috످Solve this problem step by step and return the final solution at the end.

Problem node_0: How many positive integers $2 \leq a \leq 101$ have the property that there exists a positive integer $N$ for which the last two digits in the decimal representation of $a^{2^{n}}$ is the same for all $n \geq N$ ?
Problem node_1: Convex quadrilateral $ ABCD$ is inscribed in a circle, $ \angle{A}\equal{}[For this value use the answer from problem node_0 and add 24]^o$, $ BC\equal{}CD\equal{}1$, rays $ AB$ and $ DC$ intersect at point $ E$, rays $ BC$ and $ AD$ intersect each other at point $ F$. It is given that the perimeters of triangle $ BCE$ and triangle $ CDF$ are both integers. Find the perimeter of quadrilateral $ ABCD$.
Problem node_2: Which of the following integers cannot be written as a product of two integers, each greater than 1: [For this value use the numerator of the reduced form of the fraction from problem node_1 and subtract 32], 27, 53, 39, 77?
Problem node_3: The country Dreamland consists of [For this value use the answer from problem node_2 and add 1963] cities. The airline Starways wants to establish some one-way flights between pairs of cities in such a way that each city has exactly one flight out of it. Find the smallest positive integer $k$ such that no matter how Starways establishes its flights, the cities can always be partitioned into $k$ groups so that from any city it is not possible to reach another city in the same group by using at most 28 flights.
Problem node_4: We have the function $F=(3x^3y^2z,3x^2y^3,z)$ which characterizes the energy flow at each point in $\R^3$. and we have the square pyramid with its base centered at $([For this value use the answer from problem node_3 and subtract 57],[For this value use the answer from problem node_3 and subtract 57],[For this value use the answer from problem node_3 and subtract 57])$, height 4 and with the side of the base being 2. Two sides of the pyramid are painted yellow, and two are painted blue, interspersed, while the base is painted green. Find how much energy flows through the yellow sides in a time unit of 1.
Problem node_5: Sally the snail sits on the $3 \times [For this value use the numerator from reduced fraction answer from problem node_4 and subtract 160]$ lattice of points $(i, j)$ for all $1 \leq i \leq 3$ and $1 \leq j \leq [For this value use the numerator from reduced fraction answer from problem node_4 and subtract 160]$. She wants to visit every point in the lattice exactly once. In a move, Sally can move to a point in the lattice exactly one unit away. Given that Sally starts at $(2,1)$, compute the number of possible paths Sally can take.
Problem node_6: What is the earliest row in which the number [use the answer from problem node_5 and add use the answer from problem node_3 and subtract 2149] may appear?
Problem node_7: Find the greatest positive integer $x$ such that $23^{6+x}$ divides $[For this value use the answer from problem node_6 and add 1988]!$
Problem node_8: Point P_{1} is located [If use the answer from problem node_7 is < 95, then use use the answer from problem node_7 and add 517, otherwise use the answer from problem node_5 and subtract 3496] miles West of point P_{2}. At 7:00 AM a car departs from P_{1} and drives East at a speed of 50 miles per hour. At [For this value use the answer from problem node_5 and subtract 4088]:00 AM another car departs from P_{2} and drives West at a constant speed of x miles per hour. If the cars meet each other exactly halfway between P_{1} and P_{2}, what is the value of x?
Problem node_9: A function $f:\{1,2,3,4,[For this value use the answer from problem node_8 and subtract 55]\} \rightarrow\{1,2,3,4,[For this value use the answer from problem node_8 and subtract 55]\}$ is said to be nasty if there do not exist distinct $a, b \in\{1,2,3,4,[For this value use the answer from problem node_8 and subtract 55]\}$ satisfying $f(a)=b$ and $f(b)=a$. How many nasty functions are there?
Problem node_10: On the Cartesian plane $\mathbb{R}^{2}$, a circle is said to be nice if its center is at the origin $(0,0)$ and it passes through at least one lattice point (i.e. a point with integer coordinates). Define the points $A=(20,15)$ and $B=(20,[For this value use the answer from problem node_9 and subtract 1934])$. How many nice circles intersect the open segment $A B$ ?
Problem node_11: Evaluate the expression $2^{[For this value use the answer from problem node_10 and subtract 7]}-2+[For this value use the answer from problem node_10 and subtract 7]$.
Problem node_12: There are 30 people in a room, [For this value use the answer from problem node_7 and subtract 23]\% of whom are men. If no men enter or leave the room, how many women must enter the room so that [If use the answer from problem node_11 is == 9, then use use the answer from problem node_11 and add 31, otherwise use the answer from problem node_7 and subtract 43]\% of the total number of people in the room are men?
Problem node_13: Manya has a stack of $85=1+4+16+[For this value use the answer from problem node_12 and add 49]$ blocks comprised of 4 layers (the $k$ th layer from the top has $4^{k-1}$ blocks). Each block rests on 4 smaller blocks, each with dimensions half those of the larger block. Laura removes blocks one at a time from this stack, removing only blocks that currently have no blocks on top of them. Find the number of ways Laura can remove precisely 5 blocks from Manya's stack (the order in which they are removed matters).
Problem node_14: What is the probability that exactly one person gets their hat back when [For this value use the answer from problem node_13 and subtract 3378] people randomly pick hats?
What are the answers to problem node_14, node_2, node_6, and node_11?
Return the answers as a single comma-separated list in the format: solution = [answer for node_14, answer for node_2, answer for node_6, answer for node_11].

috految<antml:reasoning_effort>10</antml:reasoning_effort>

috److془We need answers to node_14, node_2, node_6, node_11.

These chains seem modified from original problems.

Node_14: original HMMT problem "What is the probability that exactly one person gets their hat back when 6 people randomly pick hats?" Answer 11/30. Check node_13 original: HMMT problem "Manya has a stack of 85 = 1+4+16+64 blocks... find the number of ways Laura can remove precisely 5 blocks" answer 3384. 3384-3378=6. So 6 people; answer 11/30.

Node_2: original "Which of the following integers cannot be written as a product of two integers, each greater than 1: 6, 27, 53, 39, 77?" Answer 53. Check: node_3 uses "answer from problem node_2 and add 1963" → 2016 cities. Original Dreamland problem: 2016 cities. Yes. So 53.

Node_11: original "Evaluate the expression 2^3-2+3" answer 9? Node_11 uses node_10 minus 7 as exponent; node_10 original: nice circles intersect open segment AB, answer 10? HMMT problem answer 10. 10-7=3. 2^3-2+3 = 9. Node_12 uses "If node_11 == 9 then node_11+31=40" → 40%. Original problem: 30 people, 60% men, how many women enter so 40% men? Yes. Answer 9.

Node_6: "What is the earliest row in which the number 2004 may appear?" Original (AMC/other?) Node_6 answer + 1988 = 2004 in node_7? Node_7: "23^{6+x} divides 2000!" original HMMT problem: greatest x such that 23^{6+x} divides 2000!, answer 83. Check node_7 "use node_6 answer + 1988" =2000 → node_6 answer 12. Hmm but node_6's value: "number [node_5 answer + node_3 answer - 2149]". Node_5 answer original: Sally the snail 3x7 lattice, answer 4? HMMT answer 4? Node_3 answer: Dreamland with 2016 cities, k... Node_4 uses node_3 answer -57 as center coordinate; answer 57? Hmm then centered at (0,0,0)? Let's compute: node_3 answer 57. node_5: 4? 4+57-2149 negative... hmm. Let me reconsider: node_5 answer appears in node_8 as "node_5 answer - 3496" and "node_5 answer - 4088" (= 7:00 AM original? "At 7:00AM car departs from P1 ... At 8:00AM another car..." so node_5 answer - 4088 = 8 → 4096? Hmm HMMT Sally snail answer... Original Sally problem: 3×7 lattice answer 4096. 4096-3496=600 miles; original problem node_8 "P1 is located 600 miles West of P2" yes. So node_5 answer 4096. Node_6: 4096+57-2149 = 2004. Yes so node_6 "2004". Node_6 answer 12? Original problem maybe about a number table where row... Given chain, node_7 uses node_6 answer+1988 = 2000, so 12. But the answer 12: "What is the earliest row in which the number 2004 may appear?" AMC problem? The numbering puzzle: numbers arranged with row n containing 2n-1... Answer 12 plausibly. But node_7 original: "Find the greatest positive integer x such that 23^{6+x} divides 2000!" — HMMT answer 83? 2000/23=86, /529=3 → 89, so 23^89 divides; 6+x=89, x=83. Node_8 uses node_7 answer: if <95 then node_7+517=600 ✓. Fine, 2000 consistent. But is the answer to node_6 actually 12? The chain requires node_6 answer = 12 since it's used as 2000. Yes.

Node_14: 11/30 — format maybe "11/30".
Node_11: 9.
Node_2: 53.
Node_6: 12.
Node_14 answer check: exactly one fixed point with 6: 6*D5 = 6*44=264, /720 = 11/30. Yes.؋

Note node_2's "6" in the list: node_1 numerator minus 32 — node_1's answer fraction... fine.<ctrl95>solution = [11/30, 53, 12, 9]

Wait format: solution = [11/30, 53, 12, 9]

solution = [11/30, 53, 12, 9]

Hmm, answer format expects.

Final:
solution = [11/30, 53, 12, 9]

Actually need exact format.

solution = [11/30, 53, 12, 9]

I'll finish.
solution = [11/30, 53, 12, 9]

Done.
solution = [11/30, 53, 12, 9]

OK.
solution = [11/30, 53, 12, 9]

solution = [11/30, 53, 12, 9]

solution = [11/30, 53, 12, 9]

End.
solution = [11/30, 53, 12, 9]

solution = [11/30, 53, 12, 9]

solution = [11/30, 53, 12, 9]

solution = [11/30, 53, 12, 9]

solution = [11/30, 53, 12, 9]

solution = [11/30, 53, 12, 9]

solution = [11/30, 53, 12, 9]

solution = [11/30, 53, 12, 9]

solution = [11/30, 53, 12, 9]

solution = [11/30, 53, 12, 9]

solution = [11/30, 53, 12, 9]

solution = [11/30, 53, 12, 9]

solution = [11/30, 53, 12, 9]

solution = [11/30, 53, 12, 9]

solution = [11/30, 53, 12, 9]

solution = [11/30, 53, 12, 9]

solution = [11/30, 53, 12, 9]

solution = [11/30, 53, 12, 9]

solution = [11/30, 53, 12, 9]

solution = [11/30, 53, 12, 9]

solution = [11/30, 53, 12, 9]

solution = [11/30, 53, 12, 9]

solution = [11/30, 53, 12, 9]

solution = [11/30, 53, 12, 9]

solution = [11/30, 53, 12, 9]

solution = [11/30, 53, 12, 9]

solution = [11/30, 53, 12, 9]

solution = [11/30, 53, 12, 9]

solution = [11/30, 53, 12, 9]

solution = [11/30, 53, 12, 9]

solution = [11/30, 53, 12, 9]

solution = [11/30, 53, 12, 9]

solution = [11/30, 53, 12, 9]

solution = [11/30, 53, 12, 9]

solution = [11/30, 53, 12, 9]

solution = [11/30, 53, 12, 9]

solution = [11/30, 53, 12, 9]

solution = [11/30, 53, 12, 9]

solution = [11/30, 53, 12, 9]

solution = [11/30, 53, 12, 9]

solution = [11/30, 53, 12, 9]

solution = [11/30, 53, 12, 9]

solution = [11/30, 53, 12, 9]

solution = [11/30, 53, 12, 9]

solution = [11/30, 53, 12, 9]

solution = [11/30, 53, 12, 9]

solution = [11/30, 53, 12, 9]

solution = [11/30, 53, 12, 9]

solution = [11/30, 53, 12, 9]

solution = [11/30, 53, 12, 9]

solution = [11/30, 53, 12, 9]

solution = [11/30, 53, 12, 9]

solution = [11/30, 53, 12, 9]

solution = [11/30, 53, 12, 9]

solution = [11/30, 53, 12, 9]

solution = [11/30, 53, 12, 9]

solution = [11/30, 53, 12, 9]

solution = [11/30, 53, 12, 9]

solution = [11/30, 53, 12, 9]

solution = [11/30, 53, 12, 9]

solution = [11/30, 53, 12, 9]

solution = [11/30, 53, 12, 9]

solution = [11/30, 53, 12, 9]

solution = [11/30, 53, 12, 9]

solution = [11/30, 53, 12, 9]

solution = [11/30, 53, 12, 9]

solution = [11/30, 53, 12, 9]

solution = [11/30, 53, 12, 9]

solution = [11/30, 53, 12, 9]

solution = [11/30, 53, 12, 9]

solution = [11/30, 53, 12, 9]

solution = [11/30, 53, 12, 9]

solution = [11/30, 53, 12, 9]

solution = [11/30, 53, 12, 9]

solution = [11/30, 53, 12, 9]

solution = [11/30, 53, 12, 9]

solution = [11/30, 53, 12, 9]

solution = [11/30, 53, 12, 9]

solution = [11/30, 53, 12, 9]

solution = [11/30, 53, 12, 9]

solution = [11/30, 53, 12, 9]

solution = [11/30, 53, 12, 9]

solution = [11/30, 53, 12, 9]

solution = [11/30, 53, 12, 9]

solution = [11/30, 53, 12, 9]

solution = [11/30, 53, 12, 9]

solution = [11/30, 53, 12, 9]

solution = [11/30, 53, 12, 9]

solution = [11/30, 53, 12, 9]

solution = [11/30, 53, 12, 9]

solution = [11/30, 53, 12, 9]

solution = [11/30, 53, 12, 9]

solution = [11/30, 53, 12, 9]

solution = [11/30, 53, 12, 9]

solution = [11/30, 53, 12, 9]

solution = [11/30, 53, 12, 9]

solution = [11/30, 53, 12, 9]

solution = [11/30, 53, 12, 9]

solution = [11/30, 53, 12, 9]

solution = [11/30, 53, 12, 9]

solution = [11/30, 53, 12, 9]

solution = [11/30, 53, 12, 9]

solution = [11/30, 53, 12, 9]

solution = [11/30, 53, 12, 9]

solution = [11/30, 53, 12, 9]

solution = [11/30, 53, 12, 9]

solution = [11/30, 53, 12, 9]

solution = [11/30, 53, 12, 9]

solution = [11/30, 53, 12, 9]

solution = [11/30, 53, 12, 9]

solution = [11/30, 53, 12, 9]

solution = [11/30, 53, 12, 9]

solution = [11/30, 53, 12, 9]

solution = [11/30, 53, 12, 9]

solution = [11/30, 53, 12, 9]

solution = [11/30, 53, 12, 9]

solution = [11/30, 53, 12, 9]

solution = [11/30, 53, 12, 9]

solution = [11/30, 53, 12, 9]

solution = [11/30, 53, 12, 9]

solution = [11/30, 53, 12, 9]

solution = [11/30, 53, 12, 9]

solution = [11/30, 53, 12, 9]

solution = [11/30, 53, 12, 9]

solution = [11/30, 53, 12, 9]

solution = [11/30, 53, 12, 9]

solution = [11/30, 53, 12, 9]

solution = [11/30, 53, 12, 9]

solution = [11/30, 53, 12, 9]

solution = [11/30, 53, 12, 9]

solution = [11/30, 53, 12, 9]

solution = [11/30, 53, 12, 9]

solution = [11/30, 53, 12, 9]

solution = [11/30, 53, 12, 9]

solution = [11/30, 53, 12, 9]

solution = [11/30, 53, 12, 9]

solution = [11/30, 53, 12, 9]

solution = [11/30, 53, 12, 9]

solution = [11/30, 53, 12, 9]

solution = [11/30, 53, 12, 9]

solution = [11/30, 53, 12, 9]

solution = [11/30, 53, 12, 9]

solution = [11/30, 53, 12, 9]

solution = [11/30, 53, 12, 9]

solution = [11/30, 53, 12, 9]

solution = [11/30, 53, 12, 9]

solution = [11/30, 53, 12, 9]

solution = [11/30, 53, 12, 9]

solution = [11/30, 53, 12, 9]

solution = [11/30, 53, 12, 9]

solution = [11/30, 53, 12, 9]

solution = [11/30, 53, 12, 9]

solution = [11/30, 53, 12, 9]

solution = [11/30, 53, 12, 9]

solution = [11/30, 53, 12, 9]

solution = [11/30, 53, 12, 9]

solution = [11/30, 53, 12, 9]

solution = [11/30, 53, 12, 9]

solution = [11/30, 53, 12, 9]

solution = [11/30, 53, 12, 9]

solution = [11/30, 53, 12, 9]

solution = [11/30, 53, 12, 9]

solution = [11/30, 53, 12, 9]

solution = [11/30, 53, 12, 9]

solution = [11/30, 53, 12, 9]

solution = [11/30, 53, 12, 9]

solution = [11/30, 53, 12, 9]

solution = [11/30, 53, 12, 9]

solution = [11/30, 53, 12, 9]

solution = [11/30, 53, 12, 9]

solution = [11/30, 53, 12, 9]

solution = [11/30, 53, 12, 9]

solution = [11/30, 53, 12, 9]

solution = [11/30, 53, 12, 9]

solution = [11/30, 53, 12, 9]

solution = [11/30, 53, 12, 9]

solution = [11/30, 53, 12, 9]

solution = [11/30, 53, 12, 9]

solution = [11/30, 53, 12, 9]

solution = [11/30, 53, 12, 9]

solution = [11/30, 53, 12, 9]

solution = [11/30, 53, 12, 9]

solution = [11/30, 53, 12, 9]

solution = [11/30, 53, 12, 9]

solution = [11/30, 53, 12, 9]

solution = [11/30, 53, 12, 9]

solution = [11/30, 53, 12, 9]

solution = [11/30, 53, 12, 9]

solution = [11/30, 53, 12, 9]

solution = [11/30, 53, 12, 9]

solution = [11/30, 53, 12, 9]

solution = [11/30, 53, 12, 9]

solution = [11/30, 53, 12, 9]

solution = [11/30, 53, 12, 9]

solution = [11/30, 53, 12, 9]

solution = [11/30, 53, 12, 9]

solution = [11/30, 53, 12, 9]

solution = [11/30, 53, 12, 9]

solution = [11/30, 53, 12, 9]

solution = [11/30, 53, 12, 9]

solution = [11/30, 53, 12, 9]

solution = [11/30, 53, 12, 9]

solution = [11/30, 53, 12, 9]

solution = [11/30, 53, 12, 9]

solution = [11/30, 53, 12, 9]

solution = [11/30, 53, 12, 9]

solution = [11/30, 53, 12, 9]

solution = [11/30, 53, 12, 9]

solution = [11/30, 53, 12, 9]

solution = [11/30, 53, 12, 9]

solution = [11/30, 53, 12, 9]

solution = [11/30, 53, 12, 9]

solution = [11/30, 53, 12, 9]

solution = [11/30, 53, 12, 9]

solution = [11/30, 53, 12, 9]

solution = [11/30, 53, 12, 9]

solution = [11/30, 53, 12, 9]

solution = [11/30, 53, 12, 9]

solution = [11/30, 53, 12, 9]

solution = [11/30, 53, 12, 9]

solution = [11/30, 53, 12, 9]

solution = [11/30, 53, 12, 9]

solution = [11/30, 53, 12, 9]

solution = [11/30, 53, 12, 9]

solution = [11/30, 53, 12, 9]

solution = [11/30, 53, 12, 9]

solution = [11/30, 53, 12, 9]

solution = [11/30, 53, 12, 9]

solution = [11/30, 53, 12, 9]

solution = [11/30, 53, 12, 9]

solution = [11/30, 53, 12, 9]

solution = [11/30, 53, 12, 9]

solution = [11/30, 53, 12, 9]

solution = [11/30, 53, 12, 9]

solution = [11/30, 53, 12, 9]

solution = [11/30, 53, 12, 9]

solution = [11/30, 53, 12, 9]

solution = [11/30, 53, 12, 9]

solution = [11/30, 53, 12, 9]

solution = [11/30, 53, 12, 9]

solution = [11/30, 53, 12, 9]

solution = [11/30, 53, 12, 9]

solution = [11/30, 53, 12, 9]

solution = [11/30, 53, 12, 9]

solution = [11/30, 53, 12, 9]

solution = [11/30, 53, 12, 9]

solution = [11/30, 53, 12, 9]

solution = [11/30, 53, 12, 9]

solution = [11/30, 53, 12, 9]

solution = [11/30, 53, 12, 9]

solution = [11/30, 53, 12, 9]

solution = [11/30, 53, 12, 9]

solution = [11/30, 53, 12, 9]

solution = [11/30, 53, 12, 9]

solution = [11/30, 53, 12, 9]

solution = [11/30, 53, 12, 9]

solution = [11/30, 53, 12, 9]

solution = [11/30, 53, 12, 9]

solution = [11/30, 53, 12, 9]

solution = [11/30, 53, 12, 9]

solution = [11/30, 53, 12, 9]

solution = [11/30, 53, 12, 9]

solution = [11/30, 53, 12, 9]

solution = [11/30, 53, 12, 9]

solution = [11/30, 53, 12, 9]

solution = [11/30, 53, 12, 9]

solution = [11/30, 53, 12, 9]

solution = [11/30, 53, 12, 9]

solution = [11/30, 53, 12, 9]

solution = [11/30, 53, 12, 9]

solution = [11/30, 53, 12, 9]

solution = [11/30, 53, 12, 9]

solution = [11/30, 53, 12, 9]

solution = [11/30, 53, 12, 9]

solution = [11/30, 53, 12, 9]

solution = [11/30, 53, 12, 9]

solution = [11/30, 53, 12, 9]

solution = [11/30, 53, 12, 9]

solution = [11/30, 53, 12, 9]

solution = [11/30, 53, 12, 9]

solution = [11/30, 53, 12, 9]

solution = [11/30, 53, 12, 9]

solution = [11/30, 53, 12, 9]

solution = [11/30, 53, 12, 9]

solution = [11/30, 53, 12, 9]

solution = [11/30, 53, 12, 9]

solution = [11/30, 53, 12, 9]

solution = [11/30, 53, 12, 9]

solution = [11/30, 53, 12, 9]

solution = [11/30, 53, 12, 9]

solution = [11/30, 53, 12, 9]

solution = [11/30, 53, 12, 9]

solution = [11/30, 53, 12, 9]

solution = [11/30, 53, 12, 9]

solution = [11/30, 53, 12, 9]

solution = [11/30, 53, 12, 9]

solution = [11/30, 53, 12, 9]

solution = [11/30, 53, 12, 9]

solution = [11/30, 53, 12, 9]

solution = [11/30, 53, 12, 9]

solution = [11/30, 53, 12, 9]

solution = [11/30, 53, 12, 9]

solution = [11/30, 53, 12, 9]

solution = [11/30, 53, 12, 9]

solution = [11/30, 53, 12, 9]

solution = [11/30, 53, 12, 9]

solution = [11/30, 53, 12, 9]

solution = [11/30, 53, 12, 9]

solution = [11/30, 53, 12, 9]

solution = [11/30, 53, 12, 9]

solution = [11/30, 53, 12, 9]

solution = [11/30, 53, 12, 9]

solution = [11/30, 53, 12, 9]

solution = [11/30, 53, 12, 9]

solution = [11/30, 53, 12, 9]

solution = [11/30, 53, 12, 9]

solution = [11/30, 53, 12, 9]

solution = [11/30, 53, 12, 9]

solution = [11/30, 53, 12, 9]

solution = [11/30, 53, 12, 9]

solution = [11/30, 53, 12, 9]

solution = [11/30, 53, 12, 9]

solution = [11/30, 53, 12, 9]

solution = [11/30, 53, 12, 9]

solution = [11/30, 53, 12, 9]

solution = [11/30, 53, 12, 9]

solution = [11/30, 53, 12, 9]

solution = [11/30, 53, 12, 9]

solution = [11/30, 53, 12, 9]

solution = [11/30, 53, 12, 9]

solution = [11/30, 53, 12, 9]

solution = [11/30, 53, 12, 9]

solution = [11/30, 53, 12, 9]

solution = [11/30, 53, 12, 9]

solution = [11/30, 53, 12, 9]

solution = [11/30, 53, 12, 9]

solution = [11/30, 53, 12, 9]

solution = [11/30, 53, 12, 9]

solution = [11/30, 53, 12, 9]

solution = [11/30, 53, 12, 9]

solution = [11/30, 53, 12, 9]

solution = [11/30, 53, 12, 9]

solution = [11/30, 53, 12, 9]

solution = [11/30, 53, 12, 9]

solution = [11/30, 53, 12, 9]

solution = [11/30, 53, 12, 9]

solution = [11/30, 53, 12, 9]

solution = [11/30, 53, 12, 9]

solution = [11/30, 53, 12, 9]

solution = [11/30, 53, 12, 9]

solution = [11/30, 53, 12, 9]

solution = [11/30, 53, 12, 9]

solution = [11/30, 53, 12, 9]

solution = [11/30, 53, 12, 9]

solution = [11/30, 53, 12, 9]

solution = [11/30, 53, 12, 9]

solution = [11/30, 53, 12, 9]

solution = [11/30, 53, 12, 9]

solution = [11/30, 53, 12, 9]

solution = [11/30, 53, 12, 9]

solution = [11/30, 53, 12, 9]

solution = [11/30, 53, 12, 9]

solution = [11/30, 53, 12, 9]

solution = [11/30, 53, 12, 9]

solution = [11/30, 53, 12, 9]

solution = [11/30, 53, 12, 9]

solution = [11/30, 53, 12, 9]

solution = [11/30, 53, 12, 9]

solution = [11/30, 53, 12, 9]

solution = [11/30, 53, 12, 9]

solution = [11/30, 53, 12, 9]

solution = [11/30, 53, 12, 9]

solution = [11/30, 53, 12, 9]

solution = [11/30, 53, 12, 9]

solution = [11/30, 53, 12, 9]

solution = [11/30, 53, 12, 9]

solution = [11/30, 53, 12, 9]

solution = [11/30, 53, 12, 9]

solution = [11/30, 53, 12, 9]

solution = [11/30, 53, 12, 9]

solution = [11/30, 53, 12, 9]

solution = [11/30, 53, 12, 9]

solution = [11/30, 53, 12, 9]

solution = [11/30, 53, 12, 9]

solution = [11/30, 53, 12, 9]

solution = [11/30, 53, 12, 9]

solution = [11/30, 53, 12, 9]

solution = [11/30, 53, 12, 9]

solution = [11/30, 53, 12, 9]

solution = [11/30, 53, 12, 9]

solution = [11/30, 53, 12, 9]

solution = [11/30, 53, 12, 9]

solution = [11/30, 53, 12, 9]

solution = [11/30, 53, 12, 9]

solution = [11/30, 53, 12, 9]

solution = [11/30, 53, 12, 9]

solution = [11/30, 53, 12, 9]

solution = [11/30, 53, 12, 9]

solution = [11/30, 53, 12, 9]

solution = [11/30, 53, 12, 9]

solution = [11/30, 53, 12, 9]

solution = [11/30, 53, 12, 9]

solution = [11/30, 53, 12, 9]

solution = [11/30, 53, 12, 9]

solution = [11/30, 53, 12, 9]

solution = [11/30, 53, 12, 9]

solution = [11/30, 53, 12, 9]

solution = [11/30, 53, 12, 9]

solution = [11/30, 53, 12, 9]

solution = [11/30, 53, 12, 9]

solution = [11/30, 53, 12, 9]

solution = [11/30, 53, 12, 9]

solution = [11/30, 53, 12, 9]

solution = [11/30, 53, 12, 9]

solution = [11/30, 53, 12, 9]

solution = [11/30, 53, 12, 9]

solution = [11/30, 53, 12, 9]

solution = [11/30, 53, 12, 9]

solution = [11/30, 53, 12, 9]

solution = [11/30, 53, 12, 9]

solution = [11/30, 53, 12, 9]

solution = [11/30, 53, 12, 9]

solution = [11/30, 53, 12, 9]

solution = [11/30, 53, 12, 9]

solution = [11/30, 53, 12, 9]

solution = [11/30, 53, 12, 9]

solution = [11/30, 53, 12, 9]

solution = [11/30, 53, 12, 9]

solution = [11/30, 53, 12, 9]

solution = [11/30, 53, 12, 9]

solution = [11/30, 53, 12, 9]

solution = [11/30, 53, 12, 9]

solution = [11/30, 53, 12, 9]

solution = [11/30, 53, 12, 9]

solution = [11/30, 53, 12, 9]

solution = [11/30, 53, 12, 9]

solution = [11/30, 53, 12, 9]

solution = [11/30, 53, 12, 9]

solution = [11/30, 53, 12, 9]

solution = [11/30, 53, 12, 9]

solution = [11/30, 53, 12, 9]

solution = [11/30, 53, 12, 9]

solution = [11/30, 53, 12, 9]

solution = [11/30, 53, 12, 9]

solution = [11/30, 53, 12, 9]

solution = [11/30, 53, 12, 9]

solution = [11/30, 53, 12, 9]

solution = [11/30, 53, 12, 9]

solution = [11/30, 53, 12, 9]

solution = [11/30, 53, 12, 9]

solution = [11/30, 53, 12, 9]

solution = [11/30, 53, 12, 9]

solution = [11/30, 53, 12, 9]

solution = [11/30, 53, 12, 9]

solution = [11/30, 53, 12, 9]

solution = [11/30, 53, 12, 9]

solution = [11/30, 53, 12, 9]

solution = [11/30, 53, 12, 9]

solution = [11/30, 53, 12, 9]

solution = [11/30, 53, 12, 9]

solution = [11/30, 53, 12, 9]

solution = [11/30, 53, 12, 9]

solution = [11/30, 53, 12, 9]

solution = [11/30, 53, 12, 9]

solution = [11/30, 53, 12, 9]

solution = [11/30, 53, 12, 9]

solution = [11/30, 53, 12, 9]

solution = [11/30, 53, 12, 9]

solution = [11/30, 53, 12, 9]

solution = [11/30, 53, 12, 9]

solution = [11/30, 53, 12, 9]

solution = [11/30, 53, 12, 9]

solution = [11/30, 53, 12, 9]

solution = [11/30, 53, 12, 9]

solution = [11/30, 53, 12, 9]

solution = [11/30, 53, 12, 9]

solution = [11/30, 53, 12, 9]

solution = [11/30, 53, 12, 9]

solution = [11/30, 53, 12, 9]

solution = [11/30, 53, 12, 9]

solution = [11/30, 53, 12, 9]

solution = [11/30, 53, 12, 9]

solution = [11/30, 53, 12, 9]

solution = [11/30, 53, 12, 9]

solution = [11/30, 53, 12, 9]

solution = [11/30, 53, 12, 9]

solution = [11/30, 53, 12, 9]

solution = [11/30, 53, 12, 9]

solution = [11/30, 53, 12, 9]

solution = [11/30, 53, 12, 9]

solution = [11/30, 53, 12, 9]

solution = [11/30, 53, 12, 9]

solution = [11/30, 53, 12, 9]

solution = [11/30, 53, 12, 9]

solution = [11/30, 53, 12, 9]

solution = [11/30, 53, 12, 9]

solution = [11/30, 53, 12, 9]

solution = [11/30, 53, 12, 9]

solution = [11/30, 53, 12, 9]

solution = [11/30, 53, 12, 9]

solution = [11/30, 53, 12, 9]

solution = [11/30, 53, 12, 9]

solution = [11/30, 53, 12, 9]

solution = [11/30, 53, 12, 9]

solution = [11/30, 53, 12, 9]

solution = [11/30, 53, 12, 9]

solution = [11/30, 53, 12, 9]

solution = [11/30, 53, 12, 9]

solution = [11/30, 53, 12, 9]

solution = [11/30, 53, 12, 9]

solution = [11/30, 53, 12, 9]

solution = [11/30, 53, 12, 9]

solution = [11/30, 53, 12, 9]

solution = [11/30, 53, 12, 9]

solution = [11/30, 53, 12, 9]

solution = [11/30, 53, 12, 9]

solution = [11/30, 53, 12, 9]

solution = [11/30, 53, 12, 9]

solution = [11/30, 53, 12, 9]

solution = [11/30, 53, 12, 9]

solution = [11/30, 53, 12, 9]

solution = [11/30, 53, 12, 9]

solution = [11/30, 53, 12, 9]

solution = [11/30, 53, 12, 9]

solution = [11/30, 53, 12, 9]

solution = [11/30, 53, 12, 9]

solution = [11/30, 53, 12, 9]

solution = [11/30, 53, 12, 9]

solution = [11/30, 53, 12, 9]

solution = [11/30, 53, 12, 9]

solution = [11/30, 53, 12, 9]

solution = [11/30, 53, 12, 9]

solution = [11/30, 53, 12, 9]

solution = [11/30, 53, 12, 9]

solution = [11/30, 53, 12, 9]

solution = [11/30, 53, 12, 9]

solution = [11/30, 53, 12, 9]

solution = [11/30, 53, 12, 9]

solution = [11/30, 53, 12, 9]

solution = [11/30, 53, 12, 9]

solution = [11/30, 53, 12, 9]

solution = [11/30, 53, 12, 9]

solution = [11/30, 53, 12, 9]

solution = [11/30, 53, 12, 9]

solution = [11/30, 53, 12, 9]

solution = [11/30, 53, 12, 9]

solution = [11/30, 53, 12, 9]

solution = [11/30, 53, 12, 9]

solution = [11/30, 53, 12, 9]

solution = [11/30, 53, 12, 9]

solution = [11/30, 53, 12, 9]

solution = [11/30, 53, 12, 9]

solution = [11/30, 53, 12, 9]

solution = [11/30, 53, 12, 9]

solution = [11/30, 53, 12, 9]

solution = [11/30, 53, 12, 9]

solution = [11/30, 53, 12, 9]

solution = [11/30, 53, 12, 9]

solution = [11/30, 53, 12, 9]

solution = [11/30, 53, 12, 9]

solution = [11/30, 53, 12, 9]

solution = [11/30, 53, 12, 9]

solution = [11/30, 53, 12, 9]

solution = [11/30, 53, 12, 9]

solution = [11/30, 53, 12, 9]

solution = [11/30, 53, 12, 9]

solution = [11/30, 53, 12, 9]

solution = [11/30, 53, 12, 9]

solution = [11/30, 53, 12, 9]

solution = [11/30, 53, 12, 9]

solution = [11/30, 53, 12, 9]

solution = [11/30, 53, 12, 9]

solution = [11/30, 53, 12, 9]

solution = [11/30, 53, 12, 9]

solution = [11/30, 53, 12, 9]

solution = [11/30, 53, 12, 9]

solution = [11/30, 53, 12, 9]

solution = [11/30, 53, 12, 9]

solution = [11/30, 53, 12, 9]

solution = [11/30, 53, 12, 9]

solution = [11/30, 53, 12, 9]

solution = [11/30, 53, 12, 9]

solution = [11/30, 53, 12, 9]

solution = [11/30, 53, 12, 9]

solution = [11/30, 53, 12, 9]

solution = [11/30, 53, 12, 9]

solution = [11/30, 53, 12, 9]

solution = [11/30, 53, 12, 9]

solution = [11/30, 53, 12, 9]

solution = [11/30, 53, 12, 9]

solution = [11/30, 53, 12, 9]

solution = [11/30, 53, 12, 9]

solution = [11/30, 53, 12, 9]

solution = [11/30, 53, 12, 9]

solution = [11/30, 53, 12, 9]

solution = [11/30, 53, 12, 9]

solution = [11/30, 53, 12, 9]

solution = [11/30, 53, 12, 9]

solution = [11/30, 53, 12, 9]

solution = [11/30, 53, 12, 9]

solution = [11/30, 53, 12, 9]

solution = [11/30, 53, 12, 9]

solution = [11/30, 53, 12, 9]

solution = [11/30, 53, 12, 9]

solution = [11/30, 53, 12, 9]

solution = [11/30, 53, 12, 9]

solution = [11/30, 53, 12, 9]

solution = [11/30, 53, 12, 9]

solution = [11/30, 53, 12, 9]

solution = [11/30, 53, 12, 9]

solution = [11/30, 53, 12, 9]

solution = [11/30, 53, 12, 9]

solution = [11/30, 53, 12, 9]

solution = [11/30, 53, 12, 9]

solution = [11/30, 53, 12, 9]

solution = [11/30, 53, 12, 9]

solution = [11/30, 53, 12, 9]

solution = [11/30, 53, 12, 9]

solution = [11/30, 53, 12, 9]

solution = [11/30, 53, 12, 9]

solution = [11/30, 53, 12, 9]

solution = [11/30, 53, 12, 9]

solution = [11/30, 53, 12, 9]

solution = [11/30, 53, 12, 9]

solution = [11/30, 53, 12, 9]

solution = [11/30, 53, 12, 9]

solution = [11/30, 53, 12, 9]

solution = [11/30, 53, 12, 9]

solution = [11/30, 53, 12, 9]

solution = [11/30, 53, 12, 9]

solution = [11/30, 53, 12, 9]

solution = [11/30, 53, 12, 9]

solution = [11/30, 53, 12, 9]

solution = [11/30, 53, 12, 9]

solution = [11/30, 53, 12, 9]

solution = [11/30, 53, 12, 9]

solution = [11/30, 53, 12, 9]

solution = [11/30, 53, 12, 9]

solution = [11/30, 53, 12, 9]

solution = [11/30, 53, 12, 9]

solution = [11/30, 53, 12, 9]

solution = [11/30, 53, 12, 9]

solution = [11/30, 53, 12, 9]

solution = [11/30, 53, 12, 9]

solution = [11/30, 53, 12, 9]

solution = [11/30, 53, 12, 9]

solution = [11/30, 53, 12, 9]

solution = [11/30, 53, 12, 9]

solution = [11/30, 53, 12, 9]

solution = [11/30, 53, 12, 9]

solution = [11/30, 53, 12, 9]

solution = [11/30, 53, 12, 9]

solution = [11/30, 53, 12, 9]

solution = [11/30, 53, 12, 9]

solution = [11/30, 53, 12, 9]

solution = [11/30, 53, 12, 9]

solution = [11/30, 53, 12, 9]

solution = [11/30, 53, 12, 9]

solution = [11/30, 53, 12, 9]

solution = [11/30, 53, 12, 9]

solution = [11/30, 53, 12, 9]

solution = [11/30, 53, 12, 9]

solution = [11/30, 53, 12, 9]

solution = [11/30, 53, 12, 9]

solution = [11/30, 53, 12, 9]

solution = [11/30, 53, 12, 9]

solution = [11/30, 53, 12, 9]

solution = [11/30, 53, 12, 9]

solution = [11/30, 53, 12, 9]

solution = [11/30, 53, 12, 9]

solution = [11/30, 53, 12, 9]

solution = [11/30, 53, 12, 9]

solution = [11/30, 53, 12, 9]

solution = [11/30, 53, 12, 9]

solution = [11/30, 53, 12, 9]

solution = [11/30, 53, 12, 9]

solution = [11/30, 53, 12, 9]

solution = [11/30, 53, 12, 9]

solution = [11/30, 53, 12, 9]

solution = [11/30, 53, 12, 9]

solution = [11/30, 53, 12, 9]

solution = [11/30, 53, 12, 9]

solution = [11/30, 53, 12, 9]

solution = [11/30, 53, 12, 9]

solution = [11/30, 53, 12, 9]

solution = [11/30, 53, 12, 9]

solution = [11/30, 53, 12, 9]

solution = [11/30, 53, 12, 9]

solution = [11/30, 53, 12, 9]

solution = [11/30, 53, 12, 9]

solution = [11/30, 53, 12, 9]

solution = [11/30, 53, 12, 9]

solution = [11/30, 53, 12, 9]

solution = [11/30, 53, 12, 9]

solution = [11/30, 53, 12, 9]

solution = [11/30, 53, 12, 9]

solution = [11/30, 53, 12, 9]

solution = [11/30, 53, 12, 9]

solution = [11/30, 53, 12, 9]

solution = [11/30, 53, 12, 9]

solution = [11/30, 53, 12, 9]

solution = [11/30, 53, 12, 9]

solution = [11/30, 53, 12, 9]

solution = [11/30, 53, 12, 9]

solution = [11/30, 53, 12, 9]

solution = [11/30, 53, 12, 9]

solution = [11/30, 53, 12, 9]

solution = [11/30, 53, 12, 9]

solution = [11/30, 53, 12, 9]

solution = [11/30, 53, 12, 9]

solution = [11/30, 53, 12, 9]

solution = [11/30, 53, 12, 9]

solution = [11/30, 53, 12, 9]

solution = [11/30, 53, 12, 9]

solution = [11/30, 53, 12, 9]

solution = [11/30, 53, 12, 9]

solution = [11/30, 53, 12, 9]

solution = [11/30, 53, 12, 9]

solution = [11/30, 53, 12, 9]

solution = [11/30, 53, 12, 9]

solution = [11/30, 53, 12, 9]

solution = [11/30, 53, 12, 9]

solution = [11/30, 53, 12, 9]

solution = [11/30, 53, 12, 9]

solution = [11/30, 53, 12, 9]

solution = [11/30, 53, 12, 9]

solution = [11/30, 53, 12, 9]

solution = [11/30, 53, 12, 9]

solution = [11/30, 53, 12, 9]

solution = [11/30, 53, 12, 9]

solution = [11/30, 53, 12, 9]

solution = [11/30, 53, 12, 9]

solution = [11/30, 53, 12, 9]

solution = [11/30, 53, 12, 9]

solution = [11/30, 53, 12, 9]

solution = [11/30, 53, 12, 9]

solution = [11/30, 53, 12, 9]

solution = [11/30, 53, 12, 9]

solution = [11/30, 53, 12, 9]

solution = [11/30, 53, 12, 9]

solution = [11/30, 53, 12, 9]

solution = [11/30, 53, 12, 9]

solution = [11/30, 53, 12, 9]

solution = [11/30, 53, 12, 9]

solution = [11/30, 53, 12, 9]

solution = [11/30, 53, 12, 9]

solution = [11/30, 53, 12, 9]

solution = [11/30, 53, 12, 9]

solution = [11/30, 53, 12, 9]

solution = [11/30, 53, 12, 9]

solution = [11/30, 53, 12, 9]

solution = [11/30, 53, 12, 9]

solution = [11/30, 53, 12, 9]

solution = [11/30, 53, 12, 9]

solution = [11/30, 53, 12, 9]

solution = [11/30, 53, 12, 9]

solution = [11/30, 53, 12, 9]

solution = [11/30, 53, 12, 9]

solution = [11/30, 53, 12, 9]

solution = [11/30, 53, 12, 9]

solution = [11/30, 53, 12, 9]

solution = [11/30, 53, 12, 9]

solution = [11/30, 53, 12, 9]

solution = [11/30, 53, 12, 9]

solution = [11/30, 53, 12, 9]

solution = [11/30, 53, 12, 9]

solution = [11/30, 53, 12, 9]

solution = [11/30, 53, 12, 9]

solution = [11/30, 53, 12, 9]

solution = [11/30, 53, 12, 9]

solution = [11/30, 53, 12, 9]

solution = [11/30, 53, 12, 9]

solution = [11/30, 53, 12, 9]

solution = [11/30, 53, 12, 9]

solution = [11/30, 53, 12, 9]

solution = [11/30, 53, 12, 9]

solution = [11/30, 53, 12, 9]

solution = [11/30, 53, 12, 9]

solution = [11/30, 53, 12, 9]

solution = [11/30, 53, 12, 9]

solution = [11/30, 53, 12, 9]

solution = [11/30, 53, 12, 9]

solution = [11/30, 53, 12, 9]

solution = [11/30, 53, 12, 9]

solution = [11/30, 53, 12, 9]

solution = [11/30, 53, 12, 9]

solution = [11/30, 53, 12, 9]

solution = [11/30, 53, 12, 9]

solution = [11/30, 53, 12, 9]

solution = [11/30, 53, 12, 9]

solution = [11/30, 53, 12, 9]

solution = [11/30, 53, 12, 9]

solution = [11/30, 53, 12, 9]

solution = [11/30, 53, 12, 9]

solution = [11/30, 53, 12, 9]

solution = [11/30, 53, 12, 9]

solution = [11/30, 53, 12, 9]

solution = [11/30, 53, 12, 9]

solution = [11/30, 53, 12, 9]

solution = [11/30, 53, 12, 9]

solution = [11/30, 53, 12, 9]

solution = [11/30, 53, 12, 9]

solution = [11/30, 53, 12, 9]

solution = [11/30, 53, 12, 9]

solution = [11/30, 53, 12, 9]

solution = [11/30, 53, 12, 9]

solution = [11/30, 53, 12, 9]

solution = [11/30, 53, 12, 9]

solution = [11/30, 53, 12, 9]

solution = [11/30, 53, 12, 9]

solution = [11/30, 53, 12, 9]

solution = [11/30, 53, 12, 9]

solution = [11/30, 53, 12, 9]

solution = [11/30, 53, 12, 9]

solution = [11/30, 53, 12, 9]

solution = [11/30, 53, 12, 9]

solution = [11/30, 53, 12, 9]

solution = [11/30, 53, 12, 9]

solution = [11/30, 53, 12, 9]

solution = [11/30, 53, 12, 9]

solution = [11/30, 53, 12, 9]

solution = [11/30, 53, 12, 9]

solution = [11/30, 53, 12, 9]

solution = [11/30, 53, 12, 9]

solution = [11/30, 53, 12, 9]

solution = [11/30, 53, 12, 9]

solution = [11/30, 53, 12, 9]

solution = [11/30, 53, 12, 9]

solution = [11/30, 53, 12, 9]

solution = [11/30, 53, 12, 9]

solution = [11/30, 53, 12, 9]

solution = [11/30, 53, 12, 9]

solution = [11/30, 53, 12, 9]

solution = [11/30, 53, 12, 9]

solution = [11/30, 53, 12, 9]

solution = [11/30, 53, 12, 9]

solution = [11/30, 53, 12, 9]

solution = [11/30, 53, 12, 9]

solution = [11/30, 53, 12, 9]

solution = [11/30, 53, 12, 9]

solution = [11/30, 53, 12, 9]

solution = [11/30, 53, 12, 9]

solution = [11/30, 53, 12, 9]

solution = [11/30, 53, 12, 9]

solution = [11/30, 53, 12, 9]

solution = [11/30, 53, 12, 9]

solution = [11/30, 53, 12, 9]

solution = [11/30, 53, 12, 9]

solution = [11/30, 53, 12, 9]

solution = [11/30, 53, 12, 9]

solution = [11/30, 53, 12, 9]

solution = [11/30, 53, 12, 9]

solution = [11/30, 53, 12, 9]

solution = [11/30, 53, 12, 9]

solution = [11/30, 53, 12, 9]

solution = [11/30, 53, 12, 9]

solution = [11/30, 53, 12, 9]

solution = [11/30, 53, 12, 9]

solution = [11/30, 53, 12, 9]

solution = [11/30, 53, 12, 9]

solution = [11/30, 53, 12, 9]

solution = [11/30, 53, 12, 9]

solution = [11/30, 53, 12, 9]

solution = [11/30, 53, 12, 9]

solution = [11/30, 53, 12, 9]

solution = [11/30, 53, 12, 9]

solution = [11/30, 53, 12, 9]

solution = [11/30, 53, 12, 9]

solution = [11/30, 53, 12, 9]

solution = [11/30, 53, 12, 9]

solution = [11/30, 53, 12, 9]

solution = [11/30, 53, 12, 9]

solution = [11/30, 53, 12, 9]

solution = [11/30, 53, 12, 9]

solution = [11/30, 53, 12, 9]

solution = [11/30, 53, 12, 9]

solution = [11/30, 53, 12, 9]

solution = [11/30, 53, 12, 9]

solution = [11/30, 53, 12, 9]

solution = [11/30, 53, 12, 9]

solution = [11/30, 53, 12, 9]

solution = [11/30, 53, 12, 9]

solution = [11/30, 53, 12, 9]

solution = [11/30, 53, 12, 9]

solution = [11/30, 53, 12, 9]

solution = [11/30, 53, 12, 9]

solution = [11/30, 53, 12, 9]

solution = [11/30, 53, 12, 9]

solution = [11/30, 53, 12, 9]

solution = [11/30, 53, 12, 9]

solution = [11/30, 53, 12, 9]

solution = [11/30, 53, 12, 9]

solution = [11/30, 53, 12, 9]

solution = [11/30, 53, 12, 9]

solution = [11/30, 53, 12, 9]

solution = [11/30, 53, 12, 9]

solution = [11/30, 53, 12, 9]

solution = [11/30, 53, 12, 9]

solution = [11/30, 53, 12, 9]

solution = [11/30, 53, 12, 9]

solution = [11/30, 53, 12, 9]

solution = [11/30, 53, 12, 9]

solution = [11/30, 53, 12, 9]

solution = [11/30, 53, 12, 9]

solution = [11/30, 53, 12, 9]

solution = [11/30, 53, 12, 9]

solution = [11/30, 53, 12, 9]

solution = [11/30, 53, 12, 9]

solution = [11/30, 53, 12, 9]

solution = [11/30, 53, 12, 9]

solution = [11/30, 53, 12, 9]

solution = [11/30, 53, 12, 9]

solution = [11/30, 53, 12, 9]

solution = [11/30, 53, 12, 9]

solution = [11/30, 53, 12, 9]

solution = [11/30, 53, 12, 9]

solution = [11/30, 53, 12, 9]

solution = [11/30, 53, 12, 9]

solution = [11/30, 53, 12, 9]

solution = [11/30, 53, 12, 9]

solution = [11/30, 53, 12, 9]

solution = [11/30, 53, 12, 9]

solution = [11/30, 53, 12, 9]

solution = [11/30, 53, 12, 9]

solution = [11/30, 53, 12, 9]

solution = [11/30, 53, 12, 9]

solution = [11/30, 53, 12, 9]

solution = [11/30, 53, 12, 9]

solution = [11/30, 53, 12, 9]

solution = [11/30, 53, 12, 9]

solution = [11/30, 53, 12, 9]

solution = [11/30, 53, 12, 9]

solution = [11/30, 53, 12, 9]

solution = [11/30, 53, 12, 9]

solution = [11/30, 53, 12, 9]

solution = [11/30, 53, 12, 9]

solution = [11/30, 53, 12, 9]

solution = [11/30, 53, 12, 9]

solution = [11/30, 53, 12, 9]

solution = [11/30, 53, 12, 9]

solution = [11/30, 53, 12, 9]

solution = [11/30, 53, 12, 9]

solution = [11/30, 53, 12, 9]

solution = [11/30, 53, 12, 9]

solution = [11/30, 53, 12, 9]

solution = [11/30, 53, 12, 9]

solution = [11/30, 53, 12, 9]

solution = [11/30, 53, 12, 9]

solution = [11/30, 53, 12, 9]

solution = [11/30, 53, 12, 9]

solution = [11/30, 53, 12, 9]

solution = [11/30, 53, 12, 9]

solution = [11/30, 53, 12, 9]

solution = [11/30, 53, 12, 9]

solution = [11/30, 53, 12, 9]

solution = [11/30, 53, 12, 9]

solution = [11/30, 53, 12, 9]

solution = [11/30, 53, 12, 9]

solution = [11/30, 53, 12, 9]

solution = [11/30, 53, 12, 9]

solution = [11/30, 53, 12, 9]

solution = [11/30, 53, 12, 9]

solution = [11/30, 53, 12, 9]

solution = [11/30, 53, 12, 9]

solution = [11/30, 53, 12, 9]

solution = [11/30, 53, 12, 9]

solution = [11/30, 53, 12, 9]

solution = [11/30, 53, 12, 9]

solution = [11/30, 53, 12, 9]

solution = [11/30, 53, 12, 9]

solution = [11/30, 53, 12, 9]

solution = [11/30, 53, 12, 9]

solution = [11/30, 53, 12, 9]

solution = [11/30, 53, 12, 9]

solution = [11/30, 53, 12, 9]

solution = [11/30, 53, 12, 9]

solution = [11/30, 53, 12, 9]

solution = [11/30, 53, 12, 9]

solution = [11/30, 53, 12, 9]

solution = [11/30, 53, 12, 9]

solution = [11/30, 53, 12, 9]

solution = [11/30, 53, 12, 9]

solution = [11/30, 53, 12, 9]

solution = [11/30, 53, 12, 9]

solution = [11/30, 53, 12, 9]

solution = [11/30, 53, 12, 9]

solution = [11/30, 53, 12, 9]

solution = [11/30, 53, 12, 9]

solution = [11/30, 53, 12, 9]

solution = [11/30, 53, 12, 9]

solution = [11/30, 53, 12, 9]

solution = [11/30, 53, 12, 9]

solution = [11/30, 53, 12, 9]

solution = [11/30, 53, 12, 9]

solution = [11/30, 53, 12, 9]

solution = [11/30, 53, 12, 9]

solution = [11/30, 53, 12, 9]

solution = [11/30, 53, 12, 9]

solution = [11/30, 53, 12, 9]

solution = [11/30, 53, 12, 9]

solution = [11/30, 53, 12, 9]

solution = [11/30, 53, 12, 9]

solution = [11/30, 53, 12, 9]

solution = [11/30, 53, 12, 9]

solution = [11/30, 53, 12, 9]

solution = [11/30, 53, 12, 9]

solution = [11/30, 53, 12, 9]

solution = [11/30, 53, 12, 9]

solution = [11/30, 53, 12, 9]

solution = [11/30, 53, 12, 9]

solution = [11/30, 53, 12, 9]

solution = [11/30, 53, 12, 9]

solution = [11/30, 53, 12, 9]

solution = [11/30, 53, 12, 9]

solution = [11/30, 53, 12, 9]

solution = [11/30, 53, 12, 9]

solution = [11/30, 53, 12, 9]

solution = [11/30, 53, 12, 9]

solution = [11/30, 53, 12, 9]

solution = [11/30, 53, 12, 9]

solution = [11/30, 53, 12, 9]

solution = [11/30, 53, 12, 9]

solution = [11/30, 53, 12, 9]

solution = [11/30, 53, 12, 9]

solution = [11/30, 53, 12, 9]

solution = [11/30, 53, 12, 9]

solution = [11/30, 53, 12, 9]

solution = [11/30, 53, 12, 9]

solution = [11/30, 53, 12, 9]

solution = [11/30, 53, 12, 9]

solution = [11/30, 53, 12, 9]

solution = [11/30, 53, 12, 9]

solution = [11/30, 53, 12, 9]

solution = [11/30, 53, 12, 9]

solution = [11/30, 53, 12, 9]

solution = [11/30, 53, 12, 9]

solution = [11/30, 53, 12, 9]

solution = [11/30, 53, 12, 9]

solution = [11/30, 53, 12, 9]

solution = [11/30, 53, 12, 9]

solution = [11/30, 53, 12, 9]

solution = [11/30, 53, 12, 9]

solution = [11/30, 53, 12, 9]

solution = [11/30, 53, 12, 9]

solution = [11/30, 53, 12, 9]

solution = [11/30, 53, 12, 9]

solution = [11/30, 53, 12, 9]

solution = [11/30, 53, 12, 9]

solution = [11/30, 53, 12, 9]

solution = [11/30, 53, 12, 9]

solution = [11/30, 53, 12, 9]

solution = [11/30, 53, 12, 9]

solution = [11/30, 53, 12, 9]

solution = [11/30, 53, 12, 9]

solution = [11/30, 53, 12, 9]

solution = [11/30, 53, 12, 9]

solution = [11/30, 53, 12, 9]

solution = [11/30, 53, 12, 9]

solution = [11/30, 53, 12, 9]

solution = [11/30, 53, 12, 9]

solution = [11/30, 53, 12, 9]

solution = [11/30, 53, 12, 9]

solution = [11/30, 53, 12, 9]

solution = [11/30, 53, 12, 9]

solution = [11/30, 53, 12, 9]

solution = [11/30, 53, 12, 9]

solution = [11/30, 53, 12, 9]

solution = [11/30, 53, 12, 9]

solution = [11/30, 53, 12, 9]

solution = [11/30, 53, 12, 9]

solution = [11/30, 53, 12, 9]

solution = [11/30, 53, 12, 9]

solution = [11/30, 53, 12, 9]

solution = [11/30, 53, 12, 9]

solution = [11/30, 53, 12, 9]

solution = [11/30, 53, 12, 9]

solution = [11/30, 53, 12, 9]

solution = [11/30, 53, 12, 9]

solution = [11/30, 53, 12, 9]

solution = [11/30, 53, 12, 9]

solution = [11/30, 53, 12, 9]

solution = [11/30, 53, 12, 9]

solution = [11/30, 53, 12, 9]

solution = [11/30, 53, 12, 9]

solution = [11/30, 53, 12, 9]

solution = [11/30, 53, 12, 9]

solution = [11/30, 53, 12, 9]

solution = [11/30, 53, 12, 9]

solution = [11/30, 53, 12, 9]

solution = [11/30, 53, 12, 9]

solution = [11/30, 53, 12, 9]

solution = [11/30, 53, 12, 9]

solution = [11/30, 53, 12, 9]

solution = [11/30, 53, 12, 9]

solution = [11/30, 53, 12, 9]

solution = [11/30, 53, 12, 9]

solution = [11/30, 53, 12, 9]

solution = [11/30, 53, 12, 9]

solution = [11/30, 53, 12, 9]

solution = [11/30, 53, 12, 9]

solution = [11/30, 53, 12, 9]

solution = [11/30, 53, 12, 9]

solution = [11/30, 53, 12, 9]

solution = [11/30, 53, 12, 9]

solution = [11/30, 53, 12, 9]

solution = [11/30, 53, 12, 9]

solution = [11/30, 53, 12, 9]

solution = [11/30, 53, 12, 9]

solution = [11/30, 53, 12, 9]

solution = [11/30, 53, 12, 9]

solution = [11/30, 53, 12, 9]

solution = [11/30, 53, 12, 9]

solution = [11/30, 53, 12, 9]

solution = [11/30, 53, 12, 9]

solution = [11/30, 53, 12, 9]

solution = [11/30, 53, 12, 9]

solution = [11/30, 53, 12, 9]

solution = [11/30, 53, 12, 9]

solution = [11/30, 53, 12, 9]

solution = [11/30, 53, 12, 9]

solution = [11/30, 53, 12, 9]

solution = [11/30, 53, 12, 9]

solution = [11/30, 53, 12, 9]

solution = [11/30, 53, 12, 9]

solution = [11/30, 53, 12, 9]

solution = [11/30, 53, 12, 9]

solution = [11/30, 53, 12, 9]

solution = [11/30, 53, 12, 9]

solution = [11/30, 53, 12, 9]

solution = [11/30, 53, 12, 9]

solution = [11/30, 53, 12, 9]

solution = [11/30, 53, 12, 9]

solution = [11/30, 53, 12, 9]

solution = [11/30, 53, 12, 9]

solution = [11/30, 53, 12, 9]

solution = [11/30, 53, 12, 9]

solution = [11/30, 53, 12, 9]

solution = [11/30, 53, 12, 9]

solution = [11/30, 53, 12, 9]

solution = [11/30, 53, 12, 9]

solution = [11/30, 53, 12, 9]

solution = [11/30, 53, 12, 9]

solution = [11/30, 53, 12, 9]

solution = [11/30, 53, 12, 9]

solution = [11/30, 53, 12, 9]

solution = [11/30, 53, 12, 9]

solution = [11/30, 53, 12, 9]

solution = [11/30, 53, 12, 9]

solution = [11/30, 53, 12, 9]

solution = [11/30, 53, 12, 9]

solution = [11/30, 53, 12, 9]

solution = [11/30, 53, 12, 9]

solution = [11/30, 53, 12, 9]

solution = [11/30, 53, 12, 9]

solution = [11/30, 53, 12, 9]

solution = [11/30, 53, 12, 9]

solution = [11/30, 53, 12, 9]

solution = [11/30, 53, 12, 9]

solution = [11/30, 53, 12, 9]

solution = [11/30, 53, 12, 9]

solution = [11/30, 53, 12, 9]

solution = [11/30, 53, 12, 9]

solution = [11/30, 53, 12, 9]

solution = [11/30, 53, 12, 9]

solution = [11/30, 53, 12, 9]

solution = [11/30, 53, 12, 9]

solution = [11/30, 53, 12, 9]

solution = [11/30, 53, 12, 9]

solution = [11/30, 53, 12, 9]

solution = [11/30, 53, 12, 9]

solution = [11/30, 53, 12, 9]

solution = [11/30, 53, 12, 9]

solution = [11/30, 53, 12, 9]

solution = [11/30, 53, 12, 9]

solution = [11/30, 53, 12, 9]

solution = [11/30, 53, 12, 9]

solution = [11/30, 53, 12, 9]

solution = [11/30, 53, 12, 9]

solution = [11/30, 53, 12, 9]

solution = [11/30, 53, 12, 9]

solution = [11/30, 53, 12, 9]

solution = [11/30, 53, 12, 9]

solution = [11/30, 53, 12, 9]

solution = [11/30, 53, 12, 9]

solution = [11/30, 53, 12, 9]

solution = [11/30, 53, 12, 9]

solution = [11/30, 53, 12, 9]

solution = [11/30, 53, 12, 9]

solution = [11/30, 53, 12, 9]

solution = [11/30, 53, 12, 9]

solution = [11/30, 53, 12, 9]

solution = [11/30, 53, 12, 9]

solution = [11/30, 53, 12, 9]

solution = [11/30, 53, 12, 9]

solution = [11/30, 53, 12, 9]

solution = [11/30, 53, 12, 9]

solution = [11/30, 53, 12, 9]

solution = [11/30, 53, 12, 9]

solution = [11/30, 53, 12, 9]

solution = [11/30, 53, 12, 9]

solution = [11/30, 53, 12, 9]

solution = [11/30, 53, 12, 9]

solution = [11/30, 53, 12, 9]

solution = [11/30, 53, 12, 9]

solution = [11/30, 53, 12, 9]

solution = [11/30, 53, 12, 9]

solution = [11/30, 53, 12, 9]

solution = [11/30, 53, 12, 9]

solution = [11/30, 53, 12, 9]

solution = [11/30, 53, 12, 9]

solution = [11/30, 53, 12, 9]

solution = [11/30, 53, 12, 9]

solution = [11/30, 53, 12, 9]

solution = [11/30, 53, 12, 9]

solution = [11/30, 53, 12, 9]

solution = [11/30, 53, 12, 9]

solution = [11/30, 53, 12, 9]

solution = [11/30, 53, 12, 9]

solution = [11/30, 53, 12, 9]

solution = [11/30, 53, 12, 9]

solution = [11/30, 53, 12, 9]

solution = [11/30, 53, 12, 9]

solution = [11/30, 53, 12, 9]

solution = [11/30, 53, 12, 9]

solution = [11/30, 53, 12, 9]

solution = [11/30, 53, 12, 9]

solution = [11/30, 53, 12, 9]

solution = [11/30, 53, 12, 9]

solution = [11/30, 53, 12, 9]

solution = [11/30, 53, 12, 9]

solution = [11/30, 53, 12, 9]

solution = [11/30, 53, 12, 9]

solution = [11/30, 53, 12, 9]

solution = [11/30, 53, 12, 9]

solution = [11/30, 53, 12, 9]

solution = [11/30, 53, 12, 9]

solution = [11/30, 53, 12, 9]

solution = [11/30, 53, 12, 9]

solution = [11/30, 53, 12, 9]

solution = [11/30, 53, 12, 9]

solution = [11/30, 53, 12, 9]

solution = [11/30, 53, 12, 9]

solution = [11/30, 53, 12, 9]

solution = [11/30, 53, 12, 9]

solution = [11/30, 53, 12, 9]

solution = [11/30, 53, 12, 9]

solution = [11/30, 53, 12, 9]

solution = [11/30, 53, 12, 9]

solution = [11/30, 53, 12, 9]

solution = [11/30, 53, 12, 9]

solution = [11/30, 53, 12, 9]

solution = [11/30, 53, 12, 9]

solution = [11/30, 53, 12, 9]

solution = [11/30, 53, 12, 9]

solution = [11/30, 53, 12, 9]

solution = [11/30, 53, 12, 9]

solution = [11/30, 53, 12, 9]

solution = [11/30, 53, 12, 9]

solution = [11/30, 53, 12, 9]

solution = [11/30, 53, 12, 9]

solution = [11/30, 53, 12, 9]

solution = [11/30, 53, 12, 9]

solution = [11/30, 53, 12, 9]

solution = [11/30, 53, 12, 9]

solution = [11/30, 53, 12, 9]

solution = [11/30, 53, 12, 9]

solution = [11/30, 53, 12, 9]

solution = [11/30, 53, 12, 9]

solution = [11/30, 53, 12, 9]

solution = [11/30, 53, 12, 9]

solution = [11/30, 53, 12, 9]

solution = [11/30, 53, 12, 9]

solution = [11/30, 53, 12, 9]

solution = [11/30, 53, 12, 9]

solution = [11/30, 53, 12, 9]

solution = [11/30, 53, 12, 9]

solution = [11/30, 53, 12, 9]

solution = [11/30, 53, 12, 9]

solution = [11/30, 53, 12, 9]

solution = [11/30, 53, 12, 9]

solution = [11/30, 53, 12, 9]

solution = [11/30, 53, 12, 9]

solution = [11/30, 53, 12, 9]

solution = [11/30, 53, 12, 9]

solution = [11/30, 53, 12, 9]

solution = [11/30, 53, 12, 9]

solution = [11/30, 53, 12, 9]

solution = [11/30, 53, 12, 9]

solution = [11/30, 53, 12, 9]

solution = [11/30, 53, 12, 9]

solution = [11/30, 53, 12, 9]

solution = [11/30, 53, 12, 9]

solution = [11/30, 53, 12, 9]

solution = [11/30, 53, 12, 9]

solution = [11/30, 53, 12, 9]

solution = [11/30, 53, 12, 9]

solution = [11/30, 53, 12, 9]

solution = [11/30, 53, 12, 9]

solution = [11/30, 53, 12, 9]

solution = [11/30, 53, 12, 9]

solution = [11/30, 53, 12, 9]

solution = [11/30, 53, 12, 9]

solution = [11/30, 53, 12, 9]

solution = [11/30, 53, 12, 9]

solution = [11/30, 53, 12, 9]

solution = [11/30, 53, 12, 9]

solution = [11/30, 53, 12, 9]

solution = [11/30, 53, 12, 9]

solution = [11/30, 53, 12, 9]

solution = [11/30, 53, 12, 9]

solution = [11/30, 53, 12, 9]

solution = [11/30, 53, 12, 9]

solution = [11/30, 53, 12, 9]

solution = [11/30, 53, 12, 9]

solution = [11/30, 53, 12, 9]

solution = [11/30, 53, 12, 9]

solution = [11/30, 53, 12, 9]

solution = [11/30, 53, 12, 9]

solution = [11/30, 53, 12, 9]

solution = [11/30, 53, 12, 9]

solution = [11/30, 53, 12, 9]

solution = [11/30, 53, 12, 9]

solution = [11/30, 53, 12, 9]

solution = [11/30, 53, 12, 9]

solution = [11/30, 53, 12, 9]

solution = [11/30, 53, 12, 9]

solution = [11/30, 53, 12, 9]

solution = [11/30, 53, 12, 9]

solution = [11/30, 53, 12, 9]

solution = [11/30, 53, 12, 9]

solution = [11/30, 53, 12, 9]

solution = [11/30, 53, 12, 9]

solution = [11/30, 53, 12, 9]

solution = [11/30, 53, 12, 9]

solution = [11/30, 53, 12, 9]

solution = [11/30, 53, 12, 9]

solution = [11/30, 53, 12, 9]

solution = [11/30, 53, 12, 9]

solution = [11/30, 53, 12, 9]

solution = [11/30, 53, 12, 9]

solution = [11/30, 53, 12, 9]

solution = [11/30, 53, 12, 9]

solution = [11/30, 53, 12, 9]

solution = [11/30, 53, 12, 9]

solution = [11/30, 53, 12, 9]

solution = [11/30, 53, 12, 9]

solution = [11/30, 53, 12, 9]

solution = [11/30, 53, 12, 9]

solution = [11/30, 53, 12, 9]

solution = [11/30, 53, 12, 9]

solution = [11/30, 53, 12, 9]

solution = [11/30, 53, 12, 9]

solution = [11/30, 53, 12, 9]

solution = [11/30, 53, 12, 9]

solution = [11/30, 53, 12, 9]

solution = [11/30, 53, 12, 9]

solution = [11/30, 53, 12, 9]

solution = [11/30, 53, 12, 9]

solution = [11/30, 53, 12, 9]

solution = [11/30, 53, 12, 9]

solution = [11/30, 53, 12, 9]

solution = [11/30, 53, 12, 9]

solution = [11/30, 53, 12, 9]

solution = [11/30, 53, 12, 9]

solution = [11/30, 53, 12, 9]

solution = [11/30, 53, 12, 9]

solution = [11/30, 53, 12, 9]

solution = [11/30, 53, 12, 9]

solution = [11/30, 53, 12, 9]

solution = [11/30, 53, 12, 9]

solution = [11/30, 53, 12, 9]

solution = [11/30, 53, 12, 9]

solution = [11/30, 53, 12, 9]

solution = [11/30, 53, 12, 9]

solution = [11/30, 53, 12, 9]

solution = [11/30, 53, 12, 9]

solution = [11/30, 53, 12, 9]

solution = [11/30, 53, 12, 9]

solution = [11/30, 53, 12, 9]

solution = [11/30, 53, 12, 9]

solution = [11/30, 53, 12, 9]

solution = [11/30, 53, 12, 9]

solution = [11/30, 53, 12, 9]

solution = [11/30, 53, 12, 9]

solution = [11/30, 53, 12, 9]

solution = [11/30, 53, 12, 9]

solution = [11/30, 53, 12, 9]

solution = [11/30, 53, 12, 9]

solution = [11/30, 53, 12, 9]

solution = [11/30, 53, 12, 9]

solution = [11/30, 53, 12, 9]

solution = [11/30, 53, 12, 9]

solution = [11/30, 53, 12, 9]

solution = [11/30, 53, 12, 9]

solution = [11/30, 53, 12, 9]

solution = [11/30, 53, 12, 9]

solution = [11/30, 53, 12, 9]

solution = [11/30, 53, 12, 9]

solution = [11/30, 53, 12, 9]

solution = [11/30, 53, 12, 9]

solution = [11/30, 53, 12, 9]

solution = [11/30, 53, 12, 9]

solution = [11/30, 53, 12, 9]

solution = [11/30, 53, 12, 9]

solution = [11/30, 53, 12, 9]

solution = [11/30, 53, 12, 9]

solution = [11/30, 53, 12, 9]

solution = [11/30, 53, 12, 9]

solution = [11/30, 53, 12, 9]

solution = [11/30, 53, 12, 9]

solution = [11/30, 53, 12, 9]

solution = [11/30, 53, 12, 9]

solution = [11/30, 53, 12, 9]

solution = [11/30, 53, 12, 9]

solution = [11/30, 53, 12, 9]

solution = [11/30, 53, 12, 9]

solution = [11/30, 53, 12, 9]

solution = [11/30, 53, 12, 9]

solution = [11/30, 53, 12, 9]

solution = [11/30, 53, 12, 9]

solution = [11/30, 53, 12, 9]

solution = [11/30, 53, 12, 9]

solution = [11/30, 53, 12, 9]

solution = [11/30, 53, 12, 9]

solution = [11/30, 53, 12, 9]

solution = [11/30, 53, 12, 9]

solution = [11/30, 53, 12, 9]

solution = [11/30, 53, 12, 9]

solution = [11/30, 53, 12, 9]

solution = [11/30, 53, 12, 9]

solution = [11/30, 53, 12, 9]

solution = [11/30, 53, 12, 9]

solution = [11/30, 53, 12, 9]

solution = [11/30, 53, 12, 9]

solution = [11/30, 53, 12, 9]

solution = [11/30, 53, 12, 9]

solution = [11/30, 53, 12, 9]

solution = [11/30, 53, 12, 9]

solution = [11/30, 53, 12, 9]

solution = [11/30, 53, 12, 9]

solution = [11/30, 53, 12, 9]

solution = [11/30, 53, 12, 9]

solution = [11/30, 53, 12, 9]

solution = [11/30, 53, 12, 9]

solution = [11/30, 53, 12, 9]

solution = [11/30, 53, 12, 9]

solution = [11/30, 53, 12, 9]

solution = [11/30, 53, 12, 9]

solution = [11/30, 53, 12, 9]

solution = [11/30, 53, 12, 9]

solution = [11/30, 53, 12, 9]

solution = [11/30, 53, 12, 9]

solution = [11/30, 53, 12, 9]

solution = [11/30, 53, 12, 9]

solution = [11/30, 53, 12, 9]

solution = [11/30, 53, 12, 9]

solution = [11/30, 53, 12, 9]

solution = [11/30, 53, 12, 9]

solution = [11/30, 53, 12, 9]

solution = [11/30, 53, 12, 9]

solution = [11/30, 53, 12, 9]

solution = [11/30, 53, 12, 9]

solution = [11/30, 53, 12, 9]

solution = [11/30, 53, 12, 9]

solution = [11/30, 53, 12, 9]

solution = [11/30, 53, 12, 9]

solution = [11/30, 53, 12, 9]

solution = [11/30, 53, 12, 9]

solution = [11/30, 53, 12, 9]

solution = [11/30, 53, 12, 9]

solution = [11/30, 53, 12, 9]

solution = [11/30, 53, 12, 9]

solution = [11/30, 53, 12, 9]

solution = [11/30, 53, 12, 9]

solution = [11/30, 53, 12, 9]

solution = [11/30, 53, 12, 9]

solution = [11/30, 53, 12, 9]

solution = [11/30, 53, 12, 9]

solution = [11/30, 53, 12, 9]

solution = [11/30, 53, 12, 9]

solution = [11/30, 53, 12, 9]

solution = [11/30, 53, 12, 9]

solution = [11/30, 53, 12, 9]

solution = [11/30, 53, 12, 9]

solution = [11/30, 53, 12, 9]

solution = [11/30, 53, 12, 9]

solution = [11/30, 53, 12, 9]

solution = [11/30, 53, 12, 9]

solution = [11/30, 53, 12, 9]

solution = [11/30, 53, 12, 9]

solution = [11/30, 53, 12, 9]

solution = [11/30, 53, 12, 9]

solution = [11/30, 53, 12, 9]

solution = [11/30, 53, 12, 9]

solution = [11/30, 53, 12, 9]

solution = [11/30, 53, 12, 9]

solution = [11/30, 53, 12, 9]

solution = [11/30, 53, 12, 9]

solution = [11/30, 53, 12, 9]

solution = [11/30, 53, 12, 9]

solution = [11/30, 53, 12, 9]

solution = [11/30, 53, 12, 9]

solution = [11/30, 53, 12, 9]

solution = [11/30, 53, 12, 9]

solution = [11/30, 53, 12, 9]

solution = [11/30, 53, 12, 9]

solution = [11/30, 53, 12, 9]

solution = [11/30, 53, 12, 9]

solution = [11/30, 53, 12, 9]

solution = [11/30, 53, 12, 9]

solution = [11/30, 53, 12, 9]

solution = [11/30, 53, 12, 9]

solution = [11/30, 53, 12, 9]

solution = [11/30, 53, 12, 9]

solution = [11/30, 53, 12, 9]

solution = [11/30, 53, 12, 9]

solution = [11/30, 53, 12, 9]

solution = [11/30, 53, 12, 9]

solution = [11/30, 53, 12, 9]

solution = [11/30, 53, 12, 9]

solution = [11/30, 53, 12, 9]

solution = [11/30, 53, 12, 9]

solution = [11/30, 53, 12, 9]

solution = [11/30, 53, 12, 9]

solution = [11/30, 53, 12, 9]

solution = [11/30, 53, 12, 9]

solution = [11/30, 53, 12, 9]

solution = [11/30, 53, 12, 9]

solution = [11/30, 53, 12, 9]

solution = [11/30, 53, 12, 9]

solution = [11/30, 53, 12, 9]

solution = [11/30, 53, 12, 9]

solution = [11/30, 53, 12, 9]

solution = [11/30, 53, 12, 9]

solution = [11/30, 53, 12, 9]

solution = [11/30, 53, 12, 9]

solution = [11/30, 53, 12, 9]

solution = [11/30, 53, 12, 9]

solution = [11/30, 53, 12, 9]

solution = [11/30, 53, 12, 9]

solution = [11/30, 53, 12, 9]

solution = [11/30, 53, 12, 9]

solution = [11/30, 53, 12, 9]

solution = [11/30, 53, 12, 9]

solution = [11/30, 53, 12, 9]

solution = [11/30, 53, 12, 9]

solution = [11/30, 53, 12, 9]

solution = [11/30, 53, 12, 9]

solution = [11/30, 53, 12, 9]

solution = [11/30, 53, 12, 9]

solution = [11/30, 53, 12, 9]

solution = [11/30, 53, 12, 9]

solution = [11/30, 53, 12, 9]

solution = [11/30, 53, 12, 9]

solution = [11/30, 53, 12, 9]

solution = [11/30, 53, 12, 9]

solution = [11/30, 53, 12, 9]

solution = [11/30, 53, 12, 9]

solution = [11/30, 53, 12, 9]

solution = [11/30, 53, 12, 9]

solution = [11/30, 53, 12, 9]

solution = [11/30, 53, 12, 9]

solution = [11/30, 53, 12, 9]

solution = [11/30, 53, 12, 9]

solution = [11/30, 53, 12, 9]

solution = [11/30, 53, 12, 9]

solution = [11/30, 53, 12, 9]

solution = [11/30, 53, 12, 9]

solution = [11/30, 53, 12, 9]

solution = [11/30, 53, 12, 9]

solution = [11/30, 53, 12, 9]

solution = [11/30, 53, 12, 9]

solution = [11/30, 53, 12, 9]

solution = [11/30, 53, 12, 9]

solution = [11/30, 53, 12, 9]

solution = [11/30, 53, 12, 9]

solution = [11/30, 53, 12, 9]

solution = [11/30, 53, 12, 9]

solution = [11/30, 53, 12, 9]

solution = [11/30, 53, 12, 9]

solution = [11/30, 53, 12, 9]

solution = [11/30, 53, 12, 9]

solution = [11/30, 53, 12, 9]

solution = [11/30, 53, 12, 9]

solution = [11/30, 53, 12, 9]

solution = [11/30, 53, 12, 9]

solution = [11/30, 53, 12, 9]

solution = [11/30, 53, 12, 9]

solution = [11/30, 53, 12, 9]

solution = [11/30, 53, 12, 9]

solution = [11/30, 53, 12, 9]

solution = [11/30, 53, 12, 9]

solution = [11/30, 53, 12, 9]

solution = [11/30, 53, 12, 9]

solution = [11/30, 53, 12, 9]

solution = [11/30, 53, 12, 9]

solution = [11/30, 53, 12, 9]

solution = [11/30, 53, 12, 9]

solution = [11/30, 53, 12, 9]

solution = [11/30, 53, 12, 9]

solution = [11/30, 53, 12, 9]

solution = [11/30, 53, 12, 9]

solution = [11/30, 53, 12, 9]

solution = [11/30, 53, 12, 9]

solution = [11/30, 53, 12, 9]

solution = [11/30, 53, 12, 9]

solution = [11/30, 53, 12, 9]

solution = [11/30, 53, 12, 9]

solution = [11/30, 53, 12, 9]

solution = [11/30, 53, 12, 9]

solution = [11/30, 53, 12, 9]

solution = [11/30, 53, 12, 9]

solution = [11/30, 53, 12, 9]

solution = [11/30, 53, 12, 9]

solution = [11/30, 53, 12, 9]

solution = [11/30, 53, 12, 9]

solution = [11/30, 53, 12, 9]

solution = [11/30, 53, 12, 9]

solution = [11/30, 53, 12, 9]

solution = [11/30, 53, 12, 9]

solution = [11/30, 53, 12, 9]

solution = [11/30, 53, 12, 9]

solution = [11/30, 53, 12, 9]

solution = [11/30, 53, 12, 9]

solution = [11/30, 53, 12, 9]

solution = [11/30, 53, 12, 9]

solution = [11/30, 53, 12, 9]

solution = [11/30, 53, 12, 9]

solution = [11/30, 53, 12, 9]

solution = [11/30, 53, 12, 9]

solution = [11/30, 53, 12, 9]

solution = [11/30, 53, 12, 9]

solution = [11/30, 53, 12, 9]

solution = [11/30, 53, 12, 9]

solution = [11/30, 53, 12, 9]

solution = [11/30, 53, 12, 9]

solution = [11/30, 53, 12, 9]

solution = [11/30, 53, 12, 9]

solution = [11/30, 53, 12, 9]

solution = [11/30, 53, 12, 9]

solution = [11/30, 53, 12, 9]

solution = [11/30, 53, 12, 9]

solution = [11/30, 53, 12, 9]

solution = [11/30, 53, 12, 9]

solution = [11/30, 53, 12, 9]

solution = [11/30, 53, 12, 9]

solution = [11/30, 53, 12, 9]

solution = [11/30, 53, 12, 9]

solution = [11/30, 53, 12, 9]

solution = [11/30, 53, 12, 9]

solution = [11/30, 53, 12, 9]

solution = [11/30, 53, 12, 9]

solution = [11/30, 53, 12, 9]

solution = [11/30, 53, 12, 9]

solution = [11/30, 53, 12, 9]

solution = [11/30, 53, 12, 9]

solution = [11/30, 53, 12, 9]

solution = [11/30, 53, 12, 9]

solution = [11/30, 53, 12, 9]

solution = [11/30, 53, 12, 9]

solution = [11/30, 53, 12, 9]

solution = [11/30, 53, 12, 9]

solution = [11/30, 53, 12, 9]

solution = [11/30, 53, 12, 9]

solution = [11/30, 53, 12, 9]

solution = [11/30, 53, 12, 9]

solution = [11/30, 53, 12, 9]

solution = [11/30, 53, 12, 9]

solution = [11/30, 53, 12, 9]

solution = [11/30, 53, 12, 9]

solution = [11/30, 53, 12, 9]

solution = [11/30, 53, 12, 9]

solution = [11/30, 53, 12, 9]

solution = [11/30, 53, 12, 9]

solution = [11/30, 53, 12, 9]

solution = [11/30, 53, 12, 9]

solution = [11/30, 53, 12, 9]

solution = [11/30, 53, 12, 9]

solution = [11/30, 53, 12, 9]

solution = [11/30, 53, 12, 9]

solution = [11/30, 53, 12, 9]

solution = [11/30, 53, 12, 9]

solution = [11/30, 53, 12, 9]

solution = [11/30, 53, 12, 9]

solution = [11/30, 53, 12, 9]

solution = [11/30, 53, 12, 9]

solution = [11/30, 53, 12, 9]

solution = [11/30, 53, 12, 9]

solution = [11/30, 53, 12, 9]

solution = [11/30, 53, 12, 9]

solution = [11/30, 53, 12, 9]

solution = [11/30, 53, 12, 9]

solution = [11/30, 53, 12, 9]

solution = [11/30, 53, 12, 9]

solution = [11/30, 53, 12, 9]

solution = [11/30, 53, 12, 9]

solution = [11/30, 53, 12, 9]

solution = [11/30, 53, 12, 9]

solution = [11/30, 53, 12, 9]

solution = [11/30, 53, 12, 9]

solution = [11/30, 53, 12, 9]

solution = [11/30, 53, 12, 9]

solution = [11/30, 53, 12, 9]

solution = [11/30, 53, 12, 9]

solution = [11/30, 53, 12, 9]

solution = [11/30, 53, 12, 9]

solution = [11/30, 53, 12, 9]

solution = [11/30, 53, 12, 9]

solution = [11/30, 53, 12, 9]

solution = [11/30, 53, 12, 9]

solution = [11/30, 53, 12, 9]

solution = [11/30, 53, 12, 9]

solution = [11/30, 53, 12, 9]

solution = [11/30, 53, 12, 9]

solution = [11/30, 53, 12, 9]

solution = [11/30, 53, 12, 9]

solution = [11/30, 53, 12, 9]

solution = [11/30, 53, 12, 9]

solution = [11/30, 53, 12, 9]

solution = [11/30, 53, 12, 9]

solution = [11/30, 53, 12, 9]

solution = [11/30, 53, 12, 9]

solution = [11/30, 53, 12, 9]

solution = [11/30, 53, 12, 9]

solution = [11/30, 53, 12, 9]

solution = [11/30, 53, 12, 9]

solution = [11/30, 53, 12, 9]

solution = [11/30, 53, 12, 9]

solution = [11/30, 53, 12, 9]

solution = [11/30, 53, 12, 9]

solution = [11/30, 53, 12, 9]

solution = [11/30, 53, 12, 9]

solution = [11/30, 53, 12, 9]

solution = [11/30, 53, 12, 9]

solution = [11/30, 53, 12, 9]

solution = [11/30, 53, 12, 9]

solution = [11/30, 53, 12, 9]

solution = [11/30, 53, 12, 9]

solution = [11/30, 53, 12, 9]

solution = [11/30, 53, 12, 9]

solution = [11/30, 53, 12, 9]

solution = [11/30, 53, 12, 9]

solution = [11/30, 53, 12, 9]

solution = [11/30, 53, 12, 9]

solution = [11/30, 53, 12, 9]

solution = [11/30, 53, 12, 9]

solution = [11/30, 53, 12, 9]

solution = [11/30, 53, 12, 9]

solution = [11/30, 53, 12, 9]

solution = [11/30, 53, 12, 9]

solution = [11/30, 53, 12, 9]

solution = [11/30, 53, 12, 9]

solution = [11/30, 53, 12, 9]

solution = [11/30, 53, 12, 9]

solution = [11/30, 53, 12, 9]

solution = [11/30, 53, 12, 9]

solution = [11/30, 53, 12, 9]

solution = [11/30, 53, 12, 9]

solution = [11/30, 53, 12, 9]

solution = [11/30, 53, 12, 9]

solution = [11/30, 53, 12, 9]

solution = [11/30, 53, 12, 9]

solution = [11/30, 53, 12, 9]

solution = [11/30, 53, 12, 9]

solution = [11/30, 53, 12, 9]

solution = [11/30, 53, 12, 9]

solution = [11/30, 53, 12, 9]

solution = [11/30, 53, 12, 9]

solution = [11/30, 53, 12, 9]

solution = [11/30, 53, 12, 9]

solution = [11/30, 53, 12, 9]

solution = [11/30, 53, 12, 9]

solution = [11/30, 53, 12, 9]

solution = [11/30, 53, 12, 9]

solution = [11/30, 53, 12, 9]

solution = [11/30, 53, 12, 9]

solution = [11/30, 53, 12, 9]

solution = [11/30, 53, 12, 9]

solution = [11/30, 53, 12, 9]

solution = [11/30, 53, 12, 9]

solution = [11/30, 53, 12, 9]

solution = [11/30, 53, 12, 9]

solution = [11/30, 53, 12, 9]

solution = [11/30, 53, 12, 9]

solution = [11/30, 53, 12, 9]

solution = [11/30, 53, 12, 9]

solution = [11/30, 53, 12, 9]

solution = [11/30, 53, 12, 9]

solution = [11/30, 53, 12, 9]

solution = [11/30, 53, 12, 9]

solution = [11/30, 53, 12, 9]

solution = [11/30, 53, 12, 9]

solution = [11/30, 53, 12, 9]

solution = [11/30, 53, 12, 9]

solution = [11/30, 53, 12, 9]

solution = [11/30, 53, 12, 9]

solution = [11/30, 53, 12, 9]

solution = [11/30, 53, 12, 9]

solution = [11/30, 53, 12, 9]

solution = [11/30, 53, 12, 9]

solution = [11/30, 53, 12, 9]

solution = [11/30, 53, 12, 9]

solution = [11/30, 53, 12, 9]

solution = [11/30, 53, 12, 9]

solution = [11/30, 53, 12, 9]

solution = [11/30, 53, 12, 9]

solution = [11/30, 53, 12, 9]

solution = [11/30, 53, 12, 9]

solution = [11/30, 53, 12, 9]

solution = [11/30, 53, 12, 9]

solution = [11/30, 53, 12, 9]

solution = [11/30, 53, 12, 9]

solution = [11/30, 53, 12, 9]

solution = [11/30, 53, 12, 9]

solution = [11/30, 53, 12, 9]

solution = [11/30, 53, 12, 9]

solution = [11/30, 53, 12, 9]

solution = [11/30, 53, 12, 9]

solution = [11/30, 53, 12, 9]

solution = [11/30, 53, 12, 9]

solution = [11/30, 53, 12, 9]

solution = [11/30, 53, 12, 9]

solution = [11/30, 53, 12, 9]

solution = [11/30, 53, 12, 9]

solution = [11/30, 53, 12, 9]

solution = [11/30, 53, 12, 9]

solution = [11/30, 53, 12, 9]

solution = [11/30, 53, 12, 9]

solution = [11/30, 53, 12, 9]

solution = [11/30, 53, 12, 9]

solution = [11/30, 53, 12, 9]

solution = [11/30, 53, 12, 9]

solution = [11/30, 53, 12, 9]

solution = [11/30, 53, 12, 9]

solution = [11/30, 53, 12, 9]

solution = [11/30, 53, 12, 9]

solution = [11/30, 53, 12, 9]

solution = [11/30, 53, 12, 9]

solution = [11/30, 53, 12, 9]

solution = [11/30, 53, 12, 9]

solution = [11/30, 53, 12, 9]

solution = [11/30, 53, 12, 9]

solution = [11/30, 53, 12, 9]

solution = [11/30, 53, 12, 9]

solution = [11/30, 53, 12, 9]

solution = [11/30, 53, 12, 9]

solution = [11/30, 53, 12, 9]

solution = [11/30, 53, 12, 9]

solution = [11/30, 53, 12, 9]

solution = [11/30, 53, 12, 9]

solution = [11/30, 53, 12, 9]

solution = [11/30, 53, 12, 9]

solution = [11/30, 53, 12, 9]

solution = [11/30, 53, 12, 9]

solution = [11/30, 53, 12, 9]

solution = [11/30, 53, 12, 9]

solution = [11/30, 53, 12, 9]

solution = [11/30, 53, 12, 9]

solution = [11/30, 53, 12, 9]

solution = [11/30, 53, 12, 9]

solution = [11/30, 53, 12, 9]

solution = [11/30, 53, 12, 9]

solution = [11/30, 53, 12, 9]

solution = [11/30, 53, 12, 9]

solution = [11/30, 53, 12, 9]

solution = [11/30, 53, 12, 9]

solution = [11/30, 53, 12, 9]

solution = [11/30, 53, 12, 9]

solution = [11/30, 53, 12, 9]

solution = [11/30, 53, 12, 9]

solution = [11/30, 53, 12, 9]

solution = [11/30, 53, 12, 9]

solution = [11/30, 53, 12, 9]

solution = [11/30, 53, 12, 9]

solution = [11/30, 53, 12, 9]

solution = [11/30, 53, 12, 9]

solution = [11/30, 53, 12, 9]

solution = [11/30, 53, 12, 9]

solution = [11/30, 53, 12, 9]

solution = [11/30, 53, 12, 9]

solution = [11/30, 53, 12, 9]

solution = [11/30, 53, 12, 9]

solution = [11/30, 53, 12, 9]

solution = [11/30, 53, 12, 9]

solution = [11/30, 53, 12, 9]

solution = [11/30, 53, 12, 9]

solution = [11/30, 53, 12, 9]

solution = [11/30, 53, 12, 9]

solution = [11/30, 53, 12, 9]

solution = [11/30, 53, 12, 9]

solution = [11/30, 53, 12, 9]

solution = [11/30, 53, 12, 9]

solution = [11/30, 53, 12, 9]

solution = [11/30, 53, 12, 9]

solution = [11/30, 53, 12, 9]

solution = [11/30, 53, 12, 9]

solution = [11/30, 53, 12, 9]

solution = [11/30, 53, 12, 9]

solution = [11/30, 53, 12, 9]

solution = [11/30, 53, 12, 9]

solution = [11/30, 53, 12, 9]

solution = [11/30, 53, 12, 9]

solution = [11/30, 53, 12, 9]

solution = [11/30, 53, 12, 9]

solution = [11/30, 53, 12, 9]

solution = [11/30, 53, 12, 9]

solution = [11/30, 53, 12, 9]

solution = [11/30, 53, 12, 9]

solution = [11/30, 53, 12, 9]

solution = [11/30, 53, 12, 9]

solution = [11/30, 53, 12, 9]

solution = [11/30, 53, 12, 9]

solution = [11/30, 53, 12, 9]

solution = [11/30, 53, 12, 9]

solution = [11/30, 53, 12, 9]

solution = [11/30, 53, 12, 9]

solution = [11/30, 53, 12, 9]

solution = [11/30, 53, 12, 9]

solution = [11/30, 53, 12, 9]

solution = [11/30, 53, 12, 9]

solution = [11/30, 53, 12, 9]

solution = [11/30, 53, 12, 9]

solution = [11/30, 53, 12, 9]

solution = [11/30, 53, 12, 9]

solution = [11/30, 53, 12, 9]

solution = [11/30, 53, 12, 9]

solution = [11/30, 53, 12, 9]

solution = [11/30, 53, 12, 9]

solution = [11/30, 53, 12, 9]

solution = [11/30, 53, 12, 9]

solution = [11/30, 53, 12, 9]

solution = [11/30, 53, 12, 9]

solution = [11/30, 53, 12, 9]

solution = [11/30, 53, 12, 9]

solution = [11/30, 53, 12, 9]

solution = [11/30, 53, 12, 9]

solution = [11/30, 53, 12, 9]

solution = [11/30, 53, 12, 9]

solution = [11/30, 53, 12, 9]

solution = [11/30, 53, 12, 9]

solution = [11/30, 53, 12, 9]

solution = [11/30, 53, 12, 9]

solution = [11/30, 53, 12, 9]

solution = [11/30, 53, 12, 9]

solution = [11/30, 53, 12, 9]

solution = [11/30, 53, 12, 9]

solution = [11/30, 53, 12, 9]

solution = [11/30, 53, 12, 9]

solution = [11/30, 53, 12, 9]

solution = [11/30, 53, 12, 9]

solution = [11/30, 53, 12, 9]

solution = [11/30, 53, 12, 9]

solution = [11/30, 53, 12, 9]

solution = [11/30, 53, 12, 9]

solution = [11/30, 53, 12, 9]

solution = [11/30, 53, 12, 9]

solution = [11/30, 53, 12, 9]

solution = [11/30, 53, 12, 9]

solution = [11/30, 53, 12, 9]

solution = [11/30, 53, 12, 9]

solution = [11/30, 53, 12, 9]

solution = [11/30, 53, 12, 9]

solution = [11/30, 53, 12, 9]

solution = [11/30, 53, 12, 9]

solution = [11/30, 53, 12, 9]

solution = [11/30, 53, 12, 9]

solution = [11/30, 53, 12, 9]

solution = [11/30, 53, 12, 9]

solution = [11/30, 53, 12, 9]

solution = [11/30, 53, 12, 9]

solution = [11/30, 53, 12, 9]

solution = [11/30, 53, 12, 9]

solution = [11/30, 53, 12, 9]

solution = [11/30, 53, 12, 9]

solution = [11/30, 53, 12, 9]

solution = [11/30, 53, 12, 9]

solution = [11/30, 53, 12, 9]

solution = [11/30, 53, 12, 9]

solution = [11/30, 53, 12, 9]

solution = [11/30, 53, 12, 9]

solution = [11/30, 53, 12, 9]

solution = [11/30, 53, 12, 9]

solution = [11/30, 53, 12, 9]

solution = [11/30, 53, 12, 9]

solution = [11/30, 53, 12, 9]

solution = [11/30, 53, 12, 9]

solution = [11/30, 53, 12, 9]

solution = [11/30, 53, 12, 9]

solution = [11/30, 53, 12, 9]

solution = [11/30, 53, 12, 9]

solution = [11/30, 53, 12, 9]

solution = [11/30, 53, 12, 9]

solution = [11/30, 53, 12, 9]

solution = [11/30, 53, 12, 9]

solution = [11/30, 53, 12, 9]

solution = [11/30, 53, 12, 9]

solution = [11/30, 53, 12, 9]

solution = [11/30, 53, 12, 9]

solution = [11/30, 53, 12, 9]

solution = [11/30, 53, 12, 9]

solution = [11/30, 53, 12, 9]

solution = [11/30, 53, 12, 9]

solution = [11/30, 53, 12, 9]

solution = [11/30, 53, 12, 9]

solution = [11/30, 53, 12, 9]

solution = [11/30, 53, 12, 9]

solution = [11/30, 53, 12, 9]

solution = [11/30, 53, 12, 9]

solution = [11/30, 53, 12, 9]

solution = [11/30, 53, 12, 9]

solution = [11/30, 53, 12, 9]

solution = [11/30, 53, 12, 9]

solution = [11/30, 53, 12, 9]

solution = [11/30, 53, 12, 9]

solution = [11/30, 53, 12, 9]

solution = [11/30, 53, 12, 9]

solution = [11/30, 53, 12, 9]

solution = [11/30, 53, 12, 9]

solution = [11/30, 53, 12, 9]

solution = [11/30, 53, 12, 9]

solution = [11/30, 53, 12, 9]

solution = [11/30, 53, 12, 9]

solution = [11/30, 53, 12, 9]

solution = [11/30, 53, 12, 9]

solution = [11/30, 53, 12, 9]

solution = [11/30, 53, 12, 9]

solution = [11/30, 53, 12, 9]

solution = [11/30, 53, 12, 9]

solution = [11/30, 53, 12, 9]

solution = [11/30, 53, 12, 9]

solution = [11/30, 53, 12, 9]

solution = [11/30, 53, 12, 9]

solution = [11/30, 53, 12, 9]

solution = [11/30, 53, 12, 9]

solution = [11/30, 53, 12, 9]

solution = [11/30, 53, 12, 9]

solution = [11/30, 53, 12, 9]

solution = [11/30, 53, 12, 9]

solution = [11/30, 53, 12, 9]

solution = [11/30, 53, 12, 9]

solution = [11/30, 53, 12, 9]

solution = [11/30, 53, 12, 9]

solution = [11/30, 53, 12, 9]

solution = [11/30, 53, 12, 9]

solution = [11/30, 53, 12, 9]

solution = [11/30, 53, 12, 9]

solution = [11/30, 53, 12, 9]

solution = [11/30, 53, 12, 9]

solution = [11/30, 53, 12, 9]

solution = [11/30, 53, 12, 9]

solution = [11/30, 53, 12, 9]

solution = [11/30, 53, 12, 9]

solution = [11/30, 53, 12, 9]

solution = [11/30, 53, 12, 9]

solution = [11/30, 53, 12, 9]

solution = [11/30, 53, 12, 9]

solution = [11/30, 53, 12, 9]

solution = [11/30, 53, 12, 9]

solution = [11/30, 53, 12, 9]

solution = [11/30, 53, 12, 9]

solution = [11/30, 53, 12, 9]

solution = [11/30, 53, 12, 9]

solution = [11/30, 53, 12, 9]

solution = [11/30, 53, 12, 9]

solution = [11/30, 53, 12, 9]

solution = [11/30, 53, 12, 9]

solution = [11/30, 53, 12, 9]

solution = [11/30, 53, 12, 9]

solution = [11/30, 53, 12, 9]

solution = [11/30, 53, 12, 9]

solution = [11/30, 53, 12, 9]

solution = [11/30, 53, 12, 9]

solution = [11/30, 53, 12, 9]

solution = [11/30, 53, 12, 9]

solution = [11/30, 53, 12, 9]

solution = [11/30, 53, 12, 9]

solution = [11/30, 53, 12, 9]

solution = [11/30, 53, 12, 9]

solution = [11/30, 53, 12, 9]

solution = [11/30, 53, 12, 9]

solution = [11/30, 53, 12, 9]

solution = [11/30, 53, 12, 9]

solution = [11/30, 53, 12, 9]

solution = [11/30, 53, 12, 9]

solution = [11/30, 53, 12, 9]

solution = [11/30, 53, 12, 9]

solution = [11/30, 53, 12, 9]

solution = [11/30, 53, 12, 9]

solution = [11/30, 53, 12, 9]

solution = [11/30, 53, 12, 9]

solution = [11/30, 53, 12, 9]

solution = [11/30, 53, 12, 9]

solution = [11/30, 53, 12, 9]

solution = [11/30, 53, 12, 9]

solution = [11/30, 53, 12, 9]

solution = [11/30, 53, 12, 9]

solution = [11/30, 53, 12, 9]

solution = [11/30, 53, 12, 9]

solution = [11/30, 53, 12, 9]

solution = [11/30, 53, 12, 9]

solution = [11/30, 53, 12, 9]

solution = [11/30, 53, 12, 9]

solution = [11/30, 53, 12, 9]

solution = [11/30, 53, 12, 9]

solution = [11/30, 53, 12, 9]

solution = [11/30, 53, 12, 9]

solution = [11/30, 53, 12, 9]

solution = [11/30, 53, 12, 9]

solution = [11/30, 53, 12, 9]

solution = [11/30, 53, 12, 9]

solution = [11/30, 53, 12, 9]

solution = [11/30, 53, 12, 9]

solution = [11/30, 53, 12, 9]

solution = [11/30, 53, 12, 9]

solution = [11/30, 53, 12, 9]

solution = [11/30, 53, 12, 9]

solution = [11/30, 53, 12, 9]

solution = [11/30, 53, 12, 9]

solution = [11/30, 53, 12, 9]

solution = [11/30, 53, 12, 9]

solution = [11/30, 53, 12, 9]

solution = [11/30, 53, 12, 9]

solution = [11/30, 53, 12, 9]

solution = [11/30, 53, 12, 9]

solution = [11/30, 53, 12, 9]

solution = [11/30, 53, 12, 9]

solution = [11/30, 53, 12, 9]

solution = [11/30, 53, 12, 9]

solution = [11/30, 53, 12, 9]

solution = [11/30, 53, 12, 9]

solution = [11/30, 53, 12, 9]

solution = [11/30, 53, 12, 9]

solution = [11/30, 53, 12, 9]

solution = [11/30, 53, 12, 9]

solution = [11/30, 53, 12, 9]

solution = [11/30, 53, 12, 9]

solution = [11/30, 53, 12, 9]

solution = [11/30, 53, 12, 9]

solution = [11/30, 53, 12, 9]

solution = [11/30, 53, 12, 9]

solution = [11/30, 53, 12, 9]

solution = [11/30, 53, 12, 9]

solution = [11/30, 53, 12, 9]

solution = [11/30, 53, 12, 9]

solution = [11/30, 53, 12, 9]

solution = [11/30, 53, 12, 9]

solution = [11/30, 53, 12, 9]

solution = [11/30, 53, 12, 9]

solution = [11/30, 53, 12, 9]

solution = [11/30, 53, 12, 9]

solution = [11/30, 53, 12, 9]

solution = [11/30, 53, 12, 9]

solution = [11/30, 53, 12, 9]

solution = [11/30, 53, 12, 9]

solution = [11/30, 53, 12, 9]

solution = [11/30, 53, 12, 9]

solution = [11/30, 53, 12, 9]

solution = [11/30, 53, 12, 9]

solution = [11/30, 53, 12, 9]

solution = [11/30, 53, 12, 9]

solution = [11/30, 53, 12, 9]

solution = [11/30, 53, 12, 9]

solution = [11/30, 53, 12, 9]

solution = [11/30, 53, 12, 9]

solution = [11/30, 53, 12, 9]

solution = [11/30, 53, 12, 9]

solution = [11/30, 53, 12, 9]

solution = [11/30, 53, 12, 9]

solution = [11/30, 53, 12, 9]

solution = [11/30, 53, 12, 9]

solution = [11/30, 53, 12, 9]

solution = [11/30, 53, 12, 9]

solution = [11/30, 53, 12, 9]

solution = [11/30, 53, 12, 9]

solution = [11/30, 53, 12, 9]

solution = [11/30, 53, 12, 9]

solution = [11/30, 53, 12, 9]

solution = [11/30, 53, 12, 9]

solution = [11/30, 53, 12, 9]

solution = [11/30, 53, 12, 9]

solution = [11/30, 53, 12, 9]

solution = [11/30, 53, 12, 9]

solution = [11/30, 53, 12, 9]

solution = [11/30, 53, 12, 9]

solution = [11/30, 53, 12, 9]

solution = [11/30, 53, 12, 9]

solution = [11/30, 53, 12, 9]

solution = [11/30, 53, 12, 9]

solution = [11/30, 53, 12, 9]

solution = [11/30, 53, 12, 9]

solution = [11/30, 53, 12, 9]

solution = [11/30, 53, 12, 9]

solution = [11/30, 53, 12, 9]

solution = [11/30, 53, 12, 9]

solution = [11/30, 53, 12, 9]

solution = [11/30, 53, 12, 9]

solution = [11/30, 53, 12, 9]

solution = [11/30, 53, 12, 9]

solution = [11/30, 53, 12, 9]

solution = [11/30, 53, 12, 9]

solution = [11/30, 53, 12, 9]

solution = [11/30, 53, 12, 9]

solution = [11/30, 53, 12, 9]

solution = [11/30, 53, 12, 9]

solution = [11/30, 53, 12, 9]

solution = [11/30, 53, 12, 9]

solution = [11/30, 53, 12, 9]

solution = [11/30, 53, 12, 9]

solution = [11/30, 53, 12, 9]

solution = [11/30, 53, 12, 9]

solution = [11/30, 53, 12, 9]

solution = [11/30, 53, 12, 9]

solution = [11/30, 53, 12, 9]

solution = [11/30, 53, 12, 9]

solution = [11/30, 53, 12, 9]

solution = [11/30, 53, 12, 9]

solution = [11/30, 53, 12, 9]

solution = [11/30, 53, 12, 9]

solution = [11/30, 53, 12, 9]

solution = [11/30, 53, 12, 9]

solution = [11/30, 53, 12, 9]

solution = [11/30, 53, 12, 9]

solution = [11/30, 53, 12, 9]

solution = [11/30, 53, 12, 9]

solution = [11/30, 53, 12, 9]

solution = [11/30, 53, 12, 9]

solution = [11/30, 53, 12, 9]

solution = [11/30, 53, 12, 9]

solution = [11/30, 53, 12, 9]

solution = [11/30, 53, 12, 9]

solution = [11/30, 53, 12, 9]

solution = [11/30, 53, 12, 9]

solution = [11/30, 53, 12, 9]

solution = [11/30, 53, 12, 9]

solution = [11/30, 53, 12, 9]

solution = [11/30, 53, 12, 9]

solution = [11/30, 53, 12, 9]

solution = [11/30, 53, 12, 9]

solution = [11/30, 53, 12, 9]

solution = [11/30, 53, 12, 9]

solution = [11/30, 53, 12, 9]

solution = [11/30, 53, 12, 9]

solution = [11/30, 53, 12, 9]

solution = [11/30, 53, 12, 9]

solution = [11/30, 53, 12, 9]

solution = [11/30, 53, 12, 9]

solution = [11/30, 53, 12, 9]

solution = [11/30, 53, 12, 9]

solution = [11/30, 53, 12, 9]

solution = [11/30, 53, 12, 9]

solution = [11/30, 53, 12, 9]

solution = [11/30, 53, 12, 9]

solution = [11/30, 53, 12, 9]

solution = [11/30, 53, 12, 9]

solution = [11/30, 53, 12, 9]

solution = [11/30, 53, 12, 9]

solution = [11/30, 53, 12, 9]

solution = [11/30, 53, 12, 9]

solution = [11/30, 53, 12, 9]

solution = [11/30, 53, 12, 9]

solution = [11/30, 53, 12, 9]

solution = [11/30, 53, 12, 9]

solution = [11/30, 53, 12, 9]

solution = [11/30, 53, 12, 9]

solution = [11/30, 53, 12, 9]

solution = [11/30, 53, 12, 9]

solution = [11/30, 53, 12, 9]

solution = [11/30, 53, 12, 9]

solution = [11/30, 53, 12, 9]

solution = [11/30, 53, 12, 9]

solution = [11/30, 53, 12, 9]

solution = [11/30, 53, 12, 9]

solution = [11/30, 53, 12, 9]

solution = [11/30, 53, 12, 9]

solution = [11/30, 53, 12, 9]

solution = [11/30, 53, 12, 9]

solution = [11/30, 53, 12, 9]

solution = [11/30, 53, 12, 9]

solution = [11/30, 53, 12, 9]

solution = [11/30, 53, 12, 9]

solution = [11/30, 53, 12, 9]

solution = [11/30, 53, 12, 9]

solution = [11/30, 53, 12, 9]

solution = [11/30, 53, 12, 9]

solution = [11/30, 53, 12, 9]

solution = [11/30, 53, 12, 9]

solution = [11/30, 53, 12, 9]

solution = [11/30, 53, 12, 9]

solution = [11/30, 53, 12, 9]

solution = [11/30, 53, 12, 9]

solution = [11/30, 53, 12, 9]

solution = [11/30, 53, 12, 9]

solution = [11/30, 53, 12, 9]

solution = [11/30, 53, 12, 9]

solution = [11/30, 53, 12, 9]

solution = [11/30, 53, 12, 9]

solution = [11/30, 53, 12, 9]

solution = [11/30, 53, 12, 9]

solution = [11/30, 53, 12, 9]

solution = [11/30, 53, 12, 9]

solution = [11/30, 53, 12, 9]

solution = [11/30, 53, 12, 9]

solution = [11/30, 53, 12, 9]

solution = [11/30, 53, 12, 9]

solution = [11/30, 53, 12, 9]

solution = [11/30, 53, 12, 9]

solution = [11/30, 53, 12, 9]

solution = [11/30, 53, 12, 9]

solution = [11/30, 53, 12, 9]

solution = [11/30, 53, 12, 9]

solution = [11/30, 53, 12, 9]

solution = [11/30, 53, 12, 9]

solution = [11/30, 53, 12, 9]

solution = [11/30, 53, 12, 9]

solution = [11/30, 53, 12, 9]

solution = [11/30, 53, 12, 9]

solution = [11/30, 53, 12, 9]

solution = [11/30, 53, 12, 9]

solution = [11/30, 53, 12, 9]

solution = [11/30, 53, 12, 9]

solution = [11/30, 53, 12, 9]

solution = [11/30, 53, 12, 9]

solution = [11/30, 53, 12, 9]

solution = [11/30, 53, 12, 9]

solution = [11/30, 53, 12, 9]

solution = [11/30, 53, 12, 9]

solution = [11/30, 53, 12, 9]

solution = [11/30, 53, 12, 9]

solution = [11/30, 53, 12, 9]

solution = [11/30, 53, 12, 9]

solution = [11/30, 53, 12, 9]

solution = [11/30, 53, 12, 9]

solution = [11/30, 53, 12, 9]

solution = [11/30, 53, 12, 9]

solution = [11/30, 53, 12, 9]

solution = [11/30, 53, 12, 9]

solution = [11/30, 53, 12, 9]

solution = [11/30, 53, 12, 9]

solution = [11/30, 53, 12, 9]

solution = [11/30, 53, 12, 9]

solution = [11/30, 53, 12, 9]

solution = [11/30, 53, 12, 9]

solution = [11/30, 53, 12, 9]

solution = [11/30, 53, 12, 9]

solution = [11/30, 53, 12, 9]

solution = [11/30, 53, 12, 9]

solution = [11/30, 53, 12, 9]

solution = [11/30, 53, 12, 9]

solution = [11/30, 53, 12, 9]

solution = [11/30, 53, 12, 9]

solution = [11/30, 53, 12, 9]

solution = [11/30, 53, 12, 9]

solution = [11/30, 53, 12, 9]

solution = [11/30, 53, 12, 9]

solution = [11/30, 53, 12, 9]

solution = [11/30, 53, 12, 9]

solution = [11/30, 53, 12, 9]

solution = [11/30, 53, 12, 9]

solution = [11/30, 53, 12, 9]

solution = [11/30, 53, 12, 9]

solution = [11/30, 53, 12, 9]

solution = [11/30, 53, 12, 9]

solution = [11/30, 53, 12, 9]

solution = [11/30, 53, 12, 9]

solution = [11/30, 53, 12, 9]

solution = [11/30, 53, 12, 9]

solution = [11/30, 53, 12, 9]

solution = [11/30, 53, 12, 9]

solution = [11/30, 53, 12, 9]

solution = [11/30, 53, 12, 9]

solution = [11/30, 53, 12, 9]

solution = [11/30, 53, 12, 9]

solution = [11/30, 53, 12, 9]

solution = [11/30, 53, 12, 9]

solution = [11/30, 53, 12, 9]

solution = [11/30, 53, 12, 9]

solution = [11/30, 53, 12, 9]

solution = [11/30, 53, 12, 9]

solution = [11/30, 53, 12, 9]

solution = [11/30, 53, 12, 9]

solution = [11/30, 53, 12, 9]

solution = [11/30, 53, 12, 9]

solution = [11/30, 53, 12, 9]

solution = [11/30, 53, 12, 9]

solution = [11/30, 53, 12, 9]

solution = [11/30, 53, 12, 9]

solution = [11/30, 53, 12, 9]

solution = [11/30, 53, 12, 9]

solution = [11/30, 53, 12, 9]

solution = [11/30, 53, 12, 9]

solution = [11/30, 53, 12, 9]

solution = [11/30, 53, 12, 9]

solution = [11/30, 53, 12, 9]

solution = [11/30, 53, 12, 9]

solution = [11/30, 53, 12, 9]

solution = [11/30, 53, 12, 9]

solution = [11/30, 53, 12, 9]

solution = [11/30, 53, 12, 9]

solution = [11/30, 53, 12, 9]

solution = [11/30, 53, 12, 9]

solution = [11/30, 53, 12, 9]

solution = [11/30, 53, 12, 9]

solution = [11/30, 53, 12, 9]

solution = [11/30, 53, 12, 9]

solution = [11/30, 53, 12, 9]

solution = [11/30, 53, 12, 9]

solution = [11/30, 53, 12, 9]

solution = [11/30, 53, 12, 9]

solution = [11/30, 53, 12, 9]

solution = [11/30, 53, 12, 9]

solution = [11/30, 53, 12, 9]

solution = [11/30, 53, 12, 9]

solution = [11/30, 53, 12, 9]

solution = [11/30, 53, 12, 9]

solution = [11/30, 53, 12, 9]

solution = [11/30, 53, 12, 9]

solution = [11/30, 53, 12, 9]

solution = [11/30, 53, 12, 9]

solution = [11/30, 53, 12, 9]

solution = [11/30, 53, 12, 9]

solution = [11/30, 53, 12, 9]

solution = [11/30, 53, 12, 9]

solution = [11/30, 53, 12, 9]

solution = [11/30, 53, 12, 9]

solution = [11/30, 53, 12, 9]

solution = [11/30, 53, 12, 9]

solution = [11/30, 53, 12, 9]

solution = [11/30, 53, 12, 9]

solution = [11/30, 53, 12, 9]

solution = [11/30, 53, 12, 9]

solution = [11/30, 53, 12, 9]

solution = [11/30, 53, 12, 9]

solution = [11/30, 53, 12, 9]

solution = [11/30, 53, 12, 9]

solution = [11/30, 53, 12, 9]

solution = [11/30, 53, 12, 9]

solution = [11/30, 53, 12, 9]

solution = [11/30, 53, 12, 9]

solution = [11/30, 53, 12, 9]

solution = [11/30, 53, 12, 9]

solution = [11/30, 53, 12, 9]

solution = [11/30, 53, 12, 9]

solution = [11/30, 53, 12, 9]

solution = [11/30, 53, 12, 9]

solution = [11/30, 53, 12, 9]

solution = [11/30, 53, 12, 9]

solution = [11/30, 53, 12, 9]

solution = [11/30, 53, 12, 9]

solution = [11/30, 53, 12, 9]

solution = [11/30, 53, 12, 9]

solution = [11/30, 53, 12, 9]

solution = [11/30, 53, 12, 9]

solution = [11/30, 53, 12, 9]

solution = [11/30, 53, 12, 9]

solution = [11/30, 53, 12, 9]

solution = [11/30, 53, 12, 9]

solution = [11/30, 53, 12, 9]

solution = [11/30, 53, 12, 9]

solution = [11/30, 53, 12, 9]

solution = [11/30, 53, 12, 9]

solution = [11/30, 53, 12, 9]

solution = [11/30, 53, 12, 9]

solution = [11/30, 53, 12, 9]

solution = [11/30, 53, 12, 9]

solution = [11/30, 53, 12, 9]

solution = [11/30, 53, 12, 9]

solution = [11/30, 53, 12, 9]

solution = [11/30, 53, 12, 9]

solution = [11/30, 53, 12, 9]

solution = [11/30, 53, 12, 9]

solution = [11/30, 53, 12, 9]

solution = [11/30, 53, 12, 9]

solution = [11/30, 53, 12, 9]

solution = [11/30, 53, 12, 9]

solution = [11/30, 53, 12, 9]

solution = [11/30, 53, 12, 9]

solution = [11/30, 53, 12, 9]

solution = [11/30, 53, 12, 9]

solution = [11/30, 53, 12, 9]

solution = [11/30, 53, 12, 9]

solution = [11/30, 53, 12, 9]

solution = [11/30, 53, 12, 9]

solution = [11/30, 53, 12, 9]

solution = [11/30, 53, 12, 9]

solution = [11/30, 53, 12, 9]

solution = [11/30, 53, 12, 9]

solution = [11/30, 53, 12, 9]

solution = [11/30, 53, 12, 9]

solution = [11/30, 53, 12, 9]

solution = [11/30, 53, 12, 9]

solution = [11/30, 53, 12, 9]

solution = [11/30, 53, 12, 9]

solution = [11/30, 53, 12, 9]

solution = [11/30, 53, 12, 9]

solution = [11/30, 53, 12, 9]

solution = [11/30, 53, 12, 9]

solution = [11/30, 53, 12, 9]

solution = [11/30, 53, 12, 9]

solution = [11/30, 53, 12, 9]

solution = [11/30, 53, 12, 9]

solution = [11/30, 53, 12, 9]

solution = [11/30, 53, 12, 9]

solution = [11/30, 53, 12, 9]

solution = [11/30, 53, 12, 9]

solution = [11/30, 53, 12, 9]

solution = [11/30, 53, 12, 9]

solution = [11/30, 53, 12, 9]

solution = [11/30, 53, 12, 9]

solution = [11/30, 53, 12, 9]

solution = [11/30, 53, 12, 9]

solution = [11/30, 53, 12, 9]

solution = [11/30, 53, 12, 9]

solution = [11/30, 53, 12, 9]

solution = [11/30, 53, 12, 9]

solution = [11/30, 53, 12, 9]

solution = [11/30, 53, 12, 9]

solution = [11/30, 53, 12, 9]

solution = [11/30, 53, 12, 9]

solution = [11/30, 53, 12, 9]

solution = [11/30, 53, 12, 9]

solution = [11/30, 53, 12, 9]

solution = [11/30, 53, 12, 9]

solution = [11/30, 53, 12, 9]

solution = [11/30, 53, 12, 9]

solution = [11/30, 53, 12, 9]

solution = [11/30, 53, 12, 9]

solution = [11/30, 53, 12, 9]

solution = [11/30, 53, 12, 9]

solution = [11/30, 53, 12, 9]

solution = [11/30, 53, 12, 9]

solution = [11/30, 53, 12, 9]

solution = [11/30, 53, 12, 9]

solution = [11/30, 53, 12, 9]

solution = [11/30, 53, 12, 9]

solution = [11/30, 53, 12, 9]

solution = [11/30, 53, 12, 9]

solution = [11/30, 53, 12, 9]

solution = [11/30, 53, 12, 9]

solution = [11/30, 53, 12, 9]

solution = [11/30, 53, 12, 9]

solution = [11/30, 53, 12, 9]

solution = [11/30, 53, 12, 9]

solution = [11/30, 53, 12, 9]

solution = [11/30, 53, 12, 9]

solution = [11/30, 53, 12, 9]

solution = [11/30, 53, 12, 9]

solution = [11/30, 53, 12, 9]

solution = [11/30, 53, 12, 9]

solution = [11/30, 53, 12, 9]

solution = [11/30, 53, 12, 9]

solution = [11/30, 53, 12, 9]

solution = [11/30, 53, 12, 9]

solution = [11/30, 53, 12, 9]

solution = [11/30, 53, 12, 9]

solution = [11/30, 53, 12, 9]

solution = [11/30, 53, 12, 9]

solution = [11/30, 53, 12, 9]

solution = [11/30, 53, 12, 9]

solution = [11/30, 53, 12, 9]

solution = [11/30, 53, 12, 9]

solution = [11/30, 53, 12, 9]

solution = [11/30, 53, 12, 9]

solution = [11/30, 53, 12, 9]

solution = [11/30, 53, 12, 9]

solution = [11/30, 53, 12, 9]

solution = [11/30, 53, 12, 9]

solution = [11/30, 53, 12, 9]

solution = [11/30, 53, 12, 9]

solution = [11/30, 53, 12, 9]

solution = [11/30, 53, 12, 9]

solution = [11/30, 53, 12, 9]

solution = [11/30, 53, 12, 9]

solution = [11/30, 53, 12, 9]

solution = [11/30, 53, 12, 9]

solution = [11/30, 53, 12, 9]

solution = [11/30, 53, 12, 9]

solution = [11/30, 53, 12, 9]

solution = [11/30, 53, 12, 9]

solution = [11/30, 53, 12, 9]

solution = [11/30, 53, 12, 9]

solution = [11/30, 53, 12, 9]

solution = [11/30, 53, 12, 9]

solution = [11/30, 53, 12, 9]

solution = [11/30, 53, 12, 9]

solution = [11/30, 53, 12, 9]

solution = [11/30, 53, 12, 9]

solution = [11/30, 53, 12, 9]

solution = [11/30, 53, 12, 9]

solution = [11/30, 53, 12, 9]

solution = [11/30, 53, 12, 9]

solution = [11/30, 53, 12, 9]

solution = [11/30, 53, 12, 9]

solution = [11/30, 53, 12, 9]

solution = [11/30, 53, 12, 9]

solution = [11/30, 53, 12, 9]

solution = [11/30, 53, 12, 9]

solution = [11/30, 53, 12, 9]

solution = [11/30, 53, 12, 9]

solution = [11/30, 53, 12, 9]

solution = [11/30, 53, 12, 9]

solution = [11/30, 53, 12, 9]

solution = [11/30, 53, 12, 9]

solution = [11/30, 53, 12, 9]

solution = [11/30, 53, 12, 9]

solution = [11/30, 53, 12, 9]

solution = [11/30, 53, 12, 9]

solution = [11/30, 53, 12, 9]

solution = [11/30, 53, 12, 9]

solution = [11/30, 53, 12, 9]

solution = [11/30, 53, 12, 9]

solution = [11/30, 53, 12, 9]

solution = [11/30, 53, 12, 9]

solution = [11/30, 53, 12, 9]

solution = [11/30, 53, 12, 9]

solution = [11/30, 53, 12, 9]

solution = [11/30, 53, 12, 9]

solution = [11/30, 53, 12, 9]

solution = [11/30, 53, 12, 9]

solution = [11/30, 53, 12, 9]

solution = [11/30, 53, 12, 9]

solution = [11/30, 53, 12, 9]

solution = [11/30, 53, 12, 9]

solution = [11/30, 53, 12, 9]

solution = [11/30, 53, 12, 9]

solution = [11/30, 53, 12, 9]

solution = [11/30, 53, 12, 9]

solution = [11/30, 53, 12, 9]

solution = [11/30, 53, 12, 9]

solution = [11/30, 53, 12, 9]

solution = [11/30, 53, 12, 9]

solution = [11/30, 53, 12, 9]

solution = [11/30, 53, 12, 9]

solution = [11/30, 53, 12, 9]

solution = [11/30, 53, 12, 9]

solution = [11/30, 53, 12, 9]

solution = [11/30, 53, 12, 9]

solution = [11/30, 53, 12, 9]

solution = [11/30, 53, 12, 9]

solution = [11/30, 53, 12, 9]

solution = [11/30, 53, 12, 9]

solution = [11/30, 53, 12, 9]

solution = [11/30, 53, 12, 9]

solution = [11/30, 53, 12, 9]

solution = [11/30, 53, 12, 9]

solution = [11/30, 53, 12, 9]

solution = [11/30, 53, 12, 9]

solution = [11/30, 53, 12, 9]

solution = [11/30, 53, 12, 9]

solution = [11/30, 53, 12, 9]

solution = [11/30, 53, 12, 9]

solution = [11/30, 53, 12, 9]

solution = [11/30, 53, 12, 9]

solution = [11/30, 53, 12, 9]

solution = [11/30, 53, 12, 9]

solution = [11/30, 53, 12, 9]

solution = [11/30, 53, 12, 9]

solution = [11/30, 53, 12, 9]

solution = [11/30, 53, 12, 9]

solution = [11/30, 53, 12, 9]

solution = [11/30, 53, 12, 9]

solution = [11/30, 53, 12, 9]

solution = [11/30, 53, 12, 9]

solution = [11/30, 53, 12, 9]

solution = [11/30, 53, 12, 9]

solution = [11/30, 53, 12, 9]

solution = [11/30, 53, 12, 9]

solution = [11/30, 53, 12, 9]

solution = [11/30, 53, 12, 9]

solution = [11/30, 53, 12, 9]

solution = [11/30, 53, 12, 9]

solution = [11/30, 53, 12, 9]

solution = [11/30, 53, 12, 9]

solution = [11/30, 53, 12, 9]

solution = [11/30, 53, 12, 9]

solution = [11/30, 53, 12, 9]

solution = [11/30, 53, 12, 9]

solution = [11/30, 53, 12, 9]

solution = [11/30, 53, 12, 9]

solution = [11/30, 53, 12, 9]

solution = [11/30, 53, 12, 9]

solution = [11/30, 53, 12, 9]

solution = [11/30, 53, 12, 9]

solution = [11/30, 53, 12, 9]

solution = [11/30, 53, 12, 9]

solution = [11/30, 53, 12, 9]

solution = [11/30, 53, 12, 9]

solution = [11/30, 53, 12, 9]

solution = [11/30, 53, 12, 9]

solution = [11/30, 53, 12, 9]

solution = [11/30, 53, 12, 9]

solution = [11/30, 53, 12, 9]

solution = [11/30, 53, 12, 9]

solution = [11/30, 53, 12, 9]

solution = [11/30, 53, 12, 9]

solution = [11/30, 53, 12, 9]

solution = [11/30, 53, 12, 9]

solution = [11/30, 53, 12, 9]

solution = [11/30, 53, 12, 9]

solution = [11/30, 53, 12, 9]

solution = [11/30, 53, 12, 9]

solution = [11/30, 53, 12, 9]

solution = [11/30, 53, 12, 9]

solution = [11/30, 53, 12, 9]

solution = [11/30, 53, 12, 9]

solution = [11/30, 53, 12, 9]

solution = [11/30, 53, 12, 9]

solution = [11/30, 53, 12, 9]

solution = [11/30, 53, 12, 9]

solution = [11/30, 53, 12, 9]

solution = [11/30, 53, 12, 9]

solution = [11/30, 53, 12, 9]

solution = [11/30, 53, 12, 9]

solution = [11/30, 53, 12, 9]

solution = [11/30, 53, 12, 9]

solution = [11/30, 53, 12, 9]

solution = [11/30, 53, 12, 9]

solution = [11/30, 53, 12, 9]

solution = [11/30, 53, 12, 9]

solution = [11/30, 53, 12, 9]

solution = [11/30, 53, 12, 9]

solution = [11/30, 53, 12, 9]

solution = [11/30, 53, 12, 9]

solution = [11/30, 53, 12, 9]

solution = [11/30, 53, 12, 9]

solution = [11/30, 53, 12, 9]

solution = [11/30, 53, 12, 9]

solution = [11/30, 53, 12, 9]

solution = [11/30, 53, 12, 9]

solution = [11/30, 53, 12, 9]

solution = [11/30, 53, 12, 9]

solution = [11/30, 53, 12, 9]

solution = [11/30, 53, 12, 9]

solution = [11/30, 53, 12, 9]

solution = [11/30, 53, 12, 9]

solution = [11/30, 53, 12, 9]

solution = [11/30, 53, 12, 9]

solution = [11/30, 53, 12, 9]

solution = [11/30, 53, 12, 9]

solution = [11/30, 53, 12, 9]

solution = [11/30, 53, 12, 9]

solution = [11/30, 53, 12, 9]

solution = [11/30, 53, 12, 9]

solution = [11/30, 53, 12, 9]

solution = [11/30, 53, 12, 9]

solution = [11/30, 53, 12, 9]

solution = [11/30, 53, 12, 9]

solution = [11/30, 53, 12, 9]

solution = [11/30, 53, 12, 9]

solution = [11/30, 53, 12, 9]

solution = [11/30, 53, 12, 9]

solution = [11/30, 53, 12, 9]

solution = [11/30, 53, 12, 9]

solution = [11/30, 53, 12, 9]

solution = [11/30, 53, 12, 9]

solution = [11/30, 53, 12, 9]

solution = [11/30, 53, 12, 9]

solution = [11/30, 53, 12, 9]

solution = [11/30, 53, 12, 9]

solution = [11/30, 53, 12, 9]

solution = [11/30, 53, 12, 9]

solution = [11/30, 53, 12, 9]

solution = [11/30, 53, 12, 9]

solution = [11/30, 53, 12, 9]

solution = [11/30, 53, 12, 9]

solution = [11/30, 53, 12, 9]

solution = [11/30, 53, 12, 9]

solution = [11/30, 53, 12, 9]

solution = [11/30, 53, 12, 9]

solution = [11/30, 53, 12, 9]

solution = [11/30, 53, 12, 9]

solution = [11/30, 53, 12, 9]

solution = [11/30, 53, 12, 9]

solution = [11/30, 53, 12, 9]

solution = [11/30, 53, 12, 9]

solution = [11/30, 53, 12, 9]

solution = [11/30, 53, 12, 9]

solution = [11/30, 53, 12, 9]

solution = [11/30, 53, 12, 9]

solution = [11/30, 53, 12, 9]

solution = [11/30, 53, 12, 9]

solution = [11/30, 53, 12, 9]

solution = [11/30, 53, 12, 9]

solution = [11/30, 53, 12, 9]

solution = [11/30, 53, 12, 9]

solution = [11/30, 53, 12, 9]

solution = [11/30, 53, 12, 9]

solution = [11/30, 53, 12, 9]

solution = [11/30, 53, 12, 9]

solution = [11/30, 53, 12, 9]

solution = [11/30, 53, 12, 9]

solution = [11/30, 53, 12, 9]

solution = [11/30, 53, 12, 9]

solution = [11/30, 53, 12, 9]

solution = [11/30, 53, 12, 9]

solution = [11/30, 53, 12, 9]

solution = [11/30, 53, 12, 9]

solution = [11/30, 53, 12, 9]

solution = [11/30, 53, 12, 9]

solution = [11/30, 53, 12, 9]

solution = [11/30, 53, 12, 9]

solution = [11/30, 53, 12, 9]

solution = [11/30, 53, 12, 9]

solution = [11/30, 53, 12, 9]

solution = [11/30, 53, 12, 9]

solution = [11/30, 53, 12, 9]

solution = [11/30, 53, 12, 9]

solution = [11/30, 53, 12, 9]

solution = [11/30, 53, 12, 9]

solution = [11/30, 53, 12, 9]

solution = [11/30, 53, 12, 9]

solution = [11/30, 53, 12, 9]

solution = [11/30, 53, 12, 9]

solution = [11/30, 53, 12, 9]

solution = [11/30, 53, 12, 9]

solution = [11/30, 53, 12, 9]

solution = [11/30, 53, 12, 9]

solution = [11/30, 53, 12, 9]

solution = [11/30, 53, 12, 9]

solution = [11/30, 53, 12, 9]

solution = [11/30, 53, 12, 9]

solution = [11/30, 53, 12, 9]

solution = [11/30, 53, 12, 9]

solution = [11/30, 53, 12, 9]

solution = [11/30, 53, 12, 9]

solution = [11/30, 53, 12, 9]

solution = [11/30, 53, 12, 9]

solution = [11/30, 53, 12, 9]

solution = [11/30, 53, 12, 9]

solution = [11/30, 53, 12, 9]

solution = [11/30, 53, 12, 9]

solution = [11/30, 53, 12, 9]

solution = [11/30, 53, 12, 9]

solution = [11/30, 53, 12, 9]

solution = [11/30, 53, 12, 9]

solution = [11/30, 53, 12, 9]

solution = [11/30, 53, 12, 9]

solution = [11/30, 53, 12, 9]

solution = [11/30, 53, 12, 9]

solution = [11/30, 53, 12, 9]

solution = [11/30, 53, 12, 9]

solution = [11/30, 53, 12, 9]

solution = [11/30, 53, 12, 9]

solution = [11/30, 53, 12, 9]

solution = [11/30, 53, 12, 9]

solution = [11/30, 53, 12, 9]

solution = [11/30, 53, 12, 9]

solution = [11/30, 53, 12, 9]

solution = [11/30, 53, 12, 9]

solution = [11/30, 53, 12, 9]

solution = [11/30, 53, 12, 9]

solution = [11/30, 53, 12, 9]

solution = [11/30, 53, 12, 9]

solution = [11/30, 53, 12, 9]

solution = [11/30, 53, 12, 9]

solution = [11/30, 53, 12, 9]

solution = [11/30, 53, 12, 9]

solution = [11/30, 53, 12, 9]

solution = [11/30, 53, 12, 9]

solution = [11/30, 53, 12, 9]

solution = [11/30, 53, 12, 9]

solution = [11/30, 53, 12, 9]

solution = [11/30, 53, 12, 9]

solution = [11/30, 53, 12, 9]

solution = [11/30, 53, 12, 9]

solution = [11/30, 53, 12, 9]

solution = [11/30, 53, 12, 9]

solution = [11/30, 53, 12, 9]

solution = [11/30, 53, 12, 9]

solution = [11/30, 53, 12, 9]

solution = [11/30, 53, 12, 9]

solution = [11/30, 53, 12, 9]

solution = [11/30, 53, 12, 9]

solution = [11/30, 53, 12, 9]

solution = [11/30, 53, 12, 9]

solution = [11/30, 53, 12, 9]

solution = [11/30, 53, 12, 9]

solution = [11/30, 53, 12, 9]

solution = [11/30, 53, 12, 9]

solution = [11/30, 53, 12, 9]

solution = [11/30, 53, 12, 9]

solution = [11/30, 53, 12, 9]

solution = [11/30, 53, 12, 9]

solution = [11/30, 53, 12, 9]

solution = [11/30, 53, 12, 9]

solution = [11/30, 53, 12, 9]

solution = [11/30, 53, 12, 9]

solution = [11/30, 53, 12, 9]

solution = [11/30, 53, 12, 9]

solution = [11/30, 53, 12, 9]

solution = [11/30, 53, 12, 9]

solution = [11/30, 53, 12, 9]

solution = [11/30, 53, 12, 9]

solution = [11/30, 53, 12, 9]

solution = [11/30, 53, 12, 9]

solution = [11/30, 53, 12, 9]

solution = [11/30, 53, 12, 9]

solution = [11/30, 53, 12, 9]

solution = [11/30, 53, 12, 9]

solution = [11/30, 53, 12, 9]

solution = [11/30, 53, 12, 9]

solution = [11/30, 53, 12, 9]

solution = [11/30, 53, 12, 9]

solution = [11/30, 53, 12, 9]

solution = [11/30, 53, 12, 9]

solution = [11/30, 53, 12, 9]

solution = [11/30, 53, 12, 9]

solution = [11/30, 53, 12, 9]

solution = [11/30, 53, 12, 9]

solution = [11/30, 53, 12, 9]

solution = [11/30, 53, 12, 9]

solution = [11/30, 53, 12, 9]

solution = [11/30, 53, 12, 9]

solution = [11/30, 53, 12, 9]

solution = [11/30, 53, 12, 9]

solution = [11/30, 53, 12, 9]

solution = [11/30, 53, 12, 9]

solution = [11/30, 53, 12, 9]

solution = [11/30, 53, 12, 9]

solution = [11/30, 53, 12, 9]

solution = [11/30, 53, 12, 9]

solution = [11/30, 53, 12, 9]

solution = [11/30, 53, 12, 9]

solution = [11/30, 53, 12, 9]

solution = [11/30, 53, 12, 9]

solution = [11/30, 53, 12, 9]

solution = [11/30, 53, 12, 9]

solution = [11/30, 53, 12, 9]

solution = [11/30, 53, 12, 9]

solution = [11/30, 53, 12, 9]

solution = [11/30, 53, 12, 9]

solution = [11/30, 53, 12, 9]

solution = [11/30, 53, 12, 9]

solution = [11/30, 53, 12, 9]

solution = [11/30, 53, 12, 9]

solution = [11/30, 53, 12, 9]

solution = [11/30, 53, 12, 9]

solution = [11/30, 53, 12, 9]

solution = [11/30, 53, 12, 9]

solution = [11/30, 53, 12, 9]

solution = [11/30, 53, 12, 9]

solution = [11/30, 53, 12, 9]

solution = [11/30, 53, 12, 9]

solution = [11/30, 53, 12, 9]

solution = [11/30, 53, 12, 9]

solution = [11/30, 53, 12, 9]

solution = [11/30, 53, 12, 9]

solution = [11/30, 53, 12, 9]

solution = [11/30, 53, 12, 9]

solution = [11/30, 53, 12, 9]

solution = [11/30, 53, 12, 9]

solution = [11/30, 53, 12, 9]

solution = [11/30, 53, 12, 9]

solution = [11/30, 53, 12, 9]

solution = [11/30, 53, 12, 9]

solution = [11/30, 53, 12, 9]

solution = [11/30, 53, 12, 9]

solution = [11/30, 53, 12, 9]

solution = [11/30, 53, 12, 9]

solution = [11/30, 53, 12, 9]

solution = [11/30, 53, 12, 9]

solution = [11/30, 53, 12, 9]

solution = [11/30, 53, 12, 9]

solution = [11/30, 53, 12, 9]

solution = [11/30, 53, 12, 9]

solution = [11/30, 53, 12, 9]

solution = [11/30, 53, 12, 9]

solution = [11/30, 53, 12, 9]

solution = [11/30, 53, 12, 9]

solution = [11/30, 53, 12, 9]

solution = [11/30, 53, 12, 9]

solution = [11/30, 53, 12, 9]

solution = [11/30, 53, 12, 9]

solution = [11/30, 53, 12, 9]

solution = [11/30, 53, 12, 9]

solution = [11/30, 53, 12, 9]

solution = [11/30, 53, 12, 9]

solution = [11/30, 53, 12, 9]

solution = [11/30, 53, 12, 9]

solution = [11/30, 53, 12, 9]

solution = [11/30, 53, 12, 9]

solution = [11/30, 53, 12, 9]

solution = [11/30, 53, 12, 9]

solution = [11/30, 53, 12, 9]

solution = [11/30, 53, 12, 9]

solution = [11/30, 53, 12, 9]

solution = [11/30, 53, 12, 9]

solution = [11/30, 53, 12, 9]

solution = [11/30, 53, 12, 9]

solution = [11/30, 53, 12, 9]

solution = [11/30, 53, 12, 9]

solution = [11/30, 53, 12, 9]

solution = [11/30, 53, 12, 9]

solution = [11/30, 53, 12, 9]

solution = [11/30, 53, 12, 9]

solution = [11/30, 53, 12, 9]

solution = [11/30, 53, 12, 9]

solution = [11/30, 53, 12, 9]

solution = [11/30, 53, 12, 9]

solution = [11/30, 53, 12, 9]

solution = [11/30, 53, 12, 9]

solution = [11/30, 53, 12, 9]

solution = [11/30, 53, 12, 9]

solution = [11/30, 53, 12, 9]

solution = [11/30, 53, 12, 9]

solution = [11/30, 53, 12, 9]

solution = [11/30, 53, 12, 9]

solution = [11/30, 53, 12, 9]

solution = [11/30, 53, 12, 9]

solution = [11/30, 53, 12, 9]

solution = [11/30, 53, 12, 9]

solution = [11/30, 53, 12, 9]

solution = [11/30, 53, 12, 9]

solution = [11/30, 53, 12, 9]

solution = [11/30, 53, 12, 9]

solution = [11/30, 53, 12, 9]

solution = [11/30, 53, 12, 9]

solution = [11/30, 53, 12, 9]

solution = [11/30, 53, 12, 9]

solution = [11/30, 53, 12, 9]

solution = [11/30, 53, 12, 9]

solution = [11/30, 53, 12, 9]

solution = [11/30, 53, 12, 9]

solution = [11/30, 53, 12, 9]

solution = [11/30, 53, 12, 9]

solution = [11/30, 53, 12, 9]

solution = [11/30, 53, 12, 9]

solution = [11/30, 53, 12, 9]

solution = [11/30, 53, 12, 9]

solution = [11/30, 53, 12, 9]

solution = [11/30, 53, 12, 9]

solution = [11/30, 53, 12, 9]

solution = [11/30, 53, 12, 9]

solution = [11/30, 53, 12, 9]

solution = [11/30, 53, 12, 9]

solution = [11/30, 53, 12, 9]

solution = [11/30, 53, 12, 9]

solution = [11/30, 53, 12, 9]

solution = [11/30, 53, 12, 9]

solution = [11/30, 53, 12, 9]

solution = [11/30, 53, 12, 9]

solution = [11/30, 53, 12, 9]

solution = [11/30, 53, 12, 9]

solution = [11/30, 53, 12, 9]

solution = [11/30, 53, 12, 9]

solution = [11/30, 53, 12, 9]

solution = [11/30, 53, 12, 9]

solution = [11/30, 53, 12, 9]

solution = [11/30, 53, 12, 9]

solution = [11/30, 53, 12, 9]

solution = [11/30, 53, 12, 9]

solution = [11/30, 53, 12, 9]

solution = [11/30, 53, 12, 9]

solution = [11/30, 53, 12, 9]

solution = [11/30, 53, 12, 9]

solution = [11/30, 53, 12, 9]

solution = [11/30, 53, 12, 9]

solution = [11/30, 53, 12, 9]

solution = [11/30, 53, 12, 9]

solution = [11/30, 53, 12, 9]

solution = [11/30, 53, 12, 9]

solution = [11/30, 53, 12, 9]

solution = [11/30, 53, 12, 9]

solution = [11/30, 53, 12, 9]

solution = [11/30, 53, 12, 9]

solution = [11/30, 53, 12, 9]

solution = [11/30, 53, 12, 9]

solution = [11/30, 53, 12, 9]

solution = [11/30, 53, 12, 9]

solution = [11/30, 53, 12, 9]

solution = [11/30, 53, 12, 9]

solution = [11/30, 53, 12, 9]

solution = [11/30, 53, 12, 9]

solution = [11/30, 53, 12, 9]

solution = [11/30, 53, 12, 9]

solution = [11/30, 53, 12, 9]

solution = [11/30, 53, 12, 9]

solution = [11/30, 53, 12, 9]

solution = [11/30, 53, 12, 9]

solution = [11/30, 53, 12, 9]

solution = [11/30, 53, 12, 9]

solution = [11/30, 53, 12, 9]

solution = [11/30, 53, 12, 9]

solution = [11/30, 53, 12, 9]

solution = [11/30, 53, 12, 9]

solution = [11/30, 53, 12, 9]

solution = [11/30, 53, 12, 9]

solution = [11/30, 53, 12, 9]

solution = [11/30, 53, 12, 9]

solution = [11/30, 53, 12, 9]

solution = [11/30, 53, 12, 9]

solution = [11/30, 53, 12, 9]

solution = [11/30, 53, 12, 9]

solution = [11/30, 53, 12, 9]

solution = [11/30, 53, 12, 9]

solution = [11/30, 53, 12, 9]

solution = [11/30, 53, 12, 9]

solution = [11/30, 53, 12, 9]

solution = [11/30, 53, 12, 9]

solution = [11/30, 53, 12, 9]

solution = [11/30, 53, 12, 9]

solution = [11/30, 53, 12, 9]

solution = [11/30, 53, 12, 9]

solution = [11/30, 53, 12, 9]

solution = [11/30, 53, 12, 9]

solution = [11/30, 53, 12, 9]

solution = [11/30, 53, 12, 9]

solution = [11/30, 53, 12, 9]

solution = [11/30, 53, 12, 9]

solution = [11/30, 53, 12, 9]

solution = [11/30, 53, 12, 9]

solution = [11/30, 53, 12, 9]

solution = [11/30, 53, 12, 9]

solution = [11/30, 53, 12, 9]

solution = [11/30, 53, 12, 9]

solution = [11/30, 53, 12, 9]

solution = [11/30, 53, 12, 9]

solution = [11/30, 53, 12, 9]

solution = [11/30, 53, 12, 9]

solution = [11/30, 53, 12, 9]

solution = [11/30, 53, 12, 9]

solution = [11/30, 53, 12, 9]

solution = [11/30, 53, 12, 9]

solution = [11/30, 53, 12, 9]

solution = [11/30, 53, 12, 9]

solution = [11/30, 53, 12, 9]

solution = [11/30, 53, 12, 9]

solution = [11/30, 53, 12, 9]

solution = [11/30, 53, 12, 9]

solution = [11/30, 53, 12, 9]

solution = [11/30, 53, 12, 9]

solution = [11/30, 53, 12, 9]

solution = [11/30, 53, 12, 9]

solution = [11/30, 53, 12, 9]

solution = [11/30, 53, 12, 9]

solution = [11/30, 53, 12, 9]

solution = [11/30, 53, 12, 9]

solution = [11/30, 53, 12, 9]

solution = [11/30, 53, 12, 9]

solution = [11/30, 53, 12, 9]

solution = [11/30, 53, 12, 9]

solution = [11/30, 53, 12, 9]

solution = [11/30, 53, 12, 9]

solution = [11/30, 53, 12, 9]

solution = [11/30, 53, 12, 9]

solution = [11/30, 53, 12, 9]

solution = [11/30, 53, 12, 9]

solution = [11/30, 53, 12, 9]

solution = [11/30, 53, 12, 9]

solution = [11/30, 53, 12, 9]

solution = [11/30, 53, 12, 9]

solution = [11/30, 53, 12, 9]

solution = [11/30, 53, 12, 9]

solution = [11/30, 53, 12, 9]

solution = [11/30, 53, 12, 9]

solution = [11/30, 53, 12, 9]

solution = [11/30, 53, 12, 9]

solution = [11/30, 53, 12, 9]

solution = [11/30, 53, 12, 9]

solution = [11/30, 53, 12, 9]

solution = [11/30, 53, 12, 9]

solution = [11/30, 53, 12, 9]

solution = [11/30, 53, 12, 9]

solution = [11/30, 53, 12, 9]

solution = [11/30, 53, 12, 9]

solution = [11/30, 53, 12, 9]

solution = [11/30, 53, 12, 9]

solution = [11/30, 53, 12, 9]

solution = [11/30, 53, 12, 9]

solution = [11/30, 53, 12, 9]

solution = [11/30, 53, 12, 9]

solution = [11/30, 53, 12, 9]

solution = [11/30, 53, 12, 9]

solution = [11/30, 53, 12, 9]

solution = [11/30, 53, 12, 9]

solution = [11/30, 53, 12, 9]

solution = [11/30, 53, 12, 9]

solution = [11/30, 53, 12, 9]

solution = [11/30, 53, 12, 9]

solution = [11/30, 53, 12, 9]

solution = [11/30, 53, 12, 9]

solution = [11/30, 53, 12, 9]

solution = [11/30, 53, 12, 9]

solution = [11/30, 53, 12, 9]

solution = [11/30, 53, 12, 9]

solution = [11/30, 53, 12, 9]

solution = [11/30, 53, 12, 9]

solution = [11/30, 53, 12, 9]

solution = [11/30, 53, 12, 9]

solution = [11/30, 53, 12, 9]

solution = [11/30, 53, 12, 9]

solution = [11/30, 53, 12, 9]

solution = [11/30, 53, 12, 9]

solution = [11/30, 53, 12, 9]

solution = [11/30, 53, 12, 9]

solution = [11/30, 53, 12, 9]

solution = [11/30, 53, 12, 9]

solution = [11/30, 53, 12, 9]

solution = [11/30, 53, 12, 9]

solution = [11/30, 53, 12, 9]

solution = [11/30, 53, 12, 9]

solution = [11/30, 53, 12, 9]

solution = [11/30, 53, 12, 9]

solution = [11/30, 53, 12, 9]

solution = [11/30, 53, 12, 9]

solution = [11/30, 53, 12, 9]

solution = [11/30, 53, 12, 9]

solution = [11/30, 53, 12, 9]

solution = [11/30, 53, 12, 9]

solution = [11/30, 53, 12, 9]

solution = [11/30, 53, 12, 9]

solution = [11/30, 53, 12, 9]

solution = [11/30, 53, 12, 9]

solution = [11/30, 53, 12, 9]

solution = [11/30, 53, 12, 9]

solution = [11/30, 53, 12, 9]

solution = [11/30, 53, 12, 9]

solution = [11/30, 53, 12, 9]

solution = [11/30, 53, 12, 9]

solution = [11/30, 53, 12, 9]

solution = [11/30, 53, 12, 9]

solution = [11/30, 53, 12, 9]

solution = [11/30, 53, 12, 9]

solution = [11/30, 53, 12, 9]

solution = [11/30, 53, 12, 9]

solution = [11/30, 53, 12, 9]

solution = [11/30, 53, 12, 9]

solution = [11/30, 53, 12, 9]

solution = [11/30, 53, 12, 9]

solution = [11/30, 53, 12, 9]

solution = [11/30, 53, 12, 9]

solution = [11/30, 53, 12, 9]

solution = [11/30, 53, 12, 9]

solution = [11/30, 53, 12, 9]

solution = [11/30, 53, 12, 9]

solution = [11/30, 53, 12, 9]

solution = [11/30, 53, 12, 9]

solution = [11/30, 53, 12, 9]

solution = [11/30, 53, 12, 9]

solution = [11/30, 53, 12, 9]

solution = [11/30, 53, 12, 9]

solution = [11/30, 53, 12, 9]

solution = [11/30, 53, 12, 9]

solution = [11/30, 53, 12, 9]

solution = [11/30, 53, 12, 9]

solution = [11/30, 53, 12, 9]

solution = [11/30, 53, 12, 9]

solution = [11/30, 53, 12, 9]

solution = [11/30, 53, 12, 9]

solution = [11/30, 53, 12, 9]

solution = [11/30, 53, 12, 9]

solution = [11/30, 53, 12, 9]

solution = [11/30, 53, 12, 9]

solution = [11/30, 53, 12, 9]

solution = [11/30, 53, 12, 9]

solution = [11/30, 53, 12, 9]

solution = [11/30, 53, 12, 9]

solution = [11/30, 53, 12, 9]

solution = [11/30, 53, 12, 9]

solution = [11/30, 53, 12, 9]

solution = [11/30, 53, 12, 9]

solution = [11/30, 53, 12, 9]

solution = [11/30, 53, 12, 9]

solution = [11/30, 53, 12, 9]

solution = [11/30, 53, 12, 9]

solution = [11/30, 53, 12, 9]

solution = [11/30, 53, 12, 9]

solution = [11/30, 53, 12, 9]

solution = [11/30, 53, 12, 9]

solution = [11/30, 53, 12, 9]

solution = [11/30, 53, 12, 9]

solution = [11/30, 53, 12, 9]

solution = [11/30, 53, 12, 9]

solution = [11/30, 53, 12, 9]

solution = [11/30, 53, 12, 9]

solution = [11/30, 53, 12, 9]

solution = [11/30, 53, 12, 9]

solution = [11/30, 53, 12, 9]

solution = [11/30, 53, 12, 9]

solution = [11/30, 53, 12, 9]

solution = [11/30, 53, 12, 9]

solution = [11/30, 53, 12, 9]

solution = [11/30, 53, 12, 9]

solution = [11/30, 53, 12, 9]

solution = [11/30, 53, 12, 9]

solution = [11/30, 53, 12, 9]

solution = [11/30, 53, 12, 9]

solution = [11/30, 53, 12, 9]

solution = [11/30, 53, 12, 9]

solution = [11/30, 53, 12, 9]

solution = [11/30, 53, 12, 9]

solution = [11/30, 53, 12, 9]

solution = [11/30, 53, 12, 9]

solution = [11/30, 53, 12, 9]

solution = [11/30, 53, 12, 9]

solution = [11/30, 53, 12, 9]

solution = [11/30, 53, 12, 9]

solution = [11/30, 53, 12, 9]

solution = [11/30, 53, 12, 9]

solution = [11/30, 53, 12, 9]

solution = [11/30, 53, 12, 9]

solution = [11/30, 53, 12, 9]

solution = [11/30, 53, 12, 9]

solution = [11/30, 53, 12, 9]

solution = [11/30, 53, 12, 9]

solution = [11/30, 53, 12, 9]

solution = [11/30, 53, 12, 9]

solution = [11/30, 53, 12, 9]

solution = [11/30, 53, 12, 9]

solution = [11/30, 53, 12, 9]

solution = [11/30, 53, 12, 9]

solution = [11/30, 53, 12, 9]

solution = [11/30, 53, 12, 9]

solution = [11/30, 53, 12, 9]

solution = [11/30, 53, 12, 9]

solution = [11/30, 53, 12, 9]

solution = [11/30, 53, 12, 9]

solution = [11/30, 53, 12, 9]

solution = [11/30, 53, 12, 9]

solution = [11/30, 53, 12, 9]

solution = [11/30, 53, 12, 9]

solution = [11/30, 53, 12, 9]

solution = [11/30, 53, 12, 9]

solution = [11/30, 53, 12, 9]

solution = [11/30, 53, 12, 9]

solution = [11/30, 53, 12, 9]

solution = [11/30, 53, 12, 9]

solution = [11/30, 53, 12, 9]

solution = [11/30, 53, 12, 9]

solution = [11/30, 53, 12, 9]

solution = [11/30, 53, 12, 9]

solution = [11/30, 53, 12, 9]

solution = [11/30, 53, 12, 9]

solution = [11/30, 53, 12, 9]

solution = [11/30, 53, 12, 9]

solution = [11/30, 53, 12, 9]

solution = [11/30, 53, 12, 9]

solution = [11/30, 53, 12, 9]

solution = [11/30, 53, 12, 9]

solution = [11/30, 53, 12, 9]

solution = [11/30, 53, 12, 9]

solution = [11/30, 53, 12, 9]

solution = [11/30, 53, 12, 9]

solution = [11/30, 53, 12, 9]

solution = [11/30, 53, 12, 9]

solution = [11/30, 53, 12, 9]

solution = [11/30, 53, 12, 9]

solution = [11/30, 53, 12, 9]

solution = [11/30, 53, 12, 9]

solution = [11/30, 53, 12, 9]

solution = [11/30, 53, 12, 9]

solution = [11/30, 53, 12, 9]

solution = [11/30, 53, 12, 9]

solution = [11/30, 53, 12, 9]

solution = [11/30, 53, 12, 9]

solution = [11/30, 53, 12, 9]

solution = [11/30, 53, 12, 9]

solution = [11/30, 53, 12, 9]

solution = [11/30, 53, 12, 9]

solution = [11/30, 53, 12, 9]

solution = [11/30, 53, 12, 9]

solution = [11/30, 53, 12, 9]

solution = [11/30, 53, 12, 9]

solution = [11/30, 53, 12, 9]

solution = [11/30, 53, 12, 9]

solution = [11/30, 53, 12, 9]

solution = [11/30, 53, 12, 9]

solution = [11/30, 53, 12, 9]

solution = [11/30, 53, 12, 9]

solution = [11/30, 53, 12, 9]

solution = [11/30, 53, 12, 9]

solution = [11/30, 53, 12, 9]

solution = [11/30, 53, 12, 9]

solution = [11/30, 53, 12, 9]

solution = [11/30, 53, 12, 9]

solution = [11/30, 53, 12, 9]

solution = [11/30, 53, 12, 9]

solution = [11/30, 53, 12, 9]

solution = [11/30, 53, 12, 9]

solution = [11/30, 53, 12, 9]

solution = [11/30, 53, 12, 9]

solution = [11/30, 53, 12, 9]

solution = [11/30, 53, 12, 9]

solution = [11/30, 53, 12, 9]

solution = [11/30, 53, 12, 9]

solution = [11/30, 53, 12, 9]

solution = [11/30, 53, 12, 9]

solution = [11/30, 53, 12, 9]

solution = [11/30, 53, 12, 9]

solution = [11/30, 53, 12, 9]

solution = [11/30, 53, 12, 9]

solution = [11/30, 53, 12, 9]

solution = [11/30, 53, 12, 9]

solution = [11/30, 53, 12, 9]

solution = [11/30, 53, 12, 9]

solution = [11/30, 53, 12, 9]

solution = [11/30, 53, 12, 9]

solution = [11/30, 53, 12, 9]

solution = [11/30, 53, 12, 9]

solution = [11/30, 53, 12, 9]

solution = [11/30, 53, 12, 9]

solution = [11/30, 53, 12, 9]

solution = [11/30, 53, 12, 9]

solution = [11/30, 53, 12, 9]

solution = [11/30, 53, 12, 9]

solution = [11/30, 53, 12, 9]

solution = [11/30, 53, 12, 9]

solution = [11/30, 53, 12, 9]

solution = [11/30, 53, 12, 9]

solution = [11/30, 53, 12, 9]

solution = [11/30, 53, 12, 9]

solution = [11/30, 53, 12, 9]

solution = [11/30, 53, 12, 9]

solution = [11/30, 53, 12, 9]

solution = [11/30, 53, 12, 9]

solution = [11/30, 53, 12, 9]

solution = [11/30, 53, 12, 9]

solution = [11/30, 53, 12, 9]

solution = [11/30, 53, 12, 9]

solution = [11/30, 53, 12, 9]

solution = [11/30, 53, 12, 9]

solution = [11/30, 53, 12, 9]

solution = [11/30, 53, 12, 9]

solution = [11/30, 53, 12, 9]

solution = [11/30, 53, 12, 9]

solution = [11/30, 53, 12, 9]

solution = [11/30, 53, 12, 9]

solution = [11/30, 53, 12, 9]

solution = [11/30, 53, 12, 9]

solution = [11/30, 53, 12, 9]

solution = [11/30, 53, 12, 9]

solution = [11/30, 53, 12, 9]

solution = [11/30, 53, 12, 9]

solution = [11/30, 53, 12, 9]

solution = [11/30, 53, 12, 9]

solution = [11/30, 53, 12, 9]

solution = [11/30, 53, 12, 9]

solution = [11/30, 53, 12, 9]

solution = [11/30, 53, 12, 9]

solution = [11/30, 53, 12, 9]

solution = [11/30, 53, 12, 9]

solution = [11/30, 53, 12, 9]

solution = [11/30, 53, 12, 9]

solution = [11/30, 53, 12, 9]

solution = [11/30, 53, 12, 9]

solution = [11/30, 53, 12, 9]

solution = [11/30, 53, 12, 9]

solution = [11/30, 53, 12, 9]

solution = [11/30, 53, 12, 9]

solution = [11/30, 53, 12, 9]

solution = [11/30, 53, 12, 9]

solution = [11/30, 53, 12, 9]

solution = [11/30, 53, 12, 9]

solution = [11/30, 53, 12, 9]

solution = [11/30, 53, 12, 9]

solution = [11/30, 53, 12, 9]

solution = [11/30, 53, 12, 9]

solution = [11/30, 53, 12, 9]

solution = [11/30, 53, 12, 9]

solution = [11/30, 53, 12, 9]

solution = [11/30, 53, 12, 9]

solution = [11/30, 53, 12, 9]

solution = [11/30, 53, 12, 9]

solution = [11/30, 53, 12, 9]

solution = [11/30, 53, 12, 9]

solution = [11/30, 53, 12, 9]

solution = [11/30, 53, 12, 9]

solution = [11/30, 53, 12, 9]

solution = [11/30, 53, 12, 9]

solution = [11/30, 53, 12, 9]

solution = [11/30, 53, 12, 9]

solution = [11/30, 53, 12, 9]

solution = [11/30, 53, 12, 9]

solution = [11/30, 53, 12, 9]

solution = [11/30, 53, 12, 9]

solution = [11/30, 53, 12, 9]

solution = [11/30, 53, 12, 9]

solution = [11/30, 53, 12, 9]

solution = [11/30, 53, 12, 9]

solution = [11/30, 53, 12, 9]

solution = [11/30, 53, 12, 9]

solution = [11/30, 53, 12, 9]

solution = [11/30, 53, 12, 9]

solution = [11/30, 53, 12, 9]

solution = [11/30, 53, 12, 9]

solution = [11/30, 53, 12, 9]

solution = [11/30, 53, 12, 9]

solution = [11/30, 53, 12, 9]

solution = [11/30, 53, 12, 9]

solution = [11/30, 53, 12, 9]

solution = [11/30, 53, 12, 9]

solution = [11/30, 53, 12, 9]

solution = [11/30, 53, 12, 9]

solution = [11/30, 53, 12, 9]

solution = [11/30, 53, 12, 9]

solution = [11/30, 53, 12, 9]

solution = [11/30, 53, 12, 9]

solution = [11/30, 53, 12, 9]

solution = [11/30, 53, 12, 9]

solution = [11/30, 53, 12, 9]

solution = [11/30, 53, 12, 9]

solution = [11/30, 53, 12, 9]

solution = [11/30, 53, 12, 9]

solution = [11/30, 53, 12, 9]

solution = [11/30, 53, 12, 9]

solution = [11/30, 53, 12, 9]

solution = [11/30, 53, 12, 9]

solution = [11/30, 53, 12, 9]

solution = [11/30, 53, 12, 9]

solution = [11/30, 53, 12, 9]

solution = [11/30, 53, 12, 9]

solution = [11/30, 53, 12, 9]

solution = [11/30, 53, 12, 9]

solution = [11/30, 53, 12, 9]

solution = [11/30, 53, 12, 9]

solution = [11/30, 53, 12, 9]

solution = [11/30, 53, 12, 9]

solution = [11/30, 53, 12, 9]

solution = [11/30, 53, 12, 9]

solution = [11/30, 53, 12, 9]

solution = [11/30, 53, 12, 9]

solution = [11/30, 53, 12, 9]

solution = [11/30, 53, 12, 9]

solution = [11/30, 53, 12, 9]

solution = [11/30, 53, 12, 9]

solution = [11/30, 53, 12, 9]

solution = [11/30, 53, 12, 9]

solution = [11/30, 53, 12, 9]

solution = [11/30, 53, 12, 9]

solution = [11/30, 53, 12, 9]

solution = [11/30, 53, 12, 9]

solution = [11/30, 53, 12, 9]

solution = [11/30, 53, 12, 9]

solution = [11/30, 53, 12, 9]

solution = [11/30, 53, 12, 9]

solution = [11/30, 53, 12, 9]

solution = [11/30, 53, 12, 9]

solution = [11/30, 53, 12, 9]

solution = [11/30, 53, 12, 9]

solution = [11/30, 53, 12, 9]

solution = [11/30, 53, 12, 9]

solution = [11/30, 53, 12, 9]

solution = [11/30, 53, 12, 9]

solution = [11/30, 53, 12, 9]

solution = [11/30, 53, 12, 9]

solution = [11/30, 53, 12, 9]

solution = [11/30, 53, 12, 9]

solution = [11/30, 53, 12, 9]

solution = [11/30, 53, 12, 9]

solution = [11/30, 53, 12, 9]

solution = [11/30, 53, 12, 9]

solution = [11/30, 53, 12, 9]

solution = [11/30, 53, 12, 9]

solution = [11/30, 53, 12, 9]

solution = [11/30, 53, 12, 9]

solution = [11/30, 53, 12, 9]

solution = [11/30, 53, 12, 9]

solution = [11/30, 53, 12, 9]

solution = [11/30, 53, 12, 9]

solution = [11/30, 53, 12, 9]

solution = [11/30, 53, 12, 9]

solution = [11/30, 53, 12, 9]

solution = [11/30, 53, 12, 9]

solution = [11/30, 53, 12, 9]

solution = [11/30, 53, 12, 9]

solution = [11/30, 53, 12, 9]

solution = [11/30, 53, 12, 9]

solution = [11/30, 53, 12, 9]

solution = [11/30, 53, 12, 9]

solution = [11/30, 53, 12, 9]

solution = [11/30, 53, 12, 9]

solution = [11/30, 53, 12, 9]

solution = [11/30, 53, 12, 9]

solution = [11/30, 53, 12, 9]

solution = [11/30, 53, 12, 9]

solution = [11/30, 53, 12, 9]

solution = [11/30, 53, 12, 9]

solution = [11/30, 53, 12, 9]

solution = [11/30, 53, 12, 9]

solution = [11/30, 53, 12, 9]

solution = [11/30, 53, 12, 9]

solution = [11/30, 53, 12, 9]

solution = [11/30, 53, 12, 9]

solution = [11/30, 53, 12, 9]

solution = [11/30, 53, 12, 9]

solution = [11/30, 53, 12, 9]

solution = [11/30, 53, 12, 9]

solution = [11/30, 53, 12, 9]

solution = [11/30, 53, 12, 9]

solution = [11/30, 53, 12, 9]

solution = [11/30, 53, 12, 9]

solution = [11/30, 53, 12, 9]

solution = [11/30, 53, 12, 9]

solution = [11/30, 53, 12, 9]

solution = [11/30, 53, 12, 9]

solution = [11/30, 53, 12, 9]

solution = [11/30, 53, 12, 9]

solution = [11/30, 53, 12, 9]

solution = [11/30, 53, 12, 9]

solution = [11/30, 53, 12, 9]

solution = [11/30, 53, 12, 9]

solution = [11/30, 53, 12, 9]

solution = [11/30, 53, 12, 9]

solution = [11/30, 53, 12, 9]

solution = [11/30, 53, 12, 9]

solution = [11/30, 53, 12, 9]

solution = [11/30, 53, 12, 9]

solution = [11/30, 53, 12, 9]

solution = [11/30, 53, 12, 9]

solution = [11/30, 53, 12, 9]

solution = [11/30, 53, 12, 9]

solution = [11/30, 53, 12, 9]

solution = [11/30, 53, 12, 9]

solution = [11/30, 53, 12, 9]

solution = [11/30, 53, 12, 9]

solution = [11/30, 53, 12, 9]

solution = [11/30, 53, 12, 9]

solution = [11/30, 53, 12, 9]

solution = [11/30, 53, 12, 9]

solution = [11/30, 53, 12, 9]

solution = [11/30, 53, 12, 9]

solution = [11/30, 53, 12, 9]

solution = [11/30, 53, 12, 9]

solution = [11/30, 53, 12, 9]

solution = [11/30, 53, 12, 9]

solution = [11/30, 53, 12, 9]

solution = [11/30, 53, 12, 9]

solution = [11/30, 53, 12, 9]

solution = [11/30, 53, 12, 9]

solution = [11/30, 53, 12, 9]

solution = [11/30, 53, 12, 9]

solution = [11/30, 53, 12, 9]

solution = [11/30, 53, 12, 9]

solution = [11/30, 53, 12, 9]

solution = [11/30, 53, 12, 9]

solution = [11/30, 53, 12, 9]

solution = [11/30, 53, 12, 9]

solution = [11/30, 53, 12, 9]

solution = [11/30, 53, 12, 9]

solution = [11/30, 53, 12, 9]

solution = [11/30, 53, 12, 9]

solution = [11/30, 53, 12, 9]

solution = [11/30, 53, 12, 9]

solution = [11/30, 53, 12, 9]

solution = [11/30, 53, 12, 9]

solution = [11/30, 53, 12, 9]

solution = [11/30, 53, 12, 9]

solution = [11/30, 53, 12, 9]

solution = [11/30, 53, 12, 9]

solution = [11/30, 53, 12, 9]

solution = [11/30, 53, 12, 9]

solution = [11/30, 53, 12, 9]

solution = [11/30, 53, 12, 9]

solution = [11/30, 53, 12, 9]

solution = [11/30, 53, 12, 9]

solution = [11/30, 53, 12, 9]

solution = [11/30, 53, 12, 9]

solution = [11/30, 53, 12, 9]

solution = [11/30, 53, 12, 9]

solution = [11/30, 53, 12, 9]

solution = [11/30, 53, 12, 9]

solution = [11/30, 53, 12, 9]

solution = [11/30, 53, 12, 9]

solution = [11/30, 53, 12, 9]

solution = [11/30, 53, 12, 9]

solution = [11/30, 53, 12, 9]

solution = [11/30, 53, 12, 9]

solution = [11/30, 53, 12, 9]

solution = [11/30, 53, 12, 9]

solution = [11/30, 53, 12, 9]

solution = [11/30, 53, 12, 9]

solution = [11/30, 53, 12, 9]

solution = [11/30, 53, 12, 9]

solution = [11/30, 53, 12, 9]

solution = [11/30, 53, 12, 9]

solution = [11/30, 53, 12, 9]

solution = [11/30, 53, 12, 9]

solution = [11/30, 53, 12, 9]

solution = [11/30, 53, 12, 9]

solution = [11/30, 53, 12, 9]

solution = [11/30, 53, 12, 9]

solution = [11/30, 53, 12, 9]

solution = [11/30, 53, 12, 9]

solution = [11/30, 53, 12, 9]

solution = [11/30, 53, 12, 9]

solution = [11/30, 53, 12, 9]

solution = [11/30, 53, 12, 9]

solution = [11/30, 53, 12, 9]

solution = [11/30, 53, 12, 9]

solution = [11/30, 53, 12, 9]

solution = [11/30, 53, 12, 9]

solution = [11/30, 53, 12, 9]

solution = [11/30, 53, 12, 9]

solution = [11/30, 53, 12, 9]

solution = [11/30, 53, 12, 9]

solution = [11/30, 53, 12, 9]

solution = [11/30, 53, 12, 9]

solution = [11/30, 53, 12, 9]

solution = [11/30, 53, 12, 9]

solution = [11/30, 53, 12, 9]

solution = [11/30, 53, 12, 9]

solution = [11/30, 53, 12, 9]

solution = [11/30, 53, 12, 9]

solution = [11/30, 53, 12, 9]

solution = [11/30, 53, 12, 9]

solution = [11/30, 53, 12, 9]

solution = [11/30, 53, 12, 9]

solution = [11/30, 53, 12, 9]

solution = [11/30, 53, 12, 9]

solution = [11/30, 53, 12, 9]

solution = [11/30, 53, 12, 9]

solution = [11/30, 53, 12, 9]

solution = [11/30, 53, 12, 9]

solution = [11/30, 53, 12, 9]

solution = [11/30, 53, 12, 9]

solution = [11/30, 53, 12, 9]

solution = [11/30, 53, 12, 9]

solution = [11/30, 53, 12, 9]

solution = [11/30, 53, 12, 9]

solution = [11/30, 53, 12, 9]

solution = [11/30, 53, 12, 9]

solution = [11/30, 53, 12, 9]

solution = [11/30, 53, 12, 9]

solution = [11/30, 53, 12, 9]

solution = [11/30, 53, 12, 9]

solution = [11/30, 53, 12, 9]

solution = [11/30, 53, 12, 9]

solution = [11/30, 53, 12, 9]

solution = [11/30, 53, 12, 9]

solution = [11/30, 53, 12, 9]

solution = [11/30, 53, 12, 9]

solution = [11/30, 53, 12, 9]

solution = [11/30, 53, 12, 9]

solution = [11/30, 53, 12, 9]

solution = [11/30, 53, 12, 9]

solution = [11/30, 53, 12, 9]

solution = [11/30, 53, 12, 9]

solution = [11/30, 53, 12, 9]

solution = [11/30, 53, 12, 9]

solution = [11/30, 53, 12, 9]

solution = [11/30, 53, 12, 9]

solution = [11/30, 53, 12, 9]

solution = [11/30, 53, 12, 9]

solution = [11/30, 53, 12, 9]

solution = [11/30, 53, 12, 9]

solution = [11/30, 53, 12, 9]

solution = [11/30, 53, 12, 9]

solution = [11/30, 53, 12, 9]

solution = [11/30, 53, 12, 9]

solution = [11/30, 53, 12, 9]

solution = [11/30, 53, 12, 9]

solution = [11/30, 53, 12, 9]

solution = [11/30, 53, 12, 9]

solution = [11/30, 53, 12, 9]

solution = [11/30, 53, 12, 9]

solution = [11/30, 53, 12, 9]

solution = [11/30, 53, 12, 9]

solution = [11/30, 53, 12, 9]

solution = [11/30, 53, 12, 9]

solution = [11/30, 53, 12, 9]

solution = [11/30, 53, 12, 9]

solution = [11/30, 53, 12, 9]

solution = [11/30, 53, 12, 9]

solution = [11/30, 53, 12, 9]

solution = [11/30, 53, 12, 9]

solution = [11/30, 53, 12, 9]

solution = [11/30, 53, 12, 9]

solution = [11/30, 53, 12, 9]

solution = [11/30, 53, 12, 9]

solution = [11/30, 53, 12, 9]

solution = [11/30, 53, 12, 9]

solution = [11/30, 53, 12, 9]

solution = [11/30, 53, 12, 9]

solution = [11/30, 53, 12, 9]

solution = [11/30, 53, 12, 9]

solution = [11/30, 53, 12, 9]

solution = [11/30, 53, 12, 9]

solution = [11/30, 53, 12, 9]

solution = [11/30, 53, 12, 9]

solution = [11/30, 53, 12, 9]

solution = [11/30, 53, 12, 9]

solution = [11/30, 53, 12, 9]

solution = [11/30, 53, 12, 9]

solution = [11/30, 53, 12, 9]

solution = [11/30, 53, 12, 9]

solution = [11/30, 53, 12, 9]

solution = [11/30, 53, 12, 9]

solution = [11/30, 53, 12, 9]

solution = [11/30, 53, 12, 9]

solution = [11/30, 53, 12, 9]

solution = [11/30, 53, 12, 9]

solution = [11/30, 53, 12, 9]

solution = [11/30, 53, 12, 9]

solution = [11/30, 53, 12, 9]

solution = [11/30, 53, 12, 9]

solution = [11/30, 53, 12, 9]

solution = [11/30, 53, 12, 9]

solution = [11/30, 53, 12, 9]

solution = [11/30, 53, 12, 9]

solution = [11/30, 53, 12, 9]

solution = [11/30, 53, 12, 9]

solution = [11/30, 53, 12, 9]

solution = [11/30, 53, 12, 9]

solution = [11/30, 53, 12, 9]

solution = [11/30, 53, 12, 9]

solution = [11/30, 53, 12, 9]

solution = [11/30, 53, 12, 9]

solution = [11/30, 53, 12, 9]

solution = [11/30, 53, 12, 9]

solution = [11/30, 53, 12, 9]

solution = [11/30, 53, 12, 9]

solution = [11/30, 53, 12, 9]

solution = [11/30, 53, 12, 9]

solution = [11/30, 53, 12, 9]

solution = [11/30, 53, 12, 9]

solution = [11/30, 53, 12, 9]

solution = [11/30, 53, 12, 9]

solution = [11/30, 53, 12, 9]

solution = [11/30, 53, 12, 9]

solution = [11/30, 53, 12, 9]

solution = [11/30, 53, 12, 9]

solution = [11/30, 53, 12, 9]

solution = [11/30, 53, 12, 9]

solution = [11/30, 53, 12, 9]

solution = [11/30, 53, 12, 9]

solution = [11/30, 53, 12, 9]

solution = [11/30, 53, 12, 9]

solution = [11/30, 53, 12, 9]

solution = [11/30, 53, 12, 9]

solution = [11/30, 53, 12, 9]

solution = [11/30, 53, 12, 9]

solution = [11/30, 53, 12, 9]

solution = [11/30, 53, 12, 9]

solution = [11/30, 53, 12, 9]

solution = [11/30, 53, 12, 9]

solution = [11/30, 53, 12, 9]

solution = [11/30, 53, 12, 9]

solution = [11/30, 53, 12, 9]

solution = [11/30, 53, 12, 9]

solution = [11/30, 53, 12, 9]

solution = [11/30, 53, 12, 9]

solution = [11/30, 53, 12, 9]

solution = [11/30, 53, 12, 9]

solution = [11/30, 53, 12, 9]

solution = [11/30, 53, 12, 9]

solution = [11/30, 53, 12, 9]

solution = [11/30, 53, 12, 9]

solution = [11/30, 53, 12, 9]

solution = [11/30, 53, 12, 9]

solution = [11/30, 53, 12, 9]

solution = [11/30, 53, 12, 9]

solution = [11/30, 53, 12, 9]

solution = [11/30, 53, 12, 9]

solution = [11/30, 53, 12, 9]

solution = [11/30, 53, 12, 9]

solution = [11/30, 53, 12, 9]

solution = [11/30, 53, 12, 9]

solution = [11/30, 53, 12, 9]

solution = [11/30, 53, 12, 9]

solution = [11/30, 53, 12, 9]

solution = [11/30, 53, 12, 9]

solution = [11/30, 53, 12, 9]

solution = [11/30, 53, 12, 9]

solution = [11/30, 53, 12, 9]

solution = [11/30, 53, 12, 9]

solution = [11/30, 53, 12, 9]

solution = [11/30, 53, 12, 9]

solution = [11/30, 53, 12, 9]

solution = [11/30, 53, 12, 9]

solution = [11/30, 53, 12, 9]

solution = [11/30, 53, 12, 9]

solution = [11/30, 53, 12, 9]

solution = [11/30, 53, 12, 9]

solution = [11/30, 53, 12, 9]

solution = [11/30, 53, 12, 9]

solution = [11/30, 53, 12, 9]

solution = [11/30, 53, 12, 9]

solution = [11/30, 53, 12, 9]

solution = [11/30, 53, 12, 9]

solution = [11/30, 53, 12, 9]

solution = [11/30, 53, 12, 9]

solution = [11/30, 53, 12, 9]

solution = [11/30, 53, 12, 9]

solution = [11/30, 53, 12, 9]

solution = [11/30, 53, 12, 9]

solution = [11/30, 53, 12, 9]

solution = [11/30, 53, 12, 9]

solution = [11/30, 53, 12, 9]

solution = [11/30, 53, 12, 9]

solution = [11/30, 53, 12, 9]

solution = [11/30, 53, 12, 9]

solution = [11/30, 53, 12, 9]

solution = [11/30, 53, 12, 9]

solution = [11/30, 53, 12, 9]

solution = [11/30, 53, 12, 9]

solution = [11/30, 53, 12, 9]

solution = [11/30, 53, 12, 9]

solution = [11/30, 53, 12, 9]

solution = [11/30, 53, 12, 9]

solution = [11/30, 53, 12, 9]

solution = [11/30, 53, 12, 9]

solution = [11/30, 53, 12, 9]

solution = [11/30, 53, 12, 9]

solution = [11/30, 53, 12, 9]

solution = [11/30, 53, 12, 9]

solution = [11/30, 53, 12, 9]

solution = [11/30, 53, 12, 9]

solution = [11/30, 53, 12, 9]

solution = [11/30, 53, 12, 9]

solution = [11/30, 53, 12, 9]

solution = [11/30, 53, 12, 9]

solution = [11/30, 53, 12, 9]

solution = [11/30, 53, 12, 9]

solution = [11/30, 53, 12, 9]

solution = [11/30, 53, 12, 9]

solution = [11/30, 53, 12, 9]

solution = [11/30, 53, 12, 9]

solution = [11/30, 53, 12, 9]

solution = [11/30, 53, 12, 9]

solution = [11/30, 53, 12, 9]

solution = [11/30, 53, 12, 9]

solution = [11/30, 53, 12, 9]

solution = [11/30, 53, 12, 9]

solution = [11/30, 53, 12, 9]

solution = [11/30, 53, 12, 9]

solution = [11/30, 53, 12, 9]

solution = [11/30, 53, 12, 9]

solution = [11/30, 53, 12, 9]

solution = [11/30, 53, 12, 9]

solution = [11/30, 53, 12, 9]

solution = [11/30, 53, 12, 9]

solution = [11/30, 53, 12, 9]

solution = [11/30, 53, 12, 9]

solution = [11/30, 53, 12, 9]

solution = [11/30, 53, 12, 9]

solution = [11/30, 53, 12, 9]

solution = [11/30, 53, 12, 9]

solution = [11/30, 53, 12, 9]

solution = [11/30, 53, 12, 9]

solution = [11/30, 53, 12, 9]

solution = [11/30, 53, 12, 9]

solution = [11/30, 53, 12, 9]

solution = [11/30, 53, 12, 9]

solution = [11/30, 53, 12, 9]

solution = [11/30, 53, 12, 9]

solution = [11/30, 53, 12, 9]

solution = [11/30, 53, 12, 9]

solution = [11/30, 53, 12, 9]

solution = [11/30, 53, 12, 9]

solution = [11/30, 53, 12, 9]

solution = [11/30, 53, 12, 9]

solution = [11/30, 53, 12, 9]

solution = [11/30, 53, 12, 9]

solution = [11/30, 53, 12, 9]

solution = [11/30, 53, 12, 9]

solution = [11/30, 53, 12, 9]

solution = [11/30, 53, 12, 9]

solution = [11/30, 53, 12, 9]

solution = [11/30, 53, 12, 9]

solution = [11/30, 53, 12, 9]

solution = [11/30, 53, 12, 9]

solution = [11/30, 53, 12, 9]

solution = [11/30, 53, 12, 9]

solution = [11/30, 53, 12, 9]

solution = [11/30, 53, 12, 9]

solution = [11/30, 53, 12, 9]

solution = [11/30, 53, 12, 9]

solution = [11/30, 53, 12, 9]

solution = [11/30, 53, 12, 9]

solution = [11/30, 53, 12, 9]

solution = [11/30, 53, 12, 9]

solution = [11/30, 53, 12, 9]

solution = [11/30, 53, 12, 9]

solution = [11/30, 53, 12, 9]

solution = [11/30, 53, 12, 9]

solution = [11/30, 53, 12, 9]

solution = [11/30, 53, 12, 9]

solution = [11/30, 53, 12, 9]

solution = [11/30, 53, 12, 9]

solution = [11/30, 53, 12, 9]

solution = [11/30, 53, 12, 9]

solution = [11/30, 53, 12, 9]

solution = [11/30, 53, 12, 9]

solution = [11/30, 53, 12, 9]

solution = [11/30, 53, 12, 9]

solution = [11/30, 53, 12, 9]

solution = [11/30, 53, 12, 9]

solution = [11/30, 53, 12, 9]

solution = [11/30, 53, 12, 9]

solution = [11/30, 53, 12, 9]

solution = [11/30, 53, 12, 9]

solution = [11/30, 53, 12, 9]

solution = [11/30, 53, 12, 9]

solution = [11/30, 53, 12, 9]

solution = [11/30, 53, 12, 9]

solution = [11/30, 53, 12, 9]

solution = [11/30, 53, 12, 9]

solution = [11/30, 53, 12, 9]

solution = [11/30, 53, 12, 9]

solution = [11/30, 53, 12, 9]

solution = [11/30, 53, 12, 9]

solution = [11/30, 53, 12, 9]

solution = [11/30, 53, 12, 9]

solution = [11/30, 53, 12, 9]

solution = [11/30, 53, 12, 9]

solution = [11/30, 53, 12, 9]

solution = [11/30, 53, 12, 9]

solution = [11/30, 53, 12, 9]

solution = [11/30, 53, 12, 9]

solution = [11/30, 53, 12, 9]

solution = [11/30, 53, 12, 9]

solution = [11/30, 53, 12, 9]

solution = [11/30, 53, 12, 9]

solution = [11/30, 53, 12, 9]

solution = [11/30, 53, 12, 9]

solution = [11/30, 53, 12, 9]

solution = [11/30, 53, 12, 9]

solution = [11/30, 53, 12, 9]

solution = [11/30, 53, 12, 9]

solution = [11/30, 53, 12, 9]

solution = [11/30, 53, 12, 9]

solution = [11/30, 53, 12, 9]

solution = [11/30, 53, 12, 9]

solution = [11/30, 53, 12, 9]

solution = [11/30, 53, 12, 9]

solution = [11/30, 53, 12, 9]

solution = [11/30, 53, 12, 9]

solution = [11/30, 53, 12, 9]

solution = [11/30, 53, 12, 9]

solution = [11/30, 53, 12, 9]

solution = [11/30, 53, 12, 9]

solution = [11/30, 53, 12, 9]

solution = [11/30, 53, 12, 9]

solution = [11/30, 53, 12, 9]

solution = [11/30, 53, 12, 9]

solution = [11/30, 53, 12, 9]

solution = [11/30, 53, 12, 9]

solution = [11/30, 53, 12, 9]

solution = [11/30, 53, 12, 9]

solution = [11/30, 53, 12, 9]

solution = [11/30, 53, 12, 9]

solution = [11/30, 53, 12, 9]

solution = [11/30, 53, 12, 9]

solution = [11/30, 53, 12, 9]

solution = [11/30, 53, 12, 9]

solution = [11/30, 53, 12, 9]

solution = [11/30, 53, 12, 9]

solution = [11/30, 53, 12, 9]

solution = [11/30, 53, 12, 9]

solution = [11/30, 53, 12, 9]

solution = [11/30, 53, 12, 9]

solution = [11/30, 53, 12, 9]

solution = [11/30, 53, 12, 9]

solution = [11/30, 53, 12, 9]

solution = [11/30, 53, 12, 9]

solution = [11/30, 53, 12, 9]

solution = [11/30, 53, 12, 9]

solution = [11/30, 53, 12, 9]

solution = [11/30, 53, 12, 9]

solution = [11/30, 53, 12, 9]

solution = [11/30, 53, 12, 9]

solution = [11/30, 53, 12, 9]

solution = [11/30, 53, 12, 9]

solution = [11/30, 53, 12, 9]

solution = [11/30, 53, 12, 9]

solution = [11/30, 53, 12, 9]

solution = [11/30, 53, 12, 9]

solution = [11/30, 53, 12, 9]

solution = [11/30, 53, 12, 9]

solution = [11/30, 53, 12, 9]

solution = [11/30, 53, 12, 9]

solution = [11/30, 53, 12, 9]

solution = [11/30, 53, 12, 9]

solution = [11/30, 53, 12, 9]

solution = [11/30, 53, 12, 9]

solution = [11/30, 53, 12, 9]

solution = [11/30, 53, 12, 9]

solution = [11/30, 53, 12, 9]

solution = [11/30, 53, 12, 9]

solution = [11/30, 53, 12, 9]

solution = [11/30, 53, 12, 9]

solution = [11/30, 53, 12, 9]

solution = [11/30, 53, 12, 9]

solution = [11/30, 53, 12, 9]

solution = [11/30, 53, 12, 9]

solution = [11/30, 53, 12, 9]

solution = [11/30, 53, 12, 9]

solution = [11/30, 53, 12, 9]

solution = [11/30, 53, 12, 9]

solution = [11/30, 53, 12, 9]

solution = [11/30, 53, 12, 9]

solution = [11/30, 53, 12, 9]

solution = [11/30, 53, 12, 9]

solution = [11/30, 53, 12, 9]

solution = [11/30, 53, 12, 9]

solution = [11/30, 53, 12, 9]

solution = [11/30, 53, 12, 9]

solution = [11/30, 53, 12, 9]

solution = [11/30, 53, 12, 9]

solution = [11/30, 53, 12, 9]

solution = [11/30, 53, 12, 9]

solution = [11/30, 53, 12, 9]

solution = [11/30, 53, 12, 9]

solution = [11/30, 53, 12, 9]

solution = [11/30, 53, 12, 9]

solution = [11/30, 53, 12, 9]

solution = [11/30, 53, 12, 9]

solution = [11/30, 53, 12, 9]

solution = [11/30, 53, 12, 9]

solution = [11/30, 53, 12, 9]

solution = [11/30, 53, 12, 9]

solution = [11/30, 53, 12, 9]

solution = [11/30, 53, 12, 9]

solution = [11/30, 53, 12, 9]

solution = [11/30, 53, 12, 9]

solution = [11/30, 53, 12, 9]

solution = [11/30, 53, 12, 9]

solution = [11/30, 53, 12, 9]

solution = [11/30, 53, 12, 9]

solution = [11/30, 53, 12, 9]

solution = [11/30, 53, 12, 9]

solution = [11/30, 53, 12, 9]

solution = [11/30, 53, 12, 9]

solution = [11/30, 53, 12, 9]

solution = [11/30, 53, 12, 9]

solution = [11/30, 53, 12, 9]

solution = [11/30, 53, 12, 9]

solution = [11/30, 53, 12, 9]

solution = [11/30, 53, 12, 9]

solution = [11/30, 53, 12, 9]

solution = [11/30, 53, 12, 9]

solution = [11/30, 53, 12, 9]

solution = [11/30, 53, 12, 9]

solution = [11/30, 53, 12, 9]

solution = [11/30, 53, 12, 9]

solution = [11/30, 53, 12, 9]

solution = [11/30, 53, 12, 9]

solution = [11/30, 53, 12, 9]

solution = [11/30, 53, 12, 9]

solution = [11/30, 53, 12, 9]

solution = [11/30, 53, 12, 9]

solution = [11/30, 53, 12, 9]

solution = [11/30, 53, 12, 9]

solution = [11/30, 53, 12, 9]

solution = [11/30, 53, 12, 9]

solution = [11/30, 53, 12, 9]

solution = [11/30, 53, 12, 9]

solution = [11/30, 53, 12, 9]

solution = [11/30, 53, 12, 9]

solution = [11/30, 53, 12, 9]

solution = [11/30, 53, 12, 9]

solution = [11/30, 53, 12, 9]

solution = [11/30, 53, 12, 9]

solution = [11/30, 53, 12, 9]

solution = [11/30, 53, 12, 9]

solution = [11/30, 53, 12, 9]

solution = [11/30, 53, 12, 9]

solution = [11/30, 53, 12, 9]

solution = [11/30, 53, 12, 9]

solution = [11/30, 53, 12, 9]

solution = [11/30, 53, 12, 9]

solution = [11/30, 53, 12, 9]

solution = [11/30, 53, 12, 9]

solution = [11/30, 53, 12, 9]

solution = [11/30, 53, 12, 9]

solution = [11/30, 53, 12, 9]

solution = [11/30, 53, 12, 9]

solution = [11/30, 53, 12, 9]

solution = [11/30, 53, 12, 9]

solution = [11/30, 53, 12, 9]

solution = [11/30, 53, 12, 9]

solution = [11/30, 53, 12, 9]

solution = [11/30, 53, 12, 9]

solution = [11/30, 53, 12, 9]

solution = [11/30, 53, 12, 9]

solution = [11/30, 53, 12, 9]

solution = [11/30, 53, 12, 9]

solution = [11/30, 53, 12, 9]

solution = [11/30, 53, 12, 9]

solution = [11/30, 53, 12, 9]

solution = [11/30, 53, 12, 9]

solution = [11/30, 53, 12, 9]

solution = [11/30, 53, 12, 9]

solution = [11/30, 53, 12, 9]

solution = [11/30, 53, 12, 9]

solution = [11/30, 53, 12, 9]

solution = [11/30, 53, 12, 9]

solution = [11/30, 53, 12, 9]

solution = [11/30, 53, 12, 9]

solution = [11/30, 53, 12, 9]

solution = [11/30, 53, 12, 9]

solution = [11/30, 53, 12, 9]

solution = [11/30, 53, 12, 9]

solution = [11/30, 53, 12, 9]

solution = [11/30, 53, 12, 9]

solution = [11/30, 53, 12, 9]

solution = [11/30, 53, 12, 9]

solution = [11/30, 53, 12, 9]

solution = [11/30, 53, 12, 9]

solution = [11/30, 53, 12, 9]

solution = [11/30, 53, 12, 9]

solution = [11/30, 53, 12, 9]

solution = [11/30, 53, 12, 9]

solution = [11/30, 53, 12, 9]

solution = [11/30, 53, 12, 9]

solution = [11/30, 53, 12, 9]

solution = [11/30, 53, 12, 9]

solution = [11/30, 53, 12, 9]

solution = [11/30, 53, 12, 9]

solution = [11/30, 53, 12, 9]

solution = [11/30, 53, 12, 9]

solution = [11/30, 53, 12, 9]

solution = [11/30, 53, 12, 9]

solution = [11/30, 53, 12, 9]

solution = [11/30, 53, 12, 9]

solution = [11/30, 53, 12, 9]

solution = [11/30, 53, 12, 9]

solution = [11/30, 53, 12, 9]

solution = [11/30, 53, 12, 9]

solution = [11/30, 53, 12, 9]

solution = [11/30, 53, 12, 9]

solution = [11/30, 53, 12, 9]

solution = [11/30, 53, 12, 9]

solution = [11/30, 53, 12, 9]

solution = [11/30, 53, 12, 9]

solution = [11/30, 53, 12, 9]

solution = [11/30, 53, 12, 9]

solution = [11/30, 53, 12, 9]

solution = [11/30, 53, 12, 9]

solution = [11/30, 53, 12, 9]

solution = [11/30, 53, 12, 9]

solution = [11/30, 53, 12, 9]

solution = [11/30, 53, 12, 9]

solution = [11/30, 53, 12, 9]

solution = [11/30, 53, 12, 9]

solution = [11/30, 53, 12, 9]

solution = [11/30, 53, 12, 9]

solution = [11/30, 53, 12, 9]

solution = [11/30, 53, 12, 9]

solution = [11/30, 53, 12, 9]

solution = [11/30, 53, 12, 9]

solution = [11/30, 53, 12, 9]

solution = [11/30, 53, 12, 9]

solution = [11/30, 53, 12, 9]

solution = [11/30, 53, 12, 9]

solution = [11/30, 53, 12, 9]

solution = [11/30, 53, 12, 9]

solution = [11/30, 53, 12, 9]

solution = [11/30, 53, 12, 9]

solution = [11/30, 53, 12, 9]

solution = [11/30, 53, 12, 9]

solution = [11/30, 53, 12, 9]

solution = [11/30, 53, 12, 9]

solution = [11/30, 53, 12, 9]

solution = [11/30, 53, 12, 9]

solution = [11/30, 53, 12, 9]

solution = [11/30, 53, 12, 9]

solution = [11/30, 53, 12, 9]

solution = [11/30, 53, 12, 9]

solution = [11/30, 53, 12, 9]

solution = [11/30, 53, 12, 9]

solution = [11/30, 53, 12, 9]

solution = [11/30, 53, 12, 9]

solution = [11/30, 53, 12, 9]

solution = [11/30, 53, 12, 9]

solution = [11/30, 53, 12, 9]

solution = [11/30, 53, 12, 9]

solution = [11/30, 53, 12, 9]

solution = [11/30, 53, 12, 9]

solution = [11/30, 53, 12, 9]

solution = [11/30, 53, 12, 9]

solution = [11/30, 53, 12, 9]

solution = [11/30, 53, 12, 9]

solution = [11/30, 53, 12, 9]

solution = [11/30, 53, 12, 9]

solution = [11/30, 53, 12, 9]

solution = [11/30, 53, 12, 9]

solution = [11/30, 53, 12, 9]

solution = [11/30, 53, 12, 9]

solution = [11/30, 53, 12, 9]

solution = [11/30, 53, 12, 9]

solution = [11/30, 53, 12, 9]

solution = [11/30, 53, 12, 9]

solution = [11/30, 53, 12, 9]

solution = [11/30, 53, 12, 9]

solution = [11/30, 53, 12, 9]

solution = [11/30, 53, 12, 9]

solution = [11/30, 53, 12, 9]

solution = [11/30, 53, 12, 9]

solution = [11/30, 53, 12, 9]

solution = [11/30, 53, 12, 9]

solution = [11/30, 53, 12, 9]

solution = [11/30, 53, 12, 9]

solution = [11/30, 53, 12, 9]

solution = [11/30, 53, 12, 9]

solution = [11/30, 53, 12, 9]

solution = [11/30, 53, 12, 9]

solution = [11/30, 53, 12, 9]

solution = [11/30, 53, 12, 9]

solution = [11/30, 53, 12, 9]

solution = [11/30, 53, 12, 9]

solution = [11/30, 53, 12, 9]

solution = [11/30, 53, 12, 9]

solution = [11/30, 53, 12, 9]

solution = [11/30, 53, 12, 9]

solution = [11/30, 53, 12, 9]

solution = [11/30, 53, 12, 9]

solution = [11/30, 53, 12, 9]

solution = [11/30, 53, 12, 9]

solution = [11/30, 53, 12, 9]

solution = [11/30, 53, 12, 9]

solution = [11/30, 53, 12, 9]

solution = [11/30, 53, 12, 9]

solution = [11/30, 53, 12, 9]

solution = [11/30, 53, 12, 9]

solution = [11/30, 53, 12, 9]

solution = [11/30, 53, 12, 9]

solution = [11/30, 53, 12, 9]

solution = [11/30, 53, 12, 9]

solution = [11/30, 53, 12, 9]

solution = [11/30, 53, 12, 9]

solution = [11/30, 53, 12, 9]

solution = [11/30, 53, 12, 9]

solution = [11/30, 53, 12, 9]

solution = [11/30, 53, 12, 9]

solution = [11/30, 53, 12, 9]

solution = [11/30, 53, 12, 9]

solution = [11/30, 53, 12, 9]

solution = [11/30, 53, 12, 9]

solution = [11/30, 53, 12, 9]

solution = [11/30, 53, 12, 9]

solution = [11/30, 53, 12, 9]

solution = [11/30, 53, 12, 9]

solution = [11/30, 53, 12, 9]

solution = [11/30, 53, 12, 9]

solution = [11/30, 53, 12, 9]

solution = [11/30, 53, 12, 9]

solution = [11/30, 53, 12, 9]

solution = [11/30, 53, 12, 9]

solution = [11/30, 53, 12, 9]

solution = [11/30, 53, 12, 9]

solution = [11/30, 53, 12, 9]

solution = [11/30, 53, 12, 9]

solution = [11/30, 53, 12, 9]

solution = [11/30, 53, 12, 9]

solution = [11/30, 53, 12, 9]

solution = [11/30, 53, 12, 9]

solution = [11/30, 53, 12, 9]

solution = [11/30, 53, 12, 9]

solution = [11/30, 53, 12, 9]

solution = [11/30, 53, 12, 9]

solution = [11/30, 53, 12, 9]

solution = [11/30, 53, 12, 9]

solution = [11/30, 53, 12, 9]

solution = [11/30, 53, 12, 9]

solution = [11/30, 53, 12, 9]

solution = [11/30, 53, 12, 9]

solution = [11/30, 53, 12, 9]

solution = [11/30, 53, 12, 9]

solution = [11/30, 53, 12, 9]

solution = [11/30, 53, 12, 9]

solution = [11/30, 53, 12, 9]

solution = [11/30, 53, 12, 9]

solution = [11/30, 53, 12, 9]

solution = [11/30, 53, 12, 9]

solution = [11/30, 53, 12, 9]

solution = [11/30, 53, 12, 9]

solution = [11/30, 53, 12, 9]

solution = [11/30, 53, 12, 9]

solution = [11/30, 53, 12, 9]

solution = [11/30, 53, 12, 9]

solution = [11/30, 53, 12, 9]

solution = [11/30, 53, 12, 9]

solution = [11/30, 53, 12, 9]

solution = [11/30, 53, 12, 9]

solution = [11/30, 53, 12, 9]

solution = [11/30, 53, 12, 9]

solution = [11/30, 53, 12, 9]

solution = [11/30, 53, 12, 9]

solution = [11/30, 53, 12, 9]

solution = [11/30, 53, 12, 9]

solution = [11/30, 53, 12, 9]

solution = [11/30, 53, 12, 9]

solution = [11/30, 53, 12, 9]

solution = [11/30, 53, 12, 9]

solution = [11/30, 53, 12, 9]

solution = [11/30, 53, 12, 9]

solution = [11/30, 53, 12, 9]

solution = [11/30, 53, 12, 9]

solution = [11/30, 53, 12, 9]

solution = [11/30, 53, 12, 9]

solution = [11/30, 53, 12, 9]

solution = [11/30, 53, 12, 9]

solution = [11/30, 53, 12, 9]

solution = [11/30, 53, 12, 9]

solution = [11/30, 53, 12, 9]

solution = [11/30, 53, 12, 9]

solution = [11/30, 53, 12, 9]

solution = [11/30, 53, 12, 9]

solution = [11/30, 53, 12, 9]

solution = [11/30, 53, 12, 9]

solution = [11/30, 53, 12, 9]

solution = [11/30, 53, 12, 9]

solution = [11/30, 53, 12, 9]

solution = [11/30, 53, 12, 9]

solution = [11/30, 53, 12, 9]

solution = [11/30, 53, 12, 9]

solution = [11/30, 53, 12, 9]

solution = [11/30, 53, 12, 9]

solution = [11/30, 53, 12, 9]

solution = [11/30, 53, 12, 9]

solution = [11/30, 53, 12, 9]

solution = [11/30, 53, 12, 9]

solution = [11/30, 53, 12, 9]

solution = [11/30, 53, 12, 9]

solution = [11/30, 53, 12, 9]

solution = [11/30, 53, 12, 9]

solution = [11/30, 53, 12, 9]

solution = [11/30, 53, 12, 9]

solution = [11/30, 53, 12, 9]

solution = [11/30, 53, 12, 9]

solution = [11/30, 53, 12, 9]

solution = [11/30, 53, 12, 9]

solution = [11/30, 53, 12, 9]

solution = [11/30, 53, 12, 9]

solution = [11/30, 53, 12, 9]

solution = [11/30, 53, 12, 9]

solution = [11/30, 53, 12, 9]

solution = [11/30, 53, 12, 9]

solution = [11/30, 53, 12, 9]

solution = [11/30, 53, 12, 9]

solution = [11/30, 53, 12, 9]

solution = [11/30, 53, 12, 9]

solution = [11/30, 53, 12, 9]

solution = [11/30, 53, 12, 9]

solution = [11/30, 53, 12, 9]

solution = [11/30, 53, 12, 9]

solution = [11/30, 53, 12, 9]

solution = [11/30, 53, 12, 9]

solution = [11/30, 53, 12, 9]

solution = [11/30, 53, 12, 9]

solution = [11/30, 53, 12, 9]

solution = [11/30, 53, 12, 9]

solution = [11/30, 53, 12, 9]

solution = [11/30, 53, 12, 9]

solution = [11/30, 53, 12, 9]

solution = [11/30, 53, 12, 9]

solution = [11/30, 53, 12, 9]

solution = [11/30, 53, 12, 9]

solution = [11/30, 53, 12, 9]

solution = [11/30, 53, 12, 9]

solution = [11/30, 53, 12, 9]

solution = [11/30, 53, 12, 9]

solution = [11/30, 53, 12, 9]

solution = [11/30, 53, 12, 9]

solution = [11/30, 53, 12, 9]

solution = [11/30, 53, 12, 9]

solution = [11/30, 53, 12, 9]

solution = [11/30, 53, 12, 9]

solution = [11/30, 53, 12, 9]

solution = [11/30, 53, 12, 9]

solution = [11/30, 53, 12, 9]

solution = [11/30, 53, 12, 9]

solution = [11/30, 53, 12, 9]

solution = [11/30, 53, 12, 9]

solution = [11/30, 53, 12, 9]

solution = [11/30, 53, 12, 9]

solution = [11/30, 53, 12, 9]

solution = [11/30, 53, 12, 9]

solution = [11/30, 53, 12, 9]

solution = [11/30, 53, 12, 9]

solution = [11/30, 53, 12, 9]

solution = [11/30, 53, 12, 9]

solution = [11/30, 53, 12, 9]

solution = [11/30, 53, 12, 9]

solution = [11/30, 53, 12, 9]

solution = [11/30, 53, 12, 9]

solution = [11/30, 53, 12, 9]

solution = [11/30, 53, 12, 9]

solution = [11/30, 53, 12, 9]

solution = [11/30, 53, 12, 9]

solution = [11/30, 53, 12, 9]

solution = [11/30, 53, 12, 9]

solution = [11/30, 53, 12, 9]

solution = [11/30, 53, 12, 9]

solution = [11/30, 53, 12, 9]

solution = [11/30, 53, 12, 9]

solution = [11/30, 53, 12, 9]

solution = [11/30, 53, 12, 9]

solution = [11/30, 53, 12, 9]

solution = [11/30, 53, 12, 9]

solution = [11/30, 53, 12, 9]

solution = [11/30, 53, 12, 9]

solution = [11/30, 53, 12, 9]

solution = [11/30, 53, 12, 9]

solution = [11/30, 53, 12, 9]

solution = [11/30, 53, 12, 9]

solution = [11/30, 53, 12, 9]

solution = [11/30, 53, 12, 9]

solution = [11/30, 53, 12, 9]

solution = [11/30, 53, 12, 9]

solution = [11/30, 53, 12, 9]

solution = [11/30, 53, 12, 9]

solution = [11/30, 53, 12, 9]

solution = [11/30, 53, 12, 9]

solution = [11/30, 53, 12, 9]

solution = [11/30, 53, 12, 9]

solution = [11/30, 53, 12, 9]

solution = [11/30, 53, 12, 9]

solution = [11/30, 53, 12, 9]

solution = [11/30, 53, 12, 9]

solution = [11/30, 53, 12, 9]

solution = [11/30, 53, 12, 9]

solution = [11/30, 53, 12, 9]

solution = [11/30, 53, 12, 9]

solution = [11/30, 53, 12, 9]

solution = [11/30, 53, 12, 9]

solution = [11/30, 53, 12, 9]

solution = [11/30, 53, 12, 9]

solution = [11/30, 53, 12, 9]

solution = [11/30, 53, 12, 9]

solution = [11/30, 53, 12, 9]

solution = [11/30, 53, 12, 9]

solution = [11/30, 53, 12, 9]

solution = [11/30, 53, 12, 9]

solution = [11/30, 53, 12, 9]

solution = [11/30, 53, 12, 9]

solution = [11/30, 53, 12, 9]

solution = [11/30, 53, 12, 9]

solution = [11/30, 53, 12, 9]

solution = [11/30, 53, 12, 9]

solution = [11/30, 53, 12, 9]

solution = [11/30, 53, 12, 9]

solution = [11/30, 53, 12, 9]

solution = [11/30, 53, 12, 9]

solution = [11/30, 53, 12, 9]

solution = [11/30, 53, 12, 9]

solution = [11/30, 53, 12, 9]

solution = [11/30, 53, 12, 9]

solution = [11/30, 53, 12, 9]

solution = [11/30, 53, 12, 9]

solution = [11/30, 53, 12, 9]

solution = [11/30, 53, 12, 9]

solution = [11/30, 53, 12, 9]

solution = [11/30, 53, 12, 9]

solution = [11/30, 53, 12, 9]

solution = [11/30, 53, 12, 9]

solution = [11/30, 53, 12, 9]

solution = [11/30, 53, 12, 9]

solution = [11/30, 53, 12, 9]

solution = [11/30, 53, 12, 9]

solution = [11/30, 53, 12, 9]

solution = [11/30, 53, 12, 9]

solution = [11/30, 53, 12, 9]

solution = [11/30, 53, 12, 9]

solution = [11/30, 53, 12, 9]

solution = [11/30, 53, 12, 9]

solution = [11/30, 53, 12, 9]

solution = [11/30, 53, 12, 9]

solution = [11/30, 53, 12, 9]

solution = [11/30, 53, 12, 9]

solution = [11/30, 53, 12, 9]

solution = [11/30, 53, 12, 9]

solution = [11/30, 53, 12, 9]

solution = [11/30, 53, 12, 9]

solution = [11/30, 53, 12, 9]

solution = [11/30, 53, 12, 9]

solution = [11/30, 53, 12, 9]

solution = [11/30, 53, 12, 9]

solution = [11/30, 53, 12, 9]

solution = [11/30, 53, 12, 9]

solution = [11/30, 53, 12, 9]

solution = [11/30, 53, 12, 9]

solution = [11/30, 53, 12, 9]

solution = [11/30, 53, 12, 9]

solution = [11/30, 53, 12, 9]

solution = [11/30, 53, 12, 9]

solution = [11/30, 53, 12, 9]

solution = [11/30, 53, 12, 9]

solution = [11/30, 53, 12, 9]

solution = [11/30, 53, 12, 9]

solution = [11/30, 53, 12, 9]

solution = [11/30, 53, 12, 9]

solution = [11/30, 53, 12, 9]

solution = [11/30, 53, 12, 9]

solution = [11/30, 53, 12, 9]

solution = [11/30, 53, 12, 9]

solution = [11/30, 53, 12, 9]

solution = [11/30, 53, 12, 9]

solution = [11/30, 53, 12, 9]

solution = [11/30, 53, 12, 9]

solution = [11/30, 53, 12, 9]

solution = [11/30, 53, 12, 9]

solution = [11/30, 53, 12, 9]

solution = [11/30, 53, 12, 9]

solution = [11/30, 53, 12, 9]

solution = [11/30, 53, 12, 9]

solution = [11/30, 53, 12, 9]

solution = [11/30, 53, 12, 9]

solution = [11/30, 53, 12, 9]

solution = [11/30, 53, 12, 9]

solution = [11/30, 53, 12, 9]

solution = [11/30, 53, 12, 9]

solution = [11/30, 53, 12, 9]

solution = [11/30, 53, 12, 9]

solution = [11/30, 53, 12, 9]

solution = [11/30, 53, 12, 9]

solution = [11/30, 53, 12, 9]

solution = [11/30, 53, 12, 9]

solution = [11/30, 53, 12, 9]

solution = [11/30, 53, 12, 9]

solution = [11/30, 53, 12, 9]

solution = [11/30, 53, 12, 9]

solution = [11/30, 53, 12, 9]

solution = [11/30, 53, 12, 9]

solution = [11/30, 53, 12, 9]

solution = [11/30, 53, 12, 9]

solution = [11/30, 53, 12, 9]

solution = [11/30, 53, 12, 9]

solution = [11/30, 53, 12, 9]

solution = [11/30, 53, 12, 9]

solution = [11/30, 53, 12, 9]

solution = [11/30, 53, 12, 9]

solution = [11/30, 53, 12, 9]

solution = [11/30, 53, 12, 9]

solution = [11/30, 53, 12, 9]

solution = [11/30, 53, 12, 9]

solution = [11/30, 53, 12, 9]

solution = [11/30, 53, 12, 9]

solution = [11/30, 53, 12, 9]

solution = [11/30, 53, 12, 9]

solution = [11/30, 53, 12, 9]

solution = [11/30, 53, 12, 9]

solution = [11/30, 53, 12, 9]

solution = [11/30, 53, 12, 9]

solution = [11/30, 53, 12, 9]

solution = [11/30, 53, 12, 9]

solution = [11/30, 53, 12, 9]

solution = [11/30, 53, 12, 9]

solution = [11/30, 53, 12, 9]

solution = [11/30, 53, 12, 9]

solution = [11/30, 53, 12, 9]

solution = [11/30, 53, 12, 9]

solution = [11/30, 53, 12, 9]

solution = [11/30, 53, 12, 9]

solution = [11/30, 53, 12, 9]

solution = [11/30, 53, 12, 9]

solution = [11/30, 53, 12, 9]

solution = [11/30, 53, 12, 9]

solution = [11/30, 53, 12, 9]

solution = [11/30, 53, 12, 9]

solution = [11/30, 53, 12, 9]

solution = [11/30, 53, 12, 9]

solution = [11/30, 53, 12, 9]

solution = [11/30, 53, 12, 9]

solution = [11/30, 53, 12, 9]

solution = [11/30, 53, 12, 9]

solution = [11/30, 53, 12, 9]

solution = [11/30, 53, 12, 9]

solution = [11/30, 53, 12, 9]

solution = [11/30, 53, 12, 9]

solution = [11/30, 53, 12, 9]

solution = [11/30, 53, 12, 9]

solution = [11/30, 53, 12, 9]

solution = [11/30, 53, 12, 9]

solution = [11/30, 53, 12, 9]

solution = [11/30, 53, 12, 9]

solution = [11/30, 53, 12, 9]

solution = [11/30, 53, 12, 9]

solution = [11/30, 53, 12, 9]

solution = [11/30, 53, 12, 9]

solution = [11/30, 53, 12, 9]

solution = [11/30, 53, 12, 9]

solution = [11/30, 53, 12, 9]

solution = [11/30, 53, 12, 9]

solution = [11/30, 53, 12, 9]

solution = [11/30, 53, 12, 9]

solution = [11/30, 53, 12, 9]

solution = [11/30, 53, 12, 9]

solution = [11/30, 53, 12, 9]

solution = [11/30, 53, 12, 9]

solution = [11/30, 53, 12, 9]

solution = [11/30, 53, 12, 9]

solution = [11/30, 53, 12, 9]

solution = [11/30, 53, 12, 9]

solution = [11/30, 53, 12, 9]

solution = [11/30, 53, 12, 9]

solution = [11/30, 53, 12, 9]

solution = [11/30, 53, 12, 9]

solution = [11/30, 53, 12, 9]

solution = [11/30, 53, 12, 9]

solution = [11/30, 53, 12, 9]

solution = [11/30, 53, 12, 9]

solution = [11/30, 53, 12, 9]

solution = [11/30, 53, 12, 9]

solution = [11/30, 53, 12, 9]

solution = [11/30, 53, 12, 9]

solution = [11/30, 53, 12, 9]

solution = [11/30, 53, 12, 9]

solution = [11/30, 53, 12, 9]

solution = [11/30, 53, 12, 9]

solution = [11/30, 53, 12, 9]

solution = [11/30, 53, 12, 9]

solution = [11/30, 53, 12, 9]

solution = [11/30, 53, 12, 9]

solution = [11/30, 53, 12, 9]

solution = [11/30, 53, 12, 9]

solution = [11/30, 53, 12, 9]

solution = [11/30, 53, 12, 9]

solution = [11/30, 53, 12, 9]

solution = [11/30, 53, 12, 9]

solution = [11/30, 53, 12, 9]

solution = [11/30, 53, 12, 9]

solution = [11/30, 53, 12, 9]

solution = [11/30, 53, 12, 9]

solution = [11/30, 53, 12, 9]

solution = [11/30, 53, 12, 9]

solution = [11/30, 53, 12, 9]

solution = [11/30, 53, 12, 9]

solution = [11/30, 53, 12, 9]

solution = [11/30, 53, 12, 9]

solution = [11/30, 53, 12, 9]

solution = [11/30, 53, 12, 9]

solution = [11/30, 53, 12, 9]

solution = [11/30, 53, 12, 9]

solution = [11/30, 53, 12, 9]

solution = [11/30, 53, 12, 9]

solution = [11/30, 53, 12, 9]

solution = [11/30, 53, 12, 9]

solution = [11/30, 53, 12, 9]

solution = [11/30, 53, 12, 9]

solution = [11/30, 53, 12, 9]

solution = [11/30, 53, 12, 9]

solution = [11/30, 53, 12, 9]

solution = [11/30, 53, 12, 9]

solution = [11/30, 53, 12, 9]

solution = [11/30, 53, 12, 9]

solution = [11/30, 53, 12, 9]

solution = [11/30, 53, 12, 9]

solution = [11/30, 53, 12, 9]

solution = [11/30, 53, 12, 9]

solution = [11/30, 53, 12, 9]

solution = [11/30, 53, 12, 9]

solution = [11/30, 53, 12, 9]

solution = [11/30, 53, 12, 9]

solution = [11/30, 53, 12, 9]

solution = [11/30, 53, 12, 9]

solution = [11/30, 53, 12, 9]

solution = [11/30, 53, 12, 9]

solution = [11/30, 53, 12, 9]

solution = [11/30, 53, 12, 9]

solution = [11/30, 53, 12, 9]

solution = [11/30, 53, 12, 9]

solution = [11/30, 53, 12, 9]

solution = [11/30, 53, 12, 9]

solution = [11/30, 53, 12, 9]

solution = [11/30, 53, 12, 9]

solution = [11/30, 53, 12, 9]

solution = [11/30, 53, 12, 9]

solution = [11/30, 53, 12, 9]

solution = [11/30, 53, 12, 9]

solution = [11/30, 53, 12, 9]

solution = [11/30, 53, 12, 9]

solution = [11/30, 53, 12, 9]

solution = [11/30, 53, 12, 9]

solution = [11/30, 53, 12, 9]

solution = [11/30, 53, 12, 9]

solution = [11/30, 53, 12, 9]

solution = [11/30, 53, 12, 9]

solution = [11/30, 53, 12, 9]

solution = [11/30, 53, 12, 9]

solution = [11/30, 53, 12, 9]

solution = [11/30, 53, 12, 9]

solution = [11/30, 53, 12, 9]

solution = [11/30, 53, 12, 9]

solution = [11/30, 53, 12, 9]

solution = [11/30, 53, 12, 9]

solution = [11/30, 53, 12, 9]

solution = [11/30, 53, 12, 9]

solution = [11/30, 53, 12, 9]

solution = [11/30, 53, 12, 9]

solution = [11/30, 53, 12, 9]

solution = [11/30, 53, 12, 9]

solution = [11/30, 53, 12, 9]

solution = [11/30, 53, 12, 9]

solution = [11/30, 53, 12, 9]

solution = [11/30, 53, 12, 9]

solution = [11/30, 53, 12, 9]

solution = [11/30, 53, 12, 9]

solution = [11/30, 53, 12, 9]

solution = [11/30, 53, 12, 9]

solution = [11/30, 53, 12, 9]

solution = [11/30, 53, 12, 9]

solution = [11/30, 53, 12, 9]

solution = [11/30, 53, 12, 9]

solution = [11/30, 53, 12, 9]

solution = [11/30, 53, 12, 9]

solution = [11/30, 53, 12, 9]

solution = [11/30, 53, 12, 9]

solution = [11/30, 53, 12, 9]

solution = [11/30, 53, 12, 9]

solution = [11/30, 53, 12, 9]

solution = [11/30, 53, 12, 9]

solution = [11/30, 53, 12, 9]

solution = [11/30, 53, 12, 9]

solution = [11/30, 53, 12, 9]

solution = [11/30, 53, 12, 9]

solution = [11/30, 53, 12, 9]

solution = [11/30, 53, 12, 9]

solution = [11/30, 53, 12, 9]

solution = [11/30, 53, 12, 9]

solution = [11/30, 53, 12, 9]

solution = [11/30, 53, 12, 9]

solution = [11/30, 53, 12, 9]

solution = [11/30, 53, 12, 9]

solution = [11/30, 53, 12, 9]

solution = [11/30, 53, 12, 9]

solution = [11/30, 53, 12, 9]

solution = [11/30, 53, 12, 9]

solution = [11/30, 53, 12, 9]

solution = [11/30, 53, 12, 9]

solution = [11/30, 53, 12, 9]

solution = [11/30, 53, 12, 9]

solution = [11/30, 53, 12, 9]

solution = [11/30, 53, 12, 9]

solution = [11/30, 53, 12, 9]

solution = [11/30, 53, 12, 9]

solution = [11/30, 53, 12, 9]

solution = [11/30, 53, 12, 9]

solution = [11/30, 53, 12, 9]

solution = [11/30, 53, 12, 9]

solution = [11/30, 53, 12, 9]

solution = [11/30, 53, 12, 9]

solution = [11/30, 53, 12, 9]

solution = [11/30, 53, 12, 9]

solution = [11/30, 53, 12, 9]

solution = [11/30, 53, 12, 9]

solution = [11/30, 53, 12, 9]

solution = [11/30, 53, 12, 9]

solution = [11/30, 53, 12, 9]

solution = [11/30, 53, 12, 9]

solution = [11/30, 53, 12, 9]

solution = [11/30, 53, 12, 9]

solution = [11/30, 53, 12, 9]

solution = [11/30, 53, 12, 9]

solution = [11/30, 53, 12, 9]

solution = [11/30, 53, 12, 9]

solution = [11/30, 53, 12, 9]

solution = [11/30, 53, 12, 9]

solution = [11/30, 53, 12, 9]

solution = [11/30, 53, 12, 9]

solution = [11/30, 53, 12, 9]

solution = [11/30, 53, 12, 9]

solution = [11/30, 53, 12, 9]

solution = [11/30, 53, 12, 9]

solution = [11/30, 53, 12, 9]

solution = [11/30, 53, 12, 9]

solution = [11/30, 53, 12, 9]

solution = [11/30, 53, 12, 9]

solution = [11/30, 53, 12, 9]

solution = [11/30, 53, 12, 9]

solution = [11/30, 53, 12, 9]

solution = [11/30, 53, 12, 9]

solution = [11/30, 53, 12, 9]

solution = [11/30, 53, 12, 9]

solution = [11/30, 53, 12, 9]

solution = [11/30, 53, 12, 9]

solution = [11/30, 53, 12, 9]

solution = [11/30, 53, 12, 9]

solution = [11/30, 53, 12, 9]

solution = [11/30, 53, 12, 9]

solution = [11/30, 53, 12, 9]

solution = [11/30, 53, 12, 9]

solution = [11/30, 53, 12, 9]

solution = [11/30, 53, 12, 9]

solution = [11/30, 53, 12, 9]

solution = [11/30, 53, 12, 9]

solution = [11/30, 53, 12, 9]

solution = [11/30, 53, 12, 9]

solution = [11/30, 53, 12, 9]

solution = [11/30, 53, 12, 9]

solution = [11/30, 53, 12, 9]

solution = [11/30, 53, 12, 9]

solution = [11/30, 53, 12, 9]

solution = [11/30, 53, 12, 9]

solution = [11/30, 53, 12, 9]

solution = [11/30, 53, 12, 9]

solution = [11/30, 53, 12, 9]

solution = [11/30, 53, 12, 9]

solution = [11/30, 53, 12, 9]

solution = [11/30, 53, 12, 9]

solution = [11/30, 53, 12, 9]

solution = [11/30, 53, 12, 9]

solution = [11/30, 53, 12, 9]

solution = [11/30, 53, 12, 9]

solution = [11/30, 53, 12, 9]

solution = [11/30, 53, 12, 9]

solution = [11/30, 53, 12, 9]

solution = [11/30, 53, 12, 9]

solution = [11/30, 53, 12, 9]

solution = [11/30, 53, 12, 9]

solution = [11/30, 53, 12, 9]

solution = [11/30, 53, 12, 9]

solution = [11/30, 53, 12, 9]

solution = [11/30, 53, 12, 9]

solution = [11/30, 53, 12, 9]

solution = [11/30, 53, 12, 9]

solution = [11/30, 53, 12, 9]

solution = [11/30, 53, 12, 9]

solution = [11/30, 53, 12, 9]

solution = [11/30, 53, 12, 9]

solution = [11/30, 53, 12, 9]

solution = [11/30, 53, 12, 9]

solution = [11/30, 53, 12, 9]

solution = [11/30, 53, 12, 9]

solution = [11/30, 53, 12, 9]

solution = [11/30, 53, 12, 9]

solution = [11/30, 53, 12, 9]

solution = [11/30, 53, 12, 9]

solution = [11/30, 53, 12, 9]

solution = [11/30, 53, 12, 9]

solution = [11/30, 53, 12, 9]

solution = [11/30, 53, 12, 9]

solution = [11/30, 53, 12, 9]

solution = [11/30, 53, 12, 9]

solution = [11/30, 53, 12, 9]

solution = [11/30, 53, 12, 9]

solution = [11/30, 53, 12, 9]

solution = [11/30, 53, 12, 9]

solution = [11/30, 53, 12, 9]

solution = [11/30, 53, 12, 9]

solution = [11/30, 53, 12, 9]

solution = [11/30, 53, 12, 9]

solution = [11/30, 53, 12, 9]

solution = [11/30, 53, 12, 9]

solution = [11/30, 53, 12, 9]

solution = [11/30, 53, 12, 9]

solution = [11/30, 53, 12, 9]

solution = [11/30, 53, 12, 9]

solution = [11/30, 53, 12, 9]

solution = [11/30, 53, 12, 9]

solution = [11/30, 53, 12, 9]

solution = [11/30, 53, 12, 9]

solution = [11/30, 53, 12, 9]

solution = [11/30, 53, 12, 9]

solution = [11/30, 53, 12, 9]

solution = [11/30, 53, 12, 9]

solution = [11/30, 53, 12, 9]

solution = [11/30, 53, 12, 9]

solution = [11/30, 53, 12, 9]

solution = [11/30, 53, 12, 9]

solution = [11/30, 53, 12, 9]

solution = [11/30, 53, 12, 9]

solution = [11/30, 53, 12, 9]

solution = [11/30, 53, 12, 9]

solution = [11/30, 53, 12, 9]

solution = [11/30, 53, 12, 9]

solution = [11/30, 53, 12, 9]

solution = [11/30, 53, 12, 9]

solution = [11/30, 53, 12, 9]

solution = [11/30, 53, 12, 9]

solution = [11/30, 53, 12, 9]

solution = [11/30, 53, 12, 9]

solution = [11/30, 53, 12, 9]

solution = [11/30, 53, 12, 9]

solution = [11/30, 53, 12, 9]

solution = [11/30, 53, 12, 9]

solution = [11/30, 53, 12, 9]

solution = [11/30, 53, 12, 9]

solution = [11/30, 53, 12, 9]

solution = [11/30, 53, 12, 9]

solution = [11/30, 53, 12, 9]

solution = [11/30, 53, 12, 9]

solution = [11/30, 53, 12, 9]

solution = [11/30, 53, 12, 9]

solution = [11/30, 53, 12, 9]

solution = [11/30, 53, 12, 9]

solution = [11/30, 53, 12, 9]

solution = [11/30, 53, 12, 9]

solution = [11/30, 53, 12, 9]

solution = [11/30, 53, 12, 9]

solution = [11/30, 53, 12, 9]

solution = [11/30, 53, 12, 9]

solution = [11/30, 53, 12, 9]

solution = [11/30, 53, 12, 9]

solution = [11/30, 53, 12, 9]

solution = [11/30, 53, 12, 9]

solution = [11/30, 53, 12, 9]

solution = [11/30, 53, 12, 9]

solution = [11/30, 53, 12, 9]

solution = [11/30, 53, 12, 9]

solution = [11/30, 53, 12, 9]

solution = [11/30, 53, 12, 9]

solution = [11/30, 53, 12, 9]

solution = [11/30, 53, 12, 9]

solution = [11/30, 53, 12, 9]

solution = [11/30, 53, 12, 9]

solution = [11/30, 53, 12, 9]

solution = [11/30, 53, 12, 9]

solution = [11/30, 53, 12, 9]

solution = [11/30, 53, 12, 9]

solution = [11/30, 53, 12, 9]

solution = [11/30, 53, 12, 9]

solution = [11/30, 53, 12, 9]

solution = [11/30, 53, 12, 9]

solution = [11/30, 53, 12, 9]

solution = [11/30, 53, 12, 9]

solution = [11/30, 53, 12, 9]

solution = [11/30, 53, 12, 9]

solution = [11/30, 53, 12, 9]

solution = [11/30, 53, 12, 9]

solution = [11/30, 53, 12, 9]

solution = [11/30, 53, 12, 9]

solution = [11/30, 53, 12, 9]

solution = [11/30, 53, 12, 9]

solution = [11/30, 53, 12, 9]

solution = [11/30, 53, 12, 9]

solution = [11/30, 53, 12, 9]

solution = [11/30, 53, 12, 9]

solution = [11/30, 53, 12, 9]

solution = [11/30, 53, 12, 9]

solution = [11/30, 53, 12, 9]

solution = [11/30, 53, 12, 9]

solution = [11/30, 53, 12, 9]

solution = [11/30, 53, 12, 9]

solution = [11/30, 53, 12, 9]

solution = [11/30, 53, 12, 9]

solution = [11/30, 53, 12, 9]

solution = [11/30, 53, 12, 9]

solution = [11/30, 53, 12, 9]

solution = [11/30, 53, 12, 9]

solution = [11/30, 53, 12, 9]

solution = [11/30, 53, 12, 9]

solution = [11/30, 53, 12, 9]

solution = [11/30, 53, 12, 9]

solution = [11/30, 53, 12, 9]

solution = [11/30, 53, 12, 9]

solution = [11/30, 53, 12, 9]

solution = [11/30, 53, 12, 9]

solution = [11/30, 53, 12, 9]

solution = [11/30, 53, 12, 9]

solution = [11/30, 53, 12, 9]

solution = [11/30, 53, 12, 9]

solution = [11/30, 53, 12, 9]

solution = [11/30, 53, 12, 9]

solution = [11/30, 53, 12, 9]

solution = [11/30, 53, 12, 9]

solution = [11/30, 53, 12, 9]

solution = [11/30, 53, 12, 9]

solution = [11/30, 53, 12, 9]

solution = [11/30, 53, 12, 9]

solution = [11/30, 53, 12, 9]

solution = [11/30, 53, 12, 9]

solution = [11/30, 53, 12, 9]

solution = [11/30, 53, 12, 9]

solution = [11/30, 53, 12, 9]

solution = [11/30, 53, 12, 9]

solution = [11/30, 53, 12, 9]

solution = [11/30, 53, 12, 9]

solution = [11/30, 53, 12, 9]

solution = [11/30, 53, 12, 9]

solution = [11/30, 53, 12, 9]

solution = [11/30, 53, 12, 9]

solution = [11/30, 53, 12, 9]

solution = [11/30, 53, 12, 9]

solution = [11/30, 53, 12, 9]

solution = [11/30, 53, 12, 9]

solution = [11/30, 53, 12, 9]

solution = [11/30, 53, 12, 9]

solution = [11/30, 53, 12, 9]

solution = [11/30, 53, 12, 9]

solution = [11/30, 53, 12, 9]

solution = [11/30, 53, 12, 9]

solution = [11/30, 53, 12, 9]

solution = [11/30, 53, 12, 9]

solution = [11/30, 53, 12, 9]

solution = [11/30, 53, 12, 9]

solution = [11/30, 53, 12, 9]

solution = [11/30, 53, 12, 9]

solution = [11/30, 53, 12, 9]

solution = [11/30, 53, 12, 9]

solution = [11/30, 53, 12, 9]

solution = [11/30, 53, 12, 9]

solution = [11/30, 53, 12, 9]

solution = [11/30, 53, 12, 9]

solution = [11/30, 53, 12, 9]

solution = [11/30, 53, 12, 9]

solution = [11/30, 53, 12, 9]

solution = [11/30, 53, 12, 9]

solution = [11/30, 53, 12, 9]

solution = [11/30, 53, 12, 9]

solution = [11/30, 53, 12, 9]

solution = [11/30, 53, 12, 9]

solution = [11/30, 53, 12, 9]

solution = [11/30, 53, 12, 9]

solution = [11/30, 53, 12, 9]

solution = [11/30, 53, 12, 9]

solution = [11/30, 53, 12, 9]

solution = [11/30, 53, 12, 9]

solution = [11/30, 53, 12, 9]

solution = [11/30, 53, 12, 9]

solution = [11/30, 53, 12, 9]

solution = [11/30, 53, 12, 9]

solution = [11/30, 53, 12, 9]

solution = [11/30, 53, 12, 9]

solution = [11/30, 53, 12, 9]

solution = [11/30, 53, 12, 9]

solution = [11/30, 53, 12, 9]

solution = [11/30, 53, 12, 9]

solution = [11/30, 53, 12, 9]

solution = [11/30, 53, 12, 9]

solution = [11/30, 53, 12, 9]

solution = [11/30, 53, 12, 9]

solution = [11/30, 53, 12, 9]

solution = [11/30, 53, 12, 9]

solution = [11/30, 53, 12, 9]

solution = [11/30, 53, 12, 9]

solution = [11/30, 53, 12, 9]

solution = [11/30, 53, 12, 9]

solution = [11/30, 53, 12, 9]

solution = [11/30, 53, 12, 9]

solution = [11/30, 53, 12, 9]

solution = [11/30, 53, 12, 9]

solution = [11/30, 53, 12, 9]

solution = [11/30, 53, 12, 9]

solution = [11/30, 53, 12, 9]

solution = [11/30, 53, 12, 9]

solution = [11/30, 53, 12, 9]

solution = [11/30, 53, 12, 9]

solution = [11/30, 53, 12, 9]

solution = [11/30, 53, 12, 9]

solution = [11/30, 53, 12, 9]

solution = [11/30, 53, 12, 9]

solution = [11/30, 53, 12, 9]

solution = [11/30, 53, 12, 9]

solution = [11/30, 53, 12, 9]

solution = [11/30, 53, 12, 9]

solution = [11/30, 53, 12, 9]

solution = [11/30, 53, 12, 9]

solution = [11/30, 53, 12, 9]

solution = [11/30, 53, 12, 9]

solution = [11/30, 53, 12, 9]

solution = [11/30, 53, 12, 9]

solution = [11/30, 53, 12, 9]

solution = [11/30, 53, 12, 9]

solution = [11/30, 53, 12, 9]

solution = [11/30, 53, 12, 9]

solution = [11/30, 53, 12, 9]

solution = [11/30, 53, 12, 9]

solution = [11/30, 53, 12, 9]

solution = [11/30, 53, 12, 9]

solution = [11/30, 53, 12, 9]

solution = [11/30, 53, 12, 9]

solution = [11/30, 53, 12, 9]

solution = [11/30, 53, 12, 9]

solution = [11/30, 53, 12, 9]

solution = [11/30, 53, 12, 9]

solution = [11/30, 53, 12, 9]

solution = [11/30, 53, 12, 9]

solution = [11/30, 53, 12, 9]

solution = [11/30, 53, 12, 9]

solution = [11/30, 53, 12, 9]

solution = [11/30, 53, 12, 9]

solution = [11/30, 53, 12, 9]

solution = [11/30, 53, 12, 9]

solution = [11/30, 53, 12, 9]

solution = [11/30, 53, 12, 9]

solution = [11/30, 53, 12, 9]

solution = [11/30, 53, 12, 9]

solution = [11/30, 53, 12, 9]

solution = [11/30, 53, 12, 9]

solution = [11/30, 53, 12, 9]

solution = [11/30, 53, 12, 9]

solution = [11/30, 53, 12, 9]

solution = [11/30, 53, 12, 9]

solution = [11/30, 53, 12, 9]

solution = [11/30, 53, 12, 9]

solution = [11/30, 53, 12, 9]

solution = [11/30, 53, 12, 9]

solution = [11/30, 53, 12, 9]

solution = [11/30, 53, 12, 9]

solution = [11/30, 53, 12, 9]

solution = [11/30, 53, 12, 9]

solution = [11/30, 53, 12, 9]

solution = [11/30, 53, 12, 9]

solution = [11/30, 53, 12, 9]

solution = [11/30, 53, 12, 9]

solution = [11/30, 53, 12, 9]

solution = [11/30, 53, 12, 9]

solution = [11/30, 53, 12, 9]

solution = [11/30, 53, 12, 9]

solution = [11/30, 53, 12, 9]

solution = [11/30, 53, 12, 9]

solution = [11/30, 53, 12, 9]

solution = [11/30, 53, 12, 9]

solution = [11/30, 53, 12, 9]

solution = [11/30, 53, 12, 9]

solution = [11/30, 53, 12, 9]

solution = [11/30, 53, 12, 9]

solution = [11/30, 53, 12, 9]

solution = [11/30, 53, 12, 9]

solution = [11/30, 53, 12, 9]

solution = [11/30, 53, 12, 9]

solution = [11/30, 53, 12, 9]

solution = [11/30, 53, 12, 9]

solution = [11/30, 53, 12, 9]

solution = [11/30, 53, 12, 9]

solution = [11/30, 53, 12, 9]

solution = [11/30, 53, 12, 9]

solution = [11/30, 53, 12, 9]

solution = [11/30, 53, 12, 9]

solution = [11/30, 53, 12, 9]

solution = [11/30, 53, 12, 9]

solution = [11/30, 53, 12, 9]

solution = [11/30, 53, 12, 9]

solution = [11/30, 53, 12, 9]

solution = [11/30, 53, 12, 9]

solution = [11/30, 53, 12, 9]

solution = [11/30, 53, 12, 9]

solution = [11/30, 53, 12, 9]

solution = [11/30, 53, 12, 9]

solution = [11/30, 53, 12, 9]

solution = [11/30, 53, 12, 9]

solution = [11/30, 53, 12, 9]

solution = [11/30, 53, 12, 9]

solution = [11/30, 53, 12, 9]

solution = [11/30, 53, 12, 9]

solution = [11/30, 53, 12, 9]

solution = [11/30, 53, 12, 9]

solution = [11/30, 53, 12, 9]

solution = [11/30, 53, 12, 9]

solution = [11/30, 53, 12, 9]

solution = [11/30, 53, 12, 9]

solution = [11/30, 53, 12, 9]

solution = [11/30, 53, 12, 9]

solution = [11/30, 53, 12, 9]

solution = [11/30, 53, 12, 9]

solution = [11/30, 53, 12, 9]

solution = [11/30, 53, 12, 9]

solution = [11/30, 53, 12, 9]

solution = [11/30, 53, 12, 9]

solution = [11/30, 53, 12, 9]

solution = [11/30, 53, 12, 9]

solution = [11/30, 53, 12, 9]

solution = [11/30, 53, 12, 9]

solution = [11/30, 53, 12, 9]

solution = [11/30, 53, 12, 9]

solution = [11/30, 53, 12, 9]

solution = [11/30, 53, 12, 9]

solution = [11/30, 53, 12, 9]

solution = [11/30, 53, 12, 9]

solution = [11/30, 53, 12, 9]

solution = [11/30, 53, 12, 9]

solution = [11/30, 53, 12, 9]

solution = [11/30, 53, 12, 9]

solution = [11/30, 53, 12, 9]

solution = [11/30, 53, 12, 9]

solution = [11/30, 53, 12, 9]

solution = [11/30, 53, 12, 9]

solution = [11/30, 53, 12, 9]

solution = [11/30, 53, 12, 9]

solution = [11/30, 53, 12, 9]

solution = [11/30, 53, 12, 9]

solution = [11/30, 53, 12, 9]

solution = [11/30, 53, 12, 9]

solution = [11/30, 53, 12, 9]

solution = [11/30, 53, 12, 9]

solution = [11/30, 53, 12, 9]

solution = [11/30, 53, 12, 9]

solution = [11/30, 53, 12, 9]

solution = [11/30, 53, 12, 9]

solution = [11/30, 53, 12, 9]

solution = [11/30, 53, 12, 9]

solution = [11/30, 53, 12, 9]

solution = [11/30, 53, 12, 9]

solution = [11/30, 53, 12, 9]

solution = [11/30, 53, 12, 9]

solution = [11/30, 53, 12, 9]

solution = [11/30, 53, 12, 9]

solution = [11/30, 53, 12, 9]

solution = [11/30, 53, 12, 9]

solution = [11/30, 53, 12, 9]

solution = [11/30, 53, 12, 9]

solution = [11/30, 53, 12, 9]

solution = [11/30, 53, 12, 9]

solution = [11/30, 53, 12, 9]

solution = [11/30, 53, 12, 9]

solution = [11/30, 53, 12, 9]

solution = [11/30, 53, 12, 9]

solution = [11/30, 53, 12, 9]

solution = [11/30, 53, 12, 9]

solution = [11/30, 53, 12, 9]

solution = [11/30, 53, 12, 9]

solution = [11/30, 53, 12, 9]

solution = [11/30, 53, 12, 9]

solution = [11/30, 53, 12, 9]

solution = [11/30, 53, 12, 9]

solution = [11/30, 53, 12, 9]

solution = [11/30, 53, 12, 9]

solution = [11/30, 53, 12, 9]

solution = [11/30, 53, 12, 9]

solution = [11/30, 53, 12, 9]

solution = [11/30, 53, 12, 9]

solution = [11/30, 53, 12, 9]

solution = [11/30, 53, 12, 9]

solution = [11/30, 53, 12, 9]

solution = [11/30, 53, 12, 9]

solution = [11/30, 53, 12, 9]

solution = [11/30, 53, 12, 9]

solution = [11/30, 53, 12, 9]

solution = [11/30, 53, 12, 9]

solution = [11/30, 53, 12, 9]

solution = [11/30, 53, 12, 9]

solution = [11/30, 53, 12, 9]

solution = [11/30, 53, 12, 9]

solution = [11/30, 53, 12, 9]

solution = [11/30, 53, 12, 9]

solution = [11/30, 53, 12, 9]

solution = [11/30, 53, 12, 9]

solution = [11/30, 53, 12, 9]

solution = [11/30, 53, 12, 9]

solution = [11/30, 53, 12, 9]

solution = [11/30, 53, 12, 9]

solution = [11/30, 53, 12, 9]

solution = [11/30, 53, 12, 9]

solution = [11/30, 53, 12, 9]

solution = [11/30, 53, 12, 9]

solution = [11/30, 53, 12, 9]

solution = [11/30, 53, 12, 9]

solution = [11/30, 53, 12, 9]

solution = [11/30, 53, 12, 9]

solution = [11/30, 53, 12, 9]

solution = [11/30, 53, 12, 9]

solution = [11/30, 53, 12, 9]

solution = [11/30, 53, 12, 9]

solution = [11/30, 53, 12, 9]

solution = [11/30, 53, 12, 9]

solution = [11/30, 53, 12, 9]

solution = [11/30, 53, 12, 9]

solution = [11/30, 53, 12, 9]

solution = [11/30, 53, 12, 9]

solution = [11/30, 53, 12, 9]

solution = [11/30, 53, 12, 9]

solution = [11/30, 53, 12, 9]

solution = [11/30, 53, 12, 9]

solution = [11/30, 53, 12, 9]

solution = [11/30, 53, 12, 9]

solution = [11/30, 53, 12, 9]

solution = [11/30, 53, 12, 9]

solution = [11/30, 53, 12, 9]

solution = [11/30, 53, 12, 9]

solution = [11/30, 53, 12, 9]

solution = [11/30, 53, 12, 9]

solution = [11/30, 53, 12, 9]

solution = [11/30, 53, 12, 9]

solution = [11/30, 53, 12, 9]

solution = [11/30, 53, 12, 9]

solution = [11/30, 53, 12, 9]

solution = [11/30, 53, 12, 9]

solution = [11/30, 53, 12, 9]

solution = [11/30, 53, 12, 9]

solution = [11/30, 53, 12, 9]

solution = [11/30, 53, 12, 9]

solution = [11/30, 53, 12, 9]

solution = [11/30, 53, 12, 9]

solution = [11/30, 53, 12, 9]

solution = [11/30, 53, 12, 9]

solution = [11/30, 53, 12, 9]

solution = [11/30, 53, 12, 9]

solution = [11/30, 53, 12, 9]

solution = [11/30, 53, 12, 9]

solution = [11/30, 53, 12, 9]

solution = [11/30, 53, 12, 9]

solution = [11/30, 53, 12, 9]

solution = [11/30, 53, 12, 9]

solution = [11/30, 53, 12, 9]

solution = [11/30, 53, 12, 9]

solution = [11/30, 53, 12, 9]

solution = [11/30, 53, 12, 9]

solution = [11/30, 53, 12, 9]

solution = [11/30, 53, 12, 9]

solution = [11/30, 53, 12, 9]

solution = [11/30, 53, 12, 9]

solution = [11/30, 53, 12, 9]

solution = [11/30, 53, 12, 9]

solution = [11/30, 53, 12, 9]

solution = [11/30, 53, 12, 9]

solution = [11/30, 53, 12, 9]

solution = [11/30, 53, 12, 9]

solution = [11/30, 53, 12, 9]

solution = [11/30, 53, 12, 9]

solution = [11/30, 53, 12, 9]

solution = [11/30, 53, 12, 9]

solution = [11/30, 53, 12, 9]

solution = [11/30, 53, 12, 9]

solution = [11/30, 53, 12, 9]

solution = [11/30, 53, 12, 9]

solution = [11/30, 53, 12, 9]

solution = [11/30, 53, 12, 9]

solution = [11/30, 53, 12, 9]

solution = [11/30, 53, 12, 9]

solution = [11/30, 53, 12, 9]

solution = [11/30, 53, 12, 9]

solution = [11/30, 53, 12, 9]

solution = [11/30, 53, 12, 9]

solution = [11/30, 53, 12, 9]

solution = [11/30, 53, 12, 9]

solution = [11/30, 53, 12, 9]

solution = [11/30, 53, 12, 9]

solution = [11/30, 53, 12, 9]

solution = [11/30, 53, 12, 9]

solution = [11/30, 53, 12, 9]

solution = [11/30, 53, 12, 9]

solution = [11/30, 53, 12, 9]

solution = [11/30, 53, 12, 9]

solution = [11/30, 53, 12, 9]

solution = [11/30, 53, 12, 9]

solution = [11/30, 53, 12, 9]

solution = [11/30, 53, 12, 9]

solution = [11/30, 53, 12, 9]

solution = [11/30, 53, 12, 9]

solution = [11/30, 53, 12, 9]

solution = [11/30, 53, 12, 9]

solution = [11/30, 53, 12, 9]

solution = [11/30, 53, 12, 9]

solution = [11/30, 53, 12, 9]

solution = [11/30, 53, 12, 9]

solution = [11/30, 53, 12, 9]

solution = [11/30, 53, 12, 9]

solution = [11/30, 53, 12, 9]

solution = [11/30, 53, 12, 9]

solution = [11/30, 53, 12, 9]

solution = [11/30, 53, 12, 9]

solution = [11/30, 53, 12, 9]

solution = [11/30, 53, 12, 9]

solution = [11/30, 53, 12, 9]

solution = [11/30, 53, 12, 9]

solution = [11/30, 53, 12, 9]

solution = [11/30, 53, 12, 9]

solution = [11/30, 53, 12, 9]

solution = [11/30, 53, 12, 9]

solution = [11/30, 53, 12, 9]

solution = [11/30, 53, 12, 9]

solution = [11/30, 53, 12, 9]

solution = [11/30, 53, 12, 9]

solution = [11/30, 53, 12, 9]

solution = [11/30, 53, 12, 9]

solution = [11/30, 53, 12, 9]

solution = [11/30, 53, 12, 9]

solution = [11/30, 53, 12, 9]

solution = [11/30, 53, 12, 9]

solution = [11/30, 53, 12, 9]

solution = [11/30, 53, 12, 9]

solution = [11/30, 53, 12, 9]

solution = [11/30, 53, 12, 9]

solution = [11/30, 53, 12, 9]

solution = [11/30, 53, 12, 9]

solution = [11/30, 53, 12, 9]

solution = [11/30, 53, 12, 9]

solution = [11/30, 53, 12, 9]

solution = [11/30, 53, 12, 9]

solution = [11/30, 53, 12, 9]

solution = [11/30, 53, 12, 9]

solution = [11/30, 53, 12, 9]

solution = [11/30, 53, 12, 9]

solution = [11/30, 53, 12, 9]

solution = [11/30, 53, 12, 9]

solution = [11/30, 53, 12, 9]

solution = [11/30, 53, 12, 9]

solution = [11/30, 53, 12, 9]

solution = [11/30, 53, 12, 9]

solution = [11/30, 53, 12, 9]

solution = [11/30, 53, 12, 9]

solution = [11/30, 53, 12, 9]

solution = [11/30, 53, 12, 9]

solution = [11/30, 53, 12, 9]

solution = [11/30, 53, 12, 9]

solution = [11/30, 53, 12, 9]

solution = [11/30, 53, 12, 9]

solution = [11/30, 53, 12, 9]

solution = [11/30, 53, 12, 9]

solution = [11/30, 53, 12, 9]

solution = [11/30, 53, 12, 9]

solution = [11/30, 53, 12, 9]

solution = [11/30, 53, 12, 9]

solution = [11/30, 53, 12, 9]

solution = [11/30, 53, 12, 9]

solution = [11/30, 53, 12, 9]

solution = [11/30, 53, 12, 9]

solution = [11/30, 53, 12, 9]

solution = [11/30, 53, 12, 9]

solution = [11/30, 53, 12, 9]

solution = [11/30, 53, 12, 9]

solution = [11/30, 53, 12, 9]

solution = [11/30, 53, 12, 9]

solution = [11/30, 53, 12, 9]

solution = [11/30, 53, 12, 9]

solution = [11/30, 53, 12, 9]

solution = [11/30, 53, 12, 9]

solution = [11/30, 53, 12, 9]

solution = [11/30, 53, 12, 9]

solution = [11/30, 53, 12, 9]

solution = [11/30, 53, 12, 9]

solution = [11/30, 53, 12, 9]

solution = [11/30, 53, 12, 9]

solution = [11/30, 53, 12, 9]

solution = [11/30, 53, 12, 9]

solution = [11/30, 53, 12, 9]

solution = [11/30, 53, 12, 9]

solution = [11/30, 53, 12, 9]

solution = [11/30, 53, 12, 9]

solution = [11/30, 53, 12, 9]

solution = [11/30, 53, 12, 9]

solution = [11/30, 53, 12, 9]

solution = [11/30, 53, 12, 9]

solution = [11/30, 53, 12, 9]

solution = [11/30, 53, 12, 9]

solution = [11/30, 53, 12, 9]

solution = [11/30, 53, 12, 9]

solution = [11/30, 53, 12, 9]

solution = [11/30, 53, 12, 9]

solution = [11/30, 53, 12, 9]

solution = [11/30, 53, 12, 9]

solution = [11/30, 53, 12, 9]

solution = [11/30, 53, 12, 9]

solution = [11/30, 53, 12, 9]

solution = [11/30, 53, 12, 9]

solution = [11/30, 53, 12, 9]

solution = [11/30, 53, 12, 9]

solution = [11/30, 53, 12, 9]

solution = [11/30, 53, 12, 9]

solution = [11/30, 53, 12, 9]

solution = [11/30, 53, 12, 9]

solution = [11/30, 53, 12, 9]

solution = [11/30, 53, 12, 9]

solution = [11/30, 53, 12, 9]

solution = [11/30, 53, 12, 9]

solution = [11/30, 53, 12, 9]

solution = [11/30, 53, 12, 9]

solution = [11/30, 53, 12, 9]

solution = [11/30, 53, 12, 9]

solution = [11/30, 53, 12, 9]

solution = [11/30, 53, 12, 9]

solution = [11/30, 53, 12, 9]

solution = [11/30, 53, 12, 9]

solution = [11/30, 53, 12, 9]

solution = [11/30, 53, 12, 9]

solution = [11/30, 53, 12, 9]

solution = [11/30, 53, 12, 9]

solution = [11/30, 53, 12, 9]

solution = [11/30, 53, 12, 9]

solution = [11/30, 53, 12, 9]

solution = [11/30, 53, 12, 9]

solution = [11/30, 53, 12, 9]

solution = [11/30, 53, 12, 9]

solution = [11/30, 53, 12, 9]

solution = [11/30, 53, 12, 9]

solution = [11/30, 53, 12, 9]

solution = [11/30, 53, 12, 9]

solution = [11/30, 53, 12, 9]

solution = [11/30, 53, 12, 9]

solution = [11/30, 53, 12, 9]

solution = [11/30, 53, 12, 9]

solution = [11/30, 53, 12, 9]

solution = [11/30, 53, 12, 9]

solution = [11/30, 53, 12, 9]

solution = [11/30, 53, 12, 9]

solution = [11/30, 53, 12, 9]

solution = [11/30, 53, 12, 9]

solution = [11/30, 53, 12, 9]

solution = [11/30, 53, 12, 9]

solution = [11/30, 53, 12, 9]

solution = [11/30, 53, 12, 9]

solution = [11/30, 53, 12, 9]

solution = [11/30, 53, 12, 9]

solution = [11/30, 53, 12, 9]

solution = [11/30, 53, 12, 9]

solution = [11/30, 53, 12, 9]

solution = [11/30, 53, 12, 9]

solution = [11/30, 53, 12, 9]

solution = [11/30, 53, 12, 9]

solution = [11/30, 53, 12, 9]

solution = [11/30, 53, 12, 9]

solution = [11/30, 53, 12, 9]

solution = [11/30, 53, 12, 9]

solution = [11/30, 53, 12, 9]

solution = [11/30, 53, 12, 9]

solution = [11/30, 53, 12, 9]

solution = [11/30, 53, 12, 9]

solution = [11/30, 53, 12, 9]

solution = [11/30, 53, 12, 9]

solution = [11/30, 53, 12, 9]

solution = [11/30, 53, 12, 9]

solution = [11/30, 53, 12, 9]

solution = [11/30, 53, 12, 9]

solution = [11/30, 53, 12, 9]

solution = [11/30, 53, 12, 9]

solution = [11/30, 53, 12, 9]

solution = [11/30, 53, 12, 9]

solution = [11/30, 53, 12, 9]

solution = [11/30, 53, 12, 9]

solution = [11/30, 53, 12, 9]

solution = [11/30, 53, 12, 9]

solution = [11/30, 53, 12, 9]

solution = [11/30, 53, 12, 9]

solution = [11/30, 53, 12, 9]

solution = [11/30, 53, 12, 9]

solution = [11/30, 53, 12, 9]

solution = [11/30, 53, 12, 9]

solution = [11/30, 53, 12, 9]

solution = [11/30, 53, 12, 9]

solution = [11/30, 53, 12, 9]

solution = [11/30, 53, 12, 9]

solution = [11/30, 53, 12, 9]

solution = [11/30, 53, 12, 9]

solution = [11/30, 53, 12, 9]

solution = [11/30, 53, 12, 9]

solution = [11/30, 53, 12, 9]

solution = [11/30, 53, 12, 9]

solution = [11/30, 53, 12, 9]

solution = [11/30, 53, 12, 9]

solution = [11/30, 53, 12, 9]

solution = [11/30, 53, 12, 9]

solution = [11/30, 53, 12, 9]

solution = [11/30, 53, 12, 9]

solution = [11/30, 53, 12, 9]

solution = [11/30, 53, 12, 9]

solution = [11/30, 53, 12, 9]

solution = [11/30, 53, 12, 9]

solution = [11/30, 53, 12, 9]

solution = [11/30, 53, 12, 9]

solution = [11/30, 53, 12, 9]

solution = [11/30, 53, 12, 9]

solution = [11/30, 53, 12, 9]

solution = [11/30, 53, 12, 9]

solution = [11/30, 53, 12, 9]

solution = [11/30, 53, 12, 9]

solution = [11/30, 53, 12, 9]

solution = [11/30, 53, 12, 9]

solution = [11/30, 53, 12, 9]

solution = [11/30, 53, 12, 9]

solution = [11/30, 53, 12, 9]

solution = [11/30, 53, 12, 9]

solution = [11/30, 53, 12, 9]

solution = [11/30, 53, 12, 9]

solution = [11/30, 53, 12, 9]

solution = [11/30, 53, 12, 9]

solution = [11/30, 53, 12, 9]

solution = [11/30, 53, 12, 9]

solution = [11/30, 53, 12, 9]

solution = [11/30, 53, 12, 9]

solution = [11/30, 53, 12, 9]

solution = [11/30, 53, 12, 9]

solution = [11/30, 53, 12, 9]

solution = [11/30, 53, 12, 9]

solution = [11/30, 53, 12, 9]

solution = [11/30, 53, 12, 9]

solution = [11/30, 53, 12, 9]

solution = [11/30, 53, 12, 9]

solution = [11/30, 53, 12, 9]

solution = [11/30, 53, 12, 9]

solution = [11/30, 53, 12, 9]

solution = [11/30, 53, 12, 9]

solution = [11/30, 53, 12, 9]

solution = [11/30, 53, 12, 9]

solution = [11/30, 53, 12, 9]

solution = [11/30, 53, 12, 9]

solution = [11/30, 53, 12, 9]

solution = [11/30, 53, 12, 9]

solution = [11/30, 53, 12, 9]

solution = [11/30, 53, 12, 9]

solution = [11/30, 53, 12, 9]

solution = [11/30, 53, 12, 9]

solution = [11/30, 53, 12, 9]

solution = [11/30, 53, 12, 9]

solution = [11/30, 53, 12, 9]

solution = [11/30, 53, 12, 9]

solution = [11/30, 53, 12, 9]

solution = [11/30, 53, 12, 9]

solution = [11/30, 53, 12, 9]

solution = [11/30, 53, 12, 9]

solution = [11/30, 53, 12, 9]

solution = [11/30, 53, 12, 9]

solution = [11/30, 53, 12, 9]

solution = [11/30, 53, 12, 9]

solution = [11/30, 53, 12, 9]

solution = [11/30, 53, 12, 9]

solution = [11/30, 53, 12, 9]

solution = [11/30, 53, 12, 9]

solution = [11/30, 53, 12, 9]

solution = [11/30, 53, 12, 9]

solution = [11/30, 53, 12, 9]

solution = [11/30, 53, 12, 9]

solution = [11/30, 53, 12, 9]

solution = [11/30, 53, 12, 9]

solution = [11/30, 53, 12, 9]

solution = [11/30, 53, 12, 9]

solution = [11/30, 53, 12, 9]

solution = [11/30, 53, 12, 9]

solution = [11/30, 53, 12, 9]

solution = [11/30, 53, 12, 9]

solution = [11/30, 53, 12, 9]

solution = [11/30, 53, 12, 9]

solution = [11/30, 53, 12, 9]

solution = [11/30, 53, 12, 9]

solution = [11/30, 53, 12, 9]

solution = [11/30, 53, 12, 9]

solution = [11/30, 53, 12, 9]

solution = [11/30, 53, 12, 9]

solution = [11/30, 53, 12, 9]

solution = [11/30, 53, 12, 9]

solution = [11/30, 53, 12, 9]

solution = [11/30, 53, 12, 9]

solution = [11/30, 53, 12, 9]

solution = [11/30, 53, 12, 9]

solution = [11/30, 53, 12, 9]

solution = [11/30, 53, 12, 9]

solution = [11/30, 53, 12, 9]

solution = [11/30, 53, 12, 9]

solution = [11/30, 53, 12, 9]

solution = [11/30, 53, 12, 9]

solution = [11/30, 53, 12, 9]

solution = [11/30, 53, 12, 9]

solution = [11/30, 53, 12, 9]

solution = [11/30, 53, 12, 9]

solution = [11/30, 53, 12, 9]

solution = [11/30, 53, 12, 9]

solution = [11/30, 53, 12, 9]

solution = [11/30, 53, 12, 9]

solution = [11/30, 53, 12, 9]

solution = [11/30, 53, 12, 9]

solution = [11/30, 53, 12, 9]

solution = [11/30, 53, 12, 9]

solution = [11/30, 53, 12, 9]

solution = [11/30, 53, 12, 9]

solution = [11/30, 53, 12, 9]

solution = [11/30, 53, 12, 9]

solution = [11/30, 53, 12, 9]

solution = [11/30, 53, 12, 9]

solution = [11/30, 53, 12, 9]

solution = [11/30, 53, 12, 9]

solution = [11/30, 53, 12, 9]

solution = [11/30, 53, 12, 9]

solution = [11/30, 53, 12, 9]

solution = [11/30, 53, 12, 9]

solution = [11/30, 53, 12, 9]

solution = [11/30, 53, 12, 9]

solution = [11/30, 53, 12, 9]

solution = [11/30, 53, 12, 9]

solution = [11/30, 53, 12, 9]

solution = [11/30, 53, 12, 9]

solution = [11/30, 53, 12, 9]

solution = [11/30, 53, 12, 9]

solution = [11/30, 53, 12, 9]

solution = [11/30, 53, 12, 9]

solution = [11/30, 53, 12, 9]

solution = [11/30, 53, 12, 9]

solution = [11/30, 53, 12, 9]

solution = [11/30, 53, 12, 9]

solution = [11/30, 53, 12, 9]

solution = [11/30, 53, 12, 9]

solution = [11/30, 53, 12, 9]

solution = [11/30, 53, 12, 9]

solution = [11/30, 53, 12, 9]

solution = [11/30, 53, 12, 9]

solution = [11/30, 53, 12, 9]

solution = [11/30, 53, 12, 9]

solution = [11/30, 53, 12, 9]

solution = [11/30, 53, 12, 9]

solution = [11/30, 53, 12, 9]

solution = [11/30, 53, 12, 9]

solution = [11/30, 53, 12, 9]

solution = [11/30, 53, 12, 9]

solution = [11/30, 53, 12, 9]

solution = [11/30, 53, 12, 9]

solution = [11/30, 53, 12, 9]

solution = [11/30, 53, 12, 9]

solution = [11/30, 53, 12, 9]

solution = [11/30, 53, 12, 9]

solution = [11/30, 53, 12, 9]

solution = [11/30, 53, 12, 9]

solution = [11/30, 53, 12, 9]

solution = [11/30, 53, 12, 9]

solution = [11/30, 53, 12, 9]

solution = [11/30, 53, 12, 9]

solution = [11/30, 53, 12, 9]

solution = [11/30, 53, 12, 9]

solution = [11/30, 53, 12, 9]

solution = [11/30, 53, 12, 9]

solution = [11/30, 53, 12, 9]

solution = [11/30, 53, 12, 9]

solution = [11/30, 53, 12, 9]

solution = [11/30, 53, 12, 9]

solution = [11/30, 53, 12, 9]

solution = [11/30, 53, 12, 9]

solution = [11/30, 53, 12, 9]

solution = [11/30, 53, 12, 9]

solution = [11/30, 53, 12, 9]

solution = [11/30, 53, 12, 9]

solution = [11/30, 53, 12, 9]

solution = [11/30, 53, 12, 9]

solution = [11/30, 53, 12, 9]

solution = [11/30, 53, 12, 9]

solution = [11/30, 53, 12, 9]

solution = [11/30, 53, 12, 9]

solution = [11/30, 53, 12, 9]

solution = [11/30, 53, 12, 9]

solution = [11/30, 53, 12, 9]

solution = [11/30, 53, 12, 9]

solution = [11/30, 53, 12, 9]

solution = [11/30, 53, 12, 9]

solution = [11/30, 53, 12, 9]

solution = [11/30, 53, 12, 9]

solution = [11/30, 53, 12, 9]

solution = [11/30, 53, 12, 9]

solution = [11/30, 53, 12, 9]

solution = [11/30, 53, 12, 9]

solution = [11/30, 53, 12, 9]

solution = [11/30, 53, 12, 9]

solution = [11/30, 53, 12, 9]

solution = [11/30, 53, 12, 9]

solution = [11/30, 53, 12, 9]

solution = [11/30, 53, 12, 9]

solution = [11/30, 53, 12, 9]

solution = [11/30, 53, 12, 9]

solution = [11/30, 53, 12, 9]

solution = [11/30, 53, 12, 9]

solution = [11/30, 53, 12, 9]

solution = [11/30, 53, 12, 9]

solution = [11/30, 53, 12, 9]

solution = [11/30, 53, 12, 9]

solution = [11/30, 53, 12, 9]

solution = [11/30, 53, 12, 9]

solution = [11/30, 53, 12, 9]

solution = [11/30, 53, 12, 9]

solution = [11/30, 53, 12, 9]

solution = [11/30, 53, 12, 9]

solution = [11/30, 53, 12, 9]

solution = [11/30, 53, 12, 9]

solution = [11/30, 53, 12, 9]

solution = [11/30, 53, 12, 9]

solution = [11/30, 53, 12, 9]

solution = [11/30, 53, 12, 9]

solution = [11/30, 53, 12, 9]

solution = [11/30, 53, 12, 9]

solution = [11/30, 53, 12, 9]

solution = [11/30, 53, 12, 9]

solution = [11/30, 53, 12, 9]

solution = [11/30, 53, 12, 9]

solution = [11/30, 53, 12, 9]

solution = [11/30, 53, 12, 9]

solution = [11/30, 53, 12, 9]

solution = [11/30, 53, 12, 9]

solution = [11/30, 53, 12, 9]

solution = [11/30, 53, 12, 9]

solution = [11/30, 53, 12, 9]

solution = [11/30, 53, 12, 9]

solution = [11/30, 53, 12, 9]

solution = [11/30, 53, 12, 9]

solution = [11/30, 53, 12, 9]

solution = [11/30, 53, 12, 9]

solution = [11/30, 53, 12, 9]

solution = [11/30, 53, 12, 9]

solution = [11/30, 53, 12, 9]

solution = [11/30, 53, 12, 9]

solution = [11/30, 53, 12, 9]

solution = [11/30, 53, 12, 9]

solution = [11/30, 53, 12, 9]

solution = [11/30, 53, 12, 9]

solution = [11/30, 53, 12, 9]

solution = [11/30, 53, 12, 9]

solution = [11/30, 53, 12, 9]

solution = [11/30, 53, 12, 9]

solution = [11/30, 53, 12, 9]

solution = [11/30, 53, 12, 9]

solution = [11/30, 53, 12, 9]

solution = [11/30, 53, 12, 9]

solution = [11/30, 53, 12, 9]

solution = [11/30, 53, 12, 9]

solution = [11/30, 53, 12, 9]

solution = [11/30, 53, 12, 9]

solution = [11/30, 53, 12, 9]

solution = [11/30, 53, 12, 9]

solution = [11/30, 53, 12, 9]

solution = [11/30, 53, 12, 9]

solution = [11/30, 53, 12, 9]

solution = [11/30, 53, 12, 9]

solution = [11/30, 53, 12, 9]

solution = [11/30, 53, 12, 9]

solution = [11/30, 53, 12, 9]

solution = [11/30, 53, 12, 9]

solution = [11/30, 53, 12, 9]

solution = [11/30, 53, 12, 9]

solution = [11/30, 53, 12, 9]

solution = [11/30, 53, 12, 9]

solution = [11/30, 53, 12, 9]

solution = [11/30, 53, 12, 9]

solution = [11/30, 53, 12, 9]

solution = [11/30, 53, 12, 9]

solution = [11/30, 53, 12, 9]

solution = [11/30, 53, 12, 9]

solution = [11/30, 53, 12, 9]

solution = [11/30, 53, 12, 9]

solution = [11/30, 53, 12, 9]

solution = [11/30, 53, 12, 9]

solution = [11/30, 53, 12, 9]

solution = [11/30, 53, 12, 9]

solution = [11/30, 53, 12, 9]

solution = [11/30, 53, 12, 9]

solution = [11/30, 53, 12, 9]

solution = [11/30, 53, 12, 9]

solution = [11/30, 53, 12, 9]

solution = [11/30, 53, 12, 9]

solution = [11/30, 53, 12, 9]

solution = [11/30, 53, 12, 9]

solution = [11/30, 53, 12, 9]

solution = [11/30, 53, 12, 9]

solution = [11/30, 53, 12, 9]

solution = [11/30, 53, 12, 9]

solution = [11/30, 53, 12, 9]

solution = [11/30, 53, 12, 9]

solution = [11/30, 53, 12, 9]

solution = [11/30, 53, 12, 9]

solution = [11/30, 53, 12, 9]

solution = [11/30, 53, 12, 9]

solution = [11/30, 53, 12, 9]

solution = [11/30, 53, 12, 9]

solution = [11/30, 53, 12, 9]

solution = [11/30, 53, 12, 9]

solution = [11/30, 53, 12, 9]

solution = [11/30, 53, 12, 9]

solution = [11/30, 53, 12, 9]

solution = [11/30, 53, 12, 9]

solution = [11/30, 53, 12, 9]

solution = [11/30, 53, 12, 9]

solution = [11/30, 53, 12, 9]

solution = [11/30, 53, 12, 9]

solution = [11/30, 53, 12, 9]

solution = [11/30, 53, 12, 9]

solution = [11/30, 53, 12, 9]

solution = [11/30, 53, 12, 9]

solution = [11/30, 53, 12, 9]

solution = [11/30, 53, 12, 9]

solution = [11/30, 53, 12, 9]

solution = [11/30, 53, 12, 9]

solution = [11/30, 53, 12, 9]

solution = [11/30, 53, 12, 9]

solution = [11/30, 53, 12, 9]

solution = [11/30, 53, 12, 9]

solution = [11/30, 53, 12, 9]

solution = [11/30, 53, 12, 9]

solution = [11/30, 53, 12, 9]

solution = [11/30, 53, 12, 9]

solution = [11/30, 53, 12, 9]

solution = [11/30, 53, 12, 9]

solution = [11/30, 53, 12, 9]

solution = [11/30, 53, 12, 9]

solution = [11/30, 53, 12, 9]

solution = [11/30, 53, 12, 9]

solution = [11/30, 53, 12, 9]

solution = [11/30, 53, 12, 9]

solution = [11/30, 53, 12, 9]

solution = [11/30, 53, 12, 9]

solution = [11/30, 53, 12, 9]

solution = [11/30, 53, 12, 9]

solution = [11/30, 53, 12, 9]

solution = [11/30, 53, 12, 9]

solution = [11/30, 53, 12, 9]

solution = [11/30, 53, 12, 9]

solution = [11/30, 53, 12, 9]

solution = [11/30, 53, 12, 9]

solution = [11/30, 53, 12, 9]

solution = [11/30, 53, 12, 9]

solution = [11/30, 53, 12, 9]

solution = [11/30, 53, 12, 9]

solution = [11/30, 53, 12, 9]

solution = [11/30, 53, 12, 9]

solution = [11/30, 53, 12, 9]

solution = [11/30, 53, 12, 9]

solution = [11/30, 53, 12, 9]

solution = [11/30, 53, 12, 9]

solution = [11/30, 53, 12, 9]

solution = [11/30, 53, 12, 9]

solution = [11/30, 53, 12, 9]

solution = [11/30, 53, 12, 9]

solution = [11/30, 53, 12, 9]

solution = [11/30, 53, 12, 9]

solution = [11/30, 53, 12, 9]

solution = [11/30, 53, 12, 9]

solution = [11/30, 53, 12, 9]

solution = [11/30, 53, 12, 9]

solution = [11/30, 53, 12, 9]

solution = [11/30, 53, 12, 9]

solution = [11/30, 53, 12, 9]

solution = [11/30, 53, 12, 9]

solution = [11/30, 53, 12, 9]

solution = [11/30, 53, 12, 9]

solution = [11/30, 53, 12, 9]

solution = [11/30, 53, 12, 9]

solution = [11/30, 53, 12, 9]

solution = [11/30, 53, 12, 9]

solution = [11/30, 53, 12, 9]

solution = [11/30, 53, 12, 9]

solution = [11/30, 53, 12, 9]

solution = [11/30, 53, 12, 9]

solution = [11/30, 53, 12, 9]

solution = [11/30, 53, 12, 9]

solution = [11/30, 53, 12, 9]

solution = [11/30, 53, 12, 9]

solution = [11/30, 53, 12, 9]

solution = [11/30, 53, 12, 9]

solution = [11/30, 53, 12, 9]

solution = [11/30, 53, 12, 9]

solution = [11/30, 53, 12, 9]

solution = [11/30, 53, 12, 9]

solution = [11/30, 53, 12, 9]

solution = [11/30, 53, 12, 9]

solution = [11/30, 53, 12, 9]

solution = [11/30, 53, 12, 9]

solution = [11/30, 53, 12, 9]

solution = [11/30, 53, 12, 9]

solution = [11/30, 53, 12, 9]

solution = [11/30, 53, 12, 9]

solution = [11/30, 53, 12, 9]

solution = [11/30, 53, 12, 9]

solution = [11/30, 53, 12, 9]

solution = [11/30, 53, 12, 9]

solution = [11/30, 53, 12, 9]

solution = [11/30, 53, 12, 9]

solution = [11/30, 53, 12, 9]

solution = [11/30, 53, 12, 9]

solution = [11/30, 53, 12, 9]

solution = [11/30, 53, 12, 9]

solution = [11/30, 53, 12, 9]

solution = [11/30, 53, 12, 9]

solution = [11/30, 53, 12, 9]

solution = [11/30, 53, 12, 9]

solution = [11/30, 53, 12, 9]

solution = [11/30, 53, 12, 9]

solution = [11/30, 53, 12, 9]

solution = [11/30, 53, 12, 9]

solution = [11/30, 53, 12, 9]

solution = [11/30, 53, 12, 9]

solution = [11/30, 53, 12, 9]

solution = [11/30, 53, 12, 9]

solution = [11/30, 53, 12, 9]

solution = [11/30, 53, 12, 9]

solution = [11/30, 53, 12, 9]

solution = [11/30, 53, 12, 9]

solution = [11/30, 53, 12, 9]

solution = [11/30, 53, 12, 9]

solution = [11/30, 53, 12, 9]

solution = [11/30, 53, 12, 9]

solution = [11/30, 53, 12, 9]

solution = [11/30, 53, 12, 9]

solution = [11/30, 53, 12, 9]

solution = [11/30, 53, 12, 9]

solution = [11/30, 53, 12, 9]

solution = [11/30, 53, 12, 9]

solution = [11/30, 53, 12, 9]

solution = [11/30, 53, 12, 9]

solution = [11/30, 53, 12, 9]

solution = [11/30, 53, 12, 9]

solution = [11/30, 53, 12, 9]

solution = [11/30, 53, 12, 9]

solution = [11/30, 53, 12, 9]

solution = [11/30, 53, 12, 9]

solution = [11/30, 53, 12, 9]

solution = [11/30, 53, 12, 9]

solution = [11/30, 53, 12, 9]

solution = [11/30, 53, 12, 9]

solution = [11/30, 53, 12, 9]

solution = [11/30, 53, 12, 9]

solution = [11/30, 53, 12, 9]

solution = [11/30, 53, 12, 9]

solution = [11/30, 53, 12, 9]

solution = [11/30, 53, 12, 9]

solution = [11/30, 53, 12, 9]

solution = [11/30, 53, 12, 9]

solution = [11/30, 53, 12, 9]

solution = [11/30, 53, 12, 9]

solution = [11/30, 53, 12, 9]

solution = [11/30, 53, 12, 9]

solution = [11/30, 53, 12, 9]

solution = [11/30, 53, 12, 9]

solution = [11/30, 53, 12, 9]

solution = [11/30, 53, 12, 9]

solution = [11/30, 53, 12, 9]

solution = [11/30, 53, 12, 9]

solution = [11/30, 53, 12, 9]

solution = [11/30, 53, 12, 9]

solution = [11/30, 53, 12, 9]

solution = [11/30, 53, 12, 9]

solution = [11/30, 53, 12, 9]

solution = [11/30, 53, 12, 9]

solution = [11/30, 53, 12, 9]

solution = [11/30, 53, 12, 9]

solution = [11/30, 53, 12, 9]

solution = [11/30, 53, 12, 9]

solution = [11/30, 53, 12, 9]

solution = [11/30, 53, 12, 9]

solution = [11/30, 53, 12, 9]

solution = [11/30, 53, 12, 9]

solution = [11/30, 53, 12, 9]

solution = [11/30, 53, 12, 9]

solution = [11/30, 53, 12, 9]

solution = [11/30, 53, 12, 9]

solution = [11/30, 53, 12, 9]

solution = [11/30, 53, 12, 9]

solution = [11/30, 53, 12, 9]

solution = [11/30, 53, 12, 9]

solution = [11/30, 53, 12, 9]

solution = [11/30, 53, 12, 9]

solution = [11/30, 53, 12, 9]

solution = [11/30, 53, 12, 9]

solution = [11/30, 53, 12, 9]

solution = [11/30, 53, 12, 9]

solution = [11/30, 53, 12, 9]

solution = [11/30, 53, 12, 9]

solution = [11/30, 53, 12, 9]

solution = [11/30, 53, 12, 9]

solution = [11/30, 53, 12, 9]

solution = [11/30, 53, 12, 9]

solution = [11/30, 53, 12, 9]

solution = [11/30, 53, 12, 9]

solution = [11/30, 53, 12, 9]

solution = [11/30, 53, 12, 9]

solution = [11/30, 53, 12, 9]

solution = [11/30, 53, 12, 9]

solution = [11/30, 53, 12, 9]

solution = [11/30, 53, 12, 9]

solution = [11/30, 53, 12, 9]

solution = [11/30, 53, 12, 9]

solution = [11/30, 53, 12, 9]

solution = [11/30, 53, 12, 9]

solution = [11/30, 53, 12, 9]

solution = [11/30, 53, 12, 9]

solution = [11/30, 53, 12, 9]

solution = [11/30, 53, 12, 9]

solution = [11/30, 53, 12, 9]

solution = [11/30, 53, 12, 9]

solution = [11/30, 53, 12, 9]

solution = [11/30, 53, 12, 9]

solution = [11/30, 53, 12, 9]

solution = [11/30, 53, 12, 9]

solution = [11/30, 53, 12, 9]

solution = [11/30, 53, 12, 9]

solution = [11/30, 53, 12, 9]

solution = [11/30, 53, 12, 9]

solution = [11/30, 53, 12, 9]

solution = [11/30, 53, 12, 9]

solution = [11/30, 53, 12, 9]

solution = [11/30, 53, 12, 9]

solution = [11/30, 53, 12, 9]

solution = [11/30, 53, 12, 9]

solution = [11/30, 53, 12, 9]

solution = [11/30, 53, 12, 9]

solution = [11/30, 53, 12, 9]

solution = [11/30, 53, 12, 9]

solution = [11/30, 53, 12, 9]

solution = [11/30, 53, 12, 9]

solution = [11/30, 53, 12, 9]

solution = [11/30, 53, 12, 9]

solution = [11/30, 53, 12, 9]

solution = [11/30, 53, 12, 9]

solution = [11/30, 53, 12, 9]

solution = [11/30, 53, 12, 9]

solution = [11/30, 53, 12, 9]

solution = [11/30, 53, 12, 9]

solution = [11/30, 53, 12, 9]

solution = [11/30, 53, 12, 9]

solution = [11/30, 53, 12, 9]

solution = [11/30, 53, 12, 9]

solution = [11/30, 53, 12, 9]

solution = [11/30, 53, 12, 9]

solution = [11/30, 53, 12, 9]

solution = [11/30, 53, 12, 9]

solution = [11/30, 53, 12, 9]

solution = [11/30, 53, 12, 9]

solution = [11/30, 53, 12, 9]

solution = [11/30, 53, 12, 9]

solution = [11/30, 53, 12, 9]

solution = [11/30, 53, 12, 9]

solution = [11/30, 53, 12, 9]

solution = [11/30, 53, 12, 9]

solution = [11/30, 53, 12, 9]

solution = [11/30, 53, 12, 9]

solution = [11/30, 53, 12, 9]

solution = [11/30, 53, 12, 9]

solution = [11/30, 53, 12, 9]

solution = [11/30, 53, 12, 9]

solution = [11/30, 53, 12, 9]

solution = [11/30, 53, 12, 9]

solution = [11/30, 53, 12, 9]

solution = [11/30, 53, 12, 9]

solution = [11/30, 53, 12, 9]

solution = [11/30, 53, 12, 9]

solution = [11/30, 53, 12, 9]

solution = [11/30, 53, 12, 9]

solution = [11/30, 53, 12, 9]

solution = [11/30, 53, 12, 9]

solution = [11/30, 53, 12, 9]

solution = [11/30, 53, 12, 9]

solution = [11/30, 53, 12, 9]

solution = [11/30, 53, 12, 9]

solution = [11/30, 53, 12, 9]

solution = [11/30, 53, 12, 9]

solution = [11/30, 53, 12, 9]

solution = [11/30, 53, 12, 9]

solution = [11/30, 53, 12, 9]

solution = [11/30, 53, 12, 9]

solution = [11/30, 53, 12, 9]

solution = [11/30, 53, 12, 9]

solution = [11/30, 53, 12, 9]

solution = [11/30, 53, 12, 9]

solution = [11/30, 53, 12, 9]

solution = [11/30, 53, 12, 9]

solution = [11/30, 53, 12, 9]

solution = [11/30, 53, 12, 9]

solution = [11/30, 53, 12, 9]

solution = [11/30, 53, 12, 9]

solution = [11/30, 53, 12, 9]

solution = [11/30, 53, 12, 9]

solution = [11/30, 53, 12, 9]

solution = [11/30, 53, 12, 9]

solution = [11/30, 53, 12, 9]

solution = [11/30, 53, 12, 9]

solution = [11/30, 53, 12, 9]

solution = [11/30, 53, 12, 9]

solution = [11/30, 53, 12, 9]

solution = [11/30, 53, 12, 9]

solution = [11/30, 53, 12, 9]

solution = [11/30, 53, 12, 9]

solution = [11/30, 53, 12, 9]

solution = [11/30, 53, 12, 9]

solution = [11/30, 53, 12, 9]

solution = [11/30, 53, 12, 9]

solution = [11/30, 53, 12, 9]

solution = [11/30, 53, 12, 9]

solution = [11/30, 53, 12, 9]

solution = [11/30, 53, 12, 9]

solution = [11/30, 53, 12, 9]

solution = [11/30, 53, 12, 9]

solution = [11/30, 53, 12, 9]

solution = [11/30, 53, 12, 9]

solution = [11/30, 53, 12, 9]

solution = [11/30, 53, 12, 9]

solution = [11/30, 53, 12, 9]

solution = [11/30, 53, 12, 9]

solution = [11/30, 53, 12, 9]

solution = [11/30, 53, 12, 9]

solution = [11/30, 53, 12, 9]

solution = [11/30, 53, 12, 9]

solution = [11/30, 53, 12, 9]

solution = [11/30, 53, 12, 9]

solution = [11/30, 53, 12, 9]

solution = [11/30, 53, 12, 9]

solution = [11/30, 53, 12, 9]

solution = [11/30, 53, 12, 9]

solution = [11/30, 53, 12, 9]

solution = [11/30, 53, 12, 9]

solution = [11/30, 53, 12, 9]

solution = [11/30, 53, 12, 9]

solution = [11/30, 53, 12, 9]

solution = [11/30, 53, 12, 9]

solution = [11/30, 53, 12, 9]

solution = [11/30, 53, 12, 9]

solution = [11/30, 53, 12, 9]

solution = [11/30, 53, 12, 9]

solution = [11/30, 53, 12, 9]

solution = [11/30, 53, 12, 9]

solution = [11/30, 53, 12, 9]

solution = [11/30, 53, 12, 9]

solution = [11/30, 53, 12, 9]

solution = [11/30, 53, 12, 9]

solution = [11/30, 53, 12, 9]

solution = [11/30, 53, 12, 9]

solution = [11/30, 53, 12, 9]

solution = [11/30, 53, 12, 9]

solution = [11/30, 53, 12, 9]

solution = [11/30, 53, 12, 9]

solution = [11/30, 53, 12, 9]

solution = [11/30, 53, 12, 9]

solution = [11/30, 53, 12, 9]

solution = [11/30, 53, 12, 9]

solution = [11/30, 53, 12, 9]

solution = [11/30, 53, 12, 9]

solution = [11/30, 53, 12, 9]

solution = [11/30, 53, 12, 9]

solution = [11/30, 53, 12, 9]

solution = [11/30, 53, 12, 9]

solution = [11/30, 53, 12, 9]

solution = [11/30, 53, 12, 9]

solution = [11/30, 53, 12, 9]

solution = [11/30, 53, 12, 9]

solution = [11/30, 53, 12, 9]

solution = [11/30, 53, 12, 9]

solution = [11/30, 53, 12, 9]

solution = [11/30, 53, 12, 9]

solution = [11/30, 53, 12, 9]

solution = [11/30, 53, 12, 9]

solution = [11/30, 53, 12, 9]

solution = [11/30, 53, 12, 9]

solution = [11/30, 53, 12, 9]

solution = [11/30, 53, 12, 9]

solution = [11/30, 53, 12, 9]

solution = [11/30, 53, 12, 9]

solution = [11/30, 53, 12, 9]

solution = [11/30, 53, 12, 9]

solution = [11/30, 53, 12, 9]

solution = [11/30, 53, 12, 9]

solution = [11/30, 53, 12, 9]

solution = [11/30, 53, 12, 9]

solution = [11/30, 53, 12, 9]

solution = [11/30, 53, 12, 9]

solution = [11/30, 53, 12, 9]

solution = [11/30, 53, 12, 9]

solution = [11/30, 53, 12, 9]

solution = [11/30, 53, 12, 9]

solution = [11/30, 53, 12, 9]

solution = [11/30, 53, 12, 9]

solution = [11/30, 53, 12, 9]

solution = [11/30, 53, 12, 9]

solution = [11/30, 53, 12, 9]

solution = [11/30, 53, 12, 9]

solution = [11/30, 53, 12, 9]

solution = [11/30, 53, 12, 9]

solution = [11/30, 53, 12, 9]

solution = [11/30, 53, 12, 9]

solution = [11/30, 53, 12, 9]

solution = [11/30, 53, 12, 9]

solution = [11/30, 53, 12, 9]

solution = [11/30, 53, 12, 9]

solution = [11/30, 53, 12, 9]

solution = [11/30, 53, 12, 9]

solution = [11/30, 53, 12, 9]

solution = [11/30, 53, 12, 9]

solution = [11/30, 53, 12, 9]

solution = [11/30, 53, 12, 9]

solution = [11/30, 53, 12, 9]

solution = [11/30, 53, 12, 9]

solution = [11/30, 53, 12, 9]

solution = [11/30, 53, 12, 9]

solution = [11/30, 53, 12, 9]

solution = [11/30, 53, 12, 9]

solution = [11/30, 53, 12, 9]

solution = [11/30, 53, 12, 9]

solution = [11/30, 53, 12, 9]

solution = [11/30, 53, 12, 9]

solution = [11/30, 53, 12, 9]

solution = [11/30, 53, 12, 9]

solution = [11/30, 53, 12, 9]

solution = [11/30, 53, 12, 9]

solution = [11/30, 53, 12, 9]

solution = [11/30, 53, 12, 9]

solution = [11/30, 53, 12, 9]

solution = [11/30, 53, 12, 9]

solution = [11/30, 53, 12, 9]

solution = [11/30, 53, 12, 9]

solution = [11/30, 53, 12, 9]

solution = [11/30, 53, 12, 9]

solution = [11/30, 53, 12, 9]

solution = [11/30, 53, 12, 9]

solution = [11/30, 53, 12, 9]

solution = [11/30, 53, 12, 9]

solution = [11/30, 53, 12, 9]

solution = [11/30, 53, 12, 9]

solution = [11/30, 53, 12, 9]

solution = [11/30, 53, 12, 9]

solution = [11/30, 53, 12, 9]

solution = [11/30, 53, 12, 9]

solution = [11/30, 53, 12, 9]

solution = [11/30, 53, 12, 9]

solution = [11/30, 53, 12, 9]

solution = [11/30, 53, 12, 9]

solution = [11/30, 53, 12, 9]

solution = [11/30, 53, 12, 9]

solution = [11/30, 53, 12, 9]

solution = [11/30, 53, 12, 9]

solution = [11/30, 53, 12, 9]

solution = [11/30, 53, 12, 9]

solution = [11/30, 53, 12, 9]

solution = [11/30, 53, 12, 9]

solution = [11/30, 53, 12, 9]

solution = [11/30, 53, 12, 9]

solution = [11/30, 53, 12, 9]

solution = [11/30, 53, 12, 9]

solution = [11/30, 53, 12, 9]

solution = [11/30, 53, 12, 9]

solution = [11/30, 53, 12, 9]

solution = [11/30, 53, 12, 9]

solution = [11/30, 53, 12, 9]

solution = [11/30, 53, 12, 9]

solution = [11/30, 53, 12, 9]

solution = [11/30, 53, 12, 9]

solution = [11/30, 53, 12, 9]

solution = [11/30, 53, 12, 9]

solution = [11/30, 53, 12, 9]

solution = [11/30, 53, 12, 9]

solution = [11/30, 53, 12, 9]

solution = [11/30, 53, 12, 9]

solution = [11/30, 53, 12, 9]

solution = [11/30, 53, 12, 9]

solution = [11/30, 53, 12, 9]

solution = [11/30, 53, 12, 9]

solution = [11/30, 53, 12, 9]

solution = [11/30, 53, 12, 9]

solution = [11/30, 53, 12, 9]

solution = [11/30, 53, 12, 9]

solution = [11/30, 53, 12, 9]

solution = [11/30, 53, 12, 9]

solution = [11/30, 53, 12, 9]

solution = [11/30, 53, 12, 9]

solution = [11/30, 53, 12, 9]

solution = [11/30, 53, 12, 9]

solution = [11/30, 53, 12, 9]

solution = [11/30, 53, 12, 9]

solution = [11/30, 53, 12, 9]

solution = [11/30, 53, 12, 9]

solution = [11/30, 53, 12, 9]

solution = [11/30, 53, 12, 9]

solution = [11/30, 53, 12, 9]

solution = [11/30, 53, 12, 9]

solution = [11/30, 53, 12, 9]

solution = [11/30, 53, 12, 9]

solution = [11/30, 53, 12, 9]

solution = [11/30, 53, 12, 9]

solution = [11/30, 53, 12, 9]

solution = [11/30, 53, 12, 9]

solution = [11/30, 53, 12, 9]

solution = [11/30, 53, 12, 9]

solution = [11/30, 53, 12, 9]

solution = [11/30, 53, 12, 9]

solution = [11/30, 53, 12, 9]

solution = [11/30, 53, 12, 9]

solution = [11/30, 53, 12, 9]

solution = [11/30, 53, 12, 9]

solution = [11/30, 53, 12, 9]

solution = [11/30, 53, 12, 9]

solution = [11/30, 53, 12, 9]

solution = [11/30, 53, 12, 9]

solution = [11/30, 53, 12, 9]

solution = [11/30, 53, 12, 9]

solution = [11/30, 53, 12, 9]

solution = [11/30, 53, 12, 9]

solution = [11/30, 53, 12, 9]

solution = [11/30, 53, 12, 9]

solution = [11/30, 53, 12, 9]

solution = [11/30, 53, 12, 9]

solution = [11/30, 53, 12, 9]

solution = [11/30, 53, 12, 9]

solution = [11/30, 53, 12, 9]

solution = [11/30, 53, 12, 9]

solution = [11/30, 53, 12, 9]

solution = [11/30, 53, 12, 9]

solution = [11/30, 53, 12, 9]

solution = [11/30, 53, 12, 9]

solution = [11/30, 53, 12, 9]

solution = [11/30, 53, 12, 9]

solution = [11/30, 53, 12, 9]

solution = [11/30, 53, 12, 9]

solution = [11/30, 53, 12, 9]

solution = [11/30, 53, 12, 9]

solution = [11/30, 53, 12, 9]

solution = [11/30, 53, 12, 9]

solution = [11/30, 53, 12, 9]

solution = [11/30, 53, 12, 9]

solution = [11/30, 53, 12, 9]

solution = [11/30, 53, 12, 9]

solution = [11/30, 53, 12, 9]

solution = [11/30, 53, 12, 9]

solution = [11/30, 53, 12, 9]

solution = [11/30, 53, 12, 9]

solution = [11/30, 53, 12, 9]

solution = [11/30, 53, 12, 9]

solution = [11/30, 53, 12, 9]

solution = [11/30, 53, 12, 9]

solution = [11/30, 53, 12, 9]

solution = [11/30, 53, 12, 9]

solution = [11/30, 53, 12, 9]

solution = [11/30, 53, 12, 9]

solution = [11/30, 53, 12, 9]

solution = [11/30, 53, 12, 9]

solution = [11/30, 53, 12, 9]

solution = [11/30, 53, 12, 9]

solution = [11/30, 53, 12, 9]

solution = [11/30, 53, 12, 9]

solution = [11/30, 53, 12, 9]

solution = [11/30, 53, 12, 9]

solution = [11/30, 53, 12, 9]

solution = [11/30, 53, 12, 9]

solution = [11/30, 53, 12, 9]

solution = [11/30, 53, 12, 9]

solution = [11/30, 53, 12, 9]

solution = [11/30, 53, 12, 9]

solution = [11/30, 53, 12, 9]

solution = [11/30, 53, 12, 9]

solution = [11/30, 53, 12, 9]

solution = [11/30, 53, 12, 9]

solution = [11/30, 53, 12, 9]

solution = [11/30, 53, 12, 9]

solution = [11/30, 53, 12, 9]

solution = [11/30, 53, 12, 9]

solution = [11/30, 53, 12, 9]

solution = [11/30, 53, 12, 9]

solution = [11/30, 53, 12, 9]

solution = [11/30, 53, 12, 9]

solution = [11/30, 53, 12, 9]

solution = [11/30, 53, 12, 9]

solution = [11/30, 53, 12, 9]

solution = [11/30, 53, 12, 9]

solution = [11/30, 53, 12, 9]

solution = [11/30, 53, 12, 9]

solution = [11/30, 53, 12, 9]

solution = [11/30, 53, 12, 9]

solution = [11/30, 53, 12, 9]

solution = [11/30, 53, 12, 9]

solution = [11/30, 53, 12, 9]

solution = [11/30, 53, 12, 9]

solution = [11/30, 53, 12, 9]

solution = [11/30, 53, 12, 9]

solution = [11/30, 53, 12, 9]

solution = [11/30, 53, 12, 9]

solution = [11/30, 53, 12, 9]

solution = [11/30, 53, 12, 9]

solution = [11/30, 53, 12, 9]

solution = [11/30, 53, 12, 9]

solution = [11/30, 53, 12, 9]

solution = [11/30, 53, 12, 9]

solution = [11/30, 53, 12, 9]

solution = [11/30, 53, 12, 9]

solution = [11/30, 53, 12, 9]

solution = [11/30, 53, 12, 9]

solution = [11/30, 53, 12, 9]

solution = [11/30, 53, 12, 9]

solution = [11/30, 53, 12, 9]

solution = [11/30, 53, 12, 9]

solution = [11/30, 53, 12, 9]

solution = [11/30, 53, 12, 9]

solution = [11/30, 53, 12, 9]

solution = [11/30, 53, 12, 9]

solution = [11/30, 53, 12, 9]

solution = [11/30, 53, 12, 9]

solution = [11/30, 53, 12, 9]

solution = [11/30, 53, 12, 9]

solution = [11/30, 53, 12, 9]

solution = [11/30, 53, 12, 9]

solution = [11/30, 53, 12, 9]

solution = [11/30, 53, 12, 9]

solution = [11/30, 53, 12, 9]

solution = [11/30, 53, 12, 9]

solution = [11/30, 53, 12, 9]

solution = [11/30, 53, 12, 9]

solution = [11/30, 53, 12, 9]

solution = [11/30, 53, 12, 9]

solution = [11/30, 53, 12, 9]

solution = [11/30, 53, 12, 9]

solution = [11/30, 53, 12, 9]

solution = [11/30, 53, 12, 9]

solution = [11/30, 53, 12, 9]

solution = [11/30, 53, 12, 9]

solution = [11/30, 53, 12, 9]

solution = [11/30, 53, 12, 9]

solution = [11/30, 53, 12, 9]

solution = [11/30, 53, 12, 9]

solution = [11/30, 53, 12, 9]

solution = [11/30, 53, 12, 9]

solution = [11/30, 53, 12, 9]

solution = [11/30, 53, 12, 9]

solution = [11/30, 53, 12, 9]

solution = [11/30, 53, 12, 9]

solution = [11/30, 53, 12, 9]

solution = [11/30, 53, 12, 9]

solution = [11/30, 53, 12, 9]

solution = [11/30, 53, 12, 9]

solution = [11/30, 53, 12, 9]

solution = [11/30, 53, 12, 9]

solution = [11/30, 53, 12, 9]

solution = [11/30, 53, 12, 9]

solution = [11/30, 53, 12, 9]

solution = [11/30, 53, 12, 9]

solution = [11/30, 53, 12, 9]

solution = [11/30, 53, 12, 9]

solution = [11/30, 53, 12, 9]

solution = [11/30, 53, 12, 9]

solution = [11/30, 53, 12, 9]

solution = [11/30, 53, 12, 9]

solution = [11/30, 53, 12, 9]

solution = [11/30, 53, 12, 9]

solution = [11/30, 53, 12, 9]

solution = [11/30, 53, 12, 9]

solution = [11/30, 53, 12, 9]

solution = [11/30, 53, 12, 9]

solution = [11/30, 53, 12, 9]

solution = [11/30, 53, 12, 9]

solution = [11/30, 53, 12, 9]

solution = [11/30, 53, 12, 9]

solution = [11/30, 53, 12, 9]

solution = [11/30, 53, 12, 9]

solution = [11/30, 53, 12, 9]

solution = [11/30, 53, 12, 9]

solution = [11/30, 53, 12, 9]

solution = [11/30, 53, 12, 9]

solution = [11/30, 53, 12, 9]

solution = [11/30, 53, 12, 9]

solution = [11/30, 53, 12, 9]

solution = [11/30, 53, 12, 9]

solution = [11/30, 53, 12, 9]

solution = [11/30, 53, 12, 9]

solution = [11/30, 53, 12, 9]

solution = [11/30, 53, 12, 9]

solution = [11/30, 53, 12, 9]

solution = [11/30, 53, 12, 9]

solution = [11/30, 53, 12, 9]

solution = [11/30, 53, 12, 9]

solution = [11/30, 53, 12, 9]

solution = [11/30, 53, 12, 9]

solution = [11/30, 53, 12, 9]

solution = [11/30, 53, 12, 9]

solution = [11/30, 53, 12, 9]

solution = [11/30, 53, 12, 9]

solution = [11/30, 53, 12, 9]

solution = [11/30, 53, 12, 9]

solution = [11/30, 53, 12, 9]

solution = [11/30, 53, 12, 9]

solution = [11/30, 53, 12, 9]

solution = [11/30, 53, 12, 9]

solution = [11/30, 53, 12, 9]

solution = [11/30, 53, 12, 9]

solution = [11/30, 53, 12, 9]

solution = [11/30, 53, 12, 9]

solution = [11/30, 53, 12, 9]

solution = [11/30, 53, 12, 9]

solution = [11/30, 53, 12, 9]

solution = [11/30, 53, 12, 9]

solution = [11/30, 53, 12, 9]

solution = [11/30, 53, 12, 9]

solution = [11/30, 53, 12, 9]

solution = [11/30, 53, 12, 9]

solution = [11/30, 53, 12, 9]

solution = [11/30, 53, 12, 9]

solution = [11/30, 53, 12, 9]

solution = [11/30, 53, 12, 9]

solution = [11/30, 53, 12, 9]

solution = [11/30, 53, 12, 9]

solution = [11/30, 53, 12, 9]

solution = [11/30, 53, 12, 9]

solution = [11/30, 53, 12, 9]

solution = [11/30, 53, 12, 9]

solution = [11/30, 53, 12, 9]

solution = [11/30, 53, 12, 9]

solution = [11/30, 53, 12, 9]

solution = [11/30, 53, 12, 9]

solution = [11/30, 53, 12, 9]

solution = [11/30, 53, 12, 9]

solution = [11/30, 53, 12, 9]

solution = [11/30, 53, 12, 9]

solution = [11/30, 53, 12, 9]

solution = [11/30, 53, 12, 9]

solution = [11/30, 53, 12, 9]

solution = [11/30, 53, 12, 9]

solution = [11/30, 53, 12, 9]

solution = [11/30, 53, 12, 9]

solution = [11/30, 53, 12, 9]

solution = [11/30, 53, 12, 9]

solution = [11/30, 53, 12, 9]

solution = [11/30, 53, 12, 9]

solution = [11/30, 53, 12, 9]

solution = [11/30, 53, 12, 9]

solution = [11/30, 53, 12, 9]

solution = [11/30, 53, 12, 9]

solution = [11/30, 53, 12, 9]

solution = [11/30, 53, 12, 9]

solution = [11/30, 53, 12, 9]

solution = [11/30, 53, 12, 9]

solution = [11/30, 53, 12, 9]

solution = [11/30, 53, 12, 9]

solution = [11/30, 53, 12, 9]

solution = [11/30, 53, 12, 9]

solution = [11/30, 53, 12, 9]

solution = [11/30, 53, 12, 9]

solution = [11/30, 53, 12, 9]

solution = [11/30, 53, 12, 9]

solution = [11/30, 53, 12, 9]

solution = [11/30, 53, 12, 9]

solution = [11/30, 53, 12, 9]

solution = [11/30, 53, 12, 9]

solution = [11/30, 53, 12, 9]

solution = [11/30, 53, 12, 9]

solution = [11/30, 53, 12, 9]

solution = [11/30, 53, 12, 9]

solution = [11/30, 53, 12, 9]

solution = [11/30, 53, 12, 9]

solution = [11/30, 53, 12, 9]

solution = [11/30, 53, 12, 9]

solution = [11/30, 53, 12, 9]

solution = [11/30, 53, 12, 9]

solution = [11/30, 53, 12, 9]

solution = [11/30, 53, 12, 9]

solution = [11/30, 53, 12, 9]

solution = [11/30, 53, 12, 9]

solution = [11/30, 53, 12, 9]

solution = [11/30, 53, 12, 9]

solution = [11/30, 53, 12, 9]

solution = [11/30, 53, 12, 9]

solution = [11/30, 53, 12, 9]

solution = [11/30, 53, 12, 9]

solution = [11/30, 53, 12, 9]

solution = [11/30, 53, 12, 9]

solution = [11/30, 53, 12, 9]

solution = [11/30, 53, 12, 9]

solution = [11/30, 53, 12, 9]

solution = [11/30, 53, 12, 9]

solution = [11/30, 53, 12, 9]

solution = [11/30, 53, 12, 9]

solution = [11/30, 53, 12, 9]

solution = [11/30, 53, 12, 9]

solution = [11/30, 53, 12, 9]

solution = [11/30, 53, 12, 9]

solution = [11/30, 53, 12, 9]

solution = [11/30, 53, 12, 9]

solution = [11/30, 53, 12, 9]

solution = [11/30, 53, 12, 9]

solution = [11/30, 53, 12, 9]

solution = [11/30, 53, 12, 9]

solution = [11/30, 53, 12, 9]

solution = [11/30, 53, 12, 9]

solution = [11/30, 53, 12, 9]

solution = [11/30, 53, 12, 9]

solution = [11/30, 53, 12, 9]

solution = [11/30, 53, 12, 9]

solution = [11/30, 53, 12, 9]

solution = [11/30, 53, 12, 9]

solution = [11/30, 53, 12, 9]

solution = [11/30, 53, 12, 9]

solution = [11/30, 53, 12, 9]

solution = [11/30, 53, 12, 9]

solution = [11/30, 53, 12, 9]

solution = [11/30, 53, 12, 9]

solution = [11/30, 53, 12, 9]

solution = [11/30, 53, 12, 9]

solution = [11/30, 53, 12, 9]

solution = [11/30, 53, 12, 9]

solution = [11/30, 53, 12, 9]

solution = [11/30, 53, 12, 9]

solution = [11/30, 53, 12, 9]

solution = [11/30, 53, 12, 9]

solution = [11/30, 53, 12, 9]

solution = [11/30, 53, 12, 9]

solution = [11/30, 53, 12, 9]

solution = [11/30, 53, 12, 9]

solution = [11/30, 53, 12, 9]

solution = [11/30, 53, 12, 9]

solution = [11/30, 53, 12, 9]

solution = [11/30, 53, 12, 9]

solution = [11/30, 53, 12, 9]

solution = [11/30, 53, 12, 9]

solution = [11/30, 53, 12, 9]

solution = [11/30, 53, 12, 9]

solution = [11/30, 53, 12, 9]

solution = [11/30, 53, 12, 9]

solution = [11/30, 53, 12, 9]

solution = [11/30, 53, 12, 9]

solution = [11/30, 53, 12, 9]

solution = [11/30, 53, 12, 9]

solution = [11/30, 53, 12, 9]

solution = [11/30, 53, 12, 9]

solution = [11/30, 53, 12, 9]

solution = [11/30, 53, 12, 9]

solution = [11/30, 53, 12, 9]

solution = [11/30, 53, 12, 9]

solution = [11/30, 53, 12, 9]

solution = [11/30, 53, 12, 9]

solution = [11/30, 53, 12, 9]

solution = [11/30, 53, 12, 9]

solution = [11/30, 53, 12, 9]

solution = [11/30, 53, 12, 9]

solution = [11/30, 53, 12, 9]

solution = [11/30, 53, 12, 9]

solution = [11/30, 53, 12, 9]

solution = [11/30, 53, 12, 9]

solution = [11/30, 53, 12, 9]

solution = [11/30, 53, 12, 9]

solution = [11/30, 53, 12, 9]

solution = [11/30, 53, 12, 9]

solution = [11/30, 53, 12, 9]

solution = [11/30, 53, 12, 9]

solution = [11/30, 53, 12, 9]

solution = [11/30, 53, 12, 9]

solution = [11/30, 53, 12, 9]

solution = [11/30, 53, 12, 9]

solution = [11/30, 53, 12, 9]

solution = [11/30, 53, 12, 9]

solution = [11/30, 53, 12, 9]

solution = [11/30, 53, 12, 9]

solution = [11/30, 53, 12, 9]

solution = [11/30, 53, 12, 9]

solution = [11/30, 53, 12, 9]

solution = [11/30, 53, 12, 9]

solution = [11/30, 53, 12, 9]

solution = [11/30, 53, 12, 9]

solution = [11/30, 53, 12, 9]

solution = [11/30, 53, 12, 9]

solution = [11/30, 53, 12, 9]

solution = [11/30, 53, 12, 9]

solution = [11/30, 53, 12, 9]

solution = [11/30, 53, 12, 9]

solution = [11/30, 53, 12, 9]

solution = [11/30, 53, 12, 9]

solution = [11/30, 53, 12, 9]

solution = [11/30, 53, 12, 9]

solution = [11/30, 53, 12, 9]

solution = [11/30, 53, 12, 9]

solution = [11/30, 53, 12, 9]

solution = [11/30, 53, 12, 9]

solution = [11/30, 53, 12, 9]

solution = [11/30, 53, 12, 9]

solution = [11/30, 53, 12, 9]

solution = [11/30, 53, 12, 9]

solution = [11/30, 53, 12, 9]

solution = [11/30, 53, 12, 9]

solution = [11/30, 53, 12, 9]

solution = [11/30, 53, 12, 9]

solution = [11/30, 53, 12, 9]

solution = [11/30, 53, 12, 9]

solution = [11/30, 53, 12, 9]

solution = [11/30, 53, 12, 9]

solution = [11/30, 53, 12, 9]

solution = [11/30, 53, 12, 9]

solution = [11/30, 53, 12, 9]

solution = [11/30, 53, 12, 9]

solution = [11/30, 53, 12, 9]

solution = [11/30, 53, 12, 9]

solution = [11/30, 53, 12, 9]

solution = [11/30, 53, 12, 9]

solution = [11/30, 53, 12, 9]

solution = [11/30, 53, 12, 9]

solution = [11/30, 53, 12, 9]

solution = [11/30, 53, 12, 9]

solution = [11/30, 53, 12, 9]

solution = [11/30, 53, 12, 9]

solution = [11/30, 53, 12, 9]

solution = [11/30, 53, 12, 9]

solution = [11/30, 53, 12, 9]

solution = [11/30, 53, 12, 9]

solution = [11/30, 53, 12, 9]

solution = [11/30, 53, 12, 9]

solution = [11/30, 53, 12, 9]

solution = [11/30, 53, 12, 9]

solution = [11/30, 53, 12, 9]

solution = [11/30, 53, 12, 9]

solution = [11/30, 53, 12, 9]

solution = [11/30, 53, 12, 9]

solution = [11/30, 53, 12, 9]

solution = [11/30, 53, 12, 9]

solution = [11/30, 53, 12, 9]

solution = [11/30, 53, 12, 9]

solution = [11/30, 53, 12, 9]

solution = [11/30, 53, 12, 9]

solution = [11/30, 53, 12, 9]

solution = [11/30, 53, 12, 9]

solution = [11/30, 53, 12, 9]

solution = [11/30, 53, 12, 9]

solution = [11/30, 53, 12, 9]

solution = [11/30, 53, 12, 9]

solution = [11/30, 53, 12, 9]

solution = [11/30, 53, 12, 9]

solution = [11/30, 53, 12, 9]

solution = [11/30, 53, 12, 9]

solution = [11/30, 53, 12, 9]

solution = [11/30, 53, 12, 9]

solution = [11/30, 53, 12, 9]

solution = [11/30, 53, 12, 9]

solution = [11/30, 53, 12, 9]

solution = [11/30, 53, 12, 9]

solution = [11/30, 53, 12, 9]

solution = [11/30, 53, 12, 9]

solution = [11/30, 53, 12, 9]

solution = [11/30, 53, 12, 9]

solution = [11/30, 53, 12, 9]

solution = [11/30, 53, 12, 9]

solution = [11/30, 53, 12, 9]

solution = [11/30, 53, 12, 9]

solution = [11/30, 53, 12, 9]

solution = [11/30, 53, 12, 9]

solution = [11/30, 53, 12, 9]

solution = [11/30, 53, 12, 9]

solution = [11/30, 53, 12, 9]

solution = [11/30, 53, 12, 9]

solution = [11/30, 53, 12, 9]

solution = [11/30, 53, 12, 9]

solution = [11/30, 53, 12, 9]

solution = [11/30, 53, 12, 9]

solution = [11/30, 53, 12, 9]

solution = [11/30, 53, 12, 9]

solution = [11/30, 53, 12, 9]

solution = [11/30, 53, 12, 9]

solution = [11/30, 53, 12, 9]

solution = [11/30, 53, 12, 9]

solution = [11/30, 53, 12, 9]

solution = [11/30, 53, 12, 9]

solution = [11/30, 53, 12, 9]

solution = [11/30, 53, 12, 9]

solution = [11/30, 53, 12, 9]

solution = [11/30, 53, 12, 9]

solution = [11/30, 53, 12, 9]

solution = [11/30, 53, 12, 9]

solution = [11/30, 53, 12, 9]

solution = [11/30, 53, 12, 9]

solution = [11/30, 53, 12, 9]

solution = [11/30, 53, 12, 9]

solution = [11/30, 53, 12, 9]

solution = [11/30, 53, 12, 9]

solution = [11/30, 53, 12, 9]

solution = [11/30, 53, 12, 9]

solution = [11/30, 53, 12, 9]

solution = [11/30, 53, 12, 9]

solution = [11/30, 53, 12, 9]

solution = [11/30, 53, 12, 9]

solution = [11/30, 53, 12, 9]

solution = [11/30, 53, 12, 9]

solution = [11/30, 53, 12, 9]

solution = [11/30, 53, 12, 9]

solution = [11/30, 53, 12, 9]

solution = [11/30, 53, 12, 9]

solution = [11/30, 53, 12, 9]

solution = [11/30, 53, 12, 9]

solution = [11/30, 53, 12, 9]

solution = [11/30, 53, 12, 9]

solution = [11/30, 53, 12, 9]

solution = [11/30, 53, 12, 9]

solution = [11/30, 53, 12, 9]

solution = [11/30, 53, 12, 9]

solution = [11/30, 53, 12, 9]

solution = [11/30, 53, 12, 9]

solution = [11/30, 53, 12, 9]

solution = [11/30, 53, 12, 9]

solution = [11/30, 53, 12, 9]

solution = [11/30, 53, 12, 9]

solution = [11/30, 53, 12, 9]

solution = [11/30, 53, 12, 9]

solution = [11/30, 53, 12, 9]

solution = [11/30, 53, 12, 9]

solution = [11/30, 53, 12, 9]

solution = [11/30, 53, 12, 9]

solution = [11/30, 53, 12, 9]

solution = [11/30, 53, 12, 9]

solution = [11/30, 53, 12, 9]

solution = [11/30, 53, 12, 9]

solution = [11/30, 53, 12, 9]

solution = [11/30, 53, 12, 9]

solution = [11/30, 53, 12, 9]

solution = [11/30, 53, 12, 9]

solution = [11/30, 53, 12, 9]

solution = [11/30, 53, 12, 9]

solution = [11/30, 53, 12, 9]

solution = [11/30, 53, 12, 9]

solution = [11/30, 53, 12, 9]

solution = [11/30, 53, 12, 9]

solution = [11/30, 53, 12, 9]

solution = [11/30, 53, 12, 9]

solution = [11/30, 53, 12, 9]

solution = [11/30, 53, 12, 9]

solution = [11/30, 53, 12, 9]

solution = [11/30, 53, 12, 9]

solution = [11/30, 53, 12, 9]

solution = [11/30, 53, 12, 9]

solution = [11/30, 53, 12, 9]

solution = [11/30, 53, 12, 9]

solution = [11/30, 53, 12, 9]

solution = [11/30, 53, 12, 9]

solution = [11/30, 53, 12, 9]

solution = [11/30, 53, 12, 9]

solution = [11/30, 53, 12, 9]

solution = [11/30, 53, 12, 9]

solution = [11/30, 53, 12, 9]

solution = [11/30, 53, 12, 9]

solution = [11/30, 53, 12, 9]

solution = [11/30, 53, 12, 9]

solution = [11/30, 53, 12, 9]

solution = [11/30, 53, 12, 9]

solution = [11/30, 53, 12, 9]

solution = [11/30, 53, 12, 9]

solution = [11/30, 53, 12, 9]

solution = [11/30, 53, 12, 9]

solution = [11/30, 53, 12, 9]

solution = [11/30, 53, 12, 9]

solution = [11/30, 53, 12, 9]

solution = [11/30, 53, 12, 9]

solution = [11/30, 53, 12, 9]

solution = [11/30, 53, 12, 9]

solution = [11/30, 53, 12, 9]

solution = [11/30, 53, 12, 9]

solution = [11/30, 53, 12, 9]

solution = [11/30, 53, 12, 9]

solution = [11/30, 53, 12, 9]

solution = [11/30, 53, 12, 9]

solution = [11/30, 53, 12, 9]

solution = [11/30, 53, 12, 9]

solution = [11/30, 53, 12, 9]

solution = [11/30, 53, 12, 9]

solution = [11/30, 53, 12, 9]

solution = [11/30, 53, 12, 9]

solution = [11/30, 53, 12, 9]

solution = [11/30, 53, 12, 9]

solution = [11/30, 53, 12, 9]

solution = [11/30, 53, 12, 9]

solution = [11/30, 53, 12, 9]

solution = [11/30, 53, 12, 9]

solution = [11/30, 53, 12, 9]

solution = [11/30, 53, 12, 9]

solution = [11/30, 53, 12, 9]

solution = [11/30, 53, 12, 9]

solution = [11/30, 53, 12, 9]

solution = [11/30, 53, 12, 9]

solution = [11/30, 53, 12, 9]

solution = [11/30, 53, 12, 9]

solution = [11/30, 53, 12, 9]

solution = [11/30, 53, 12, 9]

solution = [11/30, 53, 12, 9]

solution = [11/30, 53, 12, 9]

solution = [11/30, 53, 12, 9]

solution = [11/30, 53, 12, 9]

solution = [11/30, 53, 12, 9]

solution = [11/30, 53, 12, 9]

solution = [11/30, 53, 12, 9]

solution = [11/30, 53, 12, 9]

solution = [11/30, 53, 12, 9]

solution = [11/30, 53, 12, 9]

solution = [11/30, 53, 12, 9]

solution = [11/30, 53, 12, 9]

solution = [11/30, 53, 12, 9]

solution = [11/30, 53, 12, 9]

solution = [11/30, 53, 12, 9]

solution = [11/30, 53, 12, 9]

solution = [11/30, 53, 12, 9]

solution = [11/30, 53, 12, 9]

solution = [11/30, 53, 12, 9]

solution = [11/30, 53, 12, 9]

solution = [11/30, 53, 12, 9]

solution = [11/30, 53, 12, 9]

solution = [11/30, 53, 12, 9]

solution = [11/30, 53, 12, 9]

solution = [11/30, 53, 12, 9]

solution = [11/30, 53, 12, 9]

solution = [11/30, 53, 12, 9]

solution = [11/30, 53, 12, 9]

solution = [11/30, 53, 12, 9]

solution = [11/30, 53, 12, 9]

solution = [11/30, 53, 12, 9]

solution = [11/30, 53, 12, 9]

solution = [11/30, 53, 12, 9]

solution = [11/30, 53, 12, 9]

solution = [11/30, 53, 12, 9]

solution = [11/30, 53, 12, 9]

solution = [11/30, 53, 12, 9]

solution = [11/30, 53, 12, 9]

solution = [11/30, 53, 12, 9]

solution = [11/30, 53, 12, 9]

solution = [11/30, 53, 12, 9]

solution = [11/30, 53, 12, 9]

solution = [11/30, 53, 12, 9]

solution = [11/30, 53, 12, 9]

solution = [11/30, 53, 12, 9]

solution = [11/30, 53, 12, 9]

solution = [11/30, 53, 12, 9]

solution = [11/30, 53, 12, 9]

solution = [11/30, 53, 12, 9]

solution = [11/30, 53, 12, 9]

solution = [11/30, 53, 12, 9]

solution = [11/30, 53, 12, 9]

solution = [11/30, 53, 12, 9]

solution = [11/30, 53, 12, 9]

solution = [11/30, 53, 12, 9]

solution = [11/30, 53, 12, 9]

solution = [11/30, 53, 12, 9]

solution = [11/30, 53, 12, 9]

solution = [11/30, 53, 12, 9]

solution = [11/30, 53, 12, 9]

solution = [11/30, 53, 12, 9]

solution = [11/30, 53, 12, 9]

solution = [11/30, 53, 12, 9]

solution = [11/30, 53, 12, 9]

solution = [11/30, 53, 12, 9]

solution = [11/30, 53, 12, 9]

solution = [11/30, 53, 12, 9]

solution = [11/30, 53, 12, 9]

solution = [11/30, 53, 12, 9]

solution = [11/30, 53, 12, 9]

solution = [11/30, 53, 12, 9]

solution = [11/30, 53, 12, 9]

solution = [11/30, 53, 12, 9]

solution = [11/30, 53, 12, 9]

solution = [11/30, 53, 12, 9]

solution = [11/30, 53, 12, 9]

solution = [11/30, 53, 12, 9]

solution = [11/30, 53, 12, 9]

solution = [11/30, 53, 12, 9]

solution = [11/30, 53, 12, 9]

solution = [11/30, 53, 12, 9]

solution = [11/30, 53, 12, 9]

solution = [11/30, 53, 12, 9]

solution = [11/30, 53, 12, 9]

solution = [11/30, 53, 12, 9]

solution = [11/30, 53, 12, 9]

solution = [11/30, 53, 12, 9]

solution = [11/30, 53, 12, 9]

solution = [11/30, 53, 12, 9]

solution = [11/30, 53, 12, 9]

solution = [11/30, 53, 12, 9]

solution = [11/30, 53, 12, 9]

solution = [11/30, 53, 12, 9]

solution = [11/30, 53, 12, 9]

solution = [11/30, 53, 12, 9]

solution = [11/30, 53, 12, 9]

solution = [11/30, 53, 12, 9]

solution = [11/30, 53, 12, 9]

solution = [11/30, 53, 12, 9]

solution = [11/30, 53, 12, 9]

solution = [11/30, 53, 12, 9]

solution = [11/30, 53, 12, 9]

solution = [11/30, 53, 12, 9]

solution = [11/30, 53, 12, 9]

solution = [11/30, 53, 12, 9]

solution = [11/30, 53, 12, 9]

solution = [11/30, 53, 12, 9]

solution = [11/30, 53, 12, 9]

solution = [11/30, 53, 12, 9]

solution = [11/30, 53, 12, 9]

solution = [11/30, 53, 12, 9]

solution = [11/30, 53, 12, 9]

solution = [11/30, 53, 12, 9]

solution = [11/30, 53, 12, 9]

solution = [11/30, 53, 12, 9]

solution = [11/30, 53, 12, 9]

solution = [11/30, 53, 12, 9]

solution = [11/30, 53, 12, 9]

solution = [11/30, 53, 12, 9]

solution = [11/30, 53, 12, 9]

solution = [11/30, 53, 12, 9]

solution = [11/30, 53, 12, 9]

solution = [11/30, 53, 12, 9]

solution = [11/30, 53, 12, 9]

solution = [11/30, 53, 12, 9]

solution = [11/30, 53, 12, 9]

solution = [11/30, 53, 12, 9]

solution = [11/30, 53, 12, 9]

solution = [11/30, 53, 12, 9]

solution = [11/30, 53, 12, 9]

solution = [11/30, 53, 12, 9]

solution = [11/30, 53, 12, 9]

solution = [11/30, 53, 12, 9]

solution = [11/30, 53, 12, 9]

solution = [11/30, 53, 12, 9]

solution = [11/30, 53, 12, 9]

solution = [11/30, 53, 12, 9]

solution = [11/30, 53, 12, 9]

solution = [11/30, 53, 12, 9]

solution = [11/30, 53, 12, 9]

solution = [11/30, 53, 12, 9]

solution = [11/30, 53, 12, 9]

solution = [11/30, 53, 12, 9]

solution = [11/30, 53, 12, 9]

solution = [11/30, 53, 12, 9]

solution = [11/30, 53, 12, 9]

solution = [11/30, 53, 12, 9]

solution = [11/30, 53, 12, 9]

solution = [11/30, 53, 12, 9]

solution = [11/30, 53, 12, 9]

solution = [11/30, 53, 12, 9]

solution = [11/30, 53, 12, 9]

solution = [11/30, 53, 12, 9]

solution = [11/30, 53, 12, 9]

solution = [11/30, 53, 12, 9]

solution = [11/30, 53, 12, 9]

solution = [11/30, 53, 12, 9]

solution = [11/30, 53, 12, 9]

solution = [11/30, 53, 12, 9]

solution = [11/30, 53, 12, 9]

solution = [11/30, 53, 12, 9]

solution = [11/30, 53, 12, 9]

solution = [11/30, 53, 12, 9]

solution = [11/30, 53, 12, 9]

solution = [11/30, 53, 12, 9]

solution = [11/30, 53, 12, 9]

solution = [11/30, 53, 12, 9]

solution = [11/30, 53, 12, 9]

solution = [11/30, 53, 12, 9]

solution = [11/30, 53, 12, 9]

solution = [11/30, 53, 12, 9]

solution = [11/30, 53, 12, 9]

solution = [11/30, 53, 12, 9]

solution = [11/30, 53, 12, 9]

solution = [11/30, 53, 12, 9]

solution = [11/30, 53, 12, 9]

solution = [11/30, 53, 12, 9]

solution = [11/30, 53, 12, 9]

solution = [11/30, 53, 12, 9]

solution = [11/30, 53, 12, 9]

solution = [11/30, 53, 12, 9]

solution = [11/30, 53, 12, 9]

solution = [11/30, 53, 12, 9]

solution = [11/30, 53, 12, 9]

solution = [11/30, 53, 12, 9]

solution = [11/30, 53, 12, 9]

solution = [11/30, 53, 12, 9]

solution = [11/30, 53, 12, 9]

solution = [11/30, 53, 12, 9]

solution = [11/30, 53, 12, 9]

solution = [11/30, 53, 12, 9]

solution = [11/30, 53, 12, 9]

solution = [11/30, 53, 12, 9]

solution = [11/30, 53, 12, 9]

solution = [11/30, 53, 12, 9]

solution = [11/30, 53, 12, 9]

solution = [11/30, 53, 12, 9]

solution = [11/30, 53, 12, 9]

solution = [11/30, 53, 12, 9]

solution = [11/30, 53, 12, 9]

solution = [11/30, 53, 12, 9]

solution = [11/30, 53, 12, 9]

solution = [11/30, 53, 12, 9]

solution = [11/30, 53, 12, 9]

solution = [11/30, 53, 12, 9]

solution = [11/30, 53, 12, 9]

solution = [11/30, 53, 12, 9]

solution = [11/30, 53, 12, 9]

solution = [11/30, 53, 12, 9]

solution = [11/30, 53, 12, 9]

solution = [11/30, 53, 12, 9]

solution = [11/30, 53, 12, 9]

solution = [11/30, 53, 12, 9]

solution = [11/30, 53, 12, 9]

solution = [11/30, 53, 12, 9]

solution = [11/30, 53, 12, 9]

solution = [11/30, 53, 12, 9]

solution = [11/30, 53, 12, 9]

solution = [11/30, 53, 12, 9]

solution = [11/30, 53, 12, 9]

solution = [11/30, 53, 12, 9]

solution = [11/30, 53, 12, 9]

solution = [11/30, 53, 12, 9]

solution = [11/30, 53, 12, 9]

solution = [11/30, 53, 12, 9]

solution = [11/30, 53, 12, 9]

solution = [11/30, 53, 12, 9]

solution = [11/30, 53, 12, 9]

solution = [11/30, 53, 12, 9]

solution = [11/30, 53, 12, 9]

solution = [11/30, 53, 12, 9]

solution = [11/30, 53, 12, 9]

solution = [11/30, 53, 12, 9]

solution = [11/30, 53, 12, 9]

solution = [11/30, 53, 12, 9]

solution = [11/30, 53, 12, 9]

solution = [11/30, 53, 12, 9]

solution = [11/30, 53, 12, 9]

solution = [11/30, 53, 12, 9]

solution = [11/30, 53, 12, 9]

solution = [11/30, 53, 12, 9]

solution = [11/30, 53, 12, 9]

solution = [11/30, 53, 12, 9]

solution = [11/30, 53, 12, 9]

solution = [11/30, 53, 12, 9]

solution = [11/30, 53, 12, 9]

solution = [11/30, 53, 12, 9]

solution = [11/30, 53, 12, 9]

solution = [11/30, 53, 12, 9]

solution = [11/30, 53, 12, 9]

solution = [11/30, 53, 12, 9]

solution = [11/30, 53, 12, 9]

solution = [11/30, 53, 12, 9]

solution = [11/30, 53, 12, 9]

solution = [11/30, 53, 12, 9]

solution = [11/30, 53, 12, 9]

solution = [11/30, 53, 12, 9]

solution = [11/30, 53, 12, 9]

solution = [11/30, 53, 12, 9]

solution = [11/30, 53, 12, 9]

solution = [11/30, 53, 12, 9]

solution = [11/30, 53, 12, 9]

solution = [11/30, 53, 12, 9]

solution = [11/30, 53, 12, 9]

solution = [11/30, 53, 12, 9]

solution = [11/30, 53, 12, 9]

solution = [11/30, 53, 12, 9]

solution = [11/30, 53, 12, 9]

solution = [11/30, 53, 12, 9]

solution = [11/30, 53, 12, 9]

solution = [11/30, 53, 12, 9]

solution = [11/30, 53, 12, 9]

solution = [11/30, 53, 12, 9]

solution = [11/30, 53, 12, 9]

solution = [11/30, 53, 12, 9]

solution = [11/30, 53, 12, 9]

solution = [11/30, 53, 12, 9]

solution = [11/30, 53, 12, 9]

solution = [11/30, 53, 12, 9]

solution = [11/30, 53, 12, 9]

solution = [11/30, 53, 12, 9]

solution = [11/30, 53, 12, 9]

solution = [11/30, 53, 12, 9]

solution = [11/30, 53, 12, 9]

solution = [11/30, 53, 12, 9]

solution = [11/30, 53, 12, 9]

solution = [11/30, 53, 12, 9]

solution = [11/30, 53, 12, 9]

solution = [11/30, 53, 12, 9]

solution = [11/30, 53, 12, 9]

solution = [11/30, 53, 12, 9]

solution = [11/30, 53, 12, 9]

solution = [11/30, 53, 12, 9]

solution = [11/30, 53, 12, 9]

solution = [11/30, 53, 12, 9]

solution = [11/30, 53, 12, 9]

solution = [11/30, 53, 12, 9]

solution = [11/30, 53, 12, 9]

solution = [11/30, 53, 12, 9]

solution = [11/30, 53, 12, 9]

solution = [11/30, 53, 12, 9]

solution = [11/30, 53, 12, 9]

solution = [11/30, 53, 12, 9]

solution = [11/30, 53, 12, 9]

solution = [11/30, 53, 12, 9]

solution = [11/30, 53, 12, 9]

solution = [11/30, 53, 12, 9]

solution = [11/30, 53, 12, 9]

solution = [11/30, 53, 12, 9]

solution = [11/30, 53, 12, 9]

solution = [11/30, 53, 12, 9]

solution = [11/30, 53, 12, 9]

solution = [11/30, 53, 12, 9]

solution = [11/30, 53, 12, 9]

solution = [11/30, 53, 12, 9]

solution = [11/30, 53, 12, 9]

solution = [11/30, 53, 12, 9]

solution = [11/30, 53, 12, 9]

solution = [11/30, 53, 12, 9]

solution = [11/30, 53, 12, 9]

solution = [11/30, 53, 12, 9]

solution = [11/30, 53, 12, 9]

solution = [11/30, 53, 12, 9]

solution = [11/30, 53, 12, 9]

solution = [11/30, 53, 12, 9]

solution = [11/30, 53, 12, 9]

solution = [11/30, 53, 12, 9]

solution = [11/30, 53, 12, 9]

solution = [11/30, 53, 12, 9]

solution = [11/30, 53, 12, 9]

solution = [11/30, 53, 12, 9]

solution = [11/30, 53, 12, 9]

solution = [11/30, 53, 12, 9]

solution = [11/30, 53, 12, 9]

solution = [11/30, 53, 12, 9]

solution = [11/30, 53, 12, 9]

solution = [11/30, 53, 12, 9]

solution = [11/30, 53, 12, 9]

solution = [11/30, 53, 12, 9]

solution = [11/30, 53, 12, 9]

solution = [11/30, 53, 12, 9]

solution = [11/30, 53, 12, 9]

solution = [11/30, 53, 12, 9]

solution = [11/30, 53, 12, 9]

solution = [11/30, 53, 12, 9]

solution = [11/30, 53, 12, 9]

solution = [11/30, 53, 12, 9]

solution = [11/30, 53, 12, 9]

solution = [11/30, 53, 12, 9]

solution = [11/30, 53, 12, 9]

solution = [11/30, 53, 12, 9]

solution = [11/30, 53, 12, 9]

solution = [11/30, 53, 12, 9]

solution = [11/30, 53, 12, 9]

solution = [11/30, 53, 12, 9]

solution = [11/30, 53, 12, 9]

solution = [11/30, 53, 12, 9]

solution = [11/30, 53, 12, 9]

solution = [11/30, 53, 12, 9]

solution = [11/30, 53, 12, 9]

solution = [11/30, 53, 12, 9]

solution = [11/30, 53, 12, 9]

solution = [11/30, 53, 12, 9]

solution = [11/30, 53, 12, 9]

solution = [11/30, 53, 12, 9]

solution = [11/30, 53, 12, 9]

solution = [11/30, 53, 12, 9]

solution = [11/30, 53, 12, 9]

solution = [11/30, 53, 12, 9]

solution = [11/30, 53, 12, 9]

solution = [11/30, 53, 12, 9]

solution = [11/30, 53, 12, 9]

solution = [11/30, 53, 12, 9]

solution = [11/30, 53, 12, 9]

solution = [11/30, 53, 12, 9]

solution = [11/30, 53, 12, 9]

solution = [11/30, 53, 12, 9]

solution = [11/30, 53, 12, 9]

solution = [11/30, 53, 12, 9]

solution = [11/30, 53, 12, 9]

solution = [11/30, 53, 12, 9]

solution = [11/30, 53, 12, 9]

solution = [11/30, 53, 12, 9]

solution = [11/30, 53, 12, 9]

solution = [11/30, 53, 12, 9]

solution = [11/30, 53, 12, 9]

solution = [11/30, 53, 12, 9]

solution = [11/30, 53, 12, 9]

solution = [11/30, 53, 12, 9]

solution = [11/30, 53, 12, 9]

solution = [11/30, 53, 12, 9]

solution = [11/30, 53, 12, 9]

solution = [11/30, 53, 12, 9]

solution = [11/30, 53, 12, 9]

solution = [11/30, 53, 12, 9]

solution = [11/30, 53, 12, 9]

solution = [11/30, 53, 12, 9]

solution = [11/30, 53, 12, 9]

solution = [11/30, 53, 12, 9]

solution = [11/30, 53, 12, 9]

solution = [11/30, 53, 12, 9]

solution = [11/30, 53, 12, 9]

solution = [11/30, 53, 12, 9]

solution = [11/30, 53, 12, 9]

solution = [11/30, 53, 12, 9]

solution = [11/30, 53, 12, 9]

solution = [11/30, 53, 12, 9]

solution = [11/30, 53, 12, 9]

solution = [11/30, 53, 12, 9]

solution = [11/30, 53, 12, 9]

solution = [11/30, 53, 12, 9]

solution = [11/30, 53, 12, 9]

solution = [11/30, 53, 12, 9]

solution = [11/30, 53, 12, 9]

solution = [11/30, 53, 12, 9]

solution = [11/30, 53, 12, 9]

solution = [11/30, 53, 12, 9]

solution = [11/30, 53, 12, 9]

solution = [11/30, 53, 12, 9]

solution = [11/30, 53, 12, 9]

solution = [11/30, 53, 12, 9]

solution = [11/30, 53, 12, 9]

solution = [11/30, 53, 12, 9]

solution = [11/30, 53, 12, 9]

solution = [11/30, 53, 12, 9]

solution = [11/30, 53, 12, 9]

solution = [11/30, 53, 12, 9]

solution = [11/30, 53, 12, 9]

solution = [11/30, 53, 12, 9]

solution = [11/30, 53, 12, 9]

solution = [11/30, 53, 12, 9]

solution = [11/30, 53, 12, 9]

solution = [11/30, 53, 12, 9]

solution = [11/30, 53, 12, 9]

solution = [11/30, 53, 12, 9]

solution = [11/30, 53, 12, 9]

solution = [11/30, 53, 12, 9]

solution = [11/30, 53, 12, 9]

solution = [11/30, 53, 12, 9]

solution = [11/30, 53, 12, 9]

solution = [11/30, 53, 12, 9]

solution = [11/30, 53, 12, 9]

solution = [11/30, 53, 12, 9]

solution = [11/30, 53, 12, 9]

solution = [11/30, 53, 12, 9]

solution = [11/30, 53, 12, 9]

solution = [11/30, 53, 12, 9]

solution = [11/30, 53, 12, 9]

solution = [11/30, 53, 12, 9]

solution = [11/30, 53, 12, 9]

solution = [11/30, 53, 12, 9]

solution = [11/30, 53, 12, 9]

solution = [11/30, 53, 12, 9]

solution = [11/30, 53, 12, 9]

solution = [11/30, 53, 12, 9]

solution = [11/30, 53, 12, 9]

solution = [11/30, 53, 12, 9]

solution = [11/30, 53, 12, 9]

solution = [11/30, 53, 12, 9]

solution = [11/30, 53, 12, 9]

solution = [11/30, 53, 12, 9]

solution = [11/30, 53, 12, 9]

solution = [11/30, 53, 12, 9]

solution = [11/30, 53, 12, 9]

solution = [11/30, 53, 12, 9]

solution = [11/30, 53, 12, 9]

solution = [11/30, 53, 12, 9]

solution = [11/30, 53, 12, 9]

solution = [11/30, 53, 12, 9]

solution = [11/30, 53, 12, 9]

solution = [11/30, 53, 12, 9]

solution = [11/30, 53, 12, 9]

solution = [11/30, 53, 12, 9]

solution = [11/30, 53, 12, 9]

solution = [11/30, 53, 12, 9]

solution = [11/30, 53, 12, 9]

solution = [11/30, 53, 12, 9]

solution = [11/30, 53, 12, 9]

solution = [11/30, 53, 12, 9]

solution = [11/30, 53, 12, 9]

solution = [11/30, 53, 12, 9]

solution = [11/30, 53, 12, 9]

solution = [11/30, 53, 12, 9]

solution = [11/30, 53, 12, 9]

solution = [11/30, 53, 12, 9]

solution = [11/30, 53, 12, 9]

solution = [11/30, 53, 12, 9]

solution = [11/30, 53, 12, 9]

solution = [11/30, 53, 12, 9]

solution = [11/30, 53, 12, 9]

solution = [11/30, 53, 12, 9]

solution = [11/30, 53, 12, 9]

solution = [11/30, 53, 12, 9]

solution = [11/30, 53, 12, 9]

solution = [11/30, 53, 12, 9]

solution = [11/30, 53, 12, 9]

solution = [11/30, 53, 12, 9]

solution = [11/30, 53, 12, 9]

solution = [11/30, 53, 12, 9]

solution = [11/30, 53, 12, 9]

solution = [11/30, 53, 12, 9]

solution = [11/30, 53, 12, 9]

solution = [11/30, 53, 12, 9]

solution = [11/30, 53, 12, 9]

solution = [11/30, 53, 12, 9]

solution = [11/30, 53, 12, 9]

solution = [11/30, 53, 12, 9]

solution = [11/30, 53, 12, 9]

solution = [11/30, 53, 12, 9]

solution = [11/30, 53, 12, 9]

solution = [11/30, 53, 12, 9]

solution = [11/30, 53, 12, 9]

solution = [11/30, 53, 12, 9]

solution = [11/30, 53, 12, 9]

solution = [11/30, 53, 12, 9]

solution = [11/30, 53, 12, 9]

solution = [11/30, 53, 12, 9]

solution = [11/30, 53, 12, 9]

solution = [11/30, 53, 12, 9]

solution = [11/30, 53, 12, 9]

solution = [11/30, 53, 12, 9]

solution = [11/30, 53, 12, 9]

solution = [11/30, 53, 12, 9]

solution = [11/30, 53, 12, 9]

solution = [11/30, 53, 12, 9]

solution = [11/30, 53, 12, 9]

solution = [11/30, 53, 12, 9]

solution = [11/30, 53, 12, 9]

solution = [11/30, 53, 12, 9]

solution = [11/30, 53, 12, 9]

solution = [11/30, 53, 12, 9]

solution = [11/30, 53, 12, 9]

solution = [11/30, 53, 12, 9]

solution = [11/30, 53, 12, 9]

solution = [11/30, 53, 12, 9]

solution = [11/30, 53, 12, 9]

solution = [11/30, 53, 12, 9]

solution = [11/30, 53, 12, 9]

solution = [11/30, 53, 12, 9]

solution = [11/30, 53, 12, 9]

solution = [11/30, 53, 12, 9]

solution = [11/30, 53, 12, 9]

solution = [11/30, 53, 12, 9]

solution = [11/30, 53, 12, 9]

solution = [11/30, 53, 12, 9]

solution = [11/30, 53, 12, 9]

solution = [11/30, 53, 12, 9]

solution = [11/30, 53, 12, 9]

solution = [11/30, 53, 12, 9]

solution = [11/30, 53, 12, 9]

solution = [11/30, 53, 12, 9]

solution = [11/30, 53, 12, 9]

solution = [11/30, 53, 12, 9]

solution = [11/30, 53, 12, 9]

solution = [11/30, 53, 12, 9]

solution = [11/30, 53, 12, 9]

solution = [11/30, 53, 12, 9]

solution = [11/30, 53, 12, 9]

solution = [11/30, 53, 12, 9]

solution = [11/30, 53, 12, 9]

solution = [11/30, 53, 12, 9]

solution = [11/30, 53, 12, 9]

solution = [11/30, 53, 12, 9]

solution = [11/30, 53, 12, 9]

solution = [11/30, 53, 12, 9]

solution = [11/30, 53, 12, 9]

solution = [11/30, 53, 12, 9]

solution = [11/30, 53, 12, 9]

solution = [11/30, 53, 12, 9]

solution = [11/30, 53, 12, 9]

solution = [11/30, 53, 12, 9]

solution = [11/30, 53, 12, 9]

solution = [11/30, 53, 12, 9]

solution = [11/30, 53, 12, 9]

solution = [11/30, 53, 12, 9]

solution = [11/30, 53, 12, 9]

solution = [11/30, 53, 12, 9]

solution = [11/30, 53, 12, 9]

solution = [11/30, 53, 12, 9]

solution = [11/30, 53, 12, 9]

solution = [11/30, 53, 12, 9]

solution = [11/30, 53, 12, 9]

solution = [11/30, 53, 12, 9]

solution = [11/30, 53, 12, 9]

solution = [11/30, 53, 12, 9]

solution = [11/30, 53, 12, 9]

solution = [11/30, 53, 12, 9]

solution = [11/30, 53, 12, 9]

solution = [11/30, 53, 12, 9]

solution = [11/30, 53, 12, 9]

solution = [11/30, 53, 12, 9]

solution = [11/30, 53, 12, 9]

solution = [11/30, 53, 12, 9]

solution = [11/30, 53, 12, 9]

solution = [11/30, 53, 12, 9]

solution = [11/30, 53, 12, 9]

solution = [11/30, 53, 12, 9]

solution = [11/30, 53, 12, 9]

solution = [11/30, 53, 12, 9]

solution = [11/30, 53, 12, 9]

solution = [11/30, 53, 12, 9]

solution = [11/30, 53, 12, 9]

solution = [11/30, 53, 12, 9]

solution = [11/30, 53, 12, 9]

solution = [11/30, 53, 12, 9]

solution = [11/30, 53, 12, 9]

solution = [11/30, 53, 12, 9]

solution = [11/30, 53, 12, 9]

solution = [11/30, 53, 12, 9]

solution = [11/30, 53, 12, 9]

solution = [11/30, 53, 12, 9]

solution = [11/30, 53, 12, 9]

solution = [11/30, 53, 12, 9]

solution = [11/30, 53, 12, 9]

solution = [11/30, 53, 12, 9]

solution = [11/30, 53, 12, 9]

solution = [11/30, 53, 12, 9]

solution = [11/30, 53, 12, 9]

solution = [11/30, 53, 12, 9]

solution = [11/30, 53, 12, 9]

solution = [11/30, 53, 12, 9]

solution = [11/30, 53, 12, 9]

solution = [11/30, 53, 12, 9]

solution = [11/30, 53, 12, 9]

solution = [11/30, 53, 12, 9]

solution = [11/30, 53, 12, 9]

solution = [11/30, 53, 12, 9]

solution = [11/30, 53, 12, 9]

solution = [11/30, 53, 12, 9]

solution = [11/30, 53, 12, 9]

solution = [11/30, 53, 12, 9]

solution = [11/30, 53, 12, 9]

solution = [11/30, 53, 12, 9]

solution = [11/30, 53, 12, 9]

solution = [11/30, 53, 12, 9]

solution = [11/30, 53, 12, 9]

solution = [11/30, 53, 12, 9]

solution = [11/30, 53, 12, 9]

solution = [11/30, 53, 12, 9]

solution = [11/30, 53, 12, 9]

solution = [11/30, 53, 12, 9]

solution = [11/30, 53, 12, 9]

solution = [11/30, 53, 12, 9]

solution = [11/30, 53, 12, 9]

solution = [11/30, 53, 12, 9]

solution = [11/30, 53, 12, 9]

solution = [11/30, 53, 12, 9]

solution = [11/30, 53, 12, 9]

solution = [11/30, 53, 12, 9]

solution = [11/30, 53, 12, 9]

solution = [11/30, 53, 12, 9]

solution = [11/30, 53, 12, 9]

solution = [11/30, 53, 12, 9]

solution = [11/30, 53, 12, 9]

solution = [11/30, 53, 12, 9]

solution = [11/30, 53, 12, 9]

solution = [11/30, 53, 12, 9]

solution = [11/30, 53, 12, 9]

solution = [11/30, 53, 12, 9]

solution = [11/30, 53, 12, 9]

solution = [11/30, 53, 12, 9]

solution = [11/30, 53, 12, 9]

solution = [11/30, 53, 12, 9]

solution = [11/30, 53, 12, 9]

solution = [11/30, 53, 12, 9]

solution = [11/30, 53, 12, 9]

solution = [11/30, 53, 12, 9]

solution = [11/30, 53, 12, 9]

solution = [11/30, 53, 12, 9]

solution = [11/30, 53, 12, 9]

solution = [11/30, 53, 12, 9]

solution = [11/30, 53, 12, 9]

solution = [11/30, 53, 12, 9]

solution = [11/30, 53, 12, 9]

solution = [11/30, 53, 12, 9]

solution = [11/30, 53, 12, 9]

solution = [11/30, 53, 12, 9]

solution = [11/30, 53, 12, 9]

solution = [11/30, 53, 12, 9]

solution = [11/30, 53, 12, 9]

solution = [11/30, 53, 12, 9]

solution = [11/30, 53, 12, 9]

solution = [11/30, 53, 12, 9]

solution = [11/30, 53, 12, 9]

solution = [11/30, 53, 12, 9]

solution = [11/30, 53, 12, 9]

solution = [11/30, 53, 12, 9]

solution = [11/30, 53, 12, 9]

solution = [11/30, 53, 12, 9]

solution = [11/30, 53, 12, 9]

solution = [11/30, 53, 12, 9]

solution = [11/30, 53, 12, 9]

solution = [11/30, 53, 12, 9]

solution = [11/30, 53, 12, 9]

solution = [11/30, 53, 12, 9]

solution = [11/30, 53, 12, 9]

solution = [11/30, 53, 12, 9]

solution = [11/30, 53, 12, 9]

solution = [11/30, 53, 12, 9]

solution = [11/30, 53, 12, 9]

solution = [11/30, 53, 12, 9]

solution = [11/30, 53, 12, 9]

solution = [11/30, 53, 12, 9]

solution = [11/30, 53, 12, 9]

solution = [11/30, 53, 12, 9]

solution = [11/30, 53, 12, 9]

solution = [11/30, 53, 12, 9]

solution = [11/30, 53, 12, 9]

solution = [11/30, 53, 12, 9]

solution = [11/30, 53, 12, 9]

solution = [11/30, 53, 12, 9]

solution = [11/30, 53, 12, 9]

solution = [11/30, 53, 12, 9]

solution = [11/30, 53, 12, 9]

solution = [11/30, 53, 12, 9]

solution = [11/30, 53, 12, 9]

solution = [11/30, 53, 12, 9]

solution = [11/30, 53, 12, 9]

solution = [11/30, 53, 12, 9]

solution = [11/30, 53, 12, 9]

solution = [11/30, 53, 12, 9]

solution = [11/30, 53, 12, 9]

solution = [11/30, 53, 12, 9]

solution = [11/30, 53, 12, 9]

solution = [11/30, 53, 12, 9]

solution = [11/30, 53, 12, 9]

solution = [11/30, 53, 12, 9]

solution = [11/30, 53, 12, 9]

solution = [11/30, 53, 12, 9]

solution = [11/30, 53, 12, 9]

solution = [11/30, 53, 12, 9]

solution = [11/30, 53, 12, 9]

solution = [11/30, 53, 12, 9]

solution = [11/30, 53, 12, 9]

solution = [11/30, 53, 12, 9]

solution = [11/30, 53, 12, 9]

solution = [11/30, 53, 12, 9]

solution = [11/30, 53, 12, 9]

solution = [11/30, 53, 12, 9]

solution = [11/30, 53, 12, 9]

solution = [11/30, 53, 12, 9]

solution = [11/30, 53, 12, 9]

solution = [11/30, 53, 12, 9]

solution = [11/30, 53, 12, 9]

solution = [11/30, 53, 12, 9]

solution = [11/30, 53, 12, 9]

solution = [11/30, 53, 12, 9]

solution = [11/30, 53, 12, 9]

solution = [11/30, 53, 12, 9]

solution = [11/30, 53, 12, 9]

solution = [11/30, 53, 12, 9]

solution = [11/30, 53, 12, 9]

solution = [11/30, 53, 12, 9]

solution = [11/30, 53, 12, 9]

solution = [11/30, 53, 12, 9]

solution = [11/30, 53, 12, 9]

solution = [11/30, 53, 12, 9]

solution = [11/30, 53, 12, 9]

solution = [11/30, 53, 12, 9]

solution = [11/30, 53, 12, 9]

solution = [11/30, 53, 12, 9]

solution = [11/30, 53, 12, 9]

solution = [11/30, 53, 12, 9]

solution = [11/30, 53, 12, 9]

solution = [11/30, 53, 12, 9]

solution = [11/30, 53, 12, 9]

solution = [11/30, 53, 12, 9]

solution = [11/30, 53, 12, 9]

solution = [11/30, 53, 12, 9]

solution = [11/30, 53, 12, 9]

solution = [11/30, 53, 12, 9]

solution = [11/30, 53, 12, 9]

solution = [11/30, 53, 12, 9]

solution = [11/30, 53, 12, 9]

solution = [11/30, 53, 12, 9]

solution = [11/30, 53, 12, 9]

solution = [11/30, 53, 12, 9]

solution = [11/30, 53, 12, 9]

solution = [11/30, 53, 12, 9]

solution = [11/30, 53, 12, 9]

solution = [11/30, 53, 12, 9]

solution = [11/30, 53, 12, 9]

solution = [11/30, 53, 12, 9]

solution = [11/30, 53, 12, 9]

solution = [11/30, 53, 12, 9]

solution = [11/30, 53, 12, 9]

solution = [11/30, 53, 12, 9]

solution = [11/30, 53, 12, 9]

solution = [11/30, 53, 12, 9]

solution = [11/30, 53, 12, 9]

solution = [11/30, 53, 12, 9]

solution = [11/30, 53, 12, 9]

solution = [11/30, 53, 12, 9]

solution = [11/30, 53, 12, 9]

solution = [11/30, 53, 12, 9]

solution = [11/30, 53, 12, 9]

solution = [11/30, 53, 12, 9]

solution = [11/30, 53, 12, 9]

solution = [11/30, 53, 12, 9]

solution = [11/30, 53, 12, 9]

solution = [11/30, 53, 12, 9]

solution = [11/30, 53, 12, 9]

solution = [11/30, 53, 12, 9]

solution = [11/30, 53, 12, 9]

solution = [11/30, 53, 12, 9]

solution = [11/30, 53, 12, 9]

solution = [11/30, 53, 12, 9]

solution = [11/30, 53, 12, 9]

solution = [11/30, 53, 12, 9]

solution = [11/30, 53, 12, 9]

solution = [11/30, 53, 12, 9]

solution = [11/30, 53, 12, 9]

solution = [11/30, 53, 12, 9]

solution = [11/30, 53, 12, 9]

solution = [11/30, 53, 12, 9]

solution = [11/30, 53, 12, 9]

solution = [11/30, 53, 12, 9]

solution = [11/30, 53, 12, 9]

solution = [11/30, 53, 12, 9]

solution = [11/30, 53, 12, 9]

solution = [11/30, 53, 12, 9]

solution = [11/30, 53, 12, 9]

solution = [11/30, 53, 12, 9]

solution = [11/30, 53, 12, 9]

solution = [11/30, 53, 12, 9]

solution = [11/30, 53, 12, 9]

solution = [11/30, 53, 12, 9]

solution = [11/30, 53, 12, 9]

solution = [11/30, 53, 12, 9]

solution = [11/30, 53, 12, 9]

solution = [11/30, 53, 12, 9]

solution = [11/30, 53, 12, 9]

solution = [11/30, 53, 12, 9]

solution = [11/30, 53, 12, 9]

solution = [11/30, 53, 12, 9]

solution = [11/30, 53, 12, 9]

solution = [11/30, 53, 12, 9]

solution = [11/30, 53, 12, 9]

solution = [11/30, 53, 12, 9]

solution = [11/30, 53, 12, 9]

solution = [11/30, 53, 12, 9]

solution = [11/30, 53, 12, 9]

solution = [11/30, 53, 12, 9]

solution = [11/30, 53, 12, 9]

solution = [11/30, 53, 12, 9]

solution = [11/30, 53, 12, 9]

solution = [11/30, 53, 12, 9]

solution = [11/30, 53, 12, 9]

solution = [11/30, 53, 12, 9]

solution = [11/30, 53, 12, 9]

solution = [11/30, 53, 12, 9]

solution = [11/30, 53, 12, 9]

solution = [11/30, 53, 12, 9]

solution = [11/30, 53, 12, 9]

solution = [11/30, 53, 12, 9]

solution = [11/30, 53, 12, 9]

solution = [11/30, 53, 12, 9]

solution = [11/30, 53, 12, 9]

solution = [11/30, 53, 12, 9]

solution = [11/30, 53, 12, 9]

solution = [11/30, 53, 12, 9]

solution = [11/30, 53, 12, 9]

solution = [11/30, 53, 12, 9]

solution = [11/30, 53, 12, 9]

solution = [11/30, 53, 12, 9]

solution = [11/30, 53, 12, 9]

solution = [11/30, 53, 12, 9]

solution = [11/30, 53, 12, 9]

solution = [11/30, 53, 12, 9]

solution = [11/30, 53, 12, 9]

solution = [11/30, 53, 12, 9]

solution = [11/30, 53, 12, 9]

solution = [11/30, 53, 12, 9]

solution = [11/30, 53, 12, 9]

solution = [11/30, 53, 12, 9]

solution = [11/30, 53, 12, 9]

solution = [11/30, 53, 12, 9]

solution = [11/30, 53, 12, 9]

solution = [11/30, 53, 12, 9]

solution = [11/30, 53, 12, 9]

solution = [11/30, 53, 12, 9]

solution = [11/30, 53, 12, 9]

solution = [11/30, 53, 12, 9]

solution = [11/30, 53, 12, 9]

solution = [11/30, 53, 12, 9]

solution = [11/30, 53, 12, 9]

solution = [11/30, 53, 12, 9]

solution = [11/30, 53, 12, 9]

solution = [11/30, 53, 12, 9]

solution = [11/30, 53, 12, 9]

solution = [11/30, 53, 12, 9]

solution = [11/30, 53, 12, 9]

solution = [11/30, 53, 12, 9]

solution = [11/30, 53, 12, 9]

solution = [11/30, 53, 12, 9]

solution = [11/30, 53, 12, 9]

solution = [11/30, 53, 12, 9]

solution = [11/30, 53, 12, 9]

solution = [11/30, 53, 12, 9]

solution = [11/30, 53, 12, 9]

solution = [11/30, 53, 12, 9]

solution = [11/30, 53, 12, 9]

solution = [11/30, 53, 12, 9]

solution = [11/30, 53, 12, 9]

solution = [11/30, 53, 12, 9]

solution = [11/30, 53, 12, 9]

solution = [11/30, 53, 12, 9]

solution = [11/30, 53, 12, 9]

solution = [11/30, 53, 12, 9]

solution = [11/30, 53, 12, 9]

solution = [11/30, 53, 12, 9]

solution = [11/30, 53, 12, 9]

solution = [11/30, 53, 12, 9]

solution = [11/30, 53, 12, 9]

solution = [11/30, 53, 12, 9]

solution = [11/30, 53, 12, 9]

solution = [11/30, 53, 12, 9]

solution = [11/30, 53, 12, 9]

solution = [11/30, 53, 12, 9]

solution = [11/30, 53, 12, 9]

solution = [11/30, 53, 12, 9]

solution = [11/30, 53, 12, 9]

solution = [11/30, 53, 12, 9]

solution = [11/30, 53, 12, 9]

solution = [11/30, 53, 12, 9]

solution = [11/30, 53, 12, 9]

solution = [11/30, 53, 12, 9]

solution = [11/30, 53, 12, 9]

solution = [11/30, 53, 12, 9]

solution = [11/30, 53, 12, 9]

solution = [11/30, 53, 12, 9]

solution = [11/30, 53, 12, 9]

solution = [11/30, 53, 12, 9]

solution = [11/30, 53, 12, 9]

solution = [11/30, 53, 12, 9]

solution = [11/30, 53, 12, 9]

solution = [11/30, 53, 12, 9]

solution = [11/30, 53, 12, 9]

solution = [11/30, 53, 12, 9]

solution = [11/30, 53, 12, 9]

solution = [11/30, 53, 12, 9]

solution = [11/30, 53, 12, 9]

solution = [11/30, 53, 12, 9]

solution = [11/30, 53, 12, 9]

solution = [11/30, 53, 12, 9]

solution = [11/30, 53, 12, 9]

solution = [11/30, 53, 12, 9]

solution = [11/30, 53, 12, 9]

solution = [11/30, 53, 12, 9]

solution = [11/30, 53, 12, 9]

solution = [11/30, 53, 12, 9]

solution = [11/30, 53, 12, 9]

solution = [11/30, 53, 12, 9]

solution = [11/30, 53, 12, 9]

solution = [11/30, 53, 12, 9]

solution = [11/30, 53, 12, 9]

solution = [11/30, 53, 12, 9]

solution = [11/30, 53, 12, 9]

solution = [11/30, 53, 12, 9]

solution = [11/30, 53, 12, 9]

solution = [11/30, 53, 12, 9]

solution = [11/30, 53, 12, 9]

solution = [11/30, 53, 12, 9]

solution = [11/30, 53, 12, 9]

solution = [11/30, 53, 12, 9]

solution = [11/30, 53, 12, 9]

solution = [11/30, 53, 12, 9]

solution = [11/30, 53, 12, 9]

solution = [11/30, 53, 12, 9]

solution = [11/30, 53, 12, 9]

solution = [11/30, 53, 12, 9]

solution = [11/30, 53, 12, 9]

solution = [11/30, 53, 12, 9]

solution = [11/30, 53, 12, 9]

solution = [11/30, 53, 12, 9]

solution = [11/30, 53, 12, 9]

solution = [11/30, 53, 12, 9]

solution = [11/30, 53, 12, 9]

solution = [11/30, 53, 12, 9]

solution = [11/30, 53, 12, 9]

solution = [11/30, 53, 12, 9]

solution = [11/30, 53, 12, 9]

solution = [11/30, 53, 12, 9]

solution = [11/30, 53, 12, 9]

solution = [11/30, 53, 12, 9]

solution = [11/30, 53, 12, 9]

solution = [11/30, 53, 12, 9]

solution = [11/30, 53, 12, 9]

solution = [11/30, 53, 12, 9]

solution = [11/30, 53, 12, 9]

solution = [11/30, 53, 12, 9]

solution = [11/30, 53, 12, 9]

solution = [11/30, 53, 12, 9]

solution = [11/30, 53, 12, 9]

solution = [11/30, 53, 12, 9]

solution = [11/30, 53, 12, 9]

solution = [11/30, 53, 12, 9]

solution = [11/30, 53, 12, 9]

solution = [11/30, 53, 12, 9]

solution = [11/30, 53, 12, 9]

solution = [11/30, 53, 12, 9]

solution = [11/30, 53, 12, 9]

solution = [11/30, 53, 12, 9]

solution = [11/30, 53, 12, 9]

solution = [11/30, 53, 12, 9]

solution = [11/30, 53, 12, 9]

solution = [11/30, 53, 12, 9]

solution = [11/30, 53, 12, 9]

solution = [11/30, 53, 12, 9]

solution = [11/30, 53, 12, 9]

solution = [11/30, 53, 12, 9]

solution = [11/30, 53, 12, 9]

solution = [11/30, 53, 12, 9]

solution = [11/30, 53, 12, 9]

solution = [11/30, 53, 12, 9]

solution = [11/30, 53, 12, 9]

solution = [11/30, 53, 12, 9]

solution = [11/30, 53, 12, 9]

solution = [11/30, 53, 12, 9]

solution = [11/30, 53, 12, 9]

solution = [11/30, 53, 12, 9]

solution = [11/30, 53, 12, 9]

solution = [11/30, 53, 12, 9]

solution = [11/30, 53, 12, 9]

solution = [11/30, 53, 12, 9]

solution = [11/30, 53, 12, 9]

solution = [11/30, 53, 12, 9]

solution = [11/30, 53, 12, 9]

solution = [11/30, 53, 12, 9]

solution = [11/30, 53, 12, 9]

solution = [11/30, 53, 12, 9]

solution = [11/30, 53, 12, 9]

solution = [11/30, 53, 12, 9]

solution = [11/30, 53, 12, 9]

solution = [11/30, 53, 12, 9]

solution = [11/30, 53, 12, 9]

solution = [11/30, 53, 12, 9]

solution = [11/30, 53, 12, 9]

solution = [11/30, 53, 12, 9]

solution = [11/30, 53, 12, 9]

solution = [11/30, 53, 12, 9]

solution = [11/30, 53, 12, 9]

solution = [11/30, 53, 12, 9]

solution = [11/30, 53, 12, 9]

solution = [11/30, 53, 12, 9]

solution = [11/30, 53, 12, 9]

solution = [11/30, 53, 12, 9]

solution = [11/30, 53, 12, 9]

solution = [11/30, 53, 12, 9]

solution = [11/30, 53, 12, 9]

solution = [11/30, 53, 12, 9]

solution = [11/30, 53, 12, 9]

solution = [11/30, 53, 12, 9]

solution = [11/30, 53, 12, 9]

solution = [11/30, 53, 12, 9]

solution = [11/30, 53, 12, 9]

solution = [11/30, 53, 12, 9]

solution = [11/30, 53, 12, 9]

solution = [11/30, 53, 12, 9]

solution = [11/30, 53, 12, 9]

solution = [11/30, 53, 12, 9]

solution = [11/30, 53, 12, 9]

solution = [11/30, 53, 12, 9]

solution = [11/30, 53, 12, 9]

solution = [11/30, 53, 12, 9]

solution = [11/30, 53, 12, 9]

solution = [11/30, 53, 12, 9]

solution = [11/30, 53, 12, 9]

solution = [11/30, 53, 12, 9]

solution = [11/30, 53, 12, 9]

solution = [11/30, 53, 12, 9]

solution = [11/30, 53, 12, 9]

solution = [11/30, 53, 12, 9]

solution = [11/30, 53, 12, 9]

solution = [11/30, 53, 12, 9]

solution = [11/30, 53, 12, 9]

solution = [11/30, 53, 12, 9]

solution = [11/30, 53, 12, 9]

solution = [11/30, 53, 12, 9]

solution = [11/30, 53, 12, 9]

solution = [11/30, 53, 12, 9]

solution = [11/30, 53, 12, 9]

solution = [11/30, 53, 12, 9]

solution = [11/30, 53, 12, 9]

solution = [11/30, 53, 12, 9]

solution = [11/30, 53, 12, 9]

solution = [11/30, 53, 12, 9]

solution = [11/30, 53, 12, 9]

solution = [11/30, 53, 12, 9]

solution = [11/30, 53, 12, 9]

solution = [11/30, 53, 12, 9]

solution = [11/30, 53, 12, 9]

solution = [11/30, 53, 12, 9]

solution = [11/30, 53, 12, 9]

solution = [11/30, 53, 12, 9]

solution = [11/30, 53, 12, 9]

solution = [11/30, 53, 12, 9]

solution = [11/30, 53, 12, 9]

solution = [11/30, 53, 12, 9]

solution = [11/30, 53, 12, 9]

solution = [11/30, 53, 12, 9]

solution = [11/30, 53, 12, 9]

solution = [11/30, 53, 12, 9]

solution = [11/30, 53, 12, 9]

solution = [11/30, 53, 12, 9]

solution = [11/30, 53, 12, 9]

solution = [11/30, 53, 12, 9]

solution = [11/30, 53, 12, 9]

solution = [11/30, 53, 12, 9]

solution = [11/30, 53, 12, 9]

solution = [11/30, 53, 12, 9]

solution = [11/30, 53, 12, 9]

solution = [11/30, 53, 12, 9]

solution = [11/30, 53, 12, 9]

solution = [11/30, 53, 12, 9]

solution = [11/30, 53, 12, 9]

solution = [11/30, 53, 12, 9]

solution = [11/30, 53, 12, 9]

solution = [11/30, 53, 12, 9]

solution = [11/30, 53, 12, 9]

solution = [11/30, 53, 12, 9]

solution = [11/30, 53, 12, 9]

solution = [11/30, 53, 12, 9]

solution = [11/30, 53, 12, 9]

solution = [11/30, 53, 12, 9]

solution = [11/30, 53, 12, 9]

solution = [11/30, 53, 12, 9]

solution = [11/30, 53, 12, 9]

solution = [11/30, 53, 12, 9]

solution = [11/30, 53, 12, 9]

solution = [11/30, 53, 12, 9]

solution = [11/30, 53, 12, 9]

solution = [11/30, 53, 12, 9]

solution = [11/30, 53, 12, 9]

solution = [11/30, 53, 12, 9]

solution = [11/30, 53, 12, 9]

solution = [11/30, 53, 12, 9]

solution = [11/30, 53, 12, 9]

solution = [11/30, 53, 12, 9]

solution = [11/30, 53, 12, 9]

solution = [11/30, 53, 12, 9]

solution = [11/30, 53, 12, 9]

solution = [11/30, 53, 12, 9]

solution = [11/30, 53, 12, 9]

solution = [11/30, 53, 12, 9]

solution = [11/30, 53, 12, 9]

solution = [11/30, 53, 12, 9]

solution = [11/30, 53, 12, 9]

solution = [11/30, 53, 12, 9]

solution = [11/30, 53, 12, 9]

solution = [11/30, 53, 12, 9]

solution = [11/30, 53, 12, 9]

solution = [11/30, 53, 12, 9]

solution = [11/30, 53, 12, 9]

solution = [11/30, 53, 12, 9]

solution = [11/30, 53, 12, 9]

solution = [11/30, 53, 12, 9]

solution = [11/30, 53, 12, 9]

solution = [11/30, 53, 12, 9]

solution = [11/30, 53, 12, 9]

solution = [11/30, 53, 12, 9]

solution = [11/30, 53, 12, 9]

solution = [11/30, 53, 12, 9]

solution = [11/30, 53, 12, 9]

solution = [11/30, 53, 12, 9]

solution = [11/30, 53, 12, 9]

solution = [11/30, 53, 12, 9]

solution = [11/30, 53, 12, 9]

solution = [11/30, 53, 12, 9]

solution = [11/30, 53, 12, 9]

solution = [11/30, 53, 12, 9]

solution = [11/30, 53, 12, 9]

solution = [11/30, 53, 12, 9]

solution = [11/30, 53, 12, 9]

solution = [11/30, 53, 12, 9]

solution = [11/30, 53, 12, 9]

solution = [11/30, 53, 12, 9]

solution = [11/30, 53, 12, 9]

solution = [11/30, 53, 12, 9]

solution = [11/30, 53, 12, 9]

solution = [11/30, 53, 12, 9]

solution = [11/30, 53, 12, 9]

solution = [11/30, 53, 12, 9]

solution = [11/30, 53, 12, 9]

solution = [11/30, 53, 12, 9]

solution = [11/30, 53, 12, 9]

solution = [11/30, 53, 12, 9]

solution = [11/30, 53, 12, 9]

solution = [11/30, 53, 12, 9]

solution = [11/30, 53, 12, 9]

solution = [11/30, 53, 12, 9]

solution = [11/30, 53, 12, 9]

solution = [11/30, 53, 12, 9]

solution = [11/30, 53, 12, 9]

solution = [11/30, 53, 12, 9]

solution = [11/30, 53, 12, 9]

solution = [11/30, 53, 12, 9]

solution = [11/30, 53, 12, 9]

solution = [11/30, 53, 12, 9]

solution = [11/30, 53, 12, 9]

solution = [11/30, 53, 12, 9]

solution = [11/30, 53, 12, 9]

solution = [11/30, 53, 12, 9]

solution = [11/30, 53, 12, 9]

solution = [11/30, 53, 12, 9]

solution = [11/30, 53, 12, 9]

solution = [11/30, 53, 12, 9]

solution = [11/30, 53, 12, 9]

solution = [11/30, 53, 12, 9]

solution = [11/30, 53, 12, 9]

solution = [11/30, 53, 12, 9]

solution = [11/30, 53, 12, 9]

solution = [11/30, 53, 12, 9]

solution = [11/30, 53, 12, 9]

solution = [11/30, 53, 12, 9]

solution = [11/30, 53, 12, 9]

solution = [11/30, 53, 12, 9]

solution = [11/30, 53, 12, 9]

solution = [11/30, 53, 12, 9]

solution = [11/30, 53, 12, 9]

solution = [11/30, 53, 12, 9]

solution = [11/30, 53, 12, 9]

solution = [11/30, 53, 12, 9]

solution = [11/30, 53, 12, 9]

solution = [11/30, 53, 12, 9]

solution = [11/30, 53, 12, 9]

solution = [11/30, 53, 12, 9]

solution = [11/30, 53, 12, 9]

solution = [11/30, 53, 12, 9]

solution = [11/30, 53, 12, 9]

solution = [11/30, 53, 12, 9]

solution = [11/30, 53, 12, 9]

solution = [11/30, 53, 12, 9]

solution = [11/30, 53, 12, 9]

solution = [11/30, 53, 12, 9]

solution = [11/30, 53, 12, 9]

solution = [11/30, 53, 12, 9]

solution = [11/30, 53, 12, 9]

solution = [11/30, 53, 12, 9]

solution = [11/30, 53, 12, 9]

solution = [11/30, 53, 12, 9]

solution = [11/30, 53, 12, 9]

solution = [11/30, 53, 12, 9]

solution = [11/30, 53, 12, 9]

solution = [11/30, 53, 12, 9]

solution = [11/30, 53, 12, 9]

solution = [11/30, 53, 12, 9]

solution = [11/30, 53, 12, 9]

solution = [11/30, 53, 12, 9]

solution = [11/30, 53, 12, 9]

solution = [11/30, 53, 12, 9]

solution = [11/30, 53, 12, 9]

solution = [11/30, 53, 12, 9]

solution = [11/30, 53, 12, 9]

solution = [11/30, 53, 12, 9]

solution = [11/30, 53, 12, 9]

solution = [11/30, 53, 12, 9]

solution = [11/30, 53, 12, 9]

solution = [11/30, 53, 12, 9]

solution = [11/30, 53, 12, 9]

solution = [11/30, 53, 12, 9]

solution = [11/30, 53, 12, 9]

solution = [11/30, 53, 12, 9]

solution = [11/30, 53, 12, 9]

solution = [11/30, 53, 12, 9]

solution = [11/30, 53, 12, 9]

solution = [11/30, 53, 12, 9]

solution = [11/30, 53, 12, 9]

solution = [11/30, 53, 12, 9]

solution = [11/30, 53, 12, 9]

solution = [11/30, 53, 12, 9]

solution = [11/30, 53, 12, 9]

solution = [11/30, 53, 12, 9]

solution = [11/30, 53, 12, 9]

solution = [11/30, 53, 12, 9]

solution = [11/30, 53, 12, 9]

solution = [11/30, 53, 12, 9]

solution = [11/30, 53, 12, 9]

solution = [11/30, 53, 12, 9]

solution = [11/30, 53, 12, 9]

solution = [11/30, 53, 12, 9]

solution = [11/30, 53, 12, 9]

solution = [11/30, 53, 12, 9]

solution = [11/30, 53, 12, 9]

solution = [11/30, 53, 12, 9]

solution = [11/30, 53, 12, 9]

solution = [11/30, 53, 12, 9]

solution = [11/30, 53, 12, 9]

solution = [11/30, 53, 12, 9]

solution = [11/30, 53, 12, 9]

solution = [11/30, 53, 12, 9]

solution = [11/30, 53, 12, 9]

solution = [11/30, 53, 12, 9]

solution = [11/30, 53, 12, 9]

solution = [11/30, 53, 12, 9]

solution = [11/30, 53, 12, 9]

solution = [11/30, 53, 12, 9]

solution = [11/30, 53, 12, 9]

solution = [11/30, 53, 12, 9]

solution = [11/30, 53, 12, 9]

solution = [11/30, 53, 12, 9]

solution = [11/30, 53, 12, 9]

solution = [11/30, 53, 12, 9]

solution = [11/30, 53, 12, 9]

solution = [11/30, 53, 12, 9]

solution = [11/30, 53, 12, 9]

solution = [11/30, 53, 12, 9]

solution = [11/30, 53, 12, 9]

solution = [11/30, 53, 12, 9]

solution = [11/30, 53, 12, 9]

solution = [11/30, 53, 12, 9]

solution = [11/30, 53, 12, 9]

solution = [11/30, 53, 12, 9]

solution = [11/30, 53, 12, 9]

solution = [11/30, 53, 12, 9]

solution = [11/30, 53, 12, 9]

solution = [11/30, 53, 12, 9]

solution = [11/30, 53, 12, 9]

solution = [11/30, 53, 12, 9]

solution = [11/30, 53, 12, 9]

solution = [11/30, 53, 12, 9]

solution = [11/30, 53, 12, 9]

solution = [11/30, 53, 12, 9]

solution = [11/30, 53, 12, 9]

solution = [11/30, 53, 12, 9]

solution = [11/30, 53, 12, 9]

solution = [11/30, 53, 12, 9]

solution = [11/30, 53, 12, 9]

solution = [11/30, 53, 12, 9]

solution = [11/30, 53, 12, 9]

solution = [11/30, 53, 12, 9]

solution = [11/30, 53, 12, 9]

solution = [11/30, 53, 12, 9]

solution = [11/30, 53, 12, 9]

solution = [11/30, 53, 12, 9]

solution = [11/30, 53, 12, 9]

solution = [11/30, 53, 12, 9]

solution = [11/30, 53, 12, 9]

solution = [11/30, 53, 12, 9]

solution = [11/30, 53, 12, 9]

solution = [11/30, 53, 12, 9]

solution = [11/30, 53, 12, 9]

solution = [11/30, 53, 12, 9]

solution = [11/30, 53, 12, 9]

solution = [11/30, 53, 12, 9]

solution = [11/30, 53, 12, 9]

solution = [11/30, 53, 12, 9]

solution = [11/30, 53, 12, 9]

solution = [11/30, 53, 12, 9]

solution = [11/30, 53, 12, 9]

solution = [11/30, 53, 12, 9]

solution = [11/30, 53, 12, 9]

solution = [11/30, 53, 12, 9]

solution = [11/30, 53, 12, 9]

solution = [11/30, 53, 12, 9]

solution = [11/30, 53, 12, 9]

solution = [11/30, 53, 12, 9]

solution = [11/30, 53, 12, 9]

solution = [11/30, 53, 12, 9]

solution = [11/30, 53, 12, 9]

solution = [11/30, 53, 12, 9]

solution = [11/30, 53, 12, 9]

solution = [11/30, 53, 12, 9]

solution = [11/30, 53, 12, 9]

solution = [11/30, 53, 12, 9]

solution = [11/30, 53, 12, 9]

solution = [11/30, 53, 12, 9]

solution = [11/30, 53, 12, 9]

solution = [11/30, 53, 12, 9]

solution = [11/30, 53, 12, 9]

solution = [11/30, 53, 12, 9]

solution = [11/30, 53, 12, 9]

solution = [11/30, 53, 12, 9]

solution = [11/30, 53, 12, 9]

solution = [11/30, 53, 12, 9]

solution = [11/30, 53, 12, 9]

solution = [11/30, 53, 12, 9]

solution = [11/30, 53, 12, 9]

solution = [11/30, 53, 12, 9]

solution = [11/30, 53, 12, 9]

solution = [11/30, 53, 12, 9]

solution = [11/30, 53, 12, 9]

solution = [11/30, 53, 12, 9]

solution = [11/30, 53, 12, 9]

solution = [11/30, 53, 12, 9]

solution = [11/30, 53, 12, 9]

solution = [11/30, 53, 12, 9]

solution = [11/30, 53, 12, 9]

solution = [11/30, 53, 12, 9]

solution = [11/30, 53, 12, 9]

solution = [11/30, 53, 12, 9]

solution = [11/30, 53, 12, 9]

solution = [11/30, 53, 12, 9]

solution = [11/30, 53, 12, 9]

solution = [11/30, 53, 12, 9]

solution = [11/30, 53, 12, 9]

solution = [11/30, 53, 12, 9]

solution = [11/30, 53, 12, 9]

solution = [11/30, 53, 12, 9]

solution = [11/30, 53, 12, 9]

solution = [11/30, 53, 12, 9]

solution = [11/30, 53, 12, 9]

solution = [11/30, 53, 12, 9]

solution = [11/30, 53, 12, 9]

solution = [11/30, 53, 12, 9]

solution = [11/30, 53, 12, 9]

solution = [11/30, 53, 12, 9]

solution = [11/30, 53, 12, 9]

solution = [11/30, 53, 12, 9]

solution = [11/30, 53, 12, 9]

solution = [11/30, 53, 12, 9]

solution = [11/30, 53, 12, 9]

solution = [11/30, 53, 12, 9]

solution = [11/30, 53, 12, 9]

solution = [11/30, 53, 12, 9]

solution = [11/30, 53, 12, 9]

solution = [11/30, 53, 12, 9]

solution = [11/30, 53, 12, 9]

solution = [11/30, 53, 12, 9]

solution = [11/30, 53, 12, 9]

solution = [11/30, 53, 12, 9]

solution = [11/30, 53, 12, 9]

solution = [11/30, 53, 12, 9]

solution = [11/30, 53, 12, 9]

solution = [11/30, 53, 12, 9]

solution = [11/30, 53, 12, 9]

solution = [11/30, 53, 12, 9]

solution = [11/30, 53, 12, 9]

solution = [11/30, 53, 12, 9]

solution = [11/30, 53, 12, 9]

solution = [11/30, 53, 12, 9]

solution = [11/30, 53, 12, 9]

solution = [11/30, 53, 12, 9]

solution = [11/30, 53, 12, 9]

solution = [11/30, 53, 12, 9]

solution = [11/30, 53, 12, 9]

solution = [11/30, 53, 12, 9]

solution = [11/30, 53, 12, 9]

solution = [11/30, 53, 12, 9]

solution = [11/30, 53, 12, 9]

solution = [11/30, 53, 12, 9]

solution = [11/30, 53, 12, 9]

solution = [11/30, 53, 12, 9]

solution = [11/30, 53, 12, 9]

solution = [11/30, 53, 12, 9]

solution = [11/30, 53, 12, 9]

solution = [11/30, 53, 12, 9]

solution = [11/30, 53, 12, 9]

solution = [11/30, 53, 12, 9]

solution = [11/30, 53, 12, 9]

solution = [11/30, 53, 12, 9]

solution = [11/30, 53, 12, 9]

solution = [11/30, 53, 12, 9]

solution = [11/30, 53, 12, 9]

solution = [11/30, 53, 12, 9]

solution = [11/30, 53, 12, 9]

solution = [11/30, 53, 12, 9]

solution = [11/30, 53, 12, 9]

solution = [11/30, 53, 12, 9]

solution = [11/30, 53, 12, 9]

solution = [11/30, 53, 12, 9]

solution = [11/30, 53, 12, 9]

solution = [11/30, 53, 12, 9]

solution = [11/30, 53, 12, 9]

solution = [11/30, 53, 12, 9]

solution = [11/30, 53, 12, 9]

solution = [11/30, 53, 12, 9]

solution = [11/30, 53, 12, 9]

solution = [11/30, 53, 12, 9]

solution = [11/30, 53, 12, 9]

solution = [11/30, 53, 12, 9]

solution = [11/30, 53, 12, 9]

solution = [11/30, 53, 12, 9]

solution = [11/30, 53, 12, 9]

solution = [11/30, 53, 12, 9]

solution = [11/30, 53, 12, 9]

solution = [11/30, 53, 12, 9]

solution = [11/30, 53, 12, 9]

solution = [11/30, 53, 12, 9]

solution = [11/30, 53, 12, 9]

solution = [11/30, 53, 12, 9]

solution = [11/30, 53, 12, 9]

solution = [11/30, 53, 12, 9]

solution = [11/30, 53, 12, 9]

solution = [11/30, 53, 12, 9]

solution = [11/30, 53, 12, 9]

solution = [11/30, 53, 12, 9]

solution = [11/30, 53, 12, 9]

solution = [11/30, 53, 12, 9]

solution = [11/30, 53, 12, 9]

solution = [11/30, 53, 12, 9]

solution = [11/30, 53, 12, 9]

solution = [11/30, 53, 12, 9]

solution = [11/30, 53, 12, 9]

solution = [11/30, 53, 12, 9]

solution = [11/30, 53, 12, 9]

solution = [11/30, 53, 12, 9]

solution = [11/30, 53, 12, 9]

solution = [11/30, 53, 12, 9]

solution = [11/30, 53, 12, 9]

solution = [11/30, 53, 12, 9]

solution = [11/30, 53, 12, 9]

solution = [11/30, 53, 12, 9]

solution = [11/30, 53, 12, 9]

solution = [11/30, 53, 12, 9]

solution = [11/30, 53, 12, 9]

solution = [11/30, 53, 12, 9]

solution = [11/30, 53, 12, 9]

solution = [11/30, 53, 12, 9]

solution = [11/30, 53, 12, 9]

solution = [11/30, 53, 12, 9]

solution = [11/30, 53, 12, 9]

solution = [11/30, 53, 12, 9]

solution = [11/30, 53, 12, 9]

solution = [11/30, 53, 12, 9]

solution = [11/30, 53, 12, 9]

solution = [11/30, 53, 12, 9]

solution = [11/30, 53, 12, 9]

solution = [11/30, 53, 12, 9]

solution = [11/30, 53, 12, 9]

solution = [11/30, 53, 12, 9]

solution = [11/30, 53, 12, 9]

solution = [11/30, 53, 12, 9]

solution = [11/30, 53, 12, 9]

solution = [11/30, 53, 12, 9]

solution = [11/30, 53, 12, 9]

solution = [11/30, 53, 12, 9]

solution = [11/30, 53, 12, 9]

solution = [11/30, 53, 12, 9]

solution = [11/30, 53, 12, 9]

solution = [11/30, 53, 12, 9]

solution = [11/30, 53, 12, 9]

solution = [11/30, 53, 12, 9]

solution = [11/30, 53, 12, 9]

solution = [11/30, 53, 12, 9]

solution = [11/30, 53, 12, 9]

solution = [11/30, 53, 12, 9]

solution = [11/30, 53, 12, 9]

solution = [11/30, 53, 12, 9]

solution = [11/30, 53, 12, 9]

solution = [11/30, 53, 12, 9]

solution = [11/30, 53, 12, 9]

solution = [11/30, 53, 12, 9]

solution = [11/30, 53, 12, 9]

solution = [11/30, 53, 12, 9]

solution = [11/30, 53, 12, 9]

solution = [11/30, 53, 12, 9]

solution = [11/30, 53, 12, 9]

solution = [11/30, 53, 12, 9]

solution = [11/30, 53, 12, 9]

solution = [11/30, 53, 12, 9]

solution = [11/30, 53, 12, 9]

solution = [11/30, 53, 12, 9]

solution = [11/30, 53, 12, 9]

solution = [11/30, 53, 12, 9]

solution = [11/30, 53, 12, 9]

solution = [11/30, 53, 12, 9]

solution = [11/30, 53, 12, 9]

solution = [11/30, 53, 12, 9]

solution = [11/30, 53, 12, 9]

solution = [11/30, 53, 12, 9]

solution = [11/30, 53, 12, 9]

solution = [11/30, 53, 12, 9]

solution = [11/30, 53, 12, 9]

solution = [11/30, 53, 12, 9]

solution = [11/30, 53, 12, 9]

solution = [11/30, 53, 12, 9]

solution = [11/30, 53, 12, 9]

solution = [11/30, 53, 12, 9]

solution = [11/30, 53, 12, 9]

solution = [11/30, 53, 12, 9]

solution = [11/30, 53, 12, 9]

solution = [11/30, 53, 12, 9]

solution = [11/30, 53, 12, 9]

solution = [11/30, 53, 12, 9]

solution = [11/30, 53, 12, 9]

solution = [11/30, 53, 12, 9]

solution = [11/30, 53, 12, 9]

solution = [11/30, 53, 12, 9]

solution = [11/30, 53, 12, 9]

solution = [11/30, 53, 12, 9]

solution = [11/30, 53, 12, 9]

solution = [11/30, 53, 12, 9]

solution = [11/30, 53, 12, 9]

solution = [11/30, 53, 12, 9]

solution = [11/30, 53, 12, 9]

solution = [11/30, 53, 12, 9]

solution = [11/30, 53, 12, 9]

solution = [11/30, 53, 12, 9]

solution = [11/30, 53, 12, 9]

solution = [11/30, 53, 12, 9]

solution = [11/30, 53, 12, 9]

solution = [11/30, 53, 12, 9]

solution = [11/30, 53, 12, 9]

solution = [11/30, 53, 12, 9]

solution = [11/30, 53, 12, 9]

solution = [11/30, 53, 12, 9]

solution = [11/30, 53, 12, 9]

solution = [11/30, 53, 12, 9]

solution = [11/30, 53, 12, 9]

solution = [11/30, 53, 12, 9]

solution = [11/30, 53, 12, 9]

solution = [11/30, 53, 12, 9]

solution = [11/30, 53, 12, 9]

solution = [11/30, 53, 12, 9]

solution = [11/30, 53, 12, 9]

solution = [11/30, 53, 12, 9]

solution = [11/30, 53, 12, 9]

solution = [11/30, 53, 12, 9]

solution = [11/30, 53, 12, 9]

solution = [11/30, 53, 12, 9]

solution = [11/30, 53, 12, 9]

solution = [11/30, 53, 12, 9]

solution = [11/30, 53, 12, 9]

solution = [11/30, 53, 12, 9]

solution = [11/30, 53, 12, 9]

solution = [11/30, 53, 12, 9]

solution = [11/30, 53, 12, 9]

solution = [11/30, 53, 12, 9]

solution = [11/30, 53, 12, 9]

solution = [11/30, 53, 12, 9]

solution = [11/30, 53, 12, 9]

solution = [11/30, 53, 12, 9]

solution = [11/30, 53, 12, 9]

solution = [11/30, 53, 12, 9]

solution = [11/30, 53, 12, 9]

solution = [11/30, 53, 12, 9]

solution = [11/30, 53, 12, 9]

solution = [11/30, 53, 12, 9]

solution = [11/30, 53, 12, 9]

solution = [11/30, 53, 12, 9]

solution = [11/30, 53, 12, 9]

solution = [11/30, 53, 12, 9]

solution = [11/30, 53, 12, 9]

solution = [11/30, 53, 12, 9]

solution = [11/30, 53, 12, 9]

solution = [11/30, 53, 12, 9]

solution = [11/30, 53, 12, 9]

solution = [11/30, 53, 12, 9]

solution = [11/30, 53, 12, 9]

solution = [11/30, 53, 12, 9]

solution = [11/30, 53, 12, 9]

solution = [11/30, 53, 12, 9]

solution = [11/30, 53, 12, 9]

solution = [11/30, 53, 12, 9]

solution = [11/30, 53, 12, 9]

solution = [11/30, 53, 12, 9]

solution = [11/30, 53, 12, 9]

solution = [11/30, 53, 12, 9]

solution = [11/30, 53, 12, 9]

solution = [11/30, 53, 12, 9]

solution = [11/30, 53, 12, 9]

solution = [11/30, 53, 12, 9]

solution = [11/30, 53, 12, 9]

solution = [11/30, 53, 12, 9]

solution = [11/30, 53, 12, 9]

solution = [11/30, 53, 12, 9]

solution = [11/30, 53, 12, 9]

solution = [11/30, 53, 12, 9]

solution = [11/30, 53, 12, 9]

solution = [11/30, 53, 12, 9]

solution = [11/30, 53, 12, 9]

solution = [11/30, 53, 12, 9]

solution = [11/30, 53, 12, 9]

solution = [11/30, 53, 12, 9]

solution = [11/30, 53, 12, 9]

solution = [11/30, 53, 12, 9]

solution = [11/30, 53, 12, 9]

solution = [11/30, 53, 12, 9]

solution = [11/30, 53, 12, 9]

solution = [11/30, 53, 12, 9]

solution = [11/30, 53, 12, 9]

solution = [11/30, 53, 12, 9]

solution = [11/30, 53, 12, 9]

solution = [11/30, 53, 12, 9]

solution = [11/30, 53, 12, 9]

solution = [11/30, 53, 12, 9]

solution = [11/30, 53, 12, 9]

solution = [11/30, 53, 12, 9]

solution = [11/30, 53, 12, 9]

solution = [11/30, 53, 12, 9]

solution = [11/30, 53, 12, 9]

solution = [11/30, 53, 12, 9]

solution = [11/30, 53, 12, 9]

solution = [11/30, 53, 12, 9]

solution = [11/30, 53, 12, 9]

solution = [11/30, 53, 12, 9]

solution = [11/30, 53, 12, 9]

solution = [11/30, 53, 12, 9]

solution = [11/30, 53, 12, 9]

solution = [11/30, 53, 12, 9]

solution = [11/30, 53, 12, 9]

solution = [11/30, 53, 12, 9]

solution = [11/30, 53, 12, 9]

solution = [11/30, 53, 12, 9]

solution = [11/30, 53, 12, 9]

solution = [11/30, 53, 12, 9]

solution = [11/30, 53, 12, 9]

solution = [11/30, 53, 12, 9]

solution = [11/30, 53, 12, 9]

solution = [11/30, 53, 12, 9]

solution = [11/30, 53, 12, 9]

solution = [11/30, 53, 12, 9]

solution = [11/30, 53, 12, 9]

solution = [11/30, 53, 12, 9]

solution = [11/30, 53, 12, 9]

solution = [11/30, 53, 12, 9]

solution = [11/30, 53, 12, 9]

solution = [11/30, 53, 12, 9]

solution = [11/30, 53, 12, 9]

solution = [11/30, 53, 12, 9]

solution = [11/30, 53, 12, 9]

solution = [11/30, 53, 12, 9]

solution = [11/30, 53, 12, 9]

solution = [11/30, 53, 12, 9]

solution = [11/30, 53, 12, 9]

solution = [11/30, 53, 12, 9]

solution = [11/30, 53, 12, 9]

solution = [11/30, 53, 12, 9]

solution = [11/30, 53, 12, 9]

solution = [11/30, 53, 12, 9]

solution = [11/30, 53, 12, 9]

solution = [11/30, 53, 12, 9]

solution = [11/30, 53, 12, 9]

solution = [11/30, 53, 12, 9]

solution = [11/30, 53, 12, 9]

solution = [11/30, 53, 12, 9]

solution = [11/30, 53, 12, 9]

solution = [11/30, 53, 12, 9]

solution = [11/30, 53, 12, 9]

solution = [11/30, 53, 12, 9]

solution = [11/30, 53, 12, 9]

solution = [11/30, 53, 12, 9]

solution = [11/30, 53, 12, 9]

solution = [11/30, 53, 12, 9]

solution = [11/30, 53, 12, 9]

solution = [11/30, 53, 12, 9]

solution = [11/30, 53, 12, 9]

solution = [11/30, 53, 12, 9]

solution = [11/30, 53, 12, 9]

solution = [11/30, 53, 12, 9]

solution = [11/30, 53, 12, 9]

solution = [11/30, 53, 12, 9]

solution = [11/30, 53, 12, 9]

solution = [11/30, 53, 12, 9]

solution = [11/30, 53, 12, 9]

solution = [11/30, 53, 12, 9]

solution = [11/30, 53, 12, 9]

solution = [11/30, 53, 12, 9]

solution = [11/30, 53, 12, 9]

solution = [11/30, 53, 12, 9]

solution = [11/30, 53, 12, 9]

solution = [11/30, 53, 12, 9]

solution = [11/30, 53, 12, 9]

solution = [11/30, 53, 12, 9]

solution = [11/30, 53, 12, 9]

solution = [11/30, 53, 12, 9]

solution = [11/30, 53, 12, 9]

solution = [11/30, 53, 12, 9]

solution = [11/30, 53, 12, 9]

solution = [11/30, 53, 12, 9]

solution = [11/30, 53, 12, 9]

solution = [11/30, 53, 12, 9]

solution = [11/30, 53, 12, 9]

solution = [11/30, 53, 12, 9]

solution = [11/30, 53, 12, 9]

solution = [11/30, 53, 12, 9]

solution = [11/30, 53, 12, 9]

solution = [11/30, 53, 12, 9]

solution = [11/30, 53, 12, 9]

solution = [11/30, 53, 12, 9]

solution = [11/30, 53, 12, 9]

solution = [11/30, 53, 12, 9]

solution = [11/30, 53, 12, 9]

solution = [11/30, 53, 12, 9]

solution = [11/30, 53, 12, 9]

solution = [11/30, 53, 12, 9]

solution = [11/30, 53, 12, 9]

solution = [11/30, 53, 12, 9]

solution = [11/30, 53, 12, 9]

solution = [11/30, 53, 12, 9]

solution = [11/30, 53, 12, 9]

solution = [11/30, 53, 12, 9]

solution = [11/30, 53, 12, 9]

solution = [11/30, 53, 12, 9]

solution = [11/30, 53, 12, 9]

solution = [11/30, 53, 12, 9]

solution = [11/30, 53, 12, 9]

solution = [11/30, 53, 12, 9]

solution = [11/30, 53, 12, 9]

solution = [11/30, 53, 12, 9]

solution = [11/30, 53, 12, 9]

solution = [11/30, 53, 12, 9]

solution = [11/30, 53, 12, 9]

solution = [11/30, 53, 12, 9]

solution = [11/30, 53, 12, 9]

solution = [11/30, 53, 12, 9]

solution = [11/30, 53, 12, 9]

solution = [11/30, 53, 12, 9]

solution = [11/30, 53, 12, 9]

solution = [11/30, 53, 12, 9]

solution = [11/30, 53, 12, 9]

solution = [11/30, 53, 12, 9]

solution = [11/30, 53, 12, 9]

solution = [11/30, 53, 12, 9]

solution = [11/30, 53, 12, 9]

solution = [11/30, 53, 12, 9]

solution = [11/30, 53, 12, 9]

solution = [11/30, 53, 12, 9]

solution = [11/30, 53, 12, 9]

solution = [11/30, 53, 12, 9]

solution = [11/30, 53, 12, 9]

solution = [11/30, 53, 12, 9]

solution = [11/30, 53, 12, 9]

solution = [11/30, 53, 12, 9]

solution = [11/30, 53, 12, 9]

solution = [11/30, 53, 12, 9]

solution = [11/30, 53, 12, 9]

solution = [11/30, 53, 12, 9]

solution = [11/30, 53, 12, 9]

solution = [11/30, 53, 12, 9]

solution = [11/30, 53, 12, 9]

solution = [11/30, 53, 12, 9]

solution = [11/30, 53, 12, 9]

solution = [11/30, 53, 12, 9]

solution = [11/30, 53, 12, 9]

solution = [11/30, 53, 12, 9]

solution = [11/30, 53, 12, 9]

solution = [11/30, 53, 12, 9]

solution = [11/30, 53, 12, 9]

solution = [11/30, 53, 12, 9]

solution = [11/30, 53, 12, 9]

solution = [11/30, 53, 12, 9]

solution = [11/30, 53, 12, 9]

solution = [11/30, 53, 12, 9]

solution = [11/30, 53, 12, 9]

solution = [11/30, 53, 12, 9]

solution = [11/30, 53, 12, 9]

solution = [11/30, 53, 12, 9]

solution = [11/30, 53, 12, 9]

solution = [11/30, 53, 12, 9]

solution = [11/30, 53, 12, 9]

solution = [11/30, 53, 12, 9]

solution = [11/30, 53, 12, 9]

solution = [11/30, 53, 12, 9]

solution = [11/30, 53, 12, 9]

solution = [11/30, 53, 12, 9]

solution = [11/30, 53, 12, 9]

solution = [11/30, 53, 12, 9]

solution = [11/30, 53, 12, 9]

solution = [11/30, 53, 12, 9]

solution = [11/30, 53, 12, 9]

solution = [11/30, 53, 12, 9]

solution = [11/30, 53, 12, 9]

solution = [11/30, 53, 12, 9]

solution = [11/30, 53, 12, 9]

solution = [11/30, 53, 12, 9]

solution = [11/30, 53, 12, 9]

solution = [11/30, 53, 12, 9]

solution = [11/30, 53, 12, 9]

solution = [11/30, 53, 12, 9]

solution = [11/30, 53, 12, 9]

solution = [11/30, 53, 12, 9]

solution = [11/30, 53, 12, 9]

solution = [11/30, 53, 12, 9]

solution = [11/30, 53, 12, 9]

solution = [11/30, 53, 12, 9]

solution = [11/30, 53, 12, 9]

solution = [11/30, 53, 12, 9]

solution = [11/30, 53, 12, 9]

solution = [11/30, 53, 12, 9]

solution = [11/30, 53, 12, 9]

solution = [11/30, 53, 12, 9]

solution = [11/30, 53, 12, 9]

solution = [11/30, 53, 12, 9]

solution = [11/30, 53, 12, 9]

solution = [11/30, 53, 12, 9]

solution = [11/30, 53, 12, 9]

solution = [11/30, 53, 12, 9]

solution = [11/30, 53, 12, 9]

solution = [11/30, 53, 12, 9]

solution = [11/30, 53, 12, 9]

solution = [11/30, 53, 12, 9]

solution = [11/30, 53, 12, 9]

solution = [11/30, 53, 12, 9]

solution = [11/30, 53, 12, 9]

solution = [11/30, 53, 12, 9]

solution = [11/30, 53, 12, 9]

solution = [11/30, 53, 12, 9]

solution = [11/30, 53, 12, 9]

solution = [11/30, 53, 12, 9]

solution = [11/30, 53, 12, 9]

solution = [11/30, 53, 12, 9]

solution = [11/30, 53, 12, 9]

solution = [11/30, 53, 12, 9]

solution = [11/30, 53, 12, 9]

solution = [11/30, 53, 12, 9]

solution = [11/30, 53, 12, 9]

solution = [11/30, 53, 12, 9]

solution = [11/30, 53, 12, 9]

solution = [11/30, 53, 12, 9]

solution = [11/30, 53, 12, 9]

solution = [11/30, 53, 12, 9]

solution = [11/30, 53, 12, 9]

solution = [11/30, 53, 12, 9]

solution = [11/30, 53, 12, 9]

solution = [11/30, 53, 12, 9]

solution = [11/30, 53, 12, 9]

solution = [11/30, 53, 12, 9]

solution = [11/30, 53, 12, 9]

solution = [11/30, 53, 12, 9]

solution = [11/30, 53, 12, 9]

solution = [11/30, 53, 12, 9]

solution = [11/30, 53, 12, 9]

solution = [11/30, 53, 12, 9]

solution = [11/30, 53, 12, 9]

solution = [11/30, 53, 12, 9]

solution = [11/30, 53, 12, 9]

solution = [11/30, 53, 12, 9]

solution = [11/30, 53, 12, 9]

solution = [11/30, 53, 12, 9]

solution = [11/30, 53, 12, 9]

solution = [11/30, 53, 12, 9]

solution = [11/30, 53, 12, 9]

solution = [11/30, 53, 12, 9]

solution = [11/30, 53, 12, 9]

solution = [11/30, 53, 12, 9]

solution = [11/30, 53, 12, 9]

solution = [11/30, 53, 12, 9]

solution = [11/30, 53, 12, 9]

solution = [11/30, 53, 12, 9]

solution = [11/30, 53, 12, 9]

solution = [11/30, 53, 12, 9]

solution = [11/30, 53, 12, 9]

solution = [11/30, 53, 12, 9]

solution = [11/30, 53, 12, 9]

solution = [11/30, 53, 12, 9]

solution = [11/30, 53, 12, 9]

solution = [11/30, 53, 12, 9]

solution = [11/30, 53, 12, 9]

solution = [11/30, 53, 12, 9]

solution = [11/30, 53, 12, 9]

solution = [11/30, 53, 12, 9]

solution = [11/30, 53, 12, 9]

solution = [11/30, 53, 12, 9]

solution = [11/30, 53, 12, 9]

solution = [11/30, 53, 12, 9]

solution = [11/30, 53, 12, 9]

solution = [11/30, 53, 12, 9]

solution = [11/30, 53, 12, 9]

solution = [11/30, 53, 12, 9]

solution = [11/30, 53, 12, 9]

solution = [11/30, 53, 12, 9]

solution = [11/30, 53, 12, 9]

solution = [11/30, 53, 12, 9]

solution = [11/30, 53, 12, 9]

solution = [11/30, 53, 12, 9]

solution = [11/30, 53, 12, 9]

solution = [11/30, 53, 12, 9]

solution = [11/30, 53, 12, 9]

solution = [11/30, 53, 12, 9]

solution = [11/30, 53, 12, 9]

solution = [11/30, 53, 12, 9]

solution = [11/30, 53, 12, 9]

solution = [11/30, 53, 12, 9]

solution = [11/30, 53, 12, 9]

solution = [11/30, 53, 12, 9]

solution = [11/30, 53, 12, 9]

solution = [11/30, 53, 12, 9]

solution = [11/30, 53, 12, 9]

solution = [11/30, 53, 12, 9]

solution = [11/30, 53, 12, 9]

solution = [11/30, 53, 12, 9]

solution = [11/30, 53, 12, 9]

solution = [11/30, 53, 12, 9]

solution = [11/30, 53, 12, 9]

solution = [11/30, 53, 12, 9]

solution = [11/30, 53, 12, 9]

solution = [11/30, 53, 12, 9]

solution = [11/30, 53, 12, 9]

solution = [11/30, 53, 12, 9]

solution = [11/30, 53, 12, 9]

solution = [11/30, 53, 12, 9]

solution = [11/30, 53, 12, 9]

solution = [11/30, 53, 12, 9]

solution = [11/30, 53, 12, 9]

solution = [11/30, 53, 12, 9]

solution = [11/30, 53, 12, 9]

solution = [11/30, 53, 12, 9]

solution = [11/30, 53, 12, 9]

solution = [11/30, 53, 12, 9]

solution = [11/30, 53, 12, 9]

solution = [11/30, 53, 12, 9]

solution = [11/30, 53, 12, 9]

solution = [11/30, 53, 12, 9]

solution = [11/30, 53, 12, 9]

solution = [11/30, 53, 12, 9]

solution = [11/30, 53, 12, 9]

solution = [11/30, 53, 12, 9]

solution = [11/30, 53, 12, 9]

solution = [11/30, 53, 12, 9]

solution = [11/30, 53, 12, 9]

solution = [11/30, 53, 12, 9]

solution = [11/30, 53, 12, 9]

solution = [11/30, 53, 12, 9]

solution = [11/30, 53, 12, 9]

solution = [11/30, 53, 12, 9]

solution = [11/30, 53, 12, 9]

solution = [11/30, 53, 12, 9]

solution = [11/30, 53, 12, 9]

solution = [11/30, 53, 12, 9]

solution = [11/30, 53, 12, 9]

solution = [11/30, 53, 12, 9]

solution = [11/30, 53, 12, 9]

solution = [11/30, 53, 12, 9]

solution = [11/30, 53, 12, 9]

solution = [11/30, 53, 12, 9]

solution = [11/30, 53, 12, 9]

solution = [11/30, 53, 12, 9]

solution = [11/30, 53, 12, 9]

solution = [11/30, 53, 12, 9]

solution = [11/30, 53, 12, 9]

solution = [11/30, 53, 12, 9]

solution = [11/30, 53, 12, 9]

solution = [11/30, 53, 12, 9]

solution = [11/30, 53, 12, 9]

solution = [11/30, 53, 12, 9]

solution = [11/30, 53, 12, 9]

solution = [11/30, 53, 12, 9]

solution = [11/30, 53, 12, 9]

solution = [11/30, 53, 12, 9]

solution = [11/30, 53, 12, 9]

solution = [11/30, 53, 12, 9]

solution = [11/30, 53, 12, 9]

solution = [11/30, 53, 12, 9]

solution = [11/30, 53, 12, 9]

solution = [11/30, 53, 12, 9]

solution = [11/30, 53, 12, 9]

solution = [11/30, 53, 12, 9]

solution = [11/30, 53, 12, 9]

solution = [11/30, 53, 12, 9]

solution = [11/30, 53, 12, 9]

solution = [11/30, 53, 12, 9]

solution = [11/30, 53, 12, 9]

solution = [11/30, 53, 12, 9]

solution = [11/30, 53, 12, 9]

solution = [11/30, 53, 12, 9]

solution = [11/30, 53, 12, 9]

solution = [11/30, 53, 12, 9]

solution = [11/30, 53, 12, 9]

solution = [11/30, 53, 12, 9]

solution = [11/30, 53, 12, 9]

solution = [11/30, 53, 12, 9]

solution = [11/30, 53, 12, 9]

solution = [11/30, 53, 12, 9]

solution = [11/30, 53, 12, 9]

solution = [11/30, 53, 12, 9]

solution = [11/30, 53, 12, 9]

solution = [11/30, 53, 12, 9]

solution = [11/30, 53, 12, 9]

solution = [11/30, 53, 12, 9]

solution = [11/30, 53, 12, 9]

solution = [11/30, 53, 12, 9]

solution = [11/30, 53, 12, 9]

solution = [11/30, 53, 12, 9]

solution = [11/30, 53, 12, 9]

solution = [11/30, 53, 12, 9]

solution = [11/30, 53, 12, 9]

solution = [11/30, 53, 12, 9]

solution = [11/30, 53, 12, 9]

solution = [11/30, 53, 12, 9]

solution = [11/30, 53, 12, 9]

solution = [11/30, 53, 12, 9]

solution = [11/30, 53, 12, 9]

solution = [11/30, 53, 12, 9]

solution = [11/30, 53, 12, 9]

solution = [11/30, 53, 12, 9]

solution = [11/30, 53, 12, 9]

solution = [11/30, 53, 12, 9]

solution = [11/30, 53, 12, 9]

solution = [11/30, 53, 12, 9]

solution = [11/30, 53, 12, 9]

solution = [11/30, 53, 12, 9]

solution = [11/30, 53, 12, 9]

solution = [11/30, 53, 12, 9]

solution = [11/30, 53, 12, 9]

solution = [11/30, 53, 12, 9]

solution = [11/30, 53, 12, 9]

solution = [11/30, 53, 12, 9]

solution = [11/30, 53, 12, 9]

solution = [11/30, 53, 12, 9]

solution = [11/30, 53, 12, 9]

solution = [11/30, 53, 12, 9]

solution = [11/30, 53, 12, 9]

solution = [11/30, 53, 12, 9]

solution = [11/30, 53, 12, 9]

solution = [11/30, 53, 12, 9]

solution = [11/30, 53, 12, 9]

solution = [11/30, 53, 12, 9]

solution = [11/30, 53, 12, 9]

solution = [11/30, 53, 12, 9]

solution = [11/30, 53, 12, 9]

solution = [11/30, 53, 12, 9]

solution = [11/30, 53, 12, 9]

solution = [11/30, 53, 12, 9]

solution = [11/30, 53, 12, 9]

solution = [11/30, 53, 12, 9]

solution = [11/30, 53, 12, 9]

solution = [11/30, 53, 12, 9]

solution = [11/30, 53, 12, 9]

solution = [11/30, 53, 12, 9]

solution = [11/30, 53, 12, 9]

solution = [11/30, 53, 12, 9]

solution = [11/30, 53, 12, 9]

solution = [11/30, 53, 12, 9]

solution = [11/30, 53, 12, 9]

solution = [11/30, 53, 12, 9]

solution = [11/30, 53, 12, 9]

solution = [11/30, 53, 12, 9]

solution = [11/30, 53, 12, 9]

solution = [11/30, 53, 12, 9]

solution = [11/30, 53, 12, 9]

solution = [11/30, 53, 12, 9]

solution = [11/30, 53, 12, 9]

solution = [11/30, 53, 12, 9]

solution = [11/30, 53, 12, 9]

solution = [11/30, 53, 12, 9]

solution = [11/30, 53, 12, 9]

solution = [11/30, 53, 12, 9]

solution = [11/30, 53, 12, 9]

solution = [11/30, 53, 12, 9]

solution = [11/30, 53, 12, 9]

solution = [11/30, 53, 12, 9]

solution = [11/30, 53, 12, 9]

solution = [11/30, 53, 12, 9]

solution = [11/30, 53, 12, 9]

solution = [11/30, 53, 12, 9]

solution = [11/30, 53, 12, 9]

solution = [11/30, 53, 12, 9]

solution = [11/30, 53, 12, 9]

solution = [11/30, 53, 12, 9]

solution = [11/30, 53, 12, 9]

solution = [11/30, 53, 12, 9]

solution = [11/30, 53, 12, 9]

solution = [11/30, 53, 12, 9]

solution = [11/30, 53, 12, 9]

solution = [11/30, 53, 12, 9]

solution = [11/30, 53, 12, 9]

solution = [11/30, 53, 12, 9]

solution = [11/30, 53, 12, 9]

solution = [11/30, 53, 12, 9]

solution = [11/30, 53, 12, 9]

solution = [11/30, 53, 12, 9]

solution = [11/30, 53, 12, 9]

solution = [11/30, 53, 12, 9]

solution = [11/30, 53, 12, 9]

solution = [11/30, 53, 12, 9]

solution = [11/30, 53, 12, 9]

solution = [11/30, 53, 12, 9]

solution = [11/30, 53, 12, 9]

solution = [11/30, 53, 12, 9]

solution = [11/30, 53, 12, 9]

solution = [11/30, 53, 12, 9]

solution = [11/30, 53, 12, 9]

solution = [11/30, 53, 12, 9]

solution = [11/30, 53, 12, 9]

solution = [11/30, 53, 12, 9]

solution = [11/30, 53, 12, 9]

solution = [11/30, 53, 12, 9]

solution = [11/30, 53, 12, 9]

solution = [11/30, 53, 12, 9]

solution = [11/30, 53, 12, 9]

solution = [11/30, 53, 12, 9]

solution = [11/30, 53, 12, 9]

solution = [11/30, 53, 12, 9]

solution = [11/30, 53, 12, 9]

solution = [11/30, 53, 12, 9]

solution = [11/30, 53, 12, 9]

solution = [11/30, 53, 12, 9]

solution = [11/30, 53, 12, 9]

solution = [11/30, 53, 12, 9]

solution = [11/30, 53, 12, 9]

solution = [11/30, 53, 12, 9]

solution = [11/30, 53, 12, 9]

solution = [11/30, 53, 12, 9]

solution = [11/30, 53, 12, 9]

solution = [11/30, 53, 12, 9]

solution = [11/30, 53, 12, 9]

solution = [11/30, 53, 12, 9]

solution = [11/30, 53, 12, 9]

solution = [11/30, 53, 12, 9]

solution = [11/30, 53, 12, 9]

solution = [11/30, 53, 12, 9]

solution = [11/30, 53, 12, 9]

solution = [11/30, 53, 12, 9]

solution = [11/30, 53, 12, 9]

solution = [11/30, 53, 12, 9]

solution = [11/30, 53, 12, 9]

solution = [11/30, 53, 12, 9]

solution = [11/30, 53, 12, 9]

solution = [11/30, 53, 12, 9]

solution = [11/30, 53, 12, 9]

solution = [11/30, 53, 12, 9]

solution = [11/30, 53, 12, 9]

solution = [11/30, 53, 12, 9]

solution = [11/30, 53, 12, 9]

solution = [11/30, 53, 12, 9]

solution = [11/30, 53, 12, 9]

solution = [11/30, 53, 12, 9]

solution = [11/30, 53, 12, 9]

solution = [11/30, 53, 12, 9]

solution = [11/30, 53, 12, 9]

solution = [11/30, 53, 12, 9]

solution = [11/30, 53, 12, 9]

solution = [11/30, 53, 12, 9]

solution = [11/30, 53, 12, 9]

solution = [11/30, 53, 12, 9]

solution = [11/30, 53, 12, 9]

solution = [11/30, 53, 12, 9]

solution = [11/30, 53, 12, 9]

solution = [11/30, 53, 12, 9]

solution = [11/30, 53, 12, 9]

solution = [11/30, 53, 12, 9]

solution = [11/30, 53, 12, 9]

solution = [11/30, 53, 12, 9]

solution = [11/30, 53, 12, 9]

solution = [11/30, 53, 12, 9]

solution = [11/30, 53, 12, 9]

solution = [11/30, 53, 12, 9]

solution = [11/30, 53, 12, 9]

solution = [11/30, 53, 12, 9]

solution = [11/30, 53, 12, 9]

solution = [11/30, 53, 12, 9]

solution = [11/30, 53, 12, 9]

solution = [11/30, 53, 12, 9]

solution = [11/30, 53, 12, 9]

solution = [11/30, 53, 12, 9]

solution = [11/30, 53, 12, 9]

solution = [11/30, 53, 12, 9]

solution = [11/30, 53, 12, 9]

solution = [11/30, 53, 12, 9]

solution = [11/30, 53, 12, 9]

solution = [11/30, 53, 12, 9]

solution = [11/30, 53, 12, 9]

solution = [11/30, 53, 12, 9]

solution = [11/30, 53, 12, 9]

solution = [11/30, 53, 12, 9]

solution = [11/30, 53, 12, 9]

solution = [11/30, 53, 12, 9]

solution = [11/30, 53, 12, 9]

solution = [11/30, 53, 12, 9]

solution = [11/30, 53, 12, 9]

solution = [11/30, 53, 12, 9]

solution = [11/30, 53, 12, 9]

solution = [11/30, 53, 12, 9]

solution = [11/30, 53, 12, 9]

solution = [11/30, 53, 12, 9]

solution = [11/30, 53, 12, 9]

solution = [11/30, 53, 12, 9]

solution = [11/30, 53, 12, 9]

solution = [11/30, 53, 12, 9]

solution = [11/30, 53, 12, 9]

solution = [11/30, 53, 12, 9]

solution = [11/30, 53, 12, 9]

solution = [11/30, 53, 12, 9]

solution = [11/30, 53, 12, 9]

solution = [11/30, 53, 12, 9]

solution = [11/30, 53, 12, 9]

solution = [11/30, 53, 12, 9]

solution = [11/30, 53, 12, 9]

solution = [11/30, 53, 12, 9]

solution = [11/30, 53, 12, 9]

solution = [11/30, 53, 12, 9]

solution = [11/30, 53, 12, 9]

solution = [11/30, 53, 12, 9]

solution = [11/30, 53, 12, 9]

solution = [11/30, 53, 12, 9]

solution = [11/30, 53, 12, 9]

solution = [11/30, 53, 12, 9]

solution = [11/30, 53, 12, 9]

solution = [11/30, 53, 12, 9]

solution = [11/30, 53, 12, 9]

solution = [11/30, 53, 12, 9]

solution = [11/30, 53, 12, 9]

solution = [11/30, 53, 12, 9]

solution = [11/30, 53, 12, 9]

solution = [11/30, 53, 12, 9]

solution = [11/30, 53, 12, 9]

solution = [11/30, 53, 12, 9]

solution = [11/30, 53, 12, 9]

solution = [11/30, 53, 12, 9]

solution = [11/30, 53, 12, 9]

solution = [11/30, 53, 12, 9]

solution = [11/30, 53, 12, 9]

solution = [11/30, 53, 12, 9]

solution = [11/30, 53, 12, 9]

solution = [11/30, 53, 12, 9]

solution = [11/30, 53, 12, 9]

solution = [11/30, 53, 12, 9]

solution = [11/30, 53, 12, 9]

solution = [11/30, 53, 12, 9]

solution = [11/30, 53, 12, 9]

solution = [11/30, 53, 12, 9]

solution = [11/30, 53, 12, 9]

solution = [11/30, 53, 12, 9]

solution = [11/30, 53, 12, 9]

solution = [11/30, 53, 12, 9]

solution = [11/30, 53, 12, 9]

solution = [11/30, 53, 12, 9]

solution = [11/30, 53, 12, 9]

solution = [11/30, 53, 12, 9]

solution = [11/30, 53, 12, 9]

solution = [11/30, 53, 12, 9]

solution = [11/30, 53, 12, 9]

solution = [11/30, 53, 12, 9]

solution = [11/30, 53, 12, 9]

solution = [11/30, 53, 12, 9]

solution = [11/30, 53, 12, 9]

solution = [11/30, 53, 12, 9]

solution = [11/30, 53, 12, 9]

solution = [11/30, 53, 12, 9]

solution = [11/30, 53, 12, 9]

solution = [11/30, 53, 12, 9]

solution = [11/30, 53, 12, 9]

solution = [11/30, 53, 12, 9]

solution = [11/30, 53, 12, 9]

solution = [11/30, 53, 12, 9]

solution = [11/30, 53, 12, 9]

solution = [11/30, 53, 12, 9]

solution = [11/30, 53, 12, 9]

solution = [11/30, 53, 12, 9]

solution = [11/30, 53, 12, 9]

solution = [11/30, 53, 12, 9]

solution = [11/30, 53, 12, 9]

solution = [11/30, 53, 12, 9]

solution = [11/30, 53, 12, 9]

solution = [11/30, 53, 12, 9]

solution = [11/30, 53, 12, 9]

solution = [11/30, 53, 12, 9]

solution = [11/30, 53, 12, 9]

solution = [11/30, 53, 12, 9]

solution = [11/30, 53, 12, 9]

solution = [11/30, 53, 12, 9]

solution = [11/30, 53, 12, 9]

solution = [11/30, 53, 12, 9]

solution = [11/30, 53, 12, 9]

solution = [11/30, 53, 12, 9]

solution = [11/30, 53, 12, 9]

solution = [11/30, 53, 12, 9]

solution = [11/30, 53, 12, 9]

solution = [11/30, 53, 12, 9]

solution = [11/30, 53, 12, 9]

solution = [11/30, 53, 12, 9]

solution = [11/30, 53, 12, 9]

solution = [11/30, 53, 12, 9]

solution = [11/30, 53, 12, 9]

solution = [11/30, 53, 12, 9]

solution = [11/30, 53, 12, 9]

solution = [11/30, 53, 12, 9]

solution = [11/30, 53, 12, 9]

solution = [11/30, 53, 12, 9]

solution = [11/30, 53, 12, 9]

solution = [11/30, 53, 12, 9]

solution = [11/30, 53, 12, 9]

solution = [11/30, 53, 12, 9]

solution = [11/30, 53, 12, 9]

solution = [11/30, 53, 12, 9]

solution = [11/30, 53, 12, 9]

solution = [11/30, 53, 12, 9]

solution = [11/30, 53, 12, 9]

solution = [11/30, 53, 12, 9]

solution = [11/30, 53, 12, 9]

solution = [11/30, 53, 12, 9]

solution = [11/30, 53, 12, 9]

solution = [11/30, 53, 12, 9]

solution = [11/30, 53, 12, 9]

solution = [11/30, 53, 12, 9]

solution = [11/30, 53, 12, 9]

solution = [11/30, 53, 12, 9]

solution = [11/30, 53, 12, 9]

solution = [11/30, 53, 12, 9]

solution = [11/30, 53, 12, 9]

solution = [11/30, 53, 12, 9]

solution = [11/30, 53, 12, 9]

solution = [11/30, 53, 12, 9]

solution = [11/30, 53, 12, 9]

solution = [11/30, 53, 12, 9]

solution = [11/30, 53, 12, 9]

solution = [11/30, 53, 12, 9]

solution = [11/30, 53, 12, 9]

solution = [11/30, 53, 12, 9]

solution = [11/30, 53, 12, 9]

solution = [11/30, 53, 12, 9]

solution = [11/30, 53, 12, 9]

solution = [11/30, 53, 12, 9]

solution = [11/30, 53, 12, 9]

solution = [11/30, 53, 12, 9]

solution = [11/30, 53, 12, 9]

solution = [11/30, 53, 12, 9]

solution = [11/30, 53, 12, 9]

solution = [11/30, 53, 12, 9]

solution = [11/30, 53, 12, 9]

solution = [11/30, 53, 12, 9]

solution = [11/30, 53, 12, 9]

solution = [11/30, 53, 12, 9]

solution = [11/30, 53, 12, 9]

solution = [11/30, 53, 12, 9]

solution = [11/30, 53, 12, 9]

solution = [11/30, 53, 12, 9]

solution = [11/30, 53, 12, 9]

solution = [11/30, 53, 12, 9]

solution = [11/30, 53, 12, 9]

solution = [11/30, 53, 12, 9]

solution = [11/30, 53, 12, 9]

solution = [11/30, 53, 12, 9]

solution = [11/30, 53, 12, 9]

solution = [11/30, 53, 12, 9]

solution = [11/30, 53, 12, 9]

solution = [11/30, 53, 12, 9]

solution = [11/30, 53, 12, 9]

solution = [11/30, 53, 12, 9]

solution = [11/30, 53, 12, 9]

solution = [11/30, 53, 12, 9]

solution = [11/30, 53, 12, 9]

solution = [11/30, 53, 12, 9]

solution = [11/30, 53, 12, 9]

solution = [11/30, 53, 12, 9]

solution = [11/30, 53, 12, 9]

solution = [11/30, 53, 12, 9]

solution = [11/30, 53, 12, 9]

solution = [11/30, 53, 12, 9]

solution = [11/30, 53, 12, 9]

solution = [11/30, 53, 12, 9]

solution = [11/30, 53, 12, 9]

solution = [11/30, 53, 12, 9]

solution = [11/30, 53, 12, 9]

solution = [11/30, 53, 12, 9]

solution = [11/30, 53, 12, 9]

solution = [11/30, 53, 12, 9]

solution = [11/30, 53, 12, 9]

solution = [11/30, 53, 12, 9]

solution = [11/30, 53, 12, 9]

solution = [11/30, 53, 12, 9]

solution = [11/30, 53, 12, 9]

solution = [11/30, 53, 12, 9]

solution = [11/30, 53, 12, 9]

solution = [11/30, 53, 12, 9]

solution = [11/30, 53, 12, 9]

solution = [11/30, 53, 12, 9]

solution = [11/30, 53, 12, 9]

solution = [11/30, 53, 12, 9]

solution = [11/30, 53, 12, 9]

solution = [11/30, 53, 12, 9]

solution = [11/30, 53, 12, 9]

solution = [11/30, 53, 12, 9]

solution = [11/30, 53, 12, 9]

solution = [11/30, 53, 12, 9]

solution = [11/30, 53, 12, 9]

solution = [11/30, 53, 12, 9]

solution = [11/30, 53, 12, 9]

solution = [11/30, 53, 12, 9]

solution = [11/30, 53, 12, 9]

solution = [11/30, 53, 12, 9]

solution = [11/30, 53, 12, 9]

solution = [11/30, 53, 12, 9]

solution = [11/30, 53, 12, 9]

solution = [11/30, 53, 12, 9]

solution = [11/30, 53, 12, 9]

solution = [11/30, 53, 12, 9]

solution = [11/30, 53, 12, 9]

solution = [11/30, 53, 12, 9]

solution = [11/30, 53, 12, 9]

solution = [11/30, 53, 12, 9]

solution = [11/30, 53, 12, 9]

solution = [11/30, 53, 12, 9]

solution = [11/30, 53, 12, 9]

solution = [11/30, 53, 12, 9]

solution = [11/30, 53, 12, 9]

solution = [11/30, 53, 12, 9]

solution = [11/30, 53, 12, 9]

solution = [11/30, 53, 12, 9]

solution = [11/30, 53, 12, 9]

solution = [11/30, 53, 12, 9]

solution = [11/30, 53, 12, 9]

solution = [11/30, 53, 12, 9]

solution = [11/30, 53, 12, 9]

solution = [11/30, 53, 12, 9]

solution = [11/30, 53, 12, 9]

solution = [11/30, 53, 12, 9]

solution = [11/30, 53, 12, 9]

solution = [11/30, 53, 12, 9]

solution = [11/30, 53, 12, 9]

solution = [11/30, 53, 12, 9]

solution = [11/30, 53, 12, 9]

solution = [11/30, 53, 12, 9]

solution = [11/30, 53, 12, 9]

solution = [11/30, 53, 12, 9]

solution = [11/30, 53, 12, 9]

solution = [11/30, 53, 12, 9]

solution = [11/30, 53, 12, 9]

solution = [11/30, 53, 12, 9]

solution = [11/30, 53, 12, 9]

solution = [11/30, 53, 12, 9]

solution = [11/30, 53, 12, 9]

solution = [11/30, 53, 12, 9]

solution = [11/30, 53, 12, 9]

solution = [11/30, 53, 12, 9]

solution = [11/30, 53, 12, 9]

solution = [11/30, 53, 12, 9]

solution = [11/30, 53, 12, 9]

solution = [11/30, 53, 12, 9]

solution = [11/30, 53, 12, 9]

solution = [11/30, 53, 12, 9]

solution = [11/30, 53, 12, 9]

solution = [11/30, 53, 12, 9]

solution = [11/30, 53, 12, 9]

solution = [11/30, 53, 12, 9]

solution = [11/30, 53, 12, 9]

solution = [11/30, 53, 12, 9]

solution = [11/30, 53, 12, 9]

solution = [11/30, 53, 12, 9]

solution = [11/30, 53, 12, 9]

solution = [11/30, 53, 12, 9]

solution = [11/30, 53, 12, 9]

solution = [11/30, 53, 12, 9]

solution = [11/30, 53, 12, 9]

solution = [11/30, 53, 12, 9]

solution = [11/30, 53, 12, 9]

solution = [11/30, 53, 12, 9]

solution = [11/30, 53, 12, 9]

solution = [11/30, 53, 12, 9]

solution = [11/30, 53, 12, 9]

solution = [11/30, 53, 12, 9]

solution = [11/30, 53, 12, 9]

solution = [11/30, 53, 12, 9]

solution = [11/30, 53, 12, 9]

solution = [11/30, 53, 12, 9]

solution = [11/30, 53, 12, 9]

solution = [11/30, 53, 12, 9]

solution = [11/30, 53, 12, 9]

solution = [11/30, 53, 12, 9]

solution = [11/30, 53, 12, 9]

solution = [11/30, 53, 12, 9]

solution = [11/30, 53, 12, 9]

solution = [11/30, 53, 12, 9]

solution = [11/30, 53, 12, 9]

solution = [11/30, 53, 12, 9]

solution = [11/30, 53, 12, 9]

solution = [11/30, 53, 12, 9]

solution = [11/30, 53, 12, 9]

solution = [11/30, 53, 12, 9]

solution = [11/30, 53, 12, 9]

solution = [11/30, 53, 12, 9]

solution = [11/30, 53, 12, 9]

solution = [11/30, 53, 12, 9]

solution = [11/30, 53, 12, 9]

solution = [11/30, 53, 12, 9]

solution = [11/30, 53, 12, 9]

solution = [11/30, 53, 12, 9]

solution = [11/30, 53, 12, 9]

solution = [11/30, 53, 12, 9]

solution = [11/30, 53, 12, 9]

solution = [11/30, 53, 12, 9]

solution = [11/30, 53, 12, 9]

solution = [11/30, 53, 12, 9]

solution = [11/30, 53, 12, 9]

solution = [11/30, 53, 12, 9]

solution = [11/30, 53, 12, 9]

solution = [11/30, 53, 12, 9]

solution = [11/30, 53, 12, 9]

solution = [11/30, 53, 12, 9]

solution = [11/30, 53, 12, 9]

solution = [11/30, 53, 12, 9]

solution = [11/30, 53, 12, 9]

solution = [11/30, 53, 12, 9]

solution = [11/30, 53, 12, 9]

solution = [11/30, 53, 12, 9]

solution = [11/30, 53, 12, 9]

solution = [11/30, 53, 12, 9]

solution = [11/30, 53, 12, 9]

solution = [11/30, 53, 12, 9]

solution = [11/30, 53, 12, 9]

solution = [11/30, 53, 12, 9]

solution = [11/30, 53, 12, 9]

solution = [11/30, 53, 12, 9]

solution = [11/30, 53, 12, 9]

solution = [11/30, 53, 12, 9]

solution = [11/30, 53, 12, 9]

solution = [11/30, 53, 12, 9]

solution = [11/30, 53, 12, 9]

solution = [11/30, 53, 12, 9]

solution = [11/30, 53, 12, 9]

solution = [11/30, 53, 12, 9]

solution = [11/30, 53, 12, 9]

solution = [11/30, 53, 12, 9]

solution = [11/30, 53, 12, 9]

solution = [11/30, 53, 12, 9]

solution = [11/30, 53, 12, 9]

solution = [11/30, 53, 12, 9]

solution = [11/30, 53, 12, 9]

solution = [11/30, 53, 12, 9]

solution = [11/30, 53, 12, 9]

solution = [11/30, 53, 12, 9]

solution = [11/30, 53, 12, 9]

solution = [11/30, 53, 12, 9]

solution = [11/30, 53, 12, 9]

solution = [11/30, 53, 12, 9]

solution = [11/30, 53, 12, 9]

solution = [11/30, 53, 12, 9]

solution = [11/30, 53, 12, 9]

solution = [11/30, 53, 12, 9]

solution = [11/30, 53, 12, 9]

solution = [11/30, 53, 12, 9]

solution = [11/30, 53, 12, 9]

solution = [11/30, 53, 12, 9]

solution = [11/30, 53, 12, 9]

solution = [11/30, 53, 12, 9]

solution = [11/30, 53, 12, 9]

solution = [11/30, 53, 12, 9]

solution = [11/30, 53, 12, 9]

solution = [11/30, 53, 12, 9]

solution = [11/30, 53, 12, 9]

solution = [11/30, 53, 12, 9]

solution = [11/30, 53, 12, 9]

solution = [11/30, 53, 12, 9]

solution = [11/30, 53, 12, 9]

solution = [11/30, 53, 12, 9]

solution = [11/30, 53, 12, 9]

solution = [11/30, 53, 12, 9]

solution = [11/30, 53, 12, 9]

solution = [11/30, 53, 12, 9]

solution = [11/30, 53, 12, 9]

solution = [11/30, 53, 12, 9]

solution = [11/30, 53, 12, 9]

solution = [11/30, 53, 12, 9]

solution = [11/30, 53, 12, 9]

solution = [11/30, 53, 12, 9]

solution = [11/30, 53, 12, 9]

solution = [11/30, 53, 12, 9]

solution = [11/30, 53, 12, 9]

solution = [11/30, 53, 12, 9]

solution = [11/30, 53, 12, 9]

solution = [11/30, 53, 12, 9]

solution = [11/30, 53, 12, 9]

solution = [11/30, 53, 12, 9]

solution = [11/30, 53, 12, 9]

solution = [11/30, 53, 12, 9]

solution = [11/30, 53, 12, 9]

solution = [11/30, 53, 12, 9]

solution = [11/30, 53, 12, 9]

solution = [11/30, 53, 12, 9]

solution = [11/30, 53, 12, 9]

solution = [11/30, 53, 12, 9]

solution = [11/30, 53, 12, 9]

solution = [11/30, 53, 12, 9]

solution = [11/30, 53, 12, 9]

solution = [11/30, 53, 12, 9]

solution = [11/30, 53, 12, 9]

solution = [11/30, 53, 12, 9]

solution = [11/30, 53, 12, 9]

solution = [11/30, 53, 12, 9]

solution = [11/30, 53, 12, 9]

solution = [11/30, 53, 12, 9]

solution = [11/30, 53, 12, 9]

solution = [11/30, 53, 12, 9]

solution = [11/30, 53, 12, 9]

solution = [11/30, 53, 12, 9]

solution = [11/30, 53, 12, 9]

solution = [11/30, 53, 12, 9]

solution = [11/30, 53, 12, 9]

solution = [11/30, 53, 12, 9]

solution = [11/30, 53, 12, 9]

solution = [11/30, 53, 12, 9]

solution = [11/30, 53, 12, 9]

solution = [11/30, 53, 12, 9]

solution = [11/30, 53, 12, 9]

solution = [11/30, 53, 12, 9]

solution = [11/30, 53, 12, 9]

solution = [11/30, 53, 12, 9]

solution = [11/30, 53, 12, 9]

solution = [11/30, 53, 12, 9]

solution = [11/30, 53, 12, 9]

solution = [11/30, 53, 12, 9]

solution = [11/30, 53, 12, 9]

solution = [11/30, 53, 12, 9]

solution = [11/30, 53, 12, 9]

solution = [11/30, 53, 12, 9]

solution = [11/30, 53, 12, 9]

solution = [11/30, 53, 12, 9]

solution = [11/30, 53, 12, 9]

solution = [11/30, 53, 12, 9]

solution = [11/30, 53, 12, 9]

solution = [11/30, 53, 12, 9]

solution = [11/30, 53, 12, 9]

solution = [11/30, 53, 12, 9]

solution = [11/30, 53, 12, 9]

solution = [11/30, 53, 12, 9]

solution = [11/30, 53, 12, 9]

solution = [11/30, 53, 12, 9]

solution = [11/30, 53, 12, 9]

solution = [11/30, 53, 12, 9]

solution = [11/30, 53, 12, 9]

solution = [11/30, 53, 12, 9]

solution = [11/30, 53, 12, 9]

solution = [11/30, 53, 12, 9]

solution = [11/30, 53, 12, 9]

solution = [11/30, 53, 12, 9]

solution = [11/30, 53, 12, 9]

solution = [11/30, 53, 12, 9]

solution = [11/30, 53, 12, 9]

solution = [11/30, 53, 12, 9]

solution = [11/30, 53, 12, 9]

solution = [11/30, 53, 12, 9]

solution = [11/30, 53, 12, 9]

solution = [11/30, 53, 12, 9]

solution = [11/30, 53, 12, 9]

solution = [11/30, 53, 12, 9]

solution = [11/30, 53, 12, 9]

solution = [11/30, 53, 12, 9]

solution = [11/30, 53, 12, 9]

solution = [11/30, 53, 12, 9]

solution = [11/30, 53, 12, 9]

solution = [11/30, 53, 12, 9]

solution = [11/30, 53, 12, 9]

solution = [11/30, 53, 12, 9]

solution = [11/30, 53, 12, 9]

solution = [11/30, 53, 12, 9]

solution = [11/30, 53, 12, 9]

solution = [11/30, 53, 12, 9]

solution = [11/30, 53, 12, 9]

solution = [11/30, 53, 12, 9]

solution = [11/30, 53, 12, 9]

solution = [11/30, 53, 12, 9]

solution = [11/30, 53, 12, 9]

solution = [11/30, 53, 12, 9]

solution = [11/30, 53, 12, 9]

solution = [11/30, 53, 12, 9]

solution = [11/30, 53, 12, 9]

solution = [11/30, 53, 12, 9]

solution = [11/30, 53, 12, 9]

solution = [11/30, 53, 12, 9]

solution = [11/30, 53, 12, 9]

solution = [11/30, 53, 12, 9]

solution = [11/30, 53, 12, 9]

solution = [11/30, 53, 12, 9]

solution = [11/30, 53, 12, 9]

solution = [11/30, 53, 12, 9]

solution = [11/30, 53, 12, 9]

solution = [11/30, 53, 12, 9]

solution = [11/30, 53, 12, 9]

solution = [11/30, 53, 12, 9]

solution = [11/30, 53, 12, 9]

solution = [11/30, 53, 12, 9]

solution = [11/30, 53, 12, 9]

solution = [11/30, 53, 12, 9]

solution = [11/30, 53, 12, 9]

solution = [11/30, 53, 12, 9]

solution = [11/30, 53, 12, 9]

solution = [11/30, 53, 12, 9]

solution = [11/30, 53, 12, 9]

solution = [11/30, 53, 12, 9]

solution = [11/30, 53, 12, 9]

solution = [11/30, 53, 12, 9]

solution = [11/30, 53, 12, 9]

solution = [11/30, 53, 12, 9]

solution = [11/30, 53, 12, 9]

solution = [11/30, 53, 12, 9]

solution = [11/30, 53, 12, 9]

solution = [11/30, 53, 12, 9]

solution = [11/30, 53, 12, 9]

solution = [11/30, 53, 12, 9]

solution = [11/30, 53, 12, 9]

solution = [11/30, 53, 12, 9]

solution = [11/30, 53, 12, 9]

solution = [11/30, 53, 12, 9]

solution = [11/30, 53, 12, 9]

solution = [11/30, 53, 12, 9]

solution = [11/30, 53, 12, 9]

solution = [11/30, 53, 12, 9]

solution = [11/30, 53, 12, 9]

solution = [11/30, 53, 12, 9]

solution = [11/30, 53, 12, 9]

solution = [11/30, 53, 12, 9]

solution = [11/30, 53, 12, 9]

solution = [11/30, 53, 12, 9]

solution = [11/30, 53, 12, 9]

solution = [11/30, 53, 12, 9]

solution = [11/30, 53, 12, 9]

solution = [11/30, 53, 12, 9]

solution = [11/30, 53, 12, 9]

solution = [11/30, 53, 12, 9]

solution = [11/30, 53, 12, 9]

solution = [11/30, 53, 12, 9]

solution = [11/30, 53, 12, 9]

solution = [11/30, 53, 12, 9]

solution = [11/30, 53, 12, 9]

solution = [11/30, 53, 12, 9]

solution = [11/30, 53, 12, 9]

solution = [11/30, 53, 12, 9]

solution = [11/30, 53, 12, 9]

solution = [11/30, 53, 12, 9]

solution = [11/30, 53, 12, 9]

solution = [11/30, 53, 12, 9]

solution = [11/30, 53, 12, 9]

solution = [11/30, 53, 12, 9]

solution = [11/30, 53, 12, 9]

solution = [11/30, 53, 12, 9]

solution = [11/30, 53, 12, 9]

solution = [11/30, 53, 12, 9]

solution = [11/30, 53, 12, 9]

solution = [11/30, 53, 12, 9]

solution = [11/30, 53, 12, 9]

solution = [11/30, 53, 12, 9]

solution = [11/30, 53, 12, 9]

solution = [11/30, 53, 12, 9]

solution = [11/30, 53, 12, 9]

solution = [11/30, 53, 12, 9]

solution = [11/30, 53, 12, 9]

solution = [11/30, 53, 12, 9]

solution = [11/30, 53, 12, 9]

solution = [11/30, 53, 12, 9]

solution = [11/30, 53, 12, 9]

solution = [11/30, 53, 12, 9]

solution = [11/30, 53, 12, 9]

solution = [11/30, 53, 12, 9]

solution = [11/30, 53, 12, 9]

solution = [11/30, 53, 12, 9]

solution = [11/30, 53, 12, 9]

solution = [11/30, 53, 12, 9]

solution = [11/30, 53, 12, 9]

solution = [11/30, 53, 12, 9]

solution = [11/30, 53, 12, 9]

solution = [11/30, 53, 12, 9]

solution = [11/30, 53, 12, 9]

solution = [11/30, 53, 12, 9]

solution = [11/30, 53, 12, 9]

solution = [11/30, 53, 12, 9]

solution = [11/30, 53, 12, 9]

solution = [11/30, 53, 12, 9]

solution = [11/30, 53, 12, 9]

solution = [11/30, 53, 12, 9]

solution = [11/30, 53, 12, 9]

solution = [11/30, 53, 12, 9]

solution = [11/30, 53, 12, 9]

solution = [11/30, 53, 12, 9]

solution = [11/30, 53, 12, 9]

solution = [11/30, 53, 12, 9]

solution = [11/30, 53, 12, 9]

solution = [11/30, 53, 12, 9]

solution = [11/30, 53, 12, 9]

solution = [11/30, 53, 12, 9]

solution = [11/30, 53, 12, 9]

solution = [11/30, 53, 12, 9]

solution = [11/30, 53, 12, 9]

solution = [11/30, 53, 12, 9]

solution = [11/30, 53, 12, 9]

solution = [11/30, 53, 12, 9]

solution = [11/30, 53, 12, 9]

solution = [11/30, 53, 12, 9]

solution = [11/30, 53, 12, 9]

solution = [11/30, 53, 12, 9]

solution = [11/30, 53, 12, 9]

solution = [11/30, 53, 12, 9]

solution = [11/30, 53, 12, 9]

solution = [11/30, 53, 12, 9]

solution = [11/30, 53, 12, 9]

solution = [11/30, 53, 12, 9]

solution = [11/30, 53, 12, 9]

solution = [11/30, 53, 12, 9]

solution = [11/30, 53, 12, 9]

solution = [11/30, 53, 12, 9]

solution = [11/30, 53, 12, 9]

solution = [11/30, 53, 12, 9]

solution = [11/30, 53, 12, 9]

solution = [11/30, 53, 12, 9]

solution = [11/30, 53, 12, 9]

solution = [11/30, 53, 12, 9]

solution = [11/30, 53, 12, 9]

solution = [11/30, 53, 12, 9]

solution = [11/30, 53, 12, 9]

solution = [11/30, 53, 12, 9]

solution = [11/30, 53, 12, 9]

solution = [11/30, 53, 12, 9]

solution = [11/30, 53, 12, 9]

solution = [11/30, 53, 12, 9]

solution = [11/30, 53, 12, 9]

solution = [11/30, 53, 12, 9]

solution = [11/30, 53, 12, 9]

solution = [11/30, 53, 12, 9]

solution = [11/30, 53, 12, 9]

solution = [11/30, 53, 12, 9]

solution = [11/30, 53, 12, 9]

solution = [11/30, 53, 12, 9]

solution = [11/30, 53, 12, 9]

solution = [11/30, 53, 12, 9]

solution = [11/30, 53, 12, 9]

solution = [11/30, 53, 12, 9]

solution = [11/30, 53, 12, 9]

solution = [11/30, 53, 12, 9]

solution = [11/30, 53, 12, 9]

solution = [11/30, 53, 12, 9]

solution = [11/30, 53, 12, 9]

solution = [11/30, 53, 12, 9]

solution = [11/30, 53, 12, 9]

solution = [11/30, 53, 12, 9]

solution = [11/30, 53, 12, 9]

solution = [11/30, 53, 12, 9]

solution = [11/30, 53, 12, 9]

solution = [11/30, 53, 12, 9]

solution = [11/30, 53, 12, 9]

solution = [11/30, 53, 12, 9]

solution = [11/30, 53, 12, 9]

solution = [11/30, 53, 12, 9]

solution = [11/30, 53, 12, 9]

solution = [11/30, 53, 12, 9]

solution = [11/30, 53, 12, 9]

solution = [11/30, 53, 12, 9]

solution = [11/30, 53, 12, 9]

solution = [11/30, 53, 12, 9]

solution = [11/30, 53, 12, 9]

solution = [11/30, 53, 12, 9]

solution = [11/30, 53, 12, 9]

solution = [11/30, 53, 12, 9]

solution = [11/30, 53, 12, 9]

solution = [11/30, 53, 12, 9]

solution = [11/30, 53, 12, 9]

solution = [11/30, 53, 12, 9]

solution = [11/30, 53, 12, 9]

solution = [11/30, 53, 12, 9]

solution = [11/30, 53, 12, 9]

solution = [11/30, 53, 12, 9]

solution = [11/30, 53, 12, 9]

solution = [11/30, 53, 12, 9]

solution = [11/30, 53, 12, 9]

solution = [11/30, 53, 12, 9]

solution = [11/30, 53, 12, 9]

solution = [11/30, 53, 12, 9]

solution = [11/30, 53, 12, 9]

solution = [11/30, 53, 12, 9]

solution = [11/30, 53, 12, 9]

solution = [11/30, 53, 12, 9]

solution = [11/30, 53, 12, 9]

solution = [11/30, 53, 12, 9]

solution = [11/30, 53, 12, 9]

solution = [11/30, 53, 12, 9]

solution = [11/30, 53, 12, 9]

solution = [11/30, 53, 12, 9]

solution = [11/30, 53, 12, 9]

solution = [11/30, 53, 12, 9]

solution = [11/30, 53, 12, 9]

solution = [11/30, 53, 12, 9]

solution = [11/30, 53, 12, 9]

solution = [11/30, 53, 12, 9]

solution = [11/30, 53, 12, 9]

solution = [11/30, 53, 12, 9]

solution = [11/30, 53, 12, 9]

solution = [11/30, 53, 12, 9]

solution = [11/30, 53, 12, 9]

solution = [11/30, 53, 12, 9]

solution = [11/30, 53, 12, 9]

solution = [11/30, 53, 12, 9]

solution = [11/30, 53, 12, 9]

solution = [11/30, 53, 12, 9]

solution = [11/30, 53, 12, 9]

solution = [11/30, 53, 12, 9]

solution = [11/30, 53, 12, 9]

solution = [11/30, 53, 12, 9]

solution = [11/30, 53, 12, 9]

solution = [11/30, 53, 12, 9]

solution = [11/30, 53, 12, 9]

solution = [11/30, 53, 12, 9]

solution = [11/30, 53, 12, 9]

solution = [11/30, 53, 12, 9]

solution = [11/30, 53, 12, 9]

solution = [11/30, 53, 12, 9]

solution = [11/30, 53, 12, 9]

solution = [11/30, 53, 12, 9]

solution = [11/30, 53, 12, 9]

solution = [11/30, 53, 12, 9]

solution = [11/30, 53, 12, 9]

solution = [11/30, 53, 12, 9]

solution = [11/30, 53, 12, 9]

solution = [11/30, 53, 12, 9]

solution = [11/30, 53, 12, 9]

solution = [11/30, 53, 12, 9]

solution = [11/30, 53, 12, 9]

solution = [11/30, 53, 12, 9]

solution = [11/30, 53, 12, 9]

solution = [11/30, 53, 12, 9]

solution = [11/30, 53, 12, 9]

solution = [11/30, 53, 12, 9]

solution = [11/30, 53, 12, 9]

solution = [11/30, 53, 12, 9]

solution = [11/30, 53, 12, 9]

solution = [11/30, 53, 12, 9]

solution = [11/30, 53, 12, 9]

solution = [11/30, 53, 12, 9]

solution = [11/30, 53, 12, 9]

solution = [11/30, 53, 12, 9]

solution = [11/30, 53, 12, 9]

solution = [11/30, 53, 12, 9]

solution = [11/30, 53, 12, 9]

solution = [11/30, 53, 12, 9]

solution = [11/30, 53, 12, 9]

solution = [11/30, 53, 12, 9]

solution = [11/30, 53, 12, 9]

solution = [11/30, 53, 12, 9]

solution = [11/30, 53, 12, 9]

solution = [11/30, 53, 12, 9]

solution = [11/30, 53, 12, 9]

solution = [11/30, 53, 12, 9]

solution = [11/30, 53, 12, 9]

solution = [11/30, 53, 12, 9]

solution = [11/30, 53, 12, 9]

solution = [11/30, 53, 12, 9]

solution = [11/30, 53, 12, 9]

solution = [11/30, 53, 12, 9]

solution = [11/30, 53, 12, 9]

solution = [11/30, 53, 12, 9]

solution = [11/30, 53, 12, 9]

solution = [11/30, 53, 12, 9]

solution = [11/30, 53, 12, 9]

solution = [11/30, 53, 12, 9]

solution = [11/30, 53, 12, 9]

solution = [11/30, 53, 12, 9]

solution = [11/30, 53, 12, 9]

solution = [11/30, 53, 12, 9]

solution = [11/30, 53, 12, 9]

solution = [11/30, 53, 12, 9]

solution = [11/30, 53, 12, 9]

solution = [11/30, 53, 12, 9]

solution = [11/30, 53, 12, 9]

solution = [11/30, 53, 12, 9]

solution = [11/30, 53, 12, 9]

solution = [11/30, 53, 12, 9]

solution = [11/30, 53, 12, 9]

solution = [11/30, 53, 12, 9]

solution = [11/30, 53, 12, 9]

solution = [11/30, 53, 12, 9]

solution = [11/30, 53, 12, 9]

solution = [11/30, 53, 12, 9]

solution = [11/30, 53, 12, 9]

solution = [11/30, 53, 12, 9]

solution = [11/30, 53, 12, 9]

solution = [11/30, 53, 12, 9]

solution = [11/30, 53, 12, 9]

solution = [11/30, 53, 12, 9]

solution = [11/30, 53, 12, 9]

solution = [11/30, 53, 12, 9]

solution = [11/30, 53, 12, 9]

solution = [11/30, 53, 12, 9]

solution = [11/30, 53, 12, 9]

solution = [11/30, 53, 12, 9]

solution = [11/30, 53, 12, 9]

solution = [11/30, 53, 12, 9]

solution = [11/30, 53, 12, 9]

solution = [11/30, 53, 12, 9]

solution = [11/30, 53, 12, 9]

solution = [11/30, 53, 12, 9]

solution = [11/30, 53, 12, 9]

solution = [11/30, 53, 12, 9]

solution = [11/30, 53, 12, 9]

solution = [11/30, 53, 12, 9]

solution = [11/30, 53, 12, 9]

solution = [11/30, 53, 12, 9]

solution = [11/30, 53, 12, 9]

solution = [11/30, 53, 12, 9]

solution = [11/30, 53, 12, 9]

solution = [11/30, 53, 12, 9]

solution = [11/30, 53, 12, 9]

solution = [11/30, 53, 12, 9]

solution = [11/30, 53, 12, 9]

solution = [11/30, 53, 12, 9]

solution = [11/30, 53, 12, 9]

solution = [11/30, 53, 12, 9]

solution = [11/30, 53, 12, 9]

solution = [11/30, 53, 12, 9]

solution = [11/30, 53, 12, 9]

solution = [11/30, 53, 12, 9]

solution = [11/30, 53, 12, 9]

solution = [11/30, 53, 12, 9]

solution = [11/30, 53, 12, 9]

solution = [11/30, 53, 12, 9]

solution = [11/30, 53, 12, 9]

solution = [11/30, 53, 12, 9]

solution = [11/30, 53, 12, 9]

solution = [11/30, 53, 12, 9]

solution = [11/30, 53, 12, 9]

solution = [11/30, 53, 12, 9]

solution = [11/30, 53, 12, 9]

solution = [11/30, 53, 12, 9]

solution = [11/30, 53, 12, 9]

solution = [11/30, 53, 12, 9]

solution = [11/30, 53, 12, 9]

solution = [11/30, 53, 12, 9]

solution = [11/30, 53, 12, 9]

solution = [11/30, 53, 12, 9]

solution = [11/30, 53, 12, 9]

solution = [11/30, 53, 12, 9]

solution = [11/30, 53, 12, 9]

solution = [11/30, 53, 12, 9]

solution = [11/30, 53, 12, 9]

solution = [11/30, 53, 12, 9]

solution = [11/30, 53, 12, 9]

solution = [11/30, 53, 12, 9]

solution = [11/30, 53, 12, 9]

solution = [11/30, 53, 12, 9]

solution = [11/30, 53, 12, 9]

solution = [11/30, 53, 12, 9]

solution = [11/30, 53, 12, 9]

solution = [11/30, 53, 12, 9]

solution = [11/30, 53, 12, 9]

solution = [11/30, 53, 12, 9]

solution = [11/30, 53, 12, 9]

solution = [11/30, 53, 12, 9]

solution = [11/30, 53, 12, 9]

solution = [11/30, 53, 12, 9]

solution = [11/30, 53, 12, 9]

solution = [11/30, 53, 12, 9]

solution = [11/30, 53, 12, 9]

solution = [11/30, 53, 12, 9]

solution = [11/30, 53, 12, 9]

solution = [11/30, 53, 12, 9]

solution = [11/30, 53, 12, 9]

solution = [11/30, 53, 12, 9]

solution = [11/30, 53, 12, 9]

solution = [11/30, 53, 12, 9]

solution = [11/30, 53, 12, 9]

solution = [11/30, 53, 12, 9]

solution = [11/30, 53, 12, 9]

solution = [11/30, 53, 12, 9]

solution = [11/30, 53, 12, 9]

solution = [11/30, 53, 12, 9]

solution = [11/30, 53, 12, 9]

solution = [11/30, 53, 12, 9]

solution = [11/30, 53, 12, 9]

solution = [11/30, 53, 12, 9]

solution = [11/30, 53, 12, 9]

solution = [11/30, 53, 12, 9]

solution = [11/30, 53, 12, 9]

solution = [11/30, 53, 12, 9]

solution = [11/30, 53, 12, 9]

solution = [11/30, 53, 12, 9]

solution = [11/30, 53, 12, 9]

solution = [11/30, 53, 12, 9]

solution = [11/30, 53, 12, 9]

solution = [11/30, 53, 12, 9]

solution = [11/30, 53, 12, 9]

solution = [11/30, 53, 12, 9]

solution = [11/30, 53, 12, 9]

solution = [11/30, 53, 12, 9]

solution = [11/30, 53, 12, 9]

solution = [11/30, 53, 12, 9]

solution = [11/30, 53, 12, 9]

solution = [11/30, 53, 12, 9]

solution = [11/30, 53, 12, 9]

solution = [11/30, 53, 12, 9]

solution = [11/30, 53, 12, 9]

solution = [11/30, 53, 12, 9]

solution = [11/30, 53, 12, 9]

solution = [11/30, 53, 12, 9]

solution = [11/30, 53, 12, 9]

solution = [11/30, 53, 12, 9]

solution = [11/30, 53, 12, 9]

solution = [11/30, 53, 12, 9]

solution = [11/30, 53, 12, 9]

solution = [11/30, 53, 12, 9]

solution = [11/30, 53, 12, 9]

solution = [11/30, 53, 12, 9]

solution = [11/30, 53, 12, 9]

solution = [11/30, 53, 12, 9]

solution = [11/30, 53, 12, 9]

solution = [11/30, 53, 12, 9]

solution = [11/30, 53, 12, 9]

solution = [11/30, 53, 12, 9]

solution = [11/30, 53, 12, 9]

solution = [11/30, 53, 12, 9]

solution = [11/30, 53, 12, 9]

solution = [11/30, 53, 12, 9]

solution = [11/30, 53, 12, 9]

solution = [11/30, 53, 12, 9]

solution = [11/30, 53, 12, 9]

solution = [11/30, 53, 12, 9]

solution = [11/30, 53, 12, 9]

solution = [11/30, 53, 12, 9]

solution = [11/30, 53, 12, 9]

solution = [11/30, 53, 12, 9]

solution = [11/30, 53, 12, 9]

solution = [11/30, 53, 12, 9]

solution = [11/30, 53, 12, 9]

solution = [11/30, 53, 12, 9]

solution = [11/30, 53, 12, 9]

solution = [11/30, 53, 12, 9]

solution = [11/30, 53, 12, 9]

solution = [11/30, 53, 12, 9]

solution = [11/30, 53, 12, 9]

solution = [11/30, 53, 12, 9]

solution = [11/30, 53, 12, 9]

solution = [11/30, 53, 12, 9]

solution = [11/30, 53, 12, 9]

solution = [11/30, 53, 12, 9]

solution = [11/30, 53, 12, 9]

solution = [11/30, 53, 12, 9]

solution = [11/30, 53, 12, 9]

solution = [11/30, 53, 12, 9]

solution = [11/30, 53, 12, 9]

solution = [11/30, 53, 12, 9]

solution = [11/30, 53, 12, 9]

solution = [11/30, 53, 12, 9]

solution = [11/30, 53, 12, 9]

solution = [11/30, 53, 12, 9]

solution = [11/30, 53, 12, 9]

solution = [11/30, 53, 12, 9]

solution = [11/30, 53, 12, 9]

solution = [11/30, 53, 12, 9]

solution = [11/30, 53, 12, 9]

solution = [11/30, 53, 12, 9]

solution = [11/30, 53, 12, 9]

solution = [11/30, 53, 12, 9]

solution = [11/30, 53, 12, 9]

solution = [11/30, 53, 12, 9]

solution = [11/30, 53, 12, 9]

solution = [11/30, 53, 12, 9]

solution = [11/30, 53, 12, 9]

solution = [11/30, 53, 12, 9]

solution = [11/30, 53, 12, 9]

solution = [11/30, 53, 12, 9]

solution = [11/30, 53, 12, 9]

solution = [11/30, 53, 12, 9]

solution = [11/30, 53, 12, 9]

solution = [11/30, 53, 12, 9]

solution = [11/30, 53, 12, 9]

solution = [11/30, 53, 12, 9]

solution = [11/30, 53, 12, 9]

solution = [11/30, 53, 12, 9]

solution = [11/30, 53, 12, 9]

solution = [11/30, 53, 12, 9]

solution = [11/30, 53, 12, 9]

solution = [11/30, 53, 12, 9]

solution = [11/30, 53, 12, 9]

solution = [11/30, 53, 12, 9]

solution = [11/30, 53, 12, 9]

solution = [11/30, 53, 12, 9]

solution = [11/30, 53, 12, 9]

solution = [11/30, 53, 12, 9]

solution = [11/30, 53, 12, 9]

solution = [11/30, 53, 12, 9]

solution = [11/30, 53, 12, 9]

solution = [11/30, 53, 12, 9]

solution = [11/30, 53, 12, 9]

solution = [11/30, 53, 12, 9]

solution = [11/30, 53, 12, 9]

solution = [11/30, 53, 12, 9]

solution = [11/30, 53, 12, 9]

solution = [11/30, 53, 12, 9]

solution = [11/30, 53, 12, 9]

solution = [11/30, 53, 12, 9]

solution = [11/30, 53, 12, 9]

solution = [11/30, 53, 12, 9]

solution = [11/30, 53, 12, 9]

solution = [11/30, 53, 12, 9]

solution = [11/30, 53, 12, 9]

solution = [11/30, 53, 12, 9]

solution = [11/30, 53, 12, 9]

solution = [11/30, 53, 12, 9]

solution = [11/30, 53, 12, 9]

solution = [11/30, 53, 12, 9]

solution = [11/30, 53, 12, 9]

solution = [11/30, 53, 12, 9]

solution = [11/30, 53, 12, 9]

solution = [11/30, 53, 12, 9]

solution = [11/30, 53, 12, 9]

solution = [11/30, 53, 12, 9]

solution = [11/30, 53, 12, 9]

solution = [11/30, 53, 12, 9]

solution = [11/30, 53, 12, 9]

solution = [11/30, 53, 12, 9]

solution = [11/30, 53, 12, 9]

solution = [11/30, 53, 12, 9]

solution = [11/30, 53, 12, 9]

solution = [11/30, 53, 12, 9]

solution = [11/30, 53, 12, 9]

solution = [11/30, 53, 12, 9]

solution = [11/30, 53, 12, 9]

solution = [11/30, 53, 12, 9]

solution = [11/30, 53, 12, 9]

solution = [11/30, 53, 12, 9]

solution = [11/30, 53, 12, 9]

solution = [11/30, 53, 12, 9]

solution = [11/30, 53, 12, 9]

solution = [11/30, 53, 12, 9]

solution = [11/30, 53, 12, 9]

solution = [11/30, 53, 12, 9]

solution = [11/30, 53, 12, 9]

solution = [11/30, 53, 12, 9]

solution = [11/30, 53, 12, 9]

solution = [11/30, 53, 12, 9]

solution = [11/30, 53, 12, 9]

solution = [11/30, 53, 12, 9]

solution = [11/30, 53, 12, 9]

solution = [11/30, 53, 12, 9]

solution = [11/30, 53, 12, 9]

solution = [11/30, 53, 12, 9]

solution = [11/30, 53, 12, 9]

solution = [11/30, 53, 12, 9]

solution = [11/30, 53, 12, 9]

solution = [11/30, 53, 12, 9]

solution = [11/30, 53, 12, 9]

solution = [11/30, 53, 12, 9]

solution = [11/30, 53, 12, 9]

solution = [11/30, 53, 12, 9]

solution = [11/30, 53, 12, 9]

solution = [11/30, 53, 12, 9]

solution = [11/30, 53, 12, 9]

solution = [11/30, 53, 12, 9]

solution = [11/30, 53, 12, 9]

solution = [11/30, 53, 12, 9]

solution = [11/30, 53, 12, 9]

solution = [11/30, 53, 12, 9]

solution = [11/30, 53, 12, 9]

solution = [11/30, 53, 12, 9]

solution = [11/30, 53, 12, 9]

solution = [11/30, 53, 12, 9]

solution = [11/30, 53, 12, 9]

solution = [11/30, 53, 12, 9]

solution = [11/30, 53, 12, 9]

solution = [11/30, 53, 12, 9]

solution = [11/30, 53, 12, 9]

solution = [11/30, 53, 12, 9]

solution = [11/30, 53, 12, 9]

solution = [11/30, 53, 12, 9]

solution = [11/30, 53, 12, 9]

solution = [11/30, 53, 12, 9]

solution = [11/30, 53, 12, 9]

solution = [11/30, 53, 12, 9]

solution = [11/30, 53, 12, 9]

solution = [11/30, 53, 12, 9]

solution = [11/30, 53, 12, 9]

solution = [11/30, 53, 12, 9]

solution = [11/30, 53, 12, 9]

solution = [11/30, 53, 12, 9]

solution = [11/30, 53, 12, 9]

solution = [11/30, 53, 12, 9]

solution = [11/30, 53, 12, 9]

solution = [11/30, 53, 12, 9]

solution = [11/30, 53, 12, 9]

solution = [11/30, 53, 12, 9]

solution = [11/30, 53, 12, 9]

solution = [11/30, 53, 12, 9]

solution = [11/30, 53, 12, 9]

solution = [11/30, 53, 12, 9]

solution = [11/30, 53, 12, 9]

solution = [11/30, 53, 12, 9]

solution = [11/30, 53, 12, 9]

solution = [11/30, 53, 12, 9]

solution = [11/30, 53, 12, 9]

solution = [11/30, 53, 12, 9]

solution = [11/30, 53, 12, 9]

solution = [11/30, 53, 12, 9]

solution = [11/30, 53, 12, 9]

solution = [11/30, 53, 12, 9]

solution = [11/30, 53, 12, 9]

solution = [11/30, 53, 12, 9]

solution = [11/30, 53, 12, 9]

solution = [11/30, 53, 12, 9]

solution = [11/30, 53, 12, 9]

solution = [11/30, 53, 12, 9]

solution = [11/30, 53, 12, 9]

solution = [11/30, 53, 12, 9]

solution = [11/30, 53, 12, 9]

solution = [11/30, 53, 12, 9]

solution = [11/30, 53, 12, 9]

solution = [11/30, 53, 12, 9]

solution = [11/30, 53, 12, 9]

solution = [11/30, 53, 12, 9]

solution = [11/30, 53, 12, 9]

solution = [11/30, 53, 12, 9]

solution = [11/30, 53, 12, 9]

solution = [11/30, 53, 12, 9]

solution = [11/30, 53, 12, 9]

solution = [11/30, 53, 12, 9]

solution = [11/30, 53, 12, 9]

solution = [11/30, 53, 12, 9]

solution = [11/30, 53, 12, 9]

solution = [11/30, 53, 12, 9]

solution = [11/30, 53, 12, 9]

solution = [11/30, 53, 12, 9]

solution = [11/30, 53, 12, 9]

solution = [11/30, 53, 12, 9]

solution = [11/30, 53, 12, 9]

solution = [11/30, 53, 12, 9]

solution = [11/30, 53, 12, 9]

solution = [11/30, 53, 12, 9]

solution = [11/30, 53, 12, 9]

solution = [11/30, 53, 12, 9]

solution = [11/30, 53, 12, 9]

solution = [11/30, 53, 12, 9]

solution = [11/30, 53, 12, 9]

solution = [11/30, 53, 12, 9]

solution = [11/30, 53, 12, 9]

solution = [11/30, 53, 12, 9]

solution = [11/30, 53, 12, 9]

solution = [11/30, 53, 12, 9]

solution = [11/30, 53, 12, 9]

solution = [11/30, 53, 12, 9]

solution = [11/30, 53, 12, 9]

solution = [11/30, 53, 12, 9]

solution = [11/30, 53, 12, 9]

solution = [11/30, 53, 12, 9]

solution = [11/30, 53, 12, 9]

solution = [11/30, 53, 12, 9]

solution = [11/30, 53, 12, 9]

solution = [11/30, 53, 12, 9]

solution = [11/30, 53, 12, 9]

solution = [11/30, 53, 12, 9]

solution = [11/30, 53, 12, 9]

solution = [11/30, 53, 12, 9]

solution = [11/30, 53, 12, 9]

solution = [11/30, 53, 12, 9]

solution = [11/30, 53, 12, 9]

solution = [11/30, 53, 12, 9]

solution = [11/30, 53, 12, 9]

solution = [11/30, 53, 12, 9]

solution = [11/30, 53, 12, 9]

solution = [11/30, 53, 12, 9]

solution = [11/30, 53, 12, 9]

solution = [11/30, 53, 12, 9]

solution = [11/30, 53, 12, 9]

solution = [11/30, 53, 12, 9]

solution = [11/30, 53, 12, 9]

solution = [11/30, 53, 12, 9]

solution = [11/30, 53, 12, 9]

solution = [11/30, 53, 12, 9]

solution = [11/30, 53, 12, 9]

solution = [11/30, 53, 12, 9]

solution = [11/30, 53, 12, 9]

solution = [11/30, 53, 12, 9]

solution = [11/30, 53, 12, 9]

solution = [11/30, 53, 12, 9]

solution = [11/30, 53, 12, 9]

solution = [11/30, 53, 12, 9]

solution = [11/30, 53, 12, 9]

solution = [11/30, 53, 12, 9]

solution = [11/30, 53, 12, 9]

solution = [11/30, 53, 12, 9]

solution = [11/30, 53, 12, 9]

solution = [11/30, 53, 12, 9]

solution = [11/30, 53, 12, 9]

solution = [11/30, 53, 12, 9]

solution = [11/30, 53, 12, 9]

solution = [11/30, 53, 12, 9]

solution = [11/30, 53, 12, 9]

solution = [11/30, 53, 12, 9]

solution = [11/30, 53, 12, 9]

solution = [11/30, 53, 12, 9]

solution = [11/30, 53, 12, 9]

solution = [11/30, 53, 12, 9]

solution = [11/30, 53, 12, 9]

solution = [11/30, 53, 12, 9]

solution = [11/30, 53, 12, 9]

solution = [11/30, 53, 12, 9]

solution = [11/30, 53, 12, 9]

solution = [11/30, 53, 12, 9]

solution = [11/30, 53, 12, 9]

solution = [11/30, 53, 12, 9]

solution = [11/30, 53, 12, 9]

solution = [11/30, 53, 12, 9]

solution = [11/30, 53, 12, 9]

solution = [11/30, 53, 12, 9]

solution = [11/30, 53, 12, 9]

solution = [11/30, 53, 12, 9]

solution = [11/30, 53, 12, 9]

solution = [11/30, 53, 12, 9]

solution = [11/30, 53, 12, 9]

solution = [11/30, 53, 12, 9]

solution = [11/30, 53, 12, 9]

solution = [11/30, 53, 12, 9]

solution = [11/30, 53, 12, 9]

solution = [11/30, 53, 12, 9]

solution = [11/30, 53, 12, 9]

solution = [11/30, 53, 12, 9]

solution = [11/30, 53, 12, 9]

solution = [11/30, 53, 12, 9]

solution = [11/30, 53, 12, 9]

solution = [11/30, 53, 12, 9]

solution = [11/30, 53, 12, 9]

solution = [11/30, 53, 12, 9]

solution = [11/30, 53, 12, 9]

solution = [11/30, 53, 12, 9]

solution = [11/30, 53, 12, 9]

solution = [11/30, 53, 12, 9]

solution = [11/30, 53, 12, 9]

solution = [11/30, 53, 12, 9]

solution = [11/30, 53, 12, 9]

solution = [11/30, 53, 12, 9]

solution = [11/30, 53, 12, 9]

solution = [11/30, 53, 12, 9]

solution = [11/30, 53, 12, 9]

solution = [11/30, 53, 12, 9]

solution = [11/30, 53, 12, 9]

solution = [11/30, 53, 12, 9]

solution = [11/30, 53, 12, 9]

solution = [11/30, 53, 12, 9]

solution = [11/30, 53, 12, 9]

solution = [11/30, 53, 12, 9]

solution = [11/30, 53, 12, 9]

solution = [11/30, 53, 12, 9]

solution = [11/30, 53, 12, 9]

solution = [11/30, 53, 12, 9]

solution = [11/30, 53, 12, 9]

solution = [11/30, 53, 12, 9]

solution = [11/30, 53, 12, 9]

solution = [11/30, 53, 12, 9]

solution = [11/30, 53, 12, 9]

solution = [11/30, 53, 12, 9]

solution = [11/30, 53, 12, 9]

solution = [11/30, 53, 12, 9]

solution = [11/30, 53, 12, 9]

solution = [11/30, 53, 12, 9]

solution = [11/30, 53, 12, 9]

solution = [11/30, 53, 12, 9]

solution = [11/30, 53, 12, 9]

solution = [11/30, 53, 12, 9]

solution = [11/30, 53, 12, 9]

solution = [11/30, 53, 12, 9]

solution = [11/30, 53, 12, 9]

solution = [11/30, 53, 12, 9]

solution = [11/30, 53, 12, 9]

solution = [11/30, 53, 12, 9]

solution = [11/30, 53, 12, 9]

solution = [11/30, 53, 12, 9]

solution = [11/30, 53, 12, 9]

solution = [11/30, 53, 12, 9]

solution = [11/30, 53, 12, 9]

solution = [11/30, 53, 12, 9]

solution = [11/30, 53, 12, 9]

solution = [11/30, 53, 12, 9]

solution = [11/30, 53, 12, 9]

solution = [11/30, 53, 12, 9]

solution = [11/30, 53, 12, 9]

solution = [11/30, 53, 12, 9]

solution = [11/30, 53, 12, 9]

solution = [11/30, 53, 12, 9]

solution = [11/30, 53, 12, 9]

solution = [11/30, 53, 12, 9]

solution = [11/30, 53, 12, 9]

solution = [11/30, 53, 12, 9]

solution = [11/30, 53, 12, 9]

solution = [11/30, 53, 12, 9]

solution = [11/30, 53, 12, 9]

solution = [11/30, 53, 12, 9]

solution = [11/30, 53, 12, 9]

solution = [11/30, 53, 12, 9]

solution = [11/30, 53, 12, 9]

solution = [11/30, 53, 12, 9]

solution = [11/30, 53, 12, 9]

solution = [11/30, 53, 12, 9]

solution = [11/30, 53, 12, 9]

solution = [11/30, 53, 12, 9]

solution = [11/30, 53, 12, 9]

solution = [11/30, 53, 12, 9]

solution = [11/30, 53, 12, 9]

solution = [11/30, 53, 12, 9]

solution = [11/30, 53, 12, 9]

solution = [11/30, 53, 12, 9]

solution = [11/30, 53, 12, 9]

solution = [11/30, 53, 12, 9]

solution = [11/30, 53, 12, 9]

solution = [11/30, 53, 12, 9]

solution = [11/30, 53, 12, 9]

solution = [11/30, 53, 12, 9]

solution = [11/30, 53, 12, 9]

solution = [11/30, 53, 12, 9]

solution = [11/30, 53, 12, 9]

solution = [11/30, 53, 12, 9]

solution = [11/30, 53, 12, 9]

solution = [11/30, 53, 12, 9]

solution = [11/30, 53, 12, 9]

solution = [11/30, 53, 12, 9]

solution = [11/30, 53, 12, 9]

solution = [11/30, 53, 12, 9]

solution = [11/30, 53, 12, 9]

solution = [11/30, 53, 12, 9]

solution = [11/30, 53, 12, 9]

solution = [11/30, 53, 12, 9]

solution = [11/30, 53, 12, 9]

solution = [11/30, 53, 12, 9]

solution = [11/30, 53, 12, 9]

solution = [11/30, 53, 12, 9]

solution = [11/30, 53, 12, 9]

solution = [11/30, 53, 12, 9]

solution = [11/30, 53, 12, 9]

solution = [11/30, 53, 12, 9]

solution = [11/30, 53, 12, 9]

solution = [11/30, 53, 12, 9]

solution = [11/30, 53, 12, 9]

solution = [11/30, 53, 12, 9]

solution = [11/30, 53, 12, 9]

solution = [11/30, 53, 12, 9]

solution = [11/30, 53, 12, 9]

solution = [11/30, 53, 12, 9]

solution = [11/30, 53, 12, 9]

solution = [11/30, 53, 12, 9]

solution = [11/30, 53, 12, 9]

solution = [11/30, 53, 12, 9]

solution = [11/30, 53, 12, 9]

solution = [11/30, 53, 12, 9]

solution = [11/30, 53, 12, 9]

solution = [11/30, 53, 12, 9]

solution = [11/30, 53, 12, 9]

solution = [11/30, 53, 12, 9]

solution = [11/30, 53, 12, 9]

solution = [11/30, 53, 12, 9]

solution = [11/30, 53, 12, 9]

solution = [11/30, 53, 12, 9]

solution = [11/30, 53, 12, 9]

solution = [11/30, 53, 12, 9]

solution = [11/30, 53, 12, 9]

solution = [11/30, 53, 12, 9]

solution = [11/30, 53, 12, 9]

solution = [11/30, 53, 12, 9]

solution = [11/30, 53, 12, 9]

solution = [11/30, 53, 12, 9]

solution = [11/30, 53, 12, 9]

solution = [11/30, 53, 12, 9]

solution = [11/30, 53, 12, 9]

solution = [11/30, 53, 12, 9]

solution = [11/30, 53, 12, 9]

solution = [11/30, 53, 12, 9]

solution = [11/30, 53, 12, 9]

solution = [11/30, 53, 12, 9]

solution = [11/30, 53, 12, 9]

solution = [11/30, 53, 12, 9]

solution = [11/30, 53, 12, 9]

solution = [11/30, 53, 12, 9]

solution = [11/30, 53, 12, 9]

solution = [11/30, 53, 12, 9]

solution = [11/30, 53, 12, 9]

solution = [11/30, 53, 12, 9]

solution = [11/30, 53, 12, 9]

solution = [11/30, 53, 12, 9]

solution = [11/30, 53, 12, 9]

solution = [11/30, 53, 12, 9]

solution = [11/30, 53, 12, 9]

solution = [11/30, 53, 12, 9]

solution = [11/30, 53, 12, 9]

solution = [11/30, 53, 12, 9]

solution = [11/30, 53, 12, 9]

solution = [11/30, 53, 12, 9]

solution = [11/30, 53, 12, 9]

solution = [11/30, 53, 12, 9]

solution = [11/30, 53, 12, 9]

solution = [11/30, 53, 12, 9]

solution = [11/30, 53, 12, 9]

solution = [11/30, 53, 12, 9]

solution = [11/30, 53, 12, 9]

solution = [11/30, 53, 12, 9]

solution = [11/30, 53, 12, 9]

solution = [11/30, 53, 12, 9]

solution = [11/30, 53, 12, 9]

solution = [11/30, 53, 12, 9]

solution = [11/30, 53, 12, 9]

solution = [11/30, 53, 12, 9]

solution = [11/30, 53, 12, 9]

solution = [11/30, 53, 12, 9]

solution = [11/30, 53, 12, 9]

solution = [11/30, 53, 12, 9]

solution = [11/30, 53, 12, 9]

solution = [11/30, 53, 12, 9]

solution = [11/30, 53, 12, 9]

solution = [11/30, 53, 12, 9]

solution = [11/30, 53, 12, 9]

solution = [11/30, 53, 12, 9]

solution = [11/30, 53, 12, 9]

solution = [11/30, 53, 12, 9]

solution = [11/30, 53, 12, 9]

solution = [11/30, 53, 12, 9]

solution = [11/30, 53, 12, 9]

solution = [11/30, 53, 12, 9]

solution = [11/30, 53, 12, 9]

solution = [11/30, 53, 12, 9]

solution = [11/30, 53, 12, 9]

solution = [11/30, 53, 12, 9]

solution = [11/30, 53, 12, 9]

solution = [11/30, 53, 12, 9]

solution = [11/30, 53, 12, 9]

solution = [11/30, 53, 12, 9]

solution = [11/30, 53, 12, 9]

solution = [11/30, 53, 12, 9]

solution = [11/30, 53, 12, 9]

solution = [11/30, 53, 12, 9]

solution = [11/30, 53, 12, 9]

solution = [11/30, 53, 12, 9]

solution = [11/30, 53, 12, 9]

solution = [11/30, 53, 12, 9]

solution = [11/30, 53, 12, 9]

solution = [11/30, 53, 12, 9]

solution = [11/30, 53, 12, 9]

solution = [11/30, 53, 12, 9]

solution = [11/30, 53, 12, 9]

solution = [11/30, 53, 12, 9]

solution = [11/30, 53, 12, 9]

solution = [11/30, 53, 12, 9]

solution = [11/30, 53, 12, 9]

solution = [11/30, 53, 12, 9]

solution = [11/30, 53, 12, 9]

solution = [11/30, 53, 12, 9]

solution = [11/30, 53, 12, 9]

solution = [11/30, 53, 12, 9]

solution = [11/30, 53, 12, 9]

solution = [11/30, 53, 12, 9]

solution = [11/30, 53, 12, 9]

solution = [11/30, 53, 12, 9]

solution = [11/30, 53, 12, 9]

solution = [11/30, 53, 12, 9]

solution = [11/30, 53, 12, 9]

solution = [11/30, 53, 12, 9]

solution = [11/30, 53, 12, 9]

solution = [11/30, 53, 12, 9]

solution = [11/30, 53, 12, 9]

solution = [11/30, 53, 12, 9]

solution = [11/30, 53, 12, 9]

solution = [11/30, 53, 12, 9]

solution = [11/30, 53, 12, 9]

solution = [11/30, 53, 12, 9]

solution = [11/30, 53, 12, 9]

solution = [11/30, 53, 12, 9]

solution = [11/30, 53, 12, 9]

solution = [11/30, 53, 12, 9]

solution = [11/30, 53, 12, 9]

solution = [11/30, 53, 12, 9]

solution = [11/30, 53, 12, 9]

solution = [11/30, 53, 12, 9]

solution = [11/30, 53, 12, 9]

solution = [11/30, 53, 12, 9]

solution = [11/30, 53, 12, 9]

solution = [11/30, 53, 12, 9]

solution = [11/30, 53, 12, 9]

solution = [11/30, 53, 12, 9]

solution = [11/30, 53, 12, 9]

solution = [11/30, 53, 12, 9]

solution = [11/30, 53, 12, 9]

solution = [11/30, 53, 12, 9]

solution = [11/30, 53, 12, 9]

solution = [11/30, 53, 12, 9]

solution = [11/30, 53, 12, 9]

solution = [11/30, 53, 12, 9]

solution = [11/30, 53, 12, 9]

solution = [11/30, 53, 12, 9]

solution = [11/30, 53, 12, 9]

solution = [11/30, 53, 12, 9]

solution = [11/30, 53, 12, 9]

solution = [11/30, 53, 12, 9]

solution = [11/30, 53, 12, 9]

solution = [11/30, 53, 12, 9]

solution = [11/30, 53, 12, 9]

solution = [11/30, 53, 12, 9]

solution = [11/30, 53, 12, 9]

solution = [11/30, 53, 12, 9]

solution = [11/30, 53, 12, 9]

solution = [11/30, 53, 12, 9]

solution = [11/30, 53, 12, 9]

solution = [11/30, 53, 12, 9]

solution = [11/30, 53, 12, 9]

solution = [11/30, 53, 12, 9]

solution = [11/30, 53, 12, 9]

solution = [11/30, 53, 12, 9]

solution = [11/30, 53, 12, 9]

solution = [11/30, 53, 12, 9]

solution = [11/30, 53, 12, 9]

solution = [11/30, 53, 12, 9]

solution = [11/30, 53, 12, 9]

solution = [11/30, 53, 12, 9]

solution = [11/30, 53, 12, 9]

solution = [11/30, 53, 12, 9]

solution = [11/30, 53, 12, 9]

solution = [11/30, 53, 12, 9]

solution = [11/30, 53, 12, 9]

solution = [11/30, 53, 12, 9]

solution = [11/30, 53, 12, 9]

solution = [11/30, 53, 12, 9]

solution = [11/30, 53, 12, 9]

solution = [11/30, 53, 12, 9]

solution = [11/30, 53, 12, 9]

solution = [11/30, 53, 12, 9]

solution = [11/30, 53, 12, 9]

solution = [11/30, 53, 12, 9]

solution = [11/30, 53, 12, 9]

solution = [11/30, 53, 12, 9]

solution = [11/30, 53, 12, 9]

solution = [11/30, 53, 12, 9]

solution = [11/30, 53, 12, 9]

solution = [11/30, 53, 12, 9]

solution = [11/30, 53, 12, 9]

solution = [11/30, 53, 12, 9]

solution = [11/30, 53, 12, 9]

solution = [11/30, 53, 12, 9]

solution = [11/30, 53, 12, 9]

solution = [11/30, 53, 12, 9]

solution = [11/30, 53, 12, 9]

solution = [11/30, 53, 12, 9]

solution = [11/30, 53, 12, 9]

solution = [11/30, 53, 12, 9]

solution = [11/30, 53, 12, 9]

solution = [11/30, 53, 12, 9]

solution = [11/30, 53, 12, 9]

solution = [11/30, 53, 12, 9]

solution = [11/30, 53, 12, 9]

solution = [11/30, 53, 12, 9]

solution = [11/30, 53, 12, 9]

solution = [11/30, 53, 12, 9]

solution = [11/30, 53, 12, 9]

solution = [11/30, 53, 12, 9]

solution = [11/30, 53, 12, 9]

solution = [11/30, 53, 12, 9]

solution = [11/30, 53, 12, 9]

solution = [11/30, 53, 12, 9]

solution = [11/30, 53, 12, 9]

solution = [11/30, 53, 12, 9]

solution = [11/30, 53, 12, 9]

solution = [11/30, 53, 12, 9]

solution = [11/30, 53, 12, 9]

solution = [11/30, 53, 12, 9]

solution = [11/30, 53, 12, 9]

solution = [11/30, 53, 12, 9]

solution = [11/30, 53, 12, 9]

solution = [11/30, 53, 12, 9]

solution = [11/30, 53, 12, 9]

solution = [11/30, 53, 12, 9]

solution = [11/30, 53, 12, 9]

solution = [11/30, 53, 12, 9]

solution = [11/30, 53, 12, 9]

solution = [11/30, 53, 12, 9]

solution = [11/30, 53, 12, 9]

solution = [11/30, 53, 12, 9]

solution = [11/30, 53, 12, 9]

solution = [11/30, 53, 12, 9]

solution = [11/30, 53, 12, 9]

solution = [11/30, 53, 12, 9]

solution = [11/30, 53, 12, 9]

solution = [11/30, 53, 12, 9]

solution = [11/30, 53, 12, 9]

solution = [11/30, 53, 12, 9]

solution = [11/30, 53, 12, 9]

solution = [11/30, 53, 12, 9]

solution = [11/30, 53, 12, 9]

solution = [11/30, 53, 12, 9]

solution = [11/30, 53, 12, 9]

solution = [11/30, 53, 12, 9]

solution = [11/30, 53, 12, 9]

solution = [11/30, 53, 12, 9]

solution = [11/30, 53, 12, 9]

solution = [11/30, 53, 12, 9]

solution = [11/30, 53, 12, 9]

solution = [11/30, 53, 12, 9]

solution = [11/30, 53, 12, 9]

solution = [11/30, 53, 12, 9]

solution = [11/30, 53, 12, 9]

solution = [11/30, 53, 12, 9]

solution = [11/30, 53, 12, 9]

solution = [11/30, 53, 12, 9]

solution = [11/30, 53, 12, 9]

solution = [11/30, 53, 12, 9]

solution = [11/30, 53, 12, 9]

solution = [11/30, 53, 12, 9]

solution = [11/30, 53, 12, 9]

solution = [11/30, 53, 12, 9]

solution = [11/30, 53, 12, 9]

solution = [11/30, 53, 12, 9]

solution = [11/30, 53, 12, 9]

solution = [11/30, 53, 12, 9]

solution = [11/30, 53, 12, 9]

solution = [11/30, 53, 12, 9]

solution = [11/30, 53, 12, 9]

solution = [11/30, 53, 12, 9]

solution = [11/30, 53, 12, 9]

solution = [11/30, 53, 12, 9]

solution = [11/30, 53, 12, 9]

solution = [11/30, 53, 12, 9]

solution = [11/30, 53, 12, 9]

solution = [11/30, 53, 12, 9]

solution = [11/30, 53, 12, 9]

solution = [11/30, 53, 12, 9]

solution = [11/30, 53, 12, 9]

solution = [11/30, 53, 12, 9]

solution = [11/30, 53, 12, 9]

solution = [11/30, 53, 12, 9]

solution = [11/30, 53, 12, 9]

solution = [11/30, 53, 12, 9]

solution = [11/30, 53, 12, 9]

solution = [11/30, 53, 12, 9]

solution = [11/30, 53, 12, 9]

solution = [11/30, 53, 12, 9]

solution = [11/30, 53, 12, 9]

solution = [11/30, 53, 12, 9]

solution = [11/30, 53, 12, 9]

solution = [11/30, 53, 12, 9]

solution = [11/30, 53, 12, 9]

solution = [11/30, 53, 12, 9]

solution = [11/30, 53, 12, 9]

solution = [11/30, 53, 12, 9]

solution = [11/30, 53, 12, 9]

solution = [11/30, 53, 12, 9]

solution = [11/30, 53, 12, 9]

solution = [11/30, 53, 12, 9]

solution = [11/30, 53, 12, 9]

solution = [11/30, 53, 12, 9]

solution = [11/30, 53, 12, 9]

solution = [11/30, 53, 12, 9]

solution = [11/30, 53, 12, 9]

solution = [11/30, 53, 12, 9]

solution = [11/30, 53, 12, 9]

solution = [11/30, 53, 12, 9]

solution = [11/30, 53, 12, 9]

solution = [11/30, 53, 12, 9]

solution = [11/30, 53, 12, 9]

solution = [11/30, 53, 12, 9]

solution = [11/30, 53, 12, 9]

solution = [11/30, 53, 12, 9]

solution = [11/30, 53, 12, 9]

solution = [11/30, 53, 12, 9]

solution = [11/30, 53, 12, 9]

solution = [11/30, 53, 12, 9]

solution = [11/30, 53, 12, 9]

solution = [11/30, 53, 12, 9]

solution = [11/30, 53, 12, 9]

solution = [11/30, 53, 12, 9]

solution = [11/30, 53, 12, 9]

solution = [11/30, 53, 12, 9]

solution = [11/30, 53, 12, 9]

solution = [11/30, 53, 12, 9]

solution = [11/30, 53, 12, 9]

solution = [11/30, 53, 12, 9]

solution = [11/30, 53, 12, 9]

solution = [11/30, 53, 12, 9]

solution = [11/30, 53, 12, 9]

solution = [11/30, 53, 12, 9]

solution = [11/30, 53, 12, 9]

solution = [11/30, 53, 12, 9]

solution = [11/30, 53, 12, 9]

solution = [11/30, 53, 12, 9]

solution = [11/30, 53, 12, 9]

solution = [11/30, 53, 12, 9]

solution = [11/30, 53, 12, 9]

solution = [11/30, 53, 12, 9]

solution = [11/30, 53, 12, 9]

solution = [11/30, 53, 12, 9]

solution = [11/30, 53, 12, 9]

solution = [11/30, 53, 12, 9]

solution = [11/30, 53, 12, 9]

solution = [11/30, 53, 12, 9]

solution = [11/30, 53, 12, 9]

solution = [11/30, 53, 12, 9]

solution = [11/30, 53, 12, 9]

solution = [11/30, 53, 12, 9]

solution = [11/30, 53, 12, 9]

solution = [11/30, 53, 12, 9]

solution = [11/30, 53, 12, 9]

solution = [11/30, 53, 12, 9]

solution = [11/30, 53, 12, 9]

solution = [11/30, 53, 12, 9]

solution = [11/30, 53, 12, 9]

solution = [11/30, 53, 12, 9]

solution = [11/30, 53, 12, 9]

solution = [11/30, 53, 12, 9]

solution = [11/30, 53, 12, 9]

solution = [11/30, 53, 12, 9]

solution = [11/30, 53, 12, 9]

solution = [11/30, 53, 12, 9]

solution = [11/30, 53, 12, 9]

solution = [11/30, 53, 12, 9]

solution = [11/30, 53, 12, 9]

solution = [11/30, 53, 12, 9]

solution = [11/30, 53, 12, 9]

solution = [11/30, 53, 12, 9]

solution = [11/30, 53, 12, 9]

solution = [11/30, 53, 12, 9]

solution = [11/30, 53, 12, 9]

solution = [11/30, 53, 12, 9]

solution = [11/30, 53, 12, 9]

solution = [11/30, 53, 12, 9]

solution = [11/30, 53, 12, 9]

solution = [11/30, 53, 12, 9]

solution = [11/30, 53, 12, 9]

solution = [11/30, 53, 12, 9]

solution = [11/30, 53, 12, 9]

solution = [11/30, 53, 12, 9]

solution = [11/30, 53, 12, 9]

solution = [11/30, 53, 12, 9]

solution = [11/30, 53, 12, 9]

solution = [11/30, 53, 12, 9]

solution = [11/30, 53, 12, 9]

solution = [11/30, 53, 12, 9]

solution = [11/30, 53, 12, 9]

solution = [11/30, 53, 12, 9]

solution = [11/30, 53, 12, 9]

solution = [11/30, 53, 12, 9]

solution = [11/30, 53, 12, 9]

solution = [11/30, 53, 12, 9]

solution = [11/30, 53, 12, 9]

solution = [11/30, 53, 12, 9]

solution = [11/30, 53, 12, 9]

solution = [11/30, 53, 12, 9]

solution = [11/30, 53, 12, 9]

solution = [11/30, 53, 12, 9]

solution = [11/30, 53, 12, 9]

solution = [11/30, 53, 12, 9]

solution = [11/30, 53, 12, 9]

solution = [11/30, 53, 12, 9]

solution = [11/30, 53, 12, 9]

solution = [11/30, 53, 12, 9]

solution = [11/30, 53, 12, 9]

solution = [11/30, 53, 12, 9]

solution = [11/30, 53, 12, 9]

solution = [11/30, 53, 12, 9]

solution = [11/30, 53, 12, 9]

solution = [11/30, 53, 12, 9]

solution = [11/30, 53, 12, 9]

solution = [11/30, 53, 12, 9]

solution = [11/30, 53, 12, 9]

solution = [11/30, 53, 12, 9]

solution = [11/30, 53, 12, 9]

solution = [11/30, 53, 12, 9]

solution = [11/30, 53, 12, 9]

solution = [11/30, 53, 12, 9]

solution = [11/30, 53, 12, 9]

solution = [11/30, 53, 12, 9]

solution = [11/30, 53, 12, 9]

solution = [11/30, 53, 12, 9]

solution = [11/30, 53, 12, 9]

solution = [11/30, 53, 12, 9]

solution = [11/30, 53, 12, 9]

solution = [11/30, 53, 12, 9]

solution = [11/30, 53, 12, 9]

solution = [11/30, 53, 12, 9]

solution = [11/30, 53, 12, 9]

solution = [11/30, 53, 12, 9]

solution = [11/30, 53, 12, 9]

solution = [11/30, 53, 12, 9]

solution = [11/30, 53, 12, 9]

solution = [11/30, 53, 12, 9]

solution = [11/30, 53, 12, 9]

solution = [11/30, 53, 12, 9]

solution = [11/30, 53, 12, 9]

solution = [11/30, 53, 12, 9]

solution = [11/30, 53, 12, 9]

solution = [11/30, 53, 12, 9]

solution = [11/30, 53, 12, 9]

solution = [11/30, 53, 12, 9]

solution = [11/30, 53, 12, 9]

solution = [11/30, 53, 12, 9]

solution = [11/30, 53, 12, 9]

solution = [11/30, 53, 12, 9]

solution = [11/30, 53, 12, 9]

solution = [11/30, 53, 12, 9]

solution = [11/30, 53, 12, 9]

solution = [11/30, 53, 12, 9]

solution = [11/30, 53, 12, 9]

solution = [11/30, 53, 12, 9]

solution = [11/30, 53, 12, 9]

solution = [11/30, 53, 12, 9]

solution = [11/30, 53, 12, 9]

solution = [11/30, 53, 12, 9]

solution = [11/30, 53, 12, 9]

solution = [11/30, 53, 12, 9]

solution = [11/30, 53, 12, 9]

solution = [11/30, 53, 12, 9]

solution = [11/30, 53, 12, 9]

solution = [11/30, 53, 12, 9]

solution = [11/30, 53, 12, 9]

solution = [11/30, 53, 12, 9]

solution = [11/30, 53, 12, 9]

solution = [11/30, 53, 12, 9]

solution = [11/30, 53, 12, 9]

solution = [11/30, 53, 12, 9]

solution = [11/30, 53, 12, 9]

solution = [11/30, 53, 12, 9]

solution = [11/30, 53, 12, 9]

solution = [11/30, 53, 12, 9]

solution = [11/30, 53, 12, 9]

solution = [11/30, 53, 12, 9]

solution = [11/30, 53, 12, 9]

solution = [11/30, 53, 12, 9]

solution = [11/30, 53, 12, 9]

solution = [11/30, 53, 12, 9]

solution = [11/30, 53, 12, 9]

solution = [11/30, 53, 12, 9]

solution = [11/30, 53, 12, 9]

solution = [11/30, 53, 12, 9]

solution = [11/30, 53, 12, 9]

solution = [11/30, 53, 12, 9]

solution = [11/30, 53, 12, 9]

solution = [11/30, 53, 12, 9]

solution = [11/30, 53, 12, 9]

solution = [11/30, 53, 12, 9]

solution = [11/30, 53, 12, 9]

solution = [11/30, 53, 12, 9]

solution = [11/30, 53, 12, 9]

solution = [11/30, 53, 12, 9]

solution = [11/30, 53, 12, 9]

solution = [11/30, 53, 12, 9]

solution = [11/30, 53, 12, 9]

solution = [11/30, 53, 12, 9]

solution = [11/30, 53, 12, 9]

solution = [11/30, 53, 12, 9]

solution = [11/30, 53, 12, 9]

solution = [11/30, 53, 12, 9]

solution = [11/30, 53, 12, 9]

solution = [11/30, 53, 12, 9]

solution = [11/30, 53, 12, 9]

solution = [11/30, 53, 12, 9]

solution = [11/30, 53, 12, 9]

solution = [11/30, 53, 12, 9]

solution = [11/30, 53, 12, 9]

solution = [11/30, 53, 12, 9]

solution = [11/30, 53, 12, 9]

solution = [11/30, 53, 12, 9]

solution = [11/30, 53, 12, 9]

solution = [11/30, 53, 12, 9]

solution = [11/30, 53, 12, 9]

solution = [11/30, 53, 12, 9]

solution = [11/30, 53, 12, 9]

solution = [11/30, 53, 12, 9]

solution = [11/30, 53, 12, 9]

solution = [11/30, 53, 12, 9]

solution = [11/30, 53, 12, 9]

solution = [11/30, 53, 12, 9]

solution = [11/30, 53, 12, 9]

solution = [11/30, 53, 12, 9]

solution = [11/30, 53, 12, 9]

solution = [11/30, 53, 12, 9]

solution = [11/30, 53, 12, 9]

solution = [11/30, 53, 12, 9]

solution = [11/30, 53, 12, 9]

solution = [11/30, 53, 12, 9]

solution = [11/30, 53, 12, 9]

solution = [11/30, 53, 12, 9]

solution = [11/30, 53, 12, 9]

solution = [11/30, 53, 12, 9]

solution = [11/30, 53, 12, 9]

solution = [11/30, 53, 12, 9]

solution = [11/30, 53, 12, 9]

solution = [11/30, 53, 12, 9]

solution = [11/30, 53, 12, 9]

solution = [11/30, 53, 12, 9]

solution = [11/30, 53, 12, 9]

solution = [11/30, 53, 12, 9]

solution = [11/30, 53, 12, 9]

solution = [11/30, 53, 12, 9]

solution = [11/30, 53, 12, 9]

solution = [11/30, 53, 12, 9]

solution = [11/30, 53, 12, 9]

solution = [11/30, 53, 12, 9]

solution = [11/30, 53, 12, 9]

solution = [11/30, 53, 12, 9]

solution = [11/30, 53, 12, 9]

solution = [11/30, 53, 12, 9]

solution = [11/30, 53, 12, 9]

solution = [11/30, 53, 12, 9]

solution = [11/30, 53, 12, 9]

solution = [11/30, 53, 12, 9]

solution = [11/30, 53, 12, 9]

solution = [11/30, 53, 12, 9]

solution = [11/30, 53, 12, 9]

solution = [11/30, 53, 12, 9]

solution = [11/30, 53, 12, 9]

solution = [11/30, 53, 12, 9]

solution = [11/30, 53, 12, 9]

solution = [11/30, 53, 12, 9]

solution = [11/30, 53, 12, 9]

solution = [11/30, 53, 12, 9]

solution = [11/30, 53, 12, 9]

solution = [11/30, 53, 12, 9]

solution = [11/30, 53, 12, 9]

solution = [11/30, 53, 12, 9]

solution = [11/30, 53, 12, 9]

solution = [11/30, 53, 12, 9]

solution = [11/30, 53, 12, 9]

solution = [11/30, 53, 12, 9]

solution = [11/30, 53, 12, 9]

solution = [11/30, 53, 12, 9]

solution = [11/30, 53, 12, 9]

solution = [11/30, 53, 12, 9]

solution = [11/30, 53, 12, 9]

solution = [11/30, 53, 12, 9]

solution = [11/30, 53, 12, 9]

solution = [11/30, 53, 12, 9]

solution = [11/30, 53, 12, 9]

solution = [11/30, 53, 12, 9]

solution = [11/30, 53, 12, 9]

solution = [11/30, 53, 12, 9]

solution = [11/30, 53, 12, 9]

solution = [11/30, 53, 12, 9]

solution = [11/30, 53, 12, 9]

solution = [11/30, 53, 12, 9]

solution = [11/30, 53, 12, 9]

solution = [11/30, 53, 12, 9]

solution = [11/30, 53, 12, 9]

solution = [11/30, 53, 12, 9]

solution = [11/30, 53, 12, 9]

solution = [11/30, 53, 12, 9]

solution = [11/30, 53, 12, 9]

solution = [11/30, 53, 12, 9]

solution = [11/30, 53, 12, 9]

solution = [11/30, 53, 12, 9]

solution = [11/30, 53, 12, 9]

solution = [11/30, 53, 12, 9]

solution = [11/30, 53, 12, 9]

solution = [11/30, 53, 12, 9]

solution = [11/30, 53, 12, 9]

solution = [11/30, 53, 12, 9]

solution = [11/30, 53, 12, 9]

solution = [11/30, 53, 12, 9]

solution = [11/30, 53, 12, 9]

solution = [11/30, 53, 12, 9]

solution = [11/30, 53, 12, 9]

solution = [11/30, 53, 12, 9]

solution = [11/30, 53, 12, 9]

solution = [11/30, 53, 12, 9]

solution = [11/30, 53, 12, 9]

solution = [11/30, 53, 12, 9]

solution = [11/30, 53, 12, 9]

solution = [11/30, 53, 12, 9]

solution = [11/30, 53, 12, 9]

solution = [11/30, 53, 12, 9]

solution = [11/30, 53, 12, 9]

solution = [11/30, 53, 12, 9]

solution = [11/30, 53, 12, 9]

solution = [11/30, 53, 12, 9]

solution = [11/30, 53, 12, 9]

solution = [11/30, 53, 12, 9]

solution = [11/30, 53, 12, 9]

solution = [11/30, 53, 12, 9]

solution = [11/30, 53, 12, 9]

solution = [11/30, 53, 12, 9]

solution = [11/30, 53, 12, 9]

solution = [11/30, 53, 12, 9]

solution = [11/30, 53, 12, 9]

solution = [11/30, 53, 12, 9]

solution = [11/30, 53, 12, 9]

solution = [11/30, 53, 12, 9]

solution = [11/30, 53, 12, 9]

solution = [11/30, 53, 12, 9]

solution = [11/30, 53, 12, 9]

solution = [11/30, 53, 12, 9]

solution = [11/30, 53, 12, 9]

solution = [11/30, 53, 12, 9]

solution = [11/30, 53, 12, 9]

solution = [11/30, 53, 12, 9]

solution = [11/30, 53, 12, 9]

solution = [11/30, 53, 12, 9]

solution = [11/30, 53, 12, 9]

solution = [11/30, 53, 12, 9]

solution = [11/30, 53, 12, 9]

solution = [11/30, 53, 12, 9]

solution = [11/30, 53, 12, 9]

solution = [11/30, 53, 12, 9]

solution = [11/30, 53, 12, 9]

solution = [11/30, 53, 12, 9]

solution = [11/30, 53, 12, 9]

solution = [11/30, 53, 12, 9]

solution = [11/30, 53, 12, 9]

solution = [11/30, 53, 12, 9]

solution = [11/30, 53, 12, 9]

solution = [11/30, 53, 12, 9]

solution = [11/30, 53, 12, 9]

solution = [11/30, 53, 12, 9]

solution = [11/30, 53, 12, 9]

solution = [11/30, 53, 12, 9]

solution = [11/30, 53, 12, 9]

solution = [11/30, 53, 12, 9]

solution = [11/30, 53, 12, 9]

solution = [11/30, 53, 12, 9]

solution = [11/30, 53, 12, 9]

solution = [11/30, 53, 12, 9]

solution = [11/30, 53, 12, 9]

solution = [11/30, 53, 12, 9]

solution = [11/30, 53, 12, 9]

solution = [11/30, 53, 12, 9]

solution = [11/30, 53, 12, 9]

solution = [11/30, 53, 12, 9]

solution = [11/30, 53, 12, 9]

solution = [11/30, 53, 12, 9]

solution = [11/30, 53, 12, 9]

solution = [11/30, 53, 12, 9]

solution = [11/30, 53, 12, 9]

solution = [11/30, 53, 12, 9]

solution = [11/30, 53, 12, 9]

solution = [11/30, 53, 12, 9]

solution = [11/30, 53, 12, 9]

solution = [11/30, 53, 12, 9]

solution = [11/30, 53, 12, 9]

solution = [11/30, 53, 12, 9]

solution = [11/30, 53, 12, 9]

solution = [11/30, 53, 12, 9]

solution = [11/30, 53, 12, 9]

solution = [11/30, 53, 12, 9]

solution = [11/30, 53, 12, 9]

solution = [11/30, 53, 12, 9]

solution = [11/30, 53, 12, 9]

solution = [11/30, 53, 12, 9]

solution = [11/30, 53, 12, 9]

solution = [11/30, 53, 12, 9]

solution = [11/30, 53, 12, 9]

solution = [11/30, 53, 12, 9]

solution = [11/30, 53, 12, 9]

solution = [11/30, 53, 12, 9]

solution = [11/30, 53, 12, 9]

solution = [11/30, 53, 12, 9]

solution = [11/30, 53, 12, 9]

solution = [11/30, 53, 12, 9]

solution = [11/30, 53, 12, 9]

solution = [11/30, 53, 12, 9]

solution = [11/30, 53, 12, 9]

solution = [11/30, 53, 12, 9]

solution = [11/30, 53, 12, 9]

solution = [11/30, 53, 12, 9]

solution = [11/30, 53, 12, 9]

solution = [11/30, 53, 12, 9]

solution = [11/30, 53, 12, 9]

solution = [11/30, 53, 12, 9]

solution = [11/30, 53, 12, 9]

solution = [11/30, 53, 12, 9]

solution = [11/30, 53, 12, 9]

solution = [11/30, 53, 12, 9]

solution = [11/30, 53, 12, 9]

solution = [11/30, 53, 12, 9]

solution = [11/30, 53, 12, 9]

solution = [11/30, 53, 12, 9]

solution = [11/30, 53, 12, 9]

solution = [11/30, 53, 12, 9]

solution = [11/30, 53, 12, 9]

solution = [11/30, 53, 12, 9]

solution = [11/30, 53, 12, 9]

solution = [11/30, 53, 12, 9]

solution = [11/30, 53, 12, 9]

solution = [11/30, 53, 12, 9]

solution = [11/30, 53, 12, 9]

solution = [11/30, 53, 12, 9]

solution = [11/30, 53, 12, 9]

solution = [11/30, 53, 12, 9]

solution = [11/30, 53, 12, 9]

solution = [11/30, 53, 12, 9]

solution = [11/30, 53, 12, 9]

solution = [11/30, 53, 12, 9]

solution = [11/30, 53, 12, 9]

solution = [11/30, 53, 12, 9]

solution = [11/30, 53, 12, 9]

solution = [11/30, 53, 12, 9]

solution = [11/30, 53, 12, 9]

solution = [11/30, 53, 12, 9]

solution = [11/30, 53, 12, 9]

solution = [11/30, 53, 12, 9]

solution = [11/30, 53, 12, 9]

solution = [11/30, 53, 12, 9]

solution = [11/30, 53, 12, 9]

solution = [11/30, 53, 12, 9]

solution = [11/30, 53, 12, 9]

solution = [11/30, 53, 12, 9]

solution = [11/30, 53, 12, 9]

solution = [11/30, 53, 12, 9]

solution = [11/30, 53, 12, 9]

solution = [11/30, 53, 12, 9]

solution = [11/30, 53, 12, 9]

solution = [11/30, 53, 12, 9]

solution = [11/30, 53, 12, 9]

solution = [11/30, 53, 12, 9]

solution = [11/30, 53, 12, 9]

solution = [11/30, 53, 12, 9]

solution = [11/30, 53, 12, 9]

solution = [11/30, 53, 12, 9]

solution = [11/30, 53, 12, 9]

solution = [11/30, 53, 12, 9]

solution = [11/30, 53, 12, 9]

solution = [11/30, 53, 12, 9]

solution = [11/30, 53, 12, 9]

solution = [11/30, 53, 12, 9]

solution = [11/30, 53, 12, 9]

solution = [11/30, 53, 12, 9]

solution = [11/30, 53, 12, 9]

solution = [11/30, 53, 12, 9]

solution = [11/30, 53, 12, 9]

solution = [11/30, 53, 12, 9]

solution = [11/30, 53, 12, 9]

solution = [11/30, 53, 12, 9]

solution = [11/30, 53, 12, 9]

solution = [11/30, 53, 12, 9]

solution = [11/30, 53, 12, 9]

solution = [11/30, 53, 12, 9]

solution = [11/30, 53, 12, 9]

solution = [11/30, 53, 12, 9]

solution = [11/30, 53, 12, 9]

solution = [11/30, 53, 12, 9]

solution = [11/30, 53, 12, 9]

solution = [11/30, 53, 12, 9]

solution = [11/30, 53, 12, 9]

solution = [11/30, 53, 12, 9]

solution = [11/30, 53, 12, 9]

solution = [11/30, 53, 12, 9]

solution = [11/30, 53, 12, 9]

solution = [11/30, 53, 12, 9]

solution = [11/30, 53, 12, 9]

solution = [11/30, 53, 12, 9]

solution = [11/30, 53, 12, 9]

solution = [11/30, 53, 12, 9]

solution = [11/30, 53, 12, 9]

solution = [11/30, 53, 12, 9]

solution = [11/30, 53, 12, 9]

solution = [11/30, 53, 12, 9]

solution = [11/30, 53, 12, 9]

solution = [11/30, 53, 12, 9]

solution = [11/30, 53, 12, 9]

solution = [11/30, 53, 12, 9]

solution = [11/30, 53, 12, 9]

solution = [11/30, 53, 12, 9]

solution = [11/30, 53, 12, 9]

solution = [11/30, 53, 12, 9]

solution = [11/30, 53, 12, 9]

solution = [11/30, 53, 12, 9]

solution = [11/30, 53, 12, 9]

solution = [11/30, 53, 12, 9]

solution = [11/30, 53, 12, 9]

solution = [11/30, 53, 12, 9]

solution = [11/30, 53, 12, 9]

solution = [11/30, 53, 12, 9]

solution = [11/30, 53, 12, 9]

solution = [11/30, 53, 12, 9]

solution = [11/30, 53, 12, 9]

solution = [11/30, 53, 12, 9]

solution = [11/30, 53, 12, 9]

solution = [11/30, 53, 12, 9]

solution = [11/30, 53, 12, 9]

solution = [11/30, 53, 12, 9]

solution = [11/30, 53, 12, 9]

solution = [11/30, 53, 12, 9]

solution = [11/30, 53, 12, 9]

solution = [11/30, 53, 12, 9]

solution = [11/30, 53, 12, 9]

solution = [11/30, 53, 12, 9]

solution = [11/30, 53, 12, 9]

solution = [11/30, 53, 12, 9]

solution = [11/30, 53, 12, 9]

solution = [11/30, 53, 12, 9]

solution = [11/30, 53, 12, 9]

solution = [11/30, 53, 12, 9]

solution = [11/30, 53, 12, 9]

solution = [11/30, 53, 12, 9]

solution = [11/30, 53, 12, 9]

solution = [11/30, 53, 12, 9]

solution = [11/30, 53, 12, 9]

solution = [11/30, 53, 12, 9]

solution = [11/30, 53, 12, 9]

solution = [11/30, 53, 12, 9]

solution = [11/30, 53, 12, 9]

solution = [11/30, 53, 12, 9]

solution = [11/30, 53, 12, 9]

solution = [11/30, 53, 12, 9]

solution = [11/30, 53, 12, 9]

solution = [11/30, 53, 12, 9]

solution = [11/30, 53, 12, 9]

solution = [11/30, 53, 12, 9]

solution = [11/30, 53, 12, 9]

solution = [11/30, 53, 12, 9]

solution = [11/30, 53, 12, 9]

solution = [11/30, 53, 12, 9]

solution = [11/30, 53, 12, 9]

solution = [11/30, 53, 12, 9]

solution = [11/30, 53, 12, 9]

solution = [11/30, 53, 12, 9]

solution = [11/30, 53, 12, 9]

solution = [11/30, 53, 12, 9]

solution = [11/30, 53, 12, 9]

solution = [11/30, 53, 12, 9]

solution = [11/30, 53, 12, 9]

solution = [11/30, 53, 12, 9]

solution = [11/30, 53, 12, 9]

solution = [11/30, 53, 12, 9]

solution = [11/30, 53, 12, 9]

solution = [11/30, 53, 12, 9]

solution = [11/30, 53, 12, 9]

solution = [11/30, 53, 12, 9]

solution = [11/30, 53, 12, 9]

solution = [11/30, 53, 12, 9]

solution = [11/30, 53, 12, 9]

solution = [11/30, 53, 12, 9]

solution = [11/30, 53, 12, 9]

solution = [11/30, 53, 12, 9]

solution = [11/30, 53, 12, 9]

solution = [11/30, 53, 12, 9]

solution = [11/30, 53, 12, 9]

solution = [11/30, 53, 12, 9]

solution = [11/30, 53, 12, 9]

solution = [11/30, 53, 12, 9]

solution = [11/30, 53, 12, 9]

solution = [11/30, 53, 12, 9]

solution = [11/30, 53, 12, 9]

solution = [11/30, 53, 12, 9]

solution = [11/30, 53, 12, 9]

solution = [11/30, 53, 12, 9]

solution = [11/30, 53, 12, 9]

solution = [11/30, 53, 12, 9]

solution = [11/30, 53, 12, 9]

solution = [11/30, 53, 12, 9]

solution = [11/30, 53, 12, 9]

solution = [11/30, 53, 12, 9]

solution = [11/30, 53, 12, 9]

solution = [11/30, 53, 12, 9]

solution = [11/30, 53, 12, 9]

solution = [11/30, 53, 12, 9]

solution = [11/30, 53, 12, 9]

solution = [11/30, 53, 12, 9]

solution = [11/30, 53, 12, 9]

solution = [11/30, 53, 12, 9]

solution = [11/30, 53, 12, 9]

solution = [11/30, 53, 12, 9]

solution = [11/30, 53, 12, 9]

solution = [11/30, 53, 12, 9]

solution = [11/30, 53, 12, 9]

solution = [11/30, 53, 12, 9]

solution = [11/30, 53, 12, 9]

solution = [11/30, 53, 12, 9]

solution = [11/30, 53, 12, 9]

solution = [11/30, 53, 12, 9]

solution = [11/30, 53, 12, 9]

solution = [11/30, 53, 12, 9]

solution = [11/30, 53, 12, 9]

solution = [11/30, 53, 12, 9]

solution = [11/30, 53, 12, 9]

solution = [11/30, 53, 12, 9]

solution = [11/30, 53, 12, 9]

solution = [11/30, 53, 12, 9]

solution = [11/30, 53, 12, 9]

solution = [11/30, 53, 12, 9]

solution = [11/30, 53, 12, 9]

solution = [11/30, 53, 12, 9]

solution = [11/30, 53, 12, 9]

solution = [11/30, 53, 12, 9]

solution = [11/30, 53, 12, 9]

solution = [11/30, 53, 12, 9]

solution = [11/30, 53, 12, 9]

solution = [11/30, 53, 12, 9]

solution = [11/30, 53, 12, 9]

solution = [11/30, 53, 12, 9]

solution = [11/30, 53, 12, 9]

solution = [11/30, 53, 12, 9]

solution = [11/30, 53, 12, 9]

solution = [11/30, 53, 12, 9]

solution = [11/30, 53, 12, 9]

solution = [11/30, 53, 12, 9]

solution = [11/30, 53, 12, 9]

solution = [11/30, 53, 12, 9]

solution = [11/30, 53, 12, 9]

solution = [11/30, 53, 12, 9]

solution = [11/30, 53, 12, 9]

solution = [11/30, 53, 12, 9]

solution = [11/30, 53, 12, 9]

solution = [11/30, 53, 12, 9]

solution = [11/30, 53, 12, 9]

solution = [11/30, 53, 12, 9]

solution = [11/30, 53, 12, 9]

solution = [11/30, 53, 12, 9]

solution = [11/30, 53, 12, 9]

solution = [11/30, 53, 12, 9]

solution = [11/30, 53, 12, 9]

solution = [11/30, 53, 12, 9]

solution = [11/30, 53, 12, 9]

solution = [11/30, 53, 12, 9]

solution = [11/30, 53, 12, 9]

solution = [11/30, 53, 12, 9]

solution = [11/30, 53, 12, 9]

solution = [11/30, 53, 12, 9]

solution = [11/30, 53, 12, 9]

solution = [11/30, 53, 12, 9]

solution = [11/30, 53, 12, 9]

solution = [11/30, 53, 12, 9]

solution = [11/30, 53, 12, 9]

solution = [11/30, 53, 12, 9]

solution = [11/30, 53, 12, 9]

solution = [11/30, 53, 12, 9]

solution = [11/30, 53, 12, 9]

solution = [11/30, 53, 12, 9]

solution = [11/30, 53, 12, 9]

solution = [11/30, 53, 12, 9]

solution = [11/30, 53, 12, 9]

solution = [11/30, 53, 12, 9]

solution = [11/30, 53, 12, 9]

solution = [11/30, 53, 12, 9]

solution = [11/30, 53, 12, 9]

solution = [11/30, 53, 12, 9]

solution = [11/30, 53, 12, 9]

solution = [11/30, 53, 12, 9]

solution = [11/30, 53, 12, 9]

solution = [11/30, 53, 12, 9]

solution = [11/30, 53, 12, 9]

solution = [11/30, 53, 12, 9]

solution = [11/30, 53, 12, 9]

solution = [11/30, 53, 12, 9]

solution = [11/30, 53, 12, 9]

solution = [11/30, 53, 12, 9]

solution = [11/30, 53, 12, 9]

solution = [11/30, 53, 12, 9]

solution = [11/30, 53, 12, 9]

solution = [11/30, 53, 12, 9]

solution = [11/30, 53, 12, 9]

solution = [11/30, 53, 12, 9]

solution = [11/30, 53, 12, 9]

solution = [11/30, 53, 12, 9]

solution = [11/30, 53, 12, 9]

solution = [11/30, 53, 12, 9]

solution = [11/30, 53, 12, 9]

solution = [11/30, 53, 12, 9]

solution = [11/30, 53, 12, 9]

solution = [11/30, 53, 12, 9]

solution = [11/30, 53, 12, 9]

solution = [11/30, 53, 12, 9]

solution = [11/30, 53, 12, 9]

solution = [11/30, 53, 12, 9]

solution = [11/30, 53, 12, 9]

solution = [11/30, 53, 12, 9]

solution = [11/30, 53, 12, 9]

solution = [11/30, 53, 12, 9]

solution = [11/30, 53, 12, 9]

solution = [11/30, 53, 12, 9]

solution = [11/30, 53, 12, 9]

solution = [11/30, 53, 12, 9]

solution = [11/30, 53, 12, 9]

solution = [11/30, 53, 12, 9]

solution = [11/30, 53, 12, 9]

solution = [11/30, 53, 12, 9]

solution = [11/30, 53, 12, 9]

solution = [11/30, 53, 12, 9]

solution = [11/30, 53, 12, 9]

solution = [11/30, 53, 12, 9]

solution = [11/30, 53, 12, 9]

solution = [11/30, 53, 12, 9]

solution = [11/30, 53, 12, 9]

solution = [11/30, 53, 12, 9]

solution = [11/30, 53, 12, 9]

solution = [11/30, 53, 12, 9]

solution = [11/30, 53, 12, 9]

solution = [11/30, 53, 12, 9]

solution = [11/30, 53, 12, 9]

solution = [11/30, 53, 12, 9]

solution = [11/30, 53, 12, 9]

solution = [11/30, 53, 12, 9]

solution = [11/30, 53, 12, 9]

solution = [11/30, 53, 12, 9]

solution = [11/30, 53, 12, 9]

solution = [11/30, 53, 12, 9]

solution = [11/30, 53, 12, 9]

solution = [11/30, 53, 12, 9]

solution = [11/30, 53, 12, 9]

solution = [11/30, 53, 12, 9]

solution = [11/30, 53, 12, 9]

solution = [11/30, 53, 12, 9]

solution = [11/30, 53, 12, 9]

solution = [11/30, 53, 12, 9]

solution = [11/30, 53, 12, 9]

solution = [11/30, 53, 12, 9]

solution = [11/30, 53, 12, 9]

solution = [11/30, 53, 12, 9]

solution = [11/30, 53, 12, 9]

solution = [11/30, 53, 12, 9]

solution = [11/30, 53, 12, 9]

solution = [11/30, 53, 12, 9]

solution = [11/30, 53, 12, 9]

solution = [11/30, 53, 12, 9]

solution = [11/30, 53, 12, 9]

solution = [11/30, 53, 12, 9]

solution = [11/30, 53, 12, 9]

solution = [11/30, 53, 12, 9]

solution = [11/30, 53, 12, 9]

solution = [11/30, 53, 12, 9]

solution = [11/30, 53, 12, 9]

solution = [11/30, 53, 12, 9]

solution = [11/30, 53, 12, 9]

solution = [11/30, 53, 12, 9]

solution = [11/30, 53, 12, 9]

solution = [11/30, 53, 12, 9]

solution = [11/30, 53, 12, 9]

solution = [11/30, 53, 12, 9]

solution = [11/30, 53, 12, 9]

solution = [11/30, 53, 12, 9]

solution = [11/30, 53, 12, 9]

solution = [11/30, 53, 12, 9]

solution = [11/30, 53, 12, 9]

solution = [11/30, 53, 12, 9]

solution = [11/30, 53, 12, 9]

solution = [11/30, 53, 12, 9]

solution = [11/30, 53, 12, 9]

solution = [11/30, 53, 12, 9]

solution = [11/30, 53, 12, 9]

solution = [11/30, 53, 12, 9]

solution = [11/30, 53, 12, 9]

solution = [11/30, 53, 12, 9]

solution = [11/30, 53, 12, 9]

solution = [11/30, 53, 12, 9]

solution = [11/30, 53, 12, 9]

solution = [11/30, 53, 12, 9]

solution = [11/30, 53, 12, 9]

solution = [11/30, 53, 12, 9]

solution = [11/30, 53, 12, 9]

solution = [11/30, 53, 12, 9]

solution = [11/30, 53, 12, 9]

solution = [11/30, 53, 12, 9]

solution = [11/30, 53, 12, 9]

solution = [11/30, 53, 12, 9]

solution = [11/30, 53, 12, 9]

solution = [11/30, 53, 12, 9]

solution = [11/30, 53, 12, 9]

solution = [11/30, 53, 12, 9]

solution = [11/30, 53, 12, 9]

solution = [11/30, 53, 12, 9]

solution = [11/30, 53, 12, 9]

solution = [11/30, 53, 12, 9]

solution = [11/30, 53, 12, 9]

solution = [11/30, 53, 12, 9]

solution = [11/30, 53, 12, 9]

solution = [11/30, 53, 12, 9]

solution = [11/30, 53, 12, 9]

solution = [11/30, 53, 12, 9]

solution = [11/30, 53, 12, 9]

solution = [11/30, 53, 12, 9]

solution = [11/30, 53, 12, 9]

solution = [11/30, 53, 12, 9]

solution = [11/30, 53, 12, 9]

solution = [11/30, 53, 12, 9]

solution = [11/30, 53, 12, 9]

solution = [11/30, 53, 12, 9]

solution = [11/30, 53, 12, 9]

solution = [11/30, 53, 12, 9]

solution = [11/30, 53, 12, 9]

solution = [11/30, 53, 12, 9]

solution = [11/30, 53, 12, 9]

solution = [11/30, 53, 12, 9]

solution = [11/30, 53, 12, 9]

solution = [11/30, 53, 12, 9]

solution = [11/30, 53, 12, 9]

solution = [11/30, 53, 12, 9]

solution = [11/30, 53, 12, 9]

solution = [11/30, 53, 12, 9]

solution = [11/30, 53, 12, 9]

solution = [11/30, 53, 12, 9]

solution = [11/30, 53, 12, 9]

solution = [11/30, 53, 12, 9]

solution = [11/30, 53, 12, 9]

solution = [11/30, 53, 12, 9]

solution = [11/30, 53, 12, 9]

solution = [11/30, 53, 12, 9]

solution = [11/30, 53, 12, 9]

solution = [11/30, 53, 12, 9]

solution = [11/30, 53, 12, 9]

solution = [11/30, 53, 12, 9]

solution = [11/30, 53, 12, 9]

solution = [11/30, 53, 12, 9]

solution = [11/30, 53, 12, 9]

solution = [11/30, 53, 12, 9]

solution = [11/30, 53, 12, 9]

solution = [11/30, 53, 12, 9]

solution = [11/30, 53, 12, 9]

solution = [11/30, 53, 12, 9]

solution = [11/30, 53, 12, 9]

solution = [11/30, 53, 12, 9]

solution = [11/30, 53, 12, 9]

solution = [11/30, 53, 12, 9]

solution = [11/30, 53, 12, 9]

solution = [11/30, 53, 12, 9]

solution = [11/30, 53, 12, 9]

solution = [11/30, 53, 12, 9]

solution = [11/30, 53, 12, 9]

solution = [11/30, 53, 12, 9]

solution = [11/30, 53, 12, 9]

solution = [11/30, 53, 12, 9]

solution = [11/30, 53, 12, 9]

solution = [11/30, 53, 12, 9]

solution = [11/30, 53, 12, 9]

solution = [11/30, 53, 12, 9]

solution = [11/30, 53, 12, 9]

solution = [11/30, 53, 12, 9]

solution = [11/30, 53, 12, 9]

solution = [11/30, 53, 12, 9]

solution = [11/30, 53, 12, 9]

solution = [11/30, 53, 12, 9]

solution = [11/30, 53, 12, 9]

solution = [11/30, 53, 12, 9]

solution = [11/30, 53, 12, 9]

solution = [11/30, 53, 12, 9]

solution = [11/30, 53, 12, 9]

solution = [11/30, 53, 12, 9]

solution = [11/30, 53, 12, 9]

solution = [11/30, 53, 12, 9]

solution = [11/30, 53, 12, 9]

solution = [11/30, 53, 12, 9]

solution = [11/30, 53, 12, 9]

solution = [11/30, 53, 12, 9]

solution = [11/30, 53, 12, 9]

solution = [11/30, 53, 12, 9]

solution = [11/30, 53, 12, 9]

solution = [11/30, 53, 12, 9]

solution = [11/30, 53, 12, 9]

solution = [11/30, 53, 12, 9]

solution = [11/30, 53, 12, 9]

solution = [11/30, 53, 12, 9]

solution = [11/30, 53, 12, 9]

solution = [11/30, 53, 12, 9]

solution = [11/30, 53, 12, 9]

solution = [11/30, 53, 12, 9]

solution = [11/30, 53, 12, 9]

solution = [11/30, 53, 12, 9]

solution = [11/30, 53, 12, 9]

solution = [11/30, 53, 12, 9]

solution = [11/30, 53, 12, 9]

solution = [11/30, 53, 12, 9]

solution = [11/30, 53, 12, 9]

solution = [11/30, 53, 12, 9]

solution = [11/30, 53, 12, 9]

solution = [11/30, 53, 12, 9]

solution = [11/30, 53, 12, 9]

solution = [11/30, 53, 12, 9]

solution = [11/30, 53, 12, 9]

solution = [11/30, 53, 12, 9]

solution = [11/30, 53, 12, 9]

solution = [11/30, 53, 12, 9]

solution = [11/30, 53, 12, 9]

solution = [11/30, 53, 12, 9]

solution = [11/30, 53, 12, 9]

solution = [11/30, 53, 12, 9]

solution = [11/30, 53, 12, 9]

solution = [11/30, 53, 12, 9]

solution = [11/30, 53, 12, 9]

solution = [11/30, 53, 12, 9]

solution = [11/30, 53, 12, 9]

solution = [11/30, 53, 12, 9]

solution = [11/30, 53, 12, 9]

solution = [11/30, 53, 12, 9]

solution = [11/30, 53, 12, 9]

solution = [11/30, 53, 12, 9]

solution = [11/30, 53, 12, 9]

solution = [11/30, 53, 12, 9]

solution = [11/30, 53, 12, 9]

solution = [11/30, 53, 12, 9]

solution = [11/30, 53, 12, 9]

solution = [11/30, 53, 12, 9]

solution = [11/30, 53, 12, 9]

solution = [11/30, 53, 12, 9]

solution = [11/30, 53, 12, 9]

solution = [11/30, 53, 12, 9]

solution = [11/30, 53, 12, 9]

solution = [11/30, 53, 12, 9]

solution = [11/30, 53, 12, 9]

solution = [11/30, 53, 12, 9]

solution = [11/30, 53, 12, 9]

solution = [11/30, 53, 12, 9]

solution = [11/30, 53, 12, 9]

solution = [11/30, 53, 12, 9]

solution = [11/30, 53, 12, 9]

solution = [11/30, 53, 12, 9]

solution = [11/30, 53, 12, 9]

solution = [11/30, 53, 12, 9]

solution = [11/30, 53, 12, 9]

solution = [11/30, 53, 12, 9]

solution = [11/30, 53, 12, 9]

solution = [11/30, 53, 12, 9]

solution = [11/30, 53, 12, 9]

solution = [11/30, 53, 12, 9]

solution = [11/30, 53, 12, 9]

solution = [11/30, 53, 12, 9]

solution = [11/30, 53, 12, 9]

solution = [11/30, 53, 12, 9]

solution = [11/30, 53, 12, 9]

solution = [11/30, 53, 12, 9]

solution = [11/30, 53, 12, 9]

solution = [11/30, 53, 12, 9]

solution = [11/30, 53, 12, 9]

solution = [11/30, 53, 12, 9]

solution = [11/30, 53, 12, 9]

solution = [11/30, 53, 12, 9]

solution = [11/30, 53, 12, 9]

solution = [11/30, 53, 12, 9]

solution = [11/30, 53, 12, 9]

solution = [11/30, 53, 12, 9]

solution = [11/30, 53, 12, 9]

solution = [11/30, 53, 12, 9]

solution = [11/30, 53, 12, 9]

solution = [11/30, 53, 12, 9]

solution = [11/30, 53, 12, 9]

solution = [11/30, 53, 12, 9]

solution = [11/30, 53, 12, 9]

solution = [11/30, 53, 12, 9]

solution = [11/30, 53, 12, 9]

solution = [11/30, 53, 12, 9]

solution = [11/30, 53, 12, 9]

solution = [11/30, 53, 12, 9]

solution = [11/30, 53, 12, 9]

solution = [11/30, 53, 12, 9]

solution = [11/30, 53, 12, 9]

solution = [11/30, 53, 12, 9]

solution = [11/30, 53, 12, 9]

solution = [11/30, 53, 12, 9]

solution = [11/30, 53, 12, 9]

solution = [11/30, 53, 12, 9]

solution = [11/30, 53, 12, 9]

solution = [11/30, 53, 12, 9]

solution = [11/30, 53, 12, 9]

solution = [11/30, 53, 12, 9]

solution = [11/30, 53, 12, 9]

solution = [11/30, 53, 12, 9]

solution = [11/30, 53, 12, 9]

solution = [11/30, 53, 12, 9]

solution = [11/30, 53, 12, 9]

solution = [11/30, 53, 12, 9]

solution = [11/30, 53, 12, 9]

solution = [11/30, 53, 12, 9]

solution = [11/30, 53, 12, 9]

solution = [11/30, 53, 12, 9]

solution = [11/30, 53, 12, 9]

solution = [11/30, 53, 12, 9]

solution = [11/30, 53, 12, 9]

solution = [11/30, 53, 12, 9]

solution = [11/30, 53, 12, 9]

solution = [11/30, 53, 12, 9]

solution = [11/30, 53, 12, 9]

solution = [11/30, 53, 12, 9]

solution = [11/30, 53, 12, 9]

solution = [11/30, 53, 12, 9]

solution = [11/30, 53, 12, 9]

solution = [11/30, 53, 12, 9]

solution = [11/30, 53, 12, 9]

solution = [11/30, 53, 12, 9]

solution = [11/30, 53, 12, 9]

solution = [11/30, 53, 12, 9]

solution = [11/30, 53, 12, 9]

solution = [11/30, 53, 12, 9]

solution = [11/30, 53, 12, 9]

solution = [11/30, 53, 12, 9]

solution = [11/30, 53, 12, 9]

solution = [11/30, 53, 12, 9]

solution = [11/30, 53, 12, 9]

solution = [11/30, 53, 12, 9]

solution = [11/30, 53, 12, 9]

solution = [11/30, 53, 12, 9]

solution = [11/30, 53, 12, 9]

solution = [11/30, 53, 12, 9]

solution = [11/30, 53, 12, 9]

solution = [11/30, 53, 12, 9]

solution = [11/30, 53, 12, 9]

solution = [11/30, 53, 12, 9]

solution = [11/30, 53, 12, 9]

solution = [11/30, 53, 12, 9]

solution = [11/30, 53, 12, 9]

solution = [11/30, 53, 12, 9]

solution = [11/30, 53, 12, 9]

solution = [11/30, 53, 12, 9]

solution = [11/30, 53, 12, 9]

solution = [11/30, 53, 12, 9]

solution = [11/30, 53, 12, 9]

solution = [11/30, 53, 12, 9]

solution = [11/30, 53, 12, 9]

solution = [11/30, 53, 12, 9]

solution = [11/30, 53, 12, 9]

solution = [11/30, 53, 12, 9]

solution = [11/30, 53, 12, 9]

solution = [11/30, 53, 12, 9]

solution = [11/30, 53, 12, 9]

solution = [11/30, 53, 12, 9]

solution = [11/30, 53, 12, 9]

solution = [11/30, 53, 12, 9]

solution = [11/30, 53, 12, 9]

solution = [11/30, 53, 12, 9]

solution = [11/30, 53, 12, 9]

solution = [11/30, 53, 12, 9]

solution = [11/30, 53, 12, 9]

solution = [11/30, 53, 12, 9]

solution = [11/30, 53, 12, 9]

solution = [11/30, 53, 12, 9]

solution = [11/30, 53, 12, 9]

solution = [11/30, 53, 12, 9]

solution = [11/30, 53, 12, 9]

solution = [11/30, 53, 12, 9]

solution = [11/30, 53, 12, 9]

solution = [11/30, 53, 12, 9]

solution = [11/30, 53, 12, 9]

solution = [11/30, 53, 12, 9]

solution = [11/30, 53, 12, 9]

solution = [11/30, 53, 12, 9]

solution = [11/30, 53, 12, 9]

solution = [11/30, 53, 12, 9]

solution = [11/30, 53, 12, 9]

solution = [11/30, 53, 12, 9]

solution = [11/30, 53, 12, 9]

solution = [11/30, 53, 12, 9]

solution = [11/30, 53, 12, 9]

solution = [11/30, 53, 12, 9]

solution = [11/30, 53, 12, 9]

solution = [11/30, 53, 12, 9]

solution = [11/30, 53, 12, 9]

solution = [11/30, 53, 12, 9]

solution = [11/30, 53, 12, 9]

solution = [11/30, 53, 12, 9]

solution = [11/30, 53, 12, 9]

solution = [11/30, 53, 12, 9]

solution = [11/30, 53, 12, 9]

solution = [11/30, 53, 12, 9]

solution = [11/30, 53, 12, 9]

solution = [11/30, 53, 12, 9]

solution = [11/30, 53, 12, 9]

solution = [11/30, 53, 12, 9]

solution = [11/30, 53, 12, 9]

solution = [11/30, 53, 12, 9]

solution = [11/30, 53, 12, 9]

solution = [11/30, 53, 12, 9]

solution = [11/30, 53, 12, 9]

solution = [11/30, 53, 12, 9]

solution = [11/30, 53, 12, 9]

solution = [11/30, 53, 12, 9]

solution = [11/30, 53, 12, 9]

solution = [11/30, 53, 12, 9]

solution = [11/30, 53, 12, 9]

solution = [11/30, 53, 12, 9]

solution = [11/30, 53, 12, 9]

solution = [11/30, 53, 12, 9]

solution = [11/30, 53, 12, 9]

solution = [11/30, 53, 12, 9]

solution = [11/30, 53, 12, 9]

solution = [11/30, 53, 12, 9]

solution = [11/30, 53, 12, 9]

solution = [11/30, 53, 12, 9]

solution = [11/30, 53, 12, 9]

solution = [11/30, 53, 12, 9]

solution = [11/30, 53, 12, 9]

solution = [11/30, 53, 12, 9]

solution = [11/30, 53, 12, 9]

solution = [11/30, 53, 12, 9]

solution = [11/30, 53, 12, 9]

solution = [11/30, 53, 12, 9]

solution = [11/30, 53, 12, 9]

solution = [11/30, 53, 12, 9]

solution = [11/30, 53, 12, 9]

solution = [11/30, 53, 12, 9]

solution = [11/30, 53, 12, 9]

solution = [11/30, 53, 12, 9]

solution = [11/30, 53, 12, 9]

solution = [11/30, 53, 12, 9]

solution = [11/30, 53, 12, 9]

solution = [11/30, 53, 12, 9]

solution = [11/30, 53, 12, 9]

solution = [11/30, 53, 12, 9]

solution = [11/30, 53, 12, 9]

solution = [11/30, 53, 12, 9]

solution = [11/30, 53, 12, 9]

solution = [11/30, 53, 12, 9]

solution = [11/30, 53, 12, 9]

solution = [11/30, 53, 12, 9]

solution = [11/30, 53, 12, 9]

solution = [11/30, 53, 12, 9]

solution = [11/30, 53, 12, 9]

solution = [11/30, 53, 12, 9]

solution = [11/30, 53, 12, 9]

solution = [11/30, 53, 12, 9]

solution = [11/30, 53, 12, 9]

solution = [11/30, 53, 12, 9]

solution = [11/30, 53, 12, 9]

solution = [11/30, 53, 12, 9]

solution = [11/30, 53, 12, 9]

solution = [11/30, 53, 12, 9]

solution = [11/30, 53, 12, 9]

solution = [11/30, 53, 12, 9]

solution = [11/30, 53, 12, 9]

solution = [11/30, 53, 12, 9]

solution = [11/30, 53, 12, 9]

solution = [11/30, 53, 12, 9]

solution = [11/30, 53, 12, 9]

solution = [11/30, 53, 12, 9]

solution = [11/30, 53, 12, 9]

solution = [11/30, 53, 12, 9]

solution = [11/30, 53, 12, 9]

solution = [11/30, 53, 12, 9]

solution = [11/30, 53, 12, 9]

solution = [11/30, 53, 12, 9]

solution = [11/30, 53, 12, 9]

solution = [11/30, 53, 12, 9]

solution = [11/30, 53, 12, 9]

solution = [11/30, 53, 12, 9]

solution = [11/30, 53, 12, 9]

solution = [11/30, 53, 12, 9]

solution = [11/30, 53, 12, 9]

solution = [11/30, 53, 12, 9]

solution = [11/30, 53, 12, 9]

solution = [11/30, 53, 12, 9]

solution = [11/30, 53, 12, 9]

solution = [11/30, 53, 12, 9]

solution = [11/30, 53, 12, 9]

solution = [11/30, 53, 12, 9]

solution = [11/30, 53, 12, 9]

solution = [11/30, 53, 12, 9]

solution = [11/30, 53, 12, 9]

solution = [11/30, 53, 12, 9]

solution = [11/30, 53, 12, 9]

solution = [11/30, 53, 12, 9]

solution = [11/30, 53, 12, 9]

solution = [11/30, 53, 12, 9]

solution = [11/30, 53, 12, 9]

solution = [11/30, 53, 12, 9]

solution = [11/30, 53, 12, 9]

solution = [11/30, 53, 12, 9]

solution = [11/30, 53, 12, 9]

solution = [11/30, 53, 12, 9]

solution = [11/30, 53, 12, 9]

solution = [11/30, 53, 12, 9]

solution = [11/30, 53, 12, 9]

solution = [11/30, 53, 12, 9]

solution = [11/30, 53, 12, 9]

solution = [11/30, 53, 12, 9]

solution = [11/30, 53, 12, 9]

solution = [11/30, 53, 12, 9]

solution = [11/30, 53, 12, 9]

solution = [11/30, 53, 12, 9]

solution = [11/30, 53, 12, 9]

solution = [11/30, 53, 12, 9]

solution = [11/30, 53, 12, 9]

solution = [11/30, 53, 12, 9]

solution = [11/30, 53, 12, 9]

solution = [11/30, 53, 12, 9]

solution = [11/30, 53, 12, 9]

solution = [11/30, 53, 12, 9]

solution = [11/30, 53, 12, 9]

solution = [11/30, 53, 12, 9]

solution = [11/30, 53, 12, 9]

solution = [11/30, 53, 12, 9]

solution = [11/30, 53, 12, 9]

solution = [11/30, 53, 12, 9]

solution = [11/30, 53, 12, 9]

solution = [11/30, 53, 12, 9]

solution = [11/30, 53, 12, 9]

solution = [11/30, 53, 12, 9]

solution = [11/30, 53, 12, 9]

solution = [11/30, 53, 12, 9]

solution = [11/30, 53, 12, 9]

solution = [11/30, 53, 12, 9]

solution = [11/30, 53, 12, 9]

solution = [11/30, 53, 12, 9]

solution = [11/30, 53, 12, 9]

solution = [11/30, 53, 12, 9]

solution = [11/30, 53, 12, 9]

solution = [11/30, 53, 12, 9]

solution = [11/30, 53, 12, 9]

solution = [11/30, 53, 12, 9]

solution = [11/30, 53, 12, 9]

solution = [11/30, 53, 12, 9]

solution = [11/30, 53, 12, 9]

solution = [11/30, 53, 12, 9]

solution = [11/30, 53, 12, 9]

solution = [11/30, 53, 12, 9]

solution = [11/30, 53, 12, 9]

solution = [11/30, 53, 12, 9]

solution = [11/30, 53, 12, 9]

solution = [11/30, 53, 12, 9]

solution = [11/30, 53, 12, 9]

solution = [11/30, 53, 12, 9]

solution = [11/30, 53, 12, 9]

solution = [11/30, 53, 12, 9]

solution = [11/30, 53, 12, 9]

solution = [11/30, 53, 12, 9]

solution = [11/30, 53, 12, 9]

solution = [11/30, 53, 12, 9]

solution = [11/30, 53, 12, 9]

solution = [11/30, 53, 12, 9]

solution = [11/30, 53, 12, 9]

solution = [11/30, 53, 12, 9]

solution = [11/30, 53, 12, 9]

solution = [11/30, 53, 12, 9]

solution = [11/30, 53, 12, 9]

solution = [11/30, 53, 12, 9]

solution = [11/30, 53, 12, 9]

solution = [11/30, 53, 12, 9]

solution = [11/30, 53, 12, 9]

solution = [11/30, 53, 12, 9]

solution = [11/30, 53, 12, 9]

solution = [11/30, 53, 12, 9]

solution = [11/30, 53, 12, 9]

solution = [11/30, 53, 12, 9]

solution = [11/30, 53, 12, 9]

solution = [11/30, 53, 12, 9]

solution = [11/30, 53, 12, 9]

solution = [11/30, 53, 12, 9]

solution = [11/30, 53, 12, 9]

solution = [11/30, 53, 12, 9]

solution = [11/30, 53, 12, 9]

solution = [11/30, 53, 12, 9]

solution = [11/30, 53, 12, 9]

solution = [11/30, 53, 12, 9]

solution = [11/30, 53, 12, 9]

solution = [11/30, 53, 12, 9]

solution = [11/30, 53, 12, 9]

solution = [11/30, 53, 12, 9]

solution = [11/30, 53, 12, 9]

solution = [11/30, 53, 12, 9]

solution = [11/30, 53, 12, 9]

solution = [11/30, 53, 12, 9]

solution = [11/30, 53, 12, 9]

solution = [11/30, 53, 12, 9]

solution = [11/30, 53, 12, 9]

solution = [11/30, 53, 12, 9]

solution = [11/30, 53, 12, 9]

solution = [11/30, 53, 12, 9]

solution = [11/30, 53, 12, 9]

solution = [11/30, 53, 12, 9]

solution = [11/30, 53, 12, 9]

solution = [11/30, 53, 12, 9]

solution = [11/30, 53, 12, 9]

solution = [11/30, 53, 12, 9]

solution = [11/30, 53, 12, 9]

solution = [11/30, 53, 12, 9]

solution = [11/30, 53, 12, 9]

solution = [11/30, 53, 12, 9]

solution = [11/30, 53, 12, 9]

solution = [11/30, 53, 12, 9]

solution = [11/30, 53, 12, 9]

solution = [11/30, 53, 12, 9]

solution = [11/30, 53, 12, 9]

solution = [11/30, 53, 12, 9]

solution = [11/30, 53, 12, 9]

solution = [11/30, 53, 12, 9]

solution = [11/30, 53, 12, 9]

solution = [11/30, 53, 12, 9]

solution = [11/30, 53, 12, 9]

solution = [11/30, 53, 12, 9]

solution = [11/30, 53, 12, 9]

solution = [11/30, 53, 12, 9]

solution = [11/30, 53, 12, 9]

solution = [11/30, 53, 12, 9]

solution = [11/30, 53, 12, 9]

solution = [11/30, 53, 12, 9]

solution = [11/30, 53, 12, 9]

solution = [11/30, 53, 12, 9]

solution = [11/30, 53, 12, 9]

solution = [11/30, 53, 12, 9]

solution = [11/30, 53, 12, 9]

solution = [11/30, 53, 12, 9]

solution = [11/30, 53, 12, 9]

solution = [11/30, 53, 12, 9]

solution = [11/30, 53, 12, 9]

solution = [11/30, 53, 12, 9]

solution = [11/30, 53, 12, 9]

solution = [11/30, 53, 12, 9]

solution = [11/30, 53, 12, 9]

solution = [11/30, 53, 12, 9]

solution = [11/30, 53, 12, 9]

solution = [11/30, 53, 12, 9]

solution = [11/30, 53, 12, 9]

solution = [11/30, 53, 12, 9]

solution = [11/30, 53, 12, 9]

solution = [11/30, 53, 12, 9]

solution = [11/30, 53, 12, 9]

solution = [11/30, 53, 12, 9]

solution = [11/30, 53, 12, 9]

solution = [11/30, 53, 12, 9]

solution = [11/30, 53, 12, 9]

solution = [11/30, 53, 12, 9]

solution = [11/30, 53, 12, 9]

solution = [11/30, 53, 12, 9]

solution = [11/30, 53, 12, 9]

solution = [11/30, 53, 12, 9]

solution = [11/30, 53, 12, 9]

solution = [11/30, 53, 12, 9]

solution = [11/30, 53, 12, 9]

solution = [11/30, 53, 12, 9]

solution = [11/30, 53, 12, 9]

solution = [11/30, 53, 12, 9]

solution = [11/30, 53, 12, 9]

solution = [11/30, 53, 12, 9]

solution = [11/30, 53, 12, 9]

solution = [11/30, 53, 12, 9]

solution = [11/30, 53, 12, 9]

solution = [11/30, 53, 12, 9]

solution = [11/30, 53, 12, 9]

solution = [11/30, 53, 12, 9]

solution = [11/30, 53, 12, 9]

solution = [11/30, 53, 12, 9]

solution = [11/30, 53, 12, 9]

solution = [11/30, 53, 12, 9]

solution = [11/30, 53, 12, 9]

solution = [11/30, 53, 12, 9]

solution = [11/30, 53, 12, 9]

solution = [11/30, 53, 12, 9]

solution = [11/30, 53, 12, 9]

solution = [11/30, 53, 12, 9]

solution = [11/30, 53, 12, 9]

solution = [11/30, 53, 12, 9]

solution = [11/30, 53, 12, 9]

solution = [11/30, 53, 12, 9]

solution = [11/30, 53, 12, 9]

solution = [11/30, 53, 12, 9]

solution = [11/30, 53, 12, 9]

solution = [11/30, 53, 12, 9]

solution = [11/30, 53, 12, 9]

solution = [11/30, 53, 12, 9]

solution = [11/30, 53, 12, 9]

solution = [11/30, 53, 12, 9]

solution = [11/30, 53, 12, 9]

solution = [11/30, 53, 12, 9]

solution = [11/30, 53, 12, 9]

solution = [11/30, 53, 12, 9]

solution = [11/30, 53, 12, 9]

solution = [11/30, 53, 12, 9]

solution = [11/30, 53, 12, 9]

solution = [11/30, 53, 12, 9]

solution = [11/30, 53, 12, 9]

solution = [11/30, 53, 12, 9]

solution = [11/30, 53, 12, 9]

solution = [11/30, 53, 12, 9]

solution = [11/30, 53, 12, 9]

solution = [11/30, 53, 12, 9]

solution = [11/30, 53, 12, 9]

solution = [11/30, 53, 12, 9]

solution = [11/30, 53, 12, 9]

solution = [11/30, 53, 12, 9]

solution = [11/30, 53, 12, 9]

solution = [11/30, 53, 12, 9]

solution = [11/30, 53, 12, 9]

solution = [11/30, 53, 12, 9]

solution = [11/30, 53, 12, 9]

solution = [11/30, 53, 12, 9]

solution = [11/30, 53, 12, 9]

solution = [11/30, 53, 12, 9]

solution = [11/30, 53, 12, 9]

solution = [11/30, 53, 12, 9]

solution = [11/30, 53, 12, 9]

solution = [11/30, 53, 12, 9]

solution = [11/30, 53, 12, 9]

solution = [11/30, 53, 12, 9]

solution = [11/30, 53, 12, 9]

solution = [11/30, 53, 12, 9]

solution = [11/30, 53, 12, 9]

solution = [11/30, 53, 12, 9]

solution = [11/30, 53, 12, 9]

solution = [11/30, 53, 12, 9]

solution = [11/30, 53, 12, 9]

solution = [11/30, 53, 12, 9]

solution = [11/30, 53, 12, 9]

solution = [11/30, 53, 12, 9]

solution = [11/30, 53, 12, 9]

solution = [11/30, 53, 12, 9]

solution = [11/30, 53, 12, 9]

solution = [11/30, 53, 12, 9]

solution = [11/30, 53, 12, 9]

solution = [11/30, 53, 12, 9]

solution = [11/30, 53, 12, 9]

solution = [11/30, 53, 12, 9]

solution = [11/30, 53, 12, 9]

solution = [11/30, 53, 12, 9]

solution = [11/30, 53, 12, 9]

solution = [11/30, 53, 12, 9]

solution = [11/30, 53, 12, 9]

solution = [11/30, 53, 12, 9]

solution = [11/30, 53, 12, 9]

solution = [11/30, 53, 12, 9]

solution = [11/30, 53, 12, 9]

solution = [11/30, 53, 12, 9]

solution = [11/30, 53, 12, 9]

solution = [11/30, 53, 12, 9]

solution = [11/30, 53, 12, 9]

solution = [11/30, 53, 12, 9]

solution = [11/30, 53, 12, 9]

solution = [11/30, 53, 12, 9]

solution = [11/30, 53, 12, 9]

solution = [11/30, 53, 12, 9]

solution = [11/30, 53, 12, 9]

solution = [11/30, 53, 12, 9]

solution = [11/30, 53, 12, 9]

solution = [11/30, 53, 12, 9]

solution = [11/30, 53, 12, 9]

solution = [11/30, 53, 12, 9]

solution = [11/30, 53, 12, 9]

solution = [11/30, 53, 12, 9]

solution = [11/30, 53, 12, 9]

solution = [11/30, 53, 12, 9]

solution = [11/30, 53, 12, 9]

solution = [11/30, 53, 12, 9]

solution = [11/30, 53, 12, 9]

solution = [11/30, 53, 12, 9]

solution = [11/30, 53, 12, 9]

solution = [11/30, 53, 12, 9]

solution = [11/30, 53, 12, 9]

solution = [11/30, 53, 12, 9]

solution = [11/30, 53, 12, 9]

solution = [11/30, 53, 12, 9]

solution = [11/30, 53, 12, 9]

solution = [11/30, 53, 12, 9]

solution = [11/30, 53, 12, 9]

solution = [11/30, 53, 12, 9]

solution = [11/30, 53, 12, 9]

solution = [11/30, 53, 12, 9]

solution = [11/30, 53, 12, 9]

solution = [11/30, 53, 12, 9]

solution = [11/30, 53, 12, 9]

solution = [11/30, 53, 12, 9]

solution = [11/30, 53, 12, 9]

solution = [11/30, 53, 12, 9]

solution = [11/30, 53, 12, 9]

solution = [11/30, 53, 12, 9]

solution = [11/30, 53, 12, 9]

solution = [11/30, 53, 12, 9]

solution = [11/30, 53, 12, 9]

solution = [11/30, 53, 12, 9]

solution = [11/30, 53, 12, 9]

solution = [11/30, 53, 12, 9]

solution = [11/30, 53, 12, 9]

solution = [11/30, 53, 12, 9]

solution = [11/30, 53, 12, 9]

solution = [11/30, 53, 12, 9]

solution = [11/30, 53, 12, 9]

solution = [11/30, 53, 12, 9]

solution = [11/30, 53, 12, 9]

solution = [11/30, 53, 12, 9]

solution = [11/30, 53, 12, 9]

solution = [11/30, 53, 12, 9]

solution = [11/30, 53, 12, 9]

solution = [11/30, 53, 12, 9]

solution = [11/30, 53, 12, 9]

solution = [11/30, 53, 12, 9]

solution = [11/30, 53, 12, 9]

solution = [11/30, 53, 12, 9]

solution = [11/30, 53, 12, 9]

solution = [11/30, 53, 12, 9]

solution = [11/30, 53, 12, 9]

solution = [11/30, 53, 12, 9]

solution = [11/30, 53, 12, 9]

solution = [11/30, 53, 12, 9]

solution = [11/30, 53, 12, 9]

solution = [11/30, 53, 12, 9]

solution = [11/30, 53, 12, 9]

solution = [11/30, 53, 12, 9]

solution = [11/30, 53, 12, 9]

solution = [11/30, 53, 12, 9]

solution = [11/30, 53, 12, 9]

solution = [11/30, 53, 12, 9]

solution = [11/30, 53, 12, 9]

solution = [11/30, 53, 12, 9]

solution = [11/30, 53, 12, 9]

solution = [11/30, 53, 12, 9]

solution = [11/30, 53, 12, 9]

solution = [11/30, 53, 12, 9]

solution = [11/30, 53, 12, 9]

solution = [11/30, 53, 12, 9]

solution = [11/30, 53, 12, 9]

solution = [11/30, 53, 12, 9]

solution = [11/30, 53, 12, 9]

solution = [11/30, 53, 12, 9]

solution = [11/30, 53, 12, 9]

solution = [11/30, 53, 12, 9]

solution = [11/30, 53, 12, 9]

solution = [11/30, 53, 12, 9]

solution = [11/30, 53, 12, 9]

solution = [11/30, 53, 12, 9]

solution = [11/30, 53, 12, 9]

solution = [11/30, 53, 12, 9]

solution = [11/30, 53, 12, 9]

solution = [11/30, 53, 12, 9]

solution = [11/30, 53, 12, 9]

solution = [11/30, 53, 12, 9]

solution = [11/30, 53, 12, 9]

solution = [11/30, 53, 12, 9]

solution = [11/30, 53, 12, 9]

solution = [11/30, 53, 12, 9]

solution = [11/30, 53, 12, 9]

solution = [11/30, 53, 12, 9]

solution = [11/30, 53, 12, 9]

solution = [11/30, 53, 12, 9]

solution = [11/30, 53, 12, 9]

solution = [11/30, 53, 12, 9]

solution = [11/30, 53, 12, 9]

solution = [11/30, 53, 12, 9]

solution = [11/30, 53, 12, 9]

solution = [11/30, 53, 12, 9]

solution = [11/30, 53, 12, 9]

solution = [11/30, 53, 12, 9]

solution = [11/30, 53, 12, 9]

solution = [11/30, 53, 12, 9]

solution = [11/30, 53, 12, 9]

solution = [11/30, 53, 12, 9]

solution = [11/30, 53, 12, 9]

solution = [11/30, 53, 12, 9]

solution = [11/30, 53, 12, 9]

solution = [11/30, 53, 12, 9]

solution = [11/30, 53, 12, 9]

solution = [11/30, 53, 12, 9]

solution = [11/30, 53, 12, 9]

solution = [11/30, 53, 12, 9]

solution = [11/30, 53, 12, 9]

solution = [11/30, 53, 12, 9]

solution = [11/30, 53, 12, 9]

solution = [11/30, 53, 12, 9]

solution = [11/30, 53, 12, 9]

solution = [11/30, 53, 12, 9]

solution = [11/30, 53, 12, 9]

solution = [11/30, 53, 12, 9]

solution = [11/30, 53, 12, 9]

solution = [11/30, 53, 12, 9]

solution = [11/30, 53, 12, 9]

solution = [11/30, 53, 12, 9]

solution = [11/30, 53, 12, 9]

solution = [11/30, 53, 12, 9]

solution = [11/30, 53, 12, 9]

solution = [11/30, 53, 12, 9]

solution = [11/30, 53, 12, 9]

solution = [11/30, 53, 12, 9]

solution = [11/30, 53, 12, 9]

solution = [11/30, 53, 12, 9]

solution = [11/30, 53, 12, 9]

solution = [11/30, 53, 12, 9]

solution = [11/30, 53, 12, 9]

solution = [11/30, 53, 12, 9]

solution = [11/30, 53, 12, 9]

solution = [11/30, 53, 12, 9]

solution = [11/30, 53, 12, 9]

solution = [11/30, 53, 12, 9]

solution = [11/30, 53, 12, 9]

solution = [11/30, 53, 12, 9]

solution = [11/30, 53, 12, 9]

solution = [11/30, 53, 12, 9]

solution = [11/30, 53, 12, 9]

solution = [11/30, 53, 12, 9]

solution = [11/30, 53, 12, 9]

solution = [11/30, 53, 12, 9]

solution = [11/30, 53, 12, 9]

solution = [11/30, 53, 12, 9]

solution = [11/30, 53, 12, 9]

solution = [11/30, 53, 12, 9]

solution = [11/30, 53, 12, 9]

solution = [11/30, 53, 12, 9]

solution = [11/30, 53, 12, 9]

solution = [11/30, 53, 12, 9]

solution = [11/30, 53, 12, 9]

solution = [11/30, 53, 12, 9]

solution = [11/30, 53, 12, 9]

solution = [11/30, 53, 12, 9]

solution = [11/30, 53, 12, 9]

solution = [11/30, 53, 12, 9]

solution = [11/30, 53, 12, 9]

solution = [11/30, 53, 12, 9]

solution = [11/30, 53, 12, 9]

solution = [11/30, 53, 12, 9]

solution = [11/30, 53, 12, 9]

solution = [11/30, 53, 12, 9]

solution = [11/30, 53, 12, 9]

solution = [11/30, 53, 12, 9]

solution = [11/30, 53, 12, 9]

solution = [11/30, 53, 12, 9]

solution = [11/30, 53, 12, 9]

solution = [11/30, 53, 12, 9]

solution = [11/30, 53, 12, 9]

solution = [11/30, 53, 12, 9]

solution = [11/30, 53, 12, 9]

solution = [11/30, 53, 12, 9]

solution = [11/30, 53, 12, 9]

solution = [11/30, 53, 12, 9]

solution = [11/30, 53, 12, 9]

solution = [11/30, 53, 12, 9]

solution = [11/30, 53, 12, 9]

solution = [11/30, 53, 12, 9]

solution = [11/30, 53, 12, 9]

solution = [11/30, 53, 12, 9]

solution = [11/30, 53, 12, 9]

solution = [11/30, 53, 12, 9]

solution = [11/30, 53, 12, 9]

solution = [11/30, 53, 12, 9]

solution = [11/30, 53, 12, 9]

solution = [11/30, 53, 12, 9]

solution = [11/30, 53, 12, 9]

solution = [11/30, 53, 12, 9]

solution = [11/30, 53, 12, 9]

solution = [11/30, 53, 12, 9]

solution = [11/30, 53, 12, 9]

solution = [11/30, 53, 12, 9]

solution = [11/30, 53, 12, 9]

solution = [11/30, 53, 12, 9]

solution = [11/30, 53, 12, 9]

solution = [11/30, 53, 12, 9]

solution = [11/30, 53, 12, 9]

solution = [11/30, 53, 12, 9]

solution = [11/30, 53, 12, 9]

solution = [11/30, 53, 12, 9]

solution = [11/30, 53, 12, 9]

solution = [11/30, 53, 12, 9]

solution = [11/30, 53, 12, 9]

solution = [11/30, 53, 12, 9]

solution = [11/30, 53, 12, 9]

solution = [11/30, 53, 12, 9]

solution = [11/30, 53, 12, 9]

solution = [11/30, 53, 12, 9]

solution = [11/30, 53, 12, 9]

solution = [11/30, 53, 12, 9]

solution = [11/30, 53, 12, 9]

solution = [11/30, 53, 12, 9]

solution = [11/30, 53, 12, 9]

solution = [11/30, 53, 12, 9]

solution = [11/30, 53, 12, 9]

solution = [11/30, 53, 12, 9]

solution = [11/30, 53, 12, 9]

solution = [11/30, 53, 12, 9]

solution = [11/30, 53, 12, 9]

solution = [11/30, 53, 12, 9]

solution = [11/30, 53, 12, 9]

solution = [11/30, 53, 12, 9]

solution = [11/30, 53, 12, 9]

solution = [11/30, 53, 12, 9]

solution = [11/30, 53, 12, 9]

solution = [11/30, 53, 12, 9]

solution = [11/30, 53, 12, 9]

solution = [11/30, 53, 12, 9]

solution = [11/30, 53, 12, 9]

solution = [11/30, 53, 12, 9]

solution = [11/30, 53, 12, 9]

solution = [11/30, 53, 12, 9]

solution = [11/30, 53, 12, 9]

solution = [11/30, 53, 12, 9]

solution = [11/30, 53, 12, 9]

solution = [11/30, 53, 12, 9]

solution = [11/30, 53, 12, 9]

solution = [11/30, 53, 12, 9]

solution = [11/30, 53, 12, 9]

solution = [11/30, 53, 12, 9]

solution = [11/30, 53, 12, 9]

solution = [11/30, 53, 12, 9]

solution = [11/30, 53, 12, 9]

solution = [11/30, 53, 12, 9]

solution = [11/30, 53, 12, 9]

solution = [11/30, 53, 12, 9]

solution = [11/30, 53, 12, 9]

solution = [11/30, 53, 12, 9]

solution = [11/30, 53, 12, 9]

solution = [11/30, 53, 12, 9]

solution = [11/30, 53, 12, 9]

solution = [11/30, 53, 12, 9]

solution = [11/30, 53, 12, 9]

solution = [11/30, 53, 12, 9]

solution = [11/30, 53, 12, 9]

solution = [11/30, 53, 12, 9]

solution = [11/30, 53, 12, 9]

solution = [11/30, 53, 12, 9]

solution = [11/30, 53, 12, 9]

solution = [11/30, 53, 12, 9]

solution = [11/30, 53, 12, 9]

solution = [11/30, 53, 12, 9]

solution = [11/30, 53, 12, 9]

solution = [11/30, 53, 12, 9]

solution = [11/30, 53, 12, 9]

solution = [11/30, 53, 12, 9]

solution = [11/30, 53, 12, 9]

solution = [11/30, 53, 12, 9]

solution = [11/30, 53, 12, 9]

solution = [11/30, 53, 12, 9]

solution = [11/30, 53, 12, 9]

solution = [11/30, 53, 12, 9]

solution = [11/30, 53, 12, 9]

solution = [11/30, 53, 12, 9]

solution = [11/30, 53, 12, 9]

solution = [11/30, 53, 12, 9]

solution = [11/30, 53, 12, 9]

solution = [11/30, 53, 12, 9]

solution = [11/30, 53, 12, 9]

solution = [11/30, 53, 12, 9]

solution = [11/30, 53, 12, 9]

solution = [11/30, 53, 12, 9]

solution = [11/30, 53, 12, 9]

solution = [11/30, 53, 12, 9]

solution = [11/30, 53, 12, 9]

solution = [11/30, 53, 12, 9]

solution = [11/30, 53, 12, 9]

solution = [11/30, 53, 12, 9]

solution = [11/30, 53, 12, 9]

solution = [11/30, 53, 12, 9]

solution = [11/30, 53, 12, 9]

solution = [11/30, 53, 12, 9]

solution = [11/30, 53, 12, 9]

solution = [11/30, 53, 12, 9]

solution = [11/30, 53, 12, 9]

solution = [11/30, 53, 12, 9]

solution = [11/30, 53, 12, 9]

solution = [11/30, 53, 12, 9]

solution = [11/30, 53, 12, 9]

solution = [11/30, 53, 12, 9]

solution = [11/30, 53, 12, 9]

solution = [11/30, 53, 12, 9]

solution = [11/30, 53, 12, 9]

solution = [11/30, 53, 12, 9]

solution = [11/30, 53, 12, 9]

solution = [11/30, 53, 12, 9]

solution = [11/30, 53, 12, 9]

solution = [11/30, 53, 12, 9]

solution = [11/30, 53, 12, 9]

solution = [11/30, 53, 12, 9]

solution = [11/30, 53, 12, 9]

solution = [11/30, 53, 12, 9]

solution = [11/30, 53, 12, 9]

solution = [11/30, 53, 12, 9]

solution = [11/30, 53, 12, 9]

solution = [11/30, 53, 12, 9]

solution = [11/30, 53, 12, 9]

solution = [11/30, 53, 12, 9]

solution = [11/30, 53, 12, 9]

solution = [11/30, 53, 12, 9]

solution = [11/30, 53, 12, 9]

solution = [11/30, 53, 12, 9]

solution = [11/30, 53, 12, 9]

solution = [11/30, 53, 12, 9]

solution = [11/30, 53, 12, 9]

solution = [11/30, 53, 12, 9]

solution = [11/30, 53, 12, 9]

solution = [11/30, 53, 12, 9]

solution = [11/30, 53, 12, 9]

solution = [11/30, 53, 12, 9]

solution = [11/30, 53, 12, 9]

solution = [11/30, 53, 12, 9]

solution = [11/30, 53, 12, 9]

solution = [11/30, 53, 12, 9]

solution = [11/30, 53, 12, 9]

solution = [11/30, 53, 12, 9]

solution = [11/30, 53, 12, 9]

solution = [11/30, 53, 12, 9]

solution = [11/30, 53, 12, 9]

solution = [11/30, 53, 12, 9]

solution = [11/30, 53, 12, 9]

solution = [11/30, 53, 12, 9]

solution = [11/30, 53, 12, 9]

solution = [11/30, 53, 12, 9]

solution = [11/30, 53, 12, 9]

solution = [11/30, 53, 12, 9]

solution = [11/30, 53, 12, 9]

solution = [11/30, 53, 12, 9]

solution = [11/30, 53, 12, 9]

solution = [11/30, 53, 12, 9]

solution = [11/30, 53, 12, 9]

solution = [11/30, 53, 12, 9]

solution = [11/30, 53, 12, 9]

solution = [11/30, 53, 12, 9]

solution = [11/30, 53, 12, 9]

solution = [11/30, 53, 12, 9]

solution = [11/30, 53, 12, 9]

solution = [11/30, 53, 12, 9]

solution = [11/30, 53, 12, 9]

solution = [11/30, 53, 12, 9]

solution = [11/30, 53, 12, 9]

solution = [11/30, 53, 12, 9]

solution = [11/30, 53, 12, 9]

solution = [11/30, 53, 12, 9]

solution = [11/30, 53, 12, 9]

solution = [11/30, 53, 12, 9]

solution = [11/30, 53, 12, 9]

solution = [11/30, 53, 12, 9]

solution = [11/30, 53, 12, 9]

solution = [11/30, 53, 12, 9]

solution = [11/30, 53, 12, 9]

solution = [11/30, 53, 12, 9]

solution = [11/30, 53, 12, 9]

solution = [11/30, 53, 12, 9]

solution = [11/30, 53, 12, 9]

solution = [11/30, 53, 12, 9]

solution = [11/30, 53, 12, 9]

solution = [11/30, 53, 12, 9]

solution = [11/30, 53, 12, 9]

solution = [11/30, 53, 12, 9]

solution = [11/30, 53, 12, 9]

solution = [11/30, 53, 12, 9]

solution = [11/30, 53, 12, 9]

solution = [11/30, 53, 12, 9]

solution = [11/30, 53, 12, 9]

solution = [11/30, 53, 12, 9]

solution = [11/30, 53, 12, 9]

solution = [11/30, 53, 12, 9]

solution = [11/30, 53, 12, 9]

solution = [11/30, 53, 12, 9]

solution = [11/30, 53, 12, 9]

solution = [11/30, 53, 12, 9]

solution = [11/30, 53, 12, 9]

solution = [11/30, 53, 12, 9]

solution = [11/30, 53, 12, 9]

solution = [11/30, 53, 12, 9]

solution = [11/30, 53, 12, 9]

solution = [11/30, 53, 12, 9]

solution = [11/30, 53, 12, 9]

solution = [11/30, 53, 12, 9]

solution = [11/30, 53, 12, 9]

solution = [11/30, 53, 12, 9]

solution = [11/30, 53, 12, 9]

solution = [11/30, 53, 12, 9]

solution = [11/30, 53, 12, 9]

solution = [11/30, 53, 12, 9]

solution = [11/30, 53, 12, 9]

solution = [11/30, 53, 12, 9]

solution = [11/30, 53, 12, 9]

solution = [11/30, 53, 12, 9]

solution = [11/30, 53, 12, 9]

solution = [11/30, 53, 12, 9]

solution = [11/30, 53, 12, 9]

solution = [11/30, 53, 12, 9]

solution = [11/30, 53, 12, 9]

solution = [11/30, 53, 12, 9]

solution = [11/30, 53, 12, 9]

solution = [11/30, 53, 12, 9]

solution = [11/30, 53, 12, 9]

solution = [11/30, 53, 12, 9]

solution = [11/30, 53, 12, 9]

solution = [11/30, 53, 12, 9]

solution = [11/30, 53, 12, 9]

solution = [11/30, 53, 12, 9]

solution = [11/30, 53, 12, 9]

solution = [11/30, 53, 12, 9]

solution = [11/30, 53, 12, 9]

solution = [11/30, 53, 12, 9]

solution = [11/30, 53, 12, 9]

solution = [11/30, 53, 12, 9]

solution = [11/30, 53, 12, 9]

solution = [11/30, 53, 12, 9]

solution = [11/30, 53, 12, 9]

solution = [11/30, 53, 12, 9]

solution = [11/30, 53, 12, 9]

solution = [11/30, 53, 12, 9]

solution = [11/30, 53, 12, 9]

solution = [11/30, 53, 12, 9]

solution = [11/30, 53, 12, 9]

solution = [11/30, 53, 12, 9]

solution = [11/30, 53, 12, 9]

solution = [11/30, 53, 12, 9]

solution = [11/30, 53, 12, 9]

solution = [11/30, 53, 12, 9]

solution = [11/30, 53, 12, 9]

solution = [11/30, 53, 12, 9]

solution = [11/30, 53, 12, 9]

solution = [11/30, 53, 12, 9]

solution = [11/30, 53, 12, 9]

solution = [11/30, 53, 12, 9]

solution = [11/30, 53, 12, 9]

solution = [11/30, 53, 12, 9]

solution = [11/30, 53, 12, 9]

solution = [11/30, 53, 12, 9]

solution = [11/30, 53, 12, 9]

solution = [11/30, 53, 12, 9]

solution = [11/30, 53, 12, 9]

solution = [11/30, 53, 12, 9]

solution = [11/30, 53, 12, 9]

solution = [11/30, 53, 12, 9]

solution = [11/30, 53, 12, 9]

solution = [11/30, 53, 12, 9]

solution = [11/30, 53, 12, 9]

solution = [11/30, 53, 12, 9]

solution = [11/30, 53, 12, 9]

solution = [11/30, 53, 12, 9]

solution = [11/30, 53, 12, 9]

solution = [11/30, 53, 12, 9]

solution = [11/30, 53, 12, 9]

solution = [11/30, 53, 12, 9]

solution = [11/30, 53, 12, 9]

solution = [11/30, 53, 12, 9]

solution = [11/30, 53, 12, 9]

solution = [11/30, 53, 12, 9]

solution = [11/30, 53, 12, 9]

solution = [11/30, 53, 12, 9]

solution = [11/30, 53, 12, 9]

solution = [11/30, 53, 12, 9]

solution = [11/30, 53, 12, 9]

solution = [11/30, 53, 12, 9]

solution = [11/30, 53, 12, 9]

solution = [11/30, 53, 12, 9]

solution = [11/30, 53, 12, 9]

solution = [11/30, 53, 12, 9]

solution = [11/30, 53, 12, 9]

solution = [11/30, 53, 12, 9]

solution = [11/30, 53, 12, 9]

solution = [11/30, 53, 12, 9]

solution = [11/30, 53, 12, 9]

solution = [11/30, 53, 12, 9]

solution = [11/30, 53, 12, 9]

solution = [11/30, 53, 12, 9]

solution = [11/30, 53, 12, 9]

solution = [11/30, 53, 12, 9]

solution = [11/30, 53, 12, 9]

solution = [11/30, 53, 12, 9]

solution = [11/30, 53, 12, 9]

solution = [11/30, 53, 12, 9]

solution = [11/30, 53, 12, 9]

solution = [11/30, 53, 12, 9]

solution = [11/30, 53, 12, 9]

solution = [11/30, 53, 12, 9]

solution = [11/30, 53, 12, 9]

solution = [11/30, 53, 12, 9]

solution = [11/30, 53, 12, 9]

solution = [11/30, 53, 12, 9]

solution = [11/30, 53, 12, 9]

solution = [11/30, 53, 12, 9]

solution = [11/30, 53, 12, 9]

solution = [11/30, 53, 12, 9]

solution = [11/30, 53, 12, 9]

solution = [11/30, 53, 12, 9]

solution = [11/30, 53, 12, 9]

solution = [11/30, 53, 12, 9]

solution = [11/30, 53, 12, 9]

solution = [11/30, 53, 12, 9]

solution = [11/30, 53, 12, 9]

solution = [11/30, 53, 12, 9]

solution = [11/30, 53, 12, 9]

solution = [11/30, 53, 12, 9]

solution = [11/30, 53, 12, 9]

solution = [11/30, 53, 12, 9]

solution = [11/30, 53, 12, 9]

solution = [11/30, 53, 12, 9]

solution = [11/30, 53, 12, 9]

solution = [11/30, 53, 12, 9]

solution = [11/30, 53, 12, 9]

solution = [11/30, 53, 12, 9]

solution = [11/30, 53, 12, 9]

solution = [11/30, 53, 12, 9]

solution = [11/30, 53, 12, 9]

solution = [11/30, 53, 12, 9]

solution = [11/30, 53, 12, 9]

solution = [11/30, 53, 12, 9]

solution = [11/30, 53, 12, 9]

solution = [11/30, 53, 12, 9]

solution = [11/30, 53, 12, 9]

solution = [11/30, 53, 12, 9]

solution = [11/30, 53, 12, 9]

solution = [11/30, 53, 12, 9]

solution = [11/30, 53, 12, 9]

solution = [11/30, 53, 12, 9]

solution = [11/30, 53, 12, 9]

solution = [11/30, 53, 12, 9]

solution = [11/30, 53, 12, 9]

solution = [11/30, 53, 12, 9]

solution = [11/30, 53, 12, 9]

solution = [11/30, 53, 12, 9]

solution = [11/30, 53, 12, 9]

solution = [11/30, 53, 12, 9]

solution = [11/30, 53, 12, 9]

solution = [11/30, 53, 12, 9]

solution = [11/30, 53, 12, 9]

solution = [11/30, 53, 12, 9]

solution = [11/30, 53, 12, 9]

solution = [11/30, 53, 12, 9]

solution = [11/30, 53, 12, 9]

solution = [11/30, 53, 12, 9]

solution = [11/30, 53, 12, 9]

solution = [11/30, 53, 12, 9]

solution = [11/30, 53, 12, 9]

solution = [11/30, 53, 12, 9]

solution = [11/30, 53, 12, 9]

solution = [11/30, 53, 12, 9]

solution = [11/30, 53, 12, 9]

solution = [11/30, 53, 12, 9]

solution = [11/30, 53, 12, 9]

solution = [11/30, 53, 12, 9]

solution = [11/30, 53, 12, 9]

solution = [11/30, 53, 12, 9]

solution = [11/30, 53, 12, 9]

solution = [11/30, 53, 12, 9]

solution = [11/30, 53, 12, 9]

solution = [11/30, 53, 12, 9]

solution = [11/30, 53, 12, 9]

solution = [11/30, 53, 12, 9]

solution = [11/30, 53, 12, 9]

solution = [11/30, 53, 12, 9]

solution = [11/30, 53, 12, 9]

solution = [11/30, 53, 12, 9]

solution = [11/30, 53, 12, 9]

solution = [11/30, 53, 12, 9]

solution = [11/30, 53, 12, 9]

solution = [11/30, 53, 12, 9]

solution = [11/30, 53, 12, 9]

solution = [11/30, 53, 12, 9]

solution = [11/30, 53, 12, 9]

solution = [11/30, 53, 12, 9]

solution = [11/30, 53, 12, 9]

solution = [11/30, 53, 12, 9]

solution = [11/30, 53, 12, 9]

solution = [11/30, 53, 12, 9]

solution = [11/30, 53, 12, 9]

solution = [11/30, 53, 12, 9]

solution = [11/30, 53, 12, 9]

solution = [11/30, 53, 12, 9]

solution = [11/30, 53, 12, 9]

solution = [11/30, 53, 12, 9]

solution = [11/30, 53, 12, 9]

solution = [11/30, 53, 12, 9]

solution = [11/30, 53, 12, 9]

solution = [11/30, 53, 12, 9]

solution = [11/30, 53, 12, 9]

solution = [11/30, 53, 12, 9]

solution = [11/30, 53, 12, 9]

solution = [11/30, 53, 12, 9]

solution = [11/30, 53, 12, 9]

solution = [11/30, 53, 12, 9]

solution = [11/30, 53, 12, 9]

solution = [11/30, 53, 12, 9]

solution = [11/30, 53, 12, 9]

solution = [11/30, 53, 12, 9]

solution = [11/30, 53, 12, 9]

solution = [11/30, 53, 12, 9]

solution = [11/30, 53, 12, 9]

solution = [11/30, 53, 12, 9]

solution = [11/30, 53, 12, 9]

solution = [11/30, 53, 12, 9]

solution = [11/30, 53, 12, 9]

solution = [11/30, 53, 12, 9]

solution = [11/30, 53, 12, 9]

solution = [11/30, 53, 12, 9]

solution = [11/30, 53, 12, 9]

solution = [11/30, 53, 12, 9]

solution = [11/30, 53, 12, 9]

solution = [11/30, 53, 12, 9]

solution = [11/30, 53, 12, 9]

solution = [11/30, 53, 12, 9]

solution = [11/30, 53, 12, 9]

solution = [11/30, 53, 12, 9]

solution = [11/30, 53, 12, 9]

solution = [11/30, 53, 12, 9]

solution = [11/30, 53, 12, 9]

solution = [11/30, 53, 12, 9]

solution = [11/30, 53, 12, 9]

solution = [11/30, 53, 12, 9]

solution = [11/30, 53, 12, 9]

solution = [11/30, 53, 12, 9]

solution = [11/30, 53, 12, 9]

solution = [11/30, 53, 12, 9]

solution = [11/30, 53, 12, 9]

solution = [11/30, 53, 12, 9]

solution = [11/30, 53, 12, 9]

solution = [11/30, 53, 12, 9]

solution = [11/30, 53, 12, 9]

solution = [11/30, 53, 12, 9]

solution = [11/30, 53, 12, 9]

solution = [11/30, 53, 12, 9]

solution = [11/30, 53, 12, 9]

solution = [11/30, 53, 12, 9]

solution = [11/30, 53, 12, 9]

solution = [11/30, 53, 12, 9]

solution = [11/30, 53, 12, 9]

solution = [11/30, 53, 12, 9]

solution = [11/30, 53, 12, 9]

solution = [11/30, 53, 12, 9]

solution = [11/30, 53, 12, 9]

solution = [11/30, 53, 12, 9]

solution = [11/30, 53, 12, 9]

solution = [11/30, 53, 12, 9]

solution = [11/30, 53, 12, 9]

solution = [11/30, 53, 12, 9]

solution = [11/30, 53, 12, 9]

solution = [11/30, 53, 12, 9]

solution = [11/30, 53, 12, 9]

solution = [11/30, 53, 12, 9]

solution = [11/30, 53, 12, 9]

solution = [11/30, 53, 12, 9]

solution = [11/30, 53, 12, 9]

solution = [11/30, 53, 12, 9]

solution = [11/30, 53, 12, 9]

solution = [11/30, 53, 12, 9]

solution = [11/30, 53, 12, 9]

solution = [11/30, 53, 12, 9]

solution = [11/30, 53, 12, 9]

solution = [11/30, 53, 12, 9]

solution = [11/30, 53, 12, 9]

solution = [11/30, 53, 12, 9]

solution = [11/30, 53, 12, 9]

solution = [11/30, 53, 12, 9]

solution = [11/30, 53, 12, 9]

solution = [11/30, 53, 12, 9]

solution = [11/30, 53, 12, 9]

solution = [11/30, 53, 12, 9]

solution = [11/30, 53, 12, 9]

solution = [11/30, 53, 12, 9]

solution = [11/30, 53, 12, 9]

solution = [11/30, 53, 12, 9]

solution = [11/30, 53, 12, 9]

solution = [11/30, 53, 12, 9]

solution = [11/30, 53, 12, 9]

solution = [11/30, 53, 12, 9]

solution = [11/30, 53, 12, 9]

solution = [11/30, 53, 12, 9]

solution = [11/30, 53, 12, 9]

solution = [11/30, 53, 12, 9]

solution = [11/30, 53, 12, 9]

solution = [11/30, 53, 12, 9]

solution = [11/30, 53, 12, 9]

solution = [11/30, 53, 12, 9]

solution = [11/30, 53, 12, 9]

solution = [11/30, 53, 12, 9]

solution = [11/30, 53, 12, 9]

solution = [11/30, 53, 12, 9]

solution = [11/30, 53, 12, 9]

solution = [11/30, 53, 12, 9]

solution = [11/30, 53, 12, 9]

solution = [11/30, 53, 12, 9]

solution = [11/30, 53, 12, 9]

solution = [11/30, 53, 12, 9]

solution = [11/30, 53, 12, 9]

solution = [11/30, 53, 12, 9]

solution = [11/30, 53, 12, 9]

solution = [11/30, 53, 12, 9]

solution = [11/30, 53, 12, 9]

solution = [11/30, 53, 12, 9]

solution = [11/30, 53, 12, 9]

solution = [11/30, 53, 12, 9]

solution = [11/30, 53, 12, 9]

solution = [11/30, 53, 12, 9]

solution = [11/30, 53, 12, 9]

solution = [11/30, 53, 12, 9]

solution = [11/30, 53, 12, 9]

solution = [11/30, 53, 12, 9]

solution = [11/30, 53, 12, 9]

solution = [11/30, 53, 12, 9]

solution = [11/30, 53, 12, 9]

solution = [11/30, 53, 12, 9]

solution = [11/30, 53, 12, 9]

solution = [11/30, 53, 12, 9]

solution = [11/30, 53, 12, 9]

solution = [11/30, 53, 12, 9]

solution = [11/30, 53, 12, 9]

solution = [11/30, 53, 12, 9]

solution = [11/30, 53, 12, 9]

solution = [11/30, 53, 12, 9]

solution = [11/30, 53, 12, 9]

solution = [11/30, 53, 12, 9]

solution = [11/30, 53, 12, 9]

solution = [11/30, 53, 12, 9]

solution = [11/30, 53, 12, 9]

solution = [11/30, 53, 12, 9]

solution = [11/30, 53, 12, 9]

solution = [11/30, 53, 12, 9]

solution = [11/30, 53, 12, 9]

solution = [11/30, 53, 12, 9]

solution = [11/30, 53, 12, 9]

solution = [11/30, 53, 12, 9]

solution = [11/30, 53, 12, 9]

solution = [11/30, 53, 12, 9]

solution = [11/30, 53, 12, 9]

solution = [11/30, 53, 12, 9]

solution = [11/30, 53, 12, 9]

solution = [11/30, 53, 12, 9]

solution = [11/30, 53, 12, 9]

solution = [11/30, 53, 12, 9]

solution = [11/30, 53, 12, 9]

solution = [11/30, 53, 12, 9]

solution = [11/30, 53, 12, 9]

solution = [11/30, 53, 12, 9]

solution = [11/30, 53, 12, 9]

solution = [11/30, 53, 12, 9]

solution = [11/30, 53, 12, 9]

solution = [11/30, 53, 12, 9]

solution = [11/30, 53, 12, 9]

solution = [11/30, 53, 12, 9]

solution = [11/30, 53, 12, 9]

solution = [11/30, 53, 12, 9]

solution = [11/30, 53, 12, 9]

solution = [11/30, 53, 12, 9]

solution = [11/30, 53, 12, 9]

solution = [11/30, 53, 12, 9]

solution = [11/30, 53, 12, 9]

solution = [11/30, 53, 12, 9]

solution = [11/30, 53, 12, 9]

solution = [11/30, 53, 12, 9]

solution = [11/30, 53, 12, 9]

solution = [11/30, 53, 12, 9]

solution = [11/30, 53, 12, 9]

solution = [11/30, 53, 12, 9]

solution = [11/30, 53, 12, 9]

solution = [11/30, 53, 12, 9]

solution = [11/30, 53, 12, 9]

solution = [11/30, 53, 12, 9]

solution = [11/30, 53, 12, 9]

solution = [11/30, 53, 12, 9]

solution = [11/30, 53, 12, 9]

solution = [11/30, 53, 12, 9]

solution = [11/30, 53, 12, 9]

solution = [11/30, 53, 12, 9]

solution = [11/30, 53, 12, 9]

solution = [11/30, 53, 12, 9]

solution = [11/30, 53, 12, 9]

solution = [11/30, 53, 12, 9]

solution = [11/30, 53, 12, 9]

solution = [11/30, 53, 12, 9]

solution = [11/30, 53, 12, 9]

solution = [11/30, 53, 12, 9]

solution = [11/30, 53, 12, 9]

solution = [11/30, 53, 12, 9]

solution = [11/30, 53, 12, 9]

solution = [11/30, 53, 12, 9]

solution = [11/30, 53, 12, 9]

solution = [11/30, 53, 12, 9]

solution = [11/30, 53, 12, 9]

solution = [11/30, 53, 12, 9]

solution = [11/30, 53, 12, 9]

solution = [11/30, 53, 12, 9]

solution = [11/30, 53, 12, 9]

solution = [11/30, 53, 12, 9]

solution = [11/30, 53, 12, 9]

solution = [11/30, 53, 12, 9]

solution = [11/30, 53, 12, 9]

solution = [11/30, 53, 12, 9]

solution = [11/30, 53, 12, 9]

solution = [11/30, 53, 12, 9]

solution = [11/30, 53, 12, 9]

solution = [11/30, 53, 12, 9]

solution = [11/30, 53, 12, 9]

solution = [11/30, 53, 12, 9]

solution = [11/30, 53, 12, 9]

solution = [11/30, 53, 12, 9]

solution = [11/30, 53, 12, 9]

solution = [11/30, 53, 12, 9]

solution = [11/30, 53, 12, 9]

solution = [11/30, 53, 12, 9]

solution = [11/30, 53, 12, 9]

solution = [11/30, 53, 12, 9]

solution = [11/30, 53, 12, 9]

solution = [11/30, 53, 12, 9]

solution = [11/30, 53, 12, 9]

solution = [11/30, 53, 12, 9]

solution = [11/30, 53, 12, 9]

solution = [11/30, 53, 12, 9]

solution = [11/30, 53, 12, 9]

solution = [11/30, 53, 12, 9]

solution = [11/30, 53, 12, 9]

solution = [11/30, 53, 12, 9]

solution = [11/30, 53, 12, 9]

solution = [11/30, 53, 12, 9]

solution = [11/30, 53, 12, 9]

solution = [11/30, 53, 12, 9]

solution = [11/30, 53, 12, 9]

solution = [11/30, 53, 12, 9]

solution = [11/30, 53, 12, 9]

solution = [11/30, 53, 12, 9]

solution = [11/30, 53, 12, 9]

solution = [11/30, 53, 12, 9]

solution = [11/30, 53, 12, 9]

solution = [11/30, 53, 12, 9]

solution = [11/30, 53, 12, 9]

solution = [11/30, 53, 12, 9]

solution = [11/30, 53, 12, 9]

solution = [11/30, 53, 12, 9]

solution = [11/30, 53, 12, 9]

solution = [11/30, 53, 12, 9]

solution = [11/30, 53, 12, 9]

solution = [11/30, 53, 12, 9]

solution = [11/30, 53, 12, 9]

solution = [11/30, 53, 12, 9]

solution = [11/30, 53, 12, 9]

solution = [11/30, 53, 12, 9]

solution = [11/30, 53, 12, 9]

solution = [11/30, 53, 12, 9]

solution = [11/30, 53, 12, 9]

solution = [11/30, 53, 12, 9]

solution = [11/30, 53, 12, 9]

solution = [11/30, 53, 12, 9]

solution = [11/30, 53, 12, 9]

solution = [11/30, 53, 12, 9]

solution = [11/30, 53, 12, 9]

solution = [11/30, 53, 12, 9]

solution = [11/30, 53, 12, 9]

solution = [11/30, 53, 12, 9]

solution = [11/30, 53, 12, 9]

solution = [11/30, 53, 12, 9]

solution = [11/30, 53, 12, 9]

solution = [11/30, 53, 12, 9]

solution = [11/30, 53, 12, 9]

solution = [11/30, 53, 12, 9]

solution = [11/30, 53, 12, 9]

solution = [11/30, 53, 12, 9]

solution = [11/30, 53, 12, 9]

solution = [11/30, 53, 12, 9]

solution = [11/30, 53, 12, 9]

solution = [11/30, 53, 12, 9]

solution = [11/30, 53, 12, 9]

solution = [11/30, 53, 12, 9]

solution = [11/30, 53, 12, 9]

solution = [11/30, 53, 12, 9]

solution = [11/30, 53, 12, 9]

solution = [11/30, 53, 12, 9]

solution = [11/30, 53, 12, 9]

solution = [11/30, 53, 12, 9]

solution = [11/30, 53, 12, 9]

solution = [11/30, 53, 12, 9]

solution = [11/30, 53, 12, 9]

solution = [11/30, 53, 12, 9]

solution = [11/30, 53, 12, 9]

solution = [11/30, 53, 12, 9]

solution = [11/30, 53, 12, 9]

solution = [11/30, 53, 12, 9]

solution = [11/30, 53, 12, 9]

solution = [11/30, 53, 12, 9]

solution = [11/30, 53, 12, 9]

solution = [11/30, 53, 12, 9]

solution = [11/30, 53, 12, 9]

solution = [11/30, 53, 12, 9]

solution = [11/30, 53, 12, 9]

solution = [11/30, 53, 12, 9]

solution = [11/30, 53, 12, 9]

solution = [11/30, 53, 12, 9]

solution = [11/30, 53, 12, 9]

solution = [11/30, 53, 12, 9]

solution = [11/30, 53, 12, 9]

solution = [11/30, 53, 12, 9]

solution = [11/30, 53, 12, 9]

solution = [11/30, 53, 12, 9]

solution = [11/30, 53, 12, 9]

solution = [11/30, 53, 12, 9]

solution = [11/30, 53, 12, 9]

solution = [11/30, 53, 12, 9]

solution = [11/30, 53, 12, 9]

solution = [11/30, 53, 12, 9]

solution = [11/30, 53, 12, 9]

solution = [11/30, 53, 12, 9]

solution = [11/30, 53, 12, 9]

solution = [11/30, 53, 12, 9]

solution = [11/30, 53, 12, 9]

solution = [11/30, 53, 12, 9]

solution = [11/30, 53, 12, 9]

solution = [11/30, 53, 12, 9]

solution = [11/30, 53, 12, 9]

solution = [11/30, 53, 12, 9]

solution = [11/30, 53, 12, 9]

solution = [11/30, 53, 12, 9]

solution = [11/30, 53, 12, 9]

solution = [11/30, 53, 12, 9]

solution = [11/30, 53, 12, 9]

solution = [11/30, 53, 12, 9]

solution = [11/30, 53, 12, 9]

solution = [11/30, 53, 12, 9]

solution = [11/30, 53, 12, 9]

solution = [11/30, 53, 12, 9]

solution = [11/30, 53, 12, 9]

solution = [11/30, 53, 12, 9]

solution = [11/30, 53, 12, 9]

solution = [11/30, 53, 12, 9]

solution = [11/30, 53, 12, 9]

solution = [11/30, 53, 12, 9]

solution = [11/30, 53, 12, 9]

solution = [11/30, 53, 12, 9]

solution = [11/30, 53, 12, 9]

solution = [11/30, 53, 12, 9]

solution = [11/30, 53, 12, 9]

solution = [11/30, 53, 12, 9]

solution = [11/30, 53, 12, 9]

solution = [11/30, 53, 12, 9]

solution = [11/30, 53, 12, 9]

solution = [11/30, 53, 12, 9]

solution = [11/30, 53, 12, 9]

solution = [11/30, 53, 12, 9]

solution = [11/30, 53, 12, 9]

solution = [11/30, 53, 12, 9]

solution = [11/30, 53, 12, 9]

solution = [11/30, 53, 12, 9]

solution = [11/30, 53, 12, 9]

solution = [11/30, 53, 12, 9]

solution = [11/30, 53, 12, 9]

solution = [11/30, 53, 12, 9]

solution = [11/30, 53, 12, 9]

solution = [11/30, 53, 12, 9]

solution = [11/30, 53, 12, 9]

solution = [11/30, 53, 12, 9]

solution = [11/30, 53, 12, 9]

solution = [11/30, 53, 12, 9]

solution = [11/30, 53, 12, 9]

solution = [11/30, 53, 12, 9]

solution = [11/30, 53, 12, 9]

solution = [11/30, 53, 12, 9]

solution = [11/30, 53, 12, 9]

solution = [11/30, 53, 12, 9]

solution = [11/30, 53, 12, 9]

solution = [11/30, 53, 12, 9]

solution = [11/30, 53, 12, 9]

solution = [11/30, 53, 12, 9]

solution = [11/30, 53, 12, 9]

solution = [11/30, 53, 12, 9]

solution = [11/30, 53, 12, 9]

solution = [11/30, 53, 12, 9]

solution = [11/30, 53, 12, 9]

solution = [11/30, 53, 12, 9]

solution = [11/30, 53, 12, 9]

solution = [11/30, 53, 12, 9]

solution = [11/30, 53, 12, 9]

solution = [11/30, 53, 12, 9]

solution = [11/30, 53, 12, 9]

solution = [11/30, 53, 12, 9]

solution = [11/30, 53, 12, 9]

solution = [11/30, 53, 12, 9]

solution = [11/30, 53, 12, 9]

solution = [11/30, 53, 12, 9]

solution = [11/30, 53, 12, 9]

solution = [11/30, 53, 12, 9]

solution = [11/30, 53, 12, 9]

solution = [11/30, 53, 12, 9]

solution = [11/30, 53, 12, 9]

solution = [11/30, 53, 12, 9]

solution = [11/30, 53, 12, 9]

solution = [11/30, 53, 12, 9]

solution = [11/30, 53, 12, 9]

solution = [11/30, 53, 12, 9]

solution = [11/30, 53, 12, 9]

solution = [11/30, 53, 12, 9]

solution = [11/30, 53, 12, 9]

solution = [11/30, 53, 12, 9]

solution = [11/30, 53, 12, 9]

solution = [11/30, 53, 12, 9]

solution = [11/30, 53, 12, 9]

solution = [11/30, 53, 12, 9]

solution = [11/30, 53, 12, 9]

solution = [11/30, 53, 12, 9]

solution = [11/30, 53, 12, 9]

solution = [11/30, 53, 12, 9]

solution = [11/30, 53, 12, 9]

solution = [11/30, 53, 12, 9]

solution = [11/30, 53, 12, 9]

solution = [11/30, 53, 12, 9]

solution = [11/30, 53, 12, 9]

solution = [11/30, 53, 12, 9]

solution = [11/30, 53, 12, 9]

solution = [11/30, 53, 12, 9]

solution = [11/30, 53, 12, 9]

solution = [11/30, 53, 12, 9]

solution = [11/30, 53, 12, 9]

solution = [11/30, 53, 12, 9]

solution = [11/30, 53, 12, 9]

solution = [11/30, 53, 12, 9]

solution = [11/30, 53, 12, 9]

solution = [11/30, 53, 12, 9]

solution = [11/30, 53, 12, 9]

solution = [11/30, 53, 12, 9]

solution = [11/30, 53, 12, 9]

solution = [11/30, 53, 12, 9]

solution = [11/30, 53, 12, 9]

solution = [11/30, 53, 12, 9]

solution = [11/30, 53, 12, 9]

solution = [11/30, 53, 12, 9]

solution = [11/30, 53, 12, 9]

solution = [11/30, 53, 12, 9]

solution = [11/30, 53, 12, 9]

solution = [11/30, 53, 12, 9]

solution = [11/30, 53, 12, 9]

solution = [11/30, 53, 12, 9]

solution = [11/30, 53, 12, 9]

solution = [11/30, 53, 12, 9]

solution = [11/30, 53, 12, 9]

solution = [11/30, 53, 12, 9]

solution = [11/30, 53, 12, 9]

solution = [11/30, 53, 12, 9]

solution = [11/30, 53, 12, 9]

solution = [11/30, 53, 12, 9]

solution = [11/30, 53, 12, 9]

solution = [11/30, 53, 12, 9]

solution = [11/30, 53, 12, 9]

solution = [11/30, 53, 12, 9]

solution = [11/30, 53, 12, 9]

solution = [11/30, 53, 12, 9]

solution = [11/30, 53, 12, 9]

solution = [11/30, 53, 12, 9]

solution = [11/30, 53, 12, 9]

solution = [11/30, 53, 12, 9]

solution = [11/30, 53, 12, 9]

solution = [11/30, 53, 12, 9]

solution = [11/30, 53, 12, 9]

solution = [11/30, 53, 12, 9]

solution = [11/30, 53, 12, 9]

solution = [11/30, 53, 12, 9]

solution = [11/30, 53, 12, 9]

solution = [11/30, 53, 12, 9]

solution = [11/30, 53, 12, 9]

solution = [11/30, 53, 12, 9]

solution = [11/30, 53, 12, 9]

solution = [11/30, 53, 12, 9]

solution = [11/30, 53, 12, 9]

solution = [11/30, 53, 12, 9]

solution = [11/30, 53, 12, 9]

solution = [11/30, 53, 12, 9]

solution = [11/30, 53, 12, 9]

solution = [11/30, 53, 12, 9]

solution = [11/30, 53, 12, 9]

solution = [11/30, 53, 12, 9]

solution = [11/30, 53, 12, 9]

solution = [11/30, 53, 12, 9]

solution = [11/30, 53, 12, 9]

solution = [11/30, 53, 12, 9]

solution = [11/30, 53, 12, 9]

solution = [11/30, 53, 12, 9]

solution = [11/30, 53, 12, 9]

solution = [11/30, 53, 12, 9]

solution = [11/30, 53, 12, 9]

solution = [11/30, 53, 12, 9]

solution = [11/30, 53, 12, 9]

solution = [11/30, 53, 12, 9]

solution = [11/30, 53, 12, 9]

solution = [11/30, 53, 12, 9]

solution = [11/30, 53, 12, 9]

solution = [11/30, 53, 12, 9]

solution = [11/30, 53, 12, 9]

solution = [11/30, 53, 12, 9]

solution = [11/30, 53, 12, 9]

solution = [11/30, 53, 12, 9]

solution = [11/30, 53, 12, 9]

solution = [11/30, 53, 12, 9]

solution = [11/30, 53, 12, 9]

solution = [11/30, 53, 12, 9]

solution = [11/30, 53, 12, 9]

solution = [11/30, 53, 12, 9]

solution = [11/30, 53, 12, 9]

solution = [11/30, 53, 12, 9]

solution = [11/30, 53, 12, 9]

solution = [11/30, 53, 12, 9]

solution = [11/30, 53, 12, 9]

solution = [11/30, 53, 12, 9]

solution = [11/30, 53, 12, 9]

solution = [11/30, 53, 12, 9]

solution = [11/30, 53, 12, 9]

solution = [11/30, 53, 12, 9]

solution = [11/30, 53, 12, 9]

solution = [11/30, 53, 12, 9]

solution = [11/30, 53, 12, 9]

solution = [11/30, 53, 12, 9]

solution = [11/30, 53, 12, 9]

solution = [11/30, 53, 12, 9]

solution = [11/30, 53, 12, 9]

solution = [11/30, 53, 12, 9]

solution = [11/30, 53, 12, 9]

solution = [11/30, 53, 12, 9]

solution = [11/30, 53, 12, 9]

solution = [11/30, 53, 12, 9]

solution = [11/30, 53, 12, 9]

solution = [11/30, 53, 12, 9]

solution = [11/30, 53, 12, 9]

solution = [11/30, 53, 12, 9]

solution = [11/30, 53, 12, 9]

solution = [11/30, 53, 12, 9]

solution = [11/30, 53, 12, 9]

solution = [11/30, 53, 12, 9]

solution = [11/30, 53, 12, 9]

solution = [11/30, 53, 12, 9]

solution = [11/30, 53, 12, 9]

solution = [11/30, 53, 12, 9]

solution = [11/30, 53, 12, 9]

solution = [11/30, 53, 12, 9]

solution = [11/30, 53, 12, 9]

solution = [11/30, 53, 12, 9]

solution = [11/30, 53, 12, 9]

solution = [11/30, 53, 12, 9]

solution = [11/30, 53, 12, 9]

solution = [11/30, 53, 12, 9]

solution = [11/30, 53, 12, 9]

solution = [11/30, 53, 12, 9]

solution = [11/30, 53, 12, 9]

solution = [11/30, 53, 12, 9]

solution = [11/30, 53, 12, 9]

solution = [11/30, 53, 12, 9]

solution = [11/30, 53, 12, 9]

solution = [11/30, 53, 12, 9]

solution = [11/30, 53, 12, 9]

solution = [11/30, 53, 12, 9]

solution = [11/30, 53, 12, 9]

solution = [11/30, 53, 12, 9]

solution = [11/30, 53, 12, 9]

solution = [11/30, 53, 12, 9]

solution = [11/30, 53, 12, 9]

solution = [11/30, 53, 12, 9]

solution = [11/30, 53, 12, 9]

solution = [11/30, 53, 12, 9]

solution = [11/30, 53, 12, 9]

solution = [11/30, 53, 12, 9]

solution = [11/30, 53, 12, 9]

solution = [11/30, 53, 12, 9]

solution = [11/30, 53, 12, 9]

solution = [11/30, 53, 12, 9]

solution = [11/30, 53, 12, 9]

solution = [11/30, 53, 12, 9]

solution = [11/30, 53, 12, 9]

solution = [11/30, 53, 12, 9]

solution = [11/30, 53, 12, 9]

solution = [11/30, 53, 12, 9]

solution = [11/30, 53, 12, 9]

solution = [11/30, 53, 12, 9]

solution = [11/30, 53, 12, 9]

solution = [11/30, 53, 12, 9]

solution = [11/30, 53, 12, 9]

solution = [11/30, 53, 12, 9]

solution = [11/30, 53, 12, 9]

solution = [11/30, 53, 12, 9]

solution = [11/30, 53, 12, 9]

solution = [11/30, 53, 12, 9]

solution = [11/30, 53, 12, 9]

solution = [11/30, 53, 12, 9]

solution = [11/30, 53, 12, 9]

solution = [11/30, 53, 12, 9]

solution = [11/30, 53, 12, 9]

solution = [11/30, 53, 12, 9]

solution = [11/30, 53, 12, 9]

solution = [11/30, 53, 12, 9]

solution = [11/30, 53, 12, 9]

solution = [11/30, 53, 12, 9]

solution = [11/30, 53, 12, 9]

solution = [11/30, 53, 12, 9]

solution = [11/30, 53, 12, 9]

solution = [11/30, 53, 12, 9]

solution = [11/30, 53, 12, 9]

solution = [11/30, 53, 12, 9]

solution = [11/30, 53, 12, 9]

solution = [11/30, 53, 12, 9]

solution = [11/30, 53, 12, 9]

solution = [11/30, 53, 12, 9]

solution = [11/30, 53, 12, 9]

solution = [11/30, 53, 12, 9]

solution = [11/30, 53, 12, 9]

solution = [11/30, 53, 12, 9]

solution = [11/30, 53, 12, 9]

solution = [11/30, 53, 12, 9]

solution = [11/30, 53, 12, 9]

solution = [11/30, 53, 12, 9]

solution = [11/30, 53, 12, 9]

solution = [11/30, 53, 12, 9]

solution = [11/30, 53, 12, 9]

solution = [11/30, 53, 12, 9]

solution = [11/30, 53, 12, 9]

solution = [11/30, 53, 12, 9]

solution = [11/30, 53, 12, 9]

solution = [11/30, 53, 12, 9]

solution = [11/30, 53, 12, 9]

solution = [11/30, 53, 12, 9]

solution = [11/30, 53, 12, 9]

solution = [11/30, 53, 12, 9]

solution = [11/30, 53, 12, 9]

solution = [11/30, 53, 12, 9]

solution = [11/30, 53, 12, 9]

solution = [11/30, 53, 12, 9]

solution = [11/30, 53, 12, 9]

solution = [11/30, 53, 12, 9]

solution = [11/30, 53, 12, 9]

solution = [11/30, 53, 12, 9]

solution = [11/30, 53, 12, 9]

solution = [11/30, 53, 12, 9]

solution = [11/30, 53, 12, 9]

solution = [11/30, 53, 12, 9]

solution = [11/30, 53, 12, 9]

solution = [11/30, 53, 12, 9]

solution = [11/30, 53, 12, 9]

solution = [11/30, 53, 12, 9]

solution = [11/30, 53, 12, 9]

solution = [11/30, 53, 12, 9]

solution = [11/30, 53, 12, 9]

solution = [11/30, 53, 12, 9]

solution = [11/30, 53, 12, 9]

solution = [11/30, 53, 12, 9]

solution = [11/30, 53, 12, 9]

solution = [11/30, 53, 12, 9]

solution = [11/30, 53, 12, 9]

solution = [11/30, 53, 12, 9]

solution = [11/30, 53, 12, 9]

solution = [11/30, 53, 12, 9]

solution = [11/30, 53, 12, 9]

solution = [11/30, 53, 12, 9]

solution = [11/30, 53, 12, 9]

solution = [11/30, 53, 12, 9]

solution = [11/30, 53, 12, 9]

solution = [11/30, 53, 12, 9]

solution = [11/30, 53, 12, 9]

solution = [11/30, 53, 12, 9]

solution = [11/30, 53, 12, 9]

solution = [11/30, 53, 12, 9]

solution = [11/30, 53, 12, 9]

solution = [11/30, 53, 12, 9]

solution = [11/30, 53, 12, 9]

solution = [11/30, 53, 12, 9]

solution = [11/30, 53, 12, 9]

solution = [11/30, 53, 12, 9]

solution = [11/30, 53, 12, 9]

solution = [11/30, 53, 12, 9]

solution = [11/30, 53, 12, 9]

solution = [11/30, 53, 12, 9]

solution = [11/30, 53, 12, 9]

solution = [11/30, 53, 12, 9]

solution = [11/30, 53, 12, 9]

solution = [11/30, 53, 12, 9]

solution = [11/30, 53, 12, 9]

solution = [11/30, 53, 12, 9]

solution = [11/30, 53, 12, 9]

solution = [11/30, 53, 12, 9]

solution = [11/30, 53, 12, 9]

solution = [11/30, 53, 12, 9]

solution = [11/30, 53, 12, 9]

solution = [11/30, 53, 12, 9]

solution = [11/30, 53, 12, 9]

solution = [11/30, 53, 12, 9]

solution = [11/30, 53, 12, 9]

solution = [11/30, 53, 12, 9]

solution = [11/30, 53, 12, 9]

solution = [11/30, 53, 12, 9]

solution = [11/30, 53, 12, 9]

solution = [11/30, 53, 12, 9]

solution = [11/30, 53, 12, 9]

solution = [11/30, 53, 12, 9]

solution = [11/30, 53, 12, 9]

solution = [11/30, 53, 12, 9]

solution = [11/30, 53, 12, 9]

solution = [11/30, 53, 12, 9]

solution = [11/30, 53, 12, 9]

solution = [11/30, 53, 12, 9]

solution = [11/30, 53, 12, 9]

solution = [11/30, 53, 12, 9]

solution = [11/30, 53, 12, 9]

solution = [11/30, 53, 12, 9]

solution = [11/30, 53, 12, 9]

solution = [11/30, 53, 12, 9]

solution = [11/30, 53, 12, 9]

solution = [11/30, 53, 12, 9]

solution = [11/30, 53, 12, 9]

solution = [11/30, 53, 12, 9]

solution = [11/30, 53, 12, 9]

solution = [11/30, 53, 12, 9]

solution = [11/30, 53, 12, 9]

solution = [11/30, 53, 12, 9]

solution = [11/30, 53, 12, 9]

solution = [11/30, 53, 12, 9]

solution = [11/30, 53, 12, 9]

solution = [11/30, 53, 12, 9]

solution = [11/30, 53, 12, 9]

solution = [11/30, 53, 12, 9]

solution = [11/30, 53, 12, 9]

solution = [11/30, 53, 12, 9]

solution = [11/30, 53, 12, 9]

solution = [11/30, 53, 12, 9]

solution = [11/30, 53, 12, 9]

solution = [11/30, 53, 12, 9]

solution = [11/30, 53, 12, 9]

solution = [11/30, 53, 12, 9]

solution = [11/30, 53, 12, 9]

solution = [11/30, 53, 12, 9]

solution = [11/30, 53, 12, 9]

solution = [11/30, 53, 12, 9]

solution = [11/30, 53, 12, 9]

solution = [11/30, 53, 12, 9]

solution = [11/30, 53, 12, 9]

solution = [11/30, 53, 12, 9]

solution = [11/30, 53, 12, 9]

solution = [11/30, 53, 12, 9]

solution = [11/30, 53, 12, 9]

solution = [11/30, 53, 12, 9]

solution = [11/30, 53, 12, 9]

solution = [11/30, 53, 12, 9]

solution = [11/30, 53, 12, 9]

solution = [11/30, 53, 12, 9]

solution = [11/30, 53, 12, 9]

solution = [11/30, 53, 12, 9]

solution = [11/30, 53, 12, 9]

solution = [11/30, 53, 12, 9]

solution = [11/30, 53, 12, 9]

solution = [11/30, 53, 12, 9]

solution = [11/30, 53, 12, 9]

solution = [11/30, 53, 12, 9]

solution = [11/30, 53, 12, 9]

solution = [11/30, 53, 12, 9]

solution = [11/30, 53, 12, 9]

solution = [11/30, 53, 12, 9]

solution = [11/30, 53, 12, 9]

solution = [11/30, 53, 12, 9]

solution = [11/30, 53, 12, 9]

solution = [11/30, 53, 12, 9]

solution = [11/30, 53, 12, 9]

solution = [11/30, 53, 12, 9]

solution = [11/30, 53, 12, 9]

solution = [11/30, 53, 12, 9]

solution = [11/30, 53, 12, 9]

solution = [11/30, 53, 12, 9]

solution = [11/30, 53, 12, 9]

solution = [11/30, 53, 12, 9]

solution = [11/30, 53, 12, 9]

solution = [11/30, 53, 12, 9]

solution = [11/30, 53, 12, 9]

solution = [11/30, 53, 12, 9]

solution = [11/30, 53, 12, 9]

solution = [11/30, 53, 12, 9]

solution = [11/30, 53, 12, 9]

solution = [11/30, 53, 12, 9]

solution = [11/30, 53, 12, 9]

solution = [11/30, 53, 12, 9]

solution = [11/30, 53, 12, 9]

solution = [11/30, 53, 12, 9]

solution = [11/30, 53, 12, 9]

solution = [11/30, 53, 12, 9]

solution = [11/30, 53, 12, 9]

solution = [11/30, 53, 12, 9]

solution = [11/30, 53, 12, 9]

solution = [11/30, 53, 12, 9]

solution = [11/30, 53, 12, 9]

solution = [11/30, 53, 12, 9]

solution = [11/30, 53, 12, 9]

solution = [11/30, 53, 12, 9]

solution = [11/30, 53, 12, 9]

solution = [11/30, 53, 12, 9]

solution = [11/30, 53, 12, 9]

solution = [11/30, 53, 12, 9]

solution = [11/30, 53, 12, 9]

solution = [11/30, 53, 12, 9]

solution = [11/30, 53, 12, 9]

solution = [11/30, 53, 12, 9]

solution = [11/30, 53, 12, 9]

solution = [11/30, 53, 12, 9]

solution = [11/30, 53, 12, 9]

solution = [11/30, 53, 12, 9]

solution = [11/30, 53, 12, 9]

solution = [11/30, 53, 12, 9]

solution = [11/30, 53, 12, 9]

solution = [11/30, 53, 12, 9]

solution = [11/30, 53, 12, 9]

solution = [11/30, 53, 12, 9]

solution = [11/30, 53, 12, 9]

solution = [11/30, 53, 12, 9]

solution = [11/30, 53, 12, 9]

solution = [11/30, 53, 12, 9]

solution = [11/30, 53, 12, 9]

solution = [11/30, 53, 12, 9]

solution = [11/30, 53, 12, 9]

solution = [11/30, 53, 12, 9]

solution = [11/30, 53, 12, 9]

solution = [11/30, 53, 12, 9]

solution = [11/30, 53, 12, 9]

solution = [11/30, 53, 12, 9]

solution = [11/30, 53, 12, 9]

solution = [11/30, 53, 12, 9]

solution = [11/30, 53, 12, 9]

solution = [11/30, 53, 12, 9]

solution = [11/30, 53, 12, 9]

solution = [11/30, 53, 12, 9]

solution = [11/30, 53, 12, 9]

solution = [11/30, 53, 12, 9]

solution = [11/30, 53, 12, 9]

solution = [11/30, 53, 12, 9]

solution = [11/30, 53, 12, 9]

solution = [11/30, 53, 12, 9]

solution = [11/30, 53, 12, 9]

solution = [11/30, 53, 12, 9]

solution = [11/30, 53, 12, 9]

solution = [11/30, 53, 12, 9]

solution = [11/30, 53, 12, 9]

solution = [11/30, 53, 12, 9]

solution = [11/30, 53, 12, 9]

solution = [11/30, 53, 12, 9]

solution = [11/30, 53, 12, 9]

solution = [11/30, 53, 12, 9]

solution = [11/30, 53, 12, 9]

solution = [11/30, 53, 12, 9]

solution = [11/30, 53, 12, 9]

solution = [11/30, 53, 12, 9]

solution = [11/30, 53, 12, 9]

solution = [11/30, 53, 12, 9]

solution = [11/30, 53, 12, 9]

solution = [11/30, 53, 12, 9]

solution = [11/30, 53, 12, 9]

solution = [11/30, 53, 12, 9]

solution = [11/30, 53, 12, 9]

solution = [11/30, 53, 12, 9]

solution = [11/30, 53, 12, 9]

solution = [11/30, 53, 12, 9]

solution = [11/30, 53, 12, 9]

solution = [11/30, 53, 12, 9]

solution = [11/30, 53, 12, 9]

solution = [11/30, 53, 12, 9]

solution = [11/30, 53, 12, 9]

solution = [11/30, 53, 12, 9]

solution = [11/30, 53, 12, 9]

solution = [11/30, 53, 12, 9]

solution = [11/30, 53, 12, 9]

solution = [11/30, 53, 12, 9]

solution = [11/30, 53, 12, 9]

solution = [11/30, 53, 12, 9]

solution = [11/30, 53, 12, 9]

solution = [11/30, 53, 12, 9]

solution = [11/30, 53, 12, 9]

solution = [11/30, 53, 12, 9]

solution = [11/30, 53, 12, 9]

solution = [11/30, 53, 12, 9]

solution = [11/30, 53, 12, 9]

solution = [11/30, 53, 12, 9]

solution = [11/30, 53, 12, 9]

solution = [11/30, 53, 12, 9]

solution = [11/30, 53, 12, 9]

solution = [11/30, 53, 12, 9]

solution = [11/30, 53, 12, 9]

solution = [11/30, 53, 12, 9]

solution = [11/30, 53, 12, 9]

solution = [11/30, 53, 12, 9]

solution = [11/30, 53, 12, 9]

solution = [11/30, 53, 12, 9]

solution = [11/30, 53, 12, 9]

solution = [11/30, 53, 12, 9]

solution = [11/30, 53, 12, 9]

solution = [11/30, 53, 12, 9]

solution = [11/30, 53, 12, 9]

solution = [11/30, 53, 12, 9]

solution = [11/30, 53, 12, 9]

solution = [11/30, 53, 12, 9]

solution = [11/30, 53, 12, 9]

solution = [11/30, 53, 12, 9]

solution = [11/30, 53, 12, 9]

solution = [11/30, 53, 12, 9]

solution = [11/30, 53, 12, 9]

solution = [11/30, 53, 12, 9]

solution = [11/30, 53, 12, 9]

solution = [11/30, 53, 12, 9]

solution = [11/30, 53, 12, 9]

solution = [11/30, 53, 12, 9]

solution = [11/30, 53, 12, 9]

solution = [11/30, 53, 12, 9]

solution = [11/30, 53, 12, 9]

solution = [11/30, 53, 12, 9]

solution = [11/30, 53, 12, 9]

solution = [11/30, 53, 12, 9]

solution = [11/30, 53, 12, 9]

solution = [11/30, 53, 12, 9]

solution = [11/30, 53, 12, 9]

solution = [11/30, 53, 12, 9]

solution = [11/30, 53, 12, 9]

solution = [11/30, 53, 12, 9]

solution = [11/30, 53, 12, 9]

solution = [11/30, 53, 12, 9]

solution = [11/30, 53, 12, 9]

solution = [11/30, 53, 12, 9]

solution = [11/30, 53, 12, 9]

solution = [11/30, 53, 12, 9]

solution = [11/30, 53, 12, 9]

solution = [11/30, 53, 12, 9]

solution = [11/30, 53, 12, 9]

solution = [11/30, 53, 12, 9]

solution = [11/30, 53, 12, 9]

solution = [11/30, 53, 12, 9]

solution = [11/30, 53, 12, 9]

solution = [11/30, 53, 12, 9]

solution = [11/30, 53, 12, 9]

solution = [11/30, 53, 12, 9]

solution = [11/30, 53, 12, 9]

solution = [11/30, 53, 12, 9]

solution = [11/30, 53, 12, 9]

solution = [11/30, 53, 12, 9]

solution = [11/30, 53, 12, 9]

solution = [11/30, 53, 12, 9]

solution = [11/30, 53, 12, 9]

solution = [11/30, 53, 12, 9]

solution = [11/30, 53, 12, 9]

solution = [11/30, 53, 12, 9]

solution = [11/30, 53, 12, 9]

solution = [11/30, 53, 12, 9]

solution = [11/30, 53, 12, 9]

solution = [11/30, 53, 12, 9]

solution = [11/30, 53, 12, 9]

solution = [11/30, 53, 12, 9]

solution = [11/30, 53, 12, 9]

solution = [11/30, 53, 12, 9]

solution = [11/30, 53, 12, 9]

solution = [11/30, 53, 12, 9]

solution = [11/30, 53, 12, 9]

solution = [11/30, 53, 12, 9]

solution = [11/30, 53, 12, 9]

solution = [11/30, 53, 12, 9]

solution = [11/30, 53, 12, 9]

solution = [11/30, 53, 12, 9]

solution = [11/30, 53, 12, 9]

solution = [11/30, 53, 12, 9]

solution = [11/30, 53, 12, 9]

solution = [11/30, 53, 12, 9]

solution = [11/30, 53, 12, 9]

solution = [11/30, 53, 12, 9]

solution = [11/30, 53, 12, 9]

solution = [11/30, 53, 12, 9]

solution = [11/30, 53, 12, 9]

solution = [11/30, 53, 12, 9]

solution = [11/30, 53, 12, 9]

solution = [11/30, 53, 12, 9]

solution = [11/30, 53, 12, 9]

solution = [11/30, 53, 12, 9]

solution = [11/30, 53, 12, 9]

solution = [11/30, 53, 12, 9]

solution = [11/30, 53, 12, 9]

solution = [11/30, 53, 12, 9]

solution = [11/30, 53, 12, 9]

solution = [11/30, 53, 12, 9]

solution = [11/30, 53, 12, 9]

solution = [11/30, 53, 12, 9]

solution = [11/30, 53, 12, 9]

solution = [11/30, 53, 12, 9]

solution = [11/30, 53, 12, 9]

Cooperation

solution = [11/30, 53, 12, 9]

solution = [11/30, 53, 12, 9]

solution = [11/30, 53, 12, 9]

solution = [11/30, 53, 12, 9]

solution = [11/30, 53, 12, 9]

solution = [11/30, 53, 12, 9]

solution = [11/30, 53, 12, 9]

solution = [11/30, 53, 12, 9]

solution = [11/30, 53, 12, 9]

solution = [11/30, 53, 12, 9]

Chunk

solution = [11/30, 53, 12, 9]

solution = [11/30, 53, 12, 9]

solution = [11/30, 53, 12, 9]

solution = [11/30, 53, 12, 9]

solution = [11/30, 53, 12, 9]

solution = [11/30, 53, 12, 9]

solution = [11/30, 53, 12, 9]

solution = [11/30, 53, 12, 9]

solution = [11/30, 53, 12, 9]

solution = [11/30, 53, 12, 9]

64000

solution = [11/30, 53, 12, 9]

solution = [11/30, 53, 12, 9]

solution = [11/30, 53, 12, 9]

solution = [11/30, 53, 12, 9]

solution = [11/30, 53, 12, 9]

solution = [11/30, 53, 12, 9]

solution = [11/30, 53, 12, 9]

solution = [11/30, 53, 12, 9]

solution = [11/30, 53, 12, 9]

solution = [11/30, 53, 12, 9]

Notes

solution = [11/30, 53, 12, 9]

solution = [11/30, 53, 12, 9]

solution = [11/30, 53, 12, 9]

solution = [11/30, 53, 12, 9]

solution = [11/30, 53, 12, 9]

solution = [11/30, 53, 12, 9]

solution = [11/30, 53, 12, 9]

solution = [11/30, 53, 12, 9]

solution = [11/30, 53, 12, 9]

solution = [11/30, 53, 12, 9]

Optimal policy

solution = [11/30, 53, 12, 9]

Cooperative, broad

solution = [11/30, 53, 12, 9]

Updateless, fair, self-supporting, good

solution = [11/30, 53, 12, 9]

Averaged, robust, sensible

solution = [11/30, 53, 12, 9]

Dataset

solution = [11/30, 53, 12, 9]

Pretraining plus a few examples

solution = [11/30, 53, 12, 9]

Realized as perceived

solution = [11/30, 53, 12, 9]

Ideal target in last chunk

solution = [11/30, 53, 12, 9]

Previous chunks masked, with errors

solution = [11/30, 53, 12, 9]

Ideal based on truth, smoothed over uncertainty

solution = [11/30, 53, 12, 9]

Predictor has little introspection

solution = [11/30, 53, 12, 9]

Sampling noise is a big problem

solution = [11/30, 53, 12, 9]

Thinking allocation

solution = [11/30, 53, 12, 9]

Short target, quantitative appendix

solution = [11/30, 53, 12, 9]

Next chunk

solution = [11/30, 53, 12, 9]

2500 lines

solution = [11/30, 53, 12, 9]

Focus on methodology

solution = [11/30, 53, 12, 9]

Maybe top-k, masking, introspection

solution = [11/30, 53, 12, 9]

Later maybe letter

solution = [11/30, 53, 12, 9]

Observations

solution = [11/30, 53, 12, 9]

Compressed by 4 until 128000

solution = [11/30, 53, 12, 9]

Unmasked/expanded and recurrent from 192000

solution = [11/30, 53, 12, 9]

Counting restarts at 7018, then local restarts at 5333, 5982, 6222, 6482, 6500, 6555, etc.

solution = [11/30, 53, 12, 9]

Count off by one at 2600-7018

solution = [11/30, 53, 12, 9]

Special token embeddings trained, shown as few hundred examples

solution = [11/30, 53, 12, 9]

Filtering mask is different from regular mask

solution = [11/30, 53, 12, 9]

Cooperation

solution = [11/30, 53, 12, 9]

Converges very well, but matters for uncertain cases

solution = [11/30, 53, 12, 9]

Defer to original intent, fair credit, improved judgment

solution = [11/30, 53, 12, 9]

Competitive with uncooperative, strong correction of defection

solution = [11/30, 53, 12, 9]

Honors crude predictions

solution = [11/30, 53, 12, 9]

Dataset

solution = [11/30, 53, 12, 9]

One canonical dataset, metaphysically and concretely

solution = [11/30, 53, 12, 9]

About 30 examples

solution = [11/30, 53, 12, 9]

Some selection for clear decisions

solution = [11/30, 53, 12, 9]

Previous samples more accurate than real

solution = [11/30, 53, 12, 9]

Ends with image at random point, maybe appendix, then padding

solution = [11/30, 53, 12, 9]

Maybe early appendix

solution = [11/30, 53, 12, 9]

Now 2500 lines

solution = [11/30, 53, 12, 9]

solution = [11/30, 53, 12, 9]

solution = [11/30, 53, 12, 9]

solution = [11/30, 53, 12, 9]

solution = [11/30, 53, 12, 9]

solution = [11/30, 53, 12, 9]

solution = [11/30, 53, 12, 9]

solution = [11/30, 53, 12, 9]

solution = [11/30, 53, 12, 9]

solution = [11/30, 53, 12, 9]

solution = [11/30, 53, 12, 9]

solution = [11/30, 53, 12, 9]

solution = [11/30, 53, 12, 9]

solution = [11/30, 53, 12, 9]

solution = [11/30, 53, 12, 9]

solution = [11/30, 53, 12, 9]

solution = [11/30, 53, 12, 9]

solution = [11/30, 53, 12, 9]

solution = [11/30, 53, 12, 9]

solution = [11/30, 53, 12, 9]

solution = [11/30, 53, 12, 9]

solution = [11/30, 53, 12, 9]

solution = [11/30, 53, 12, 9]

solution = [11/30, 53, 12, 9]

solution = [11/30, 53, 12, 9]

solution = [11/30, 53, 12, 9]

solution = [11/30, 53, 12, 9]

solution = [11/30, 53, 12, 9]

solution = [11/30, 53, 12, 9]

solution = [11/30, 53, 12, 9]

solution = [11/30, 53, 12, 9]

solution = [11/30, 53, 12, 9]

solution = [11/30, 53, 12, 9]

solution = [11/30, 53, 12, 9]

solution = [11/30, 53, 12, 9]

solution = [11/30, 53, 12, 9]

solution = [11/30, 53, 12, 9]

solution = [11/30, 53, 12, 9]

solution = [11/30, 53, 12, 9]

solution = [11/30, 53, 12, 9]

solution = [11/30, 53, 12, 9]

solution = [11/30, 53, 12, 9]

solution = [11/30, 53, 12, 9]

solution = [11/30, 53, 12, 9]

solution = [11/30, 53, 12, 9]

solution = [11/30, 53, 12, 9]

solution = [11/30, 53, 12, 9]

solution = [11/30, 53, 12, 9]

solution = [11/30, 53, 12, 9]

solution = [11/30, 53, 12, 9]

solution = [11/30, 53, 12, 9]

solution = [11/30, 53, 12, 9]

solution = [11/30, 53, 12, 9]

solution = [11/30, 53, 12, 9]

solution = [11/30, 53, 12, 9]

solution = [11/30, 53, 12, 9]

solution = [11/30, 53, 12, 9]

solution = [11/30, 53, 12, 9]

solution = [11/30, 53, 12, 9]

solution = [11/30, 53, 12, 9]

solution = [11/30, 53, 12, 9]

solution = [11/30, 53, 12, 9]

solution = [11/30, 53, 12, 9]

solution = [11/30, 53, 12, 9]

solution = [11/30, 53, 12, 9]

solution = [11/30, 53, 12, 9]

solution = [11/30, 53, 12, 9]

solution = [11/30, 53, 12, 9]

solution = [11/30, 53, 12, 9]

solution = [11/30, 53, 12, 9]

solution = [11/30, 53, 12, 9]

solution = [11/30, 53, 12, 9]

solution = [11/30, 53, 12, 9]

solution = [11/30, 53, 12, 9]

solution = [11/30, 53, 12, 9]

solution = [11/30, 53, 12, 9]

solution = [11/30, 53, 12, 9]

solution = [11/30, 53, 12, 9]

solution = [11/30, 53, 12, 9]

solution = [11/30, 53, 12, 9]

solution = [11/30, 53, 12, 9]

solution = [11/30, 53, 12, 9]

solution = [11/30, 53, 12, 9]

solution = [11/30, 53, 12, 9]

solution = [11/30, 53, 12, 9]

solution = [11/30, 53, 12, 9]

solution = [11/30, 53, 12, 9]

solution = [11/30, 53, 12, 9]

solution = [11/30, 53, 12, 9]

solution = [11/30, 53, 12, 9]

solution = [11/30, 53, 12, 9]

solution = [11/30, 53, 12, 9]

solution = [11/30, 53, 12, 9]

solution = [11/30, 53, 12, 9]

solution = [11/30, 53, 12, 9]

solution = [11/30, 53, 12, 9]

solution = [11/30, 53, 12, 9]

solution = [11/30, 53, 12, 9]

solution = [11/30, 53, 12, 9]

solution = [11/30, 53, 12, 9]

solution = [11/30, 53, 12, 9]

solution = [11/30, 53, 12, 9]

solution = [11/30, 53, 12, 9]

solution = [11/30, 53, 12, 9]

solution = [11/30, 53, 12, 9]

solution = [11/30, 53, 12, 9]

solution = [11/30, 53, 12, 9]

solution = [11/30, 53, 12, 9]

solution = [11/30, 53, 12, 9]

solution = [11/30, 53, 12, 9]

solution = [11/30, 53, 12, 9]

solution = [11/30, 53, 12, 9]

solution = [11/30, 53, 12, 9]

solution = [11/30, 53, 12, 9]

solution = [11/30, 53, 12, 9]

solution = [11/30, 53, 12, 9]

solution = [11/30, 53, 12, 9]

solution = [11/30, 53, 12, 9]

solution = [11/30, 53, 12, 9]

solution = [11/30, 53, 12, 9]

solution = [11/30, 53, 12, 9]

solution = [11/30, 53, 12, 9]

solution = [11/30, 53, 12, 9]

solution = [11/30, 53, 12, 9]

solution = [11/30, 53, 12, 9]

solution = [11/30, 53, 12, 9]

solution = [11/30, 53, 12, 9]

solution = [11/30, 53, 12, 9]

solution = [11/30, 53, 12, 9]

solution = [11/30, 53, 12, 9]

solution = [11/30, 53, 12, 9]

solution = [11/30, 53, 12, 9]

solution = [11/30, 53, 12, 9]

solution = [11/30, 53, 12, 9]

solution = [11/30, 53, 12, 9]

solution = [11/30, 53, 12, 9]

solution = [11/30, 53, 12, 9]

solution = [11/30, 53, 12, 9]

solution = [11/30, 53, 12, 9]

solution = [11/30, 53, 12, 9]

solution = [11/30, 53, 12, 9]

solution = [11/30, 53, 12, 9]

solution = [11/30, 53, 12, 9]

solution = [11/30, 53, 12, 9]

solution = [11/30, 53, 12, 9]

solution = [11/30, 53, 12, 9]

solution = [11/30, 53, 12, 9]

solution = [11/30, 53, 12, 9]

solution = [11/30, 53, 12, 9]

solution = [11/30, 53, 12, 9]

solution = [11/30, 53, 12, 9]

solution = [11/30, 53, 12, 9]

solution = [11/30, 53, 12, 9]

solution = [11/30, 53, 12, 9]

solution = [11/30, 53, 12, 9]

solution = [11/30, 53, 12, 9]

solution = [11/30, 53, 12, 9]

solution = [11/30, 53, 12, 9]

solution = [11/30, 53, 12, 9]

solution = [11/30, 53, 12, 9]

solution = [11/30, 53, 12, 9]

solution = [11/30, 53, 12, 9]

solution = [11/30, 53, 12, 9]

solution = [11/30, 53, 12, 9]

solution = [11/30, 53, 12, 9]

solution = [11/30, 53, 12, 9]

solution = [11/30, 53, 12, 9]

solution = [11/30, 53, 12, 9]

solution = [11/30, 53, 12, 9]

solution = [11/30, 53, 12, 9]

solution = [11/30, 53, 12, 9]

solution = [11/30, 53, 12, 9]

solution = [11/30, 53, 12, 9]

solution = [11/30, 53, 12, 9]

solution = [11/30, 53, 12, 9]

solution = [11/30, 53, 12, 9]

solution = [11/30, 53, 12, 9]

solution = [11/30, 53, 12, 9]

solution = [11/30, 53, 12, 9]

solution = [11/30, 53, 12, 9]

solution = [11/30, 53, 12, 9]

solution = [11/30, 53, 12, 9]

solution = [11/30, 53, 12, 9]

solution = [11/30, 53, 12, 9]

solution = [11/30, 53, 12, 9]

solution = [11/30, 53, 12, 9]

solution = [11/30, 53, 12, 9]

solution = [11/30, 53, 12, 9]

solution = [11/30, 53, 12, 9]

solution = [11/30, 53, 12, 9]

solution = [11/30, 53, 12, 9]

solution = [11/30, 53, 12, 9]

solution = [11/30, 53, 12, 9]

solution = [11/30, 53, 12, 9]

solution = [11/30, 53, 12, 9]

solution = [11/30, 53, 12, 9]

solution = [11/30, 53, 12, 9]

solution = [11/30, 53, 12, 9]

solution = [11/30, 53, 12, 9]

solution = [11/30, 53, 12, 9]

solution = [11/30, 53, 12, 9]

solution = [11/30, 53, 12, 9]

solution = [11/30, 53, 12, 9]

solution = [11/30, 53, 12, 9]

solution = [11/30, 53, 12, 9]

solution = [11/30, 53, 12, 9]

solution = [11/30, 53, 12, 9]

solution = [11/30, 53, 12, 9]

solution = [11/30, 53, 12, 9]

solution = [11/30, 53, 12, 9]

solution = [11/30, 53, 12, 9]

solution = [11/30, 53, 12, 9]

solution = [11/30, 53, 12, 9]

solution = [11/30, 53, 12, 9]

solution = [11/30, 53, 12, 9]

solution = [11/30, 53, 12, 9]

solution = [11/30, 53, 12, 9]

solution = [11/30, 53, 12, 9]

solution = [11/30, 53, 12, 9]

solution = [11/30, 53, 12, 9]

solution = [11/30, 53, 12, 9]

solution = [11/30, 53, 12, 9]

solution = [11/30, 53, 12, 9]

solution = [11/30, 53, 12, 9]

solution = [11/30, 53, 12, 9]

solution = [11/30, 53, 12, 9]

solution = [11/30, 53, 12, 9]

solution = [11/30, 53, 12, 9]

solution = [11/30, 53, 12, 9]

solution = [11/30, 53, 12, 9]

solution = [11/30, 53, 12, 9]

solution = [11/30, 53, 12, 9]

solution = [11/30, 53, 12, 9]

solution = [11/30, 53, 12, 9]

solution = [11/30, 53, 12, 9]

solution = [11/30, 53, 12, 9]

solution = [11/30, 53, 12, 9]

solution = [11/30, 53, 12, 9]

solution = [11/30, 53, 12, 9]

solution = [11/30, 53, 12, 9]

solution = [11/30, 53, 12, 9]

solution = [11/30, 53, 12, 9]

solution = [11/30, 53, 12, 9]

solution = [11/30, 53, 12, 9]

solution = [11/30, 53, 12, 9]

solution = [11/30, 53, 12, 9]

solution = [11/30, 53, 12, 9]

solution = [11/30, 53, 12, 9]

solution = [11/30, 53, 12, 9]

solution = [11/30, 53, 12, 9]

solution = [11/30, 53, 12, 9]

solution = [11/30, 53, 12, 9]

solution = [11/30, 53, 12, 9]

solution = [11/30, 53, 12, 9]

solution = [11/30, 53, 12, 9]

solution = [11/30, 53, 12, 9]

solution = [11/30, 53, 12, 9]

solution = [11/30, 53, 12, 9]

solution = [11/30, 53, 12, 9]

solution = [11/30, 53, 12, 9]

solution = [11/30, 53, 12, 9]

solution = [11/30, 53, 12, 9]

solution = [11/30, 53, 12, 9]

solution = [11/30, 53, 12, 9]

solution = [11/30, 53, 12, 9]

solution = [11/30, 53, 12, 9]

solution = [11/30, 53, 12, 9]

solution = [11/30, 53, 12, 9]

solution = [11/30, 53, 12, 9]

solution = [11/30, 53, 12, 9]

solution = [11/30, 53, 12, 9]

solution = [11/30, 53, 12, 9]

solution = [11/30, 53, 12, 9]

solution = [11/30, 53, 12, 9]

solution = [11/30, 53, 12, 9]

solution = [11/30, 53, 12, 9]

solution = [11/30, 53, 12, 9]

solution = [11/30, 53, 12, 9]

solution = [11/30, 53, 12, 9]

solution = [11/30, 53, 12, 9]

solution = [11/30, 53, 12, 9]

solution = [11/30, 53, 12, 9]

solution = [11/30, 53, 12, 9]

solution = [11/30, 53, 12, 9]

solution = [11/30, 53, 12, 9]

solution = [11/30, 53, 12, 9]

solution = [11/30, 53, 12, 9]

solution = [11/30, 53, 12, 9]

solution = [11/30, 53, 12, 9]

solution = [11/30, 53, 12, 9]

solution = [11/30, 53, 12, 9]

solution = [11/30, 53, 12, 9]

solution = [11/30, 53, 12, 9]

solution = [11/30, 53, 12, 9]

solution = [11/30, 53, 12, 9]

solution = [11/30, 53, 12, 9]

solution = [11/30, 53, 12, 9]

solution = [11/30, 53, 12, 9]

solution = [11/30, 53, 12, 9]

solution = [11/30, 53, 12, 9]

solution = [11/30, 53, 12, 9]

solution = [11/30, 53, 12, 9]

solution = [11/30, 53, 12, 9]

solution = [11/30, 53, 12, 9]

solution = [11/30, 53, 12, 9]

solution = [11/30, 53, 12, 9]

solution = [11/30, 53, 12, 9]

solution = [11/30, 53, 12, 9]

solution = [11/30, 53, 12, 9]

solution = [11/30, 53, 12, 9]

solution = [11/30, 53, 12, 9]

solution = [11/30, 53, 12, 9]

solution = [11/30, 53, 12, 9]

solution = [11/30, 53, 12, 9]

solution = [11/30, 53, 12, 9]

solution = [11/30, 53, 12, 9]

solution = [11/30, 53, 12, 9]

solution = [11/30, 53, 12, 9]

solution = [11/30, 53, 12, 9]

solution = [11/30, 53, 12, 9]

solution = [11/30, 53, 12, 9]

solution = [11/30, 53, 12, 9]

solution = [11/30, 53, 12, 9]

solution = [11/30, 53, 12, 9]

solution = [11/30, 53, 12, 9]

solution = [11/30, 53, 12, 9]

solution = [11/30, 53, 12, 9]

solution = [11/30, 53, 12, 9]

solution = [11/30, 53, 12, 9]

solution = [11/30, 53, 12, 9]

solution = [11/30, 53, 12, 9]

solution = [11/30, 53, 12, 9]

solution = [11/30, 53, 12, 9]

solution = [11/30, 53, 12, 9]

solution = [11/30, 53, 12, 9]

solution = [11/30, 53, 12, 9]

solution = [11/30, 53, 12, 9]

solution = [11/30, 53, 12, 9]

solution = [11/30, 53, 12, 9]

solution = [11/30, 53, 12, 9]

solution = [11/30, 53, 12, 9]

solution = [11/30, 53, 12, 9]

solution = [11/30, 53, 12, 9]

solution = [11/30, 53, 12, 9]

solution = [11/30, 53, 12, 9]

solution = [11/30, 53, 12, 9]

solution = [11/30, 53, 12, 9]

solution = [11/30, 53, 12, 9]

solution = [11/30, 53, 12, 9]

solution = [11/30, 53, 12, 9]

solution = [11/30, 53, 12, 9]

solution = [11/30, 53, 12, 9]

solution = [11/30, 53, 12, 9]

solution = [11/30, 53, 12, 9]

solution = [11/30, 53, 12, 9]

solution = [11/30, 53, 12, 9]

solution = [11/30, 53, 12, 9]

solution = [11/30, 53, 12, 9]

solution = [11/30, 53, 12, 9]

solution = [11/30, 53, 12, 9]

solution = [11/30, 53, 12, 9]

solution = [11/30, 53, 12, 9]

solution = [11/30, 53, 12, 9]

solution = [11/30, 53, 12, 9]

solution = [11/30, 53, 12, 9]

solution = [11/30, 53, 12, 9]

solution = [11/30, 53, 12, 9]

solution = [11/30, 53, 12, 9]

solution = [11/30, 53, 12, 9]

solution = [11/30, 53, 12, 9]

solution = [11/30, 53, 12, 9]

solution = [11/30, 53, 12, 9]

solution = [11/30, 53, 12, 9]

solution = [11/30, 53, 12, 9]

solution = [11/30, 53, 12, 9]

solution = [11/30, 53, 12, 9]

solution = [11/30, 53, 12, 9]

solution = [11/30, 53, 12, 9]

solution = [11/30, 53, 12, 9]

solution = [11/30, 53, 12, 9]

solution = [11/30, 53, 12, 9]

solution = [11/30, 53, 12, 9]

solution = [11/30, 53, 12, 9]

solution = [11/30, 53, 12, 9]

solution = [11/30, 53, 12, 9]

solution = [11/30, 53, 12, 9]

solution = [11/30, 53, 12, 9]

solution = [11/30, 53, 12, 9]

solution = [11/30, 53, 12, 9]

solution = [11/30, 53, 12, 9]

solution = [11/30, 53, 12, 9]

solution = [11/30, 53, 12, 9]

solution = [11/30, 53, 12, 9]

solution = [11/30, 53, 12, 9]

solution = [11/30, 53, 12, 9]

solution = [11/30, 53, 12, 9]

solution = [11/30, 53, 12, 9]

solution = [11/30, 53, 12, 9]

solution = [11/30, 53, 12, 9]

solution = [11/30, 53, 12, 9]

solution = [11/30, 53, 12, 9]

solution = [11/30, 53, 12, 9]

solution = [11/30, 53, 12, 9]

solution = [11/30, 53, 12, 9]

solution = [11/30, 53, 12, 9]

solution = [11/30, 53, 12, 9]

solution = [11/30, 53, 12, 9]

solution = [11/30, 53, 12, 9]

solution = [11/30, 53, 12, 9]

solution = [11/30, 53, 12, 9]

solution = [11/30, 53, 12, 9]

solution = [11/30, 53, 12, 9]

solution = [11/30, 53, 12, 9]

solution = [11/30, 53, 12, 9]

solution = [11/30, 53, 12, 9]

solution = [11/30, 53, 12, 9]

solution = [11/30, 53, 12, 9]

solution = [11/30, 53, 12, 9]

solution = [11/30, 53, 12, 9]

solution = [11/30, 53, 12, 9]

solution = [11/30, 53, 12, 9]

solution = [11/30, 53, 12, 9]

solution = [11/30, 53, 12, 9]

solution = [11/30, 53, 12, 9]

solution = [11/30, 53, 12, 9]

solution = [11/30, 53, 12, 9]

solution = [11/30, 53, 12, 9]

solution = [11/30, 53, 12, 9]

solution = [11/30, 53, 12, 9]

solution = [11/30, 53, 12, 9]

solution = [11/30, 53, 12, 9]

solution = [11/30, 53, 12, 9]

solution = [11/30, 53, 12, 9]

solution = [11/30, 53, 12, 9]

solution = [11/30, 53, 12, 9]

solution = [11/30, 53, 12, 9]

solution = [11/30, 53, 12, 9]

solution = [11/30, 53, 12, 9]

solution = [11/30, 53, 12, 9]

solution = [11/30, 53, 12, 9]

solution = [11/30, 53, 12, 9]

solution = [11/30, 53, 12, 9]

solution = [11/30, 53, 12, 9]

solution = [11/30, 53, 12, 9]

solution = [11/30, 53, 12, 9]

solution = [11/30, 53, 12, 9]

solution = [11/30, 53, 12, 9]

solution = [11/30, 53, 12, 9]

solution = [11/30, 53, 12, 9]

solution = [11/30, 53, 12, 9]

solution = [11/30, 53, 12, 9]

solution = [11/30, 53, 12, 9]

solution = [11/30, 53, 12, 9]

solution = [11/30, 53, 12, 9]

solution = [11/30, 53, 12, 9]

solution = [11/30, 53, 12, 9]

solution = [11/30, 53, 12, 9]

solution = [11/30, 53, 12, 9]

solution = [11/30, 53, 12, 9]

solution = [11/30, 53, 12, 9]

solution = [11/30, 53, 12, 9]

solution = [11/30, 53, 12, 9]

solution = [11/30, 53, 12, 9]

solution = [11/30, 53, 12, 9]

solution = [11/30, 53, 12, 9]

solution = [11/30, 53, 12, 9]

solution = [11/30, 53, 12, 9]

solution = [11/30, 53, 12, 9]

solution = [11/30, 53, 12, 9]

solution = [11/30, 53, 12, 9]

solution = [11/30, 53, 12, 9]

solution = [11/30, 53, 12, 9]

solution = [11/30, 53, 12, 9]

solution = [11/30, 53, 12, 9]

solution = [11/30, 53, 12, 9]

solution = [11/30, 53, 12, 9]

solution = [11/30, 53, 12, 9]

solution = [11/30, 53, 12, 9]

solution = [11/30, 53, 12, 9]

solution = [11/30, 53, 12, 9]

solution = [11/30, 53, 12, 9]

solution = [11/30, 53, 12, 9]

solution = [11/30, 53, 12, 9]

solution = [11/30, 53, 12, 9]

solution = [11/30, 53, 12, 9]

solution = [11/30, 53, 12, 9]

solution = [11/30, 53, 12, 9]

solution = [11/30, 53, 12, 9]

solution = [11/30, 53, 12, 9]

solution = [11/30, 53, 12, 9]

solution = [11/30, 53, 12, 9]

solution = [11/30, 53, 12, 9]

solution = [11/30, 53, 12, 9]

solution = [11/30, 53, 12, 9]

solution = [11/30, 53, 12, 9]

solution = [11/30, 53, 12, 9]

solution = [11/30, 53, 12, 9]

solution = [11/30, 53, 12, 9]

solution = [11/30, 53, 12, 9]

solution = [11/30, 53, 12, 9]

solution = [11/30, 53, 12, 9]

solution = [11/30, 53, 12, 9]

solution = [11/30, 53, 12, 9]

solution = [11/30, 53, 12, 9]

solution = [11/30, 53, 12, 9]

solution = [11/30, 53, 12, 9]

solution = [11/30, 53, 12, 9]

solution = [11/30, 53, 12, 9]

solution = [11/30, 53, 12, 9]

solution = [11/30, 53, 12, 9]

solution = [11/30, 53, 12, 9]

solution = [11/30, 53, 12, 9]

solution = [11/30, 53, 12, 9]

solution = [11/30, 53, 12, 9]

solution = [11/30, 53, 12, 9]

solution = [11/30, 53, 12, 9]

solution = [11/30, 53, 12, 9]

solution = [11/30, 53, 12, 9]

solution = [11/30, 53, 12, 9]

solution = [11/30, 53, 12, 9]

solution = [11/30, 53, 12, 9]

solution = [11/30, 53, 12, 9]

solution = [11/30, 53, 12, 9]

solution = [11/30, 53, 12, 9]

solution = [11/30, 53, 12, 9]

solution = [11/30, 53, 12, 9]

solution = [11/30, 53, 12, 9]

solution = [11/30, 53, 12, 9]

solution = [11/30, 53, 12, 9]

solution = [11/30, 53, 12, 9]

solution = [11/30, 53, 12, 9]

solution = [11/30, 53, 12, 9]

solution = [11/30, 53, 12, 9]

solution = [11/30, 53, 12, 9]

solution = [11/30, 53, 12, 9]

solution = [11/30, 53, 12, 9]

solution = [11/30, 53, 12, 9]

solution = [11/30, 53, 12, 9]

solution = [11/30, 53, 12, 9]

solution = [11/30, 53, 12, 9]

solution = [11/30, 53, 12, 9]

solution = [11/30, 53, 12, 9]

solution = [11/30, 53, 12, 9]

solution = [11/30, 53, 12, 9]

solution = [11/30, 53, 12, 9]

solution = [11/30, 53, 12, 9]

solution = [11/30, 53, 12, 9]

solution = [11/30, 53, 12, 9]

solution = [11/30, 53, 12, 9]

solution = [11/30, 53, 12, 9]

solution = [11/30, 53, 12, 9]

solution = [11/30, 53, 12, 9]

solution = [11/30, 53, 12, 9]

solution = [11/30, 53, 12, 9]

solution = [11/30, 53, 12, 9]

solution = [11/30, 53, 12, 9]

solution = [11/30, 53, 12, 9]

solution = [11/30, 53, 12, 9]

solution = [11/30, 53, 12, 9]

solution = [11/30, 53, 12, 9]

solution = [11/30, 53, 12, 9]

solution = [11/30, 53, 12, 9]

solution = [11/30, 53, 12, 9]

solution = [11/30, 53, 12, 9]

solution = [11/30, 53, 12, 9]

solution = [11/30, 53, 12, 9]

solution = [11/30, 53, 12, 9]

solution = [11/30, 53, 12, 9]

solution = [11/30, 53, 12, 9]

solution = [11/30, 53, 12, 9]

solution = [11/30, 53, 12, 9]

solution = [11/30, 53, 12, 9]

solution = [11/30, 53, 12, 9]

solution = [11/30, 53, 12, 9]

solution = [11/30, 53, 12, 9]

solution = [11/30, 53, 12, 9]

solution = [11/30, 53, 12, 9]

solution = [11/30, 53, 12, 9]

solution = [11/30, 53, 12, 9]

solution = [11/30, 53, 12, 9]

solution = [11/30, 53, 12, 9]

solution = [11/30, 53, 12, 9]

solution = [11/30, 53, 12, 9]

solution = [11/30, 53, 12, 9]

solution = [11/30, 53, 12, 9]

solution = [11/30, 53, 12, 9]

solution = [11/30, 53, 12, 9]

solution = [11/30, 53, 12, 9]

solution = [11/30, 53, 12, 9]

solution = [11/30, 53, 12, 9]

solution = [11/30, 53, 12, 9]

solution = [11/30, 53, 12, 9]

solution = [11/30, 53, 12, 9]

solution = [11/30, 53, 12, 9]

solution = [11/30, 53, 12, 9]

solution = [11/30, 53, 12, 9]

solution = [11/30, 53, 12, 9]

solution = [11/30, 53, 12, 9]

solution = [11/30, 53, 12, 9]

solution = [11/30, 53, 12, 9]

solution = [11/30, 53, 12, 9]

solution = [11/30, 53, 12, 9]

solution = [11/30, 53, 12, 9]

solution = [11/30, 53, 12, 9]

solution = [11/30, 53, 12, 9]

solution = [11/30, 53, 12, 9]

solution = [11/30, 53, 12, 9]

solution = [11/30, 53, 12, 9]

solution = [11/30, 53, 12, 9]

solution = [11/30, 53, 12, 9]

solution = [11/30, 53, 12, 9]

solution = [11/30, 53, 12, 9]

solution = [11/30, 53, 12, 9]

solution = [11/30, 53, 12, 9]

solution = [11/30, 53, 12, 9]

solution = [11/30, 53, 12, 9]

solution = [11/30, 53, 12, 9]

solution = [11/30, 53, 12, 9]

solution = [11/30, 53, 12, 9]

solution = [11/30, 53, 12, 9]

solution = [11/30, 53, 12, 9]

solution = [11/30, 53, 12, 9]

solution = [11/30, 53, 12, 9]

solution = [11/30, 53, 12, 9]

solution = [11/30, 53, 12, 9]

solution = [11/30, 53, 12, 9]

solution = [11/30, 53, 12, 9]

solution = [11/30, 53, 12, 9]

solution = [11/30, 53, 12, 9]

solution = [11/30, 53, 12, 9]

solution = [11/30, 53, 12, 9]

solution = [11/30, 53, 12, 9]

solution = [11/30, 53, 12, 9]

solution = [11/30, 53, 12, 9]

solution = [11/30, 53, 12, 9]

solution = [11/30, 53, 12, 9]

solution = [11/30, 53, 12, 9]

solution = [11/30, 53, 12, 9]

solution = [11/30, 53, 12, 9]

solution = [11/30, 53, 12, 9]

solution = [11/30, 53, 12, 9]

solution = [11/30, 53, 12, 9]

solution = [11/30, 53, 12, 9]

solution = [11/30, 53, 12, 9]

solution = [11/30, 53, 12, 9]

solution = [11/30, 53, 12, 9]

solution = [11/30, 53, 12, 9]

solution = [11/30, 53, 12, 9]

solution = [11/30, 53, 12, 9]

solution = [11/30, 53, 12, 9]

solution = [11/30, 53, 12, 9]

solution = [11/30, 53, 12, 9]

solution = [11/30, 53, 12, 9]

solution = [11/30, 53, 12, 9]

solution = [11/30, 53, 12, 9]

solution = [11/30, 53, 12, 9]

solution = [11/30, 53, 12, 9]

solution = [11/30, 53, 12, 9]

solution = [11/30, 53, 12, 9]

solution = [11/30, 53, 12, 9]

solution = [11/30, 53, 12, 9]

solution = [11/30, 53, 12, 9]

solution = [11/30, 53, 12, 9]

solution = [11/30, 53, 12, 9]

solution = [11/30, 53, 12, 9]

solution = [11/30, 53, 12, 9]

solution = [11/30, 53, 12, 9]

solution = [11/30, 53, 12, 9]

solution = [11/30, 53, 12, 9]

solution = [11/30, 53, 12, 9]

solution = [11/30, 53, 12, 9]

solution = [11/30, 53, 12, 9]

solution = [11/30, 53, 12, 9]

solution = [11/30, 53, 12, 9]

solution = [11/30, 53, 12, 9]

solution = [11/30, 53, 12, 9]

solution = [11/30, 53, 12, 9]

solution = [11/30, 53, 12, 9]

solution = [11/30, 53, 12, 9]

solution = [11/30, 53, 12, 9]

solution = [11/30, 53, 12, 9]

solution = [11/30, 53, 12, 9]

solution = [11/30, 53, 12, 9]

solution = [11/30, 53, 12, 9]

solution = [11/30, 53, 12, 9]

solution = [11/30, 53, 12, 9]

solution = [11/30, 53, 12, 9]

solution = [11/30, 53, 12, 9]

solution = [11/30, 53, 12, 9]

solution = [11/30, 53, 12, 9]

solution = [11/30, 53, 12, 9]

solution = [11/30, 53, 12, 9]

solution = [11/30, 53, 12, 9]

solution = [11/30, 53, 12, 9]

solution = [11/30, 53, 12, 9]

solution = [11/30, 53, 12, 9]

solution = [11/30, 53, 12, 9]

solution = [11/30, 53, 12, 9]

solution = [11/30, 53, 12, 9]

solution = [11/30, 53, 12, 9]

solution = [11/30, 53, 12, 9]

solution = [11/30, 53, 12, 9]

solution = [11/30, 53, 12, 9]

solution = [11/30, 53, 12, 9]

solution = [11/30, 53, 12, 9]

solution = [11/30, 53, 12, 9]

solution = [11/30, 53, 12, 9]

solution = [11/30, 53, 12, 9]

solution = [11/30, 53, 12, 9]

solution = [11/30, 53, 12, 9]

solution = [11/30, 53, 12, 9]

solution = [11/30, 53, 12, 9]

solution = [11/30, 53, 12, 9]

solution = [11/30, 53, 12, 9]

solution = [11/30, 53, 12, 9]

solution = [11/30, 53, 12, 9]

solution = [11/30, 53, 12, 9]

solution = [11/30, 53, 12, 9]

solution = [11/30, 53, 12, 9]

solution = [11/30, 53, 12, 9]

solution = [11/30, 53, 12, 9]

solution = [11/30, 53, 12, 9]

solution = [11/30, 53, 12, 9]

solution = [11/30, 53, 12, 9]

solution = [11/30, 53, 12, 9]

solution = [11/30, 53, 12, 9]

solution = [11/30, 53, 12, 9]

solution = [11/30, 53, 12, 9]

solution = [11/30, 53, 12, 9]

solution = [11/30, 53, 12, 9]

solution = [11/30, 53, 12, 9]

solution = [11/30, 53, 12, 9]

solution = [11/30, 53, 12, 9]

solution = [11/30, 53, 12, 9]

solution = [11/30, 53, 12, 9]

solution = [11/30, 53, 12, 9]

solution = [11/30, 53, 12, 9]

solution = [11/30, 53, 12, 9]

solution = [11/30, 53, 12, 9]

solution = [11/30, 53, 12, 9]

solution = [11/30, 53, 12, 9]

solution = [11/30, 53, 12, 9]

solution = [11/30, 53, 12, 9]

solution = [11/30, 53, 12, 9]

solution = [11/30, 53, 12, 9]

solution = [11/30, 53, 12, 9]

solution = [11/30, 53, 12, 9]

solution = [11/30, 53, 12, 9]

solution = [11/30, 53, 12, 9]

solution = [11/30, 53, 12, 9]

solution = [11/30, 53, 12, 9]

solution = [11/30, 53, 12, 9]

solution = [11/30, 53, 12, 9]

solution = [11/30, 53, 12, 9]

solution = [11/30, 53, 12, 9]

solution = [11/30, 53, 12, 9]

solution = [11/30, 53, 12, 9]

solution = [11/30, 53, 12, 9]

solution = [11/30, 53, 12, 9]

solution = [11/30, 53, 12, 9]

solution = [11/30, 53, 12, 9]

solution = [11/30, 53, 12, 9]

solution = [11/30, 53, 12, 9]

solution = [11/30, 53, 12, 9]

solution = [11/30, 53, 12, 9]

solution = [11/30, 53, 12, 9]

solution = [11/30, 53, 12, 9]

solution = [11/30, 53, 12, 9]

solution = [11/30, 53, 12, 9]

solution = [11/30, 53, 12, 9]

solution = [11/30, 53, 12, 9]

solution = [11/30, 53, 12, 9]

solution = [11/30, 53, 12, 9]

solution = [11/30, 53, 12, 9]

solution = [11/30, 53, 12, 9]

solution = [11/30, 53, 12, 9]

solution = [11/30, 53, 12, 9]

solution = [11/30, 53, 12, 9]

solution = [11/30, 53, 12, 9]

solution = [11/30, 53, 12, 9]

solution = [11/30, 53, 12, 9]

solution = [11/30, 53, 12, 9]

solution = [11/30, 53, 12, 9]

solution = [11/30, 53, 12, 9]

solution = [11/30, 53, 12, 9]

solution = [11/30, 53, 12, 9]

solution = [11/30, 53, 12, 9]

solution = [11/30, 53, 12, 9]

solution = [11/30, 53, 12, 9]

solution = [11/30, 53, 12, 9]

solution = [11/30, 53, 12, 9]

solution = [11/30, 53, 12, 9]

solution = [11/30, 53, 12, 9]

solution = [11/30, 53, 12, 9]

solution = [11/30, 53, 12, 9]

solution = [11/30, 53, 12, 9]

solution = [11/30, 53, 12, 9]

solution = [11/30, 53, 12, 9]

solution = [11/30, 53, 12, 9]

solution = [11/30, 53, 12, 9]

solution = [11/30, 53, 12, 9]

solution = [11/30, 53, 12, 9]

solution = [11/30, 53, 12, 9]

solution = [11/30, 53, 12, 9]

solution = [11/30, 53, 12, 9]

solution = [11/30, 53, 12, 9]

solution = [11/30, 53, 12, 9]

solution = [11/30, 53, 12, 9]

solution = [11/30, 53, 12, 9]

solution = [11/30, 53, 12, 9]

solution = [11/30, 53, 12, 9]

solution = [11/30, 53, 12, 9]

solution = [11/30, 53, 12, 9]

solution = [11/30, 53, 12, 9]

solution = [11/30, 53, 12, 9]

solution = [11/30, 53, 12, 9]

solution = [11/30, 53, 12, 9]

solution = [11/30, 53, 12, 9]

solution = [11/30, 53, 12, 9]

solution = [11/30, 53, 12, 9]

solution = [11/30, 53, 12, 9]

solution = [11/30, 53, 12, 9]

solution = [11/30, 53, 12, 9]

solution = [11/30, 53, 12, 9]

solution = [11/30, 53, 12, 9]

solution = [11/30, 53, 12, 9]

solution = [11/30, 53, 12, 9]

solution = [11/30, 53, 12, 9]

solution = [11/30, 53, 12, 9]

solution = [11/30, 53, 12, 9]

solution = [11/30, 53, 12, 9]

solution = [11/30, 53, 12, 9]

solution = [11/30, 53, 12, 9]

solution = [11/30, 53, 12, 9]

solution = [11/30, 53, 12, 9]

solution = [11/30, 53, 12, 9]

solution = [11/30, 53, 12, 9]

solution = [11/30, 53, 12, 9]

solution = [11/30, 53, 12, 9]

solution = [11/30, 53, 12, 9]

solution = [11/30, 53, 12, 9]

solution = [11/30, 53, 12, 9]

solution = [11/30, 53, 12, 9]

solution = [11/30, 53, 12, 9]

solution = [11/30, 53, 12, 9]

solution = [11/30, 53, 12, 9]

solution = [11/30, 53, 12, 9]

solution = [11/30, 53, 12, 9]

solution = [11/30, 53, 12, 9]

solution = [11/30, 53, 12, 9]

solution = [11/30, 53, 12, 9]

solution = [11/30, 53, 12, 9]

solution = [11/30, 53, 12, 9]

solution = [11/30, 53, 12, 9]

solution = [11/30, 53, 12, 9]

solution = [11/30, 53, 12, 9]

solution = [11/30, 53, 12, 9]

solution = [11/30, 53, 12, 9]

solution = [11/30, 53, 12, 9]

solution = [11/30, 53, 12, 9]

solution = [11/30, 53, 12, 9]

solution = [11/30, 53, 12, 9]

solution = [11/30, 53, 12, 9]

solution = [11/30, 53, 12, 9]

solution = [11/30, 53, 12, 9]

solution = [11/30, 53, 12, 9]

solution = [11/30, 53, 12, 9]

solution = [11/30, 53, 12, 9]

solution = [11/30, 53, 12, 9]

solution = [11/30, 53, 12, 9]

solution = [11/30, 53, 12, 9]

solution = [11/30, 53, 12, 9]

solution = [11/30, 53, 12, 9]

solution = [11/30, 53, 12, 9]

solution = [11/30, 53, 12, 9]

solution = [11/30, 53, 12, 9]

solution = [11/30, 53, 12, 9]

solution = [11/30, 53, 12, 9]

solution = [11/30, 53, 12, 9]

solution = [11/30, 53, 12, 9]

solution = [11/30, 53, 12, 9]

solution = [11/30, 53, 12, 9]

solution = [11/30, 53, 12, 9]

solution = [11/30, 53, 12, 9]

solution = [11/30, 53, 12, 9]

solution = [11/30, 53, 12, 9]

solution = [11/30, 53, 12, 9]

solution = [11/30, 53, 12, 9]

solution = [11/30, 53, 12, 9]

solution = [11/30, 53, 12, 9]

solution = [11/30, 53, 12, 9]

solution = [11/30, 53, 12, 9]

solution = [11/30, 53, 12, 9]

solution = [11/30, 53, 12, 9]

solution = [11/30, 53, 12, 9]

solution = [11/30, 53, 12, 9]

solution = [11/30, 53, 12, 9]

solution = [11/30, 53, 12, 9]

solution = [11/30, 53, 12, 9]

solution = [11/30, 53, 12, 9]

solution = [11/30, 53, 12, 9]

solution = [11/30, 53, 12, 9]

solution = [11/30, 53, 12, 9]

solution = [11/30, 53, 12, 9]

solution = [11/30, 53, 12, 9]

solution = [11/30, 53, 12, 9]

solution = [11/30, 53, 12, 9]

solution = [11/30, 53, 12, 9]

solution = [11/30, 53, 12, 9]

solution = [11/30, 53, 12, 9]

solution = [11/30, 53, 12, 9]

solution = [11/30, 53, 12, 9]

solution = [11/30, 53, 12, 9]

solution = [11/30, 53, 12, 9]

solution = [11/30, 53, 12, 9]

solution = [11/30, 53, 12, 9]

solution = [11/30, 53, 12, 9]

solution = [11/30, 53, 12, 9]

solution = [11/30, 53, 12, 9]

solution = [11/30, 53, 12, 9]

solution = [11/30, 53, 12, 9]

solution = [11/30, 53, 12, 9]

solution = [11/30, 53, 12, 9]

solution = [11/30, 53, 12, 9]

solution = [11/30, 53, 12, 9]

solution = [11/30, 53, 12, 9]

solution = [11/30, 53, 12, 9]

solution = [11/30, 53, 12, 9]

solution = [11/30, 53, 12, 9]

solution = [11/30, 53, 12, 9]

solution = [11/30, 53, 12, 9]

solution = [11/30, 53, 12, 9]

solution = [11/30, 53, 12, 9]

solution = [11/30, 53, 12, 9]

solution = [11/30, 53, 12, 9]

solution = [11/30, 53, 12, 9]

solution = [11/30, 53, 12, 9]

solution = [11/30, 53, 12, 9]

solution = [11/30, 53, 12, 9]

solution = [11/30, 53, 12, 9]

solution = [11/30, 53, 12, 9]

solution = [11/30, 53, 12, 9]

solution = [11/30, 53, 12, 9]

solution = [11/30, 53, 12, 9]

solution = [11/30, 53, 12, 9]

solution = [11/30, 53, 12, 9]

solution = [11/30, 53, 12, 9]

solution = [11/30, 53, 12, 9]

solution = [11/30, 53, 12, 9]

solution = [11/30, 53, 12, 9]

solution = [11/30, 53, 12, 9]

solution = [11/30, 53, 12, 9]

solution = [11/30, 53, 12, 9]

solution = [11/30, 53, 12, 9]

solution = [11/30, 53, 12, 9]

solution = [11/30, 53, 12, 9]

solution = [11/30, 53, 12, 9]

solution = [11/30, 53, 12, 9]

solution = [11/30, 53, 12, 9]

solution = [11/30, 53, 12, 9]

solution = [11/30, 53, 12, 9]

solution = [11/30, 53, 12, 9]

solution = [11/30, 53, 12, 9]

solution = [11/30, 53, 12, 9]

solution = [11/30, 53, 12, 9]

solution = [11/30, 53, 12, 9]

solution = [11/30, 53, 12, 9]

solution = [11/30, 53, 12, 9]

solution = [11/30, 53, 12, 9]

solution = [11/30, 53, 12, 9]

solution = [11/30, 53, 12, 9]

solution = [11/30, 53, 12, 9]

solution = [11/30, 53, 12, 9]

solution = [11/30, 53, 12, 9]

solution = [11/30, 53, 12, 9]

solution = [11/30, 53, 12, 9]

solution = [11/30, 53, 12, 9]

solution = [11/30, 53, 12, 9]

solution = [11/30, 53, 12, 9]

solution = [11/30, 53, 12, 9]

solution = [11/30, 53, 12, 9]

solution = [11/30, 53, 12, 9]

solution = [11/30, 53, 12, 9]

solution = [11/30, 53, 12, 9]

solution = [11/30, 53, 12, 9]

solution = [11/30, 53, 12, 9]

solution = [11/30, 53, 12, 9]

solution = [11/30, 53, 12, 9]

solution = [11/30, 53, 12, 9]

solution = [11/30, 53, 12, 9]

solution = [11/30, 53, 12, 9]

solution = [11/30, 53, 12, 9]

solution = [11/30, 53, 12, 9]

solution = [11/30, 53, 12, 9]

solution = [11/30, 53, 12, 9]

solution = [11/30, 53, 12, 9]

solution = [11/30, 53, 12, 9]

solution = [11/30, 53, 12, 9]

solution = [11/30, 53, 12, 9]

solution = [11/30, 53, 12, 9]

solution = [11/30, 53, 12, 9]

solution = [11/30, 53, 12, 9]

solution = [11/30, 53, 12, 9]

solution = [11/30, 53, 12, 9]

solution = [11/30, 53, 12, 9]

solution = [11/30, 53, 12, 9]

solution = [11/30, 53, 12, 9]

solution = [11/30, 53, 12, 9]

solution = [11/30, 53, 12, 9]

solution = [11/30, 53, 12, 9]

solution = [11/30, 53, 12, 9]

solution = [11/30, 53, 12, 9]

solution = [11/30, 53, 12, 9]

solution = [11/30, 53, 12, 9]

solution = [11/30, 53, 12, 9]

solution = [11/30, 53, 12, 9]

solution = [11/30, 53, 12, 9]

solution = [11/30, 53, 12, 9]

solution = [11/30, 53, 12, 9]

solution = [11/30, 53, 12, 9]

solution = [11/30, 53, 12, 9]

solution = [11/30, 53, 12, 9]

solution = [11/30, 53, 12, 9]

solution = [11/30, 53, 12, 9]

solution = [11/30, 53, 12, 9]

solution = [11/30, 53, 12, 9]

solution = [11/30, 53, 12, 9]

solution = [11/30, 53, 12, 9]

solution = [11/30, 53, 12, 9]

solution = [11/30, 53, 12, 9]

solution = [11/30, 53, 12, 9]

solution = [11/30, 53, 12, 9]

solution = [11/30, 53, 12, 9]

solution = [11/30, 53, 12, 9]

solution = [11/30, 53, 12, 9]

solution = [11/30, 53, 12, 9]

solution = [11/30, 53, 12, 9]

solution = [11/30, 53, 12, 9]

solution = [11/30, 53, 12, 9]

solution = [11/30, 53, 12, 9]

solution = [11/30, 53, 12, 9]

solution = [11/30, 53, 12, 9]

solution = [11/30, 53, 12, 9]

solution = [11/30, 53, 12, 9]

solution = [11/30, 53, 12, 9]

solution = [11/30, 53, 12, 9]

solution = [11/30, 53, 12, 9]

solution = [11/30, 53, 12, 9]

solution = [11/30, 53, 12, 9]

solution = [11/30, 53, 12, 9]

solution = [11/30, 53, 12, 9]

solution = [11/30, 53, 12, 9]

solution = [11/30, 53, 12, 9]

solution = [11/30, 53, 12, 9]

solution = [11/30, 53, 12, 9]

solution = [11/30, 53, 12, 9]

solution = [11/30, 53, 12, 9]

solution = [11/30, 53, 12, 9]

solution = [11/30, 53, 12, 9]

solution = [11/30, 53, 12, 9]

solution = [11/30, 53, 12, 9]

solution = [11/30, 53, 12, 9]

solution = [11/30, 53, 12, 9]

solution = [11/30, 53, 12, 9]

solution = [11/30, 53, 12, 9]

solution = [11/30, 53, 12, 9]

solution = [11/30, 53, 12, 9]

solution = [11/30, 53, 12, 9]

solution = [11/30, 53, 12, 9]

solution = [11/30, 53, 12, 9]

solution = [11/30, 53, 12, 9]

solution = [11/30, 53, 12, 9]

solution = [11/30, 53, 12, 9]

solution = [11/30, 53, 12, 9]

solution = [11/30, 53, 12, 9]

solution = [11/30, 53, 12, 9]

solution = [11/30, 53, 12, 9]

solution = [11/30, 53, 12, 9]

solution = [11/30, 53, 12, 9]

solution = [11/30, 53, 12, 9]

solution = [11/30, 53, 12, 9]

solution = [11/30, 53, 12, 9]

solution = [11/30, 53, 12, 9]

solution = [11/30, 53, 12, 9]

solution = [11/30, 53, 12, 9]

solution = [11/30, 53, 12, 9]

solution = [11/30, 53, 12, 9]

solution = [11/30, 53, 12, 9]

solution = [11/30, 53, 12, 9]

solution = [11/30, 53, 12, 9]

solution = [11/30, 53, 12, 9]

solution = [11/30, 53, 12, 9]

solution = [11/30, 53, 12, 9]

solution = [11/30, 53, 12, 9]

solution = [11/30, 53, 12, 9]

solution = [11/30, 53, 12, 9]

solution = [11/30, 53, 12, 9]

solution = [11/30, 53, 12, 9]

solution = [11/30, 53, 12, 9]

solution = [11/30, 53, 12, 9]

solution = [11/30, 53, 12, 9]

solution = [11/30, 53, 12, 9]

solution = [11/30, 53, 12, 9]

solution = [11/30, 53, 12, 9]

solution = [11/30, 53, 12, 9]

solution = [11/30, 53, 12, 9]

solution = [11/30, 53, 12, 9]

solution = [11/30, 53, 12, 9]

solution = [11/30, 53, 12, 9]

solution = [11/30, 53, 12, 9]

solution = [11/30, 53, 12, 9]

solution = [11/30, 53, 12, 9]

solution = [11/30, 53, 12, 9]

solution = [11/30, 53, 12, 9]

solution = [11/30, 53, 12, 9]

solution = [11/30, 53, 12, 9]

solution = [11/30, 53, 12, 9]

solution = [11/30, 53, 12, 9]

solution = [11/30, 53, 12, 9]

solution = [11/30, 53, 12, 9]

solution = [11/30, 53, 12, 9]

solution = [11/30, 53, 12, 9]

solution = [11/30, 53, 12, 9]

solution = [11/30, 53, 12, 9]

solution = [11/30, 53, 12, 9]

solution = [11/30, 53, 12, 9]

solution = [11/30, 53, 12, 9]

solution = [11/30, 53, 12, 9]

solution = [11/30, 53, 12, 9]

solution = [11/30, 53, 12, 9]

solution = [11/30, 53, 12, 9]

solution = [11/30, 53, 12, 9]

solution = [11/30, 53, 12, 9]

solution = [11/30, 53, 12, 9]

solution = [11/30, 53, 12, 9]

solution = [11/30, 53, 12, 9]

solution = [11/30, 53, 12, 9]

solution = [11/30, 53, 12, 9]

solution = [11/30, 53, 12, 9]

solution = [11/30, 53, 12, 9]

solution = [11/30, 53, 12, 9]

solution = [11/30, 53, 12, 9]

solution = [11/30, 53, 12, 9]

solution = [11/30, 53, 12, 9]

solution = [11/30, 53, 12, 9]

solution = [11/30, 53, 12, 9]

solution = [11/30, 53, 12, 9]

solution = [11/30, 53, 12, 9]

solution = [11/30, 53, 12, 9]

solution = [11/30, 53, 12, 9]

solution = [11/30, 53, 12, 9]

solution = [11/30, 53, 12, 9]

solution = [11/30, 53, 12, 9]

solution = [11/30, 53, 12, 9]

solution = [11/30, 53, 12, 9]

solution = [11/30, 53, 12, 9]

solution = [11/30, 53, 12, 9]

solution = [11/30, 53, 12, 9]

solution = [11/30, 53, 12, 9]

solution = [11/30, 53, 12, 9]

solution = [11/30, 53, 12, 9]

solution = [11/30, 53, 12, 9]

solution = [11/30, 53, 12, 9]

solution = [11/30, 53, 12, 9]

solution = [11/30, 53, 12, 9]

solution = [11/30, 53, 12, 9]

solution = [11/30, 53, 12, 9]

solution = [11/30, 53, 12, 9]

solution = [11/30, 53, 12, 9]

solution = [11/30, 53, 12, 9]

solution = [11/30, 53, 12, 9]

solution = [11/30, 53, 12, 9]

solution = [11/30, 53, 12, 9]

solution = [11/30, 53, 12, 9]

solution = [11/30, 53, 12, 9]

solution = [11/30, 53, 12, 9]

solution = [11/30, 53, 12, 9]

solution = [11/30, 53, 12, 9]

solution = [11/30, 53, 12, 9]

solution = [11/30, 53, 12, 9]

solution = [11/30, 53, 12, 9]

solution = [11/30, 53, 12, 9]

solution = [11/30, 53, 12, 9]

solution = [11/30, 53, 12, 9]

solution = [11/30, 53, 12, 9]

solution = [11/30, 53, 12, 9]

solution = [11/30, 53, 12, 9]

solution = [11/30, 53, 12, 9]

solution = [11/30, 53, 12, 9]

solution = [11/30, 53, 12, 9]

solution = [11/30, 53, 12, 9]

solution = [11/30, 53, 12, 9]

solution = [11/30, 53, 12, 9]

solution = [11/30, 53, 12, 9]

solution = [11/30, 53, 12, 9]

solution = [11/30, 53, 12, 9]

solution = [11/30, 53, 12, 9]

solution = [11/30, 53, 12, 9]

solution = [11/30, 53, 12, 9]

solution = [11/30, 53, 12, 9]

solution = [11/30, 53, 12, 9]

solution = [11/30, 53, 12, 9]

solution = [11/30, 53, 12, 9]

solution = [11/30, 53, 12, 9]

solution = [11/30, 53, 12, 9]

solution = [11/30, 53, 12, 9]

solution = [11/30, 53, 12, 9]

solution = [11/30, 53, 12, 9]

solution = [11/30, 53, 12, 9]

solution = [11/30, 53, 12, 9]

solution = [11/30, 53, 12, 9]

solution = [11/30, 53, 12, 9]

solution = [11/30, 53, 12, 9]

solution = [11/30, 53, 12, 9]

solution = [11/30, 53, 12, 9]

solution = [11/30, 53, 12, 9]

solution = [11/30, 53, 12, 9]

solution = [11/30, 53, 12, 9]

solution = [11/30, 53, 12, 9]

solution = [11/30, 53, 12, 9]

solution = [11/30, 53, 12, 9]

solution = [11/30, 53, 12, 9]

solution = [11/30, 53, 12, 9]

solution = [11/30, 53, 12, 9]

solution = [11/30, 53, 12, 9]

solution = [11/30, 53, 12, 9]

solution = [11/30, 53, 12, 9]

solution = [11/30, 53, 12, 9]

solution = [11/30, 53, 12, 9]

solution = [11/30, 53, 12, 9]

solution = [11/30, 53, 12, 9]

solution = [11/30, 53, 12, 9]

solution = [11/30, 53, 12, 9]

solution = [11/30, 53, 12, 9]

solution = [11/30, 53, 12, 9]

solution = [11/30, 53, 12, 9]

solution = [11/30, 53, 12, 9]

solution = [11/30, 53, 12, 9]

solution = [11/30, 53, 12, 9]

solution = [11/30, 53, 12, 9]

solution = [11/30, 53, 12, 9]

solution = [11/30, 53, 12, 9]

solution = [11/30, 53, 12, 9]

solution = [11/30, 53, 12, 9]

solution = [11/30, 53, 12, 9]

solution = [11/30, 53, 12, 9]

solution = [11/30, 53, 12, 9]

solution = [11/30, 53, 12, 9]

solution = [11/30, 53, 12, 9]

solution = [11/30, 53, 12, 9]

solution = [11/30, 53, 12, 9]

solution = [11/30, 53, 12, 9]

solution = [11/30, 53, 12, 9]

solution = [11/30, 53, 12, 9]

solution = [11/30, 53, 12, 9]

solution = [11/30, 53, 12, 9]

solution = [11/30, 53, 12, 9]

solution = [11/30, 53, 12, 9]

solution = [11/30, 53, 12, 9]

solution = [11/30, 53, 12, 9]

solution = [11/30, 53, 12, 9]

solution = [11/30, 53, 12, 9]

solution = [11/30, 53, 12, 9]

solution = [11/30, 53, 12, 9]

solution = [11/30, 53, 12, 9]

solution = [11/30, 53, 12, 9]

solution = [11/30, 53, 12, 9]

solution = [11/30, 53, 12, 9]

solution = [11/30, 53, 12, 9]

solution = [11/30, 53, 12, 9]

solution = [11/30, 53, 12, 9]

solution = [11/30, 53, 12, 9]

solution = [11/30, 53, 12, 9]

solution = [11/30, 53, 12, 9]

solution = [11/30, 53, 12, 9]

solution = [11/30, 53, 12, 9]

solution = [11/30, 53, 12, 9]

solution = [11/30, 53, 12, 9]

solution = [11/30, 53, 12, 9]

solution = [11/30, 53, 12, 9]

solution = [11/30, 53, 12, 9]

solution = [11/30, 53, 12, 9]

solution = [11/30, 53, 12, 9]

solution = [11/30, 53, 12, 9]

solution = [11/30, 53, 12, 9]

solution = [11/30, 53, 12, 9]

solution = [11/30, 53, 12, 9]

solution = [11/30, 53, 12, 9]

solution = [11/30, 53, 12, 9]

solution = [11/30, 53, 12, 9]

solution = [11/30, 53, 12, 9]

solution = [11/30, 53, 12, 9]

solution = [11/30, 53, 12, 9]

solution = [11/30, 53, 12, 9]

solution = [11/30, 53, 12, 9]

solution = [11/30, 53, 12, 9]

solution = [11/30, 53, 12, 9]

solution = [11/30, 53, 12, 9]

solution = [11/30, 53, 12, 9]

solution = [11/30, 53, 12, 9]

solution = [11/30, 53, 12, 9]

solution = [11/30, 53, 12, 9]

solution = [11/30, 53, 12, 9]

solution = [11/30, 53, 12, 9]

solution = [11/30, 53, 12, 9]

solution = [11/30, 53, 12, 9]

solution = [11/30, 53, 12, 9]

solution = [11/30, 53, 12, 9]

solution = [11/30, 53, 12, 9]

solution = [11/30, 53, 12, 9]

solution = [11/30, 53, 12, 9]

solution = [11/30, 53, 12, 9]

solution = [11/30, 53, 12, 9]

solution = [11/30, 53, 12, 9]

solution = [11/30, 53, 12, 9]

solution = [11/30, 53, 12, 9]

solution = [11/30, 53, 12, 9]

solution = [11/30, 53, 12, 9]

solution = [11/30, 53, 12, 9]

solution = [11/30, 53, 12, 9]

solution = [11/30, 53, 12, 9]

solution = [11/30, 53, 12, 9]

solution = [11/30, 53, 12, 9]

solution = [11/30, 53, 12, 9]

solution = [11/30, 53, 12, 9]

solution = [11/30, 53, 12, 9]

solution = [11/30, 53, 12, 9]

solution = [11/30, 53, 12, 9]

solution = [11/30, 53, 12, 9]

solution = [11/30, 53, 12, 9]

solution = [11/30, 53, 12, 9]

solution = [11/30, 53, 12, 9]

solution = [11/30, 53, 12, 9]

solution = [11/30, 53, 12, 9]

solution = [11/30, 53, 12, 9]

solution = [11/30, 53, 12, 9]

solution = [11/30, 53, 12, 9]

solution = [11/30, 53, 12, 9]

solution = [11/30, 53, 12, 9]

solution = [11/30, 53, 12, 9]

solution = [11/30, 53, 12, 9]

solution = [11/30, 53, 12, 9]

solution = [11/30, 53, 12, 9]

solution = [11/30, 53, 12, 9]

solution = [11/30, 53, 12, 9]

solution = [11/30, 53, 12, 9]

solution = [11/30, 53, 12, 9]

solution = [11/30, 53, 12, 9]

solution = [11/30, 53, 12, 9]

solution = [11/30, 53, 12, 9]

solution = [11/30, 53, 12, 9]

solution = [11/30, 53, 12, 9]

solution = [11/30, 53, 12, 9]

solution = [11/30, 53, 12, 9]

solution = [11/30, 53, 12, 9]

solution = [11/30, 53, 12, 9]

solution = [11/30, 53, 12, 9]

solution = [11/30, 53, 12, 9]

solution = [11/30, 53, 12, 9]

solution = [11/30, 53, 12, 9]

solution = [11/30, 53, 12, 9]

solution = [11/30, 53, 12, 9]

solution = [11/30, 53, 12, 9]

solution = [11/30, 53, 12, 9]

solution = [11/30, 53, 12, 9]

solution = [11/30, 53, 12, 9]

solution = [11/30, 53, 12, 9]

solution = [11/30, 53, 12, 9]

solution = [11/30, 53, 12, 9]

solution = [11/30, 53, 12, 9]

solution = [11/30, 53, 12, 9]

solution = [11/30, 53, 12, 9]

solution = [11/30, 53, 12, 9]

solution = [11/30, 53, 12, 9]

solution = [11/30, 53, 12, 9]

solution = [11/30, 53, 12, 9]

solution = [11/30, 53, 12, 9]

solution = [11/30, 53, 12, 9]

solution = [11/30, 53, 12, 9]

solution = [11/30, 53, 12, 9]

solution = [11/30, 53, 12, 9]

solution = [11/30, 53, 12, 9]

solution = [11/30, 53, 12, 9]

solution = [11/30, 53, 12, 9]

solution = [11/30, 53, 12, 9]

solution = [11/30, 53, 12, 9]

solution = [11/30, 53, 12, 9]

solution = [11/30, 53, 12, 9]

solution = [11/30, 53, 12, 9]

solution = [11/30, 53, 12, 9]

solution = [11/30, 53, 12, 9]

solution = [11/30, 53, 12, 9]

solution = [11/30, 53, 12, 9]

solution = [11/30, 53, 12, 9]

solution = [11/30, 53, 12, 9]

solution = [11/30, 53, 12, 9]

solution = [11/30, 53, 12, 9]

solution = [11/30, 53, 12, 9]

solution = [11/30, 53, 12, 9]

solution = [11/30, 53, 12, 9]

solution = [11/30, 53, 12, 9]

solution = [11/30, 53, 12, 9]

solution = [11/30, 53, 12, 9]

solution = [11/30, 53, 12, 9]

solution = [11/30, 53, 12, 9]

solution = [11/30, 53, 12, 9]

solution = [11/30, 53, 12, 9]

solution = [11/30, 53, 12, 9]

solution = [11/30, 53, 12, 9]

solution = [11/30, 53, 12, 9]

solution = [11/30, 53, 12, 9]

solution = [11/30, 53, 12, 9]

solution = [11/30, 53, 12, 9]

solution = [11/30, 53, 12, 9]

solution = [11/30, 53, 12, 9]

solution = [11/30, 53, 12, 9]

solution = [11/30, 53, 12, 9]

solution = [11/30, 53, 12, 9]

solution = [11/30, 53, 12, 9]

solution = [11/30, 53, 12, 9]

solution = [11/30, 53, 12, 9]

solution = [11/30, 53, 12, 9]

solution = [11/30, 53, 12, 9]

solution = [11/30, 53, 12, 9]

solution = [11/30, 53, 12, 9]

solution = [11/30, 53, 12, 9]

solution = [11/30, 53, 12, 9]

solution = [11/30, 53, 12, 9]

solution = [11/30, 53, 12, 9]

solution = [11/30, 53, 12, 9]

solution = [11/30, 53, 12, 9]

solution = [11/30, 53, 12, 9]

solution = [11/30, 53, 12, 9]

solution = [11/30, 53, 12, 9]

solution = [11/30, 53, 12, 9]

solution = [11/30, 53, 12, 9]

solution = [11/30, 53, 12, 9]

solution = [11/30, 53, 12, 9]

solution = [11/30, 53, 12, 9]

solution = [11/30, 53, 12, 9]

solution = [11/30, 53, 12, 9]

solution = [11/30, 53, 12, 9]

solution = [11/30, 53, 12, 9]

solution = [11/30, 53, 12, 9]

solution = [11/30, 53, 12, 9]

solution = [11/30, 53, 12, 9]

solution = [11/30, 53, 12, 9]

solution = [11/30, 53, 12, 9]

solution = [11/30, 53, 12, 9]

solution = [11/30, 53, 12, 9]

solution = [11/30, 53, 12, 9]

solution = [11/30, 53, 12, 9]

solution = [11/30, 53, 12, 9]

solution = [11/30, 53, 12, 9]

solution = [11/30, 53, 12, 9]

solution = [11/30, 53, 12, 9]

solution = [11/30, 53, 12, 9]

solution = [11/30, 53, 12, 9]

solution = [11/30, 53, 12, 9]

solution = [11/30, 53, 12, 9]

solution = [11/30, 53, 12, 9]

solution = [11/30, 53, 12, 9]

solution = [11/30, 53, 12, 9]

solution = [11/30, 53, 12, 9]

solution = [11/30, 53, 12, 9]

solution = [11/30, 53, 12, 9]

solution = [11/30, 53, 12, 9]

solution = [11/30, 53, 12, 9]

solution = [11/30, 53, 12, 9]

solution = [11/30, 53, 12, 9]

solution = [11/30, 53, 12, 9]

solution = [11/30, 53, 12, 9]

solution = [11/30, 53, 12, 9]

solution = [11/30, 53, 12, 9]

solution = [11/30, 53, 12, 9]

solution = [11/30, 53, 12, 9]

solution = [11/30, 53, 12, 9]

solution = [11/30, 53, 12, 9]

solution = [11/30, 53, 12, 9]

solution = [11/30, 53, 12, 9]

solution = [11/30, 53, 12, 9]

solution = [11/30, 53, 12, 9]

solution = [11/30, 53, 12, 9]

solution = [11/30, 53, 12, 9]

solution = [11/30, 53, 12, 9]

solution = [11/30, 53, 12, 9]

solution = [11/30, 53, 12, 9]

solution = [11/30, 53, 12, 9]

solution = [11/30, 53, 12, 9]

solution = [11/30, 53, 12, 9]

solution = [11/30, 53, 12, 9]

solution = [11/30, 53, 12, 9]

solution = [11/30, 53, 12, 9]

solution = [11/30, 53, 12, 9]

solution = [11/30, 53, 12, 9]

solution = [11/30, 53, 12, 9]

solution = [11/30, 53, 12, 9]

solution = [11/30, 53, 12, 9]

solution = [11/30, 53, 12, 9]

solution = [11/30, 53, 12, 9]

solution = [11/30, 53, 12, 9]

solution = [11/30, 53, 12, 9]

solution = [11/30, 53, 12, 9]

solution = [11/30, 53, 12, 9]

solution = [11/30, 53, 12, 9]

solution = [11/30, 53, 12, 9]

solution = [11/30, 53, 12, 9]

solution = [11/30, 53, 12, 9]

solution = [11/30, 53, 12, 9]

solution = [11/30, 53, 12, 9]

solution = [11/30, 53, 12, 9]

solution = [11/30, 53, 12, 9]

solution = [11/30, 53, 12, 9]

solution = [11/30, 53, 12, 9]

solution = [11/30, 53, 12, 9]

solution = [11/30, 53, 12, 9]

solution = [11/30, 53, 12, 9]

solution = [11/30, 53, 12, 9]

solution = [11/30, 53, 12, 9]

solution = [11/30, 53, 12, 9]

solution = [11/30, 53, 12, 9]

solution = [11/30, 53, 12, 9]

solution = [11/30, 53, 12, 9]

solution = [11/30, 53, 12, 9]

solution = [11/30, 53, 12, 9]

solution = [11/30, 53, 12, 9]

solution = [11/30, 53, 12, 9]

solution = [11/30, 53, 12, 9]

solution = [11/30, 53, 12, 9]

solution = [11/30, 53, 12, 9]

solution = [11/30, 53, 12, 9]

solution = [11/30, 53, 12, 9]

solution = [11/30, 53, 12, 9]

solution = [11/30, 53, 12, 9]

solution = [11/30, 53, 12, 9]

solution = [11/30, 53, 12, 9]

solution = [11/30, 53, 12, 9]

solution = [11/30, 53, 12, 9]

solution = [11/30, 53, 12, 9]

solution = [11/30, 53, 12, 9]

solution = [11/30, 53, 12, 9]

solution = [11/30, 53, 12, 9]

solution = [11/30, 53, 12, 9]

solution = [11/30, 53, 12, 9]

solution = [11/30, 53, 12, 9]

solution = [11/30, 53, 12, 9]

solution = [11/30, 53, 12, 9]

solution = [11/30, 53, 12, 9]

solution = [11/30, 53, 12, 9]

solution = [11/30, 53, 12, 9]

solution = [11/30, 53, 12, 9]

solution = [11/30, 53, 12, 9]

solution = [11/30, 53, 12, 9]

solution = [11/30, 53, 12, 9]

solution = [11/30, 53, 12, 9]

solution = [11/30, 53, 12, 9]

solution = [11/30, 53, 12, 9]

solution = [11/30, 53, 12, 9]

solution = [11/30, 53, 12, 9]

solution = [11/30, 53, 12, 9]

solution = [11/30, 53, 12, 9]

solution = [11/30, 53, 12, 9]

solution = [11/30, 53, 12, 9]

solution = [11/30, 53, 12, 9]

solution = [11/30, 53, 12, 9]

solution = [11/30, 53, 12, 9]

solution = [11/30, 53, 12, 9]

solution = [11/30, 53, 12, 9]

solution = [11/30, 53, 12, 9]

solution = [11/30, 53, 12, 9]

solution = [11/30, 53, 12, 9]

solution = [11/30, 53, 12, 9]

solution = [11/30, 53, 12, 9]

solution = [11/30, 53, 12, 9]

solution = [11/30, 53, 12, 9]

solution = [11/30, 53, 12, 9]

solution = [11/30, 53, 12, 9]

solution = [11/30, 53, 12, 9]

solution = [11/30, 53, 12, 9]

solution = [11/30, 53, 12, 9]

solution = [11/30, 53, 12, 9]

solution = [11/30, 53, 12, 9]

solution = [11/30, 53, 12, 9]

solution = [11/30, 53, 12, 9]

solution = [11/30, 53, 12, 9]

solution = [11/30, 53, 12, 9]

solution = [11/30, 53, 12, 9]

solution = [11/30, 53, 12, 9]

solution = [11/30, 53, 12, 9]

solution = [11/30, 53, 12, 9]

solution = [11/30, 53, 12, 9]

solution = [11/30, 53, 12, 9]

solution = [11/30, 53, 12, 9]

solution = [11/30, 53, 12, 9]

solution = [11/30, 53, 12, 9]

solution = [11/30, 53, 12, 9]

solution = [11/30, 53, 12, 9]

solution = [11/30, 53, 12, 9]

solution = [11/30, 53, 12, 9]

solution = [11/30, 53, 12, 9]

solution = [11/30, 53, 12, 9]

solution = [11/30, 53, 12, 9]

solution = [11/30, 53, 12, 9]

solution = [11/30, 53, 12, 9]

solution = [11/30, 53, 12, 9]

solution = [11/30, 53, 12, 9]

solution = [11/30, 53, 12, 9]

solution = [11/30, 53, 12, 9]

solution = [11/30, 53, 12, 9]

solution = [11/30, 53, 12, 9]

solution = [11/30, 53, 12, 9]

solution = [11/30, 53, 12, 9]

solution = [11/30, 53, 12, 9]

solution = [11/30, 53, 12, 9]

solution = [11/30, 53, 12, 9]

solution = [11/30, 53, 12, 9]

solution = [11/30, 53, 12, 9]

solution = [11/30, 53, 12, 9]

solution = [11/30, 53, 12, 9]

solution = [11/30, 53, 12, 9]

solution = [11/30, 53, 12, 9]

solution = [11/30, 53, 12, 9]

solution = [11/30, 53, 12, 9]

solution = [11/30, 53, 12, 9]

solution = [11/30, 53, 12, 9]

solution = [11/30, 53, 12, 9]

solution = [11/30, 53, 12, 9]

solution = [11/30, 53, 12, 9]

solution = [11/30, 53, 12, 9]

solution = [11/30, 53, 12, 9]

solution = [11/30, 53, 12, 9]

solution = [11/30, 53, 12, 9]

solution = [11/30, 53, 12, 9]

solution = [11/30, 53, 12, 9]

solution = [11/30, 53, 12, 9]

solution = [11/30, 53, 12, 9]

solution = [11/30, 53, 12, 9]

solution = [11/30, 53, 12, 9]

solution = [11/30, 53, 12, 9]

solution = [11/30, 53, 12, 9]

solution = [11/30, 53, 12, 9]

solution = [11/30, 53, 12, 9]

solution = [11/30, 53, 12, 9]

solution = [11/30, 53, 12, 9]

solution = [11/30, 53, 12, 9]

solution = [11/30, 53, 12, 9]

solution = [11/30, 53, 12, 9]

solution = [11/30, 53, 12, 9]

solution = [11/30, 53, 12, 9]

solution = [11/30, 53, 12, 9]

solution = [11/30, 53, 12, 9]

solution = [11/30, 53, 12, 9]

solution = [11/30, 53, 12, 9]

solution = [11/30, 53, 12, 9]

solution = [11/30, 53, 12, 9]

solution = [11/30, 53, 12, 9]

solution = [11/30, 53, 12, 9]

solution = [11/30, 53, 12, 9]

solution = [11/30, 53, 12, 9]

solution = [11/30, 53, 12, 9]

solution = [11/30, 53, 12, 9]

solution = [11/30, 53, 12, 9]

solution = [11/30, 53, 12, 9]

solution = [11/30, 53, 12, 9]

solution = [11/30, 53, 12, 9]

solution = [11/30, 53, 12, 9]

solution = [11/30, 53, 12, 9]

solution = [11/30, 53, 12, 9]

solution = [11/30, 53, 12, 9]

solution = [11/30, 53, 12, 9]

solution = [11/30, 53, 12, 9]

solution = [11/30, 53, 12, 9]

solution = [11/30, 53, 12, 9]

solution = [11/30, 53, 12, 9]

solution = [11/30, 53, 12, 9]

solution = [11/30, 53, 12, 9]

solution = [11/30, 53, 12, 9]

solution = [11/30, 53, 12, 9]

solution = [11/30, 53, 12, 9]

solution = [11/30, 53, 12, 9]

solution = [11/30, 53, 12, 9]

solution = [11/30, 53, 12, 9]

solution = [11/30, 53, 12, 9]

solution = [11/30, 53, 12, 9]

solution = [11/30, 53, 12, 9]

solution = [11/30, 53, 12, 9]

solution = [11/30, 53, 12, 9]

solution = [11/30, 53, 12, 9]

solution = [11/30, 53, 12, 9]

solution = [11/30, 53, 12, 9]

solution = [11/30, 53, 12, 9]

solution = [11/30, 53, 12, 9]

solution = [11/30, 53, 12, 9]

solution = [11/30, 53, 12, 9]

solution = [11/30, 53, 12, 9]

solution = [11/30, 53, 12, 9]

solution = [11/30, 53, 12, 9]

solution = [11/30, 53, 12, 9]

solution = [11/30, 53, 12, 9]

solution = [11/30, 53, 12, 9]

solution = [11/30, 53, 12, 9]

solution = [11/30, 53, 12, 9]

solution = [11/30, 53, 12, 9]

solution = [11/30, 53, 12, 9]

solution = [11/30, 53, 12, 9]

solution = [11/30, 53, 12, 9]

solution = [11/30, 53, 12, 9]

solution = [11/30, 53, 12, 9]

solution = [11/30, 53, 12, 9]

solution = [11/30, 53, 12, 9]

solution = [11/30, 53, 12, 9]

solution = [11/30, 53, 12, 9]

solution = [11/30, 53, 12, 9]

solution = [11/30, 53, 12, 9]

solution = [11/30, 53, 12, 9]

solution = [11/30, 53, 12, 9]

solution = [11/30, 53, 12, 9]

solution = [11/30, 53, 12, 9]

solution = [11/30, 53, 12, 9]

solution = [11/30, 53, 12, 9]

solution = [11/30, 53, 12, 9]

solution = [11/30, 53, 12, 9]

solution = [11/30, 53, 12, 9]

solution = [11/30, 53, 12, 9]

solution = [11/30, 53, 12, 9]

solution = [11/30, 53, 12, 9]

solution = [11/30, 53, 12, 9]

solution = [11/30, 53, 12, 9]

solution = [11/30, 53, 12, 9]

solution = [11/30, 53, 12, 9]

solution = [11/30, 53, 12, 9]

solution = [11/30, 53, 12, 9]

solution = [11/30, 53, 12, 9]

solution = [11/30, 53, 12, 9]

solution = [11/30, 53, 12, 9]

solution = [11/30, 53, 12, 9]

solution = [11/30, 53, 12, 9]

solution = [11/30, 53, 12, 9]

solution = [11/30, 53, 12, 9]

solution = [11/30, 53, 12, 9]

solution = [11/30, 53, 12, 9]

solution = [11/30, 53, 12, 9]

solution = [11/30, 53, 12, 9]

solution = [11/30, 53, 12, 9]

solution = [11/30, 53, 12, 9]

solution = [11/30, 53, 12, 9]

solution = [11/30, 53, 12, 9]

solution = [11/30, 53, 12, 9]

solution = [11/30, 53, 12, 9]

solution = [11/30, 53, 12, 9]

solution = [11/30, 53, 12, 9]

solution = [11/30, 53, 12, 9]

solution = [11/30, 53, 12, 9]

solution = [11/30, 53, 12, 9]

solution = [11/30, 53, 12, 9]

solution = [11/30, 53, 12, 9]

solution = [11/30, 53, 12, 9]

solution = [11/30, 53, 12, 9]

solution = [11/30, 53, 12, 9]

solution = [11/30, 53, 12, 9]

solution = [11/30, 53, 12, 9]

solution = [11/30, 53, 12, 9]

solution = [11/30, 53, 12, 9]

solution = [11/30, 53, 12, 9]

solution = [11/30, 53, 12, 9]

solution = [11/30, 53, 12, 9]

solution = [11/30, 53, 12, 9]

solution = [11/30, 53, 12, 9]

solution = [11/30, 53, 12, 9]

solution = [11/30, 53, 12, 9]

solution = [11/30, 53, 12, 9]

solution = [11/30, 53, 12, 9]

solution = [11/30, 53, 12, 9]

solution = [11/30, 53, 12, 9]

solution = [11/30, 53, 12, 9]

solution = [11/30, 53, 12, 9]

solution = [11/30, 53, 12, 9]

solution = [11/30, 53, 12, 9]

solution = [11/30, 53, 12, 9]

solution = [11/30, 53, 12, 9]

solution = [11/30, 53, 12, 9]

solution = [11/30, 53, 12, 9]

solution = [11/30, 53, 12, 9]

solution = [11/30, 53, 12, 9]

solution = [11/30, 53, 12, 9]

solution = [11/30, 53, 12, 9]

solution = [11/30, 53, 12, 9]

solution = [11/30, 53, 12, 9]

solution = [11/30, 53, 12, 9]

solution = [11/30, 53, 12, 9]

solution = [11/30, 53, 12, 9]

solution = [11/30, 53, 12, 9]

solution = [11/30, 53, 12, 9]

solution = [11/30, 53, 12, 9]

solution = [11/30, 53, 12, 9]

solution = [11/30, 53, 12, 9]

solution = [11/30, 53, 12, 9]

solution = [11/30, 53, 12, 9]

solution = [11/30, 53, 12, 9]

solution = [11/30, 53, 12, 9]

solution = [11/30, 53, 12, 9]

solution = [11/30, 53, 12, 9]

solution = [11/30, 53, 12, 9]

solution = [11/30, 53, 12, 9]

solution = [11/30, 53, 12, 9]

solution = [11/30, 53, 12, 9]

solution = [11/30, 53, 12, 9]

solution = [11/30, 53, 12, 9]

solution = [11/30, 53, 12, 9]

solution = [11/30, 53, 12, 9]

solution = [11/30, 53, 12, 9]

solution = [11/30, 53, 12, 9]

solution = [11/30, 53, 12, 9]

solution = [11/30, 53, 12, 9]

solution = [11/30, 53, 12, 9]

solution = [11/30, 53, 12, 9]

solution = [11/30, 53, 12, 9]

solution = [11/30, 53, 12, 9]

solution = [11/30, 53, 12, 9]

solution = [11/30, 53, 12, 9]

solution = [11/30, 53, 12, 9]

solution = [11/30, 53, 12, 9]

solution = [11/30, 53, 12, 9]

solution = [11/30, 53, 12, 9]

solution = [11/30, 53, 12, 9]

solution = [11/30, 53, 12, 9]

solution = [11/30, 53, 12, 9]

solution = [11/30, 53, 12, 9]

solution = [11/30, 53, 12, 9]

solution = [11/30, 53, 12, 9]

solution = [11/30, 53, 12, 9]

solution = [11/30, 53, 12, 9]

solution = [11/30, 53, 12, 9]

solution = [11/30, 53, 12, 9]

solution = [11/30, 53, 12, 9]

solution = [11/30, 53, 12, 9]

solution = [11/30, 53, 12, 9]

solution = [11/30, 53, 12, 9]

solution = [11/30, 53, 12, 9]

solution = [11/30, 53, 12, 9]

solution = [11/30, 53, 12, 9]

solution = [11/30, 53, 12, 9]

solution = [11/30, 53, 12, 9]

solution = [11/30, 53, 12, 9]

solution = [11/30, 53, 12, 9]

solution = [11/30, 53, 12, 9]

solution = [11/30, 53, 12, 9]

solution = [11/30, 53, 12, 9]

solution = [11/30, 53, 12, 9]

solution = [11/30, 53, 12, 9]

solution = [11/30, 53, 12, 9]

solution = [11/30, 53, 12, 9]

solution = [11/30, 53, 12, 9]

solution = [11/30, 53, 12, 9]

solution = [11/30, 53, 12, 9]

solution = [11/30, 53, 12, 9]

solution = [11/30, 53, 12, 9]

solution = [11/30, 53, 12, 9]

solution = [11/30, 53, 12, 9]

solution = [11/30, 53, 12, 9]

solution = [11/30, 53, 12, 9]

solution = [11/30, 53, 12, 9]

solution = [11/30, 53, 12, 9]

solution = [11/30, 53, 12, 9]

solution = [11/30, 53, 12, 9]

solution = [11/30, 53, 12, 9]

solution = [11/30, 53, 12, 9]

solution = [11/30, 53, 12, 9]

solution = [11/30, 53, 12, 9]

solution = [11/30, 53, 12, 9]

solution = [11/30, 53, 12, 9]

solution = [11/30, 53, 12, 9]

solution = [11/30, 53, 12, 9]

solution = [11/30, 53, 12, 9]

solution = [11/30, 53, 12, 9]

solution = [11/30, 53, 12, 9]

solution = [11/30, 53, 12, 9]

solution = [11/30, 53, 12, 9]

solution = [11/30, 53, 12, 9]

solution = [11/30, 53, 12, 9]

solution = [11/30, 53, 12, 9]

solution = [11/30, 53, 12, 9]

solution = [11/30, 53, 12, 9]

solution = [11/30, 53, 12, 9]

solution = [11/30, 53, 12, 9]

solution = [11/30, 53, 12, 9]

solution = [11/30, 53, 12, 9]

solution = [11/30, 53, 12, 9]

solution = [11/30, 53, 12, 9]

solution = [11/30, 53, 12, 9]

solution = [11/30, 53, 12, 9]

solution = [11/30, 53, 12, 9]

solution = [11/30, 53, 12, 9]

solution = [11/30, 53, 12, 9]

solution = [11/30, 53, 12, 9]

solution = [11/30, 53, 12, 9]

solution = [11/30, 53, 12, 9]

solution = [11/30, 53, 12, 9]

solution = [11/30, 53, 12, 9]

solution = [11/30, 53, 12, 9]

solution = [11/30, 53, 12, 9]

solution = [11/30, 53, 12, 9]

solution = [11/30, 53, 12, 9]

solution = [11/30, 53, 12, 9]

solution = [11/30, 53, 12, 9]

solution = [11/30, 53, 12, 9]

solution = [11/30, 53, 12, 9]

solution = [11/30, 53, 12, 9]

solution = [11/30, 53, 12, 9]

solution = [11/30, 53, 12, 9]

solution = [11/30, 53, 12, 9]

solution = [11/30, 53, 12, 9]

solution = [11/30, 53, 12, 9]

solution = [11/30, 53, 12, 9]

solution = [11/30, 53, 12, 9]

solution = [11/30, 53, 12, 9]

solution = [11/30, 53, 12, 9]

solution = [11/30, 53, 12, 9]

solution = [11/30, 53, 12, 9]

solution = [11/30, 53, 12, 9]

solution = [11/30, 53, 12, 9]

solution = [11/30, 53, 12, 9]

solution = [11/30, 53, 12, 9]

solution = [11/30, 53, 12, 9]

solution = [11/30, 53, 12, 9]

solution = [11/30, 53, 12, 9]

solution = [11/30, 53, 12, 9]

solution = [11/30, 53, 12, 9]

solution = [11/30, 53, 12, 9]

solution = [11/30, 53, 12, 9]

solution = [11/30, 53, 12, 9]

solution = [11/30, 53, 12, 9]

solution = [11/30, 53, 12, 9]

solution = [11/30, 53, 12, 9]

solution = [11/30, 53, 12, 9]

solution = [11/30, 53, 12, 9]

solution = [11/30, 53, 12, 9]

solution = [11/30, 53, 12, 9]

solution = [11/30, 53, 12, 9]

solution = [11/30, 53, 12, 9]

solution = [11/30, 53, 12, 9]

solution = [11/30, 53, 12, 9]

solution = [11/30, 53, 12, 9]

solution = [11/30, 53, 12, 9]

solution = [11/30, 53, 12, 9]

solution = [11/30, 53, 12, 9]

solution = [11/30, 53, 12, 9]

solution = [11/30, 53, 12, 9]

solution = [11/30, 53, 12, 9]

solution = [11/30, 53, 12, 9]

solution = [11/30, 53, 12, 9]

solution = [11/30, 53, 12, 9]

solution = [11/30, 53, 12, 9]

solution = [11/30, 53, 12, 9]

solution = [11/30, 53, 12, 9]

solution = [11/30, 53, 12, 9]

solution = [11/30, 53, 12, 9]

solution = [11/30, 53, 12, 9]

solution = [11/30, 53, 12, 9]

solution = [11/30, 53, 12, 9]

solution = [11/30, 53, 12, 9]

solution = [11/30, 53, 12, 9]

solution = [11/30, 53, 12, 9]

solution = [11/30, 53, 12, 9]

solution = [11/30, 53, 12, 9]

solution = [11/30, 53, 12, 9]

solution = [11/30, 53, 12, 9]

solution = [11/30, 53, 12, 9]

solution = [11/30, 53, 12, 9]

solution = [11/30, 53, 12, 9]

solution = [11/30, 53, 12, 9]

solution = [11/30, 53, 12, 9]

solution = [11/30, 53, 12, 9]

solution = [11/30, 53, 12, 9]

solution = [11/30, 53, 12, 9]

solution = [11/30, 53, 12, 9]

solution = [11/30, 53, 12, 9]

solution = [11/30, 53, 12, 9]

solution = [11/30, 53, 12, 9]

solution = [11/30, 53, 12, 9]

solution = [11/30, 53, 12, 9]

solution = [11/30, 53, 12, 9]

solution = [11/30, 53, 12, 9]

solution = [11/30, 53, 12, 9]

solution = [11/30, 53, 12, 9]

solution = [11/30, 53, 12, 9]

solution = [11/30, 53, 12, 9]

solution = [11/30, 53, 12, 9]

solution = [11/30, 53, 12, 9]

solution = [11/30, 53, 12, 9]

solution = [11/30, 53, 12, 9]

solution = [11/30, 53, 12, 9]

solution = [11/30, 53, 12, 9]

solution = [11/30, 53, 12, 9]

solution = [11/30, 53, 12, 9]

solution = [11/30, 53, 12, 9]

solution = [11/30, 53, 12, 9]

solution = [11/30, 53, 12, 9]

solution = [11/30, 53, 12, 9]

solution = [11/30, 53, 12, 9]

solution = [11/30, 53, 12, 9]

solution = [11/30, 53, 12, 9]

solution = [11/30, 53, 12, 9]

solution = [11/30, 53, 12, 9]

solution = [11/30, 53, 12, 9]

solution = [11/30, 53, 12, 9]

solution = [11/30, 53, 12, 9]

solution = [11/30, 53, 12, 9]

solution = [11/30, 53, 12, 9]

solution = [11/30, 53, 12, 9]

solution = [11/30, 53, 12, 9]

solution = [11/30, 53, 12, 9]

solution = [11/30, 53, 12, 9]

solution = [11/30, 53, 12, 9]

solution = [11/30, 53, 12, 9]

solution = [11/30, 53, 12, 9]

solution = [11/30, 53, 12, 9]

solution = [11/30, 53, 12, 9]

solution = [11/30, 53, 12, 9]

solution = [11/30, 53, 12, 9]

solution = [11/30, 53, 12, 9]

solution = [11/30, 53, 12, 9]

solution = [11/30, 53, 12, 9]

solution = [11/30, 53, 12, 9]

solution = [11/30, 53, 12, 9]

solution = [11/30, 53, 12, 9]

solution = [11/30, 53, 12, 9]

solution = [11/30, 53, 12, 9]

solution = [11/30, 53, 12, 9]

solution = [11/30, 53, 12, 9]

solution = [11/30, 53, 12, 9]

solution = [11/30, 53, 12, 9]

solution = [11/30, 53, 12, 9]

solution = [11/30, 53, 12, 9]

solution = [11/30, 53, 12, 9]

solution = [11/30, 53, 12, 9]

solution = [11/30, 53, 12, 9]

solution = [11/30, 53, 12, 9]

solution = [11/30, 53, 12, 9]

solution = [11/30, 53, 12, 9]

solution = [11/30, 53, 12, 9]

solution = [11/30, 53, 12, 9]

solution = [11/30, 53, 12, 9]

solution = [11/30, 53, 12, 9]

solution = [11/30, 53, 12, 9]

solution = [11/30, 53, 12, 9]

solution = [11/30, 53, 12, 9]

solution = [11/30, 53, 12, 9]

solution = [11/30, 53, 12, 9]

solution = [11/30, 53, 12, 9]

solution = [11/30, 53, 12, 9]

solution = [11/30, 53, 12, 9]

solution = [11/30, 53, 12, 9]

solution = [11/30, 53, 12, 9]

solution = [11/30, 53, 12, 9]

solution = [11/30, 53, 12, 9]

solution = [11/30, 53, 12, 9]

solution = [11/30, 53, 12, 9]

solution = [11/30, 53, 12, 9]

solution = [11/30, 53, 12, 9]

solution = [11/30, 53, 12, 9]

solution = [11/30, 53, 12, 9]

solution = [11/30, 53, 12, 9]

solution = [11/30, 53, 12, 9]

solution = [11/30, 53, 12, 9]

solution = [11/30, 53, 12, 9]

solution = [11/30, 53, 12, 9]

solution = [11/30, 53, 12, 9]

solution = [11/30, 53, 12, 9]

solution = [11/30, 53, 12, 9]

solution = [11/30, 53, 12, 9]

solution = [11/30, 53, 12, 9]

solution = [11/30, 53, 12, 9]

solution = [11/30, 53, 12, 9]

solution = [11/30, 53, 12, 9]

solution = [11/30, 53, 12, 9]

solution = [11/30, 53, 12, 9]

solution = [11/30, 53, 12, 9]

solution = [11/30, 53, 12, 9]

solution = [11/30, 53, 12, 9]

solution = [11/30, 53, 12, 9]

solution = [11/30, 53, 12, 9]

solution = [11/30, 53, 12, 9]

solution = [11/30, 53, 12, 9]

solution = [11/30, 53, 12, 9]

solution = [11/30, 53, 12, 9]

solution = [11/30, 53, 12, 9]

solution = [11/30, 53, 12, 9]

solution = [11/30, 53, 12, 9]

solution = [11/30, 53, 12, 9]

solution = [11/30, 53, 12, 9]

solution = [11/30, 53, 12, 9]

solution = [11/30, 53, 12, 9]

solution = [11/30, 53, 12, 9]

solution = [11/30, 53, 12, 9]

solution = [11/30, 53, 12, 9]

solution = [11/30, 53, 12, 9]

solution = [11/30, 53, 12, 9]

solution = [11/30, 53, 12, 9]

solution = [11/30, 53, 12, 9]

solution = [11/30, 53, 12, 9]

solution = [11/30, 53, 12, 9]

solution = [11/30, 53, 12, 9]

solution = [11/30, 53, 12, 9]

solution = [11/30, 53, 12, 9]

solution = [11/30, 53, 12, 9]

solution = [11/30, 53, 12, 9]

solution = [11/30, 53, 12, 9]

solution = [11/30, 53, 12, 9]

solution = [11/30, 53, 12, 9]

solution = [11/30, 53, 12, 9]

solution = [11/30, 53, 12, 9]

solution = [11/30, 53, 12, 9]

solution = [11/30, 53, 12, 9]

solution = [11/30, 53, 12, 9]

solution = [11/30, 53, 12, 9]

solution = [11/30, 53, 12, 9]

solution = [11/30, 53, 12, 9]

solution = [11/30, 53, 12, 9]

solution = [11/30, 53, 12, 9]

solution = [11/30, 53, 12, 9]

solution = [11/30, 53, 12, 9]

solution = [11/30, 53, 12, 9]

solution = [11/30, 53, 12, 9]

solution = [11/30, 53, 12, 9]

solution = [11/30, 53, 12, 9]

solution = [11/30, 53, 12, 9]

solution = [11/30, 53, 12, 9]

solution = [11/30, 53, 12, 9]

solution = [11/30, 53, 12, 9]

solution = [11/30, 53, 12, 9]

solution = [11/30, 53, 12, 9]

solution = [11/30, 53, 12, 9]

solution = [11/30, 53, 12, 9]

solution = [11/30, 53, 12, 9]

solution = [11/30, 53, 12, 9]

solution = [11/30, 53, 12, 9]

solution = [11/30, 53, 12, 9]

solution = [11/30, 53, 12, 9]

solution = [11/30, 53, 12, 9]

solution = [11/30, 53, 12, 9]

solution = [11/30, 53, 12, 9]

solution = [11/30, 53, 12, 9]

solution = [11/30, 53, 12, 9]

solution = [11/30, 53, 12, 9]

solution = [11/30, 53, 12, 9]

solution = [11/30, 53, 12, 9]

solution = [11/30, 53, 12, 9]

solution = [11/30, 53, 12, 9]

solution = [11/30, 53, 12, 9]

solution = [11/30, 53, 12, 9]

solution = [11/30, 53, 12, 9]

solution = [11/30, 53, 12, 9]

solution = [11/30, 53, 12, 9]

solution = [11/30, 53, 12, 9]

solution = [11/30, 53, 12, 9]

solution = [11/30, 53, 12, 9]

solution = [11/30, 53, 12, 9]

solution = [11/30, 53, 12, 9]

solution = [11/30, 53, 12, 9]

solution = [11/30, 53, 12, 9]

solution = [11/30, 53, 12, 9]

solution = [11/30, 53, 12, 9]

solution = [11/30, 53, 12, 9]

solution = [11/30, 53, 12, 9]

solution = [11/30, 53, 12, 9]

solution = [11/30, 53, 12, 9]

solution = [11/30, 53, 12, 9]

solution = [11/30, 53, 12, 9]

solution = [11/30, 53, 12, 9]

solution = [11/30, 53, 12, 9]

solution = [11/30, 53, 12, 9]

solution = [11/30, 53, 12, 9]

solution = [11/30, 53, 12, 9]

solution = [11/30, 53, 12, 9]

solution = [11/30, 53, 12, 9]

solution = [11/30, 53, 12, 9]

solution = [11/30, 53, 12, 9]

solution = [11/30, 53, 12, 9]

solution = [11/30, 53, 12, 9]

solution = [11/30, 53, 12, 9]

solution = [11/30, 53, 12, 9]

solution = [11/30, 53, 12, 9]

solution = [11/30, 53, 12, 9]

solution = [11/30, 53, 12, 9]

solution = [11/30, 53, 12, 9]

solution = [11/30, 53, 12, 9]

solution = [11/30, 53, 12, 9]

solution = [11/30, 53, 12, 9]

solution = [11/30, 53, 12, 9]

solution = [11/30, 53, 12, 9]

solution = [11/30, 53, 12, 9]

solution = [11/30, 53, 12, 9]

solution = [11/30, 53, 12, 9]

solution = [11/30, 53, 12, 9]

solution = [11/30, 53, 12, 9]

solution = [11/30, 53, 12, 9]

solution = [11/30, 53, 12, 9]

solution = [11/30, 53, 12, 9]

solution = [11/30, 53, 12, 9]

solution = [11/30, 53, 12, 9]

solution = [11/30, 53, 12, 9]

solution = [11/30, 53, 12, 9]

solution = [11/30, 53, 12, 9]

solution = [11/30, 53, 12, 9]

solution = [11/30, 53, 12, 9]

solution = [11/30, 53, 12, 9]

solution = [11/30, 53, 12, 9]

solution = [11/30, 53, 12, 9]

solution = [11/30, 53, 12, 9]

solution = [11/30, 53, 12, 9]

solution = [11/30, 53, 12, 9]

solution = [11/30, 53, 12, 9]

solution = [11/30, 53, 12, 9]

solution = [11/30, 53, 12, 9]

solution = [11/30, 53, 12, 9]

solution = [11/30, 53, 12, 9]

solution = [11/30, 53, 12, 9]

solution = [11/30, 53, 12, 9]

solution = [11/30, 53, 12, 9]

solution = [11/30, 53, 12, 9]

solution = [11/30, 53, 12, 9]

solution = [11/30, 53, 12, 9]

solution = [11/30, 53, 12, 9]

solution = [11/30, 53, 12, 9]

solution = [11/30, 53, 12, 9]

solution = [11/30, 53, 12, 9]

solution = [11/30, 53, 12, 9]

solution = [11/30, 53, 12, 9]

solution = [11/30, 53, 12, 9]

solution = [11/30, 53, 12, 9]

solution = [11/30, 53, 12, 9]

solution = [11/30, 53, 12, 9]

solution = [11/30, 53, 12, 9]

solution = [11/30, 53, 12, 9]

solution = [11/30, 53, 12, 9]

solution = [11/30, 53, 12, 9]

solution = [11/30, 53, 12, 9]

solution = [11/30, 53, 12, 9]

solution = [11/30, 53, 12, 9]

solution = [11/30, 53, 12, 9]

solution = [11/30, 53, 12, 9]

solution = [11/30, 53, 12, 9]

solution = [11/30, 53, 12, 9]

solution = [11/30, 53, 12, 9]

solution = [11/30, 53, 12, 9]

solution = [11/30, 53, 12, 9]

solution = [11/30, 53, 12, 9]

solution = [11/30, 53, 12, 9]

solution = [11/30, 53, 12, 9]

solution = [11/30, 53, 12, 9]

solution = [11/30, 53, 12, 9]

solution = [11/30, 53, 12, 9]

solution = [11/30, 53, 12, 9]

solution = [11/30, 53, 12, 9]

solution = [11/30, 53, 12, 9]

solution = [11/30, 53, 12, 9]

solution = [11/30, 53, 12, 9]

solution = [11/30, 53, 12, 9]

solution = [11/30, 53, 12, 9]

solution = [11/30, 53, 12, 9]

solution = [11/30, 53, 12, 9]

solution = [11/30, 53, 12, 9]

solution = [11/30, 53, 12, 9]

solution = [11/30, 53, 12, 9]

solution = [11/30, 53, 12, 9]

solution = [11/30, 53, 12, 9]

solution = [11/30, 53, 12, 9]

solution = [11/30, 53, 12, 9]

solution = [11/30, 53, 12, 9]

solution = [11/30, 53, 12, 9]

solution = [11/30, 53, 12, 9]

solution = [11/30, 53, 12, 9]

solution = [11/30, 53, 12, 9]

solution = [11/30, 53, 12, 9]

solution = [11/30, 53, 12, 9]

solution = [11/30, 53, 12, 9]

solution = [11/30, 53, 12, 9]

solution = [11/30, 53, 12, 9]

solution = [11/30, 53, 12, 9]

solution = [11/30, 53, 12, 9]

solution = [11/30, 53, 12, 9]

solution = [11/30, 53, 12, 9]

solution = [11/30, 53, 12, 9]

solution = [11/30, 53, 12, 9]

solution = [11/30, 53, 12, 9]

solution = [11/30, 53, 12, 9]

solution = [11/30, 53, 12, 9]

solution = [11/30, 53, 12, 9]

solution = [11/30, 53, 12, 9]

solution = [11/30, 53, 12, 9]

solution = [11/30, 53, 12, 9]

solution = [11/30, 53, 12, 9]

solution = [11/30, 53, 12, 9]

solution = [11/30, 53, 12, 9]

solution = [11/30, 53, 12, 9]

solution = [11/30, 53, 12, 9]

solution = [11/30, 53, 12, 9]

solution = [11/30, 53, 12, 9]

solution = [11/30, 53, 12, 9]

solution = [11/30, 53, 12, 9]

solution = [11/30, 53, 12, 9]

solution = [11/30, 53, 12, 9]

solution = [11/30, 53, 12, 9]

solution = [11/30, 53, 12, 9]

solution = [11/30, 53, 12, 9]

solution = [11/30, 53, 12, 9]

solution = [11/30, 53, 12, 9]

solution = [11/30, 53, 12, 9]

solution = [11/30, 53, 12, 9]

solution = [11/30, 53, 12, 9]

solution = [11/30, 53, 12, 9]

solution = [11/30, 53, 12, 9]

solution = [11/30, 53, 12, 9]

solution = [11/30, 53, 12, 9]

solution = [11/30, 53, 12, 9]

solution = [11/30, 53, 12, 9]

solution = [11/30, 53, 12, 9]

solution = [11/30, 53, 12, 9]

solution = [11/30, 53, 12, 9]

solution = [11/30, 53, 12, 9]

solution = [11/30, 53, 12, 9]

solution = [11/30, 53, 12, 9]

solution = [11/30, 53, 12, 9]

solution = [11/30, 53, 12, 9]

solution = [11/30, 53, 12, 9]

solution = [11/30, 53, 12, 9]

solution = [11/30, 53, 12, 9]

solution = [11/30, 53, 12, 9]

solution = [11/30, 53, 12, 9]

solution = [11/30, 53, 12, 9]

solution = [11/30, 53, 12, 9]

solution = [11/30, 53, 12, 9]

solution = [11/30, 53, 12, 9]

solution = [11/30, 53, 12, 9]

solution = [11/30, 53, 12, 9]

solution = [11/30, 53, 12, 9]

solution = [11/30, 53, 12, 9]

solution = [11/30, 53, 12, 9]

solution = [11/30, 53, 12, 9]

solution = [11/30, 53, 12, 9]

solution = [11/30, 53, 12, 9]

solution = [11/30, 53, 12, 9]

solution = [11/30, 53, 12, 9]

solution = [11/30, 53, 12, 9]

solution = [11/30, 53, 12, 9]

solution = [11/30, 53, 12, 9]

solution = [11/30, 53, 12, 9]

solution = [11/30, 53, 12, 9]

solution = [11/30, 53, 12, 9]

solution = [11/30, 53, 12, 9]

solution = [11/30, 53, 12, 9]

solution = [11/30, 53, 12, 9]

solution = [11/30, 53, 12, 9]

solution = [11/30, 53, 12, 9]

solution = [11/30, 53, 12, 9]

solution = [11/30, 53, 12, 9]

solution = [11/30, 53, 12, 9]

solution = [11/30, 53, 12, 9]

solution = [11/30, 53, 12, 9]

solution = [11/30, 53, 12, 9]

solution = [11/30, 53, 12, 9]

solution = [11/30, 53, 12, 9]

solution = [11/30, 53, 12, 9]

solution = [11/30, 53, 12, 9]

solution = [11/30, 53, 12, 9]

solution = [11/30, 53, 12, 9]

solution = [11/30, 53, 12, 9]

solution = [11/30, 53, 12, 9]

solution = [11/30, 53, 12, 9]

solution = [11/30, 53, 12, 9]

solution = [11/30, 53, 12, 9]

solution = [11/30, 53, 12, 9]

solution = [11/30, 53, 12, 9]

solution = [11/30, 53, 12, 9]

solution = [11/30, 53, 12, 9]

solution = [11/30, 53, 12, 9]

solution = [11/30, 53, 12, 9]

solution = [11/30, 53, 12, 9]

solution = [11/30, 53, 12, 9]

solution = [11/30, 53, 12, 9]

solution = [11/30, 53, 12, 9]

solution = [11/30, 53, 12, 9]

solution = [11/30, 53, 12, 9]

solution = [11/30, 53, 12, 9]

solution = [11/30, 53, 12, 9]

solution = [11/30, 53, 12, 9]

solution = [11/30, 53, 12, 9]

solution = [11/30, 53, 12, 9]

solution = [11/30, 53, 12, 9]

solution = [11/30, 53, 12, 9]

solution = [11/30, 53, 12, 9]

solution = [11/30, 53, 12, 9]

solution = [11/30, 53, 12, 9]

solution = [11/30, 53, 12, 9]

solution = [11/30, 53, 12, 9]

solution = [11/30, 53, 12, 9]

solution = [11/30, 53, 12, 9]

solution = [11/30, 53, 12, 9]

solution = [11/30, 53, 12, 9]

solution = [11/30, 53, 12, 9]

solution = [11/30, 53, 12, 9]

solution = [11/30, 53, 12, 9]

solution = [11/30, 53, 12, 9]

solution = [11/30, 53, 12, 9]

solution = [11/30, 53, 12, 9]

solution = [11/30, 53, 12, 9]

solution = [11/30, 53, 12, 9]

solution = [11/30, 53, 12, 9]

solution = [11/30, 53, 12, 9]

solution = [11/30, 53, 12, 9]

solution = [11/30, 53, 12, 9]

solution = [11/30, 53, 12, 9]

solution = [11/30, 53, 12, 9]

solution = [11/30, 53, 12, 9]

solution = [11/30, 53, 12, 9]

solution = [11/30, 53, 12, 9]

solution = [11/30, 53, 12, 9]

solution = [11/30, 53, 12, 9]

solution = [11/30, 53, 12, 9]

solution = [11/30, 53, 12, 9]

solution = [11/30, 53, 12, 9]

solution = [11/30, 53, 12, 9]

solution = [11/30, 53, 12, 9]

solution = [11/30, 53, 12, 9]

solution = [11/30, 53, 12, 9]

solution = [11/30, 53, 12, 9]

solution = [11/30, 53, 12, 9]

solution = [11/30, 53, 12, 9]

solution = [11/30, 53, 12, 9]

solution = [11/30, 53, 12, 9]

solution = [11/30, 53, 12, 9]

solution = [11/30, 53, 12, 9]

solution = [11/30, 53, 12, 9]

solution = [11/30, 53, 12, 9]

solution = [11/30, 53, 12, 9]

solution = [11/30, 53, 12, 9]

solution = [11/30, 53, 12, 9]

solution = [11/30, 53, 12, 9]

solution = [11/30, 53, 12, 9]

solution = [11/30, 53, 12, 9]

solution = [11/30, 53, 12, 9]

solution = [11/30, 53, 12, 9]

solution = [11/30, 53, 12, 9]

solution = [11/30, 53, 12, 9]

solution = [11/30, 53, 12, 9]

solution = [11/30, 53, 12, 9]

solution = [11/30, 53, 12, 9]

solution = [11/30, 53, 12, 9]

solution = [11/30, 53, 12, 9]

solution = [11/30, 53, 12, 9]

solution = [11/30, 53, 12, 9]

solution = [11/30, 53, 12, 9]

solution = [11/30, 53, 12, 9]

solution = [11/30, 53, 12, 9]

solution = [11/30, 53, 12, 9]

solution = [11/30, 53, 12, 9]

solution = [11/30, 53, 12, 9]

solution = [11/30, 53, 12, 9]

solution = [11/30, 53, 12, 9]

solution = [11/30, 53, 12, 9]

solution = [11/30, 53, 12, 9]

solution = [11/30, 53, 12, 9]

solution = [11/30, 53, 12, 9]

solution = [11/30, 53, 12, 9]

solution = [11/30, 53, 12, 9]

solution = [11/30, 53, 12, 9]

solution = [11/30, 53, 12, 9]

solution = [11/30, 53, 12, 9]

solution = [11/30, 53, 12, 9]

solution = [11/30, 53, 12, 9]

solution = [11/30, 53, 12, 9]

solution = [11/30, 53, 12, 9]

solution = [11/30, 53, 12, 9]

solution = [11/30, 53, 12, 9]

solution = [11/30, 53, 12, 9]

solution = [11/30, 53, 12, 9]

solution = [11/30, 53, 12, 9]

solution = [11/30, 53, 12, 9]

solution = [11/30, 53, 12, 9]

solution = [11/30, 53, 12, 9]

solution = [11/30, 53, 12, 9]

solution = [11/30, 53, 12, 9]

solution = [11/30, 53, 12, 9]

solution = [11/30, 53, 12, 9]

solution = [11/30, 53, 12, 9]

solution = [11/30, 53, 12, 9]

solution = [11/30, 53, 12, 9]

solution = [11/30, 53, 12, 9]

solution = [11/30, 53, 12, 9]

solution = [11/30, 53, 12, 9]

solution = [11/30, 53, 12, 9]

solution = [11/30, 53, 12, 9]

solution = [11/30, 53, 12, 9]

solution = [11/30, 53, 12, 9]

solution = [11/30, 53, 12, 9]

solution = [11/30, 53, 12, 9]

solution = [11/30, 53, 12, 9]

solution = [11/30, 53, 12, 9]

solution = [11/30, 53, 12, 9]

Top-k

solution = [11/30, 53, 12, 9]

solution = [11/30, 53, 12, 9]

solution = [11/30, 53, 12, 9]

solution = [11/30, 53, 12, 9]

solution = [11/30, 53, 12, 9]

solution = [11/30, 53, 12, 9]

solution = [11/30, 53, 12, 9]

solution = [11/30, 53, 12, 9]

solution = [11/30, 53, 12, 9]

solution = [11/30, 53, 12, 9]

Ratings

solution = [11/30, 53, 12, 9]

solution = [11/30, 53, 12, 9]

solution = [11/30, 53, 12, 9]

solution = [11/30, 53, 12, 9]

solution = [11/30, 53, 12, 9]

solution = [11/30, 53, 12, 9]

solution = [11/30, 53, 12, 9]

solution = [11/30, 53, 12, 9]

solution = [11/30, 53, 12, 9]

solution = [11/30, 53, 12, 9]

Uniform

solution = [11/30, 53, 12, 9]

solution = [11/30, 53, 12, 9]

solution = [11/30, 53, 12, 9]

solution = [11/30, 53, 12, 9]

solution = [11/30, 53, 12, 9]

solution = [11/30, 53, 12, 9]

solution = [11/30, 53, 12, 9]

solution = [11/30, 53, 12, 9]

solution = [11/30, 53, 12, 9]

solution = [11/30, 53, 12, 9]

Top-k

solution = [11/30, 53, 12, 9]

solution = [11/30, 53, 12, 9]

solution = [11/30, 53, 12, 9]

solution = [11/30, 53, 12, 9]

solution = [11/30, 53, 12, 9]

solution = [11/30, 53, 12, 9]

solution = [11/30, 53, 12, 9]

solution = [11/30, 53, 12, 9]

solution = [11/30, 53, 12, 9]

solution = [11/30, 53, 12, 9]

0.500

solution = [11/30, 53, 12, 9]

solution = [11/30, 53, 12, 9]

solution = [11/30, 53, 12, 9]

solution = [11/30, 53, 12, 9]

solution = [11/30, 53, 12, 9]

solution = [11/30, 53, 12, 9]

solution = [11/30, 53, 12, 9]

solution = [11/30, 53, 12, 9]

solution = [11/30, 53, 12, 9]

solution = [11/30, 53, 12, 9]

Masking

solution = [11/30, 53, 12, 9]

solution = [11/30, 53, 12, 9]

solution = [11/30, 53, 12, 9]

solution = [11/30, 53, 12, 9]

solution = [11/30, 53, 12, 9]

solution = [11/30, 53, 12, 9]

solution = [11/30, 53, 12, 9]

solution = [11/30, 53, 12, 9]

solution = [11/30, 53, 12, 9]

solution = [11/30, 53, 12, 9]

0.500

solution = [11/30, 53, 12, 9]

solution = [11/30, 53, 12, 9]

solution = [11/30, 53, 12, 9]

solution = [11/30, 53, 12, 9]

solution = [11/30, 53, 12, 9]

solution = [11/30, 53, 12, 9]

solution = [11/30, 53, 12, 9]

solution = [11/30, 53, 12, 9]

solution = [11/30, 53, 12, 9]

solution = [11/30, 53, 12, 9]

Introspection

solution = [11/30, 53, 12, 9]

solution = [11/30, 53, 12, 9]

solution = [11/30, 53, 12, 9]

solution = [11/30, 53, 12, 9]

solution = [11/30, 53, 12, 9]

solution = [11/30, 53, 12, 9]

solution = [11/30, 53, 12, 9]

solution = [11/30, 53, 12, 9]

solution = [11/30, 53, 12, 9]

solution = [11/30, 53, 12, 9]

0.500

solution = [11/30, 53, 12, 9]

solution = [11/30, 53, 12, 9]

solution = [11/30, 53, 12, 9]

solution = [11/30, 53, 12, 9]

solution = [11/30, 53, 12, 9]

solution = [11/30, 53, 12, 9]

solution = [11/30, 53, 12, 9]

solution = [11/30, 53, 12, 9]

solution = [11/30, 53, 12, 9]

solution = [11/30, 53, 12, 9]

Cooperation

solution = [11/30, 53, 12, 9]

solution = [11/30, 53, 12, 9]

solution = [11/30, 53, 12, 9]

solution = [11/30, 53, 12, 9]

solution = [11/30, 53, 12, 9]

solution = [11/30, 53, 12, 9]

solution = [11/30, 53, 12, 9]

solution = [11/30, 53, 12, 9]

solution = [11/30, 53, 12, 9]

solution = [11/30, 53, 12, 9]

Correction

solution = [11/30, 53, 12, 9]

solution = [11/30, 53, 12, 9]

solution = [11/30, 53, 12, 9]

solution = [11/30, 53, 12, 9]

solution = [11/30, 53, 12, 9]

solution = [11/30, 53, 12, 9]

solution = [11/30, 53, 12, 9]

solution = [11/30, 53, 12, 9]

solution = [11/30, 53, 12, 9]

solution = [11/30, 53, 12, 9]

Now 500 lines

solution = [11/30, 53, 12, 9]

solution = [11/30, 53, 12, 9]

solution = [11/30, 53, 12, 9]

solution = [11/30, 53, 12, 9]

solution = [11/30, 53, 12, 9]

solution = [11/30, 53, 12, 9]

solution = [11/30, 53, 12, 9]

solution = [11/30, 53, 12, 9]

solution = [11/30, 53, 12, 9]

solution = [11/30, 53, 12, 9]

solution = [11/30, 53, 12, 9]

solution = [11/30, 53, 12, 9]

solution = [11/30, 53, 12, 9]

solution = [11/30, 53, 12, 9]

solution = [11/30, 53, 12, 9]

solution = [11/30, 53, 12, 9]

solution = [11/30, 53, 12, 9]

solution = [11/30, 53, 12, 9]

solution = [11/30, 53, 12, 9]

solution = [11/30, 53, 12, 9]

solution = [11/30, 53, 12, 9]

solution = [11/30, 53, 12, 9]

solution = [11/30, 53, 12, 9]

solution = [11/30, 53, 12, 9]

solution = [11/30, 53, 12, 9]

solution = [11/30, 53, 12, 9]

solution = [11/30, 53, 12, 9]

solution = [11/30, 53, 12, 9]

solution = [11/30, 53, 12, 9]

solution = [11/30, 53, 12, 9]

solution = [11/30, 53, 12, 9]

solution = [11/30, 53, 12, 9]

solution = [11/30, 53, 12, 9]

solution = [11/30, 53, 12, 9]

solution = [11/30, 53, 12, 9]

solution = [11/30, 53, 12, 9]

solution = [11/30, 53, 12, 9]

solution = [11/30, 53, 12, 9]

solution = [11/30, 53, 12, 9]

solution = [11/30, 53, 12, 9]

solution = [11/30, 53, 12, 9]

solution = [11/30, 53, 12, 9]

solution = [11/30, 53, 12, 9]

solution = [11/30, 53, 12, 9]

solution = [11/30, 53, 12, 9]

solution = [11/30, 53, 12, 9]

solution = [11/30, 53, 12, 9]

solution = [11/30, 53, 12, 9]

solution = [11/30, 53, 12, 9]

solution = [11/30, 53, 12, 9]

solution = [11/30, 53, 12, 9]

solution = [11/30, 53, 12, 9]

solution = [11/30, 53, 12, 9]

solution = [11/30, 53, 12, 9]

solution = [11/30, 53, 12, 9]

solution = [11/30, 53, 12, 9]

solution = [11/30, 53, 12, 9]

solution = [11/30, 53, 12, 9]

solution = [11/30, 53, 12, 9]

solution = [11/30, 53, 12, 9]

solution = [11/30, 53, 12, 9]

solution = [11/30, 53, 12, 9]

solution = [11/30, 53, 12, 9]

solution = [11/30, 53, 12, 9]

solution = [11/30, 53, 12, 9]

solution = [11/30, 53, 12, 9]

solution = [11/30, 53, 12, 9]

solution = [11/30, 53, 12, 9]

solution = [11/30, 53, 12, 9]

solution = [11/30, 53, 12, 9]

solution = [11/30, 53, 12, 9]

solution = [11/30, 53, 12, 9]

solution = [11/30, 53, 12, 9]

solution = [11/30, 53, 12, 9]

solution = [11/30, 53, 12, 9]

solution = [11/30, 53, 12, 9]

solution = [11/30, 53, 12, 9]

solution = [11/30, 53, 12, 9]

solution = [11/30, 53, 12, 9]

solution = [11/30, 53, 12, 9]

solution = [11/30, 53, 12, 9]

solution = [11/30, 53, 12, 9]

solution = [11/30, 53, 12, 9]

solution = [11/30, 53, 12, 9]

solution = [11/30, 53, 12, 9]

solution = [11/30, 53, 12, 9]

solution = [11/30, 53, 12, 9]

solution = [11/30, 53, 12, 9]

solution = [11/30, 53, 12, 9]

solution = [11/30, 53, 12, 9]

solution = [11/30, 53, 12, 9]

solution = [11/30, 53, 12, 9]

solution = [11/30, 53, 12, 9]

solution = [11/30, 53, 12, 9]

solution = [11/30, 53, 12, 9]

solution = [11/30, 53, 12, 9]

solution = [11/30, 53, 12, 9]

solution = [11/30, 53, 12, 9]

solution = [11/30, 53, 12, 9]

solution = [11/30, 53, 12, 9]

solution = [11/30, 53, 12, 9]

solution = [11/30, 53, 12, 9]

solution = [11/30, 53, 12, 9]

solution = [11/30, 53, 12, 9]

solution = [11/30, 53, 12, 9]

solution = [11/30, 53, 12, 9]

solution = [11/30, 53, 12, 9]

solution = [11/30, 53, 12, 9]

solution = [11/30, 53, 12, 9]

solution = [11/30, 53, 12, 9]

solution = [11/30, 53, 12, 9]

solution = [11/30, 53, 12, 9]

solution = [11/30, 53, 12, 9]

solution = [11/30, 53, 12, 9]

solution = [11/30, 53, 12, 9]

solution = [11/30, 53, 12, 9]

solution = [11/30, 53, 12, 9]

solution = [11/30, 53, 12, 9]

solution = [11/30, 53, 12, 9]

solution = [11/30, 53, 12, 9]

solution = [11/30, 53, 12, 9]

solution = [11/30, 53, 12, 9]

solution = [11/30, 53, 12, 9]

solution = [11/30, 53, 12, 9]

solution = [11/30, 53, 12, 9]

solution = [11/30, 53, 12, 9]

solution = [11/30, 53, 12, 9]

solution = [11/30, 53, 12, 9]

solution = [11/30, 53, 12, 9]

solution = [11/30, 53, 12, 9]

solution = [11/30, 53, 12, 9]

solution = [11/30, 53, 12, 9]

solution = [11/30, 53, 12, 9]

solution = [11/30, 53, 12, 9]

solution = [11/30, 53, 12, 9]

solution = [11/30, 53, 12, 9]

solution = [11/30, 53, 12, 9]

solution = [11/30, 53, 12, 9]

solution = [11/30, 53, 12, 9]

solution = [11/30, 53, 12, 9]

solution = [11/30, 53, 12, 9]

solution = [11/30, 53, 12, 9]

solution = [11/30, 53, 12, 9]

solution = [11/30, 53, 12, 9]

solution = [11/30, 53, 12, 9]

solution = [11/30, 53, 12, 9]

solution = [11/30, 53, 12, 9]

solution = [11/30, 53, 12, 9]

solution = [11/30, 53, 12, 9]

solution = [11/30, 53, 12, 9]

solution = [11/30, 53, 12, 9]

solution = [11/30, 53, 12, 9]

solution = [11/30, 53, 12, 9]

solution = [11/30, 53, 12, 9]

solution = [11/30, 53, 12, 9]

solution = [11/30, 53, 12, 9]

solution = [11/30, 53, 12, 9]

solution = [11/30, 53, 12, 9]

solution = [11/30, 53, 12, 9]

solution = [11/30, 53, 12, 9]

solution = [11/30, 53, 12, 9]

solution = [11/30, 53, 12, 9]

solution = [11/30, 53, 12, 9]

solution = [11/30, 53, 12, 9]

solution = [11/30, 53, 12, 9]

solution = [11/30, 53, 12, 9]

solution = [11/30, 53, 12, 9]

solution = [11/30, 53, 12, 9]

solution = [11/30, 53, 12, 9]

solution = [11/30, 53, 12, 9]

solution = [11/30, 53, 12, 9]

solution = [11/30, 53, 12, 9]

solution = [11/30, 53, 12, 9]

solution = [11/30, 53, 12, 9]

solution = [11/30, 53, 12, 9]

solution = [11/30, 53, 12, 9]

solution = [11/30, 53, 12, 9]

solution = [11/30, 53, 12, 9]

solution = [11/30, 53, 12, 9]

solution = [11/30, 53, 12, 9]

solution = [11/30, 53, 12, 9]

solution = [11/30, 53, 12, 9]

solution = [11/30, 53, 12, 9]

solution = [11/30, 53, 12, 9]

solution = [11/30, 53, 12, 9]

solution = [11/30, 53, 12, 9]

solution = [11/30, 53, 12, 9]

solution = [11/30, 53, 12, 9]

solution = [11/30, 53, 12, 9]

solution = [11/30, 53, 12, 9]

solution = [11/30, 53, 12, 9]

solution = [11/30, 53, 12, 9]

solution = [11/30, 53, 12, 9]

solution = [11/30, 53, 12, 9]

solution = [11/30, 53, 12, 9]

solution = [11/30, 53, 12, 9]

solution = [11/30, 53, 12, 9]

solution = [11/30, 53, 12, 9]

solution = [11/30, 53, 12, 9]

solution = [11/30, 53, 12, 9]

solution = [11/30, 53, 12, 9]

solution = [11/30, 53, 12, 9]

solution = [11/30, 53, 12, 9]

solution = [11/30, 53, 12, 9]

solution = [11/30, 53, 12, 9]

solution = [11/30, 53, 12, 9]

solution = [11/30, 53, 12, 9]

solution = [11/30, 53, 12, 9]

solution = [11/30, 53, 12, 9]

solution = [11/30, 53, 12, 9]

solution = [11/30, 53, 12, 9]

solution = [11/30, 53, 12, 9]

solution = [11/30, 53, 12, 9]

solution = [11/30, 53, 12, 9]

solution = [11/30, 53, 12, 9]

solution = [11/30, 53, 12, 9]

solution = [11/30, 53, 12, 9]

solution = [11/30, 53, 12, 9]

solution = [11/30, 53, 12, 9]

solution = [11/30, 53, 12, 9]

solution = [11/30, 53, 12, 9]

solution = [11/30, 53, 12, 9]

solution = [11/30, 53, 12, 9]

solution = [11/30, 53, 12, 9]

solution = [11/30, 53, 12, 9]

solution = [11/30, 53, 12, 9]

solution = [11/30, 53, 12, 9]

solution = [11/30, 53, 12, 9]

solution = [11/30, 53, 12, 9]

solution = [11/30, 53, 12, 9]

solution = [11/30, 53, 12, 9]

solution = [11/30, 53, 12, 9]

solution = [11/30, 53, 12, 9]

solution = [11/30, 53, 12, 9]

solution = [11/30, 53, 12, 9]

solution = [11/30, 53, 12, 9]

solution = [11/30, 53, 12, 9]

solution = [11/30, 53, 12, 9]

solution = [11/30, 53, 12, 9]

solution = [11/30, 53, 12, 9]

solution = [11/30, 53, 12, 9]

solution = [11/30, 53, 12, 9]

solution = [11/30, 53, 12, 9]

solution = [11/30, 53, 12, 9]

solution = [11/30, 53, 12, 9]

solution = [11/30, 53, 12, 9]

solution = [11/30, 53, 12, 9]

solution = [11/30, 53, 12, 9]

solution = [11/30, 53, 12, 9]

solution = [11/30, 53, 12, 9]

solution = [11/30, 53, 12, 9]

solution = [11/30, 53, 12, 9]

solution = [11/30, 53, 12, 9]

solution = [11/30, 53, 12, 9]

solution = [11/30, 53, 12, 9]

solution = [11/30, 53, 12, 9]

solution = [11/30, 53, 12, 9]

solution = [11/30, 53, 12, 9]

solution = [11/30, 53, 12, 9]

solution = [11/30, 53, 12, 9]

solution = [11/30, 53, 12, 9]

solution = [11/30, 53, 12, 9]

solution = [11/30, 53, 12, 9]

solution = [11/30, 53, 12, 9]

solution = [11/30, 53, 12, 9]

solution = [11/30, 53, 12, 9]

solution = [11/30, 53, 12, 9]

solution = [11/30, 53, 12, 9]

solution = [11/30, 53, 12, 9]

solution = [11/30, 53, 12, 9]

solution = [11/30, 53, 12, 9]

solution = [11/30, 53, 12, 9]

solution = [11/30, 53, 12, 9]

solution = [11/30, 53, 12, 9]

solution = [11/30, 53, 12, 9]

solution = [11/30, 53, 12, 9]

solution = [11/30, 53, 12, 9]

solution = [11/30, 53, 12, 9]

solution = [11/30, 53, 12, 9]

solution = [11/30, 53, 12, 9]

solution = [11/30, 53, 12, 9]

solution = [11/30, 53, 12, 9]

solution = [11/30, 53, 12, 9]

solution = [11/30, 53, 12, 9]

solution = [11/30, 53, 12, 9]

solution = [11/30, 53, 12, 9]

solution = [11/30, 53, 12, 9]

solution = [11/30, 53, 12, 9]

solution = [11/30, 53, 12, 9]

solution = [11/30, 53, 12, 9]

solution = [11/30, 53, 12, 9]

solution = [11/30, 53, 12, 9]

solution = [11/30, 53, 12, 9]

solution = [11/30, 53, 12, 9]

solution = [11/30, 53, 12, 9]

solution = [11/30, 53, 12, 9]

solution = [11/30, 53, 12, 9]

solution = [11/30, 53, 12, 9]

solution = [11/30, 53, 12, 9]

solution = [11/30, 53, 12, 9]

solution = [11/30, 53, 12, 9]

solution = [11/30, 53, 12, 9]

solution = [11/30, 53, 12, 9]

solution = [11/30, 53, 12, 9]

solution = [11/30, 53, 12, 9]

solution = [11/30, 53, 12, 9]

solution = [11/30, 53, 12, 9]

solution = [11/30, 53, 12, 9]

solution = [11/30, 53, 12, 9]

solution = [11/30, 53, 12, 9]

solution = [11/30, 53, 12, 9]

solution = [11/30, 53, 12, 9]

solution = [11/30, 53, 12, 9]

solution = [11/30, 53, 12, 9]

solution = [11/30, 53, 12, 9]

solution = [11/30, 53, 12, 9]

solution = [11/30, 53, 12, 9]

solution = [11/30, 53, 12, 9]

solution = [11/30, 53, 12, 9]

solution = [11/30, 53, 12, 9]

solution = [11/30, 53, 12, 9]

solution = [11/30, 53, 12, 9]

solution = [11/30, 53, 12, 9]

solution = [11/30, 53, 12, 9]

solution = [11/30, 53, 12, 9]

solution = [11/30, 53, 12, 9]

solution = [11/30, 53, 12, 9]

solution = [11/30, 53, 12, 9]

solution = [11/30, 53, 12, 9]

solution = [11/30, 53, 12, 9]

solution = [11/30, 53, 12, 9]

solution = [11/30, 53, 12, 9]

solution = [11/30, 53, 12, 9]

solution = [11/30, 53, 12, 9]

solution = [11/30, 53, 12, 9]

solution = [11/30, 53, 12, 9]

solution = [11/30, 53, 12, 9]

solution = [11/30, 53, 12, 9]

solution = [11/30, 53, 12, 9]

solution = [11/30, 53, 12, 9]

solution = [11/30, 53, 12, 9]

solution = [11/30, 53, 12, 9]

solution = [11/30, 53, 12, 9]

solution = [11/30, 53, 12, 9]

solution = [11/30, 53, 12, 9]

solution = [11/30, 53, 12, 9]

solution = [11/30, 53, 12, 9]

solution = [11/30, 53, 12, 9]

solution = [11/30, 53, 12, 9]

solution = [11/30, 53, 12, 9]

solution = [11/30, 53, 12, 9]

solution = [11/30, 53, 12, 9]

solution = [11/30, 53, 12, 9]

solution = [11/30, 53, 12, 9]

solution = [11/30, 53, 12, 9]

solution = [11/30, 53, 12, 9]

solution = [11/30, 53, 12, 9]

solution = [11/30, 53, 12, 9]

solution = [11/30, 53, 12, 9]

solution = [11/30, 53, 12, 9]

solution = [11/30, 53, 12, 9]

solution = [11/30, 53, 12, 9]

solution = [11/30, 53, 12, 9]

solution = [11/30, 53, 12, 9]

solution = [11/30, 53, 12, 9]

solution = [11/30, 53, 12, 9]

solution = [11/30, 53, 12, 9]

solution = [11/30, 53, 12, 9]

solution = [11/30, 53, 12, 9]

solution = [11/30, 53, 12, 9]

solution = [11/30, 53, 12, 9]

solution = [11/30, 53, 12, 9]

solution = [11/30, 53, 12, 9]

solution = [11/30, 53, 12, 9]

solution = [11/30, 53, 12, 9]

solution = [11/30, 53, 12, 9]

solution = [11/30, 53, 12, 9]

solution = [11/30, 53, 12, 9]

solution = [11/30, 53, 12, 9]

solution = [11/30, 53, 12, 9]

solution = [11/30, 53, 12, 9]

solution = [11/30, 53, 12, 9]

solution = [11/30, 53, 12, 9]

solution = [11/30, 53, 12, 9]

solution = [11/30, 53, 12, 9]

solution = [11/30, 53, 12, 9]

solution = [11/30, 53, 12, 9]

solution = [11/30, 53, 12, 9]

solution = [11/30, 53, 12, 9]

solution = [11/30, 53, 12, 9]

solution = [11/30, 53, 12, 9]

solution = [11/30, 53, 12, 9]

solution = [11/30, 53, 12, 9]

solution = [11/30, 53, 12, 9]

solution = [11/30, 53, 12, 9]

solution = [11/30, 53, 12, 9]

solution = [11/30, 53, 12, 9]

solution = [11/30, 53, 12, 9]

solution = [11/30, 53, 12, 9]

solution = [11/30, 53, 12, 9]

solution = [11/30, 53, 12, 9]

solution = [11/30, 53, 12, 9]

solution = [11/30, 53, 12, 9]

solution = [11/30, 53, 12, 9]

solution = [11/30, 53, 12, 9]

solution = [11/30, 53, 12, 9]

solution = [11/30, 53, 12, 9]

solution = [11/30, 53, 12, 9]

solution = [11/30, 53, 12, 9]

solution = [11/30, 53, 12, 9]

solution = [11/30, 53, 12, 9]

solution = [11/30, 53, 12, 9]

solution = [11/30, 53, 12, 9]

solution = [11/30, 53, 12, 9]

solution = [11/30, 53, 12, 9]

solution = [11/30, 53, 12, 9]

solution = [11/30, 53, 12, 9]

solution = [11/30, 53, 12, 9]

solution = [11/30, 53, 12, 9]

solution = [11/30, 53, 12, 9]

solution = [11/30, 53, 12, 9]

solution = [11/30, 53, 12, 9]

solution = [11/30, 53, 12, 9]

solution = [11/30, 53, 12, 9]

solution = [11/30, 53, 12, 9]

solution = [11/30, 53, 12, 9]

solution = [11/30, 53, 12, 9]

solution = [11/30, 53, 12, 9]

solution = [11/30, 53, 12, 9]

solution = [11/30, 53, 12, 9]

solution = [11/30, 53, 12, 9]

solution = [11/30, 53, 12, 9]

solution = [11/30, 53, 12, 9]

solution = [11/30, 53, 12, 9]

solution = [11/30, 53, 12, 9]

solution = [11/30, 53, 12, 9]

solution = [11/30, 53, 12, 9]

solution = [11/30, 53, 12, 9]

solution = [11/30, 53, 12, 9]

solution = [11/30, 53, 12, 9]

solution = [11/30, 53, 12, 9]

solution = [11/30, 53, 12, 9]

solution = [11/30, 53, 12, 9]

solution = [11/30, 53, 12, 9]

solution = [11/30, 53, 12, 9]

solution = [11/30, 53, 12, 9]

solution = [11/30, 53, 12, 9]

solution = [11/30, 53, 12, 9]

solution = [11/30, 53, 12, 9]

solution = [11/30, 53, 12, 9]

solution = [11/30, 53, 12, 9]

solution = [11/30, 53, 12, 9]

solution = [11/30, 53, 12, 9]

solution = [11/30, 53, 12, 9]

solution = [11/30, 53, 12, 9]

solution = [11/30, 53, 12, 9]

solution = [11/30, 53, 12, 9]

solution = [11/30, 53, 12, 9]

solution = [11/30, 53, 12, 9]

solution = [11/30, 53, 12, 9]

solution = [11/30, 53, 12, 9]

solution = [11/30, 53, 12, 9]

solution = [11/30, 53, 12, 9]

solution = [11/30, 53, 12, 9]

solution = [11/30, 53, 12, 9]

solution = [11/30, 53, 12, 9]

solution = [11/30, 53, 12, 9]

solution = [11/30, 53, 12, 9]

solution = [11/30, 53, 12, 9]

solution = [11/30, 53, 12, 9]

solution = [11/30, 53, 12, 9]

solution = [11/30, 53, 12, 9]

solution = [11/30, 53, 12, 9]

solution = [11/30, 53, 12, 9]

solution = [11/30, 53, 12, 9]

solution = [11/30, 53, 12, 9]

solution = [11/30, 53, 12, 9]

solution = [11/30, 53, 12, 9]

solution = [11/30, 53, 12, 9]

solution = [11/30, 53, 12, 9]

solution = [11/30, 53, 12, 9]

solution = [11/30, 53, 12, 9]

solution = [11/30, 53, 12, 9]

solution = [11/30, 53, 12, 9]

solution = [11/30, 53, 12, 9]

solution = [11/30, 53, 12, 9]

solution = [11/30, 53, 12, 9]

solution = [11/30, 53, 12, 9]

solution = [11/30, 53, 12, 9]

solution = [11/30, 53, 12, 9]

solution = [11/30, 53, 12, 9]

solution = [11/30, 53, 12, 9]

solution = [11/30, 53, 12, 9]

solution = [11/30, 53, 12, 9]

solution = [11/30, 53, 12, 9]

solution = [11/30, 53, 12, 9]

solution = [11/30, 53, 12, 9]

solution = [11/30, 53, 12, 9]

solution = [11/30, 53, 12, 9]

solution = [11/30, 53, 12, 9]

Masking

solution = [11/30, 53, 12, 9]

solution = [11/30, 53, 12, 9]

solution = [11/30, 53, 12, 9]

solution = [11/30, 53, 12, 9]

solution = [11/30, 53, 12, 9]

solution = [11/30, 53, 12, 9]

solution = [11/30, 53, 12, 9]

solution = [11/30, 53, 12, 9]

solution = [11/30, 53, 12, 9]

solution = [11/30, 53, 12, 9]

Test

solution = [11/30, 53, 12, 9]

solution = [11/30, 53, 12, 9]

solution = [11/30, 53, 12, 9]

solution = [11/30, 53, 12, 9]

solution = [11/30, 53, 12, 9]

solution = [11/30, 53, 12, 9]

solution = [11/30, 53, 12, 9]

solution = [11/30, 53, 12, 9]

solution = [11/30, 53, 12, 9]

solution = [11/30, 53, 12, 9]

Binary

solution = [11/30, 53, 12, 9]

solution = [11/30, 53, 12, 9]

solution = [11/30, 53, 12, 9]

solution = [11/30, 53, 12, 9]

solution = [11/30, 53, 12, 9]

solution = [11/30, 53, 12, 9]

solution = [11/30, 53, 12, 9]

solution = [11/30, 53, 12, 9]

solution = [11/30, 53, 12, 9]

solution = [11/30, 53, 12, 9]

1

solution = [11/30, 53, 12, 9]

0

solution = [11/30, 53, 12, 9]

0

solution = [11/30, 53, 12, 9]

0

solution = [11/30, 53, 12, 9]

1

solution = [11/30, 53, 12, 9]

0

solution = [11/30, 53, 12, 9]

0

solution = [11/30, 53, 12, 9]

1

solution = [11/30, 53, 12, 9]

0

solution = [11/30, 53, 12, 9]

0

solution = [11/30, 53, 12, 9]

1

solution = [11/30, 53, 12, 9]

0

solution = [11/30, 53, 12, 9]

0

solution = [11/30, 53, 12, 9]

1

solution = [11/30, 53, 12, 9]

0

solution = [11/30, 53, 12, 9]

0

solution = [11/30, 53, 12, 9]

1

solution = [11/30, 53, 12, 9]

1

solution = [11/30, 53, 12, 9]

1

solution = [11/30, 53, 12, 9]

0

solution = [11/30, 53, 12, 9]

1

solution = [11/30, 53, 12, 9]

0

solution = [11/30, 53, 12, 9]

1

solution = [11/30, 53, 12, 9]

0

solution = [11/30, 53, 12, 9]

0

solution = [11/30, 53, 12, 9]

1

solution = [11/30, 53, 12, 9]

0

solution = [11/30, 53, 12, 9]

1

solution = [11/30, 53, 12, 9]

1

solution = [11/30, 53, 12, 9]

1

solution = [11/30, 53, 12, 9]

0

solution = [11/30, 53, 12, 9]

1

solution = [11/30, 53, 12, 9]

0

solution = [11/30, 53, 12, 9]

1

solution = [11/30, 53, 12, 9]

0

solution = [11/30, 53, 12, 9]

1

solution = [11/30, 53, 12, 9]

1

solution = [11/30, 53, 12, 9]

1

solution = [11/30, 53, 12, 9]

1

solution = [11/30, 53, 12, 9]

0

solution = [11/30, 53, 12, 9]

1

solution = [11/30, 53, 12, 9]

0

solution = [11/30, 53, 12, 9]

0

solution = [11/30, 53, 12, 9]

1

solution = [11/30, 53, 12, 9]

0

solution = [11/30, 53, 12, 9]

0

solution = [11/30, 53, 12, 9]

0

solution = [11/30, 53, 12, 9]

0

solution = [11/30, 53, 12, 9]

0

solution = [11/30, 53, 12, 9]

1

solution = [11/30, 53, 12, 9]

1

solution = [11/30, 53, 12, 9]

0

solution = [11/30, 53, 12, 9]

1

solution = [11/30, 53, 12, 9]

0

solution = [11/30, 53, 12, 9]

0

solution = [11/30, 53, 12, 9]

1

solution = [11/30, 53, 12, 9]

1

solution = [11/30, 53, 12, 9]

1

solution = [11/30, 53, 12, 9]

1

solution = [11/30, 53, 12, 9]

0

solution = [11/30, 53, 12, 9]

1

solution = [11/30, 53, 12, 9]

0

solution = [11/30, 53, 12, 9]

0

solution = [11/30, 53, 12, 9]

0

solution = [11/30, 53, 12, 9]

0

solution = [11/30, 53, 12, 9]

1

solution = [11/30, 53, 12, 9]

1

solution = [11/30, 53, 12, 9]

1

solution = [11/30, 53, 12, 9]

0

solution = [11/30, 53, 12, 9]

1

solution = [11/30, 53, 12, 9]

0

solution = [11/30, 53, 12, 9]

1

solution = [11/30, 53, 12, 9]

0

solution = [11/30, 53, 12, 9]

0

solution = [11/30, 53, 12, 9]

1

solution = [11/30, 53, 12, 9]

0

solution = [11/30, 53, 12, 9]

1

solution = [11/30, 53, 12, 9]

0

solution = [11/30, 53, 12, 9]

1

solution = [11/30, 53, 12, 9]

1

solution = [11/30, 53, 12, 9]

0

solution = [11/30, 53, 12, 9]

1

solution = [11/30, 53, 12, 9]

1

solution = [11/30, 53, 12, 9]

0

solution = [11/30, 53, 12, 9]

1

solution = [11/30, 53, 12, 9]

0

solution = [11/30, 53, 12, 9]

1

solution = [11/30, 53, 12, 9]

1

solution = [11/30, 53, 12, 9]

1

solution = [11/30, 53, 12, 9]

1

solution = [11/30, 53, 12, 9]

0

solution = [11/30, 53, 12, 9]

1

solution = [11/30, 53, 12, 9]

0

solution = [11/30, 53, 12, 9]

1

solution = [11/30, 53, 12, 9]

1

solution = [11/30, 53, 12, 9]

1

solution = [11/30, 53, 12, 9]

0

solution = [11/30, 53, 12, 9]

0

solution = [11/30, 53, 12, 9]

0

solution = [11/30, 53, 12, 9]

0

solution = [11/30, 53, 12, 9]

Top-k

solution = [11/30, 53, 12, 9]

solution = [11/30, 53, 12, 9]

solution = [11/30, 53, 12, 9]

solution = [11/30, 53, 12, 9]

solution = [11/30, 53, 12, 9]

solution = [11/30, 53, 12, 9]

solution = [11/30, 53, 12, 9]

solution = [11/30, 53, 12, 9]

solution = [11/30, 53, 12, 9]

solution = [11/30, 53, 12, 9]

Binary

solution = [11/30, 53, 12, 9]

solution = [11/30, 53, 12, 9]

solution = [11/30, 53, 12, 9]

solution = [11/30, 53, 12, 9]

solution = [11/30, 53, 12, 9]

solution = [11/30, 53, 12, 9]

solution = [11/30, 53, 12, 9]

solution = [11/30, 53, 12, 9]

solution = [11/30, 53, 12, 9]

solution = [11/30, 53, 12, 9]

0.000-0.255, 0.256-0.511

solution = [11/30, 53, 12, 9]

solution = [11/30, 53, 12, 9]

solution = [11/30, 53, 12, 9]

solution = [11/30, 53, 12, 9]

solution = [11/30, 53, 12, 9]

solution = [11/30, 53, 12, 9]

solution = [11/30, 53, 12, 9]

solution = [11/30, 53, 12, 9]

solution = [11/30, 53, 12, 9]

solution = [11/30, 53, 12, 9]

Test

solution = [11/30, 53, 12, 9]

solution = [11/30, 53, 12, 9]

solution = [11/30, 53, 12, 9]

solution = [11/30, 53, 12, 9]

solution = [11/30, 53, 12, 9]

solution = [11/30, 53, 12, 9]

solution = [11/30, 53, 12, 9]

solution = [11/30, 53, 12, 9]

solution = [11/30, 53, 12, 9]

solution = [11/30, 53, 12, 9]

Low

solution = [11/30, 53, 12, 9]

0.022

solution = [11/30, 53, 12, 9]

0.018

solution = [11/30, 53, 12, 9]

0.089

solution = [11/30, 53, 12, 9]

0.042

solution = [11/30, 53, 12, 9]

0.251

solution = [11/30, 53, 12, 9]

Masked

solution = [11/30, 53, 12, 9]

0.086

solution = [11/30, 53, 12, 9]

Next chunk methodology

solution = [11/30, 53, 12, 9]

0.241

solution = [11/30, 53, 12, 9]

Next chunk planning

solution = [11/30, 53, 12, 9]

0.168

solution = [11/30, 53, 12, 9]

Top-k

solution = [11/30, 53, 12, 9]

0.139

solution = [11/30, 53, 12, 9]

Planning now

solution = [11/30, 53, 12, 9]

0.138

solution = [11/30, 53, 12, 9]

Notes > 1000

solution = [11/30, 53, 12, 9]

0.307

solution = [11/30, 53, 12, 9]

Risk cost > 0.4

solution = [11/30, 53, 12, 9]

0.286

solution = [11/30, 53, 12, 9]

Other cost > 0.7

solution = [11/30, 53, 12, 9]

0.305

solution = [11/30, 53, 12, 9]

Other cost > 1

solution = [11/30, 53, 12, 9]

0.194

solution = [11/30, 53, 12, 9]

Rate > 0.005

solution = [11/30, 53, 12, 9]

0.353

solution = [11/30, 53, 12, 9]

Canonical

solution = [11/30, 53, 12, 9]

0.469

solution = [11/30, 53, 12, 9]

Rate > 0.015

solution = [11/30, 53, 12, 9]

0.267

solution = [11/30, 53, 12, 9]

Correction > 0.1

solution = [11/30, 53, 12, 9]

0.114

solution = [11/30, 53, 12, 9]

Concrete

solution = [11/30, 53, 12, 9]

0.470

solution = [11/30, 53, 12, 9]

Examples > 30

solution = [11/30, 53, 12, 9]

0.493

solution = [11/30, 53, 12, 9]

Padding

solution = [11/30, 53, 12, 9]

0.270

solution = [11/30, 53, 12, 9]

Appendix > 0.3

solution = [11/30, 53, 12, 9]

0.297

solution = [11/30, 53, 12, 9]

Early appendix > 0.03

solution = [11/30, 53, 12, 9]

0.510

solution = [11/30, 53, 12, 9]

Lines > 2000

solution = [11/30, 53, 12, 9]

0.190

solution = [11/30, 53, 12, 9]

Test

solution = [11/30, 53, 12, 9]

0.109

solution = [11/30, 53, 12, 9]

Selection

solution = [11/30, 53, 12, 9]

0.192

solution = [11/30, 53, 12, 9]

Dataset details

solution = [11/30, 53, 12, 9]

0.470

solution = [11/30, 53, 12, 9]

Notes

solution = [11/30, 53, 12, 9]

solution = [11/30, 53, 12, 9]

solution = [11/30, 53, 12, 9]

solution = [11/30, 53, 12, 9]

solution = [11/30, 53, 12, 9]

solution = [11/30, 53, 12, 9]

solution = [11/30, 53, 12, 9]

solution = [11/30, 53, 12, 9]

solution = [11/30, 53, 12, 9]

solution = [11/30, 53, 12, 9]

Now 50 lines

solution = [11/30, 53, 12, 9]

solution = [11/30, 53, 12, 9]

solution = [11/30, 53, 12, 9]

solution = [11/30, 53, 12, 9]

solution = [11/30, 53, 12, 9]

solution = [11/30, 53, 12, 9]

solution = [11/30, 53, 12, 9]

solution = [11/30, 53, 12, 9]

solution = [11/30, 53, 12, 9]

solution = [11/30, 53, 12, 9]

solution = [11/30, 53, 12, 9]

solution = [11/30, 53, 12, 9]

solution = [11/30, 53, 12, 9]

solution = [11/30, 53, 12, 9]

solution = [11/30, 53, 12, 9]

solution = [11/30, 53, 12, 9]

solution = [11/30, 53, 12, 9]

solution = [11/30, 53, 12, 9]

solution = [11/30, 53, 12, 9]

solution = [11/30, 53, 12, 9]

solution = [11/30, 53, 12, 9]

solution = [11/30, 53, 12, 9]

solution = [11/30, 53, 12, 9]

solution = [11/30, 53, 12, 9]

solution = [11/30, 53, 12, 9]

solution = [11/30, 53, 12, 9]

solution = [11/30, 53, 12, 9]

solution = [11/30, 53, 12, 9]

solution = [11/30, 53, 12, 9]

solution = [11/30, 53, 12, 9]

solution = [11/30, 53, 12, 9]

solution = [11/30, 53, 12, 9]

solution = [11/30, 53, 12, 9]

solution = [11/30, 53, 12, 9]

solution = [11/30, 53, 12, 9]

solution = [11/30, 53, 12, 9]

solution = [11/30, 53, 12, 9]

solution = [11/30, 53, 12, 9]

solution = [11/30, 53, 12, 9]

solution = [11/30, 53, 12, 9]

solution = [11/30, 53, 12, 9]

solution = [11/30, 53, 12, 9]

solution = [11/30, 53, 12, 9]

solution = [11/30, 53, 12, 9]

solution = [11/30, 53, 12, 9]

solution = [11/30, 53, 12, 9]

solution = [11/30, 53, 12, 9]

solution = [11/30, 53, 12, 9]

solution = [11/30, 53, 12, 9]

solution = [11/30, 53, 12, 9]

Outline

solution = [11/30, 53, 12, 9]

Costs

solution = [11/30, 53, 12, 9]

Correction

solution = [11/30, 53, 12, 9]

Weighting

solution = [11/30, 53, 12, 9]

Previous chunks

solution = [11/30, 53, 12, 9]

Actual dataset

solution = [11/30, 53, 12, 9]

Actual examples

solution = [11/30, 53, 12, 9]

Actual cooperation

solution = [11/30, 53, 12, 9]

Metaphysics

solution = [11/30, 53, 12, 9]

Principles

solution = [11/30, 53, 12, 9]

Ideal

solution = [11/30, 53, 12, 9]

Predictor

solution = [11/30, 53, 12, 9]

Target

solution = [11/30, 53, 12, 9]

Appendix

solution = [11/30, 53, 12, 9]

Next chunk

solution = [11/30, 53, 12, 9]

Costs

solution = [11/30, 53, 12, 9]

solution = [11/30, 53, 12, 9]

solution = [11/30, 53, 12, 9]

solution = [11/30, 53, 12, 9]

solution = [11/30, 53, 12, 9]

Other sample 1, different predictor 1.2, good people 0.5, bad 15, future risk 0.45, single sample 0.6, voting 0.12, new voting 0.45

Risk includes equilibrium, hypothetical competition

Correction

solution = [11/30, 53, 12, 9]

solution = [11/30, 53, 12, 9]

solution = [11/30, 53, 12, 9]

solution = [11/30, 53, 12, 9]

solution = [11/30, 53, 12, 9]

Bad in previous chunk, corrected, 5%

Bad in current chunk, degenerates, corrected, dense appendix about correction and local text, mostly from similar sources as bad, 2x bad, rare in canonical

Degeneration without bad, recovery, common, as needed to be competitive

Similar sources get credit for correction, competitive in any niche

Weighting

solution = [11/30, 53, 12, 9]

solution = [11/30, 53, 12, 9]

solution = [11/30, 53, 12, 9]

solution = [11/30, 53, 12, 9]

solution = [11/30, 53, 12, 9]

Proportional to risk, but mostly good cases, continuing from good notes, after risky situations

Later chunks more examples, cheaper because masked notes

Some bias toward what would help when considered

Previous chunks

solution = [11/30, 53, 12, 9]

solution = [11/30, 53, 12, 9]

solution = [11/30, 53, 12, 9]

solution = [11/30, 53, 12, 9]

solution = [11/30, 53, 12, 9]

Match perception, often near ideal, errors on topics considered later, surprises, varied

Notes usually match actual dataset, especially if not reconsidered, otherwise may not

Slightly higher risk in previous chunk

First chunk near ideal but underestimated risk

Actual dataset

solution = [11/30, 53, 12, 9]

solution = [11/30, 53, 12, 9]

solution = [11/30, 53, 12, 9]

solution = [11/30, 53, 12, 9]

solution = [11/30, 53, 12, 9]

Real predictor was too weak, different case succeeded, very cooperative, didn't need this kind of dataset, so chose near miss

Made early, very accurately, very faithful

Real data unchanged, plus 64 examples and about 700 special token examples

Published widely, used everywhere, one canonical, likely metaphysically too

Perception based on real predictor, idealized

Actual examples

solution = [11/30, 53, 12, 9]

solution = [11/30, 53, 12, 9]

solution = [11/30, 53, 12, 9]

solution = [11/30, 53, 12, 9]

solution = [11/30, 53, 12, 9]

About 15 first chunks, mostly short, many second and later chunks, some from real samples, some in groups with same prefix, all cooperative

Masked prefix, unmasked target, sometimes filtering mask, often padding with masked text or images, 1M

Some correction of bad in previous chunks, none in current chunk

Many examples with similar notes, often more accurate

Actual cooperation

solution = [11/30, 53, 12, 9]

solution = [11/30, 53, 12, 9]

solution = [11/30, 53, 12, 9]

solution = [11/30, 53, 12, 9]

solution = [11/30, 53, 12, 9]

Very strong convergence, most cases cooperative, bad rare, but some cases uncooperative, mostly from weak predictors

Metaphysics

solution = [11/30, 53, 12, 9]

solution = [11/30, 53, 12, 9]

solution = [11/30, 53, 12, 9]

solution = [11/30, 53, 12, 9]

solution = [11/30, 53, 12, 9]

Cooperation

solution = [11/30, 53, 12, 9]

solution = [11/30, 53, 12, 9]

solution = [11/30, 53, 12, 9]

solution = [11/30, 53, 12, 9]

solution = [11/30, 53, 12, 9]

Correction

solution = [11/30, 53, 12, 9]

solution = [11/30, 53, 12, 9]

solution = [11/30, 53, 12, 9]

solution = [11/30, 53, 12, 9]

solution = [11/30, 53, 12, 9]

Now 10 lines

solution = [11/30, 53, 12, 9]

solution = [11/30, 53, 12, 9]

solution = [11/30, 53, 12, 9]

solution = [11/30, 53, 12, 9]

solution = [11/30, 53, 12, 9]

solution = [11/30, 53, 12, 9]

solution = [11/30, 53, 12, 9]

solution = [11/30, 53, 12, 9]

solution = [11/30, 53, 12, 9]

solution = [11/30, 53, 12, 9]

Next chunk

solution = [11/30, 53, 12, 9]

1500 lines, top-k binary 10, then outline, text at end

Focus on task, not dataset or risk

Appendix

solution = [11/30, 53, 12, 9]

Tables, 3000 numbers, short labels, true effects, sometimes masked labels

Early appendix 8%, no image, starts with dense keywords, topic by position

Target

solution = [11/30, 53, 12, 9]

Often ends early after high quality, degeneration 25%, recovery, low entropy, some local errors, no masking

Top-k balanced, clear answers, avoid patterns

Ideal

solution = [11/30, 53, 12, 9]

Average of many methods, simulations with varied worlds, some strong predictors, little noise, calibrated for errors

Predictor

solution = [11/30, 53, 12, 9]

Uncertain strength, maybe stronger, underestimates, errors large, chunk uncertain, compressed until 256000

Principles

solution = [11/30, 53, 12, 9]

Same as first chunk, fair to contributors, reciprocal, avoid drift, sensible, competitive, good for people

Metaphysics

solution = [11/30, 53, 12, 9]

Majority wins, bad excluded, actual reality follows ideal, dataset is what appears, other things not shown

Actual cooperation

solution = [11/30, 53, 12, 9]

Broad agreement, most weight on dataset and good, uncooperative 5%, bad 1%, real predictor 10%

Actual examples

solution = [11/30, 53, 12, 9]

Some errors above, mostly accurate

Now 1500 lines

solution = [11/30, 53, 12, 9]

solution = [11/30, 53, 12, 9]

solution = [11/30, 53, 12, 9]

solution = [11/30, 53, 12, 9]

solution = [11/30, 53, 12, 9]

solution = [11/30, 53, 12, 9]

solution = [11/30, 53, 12, 9]

solution = [11/30, 53, 12, 9]

solution = [11/30, 53, 12, 9]

solution = [11/30, 53, 12, 9]

solution = [11/30, 53, 12, 9]

solution = [11/30, 53, 12, 9]

solution = [11/30, 53, 12, 9]

solution = [11/30, 53, 12, 9]

solution = [11/30, 53, 12, 9]

solution = [11/30, 53, 12, 9]

solution = [11/30, 53, 12, 9]

solution = [11/30, 53, 12, 9]

solution = [11/30, 53, 12, 9]

solution = [11/30, 53, 12, 9]

solution = [11/30, 53, 12, 9]

solution = [11/30, 53, 12, 9]

solution = [11/30, 53, 12, 9]

solution = [11/30, 53, 12, 9]

solution = [11/30, 53, 12, 9]

solution = [11/30, 53, 12, 9]

solution = [11/30, 53, 12, 9]

solution = [11/30, 53, 12, 9]

solution = [11/30, 53, 12, 9]

solution = [11/30, 53, 12, 9]

solution = [11/30, 53, 12, 9]

solution = [11/30, 53, 12, 9]

solution = [11/30, 53, 12, 9]

solution = [11/30, 53, 12, 9]

solution = [11/30, 53, 12, 9]

solution = [11/30, 53, 12, 9]

solution = [11/30, 53, 12, 9]

solution = [11/30, 53, 12, 9]

solution = [11/30, 53, 12, 9]

solution = [11/30, 53, 12, 9]

solution = [11/30, 53, 12, 9]

solution = [11/30, 53, 12, 9]

solution = [11/30, 53, 12, 9]

solution = [11/30, 53, 12, 9]

solution = [11/30, 53, 12, 9]

solution = [11/30, 53, 12, 9]

solution = [11/30, 53, 12, 9]

solution = [11/30, 53, 12, 9]

solution = [11/30, 53, 12, 9]

solution = [11/30, 53, 12, 9]

solution = [11/30, 53, 12, 9]

solution = [11/30, 53, 12, 9]

solution = [11/30, 53, 12, 9]

solution = [11/30, 53, 12, 9]

solution = [11/30, 53, 12, 9]

solution = [11/30, 53, 12, 9]

solution = [11/30, 53, 12, 9]

solution = [11/30, 53, 12, 9]

solution = [11/30, 53, 12, 9]

solution = [11/30, 53, 12, 9]

solution = [11/30, 53, 12, 9]

solution = [11/30, 53, 12, 9]

solution = [11/30, 53, 12, 9]

solution = [11/30, 53, 12, 9]

solution = [11/30, 53, 12, 9]

solution = [11/30, 53, 12, 9]

solution = [11/30, 53, 12, 9]

solution = [11/30, 53, 12, 9]

solution = [11/30, 53, 12, 9]

solution = [11/30, 53, 12, 9]

solution = [11/30, 53, 12, 9]

solution = [11/30, 53, 12, 9]

solution = [11/30, 53, 12, 9]

solution = [11/30, 53, 12, 9]

solution = [11/30, 53, 12, 9]

solution = [11/30, 53, 12, 9]

solution = [11/30, 53, 12, 9]

solution = [11/30, 53, 12, 9]

solution = [11/30, 53, 12, 9]

solution = [11/30, 53, 12, 9]

solution = [11/30, 53, 12, 9]

solution = [11/30, 53, 12, 9]

solution = [11/30, 53, 12, 9]

solution = [11/30, 53, 12, 9]

solution = [11/30, 53, 12, 9]

solution = [11/30, 53, 12, 9]

solution = [11/30, 53, 12, 9]

solution = [11/30, 53, 12, 9]

solution = [11/30, 53, 12, 9]

solution = [11/30, 53, 12, 9]

solution = [11/30, 53, 12, 9]

solution = [11/30, 53, 12, 9]

solution = [11/30, 53, 12, 9]

solution = [11/30, 53, 12, 9]

solution = [11/30, 53, 12, 9]

solution = [11/30, 53, 12, 9]

solution = [11/30, 53, 12, 9]

solution = [11/30, 53, 12, 9]

solution = [11/30, 53, 12, 9]

solution = [11/30, 53, 12, 9]

solution = [11/30, 53, 12, 9]

solution = [11/30, 53, 12, 9]

solution = [11/30, 53, 12, 9]

solution = [11/30, 53, 12, 9]

solution = [11/30, 53, 12, 9]

solution = [11/30, 53, 12, 9]

solution = [11/30, 53, 12, 9]

solution = [11/30, 53, 12, 9]

solution = [11/30, 53, 12, 9]

solution = [11/30, 53, 12, 9]

solution = [11/30, 53, 12, 9]

solution = [11/30, 53, 12, 9]

solution = [11/30, 53, 12, 9]

solution = [11/30, 53, 12, 9]

solution = [11/30, 53, 12, 9]

solution = [11/30, 53, 12, 9]

solution = [11/30, 53, 12, 9]

solution = [11/30, 53, 12, 9]

solution = [11/30, 53, 12, 9]

solution = [11/30, 53, 12, 9]

solution = [11/30, 53, 12, 9]

solution = [11/30, 53, 12, 9]

solution = [11/30, 53, 12, 9]

solution = [11/30, 53, 12, 9]

solution = [11/30, 53, 12, 9]

solution = [11/30, 53, 12, 9]

solution = [11/30, 53, 12, 9]

solution = [11/30, 53, 12, 9]

solution = [11/30, 53, 12, 9]

solution = [11/30, 53, 12, 9]

solution = [11/30, 53, 12, 9]

solution = [11/30, 53, 12, 9]

solution = [11/30, 53, 12, 9]

solution = [11/30, 53, 12, 9]

solution = [11/30, 53, 12, 9]

solution = [11/30, 53, 12, 9]

solution = [11/30, 53, 12, 9]

solution = [11/30, 53, 12, 9]

solution = [11/30, 53, 12, 9]

solution = [11/30, 53, 12, 9]

solution = [11/30, 53, 12, 9]

solution = [11/30, 53, 12, 9]

solution = [11/30, 53, 12, 9]

solution = [11/30, 53, 12, 9]

solution = [11/30, 53, 12, 9]

solution = [11/30, 53, 12, 9]

solution = [11/30, 53, 12, 9]

solution = [11/30, 53, 12, 9]

solution = [11/30, 53, 12, 9]

solution = [11/30, 53, 12, 9]

solution = [11/30, 53, 12, 9]

solution = [11/30, 53, 12, 9]

solution = [11/30, 53, 12, 9]

solution = [11/30, 53, 12, 9]

solution = [11/30, 53, 12, 9]

solution = [11/30, 53, 12, 9]

solution = [11/30, 53, 12, 9]

solution = [11/30, 53, 12, 9]

solution = [11/30, 53, 12, 9]

solution = [11/30, 53, 12, 9]

solution = [11/30, 53, 12, 9]

solution = [11/30, 53, 12, 9]

solution = [11/30, 53, 12, 9]

solution = [11/30, 53, 12, 9]

solution = [11/30, 53, 12, 9]

solution = [11/30, 53, 12, 9]

solution = [11/30, 53, 12, 9]

solution = [11/30, 53, 12, 9]

solution = [11/30, 53, 12, 9]

solution = [11/30, 53, 12, 9]

solution = [11/30, 53, 12, 9]

solution = [11/30, 53, 12, 9]

solution = [11/30, 53, 12, 9]

solution = [11/30, 53, 12, 9]

solution = [11/30, 53, 12, 9]

solution = [11/30, 53, 12, 9]

solution = [11/30, 53, 12, 9]

solution = [11/30, 53, 12, 9]

solution = [11/30, 53, 12, 9]

solution = [11/30, 53, 12, 9]

solution = [11/30, 53, 12, 9]

solution = [11/30, 53, 12, 9]

solution = [11/30, 53, 12, 9]

solution = [11/30, 53, 12, 9]

solution = [11/30, 53, 12, 9]

solution = [11/30, 53, 12, 9]

solution = [11/30, 53, 12, 9]

solution = [11/30, 53, 12, 9]

solution = [11/30, 53, 12, 9]

solution = [11/30, 53, 12, 9]

solution = [11/30, 53, 12, 9]

solution = [11/30, 53, 12, 9]

solution = [11/30, 53, 12, 9]

solution = [11/30, 53, 12, 9]

solution = [11/30, 53, 12, 9]

solution = [11/30, 53, 12, 9]

solution = [11/30, 53, 12, 9]

solution = [11/30, 53, 12, 9]

solution = [11/30, 53, 12, 9]

solution = [11/30, 53, 12, 9]

solution = [11/30, 53, 12, 9]

solution = [11/30, 53, 12, 9]

solution = [11/30, 53, 12, 9]

solution = [11/30, 53, 12, 9]

solution = [11/30, 53, 12, 9]

solution = [11/30, 53, 12, 9]

solution = [11/30, 53, 12, 9]

solution = [11/30, 53, 12, 9]

solution = [11/30, 53, 12, 9]

solution = [11/30, 53, 12, 9]

solution = [11/30, 53, 12, 9]

solution = [11/30, 53, 12, 9]

solution = [11/30, 53, 12, 9]

solution = [11/30, 53, 12, 9]

solution = [11/30, 53, 12, 9]

solution = [11/30, 53, 12, 9]

solution = [11/30, 53, 12, 9]

solution = [11/30, 53, 12, 9]

solution = [11/30, 53, 12, 9]

solution = [11/30, 53, 12, 9]

solution = [11/30, 53, 12, 9]

solution = [11/30, 53, 12, 9]

solution = [11/30, 53, 12, 9]

solution = [11/30, 53, 12, 9]

solution = [11/30, 53, 12, 9]

solution = [11/30, 53, 12, 9]

solution = [11/30, 53, 12, 9]

solution = [11/30, 53, 12, 9]

solution = [11/30, 53, 12, 9]

solution = [11/30, 53, 12, 9]

solution = [11/30, 53, 12, 9]

solution = [11/30, 53, 12, 9]

solution = [11/30, 53, 12, 9]

solution = [11/30, 53, 12, 9]

solution = [11/30, 53, 12, 9]

solution = [11/30, 53, 12, 9]

solution = [11/30, 53, 12, 9]

solution = [11/30, 53, 12, 9]

solution = [11/30, 53, 12, 9]

solution = [11/30, 53, 12, 9]

solution = [11/30, 53, 12, 9]

solution = [11/30, 53, 12, 9]

solution = [11/30, 53, 12, 9]

solution = [11/30, 53, 12, 9]

solution = [11/30, 53, 12, 9]

solution = [11/30, 53, 12, 9]

solution = [11/30, 53, 12, 9]

solution = [11/30, 53, 12, 9]

solution = [11/30, 53, 12, 9]

solution = [11/30, 53, 12, 9]

solution = [11/30, 53, 12, 9]

solution = [11/30, 53, 12, 9]

solution = [11/30, 53, 12, 9]

solution = [11/30, 53, 12, 9]

solution = [11/30, 53, 12, 9]

solution = [11/30, 53, 12, 9]

solution = [11/30, 53, 12, 9]

solution = [11/30, 53, 12, 9]

solution = [11/30, 53, 12, 9]

solution = [11/30, 53, 12, 9]

solution = [11/30, 53, 12, 9]

solution = [11/30, 53, 12, 9]

solution = [11/30, 53, 12, 9]

solution = [11/30, 53, 12, 9]

solution = [11/30, 53, 12, 9]

solution = [11/30, 53, 12, 9]

solution = [11/30, 53, 12, 9]

solution = [11/30, 53, 12, 9]

solution = [11/30, 53, 12, 9]

solution = [11/30, 53, 12, 9]

solution = [11/30, 53, 12, 9]

solution = [11/30, 53, 12, 9]

solution = [11/30, 53, 12, 9]

solution = [11/30, 53, 12, 9]

solution = [11/30, 53, 12, 9]

solution = [11/30, 53, 12, 9]

solution = [11/30, 53, 12, 9]

solution = [11/30, 53, 12, 9]

solution = [11/30, 53, 12, 9]

solution = [11/30, 53, 12, 9]

solution = [11/30, 53, 12, 9]

solution = [11/30, 53, 12, 9]

solution = [11/30, 53, 12, 9]

solution = [11/30, 53, 12, 9]

solution = [11/30, 53, 12, 9]

solution = [11/30, 53, 12, 9]

solution = [11/30, 53, 12, 9]

solution = [11/30, 53, 12, 9]

solution = [11/30, 53, 12, 9]

solution = [11/30, 53, 12, 9]

solution = [11/30, 53, 12, 9]

solution = [11/30, 53, 12, 9]

solution = [11/30, 53, 12, 9]

solution = [11/30, 53, 12, 9]

solution = [11/30, 53, 12, 9]

solution = [11/30, 53, 12, 9]

solution = [11/30, 53, 12, 9]

solution = [11/30, 53, 12, 9]

solution = [11/30, 53, 12, 9]

solution = [11/30, 53, 12, 9]

solution = [11/30, 53, 12, 9]

solution = [11/30, 53, 12, 9]

solution = [11/30, 53, 12, 9]

solution = [11/30, 53, 12, 9]

solution = [11/30, 53, 12, 9]

solution = [11/30, 53, 12, 9]

solution = [11/30, 53, 12, 9]

solution = [11/30, 53, 12, 9]

solution = [11/30, 53, 12, 9]

solution = [11/30, 53, 12, 9]

solution = [11/30, 53, 12, 9]

solution = [11/30, 53, 12, 9]

solution = [11/30, 53, 12, 9]

solution = [11/30, 53, 12, 9]

solution = [11/30, 53, 12, 9]

solution = [11/30, 53, 12, 9]

solution = [11/30, 53, 12, 9]

solution = [11/30, 53, 12, 9]

solution = [11/30, 53, 12, 9]

solution = [11/30, 53, 12, 9]

solution = [11/30, 53, 12, 9]

solution = [11/30, 53, 12, 9]

solution = [11/30, 53, 12, 9]

solution = [11/30, 53, 12, 9]

solution = [11/30, 53, 12, 9]

solution = [11/30, 53, 12, 9]

solution = [11/30, 53, 12, 9]

solution = [11/30, 53, 12, 9]

solution = [11/30, 53, 12, 9]

solution = [11/30, 53, 12, 9]

solution = [11/30, 53, 12, 9]

solution = [11/30, 53, 12, 9]

solution = [11/30, 53, 12, 9]

solution = [11/30, 53, 12, 9]

solution = [11/30, 53, 12, 9]

solution = [11/30, 53, 12, 9]

solution = [11/30, 53, 12, 9]

solution = [11/30, 53, 12, 9]

solution = [11/30, 53, 12, 9]

solution = [11/30, 53, 12, 9]

solution = [11/30, 53, 12, 9]

solution = [11/30, 53, 12, 9]

solution = [11/30, 53, 12, 9]

solution = [11/30, 53, 12, 9]

solution = [11/30, 53, 12, 9]

solution = [11/30, 53, 12, 9]

solution = [11/30, 53, 12, 9]

solution = [11/30, 53, 12, 9]

solution = [11/30, 53, 12, 9]

solution = [11/30, 53, 12, 9]

solution = [11/30, 53, 12, 9]

solution = [11/30, 53, 12, 9]

solution = [11/30, 53, 12, 9]

solution = [11/30, 53, 12, 9]

solution = [11/30, 53, 12, 9]

solution = [11/30, 53, 12, 9]

solution = [11/30, 53, 12, 9]

solution = [11/30, 53, 12, 9]

solution = [11/30, 53, 12, 9]

solution = [11/30, 53, 12, 9]

solution = [11/30, 53, 12, 9]

solution = [11/30, 53, 12, 9]

solution = [11/30, 53, 12, 9]

solution = [11/30, 53, 12, 9]

solution = [11/30, 53, 12, 9]

solution = [11/30, 53, 12, 9]

solution = [11/30, 53, 12, 9]

solution = [11/30, 53, 12, 9]

solution = [11/30, 53, 12, 9]

solution = [11/30, 53, 12, 9]

solution = [11/30, 53, 12, 9]

solution = [11/30, 53, 12, 9]

solution = [11/30, 53, 12, 9]

solution = [11/30, 53, 12, 9]

solution = [11/30, 53, 12, 9]

solution = [11/30, 53, 12, 9]

solution = [11/30, 53, 12, 9]

solution = [11/30, 53, 12, 9]

solution = [11/30, 53, 12, 9]

solution = [11/30, 53, 12, 9]

solution = [11/30, 53, 12, 9]

solution = [11/30, 53, 12, 9]

solution = [11/30, 53, 12, 9]

solution = [11/30, 53, 12, 9]

solution = [11/30, 53, 12, 9]

solution = [11/30, 53, 12, 9]

solution = [11/30, 53, 12, 9]

solution = [11/30, 53, 12, 9]

solution = [11/30, 53, 12, 9]

solution = [11/30, 53, 12, 9]

solution = [11/30, 53, 12, 9]

solution = [11/30, 53, 12, 9]

solution = [11/30, 53, 12, 9]

solution = [11/30, 53, 12, 9]

solution = [11/30, 53, 12, 9]

solution = [11/30, 53, 12, 9]

solution = [11/30, 53, 12, 9]

solution = [11/30, 53, 12, 9]

solution = [11/30, 53, 12, 9]

solution = [11/30, 53, 12, 9]

solution = [11/30, 53, 12, 9]

solution = [11/30, 53, 12, 9]

solution = [11/30, 53, 12, 9]

solution = [11/30, 53, 12, 9]

solution = [11/30, 53, 12, 9]

solution = [11/30, 53, 12, 9]

solution = [11/30, 53, 12, 9]

solution = [11/30, 53, 12, 9]

solution = [11/30, 53, 12, 9]

solution = [11/30, 53, 12, 9]

solution = [11/30, 53, 12, 9]

solution = [11/30, 53, 12, 9]

solution = [11/30, 53, 12, 9]

solution = [11/30, 53, 12, 9]

solution = [11/30, 53, 12, 9]

solution = [11/30, 53, 12, 9]

solution = [11/30, 53, 12, 9]

solution = [11/30, 53, 12, 9]

solution = [11/30, 53, 12, 9]

solution = [11/30, 53, 12, 9]

solution = [11/30, 53, 12, 9]

solution = [11/30, 53, 12, 9]

solution = [11/30, 53, 12, 9]

solution = [11/30, 53, 12, 9]

solution = [11/30, 53, 12, 9]

solution = [11/30, 53, 12, 9]

solution = [11/30, 53, 12, 9]

solution = [11/30, 53, 12, 9]

solution = [11/30, 53, 12, 9]

solution = [11/30, 53, 12, 9]

solution = [11/30, 53, 12, 9]

solution = [11/30, 53, 12, 9]

solution = [11/30, 53, 12, 9]

solution = [11/30, 53, 12, 9]

solution = [11/30, 53, 12, 9]

solution = [11/30, 53, 12, 9]

solution = [11/30, 53, 12, 9]

solution = [11/30, 53, 12, 9]

solution = [11/30, 53, 12, 9]

solution = [11/30, 53, 12, 9]

solution = [11/30, 53, 12, 9]

solution = [11/30, 53, 12, 9]

solution = [11/30, 53, 12, 9]

solution = [11/30, 53, 12, 9]

solution = [11/30, 53, 12, 9]

solution = [11/30, 53, 12, 9]

solution = [11/30, 53, 12, 9]

solution = [11/30, 53, 12, 9]

solution = [11/30, 53, 12, 9]

solution = [11/30, 53, 12, 9]

solution = [11/30, 53, 12, 9]

solution = [11/30, 53, 12, 9]

solution = [11/30, 53, 12, 9]

solution = [11/30, 53, 12, 9]

solution = [11/30, 53, 12, 9]

solution = [11/30, 53, 12, 9]

solution = [11/30, 53, 12, 9]

solution = [11/30, 53, 12, 9]

solution = [11/30, 53, 12, 9]

solution = [11/30, 53, 12, 9]

solution = [11/30, 53, 12, 9]

solution = [11/30, 53, 12, 9]

solution = [11/30, 53, 12, 9]

solution = [11/30, 53, 12, 9]

solution = [11/30, 53, 12, 9]

solution = [11/30, 53, 12, 9]

solution = [11/30, 53, 12, 9]

solution = [11/30, 53, 12, 9]

solution = [11/30, 53, 12, 9]

solution = [11/30, 53, 12, 9]

solution = [11/30, 53, 12, 9]

solution = [11/30, 53, 12, 9]

solution = [11/30, 53, 12, 9]

solution = [11/30, 53, 12, 9]

solution = [11/30, 53, 12, 9]

solution = [11/30, 53, 12, 9]

solution = [11/30, 53, 12, 9]

solution = [11/30, 53, 12, 9]

solution = [11/30, 53, 12, 9]

solution = [11/30, 53, 12, 9]

solution = [11/30, 53, 12, 9]

solution = [11/30, 53, 12, 9]

solution = [11/30, 53, 12, 9]

solution = [11/30, 53, 12, 9]

solution = [11/30, 53, 12, 9]

solution = [11/30, 53, 12, 9]

solution = [11/30, 53, 12, 9]

solution = [11/30, 53, 12, 9]

solution = [11/30, 53, 12, 9]

solution = [11/30, 53, 12, 9]

solution = [11/30, 53, 12, 9]

solution = [11/30, 53, 12, 9]

solution = [11/30, 53, 12, 9]

solution = [11/30, 53, 12, 9]

solution = [11/30, 53, 12, 9]

solution = [11/30, 53, 12, 9]

solution = [11/30, 53, 12, 9]

solution = [11/30, 53, 12, 9]

solution = [11/30, 53, 12, 9]

solution = [11/30, 53, 12, 9]

solution = [11/30, 53, 12, 9]

solution = [11/30, 53, 12, 9]

solution = [11/30, 53, 12, 9]

solution = [11/30, 53, 12, 9]

solution = [11/30, 53, 12, 9]

solution = [11/30, 53, 12, 9]

solution = [11/30, 53, 12, 9]

solution = [11/30, 53, 12, 9]

solution = [11/30, 53, 12, 9]

solution = [11/30, 53, 12, 9]

solution = [11/30, 53, 12, 9]

solution = [11/30, 53, 12, 9]

solution = [11/30, 53, 12, 9]

solution = [11/30, 53, 12, 9]

solution = [11/30, 53, 12, 9]

solution = [11/30, 53, 12, 9]

solution = [11/30, 53, 12, 9]

solution = [11/30, 53, 12, 9]

solution = [11/30, 53, 12, 9]

solution = [11/30, 53, 12, 9]

solution = [11/30, 53, 12, 9]

solution = [11/30, 53, 12, 9]

solution = [11/30, 53, 12, 9]

solution = [11/30, 53, 12, 9]

solution = [11/30, 53, 12, 9]

solution = [11/30, 53, 12, 9]

solution = [11/30, 53, 12, 9]

solution = [11/30, 53, 12, 9]

solution = [11/30, 53, 12, 9]

solution = [11/30, 53, 12, 9]

solution = [11/30, 53, 12, 9]

solution = [11/30, 53, 12, 9]

solution = [11/30, 53, 12, 9]

solution = [11/30, 53, 12, 9]

solution = [11/30, 53, 12, 9]

solution = [11/30, 53, 12, 9]

solution = [11/30, 53, 12, 9]

solution = [11/30, 53, 12, 9]

solution = [11/30, 53, 12, 9]

solution = [11/30, 53, 12, 9]

solution = [11/30, 53, 12, 9]

solution = [11/30, 53, 12, 9]

solution = [11/30, 53, 12, 9]

solution = [11/30, 53, 12, 9]

solution = [11/30, 53, 12, 9]

solution = [11/30, 53, 12, 9]

solution = [11/30, 53, 12, 9]

solution = [11/30, 53, 12, 9]

solution = [11/30, 53, 12, 9]

solution = [11/30, 53, 12, 9]

solution = [11/30, 53, 12, 9]

solution = [11/30, 53, 12, 9]

solution = [11/30, 53, 12, 9]

solution = [11/30, 53, 12, 9]

solution = [11/30, 53, 12, 9]

solution = [11/30, 53, 12, 9]

solution = [11/30, 53, 12, 9]

solution = [11/30, 53, 12, 9]

solution = [11/30, 53, 12, 9]

solution = [11/30, 53, 12, 9]

solution = [11/30, 53, 12, 9]

solution = [11/30, 53, 12, 9]

solution = [11/30, 53, 12, 9]

solution = [11/30, 53, 12, 9]

solution = [11/30, 53, 12, 9]

solution = [11/30, 53, 12, 9]

solution = [11/30, 53, 12, 9]

solution = [11/30, 53, 12, 9]

solution = [11/30, 53, 12, 9]

solution = [11/30, 53, 12, 9]

solution = [11/30, 53, 12, 9]

solution = [11/30, 53, 12, 9]

solution = [11/30, 53, 12, 9]

solution = [11/30, 53, 12, 9]

solution = [11/30, 53, 12, 9]

solution = [11/30, 53, 12, 9]

solution = [11/30, 53, 12, 9]

solution = [11/30, 53, 12, 9]

solution = [11/30, 53, 12, 9]

solution = [11/30, 53, 12, 9]

solution = [11/30, 53, 12, 9]

solution = [11/30, 53, 12, 9]

solution = [11/30, 53, 12, 9]

solution = [11/30, 53, 12, 9]

solution = [11/30, 53, 12, 9]

solution = [11/30, 53, 12, 9]

solution = [11/30, 53, 12, 9]

solution = [11/30, 53, 12, 9]

solution = [11/30, 53, 12, 9]

solution = [11/30, 53, 12, 9]

solution = [11/30, 53, 12, 9]

solution = [11/30, 53, 12, 9]

solution = [11/30, 53, 12, 9]

solution = [11/30, 53, 12, 9]

solution = [11/30, 53, 12, 9]

solution = [11/30, 53, 12, 9]

solution = [11/30, 53, 12, 9]

solution = [11/30, 53, 12, 9]

solution = [11/30, 53, 12, 9]

solution = [11/30, 53, 12, 9]

solution = [11/30, 53, 12, 9]

solution = [11/30, 53, 12, 9]

solution = [11/30, 53, 12, 9]

solution = [11/30, 53, 12, 9]

solution = [11/30, 53, 12, 9]

solution = [11/30, 53, 12, 9]

solution = [11/30, 53, 12, 9]

solution = [11/30, 53, 12, 9]

solution = [11/30, 53, 12, 9]

solution = [11/30, 53, 12, 9]

solution = [11/30, 53, 12, 9]

solution = [11/30, 53, 12, 9]

solution = [11/30, 53, 12, 9]

solution = [11/30, 53, 12, 9]

solution = [11/30, 53, 12, 9]

solution = [11/30, 53, 12, 9]

solution = [11/30, 53, 12, 9]

solution = [11/30, 53, 12, 9]

solution = [11/30, 53, 12, 9]

solution = [11/30, 53, 12, 9]

solution = [11/30, 53, 12, 9]

solution = [11/30, 53, 12, 9]

solution = [11/30, 53, 12, 9]

solution = [11/30, 53, 12, 9]

solution = [11/30, 53, 12, 9]

solution = [11/30, 53, 12, 9]

solution = [11/30, 53, 12, 9]

solution = [11/30, 53, 12, 9]

solution = [11/30, 53, 12, 9]

solution = [11/30, 53, 12, 9]

solution = [11/30, 53, 12, 9]

solution = [11/30, 53, 12, 9]

solution = [11/30, 53, 12, 9]

solution = [11/30, 53, 12, 9]

solution = [11/30, 53, 12, 9]

solution = [11/30, 53, 12, 9]

solution = [11/30, 53, 12, 9]

solution = [11/30, 53, 12, 9]

solution = [11/30, 53, 12, 9]

solution = [11/30, 53, 12, 9]

solution = [11/30, 53, 12, 9]

solution = [11/30, 53, 12, 9]

solution = [11/30, 53, 12, 9]

solution = [11/30, 53, 12, 9]

solution = [11/30, 53, 12, 9]

solution = [11/30, 53, 12, 9]

solution = [11/30, 53, 12, 9]

solution = [11/30, 53, 12, 9]

solution = [11/30, 53, 12, 9]

solution = [11/30, 53, 12, 9]

solution = [11/30, 53, 12, 9]

solution = [11/30, 53, 12, 9]

solution = [11/30, 53, 12, 9]

solution = [11/30, 53, 12, 9]

solution = [11/30, 53, 12, 9]

solution = [11/30, 53, 12, 9]

solution = [11/30, 53, 12, 9]

solution = [11/30, 53, 12, 9]

solution = [11/30, 53, 12, 9]

solution = [11/30, 53, 12, 9]

solution = [11/30, 53, 12, 9]

solution = [11/30, 53, 12, 9]

solution = [11/30, 53, 12, 9]

solution = [11/30, 53, 12, 9]

solution = [11/30, 53, 12, 9]

solution = [11/30, 53, 12, 9]

solution = [11/30, 53, 12, 9]

solution = [11/30, 53, 12, 9]

solution = [11/30, 53, 12, 9]

solution = [11/30, 53, 12, 9]

solution = [11/30, 53, 12, 9]

solution = [11/30, 53, 12, 9]

solution = [11/30, 53, 12, 9]

solution = [11/30, 53, 12, 9]

solution = [11/30, 53, 12, 9]

solution = [11/30, 53, 12, 9]

solution = [11/30, 53, 12, 9]

solution = [11/30, 53, 12, 9]

solution = [11/30, 53, 12, 9]

solution = [11/30, 53, 12, 9]

solution = [11/30, 53, 12, 9]

solution = [11/30, 53, 12, 9]

solution = [11/30, 53, 12, 9]

solution = [11/30, 53, 12, 9]

solution = [11/30, 53, 12, 9]

solution = [11/30, 53, 12, 9]

solution = [11/30, 53, 12, 9]

solution = [11/30, 53, 12, 9]

solution = [11/30, 53, 12, 9]

solution = [11/30, 53, 12, 9]

solution = [11/30, 53, 12, 9]

solution = [11/30, 53, 12, 9]

solution = [11/30, 53, 12, 9]

solution = [11/30, 53, 12, 9]

solution = [11/30, 53, 12, 9]

solution = [11/30, 53, 12, 9]

solution = [11/30, 53, 12, 9]

solution = [11/30, 53, 12, 9]

solution = [11/30, 53, 12, 9]

solution = [11/30, 53, 12, 9]

solution = [11/30, 53, 12, 9]

solution = [11/30, 53, 12, 9]

solution = [11/30, 53, 12, 9]

solution = [11/30, 53, 12, 9]

solution = [11/30, 53, 12, 9]

solution = [11/30, 53, 12, 9]

solution = [11/30, 53, 12, 9]

solution = [11/30, 53, 12, 9]

solution = [11/30, 53, 12, 9]

solution = [11/30, 53, 12, 9]

solution = [11/30, 53, 12, 9]

solution = [11/30, 53, 12, 9]

solution = [11/30, 53, 12, 9]

solution = [11/30, 53, 12, 9]

solution = [11/30, 53, 12, 9]

solution = [11/30, 53, 12, 9]

solution = [11/30, 53, 12, 9]

solution = [11/30, 53, 12, 9]

solution = [11/30, 53, 12, 9]

solution = [11/30, 53, 12, 9]

solution = [11/30, 53, 12, 9]

solution = [11/30, 53, 12, 9]

solution = [11/30, 53, 12, 9]

solution = [11/30, 53, 12, 9]

solution = [11/30, 53, 12, 9]

solution = [11/30, 53, 12, 9]

solution = [11/30, 53, 12, 9]

solution = [11/30, 53, 12, 9]

solution = [11/30, 53, 12, 9]

solution = [11/30, 53, 12, 9]

solution = [11/30, 53, 12, 9]

solution = [11/30, 53, 12, 9]

solution = [11/30, 53, 12, 9]

solution = [11/30, 53, 12, 9]

solution = [11/30, 53, 12, 9]

solution = [11/30, 53, 12, 9]

solution = [11/30, 53, 12, 9]

solution = [11/30, 53, 12, 9]

solution = [11/30, 53, 12, 9]

solution = [11/30, 53, 12, 9]

solution = [11/30, 53, 12, 9]

solution = [11/30, 53, 12, 9]

solution = [11/30, 53, 12, 9]

solution = [11/30, 53, 12, 9]

solution = [11/30, 53, 12, 9]

solution = [11/30, 53, 12, 9]

solution = [11/30, 53, 12, 9]

solution = [11/30, 53, 12, 9]

solution = [11/30, 53, 12, 9]

solution = [11/30, 53, 12, 9]

solution = [11/30, 53, 12, 9]

solution = [11/30, 53, 12, 9]

solution = [11/30, 53, 12, 9]

solution = [11/30, 53, 12, 9]

solution = [11/30, 53, 12, 9]

solution = [11/30, 53, 12, 9]

solution = [11/30, 53, 12, 9]

solution = [11/30, 53, 12, 9]

solution = [11/30, 53, 12, 9]

solution = [11/30, 53, 12, 9]

solution = [11/30, 53, 12, 9]

solution = [11/30, 53, 12, 9]

solution = [11/30, 53, 12, 9]

solution = [11/30, 53, 12, 9]

solution = [11/30, 53, 12, 9]

solution = [11/30, 53, 12, 9]

solution = [11/30, 53, 12, 9]

solution = [11/30, 53, 12, 9]

solution = [11/30, 53, 12, 9]

solution = [11/30, 53, 12, 9]

solution = [11/30, 53, 12, 9]

solution = [11/30, 53, 12, 9]

solution = [11/30, 53, 12, 9]

solution = [11/30, 53, 12, 9]

solution = [11/30, 53, 12, 9]

solution = [11/30, 53, 12, 9]

solution = [11/30, 53, 12, 9]

solution = [11/30, 53, 12, 9]

solution = [11/30, 53, 12, 9]

solution = [11/30, 53, 12, 9]

solution = [11/30, 53, 12, 9]

solution = [11/30, 53, 12, 9]

solution = [11/30, 53, 12, 9]

solution = [11/30, 53, 12, 9]

solution = [11/30, 53, 12, 9]

solution = [11/30, 53, 12, 9]

solution = [11/30, 53, 12, 9]

solution = [11/30, 53, 12, 9]

solution = [11/30, 53, 12, 9]

solution = [11/30, 53, 12, 9]

solution = [11/30, 53, 12, 9]

solution = [11/30, 53, 12, 9]

solution = [11/30, 53, 12, 9]

solution = [11/30, 53, 12, 9]

solution = [11/30, 53, 12, 9]

solution = [11/30, 53, 12, 9]

solution = [11/30, 53, 12, 9]

solution = [11/30, 53, 12, 9]

solution = [11/30, 53, 12, 9]

solution = [11/30, 53, 12, 9]

solution = [11/30, 53, 12, 9]

solution = [11/30, 53, 12, 9]

solution = [11/30, 53, 12, 9]

solution = [11/30, 53, 12, 9]

solution = [11/30, 53, 12, 9]

solution = [11/30, 53, 12, 9]

solution = [11/30, 53, 12, 9]

solution = [11/30, 53, 12, 9]

solution = [11/30, 53, 12, 9]

solution = [11/30, 53, 12, 9]

solution = [11/30, 53, 12, 9]

solution = [11/30, 53, 12, 9]

solution = [11/30, 53, 12, 9]

solution = [11/30, 53, 12, 9]

solution = [11/30, 53, 12, 9]

solution = [11/30, 53, 12, 9]

solution = [11/30, 53, 12, 9]

solution = [11/30, 53, 12, 9]

solution = [11/30, 53, 12, 9]

solution = [11/30, 53, 12, 9]

solution = [11/30, 53, 12, 9]

solution = [11/30, 53, 12, 9]

solution = [11/30, 53, 12, 9]

solution = [11/30, 53, 12, 9]

solution = [11/30, 53, 12, 9]

solution = [11/30, 53, 12, 9]

solution = [11/30, 53, 12, 9]

solution = [11/30, 53, 12, 9]

solution = [11/30, 53, 12, 9]

solution = [11/30, 53, 12, 9]

solution = [11/30, 53, 12, 9]

solution = [11/30, 53, 12, 9]

solution = [11/30, 53, 12, 9]

solution = [11/30, 53, 12, 9]

solution = [11/30, 53, 12, 9]

solution = [11/30, 53, 12, 9]

solution = [11/30, 53, 12, 9]

solution = [11/30, 53, 12, 9]

solution = [11/30, 53, 12, 9]

solution = [11/30, 53, 12, 9]

solution = [11/30, 53, 12, 9]

solution = [11/30, 53, 12, 9]

solution = [11/30, 53, 12, 9]

solution = [11/30, 53, 12, 9]

solution = [11/30, 53, 12, 9]

solution = [11/30, 53, 12, 9]

solution = [11/30, 53, 12, 9]

solution = [11/30, 53, 12, 9]

solution = [11/30, 53, 12, 9]

solution = [11/30, 53, 12, 9]

solution = [11/30, 53, 12, 9]

solution = [11/30, 53, 12, 9]

solution = [11/30, 53, 12, 9]

solution = [11/30, 53, 12, 9]

solution = [11/30, 53, 12, 9]

solution = [11/30, 53, 12, 9]

solution = [11/30, 53, 12, 9]

solution = [11/30, 53, 12, 9]

solution = [11/30, 53, 12, 9]

solution = [11/30, 53, 12, 9]

solution = [11/30, 53, 12, 9]

solution = [11/30, 53, 12, 9]

solution = [11/30, 53, 12, 9]

solution = [11/30, 53, 12, 9]

solution = [11/30, 53, 12, 9]

solution = [11/30, 53, 12, 9]

solution = [11/30, 53, 12, 9]

solution = [11/30, 53, 12, 9]

solution = [11/30, 53, 12, 9]

solution = [11/30, 53, 12, 9]

solution = [11/30, 53, 12, 9]

solution = [11/30, 53, 12, 9]

solution = [11/30, 53, 12, 9]

solution = [11/30, 53, 12, 9]

solution = [11/30, 53, 12, 9]

solution = [11/30, 53, 12, 9]

solution = [11/30, 53, 12, 9]

solution = [11/30, 53, 12, 9]

solution = [11/30, 53, 12, 9]

solution = [11/30, 53, 12, 9]

solution = [11/30, 53, 12, 9]

solution = [11/30, 53, 12, 9]

solution = [11/30, 53, 12, 9]

solution = [11/30, 53, 12, 9]

solution = [11/30, 53, 12, 9]

solution = [11/30, 53, 12, 9]

solution = [11/30, 53, 12, 9]

solution = [11/30, 53, 12, 9]

solution = [11/30, 53, 12, 9]

solution = [11/30, 53, 12, 9]

solution = [11/30, 53, 12, 9]

solution = [11/30, 53, 12, 9]

solution = [11/30, 53, 12, 9]

solution = [11/30, 53, 12, 9]

solution = [11/30, 53, 12, 9]

solution = [11/30, 53, 12, 9]

solution = [11/30, 53, 12, 9]

solution = [11/30, 53, 12, 9]

solution = [11/30, 53, 12, 9]

solution = [11/30, 53, 12, 9]

solution = [11/30, 53, 12, 9]

solution = [11/30, 53, 12, 9]

solution = [11/30, 53, 12, 9]

solution = [11/30, 53, 12, 9]

solution = [11/30, 53, 12, 9]

solution = [11/30, 53, 12, 9]

solution = [11/30, 53, 12, 9]

solution = [11/30, 53, 12, 9]

solution = [11/30, 53, 12, 9]

solution = [11/30, 53, 12, 9]

solution = [11/30, 53, 12, 9]

solution = [11/30, 53, 12, 9]

solution = [11/30, 53, 12, 9]

solution = [11/30, 53, 12, 9]

solution = [11/30, 53, 12, 9]

solution = [11/30, 53, 12, 9]

solution = [11/30, 53, 12, 9]

solution = [11/30, 53, 12, 9]

solution = [11/30, 53, 12, 9]

solution = [11/30, 53, 12, 9]

solution = [11/30, 53, 12, 9]

solution = [11/30, 53, 12, 9]

solution = [11/30, 53, 12, 9]

solution = [11/30, 53, 12, 9]

solution = [11/30, 53, 12, 9]

solution = [11/30, 53, 12, 9]

solution = [11/30, 53, 12, 9]

solution = [11/30, 53, 12, 9]

solution = [11/30, 53, 12, 9]

solution = [11/30, 53, 12, 9]

solution = [11/30, 53, 12, 9]

solution = [11/30, 53, 12, 9]

solution = [11/30, 53, 12, 9]

solution = [11/30, 53, 12, 9]

solution = [11/30, 53, 12, 9]

solution = [11/30, 53, 12, 9]

solution = [11/30, 53, 12, 9]

solution = [11/30, 53, 12, 9]

solution = [11/30, 53, 12, 9]

solution = [11/30, 53, 12, 9]

solution = [11/30, 53, 12, 9]

solution = [11/30, 53, 12, 9]

solution = [11/30, 53, 12, 9]

solution = [11/30, 53, 12, 9]

solution = [11/30, 53, 12, 9]

solution = [11/30, 53, 12, 9]

solution = [11/30, 53, 12, 9]

solution = [11/30, 53, 12, 9]

solution = [11/30, 53, 12, 9]

solution = [11/30, 53, 12, 9]

solution = [11/30, 53, 12, 9]

solution = [11/30, 53, 12, 9]

solution = [11/30, 53, 12, 9]

solution = [11/30, 53, 12, 9]

solution = [11/30, 53, 12, 9]

solution = [11/30, 53, 12, 9]

solution = [11/30, 53, 12, 9]

solution = [11/30, 53, 12, 9]

solution = [11/30, 53, 12, 9]

solution = [11/30, 53, 12, 9]

solution = [11/30, 53, 12, 9]

solution = [11/30, 53, 12, 9]

solution = [11/30, 53, 12, 9]

solution = [11/30, 53, 12, 9]

solution = [11/30, 53, 12, 9]

solution = [11/30, 53, 12, 9]

solution = [11/30, 53, 12, 9]

solution = [11/30, 53, 12, 9]

solution = [11/30, 53, 12, 9]

solution = [11/30, 53, 12, 9]

solution = [11/30, 53, 12, 9]

solution = [11/30, 53, 12, 9]

solution = [11/30, 53, 12, 9]

solution = [11/30, 53, 12, 9]

solution = [11/30, 53, 12, 9]

solution = [11/30, 53, 12, 9]

solution = [11/30, 53, 12, 9]

solution = [11/30, 53, 12, 9]

solution = [11/30, 53, 12, 9]

solution = [11/30, 53, 12, 9]

solution = [11/30, 53, 12, 9]

solution = [11/30, 53, 12, 9]

solution = [11/30, 53, 12, 9]

solution = [11/30, 53, 12, 9]

solution = [11/30, 53, 12, 9]

solution = [11/30, 53, 12, 9]

solution = [11/30, 53, 12, 9]

solution = [11/30, 53, 12, 9]

solution = [11/30, 53, 12, 9]

solution = [11/30, 53, 12, 9]

solution = [11/30, 53, 12, 9]

solution = [11/30, 53, 12, 9]

solution = [11/30, 53, 12, 9]

solution = [11/30, 53, 12, 9]

solution = [11/30, 53, 12, 9]

solution = [11/30, 53, 12, 9]

solution = [11/30, 53, 12, 9]

solution = [11/30, 53, 12, 9]

solution = [11/30, 53, 12, 9]

solution = [11/30, 53, 12, 9]

solution = [11/30, 53, 12, 9]

solution = [11/30, 53, 12, 9]

solution = [11/30, 53, 12, 9]

solution = [11/30, 53, 12, 9]

solution = [11/30, 53, 12, 9]

solution = [11/30, 53, 12, 9]

solution = [11/30, 53, 12, 9]

solution = [11/30, 53, 12, 9]

solution = [11/30, 53, 12, 9]

solution = [11/30, 53, 12, 9]

solution = [11/30, 53, 12, 9]

solution = [11/30, 53, 12, 9]

solution = [11/30, 53, 12, 9]

solution = [11/30, 53, 12, 9]

solution = [11/30, 53, 12, 9]

solution = [11/30, 53, 12, 9]

solution = [11/30, 53, 12, 9]

solution = [11/30, 53, 12, 9]

solution = [11/30, 53, 12, 9]

solution = [11/30, 53, 12, 9]

solution = [11/30, 53, 12, 9]

solution = [11/30, 53, 12, 9]

solution = [11/30, 53, 12, 9]

solution = [11/30, 53, 12, 9]

solution = [11/30, 53, 12, 9]

solution = [11/30, 53, 12, 9]

solution = [11/30, 53, 12, 9]

solution = [11/30, 53, 12, 9]

solution = [11/30, 53, 12, 9]

solution = [11/30, 53, 12, 9]

solution = [11/30, 53, 12, 9]

solution = [11/30, 53, 12, 9]

solution = [11/30, 53, 12, 9]

solution = [11/30, 53, 12, 9]

solution = [11/30, 53, 12, 9]

solution = [11/30, 53, 12, 9]

solution = [11/30, 53, 12, 9]

solution = [11/30, 53, 12, 9]

solution = [11/30, 53, 12, 9]

solution = [11/30, 53, 12, 9]

solution = [11/30, 53, 12, 9]

solution = [11/30, 53, 12, 9]

solution = [11/30, 53, 12, 9]

solution = [11/30, 53, 12, 9]

solution = [11/30, 53, 12, 9]

solution = [11/30, 53, 12, 9]

solution = [11/30, 53, 12, 9]

solution = [11/30, 53, 12, 9]

solution = [11/30, 53, 12, 9]

solution = [11/30, 53, 12, 9]

solution = [11/30, 53, 12, 9]

solution = [11/30, 53, 12, 9]

solution = [11/30, 53, 12, 9]

solution = [11/30, 53, 12, 9]

solution = [11/30, 53, 12, 9]

solution = [11/30, 53, 12, 9]

solution = [11/30, 53, 12, 9]

solution = [11/30, 53, 12, 9]

solution = [11/30, 53, 12, 9]

solution = [11/30, 53, 12, 9]

solution = [11/30, 53, 12, 9]

solution = [11/30, 53, 12, 9]

solution = [11/30, 53, 12, 9]

solution = [11/30, 53, 12, 9]

solution = [11/30, 53, 12, 9]

solution = [11/30, 53, 12, 9]

solution = [11/30, 53, 12, 9]

solution = [11/30, 53, 12, 9]

solution = [11/30, 53, 12, 9]

solution = [11/30, 53, 12, 9]

solution = [11/30, 53, 12, 9]

solution = [11/30, 53, 12, 9]

solution = [11/30, 53, 12, 9]

solution = [11/30, 53, 12, 9]

solution = [11/30, 53, 12, 9]

solution = [11/30, 53, 12, 9]

solution = [11/30, 53, 12, 9]

solution = [11/30, 53, 12, 9]

solution = [11/30, 53, 12, 9]

solution = [11/30, 53, 12, 9]

solution = [11/30, 53, 12, 9]

solution = [11/30, 53, 12, 9]

solution = [11/30, 53, 12, 9]

solution = [11/30, 53, 12, 9]

solution = [11/30, 53, 12, 9]

solution = [11/30, 53, 12, 9]

solution = [11/30, 53, 12, 9]

solution = [11/30, 53, 12, 9]

solution = [11/30, 53, 12, 9]

solution = [11/30, 53, 12, 9]

solution = [11/30, 53, 12, 9]

solution = [11/30, 53, 12, 9]

solution = [11/30, 53, 12, 9]

solution = [11/30, 53, 12, 9]

solution = [11/30, 53, 12, 9]

solution = [11/30, 53, 12, 9]

solution = [11/30, 53, 12, 9]

solution = [11/30, 53, 12, 9]

solution = [11/30, 53, 12, 9]

solution = [11/30, 53, 12, 9]

solution = [11/30, 53, 12, 9]

solution = [11/30, 53, 12, 9]

solution = [11/30, 53, 12, 9]

solution = [11/30, 53, 12, 9]

solution = [11/30, 53, 12, 9]

solution = [11/30, 53, 12, 9]

solution = [11/30, 53, 12, 9]

solution = [11/30, 53, 12, 9]

solution = [11/30, 53, 12, 9]

solution = [11/30, 53, 12, 9]

solution = [11/30, 53, 12, 9]

solution = [11/30, 53, 12, 9]

solution = [11/30, 53, 12, 9]

solution = [11/30, 53, 12, 9]

solution = [11/30, 53, 12, 9]

solution = [11/30, 53, 12, 9]

solution = [11/30, 53, 12, 9]

solution = [11/30, 53, 12, 9]

solution = [11/30, 53, 12, 9]

solution = [11/30, 53, 12, 9]

solution = [11/30, 53, 12, 9]

solution = [11/30, 53, 12, 9]

solution = [11/30, 53, 12, 9]

solution = [11/30, 53, 12, 9]

solution = [11/30, 53, 12, 9]

solution = [11/30, 53, 12, 9]

solution = [11/30, 53, 12, 9]

solution = [11/30, 53, 12, 9]

solution = [11/30, 53, 12, 9]

solution = [11/30, 53, 12, 9]

solution = [11/30, 53, 12, 9]

solution = [11/30, 53, 12, 9]

solution = [11/30, 53, 12, 9]

solution = [11/30, 53, 12, 9]

solution = [11/30, 53, 12, 9]

solution = [11/30, 53, 12, 9]

solution = [11/30, 53, 12, 9]

solution = [11/30, 53, 12, 9]

solution = [11/30, 53, 12, 9]

solution = [11/30, 53, 12, 9]

solution = [11/30, 53, 12, 9]

solution = [11/30, 53, 12, 9]

solution = [11/30, 53, 12, 9]

solution = [11/30, 53, 12, 9]

solution = [11/30, 53, 12, 9]

solution = [11/30, 53, 12, 9]

solution = [11/30, 53, 12, 9]

solution = [11/30, 53, 12, 9]

solution = [11/30, 53, 12, 9]

solution = [11/30, 53, 12, 9]

solution = [11/30, 53, 12, 9]

solution = [11/30, 53, 12, 9]

solution = [11/30, 53, 12, 9]

solution = [11/30, 53, 12, 9]

solution = [11/30, 53, 12, 9]

solution = [11/30, 53, 12, 9]

solution = [11/30, 53, 12, 9]

solution = [11/30, 53, 12, 9]

solution = [11/30, 53, 12, 9]

solution = [11/30, 53, 12, 9]

solution = [11/30, 53, 12, 9]

solution = [11/30, 53, 12, 9]

solution = [11/30, 53, 12, 9]

solution = [11/30, 53, 12, 9]

solution = [11/30, 53, 12, 9]

solution = [11/30, 53, 12, 9]

solution = [11/30, 53, 12, 9]

solution = [11/30, 53, 12, 9]

solution = [11/30, 53, 12, 9]

solution = [11/30, 53, 12, 9]

solution = [11/30, 53, 12, 9]

solution = [11/30, 53, 12, 9]

solution = [11/30, 53, 12, 9]

solution = [11/30, 53, 12, 9]

solution = [11/30, 53, 12, 9]

solution = [11/30, 53, 12, 9]

solution = [11/30, 53, 12, 9]

solution = [11/30, 53, 12, 9]

solution = [11/30, 53, 12, 9]

solution = [11/30, 53, 12, 9]

solution = [11/30, 53, 12, 9]

solution = [11/30, 53, 12, 9]

solution = [11/30, 53, 12, 9]

solution = [11/30, 53, 12, 9]

solution = [11/30, 53, 12, 9]

solution = [11/30, 53, 12, 9]

solution = [11/30, 53, 12, 9]

solution = [11/30, 53, 12, 9]

solution = [11/30, 53, 12, 9]

solution = [11/30, 53, 12, 9]

solution = [11/30, 53, 12, 9]

solution = [11/30, 53, 12, 9]

solution = [11/30, 53, 12, 9]

solution = [11/30, 53, 12, 9]

solution = [11/30, 53, 12, 9]

solution = [11/30, 53, 12, 9]

solution = [11/30, 53, 12, 9]

solution = [11/30, 53, 12, 9]

solution = [11/30, 53, 12, 9]

solution = [11/30, 53, 12, 9]

solution = [11/30, 53, 12, 9]

solution = [11/30, 53, 12, 9]

solution = [11/30, 53, 12, 9]

solution = [11/30, 53, 12, 9]

solution = [11/30, 53, 12, 9]

solution = [11/30, 53, 12, 9]

solution = [11/30, 53, 12, 9]

solution = [11/30, 53, 12, 9]

solution = [11/30, 53, 12, 9]

solution = [11/30, 53, 12, 9]

solution = [11/30, 53, 12, 9]

solution = [11/30, 53, 12, 9]

solution = [11/30, 53, 12, 9]

solution = [11/30, 53, 12, 9]

solution = [11/30, 53, 12, 9]

solution = [11/30, 53, 12, 9]

solution = [11/30, 53, 12, 9]

solution = [11/30, 53, 12, 9]

solution = [11/30, 53, 12, 9]

solution = [11/30, 53, 12, 9]

solution = [11/30, 53, 12, 9]

solution = [11/30, 53, 12, 9]

solution = [11/30, 53, 12, 9]

solution = [11/30, 53, 12, 9]

solution = [11/30, 53, 12, 9]

solution = [11/30, 53, 12, 9]

solution = [11/30, 53, 12, 9]

solution = [11/30, 53, 12, 9]

solution = [11/30, 53, 12, 9]

solution = [11/30, 53, 12, 9]

solution = [11/30, 53, 12, 9]

solution = [11/30, 53, 12, 9]

solution = [11/30, 53, 12, 9]

solution = [11/30, 53, 12, 9]

solution = [11/30, 53, 12, 9]

solution = [11/30, 53, 12, 9]

solution = [11/30, 53, 12, 9]

solution = [11/30, 53, 12, 9]

solution = [11/30, 53, 12, 9]

solution = [11/30, 53, 12, 9]

solution = [11/30, 53, 12, 9]

solution = [11/30, 53, 12, 9]

solution = [11/30, 53, 12, 9]

solution = [11/30, 53, 12, 9]

solution = [11/30, 53, 12, 9]

solution = [11/30, 53, 12, 9]

solution = [11/30, 53, 12, 9]

solution = [11/30, 53, 12, 9]

solution = [11/30, 53, 12, 9]

solution = [11/30, 53, 12, 9]

solution = [11/30, 53, 12, 9]

solution = [11/30, 53, 12, 9]

solution = [11/30, 53, 12, 9]

solution = [11/30, 53, 12, 9]

solution = [11/30, 53, 12, 9]

solution = [11/30, 53, 12, 9]

solution = [11/30, 53, 12, 9]

solution = [11/30, 53, 12, 9]

solution = [11/30, 53, 12, 9]

solution = [11/30, 53, 12, 9]

solution = [11/30, 53, 12, 9]

solution = [11/30, 53, 12, 9]

solution = [11/30, 53, 12, 9]

solution = [11/30, 53, 12, 9]

solution = [11/30, 53, 12, 9]

solution = [11/30, 53, 12, 9]

solution = [11/30, 53, 12, 9]

solution = [11/30, 53, 12, 9]

solution = [11/30, 53, 12, 9]

solution = [11/30, 53, 12, 9]

solution = [11/30, 53, 12, 9]

solution = [11/30, 53, 12, 9]

solution = [11/30, 53, 12, 9]

solution = [11/30, 53, 12, 9]

solution = [11/30, 53, 12, 9]

solution = [11/30, 53, 12, 9]

solution = [11/30, 53, 12, 9]

solution = [11/30, 53, 12, 9]

solution = [11/30, 53, 12, 9]

solution = [11/30, 53, 12, 9]

solution = [11/30, 53, 12, 9]

solution = [11/30, 53, 12, 9]

solution = [11/30, 53, 12, 9]

solution = [11/30, 53, 12, 9]

solution = [11/30, 53, 12, 9]

solution = [11/30, 53, 12, 9]

solution = [11/30, 53, 12, 9]

solution = [11/30, 53, 12, 9]

solution = [11/30, 53, 12, 9]

solution = [11/30, 53, 12, 9]

solution = [11/30, 53, 12, 9]

solution = [11/30, 53, 12, 9]

solution = [11/30, 53, 12, 9]

solution = [11/30, 53, 12, 9]

solution = [11/30, 53, 12, 9]

solution = [11/30, 53, 12, 9]

solution = [11/30, 53, 12, 9]

solution = [11/30, 53, 12, 9]

solution = [11/30, 53, 12, 9]

solution = [11/30, 53, 12, 9]

solution = [11/30, 53, 12, 9]

solution = [11/30, 53, 12, 9]

solution = [11/30, 53, 12, 9]

solution = [11/30, 53, 12, 9]

solution = [11/30, 53, 12, 9]

solution = [11/30, 53, 12, 9]

solution = [11/30, 53, 12, 9]

solution = [11/30, 53, 12, 9]

solution = [11/30, 53, 12, 9]

solution = [11/30, 53, 12, 9]

solution = [11/30, 53, 12, 9]

solution = [11/30, 53, 12, 9]

solution = [11/30, 53, 12, 9]

solution = [11/30, 53, 12, 9]

solution = [11/30, 53, 12, 9]

solution = [11/30, 53, 12, 9]

solution = [11/30, 53, 12, 9]

solution = [11/30, 53, 12, 9]

solution = [11/30, 53, 12, 9]

solution = [11/30, 53, 12, 9]

solution = [11/30, 53, 12, 9]

solution = [11/30, 53, 12, 9]

solution = [11/30, 53, 12, 9]

solution = [11/30, 53, 12, 9]

solution = [11/30, 53, 12, 9]

solution = [11/30, 53, 12, 9]

solution = [11/30, 53, 12, 9]

solution = [11/30, 53, 12, 9]

solution = [11/30, 53, 12, 9]

solution = [11/30, 53, 12, 9]

solution = [11/30, 53, 12, 9]

solution = [11/30, 53, 12, 9]

solution = [11/30, 53, 12, 9]

solution = [11/30, 53, 12, 9]

solution = [11/30, 53, 12, 9]

solution = [11/30, 53, 12, 9]

solution = [11/30, 53, 12, 9]

solution = [11/30, 53, 12, 9]

solution = [11/30, 53, 12, 9]

solution = [11/30, 53, 12, 9]

solution = [11/30, 53, 12, 9]

solution = [11/30, 53, 12, 9]

solution = [11/30, 53, 12, 9]

solution = [11/30, 53, 12, 9]

solution = [11/30, 53, 12, 9]

solution = [11/30, 53, 12, 9]

solution = [11/30, 53, 12, 9]

solution = [11/30, 53, 12, 9]

solution = [11/30, 53, 12, 9]

solution = [11/30, 53, 12, 9]

solution = [11/30, 53, 12, 9]

solution = [11/30, 53, 12, 9]

solution = [11/30, 53, 12, 9]

solution = [11/30, 53, 12, 9]

solution = [11/30, 53, 12, 9]

solution = [11/30, 53, 12, 9]

solution = [11/30, 53, 12, 9]

solution = [11/30, 53, 12, 9]

solution = [11/30, 53, 12, 9]

solution = [11/30, 53, 12, 9]

solution = [11/30, 53, 12, 9]

solution = [11/30, 53, 12, 9]

solution = [11/30, 53, 12, 9]

solution = [11/30, 53, 12, 9]

solution = [11/30, 53, 12, 9]

solution = [11/30, 53, 12, 9]

solution = [11/30, 53, 12, 9]

solution = [11/30, 53, 12, 9]

solution = [11/30, 53, 12, 9]

solution = [11/30, 53, 12, 9]

solution = [11/30, 53, 12, 9]

solution = [11/30, 53, 12, 9]

solution = [11/30, 53, 12, 9]

solution = [11/30, 53, 12, 9]

solution = [11/30, 53, 12, 9]

solution = [11/30, 53, 12, 9]

solution = [11/30, 53, 12, 9]

solution = [11/30, 53, 12, 9]

solution = [11/30, 53, 12, 9]

solution = [11/30, 53, 12, 9]

solution = [11/30, 53, 12, 9]

solution = [11/30, 53, 12, 9]

solution = [11/30, 53, 12, 9]

solution = [11/30, 53, 12, 9]

solution = [11/30, 53, 12, 9]

solution = [11/30, 53, 12, 9]

solution = [11/30, 53, 12, 9]

solution = [11/30, 53, 12, 9]

solution = [11/30, 53, 12, 9]

solution = [11/30, 53, 12, 9]

solution = [11/30, 53, 12, 9]

solution = [11/30, 53, 12, 9]

solution = [11/30, 53, 12, 9]

solution = [11/30, 53, 12, 9]

solution = [11/30, 53, 12, 9]

solution = [11/30, 53, 12, 9]

solution = [11/30, 53, 12, 9]

solution = [11/30, 53, 12, 9]

solution = [11/30, 53, 12, 9]

solution = [11/30, 53, 12, 9]

solution = [11/30, 53, 12, 9]

solution = [11/30, 53, 12, 9]

solution = [11/30, 53, 12, 9]

solution = [11/30, 53, 12, 9]

solution = [11/30, 53, 12, 9]

solution = [11/30, 53, 12, 9]

solution = [11/30, 53, 12, 9]

solution = [11/30, 53, 12, 9]

solution = [11/30, 53, 12, 9]

solution = [11/30, 53, 12, 9]

solution = [11/30, 53, 12, 9]

solution = [11/30, 53, 12, 9]

solution = [11/30, 53, 12, 9]

solution = [11/30, 53, 12, 9]

solution = [11/30, 53, 12, 9]

solution = [11/30, 53, 12, 9]

solution = [11/30, 53, 12, 9]

solution = [11/30, 53, 12, 9]

solution = [11/30, 53, 12, 9]

solution = [11/30, 53, 12, 9]

solution = [11/30, 53, 12, 9]

solution = [11/30, 53, 12, 9]

solution = [11/30, 53, 12, 9]

solution = [11/30, 53, 12, 9]

solution = [11/30, 53, 12, 9]

solution = [11/30, 53, 12, 9]

solution = [11/30, 53, 12, 9]

solution = [11/30, 53, 12, 9]

solution = [11/30, 53, 12, 9]

solution = [11/30, 53, 12, 9]

solution = [11/30, 53, 12, 9]

solution = [11/30, 53, 12, 9]

solution = [11/30, 53, 12, 9]

solution = [11/30, 53, 12, 9]

solution = [11/30, 53, 12, 9]

solution = [11/30, 53, 12, 9]

solution = [11/30, 53, 12, 9]

solution = [11/30, 53, 12, 9]

solution = [11/30, 53, 12, 9]

solution = [11/30, 53, 12, 9]

solution = [11/30, 53, 12, 9]

solution = [11/30, 53, 12, 9]

solution = [11/30, 53, 12, 9]

solution = [11/30, 53, 12, 9]

solution = [11/30, 53, 12, 9]

solution = [11/30, 53, 12, 9]

solution = [11/30, 53, 12, 9]

solution = [11/30, 53, 12, 9]

solution = [11/30, 53, 12, 9]

solution = [11/30, 53, 12, 9]

solution = [11/30, 53, 12, 9]

solution = [11/30, 53, 12, 9]

solution = [11/30, 53, 12, 9]

solution = [11/30, 53, 12, 9]

solution = [11/30, 53, 12, 9]

solution = [11/30, 53, 12, 9]

solution = [11/30, 53, 12, 9]

solution = [11/30, 53, 12, 9]

solution = [11/30, 53, 12, 9]

solution = [11/30, 53, 12, 9]

solution = [11/30, 53, 12, 9]

solution = [11/30, 53, 12, 9]

solution = [11/30, 53, 12, 9]

solution = [11/30, 53, 12, 9]

solution = [11/30, 53, 12, 9]

solution = [11/30, 53, 12, 9]

solution = [11/30, 53, 12, 9]

solution = [11/30, 53, 12, 9]

solution = [11/30, 53, 12, 9]

solution = [11/30, 53, 12, 9]

solution = [11/30, 53, 12, 9]

solution = [11/30, 53, 12, 9]

solution = [11/30, 53, 12, 9]

solution = [11/30, 53, 12, 9]

solution = [11/30, 53, 12, 9]

solution = [11/30, 53, 12, 9]

solution = [11/30, 53, 12, 9]

solution = [11/30, 53, 12, 9]

solution = [11/30, 53, 12, 9]

solution = [11/30, 53, 12, 9]

solution = [11/30, 53, 12, 9]

solution = [11/30, 53, 12, 9]

solution = [11/30, 53, 12, 9]

solution = [11/30, 53, 12, 9]

solution = [11/30, 53, 12, 9]

solution = [11/30, 53, 12, 9]

solution = [11/30, 53, 12, 9]

solution = [11/30, 53, 12, 9]

solution = [11/30, 53, 12, 9]

solution = [11/30, 53, 12, 9]

solution = [11/30, 53, 12, 9]

solution = [11/30, 53, 12, 9]

solution = [11/30, 53, 12, 9]

solution = [11/30, 53, 12, 9]

solution = [11/30, 53, 12, 9]

solution = [11/30, 53, 12, 9]

solution = [11/30, 53, 12, 9]

solution = [11/30, 53, 12, 9]

solution = [11/30, 53, 12, 9]

solution = [11/30, 53, 12, 9]

Letter

solution = [11/30, 53, 12, 9]

solution = [11/30, 53, 12, 9]

solution = [11/30, 53, 12, 9]

solution = [11/30, 53, 12, 9]

solution = [11/30, 53, 12, 9]

solution = [11/30, 53, 12, 9]

solution = [11/30, 53, 12, 9]

solution = [11/30, 53, 12, 9]

solution = [11/30, 53, 12, 9]

solution = [11/30, 53, 12, 9]

0.327

solution = [11/30, 53, 12, 9]

solution = [11/30, 53, 12, 9]

solution = [11/30, 53, 12, 9]

solution = [11/30, 53, 12, 9]

solution = [11/30, 53, 12, 9]

solution = [11/30, 53, 12, 9]

solution = [11/30, 53, 12, 9]

solution = [11/30, 53, 12, 9]

solution = [11/30, 53, 12, 9]

solution = [11/30, 53, 12, 9]

Now 300 lines

solution = [11/30, 53, 12, 9]

solution = [11/30, 53, 12, 9]

solution = [11/30, 53, 12, 9]

solution = [11/30, 53, 12, 9]

solution = [11/30, 53, 12, 9]

solution = [11/30, 53, 12, 9]

solution = [11/30, 53, 12, 9]

solution = [11/30, 53, 12, 9]

solution = [11/30, 53, 12, 9]

solution = [11/30, 53, 12, 9]

solution = [11/30, 53, 12, 9]

solution = [11/30, 53, 12, 9]

solution = [11/30, 53, 12, 9]

solution = [11/30, 53, 12, 9]

solution = [11/30, 53, 12, 9]

solution = [11/30, 53, 12, 9]

solution = [11/30, 53, 12, 9]

solution = [11/30, 53, 12, 9]

solution = [11/30, 53, 12, 9]

solution = [11/30, 53, 12, 9]

solution = [11/30, 53, 12, 9]

solution = [11/30, 53, 12, 9]

solution = [11/30, 53, 12, 9]

solution = [11/30, 53, 12, 9]

solution = [11/30, 53, 12, 9]

solution = [11/30, 53, 12, 9]

solution = [11/30, 53, 12, 9]

solution = [11/30, 53, 12, 9]

solution = [11/30, 53, 12, 9]

solution = [11/30, 53, 12, 9]

solution = [11/30, 53, 12, 9]

solution = [11/30, 53, 12, 9]

solution = [11/30, 53, 12, 9]

solution = [11/30, 53, 12, 9]

solution = [11/30, 53, 12, 9]

solution = [11/30, 53, 12, 9]

solution = [11/30, 53, 12, 9]

solution = [11/30, 53, 12, 9]

solution = [11/30, 53, 12, 9]

solution = [11/30, 53, 12, 9]

solution = [11/30, 53, 12, 9]

solution = [11/30, 53, 12, 9]

solution = [11/30, 53, 12, 9]

solution = [11/30, 53, 12, 9]

solution = [11/30, 53, 12, 9]

solution = [11/30, 53, 12, 9]

solution = [11/30, 53, 12, 9]

solution = [11/30, 53, 12, 9]

solution = [11/30, 53, 12, 9]

solution = [11/30, 53, 12, 9]

solution = [11/30, 53, 12, 9]

solution = [11/30, 53, 12, 9]

solution = [11/30, 53, 12, 9]

solution = [11/30, 53, 12, 9]

solution = [11/30, 53, 12, 9]

solution = [11/30, 53, 12, 9]

solution = [11/30, 53, 12, 9]

solution = [11/30, 53, 12, 9]

solution = [11/30, 53, 12, 9]

solution = [11/30, 53, 12, 9]

solution = [11/30, 53, 12, 9]

solution = [11/30, 53, 12, 9]

solution = [11/30, 53, 12, 9]

solution = [11/30, 53, 12, 9]

solution = [11/30, 53, 12, 9]

solution = [11/30, 53, 12, 9]

solution = [11/30, 53, 12, 9]

solution = [11/30, 53, 12, 9]

solution = [11/30, 53, 12, 9]

solution = [11/30, 53, 12, 9]

solution = [11/30, 53, 12, 9]

solution = [11/30, 53, 12, 9]

solution = [11/30, 53, 12, 9]

solution = [11/30, 53, 12, 9]

solution = [11/30, 53, 12, 9]

solution = [11/30, 53, 12, 9]

solution = [11/30, 53, 12, 9]

solution = [11/30, 53, 12, 9]

solution = [11/30, 53, 12, 9]

solution = [11/30, 53, 12, 9]

solution = [11/30, 53, 12, 9]

solution = [11/30, 53, 12, 9]

solution = [11/30, 53, 12, 9]

solution = [11/30, 53, 12, 9]

solution = [11/30, 53, 12, 9]

solution = [11/30, 53, 12, 9]

solution = [11/30, 53, 12, 9]

solution = [11/30, 53, 12, 9]

solution = [11/30, 53, 12, 9]

solution = [11/30, 53, 12, 9]

solution = [11/30, 53, 12, 9]

solution = [11/30, 53, 12, 9]

solution = [11/30, 53, 12, 9]

solution = [11/30, 53, 12, 9]

solution = [11/30, 53, 12, 9]

solution = [11/30, 53, 12, 9]

solution = [11/30, 53, 12, 9]

solution = [11/30, 53, 12, 9]

solution = [11/30, 53, 12, 9]

solution = [11/30, 53, 12, 9]

solution = [11/30, 53, 12, 9]

solution = [11/30, 53, 12, 9]

solution = [11/30, 53, 12, 9]

solution = [11/30, 53, 12, 9]

solution = [11/30, 53, 12, 9]

solution = [11/30, 53, 12, 9]

solution = [11/30, 53, 12, 9]

solution = [11/30, 53, 12, 9]

solution = [11/30, 53, 12, 9]

solution = [11/30, 53, 12, 9]

solution = [11/30, 53, 12, 9]

solution = [11/30, 53, 12, 9]

solution = [11/30, 53, 12, 9]

solution = [11/30, 53, 12, 9]

solution = [11/30, 53, 12, 9]

solution = [11/30, 53, 12, 9]

solution = [11/30, 53, 12, 9]

solution = [11/30, 53, 12, 9]

solution = [11/30, 53, 12, 9]

solution = [11/30, 53, 12, 9]

solution = [11/30, 53, 12, 9]

solution = [11/30, 53, 12, 9]

solution = [11/30, 53, 12, 9]

solution = [11/30, 53, 12, 9]

solution = [11/30, 53, 12, 9]

solution = [11/30, 53, 12, 9]

solution = [11/30, 53, 12, 9]

solution = [11/30, 53, 12, 9]

solution = [11/30, 53, 12, 9]

solution = [11/30, 53, 12, 9]

solution = [11/30, 53, 12, 9]

solution = [11/30, 53, 12, 9]

solution = [11/30, 53, 12, 9]

solution = [11/30, 53, 12, 9]

solution = [11/30, 53, 12, 9]

solution = [11/30, 53, 12, 9]

solution = [11/30, 53, 12, 9]

solution = [11/30, 53, 12, 9]

solution = [11/30, 53, 12, 9]

solution = [11/30, 53, 12, 9]

solution = [11/30, 53, 12, 9]

solution = [11/30, 53, 12, 9]

solution = [11/30, 53, 12, 9]

solution = [11/30, 53, 12, 9]

solution = [11/30, 53, 12, 9]

solution = [11/30, 53, 12, 9]

solution = [11/30, 53, 12, 9]

solution = [11/30, 53, 12, 9]

solution = [11/30, 53, 12, 9]

solution = [11/30, 53, 12, 9]

solution = [11/30, 53, 12, 9]

solution = [11/30, 53, 12, 9]

solution = [11/30, 53, 12, 9]

solution = [11/30, 53, 12, 9]

solution = [11/30, 53, 12, 9]

solution = [11/30, 53, 12, 9]

solution = [11/30, 53, 12, 9]

solution = [11/30, 53, 12, 9]

solution = [11/30, 53, 12, 9]

solution = [11/30, 53, 12, 9]

solution = [11/30, 53, 12, 9]

solution = [11/30, 53, 12, 9]

solution = [11/30, 53, 12, 9]

solution = [11/30, 53, 12, 9]

solution = [11/30, 53, 12, 9]

solution = [11/30, 53, 12, 9]

solution = [11/30, 53, 12, 9]

solution = [11/30, 53, 12, 9]

solution = [11/30, 53, 12, 9]

solution = [11/30, 53, 12, 9]

solution = [11/30, 53, 12, 9]

solution = [11/30, 53, 12, 9]

solution = [11/30, 53, 12, 9]

solution = [11/30, 53, 12, 9]

solution = [11/30, 53, 12, 9]

solution = [11/30, 53, 12, 9]

solution = [11/30, 53, 12, 9]

solution = [11/30, 53, 12, 9]

solution = [11/30, 53, 12, 9]

solution = [11/30, 53, 12, 9]

solution = [11/30, 53, 12, 9]

solution = [11/30, 53, 12, 9]

solution = [11/30, 53, 12, 9]

solution = [11/30, 53, 12, 9]

solution = [11/30, 53, 12, 9]

solution = [11/30, 53, 12, 9]

solution = [11/30, 53, 12, 9]

solution = [11/30, 53, 12, 9]

solution = [11/30, 53, 12, 9]

solution = [11/30, 53, 12, 9]

solution = [11/30, 53, 12, 9]

solution = [11/30, 53, 12, 9]

solution = [11/30, 53, 12, 9]

solution = [11/30, 53, 12, 9]

solution = [11/30, 53, 12, 9]

solution = [11/30, 53, 12, 9]

solution = [11/30, 53, 12, 9]

solution = [11/30, 53, 12, 9]

solution = [11/30, 53, 12, 9]

solution = [11/30, 53, 12, 9]

solution = [11/30, 53, 12, 9]

solution = [11/30, 53, 12, 9]

solution = [11/30, 53, 12, 9]

solution = [11/30, 53, 12, 9]

solution = [11/30, 53, 12, 9]

solution = [11/30, 53, 12, 9]

solution = [11/30, 53, 12, 9]

solution = [11/30, 53, 12, 9]

solution = [11/30, 53, 12, 9]

solution = [11/30, 53, 12, 9]

solution = [11/30, 53, 12, 9]

solution = [11/30, 53, 12, 9]

solution = [11/30, 53, 12, 9]

solution = [11/30, 53, 12, 9]

solution = [11/30, 53, 12, 9]

solution = [11/30, 53, 12, 9]

solution = [11/30, 53, 12, 9]

solution = [11/30, 53, 12, 9]

solution = [11/30, 53, 12, 9]

solution = [11/30, 53, 12, 9]

solution = [11/30, 53, 12, 9]

solution = [11/30, 53, 12, 9]

solution = [11/30, 53, 12, 9]

solution = [11/30, 53, 12, 9]

solution = [11/30, 53, 12, 9]

solution = [11/30, 53, 12, 9]

solution = [11/30, 53, 12, 9]

solution = [11/30, 53, 12, 9]

solution = [11/30, 53, 12, 9]

solution = [11/30, 53, 12, 9]

solution = [11/30, 53, 12, 9]

solution = [11/30, 53, 12, 9]

solution = [11/30, 53, 12, 9]

solution = [11/30, 53, 12, 9]

solution = [11/30, 53, 12, 9]

solution = [11/30, 53, 12, 9]

solution = [11/30, 53, 12, 9]

solution = [11/30, 53, 12, 9]

solution = [11/30, 53, 12, 9]

solution = [11/30, 53, 12, 9]

solution = [11/30, 53, 12, 9]

solution = [11/30, 53, 12, 9]

solution = [11/30, 53, 12, 9]

solution = [11/30, 53, 12, 9]

solution = [11/30, 53, 12, 9]

solution = [11/30, 53, 12, 9]

solution = [11/30, 53, 12, 9]

solution = [11/30, 53, 12, 9]

solution = [11/30, 53, 12, 9]

solution = [11/30, 53, 12, 9]

solution = [11/30, 53, 12, 9]

solution = [11/30, 53, 12, 9]

solution = [11/30, 53, 12, 9]

solution = [11/30, 53, 12, 9]

solution = [11/30, 53, 12, 9]

solution = [11/30, 53, 12, 9]

solution = [11/30, 53, 12, 9]

solution = [11/30, 53, 12, 9]

solution = [11/30, 53, 12, 9]

solution = [11/30, 53, 12, 9]

solution = [11/30, 53, 12, 9]

solution = [11/30, 53, 12, 9]

solution = [11/30, 53, 12, 9]

solution = [11/30, 53, 12, 9]

solution = [11/30, 53, 12, 9]

solution = [11/30, 53, 12, 9]

solution = [11/30, 53, 12, 9]

solution = [11/30, 53, 12, 9]

solution = [11/30, 53, 12, 9]

solution = [11/30, 53, 12, 9]

solution = [11/30, 53, 12, 9]

solution = [11/30, 53, 12, 9]

solution = [11/30, 53, 12, 9]

solution = [11/30, 53, 12, 9]

solution = [11/30, 53, 12, 9]

solution = [11/30, 53, 12, 9]

solution = [11/30, 53, 12, 9]

solution = [11/30, 53, 12, 9]

solution = [11/30, 53, 12, 9]

solution = [11/30, 53, 12, 9]

solution = [11/30, 53, 12, 9]

solution = [11/30, 53, 12, 9]

solution = [11/30, 53, 12, 9]

solution = [11/30, 53, 12, 9]

solution = [11/30, 53, 12, 9]

solution = [11/30, 53, 12, 9]

solution = [11/30, 53, 12, 9]

solution = [11/30, 53, 12, 9]

solution = [11/30, 53, 12, 9]

solution = [11/30, 53, 12, 9]

solution = [11/30, 53, 12, 9]

solution = [11/30, 53, 12, 9]

solution = [11/30, 53, 12, 9]

solution = [11/30, 53, 12, 9]

solution = [11/30, 53, 12, 9]

solution = [11/30, 53, 12, 9]

solution = [11/30, 53, 12, 9]

solution = [11/30, 53, 12, 9]

solution = [11/30, 53, 12, 9]

solution = [11/30, 53, 12, 9]

Explanation

solution = [11/30, 53, 12, 9]

solution = [11/30, 53, 12, 9]

solution = [11/30, 53, 12, 9]

solution = [11/30, 53, 12, 9]

solution = [11/30, 53, 12, 9]

solution = [11/30, 53, 12, 9]

solution = [11/30, 53, 12, 9]

solution = [11/30, 53, 12, 9]

solution = [11/30, 53, 12, 9]

solution = [11/30, 53, 12, 9]

0.244

solution = [11/30, 53, 12, 9]

solution = [11/30, 53, 12, 9]

solution = [11/30, 53, 12, 9]

solution = [11/30, 53, 12, 9]

solution = [11/30, 53, 12, 9]

solution = [11/30, 53, 12, 9]

solution = [11/30, 53, 12, 9]

solution = [11/30, 53, 12, 9]

solution = [11/30, 53, 12, 9]

solution = [11/30, 53, 12, 9]

Deal

solution = [11/30, 53, 12, 9]

solution = [11/30, 53, 12, 9]

solution = [11/30, 53, 12, 9]

solution = [11/30, 53, 12, 9]

solution = [11/30, 53, 12, 9]

solution = [11/30, 53, 12, 9]

solution = [11/30, 53, 12, 9]

solution = [11/30, 53, 12, 9]

solution = [11/30, 53, 12, 9]

solution = [11/30, 53, 12, 9]

0.186

solution = [11/30, 53, 12, 9]

solution = [11/30, 53, 12, 9]

solution = [11/30, 53, 12, 9]

solution = [11/30, 53, 12, 9]

solution = [11/30, 53, 12, 9]

solution = [11/30, 53, 12, 9]

solution = [11/30, 53, 12, 9]

solution = [11/30, 53, 12, 9]

solution = [11/30, 53, 12, 9]

solution = [11/30, 53, 12, 9]

Data

solution = [11/30, 53, 12, 9]

solution = [11/30, 53, 12, 9]

solution = [11/30, 53, 12, 9]

solution = [11/30, 53, 12, 9]

solution = [11/30, 53, 12, 9]

solution = [11/30, 53, 12, 9]

solution = [11/30, 53, 12, 9]

solution = [11/30, 53, 12, 9]

solution = [11/30, 53, 12, 9]

solution = [11/30, 53, 12, 9]

0.339

solution = [11/30, 53, 12, 9]

solution = [11/30, 53, 12, 9]

solution = [11/30, 53, 12, 9]

solution = [11/30, 53, 12, 9]

solution = [11/30, 53, 12, 9]

solution = [11/30, 53, 12, 9]

solution = [11/30, 53, 12, 9]

solution = [11/30, 53, 12, 9]

solution = [11/30, 53, 12, 9]

solution = [11/30, 53, 12, 9]

Person

solution = [11/30, 53, 12, 9]

solution = [11/30, 53, 12, 9]

solution = [11/30, 53, 12, 9]

solution = [11/30, 53, 12, 9]

solution = [11/30, 53, 12, 9]

solution = [11/30, 53, 12, 9]

solution = [11/30, 53, 12, 9]

solution = [11/30, 53, 12, 9]

solution = [11/30, 53, 12, 9]

solution = [11/30, 53, 12, 9]

0.391

solution = [11/30, 53, 12, 9]

solution = [11/30, 53, 12, 9]

solution = [11/30, 53, 12, 9]

solution = [11/30, 53, 12, 9]

solution = [11/30, 53, 12, 9]

solution = [11/30, 53, 12, 9]

solution = [11/30, 53, 12, 9]

solution = [11/30, 53, 12, 9]

solution = [11/30, 53, 12, 9]

solution = [11/30, 53, 12, 9]

Now 200 lines

solution = [11/30, 53, 12, 9]

solution = [11/30, 53, 12, 9]

solution = [11/30, 53, 12, 9]

solution = [11/30, 53, 12, 9]

solution = [11/30, 53, 12, 9]

solution = [11/30, 53, 12, 9]

solution = [11/30, 53, 12, 9]

solution = [11/30, 53, 12, 9]

solution = [11/30, 53, 12, 9]

solution = [11/30, 53, 12, 9]

solution = [11/30, 53, 12, 9]

solution = [11/30, 53, 12, 9]

solution = [11/30, 53, 12, 9]

solution = [11/30, 53, 12, 9]

solution = [11/30, 53, 12, 9]

solution = [11/30, 53, 12, 9]

solution = [11/30, 53, 12, 9]

solution = [11/30, 53, 12, 9]

solution = [11/30, 53, 12, 9]

solution = [11/30, 53, 12, 9]

solution = [11/30, 53, 12, 9]

solution = [11/30, 53, 12, 9]

solution = [11/30, 53, 12, 9]

solution = [11/30, 53, 12, 9]

solution = [11/30, 53, 12, 9]

solution = [11/30, 53, 12, 9]

solution = [11/30, 53, 12, 9]

solution = [11/30, 53, 12, 9]

solution = [11/30, 53, 12, 9]

solution = [11/30, 53, 12, 9]

solution = [11/30, 53, 12, 9]

solution = [11/30, 53, 12, 9]

solution = [11/30, 53, 12, 9]

solution = [11/30, 53, 12, 9]

solution = [11/30, 53, 12, 9]

solution = [11/30, 53, 12, 9]

solution = [11/30, 53, 12, 9]

solution = [11/30, 53, 12, 9]

solution = [11/30, 53, 12, 9]

solution = [11/30, 53, 12, 9]

solution = [11/30, 53, 12, 9]

solution = [11/30, 53, 12, 9]

solution = [11/30, 53, 12, 9]

solution = [11/30, 53, 12, 9]

solution = [11/30, 53, 12, 9]

solution = [11/30, 53, 12, 9]

solution = [11/30, 53, 12, 9]

solution = [11/30, 53, 12, 9]

solution = [11/30, 53, 12, 9]

solution = [11/30, 53, 12, 9]

solution = [11/30, 53, 12, 9]

solution = [11/30, 53, 12, 9]

solution = [11/30, 53, 12, 9]

solution = [11/30, 53, 12, 9]

solution = [11/30, 53, 12, 9]

solution = [11/30, 53, 12, 9]

solution = [11/30, 53, 12, 9]

solution = [11/30, 53, 12, 9]

solution = [11/30, 53, 12, 9]

solution = [11/30, 53, 12, 9]

solution = [11/30, 53, 12, 9]

solution = [11/30, 53, 12, 9]

solution = [11/30, 53, 12, 9]

solution = [11/30, 53, 12, 9]

solution = [11/30, 53, 12, 9]

solution = [11/30, 53, 12, 9]

solution = [11/30, 53, 12, 9]

solution = [11/30, 53, 12, 9]

solution = [11/30, 53, 12, 9]

solution = [11/30, 53, 12, 9]

solution = [11/30, 53, 12, 9]

solution = [11/30, 53, 12, 9]

solution = [11/30, 53, 12, 9]

solution = [11/30, 53, 12, 9]

solution = [11/30, 53, 12, 9]

solution = [11/30, 53, 12, 9]

solution = [11/30, 53, 12, 9]

solution = [11/30, 53, 12, 9]

solution = [11/30, 53, 12, 9]

solution = [11/30, 53, 12, 9]

solution = [11/30, 53, 12, 9]

solution = [11/30, 53, 12, 9]

solution = [11/30, 53, 12, 9]

solution = [11/30, 53, 12, 9]

solution = [11/30, 53, 12, 9]

solution = [11/30, 53, 12, 9]

solution = [11/30, 53, 12, 9]

solution = [11/30, 53, 12, 9]

solution = [11/30, 53, 12, 9]

solution = [11/30, 53, 12, 9]

solution = [11/30, 53, 12, 9]

solution = [11/30, 53, 12, 9]

solution = [11/30, 53, 12, 9]

solution = [11/30, 53, 12, 9]

solution = [11/30, 53, 12, 9]

solution = [11/30, 53, 12, 9]

solution = [11/30, 53, 12, 9]

solution = [11/30, 53, 12, 9]

solution = [11/30, 53, 12, 9]

solution = [11/30, 53, 12, 9]

solution = [11/30, 53, 12, 9]

solution = [11/30, 53, 12, 9]

solution = [11/30, 53, 12, 9]

solution = [11/30, 53, 12, 9]

solution = [11/30, 53, 12, 9]

solution = [11/30, 53, 12, 9]

solution = [11/30, 53, 12, 9]

solution = [11/30, 53, 12, 9]

solution = [11/30, 53, 12, 9]

solution = [11/30, 53, 12, 9]

solution = [11/30, 53, 12, 9]

solution = [11/30, 53, 12, 9]

solution = [11/30, 53, 12, 9]

solution = [11/30, 53, 12, 9]

solution = [11/30, 53, 12, 9]

solution = [11/30, 53, 12, 9]

solution = [11/30, 53, 12, 9]

solution = [11/30, 53, 12, 9]

solution = [11/30, 53, 12, 9]

solution = [11/30, 53, 12, 9]

solution = [11/30, 53, 12, 9]

solution = [11/30, 53, 12, 9]

solution = [11/30, 53, 12, 9]

solution = [11/30, 53, 12, 9]

solution = [11/30, 53, 12, 9]

solution = [11/30, 53, 12, 9]

solution = [11/30, 53, 12, 9]

solution = [11/30, 53, 12, 9]

solution = [11/30, 53, 12, 9]

solution = [11/30, 53, 12, 9]

solution = [11/30, 53, 12, 9]

solution = [11/30, 53, 12, 9]

solution = [11/30, 53, 12, 9]

solution = [11/30, 53, 12, 9]

solution = [11/30, 53, 12, 9]

solution = [11/30, 53, 12, 9]

solution = [11/30, 53, 12, 9]

solution = [11/30, 53, 12, 9]

solution = [11/30, 53, 12, 9]

solution = [11/30, 53, 12, 9]

solution = [11/30, 53, 12, 9]

solution = [11/30, 53, 12, 9]

solution = [11/30, 53, 12, 9]

solution = [11/30, 53, 12, 9]

solution = [11/30, 53, 12, 9]

solution = [11/30, 53, 12, 9]

solution = [11/30, 53, 12, 9]

solution = [11/30, 53, 12, 9]

solution = [11/30, 53, 12, 9]

solution = [11/30, 53, 12, 9]

solution = [11/30, 53, 12, 9]

solution = [11/30, 53, 12, 9]

solution = [11/30, 53, 12, 9]

solution = [11/30, 53, 12, 9]

solution = [11/30, 53, 12, 9]

solution = [11/30, 53, 12, 9]

solution = [11/30, 53, 12, 9]

solution = [11/30, 53, 12, 9]

solution = [11/30, 53, 12, 9]

solution = [11/30, 53, 12, 9]

solution = [11/30, 53, 12, 9]

solution = [11/30, 53, 12, 9]

solution = [11/30, 53, 12, 9]

solution = [11/30, 53, 12, 9]

solution = [11/30, 53, 12, 9]

solution = [11/30, 53, 12, 9]

solution = [11/30, 53, 12, 9]

solution = [11/30, 53, 12, 9]

solution = [11/30, 53, 12, 9]

solution = [11/30, 53, 12, 9]

solution = [11/30, 53, 12, 9]

solution = [11/30, 53, 12, 9]

solution = [11/30, 53, 12, 9]

solution = [11/30, 53, 12, 9]

solution = [11/30, 53, 12, 9]

solution = [11/30, 53, 12, 9]

solution = [11/30, 53, 12, 9]

solution = [11/30, 53, 12, 9]

solution = [11/30, 53, 12, 9]

solution = [11/30, 53, 12, 9]

solution = [11/30, 53, 12, 9]

solution = [11/30, 53, 12, 9]

solution = [11/30, 53, 12, 9]

solution = [11/30, 53, 12, 9]

solution = [11/30, 53, 12, 9]

solution = [11/30, 53, 12, 9]

solution = [11/30, 53, 12, 9]

solution = [11/30, 53, 12, 9]

solution = [11/30, 53, 12, 9]

solution = [11/30, 53, 12, 9]

solution = [11/30, 53, 12, 9]

solution = [11/30, 53, 12, 9]

solution = [11/30, 53, 12, 9]

solution = [11/30, 53, 12, 9]

solution = [11/30, 53, 12, 9]

solution = [11/30, 53, 12, 9]

solution = [11/30, 53, 12, 9]

solution = [11/30, 53, 12, 9]

solution = [11/30, 53, 12, 9]

solution = [11/30, 53, 12, 9]

Life

solution = [11/30, 53, 12, 9]

solution = [11/30, 53, 12, 9]

solution = [11/30, 53, 12, 9]

solution = [11/30, 53, 12, 9]

solution = [11/30, 53, 12, 9]

solution = [11/30, 53, 12, 9]

solution = [11/30, 53, 12, 9]

solution = [11/30, 53, 12, 9]

solution = [11/30, 53, 12, 9]

solution = [11/30, 53, 12, 9]

0.061

solution = [11/30, 53, 12, 9]

solution = [11/30, 53, 12, 9]

solution = [11/30, 53, 12, 9]

solution = [11/30, 53, 12, 9]

solution = [11/30, 53, 12, 9]

solution = [11/30, 53, 12, 9]

solution = [11/30, 53, 12, 9]

solution = [11/30, 53, 12, 9]

solution = [11/30, 53, 12, 9]

solution = [11/30, 53, 12, 9]

Internal

solution = [11/30, 53, 12, 9]

solution = [11/30, 53, 12, 9]

solution = [11/30, 53, 12, 9]

solution = [11/30, 53, 12, 9]

solution = [11/30, 53, 12, 9]

solution = [11/30, 53, 12, 9]

solution = [11/30, 53, 12, 9]

solution = [11/30, 53, 12, 9]

solution = [11/30, 53, 12, 9]

solution = [11/30, 53, 12, 9]

0.436

solution = [11/30, 53, 12, 9]

solution = [11/30, 53, 12, 9]

solution = [11/30, 53, 12, 9]

solution = [11/30, 53, 12, 9]

solution = [11/30, 53, 12, 9]

solution = [11/30, 53, 12, 9]

solution = [11/30, 53, 12, 9]

solution = [11/30, 53, 12, 9]

solution = [11/30, 53, 12, 9]

solution = [11/30, 53, 12, 9]

Rules

solution = [11/30, 53, 12, 9]

solution = [11/30, 53, 12, 9]

solution = [11/30, 53, 12, 9]

solution = [11/30, 53, 12, 9]

solution = [11/30, 53, 12, 9]

solution = [11/30, 53, 12, 9]

solution = [11/30, 53, 12, 9]

solution = [11/30, 53, 12, 9]

solution = [11/30, 53, 12, 9]

solution = [11/30, 53, 12, 9]

0.437

solution = [11/30, 53, 12, 9]

solution = [11/30, 53, 12, 9]

solution = [11/30, 53, 12, 9]

solution = [11/30, 53, 12, 9]

solution = [11/30, 53, 12, 9]

solution = [11/30, 53, 12, 9]

solution = [11/30, 53, 12, 9]

solution = [11/30, 53, 12, 9]

solution = [11/30, 53, 12, 9]

solution = [11/30, 53, 12, 9]

Logits

solution = [11/30, 53, 12, 9]

solution = [11/30, 53, 12, 9]

solution = [11/30, 53, 12, 9]

solution = [11/30, 53, 12, 9]

solution = [11/30, 53, 12, 9]

solution = [11/30, 53, 12, 9]

solution = [11/30, 53, 12, 9]

solution = [11/30, 53, 12, 9]

solution = [11/30, 53, 12, 9]

solution = [11/30, 53, 12, 9]

0.289

solution = [11/30, 53, 12, 9]

solution = [11/30, 53, 12, 9]

solution = [11/30, 53, 12, 9]

solution = [11/30, 53, 12, 9]

solution = [11/30, 53, 12, 9]

solution = [11/30, 53, 12, 9]

solution = [11/30, 53, 12, 9]

solution = [11/30, 53, 12, 9]

solution = [11/30, 53, 12, 9]

solution = [11/30, 53, 12, 9]

Sequential

solution = [11/30, 53, 12, 9]

solution = [11/30, 53, 12, 9]

solution = [11/30, 53, 12, 9]

solution = [11/30, 53, 12, 9]

solution = [11/30, 53, 12, 9]

solution = [11/30, 53, 12, 9]

solution = [11/30, 53, 12, 9]

solution = [11/30, 53, 12, 9]

solution = [11/30, 53, 12, 9]

solution = [11/30, 53, 12, 9]

0.163

solution = [11/30, 53, 12, 9]

solution = [11/30, 53, 12, 9]

solution = [11/30, 53, 12, 9]

solution = [11/30, 53, 12, 9]

solution = [11/30, 53, 12, 9]

solution = [11/30, 53, 12, 9]

solution = [11/30, 53, 12, 9]

solution = [11/30, 53, 12, 9]

solution = [11/30, 53, 12, 9]

solution = [11/30, 53, 12, 9]

Loss

solution = [11/30, 53, 12, 9]

solution = [11/30, 53, 12, 9]

solution = [11/30, 53, 12, 9]

solution = [11/30, 53, 12, 9]

solution = [11/30, 53, 12, 9]

solution = [11/30, 53, 12, 9]

solution = [11/30, 53, 12, 9]

solution = [11/30, 53, 12, 9]

solution = [11/30, 53, 12, 9]

solution = [11/30, 53, 12, 9]

0.363

solution = [11/30, 53, 12, 9]

solution = [11/30, 53, 12, 9]

solution = [11/30, 53, 12, 9]

solution = [11/30, 53, 12, 9]

solution = [11/30, 53, 12, 9]

solution = [11/30, 53, 12, 9]

solution = [11/30, 53, 12, 9]

solution = [11/30, 53, 12, 9]

solution = [11/30, 53, 12, 9]

solution = [11/30, 53, 12, 9]

Image

solution = [11/30, 53, 12, 9]

solution = [11/30, 53, 12, 9]

solution = [11/30, 53, 12, 9]

solution = [11/30, 53, 12, 9]

solution = [11/30, 53, 12, 9]

solution = [11/30, 53, 12, 9]

solution = [11/30, 53, 12, 9]

solution = [11/30, 53, 12, 9]

solution = [11/30, 53, 12, 9]

solution = [11/30, 53, 12, 9]

0.138

solution = [11/30, 53, 12, 9]

solution = [11/30, 53, 12, 9]

solution = [11/30, 53, 12, 9]

solution = [11/30, 53, 12, 9]

solution = [11/30, 53, 12, 9]

solution = [11/30, 53, 12, 9]

solution = [11/30, 53, 12, 9]

solution = [11/30, 53, 12, 9]

solution = [11/30, 53, 12, 9]

solution = [11/30, 53, 12, 9]

Independent

solution = [11/30, 53, 12, 9]

solution = [11/30, 53, 12, 9]

solution = [11/30, 53, 12, 9]

solution = [11/30, 53, 12, 9]

solution = [11/30, 53, 12, 9]

solution = [11/30, 53, 12, 9]

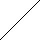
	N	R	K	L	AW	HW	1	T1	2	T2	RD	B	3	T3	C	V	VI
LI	171	4	30	157	34	15	70	268	63	356	85	90	56	608	16	100	100
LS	34	6	32	177	38	16	69	268	63	354	87	88	56	515	24	89	97
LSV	34	8	33	236	39	16	69	271	62	362	86	89	56	505	21	93	98
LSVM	20	8	34	368	39	17	68	276	60	375	88	89	55	521	18	94	99
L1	217	1	41	168	28	13	72	259	68	315	33	81	55	610	17	96	96
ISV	20	12	40	5746	38	17	70	265	62	371	88	90	57	501	20	96	99
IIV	98	4	36	8292	34	16	70	267	64	353	74	90	57	606	16	100	99
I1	157	1	53	12464	24	14	73	255	69	311	24	81	56	618	18	97	94
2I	141	3	28	79	33	14	69	280	63	359	85	90	56	617	15	99	99
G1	350	1	23	51	29	18	69	246	65	292	83	86	54	612	19	92	95
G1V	329	1	25	55	32	19	67	256	62	312	80	88	54	587	15	96	98
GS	37	10	14	39	37	20	67	247	60	338	92	89	53	473	25	85	94
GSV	64	8	17	66	44	22	64	261	57	357	92	92	52	463	19	90	98

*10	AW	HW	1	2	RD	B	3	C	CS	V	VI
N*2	11	3	-3	-9	-7	14	-1	-3	5	0	-2
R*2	22	7	-8	-13	62	14	-6	6	6	-18	-10
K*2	16	6	-7	-10	11	10	-1	10	9	-14	-11
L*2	5	1	-1	-4	-24	8	0	5	5	-7	-4
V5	-5	0	-2	-3	-60	-2	-2	-13	-34	8	-2
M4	0	4	-7	-18	13	5	-12	-7	-26	-18	-12
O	-2	-1	0	4	33	11	8	-5	-6	11	9
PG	5	5	-9	-12	3	0	-4	1	-1	-10	0
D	57	12	-22	-22	-2	3	-13	1	-4	-28	-20
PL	8	3	-8	-8	12	-3	-8	3	3	-13	-7
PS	3	0	0	2	-6	-2	0	3	4	9	2
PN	11	-2	19	20	-40	-12	4	9	15	-12	-28
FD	30	11	-17	-12	21	13	-3	-1	6	-11	1
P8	-4	-1	1	2	9	3	5	5	3	1	-1
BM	-2	-2	6	1	-16	-8	-6	11	11	-23	-25
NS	33	-6	13	13	-1	-1	12	0	-1	16	7
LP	-20	-10	13	12	1	0	11	0	0	20	10
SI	5	-13	25	12	-1	-4	10	2	1	13	4
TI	-35	-7	37	11	-2	-4	8	1	-1	8	-3
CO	34	15	-9	-3	-3	1	-4	1	3	-9	-12
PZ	8	16	-33	-30	0	4	-25	-1	-1	-42	-26
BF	-33	-9	7	6	2	1	6	0	0	-4	-8

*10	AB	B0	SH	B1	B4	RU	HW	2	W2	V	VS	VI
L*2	1	24	28	43	70	108	-14	80	148	-24	-35	-36
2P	-12	9	12	-6	-6	17	9	2	14	4	-17	-13
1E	-8	26	17	15	15	20	0	14	6	21	7	-3
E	-22	48	5	-26	-50	-124	13	-66	-77	-108	-110	-96
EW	-27	123	50	51	24	-102	13	-26	17	-28	-97	-113
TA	-17	44	33	39	52	27	-14	19	89	64	-24	-51
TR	2	7	6	16	20	13	-6	12	10	15	13	-1
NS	0	14	15	30	33	22	-7	21	18	31	21	6
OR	3	34	44	86	101	58	-11	61	44	62	52	23
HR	-2	31	38	84	104	58	-12	57	52	43	30	-8
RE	14	34	30	53	54	32	-4	31	21	23	17	10
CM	10	16	23	42	53	26	-3	26	21	14	17	-3
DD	9	5	5	14	17	9	-1	8	9	6	9	1
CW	1	10	11	17	18	9	-2	9	1	14	5	1
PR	1	2	-1	-17	-24	-13	4	-16	-5	-24	-17	-13
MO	6	46	26	50	49	30	-11	34	13	48	38	27
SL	8	13	10	15	15	16	0	12	7	17	15	8
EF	3	5	5	9	18	14	-5	17	12	20	17	10
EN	-7	2	4	7	16	10	-3	16	5	17	15	11
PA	2	1	0	4	11	1	-2	7	-4	4	6	4
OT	9	20	28	41	61	42	-12	57	92	67	70	52
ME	4	-1	12	9	13	27	-1	25	109	51	36	19
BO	3	16	29	12	12	13	0	12	27	18	16	2
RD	5	6	12	21	29	74	-6	37	59	45	33	21
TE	5	2	8	14	28	61	-13	45	33	59	42	32
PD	5	-1	5	8	15	36	-6	34	33	29	32	20
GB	5	4	4	10	16	0	-7	12	1	5	17	7
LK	-6	-13	2	-9	0	240	-21	63	40	88	69	63
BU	-5	-5	0	-6	-7	14	-6	8	7	7	1	-2
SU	7	-16	-15	-19	-20	-89	39	-48	-32	-68	-71	-55
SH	3	-26	-5	-40	-40	-113	12	-37	-63	-45	-38	-39
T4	-3	-3	-1	-6	-26	-57	9	-17	-2	-23	-25	-19
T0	1	3	-2	4	9	36	0	-7	-3	-7	-11	-13
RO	-4	-3	-3	0	12	302	-7	36	25	84	63	48
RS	1	0	0	2	4	21	-7	15	32	20	11	10
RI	0	0	0	5	25	43	-8	19	7	24	13	6
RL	-8	-4	-5	-6	-5	-15	1	-5	19	58	51	43
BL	1	6	5	13	16	14	-4	14	14	19	20	9
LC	2	6	4	5	4	-1	0	2	3	3	1	-1
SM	1	17	14	13	11	6	-1	7	5	15	8	5
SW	3	7	9	5	2	-5	-1	2	4	6	8	4
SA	30	40	30	61	69	57	-11	55	42	83	64	49
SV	-23	3	16	11	15	51	-7	30	56	35	38	27
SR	139	-12	-19	-4	7	-20	-8	-2	-19	-21	-12	-18

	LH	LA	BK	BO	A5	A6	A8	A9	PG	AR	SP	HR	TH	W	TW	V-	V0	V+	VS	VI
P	56	0	32	3	5	9	4	2	6	33	0	42	187	22	798	92	70	58	66	74
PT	55	5	35	3	8	14	8	4	9	35	0	48	126	25	740	111	79	64	77	83
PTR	50	10	42	4	30	61	45	26	16	37	2	52	91	27	689	115	84	73	84	91
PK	53	11	50	6	44	70	57	38	23	37	1	54	91	29	716	125	89	73	87	92
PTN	43	15	29	5	48	82	63	41	19	44	22	58	73	32	635	100	100	100	100	100
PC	46	16	27	6	61	77	55	38	19	45	25	57	80	33	730	97	102	101	99	99
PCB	46	16	56	8	59	77	55	38	25	42	23	55	77	31	740	93	94	92	94	98
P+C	54	26	48	6	74	87	71	53	17	37	17	48	113	29	729	103	87	72	91	95
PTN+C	47	41	47	7	60	81	62	42	23	41	21	55	84	32	651	98	93	88	97	99
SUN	19	13	22	4	56	90	74	53	20	46	27	61	59	27	289	64	89	101	96	92
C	0	33	20	4	67	82	66	50	20	48	33	59	63	19	71	1	60	102	91	81
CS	0	35	25	5	57	73	52	36	19	45	27	56	75	20	84	5	59	97	85	79
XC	63	17	39	11	53	70	47	32	21	40	19	53	83	26	203	20	71	80	83	71
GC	54	17	25	5	60	78	59	43	19	46	26	57	77	25	1202	88	73	83	93	88
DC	56	17	24	4	61	79	60	44	19	46	26	58	75	24	1097	73	70	83	81	84
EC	84	16	25	4	56	75	56	41	18	44	23	55	86	16	2264	45	44	66	67	70

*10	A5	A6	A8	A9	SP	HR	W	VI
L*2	76	28	49	46	16	14	16	-22
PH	160	100	116	67	64	27	28	37
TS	16	111	148	133	87	28	34	44
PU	16	29	11	0	11	5	5	-4
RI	44	55	43	55	33	14	17	16
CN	77	59	43	35	29	14	13	2
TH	26	13	41	34	15	7	7	1
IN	-67	-105	-136	-81	-43	-17	-18	-20
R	50	33	49	34	15	11	9	5
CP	-17	-23	-36	-33	195	26	40	83
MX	-17	-22	-30	-22	-3	12	6	25
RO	4	-2	-10	-19	8	1	18	46
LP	-24	-16	-27	-25	-14	-5	-1	1
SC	41	93	147	132	42	25	25	46
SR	145	139	246	224	90	44	45	76

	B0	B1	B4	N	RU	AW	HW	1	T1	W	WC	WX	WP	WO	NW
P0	65	85	86	62	72	45	5	84	257	78	7	4	4	3	4
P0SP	82	93	93	1103	83	28	5	89	269	85	5	4	2	1	3
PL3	41	67	70	74	60	40	11	76	250	67	5	6	5	10	7
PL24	28	46	46	36	38	37	19	57	286	46	5	10	5	18	17
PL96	18	29	27	16	19	33	29	34	347	25	3	12	4	25	31
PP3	69	78	76	49	32	30	7	51	204	38	6	9	34	6	7
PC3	52	77	79	188	60	18	20	61	495	54	5	14	5	5	18
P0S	53	64	59	48	52	37	17	72	214	59	10	6	3	9	14
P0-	42	54	46	55	27	58	14	70	299	41	4	6	6	18	25
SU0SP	76	83	73	832	23	20	20	88	28	77	7	4	3	3	6
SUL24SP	32	28	21	903	5	23	54	48	65	32	6	10	4	18	30
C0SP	69	11	1	804	0	23	39	82	11	65	3	5	4	7	16
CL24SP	40	3	0	975	0	32	78	57	11	36	2	9	3	11	38
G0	27	27	25	95	64	21	10	78	310	68	7	6	7	6	6
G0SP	34	30	25	933	73	12	13	80	443	71	6	6	7	4	6
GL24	23	22	20	28	17	20	20	46	440	30	5	12	7	27	20
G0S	29	31	28	71	54	20	25	73	275	57	8	7	5	9	15
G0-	18	16	14	91	25	33	15	76	344	44	3	6	6	17	24
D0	28	33	31	91	82	9	12	77	408	70	7	5	6	5	7
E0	25	27	25	101	27	10	15	63	652	49	8	8	10	13	12

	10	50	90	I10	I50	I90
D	19	25	37	17	27	46
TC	4	11	32	3	10	33
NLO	8	94	1001	9	137	1931
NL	1	14	206	1	13	242
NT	0	2	25	0	2	35
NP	0	1	9	0	1	13
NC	0	1	22	0	1	29
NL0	0	3	2144	0	3	1962

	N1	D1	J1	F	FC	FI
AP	18	21	22	21	52	42
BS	28	39	52	72	79	64
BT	14	23	34	64	65	51
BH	44	63	72	85	85	76
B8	0	1	11	71	65	52
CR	1	11	31	44	52	35
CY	0	1	1	3	5	6
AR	99	99	99	88	88	83
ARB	80	75	70	54	43	53
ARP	20	24	28	33	37	40
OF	35	41	45	65	63	60
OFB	68	76	82	91	89	85
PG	31	40	48	71	63	56
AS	80	69	75	38	43	56
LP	94	79	74	53	56	62
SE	1	3	5	21	19	25
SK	7	26	65	90	89	76
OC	65	93	80	72	74	64
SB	3	25	57	68	68	38
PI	1	2	6	23	19	23
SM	42	25	21	38	36	43
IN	1	2	8	36	31	26
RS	1	2	11	63	52	41

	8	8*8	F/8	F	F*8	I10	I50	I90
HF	48	54	76	81	83	68	82	91
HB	20	24	60	69	73	51	70	84
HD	11	17	51	63	70	47	66	81
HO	8	10	44	56	64	42	61	77
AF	63	67	83	86	87	73	85	92
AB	16	20	62	70	74	49	69	83
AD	8	13	53	66	72	46	66	81
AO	4	6	42	55	63	39	59	76
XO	15	24	56	74	84	62	77	87
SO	7	12	43	62	76	52	69	81
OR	29	35	46	53	60	41	54	66
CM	8	11	29	43	60	32	48	65
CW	1	3	64	79	90	5	89	100
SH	16	38	41	68	90	25	89	99
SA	59	83	90	97	99	80	99	100

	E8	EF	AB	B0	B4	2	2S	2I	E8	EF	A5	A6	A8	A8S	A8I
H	140	128	9	17	18	12	6	6	140	127	0	2	1	1	1
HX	139	119	10	36	56	53	25	16	170	141	13	47	24	14	7
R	140	128	20	12	12	8	5	4	130	112	3	26	13	12	8
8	87	61	4	16	16	15	8	8	95	64	1	4	0	1	1
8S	77	57	8	36	50	53	28	20	101	72	26	61	37	23	13
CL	156	143	12	38	57	54	23	14	144	128	67	92	78	43	18
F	86	61	14	46	70	74	46	27	123	88	52	81	60	40	19
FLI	167	111	38	62	96	93	73	31	194	130	77	95	88	64	25
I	88	46	41	78	99	98	89	60	138	80	98	100	100	95	57
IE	100	53	55	82	99	98	92	62	144	83	98	100	100	96	58

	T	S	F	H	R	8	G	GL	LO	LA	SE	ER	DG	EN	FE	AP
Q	40	34	21	3	0	1	0	24	40	35	59	7	1	13	6	12
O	28	31	26	5	2	5	2	53	28	19	15	7	7	23	21	4
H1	19	24	27	6	3	15	5	73	25	2	11	2	3	18	11	1
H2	20	25	27	6	2	15	5	60	33	6	12	2	3	22	11	2
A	21	35	25	2	10	6	2	51	34	15	15	3	0	17	4	0

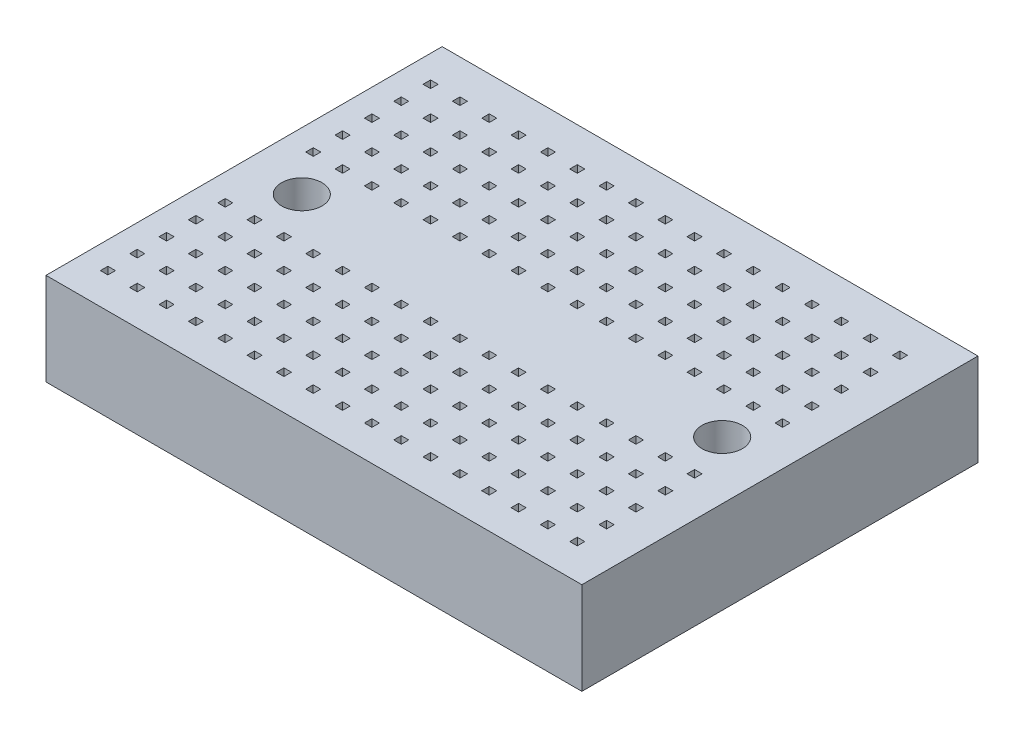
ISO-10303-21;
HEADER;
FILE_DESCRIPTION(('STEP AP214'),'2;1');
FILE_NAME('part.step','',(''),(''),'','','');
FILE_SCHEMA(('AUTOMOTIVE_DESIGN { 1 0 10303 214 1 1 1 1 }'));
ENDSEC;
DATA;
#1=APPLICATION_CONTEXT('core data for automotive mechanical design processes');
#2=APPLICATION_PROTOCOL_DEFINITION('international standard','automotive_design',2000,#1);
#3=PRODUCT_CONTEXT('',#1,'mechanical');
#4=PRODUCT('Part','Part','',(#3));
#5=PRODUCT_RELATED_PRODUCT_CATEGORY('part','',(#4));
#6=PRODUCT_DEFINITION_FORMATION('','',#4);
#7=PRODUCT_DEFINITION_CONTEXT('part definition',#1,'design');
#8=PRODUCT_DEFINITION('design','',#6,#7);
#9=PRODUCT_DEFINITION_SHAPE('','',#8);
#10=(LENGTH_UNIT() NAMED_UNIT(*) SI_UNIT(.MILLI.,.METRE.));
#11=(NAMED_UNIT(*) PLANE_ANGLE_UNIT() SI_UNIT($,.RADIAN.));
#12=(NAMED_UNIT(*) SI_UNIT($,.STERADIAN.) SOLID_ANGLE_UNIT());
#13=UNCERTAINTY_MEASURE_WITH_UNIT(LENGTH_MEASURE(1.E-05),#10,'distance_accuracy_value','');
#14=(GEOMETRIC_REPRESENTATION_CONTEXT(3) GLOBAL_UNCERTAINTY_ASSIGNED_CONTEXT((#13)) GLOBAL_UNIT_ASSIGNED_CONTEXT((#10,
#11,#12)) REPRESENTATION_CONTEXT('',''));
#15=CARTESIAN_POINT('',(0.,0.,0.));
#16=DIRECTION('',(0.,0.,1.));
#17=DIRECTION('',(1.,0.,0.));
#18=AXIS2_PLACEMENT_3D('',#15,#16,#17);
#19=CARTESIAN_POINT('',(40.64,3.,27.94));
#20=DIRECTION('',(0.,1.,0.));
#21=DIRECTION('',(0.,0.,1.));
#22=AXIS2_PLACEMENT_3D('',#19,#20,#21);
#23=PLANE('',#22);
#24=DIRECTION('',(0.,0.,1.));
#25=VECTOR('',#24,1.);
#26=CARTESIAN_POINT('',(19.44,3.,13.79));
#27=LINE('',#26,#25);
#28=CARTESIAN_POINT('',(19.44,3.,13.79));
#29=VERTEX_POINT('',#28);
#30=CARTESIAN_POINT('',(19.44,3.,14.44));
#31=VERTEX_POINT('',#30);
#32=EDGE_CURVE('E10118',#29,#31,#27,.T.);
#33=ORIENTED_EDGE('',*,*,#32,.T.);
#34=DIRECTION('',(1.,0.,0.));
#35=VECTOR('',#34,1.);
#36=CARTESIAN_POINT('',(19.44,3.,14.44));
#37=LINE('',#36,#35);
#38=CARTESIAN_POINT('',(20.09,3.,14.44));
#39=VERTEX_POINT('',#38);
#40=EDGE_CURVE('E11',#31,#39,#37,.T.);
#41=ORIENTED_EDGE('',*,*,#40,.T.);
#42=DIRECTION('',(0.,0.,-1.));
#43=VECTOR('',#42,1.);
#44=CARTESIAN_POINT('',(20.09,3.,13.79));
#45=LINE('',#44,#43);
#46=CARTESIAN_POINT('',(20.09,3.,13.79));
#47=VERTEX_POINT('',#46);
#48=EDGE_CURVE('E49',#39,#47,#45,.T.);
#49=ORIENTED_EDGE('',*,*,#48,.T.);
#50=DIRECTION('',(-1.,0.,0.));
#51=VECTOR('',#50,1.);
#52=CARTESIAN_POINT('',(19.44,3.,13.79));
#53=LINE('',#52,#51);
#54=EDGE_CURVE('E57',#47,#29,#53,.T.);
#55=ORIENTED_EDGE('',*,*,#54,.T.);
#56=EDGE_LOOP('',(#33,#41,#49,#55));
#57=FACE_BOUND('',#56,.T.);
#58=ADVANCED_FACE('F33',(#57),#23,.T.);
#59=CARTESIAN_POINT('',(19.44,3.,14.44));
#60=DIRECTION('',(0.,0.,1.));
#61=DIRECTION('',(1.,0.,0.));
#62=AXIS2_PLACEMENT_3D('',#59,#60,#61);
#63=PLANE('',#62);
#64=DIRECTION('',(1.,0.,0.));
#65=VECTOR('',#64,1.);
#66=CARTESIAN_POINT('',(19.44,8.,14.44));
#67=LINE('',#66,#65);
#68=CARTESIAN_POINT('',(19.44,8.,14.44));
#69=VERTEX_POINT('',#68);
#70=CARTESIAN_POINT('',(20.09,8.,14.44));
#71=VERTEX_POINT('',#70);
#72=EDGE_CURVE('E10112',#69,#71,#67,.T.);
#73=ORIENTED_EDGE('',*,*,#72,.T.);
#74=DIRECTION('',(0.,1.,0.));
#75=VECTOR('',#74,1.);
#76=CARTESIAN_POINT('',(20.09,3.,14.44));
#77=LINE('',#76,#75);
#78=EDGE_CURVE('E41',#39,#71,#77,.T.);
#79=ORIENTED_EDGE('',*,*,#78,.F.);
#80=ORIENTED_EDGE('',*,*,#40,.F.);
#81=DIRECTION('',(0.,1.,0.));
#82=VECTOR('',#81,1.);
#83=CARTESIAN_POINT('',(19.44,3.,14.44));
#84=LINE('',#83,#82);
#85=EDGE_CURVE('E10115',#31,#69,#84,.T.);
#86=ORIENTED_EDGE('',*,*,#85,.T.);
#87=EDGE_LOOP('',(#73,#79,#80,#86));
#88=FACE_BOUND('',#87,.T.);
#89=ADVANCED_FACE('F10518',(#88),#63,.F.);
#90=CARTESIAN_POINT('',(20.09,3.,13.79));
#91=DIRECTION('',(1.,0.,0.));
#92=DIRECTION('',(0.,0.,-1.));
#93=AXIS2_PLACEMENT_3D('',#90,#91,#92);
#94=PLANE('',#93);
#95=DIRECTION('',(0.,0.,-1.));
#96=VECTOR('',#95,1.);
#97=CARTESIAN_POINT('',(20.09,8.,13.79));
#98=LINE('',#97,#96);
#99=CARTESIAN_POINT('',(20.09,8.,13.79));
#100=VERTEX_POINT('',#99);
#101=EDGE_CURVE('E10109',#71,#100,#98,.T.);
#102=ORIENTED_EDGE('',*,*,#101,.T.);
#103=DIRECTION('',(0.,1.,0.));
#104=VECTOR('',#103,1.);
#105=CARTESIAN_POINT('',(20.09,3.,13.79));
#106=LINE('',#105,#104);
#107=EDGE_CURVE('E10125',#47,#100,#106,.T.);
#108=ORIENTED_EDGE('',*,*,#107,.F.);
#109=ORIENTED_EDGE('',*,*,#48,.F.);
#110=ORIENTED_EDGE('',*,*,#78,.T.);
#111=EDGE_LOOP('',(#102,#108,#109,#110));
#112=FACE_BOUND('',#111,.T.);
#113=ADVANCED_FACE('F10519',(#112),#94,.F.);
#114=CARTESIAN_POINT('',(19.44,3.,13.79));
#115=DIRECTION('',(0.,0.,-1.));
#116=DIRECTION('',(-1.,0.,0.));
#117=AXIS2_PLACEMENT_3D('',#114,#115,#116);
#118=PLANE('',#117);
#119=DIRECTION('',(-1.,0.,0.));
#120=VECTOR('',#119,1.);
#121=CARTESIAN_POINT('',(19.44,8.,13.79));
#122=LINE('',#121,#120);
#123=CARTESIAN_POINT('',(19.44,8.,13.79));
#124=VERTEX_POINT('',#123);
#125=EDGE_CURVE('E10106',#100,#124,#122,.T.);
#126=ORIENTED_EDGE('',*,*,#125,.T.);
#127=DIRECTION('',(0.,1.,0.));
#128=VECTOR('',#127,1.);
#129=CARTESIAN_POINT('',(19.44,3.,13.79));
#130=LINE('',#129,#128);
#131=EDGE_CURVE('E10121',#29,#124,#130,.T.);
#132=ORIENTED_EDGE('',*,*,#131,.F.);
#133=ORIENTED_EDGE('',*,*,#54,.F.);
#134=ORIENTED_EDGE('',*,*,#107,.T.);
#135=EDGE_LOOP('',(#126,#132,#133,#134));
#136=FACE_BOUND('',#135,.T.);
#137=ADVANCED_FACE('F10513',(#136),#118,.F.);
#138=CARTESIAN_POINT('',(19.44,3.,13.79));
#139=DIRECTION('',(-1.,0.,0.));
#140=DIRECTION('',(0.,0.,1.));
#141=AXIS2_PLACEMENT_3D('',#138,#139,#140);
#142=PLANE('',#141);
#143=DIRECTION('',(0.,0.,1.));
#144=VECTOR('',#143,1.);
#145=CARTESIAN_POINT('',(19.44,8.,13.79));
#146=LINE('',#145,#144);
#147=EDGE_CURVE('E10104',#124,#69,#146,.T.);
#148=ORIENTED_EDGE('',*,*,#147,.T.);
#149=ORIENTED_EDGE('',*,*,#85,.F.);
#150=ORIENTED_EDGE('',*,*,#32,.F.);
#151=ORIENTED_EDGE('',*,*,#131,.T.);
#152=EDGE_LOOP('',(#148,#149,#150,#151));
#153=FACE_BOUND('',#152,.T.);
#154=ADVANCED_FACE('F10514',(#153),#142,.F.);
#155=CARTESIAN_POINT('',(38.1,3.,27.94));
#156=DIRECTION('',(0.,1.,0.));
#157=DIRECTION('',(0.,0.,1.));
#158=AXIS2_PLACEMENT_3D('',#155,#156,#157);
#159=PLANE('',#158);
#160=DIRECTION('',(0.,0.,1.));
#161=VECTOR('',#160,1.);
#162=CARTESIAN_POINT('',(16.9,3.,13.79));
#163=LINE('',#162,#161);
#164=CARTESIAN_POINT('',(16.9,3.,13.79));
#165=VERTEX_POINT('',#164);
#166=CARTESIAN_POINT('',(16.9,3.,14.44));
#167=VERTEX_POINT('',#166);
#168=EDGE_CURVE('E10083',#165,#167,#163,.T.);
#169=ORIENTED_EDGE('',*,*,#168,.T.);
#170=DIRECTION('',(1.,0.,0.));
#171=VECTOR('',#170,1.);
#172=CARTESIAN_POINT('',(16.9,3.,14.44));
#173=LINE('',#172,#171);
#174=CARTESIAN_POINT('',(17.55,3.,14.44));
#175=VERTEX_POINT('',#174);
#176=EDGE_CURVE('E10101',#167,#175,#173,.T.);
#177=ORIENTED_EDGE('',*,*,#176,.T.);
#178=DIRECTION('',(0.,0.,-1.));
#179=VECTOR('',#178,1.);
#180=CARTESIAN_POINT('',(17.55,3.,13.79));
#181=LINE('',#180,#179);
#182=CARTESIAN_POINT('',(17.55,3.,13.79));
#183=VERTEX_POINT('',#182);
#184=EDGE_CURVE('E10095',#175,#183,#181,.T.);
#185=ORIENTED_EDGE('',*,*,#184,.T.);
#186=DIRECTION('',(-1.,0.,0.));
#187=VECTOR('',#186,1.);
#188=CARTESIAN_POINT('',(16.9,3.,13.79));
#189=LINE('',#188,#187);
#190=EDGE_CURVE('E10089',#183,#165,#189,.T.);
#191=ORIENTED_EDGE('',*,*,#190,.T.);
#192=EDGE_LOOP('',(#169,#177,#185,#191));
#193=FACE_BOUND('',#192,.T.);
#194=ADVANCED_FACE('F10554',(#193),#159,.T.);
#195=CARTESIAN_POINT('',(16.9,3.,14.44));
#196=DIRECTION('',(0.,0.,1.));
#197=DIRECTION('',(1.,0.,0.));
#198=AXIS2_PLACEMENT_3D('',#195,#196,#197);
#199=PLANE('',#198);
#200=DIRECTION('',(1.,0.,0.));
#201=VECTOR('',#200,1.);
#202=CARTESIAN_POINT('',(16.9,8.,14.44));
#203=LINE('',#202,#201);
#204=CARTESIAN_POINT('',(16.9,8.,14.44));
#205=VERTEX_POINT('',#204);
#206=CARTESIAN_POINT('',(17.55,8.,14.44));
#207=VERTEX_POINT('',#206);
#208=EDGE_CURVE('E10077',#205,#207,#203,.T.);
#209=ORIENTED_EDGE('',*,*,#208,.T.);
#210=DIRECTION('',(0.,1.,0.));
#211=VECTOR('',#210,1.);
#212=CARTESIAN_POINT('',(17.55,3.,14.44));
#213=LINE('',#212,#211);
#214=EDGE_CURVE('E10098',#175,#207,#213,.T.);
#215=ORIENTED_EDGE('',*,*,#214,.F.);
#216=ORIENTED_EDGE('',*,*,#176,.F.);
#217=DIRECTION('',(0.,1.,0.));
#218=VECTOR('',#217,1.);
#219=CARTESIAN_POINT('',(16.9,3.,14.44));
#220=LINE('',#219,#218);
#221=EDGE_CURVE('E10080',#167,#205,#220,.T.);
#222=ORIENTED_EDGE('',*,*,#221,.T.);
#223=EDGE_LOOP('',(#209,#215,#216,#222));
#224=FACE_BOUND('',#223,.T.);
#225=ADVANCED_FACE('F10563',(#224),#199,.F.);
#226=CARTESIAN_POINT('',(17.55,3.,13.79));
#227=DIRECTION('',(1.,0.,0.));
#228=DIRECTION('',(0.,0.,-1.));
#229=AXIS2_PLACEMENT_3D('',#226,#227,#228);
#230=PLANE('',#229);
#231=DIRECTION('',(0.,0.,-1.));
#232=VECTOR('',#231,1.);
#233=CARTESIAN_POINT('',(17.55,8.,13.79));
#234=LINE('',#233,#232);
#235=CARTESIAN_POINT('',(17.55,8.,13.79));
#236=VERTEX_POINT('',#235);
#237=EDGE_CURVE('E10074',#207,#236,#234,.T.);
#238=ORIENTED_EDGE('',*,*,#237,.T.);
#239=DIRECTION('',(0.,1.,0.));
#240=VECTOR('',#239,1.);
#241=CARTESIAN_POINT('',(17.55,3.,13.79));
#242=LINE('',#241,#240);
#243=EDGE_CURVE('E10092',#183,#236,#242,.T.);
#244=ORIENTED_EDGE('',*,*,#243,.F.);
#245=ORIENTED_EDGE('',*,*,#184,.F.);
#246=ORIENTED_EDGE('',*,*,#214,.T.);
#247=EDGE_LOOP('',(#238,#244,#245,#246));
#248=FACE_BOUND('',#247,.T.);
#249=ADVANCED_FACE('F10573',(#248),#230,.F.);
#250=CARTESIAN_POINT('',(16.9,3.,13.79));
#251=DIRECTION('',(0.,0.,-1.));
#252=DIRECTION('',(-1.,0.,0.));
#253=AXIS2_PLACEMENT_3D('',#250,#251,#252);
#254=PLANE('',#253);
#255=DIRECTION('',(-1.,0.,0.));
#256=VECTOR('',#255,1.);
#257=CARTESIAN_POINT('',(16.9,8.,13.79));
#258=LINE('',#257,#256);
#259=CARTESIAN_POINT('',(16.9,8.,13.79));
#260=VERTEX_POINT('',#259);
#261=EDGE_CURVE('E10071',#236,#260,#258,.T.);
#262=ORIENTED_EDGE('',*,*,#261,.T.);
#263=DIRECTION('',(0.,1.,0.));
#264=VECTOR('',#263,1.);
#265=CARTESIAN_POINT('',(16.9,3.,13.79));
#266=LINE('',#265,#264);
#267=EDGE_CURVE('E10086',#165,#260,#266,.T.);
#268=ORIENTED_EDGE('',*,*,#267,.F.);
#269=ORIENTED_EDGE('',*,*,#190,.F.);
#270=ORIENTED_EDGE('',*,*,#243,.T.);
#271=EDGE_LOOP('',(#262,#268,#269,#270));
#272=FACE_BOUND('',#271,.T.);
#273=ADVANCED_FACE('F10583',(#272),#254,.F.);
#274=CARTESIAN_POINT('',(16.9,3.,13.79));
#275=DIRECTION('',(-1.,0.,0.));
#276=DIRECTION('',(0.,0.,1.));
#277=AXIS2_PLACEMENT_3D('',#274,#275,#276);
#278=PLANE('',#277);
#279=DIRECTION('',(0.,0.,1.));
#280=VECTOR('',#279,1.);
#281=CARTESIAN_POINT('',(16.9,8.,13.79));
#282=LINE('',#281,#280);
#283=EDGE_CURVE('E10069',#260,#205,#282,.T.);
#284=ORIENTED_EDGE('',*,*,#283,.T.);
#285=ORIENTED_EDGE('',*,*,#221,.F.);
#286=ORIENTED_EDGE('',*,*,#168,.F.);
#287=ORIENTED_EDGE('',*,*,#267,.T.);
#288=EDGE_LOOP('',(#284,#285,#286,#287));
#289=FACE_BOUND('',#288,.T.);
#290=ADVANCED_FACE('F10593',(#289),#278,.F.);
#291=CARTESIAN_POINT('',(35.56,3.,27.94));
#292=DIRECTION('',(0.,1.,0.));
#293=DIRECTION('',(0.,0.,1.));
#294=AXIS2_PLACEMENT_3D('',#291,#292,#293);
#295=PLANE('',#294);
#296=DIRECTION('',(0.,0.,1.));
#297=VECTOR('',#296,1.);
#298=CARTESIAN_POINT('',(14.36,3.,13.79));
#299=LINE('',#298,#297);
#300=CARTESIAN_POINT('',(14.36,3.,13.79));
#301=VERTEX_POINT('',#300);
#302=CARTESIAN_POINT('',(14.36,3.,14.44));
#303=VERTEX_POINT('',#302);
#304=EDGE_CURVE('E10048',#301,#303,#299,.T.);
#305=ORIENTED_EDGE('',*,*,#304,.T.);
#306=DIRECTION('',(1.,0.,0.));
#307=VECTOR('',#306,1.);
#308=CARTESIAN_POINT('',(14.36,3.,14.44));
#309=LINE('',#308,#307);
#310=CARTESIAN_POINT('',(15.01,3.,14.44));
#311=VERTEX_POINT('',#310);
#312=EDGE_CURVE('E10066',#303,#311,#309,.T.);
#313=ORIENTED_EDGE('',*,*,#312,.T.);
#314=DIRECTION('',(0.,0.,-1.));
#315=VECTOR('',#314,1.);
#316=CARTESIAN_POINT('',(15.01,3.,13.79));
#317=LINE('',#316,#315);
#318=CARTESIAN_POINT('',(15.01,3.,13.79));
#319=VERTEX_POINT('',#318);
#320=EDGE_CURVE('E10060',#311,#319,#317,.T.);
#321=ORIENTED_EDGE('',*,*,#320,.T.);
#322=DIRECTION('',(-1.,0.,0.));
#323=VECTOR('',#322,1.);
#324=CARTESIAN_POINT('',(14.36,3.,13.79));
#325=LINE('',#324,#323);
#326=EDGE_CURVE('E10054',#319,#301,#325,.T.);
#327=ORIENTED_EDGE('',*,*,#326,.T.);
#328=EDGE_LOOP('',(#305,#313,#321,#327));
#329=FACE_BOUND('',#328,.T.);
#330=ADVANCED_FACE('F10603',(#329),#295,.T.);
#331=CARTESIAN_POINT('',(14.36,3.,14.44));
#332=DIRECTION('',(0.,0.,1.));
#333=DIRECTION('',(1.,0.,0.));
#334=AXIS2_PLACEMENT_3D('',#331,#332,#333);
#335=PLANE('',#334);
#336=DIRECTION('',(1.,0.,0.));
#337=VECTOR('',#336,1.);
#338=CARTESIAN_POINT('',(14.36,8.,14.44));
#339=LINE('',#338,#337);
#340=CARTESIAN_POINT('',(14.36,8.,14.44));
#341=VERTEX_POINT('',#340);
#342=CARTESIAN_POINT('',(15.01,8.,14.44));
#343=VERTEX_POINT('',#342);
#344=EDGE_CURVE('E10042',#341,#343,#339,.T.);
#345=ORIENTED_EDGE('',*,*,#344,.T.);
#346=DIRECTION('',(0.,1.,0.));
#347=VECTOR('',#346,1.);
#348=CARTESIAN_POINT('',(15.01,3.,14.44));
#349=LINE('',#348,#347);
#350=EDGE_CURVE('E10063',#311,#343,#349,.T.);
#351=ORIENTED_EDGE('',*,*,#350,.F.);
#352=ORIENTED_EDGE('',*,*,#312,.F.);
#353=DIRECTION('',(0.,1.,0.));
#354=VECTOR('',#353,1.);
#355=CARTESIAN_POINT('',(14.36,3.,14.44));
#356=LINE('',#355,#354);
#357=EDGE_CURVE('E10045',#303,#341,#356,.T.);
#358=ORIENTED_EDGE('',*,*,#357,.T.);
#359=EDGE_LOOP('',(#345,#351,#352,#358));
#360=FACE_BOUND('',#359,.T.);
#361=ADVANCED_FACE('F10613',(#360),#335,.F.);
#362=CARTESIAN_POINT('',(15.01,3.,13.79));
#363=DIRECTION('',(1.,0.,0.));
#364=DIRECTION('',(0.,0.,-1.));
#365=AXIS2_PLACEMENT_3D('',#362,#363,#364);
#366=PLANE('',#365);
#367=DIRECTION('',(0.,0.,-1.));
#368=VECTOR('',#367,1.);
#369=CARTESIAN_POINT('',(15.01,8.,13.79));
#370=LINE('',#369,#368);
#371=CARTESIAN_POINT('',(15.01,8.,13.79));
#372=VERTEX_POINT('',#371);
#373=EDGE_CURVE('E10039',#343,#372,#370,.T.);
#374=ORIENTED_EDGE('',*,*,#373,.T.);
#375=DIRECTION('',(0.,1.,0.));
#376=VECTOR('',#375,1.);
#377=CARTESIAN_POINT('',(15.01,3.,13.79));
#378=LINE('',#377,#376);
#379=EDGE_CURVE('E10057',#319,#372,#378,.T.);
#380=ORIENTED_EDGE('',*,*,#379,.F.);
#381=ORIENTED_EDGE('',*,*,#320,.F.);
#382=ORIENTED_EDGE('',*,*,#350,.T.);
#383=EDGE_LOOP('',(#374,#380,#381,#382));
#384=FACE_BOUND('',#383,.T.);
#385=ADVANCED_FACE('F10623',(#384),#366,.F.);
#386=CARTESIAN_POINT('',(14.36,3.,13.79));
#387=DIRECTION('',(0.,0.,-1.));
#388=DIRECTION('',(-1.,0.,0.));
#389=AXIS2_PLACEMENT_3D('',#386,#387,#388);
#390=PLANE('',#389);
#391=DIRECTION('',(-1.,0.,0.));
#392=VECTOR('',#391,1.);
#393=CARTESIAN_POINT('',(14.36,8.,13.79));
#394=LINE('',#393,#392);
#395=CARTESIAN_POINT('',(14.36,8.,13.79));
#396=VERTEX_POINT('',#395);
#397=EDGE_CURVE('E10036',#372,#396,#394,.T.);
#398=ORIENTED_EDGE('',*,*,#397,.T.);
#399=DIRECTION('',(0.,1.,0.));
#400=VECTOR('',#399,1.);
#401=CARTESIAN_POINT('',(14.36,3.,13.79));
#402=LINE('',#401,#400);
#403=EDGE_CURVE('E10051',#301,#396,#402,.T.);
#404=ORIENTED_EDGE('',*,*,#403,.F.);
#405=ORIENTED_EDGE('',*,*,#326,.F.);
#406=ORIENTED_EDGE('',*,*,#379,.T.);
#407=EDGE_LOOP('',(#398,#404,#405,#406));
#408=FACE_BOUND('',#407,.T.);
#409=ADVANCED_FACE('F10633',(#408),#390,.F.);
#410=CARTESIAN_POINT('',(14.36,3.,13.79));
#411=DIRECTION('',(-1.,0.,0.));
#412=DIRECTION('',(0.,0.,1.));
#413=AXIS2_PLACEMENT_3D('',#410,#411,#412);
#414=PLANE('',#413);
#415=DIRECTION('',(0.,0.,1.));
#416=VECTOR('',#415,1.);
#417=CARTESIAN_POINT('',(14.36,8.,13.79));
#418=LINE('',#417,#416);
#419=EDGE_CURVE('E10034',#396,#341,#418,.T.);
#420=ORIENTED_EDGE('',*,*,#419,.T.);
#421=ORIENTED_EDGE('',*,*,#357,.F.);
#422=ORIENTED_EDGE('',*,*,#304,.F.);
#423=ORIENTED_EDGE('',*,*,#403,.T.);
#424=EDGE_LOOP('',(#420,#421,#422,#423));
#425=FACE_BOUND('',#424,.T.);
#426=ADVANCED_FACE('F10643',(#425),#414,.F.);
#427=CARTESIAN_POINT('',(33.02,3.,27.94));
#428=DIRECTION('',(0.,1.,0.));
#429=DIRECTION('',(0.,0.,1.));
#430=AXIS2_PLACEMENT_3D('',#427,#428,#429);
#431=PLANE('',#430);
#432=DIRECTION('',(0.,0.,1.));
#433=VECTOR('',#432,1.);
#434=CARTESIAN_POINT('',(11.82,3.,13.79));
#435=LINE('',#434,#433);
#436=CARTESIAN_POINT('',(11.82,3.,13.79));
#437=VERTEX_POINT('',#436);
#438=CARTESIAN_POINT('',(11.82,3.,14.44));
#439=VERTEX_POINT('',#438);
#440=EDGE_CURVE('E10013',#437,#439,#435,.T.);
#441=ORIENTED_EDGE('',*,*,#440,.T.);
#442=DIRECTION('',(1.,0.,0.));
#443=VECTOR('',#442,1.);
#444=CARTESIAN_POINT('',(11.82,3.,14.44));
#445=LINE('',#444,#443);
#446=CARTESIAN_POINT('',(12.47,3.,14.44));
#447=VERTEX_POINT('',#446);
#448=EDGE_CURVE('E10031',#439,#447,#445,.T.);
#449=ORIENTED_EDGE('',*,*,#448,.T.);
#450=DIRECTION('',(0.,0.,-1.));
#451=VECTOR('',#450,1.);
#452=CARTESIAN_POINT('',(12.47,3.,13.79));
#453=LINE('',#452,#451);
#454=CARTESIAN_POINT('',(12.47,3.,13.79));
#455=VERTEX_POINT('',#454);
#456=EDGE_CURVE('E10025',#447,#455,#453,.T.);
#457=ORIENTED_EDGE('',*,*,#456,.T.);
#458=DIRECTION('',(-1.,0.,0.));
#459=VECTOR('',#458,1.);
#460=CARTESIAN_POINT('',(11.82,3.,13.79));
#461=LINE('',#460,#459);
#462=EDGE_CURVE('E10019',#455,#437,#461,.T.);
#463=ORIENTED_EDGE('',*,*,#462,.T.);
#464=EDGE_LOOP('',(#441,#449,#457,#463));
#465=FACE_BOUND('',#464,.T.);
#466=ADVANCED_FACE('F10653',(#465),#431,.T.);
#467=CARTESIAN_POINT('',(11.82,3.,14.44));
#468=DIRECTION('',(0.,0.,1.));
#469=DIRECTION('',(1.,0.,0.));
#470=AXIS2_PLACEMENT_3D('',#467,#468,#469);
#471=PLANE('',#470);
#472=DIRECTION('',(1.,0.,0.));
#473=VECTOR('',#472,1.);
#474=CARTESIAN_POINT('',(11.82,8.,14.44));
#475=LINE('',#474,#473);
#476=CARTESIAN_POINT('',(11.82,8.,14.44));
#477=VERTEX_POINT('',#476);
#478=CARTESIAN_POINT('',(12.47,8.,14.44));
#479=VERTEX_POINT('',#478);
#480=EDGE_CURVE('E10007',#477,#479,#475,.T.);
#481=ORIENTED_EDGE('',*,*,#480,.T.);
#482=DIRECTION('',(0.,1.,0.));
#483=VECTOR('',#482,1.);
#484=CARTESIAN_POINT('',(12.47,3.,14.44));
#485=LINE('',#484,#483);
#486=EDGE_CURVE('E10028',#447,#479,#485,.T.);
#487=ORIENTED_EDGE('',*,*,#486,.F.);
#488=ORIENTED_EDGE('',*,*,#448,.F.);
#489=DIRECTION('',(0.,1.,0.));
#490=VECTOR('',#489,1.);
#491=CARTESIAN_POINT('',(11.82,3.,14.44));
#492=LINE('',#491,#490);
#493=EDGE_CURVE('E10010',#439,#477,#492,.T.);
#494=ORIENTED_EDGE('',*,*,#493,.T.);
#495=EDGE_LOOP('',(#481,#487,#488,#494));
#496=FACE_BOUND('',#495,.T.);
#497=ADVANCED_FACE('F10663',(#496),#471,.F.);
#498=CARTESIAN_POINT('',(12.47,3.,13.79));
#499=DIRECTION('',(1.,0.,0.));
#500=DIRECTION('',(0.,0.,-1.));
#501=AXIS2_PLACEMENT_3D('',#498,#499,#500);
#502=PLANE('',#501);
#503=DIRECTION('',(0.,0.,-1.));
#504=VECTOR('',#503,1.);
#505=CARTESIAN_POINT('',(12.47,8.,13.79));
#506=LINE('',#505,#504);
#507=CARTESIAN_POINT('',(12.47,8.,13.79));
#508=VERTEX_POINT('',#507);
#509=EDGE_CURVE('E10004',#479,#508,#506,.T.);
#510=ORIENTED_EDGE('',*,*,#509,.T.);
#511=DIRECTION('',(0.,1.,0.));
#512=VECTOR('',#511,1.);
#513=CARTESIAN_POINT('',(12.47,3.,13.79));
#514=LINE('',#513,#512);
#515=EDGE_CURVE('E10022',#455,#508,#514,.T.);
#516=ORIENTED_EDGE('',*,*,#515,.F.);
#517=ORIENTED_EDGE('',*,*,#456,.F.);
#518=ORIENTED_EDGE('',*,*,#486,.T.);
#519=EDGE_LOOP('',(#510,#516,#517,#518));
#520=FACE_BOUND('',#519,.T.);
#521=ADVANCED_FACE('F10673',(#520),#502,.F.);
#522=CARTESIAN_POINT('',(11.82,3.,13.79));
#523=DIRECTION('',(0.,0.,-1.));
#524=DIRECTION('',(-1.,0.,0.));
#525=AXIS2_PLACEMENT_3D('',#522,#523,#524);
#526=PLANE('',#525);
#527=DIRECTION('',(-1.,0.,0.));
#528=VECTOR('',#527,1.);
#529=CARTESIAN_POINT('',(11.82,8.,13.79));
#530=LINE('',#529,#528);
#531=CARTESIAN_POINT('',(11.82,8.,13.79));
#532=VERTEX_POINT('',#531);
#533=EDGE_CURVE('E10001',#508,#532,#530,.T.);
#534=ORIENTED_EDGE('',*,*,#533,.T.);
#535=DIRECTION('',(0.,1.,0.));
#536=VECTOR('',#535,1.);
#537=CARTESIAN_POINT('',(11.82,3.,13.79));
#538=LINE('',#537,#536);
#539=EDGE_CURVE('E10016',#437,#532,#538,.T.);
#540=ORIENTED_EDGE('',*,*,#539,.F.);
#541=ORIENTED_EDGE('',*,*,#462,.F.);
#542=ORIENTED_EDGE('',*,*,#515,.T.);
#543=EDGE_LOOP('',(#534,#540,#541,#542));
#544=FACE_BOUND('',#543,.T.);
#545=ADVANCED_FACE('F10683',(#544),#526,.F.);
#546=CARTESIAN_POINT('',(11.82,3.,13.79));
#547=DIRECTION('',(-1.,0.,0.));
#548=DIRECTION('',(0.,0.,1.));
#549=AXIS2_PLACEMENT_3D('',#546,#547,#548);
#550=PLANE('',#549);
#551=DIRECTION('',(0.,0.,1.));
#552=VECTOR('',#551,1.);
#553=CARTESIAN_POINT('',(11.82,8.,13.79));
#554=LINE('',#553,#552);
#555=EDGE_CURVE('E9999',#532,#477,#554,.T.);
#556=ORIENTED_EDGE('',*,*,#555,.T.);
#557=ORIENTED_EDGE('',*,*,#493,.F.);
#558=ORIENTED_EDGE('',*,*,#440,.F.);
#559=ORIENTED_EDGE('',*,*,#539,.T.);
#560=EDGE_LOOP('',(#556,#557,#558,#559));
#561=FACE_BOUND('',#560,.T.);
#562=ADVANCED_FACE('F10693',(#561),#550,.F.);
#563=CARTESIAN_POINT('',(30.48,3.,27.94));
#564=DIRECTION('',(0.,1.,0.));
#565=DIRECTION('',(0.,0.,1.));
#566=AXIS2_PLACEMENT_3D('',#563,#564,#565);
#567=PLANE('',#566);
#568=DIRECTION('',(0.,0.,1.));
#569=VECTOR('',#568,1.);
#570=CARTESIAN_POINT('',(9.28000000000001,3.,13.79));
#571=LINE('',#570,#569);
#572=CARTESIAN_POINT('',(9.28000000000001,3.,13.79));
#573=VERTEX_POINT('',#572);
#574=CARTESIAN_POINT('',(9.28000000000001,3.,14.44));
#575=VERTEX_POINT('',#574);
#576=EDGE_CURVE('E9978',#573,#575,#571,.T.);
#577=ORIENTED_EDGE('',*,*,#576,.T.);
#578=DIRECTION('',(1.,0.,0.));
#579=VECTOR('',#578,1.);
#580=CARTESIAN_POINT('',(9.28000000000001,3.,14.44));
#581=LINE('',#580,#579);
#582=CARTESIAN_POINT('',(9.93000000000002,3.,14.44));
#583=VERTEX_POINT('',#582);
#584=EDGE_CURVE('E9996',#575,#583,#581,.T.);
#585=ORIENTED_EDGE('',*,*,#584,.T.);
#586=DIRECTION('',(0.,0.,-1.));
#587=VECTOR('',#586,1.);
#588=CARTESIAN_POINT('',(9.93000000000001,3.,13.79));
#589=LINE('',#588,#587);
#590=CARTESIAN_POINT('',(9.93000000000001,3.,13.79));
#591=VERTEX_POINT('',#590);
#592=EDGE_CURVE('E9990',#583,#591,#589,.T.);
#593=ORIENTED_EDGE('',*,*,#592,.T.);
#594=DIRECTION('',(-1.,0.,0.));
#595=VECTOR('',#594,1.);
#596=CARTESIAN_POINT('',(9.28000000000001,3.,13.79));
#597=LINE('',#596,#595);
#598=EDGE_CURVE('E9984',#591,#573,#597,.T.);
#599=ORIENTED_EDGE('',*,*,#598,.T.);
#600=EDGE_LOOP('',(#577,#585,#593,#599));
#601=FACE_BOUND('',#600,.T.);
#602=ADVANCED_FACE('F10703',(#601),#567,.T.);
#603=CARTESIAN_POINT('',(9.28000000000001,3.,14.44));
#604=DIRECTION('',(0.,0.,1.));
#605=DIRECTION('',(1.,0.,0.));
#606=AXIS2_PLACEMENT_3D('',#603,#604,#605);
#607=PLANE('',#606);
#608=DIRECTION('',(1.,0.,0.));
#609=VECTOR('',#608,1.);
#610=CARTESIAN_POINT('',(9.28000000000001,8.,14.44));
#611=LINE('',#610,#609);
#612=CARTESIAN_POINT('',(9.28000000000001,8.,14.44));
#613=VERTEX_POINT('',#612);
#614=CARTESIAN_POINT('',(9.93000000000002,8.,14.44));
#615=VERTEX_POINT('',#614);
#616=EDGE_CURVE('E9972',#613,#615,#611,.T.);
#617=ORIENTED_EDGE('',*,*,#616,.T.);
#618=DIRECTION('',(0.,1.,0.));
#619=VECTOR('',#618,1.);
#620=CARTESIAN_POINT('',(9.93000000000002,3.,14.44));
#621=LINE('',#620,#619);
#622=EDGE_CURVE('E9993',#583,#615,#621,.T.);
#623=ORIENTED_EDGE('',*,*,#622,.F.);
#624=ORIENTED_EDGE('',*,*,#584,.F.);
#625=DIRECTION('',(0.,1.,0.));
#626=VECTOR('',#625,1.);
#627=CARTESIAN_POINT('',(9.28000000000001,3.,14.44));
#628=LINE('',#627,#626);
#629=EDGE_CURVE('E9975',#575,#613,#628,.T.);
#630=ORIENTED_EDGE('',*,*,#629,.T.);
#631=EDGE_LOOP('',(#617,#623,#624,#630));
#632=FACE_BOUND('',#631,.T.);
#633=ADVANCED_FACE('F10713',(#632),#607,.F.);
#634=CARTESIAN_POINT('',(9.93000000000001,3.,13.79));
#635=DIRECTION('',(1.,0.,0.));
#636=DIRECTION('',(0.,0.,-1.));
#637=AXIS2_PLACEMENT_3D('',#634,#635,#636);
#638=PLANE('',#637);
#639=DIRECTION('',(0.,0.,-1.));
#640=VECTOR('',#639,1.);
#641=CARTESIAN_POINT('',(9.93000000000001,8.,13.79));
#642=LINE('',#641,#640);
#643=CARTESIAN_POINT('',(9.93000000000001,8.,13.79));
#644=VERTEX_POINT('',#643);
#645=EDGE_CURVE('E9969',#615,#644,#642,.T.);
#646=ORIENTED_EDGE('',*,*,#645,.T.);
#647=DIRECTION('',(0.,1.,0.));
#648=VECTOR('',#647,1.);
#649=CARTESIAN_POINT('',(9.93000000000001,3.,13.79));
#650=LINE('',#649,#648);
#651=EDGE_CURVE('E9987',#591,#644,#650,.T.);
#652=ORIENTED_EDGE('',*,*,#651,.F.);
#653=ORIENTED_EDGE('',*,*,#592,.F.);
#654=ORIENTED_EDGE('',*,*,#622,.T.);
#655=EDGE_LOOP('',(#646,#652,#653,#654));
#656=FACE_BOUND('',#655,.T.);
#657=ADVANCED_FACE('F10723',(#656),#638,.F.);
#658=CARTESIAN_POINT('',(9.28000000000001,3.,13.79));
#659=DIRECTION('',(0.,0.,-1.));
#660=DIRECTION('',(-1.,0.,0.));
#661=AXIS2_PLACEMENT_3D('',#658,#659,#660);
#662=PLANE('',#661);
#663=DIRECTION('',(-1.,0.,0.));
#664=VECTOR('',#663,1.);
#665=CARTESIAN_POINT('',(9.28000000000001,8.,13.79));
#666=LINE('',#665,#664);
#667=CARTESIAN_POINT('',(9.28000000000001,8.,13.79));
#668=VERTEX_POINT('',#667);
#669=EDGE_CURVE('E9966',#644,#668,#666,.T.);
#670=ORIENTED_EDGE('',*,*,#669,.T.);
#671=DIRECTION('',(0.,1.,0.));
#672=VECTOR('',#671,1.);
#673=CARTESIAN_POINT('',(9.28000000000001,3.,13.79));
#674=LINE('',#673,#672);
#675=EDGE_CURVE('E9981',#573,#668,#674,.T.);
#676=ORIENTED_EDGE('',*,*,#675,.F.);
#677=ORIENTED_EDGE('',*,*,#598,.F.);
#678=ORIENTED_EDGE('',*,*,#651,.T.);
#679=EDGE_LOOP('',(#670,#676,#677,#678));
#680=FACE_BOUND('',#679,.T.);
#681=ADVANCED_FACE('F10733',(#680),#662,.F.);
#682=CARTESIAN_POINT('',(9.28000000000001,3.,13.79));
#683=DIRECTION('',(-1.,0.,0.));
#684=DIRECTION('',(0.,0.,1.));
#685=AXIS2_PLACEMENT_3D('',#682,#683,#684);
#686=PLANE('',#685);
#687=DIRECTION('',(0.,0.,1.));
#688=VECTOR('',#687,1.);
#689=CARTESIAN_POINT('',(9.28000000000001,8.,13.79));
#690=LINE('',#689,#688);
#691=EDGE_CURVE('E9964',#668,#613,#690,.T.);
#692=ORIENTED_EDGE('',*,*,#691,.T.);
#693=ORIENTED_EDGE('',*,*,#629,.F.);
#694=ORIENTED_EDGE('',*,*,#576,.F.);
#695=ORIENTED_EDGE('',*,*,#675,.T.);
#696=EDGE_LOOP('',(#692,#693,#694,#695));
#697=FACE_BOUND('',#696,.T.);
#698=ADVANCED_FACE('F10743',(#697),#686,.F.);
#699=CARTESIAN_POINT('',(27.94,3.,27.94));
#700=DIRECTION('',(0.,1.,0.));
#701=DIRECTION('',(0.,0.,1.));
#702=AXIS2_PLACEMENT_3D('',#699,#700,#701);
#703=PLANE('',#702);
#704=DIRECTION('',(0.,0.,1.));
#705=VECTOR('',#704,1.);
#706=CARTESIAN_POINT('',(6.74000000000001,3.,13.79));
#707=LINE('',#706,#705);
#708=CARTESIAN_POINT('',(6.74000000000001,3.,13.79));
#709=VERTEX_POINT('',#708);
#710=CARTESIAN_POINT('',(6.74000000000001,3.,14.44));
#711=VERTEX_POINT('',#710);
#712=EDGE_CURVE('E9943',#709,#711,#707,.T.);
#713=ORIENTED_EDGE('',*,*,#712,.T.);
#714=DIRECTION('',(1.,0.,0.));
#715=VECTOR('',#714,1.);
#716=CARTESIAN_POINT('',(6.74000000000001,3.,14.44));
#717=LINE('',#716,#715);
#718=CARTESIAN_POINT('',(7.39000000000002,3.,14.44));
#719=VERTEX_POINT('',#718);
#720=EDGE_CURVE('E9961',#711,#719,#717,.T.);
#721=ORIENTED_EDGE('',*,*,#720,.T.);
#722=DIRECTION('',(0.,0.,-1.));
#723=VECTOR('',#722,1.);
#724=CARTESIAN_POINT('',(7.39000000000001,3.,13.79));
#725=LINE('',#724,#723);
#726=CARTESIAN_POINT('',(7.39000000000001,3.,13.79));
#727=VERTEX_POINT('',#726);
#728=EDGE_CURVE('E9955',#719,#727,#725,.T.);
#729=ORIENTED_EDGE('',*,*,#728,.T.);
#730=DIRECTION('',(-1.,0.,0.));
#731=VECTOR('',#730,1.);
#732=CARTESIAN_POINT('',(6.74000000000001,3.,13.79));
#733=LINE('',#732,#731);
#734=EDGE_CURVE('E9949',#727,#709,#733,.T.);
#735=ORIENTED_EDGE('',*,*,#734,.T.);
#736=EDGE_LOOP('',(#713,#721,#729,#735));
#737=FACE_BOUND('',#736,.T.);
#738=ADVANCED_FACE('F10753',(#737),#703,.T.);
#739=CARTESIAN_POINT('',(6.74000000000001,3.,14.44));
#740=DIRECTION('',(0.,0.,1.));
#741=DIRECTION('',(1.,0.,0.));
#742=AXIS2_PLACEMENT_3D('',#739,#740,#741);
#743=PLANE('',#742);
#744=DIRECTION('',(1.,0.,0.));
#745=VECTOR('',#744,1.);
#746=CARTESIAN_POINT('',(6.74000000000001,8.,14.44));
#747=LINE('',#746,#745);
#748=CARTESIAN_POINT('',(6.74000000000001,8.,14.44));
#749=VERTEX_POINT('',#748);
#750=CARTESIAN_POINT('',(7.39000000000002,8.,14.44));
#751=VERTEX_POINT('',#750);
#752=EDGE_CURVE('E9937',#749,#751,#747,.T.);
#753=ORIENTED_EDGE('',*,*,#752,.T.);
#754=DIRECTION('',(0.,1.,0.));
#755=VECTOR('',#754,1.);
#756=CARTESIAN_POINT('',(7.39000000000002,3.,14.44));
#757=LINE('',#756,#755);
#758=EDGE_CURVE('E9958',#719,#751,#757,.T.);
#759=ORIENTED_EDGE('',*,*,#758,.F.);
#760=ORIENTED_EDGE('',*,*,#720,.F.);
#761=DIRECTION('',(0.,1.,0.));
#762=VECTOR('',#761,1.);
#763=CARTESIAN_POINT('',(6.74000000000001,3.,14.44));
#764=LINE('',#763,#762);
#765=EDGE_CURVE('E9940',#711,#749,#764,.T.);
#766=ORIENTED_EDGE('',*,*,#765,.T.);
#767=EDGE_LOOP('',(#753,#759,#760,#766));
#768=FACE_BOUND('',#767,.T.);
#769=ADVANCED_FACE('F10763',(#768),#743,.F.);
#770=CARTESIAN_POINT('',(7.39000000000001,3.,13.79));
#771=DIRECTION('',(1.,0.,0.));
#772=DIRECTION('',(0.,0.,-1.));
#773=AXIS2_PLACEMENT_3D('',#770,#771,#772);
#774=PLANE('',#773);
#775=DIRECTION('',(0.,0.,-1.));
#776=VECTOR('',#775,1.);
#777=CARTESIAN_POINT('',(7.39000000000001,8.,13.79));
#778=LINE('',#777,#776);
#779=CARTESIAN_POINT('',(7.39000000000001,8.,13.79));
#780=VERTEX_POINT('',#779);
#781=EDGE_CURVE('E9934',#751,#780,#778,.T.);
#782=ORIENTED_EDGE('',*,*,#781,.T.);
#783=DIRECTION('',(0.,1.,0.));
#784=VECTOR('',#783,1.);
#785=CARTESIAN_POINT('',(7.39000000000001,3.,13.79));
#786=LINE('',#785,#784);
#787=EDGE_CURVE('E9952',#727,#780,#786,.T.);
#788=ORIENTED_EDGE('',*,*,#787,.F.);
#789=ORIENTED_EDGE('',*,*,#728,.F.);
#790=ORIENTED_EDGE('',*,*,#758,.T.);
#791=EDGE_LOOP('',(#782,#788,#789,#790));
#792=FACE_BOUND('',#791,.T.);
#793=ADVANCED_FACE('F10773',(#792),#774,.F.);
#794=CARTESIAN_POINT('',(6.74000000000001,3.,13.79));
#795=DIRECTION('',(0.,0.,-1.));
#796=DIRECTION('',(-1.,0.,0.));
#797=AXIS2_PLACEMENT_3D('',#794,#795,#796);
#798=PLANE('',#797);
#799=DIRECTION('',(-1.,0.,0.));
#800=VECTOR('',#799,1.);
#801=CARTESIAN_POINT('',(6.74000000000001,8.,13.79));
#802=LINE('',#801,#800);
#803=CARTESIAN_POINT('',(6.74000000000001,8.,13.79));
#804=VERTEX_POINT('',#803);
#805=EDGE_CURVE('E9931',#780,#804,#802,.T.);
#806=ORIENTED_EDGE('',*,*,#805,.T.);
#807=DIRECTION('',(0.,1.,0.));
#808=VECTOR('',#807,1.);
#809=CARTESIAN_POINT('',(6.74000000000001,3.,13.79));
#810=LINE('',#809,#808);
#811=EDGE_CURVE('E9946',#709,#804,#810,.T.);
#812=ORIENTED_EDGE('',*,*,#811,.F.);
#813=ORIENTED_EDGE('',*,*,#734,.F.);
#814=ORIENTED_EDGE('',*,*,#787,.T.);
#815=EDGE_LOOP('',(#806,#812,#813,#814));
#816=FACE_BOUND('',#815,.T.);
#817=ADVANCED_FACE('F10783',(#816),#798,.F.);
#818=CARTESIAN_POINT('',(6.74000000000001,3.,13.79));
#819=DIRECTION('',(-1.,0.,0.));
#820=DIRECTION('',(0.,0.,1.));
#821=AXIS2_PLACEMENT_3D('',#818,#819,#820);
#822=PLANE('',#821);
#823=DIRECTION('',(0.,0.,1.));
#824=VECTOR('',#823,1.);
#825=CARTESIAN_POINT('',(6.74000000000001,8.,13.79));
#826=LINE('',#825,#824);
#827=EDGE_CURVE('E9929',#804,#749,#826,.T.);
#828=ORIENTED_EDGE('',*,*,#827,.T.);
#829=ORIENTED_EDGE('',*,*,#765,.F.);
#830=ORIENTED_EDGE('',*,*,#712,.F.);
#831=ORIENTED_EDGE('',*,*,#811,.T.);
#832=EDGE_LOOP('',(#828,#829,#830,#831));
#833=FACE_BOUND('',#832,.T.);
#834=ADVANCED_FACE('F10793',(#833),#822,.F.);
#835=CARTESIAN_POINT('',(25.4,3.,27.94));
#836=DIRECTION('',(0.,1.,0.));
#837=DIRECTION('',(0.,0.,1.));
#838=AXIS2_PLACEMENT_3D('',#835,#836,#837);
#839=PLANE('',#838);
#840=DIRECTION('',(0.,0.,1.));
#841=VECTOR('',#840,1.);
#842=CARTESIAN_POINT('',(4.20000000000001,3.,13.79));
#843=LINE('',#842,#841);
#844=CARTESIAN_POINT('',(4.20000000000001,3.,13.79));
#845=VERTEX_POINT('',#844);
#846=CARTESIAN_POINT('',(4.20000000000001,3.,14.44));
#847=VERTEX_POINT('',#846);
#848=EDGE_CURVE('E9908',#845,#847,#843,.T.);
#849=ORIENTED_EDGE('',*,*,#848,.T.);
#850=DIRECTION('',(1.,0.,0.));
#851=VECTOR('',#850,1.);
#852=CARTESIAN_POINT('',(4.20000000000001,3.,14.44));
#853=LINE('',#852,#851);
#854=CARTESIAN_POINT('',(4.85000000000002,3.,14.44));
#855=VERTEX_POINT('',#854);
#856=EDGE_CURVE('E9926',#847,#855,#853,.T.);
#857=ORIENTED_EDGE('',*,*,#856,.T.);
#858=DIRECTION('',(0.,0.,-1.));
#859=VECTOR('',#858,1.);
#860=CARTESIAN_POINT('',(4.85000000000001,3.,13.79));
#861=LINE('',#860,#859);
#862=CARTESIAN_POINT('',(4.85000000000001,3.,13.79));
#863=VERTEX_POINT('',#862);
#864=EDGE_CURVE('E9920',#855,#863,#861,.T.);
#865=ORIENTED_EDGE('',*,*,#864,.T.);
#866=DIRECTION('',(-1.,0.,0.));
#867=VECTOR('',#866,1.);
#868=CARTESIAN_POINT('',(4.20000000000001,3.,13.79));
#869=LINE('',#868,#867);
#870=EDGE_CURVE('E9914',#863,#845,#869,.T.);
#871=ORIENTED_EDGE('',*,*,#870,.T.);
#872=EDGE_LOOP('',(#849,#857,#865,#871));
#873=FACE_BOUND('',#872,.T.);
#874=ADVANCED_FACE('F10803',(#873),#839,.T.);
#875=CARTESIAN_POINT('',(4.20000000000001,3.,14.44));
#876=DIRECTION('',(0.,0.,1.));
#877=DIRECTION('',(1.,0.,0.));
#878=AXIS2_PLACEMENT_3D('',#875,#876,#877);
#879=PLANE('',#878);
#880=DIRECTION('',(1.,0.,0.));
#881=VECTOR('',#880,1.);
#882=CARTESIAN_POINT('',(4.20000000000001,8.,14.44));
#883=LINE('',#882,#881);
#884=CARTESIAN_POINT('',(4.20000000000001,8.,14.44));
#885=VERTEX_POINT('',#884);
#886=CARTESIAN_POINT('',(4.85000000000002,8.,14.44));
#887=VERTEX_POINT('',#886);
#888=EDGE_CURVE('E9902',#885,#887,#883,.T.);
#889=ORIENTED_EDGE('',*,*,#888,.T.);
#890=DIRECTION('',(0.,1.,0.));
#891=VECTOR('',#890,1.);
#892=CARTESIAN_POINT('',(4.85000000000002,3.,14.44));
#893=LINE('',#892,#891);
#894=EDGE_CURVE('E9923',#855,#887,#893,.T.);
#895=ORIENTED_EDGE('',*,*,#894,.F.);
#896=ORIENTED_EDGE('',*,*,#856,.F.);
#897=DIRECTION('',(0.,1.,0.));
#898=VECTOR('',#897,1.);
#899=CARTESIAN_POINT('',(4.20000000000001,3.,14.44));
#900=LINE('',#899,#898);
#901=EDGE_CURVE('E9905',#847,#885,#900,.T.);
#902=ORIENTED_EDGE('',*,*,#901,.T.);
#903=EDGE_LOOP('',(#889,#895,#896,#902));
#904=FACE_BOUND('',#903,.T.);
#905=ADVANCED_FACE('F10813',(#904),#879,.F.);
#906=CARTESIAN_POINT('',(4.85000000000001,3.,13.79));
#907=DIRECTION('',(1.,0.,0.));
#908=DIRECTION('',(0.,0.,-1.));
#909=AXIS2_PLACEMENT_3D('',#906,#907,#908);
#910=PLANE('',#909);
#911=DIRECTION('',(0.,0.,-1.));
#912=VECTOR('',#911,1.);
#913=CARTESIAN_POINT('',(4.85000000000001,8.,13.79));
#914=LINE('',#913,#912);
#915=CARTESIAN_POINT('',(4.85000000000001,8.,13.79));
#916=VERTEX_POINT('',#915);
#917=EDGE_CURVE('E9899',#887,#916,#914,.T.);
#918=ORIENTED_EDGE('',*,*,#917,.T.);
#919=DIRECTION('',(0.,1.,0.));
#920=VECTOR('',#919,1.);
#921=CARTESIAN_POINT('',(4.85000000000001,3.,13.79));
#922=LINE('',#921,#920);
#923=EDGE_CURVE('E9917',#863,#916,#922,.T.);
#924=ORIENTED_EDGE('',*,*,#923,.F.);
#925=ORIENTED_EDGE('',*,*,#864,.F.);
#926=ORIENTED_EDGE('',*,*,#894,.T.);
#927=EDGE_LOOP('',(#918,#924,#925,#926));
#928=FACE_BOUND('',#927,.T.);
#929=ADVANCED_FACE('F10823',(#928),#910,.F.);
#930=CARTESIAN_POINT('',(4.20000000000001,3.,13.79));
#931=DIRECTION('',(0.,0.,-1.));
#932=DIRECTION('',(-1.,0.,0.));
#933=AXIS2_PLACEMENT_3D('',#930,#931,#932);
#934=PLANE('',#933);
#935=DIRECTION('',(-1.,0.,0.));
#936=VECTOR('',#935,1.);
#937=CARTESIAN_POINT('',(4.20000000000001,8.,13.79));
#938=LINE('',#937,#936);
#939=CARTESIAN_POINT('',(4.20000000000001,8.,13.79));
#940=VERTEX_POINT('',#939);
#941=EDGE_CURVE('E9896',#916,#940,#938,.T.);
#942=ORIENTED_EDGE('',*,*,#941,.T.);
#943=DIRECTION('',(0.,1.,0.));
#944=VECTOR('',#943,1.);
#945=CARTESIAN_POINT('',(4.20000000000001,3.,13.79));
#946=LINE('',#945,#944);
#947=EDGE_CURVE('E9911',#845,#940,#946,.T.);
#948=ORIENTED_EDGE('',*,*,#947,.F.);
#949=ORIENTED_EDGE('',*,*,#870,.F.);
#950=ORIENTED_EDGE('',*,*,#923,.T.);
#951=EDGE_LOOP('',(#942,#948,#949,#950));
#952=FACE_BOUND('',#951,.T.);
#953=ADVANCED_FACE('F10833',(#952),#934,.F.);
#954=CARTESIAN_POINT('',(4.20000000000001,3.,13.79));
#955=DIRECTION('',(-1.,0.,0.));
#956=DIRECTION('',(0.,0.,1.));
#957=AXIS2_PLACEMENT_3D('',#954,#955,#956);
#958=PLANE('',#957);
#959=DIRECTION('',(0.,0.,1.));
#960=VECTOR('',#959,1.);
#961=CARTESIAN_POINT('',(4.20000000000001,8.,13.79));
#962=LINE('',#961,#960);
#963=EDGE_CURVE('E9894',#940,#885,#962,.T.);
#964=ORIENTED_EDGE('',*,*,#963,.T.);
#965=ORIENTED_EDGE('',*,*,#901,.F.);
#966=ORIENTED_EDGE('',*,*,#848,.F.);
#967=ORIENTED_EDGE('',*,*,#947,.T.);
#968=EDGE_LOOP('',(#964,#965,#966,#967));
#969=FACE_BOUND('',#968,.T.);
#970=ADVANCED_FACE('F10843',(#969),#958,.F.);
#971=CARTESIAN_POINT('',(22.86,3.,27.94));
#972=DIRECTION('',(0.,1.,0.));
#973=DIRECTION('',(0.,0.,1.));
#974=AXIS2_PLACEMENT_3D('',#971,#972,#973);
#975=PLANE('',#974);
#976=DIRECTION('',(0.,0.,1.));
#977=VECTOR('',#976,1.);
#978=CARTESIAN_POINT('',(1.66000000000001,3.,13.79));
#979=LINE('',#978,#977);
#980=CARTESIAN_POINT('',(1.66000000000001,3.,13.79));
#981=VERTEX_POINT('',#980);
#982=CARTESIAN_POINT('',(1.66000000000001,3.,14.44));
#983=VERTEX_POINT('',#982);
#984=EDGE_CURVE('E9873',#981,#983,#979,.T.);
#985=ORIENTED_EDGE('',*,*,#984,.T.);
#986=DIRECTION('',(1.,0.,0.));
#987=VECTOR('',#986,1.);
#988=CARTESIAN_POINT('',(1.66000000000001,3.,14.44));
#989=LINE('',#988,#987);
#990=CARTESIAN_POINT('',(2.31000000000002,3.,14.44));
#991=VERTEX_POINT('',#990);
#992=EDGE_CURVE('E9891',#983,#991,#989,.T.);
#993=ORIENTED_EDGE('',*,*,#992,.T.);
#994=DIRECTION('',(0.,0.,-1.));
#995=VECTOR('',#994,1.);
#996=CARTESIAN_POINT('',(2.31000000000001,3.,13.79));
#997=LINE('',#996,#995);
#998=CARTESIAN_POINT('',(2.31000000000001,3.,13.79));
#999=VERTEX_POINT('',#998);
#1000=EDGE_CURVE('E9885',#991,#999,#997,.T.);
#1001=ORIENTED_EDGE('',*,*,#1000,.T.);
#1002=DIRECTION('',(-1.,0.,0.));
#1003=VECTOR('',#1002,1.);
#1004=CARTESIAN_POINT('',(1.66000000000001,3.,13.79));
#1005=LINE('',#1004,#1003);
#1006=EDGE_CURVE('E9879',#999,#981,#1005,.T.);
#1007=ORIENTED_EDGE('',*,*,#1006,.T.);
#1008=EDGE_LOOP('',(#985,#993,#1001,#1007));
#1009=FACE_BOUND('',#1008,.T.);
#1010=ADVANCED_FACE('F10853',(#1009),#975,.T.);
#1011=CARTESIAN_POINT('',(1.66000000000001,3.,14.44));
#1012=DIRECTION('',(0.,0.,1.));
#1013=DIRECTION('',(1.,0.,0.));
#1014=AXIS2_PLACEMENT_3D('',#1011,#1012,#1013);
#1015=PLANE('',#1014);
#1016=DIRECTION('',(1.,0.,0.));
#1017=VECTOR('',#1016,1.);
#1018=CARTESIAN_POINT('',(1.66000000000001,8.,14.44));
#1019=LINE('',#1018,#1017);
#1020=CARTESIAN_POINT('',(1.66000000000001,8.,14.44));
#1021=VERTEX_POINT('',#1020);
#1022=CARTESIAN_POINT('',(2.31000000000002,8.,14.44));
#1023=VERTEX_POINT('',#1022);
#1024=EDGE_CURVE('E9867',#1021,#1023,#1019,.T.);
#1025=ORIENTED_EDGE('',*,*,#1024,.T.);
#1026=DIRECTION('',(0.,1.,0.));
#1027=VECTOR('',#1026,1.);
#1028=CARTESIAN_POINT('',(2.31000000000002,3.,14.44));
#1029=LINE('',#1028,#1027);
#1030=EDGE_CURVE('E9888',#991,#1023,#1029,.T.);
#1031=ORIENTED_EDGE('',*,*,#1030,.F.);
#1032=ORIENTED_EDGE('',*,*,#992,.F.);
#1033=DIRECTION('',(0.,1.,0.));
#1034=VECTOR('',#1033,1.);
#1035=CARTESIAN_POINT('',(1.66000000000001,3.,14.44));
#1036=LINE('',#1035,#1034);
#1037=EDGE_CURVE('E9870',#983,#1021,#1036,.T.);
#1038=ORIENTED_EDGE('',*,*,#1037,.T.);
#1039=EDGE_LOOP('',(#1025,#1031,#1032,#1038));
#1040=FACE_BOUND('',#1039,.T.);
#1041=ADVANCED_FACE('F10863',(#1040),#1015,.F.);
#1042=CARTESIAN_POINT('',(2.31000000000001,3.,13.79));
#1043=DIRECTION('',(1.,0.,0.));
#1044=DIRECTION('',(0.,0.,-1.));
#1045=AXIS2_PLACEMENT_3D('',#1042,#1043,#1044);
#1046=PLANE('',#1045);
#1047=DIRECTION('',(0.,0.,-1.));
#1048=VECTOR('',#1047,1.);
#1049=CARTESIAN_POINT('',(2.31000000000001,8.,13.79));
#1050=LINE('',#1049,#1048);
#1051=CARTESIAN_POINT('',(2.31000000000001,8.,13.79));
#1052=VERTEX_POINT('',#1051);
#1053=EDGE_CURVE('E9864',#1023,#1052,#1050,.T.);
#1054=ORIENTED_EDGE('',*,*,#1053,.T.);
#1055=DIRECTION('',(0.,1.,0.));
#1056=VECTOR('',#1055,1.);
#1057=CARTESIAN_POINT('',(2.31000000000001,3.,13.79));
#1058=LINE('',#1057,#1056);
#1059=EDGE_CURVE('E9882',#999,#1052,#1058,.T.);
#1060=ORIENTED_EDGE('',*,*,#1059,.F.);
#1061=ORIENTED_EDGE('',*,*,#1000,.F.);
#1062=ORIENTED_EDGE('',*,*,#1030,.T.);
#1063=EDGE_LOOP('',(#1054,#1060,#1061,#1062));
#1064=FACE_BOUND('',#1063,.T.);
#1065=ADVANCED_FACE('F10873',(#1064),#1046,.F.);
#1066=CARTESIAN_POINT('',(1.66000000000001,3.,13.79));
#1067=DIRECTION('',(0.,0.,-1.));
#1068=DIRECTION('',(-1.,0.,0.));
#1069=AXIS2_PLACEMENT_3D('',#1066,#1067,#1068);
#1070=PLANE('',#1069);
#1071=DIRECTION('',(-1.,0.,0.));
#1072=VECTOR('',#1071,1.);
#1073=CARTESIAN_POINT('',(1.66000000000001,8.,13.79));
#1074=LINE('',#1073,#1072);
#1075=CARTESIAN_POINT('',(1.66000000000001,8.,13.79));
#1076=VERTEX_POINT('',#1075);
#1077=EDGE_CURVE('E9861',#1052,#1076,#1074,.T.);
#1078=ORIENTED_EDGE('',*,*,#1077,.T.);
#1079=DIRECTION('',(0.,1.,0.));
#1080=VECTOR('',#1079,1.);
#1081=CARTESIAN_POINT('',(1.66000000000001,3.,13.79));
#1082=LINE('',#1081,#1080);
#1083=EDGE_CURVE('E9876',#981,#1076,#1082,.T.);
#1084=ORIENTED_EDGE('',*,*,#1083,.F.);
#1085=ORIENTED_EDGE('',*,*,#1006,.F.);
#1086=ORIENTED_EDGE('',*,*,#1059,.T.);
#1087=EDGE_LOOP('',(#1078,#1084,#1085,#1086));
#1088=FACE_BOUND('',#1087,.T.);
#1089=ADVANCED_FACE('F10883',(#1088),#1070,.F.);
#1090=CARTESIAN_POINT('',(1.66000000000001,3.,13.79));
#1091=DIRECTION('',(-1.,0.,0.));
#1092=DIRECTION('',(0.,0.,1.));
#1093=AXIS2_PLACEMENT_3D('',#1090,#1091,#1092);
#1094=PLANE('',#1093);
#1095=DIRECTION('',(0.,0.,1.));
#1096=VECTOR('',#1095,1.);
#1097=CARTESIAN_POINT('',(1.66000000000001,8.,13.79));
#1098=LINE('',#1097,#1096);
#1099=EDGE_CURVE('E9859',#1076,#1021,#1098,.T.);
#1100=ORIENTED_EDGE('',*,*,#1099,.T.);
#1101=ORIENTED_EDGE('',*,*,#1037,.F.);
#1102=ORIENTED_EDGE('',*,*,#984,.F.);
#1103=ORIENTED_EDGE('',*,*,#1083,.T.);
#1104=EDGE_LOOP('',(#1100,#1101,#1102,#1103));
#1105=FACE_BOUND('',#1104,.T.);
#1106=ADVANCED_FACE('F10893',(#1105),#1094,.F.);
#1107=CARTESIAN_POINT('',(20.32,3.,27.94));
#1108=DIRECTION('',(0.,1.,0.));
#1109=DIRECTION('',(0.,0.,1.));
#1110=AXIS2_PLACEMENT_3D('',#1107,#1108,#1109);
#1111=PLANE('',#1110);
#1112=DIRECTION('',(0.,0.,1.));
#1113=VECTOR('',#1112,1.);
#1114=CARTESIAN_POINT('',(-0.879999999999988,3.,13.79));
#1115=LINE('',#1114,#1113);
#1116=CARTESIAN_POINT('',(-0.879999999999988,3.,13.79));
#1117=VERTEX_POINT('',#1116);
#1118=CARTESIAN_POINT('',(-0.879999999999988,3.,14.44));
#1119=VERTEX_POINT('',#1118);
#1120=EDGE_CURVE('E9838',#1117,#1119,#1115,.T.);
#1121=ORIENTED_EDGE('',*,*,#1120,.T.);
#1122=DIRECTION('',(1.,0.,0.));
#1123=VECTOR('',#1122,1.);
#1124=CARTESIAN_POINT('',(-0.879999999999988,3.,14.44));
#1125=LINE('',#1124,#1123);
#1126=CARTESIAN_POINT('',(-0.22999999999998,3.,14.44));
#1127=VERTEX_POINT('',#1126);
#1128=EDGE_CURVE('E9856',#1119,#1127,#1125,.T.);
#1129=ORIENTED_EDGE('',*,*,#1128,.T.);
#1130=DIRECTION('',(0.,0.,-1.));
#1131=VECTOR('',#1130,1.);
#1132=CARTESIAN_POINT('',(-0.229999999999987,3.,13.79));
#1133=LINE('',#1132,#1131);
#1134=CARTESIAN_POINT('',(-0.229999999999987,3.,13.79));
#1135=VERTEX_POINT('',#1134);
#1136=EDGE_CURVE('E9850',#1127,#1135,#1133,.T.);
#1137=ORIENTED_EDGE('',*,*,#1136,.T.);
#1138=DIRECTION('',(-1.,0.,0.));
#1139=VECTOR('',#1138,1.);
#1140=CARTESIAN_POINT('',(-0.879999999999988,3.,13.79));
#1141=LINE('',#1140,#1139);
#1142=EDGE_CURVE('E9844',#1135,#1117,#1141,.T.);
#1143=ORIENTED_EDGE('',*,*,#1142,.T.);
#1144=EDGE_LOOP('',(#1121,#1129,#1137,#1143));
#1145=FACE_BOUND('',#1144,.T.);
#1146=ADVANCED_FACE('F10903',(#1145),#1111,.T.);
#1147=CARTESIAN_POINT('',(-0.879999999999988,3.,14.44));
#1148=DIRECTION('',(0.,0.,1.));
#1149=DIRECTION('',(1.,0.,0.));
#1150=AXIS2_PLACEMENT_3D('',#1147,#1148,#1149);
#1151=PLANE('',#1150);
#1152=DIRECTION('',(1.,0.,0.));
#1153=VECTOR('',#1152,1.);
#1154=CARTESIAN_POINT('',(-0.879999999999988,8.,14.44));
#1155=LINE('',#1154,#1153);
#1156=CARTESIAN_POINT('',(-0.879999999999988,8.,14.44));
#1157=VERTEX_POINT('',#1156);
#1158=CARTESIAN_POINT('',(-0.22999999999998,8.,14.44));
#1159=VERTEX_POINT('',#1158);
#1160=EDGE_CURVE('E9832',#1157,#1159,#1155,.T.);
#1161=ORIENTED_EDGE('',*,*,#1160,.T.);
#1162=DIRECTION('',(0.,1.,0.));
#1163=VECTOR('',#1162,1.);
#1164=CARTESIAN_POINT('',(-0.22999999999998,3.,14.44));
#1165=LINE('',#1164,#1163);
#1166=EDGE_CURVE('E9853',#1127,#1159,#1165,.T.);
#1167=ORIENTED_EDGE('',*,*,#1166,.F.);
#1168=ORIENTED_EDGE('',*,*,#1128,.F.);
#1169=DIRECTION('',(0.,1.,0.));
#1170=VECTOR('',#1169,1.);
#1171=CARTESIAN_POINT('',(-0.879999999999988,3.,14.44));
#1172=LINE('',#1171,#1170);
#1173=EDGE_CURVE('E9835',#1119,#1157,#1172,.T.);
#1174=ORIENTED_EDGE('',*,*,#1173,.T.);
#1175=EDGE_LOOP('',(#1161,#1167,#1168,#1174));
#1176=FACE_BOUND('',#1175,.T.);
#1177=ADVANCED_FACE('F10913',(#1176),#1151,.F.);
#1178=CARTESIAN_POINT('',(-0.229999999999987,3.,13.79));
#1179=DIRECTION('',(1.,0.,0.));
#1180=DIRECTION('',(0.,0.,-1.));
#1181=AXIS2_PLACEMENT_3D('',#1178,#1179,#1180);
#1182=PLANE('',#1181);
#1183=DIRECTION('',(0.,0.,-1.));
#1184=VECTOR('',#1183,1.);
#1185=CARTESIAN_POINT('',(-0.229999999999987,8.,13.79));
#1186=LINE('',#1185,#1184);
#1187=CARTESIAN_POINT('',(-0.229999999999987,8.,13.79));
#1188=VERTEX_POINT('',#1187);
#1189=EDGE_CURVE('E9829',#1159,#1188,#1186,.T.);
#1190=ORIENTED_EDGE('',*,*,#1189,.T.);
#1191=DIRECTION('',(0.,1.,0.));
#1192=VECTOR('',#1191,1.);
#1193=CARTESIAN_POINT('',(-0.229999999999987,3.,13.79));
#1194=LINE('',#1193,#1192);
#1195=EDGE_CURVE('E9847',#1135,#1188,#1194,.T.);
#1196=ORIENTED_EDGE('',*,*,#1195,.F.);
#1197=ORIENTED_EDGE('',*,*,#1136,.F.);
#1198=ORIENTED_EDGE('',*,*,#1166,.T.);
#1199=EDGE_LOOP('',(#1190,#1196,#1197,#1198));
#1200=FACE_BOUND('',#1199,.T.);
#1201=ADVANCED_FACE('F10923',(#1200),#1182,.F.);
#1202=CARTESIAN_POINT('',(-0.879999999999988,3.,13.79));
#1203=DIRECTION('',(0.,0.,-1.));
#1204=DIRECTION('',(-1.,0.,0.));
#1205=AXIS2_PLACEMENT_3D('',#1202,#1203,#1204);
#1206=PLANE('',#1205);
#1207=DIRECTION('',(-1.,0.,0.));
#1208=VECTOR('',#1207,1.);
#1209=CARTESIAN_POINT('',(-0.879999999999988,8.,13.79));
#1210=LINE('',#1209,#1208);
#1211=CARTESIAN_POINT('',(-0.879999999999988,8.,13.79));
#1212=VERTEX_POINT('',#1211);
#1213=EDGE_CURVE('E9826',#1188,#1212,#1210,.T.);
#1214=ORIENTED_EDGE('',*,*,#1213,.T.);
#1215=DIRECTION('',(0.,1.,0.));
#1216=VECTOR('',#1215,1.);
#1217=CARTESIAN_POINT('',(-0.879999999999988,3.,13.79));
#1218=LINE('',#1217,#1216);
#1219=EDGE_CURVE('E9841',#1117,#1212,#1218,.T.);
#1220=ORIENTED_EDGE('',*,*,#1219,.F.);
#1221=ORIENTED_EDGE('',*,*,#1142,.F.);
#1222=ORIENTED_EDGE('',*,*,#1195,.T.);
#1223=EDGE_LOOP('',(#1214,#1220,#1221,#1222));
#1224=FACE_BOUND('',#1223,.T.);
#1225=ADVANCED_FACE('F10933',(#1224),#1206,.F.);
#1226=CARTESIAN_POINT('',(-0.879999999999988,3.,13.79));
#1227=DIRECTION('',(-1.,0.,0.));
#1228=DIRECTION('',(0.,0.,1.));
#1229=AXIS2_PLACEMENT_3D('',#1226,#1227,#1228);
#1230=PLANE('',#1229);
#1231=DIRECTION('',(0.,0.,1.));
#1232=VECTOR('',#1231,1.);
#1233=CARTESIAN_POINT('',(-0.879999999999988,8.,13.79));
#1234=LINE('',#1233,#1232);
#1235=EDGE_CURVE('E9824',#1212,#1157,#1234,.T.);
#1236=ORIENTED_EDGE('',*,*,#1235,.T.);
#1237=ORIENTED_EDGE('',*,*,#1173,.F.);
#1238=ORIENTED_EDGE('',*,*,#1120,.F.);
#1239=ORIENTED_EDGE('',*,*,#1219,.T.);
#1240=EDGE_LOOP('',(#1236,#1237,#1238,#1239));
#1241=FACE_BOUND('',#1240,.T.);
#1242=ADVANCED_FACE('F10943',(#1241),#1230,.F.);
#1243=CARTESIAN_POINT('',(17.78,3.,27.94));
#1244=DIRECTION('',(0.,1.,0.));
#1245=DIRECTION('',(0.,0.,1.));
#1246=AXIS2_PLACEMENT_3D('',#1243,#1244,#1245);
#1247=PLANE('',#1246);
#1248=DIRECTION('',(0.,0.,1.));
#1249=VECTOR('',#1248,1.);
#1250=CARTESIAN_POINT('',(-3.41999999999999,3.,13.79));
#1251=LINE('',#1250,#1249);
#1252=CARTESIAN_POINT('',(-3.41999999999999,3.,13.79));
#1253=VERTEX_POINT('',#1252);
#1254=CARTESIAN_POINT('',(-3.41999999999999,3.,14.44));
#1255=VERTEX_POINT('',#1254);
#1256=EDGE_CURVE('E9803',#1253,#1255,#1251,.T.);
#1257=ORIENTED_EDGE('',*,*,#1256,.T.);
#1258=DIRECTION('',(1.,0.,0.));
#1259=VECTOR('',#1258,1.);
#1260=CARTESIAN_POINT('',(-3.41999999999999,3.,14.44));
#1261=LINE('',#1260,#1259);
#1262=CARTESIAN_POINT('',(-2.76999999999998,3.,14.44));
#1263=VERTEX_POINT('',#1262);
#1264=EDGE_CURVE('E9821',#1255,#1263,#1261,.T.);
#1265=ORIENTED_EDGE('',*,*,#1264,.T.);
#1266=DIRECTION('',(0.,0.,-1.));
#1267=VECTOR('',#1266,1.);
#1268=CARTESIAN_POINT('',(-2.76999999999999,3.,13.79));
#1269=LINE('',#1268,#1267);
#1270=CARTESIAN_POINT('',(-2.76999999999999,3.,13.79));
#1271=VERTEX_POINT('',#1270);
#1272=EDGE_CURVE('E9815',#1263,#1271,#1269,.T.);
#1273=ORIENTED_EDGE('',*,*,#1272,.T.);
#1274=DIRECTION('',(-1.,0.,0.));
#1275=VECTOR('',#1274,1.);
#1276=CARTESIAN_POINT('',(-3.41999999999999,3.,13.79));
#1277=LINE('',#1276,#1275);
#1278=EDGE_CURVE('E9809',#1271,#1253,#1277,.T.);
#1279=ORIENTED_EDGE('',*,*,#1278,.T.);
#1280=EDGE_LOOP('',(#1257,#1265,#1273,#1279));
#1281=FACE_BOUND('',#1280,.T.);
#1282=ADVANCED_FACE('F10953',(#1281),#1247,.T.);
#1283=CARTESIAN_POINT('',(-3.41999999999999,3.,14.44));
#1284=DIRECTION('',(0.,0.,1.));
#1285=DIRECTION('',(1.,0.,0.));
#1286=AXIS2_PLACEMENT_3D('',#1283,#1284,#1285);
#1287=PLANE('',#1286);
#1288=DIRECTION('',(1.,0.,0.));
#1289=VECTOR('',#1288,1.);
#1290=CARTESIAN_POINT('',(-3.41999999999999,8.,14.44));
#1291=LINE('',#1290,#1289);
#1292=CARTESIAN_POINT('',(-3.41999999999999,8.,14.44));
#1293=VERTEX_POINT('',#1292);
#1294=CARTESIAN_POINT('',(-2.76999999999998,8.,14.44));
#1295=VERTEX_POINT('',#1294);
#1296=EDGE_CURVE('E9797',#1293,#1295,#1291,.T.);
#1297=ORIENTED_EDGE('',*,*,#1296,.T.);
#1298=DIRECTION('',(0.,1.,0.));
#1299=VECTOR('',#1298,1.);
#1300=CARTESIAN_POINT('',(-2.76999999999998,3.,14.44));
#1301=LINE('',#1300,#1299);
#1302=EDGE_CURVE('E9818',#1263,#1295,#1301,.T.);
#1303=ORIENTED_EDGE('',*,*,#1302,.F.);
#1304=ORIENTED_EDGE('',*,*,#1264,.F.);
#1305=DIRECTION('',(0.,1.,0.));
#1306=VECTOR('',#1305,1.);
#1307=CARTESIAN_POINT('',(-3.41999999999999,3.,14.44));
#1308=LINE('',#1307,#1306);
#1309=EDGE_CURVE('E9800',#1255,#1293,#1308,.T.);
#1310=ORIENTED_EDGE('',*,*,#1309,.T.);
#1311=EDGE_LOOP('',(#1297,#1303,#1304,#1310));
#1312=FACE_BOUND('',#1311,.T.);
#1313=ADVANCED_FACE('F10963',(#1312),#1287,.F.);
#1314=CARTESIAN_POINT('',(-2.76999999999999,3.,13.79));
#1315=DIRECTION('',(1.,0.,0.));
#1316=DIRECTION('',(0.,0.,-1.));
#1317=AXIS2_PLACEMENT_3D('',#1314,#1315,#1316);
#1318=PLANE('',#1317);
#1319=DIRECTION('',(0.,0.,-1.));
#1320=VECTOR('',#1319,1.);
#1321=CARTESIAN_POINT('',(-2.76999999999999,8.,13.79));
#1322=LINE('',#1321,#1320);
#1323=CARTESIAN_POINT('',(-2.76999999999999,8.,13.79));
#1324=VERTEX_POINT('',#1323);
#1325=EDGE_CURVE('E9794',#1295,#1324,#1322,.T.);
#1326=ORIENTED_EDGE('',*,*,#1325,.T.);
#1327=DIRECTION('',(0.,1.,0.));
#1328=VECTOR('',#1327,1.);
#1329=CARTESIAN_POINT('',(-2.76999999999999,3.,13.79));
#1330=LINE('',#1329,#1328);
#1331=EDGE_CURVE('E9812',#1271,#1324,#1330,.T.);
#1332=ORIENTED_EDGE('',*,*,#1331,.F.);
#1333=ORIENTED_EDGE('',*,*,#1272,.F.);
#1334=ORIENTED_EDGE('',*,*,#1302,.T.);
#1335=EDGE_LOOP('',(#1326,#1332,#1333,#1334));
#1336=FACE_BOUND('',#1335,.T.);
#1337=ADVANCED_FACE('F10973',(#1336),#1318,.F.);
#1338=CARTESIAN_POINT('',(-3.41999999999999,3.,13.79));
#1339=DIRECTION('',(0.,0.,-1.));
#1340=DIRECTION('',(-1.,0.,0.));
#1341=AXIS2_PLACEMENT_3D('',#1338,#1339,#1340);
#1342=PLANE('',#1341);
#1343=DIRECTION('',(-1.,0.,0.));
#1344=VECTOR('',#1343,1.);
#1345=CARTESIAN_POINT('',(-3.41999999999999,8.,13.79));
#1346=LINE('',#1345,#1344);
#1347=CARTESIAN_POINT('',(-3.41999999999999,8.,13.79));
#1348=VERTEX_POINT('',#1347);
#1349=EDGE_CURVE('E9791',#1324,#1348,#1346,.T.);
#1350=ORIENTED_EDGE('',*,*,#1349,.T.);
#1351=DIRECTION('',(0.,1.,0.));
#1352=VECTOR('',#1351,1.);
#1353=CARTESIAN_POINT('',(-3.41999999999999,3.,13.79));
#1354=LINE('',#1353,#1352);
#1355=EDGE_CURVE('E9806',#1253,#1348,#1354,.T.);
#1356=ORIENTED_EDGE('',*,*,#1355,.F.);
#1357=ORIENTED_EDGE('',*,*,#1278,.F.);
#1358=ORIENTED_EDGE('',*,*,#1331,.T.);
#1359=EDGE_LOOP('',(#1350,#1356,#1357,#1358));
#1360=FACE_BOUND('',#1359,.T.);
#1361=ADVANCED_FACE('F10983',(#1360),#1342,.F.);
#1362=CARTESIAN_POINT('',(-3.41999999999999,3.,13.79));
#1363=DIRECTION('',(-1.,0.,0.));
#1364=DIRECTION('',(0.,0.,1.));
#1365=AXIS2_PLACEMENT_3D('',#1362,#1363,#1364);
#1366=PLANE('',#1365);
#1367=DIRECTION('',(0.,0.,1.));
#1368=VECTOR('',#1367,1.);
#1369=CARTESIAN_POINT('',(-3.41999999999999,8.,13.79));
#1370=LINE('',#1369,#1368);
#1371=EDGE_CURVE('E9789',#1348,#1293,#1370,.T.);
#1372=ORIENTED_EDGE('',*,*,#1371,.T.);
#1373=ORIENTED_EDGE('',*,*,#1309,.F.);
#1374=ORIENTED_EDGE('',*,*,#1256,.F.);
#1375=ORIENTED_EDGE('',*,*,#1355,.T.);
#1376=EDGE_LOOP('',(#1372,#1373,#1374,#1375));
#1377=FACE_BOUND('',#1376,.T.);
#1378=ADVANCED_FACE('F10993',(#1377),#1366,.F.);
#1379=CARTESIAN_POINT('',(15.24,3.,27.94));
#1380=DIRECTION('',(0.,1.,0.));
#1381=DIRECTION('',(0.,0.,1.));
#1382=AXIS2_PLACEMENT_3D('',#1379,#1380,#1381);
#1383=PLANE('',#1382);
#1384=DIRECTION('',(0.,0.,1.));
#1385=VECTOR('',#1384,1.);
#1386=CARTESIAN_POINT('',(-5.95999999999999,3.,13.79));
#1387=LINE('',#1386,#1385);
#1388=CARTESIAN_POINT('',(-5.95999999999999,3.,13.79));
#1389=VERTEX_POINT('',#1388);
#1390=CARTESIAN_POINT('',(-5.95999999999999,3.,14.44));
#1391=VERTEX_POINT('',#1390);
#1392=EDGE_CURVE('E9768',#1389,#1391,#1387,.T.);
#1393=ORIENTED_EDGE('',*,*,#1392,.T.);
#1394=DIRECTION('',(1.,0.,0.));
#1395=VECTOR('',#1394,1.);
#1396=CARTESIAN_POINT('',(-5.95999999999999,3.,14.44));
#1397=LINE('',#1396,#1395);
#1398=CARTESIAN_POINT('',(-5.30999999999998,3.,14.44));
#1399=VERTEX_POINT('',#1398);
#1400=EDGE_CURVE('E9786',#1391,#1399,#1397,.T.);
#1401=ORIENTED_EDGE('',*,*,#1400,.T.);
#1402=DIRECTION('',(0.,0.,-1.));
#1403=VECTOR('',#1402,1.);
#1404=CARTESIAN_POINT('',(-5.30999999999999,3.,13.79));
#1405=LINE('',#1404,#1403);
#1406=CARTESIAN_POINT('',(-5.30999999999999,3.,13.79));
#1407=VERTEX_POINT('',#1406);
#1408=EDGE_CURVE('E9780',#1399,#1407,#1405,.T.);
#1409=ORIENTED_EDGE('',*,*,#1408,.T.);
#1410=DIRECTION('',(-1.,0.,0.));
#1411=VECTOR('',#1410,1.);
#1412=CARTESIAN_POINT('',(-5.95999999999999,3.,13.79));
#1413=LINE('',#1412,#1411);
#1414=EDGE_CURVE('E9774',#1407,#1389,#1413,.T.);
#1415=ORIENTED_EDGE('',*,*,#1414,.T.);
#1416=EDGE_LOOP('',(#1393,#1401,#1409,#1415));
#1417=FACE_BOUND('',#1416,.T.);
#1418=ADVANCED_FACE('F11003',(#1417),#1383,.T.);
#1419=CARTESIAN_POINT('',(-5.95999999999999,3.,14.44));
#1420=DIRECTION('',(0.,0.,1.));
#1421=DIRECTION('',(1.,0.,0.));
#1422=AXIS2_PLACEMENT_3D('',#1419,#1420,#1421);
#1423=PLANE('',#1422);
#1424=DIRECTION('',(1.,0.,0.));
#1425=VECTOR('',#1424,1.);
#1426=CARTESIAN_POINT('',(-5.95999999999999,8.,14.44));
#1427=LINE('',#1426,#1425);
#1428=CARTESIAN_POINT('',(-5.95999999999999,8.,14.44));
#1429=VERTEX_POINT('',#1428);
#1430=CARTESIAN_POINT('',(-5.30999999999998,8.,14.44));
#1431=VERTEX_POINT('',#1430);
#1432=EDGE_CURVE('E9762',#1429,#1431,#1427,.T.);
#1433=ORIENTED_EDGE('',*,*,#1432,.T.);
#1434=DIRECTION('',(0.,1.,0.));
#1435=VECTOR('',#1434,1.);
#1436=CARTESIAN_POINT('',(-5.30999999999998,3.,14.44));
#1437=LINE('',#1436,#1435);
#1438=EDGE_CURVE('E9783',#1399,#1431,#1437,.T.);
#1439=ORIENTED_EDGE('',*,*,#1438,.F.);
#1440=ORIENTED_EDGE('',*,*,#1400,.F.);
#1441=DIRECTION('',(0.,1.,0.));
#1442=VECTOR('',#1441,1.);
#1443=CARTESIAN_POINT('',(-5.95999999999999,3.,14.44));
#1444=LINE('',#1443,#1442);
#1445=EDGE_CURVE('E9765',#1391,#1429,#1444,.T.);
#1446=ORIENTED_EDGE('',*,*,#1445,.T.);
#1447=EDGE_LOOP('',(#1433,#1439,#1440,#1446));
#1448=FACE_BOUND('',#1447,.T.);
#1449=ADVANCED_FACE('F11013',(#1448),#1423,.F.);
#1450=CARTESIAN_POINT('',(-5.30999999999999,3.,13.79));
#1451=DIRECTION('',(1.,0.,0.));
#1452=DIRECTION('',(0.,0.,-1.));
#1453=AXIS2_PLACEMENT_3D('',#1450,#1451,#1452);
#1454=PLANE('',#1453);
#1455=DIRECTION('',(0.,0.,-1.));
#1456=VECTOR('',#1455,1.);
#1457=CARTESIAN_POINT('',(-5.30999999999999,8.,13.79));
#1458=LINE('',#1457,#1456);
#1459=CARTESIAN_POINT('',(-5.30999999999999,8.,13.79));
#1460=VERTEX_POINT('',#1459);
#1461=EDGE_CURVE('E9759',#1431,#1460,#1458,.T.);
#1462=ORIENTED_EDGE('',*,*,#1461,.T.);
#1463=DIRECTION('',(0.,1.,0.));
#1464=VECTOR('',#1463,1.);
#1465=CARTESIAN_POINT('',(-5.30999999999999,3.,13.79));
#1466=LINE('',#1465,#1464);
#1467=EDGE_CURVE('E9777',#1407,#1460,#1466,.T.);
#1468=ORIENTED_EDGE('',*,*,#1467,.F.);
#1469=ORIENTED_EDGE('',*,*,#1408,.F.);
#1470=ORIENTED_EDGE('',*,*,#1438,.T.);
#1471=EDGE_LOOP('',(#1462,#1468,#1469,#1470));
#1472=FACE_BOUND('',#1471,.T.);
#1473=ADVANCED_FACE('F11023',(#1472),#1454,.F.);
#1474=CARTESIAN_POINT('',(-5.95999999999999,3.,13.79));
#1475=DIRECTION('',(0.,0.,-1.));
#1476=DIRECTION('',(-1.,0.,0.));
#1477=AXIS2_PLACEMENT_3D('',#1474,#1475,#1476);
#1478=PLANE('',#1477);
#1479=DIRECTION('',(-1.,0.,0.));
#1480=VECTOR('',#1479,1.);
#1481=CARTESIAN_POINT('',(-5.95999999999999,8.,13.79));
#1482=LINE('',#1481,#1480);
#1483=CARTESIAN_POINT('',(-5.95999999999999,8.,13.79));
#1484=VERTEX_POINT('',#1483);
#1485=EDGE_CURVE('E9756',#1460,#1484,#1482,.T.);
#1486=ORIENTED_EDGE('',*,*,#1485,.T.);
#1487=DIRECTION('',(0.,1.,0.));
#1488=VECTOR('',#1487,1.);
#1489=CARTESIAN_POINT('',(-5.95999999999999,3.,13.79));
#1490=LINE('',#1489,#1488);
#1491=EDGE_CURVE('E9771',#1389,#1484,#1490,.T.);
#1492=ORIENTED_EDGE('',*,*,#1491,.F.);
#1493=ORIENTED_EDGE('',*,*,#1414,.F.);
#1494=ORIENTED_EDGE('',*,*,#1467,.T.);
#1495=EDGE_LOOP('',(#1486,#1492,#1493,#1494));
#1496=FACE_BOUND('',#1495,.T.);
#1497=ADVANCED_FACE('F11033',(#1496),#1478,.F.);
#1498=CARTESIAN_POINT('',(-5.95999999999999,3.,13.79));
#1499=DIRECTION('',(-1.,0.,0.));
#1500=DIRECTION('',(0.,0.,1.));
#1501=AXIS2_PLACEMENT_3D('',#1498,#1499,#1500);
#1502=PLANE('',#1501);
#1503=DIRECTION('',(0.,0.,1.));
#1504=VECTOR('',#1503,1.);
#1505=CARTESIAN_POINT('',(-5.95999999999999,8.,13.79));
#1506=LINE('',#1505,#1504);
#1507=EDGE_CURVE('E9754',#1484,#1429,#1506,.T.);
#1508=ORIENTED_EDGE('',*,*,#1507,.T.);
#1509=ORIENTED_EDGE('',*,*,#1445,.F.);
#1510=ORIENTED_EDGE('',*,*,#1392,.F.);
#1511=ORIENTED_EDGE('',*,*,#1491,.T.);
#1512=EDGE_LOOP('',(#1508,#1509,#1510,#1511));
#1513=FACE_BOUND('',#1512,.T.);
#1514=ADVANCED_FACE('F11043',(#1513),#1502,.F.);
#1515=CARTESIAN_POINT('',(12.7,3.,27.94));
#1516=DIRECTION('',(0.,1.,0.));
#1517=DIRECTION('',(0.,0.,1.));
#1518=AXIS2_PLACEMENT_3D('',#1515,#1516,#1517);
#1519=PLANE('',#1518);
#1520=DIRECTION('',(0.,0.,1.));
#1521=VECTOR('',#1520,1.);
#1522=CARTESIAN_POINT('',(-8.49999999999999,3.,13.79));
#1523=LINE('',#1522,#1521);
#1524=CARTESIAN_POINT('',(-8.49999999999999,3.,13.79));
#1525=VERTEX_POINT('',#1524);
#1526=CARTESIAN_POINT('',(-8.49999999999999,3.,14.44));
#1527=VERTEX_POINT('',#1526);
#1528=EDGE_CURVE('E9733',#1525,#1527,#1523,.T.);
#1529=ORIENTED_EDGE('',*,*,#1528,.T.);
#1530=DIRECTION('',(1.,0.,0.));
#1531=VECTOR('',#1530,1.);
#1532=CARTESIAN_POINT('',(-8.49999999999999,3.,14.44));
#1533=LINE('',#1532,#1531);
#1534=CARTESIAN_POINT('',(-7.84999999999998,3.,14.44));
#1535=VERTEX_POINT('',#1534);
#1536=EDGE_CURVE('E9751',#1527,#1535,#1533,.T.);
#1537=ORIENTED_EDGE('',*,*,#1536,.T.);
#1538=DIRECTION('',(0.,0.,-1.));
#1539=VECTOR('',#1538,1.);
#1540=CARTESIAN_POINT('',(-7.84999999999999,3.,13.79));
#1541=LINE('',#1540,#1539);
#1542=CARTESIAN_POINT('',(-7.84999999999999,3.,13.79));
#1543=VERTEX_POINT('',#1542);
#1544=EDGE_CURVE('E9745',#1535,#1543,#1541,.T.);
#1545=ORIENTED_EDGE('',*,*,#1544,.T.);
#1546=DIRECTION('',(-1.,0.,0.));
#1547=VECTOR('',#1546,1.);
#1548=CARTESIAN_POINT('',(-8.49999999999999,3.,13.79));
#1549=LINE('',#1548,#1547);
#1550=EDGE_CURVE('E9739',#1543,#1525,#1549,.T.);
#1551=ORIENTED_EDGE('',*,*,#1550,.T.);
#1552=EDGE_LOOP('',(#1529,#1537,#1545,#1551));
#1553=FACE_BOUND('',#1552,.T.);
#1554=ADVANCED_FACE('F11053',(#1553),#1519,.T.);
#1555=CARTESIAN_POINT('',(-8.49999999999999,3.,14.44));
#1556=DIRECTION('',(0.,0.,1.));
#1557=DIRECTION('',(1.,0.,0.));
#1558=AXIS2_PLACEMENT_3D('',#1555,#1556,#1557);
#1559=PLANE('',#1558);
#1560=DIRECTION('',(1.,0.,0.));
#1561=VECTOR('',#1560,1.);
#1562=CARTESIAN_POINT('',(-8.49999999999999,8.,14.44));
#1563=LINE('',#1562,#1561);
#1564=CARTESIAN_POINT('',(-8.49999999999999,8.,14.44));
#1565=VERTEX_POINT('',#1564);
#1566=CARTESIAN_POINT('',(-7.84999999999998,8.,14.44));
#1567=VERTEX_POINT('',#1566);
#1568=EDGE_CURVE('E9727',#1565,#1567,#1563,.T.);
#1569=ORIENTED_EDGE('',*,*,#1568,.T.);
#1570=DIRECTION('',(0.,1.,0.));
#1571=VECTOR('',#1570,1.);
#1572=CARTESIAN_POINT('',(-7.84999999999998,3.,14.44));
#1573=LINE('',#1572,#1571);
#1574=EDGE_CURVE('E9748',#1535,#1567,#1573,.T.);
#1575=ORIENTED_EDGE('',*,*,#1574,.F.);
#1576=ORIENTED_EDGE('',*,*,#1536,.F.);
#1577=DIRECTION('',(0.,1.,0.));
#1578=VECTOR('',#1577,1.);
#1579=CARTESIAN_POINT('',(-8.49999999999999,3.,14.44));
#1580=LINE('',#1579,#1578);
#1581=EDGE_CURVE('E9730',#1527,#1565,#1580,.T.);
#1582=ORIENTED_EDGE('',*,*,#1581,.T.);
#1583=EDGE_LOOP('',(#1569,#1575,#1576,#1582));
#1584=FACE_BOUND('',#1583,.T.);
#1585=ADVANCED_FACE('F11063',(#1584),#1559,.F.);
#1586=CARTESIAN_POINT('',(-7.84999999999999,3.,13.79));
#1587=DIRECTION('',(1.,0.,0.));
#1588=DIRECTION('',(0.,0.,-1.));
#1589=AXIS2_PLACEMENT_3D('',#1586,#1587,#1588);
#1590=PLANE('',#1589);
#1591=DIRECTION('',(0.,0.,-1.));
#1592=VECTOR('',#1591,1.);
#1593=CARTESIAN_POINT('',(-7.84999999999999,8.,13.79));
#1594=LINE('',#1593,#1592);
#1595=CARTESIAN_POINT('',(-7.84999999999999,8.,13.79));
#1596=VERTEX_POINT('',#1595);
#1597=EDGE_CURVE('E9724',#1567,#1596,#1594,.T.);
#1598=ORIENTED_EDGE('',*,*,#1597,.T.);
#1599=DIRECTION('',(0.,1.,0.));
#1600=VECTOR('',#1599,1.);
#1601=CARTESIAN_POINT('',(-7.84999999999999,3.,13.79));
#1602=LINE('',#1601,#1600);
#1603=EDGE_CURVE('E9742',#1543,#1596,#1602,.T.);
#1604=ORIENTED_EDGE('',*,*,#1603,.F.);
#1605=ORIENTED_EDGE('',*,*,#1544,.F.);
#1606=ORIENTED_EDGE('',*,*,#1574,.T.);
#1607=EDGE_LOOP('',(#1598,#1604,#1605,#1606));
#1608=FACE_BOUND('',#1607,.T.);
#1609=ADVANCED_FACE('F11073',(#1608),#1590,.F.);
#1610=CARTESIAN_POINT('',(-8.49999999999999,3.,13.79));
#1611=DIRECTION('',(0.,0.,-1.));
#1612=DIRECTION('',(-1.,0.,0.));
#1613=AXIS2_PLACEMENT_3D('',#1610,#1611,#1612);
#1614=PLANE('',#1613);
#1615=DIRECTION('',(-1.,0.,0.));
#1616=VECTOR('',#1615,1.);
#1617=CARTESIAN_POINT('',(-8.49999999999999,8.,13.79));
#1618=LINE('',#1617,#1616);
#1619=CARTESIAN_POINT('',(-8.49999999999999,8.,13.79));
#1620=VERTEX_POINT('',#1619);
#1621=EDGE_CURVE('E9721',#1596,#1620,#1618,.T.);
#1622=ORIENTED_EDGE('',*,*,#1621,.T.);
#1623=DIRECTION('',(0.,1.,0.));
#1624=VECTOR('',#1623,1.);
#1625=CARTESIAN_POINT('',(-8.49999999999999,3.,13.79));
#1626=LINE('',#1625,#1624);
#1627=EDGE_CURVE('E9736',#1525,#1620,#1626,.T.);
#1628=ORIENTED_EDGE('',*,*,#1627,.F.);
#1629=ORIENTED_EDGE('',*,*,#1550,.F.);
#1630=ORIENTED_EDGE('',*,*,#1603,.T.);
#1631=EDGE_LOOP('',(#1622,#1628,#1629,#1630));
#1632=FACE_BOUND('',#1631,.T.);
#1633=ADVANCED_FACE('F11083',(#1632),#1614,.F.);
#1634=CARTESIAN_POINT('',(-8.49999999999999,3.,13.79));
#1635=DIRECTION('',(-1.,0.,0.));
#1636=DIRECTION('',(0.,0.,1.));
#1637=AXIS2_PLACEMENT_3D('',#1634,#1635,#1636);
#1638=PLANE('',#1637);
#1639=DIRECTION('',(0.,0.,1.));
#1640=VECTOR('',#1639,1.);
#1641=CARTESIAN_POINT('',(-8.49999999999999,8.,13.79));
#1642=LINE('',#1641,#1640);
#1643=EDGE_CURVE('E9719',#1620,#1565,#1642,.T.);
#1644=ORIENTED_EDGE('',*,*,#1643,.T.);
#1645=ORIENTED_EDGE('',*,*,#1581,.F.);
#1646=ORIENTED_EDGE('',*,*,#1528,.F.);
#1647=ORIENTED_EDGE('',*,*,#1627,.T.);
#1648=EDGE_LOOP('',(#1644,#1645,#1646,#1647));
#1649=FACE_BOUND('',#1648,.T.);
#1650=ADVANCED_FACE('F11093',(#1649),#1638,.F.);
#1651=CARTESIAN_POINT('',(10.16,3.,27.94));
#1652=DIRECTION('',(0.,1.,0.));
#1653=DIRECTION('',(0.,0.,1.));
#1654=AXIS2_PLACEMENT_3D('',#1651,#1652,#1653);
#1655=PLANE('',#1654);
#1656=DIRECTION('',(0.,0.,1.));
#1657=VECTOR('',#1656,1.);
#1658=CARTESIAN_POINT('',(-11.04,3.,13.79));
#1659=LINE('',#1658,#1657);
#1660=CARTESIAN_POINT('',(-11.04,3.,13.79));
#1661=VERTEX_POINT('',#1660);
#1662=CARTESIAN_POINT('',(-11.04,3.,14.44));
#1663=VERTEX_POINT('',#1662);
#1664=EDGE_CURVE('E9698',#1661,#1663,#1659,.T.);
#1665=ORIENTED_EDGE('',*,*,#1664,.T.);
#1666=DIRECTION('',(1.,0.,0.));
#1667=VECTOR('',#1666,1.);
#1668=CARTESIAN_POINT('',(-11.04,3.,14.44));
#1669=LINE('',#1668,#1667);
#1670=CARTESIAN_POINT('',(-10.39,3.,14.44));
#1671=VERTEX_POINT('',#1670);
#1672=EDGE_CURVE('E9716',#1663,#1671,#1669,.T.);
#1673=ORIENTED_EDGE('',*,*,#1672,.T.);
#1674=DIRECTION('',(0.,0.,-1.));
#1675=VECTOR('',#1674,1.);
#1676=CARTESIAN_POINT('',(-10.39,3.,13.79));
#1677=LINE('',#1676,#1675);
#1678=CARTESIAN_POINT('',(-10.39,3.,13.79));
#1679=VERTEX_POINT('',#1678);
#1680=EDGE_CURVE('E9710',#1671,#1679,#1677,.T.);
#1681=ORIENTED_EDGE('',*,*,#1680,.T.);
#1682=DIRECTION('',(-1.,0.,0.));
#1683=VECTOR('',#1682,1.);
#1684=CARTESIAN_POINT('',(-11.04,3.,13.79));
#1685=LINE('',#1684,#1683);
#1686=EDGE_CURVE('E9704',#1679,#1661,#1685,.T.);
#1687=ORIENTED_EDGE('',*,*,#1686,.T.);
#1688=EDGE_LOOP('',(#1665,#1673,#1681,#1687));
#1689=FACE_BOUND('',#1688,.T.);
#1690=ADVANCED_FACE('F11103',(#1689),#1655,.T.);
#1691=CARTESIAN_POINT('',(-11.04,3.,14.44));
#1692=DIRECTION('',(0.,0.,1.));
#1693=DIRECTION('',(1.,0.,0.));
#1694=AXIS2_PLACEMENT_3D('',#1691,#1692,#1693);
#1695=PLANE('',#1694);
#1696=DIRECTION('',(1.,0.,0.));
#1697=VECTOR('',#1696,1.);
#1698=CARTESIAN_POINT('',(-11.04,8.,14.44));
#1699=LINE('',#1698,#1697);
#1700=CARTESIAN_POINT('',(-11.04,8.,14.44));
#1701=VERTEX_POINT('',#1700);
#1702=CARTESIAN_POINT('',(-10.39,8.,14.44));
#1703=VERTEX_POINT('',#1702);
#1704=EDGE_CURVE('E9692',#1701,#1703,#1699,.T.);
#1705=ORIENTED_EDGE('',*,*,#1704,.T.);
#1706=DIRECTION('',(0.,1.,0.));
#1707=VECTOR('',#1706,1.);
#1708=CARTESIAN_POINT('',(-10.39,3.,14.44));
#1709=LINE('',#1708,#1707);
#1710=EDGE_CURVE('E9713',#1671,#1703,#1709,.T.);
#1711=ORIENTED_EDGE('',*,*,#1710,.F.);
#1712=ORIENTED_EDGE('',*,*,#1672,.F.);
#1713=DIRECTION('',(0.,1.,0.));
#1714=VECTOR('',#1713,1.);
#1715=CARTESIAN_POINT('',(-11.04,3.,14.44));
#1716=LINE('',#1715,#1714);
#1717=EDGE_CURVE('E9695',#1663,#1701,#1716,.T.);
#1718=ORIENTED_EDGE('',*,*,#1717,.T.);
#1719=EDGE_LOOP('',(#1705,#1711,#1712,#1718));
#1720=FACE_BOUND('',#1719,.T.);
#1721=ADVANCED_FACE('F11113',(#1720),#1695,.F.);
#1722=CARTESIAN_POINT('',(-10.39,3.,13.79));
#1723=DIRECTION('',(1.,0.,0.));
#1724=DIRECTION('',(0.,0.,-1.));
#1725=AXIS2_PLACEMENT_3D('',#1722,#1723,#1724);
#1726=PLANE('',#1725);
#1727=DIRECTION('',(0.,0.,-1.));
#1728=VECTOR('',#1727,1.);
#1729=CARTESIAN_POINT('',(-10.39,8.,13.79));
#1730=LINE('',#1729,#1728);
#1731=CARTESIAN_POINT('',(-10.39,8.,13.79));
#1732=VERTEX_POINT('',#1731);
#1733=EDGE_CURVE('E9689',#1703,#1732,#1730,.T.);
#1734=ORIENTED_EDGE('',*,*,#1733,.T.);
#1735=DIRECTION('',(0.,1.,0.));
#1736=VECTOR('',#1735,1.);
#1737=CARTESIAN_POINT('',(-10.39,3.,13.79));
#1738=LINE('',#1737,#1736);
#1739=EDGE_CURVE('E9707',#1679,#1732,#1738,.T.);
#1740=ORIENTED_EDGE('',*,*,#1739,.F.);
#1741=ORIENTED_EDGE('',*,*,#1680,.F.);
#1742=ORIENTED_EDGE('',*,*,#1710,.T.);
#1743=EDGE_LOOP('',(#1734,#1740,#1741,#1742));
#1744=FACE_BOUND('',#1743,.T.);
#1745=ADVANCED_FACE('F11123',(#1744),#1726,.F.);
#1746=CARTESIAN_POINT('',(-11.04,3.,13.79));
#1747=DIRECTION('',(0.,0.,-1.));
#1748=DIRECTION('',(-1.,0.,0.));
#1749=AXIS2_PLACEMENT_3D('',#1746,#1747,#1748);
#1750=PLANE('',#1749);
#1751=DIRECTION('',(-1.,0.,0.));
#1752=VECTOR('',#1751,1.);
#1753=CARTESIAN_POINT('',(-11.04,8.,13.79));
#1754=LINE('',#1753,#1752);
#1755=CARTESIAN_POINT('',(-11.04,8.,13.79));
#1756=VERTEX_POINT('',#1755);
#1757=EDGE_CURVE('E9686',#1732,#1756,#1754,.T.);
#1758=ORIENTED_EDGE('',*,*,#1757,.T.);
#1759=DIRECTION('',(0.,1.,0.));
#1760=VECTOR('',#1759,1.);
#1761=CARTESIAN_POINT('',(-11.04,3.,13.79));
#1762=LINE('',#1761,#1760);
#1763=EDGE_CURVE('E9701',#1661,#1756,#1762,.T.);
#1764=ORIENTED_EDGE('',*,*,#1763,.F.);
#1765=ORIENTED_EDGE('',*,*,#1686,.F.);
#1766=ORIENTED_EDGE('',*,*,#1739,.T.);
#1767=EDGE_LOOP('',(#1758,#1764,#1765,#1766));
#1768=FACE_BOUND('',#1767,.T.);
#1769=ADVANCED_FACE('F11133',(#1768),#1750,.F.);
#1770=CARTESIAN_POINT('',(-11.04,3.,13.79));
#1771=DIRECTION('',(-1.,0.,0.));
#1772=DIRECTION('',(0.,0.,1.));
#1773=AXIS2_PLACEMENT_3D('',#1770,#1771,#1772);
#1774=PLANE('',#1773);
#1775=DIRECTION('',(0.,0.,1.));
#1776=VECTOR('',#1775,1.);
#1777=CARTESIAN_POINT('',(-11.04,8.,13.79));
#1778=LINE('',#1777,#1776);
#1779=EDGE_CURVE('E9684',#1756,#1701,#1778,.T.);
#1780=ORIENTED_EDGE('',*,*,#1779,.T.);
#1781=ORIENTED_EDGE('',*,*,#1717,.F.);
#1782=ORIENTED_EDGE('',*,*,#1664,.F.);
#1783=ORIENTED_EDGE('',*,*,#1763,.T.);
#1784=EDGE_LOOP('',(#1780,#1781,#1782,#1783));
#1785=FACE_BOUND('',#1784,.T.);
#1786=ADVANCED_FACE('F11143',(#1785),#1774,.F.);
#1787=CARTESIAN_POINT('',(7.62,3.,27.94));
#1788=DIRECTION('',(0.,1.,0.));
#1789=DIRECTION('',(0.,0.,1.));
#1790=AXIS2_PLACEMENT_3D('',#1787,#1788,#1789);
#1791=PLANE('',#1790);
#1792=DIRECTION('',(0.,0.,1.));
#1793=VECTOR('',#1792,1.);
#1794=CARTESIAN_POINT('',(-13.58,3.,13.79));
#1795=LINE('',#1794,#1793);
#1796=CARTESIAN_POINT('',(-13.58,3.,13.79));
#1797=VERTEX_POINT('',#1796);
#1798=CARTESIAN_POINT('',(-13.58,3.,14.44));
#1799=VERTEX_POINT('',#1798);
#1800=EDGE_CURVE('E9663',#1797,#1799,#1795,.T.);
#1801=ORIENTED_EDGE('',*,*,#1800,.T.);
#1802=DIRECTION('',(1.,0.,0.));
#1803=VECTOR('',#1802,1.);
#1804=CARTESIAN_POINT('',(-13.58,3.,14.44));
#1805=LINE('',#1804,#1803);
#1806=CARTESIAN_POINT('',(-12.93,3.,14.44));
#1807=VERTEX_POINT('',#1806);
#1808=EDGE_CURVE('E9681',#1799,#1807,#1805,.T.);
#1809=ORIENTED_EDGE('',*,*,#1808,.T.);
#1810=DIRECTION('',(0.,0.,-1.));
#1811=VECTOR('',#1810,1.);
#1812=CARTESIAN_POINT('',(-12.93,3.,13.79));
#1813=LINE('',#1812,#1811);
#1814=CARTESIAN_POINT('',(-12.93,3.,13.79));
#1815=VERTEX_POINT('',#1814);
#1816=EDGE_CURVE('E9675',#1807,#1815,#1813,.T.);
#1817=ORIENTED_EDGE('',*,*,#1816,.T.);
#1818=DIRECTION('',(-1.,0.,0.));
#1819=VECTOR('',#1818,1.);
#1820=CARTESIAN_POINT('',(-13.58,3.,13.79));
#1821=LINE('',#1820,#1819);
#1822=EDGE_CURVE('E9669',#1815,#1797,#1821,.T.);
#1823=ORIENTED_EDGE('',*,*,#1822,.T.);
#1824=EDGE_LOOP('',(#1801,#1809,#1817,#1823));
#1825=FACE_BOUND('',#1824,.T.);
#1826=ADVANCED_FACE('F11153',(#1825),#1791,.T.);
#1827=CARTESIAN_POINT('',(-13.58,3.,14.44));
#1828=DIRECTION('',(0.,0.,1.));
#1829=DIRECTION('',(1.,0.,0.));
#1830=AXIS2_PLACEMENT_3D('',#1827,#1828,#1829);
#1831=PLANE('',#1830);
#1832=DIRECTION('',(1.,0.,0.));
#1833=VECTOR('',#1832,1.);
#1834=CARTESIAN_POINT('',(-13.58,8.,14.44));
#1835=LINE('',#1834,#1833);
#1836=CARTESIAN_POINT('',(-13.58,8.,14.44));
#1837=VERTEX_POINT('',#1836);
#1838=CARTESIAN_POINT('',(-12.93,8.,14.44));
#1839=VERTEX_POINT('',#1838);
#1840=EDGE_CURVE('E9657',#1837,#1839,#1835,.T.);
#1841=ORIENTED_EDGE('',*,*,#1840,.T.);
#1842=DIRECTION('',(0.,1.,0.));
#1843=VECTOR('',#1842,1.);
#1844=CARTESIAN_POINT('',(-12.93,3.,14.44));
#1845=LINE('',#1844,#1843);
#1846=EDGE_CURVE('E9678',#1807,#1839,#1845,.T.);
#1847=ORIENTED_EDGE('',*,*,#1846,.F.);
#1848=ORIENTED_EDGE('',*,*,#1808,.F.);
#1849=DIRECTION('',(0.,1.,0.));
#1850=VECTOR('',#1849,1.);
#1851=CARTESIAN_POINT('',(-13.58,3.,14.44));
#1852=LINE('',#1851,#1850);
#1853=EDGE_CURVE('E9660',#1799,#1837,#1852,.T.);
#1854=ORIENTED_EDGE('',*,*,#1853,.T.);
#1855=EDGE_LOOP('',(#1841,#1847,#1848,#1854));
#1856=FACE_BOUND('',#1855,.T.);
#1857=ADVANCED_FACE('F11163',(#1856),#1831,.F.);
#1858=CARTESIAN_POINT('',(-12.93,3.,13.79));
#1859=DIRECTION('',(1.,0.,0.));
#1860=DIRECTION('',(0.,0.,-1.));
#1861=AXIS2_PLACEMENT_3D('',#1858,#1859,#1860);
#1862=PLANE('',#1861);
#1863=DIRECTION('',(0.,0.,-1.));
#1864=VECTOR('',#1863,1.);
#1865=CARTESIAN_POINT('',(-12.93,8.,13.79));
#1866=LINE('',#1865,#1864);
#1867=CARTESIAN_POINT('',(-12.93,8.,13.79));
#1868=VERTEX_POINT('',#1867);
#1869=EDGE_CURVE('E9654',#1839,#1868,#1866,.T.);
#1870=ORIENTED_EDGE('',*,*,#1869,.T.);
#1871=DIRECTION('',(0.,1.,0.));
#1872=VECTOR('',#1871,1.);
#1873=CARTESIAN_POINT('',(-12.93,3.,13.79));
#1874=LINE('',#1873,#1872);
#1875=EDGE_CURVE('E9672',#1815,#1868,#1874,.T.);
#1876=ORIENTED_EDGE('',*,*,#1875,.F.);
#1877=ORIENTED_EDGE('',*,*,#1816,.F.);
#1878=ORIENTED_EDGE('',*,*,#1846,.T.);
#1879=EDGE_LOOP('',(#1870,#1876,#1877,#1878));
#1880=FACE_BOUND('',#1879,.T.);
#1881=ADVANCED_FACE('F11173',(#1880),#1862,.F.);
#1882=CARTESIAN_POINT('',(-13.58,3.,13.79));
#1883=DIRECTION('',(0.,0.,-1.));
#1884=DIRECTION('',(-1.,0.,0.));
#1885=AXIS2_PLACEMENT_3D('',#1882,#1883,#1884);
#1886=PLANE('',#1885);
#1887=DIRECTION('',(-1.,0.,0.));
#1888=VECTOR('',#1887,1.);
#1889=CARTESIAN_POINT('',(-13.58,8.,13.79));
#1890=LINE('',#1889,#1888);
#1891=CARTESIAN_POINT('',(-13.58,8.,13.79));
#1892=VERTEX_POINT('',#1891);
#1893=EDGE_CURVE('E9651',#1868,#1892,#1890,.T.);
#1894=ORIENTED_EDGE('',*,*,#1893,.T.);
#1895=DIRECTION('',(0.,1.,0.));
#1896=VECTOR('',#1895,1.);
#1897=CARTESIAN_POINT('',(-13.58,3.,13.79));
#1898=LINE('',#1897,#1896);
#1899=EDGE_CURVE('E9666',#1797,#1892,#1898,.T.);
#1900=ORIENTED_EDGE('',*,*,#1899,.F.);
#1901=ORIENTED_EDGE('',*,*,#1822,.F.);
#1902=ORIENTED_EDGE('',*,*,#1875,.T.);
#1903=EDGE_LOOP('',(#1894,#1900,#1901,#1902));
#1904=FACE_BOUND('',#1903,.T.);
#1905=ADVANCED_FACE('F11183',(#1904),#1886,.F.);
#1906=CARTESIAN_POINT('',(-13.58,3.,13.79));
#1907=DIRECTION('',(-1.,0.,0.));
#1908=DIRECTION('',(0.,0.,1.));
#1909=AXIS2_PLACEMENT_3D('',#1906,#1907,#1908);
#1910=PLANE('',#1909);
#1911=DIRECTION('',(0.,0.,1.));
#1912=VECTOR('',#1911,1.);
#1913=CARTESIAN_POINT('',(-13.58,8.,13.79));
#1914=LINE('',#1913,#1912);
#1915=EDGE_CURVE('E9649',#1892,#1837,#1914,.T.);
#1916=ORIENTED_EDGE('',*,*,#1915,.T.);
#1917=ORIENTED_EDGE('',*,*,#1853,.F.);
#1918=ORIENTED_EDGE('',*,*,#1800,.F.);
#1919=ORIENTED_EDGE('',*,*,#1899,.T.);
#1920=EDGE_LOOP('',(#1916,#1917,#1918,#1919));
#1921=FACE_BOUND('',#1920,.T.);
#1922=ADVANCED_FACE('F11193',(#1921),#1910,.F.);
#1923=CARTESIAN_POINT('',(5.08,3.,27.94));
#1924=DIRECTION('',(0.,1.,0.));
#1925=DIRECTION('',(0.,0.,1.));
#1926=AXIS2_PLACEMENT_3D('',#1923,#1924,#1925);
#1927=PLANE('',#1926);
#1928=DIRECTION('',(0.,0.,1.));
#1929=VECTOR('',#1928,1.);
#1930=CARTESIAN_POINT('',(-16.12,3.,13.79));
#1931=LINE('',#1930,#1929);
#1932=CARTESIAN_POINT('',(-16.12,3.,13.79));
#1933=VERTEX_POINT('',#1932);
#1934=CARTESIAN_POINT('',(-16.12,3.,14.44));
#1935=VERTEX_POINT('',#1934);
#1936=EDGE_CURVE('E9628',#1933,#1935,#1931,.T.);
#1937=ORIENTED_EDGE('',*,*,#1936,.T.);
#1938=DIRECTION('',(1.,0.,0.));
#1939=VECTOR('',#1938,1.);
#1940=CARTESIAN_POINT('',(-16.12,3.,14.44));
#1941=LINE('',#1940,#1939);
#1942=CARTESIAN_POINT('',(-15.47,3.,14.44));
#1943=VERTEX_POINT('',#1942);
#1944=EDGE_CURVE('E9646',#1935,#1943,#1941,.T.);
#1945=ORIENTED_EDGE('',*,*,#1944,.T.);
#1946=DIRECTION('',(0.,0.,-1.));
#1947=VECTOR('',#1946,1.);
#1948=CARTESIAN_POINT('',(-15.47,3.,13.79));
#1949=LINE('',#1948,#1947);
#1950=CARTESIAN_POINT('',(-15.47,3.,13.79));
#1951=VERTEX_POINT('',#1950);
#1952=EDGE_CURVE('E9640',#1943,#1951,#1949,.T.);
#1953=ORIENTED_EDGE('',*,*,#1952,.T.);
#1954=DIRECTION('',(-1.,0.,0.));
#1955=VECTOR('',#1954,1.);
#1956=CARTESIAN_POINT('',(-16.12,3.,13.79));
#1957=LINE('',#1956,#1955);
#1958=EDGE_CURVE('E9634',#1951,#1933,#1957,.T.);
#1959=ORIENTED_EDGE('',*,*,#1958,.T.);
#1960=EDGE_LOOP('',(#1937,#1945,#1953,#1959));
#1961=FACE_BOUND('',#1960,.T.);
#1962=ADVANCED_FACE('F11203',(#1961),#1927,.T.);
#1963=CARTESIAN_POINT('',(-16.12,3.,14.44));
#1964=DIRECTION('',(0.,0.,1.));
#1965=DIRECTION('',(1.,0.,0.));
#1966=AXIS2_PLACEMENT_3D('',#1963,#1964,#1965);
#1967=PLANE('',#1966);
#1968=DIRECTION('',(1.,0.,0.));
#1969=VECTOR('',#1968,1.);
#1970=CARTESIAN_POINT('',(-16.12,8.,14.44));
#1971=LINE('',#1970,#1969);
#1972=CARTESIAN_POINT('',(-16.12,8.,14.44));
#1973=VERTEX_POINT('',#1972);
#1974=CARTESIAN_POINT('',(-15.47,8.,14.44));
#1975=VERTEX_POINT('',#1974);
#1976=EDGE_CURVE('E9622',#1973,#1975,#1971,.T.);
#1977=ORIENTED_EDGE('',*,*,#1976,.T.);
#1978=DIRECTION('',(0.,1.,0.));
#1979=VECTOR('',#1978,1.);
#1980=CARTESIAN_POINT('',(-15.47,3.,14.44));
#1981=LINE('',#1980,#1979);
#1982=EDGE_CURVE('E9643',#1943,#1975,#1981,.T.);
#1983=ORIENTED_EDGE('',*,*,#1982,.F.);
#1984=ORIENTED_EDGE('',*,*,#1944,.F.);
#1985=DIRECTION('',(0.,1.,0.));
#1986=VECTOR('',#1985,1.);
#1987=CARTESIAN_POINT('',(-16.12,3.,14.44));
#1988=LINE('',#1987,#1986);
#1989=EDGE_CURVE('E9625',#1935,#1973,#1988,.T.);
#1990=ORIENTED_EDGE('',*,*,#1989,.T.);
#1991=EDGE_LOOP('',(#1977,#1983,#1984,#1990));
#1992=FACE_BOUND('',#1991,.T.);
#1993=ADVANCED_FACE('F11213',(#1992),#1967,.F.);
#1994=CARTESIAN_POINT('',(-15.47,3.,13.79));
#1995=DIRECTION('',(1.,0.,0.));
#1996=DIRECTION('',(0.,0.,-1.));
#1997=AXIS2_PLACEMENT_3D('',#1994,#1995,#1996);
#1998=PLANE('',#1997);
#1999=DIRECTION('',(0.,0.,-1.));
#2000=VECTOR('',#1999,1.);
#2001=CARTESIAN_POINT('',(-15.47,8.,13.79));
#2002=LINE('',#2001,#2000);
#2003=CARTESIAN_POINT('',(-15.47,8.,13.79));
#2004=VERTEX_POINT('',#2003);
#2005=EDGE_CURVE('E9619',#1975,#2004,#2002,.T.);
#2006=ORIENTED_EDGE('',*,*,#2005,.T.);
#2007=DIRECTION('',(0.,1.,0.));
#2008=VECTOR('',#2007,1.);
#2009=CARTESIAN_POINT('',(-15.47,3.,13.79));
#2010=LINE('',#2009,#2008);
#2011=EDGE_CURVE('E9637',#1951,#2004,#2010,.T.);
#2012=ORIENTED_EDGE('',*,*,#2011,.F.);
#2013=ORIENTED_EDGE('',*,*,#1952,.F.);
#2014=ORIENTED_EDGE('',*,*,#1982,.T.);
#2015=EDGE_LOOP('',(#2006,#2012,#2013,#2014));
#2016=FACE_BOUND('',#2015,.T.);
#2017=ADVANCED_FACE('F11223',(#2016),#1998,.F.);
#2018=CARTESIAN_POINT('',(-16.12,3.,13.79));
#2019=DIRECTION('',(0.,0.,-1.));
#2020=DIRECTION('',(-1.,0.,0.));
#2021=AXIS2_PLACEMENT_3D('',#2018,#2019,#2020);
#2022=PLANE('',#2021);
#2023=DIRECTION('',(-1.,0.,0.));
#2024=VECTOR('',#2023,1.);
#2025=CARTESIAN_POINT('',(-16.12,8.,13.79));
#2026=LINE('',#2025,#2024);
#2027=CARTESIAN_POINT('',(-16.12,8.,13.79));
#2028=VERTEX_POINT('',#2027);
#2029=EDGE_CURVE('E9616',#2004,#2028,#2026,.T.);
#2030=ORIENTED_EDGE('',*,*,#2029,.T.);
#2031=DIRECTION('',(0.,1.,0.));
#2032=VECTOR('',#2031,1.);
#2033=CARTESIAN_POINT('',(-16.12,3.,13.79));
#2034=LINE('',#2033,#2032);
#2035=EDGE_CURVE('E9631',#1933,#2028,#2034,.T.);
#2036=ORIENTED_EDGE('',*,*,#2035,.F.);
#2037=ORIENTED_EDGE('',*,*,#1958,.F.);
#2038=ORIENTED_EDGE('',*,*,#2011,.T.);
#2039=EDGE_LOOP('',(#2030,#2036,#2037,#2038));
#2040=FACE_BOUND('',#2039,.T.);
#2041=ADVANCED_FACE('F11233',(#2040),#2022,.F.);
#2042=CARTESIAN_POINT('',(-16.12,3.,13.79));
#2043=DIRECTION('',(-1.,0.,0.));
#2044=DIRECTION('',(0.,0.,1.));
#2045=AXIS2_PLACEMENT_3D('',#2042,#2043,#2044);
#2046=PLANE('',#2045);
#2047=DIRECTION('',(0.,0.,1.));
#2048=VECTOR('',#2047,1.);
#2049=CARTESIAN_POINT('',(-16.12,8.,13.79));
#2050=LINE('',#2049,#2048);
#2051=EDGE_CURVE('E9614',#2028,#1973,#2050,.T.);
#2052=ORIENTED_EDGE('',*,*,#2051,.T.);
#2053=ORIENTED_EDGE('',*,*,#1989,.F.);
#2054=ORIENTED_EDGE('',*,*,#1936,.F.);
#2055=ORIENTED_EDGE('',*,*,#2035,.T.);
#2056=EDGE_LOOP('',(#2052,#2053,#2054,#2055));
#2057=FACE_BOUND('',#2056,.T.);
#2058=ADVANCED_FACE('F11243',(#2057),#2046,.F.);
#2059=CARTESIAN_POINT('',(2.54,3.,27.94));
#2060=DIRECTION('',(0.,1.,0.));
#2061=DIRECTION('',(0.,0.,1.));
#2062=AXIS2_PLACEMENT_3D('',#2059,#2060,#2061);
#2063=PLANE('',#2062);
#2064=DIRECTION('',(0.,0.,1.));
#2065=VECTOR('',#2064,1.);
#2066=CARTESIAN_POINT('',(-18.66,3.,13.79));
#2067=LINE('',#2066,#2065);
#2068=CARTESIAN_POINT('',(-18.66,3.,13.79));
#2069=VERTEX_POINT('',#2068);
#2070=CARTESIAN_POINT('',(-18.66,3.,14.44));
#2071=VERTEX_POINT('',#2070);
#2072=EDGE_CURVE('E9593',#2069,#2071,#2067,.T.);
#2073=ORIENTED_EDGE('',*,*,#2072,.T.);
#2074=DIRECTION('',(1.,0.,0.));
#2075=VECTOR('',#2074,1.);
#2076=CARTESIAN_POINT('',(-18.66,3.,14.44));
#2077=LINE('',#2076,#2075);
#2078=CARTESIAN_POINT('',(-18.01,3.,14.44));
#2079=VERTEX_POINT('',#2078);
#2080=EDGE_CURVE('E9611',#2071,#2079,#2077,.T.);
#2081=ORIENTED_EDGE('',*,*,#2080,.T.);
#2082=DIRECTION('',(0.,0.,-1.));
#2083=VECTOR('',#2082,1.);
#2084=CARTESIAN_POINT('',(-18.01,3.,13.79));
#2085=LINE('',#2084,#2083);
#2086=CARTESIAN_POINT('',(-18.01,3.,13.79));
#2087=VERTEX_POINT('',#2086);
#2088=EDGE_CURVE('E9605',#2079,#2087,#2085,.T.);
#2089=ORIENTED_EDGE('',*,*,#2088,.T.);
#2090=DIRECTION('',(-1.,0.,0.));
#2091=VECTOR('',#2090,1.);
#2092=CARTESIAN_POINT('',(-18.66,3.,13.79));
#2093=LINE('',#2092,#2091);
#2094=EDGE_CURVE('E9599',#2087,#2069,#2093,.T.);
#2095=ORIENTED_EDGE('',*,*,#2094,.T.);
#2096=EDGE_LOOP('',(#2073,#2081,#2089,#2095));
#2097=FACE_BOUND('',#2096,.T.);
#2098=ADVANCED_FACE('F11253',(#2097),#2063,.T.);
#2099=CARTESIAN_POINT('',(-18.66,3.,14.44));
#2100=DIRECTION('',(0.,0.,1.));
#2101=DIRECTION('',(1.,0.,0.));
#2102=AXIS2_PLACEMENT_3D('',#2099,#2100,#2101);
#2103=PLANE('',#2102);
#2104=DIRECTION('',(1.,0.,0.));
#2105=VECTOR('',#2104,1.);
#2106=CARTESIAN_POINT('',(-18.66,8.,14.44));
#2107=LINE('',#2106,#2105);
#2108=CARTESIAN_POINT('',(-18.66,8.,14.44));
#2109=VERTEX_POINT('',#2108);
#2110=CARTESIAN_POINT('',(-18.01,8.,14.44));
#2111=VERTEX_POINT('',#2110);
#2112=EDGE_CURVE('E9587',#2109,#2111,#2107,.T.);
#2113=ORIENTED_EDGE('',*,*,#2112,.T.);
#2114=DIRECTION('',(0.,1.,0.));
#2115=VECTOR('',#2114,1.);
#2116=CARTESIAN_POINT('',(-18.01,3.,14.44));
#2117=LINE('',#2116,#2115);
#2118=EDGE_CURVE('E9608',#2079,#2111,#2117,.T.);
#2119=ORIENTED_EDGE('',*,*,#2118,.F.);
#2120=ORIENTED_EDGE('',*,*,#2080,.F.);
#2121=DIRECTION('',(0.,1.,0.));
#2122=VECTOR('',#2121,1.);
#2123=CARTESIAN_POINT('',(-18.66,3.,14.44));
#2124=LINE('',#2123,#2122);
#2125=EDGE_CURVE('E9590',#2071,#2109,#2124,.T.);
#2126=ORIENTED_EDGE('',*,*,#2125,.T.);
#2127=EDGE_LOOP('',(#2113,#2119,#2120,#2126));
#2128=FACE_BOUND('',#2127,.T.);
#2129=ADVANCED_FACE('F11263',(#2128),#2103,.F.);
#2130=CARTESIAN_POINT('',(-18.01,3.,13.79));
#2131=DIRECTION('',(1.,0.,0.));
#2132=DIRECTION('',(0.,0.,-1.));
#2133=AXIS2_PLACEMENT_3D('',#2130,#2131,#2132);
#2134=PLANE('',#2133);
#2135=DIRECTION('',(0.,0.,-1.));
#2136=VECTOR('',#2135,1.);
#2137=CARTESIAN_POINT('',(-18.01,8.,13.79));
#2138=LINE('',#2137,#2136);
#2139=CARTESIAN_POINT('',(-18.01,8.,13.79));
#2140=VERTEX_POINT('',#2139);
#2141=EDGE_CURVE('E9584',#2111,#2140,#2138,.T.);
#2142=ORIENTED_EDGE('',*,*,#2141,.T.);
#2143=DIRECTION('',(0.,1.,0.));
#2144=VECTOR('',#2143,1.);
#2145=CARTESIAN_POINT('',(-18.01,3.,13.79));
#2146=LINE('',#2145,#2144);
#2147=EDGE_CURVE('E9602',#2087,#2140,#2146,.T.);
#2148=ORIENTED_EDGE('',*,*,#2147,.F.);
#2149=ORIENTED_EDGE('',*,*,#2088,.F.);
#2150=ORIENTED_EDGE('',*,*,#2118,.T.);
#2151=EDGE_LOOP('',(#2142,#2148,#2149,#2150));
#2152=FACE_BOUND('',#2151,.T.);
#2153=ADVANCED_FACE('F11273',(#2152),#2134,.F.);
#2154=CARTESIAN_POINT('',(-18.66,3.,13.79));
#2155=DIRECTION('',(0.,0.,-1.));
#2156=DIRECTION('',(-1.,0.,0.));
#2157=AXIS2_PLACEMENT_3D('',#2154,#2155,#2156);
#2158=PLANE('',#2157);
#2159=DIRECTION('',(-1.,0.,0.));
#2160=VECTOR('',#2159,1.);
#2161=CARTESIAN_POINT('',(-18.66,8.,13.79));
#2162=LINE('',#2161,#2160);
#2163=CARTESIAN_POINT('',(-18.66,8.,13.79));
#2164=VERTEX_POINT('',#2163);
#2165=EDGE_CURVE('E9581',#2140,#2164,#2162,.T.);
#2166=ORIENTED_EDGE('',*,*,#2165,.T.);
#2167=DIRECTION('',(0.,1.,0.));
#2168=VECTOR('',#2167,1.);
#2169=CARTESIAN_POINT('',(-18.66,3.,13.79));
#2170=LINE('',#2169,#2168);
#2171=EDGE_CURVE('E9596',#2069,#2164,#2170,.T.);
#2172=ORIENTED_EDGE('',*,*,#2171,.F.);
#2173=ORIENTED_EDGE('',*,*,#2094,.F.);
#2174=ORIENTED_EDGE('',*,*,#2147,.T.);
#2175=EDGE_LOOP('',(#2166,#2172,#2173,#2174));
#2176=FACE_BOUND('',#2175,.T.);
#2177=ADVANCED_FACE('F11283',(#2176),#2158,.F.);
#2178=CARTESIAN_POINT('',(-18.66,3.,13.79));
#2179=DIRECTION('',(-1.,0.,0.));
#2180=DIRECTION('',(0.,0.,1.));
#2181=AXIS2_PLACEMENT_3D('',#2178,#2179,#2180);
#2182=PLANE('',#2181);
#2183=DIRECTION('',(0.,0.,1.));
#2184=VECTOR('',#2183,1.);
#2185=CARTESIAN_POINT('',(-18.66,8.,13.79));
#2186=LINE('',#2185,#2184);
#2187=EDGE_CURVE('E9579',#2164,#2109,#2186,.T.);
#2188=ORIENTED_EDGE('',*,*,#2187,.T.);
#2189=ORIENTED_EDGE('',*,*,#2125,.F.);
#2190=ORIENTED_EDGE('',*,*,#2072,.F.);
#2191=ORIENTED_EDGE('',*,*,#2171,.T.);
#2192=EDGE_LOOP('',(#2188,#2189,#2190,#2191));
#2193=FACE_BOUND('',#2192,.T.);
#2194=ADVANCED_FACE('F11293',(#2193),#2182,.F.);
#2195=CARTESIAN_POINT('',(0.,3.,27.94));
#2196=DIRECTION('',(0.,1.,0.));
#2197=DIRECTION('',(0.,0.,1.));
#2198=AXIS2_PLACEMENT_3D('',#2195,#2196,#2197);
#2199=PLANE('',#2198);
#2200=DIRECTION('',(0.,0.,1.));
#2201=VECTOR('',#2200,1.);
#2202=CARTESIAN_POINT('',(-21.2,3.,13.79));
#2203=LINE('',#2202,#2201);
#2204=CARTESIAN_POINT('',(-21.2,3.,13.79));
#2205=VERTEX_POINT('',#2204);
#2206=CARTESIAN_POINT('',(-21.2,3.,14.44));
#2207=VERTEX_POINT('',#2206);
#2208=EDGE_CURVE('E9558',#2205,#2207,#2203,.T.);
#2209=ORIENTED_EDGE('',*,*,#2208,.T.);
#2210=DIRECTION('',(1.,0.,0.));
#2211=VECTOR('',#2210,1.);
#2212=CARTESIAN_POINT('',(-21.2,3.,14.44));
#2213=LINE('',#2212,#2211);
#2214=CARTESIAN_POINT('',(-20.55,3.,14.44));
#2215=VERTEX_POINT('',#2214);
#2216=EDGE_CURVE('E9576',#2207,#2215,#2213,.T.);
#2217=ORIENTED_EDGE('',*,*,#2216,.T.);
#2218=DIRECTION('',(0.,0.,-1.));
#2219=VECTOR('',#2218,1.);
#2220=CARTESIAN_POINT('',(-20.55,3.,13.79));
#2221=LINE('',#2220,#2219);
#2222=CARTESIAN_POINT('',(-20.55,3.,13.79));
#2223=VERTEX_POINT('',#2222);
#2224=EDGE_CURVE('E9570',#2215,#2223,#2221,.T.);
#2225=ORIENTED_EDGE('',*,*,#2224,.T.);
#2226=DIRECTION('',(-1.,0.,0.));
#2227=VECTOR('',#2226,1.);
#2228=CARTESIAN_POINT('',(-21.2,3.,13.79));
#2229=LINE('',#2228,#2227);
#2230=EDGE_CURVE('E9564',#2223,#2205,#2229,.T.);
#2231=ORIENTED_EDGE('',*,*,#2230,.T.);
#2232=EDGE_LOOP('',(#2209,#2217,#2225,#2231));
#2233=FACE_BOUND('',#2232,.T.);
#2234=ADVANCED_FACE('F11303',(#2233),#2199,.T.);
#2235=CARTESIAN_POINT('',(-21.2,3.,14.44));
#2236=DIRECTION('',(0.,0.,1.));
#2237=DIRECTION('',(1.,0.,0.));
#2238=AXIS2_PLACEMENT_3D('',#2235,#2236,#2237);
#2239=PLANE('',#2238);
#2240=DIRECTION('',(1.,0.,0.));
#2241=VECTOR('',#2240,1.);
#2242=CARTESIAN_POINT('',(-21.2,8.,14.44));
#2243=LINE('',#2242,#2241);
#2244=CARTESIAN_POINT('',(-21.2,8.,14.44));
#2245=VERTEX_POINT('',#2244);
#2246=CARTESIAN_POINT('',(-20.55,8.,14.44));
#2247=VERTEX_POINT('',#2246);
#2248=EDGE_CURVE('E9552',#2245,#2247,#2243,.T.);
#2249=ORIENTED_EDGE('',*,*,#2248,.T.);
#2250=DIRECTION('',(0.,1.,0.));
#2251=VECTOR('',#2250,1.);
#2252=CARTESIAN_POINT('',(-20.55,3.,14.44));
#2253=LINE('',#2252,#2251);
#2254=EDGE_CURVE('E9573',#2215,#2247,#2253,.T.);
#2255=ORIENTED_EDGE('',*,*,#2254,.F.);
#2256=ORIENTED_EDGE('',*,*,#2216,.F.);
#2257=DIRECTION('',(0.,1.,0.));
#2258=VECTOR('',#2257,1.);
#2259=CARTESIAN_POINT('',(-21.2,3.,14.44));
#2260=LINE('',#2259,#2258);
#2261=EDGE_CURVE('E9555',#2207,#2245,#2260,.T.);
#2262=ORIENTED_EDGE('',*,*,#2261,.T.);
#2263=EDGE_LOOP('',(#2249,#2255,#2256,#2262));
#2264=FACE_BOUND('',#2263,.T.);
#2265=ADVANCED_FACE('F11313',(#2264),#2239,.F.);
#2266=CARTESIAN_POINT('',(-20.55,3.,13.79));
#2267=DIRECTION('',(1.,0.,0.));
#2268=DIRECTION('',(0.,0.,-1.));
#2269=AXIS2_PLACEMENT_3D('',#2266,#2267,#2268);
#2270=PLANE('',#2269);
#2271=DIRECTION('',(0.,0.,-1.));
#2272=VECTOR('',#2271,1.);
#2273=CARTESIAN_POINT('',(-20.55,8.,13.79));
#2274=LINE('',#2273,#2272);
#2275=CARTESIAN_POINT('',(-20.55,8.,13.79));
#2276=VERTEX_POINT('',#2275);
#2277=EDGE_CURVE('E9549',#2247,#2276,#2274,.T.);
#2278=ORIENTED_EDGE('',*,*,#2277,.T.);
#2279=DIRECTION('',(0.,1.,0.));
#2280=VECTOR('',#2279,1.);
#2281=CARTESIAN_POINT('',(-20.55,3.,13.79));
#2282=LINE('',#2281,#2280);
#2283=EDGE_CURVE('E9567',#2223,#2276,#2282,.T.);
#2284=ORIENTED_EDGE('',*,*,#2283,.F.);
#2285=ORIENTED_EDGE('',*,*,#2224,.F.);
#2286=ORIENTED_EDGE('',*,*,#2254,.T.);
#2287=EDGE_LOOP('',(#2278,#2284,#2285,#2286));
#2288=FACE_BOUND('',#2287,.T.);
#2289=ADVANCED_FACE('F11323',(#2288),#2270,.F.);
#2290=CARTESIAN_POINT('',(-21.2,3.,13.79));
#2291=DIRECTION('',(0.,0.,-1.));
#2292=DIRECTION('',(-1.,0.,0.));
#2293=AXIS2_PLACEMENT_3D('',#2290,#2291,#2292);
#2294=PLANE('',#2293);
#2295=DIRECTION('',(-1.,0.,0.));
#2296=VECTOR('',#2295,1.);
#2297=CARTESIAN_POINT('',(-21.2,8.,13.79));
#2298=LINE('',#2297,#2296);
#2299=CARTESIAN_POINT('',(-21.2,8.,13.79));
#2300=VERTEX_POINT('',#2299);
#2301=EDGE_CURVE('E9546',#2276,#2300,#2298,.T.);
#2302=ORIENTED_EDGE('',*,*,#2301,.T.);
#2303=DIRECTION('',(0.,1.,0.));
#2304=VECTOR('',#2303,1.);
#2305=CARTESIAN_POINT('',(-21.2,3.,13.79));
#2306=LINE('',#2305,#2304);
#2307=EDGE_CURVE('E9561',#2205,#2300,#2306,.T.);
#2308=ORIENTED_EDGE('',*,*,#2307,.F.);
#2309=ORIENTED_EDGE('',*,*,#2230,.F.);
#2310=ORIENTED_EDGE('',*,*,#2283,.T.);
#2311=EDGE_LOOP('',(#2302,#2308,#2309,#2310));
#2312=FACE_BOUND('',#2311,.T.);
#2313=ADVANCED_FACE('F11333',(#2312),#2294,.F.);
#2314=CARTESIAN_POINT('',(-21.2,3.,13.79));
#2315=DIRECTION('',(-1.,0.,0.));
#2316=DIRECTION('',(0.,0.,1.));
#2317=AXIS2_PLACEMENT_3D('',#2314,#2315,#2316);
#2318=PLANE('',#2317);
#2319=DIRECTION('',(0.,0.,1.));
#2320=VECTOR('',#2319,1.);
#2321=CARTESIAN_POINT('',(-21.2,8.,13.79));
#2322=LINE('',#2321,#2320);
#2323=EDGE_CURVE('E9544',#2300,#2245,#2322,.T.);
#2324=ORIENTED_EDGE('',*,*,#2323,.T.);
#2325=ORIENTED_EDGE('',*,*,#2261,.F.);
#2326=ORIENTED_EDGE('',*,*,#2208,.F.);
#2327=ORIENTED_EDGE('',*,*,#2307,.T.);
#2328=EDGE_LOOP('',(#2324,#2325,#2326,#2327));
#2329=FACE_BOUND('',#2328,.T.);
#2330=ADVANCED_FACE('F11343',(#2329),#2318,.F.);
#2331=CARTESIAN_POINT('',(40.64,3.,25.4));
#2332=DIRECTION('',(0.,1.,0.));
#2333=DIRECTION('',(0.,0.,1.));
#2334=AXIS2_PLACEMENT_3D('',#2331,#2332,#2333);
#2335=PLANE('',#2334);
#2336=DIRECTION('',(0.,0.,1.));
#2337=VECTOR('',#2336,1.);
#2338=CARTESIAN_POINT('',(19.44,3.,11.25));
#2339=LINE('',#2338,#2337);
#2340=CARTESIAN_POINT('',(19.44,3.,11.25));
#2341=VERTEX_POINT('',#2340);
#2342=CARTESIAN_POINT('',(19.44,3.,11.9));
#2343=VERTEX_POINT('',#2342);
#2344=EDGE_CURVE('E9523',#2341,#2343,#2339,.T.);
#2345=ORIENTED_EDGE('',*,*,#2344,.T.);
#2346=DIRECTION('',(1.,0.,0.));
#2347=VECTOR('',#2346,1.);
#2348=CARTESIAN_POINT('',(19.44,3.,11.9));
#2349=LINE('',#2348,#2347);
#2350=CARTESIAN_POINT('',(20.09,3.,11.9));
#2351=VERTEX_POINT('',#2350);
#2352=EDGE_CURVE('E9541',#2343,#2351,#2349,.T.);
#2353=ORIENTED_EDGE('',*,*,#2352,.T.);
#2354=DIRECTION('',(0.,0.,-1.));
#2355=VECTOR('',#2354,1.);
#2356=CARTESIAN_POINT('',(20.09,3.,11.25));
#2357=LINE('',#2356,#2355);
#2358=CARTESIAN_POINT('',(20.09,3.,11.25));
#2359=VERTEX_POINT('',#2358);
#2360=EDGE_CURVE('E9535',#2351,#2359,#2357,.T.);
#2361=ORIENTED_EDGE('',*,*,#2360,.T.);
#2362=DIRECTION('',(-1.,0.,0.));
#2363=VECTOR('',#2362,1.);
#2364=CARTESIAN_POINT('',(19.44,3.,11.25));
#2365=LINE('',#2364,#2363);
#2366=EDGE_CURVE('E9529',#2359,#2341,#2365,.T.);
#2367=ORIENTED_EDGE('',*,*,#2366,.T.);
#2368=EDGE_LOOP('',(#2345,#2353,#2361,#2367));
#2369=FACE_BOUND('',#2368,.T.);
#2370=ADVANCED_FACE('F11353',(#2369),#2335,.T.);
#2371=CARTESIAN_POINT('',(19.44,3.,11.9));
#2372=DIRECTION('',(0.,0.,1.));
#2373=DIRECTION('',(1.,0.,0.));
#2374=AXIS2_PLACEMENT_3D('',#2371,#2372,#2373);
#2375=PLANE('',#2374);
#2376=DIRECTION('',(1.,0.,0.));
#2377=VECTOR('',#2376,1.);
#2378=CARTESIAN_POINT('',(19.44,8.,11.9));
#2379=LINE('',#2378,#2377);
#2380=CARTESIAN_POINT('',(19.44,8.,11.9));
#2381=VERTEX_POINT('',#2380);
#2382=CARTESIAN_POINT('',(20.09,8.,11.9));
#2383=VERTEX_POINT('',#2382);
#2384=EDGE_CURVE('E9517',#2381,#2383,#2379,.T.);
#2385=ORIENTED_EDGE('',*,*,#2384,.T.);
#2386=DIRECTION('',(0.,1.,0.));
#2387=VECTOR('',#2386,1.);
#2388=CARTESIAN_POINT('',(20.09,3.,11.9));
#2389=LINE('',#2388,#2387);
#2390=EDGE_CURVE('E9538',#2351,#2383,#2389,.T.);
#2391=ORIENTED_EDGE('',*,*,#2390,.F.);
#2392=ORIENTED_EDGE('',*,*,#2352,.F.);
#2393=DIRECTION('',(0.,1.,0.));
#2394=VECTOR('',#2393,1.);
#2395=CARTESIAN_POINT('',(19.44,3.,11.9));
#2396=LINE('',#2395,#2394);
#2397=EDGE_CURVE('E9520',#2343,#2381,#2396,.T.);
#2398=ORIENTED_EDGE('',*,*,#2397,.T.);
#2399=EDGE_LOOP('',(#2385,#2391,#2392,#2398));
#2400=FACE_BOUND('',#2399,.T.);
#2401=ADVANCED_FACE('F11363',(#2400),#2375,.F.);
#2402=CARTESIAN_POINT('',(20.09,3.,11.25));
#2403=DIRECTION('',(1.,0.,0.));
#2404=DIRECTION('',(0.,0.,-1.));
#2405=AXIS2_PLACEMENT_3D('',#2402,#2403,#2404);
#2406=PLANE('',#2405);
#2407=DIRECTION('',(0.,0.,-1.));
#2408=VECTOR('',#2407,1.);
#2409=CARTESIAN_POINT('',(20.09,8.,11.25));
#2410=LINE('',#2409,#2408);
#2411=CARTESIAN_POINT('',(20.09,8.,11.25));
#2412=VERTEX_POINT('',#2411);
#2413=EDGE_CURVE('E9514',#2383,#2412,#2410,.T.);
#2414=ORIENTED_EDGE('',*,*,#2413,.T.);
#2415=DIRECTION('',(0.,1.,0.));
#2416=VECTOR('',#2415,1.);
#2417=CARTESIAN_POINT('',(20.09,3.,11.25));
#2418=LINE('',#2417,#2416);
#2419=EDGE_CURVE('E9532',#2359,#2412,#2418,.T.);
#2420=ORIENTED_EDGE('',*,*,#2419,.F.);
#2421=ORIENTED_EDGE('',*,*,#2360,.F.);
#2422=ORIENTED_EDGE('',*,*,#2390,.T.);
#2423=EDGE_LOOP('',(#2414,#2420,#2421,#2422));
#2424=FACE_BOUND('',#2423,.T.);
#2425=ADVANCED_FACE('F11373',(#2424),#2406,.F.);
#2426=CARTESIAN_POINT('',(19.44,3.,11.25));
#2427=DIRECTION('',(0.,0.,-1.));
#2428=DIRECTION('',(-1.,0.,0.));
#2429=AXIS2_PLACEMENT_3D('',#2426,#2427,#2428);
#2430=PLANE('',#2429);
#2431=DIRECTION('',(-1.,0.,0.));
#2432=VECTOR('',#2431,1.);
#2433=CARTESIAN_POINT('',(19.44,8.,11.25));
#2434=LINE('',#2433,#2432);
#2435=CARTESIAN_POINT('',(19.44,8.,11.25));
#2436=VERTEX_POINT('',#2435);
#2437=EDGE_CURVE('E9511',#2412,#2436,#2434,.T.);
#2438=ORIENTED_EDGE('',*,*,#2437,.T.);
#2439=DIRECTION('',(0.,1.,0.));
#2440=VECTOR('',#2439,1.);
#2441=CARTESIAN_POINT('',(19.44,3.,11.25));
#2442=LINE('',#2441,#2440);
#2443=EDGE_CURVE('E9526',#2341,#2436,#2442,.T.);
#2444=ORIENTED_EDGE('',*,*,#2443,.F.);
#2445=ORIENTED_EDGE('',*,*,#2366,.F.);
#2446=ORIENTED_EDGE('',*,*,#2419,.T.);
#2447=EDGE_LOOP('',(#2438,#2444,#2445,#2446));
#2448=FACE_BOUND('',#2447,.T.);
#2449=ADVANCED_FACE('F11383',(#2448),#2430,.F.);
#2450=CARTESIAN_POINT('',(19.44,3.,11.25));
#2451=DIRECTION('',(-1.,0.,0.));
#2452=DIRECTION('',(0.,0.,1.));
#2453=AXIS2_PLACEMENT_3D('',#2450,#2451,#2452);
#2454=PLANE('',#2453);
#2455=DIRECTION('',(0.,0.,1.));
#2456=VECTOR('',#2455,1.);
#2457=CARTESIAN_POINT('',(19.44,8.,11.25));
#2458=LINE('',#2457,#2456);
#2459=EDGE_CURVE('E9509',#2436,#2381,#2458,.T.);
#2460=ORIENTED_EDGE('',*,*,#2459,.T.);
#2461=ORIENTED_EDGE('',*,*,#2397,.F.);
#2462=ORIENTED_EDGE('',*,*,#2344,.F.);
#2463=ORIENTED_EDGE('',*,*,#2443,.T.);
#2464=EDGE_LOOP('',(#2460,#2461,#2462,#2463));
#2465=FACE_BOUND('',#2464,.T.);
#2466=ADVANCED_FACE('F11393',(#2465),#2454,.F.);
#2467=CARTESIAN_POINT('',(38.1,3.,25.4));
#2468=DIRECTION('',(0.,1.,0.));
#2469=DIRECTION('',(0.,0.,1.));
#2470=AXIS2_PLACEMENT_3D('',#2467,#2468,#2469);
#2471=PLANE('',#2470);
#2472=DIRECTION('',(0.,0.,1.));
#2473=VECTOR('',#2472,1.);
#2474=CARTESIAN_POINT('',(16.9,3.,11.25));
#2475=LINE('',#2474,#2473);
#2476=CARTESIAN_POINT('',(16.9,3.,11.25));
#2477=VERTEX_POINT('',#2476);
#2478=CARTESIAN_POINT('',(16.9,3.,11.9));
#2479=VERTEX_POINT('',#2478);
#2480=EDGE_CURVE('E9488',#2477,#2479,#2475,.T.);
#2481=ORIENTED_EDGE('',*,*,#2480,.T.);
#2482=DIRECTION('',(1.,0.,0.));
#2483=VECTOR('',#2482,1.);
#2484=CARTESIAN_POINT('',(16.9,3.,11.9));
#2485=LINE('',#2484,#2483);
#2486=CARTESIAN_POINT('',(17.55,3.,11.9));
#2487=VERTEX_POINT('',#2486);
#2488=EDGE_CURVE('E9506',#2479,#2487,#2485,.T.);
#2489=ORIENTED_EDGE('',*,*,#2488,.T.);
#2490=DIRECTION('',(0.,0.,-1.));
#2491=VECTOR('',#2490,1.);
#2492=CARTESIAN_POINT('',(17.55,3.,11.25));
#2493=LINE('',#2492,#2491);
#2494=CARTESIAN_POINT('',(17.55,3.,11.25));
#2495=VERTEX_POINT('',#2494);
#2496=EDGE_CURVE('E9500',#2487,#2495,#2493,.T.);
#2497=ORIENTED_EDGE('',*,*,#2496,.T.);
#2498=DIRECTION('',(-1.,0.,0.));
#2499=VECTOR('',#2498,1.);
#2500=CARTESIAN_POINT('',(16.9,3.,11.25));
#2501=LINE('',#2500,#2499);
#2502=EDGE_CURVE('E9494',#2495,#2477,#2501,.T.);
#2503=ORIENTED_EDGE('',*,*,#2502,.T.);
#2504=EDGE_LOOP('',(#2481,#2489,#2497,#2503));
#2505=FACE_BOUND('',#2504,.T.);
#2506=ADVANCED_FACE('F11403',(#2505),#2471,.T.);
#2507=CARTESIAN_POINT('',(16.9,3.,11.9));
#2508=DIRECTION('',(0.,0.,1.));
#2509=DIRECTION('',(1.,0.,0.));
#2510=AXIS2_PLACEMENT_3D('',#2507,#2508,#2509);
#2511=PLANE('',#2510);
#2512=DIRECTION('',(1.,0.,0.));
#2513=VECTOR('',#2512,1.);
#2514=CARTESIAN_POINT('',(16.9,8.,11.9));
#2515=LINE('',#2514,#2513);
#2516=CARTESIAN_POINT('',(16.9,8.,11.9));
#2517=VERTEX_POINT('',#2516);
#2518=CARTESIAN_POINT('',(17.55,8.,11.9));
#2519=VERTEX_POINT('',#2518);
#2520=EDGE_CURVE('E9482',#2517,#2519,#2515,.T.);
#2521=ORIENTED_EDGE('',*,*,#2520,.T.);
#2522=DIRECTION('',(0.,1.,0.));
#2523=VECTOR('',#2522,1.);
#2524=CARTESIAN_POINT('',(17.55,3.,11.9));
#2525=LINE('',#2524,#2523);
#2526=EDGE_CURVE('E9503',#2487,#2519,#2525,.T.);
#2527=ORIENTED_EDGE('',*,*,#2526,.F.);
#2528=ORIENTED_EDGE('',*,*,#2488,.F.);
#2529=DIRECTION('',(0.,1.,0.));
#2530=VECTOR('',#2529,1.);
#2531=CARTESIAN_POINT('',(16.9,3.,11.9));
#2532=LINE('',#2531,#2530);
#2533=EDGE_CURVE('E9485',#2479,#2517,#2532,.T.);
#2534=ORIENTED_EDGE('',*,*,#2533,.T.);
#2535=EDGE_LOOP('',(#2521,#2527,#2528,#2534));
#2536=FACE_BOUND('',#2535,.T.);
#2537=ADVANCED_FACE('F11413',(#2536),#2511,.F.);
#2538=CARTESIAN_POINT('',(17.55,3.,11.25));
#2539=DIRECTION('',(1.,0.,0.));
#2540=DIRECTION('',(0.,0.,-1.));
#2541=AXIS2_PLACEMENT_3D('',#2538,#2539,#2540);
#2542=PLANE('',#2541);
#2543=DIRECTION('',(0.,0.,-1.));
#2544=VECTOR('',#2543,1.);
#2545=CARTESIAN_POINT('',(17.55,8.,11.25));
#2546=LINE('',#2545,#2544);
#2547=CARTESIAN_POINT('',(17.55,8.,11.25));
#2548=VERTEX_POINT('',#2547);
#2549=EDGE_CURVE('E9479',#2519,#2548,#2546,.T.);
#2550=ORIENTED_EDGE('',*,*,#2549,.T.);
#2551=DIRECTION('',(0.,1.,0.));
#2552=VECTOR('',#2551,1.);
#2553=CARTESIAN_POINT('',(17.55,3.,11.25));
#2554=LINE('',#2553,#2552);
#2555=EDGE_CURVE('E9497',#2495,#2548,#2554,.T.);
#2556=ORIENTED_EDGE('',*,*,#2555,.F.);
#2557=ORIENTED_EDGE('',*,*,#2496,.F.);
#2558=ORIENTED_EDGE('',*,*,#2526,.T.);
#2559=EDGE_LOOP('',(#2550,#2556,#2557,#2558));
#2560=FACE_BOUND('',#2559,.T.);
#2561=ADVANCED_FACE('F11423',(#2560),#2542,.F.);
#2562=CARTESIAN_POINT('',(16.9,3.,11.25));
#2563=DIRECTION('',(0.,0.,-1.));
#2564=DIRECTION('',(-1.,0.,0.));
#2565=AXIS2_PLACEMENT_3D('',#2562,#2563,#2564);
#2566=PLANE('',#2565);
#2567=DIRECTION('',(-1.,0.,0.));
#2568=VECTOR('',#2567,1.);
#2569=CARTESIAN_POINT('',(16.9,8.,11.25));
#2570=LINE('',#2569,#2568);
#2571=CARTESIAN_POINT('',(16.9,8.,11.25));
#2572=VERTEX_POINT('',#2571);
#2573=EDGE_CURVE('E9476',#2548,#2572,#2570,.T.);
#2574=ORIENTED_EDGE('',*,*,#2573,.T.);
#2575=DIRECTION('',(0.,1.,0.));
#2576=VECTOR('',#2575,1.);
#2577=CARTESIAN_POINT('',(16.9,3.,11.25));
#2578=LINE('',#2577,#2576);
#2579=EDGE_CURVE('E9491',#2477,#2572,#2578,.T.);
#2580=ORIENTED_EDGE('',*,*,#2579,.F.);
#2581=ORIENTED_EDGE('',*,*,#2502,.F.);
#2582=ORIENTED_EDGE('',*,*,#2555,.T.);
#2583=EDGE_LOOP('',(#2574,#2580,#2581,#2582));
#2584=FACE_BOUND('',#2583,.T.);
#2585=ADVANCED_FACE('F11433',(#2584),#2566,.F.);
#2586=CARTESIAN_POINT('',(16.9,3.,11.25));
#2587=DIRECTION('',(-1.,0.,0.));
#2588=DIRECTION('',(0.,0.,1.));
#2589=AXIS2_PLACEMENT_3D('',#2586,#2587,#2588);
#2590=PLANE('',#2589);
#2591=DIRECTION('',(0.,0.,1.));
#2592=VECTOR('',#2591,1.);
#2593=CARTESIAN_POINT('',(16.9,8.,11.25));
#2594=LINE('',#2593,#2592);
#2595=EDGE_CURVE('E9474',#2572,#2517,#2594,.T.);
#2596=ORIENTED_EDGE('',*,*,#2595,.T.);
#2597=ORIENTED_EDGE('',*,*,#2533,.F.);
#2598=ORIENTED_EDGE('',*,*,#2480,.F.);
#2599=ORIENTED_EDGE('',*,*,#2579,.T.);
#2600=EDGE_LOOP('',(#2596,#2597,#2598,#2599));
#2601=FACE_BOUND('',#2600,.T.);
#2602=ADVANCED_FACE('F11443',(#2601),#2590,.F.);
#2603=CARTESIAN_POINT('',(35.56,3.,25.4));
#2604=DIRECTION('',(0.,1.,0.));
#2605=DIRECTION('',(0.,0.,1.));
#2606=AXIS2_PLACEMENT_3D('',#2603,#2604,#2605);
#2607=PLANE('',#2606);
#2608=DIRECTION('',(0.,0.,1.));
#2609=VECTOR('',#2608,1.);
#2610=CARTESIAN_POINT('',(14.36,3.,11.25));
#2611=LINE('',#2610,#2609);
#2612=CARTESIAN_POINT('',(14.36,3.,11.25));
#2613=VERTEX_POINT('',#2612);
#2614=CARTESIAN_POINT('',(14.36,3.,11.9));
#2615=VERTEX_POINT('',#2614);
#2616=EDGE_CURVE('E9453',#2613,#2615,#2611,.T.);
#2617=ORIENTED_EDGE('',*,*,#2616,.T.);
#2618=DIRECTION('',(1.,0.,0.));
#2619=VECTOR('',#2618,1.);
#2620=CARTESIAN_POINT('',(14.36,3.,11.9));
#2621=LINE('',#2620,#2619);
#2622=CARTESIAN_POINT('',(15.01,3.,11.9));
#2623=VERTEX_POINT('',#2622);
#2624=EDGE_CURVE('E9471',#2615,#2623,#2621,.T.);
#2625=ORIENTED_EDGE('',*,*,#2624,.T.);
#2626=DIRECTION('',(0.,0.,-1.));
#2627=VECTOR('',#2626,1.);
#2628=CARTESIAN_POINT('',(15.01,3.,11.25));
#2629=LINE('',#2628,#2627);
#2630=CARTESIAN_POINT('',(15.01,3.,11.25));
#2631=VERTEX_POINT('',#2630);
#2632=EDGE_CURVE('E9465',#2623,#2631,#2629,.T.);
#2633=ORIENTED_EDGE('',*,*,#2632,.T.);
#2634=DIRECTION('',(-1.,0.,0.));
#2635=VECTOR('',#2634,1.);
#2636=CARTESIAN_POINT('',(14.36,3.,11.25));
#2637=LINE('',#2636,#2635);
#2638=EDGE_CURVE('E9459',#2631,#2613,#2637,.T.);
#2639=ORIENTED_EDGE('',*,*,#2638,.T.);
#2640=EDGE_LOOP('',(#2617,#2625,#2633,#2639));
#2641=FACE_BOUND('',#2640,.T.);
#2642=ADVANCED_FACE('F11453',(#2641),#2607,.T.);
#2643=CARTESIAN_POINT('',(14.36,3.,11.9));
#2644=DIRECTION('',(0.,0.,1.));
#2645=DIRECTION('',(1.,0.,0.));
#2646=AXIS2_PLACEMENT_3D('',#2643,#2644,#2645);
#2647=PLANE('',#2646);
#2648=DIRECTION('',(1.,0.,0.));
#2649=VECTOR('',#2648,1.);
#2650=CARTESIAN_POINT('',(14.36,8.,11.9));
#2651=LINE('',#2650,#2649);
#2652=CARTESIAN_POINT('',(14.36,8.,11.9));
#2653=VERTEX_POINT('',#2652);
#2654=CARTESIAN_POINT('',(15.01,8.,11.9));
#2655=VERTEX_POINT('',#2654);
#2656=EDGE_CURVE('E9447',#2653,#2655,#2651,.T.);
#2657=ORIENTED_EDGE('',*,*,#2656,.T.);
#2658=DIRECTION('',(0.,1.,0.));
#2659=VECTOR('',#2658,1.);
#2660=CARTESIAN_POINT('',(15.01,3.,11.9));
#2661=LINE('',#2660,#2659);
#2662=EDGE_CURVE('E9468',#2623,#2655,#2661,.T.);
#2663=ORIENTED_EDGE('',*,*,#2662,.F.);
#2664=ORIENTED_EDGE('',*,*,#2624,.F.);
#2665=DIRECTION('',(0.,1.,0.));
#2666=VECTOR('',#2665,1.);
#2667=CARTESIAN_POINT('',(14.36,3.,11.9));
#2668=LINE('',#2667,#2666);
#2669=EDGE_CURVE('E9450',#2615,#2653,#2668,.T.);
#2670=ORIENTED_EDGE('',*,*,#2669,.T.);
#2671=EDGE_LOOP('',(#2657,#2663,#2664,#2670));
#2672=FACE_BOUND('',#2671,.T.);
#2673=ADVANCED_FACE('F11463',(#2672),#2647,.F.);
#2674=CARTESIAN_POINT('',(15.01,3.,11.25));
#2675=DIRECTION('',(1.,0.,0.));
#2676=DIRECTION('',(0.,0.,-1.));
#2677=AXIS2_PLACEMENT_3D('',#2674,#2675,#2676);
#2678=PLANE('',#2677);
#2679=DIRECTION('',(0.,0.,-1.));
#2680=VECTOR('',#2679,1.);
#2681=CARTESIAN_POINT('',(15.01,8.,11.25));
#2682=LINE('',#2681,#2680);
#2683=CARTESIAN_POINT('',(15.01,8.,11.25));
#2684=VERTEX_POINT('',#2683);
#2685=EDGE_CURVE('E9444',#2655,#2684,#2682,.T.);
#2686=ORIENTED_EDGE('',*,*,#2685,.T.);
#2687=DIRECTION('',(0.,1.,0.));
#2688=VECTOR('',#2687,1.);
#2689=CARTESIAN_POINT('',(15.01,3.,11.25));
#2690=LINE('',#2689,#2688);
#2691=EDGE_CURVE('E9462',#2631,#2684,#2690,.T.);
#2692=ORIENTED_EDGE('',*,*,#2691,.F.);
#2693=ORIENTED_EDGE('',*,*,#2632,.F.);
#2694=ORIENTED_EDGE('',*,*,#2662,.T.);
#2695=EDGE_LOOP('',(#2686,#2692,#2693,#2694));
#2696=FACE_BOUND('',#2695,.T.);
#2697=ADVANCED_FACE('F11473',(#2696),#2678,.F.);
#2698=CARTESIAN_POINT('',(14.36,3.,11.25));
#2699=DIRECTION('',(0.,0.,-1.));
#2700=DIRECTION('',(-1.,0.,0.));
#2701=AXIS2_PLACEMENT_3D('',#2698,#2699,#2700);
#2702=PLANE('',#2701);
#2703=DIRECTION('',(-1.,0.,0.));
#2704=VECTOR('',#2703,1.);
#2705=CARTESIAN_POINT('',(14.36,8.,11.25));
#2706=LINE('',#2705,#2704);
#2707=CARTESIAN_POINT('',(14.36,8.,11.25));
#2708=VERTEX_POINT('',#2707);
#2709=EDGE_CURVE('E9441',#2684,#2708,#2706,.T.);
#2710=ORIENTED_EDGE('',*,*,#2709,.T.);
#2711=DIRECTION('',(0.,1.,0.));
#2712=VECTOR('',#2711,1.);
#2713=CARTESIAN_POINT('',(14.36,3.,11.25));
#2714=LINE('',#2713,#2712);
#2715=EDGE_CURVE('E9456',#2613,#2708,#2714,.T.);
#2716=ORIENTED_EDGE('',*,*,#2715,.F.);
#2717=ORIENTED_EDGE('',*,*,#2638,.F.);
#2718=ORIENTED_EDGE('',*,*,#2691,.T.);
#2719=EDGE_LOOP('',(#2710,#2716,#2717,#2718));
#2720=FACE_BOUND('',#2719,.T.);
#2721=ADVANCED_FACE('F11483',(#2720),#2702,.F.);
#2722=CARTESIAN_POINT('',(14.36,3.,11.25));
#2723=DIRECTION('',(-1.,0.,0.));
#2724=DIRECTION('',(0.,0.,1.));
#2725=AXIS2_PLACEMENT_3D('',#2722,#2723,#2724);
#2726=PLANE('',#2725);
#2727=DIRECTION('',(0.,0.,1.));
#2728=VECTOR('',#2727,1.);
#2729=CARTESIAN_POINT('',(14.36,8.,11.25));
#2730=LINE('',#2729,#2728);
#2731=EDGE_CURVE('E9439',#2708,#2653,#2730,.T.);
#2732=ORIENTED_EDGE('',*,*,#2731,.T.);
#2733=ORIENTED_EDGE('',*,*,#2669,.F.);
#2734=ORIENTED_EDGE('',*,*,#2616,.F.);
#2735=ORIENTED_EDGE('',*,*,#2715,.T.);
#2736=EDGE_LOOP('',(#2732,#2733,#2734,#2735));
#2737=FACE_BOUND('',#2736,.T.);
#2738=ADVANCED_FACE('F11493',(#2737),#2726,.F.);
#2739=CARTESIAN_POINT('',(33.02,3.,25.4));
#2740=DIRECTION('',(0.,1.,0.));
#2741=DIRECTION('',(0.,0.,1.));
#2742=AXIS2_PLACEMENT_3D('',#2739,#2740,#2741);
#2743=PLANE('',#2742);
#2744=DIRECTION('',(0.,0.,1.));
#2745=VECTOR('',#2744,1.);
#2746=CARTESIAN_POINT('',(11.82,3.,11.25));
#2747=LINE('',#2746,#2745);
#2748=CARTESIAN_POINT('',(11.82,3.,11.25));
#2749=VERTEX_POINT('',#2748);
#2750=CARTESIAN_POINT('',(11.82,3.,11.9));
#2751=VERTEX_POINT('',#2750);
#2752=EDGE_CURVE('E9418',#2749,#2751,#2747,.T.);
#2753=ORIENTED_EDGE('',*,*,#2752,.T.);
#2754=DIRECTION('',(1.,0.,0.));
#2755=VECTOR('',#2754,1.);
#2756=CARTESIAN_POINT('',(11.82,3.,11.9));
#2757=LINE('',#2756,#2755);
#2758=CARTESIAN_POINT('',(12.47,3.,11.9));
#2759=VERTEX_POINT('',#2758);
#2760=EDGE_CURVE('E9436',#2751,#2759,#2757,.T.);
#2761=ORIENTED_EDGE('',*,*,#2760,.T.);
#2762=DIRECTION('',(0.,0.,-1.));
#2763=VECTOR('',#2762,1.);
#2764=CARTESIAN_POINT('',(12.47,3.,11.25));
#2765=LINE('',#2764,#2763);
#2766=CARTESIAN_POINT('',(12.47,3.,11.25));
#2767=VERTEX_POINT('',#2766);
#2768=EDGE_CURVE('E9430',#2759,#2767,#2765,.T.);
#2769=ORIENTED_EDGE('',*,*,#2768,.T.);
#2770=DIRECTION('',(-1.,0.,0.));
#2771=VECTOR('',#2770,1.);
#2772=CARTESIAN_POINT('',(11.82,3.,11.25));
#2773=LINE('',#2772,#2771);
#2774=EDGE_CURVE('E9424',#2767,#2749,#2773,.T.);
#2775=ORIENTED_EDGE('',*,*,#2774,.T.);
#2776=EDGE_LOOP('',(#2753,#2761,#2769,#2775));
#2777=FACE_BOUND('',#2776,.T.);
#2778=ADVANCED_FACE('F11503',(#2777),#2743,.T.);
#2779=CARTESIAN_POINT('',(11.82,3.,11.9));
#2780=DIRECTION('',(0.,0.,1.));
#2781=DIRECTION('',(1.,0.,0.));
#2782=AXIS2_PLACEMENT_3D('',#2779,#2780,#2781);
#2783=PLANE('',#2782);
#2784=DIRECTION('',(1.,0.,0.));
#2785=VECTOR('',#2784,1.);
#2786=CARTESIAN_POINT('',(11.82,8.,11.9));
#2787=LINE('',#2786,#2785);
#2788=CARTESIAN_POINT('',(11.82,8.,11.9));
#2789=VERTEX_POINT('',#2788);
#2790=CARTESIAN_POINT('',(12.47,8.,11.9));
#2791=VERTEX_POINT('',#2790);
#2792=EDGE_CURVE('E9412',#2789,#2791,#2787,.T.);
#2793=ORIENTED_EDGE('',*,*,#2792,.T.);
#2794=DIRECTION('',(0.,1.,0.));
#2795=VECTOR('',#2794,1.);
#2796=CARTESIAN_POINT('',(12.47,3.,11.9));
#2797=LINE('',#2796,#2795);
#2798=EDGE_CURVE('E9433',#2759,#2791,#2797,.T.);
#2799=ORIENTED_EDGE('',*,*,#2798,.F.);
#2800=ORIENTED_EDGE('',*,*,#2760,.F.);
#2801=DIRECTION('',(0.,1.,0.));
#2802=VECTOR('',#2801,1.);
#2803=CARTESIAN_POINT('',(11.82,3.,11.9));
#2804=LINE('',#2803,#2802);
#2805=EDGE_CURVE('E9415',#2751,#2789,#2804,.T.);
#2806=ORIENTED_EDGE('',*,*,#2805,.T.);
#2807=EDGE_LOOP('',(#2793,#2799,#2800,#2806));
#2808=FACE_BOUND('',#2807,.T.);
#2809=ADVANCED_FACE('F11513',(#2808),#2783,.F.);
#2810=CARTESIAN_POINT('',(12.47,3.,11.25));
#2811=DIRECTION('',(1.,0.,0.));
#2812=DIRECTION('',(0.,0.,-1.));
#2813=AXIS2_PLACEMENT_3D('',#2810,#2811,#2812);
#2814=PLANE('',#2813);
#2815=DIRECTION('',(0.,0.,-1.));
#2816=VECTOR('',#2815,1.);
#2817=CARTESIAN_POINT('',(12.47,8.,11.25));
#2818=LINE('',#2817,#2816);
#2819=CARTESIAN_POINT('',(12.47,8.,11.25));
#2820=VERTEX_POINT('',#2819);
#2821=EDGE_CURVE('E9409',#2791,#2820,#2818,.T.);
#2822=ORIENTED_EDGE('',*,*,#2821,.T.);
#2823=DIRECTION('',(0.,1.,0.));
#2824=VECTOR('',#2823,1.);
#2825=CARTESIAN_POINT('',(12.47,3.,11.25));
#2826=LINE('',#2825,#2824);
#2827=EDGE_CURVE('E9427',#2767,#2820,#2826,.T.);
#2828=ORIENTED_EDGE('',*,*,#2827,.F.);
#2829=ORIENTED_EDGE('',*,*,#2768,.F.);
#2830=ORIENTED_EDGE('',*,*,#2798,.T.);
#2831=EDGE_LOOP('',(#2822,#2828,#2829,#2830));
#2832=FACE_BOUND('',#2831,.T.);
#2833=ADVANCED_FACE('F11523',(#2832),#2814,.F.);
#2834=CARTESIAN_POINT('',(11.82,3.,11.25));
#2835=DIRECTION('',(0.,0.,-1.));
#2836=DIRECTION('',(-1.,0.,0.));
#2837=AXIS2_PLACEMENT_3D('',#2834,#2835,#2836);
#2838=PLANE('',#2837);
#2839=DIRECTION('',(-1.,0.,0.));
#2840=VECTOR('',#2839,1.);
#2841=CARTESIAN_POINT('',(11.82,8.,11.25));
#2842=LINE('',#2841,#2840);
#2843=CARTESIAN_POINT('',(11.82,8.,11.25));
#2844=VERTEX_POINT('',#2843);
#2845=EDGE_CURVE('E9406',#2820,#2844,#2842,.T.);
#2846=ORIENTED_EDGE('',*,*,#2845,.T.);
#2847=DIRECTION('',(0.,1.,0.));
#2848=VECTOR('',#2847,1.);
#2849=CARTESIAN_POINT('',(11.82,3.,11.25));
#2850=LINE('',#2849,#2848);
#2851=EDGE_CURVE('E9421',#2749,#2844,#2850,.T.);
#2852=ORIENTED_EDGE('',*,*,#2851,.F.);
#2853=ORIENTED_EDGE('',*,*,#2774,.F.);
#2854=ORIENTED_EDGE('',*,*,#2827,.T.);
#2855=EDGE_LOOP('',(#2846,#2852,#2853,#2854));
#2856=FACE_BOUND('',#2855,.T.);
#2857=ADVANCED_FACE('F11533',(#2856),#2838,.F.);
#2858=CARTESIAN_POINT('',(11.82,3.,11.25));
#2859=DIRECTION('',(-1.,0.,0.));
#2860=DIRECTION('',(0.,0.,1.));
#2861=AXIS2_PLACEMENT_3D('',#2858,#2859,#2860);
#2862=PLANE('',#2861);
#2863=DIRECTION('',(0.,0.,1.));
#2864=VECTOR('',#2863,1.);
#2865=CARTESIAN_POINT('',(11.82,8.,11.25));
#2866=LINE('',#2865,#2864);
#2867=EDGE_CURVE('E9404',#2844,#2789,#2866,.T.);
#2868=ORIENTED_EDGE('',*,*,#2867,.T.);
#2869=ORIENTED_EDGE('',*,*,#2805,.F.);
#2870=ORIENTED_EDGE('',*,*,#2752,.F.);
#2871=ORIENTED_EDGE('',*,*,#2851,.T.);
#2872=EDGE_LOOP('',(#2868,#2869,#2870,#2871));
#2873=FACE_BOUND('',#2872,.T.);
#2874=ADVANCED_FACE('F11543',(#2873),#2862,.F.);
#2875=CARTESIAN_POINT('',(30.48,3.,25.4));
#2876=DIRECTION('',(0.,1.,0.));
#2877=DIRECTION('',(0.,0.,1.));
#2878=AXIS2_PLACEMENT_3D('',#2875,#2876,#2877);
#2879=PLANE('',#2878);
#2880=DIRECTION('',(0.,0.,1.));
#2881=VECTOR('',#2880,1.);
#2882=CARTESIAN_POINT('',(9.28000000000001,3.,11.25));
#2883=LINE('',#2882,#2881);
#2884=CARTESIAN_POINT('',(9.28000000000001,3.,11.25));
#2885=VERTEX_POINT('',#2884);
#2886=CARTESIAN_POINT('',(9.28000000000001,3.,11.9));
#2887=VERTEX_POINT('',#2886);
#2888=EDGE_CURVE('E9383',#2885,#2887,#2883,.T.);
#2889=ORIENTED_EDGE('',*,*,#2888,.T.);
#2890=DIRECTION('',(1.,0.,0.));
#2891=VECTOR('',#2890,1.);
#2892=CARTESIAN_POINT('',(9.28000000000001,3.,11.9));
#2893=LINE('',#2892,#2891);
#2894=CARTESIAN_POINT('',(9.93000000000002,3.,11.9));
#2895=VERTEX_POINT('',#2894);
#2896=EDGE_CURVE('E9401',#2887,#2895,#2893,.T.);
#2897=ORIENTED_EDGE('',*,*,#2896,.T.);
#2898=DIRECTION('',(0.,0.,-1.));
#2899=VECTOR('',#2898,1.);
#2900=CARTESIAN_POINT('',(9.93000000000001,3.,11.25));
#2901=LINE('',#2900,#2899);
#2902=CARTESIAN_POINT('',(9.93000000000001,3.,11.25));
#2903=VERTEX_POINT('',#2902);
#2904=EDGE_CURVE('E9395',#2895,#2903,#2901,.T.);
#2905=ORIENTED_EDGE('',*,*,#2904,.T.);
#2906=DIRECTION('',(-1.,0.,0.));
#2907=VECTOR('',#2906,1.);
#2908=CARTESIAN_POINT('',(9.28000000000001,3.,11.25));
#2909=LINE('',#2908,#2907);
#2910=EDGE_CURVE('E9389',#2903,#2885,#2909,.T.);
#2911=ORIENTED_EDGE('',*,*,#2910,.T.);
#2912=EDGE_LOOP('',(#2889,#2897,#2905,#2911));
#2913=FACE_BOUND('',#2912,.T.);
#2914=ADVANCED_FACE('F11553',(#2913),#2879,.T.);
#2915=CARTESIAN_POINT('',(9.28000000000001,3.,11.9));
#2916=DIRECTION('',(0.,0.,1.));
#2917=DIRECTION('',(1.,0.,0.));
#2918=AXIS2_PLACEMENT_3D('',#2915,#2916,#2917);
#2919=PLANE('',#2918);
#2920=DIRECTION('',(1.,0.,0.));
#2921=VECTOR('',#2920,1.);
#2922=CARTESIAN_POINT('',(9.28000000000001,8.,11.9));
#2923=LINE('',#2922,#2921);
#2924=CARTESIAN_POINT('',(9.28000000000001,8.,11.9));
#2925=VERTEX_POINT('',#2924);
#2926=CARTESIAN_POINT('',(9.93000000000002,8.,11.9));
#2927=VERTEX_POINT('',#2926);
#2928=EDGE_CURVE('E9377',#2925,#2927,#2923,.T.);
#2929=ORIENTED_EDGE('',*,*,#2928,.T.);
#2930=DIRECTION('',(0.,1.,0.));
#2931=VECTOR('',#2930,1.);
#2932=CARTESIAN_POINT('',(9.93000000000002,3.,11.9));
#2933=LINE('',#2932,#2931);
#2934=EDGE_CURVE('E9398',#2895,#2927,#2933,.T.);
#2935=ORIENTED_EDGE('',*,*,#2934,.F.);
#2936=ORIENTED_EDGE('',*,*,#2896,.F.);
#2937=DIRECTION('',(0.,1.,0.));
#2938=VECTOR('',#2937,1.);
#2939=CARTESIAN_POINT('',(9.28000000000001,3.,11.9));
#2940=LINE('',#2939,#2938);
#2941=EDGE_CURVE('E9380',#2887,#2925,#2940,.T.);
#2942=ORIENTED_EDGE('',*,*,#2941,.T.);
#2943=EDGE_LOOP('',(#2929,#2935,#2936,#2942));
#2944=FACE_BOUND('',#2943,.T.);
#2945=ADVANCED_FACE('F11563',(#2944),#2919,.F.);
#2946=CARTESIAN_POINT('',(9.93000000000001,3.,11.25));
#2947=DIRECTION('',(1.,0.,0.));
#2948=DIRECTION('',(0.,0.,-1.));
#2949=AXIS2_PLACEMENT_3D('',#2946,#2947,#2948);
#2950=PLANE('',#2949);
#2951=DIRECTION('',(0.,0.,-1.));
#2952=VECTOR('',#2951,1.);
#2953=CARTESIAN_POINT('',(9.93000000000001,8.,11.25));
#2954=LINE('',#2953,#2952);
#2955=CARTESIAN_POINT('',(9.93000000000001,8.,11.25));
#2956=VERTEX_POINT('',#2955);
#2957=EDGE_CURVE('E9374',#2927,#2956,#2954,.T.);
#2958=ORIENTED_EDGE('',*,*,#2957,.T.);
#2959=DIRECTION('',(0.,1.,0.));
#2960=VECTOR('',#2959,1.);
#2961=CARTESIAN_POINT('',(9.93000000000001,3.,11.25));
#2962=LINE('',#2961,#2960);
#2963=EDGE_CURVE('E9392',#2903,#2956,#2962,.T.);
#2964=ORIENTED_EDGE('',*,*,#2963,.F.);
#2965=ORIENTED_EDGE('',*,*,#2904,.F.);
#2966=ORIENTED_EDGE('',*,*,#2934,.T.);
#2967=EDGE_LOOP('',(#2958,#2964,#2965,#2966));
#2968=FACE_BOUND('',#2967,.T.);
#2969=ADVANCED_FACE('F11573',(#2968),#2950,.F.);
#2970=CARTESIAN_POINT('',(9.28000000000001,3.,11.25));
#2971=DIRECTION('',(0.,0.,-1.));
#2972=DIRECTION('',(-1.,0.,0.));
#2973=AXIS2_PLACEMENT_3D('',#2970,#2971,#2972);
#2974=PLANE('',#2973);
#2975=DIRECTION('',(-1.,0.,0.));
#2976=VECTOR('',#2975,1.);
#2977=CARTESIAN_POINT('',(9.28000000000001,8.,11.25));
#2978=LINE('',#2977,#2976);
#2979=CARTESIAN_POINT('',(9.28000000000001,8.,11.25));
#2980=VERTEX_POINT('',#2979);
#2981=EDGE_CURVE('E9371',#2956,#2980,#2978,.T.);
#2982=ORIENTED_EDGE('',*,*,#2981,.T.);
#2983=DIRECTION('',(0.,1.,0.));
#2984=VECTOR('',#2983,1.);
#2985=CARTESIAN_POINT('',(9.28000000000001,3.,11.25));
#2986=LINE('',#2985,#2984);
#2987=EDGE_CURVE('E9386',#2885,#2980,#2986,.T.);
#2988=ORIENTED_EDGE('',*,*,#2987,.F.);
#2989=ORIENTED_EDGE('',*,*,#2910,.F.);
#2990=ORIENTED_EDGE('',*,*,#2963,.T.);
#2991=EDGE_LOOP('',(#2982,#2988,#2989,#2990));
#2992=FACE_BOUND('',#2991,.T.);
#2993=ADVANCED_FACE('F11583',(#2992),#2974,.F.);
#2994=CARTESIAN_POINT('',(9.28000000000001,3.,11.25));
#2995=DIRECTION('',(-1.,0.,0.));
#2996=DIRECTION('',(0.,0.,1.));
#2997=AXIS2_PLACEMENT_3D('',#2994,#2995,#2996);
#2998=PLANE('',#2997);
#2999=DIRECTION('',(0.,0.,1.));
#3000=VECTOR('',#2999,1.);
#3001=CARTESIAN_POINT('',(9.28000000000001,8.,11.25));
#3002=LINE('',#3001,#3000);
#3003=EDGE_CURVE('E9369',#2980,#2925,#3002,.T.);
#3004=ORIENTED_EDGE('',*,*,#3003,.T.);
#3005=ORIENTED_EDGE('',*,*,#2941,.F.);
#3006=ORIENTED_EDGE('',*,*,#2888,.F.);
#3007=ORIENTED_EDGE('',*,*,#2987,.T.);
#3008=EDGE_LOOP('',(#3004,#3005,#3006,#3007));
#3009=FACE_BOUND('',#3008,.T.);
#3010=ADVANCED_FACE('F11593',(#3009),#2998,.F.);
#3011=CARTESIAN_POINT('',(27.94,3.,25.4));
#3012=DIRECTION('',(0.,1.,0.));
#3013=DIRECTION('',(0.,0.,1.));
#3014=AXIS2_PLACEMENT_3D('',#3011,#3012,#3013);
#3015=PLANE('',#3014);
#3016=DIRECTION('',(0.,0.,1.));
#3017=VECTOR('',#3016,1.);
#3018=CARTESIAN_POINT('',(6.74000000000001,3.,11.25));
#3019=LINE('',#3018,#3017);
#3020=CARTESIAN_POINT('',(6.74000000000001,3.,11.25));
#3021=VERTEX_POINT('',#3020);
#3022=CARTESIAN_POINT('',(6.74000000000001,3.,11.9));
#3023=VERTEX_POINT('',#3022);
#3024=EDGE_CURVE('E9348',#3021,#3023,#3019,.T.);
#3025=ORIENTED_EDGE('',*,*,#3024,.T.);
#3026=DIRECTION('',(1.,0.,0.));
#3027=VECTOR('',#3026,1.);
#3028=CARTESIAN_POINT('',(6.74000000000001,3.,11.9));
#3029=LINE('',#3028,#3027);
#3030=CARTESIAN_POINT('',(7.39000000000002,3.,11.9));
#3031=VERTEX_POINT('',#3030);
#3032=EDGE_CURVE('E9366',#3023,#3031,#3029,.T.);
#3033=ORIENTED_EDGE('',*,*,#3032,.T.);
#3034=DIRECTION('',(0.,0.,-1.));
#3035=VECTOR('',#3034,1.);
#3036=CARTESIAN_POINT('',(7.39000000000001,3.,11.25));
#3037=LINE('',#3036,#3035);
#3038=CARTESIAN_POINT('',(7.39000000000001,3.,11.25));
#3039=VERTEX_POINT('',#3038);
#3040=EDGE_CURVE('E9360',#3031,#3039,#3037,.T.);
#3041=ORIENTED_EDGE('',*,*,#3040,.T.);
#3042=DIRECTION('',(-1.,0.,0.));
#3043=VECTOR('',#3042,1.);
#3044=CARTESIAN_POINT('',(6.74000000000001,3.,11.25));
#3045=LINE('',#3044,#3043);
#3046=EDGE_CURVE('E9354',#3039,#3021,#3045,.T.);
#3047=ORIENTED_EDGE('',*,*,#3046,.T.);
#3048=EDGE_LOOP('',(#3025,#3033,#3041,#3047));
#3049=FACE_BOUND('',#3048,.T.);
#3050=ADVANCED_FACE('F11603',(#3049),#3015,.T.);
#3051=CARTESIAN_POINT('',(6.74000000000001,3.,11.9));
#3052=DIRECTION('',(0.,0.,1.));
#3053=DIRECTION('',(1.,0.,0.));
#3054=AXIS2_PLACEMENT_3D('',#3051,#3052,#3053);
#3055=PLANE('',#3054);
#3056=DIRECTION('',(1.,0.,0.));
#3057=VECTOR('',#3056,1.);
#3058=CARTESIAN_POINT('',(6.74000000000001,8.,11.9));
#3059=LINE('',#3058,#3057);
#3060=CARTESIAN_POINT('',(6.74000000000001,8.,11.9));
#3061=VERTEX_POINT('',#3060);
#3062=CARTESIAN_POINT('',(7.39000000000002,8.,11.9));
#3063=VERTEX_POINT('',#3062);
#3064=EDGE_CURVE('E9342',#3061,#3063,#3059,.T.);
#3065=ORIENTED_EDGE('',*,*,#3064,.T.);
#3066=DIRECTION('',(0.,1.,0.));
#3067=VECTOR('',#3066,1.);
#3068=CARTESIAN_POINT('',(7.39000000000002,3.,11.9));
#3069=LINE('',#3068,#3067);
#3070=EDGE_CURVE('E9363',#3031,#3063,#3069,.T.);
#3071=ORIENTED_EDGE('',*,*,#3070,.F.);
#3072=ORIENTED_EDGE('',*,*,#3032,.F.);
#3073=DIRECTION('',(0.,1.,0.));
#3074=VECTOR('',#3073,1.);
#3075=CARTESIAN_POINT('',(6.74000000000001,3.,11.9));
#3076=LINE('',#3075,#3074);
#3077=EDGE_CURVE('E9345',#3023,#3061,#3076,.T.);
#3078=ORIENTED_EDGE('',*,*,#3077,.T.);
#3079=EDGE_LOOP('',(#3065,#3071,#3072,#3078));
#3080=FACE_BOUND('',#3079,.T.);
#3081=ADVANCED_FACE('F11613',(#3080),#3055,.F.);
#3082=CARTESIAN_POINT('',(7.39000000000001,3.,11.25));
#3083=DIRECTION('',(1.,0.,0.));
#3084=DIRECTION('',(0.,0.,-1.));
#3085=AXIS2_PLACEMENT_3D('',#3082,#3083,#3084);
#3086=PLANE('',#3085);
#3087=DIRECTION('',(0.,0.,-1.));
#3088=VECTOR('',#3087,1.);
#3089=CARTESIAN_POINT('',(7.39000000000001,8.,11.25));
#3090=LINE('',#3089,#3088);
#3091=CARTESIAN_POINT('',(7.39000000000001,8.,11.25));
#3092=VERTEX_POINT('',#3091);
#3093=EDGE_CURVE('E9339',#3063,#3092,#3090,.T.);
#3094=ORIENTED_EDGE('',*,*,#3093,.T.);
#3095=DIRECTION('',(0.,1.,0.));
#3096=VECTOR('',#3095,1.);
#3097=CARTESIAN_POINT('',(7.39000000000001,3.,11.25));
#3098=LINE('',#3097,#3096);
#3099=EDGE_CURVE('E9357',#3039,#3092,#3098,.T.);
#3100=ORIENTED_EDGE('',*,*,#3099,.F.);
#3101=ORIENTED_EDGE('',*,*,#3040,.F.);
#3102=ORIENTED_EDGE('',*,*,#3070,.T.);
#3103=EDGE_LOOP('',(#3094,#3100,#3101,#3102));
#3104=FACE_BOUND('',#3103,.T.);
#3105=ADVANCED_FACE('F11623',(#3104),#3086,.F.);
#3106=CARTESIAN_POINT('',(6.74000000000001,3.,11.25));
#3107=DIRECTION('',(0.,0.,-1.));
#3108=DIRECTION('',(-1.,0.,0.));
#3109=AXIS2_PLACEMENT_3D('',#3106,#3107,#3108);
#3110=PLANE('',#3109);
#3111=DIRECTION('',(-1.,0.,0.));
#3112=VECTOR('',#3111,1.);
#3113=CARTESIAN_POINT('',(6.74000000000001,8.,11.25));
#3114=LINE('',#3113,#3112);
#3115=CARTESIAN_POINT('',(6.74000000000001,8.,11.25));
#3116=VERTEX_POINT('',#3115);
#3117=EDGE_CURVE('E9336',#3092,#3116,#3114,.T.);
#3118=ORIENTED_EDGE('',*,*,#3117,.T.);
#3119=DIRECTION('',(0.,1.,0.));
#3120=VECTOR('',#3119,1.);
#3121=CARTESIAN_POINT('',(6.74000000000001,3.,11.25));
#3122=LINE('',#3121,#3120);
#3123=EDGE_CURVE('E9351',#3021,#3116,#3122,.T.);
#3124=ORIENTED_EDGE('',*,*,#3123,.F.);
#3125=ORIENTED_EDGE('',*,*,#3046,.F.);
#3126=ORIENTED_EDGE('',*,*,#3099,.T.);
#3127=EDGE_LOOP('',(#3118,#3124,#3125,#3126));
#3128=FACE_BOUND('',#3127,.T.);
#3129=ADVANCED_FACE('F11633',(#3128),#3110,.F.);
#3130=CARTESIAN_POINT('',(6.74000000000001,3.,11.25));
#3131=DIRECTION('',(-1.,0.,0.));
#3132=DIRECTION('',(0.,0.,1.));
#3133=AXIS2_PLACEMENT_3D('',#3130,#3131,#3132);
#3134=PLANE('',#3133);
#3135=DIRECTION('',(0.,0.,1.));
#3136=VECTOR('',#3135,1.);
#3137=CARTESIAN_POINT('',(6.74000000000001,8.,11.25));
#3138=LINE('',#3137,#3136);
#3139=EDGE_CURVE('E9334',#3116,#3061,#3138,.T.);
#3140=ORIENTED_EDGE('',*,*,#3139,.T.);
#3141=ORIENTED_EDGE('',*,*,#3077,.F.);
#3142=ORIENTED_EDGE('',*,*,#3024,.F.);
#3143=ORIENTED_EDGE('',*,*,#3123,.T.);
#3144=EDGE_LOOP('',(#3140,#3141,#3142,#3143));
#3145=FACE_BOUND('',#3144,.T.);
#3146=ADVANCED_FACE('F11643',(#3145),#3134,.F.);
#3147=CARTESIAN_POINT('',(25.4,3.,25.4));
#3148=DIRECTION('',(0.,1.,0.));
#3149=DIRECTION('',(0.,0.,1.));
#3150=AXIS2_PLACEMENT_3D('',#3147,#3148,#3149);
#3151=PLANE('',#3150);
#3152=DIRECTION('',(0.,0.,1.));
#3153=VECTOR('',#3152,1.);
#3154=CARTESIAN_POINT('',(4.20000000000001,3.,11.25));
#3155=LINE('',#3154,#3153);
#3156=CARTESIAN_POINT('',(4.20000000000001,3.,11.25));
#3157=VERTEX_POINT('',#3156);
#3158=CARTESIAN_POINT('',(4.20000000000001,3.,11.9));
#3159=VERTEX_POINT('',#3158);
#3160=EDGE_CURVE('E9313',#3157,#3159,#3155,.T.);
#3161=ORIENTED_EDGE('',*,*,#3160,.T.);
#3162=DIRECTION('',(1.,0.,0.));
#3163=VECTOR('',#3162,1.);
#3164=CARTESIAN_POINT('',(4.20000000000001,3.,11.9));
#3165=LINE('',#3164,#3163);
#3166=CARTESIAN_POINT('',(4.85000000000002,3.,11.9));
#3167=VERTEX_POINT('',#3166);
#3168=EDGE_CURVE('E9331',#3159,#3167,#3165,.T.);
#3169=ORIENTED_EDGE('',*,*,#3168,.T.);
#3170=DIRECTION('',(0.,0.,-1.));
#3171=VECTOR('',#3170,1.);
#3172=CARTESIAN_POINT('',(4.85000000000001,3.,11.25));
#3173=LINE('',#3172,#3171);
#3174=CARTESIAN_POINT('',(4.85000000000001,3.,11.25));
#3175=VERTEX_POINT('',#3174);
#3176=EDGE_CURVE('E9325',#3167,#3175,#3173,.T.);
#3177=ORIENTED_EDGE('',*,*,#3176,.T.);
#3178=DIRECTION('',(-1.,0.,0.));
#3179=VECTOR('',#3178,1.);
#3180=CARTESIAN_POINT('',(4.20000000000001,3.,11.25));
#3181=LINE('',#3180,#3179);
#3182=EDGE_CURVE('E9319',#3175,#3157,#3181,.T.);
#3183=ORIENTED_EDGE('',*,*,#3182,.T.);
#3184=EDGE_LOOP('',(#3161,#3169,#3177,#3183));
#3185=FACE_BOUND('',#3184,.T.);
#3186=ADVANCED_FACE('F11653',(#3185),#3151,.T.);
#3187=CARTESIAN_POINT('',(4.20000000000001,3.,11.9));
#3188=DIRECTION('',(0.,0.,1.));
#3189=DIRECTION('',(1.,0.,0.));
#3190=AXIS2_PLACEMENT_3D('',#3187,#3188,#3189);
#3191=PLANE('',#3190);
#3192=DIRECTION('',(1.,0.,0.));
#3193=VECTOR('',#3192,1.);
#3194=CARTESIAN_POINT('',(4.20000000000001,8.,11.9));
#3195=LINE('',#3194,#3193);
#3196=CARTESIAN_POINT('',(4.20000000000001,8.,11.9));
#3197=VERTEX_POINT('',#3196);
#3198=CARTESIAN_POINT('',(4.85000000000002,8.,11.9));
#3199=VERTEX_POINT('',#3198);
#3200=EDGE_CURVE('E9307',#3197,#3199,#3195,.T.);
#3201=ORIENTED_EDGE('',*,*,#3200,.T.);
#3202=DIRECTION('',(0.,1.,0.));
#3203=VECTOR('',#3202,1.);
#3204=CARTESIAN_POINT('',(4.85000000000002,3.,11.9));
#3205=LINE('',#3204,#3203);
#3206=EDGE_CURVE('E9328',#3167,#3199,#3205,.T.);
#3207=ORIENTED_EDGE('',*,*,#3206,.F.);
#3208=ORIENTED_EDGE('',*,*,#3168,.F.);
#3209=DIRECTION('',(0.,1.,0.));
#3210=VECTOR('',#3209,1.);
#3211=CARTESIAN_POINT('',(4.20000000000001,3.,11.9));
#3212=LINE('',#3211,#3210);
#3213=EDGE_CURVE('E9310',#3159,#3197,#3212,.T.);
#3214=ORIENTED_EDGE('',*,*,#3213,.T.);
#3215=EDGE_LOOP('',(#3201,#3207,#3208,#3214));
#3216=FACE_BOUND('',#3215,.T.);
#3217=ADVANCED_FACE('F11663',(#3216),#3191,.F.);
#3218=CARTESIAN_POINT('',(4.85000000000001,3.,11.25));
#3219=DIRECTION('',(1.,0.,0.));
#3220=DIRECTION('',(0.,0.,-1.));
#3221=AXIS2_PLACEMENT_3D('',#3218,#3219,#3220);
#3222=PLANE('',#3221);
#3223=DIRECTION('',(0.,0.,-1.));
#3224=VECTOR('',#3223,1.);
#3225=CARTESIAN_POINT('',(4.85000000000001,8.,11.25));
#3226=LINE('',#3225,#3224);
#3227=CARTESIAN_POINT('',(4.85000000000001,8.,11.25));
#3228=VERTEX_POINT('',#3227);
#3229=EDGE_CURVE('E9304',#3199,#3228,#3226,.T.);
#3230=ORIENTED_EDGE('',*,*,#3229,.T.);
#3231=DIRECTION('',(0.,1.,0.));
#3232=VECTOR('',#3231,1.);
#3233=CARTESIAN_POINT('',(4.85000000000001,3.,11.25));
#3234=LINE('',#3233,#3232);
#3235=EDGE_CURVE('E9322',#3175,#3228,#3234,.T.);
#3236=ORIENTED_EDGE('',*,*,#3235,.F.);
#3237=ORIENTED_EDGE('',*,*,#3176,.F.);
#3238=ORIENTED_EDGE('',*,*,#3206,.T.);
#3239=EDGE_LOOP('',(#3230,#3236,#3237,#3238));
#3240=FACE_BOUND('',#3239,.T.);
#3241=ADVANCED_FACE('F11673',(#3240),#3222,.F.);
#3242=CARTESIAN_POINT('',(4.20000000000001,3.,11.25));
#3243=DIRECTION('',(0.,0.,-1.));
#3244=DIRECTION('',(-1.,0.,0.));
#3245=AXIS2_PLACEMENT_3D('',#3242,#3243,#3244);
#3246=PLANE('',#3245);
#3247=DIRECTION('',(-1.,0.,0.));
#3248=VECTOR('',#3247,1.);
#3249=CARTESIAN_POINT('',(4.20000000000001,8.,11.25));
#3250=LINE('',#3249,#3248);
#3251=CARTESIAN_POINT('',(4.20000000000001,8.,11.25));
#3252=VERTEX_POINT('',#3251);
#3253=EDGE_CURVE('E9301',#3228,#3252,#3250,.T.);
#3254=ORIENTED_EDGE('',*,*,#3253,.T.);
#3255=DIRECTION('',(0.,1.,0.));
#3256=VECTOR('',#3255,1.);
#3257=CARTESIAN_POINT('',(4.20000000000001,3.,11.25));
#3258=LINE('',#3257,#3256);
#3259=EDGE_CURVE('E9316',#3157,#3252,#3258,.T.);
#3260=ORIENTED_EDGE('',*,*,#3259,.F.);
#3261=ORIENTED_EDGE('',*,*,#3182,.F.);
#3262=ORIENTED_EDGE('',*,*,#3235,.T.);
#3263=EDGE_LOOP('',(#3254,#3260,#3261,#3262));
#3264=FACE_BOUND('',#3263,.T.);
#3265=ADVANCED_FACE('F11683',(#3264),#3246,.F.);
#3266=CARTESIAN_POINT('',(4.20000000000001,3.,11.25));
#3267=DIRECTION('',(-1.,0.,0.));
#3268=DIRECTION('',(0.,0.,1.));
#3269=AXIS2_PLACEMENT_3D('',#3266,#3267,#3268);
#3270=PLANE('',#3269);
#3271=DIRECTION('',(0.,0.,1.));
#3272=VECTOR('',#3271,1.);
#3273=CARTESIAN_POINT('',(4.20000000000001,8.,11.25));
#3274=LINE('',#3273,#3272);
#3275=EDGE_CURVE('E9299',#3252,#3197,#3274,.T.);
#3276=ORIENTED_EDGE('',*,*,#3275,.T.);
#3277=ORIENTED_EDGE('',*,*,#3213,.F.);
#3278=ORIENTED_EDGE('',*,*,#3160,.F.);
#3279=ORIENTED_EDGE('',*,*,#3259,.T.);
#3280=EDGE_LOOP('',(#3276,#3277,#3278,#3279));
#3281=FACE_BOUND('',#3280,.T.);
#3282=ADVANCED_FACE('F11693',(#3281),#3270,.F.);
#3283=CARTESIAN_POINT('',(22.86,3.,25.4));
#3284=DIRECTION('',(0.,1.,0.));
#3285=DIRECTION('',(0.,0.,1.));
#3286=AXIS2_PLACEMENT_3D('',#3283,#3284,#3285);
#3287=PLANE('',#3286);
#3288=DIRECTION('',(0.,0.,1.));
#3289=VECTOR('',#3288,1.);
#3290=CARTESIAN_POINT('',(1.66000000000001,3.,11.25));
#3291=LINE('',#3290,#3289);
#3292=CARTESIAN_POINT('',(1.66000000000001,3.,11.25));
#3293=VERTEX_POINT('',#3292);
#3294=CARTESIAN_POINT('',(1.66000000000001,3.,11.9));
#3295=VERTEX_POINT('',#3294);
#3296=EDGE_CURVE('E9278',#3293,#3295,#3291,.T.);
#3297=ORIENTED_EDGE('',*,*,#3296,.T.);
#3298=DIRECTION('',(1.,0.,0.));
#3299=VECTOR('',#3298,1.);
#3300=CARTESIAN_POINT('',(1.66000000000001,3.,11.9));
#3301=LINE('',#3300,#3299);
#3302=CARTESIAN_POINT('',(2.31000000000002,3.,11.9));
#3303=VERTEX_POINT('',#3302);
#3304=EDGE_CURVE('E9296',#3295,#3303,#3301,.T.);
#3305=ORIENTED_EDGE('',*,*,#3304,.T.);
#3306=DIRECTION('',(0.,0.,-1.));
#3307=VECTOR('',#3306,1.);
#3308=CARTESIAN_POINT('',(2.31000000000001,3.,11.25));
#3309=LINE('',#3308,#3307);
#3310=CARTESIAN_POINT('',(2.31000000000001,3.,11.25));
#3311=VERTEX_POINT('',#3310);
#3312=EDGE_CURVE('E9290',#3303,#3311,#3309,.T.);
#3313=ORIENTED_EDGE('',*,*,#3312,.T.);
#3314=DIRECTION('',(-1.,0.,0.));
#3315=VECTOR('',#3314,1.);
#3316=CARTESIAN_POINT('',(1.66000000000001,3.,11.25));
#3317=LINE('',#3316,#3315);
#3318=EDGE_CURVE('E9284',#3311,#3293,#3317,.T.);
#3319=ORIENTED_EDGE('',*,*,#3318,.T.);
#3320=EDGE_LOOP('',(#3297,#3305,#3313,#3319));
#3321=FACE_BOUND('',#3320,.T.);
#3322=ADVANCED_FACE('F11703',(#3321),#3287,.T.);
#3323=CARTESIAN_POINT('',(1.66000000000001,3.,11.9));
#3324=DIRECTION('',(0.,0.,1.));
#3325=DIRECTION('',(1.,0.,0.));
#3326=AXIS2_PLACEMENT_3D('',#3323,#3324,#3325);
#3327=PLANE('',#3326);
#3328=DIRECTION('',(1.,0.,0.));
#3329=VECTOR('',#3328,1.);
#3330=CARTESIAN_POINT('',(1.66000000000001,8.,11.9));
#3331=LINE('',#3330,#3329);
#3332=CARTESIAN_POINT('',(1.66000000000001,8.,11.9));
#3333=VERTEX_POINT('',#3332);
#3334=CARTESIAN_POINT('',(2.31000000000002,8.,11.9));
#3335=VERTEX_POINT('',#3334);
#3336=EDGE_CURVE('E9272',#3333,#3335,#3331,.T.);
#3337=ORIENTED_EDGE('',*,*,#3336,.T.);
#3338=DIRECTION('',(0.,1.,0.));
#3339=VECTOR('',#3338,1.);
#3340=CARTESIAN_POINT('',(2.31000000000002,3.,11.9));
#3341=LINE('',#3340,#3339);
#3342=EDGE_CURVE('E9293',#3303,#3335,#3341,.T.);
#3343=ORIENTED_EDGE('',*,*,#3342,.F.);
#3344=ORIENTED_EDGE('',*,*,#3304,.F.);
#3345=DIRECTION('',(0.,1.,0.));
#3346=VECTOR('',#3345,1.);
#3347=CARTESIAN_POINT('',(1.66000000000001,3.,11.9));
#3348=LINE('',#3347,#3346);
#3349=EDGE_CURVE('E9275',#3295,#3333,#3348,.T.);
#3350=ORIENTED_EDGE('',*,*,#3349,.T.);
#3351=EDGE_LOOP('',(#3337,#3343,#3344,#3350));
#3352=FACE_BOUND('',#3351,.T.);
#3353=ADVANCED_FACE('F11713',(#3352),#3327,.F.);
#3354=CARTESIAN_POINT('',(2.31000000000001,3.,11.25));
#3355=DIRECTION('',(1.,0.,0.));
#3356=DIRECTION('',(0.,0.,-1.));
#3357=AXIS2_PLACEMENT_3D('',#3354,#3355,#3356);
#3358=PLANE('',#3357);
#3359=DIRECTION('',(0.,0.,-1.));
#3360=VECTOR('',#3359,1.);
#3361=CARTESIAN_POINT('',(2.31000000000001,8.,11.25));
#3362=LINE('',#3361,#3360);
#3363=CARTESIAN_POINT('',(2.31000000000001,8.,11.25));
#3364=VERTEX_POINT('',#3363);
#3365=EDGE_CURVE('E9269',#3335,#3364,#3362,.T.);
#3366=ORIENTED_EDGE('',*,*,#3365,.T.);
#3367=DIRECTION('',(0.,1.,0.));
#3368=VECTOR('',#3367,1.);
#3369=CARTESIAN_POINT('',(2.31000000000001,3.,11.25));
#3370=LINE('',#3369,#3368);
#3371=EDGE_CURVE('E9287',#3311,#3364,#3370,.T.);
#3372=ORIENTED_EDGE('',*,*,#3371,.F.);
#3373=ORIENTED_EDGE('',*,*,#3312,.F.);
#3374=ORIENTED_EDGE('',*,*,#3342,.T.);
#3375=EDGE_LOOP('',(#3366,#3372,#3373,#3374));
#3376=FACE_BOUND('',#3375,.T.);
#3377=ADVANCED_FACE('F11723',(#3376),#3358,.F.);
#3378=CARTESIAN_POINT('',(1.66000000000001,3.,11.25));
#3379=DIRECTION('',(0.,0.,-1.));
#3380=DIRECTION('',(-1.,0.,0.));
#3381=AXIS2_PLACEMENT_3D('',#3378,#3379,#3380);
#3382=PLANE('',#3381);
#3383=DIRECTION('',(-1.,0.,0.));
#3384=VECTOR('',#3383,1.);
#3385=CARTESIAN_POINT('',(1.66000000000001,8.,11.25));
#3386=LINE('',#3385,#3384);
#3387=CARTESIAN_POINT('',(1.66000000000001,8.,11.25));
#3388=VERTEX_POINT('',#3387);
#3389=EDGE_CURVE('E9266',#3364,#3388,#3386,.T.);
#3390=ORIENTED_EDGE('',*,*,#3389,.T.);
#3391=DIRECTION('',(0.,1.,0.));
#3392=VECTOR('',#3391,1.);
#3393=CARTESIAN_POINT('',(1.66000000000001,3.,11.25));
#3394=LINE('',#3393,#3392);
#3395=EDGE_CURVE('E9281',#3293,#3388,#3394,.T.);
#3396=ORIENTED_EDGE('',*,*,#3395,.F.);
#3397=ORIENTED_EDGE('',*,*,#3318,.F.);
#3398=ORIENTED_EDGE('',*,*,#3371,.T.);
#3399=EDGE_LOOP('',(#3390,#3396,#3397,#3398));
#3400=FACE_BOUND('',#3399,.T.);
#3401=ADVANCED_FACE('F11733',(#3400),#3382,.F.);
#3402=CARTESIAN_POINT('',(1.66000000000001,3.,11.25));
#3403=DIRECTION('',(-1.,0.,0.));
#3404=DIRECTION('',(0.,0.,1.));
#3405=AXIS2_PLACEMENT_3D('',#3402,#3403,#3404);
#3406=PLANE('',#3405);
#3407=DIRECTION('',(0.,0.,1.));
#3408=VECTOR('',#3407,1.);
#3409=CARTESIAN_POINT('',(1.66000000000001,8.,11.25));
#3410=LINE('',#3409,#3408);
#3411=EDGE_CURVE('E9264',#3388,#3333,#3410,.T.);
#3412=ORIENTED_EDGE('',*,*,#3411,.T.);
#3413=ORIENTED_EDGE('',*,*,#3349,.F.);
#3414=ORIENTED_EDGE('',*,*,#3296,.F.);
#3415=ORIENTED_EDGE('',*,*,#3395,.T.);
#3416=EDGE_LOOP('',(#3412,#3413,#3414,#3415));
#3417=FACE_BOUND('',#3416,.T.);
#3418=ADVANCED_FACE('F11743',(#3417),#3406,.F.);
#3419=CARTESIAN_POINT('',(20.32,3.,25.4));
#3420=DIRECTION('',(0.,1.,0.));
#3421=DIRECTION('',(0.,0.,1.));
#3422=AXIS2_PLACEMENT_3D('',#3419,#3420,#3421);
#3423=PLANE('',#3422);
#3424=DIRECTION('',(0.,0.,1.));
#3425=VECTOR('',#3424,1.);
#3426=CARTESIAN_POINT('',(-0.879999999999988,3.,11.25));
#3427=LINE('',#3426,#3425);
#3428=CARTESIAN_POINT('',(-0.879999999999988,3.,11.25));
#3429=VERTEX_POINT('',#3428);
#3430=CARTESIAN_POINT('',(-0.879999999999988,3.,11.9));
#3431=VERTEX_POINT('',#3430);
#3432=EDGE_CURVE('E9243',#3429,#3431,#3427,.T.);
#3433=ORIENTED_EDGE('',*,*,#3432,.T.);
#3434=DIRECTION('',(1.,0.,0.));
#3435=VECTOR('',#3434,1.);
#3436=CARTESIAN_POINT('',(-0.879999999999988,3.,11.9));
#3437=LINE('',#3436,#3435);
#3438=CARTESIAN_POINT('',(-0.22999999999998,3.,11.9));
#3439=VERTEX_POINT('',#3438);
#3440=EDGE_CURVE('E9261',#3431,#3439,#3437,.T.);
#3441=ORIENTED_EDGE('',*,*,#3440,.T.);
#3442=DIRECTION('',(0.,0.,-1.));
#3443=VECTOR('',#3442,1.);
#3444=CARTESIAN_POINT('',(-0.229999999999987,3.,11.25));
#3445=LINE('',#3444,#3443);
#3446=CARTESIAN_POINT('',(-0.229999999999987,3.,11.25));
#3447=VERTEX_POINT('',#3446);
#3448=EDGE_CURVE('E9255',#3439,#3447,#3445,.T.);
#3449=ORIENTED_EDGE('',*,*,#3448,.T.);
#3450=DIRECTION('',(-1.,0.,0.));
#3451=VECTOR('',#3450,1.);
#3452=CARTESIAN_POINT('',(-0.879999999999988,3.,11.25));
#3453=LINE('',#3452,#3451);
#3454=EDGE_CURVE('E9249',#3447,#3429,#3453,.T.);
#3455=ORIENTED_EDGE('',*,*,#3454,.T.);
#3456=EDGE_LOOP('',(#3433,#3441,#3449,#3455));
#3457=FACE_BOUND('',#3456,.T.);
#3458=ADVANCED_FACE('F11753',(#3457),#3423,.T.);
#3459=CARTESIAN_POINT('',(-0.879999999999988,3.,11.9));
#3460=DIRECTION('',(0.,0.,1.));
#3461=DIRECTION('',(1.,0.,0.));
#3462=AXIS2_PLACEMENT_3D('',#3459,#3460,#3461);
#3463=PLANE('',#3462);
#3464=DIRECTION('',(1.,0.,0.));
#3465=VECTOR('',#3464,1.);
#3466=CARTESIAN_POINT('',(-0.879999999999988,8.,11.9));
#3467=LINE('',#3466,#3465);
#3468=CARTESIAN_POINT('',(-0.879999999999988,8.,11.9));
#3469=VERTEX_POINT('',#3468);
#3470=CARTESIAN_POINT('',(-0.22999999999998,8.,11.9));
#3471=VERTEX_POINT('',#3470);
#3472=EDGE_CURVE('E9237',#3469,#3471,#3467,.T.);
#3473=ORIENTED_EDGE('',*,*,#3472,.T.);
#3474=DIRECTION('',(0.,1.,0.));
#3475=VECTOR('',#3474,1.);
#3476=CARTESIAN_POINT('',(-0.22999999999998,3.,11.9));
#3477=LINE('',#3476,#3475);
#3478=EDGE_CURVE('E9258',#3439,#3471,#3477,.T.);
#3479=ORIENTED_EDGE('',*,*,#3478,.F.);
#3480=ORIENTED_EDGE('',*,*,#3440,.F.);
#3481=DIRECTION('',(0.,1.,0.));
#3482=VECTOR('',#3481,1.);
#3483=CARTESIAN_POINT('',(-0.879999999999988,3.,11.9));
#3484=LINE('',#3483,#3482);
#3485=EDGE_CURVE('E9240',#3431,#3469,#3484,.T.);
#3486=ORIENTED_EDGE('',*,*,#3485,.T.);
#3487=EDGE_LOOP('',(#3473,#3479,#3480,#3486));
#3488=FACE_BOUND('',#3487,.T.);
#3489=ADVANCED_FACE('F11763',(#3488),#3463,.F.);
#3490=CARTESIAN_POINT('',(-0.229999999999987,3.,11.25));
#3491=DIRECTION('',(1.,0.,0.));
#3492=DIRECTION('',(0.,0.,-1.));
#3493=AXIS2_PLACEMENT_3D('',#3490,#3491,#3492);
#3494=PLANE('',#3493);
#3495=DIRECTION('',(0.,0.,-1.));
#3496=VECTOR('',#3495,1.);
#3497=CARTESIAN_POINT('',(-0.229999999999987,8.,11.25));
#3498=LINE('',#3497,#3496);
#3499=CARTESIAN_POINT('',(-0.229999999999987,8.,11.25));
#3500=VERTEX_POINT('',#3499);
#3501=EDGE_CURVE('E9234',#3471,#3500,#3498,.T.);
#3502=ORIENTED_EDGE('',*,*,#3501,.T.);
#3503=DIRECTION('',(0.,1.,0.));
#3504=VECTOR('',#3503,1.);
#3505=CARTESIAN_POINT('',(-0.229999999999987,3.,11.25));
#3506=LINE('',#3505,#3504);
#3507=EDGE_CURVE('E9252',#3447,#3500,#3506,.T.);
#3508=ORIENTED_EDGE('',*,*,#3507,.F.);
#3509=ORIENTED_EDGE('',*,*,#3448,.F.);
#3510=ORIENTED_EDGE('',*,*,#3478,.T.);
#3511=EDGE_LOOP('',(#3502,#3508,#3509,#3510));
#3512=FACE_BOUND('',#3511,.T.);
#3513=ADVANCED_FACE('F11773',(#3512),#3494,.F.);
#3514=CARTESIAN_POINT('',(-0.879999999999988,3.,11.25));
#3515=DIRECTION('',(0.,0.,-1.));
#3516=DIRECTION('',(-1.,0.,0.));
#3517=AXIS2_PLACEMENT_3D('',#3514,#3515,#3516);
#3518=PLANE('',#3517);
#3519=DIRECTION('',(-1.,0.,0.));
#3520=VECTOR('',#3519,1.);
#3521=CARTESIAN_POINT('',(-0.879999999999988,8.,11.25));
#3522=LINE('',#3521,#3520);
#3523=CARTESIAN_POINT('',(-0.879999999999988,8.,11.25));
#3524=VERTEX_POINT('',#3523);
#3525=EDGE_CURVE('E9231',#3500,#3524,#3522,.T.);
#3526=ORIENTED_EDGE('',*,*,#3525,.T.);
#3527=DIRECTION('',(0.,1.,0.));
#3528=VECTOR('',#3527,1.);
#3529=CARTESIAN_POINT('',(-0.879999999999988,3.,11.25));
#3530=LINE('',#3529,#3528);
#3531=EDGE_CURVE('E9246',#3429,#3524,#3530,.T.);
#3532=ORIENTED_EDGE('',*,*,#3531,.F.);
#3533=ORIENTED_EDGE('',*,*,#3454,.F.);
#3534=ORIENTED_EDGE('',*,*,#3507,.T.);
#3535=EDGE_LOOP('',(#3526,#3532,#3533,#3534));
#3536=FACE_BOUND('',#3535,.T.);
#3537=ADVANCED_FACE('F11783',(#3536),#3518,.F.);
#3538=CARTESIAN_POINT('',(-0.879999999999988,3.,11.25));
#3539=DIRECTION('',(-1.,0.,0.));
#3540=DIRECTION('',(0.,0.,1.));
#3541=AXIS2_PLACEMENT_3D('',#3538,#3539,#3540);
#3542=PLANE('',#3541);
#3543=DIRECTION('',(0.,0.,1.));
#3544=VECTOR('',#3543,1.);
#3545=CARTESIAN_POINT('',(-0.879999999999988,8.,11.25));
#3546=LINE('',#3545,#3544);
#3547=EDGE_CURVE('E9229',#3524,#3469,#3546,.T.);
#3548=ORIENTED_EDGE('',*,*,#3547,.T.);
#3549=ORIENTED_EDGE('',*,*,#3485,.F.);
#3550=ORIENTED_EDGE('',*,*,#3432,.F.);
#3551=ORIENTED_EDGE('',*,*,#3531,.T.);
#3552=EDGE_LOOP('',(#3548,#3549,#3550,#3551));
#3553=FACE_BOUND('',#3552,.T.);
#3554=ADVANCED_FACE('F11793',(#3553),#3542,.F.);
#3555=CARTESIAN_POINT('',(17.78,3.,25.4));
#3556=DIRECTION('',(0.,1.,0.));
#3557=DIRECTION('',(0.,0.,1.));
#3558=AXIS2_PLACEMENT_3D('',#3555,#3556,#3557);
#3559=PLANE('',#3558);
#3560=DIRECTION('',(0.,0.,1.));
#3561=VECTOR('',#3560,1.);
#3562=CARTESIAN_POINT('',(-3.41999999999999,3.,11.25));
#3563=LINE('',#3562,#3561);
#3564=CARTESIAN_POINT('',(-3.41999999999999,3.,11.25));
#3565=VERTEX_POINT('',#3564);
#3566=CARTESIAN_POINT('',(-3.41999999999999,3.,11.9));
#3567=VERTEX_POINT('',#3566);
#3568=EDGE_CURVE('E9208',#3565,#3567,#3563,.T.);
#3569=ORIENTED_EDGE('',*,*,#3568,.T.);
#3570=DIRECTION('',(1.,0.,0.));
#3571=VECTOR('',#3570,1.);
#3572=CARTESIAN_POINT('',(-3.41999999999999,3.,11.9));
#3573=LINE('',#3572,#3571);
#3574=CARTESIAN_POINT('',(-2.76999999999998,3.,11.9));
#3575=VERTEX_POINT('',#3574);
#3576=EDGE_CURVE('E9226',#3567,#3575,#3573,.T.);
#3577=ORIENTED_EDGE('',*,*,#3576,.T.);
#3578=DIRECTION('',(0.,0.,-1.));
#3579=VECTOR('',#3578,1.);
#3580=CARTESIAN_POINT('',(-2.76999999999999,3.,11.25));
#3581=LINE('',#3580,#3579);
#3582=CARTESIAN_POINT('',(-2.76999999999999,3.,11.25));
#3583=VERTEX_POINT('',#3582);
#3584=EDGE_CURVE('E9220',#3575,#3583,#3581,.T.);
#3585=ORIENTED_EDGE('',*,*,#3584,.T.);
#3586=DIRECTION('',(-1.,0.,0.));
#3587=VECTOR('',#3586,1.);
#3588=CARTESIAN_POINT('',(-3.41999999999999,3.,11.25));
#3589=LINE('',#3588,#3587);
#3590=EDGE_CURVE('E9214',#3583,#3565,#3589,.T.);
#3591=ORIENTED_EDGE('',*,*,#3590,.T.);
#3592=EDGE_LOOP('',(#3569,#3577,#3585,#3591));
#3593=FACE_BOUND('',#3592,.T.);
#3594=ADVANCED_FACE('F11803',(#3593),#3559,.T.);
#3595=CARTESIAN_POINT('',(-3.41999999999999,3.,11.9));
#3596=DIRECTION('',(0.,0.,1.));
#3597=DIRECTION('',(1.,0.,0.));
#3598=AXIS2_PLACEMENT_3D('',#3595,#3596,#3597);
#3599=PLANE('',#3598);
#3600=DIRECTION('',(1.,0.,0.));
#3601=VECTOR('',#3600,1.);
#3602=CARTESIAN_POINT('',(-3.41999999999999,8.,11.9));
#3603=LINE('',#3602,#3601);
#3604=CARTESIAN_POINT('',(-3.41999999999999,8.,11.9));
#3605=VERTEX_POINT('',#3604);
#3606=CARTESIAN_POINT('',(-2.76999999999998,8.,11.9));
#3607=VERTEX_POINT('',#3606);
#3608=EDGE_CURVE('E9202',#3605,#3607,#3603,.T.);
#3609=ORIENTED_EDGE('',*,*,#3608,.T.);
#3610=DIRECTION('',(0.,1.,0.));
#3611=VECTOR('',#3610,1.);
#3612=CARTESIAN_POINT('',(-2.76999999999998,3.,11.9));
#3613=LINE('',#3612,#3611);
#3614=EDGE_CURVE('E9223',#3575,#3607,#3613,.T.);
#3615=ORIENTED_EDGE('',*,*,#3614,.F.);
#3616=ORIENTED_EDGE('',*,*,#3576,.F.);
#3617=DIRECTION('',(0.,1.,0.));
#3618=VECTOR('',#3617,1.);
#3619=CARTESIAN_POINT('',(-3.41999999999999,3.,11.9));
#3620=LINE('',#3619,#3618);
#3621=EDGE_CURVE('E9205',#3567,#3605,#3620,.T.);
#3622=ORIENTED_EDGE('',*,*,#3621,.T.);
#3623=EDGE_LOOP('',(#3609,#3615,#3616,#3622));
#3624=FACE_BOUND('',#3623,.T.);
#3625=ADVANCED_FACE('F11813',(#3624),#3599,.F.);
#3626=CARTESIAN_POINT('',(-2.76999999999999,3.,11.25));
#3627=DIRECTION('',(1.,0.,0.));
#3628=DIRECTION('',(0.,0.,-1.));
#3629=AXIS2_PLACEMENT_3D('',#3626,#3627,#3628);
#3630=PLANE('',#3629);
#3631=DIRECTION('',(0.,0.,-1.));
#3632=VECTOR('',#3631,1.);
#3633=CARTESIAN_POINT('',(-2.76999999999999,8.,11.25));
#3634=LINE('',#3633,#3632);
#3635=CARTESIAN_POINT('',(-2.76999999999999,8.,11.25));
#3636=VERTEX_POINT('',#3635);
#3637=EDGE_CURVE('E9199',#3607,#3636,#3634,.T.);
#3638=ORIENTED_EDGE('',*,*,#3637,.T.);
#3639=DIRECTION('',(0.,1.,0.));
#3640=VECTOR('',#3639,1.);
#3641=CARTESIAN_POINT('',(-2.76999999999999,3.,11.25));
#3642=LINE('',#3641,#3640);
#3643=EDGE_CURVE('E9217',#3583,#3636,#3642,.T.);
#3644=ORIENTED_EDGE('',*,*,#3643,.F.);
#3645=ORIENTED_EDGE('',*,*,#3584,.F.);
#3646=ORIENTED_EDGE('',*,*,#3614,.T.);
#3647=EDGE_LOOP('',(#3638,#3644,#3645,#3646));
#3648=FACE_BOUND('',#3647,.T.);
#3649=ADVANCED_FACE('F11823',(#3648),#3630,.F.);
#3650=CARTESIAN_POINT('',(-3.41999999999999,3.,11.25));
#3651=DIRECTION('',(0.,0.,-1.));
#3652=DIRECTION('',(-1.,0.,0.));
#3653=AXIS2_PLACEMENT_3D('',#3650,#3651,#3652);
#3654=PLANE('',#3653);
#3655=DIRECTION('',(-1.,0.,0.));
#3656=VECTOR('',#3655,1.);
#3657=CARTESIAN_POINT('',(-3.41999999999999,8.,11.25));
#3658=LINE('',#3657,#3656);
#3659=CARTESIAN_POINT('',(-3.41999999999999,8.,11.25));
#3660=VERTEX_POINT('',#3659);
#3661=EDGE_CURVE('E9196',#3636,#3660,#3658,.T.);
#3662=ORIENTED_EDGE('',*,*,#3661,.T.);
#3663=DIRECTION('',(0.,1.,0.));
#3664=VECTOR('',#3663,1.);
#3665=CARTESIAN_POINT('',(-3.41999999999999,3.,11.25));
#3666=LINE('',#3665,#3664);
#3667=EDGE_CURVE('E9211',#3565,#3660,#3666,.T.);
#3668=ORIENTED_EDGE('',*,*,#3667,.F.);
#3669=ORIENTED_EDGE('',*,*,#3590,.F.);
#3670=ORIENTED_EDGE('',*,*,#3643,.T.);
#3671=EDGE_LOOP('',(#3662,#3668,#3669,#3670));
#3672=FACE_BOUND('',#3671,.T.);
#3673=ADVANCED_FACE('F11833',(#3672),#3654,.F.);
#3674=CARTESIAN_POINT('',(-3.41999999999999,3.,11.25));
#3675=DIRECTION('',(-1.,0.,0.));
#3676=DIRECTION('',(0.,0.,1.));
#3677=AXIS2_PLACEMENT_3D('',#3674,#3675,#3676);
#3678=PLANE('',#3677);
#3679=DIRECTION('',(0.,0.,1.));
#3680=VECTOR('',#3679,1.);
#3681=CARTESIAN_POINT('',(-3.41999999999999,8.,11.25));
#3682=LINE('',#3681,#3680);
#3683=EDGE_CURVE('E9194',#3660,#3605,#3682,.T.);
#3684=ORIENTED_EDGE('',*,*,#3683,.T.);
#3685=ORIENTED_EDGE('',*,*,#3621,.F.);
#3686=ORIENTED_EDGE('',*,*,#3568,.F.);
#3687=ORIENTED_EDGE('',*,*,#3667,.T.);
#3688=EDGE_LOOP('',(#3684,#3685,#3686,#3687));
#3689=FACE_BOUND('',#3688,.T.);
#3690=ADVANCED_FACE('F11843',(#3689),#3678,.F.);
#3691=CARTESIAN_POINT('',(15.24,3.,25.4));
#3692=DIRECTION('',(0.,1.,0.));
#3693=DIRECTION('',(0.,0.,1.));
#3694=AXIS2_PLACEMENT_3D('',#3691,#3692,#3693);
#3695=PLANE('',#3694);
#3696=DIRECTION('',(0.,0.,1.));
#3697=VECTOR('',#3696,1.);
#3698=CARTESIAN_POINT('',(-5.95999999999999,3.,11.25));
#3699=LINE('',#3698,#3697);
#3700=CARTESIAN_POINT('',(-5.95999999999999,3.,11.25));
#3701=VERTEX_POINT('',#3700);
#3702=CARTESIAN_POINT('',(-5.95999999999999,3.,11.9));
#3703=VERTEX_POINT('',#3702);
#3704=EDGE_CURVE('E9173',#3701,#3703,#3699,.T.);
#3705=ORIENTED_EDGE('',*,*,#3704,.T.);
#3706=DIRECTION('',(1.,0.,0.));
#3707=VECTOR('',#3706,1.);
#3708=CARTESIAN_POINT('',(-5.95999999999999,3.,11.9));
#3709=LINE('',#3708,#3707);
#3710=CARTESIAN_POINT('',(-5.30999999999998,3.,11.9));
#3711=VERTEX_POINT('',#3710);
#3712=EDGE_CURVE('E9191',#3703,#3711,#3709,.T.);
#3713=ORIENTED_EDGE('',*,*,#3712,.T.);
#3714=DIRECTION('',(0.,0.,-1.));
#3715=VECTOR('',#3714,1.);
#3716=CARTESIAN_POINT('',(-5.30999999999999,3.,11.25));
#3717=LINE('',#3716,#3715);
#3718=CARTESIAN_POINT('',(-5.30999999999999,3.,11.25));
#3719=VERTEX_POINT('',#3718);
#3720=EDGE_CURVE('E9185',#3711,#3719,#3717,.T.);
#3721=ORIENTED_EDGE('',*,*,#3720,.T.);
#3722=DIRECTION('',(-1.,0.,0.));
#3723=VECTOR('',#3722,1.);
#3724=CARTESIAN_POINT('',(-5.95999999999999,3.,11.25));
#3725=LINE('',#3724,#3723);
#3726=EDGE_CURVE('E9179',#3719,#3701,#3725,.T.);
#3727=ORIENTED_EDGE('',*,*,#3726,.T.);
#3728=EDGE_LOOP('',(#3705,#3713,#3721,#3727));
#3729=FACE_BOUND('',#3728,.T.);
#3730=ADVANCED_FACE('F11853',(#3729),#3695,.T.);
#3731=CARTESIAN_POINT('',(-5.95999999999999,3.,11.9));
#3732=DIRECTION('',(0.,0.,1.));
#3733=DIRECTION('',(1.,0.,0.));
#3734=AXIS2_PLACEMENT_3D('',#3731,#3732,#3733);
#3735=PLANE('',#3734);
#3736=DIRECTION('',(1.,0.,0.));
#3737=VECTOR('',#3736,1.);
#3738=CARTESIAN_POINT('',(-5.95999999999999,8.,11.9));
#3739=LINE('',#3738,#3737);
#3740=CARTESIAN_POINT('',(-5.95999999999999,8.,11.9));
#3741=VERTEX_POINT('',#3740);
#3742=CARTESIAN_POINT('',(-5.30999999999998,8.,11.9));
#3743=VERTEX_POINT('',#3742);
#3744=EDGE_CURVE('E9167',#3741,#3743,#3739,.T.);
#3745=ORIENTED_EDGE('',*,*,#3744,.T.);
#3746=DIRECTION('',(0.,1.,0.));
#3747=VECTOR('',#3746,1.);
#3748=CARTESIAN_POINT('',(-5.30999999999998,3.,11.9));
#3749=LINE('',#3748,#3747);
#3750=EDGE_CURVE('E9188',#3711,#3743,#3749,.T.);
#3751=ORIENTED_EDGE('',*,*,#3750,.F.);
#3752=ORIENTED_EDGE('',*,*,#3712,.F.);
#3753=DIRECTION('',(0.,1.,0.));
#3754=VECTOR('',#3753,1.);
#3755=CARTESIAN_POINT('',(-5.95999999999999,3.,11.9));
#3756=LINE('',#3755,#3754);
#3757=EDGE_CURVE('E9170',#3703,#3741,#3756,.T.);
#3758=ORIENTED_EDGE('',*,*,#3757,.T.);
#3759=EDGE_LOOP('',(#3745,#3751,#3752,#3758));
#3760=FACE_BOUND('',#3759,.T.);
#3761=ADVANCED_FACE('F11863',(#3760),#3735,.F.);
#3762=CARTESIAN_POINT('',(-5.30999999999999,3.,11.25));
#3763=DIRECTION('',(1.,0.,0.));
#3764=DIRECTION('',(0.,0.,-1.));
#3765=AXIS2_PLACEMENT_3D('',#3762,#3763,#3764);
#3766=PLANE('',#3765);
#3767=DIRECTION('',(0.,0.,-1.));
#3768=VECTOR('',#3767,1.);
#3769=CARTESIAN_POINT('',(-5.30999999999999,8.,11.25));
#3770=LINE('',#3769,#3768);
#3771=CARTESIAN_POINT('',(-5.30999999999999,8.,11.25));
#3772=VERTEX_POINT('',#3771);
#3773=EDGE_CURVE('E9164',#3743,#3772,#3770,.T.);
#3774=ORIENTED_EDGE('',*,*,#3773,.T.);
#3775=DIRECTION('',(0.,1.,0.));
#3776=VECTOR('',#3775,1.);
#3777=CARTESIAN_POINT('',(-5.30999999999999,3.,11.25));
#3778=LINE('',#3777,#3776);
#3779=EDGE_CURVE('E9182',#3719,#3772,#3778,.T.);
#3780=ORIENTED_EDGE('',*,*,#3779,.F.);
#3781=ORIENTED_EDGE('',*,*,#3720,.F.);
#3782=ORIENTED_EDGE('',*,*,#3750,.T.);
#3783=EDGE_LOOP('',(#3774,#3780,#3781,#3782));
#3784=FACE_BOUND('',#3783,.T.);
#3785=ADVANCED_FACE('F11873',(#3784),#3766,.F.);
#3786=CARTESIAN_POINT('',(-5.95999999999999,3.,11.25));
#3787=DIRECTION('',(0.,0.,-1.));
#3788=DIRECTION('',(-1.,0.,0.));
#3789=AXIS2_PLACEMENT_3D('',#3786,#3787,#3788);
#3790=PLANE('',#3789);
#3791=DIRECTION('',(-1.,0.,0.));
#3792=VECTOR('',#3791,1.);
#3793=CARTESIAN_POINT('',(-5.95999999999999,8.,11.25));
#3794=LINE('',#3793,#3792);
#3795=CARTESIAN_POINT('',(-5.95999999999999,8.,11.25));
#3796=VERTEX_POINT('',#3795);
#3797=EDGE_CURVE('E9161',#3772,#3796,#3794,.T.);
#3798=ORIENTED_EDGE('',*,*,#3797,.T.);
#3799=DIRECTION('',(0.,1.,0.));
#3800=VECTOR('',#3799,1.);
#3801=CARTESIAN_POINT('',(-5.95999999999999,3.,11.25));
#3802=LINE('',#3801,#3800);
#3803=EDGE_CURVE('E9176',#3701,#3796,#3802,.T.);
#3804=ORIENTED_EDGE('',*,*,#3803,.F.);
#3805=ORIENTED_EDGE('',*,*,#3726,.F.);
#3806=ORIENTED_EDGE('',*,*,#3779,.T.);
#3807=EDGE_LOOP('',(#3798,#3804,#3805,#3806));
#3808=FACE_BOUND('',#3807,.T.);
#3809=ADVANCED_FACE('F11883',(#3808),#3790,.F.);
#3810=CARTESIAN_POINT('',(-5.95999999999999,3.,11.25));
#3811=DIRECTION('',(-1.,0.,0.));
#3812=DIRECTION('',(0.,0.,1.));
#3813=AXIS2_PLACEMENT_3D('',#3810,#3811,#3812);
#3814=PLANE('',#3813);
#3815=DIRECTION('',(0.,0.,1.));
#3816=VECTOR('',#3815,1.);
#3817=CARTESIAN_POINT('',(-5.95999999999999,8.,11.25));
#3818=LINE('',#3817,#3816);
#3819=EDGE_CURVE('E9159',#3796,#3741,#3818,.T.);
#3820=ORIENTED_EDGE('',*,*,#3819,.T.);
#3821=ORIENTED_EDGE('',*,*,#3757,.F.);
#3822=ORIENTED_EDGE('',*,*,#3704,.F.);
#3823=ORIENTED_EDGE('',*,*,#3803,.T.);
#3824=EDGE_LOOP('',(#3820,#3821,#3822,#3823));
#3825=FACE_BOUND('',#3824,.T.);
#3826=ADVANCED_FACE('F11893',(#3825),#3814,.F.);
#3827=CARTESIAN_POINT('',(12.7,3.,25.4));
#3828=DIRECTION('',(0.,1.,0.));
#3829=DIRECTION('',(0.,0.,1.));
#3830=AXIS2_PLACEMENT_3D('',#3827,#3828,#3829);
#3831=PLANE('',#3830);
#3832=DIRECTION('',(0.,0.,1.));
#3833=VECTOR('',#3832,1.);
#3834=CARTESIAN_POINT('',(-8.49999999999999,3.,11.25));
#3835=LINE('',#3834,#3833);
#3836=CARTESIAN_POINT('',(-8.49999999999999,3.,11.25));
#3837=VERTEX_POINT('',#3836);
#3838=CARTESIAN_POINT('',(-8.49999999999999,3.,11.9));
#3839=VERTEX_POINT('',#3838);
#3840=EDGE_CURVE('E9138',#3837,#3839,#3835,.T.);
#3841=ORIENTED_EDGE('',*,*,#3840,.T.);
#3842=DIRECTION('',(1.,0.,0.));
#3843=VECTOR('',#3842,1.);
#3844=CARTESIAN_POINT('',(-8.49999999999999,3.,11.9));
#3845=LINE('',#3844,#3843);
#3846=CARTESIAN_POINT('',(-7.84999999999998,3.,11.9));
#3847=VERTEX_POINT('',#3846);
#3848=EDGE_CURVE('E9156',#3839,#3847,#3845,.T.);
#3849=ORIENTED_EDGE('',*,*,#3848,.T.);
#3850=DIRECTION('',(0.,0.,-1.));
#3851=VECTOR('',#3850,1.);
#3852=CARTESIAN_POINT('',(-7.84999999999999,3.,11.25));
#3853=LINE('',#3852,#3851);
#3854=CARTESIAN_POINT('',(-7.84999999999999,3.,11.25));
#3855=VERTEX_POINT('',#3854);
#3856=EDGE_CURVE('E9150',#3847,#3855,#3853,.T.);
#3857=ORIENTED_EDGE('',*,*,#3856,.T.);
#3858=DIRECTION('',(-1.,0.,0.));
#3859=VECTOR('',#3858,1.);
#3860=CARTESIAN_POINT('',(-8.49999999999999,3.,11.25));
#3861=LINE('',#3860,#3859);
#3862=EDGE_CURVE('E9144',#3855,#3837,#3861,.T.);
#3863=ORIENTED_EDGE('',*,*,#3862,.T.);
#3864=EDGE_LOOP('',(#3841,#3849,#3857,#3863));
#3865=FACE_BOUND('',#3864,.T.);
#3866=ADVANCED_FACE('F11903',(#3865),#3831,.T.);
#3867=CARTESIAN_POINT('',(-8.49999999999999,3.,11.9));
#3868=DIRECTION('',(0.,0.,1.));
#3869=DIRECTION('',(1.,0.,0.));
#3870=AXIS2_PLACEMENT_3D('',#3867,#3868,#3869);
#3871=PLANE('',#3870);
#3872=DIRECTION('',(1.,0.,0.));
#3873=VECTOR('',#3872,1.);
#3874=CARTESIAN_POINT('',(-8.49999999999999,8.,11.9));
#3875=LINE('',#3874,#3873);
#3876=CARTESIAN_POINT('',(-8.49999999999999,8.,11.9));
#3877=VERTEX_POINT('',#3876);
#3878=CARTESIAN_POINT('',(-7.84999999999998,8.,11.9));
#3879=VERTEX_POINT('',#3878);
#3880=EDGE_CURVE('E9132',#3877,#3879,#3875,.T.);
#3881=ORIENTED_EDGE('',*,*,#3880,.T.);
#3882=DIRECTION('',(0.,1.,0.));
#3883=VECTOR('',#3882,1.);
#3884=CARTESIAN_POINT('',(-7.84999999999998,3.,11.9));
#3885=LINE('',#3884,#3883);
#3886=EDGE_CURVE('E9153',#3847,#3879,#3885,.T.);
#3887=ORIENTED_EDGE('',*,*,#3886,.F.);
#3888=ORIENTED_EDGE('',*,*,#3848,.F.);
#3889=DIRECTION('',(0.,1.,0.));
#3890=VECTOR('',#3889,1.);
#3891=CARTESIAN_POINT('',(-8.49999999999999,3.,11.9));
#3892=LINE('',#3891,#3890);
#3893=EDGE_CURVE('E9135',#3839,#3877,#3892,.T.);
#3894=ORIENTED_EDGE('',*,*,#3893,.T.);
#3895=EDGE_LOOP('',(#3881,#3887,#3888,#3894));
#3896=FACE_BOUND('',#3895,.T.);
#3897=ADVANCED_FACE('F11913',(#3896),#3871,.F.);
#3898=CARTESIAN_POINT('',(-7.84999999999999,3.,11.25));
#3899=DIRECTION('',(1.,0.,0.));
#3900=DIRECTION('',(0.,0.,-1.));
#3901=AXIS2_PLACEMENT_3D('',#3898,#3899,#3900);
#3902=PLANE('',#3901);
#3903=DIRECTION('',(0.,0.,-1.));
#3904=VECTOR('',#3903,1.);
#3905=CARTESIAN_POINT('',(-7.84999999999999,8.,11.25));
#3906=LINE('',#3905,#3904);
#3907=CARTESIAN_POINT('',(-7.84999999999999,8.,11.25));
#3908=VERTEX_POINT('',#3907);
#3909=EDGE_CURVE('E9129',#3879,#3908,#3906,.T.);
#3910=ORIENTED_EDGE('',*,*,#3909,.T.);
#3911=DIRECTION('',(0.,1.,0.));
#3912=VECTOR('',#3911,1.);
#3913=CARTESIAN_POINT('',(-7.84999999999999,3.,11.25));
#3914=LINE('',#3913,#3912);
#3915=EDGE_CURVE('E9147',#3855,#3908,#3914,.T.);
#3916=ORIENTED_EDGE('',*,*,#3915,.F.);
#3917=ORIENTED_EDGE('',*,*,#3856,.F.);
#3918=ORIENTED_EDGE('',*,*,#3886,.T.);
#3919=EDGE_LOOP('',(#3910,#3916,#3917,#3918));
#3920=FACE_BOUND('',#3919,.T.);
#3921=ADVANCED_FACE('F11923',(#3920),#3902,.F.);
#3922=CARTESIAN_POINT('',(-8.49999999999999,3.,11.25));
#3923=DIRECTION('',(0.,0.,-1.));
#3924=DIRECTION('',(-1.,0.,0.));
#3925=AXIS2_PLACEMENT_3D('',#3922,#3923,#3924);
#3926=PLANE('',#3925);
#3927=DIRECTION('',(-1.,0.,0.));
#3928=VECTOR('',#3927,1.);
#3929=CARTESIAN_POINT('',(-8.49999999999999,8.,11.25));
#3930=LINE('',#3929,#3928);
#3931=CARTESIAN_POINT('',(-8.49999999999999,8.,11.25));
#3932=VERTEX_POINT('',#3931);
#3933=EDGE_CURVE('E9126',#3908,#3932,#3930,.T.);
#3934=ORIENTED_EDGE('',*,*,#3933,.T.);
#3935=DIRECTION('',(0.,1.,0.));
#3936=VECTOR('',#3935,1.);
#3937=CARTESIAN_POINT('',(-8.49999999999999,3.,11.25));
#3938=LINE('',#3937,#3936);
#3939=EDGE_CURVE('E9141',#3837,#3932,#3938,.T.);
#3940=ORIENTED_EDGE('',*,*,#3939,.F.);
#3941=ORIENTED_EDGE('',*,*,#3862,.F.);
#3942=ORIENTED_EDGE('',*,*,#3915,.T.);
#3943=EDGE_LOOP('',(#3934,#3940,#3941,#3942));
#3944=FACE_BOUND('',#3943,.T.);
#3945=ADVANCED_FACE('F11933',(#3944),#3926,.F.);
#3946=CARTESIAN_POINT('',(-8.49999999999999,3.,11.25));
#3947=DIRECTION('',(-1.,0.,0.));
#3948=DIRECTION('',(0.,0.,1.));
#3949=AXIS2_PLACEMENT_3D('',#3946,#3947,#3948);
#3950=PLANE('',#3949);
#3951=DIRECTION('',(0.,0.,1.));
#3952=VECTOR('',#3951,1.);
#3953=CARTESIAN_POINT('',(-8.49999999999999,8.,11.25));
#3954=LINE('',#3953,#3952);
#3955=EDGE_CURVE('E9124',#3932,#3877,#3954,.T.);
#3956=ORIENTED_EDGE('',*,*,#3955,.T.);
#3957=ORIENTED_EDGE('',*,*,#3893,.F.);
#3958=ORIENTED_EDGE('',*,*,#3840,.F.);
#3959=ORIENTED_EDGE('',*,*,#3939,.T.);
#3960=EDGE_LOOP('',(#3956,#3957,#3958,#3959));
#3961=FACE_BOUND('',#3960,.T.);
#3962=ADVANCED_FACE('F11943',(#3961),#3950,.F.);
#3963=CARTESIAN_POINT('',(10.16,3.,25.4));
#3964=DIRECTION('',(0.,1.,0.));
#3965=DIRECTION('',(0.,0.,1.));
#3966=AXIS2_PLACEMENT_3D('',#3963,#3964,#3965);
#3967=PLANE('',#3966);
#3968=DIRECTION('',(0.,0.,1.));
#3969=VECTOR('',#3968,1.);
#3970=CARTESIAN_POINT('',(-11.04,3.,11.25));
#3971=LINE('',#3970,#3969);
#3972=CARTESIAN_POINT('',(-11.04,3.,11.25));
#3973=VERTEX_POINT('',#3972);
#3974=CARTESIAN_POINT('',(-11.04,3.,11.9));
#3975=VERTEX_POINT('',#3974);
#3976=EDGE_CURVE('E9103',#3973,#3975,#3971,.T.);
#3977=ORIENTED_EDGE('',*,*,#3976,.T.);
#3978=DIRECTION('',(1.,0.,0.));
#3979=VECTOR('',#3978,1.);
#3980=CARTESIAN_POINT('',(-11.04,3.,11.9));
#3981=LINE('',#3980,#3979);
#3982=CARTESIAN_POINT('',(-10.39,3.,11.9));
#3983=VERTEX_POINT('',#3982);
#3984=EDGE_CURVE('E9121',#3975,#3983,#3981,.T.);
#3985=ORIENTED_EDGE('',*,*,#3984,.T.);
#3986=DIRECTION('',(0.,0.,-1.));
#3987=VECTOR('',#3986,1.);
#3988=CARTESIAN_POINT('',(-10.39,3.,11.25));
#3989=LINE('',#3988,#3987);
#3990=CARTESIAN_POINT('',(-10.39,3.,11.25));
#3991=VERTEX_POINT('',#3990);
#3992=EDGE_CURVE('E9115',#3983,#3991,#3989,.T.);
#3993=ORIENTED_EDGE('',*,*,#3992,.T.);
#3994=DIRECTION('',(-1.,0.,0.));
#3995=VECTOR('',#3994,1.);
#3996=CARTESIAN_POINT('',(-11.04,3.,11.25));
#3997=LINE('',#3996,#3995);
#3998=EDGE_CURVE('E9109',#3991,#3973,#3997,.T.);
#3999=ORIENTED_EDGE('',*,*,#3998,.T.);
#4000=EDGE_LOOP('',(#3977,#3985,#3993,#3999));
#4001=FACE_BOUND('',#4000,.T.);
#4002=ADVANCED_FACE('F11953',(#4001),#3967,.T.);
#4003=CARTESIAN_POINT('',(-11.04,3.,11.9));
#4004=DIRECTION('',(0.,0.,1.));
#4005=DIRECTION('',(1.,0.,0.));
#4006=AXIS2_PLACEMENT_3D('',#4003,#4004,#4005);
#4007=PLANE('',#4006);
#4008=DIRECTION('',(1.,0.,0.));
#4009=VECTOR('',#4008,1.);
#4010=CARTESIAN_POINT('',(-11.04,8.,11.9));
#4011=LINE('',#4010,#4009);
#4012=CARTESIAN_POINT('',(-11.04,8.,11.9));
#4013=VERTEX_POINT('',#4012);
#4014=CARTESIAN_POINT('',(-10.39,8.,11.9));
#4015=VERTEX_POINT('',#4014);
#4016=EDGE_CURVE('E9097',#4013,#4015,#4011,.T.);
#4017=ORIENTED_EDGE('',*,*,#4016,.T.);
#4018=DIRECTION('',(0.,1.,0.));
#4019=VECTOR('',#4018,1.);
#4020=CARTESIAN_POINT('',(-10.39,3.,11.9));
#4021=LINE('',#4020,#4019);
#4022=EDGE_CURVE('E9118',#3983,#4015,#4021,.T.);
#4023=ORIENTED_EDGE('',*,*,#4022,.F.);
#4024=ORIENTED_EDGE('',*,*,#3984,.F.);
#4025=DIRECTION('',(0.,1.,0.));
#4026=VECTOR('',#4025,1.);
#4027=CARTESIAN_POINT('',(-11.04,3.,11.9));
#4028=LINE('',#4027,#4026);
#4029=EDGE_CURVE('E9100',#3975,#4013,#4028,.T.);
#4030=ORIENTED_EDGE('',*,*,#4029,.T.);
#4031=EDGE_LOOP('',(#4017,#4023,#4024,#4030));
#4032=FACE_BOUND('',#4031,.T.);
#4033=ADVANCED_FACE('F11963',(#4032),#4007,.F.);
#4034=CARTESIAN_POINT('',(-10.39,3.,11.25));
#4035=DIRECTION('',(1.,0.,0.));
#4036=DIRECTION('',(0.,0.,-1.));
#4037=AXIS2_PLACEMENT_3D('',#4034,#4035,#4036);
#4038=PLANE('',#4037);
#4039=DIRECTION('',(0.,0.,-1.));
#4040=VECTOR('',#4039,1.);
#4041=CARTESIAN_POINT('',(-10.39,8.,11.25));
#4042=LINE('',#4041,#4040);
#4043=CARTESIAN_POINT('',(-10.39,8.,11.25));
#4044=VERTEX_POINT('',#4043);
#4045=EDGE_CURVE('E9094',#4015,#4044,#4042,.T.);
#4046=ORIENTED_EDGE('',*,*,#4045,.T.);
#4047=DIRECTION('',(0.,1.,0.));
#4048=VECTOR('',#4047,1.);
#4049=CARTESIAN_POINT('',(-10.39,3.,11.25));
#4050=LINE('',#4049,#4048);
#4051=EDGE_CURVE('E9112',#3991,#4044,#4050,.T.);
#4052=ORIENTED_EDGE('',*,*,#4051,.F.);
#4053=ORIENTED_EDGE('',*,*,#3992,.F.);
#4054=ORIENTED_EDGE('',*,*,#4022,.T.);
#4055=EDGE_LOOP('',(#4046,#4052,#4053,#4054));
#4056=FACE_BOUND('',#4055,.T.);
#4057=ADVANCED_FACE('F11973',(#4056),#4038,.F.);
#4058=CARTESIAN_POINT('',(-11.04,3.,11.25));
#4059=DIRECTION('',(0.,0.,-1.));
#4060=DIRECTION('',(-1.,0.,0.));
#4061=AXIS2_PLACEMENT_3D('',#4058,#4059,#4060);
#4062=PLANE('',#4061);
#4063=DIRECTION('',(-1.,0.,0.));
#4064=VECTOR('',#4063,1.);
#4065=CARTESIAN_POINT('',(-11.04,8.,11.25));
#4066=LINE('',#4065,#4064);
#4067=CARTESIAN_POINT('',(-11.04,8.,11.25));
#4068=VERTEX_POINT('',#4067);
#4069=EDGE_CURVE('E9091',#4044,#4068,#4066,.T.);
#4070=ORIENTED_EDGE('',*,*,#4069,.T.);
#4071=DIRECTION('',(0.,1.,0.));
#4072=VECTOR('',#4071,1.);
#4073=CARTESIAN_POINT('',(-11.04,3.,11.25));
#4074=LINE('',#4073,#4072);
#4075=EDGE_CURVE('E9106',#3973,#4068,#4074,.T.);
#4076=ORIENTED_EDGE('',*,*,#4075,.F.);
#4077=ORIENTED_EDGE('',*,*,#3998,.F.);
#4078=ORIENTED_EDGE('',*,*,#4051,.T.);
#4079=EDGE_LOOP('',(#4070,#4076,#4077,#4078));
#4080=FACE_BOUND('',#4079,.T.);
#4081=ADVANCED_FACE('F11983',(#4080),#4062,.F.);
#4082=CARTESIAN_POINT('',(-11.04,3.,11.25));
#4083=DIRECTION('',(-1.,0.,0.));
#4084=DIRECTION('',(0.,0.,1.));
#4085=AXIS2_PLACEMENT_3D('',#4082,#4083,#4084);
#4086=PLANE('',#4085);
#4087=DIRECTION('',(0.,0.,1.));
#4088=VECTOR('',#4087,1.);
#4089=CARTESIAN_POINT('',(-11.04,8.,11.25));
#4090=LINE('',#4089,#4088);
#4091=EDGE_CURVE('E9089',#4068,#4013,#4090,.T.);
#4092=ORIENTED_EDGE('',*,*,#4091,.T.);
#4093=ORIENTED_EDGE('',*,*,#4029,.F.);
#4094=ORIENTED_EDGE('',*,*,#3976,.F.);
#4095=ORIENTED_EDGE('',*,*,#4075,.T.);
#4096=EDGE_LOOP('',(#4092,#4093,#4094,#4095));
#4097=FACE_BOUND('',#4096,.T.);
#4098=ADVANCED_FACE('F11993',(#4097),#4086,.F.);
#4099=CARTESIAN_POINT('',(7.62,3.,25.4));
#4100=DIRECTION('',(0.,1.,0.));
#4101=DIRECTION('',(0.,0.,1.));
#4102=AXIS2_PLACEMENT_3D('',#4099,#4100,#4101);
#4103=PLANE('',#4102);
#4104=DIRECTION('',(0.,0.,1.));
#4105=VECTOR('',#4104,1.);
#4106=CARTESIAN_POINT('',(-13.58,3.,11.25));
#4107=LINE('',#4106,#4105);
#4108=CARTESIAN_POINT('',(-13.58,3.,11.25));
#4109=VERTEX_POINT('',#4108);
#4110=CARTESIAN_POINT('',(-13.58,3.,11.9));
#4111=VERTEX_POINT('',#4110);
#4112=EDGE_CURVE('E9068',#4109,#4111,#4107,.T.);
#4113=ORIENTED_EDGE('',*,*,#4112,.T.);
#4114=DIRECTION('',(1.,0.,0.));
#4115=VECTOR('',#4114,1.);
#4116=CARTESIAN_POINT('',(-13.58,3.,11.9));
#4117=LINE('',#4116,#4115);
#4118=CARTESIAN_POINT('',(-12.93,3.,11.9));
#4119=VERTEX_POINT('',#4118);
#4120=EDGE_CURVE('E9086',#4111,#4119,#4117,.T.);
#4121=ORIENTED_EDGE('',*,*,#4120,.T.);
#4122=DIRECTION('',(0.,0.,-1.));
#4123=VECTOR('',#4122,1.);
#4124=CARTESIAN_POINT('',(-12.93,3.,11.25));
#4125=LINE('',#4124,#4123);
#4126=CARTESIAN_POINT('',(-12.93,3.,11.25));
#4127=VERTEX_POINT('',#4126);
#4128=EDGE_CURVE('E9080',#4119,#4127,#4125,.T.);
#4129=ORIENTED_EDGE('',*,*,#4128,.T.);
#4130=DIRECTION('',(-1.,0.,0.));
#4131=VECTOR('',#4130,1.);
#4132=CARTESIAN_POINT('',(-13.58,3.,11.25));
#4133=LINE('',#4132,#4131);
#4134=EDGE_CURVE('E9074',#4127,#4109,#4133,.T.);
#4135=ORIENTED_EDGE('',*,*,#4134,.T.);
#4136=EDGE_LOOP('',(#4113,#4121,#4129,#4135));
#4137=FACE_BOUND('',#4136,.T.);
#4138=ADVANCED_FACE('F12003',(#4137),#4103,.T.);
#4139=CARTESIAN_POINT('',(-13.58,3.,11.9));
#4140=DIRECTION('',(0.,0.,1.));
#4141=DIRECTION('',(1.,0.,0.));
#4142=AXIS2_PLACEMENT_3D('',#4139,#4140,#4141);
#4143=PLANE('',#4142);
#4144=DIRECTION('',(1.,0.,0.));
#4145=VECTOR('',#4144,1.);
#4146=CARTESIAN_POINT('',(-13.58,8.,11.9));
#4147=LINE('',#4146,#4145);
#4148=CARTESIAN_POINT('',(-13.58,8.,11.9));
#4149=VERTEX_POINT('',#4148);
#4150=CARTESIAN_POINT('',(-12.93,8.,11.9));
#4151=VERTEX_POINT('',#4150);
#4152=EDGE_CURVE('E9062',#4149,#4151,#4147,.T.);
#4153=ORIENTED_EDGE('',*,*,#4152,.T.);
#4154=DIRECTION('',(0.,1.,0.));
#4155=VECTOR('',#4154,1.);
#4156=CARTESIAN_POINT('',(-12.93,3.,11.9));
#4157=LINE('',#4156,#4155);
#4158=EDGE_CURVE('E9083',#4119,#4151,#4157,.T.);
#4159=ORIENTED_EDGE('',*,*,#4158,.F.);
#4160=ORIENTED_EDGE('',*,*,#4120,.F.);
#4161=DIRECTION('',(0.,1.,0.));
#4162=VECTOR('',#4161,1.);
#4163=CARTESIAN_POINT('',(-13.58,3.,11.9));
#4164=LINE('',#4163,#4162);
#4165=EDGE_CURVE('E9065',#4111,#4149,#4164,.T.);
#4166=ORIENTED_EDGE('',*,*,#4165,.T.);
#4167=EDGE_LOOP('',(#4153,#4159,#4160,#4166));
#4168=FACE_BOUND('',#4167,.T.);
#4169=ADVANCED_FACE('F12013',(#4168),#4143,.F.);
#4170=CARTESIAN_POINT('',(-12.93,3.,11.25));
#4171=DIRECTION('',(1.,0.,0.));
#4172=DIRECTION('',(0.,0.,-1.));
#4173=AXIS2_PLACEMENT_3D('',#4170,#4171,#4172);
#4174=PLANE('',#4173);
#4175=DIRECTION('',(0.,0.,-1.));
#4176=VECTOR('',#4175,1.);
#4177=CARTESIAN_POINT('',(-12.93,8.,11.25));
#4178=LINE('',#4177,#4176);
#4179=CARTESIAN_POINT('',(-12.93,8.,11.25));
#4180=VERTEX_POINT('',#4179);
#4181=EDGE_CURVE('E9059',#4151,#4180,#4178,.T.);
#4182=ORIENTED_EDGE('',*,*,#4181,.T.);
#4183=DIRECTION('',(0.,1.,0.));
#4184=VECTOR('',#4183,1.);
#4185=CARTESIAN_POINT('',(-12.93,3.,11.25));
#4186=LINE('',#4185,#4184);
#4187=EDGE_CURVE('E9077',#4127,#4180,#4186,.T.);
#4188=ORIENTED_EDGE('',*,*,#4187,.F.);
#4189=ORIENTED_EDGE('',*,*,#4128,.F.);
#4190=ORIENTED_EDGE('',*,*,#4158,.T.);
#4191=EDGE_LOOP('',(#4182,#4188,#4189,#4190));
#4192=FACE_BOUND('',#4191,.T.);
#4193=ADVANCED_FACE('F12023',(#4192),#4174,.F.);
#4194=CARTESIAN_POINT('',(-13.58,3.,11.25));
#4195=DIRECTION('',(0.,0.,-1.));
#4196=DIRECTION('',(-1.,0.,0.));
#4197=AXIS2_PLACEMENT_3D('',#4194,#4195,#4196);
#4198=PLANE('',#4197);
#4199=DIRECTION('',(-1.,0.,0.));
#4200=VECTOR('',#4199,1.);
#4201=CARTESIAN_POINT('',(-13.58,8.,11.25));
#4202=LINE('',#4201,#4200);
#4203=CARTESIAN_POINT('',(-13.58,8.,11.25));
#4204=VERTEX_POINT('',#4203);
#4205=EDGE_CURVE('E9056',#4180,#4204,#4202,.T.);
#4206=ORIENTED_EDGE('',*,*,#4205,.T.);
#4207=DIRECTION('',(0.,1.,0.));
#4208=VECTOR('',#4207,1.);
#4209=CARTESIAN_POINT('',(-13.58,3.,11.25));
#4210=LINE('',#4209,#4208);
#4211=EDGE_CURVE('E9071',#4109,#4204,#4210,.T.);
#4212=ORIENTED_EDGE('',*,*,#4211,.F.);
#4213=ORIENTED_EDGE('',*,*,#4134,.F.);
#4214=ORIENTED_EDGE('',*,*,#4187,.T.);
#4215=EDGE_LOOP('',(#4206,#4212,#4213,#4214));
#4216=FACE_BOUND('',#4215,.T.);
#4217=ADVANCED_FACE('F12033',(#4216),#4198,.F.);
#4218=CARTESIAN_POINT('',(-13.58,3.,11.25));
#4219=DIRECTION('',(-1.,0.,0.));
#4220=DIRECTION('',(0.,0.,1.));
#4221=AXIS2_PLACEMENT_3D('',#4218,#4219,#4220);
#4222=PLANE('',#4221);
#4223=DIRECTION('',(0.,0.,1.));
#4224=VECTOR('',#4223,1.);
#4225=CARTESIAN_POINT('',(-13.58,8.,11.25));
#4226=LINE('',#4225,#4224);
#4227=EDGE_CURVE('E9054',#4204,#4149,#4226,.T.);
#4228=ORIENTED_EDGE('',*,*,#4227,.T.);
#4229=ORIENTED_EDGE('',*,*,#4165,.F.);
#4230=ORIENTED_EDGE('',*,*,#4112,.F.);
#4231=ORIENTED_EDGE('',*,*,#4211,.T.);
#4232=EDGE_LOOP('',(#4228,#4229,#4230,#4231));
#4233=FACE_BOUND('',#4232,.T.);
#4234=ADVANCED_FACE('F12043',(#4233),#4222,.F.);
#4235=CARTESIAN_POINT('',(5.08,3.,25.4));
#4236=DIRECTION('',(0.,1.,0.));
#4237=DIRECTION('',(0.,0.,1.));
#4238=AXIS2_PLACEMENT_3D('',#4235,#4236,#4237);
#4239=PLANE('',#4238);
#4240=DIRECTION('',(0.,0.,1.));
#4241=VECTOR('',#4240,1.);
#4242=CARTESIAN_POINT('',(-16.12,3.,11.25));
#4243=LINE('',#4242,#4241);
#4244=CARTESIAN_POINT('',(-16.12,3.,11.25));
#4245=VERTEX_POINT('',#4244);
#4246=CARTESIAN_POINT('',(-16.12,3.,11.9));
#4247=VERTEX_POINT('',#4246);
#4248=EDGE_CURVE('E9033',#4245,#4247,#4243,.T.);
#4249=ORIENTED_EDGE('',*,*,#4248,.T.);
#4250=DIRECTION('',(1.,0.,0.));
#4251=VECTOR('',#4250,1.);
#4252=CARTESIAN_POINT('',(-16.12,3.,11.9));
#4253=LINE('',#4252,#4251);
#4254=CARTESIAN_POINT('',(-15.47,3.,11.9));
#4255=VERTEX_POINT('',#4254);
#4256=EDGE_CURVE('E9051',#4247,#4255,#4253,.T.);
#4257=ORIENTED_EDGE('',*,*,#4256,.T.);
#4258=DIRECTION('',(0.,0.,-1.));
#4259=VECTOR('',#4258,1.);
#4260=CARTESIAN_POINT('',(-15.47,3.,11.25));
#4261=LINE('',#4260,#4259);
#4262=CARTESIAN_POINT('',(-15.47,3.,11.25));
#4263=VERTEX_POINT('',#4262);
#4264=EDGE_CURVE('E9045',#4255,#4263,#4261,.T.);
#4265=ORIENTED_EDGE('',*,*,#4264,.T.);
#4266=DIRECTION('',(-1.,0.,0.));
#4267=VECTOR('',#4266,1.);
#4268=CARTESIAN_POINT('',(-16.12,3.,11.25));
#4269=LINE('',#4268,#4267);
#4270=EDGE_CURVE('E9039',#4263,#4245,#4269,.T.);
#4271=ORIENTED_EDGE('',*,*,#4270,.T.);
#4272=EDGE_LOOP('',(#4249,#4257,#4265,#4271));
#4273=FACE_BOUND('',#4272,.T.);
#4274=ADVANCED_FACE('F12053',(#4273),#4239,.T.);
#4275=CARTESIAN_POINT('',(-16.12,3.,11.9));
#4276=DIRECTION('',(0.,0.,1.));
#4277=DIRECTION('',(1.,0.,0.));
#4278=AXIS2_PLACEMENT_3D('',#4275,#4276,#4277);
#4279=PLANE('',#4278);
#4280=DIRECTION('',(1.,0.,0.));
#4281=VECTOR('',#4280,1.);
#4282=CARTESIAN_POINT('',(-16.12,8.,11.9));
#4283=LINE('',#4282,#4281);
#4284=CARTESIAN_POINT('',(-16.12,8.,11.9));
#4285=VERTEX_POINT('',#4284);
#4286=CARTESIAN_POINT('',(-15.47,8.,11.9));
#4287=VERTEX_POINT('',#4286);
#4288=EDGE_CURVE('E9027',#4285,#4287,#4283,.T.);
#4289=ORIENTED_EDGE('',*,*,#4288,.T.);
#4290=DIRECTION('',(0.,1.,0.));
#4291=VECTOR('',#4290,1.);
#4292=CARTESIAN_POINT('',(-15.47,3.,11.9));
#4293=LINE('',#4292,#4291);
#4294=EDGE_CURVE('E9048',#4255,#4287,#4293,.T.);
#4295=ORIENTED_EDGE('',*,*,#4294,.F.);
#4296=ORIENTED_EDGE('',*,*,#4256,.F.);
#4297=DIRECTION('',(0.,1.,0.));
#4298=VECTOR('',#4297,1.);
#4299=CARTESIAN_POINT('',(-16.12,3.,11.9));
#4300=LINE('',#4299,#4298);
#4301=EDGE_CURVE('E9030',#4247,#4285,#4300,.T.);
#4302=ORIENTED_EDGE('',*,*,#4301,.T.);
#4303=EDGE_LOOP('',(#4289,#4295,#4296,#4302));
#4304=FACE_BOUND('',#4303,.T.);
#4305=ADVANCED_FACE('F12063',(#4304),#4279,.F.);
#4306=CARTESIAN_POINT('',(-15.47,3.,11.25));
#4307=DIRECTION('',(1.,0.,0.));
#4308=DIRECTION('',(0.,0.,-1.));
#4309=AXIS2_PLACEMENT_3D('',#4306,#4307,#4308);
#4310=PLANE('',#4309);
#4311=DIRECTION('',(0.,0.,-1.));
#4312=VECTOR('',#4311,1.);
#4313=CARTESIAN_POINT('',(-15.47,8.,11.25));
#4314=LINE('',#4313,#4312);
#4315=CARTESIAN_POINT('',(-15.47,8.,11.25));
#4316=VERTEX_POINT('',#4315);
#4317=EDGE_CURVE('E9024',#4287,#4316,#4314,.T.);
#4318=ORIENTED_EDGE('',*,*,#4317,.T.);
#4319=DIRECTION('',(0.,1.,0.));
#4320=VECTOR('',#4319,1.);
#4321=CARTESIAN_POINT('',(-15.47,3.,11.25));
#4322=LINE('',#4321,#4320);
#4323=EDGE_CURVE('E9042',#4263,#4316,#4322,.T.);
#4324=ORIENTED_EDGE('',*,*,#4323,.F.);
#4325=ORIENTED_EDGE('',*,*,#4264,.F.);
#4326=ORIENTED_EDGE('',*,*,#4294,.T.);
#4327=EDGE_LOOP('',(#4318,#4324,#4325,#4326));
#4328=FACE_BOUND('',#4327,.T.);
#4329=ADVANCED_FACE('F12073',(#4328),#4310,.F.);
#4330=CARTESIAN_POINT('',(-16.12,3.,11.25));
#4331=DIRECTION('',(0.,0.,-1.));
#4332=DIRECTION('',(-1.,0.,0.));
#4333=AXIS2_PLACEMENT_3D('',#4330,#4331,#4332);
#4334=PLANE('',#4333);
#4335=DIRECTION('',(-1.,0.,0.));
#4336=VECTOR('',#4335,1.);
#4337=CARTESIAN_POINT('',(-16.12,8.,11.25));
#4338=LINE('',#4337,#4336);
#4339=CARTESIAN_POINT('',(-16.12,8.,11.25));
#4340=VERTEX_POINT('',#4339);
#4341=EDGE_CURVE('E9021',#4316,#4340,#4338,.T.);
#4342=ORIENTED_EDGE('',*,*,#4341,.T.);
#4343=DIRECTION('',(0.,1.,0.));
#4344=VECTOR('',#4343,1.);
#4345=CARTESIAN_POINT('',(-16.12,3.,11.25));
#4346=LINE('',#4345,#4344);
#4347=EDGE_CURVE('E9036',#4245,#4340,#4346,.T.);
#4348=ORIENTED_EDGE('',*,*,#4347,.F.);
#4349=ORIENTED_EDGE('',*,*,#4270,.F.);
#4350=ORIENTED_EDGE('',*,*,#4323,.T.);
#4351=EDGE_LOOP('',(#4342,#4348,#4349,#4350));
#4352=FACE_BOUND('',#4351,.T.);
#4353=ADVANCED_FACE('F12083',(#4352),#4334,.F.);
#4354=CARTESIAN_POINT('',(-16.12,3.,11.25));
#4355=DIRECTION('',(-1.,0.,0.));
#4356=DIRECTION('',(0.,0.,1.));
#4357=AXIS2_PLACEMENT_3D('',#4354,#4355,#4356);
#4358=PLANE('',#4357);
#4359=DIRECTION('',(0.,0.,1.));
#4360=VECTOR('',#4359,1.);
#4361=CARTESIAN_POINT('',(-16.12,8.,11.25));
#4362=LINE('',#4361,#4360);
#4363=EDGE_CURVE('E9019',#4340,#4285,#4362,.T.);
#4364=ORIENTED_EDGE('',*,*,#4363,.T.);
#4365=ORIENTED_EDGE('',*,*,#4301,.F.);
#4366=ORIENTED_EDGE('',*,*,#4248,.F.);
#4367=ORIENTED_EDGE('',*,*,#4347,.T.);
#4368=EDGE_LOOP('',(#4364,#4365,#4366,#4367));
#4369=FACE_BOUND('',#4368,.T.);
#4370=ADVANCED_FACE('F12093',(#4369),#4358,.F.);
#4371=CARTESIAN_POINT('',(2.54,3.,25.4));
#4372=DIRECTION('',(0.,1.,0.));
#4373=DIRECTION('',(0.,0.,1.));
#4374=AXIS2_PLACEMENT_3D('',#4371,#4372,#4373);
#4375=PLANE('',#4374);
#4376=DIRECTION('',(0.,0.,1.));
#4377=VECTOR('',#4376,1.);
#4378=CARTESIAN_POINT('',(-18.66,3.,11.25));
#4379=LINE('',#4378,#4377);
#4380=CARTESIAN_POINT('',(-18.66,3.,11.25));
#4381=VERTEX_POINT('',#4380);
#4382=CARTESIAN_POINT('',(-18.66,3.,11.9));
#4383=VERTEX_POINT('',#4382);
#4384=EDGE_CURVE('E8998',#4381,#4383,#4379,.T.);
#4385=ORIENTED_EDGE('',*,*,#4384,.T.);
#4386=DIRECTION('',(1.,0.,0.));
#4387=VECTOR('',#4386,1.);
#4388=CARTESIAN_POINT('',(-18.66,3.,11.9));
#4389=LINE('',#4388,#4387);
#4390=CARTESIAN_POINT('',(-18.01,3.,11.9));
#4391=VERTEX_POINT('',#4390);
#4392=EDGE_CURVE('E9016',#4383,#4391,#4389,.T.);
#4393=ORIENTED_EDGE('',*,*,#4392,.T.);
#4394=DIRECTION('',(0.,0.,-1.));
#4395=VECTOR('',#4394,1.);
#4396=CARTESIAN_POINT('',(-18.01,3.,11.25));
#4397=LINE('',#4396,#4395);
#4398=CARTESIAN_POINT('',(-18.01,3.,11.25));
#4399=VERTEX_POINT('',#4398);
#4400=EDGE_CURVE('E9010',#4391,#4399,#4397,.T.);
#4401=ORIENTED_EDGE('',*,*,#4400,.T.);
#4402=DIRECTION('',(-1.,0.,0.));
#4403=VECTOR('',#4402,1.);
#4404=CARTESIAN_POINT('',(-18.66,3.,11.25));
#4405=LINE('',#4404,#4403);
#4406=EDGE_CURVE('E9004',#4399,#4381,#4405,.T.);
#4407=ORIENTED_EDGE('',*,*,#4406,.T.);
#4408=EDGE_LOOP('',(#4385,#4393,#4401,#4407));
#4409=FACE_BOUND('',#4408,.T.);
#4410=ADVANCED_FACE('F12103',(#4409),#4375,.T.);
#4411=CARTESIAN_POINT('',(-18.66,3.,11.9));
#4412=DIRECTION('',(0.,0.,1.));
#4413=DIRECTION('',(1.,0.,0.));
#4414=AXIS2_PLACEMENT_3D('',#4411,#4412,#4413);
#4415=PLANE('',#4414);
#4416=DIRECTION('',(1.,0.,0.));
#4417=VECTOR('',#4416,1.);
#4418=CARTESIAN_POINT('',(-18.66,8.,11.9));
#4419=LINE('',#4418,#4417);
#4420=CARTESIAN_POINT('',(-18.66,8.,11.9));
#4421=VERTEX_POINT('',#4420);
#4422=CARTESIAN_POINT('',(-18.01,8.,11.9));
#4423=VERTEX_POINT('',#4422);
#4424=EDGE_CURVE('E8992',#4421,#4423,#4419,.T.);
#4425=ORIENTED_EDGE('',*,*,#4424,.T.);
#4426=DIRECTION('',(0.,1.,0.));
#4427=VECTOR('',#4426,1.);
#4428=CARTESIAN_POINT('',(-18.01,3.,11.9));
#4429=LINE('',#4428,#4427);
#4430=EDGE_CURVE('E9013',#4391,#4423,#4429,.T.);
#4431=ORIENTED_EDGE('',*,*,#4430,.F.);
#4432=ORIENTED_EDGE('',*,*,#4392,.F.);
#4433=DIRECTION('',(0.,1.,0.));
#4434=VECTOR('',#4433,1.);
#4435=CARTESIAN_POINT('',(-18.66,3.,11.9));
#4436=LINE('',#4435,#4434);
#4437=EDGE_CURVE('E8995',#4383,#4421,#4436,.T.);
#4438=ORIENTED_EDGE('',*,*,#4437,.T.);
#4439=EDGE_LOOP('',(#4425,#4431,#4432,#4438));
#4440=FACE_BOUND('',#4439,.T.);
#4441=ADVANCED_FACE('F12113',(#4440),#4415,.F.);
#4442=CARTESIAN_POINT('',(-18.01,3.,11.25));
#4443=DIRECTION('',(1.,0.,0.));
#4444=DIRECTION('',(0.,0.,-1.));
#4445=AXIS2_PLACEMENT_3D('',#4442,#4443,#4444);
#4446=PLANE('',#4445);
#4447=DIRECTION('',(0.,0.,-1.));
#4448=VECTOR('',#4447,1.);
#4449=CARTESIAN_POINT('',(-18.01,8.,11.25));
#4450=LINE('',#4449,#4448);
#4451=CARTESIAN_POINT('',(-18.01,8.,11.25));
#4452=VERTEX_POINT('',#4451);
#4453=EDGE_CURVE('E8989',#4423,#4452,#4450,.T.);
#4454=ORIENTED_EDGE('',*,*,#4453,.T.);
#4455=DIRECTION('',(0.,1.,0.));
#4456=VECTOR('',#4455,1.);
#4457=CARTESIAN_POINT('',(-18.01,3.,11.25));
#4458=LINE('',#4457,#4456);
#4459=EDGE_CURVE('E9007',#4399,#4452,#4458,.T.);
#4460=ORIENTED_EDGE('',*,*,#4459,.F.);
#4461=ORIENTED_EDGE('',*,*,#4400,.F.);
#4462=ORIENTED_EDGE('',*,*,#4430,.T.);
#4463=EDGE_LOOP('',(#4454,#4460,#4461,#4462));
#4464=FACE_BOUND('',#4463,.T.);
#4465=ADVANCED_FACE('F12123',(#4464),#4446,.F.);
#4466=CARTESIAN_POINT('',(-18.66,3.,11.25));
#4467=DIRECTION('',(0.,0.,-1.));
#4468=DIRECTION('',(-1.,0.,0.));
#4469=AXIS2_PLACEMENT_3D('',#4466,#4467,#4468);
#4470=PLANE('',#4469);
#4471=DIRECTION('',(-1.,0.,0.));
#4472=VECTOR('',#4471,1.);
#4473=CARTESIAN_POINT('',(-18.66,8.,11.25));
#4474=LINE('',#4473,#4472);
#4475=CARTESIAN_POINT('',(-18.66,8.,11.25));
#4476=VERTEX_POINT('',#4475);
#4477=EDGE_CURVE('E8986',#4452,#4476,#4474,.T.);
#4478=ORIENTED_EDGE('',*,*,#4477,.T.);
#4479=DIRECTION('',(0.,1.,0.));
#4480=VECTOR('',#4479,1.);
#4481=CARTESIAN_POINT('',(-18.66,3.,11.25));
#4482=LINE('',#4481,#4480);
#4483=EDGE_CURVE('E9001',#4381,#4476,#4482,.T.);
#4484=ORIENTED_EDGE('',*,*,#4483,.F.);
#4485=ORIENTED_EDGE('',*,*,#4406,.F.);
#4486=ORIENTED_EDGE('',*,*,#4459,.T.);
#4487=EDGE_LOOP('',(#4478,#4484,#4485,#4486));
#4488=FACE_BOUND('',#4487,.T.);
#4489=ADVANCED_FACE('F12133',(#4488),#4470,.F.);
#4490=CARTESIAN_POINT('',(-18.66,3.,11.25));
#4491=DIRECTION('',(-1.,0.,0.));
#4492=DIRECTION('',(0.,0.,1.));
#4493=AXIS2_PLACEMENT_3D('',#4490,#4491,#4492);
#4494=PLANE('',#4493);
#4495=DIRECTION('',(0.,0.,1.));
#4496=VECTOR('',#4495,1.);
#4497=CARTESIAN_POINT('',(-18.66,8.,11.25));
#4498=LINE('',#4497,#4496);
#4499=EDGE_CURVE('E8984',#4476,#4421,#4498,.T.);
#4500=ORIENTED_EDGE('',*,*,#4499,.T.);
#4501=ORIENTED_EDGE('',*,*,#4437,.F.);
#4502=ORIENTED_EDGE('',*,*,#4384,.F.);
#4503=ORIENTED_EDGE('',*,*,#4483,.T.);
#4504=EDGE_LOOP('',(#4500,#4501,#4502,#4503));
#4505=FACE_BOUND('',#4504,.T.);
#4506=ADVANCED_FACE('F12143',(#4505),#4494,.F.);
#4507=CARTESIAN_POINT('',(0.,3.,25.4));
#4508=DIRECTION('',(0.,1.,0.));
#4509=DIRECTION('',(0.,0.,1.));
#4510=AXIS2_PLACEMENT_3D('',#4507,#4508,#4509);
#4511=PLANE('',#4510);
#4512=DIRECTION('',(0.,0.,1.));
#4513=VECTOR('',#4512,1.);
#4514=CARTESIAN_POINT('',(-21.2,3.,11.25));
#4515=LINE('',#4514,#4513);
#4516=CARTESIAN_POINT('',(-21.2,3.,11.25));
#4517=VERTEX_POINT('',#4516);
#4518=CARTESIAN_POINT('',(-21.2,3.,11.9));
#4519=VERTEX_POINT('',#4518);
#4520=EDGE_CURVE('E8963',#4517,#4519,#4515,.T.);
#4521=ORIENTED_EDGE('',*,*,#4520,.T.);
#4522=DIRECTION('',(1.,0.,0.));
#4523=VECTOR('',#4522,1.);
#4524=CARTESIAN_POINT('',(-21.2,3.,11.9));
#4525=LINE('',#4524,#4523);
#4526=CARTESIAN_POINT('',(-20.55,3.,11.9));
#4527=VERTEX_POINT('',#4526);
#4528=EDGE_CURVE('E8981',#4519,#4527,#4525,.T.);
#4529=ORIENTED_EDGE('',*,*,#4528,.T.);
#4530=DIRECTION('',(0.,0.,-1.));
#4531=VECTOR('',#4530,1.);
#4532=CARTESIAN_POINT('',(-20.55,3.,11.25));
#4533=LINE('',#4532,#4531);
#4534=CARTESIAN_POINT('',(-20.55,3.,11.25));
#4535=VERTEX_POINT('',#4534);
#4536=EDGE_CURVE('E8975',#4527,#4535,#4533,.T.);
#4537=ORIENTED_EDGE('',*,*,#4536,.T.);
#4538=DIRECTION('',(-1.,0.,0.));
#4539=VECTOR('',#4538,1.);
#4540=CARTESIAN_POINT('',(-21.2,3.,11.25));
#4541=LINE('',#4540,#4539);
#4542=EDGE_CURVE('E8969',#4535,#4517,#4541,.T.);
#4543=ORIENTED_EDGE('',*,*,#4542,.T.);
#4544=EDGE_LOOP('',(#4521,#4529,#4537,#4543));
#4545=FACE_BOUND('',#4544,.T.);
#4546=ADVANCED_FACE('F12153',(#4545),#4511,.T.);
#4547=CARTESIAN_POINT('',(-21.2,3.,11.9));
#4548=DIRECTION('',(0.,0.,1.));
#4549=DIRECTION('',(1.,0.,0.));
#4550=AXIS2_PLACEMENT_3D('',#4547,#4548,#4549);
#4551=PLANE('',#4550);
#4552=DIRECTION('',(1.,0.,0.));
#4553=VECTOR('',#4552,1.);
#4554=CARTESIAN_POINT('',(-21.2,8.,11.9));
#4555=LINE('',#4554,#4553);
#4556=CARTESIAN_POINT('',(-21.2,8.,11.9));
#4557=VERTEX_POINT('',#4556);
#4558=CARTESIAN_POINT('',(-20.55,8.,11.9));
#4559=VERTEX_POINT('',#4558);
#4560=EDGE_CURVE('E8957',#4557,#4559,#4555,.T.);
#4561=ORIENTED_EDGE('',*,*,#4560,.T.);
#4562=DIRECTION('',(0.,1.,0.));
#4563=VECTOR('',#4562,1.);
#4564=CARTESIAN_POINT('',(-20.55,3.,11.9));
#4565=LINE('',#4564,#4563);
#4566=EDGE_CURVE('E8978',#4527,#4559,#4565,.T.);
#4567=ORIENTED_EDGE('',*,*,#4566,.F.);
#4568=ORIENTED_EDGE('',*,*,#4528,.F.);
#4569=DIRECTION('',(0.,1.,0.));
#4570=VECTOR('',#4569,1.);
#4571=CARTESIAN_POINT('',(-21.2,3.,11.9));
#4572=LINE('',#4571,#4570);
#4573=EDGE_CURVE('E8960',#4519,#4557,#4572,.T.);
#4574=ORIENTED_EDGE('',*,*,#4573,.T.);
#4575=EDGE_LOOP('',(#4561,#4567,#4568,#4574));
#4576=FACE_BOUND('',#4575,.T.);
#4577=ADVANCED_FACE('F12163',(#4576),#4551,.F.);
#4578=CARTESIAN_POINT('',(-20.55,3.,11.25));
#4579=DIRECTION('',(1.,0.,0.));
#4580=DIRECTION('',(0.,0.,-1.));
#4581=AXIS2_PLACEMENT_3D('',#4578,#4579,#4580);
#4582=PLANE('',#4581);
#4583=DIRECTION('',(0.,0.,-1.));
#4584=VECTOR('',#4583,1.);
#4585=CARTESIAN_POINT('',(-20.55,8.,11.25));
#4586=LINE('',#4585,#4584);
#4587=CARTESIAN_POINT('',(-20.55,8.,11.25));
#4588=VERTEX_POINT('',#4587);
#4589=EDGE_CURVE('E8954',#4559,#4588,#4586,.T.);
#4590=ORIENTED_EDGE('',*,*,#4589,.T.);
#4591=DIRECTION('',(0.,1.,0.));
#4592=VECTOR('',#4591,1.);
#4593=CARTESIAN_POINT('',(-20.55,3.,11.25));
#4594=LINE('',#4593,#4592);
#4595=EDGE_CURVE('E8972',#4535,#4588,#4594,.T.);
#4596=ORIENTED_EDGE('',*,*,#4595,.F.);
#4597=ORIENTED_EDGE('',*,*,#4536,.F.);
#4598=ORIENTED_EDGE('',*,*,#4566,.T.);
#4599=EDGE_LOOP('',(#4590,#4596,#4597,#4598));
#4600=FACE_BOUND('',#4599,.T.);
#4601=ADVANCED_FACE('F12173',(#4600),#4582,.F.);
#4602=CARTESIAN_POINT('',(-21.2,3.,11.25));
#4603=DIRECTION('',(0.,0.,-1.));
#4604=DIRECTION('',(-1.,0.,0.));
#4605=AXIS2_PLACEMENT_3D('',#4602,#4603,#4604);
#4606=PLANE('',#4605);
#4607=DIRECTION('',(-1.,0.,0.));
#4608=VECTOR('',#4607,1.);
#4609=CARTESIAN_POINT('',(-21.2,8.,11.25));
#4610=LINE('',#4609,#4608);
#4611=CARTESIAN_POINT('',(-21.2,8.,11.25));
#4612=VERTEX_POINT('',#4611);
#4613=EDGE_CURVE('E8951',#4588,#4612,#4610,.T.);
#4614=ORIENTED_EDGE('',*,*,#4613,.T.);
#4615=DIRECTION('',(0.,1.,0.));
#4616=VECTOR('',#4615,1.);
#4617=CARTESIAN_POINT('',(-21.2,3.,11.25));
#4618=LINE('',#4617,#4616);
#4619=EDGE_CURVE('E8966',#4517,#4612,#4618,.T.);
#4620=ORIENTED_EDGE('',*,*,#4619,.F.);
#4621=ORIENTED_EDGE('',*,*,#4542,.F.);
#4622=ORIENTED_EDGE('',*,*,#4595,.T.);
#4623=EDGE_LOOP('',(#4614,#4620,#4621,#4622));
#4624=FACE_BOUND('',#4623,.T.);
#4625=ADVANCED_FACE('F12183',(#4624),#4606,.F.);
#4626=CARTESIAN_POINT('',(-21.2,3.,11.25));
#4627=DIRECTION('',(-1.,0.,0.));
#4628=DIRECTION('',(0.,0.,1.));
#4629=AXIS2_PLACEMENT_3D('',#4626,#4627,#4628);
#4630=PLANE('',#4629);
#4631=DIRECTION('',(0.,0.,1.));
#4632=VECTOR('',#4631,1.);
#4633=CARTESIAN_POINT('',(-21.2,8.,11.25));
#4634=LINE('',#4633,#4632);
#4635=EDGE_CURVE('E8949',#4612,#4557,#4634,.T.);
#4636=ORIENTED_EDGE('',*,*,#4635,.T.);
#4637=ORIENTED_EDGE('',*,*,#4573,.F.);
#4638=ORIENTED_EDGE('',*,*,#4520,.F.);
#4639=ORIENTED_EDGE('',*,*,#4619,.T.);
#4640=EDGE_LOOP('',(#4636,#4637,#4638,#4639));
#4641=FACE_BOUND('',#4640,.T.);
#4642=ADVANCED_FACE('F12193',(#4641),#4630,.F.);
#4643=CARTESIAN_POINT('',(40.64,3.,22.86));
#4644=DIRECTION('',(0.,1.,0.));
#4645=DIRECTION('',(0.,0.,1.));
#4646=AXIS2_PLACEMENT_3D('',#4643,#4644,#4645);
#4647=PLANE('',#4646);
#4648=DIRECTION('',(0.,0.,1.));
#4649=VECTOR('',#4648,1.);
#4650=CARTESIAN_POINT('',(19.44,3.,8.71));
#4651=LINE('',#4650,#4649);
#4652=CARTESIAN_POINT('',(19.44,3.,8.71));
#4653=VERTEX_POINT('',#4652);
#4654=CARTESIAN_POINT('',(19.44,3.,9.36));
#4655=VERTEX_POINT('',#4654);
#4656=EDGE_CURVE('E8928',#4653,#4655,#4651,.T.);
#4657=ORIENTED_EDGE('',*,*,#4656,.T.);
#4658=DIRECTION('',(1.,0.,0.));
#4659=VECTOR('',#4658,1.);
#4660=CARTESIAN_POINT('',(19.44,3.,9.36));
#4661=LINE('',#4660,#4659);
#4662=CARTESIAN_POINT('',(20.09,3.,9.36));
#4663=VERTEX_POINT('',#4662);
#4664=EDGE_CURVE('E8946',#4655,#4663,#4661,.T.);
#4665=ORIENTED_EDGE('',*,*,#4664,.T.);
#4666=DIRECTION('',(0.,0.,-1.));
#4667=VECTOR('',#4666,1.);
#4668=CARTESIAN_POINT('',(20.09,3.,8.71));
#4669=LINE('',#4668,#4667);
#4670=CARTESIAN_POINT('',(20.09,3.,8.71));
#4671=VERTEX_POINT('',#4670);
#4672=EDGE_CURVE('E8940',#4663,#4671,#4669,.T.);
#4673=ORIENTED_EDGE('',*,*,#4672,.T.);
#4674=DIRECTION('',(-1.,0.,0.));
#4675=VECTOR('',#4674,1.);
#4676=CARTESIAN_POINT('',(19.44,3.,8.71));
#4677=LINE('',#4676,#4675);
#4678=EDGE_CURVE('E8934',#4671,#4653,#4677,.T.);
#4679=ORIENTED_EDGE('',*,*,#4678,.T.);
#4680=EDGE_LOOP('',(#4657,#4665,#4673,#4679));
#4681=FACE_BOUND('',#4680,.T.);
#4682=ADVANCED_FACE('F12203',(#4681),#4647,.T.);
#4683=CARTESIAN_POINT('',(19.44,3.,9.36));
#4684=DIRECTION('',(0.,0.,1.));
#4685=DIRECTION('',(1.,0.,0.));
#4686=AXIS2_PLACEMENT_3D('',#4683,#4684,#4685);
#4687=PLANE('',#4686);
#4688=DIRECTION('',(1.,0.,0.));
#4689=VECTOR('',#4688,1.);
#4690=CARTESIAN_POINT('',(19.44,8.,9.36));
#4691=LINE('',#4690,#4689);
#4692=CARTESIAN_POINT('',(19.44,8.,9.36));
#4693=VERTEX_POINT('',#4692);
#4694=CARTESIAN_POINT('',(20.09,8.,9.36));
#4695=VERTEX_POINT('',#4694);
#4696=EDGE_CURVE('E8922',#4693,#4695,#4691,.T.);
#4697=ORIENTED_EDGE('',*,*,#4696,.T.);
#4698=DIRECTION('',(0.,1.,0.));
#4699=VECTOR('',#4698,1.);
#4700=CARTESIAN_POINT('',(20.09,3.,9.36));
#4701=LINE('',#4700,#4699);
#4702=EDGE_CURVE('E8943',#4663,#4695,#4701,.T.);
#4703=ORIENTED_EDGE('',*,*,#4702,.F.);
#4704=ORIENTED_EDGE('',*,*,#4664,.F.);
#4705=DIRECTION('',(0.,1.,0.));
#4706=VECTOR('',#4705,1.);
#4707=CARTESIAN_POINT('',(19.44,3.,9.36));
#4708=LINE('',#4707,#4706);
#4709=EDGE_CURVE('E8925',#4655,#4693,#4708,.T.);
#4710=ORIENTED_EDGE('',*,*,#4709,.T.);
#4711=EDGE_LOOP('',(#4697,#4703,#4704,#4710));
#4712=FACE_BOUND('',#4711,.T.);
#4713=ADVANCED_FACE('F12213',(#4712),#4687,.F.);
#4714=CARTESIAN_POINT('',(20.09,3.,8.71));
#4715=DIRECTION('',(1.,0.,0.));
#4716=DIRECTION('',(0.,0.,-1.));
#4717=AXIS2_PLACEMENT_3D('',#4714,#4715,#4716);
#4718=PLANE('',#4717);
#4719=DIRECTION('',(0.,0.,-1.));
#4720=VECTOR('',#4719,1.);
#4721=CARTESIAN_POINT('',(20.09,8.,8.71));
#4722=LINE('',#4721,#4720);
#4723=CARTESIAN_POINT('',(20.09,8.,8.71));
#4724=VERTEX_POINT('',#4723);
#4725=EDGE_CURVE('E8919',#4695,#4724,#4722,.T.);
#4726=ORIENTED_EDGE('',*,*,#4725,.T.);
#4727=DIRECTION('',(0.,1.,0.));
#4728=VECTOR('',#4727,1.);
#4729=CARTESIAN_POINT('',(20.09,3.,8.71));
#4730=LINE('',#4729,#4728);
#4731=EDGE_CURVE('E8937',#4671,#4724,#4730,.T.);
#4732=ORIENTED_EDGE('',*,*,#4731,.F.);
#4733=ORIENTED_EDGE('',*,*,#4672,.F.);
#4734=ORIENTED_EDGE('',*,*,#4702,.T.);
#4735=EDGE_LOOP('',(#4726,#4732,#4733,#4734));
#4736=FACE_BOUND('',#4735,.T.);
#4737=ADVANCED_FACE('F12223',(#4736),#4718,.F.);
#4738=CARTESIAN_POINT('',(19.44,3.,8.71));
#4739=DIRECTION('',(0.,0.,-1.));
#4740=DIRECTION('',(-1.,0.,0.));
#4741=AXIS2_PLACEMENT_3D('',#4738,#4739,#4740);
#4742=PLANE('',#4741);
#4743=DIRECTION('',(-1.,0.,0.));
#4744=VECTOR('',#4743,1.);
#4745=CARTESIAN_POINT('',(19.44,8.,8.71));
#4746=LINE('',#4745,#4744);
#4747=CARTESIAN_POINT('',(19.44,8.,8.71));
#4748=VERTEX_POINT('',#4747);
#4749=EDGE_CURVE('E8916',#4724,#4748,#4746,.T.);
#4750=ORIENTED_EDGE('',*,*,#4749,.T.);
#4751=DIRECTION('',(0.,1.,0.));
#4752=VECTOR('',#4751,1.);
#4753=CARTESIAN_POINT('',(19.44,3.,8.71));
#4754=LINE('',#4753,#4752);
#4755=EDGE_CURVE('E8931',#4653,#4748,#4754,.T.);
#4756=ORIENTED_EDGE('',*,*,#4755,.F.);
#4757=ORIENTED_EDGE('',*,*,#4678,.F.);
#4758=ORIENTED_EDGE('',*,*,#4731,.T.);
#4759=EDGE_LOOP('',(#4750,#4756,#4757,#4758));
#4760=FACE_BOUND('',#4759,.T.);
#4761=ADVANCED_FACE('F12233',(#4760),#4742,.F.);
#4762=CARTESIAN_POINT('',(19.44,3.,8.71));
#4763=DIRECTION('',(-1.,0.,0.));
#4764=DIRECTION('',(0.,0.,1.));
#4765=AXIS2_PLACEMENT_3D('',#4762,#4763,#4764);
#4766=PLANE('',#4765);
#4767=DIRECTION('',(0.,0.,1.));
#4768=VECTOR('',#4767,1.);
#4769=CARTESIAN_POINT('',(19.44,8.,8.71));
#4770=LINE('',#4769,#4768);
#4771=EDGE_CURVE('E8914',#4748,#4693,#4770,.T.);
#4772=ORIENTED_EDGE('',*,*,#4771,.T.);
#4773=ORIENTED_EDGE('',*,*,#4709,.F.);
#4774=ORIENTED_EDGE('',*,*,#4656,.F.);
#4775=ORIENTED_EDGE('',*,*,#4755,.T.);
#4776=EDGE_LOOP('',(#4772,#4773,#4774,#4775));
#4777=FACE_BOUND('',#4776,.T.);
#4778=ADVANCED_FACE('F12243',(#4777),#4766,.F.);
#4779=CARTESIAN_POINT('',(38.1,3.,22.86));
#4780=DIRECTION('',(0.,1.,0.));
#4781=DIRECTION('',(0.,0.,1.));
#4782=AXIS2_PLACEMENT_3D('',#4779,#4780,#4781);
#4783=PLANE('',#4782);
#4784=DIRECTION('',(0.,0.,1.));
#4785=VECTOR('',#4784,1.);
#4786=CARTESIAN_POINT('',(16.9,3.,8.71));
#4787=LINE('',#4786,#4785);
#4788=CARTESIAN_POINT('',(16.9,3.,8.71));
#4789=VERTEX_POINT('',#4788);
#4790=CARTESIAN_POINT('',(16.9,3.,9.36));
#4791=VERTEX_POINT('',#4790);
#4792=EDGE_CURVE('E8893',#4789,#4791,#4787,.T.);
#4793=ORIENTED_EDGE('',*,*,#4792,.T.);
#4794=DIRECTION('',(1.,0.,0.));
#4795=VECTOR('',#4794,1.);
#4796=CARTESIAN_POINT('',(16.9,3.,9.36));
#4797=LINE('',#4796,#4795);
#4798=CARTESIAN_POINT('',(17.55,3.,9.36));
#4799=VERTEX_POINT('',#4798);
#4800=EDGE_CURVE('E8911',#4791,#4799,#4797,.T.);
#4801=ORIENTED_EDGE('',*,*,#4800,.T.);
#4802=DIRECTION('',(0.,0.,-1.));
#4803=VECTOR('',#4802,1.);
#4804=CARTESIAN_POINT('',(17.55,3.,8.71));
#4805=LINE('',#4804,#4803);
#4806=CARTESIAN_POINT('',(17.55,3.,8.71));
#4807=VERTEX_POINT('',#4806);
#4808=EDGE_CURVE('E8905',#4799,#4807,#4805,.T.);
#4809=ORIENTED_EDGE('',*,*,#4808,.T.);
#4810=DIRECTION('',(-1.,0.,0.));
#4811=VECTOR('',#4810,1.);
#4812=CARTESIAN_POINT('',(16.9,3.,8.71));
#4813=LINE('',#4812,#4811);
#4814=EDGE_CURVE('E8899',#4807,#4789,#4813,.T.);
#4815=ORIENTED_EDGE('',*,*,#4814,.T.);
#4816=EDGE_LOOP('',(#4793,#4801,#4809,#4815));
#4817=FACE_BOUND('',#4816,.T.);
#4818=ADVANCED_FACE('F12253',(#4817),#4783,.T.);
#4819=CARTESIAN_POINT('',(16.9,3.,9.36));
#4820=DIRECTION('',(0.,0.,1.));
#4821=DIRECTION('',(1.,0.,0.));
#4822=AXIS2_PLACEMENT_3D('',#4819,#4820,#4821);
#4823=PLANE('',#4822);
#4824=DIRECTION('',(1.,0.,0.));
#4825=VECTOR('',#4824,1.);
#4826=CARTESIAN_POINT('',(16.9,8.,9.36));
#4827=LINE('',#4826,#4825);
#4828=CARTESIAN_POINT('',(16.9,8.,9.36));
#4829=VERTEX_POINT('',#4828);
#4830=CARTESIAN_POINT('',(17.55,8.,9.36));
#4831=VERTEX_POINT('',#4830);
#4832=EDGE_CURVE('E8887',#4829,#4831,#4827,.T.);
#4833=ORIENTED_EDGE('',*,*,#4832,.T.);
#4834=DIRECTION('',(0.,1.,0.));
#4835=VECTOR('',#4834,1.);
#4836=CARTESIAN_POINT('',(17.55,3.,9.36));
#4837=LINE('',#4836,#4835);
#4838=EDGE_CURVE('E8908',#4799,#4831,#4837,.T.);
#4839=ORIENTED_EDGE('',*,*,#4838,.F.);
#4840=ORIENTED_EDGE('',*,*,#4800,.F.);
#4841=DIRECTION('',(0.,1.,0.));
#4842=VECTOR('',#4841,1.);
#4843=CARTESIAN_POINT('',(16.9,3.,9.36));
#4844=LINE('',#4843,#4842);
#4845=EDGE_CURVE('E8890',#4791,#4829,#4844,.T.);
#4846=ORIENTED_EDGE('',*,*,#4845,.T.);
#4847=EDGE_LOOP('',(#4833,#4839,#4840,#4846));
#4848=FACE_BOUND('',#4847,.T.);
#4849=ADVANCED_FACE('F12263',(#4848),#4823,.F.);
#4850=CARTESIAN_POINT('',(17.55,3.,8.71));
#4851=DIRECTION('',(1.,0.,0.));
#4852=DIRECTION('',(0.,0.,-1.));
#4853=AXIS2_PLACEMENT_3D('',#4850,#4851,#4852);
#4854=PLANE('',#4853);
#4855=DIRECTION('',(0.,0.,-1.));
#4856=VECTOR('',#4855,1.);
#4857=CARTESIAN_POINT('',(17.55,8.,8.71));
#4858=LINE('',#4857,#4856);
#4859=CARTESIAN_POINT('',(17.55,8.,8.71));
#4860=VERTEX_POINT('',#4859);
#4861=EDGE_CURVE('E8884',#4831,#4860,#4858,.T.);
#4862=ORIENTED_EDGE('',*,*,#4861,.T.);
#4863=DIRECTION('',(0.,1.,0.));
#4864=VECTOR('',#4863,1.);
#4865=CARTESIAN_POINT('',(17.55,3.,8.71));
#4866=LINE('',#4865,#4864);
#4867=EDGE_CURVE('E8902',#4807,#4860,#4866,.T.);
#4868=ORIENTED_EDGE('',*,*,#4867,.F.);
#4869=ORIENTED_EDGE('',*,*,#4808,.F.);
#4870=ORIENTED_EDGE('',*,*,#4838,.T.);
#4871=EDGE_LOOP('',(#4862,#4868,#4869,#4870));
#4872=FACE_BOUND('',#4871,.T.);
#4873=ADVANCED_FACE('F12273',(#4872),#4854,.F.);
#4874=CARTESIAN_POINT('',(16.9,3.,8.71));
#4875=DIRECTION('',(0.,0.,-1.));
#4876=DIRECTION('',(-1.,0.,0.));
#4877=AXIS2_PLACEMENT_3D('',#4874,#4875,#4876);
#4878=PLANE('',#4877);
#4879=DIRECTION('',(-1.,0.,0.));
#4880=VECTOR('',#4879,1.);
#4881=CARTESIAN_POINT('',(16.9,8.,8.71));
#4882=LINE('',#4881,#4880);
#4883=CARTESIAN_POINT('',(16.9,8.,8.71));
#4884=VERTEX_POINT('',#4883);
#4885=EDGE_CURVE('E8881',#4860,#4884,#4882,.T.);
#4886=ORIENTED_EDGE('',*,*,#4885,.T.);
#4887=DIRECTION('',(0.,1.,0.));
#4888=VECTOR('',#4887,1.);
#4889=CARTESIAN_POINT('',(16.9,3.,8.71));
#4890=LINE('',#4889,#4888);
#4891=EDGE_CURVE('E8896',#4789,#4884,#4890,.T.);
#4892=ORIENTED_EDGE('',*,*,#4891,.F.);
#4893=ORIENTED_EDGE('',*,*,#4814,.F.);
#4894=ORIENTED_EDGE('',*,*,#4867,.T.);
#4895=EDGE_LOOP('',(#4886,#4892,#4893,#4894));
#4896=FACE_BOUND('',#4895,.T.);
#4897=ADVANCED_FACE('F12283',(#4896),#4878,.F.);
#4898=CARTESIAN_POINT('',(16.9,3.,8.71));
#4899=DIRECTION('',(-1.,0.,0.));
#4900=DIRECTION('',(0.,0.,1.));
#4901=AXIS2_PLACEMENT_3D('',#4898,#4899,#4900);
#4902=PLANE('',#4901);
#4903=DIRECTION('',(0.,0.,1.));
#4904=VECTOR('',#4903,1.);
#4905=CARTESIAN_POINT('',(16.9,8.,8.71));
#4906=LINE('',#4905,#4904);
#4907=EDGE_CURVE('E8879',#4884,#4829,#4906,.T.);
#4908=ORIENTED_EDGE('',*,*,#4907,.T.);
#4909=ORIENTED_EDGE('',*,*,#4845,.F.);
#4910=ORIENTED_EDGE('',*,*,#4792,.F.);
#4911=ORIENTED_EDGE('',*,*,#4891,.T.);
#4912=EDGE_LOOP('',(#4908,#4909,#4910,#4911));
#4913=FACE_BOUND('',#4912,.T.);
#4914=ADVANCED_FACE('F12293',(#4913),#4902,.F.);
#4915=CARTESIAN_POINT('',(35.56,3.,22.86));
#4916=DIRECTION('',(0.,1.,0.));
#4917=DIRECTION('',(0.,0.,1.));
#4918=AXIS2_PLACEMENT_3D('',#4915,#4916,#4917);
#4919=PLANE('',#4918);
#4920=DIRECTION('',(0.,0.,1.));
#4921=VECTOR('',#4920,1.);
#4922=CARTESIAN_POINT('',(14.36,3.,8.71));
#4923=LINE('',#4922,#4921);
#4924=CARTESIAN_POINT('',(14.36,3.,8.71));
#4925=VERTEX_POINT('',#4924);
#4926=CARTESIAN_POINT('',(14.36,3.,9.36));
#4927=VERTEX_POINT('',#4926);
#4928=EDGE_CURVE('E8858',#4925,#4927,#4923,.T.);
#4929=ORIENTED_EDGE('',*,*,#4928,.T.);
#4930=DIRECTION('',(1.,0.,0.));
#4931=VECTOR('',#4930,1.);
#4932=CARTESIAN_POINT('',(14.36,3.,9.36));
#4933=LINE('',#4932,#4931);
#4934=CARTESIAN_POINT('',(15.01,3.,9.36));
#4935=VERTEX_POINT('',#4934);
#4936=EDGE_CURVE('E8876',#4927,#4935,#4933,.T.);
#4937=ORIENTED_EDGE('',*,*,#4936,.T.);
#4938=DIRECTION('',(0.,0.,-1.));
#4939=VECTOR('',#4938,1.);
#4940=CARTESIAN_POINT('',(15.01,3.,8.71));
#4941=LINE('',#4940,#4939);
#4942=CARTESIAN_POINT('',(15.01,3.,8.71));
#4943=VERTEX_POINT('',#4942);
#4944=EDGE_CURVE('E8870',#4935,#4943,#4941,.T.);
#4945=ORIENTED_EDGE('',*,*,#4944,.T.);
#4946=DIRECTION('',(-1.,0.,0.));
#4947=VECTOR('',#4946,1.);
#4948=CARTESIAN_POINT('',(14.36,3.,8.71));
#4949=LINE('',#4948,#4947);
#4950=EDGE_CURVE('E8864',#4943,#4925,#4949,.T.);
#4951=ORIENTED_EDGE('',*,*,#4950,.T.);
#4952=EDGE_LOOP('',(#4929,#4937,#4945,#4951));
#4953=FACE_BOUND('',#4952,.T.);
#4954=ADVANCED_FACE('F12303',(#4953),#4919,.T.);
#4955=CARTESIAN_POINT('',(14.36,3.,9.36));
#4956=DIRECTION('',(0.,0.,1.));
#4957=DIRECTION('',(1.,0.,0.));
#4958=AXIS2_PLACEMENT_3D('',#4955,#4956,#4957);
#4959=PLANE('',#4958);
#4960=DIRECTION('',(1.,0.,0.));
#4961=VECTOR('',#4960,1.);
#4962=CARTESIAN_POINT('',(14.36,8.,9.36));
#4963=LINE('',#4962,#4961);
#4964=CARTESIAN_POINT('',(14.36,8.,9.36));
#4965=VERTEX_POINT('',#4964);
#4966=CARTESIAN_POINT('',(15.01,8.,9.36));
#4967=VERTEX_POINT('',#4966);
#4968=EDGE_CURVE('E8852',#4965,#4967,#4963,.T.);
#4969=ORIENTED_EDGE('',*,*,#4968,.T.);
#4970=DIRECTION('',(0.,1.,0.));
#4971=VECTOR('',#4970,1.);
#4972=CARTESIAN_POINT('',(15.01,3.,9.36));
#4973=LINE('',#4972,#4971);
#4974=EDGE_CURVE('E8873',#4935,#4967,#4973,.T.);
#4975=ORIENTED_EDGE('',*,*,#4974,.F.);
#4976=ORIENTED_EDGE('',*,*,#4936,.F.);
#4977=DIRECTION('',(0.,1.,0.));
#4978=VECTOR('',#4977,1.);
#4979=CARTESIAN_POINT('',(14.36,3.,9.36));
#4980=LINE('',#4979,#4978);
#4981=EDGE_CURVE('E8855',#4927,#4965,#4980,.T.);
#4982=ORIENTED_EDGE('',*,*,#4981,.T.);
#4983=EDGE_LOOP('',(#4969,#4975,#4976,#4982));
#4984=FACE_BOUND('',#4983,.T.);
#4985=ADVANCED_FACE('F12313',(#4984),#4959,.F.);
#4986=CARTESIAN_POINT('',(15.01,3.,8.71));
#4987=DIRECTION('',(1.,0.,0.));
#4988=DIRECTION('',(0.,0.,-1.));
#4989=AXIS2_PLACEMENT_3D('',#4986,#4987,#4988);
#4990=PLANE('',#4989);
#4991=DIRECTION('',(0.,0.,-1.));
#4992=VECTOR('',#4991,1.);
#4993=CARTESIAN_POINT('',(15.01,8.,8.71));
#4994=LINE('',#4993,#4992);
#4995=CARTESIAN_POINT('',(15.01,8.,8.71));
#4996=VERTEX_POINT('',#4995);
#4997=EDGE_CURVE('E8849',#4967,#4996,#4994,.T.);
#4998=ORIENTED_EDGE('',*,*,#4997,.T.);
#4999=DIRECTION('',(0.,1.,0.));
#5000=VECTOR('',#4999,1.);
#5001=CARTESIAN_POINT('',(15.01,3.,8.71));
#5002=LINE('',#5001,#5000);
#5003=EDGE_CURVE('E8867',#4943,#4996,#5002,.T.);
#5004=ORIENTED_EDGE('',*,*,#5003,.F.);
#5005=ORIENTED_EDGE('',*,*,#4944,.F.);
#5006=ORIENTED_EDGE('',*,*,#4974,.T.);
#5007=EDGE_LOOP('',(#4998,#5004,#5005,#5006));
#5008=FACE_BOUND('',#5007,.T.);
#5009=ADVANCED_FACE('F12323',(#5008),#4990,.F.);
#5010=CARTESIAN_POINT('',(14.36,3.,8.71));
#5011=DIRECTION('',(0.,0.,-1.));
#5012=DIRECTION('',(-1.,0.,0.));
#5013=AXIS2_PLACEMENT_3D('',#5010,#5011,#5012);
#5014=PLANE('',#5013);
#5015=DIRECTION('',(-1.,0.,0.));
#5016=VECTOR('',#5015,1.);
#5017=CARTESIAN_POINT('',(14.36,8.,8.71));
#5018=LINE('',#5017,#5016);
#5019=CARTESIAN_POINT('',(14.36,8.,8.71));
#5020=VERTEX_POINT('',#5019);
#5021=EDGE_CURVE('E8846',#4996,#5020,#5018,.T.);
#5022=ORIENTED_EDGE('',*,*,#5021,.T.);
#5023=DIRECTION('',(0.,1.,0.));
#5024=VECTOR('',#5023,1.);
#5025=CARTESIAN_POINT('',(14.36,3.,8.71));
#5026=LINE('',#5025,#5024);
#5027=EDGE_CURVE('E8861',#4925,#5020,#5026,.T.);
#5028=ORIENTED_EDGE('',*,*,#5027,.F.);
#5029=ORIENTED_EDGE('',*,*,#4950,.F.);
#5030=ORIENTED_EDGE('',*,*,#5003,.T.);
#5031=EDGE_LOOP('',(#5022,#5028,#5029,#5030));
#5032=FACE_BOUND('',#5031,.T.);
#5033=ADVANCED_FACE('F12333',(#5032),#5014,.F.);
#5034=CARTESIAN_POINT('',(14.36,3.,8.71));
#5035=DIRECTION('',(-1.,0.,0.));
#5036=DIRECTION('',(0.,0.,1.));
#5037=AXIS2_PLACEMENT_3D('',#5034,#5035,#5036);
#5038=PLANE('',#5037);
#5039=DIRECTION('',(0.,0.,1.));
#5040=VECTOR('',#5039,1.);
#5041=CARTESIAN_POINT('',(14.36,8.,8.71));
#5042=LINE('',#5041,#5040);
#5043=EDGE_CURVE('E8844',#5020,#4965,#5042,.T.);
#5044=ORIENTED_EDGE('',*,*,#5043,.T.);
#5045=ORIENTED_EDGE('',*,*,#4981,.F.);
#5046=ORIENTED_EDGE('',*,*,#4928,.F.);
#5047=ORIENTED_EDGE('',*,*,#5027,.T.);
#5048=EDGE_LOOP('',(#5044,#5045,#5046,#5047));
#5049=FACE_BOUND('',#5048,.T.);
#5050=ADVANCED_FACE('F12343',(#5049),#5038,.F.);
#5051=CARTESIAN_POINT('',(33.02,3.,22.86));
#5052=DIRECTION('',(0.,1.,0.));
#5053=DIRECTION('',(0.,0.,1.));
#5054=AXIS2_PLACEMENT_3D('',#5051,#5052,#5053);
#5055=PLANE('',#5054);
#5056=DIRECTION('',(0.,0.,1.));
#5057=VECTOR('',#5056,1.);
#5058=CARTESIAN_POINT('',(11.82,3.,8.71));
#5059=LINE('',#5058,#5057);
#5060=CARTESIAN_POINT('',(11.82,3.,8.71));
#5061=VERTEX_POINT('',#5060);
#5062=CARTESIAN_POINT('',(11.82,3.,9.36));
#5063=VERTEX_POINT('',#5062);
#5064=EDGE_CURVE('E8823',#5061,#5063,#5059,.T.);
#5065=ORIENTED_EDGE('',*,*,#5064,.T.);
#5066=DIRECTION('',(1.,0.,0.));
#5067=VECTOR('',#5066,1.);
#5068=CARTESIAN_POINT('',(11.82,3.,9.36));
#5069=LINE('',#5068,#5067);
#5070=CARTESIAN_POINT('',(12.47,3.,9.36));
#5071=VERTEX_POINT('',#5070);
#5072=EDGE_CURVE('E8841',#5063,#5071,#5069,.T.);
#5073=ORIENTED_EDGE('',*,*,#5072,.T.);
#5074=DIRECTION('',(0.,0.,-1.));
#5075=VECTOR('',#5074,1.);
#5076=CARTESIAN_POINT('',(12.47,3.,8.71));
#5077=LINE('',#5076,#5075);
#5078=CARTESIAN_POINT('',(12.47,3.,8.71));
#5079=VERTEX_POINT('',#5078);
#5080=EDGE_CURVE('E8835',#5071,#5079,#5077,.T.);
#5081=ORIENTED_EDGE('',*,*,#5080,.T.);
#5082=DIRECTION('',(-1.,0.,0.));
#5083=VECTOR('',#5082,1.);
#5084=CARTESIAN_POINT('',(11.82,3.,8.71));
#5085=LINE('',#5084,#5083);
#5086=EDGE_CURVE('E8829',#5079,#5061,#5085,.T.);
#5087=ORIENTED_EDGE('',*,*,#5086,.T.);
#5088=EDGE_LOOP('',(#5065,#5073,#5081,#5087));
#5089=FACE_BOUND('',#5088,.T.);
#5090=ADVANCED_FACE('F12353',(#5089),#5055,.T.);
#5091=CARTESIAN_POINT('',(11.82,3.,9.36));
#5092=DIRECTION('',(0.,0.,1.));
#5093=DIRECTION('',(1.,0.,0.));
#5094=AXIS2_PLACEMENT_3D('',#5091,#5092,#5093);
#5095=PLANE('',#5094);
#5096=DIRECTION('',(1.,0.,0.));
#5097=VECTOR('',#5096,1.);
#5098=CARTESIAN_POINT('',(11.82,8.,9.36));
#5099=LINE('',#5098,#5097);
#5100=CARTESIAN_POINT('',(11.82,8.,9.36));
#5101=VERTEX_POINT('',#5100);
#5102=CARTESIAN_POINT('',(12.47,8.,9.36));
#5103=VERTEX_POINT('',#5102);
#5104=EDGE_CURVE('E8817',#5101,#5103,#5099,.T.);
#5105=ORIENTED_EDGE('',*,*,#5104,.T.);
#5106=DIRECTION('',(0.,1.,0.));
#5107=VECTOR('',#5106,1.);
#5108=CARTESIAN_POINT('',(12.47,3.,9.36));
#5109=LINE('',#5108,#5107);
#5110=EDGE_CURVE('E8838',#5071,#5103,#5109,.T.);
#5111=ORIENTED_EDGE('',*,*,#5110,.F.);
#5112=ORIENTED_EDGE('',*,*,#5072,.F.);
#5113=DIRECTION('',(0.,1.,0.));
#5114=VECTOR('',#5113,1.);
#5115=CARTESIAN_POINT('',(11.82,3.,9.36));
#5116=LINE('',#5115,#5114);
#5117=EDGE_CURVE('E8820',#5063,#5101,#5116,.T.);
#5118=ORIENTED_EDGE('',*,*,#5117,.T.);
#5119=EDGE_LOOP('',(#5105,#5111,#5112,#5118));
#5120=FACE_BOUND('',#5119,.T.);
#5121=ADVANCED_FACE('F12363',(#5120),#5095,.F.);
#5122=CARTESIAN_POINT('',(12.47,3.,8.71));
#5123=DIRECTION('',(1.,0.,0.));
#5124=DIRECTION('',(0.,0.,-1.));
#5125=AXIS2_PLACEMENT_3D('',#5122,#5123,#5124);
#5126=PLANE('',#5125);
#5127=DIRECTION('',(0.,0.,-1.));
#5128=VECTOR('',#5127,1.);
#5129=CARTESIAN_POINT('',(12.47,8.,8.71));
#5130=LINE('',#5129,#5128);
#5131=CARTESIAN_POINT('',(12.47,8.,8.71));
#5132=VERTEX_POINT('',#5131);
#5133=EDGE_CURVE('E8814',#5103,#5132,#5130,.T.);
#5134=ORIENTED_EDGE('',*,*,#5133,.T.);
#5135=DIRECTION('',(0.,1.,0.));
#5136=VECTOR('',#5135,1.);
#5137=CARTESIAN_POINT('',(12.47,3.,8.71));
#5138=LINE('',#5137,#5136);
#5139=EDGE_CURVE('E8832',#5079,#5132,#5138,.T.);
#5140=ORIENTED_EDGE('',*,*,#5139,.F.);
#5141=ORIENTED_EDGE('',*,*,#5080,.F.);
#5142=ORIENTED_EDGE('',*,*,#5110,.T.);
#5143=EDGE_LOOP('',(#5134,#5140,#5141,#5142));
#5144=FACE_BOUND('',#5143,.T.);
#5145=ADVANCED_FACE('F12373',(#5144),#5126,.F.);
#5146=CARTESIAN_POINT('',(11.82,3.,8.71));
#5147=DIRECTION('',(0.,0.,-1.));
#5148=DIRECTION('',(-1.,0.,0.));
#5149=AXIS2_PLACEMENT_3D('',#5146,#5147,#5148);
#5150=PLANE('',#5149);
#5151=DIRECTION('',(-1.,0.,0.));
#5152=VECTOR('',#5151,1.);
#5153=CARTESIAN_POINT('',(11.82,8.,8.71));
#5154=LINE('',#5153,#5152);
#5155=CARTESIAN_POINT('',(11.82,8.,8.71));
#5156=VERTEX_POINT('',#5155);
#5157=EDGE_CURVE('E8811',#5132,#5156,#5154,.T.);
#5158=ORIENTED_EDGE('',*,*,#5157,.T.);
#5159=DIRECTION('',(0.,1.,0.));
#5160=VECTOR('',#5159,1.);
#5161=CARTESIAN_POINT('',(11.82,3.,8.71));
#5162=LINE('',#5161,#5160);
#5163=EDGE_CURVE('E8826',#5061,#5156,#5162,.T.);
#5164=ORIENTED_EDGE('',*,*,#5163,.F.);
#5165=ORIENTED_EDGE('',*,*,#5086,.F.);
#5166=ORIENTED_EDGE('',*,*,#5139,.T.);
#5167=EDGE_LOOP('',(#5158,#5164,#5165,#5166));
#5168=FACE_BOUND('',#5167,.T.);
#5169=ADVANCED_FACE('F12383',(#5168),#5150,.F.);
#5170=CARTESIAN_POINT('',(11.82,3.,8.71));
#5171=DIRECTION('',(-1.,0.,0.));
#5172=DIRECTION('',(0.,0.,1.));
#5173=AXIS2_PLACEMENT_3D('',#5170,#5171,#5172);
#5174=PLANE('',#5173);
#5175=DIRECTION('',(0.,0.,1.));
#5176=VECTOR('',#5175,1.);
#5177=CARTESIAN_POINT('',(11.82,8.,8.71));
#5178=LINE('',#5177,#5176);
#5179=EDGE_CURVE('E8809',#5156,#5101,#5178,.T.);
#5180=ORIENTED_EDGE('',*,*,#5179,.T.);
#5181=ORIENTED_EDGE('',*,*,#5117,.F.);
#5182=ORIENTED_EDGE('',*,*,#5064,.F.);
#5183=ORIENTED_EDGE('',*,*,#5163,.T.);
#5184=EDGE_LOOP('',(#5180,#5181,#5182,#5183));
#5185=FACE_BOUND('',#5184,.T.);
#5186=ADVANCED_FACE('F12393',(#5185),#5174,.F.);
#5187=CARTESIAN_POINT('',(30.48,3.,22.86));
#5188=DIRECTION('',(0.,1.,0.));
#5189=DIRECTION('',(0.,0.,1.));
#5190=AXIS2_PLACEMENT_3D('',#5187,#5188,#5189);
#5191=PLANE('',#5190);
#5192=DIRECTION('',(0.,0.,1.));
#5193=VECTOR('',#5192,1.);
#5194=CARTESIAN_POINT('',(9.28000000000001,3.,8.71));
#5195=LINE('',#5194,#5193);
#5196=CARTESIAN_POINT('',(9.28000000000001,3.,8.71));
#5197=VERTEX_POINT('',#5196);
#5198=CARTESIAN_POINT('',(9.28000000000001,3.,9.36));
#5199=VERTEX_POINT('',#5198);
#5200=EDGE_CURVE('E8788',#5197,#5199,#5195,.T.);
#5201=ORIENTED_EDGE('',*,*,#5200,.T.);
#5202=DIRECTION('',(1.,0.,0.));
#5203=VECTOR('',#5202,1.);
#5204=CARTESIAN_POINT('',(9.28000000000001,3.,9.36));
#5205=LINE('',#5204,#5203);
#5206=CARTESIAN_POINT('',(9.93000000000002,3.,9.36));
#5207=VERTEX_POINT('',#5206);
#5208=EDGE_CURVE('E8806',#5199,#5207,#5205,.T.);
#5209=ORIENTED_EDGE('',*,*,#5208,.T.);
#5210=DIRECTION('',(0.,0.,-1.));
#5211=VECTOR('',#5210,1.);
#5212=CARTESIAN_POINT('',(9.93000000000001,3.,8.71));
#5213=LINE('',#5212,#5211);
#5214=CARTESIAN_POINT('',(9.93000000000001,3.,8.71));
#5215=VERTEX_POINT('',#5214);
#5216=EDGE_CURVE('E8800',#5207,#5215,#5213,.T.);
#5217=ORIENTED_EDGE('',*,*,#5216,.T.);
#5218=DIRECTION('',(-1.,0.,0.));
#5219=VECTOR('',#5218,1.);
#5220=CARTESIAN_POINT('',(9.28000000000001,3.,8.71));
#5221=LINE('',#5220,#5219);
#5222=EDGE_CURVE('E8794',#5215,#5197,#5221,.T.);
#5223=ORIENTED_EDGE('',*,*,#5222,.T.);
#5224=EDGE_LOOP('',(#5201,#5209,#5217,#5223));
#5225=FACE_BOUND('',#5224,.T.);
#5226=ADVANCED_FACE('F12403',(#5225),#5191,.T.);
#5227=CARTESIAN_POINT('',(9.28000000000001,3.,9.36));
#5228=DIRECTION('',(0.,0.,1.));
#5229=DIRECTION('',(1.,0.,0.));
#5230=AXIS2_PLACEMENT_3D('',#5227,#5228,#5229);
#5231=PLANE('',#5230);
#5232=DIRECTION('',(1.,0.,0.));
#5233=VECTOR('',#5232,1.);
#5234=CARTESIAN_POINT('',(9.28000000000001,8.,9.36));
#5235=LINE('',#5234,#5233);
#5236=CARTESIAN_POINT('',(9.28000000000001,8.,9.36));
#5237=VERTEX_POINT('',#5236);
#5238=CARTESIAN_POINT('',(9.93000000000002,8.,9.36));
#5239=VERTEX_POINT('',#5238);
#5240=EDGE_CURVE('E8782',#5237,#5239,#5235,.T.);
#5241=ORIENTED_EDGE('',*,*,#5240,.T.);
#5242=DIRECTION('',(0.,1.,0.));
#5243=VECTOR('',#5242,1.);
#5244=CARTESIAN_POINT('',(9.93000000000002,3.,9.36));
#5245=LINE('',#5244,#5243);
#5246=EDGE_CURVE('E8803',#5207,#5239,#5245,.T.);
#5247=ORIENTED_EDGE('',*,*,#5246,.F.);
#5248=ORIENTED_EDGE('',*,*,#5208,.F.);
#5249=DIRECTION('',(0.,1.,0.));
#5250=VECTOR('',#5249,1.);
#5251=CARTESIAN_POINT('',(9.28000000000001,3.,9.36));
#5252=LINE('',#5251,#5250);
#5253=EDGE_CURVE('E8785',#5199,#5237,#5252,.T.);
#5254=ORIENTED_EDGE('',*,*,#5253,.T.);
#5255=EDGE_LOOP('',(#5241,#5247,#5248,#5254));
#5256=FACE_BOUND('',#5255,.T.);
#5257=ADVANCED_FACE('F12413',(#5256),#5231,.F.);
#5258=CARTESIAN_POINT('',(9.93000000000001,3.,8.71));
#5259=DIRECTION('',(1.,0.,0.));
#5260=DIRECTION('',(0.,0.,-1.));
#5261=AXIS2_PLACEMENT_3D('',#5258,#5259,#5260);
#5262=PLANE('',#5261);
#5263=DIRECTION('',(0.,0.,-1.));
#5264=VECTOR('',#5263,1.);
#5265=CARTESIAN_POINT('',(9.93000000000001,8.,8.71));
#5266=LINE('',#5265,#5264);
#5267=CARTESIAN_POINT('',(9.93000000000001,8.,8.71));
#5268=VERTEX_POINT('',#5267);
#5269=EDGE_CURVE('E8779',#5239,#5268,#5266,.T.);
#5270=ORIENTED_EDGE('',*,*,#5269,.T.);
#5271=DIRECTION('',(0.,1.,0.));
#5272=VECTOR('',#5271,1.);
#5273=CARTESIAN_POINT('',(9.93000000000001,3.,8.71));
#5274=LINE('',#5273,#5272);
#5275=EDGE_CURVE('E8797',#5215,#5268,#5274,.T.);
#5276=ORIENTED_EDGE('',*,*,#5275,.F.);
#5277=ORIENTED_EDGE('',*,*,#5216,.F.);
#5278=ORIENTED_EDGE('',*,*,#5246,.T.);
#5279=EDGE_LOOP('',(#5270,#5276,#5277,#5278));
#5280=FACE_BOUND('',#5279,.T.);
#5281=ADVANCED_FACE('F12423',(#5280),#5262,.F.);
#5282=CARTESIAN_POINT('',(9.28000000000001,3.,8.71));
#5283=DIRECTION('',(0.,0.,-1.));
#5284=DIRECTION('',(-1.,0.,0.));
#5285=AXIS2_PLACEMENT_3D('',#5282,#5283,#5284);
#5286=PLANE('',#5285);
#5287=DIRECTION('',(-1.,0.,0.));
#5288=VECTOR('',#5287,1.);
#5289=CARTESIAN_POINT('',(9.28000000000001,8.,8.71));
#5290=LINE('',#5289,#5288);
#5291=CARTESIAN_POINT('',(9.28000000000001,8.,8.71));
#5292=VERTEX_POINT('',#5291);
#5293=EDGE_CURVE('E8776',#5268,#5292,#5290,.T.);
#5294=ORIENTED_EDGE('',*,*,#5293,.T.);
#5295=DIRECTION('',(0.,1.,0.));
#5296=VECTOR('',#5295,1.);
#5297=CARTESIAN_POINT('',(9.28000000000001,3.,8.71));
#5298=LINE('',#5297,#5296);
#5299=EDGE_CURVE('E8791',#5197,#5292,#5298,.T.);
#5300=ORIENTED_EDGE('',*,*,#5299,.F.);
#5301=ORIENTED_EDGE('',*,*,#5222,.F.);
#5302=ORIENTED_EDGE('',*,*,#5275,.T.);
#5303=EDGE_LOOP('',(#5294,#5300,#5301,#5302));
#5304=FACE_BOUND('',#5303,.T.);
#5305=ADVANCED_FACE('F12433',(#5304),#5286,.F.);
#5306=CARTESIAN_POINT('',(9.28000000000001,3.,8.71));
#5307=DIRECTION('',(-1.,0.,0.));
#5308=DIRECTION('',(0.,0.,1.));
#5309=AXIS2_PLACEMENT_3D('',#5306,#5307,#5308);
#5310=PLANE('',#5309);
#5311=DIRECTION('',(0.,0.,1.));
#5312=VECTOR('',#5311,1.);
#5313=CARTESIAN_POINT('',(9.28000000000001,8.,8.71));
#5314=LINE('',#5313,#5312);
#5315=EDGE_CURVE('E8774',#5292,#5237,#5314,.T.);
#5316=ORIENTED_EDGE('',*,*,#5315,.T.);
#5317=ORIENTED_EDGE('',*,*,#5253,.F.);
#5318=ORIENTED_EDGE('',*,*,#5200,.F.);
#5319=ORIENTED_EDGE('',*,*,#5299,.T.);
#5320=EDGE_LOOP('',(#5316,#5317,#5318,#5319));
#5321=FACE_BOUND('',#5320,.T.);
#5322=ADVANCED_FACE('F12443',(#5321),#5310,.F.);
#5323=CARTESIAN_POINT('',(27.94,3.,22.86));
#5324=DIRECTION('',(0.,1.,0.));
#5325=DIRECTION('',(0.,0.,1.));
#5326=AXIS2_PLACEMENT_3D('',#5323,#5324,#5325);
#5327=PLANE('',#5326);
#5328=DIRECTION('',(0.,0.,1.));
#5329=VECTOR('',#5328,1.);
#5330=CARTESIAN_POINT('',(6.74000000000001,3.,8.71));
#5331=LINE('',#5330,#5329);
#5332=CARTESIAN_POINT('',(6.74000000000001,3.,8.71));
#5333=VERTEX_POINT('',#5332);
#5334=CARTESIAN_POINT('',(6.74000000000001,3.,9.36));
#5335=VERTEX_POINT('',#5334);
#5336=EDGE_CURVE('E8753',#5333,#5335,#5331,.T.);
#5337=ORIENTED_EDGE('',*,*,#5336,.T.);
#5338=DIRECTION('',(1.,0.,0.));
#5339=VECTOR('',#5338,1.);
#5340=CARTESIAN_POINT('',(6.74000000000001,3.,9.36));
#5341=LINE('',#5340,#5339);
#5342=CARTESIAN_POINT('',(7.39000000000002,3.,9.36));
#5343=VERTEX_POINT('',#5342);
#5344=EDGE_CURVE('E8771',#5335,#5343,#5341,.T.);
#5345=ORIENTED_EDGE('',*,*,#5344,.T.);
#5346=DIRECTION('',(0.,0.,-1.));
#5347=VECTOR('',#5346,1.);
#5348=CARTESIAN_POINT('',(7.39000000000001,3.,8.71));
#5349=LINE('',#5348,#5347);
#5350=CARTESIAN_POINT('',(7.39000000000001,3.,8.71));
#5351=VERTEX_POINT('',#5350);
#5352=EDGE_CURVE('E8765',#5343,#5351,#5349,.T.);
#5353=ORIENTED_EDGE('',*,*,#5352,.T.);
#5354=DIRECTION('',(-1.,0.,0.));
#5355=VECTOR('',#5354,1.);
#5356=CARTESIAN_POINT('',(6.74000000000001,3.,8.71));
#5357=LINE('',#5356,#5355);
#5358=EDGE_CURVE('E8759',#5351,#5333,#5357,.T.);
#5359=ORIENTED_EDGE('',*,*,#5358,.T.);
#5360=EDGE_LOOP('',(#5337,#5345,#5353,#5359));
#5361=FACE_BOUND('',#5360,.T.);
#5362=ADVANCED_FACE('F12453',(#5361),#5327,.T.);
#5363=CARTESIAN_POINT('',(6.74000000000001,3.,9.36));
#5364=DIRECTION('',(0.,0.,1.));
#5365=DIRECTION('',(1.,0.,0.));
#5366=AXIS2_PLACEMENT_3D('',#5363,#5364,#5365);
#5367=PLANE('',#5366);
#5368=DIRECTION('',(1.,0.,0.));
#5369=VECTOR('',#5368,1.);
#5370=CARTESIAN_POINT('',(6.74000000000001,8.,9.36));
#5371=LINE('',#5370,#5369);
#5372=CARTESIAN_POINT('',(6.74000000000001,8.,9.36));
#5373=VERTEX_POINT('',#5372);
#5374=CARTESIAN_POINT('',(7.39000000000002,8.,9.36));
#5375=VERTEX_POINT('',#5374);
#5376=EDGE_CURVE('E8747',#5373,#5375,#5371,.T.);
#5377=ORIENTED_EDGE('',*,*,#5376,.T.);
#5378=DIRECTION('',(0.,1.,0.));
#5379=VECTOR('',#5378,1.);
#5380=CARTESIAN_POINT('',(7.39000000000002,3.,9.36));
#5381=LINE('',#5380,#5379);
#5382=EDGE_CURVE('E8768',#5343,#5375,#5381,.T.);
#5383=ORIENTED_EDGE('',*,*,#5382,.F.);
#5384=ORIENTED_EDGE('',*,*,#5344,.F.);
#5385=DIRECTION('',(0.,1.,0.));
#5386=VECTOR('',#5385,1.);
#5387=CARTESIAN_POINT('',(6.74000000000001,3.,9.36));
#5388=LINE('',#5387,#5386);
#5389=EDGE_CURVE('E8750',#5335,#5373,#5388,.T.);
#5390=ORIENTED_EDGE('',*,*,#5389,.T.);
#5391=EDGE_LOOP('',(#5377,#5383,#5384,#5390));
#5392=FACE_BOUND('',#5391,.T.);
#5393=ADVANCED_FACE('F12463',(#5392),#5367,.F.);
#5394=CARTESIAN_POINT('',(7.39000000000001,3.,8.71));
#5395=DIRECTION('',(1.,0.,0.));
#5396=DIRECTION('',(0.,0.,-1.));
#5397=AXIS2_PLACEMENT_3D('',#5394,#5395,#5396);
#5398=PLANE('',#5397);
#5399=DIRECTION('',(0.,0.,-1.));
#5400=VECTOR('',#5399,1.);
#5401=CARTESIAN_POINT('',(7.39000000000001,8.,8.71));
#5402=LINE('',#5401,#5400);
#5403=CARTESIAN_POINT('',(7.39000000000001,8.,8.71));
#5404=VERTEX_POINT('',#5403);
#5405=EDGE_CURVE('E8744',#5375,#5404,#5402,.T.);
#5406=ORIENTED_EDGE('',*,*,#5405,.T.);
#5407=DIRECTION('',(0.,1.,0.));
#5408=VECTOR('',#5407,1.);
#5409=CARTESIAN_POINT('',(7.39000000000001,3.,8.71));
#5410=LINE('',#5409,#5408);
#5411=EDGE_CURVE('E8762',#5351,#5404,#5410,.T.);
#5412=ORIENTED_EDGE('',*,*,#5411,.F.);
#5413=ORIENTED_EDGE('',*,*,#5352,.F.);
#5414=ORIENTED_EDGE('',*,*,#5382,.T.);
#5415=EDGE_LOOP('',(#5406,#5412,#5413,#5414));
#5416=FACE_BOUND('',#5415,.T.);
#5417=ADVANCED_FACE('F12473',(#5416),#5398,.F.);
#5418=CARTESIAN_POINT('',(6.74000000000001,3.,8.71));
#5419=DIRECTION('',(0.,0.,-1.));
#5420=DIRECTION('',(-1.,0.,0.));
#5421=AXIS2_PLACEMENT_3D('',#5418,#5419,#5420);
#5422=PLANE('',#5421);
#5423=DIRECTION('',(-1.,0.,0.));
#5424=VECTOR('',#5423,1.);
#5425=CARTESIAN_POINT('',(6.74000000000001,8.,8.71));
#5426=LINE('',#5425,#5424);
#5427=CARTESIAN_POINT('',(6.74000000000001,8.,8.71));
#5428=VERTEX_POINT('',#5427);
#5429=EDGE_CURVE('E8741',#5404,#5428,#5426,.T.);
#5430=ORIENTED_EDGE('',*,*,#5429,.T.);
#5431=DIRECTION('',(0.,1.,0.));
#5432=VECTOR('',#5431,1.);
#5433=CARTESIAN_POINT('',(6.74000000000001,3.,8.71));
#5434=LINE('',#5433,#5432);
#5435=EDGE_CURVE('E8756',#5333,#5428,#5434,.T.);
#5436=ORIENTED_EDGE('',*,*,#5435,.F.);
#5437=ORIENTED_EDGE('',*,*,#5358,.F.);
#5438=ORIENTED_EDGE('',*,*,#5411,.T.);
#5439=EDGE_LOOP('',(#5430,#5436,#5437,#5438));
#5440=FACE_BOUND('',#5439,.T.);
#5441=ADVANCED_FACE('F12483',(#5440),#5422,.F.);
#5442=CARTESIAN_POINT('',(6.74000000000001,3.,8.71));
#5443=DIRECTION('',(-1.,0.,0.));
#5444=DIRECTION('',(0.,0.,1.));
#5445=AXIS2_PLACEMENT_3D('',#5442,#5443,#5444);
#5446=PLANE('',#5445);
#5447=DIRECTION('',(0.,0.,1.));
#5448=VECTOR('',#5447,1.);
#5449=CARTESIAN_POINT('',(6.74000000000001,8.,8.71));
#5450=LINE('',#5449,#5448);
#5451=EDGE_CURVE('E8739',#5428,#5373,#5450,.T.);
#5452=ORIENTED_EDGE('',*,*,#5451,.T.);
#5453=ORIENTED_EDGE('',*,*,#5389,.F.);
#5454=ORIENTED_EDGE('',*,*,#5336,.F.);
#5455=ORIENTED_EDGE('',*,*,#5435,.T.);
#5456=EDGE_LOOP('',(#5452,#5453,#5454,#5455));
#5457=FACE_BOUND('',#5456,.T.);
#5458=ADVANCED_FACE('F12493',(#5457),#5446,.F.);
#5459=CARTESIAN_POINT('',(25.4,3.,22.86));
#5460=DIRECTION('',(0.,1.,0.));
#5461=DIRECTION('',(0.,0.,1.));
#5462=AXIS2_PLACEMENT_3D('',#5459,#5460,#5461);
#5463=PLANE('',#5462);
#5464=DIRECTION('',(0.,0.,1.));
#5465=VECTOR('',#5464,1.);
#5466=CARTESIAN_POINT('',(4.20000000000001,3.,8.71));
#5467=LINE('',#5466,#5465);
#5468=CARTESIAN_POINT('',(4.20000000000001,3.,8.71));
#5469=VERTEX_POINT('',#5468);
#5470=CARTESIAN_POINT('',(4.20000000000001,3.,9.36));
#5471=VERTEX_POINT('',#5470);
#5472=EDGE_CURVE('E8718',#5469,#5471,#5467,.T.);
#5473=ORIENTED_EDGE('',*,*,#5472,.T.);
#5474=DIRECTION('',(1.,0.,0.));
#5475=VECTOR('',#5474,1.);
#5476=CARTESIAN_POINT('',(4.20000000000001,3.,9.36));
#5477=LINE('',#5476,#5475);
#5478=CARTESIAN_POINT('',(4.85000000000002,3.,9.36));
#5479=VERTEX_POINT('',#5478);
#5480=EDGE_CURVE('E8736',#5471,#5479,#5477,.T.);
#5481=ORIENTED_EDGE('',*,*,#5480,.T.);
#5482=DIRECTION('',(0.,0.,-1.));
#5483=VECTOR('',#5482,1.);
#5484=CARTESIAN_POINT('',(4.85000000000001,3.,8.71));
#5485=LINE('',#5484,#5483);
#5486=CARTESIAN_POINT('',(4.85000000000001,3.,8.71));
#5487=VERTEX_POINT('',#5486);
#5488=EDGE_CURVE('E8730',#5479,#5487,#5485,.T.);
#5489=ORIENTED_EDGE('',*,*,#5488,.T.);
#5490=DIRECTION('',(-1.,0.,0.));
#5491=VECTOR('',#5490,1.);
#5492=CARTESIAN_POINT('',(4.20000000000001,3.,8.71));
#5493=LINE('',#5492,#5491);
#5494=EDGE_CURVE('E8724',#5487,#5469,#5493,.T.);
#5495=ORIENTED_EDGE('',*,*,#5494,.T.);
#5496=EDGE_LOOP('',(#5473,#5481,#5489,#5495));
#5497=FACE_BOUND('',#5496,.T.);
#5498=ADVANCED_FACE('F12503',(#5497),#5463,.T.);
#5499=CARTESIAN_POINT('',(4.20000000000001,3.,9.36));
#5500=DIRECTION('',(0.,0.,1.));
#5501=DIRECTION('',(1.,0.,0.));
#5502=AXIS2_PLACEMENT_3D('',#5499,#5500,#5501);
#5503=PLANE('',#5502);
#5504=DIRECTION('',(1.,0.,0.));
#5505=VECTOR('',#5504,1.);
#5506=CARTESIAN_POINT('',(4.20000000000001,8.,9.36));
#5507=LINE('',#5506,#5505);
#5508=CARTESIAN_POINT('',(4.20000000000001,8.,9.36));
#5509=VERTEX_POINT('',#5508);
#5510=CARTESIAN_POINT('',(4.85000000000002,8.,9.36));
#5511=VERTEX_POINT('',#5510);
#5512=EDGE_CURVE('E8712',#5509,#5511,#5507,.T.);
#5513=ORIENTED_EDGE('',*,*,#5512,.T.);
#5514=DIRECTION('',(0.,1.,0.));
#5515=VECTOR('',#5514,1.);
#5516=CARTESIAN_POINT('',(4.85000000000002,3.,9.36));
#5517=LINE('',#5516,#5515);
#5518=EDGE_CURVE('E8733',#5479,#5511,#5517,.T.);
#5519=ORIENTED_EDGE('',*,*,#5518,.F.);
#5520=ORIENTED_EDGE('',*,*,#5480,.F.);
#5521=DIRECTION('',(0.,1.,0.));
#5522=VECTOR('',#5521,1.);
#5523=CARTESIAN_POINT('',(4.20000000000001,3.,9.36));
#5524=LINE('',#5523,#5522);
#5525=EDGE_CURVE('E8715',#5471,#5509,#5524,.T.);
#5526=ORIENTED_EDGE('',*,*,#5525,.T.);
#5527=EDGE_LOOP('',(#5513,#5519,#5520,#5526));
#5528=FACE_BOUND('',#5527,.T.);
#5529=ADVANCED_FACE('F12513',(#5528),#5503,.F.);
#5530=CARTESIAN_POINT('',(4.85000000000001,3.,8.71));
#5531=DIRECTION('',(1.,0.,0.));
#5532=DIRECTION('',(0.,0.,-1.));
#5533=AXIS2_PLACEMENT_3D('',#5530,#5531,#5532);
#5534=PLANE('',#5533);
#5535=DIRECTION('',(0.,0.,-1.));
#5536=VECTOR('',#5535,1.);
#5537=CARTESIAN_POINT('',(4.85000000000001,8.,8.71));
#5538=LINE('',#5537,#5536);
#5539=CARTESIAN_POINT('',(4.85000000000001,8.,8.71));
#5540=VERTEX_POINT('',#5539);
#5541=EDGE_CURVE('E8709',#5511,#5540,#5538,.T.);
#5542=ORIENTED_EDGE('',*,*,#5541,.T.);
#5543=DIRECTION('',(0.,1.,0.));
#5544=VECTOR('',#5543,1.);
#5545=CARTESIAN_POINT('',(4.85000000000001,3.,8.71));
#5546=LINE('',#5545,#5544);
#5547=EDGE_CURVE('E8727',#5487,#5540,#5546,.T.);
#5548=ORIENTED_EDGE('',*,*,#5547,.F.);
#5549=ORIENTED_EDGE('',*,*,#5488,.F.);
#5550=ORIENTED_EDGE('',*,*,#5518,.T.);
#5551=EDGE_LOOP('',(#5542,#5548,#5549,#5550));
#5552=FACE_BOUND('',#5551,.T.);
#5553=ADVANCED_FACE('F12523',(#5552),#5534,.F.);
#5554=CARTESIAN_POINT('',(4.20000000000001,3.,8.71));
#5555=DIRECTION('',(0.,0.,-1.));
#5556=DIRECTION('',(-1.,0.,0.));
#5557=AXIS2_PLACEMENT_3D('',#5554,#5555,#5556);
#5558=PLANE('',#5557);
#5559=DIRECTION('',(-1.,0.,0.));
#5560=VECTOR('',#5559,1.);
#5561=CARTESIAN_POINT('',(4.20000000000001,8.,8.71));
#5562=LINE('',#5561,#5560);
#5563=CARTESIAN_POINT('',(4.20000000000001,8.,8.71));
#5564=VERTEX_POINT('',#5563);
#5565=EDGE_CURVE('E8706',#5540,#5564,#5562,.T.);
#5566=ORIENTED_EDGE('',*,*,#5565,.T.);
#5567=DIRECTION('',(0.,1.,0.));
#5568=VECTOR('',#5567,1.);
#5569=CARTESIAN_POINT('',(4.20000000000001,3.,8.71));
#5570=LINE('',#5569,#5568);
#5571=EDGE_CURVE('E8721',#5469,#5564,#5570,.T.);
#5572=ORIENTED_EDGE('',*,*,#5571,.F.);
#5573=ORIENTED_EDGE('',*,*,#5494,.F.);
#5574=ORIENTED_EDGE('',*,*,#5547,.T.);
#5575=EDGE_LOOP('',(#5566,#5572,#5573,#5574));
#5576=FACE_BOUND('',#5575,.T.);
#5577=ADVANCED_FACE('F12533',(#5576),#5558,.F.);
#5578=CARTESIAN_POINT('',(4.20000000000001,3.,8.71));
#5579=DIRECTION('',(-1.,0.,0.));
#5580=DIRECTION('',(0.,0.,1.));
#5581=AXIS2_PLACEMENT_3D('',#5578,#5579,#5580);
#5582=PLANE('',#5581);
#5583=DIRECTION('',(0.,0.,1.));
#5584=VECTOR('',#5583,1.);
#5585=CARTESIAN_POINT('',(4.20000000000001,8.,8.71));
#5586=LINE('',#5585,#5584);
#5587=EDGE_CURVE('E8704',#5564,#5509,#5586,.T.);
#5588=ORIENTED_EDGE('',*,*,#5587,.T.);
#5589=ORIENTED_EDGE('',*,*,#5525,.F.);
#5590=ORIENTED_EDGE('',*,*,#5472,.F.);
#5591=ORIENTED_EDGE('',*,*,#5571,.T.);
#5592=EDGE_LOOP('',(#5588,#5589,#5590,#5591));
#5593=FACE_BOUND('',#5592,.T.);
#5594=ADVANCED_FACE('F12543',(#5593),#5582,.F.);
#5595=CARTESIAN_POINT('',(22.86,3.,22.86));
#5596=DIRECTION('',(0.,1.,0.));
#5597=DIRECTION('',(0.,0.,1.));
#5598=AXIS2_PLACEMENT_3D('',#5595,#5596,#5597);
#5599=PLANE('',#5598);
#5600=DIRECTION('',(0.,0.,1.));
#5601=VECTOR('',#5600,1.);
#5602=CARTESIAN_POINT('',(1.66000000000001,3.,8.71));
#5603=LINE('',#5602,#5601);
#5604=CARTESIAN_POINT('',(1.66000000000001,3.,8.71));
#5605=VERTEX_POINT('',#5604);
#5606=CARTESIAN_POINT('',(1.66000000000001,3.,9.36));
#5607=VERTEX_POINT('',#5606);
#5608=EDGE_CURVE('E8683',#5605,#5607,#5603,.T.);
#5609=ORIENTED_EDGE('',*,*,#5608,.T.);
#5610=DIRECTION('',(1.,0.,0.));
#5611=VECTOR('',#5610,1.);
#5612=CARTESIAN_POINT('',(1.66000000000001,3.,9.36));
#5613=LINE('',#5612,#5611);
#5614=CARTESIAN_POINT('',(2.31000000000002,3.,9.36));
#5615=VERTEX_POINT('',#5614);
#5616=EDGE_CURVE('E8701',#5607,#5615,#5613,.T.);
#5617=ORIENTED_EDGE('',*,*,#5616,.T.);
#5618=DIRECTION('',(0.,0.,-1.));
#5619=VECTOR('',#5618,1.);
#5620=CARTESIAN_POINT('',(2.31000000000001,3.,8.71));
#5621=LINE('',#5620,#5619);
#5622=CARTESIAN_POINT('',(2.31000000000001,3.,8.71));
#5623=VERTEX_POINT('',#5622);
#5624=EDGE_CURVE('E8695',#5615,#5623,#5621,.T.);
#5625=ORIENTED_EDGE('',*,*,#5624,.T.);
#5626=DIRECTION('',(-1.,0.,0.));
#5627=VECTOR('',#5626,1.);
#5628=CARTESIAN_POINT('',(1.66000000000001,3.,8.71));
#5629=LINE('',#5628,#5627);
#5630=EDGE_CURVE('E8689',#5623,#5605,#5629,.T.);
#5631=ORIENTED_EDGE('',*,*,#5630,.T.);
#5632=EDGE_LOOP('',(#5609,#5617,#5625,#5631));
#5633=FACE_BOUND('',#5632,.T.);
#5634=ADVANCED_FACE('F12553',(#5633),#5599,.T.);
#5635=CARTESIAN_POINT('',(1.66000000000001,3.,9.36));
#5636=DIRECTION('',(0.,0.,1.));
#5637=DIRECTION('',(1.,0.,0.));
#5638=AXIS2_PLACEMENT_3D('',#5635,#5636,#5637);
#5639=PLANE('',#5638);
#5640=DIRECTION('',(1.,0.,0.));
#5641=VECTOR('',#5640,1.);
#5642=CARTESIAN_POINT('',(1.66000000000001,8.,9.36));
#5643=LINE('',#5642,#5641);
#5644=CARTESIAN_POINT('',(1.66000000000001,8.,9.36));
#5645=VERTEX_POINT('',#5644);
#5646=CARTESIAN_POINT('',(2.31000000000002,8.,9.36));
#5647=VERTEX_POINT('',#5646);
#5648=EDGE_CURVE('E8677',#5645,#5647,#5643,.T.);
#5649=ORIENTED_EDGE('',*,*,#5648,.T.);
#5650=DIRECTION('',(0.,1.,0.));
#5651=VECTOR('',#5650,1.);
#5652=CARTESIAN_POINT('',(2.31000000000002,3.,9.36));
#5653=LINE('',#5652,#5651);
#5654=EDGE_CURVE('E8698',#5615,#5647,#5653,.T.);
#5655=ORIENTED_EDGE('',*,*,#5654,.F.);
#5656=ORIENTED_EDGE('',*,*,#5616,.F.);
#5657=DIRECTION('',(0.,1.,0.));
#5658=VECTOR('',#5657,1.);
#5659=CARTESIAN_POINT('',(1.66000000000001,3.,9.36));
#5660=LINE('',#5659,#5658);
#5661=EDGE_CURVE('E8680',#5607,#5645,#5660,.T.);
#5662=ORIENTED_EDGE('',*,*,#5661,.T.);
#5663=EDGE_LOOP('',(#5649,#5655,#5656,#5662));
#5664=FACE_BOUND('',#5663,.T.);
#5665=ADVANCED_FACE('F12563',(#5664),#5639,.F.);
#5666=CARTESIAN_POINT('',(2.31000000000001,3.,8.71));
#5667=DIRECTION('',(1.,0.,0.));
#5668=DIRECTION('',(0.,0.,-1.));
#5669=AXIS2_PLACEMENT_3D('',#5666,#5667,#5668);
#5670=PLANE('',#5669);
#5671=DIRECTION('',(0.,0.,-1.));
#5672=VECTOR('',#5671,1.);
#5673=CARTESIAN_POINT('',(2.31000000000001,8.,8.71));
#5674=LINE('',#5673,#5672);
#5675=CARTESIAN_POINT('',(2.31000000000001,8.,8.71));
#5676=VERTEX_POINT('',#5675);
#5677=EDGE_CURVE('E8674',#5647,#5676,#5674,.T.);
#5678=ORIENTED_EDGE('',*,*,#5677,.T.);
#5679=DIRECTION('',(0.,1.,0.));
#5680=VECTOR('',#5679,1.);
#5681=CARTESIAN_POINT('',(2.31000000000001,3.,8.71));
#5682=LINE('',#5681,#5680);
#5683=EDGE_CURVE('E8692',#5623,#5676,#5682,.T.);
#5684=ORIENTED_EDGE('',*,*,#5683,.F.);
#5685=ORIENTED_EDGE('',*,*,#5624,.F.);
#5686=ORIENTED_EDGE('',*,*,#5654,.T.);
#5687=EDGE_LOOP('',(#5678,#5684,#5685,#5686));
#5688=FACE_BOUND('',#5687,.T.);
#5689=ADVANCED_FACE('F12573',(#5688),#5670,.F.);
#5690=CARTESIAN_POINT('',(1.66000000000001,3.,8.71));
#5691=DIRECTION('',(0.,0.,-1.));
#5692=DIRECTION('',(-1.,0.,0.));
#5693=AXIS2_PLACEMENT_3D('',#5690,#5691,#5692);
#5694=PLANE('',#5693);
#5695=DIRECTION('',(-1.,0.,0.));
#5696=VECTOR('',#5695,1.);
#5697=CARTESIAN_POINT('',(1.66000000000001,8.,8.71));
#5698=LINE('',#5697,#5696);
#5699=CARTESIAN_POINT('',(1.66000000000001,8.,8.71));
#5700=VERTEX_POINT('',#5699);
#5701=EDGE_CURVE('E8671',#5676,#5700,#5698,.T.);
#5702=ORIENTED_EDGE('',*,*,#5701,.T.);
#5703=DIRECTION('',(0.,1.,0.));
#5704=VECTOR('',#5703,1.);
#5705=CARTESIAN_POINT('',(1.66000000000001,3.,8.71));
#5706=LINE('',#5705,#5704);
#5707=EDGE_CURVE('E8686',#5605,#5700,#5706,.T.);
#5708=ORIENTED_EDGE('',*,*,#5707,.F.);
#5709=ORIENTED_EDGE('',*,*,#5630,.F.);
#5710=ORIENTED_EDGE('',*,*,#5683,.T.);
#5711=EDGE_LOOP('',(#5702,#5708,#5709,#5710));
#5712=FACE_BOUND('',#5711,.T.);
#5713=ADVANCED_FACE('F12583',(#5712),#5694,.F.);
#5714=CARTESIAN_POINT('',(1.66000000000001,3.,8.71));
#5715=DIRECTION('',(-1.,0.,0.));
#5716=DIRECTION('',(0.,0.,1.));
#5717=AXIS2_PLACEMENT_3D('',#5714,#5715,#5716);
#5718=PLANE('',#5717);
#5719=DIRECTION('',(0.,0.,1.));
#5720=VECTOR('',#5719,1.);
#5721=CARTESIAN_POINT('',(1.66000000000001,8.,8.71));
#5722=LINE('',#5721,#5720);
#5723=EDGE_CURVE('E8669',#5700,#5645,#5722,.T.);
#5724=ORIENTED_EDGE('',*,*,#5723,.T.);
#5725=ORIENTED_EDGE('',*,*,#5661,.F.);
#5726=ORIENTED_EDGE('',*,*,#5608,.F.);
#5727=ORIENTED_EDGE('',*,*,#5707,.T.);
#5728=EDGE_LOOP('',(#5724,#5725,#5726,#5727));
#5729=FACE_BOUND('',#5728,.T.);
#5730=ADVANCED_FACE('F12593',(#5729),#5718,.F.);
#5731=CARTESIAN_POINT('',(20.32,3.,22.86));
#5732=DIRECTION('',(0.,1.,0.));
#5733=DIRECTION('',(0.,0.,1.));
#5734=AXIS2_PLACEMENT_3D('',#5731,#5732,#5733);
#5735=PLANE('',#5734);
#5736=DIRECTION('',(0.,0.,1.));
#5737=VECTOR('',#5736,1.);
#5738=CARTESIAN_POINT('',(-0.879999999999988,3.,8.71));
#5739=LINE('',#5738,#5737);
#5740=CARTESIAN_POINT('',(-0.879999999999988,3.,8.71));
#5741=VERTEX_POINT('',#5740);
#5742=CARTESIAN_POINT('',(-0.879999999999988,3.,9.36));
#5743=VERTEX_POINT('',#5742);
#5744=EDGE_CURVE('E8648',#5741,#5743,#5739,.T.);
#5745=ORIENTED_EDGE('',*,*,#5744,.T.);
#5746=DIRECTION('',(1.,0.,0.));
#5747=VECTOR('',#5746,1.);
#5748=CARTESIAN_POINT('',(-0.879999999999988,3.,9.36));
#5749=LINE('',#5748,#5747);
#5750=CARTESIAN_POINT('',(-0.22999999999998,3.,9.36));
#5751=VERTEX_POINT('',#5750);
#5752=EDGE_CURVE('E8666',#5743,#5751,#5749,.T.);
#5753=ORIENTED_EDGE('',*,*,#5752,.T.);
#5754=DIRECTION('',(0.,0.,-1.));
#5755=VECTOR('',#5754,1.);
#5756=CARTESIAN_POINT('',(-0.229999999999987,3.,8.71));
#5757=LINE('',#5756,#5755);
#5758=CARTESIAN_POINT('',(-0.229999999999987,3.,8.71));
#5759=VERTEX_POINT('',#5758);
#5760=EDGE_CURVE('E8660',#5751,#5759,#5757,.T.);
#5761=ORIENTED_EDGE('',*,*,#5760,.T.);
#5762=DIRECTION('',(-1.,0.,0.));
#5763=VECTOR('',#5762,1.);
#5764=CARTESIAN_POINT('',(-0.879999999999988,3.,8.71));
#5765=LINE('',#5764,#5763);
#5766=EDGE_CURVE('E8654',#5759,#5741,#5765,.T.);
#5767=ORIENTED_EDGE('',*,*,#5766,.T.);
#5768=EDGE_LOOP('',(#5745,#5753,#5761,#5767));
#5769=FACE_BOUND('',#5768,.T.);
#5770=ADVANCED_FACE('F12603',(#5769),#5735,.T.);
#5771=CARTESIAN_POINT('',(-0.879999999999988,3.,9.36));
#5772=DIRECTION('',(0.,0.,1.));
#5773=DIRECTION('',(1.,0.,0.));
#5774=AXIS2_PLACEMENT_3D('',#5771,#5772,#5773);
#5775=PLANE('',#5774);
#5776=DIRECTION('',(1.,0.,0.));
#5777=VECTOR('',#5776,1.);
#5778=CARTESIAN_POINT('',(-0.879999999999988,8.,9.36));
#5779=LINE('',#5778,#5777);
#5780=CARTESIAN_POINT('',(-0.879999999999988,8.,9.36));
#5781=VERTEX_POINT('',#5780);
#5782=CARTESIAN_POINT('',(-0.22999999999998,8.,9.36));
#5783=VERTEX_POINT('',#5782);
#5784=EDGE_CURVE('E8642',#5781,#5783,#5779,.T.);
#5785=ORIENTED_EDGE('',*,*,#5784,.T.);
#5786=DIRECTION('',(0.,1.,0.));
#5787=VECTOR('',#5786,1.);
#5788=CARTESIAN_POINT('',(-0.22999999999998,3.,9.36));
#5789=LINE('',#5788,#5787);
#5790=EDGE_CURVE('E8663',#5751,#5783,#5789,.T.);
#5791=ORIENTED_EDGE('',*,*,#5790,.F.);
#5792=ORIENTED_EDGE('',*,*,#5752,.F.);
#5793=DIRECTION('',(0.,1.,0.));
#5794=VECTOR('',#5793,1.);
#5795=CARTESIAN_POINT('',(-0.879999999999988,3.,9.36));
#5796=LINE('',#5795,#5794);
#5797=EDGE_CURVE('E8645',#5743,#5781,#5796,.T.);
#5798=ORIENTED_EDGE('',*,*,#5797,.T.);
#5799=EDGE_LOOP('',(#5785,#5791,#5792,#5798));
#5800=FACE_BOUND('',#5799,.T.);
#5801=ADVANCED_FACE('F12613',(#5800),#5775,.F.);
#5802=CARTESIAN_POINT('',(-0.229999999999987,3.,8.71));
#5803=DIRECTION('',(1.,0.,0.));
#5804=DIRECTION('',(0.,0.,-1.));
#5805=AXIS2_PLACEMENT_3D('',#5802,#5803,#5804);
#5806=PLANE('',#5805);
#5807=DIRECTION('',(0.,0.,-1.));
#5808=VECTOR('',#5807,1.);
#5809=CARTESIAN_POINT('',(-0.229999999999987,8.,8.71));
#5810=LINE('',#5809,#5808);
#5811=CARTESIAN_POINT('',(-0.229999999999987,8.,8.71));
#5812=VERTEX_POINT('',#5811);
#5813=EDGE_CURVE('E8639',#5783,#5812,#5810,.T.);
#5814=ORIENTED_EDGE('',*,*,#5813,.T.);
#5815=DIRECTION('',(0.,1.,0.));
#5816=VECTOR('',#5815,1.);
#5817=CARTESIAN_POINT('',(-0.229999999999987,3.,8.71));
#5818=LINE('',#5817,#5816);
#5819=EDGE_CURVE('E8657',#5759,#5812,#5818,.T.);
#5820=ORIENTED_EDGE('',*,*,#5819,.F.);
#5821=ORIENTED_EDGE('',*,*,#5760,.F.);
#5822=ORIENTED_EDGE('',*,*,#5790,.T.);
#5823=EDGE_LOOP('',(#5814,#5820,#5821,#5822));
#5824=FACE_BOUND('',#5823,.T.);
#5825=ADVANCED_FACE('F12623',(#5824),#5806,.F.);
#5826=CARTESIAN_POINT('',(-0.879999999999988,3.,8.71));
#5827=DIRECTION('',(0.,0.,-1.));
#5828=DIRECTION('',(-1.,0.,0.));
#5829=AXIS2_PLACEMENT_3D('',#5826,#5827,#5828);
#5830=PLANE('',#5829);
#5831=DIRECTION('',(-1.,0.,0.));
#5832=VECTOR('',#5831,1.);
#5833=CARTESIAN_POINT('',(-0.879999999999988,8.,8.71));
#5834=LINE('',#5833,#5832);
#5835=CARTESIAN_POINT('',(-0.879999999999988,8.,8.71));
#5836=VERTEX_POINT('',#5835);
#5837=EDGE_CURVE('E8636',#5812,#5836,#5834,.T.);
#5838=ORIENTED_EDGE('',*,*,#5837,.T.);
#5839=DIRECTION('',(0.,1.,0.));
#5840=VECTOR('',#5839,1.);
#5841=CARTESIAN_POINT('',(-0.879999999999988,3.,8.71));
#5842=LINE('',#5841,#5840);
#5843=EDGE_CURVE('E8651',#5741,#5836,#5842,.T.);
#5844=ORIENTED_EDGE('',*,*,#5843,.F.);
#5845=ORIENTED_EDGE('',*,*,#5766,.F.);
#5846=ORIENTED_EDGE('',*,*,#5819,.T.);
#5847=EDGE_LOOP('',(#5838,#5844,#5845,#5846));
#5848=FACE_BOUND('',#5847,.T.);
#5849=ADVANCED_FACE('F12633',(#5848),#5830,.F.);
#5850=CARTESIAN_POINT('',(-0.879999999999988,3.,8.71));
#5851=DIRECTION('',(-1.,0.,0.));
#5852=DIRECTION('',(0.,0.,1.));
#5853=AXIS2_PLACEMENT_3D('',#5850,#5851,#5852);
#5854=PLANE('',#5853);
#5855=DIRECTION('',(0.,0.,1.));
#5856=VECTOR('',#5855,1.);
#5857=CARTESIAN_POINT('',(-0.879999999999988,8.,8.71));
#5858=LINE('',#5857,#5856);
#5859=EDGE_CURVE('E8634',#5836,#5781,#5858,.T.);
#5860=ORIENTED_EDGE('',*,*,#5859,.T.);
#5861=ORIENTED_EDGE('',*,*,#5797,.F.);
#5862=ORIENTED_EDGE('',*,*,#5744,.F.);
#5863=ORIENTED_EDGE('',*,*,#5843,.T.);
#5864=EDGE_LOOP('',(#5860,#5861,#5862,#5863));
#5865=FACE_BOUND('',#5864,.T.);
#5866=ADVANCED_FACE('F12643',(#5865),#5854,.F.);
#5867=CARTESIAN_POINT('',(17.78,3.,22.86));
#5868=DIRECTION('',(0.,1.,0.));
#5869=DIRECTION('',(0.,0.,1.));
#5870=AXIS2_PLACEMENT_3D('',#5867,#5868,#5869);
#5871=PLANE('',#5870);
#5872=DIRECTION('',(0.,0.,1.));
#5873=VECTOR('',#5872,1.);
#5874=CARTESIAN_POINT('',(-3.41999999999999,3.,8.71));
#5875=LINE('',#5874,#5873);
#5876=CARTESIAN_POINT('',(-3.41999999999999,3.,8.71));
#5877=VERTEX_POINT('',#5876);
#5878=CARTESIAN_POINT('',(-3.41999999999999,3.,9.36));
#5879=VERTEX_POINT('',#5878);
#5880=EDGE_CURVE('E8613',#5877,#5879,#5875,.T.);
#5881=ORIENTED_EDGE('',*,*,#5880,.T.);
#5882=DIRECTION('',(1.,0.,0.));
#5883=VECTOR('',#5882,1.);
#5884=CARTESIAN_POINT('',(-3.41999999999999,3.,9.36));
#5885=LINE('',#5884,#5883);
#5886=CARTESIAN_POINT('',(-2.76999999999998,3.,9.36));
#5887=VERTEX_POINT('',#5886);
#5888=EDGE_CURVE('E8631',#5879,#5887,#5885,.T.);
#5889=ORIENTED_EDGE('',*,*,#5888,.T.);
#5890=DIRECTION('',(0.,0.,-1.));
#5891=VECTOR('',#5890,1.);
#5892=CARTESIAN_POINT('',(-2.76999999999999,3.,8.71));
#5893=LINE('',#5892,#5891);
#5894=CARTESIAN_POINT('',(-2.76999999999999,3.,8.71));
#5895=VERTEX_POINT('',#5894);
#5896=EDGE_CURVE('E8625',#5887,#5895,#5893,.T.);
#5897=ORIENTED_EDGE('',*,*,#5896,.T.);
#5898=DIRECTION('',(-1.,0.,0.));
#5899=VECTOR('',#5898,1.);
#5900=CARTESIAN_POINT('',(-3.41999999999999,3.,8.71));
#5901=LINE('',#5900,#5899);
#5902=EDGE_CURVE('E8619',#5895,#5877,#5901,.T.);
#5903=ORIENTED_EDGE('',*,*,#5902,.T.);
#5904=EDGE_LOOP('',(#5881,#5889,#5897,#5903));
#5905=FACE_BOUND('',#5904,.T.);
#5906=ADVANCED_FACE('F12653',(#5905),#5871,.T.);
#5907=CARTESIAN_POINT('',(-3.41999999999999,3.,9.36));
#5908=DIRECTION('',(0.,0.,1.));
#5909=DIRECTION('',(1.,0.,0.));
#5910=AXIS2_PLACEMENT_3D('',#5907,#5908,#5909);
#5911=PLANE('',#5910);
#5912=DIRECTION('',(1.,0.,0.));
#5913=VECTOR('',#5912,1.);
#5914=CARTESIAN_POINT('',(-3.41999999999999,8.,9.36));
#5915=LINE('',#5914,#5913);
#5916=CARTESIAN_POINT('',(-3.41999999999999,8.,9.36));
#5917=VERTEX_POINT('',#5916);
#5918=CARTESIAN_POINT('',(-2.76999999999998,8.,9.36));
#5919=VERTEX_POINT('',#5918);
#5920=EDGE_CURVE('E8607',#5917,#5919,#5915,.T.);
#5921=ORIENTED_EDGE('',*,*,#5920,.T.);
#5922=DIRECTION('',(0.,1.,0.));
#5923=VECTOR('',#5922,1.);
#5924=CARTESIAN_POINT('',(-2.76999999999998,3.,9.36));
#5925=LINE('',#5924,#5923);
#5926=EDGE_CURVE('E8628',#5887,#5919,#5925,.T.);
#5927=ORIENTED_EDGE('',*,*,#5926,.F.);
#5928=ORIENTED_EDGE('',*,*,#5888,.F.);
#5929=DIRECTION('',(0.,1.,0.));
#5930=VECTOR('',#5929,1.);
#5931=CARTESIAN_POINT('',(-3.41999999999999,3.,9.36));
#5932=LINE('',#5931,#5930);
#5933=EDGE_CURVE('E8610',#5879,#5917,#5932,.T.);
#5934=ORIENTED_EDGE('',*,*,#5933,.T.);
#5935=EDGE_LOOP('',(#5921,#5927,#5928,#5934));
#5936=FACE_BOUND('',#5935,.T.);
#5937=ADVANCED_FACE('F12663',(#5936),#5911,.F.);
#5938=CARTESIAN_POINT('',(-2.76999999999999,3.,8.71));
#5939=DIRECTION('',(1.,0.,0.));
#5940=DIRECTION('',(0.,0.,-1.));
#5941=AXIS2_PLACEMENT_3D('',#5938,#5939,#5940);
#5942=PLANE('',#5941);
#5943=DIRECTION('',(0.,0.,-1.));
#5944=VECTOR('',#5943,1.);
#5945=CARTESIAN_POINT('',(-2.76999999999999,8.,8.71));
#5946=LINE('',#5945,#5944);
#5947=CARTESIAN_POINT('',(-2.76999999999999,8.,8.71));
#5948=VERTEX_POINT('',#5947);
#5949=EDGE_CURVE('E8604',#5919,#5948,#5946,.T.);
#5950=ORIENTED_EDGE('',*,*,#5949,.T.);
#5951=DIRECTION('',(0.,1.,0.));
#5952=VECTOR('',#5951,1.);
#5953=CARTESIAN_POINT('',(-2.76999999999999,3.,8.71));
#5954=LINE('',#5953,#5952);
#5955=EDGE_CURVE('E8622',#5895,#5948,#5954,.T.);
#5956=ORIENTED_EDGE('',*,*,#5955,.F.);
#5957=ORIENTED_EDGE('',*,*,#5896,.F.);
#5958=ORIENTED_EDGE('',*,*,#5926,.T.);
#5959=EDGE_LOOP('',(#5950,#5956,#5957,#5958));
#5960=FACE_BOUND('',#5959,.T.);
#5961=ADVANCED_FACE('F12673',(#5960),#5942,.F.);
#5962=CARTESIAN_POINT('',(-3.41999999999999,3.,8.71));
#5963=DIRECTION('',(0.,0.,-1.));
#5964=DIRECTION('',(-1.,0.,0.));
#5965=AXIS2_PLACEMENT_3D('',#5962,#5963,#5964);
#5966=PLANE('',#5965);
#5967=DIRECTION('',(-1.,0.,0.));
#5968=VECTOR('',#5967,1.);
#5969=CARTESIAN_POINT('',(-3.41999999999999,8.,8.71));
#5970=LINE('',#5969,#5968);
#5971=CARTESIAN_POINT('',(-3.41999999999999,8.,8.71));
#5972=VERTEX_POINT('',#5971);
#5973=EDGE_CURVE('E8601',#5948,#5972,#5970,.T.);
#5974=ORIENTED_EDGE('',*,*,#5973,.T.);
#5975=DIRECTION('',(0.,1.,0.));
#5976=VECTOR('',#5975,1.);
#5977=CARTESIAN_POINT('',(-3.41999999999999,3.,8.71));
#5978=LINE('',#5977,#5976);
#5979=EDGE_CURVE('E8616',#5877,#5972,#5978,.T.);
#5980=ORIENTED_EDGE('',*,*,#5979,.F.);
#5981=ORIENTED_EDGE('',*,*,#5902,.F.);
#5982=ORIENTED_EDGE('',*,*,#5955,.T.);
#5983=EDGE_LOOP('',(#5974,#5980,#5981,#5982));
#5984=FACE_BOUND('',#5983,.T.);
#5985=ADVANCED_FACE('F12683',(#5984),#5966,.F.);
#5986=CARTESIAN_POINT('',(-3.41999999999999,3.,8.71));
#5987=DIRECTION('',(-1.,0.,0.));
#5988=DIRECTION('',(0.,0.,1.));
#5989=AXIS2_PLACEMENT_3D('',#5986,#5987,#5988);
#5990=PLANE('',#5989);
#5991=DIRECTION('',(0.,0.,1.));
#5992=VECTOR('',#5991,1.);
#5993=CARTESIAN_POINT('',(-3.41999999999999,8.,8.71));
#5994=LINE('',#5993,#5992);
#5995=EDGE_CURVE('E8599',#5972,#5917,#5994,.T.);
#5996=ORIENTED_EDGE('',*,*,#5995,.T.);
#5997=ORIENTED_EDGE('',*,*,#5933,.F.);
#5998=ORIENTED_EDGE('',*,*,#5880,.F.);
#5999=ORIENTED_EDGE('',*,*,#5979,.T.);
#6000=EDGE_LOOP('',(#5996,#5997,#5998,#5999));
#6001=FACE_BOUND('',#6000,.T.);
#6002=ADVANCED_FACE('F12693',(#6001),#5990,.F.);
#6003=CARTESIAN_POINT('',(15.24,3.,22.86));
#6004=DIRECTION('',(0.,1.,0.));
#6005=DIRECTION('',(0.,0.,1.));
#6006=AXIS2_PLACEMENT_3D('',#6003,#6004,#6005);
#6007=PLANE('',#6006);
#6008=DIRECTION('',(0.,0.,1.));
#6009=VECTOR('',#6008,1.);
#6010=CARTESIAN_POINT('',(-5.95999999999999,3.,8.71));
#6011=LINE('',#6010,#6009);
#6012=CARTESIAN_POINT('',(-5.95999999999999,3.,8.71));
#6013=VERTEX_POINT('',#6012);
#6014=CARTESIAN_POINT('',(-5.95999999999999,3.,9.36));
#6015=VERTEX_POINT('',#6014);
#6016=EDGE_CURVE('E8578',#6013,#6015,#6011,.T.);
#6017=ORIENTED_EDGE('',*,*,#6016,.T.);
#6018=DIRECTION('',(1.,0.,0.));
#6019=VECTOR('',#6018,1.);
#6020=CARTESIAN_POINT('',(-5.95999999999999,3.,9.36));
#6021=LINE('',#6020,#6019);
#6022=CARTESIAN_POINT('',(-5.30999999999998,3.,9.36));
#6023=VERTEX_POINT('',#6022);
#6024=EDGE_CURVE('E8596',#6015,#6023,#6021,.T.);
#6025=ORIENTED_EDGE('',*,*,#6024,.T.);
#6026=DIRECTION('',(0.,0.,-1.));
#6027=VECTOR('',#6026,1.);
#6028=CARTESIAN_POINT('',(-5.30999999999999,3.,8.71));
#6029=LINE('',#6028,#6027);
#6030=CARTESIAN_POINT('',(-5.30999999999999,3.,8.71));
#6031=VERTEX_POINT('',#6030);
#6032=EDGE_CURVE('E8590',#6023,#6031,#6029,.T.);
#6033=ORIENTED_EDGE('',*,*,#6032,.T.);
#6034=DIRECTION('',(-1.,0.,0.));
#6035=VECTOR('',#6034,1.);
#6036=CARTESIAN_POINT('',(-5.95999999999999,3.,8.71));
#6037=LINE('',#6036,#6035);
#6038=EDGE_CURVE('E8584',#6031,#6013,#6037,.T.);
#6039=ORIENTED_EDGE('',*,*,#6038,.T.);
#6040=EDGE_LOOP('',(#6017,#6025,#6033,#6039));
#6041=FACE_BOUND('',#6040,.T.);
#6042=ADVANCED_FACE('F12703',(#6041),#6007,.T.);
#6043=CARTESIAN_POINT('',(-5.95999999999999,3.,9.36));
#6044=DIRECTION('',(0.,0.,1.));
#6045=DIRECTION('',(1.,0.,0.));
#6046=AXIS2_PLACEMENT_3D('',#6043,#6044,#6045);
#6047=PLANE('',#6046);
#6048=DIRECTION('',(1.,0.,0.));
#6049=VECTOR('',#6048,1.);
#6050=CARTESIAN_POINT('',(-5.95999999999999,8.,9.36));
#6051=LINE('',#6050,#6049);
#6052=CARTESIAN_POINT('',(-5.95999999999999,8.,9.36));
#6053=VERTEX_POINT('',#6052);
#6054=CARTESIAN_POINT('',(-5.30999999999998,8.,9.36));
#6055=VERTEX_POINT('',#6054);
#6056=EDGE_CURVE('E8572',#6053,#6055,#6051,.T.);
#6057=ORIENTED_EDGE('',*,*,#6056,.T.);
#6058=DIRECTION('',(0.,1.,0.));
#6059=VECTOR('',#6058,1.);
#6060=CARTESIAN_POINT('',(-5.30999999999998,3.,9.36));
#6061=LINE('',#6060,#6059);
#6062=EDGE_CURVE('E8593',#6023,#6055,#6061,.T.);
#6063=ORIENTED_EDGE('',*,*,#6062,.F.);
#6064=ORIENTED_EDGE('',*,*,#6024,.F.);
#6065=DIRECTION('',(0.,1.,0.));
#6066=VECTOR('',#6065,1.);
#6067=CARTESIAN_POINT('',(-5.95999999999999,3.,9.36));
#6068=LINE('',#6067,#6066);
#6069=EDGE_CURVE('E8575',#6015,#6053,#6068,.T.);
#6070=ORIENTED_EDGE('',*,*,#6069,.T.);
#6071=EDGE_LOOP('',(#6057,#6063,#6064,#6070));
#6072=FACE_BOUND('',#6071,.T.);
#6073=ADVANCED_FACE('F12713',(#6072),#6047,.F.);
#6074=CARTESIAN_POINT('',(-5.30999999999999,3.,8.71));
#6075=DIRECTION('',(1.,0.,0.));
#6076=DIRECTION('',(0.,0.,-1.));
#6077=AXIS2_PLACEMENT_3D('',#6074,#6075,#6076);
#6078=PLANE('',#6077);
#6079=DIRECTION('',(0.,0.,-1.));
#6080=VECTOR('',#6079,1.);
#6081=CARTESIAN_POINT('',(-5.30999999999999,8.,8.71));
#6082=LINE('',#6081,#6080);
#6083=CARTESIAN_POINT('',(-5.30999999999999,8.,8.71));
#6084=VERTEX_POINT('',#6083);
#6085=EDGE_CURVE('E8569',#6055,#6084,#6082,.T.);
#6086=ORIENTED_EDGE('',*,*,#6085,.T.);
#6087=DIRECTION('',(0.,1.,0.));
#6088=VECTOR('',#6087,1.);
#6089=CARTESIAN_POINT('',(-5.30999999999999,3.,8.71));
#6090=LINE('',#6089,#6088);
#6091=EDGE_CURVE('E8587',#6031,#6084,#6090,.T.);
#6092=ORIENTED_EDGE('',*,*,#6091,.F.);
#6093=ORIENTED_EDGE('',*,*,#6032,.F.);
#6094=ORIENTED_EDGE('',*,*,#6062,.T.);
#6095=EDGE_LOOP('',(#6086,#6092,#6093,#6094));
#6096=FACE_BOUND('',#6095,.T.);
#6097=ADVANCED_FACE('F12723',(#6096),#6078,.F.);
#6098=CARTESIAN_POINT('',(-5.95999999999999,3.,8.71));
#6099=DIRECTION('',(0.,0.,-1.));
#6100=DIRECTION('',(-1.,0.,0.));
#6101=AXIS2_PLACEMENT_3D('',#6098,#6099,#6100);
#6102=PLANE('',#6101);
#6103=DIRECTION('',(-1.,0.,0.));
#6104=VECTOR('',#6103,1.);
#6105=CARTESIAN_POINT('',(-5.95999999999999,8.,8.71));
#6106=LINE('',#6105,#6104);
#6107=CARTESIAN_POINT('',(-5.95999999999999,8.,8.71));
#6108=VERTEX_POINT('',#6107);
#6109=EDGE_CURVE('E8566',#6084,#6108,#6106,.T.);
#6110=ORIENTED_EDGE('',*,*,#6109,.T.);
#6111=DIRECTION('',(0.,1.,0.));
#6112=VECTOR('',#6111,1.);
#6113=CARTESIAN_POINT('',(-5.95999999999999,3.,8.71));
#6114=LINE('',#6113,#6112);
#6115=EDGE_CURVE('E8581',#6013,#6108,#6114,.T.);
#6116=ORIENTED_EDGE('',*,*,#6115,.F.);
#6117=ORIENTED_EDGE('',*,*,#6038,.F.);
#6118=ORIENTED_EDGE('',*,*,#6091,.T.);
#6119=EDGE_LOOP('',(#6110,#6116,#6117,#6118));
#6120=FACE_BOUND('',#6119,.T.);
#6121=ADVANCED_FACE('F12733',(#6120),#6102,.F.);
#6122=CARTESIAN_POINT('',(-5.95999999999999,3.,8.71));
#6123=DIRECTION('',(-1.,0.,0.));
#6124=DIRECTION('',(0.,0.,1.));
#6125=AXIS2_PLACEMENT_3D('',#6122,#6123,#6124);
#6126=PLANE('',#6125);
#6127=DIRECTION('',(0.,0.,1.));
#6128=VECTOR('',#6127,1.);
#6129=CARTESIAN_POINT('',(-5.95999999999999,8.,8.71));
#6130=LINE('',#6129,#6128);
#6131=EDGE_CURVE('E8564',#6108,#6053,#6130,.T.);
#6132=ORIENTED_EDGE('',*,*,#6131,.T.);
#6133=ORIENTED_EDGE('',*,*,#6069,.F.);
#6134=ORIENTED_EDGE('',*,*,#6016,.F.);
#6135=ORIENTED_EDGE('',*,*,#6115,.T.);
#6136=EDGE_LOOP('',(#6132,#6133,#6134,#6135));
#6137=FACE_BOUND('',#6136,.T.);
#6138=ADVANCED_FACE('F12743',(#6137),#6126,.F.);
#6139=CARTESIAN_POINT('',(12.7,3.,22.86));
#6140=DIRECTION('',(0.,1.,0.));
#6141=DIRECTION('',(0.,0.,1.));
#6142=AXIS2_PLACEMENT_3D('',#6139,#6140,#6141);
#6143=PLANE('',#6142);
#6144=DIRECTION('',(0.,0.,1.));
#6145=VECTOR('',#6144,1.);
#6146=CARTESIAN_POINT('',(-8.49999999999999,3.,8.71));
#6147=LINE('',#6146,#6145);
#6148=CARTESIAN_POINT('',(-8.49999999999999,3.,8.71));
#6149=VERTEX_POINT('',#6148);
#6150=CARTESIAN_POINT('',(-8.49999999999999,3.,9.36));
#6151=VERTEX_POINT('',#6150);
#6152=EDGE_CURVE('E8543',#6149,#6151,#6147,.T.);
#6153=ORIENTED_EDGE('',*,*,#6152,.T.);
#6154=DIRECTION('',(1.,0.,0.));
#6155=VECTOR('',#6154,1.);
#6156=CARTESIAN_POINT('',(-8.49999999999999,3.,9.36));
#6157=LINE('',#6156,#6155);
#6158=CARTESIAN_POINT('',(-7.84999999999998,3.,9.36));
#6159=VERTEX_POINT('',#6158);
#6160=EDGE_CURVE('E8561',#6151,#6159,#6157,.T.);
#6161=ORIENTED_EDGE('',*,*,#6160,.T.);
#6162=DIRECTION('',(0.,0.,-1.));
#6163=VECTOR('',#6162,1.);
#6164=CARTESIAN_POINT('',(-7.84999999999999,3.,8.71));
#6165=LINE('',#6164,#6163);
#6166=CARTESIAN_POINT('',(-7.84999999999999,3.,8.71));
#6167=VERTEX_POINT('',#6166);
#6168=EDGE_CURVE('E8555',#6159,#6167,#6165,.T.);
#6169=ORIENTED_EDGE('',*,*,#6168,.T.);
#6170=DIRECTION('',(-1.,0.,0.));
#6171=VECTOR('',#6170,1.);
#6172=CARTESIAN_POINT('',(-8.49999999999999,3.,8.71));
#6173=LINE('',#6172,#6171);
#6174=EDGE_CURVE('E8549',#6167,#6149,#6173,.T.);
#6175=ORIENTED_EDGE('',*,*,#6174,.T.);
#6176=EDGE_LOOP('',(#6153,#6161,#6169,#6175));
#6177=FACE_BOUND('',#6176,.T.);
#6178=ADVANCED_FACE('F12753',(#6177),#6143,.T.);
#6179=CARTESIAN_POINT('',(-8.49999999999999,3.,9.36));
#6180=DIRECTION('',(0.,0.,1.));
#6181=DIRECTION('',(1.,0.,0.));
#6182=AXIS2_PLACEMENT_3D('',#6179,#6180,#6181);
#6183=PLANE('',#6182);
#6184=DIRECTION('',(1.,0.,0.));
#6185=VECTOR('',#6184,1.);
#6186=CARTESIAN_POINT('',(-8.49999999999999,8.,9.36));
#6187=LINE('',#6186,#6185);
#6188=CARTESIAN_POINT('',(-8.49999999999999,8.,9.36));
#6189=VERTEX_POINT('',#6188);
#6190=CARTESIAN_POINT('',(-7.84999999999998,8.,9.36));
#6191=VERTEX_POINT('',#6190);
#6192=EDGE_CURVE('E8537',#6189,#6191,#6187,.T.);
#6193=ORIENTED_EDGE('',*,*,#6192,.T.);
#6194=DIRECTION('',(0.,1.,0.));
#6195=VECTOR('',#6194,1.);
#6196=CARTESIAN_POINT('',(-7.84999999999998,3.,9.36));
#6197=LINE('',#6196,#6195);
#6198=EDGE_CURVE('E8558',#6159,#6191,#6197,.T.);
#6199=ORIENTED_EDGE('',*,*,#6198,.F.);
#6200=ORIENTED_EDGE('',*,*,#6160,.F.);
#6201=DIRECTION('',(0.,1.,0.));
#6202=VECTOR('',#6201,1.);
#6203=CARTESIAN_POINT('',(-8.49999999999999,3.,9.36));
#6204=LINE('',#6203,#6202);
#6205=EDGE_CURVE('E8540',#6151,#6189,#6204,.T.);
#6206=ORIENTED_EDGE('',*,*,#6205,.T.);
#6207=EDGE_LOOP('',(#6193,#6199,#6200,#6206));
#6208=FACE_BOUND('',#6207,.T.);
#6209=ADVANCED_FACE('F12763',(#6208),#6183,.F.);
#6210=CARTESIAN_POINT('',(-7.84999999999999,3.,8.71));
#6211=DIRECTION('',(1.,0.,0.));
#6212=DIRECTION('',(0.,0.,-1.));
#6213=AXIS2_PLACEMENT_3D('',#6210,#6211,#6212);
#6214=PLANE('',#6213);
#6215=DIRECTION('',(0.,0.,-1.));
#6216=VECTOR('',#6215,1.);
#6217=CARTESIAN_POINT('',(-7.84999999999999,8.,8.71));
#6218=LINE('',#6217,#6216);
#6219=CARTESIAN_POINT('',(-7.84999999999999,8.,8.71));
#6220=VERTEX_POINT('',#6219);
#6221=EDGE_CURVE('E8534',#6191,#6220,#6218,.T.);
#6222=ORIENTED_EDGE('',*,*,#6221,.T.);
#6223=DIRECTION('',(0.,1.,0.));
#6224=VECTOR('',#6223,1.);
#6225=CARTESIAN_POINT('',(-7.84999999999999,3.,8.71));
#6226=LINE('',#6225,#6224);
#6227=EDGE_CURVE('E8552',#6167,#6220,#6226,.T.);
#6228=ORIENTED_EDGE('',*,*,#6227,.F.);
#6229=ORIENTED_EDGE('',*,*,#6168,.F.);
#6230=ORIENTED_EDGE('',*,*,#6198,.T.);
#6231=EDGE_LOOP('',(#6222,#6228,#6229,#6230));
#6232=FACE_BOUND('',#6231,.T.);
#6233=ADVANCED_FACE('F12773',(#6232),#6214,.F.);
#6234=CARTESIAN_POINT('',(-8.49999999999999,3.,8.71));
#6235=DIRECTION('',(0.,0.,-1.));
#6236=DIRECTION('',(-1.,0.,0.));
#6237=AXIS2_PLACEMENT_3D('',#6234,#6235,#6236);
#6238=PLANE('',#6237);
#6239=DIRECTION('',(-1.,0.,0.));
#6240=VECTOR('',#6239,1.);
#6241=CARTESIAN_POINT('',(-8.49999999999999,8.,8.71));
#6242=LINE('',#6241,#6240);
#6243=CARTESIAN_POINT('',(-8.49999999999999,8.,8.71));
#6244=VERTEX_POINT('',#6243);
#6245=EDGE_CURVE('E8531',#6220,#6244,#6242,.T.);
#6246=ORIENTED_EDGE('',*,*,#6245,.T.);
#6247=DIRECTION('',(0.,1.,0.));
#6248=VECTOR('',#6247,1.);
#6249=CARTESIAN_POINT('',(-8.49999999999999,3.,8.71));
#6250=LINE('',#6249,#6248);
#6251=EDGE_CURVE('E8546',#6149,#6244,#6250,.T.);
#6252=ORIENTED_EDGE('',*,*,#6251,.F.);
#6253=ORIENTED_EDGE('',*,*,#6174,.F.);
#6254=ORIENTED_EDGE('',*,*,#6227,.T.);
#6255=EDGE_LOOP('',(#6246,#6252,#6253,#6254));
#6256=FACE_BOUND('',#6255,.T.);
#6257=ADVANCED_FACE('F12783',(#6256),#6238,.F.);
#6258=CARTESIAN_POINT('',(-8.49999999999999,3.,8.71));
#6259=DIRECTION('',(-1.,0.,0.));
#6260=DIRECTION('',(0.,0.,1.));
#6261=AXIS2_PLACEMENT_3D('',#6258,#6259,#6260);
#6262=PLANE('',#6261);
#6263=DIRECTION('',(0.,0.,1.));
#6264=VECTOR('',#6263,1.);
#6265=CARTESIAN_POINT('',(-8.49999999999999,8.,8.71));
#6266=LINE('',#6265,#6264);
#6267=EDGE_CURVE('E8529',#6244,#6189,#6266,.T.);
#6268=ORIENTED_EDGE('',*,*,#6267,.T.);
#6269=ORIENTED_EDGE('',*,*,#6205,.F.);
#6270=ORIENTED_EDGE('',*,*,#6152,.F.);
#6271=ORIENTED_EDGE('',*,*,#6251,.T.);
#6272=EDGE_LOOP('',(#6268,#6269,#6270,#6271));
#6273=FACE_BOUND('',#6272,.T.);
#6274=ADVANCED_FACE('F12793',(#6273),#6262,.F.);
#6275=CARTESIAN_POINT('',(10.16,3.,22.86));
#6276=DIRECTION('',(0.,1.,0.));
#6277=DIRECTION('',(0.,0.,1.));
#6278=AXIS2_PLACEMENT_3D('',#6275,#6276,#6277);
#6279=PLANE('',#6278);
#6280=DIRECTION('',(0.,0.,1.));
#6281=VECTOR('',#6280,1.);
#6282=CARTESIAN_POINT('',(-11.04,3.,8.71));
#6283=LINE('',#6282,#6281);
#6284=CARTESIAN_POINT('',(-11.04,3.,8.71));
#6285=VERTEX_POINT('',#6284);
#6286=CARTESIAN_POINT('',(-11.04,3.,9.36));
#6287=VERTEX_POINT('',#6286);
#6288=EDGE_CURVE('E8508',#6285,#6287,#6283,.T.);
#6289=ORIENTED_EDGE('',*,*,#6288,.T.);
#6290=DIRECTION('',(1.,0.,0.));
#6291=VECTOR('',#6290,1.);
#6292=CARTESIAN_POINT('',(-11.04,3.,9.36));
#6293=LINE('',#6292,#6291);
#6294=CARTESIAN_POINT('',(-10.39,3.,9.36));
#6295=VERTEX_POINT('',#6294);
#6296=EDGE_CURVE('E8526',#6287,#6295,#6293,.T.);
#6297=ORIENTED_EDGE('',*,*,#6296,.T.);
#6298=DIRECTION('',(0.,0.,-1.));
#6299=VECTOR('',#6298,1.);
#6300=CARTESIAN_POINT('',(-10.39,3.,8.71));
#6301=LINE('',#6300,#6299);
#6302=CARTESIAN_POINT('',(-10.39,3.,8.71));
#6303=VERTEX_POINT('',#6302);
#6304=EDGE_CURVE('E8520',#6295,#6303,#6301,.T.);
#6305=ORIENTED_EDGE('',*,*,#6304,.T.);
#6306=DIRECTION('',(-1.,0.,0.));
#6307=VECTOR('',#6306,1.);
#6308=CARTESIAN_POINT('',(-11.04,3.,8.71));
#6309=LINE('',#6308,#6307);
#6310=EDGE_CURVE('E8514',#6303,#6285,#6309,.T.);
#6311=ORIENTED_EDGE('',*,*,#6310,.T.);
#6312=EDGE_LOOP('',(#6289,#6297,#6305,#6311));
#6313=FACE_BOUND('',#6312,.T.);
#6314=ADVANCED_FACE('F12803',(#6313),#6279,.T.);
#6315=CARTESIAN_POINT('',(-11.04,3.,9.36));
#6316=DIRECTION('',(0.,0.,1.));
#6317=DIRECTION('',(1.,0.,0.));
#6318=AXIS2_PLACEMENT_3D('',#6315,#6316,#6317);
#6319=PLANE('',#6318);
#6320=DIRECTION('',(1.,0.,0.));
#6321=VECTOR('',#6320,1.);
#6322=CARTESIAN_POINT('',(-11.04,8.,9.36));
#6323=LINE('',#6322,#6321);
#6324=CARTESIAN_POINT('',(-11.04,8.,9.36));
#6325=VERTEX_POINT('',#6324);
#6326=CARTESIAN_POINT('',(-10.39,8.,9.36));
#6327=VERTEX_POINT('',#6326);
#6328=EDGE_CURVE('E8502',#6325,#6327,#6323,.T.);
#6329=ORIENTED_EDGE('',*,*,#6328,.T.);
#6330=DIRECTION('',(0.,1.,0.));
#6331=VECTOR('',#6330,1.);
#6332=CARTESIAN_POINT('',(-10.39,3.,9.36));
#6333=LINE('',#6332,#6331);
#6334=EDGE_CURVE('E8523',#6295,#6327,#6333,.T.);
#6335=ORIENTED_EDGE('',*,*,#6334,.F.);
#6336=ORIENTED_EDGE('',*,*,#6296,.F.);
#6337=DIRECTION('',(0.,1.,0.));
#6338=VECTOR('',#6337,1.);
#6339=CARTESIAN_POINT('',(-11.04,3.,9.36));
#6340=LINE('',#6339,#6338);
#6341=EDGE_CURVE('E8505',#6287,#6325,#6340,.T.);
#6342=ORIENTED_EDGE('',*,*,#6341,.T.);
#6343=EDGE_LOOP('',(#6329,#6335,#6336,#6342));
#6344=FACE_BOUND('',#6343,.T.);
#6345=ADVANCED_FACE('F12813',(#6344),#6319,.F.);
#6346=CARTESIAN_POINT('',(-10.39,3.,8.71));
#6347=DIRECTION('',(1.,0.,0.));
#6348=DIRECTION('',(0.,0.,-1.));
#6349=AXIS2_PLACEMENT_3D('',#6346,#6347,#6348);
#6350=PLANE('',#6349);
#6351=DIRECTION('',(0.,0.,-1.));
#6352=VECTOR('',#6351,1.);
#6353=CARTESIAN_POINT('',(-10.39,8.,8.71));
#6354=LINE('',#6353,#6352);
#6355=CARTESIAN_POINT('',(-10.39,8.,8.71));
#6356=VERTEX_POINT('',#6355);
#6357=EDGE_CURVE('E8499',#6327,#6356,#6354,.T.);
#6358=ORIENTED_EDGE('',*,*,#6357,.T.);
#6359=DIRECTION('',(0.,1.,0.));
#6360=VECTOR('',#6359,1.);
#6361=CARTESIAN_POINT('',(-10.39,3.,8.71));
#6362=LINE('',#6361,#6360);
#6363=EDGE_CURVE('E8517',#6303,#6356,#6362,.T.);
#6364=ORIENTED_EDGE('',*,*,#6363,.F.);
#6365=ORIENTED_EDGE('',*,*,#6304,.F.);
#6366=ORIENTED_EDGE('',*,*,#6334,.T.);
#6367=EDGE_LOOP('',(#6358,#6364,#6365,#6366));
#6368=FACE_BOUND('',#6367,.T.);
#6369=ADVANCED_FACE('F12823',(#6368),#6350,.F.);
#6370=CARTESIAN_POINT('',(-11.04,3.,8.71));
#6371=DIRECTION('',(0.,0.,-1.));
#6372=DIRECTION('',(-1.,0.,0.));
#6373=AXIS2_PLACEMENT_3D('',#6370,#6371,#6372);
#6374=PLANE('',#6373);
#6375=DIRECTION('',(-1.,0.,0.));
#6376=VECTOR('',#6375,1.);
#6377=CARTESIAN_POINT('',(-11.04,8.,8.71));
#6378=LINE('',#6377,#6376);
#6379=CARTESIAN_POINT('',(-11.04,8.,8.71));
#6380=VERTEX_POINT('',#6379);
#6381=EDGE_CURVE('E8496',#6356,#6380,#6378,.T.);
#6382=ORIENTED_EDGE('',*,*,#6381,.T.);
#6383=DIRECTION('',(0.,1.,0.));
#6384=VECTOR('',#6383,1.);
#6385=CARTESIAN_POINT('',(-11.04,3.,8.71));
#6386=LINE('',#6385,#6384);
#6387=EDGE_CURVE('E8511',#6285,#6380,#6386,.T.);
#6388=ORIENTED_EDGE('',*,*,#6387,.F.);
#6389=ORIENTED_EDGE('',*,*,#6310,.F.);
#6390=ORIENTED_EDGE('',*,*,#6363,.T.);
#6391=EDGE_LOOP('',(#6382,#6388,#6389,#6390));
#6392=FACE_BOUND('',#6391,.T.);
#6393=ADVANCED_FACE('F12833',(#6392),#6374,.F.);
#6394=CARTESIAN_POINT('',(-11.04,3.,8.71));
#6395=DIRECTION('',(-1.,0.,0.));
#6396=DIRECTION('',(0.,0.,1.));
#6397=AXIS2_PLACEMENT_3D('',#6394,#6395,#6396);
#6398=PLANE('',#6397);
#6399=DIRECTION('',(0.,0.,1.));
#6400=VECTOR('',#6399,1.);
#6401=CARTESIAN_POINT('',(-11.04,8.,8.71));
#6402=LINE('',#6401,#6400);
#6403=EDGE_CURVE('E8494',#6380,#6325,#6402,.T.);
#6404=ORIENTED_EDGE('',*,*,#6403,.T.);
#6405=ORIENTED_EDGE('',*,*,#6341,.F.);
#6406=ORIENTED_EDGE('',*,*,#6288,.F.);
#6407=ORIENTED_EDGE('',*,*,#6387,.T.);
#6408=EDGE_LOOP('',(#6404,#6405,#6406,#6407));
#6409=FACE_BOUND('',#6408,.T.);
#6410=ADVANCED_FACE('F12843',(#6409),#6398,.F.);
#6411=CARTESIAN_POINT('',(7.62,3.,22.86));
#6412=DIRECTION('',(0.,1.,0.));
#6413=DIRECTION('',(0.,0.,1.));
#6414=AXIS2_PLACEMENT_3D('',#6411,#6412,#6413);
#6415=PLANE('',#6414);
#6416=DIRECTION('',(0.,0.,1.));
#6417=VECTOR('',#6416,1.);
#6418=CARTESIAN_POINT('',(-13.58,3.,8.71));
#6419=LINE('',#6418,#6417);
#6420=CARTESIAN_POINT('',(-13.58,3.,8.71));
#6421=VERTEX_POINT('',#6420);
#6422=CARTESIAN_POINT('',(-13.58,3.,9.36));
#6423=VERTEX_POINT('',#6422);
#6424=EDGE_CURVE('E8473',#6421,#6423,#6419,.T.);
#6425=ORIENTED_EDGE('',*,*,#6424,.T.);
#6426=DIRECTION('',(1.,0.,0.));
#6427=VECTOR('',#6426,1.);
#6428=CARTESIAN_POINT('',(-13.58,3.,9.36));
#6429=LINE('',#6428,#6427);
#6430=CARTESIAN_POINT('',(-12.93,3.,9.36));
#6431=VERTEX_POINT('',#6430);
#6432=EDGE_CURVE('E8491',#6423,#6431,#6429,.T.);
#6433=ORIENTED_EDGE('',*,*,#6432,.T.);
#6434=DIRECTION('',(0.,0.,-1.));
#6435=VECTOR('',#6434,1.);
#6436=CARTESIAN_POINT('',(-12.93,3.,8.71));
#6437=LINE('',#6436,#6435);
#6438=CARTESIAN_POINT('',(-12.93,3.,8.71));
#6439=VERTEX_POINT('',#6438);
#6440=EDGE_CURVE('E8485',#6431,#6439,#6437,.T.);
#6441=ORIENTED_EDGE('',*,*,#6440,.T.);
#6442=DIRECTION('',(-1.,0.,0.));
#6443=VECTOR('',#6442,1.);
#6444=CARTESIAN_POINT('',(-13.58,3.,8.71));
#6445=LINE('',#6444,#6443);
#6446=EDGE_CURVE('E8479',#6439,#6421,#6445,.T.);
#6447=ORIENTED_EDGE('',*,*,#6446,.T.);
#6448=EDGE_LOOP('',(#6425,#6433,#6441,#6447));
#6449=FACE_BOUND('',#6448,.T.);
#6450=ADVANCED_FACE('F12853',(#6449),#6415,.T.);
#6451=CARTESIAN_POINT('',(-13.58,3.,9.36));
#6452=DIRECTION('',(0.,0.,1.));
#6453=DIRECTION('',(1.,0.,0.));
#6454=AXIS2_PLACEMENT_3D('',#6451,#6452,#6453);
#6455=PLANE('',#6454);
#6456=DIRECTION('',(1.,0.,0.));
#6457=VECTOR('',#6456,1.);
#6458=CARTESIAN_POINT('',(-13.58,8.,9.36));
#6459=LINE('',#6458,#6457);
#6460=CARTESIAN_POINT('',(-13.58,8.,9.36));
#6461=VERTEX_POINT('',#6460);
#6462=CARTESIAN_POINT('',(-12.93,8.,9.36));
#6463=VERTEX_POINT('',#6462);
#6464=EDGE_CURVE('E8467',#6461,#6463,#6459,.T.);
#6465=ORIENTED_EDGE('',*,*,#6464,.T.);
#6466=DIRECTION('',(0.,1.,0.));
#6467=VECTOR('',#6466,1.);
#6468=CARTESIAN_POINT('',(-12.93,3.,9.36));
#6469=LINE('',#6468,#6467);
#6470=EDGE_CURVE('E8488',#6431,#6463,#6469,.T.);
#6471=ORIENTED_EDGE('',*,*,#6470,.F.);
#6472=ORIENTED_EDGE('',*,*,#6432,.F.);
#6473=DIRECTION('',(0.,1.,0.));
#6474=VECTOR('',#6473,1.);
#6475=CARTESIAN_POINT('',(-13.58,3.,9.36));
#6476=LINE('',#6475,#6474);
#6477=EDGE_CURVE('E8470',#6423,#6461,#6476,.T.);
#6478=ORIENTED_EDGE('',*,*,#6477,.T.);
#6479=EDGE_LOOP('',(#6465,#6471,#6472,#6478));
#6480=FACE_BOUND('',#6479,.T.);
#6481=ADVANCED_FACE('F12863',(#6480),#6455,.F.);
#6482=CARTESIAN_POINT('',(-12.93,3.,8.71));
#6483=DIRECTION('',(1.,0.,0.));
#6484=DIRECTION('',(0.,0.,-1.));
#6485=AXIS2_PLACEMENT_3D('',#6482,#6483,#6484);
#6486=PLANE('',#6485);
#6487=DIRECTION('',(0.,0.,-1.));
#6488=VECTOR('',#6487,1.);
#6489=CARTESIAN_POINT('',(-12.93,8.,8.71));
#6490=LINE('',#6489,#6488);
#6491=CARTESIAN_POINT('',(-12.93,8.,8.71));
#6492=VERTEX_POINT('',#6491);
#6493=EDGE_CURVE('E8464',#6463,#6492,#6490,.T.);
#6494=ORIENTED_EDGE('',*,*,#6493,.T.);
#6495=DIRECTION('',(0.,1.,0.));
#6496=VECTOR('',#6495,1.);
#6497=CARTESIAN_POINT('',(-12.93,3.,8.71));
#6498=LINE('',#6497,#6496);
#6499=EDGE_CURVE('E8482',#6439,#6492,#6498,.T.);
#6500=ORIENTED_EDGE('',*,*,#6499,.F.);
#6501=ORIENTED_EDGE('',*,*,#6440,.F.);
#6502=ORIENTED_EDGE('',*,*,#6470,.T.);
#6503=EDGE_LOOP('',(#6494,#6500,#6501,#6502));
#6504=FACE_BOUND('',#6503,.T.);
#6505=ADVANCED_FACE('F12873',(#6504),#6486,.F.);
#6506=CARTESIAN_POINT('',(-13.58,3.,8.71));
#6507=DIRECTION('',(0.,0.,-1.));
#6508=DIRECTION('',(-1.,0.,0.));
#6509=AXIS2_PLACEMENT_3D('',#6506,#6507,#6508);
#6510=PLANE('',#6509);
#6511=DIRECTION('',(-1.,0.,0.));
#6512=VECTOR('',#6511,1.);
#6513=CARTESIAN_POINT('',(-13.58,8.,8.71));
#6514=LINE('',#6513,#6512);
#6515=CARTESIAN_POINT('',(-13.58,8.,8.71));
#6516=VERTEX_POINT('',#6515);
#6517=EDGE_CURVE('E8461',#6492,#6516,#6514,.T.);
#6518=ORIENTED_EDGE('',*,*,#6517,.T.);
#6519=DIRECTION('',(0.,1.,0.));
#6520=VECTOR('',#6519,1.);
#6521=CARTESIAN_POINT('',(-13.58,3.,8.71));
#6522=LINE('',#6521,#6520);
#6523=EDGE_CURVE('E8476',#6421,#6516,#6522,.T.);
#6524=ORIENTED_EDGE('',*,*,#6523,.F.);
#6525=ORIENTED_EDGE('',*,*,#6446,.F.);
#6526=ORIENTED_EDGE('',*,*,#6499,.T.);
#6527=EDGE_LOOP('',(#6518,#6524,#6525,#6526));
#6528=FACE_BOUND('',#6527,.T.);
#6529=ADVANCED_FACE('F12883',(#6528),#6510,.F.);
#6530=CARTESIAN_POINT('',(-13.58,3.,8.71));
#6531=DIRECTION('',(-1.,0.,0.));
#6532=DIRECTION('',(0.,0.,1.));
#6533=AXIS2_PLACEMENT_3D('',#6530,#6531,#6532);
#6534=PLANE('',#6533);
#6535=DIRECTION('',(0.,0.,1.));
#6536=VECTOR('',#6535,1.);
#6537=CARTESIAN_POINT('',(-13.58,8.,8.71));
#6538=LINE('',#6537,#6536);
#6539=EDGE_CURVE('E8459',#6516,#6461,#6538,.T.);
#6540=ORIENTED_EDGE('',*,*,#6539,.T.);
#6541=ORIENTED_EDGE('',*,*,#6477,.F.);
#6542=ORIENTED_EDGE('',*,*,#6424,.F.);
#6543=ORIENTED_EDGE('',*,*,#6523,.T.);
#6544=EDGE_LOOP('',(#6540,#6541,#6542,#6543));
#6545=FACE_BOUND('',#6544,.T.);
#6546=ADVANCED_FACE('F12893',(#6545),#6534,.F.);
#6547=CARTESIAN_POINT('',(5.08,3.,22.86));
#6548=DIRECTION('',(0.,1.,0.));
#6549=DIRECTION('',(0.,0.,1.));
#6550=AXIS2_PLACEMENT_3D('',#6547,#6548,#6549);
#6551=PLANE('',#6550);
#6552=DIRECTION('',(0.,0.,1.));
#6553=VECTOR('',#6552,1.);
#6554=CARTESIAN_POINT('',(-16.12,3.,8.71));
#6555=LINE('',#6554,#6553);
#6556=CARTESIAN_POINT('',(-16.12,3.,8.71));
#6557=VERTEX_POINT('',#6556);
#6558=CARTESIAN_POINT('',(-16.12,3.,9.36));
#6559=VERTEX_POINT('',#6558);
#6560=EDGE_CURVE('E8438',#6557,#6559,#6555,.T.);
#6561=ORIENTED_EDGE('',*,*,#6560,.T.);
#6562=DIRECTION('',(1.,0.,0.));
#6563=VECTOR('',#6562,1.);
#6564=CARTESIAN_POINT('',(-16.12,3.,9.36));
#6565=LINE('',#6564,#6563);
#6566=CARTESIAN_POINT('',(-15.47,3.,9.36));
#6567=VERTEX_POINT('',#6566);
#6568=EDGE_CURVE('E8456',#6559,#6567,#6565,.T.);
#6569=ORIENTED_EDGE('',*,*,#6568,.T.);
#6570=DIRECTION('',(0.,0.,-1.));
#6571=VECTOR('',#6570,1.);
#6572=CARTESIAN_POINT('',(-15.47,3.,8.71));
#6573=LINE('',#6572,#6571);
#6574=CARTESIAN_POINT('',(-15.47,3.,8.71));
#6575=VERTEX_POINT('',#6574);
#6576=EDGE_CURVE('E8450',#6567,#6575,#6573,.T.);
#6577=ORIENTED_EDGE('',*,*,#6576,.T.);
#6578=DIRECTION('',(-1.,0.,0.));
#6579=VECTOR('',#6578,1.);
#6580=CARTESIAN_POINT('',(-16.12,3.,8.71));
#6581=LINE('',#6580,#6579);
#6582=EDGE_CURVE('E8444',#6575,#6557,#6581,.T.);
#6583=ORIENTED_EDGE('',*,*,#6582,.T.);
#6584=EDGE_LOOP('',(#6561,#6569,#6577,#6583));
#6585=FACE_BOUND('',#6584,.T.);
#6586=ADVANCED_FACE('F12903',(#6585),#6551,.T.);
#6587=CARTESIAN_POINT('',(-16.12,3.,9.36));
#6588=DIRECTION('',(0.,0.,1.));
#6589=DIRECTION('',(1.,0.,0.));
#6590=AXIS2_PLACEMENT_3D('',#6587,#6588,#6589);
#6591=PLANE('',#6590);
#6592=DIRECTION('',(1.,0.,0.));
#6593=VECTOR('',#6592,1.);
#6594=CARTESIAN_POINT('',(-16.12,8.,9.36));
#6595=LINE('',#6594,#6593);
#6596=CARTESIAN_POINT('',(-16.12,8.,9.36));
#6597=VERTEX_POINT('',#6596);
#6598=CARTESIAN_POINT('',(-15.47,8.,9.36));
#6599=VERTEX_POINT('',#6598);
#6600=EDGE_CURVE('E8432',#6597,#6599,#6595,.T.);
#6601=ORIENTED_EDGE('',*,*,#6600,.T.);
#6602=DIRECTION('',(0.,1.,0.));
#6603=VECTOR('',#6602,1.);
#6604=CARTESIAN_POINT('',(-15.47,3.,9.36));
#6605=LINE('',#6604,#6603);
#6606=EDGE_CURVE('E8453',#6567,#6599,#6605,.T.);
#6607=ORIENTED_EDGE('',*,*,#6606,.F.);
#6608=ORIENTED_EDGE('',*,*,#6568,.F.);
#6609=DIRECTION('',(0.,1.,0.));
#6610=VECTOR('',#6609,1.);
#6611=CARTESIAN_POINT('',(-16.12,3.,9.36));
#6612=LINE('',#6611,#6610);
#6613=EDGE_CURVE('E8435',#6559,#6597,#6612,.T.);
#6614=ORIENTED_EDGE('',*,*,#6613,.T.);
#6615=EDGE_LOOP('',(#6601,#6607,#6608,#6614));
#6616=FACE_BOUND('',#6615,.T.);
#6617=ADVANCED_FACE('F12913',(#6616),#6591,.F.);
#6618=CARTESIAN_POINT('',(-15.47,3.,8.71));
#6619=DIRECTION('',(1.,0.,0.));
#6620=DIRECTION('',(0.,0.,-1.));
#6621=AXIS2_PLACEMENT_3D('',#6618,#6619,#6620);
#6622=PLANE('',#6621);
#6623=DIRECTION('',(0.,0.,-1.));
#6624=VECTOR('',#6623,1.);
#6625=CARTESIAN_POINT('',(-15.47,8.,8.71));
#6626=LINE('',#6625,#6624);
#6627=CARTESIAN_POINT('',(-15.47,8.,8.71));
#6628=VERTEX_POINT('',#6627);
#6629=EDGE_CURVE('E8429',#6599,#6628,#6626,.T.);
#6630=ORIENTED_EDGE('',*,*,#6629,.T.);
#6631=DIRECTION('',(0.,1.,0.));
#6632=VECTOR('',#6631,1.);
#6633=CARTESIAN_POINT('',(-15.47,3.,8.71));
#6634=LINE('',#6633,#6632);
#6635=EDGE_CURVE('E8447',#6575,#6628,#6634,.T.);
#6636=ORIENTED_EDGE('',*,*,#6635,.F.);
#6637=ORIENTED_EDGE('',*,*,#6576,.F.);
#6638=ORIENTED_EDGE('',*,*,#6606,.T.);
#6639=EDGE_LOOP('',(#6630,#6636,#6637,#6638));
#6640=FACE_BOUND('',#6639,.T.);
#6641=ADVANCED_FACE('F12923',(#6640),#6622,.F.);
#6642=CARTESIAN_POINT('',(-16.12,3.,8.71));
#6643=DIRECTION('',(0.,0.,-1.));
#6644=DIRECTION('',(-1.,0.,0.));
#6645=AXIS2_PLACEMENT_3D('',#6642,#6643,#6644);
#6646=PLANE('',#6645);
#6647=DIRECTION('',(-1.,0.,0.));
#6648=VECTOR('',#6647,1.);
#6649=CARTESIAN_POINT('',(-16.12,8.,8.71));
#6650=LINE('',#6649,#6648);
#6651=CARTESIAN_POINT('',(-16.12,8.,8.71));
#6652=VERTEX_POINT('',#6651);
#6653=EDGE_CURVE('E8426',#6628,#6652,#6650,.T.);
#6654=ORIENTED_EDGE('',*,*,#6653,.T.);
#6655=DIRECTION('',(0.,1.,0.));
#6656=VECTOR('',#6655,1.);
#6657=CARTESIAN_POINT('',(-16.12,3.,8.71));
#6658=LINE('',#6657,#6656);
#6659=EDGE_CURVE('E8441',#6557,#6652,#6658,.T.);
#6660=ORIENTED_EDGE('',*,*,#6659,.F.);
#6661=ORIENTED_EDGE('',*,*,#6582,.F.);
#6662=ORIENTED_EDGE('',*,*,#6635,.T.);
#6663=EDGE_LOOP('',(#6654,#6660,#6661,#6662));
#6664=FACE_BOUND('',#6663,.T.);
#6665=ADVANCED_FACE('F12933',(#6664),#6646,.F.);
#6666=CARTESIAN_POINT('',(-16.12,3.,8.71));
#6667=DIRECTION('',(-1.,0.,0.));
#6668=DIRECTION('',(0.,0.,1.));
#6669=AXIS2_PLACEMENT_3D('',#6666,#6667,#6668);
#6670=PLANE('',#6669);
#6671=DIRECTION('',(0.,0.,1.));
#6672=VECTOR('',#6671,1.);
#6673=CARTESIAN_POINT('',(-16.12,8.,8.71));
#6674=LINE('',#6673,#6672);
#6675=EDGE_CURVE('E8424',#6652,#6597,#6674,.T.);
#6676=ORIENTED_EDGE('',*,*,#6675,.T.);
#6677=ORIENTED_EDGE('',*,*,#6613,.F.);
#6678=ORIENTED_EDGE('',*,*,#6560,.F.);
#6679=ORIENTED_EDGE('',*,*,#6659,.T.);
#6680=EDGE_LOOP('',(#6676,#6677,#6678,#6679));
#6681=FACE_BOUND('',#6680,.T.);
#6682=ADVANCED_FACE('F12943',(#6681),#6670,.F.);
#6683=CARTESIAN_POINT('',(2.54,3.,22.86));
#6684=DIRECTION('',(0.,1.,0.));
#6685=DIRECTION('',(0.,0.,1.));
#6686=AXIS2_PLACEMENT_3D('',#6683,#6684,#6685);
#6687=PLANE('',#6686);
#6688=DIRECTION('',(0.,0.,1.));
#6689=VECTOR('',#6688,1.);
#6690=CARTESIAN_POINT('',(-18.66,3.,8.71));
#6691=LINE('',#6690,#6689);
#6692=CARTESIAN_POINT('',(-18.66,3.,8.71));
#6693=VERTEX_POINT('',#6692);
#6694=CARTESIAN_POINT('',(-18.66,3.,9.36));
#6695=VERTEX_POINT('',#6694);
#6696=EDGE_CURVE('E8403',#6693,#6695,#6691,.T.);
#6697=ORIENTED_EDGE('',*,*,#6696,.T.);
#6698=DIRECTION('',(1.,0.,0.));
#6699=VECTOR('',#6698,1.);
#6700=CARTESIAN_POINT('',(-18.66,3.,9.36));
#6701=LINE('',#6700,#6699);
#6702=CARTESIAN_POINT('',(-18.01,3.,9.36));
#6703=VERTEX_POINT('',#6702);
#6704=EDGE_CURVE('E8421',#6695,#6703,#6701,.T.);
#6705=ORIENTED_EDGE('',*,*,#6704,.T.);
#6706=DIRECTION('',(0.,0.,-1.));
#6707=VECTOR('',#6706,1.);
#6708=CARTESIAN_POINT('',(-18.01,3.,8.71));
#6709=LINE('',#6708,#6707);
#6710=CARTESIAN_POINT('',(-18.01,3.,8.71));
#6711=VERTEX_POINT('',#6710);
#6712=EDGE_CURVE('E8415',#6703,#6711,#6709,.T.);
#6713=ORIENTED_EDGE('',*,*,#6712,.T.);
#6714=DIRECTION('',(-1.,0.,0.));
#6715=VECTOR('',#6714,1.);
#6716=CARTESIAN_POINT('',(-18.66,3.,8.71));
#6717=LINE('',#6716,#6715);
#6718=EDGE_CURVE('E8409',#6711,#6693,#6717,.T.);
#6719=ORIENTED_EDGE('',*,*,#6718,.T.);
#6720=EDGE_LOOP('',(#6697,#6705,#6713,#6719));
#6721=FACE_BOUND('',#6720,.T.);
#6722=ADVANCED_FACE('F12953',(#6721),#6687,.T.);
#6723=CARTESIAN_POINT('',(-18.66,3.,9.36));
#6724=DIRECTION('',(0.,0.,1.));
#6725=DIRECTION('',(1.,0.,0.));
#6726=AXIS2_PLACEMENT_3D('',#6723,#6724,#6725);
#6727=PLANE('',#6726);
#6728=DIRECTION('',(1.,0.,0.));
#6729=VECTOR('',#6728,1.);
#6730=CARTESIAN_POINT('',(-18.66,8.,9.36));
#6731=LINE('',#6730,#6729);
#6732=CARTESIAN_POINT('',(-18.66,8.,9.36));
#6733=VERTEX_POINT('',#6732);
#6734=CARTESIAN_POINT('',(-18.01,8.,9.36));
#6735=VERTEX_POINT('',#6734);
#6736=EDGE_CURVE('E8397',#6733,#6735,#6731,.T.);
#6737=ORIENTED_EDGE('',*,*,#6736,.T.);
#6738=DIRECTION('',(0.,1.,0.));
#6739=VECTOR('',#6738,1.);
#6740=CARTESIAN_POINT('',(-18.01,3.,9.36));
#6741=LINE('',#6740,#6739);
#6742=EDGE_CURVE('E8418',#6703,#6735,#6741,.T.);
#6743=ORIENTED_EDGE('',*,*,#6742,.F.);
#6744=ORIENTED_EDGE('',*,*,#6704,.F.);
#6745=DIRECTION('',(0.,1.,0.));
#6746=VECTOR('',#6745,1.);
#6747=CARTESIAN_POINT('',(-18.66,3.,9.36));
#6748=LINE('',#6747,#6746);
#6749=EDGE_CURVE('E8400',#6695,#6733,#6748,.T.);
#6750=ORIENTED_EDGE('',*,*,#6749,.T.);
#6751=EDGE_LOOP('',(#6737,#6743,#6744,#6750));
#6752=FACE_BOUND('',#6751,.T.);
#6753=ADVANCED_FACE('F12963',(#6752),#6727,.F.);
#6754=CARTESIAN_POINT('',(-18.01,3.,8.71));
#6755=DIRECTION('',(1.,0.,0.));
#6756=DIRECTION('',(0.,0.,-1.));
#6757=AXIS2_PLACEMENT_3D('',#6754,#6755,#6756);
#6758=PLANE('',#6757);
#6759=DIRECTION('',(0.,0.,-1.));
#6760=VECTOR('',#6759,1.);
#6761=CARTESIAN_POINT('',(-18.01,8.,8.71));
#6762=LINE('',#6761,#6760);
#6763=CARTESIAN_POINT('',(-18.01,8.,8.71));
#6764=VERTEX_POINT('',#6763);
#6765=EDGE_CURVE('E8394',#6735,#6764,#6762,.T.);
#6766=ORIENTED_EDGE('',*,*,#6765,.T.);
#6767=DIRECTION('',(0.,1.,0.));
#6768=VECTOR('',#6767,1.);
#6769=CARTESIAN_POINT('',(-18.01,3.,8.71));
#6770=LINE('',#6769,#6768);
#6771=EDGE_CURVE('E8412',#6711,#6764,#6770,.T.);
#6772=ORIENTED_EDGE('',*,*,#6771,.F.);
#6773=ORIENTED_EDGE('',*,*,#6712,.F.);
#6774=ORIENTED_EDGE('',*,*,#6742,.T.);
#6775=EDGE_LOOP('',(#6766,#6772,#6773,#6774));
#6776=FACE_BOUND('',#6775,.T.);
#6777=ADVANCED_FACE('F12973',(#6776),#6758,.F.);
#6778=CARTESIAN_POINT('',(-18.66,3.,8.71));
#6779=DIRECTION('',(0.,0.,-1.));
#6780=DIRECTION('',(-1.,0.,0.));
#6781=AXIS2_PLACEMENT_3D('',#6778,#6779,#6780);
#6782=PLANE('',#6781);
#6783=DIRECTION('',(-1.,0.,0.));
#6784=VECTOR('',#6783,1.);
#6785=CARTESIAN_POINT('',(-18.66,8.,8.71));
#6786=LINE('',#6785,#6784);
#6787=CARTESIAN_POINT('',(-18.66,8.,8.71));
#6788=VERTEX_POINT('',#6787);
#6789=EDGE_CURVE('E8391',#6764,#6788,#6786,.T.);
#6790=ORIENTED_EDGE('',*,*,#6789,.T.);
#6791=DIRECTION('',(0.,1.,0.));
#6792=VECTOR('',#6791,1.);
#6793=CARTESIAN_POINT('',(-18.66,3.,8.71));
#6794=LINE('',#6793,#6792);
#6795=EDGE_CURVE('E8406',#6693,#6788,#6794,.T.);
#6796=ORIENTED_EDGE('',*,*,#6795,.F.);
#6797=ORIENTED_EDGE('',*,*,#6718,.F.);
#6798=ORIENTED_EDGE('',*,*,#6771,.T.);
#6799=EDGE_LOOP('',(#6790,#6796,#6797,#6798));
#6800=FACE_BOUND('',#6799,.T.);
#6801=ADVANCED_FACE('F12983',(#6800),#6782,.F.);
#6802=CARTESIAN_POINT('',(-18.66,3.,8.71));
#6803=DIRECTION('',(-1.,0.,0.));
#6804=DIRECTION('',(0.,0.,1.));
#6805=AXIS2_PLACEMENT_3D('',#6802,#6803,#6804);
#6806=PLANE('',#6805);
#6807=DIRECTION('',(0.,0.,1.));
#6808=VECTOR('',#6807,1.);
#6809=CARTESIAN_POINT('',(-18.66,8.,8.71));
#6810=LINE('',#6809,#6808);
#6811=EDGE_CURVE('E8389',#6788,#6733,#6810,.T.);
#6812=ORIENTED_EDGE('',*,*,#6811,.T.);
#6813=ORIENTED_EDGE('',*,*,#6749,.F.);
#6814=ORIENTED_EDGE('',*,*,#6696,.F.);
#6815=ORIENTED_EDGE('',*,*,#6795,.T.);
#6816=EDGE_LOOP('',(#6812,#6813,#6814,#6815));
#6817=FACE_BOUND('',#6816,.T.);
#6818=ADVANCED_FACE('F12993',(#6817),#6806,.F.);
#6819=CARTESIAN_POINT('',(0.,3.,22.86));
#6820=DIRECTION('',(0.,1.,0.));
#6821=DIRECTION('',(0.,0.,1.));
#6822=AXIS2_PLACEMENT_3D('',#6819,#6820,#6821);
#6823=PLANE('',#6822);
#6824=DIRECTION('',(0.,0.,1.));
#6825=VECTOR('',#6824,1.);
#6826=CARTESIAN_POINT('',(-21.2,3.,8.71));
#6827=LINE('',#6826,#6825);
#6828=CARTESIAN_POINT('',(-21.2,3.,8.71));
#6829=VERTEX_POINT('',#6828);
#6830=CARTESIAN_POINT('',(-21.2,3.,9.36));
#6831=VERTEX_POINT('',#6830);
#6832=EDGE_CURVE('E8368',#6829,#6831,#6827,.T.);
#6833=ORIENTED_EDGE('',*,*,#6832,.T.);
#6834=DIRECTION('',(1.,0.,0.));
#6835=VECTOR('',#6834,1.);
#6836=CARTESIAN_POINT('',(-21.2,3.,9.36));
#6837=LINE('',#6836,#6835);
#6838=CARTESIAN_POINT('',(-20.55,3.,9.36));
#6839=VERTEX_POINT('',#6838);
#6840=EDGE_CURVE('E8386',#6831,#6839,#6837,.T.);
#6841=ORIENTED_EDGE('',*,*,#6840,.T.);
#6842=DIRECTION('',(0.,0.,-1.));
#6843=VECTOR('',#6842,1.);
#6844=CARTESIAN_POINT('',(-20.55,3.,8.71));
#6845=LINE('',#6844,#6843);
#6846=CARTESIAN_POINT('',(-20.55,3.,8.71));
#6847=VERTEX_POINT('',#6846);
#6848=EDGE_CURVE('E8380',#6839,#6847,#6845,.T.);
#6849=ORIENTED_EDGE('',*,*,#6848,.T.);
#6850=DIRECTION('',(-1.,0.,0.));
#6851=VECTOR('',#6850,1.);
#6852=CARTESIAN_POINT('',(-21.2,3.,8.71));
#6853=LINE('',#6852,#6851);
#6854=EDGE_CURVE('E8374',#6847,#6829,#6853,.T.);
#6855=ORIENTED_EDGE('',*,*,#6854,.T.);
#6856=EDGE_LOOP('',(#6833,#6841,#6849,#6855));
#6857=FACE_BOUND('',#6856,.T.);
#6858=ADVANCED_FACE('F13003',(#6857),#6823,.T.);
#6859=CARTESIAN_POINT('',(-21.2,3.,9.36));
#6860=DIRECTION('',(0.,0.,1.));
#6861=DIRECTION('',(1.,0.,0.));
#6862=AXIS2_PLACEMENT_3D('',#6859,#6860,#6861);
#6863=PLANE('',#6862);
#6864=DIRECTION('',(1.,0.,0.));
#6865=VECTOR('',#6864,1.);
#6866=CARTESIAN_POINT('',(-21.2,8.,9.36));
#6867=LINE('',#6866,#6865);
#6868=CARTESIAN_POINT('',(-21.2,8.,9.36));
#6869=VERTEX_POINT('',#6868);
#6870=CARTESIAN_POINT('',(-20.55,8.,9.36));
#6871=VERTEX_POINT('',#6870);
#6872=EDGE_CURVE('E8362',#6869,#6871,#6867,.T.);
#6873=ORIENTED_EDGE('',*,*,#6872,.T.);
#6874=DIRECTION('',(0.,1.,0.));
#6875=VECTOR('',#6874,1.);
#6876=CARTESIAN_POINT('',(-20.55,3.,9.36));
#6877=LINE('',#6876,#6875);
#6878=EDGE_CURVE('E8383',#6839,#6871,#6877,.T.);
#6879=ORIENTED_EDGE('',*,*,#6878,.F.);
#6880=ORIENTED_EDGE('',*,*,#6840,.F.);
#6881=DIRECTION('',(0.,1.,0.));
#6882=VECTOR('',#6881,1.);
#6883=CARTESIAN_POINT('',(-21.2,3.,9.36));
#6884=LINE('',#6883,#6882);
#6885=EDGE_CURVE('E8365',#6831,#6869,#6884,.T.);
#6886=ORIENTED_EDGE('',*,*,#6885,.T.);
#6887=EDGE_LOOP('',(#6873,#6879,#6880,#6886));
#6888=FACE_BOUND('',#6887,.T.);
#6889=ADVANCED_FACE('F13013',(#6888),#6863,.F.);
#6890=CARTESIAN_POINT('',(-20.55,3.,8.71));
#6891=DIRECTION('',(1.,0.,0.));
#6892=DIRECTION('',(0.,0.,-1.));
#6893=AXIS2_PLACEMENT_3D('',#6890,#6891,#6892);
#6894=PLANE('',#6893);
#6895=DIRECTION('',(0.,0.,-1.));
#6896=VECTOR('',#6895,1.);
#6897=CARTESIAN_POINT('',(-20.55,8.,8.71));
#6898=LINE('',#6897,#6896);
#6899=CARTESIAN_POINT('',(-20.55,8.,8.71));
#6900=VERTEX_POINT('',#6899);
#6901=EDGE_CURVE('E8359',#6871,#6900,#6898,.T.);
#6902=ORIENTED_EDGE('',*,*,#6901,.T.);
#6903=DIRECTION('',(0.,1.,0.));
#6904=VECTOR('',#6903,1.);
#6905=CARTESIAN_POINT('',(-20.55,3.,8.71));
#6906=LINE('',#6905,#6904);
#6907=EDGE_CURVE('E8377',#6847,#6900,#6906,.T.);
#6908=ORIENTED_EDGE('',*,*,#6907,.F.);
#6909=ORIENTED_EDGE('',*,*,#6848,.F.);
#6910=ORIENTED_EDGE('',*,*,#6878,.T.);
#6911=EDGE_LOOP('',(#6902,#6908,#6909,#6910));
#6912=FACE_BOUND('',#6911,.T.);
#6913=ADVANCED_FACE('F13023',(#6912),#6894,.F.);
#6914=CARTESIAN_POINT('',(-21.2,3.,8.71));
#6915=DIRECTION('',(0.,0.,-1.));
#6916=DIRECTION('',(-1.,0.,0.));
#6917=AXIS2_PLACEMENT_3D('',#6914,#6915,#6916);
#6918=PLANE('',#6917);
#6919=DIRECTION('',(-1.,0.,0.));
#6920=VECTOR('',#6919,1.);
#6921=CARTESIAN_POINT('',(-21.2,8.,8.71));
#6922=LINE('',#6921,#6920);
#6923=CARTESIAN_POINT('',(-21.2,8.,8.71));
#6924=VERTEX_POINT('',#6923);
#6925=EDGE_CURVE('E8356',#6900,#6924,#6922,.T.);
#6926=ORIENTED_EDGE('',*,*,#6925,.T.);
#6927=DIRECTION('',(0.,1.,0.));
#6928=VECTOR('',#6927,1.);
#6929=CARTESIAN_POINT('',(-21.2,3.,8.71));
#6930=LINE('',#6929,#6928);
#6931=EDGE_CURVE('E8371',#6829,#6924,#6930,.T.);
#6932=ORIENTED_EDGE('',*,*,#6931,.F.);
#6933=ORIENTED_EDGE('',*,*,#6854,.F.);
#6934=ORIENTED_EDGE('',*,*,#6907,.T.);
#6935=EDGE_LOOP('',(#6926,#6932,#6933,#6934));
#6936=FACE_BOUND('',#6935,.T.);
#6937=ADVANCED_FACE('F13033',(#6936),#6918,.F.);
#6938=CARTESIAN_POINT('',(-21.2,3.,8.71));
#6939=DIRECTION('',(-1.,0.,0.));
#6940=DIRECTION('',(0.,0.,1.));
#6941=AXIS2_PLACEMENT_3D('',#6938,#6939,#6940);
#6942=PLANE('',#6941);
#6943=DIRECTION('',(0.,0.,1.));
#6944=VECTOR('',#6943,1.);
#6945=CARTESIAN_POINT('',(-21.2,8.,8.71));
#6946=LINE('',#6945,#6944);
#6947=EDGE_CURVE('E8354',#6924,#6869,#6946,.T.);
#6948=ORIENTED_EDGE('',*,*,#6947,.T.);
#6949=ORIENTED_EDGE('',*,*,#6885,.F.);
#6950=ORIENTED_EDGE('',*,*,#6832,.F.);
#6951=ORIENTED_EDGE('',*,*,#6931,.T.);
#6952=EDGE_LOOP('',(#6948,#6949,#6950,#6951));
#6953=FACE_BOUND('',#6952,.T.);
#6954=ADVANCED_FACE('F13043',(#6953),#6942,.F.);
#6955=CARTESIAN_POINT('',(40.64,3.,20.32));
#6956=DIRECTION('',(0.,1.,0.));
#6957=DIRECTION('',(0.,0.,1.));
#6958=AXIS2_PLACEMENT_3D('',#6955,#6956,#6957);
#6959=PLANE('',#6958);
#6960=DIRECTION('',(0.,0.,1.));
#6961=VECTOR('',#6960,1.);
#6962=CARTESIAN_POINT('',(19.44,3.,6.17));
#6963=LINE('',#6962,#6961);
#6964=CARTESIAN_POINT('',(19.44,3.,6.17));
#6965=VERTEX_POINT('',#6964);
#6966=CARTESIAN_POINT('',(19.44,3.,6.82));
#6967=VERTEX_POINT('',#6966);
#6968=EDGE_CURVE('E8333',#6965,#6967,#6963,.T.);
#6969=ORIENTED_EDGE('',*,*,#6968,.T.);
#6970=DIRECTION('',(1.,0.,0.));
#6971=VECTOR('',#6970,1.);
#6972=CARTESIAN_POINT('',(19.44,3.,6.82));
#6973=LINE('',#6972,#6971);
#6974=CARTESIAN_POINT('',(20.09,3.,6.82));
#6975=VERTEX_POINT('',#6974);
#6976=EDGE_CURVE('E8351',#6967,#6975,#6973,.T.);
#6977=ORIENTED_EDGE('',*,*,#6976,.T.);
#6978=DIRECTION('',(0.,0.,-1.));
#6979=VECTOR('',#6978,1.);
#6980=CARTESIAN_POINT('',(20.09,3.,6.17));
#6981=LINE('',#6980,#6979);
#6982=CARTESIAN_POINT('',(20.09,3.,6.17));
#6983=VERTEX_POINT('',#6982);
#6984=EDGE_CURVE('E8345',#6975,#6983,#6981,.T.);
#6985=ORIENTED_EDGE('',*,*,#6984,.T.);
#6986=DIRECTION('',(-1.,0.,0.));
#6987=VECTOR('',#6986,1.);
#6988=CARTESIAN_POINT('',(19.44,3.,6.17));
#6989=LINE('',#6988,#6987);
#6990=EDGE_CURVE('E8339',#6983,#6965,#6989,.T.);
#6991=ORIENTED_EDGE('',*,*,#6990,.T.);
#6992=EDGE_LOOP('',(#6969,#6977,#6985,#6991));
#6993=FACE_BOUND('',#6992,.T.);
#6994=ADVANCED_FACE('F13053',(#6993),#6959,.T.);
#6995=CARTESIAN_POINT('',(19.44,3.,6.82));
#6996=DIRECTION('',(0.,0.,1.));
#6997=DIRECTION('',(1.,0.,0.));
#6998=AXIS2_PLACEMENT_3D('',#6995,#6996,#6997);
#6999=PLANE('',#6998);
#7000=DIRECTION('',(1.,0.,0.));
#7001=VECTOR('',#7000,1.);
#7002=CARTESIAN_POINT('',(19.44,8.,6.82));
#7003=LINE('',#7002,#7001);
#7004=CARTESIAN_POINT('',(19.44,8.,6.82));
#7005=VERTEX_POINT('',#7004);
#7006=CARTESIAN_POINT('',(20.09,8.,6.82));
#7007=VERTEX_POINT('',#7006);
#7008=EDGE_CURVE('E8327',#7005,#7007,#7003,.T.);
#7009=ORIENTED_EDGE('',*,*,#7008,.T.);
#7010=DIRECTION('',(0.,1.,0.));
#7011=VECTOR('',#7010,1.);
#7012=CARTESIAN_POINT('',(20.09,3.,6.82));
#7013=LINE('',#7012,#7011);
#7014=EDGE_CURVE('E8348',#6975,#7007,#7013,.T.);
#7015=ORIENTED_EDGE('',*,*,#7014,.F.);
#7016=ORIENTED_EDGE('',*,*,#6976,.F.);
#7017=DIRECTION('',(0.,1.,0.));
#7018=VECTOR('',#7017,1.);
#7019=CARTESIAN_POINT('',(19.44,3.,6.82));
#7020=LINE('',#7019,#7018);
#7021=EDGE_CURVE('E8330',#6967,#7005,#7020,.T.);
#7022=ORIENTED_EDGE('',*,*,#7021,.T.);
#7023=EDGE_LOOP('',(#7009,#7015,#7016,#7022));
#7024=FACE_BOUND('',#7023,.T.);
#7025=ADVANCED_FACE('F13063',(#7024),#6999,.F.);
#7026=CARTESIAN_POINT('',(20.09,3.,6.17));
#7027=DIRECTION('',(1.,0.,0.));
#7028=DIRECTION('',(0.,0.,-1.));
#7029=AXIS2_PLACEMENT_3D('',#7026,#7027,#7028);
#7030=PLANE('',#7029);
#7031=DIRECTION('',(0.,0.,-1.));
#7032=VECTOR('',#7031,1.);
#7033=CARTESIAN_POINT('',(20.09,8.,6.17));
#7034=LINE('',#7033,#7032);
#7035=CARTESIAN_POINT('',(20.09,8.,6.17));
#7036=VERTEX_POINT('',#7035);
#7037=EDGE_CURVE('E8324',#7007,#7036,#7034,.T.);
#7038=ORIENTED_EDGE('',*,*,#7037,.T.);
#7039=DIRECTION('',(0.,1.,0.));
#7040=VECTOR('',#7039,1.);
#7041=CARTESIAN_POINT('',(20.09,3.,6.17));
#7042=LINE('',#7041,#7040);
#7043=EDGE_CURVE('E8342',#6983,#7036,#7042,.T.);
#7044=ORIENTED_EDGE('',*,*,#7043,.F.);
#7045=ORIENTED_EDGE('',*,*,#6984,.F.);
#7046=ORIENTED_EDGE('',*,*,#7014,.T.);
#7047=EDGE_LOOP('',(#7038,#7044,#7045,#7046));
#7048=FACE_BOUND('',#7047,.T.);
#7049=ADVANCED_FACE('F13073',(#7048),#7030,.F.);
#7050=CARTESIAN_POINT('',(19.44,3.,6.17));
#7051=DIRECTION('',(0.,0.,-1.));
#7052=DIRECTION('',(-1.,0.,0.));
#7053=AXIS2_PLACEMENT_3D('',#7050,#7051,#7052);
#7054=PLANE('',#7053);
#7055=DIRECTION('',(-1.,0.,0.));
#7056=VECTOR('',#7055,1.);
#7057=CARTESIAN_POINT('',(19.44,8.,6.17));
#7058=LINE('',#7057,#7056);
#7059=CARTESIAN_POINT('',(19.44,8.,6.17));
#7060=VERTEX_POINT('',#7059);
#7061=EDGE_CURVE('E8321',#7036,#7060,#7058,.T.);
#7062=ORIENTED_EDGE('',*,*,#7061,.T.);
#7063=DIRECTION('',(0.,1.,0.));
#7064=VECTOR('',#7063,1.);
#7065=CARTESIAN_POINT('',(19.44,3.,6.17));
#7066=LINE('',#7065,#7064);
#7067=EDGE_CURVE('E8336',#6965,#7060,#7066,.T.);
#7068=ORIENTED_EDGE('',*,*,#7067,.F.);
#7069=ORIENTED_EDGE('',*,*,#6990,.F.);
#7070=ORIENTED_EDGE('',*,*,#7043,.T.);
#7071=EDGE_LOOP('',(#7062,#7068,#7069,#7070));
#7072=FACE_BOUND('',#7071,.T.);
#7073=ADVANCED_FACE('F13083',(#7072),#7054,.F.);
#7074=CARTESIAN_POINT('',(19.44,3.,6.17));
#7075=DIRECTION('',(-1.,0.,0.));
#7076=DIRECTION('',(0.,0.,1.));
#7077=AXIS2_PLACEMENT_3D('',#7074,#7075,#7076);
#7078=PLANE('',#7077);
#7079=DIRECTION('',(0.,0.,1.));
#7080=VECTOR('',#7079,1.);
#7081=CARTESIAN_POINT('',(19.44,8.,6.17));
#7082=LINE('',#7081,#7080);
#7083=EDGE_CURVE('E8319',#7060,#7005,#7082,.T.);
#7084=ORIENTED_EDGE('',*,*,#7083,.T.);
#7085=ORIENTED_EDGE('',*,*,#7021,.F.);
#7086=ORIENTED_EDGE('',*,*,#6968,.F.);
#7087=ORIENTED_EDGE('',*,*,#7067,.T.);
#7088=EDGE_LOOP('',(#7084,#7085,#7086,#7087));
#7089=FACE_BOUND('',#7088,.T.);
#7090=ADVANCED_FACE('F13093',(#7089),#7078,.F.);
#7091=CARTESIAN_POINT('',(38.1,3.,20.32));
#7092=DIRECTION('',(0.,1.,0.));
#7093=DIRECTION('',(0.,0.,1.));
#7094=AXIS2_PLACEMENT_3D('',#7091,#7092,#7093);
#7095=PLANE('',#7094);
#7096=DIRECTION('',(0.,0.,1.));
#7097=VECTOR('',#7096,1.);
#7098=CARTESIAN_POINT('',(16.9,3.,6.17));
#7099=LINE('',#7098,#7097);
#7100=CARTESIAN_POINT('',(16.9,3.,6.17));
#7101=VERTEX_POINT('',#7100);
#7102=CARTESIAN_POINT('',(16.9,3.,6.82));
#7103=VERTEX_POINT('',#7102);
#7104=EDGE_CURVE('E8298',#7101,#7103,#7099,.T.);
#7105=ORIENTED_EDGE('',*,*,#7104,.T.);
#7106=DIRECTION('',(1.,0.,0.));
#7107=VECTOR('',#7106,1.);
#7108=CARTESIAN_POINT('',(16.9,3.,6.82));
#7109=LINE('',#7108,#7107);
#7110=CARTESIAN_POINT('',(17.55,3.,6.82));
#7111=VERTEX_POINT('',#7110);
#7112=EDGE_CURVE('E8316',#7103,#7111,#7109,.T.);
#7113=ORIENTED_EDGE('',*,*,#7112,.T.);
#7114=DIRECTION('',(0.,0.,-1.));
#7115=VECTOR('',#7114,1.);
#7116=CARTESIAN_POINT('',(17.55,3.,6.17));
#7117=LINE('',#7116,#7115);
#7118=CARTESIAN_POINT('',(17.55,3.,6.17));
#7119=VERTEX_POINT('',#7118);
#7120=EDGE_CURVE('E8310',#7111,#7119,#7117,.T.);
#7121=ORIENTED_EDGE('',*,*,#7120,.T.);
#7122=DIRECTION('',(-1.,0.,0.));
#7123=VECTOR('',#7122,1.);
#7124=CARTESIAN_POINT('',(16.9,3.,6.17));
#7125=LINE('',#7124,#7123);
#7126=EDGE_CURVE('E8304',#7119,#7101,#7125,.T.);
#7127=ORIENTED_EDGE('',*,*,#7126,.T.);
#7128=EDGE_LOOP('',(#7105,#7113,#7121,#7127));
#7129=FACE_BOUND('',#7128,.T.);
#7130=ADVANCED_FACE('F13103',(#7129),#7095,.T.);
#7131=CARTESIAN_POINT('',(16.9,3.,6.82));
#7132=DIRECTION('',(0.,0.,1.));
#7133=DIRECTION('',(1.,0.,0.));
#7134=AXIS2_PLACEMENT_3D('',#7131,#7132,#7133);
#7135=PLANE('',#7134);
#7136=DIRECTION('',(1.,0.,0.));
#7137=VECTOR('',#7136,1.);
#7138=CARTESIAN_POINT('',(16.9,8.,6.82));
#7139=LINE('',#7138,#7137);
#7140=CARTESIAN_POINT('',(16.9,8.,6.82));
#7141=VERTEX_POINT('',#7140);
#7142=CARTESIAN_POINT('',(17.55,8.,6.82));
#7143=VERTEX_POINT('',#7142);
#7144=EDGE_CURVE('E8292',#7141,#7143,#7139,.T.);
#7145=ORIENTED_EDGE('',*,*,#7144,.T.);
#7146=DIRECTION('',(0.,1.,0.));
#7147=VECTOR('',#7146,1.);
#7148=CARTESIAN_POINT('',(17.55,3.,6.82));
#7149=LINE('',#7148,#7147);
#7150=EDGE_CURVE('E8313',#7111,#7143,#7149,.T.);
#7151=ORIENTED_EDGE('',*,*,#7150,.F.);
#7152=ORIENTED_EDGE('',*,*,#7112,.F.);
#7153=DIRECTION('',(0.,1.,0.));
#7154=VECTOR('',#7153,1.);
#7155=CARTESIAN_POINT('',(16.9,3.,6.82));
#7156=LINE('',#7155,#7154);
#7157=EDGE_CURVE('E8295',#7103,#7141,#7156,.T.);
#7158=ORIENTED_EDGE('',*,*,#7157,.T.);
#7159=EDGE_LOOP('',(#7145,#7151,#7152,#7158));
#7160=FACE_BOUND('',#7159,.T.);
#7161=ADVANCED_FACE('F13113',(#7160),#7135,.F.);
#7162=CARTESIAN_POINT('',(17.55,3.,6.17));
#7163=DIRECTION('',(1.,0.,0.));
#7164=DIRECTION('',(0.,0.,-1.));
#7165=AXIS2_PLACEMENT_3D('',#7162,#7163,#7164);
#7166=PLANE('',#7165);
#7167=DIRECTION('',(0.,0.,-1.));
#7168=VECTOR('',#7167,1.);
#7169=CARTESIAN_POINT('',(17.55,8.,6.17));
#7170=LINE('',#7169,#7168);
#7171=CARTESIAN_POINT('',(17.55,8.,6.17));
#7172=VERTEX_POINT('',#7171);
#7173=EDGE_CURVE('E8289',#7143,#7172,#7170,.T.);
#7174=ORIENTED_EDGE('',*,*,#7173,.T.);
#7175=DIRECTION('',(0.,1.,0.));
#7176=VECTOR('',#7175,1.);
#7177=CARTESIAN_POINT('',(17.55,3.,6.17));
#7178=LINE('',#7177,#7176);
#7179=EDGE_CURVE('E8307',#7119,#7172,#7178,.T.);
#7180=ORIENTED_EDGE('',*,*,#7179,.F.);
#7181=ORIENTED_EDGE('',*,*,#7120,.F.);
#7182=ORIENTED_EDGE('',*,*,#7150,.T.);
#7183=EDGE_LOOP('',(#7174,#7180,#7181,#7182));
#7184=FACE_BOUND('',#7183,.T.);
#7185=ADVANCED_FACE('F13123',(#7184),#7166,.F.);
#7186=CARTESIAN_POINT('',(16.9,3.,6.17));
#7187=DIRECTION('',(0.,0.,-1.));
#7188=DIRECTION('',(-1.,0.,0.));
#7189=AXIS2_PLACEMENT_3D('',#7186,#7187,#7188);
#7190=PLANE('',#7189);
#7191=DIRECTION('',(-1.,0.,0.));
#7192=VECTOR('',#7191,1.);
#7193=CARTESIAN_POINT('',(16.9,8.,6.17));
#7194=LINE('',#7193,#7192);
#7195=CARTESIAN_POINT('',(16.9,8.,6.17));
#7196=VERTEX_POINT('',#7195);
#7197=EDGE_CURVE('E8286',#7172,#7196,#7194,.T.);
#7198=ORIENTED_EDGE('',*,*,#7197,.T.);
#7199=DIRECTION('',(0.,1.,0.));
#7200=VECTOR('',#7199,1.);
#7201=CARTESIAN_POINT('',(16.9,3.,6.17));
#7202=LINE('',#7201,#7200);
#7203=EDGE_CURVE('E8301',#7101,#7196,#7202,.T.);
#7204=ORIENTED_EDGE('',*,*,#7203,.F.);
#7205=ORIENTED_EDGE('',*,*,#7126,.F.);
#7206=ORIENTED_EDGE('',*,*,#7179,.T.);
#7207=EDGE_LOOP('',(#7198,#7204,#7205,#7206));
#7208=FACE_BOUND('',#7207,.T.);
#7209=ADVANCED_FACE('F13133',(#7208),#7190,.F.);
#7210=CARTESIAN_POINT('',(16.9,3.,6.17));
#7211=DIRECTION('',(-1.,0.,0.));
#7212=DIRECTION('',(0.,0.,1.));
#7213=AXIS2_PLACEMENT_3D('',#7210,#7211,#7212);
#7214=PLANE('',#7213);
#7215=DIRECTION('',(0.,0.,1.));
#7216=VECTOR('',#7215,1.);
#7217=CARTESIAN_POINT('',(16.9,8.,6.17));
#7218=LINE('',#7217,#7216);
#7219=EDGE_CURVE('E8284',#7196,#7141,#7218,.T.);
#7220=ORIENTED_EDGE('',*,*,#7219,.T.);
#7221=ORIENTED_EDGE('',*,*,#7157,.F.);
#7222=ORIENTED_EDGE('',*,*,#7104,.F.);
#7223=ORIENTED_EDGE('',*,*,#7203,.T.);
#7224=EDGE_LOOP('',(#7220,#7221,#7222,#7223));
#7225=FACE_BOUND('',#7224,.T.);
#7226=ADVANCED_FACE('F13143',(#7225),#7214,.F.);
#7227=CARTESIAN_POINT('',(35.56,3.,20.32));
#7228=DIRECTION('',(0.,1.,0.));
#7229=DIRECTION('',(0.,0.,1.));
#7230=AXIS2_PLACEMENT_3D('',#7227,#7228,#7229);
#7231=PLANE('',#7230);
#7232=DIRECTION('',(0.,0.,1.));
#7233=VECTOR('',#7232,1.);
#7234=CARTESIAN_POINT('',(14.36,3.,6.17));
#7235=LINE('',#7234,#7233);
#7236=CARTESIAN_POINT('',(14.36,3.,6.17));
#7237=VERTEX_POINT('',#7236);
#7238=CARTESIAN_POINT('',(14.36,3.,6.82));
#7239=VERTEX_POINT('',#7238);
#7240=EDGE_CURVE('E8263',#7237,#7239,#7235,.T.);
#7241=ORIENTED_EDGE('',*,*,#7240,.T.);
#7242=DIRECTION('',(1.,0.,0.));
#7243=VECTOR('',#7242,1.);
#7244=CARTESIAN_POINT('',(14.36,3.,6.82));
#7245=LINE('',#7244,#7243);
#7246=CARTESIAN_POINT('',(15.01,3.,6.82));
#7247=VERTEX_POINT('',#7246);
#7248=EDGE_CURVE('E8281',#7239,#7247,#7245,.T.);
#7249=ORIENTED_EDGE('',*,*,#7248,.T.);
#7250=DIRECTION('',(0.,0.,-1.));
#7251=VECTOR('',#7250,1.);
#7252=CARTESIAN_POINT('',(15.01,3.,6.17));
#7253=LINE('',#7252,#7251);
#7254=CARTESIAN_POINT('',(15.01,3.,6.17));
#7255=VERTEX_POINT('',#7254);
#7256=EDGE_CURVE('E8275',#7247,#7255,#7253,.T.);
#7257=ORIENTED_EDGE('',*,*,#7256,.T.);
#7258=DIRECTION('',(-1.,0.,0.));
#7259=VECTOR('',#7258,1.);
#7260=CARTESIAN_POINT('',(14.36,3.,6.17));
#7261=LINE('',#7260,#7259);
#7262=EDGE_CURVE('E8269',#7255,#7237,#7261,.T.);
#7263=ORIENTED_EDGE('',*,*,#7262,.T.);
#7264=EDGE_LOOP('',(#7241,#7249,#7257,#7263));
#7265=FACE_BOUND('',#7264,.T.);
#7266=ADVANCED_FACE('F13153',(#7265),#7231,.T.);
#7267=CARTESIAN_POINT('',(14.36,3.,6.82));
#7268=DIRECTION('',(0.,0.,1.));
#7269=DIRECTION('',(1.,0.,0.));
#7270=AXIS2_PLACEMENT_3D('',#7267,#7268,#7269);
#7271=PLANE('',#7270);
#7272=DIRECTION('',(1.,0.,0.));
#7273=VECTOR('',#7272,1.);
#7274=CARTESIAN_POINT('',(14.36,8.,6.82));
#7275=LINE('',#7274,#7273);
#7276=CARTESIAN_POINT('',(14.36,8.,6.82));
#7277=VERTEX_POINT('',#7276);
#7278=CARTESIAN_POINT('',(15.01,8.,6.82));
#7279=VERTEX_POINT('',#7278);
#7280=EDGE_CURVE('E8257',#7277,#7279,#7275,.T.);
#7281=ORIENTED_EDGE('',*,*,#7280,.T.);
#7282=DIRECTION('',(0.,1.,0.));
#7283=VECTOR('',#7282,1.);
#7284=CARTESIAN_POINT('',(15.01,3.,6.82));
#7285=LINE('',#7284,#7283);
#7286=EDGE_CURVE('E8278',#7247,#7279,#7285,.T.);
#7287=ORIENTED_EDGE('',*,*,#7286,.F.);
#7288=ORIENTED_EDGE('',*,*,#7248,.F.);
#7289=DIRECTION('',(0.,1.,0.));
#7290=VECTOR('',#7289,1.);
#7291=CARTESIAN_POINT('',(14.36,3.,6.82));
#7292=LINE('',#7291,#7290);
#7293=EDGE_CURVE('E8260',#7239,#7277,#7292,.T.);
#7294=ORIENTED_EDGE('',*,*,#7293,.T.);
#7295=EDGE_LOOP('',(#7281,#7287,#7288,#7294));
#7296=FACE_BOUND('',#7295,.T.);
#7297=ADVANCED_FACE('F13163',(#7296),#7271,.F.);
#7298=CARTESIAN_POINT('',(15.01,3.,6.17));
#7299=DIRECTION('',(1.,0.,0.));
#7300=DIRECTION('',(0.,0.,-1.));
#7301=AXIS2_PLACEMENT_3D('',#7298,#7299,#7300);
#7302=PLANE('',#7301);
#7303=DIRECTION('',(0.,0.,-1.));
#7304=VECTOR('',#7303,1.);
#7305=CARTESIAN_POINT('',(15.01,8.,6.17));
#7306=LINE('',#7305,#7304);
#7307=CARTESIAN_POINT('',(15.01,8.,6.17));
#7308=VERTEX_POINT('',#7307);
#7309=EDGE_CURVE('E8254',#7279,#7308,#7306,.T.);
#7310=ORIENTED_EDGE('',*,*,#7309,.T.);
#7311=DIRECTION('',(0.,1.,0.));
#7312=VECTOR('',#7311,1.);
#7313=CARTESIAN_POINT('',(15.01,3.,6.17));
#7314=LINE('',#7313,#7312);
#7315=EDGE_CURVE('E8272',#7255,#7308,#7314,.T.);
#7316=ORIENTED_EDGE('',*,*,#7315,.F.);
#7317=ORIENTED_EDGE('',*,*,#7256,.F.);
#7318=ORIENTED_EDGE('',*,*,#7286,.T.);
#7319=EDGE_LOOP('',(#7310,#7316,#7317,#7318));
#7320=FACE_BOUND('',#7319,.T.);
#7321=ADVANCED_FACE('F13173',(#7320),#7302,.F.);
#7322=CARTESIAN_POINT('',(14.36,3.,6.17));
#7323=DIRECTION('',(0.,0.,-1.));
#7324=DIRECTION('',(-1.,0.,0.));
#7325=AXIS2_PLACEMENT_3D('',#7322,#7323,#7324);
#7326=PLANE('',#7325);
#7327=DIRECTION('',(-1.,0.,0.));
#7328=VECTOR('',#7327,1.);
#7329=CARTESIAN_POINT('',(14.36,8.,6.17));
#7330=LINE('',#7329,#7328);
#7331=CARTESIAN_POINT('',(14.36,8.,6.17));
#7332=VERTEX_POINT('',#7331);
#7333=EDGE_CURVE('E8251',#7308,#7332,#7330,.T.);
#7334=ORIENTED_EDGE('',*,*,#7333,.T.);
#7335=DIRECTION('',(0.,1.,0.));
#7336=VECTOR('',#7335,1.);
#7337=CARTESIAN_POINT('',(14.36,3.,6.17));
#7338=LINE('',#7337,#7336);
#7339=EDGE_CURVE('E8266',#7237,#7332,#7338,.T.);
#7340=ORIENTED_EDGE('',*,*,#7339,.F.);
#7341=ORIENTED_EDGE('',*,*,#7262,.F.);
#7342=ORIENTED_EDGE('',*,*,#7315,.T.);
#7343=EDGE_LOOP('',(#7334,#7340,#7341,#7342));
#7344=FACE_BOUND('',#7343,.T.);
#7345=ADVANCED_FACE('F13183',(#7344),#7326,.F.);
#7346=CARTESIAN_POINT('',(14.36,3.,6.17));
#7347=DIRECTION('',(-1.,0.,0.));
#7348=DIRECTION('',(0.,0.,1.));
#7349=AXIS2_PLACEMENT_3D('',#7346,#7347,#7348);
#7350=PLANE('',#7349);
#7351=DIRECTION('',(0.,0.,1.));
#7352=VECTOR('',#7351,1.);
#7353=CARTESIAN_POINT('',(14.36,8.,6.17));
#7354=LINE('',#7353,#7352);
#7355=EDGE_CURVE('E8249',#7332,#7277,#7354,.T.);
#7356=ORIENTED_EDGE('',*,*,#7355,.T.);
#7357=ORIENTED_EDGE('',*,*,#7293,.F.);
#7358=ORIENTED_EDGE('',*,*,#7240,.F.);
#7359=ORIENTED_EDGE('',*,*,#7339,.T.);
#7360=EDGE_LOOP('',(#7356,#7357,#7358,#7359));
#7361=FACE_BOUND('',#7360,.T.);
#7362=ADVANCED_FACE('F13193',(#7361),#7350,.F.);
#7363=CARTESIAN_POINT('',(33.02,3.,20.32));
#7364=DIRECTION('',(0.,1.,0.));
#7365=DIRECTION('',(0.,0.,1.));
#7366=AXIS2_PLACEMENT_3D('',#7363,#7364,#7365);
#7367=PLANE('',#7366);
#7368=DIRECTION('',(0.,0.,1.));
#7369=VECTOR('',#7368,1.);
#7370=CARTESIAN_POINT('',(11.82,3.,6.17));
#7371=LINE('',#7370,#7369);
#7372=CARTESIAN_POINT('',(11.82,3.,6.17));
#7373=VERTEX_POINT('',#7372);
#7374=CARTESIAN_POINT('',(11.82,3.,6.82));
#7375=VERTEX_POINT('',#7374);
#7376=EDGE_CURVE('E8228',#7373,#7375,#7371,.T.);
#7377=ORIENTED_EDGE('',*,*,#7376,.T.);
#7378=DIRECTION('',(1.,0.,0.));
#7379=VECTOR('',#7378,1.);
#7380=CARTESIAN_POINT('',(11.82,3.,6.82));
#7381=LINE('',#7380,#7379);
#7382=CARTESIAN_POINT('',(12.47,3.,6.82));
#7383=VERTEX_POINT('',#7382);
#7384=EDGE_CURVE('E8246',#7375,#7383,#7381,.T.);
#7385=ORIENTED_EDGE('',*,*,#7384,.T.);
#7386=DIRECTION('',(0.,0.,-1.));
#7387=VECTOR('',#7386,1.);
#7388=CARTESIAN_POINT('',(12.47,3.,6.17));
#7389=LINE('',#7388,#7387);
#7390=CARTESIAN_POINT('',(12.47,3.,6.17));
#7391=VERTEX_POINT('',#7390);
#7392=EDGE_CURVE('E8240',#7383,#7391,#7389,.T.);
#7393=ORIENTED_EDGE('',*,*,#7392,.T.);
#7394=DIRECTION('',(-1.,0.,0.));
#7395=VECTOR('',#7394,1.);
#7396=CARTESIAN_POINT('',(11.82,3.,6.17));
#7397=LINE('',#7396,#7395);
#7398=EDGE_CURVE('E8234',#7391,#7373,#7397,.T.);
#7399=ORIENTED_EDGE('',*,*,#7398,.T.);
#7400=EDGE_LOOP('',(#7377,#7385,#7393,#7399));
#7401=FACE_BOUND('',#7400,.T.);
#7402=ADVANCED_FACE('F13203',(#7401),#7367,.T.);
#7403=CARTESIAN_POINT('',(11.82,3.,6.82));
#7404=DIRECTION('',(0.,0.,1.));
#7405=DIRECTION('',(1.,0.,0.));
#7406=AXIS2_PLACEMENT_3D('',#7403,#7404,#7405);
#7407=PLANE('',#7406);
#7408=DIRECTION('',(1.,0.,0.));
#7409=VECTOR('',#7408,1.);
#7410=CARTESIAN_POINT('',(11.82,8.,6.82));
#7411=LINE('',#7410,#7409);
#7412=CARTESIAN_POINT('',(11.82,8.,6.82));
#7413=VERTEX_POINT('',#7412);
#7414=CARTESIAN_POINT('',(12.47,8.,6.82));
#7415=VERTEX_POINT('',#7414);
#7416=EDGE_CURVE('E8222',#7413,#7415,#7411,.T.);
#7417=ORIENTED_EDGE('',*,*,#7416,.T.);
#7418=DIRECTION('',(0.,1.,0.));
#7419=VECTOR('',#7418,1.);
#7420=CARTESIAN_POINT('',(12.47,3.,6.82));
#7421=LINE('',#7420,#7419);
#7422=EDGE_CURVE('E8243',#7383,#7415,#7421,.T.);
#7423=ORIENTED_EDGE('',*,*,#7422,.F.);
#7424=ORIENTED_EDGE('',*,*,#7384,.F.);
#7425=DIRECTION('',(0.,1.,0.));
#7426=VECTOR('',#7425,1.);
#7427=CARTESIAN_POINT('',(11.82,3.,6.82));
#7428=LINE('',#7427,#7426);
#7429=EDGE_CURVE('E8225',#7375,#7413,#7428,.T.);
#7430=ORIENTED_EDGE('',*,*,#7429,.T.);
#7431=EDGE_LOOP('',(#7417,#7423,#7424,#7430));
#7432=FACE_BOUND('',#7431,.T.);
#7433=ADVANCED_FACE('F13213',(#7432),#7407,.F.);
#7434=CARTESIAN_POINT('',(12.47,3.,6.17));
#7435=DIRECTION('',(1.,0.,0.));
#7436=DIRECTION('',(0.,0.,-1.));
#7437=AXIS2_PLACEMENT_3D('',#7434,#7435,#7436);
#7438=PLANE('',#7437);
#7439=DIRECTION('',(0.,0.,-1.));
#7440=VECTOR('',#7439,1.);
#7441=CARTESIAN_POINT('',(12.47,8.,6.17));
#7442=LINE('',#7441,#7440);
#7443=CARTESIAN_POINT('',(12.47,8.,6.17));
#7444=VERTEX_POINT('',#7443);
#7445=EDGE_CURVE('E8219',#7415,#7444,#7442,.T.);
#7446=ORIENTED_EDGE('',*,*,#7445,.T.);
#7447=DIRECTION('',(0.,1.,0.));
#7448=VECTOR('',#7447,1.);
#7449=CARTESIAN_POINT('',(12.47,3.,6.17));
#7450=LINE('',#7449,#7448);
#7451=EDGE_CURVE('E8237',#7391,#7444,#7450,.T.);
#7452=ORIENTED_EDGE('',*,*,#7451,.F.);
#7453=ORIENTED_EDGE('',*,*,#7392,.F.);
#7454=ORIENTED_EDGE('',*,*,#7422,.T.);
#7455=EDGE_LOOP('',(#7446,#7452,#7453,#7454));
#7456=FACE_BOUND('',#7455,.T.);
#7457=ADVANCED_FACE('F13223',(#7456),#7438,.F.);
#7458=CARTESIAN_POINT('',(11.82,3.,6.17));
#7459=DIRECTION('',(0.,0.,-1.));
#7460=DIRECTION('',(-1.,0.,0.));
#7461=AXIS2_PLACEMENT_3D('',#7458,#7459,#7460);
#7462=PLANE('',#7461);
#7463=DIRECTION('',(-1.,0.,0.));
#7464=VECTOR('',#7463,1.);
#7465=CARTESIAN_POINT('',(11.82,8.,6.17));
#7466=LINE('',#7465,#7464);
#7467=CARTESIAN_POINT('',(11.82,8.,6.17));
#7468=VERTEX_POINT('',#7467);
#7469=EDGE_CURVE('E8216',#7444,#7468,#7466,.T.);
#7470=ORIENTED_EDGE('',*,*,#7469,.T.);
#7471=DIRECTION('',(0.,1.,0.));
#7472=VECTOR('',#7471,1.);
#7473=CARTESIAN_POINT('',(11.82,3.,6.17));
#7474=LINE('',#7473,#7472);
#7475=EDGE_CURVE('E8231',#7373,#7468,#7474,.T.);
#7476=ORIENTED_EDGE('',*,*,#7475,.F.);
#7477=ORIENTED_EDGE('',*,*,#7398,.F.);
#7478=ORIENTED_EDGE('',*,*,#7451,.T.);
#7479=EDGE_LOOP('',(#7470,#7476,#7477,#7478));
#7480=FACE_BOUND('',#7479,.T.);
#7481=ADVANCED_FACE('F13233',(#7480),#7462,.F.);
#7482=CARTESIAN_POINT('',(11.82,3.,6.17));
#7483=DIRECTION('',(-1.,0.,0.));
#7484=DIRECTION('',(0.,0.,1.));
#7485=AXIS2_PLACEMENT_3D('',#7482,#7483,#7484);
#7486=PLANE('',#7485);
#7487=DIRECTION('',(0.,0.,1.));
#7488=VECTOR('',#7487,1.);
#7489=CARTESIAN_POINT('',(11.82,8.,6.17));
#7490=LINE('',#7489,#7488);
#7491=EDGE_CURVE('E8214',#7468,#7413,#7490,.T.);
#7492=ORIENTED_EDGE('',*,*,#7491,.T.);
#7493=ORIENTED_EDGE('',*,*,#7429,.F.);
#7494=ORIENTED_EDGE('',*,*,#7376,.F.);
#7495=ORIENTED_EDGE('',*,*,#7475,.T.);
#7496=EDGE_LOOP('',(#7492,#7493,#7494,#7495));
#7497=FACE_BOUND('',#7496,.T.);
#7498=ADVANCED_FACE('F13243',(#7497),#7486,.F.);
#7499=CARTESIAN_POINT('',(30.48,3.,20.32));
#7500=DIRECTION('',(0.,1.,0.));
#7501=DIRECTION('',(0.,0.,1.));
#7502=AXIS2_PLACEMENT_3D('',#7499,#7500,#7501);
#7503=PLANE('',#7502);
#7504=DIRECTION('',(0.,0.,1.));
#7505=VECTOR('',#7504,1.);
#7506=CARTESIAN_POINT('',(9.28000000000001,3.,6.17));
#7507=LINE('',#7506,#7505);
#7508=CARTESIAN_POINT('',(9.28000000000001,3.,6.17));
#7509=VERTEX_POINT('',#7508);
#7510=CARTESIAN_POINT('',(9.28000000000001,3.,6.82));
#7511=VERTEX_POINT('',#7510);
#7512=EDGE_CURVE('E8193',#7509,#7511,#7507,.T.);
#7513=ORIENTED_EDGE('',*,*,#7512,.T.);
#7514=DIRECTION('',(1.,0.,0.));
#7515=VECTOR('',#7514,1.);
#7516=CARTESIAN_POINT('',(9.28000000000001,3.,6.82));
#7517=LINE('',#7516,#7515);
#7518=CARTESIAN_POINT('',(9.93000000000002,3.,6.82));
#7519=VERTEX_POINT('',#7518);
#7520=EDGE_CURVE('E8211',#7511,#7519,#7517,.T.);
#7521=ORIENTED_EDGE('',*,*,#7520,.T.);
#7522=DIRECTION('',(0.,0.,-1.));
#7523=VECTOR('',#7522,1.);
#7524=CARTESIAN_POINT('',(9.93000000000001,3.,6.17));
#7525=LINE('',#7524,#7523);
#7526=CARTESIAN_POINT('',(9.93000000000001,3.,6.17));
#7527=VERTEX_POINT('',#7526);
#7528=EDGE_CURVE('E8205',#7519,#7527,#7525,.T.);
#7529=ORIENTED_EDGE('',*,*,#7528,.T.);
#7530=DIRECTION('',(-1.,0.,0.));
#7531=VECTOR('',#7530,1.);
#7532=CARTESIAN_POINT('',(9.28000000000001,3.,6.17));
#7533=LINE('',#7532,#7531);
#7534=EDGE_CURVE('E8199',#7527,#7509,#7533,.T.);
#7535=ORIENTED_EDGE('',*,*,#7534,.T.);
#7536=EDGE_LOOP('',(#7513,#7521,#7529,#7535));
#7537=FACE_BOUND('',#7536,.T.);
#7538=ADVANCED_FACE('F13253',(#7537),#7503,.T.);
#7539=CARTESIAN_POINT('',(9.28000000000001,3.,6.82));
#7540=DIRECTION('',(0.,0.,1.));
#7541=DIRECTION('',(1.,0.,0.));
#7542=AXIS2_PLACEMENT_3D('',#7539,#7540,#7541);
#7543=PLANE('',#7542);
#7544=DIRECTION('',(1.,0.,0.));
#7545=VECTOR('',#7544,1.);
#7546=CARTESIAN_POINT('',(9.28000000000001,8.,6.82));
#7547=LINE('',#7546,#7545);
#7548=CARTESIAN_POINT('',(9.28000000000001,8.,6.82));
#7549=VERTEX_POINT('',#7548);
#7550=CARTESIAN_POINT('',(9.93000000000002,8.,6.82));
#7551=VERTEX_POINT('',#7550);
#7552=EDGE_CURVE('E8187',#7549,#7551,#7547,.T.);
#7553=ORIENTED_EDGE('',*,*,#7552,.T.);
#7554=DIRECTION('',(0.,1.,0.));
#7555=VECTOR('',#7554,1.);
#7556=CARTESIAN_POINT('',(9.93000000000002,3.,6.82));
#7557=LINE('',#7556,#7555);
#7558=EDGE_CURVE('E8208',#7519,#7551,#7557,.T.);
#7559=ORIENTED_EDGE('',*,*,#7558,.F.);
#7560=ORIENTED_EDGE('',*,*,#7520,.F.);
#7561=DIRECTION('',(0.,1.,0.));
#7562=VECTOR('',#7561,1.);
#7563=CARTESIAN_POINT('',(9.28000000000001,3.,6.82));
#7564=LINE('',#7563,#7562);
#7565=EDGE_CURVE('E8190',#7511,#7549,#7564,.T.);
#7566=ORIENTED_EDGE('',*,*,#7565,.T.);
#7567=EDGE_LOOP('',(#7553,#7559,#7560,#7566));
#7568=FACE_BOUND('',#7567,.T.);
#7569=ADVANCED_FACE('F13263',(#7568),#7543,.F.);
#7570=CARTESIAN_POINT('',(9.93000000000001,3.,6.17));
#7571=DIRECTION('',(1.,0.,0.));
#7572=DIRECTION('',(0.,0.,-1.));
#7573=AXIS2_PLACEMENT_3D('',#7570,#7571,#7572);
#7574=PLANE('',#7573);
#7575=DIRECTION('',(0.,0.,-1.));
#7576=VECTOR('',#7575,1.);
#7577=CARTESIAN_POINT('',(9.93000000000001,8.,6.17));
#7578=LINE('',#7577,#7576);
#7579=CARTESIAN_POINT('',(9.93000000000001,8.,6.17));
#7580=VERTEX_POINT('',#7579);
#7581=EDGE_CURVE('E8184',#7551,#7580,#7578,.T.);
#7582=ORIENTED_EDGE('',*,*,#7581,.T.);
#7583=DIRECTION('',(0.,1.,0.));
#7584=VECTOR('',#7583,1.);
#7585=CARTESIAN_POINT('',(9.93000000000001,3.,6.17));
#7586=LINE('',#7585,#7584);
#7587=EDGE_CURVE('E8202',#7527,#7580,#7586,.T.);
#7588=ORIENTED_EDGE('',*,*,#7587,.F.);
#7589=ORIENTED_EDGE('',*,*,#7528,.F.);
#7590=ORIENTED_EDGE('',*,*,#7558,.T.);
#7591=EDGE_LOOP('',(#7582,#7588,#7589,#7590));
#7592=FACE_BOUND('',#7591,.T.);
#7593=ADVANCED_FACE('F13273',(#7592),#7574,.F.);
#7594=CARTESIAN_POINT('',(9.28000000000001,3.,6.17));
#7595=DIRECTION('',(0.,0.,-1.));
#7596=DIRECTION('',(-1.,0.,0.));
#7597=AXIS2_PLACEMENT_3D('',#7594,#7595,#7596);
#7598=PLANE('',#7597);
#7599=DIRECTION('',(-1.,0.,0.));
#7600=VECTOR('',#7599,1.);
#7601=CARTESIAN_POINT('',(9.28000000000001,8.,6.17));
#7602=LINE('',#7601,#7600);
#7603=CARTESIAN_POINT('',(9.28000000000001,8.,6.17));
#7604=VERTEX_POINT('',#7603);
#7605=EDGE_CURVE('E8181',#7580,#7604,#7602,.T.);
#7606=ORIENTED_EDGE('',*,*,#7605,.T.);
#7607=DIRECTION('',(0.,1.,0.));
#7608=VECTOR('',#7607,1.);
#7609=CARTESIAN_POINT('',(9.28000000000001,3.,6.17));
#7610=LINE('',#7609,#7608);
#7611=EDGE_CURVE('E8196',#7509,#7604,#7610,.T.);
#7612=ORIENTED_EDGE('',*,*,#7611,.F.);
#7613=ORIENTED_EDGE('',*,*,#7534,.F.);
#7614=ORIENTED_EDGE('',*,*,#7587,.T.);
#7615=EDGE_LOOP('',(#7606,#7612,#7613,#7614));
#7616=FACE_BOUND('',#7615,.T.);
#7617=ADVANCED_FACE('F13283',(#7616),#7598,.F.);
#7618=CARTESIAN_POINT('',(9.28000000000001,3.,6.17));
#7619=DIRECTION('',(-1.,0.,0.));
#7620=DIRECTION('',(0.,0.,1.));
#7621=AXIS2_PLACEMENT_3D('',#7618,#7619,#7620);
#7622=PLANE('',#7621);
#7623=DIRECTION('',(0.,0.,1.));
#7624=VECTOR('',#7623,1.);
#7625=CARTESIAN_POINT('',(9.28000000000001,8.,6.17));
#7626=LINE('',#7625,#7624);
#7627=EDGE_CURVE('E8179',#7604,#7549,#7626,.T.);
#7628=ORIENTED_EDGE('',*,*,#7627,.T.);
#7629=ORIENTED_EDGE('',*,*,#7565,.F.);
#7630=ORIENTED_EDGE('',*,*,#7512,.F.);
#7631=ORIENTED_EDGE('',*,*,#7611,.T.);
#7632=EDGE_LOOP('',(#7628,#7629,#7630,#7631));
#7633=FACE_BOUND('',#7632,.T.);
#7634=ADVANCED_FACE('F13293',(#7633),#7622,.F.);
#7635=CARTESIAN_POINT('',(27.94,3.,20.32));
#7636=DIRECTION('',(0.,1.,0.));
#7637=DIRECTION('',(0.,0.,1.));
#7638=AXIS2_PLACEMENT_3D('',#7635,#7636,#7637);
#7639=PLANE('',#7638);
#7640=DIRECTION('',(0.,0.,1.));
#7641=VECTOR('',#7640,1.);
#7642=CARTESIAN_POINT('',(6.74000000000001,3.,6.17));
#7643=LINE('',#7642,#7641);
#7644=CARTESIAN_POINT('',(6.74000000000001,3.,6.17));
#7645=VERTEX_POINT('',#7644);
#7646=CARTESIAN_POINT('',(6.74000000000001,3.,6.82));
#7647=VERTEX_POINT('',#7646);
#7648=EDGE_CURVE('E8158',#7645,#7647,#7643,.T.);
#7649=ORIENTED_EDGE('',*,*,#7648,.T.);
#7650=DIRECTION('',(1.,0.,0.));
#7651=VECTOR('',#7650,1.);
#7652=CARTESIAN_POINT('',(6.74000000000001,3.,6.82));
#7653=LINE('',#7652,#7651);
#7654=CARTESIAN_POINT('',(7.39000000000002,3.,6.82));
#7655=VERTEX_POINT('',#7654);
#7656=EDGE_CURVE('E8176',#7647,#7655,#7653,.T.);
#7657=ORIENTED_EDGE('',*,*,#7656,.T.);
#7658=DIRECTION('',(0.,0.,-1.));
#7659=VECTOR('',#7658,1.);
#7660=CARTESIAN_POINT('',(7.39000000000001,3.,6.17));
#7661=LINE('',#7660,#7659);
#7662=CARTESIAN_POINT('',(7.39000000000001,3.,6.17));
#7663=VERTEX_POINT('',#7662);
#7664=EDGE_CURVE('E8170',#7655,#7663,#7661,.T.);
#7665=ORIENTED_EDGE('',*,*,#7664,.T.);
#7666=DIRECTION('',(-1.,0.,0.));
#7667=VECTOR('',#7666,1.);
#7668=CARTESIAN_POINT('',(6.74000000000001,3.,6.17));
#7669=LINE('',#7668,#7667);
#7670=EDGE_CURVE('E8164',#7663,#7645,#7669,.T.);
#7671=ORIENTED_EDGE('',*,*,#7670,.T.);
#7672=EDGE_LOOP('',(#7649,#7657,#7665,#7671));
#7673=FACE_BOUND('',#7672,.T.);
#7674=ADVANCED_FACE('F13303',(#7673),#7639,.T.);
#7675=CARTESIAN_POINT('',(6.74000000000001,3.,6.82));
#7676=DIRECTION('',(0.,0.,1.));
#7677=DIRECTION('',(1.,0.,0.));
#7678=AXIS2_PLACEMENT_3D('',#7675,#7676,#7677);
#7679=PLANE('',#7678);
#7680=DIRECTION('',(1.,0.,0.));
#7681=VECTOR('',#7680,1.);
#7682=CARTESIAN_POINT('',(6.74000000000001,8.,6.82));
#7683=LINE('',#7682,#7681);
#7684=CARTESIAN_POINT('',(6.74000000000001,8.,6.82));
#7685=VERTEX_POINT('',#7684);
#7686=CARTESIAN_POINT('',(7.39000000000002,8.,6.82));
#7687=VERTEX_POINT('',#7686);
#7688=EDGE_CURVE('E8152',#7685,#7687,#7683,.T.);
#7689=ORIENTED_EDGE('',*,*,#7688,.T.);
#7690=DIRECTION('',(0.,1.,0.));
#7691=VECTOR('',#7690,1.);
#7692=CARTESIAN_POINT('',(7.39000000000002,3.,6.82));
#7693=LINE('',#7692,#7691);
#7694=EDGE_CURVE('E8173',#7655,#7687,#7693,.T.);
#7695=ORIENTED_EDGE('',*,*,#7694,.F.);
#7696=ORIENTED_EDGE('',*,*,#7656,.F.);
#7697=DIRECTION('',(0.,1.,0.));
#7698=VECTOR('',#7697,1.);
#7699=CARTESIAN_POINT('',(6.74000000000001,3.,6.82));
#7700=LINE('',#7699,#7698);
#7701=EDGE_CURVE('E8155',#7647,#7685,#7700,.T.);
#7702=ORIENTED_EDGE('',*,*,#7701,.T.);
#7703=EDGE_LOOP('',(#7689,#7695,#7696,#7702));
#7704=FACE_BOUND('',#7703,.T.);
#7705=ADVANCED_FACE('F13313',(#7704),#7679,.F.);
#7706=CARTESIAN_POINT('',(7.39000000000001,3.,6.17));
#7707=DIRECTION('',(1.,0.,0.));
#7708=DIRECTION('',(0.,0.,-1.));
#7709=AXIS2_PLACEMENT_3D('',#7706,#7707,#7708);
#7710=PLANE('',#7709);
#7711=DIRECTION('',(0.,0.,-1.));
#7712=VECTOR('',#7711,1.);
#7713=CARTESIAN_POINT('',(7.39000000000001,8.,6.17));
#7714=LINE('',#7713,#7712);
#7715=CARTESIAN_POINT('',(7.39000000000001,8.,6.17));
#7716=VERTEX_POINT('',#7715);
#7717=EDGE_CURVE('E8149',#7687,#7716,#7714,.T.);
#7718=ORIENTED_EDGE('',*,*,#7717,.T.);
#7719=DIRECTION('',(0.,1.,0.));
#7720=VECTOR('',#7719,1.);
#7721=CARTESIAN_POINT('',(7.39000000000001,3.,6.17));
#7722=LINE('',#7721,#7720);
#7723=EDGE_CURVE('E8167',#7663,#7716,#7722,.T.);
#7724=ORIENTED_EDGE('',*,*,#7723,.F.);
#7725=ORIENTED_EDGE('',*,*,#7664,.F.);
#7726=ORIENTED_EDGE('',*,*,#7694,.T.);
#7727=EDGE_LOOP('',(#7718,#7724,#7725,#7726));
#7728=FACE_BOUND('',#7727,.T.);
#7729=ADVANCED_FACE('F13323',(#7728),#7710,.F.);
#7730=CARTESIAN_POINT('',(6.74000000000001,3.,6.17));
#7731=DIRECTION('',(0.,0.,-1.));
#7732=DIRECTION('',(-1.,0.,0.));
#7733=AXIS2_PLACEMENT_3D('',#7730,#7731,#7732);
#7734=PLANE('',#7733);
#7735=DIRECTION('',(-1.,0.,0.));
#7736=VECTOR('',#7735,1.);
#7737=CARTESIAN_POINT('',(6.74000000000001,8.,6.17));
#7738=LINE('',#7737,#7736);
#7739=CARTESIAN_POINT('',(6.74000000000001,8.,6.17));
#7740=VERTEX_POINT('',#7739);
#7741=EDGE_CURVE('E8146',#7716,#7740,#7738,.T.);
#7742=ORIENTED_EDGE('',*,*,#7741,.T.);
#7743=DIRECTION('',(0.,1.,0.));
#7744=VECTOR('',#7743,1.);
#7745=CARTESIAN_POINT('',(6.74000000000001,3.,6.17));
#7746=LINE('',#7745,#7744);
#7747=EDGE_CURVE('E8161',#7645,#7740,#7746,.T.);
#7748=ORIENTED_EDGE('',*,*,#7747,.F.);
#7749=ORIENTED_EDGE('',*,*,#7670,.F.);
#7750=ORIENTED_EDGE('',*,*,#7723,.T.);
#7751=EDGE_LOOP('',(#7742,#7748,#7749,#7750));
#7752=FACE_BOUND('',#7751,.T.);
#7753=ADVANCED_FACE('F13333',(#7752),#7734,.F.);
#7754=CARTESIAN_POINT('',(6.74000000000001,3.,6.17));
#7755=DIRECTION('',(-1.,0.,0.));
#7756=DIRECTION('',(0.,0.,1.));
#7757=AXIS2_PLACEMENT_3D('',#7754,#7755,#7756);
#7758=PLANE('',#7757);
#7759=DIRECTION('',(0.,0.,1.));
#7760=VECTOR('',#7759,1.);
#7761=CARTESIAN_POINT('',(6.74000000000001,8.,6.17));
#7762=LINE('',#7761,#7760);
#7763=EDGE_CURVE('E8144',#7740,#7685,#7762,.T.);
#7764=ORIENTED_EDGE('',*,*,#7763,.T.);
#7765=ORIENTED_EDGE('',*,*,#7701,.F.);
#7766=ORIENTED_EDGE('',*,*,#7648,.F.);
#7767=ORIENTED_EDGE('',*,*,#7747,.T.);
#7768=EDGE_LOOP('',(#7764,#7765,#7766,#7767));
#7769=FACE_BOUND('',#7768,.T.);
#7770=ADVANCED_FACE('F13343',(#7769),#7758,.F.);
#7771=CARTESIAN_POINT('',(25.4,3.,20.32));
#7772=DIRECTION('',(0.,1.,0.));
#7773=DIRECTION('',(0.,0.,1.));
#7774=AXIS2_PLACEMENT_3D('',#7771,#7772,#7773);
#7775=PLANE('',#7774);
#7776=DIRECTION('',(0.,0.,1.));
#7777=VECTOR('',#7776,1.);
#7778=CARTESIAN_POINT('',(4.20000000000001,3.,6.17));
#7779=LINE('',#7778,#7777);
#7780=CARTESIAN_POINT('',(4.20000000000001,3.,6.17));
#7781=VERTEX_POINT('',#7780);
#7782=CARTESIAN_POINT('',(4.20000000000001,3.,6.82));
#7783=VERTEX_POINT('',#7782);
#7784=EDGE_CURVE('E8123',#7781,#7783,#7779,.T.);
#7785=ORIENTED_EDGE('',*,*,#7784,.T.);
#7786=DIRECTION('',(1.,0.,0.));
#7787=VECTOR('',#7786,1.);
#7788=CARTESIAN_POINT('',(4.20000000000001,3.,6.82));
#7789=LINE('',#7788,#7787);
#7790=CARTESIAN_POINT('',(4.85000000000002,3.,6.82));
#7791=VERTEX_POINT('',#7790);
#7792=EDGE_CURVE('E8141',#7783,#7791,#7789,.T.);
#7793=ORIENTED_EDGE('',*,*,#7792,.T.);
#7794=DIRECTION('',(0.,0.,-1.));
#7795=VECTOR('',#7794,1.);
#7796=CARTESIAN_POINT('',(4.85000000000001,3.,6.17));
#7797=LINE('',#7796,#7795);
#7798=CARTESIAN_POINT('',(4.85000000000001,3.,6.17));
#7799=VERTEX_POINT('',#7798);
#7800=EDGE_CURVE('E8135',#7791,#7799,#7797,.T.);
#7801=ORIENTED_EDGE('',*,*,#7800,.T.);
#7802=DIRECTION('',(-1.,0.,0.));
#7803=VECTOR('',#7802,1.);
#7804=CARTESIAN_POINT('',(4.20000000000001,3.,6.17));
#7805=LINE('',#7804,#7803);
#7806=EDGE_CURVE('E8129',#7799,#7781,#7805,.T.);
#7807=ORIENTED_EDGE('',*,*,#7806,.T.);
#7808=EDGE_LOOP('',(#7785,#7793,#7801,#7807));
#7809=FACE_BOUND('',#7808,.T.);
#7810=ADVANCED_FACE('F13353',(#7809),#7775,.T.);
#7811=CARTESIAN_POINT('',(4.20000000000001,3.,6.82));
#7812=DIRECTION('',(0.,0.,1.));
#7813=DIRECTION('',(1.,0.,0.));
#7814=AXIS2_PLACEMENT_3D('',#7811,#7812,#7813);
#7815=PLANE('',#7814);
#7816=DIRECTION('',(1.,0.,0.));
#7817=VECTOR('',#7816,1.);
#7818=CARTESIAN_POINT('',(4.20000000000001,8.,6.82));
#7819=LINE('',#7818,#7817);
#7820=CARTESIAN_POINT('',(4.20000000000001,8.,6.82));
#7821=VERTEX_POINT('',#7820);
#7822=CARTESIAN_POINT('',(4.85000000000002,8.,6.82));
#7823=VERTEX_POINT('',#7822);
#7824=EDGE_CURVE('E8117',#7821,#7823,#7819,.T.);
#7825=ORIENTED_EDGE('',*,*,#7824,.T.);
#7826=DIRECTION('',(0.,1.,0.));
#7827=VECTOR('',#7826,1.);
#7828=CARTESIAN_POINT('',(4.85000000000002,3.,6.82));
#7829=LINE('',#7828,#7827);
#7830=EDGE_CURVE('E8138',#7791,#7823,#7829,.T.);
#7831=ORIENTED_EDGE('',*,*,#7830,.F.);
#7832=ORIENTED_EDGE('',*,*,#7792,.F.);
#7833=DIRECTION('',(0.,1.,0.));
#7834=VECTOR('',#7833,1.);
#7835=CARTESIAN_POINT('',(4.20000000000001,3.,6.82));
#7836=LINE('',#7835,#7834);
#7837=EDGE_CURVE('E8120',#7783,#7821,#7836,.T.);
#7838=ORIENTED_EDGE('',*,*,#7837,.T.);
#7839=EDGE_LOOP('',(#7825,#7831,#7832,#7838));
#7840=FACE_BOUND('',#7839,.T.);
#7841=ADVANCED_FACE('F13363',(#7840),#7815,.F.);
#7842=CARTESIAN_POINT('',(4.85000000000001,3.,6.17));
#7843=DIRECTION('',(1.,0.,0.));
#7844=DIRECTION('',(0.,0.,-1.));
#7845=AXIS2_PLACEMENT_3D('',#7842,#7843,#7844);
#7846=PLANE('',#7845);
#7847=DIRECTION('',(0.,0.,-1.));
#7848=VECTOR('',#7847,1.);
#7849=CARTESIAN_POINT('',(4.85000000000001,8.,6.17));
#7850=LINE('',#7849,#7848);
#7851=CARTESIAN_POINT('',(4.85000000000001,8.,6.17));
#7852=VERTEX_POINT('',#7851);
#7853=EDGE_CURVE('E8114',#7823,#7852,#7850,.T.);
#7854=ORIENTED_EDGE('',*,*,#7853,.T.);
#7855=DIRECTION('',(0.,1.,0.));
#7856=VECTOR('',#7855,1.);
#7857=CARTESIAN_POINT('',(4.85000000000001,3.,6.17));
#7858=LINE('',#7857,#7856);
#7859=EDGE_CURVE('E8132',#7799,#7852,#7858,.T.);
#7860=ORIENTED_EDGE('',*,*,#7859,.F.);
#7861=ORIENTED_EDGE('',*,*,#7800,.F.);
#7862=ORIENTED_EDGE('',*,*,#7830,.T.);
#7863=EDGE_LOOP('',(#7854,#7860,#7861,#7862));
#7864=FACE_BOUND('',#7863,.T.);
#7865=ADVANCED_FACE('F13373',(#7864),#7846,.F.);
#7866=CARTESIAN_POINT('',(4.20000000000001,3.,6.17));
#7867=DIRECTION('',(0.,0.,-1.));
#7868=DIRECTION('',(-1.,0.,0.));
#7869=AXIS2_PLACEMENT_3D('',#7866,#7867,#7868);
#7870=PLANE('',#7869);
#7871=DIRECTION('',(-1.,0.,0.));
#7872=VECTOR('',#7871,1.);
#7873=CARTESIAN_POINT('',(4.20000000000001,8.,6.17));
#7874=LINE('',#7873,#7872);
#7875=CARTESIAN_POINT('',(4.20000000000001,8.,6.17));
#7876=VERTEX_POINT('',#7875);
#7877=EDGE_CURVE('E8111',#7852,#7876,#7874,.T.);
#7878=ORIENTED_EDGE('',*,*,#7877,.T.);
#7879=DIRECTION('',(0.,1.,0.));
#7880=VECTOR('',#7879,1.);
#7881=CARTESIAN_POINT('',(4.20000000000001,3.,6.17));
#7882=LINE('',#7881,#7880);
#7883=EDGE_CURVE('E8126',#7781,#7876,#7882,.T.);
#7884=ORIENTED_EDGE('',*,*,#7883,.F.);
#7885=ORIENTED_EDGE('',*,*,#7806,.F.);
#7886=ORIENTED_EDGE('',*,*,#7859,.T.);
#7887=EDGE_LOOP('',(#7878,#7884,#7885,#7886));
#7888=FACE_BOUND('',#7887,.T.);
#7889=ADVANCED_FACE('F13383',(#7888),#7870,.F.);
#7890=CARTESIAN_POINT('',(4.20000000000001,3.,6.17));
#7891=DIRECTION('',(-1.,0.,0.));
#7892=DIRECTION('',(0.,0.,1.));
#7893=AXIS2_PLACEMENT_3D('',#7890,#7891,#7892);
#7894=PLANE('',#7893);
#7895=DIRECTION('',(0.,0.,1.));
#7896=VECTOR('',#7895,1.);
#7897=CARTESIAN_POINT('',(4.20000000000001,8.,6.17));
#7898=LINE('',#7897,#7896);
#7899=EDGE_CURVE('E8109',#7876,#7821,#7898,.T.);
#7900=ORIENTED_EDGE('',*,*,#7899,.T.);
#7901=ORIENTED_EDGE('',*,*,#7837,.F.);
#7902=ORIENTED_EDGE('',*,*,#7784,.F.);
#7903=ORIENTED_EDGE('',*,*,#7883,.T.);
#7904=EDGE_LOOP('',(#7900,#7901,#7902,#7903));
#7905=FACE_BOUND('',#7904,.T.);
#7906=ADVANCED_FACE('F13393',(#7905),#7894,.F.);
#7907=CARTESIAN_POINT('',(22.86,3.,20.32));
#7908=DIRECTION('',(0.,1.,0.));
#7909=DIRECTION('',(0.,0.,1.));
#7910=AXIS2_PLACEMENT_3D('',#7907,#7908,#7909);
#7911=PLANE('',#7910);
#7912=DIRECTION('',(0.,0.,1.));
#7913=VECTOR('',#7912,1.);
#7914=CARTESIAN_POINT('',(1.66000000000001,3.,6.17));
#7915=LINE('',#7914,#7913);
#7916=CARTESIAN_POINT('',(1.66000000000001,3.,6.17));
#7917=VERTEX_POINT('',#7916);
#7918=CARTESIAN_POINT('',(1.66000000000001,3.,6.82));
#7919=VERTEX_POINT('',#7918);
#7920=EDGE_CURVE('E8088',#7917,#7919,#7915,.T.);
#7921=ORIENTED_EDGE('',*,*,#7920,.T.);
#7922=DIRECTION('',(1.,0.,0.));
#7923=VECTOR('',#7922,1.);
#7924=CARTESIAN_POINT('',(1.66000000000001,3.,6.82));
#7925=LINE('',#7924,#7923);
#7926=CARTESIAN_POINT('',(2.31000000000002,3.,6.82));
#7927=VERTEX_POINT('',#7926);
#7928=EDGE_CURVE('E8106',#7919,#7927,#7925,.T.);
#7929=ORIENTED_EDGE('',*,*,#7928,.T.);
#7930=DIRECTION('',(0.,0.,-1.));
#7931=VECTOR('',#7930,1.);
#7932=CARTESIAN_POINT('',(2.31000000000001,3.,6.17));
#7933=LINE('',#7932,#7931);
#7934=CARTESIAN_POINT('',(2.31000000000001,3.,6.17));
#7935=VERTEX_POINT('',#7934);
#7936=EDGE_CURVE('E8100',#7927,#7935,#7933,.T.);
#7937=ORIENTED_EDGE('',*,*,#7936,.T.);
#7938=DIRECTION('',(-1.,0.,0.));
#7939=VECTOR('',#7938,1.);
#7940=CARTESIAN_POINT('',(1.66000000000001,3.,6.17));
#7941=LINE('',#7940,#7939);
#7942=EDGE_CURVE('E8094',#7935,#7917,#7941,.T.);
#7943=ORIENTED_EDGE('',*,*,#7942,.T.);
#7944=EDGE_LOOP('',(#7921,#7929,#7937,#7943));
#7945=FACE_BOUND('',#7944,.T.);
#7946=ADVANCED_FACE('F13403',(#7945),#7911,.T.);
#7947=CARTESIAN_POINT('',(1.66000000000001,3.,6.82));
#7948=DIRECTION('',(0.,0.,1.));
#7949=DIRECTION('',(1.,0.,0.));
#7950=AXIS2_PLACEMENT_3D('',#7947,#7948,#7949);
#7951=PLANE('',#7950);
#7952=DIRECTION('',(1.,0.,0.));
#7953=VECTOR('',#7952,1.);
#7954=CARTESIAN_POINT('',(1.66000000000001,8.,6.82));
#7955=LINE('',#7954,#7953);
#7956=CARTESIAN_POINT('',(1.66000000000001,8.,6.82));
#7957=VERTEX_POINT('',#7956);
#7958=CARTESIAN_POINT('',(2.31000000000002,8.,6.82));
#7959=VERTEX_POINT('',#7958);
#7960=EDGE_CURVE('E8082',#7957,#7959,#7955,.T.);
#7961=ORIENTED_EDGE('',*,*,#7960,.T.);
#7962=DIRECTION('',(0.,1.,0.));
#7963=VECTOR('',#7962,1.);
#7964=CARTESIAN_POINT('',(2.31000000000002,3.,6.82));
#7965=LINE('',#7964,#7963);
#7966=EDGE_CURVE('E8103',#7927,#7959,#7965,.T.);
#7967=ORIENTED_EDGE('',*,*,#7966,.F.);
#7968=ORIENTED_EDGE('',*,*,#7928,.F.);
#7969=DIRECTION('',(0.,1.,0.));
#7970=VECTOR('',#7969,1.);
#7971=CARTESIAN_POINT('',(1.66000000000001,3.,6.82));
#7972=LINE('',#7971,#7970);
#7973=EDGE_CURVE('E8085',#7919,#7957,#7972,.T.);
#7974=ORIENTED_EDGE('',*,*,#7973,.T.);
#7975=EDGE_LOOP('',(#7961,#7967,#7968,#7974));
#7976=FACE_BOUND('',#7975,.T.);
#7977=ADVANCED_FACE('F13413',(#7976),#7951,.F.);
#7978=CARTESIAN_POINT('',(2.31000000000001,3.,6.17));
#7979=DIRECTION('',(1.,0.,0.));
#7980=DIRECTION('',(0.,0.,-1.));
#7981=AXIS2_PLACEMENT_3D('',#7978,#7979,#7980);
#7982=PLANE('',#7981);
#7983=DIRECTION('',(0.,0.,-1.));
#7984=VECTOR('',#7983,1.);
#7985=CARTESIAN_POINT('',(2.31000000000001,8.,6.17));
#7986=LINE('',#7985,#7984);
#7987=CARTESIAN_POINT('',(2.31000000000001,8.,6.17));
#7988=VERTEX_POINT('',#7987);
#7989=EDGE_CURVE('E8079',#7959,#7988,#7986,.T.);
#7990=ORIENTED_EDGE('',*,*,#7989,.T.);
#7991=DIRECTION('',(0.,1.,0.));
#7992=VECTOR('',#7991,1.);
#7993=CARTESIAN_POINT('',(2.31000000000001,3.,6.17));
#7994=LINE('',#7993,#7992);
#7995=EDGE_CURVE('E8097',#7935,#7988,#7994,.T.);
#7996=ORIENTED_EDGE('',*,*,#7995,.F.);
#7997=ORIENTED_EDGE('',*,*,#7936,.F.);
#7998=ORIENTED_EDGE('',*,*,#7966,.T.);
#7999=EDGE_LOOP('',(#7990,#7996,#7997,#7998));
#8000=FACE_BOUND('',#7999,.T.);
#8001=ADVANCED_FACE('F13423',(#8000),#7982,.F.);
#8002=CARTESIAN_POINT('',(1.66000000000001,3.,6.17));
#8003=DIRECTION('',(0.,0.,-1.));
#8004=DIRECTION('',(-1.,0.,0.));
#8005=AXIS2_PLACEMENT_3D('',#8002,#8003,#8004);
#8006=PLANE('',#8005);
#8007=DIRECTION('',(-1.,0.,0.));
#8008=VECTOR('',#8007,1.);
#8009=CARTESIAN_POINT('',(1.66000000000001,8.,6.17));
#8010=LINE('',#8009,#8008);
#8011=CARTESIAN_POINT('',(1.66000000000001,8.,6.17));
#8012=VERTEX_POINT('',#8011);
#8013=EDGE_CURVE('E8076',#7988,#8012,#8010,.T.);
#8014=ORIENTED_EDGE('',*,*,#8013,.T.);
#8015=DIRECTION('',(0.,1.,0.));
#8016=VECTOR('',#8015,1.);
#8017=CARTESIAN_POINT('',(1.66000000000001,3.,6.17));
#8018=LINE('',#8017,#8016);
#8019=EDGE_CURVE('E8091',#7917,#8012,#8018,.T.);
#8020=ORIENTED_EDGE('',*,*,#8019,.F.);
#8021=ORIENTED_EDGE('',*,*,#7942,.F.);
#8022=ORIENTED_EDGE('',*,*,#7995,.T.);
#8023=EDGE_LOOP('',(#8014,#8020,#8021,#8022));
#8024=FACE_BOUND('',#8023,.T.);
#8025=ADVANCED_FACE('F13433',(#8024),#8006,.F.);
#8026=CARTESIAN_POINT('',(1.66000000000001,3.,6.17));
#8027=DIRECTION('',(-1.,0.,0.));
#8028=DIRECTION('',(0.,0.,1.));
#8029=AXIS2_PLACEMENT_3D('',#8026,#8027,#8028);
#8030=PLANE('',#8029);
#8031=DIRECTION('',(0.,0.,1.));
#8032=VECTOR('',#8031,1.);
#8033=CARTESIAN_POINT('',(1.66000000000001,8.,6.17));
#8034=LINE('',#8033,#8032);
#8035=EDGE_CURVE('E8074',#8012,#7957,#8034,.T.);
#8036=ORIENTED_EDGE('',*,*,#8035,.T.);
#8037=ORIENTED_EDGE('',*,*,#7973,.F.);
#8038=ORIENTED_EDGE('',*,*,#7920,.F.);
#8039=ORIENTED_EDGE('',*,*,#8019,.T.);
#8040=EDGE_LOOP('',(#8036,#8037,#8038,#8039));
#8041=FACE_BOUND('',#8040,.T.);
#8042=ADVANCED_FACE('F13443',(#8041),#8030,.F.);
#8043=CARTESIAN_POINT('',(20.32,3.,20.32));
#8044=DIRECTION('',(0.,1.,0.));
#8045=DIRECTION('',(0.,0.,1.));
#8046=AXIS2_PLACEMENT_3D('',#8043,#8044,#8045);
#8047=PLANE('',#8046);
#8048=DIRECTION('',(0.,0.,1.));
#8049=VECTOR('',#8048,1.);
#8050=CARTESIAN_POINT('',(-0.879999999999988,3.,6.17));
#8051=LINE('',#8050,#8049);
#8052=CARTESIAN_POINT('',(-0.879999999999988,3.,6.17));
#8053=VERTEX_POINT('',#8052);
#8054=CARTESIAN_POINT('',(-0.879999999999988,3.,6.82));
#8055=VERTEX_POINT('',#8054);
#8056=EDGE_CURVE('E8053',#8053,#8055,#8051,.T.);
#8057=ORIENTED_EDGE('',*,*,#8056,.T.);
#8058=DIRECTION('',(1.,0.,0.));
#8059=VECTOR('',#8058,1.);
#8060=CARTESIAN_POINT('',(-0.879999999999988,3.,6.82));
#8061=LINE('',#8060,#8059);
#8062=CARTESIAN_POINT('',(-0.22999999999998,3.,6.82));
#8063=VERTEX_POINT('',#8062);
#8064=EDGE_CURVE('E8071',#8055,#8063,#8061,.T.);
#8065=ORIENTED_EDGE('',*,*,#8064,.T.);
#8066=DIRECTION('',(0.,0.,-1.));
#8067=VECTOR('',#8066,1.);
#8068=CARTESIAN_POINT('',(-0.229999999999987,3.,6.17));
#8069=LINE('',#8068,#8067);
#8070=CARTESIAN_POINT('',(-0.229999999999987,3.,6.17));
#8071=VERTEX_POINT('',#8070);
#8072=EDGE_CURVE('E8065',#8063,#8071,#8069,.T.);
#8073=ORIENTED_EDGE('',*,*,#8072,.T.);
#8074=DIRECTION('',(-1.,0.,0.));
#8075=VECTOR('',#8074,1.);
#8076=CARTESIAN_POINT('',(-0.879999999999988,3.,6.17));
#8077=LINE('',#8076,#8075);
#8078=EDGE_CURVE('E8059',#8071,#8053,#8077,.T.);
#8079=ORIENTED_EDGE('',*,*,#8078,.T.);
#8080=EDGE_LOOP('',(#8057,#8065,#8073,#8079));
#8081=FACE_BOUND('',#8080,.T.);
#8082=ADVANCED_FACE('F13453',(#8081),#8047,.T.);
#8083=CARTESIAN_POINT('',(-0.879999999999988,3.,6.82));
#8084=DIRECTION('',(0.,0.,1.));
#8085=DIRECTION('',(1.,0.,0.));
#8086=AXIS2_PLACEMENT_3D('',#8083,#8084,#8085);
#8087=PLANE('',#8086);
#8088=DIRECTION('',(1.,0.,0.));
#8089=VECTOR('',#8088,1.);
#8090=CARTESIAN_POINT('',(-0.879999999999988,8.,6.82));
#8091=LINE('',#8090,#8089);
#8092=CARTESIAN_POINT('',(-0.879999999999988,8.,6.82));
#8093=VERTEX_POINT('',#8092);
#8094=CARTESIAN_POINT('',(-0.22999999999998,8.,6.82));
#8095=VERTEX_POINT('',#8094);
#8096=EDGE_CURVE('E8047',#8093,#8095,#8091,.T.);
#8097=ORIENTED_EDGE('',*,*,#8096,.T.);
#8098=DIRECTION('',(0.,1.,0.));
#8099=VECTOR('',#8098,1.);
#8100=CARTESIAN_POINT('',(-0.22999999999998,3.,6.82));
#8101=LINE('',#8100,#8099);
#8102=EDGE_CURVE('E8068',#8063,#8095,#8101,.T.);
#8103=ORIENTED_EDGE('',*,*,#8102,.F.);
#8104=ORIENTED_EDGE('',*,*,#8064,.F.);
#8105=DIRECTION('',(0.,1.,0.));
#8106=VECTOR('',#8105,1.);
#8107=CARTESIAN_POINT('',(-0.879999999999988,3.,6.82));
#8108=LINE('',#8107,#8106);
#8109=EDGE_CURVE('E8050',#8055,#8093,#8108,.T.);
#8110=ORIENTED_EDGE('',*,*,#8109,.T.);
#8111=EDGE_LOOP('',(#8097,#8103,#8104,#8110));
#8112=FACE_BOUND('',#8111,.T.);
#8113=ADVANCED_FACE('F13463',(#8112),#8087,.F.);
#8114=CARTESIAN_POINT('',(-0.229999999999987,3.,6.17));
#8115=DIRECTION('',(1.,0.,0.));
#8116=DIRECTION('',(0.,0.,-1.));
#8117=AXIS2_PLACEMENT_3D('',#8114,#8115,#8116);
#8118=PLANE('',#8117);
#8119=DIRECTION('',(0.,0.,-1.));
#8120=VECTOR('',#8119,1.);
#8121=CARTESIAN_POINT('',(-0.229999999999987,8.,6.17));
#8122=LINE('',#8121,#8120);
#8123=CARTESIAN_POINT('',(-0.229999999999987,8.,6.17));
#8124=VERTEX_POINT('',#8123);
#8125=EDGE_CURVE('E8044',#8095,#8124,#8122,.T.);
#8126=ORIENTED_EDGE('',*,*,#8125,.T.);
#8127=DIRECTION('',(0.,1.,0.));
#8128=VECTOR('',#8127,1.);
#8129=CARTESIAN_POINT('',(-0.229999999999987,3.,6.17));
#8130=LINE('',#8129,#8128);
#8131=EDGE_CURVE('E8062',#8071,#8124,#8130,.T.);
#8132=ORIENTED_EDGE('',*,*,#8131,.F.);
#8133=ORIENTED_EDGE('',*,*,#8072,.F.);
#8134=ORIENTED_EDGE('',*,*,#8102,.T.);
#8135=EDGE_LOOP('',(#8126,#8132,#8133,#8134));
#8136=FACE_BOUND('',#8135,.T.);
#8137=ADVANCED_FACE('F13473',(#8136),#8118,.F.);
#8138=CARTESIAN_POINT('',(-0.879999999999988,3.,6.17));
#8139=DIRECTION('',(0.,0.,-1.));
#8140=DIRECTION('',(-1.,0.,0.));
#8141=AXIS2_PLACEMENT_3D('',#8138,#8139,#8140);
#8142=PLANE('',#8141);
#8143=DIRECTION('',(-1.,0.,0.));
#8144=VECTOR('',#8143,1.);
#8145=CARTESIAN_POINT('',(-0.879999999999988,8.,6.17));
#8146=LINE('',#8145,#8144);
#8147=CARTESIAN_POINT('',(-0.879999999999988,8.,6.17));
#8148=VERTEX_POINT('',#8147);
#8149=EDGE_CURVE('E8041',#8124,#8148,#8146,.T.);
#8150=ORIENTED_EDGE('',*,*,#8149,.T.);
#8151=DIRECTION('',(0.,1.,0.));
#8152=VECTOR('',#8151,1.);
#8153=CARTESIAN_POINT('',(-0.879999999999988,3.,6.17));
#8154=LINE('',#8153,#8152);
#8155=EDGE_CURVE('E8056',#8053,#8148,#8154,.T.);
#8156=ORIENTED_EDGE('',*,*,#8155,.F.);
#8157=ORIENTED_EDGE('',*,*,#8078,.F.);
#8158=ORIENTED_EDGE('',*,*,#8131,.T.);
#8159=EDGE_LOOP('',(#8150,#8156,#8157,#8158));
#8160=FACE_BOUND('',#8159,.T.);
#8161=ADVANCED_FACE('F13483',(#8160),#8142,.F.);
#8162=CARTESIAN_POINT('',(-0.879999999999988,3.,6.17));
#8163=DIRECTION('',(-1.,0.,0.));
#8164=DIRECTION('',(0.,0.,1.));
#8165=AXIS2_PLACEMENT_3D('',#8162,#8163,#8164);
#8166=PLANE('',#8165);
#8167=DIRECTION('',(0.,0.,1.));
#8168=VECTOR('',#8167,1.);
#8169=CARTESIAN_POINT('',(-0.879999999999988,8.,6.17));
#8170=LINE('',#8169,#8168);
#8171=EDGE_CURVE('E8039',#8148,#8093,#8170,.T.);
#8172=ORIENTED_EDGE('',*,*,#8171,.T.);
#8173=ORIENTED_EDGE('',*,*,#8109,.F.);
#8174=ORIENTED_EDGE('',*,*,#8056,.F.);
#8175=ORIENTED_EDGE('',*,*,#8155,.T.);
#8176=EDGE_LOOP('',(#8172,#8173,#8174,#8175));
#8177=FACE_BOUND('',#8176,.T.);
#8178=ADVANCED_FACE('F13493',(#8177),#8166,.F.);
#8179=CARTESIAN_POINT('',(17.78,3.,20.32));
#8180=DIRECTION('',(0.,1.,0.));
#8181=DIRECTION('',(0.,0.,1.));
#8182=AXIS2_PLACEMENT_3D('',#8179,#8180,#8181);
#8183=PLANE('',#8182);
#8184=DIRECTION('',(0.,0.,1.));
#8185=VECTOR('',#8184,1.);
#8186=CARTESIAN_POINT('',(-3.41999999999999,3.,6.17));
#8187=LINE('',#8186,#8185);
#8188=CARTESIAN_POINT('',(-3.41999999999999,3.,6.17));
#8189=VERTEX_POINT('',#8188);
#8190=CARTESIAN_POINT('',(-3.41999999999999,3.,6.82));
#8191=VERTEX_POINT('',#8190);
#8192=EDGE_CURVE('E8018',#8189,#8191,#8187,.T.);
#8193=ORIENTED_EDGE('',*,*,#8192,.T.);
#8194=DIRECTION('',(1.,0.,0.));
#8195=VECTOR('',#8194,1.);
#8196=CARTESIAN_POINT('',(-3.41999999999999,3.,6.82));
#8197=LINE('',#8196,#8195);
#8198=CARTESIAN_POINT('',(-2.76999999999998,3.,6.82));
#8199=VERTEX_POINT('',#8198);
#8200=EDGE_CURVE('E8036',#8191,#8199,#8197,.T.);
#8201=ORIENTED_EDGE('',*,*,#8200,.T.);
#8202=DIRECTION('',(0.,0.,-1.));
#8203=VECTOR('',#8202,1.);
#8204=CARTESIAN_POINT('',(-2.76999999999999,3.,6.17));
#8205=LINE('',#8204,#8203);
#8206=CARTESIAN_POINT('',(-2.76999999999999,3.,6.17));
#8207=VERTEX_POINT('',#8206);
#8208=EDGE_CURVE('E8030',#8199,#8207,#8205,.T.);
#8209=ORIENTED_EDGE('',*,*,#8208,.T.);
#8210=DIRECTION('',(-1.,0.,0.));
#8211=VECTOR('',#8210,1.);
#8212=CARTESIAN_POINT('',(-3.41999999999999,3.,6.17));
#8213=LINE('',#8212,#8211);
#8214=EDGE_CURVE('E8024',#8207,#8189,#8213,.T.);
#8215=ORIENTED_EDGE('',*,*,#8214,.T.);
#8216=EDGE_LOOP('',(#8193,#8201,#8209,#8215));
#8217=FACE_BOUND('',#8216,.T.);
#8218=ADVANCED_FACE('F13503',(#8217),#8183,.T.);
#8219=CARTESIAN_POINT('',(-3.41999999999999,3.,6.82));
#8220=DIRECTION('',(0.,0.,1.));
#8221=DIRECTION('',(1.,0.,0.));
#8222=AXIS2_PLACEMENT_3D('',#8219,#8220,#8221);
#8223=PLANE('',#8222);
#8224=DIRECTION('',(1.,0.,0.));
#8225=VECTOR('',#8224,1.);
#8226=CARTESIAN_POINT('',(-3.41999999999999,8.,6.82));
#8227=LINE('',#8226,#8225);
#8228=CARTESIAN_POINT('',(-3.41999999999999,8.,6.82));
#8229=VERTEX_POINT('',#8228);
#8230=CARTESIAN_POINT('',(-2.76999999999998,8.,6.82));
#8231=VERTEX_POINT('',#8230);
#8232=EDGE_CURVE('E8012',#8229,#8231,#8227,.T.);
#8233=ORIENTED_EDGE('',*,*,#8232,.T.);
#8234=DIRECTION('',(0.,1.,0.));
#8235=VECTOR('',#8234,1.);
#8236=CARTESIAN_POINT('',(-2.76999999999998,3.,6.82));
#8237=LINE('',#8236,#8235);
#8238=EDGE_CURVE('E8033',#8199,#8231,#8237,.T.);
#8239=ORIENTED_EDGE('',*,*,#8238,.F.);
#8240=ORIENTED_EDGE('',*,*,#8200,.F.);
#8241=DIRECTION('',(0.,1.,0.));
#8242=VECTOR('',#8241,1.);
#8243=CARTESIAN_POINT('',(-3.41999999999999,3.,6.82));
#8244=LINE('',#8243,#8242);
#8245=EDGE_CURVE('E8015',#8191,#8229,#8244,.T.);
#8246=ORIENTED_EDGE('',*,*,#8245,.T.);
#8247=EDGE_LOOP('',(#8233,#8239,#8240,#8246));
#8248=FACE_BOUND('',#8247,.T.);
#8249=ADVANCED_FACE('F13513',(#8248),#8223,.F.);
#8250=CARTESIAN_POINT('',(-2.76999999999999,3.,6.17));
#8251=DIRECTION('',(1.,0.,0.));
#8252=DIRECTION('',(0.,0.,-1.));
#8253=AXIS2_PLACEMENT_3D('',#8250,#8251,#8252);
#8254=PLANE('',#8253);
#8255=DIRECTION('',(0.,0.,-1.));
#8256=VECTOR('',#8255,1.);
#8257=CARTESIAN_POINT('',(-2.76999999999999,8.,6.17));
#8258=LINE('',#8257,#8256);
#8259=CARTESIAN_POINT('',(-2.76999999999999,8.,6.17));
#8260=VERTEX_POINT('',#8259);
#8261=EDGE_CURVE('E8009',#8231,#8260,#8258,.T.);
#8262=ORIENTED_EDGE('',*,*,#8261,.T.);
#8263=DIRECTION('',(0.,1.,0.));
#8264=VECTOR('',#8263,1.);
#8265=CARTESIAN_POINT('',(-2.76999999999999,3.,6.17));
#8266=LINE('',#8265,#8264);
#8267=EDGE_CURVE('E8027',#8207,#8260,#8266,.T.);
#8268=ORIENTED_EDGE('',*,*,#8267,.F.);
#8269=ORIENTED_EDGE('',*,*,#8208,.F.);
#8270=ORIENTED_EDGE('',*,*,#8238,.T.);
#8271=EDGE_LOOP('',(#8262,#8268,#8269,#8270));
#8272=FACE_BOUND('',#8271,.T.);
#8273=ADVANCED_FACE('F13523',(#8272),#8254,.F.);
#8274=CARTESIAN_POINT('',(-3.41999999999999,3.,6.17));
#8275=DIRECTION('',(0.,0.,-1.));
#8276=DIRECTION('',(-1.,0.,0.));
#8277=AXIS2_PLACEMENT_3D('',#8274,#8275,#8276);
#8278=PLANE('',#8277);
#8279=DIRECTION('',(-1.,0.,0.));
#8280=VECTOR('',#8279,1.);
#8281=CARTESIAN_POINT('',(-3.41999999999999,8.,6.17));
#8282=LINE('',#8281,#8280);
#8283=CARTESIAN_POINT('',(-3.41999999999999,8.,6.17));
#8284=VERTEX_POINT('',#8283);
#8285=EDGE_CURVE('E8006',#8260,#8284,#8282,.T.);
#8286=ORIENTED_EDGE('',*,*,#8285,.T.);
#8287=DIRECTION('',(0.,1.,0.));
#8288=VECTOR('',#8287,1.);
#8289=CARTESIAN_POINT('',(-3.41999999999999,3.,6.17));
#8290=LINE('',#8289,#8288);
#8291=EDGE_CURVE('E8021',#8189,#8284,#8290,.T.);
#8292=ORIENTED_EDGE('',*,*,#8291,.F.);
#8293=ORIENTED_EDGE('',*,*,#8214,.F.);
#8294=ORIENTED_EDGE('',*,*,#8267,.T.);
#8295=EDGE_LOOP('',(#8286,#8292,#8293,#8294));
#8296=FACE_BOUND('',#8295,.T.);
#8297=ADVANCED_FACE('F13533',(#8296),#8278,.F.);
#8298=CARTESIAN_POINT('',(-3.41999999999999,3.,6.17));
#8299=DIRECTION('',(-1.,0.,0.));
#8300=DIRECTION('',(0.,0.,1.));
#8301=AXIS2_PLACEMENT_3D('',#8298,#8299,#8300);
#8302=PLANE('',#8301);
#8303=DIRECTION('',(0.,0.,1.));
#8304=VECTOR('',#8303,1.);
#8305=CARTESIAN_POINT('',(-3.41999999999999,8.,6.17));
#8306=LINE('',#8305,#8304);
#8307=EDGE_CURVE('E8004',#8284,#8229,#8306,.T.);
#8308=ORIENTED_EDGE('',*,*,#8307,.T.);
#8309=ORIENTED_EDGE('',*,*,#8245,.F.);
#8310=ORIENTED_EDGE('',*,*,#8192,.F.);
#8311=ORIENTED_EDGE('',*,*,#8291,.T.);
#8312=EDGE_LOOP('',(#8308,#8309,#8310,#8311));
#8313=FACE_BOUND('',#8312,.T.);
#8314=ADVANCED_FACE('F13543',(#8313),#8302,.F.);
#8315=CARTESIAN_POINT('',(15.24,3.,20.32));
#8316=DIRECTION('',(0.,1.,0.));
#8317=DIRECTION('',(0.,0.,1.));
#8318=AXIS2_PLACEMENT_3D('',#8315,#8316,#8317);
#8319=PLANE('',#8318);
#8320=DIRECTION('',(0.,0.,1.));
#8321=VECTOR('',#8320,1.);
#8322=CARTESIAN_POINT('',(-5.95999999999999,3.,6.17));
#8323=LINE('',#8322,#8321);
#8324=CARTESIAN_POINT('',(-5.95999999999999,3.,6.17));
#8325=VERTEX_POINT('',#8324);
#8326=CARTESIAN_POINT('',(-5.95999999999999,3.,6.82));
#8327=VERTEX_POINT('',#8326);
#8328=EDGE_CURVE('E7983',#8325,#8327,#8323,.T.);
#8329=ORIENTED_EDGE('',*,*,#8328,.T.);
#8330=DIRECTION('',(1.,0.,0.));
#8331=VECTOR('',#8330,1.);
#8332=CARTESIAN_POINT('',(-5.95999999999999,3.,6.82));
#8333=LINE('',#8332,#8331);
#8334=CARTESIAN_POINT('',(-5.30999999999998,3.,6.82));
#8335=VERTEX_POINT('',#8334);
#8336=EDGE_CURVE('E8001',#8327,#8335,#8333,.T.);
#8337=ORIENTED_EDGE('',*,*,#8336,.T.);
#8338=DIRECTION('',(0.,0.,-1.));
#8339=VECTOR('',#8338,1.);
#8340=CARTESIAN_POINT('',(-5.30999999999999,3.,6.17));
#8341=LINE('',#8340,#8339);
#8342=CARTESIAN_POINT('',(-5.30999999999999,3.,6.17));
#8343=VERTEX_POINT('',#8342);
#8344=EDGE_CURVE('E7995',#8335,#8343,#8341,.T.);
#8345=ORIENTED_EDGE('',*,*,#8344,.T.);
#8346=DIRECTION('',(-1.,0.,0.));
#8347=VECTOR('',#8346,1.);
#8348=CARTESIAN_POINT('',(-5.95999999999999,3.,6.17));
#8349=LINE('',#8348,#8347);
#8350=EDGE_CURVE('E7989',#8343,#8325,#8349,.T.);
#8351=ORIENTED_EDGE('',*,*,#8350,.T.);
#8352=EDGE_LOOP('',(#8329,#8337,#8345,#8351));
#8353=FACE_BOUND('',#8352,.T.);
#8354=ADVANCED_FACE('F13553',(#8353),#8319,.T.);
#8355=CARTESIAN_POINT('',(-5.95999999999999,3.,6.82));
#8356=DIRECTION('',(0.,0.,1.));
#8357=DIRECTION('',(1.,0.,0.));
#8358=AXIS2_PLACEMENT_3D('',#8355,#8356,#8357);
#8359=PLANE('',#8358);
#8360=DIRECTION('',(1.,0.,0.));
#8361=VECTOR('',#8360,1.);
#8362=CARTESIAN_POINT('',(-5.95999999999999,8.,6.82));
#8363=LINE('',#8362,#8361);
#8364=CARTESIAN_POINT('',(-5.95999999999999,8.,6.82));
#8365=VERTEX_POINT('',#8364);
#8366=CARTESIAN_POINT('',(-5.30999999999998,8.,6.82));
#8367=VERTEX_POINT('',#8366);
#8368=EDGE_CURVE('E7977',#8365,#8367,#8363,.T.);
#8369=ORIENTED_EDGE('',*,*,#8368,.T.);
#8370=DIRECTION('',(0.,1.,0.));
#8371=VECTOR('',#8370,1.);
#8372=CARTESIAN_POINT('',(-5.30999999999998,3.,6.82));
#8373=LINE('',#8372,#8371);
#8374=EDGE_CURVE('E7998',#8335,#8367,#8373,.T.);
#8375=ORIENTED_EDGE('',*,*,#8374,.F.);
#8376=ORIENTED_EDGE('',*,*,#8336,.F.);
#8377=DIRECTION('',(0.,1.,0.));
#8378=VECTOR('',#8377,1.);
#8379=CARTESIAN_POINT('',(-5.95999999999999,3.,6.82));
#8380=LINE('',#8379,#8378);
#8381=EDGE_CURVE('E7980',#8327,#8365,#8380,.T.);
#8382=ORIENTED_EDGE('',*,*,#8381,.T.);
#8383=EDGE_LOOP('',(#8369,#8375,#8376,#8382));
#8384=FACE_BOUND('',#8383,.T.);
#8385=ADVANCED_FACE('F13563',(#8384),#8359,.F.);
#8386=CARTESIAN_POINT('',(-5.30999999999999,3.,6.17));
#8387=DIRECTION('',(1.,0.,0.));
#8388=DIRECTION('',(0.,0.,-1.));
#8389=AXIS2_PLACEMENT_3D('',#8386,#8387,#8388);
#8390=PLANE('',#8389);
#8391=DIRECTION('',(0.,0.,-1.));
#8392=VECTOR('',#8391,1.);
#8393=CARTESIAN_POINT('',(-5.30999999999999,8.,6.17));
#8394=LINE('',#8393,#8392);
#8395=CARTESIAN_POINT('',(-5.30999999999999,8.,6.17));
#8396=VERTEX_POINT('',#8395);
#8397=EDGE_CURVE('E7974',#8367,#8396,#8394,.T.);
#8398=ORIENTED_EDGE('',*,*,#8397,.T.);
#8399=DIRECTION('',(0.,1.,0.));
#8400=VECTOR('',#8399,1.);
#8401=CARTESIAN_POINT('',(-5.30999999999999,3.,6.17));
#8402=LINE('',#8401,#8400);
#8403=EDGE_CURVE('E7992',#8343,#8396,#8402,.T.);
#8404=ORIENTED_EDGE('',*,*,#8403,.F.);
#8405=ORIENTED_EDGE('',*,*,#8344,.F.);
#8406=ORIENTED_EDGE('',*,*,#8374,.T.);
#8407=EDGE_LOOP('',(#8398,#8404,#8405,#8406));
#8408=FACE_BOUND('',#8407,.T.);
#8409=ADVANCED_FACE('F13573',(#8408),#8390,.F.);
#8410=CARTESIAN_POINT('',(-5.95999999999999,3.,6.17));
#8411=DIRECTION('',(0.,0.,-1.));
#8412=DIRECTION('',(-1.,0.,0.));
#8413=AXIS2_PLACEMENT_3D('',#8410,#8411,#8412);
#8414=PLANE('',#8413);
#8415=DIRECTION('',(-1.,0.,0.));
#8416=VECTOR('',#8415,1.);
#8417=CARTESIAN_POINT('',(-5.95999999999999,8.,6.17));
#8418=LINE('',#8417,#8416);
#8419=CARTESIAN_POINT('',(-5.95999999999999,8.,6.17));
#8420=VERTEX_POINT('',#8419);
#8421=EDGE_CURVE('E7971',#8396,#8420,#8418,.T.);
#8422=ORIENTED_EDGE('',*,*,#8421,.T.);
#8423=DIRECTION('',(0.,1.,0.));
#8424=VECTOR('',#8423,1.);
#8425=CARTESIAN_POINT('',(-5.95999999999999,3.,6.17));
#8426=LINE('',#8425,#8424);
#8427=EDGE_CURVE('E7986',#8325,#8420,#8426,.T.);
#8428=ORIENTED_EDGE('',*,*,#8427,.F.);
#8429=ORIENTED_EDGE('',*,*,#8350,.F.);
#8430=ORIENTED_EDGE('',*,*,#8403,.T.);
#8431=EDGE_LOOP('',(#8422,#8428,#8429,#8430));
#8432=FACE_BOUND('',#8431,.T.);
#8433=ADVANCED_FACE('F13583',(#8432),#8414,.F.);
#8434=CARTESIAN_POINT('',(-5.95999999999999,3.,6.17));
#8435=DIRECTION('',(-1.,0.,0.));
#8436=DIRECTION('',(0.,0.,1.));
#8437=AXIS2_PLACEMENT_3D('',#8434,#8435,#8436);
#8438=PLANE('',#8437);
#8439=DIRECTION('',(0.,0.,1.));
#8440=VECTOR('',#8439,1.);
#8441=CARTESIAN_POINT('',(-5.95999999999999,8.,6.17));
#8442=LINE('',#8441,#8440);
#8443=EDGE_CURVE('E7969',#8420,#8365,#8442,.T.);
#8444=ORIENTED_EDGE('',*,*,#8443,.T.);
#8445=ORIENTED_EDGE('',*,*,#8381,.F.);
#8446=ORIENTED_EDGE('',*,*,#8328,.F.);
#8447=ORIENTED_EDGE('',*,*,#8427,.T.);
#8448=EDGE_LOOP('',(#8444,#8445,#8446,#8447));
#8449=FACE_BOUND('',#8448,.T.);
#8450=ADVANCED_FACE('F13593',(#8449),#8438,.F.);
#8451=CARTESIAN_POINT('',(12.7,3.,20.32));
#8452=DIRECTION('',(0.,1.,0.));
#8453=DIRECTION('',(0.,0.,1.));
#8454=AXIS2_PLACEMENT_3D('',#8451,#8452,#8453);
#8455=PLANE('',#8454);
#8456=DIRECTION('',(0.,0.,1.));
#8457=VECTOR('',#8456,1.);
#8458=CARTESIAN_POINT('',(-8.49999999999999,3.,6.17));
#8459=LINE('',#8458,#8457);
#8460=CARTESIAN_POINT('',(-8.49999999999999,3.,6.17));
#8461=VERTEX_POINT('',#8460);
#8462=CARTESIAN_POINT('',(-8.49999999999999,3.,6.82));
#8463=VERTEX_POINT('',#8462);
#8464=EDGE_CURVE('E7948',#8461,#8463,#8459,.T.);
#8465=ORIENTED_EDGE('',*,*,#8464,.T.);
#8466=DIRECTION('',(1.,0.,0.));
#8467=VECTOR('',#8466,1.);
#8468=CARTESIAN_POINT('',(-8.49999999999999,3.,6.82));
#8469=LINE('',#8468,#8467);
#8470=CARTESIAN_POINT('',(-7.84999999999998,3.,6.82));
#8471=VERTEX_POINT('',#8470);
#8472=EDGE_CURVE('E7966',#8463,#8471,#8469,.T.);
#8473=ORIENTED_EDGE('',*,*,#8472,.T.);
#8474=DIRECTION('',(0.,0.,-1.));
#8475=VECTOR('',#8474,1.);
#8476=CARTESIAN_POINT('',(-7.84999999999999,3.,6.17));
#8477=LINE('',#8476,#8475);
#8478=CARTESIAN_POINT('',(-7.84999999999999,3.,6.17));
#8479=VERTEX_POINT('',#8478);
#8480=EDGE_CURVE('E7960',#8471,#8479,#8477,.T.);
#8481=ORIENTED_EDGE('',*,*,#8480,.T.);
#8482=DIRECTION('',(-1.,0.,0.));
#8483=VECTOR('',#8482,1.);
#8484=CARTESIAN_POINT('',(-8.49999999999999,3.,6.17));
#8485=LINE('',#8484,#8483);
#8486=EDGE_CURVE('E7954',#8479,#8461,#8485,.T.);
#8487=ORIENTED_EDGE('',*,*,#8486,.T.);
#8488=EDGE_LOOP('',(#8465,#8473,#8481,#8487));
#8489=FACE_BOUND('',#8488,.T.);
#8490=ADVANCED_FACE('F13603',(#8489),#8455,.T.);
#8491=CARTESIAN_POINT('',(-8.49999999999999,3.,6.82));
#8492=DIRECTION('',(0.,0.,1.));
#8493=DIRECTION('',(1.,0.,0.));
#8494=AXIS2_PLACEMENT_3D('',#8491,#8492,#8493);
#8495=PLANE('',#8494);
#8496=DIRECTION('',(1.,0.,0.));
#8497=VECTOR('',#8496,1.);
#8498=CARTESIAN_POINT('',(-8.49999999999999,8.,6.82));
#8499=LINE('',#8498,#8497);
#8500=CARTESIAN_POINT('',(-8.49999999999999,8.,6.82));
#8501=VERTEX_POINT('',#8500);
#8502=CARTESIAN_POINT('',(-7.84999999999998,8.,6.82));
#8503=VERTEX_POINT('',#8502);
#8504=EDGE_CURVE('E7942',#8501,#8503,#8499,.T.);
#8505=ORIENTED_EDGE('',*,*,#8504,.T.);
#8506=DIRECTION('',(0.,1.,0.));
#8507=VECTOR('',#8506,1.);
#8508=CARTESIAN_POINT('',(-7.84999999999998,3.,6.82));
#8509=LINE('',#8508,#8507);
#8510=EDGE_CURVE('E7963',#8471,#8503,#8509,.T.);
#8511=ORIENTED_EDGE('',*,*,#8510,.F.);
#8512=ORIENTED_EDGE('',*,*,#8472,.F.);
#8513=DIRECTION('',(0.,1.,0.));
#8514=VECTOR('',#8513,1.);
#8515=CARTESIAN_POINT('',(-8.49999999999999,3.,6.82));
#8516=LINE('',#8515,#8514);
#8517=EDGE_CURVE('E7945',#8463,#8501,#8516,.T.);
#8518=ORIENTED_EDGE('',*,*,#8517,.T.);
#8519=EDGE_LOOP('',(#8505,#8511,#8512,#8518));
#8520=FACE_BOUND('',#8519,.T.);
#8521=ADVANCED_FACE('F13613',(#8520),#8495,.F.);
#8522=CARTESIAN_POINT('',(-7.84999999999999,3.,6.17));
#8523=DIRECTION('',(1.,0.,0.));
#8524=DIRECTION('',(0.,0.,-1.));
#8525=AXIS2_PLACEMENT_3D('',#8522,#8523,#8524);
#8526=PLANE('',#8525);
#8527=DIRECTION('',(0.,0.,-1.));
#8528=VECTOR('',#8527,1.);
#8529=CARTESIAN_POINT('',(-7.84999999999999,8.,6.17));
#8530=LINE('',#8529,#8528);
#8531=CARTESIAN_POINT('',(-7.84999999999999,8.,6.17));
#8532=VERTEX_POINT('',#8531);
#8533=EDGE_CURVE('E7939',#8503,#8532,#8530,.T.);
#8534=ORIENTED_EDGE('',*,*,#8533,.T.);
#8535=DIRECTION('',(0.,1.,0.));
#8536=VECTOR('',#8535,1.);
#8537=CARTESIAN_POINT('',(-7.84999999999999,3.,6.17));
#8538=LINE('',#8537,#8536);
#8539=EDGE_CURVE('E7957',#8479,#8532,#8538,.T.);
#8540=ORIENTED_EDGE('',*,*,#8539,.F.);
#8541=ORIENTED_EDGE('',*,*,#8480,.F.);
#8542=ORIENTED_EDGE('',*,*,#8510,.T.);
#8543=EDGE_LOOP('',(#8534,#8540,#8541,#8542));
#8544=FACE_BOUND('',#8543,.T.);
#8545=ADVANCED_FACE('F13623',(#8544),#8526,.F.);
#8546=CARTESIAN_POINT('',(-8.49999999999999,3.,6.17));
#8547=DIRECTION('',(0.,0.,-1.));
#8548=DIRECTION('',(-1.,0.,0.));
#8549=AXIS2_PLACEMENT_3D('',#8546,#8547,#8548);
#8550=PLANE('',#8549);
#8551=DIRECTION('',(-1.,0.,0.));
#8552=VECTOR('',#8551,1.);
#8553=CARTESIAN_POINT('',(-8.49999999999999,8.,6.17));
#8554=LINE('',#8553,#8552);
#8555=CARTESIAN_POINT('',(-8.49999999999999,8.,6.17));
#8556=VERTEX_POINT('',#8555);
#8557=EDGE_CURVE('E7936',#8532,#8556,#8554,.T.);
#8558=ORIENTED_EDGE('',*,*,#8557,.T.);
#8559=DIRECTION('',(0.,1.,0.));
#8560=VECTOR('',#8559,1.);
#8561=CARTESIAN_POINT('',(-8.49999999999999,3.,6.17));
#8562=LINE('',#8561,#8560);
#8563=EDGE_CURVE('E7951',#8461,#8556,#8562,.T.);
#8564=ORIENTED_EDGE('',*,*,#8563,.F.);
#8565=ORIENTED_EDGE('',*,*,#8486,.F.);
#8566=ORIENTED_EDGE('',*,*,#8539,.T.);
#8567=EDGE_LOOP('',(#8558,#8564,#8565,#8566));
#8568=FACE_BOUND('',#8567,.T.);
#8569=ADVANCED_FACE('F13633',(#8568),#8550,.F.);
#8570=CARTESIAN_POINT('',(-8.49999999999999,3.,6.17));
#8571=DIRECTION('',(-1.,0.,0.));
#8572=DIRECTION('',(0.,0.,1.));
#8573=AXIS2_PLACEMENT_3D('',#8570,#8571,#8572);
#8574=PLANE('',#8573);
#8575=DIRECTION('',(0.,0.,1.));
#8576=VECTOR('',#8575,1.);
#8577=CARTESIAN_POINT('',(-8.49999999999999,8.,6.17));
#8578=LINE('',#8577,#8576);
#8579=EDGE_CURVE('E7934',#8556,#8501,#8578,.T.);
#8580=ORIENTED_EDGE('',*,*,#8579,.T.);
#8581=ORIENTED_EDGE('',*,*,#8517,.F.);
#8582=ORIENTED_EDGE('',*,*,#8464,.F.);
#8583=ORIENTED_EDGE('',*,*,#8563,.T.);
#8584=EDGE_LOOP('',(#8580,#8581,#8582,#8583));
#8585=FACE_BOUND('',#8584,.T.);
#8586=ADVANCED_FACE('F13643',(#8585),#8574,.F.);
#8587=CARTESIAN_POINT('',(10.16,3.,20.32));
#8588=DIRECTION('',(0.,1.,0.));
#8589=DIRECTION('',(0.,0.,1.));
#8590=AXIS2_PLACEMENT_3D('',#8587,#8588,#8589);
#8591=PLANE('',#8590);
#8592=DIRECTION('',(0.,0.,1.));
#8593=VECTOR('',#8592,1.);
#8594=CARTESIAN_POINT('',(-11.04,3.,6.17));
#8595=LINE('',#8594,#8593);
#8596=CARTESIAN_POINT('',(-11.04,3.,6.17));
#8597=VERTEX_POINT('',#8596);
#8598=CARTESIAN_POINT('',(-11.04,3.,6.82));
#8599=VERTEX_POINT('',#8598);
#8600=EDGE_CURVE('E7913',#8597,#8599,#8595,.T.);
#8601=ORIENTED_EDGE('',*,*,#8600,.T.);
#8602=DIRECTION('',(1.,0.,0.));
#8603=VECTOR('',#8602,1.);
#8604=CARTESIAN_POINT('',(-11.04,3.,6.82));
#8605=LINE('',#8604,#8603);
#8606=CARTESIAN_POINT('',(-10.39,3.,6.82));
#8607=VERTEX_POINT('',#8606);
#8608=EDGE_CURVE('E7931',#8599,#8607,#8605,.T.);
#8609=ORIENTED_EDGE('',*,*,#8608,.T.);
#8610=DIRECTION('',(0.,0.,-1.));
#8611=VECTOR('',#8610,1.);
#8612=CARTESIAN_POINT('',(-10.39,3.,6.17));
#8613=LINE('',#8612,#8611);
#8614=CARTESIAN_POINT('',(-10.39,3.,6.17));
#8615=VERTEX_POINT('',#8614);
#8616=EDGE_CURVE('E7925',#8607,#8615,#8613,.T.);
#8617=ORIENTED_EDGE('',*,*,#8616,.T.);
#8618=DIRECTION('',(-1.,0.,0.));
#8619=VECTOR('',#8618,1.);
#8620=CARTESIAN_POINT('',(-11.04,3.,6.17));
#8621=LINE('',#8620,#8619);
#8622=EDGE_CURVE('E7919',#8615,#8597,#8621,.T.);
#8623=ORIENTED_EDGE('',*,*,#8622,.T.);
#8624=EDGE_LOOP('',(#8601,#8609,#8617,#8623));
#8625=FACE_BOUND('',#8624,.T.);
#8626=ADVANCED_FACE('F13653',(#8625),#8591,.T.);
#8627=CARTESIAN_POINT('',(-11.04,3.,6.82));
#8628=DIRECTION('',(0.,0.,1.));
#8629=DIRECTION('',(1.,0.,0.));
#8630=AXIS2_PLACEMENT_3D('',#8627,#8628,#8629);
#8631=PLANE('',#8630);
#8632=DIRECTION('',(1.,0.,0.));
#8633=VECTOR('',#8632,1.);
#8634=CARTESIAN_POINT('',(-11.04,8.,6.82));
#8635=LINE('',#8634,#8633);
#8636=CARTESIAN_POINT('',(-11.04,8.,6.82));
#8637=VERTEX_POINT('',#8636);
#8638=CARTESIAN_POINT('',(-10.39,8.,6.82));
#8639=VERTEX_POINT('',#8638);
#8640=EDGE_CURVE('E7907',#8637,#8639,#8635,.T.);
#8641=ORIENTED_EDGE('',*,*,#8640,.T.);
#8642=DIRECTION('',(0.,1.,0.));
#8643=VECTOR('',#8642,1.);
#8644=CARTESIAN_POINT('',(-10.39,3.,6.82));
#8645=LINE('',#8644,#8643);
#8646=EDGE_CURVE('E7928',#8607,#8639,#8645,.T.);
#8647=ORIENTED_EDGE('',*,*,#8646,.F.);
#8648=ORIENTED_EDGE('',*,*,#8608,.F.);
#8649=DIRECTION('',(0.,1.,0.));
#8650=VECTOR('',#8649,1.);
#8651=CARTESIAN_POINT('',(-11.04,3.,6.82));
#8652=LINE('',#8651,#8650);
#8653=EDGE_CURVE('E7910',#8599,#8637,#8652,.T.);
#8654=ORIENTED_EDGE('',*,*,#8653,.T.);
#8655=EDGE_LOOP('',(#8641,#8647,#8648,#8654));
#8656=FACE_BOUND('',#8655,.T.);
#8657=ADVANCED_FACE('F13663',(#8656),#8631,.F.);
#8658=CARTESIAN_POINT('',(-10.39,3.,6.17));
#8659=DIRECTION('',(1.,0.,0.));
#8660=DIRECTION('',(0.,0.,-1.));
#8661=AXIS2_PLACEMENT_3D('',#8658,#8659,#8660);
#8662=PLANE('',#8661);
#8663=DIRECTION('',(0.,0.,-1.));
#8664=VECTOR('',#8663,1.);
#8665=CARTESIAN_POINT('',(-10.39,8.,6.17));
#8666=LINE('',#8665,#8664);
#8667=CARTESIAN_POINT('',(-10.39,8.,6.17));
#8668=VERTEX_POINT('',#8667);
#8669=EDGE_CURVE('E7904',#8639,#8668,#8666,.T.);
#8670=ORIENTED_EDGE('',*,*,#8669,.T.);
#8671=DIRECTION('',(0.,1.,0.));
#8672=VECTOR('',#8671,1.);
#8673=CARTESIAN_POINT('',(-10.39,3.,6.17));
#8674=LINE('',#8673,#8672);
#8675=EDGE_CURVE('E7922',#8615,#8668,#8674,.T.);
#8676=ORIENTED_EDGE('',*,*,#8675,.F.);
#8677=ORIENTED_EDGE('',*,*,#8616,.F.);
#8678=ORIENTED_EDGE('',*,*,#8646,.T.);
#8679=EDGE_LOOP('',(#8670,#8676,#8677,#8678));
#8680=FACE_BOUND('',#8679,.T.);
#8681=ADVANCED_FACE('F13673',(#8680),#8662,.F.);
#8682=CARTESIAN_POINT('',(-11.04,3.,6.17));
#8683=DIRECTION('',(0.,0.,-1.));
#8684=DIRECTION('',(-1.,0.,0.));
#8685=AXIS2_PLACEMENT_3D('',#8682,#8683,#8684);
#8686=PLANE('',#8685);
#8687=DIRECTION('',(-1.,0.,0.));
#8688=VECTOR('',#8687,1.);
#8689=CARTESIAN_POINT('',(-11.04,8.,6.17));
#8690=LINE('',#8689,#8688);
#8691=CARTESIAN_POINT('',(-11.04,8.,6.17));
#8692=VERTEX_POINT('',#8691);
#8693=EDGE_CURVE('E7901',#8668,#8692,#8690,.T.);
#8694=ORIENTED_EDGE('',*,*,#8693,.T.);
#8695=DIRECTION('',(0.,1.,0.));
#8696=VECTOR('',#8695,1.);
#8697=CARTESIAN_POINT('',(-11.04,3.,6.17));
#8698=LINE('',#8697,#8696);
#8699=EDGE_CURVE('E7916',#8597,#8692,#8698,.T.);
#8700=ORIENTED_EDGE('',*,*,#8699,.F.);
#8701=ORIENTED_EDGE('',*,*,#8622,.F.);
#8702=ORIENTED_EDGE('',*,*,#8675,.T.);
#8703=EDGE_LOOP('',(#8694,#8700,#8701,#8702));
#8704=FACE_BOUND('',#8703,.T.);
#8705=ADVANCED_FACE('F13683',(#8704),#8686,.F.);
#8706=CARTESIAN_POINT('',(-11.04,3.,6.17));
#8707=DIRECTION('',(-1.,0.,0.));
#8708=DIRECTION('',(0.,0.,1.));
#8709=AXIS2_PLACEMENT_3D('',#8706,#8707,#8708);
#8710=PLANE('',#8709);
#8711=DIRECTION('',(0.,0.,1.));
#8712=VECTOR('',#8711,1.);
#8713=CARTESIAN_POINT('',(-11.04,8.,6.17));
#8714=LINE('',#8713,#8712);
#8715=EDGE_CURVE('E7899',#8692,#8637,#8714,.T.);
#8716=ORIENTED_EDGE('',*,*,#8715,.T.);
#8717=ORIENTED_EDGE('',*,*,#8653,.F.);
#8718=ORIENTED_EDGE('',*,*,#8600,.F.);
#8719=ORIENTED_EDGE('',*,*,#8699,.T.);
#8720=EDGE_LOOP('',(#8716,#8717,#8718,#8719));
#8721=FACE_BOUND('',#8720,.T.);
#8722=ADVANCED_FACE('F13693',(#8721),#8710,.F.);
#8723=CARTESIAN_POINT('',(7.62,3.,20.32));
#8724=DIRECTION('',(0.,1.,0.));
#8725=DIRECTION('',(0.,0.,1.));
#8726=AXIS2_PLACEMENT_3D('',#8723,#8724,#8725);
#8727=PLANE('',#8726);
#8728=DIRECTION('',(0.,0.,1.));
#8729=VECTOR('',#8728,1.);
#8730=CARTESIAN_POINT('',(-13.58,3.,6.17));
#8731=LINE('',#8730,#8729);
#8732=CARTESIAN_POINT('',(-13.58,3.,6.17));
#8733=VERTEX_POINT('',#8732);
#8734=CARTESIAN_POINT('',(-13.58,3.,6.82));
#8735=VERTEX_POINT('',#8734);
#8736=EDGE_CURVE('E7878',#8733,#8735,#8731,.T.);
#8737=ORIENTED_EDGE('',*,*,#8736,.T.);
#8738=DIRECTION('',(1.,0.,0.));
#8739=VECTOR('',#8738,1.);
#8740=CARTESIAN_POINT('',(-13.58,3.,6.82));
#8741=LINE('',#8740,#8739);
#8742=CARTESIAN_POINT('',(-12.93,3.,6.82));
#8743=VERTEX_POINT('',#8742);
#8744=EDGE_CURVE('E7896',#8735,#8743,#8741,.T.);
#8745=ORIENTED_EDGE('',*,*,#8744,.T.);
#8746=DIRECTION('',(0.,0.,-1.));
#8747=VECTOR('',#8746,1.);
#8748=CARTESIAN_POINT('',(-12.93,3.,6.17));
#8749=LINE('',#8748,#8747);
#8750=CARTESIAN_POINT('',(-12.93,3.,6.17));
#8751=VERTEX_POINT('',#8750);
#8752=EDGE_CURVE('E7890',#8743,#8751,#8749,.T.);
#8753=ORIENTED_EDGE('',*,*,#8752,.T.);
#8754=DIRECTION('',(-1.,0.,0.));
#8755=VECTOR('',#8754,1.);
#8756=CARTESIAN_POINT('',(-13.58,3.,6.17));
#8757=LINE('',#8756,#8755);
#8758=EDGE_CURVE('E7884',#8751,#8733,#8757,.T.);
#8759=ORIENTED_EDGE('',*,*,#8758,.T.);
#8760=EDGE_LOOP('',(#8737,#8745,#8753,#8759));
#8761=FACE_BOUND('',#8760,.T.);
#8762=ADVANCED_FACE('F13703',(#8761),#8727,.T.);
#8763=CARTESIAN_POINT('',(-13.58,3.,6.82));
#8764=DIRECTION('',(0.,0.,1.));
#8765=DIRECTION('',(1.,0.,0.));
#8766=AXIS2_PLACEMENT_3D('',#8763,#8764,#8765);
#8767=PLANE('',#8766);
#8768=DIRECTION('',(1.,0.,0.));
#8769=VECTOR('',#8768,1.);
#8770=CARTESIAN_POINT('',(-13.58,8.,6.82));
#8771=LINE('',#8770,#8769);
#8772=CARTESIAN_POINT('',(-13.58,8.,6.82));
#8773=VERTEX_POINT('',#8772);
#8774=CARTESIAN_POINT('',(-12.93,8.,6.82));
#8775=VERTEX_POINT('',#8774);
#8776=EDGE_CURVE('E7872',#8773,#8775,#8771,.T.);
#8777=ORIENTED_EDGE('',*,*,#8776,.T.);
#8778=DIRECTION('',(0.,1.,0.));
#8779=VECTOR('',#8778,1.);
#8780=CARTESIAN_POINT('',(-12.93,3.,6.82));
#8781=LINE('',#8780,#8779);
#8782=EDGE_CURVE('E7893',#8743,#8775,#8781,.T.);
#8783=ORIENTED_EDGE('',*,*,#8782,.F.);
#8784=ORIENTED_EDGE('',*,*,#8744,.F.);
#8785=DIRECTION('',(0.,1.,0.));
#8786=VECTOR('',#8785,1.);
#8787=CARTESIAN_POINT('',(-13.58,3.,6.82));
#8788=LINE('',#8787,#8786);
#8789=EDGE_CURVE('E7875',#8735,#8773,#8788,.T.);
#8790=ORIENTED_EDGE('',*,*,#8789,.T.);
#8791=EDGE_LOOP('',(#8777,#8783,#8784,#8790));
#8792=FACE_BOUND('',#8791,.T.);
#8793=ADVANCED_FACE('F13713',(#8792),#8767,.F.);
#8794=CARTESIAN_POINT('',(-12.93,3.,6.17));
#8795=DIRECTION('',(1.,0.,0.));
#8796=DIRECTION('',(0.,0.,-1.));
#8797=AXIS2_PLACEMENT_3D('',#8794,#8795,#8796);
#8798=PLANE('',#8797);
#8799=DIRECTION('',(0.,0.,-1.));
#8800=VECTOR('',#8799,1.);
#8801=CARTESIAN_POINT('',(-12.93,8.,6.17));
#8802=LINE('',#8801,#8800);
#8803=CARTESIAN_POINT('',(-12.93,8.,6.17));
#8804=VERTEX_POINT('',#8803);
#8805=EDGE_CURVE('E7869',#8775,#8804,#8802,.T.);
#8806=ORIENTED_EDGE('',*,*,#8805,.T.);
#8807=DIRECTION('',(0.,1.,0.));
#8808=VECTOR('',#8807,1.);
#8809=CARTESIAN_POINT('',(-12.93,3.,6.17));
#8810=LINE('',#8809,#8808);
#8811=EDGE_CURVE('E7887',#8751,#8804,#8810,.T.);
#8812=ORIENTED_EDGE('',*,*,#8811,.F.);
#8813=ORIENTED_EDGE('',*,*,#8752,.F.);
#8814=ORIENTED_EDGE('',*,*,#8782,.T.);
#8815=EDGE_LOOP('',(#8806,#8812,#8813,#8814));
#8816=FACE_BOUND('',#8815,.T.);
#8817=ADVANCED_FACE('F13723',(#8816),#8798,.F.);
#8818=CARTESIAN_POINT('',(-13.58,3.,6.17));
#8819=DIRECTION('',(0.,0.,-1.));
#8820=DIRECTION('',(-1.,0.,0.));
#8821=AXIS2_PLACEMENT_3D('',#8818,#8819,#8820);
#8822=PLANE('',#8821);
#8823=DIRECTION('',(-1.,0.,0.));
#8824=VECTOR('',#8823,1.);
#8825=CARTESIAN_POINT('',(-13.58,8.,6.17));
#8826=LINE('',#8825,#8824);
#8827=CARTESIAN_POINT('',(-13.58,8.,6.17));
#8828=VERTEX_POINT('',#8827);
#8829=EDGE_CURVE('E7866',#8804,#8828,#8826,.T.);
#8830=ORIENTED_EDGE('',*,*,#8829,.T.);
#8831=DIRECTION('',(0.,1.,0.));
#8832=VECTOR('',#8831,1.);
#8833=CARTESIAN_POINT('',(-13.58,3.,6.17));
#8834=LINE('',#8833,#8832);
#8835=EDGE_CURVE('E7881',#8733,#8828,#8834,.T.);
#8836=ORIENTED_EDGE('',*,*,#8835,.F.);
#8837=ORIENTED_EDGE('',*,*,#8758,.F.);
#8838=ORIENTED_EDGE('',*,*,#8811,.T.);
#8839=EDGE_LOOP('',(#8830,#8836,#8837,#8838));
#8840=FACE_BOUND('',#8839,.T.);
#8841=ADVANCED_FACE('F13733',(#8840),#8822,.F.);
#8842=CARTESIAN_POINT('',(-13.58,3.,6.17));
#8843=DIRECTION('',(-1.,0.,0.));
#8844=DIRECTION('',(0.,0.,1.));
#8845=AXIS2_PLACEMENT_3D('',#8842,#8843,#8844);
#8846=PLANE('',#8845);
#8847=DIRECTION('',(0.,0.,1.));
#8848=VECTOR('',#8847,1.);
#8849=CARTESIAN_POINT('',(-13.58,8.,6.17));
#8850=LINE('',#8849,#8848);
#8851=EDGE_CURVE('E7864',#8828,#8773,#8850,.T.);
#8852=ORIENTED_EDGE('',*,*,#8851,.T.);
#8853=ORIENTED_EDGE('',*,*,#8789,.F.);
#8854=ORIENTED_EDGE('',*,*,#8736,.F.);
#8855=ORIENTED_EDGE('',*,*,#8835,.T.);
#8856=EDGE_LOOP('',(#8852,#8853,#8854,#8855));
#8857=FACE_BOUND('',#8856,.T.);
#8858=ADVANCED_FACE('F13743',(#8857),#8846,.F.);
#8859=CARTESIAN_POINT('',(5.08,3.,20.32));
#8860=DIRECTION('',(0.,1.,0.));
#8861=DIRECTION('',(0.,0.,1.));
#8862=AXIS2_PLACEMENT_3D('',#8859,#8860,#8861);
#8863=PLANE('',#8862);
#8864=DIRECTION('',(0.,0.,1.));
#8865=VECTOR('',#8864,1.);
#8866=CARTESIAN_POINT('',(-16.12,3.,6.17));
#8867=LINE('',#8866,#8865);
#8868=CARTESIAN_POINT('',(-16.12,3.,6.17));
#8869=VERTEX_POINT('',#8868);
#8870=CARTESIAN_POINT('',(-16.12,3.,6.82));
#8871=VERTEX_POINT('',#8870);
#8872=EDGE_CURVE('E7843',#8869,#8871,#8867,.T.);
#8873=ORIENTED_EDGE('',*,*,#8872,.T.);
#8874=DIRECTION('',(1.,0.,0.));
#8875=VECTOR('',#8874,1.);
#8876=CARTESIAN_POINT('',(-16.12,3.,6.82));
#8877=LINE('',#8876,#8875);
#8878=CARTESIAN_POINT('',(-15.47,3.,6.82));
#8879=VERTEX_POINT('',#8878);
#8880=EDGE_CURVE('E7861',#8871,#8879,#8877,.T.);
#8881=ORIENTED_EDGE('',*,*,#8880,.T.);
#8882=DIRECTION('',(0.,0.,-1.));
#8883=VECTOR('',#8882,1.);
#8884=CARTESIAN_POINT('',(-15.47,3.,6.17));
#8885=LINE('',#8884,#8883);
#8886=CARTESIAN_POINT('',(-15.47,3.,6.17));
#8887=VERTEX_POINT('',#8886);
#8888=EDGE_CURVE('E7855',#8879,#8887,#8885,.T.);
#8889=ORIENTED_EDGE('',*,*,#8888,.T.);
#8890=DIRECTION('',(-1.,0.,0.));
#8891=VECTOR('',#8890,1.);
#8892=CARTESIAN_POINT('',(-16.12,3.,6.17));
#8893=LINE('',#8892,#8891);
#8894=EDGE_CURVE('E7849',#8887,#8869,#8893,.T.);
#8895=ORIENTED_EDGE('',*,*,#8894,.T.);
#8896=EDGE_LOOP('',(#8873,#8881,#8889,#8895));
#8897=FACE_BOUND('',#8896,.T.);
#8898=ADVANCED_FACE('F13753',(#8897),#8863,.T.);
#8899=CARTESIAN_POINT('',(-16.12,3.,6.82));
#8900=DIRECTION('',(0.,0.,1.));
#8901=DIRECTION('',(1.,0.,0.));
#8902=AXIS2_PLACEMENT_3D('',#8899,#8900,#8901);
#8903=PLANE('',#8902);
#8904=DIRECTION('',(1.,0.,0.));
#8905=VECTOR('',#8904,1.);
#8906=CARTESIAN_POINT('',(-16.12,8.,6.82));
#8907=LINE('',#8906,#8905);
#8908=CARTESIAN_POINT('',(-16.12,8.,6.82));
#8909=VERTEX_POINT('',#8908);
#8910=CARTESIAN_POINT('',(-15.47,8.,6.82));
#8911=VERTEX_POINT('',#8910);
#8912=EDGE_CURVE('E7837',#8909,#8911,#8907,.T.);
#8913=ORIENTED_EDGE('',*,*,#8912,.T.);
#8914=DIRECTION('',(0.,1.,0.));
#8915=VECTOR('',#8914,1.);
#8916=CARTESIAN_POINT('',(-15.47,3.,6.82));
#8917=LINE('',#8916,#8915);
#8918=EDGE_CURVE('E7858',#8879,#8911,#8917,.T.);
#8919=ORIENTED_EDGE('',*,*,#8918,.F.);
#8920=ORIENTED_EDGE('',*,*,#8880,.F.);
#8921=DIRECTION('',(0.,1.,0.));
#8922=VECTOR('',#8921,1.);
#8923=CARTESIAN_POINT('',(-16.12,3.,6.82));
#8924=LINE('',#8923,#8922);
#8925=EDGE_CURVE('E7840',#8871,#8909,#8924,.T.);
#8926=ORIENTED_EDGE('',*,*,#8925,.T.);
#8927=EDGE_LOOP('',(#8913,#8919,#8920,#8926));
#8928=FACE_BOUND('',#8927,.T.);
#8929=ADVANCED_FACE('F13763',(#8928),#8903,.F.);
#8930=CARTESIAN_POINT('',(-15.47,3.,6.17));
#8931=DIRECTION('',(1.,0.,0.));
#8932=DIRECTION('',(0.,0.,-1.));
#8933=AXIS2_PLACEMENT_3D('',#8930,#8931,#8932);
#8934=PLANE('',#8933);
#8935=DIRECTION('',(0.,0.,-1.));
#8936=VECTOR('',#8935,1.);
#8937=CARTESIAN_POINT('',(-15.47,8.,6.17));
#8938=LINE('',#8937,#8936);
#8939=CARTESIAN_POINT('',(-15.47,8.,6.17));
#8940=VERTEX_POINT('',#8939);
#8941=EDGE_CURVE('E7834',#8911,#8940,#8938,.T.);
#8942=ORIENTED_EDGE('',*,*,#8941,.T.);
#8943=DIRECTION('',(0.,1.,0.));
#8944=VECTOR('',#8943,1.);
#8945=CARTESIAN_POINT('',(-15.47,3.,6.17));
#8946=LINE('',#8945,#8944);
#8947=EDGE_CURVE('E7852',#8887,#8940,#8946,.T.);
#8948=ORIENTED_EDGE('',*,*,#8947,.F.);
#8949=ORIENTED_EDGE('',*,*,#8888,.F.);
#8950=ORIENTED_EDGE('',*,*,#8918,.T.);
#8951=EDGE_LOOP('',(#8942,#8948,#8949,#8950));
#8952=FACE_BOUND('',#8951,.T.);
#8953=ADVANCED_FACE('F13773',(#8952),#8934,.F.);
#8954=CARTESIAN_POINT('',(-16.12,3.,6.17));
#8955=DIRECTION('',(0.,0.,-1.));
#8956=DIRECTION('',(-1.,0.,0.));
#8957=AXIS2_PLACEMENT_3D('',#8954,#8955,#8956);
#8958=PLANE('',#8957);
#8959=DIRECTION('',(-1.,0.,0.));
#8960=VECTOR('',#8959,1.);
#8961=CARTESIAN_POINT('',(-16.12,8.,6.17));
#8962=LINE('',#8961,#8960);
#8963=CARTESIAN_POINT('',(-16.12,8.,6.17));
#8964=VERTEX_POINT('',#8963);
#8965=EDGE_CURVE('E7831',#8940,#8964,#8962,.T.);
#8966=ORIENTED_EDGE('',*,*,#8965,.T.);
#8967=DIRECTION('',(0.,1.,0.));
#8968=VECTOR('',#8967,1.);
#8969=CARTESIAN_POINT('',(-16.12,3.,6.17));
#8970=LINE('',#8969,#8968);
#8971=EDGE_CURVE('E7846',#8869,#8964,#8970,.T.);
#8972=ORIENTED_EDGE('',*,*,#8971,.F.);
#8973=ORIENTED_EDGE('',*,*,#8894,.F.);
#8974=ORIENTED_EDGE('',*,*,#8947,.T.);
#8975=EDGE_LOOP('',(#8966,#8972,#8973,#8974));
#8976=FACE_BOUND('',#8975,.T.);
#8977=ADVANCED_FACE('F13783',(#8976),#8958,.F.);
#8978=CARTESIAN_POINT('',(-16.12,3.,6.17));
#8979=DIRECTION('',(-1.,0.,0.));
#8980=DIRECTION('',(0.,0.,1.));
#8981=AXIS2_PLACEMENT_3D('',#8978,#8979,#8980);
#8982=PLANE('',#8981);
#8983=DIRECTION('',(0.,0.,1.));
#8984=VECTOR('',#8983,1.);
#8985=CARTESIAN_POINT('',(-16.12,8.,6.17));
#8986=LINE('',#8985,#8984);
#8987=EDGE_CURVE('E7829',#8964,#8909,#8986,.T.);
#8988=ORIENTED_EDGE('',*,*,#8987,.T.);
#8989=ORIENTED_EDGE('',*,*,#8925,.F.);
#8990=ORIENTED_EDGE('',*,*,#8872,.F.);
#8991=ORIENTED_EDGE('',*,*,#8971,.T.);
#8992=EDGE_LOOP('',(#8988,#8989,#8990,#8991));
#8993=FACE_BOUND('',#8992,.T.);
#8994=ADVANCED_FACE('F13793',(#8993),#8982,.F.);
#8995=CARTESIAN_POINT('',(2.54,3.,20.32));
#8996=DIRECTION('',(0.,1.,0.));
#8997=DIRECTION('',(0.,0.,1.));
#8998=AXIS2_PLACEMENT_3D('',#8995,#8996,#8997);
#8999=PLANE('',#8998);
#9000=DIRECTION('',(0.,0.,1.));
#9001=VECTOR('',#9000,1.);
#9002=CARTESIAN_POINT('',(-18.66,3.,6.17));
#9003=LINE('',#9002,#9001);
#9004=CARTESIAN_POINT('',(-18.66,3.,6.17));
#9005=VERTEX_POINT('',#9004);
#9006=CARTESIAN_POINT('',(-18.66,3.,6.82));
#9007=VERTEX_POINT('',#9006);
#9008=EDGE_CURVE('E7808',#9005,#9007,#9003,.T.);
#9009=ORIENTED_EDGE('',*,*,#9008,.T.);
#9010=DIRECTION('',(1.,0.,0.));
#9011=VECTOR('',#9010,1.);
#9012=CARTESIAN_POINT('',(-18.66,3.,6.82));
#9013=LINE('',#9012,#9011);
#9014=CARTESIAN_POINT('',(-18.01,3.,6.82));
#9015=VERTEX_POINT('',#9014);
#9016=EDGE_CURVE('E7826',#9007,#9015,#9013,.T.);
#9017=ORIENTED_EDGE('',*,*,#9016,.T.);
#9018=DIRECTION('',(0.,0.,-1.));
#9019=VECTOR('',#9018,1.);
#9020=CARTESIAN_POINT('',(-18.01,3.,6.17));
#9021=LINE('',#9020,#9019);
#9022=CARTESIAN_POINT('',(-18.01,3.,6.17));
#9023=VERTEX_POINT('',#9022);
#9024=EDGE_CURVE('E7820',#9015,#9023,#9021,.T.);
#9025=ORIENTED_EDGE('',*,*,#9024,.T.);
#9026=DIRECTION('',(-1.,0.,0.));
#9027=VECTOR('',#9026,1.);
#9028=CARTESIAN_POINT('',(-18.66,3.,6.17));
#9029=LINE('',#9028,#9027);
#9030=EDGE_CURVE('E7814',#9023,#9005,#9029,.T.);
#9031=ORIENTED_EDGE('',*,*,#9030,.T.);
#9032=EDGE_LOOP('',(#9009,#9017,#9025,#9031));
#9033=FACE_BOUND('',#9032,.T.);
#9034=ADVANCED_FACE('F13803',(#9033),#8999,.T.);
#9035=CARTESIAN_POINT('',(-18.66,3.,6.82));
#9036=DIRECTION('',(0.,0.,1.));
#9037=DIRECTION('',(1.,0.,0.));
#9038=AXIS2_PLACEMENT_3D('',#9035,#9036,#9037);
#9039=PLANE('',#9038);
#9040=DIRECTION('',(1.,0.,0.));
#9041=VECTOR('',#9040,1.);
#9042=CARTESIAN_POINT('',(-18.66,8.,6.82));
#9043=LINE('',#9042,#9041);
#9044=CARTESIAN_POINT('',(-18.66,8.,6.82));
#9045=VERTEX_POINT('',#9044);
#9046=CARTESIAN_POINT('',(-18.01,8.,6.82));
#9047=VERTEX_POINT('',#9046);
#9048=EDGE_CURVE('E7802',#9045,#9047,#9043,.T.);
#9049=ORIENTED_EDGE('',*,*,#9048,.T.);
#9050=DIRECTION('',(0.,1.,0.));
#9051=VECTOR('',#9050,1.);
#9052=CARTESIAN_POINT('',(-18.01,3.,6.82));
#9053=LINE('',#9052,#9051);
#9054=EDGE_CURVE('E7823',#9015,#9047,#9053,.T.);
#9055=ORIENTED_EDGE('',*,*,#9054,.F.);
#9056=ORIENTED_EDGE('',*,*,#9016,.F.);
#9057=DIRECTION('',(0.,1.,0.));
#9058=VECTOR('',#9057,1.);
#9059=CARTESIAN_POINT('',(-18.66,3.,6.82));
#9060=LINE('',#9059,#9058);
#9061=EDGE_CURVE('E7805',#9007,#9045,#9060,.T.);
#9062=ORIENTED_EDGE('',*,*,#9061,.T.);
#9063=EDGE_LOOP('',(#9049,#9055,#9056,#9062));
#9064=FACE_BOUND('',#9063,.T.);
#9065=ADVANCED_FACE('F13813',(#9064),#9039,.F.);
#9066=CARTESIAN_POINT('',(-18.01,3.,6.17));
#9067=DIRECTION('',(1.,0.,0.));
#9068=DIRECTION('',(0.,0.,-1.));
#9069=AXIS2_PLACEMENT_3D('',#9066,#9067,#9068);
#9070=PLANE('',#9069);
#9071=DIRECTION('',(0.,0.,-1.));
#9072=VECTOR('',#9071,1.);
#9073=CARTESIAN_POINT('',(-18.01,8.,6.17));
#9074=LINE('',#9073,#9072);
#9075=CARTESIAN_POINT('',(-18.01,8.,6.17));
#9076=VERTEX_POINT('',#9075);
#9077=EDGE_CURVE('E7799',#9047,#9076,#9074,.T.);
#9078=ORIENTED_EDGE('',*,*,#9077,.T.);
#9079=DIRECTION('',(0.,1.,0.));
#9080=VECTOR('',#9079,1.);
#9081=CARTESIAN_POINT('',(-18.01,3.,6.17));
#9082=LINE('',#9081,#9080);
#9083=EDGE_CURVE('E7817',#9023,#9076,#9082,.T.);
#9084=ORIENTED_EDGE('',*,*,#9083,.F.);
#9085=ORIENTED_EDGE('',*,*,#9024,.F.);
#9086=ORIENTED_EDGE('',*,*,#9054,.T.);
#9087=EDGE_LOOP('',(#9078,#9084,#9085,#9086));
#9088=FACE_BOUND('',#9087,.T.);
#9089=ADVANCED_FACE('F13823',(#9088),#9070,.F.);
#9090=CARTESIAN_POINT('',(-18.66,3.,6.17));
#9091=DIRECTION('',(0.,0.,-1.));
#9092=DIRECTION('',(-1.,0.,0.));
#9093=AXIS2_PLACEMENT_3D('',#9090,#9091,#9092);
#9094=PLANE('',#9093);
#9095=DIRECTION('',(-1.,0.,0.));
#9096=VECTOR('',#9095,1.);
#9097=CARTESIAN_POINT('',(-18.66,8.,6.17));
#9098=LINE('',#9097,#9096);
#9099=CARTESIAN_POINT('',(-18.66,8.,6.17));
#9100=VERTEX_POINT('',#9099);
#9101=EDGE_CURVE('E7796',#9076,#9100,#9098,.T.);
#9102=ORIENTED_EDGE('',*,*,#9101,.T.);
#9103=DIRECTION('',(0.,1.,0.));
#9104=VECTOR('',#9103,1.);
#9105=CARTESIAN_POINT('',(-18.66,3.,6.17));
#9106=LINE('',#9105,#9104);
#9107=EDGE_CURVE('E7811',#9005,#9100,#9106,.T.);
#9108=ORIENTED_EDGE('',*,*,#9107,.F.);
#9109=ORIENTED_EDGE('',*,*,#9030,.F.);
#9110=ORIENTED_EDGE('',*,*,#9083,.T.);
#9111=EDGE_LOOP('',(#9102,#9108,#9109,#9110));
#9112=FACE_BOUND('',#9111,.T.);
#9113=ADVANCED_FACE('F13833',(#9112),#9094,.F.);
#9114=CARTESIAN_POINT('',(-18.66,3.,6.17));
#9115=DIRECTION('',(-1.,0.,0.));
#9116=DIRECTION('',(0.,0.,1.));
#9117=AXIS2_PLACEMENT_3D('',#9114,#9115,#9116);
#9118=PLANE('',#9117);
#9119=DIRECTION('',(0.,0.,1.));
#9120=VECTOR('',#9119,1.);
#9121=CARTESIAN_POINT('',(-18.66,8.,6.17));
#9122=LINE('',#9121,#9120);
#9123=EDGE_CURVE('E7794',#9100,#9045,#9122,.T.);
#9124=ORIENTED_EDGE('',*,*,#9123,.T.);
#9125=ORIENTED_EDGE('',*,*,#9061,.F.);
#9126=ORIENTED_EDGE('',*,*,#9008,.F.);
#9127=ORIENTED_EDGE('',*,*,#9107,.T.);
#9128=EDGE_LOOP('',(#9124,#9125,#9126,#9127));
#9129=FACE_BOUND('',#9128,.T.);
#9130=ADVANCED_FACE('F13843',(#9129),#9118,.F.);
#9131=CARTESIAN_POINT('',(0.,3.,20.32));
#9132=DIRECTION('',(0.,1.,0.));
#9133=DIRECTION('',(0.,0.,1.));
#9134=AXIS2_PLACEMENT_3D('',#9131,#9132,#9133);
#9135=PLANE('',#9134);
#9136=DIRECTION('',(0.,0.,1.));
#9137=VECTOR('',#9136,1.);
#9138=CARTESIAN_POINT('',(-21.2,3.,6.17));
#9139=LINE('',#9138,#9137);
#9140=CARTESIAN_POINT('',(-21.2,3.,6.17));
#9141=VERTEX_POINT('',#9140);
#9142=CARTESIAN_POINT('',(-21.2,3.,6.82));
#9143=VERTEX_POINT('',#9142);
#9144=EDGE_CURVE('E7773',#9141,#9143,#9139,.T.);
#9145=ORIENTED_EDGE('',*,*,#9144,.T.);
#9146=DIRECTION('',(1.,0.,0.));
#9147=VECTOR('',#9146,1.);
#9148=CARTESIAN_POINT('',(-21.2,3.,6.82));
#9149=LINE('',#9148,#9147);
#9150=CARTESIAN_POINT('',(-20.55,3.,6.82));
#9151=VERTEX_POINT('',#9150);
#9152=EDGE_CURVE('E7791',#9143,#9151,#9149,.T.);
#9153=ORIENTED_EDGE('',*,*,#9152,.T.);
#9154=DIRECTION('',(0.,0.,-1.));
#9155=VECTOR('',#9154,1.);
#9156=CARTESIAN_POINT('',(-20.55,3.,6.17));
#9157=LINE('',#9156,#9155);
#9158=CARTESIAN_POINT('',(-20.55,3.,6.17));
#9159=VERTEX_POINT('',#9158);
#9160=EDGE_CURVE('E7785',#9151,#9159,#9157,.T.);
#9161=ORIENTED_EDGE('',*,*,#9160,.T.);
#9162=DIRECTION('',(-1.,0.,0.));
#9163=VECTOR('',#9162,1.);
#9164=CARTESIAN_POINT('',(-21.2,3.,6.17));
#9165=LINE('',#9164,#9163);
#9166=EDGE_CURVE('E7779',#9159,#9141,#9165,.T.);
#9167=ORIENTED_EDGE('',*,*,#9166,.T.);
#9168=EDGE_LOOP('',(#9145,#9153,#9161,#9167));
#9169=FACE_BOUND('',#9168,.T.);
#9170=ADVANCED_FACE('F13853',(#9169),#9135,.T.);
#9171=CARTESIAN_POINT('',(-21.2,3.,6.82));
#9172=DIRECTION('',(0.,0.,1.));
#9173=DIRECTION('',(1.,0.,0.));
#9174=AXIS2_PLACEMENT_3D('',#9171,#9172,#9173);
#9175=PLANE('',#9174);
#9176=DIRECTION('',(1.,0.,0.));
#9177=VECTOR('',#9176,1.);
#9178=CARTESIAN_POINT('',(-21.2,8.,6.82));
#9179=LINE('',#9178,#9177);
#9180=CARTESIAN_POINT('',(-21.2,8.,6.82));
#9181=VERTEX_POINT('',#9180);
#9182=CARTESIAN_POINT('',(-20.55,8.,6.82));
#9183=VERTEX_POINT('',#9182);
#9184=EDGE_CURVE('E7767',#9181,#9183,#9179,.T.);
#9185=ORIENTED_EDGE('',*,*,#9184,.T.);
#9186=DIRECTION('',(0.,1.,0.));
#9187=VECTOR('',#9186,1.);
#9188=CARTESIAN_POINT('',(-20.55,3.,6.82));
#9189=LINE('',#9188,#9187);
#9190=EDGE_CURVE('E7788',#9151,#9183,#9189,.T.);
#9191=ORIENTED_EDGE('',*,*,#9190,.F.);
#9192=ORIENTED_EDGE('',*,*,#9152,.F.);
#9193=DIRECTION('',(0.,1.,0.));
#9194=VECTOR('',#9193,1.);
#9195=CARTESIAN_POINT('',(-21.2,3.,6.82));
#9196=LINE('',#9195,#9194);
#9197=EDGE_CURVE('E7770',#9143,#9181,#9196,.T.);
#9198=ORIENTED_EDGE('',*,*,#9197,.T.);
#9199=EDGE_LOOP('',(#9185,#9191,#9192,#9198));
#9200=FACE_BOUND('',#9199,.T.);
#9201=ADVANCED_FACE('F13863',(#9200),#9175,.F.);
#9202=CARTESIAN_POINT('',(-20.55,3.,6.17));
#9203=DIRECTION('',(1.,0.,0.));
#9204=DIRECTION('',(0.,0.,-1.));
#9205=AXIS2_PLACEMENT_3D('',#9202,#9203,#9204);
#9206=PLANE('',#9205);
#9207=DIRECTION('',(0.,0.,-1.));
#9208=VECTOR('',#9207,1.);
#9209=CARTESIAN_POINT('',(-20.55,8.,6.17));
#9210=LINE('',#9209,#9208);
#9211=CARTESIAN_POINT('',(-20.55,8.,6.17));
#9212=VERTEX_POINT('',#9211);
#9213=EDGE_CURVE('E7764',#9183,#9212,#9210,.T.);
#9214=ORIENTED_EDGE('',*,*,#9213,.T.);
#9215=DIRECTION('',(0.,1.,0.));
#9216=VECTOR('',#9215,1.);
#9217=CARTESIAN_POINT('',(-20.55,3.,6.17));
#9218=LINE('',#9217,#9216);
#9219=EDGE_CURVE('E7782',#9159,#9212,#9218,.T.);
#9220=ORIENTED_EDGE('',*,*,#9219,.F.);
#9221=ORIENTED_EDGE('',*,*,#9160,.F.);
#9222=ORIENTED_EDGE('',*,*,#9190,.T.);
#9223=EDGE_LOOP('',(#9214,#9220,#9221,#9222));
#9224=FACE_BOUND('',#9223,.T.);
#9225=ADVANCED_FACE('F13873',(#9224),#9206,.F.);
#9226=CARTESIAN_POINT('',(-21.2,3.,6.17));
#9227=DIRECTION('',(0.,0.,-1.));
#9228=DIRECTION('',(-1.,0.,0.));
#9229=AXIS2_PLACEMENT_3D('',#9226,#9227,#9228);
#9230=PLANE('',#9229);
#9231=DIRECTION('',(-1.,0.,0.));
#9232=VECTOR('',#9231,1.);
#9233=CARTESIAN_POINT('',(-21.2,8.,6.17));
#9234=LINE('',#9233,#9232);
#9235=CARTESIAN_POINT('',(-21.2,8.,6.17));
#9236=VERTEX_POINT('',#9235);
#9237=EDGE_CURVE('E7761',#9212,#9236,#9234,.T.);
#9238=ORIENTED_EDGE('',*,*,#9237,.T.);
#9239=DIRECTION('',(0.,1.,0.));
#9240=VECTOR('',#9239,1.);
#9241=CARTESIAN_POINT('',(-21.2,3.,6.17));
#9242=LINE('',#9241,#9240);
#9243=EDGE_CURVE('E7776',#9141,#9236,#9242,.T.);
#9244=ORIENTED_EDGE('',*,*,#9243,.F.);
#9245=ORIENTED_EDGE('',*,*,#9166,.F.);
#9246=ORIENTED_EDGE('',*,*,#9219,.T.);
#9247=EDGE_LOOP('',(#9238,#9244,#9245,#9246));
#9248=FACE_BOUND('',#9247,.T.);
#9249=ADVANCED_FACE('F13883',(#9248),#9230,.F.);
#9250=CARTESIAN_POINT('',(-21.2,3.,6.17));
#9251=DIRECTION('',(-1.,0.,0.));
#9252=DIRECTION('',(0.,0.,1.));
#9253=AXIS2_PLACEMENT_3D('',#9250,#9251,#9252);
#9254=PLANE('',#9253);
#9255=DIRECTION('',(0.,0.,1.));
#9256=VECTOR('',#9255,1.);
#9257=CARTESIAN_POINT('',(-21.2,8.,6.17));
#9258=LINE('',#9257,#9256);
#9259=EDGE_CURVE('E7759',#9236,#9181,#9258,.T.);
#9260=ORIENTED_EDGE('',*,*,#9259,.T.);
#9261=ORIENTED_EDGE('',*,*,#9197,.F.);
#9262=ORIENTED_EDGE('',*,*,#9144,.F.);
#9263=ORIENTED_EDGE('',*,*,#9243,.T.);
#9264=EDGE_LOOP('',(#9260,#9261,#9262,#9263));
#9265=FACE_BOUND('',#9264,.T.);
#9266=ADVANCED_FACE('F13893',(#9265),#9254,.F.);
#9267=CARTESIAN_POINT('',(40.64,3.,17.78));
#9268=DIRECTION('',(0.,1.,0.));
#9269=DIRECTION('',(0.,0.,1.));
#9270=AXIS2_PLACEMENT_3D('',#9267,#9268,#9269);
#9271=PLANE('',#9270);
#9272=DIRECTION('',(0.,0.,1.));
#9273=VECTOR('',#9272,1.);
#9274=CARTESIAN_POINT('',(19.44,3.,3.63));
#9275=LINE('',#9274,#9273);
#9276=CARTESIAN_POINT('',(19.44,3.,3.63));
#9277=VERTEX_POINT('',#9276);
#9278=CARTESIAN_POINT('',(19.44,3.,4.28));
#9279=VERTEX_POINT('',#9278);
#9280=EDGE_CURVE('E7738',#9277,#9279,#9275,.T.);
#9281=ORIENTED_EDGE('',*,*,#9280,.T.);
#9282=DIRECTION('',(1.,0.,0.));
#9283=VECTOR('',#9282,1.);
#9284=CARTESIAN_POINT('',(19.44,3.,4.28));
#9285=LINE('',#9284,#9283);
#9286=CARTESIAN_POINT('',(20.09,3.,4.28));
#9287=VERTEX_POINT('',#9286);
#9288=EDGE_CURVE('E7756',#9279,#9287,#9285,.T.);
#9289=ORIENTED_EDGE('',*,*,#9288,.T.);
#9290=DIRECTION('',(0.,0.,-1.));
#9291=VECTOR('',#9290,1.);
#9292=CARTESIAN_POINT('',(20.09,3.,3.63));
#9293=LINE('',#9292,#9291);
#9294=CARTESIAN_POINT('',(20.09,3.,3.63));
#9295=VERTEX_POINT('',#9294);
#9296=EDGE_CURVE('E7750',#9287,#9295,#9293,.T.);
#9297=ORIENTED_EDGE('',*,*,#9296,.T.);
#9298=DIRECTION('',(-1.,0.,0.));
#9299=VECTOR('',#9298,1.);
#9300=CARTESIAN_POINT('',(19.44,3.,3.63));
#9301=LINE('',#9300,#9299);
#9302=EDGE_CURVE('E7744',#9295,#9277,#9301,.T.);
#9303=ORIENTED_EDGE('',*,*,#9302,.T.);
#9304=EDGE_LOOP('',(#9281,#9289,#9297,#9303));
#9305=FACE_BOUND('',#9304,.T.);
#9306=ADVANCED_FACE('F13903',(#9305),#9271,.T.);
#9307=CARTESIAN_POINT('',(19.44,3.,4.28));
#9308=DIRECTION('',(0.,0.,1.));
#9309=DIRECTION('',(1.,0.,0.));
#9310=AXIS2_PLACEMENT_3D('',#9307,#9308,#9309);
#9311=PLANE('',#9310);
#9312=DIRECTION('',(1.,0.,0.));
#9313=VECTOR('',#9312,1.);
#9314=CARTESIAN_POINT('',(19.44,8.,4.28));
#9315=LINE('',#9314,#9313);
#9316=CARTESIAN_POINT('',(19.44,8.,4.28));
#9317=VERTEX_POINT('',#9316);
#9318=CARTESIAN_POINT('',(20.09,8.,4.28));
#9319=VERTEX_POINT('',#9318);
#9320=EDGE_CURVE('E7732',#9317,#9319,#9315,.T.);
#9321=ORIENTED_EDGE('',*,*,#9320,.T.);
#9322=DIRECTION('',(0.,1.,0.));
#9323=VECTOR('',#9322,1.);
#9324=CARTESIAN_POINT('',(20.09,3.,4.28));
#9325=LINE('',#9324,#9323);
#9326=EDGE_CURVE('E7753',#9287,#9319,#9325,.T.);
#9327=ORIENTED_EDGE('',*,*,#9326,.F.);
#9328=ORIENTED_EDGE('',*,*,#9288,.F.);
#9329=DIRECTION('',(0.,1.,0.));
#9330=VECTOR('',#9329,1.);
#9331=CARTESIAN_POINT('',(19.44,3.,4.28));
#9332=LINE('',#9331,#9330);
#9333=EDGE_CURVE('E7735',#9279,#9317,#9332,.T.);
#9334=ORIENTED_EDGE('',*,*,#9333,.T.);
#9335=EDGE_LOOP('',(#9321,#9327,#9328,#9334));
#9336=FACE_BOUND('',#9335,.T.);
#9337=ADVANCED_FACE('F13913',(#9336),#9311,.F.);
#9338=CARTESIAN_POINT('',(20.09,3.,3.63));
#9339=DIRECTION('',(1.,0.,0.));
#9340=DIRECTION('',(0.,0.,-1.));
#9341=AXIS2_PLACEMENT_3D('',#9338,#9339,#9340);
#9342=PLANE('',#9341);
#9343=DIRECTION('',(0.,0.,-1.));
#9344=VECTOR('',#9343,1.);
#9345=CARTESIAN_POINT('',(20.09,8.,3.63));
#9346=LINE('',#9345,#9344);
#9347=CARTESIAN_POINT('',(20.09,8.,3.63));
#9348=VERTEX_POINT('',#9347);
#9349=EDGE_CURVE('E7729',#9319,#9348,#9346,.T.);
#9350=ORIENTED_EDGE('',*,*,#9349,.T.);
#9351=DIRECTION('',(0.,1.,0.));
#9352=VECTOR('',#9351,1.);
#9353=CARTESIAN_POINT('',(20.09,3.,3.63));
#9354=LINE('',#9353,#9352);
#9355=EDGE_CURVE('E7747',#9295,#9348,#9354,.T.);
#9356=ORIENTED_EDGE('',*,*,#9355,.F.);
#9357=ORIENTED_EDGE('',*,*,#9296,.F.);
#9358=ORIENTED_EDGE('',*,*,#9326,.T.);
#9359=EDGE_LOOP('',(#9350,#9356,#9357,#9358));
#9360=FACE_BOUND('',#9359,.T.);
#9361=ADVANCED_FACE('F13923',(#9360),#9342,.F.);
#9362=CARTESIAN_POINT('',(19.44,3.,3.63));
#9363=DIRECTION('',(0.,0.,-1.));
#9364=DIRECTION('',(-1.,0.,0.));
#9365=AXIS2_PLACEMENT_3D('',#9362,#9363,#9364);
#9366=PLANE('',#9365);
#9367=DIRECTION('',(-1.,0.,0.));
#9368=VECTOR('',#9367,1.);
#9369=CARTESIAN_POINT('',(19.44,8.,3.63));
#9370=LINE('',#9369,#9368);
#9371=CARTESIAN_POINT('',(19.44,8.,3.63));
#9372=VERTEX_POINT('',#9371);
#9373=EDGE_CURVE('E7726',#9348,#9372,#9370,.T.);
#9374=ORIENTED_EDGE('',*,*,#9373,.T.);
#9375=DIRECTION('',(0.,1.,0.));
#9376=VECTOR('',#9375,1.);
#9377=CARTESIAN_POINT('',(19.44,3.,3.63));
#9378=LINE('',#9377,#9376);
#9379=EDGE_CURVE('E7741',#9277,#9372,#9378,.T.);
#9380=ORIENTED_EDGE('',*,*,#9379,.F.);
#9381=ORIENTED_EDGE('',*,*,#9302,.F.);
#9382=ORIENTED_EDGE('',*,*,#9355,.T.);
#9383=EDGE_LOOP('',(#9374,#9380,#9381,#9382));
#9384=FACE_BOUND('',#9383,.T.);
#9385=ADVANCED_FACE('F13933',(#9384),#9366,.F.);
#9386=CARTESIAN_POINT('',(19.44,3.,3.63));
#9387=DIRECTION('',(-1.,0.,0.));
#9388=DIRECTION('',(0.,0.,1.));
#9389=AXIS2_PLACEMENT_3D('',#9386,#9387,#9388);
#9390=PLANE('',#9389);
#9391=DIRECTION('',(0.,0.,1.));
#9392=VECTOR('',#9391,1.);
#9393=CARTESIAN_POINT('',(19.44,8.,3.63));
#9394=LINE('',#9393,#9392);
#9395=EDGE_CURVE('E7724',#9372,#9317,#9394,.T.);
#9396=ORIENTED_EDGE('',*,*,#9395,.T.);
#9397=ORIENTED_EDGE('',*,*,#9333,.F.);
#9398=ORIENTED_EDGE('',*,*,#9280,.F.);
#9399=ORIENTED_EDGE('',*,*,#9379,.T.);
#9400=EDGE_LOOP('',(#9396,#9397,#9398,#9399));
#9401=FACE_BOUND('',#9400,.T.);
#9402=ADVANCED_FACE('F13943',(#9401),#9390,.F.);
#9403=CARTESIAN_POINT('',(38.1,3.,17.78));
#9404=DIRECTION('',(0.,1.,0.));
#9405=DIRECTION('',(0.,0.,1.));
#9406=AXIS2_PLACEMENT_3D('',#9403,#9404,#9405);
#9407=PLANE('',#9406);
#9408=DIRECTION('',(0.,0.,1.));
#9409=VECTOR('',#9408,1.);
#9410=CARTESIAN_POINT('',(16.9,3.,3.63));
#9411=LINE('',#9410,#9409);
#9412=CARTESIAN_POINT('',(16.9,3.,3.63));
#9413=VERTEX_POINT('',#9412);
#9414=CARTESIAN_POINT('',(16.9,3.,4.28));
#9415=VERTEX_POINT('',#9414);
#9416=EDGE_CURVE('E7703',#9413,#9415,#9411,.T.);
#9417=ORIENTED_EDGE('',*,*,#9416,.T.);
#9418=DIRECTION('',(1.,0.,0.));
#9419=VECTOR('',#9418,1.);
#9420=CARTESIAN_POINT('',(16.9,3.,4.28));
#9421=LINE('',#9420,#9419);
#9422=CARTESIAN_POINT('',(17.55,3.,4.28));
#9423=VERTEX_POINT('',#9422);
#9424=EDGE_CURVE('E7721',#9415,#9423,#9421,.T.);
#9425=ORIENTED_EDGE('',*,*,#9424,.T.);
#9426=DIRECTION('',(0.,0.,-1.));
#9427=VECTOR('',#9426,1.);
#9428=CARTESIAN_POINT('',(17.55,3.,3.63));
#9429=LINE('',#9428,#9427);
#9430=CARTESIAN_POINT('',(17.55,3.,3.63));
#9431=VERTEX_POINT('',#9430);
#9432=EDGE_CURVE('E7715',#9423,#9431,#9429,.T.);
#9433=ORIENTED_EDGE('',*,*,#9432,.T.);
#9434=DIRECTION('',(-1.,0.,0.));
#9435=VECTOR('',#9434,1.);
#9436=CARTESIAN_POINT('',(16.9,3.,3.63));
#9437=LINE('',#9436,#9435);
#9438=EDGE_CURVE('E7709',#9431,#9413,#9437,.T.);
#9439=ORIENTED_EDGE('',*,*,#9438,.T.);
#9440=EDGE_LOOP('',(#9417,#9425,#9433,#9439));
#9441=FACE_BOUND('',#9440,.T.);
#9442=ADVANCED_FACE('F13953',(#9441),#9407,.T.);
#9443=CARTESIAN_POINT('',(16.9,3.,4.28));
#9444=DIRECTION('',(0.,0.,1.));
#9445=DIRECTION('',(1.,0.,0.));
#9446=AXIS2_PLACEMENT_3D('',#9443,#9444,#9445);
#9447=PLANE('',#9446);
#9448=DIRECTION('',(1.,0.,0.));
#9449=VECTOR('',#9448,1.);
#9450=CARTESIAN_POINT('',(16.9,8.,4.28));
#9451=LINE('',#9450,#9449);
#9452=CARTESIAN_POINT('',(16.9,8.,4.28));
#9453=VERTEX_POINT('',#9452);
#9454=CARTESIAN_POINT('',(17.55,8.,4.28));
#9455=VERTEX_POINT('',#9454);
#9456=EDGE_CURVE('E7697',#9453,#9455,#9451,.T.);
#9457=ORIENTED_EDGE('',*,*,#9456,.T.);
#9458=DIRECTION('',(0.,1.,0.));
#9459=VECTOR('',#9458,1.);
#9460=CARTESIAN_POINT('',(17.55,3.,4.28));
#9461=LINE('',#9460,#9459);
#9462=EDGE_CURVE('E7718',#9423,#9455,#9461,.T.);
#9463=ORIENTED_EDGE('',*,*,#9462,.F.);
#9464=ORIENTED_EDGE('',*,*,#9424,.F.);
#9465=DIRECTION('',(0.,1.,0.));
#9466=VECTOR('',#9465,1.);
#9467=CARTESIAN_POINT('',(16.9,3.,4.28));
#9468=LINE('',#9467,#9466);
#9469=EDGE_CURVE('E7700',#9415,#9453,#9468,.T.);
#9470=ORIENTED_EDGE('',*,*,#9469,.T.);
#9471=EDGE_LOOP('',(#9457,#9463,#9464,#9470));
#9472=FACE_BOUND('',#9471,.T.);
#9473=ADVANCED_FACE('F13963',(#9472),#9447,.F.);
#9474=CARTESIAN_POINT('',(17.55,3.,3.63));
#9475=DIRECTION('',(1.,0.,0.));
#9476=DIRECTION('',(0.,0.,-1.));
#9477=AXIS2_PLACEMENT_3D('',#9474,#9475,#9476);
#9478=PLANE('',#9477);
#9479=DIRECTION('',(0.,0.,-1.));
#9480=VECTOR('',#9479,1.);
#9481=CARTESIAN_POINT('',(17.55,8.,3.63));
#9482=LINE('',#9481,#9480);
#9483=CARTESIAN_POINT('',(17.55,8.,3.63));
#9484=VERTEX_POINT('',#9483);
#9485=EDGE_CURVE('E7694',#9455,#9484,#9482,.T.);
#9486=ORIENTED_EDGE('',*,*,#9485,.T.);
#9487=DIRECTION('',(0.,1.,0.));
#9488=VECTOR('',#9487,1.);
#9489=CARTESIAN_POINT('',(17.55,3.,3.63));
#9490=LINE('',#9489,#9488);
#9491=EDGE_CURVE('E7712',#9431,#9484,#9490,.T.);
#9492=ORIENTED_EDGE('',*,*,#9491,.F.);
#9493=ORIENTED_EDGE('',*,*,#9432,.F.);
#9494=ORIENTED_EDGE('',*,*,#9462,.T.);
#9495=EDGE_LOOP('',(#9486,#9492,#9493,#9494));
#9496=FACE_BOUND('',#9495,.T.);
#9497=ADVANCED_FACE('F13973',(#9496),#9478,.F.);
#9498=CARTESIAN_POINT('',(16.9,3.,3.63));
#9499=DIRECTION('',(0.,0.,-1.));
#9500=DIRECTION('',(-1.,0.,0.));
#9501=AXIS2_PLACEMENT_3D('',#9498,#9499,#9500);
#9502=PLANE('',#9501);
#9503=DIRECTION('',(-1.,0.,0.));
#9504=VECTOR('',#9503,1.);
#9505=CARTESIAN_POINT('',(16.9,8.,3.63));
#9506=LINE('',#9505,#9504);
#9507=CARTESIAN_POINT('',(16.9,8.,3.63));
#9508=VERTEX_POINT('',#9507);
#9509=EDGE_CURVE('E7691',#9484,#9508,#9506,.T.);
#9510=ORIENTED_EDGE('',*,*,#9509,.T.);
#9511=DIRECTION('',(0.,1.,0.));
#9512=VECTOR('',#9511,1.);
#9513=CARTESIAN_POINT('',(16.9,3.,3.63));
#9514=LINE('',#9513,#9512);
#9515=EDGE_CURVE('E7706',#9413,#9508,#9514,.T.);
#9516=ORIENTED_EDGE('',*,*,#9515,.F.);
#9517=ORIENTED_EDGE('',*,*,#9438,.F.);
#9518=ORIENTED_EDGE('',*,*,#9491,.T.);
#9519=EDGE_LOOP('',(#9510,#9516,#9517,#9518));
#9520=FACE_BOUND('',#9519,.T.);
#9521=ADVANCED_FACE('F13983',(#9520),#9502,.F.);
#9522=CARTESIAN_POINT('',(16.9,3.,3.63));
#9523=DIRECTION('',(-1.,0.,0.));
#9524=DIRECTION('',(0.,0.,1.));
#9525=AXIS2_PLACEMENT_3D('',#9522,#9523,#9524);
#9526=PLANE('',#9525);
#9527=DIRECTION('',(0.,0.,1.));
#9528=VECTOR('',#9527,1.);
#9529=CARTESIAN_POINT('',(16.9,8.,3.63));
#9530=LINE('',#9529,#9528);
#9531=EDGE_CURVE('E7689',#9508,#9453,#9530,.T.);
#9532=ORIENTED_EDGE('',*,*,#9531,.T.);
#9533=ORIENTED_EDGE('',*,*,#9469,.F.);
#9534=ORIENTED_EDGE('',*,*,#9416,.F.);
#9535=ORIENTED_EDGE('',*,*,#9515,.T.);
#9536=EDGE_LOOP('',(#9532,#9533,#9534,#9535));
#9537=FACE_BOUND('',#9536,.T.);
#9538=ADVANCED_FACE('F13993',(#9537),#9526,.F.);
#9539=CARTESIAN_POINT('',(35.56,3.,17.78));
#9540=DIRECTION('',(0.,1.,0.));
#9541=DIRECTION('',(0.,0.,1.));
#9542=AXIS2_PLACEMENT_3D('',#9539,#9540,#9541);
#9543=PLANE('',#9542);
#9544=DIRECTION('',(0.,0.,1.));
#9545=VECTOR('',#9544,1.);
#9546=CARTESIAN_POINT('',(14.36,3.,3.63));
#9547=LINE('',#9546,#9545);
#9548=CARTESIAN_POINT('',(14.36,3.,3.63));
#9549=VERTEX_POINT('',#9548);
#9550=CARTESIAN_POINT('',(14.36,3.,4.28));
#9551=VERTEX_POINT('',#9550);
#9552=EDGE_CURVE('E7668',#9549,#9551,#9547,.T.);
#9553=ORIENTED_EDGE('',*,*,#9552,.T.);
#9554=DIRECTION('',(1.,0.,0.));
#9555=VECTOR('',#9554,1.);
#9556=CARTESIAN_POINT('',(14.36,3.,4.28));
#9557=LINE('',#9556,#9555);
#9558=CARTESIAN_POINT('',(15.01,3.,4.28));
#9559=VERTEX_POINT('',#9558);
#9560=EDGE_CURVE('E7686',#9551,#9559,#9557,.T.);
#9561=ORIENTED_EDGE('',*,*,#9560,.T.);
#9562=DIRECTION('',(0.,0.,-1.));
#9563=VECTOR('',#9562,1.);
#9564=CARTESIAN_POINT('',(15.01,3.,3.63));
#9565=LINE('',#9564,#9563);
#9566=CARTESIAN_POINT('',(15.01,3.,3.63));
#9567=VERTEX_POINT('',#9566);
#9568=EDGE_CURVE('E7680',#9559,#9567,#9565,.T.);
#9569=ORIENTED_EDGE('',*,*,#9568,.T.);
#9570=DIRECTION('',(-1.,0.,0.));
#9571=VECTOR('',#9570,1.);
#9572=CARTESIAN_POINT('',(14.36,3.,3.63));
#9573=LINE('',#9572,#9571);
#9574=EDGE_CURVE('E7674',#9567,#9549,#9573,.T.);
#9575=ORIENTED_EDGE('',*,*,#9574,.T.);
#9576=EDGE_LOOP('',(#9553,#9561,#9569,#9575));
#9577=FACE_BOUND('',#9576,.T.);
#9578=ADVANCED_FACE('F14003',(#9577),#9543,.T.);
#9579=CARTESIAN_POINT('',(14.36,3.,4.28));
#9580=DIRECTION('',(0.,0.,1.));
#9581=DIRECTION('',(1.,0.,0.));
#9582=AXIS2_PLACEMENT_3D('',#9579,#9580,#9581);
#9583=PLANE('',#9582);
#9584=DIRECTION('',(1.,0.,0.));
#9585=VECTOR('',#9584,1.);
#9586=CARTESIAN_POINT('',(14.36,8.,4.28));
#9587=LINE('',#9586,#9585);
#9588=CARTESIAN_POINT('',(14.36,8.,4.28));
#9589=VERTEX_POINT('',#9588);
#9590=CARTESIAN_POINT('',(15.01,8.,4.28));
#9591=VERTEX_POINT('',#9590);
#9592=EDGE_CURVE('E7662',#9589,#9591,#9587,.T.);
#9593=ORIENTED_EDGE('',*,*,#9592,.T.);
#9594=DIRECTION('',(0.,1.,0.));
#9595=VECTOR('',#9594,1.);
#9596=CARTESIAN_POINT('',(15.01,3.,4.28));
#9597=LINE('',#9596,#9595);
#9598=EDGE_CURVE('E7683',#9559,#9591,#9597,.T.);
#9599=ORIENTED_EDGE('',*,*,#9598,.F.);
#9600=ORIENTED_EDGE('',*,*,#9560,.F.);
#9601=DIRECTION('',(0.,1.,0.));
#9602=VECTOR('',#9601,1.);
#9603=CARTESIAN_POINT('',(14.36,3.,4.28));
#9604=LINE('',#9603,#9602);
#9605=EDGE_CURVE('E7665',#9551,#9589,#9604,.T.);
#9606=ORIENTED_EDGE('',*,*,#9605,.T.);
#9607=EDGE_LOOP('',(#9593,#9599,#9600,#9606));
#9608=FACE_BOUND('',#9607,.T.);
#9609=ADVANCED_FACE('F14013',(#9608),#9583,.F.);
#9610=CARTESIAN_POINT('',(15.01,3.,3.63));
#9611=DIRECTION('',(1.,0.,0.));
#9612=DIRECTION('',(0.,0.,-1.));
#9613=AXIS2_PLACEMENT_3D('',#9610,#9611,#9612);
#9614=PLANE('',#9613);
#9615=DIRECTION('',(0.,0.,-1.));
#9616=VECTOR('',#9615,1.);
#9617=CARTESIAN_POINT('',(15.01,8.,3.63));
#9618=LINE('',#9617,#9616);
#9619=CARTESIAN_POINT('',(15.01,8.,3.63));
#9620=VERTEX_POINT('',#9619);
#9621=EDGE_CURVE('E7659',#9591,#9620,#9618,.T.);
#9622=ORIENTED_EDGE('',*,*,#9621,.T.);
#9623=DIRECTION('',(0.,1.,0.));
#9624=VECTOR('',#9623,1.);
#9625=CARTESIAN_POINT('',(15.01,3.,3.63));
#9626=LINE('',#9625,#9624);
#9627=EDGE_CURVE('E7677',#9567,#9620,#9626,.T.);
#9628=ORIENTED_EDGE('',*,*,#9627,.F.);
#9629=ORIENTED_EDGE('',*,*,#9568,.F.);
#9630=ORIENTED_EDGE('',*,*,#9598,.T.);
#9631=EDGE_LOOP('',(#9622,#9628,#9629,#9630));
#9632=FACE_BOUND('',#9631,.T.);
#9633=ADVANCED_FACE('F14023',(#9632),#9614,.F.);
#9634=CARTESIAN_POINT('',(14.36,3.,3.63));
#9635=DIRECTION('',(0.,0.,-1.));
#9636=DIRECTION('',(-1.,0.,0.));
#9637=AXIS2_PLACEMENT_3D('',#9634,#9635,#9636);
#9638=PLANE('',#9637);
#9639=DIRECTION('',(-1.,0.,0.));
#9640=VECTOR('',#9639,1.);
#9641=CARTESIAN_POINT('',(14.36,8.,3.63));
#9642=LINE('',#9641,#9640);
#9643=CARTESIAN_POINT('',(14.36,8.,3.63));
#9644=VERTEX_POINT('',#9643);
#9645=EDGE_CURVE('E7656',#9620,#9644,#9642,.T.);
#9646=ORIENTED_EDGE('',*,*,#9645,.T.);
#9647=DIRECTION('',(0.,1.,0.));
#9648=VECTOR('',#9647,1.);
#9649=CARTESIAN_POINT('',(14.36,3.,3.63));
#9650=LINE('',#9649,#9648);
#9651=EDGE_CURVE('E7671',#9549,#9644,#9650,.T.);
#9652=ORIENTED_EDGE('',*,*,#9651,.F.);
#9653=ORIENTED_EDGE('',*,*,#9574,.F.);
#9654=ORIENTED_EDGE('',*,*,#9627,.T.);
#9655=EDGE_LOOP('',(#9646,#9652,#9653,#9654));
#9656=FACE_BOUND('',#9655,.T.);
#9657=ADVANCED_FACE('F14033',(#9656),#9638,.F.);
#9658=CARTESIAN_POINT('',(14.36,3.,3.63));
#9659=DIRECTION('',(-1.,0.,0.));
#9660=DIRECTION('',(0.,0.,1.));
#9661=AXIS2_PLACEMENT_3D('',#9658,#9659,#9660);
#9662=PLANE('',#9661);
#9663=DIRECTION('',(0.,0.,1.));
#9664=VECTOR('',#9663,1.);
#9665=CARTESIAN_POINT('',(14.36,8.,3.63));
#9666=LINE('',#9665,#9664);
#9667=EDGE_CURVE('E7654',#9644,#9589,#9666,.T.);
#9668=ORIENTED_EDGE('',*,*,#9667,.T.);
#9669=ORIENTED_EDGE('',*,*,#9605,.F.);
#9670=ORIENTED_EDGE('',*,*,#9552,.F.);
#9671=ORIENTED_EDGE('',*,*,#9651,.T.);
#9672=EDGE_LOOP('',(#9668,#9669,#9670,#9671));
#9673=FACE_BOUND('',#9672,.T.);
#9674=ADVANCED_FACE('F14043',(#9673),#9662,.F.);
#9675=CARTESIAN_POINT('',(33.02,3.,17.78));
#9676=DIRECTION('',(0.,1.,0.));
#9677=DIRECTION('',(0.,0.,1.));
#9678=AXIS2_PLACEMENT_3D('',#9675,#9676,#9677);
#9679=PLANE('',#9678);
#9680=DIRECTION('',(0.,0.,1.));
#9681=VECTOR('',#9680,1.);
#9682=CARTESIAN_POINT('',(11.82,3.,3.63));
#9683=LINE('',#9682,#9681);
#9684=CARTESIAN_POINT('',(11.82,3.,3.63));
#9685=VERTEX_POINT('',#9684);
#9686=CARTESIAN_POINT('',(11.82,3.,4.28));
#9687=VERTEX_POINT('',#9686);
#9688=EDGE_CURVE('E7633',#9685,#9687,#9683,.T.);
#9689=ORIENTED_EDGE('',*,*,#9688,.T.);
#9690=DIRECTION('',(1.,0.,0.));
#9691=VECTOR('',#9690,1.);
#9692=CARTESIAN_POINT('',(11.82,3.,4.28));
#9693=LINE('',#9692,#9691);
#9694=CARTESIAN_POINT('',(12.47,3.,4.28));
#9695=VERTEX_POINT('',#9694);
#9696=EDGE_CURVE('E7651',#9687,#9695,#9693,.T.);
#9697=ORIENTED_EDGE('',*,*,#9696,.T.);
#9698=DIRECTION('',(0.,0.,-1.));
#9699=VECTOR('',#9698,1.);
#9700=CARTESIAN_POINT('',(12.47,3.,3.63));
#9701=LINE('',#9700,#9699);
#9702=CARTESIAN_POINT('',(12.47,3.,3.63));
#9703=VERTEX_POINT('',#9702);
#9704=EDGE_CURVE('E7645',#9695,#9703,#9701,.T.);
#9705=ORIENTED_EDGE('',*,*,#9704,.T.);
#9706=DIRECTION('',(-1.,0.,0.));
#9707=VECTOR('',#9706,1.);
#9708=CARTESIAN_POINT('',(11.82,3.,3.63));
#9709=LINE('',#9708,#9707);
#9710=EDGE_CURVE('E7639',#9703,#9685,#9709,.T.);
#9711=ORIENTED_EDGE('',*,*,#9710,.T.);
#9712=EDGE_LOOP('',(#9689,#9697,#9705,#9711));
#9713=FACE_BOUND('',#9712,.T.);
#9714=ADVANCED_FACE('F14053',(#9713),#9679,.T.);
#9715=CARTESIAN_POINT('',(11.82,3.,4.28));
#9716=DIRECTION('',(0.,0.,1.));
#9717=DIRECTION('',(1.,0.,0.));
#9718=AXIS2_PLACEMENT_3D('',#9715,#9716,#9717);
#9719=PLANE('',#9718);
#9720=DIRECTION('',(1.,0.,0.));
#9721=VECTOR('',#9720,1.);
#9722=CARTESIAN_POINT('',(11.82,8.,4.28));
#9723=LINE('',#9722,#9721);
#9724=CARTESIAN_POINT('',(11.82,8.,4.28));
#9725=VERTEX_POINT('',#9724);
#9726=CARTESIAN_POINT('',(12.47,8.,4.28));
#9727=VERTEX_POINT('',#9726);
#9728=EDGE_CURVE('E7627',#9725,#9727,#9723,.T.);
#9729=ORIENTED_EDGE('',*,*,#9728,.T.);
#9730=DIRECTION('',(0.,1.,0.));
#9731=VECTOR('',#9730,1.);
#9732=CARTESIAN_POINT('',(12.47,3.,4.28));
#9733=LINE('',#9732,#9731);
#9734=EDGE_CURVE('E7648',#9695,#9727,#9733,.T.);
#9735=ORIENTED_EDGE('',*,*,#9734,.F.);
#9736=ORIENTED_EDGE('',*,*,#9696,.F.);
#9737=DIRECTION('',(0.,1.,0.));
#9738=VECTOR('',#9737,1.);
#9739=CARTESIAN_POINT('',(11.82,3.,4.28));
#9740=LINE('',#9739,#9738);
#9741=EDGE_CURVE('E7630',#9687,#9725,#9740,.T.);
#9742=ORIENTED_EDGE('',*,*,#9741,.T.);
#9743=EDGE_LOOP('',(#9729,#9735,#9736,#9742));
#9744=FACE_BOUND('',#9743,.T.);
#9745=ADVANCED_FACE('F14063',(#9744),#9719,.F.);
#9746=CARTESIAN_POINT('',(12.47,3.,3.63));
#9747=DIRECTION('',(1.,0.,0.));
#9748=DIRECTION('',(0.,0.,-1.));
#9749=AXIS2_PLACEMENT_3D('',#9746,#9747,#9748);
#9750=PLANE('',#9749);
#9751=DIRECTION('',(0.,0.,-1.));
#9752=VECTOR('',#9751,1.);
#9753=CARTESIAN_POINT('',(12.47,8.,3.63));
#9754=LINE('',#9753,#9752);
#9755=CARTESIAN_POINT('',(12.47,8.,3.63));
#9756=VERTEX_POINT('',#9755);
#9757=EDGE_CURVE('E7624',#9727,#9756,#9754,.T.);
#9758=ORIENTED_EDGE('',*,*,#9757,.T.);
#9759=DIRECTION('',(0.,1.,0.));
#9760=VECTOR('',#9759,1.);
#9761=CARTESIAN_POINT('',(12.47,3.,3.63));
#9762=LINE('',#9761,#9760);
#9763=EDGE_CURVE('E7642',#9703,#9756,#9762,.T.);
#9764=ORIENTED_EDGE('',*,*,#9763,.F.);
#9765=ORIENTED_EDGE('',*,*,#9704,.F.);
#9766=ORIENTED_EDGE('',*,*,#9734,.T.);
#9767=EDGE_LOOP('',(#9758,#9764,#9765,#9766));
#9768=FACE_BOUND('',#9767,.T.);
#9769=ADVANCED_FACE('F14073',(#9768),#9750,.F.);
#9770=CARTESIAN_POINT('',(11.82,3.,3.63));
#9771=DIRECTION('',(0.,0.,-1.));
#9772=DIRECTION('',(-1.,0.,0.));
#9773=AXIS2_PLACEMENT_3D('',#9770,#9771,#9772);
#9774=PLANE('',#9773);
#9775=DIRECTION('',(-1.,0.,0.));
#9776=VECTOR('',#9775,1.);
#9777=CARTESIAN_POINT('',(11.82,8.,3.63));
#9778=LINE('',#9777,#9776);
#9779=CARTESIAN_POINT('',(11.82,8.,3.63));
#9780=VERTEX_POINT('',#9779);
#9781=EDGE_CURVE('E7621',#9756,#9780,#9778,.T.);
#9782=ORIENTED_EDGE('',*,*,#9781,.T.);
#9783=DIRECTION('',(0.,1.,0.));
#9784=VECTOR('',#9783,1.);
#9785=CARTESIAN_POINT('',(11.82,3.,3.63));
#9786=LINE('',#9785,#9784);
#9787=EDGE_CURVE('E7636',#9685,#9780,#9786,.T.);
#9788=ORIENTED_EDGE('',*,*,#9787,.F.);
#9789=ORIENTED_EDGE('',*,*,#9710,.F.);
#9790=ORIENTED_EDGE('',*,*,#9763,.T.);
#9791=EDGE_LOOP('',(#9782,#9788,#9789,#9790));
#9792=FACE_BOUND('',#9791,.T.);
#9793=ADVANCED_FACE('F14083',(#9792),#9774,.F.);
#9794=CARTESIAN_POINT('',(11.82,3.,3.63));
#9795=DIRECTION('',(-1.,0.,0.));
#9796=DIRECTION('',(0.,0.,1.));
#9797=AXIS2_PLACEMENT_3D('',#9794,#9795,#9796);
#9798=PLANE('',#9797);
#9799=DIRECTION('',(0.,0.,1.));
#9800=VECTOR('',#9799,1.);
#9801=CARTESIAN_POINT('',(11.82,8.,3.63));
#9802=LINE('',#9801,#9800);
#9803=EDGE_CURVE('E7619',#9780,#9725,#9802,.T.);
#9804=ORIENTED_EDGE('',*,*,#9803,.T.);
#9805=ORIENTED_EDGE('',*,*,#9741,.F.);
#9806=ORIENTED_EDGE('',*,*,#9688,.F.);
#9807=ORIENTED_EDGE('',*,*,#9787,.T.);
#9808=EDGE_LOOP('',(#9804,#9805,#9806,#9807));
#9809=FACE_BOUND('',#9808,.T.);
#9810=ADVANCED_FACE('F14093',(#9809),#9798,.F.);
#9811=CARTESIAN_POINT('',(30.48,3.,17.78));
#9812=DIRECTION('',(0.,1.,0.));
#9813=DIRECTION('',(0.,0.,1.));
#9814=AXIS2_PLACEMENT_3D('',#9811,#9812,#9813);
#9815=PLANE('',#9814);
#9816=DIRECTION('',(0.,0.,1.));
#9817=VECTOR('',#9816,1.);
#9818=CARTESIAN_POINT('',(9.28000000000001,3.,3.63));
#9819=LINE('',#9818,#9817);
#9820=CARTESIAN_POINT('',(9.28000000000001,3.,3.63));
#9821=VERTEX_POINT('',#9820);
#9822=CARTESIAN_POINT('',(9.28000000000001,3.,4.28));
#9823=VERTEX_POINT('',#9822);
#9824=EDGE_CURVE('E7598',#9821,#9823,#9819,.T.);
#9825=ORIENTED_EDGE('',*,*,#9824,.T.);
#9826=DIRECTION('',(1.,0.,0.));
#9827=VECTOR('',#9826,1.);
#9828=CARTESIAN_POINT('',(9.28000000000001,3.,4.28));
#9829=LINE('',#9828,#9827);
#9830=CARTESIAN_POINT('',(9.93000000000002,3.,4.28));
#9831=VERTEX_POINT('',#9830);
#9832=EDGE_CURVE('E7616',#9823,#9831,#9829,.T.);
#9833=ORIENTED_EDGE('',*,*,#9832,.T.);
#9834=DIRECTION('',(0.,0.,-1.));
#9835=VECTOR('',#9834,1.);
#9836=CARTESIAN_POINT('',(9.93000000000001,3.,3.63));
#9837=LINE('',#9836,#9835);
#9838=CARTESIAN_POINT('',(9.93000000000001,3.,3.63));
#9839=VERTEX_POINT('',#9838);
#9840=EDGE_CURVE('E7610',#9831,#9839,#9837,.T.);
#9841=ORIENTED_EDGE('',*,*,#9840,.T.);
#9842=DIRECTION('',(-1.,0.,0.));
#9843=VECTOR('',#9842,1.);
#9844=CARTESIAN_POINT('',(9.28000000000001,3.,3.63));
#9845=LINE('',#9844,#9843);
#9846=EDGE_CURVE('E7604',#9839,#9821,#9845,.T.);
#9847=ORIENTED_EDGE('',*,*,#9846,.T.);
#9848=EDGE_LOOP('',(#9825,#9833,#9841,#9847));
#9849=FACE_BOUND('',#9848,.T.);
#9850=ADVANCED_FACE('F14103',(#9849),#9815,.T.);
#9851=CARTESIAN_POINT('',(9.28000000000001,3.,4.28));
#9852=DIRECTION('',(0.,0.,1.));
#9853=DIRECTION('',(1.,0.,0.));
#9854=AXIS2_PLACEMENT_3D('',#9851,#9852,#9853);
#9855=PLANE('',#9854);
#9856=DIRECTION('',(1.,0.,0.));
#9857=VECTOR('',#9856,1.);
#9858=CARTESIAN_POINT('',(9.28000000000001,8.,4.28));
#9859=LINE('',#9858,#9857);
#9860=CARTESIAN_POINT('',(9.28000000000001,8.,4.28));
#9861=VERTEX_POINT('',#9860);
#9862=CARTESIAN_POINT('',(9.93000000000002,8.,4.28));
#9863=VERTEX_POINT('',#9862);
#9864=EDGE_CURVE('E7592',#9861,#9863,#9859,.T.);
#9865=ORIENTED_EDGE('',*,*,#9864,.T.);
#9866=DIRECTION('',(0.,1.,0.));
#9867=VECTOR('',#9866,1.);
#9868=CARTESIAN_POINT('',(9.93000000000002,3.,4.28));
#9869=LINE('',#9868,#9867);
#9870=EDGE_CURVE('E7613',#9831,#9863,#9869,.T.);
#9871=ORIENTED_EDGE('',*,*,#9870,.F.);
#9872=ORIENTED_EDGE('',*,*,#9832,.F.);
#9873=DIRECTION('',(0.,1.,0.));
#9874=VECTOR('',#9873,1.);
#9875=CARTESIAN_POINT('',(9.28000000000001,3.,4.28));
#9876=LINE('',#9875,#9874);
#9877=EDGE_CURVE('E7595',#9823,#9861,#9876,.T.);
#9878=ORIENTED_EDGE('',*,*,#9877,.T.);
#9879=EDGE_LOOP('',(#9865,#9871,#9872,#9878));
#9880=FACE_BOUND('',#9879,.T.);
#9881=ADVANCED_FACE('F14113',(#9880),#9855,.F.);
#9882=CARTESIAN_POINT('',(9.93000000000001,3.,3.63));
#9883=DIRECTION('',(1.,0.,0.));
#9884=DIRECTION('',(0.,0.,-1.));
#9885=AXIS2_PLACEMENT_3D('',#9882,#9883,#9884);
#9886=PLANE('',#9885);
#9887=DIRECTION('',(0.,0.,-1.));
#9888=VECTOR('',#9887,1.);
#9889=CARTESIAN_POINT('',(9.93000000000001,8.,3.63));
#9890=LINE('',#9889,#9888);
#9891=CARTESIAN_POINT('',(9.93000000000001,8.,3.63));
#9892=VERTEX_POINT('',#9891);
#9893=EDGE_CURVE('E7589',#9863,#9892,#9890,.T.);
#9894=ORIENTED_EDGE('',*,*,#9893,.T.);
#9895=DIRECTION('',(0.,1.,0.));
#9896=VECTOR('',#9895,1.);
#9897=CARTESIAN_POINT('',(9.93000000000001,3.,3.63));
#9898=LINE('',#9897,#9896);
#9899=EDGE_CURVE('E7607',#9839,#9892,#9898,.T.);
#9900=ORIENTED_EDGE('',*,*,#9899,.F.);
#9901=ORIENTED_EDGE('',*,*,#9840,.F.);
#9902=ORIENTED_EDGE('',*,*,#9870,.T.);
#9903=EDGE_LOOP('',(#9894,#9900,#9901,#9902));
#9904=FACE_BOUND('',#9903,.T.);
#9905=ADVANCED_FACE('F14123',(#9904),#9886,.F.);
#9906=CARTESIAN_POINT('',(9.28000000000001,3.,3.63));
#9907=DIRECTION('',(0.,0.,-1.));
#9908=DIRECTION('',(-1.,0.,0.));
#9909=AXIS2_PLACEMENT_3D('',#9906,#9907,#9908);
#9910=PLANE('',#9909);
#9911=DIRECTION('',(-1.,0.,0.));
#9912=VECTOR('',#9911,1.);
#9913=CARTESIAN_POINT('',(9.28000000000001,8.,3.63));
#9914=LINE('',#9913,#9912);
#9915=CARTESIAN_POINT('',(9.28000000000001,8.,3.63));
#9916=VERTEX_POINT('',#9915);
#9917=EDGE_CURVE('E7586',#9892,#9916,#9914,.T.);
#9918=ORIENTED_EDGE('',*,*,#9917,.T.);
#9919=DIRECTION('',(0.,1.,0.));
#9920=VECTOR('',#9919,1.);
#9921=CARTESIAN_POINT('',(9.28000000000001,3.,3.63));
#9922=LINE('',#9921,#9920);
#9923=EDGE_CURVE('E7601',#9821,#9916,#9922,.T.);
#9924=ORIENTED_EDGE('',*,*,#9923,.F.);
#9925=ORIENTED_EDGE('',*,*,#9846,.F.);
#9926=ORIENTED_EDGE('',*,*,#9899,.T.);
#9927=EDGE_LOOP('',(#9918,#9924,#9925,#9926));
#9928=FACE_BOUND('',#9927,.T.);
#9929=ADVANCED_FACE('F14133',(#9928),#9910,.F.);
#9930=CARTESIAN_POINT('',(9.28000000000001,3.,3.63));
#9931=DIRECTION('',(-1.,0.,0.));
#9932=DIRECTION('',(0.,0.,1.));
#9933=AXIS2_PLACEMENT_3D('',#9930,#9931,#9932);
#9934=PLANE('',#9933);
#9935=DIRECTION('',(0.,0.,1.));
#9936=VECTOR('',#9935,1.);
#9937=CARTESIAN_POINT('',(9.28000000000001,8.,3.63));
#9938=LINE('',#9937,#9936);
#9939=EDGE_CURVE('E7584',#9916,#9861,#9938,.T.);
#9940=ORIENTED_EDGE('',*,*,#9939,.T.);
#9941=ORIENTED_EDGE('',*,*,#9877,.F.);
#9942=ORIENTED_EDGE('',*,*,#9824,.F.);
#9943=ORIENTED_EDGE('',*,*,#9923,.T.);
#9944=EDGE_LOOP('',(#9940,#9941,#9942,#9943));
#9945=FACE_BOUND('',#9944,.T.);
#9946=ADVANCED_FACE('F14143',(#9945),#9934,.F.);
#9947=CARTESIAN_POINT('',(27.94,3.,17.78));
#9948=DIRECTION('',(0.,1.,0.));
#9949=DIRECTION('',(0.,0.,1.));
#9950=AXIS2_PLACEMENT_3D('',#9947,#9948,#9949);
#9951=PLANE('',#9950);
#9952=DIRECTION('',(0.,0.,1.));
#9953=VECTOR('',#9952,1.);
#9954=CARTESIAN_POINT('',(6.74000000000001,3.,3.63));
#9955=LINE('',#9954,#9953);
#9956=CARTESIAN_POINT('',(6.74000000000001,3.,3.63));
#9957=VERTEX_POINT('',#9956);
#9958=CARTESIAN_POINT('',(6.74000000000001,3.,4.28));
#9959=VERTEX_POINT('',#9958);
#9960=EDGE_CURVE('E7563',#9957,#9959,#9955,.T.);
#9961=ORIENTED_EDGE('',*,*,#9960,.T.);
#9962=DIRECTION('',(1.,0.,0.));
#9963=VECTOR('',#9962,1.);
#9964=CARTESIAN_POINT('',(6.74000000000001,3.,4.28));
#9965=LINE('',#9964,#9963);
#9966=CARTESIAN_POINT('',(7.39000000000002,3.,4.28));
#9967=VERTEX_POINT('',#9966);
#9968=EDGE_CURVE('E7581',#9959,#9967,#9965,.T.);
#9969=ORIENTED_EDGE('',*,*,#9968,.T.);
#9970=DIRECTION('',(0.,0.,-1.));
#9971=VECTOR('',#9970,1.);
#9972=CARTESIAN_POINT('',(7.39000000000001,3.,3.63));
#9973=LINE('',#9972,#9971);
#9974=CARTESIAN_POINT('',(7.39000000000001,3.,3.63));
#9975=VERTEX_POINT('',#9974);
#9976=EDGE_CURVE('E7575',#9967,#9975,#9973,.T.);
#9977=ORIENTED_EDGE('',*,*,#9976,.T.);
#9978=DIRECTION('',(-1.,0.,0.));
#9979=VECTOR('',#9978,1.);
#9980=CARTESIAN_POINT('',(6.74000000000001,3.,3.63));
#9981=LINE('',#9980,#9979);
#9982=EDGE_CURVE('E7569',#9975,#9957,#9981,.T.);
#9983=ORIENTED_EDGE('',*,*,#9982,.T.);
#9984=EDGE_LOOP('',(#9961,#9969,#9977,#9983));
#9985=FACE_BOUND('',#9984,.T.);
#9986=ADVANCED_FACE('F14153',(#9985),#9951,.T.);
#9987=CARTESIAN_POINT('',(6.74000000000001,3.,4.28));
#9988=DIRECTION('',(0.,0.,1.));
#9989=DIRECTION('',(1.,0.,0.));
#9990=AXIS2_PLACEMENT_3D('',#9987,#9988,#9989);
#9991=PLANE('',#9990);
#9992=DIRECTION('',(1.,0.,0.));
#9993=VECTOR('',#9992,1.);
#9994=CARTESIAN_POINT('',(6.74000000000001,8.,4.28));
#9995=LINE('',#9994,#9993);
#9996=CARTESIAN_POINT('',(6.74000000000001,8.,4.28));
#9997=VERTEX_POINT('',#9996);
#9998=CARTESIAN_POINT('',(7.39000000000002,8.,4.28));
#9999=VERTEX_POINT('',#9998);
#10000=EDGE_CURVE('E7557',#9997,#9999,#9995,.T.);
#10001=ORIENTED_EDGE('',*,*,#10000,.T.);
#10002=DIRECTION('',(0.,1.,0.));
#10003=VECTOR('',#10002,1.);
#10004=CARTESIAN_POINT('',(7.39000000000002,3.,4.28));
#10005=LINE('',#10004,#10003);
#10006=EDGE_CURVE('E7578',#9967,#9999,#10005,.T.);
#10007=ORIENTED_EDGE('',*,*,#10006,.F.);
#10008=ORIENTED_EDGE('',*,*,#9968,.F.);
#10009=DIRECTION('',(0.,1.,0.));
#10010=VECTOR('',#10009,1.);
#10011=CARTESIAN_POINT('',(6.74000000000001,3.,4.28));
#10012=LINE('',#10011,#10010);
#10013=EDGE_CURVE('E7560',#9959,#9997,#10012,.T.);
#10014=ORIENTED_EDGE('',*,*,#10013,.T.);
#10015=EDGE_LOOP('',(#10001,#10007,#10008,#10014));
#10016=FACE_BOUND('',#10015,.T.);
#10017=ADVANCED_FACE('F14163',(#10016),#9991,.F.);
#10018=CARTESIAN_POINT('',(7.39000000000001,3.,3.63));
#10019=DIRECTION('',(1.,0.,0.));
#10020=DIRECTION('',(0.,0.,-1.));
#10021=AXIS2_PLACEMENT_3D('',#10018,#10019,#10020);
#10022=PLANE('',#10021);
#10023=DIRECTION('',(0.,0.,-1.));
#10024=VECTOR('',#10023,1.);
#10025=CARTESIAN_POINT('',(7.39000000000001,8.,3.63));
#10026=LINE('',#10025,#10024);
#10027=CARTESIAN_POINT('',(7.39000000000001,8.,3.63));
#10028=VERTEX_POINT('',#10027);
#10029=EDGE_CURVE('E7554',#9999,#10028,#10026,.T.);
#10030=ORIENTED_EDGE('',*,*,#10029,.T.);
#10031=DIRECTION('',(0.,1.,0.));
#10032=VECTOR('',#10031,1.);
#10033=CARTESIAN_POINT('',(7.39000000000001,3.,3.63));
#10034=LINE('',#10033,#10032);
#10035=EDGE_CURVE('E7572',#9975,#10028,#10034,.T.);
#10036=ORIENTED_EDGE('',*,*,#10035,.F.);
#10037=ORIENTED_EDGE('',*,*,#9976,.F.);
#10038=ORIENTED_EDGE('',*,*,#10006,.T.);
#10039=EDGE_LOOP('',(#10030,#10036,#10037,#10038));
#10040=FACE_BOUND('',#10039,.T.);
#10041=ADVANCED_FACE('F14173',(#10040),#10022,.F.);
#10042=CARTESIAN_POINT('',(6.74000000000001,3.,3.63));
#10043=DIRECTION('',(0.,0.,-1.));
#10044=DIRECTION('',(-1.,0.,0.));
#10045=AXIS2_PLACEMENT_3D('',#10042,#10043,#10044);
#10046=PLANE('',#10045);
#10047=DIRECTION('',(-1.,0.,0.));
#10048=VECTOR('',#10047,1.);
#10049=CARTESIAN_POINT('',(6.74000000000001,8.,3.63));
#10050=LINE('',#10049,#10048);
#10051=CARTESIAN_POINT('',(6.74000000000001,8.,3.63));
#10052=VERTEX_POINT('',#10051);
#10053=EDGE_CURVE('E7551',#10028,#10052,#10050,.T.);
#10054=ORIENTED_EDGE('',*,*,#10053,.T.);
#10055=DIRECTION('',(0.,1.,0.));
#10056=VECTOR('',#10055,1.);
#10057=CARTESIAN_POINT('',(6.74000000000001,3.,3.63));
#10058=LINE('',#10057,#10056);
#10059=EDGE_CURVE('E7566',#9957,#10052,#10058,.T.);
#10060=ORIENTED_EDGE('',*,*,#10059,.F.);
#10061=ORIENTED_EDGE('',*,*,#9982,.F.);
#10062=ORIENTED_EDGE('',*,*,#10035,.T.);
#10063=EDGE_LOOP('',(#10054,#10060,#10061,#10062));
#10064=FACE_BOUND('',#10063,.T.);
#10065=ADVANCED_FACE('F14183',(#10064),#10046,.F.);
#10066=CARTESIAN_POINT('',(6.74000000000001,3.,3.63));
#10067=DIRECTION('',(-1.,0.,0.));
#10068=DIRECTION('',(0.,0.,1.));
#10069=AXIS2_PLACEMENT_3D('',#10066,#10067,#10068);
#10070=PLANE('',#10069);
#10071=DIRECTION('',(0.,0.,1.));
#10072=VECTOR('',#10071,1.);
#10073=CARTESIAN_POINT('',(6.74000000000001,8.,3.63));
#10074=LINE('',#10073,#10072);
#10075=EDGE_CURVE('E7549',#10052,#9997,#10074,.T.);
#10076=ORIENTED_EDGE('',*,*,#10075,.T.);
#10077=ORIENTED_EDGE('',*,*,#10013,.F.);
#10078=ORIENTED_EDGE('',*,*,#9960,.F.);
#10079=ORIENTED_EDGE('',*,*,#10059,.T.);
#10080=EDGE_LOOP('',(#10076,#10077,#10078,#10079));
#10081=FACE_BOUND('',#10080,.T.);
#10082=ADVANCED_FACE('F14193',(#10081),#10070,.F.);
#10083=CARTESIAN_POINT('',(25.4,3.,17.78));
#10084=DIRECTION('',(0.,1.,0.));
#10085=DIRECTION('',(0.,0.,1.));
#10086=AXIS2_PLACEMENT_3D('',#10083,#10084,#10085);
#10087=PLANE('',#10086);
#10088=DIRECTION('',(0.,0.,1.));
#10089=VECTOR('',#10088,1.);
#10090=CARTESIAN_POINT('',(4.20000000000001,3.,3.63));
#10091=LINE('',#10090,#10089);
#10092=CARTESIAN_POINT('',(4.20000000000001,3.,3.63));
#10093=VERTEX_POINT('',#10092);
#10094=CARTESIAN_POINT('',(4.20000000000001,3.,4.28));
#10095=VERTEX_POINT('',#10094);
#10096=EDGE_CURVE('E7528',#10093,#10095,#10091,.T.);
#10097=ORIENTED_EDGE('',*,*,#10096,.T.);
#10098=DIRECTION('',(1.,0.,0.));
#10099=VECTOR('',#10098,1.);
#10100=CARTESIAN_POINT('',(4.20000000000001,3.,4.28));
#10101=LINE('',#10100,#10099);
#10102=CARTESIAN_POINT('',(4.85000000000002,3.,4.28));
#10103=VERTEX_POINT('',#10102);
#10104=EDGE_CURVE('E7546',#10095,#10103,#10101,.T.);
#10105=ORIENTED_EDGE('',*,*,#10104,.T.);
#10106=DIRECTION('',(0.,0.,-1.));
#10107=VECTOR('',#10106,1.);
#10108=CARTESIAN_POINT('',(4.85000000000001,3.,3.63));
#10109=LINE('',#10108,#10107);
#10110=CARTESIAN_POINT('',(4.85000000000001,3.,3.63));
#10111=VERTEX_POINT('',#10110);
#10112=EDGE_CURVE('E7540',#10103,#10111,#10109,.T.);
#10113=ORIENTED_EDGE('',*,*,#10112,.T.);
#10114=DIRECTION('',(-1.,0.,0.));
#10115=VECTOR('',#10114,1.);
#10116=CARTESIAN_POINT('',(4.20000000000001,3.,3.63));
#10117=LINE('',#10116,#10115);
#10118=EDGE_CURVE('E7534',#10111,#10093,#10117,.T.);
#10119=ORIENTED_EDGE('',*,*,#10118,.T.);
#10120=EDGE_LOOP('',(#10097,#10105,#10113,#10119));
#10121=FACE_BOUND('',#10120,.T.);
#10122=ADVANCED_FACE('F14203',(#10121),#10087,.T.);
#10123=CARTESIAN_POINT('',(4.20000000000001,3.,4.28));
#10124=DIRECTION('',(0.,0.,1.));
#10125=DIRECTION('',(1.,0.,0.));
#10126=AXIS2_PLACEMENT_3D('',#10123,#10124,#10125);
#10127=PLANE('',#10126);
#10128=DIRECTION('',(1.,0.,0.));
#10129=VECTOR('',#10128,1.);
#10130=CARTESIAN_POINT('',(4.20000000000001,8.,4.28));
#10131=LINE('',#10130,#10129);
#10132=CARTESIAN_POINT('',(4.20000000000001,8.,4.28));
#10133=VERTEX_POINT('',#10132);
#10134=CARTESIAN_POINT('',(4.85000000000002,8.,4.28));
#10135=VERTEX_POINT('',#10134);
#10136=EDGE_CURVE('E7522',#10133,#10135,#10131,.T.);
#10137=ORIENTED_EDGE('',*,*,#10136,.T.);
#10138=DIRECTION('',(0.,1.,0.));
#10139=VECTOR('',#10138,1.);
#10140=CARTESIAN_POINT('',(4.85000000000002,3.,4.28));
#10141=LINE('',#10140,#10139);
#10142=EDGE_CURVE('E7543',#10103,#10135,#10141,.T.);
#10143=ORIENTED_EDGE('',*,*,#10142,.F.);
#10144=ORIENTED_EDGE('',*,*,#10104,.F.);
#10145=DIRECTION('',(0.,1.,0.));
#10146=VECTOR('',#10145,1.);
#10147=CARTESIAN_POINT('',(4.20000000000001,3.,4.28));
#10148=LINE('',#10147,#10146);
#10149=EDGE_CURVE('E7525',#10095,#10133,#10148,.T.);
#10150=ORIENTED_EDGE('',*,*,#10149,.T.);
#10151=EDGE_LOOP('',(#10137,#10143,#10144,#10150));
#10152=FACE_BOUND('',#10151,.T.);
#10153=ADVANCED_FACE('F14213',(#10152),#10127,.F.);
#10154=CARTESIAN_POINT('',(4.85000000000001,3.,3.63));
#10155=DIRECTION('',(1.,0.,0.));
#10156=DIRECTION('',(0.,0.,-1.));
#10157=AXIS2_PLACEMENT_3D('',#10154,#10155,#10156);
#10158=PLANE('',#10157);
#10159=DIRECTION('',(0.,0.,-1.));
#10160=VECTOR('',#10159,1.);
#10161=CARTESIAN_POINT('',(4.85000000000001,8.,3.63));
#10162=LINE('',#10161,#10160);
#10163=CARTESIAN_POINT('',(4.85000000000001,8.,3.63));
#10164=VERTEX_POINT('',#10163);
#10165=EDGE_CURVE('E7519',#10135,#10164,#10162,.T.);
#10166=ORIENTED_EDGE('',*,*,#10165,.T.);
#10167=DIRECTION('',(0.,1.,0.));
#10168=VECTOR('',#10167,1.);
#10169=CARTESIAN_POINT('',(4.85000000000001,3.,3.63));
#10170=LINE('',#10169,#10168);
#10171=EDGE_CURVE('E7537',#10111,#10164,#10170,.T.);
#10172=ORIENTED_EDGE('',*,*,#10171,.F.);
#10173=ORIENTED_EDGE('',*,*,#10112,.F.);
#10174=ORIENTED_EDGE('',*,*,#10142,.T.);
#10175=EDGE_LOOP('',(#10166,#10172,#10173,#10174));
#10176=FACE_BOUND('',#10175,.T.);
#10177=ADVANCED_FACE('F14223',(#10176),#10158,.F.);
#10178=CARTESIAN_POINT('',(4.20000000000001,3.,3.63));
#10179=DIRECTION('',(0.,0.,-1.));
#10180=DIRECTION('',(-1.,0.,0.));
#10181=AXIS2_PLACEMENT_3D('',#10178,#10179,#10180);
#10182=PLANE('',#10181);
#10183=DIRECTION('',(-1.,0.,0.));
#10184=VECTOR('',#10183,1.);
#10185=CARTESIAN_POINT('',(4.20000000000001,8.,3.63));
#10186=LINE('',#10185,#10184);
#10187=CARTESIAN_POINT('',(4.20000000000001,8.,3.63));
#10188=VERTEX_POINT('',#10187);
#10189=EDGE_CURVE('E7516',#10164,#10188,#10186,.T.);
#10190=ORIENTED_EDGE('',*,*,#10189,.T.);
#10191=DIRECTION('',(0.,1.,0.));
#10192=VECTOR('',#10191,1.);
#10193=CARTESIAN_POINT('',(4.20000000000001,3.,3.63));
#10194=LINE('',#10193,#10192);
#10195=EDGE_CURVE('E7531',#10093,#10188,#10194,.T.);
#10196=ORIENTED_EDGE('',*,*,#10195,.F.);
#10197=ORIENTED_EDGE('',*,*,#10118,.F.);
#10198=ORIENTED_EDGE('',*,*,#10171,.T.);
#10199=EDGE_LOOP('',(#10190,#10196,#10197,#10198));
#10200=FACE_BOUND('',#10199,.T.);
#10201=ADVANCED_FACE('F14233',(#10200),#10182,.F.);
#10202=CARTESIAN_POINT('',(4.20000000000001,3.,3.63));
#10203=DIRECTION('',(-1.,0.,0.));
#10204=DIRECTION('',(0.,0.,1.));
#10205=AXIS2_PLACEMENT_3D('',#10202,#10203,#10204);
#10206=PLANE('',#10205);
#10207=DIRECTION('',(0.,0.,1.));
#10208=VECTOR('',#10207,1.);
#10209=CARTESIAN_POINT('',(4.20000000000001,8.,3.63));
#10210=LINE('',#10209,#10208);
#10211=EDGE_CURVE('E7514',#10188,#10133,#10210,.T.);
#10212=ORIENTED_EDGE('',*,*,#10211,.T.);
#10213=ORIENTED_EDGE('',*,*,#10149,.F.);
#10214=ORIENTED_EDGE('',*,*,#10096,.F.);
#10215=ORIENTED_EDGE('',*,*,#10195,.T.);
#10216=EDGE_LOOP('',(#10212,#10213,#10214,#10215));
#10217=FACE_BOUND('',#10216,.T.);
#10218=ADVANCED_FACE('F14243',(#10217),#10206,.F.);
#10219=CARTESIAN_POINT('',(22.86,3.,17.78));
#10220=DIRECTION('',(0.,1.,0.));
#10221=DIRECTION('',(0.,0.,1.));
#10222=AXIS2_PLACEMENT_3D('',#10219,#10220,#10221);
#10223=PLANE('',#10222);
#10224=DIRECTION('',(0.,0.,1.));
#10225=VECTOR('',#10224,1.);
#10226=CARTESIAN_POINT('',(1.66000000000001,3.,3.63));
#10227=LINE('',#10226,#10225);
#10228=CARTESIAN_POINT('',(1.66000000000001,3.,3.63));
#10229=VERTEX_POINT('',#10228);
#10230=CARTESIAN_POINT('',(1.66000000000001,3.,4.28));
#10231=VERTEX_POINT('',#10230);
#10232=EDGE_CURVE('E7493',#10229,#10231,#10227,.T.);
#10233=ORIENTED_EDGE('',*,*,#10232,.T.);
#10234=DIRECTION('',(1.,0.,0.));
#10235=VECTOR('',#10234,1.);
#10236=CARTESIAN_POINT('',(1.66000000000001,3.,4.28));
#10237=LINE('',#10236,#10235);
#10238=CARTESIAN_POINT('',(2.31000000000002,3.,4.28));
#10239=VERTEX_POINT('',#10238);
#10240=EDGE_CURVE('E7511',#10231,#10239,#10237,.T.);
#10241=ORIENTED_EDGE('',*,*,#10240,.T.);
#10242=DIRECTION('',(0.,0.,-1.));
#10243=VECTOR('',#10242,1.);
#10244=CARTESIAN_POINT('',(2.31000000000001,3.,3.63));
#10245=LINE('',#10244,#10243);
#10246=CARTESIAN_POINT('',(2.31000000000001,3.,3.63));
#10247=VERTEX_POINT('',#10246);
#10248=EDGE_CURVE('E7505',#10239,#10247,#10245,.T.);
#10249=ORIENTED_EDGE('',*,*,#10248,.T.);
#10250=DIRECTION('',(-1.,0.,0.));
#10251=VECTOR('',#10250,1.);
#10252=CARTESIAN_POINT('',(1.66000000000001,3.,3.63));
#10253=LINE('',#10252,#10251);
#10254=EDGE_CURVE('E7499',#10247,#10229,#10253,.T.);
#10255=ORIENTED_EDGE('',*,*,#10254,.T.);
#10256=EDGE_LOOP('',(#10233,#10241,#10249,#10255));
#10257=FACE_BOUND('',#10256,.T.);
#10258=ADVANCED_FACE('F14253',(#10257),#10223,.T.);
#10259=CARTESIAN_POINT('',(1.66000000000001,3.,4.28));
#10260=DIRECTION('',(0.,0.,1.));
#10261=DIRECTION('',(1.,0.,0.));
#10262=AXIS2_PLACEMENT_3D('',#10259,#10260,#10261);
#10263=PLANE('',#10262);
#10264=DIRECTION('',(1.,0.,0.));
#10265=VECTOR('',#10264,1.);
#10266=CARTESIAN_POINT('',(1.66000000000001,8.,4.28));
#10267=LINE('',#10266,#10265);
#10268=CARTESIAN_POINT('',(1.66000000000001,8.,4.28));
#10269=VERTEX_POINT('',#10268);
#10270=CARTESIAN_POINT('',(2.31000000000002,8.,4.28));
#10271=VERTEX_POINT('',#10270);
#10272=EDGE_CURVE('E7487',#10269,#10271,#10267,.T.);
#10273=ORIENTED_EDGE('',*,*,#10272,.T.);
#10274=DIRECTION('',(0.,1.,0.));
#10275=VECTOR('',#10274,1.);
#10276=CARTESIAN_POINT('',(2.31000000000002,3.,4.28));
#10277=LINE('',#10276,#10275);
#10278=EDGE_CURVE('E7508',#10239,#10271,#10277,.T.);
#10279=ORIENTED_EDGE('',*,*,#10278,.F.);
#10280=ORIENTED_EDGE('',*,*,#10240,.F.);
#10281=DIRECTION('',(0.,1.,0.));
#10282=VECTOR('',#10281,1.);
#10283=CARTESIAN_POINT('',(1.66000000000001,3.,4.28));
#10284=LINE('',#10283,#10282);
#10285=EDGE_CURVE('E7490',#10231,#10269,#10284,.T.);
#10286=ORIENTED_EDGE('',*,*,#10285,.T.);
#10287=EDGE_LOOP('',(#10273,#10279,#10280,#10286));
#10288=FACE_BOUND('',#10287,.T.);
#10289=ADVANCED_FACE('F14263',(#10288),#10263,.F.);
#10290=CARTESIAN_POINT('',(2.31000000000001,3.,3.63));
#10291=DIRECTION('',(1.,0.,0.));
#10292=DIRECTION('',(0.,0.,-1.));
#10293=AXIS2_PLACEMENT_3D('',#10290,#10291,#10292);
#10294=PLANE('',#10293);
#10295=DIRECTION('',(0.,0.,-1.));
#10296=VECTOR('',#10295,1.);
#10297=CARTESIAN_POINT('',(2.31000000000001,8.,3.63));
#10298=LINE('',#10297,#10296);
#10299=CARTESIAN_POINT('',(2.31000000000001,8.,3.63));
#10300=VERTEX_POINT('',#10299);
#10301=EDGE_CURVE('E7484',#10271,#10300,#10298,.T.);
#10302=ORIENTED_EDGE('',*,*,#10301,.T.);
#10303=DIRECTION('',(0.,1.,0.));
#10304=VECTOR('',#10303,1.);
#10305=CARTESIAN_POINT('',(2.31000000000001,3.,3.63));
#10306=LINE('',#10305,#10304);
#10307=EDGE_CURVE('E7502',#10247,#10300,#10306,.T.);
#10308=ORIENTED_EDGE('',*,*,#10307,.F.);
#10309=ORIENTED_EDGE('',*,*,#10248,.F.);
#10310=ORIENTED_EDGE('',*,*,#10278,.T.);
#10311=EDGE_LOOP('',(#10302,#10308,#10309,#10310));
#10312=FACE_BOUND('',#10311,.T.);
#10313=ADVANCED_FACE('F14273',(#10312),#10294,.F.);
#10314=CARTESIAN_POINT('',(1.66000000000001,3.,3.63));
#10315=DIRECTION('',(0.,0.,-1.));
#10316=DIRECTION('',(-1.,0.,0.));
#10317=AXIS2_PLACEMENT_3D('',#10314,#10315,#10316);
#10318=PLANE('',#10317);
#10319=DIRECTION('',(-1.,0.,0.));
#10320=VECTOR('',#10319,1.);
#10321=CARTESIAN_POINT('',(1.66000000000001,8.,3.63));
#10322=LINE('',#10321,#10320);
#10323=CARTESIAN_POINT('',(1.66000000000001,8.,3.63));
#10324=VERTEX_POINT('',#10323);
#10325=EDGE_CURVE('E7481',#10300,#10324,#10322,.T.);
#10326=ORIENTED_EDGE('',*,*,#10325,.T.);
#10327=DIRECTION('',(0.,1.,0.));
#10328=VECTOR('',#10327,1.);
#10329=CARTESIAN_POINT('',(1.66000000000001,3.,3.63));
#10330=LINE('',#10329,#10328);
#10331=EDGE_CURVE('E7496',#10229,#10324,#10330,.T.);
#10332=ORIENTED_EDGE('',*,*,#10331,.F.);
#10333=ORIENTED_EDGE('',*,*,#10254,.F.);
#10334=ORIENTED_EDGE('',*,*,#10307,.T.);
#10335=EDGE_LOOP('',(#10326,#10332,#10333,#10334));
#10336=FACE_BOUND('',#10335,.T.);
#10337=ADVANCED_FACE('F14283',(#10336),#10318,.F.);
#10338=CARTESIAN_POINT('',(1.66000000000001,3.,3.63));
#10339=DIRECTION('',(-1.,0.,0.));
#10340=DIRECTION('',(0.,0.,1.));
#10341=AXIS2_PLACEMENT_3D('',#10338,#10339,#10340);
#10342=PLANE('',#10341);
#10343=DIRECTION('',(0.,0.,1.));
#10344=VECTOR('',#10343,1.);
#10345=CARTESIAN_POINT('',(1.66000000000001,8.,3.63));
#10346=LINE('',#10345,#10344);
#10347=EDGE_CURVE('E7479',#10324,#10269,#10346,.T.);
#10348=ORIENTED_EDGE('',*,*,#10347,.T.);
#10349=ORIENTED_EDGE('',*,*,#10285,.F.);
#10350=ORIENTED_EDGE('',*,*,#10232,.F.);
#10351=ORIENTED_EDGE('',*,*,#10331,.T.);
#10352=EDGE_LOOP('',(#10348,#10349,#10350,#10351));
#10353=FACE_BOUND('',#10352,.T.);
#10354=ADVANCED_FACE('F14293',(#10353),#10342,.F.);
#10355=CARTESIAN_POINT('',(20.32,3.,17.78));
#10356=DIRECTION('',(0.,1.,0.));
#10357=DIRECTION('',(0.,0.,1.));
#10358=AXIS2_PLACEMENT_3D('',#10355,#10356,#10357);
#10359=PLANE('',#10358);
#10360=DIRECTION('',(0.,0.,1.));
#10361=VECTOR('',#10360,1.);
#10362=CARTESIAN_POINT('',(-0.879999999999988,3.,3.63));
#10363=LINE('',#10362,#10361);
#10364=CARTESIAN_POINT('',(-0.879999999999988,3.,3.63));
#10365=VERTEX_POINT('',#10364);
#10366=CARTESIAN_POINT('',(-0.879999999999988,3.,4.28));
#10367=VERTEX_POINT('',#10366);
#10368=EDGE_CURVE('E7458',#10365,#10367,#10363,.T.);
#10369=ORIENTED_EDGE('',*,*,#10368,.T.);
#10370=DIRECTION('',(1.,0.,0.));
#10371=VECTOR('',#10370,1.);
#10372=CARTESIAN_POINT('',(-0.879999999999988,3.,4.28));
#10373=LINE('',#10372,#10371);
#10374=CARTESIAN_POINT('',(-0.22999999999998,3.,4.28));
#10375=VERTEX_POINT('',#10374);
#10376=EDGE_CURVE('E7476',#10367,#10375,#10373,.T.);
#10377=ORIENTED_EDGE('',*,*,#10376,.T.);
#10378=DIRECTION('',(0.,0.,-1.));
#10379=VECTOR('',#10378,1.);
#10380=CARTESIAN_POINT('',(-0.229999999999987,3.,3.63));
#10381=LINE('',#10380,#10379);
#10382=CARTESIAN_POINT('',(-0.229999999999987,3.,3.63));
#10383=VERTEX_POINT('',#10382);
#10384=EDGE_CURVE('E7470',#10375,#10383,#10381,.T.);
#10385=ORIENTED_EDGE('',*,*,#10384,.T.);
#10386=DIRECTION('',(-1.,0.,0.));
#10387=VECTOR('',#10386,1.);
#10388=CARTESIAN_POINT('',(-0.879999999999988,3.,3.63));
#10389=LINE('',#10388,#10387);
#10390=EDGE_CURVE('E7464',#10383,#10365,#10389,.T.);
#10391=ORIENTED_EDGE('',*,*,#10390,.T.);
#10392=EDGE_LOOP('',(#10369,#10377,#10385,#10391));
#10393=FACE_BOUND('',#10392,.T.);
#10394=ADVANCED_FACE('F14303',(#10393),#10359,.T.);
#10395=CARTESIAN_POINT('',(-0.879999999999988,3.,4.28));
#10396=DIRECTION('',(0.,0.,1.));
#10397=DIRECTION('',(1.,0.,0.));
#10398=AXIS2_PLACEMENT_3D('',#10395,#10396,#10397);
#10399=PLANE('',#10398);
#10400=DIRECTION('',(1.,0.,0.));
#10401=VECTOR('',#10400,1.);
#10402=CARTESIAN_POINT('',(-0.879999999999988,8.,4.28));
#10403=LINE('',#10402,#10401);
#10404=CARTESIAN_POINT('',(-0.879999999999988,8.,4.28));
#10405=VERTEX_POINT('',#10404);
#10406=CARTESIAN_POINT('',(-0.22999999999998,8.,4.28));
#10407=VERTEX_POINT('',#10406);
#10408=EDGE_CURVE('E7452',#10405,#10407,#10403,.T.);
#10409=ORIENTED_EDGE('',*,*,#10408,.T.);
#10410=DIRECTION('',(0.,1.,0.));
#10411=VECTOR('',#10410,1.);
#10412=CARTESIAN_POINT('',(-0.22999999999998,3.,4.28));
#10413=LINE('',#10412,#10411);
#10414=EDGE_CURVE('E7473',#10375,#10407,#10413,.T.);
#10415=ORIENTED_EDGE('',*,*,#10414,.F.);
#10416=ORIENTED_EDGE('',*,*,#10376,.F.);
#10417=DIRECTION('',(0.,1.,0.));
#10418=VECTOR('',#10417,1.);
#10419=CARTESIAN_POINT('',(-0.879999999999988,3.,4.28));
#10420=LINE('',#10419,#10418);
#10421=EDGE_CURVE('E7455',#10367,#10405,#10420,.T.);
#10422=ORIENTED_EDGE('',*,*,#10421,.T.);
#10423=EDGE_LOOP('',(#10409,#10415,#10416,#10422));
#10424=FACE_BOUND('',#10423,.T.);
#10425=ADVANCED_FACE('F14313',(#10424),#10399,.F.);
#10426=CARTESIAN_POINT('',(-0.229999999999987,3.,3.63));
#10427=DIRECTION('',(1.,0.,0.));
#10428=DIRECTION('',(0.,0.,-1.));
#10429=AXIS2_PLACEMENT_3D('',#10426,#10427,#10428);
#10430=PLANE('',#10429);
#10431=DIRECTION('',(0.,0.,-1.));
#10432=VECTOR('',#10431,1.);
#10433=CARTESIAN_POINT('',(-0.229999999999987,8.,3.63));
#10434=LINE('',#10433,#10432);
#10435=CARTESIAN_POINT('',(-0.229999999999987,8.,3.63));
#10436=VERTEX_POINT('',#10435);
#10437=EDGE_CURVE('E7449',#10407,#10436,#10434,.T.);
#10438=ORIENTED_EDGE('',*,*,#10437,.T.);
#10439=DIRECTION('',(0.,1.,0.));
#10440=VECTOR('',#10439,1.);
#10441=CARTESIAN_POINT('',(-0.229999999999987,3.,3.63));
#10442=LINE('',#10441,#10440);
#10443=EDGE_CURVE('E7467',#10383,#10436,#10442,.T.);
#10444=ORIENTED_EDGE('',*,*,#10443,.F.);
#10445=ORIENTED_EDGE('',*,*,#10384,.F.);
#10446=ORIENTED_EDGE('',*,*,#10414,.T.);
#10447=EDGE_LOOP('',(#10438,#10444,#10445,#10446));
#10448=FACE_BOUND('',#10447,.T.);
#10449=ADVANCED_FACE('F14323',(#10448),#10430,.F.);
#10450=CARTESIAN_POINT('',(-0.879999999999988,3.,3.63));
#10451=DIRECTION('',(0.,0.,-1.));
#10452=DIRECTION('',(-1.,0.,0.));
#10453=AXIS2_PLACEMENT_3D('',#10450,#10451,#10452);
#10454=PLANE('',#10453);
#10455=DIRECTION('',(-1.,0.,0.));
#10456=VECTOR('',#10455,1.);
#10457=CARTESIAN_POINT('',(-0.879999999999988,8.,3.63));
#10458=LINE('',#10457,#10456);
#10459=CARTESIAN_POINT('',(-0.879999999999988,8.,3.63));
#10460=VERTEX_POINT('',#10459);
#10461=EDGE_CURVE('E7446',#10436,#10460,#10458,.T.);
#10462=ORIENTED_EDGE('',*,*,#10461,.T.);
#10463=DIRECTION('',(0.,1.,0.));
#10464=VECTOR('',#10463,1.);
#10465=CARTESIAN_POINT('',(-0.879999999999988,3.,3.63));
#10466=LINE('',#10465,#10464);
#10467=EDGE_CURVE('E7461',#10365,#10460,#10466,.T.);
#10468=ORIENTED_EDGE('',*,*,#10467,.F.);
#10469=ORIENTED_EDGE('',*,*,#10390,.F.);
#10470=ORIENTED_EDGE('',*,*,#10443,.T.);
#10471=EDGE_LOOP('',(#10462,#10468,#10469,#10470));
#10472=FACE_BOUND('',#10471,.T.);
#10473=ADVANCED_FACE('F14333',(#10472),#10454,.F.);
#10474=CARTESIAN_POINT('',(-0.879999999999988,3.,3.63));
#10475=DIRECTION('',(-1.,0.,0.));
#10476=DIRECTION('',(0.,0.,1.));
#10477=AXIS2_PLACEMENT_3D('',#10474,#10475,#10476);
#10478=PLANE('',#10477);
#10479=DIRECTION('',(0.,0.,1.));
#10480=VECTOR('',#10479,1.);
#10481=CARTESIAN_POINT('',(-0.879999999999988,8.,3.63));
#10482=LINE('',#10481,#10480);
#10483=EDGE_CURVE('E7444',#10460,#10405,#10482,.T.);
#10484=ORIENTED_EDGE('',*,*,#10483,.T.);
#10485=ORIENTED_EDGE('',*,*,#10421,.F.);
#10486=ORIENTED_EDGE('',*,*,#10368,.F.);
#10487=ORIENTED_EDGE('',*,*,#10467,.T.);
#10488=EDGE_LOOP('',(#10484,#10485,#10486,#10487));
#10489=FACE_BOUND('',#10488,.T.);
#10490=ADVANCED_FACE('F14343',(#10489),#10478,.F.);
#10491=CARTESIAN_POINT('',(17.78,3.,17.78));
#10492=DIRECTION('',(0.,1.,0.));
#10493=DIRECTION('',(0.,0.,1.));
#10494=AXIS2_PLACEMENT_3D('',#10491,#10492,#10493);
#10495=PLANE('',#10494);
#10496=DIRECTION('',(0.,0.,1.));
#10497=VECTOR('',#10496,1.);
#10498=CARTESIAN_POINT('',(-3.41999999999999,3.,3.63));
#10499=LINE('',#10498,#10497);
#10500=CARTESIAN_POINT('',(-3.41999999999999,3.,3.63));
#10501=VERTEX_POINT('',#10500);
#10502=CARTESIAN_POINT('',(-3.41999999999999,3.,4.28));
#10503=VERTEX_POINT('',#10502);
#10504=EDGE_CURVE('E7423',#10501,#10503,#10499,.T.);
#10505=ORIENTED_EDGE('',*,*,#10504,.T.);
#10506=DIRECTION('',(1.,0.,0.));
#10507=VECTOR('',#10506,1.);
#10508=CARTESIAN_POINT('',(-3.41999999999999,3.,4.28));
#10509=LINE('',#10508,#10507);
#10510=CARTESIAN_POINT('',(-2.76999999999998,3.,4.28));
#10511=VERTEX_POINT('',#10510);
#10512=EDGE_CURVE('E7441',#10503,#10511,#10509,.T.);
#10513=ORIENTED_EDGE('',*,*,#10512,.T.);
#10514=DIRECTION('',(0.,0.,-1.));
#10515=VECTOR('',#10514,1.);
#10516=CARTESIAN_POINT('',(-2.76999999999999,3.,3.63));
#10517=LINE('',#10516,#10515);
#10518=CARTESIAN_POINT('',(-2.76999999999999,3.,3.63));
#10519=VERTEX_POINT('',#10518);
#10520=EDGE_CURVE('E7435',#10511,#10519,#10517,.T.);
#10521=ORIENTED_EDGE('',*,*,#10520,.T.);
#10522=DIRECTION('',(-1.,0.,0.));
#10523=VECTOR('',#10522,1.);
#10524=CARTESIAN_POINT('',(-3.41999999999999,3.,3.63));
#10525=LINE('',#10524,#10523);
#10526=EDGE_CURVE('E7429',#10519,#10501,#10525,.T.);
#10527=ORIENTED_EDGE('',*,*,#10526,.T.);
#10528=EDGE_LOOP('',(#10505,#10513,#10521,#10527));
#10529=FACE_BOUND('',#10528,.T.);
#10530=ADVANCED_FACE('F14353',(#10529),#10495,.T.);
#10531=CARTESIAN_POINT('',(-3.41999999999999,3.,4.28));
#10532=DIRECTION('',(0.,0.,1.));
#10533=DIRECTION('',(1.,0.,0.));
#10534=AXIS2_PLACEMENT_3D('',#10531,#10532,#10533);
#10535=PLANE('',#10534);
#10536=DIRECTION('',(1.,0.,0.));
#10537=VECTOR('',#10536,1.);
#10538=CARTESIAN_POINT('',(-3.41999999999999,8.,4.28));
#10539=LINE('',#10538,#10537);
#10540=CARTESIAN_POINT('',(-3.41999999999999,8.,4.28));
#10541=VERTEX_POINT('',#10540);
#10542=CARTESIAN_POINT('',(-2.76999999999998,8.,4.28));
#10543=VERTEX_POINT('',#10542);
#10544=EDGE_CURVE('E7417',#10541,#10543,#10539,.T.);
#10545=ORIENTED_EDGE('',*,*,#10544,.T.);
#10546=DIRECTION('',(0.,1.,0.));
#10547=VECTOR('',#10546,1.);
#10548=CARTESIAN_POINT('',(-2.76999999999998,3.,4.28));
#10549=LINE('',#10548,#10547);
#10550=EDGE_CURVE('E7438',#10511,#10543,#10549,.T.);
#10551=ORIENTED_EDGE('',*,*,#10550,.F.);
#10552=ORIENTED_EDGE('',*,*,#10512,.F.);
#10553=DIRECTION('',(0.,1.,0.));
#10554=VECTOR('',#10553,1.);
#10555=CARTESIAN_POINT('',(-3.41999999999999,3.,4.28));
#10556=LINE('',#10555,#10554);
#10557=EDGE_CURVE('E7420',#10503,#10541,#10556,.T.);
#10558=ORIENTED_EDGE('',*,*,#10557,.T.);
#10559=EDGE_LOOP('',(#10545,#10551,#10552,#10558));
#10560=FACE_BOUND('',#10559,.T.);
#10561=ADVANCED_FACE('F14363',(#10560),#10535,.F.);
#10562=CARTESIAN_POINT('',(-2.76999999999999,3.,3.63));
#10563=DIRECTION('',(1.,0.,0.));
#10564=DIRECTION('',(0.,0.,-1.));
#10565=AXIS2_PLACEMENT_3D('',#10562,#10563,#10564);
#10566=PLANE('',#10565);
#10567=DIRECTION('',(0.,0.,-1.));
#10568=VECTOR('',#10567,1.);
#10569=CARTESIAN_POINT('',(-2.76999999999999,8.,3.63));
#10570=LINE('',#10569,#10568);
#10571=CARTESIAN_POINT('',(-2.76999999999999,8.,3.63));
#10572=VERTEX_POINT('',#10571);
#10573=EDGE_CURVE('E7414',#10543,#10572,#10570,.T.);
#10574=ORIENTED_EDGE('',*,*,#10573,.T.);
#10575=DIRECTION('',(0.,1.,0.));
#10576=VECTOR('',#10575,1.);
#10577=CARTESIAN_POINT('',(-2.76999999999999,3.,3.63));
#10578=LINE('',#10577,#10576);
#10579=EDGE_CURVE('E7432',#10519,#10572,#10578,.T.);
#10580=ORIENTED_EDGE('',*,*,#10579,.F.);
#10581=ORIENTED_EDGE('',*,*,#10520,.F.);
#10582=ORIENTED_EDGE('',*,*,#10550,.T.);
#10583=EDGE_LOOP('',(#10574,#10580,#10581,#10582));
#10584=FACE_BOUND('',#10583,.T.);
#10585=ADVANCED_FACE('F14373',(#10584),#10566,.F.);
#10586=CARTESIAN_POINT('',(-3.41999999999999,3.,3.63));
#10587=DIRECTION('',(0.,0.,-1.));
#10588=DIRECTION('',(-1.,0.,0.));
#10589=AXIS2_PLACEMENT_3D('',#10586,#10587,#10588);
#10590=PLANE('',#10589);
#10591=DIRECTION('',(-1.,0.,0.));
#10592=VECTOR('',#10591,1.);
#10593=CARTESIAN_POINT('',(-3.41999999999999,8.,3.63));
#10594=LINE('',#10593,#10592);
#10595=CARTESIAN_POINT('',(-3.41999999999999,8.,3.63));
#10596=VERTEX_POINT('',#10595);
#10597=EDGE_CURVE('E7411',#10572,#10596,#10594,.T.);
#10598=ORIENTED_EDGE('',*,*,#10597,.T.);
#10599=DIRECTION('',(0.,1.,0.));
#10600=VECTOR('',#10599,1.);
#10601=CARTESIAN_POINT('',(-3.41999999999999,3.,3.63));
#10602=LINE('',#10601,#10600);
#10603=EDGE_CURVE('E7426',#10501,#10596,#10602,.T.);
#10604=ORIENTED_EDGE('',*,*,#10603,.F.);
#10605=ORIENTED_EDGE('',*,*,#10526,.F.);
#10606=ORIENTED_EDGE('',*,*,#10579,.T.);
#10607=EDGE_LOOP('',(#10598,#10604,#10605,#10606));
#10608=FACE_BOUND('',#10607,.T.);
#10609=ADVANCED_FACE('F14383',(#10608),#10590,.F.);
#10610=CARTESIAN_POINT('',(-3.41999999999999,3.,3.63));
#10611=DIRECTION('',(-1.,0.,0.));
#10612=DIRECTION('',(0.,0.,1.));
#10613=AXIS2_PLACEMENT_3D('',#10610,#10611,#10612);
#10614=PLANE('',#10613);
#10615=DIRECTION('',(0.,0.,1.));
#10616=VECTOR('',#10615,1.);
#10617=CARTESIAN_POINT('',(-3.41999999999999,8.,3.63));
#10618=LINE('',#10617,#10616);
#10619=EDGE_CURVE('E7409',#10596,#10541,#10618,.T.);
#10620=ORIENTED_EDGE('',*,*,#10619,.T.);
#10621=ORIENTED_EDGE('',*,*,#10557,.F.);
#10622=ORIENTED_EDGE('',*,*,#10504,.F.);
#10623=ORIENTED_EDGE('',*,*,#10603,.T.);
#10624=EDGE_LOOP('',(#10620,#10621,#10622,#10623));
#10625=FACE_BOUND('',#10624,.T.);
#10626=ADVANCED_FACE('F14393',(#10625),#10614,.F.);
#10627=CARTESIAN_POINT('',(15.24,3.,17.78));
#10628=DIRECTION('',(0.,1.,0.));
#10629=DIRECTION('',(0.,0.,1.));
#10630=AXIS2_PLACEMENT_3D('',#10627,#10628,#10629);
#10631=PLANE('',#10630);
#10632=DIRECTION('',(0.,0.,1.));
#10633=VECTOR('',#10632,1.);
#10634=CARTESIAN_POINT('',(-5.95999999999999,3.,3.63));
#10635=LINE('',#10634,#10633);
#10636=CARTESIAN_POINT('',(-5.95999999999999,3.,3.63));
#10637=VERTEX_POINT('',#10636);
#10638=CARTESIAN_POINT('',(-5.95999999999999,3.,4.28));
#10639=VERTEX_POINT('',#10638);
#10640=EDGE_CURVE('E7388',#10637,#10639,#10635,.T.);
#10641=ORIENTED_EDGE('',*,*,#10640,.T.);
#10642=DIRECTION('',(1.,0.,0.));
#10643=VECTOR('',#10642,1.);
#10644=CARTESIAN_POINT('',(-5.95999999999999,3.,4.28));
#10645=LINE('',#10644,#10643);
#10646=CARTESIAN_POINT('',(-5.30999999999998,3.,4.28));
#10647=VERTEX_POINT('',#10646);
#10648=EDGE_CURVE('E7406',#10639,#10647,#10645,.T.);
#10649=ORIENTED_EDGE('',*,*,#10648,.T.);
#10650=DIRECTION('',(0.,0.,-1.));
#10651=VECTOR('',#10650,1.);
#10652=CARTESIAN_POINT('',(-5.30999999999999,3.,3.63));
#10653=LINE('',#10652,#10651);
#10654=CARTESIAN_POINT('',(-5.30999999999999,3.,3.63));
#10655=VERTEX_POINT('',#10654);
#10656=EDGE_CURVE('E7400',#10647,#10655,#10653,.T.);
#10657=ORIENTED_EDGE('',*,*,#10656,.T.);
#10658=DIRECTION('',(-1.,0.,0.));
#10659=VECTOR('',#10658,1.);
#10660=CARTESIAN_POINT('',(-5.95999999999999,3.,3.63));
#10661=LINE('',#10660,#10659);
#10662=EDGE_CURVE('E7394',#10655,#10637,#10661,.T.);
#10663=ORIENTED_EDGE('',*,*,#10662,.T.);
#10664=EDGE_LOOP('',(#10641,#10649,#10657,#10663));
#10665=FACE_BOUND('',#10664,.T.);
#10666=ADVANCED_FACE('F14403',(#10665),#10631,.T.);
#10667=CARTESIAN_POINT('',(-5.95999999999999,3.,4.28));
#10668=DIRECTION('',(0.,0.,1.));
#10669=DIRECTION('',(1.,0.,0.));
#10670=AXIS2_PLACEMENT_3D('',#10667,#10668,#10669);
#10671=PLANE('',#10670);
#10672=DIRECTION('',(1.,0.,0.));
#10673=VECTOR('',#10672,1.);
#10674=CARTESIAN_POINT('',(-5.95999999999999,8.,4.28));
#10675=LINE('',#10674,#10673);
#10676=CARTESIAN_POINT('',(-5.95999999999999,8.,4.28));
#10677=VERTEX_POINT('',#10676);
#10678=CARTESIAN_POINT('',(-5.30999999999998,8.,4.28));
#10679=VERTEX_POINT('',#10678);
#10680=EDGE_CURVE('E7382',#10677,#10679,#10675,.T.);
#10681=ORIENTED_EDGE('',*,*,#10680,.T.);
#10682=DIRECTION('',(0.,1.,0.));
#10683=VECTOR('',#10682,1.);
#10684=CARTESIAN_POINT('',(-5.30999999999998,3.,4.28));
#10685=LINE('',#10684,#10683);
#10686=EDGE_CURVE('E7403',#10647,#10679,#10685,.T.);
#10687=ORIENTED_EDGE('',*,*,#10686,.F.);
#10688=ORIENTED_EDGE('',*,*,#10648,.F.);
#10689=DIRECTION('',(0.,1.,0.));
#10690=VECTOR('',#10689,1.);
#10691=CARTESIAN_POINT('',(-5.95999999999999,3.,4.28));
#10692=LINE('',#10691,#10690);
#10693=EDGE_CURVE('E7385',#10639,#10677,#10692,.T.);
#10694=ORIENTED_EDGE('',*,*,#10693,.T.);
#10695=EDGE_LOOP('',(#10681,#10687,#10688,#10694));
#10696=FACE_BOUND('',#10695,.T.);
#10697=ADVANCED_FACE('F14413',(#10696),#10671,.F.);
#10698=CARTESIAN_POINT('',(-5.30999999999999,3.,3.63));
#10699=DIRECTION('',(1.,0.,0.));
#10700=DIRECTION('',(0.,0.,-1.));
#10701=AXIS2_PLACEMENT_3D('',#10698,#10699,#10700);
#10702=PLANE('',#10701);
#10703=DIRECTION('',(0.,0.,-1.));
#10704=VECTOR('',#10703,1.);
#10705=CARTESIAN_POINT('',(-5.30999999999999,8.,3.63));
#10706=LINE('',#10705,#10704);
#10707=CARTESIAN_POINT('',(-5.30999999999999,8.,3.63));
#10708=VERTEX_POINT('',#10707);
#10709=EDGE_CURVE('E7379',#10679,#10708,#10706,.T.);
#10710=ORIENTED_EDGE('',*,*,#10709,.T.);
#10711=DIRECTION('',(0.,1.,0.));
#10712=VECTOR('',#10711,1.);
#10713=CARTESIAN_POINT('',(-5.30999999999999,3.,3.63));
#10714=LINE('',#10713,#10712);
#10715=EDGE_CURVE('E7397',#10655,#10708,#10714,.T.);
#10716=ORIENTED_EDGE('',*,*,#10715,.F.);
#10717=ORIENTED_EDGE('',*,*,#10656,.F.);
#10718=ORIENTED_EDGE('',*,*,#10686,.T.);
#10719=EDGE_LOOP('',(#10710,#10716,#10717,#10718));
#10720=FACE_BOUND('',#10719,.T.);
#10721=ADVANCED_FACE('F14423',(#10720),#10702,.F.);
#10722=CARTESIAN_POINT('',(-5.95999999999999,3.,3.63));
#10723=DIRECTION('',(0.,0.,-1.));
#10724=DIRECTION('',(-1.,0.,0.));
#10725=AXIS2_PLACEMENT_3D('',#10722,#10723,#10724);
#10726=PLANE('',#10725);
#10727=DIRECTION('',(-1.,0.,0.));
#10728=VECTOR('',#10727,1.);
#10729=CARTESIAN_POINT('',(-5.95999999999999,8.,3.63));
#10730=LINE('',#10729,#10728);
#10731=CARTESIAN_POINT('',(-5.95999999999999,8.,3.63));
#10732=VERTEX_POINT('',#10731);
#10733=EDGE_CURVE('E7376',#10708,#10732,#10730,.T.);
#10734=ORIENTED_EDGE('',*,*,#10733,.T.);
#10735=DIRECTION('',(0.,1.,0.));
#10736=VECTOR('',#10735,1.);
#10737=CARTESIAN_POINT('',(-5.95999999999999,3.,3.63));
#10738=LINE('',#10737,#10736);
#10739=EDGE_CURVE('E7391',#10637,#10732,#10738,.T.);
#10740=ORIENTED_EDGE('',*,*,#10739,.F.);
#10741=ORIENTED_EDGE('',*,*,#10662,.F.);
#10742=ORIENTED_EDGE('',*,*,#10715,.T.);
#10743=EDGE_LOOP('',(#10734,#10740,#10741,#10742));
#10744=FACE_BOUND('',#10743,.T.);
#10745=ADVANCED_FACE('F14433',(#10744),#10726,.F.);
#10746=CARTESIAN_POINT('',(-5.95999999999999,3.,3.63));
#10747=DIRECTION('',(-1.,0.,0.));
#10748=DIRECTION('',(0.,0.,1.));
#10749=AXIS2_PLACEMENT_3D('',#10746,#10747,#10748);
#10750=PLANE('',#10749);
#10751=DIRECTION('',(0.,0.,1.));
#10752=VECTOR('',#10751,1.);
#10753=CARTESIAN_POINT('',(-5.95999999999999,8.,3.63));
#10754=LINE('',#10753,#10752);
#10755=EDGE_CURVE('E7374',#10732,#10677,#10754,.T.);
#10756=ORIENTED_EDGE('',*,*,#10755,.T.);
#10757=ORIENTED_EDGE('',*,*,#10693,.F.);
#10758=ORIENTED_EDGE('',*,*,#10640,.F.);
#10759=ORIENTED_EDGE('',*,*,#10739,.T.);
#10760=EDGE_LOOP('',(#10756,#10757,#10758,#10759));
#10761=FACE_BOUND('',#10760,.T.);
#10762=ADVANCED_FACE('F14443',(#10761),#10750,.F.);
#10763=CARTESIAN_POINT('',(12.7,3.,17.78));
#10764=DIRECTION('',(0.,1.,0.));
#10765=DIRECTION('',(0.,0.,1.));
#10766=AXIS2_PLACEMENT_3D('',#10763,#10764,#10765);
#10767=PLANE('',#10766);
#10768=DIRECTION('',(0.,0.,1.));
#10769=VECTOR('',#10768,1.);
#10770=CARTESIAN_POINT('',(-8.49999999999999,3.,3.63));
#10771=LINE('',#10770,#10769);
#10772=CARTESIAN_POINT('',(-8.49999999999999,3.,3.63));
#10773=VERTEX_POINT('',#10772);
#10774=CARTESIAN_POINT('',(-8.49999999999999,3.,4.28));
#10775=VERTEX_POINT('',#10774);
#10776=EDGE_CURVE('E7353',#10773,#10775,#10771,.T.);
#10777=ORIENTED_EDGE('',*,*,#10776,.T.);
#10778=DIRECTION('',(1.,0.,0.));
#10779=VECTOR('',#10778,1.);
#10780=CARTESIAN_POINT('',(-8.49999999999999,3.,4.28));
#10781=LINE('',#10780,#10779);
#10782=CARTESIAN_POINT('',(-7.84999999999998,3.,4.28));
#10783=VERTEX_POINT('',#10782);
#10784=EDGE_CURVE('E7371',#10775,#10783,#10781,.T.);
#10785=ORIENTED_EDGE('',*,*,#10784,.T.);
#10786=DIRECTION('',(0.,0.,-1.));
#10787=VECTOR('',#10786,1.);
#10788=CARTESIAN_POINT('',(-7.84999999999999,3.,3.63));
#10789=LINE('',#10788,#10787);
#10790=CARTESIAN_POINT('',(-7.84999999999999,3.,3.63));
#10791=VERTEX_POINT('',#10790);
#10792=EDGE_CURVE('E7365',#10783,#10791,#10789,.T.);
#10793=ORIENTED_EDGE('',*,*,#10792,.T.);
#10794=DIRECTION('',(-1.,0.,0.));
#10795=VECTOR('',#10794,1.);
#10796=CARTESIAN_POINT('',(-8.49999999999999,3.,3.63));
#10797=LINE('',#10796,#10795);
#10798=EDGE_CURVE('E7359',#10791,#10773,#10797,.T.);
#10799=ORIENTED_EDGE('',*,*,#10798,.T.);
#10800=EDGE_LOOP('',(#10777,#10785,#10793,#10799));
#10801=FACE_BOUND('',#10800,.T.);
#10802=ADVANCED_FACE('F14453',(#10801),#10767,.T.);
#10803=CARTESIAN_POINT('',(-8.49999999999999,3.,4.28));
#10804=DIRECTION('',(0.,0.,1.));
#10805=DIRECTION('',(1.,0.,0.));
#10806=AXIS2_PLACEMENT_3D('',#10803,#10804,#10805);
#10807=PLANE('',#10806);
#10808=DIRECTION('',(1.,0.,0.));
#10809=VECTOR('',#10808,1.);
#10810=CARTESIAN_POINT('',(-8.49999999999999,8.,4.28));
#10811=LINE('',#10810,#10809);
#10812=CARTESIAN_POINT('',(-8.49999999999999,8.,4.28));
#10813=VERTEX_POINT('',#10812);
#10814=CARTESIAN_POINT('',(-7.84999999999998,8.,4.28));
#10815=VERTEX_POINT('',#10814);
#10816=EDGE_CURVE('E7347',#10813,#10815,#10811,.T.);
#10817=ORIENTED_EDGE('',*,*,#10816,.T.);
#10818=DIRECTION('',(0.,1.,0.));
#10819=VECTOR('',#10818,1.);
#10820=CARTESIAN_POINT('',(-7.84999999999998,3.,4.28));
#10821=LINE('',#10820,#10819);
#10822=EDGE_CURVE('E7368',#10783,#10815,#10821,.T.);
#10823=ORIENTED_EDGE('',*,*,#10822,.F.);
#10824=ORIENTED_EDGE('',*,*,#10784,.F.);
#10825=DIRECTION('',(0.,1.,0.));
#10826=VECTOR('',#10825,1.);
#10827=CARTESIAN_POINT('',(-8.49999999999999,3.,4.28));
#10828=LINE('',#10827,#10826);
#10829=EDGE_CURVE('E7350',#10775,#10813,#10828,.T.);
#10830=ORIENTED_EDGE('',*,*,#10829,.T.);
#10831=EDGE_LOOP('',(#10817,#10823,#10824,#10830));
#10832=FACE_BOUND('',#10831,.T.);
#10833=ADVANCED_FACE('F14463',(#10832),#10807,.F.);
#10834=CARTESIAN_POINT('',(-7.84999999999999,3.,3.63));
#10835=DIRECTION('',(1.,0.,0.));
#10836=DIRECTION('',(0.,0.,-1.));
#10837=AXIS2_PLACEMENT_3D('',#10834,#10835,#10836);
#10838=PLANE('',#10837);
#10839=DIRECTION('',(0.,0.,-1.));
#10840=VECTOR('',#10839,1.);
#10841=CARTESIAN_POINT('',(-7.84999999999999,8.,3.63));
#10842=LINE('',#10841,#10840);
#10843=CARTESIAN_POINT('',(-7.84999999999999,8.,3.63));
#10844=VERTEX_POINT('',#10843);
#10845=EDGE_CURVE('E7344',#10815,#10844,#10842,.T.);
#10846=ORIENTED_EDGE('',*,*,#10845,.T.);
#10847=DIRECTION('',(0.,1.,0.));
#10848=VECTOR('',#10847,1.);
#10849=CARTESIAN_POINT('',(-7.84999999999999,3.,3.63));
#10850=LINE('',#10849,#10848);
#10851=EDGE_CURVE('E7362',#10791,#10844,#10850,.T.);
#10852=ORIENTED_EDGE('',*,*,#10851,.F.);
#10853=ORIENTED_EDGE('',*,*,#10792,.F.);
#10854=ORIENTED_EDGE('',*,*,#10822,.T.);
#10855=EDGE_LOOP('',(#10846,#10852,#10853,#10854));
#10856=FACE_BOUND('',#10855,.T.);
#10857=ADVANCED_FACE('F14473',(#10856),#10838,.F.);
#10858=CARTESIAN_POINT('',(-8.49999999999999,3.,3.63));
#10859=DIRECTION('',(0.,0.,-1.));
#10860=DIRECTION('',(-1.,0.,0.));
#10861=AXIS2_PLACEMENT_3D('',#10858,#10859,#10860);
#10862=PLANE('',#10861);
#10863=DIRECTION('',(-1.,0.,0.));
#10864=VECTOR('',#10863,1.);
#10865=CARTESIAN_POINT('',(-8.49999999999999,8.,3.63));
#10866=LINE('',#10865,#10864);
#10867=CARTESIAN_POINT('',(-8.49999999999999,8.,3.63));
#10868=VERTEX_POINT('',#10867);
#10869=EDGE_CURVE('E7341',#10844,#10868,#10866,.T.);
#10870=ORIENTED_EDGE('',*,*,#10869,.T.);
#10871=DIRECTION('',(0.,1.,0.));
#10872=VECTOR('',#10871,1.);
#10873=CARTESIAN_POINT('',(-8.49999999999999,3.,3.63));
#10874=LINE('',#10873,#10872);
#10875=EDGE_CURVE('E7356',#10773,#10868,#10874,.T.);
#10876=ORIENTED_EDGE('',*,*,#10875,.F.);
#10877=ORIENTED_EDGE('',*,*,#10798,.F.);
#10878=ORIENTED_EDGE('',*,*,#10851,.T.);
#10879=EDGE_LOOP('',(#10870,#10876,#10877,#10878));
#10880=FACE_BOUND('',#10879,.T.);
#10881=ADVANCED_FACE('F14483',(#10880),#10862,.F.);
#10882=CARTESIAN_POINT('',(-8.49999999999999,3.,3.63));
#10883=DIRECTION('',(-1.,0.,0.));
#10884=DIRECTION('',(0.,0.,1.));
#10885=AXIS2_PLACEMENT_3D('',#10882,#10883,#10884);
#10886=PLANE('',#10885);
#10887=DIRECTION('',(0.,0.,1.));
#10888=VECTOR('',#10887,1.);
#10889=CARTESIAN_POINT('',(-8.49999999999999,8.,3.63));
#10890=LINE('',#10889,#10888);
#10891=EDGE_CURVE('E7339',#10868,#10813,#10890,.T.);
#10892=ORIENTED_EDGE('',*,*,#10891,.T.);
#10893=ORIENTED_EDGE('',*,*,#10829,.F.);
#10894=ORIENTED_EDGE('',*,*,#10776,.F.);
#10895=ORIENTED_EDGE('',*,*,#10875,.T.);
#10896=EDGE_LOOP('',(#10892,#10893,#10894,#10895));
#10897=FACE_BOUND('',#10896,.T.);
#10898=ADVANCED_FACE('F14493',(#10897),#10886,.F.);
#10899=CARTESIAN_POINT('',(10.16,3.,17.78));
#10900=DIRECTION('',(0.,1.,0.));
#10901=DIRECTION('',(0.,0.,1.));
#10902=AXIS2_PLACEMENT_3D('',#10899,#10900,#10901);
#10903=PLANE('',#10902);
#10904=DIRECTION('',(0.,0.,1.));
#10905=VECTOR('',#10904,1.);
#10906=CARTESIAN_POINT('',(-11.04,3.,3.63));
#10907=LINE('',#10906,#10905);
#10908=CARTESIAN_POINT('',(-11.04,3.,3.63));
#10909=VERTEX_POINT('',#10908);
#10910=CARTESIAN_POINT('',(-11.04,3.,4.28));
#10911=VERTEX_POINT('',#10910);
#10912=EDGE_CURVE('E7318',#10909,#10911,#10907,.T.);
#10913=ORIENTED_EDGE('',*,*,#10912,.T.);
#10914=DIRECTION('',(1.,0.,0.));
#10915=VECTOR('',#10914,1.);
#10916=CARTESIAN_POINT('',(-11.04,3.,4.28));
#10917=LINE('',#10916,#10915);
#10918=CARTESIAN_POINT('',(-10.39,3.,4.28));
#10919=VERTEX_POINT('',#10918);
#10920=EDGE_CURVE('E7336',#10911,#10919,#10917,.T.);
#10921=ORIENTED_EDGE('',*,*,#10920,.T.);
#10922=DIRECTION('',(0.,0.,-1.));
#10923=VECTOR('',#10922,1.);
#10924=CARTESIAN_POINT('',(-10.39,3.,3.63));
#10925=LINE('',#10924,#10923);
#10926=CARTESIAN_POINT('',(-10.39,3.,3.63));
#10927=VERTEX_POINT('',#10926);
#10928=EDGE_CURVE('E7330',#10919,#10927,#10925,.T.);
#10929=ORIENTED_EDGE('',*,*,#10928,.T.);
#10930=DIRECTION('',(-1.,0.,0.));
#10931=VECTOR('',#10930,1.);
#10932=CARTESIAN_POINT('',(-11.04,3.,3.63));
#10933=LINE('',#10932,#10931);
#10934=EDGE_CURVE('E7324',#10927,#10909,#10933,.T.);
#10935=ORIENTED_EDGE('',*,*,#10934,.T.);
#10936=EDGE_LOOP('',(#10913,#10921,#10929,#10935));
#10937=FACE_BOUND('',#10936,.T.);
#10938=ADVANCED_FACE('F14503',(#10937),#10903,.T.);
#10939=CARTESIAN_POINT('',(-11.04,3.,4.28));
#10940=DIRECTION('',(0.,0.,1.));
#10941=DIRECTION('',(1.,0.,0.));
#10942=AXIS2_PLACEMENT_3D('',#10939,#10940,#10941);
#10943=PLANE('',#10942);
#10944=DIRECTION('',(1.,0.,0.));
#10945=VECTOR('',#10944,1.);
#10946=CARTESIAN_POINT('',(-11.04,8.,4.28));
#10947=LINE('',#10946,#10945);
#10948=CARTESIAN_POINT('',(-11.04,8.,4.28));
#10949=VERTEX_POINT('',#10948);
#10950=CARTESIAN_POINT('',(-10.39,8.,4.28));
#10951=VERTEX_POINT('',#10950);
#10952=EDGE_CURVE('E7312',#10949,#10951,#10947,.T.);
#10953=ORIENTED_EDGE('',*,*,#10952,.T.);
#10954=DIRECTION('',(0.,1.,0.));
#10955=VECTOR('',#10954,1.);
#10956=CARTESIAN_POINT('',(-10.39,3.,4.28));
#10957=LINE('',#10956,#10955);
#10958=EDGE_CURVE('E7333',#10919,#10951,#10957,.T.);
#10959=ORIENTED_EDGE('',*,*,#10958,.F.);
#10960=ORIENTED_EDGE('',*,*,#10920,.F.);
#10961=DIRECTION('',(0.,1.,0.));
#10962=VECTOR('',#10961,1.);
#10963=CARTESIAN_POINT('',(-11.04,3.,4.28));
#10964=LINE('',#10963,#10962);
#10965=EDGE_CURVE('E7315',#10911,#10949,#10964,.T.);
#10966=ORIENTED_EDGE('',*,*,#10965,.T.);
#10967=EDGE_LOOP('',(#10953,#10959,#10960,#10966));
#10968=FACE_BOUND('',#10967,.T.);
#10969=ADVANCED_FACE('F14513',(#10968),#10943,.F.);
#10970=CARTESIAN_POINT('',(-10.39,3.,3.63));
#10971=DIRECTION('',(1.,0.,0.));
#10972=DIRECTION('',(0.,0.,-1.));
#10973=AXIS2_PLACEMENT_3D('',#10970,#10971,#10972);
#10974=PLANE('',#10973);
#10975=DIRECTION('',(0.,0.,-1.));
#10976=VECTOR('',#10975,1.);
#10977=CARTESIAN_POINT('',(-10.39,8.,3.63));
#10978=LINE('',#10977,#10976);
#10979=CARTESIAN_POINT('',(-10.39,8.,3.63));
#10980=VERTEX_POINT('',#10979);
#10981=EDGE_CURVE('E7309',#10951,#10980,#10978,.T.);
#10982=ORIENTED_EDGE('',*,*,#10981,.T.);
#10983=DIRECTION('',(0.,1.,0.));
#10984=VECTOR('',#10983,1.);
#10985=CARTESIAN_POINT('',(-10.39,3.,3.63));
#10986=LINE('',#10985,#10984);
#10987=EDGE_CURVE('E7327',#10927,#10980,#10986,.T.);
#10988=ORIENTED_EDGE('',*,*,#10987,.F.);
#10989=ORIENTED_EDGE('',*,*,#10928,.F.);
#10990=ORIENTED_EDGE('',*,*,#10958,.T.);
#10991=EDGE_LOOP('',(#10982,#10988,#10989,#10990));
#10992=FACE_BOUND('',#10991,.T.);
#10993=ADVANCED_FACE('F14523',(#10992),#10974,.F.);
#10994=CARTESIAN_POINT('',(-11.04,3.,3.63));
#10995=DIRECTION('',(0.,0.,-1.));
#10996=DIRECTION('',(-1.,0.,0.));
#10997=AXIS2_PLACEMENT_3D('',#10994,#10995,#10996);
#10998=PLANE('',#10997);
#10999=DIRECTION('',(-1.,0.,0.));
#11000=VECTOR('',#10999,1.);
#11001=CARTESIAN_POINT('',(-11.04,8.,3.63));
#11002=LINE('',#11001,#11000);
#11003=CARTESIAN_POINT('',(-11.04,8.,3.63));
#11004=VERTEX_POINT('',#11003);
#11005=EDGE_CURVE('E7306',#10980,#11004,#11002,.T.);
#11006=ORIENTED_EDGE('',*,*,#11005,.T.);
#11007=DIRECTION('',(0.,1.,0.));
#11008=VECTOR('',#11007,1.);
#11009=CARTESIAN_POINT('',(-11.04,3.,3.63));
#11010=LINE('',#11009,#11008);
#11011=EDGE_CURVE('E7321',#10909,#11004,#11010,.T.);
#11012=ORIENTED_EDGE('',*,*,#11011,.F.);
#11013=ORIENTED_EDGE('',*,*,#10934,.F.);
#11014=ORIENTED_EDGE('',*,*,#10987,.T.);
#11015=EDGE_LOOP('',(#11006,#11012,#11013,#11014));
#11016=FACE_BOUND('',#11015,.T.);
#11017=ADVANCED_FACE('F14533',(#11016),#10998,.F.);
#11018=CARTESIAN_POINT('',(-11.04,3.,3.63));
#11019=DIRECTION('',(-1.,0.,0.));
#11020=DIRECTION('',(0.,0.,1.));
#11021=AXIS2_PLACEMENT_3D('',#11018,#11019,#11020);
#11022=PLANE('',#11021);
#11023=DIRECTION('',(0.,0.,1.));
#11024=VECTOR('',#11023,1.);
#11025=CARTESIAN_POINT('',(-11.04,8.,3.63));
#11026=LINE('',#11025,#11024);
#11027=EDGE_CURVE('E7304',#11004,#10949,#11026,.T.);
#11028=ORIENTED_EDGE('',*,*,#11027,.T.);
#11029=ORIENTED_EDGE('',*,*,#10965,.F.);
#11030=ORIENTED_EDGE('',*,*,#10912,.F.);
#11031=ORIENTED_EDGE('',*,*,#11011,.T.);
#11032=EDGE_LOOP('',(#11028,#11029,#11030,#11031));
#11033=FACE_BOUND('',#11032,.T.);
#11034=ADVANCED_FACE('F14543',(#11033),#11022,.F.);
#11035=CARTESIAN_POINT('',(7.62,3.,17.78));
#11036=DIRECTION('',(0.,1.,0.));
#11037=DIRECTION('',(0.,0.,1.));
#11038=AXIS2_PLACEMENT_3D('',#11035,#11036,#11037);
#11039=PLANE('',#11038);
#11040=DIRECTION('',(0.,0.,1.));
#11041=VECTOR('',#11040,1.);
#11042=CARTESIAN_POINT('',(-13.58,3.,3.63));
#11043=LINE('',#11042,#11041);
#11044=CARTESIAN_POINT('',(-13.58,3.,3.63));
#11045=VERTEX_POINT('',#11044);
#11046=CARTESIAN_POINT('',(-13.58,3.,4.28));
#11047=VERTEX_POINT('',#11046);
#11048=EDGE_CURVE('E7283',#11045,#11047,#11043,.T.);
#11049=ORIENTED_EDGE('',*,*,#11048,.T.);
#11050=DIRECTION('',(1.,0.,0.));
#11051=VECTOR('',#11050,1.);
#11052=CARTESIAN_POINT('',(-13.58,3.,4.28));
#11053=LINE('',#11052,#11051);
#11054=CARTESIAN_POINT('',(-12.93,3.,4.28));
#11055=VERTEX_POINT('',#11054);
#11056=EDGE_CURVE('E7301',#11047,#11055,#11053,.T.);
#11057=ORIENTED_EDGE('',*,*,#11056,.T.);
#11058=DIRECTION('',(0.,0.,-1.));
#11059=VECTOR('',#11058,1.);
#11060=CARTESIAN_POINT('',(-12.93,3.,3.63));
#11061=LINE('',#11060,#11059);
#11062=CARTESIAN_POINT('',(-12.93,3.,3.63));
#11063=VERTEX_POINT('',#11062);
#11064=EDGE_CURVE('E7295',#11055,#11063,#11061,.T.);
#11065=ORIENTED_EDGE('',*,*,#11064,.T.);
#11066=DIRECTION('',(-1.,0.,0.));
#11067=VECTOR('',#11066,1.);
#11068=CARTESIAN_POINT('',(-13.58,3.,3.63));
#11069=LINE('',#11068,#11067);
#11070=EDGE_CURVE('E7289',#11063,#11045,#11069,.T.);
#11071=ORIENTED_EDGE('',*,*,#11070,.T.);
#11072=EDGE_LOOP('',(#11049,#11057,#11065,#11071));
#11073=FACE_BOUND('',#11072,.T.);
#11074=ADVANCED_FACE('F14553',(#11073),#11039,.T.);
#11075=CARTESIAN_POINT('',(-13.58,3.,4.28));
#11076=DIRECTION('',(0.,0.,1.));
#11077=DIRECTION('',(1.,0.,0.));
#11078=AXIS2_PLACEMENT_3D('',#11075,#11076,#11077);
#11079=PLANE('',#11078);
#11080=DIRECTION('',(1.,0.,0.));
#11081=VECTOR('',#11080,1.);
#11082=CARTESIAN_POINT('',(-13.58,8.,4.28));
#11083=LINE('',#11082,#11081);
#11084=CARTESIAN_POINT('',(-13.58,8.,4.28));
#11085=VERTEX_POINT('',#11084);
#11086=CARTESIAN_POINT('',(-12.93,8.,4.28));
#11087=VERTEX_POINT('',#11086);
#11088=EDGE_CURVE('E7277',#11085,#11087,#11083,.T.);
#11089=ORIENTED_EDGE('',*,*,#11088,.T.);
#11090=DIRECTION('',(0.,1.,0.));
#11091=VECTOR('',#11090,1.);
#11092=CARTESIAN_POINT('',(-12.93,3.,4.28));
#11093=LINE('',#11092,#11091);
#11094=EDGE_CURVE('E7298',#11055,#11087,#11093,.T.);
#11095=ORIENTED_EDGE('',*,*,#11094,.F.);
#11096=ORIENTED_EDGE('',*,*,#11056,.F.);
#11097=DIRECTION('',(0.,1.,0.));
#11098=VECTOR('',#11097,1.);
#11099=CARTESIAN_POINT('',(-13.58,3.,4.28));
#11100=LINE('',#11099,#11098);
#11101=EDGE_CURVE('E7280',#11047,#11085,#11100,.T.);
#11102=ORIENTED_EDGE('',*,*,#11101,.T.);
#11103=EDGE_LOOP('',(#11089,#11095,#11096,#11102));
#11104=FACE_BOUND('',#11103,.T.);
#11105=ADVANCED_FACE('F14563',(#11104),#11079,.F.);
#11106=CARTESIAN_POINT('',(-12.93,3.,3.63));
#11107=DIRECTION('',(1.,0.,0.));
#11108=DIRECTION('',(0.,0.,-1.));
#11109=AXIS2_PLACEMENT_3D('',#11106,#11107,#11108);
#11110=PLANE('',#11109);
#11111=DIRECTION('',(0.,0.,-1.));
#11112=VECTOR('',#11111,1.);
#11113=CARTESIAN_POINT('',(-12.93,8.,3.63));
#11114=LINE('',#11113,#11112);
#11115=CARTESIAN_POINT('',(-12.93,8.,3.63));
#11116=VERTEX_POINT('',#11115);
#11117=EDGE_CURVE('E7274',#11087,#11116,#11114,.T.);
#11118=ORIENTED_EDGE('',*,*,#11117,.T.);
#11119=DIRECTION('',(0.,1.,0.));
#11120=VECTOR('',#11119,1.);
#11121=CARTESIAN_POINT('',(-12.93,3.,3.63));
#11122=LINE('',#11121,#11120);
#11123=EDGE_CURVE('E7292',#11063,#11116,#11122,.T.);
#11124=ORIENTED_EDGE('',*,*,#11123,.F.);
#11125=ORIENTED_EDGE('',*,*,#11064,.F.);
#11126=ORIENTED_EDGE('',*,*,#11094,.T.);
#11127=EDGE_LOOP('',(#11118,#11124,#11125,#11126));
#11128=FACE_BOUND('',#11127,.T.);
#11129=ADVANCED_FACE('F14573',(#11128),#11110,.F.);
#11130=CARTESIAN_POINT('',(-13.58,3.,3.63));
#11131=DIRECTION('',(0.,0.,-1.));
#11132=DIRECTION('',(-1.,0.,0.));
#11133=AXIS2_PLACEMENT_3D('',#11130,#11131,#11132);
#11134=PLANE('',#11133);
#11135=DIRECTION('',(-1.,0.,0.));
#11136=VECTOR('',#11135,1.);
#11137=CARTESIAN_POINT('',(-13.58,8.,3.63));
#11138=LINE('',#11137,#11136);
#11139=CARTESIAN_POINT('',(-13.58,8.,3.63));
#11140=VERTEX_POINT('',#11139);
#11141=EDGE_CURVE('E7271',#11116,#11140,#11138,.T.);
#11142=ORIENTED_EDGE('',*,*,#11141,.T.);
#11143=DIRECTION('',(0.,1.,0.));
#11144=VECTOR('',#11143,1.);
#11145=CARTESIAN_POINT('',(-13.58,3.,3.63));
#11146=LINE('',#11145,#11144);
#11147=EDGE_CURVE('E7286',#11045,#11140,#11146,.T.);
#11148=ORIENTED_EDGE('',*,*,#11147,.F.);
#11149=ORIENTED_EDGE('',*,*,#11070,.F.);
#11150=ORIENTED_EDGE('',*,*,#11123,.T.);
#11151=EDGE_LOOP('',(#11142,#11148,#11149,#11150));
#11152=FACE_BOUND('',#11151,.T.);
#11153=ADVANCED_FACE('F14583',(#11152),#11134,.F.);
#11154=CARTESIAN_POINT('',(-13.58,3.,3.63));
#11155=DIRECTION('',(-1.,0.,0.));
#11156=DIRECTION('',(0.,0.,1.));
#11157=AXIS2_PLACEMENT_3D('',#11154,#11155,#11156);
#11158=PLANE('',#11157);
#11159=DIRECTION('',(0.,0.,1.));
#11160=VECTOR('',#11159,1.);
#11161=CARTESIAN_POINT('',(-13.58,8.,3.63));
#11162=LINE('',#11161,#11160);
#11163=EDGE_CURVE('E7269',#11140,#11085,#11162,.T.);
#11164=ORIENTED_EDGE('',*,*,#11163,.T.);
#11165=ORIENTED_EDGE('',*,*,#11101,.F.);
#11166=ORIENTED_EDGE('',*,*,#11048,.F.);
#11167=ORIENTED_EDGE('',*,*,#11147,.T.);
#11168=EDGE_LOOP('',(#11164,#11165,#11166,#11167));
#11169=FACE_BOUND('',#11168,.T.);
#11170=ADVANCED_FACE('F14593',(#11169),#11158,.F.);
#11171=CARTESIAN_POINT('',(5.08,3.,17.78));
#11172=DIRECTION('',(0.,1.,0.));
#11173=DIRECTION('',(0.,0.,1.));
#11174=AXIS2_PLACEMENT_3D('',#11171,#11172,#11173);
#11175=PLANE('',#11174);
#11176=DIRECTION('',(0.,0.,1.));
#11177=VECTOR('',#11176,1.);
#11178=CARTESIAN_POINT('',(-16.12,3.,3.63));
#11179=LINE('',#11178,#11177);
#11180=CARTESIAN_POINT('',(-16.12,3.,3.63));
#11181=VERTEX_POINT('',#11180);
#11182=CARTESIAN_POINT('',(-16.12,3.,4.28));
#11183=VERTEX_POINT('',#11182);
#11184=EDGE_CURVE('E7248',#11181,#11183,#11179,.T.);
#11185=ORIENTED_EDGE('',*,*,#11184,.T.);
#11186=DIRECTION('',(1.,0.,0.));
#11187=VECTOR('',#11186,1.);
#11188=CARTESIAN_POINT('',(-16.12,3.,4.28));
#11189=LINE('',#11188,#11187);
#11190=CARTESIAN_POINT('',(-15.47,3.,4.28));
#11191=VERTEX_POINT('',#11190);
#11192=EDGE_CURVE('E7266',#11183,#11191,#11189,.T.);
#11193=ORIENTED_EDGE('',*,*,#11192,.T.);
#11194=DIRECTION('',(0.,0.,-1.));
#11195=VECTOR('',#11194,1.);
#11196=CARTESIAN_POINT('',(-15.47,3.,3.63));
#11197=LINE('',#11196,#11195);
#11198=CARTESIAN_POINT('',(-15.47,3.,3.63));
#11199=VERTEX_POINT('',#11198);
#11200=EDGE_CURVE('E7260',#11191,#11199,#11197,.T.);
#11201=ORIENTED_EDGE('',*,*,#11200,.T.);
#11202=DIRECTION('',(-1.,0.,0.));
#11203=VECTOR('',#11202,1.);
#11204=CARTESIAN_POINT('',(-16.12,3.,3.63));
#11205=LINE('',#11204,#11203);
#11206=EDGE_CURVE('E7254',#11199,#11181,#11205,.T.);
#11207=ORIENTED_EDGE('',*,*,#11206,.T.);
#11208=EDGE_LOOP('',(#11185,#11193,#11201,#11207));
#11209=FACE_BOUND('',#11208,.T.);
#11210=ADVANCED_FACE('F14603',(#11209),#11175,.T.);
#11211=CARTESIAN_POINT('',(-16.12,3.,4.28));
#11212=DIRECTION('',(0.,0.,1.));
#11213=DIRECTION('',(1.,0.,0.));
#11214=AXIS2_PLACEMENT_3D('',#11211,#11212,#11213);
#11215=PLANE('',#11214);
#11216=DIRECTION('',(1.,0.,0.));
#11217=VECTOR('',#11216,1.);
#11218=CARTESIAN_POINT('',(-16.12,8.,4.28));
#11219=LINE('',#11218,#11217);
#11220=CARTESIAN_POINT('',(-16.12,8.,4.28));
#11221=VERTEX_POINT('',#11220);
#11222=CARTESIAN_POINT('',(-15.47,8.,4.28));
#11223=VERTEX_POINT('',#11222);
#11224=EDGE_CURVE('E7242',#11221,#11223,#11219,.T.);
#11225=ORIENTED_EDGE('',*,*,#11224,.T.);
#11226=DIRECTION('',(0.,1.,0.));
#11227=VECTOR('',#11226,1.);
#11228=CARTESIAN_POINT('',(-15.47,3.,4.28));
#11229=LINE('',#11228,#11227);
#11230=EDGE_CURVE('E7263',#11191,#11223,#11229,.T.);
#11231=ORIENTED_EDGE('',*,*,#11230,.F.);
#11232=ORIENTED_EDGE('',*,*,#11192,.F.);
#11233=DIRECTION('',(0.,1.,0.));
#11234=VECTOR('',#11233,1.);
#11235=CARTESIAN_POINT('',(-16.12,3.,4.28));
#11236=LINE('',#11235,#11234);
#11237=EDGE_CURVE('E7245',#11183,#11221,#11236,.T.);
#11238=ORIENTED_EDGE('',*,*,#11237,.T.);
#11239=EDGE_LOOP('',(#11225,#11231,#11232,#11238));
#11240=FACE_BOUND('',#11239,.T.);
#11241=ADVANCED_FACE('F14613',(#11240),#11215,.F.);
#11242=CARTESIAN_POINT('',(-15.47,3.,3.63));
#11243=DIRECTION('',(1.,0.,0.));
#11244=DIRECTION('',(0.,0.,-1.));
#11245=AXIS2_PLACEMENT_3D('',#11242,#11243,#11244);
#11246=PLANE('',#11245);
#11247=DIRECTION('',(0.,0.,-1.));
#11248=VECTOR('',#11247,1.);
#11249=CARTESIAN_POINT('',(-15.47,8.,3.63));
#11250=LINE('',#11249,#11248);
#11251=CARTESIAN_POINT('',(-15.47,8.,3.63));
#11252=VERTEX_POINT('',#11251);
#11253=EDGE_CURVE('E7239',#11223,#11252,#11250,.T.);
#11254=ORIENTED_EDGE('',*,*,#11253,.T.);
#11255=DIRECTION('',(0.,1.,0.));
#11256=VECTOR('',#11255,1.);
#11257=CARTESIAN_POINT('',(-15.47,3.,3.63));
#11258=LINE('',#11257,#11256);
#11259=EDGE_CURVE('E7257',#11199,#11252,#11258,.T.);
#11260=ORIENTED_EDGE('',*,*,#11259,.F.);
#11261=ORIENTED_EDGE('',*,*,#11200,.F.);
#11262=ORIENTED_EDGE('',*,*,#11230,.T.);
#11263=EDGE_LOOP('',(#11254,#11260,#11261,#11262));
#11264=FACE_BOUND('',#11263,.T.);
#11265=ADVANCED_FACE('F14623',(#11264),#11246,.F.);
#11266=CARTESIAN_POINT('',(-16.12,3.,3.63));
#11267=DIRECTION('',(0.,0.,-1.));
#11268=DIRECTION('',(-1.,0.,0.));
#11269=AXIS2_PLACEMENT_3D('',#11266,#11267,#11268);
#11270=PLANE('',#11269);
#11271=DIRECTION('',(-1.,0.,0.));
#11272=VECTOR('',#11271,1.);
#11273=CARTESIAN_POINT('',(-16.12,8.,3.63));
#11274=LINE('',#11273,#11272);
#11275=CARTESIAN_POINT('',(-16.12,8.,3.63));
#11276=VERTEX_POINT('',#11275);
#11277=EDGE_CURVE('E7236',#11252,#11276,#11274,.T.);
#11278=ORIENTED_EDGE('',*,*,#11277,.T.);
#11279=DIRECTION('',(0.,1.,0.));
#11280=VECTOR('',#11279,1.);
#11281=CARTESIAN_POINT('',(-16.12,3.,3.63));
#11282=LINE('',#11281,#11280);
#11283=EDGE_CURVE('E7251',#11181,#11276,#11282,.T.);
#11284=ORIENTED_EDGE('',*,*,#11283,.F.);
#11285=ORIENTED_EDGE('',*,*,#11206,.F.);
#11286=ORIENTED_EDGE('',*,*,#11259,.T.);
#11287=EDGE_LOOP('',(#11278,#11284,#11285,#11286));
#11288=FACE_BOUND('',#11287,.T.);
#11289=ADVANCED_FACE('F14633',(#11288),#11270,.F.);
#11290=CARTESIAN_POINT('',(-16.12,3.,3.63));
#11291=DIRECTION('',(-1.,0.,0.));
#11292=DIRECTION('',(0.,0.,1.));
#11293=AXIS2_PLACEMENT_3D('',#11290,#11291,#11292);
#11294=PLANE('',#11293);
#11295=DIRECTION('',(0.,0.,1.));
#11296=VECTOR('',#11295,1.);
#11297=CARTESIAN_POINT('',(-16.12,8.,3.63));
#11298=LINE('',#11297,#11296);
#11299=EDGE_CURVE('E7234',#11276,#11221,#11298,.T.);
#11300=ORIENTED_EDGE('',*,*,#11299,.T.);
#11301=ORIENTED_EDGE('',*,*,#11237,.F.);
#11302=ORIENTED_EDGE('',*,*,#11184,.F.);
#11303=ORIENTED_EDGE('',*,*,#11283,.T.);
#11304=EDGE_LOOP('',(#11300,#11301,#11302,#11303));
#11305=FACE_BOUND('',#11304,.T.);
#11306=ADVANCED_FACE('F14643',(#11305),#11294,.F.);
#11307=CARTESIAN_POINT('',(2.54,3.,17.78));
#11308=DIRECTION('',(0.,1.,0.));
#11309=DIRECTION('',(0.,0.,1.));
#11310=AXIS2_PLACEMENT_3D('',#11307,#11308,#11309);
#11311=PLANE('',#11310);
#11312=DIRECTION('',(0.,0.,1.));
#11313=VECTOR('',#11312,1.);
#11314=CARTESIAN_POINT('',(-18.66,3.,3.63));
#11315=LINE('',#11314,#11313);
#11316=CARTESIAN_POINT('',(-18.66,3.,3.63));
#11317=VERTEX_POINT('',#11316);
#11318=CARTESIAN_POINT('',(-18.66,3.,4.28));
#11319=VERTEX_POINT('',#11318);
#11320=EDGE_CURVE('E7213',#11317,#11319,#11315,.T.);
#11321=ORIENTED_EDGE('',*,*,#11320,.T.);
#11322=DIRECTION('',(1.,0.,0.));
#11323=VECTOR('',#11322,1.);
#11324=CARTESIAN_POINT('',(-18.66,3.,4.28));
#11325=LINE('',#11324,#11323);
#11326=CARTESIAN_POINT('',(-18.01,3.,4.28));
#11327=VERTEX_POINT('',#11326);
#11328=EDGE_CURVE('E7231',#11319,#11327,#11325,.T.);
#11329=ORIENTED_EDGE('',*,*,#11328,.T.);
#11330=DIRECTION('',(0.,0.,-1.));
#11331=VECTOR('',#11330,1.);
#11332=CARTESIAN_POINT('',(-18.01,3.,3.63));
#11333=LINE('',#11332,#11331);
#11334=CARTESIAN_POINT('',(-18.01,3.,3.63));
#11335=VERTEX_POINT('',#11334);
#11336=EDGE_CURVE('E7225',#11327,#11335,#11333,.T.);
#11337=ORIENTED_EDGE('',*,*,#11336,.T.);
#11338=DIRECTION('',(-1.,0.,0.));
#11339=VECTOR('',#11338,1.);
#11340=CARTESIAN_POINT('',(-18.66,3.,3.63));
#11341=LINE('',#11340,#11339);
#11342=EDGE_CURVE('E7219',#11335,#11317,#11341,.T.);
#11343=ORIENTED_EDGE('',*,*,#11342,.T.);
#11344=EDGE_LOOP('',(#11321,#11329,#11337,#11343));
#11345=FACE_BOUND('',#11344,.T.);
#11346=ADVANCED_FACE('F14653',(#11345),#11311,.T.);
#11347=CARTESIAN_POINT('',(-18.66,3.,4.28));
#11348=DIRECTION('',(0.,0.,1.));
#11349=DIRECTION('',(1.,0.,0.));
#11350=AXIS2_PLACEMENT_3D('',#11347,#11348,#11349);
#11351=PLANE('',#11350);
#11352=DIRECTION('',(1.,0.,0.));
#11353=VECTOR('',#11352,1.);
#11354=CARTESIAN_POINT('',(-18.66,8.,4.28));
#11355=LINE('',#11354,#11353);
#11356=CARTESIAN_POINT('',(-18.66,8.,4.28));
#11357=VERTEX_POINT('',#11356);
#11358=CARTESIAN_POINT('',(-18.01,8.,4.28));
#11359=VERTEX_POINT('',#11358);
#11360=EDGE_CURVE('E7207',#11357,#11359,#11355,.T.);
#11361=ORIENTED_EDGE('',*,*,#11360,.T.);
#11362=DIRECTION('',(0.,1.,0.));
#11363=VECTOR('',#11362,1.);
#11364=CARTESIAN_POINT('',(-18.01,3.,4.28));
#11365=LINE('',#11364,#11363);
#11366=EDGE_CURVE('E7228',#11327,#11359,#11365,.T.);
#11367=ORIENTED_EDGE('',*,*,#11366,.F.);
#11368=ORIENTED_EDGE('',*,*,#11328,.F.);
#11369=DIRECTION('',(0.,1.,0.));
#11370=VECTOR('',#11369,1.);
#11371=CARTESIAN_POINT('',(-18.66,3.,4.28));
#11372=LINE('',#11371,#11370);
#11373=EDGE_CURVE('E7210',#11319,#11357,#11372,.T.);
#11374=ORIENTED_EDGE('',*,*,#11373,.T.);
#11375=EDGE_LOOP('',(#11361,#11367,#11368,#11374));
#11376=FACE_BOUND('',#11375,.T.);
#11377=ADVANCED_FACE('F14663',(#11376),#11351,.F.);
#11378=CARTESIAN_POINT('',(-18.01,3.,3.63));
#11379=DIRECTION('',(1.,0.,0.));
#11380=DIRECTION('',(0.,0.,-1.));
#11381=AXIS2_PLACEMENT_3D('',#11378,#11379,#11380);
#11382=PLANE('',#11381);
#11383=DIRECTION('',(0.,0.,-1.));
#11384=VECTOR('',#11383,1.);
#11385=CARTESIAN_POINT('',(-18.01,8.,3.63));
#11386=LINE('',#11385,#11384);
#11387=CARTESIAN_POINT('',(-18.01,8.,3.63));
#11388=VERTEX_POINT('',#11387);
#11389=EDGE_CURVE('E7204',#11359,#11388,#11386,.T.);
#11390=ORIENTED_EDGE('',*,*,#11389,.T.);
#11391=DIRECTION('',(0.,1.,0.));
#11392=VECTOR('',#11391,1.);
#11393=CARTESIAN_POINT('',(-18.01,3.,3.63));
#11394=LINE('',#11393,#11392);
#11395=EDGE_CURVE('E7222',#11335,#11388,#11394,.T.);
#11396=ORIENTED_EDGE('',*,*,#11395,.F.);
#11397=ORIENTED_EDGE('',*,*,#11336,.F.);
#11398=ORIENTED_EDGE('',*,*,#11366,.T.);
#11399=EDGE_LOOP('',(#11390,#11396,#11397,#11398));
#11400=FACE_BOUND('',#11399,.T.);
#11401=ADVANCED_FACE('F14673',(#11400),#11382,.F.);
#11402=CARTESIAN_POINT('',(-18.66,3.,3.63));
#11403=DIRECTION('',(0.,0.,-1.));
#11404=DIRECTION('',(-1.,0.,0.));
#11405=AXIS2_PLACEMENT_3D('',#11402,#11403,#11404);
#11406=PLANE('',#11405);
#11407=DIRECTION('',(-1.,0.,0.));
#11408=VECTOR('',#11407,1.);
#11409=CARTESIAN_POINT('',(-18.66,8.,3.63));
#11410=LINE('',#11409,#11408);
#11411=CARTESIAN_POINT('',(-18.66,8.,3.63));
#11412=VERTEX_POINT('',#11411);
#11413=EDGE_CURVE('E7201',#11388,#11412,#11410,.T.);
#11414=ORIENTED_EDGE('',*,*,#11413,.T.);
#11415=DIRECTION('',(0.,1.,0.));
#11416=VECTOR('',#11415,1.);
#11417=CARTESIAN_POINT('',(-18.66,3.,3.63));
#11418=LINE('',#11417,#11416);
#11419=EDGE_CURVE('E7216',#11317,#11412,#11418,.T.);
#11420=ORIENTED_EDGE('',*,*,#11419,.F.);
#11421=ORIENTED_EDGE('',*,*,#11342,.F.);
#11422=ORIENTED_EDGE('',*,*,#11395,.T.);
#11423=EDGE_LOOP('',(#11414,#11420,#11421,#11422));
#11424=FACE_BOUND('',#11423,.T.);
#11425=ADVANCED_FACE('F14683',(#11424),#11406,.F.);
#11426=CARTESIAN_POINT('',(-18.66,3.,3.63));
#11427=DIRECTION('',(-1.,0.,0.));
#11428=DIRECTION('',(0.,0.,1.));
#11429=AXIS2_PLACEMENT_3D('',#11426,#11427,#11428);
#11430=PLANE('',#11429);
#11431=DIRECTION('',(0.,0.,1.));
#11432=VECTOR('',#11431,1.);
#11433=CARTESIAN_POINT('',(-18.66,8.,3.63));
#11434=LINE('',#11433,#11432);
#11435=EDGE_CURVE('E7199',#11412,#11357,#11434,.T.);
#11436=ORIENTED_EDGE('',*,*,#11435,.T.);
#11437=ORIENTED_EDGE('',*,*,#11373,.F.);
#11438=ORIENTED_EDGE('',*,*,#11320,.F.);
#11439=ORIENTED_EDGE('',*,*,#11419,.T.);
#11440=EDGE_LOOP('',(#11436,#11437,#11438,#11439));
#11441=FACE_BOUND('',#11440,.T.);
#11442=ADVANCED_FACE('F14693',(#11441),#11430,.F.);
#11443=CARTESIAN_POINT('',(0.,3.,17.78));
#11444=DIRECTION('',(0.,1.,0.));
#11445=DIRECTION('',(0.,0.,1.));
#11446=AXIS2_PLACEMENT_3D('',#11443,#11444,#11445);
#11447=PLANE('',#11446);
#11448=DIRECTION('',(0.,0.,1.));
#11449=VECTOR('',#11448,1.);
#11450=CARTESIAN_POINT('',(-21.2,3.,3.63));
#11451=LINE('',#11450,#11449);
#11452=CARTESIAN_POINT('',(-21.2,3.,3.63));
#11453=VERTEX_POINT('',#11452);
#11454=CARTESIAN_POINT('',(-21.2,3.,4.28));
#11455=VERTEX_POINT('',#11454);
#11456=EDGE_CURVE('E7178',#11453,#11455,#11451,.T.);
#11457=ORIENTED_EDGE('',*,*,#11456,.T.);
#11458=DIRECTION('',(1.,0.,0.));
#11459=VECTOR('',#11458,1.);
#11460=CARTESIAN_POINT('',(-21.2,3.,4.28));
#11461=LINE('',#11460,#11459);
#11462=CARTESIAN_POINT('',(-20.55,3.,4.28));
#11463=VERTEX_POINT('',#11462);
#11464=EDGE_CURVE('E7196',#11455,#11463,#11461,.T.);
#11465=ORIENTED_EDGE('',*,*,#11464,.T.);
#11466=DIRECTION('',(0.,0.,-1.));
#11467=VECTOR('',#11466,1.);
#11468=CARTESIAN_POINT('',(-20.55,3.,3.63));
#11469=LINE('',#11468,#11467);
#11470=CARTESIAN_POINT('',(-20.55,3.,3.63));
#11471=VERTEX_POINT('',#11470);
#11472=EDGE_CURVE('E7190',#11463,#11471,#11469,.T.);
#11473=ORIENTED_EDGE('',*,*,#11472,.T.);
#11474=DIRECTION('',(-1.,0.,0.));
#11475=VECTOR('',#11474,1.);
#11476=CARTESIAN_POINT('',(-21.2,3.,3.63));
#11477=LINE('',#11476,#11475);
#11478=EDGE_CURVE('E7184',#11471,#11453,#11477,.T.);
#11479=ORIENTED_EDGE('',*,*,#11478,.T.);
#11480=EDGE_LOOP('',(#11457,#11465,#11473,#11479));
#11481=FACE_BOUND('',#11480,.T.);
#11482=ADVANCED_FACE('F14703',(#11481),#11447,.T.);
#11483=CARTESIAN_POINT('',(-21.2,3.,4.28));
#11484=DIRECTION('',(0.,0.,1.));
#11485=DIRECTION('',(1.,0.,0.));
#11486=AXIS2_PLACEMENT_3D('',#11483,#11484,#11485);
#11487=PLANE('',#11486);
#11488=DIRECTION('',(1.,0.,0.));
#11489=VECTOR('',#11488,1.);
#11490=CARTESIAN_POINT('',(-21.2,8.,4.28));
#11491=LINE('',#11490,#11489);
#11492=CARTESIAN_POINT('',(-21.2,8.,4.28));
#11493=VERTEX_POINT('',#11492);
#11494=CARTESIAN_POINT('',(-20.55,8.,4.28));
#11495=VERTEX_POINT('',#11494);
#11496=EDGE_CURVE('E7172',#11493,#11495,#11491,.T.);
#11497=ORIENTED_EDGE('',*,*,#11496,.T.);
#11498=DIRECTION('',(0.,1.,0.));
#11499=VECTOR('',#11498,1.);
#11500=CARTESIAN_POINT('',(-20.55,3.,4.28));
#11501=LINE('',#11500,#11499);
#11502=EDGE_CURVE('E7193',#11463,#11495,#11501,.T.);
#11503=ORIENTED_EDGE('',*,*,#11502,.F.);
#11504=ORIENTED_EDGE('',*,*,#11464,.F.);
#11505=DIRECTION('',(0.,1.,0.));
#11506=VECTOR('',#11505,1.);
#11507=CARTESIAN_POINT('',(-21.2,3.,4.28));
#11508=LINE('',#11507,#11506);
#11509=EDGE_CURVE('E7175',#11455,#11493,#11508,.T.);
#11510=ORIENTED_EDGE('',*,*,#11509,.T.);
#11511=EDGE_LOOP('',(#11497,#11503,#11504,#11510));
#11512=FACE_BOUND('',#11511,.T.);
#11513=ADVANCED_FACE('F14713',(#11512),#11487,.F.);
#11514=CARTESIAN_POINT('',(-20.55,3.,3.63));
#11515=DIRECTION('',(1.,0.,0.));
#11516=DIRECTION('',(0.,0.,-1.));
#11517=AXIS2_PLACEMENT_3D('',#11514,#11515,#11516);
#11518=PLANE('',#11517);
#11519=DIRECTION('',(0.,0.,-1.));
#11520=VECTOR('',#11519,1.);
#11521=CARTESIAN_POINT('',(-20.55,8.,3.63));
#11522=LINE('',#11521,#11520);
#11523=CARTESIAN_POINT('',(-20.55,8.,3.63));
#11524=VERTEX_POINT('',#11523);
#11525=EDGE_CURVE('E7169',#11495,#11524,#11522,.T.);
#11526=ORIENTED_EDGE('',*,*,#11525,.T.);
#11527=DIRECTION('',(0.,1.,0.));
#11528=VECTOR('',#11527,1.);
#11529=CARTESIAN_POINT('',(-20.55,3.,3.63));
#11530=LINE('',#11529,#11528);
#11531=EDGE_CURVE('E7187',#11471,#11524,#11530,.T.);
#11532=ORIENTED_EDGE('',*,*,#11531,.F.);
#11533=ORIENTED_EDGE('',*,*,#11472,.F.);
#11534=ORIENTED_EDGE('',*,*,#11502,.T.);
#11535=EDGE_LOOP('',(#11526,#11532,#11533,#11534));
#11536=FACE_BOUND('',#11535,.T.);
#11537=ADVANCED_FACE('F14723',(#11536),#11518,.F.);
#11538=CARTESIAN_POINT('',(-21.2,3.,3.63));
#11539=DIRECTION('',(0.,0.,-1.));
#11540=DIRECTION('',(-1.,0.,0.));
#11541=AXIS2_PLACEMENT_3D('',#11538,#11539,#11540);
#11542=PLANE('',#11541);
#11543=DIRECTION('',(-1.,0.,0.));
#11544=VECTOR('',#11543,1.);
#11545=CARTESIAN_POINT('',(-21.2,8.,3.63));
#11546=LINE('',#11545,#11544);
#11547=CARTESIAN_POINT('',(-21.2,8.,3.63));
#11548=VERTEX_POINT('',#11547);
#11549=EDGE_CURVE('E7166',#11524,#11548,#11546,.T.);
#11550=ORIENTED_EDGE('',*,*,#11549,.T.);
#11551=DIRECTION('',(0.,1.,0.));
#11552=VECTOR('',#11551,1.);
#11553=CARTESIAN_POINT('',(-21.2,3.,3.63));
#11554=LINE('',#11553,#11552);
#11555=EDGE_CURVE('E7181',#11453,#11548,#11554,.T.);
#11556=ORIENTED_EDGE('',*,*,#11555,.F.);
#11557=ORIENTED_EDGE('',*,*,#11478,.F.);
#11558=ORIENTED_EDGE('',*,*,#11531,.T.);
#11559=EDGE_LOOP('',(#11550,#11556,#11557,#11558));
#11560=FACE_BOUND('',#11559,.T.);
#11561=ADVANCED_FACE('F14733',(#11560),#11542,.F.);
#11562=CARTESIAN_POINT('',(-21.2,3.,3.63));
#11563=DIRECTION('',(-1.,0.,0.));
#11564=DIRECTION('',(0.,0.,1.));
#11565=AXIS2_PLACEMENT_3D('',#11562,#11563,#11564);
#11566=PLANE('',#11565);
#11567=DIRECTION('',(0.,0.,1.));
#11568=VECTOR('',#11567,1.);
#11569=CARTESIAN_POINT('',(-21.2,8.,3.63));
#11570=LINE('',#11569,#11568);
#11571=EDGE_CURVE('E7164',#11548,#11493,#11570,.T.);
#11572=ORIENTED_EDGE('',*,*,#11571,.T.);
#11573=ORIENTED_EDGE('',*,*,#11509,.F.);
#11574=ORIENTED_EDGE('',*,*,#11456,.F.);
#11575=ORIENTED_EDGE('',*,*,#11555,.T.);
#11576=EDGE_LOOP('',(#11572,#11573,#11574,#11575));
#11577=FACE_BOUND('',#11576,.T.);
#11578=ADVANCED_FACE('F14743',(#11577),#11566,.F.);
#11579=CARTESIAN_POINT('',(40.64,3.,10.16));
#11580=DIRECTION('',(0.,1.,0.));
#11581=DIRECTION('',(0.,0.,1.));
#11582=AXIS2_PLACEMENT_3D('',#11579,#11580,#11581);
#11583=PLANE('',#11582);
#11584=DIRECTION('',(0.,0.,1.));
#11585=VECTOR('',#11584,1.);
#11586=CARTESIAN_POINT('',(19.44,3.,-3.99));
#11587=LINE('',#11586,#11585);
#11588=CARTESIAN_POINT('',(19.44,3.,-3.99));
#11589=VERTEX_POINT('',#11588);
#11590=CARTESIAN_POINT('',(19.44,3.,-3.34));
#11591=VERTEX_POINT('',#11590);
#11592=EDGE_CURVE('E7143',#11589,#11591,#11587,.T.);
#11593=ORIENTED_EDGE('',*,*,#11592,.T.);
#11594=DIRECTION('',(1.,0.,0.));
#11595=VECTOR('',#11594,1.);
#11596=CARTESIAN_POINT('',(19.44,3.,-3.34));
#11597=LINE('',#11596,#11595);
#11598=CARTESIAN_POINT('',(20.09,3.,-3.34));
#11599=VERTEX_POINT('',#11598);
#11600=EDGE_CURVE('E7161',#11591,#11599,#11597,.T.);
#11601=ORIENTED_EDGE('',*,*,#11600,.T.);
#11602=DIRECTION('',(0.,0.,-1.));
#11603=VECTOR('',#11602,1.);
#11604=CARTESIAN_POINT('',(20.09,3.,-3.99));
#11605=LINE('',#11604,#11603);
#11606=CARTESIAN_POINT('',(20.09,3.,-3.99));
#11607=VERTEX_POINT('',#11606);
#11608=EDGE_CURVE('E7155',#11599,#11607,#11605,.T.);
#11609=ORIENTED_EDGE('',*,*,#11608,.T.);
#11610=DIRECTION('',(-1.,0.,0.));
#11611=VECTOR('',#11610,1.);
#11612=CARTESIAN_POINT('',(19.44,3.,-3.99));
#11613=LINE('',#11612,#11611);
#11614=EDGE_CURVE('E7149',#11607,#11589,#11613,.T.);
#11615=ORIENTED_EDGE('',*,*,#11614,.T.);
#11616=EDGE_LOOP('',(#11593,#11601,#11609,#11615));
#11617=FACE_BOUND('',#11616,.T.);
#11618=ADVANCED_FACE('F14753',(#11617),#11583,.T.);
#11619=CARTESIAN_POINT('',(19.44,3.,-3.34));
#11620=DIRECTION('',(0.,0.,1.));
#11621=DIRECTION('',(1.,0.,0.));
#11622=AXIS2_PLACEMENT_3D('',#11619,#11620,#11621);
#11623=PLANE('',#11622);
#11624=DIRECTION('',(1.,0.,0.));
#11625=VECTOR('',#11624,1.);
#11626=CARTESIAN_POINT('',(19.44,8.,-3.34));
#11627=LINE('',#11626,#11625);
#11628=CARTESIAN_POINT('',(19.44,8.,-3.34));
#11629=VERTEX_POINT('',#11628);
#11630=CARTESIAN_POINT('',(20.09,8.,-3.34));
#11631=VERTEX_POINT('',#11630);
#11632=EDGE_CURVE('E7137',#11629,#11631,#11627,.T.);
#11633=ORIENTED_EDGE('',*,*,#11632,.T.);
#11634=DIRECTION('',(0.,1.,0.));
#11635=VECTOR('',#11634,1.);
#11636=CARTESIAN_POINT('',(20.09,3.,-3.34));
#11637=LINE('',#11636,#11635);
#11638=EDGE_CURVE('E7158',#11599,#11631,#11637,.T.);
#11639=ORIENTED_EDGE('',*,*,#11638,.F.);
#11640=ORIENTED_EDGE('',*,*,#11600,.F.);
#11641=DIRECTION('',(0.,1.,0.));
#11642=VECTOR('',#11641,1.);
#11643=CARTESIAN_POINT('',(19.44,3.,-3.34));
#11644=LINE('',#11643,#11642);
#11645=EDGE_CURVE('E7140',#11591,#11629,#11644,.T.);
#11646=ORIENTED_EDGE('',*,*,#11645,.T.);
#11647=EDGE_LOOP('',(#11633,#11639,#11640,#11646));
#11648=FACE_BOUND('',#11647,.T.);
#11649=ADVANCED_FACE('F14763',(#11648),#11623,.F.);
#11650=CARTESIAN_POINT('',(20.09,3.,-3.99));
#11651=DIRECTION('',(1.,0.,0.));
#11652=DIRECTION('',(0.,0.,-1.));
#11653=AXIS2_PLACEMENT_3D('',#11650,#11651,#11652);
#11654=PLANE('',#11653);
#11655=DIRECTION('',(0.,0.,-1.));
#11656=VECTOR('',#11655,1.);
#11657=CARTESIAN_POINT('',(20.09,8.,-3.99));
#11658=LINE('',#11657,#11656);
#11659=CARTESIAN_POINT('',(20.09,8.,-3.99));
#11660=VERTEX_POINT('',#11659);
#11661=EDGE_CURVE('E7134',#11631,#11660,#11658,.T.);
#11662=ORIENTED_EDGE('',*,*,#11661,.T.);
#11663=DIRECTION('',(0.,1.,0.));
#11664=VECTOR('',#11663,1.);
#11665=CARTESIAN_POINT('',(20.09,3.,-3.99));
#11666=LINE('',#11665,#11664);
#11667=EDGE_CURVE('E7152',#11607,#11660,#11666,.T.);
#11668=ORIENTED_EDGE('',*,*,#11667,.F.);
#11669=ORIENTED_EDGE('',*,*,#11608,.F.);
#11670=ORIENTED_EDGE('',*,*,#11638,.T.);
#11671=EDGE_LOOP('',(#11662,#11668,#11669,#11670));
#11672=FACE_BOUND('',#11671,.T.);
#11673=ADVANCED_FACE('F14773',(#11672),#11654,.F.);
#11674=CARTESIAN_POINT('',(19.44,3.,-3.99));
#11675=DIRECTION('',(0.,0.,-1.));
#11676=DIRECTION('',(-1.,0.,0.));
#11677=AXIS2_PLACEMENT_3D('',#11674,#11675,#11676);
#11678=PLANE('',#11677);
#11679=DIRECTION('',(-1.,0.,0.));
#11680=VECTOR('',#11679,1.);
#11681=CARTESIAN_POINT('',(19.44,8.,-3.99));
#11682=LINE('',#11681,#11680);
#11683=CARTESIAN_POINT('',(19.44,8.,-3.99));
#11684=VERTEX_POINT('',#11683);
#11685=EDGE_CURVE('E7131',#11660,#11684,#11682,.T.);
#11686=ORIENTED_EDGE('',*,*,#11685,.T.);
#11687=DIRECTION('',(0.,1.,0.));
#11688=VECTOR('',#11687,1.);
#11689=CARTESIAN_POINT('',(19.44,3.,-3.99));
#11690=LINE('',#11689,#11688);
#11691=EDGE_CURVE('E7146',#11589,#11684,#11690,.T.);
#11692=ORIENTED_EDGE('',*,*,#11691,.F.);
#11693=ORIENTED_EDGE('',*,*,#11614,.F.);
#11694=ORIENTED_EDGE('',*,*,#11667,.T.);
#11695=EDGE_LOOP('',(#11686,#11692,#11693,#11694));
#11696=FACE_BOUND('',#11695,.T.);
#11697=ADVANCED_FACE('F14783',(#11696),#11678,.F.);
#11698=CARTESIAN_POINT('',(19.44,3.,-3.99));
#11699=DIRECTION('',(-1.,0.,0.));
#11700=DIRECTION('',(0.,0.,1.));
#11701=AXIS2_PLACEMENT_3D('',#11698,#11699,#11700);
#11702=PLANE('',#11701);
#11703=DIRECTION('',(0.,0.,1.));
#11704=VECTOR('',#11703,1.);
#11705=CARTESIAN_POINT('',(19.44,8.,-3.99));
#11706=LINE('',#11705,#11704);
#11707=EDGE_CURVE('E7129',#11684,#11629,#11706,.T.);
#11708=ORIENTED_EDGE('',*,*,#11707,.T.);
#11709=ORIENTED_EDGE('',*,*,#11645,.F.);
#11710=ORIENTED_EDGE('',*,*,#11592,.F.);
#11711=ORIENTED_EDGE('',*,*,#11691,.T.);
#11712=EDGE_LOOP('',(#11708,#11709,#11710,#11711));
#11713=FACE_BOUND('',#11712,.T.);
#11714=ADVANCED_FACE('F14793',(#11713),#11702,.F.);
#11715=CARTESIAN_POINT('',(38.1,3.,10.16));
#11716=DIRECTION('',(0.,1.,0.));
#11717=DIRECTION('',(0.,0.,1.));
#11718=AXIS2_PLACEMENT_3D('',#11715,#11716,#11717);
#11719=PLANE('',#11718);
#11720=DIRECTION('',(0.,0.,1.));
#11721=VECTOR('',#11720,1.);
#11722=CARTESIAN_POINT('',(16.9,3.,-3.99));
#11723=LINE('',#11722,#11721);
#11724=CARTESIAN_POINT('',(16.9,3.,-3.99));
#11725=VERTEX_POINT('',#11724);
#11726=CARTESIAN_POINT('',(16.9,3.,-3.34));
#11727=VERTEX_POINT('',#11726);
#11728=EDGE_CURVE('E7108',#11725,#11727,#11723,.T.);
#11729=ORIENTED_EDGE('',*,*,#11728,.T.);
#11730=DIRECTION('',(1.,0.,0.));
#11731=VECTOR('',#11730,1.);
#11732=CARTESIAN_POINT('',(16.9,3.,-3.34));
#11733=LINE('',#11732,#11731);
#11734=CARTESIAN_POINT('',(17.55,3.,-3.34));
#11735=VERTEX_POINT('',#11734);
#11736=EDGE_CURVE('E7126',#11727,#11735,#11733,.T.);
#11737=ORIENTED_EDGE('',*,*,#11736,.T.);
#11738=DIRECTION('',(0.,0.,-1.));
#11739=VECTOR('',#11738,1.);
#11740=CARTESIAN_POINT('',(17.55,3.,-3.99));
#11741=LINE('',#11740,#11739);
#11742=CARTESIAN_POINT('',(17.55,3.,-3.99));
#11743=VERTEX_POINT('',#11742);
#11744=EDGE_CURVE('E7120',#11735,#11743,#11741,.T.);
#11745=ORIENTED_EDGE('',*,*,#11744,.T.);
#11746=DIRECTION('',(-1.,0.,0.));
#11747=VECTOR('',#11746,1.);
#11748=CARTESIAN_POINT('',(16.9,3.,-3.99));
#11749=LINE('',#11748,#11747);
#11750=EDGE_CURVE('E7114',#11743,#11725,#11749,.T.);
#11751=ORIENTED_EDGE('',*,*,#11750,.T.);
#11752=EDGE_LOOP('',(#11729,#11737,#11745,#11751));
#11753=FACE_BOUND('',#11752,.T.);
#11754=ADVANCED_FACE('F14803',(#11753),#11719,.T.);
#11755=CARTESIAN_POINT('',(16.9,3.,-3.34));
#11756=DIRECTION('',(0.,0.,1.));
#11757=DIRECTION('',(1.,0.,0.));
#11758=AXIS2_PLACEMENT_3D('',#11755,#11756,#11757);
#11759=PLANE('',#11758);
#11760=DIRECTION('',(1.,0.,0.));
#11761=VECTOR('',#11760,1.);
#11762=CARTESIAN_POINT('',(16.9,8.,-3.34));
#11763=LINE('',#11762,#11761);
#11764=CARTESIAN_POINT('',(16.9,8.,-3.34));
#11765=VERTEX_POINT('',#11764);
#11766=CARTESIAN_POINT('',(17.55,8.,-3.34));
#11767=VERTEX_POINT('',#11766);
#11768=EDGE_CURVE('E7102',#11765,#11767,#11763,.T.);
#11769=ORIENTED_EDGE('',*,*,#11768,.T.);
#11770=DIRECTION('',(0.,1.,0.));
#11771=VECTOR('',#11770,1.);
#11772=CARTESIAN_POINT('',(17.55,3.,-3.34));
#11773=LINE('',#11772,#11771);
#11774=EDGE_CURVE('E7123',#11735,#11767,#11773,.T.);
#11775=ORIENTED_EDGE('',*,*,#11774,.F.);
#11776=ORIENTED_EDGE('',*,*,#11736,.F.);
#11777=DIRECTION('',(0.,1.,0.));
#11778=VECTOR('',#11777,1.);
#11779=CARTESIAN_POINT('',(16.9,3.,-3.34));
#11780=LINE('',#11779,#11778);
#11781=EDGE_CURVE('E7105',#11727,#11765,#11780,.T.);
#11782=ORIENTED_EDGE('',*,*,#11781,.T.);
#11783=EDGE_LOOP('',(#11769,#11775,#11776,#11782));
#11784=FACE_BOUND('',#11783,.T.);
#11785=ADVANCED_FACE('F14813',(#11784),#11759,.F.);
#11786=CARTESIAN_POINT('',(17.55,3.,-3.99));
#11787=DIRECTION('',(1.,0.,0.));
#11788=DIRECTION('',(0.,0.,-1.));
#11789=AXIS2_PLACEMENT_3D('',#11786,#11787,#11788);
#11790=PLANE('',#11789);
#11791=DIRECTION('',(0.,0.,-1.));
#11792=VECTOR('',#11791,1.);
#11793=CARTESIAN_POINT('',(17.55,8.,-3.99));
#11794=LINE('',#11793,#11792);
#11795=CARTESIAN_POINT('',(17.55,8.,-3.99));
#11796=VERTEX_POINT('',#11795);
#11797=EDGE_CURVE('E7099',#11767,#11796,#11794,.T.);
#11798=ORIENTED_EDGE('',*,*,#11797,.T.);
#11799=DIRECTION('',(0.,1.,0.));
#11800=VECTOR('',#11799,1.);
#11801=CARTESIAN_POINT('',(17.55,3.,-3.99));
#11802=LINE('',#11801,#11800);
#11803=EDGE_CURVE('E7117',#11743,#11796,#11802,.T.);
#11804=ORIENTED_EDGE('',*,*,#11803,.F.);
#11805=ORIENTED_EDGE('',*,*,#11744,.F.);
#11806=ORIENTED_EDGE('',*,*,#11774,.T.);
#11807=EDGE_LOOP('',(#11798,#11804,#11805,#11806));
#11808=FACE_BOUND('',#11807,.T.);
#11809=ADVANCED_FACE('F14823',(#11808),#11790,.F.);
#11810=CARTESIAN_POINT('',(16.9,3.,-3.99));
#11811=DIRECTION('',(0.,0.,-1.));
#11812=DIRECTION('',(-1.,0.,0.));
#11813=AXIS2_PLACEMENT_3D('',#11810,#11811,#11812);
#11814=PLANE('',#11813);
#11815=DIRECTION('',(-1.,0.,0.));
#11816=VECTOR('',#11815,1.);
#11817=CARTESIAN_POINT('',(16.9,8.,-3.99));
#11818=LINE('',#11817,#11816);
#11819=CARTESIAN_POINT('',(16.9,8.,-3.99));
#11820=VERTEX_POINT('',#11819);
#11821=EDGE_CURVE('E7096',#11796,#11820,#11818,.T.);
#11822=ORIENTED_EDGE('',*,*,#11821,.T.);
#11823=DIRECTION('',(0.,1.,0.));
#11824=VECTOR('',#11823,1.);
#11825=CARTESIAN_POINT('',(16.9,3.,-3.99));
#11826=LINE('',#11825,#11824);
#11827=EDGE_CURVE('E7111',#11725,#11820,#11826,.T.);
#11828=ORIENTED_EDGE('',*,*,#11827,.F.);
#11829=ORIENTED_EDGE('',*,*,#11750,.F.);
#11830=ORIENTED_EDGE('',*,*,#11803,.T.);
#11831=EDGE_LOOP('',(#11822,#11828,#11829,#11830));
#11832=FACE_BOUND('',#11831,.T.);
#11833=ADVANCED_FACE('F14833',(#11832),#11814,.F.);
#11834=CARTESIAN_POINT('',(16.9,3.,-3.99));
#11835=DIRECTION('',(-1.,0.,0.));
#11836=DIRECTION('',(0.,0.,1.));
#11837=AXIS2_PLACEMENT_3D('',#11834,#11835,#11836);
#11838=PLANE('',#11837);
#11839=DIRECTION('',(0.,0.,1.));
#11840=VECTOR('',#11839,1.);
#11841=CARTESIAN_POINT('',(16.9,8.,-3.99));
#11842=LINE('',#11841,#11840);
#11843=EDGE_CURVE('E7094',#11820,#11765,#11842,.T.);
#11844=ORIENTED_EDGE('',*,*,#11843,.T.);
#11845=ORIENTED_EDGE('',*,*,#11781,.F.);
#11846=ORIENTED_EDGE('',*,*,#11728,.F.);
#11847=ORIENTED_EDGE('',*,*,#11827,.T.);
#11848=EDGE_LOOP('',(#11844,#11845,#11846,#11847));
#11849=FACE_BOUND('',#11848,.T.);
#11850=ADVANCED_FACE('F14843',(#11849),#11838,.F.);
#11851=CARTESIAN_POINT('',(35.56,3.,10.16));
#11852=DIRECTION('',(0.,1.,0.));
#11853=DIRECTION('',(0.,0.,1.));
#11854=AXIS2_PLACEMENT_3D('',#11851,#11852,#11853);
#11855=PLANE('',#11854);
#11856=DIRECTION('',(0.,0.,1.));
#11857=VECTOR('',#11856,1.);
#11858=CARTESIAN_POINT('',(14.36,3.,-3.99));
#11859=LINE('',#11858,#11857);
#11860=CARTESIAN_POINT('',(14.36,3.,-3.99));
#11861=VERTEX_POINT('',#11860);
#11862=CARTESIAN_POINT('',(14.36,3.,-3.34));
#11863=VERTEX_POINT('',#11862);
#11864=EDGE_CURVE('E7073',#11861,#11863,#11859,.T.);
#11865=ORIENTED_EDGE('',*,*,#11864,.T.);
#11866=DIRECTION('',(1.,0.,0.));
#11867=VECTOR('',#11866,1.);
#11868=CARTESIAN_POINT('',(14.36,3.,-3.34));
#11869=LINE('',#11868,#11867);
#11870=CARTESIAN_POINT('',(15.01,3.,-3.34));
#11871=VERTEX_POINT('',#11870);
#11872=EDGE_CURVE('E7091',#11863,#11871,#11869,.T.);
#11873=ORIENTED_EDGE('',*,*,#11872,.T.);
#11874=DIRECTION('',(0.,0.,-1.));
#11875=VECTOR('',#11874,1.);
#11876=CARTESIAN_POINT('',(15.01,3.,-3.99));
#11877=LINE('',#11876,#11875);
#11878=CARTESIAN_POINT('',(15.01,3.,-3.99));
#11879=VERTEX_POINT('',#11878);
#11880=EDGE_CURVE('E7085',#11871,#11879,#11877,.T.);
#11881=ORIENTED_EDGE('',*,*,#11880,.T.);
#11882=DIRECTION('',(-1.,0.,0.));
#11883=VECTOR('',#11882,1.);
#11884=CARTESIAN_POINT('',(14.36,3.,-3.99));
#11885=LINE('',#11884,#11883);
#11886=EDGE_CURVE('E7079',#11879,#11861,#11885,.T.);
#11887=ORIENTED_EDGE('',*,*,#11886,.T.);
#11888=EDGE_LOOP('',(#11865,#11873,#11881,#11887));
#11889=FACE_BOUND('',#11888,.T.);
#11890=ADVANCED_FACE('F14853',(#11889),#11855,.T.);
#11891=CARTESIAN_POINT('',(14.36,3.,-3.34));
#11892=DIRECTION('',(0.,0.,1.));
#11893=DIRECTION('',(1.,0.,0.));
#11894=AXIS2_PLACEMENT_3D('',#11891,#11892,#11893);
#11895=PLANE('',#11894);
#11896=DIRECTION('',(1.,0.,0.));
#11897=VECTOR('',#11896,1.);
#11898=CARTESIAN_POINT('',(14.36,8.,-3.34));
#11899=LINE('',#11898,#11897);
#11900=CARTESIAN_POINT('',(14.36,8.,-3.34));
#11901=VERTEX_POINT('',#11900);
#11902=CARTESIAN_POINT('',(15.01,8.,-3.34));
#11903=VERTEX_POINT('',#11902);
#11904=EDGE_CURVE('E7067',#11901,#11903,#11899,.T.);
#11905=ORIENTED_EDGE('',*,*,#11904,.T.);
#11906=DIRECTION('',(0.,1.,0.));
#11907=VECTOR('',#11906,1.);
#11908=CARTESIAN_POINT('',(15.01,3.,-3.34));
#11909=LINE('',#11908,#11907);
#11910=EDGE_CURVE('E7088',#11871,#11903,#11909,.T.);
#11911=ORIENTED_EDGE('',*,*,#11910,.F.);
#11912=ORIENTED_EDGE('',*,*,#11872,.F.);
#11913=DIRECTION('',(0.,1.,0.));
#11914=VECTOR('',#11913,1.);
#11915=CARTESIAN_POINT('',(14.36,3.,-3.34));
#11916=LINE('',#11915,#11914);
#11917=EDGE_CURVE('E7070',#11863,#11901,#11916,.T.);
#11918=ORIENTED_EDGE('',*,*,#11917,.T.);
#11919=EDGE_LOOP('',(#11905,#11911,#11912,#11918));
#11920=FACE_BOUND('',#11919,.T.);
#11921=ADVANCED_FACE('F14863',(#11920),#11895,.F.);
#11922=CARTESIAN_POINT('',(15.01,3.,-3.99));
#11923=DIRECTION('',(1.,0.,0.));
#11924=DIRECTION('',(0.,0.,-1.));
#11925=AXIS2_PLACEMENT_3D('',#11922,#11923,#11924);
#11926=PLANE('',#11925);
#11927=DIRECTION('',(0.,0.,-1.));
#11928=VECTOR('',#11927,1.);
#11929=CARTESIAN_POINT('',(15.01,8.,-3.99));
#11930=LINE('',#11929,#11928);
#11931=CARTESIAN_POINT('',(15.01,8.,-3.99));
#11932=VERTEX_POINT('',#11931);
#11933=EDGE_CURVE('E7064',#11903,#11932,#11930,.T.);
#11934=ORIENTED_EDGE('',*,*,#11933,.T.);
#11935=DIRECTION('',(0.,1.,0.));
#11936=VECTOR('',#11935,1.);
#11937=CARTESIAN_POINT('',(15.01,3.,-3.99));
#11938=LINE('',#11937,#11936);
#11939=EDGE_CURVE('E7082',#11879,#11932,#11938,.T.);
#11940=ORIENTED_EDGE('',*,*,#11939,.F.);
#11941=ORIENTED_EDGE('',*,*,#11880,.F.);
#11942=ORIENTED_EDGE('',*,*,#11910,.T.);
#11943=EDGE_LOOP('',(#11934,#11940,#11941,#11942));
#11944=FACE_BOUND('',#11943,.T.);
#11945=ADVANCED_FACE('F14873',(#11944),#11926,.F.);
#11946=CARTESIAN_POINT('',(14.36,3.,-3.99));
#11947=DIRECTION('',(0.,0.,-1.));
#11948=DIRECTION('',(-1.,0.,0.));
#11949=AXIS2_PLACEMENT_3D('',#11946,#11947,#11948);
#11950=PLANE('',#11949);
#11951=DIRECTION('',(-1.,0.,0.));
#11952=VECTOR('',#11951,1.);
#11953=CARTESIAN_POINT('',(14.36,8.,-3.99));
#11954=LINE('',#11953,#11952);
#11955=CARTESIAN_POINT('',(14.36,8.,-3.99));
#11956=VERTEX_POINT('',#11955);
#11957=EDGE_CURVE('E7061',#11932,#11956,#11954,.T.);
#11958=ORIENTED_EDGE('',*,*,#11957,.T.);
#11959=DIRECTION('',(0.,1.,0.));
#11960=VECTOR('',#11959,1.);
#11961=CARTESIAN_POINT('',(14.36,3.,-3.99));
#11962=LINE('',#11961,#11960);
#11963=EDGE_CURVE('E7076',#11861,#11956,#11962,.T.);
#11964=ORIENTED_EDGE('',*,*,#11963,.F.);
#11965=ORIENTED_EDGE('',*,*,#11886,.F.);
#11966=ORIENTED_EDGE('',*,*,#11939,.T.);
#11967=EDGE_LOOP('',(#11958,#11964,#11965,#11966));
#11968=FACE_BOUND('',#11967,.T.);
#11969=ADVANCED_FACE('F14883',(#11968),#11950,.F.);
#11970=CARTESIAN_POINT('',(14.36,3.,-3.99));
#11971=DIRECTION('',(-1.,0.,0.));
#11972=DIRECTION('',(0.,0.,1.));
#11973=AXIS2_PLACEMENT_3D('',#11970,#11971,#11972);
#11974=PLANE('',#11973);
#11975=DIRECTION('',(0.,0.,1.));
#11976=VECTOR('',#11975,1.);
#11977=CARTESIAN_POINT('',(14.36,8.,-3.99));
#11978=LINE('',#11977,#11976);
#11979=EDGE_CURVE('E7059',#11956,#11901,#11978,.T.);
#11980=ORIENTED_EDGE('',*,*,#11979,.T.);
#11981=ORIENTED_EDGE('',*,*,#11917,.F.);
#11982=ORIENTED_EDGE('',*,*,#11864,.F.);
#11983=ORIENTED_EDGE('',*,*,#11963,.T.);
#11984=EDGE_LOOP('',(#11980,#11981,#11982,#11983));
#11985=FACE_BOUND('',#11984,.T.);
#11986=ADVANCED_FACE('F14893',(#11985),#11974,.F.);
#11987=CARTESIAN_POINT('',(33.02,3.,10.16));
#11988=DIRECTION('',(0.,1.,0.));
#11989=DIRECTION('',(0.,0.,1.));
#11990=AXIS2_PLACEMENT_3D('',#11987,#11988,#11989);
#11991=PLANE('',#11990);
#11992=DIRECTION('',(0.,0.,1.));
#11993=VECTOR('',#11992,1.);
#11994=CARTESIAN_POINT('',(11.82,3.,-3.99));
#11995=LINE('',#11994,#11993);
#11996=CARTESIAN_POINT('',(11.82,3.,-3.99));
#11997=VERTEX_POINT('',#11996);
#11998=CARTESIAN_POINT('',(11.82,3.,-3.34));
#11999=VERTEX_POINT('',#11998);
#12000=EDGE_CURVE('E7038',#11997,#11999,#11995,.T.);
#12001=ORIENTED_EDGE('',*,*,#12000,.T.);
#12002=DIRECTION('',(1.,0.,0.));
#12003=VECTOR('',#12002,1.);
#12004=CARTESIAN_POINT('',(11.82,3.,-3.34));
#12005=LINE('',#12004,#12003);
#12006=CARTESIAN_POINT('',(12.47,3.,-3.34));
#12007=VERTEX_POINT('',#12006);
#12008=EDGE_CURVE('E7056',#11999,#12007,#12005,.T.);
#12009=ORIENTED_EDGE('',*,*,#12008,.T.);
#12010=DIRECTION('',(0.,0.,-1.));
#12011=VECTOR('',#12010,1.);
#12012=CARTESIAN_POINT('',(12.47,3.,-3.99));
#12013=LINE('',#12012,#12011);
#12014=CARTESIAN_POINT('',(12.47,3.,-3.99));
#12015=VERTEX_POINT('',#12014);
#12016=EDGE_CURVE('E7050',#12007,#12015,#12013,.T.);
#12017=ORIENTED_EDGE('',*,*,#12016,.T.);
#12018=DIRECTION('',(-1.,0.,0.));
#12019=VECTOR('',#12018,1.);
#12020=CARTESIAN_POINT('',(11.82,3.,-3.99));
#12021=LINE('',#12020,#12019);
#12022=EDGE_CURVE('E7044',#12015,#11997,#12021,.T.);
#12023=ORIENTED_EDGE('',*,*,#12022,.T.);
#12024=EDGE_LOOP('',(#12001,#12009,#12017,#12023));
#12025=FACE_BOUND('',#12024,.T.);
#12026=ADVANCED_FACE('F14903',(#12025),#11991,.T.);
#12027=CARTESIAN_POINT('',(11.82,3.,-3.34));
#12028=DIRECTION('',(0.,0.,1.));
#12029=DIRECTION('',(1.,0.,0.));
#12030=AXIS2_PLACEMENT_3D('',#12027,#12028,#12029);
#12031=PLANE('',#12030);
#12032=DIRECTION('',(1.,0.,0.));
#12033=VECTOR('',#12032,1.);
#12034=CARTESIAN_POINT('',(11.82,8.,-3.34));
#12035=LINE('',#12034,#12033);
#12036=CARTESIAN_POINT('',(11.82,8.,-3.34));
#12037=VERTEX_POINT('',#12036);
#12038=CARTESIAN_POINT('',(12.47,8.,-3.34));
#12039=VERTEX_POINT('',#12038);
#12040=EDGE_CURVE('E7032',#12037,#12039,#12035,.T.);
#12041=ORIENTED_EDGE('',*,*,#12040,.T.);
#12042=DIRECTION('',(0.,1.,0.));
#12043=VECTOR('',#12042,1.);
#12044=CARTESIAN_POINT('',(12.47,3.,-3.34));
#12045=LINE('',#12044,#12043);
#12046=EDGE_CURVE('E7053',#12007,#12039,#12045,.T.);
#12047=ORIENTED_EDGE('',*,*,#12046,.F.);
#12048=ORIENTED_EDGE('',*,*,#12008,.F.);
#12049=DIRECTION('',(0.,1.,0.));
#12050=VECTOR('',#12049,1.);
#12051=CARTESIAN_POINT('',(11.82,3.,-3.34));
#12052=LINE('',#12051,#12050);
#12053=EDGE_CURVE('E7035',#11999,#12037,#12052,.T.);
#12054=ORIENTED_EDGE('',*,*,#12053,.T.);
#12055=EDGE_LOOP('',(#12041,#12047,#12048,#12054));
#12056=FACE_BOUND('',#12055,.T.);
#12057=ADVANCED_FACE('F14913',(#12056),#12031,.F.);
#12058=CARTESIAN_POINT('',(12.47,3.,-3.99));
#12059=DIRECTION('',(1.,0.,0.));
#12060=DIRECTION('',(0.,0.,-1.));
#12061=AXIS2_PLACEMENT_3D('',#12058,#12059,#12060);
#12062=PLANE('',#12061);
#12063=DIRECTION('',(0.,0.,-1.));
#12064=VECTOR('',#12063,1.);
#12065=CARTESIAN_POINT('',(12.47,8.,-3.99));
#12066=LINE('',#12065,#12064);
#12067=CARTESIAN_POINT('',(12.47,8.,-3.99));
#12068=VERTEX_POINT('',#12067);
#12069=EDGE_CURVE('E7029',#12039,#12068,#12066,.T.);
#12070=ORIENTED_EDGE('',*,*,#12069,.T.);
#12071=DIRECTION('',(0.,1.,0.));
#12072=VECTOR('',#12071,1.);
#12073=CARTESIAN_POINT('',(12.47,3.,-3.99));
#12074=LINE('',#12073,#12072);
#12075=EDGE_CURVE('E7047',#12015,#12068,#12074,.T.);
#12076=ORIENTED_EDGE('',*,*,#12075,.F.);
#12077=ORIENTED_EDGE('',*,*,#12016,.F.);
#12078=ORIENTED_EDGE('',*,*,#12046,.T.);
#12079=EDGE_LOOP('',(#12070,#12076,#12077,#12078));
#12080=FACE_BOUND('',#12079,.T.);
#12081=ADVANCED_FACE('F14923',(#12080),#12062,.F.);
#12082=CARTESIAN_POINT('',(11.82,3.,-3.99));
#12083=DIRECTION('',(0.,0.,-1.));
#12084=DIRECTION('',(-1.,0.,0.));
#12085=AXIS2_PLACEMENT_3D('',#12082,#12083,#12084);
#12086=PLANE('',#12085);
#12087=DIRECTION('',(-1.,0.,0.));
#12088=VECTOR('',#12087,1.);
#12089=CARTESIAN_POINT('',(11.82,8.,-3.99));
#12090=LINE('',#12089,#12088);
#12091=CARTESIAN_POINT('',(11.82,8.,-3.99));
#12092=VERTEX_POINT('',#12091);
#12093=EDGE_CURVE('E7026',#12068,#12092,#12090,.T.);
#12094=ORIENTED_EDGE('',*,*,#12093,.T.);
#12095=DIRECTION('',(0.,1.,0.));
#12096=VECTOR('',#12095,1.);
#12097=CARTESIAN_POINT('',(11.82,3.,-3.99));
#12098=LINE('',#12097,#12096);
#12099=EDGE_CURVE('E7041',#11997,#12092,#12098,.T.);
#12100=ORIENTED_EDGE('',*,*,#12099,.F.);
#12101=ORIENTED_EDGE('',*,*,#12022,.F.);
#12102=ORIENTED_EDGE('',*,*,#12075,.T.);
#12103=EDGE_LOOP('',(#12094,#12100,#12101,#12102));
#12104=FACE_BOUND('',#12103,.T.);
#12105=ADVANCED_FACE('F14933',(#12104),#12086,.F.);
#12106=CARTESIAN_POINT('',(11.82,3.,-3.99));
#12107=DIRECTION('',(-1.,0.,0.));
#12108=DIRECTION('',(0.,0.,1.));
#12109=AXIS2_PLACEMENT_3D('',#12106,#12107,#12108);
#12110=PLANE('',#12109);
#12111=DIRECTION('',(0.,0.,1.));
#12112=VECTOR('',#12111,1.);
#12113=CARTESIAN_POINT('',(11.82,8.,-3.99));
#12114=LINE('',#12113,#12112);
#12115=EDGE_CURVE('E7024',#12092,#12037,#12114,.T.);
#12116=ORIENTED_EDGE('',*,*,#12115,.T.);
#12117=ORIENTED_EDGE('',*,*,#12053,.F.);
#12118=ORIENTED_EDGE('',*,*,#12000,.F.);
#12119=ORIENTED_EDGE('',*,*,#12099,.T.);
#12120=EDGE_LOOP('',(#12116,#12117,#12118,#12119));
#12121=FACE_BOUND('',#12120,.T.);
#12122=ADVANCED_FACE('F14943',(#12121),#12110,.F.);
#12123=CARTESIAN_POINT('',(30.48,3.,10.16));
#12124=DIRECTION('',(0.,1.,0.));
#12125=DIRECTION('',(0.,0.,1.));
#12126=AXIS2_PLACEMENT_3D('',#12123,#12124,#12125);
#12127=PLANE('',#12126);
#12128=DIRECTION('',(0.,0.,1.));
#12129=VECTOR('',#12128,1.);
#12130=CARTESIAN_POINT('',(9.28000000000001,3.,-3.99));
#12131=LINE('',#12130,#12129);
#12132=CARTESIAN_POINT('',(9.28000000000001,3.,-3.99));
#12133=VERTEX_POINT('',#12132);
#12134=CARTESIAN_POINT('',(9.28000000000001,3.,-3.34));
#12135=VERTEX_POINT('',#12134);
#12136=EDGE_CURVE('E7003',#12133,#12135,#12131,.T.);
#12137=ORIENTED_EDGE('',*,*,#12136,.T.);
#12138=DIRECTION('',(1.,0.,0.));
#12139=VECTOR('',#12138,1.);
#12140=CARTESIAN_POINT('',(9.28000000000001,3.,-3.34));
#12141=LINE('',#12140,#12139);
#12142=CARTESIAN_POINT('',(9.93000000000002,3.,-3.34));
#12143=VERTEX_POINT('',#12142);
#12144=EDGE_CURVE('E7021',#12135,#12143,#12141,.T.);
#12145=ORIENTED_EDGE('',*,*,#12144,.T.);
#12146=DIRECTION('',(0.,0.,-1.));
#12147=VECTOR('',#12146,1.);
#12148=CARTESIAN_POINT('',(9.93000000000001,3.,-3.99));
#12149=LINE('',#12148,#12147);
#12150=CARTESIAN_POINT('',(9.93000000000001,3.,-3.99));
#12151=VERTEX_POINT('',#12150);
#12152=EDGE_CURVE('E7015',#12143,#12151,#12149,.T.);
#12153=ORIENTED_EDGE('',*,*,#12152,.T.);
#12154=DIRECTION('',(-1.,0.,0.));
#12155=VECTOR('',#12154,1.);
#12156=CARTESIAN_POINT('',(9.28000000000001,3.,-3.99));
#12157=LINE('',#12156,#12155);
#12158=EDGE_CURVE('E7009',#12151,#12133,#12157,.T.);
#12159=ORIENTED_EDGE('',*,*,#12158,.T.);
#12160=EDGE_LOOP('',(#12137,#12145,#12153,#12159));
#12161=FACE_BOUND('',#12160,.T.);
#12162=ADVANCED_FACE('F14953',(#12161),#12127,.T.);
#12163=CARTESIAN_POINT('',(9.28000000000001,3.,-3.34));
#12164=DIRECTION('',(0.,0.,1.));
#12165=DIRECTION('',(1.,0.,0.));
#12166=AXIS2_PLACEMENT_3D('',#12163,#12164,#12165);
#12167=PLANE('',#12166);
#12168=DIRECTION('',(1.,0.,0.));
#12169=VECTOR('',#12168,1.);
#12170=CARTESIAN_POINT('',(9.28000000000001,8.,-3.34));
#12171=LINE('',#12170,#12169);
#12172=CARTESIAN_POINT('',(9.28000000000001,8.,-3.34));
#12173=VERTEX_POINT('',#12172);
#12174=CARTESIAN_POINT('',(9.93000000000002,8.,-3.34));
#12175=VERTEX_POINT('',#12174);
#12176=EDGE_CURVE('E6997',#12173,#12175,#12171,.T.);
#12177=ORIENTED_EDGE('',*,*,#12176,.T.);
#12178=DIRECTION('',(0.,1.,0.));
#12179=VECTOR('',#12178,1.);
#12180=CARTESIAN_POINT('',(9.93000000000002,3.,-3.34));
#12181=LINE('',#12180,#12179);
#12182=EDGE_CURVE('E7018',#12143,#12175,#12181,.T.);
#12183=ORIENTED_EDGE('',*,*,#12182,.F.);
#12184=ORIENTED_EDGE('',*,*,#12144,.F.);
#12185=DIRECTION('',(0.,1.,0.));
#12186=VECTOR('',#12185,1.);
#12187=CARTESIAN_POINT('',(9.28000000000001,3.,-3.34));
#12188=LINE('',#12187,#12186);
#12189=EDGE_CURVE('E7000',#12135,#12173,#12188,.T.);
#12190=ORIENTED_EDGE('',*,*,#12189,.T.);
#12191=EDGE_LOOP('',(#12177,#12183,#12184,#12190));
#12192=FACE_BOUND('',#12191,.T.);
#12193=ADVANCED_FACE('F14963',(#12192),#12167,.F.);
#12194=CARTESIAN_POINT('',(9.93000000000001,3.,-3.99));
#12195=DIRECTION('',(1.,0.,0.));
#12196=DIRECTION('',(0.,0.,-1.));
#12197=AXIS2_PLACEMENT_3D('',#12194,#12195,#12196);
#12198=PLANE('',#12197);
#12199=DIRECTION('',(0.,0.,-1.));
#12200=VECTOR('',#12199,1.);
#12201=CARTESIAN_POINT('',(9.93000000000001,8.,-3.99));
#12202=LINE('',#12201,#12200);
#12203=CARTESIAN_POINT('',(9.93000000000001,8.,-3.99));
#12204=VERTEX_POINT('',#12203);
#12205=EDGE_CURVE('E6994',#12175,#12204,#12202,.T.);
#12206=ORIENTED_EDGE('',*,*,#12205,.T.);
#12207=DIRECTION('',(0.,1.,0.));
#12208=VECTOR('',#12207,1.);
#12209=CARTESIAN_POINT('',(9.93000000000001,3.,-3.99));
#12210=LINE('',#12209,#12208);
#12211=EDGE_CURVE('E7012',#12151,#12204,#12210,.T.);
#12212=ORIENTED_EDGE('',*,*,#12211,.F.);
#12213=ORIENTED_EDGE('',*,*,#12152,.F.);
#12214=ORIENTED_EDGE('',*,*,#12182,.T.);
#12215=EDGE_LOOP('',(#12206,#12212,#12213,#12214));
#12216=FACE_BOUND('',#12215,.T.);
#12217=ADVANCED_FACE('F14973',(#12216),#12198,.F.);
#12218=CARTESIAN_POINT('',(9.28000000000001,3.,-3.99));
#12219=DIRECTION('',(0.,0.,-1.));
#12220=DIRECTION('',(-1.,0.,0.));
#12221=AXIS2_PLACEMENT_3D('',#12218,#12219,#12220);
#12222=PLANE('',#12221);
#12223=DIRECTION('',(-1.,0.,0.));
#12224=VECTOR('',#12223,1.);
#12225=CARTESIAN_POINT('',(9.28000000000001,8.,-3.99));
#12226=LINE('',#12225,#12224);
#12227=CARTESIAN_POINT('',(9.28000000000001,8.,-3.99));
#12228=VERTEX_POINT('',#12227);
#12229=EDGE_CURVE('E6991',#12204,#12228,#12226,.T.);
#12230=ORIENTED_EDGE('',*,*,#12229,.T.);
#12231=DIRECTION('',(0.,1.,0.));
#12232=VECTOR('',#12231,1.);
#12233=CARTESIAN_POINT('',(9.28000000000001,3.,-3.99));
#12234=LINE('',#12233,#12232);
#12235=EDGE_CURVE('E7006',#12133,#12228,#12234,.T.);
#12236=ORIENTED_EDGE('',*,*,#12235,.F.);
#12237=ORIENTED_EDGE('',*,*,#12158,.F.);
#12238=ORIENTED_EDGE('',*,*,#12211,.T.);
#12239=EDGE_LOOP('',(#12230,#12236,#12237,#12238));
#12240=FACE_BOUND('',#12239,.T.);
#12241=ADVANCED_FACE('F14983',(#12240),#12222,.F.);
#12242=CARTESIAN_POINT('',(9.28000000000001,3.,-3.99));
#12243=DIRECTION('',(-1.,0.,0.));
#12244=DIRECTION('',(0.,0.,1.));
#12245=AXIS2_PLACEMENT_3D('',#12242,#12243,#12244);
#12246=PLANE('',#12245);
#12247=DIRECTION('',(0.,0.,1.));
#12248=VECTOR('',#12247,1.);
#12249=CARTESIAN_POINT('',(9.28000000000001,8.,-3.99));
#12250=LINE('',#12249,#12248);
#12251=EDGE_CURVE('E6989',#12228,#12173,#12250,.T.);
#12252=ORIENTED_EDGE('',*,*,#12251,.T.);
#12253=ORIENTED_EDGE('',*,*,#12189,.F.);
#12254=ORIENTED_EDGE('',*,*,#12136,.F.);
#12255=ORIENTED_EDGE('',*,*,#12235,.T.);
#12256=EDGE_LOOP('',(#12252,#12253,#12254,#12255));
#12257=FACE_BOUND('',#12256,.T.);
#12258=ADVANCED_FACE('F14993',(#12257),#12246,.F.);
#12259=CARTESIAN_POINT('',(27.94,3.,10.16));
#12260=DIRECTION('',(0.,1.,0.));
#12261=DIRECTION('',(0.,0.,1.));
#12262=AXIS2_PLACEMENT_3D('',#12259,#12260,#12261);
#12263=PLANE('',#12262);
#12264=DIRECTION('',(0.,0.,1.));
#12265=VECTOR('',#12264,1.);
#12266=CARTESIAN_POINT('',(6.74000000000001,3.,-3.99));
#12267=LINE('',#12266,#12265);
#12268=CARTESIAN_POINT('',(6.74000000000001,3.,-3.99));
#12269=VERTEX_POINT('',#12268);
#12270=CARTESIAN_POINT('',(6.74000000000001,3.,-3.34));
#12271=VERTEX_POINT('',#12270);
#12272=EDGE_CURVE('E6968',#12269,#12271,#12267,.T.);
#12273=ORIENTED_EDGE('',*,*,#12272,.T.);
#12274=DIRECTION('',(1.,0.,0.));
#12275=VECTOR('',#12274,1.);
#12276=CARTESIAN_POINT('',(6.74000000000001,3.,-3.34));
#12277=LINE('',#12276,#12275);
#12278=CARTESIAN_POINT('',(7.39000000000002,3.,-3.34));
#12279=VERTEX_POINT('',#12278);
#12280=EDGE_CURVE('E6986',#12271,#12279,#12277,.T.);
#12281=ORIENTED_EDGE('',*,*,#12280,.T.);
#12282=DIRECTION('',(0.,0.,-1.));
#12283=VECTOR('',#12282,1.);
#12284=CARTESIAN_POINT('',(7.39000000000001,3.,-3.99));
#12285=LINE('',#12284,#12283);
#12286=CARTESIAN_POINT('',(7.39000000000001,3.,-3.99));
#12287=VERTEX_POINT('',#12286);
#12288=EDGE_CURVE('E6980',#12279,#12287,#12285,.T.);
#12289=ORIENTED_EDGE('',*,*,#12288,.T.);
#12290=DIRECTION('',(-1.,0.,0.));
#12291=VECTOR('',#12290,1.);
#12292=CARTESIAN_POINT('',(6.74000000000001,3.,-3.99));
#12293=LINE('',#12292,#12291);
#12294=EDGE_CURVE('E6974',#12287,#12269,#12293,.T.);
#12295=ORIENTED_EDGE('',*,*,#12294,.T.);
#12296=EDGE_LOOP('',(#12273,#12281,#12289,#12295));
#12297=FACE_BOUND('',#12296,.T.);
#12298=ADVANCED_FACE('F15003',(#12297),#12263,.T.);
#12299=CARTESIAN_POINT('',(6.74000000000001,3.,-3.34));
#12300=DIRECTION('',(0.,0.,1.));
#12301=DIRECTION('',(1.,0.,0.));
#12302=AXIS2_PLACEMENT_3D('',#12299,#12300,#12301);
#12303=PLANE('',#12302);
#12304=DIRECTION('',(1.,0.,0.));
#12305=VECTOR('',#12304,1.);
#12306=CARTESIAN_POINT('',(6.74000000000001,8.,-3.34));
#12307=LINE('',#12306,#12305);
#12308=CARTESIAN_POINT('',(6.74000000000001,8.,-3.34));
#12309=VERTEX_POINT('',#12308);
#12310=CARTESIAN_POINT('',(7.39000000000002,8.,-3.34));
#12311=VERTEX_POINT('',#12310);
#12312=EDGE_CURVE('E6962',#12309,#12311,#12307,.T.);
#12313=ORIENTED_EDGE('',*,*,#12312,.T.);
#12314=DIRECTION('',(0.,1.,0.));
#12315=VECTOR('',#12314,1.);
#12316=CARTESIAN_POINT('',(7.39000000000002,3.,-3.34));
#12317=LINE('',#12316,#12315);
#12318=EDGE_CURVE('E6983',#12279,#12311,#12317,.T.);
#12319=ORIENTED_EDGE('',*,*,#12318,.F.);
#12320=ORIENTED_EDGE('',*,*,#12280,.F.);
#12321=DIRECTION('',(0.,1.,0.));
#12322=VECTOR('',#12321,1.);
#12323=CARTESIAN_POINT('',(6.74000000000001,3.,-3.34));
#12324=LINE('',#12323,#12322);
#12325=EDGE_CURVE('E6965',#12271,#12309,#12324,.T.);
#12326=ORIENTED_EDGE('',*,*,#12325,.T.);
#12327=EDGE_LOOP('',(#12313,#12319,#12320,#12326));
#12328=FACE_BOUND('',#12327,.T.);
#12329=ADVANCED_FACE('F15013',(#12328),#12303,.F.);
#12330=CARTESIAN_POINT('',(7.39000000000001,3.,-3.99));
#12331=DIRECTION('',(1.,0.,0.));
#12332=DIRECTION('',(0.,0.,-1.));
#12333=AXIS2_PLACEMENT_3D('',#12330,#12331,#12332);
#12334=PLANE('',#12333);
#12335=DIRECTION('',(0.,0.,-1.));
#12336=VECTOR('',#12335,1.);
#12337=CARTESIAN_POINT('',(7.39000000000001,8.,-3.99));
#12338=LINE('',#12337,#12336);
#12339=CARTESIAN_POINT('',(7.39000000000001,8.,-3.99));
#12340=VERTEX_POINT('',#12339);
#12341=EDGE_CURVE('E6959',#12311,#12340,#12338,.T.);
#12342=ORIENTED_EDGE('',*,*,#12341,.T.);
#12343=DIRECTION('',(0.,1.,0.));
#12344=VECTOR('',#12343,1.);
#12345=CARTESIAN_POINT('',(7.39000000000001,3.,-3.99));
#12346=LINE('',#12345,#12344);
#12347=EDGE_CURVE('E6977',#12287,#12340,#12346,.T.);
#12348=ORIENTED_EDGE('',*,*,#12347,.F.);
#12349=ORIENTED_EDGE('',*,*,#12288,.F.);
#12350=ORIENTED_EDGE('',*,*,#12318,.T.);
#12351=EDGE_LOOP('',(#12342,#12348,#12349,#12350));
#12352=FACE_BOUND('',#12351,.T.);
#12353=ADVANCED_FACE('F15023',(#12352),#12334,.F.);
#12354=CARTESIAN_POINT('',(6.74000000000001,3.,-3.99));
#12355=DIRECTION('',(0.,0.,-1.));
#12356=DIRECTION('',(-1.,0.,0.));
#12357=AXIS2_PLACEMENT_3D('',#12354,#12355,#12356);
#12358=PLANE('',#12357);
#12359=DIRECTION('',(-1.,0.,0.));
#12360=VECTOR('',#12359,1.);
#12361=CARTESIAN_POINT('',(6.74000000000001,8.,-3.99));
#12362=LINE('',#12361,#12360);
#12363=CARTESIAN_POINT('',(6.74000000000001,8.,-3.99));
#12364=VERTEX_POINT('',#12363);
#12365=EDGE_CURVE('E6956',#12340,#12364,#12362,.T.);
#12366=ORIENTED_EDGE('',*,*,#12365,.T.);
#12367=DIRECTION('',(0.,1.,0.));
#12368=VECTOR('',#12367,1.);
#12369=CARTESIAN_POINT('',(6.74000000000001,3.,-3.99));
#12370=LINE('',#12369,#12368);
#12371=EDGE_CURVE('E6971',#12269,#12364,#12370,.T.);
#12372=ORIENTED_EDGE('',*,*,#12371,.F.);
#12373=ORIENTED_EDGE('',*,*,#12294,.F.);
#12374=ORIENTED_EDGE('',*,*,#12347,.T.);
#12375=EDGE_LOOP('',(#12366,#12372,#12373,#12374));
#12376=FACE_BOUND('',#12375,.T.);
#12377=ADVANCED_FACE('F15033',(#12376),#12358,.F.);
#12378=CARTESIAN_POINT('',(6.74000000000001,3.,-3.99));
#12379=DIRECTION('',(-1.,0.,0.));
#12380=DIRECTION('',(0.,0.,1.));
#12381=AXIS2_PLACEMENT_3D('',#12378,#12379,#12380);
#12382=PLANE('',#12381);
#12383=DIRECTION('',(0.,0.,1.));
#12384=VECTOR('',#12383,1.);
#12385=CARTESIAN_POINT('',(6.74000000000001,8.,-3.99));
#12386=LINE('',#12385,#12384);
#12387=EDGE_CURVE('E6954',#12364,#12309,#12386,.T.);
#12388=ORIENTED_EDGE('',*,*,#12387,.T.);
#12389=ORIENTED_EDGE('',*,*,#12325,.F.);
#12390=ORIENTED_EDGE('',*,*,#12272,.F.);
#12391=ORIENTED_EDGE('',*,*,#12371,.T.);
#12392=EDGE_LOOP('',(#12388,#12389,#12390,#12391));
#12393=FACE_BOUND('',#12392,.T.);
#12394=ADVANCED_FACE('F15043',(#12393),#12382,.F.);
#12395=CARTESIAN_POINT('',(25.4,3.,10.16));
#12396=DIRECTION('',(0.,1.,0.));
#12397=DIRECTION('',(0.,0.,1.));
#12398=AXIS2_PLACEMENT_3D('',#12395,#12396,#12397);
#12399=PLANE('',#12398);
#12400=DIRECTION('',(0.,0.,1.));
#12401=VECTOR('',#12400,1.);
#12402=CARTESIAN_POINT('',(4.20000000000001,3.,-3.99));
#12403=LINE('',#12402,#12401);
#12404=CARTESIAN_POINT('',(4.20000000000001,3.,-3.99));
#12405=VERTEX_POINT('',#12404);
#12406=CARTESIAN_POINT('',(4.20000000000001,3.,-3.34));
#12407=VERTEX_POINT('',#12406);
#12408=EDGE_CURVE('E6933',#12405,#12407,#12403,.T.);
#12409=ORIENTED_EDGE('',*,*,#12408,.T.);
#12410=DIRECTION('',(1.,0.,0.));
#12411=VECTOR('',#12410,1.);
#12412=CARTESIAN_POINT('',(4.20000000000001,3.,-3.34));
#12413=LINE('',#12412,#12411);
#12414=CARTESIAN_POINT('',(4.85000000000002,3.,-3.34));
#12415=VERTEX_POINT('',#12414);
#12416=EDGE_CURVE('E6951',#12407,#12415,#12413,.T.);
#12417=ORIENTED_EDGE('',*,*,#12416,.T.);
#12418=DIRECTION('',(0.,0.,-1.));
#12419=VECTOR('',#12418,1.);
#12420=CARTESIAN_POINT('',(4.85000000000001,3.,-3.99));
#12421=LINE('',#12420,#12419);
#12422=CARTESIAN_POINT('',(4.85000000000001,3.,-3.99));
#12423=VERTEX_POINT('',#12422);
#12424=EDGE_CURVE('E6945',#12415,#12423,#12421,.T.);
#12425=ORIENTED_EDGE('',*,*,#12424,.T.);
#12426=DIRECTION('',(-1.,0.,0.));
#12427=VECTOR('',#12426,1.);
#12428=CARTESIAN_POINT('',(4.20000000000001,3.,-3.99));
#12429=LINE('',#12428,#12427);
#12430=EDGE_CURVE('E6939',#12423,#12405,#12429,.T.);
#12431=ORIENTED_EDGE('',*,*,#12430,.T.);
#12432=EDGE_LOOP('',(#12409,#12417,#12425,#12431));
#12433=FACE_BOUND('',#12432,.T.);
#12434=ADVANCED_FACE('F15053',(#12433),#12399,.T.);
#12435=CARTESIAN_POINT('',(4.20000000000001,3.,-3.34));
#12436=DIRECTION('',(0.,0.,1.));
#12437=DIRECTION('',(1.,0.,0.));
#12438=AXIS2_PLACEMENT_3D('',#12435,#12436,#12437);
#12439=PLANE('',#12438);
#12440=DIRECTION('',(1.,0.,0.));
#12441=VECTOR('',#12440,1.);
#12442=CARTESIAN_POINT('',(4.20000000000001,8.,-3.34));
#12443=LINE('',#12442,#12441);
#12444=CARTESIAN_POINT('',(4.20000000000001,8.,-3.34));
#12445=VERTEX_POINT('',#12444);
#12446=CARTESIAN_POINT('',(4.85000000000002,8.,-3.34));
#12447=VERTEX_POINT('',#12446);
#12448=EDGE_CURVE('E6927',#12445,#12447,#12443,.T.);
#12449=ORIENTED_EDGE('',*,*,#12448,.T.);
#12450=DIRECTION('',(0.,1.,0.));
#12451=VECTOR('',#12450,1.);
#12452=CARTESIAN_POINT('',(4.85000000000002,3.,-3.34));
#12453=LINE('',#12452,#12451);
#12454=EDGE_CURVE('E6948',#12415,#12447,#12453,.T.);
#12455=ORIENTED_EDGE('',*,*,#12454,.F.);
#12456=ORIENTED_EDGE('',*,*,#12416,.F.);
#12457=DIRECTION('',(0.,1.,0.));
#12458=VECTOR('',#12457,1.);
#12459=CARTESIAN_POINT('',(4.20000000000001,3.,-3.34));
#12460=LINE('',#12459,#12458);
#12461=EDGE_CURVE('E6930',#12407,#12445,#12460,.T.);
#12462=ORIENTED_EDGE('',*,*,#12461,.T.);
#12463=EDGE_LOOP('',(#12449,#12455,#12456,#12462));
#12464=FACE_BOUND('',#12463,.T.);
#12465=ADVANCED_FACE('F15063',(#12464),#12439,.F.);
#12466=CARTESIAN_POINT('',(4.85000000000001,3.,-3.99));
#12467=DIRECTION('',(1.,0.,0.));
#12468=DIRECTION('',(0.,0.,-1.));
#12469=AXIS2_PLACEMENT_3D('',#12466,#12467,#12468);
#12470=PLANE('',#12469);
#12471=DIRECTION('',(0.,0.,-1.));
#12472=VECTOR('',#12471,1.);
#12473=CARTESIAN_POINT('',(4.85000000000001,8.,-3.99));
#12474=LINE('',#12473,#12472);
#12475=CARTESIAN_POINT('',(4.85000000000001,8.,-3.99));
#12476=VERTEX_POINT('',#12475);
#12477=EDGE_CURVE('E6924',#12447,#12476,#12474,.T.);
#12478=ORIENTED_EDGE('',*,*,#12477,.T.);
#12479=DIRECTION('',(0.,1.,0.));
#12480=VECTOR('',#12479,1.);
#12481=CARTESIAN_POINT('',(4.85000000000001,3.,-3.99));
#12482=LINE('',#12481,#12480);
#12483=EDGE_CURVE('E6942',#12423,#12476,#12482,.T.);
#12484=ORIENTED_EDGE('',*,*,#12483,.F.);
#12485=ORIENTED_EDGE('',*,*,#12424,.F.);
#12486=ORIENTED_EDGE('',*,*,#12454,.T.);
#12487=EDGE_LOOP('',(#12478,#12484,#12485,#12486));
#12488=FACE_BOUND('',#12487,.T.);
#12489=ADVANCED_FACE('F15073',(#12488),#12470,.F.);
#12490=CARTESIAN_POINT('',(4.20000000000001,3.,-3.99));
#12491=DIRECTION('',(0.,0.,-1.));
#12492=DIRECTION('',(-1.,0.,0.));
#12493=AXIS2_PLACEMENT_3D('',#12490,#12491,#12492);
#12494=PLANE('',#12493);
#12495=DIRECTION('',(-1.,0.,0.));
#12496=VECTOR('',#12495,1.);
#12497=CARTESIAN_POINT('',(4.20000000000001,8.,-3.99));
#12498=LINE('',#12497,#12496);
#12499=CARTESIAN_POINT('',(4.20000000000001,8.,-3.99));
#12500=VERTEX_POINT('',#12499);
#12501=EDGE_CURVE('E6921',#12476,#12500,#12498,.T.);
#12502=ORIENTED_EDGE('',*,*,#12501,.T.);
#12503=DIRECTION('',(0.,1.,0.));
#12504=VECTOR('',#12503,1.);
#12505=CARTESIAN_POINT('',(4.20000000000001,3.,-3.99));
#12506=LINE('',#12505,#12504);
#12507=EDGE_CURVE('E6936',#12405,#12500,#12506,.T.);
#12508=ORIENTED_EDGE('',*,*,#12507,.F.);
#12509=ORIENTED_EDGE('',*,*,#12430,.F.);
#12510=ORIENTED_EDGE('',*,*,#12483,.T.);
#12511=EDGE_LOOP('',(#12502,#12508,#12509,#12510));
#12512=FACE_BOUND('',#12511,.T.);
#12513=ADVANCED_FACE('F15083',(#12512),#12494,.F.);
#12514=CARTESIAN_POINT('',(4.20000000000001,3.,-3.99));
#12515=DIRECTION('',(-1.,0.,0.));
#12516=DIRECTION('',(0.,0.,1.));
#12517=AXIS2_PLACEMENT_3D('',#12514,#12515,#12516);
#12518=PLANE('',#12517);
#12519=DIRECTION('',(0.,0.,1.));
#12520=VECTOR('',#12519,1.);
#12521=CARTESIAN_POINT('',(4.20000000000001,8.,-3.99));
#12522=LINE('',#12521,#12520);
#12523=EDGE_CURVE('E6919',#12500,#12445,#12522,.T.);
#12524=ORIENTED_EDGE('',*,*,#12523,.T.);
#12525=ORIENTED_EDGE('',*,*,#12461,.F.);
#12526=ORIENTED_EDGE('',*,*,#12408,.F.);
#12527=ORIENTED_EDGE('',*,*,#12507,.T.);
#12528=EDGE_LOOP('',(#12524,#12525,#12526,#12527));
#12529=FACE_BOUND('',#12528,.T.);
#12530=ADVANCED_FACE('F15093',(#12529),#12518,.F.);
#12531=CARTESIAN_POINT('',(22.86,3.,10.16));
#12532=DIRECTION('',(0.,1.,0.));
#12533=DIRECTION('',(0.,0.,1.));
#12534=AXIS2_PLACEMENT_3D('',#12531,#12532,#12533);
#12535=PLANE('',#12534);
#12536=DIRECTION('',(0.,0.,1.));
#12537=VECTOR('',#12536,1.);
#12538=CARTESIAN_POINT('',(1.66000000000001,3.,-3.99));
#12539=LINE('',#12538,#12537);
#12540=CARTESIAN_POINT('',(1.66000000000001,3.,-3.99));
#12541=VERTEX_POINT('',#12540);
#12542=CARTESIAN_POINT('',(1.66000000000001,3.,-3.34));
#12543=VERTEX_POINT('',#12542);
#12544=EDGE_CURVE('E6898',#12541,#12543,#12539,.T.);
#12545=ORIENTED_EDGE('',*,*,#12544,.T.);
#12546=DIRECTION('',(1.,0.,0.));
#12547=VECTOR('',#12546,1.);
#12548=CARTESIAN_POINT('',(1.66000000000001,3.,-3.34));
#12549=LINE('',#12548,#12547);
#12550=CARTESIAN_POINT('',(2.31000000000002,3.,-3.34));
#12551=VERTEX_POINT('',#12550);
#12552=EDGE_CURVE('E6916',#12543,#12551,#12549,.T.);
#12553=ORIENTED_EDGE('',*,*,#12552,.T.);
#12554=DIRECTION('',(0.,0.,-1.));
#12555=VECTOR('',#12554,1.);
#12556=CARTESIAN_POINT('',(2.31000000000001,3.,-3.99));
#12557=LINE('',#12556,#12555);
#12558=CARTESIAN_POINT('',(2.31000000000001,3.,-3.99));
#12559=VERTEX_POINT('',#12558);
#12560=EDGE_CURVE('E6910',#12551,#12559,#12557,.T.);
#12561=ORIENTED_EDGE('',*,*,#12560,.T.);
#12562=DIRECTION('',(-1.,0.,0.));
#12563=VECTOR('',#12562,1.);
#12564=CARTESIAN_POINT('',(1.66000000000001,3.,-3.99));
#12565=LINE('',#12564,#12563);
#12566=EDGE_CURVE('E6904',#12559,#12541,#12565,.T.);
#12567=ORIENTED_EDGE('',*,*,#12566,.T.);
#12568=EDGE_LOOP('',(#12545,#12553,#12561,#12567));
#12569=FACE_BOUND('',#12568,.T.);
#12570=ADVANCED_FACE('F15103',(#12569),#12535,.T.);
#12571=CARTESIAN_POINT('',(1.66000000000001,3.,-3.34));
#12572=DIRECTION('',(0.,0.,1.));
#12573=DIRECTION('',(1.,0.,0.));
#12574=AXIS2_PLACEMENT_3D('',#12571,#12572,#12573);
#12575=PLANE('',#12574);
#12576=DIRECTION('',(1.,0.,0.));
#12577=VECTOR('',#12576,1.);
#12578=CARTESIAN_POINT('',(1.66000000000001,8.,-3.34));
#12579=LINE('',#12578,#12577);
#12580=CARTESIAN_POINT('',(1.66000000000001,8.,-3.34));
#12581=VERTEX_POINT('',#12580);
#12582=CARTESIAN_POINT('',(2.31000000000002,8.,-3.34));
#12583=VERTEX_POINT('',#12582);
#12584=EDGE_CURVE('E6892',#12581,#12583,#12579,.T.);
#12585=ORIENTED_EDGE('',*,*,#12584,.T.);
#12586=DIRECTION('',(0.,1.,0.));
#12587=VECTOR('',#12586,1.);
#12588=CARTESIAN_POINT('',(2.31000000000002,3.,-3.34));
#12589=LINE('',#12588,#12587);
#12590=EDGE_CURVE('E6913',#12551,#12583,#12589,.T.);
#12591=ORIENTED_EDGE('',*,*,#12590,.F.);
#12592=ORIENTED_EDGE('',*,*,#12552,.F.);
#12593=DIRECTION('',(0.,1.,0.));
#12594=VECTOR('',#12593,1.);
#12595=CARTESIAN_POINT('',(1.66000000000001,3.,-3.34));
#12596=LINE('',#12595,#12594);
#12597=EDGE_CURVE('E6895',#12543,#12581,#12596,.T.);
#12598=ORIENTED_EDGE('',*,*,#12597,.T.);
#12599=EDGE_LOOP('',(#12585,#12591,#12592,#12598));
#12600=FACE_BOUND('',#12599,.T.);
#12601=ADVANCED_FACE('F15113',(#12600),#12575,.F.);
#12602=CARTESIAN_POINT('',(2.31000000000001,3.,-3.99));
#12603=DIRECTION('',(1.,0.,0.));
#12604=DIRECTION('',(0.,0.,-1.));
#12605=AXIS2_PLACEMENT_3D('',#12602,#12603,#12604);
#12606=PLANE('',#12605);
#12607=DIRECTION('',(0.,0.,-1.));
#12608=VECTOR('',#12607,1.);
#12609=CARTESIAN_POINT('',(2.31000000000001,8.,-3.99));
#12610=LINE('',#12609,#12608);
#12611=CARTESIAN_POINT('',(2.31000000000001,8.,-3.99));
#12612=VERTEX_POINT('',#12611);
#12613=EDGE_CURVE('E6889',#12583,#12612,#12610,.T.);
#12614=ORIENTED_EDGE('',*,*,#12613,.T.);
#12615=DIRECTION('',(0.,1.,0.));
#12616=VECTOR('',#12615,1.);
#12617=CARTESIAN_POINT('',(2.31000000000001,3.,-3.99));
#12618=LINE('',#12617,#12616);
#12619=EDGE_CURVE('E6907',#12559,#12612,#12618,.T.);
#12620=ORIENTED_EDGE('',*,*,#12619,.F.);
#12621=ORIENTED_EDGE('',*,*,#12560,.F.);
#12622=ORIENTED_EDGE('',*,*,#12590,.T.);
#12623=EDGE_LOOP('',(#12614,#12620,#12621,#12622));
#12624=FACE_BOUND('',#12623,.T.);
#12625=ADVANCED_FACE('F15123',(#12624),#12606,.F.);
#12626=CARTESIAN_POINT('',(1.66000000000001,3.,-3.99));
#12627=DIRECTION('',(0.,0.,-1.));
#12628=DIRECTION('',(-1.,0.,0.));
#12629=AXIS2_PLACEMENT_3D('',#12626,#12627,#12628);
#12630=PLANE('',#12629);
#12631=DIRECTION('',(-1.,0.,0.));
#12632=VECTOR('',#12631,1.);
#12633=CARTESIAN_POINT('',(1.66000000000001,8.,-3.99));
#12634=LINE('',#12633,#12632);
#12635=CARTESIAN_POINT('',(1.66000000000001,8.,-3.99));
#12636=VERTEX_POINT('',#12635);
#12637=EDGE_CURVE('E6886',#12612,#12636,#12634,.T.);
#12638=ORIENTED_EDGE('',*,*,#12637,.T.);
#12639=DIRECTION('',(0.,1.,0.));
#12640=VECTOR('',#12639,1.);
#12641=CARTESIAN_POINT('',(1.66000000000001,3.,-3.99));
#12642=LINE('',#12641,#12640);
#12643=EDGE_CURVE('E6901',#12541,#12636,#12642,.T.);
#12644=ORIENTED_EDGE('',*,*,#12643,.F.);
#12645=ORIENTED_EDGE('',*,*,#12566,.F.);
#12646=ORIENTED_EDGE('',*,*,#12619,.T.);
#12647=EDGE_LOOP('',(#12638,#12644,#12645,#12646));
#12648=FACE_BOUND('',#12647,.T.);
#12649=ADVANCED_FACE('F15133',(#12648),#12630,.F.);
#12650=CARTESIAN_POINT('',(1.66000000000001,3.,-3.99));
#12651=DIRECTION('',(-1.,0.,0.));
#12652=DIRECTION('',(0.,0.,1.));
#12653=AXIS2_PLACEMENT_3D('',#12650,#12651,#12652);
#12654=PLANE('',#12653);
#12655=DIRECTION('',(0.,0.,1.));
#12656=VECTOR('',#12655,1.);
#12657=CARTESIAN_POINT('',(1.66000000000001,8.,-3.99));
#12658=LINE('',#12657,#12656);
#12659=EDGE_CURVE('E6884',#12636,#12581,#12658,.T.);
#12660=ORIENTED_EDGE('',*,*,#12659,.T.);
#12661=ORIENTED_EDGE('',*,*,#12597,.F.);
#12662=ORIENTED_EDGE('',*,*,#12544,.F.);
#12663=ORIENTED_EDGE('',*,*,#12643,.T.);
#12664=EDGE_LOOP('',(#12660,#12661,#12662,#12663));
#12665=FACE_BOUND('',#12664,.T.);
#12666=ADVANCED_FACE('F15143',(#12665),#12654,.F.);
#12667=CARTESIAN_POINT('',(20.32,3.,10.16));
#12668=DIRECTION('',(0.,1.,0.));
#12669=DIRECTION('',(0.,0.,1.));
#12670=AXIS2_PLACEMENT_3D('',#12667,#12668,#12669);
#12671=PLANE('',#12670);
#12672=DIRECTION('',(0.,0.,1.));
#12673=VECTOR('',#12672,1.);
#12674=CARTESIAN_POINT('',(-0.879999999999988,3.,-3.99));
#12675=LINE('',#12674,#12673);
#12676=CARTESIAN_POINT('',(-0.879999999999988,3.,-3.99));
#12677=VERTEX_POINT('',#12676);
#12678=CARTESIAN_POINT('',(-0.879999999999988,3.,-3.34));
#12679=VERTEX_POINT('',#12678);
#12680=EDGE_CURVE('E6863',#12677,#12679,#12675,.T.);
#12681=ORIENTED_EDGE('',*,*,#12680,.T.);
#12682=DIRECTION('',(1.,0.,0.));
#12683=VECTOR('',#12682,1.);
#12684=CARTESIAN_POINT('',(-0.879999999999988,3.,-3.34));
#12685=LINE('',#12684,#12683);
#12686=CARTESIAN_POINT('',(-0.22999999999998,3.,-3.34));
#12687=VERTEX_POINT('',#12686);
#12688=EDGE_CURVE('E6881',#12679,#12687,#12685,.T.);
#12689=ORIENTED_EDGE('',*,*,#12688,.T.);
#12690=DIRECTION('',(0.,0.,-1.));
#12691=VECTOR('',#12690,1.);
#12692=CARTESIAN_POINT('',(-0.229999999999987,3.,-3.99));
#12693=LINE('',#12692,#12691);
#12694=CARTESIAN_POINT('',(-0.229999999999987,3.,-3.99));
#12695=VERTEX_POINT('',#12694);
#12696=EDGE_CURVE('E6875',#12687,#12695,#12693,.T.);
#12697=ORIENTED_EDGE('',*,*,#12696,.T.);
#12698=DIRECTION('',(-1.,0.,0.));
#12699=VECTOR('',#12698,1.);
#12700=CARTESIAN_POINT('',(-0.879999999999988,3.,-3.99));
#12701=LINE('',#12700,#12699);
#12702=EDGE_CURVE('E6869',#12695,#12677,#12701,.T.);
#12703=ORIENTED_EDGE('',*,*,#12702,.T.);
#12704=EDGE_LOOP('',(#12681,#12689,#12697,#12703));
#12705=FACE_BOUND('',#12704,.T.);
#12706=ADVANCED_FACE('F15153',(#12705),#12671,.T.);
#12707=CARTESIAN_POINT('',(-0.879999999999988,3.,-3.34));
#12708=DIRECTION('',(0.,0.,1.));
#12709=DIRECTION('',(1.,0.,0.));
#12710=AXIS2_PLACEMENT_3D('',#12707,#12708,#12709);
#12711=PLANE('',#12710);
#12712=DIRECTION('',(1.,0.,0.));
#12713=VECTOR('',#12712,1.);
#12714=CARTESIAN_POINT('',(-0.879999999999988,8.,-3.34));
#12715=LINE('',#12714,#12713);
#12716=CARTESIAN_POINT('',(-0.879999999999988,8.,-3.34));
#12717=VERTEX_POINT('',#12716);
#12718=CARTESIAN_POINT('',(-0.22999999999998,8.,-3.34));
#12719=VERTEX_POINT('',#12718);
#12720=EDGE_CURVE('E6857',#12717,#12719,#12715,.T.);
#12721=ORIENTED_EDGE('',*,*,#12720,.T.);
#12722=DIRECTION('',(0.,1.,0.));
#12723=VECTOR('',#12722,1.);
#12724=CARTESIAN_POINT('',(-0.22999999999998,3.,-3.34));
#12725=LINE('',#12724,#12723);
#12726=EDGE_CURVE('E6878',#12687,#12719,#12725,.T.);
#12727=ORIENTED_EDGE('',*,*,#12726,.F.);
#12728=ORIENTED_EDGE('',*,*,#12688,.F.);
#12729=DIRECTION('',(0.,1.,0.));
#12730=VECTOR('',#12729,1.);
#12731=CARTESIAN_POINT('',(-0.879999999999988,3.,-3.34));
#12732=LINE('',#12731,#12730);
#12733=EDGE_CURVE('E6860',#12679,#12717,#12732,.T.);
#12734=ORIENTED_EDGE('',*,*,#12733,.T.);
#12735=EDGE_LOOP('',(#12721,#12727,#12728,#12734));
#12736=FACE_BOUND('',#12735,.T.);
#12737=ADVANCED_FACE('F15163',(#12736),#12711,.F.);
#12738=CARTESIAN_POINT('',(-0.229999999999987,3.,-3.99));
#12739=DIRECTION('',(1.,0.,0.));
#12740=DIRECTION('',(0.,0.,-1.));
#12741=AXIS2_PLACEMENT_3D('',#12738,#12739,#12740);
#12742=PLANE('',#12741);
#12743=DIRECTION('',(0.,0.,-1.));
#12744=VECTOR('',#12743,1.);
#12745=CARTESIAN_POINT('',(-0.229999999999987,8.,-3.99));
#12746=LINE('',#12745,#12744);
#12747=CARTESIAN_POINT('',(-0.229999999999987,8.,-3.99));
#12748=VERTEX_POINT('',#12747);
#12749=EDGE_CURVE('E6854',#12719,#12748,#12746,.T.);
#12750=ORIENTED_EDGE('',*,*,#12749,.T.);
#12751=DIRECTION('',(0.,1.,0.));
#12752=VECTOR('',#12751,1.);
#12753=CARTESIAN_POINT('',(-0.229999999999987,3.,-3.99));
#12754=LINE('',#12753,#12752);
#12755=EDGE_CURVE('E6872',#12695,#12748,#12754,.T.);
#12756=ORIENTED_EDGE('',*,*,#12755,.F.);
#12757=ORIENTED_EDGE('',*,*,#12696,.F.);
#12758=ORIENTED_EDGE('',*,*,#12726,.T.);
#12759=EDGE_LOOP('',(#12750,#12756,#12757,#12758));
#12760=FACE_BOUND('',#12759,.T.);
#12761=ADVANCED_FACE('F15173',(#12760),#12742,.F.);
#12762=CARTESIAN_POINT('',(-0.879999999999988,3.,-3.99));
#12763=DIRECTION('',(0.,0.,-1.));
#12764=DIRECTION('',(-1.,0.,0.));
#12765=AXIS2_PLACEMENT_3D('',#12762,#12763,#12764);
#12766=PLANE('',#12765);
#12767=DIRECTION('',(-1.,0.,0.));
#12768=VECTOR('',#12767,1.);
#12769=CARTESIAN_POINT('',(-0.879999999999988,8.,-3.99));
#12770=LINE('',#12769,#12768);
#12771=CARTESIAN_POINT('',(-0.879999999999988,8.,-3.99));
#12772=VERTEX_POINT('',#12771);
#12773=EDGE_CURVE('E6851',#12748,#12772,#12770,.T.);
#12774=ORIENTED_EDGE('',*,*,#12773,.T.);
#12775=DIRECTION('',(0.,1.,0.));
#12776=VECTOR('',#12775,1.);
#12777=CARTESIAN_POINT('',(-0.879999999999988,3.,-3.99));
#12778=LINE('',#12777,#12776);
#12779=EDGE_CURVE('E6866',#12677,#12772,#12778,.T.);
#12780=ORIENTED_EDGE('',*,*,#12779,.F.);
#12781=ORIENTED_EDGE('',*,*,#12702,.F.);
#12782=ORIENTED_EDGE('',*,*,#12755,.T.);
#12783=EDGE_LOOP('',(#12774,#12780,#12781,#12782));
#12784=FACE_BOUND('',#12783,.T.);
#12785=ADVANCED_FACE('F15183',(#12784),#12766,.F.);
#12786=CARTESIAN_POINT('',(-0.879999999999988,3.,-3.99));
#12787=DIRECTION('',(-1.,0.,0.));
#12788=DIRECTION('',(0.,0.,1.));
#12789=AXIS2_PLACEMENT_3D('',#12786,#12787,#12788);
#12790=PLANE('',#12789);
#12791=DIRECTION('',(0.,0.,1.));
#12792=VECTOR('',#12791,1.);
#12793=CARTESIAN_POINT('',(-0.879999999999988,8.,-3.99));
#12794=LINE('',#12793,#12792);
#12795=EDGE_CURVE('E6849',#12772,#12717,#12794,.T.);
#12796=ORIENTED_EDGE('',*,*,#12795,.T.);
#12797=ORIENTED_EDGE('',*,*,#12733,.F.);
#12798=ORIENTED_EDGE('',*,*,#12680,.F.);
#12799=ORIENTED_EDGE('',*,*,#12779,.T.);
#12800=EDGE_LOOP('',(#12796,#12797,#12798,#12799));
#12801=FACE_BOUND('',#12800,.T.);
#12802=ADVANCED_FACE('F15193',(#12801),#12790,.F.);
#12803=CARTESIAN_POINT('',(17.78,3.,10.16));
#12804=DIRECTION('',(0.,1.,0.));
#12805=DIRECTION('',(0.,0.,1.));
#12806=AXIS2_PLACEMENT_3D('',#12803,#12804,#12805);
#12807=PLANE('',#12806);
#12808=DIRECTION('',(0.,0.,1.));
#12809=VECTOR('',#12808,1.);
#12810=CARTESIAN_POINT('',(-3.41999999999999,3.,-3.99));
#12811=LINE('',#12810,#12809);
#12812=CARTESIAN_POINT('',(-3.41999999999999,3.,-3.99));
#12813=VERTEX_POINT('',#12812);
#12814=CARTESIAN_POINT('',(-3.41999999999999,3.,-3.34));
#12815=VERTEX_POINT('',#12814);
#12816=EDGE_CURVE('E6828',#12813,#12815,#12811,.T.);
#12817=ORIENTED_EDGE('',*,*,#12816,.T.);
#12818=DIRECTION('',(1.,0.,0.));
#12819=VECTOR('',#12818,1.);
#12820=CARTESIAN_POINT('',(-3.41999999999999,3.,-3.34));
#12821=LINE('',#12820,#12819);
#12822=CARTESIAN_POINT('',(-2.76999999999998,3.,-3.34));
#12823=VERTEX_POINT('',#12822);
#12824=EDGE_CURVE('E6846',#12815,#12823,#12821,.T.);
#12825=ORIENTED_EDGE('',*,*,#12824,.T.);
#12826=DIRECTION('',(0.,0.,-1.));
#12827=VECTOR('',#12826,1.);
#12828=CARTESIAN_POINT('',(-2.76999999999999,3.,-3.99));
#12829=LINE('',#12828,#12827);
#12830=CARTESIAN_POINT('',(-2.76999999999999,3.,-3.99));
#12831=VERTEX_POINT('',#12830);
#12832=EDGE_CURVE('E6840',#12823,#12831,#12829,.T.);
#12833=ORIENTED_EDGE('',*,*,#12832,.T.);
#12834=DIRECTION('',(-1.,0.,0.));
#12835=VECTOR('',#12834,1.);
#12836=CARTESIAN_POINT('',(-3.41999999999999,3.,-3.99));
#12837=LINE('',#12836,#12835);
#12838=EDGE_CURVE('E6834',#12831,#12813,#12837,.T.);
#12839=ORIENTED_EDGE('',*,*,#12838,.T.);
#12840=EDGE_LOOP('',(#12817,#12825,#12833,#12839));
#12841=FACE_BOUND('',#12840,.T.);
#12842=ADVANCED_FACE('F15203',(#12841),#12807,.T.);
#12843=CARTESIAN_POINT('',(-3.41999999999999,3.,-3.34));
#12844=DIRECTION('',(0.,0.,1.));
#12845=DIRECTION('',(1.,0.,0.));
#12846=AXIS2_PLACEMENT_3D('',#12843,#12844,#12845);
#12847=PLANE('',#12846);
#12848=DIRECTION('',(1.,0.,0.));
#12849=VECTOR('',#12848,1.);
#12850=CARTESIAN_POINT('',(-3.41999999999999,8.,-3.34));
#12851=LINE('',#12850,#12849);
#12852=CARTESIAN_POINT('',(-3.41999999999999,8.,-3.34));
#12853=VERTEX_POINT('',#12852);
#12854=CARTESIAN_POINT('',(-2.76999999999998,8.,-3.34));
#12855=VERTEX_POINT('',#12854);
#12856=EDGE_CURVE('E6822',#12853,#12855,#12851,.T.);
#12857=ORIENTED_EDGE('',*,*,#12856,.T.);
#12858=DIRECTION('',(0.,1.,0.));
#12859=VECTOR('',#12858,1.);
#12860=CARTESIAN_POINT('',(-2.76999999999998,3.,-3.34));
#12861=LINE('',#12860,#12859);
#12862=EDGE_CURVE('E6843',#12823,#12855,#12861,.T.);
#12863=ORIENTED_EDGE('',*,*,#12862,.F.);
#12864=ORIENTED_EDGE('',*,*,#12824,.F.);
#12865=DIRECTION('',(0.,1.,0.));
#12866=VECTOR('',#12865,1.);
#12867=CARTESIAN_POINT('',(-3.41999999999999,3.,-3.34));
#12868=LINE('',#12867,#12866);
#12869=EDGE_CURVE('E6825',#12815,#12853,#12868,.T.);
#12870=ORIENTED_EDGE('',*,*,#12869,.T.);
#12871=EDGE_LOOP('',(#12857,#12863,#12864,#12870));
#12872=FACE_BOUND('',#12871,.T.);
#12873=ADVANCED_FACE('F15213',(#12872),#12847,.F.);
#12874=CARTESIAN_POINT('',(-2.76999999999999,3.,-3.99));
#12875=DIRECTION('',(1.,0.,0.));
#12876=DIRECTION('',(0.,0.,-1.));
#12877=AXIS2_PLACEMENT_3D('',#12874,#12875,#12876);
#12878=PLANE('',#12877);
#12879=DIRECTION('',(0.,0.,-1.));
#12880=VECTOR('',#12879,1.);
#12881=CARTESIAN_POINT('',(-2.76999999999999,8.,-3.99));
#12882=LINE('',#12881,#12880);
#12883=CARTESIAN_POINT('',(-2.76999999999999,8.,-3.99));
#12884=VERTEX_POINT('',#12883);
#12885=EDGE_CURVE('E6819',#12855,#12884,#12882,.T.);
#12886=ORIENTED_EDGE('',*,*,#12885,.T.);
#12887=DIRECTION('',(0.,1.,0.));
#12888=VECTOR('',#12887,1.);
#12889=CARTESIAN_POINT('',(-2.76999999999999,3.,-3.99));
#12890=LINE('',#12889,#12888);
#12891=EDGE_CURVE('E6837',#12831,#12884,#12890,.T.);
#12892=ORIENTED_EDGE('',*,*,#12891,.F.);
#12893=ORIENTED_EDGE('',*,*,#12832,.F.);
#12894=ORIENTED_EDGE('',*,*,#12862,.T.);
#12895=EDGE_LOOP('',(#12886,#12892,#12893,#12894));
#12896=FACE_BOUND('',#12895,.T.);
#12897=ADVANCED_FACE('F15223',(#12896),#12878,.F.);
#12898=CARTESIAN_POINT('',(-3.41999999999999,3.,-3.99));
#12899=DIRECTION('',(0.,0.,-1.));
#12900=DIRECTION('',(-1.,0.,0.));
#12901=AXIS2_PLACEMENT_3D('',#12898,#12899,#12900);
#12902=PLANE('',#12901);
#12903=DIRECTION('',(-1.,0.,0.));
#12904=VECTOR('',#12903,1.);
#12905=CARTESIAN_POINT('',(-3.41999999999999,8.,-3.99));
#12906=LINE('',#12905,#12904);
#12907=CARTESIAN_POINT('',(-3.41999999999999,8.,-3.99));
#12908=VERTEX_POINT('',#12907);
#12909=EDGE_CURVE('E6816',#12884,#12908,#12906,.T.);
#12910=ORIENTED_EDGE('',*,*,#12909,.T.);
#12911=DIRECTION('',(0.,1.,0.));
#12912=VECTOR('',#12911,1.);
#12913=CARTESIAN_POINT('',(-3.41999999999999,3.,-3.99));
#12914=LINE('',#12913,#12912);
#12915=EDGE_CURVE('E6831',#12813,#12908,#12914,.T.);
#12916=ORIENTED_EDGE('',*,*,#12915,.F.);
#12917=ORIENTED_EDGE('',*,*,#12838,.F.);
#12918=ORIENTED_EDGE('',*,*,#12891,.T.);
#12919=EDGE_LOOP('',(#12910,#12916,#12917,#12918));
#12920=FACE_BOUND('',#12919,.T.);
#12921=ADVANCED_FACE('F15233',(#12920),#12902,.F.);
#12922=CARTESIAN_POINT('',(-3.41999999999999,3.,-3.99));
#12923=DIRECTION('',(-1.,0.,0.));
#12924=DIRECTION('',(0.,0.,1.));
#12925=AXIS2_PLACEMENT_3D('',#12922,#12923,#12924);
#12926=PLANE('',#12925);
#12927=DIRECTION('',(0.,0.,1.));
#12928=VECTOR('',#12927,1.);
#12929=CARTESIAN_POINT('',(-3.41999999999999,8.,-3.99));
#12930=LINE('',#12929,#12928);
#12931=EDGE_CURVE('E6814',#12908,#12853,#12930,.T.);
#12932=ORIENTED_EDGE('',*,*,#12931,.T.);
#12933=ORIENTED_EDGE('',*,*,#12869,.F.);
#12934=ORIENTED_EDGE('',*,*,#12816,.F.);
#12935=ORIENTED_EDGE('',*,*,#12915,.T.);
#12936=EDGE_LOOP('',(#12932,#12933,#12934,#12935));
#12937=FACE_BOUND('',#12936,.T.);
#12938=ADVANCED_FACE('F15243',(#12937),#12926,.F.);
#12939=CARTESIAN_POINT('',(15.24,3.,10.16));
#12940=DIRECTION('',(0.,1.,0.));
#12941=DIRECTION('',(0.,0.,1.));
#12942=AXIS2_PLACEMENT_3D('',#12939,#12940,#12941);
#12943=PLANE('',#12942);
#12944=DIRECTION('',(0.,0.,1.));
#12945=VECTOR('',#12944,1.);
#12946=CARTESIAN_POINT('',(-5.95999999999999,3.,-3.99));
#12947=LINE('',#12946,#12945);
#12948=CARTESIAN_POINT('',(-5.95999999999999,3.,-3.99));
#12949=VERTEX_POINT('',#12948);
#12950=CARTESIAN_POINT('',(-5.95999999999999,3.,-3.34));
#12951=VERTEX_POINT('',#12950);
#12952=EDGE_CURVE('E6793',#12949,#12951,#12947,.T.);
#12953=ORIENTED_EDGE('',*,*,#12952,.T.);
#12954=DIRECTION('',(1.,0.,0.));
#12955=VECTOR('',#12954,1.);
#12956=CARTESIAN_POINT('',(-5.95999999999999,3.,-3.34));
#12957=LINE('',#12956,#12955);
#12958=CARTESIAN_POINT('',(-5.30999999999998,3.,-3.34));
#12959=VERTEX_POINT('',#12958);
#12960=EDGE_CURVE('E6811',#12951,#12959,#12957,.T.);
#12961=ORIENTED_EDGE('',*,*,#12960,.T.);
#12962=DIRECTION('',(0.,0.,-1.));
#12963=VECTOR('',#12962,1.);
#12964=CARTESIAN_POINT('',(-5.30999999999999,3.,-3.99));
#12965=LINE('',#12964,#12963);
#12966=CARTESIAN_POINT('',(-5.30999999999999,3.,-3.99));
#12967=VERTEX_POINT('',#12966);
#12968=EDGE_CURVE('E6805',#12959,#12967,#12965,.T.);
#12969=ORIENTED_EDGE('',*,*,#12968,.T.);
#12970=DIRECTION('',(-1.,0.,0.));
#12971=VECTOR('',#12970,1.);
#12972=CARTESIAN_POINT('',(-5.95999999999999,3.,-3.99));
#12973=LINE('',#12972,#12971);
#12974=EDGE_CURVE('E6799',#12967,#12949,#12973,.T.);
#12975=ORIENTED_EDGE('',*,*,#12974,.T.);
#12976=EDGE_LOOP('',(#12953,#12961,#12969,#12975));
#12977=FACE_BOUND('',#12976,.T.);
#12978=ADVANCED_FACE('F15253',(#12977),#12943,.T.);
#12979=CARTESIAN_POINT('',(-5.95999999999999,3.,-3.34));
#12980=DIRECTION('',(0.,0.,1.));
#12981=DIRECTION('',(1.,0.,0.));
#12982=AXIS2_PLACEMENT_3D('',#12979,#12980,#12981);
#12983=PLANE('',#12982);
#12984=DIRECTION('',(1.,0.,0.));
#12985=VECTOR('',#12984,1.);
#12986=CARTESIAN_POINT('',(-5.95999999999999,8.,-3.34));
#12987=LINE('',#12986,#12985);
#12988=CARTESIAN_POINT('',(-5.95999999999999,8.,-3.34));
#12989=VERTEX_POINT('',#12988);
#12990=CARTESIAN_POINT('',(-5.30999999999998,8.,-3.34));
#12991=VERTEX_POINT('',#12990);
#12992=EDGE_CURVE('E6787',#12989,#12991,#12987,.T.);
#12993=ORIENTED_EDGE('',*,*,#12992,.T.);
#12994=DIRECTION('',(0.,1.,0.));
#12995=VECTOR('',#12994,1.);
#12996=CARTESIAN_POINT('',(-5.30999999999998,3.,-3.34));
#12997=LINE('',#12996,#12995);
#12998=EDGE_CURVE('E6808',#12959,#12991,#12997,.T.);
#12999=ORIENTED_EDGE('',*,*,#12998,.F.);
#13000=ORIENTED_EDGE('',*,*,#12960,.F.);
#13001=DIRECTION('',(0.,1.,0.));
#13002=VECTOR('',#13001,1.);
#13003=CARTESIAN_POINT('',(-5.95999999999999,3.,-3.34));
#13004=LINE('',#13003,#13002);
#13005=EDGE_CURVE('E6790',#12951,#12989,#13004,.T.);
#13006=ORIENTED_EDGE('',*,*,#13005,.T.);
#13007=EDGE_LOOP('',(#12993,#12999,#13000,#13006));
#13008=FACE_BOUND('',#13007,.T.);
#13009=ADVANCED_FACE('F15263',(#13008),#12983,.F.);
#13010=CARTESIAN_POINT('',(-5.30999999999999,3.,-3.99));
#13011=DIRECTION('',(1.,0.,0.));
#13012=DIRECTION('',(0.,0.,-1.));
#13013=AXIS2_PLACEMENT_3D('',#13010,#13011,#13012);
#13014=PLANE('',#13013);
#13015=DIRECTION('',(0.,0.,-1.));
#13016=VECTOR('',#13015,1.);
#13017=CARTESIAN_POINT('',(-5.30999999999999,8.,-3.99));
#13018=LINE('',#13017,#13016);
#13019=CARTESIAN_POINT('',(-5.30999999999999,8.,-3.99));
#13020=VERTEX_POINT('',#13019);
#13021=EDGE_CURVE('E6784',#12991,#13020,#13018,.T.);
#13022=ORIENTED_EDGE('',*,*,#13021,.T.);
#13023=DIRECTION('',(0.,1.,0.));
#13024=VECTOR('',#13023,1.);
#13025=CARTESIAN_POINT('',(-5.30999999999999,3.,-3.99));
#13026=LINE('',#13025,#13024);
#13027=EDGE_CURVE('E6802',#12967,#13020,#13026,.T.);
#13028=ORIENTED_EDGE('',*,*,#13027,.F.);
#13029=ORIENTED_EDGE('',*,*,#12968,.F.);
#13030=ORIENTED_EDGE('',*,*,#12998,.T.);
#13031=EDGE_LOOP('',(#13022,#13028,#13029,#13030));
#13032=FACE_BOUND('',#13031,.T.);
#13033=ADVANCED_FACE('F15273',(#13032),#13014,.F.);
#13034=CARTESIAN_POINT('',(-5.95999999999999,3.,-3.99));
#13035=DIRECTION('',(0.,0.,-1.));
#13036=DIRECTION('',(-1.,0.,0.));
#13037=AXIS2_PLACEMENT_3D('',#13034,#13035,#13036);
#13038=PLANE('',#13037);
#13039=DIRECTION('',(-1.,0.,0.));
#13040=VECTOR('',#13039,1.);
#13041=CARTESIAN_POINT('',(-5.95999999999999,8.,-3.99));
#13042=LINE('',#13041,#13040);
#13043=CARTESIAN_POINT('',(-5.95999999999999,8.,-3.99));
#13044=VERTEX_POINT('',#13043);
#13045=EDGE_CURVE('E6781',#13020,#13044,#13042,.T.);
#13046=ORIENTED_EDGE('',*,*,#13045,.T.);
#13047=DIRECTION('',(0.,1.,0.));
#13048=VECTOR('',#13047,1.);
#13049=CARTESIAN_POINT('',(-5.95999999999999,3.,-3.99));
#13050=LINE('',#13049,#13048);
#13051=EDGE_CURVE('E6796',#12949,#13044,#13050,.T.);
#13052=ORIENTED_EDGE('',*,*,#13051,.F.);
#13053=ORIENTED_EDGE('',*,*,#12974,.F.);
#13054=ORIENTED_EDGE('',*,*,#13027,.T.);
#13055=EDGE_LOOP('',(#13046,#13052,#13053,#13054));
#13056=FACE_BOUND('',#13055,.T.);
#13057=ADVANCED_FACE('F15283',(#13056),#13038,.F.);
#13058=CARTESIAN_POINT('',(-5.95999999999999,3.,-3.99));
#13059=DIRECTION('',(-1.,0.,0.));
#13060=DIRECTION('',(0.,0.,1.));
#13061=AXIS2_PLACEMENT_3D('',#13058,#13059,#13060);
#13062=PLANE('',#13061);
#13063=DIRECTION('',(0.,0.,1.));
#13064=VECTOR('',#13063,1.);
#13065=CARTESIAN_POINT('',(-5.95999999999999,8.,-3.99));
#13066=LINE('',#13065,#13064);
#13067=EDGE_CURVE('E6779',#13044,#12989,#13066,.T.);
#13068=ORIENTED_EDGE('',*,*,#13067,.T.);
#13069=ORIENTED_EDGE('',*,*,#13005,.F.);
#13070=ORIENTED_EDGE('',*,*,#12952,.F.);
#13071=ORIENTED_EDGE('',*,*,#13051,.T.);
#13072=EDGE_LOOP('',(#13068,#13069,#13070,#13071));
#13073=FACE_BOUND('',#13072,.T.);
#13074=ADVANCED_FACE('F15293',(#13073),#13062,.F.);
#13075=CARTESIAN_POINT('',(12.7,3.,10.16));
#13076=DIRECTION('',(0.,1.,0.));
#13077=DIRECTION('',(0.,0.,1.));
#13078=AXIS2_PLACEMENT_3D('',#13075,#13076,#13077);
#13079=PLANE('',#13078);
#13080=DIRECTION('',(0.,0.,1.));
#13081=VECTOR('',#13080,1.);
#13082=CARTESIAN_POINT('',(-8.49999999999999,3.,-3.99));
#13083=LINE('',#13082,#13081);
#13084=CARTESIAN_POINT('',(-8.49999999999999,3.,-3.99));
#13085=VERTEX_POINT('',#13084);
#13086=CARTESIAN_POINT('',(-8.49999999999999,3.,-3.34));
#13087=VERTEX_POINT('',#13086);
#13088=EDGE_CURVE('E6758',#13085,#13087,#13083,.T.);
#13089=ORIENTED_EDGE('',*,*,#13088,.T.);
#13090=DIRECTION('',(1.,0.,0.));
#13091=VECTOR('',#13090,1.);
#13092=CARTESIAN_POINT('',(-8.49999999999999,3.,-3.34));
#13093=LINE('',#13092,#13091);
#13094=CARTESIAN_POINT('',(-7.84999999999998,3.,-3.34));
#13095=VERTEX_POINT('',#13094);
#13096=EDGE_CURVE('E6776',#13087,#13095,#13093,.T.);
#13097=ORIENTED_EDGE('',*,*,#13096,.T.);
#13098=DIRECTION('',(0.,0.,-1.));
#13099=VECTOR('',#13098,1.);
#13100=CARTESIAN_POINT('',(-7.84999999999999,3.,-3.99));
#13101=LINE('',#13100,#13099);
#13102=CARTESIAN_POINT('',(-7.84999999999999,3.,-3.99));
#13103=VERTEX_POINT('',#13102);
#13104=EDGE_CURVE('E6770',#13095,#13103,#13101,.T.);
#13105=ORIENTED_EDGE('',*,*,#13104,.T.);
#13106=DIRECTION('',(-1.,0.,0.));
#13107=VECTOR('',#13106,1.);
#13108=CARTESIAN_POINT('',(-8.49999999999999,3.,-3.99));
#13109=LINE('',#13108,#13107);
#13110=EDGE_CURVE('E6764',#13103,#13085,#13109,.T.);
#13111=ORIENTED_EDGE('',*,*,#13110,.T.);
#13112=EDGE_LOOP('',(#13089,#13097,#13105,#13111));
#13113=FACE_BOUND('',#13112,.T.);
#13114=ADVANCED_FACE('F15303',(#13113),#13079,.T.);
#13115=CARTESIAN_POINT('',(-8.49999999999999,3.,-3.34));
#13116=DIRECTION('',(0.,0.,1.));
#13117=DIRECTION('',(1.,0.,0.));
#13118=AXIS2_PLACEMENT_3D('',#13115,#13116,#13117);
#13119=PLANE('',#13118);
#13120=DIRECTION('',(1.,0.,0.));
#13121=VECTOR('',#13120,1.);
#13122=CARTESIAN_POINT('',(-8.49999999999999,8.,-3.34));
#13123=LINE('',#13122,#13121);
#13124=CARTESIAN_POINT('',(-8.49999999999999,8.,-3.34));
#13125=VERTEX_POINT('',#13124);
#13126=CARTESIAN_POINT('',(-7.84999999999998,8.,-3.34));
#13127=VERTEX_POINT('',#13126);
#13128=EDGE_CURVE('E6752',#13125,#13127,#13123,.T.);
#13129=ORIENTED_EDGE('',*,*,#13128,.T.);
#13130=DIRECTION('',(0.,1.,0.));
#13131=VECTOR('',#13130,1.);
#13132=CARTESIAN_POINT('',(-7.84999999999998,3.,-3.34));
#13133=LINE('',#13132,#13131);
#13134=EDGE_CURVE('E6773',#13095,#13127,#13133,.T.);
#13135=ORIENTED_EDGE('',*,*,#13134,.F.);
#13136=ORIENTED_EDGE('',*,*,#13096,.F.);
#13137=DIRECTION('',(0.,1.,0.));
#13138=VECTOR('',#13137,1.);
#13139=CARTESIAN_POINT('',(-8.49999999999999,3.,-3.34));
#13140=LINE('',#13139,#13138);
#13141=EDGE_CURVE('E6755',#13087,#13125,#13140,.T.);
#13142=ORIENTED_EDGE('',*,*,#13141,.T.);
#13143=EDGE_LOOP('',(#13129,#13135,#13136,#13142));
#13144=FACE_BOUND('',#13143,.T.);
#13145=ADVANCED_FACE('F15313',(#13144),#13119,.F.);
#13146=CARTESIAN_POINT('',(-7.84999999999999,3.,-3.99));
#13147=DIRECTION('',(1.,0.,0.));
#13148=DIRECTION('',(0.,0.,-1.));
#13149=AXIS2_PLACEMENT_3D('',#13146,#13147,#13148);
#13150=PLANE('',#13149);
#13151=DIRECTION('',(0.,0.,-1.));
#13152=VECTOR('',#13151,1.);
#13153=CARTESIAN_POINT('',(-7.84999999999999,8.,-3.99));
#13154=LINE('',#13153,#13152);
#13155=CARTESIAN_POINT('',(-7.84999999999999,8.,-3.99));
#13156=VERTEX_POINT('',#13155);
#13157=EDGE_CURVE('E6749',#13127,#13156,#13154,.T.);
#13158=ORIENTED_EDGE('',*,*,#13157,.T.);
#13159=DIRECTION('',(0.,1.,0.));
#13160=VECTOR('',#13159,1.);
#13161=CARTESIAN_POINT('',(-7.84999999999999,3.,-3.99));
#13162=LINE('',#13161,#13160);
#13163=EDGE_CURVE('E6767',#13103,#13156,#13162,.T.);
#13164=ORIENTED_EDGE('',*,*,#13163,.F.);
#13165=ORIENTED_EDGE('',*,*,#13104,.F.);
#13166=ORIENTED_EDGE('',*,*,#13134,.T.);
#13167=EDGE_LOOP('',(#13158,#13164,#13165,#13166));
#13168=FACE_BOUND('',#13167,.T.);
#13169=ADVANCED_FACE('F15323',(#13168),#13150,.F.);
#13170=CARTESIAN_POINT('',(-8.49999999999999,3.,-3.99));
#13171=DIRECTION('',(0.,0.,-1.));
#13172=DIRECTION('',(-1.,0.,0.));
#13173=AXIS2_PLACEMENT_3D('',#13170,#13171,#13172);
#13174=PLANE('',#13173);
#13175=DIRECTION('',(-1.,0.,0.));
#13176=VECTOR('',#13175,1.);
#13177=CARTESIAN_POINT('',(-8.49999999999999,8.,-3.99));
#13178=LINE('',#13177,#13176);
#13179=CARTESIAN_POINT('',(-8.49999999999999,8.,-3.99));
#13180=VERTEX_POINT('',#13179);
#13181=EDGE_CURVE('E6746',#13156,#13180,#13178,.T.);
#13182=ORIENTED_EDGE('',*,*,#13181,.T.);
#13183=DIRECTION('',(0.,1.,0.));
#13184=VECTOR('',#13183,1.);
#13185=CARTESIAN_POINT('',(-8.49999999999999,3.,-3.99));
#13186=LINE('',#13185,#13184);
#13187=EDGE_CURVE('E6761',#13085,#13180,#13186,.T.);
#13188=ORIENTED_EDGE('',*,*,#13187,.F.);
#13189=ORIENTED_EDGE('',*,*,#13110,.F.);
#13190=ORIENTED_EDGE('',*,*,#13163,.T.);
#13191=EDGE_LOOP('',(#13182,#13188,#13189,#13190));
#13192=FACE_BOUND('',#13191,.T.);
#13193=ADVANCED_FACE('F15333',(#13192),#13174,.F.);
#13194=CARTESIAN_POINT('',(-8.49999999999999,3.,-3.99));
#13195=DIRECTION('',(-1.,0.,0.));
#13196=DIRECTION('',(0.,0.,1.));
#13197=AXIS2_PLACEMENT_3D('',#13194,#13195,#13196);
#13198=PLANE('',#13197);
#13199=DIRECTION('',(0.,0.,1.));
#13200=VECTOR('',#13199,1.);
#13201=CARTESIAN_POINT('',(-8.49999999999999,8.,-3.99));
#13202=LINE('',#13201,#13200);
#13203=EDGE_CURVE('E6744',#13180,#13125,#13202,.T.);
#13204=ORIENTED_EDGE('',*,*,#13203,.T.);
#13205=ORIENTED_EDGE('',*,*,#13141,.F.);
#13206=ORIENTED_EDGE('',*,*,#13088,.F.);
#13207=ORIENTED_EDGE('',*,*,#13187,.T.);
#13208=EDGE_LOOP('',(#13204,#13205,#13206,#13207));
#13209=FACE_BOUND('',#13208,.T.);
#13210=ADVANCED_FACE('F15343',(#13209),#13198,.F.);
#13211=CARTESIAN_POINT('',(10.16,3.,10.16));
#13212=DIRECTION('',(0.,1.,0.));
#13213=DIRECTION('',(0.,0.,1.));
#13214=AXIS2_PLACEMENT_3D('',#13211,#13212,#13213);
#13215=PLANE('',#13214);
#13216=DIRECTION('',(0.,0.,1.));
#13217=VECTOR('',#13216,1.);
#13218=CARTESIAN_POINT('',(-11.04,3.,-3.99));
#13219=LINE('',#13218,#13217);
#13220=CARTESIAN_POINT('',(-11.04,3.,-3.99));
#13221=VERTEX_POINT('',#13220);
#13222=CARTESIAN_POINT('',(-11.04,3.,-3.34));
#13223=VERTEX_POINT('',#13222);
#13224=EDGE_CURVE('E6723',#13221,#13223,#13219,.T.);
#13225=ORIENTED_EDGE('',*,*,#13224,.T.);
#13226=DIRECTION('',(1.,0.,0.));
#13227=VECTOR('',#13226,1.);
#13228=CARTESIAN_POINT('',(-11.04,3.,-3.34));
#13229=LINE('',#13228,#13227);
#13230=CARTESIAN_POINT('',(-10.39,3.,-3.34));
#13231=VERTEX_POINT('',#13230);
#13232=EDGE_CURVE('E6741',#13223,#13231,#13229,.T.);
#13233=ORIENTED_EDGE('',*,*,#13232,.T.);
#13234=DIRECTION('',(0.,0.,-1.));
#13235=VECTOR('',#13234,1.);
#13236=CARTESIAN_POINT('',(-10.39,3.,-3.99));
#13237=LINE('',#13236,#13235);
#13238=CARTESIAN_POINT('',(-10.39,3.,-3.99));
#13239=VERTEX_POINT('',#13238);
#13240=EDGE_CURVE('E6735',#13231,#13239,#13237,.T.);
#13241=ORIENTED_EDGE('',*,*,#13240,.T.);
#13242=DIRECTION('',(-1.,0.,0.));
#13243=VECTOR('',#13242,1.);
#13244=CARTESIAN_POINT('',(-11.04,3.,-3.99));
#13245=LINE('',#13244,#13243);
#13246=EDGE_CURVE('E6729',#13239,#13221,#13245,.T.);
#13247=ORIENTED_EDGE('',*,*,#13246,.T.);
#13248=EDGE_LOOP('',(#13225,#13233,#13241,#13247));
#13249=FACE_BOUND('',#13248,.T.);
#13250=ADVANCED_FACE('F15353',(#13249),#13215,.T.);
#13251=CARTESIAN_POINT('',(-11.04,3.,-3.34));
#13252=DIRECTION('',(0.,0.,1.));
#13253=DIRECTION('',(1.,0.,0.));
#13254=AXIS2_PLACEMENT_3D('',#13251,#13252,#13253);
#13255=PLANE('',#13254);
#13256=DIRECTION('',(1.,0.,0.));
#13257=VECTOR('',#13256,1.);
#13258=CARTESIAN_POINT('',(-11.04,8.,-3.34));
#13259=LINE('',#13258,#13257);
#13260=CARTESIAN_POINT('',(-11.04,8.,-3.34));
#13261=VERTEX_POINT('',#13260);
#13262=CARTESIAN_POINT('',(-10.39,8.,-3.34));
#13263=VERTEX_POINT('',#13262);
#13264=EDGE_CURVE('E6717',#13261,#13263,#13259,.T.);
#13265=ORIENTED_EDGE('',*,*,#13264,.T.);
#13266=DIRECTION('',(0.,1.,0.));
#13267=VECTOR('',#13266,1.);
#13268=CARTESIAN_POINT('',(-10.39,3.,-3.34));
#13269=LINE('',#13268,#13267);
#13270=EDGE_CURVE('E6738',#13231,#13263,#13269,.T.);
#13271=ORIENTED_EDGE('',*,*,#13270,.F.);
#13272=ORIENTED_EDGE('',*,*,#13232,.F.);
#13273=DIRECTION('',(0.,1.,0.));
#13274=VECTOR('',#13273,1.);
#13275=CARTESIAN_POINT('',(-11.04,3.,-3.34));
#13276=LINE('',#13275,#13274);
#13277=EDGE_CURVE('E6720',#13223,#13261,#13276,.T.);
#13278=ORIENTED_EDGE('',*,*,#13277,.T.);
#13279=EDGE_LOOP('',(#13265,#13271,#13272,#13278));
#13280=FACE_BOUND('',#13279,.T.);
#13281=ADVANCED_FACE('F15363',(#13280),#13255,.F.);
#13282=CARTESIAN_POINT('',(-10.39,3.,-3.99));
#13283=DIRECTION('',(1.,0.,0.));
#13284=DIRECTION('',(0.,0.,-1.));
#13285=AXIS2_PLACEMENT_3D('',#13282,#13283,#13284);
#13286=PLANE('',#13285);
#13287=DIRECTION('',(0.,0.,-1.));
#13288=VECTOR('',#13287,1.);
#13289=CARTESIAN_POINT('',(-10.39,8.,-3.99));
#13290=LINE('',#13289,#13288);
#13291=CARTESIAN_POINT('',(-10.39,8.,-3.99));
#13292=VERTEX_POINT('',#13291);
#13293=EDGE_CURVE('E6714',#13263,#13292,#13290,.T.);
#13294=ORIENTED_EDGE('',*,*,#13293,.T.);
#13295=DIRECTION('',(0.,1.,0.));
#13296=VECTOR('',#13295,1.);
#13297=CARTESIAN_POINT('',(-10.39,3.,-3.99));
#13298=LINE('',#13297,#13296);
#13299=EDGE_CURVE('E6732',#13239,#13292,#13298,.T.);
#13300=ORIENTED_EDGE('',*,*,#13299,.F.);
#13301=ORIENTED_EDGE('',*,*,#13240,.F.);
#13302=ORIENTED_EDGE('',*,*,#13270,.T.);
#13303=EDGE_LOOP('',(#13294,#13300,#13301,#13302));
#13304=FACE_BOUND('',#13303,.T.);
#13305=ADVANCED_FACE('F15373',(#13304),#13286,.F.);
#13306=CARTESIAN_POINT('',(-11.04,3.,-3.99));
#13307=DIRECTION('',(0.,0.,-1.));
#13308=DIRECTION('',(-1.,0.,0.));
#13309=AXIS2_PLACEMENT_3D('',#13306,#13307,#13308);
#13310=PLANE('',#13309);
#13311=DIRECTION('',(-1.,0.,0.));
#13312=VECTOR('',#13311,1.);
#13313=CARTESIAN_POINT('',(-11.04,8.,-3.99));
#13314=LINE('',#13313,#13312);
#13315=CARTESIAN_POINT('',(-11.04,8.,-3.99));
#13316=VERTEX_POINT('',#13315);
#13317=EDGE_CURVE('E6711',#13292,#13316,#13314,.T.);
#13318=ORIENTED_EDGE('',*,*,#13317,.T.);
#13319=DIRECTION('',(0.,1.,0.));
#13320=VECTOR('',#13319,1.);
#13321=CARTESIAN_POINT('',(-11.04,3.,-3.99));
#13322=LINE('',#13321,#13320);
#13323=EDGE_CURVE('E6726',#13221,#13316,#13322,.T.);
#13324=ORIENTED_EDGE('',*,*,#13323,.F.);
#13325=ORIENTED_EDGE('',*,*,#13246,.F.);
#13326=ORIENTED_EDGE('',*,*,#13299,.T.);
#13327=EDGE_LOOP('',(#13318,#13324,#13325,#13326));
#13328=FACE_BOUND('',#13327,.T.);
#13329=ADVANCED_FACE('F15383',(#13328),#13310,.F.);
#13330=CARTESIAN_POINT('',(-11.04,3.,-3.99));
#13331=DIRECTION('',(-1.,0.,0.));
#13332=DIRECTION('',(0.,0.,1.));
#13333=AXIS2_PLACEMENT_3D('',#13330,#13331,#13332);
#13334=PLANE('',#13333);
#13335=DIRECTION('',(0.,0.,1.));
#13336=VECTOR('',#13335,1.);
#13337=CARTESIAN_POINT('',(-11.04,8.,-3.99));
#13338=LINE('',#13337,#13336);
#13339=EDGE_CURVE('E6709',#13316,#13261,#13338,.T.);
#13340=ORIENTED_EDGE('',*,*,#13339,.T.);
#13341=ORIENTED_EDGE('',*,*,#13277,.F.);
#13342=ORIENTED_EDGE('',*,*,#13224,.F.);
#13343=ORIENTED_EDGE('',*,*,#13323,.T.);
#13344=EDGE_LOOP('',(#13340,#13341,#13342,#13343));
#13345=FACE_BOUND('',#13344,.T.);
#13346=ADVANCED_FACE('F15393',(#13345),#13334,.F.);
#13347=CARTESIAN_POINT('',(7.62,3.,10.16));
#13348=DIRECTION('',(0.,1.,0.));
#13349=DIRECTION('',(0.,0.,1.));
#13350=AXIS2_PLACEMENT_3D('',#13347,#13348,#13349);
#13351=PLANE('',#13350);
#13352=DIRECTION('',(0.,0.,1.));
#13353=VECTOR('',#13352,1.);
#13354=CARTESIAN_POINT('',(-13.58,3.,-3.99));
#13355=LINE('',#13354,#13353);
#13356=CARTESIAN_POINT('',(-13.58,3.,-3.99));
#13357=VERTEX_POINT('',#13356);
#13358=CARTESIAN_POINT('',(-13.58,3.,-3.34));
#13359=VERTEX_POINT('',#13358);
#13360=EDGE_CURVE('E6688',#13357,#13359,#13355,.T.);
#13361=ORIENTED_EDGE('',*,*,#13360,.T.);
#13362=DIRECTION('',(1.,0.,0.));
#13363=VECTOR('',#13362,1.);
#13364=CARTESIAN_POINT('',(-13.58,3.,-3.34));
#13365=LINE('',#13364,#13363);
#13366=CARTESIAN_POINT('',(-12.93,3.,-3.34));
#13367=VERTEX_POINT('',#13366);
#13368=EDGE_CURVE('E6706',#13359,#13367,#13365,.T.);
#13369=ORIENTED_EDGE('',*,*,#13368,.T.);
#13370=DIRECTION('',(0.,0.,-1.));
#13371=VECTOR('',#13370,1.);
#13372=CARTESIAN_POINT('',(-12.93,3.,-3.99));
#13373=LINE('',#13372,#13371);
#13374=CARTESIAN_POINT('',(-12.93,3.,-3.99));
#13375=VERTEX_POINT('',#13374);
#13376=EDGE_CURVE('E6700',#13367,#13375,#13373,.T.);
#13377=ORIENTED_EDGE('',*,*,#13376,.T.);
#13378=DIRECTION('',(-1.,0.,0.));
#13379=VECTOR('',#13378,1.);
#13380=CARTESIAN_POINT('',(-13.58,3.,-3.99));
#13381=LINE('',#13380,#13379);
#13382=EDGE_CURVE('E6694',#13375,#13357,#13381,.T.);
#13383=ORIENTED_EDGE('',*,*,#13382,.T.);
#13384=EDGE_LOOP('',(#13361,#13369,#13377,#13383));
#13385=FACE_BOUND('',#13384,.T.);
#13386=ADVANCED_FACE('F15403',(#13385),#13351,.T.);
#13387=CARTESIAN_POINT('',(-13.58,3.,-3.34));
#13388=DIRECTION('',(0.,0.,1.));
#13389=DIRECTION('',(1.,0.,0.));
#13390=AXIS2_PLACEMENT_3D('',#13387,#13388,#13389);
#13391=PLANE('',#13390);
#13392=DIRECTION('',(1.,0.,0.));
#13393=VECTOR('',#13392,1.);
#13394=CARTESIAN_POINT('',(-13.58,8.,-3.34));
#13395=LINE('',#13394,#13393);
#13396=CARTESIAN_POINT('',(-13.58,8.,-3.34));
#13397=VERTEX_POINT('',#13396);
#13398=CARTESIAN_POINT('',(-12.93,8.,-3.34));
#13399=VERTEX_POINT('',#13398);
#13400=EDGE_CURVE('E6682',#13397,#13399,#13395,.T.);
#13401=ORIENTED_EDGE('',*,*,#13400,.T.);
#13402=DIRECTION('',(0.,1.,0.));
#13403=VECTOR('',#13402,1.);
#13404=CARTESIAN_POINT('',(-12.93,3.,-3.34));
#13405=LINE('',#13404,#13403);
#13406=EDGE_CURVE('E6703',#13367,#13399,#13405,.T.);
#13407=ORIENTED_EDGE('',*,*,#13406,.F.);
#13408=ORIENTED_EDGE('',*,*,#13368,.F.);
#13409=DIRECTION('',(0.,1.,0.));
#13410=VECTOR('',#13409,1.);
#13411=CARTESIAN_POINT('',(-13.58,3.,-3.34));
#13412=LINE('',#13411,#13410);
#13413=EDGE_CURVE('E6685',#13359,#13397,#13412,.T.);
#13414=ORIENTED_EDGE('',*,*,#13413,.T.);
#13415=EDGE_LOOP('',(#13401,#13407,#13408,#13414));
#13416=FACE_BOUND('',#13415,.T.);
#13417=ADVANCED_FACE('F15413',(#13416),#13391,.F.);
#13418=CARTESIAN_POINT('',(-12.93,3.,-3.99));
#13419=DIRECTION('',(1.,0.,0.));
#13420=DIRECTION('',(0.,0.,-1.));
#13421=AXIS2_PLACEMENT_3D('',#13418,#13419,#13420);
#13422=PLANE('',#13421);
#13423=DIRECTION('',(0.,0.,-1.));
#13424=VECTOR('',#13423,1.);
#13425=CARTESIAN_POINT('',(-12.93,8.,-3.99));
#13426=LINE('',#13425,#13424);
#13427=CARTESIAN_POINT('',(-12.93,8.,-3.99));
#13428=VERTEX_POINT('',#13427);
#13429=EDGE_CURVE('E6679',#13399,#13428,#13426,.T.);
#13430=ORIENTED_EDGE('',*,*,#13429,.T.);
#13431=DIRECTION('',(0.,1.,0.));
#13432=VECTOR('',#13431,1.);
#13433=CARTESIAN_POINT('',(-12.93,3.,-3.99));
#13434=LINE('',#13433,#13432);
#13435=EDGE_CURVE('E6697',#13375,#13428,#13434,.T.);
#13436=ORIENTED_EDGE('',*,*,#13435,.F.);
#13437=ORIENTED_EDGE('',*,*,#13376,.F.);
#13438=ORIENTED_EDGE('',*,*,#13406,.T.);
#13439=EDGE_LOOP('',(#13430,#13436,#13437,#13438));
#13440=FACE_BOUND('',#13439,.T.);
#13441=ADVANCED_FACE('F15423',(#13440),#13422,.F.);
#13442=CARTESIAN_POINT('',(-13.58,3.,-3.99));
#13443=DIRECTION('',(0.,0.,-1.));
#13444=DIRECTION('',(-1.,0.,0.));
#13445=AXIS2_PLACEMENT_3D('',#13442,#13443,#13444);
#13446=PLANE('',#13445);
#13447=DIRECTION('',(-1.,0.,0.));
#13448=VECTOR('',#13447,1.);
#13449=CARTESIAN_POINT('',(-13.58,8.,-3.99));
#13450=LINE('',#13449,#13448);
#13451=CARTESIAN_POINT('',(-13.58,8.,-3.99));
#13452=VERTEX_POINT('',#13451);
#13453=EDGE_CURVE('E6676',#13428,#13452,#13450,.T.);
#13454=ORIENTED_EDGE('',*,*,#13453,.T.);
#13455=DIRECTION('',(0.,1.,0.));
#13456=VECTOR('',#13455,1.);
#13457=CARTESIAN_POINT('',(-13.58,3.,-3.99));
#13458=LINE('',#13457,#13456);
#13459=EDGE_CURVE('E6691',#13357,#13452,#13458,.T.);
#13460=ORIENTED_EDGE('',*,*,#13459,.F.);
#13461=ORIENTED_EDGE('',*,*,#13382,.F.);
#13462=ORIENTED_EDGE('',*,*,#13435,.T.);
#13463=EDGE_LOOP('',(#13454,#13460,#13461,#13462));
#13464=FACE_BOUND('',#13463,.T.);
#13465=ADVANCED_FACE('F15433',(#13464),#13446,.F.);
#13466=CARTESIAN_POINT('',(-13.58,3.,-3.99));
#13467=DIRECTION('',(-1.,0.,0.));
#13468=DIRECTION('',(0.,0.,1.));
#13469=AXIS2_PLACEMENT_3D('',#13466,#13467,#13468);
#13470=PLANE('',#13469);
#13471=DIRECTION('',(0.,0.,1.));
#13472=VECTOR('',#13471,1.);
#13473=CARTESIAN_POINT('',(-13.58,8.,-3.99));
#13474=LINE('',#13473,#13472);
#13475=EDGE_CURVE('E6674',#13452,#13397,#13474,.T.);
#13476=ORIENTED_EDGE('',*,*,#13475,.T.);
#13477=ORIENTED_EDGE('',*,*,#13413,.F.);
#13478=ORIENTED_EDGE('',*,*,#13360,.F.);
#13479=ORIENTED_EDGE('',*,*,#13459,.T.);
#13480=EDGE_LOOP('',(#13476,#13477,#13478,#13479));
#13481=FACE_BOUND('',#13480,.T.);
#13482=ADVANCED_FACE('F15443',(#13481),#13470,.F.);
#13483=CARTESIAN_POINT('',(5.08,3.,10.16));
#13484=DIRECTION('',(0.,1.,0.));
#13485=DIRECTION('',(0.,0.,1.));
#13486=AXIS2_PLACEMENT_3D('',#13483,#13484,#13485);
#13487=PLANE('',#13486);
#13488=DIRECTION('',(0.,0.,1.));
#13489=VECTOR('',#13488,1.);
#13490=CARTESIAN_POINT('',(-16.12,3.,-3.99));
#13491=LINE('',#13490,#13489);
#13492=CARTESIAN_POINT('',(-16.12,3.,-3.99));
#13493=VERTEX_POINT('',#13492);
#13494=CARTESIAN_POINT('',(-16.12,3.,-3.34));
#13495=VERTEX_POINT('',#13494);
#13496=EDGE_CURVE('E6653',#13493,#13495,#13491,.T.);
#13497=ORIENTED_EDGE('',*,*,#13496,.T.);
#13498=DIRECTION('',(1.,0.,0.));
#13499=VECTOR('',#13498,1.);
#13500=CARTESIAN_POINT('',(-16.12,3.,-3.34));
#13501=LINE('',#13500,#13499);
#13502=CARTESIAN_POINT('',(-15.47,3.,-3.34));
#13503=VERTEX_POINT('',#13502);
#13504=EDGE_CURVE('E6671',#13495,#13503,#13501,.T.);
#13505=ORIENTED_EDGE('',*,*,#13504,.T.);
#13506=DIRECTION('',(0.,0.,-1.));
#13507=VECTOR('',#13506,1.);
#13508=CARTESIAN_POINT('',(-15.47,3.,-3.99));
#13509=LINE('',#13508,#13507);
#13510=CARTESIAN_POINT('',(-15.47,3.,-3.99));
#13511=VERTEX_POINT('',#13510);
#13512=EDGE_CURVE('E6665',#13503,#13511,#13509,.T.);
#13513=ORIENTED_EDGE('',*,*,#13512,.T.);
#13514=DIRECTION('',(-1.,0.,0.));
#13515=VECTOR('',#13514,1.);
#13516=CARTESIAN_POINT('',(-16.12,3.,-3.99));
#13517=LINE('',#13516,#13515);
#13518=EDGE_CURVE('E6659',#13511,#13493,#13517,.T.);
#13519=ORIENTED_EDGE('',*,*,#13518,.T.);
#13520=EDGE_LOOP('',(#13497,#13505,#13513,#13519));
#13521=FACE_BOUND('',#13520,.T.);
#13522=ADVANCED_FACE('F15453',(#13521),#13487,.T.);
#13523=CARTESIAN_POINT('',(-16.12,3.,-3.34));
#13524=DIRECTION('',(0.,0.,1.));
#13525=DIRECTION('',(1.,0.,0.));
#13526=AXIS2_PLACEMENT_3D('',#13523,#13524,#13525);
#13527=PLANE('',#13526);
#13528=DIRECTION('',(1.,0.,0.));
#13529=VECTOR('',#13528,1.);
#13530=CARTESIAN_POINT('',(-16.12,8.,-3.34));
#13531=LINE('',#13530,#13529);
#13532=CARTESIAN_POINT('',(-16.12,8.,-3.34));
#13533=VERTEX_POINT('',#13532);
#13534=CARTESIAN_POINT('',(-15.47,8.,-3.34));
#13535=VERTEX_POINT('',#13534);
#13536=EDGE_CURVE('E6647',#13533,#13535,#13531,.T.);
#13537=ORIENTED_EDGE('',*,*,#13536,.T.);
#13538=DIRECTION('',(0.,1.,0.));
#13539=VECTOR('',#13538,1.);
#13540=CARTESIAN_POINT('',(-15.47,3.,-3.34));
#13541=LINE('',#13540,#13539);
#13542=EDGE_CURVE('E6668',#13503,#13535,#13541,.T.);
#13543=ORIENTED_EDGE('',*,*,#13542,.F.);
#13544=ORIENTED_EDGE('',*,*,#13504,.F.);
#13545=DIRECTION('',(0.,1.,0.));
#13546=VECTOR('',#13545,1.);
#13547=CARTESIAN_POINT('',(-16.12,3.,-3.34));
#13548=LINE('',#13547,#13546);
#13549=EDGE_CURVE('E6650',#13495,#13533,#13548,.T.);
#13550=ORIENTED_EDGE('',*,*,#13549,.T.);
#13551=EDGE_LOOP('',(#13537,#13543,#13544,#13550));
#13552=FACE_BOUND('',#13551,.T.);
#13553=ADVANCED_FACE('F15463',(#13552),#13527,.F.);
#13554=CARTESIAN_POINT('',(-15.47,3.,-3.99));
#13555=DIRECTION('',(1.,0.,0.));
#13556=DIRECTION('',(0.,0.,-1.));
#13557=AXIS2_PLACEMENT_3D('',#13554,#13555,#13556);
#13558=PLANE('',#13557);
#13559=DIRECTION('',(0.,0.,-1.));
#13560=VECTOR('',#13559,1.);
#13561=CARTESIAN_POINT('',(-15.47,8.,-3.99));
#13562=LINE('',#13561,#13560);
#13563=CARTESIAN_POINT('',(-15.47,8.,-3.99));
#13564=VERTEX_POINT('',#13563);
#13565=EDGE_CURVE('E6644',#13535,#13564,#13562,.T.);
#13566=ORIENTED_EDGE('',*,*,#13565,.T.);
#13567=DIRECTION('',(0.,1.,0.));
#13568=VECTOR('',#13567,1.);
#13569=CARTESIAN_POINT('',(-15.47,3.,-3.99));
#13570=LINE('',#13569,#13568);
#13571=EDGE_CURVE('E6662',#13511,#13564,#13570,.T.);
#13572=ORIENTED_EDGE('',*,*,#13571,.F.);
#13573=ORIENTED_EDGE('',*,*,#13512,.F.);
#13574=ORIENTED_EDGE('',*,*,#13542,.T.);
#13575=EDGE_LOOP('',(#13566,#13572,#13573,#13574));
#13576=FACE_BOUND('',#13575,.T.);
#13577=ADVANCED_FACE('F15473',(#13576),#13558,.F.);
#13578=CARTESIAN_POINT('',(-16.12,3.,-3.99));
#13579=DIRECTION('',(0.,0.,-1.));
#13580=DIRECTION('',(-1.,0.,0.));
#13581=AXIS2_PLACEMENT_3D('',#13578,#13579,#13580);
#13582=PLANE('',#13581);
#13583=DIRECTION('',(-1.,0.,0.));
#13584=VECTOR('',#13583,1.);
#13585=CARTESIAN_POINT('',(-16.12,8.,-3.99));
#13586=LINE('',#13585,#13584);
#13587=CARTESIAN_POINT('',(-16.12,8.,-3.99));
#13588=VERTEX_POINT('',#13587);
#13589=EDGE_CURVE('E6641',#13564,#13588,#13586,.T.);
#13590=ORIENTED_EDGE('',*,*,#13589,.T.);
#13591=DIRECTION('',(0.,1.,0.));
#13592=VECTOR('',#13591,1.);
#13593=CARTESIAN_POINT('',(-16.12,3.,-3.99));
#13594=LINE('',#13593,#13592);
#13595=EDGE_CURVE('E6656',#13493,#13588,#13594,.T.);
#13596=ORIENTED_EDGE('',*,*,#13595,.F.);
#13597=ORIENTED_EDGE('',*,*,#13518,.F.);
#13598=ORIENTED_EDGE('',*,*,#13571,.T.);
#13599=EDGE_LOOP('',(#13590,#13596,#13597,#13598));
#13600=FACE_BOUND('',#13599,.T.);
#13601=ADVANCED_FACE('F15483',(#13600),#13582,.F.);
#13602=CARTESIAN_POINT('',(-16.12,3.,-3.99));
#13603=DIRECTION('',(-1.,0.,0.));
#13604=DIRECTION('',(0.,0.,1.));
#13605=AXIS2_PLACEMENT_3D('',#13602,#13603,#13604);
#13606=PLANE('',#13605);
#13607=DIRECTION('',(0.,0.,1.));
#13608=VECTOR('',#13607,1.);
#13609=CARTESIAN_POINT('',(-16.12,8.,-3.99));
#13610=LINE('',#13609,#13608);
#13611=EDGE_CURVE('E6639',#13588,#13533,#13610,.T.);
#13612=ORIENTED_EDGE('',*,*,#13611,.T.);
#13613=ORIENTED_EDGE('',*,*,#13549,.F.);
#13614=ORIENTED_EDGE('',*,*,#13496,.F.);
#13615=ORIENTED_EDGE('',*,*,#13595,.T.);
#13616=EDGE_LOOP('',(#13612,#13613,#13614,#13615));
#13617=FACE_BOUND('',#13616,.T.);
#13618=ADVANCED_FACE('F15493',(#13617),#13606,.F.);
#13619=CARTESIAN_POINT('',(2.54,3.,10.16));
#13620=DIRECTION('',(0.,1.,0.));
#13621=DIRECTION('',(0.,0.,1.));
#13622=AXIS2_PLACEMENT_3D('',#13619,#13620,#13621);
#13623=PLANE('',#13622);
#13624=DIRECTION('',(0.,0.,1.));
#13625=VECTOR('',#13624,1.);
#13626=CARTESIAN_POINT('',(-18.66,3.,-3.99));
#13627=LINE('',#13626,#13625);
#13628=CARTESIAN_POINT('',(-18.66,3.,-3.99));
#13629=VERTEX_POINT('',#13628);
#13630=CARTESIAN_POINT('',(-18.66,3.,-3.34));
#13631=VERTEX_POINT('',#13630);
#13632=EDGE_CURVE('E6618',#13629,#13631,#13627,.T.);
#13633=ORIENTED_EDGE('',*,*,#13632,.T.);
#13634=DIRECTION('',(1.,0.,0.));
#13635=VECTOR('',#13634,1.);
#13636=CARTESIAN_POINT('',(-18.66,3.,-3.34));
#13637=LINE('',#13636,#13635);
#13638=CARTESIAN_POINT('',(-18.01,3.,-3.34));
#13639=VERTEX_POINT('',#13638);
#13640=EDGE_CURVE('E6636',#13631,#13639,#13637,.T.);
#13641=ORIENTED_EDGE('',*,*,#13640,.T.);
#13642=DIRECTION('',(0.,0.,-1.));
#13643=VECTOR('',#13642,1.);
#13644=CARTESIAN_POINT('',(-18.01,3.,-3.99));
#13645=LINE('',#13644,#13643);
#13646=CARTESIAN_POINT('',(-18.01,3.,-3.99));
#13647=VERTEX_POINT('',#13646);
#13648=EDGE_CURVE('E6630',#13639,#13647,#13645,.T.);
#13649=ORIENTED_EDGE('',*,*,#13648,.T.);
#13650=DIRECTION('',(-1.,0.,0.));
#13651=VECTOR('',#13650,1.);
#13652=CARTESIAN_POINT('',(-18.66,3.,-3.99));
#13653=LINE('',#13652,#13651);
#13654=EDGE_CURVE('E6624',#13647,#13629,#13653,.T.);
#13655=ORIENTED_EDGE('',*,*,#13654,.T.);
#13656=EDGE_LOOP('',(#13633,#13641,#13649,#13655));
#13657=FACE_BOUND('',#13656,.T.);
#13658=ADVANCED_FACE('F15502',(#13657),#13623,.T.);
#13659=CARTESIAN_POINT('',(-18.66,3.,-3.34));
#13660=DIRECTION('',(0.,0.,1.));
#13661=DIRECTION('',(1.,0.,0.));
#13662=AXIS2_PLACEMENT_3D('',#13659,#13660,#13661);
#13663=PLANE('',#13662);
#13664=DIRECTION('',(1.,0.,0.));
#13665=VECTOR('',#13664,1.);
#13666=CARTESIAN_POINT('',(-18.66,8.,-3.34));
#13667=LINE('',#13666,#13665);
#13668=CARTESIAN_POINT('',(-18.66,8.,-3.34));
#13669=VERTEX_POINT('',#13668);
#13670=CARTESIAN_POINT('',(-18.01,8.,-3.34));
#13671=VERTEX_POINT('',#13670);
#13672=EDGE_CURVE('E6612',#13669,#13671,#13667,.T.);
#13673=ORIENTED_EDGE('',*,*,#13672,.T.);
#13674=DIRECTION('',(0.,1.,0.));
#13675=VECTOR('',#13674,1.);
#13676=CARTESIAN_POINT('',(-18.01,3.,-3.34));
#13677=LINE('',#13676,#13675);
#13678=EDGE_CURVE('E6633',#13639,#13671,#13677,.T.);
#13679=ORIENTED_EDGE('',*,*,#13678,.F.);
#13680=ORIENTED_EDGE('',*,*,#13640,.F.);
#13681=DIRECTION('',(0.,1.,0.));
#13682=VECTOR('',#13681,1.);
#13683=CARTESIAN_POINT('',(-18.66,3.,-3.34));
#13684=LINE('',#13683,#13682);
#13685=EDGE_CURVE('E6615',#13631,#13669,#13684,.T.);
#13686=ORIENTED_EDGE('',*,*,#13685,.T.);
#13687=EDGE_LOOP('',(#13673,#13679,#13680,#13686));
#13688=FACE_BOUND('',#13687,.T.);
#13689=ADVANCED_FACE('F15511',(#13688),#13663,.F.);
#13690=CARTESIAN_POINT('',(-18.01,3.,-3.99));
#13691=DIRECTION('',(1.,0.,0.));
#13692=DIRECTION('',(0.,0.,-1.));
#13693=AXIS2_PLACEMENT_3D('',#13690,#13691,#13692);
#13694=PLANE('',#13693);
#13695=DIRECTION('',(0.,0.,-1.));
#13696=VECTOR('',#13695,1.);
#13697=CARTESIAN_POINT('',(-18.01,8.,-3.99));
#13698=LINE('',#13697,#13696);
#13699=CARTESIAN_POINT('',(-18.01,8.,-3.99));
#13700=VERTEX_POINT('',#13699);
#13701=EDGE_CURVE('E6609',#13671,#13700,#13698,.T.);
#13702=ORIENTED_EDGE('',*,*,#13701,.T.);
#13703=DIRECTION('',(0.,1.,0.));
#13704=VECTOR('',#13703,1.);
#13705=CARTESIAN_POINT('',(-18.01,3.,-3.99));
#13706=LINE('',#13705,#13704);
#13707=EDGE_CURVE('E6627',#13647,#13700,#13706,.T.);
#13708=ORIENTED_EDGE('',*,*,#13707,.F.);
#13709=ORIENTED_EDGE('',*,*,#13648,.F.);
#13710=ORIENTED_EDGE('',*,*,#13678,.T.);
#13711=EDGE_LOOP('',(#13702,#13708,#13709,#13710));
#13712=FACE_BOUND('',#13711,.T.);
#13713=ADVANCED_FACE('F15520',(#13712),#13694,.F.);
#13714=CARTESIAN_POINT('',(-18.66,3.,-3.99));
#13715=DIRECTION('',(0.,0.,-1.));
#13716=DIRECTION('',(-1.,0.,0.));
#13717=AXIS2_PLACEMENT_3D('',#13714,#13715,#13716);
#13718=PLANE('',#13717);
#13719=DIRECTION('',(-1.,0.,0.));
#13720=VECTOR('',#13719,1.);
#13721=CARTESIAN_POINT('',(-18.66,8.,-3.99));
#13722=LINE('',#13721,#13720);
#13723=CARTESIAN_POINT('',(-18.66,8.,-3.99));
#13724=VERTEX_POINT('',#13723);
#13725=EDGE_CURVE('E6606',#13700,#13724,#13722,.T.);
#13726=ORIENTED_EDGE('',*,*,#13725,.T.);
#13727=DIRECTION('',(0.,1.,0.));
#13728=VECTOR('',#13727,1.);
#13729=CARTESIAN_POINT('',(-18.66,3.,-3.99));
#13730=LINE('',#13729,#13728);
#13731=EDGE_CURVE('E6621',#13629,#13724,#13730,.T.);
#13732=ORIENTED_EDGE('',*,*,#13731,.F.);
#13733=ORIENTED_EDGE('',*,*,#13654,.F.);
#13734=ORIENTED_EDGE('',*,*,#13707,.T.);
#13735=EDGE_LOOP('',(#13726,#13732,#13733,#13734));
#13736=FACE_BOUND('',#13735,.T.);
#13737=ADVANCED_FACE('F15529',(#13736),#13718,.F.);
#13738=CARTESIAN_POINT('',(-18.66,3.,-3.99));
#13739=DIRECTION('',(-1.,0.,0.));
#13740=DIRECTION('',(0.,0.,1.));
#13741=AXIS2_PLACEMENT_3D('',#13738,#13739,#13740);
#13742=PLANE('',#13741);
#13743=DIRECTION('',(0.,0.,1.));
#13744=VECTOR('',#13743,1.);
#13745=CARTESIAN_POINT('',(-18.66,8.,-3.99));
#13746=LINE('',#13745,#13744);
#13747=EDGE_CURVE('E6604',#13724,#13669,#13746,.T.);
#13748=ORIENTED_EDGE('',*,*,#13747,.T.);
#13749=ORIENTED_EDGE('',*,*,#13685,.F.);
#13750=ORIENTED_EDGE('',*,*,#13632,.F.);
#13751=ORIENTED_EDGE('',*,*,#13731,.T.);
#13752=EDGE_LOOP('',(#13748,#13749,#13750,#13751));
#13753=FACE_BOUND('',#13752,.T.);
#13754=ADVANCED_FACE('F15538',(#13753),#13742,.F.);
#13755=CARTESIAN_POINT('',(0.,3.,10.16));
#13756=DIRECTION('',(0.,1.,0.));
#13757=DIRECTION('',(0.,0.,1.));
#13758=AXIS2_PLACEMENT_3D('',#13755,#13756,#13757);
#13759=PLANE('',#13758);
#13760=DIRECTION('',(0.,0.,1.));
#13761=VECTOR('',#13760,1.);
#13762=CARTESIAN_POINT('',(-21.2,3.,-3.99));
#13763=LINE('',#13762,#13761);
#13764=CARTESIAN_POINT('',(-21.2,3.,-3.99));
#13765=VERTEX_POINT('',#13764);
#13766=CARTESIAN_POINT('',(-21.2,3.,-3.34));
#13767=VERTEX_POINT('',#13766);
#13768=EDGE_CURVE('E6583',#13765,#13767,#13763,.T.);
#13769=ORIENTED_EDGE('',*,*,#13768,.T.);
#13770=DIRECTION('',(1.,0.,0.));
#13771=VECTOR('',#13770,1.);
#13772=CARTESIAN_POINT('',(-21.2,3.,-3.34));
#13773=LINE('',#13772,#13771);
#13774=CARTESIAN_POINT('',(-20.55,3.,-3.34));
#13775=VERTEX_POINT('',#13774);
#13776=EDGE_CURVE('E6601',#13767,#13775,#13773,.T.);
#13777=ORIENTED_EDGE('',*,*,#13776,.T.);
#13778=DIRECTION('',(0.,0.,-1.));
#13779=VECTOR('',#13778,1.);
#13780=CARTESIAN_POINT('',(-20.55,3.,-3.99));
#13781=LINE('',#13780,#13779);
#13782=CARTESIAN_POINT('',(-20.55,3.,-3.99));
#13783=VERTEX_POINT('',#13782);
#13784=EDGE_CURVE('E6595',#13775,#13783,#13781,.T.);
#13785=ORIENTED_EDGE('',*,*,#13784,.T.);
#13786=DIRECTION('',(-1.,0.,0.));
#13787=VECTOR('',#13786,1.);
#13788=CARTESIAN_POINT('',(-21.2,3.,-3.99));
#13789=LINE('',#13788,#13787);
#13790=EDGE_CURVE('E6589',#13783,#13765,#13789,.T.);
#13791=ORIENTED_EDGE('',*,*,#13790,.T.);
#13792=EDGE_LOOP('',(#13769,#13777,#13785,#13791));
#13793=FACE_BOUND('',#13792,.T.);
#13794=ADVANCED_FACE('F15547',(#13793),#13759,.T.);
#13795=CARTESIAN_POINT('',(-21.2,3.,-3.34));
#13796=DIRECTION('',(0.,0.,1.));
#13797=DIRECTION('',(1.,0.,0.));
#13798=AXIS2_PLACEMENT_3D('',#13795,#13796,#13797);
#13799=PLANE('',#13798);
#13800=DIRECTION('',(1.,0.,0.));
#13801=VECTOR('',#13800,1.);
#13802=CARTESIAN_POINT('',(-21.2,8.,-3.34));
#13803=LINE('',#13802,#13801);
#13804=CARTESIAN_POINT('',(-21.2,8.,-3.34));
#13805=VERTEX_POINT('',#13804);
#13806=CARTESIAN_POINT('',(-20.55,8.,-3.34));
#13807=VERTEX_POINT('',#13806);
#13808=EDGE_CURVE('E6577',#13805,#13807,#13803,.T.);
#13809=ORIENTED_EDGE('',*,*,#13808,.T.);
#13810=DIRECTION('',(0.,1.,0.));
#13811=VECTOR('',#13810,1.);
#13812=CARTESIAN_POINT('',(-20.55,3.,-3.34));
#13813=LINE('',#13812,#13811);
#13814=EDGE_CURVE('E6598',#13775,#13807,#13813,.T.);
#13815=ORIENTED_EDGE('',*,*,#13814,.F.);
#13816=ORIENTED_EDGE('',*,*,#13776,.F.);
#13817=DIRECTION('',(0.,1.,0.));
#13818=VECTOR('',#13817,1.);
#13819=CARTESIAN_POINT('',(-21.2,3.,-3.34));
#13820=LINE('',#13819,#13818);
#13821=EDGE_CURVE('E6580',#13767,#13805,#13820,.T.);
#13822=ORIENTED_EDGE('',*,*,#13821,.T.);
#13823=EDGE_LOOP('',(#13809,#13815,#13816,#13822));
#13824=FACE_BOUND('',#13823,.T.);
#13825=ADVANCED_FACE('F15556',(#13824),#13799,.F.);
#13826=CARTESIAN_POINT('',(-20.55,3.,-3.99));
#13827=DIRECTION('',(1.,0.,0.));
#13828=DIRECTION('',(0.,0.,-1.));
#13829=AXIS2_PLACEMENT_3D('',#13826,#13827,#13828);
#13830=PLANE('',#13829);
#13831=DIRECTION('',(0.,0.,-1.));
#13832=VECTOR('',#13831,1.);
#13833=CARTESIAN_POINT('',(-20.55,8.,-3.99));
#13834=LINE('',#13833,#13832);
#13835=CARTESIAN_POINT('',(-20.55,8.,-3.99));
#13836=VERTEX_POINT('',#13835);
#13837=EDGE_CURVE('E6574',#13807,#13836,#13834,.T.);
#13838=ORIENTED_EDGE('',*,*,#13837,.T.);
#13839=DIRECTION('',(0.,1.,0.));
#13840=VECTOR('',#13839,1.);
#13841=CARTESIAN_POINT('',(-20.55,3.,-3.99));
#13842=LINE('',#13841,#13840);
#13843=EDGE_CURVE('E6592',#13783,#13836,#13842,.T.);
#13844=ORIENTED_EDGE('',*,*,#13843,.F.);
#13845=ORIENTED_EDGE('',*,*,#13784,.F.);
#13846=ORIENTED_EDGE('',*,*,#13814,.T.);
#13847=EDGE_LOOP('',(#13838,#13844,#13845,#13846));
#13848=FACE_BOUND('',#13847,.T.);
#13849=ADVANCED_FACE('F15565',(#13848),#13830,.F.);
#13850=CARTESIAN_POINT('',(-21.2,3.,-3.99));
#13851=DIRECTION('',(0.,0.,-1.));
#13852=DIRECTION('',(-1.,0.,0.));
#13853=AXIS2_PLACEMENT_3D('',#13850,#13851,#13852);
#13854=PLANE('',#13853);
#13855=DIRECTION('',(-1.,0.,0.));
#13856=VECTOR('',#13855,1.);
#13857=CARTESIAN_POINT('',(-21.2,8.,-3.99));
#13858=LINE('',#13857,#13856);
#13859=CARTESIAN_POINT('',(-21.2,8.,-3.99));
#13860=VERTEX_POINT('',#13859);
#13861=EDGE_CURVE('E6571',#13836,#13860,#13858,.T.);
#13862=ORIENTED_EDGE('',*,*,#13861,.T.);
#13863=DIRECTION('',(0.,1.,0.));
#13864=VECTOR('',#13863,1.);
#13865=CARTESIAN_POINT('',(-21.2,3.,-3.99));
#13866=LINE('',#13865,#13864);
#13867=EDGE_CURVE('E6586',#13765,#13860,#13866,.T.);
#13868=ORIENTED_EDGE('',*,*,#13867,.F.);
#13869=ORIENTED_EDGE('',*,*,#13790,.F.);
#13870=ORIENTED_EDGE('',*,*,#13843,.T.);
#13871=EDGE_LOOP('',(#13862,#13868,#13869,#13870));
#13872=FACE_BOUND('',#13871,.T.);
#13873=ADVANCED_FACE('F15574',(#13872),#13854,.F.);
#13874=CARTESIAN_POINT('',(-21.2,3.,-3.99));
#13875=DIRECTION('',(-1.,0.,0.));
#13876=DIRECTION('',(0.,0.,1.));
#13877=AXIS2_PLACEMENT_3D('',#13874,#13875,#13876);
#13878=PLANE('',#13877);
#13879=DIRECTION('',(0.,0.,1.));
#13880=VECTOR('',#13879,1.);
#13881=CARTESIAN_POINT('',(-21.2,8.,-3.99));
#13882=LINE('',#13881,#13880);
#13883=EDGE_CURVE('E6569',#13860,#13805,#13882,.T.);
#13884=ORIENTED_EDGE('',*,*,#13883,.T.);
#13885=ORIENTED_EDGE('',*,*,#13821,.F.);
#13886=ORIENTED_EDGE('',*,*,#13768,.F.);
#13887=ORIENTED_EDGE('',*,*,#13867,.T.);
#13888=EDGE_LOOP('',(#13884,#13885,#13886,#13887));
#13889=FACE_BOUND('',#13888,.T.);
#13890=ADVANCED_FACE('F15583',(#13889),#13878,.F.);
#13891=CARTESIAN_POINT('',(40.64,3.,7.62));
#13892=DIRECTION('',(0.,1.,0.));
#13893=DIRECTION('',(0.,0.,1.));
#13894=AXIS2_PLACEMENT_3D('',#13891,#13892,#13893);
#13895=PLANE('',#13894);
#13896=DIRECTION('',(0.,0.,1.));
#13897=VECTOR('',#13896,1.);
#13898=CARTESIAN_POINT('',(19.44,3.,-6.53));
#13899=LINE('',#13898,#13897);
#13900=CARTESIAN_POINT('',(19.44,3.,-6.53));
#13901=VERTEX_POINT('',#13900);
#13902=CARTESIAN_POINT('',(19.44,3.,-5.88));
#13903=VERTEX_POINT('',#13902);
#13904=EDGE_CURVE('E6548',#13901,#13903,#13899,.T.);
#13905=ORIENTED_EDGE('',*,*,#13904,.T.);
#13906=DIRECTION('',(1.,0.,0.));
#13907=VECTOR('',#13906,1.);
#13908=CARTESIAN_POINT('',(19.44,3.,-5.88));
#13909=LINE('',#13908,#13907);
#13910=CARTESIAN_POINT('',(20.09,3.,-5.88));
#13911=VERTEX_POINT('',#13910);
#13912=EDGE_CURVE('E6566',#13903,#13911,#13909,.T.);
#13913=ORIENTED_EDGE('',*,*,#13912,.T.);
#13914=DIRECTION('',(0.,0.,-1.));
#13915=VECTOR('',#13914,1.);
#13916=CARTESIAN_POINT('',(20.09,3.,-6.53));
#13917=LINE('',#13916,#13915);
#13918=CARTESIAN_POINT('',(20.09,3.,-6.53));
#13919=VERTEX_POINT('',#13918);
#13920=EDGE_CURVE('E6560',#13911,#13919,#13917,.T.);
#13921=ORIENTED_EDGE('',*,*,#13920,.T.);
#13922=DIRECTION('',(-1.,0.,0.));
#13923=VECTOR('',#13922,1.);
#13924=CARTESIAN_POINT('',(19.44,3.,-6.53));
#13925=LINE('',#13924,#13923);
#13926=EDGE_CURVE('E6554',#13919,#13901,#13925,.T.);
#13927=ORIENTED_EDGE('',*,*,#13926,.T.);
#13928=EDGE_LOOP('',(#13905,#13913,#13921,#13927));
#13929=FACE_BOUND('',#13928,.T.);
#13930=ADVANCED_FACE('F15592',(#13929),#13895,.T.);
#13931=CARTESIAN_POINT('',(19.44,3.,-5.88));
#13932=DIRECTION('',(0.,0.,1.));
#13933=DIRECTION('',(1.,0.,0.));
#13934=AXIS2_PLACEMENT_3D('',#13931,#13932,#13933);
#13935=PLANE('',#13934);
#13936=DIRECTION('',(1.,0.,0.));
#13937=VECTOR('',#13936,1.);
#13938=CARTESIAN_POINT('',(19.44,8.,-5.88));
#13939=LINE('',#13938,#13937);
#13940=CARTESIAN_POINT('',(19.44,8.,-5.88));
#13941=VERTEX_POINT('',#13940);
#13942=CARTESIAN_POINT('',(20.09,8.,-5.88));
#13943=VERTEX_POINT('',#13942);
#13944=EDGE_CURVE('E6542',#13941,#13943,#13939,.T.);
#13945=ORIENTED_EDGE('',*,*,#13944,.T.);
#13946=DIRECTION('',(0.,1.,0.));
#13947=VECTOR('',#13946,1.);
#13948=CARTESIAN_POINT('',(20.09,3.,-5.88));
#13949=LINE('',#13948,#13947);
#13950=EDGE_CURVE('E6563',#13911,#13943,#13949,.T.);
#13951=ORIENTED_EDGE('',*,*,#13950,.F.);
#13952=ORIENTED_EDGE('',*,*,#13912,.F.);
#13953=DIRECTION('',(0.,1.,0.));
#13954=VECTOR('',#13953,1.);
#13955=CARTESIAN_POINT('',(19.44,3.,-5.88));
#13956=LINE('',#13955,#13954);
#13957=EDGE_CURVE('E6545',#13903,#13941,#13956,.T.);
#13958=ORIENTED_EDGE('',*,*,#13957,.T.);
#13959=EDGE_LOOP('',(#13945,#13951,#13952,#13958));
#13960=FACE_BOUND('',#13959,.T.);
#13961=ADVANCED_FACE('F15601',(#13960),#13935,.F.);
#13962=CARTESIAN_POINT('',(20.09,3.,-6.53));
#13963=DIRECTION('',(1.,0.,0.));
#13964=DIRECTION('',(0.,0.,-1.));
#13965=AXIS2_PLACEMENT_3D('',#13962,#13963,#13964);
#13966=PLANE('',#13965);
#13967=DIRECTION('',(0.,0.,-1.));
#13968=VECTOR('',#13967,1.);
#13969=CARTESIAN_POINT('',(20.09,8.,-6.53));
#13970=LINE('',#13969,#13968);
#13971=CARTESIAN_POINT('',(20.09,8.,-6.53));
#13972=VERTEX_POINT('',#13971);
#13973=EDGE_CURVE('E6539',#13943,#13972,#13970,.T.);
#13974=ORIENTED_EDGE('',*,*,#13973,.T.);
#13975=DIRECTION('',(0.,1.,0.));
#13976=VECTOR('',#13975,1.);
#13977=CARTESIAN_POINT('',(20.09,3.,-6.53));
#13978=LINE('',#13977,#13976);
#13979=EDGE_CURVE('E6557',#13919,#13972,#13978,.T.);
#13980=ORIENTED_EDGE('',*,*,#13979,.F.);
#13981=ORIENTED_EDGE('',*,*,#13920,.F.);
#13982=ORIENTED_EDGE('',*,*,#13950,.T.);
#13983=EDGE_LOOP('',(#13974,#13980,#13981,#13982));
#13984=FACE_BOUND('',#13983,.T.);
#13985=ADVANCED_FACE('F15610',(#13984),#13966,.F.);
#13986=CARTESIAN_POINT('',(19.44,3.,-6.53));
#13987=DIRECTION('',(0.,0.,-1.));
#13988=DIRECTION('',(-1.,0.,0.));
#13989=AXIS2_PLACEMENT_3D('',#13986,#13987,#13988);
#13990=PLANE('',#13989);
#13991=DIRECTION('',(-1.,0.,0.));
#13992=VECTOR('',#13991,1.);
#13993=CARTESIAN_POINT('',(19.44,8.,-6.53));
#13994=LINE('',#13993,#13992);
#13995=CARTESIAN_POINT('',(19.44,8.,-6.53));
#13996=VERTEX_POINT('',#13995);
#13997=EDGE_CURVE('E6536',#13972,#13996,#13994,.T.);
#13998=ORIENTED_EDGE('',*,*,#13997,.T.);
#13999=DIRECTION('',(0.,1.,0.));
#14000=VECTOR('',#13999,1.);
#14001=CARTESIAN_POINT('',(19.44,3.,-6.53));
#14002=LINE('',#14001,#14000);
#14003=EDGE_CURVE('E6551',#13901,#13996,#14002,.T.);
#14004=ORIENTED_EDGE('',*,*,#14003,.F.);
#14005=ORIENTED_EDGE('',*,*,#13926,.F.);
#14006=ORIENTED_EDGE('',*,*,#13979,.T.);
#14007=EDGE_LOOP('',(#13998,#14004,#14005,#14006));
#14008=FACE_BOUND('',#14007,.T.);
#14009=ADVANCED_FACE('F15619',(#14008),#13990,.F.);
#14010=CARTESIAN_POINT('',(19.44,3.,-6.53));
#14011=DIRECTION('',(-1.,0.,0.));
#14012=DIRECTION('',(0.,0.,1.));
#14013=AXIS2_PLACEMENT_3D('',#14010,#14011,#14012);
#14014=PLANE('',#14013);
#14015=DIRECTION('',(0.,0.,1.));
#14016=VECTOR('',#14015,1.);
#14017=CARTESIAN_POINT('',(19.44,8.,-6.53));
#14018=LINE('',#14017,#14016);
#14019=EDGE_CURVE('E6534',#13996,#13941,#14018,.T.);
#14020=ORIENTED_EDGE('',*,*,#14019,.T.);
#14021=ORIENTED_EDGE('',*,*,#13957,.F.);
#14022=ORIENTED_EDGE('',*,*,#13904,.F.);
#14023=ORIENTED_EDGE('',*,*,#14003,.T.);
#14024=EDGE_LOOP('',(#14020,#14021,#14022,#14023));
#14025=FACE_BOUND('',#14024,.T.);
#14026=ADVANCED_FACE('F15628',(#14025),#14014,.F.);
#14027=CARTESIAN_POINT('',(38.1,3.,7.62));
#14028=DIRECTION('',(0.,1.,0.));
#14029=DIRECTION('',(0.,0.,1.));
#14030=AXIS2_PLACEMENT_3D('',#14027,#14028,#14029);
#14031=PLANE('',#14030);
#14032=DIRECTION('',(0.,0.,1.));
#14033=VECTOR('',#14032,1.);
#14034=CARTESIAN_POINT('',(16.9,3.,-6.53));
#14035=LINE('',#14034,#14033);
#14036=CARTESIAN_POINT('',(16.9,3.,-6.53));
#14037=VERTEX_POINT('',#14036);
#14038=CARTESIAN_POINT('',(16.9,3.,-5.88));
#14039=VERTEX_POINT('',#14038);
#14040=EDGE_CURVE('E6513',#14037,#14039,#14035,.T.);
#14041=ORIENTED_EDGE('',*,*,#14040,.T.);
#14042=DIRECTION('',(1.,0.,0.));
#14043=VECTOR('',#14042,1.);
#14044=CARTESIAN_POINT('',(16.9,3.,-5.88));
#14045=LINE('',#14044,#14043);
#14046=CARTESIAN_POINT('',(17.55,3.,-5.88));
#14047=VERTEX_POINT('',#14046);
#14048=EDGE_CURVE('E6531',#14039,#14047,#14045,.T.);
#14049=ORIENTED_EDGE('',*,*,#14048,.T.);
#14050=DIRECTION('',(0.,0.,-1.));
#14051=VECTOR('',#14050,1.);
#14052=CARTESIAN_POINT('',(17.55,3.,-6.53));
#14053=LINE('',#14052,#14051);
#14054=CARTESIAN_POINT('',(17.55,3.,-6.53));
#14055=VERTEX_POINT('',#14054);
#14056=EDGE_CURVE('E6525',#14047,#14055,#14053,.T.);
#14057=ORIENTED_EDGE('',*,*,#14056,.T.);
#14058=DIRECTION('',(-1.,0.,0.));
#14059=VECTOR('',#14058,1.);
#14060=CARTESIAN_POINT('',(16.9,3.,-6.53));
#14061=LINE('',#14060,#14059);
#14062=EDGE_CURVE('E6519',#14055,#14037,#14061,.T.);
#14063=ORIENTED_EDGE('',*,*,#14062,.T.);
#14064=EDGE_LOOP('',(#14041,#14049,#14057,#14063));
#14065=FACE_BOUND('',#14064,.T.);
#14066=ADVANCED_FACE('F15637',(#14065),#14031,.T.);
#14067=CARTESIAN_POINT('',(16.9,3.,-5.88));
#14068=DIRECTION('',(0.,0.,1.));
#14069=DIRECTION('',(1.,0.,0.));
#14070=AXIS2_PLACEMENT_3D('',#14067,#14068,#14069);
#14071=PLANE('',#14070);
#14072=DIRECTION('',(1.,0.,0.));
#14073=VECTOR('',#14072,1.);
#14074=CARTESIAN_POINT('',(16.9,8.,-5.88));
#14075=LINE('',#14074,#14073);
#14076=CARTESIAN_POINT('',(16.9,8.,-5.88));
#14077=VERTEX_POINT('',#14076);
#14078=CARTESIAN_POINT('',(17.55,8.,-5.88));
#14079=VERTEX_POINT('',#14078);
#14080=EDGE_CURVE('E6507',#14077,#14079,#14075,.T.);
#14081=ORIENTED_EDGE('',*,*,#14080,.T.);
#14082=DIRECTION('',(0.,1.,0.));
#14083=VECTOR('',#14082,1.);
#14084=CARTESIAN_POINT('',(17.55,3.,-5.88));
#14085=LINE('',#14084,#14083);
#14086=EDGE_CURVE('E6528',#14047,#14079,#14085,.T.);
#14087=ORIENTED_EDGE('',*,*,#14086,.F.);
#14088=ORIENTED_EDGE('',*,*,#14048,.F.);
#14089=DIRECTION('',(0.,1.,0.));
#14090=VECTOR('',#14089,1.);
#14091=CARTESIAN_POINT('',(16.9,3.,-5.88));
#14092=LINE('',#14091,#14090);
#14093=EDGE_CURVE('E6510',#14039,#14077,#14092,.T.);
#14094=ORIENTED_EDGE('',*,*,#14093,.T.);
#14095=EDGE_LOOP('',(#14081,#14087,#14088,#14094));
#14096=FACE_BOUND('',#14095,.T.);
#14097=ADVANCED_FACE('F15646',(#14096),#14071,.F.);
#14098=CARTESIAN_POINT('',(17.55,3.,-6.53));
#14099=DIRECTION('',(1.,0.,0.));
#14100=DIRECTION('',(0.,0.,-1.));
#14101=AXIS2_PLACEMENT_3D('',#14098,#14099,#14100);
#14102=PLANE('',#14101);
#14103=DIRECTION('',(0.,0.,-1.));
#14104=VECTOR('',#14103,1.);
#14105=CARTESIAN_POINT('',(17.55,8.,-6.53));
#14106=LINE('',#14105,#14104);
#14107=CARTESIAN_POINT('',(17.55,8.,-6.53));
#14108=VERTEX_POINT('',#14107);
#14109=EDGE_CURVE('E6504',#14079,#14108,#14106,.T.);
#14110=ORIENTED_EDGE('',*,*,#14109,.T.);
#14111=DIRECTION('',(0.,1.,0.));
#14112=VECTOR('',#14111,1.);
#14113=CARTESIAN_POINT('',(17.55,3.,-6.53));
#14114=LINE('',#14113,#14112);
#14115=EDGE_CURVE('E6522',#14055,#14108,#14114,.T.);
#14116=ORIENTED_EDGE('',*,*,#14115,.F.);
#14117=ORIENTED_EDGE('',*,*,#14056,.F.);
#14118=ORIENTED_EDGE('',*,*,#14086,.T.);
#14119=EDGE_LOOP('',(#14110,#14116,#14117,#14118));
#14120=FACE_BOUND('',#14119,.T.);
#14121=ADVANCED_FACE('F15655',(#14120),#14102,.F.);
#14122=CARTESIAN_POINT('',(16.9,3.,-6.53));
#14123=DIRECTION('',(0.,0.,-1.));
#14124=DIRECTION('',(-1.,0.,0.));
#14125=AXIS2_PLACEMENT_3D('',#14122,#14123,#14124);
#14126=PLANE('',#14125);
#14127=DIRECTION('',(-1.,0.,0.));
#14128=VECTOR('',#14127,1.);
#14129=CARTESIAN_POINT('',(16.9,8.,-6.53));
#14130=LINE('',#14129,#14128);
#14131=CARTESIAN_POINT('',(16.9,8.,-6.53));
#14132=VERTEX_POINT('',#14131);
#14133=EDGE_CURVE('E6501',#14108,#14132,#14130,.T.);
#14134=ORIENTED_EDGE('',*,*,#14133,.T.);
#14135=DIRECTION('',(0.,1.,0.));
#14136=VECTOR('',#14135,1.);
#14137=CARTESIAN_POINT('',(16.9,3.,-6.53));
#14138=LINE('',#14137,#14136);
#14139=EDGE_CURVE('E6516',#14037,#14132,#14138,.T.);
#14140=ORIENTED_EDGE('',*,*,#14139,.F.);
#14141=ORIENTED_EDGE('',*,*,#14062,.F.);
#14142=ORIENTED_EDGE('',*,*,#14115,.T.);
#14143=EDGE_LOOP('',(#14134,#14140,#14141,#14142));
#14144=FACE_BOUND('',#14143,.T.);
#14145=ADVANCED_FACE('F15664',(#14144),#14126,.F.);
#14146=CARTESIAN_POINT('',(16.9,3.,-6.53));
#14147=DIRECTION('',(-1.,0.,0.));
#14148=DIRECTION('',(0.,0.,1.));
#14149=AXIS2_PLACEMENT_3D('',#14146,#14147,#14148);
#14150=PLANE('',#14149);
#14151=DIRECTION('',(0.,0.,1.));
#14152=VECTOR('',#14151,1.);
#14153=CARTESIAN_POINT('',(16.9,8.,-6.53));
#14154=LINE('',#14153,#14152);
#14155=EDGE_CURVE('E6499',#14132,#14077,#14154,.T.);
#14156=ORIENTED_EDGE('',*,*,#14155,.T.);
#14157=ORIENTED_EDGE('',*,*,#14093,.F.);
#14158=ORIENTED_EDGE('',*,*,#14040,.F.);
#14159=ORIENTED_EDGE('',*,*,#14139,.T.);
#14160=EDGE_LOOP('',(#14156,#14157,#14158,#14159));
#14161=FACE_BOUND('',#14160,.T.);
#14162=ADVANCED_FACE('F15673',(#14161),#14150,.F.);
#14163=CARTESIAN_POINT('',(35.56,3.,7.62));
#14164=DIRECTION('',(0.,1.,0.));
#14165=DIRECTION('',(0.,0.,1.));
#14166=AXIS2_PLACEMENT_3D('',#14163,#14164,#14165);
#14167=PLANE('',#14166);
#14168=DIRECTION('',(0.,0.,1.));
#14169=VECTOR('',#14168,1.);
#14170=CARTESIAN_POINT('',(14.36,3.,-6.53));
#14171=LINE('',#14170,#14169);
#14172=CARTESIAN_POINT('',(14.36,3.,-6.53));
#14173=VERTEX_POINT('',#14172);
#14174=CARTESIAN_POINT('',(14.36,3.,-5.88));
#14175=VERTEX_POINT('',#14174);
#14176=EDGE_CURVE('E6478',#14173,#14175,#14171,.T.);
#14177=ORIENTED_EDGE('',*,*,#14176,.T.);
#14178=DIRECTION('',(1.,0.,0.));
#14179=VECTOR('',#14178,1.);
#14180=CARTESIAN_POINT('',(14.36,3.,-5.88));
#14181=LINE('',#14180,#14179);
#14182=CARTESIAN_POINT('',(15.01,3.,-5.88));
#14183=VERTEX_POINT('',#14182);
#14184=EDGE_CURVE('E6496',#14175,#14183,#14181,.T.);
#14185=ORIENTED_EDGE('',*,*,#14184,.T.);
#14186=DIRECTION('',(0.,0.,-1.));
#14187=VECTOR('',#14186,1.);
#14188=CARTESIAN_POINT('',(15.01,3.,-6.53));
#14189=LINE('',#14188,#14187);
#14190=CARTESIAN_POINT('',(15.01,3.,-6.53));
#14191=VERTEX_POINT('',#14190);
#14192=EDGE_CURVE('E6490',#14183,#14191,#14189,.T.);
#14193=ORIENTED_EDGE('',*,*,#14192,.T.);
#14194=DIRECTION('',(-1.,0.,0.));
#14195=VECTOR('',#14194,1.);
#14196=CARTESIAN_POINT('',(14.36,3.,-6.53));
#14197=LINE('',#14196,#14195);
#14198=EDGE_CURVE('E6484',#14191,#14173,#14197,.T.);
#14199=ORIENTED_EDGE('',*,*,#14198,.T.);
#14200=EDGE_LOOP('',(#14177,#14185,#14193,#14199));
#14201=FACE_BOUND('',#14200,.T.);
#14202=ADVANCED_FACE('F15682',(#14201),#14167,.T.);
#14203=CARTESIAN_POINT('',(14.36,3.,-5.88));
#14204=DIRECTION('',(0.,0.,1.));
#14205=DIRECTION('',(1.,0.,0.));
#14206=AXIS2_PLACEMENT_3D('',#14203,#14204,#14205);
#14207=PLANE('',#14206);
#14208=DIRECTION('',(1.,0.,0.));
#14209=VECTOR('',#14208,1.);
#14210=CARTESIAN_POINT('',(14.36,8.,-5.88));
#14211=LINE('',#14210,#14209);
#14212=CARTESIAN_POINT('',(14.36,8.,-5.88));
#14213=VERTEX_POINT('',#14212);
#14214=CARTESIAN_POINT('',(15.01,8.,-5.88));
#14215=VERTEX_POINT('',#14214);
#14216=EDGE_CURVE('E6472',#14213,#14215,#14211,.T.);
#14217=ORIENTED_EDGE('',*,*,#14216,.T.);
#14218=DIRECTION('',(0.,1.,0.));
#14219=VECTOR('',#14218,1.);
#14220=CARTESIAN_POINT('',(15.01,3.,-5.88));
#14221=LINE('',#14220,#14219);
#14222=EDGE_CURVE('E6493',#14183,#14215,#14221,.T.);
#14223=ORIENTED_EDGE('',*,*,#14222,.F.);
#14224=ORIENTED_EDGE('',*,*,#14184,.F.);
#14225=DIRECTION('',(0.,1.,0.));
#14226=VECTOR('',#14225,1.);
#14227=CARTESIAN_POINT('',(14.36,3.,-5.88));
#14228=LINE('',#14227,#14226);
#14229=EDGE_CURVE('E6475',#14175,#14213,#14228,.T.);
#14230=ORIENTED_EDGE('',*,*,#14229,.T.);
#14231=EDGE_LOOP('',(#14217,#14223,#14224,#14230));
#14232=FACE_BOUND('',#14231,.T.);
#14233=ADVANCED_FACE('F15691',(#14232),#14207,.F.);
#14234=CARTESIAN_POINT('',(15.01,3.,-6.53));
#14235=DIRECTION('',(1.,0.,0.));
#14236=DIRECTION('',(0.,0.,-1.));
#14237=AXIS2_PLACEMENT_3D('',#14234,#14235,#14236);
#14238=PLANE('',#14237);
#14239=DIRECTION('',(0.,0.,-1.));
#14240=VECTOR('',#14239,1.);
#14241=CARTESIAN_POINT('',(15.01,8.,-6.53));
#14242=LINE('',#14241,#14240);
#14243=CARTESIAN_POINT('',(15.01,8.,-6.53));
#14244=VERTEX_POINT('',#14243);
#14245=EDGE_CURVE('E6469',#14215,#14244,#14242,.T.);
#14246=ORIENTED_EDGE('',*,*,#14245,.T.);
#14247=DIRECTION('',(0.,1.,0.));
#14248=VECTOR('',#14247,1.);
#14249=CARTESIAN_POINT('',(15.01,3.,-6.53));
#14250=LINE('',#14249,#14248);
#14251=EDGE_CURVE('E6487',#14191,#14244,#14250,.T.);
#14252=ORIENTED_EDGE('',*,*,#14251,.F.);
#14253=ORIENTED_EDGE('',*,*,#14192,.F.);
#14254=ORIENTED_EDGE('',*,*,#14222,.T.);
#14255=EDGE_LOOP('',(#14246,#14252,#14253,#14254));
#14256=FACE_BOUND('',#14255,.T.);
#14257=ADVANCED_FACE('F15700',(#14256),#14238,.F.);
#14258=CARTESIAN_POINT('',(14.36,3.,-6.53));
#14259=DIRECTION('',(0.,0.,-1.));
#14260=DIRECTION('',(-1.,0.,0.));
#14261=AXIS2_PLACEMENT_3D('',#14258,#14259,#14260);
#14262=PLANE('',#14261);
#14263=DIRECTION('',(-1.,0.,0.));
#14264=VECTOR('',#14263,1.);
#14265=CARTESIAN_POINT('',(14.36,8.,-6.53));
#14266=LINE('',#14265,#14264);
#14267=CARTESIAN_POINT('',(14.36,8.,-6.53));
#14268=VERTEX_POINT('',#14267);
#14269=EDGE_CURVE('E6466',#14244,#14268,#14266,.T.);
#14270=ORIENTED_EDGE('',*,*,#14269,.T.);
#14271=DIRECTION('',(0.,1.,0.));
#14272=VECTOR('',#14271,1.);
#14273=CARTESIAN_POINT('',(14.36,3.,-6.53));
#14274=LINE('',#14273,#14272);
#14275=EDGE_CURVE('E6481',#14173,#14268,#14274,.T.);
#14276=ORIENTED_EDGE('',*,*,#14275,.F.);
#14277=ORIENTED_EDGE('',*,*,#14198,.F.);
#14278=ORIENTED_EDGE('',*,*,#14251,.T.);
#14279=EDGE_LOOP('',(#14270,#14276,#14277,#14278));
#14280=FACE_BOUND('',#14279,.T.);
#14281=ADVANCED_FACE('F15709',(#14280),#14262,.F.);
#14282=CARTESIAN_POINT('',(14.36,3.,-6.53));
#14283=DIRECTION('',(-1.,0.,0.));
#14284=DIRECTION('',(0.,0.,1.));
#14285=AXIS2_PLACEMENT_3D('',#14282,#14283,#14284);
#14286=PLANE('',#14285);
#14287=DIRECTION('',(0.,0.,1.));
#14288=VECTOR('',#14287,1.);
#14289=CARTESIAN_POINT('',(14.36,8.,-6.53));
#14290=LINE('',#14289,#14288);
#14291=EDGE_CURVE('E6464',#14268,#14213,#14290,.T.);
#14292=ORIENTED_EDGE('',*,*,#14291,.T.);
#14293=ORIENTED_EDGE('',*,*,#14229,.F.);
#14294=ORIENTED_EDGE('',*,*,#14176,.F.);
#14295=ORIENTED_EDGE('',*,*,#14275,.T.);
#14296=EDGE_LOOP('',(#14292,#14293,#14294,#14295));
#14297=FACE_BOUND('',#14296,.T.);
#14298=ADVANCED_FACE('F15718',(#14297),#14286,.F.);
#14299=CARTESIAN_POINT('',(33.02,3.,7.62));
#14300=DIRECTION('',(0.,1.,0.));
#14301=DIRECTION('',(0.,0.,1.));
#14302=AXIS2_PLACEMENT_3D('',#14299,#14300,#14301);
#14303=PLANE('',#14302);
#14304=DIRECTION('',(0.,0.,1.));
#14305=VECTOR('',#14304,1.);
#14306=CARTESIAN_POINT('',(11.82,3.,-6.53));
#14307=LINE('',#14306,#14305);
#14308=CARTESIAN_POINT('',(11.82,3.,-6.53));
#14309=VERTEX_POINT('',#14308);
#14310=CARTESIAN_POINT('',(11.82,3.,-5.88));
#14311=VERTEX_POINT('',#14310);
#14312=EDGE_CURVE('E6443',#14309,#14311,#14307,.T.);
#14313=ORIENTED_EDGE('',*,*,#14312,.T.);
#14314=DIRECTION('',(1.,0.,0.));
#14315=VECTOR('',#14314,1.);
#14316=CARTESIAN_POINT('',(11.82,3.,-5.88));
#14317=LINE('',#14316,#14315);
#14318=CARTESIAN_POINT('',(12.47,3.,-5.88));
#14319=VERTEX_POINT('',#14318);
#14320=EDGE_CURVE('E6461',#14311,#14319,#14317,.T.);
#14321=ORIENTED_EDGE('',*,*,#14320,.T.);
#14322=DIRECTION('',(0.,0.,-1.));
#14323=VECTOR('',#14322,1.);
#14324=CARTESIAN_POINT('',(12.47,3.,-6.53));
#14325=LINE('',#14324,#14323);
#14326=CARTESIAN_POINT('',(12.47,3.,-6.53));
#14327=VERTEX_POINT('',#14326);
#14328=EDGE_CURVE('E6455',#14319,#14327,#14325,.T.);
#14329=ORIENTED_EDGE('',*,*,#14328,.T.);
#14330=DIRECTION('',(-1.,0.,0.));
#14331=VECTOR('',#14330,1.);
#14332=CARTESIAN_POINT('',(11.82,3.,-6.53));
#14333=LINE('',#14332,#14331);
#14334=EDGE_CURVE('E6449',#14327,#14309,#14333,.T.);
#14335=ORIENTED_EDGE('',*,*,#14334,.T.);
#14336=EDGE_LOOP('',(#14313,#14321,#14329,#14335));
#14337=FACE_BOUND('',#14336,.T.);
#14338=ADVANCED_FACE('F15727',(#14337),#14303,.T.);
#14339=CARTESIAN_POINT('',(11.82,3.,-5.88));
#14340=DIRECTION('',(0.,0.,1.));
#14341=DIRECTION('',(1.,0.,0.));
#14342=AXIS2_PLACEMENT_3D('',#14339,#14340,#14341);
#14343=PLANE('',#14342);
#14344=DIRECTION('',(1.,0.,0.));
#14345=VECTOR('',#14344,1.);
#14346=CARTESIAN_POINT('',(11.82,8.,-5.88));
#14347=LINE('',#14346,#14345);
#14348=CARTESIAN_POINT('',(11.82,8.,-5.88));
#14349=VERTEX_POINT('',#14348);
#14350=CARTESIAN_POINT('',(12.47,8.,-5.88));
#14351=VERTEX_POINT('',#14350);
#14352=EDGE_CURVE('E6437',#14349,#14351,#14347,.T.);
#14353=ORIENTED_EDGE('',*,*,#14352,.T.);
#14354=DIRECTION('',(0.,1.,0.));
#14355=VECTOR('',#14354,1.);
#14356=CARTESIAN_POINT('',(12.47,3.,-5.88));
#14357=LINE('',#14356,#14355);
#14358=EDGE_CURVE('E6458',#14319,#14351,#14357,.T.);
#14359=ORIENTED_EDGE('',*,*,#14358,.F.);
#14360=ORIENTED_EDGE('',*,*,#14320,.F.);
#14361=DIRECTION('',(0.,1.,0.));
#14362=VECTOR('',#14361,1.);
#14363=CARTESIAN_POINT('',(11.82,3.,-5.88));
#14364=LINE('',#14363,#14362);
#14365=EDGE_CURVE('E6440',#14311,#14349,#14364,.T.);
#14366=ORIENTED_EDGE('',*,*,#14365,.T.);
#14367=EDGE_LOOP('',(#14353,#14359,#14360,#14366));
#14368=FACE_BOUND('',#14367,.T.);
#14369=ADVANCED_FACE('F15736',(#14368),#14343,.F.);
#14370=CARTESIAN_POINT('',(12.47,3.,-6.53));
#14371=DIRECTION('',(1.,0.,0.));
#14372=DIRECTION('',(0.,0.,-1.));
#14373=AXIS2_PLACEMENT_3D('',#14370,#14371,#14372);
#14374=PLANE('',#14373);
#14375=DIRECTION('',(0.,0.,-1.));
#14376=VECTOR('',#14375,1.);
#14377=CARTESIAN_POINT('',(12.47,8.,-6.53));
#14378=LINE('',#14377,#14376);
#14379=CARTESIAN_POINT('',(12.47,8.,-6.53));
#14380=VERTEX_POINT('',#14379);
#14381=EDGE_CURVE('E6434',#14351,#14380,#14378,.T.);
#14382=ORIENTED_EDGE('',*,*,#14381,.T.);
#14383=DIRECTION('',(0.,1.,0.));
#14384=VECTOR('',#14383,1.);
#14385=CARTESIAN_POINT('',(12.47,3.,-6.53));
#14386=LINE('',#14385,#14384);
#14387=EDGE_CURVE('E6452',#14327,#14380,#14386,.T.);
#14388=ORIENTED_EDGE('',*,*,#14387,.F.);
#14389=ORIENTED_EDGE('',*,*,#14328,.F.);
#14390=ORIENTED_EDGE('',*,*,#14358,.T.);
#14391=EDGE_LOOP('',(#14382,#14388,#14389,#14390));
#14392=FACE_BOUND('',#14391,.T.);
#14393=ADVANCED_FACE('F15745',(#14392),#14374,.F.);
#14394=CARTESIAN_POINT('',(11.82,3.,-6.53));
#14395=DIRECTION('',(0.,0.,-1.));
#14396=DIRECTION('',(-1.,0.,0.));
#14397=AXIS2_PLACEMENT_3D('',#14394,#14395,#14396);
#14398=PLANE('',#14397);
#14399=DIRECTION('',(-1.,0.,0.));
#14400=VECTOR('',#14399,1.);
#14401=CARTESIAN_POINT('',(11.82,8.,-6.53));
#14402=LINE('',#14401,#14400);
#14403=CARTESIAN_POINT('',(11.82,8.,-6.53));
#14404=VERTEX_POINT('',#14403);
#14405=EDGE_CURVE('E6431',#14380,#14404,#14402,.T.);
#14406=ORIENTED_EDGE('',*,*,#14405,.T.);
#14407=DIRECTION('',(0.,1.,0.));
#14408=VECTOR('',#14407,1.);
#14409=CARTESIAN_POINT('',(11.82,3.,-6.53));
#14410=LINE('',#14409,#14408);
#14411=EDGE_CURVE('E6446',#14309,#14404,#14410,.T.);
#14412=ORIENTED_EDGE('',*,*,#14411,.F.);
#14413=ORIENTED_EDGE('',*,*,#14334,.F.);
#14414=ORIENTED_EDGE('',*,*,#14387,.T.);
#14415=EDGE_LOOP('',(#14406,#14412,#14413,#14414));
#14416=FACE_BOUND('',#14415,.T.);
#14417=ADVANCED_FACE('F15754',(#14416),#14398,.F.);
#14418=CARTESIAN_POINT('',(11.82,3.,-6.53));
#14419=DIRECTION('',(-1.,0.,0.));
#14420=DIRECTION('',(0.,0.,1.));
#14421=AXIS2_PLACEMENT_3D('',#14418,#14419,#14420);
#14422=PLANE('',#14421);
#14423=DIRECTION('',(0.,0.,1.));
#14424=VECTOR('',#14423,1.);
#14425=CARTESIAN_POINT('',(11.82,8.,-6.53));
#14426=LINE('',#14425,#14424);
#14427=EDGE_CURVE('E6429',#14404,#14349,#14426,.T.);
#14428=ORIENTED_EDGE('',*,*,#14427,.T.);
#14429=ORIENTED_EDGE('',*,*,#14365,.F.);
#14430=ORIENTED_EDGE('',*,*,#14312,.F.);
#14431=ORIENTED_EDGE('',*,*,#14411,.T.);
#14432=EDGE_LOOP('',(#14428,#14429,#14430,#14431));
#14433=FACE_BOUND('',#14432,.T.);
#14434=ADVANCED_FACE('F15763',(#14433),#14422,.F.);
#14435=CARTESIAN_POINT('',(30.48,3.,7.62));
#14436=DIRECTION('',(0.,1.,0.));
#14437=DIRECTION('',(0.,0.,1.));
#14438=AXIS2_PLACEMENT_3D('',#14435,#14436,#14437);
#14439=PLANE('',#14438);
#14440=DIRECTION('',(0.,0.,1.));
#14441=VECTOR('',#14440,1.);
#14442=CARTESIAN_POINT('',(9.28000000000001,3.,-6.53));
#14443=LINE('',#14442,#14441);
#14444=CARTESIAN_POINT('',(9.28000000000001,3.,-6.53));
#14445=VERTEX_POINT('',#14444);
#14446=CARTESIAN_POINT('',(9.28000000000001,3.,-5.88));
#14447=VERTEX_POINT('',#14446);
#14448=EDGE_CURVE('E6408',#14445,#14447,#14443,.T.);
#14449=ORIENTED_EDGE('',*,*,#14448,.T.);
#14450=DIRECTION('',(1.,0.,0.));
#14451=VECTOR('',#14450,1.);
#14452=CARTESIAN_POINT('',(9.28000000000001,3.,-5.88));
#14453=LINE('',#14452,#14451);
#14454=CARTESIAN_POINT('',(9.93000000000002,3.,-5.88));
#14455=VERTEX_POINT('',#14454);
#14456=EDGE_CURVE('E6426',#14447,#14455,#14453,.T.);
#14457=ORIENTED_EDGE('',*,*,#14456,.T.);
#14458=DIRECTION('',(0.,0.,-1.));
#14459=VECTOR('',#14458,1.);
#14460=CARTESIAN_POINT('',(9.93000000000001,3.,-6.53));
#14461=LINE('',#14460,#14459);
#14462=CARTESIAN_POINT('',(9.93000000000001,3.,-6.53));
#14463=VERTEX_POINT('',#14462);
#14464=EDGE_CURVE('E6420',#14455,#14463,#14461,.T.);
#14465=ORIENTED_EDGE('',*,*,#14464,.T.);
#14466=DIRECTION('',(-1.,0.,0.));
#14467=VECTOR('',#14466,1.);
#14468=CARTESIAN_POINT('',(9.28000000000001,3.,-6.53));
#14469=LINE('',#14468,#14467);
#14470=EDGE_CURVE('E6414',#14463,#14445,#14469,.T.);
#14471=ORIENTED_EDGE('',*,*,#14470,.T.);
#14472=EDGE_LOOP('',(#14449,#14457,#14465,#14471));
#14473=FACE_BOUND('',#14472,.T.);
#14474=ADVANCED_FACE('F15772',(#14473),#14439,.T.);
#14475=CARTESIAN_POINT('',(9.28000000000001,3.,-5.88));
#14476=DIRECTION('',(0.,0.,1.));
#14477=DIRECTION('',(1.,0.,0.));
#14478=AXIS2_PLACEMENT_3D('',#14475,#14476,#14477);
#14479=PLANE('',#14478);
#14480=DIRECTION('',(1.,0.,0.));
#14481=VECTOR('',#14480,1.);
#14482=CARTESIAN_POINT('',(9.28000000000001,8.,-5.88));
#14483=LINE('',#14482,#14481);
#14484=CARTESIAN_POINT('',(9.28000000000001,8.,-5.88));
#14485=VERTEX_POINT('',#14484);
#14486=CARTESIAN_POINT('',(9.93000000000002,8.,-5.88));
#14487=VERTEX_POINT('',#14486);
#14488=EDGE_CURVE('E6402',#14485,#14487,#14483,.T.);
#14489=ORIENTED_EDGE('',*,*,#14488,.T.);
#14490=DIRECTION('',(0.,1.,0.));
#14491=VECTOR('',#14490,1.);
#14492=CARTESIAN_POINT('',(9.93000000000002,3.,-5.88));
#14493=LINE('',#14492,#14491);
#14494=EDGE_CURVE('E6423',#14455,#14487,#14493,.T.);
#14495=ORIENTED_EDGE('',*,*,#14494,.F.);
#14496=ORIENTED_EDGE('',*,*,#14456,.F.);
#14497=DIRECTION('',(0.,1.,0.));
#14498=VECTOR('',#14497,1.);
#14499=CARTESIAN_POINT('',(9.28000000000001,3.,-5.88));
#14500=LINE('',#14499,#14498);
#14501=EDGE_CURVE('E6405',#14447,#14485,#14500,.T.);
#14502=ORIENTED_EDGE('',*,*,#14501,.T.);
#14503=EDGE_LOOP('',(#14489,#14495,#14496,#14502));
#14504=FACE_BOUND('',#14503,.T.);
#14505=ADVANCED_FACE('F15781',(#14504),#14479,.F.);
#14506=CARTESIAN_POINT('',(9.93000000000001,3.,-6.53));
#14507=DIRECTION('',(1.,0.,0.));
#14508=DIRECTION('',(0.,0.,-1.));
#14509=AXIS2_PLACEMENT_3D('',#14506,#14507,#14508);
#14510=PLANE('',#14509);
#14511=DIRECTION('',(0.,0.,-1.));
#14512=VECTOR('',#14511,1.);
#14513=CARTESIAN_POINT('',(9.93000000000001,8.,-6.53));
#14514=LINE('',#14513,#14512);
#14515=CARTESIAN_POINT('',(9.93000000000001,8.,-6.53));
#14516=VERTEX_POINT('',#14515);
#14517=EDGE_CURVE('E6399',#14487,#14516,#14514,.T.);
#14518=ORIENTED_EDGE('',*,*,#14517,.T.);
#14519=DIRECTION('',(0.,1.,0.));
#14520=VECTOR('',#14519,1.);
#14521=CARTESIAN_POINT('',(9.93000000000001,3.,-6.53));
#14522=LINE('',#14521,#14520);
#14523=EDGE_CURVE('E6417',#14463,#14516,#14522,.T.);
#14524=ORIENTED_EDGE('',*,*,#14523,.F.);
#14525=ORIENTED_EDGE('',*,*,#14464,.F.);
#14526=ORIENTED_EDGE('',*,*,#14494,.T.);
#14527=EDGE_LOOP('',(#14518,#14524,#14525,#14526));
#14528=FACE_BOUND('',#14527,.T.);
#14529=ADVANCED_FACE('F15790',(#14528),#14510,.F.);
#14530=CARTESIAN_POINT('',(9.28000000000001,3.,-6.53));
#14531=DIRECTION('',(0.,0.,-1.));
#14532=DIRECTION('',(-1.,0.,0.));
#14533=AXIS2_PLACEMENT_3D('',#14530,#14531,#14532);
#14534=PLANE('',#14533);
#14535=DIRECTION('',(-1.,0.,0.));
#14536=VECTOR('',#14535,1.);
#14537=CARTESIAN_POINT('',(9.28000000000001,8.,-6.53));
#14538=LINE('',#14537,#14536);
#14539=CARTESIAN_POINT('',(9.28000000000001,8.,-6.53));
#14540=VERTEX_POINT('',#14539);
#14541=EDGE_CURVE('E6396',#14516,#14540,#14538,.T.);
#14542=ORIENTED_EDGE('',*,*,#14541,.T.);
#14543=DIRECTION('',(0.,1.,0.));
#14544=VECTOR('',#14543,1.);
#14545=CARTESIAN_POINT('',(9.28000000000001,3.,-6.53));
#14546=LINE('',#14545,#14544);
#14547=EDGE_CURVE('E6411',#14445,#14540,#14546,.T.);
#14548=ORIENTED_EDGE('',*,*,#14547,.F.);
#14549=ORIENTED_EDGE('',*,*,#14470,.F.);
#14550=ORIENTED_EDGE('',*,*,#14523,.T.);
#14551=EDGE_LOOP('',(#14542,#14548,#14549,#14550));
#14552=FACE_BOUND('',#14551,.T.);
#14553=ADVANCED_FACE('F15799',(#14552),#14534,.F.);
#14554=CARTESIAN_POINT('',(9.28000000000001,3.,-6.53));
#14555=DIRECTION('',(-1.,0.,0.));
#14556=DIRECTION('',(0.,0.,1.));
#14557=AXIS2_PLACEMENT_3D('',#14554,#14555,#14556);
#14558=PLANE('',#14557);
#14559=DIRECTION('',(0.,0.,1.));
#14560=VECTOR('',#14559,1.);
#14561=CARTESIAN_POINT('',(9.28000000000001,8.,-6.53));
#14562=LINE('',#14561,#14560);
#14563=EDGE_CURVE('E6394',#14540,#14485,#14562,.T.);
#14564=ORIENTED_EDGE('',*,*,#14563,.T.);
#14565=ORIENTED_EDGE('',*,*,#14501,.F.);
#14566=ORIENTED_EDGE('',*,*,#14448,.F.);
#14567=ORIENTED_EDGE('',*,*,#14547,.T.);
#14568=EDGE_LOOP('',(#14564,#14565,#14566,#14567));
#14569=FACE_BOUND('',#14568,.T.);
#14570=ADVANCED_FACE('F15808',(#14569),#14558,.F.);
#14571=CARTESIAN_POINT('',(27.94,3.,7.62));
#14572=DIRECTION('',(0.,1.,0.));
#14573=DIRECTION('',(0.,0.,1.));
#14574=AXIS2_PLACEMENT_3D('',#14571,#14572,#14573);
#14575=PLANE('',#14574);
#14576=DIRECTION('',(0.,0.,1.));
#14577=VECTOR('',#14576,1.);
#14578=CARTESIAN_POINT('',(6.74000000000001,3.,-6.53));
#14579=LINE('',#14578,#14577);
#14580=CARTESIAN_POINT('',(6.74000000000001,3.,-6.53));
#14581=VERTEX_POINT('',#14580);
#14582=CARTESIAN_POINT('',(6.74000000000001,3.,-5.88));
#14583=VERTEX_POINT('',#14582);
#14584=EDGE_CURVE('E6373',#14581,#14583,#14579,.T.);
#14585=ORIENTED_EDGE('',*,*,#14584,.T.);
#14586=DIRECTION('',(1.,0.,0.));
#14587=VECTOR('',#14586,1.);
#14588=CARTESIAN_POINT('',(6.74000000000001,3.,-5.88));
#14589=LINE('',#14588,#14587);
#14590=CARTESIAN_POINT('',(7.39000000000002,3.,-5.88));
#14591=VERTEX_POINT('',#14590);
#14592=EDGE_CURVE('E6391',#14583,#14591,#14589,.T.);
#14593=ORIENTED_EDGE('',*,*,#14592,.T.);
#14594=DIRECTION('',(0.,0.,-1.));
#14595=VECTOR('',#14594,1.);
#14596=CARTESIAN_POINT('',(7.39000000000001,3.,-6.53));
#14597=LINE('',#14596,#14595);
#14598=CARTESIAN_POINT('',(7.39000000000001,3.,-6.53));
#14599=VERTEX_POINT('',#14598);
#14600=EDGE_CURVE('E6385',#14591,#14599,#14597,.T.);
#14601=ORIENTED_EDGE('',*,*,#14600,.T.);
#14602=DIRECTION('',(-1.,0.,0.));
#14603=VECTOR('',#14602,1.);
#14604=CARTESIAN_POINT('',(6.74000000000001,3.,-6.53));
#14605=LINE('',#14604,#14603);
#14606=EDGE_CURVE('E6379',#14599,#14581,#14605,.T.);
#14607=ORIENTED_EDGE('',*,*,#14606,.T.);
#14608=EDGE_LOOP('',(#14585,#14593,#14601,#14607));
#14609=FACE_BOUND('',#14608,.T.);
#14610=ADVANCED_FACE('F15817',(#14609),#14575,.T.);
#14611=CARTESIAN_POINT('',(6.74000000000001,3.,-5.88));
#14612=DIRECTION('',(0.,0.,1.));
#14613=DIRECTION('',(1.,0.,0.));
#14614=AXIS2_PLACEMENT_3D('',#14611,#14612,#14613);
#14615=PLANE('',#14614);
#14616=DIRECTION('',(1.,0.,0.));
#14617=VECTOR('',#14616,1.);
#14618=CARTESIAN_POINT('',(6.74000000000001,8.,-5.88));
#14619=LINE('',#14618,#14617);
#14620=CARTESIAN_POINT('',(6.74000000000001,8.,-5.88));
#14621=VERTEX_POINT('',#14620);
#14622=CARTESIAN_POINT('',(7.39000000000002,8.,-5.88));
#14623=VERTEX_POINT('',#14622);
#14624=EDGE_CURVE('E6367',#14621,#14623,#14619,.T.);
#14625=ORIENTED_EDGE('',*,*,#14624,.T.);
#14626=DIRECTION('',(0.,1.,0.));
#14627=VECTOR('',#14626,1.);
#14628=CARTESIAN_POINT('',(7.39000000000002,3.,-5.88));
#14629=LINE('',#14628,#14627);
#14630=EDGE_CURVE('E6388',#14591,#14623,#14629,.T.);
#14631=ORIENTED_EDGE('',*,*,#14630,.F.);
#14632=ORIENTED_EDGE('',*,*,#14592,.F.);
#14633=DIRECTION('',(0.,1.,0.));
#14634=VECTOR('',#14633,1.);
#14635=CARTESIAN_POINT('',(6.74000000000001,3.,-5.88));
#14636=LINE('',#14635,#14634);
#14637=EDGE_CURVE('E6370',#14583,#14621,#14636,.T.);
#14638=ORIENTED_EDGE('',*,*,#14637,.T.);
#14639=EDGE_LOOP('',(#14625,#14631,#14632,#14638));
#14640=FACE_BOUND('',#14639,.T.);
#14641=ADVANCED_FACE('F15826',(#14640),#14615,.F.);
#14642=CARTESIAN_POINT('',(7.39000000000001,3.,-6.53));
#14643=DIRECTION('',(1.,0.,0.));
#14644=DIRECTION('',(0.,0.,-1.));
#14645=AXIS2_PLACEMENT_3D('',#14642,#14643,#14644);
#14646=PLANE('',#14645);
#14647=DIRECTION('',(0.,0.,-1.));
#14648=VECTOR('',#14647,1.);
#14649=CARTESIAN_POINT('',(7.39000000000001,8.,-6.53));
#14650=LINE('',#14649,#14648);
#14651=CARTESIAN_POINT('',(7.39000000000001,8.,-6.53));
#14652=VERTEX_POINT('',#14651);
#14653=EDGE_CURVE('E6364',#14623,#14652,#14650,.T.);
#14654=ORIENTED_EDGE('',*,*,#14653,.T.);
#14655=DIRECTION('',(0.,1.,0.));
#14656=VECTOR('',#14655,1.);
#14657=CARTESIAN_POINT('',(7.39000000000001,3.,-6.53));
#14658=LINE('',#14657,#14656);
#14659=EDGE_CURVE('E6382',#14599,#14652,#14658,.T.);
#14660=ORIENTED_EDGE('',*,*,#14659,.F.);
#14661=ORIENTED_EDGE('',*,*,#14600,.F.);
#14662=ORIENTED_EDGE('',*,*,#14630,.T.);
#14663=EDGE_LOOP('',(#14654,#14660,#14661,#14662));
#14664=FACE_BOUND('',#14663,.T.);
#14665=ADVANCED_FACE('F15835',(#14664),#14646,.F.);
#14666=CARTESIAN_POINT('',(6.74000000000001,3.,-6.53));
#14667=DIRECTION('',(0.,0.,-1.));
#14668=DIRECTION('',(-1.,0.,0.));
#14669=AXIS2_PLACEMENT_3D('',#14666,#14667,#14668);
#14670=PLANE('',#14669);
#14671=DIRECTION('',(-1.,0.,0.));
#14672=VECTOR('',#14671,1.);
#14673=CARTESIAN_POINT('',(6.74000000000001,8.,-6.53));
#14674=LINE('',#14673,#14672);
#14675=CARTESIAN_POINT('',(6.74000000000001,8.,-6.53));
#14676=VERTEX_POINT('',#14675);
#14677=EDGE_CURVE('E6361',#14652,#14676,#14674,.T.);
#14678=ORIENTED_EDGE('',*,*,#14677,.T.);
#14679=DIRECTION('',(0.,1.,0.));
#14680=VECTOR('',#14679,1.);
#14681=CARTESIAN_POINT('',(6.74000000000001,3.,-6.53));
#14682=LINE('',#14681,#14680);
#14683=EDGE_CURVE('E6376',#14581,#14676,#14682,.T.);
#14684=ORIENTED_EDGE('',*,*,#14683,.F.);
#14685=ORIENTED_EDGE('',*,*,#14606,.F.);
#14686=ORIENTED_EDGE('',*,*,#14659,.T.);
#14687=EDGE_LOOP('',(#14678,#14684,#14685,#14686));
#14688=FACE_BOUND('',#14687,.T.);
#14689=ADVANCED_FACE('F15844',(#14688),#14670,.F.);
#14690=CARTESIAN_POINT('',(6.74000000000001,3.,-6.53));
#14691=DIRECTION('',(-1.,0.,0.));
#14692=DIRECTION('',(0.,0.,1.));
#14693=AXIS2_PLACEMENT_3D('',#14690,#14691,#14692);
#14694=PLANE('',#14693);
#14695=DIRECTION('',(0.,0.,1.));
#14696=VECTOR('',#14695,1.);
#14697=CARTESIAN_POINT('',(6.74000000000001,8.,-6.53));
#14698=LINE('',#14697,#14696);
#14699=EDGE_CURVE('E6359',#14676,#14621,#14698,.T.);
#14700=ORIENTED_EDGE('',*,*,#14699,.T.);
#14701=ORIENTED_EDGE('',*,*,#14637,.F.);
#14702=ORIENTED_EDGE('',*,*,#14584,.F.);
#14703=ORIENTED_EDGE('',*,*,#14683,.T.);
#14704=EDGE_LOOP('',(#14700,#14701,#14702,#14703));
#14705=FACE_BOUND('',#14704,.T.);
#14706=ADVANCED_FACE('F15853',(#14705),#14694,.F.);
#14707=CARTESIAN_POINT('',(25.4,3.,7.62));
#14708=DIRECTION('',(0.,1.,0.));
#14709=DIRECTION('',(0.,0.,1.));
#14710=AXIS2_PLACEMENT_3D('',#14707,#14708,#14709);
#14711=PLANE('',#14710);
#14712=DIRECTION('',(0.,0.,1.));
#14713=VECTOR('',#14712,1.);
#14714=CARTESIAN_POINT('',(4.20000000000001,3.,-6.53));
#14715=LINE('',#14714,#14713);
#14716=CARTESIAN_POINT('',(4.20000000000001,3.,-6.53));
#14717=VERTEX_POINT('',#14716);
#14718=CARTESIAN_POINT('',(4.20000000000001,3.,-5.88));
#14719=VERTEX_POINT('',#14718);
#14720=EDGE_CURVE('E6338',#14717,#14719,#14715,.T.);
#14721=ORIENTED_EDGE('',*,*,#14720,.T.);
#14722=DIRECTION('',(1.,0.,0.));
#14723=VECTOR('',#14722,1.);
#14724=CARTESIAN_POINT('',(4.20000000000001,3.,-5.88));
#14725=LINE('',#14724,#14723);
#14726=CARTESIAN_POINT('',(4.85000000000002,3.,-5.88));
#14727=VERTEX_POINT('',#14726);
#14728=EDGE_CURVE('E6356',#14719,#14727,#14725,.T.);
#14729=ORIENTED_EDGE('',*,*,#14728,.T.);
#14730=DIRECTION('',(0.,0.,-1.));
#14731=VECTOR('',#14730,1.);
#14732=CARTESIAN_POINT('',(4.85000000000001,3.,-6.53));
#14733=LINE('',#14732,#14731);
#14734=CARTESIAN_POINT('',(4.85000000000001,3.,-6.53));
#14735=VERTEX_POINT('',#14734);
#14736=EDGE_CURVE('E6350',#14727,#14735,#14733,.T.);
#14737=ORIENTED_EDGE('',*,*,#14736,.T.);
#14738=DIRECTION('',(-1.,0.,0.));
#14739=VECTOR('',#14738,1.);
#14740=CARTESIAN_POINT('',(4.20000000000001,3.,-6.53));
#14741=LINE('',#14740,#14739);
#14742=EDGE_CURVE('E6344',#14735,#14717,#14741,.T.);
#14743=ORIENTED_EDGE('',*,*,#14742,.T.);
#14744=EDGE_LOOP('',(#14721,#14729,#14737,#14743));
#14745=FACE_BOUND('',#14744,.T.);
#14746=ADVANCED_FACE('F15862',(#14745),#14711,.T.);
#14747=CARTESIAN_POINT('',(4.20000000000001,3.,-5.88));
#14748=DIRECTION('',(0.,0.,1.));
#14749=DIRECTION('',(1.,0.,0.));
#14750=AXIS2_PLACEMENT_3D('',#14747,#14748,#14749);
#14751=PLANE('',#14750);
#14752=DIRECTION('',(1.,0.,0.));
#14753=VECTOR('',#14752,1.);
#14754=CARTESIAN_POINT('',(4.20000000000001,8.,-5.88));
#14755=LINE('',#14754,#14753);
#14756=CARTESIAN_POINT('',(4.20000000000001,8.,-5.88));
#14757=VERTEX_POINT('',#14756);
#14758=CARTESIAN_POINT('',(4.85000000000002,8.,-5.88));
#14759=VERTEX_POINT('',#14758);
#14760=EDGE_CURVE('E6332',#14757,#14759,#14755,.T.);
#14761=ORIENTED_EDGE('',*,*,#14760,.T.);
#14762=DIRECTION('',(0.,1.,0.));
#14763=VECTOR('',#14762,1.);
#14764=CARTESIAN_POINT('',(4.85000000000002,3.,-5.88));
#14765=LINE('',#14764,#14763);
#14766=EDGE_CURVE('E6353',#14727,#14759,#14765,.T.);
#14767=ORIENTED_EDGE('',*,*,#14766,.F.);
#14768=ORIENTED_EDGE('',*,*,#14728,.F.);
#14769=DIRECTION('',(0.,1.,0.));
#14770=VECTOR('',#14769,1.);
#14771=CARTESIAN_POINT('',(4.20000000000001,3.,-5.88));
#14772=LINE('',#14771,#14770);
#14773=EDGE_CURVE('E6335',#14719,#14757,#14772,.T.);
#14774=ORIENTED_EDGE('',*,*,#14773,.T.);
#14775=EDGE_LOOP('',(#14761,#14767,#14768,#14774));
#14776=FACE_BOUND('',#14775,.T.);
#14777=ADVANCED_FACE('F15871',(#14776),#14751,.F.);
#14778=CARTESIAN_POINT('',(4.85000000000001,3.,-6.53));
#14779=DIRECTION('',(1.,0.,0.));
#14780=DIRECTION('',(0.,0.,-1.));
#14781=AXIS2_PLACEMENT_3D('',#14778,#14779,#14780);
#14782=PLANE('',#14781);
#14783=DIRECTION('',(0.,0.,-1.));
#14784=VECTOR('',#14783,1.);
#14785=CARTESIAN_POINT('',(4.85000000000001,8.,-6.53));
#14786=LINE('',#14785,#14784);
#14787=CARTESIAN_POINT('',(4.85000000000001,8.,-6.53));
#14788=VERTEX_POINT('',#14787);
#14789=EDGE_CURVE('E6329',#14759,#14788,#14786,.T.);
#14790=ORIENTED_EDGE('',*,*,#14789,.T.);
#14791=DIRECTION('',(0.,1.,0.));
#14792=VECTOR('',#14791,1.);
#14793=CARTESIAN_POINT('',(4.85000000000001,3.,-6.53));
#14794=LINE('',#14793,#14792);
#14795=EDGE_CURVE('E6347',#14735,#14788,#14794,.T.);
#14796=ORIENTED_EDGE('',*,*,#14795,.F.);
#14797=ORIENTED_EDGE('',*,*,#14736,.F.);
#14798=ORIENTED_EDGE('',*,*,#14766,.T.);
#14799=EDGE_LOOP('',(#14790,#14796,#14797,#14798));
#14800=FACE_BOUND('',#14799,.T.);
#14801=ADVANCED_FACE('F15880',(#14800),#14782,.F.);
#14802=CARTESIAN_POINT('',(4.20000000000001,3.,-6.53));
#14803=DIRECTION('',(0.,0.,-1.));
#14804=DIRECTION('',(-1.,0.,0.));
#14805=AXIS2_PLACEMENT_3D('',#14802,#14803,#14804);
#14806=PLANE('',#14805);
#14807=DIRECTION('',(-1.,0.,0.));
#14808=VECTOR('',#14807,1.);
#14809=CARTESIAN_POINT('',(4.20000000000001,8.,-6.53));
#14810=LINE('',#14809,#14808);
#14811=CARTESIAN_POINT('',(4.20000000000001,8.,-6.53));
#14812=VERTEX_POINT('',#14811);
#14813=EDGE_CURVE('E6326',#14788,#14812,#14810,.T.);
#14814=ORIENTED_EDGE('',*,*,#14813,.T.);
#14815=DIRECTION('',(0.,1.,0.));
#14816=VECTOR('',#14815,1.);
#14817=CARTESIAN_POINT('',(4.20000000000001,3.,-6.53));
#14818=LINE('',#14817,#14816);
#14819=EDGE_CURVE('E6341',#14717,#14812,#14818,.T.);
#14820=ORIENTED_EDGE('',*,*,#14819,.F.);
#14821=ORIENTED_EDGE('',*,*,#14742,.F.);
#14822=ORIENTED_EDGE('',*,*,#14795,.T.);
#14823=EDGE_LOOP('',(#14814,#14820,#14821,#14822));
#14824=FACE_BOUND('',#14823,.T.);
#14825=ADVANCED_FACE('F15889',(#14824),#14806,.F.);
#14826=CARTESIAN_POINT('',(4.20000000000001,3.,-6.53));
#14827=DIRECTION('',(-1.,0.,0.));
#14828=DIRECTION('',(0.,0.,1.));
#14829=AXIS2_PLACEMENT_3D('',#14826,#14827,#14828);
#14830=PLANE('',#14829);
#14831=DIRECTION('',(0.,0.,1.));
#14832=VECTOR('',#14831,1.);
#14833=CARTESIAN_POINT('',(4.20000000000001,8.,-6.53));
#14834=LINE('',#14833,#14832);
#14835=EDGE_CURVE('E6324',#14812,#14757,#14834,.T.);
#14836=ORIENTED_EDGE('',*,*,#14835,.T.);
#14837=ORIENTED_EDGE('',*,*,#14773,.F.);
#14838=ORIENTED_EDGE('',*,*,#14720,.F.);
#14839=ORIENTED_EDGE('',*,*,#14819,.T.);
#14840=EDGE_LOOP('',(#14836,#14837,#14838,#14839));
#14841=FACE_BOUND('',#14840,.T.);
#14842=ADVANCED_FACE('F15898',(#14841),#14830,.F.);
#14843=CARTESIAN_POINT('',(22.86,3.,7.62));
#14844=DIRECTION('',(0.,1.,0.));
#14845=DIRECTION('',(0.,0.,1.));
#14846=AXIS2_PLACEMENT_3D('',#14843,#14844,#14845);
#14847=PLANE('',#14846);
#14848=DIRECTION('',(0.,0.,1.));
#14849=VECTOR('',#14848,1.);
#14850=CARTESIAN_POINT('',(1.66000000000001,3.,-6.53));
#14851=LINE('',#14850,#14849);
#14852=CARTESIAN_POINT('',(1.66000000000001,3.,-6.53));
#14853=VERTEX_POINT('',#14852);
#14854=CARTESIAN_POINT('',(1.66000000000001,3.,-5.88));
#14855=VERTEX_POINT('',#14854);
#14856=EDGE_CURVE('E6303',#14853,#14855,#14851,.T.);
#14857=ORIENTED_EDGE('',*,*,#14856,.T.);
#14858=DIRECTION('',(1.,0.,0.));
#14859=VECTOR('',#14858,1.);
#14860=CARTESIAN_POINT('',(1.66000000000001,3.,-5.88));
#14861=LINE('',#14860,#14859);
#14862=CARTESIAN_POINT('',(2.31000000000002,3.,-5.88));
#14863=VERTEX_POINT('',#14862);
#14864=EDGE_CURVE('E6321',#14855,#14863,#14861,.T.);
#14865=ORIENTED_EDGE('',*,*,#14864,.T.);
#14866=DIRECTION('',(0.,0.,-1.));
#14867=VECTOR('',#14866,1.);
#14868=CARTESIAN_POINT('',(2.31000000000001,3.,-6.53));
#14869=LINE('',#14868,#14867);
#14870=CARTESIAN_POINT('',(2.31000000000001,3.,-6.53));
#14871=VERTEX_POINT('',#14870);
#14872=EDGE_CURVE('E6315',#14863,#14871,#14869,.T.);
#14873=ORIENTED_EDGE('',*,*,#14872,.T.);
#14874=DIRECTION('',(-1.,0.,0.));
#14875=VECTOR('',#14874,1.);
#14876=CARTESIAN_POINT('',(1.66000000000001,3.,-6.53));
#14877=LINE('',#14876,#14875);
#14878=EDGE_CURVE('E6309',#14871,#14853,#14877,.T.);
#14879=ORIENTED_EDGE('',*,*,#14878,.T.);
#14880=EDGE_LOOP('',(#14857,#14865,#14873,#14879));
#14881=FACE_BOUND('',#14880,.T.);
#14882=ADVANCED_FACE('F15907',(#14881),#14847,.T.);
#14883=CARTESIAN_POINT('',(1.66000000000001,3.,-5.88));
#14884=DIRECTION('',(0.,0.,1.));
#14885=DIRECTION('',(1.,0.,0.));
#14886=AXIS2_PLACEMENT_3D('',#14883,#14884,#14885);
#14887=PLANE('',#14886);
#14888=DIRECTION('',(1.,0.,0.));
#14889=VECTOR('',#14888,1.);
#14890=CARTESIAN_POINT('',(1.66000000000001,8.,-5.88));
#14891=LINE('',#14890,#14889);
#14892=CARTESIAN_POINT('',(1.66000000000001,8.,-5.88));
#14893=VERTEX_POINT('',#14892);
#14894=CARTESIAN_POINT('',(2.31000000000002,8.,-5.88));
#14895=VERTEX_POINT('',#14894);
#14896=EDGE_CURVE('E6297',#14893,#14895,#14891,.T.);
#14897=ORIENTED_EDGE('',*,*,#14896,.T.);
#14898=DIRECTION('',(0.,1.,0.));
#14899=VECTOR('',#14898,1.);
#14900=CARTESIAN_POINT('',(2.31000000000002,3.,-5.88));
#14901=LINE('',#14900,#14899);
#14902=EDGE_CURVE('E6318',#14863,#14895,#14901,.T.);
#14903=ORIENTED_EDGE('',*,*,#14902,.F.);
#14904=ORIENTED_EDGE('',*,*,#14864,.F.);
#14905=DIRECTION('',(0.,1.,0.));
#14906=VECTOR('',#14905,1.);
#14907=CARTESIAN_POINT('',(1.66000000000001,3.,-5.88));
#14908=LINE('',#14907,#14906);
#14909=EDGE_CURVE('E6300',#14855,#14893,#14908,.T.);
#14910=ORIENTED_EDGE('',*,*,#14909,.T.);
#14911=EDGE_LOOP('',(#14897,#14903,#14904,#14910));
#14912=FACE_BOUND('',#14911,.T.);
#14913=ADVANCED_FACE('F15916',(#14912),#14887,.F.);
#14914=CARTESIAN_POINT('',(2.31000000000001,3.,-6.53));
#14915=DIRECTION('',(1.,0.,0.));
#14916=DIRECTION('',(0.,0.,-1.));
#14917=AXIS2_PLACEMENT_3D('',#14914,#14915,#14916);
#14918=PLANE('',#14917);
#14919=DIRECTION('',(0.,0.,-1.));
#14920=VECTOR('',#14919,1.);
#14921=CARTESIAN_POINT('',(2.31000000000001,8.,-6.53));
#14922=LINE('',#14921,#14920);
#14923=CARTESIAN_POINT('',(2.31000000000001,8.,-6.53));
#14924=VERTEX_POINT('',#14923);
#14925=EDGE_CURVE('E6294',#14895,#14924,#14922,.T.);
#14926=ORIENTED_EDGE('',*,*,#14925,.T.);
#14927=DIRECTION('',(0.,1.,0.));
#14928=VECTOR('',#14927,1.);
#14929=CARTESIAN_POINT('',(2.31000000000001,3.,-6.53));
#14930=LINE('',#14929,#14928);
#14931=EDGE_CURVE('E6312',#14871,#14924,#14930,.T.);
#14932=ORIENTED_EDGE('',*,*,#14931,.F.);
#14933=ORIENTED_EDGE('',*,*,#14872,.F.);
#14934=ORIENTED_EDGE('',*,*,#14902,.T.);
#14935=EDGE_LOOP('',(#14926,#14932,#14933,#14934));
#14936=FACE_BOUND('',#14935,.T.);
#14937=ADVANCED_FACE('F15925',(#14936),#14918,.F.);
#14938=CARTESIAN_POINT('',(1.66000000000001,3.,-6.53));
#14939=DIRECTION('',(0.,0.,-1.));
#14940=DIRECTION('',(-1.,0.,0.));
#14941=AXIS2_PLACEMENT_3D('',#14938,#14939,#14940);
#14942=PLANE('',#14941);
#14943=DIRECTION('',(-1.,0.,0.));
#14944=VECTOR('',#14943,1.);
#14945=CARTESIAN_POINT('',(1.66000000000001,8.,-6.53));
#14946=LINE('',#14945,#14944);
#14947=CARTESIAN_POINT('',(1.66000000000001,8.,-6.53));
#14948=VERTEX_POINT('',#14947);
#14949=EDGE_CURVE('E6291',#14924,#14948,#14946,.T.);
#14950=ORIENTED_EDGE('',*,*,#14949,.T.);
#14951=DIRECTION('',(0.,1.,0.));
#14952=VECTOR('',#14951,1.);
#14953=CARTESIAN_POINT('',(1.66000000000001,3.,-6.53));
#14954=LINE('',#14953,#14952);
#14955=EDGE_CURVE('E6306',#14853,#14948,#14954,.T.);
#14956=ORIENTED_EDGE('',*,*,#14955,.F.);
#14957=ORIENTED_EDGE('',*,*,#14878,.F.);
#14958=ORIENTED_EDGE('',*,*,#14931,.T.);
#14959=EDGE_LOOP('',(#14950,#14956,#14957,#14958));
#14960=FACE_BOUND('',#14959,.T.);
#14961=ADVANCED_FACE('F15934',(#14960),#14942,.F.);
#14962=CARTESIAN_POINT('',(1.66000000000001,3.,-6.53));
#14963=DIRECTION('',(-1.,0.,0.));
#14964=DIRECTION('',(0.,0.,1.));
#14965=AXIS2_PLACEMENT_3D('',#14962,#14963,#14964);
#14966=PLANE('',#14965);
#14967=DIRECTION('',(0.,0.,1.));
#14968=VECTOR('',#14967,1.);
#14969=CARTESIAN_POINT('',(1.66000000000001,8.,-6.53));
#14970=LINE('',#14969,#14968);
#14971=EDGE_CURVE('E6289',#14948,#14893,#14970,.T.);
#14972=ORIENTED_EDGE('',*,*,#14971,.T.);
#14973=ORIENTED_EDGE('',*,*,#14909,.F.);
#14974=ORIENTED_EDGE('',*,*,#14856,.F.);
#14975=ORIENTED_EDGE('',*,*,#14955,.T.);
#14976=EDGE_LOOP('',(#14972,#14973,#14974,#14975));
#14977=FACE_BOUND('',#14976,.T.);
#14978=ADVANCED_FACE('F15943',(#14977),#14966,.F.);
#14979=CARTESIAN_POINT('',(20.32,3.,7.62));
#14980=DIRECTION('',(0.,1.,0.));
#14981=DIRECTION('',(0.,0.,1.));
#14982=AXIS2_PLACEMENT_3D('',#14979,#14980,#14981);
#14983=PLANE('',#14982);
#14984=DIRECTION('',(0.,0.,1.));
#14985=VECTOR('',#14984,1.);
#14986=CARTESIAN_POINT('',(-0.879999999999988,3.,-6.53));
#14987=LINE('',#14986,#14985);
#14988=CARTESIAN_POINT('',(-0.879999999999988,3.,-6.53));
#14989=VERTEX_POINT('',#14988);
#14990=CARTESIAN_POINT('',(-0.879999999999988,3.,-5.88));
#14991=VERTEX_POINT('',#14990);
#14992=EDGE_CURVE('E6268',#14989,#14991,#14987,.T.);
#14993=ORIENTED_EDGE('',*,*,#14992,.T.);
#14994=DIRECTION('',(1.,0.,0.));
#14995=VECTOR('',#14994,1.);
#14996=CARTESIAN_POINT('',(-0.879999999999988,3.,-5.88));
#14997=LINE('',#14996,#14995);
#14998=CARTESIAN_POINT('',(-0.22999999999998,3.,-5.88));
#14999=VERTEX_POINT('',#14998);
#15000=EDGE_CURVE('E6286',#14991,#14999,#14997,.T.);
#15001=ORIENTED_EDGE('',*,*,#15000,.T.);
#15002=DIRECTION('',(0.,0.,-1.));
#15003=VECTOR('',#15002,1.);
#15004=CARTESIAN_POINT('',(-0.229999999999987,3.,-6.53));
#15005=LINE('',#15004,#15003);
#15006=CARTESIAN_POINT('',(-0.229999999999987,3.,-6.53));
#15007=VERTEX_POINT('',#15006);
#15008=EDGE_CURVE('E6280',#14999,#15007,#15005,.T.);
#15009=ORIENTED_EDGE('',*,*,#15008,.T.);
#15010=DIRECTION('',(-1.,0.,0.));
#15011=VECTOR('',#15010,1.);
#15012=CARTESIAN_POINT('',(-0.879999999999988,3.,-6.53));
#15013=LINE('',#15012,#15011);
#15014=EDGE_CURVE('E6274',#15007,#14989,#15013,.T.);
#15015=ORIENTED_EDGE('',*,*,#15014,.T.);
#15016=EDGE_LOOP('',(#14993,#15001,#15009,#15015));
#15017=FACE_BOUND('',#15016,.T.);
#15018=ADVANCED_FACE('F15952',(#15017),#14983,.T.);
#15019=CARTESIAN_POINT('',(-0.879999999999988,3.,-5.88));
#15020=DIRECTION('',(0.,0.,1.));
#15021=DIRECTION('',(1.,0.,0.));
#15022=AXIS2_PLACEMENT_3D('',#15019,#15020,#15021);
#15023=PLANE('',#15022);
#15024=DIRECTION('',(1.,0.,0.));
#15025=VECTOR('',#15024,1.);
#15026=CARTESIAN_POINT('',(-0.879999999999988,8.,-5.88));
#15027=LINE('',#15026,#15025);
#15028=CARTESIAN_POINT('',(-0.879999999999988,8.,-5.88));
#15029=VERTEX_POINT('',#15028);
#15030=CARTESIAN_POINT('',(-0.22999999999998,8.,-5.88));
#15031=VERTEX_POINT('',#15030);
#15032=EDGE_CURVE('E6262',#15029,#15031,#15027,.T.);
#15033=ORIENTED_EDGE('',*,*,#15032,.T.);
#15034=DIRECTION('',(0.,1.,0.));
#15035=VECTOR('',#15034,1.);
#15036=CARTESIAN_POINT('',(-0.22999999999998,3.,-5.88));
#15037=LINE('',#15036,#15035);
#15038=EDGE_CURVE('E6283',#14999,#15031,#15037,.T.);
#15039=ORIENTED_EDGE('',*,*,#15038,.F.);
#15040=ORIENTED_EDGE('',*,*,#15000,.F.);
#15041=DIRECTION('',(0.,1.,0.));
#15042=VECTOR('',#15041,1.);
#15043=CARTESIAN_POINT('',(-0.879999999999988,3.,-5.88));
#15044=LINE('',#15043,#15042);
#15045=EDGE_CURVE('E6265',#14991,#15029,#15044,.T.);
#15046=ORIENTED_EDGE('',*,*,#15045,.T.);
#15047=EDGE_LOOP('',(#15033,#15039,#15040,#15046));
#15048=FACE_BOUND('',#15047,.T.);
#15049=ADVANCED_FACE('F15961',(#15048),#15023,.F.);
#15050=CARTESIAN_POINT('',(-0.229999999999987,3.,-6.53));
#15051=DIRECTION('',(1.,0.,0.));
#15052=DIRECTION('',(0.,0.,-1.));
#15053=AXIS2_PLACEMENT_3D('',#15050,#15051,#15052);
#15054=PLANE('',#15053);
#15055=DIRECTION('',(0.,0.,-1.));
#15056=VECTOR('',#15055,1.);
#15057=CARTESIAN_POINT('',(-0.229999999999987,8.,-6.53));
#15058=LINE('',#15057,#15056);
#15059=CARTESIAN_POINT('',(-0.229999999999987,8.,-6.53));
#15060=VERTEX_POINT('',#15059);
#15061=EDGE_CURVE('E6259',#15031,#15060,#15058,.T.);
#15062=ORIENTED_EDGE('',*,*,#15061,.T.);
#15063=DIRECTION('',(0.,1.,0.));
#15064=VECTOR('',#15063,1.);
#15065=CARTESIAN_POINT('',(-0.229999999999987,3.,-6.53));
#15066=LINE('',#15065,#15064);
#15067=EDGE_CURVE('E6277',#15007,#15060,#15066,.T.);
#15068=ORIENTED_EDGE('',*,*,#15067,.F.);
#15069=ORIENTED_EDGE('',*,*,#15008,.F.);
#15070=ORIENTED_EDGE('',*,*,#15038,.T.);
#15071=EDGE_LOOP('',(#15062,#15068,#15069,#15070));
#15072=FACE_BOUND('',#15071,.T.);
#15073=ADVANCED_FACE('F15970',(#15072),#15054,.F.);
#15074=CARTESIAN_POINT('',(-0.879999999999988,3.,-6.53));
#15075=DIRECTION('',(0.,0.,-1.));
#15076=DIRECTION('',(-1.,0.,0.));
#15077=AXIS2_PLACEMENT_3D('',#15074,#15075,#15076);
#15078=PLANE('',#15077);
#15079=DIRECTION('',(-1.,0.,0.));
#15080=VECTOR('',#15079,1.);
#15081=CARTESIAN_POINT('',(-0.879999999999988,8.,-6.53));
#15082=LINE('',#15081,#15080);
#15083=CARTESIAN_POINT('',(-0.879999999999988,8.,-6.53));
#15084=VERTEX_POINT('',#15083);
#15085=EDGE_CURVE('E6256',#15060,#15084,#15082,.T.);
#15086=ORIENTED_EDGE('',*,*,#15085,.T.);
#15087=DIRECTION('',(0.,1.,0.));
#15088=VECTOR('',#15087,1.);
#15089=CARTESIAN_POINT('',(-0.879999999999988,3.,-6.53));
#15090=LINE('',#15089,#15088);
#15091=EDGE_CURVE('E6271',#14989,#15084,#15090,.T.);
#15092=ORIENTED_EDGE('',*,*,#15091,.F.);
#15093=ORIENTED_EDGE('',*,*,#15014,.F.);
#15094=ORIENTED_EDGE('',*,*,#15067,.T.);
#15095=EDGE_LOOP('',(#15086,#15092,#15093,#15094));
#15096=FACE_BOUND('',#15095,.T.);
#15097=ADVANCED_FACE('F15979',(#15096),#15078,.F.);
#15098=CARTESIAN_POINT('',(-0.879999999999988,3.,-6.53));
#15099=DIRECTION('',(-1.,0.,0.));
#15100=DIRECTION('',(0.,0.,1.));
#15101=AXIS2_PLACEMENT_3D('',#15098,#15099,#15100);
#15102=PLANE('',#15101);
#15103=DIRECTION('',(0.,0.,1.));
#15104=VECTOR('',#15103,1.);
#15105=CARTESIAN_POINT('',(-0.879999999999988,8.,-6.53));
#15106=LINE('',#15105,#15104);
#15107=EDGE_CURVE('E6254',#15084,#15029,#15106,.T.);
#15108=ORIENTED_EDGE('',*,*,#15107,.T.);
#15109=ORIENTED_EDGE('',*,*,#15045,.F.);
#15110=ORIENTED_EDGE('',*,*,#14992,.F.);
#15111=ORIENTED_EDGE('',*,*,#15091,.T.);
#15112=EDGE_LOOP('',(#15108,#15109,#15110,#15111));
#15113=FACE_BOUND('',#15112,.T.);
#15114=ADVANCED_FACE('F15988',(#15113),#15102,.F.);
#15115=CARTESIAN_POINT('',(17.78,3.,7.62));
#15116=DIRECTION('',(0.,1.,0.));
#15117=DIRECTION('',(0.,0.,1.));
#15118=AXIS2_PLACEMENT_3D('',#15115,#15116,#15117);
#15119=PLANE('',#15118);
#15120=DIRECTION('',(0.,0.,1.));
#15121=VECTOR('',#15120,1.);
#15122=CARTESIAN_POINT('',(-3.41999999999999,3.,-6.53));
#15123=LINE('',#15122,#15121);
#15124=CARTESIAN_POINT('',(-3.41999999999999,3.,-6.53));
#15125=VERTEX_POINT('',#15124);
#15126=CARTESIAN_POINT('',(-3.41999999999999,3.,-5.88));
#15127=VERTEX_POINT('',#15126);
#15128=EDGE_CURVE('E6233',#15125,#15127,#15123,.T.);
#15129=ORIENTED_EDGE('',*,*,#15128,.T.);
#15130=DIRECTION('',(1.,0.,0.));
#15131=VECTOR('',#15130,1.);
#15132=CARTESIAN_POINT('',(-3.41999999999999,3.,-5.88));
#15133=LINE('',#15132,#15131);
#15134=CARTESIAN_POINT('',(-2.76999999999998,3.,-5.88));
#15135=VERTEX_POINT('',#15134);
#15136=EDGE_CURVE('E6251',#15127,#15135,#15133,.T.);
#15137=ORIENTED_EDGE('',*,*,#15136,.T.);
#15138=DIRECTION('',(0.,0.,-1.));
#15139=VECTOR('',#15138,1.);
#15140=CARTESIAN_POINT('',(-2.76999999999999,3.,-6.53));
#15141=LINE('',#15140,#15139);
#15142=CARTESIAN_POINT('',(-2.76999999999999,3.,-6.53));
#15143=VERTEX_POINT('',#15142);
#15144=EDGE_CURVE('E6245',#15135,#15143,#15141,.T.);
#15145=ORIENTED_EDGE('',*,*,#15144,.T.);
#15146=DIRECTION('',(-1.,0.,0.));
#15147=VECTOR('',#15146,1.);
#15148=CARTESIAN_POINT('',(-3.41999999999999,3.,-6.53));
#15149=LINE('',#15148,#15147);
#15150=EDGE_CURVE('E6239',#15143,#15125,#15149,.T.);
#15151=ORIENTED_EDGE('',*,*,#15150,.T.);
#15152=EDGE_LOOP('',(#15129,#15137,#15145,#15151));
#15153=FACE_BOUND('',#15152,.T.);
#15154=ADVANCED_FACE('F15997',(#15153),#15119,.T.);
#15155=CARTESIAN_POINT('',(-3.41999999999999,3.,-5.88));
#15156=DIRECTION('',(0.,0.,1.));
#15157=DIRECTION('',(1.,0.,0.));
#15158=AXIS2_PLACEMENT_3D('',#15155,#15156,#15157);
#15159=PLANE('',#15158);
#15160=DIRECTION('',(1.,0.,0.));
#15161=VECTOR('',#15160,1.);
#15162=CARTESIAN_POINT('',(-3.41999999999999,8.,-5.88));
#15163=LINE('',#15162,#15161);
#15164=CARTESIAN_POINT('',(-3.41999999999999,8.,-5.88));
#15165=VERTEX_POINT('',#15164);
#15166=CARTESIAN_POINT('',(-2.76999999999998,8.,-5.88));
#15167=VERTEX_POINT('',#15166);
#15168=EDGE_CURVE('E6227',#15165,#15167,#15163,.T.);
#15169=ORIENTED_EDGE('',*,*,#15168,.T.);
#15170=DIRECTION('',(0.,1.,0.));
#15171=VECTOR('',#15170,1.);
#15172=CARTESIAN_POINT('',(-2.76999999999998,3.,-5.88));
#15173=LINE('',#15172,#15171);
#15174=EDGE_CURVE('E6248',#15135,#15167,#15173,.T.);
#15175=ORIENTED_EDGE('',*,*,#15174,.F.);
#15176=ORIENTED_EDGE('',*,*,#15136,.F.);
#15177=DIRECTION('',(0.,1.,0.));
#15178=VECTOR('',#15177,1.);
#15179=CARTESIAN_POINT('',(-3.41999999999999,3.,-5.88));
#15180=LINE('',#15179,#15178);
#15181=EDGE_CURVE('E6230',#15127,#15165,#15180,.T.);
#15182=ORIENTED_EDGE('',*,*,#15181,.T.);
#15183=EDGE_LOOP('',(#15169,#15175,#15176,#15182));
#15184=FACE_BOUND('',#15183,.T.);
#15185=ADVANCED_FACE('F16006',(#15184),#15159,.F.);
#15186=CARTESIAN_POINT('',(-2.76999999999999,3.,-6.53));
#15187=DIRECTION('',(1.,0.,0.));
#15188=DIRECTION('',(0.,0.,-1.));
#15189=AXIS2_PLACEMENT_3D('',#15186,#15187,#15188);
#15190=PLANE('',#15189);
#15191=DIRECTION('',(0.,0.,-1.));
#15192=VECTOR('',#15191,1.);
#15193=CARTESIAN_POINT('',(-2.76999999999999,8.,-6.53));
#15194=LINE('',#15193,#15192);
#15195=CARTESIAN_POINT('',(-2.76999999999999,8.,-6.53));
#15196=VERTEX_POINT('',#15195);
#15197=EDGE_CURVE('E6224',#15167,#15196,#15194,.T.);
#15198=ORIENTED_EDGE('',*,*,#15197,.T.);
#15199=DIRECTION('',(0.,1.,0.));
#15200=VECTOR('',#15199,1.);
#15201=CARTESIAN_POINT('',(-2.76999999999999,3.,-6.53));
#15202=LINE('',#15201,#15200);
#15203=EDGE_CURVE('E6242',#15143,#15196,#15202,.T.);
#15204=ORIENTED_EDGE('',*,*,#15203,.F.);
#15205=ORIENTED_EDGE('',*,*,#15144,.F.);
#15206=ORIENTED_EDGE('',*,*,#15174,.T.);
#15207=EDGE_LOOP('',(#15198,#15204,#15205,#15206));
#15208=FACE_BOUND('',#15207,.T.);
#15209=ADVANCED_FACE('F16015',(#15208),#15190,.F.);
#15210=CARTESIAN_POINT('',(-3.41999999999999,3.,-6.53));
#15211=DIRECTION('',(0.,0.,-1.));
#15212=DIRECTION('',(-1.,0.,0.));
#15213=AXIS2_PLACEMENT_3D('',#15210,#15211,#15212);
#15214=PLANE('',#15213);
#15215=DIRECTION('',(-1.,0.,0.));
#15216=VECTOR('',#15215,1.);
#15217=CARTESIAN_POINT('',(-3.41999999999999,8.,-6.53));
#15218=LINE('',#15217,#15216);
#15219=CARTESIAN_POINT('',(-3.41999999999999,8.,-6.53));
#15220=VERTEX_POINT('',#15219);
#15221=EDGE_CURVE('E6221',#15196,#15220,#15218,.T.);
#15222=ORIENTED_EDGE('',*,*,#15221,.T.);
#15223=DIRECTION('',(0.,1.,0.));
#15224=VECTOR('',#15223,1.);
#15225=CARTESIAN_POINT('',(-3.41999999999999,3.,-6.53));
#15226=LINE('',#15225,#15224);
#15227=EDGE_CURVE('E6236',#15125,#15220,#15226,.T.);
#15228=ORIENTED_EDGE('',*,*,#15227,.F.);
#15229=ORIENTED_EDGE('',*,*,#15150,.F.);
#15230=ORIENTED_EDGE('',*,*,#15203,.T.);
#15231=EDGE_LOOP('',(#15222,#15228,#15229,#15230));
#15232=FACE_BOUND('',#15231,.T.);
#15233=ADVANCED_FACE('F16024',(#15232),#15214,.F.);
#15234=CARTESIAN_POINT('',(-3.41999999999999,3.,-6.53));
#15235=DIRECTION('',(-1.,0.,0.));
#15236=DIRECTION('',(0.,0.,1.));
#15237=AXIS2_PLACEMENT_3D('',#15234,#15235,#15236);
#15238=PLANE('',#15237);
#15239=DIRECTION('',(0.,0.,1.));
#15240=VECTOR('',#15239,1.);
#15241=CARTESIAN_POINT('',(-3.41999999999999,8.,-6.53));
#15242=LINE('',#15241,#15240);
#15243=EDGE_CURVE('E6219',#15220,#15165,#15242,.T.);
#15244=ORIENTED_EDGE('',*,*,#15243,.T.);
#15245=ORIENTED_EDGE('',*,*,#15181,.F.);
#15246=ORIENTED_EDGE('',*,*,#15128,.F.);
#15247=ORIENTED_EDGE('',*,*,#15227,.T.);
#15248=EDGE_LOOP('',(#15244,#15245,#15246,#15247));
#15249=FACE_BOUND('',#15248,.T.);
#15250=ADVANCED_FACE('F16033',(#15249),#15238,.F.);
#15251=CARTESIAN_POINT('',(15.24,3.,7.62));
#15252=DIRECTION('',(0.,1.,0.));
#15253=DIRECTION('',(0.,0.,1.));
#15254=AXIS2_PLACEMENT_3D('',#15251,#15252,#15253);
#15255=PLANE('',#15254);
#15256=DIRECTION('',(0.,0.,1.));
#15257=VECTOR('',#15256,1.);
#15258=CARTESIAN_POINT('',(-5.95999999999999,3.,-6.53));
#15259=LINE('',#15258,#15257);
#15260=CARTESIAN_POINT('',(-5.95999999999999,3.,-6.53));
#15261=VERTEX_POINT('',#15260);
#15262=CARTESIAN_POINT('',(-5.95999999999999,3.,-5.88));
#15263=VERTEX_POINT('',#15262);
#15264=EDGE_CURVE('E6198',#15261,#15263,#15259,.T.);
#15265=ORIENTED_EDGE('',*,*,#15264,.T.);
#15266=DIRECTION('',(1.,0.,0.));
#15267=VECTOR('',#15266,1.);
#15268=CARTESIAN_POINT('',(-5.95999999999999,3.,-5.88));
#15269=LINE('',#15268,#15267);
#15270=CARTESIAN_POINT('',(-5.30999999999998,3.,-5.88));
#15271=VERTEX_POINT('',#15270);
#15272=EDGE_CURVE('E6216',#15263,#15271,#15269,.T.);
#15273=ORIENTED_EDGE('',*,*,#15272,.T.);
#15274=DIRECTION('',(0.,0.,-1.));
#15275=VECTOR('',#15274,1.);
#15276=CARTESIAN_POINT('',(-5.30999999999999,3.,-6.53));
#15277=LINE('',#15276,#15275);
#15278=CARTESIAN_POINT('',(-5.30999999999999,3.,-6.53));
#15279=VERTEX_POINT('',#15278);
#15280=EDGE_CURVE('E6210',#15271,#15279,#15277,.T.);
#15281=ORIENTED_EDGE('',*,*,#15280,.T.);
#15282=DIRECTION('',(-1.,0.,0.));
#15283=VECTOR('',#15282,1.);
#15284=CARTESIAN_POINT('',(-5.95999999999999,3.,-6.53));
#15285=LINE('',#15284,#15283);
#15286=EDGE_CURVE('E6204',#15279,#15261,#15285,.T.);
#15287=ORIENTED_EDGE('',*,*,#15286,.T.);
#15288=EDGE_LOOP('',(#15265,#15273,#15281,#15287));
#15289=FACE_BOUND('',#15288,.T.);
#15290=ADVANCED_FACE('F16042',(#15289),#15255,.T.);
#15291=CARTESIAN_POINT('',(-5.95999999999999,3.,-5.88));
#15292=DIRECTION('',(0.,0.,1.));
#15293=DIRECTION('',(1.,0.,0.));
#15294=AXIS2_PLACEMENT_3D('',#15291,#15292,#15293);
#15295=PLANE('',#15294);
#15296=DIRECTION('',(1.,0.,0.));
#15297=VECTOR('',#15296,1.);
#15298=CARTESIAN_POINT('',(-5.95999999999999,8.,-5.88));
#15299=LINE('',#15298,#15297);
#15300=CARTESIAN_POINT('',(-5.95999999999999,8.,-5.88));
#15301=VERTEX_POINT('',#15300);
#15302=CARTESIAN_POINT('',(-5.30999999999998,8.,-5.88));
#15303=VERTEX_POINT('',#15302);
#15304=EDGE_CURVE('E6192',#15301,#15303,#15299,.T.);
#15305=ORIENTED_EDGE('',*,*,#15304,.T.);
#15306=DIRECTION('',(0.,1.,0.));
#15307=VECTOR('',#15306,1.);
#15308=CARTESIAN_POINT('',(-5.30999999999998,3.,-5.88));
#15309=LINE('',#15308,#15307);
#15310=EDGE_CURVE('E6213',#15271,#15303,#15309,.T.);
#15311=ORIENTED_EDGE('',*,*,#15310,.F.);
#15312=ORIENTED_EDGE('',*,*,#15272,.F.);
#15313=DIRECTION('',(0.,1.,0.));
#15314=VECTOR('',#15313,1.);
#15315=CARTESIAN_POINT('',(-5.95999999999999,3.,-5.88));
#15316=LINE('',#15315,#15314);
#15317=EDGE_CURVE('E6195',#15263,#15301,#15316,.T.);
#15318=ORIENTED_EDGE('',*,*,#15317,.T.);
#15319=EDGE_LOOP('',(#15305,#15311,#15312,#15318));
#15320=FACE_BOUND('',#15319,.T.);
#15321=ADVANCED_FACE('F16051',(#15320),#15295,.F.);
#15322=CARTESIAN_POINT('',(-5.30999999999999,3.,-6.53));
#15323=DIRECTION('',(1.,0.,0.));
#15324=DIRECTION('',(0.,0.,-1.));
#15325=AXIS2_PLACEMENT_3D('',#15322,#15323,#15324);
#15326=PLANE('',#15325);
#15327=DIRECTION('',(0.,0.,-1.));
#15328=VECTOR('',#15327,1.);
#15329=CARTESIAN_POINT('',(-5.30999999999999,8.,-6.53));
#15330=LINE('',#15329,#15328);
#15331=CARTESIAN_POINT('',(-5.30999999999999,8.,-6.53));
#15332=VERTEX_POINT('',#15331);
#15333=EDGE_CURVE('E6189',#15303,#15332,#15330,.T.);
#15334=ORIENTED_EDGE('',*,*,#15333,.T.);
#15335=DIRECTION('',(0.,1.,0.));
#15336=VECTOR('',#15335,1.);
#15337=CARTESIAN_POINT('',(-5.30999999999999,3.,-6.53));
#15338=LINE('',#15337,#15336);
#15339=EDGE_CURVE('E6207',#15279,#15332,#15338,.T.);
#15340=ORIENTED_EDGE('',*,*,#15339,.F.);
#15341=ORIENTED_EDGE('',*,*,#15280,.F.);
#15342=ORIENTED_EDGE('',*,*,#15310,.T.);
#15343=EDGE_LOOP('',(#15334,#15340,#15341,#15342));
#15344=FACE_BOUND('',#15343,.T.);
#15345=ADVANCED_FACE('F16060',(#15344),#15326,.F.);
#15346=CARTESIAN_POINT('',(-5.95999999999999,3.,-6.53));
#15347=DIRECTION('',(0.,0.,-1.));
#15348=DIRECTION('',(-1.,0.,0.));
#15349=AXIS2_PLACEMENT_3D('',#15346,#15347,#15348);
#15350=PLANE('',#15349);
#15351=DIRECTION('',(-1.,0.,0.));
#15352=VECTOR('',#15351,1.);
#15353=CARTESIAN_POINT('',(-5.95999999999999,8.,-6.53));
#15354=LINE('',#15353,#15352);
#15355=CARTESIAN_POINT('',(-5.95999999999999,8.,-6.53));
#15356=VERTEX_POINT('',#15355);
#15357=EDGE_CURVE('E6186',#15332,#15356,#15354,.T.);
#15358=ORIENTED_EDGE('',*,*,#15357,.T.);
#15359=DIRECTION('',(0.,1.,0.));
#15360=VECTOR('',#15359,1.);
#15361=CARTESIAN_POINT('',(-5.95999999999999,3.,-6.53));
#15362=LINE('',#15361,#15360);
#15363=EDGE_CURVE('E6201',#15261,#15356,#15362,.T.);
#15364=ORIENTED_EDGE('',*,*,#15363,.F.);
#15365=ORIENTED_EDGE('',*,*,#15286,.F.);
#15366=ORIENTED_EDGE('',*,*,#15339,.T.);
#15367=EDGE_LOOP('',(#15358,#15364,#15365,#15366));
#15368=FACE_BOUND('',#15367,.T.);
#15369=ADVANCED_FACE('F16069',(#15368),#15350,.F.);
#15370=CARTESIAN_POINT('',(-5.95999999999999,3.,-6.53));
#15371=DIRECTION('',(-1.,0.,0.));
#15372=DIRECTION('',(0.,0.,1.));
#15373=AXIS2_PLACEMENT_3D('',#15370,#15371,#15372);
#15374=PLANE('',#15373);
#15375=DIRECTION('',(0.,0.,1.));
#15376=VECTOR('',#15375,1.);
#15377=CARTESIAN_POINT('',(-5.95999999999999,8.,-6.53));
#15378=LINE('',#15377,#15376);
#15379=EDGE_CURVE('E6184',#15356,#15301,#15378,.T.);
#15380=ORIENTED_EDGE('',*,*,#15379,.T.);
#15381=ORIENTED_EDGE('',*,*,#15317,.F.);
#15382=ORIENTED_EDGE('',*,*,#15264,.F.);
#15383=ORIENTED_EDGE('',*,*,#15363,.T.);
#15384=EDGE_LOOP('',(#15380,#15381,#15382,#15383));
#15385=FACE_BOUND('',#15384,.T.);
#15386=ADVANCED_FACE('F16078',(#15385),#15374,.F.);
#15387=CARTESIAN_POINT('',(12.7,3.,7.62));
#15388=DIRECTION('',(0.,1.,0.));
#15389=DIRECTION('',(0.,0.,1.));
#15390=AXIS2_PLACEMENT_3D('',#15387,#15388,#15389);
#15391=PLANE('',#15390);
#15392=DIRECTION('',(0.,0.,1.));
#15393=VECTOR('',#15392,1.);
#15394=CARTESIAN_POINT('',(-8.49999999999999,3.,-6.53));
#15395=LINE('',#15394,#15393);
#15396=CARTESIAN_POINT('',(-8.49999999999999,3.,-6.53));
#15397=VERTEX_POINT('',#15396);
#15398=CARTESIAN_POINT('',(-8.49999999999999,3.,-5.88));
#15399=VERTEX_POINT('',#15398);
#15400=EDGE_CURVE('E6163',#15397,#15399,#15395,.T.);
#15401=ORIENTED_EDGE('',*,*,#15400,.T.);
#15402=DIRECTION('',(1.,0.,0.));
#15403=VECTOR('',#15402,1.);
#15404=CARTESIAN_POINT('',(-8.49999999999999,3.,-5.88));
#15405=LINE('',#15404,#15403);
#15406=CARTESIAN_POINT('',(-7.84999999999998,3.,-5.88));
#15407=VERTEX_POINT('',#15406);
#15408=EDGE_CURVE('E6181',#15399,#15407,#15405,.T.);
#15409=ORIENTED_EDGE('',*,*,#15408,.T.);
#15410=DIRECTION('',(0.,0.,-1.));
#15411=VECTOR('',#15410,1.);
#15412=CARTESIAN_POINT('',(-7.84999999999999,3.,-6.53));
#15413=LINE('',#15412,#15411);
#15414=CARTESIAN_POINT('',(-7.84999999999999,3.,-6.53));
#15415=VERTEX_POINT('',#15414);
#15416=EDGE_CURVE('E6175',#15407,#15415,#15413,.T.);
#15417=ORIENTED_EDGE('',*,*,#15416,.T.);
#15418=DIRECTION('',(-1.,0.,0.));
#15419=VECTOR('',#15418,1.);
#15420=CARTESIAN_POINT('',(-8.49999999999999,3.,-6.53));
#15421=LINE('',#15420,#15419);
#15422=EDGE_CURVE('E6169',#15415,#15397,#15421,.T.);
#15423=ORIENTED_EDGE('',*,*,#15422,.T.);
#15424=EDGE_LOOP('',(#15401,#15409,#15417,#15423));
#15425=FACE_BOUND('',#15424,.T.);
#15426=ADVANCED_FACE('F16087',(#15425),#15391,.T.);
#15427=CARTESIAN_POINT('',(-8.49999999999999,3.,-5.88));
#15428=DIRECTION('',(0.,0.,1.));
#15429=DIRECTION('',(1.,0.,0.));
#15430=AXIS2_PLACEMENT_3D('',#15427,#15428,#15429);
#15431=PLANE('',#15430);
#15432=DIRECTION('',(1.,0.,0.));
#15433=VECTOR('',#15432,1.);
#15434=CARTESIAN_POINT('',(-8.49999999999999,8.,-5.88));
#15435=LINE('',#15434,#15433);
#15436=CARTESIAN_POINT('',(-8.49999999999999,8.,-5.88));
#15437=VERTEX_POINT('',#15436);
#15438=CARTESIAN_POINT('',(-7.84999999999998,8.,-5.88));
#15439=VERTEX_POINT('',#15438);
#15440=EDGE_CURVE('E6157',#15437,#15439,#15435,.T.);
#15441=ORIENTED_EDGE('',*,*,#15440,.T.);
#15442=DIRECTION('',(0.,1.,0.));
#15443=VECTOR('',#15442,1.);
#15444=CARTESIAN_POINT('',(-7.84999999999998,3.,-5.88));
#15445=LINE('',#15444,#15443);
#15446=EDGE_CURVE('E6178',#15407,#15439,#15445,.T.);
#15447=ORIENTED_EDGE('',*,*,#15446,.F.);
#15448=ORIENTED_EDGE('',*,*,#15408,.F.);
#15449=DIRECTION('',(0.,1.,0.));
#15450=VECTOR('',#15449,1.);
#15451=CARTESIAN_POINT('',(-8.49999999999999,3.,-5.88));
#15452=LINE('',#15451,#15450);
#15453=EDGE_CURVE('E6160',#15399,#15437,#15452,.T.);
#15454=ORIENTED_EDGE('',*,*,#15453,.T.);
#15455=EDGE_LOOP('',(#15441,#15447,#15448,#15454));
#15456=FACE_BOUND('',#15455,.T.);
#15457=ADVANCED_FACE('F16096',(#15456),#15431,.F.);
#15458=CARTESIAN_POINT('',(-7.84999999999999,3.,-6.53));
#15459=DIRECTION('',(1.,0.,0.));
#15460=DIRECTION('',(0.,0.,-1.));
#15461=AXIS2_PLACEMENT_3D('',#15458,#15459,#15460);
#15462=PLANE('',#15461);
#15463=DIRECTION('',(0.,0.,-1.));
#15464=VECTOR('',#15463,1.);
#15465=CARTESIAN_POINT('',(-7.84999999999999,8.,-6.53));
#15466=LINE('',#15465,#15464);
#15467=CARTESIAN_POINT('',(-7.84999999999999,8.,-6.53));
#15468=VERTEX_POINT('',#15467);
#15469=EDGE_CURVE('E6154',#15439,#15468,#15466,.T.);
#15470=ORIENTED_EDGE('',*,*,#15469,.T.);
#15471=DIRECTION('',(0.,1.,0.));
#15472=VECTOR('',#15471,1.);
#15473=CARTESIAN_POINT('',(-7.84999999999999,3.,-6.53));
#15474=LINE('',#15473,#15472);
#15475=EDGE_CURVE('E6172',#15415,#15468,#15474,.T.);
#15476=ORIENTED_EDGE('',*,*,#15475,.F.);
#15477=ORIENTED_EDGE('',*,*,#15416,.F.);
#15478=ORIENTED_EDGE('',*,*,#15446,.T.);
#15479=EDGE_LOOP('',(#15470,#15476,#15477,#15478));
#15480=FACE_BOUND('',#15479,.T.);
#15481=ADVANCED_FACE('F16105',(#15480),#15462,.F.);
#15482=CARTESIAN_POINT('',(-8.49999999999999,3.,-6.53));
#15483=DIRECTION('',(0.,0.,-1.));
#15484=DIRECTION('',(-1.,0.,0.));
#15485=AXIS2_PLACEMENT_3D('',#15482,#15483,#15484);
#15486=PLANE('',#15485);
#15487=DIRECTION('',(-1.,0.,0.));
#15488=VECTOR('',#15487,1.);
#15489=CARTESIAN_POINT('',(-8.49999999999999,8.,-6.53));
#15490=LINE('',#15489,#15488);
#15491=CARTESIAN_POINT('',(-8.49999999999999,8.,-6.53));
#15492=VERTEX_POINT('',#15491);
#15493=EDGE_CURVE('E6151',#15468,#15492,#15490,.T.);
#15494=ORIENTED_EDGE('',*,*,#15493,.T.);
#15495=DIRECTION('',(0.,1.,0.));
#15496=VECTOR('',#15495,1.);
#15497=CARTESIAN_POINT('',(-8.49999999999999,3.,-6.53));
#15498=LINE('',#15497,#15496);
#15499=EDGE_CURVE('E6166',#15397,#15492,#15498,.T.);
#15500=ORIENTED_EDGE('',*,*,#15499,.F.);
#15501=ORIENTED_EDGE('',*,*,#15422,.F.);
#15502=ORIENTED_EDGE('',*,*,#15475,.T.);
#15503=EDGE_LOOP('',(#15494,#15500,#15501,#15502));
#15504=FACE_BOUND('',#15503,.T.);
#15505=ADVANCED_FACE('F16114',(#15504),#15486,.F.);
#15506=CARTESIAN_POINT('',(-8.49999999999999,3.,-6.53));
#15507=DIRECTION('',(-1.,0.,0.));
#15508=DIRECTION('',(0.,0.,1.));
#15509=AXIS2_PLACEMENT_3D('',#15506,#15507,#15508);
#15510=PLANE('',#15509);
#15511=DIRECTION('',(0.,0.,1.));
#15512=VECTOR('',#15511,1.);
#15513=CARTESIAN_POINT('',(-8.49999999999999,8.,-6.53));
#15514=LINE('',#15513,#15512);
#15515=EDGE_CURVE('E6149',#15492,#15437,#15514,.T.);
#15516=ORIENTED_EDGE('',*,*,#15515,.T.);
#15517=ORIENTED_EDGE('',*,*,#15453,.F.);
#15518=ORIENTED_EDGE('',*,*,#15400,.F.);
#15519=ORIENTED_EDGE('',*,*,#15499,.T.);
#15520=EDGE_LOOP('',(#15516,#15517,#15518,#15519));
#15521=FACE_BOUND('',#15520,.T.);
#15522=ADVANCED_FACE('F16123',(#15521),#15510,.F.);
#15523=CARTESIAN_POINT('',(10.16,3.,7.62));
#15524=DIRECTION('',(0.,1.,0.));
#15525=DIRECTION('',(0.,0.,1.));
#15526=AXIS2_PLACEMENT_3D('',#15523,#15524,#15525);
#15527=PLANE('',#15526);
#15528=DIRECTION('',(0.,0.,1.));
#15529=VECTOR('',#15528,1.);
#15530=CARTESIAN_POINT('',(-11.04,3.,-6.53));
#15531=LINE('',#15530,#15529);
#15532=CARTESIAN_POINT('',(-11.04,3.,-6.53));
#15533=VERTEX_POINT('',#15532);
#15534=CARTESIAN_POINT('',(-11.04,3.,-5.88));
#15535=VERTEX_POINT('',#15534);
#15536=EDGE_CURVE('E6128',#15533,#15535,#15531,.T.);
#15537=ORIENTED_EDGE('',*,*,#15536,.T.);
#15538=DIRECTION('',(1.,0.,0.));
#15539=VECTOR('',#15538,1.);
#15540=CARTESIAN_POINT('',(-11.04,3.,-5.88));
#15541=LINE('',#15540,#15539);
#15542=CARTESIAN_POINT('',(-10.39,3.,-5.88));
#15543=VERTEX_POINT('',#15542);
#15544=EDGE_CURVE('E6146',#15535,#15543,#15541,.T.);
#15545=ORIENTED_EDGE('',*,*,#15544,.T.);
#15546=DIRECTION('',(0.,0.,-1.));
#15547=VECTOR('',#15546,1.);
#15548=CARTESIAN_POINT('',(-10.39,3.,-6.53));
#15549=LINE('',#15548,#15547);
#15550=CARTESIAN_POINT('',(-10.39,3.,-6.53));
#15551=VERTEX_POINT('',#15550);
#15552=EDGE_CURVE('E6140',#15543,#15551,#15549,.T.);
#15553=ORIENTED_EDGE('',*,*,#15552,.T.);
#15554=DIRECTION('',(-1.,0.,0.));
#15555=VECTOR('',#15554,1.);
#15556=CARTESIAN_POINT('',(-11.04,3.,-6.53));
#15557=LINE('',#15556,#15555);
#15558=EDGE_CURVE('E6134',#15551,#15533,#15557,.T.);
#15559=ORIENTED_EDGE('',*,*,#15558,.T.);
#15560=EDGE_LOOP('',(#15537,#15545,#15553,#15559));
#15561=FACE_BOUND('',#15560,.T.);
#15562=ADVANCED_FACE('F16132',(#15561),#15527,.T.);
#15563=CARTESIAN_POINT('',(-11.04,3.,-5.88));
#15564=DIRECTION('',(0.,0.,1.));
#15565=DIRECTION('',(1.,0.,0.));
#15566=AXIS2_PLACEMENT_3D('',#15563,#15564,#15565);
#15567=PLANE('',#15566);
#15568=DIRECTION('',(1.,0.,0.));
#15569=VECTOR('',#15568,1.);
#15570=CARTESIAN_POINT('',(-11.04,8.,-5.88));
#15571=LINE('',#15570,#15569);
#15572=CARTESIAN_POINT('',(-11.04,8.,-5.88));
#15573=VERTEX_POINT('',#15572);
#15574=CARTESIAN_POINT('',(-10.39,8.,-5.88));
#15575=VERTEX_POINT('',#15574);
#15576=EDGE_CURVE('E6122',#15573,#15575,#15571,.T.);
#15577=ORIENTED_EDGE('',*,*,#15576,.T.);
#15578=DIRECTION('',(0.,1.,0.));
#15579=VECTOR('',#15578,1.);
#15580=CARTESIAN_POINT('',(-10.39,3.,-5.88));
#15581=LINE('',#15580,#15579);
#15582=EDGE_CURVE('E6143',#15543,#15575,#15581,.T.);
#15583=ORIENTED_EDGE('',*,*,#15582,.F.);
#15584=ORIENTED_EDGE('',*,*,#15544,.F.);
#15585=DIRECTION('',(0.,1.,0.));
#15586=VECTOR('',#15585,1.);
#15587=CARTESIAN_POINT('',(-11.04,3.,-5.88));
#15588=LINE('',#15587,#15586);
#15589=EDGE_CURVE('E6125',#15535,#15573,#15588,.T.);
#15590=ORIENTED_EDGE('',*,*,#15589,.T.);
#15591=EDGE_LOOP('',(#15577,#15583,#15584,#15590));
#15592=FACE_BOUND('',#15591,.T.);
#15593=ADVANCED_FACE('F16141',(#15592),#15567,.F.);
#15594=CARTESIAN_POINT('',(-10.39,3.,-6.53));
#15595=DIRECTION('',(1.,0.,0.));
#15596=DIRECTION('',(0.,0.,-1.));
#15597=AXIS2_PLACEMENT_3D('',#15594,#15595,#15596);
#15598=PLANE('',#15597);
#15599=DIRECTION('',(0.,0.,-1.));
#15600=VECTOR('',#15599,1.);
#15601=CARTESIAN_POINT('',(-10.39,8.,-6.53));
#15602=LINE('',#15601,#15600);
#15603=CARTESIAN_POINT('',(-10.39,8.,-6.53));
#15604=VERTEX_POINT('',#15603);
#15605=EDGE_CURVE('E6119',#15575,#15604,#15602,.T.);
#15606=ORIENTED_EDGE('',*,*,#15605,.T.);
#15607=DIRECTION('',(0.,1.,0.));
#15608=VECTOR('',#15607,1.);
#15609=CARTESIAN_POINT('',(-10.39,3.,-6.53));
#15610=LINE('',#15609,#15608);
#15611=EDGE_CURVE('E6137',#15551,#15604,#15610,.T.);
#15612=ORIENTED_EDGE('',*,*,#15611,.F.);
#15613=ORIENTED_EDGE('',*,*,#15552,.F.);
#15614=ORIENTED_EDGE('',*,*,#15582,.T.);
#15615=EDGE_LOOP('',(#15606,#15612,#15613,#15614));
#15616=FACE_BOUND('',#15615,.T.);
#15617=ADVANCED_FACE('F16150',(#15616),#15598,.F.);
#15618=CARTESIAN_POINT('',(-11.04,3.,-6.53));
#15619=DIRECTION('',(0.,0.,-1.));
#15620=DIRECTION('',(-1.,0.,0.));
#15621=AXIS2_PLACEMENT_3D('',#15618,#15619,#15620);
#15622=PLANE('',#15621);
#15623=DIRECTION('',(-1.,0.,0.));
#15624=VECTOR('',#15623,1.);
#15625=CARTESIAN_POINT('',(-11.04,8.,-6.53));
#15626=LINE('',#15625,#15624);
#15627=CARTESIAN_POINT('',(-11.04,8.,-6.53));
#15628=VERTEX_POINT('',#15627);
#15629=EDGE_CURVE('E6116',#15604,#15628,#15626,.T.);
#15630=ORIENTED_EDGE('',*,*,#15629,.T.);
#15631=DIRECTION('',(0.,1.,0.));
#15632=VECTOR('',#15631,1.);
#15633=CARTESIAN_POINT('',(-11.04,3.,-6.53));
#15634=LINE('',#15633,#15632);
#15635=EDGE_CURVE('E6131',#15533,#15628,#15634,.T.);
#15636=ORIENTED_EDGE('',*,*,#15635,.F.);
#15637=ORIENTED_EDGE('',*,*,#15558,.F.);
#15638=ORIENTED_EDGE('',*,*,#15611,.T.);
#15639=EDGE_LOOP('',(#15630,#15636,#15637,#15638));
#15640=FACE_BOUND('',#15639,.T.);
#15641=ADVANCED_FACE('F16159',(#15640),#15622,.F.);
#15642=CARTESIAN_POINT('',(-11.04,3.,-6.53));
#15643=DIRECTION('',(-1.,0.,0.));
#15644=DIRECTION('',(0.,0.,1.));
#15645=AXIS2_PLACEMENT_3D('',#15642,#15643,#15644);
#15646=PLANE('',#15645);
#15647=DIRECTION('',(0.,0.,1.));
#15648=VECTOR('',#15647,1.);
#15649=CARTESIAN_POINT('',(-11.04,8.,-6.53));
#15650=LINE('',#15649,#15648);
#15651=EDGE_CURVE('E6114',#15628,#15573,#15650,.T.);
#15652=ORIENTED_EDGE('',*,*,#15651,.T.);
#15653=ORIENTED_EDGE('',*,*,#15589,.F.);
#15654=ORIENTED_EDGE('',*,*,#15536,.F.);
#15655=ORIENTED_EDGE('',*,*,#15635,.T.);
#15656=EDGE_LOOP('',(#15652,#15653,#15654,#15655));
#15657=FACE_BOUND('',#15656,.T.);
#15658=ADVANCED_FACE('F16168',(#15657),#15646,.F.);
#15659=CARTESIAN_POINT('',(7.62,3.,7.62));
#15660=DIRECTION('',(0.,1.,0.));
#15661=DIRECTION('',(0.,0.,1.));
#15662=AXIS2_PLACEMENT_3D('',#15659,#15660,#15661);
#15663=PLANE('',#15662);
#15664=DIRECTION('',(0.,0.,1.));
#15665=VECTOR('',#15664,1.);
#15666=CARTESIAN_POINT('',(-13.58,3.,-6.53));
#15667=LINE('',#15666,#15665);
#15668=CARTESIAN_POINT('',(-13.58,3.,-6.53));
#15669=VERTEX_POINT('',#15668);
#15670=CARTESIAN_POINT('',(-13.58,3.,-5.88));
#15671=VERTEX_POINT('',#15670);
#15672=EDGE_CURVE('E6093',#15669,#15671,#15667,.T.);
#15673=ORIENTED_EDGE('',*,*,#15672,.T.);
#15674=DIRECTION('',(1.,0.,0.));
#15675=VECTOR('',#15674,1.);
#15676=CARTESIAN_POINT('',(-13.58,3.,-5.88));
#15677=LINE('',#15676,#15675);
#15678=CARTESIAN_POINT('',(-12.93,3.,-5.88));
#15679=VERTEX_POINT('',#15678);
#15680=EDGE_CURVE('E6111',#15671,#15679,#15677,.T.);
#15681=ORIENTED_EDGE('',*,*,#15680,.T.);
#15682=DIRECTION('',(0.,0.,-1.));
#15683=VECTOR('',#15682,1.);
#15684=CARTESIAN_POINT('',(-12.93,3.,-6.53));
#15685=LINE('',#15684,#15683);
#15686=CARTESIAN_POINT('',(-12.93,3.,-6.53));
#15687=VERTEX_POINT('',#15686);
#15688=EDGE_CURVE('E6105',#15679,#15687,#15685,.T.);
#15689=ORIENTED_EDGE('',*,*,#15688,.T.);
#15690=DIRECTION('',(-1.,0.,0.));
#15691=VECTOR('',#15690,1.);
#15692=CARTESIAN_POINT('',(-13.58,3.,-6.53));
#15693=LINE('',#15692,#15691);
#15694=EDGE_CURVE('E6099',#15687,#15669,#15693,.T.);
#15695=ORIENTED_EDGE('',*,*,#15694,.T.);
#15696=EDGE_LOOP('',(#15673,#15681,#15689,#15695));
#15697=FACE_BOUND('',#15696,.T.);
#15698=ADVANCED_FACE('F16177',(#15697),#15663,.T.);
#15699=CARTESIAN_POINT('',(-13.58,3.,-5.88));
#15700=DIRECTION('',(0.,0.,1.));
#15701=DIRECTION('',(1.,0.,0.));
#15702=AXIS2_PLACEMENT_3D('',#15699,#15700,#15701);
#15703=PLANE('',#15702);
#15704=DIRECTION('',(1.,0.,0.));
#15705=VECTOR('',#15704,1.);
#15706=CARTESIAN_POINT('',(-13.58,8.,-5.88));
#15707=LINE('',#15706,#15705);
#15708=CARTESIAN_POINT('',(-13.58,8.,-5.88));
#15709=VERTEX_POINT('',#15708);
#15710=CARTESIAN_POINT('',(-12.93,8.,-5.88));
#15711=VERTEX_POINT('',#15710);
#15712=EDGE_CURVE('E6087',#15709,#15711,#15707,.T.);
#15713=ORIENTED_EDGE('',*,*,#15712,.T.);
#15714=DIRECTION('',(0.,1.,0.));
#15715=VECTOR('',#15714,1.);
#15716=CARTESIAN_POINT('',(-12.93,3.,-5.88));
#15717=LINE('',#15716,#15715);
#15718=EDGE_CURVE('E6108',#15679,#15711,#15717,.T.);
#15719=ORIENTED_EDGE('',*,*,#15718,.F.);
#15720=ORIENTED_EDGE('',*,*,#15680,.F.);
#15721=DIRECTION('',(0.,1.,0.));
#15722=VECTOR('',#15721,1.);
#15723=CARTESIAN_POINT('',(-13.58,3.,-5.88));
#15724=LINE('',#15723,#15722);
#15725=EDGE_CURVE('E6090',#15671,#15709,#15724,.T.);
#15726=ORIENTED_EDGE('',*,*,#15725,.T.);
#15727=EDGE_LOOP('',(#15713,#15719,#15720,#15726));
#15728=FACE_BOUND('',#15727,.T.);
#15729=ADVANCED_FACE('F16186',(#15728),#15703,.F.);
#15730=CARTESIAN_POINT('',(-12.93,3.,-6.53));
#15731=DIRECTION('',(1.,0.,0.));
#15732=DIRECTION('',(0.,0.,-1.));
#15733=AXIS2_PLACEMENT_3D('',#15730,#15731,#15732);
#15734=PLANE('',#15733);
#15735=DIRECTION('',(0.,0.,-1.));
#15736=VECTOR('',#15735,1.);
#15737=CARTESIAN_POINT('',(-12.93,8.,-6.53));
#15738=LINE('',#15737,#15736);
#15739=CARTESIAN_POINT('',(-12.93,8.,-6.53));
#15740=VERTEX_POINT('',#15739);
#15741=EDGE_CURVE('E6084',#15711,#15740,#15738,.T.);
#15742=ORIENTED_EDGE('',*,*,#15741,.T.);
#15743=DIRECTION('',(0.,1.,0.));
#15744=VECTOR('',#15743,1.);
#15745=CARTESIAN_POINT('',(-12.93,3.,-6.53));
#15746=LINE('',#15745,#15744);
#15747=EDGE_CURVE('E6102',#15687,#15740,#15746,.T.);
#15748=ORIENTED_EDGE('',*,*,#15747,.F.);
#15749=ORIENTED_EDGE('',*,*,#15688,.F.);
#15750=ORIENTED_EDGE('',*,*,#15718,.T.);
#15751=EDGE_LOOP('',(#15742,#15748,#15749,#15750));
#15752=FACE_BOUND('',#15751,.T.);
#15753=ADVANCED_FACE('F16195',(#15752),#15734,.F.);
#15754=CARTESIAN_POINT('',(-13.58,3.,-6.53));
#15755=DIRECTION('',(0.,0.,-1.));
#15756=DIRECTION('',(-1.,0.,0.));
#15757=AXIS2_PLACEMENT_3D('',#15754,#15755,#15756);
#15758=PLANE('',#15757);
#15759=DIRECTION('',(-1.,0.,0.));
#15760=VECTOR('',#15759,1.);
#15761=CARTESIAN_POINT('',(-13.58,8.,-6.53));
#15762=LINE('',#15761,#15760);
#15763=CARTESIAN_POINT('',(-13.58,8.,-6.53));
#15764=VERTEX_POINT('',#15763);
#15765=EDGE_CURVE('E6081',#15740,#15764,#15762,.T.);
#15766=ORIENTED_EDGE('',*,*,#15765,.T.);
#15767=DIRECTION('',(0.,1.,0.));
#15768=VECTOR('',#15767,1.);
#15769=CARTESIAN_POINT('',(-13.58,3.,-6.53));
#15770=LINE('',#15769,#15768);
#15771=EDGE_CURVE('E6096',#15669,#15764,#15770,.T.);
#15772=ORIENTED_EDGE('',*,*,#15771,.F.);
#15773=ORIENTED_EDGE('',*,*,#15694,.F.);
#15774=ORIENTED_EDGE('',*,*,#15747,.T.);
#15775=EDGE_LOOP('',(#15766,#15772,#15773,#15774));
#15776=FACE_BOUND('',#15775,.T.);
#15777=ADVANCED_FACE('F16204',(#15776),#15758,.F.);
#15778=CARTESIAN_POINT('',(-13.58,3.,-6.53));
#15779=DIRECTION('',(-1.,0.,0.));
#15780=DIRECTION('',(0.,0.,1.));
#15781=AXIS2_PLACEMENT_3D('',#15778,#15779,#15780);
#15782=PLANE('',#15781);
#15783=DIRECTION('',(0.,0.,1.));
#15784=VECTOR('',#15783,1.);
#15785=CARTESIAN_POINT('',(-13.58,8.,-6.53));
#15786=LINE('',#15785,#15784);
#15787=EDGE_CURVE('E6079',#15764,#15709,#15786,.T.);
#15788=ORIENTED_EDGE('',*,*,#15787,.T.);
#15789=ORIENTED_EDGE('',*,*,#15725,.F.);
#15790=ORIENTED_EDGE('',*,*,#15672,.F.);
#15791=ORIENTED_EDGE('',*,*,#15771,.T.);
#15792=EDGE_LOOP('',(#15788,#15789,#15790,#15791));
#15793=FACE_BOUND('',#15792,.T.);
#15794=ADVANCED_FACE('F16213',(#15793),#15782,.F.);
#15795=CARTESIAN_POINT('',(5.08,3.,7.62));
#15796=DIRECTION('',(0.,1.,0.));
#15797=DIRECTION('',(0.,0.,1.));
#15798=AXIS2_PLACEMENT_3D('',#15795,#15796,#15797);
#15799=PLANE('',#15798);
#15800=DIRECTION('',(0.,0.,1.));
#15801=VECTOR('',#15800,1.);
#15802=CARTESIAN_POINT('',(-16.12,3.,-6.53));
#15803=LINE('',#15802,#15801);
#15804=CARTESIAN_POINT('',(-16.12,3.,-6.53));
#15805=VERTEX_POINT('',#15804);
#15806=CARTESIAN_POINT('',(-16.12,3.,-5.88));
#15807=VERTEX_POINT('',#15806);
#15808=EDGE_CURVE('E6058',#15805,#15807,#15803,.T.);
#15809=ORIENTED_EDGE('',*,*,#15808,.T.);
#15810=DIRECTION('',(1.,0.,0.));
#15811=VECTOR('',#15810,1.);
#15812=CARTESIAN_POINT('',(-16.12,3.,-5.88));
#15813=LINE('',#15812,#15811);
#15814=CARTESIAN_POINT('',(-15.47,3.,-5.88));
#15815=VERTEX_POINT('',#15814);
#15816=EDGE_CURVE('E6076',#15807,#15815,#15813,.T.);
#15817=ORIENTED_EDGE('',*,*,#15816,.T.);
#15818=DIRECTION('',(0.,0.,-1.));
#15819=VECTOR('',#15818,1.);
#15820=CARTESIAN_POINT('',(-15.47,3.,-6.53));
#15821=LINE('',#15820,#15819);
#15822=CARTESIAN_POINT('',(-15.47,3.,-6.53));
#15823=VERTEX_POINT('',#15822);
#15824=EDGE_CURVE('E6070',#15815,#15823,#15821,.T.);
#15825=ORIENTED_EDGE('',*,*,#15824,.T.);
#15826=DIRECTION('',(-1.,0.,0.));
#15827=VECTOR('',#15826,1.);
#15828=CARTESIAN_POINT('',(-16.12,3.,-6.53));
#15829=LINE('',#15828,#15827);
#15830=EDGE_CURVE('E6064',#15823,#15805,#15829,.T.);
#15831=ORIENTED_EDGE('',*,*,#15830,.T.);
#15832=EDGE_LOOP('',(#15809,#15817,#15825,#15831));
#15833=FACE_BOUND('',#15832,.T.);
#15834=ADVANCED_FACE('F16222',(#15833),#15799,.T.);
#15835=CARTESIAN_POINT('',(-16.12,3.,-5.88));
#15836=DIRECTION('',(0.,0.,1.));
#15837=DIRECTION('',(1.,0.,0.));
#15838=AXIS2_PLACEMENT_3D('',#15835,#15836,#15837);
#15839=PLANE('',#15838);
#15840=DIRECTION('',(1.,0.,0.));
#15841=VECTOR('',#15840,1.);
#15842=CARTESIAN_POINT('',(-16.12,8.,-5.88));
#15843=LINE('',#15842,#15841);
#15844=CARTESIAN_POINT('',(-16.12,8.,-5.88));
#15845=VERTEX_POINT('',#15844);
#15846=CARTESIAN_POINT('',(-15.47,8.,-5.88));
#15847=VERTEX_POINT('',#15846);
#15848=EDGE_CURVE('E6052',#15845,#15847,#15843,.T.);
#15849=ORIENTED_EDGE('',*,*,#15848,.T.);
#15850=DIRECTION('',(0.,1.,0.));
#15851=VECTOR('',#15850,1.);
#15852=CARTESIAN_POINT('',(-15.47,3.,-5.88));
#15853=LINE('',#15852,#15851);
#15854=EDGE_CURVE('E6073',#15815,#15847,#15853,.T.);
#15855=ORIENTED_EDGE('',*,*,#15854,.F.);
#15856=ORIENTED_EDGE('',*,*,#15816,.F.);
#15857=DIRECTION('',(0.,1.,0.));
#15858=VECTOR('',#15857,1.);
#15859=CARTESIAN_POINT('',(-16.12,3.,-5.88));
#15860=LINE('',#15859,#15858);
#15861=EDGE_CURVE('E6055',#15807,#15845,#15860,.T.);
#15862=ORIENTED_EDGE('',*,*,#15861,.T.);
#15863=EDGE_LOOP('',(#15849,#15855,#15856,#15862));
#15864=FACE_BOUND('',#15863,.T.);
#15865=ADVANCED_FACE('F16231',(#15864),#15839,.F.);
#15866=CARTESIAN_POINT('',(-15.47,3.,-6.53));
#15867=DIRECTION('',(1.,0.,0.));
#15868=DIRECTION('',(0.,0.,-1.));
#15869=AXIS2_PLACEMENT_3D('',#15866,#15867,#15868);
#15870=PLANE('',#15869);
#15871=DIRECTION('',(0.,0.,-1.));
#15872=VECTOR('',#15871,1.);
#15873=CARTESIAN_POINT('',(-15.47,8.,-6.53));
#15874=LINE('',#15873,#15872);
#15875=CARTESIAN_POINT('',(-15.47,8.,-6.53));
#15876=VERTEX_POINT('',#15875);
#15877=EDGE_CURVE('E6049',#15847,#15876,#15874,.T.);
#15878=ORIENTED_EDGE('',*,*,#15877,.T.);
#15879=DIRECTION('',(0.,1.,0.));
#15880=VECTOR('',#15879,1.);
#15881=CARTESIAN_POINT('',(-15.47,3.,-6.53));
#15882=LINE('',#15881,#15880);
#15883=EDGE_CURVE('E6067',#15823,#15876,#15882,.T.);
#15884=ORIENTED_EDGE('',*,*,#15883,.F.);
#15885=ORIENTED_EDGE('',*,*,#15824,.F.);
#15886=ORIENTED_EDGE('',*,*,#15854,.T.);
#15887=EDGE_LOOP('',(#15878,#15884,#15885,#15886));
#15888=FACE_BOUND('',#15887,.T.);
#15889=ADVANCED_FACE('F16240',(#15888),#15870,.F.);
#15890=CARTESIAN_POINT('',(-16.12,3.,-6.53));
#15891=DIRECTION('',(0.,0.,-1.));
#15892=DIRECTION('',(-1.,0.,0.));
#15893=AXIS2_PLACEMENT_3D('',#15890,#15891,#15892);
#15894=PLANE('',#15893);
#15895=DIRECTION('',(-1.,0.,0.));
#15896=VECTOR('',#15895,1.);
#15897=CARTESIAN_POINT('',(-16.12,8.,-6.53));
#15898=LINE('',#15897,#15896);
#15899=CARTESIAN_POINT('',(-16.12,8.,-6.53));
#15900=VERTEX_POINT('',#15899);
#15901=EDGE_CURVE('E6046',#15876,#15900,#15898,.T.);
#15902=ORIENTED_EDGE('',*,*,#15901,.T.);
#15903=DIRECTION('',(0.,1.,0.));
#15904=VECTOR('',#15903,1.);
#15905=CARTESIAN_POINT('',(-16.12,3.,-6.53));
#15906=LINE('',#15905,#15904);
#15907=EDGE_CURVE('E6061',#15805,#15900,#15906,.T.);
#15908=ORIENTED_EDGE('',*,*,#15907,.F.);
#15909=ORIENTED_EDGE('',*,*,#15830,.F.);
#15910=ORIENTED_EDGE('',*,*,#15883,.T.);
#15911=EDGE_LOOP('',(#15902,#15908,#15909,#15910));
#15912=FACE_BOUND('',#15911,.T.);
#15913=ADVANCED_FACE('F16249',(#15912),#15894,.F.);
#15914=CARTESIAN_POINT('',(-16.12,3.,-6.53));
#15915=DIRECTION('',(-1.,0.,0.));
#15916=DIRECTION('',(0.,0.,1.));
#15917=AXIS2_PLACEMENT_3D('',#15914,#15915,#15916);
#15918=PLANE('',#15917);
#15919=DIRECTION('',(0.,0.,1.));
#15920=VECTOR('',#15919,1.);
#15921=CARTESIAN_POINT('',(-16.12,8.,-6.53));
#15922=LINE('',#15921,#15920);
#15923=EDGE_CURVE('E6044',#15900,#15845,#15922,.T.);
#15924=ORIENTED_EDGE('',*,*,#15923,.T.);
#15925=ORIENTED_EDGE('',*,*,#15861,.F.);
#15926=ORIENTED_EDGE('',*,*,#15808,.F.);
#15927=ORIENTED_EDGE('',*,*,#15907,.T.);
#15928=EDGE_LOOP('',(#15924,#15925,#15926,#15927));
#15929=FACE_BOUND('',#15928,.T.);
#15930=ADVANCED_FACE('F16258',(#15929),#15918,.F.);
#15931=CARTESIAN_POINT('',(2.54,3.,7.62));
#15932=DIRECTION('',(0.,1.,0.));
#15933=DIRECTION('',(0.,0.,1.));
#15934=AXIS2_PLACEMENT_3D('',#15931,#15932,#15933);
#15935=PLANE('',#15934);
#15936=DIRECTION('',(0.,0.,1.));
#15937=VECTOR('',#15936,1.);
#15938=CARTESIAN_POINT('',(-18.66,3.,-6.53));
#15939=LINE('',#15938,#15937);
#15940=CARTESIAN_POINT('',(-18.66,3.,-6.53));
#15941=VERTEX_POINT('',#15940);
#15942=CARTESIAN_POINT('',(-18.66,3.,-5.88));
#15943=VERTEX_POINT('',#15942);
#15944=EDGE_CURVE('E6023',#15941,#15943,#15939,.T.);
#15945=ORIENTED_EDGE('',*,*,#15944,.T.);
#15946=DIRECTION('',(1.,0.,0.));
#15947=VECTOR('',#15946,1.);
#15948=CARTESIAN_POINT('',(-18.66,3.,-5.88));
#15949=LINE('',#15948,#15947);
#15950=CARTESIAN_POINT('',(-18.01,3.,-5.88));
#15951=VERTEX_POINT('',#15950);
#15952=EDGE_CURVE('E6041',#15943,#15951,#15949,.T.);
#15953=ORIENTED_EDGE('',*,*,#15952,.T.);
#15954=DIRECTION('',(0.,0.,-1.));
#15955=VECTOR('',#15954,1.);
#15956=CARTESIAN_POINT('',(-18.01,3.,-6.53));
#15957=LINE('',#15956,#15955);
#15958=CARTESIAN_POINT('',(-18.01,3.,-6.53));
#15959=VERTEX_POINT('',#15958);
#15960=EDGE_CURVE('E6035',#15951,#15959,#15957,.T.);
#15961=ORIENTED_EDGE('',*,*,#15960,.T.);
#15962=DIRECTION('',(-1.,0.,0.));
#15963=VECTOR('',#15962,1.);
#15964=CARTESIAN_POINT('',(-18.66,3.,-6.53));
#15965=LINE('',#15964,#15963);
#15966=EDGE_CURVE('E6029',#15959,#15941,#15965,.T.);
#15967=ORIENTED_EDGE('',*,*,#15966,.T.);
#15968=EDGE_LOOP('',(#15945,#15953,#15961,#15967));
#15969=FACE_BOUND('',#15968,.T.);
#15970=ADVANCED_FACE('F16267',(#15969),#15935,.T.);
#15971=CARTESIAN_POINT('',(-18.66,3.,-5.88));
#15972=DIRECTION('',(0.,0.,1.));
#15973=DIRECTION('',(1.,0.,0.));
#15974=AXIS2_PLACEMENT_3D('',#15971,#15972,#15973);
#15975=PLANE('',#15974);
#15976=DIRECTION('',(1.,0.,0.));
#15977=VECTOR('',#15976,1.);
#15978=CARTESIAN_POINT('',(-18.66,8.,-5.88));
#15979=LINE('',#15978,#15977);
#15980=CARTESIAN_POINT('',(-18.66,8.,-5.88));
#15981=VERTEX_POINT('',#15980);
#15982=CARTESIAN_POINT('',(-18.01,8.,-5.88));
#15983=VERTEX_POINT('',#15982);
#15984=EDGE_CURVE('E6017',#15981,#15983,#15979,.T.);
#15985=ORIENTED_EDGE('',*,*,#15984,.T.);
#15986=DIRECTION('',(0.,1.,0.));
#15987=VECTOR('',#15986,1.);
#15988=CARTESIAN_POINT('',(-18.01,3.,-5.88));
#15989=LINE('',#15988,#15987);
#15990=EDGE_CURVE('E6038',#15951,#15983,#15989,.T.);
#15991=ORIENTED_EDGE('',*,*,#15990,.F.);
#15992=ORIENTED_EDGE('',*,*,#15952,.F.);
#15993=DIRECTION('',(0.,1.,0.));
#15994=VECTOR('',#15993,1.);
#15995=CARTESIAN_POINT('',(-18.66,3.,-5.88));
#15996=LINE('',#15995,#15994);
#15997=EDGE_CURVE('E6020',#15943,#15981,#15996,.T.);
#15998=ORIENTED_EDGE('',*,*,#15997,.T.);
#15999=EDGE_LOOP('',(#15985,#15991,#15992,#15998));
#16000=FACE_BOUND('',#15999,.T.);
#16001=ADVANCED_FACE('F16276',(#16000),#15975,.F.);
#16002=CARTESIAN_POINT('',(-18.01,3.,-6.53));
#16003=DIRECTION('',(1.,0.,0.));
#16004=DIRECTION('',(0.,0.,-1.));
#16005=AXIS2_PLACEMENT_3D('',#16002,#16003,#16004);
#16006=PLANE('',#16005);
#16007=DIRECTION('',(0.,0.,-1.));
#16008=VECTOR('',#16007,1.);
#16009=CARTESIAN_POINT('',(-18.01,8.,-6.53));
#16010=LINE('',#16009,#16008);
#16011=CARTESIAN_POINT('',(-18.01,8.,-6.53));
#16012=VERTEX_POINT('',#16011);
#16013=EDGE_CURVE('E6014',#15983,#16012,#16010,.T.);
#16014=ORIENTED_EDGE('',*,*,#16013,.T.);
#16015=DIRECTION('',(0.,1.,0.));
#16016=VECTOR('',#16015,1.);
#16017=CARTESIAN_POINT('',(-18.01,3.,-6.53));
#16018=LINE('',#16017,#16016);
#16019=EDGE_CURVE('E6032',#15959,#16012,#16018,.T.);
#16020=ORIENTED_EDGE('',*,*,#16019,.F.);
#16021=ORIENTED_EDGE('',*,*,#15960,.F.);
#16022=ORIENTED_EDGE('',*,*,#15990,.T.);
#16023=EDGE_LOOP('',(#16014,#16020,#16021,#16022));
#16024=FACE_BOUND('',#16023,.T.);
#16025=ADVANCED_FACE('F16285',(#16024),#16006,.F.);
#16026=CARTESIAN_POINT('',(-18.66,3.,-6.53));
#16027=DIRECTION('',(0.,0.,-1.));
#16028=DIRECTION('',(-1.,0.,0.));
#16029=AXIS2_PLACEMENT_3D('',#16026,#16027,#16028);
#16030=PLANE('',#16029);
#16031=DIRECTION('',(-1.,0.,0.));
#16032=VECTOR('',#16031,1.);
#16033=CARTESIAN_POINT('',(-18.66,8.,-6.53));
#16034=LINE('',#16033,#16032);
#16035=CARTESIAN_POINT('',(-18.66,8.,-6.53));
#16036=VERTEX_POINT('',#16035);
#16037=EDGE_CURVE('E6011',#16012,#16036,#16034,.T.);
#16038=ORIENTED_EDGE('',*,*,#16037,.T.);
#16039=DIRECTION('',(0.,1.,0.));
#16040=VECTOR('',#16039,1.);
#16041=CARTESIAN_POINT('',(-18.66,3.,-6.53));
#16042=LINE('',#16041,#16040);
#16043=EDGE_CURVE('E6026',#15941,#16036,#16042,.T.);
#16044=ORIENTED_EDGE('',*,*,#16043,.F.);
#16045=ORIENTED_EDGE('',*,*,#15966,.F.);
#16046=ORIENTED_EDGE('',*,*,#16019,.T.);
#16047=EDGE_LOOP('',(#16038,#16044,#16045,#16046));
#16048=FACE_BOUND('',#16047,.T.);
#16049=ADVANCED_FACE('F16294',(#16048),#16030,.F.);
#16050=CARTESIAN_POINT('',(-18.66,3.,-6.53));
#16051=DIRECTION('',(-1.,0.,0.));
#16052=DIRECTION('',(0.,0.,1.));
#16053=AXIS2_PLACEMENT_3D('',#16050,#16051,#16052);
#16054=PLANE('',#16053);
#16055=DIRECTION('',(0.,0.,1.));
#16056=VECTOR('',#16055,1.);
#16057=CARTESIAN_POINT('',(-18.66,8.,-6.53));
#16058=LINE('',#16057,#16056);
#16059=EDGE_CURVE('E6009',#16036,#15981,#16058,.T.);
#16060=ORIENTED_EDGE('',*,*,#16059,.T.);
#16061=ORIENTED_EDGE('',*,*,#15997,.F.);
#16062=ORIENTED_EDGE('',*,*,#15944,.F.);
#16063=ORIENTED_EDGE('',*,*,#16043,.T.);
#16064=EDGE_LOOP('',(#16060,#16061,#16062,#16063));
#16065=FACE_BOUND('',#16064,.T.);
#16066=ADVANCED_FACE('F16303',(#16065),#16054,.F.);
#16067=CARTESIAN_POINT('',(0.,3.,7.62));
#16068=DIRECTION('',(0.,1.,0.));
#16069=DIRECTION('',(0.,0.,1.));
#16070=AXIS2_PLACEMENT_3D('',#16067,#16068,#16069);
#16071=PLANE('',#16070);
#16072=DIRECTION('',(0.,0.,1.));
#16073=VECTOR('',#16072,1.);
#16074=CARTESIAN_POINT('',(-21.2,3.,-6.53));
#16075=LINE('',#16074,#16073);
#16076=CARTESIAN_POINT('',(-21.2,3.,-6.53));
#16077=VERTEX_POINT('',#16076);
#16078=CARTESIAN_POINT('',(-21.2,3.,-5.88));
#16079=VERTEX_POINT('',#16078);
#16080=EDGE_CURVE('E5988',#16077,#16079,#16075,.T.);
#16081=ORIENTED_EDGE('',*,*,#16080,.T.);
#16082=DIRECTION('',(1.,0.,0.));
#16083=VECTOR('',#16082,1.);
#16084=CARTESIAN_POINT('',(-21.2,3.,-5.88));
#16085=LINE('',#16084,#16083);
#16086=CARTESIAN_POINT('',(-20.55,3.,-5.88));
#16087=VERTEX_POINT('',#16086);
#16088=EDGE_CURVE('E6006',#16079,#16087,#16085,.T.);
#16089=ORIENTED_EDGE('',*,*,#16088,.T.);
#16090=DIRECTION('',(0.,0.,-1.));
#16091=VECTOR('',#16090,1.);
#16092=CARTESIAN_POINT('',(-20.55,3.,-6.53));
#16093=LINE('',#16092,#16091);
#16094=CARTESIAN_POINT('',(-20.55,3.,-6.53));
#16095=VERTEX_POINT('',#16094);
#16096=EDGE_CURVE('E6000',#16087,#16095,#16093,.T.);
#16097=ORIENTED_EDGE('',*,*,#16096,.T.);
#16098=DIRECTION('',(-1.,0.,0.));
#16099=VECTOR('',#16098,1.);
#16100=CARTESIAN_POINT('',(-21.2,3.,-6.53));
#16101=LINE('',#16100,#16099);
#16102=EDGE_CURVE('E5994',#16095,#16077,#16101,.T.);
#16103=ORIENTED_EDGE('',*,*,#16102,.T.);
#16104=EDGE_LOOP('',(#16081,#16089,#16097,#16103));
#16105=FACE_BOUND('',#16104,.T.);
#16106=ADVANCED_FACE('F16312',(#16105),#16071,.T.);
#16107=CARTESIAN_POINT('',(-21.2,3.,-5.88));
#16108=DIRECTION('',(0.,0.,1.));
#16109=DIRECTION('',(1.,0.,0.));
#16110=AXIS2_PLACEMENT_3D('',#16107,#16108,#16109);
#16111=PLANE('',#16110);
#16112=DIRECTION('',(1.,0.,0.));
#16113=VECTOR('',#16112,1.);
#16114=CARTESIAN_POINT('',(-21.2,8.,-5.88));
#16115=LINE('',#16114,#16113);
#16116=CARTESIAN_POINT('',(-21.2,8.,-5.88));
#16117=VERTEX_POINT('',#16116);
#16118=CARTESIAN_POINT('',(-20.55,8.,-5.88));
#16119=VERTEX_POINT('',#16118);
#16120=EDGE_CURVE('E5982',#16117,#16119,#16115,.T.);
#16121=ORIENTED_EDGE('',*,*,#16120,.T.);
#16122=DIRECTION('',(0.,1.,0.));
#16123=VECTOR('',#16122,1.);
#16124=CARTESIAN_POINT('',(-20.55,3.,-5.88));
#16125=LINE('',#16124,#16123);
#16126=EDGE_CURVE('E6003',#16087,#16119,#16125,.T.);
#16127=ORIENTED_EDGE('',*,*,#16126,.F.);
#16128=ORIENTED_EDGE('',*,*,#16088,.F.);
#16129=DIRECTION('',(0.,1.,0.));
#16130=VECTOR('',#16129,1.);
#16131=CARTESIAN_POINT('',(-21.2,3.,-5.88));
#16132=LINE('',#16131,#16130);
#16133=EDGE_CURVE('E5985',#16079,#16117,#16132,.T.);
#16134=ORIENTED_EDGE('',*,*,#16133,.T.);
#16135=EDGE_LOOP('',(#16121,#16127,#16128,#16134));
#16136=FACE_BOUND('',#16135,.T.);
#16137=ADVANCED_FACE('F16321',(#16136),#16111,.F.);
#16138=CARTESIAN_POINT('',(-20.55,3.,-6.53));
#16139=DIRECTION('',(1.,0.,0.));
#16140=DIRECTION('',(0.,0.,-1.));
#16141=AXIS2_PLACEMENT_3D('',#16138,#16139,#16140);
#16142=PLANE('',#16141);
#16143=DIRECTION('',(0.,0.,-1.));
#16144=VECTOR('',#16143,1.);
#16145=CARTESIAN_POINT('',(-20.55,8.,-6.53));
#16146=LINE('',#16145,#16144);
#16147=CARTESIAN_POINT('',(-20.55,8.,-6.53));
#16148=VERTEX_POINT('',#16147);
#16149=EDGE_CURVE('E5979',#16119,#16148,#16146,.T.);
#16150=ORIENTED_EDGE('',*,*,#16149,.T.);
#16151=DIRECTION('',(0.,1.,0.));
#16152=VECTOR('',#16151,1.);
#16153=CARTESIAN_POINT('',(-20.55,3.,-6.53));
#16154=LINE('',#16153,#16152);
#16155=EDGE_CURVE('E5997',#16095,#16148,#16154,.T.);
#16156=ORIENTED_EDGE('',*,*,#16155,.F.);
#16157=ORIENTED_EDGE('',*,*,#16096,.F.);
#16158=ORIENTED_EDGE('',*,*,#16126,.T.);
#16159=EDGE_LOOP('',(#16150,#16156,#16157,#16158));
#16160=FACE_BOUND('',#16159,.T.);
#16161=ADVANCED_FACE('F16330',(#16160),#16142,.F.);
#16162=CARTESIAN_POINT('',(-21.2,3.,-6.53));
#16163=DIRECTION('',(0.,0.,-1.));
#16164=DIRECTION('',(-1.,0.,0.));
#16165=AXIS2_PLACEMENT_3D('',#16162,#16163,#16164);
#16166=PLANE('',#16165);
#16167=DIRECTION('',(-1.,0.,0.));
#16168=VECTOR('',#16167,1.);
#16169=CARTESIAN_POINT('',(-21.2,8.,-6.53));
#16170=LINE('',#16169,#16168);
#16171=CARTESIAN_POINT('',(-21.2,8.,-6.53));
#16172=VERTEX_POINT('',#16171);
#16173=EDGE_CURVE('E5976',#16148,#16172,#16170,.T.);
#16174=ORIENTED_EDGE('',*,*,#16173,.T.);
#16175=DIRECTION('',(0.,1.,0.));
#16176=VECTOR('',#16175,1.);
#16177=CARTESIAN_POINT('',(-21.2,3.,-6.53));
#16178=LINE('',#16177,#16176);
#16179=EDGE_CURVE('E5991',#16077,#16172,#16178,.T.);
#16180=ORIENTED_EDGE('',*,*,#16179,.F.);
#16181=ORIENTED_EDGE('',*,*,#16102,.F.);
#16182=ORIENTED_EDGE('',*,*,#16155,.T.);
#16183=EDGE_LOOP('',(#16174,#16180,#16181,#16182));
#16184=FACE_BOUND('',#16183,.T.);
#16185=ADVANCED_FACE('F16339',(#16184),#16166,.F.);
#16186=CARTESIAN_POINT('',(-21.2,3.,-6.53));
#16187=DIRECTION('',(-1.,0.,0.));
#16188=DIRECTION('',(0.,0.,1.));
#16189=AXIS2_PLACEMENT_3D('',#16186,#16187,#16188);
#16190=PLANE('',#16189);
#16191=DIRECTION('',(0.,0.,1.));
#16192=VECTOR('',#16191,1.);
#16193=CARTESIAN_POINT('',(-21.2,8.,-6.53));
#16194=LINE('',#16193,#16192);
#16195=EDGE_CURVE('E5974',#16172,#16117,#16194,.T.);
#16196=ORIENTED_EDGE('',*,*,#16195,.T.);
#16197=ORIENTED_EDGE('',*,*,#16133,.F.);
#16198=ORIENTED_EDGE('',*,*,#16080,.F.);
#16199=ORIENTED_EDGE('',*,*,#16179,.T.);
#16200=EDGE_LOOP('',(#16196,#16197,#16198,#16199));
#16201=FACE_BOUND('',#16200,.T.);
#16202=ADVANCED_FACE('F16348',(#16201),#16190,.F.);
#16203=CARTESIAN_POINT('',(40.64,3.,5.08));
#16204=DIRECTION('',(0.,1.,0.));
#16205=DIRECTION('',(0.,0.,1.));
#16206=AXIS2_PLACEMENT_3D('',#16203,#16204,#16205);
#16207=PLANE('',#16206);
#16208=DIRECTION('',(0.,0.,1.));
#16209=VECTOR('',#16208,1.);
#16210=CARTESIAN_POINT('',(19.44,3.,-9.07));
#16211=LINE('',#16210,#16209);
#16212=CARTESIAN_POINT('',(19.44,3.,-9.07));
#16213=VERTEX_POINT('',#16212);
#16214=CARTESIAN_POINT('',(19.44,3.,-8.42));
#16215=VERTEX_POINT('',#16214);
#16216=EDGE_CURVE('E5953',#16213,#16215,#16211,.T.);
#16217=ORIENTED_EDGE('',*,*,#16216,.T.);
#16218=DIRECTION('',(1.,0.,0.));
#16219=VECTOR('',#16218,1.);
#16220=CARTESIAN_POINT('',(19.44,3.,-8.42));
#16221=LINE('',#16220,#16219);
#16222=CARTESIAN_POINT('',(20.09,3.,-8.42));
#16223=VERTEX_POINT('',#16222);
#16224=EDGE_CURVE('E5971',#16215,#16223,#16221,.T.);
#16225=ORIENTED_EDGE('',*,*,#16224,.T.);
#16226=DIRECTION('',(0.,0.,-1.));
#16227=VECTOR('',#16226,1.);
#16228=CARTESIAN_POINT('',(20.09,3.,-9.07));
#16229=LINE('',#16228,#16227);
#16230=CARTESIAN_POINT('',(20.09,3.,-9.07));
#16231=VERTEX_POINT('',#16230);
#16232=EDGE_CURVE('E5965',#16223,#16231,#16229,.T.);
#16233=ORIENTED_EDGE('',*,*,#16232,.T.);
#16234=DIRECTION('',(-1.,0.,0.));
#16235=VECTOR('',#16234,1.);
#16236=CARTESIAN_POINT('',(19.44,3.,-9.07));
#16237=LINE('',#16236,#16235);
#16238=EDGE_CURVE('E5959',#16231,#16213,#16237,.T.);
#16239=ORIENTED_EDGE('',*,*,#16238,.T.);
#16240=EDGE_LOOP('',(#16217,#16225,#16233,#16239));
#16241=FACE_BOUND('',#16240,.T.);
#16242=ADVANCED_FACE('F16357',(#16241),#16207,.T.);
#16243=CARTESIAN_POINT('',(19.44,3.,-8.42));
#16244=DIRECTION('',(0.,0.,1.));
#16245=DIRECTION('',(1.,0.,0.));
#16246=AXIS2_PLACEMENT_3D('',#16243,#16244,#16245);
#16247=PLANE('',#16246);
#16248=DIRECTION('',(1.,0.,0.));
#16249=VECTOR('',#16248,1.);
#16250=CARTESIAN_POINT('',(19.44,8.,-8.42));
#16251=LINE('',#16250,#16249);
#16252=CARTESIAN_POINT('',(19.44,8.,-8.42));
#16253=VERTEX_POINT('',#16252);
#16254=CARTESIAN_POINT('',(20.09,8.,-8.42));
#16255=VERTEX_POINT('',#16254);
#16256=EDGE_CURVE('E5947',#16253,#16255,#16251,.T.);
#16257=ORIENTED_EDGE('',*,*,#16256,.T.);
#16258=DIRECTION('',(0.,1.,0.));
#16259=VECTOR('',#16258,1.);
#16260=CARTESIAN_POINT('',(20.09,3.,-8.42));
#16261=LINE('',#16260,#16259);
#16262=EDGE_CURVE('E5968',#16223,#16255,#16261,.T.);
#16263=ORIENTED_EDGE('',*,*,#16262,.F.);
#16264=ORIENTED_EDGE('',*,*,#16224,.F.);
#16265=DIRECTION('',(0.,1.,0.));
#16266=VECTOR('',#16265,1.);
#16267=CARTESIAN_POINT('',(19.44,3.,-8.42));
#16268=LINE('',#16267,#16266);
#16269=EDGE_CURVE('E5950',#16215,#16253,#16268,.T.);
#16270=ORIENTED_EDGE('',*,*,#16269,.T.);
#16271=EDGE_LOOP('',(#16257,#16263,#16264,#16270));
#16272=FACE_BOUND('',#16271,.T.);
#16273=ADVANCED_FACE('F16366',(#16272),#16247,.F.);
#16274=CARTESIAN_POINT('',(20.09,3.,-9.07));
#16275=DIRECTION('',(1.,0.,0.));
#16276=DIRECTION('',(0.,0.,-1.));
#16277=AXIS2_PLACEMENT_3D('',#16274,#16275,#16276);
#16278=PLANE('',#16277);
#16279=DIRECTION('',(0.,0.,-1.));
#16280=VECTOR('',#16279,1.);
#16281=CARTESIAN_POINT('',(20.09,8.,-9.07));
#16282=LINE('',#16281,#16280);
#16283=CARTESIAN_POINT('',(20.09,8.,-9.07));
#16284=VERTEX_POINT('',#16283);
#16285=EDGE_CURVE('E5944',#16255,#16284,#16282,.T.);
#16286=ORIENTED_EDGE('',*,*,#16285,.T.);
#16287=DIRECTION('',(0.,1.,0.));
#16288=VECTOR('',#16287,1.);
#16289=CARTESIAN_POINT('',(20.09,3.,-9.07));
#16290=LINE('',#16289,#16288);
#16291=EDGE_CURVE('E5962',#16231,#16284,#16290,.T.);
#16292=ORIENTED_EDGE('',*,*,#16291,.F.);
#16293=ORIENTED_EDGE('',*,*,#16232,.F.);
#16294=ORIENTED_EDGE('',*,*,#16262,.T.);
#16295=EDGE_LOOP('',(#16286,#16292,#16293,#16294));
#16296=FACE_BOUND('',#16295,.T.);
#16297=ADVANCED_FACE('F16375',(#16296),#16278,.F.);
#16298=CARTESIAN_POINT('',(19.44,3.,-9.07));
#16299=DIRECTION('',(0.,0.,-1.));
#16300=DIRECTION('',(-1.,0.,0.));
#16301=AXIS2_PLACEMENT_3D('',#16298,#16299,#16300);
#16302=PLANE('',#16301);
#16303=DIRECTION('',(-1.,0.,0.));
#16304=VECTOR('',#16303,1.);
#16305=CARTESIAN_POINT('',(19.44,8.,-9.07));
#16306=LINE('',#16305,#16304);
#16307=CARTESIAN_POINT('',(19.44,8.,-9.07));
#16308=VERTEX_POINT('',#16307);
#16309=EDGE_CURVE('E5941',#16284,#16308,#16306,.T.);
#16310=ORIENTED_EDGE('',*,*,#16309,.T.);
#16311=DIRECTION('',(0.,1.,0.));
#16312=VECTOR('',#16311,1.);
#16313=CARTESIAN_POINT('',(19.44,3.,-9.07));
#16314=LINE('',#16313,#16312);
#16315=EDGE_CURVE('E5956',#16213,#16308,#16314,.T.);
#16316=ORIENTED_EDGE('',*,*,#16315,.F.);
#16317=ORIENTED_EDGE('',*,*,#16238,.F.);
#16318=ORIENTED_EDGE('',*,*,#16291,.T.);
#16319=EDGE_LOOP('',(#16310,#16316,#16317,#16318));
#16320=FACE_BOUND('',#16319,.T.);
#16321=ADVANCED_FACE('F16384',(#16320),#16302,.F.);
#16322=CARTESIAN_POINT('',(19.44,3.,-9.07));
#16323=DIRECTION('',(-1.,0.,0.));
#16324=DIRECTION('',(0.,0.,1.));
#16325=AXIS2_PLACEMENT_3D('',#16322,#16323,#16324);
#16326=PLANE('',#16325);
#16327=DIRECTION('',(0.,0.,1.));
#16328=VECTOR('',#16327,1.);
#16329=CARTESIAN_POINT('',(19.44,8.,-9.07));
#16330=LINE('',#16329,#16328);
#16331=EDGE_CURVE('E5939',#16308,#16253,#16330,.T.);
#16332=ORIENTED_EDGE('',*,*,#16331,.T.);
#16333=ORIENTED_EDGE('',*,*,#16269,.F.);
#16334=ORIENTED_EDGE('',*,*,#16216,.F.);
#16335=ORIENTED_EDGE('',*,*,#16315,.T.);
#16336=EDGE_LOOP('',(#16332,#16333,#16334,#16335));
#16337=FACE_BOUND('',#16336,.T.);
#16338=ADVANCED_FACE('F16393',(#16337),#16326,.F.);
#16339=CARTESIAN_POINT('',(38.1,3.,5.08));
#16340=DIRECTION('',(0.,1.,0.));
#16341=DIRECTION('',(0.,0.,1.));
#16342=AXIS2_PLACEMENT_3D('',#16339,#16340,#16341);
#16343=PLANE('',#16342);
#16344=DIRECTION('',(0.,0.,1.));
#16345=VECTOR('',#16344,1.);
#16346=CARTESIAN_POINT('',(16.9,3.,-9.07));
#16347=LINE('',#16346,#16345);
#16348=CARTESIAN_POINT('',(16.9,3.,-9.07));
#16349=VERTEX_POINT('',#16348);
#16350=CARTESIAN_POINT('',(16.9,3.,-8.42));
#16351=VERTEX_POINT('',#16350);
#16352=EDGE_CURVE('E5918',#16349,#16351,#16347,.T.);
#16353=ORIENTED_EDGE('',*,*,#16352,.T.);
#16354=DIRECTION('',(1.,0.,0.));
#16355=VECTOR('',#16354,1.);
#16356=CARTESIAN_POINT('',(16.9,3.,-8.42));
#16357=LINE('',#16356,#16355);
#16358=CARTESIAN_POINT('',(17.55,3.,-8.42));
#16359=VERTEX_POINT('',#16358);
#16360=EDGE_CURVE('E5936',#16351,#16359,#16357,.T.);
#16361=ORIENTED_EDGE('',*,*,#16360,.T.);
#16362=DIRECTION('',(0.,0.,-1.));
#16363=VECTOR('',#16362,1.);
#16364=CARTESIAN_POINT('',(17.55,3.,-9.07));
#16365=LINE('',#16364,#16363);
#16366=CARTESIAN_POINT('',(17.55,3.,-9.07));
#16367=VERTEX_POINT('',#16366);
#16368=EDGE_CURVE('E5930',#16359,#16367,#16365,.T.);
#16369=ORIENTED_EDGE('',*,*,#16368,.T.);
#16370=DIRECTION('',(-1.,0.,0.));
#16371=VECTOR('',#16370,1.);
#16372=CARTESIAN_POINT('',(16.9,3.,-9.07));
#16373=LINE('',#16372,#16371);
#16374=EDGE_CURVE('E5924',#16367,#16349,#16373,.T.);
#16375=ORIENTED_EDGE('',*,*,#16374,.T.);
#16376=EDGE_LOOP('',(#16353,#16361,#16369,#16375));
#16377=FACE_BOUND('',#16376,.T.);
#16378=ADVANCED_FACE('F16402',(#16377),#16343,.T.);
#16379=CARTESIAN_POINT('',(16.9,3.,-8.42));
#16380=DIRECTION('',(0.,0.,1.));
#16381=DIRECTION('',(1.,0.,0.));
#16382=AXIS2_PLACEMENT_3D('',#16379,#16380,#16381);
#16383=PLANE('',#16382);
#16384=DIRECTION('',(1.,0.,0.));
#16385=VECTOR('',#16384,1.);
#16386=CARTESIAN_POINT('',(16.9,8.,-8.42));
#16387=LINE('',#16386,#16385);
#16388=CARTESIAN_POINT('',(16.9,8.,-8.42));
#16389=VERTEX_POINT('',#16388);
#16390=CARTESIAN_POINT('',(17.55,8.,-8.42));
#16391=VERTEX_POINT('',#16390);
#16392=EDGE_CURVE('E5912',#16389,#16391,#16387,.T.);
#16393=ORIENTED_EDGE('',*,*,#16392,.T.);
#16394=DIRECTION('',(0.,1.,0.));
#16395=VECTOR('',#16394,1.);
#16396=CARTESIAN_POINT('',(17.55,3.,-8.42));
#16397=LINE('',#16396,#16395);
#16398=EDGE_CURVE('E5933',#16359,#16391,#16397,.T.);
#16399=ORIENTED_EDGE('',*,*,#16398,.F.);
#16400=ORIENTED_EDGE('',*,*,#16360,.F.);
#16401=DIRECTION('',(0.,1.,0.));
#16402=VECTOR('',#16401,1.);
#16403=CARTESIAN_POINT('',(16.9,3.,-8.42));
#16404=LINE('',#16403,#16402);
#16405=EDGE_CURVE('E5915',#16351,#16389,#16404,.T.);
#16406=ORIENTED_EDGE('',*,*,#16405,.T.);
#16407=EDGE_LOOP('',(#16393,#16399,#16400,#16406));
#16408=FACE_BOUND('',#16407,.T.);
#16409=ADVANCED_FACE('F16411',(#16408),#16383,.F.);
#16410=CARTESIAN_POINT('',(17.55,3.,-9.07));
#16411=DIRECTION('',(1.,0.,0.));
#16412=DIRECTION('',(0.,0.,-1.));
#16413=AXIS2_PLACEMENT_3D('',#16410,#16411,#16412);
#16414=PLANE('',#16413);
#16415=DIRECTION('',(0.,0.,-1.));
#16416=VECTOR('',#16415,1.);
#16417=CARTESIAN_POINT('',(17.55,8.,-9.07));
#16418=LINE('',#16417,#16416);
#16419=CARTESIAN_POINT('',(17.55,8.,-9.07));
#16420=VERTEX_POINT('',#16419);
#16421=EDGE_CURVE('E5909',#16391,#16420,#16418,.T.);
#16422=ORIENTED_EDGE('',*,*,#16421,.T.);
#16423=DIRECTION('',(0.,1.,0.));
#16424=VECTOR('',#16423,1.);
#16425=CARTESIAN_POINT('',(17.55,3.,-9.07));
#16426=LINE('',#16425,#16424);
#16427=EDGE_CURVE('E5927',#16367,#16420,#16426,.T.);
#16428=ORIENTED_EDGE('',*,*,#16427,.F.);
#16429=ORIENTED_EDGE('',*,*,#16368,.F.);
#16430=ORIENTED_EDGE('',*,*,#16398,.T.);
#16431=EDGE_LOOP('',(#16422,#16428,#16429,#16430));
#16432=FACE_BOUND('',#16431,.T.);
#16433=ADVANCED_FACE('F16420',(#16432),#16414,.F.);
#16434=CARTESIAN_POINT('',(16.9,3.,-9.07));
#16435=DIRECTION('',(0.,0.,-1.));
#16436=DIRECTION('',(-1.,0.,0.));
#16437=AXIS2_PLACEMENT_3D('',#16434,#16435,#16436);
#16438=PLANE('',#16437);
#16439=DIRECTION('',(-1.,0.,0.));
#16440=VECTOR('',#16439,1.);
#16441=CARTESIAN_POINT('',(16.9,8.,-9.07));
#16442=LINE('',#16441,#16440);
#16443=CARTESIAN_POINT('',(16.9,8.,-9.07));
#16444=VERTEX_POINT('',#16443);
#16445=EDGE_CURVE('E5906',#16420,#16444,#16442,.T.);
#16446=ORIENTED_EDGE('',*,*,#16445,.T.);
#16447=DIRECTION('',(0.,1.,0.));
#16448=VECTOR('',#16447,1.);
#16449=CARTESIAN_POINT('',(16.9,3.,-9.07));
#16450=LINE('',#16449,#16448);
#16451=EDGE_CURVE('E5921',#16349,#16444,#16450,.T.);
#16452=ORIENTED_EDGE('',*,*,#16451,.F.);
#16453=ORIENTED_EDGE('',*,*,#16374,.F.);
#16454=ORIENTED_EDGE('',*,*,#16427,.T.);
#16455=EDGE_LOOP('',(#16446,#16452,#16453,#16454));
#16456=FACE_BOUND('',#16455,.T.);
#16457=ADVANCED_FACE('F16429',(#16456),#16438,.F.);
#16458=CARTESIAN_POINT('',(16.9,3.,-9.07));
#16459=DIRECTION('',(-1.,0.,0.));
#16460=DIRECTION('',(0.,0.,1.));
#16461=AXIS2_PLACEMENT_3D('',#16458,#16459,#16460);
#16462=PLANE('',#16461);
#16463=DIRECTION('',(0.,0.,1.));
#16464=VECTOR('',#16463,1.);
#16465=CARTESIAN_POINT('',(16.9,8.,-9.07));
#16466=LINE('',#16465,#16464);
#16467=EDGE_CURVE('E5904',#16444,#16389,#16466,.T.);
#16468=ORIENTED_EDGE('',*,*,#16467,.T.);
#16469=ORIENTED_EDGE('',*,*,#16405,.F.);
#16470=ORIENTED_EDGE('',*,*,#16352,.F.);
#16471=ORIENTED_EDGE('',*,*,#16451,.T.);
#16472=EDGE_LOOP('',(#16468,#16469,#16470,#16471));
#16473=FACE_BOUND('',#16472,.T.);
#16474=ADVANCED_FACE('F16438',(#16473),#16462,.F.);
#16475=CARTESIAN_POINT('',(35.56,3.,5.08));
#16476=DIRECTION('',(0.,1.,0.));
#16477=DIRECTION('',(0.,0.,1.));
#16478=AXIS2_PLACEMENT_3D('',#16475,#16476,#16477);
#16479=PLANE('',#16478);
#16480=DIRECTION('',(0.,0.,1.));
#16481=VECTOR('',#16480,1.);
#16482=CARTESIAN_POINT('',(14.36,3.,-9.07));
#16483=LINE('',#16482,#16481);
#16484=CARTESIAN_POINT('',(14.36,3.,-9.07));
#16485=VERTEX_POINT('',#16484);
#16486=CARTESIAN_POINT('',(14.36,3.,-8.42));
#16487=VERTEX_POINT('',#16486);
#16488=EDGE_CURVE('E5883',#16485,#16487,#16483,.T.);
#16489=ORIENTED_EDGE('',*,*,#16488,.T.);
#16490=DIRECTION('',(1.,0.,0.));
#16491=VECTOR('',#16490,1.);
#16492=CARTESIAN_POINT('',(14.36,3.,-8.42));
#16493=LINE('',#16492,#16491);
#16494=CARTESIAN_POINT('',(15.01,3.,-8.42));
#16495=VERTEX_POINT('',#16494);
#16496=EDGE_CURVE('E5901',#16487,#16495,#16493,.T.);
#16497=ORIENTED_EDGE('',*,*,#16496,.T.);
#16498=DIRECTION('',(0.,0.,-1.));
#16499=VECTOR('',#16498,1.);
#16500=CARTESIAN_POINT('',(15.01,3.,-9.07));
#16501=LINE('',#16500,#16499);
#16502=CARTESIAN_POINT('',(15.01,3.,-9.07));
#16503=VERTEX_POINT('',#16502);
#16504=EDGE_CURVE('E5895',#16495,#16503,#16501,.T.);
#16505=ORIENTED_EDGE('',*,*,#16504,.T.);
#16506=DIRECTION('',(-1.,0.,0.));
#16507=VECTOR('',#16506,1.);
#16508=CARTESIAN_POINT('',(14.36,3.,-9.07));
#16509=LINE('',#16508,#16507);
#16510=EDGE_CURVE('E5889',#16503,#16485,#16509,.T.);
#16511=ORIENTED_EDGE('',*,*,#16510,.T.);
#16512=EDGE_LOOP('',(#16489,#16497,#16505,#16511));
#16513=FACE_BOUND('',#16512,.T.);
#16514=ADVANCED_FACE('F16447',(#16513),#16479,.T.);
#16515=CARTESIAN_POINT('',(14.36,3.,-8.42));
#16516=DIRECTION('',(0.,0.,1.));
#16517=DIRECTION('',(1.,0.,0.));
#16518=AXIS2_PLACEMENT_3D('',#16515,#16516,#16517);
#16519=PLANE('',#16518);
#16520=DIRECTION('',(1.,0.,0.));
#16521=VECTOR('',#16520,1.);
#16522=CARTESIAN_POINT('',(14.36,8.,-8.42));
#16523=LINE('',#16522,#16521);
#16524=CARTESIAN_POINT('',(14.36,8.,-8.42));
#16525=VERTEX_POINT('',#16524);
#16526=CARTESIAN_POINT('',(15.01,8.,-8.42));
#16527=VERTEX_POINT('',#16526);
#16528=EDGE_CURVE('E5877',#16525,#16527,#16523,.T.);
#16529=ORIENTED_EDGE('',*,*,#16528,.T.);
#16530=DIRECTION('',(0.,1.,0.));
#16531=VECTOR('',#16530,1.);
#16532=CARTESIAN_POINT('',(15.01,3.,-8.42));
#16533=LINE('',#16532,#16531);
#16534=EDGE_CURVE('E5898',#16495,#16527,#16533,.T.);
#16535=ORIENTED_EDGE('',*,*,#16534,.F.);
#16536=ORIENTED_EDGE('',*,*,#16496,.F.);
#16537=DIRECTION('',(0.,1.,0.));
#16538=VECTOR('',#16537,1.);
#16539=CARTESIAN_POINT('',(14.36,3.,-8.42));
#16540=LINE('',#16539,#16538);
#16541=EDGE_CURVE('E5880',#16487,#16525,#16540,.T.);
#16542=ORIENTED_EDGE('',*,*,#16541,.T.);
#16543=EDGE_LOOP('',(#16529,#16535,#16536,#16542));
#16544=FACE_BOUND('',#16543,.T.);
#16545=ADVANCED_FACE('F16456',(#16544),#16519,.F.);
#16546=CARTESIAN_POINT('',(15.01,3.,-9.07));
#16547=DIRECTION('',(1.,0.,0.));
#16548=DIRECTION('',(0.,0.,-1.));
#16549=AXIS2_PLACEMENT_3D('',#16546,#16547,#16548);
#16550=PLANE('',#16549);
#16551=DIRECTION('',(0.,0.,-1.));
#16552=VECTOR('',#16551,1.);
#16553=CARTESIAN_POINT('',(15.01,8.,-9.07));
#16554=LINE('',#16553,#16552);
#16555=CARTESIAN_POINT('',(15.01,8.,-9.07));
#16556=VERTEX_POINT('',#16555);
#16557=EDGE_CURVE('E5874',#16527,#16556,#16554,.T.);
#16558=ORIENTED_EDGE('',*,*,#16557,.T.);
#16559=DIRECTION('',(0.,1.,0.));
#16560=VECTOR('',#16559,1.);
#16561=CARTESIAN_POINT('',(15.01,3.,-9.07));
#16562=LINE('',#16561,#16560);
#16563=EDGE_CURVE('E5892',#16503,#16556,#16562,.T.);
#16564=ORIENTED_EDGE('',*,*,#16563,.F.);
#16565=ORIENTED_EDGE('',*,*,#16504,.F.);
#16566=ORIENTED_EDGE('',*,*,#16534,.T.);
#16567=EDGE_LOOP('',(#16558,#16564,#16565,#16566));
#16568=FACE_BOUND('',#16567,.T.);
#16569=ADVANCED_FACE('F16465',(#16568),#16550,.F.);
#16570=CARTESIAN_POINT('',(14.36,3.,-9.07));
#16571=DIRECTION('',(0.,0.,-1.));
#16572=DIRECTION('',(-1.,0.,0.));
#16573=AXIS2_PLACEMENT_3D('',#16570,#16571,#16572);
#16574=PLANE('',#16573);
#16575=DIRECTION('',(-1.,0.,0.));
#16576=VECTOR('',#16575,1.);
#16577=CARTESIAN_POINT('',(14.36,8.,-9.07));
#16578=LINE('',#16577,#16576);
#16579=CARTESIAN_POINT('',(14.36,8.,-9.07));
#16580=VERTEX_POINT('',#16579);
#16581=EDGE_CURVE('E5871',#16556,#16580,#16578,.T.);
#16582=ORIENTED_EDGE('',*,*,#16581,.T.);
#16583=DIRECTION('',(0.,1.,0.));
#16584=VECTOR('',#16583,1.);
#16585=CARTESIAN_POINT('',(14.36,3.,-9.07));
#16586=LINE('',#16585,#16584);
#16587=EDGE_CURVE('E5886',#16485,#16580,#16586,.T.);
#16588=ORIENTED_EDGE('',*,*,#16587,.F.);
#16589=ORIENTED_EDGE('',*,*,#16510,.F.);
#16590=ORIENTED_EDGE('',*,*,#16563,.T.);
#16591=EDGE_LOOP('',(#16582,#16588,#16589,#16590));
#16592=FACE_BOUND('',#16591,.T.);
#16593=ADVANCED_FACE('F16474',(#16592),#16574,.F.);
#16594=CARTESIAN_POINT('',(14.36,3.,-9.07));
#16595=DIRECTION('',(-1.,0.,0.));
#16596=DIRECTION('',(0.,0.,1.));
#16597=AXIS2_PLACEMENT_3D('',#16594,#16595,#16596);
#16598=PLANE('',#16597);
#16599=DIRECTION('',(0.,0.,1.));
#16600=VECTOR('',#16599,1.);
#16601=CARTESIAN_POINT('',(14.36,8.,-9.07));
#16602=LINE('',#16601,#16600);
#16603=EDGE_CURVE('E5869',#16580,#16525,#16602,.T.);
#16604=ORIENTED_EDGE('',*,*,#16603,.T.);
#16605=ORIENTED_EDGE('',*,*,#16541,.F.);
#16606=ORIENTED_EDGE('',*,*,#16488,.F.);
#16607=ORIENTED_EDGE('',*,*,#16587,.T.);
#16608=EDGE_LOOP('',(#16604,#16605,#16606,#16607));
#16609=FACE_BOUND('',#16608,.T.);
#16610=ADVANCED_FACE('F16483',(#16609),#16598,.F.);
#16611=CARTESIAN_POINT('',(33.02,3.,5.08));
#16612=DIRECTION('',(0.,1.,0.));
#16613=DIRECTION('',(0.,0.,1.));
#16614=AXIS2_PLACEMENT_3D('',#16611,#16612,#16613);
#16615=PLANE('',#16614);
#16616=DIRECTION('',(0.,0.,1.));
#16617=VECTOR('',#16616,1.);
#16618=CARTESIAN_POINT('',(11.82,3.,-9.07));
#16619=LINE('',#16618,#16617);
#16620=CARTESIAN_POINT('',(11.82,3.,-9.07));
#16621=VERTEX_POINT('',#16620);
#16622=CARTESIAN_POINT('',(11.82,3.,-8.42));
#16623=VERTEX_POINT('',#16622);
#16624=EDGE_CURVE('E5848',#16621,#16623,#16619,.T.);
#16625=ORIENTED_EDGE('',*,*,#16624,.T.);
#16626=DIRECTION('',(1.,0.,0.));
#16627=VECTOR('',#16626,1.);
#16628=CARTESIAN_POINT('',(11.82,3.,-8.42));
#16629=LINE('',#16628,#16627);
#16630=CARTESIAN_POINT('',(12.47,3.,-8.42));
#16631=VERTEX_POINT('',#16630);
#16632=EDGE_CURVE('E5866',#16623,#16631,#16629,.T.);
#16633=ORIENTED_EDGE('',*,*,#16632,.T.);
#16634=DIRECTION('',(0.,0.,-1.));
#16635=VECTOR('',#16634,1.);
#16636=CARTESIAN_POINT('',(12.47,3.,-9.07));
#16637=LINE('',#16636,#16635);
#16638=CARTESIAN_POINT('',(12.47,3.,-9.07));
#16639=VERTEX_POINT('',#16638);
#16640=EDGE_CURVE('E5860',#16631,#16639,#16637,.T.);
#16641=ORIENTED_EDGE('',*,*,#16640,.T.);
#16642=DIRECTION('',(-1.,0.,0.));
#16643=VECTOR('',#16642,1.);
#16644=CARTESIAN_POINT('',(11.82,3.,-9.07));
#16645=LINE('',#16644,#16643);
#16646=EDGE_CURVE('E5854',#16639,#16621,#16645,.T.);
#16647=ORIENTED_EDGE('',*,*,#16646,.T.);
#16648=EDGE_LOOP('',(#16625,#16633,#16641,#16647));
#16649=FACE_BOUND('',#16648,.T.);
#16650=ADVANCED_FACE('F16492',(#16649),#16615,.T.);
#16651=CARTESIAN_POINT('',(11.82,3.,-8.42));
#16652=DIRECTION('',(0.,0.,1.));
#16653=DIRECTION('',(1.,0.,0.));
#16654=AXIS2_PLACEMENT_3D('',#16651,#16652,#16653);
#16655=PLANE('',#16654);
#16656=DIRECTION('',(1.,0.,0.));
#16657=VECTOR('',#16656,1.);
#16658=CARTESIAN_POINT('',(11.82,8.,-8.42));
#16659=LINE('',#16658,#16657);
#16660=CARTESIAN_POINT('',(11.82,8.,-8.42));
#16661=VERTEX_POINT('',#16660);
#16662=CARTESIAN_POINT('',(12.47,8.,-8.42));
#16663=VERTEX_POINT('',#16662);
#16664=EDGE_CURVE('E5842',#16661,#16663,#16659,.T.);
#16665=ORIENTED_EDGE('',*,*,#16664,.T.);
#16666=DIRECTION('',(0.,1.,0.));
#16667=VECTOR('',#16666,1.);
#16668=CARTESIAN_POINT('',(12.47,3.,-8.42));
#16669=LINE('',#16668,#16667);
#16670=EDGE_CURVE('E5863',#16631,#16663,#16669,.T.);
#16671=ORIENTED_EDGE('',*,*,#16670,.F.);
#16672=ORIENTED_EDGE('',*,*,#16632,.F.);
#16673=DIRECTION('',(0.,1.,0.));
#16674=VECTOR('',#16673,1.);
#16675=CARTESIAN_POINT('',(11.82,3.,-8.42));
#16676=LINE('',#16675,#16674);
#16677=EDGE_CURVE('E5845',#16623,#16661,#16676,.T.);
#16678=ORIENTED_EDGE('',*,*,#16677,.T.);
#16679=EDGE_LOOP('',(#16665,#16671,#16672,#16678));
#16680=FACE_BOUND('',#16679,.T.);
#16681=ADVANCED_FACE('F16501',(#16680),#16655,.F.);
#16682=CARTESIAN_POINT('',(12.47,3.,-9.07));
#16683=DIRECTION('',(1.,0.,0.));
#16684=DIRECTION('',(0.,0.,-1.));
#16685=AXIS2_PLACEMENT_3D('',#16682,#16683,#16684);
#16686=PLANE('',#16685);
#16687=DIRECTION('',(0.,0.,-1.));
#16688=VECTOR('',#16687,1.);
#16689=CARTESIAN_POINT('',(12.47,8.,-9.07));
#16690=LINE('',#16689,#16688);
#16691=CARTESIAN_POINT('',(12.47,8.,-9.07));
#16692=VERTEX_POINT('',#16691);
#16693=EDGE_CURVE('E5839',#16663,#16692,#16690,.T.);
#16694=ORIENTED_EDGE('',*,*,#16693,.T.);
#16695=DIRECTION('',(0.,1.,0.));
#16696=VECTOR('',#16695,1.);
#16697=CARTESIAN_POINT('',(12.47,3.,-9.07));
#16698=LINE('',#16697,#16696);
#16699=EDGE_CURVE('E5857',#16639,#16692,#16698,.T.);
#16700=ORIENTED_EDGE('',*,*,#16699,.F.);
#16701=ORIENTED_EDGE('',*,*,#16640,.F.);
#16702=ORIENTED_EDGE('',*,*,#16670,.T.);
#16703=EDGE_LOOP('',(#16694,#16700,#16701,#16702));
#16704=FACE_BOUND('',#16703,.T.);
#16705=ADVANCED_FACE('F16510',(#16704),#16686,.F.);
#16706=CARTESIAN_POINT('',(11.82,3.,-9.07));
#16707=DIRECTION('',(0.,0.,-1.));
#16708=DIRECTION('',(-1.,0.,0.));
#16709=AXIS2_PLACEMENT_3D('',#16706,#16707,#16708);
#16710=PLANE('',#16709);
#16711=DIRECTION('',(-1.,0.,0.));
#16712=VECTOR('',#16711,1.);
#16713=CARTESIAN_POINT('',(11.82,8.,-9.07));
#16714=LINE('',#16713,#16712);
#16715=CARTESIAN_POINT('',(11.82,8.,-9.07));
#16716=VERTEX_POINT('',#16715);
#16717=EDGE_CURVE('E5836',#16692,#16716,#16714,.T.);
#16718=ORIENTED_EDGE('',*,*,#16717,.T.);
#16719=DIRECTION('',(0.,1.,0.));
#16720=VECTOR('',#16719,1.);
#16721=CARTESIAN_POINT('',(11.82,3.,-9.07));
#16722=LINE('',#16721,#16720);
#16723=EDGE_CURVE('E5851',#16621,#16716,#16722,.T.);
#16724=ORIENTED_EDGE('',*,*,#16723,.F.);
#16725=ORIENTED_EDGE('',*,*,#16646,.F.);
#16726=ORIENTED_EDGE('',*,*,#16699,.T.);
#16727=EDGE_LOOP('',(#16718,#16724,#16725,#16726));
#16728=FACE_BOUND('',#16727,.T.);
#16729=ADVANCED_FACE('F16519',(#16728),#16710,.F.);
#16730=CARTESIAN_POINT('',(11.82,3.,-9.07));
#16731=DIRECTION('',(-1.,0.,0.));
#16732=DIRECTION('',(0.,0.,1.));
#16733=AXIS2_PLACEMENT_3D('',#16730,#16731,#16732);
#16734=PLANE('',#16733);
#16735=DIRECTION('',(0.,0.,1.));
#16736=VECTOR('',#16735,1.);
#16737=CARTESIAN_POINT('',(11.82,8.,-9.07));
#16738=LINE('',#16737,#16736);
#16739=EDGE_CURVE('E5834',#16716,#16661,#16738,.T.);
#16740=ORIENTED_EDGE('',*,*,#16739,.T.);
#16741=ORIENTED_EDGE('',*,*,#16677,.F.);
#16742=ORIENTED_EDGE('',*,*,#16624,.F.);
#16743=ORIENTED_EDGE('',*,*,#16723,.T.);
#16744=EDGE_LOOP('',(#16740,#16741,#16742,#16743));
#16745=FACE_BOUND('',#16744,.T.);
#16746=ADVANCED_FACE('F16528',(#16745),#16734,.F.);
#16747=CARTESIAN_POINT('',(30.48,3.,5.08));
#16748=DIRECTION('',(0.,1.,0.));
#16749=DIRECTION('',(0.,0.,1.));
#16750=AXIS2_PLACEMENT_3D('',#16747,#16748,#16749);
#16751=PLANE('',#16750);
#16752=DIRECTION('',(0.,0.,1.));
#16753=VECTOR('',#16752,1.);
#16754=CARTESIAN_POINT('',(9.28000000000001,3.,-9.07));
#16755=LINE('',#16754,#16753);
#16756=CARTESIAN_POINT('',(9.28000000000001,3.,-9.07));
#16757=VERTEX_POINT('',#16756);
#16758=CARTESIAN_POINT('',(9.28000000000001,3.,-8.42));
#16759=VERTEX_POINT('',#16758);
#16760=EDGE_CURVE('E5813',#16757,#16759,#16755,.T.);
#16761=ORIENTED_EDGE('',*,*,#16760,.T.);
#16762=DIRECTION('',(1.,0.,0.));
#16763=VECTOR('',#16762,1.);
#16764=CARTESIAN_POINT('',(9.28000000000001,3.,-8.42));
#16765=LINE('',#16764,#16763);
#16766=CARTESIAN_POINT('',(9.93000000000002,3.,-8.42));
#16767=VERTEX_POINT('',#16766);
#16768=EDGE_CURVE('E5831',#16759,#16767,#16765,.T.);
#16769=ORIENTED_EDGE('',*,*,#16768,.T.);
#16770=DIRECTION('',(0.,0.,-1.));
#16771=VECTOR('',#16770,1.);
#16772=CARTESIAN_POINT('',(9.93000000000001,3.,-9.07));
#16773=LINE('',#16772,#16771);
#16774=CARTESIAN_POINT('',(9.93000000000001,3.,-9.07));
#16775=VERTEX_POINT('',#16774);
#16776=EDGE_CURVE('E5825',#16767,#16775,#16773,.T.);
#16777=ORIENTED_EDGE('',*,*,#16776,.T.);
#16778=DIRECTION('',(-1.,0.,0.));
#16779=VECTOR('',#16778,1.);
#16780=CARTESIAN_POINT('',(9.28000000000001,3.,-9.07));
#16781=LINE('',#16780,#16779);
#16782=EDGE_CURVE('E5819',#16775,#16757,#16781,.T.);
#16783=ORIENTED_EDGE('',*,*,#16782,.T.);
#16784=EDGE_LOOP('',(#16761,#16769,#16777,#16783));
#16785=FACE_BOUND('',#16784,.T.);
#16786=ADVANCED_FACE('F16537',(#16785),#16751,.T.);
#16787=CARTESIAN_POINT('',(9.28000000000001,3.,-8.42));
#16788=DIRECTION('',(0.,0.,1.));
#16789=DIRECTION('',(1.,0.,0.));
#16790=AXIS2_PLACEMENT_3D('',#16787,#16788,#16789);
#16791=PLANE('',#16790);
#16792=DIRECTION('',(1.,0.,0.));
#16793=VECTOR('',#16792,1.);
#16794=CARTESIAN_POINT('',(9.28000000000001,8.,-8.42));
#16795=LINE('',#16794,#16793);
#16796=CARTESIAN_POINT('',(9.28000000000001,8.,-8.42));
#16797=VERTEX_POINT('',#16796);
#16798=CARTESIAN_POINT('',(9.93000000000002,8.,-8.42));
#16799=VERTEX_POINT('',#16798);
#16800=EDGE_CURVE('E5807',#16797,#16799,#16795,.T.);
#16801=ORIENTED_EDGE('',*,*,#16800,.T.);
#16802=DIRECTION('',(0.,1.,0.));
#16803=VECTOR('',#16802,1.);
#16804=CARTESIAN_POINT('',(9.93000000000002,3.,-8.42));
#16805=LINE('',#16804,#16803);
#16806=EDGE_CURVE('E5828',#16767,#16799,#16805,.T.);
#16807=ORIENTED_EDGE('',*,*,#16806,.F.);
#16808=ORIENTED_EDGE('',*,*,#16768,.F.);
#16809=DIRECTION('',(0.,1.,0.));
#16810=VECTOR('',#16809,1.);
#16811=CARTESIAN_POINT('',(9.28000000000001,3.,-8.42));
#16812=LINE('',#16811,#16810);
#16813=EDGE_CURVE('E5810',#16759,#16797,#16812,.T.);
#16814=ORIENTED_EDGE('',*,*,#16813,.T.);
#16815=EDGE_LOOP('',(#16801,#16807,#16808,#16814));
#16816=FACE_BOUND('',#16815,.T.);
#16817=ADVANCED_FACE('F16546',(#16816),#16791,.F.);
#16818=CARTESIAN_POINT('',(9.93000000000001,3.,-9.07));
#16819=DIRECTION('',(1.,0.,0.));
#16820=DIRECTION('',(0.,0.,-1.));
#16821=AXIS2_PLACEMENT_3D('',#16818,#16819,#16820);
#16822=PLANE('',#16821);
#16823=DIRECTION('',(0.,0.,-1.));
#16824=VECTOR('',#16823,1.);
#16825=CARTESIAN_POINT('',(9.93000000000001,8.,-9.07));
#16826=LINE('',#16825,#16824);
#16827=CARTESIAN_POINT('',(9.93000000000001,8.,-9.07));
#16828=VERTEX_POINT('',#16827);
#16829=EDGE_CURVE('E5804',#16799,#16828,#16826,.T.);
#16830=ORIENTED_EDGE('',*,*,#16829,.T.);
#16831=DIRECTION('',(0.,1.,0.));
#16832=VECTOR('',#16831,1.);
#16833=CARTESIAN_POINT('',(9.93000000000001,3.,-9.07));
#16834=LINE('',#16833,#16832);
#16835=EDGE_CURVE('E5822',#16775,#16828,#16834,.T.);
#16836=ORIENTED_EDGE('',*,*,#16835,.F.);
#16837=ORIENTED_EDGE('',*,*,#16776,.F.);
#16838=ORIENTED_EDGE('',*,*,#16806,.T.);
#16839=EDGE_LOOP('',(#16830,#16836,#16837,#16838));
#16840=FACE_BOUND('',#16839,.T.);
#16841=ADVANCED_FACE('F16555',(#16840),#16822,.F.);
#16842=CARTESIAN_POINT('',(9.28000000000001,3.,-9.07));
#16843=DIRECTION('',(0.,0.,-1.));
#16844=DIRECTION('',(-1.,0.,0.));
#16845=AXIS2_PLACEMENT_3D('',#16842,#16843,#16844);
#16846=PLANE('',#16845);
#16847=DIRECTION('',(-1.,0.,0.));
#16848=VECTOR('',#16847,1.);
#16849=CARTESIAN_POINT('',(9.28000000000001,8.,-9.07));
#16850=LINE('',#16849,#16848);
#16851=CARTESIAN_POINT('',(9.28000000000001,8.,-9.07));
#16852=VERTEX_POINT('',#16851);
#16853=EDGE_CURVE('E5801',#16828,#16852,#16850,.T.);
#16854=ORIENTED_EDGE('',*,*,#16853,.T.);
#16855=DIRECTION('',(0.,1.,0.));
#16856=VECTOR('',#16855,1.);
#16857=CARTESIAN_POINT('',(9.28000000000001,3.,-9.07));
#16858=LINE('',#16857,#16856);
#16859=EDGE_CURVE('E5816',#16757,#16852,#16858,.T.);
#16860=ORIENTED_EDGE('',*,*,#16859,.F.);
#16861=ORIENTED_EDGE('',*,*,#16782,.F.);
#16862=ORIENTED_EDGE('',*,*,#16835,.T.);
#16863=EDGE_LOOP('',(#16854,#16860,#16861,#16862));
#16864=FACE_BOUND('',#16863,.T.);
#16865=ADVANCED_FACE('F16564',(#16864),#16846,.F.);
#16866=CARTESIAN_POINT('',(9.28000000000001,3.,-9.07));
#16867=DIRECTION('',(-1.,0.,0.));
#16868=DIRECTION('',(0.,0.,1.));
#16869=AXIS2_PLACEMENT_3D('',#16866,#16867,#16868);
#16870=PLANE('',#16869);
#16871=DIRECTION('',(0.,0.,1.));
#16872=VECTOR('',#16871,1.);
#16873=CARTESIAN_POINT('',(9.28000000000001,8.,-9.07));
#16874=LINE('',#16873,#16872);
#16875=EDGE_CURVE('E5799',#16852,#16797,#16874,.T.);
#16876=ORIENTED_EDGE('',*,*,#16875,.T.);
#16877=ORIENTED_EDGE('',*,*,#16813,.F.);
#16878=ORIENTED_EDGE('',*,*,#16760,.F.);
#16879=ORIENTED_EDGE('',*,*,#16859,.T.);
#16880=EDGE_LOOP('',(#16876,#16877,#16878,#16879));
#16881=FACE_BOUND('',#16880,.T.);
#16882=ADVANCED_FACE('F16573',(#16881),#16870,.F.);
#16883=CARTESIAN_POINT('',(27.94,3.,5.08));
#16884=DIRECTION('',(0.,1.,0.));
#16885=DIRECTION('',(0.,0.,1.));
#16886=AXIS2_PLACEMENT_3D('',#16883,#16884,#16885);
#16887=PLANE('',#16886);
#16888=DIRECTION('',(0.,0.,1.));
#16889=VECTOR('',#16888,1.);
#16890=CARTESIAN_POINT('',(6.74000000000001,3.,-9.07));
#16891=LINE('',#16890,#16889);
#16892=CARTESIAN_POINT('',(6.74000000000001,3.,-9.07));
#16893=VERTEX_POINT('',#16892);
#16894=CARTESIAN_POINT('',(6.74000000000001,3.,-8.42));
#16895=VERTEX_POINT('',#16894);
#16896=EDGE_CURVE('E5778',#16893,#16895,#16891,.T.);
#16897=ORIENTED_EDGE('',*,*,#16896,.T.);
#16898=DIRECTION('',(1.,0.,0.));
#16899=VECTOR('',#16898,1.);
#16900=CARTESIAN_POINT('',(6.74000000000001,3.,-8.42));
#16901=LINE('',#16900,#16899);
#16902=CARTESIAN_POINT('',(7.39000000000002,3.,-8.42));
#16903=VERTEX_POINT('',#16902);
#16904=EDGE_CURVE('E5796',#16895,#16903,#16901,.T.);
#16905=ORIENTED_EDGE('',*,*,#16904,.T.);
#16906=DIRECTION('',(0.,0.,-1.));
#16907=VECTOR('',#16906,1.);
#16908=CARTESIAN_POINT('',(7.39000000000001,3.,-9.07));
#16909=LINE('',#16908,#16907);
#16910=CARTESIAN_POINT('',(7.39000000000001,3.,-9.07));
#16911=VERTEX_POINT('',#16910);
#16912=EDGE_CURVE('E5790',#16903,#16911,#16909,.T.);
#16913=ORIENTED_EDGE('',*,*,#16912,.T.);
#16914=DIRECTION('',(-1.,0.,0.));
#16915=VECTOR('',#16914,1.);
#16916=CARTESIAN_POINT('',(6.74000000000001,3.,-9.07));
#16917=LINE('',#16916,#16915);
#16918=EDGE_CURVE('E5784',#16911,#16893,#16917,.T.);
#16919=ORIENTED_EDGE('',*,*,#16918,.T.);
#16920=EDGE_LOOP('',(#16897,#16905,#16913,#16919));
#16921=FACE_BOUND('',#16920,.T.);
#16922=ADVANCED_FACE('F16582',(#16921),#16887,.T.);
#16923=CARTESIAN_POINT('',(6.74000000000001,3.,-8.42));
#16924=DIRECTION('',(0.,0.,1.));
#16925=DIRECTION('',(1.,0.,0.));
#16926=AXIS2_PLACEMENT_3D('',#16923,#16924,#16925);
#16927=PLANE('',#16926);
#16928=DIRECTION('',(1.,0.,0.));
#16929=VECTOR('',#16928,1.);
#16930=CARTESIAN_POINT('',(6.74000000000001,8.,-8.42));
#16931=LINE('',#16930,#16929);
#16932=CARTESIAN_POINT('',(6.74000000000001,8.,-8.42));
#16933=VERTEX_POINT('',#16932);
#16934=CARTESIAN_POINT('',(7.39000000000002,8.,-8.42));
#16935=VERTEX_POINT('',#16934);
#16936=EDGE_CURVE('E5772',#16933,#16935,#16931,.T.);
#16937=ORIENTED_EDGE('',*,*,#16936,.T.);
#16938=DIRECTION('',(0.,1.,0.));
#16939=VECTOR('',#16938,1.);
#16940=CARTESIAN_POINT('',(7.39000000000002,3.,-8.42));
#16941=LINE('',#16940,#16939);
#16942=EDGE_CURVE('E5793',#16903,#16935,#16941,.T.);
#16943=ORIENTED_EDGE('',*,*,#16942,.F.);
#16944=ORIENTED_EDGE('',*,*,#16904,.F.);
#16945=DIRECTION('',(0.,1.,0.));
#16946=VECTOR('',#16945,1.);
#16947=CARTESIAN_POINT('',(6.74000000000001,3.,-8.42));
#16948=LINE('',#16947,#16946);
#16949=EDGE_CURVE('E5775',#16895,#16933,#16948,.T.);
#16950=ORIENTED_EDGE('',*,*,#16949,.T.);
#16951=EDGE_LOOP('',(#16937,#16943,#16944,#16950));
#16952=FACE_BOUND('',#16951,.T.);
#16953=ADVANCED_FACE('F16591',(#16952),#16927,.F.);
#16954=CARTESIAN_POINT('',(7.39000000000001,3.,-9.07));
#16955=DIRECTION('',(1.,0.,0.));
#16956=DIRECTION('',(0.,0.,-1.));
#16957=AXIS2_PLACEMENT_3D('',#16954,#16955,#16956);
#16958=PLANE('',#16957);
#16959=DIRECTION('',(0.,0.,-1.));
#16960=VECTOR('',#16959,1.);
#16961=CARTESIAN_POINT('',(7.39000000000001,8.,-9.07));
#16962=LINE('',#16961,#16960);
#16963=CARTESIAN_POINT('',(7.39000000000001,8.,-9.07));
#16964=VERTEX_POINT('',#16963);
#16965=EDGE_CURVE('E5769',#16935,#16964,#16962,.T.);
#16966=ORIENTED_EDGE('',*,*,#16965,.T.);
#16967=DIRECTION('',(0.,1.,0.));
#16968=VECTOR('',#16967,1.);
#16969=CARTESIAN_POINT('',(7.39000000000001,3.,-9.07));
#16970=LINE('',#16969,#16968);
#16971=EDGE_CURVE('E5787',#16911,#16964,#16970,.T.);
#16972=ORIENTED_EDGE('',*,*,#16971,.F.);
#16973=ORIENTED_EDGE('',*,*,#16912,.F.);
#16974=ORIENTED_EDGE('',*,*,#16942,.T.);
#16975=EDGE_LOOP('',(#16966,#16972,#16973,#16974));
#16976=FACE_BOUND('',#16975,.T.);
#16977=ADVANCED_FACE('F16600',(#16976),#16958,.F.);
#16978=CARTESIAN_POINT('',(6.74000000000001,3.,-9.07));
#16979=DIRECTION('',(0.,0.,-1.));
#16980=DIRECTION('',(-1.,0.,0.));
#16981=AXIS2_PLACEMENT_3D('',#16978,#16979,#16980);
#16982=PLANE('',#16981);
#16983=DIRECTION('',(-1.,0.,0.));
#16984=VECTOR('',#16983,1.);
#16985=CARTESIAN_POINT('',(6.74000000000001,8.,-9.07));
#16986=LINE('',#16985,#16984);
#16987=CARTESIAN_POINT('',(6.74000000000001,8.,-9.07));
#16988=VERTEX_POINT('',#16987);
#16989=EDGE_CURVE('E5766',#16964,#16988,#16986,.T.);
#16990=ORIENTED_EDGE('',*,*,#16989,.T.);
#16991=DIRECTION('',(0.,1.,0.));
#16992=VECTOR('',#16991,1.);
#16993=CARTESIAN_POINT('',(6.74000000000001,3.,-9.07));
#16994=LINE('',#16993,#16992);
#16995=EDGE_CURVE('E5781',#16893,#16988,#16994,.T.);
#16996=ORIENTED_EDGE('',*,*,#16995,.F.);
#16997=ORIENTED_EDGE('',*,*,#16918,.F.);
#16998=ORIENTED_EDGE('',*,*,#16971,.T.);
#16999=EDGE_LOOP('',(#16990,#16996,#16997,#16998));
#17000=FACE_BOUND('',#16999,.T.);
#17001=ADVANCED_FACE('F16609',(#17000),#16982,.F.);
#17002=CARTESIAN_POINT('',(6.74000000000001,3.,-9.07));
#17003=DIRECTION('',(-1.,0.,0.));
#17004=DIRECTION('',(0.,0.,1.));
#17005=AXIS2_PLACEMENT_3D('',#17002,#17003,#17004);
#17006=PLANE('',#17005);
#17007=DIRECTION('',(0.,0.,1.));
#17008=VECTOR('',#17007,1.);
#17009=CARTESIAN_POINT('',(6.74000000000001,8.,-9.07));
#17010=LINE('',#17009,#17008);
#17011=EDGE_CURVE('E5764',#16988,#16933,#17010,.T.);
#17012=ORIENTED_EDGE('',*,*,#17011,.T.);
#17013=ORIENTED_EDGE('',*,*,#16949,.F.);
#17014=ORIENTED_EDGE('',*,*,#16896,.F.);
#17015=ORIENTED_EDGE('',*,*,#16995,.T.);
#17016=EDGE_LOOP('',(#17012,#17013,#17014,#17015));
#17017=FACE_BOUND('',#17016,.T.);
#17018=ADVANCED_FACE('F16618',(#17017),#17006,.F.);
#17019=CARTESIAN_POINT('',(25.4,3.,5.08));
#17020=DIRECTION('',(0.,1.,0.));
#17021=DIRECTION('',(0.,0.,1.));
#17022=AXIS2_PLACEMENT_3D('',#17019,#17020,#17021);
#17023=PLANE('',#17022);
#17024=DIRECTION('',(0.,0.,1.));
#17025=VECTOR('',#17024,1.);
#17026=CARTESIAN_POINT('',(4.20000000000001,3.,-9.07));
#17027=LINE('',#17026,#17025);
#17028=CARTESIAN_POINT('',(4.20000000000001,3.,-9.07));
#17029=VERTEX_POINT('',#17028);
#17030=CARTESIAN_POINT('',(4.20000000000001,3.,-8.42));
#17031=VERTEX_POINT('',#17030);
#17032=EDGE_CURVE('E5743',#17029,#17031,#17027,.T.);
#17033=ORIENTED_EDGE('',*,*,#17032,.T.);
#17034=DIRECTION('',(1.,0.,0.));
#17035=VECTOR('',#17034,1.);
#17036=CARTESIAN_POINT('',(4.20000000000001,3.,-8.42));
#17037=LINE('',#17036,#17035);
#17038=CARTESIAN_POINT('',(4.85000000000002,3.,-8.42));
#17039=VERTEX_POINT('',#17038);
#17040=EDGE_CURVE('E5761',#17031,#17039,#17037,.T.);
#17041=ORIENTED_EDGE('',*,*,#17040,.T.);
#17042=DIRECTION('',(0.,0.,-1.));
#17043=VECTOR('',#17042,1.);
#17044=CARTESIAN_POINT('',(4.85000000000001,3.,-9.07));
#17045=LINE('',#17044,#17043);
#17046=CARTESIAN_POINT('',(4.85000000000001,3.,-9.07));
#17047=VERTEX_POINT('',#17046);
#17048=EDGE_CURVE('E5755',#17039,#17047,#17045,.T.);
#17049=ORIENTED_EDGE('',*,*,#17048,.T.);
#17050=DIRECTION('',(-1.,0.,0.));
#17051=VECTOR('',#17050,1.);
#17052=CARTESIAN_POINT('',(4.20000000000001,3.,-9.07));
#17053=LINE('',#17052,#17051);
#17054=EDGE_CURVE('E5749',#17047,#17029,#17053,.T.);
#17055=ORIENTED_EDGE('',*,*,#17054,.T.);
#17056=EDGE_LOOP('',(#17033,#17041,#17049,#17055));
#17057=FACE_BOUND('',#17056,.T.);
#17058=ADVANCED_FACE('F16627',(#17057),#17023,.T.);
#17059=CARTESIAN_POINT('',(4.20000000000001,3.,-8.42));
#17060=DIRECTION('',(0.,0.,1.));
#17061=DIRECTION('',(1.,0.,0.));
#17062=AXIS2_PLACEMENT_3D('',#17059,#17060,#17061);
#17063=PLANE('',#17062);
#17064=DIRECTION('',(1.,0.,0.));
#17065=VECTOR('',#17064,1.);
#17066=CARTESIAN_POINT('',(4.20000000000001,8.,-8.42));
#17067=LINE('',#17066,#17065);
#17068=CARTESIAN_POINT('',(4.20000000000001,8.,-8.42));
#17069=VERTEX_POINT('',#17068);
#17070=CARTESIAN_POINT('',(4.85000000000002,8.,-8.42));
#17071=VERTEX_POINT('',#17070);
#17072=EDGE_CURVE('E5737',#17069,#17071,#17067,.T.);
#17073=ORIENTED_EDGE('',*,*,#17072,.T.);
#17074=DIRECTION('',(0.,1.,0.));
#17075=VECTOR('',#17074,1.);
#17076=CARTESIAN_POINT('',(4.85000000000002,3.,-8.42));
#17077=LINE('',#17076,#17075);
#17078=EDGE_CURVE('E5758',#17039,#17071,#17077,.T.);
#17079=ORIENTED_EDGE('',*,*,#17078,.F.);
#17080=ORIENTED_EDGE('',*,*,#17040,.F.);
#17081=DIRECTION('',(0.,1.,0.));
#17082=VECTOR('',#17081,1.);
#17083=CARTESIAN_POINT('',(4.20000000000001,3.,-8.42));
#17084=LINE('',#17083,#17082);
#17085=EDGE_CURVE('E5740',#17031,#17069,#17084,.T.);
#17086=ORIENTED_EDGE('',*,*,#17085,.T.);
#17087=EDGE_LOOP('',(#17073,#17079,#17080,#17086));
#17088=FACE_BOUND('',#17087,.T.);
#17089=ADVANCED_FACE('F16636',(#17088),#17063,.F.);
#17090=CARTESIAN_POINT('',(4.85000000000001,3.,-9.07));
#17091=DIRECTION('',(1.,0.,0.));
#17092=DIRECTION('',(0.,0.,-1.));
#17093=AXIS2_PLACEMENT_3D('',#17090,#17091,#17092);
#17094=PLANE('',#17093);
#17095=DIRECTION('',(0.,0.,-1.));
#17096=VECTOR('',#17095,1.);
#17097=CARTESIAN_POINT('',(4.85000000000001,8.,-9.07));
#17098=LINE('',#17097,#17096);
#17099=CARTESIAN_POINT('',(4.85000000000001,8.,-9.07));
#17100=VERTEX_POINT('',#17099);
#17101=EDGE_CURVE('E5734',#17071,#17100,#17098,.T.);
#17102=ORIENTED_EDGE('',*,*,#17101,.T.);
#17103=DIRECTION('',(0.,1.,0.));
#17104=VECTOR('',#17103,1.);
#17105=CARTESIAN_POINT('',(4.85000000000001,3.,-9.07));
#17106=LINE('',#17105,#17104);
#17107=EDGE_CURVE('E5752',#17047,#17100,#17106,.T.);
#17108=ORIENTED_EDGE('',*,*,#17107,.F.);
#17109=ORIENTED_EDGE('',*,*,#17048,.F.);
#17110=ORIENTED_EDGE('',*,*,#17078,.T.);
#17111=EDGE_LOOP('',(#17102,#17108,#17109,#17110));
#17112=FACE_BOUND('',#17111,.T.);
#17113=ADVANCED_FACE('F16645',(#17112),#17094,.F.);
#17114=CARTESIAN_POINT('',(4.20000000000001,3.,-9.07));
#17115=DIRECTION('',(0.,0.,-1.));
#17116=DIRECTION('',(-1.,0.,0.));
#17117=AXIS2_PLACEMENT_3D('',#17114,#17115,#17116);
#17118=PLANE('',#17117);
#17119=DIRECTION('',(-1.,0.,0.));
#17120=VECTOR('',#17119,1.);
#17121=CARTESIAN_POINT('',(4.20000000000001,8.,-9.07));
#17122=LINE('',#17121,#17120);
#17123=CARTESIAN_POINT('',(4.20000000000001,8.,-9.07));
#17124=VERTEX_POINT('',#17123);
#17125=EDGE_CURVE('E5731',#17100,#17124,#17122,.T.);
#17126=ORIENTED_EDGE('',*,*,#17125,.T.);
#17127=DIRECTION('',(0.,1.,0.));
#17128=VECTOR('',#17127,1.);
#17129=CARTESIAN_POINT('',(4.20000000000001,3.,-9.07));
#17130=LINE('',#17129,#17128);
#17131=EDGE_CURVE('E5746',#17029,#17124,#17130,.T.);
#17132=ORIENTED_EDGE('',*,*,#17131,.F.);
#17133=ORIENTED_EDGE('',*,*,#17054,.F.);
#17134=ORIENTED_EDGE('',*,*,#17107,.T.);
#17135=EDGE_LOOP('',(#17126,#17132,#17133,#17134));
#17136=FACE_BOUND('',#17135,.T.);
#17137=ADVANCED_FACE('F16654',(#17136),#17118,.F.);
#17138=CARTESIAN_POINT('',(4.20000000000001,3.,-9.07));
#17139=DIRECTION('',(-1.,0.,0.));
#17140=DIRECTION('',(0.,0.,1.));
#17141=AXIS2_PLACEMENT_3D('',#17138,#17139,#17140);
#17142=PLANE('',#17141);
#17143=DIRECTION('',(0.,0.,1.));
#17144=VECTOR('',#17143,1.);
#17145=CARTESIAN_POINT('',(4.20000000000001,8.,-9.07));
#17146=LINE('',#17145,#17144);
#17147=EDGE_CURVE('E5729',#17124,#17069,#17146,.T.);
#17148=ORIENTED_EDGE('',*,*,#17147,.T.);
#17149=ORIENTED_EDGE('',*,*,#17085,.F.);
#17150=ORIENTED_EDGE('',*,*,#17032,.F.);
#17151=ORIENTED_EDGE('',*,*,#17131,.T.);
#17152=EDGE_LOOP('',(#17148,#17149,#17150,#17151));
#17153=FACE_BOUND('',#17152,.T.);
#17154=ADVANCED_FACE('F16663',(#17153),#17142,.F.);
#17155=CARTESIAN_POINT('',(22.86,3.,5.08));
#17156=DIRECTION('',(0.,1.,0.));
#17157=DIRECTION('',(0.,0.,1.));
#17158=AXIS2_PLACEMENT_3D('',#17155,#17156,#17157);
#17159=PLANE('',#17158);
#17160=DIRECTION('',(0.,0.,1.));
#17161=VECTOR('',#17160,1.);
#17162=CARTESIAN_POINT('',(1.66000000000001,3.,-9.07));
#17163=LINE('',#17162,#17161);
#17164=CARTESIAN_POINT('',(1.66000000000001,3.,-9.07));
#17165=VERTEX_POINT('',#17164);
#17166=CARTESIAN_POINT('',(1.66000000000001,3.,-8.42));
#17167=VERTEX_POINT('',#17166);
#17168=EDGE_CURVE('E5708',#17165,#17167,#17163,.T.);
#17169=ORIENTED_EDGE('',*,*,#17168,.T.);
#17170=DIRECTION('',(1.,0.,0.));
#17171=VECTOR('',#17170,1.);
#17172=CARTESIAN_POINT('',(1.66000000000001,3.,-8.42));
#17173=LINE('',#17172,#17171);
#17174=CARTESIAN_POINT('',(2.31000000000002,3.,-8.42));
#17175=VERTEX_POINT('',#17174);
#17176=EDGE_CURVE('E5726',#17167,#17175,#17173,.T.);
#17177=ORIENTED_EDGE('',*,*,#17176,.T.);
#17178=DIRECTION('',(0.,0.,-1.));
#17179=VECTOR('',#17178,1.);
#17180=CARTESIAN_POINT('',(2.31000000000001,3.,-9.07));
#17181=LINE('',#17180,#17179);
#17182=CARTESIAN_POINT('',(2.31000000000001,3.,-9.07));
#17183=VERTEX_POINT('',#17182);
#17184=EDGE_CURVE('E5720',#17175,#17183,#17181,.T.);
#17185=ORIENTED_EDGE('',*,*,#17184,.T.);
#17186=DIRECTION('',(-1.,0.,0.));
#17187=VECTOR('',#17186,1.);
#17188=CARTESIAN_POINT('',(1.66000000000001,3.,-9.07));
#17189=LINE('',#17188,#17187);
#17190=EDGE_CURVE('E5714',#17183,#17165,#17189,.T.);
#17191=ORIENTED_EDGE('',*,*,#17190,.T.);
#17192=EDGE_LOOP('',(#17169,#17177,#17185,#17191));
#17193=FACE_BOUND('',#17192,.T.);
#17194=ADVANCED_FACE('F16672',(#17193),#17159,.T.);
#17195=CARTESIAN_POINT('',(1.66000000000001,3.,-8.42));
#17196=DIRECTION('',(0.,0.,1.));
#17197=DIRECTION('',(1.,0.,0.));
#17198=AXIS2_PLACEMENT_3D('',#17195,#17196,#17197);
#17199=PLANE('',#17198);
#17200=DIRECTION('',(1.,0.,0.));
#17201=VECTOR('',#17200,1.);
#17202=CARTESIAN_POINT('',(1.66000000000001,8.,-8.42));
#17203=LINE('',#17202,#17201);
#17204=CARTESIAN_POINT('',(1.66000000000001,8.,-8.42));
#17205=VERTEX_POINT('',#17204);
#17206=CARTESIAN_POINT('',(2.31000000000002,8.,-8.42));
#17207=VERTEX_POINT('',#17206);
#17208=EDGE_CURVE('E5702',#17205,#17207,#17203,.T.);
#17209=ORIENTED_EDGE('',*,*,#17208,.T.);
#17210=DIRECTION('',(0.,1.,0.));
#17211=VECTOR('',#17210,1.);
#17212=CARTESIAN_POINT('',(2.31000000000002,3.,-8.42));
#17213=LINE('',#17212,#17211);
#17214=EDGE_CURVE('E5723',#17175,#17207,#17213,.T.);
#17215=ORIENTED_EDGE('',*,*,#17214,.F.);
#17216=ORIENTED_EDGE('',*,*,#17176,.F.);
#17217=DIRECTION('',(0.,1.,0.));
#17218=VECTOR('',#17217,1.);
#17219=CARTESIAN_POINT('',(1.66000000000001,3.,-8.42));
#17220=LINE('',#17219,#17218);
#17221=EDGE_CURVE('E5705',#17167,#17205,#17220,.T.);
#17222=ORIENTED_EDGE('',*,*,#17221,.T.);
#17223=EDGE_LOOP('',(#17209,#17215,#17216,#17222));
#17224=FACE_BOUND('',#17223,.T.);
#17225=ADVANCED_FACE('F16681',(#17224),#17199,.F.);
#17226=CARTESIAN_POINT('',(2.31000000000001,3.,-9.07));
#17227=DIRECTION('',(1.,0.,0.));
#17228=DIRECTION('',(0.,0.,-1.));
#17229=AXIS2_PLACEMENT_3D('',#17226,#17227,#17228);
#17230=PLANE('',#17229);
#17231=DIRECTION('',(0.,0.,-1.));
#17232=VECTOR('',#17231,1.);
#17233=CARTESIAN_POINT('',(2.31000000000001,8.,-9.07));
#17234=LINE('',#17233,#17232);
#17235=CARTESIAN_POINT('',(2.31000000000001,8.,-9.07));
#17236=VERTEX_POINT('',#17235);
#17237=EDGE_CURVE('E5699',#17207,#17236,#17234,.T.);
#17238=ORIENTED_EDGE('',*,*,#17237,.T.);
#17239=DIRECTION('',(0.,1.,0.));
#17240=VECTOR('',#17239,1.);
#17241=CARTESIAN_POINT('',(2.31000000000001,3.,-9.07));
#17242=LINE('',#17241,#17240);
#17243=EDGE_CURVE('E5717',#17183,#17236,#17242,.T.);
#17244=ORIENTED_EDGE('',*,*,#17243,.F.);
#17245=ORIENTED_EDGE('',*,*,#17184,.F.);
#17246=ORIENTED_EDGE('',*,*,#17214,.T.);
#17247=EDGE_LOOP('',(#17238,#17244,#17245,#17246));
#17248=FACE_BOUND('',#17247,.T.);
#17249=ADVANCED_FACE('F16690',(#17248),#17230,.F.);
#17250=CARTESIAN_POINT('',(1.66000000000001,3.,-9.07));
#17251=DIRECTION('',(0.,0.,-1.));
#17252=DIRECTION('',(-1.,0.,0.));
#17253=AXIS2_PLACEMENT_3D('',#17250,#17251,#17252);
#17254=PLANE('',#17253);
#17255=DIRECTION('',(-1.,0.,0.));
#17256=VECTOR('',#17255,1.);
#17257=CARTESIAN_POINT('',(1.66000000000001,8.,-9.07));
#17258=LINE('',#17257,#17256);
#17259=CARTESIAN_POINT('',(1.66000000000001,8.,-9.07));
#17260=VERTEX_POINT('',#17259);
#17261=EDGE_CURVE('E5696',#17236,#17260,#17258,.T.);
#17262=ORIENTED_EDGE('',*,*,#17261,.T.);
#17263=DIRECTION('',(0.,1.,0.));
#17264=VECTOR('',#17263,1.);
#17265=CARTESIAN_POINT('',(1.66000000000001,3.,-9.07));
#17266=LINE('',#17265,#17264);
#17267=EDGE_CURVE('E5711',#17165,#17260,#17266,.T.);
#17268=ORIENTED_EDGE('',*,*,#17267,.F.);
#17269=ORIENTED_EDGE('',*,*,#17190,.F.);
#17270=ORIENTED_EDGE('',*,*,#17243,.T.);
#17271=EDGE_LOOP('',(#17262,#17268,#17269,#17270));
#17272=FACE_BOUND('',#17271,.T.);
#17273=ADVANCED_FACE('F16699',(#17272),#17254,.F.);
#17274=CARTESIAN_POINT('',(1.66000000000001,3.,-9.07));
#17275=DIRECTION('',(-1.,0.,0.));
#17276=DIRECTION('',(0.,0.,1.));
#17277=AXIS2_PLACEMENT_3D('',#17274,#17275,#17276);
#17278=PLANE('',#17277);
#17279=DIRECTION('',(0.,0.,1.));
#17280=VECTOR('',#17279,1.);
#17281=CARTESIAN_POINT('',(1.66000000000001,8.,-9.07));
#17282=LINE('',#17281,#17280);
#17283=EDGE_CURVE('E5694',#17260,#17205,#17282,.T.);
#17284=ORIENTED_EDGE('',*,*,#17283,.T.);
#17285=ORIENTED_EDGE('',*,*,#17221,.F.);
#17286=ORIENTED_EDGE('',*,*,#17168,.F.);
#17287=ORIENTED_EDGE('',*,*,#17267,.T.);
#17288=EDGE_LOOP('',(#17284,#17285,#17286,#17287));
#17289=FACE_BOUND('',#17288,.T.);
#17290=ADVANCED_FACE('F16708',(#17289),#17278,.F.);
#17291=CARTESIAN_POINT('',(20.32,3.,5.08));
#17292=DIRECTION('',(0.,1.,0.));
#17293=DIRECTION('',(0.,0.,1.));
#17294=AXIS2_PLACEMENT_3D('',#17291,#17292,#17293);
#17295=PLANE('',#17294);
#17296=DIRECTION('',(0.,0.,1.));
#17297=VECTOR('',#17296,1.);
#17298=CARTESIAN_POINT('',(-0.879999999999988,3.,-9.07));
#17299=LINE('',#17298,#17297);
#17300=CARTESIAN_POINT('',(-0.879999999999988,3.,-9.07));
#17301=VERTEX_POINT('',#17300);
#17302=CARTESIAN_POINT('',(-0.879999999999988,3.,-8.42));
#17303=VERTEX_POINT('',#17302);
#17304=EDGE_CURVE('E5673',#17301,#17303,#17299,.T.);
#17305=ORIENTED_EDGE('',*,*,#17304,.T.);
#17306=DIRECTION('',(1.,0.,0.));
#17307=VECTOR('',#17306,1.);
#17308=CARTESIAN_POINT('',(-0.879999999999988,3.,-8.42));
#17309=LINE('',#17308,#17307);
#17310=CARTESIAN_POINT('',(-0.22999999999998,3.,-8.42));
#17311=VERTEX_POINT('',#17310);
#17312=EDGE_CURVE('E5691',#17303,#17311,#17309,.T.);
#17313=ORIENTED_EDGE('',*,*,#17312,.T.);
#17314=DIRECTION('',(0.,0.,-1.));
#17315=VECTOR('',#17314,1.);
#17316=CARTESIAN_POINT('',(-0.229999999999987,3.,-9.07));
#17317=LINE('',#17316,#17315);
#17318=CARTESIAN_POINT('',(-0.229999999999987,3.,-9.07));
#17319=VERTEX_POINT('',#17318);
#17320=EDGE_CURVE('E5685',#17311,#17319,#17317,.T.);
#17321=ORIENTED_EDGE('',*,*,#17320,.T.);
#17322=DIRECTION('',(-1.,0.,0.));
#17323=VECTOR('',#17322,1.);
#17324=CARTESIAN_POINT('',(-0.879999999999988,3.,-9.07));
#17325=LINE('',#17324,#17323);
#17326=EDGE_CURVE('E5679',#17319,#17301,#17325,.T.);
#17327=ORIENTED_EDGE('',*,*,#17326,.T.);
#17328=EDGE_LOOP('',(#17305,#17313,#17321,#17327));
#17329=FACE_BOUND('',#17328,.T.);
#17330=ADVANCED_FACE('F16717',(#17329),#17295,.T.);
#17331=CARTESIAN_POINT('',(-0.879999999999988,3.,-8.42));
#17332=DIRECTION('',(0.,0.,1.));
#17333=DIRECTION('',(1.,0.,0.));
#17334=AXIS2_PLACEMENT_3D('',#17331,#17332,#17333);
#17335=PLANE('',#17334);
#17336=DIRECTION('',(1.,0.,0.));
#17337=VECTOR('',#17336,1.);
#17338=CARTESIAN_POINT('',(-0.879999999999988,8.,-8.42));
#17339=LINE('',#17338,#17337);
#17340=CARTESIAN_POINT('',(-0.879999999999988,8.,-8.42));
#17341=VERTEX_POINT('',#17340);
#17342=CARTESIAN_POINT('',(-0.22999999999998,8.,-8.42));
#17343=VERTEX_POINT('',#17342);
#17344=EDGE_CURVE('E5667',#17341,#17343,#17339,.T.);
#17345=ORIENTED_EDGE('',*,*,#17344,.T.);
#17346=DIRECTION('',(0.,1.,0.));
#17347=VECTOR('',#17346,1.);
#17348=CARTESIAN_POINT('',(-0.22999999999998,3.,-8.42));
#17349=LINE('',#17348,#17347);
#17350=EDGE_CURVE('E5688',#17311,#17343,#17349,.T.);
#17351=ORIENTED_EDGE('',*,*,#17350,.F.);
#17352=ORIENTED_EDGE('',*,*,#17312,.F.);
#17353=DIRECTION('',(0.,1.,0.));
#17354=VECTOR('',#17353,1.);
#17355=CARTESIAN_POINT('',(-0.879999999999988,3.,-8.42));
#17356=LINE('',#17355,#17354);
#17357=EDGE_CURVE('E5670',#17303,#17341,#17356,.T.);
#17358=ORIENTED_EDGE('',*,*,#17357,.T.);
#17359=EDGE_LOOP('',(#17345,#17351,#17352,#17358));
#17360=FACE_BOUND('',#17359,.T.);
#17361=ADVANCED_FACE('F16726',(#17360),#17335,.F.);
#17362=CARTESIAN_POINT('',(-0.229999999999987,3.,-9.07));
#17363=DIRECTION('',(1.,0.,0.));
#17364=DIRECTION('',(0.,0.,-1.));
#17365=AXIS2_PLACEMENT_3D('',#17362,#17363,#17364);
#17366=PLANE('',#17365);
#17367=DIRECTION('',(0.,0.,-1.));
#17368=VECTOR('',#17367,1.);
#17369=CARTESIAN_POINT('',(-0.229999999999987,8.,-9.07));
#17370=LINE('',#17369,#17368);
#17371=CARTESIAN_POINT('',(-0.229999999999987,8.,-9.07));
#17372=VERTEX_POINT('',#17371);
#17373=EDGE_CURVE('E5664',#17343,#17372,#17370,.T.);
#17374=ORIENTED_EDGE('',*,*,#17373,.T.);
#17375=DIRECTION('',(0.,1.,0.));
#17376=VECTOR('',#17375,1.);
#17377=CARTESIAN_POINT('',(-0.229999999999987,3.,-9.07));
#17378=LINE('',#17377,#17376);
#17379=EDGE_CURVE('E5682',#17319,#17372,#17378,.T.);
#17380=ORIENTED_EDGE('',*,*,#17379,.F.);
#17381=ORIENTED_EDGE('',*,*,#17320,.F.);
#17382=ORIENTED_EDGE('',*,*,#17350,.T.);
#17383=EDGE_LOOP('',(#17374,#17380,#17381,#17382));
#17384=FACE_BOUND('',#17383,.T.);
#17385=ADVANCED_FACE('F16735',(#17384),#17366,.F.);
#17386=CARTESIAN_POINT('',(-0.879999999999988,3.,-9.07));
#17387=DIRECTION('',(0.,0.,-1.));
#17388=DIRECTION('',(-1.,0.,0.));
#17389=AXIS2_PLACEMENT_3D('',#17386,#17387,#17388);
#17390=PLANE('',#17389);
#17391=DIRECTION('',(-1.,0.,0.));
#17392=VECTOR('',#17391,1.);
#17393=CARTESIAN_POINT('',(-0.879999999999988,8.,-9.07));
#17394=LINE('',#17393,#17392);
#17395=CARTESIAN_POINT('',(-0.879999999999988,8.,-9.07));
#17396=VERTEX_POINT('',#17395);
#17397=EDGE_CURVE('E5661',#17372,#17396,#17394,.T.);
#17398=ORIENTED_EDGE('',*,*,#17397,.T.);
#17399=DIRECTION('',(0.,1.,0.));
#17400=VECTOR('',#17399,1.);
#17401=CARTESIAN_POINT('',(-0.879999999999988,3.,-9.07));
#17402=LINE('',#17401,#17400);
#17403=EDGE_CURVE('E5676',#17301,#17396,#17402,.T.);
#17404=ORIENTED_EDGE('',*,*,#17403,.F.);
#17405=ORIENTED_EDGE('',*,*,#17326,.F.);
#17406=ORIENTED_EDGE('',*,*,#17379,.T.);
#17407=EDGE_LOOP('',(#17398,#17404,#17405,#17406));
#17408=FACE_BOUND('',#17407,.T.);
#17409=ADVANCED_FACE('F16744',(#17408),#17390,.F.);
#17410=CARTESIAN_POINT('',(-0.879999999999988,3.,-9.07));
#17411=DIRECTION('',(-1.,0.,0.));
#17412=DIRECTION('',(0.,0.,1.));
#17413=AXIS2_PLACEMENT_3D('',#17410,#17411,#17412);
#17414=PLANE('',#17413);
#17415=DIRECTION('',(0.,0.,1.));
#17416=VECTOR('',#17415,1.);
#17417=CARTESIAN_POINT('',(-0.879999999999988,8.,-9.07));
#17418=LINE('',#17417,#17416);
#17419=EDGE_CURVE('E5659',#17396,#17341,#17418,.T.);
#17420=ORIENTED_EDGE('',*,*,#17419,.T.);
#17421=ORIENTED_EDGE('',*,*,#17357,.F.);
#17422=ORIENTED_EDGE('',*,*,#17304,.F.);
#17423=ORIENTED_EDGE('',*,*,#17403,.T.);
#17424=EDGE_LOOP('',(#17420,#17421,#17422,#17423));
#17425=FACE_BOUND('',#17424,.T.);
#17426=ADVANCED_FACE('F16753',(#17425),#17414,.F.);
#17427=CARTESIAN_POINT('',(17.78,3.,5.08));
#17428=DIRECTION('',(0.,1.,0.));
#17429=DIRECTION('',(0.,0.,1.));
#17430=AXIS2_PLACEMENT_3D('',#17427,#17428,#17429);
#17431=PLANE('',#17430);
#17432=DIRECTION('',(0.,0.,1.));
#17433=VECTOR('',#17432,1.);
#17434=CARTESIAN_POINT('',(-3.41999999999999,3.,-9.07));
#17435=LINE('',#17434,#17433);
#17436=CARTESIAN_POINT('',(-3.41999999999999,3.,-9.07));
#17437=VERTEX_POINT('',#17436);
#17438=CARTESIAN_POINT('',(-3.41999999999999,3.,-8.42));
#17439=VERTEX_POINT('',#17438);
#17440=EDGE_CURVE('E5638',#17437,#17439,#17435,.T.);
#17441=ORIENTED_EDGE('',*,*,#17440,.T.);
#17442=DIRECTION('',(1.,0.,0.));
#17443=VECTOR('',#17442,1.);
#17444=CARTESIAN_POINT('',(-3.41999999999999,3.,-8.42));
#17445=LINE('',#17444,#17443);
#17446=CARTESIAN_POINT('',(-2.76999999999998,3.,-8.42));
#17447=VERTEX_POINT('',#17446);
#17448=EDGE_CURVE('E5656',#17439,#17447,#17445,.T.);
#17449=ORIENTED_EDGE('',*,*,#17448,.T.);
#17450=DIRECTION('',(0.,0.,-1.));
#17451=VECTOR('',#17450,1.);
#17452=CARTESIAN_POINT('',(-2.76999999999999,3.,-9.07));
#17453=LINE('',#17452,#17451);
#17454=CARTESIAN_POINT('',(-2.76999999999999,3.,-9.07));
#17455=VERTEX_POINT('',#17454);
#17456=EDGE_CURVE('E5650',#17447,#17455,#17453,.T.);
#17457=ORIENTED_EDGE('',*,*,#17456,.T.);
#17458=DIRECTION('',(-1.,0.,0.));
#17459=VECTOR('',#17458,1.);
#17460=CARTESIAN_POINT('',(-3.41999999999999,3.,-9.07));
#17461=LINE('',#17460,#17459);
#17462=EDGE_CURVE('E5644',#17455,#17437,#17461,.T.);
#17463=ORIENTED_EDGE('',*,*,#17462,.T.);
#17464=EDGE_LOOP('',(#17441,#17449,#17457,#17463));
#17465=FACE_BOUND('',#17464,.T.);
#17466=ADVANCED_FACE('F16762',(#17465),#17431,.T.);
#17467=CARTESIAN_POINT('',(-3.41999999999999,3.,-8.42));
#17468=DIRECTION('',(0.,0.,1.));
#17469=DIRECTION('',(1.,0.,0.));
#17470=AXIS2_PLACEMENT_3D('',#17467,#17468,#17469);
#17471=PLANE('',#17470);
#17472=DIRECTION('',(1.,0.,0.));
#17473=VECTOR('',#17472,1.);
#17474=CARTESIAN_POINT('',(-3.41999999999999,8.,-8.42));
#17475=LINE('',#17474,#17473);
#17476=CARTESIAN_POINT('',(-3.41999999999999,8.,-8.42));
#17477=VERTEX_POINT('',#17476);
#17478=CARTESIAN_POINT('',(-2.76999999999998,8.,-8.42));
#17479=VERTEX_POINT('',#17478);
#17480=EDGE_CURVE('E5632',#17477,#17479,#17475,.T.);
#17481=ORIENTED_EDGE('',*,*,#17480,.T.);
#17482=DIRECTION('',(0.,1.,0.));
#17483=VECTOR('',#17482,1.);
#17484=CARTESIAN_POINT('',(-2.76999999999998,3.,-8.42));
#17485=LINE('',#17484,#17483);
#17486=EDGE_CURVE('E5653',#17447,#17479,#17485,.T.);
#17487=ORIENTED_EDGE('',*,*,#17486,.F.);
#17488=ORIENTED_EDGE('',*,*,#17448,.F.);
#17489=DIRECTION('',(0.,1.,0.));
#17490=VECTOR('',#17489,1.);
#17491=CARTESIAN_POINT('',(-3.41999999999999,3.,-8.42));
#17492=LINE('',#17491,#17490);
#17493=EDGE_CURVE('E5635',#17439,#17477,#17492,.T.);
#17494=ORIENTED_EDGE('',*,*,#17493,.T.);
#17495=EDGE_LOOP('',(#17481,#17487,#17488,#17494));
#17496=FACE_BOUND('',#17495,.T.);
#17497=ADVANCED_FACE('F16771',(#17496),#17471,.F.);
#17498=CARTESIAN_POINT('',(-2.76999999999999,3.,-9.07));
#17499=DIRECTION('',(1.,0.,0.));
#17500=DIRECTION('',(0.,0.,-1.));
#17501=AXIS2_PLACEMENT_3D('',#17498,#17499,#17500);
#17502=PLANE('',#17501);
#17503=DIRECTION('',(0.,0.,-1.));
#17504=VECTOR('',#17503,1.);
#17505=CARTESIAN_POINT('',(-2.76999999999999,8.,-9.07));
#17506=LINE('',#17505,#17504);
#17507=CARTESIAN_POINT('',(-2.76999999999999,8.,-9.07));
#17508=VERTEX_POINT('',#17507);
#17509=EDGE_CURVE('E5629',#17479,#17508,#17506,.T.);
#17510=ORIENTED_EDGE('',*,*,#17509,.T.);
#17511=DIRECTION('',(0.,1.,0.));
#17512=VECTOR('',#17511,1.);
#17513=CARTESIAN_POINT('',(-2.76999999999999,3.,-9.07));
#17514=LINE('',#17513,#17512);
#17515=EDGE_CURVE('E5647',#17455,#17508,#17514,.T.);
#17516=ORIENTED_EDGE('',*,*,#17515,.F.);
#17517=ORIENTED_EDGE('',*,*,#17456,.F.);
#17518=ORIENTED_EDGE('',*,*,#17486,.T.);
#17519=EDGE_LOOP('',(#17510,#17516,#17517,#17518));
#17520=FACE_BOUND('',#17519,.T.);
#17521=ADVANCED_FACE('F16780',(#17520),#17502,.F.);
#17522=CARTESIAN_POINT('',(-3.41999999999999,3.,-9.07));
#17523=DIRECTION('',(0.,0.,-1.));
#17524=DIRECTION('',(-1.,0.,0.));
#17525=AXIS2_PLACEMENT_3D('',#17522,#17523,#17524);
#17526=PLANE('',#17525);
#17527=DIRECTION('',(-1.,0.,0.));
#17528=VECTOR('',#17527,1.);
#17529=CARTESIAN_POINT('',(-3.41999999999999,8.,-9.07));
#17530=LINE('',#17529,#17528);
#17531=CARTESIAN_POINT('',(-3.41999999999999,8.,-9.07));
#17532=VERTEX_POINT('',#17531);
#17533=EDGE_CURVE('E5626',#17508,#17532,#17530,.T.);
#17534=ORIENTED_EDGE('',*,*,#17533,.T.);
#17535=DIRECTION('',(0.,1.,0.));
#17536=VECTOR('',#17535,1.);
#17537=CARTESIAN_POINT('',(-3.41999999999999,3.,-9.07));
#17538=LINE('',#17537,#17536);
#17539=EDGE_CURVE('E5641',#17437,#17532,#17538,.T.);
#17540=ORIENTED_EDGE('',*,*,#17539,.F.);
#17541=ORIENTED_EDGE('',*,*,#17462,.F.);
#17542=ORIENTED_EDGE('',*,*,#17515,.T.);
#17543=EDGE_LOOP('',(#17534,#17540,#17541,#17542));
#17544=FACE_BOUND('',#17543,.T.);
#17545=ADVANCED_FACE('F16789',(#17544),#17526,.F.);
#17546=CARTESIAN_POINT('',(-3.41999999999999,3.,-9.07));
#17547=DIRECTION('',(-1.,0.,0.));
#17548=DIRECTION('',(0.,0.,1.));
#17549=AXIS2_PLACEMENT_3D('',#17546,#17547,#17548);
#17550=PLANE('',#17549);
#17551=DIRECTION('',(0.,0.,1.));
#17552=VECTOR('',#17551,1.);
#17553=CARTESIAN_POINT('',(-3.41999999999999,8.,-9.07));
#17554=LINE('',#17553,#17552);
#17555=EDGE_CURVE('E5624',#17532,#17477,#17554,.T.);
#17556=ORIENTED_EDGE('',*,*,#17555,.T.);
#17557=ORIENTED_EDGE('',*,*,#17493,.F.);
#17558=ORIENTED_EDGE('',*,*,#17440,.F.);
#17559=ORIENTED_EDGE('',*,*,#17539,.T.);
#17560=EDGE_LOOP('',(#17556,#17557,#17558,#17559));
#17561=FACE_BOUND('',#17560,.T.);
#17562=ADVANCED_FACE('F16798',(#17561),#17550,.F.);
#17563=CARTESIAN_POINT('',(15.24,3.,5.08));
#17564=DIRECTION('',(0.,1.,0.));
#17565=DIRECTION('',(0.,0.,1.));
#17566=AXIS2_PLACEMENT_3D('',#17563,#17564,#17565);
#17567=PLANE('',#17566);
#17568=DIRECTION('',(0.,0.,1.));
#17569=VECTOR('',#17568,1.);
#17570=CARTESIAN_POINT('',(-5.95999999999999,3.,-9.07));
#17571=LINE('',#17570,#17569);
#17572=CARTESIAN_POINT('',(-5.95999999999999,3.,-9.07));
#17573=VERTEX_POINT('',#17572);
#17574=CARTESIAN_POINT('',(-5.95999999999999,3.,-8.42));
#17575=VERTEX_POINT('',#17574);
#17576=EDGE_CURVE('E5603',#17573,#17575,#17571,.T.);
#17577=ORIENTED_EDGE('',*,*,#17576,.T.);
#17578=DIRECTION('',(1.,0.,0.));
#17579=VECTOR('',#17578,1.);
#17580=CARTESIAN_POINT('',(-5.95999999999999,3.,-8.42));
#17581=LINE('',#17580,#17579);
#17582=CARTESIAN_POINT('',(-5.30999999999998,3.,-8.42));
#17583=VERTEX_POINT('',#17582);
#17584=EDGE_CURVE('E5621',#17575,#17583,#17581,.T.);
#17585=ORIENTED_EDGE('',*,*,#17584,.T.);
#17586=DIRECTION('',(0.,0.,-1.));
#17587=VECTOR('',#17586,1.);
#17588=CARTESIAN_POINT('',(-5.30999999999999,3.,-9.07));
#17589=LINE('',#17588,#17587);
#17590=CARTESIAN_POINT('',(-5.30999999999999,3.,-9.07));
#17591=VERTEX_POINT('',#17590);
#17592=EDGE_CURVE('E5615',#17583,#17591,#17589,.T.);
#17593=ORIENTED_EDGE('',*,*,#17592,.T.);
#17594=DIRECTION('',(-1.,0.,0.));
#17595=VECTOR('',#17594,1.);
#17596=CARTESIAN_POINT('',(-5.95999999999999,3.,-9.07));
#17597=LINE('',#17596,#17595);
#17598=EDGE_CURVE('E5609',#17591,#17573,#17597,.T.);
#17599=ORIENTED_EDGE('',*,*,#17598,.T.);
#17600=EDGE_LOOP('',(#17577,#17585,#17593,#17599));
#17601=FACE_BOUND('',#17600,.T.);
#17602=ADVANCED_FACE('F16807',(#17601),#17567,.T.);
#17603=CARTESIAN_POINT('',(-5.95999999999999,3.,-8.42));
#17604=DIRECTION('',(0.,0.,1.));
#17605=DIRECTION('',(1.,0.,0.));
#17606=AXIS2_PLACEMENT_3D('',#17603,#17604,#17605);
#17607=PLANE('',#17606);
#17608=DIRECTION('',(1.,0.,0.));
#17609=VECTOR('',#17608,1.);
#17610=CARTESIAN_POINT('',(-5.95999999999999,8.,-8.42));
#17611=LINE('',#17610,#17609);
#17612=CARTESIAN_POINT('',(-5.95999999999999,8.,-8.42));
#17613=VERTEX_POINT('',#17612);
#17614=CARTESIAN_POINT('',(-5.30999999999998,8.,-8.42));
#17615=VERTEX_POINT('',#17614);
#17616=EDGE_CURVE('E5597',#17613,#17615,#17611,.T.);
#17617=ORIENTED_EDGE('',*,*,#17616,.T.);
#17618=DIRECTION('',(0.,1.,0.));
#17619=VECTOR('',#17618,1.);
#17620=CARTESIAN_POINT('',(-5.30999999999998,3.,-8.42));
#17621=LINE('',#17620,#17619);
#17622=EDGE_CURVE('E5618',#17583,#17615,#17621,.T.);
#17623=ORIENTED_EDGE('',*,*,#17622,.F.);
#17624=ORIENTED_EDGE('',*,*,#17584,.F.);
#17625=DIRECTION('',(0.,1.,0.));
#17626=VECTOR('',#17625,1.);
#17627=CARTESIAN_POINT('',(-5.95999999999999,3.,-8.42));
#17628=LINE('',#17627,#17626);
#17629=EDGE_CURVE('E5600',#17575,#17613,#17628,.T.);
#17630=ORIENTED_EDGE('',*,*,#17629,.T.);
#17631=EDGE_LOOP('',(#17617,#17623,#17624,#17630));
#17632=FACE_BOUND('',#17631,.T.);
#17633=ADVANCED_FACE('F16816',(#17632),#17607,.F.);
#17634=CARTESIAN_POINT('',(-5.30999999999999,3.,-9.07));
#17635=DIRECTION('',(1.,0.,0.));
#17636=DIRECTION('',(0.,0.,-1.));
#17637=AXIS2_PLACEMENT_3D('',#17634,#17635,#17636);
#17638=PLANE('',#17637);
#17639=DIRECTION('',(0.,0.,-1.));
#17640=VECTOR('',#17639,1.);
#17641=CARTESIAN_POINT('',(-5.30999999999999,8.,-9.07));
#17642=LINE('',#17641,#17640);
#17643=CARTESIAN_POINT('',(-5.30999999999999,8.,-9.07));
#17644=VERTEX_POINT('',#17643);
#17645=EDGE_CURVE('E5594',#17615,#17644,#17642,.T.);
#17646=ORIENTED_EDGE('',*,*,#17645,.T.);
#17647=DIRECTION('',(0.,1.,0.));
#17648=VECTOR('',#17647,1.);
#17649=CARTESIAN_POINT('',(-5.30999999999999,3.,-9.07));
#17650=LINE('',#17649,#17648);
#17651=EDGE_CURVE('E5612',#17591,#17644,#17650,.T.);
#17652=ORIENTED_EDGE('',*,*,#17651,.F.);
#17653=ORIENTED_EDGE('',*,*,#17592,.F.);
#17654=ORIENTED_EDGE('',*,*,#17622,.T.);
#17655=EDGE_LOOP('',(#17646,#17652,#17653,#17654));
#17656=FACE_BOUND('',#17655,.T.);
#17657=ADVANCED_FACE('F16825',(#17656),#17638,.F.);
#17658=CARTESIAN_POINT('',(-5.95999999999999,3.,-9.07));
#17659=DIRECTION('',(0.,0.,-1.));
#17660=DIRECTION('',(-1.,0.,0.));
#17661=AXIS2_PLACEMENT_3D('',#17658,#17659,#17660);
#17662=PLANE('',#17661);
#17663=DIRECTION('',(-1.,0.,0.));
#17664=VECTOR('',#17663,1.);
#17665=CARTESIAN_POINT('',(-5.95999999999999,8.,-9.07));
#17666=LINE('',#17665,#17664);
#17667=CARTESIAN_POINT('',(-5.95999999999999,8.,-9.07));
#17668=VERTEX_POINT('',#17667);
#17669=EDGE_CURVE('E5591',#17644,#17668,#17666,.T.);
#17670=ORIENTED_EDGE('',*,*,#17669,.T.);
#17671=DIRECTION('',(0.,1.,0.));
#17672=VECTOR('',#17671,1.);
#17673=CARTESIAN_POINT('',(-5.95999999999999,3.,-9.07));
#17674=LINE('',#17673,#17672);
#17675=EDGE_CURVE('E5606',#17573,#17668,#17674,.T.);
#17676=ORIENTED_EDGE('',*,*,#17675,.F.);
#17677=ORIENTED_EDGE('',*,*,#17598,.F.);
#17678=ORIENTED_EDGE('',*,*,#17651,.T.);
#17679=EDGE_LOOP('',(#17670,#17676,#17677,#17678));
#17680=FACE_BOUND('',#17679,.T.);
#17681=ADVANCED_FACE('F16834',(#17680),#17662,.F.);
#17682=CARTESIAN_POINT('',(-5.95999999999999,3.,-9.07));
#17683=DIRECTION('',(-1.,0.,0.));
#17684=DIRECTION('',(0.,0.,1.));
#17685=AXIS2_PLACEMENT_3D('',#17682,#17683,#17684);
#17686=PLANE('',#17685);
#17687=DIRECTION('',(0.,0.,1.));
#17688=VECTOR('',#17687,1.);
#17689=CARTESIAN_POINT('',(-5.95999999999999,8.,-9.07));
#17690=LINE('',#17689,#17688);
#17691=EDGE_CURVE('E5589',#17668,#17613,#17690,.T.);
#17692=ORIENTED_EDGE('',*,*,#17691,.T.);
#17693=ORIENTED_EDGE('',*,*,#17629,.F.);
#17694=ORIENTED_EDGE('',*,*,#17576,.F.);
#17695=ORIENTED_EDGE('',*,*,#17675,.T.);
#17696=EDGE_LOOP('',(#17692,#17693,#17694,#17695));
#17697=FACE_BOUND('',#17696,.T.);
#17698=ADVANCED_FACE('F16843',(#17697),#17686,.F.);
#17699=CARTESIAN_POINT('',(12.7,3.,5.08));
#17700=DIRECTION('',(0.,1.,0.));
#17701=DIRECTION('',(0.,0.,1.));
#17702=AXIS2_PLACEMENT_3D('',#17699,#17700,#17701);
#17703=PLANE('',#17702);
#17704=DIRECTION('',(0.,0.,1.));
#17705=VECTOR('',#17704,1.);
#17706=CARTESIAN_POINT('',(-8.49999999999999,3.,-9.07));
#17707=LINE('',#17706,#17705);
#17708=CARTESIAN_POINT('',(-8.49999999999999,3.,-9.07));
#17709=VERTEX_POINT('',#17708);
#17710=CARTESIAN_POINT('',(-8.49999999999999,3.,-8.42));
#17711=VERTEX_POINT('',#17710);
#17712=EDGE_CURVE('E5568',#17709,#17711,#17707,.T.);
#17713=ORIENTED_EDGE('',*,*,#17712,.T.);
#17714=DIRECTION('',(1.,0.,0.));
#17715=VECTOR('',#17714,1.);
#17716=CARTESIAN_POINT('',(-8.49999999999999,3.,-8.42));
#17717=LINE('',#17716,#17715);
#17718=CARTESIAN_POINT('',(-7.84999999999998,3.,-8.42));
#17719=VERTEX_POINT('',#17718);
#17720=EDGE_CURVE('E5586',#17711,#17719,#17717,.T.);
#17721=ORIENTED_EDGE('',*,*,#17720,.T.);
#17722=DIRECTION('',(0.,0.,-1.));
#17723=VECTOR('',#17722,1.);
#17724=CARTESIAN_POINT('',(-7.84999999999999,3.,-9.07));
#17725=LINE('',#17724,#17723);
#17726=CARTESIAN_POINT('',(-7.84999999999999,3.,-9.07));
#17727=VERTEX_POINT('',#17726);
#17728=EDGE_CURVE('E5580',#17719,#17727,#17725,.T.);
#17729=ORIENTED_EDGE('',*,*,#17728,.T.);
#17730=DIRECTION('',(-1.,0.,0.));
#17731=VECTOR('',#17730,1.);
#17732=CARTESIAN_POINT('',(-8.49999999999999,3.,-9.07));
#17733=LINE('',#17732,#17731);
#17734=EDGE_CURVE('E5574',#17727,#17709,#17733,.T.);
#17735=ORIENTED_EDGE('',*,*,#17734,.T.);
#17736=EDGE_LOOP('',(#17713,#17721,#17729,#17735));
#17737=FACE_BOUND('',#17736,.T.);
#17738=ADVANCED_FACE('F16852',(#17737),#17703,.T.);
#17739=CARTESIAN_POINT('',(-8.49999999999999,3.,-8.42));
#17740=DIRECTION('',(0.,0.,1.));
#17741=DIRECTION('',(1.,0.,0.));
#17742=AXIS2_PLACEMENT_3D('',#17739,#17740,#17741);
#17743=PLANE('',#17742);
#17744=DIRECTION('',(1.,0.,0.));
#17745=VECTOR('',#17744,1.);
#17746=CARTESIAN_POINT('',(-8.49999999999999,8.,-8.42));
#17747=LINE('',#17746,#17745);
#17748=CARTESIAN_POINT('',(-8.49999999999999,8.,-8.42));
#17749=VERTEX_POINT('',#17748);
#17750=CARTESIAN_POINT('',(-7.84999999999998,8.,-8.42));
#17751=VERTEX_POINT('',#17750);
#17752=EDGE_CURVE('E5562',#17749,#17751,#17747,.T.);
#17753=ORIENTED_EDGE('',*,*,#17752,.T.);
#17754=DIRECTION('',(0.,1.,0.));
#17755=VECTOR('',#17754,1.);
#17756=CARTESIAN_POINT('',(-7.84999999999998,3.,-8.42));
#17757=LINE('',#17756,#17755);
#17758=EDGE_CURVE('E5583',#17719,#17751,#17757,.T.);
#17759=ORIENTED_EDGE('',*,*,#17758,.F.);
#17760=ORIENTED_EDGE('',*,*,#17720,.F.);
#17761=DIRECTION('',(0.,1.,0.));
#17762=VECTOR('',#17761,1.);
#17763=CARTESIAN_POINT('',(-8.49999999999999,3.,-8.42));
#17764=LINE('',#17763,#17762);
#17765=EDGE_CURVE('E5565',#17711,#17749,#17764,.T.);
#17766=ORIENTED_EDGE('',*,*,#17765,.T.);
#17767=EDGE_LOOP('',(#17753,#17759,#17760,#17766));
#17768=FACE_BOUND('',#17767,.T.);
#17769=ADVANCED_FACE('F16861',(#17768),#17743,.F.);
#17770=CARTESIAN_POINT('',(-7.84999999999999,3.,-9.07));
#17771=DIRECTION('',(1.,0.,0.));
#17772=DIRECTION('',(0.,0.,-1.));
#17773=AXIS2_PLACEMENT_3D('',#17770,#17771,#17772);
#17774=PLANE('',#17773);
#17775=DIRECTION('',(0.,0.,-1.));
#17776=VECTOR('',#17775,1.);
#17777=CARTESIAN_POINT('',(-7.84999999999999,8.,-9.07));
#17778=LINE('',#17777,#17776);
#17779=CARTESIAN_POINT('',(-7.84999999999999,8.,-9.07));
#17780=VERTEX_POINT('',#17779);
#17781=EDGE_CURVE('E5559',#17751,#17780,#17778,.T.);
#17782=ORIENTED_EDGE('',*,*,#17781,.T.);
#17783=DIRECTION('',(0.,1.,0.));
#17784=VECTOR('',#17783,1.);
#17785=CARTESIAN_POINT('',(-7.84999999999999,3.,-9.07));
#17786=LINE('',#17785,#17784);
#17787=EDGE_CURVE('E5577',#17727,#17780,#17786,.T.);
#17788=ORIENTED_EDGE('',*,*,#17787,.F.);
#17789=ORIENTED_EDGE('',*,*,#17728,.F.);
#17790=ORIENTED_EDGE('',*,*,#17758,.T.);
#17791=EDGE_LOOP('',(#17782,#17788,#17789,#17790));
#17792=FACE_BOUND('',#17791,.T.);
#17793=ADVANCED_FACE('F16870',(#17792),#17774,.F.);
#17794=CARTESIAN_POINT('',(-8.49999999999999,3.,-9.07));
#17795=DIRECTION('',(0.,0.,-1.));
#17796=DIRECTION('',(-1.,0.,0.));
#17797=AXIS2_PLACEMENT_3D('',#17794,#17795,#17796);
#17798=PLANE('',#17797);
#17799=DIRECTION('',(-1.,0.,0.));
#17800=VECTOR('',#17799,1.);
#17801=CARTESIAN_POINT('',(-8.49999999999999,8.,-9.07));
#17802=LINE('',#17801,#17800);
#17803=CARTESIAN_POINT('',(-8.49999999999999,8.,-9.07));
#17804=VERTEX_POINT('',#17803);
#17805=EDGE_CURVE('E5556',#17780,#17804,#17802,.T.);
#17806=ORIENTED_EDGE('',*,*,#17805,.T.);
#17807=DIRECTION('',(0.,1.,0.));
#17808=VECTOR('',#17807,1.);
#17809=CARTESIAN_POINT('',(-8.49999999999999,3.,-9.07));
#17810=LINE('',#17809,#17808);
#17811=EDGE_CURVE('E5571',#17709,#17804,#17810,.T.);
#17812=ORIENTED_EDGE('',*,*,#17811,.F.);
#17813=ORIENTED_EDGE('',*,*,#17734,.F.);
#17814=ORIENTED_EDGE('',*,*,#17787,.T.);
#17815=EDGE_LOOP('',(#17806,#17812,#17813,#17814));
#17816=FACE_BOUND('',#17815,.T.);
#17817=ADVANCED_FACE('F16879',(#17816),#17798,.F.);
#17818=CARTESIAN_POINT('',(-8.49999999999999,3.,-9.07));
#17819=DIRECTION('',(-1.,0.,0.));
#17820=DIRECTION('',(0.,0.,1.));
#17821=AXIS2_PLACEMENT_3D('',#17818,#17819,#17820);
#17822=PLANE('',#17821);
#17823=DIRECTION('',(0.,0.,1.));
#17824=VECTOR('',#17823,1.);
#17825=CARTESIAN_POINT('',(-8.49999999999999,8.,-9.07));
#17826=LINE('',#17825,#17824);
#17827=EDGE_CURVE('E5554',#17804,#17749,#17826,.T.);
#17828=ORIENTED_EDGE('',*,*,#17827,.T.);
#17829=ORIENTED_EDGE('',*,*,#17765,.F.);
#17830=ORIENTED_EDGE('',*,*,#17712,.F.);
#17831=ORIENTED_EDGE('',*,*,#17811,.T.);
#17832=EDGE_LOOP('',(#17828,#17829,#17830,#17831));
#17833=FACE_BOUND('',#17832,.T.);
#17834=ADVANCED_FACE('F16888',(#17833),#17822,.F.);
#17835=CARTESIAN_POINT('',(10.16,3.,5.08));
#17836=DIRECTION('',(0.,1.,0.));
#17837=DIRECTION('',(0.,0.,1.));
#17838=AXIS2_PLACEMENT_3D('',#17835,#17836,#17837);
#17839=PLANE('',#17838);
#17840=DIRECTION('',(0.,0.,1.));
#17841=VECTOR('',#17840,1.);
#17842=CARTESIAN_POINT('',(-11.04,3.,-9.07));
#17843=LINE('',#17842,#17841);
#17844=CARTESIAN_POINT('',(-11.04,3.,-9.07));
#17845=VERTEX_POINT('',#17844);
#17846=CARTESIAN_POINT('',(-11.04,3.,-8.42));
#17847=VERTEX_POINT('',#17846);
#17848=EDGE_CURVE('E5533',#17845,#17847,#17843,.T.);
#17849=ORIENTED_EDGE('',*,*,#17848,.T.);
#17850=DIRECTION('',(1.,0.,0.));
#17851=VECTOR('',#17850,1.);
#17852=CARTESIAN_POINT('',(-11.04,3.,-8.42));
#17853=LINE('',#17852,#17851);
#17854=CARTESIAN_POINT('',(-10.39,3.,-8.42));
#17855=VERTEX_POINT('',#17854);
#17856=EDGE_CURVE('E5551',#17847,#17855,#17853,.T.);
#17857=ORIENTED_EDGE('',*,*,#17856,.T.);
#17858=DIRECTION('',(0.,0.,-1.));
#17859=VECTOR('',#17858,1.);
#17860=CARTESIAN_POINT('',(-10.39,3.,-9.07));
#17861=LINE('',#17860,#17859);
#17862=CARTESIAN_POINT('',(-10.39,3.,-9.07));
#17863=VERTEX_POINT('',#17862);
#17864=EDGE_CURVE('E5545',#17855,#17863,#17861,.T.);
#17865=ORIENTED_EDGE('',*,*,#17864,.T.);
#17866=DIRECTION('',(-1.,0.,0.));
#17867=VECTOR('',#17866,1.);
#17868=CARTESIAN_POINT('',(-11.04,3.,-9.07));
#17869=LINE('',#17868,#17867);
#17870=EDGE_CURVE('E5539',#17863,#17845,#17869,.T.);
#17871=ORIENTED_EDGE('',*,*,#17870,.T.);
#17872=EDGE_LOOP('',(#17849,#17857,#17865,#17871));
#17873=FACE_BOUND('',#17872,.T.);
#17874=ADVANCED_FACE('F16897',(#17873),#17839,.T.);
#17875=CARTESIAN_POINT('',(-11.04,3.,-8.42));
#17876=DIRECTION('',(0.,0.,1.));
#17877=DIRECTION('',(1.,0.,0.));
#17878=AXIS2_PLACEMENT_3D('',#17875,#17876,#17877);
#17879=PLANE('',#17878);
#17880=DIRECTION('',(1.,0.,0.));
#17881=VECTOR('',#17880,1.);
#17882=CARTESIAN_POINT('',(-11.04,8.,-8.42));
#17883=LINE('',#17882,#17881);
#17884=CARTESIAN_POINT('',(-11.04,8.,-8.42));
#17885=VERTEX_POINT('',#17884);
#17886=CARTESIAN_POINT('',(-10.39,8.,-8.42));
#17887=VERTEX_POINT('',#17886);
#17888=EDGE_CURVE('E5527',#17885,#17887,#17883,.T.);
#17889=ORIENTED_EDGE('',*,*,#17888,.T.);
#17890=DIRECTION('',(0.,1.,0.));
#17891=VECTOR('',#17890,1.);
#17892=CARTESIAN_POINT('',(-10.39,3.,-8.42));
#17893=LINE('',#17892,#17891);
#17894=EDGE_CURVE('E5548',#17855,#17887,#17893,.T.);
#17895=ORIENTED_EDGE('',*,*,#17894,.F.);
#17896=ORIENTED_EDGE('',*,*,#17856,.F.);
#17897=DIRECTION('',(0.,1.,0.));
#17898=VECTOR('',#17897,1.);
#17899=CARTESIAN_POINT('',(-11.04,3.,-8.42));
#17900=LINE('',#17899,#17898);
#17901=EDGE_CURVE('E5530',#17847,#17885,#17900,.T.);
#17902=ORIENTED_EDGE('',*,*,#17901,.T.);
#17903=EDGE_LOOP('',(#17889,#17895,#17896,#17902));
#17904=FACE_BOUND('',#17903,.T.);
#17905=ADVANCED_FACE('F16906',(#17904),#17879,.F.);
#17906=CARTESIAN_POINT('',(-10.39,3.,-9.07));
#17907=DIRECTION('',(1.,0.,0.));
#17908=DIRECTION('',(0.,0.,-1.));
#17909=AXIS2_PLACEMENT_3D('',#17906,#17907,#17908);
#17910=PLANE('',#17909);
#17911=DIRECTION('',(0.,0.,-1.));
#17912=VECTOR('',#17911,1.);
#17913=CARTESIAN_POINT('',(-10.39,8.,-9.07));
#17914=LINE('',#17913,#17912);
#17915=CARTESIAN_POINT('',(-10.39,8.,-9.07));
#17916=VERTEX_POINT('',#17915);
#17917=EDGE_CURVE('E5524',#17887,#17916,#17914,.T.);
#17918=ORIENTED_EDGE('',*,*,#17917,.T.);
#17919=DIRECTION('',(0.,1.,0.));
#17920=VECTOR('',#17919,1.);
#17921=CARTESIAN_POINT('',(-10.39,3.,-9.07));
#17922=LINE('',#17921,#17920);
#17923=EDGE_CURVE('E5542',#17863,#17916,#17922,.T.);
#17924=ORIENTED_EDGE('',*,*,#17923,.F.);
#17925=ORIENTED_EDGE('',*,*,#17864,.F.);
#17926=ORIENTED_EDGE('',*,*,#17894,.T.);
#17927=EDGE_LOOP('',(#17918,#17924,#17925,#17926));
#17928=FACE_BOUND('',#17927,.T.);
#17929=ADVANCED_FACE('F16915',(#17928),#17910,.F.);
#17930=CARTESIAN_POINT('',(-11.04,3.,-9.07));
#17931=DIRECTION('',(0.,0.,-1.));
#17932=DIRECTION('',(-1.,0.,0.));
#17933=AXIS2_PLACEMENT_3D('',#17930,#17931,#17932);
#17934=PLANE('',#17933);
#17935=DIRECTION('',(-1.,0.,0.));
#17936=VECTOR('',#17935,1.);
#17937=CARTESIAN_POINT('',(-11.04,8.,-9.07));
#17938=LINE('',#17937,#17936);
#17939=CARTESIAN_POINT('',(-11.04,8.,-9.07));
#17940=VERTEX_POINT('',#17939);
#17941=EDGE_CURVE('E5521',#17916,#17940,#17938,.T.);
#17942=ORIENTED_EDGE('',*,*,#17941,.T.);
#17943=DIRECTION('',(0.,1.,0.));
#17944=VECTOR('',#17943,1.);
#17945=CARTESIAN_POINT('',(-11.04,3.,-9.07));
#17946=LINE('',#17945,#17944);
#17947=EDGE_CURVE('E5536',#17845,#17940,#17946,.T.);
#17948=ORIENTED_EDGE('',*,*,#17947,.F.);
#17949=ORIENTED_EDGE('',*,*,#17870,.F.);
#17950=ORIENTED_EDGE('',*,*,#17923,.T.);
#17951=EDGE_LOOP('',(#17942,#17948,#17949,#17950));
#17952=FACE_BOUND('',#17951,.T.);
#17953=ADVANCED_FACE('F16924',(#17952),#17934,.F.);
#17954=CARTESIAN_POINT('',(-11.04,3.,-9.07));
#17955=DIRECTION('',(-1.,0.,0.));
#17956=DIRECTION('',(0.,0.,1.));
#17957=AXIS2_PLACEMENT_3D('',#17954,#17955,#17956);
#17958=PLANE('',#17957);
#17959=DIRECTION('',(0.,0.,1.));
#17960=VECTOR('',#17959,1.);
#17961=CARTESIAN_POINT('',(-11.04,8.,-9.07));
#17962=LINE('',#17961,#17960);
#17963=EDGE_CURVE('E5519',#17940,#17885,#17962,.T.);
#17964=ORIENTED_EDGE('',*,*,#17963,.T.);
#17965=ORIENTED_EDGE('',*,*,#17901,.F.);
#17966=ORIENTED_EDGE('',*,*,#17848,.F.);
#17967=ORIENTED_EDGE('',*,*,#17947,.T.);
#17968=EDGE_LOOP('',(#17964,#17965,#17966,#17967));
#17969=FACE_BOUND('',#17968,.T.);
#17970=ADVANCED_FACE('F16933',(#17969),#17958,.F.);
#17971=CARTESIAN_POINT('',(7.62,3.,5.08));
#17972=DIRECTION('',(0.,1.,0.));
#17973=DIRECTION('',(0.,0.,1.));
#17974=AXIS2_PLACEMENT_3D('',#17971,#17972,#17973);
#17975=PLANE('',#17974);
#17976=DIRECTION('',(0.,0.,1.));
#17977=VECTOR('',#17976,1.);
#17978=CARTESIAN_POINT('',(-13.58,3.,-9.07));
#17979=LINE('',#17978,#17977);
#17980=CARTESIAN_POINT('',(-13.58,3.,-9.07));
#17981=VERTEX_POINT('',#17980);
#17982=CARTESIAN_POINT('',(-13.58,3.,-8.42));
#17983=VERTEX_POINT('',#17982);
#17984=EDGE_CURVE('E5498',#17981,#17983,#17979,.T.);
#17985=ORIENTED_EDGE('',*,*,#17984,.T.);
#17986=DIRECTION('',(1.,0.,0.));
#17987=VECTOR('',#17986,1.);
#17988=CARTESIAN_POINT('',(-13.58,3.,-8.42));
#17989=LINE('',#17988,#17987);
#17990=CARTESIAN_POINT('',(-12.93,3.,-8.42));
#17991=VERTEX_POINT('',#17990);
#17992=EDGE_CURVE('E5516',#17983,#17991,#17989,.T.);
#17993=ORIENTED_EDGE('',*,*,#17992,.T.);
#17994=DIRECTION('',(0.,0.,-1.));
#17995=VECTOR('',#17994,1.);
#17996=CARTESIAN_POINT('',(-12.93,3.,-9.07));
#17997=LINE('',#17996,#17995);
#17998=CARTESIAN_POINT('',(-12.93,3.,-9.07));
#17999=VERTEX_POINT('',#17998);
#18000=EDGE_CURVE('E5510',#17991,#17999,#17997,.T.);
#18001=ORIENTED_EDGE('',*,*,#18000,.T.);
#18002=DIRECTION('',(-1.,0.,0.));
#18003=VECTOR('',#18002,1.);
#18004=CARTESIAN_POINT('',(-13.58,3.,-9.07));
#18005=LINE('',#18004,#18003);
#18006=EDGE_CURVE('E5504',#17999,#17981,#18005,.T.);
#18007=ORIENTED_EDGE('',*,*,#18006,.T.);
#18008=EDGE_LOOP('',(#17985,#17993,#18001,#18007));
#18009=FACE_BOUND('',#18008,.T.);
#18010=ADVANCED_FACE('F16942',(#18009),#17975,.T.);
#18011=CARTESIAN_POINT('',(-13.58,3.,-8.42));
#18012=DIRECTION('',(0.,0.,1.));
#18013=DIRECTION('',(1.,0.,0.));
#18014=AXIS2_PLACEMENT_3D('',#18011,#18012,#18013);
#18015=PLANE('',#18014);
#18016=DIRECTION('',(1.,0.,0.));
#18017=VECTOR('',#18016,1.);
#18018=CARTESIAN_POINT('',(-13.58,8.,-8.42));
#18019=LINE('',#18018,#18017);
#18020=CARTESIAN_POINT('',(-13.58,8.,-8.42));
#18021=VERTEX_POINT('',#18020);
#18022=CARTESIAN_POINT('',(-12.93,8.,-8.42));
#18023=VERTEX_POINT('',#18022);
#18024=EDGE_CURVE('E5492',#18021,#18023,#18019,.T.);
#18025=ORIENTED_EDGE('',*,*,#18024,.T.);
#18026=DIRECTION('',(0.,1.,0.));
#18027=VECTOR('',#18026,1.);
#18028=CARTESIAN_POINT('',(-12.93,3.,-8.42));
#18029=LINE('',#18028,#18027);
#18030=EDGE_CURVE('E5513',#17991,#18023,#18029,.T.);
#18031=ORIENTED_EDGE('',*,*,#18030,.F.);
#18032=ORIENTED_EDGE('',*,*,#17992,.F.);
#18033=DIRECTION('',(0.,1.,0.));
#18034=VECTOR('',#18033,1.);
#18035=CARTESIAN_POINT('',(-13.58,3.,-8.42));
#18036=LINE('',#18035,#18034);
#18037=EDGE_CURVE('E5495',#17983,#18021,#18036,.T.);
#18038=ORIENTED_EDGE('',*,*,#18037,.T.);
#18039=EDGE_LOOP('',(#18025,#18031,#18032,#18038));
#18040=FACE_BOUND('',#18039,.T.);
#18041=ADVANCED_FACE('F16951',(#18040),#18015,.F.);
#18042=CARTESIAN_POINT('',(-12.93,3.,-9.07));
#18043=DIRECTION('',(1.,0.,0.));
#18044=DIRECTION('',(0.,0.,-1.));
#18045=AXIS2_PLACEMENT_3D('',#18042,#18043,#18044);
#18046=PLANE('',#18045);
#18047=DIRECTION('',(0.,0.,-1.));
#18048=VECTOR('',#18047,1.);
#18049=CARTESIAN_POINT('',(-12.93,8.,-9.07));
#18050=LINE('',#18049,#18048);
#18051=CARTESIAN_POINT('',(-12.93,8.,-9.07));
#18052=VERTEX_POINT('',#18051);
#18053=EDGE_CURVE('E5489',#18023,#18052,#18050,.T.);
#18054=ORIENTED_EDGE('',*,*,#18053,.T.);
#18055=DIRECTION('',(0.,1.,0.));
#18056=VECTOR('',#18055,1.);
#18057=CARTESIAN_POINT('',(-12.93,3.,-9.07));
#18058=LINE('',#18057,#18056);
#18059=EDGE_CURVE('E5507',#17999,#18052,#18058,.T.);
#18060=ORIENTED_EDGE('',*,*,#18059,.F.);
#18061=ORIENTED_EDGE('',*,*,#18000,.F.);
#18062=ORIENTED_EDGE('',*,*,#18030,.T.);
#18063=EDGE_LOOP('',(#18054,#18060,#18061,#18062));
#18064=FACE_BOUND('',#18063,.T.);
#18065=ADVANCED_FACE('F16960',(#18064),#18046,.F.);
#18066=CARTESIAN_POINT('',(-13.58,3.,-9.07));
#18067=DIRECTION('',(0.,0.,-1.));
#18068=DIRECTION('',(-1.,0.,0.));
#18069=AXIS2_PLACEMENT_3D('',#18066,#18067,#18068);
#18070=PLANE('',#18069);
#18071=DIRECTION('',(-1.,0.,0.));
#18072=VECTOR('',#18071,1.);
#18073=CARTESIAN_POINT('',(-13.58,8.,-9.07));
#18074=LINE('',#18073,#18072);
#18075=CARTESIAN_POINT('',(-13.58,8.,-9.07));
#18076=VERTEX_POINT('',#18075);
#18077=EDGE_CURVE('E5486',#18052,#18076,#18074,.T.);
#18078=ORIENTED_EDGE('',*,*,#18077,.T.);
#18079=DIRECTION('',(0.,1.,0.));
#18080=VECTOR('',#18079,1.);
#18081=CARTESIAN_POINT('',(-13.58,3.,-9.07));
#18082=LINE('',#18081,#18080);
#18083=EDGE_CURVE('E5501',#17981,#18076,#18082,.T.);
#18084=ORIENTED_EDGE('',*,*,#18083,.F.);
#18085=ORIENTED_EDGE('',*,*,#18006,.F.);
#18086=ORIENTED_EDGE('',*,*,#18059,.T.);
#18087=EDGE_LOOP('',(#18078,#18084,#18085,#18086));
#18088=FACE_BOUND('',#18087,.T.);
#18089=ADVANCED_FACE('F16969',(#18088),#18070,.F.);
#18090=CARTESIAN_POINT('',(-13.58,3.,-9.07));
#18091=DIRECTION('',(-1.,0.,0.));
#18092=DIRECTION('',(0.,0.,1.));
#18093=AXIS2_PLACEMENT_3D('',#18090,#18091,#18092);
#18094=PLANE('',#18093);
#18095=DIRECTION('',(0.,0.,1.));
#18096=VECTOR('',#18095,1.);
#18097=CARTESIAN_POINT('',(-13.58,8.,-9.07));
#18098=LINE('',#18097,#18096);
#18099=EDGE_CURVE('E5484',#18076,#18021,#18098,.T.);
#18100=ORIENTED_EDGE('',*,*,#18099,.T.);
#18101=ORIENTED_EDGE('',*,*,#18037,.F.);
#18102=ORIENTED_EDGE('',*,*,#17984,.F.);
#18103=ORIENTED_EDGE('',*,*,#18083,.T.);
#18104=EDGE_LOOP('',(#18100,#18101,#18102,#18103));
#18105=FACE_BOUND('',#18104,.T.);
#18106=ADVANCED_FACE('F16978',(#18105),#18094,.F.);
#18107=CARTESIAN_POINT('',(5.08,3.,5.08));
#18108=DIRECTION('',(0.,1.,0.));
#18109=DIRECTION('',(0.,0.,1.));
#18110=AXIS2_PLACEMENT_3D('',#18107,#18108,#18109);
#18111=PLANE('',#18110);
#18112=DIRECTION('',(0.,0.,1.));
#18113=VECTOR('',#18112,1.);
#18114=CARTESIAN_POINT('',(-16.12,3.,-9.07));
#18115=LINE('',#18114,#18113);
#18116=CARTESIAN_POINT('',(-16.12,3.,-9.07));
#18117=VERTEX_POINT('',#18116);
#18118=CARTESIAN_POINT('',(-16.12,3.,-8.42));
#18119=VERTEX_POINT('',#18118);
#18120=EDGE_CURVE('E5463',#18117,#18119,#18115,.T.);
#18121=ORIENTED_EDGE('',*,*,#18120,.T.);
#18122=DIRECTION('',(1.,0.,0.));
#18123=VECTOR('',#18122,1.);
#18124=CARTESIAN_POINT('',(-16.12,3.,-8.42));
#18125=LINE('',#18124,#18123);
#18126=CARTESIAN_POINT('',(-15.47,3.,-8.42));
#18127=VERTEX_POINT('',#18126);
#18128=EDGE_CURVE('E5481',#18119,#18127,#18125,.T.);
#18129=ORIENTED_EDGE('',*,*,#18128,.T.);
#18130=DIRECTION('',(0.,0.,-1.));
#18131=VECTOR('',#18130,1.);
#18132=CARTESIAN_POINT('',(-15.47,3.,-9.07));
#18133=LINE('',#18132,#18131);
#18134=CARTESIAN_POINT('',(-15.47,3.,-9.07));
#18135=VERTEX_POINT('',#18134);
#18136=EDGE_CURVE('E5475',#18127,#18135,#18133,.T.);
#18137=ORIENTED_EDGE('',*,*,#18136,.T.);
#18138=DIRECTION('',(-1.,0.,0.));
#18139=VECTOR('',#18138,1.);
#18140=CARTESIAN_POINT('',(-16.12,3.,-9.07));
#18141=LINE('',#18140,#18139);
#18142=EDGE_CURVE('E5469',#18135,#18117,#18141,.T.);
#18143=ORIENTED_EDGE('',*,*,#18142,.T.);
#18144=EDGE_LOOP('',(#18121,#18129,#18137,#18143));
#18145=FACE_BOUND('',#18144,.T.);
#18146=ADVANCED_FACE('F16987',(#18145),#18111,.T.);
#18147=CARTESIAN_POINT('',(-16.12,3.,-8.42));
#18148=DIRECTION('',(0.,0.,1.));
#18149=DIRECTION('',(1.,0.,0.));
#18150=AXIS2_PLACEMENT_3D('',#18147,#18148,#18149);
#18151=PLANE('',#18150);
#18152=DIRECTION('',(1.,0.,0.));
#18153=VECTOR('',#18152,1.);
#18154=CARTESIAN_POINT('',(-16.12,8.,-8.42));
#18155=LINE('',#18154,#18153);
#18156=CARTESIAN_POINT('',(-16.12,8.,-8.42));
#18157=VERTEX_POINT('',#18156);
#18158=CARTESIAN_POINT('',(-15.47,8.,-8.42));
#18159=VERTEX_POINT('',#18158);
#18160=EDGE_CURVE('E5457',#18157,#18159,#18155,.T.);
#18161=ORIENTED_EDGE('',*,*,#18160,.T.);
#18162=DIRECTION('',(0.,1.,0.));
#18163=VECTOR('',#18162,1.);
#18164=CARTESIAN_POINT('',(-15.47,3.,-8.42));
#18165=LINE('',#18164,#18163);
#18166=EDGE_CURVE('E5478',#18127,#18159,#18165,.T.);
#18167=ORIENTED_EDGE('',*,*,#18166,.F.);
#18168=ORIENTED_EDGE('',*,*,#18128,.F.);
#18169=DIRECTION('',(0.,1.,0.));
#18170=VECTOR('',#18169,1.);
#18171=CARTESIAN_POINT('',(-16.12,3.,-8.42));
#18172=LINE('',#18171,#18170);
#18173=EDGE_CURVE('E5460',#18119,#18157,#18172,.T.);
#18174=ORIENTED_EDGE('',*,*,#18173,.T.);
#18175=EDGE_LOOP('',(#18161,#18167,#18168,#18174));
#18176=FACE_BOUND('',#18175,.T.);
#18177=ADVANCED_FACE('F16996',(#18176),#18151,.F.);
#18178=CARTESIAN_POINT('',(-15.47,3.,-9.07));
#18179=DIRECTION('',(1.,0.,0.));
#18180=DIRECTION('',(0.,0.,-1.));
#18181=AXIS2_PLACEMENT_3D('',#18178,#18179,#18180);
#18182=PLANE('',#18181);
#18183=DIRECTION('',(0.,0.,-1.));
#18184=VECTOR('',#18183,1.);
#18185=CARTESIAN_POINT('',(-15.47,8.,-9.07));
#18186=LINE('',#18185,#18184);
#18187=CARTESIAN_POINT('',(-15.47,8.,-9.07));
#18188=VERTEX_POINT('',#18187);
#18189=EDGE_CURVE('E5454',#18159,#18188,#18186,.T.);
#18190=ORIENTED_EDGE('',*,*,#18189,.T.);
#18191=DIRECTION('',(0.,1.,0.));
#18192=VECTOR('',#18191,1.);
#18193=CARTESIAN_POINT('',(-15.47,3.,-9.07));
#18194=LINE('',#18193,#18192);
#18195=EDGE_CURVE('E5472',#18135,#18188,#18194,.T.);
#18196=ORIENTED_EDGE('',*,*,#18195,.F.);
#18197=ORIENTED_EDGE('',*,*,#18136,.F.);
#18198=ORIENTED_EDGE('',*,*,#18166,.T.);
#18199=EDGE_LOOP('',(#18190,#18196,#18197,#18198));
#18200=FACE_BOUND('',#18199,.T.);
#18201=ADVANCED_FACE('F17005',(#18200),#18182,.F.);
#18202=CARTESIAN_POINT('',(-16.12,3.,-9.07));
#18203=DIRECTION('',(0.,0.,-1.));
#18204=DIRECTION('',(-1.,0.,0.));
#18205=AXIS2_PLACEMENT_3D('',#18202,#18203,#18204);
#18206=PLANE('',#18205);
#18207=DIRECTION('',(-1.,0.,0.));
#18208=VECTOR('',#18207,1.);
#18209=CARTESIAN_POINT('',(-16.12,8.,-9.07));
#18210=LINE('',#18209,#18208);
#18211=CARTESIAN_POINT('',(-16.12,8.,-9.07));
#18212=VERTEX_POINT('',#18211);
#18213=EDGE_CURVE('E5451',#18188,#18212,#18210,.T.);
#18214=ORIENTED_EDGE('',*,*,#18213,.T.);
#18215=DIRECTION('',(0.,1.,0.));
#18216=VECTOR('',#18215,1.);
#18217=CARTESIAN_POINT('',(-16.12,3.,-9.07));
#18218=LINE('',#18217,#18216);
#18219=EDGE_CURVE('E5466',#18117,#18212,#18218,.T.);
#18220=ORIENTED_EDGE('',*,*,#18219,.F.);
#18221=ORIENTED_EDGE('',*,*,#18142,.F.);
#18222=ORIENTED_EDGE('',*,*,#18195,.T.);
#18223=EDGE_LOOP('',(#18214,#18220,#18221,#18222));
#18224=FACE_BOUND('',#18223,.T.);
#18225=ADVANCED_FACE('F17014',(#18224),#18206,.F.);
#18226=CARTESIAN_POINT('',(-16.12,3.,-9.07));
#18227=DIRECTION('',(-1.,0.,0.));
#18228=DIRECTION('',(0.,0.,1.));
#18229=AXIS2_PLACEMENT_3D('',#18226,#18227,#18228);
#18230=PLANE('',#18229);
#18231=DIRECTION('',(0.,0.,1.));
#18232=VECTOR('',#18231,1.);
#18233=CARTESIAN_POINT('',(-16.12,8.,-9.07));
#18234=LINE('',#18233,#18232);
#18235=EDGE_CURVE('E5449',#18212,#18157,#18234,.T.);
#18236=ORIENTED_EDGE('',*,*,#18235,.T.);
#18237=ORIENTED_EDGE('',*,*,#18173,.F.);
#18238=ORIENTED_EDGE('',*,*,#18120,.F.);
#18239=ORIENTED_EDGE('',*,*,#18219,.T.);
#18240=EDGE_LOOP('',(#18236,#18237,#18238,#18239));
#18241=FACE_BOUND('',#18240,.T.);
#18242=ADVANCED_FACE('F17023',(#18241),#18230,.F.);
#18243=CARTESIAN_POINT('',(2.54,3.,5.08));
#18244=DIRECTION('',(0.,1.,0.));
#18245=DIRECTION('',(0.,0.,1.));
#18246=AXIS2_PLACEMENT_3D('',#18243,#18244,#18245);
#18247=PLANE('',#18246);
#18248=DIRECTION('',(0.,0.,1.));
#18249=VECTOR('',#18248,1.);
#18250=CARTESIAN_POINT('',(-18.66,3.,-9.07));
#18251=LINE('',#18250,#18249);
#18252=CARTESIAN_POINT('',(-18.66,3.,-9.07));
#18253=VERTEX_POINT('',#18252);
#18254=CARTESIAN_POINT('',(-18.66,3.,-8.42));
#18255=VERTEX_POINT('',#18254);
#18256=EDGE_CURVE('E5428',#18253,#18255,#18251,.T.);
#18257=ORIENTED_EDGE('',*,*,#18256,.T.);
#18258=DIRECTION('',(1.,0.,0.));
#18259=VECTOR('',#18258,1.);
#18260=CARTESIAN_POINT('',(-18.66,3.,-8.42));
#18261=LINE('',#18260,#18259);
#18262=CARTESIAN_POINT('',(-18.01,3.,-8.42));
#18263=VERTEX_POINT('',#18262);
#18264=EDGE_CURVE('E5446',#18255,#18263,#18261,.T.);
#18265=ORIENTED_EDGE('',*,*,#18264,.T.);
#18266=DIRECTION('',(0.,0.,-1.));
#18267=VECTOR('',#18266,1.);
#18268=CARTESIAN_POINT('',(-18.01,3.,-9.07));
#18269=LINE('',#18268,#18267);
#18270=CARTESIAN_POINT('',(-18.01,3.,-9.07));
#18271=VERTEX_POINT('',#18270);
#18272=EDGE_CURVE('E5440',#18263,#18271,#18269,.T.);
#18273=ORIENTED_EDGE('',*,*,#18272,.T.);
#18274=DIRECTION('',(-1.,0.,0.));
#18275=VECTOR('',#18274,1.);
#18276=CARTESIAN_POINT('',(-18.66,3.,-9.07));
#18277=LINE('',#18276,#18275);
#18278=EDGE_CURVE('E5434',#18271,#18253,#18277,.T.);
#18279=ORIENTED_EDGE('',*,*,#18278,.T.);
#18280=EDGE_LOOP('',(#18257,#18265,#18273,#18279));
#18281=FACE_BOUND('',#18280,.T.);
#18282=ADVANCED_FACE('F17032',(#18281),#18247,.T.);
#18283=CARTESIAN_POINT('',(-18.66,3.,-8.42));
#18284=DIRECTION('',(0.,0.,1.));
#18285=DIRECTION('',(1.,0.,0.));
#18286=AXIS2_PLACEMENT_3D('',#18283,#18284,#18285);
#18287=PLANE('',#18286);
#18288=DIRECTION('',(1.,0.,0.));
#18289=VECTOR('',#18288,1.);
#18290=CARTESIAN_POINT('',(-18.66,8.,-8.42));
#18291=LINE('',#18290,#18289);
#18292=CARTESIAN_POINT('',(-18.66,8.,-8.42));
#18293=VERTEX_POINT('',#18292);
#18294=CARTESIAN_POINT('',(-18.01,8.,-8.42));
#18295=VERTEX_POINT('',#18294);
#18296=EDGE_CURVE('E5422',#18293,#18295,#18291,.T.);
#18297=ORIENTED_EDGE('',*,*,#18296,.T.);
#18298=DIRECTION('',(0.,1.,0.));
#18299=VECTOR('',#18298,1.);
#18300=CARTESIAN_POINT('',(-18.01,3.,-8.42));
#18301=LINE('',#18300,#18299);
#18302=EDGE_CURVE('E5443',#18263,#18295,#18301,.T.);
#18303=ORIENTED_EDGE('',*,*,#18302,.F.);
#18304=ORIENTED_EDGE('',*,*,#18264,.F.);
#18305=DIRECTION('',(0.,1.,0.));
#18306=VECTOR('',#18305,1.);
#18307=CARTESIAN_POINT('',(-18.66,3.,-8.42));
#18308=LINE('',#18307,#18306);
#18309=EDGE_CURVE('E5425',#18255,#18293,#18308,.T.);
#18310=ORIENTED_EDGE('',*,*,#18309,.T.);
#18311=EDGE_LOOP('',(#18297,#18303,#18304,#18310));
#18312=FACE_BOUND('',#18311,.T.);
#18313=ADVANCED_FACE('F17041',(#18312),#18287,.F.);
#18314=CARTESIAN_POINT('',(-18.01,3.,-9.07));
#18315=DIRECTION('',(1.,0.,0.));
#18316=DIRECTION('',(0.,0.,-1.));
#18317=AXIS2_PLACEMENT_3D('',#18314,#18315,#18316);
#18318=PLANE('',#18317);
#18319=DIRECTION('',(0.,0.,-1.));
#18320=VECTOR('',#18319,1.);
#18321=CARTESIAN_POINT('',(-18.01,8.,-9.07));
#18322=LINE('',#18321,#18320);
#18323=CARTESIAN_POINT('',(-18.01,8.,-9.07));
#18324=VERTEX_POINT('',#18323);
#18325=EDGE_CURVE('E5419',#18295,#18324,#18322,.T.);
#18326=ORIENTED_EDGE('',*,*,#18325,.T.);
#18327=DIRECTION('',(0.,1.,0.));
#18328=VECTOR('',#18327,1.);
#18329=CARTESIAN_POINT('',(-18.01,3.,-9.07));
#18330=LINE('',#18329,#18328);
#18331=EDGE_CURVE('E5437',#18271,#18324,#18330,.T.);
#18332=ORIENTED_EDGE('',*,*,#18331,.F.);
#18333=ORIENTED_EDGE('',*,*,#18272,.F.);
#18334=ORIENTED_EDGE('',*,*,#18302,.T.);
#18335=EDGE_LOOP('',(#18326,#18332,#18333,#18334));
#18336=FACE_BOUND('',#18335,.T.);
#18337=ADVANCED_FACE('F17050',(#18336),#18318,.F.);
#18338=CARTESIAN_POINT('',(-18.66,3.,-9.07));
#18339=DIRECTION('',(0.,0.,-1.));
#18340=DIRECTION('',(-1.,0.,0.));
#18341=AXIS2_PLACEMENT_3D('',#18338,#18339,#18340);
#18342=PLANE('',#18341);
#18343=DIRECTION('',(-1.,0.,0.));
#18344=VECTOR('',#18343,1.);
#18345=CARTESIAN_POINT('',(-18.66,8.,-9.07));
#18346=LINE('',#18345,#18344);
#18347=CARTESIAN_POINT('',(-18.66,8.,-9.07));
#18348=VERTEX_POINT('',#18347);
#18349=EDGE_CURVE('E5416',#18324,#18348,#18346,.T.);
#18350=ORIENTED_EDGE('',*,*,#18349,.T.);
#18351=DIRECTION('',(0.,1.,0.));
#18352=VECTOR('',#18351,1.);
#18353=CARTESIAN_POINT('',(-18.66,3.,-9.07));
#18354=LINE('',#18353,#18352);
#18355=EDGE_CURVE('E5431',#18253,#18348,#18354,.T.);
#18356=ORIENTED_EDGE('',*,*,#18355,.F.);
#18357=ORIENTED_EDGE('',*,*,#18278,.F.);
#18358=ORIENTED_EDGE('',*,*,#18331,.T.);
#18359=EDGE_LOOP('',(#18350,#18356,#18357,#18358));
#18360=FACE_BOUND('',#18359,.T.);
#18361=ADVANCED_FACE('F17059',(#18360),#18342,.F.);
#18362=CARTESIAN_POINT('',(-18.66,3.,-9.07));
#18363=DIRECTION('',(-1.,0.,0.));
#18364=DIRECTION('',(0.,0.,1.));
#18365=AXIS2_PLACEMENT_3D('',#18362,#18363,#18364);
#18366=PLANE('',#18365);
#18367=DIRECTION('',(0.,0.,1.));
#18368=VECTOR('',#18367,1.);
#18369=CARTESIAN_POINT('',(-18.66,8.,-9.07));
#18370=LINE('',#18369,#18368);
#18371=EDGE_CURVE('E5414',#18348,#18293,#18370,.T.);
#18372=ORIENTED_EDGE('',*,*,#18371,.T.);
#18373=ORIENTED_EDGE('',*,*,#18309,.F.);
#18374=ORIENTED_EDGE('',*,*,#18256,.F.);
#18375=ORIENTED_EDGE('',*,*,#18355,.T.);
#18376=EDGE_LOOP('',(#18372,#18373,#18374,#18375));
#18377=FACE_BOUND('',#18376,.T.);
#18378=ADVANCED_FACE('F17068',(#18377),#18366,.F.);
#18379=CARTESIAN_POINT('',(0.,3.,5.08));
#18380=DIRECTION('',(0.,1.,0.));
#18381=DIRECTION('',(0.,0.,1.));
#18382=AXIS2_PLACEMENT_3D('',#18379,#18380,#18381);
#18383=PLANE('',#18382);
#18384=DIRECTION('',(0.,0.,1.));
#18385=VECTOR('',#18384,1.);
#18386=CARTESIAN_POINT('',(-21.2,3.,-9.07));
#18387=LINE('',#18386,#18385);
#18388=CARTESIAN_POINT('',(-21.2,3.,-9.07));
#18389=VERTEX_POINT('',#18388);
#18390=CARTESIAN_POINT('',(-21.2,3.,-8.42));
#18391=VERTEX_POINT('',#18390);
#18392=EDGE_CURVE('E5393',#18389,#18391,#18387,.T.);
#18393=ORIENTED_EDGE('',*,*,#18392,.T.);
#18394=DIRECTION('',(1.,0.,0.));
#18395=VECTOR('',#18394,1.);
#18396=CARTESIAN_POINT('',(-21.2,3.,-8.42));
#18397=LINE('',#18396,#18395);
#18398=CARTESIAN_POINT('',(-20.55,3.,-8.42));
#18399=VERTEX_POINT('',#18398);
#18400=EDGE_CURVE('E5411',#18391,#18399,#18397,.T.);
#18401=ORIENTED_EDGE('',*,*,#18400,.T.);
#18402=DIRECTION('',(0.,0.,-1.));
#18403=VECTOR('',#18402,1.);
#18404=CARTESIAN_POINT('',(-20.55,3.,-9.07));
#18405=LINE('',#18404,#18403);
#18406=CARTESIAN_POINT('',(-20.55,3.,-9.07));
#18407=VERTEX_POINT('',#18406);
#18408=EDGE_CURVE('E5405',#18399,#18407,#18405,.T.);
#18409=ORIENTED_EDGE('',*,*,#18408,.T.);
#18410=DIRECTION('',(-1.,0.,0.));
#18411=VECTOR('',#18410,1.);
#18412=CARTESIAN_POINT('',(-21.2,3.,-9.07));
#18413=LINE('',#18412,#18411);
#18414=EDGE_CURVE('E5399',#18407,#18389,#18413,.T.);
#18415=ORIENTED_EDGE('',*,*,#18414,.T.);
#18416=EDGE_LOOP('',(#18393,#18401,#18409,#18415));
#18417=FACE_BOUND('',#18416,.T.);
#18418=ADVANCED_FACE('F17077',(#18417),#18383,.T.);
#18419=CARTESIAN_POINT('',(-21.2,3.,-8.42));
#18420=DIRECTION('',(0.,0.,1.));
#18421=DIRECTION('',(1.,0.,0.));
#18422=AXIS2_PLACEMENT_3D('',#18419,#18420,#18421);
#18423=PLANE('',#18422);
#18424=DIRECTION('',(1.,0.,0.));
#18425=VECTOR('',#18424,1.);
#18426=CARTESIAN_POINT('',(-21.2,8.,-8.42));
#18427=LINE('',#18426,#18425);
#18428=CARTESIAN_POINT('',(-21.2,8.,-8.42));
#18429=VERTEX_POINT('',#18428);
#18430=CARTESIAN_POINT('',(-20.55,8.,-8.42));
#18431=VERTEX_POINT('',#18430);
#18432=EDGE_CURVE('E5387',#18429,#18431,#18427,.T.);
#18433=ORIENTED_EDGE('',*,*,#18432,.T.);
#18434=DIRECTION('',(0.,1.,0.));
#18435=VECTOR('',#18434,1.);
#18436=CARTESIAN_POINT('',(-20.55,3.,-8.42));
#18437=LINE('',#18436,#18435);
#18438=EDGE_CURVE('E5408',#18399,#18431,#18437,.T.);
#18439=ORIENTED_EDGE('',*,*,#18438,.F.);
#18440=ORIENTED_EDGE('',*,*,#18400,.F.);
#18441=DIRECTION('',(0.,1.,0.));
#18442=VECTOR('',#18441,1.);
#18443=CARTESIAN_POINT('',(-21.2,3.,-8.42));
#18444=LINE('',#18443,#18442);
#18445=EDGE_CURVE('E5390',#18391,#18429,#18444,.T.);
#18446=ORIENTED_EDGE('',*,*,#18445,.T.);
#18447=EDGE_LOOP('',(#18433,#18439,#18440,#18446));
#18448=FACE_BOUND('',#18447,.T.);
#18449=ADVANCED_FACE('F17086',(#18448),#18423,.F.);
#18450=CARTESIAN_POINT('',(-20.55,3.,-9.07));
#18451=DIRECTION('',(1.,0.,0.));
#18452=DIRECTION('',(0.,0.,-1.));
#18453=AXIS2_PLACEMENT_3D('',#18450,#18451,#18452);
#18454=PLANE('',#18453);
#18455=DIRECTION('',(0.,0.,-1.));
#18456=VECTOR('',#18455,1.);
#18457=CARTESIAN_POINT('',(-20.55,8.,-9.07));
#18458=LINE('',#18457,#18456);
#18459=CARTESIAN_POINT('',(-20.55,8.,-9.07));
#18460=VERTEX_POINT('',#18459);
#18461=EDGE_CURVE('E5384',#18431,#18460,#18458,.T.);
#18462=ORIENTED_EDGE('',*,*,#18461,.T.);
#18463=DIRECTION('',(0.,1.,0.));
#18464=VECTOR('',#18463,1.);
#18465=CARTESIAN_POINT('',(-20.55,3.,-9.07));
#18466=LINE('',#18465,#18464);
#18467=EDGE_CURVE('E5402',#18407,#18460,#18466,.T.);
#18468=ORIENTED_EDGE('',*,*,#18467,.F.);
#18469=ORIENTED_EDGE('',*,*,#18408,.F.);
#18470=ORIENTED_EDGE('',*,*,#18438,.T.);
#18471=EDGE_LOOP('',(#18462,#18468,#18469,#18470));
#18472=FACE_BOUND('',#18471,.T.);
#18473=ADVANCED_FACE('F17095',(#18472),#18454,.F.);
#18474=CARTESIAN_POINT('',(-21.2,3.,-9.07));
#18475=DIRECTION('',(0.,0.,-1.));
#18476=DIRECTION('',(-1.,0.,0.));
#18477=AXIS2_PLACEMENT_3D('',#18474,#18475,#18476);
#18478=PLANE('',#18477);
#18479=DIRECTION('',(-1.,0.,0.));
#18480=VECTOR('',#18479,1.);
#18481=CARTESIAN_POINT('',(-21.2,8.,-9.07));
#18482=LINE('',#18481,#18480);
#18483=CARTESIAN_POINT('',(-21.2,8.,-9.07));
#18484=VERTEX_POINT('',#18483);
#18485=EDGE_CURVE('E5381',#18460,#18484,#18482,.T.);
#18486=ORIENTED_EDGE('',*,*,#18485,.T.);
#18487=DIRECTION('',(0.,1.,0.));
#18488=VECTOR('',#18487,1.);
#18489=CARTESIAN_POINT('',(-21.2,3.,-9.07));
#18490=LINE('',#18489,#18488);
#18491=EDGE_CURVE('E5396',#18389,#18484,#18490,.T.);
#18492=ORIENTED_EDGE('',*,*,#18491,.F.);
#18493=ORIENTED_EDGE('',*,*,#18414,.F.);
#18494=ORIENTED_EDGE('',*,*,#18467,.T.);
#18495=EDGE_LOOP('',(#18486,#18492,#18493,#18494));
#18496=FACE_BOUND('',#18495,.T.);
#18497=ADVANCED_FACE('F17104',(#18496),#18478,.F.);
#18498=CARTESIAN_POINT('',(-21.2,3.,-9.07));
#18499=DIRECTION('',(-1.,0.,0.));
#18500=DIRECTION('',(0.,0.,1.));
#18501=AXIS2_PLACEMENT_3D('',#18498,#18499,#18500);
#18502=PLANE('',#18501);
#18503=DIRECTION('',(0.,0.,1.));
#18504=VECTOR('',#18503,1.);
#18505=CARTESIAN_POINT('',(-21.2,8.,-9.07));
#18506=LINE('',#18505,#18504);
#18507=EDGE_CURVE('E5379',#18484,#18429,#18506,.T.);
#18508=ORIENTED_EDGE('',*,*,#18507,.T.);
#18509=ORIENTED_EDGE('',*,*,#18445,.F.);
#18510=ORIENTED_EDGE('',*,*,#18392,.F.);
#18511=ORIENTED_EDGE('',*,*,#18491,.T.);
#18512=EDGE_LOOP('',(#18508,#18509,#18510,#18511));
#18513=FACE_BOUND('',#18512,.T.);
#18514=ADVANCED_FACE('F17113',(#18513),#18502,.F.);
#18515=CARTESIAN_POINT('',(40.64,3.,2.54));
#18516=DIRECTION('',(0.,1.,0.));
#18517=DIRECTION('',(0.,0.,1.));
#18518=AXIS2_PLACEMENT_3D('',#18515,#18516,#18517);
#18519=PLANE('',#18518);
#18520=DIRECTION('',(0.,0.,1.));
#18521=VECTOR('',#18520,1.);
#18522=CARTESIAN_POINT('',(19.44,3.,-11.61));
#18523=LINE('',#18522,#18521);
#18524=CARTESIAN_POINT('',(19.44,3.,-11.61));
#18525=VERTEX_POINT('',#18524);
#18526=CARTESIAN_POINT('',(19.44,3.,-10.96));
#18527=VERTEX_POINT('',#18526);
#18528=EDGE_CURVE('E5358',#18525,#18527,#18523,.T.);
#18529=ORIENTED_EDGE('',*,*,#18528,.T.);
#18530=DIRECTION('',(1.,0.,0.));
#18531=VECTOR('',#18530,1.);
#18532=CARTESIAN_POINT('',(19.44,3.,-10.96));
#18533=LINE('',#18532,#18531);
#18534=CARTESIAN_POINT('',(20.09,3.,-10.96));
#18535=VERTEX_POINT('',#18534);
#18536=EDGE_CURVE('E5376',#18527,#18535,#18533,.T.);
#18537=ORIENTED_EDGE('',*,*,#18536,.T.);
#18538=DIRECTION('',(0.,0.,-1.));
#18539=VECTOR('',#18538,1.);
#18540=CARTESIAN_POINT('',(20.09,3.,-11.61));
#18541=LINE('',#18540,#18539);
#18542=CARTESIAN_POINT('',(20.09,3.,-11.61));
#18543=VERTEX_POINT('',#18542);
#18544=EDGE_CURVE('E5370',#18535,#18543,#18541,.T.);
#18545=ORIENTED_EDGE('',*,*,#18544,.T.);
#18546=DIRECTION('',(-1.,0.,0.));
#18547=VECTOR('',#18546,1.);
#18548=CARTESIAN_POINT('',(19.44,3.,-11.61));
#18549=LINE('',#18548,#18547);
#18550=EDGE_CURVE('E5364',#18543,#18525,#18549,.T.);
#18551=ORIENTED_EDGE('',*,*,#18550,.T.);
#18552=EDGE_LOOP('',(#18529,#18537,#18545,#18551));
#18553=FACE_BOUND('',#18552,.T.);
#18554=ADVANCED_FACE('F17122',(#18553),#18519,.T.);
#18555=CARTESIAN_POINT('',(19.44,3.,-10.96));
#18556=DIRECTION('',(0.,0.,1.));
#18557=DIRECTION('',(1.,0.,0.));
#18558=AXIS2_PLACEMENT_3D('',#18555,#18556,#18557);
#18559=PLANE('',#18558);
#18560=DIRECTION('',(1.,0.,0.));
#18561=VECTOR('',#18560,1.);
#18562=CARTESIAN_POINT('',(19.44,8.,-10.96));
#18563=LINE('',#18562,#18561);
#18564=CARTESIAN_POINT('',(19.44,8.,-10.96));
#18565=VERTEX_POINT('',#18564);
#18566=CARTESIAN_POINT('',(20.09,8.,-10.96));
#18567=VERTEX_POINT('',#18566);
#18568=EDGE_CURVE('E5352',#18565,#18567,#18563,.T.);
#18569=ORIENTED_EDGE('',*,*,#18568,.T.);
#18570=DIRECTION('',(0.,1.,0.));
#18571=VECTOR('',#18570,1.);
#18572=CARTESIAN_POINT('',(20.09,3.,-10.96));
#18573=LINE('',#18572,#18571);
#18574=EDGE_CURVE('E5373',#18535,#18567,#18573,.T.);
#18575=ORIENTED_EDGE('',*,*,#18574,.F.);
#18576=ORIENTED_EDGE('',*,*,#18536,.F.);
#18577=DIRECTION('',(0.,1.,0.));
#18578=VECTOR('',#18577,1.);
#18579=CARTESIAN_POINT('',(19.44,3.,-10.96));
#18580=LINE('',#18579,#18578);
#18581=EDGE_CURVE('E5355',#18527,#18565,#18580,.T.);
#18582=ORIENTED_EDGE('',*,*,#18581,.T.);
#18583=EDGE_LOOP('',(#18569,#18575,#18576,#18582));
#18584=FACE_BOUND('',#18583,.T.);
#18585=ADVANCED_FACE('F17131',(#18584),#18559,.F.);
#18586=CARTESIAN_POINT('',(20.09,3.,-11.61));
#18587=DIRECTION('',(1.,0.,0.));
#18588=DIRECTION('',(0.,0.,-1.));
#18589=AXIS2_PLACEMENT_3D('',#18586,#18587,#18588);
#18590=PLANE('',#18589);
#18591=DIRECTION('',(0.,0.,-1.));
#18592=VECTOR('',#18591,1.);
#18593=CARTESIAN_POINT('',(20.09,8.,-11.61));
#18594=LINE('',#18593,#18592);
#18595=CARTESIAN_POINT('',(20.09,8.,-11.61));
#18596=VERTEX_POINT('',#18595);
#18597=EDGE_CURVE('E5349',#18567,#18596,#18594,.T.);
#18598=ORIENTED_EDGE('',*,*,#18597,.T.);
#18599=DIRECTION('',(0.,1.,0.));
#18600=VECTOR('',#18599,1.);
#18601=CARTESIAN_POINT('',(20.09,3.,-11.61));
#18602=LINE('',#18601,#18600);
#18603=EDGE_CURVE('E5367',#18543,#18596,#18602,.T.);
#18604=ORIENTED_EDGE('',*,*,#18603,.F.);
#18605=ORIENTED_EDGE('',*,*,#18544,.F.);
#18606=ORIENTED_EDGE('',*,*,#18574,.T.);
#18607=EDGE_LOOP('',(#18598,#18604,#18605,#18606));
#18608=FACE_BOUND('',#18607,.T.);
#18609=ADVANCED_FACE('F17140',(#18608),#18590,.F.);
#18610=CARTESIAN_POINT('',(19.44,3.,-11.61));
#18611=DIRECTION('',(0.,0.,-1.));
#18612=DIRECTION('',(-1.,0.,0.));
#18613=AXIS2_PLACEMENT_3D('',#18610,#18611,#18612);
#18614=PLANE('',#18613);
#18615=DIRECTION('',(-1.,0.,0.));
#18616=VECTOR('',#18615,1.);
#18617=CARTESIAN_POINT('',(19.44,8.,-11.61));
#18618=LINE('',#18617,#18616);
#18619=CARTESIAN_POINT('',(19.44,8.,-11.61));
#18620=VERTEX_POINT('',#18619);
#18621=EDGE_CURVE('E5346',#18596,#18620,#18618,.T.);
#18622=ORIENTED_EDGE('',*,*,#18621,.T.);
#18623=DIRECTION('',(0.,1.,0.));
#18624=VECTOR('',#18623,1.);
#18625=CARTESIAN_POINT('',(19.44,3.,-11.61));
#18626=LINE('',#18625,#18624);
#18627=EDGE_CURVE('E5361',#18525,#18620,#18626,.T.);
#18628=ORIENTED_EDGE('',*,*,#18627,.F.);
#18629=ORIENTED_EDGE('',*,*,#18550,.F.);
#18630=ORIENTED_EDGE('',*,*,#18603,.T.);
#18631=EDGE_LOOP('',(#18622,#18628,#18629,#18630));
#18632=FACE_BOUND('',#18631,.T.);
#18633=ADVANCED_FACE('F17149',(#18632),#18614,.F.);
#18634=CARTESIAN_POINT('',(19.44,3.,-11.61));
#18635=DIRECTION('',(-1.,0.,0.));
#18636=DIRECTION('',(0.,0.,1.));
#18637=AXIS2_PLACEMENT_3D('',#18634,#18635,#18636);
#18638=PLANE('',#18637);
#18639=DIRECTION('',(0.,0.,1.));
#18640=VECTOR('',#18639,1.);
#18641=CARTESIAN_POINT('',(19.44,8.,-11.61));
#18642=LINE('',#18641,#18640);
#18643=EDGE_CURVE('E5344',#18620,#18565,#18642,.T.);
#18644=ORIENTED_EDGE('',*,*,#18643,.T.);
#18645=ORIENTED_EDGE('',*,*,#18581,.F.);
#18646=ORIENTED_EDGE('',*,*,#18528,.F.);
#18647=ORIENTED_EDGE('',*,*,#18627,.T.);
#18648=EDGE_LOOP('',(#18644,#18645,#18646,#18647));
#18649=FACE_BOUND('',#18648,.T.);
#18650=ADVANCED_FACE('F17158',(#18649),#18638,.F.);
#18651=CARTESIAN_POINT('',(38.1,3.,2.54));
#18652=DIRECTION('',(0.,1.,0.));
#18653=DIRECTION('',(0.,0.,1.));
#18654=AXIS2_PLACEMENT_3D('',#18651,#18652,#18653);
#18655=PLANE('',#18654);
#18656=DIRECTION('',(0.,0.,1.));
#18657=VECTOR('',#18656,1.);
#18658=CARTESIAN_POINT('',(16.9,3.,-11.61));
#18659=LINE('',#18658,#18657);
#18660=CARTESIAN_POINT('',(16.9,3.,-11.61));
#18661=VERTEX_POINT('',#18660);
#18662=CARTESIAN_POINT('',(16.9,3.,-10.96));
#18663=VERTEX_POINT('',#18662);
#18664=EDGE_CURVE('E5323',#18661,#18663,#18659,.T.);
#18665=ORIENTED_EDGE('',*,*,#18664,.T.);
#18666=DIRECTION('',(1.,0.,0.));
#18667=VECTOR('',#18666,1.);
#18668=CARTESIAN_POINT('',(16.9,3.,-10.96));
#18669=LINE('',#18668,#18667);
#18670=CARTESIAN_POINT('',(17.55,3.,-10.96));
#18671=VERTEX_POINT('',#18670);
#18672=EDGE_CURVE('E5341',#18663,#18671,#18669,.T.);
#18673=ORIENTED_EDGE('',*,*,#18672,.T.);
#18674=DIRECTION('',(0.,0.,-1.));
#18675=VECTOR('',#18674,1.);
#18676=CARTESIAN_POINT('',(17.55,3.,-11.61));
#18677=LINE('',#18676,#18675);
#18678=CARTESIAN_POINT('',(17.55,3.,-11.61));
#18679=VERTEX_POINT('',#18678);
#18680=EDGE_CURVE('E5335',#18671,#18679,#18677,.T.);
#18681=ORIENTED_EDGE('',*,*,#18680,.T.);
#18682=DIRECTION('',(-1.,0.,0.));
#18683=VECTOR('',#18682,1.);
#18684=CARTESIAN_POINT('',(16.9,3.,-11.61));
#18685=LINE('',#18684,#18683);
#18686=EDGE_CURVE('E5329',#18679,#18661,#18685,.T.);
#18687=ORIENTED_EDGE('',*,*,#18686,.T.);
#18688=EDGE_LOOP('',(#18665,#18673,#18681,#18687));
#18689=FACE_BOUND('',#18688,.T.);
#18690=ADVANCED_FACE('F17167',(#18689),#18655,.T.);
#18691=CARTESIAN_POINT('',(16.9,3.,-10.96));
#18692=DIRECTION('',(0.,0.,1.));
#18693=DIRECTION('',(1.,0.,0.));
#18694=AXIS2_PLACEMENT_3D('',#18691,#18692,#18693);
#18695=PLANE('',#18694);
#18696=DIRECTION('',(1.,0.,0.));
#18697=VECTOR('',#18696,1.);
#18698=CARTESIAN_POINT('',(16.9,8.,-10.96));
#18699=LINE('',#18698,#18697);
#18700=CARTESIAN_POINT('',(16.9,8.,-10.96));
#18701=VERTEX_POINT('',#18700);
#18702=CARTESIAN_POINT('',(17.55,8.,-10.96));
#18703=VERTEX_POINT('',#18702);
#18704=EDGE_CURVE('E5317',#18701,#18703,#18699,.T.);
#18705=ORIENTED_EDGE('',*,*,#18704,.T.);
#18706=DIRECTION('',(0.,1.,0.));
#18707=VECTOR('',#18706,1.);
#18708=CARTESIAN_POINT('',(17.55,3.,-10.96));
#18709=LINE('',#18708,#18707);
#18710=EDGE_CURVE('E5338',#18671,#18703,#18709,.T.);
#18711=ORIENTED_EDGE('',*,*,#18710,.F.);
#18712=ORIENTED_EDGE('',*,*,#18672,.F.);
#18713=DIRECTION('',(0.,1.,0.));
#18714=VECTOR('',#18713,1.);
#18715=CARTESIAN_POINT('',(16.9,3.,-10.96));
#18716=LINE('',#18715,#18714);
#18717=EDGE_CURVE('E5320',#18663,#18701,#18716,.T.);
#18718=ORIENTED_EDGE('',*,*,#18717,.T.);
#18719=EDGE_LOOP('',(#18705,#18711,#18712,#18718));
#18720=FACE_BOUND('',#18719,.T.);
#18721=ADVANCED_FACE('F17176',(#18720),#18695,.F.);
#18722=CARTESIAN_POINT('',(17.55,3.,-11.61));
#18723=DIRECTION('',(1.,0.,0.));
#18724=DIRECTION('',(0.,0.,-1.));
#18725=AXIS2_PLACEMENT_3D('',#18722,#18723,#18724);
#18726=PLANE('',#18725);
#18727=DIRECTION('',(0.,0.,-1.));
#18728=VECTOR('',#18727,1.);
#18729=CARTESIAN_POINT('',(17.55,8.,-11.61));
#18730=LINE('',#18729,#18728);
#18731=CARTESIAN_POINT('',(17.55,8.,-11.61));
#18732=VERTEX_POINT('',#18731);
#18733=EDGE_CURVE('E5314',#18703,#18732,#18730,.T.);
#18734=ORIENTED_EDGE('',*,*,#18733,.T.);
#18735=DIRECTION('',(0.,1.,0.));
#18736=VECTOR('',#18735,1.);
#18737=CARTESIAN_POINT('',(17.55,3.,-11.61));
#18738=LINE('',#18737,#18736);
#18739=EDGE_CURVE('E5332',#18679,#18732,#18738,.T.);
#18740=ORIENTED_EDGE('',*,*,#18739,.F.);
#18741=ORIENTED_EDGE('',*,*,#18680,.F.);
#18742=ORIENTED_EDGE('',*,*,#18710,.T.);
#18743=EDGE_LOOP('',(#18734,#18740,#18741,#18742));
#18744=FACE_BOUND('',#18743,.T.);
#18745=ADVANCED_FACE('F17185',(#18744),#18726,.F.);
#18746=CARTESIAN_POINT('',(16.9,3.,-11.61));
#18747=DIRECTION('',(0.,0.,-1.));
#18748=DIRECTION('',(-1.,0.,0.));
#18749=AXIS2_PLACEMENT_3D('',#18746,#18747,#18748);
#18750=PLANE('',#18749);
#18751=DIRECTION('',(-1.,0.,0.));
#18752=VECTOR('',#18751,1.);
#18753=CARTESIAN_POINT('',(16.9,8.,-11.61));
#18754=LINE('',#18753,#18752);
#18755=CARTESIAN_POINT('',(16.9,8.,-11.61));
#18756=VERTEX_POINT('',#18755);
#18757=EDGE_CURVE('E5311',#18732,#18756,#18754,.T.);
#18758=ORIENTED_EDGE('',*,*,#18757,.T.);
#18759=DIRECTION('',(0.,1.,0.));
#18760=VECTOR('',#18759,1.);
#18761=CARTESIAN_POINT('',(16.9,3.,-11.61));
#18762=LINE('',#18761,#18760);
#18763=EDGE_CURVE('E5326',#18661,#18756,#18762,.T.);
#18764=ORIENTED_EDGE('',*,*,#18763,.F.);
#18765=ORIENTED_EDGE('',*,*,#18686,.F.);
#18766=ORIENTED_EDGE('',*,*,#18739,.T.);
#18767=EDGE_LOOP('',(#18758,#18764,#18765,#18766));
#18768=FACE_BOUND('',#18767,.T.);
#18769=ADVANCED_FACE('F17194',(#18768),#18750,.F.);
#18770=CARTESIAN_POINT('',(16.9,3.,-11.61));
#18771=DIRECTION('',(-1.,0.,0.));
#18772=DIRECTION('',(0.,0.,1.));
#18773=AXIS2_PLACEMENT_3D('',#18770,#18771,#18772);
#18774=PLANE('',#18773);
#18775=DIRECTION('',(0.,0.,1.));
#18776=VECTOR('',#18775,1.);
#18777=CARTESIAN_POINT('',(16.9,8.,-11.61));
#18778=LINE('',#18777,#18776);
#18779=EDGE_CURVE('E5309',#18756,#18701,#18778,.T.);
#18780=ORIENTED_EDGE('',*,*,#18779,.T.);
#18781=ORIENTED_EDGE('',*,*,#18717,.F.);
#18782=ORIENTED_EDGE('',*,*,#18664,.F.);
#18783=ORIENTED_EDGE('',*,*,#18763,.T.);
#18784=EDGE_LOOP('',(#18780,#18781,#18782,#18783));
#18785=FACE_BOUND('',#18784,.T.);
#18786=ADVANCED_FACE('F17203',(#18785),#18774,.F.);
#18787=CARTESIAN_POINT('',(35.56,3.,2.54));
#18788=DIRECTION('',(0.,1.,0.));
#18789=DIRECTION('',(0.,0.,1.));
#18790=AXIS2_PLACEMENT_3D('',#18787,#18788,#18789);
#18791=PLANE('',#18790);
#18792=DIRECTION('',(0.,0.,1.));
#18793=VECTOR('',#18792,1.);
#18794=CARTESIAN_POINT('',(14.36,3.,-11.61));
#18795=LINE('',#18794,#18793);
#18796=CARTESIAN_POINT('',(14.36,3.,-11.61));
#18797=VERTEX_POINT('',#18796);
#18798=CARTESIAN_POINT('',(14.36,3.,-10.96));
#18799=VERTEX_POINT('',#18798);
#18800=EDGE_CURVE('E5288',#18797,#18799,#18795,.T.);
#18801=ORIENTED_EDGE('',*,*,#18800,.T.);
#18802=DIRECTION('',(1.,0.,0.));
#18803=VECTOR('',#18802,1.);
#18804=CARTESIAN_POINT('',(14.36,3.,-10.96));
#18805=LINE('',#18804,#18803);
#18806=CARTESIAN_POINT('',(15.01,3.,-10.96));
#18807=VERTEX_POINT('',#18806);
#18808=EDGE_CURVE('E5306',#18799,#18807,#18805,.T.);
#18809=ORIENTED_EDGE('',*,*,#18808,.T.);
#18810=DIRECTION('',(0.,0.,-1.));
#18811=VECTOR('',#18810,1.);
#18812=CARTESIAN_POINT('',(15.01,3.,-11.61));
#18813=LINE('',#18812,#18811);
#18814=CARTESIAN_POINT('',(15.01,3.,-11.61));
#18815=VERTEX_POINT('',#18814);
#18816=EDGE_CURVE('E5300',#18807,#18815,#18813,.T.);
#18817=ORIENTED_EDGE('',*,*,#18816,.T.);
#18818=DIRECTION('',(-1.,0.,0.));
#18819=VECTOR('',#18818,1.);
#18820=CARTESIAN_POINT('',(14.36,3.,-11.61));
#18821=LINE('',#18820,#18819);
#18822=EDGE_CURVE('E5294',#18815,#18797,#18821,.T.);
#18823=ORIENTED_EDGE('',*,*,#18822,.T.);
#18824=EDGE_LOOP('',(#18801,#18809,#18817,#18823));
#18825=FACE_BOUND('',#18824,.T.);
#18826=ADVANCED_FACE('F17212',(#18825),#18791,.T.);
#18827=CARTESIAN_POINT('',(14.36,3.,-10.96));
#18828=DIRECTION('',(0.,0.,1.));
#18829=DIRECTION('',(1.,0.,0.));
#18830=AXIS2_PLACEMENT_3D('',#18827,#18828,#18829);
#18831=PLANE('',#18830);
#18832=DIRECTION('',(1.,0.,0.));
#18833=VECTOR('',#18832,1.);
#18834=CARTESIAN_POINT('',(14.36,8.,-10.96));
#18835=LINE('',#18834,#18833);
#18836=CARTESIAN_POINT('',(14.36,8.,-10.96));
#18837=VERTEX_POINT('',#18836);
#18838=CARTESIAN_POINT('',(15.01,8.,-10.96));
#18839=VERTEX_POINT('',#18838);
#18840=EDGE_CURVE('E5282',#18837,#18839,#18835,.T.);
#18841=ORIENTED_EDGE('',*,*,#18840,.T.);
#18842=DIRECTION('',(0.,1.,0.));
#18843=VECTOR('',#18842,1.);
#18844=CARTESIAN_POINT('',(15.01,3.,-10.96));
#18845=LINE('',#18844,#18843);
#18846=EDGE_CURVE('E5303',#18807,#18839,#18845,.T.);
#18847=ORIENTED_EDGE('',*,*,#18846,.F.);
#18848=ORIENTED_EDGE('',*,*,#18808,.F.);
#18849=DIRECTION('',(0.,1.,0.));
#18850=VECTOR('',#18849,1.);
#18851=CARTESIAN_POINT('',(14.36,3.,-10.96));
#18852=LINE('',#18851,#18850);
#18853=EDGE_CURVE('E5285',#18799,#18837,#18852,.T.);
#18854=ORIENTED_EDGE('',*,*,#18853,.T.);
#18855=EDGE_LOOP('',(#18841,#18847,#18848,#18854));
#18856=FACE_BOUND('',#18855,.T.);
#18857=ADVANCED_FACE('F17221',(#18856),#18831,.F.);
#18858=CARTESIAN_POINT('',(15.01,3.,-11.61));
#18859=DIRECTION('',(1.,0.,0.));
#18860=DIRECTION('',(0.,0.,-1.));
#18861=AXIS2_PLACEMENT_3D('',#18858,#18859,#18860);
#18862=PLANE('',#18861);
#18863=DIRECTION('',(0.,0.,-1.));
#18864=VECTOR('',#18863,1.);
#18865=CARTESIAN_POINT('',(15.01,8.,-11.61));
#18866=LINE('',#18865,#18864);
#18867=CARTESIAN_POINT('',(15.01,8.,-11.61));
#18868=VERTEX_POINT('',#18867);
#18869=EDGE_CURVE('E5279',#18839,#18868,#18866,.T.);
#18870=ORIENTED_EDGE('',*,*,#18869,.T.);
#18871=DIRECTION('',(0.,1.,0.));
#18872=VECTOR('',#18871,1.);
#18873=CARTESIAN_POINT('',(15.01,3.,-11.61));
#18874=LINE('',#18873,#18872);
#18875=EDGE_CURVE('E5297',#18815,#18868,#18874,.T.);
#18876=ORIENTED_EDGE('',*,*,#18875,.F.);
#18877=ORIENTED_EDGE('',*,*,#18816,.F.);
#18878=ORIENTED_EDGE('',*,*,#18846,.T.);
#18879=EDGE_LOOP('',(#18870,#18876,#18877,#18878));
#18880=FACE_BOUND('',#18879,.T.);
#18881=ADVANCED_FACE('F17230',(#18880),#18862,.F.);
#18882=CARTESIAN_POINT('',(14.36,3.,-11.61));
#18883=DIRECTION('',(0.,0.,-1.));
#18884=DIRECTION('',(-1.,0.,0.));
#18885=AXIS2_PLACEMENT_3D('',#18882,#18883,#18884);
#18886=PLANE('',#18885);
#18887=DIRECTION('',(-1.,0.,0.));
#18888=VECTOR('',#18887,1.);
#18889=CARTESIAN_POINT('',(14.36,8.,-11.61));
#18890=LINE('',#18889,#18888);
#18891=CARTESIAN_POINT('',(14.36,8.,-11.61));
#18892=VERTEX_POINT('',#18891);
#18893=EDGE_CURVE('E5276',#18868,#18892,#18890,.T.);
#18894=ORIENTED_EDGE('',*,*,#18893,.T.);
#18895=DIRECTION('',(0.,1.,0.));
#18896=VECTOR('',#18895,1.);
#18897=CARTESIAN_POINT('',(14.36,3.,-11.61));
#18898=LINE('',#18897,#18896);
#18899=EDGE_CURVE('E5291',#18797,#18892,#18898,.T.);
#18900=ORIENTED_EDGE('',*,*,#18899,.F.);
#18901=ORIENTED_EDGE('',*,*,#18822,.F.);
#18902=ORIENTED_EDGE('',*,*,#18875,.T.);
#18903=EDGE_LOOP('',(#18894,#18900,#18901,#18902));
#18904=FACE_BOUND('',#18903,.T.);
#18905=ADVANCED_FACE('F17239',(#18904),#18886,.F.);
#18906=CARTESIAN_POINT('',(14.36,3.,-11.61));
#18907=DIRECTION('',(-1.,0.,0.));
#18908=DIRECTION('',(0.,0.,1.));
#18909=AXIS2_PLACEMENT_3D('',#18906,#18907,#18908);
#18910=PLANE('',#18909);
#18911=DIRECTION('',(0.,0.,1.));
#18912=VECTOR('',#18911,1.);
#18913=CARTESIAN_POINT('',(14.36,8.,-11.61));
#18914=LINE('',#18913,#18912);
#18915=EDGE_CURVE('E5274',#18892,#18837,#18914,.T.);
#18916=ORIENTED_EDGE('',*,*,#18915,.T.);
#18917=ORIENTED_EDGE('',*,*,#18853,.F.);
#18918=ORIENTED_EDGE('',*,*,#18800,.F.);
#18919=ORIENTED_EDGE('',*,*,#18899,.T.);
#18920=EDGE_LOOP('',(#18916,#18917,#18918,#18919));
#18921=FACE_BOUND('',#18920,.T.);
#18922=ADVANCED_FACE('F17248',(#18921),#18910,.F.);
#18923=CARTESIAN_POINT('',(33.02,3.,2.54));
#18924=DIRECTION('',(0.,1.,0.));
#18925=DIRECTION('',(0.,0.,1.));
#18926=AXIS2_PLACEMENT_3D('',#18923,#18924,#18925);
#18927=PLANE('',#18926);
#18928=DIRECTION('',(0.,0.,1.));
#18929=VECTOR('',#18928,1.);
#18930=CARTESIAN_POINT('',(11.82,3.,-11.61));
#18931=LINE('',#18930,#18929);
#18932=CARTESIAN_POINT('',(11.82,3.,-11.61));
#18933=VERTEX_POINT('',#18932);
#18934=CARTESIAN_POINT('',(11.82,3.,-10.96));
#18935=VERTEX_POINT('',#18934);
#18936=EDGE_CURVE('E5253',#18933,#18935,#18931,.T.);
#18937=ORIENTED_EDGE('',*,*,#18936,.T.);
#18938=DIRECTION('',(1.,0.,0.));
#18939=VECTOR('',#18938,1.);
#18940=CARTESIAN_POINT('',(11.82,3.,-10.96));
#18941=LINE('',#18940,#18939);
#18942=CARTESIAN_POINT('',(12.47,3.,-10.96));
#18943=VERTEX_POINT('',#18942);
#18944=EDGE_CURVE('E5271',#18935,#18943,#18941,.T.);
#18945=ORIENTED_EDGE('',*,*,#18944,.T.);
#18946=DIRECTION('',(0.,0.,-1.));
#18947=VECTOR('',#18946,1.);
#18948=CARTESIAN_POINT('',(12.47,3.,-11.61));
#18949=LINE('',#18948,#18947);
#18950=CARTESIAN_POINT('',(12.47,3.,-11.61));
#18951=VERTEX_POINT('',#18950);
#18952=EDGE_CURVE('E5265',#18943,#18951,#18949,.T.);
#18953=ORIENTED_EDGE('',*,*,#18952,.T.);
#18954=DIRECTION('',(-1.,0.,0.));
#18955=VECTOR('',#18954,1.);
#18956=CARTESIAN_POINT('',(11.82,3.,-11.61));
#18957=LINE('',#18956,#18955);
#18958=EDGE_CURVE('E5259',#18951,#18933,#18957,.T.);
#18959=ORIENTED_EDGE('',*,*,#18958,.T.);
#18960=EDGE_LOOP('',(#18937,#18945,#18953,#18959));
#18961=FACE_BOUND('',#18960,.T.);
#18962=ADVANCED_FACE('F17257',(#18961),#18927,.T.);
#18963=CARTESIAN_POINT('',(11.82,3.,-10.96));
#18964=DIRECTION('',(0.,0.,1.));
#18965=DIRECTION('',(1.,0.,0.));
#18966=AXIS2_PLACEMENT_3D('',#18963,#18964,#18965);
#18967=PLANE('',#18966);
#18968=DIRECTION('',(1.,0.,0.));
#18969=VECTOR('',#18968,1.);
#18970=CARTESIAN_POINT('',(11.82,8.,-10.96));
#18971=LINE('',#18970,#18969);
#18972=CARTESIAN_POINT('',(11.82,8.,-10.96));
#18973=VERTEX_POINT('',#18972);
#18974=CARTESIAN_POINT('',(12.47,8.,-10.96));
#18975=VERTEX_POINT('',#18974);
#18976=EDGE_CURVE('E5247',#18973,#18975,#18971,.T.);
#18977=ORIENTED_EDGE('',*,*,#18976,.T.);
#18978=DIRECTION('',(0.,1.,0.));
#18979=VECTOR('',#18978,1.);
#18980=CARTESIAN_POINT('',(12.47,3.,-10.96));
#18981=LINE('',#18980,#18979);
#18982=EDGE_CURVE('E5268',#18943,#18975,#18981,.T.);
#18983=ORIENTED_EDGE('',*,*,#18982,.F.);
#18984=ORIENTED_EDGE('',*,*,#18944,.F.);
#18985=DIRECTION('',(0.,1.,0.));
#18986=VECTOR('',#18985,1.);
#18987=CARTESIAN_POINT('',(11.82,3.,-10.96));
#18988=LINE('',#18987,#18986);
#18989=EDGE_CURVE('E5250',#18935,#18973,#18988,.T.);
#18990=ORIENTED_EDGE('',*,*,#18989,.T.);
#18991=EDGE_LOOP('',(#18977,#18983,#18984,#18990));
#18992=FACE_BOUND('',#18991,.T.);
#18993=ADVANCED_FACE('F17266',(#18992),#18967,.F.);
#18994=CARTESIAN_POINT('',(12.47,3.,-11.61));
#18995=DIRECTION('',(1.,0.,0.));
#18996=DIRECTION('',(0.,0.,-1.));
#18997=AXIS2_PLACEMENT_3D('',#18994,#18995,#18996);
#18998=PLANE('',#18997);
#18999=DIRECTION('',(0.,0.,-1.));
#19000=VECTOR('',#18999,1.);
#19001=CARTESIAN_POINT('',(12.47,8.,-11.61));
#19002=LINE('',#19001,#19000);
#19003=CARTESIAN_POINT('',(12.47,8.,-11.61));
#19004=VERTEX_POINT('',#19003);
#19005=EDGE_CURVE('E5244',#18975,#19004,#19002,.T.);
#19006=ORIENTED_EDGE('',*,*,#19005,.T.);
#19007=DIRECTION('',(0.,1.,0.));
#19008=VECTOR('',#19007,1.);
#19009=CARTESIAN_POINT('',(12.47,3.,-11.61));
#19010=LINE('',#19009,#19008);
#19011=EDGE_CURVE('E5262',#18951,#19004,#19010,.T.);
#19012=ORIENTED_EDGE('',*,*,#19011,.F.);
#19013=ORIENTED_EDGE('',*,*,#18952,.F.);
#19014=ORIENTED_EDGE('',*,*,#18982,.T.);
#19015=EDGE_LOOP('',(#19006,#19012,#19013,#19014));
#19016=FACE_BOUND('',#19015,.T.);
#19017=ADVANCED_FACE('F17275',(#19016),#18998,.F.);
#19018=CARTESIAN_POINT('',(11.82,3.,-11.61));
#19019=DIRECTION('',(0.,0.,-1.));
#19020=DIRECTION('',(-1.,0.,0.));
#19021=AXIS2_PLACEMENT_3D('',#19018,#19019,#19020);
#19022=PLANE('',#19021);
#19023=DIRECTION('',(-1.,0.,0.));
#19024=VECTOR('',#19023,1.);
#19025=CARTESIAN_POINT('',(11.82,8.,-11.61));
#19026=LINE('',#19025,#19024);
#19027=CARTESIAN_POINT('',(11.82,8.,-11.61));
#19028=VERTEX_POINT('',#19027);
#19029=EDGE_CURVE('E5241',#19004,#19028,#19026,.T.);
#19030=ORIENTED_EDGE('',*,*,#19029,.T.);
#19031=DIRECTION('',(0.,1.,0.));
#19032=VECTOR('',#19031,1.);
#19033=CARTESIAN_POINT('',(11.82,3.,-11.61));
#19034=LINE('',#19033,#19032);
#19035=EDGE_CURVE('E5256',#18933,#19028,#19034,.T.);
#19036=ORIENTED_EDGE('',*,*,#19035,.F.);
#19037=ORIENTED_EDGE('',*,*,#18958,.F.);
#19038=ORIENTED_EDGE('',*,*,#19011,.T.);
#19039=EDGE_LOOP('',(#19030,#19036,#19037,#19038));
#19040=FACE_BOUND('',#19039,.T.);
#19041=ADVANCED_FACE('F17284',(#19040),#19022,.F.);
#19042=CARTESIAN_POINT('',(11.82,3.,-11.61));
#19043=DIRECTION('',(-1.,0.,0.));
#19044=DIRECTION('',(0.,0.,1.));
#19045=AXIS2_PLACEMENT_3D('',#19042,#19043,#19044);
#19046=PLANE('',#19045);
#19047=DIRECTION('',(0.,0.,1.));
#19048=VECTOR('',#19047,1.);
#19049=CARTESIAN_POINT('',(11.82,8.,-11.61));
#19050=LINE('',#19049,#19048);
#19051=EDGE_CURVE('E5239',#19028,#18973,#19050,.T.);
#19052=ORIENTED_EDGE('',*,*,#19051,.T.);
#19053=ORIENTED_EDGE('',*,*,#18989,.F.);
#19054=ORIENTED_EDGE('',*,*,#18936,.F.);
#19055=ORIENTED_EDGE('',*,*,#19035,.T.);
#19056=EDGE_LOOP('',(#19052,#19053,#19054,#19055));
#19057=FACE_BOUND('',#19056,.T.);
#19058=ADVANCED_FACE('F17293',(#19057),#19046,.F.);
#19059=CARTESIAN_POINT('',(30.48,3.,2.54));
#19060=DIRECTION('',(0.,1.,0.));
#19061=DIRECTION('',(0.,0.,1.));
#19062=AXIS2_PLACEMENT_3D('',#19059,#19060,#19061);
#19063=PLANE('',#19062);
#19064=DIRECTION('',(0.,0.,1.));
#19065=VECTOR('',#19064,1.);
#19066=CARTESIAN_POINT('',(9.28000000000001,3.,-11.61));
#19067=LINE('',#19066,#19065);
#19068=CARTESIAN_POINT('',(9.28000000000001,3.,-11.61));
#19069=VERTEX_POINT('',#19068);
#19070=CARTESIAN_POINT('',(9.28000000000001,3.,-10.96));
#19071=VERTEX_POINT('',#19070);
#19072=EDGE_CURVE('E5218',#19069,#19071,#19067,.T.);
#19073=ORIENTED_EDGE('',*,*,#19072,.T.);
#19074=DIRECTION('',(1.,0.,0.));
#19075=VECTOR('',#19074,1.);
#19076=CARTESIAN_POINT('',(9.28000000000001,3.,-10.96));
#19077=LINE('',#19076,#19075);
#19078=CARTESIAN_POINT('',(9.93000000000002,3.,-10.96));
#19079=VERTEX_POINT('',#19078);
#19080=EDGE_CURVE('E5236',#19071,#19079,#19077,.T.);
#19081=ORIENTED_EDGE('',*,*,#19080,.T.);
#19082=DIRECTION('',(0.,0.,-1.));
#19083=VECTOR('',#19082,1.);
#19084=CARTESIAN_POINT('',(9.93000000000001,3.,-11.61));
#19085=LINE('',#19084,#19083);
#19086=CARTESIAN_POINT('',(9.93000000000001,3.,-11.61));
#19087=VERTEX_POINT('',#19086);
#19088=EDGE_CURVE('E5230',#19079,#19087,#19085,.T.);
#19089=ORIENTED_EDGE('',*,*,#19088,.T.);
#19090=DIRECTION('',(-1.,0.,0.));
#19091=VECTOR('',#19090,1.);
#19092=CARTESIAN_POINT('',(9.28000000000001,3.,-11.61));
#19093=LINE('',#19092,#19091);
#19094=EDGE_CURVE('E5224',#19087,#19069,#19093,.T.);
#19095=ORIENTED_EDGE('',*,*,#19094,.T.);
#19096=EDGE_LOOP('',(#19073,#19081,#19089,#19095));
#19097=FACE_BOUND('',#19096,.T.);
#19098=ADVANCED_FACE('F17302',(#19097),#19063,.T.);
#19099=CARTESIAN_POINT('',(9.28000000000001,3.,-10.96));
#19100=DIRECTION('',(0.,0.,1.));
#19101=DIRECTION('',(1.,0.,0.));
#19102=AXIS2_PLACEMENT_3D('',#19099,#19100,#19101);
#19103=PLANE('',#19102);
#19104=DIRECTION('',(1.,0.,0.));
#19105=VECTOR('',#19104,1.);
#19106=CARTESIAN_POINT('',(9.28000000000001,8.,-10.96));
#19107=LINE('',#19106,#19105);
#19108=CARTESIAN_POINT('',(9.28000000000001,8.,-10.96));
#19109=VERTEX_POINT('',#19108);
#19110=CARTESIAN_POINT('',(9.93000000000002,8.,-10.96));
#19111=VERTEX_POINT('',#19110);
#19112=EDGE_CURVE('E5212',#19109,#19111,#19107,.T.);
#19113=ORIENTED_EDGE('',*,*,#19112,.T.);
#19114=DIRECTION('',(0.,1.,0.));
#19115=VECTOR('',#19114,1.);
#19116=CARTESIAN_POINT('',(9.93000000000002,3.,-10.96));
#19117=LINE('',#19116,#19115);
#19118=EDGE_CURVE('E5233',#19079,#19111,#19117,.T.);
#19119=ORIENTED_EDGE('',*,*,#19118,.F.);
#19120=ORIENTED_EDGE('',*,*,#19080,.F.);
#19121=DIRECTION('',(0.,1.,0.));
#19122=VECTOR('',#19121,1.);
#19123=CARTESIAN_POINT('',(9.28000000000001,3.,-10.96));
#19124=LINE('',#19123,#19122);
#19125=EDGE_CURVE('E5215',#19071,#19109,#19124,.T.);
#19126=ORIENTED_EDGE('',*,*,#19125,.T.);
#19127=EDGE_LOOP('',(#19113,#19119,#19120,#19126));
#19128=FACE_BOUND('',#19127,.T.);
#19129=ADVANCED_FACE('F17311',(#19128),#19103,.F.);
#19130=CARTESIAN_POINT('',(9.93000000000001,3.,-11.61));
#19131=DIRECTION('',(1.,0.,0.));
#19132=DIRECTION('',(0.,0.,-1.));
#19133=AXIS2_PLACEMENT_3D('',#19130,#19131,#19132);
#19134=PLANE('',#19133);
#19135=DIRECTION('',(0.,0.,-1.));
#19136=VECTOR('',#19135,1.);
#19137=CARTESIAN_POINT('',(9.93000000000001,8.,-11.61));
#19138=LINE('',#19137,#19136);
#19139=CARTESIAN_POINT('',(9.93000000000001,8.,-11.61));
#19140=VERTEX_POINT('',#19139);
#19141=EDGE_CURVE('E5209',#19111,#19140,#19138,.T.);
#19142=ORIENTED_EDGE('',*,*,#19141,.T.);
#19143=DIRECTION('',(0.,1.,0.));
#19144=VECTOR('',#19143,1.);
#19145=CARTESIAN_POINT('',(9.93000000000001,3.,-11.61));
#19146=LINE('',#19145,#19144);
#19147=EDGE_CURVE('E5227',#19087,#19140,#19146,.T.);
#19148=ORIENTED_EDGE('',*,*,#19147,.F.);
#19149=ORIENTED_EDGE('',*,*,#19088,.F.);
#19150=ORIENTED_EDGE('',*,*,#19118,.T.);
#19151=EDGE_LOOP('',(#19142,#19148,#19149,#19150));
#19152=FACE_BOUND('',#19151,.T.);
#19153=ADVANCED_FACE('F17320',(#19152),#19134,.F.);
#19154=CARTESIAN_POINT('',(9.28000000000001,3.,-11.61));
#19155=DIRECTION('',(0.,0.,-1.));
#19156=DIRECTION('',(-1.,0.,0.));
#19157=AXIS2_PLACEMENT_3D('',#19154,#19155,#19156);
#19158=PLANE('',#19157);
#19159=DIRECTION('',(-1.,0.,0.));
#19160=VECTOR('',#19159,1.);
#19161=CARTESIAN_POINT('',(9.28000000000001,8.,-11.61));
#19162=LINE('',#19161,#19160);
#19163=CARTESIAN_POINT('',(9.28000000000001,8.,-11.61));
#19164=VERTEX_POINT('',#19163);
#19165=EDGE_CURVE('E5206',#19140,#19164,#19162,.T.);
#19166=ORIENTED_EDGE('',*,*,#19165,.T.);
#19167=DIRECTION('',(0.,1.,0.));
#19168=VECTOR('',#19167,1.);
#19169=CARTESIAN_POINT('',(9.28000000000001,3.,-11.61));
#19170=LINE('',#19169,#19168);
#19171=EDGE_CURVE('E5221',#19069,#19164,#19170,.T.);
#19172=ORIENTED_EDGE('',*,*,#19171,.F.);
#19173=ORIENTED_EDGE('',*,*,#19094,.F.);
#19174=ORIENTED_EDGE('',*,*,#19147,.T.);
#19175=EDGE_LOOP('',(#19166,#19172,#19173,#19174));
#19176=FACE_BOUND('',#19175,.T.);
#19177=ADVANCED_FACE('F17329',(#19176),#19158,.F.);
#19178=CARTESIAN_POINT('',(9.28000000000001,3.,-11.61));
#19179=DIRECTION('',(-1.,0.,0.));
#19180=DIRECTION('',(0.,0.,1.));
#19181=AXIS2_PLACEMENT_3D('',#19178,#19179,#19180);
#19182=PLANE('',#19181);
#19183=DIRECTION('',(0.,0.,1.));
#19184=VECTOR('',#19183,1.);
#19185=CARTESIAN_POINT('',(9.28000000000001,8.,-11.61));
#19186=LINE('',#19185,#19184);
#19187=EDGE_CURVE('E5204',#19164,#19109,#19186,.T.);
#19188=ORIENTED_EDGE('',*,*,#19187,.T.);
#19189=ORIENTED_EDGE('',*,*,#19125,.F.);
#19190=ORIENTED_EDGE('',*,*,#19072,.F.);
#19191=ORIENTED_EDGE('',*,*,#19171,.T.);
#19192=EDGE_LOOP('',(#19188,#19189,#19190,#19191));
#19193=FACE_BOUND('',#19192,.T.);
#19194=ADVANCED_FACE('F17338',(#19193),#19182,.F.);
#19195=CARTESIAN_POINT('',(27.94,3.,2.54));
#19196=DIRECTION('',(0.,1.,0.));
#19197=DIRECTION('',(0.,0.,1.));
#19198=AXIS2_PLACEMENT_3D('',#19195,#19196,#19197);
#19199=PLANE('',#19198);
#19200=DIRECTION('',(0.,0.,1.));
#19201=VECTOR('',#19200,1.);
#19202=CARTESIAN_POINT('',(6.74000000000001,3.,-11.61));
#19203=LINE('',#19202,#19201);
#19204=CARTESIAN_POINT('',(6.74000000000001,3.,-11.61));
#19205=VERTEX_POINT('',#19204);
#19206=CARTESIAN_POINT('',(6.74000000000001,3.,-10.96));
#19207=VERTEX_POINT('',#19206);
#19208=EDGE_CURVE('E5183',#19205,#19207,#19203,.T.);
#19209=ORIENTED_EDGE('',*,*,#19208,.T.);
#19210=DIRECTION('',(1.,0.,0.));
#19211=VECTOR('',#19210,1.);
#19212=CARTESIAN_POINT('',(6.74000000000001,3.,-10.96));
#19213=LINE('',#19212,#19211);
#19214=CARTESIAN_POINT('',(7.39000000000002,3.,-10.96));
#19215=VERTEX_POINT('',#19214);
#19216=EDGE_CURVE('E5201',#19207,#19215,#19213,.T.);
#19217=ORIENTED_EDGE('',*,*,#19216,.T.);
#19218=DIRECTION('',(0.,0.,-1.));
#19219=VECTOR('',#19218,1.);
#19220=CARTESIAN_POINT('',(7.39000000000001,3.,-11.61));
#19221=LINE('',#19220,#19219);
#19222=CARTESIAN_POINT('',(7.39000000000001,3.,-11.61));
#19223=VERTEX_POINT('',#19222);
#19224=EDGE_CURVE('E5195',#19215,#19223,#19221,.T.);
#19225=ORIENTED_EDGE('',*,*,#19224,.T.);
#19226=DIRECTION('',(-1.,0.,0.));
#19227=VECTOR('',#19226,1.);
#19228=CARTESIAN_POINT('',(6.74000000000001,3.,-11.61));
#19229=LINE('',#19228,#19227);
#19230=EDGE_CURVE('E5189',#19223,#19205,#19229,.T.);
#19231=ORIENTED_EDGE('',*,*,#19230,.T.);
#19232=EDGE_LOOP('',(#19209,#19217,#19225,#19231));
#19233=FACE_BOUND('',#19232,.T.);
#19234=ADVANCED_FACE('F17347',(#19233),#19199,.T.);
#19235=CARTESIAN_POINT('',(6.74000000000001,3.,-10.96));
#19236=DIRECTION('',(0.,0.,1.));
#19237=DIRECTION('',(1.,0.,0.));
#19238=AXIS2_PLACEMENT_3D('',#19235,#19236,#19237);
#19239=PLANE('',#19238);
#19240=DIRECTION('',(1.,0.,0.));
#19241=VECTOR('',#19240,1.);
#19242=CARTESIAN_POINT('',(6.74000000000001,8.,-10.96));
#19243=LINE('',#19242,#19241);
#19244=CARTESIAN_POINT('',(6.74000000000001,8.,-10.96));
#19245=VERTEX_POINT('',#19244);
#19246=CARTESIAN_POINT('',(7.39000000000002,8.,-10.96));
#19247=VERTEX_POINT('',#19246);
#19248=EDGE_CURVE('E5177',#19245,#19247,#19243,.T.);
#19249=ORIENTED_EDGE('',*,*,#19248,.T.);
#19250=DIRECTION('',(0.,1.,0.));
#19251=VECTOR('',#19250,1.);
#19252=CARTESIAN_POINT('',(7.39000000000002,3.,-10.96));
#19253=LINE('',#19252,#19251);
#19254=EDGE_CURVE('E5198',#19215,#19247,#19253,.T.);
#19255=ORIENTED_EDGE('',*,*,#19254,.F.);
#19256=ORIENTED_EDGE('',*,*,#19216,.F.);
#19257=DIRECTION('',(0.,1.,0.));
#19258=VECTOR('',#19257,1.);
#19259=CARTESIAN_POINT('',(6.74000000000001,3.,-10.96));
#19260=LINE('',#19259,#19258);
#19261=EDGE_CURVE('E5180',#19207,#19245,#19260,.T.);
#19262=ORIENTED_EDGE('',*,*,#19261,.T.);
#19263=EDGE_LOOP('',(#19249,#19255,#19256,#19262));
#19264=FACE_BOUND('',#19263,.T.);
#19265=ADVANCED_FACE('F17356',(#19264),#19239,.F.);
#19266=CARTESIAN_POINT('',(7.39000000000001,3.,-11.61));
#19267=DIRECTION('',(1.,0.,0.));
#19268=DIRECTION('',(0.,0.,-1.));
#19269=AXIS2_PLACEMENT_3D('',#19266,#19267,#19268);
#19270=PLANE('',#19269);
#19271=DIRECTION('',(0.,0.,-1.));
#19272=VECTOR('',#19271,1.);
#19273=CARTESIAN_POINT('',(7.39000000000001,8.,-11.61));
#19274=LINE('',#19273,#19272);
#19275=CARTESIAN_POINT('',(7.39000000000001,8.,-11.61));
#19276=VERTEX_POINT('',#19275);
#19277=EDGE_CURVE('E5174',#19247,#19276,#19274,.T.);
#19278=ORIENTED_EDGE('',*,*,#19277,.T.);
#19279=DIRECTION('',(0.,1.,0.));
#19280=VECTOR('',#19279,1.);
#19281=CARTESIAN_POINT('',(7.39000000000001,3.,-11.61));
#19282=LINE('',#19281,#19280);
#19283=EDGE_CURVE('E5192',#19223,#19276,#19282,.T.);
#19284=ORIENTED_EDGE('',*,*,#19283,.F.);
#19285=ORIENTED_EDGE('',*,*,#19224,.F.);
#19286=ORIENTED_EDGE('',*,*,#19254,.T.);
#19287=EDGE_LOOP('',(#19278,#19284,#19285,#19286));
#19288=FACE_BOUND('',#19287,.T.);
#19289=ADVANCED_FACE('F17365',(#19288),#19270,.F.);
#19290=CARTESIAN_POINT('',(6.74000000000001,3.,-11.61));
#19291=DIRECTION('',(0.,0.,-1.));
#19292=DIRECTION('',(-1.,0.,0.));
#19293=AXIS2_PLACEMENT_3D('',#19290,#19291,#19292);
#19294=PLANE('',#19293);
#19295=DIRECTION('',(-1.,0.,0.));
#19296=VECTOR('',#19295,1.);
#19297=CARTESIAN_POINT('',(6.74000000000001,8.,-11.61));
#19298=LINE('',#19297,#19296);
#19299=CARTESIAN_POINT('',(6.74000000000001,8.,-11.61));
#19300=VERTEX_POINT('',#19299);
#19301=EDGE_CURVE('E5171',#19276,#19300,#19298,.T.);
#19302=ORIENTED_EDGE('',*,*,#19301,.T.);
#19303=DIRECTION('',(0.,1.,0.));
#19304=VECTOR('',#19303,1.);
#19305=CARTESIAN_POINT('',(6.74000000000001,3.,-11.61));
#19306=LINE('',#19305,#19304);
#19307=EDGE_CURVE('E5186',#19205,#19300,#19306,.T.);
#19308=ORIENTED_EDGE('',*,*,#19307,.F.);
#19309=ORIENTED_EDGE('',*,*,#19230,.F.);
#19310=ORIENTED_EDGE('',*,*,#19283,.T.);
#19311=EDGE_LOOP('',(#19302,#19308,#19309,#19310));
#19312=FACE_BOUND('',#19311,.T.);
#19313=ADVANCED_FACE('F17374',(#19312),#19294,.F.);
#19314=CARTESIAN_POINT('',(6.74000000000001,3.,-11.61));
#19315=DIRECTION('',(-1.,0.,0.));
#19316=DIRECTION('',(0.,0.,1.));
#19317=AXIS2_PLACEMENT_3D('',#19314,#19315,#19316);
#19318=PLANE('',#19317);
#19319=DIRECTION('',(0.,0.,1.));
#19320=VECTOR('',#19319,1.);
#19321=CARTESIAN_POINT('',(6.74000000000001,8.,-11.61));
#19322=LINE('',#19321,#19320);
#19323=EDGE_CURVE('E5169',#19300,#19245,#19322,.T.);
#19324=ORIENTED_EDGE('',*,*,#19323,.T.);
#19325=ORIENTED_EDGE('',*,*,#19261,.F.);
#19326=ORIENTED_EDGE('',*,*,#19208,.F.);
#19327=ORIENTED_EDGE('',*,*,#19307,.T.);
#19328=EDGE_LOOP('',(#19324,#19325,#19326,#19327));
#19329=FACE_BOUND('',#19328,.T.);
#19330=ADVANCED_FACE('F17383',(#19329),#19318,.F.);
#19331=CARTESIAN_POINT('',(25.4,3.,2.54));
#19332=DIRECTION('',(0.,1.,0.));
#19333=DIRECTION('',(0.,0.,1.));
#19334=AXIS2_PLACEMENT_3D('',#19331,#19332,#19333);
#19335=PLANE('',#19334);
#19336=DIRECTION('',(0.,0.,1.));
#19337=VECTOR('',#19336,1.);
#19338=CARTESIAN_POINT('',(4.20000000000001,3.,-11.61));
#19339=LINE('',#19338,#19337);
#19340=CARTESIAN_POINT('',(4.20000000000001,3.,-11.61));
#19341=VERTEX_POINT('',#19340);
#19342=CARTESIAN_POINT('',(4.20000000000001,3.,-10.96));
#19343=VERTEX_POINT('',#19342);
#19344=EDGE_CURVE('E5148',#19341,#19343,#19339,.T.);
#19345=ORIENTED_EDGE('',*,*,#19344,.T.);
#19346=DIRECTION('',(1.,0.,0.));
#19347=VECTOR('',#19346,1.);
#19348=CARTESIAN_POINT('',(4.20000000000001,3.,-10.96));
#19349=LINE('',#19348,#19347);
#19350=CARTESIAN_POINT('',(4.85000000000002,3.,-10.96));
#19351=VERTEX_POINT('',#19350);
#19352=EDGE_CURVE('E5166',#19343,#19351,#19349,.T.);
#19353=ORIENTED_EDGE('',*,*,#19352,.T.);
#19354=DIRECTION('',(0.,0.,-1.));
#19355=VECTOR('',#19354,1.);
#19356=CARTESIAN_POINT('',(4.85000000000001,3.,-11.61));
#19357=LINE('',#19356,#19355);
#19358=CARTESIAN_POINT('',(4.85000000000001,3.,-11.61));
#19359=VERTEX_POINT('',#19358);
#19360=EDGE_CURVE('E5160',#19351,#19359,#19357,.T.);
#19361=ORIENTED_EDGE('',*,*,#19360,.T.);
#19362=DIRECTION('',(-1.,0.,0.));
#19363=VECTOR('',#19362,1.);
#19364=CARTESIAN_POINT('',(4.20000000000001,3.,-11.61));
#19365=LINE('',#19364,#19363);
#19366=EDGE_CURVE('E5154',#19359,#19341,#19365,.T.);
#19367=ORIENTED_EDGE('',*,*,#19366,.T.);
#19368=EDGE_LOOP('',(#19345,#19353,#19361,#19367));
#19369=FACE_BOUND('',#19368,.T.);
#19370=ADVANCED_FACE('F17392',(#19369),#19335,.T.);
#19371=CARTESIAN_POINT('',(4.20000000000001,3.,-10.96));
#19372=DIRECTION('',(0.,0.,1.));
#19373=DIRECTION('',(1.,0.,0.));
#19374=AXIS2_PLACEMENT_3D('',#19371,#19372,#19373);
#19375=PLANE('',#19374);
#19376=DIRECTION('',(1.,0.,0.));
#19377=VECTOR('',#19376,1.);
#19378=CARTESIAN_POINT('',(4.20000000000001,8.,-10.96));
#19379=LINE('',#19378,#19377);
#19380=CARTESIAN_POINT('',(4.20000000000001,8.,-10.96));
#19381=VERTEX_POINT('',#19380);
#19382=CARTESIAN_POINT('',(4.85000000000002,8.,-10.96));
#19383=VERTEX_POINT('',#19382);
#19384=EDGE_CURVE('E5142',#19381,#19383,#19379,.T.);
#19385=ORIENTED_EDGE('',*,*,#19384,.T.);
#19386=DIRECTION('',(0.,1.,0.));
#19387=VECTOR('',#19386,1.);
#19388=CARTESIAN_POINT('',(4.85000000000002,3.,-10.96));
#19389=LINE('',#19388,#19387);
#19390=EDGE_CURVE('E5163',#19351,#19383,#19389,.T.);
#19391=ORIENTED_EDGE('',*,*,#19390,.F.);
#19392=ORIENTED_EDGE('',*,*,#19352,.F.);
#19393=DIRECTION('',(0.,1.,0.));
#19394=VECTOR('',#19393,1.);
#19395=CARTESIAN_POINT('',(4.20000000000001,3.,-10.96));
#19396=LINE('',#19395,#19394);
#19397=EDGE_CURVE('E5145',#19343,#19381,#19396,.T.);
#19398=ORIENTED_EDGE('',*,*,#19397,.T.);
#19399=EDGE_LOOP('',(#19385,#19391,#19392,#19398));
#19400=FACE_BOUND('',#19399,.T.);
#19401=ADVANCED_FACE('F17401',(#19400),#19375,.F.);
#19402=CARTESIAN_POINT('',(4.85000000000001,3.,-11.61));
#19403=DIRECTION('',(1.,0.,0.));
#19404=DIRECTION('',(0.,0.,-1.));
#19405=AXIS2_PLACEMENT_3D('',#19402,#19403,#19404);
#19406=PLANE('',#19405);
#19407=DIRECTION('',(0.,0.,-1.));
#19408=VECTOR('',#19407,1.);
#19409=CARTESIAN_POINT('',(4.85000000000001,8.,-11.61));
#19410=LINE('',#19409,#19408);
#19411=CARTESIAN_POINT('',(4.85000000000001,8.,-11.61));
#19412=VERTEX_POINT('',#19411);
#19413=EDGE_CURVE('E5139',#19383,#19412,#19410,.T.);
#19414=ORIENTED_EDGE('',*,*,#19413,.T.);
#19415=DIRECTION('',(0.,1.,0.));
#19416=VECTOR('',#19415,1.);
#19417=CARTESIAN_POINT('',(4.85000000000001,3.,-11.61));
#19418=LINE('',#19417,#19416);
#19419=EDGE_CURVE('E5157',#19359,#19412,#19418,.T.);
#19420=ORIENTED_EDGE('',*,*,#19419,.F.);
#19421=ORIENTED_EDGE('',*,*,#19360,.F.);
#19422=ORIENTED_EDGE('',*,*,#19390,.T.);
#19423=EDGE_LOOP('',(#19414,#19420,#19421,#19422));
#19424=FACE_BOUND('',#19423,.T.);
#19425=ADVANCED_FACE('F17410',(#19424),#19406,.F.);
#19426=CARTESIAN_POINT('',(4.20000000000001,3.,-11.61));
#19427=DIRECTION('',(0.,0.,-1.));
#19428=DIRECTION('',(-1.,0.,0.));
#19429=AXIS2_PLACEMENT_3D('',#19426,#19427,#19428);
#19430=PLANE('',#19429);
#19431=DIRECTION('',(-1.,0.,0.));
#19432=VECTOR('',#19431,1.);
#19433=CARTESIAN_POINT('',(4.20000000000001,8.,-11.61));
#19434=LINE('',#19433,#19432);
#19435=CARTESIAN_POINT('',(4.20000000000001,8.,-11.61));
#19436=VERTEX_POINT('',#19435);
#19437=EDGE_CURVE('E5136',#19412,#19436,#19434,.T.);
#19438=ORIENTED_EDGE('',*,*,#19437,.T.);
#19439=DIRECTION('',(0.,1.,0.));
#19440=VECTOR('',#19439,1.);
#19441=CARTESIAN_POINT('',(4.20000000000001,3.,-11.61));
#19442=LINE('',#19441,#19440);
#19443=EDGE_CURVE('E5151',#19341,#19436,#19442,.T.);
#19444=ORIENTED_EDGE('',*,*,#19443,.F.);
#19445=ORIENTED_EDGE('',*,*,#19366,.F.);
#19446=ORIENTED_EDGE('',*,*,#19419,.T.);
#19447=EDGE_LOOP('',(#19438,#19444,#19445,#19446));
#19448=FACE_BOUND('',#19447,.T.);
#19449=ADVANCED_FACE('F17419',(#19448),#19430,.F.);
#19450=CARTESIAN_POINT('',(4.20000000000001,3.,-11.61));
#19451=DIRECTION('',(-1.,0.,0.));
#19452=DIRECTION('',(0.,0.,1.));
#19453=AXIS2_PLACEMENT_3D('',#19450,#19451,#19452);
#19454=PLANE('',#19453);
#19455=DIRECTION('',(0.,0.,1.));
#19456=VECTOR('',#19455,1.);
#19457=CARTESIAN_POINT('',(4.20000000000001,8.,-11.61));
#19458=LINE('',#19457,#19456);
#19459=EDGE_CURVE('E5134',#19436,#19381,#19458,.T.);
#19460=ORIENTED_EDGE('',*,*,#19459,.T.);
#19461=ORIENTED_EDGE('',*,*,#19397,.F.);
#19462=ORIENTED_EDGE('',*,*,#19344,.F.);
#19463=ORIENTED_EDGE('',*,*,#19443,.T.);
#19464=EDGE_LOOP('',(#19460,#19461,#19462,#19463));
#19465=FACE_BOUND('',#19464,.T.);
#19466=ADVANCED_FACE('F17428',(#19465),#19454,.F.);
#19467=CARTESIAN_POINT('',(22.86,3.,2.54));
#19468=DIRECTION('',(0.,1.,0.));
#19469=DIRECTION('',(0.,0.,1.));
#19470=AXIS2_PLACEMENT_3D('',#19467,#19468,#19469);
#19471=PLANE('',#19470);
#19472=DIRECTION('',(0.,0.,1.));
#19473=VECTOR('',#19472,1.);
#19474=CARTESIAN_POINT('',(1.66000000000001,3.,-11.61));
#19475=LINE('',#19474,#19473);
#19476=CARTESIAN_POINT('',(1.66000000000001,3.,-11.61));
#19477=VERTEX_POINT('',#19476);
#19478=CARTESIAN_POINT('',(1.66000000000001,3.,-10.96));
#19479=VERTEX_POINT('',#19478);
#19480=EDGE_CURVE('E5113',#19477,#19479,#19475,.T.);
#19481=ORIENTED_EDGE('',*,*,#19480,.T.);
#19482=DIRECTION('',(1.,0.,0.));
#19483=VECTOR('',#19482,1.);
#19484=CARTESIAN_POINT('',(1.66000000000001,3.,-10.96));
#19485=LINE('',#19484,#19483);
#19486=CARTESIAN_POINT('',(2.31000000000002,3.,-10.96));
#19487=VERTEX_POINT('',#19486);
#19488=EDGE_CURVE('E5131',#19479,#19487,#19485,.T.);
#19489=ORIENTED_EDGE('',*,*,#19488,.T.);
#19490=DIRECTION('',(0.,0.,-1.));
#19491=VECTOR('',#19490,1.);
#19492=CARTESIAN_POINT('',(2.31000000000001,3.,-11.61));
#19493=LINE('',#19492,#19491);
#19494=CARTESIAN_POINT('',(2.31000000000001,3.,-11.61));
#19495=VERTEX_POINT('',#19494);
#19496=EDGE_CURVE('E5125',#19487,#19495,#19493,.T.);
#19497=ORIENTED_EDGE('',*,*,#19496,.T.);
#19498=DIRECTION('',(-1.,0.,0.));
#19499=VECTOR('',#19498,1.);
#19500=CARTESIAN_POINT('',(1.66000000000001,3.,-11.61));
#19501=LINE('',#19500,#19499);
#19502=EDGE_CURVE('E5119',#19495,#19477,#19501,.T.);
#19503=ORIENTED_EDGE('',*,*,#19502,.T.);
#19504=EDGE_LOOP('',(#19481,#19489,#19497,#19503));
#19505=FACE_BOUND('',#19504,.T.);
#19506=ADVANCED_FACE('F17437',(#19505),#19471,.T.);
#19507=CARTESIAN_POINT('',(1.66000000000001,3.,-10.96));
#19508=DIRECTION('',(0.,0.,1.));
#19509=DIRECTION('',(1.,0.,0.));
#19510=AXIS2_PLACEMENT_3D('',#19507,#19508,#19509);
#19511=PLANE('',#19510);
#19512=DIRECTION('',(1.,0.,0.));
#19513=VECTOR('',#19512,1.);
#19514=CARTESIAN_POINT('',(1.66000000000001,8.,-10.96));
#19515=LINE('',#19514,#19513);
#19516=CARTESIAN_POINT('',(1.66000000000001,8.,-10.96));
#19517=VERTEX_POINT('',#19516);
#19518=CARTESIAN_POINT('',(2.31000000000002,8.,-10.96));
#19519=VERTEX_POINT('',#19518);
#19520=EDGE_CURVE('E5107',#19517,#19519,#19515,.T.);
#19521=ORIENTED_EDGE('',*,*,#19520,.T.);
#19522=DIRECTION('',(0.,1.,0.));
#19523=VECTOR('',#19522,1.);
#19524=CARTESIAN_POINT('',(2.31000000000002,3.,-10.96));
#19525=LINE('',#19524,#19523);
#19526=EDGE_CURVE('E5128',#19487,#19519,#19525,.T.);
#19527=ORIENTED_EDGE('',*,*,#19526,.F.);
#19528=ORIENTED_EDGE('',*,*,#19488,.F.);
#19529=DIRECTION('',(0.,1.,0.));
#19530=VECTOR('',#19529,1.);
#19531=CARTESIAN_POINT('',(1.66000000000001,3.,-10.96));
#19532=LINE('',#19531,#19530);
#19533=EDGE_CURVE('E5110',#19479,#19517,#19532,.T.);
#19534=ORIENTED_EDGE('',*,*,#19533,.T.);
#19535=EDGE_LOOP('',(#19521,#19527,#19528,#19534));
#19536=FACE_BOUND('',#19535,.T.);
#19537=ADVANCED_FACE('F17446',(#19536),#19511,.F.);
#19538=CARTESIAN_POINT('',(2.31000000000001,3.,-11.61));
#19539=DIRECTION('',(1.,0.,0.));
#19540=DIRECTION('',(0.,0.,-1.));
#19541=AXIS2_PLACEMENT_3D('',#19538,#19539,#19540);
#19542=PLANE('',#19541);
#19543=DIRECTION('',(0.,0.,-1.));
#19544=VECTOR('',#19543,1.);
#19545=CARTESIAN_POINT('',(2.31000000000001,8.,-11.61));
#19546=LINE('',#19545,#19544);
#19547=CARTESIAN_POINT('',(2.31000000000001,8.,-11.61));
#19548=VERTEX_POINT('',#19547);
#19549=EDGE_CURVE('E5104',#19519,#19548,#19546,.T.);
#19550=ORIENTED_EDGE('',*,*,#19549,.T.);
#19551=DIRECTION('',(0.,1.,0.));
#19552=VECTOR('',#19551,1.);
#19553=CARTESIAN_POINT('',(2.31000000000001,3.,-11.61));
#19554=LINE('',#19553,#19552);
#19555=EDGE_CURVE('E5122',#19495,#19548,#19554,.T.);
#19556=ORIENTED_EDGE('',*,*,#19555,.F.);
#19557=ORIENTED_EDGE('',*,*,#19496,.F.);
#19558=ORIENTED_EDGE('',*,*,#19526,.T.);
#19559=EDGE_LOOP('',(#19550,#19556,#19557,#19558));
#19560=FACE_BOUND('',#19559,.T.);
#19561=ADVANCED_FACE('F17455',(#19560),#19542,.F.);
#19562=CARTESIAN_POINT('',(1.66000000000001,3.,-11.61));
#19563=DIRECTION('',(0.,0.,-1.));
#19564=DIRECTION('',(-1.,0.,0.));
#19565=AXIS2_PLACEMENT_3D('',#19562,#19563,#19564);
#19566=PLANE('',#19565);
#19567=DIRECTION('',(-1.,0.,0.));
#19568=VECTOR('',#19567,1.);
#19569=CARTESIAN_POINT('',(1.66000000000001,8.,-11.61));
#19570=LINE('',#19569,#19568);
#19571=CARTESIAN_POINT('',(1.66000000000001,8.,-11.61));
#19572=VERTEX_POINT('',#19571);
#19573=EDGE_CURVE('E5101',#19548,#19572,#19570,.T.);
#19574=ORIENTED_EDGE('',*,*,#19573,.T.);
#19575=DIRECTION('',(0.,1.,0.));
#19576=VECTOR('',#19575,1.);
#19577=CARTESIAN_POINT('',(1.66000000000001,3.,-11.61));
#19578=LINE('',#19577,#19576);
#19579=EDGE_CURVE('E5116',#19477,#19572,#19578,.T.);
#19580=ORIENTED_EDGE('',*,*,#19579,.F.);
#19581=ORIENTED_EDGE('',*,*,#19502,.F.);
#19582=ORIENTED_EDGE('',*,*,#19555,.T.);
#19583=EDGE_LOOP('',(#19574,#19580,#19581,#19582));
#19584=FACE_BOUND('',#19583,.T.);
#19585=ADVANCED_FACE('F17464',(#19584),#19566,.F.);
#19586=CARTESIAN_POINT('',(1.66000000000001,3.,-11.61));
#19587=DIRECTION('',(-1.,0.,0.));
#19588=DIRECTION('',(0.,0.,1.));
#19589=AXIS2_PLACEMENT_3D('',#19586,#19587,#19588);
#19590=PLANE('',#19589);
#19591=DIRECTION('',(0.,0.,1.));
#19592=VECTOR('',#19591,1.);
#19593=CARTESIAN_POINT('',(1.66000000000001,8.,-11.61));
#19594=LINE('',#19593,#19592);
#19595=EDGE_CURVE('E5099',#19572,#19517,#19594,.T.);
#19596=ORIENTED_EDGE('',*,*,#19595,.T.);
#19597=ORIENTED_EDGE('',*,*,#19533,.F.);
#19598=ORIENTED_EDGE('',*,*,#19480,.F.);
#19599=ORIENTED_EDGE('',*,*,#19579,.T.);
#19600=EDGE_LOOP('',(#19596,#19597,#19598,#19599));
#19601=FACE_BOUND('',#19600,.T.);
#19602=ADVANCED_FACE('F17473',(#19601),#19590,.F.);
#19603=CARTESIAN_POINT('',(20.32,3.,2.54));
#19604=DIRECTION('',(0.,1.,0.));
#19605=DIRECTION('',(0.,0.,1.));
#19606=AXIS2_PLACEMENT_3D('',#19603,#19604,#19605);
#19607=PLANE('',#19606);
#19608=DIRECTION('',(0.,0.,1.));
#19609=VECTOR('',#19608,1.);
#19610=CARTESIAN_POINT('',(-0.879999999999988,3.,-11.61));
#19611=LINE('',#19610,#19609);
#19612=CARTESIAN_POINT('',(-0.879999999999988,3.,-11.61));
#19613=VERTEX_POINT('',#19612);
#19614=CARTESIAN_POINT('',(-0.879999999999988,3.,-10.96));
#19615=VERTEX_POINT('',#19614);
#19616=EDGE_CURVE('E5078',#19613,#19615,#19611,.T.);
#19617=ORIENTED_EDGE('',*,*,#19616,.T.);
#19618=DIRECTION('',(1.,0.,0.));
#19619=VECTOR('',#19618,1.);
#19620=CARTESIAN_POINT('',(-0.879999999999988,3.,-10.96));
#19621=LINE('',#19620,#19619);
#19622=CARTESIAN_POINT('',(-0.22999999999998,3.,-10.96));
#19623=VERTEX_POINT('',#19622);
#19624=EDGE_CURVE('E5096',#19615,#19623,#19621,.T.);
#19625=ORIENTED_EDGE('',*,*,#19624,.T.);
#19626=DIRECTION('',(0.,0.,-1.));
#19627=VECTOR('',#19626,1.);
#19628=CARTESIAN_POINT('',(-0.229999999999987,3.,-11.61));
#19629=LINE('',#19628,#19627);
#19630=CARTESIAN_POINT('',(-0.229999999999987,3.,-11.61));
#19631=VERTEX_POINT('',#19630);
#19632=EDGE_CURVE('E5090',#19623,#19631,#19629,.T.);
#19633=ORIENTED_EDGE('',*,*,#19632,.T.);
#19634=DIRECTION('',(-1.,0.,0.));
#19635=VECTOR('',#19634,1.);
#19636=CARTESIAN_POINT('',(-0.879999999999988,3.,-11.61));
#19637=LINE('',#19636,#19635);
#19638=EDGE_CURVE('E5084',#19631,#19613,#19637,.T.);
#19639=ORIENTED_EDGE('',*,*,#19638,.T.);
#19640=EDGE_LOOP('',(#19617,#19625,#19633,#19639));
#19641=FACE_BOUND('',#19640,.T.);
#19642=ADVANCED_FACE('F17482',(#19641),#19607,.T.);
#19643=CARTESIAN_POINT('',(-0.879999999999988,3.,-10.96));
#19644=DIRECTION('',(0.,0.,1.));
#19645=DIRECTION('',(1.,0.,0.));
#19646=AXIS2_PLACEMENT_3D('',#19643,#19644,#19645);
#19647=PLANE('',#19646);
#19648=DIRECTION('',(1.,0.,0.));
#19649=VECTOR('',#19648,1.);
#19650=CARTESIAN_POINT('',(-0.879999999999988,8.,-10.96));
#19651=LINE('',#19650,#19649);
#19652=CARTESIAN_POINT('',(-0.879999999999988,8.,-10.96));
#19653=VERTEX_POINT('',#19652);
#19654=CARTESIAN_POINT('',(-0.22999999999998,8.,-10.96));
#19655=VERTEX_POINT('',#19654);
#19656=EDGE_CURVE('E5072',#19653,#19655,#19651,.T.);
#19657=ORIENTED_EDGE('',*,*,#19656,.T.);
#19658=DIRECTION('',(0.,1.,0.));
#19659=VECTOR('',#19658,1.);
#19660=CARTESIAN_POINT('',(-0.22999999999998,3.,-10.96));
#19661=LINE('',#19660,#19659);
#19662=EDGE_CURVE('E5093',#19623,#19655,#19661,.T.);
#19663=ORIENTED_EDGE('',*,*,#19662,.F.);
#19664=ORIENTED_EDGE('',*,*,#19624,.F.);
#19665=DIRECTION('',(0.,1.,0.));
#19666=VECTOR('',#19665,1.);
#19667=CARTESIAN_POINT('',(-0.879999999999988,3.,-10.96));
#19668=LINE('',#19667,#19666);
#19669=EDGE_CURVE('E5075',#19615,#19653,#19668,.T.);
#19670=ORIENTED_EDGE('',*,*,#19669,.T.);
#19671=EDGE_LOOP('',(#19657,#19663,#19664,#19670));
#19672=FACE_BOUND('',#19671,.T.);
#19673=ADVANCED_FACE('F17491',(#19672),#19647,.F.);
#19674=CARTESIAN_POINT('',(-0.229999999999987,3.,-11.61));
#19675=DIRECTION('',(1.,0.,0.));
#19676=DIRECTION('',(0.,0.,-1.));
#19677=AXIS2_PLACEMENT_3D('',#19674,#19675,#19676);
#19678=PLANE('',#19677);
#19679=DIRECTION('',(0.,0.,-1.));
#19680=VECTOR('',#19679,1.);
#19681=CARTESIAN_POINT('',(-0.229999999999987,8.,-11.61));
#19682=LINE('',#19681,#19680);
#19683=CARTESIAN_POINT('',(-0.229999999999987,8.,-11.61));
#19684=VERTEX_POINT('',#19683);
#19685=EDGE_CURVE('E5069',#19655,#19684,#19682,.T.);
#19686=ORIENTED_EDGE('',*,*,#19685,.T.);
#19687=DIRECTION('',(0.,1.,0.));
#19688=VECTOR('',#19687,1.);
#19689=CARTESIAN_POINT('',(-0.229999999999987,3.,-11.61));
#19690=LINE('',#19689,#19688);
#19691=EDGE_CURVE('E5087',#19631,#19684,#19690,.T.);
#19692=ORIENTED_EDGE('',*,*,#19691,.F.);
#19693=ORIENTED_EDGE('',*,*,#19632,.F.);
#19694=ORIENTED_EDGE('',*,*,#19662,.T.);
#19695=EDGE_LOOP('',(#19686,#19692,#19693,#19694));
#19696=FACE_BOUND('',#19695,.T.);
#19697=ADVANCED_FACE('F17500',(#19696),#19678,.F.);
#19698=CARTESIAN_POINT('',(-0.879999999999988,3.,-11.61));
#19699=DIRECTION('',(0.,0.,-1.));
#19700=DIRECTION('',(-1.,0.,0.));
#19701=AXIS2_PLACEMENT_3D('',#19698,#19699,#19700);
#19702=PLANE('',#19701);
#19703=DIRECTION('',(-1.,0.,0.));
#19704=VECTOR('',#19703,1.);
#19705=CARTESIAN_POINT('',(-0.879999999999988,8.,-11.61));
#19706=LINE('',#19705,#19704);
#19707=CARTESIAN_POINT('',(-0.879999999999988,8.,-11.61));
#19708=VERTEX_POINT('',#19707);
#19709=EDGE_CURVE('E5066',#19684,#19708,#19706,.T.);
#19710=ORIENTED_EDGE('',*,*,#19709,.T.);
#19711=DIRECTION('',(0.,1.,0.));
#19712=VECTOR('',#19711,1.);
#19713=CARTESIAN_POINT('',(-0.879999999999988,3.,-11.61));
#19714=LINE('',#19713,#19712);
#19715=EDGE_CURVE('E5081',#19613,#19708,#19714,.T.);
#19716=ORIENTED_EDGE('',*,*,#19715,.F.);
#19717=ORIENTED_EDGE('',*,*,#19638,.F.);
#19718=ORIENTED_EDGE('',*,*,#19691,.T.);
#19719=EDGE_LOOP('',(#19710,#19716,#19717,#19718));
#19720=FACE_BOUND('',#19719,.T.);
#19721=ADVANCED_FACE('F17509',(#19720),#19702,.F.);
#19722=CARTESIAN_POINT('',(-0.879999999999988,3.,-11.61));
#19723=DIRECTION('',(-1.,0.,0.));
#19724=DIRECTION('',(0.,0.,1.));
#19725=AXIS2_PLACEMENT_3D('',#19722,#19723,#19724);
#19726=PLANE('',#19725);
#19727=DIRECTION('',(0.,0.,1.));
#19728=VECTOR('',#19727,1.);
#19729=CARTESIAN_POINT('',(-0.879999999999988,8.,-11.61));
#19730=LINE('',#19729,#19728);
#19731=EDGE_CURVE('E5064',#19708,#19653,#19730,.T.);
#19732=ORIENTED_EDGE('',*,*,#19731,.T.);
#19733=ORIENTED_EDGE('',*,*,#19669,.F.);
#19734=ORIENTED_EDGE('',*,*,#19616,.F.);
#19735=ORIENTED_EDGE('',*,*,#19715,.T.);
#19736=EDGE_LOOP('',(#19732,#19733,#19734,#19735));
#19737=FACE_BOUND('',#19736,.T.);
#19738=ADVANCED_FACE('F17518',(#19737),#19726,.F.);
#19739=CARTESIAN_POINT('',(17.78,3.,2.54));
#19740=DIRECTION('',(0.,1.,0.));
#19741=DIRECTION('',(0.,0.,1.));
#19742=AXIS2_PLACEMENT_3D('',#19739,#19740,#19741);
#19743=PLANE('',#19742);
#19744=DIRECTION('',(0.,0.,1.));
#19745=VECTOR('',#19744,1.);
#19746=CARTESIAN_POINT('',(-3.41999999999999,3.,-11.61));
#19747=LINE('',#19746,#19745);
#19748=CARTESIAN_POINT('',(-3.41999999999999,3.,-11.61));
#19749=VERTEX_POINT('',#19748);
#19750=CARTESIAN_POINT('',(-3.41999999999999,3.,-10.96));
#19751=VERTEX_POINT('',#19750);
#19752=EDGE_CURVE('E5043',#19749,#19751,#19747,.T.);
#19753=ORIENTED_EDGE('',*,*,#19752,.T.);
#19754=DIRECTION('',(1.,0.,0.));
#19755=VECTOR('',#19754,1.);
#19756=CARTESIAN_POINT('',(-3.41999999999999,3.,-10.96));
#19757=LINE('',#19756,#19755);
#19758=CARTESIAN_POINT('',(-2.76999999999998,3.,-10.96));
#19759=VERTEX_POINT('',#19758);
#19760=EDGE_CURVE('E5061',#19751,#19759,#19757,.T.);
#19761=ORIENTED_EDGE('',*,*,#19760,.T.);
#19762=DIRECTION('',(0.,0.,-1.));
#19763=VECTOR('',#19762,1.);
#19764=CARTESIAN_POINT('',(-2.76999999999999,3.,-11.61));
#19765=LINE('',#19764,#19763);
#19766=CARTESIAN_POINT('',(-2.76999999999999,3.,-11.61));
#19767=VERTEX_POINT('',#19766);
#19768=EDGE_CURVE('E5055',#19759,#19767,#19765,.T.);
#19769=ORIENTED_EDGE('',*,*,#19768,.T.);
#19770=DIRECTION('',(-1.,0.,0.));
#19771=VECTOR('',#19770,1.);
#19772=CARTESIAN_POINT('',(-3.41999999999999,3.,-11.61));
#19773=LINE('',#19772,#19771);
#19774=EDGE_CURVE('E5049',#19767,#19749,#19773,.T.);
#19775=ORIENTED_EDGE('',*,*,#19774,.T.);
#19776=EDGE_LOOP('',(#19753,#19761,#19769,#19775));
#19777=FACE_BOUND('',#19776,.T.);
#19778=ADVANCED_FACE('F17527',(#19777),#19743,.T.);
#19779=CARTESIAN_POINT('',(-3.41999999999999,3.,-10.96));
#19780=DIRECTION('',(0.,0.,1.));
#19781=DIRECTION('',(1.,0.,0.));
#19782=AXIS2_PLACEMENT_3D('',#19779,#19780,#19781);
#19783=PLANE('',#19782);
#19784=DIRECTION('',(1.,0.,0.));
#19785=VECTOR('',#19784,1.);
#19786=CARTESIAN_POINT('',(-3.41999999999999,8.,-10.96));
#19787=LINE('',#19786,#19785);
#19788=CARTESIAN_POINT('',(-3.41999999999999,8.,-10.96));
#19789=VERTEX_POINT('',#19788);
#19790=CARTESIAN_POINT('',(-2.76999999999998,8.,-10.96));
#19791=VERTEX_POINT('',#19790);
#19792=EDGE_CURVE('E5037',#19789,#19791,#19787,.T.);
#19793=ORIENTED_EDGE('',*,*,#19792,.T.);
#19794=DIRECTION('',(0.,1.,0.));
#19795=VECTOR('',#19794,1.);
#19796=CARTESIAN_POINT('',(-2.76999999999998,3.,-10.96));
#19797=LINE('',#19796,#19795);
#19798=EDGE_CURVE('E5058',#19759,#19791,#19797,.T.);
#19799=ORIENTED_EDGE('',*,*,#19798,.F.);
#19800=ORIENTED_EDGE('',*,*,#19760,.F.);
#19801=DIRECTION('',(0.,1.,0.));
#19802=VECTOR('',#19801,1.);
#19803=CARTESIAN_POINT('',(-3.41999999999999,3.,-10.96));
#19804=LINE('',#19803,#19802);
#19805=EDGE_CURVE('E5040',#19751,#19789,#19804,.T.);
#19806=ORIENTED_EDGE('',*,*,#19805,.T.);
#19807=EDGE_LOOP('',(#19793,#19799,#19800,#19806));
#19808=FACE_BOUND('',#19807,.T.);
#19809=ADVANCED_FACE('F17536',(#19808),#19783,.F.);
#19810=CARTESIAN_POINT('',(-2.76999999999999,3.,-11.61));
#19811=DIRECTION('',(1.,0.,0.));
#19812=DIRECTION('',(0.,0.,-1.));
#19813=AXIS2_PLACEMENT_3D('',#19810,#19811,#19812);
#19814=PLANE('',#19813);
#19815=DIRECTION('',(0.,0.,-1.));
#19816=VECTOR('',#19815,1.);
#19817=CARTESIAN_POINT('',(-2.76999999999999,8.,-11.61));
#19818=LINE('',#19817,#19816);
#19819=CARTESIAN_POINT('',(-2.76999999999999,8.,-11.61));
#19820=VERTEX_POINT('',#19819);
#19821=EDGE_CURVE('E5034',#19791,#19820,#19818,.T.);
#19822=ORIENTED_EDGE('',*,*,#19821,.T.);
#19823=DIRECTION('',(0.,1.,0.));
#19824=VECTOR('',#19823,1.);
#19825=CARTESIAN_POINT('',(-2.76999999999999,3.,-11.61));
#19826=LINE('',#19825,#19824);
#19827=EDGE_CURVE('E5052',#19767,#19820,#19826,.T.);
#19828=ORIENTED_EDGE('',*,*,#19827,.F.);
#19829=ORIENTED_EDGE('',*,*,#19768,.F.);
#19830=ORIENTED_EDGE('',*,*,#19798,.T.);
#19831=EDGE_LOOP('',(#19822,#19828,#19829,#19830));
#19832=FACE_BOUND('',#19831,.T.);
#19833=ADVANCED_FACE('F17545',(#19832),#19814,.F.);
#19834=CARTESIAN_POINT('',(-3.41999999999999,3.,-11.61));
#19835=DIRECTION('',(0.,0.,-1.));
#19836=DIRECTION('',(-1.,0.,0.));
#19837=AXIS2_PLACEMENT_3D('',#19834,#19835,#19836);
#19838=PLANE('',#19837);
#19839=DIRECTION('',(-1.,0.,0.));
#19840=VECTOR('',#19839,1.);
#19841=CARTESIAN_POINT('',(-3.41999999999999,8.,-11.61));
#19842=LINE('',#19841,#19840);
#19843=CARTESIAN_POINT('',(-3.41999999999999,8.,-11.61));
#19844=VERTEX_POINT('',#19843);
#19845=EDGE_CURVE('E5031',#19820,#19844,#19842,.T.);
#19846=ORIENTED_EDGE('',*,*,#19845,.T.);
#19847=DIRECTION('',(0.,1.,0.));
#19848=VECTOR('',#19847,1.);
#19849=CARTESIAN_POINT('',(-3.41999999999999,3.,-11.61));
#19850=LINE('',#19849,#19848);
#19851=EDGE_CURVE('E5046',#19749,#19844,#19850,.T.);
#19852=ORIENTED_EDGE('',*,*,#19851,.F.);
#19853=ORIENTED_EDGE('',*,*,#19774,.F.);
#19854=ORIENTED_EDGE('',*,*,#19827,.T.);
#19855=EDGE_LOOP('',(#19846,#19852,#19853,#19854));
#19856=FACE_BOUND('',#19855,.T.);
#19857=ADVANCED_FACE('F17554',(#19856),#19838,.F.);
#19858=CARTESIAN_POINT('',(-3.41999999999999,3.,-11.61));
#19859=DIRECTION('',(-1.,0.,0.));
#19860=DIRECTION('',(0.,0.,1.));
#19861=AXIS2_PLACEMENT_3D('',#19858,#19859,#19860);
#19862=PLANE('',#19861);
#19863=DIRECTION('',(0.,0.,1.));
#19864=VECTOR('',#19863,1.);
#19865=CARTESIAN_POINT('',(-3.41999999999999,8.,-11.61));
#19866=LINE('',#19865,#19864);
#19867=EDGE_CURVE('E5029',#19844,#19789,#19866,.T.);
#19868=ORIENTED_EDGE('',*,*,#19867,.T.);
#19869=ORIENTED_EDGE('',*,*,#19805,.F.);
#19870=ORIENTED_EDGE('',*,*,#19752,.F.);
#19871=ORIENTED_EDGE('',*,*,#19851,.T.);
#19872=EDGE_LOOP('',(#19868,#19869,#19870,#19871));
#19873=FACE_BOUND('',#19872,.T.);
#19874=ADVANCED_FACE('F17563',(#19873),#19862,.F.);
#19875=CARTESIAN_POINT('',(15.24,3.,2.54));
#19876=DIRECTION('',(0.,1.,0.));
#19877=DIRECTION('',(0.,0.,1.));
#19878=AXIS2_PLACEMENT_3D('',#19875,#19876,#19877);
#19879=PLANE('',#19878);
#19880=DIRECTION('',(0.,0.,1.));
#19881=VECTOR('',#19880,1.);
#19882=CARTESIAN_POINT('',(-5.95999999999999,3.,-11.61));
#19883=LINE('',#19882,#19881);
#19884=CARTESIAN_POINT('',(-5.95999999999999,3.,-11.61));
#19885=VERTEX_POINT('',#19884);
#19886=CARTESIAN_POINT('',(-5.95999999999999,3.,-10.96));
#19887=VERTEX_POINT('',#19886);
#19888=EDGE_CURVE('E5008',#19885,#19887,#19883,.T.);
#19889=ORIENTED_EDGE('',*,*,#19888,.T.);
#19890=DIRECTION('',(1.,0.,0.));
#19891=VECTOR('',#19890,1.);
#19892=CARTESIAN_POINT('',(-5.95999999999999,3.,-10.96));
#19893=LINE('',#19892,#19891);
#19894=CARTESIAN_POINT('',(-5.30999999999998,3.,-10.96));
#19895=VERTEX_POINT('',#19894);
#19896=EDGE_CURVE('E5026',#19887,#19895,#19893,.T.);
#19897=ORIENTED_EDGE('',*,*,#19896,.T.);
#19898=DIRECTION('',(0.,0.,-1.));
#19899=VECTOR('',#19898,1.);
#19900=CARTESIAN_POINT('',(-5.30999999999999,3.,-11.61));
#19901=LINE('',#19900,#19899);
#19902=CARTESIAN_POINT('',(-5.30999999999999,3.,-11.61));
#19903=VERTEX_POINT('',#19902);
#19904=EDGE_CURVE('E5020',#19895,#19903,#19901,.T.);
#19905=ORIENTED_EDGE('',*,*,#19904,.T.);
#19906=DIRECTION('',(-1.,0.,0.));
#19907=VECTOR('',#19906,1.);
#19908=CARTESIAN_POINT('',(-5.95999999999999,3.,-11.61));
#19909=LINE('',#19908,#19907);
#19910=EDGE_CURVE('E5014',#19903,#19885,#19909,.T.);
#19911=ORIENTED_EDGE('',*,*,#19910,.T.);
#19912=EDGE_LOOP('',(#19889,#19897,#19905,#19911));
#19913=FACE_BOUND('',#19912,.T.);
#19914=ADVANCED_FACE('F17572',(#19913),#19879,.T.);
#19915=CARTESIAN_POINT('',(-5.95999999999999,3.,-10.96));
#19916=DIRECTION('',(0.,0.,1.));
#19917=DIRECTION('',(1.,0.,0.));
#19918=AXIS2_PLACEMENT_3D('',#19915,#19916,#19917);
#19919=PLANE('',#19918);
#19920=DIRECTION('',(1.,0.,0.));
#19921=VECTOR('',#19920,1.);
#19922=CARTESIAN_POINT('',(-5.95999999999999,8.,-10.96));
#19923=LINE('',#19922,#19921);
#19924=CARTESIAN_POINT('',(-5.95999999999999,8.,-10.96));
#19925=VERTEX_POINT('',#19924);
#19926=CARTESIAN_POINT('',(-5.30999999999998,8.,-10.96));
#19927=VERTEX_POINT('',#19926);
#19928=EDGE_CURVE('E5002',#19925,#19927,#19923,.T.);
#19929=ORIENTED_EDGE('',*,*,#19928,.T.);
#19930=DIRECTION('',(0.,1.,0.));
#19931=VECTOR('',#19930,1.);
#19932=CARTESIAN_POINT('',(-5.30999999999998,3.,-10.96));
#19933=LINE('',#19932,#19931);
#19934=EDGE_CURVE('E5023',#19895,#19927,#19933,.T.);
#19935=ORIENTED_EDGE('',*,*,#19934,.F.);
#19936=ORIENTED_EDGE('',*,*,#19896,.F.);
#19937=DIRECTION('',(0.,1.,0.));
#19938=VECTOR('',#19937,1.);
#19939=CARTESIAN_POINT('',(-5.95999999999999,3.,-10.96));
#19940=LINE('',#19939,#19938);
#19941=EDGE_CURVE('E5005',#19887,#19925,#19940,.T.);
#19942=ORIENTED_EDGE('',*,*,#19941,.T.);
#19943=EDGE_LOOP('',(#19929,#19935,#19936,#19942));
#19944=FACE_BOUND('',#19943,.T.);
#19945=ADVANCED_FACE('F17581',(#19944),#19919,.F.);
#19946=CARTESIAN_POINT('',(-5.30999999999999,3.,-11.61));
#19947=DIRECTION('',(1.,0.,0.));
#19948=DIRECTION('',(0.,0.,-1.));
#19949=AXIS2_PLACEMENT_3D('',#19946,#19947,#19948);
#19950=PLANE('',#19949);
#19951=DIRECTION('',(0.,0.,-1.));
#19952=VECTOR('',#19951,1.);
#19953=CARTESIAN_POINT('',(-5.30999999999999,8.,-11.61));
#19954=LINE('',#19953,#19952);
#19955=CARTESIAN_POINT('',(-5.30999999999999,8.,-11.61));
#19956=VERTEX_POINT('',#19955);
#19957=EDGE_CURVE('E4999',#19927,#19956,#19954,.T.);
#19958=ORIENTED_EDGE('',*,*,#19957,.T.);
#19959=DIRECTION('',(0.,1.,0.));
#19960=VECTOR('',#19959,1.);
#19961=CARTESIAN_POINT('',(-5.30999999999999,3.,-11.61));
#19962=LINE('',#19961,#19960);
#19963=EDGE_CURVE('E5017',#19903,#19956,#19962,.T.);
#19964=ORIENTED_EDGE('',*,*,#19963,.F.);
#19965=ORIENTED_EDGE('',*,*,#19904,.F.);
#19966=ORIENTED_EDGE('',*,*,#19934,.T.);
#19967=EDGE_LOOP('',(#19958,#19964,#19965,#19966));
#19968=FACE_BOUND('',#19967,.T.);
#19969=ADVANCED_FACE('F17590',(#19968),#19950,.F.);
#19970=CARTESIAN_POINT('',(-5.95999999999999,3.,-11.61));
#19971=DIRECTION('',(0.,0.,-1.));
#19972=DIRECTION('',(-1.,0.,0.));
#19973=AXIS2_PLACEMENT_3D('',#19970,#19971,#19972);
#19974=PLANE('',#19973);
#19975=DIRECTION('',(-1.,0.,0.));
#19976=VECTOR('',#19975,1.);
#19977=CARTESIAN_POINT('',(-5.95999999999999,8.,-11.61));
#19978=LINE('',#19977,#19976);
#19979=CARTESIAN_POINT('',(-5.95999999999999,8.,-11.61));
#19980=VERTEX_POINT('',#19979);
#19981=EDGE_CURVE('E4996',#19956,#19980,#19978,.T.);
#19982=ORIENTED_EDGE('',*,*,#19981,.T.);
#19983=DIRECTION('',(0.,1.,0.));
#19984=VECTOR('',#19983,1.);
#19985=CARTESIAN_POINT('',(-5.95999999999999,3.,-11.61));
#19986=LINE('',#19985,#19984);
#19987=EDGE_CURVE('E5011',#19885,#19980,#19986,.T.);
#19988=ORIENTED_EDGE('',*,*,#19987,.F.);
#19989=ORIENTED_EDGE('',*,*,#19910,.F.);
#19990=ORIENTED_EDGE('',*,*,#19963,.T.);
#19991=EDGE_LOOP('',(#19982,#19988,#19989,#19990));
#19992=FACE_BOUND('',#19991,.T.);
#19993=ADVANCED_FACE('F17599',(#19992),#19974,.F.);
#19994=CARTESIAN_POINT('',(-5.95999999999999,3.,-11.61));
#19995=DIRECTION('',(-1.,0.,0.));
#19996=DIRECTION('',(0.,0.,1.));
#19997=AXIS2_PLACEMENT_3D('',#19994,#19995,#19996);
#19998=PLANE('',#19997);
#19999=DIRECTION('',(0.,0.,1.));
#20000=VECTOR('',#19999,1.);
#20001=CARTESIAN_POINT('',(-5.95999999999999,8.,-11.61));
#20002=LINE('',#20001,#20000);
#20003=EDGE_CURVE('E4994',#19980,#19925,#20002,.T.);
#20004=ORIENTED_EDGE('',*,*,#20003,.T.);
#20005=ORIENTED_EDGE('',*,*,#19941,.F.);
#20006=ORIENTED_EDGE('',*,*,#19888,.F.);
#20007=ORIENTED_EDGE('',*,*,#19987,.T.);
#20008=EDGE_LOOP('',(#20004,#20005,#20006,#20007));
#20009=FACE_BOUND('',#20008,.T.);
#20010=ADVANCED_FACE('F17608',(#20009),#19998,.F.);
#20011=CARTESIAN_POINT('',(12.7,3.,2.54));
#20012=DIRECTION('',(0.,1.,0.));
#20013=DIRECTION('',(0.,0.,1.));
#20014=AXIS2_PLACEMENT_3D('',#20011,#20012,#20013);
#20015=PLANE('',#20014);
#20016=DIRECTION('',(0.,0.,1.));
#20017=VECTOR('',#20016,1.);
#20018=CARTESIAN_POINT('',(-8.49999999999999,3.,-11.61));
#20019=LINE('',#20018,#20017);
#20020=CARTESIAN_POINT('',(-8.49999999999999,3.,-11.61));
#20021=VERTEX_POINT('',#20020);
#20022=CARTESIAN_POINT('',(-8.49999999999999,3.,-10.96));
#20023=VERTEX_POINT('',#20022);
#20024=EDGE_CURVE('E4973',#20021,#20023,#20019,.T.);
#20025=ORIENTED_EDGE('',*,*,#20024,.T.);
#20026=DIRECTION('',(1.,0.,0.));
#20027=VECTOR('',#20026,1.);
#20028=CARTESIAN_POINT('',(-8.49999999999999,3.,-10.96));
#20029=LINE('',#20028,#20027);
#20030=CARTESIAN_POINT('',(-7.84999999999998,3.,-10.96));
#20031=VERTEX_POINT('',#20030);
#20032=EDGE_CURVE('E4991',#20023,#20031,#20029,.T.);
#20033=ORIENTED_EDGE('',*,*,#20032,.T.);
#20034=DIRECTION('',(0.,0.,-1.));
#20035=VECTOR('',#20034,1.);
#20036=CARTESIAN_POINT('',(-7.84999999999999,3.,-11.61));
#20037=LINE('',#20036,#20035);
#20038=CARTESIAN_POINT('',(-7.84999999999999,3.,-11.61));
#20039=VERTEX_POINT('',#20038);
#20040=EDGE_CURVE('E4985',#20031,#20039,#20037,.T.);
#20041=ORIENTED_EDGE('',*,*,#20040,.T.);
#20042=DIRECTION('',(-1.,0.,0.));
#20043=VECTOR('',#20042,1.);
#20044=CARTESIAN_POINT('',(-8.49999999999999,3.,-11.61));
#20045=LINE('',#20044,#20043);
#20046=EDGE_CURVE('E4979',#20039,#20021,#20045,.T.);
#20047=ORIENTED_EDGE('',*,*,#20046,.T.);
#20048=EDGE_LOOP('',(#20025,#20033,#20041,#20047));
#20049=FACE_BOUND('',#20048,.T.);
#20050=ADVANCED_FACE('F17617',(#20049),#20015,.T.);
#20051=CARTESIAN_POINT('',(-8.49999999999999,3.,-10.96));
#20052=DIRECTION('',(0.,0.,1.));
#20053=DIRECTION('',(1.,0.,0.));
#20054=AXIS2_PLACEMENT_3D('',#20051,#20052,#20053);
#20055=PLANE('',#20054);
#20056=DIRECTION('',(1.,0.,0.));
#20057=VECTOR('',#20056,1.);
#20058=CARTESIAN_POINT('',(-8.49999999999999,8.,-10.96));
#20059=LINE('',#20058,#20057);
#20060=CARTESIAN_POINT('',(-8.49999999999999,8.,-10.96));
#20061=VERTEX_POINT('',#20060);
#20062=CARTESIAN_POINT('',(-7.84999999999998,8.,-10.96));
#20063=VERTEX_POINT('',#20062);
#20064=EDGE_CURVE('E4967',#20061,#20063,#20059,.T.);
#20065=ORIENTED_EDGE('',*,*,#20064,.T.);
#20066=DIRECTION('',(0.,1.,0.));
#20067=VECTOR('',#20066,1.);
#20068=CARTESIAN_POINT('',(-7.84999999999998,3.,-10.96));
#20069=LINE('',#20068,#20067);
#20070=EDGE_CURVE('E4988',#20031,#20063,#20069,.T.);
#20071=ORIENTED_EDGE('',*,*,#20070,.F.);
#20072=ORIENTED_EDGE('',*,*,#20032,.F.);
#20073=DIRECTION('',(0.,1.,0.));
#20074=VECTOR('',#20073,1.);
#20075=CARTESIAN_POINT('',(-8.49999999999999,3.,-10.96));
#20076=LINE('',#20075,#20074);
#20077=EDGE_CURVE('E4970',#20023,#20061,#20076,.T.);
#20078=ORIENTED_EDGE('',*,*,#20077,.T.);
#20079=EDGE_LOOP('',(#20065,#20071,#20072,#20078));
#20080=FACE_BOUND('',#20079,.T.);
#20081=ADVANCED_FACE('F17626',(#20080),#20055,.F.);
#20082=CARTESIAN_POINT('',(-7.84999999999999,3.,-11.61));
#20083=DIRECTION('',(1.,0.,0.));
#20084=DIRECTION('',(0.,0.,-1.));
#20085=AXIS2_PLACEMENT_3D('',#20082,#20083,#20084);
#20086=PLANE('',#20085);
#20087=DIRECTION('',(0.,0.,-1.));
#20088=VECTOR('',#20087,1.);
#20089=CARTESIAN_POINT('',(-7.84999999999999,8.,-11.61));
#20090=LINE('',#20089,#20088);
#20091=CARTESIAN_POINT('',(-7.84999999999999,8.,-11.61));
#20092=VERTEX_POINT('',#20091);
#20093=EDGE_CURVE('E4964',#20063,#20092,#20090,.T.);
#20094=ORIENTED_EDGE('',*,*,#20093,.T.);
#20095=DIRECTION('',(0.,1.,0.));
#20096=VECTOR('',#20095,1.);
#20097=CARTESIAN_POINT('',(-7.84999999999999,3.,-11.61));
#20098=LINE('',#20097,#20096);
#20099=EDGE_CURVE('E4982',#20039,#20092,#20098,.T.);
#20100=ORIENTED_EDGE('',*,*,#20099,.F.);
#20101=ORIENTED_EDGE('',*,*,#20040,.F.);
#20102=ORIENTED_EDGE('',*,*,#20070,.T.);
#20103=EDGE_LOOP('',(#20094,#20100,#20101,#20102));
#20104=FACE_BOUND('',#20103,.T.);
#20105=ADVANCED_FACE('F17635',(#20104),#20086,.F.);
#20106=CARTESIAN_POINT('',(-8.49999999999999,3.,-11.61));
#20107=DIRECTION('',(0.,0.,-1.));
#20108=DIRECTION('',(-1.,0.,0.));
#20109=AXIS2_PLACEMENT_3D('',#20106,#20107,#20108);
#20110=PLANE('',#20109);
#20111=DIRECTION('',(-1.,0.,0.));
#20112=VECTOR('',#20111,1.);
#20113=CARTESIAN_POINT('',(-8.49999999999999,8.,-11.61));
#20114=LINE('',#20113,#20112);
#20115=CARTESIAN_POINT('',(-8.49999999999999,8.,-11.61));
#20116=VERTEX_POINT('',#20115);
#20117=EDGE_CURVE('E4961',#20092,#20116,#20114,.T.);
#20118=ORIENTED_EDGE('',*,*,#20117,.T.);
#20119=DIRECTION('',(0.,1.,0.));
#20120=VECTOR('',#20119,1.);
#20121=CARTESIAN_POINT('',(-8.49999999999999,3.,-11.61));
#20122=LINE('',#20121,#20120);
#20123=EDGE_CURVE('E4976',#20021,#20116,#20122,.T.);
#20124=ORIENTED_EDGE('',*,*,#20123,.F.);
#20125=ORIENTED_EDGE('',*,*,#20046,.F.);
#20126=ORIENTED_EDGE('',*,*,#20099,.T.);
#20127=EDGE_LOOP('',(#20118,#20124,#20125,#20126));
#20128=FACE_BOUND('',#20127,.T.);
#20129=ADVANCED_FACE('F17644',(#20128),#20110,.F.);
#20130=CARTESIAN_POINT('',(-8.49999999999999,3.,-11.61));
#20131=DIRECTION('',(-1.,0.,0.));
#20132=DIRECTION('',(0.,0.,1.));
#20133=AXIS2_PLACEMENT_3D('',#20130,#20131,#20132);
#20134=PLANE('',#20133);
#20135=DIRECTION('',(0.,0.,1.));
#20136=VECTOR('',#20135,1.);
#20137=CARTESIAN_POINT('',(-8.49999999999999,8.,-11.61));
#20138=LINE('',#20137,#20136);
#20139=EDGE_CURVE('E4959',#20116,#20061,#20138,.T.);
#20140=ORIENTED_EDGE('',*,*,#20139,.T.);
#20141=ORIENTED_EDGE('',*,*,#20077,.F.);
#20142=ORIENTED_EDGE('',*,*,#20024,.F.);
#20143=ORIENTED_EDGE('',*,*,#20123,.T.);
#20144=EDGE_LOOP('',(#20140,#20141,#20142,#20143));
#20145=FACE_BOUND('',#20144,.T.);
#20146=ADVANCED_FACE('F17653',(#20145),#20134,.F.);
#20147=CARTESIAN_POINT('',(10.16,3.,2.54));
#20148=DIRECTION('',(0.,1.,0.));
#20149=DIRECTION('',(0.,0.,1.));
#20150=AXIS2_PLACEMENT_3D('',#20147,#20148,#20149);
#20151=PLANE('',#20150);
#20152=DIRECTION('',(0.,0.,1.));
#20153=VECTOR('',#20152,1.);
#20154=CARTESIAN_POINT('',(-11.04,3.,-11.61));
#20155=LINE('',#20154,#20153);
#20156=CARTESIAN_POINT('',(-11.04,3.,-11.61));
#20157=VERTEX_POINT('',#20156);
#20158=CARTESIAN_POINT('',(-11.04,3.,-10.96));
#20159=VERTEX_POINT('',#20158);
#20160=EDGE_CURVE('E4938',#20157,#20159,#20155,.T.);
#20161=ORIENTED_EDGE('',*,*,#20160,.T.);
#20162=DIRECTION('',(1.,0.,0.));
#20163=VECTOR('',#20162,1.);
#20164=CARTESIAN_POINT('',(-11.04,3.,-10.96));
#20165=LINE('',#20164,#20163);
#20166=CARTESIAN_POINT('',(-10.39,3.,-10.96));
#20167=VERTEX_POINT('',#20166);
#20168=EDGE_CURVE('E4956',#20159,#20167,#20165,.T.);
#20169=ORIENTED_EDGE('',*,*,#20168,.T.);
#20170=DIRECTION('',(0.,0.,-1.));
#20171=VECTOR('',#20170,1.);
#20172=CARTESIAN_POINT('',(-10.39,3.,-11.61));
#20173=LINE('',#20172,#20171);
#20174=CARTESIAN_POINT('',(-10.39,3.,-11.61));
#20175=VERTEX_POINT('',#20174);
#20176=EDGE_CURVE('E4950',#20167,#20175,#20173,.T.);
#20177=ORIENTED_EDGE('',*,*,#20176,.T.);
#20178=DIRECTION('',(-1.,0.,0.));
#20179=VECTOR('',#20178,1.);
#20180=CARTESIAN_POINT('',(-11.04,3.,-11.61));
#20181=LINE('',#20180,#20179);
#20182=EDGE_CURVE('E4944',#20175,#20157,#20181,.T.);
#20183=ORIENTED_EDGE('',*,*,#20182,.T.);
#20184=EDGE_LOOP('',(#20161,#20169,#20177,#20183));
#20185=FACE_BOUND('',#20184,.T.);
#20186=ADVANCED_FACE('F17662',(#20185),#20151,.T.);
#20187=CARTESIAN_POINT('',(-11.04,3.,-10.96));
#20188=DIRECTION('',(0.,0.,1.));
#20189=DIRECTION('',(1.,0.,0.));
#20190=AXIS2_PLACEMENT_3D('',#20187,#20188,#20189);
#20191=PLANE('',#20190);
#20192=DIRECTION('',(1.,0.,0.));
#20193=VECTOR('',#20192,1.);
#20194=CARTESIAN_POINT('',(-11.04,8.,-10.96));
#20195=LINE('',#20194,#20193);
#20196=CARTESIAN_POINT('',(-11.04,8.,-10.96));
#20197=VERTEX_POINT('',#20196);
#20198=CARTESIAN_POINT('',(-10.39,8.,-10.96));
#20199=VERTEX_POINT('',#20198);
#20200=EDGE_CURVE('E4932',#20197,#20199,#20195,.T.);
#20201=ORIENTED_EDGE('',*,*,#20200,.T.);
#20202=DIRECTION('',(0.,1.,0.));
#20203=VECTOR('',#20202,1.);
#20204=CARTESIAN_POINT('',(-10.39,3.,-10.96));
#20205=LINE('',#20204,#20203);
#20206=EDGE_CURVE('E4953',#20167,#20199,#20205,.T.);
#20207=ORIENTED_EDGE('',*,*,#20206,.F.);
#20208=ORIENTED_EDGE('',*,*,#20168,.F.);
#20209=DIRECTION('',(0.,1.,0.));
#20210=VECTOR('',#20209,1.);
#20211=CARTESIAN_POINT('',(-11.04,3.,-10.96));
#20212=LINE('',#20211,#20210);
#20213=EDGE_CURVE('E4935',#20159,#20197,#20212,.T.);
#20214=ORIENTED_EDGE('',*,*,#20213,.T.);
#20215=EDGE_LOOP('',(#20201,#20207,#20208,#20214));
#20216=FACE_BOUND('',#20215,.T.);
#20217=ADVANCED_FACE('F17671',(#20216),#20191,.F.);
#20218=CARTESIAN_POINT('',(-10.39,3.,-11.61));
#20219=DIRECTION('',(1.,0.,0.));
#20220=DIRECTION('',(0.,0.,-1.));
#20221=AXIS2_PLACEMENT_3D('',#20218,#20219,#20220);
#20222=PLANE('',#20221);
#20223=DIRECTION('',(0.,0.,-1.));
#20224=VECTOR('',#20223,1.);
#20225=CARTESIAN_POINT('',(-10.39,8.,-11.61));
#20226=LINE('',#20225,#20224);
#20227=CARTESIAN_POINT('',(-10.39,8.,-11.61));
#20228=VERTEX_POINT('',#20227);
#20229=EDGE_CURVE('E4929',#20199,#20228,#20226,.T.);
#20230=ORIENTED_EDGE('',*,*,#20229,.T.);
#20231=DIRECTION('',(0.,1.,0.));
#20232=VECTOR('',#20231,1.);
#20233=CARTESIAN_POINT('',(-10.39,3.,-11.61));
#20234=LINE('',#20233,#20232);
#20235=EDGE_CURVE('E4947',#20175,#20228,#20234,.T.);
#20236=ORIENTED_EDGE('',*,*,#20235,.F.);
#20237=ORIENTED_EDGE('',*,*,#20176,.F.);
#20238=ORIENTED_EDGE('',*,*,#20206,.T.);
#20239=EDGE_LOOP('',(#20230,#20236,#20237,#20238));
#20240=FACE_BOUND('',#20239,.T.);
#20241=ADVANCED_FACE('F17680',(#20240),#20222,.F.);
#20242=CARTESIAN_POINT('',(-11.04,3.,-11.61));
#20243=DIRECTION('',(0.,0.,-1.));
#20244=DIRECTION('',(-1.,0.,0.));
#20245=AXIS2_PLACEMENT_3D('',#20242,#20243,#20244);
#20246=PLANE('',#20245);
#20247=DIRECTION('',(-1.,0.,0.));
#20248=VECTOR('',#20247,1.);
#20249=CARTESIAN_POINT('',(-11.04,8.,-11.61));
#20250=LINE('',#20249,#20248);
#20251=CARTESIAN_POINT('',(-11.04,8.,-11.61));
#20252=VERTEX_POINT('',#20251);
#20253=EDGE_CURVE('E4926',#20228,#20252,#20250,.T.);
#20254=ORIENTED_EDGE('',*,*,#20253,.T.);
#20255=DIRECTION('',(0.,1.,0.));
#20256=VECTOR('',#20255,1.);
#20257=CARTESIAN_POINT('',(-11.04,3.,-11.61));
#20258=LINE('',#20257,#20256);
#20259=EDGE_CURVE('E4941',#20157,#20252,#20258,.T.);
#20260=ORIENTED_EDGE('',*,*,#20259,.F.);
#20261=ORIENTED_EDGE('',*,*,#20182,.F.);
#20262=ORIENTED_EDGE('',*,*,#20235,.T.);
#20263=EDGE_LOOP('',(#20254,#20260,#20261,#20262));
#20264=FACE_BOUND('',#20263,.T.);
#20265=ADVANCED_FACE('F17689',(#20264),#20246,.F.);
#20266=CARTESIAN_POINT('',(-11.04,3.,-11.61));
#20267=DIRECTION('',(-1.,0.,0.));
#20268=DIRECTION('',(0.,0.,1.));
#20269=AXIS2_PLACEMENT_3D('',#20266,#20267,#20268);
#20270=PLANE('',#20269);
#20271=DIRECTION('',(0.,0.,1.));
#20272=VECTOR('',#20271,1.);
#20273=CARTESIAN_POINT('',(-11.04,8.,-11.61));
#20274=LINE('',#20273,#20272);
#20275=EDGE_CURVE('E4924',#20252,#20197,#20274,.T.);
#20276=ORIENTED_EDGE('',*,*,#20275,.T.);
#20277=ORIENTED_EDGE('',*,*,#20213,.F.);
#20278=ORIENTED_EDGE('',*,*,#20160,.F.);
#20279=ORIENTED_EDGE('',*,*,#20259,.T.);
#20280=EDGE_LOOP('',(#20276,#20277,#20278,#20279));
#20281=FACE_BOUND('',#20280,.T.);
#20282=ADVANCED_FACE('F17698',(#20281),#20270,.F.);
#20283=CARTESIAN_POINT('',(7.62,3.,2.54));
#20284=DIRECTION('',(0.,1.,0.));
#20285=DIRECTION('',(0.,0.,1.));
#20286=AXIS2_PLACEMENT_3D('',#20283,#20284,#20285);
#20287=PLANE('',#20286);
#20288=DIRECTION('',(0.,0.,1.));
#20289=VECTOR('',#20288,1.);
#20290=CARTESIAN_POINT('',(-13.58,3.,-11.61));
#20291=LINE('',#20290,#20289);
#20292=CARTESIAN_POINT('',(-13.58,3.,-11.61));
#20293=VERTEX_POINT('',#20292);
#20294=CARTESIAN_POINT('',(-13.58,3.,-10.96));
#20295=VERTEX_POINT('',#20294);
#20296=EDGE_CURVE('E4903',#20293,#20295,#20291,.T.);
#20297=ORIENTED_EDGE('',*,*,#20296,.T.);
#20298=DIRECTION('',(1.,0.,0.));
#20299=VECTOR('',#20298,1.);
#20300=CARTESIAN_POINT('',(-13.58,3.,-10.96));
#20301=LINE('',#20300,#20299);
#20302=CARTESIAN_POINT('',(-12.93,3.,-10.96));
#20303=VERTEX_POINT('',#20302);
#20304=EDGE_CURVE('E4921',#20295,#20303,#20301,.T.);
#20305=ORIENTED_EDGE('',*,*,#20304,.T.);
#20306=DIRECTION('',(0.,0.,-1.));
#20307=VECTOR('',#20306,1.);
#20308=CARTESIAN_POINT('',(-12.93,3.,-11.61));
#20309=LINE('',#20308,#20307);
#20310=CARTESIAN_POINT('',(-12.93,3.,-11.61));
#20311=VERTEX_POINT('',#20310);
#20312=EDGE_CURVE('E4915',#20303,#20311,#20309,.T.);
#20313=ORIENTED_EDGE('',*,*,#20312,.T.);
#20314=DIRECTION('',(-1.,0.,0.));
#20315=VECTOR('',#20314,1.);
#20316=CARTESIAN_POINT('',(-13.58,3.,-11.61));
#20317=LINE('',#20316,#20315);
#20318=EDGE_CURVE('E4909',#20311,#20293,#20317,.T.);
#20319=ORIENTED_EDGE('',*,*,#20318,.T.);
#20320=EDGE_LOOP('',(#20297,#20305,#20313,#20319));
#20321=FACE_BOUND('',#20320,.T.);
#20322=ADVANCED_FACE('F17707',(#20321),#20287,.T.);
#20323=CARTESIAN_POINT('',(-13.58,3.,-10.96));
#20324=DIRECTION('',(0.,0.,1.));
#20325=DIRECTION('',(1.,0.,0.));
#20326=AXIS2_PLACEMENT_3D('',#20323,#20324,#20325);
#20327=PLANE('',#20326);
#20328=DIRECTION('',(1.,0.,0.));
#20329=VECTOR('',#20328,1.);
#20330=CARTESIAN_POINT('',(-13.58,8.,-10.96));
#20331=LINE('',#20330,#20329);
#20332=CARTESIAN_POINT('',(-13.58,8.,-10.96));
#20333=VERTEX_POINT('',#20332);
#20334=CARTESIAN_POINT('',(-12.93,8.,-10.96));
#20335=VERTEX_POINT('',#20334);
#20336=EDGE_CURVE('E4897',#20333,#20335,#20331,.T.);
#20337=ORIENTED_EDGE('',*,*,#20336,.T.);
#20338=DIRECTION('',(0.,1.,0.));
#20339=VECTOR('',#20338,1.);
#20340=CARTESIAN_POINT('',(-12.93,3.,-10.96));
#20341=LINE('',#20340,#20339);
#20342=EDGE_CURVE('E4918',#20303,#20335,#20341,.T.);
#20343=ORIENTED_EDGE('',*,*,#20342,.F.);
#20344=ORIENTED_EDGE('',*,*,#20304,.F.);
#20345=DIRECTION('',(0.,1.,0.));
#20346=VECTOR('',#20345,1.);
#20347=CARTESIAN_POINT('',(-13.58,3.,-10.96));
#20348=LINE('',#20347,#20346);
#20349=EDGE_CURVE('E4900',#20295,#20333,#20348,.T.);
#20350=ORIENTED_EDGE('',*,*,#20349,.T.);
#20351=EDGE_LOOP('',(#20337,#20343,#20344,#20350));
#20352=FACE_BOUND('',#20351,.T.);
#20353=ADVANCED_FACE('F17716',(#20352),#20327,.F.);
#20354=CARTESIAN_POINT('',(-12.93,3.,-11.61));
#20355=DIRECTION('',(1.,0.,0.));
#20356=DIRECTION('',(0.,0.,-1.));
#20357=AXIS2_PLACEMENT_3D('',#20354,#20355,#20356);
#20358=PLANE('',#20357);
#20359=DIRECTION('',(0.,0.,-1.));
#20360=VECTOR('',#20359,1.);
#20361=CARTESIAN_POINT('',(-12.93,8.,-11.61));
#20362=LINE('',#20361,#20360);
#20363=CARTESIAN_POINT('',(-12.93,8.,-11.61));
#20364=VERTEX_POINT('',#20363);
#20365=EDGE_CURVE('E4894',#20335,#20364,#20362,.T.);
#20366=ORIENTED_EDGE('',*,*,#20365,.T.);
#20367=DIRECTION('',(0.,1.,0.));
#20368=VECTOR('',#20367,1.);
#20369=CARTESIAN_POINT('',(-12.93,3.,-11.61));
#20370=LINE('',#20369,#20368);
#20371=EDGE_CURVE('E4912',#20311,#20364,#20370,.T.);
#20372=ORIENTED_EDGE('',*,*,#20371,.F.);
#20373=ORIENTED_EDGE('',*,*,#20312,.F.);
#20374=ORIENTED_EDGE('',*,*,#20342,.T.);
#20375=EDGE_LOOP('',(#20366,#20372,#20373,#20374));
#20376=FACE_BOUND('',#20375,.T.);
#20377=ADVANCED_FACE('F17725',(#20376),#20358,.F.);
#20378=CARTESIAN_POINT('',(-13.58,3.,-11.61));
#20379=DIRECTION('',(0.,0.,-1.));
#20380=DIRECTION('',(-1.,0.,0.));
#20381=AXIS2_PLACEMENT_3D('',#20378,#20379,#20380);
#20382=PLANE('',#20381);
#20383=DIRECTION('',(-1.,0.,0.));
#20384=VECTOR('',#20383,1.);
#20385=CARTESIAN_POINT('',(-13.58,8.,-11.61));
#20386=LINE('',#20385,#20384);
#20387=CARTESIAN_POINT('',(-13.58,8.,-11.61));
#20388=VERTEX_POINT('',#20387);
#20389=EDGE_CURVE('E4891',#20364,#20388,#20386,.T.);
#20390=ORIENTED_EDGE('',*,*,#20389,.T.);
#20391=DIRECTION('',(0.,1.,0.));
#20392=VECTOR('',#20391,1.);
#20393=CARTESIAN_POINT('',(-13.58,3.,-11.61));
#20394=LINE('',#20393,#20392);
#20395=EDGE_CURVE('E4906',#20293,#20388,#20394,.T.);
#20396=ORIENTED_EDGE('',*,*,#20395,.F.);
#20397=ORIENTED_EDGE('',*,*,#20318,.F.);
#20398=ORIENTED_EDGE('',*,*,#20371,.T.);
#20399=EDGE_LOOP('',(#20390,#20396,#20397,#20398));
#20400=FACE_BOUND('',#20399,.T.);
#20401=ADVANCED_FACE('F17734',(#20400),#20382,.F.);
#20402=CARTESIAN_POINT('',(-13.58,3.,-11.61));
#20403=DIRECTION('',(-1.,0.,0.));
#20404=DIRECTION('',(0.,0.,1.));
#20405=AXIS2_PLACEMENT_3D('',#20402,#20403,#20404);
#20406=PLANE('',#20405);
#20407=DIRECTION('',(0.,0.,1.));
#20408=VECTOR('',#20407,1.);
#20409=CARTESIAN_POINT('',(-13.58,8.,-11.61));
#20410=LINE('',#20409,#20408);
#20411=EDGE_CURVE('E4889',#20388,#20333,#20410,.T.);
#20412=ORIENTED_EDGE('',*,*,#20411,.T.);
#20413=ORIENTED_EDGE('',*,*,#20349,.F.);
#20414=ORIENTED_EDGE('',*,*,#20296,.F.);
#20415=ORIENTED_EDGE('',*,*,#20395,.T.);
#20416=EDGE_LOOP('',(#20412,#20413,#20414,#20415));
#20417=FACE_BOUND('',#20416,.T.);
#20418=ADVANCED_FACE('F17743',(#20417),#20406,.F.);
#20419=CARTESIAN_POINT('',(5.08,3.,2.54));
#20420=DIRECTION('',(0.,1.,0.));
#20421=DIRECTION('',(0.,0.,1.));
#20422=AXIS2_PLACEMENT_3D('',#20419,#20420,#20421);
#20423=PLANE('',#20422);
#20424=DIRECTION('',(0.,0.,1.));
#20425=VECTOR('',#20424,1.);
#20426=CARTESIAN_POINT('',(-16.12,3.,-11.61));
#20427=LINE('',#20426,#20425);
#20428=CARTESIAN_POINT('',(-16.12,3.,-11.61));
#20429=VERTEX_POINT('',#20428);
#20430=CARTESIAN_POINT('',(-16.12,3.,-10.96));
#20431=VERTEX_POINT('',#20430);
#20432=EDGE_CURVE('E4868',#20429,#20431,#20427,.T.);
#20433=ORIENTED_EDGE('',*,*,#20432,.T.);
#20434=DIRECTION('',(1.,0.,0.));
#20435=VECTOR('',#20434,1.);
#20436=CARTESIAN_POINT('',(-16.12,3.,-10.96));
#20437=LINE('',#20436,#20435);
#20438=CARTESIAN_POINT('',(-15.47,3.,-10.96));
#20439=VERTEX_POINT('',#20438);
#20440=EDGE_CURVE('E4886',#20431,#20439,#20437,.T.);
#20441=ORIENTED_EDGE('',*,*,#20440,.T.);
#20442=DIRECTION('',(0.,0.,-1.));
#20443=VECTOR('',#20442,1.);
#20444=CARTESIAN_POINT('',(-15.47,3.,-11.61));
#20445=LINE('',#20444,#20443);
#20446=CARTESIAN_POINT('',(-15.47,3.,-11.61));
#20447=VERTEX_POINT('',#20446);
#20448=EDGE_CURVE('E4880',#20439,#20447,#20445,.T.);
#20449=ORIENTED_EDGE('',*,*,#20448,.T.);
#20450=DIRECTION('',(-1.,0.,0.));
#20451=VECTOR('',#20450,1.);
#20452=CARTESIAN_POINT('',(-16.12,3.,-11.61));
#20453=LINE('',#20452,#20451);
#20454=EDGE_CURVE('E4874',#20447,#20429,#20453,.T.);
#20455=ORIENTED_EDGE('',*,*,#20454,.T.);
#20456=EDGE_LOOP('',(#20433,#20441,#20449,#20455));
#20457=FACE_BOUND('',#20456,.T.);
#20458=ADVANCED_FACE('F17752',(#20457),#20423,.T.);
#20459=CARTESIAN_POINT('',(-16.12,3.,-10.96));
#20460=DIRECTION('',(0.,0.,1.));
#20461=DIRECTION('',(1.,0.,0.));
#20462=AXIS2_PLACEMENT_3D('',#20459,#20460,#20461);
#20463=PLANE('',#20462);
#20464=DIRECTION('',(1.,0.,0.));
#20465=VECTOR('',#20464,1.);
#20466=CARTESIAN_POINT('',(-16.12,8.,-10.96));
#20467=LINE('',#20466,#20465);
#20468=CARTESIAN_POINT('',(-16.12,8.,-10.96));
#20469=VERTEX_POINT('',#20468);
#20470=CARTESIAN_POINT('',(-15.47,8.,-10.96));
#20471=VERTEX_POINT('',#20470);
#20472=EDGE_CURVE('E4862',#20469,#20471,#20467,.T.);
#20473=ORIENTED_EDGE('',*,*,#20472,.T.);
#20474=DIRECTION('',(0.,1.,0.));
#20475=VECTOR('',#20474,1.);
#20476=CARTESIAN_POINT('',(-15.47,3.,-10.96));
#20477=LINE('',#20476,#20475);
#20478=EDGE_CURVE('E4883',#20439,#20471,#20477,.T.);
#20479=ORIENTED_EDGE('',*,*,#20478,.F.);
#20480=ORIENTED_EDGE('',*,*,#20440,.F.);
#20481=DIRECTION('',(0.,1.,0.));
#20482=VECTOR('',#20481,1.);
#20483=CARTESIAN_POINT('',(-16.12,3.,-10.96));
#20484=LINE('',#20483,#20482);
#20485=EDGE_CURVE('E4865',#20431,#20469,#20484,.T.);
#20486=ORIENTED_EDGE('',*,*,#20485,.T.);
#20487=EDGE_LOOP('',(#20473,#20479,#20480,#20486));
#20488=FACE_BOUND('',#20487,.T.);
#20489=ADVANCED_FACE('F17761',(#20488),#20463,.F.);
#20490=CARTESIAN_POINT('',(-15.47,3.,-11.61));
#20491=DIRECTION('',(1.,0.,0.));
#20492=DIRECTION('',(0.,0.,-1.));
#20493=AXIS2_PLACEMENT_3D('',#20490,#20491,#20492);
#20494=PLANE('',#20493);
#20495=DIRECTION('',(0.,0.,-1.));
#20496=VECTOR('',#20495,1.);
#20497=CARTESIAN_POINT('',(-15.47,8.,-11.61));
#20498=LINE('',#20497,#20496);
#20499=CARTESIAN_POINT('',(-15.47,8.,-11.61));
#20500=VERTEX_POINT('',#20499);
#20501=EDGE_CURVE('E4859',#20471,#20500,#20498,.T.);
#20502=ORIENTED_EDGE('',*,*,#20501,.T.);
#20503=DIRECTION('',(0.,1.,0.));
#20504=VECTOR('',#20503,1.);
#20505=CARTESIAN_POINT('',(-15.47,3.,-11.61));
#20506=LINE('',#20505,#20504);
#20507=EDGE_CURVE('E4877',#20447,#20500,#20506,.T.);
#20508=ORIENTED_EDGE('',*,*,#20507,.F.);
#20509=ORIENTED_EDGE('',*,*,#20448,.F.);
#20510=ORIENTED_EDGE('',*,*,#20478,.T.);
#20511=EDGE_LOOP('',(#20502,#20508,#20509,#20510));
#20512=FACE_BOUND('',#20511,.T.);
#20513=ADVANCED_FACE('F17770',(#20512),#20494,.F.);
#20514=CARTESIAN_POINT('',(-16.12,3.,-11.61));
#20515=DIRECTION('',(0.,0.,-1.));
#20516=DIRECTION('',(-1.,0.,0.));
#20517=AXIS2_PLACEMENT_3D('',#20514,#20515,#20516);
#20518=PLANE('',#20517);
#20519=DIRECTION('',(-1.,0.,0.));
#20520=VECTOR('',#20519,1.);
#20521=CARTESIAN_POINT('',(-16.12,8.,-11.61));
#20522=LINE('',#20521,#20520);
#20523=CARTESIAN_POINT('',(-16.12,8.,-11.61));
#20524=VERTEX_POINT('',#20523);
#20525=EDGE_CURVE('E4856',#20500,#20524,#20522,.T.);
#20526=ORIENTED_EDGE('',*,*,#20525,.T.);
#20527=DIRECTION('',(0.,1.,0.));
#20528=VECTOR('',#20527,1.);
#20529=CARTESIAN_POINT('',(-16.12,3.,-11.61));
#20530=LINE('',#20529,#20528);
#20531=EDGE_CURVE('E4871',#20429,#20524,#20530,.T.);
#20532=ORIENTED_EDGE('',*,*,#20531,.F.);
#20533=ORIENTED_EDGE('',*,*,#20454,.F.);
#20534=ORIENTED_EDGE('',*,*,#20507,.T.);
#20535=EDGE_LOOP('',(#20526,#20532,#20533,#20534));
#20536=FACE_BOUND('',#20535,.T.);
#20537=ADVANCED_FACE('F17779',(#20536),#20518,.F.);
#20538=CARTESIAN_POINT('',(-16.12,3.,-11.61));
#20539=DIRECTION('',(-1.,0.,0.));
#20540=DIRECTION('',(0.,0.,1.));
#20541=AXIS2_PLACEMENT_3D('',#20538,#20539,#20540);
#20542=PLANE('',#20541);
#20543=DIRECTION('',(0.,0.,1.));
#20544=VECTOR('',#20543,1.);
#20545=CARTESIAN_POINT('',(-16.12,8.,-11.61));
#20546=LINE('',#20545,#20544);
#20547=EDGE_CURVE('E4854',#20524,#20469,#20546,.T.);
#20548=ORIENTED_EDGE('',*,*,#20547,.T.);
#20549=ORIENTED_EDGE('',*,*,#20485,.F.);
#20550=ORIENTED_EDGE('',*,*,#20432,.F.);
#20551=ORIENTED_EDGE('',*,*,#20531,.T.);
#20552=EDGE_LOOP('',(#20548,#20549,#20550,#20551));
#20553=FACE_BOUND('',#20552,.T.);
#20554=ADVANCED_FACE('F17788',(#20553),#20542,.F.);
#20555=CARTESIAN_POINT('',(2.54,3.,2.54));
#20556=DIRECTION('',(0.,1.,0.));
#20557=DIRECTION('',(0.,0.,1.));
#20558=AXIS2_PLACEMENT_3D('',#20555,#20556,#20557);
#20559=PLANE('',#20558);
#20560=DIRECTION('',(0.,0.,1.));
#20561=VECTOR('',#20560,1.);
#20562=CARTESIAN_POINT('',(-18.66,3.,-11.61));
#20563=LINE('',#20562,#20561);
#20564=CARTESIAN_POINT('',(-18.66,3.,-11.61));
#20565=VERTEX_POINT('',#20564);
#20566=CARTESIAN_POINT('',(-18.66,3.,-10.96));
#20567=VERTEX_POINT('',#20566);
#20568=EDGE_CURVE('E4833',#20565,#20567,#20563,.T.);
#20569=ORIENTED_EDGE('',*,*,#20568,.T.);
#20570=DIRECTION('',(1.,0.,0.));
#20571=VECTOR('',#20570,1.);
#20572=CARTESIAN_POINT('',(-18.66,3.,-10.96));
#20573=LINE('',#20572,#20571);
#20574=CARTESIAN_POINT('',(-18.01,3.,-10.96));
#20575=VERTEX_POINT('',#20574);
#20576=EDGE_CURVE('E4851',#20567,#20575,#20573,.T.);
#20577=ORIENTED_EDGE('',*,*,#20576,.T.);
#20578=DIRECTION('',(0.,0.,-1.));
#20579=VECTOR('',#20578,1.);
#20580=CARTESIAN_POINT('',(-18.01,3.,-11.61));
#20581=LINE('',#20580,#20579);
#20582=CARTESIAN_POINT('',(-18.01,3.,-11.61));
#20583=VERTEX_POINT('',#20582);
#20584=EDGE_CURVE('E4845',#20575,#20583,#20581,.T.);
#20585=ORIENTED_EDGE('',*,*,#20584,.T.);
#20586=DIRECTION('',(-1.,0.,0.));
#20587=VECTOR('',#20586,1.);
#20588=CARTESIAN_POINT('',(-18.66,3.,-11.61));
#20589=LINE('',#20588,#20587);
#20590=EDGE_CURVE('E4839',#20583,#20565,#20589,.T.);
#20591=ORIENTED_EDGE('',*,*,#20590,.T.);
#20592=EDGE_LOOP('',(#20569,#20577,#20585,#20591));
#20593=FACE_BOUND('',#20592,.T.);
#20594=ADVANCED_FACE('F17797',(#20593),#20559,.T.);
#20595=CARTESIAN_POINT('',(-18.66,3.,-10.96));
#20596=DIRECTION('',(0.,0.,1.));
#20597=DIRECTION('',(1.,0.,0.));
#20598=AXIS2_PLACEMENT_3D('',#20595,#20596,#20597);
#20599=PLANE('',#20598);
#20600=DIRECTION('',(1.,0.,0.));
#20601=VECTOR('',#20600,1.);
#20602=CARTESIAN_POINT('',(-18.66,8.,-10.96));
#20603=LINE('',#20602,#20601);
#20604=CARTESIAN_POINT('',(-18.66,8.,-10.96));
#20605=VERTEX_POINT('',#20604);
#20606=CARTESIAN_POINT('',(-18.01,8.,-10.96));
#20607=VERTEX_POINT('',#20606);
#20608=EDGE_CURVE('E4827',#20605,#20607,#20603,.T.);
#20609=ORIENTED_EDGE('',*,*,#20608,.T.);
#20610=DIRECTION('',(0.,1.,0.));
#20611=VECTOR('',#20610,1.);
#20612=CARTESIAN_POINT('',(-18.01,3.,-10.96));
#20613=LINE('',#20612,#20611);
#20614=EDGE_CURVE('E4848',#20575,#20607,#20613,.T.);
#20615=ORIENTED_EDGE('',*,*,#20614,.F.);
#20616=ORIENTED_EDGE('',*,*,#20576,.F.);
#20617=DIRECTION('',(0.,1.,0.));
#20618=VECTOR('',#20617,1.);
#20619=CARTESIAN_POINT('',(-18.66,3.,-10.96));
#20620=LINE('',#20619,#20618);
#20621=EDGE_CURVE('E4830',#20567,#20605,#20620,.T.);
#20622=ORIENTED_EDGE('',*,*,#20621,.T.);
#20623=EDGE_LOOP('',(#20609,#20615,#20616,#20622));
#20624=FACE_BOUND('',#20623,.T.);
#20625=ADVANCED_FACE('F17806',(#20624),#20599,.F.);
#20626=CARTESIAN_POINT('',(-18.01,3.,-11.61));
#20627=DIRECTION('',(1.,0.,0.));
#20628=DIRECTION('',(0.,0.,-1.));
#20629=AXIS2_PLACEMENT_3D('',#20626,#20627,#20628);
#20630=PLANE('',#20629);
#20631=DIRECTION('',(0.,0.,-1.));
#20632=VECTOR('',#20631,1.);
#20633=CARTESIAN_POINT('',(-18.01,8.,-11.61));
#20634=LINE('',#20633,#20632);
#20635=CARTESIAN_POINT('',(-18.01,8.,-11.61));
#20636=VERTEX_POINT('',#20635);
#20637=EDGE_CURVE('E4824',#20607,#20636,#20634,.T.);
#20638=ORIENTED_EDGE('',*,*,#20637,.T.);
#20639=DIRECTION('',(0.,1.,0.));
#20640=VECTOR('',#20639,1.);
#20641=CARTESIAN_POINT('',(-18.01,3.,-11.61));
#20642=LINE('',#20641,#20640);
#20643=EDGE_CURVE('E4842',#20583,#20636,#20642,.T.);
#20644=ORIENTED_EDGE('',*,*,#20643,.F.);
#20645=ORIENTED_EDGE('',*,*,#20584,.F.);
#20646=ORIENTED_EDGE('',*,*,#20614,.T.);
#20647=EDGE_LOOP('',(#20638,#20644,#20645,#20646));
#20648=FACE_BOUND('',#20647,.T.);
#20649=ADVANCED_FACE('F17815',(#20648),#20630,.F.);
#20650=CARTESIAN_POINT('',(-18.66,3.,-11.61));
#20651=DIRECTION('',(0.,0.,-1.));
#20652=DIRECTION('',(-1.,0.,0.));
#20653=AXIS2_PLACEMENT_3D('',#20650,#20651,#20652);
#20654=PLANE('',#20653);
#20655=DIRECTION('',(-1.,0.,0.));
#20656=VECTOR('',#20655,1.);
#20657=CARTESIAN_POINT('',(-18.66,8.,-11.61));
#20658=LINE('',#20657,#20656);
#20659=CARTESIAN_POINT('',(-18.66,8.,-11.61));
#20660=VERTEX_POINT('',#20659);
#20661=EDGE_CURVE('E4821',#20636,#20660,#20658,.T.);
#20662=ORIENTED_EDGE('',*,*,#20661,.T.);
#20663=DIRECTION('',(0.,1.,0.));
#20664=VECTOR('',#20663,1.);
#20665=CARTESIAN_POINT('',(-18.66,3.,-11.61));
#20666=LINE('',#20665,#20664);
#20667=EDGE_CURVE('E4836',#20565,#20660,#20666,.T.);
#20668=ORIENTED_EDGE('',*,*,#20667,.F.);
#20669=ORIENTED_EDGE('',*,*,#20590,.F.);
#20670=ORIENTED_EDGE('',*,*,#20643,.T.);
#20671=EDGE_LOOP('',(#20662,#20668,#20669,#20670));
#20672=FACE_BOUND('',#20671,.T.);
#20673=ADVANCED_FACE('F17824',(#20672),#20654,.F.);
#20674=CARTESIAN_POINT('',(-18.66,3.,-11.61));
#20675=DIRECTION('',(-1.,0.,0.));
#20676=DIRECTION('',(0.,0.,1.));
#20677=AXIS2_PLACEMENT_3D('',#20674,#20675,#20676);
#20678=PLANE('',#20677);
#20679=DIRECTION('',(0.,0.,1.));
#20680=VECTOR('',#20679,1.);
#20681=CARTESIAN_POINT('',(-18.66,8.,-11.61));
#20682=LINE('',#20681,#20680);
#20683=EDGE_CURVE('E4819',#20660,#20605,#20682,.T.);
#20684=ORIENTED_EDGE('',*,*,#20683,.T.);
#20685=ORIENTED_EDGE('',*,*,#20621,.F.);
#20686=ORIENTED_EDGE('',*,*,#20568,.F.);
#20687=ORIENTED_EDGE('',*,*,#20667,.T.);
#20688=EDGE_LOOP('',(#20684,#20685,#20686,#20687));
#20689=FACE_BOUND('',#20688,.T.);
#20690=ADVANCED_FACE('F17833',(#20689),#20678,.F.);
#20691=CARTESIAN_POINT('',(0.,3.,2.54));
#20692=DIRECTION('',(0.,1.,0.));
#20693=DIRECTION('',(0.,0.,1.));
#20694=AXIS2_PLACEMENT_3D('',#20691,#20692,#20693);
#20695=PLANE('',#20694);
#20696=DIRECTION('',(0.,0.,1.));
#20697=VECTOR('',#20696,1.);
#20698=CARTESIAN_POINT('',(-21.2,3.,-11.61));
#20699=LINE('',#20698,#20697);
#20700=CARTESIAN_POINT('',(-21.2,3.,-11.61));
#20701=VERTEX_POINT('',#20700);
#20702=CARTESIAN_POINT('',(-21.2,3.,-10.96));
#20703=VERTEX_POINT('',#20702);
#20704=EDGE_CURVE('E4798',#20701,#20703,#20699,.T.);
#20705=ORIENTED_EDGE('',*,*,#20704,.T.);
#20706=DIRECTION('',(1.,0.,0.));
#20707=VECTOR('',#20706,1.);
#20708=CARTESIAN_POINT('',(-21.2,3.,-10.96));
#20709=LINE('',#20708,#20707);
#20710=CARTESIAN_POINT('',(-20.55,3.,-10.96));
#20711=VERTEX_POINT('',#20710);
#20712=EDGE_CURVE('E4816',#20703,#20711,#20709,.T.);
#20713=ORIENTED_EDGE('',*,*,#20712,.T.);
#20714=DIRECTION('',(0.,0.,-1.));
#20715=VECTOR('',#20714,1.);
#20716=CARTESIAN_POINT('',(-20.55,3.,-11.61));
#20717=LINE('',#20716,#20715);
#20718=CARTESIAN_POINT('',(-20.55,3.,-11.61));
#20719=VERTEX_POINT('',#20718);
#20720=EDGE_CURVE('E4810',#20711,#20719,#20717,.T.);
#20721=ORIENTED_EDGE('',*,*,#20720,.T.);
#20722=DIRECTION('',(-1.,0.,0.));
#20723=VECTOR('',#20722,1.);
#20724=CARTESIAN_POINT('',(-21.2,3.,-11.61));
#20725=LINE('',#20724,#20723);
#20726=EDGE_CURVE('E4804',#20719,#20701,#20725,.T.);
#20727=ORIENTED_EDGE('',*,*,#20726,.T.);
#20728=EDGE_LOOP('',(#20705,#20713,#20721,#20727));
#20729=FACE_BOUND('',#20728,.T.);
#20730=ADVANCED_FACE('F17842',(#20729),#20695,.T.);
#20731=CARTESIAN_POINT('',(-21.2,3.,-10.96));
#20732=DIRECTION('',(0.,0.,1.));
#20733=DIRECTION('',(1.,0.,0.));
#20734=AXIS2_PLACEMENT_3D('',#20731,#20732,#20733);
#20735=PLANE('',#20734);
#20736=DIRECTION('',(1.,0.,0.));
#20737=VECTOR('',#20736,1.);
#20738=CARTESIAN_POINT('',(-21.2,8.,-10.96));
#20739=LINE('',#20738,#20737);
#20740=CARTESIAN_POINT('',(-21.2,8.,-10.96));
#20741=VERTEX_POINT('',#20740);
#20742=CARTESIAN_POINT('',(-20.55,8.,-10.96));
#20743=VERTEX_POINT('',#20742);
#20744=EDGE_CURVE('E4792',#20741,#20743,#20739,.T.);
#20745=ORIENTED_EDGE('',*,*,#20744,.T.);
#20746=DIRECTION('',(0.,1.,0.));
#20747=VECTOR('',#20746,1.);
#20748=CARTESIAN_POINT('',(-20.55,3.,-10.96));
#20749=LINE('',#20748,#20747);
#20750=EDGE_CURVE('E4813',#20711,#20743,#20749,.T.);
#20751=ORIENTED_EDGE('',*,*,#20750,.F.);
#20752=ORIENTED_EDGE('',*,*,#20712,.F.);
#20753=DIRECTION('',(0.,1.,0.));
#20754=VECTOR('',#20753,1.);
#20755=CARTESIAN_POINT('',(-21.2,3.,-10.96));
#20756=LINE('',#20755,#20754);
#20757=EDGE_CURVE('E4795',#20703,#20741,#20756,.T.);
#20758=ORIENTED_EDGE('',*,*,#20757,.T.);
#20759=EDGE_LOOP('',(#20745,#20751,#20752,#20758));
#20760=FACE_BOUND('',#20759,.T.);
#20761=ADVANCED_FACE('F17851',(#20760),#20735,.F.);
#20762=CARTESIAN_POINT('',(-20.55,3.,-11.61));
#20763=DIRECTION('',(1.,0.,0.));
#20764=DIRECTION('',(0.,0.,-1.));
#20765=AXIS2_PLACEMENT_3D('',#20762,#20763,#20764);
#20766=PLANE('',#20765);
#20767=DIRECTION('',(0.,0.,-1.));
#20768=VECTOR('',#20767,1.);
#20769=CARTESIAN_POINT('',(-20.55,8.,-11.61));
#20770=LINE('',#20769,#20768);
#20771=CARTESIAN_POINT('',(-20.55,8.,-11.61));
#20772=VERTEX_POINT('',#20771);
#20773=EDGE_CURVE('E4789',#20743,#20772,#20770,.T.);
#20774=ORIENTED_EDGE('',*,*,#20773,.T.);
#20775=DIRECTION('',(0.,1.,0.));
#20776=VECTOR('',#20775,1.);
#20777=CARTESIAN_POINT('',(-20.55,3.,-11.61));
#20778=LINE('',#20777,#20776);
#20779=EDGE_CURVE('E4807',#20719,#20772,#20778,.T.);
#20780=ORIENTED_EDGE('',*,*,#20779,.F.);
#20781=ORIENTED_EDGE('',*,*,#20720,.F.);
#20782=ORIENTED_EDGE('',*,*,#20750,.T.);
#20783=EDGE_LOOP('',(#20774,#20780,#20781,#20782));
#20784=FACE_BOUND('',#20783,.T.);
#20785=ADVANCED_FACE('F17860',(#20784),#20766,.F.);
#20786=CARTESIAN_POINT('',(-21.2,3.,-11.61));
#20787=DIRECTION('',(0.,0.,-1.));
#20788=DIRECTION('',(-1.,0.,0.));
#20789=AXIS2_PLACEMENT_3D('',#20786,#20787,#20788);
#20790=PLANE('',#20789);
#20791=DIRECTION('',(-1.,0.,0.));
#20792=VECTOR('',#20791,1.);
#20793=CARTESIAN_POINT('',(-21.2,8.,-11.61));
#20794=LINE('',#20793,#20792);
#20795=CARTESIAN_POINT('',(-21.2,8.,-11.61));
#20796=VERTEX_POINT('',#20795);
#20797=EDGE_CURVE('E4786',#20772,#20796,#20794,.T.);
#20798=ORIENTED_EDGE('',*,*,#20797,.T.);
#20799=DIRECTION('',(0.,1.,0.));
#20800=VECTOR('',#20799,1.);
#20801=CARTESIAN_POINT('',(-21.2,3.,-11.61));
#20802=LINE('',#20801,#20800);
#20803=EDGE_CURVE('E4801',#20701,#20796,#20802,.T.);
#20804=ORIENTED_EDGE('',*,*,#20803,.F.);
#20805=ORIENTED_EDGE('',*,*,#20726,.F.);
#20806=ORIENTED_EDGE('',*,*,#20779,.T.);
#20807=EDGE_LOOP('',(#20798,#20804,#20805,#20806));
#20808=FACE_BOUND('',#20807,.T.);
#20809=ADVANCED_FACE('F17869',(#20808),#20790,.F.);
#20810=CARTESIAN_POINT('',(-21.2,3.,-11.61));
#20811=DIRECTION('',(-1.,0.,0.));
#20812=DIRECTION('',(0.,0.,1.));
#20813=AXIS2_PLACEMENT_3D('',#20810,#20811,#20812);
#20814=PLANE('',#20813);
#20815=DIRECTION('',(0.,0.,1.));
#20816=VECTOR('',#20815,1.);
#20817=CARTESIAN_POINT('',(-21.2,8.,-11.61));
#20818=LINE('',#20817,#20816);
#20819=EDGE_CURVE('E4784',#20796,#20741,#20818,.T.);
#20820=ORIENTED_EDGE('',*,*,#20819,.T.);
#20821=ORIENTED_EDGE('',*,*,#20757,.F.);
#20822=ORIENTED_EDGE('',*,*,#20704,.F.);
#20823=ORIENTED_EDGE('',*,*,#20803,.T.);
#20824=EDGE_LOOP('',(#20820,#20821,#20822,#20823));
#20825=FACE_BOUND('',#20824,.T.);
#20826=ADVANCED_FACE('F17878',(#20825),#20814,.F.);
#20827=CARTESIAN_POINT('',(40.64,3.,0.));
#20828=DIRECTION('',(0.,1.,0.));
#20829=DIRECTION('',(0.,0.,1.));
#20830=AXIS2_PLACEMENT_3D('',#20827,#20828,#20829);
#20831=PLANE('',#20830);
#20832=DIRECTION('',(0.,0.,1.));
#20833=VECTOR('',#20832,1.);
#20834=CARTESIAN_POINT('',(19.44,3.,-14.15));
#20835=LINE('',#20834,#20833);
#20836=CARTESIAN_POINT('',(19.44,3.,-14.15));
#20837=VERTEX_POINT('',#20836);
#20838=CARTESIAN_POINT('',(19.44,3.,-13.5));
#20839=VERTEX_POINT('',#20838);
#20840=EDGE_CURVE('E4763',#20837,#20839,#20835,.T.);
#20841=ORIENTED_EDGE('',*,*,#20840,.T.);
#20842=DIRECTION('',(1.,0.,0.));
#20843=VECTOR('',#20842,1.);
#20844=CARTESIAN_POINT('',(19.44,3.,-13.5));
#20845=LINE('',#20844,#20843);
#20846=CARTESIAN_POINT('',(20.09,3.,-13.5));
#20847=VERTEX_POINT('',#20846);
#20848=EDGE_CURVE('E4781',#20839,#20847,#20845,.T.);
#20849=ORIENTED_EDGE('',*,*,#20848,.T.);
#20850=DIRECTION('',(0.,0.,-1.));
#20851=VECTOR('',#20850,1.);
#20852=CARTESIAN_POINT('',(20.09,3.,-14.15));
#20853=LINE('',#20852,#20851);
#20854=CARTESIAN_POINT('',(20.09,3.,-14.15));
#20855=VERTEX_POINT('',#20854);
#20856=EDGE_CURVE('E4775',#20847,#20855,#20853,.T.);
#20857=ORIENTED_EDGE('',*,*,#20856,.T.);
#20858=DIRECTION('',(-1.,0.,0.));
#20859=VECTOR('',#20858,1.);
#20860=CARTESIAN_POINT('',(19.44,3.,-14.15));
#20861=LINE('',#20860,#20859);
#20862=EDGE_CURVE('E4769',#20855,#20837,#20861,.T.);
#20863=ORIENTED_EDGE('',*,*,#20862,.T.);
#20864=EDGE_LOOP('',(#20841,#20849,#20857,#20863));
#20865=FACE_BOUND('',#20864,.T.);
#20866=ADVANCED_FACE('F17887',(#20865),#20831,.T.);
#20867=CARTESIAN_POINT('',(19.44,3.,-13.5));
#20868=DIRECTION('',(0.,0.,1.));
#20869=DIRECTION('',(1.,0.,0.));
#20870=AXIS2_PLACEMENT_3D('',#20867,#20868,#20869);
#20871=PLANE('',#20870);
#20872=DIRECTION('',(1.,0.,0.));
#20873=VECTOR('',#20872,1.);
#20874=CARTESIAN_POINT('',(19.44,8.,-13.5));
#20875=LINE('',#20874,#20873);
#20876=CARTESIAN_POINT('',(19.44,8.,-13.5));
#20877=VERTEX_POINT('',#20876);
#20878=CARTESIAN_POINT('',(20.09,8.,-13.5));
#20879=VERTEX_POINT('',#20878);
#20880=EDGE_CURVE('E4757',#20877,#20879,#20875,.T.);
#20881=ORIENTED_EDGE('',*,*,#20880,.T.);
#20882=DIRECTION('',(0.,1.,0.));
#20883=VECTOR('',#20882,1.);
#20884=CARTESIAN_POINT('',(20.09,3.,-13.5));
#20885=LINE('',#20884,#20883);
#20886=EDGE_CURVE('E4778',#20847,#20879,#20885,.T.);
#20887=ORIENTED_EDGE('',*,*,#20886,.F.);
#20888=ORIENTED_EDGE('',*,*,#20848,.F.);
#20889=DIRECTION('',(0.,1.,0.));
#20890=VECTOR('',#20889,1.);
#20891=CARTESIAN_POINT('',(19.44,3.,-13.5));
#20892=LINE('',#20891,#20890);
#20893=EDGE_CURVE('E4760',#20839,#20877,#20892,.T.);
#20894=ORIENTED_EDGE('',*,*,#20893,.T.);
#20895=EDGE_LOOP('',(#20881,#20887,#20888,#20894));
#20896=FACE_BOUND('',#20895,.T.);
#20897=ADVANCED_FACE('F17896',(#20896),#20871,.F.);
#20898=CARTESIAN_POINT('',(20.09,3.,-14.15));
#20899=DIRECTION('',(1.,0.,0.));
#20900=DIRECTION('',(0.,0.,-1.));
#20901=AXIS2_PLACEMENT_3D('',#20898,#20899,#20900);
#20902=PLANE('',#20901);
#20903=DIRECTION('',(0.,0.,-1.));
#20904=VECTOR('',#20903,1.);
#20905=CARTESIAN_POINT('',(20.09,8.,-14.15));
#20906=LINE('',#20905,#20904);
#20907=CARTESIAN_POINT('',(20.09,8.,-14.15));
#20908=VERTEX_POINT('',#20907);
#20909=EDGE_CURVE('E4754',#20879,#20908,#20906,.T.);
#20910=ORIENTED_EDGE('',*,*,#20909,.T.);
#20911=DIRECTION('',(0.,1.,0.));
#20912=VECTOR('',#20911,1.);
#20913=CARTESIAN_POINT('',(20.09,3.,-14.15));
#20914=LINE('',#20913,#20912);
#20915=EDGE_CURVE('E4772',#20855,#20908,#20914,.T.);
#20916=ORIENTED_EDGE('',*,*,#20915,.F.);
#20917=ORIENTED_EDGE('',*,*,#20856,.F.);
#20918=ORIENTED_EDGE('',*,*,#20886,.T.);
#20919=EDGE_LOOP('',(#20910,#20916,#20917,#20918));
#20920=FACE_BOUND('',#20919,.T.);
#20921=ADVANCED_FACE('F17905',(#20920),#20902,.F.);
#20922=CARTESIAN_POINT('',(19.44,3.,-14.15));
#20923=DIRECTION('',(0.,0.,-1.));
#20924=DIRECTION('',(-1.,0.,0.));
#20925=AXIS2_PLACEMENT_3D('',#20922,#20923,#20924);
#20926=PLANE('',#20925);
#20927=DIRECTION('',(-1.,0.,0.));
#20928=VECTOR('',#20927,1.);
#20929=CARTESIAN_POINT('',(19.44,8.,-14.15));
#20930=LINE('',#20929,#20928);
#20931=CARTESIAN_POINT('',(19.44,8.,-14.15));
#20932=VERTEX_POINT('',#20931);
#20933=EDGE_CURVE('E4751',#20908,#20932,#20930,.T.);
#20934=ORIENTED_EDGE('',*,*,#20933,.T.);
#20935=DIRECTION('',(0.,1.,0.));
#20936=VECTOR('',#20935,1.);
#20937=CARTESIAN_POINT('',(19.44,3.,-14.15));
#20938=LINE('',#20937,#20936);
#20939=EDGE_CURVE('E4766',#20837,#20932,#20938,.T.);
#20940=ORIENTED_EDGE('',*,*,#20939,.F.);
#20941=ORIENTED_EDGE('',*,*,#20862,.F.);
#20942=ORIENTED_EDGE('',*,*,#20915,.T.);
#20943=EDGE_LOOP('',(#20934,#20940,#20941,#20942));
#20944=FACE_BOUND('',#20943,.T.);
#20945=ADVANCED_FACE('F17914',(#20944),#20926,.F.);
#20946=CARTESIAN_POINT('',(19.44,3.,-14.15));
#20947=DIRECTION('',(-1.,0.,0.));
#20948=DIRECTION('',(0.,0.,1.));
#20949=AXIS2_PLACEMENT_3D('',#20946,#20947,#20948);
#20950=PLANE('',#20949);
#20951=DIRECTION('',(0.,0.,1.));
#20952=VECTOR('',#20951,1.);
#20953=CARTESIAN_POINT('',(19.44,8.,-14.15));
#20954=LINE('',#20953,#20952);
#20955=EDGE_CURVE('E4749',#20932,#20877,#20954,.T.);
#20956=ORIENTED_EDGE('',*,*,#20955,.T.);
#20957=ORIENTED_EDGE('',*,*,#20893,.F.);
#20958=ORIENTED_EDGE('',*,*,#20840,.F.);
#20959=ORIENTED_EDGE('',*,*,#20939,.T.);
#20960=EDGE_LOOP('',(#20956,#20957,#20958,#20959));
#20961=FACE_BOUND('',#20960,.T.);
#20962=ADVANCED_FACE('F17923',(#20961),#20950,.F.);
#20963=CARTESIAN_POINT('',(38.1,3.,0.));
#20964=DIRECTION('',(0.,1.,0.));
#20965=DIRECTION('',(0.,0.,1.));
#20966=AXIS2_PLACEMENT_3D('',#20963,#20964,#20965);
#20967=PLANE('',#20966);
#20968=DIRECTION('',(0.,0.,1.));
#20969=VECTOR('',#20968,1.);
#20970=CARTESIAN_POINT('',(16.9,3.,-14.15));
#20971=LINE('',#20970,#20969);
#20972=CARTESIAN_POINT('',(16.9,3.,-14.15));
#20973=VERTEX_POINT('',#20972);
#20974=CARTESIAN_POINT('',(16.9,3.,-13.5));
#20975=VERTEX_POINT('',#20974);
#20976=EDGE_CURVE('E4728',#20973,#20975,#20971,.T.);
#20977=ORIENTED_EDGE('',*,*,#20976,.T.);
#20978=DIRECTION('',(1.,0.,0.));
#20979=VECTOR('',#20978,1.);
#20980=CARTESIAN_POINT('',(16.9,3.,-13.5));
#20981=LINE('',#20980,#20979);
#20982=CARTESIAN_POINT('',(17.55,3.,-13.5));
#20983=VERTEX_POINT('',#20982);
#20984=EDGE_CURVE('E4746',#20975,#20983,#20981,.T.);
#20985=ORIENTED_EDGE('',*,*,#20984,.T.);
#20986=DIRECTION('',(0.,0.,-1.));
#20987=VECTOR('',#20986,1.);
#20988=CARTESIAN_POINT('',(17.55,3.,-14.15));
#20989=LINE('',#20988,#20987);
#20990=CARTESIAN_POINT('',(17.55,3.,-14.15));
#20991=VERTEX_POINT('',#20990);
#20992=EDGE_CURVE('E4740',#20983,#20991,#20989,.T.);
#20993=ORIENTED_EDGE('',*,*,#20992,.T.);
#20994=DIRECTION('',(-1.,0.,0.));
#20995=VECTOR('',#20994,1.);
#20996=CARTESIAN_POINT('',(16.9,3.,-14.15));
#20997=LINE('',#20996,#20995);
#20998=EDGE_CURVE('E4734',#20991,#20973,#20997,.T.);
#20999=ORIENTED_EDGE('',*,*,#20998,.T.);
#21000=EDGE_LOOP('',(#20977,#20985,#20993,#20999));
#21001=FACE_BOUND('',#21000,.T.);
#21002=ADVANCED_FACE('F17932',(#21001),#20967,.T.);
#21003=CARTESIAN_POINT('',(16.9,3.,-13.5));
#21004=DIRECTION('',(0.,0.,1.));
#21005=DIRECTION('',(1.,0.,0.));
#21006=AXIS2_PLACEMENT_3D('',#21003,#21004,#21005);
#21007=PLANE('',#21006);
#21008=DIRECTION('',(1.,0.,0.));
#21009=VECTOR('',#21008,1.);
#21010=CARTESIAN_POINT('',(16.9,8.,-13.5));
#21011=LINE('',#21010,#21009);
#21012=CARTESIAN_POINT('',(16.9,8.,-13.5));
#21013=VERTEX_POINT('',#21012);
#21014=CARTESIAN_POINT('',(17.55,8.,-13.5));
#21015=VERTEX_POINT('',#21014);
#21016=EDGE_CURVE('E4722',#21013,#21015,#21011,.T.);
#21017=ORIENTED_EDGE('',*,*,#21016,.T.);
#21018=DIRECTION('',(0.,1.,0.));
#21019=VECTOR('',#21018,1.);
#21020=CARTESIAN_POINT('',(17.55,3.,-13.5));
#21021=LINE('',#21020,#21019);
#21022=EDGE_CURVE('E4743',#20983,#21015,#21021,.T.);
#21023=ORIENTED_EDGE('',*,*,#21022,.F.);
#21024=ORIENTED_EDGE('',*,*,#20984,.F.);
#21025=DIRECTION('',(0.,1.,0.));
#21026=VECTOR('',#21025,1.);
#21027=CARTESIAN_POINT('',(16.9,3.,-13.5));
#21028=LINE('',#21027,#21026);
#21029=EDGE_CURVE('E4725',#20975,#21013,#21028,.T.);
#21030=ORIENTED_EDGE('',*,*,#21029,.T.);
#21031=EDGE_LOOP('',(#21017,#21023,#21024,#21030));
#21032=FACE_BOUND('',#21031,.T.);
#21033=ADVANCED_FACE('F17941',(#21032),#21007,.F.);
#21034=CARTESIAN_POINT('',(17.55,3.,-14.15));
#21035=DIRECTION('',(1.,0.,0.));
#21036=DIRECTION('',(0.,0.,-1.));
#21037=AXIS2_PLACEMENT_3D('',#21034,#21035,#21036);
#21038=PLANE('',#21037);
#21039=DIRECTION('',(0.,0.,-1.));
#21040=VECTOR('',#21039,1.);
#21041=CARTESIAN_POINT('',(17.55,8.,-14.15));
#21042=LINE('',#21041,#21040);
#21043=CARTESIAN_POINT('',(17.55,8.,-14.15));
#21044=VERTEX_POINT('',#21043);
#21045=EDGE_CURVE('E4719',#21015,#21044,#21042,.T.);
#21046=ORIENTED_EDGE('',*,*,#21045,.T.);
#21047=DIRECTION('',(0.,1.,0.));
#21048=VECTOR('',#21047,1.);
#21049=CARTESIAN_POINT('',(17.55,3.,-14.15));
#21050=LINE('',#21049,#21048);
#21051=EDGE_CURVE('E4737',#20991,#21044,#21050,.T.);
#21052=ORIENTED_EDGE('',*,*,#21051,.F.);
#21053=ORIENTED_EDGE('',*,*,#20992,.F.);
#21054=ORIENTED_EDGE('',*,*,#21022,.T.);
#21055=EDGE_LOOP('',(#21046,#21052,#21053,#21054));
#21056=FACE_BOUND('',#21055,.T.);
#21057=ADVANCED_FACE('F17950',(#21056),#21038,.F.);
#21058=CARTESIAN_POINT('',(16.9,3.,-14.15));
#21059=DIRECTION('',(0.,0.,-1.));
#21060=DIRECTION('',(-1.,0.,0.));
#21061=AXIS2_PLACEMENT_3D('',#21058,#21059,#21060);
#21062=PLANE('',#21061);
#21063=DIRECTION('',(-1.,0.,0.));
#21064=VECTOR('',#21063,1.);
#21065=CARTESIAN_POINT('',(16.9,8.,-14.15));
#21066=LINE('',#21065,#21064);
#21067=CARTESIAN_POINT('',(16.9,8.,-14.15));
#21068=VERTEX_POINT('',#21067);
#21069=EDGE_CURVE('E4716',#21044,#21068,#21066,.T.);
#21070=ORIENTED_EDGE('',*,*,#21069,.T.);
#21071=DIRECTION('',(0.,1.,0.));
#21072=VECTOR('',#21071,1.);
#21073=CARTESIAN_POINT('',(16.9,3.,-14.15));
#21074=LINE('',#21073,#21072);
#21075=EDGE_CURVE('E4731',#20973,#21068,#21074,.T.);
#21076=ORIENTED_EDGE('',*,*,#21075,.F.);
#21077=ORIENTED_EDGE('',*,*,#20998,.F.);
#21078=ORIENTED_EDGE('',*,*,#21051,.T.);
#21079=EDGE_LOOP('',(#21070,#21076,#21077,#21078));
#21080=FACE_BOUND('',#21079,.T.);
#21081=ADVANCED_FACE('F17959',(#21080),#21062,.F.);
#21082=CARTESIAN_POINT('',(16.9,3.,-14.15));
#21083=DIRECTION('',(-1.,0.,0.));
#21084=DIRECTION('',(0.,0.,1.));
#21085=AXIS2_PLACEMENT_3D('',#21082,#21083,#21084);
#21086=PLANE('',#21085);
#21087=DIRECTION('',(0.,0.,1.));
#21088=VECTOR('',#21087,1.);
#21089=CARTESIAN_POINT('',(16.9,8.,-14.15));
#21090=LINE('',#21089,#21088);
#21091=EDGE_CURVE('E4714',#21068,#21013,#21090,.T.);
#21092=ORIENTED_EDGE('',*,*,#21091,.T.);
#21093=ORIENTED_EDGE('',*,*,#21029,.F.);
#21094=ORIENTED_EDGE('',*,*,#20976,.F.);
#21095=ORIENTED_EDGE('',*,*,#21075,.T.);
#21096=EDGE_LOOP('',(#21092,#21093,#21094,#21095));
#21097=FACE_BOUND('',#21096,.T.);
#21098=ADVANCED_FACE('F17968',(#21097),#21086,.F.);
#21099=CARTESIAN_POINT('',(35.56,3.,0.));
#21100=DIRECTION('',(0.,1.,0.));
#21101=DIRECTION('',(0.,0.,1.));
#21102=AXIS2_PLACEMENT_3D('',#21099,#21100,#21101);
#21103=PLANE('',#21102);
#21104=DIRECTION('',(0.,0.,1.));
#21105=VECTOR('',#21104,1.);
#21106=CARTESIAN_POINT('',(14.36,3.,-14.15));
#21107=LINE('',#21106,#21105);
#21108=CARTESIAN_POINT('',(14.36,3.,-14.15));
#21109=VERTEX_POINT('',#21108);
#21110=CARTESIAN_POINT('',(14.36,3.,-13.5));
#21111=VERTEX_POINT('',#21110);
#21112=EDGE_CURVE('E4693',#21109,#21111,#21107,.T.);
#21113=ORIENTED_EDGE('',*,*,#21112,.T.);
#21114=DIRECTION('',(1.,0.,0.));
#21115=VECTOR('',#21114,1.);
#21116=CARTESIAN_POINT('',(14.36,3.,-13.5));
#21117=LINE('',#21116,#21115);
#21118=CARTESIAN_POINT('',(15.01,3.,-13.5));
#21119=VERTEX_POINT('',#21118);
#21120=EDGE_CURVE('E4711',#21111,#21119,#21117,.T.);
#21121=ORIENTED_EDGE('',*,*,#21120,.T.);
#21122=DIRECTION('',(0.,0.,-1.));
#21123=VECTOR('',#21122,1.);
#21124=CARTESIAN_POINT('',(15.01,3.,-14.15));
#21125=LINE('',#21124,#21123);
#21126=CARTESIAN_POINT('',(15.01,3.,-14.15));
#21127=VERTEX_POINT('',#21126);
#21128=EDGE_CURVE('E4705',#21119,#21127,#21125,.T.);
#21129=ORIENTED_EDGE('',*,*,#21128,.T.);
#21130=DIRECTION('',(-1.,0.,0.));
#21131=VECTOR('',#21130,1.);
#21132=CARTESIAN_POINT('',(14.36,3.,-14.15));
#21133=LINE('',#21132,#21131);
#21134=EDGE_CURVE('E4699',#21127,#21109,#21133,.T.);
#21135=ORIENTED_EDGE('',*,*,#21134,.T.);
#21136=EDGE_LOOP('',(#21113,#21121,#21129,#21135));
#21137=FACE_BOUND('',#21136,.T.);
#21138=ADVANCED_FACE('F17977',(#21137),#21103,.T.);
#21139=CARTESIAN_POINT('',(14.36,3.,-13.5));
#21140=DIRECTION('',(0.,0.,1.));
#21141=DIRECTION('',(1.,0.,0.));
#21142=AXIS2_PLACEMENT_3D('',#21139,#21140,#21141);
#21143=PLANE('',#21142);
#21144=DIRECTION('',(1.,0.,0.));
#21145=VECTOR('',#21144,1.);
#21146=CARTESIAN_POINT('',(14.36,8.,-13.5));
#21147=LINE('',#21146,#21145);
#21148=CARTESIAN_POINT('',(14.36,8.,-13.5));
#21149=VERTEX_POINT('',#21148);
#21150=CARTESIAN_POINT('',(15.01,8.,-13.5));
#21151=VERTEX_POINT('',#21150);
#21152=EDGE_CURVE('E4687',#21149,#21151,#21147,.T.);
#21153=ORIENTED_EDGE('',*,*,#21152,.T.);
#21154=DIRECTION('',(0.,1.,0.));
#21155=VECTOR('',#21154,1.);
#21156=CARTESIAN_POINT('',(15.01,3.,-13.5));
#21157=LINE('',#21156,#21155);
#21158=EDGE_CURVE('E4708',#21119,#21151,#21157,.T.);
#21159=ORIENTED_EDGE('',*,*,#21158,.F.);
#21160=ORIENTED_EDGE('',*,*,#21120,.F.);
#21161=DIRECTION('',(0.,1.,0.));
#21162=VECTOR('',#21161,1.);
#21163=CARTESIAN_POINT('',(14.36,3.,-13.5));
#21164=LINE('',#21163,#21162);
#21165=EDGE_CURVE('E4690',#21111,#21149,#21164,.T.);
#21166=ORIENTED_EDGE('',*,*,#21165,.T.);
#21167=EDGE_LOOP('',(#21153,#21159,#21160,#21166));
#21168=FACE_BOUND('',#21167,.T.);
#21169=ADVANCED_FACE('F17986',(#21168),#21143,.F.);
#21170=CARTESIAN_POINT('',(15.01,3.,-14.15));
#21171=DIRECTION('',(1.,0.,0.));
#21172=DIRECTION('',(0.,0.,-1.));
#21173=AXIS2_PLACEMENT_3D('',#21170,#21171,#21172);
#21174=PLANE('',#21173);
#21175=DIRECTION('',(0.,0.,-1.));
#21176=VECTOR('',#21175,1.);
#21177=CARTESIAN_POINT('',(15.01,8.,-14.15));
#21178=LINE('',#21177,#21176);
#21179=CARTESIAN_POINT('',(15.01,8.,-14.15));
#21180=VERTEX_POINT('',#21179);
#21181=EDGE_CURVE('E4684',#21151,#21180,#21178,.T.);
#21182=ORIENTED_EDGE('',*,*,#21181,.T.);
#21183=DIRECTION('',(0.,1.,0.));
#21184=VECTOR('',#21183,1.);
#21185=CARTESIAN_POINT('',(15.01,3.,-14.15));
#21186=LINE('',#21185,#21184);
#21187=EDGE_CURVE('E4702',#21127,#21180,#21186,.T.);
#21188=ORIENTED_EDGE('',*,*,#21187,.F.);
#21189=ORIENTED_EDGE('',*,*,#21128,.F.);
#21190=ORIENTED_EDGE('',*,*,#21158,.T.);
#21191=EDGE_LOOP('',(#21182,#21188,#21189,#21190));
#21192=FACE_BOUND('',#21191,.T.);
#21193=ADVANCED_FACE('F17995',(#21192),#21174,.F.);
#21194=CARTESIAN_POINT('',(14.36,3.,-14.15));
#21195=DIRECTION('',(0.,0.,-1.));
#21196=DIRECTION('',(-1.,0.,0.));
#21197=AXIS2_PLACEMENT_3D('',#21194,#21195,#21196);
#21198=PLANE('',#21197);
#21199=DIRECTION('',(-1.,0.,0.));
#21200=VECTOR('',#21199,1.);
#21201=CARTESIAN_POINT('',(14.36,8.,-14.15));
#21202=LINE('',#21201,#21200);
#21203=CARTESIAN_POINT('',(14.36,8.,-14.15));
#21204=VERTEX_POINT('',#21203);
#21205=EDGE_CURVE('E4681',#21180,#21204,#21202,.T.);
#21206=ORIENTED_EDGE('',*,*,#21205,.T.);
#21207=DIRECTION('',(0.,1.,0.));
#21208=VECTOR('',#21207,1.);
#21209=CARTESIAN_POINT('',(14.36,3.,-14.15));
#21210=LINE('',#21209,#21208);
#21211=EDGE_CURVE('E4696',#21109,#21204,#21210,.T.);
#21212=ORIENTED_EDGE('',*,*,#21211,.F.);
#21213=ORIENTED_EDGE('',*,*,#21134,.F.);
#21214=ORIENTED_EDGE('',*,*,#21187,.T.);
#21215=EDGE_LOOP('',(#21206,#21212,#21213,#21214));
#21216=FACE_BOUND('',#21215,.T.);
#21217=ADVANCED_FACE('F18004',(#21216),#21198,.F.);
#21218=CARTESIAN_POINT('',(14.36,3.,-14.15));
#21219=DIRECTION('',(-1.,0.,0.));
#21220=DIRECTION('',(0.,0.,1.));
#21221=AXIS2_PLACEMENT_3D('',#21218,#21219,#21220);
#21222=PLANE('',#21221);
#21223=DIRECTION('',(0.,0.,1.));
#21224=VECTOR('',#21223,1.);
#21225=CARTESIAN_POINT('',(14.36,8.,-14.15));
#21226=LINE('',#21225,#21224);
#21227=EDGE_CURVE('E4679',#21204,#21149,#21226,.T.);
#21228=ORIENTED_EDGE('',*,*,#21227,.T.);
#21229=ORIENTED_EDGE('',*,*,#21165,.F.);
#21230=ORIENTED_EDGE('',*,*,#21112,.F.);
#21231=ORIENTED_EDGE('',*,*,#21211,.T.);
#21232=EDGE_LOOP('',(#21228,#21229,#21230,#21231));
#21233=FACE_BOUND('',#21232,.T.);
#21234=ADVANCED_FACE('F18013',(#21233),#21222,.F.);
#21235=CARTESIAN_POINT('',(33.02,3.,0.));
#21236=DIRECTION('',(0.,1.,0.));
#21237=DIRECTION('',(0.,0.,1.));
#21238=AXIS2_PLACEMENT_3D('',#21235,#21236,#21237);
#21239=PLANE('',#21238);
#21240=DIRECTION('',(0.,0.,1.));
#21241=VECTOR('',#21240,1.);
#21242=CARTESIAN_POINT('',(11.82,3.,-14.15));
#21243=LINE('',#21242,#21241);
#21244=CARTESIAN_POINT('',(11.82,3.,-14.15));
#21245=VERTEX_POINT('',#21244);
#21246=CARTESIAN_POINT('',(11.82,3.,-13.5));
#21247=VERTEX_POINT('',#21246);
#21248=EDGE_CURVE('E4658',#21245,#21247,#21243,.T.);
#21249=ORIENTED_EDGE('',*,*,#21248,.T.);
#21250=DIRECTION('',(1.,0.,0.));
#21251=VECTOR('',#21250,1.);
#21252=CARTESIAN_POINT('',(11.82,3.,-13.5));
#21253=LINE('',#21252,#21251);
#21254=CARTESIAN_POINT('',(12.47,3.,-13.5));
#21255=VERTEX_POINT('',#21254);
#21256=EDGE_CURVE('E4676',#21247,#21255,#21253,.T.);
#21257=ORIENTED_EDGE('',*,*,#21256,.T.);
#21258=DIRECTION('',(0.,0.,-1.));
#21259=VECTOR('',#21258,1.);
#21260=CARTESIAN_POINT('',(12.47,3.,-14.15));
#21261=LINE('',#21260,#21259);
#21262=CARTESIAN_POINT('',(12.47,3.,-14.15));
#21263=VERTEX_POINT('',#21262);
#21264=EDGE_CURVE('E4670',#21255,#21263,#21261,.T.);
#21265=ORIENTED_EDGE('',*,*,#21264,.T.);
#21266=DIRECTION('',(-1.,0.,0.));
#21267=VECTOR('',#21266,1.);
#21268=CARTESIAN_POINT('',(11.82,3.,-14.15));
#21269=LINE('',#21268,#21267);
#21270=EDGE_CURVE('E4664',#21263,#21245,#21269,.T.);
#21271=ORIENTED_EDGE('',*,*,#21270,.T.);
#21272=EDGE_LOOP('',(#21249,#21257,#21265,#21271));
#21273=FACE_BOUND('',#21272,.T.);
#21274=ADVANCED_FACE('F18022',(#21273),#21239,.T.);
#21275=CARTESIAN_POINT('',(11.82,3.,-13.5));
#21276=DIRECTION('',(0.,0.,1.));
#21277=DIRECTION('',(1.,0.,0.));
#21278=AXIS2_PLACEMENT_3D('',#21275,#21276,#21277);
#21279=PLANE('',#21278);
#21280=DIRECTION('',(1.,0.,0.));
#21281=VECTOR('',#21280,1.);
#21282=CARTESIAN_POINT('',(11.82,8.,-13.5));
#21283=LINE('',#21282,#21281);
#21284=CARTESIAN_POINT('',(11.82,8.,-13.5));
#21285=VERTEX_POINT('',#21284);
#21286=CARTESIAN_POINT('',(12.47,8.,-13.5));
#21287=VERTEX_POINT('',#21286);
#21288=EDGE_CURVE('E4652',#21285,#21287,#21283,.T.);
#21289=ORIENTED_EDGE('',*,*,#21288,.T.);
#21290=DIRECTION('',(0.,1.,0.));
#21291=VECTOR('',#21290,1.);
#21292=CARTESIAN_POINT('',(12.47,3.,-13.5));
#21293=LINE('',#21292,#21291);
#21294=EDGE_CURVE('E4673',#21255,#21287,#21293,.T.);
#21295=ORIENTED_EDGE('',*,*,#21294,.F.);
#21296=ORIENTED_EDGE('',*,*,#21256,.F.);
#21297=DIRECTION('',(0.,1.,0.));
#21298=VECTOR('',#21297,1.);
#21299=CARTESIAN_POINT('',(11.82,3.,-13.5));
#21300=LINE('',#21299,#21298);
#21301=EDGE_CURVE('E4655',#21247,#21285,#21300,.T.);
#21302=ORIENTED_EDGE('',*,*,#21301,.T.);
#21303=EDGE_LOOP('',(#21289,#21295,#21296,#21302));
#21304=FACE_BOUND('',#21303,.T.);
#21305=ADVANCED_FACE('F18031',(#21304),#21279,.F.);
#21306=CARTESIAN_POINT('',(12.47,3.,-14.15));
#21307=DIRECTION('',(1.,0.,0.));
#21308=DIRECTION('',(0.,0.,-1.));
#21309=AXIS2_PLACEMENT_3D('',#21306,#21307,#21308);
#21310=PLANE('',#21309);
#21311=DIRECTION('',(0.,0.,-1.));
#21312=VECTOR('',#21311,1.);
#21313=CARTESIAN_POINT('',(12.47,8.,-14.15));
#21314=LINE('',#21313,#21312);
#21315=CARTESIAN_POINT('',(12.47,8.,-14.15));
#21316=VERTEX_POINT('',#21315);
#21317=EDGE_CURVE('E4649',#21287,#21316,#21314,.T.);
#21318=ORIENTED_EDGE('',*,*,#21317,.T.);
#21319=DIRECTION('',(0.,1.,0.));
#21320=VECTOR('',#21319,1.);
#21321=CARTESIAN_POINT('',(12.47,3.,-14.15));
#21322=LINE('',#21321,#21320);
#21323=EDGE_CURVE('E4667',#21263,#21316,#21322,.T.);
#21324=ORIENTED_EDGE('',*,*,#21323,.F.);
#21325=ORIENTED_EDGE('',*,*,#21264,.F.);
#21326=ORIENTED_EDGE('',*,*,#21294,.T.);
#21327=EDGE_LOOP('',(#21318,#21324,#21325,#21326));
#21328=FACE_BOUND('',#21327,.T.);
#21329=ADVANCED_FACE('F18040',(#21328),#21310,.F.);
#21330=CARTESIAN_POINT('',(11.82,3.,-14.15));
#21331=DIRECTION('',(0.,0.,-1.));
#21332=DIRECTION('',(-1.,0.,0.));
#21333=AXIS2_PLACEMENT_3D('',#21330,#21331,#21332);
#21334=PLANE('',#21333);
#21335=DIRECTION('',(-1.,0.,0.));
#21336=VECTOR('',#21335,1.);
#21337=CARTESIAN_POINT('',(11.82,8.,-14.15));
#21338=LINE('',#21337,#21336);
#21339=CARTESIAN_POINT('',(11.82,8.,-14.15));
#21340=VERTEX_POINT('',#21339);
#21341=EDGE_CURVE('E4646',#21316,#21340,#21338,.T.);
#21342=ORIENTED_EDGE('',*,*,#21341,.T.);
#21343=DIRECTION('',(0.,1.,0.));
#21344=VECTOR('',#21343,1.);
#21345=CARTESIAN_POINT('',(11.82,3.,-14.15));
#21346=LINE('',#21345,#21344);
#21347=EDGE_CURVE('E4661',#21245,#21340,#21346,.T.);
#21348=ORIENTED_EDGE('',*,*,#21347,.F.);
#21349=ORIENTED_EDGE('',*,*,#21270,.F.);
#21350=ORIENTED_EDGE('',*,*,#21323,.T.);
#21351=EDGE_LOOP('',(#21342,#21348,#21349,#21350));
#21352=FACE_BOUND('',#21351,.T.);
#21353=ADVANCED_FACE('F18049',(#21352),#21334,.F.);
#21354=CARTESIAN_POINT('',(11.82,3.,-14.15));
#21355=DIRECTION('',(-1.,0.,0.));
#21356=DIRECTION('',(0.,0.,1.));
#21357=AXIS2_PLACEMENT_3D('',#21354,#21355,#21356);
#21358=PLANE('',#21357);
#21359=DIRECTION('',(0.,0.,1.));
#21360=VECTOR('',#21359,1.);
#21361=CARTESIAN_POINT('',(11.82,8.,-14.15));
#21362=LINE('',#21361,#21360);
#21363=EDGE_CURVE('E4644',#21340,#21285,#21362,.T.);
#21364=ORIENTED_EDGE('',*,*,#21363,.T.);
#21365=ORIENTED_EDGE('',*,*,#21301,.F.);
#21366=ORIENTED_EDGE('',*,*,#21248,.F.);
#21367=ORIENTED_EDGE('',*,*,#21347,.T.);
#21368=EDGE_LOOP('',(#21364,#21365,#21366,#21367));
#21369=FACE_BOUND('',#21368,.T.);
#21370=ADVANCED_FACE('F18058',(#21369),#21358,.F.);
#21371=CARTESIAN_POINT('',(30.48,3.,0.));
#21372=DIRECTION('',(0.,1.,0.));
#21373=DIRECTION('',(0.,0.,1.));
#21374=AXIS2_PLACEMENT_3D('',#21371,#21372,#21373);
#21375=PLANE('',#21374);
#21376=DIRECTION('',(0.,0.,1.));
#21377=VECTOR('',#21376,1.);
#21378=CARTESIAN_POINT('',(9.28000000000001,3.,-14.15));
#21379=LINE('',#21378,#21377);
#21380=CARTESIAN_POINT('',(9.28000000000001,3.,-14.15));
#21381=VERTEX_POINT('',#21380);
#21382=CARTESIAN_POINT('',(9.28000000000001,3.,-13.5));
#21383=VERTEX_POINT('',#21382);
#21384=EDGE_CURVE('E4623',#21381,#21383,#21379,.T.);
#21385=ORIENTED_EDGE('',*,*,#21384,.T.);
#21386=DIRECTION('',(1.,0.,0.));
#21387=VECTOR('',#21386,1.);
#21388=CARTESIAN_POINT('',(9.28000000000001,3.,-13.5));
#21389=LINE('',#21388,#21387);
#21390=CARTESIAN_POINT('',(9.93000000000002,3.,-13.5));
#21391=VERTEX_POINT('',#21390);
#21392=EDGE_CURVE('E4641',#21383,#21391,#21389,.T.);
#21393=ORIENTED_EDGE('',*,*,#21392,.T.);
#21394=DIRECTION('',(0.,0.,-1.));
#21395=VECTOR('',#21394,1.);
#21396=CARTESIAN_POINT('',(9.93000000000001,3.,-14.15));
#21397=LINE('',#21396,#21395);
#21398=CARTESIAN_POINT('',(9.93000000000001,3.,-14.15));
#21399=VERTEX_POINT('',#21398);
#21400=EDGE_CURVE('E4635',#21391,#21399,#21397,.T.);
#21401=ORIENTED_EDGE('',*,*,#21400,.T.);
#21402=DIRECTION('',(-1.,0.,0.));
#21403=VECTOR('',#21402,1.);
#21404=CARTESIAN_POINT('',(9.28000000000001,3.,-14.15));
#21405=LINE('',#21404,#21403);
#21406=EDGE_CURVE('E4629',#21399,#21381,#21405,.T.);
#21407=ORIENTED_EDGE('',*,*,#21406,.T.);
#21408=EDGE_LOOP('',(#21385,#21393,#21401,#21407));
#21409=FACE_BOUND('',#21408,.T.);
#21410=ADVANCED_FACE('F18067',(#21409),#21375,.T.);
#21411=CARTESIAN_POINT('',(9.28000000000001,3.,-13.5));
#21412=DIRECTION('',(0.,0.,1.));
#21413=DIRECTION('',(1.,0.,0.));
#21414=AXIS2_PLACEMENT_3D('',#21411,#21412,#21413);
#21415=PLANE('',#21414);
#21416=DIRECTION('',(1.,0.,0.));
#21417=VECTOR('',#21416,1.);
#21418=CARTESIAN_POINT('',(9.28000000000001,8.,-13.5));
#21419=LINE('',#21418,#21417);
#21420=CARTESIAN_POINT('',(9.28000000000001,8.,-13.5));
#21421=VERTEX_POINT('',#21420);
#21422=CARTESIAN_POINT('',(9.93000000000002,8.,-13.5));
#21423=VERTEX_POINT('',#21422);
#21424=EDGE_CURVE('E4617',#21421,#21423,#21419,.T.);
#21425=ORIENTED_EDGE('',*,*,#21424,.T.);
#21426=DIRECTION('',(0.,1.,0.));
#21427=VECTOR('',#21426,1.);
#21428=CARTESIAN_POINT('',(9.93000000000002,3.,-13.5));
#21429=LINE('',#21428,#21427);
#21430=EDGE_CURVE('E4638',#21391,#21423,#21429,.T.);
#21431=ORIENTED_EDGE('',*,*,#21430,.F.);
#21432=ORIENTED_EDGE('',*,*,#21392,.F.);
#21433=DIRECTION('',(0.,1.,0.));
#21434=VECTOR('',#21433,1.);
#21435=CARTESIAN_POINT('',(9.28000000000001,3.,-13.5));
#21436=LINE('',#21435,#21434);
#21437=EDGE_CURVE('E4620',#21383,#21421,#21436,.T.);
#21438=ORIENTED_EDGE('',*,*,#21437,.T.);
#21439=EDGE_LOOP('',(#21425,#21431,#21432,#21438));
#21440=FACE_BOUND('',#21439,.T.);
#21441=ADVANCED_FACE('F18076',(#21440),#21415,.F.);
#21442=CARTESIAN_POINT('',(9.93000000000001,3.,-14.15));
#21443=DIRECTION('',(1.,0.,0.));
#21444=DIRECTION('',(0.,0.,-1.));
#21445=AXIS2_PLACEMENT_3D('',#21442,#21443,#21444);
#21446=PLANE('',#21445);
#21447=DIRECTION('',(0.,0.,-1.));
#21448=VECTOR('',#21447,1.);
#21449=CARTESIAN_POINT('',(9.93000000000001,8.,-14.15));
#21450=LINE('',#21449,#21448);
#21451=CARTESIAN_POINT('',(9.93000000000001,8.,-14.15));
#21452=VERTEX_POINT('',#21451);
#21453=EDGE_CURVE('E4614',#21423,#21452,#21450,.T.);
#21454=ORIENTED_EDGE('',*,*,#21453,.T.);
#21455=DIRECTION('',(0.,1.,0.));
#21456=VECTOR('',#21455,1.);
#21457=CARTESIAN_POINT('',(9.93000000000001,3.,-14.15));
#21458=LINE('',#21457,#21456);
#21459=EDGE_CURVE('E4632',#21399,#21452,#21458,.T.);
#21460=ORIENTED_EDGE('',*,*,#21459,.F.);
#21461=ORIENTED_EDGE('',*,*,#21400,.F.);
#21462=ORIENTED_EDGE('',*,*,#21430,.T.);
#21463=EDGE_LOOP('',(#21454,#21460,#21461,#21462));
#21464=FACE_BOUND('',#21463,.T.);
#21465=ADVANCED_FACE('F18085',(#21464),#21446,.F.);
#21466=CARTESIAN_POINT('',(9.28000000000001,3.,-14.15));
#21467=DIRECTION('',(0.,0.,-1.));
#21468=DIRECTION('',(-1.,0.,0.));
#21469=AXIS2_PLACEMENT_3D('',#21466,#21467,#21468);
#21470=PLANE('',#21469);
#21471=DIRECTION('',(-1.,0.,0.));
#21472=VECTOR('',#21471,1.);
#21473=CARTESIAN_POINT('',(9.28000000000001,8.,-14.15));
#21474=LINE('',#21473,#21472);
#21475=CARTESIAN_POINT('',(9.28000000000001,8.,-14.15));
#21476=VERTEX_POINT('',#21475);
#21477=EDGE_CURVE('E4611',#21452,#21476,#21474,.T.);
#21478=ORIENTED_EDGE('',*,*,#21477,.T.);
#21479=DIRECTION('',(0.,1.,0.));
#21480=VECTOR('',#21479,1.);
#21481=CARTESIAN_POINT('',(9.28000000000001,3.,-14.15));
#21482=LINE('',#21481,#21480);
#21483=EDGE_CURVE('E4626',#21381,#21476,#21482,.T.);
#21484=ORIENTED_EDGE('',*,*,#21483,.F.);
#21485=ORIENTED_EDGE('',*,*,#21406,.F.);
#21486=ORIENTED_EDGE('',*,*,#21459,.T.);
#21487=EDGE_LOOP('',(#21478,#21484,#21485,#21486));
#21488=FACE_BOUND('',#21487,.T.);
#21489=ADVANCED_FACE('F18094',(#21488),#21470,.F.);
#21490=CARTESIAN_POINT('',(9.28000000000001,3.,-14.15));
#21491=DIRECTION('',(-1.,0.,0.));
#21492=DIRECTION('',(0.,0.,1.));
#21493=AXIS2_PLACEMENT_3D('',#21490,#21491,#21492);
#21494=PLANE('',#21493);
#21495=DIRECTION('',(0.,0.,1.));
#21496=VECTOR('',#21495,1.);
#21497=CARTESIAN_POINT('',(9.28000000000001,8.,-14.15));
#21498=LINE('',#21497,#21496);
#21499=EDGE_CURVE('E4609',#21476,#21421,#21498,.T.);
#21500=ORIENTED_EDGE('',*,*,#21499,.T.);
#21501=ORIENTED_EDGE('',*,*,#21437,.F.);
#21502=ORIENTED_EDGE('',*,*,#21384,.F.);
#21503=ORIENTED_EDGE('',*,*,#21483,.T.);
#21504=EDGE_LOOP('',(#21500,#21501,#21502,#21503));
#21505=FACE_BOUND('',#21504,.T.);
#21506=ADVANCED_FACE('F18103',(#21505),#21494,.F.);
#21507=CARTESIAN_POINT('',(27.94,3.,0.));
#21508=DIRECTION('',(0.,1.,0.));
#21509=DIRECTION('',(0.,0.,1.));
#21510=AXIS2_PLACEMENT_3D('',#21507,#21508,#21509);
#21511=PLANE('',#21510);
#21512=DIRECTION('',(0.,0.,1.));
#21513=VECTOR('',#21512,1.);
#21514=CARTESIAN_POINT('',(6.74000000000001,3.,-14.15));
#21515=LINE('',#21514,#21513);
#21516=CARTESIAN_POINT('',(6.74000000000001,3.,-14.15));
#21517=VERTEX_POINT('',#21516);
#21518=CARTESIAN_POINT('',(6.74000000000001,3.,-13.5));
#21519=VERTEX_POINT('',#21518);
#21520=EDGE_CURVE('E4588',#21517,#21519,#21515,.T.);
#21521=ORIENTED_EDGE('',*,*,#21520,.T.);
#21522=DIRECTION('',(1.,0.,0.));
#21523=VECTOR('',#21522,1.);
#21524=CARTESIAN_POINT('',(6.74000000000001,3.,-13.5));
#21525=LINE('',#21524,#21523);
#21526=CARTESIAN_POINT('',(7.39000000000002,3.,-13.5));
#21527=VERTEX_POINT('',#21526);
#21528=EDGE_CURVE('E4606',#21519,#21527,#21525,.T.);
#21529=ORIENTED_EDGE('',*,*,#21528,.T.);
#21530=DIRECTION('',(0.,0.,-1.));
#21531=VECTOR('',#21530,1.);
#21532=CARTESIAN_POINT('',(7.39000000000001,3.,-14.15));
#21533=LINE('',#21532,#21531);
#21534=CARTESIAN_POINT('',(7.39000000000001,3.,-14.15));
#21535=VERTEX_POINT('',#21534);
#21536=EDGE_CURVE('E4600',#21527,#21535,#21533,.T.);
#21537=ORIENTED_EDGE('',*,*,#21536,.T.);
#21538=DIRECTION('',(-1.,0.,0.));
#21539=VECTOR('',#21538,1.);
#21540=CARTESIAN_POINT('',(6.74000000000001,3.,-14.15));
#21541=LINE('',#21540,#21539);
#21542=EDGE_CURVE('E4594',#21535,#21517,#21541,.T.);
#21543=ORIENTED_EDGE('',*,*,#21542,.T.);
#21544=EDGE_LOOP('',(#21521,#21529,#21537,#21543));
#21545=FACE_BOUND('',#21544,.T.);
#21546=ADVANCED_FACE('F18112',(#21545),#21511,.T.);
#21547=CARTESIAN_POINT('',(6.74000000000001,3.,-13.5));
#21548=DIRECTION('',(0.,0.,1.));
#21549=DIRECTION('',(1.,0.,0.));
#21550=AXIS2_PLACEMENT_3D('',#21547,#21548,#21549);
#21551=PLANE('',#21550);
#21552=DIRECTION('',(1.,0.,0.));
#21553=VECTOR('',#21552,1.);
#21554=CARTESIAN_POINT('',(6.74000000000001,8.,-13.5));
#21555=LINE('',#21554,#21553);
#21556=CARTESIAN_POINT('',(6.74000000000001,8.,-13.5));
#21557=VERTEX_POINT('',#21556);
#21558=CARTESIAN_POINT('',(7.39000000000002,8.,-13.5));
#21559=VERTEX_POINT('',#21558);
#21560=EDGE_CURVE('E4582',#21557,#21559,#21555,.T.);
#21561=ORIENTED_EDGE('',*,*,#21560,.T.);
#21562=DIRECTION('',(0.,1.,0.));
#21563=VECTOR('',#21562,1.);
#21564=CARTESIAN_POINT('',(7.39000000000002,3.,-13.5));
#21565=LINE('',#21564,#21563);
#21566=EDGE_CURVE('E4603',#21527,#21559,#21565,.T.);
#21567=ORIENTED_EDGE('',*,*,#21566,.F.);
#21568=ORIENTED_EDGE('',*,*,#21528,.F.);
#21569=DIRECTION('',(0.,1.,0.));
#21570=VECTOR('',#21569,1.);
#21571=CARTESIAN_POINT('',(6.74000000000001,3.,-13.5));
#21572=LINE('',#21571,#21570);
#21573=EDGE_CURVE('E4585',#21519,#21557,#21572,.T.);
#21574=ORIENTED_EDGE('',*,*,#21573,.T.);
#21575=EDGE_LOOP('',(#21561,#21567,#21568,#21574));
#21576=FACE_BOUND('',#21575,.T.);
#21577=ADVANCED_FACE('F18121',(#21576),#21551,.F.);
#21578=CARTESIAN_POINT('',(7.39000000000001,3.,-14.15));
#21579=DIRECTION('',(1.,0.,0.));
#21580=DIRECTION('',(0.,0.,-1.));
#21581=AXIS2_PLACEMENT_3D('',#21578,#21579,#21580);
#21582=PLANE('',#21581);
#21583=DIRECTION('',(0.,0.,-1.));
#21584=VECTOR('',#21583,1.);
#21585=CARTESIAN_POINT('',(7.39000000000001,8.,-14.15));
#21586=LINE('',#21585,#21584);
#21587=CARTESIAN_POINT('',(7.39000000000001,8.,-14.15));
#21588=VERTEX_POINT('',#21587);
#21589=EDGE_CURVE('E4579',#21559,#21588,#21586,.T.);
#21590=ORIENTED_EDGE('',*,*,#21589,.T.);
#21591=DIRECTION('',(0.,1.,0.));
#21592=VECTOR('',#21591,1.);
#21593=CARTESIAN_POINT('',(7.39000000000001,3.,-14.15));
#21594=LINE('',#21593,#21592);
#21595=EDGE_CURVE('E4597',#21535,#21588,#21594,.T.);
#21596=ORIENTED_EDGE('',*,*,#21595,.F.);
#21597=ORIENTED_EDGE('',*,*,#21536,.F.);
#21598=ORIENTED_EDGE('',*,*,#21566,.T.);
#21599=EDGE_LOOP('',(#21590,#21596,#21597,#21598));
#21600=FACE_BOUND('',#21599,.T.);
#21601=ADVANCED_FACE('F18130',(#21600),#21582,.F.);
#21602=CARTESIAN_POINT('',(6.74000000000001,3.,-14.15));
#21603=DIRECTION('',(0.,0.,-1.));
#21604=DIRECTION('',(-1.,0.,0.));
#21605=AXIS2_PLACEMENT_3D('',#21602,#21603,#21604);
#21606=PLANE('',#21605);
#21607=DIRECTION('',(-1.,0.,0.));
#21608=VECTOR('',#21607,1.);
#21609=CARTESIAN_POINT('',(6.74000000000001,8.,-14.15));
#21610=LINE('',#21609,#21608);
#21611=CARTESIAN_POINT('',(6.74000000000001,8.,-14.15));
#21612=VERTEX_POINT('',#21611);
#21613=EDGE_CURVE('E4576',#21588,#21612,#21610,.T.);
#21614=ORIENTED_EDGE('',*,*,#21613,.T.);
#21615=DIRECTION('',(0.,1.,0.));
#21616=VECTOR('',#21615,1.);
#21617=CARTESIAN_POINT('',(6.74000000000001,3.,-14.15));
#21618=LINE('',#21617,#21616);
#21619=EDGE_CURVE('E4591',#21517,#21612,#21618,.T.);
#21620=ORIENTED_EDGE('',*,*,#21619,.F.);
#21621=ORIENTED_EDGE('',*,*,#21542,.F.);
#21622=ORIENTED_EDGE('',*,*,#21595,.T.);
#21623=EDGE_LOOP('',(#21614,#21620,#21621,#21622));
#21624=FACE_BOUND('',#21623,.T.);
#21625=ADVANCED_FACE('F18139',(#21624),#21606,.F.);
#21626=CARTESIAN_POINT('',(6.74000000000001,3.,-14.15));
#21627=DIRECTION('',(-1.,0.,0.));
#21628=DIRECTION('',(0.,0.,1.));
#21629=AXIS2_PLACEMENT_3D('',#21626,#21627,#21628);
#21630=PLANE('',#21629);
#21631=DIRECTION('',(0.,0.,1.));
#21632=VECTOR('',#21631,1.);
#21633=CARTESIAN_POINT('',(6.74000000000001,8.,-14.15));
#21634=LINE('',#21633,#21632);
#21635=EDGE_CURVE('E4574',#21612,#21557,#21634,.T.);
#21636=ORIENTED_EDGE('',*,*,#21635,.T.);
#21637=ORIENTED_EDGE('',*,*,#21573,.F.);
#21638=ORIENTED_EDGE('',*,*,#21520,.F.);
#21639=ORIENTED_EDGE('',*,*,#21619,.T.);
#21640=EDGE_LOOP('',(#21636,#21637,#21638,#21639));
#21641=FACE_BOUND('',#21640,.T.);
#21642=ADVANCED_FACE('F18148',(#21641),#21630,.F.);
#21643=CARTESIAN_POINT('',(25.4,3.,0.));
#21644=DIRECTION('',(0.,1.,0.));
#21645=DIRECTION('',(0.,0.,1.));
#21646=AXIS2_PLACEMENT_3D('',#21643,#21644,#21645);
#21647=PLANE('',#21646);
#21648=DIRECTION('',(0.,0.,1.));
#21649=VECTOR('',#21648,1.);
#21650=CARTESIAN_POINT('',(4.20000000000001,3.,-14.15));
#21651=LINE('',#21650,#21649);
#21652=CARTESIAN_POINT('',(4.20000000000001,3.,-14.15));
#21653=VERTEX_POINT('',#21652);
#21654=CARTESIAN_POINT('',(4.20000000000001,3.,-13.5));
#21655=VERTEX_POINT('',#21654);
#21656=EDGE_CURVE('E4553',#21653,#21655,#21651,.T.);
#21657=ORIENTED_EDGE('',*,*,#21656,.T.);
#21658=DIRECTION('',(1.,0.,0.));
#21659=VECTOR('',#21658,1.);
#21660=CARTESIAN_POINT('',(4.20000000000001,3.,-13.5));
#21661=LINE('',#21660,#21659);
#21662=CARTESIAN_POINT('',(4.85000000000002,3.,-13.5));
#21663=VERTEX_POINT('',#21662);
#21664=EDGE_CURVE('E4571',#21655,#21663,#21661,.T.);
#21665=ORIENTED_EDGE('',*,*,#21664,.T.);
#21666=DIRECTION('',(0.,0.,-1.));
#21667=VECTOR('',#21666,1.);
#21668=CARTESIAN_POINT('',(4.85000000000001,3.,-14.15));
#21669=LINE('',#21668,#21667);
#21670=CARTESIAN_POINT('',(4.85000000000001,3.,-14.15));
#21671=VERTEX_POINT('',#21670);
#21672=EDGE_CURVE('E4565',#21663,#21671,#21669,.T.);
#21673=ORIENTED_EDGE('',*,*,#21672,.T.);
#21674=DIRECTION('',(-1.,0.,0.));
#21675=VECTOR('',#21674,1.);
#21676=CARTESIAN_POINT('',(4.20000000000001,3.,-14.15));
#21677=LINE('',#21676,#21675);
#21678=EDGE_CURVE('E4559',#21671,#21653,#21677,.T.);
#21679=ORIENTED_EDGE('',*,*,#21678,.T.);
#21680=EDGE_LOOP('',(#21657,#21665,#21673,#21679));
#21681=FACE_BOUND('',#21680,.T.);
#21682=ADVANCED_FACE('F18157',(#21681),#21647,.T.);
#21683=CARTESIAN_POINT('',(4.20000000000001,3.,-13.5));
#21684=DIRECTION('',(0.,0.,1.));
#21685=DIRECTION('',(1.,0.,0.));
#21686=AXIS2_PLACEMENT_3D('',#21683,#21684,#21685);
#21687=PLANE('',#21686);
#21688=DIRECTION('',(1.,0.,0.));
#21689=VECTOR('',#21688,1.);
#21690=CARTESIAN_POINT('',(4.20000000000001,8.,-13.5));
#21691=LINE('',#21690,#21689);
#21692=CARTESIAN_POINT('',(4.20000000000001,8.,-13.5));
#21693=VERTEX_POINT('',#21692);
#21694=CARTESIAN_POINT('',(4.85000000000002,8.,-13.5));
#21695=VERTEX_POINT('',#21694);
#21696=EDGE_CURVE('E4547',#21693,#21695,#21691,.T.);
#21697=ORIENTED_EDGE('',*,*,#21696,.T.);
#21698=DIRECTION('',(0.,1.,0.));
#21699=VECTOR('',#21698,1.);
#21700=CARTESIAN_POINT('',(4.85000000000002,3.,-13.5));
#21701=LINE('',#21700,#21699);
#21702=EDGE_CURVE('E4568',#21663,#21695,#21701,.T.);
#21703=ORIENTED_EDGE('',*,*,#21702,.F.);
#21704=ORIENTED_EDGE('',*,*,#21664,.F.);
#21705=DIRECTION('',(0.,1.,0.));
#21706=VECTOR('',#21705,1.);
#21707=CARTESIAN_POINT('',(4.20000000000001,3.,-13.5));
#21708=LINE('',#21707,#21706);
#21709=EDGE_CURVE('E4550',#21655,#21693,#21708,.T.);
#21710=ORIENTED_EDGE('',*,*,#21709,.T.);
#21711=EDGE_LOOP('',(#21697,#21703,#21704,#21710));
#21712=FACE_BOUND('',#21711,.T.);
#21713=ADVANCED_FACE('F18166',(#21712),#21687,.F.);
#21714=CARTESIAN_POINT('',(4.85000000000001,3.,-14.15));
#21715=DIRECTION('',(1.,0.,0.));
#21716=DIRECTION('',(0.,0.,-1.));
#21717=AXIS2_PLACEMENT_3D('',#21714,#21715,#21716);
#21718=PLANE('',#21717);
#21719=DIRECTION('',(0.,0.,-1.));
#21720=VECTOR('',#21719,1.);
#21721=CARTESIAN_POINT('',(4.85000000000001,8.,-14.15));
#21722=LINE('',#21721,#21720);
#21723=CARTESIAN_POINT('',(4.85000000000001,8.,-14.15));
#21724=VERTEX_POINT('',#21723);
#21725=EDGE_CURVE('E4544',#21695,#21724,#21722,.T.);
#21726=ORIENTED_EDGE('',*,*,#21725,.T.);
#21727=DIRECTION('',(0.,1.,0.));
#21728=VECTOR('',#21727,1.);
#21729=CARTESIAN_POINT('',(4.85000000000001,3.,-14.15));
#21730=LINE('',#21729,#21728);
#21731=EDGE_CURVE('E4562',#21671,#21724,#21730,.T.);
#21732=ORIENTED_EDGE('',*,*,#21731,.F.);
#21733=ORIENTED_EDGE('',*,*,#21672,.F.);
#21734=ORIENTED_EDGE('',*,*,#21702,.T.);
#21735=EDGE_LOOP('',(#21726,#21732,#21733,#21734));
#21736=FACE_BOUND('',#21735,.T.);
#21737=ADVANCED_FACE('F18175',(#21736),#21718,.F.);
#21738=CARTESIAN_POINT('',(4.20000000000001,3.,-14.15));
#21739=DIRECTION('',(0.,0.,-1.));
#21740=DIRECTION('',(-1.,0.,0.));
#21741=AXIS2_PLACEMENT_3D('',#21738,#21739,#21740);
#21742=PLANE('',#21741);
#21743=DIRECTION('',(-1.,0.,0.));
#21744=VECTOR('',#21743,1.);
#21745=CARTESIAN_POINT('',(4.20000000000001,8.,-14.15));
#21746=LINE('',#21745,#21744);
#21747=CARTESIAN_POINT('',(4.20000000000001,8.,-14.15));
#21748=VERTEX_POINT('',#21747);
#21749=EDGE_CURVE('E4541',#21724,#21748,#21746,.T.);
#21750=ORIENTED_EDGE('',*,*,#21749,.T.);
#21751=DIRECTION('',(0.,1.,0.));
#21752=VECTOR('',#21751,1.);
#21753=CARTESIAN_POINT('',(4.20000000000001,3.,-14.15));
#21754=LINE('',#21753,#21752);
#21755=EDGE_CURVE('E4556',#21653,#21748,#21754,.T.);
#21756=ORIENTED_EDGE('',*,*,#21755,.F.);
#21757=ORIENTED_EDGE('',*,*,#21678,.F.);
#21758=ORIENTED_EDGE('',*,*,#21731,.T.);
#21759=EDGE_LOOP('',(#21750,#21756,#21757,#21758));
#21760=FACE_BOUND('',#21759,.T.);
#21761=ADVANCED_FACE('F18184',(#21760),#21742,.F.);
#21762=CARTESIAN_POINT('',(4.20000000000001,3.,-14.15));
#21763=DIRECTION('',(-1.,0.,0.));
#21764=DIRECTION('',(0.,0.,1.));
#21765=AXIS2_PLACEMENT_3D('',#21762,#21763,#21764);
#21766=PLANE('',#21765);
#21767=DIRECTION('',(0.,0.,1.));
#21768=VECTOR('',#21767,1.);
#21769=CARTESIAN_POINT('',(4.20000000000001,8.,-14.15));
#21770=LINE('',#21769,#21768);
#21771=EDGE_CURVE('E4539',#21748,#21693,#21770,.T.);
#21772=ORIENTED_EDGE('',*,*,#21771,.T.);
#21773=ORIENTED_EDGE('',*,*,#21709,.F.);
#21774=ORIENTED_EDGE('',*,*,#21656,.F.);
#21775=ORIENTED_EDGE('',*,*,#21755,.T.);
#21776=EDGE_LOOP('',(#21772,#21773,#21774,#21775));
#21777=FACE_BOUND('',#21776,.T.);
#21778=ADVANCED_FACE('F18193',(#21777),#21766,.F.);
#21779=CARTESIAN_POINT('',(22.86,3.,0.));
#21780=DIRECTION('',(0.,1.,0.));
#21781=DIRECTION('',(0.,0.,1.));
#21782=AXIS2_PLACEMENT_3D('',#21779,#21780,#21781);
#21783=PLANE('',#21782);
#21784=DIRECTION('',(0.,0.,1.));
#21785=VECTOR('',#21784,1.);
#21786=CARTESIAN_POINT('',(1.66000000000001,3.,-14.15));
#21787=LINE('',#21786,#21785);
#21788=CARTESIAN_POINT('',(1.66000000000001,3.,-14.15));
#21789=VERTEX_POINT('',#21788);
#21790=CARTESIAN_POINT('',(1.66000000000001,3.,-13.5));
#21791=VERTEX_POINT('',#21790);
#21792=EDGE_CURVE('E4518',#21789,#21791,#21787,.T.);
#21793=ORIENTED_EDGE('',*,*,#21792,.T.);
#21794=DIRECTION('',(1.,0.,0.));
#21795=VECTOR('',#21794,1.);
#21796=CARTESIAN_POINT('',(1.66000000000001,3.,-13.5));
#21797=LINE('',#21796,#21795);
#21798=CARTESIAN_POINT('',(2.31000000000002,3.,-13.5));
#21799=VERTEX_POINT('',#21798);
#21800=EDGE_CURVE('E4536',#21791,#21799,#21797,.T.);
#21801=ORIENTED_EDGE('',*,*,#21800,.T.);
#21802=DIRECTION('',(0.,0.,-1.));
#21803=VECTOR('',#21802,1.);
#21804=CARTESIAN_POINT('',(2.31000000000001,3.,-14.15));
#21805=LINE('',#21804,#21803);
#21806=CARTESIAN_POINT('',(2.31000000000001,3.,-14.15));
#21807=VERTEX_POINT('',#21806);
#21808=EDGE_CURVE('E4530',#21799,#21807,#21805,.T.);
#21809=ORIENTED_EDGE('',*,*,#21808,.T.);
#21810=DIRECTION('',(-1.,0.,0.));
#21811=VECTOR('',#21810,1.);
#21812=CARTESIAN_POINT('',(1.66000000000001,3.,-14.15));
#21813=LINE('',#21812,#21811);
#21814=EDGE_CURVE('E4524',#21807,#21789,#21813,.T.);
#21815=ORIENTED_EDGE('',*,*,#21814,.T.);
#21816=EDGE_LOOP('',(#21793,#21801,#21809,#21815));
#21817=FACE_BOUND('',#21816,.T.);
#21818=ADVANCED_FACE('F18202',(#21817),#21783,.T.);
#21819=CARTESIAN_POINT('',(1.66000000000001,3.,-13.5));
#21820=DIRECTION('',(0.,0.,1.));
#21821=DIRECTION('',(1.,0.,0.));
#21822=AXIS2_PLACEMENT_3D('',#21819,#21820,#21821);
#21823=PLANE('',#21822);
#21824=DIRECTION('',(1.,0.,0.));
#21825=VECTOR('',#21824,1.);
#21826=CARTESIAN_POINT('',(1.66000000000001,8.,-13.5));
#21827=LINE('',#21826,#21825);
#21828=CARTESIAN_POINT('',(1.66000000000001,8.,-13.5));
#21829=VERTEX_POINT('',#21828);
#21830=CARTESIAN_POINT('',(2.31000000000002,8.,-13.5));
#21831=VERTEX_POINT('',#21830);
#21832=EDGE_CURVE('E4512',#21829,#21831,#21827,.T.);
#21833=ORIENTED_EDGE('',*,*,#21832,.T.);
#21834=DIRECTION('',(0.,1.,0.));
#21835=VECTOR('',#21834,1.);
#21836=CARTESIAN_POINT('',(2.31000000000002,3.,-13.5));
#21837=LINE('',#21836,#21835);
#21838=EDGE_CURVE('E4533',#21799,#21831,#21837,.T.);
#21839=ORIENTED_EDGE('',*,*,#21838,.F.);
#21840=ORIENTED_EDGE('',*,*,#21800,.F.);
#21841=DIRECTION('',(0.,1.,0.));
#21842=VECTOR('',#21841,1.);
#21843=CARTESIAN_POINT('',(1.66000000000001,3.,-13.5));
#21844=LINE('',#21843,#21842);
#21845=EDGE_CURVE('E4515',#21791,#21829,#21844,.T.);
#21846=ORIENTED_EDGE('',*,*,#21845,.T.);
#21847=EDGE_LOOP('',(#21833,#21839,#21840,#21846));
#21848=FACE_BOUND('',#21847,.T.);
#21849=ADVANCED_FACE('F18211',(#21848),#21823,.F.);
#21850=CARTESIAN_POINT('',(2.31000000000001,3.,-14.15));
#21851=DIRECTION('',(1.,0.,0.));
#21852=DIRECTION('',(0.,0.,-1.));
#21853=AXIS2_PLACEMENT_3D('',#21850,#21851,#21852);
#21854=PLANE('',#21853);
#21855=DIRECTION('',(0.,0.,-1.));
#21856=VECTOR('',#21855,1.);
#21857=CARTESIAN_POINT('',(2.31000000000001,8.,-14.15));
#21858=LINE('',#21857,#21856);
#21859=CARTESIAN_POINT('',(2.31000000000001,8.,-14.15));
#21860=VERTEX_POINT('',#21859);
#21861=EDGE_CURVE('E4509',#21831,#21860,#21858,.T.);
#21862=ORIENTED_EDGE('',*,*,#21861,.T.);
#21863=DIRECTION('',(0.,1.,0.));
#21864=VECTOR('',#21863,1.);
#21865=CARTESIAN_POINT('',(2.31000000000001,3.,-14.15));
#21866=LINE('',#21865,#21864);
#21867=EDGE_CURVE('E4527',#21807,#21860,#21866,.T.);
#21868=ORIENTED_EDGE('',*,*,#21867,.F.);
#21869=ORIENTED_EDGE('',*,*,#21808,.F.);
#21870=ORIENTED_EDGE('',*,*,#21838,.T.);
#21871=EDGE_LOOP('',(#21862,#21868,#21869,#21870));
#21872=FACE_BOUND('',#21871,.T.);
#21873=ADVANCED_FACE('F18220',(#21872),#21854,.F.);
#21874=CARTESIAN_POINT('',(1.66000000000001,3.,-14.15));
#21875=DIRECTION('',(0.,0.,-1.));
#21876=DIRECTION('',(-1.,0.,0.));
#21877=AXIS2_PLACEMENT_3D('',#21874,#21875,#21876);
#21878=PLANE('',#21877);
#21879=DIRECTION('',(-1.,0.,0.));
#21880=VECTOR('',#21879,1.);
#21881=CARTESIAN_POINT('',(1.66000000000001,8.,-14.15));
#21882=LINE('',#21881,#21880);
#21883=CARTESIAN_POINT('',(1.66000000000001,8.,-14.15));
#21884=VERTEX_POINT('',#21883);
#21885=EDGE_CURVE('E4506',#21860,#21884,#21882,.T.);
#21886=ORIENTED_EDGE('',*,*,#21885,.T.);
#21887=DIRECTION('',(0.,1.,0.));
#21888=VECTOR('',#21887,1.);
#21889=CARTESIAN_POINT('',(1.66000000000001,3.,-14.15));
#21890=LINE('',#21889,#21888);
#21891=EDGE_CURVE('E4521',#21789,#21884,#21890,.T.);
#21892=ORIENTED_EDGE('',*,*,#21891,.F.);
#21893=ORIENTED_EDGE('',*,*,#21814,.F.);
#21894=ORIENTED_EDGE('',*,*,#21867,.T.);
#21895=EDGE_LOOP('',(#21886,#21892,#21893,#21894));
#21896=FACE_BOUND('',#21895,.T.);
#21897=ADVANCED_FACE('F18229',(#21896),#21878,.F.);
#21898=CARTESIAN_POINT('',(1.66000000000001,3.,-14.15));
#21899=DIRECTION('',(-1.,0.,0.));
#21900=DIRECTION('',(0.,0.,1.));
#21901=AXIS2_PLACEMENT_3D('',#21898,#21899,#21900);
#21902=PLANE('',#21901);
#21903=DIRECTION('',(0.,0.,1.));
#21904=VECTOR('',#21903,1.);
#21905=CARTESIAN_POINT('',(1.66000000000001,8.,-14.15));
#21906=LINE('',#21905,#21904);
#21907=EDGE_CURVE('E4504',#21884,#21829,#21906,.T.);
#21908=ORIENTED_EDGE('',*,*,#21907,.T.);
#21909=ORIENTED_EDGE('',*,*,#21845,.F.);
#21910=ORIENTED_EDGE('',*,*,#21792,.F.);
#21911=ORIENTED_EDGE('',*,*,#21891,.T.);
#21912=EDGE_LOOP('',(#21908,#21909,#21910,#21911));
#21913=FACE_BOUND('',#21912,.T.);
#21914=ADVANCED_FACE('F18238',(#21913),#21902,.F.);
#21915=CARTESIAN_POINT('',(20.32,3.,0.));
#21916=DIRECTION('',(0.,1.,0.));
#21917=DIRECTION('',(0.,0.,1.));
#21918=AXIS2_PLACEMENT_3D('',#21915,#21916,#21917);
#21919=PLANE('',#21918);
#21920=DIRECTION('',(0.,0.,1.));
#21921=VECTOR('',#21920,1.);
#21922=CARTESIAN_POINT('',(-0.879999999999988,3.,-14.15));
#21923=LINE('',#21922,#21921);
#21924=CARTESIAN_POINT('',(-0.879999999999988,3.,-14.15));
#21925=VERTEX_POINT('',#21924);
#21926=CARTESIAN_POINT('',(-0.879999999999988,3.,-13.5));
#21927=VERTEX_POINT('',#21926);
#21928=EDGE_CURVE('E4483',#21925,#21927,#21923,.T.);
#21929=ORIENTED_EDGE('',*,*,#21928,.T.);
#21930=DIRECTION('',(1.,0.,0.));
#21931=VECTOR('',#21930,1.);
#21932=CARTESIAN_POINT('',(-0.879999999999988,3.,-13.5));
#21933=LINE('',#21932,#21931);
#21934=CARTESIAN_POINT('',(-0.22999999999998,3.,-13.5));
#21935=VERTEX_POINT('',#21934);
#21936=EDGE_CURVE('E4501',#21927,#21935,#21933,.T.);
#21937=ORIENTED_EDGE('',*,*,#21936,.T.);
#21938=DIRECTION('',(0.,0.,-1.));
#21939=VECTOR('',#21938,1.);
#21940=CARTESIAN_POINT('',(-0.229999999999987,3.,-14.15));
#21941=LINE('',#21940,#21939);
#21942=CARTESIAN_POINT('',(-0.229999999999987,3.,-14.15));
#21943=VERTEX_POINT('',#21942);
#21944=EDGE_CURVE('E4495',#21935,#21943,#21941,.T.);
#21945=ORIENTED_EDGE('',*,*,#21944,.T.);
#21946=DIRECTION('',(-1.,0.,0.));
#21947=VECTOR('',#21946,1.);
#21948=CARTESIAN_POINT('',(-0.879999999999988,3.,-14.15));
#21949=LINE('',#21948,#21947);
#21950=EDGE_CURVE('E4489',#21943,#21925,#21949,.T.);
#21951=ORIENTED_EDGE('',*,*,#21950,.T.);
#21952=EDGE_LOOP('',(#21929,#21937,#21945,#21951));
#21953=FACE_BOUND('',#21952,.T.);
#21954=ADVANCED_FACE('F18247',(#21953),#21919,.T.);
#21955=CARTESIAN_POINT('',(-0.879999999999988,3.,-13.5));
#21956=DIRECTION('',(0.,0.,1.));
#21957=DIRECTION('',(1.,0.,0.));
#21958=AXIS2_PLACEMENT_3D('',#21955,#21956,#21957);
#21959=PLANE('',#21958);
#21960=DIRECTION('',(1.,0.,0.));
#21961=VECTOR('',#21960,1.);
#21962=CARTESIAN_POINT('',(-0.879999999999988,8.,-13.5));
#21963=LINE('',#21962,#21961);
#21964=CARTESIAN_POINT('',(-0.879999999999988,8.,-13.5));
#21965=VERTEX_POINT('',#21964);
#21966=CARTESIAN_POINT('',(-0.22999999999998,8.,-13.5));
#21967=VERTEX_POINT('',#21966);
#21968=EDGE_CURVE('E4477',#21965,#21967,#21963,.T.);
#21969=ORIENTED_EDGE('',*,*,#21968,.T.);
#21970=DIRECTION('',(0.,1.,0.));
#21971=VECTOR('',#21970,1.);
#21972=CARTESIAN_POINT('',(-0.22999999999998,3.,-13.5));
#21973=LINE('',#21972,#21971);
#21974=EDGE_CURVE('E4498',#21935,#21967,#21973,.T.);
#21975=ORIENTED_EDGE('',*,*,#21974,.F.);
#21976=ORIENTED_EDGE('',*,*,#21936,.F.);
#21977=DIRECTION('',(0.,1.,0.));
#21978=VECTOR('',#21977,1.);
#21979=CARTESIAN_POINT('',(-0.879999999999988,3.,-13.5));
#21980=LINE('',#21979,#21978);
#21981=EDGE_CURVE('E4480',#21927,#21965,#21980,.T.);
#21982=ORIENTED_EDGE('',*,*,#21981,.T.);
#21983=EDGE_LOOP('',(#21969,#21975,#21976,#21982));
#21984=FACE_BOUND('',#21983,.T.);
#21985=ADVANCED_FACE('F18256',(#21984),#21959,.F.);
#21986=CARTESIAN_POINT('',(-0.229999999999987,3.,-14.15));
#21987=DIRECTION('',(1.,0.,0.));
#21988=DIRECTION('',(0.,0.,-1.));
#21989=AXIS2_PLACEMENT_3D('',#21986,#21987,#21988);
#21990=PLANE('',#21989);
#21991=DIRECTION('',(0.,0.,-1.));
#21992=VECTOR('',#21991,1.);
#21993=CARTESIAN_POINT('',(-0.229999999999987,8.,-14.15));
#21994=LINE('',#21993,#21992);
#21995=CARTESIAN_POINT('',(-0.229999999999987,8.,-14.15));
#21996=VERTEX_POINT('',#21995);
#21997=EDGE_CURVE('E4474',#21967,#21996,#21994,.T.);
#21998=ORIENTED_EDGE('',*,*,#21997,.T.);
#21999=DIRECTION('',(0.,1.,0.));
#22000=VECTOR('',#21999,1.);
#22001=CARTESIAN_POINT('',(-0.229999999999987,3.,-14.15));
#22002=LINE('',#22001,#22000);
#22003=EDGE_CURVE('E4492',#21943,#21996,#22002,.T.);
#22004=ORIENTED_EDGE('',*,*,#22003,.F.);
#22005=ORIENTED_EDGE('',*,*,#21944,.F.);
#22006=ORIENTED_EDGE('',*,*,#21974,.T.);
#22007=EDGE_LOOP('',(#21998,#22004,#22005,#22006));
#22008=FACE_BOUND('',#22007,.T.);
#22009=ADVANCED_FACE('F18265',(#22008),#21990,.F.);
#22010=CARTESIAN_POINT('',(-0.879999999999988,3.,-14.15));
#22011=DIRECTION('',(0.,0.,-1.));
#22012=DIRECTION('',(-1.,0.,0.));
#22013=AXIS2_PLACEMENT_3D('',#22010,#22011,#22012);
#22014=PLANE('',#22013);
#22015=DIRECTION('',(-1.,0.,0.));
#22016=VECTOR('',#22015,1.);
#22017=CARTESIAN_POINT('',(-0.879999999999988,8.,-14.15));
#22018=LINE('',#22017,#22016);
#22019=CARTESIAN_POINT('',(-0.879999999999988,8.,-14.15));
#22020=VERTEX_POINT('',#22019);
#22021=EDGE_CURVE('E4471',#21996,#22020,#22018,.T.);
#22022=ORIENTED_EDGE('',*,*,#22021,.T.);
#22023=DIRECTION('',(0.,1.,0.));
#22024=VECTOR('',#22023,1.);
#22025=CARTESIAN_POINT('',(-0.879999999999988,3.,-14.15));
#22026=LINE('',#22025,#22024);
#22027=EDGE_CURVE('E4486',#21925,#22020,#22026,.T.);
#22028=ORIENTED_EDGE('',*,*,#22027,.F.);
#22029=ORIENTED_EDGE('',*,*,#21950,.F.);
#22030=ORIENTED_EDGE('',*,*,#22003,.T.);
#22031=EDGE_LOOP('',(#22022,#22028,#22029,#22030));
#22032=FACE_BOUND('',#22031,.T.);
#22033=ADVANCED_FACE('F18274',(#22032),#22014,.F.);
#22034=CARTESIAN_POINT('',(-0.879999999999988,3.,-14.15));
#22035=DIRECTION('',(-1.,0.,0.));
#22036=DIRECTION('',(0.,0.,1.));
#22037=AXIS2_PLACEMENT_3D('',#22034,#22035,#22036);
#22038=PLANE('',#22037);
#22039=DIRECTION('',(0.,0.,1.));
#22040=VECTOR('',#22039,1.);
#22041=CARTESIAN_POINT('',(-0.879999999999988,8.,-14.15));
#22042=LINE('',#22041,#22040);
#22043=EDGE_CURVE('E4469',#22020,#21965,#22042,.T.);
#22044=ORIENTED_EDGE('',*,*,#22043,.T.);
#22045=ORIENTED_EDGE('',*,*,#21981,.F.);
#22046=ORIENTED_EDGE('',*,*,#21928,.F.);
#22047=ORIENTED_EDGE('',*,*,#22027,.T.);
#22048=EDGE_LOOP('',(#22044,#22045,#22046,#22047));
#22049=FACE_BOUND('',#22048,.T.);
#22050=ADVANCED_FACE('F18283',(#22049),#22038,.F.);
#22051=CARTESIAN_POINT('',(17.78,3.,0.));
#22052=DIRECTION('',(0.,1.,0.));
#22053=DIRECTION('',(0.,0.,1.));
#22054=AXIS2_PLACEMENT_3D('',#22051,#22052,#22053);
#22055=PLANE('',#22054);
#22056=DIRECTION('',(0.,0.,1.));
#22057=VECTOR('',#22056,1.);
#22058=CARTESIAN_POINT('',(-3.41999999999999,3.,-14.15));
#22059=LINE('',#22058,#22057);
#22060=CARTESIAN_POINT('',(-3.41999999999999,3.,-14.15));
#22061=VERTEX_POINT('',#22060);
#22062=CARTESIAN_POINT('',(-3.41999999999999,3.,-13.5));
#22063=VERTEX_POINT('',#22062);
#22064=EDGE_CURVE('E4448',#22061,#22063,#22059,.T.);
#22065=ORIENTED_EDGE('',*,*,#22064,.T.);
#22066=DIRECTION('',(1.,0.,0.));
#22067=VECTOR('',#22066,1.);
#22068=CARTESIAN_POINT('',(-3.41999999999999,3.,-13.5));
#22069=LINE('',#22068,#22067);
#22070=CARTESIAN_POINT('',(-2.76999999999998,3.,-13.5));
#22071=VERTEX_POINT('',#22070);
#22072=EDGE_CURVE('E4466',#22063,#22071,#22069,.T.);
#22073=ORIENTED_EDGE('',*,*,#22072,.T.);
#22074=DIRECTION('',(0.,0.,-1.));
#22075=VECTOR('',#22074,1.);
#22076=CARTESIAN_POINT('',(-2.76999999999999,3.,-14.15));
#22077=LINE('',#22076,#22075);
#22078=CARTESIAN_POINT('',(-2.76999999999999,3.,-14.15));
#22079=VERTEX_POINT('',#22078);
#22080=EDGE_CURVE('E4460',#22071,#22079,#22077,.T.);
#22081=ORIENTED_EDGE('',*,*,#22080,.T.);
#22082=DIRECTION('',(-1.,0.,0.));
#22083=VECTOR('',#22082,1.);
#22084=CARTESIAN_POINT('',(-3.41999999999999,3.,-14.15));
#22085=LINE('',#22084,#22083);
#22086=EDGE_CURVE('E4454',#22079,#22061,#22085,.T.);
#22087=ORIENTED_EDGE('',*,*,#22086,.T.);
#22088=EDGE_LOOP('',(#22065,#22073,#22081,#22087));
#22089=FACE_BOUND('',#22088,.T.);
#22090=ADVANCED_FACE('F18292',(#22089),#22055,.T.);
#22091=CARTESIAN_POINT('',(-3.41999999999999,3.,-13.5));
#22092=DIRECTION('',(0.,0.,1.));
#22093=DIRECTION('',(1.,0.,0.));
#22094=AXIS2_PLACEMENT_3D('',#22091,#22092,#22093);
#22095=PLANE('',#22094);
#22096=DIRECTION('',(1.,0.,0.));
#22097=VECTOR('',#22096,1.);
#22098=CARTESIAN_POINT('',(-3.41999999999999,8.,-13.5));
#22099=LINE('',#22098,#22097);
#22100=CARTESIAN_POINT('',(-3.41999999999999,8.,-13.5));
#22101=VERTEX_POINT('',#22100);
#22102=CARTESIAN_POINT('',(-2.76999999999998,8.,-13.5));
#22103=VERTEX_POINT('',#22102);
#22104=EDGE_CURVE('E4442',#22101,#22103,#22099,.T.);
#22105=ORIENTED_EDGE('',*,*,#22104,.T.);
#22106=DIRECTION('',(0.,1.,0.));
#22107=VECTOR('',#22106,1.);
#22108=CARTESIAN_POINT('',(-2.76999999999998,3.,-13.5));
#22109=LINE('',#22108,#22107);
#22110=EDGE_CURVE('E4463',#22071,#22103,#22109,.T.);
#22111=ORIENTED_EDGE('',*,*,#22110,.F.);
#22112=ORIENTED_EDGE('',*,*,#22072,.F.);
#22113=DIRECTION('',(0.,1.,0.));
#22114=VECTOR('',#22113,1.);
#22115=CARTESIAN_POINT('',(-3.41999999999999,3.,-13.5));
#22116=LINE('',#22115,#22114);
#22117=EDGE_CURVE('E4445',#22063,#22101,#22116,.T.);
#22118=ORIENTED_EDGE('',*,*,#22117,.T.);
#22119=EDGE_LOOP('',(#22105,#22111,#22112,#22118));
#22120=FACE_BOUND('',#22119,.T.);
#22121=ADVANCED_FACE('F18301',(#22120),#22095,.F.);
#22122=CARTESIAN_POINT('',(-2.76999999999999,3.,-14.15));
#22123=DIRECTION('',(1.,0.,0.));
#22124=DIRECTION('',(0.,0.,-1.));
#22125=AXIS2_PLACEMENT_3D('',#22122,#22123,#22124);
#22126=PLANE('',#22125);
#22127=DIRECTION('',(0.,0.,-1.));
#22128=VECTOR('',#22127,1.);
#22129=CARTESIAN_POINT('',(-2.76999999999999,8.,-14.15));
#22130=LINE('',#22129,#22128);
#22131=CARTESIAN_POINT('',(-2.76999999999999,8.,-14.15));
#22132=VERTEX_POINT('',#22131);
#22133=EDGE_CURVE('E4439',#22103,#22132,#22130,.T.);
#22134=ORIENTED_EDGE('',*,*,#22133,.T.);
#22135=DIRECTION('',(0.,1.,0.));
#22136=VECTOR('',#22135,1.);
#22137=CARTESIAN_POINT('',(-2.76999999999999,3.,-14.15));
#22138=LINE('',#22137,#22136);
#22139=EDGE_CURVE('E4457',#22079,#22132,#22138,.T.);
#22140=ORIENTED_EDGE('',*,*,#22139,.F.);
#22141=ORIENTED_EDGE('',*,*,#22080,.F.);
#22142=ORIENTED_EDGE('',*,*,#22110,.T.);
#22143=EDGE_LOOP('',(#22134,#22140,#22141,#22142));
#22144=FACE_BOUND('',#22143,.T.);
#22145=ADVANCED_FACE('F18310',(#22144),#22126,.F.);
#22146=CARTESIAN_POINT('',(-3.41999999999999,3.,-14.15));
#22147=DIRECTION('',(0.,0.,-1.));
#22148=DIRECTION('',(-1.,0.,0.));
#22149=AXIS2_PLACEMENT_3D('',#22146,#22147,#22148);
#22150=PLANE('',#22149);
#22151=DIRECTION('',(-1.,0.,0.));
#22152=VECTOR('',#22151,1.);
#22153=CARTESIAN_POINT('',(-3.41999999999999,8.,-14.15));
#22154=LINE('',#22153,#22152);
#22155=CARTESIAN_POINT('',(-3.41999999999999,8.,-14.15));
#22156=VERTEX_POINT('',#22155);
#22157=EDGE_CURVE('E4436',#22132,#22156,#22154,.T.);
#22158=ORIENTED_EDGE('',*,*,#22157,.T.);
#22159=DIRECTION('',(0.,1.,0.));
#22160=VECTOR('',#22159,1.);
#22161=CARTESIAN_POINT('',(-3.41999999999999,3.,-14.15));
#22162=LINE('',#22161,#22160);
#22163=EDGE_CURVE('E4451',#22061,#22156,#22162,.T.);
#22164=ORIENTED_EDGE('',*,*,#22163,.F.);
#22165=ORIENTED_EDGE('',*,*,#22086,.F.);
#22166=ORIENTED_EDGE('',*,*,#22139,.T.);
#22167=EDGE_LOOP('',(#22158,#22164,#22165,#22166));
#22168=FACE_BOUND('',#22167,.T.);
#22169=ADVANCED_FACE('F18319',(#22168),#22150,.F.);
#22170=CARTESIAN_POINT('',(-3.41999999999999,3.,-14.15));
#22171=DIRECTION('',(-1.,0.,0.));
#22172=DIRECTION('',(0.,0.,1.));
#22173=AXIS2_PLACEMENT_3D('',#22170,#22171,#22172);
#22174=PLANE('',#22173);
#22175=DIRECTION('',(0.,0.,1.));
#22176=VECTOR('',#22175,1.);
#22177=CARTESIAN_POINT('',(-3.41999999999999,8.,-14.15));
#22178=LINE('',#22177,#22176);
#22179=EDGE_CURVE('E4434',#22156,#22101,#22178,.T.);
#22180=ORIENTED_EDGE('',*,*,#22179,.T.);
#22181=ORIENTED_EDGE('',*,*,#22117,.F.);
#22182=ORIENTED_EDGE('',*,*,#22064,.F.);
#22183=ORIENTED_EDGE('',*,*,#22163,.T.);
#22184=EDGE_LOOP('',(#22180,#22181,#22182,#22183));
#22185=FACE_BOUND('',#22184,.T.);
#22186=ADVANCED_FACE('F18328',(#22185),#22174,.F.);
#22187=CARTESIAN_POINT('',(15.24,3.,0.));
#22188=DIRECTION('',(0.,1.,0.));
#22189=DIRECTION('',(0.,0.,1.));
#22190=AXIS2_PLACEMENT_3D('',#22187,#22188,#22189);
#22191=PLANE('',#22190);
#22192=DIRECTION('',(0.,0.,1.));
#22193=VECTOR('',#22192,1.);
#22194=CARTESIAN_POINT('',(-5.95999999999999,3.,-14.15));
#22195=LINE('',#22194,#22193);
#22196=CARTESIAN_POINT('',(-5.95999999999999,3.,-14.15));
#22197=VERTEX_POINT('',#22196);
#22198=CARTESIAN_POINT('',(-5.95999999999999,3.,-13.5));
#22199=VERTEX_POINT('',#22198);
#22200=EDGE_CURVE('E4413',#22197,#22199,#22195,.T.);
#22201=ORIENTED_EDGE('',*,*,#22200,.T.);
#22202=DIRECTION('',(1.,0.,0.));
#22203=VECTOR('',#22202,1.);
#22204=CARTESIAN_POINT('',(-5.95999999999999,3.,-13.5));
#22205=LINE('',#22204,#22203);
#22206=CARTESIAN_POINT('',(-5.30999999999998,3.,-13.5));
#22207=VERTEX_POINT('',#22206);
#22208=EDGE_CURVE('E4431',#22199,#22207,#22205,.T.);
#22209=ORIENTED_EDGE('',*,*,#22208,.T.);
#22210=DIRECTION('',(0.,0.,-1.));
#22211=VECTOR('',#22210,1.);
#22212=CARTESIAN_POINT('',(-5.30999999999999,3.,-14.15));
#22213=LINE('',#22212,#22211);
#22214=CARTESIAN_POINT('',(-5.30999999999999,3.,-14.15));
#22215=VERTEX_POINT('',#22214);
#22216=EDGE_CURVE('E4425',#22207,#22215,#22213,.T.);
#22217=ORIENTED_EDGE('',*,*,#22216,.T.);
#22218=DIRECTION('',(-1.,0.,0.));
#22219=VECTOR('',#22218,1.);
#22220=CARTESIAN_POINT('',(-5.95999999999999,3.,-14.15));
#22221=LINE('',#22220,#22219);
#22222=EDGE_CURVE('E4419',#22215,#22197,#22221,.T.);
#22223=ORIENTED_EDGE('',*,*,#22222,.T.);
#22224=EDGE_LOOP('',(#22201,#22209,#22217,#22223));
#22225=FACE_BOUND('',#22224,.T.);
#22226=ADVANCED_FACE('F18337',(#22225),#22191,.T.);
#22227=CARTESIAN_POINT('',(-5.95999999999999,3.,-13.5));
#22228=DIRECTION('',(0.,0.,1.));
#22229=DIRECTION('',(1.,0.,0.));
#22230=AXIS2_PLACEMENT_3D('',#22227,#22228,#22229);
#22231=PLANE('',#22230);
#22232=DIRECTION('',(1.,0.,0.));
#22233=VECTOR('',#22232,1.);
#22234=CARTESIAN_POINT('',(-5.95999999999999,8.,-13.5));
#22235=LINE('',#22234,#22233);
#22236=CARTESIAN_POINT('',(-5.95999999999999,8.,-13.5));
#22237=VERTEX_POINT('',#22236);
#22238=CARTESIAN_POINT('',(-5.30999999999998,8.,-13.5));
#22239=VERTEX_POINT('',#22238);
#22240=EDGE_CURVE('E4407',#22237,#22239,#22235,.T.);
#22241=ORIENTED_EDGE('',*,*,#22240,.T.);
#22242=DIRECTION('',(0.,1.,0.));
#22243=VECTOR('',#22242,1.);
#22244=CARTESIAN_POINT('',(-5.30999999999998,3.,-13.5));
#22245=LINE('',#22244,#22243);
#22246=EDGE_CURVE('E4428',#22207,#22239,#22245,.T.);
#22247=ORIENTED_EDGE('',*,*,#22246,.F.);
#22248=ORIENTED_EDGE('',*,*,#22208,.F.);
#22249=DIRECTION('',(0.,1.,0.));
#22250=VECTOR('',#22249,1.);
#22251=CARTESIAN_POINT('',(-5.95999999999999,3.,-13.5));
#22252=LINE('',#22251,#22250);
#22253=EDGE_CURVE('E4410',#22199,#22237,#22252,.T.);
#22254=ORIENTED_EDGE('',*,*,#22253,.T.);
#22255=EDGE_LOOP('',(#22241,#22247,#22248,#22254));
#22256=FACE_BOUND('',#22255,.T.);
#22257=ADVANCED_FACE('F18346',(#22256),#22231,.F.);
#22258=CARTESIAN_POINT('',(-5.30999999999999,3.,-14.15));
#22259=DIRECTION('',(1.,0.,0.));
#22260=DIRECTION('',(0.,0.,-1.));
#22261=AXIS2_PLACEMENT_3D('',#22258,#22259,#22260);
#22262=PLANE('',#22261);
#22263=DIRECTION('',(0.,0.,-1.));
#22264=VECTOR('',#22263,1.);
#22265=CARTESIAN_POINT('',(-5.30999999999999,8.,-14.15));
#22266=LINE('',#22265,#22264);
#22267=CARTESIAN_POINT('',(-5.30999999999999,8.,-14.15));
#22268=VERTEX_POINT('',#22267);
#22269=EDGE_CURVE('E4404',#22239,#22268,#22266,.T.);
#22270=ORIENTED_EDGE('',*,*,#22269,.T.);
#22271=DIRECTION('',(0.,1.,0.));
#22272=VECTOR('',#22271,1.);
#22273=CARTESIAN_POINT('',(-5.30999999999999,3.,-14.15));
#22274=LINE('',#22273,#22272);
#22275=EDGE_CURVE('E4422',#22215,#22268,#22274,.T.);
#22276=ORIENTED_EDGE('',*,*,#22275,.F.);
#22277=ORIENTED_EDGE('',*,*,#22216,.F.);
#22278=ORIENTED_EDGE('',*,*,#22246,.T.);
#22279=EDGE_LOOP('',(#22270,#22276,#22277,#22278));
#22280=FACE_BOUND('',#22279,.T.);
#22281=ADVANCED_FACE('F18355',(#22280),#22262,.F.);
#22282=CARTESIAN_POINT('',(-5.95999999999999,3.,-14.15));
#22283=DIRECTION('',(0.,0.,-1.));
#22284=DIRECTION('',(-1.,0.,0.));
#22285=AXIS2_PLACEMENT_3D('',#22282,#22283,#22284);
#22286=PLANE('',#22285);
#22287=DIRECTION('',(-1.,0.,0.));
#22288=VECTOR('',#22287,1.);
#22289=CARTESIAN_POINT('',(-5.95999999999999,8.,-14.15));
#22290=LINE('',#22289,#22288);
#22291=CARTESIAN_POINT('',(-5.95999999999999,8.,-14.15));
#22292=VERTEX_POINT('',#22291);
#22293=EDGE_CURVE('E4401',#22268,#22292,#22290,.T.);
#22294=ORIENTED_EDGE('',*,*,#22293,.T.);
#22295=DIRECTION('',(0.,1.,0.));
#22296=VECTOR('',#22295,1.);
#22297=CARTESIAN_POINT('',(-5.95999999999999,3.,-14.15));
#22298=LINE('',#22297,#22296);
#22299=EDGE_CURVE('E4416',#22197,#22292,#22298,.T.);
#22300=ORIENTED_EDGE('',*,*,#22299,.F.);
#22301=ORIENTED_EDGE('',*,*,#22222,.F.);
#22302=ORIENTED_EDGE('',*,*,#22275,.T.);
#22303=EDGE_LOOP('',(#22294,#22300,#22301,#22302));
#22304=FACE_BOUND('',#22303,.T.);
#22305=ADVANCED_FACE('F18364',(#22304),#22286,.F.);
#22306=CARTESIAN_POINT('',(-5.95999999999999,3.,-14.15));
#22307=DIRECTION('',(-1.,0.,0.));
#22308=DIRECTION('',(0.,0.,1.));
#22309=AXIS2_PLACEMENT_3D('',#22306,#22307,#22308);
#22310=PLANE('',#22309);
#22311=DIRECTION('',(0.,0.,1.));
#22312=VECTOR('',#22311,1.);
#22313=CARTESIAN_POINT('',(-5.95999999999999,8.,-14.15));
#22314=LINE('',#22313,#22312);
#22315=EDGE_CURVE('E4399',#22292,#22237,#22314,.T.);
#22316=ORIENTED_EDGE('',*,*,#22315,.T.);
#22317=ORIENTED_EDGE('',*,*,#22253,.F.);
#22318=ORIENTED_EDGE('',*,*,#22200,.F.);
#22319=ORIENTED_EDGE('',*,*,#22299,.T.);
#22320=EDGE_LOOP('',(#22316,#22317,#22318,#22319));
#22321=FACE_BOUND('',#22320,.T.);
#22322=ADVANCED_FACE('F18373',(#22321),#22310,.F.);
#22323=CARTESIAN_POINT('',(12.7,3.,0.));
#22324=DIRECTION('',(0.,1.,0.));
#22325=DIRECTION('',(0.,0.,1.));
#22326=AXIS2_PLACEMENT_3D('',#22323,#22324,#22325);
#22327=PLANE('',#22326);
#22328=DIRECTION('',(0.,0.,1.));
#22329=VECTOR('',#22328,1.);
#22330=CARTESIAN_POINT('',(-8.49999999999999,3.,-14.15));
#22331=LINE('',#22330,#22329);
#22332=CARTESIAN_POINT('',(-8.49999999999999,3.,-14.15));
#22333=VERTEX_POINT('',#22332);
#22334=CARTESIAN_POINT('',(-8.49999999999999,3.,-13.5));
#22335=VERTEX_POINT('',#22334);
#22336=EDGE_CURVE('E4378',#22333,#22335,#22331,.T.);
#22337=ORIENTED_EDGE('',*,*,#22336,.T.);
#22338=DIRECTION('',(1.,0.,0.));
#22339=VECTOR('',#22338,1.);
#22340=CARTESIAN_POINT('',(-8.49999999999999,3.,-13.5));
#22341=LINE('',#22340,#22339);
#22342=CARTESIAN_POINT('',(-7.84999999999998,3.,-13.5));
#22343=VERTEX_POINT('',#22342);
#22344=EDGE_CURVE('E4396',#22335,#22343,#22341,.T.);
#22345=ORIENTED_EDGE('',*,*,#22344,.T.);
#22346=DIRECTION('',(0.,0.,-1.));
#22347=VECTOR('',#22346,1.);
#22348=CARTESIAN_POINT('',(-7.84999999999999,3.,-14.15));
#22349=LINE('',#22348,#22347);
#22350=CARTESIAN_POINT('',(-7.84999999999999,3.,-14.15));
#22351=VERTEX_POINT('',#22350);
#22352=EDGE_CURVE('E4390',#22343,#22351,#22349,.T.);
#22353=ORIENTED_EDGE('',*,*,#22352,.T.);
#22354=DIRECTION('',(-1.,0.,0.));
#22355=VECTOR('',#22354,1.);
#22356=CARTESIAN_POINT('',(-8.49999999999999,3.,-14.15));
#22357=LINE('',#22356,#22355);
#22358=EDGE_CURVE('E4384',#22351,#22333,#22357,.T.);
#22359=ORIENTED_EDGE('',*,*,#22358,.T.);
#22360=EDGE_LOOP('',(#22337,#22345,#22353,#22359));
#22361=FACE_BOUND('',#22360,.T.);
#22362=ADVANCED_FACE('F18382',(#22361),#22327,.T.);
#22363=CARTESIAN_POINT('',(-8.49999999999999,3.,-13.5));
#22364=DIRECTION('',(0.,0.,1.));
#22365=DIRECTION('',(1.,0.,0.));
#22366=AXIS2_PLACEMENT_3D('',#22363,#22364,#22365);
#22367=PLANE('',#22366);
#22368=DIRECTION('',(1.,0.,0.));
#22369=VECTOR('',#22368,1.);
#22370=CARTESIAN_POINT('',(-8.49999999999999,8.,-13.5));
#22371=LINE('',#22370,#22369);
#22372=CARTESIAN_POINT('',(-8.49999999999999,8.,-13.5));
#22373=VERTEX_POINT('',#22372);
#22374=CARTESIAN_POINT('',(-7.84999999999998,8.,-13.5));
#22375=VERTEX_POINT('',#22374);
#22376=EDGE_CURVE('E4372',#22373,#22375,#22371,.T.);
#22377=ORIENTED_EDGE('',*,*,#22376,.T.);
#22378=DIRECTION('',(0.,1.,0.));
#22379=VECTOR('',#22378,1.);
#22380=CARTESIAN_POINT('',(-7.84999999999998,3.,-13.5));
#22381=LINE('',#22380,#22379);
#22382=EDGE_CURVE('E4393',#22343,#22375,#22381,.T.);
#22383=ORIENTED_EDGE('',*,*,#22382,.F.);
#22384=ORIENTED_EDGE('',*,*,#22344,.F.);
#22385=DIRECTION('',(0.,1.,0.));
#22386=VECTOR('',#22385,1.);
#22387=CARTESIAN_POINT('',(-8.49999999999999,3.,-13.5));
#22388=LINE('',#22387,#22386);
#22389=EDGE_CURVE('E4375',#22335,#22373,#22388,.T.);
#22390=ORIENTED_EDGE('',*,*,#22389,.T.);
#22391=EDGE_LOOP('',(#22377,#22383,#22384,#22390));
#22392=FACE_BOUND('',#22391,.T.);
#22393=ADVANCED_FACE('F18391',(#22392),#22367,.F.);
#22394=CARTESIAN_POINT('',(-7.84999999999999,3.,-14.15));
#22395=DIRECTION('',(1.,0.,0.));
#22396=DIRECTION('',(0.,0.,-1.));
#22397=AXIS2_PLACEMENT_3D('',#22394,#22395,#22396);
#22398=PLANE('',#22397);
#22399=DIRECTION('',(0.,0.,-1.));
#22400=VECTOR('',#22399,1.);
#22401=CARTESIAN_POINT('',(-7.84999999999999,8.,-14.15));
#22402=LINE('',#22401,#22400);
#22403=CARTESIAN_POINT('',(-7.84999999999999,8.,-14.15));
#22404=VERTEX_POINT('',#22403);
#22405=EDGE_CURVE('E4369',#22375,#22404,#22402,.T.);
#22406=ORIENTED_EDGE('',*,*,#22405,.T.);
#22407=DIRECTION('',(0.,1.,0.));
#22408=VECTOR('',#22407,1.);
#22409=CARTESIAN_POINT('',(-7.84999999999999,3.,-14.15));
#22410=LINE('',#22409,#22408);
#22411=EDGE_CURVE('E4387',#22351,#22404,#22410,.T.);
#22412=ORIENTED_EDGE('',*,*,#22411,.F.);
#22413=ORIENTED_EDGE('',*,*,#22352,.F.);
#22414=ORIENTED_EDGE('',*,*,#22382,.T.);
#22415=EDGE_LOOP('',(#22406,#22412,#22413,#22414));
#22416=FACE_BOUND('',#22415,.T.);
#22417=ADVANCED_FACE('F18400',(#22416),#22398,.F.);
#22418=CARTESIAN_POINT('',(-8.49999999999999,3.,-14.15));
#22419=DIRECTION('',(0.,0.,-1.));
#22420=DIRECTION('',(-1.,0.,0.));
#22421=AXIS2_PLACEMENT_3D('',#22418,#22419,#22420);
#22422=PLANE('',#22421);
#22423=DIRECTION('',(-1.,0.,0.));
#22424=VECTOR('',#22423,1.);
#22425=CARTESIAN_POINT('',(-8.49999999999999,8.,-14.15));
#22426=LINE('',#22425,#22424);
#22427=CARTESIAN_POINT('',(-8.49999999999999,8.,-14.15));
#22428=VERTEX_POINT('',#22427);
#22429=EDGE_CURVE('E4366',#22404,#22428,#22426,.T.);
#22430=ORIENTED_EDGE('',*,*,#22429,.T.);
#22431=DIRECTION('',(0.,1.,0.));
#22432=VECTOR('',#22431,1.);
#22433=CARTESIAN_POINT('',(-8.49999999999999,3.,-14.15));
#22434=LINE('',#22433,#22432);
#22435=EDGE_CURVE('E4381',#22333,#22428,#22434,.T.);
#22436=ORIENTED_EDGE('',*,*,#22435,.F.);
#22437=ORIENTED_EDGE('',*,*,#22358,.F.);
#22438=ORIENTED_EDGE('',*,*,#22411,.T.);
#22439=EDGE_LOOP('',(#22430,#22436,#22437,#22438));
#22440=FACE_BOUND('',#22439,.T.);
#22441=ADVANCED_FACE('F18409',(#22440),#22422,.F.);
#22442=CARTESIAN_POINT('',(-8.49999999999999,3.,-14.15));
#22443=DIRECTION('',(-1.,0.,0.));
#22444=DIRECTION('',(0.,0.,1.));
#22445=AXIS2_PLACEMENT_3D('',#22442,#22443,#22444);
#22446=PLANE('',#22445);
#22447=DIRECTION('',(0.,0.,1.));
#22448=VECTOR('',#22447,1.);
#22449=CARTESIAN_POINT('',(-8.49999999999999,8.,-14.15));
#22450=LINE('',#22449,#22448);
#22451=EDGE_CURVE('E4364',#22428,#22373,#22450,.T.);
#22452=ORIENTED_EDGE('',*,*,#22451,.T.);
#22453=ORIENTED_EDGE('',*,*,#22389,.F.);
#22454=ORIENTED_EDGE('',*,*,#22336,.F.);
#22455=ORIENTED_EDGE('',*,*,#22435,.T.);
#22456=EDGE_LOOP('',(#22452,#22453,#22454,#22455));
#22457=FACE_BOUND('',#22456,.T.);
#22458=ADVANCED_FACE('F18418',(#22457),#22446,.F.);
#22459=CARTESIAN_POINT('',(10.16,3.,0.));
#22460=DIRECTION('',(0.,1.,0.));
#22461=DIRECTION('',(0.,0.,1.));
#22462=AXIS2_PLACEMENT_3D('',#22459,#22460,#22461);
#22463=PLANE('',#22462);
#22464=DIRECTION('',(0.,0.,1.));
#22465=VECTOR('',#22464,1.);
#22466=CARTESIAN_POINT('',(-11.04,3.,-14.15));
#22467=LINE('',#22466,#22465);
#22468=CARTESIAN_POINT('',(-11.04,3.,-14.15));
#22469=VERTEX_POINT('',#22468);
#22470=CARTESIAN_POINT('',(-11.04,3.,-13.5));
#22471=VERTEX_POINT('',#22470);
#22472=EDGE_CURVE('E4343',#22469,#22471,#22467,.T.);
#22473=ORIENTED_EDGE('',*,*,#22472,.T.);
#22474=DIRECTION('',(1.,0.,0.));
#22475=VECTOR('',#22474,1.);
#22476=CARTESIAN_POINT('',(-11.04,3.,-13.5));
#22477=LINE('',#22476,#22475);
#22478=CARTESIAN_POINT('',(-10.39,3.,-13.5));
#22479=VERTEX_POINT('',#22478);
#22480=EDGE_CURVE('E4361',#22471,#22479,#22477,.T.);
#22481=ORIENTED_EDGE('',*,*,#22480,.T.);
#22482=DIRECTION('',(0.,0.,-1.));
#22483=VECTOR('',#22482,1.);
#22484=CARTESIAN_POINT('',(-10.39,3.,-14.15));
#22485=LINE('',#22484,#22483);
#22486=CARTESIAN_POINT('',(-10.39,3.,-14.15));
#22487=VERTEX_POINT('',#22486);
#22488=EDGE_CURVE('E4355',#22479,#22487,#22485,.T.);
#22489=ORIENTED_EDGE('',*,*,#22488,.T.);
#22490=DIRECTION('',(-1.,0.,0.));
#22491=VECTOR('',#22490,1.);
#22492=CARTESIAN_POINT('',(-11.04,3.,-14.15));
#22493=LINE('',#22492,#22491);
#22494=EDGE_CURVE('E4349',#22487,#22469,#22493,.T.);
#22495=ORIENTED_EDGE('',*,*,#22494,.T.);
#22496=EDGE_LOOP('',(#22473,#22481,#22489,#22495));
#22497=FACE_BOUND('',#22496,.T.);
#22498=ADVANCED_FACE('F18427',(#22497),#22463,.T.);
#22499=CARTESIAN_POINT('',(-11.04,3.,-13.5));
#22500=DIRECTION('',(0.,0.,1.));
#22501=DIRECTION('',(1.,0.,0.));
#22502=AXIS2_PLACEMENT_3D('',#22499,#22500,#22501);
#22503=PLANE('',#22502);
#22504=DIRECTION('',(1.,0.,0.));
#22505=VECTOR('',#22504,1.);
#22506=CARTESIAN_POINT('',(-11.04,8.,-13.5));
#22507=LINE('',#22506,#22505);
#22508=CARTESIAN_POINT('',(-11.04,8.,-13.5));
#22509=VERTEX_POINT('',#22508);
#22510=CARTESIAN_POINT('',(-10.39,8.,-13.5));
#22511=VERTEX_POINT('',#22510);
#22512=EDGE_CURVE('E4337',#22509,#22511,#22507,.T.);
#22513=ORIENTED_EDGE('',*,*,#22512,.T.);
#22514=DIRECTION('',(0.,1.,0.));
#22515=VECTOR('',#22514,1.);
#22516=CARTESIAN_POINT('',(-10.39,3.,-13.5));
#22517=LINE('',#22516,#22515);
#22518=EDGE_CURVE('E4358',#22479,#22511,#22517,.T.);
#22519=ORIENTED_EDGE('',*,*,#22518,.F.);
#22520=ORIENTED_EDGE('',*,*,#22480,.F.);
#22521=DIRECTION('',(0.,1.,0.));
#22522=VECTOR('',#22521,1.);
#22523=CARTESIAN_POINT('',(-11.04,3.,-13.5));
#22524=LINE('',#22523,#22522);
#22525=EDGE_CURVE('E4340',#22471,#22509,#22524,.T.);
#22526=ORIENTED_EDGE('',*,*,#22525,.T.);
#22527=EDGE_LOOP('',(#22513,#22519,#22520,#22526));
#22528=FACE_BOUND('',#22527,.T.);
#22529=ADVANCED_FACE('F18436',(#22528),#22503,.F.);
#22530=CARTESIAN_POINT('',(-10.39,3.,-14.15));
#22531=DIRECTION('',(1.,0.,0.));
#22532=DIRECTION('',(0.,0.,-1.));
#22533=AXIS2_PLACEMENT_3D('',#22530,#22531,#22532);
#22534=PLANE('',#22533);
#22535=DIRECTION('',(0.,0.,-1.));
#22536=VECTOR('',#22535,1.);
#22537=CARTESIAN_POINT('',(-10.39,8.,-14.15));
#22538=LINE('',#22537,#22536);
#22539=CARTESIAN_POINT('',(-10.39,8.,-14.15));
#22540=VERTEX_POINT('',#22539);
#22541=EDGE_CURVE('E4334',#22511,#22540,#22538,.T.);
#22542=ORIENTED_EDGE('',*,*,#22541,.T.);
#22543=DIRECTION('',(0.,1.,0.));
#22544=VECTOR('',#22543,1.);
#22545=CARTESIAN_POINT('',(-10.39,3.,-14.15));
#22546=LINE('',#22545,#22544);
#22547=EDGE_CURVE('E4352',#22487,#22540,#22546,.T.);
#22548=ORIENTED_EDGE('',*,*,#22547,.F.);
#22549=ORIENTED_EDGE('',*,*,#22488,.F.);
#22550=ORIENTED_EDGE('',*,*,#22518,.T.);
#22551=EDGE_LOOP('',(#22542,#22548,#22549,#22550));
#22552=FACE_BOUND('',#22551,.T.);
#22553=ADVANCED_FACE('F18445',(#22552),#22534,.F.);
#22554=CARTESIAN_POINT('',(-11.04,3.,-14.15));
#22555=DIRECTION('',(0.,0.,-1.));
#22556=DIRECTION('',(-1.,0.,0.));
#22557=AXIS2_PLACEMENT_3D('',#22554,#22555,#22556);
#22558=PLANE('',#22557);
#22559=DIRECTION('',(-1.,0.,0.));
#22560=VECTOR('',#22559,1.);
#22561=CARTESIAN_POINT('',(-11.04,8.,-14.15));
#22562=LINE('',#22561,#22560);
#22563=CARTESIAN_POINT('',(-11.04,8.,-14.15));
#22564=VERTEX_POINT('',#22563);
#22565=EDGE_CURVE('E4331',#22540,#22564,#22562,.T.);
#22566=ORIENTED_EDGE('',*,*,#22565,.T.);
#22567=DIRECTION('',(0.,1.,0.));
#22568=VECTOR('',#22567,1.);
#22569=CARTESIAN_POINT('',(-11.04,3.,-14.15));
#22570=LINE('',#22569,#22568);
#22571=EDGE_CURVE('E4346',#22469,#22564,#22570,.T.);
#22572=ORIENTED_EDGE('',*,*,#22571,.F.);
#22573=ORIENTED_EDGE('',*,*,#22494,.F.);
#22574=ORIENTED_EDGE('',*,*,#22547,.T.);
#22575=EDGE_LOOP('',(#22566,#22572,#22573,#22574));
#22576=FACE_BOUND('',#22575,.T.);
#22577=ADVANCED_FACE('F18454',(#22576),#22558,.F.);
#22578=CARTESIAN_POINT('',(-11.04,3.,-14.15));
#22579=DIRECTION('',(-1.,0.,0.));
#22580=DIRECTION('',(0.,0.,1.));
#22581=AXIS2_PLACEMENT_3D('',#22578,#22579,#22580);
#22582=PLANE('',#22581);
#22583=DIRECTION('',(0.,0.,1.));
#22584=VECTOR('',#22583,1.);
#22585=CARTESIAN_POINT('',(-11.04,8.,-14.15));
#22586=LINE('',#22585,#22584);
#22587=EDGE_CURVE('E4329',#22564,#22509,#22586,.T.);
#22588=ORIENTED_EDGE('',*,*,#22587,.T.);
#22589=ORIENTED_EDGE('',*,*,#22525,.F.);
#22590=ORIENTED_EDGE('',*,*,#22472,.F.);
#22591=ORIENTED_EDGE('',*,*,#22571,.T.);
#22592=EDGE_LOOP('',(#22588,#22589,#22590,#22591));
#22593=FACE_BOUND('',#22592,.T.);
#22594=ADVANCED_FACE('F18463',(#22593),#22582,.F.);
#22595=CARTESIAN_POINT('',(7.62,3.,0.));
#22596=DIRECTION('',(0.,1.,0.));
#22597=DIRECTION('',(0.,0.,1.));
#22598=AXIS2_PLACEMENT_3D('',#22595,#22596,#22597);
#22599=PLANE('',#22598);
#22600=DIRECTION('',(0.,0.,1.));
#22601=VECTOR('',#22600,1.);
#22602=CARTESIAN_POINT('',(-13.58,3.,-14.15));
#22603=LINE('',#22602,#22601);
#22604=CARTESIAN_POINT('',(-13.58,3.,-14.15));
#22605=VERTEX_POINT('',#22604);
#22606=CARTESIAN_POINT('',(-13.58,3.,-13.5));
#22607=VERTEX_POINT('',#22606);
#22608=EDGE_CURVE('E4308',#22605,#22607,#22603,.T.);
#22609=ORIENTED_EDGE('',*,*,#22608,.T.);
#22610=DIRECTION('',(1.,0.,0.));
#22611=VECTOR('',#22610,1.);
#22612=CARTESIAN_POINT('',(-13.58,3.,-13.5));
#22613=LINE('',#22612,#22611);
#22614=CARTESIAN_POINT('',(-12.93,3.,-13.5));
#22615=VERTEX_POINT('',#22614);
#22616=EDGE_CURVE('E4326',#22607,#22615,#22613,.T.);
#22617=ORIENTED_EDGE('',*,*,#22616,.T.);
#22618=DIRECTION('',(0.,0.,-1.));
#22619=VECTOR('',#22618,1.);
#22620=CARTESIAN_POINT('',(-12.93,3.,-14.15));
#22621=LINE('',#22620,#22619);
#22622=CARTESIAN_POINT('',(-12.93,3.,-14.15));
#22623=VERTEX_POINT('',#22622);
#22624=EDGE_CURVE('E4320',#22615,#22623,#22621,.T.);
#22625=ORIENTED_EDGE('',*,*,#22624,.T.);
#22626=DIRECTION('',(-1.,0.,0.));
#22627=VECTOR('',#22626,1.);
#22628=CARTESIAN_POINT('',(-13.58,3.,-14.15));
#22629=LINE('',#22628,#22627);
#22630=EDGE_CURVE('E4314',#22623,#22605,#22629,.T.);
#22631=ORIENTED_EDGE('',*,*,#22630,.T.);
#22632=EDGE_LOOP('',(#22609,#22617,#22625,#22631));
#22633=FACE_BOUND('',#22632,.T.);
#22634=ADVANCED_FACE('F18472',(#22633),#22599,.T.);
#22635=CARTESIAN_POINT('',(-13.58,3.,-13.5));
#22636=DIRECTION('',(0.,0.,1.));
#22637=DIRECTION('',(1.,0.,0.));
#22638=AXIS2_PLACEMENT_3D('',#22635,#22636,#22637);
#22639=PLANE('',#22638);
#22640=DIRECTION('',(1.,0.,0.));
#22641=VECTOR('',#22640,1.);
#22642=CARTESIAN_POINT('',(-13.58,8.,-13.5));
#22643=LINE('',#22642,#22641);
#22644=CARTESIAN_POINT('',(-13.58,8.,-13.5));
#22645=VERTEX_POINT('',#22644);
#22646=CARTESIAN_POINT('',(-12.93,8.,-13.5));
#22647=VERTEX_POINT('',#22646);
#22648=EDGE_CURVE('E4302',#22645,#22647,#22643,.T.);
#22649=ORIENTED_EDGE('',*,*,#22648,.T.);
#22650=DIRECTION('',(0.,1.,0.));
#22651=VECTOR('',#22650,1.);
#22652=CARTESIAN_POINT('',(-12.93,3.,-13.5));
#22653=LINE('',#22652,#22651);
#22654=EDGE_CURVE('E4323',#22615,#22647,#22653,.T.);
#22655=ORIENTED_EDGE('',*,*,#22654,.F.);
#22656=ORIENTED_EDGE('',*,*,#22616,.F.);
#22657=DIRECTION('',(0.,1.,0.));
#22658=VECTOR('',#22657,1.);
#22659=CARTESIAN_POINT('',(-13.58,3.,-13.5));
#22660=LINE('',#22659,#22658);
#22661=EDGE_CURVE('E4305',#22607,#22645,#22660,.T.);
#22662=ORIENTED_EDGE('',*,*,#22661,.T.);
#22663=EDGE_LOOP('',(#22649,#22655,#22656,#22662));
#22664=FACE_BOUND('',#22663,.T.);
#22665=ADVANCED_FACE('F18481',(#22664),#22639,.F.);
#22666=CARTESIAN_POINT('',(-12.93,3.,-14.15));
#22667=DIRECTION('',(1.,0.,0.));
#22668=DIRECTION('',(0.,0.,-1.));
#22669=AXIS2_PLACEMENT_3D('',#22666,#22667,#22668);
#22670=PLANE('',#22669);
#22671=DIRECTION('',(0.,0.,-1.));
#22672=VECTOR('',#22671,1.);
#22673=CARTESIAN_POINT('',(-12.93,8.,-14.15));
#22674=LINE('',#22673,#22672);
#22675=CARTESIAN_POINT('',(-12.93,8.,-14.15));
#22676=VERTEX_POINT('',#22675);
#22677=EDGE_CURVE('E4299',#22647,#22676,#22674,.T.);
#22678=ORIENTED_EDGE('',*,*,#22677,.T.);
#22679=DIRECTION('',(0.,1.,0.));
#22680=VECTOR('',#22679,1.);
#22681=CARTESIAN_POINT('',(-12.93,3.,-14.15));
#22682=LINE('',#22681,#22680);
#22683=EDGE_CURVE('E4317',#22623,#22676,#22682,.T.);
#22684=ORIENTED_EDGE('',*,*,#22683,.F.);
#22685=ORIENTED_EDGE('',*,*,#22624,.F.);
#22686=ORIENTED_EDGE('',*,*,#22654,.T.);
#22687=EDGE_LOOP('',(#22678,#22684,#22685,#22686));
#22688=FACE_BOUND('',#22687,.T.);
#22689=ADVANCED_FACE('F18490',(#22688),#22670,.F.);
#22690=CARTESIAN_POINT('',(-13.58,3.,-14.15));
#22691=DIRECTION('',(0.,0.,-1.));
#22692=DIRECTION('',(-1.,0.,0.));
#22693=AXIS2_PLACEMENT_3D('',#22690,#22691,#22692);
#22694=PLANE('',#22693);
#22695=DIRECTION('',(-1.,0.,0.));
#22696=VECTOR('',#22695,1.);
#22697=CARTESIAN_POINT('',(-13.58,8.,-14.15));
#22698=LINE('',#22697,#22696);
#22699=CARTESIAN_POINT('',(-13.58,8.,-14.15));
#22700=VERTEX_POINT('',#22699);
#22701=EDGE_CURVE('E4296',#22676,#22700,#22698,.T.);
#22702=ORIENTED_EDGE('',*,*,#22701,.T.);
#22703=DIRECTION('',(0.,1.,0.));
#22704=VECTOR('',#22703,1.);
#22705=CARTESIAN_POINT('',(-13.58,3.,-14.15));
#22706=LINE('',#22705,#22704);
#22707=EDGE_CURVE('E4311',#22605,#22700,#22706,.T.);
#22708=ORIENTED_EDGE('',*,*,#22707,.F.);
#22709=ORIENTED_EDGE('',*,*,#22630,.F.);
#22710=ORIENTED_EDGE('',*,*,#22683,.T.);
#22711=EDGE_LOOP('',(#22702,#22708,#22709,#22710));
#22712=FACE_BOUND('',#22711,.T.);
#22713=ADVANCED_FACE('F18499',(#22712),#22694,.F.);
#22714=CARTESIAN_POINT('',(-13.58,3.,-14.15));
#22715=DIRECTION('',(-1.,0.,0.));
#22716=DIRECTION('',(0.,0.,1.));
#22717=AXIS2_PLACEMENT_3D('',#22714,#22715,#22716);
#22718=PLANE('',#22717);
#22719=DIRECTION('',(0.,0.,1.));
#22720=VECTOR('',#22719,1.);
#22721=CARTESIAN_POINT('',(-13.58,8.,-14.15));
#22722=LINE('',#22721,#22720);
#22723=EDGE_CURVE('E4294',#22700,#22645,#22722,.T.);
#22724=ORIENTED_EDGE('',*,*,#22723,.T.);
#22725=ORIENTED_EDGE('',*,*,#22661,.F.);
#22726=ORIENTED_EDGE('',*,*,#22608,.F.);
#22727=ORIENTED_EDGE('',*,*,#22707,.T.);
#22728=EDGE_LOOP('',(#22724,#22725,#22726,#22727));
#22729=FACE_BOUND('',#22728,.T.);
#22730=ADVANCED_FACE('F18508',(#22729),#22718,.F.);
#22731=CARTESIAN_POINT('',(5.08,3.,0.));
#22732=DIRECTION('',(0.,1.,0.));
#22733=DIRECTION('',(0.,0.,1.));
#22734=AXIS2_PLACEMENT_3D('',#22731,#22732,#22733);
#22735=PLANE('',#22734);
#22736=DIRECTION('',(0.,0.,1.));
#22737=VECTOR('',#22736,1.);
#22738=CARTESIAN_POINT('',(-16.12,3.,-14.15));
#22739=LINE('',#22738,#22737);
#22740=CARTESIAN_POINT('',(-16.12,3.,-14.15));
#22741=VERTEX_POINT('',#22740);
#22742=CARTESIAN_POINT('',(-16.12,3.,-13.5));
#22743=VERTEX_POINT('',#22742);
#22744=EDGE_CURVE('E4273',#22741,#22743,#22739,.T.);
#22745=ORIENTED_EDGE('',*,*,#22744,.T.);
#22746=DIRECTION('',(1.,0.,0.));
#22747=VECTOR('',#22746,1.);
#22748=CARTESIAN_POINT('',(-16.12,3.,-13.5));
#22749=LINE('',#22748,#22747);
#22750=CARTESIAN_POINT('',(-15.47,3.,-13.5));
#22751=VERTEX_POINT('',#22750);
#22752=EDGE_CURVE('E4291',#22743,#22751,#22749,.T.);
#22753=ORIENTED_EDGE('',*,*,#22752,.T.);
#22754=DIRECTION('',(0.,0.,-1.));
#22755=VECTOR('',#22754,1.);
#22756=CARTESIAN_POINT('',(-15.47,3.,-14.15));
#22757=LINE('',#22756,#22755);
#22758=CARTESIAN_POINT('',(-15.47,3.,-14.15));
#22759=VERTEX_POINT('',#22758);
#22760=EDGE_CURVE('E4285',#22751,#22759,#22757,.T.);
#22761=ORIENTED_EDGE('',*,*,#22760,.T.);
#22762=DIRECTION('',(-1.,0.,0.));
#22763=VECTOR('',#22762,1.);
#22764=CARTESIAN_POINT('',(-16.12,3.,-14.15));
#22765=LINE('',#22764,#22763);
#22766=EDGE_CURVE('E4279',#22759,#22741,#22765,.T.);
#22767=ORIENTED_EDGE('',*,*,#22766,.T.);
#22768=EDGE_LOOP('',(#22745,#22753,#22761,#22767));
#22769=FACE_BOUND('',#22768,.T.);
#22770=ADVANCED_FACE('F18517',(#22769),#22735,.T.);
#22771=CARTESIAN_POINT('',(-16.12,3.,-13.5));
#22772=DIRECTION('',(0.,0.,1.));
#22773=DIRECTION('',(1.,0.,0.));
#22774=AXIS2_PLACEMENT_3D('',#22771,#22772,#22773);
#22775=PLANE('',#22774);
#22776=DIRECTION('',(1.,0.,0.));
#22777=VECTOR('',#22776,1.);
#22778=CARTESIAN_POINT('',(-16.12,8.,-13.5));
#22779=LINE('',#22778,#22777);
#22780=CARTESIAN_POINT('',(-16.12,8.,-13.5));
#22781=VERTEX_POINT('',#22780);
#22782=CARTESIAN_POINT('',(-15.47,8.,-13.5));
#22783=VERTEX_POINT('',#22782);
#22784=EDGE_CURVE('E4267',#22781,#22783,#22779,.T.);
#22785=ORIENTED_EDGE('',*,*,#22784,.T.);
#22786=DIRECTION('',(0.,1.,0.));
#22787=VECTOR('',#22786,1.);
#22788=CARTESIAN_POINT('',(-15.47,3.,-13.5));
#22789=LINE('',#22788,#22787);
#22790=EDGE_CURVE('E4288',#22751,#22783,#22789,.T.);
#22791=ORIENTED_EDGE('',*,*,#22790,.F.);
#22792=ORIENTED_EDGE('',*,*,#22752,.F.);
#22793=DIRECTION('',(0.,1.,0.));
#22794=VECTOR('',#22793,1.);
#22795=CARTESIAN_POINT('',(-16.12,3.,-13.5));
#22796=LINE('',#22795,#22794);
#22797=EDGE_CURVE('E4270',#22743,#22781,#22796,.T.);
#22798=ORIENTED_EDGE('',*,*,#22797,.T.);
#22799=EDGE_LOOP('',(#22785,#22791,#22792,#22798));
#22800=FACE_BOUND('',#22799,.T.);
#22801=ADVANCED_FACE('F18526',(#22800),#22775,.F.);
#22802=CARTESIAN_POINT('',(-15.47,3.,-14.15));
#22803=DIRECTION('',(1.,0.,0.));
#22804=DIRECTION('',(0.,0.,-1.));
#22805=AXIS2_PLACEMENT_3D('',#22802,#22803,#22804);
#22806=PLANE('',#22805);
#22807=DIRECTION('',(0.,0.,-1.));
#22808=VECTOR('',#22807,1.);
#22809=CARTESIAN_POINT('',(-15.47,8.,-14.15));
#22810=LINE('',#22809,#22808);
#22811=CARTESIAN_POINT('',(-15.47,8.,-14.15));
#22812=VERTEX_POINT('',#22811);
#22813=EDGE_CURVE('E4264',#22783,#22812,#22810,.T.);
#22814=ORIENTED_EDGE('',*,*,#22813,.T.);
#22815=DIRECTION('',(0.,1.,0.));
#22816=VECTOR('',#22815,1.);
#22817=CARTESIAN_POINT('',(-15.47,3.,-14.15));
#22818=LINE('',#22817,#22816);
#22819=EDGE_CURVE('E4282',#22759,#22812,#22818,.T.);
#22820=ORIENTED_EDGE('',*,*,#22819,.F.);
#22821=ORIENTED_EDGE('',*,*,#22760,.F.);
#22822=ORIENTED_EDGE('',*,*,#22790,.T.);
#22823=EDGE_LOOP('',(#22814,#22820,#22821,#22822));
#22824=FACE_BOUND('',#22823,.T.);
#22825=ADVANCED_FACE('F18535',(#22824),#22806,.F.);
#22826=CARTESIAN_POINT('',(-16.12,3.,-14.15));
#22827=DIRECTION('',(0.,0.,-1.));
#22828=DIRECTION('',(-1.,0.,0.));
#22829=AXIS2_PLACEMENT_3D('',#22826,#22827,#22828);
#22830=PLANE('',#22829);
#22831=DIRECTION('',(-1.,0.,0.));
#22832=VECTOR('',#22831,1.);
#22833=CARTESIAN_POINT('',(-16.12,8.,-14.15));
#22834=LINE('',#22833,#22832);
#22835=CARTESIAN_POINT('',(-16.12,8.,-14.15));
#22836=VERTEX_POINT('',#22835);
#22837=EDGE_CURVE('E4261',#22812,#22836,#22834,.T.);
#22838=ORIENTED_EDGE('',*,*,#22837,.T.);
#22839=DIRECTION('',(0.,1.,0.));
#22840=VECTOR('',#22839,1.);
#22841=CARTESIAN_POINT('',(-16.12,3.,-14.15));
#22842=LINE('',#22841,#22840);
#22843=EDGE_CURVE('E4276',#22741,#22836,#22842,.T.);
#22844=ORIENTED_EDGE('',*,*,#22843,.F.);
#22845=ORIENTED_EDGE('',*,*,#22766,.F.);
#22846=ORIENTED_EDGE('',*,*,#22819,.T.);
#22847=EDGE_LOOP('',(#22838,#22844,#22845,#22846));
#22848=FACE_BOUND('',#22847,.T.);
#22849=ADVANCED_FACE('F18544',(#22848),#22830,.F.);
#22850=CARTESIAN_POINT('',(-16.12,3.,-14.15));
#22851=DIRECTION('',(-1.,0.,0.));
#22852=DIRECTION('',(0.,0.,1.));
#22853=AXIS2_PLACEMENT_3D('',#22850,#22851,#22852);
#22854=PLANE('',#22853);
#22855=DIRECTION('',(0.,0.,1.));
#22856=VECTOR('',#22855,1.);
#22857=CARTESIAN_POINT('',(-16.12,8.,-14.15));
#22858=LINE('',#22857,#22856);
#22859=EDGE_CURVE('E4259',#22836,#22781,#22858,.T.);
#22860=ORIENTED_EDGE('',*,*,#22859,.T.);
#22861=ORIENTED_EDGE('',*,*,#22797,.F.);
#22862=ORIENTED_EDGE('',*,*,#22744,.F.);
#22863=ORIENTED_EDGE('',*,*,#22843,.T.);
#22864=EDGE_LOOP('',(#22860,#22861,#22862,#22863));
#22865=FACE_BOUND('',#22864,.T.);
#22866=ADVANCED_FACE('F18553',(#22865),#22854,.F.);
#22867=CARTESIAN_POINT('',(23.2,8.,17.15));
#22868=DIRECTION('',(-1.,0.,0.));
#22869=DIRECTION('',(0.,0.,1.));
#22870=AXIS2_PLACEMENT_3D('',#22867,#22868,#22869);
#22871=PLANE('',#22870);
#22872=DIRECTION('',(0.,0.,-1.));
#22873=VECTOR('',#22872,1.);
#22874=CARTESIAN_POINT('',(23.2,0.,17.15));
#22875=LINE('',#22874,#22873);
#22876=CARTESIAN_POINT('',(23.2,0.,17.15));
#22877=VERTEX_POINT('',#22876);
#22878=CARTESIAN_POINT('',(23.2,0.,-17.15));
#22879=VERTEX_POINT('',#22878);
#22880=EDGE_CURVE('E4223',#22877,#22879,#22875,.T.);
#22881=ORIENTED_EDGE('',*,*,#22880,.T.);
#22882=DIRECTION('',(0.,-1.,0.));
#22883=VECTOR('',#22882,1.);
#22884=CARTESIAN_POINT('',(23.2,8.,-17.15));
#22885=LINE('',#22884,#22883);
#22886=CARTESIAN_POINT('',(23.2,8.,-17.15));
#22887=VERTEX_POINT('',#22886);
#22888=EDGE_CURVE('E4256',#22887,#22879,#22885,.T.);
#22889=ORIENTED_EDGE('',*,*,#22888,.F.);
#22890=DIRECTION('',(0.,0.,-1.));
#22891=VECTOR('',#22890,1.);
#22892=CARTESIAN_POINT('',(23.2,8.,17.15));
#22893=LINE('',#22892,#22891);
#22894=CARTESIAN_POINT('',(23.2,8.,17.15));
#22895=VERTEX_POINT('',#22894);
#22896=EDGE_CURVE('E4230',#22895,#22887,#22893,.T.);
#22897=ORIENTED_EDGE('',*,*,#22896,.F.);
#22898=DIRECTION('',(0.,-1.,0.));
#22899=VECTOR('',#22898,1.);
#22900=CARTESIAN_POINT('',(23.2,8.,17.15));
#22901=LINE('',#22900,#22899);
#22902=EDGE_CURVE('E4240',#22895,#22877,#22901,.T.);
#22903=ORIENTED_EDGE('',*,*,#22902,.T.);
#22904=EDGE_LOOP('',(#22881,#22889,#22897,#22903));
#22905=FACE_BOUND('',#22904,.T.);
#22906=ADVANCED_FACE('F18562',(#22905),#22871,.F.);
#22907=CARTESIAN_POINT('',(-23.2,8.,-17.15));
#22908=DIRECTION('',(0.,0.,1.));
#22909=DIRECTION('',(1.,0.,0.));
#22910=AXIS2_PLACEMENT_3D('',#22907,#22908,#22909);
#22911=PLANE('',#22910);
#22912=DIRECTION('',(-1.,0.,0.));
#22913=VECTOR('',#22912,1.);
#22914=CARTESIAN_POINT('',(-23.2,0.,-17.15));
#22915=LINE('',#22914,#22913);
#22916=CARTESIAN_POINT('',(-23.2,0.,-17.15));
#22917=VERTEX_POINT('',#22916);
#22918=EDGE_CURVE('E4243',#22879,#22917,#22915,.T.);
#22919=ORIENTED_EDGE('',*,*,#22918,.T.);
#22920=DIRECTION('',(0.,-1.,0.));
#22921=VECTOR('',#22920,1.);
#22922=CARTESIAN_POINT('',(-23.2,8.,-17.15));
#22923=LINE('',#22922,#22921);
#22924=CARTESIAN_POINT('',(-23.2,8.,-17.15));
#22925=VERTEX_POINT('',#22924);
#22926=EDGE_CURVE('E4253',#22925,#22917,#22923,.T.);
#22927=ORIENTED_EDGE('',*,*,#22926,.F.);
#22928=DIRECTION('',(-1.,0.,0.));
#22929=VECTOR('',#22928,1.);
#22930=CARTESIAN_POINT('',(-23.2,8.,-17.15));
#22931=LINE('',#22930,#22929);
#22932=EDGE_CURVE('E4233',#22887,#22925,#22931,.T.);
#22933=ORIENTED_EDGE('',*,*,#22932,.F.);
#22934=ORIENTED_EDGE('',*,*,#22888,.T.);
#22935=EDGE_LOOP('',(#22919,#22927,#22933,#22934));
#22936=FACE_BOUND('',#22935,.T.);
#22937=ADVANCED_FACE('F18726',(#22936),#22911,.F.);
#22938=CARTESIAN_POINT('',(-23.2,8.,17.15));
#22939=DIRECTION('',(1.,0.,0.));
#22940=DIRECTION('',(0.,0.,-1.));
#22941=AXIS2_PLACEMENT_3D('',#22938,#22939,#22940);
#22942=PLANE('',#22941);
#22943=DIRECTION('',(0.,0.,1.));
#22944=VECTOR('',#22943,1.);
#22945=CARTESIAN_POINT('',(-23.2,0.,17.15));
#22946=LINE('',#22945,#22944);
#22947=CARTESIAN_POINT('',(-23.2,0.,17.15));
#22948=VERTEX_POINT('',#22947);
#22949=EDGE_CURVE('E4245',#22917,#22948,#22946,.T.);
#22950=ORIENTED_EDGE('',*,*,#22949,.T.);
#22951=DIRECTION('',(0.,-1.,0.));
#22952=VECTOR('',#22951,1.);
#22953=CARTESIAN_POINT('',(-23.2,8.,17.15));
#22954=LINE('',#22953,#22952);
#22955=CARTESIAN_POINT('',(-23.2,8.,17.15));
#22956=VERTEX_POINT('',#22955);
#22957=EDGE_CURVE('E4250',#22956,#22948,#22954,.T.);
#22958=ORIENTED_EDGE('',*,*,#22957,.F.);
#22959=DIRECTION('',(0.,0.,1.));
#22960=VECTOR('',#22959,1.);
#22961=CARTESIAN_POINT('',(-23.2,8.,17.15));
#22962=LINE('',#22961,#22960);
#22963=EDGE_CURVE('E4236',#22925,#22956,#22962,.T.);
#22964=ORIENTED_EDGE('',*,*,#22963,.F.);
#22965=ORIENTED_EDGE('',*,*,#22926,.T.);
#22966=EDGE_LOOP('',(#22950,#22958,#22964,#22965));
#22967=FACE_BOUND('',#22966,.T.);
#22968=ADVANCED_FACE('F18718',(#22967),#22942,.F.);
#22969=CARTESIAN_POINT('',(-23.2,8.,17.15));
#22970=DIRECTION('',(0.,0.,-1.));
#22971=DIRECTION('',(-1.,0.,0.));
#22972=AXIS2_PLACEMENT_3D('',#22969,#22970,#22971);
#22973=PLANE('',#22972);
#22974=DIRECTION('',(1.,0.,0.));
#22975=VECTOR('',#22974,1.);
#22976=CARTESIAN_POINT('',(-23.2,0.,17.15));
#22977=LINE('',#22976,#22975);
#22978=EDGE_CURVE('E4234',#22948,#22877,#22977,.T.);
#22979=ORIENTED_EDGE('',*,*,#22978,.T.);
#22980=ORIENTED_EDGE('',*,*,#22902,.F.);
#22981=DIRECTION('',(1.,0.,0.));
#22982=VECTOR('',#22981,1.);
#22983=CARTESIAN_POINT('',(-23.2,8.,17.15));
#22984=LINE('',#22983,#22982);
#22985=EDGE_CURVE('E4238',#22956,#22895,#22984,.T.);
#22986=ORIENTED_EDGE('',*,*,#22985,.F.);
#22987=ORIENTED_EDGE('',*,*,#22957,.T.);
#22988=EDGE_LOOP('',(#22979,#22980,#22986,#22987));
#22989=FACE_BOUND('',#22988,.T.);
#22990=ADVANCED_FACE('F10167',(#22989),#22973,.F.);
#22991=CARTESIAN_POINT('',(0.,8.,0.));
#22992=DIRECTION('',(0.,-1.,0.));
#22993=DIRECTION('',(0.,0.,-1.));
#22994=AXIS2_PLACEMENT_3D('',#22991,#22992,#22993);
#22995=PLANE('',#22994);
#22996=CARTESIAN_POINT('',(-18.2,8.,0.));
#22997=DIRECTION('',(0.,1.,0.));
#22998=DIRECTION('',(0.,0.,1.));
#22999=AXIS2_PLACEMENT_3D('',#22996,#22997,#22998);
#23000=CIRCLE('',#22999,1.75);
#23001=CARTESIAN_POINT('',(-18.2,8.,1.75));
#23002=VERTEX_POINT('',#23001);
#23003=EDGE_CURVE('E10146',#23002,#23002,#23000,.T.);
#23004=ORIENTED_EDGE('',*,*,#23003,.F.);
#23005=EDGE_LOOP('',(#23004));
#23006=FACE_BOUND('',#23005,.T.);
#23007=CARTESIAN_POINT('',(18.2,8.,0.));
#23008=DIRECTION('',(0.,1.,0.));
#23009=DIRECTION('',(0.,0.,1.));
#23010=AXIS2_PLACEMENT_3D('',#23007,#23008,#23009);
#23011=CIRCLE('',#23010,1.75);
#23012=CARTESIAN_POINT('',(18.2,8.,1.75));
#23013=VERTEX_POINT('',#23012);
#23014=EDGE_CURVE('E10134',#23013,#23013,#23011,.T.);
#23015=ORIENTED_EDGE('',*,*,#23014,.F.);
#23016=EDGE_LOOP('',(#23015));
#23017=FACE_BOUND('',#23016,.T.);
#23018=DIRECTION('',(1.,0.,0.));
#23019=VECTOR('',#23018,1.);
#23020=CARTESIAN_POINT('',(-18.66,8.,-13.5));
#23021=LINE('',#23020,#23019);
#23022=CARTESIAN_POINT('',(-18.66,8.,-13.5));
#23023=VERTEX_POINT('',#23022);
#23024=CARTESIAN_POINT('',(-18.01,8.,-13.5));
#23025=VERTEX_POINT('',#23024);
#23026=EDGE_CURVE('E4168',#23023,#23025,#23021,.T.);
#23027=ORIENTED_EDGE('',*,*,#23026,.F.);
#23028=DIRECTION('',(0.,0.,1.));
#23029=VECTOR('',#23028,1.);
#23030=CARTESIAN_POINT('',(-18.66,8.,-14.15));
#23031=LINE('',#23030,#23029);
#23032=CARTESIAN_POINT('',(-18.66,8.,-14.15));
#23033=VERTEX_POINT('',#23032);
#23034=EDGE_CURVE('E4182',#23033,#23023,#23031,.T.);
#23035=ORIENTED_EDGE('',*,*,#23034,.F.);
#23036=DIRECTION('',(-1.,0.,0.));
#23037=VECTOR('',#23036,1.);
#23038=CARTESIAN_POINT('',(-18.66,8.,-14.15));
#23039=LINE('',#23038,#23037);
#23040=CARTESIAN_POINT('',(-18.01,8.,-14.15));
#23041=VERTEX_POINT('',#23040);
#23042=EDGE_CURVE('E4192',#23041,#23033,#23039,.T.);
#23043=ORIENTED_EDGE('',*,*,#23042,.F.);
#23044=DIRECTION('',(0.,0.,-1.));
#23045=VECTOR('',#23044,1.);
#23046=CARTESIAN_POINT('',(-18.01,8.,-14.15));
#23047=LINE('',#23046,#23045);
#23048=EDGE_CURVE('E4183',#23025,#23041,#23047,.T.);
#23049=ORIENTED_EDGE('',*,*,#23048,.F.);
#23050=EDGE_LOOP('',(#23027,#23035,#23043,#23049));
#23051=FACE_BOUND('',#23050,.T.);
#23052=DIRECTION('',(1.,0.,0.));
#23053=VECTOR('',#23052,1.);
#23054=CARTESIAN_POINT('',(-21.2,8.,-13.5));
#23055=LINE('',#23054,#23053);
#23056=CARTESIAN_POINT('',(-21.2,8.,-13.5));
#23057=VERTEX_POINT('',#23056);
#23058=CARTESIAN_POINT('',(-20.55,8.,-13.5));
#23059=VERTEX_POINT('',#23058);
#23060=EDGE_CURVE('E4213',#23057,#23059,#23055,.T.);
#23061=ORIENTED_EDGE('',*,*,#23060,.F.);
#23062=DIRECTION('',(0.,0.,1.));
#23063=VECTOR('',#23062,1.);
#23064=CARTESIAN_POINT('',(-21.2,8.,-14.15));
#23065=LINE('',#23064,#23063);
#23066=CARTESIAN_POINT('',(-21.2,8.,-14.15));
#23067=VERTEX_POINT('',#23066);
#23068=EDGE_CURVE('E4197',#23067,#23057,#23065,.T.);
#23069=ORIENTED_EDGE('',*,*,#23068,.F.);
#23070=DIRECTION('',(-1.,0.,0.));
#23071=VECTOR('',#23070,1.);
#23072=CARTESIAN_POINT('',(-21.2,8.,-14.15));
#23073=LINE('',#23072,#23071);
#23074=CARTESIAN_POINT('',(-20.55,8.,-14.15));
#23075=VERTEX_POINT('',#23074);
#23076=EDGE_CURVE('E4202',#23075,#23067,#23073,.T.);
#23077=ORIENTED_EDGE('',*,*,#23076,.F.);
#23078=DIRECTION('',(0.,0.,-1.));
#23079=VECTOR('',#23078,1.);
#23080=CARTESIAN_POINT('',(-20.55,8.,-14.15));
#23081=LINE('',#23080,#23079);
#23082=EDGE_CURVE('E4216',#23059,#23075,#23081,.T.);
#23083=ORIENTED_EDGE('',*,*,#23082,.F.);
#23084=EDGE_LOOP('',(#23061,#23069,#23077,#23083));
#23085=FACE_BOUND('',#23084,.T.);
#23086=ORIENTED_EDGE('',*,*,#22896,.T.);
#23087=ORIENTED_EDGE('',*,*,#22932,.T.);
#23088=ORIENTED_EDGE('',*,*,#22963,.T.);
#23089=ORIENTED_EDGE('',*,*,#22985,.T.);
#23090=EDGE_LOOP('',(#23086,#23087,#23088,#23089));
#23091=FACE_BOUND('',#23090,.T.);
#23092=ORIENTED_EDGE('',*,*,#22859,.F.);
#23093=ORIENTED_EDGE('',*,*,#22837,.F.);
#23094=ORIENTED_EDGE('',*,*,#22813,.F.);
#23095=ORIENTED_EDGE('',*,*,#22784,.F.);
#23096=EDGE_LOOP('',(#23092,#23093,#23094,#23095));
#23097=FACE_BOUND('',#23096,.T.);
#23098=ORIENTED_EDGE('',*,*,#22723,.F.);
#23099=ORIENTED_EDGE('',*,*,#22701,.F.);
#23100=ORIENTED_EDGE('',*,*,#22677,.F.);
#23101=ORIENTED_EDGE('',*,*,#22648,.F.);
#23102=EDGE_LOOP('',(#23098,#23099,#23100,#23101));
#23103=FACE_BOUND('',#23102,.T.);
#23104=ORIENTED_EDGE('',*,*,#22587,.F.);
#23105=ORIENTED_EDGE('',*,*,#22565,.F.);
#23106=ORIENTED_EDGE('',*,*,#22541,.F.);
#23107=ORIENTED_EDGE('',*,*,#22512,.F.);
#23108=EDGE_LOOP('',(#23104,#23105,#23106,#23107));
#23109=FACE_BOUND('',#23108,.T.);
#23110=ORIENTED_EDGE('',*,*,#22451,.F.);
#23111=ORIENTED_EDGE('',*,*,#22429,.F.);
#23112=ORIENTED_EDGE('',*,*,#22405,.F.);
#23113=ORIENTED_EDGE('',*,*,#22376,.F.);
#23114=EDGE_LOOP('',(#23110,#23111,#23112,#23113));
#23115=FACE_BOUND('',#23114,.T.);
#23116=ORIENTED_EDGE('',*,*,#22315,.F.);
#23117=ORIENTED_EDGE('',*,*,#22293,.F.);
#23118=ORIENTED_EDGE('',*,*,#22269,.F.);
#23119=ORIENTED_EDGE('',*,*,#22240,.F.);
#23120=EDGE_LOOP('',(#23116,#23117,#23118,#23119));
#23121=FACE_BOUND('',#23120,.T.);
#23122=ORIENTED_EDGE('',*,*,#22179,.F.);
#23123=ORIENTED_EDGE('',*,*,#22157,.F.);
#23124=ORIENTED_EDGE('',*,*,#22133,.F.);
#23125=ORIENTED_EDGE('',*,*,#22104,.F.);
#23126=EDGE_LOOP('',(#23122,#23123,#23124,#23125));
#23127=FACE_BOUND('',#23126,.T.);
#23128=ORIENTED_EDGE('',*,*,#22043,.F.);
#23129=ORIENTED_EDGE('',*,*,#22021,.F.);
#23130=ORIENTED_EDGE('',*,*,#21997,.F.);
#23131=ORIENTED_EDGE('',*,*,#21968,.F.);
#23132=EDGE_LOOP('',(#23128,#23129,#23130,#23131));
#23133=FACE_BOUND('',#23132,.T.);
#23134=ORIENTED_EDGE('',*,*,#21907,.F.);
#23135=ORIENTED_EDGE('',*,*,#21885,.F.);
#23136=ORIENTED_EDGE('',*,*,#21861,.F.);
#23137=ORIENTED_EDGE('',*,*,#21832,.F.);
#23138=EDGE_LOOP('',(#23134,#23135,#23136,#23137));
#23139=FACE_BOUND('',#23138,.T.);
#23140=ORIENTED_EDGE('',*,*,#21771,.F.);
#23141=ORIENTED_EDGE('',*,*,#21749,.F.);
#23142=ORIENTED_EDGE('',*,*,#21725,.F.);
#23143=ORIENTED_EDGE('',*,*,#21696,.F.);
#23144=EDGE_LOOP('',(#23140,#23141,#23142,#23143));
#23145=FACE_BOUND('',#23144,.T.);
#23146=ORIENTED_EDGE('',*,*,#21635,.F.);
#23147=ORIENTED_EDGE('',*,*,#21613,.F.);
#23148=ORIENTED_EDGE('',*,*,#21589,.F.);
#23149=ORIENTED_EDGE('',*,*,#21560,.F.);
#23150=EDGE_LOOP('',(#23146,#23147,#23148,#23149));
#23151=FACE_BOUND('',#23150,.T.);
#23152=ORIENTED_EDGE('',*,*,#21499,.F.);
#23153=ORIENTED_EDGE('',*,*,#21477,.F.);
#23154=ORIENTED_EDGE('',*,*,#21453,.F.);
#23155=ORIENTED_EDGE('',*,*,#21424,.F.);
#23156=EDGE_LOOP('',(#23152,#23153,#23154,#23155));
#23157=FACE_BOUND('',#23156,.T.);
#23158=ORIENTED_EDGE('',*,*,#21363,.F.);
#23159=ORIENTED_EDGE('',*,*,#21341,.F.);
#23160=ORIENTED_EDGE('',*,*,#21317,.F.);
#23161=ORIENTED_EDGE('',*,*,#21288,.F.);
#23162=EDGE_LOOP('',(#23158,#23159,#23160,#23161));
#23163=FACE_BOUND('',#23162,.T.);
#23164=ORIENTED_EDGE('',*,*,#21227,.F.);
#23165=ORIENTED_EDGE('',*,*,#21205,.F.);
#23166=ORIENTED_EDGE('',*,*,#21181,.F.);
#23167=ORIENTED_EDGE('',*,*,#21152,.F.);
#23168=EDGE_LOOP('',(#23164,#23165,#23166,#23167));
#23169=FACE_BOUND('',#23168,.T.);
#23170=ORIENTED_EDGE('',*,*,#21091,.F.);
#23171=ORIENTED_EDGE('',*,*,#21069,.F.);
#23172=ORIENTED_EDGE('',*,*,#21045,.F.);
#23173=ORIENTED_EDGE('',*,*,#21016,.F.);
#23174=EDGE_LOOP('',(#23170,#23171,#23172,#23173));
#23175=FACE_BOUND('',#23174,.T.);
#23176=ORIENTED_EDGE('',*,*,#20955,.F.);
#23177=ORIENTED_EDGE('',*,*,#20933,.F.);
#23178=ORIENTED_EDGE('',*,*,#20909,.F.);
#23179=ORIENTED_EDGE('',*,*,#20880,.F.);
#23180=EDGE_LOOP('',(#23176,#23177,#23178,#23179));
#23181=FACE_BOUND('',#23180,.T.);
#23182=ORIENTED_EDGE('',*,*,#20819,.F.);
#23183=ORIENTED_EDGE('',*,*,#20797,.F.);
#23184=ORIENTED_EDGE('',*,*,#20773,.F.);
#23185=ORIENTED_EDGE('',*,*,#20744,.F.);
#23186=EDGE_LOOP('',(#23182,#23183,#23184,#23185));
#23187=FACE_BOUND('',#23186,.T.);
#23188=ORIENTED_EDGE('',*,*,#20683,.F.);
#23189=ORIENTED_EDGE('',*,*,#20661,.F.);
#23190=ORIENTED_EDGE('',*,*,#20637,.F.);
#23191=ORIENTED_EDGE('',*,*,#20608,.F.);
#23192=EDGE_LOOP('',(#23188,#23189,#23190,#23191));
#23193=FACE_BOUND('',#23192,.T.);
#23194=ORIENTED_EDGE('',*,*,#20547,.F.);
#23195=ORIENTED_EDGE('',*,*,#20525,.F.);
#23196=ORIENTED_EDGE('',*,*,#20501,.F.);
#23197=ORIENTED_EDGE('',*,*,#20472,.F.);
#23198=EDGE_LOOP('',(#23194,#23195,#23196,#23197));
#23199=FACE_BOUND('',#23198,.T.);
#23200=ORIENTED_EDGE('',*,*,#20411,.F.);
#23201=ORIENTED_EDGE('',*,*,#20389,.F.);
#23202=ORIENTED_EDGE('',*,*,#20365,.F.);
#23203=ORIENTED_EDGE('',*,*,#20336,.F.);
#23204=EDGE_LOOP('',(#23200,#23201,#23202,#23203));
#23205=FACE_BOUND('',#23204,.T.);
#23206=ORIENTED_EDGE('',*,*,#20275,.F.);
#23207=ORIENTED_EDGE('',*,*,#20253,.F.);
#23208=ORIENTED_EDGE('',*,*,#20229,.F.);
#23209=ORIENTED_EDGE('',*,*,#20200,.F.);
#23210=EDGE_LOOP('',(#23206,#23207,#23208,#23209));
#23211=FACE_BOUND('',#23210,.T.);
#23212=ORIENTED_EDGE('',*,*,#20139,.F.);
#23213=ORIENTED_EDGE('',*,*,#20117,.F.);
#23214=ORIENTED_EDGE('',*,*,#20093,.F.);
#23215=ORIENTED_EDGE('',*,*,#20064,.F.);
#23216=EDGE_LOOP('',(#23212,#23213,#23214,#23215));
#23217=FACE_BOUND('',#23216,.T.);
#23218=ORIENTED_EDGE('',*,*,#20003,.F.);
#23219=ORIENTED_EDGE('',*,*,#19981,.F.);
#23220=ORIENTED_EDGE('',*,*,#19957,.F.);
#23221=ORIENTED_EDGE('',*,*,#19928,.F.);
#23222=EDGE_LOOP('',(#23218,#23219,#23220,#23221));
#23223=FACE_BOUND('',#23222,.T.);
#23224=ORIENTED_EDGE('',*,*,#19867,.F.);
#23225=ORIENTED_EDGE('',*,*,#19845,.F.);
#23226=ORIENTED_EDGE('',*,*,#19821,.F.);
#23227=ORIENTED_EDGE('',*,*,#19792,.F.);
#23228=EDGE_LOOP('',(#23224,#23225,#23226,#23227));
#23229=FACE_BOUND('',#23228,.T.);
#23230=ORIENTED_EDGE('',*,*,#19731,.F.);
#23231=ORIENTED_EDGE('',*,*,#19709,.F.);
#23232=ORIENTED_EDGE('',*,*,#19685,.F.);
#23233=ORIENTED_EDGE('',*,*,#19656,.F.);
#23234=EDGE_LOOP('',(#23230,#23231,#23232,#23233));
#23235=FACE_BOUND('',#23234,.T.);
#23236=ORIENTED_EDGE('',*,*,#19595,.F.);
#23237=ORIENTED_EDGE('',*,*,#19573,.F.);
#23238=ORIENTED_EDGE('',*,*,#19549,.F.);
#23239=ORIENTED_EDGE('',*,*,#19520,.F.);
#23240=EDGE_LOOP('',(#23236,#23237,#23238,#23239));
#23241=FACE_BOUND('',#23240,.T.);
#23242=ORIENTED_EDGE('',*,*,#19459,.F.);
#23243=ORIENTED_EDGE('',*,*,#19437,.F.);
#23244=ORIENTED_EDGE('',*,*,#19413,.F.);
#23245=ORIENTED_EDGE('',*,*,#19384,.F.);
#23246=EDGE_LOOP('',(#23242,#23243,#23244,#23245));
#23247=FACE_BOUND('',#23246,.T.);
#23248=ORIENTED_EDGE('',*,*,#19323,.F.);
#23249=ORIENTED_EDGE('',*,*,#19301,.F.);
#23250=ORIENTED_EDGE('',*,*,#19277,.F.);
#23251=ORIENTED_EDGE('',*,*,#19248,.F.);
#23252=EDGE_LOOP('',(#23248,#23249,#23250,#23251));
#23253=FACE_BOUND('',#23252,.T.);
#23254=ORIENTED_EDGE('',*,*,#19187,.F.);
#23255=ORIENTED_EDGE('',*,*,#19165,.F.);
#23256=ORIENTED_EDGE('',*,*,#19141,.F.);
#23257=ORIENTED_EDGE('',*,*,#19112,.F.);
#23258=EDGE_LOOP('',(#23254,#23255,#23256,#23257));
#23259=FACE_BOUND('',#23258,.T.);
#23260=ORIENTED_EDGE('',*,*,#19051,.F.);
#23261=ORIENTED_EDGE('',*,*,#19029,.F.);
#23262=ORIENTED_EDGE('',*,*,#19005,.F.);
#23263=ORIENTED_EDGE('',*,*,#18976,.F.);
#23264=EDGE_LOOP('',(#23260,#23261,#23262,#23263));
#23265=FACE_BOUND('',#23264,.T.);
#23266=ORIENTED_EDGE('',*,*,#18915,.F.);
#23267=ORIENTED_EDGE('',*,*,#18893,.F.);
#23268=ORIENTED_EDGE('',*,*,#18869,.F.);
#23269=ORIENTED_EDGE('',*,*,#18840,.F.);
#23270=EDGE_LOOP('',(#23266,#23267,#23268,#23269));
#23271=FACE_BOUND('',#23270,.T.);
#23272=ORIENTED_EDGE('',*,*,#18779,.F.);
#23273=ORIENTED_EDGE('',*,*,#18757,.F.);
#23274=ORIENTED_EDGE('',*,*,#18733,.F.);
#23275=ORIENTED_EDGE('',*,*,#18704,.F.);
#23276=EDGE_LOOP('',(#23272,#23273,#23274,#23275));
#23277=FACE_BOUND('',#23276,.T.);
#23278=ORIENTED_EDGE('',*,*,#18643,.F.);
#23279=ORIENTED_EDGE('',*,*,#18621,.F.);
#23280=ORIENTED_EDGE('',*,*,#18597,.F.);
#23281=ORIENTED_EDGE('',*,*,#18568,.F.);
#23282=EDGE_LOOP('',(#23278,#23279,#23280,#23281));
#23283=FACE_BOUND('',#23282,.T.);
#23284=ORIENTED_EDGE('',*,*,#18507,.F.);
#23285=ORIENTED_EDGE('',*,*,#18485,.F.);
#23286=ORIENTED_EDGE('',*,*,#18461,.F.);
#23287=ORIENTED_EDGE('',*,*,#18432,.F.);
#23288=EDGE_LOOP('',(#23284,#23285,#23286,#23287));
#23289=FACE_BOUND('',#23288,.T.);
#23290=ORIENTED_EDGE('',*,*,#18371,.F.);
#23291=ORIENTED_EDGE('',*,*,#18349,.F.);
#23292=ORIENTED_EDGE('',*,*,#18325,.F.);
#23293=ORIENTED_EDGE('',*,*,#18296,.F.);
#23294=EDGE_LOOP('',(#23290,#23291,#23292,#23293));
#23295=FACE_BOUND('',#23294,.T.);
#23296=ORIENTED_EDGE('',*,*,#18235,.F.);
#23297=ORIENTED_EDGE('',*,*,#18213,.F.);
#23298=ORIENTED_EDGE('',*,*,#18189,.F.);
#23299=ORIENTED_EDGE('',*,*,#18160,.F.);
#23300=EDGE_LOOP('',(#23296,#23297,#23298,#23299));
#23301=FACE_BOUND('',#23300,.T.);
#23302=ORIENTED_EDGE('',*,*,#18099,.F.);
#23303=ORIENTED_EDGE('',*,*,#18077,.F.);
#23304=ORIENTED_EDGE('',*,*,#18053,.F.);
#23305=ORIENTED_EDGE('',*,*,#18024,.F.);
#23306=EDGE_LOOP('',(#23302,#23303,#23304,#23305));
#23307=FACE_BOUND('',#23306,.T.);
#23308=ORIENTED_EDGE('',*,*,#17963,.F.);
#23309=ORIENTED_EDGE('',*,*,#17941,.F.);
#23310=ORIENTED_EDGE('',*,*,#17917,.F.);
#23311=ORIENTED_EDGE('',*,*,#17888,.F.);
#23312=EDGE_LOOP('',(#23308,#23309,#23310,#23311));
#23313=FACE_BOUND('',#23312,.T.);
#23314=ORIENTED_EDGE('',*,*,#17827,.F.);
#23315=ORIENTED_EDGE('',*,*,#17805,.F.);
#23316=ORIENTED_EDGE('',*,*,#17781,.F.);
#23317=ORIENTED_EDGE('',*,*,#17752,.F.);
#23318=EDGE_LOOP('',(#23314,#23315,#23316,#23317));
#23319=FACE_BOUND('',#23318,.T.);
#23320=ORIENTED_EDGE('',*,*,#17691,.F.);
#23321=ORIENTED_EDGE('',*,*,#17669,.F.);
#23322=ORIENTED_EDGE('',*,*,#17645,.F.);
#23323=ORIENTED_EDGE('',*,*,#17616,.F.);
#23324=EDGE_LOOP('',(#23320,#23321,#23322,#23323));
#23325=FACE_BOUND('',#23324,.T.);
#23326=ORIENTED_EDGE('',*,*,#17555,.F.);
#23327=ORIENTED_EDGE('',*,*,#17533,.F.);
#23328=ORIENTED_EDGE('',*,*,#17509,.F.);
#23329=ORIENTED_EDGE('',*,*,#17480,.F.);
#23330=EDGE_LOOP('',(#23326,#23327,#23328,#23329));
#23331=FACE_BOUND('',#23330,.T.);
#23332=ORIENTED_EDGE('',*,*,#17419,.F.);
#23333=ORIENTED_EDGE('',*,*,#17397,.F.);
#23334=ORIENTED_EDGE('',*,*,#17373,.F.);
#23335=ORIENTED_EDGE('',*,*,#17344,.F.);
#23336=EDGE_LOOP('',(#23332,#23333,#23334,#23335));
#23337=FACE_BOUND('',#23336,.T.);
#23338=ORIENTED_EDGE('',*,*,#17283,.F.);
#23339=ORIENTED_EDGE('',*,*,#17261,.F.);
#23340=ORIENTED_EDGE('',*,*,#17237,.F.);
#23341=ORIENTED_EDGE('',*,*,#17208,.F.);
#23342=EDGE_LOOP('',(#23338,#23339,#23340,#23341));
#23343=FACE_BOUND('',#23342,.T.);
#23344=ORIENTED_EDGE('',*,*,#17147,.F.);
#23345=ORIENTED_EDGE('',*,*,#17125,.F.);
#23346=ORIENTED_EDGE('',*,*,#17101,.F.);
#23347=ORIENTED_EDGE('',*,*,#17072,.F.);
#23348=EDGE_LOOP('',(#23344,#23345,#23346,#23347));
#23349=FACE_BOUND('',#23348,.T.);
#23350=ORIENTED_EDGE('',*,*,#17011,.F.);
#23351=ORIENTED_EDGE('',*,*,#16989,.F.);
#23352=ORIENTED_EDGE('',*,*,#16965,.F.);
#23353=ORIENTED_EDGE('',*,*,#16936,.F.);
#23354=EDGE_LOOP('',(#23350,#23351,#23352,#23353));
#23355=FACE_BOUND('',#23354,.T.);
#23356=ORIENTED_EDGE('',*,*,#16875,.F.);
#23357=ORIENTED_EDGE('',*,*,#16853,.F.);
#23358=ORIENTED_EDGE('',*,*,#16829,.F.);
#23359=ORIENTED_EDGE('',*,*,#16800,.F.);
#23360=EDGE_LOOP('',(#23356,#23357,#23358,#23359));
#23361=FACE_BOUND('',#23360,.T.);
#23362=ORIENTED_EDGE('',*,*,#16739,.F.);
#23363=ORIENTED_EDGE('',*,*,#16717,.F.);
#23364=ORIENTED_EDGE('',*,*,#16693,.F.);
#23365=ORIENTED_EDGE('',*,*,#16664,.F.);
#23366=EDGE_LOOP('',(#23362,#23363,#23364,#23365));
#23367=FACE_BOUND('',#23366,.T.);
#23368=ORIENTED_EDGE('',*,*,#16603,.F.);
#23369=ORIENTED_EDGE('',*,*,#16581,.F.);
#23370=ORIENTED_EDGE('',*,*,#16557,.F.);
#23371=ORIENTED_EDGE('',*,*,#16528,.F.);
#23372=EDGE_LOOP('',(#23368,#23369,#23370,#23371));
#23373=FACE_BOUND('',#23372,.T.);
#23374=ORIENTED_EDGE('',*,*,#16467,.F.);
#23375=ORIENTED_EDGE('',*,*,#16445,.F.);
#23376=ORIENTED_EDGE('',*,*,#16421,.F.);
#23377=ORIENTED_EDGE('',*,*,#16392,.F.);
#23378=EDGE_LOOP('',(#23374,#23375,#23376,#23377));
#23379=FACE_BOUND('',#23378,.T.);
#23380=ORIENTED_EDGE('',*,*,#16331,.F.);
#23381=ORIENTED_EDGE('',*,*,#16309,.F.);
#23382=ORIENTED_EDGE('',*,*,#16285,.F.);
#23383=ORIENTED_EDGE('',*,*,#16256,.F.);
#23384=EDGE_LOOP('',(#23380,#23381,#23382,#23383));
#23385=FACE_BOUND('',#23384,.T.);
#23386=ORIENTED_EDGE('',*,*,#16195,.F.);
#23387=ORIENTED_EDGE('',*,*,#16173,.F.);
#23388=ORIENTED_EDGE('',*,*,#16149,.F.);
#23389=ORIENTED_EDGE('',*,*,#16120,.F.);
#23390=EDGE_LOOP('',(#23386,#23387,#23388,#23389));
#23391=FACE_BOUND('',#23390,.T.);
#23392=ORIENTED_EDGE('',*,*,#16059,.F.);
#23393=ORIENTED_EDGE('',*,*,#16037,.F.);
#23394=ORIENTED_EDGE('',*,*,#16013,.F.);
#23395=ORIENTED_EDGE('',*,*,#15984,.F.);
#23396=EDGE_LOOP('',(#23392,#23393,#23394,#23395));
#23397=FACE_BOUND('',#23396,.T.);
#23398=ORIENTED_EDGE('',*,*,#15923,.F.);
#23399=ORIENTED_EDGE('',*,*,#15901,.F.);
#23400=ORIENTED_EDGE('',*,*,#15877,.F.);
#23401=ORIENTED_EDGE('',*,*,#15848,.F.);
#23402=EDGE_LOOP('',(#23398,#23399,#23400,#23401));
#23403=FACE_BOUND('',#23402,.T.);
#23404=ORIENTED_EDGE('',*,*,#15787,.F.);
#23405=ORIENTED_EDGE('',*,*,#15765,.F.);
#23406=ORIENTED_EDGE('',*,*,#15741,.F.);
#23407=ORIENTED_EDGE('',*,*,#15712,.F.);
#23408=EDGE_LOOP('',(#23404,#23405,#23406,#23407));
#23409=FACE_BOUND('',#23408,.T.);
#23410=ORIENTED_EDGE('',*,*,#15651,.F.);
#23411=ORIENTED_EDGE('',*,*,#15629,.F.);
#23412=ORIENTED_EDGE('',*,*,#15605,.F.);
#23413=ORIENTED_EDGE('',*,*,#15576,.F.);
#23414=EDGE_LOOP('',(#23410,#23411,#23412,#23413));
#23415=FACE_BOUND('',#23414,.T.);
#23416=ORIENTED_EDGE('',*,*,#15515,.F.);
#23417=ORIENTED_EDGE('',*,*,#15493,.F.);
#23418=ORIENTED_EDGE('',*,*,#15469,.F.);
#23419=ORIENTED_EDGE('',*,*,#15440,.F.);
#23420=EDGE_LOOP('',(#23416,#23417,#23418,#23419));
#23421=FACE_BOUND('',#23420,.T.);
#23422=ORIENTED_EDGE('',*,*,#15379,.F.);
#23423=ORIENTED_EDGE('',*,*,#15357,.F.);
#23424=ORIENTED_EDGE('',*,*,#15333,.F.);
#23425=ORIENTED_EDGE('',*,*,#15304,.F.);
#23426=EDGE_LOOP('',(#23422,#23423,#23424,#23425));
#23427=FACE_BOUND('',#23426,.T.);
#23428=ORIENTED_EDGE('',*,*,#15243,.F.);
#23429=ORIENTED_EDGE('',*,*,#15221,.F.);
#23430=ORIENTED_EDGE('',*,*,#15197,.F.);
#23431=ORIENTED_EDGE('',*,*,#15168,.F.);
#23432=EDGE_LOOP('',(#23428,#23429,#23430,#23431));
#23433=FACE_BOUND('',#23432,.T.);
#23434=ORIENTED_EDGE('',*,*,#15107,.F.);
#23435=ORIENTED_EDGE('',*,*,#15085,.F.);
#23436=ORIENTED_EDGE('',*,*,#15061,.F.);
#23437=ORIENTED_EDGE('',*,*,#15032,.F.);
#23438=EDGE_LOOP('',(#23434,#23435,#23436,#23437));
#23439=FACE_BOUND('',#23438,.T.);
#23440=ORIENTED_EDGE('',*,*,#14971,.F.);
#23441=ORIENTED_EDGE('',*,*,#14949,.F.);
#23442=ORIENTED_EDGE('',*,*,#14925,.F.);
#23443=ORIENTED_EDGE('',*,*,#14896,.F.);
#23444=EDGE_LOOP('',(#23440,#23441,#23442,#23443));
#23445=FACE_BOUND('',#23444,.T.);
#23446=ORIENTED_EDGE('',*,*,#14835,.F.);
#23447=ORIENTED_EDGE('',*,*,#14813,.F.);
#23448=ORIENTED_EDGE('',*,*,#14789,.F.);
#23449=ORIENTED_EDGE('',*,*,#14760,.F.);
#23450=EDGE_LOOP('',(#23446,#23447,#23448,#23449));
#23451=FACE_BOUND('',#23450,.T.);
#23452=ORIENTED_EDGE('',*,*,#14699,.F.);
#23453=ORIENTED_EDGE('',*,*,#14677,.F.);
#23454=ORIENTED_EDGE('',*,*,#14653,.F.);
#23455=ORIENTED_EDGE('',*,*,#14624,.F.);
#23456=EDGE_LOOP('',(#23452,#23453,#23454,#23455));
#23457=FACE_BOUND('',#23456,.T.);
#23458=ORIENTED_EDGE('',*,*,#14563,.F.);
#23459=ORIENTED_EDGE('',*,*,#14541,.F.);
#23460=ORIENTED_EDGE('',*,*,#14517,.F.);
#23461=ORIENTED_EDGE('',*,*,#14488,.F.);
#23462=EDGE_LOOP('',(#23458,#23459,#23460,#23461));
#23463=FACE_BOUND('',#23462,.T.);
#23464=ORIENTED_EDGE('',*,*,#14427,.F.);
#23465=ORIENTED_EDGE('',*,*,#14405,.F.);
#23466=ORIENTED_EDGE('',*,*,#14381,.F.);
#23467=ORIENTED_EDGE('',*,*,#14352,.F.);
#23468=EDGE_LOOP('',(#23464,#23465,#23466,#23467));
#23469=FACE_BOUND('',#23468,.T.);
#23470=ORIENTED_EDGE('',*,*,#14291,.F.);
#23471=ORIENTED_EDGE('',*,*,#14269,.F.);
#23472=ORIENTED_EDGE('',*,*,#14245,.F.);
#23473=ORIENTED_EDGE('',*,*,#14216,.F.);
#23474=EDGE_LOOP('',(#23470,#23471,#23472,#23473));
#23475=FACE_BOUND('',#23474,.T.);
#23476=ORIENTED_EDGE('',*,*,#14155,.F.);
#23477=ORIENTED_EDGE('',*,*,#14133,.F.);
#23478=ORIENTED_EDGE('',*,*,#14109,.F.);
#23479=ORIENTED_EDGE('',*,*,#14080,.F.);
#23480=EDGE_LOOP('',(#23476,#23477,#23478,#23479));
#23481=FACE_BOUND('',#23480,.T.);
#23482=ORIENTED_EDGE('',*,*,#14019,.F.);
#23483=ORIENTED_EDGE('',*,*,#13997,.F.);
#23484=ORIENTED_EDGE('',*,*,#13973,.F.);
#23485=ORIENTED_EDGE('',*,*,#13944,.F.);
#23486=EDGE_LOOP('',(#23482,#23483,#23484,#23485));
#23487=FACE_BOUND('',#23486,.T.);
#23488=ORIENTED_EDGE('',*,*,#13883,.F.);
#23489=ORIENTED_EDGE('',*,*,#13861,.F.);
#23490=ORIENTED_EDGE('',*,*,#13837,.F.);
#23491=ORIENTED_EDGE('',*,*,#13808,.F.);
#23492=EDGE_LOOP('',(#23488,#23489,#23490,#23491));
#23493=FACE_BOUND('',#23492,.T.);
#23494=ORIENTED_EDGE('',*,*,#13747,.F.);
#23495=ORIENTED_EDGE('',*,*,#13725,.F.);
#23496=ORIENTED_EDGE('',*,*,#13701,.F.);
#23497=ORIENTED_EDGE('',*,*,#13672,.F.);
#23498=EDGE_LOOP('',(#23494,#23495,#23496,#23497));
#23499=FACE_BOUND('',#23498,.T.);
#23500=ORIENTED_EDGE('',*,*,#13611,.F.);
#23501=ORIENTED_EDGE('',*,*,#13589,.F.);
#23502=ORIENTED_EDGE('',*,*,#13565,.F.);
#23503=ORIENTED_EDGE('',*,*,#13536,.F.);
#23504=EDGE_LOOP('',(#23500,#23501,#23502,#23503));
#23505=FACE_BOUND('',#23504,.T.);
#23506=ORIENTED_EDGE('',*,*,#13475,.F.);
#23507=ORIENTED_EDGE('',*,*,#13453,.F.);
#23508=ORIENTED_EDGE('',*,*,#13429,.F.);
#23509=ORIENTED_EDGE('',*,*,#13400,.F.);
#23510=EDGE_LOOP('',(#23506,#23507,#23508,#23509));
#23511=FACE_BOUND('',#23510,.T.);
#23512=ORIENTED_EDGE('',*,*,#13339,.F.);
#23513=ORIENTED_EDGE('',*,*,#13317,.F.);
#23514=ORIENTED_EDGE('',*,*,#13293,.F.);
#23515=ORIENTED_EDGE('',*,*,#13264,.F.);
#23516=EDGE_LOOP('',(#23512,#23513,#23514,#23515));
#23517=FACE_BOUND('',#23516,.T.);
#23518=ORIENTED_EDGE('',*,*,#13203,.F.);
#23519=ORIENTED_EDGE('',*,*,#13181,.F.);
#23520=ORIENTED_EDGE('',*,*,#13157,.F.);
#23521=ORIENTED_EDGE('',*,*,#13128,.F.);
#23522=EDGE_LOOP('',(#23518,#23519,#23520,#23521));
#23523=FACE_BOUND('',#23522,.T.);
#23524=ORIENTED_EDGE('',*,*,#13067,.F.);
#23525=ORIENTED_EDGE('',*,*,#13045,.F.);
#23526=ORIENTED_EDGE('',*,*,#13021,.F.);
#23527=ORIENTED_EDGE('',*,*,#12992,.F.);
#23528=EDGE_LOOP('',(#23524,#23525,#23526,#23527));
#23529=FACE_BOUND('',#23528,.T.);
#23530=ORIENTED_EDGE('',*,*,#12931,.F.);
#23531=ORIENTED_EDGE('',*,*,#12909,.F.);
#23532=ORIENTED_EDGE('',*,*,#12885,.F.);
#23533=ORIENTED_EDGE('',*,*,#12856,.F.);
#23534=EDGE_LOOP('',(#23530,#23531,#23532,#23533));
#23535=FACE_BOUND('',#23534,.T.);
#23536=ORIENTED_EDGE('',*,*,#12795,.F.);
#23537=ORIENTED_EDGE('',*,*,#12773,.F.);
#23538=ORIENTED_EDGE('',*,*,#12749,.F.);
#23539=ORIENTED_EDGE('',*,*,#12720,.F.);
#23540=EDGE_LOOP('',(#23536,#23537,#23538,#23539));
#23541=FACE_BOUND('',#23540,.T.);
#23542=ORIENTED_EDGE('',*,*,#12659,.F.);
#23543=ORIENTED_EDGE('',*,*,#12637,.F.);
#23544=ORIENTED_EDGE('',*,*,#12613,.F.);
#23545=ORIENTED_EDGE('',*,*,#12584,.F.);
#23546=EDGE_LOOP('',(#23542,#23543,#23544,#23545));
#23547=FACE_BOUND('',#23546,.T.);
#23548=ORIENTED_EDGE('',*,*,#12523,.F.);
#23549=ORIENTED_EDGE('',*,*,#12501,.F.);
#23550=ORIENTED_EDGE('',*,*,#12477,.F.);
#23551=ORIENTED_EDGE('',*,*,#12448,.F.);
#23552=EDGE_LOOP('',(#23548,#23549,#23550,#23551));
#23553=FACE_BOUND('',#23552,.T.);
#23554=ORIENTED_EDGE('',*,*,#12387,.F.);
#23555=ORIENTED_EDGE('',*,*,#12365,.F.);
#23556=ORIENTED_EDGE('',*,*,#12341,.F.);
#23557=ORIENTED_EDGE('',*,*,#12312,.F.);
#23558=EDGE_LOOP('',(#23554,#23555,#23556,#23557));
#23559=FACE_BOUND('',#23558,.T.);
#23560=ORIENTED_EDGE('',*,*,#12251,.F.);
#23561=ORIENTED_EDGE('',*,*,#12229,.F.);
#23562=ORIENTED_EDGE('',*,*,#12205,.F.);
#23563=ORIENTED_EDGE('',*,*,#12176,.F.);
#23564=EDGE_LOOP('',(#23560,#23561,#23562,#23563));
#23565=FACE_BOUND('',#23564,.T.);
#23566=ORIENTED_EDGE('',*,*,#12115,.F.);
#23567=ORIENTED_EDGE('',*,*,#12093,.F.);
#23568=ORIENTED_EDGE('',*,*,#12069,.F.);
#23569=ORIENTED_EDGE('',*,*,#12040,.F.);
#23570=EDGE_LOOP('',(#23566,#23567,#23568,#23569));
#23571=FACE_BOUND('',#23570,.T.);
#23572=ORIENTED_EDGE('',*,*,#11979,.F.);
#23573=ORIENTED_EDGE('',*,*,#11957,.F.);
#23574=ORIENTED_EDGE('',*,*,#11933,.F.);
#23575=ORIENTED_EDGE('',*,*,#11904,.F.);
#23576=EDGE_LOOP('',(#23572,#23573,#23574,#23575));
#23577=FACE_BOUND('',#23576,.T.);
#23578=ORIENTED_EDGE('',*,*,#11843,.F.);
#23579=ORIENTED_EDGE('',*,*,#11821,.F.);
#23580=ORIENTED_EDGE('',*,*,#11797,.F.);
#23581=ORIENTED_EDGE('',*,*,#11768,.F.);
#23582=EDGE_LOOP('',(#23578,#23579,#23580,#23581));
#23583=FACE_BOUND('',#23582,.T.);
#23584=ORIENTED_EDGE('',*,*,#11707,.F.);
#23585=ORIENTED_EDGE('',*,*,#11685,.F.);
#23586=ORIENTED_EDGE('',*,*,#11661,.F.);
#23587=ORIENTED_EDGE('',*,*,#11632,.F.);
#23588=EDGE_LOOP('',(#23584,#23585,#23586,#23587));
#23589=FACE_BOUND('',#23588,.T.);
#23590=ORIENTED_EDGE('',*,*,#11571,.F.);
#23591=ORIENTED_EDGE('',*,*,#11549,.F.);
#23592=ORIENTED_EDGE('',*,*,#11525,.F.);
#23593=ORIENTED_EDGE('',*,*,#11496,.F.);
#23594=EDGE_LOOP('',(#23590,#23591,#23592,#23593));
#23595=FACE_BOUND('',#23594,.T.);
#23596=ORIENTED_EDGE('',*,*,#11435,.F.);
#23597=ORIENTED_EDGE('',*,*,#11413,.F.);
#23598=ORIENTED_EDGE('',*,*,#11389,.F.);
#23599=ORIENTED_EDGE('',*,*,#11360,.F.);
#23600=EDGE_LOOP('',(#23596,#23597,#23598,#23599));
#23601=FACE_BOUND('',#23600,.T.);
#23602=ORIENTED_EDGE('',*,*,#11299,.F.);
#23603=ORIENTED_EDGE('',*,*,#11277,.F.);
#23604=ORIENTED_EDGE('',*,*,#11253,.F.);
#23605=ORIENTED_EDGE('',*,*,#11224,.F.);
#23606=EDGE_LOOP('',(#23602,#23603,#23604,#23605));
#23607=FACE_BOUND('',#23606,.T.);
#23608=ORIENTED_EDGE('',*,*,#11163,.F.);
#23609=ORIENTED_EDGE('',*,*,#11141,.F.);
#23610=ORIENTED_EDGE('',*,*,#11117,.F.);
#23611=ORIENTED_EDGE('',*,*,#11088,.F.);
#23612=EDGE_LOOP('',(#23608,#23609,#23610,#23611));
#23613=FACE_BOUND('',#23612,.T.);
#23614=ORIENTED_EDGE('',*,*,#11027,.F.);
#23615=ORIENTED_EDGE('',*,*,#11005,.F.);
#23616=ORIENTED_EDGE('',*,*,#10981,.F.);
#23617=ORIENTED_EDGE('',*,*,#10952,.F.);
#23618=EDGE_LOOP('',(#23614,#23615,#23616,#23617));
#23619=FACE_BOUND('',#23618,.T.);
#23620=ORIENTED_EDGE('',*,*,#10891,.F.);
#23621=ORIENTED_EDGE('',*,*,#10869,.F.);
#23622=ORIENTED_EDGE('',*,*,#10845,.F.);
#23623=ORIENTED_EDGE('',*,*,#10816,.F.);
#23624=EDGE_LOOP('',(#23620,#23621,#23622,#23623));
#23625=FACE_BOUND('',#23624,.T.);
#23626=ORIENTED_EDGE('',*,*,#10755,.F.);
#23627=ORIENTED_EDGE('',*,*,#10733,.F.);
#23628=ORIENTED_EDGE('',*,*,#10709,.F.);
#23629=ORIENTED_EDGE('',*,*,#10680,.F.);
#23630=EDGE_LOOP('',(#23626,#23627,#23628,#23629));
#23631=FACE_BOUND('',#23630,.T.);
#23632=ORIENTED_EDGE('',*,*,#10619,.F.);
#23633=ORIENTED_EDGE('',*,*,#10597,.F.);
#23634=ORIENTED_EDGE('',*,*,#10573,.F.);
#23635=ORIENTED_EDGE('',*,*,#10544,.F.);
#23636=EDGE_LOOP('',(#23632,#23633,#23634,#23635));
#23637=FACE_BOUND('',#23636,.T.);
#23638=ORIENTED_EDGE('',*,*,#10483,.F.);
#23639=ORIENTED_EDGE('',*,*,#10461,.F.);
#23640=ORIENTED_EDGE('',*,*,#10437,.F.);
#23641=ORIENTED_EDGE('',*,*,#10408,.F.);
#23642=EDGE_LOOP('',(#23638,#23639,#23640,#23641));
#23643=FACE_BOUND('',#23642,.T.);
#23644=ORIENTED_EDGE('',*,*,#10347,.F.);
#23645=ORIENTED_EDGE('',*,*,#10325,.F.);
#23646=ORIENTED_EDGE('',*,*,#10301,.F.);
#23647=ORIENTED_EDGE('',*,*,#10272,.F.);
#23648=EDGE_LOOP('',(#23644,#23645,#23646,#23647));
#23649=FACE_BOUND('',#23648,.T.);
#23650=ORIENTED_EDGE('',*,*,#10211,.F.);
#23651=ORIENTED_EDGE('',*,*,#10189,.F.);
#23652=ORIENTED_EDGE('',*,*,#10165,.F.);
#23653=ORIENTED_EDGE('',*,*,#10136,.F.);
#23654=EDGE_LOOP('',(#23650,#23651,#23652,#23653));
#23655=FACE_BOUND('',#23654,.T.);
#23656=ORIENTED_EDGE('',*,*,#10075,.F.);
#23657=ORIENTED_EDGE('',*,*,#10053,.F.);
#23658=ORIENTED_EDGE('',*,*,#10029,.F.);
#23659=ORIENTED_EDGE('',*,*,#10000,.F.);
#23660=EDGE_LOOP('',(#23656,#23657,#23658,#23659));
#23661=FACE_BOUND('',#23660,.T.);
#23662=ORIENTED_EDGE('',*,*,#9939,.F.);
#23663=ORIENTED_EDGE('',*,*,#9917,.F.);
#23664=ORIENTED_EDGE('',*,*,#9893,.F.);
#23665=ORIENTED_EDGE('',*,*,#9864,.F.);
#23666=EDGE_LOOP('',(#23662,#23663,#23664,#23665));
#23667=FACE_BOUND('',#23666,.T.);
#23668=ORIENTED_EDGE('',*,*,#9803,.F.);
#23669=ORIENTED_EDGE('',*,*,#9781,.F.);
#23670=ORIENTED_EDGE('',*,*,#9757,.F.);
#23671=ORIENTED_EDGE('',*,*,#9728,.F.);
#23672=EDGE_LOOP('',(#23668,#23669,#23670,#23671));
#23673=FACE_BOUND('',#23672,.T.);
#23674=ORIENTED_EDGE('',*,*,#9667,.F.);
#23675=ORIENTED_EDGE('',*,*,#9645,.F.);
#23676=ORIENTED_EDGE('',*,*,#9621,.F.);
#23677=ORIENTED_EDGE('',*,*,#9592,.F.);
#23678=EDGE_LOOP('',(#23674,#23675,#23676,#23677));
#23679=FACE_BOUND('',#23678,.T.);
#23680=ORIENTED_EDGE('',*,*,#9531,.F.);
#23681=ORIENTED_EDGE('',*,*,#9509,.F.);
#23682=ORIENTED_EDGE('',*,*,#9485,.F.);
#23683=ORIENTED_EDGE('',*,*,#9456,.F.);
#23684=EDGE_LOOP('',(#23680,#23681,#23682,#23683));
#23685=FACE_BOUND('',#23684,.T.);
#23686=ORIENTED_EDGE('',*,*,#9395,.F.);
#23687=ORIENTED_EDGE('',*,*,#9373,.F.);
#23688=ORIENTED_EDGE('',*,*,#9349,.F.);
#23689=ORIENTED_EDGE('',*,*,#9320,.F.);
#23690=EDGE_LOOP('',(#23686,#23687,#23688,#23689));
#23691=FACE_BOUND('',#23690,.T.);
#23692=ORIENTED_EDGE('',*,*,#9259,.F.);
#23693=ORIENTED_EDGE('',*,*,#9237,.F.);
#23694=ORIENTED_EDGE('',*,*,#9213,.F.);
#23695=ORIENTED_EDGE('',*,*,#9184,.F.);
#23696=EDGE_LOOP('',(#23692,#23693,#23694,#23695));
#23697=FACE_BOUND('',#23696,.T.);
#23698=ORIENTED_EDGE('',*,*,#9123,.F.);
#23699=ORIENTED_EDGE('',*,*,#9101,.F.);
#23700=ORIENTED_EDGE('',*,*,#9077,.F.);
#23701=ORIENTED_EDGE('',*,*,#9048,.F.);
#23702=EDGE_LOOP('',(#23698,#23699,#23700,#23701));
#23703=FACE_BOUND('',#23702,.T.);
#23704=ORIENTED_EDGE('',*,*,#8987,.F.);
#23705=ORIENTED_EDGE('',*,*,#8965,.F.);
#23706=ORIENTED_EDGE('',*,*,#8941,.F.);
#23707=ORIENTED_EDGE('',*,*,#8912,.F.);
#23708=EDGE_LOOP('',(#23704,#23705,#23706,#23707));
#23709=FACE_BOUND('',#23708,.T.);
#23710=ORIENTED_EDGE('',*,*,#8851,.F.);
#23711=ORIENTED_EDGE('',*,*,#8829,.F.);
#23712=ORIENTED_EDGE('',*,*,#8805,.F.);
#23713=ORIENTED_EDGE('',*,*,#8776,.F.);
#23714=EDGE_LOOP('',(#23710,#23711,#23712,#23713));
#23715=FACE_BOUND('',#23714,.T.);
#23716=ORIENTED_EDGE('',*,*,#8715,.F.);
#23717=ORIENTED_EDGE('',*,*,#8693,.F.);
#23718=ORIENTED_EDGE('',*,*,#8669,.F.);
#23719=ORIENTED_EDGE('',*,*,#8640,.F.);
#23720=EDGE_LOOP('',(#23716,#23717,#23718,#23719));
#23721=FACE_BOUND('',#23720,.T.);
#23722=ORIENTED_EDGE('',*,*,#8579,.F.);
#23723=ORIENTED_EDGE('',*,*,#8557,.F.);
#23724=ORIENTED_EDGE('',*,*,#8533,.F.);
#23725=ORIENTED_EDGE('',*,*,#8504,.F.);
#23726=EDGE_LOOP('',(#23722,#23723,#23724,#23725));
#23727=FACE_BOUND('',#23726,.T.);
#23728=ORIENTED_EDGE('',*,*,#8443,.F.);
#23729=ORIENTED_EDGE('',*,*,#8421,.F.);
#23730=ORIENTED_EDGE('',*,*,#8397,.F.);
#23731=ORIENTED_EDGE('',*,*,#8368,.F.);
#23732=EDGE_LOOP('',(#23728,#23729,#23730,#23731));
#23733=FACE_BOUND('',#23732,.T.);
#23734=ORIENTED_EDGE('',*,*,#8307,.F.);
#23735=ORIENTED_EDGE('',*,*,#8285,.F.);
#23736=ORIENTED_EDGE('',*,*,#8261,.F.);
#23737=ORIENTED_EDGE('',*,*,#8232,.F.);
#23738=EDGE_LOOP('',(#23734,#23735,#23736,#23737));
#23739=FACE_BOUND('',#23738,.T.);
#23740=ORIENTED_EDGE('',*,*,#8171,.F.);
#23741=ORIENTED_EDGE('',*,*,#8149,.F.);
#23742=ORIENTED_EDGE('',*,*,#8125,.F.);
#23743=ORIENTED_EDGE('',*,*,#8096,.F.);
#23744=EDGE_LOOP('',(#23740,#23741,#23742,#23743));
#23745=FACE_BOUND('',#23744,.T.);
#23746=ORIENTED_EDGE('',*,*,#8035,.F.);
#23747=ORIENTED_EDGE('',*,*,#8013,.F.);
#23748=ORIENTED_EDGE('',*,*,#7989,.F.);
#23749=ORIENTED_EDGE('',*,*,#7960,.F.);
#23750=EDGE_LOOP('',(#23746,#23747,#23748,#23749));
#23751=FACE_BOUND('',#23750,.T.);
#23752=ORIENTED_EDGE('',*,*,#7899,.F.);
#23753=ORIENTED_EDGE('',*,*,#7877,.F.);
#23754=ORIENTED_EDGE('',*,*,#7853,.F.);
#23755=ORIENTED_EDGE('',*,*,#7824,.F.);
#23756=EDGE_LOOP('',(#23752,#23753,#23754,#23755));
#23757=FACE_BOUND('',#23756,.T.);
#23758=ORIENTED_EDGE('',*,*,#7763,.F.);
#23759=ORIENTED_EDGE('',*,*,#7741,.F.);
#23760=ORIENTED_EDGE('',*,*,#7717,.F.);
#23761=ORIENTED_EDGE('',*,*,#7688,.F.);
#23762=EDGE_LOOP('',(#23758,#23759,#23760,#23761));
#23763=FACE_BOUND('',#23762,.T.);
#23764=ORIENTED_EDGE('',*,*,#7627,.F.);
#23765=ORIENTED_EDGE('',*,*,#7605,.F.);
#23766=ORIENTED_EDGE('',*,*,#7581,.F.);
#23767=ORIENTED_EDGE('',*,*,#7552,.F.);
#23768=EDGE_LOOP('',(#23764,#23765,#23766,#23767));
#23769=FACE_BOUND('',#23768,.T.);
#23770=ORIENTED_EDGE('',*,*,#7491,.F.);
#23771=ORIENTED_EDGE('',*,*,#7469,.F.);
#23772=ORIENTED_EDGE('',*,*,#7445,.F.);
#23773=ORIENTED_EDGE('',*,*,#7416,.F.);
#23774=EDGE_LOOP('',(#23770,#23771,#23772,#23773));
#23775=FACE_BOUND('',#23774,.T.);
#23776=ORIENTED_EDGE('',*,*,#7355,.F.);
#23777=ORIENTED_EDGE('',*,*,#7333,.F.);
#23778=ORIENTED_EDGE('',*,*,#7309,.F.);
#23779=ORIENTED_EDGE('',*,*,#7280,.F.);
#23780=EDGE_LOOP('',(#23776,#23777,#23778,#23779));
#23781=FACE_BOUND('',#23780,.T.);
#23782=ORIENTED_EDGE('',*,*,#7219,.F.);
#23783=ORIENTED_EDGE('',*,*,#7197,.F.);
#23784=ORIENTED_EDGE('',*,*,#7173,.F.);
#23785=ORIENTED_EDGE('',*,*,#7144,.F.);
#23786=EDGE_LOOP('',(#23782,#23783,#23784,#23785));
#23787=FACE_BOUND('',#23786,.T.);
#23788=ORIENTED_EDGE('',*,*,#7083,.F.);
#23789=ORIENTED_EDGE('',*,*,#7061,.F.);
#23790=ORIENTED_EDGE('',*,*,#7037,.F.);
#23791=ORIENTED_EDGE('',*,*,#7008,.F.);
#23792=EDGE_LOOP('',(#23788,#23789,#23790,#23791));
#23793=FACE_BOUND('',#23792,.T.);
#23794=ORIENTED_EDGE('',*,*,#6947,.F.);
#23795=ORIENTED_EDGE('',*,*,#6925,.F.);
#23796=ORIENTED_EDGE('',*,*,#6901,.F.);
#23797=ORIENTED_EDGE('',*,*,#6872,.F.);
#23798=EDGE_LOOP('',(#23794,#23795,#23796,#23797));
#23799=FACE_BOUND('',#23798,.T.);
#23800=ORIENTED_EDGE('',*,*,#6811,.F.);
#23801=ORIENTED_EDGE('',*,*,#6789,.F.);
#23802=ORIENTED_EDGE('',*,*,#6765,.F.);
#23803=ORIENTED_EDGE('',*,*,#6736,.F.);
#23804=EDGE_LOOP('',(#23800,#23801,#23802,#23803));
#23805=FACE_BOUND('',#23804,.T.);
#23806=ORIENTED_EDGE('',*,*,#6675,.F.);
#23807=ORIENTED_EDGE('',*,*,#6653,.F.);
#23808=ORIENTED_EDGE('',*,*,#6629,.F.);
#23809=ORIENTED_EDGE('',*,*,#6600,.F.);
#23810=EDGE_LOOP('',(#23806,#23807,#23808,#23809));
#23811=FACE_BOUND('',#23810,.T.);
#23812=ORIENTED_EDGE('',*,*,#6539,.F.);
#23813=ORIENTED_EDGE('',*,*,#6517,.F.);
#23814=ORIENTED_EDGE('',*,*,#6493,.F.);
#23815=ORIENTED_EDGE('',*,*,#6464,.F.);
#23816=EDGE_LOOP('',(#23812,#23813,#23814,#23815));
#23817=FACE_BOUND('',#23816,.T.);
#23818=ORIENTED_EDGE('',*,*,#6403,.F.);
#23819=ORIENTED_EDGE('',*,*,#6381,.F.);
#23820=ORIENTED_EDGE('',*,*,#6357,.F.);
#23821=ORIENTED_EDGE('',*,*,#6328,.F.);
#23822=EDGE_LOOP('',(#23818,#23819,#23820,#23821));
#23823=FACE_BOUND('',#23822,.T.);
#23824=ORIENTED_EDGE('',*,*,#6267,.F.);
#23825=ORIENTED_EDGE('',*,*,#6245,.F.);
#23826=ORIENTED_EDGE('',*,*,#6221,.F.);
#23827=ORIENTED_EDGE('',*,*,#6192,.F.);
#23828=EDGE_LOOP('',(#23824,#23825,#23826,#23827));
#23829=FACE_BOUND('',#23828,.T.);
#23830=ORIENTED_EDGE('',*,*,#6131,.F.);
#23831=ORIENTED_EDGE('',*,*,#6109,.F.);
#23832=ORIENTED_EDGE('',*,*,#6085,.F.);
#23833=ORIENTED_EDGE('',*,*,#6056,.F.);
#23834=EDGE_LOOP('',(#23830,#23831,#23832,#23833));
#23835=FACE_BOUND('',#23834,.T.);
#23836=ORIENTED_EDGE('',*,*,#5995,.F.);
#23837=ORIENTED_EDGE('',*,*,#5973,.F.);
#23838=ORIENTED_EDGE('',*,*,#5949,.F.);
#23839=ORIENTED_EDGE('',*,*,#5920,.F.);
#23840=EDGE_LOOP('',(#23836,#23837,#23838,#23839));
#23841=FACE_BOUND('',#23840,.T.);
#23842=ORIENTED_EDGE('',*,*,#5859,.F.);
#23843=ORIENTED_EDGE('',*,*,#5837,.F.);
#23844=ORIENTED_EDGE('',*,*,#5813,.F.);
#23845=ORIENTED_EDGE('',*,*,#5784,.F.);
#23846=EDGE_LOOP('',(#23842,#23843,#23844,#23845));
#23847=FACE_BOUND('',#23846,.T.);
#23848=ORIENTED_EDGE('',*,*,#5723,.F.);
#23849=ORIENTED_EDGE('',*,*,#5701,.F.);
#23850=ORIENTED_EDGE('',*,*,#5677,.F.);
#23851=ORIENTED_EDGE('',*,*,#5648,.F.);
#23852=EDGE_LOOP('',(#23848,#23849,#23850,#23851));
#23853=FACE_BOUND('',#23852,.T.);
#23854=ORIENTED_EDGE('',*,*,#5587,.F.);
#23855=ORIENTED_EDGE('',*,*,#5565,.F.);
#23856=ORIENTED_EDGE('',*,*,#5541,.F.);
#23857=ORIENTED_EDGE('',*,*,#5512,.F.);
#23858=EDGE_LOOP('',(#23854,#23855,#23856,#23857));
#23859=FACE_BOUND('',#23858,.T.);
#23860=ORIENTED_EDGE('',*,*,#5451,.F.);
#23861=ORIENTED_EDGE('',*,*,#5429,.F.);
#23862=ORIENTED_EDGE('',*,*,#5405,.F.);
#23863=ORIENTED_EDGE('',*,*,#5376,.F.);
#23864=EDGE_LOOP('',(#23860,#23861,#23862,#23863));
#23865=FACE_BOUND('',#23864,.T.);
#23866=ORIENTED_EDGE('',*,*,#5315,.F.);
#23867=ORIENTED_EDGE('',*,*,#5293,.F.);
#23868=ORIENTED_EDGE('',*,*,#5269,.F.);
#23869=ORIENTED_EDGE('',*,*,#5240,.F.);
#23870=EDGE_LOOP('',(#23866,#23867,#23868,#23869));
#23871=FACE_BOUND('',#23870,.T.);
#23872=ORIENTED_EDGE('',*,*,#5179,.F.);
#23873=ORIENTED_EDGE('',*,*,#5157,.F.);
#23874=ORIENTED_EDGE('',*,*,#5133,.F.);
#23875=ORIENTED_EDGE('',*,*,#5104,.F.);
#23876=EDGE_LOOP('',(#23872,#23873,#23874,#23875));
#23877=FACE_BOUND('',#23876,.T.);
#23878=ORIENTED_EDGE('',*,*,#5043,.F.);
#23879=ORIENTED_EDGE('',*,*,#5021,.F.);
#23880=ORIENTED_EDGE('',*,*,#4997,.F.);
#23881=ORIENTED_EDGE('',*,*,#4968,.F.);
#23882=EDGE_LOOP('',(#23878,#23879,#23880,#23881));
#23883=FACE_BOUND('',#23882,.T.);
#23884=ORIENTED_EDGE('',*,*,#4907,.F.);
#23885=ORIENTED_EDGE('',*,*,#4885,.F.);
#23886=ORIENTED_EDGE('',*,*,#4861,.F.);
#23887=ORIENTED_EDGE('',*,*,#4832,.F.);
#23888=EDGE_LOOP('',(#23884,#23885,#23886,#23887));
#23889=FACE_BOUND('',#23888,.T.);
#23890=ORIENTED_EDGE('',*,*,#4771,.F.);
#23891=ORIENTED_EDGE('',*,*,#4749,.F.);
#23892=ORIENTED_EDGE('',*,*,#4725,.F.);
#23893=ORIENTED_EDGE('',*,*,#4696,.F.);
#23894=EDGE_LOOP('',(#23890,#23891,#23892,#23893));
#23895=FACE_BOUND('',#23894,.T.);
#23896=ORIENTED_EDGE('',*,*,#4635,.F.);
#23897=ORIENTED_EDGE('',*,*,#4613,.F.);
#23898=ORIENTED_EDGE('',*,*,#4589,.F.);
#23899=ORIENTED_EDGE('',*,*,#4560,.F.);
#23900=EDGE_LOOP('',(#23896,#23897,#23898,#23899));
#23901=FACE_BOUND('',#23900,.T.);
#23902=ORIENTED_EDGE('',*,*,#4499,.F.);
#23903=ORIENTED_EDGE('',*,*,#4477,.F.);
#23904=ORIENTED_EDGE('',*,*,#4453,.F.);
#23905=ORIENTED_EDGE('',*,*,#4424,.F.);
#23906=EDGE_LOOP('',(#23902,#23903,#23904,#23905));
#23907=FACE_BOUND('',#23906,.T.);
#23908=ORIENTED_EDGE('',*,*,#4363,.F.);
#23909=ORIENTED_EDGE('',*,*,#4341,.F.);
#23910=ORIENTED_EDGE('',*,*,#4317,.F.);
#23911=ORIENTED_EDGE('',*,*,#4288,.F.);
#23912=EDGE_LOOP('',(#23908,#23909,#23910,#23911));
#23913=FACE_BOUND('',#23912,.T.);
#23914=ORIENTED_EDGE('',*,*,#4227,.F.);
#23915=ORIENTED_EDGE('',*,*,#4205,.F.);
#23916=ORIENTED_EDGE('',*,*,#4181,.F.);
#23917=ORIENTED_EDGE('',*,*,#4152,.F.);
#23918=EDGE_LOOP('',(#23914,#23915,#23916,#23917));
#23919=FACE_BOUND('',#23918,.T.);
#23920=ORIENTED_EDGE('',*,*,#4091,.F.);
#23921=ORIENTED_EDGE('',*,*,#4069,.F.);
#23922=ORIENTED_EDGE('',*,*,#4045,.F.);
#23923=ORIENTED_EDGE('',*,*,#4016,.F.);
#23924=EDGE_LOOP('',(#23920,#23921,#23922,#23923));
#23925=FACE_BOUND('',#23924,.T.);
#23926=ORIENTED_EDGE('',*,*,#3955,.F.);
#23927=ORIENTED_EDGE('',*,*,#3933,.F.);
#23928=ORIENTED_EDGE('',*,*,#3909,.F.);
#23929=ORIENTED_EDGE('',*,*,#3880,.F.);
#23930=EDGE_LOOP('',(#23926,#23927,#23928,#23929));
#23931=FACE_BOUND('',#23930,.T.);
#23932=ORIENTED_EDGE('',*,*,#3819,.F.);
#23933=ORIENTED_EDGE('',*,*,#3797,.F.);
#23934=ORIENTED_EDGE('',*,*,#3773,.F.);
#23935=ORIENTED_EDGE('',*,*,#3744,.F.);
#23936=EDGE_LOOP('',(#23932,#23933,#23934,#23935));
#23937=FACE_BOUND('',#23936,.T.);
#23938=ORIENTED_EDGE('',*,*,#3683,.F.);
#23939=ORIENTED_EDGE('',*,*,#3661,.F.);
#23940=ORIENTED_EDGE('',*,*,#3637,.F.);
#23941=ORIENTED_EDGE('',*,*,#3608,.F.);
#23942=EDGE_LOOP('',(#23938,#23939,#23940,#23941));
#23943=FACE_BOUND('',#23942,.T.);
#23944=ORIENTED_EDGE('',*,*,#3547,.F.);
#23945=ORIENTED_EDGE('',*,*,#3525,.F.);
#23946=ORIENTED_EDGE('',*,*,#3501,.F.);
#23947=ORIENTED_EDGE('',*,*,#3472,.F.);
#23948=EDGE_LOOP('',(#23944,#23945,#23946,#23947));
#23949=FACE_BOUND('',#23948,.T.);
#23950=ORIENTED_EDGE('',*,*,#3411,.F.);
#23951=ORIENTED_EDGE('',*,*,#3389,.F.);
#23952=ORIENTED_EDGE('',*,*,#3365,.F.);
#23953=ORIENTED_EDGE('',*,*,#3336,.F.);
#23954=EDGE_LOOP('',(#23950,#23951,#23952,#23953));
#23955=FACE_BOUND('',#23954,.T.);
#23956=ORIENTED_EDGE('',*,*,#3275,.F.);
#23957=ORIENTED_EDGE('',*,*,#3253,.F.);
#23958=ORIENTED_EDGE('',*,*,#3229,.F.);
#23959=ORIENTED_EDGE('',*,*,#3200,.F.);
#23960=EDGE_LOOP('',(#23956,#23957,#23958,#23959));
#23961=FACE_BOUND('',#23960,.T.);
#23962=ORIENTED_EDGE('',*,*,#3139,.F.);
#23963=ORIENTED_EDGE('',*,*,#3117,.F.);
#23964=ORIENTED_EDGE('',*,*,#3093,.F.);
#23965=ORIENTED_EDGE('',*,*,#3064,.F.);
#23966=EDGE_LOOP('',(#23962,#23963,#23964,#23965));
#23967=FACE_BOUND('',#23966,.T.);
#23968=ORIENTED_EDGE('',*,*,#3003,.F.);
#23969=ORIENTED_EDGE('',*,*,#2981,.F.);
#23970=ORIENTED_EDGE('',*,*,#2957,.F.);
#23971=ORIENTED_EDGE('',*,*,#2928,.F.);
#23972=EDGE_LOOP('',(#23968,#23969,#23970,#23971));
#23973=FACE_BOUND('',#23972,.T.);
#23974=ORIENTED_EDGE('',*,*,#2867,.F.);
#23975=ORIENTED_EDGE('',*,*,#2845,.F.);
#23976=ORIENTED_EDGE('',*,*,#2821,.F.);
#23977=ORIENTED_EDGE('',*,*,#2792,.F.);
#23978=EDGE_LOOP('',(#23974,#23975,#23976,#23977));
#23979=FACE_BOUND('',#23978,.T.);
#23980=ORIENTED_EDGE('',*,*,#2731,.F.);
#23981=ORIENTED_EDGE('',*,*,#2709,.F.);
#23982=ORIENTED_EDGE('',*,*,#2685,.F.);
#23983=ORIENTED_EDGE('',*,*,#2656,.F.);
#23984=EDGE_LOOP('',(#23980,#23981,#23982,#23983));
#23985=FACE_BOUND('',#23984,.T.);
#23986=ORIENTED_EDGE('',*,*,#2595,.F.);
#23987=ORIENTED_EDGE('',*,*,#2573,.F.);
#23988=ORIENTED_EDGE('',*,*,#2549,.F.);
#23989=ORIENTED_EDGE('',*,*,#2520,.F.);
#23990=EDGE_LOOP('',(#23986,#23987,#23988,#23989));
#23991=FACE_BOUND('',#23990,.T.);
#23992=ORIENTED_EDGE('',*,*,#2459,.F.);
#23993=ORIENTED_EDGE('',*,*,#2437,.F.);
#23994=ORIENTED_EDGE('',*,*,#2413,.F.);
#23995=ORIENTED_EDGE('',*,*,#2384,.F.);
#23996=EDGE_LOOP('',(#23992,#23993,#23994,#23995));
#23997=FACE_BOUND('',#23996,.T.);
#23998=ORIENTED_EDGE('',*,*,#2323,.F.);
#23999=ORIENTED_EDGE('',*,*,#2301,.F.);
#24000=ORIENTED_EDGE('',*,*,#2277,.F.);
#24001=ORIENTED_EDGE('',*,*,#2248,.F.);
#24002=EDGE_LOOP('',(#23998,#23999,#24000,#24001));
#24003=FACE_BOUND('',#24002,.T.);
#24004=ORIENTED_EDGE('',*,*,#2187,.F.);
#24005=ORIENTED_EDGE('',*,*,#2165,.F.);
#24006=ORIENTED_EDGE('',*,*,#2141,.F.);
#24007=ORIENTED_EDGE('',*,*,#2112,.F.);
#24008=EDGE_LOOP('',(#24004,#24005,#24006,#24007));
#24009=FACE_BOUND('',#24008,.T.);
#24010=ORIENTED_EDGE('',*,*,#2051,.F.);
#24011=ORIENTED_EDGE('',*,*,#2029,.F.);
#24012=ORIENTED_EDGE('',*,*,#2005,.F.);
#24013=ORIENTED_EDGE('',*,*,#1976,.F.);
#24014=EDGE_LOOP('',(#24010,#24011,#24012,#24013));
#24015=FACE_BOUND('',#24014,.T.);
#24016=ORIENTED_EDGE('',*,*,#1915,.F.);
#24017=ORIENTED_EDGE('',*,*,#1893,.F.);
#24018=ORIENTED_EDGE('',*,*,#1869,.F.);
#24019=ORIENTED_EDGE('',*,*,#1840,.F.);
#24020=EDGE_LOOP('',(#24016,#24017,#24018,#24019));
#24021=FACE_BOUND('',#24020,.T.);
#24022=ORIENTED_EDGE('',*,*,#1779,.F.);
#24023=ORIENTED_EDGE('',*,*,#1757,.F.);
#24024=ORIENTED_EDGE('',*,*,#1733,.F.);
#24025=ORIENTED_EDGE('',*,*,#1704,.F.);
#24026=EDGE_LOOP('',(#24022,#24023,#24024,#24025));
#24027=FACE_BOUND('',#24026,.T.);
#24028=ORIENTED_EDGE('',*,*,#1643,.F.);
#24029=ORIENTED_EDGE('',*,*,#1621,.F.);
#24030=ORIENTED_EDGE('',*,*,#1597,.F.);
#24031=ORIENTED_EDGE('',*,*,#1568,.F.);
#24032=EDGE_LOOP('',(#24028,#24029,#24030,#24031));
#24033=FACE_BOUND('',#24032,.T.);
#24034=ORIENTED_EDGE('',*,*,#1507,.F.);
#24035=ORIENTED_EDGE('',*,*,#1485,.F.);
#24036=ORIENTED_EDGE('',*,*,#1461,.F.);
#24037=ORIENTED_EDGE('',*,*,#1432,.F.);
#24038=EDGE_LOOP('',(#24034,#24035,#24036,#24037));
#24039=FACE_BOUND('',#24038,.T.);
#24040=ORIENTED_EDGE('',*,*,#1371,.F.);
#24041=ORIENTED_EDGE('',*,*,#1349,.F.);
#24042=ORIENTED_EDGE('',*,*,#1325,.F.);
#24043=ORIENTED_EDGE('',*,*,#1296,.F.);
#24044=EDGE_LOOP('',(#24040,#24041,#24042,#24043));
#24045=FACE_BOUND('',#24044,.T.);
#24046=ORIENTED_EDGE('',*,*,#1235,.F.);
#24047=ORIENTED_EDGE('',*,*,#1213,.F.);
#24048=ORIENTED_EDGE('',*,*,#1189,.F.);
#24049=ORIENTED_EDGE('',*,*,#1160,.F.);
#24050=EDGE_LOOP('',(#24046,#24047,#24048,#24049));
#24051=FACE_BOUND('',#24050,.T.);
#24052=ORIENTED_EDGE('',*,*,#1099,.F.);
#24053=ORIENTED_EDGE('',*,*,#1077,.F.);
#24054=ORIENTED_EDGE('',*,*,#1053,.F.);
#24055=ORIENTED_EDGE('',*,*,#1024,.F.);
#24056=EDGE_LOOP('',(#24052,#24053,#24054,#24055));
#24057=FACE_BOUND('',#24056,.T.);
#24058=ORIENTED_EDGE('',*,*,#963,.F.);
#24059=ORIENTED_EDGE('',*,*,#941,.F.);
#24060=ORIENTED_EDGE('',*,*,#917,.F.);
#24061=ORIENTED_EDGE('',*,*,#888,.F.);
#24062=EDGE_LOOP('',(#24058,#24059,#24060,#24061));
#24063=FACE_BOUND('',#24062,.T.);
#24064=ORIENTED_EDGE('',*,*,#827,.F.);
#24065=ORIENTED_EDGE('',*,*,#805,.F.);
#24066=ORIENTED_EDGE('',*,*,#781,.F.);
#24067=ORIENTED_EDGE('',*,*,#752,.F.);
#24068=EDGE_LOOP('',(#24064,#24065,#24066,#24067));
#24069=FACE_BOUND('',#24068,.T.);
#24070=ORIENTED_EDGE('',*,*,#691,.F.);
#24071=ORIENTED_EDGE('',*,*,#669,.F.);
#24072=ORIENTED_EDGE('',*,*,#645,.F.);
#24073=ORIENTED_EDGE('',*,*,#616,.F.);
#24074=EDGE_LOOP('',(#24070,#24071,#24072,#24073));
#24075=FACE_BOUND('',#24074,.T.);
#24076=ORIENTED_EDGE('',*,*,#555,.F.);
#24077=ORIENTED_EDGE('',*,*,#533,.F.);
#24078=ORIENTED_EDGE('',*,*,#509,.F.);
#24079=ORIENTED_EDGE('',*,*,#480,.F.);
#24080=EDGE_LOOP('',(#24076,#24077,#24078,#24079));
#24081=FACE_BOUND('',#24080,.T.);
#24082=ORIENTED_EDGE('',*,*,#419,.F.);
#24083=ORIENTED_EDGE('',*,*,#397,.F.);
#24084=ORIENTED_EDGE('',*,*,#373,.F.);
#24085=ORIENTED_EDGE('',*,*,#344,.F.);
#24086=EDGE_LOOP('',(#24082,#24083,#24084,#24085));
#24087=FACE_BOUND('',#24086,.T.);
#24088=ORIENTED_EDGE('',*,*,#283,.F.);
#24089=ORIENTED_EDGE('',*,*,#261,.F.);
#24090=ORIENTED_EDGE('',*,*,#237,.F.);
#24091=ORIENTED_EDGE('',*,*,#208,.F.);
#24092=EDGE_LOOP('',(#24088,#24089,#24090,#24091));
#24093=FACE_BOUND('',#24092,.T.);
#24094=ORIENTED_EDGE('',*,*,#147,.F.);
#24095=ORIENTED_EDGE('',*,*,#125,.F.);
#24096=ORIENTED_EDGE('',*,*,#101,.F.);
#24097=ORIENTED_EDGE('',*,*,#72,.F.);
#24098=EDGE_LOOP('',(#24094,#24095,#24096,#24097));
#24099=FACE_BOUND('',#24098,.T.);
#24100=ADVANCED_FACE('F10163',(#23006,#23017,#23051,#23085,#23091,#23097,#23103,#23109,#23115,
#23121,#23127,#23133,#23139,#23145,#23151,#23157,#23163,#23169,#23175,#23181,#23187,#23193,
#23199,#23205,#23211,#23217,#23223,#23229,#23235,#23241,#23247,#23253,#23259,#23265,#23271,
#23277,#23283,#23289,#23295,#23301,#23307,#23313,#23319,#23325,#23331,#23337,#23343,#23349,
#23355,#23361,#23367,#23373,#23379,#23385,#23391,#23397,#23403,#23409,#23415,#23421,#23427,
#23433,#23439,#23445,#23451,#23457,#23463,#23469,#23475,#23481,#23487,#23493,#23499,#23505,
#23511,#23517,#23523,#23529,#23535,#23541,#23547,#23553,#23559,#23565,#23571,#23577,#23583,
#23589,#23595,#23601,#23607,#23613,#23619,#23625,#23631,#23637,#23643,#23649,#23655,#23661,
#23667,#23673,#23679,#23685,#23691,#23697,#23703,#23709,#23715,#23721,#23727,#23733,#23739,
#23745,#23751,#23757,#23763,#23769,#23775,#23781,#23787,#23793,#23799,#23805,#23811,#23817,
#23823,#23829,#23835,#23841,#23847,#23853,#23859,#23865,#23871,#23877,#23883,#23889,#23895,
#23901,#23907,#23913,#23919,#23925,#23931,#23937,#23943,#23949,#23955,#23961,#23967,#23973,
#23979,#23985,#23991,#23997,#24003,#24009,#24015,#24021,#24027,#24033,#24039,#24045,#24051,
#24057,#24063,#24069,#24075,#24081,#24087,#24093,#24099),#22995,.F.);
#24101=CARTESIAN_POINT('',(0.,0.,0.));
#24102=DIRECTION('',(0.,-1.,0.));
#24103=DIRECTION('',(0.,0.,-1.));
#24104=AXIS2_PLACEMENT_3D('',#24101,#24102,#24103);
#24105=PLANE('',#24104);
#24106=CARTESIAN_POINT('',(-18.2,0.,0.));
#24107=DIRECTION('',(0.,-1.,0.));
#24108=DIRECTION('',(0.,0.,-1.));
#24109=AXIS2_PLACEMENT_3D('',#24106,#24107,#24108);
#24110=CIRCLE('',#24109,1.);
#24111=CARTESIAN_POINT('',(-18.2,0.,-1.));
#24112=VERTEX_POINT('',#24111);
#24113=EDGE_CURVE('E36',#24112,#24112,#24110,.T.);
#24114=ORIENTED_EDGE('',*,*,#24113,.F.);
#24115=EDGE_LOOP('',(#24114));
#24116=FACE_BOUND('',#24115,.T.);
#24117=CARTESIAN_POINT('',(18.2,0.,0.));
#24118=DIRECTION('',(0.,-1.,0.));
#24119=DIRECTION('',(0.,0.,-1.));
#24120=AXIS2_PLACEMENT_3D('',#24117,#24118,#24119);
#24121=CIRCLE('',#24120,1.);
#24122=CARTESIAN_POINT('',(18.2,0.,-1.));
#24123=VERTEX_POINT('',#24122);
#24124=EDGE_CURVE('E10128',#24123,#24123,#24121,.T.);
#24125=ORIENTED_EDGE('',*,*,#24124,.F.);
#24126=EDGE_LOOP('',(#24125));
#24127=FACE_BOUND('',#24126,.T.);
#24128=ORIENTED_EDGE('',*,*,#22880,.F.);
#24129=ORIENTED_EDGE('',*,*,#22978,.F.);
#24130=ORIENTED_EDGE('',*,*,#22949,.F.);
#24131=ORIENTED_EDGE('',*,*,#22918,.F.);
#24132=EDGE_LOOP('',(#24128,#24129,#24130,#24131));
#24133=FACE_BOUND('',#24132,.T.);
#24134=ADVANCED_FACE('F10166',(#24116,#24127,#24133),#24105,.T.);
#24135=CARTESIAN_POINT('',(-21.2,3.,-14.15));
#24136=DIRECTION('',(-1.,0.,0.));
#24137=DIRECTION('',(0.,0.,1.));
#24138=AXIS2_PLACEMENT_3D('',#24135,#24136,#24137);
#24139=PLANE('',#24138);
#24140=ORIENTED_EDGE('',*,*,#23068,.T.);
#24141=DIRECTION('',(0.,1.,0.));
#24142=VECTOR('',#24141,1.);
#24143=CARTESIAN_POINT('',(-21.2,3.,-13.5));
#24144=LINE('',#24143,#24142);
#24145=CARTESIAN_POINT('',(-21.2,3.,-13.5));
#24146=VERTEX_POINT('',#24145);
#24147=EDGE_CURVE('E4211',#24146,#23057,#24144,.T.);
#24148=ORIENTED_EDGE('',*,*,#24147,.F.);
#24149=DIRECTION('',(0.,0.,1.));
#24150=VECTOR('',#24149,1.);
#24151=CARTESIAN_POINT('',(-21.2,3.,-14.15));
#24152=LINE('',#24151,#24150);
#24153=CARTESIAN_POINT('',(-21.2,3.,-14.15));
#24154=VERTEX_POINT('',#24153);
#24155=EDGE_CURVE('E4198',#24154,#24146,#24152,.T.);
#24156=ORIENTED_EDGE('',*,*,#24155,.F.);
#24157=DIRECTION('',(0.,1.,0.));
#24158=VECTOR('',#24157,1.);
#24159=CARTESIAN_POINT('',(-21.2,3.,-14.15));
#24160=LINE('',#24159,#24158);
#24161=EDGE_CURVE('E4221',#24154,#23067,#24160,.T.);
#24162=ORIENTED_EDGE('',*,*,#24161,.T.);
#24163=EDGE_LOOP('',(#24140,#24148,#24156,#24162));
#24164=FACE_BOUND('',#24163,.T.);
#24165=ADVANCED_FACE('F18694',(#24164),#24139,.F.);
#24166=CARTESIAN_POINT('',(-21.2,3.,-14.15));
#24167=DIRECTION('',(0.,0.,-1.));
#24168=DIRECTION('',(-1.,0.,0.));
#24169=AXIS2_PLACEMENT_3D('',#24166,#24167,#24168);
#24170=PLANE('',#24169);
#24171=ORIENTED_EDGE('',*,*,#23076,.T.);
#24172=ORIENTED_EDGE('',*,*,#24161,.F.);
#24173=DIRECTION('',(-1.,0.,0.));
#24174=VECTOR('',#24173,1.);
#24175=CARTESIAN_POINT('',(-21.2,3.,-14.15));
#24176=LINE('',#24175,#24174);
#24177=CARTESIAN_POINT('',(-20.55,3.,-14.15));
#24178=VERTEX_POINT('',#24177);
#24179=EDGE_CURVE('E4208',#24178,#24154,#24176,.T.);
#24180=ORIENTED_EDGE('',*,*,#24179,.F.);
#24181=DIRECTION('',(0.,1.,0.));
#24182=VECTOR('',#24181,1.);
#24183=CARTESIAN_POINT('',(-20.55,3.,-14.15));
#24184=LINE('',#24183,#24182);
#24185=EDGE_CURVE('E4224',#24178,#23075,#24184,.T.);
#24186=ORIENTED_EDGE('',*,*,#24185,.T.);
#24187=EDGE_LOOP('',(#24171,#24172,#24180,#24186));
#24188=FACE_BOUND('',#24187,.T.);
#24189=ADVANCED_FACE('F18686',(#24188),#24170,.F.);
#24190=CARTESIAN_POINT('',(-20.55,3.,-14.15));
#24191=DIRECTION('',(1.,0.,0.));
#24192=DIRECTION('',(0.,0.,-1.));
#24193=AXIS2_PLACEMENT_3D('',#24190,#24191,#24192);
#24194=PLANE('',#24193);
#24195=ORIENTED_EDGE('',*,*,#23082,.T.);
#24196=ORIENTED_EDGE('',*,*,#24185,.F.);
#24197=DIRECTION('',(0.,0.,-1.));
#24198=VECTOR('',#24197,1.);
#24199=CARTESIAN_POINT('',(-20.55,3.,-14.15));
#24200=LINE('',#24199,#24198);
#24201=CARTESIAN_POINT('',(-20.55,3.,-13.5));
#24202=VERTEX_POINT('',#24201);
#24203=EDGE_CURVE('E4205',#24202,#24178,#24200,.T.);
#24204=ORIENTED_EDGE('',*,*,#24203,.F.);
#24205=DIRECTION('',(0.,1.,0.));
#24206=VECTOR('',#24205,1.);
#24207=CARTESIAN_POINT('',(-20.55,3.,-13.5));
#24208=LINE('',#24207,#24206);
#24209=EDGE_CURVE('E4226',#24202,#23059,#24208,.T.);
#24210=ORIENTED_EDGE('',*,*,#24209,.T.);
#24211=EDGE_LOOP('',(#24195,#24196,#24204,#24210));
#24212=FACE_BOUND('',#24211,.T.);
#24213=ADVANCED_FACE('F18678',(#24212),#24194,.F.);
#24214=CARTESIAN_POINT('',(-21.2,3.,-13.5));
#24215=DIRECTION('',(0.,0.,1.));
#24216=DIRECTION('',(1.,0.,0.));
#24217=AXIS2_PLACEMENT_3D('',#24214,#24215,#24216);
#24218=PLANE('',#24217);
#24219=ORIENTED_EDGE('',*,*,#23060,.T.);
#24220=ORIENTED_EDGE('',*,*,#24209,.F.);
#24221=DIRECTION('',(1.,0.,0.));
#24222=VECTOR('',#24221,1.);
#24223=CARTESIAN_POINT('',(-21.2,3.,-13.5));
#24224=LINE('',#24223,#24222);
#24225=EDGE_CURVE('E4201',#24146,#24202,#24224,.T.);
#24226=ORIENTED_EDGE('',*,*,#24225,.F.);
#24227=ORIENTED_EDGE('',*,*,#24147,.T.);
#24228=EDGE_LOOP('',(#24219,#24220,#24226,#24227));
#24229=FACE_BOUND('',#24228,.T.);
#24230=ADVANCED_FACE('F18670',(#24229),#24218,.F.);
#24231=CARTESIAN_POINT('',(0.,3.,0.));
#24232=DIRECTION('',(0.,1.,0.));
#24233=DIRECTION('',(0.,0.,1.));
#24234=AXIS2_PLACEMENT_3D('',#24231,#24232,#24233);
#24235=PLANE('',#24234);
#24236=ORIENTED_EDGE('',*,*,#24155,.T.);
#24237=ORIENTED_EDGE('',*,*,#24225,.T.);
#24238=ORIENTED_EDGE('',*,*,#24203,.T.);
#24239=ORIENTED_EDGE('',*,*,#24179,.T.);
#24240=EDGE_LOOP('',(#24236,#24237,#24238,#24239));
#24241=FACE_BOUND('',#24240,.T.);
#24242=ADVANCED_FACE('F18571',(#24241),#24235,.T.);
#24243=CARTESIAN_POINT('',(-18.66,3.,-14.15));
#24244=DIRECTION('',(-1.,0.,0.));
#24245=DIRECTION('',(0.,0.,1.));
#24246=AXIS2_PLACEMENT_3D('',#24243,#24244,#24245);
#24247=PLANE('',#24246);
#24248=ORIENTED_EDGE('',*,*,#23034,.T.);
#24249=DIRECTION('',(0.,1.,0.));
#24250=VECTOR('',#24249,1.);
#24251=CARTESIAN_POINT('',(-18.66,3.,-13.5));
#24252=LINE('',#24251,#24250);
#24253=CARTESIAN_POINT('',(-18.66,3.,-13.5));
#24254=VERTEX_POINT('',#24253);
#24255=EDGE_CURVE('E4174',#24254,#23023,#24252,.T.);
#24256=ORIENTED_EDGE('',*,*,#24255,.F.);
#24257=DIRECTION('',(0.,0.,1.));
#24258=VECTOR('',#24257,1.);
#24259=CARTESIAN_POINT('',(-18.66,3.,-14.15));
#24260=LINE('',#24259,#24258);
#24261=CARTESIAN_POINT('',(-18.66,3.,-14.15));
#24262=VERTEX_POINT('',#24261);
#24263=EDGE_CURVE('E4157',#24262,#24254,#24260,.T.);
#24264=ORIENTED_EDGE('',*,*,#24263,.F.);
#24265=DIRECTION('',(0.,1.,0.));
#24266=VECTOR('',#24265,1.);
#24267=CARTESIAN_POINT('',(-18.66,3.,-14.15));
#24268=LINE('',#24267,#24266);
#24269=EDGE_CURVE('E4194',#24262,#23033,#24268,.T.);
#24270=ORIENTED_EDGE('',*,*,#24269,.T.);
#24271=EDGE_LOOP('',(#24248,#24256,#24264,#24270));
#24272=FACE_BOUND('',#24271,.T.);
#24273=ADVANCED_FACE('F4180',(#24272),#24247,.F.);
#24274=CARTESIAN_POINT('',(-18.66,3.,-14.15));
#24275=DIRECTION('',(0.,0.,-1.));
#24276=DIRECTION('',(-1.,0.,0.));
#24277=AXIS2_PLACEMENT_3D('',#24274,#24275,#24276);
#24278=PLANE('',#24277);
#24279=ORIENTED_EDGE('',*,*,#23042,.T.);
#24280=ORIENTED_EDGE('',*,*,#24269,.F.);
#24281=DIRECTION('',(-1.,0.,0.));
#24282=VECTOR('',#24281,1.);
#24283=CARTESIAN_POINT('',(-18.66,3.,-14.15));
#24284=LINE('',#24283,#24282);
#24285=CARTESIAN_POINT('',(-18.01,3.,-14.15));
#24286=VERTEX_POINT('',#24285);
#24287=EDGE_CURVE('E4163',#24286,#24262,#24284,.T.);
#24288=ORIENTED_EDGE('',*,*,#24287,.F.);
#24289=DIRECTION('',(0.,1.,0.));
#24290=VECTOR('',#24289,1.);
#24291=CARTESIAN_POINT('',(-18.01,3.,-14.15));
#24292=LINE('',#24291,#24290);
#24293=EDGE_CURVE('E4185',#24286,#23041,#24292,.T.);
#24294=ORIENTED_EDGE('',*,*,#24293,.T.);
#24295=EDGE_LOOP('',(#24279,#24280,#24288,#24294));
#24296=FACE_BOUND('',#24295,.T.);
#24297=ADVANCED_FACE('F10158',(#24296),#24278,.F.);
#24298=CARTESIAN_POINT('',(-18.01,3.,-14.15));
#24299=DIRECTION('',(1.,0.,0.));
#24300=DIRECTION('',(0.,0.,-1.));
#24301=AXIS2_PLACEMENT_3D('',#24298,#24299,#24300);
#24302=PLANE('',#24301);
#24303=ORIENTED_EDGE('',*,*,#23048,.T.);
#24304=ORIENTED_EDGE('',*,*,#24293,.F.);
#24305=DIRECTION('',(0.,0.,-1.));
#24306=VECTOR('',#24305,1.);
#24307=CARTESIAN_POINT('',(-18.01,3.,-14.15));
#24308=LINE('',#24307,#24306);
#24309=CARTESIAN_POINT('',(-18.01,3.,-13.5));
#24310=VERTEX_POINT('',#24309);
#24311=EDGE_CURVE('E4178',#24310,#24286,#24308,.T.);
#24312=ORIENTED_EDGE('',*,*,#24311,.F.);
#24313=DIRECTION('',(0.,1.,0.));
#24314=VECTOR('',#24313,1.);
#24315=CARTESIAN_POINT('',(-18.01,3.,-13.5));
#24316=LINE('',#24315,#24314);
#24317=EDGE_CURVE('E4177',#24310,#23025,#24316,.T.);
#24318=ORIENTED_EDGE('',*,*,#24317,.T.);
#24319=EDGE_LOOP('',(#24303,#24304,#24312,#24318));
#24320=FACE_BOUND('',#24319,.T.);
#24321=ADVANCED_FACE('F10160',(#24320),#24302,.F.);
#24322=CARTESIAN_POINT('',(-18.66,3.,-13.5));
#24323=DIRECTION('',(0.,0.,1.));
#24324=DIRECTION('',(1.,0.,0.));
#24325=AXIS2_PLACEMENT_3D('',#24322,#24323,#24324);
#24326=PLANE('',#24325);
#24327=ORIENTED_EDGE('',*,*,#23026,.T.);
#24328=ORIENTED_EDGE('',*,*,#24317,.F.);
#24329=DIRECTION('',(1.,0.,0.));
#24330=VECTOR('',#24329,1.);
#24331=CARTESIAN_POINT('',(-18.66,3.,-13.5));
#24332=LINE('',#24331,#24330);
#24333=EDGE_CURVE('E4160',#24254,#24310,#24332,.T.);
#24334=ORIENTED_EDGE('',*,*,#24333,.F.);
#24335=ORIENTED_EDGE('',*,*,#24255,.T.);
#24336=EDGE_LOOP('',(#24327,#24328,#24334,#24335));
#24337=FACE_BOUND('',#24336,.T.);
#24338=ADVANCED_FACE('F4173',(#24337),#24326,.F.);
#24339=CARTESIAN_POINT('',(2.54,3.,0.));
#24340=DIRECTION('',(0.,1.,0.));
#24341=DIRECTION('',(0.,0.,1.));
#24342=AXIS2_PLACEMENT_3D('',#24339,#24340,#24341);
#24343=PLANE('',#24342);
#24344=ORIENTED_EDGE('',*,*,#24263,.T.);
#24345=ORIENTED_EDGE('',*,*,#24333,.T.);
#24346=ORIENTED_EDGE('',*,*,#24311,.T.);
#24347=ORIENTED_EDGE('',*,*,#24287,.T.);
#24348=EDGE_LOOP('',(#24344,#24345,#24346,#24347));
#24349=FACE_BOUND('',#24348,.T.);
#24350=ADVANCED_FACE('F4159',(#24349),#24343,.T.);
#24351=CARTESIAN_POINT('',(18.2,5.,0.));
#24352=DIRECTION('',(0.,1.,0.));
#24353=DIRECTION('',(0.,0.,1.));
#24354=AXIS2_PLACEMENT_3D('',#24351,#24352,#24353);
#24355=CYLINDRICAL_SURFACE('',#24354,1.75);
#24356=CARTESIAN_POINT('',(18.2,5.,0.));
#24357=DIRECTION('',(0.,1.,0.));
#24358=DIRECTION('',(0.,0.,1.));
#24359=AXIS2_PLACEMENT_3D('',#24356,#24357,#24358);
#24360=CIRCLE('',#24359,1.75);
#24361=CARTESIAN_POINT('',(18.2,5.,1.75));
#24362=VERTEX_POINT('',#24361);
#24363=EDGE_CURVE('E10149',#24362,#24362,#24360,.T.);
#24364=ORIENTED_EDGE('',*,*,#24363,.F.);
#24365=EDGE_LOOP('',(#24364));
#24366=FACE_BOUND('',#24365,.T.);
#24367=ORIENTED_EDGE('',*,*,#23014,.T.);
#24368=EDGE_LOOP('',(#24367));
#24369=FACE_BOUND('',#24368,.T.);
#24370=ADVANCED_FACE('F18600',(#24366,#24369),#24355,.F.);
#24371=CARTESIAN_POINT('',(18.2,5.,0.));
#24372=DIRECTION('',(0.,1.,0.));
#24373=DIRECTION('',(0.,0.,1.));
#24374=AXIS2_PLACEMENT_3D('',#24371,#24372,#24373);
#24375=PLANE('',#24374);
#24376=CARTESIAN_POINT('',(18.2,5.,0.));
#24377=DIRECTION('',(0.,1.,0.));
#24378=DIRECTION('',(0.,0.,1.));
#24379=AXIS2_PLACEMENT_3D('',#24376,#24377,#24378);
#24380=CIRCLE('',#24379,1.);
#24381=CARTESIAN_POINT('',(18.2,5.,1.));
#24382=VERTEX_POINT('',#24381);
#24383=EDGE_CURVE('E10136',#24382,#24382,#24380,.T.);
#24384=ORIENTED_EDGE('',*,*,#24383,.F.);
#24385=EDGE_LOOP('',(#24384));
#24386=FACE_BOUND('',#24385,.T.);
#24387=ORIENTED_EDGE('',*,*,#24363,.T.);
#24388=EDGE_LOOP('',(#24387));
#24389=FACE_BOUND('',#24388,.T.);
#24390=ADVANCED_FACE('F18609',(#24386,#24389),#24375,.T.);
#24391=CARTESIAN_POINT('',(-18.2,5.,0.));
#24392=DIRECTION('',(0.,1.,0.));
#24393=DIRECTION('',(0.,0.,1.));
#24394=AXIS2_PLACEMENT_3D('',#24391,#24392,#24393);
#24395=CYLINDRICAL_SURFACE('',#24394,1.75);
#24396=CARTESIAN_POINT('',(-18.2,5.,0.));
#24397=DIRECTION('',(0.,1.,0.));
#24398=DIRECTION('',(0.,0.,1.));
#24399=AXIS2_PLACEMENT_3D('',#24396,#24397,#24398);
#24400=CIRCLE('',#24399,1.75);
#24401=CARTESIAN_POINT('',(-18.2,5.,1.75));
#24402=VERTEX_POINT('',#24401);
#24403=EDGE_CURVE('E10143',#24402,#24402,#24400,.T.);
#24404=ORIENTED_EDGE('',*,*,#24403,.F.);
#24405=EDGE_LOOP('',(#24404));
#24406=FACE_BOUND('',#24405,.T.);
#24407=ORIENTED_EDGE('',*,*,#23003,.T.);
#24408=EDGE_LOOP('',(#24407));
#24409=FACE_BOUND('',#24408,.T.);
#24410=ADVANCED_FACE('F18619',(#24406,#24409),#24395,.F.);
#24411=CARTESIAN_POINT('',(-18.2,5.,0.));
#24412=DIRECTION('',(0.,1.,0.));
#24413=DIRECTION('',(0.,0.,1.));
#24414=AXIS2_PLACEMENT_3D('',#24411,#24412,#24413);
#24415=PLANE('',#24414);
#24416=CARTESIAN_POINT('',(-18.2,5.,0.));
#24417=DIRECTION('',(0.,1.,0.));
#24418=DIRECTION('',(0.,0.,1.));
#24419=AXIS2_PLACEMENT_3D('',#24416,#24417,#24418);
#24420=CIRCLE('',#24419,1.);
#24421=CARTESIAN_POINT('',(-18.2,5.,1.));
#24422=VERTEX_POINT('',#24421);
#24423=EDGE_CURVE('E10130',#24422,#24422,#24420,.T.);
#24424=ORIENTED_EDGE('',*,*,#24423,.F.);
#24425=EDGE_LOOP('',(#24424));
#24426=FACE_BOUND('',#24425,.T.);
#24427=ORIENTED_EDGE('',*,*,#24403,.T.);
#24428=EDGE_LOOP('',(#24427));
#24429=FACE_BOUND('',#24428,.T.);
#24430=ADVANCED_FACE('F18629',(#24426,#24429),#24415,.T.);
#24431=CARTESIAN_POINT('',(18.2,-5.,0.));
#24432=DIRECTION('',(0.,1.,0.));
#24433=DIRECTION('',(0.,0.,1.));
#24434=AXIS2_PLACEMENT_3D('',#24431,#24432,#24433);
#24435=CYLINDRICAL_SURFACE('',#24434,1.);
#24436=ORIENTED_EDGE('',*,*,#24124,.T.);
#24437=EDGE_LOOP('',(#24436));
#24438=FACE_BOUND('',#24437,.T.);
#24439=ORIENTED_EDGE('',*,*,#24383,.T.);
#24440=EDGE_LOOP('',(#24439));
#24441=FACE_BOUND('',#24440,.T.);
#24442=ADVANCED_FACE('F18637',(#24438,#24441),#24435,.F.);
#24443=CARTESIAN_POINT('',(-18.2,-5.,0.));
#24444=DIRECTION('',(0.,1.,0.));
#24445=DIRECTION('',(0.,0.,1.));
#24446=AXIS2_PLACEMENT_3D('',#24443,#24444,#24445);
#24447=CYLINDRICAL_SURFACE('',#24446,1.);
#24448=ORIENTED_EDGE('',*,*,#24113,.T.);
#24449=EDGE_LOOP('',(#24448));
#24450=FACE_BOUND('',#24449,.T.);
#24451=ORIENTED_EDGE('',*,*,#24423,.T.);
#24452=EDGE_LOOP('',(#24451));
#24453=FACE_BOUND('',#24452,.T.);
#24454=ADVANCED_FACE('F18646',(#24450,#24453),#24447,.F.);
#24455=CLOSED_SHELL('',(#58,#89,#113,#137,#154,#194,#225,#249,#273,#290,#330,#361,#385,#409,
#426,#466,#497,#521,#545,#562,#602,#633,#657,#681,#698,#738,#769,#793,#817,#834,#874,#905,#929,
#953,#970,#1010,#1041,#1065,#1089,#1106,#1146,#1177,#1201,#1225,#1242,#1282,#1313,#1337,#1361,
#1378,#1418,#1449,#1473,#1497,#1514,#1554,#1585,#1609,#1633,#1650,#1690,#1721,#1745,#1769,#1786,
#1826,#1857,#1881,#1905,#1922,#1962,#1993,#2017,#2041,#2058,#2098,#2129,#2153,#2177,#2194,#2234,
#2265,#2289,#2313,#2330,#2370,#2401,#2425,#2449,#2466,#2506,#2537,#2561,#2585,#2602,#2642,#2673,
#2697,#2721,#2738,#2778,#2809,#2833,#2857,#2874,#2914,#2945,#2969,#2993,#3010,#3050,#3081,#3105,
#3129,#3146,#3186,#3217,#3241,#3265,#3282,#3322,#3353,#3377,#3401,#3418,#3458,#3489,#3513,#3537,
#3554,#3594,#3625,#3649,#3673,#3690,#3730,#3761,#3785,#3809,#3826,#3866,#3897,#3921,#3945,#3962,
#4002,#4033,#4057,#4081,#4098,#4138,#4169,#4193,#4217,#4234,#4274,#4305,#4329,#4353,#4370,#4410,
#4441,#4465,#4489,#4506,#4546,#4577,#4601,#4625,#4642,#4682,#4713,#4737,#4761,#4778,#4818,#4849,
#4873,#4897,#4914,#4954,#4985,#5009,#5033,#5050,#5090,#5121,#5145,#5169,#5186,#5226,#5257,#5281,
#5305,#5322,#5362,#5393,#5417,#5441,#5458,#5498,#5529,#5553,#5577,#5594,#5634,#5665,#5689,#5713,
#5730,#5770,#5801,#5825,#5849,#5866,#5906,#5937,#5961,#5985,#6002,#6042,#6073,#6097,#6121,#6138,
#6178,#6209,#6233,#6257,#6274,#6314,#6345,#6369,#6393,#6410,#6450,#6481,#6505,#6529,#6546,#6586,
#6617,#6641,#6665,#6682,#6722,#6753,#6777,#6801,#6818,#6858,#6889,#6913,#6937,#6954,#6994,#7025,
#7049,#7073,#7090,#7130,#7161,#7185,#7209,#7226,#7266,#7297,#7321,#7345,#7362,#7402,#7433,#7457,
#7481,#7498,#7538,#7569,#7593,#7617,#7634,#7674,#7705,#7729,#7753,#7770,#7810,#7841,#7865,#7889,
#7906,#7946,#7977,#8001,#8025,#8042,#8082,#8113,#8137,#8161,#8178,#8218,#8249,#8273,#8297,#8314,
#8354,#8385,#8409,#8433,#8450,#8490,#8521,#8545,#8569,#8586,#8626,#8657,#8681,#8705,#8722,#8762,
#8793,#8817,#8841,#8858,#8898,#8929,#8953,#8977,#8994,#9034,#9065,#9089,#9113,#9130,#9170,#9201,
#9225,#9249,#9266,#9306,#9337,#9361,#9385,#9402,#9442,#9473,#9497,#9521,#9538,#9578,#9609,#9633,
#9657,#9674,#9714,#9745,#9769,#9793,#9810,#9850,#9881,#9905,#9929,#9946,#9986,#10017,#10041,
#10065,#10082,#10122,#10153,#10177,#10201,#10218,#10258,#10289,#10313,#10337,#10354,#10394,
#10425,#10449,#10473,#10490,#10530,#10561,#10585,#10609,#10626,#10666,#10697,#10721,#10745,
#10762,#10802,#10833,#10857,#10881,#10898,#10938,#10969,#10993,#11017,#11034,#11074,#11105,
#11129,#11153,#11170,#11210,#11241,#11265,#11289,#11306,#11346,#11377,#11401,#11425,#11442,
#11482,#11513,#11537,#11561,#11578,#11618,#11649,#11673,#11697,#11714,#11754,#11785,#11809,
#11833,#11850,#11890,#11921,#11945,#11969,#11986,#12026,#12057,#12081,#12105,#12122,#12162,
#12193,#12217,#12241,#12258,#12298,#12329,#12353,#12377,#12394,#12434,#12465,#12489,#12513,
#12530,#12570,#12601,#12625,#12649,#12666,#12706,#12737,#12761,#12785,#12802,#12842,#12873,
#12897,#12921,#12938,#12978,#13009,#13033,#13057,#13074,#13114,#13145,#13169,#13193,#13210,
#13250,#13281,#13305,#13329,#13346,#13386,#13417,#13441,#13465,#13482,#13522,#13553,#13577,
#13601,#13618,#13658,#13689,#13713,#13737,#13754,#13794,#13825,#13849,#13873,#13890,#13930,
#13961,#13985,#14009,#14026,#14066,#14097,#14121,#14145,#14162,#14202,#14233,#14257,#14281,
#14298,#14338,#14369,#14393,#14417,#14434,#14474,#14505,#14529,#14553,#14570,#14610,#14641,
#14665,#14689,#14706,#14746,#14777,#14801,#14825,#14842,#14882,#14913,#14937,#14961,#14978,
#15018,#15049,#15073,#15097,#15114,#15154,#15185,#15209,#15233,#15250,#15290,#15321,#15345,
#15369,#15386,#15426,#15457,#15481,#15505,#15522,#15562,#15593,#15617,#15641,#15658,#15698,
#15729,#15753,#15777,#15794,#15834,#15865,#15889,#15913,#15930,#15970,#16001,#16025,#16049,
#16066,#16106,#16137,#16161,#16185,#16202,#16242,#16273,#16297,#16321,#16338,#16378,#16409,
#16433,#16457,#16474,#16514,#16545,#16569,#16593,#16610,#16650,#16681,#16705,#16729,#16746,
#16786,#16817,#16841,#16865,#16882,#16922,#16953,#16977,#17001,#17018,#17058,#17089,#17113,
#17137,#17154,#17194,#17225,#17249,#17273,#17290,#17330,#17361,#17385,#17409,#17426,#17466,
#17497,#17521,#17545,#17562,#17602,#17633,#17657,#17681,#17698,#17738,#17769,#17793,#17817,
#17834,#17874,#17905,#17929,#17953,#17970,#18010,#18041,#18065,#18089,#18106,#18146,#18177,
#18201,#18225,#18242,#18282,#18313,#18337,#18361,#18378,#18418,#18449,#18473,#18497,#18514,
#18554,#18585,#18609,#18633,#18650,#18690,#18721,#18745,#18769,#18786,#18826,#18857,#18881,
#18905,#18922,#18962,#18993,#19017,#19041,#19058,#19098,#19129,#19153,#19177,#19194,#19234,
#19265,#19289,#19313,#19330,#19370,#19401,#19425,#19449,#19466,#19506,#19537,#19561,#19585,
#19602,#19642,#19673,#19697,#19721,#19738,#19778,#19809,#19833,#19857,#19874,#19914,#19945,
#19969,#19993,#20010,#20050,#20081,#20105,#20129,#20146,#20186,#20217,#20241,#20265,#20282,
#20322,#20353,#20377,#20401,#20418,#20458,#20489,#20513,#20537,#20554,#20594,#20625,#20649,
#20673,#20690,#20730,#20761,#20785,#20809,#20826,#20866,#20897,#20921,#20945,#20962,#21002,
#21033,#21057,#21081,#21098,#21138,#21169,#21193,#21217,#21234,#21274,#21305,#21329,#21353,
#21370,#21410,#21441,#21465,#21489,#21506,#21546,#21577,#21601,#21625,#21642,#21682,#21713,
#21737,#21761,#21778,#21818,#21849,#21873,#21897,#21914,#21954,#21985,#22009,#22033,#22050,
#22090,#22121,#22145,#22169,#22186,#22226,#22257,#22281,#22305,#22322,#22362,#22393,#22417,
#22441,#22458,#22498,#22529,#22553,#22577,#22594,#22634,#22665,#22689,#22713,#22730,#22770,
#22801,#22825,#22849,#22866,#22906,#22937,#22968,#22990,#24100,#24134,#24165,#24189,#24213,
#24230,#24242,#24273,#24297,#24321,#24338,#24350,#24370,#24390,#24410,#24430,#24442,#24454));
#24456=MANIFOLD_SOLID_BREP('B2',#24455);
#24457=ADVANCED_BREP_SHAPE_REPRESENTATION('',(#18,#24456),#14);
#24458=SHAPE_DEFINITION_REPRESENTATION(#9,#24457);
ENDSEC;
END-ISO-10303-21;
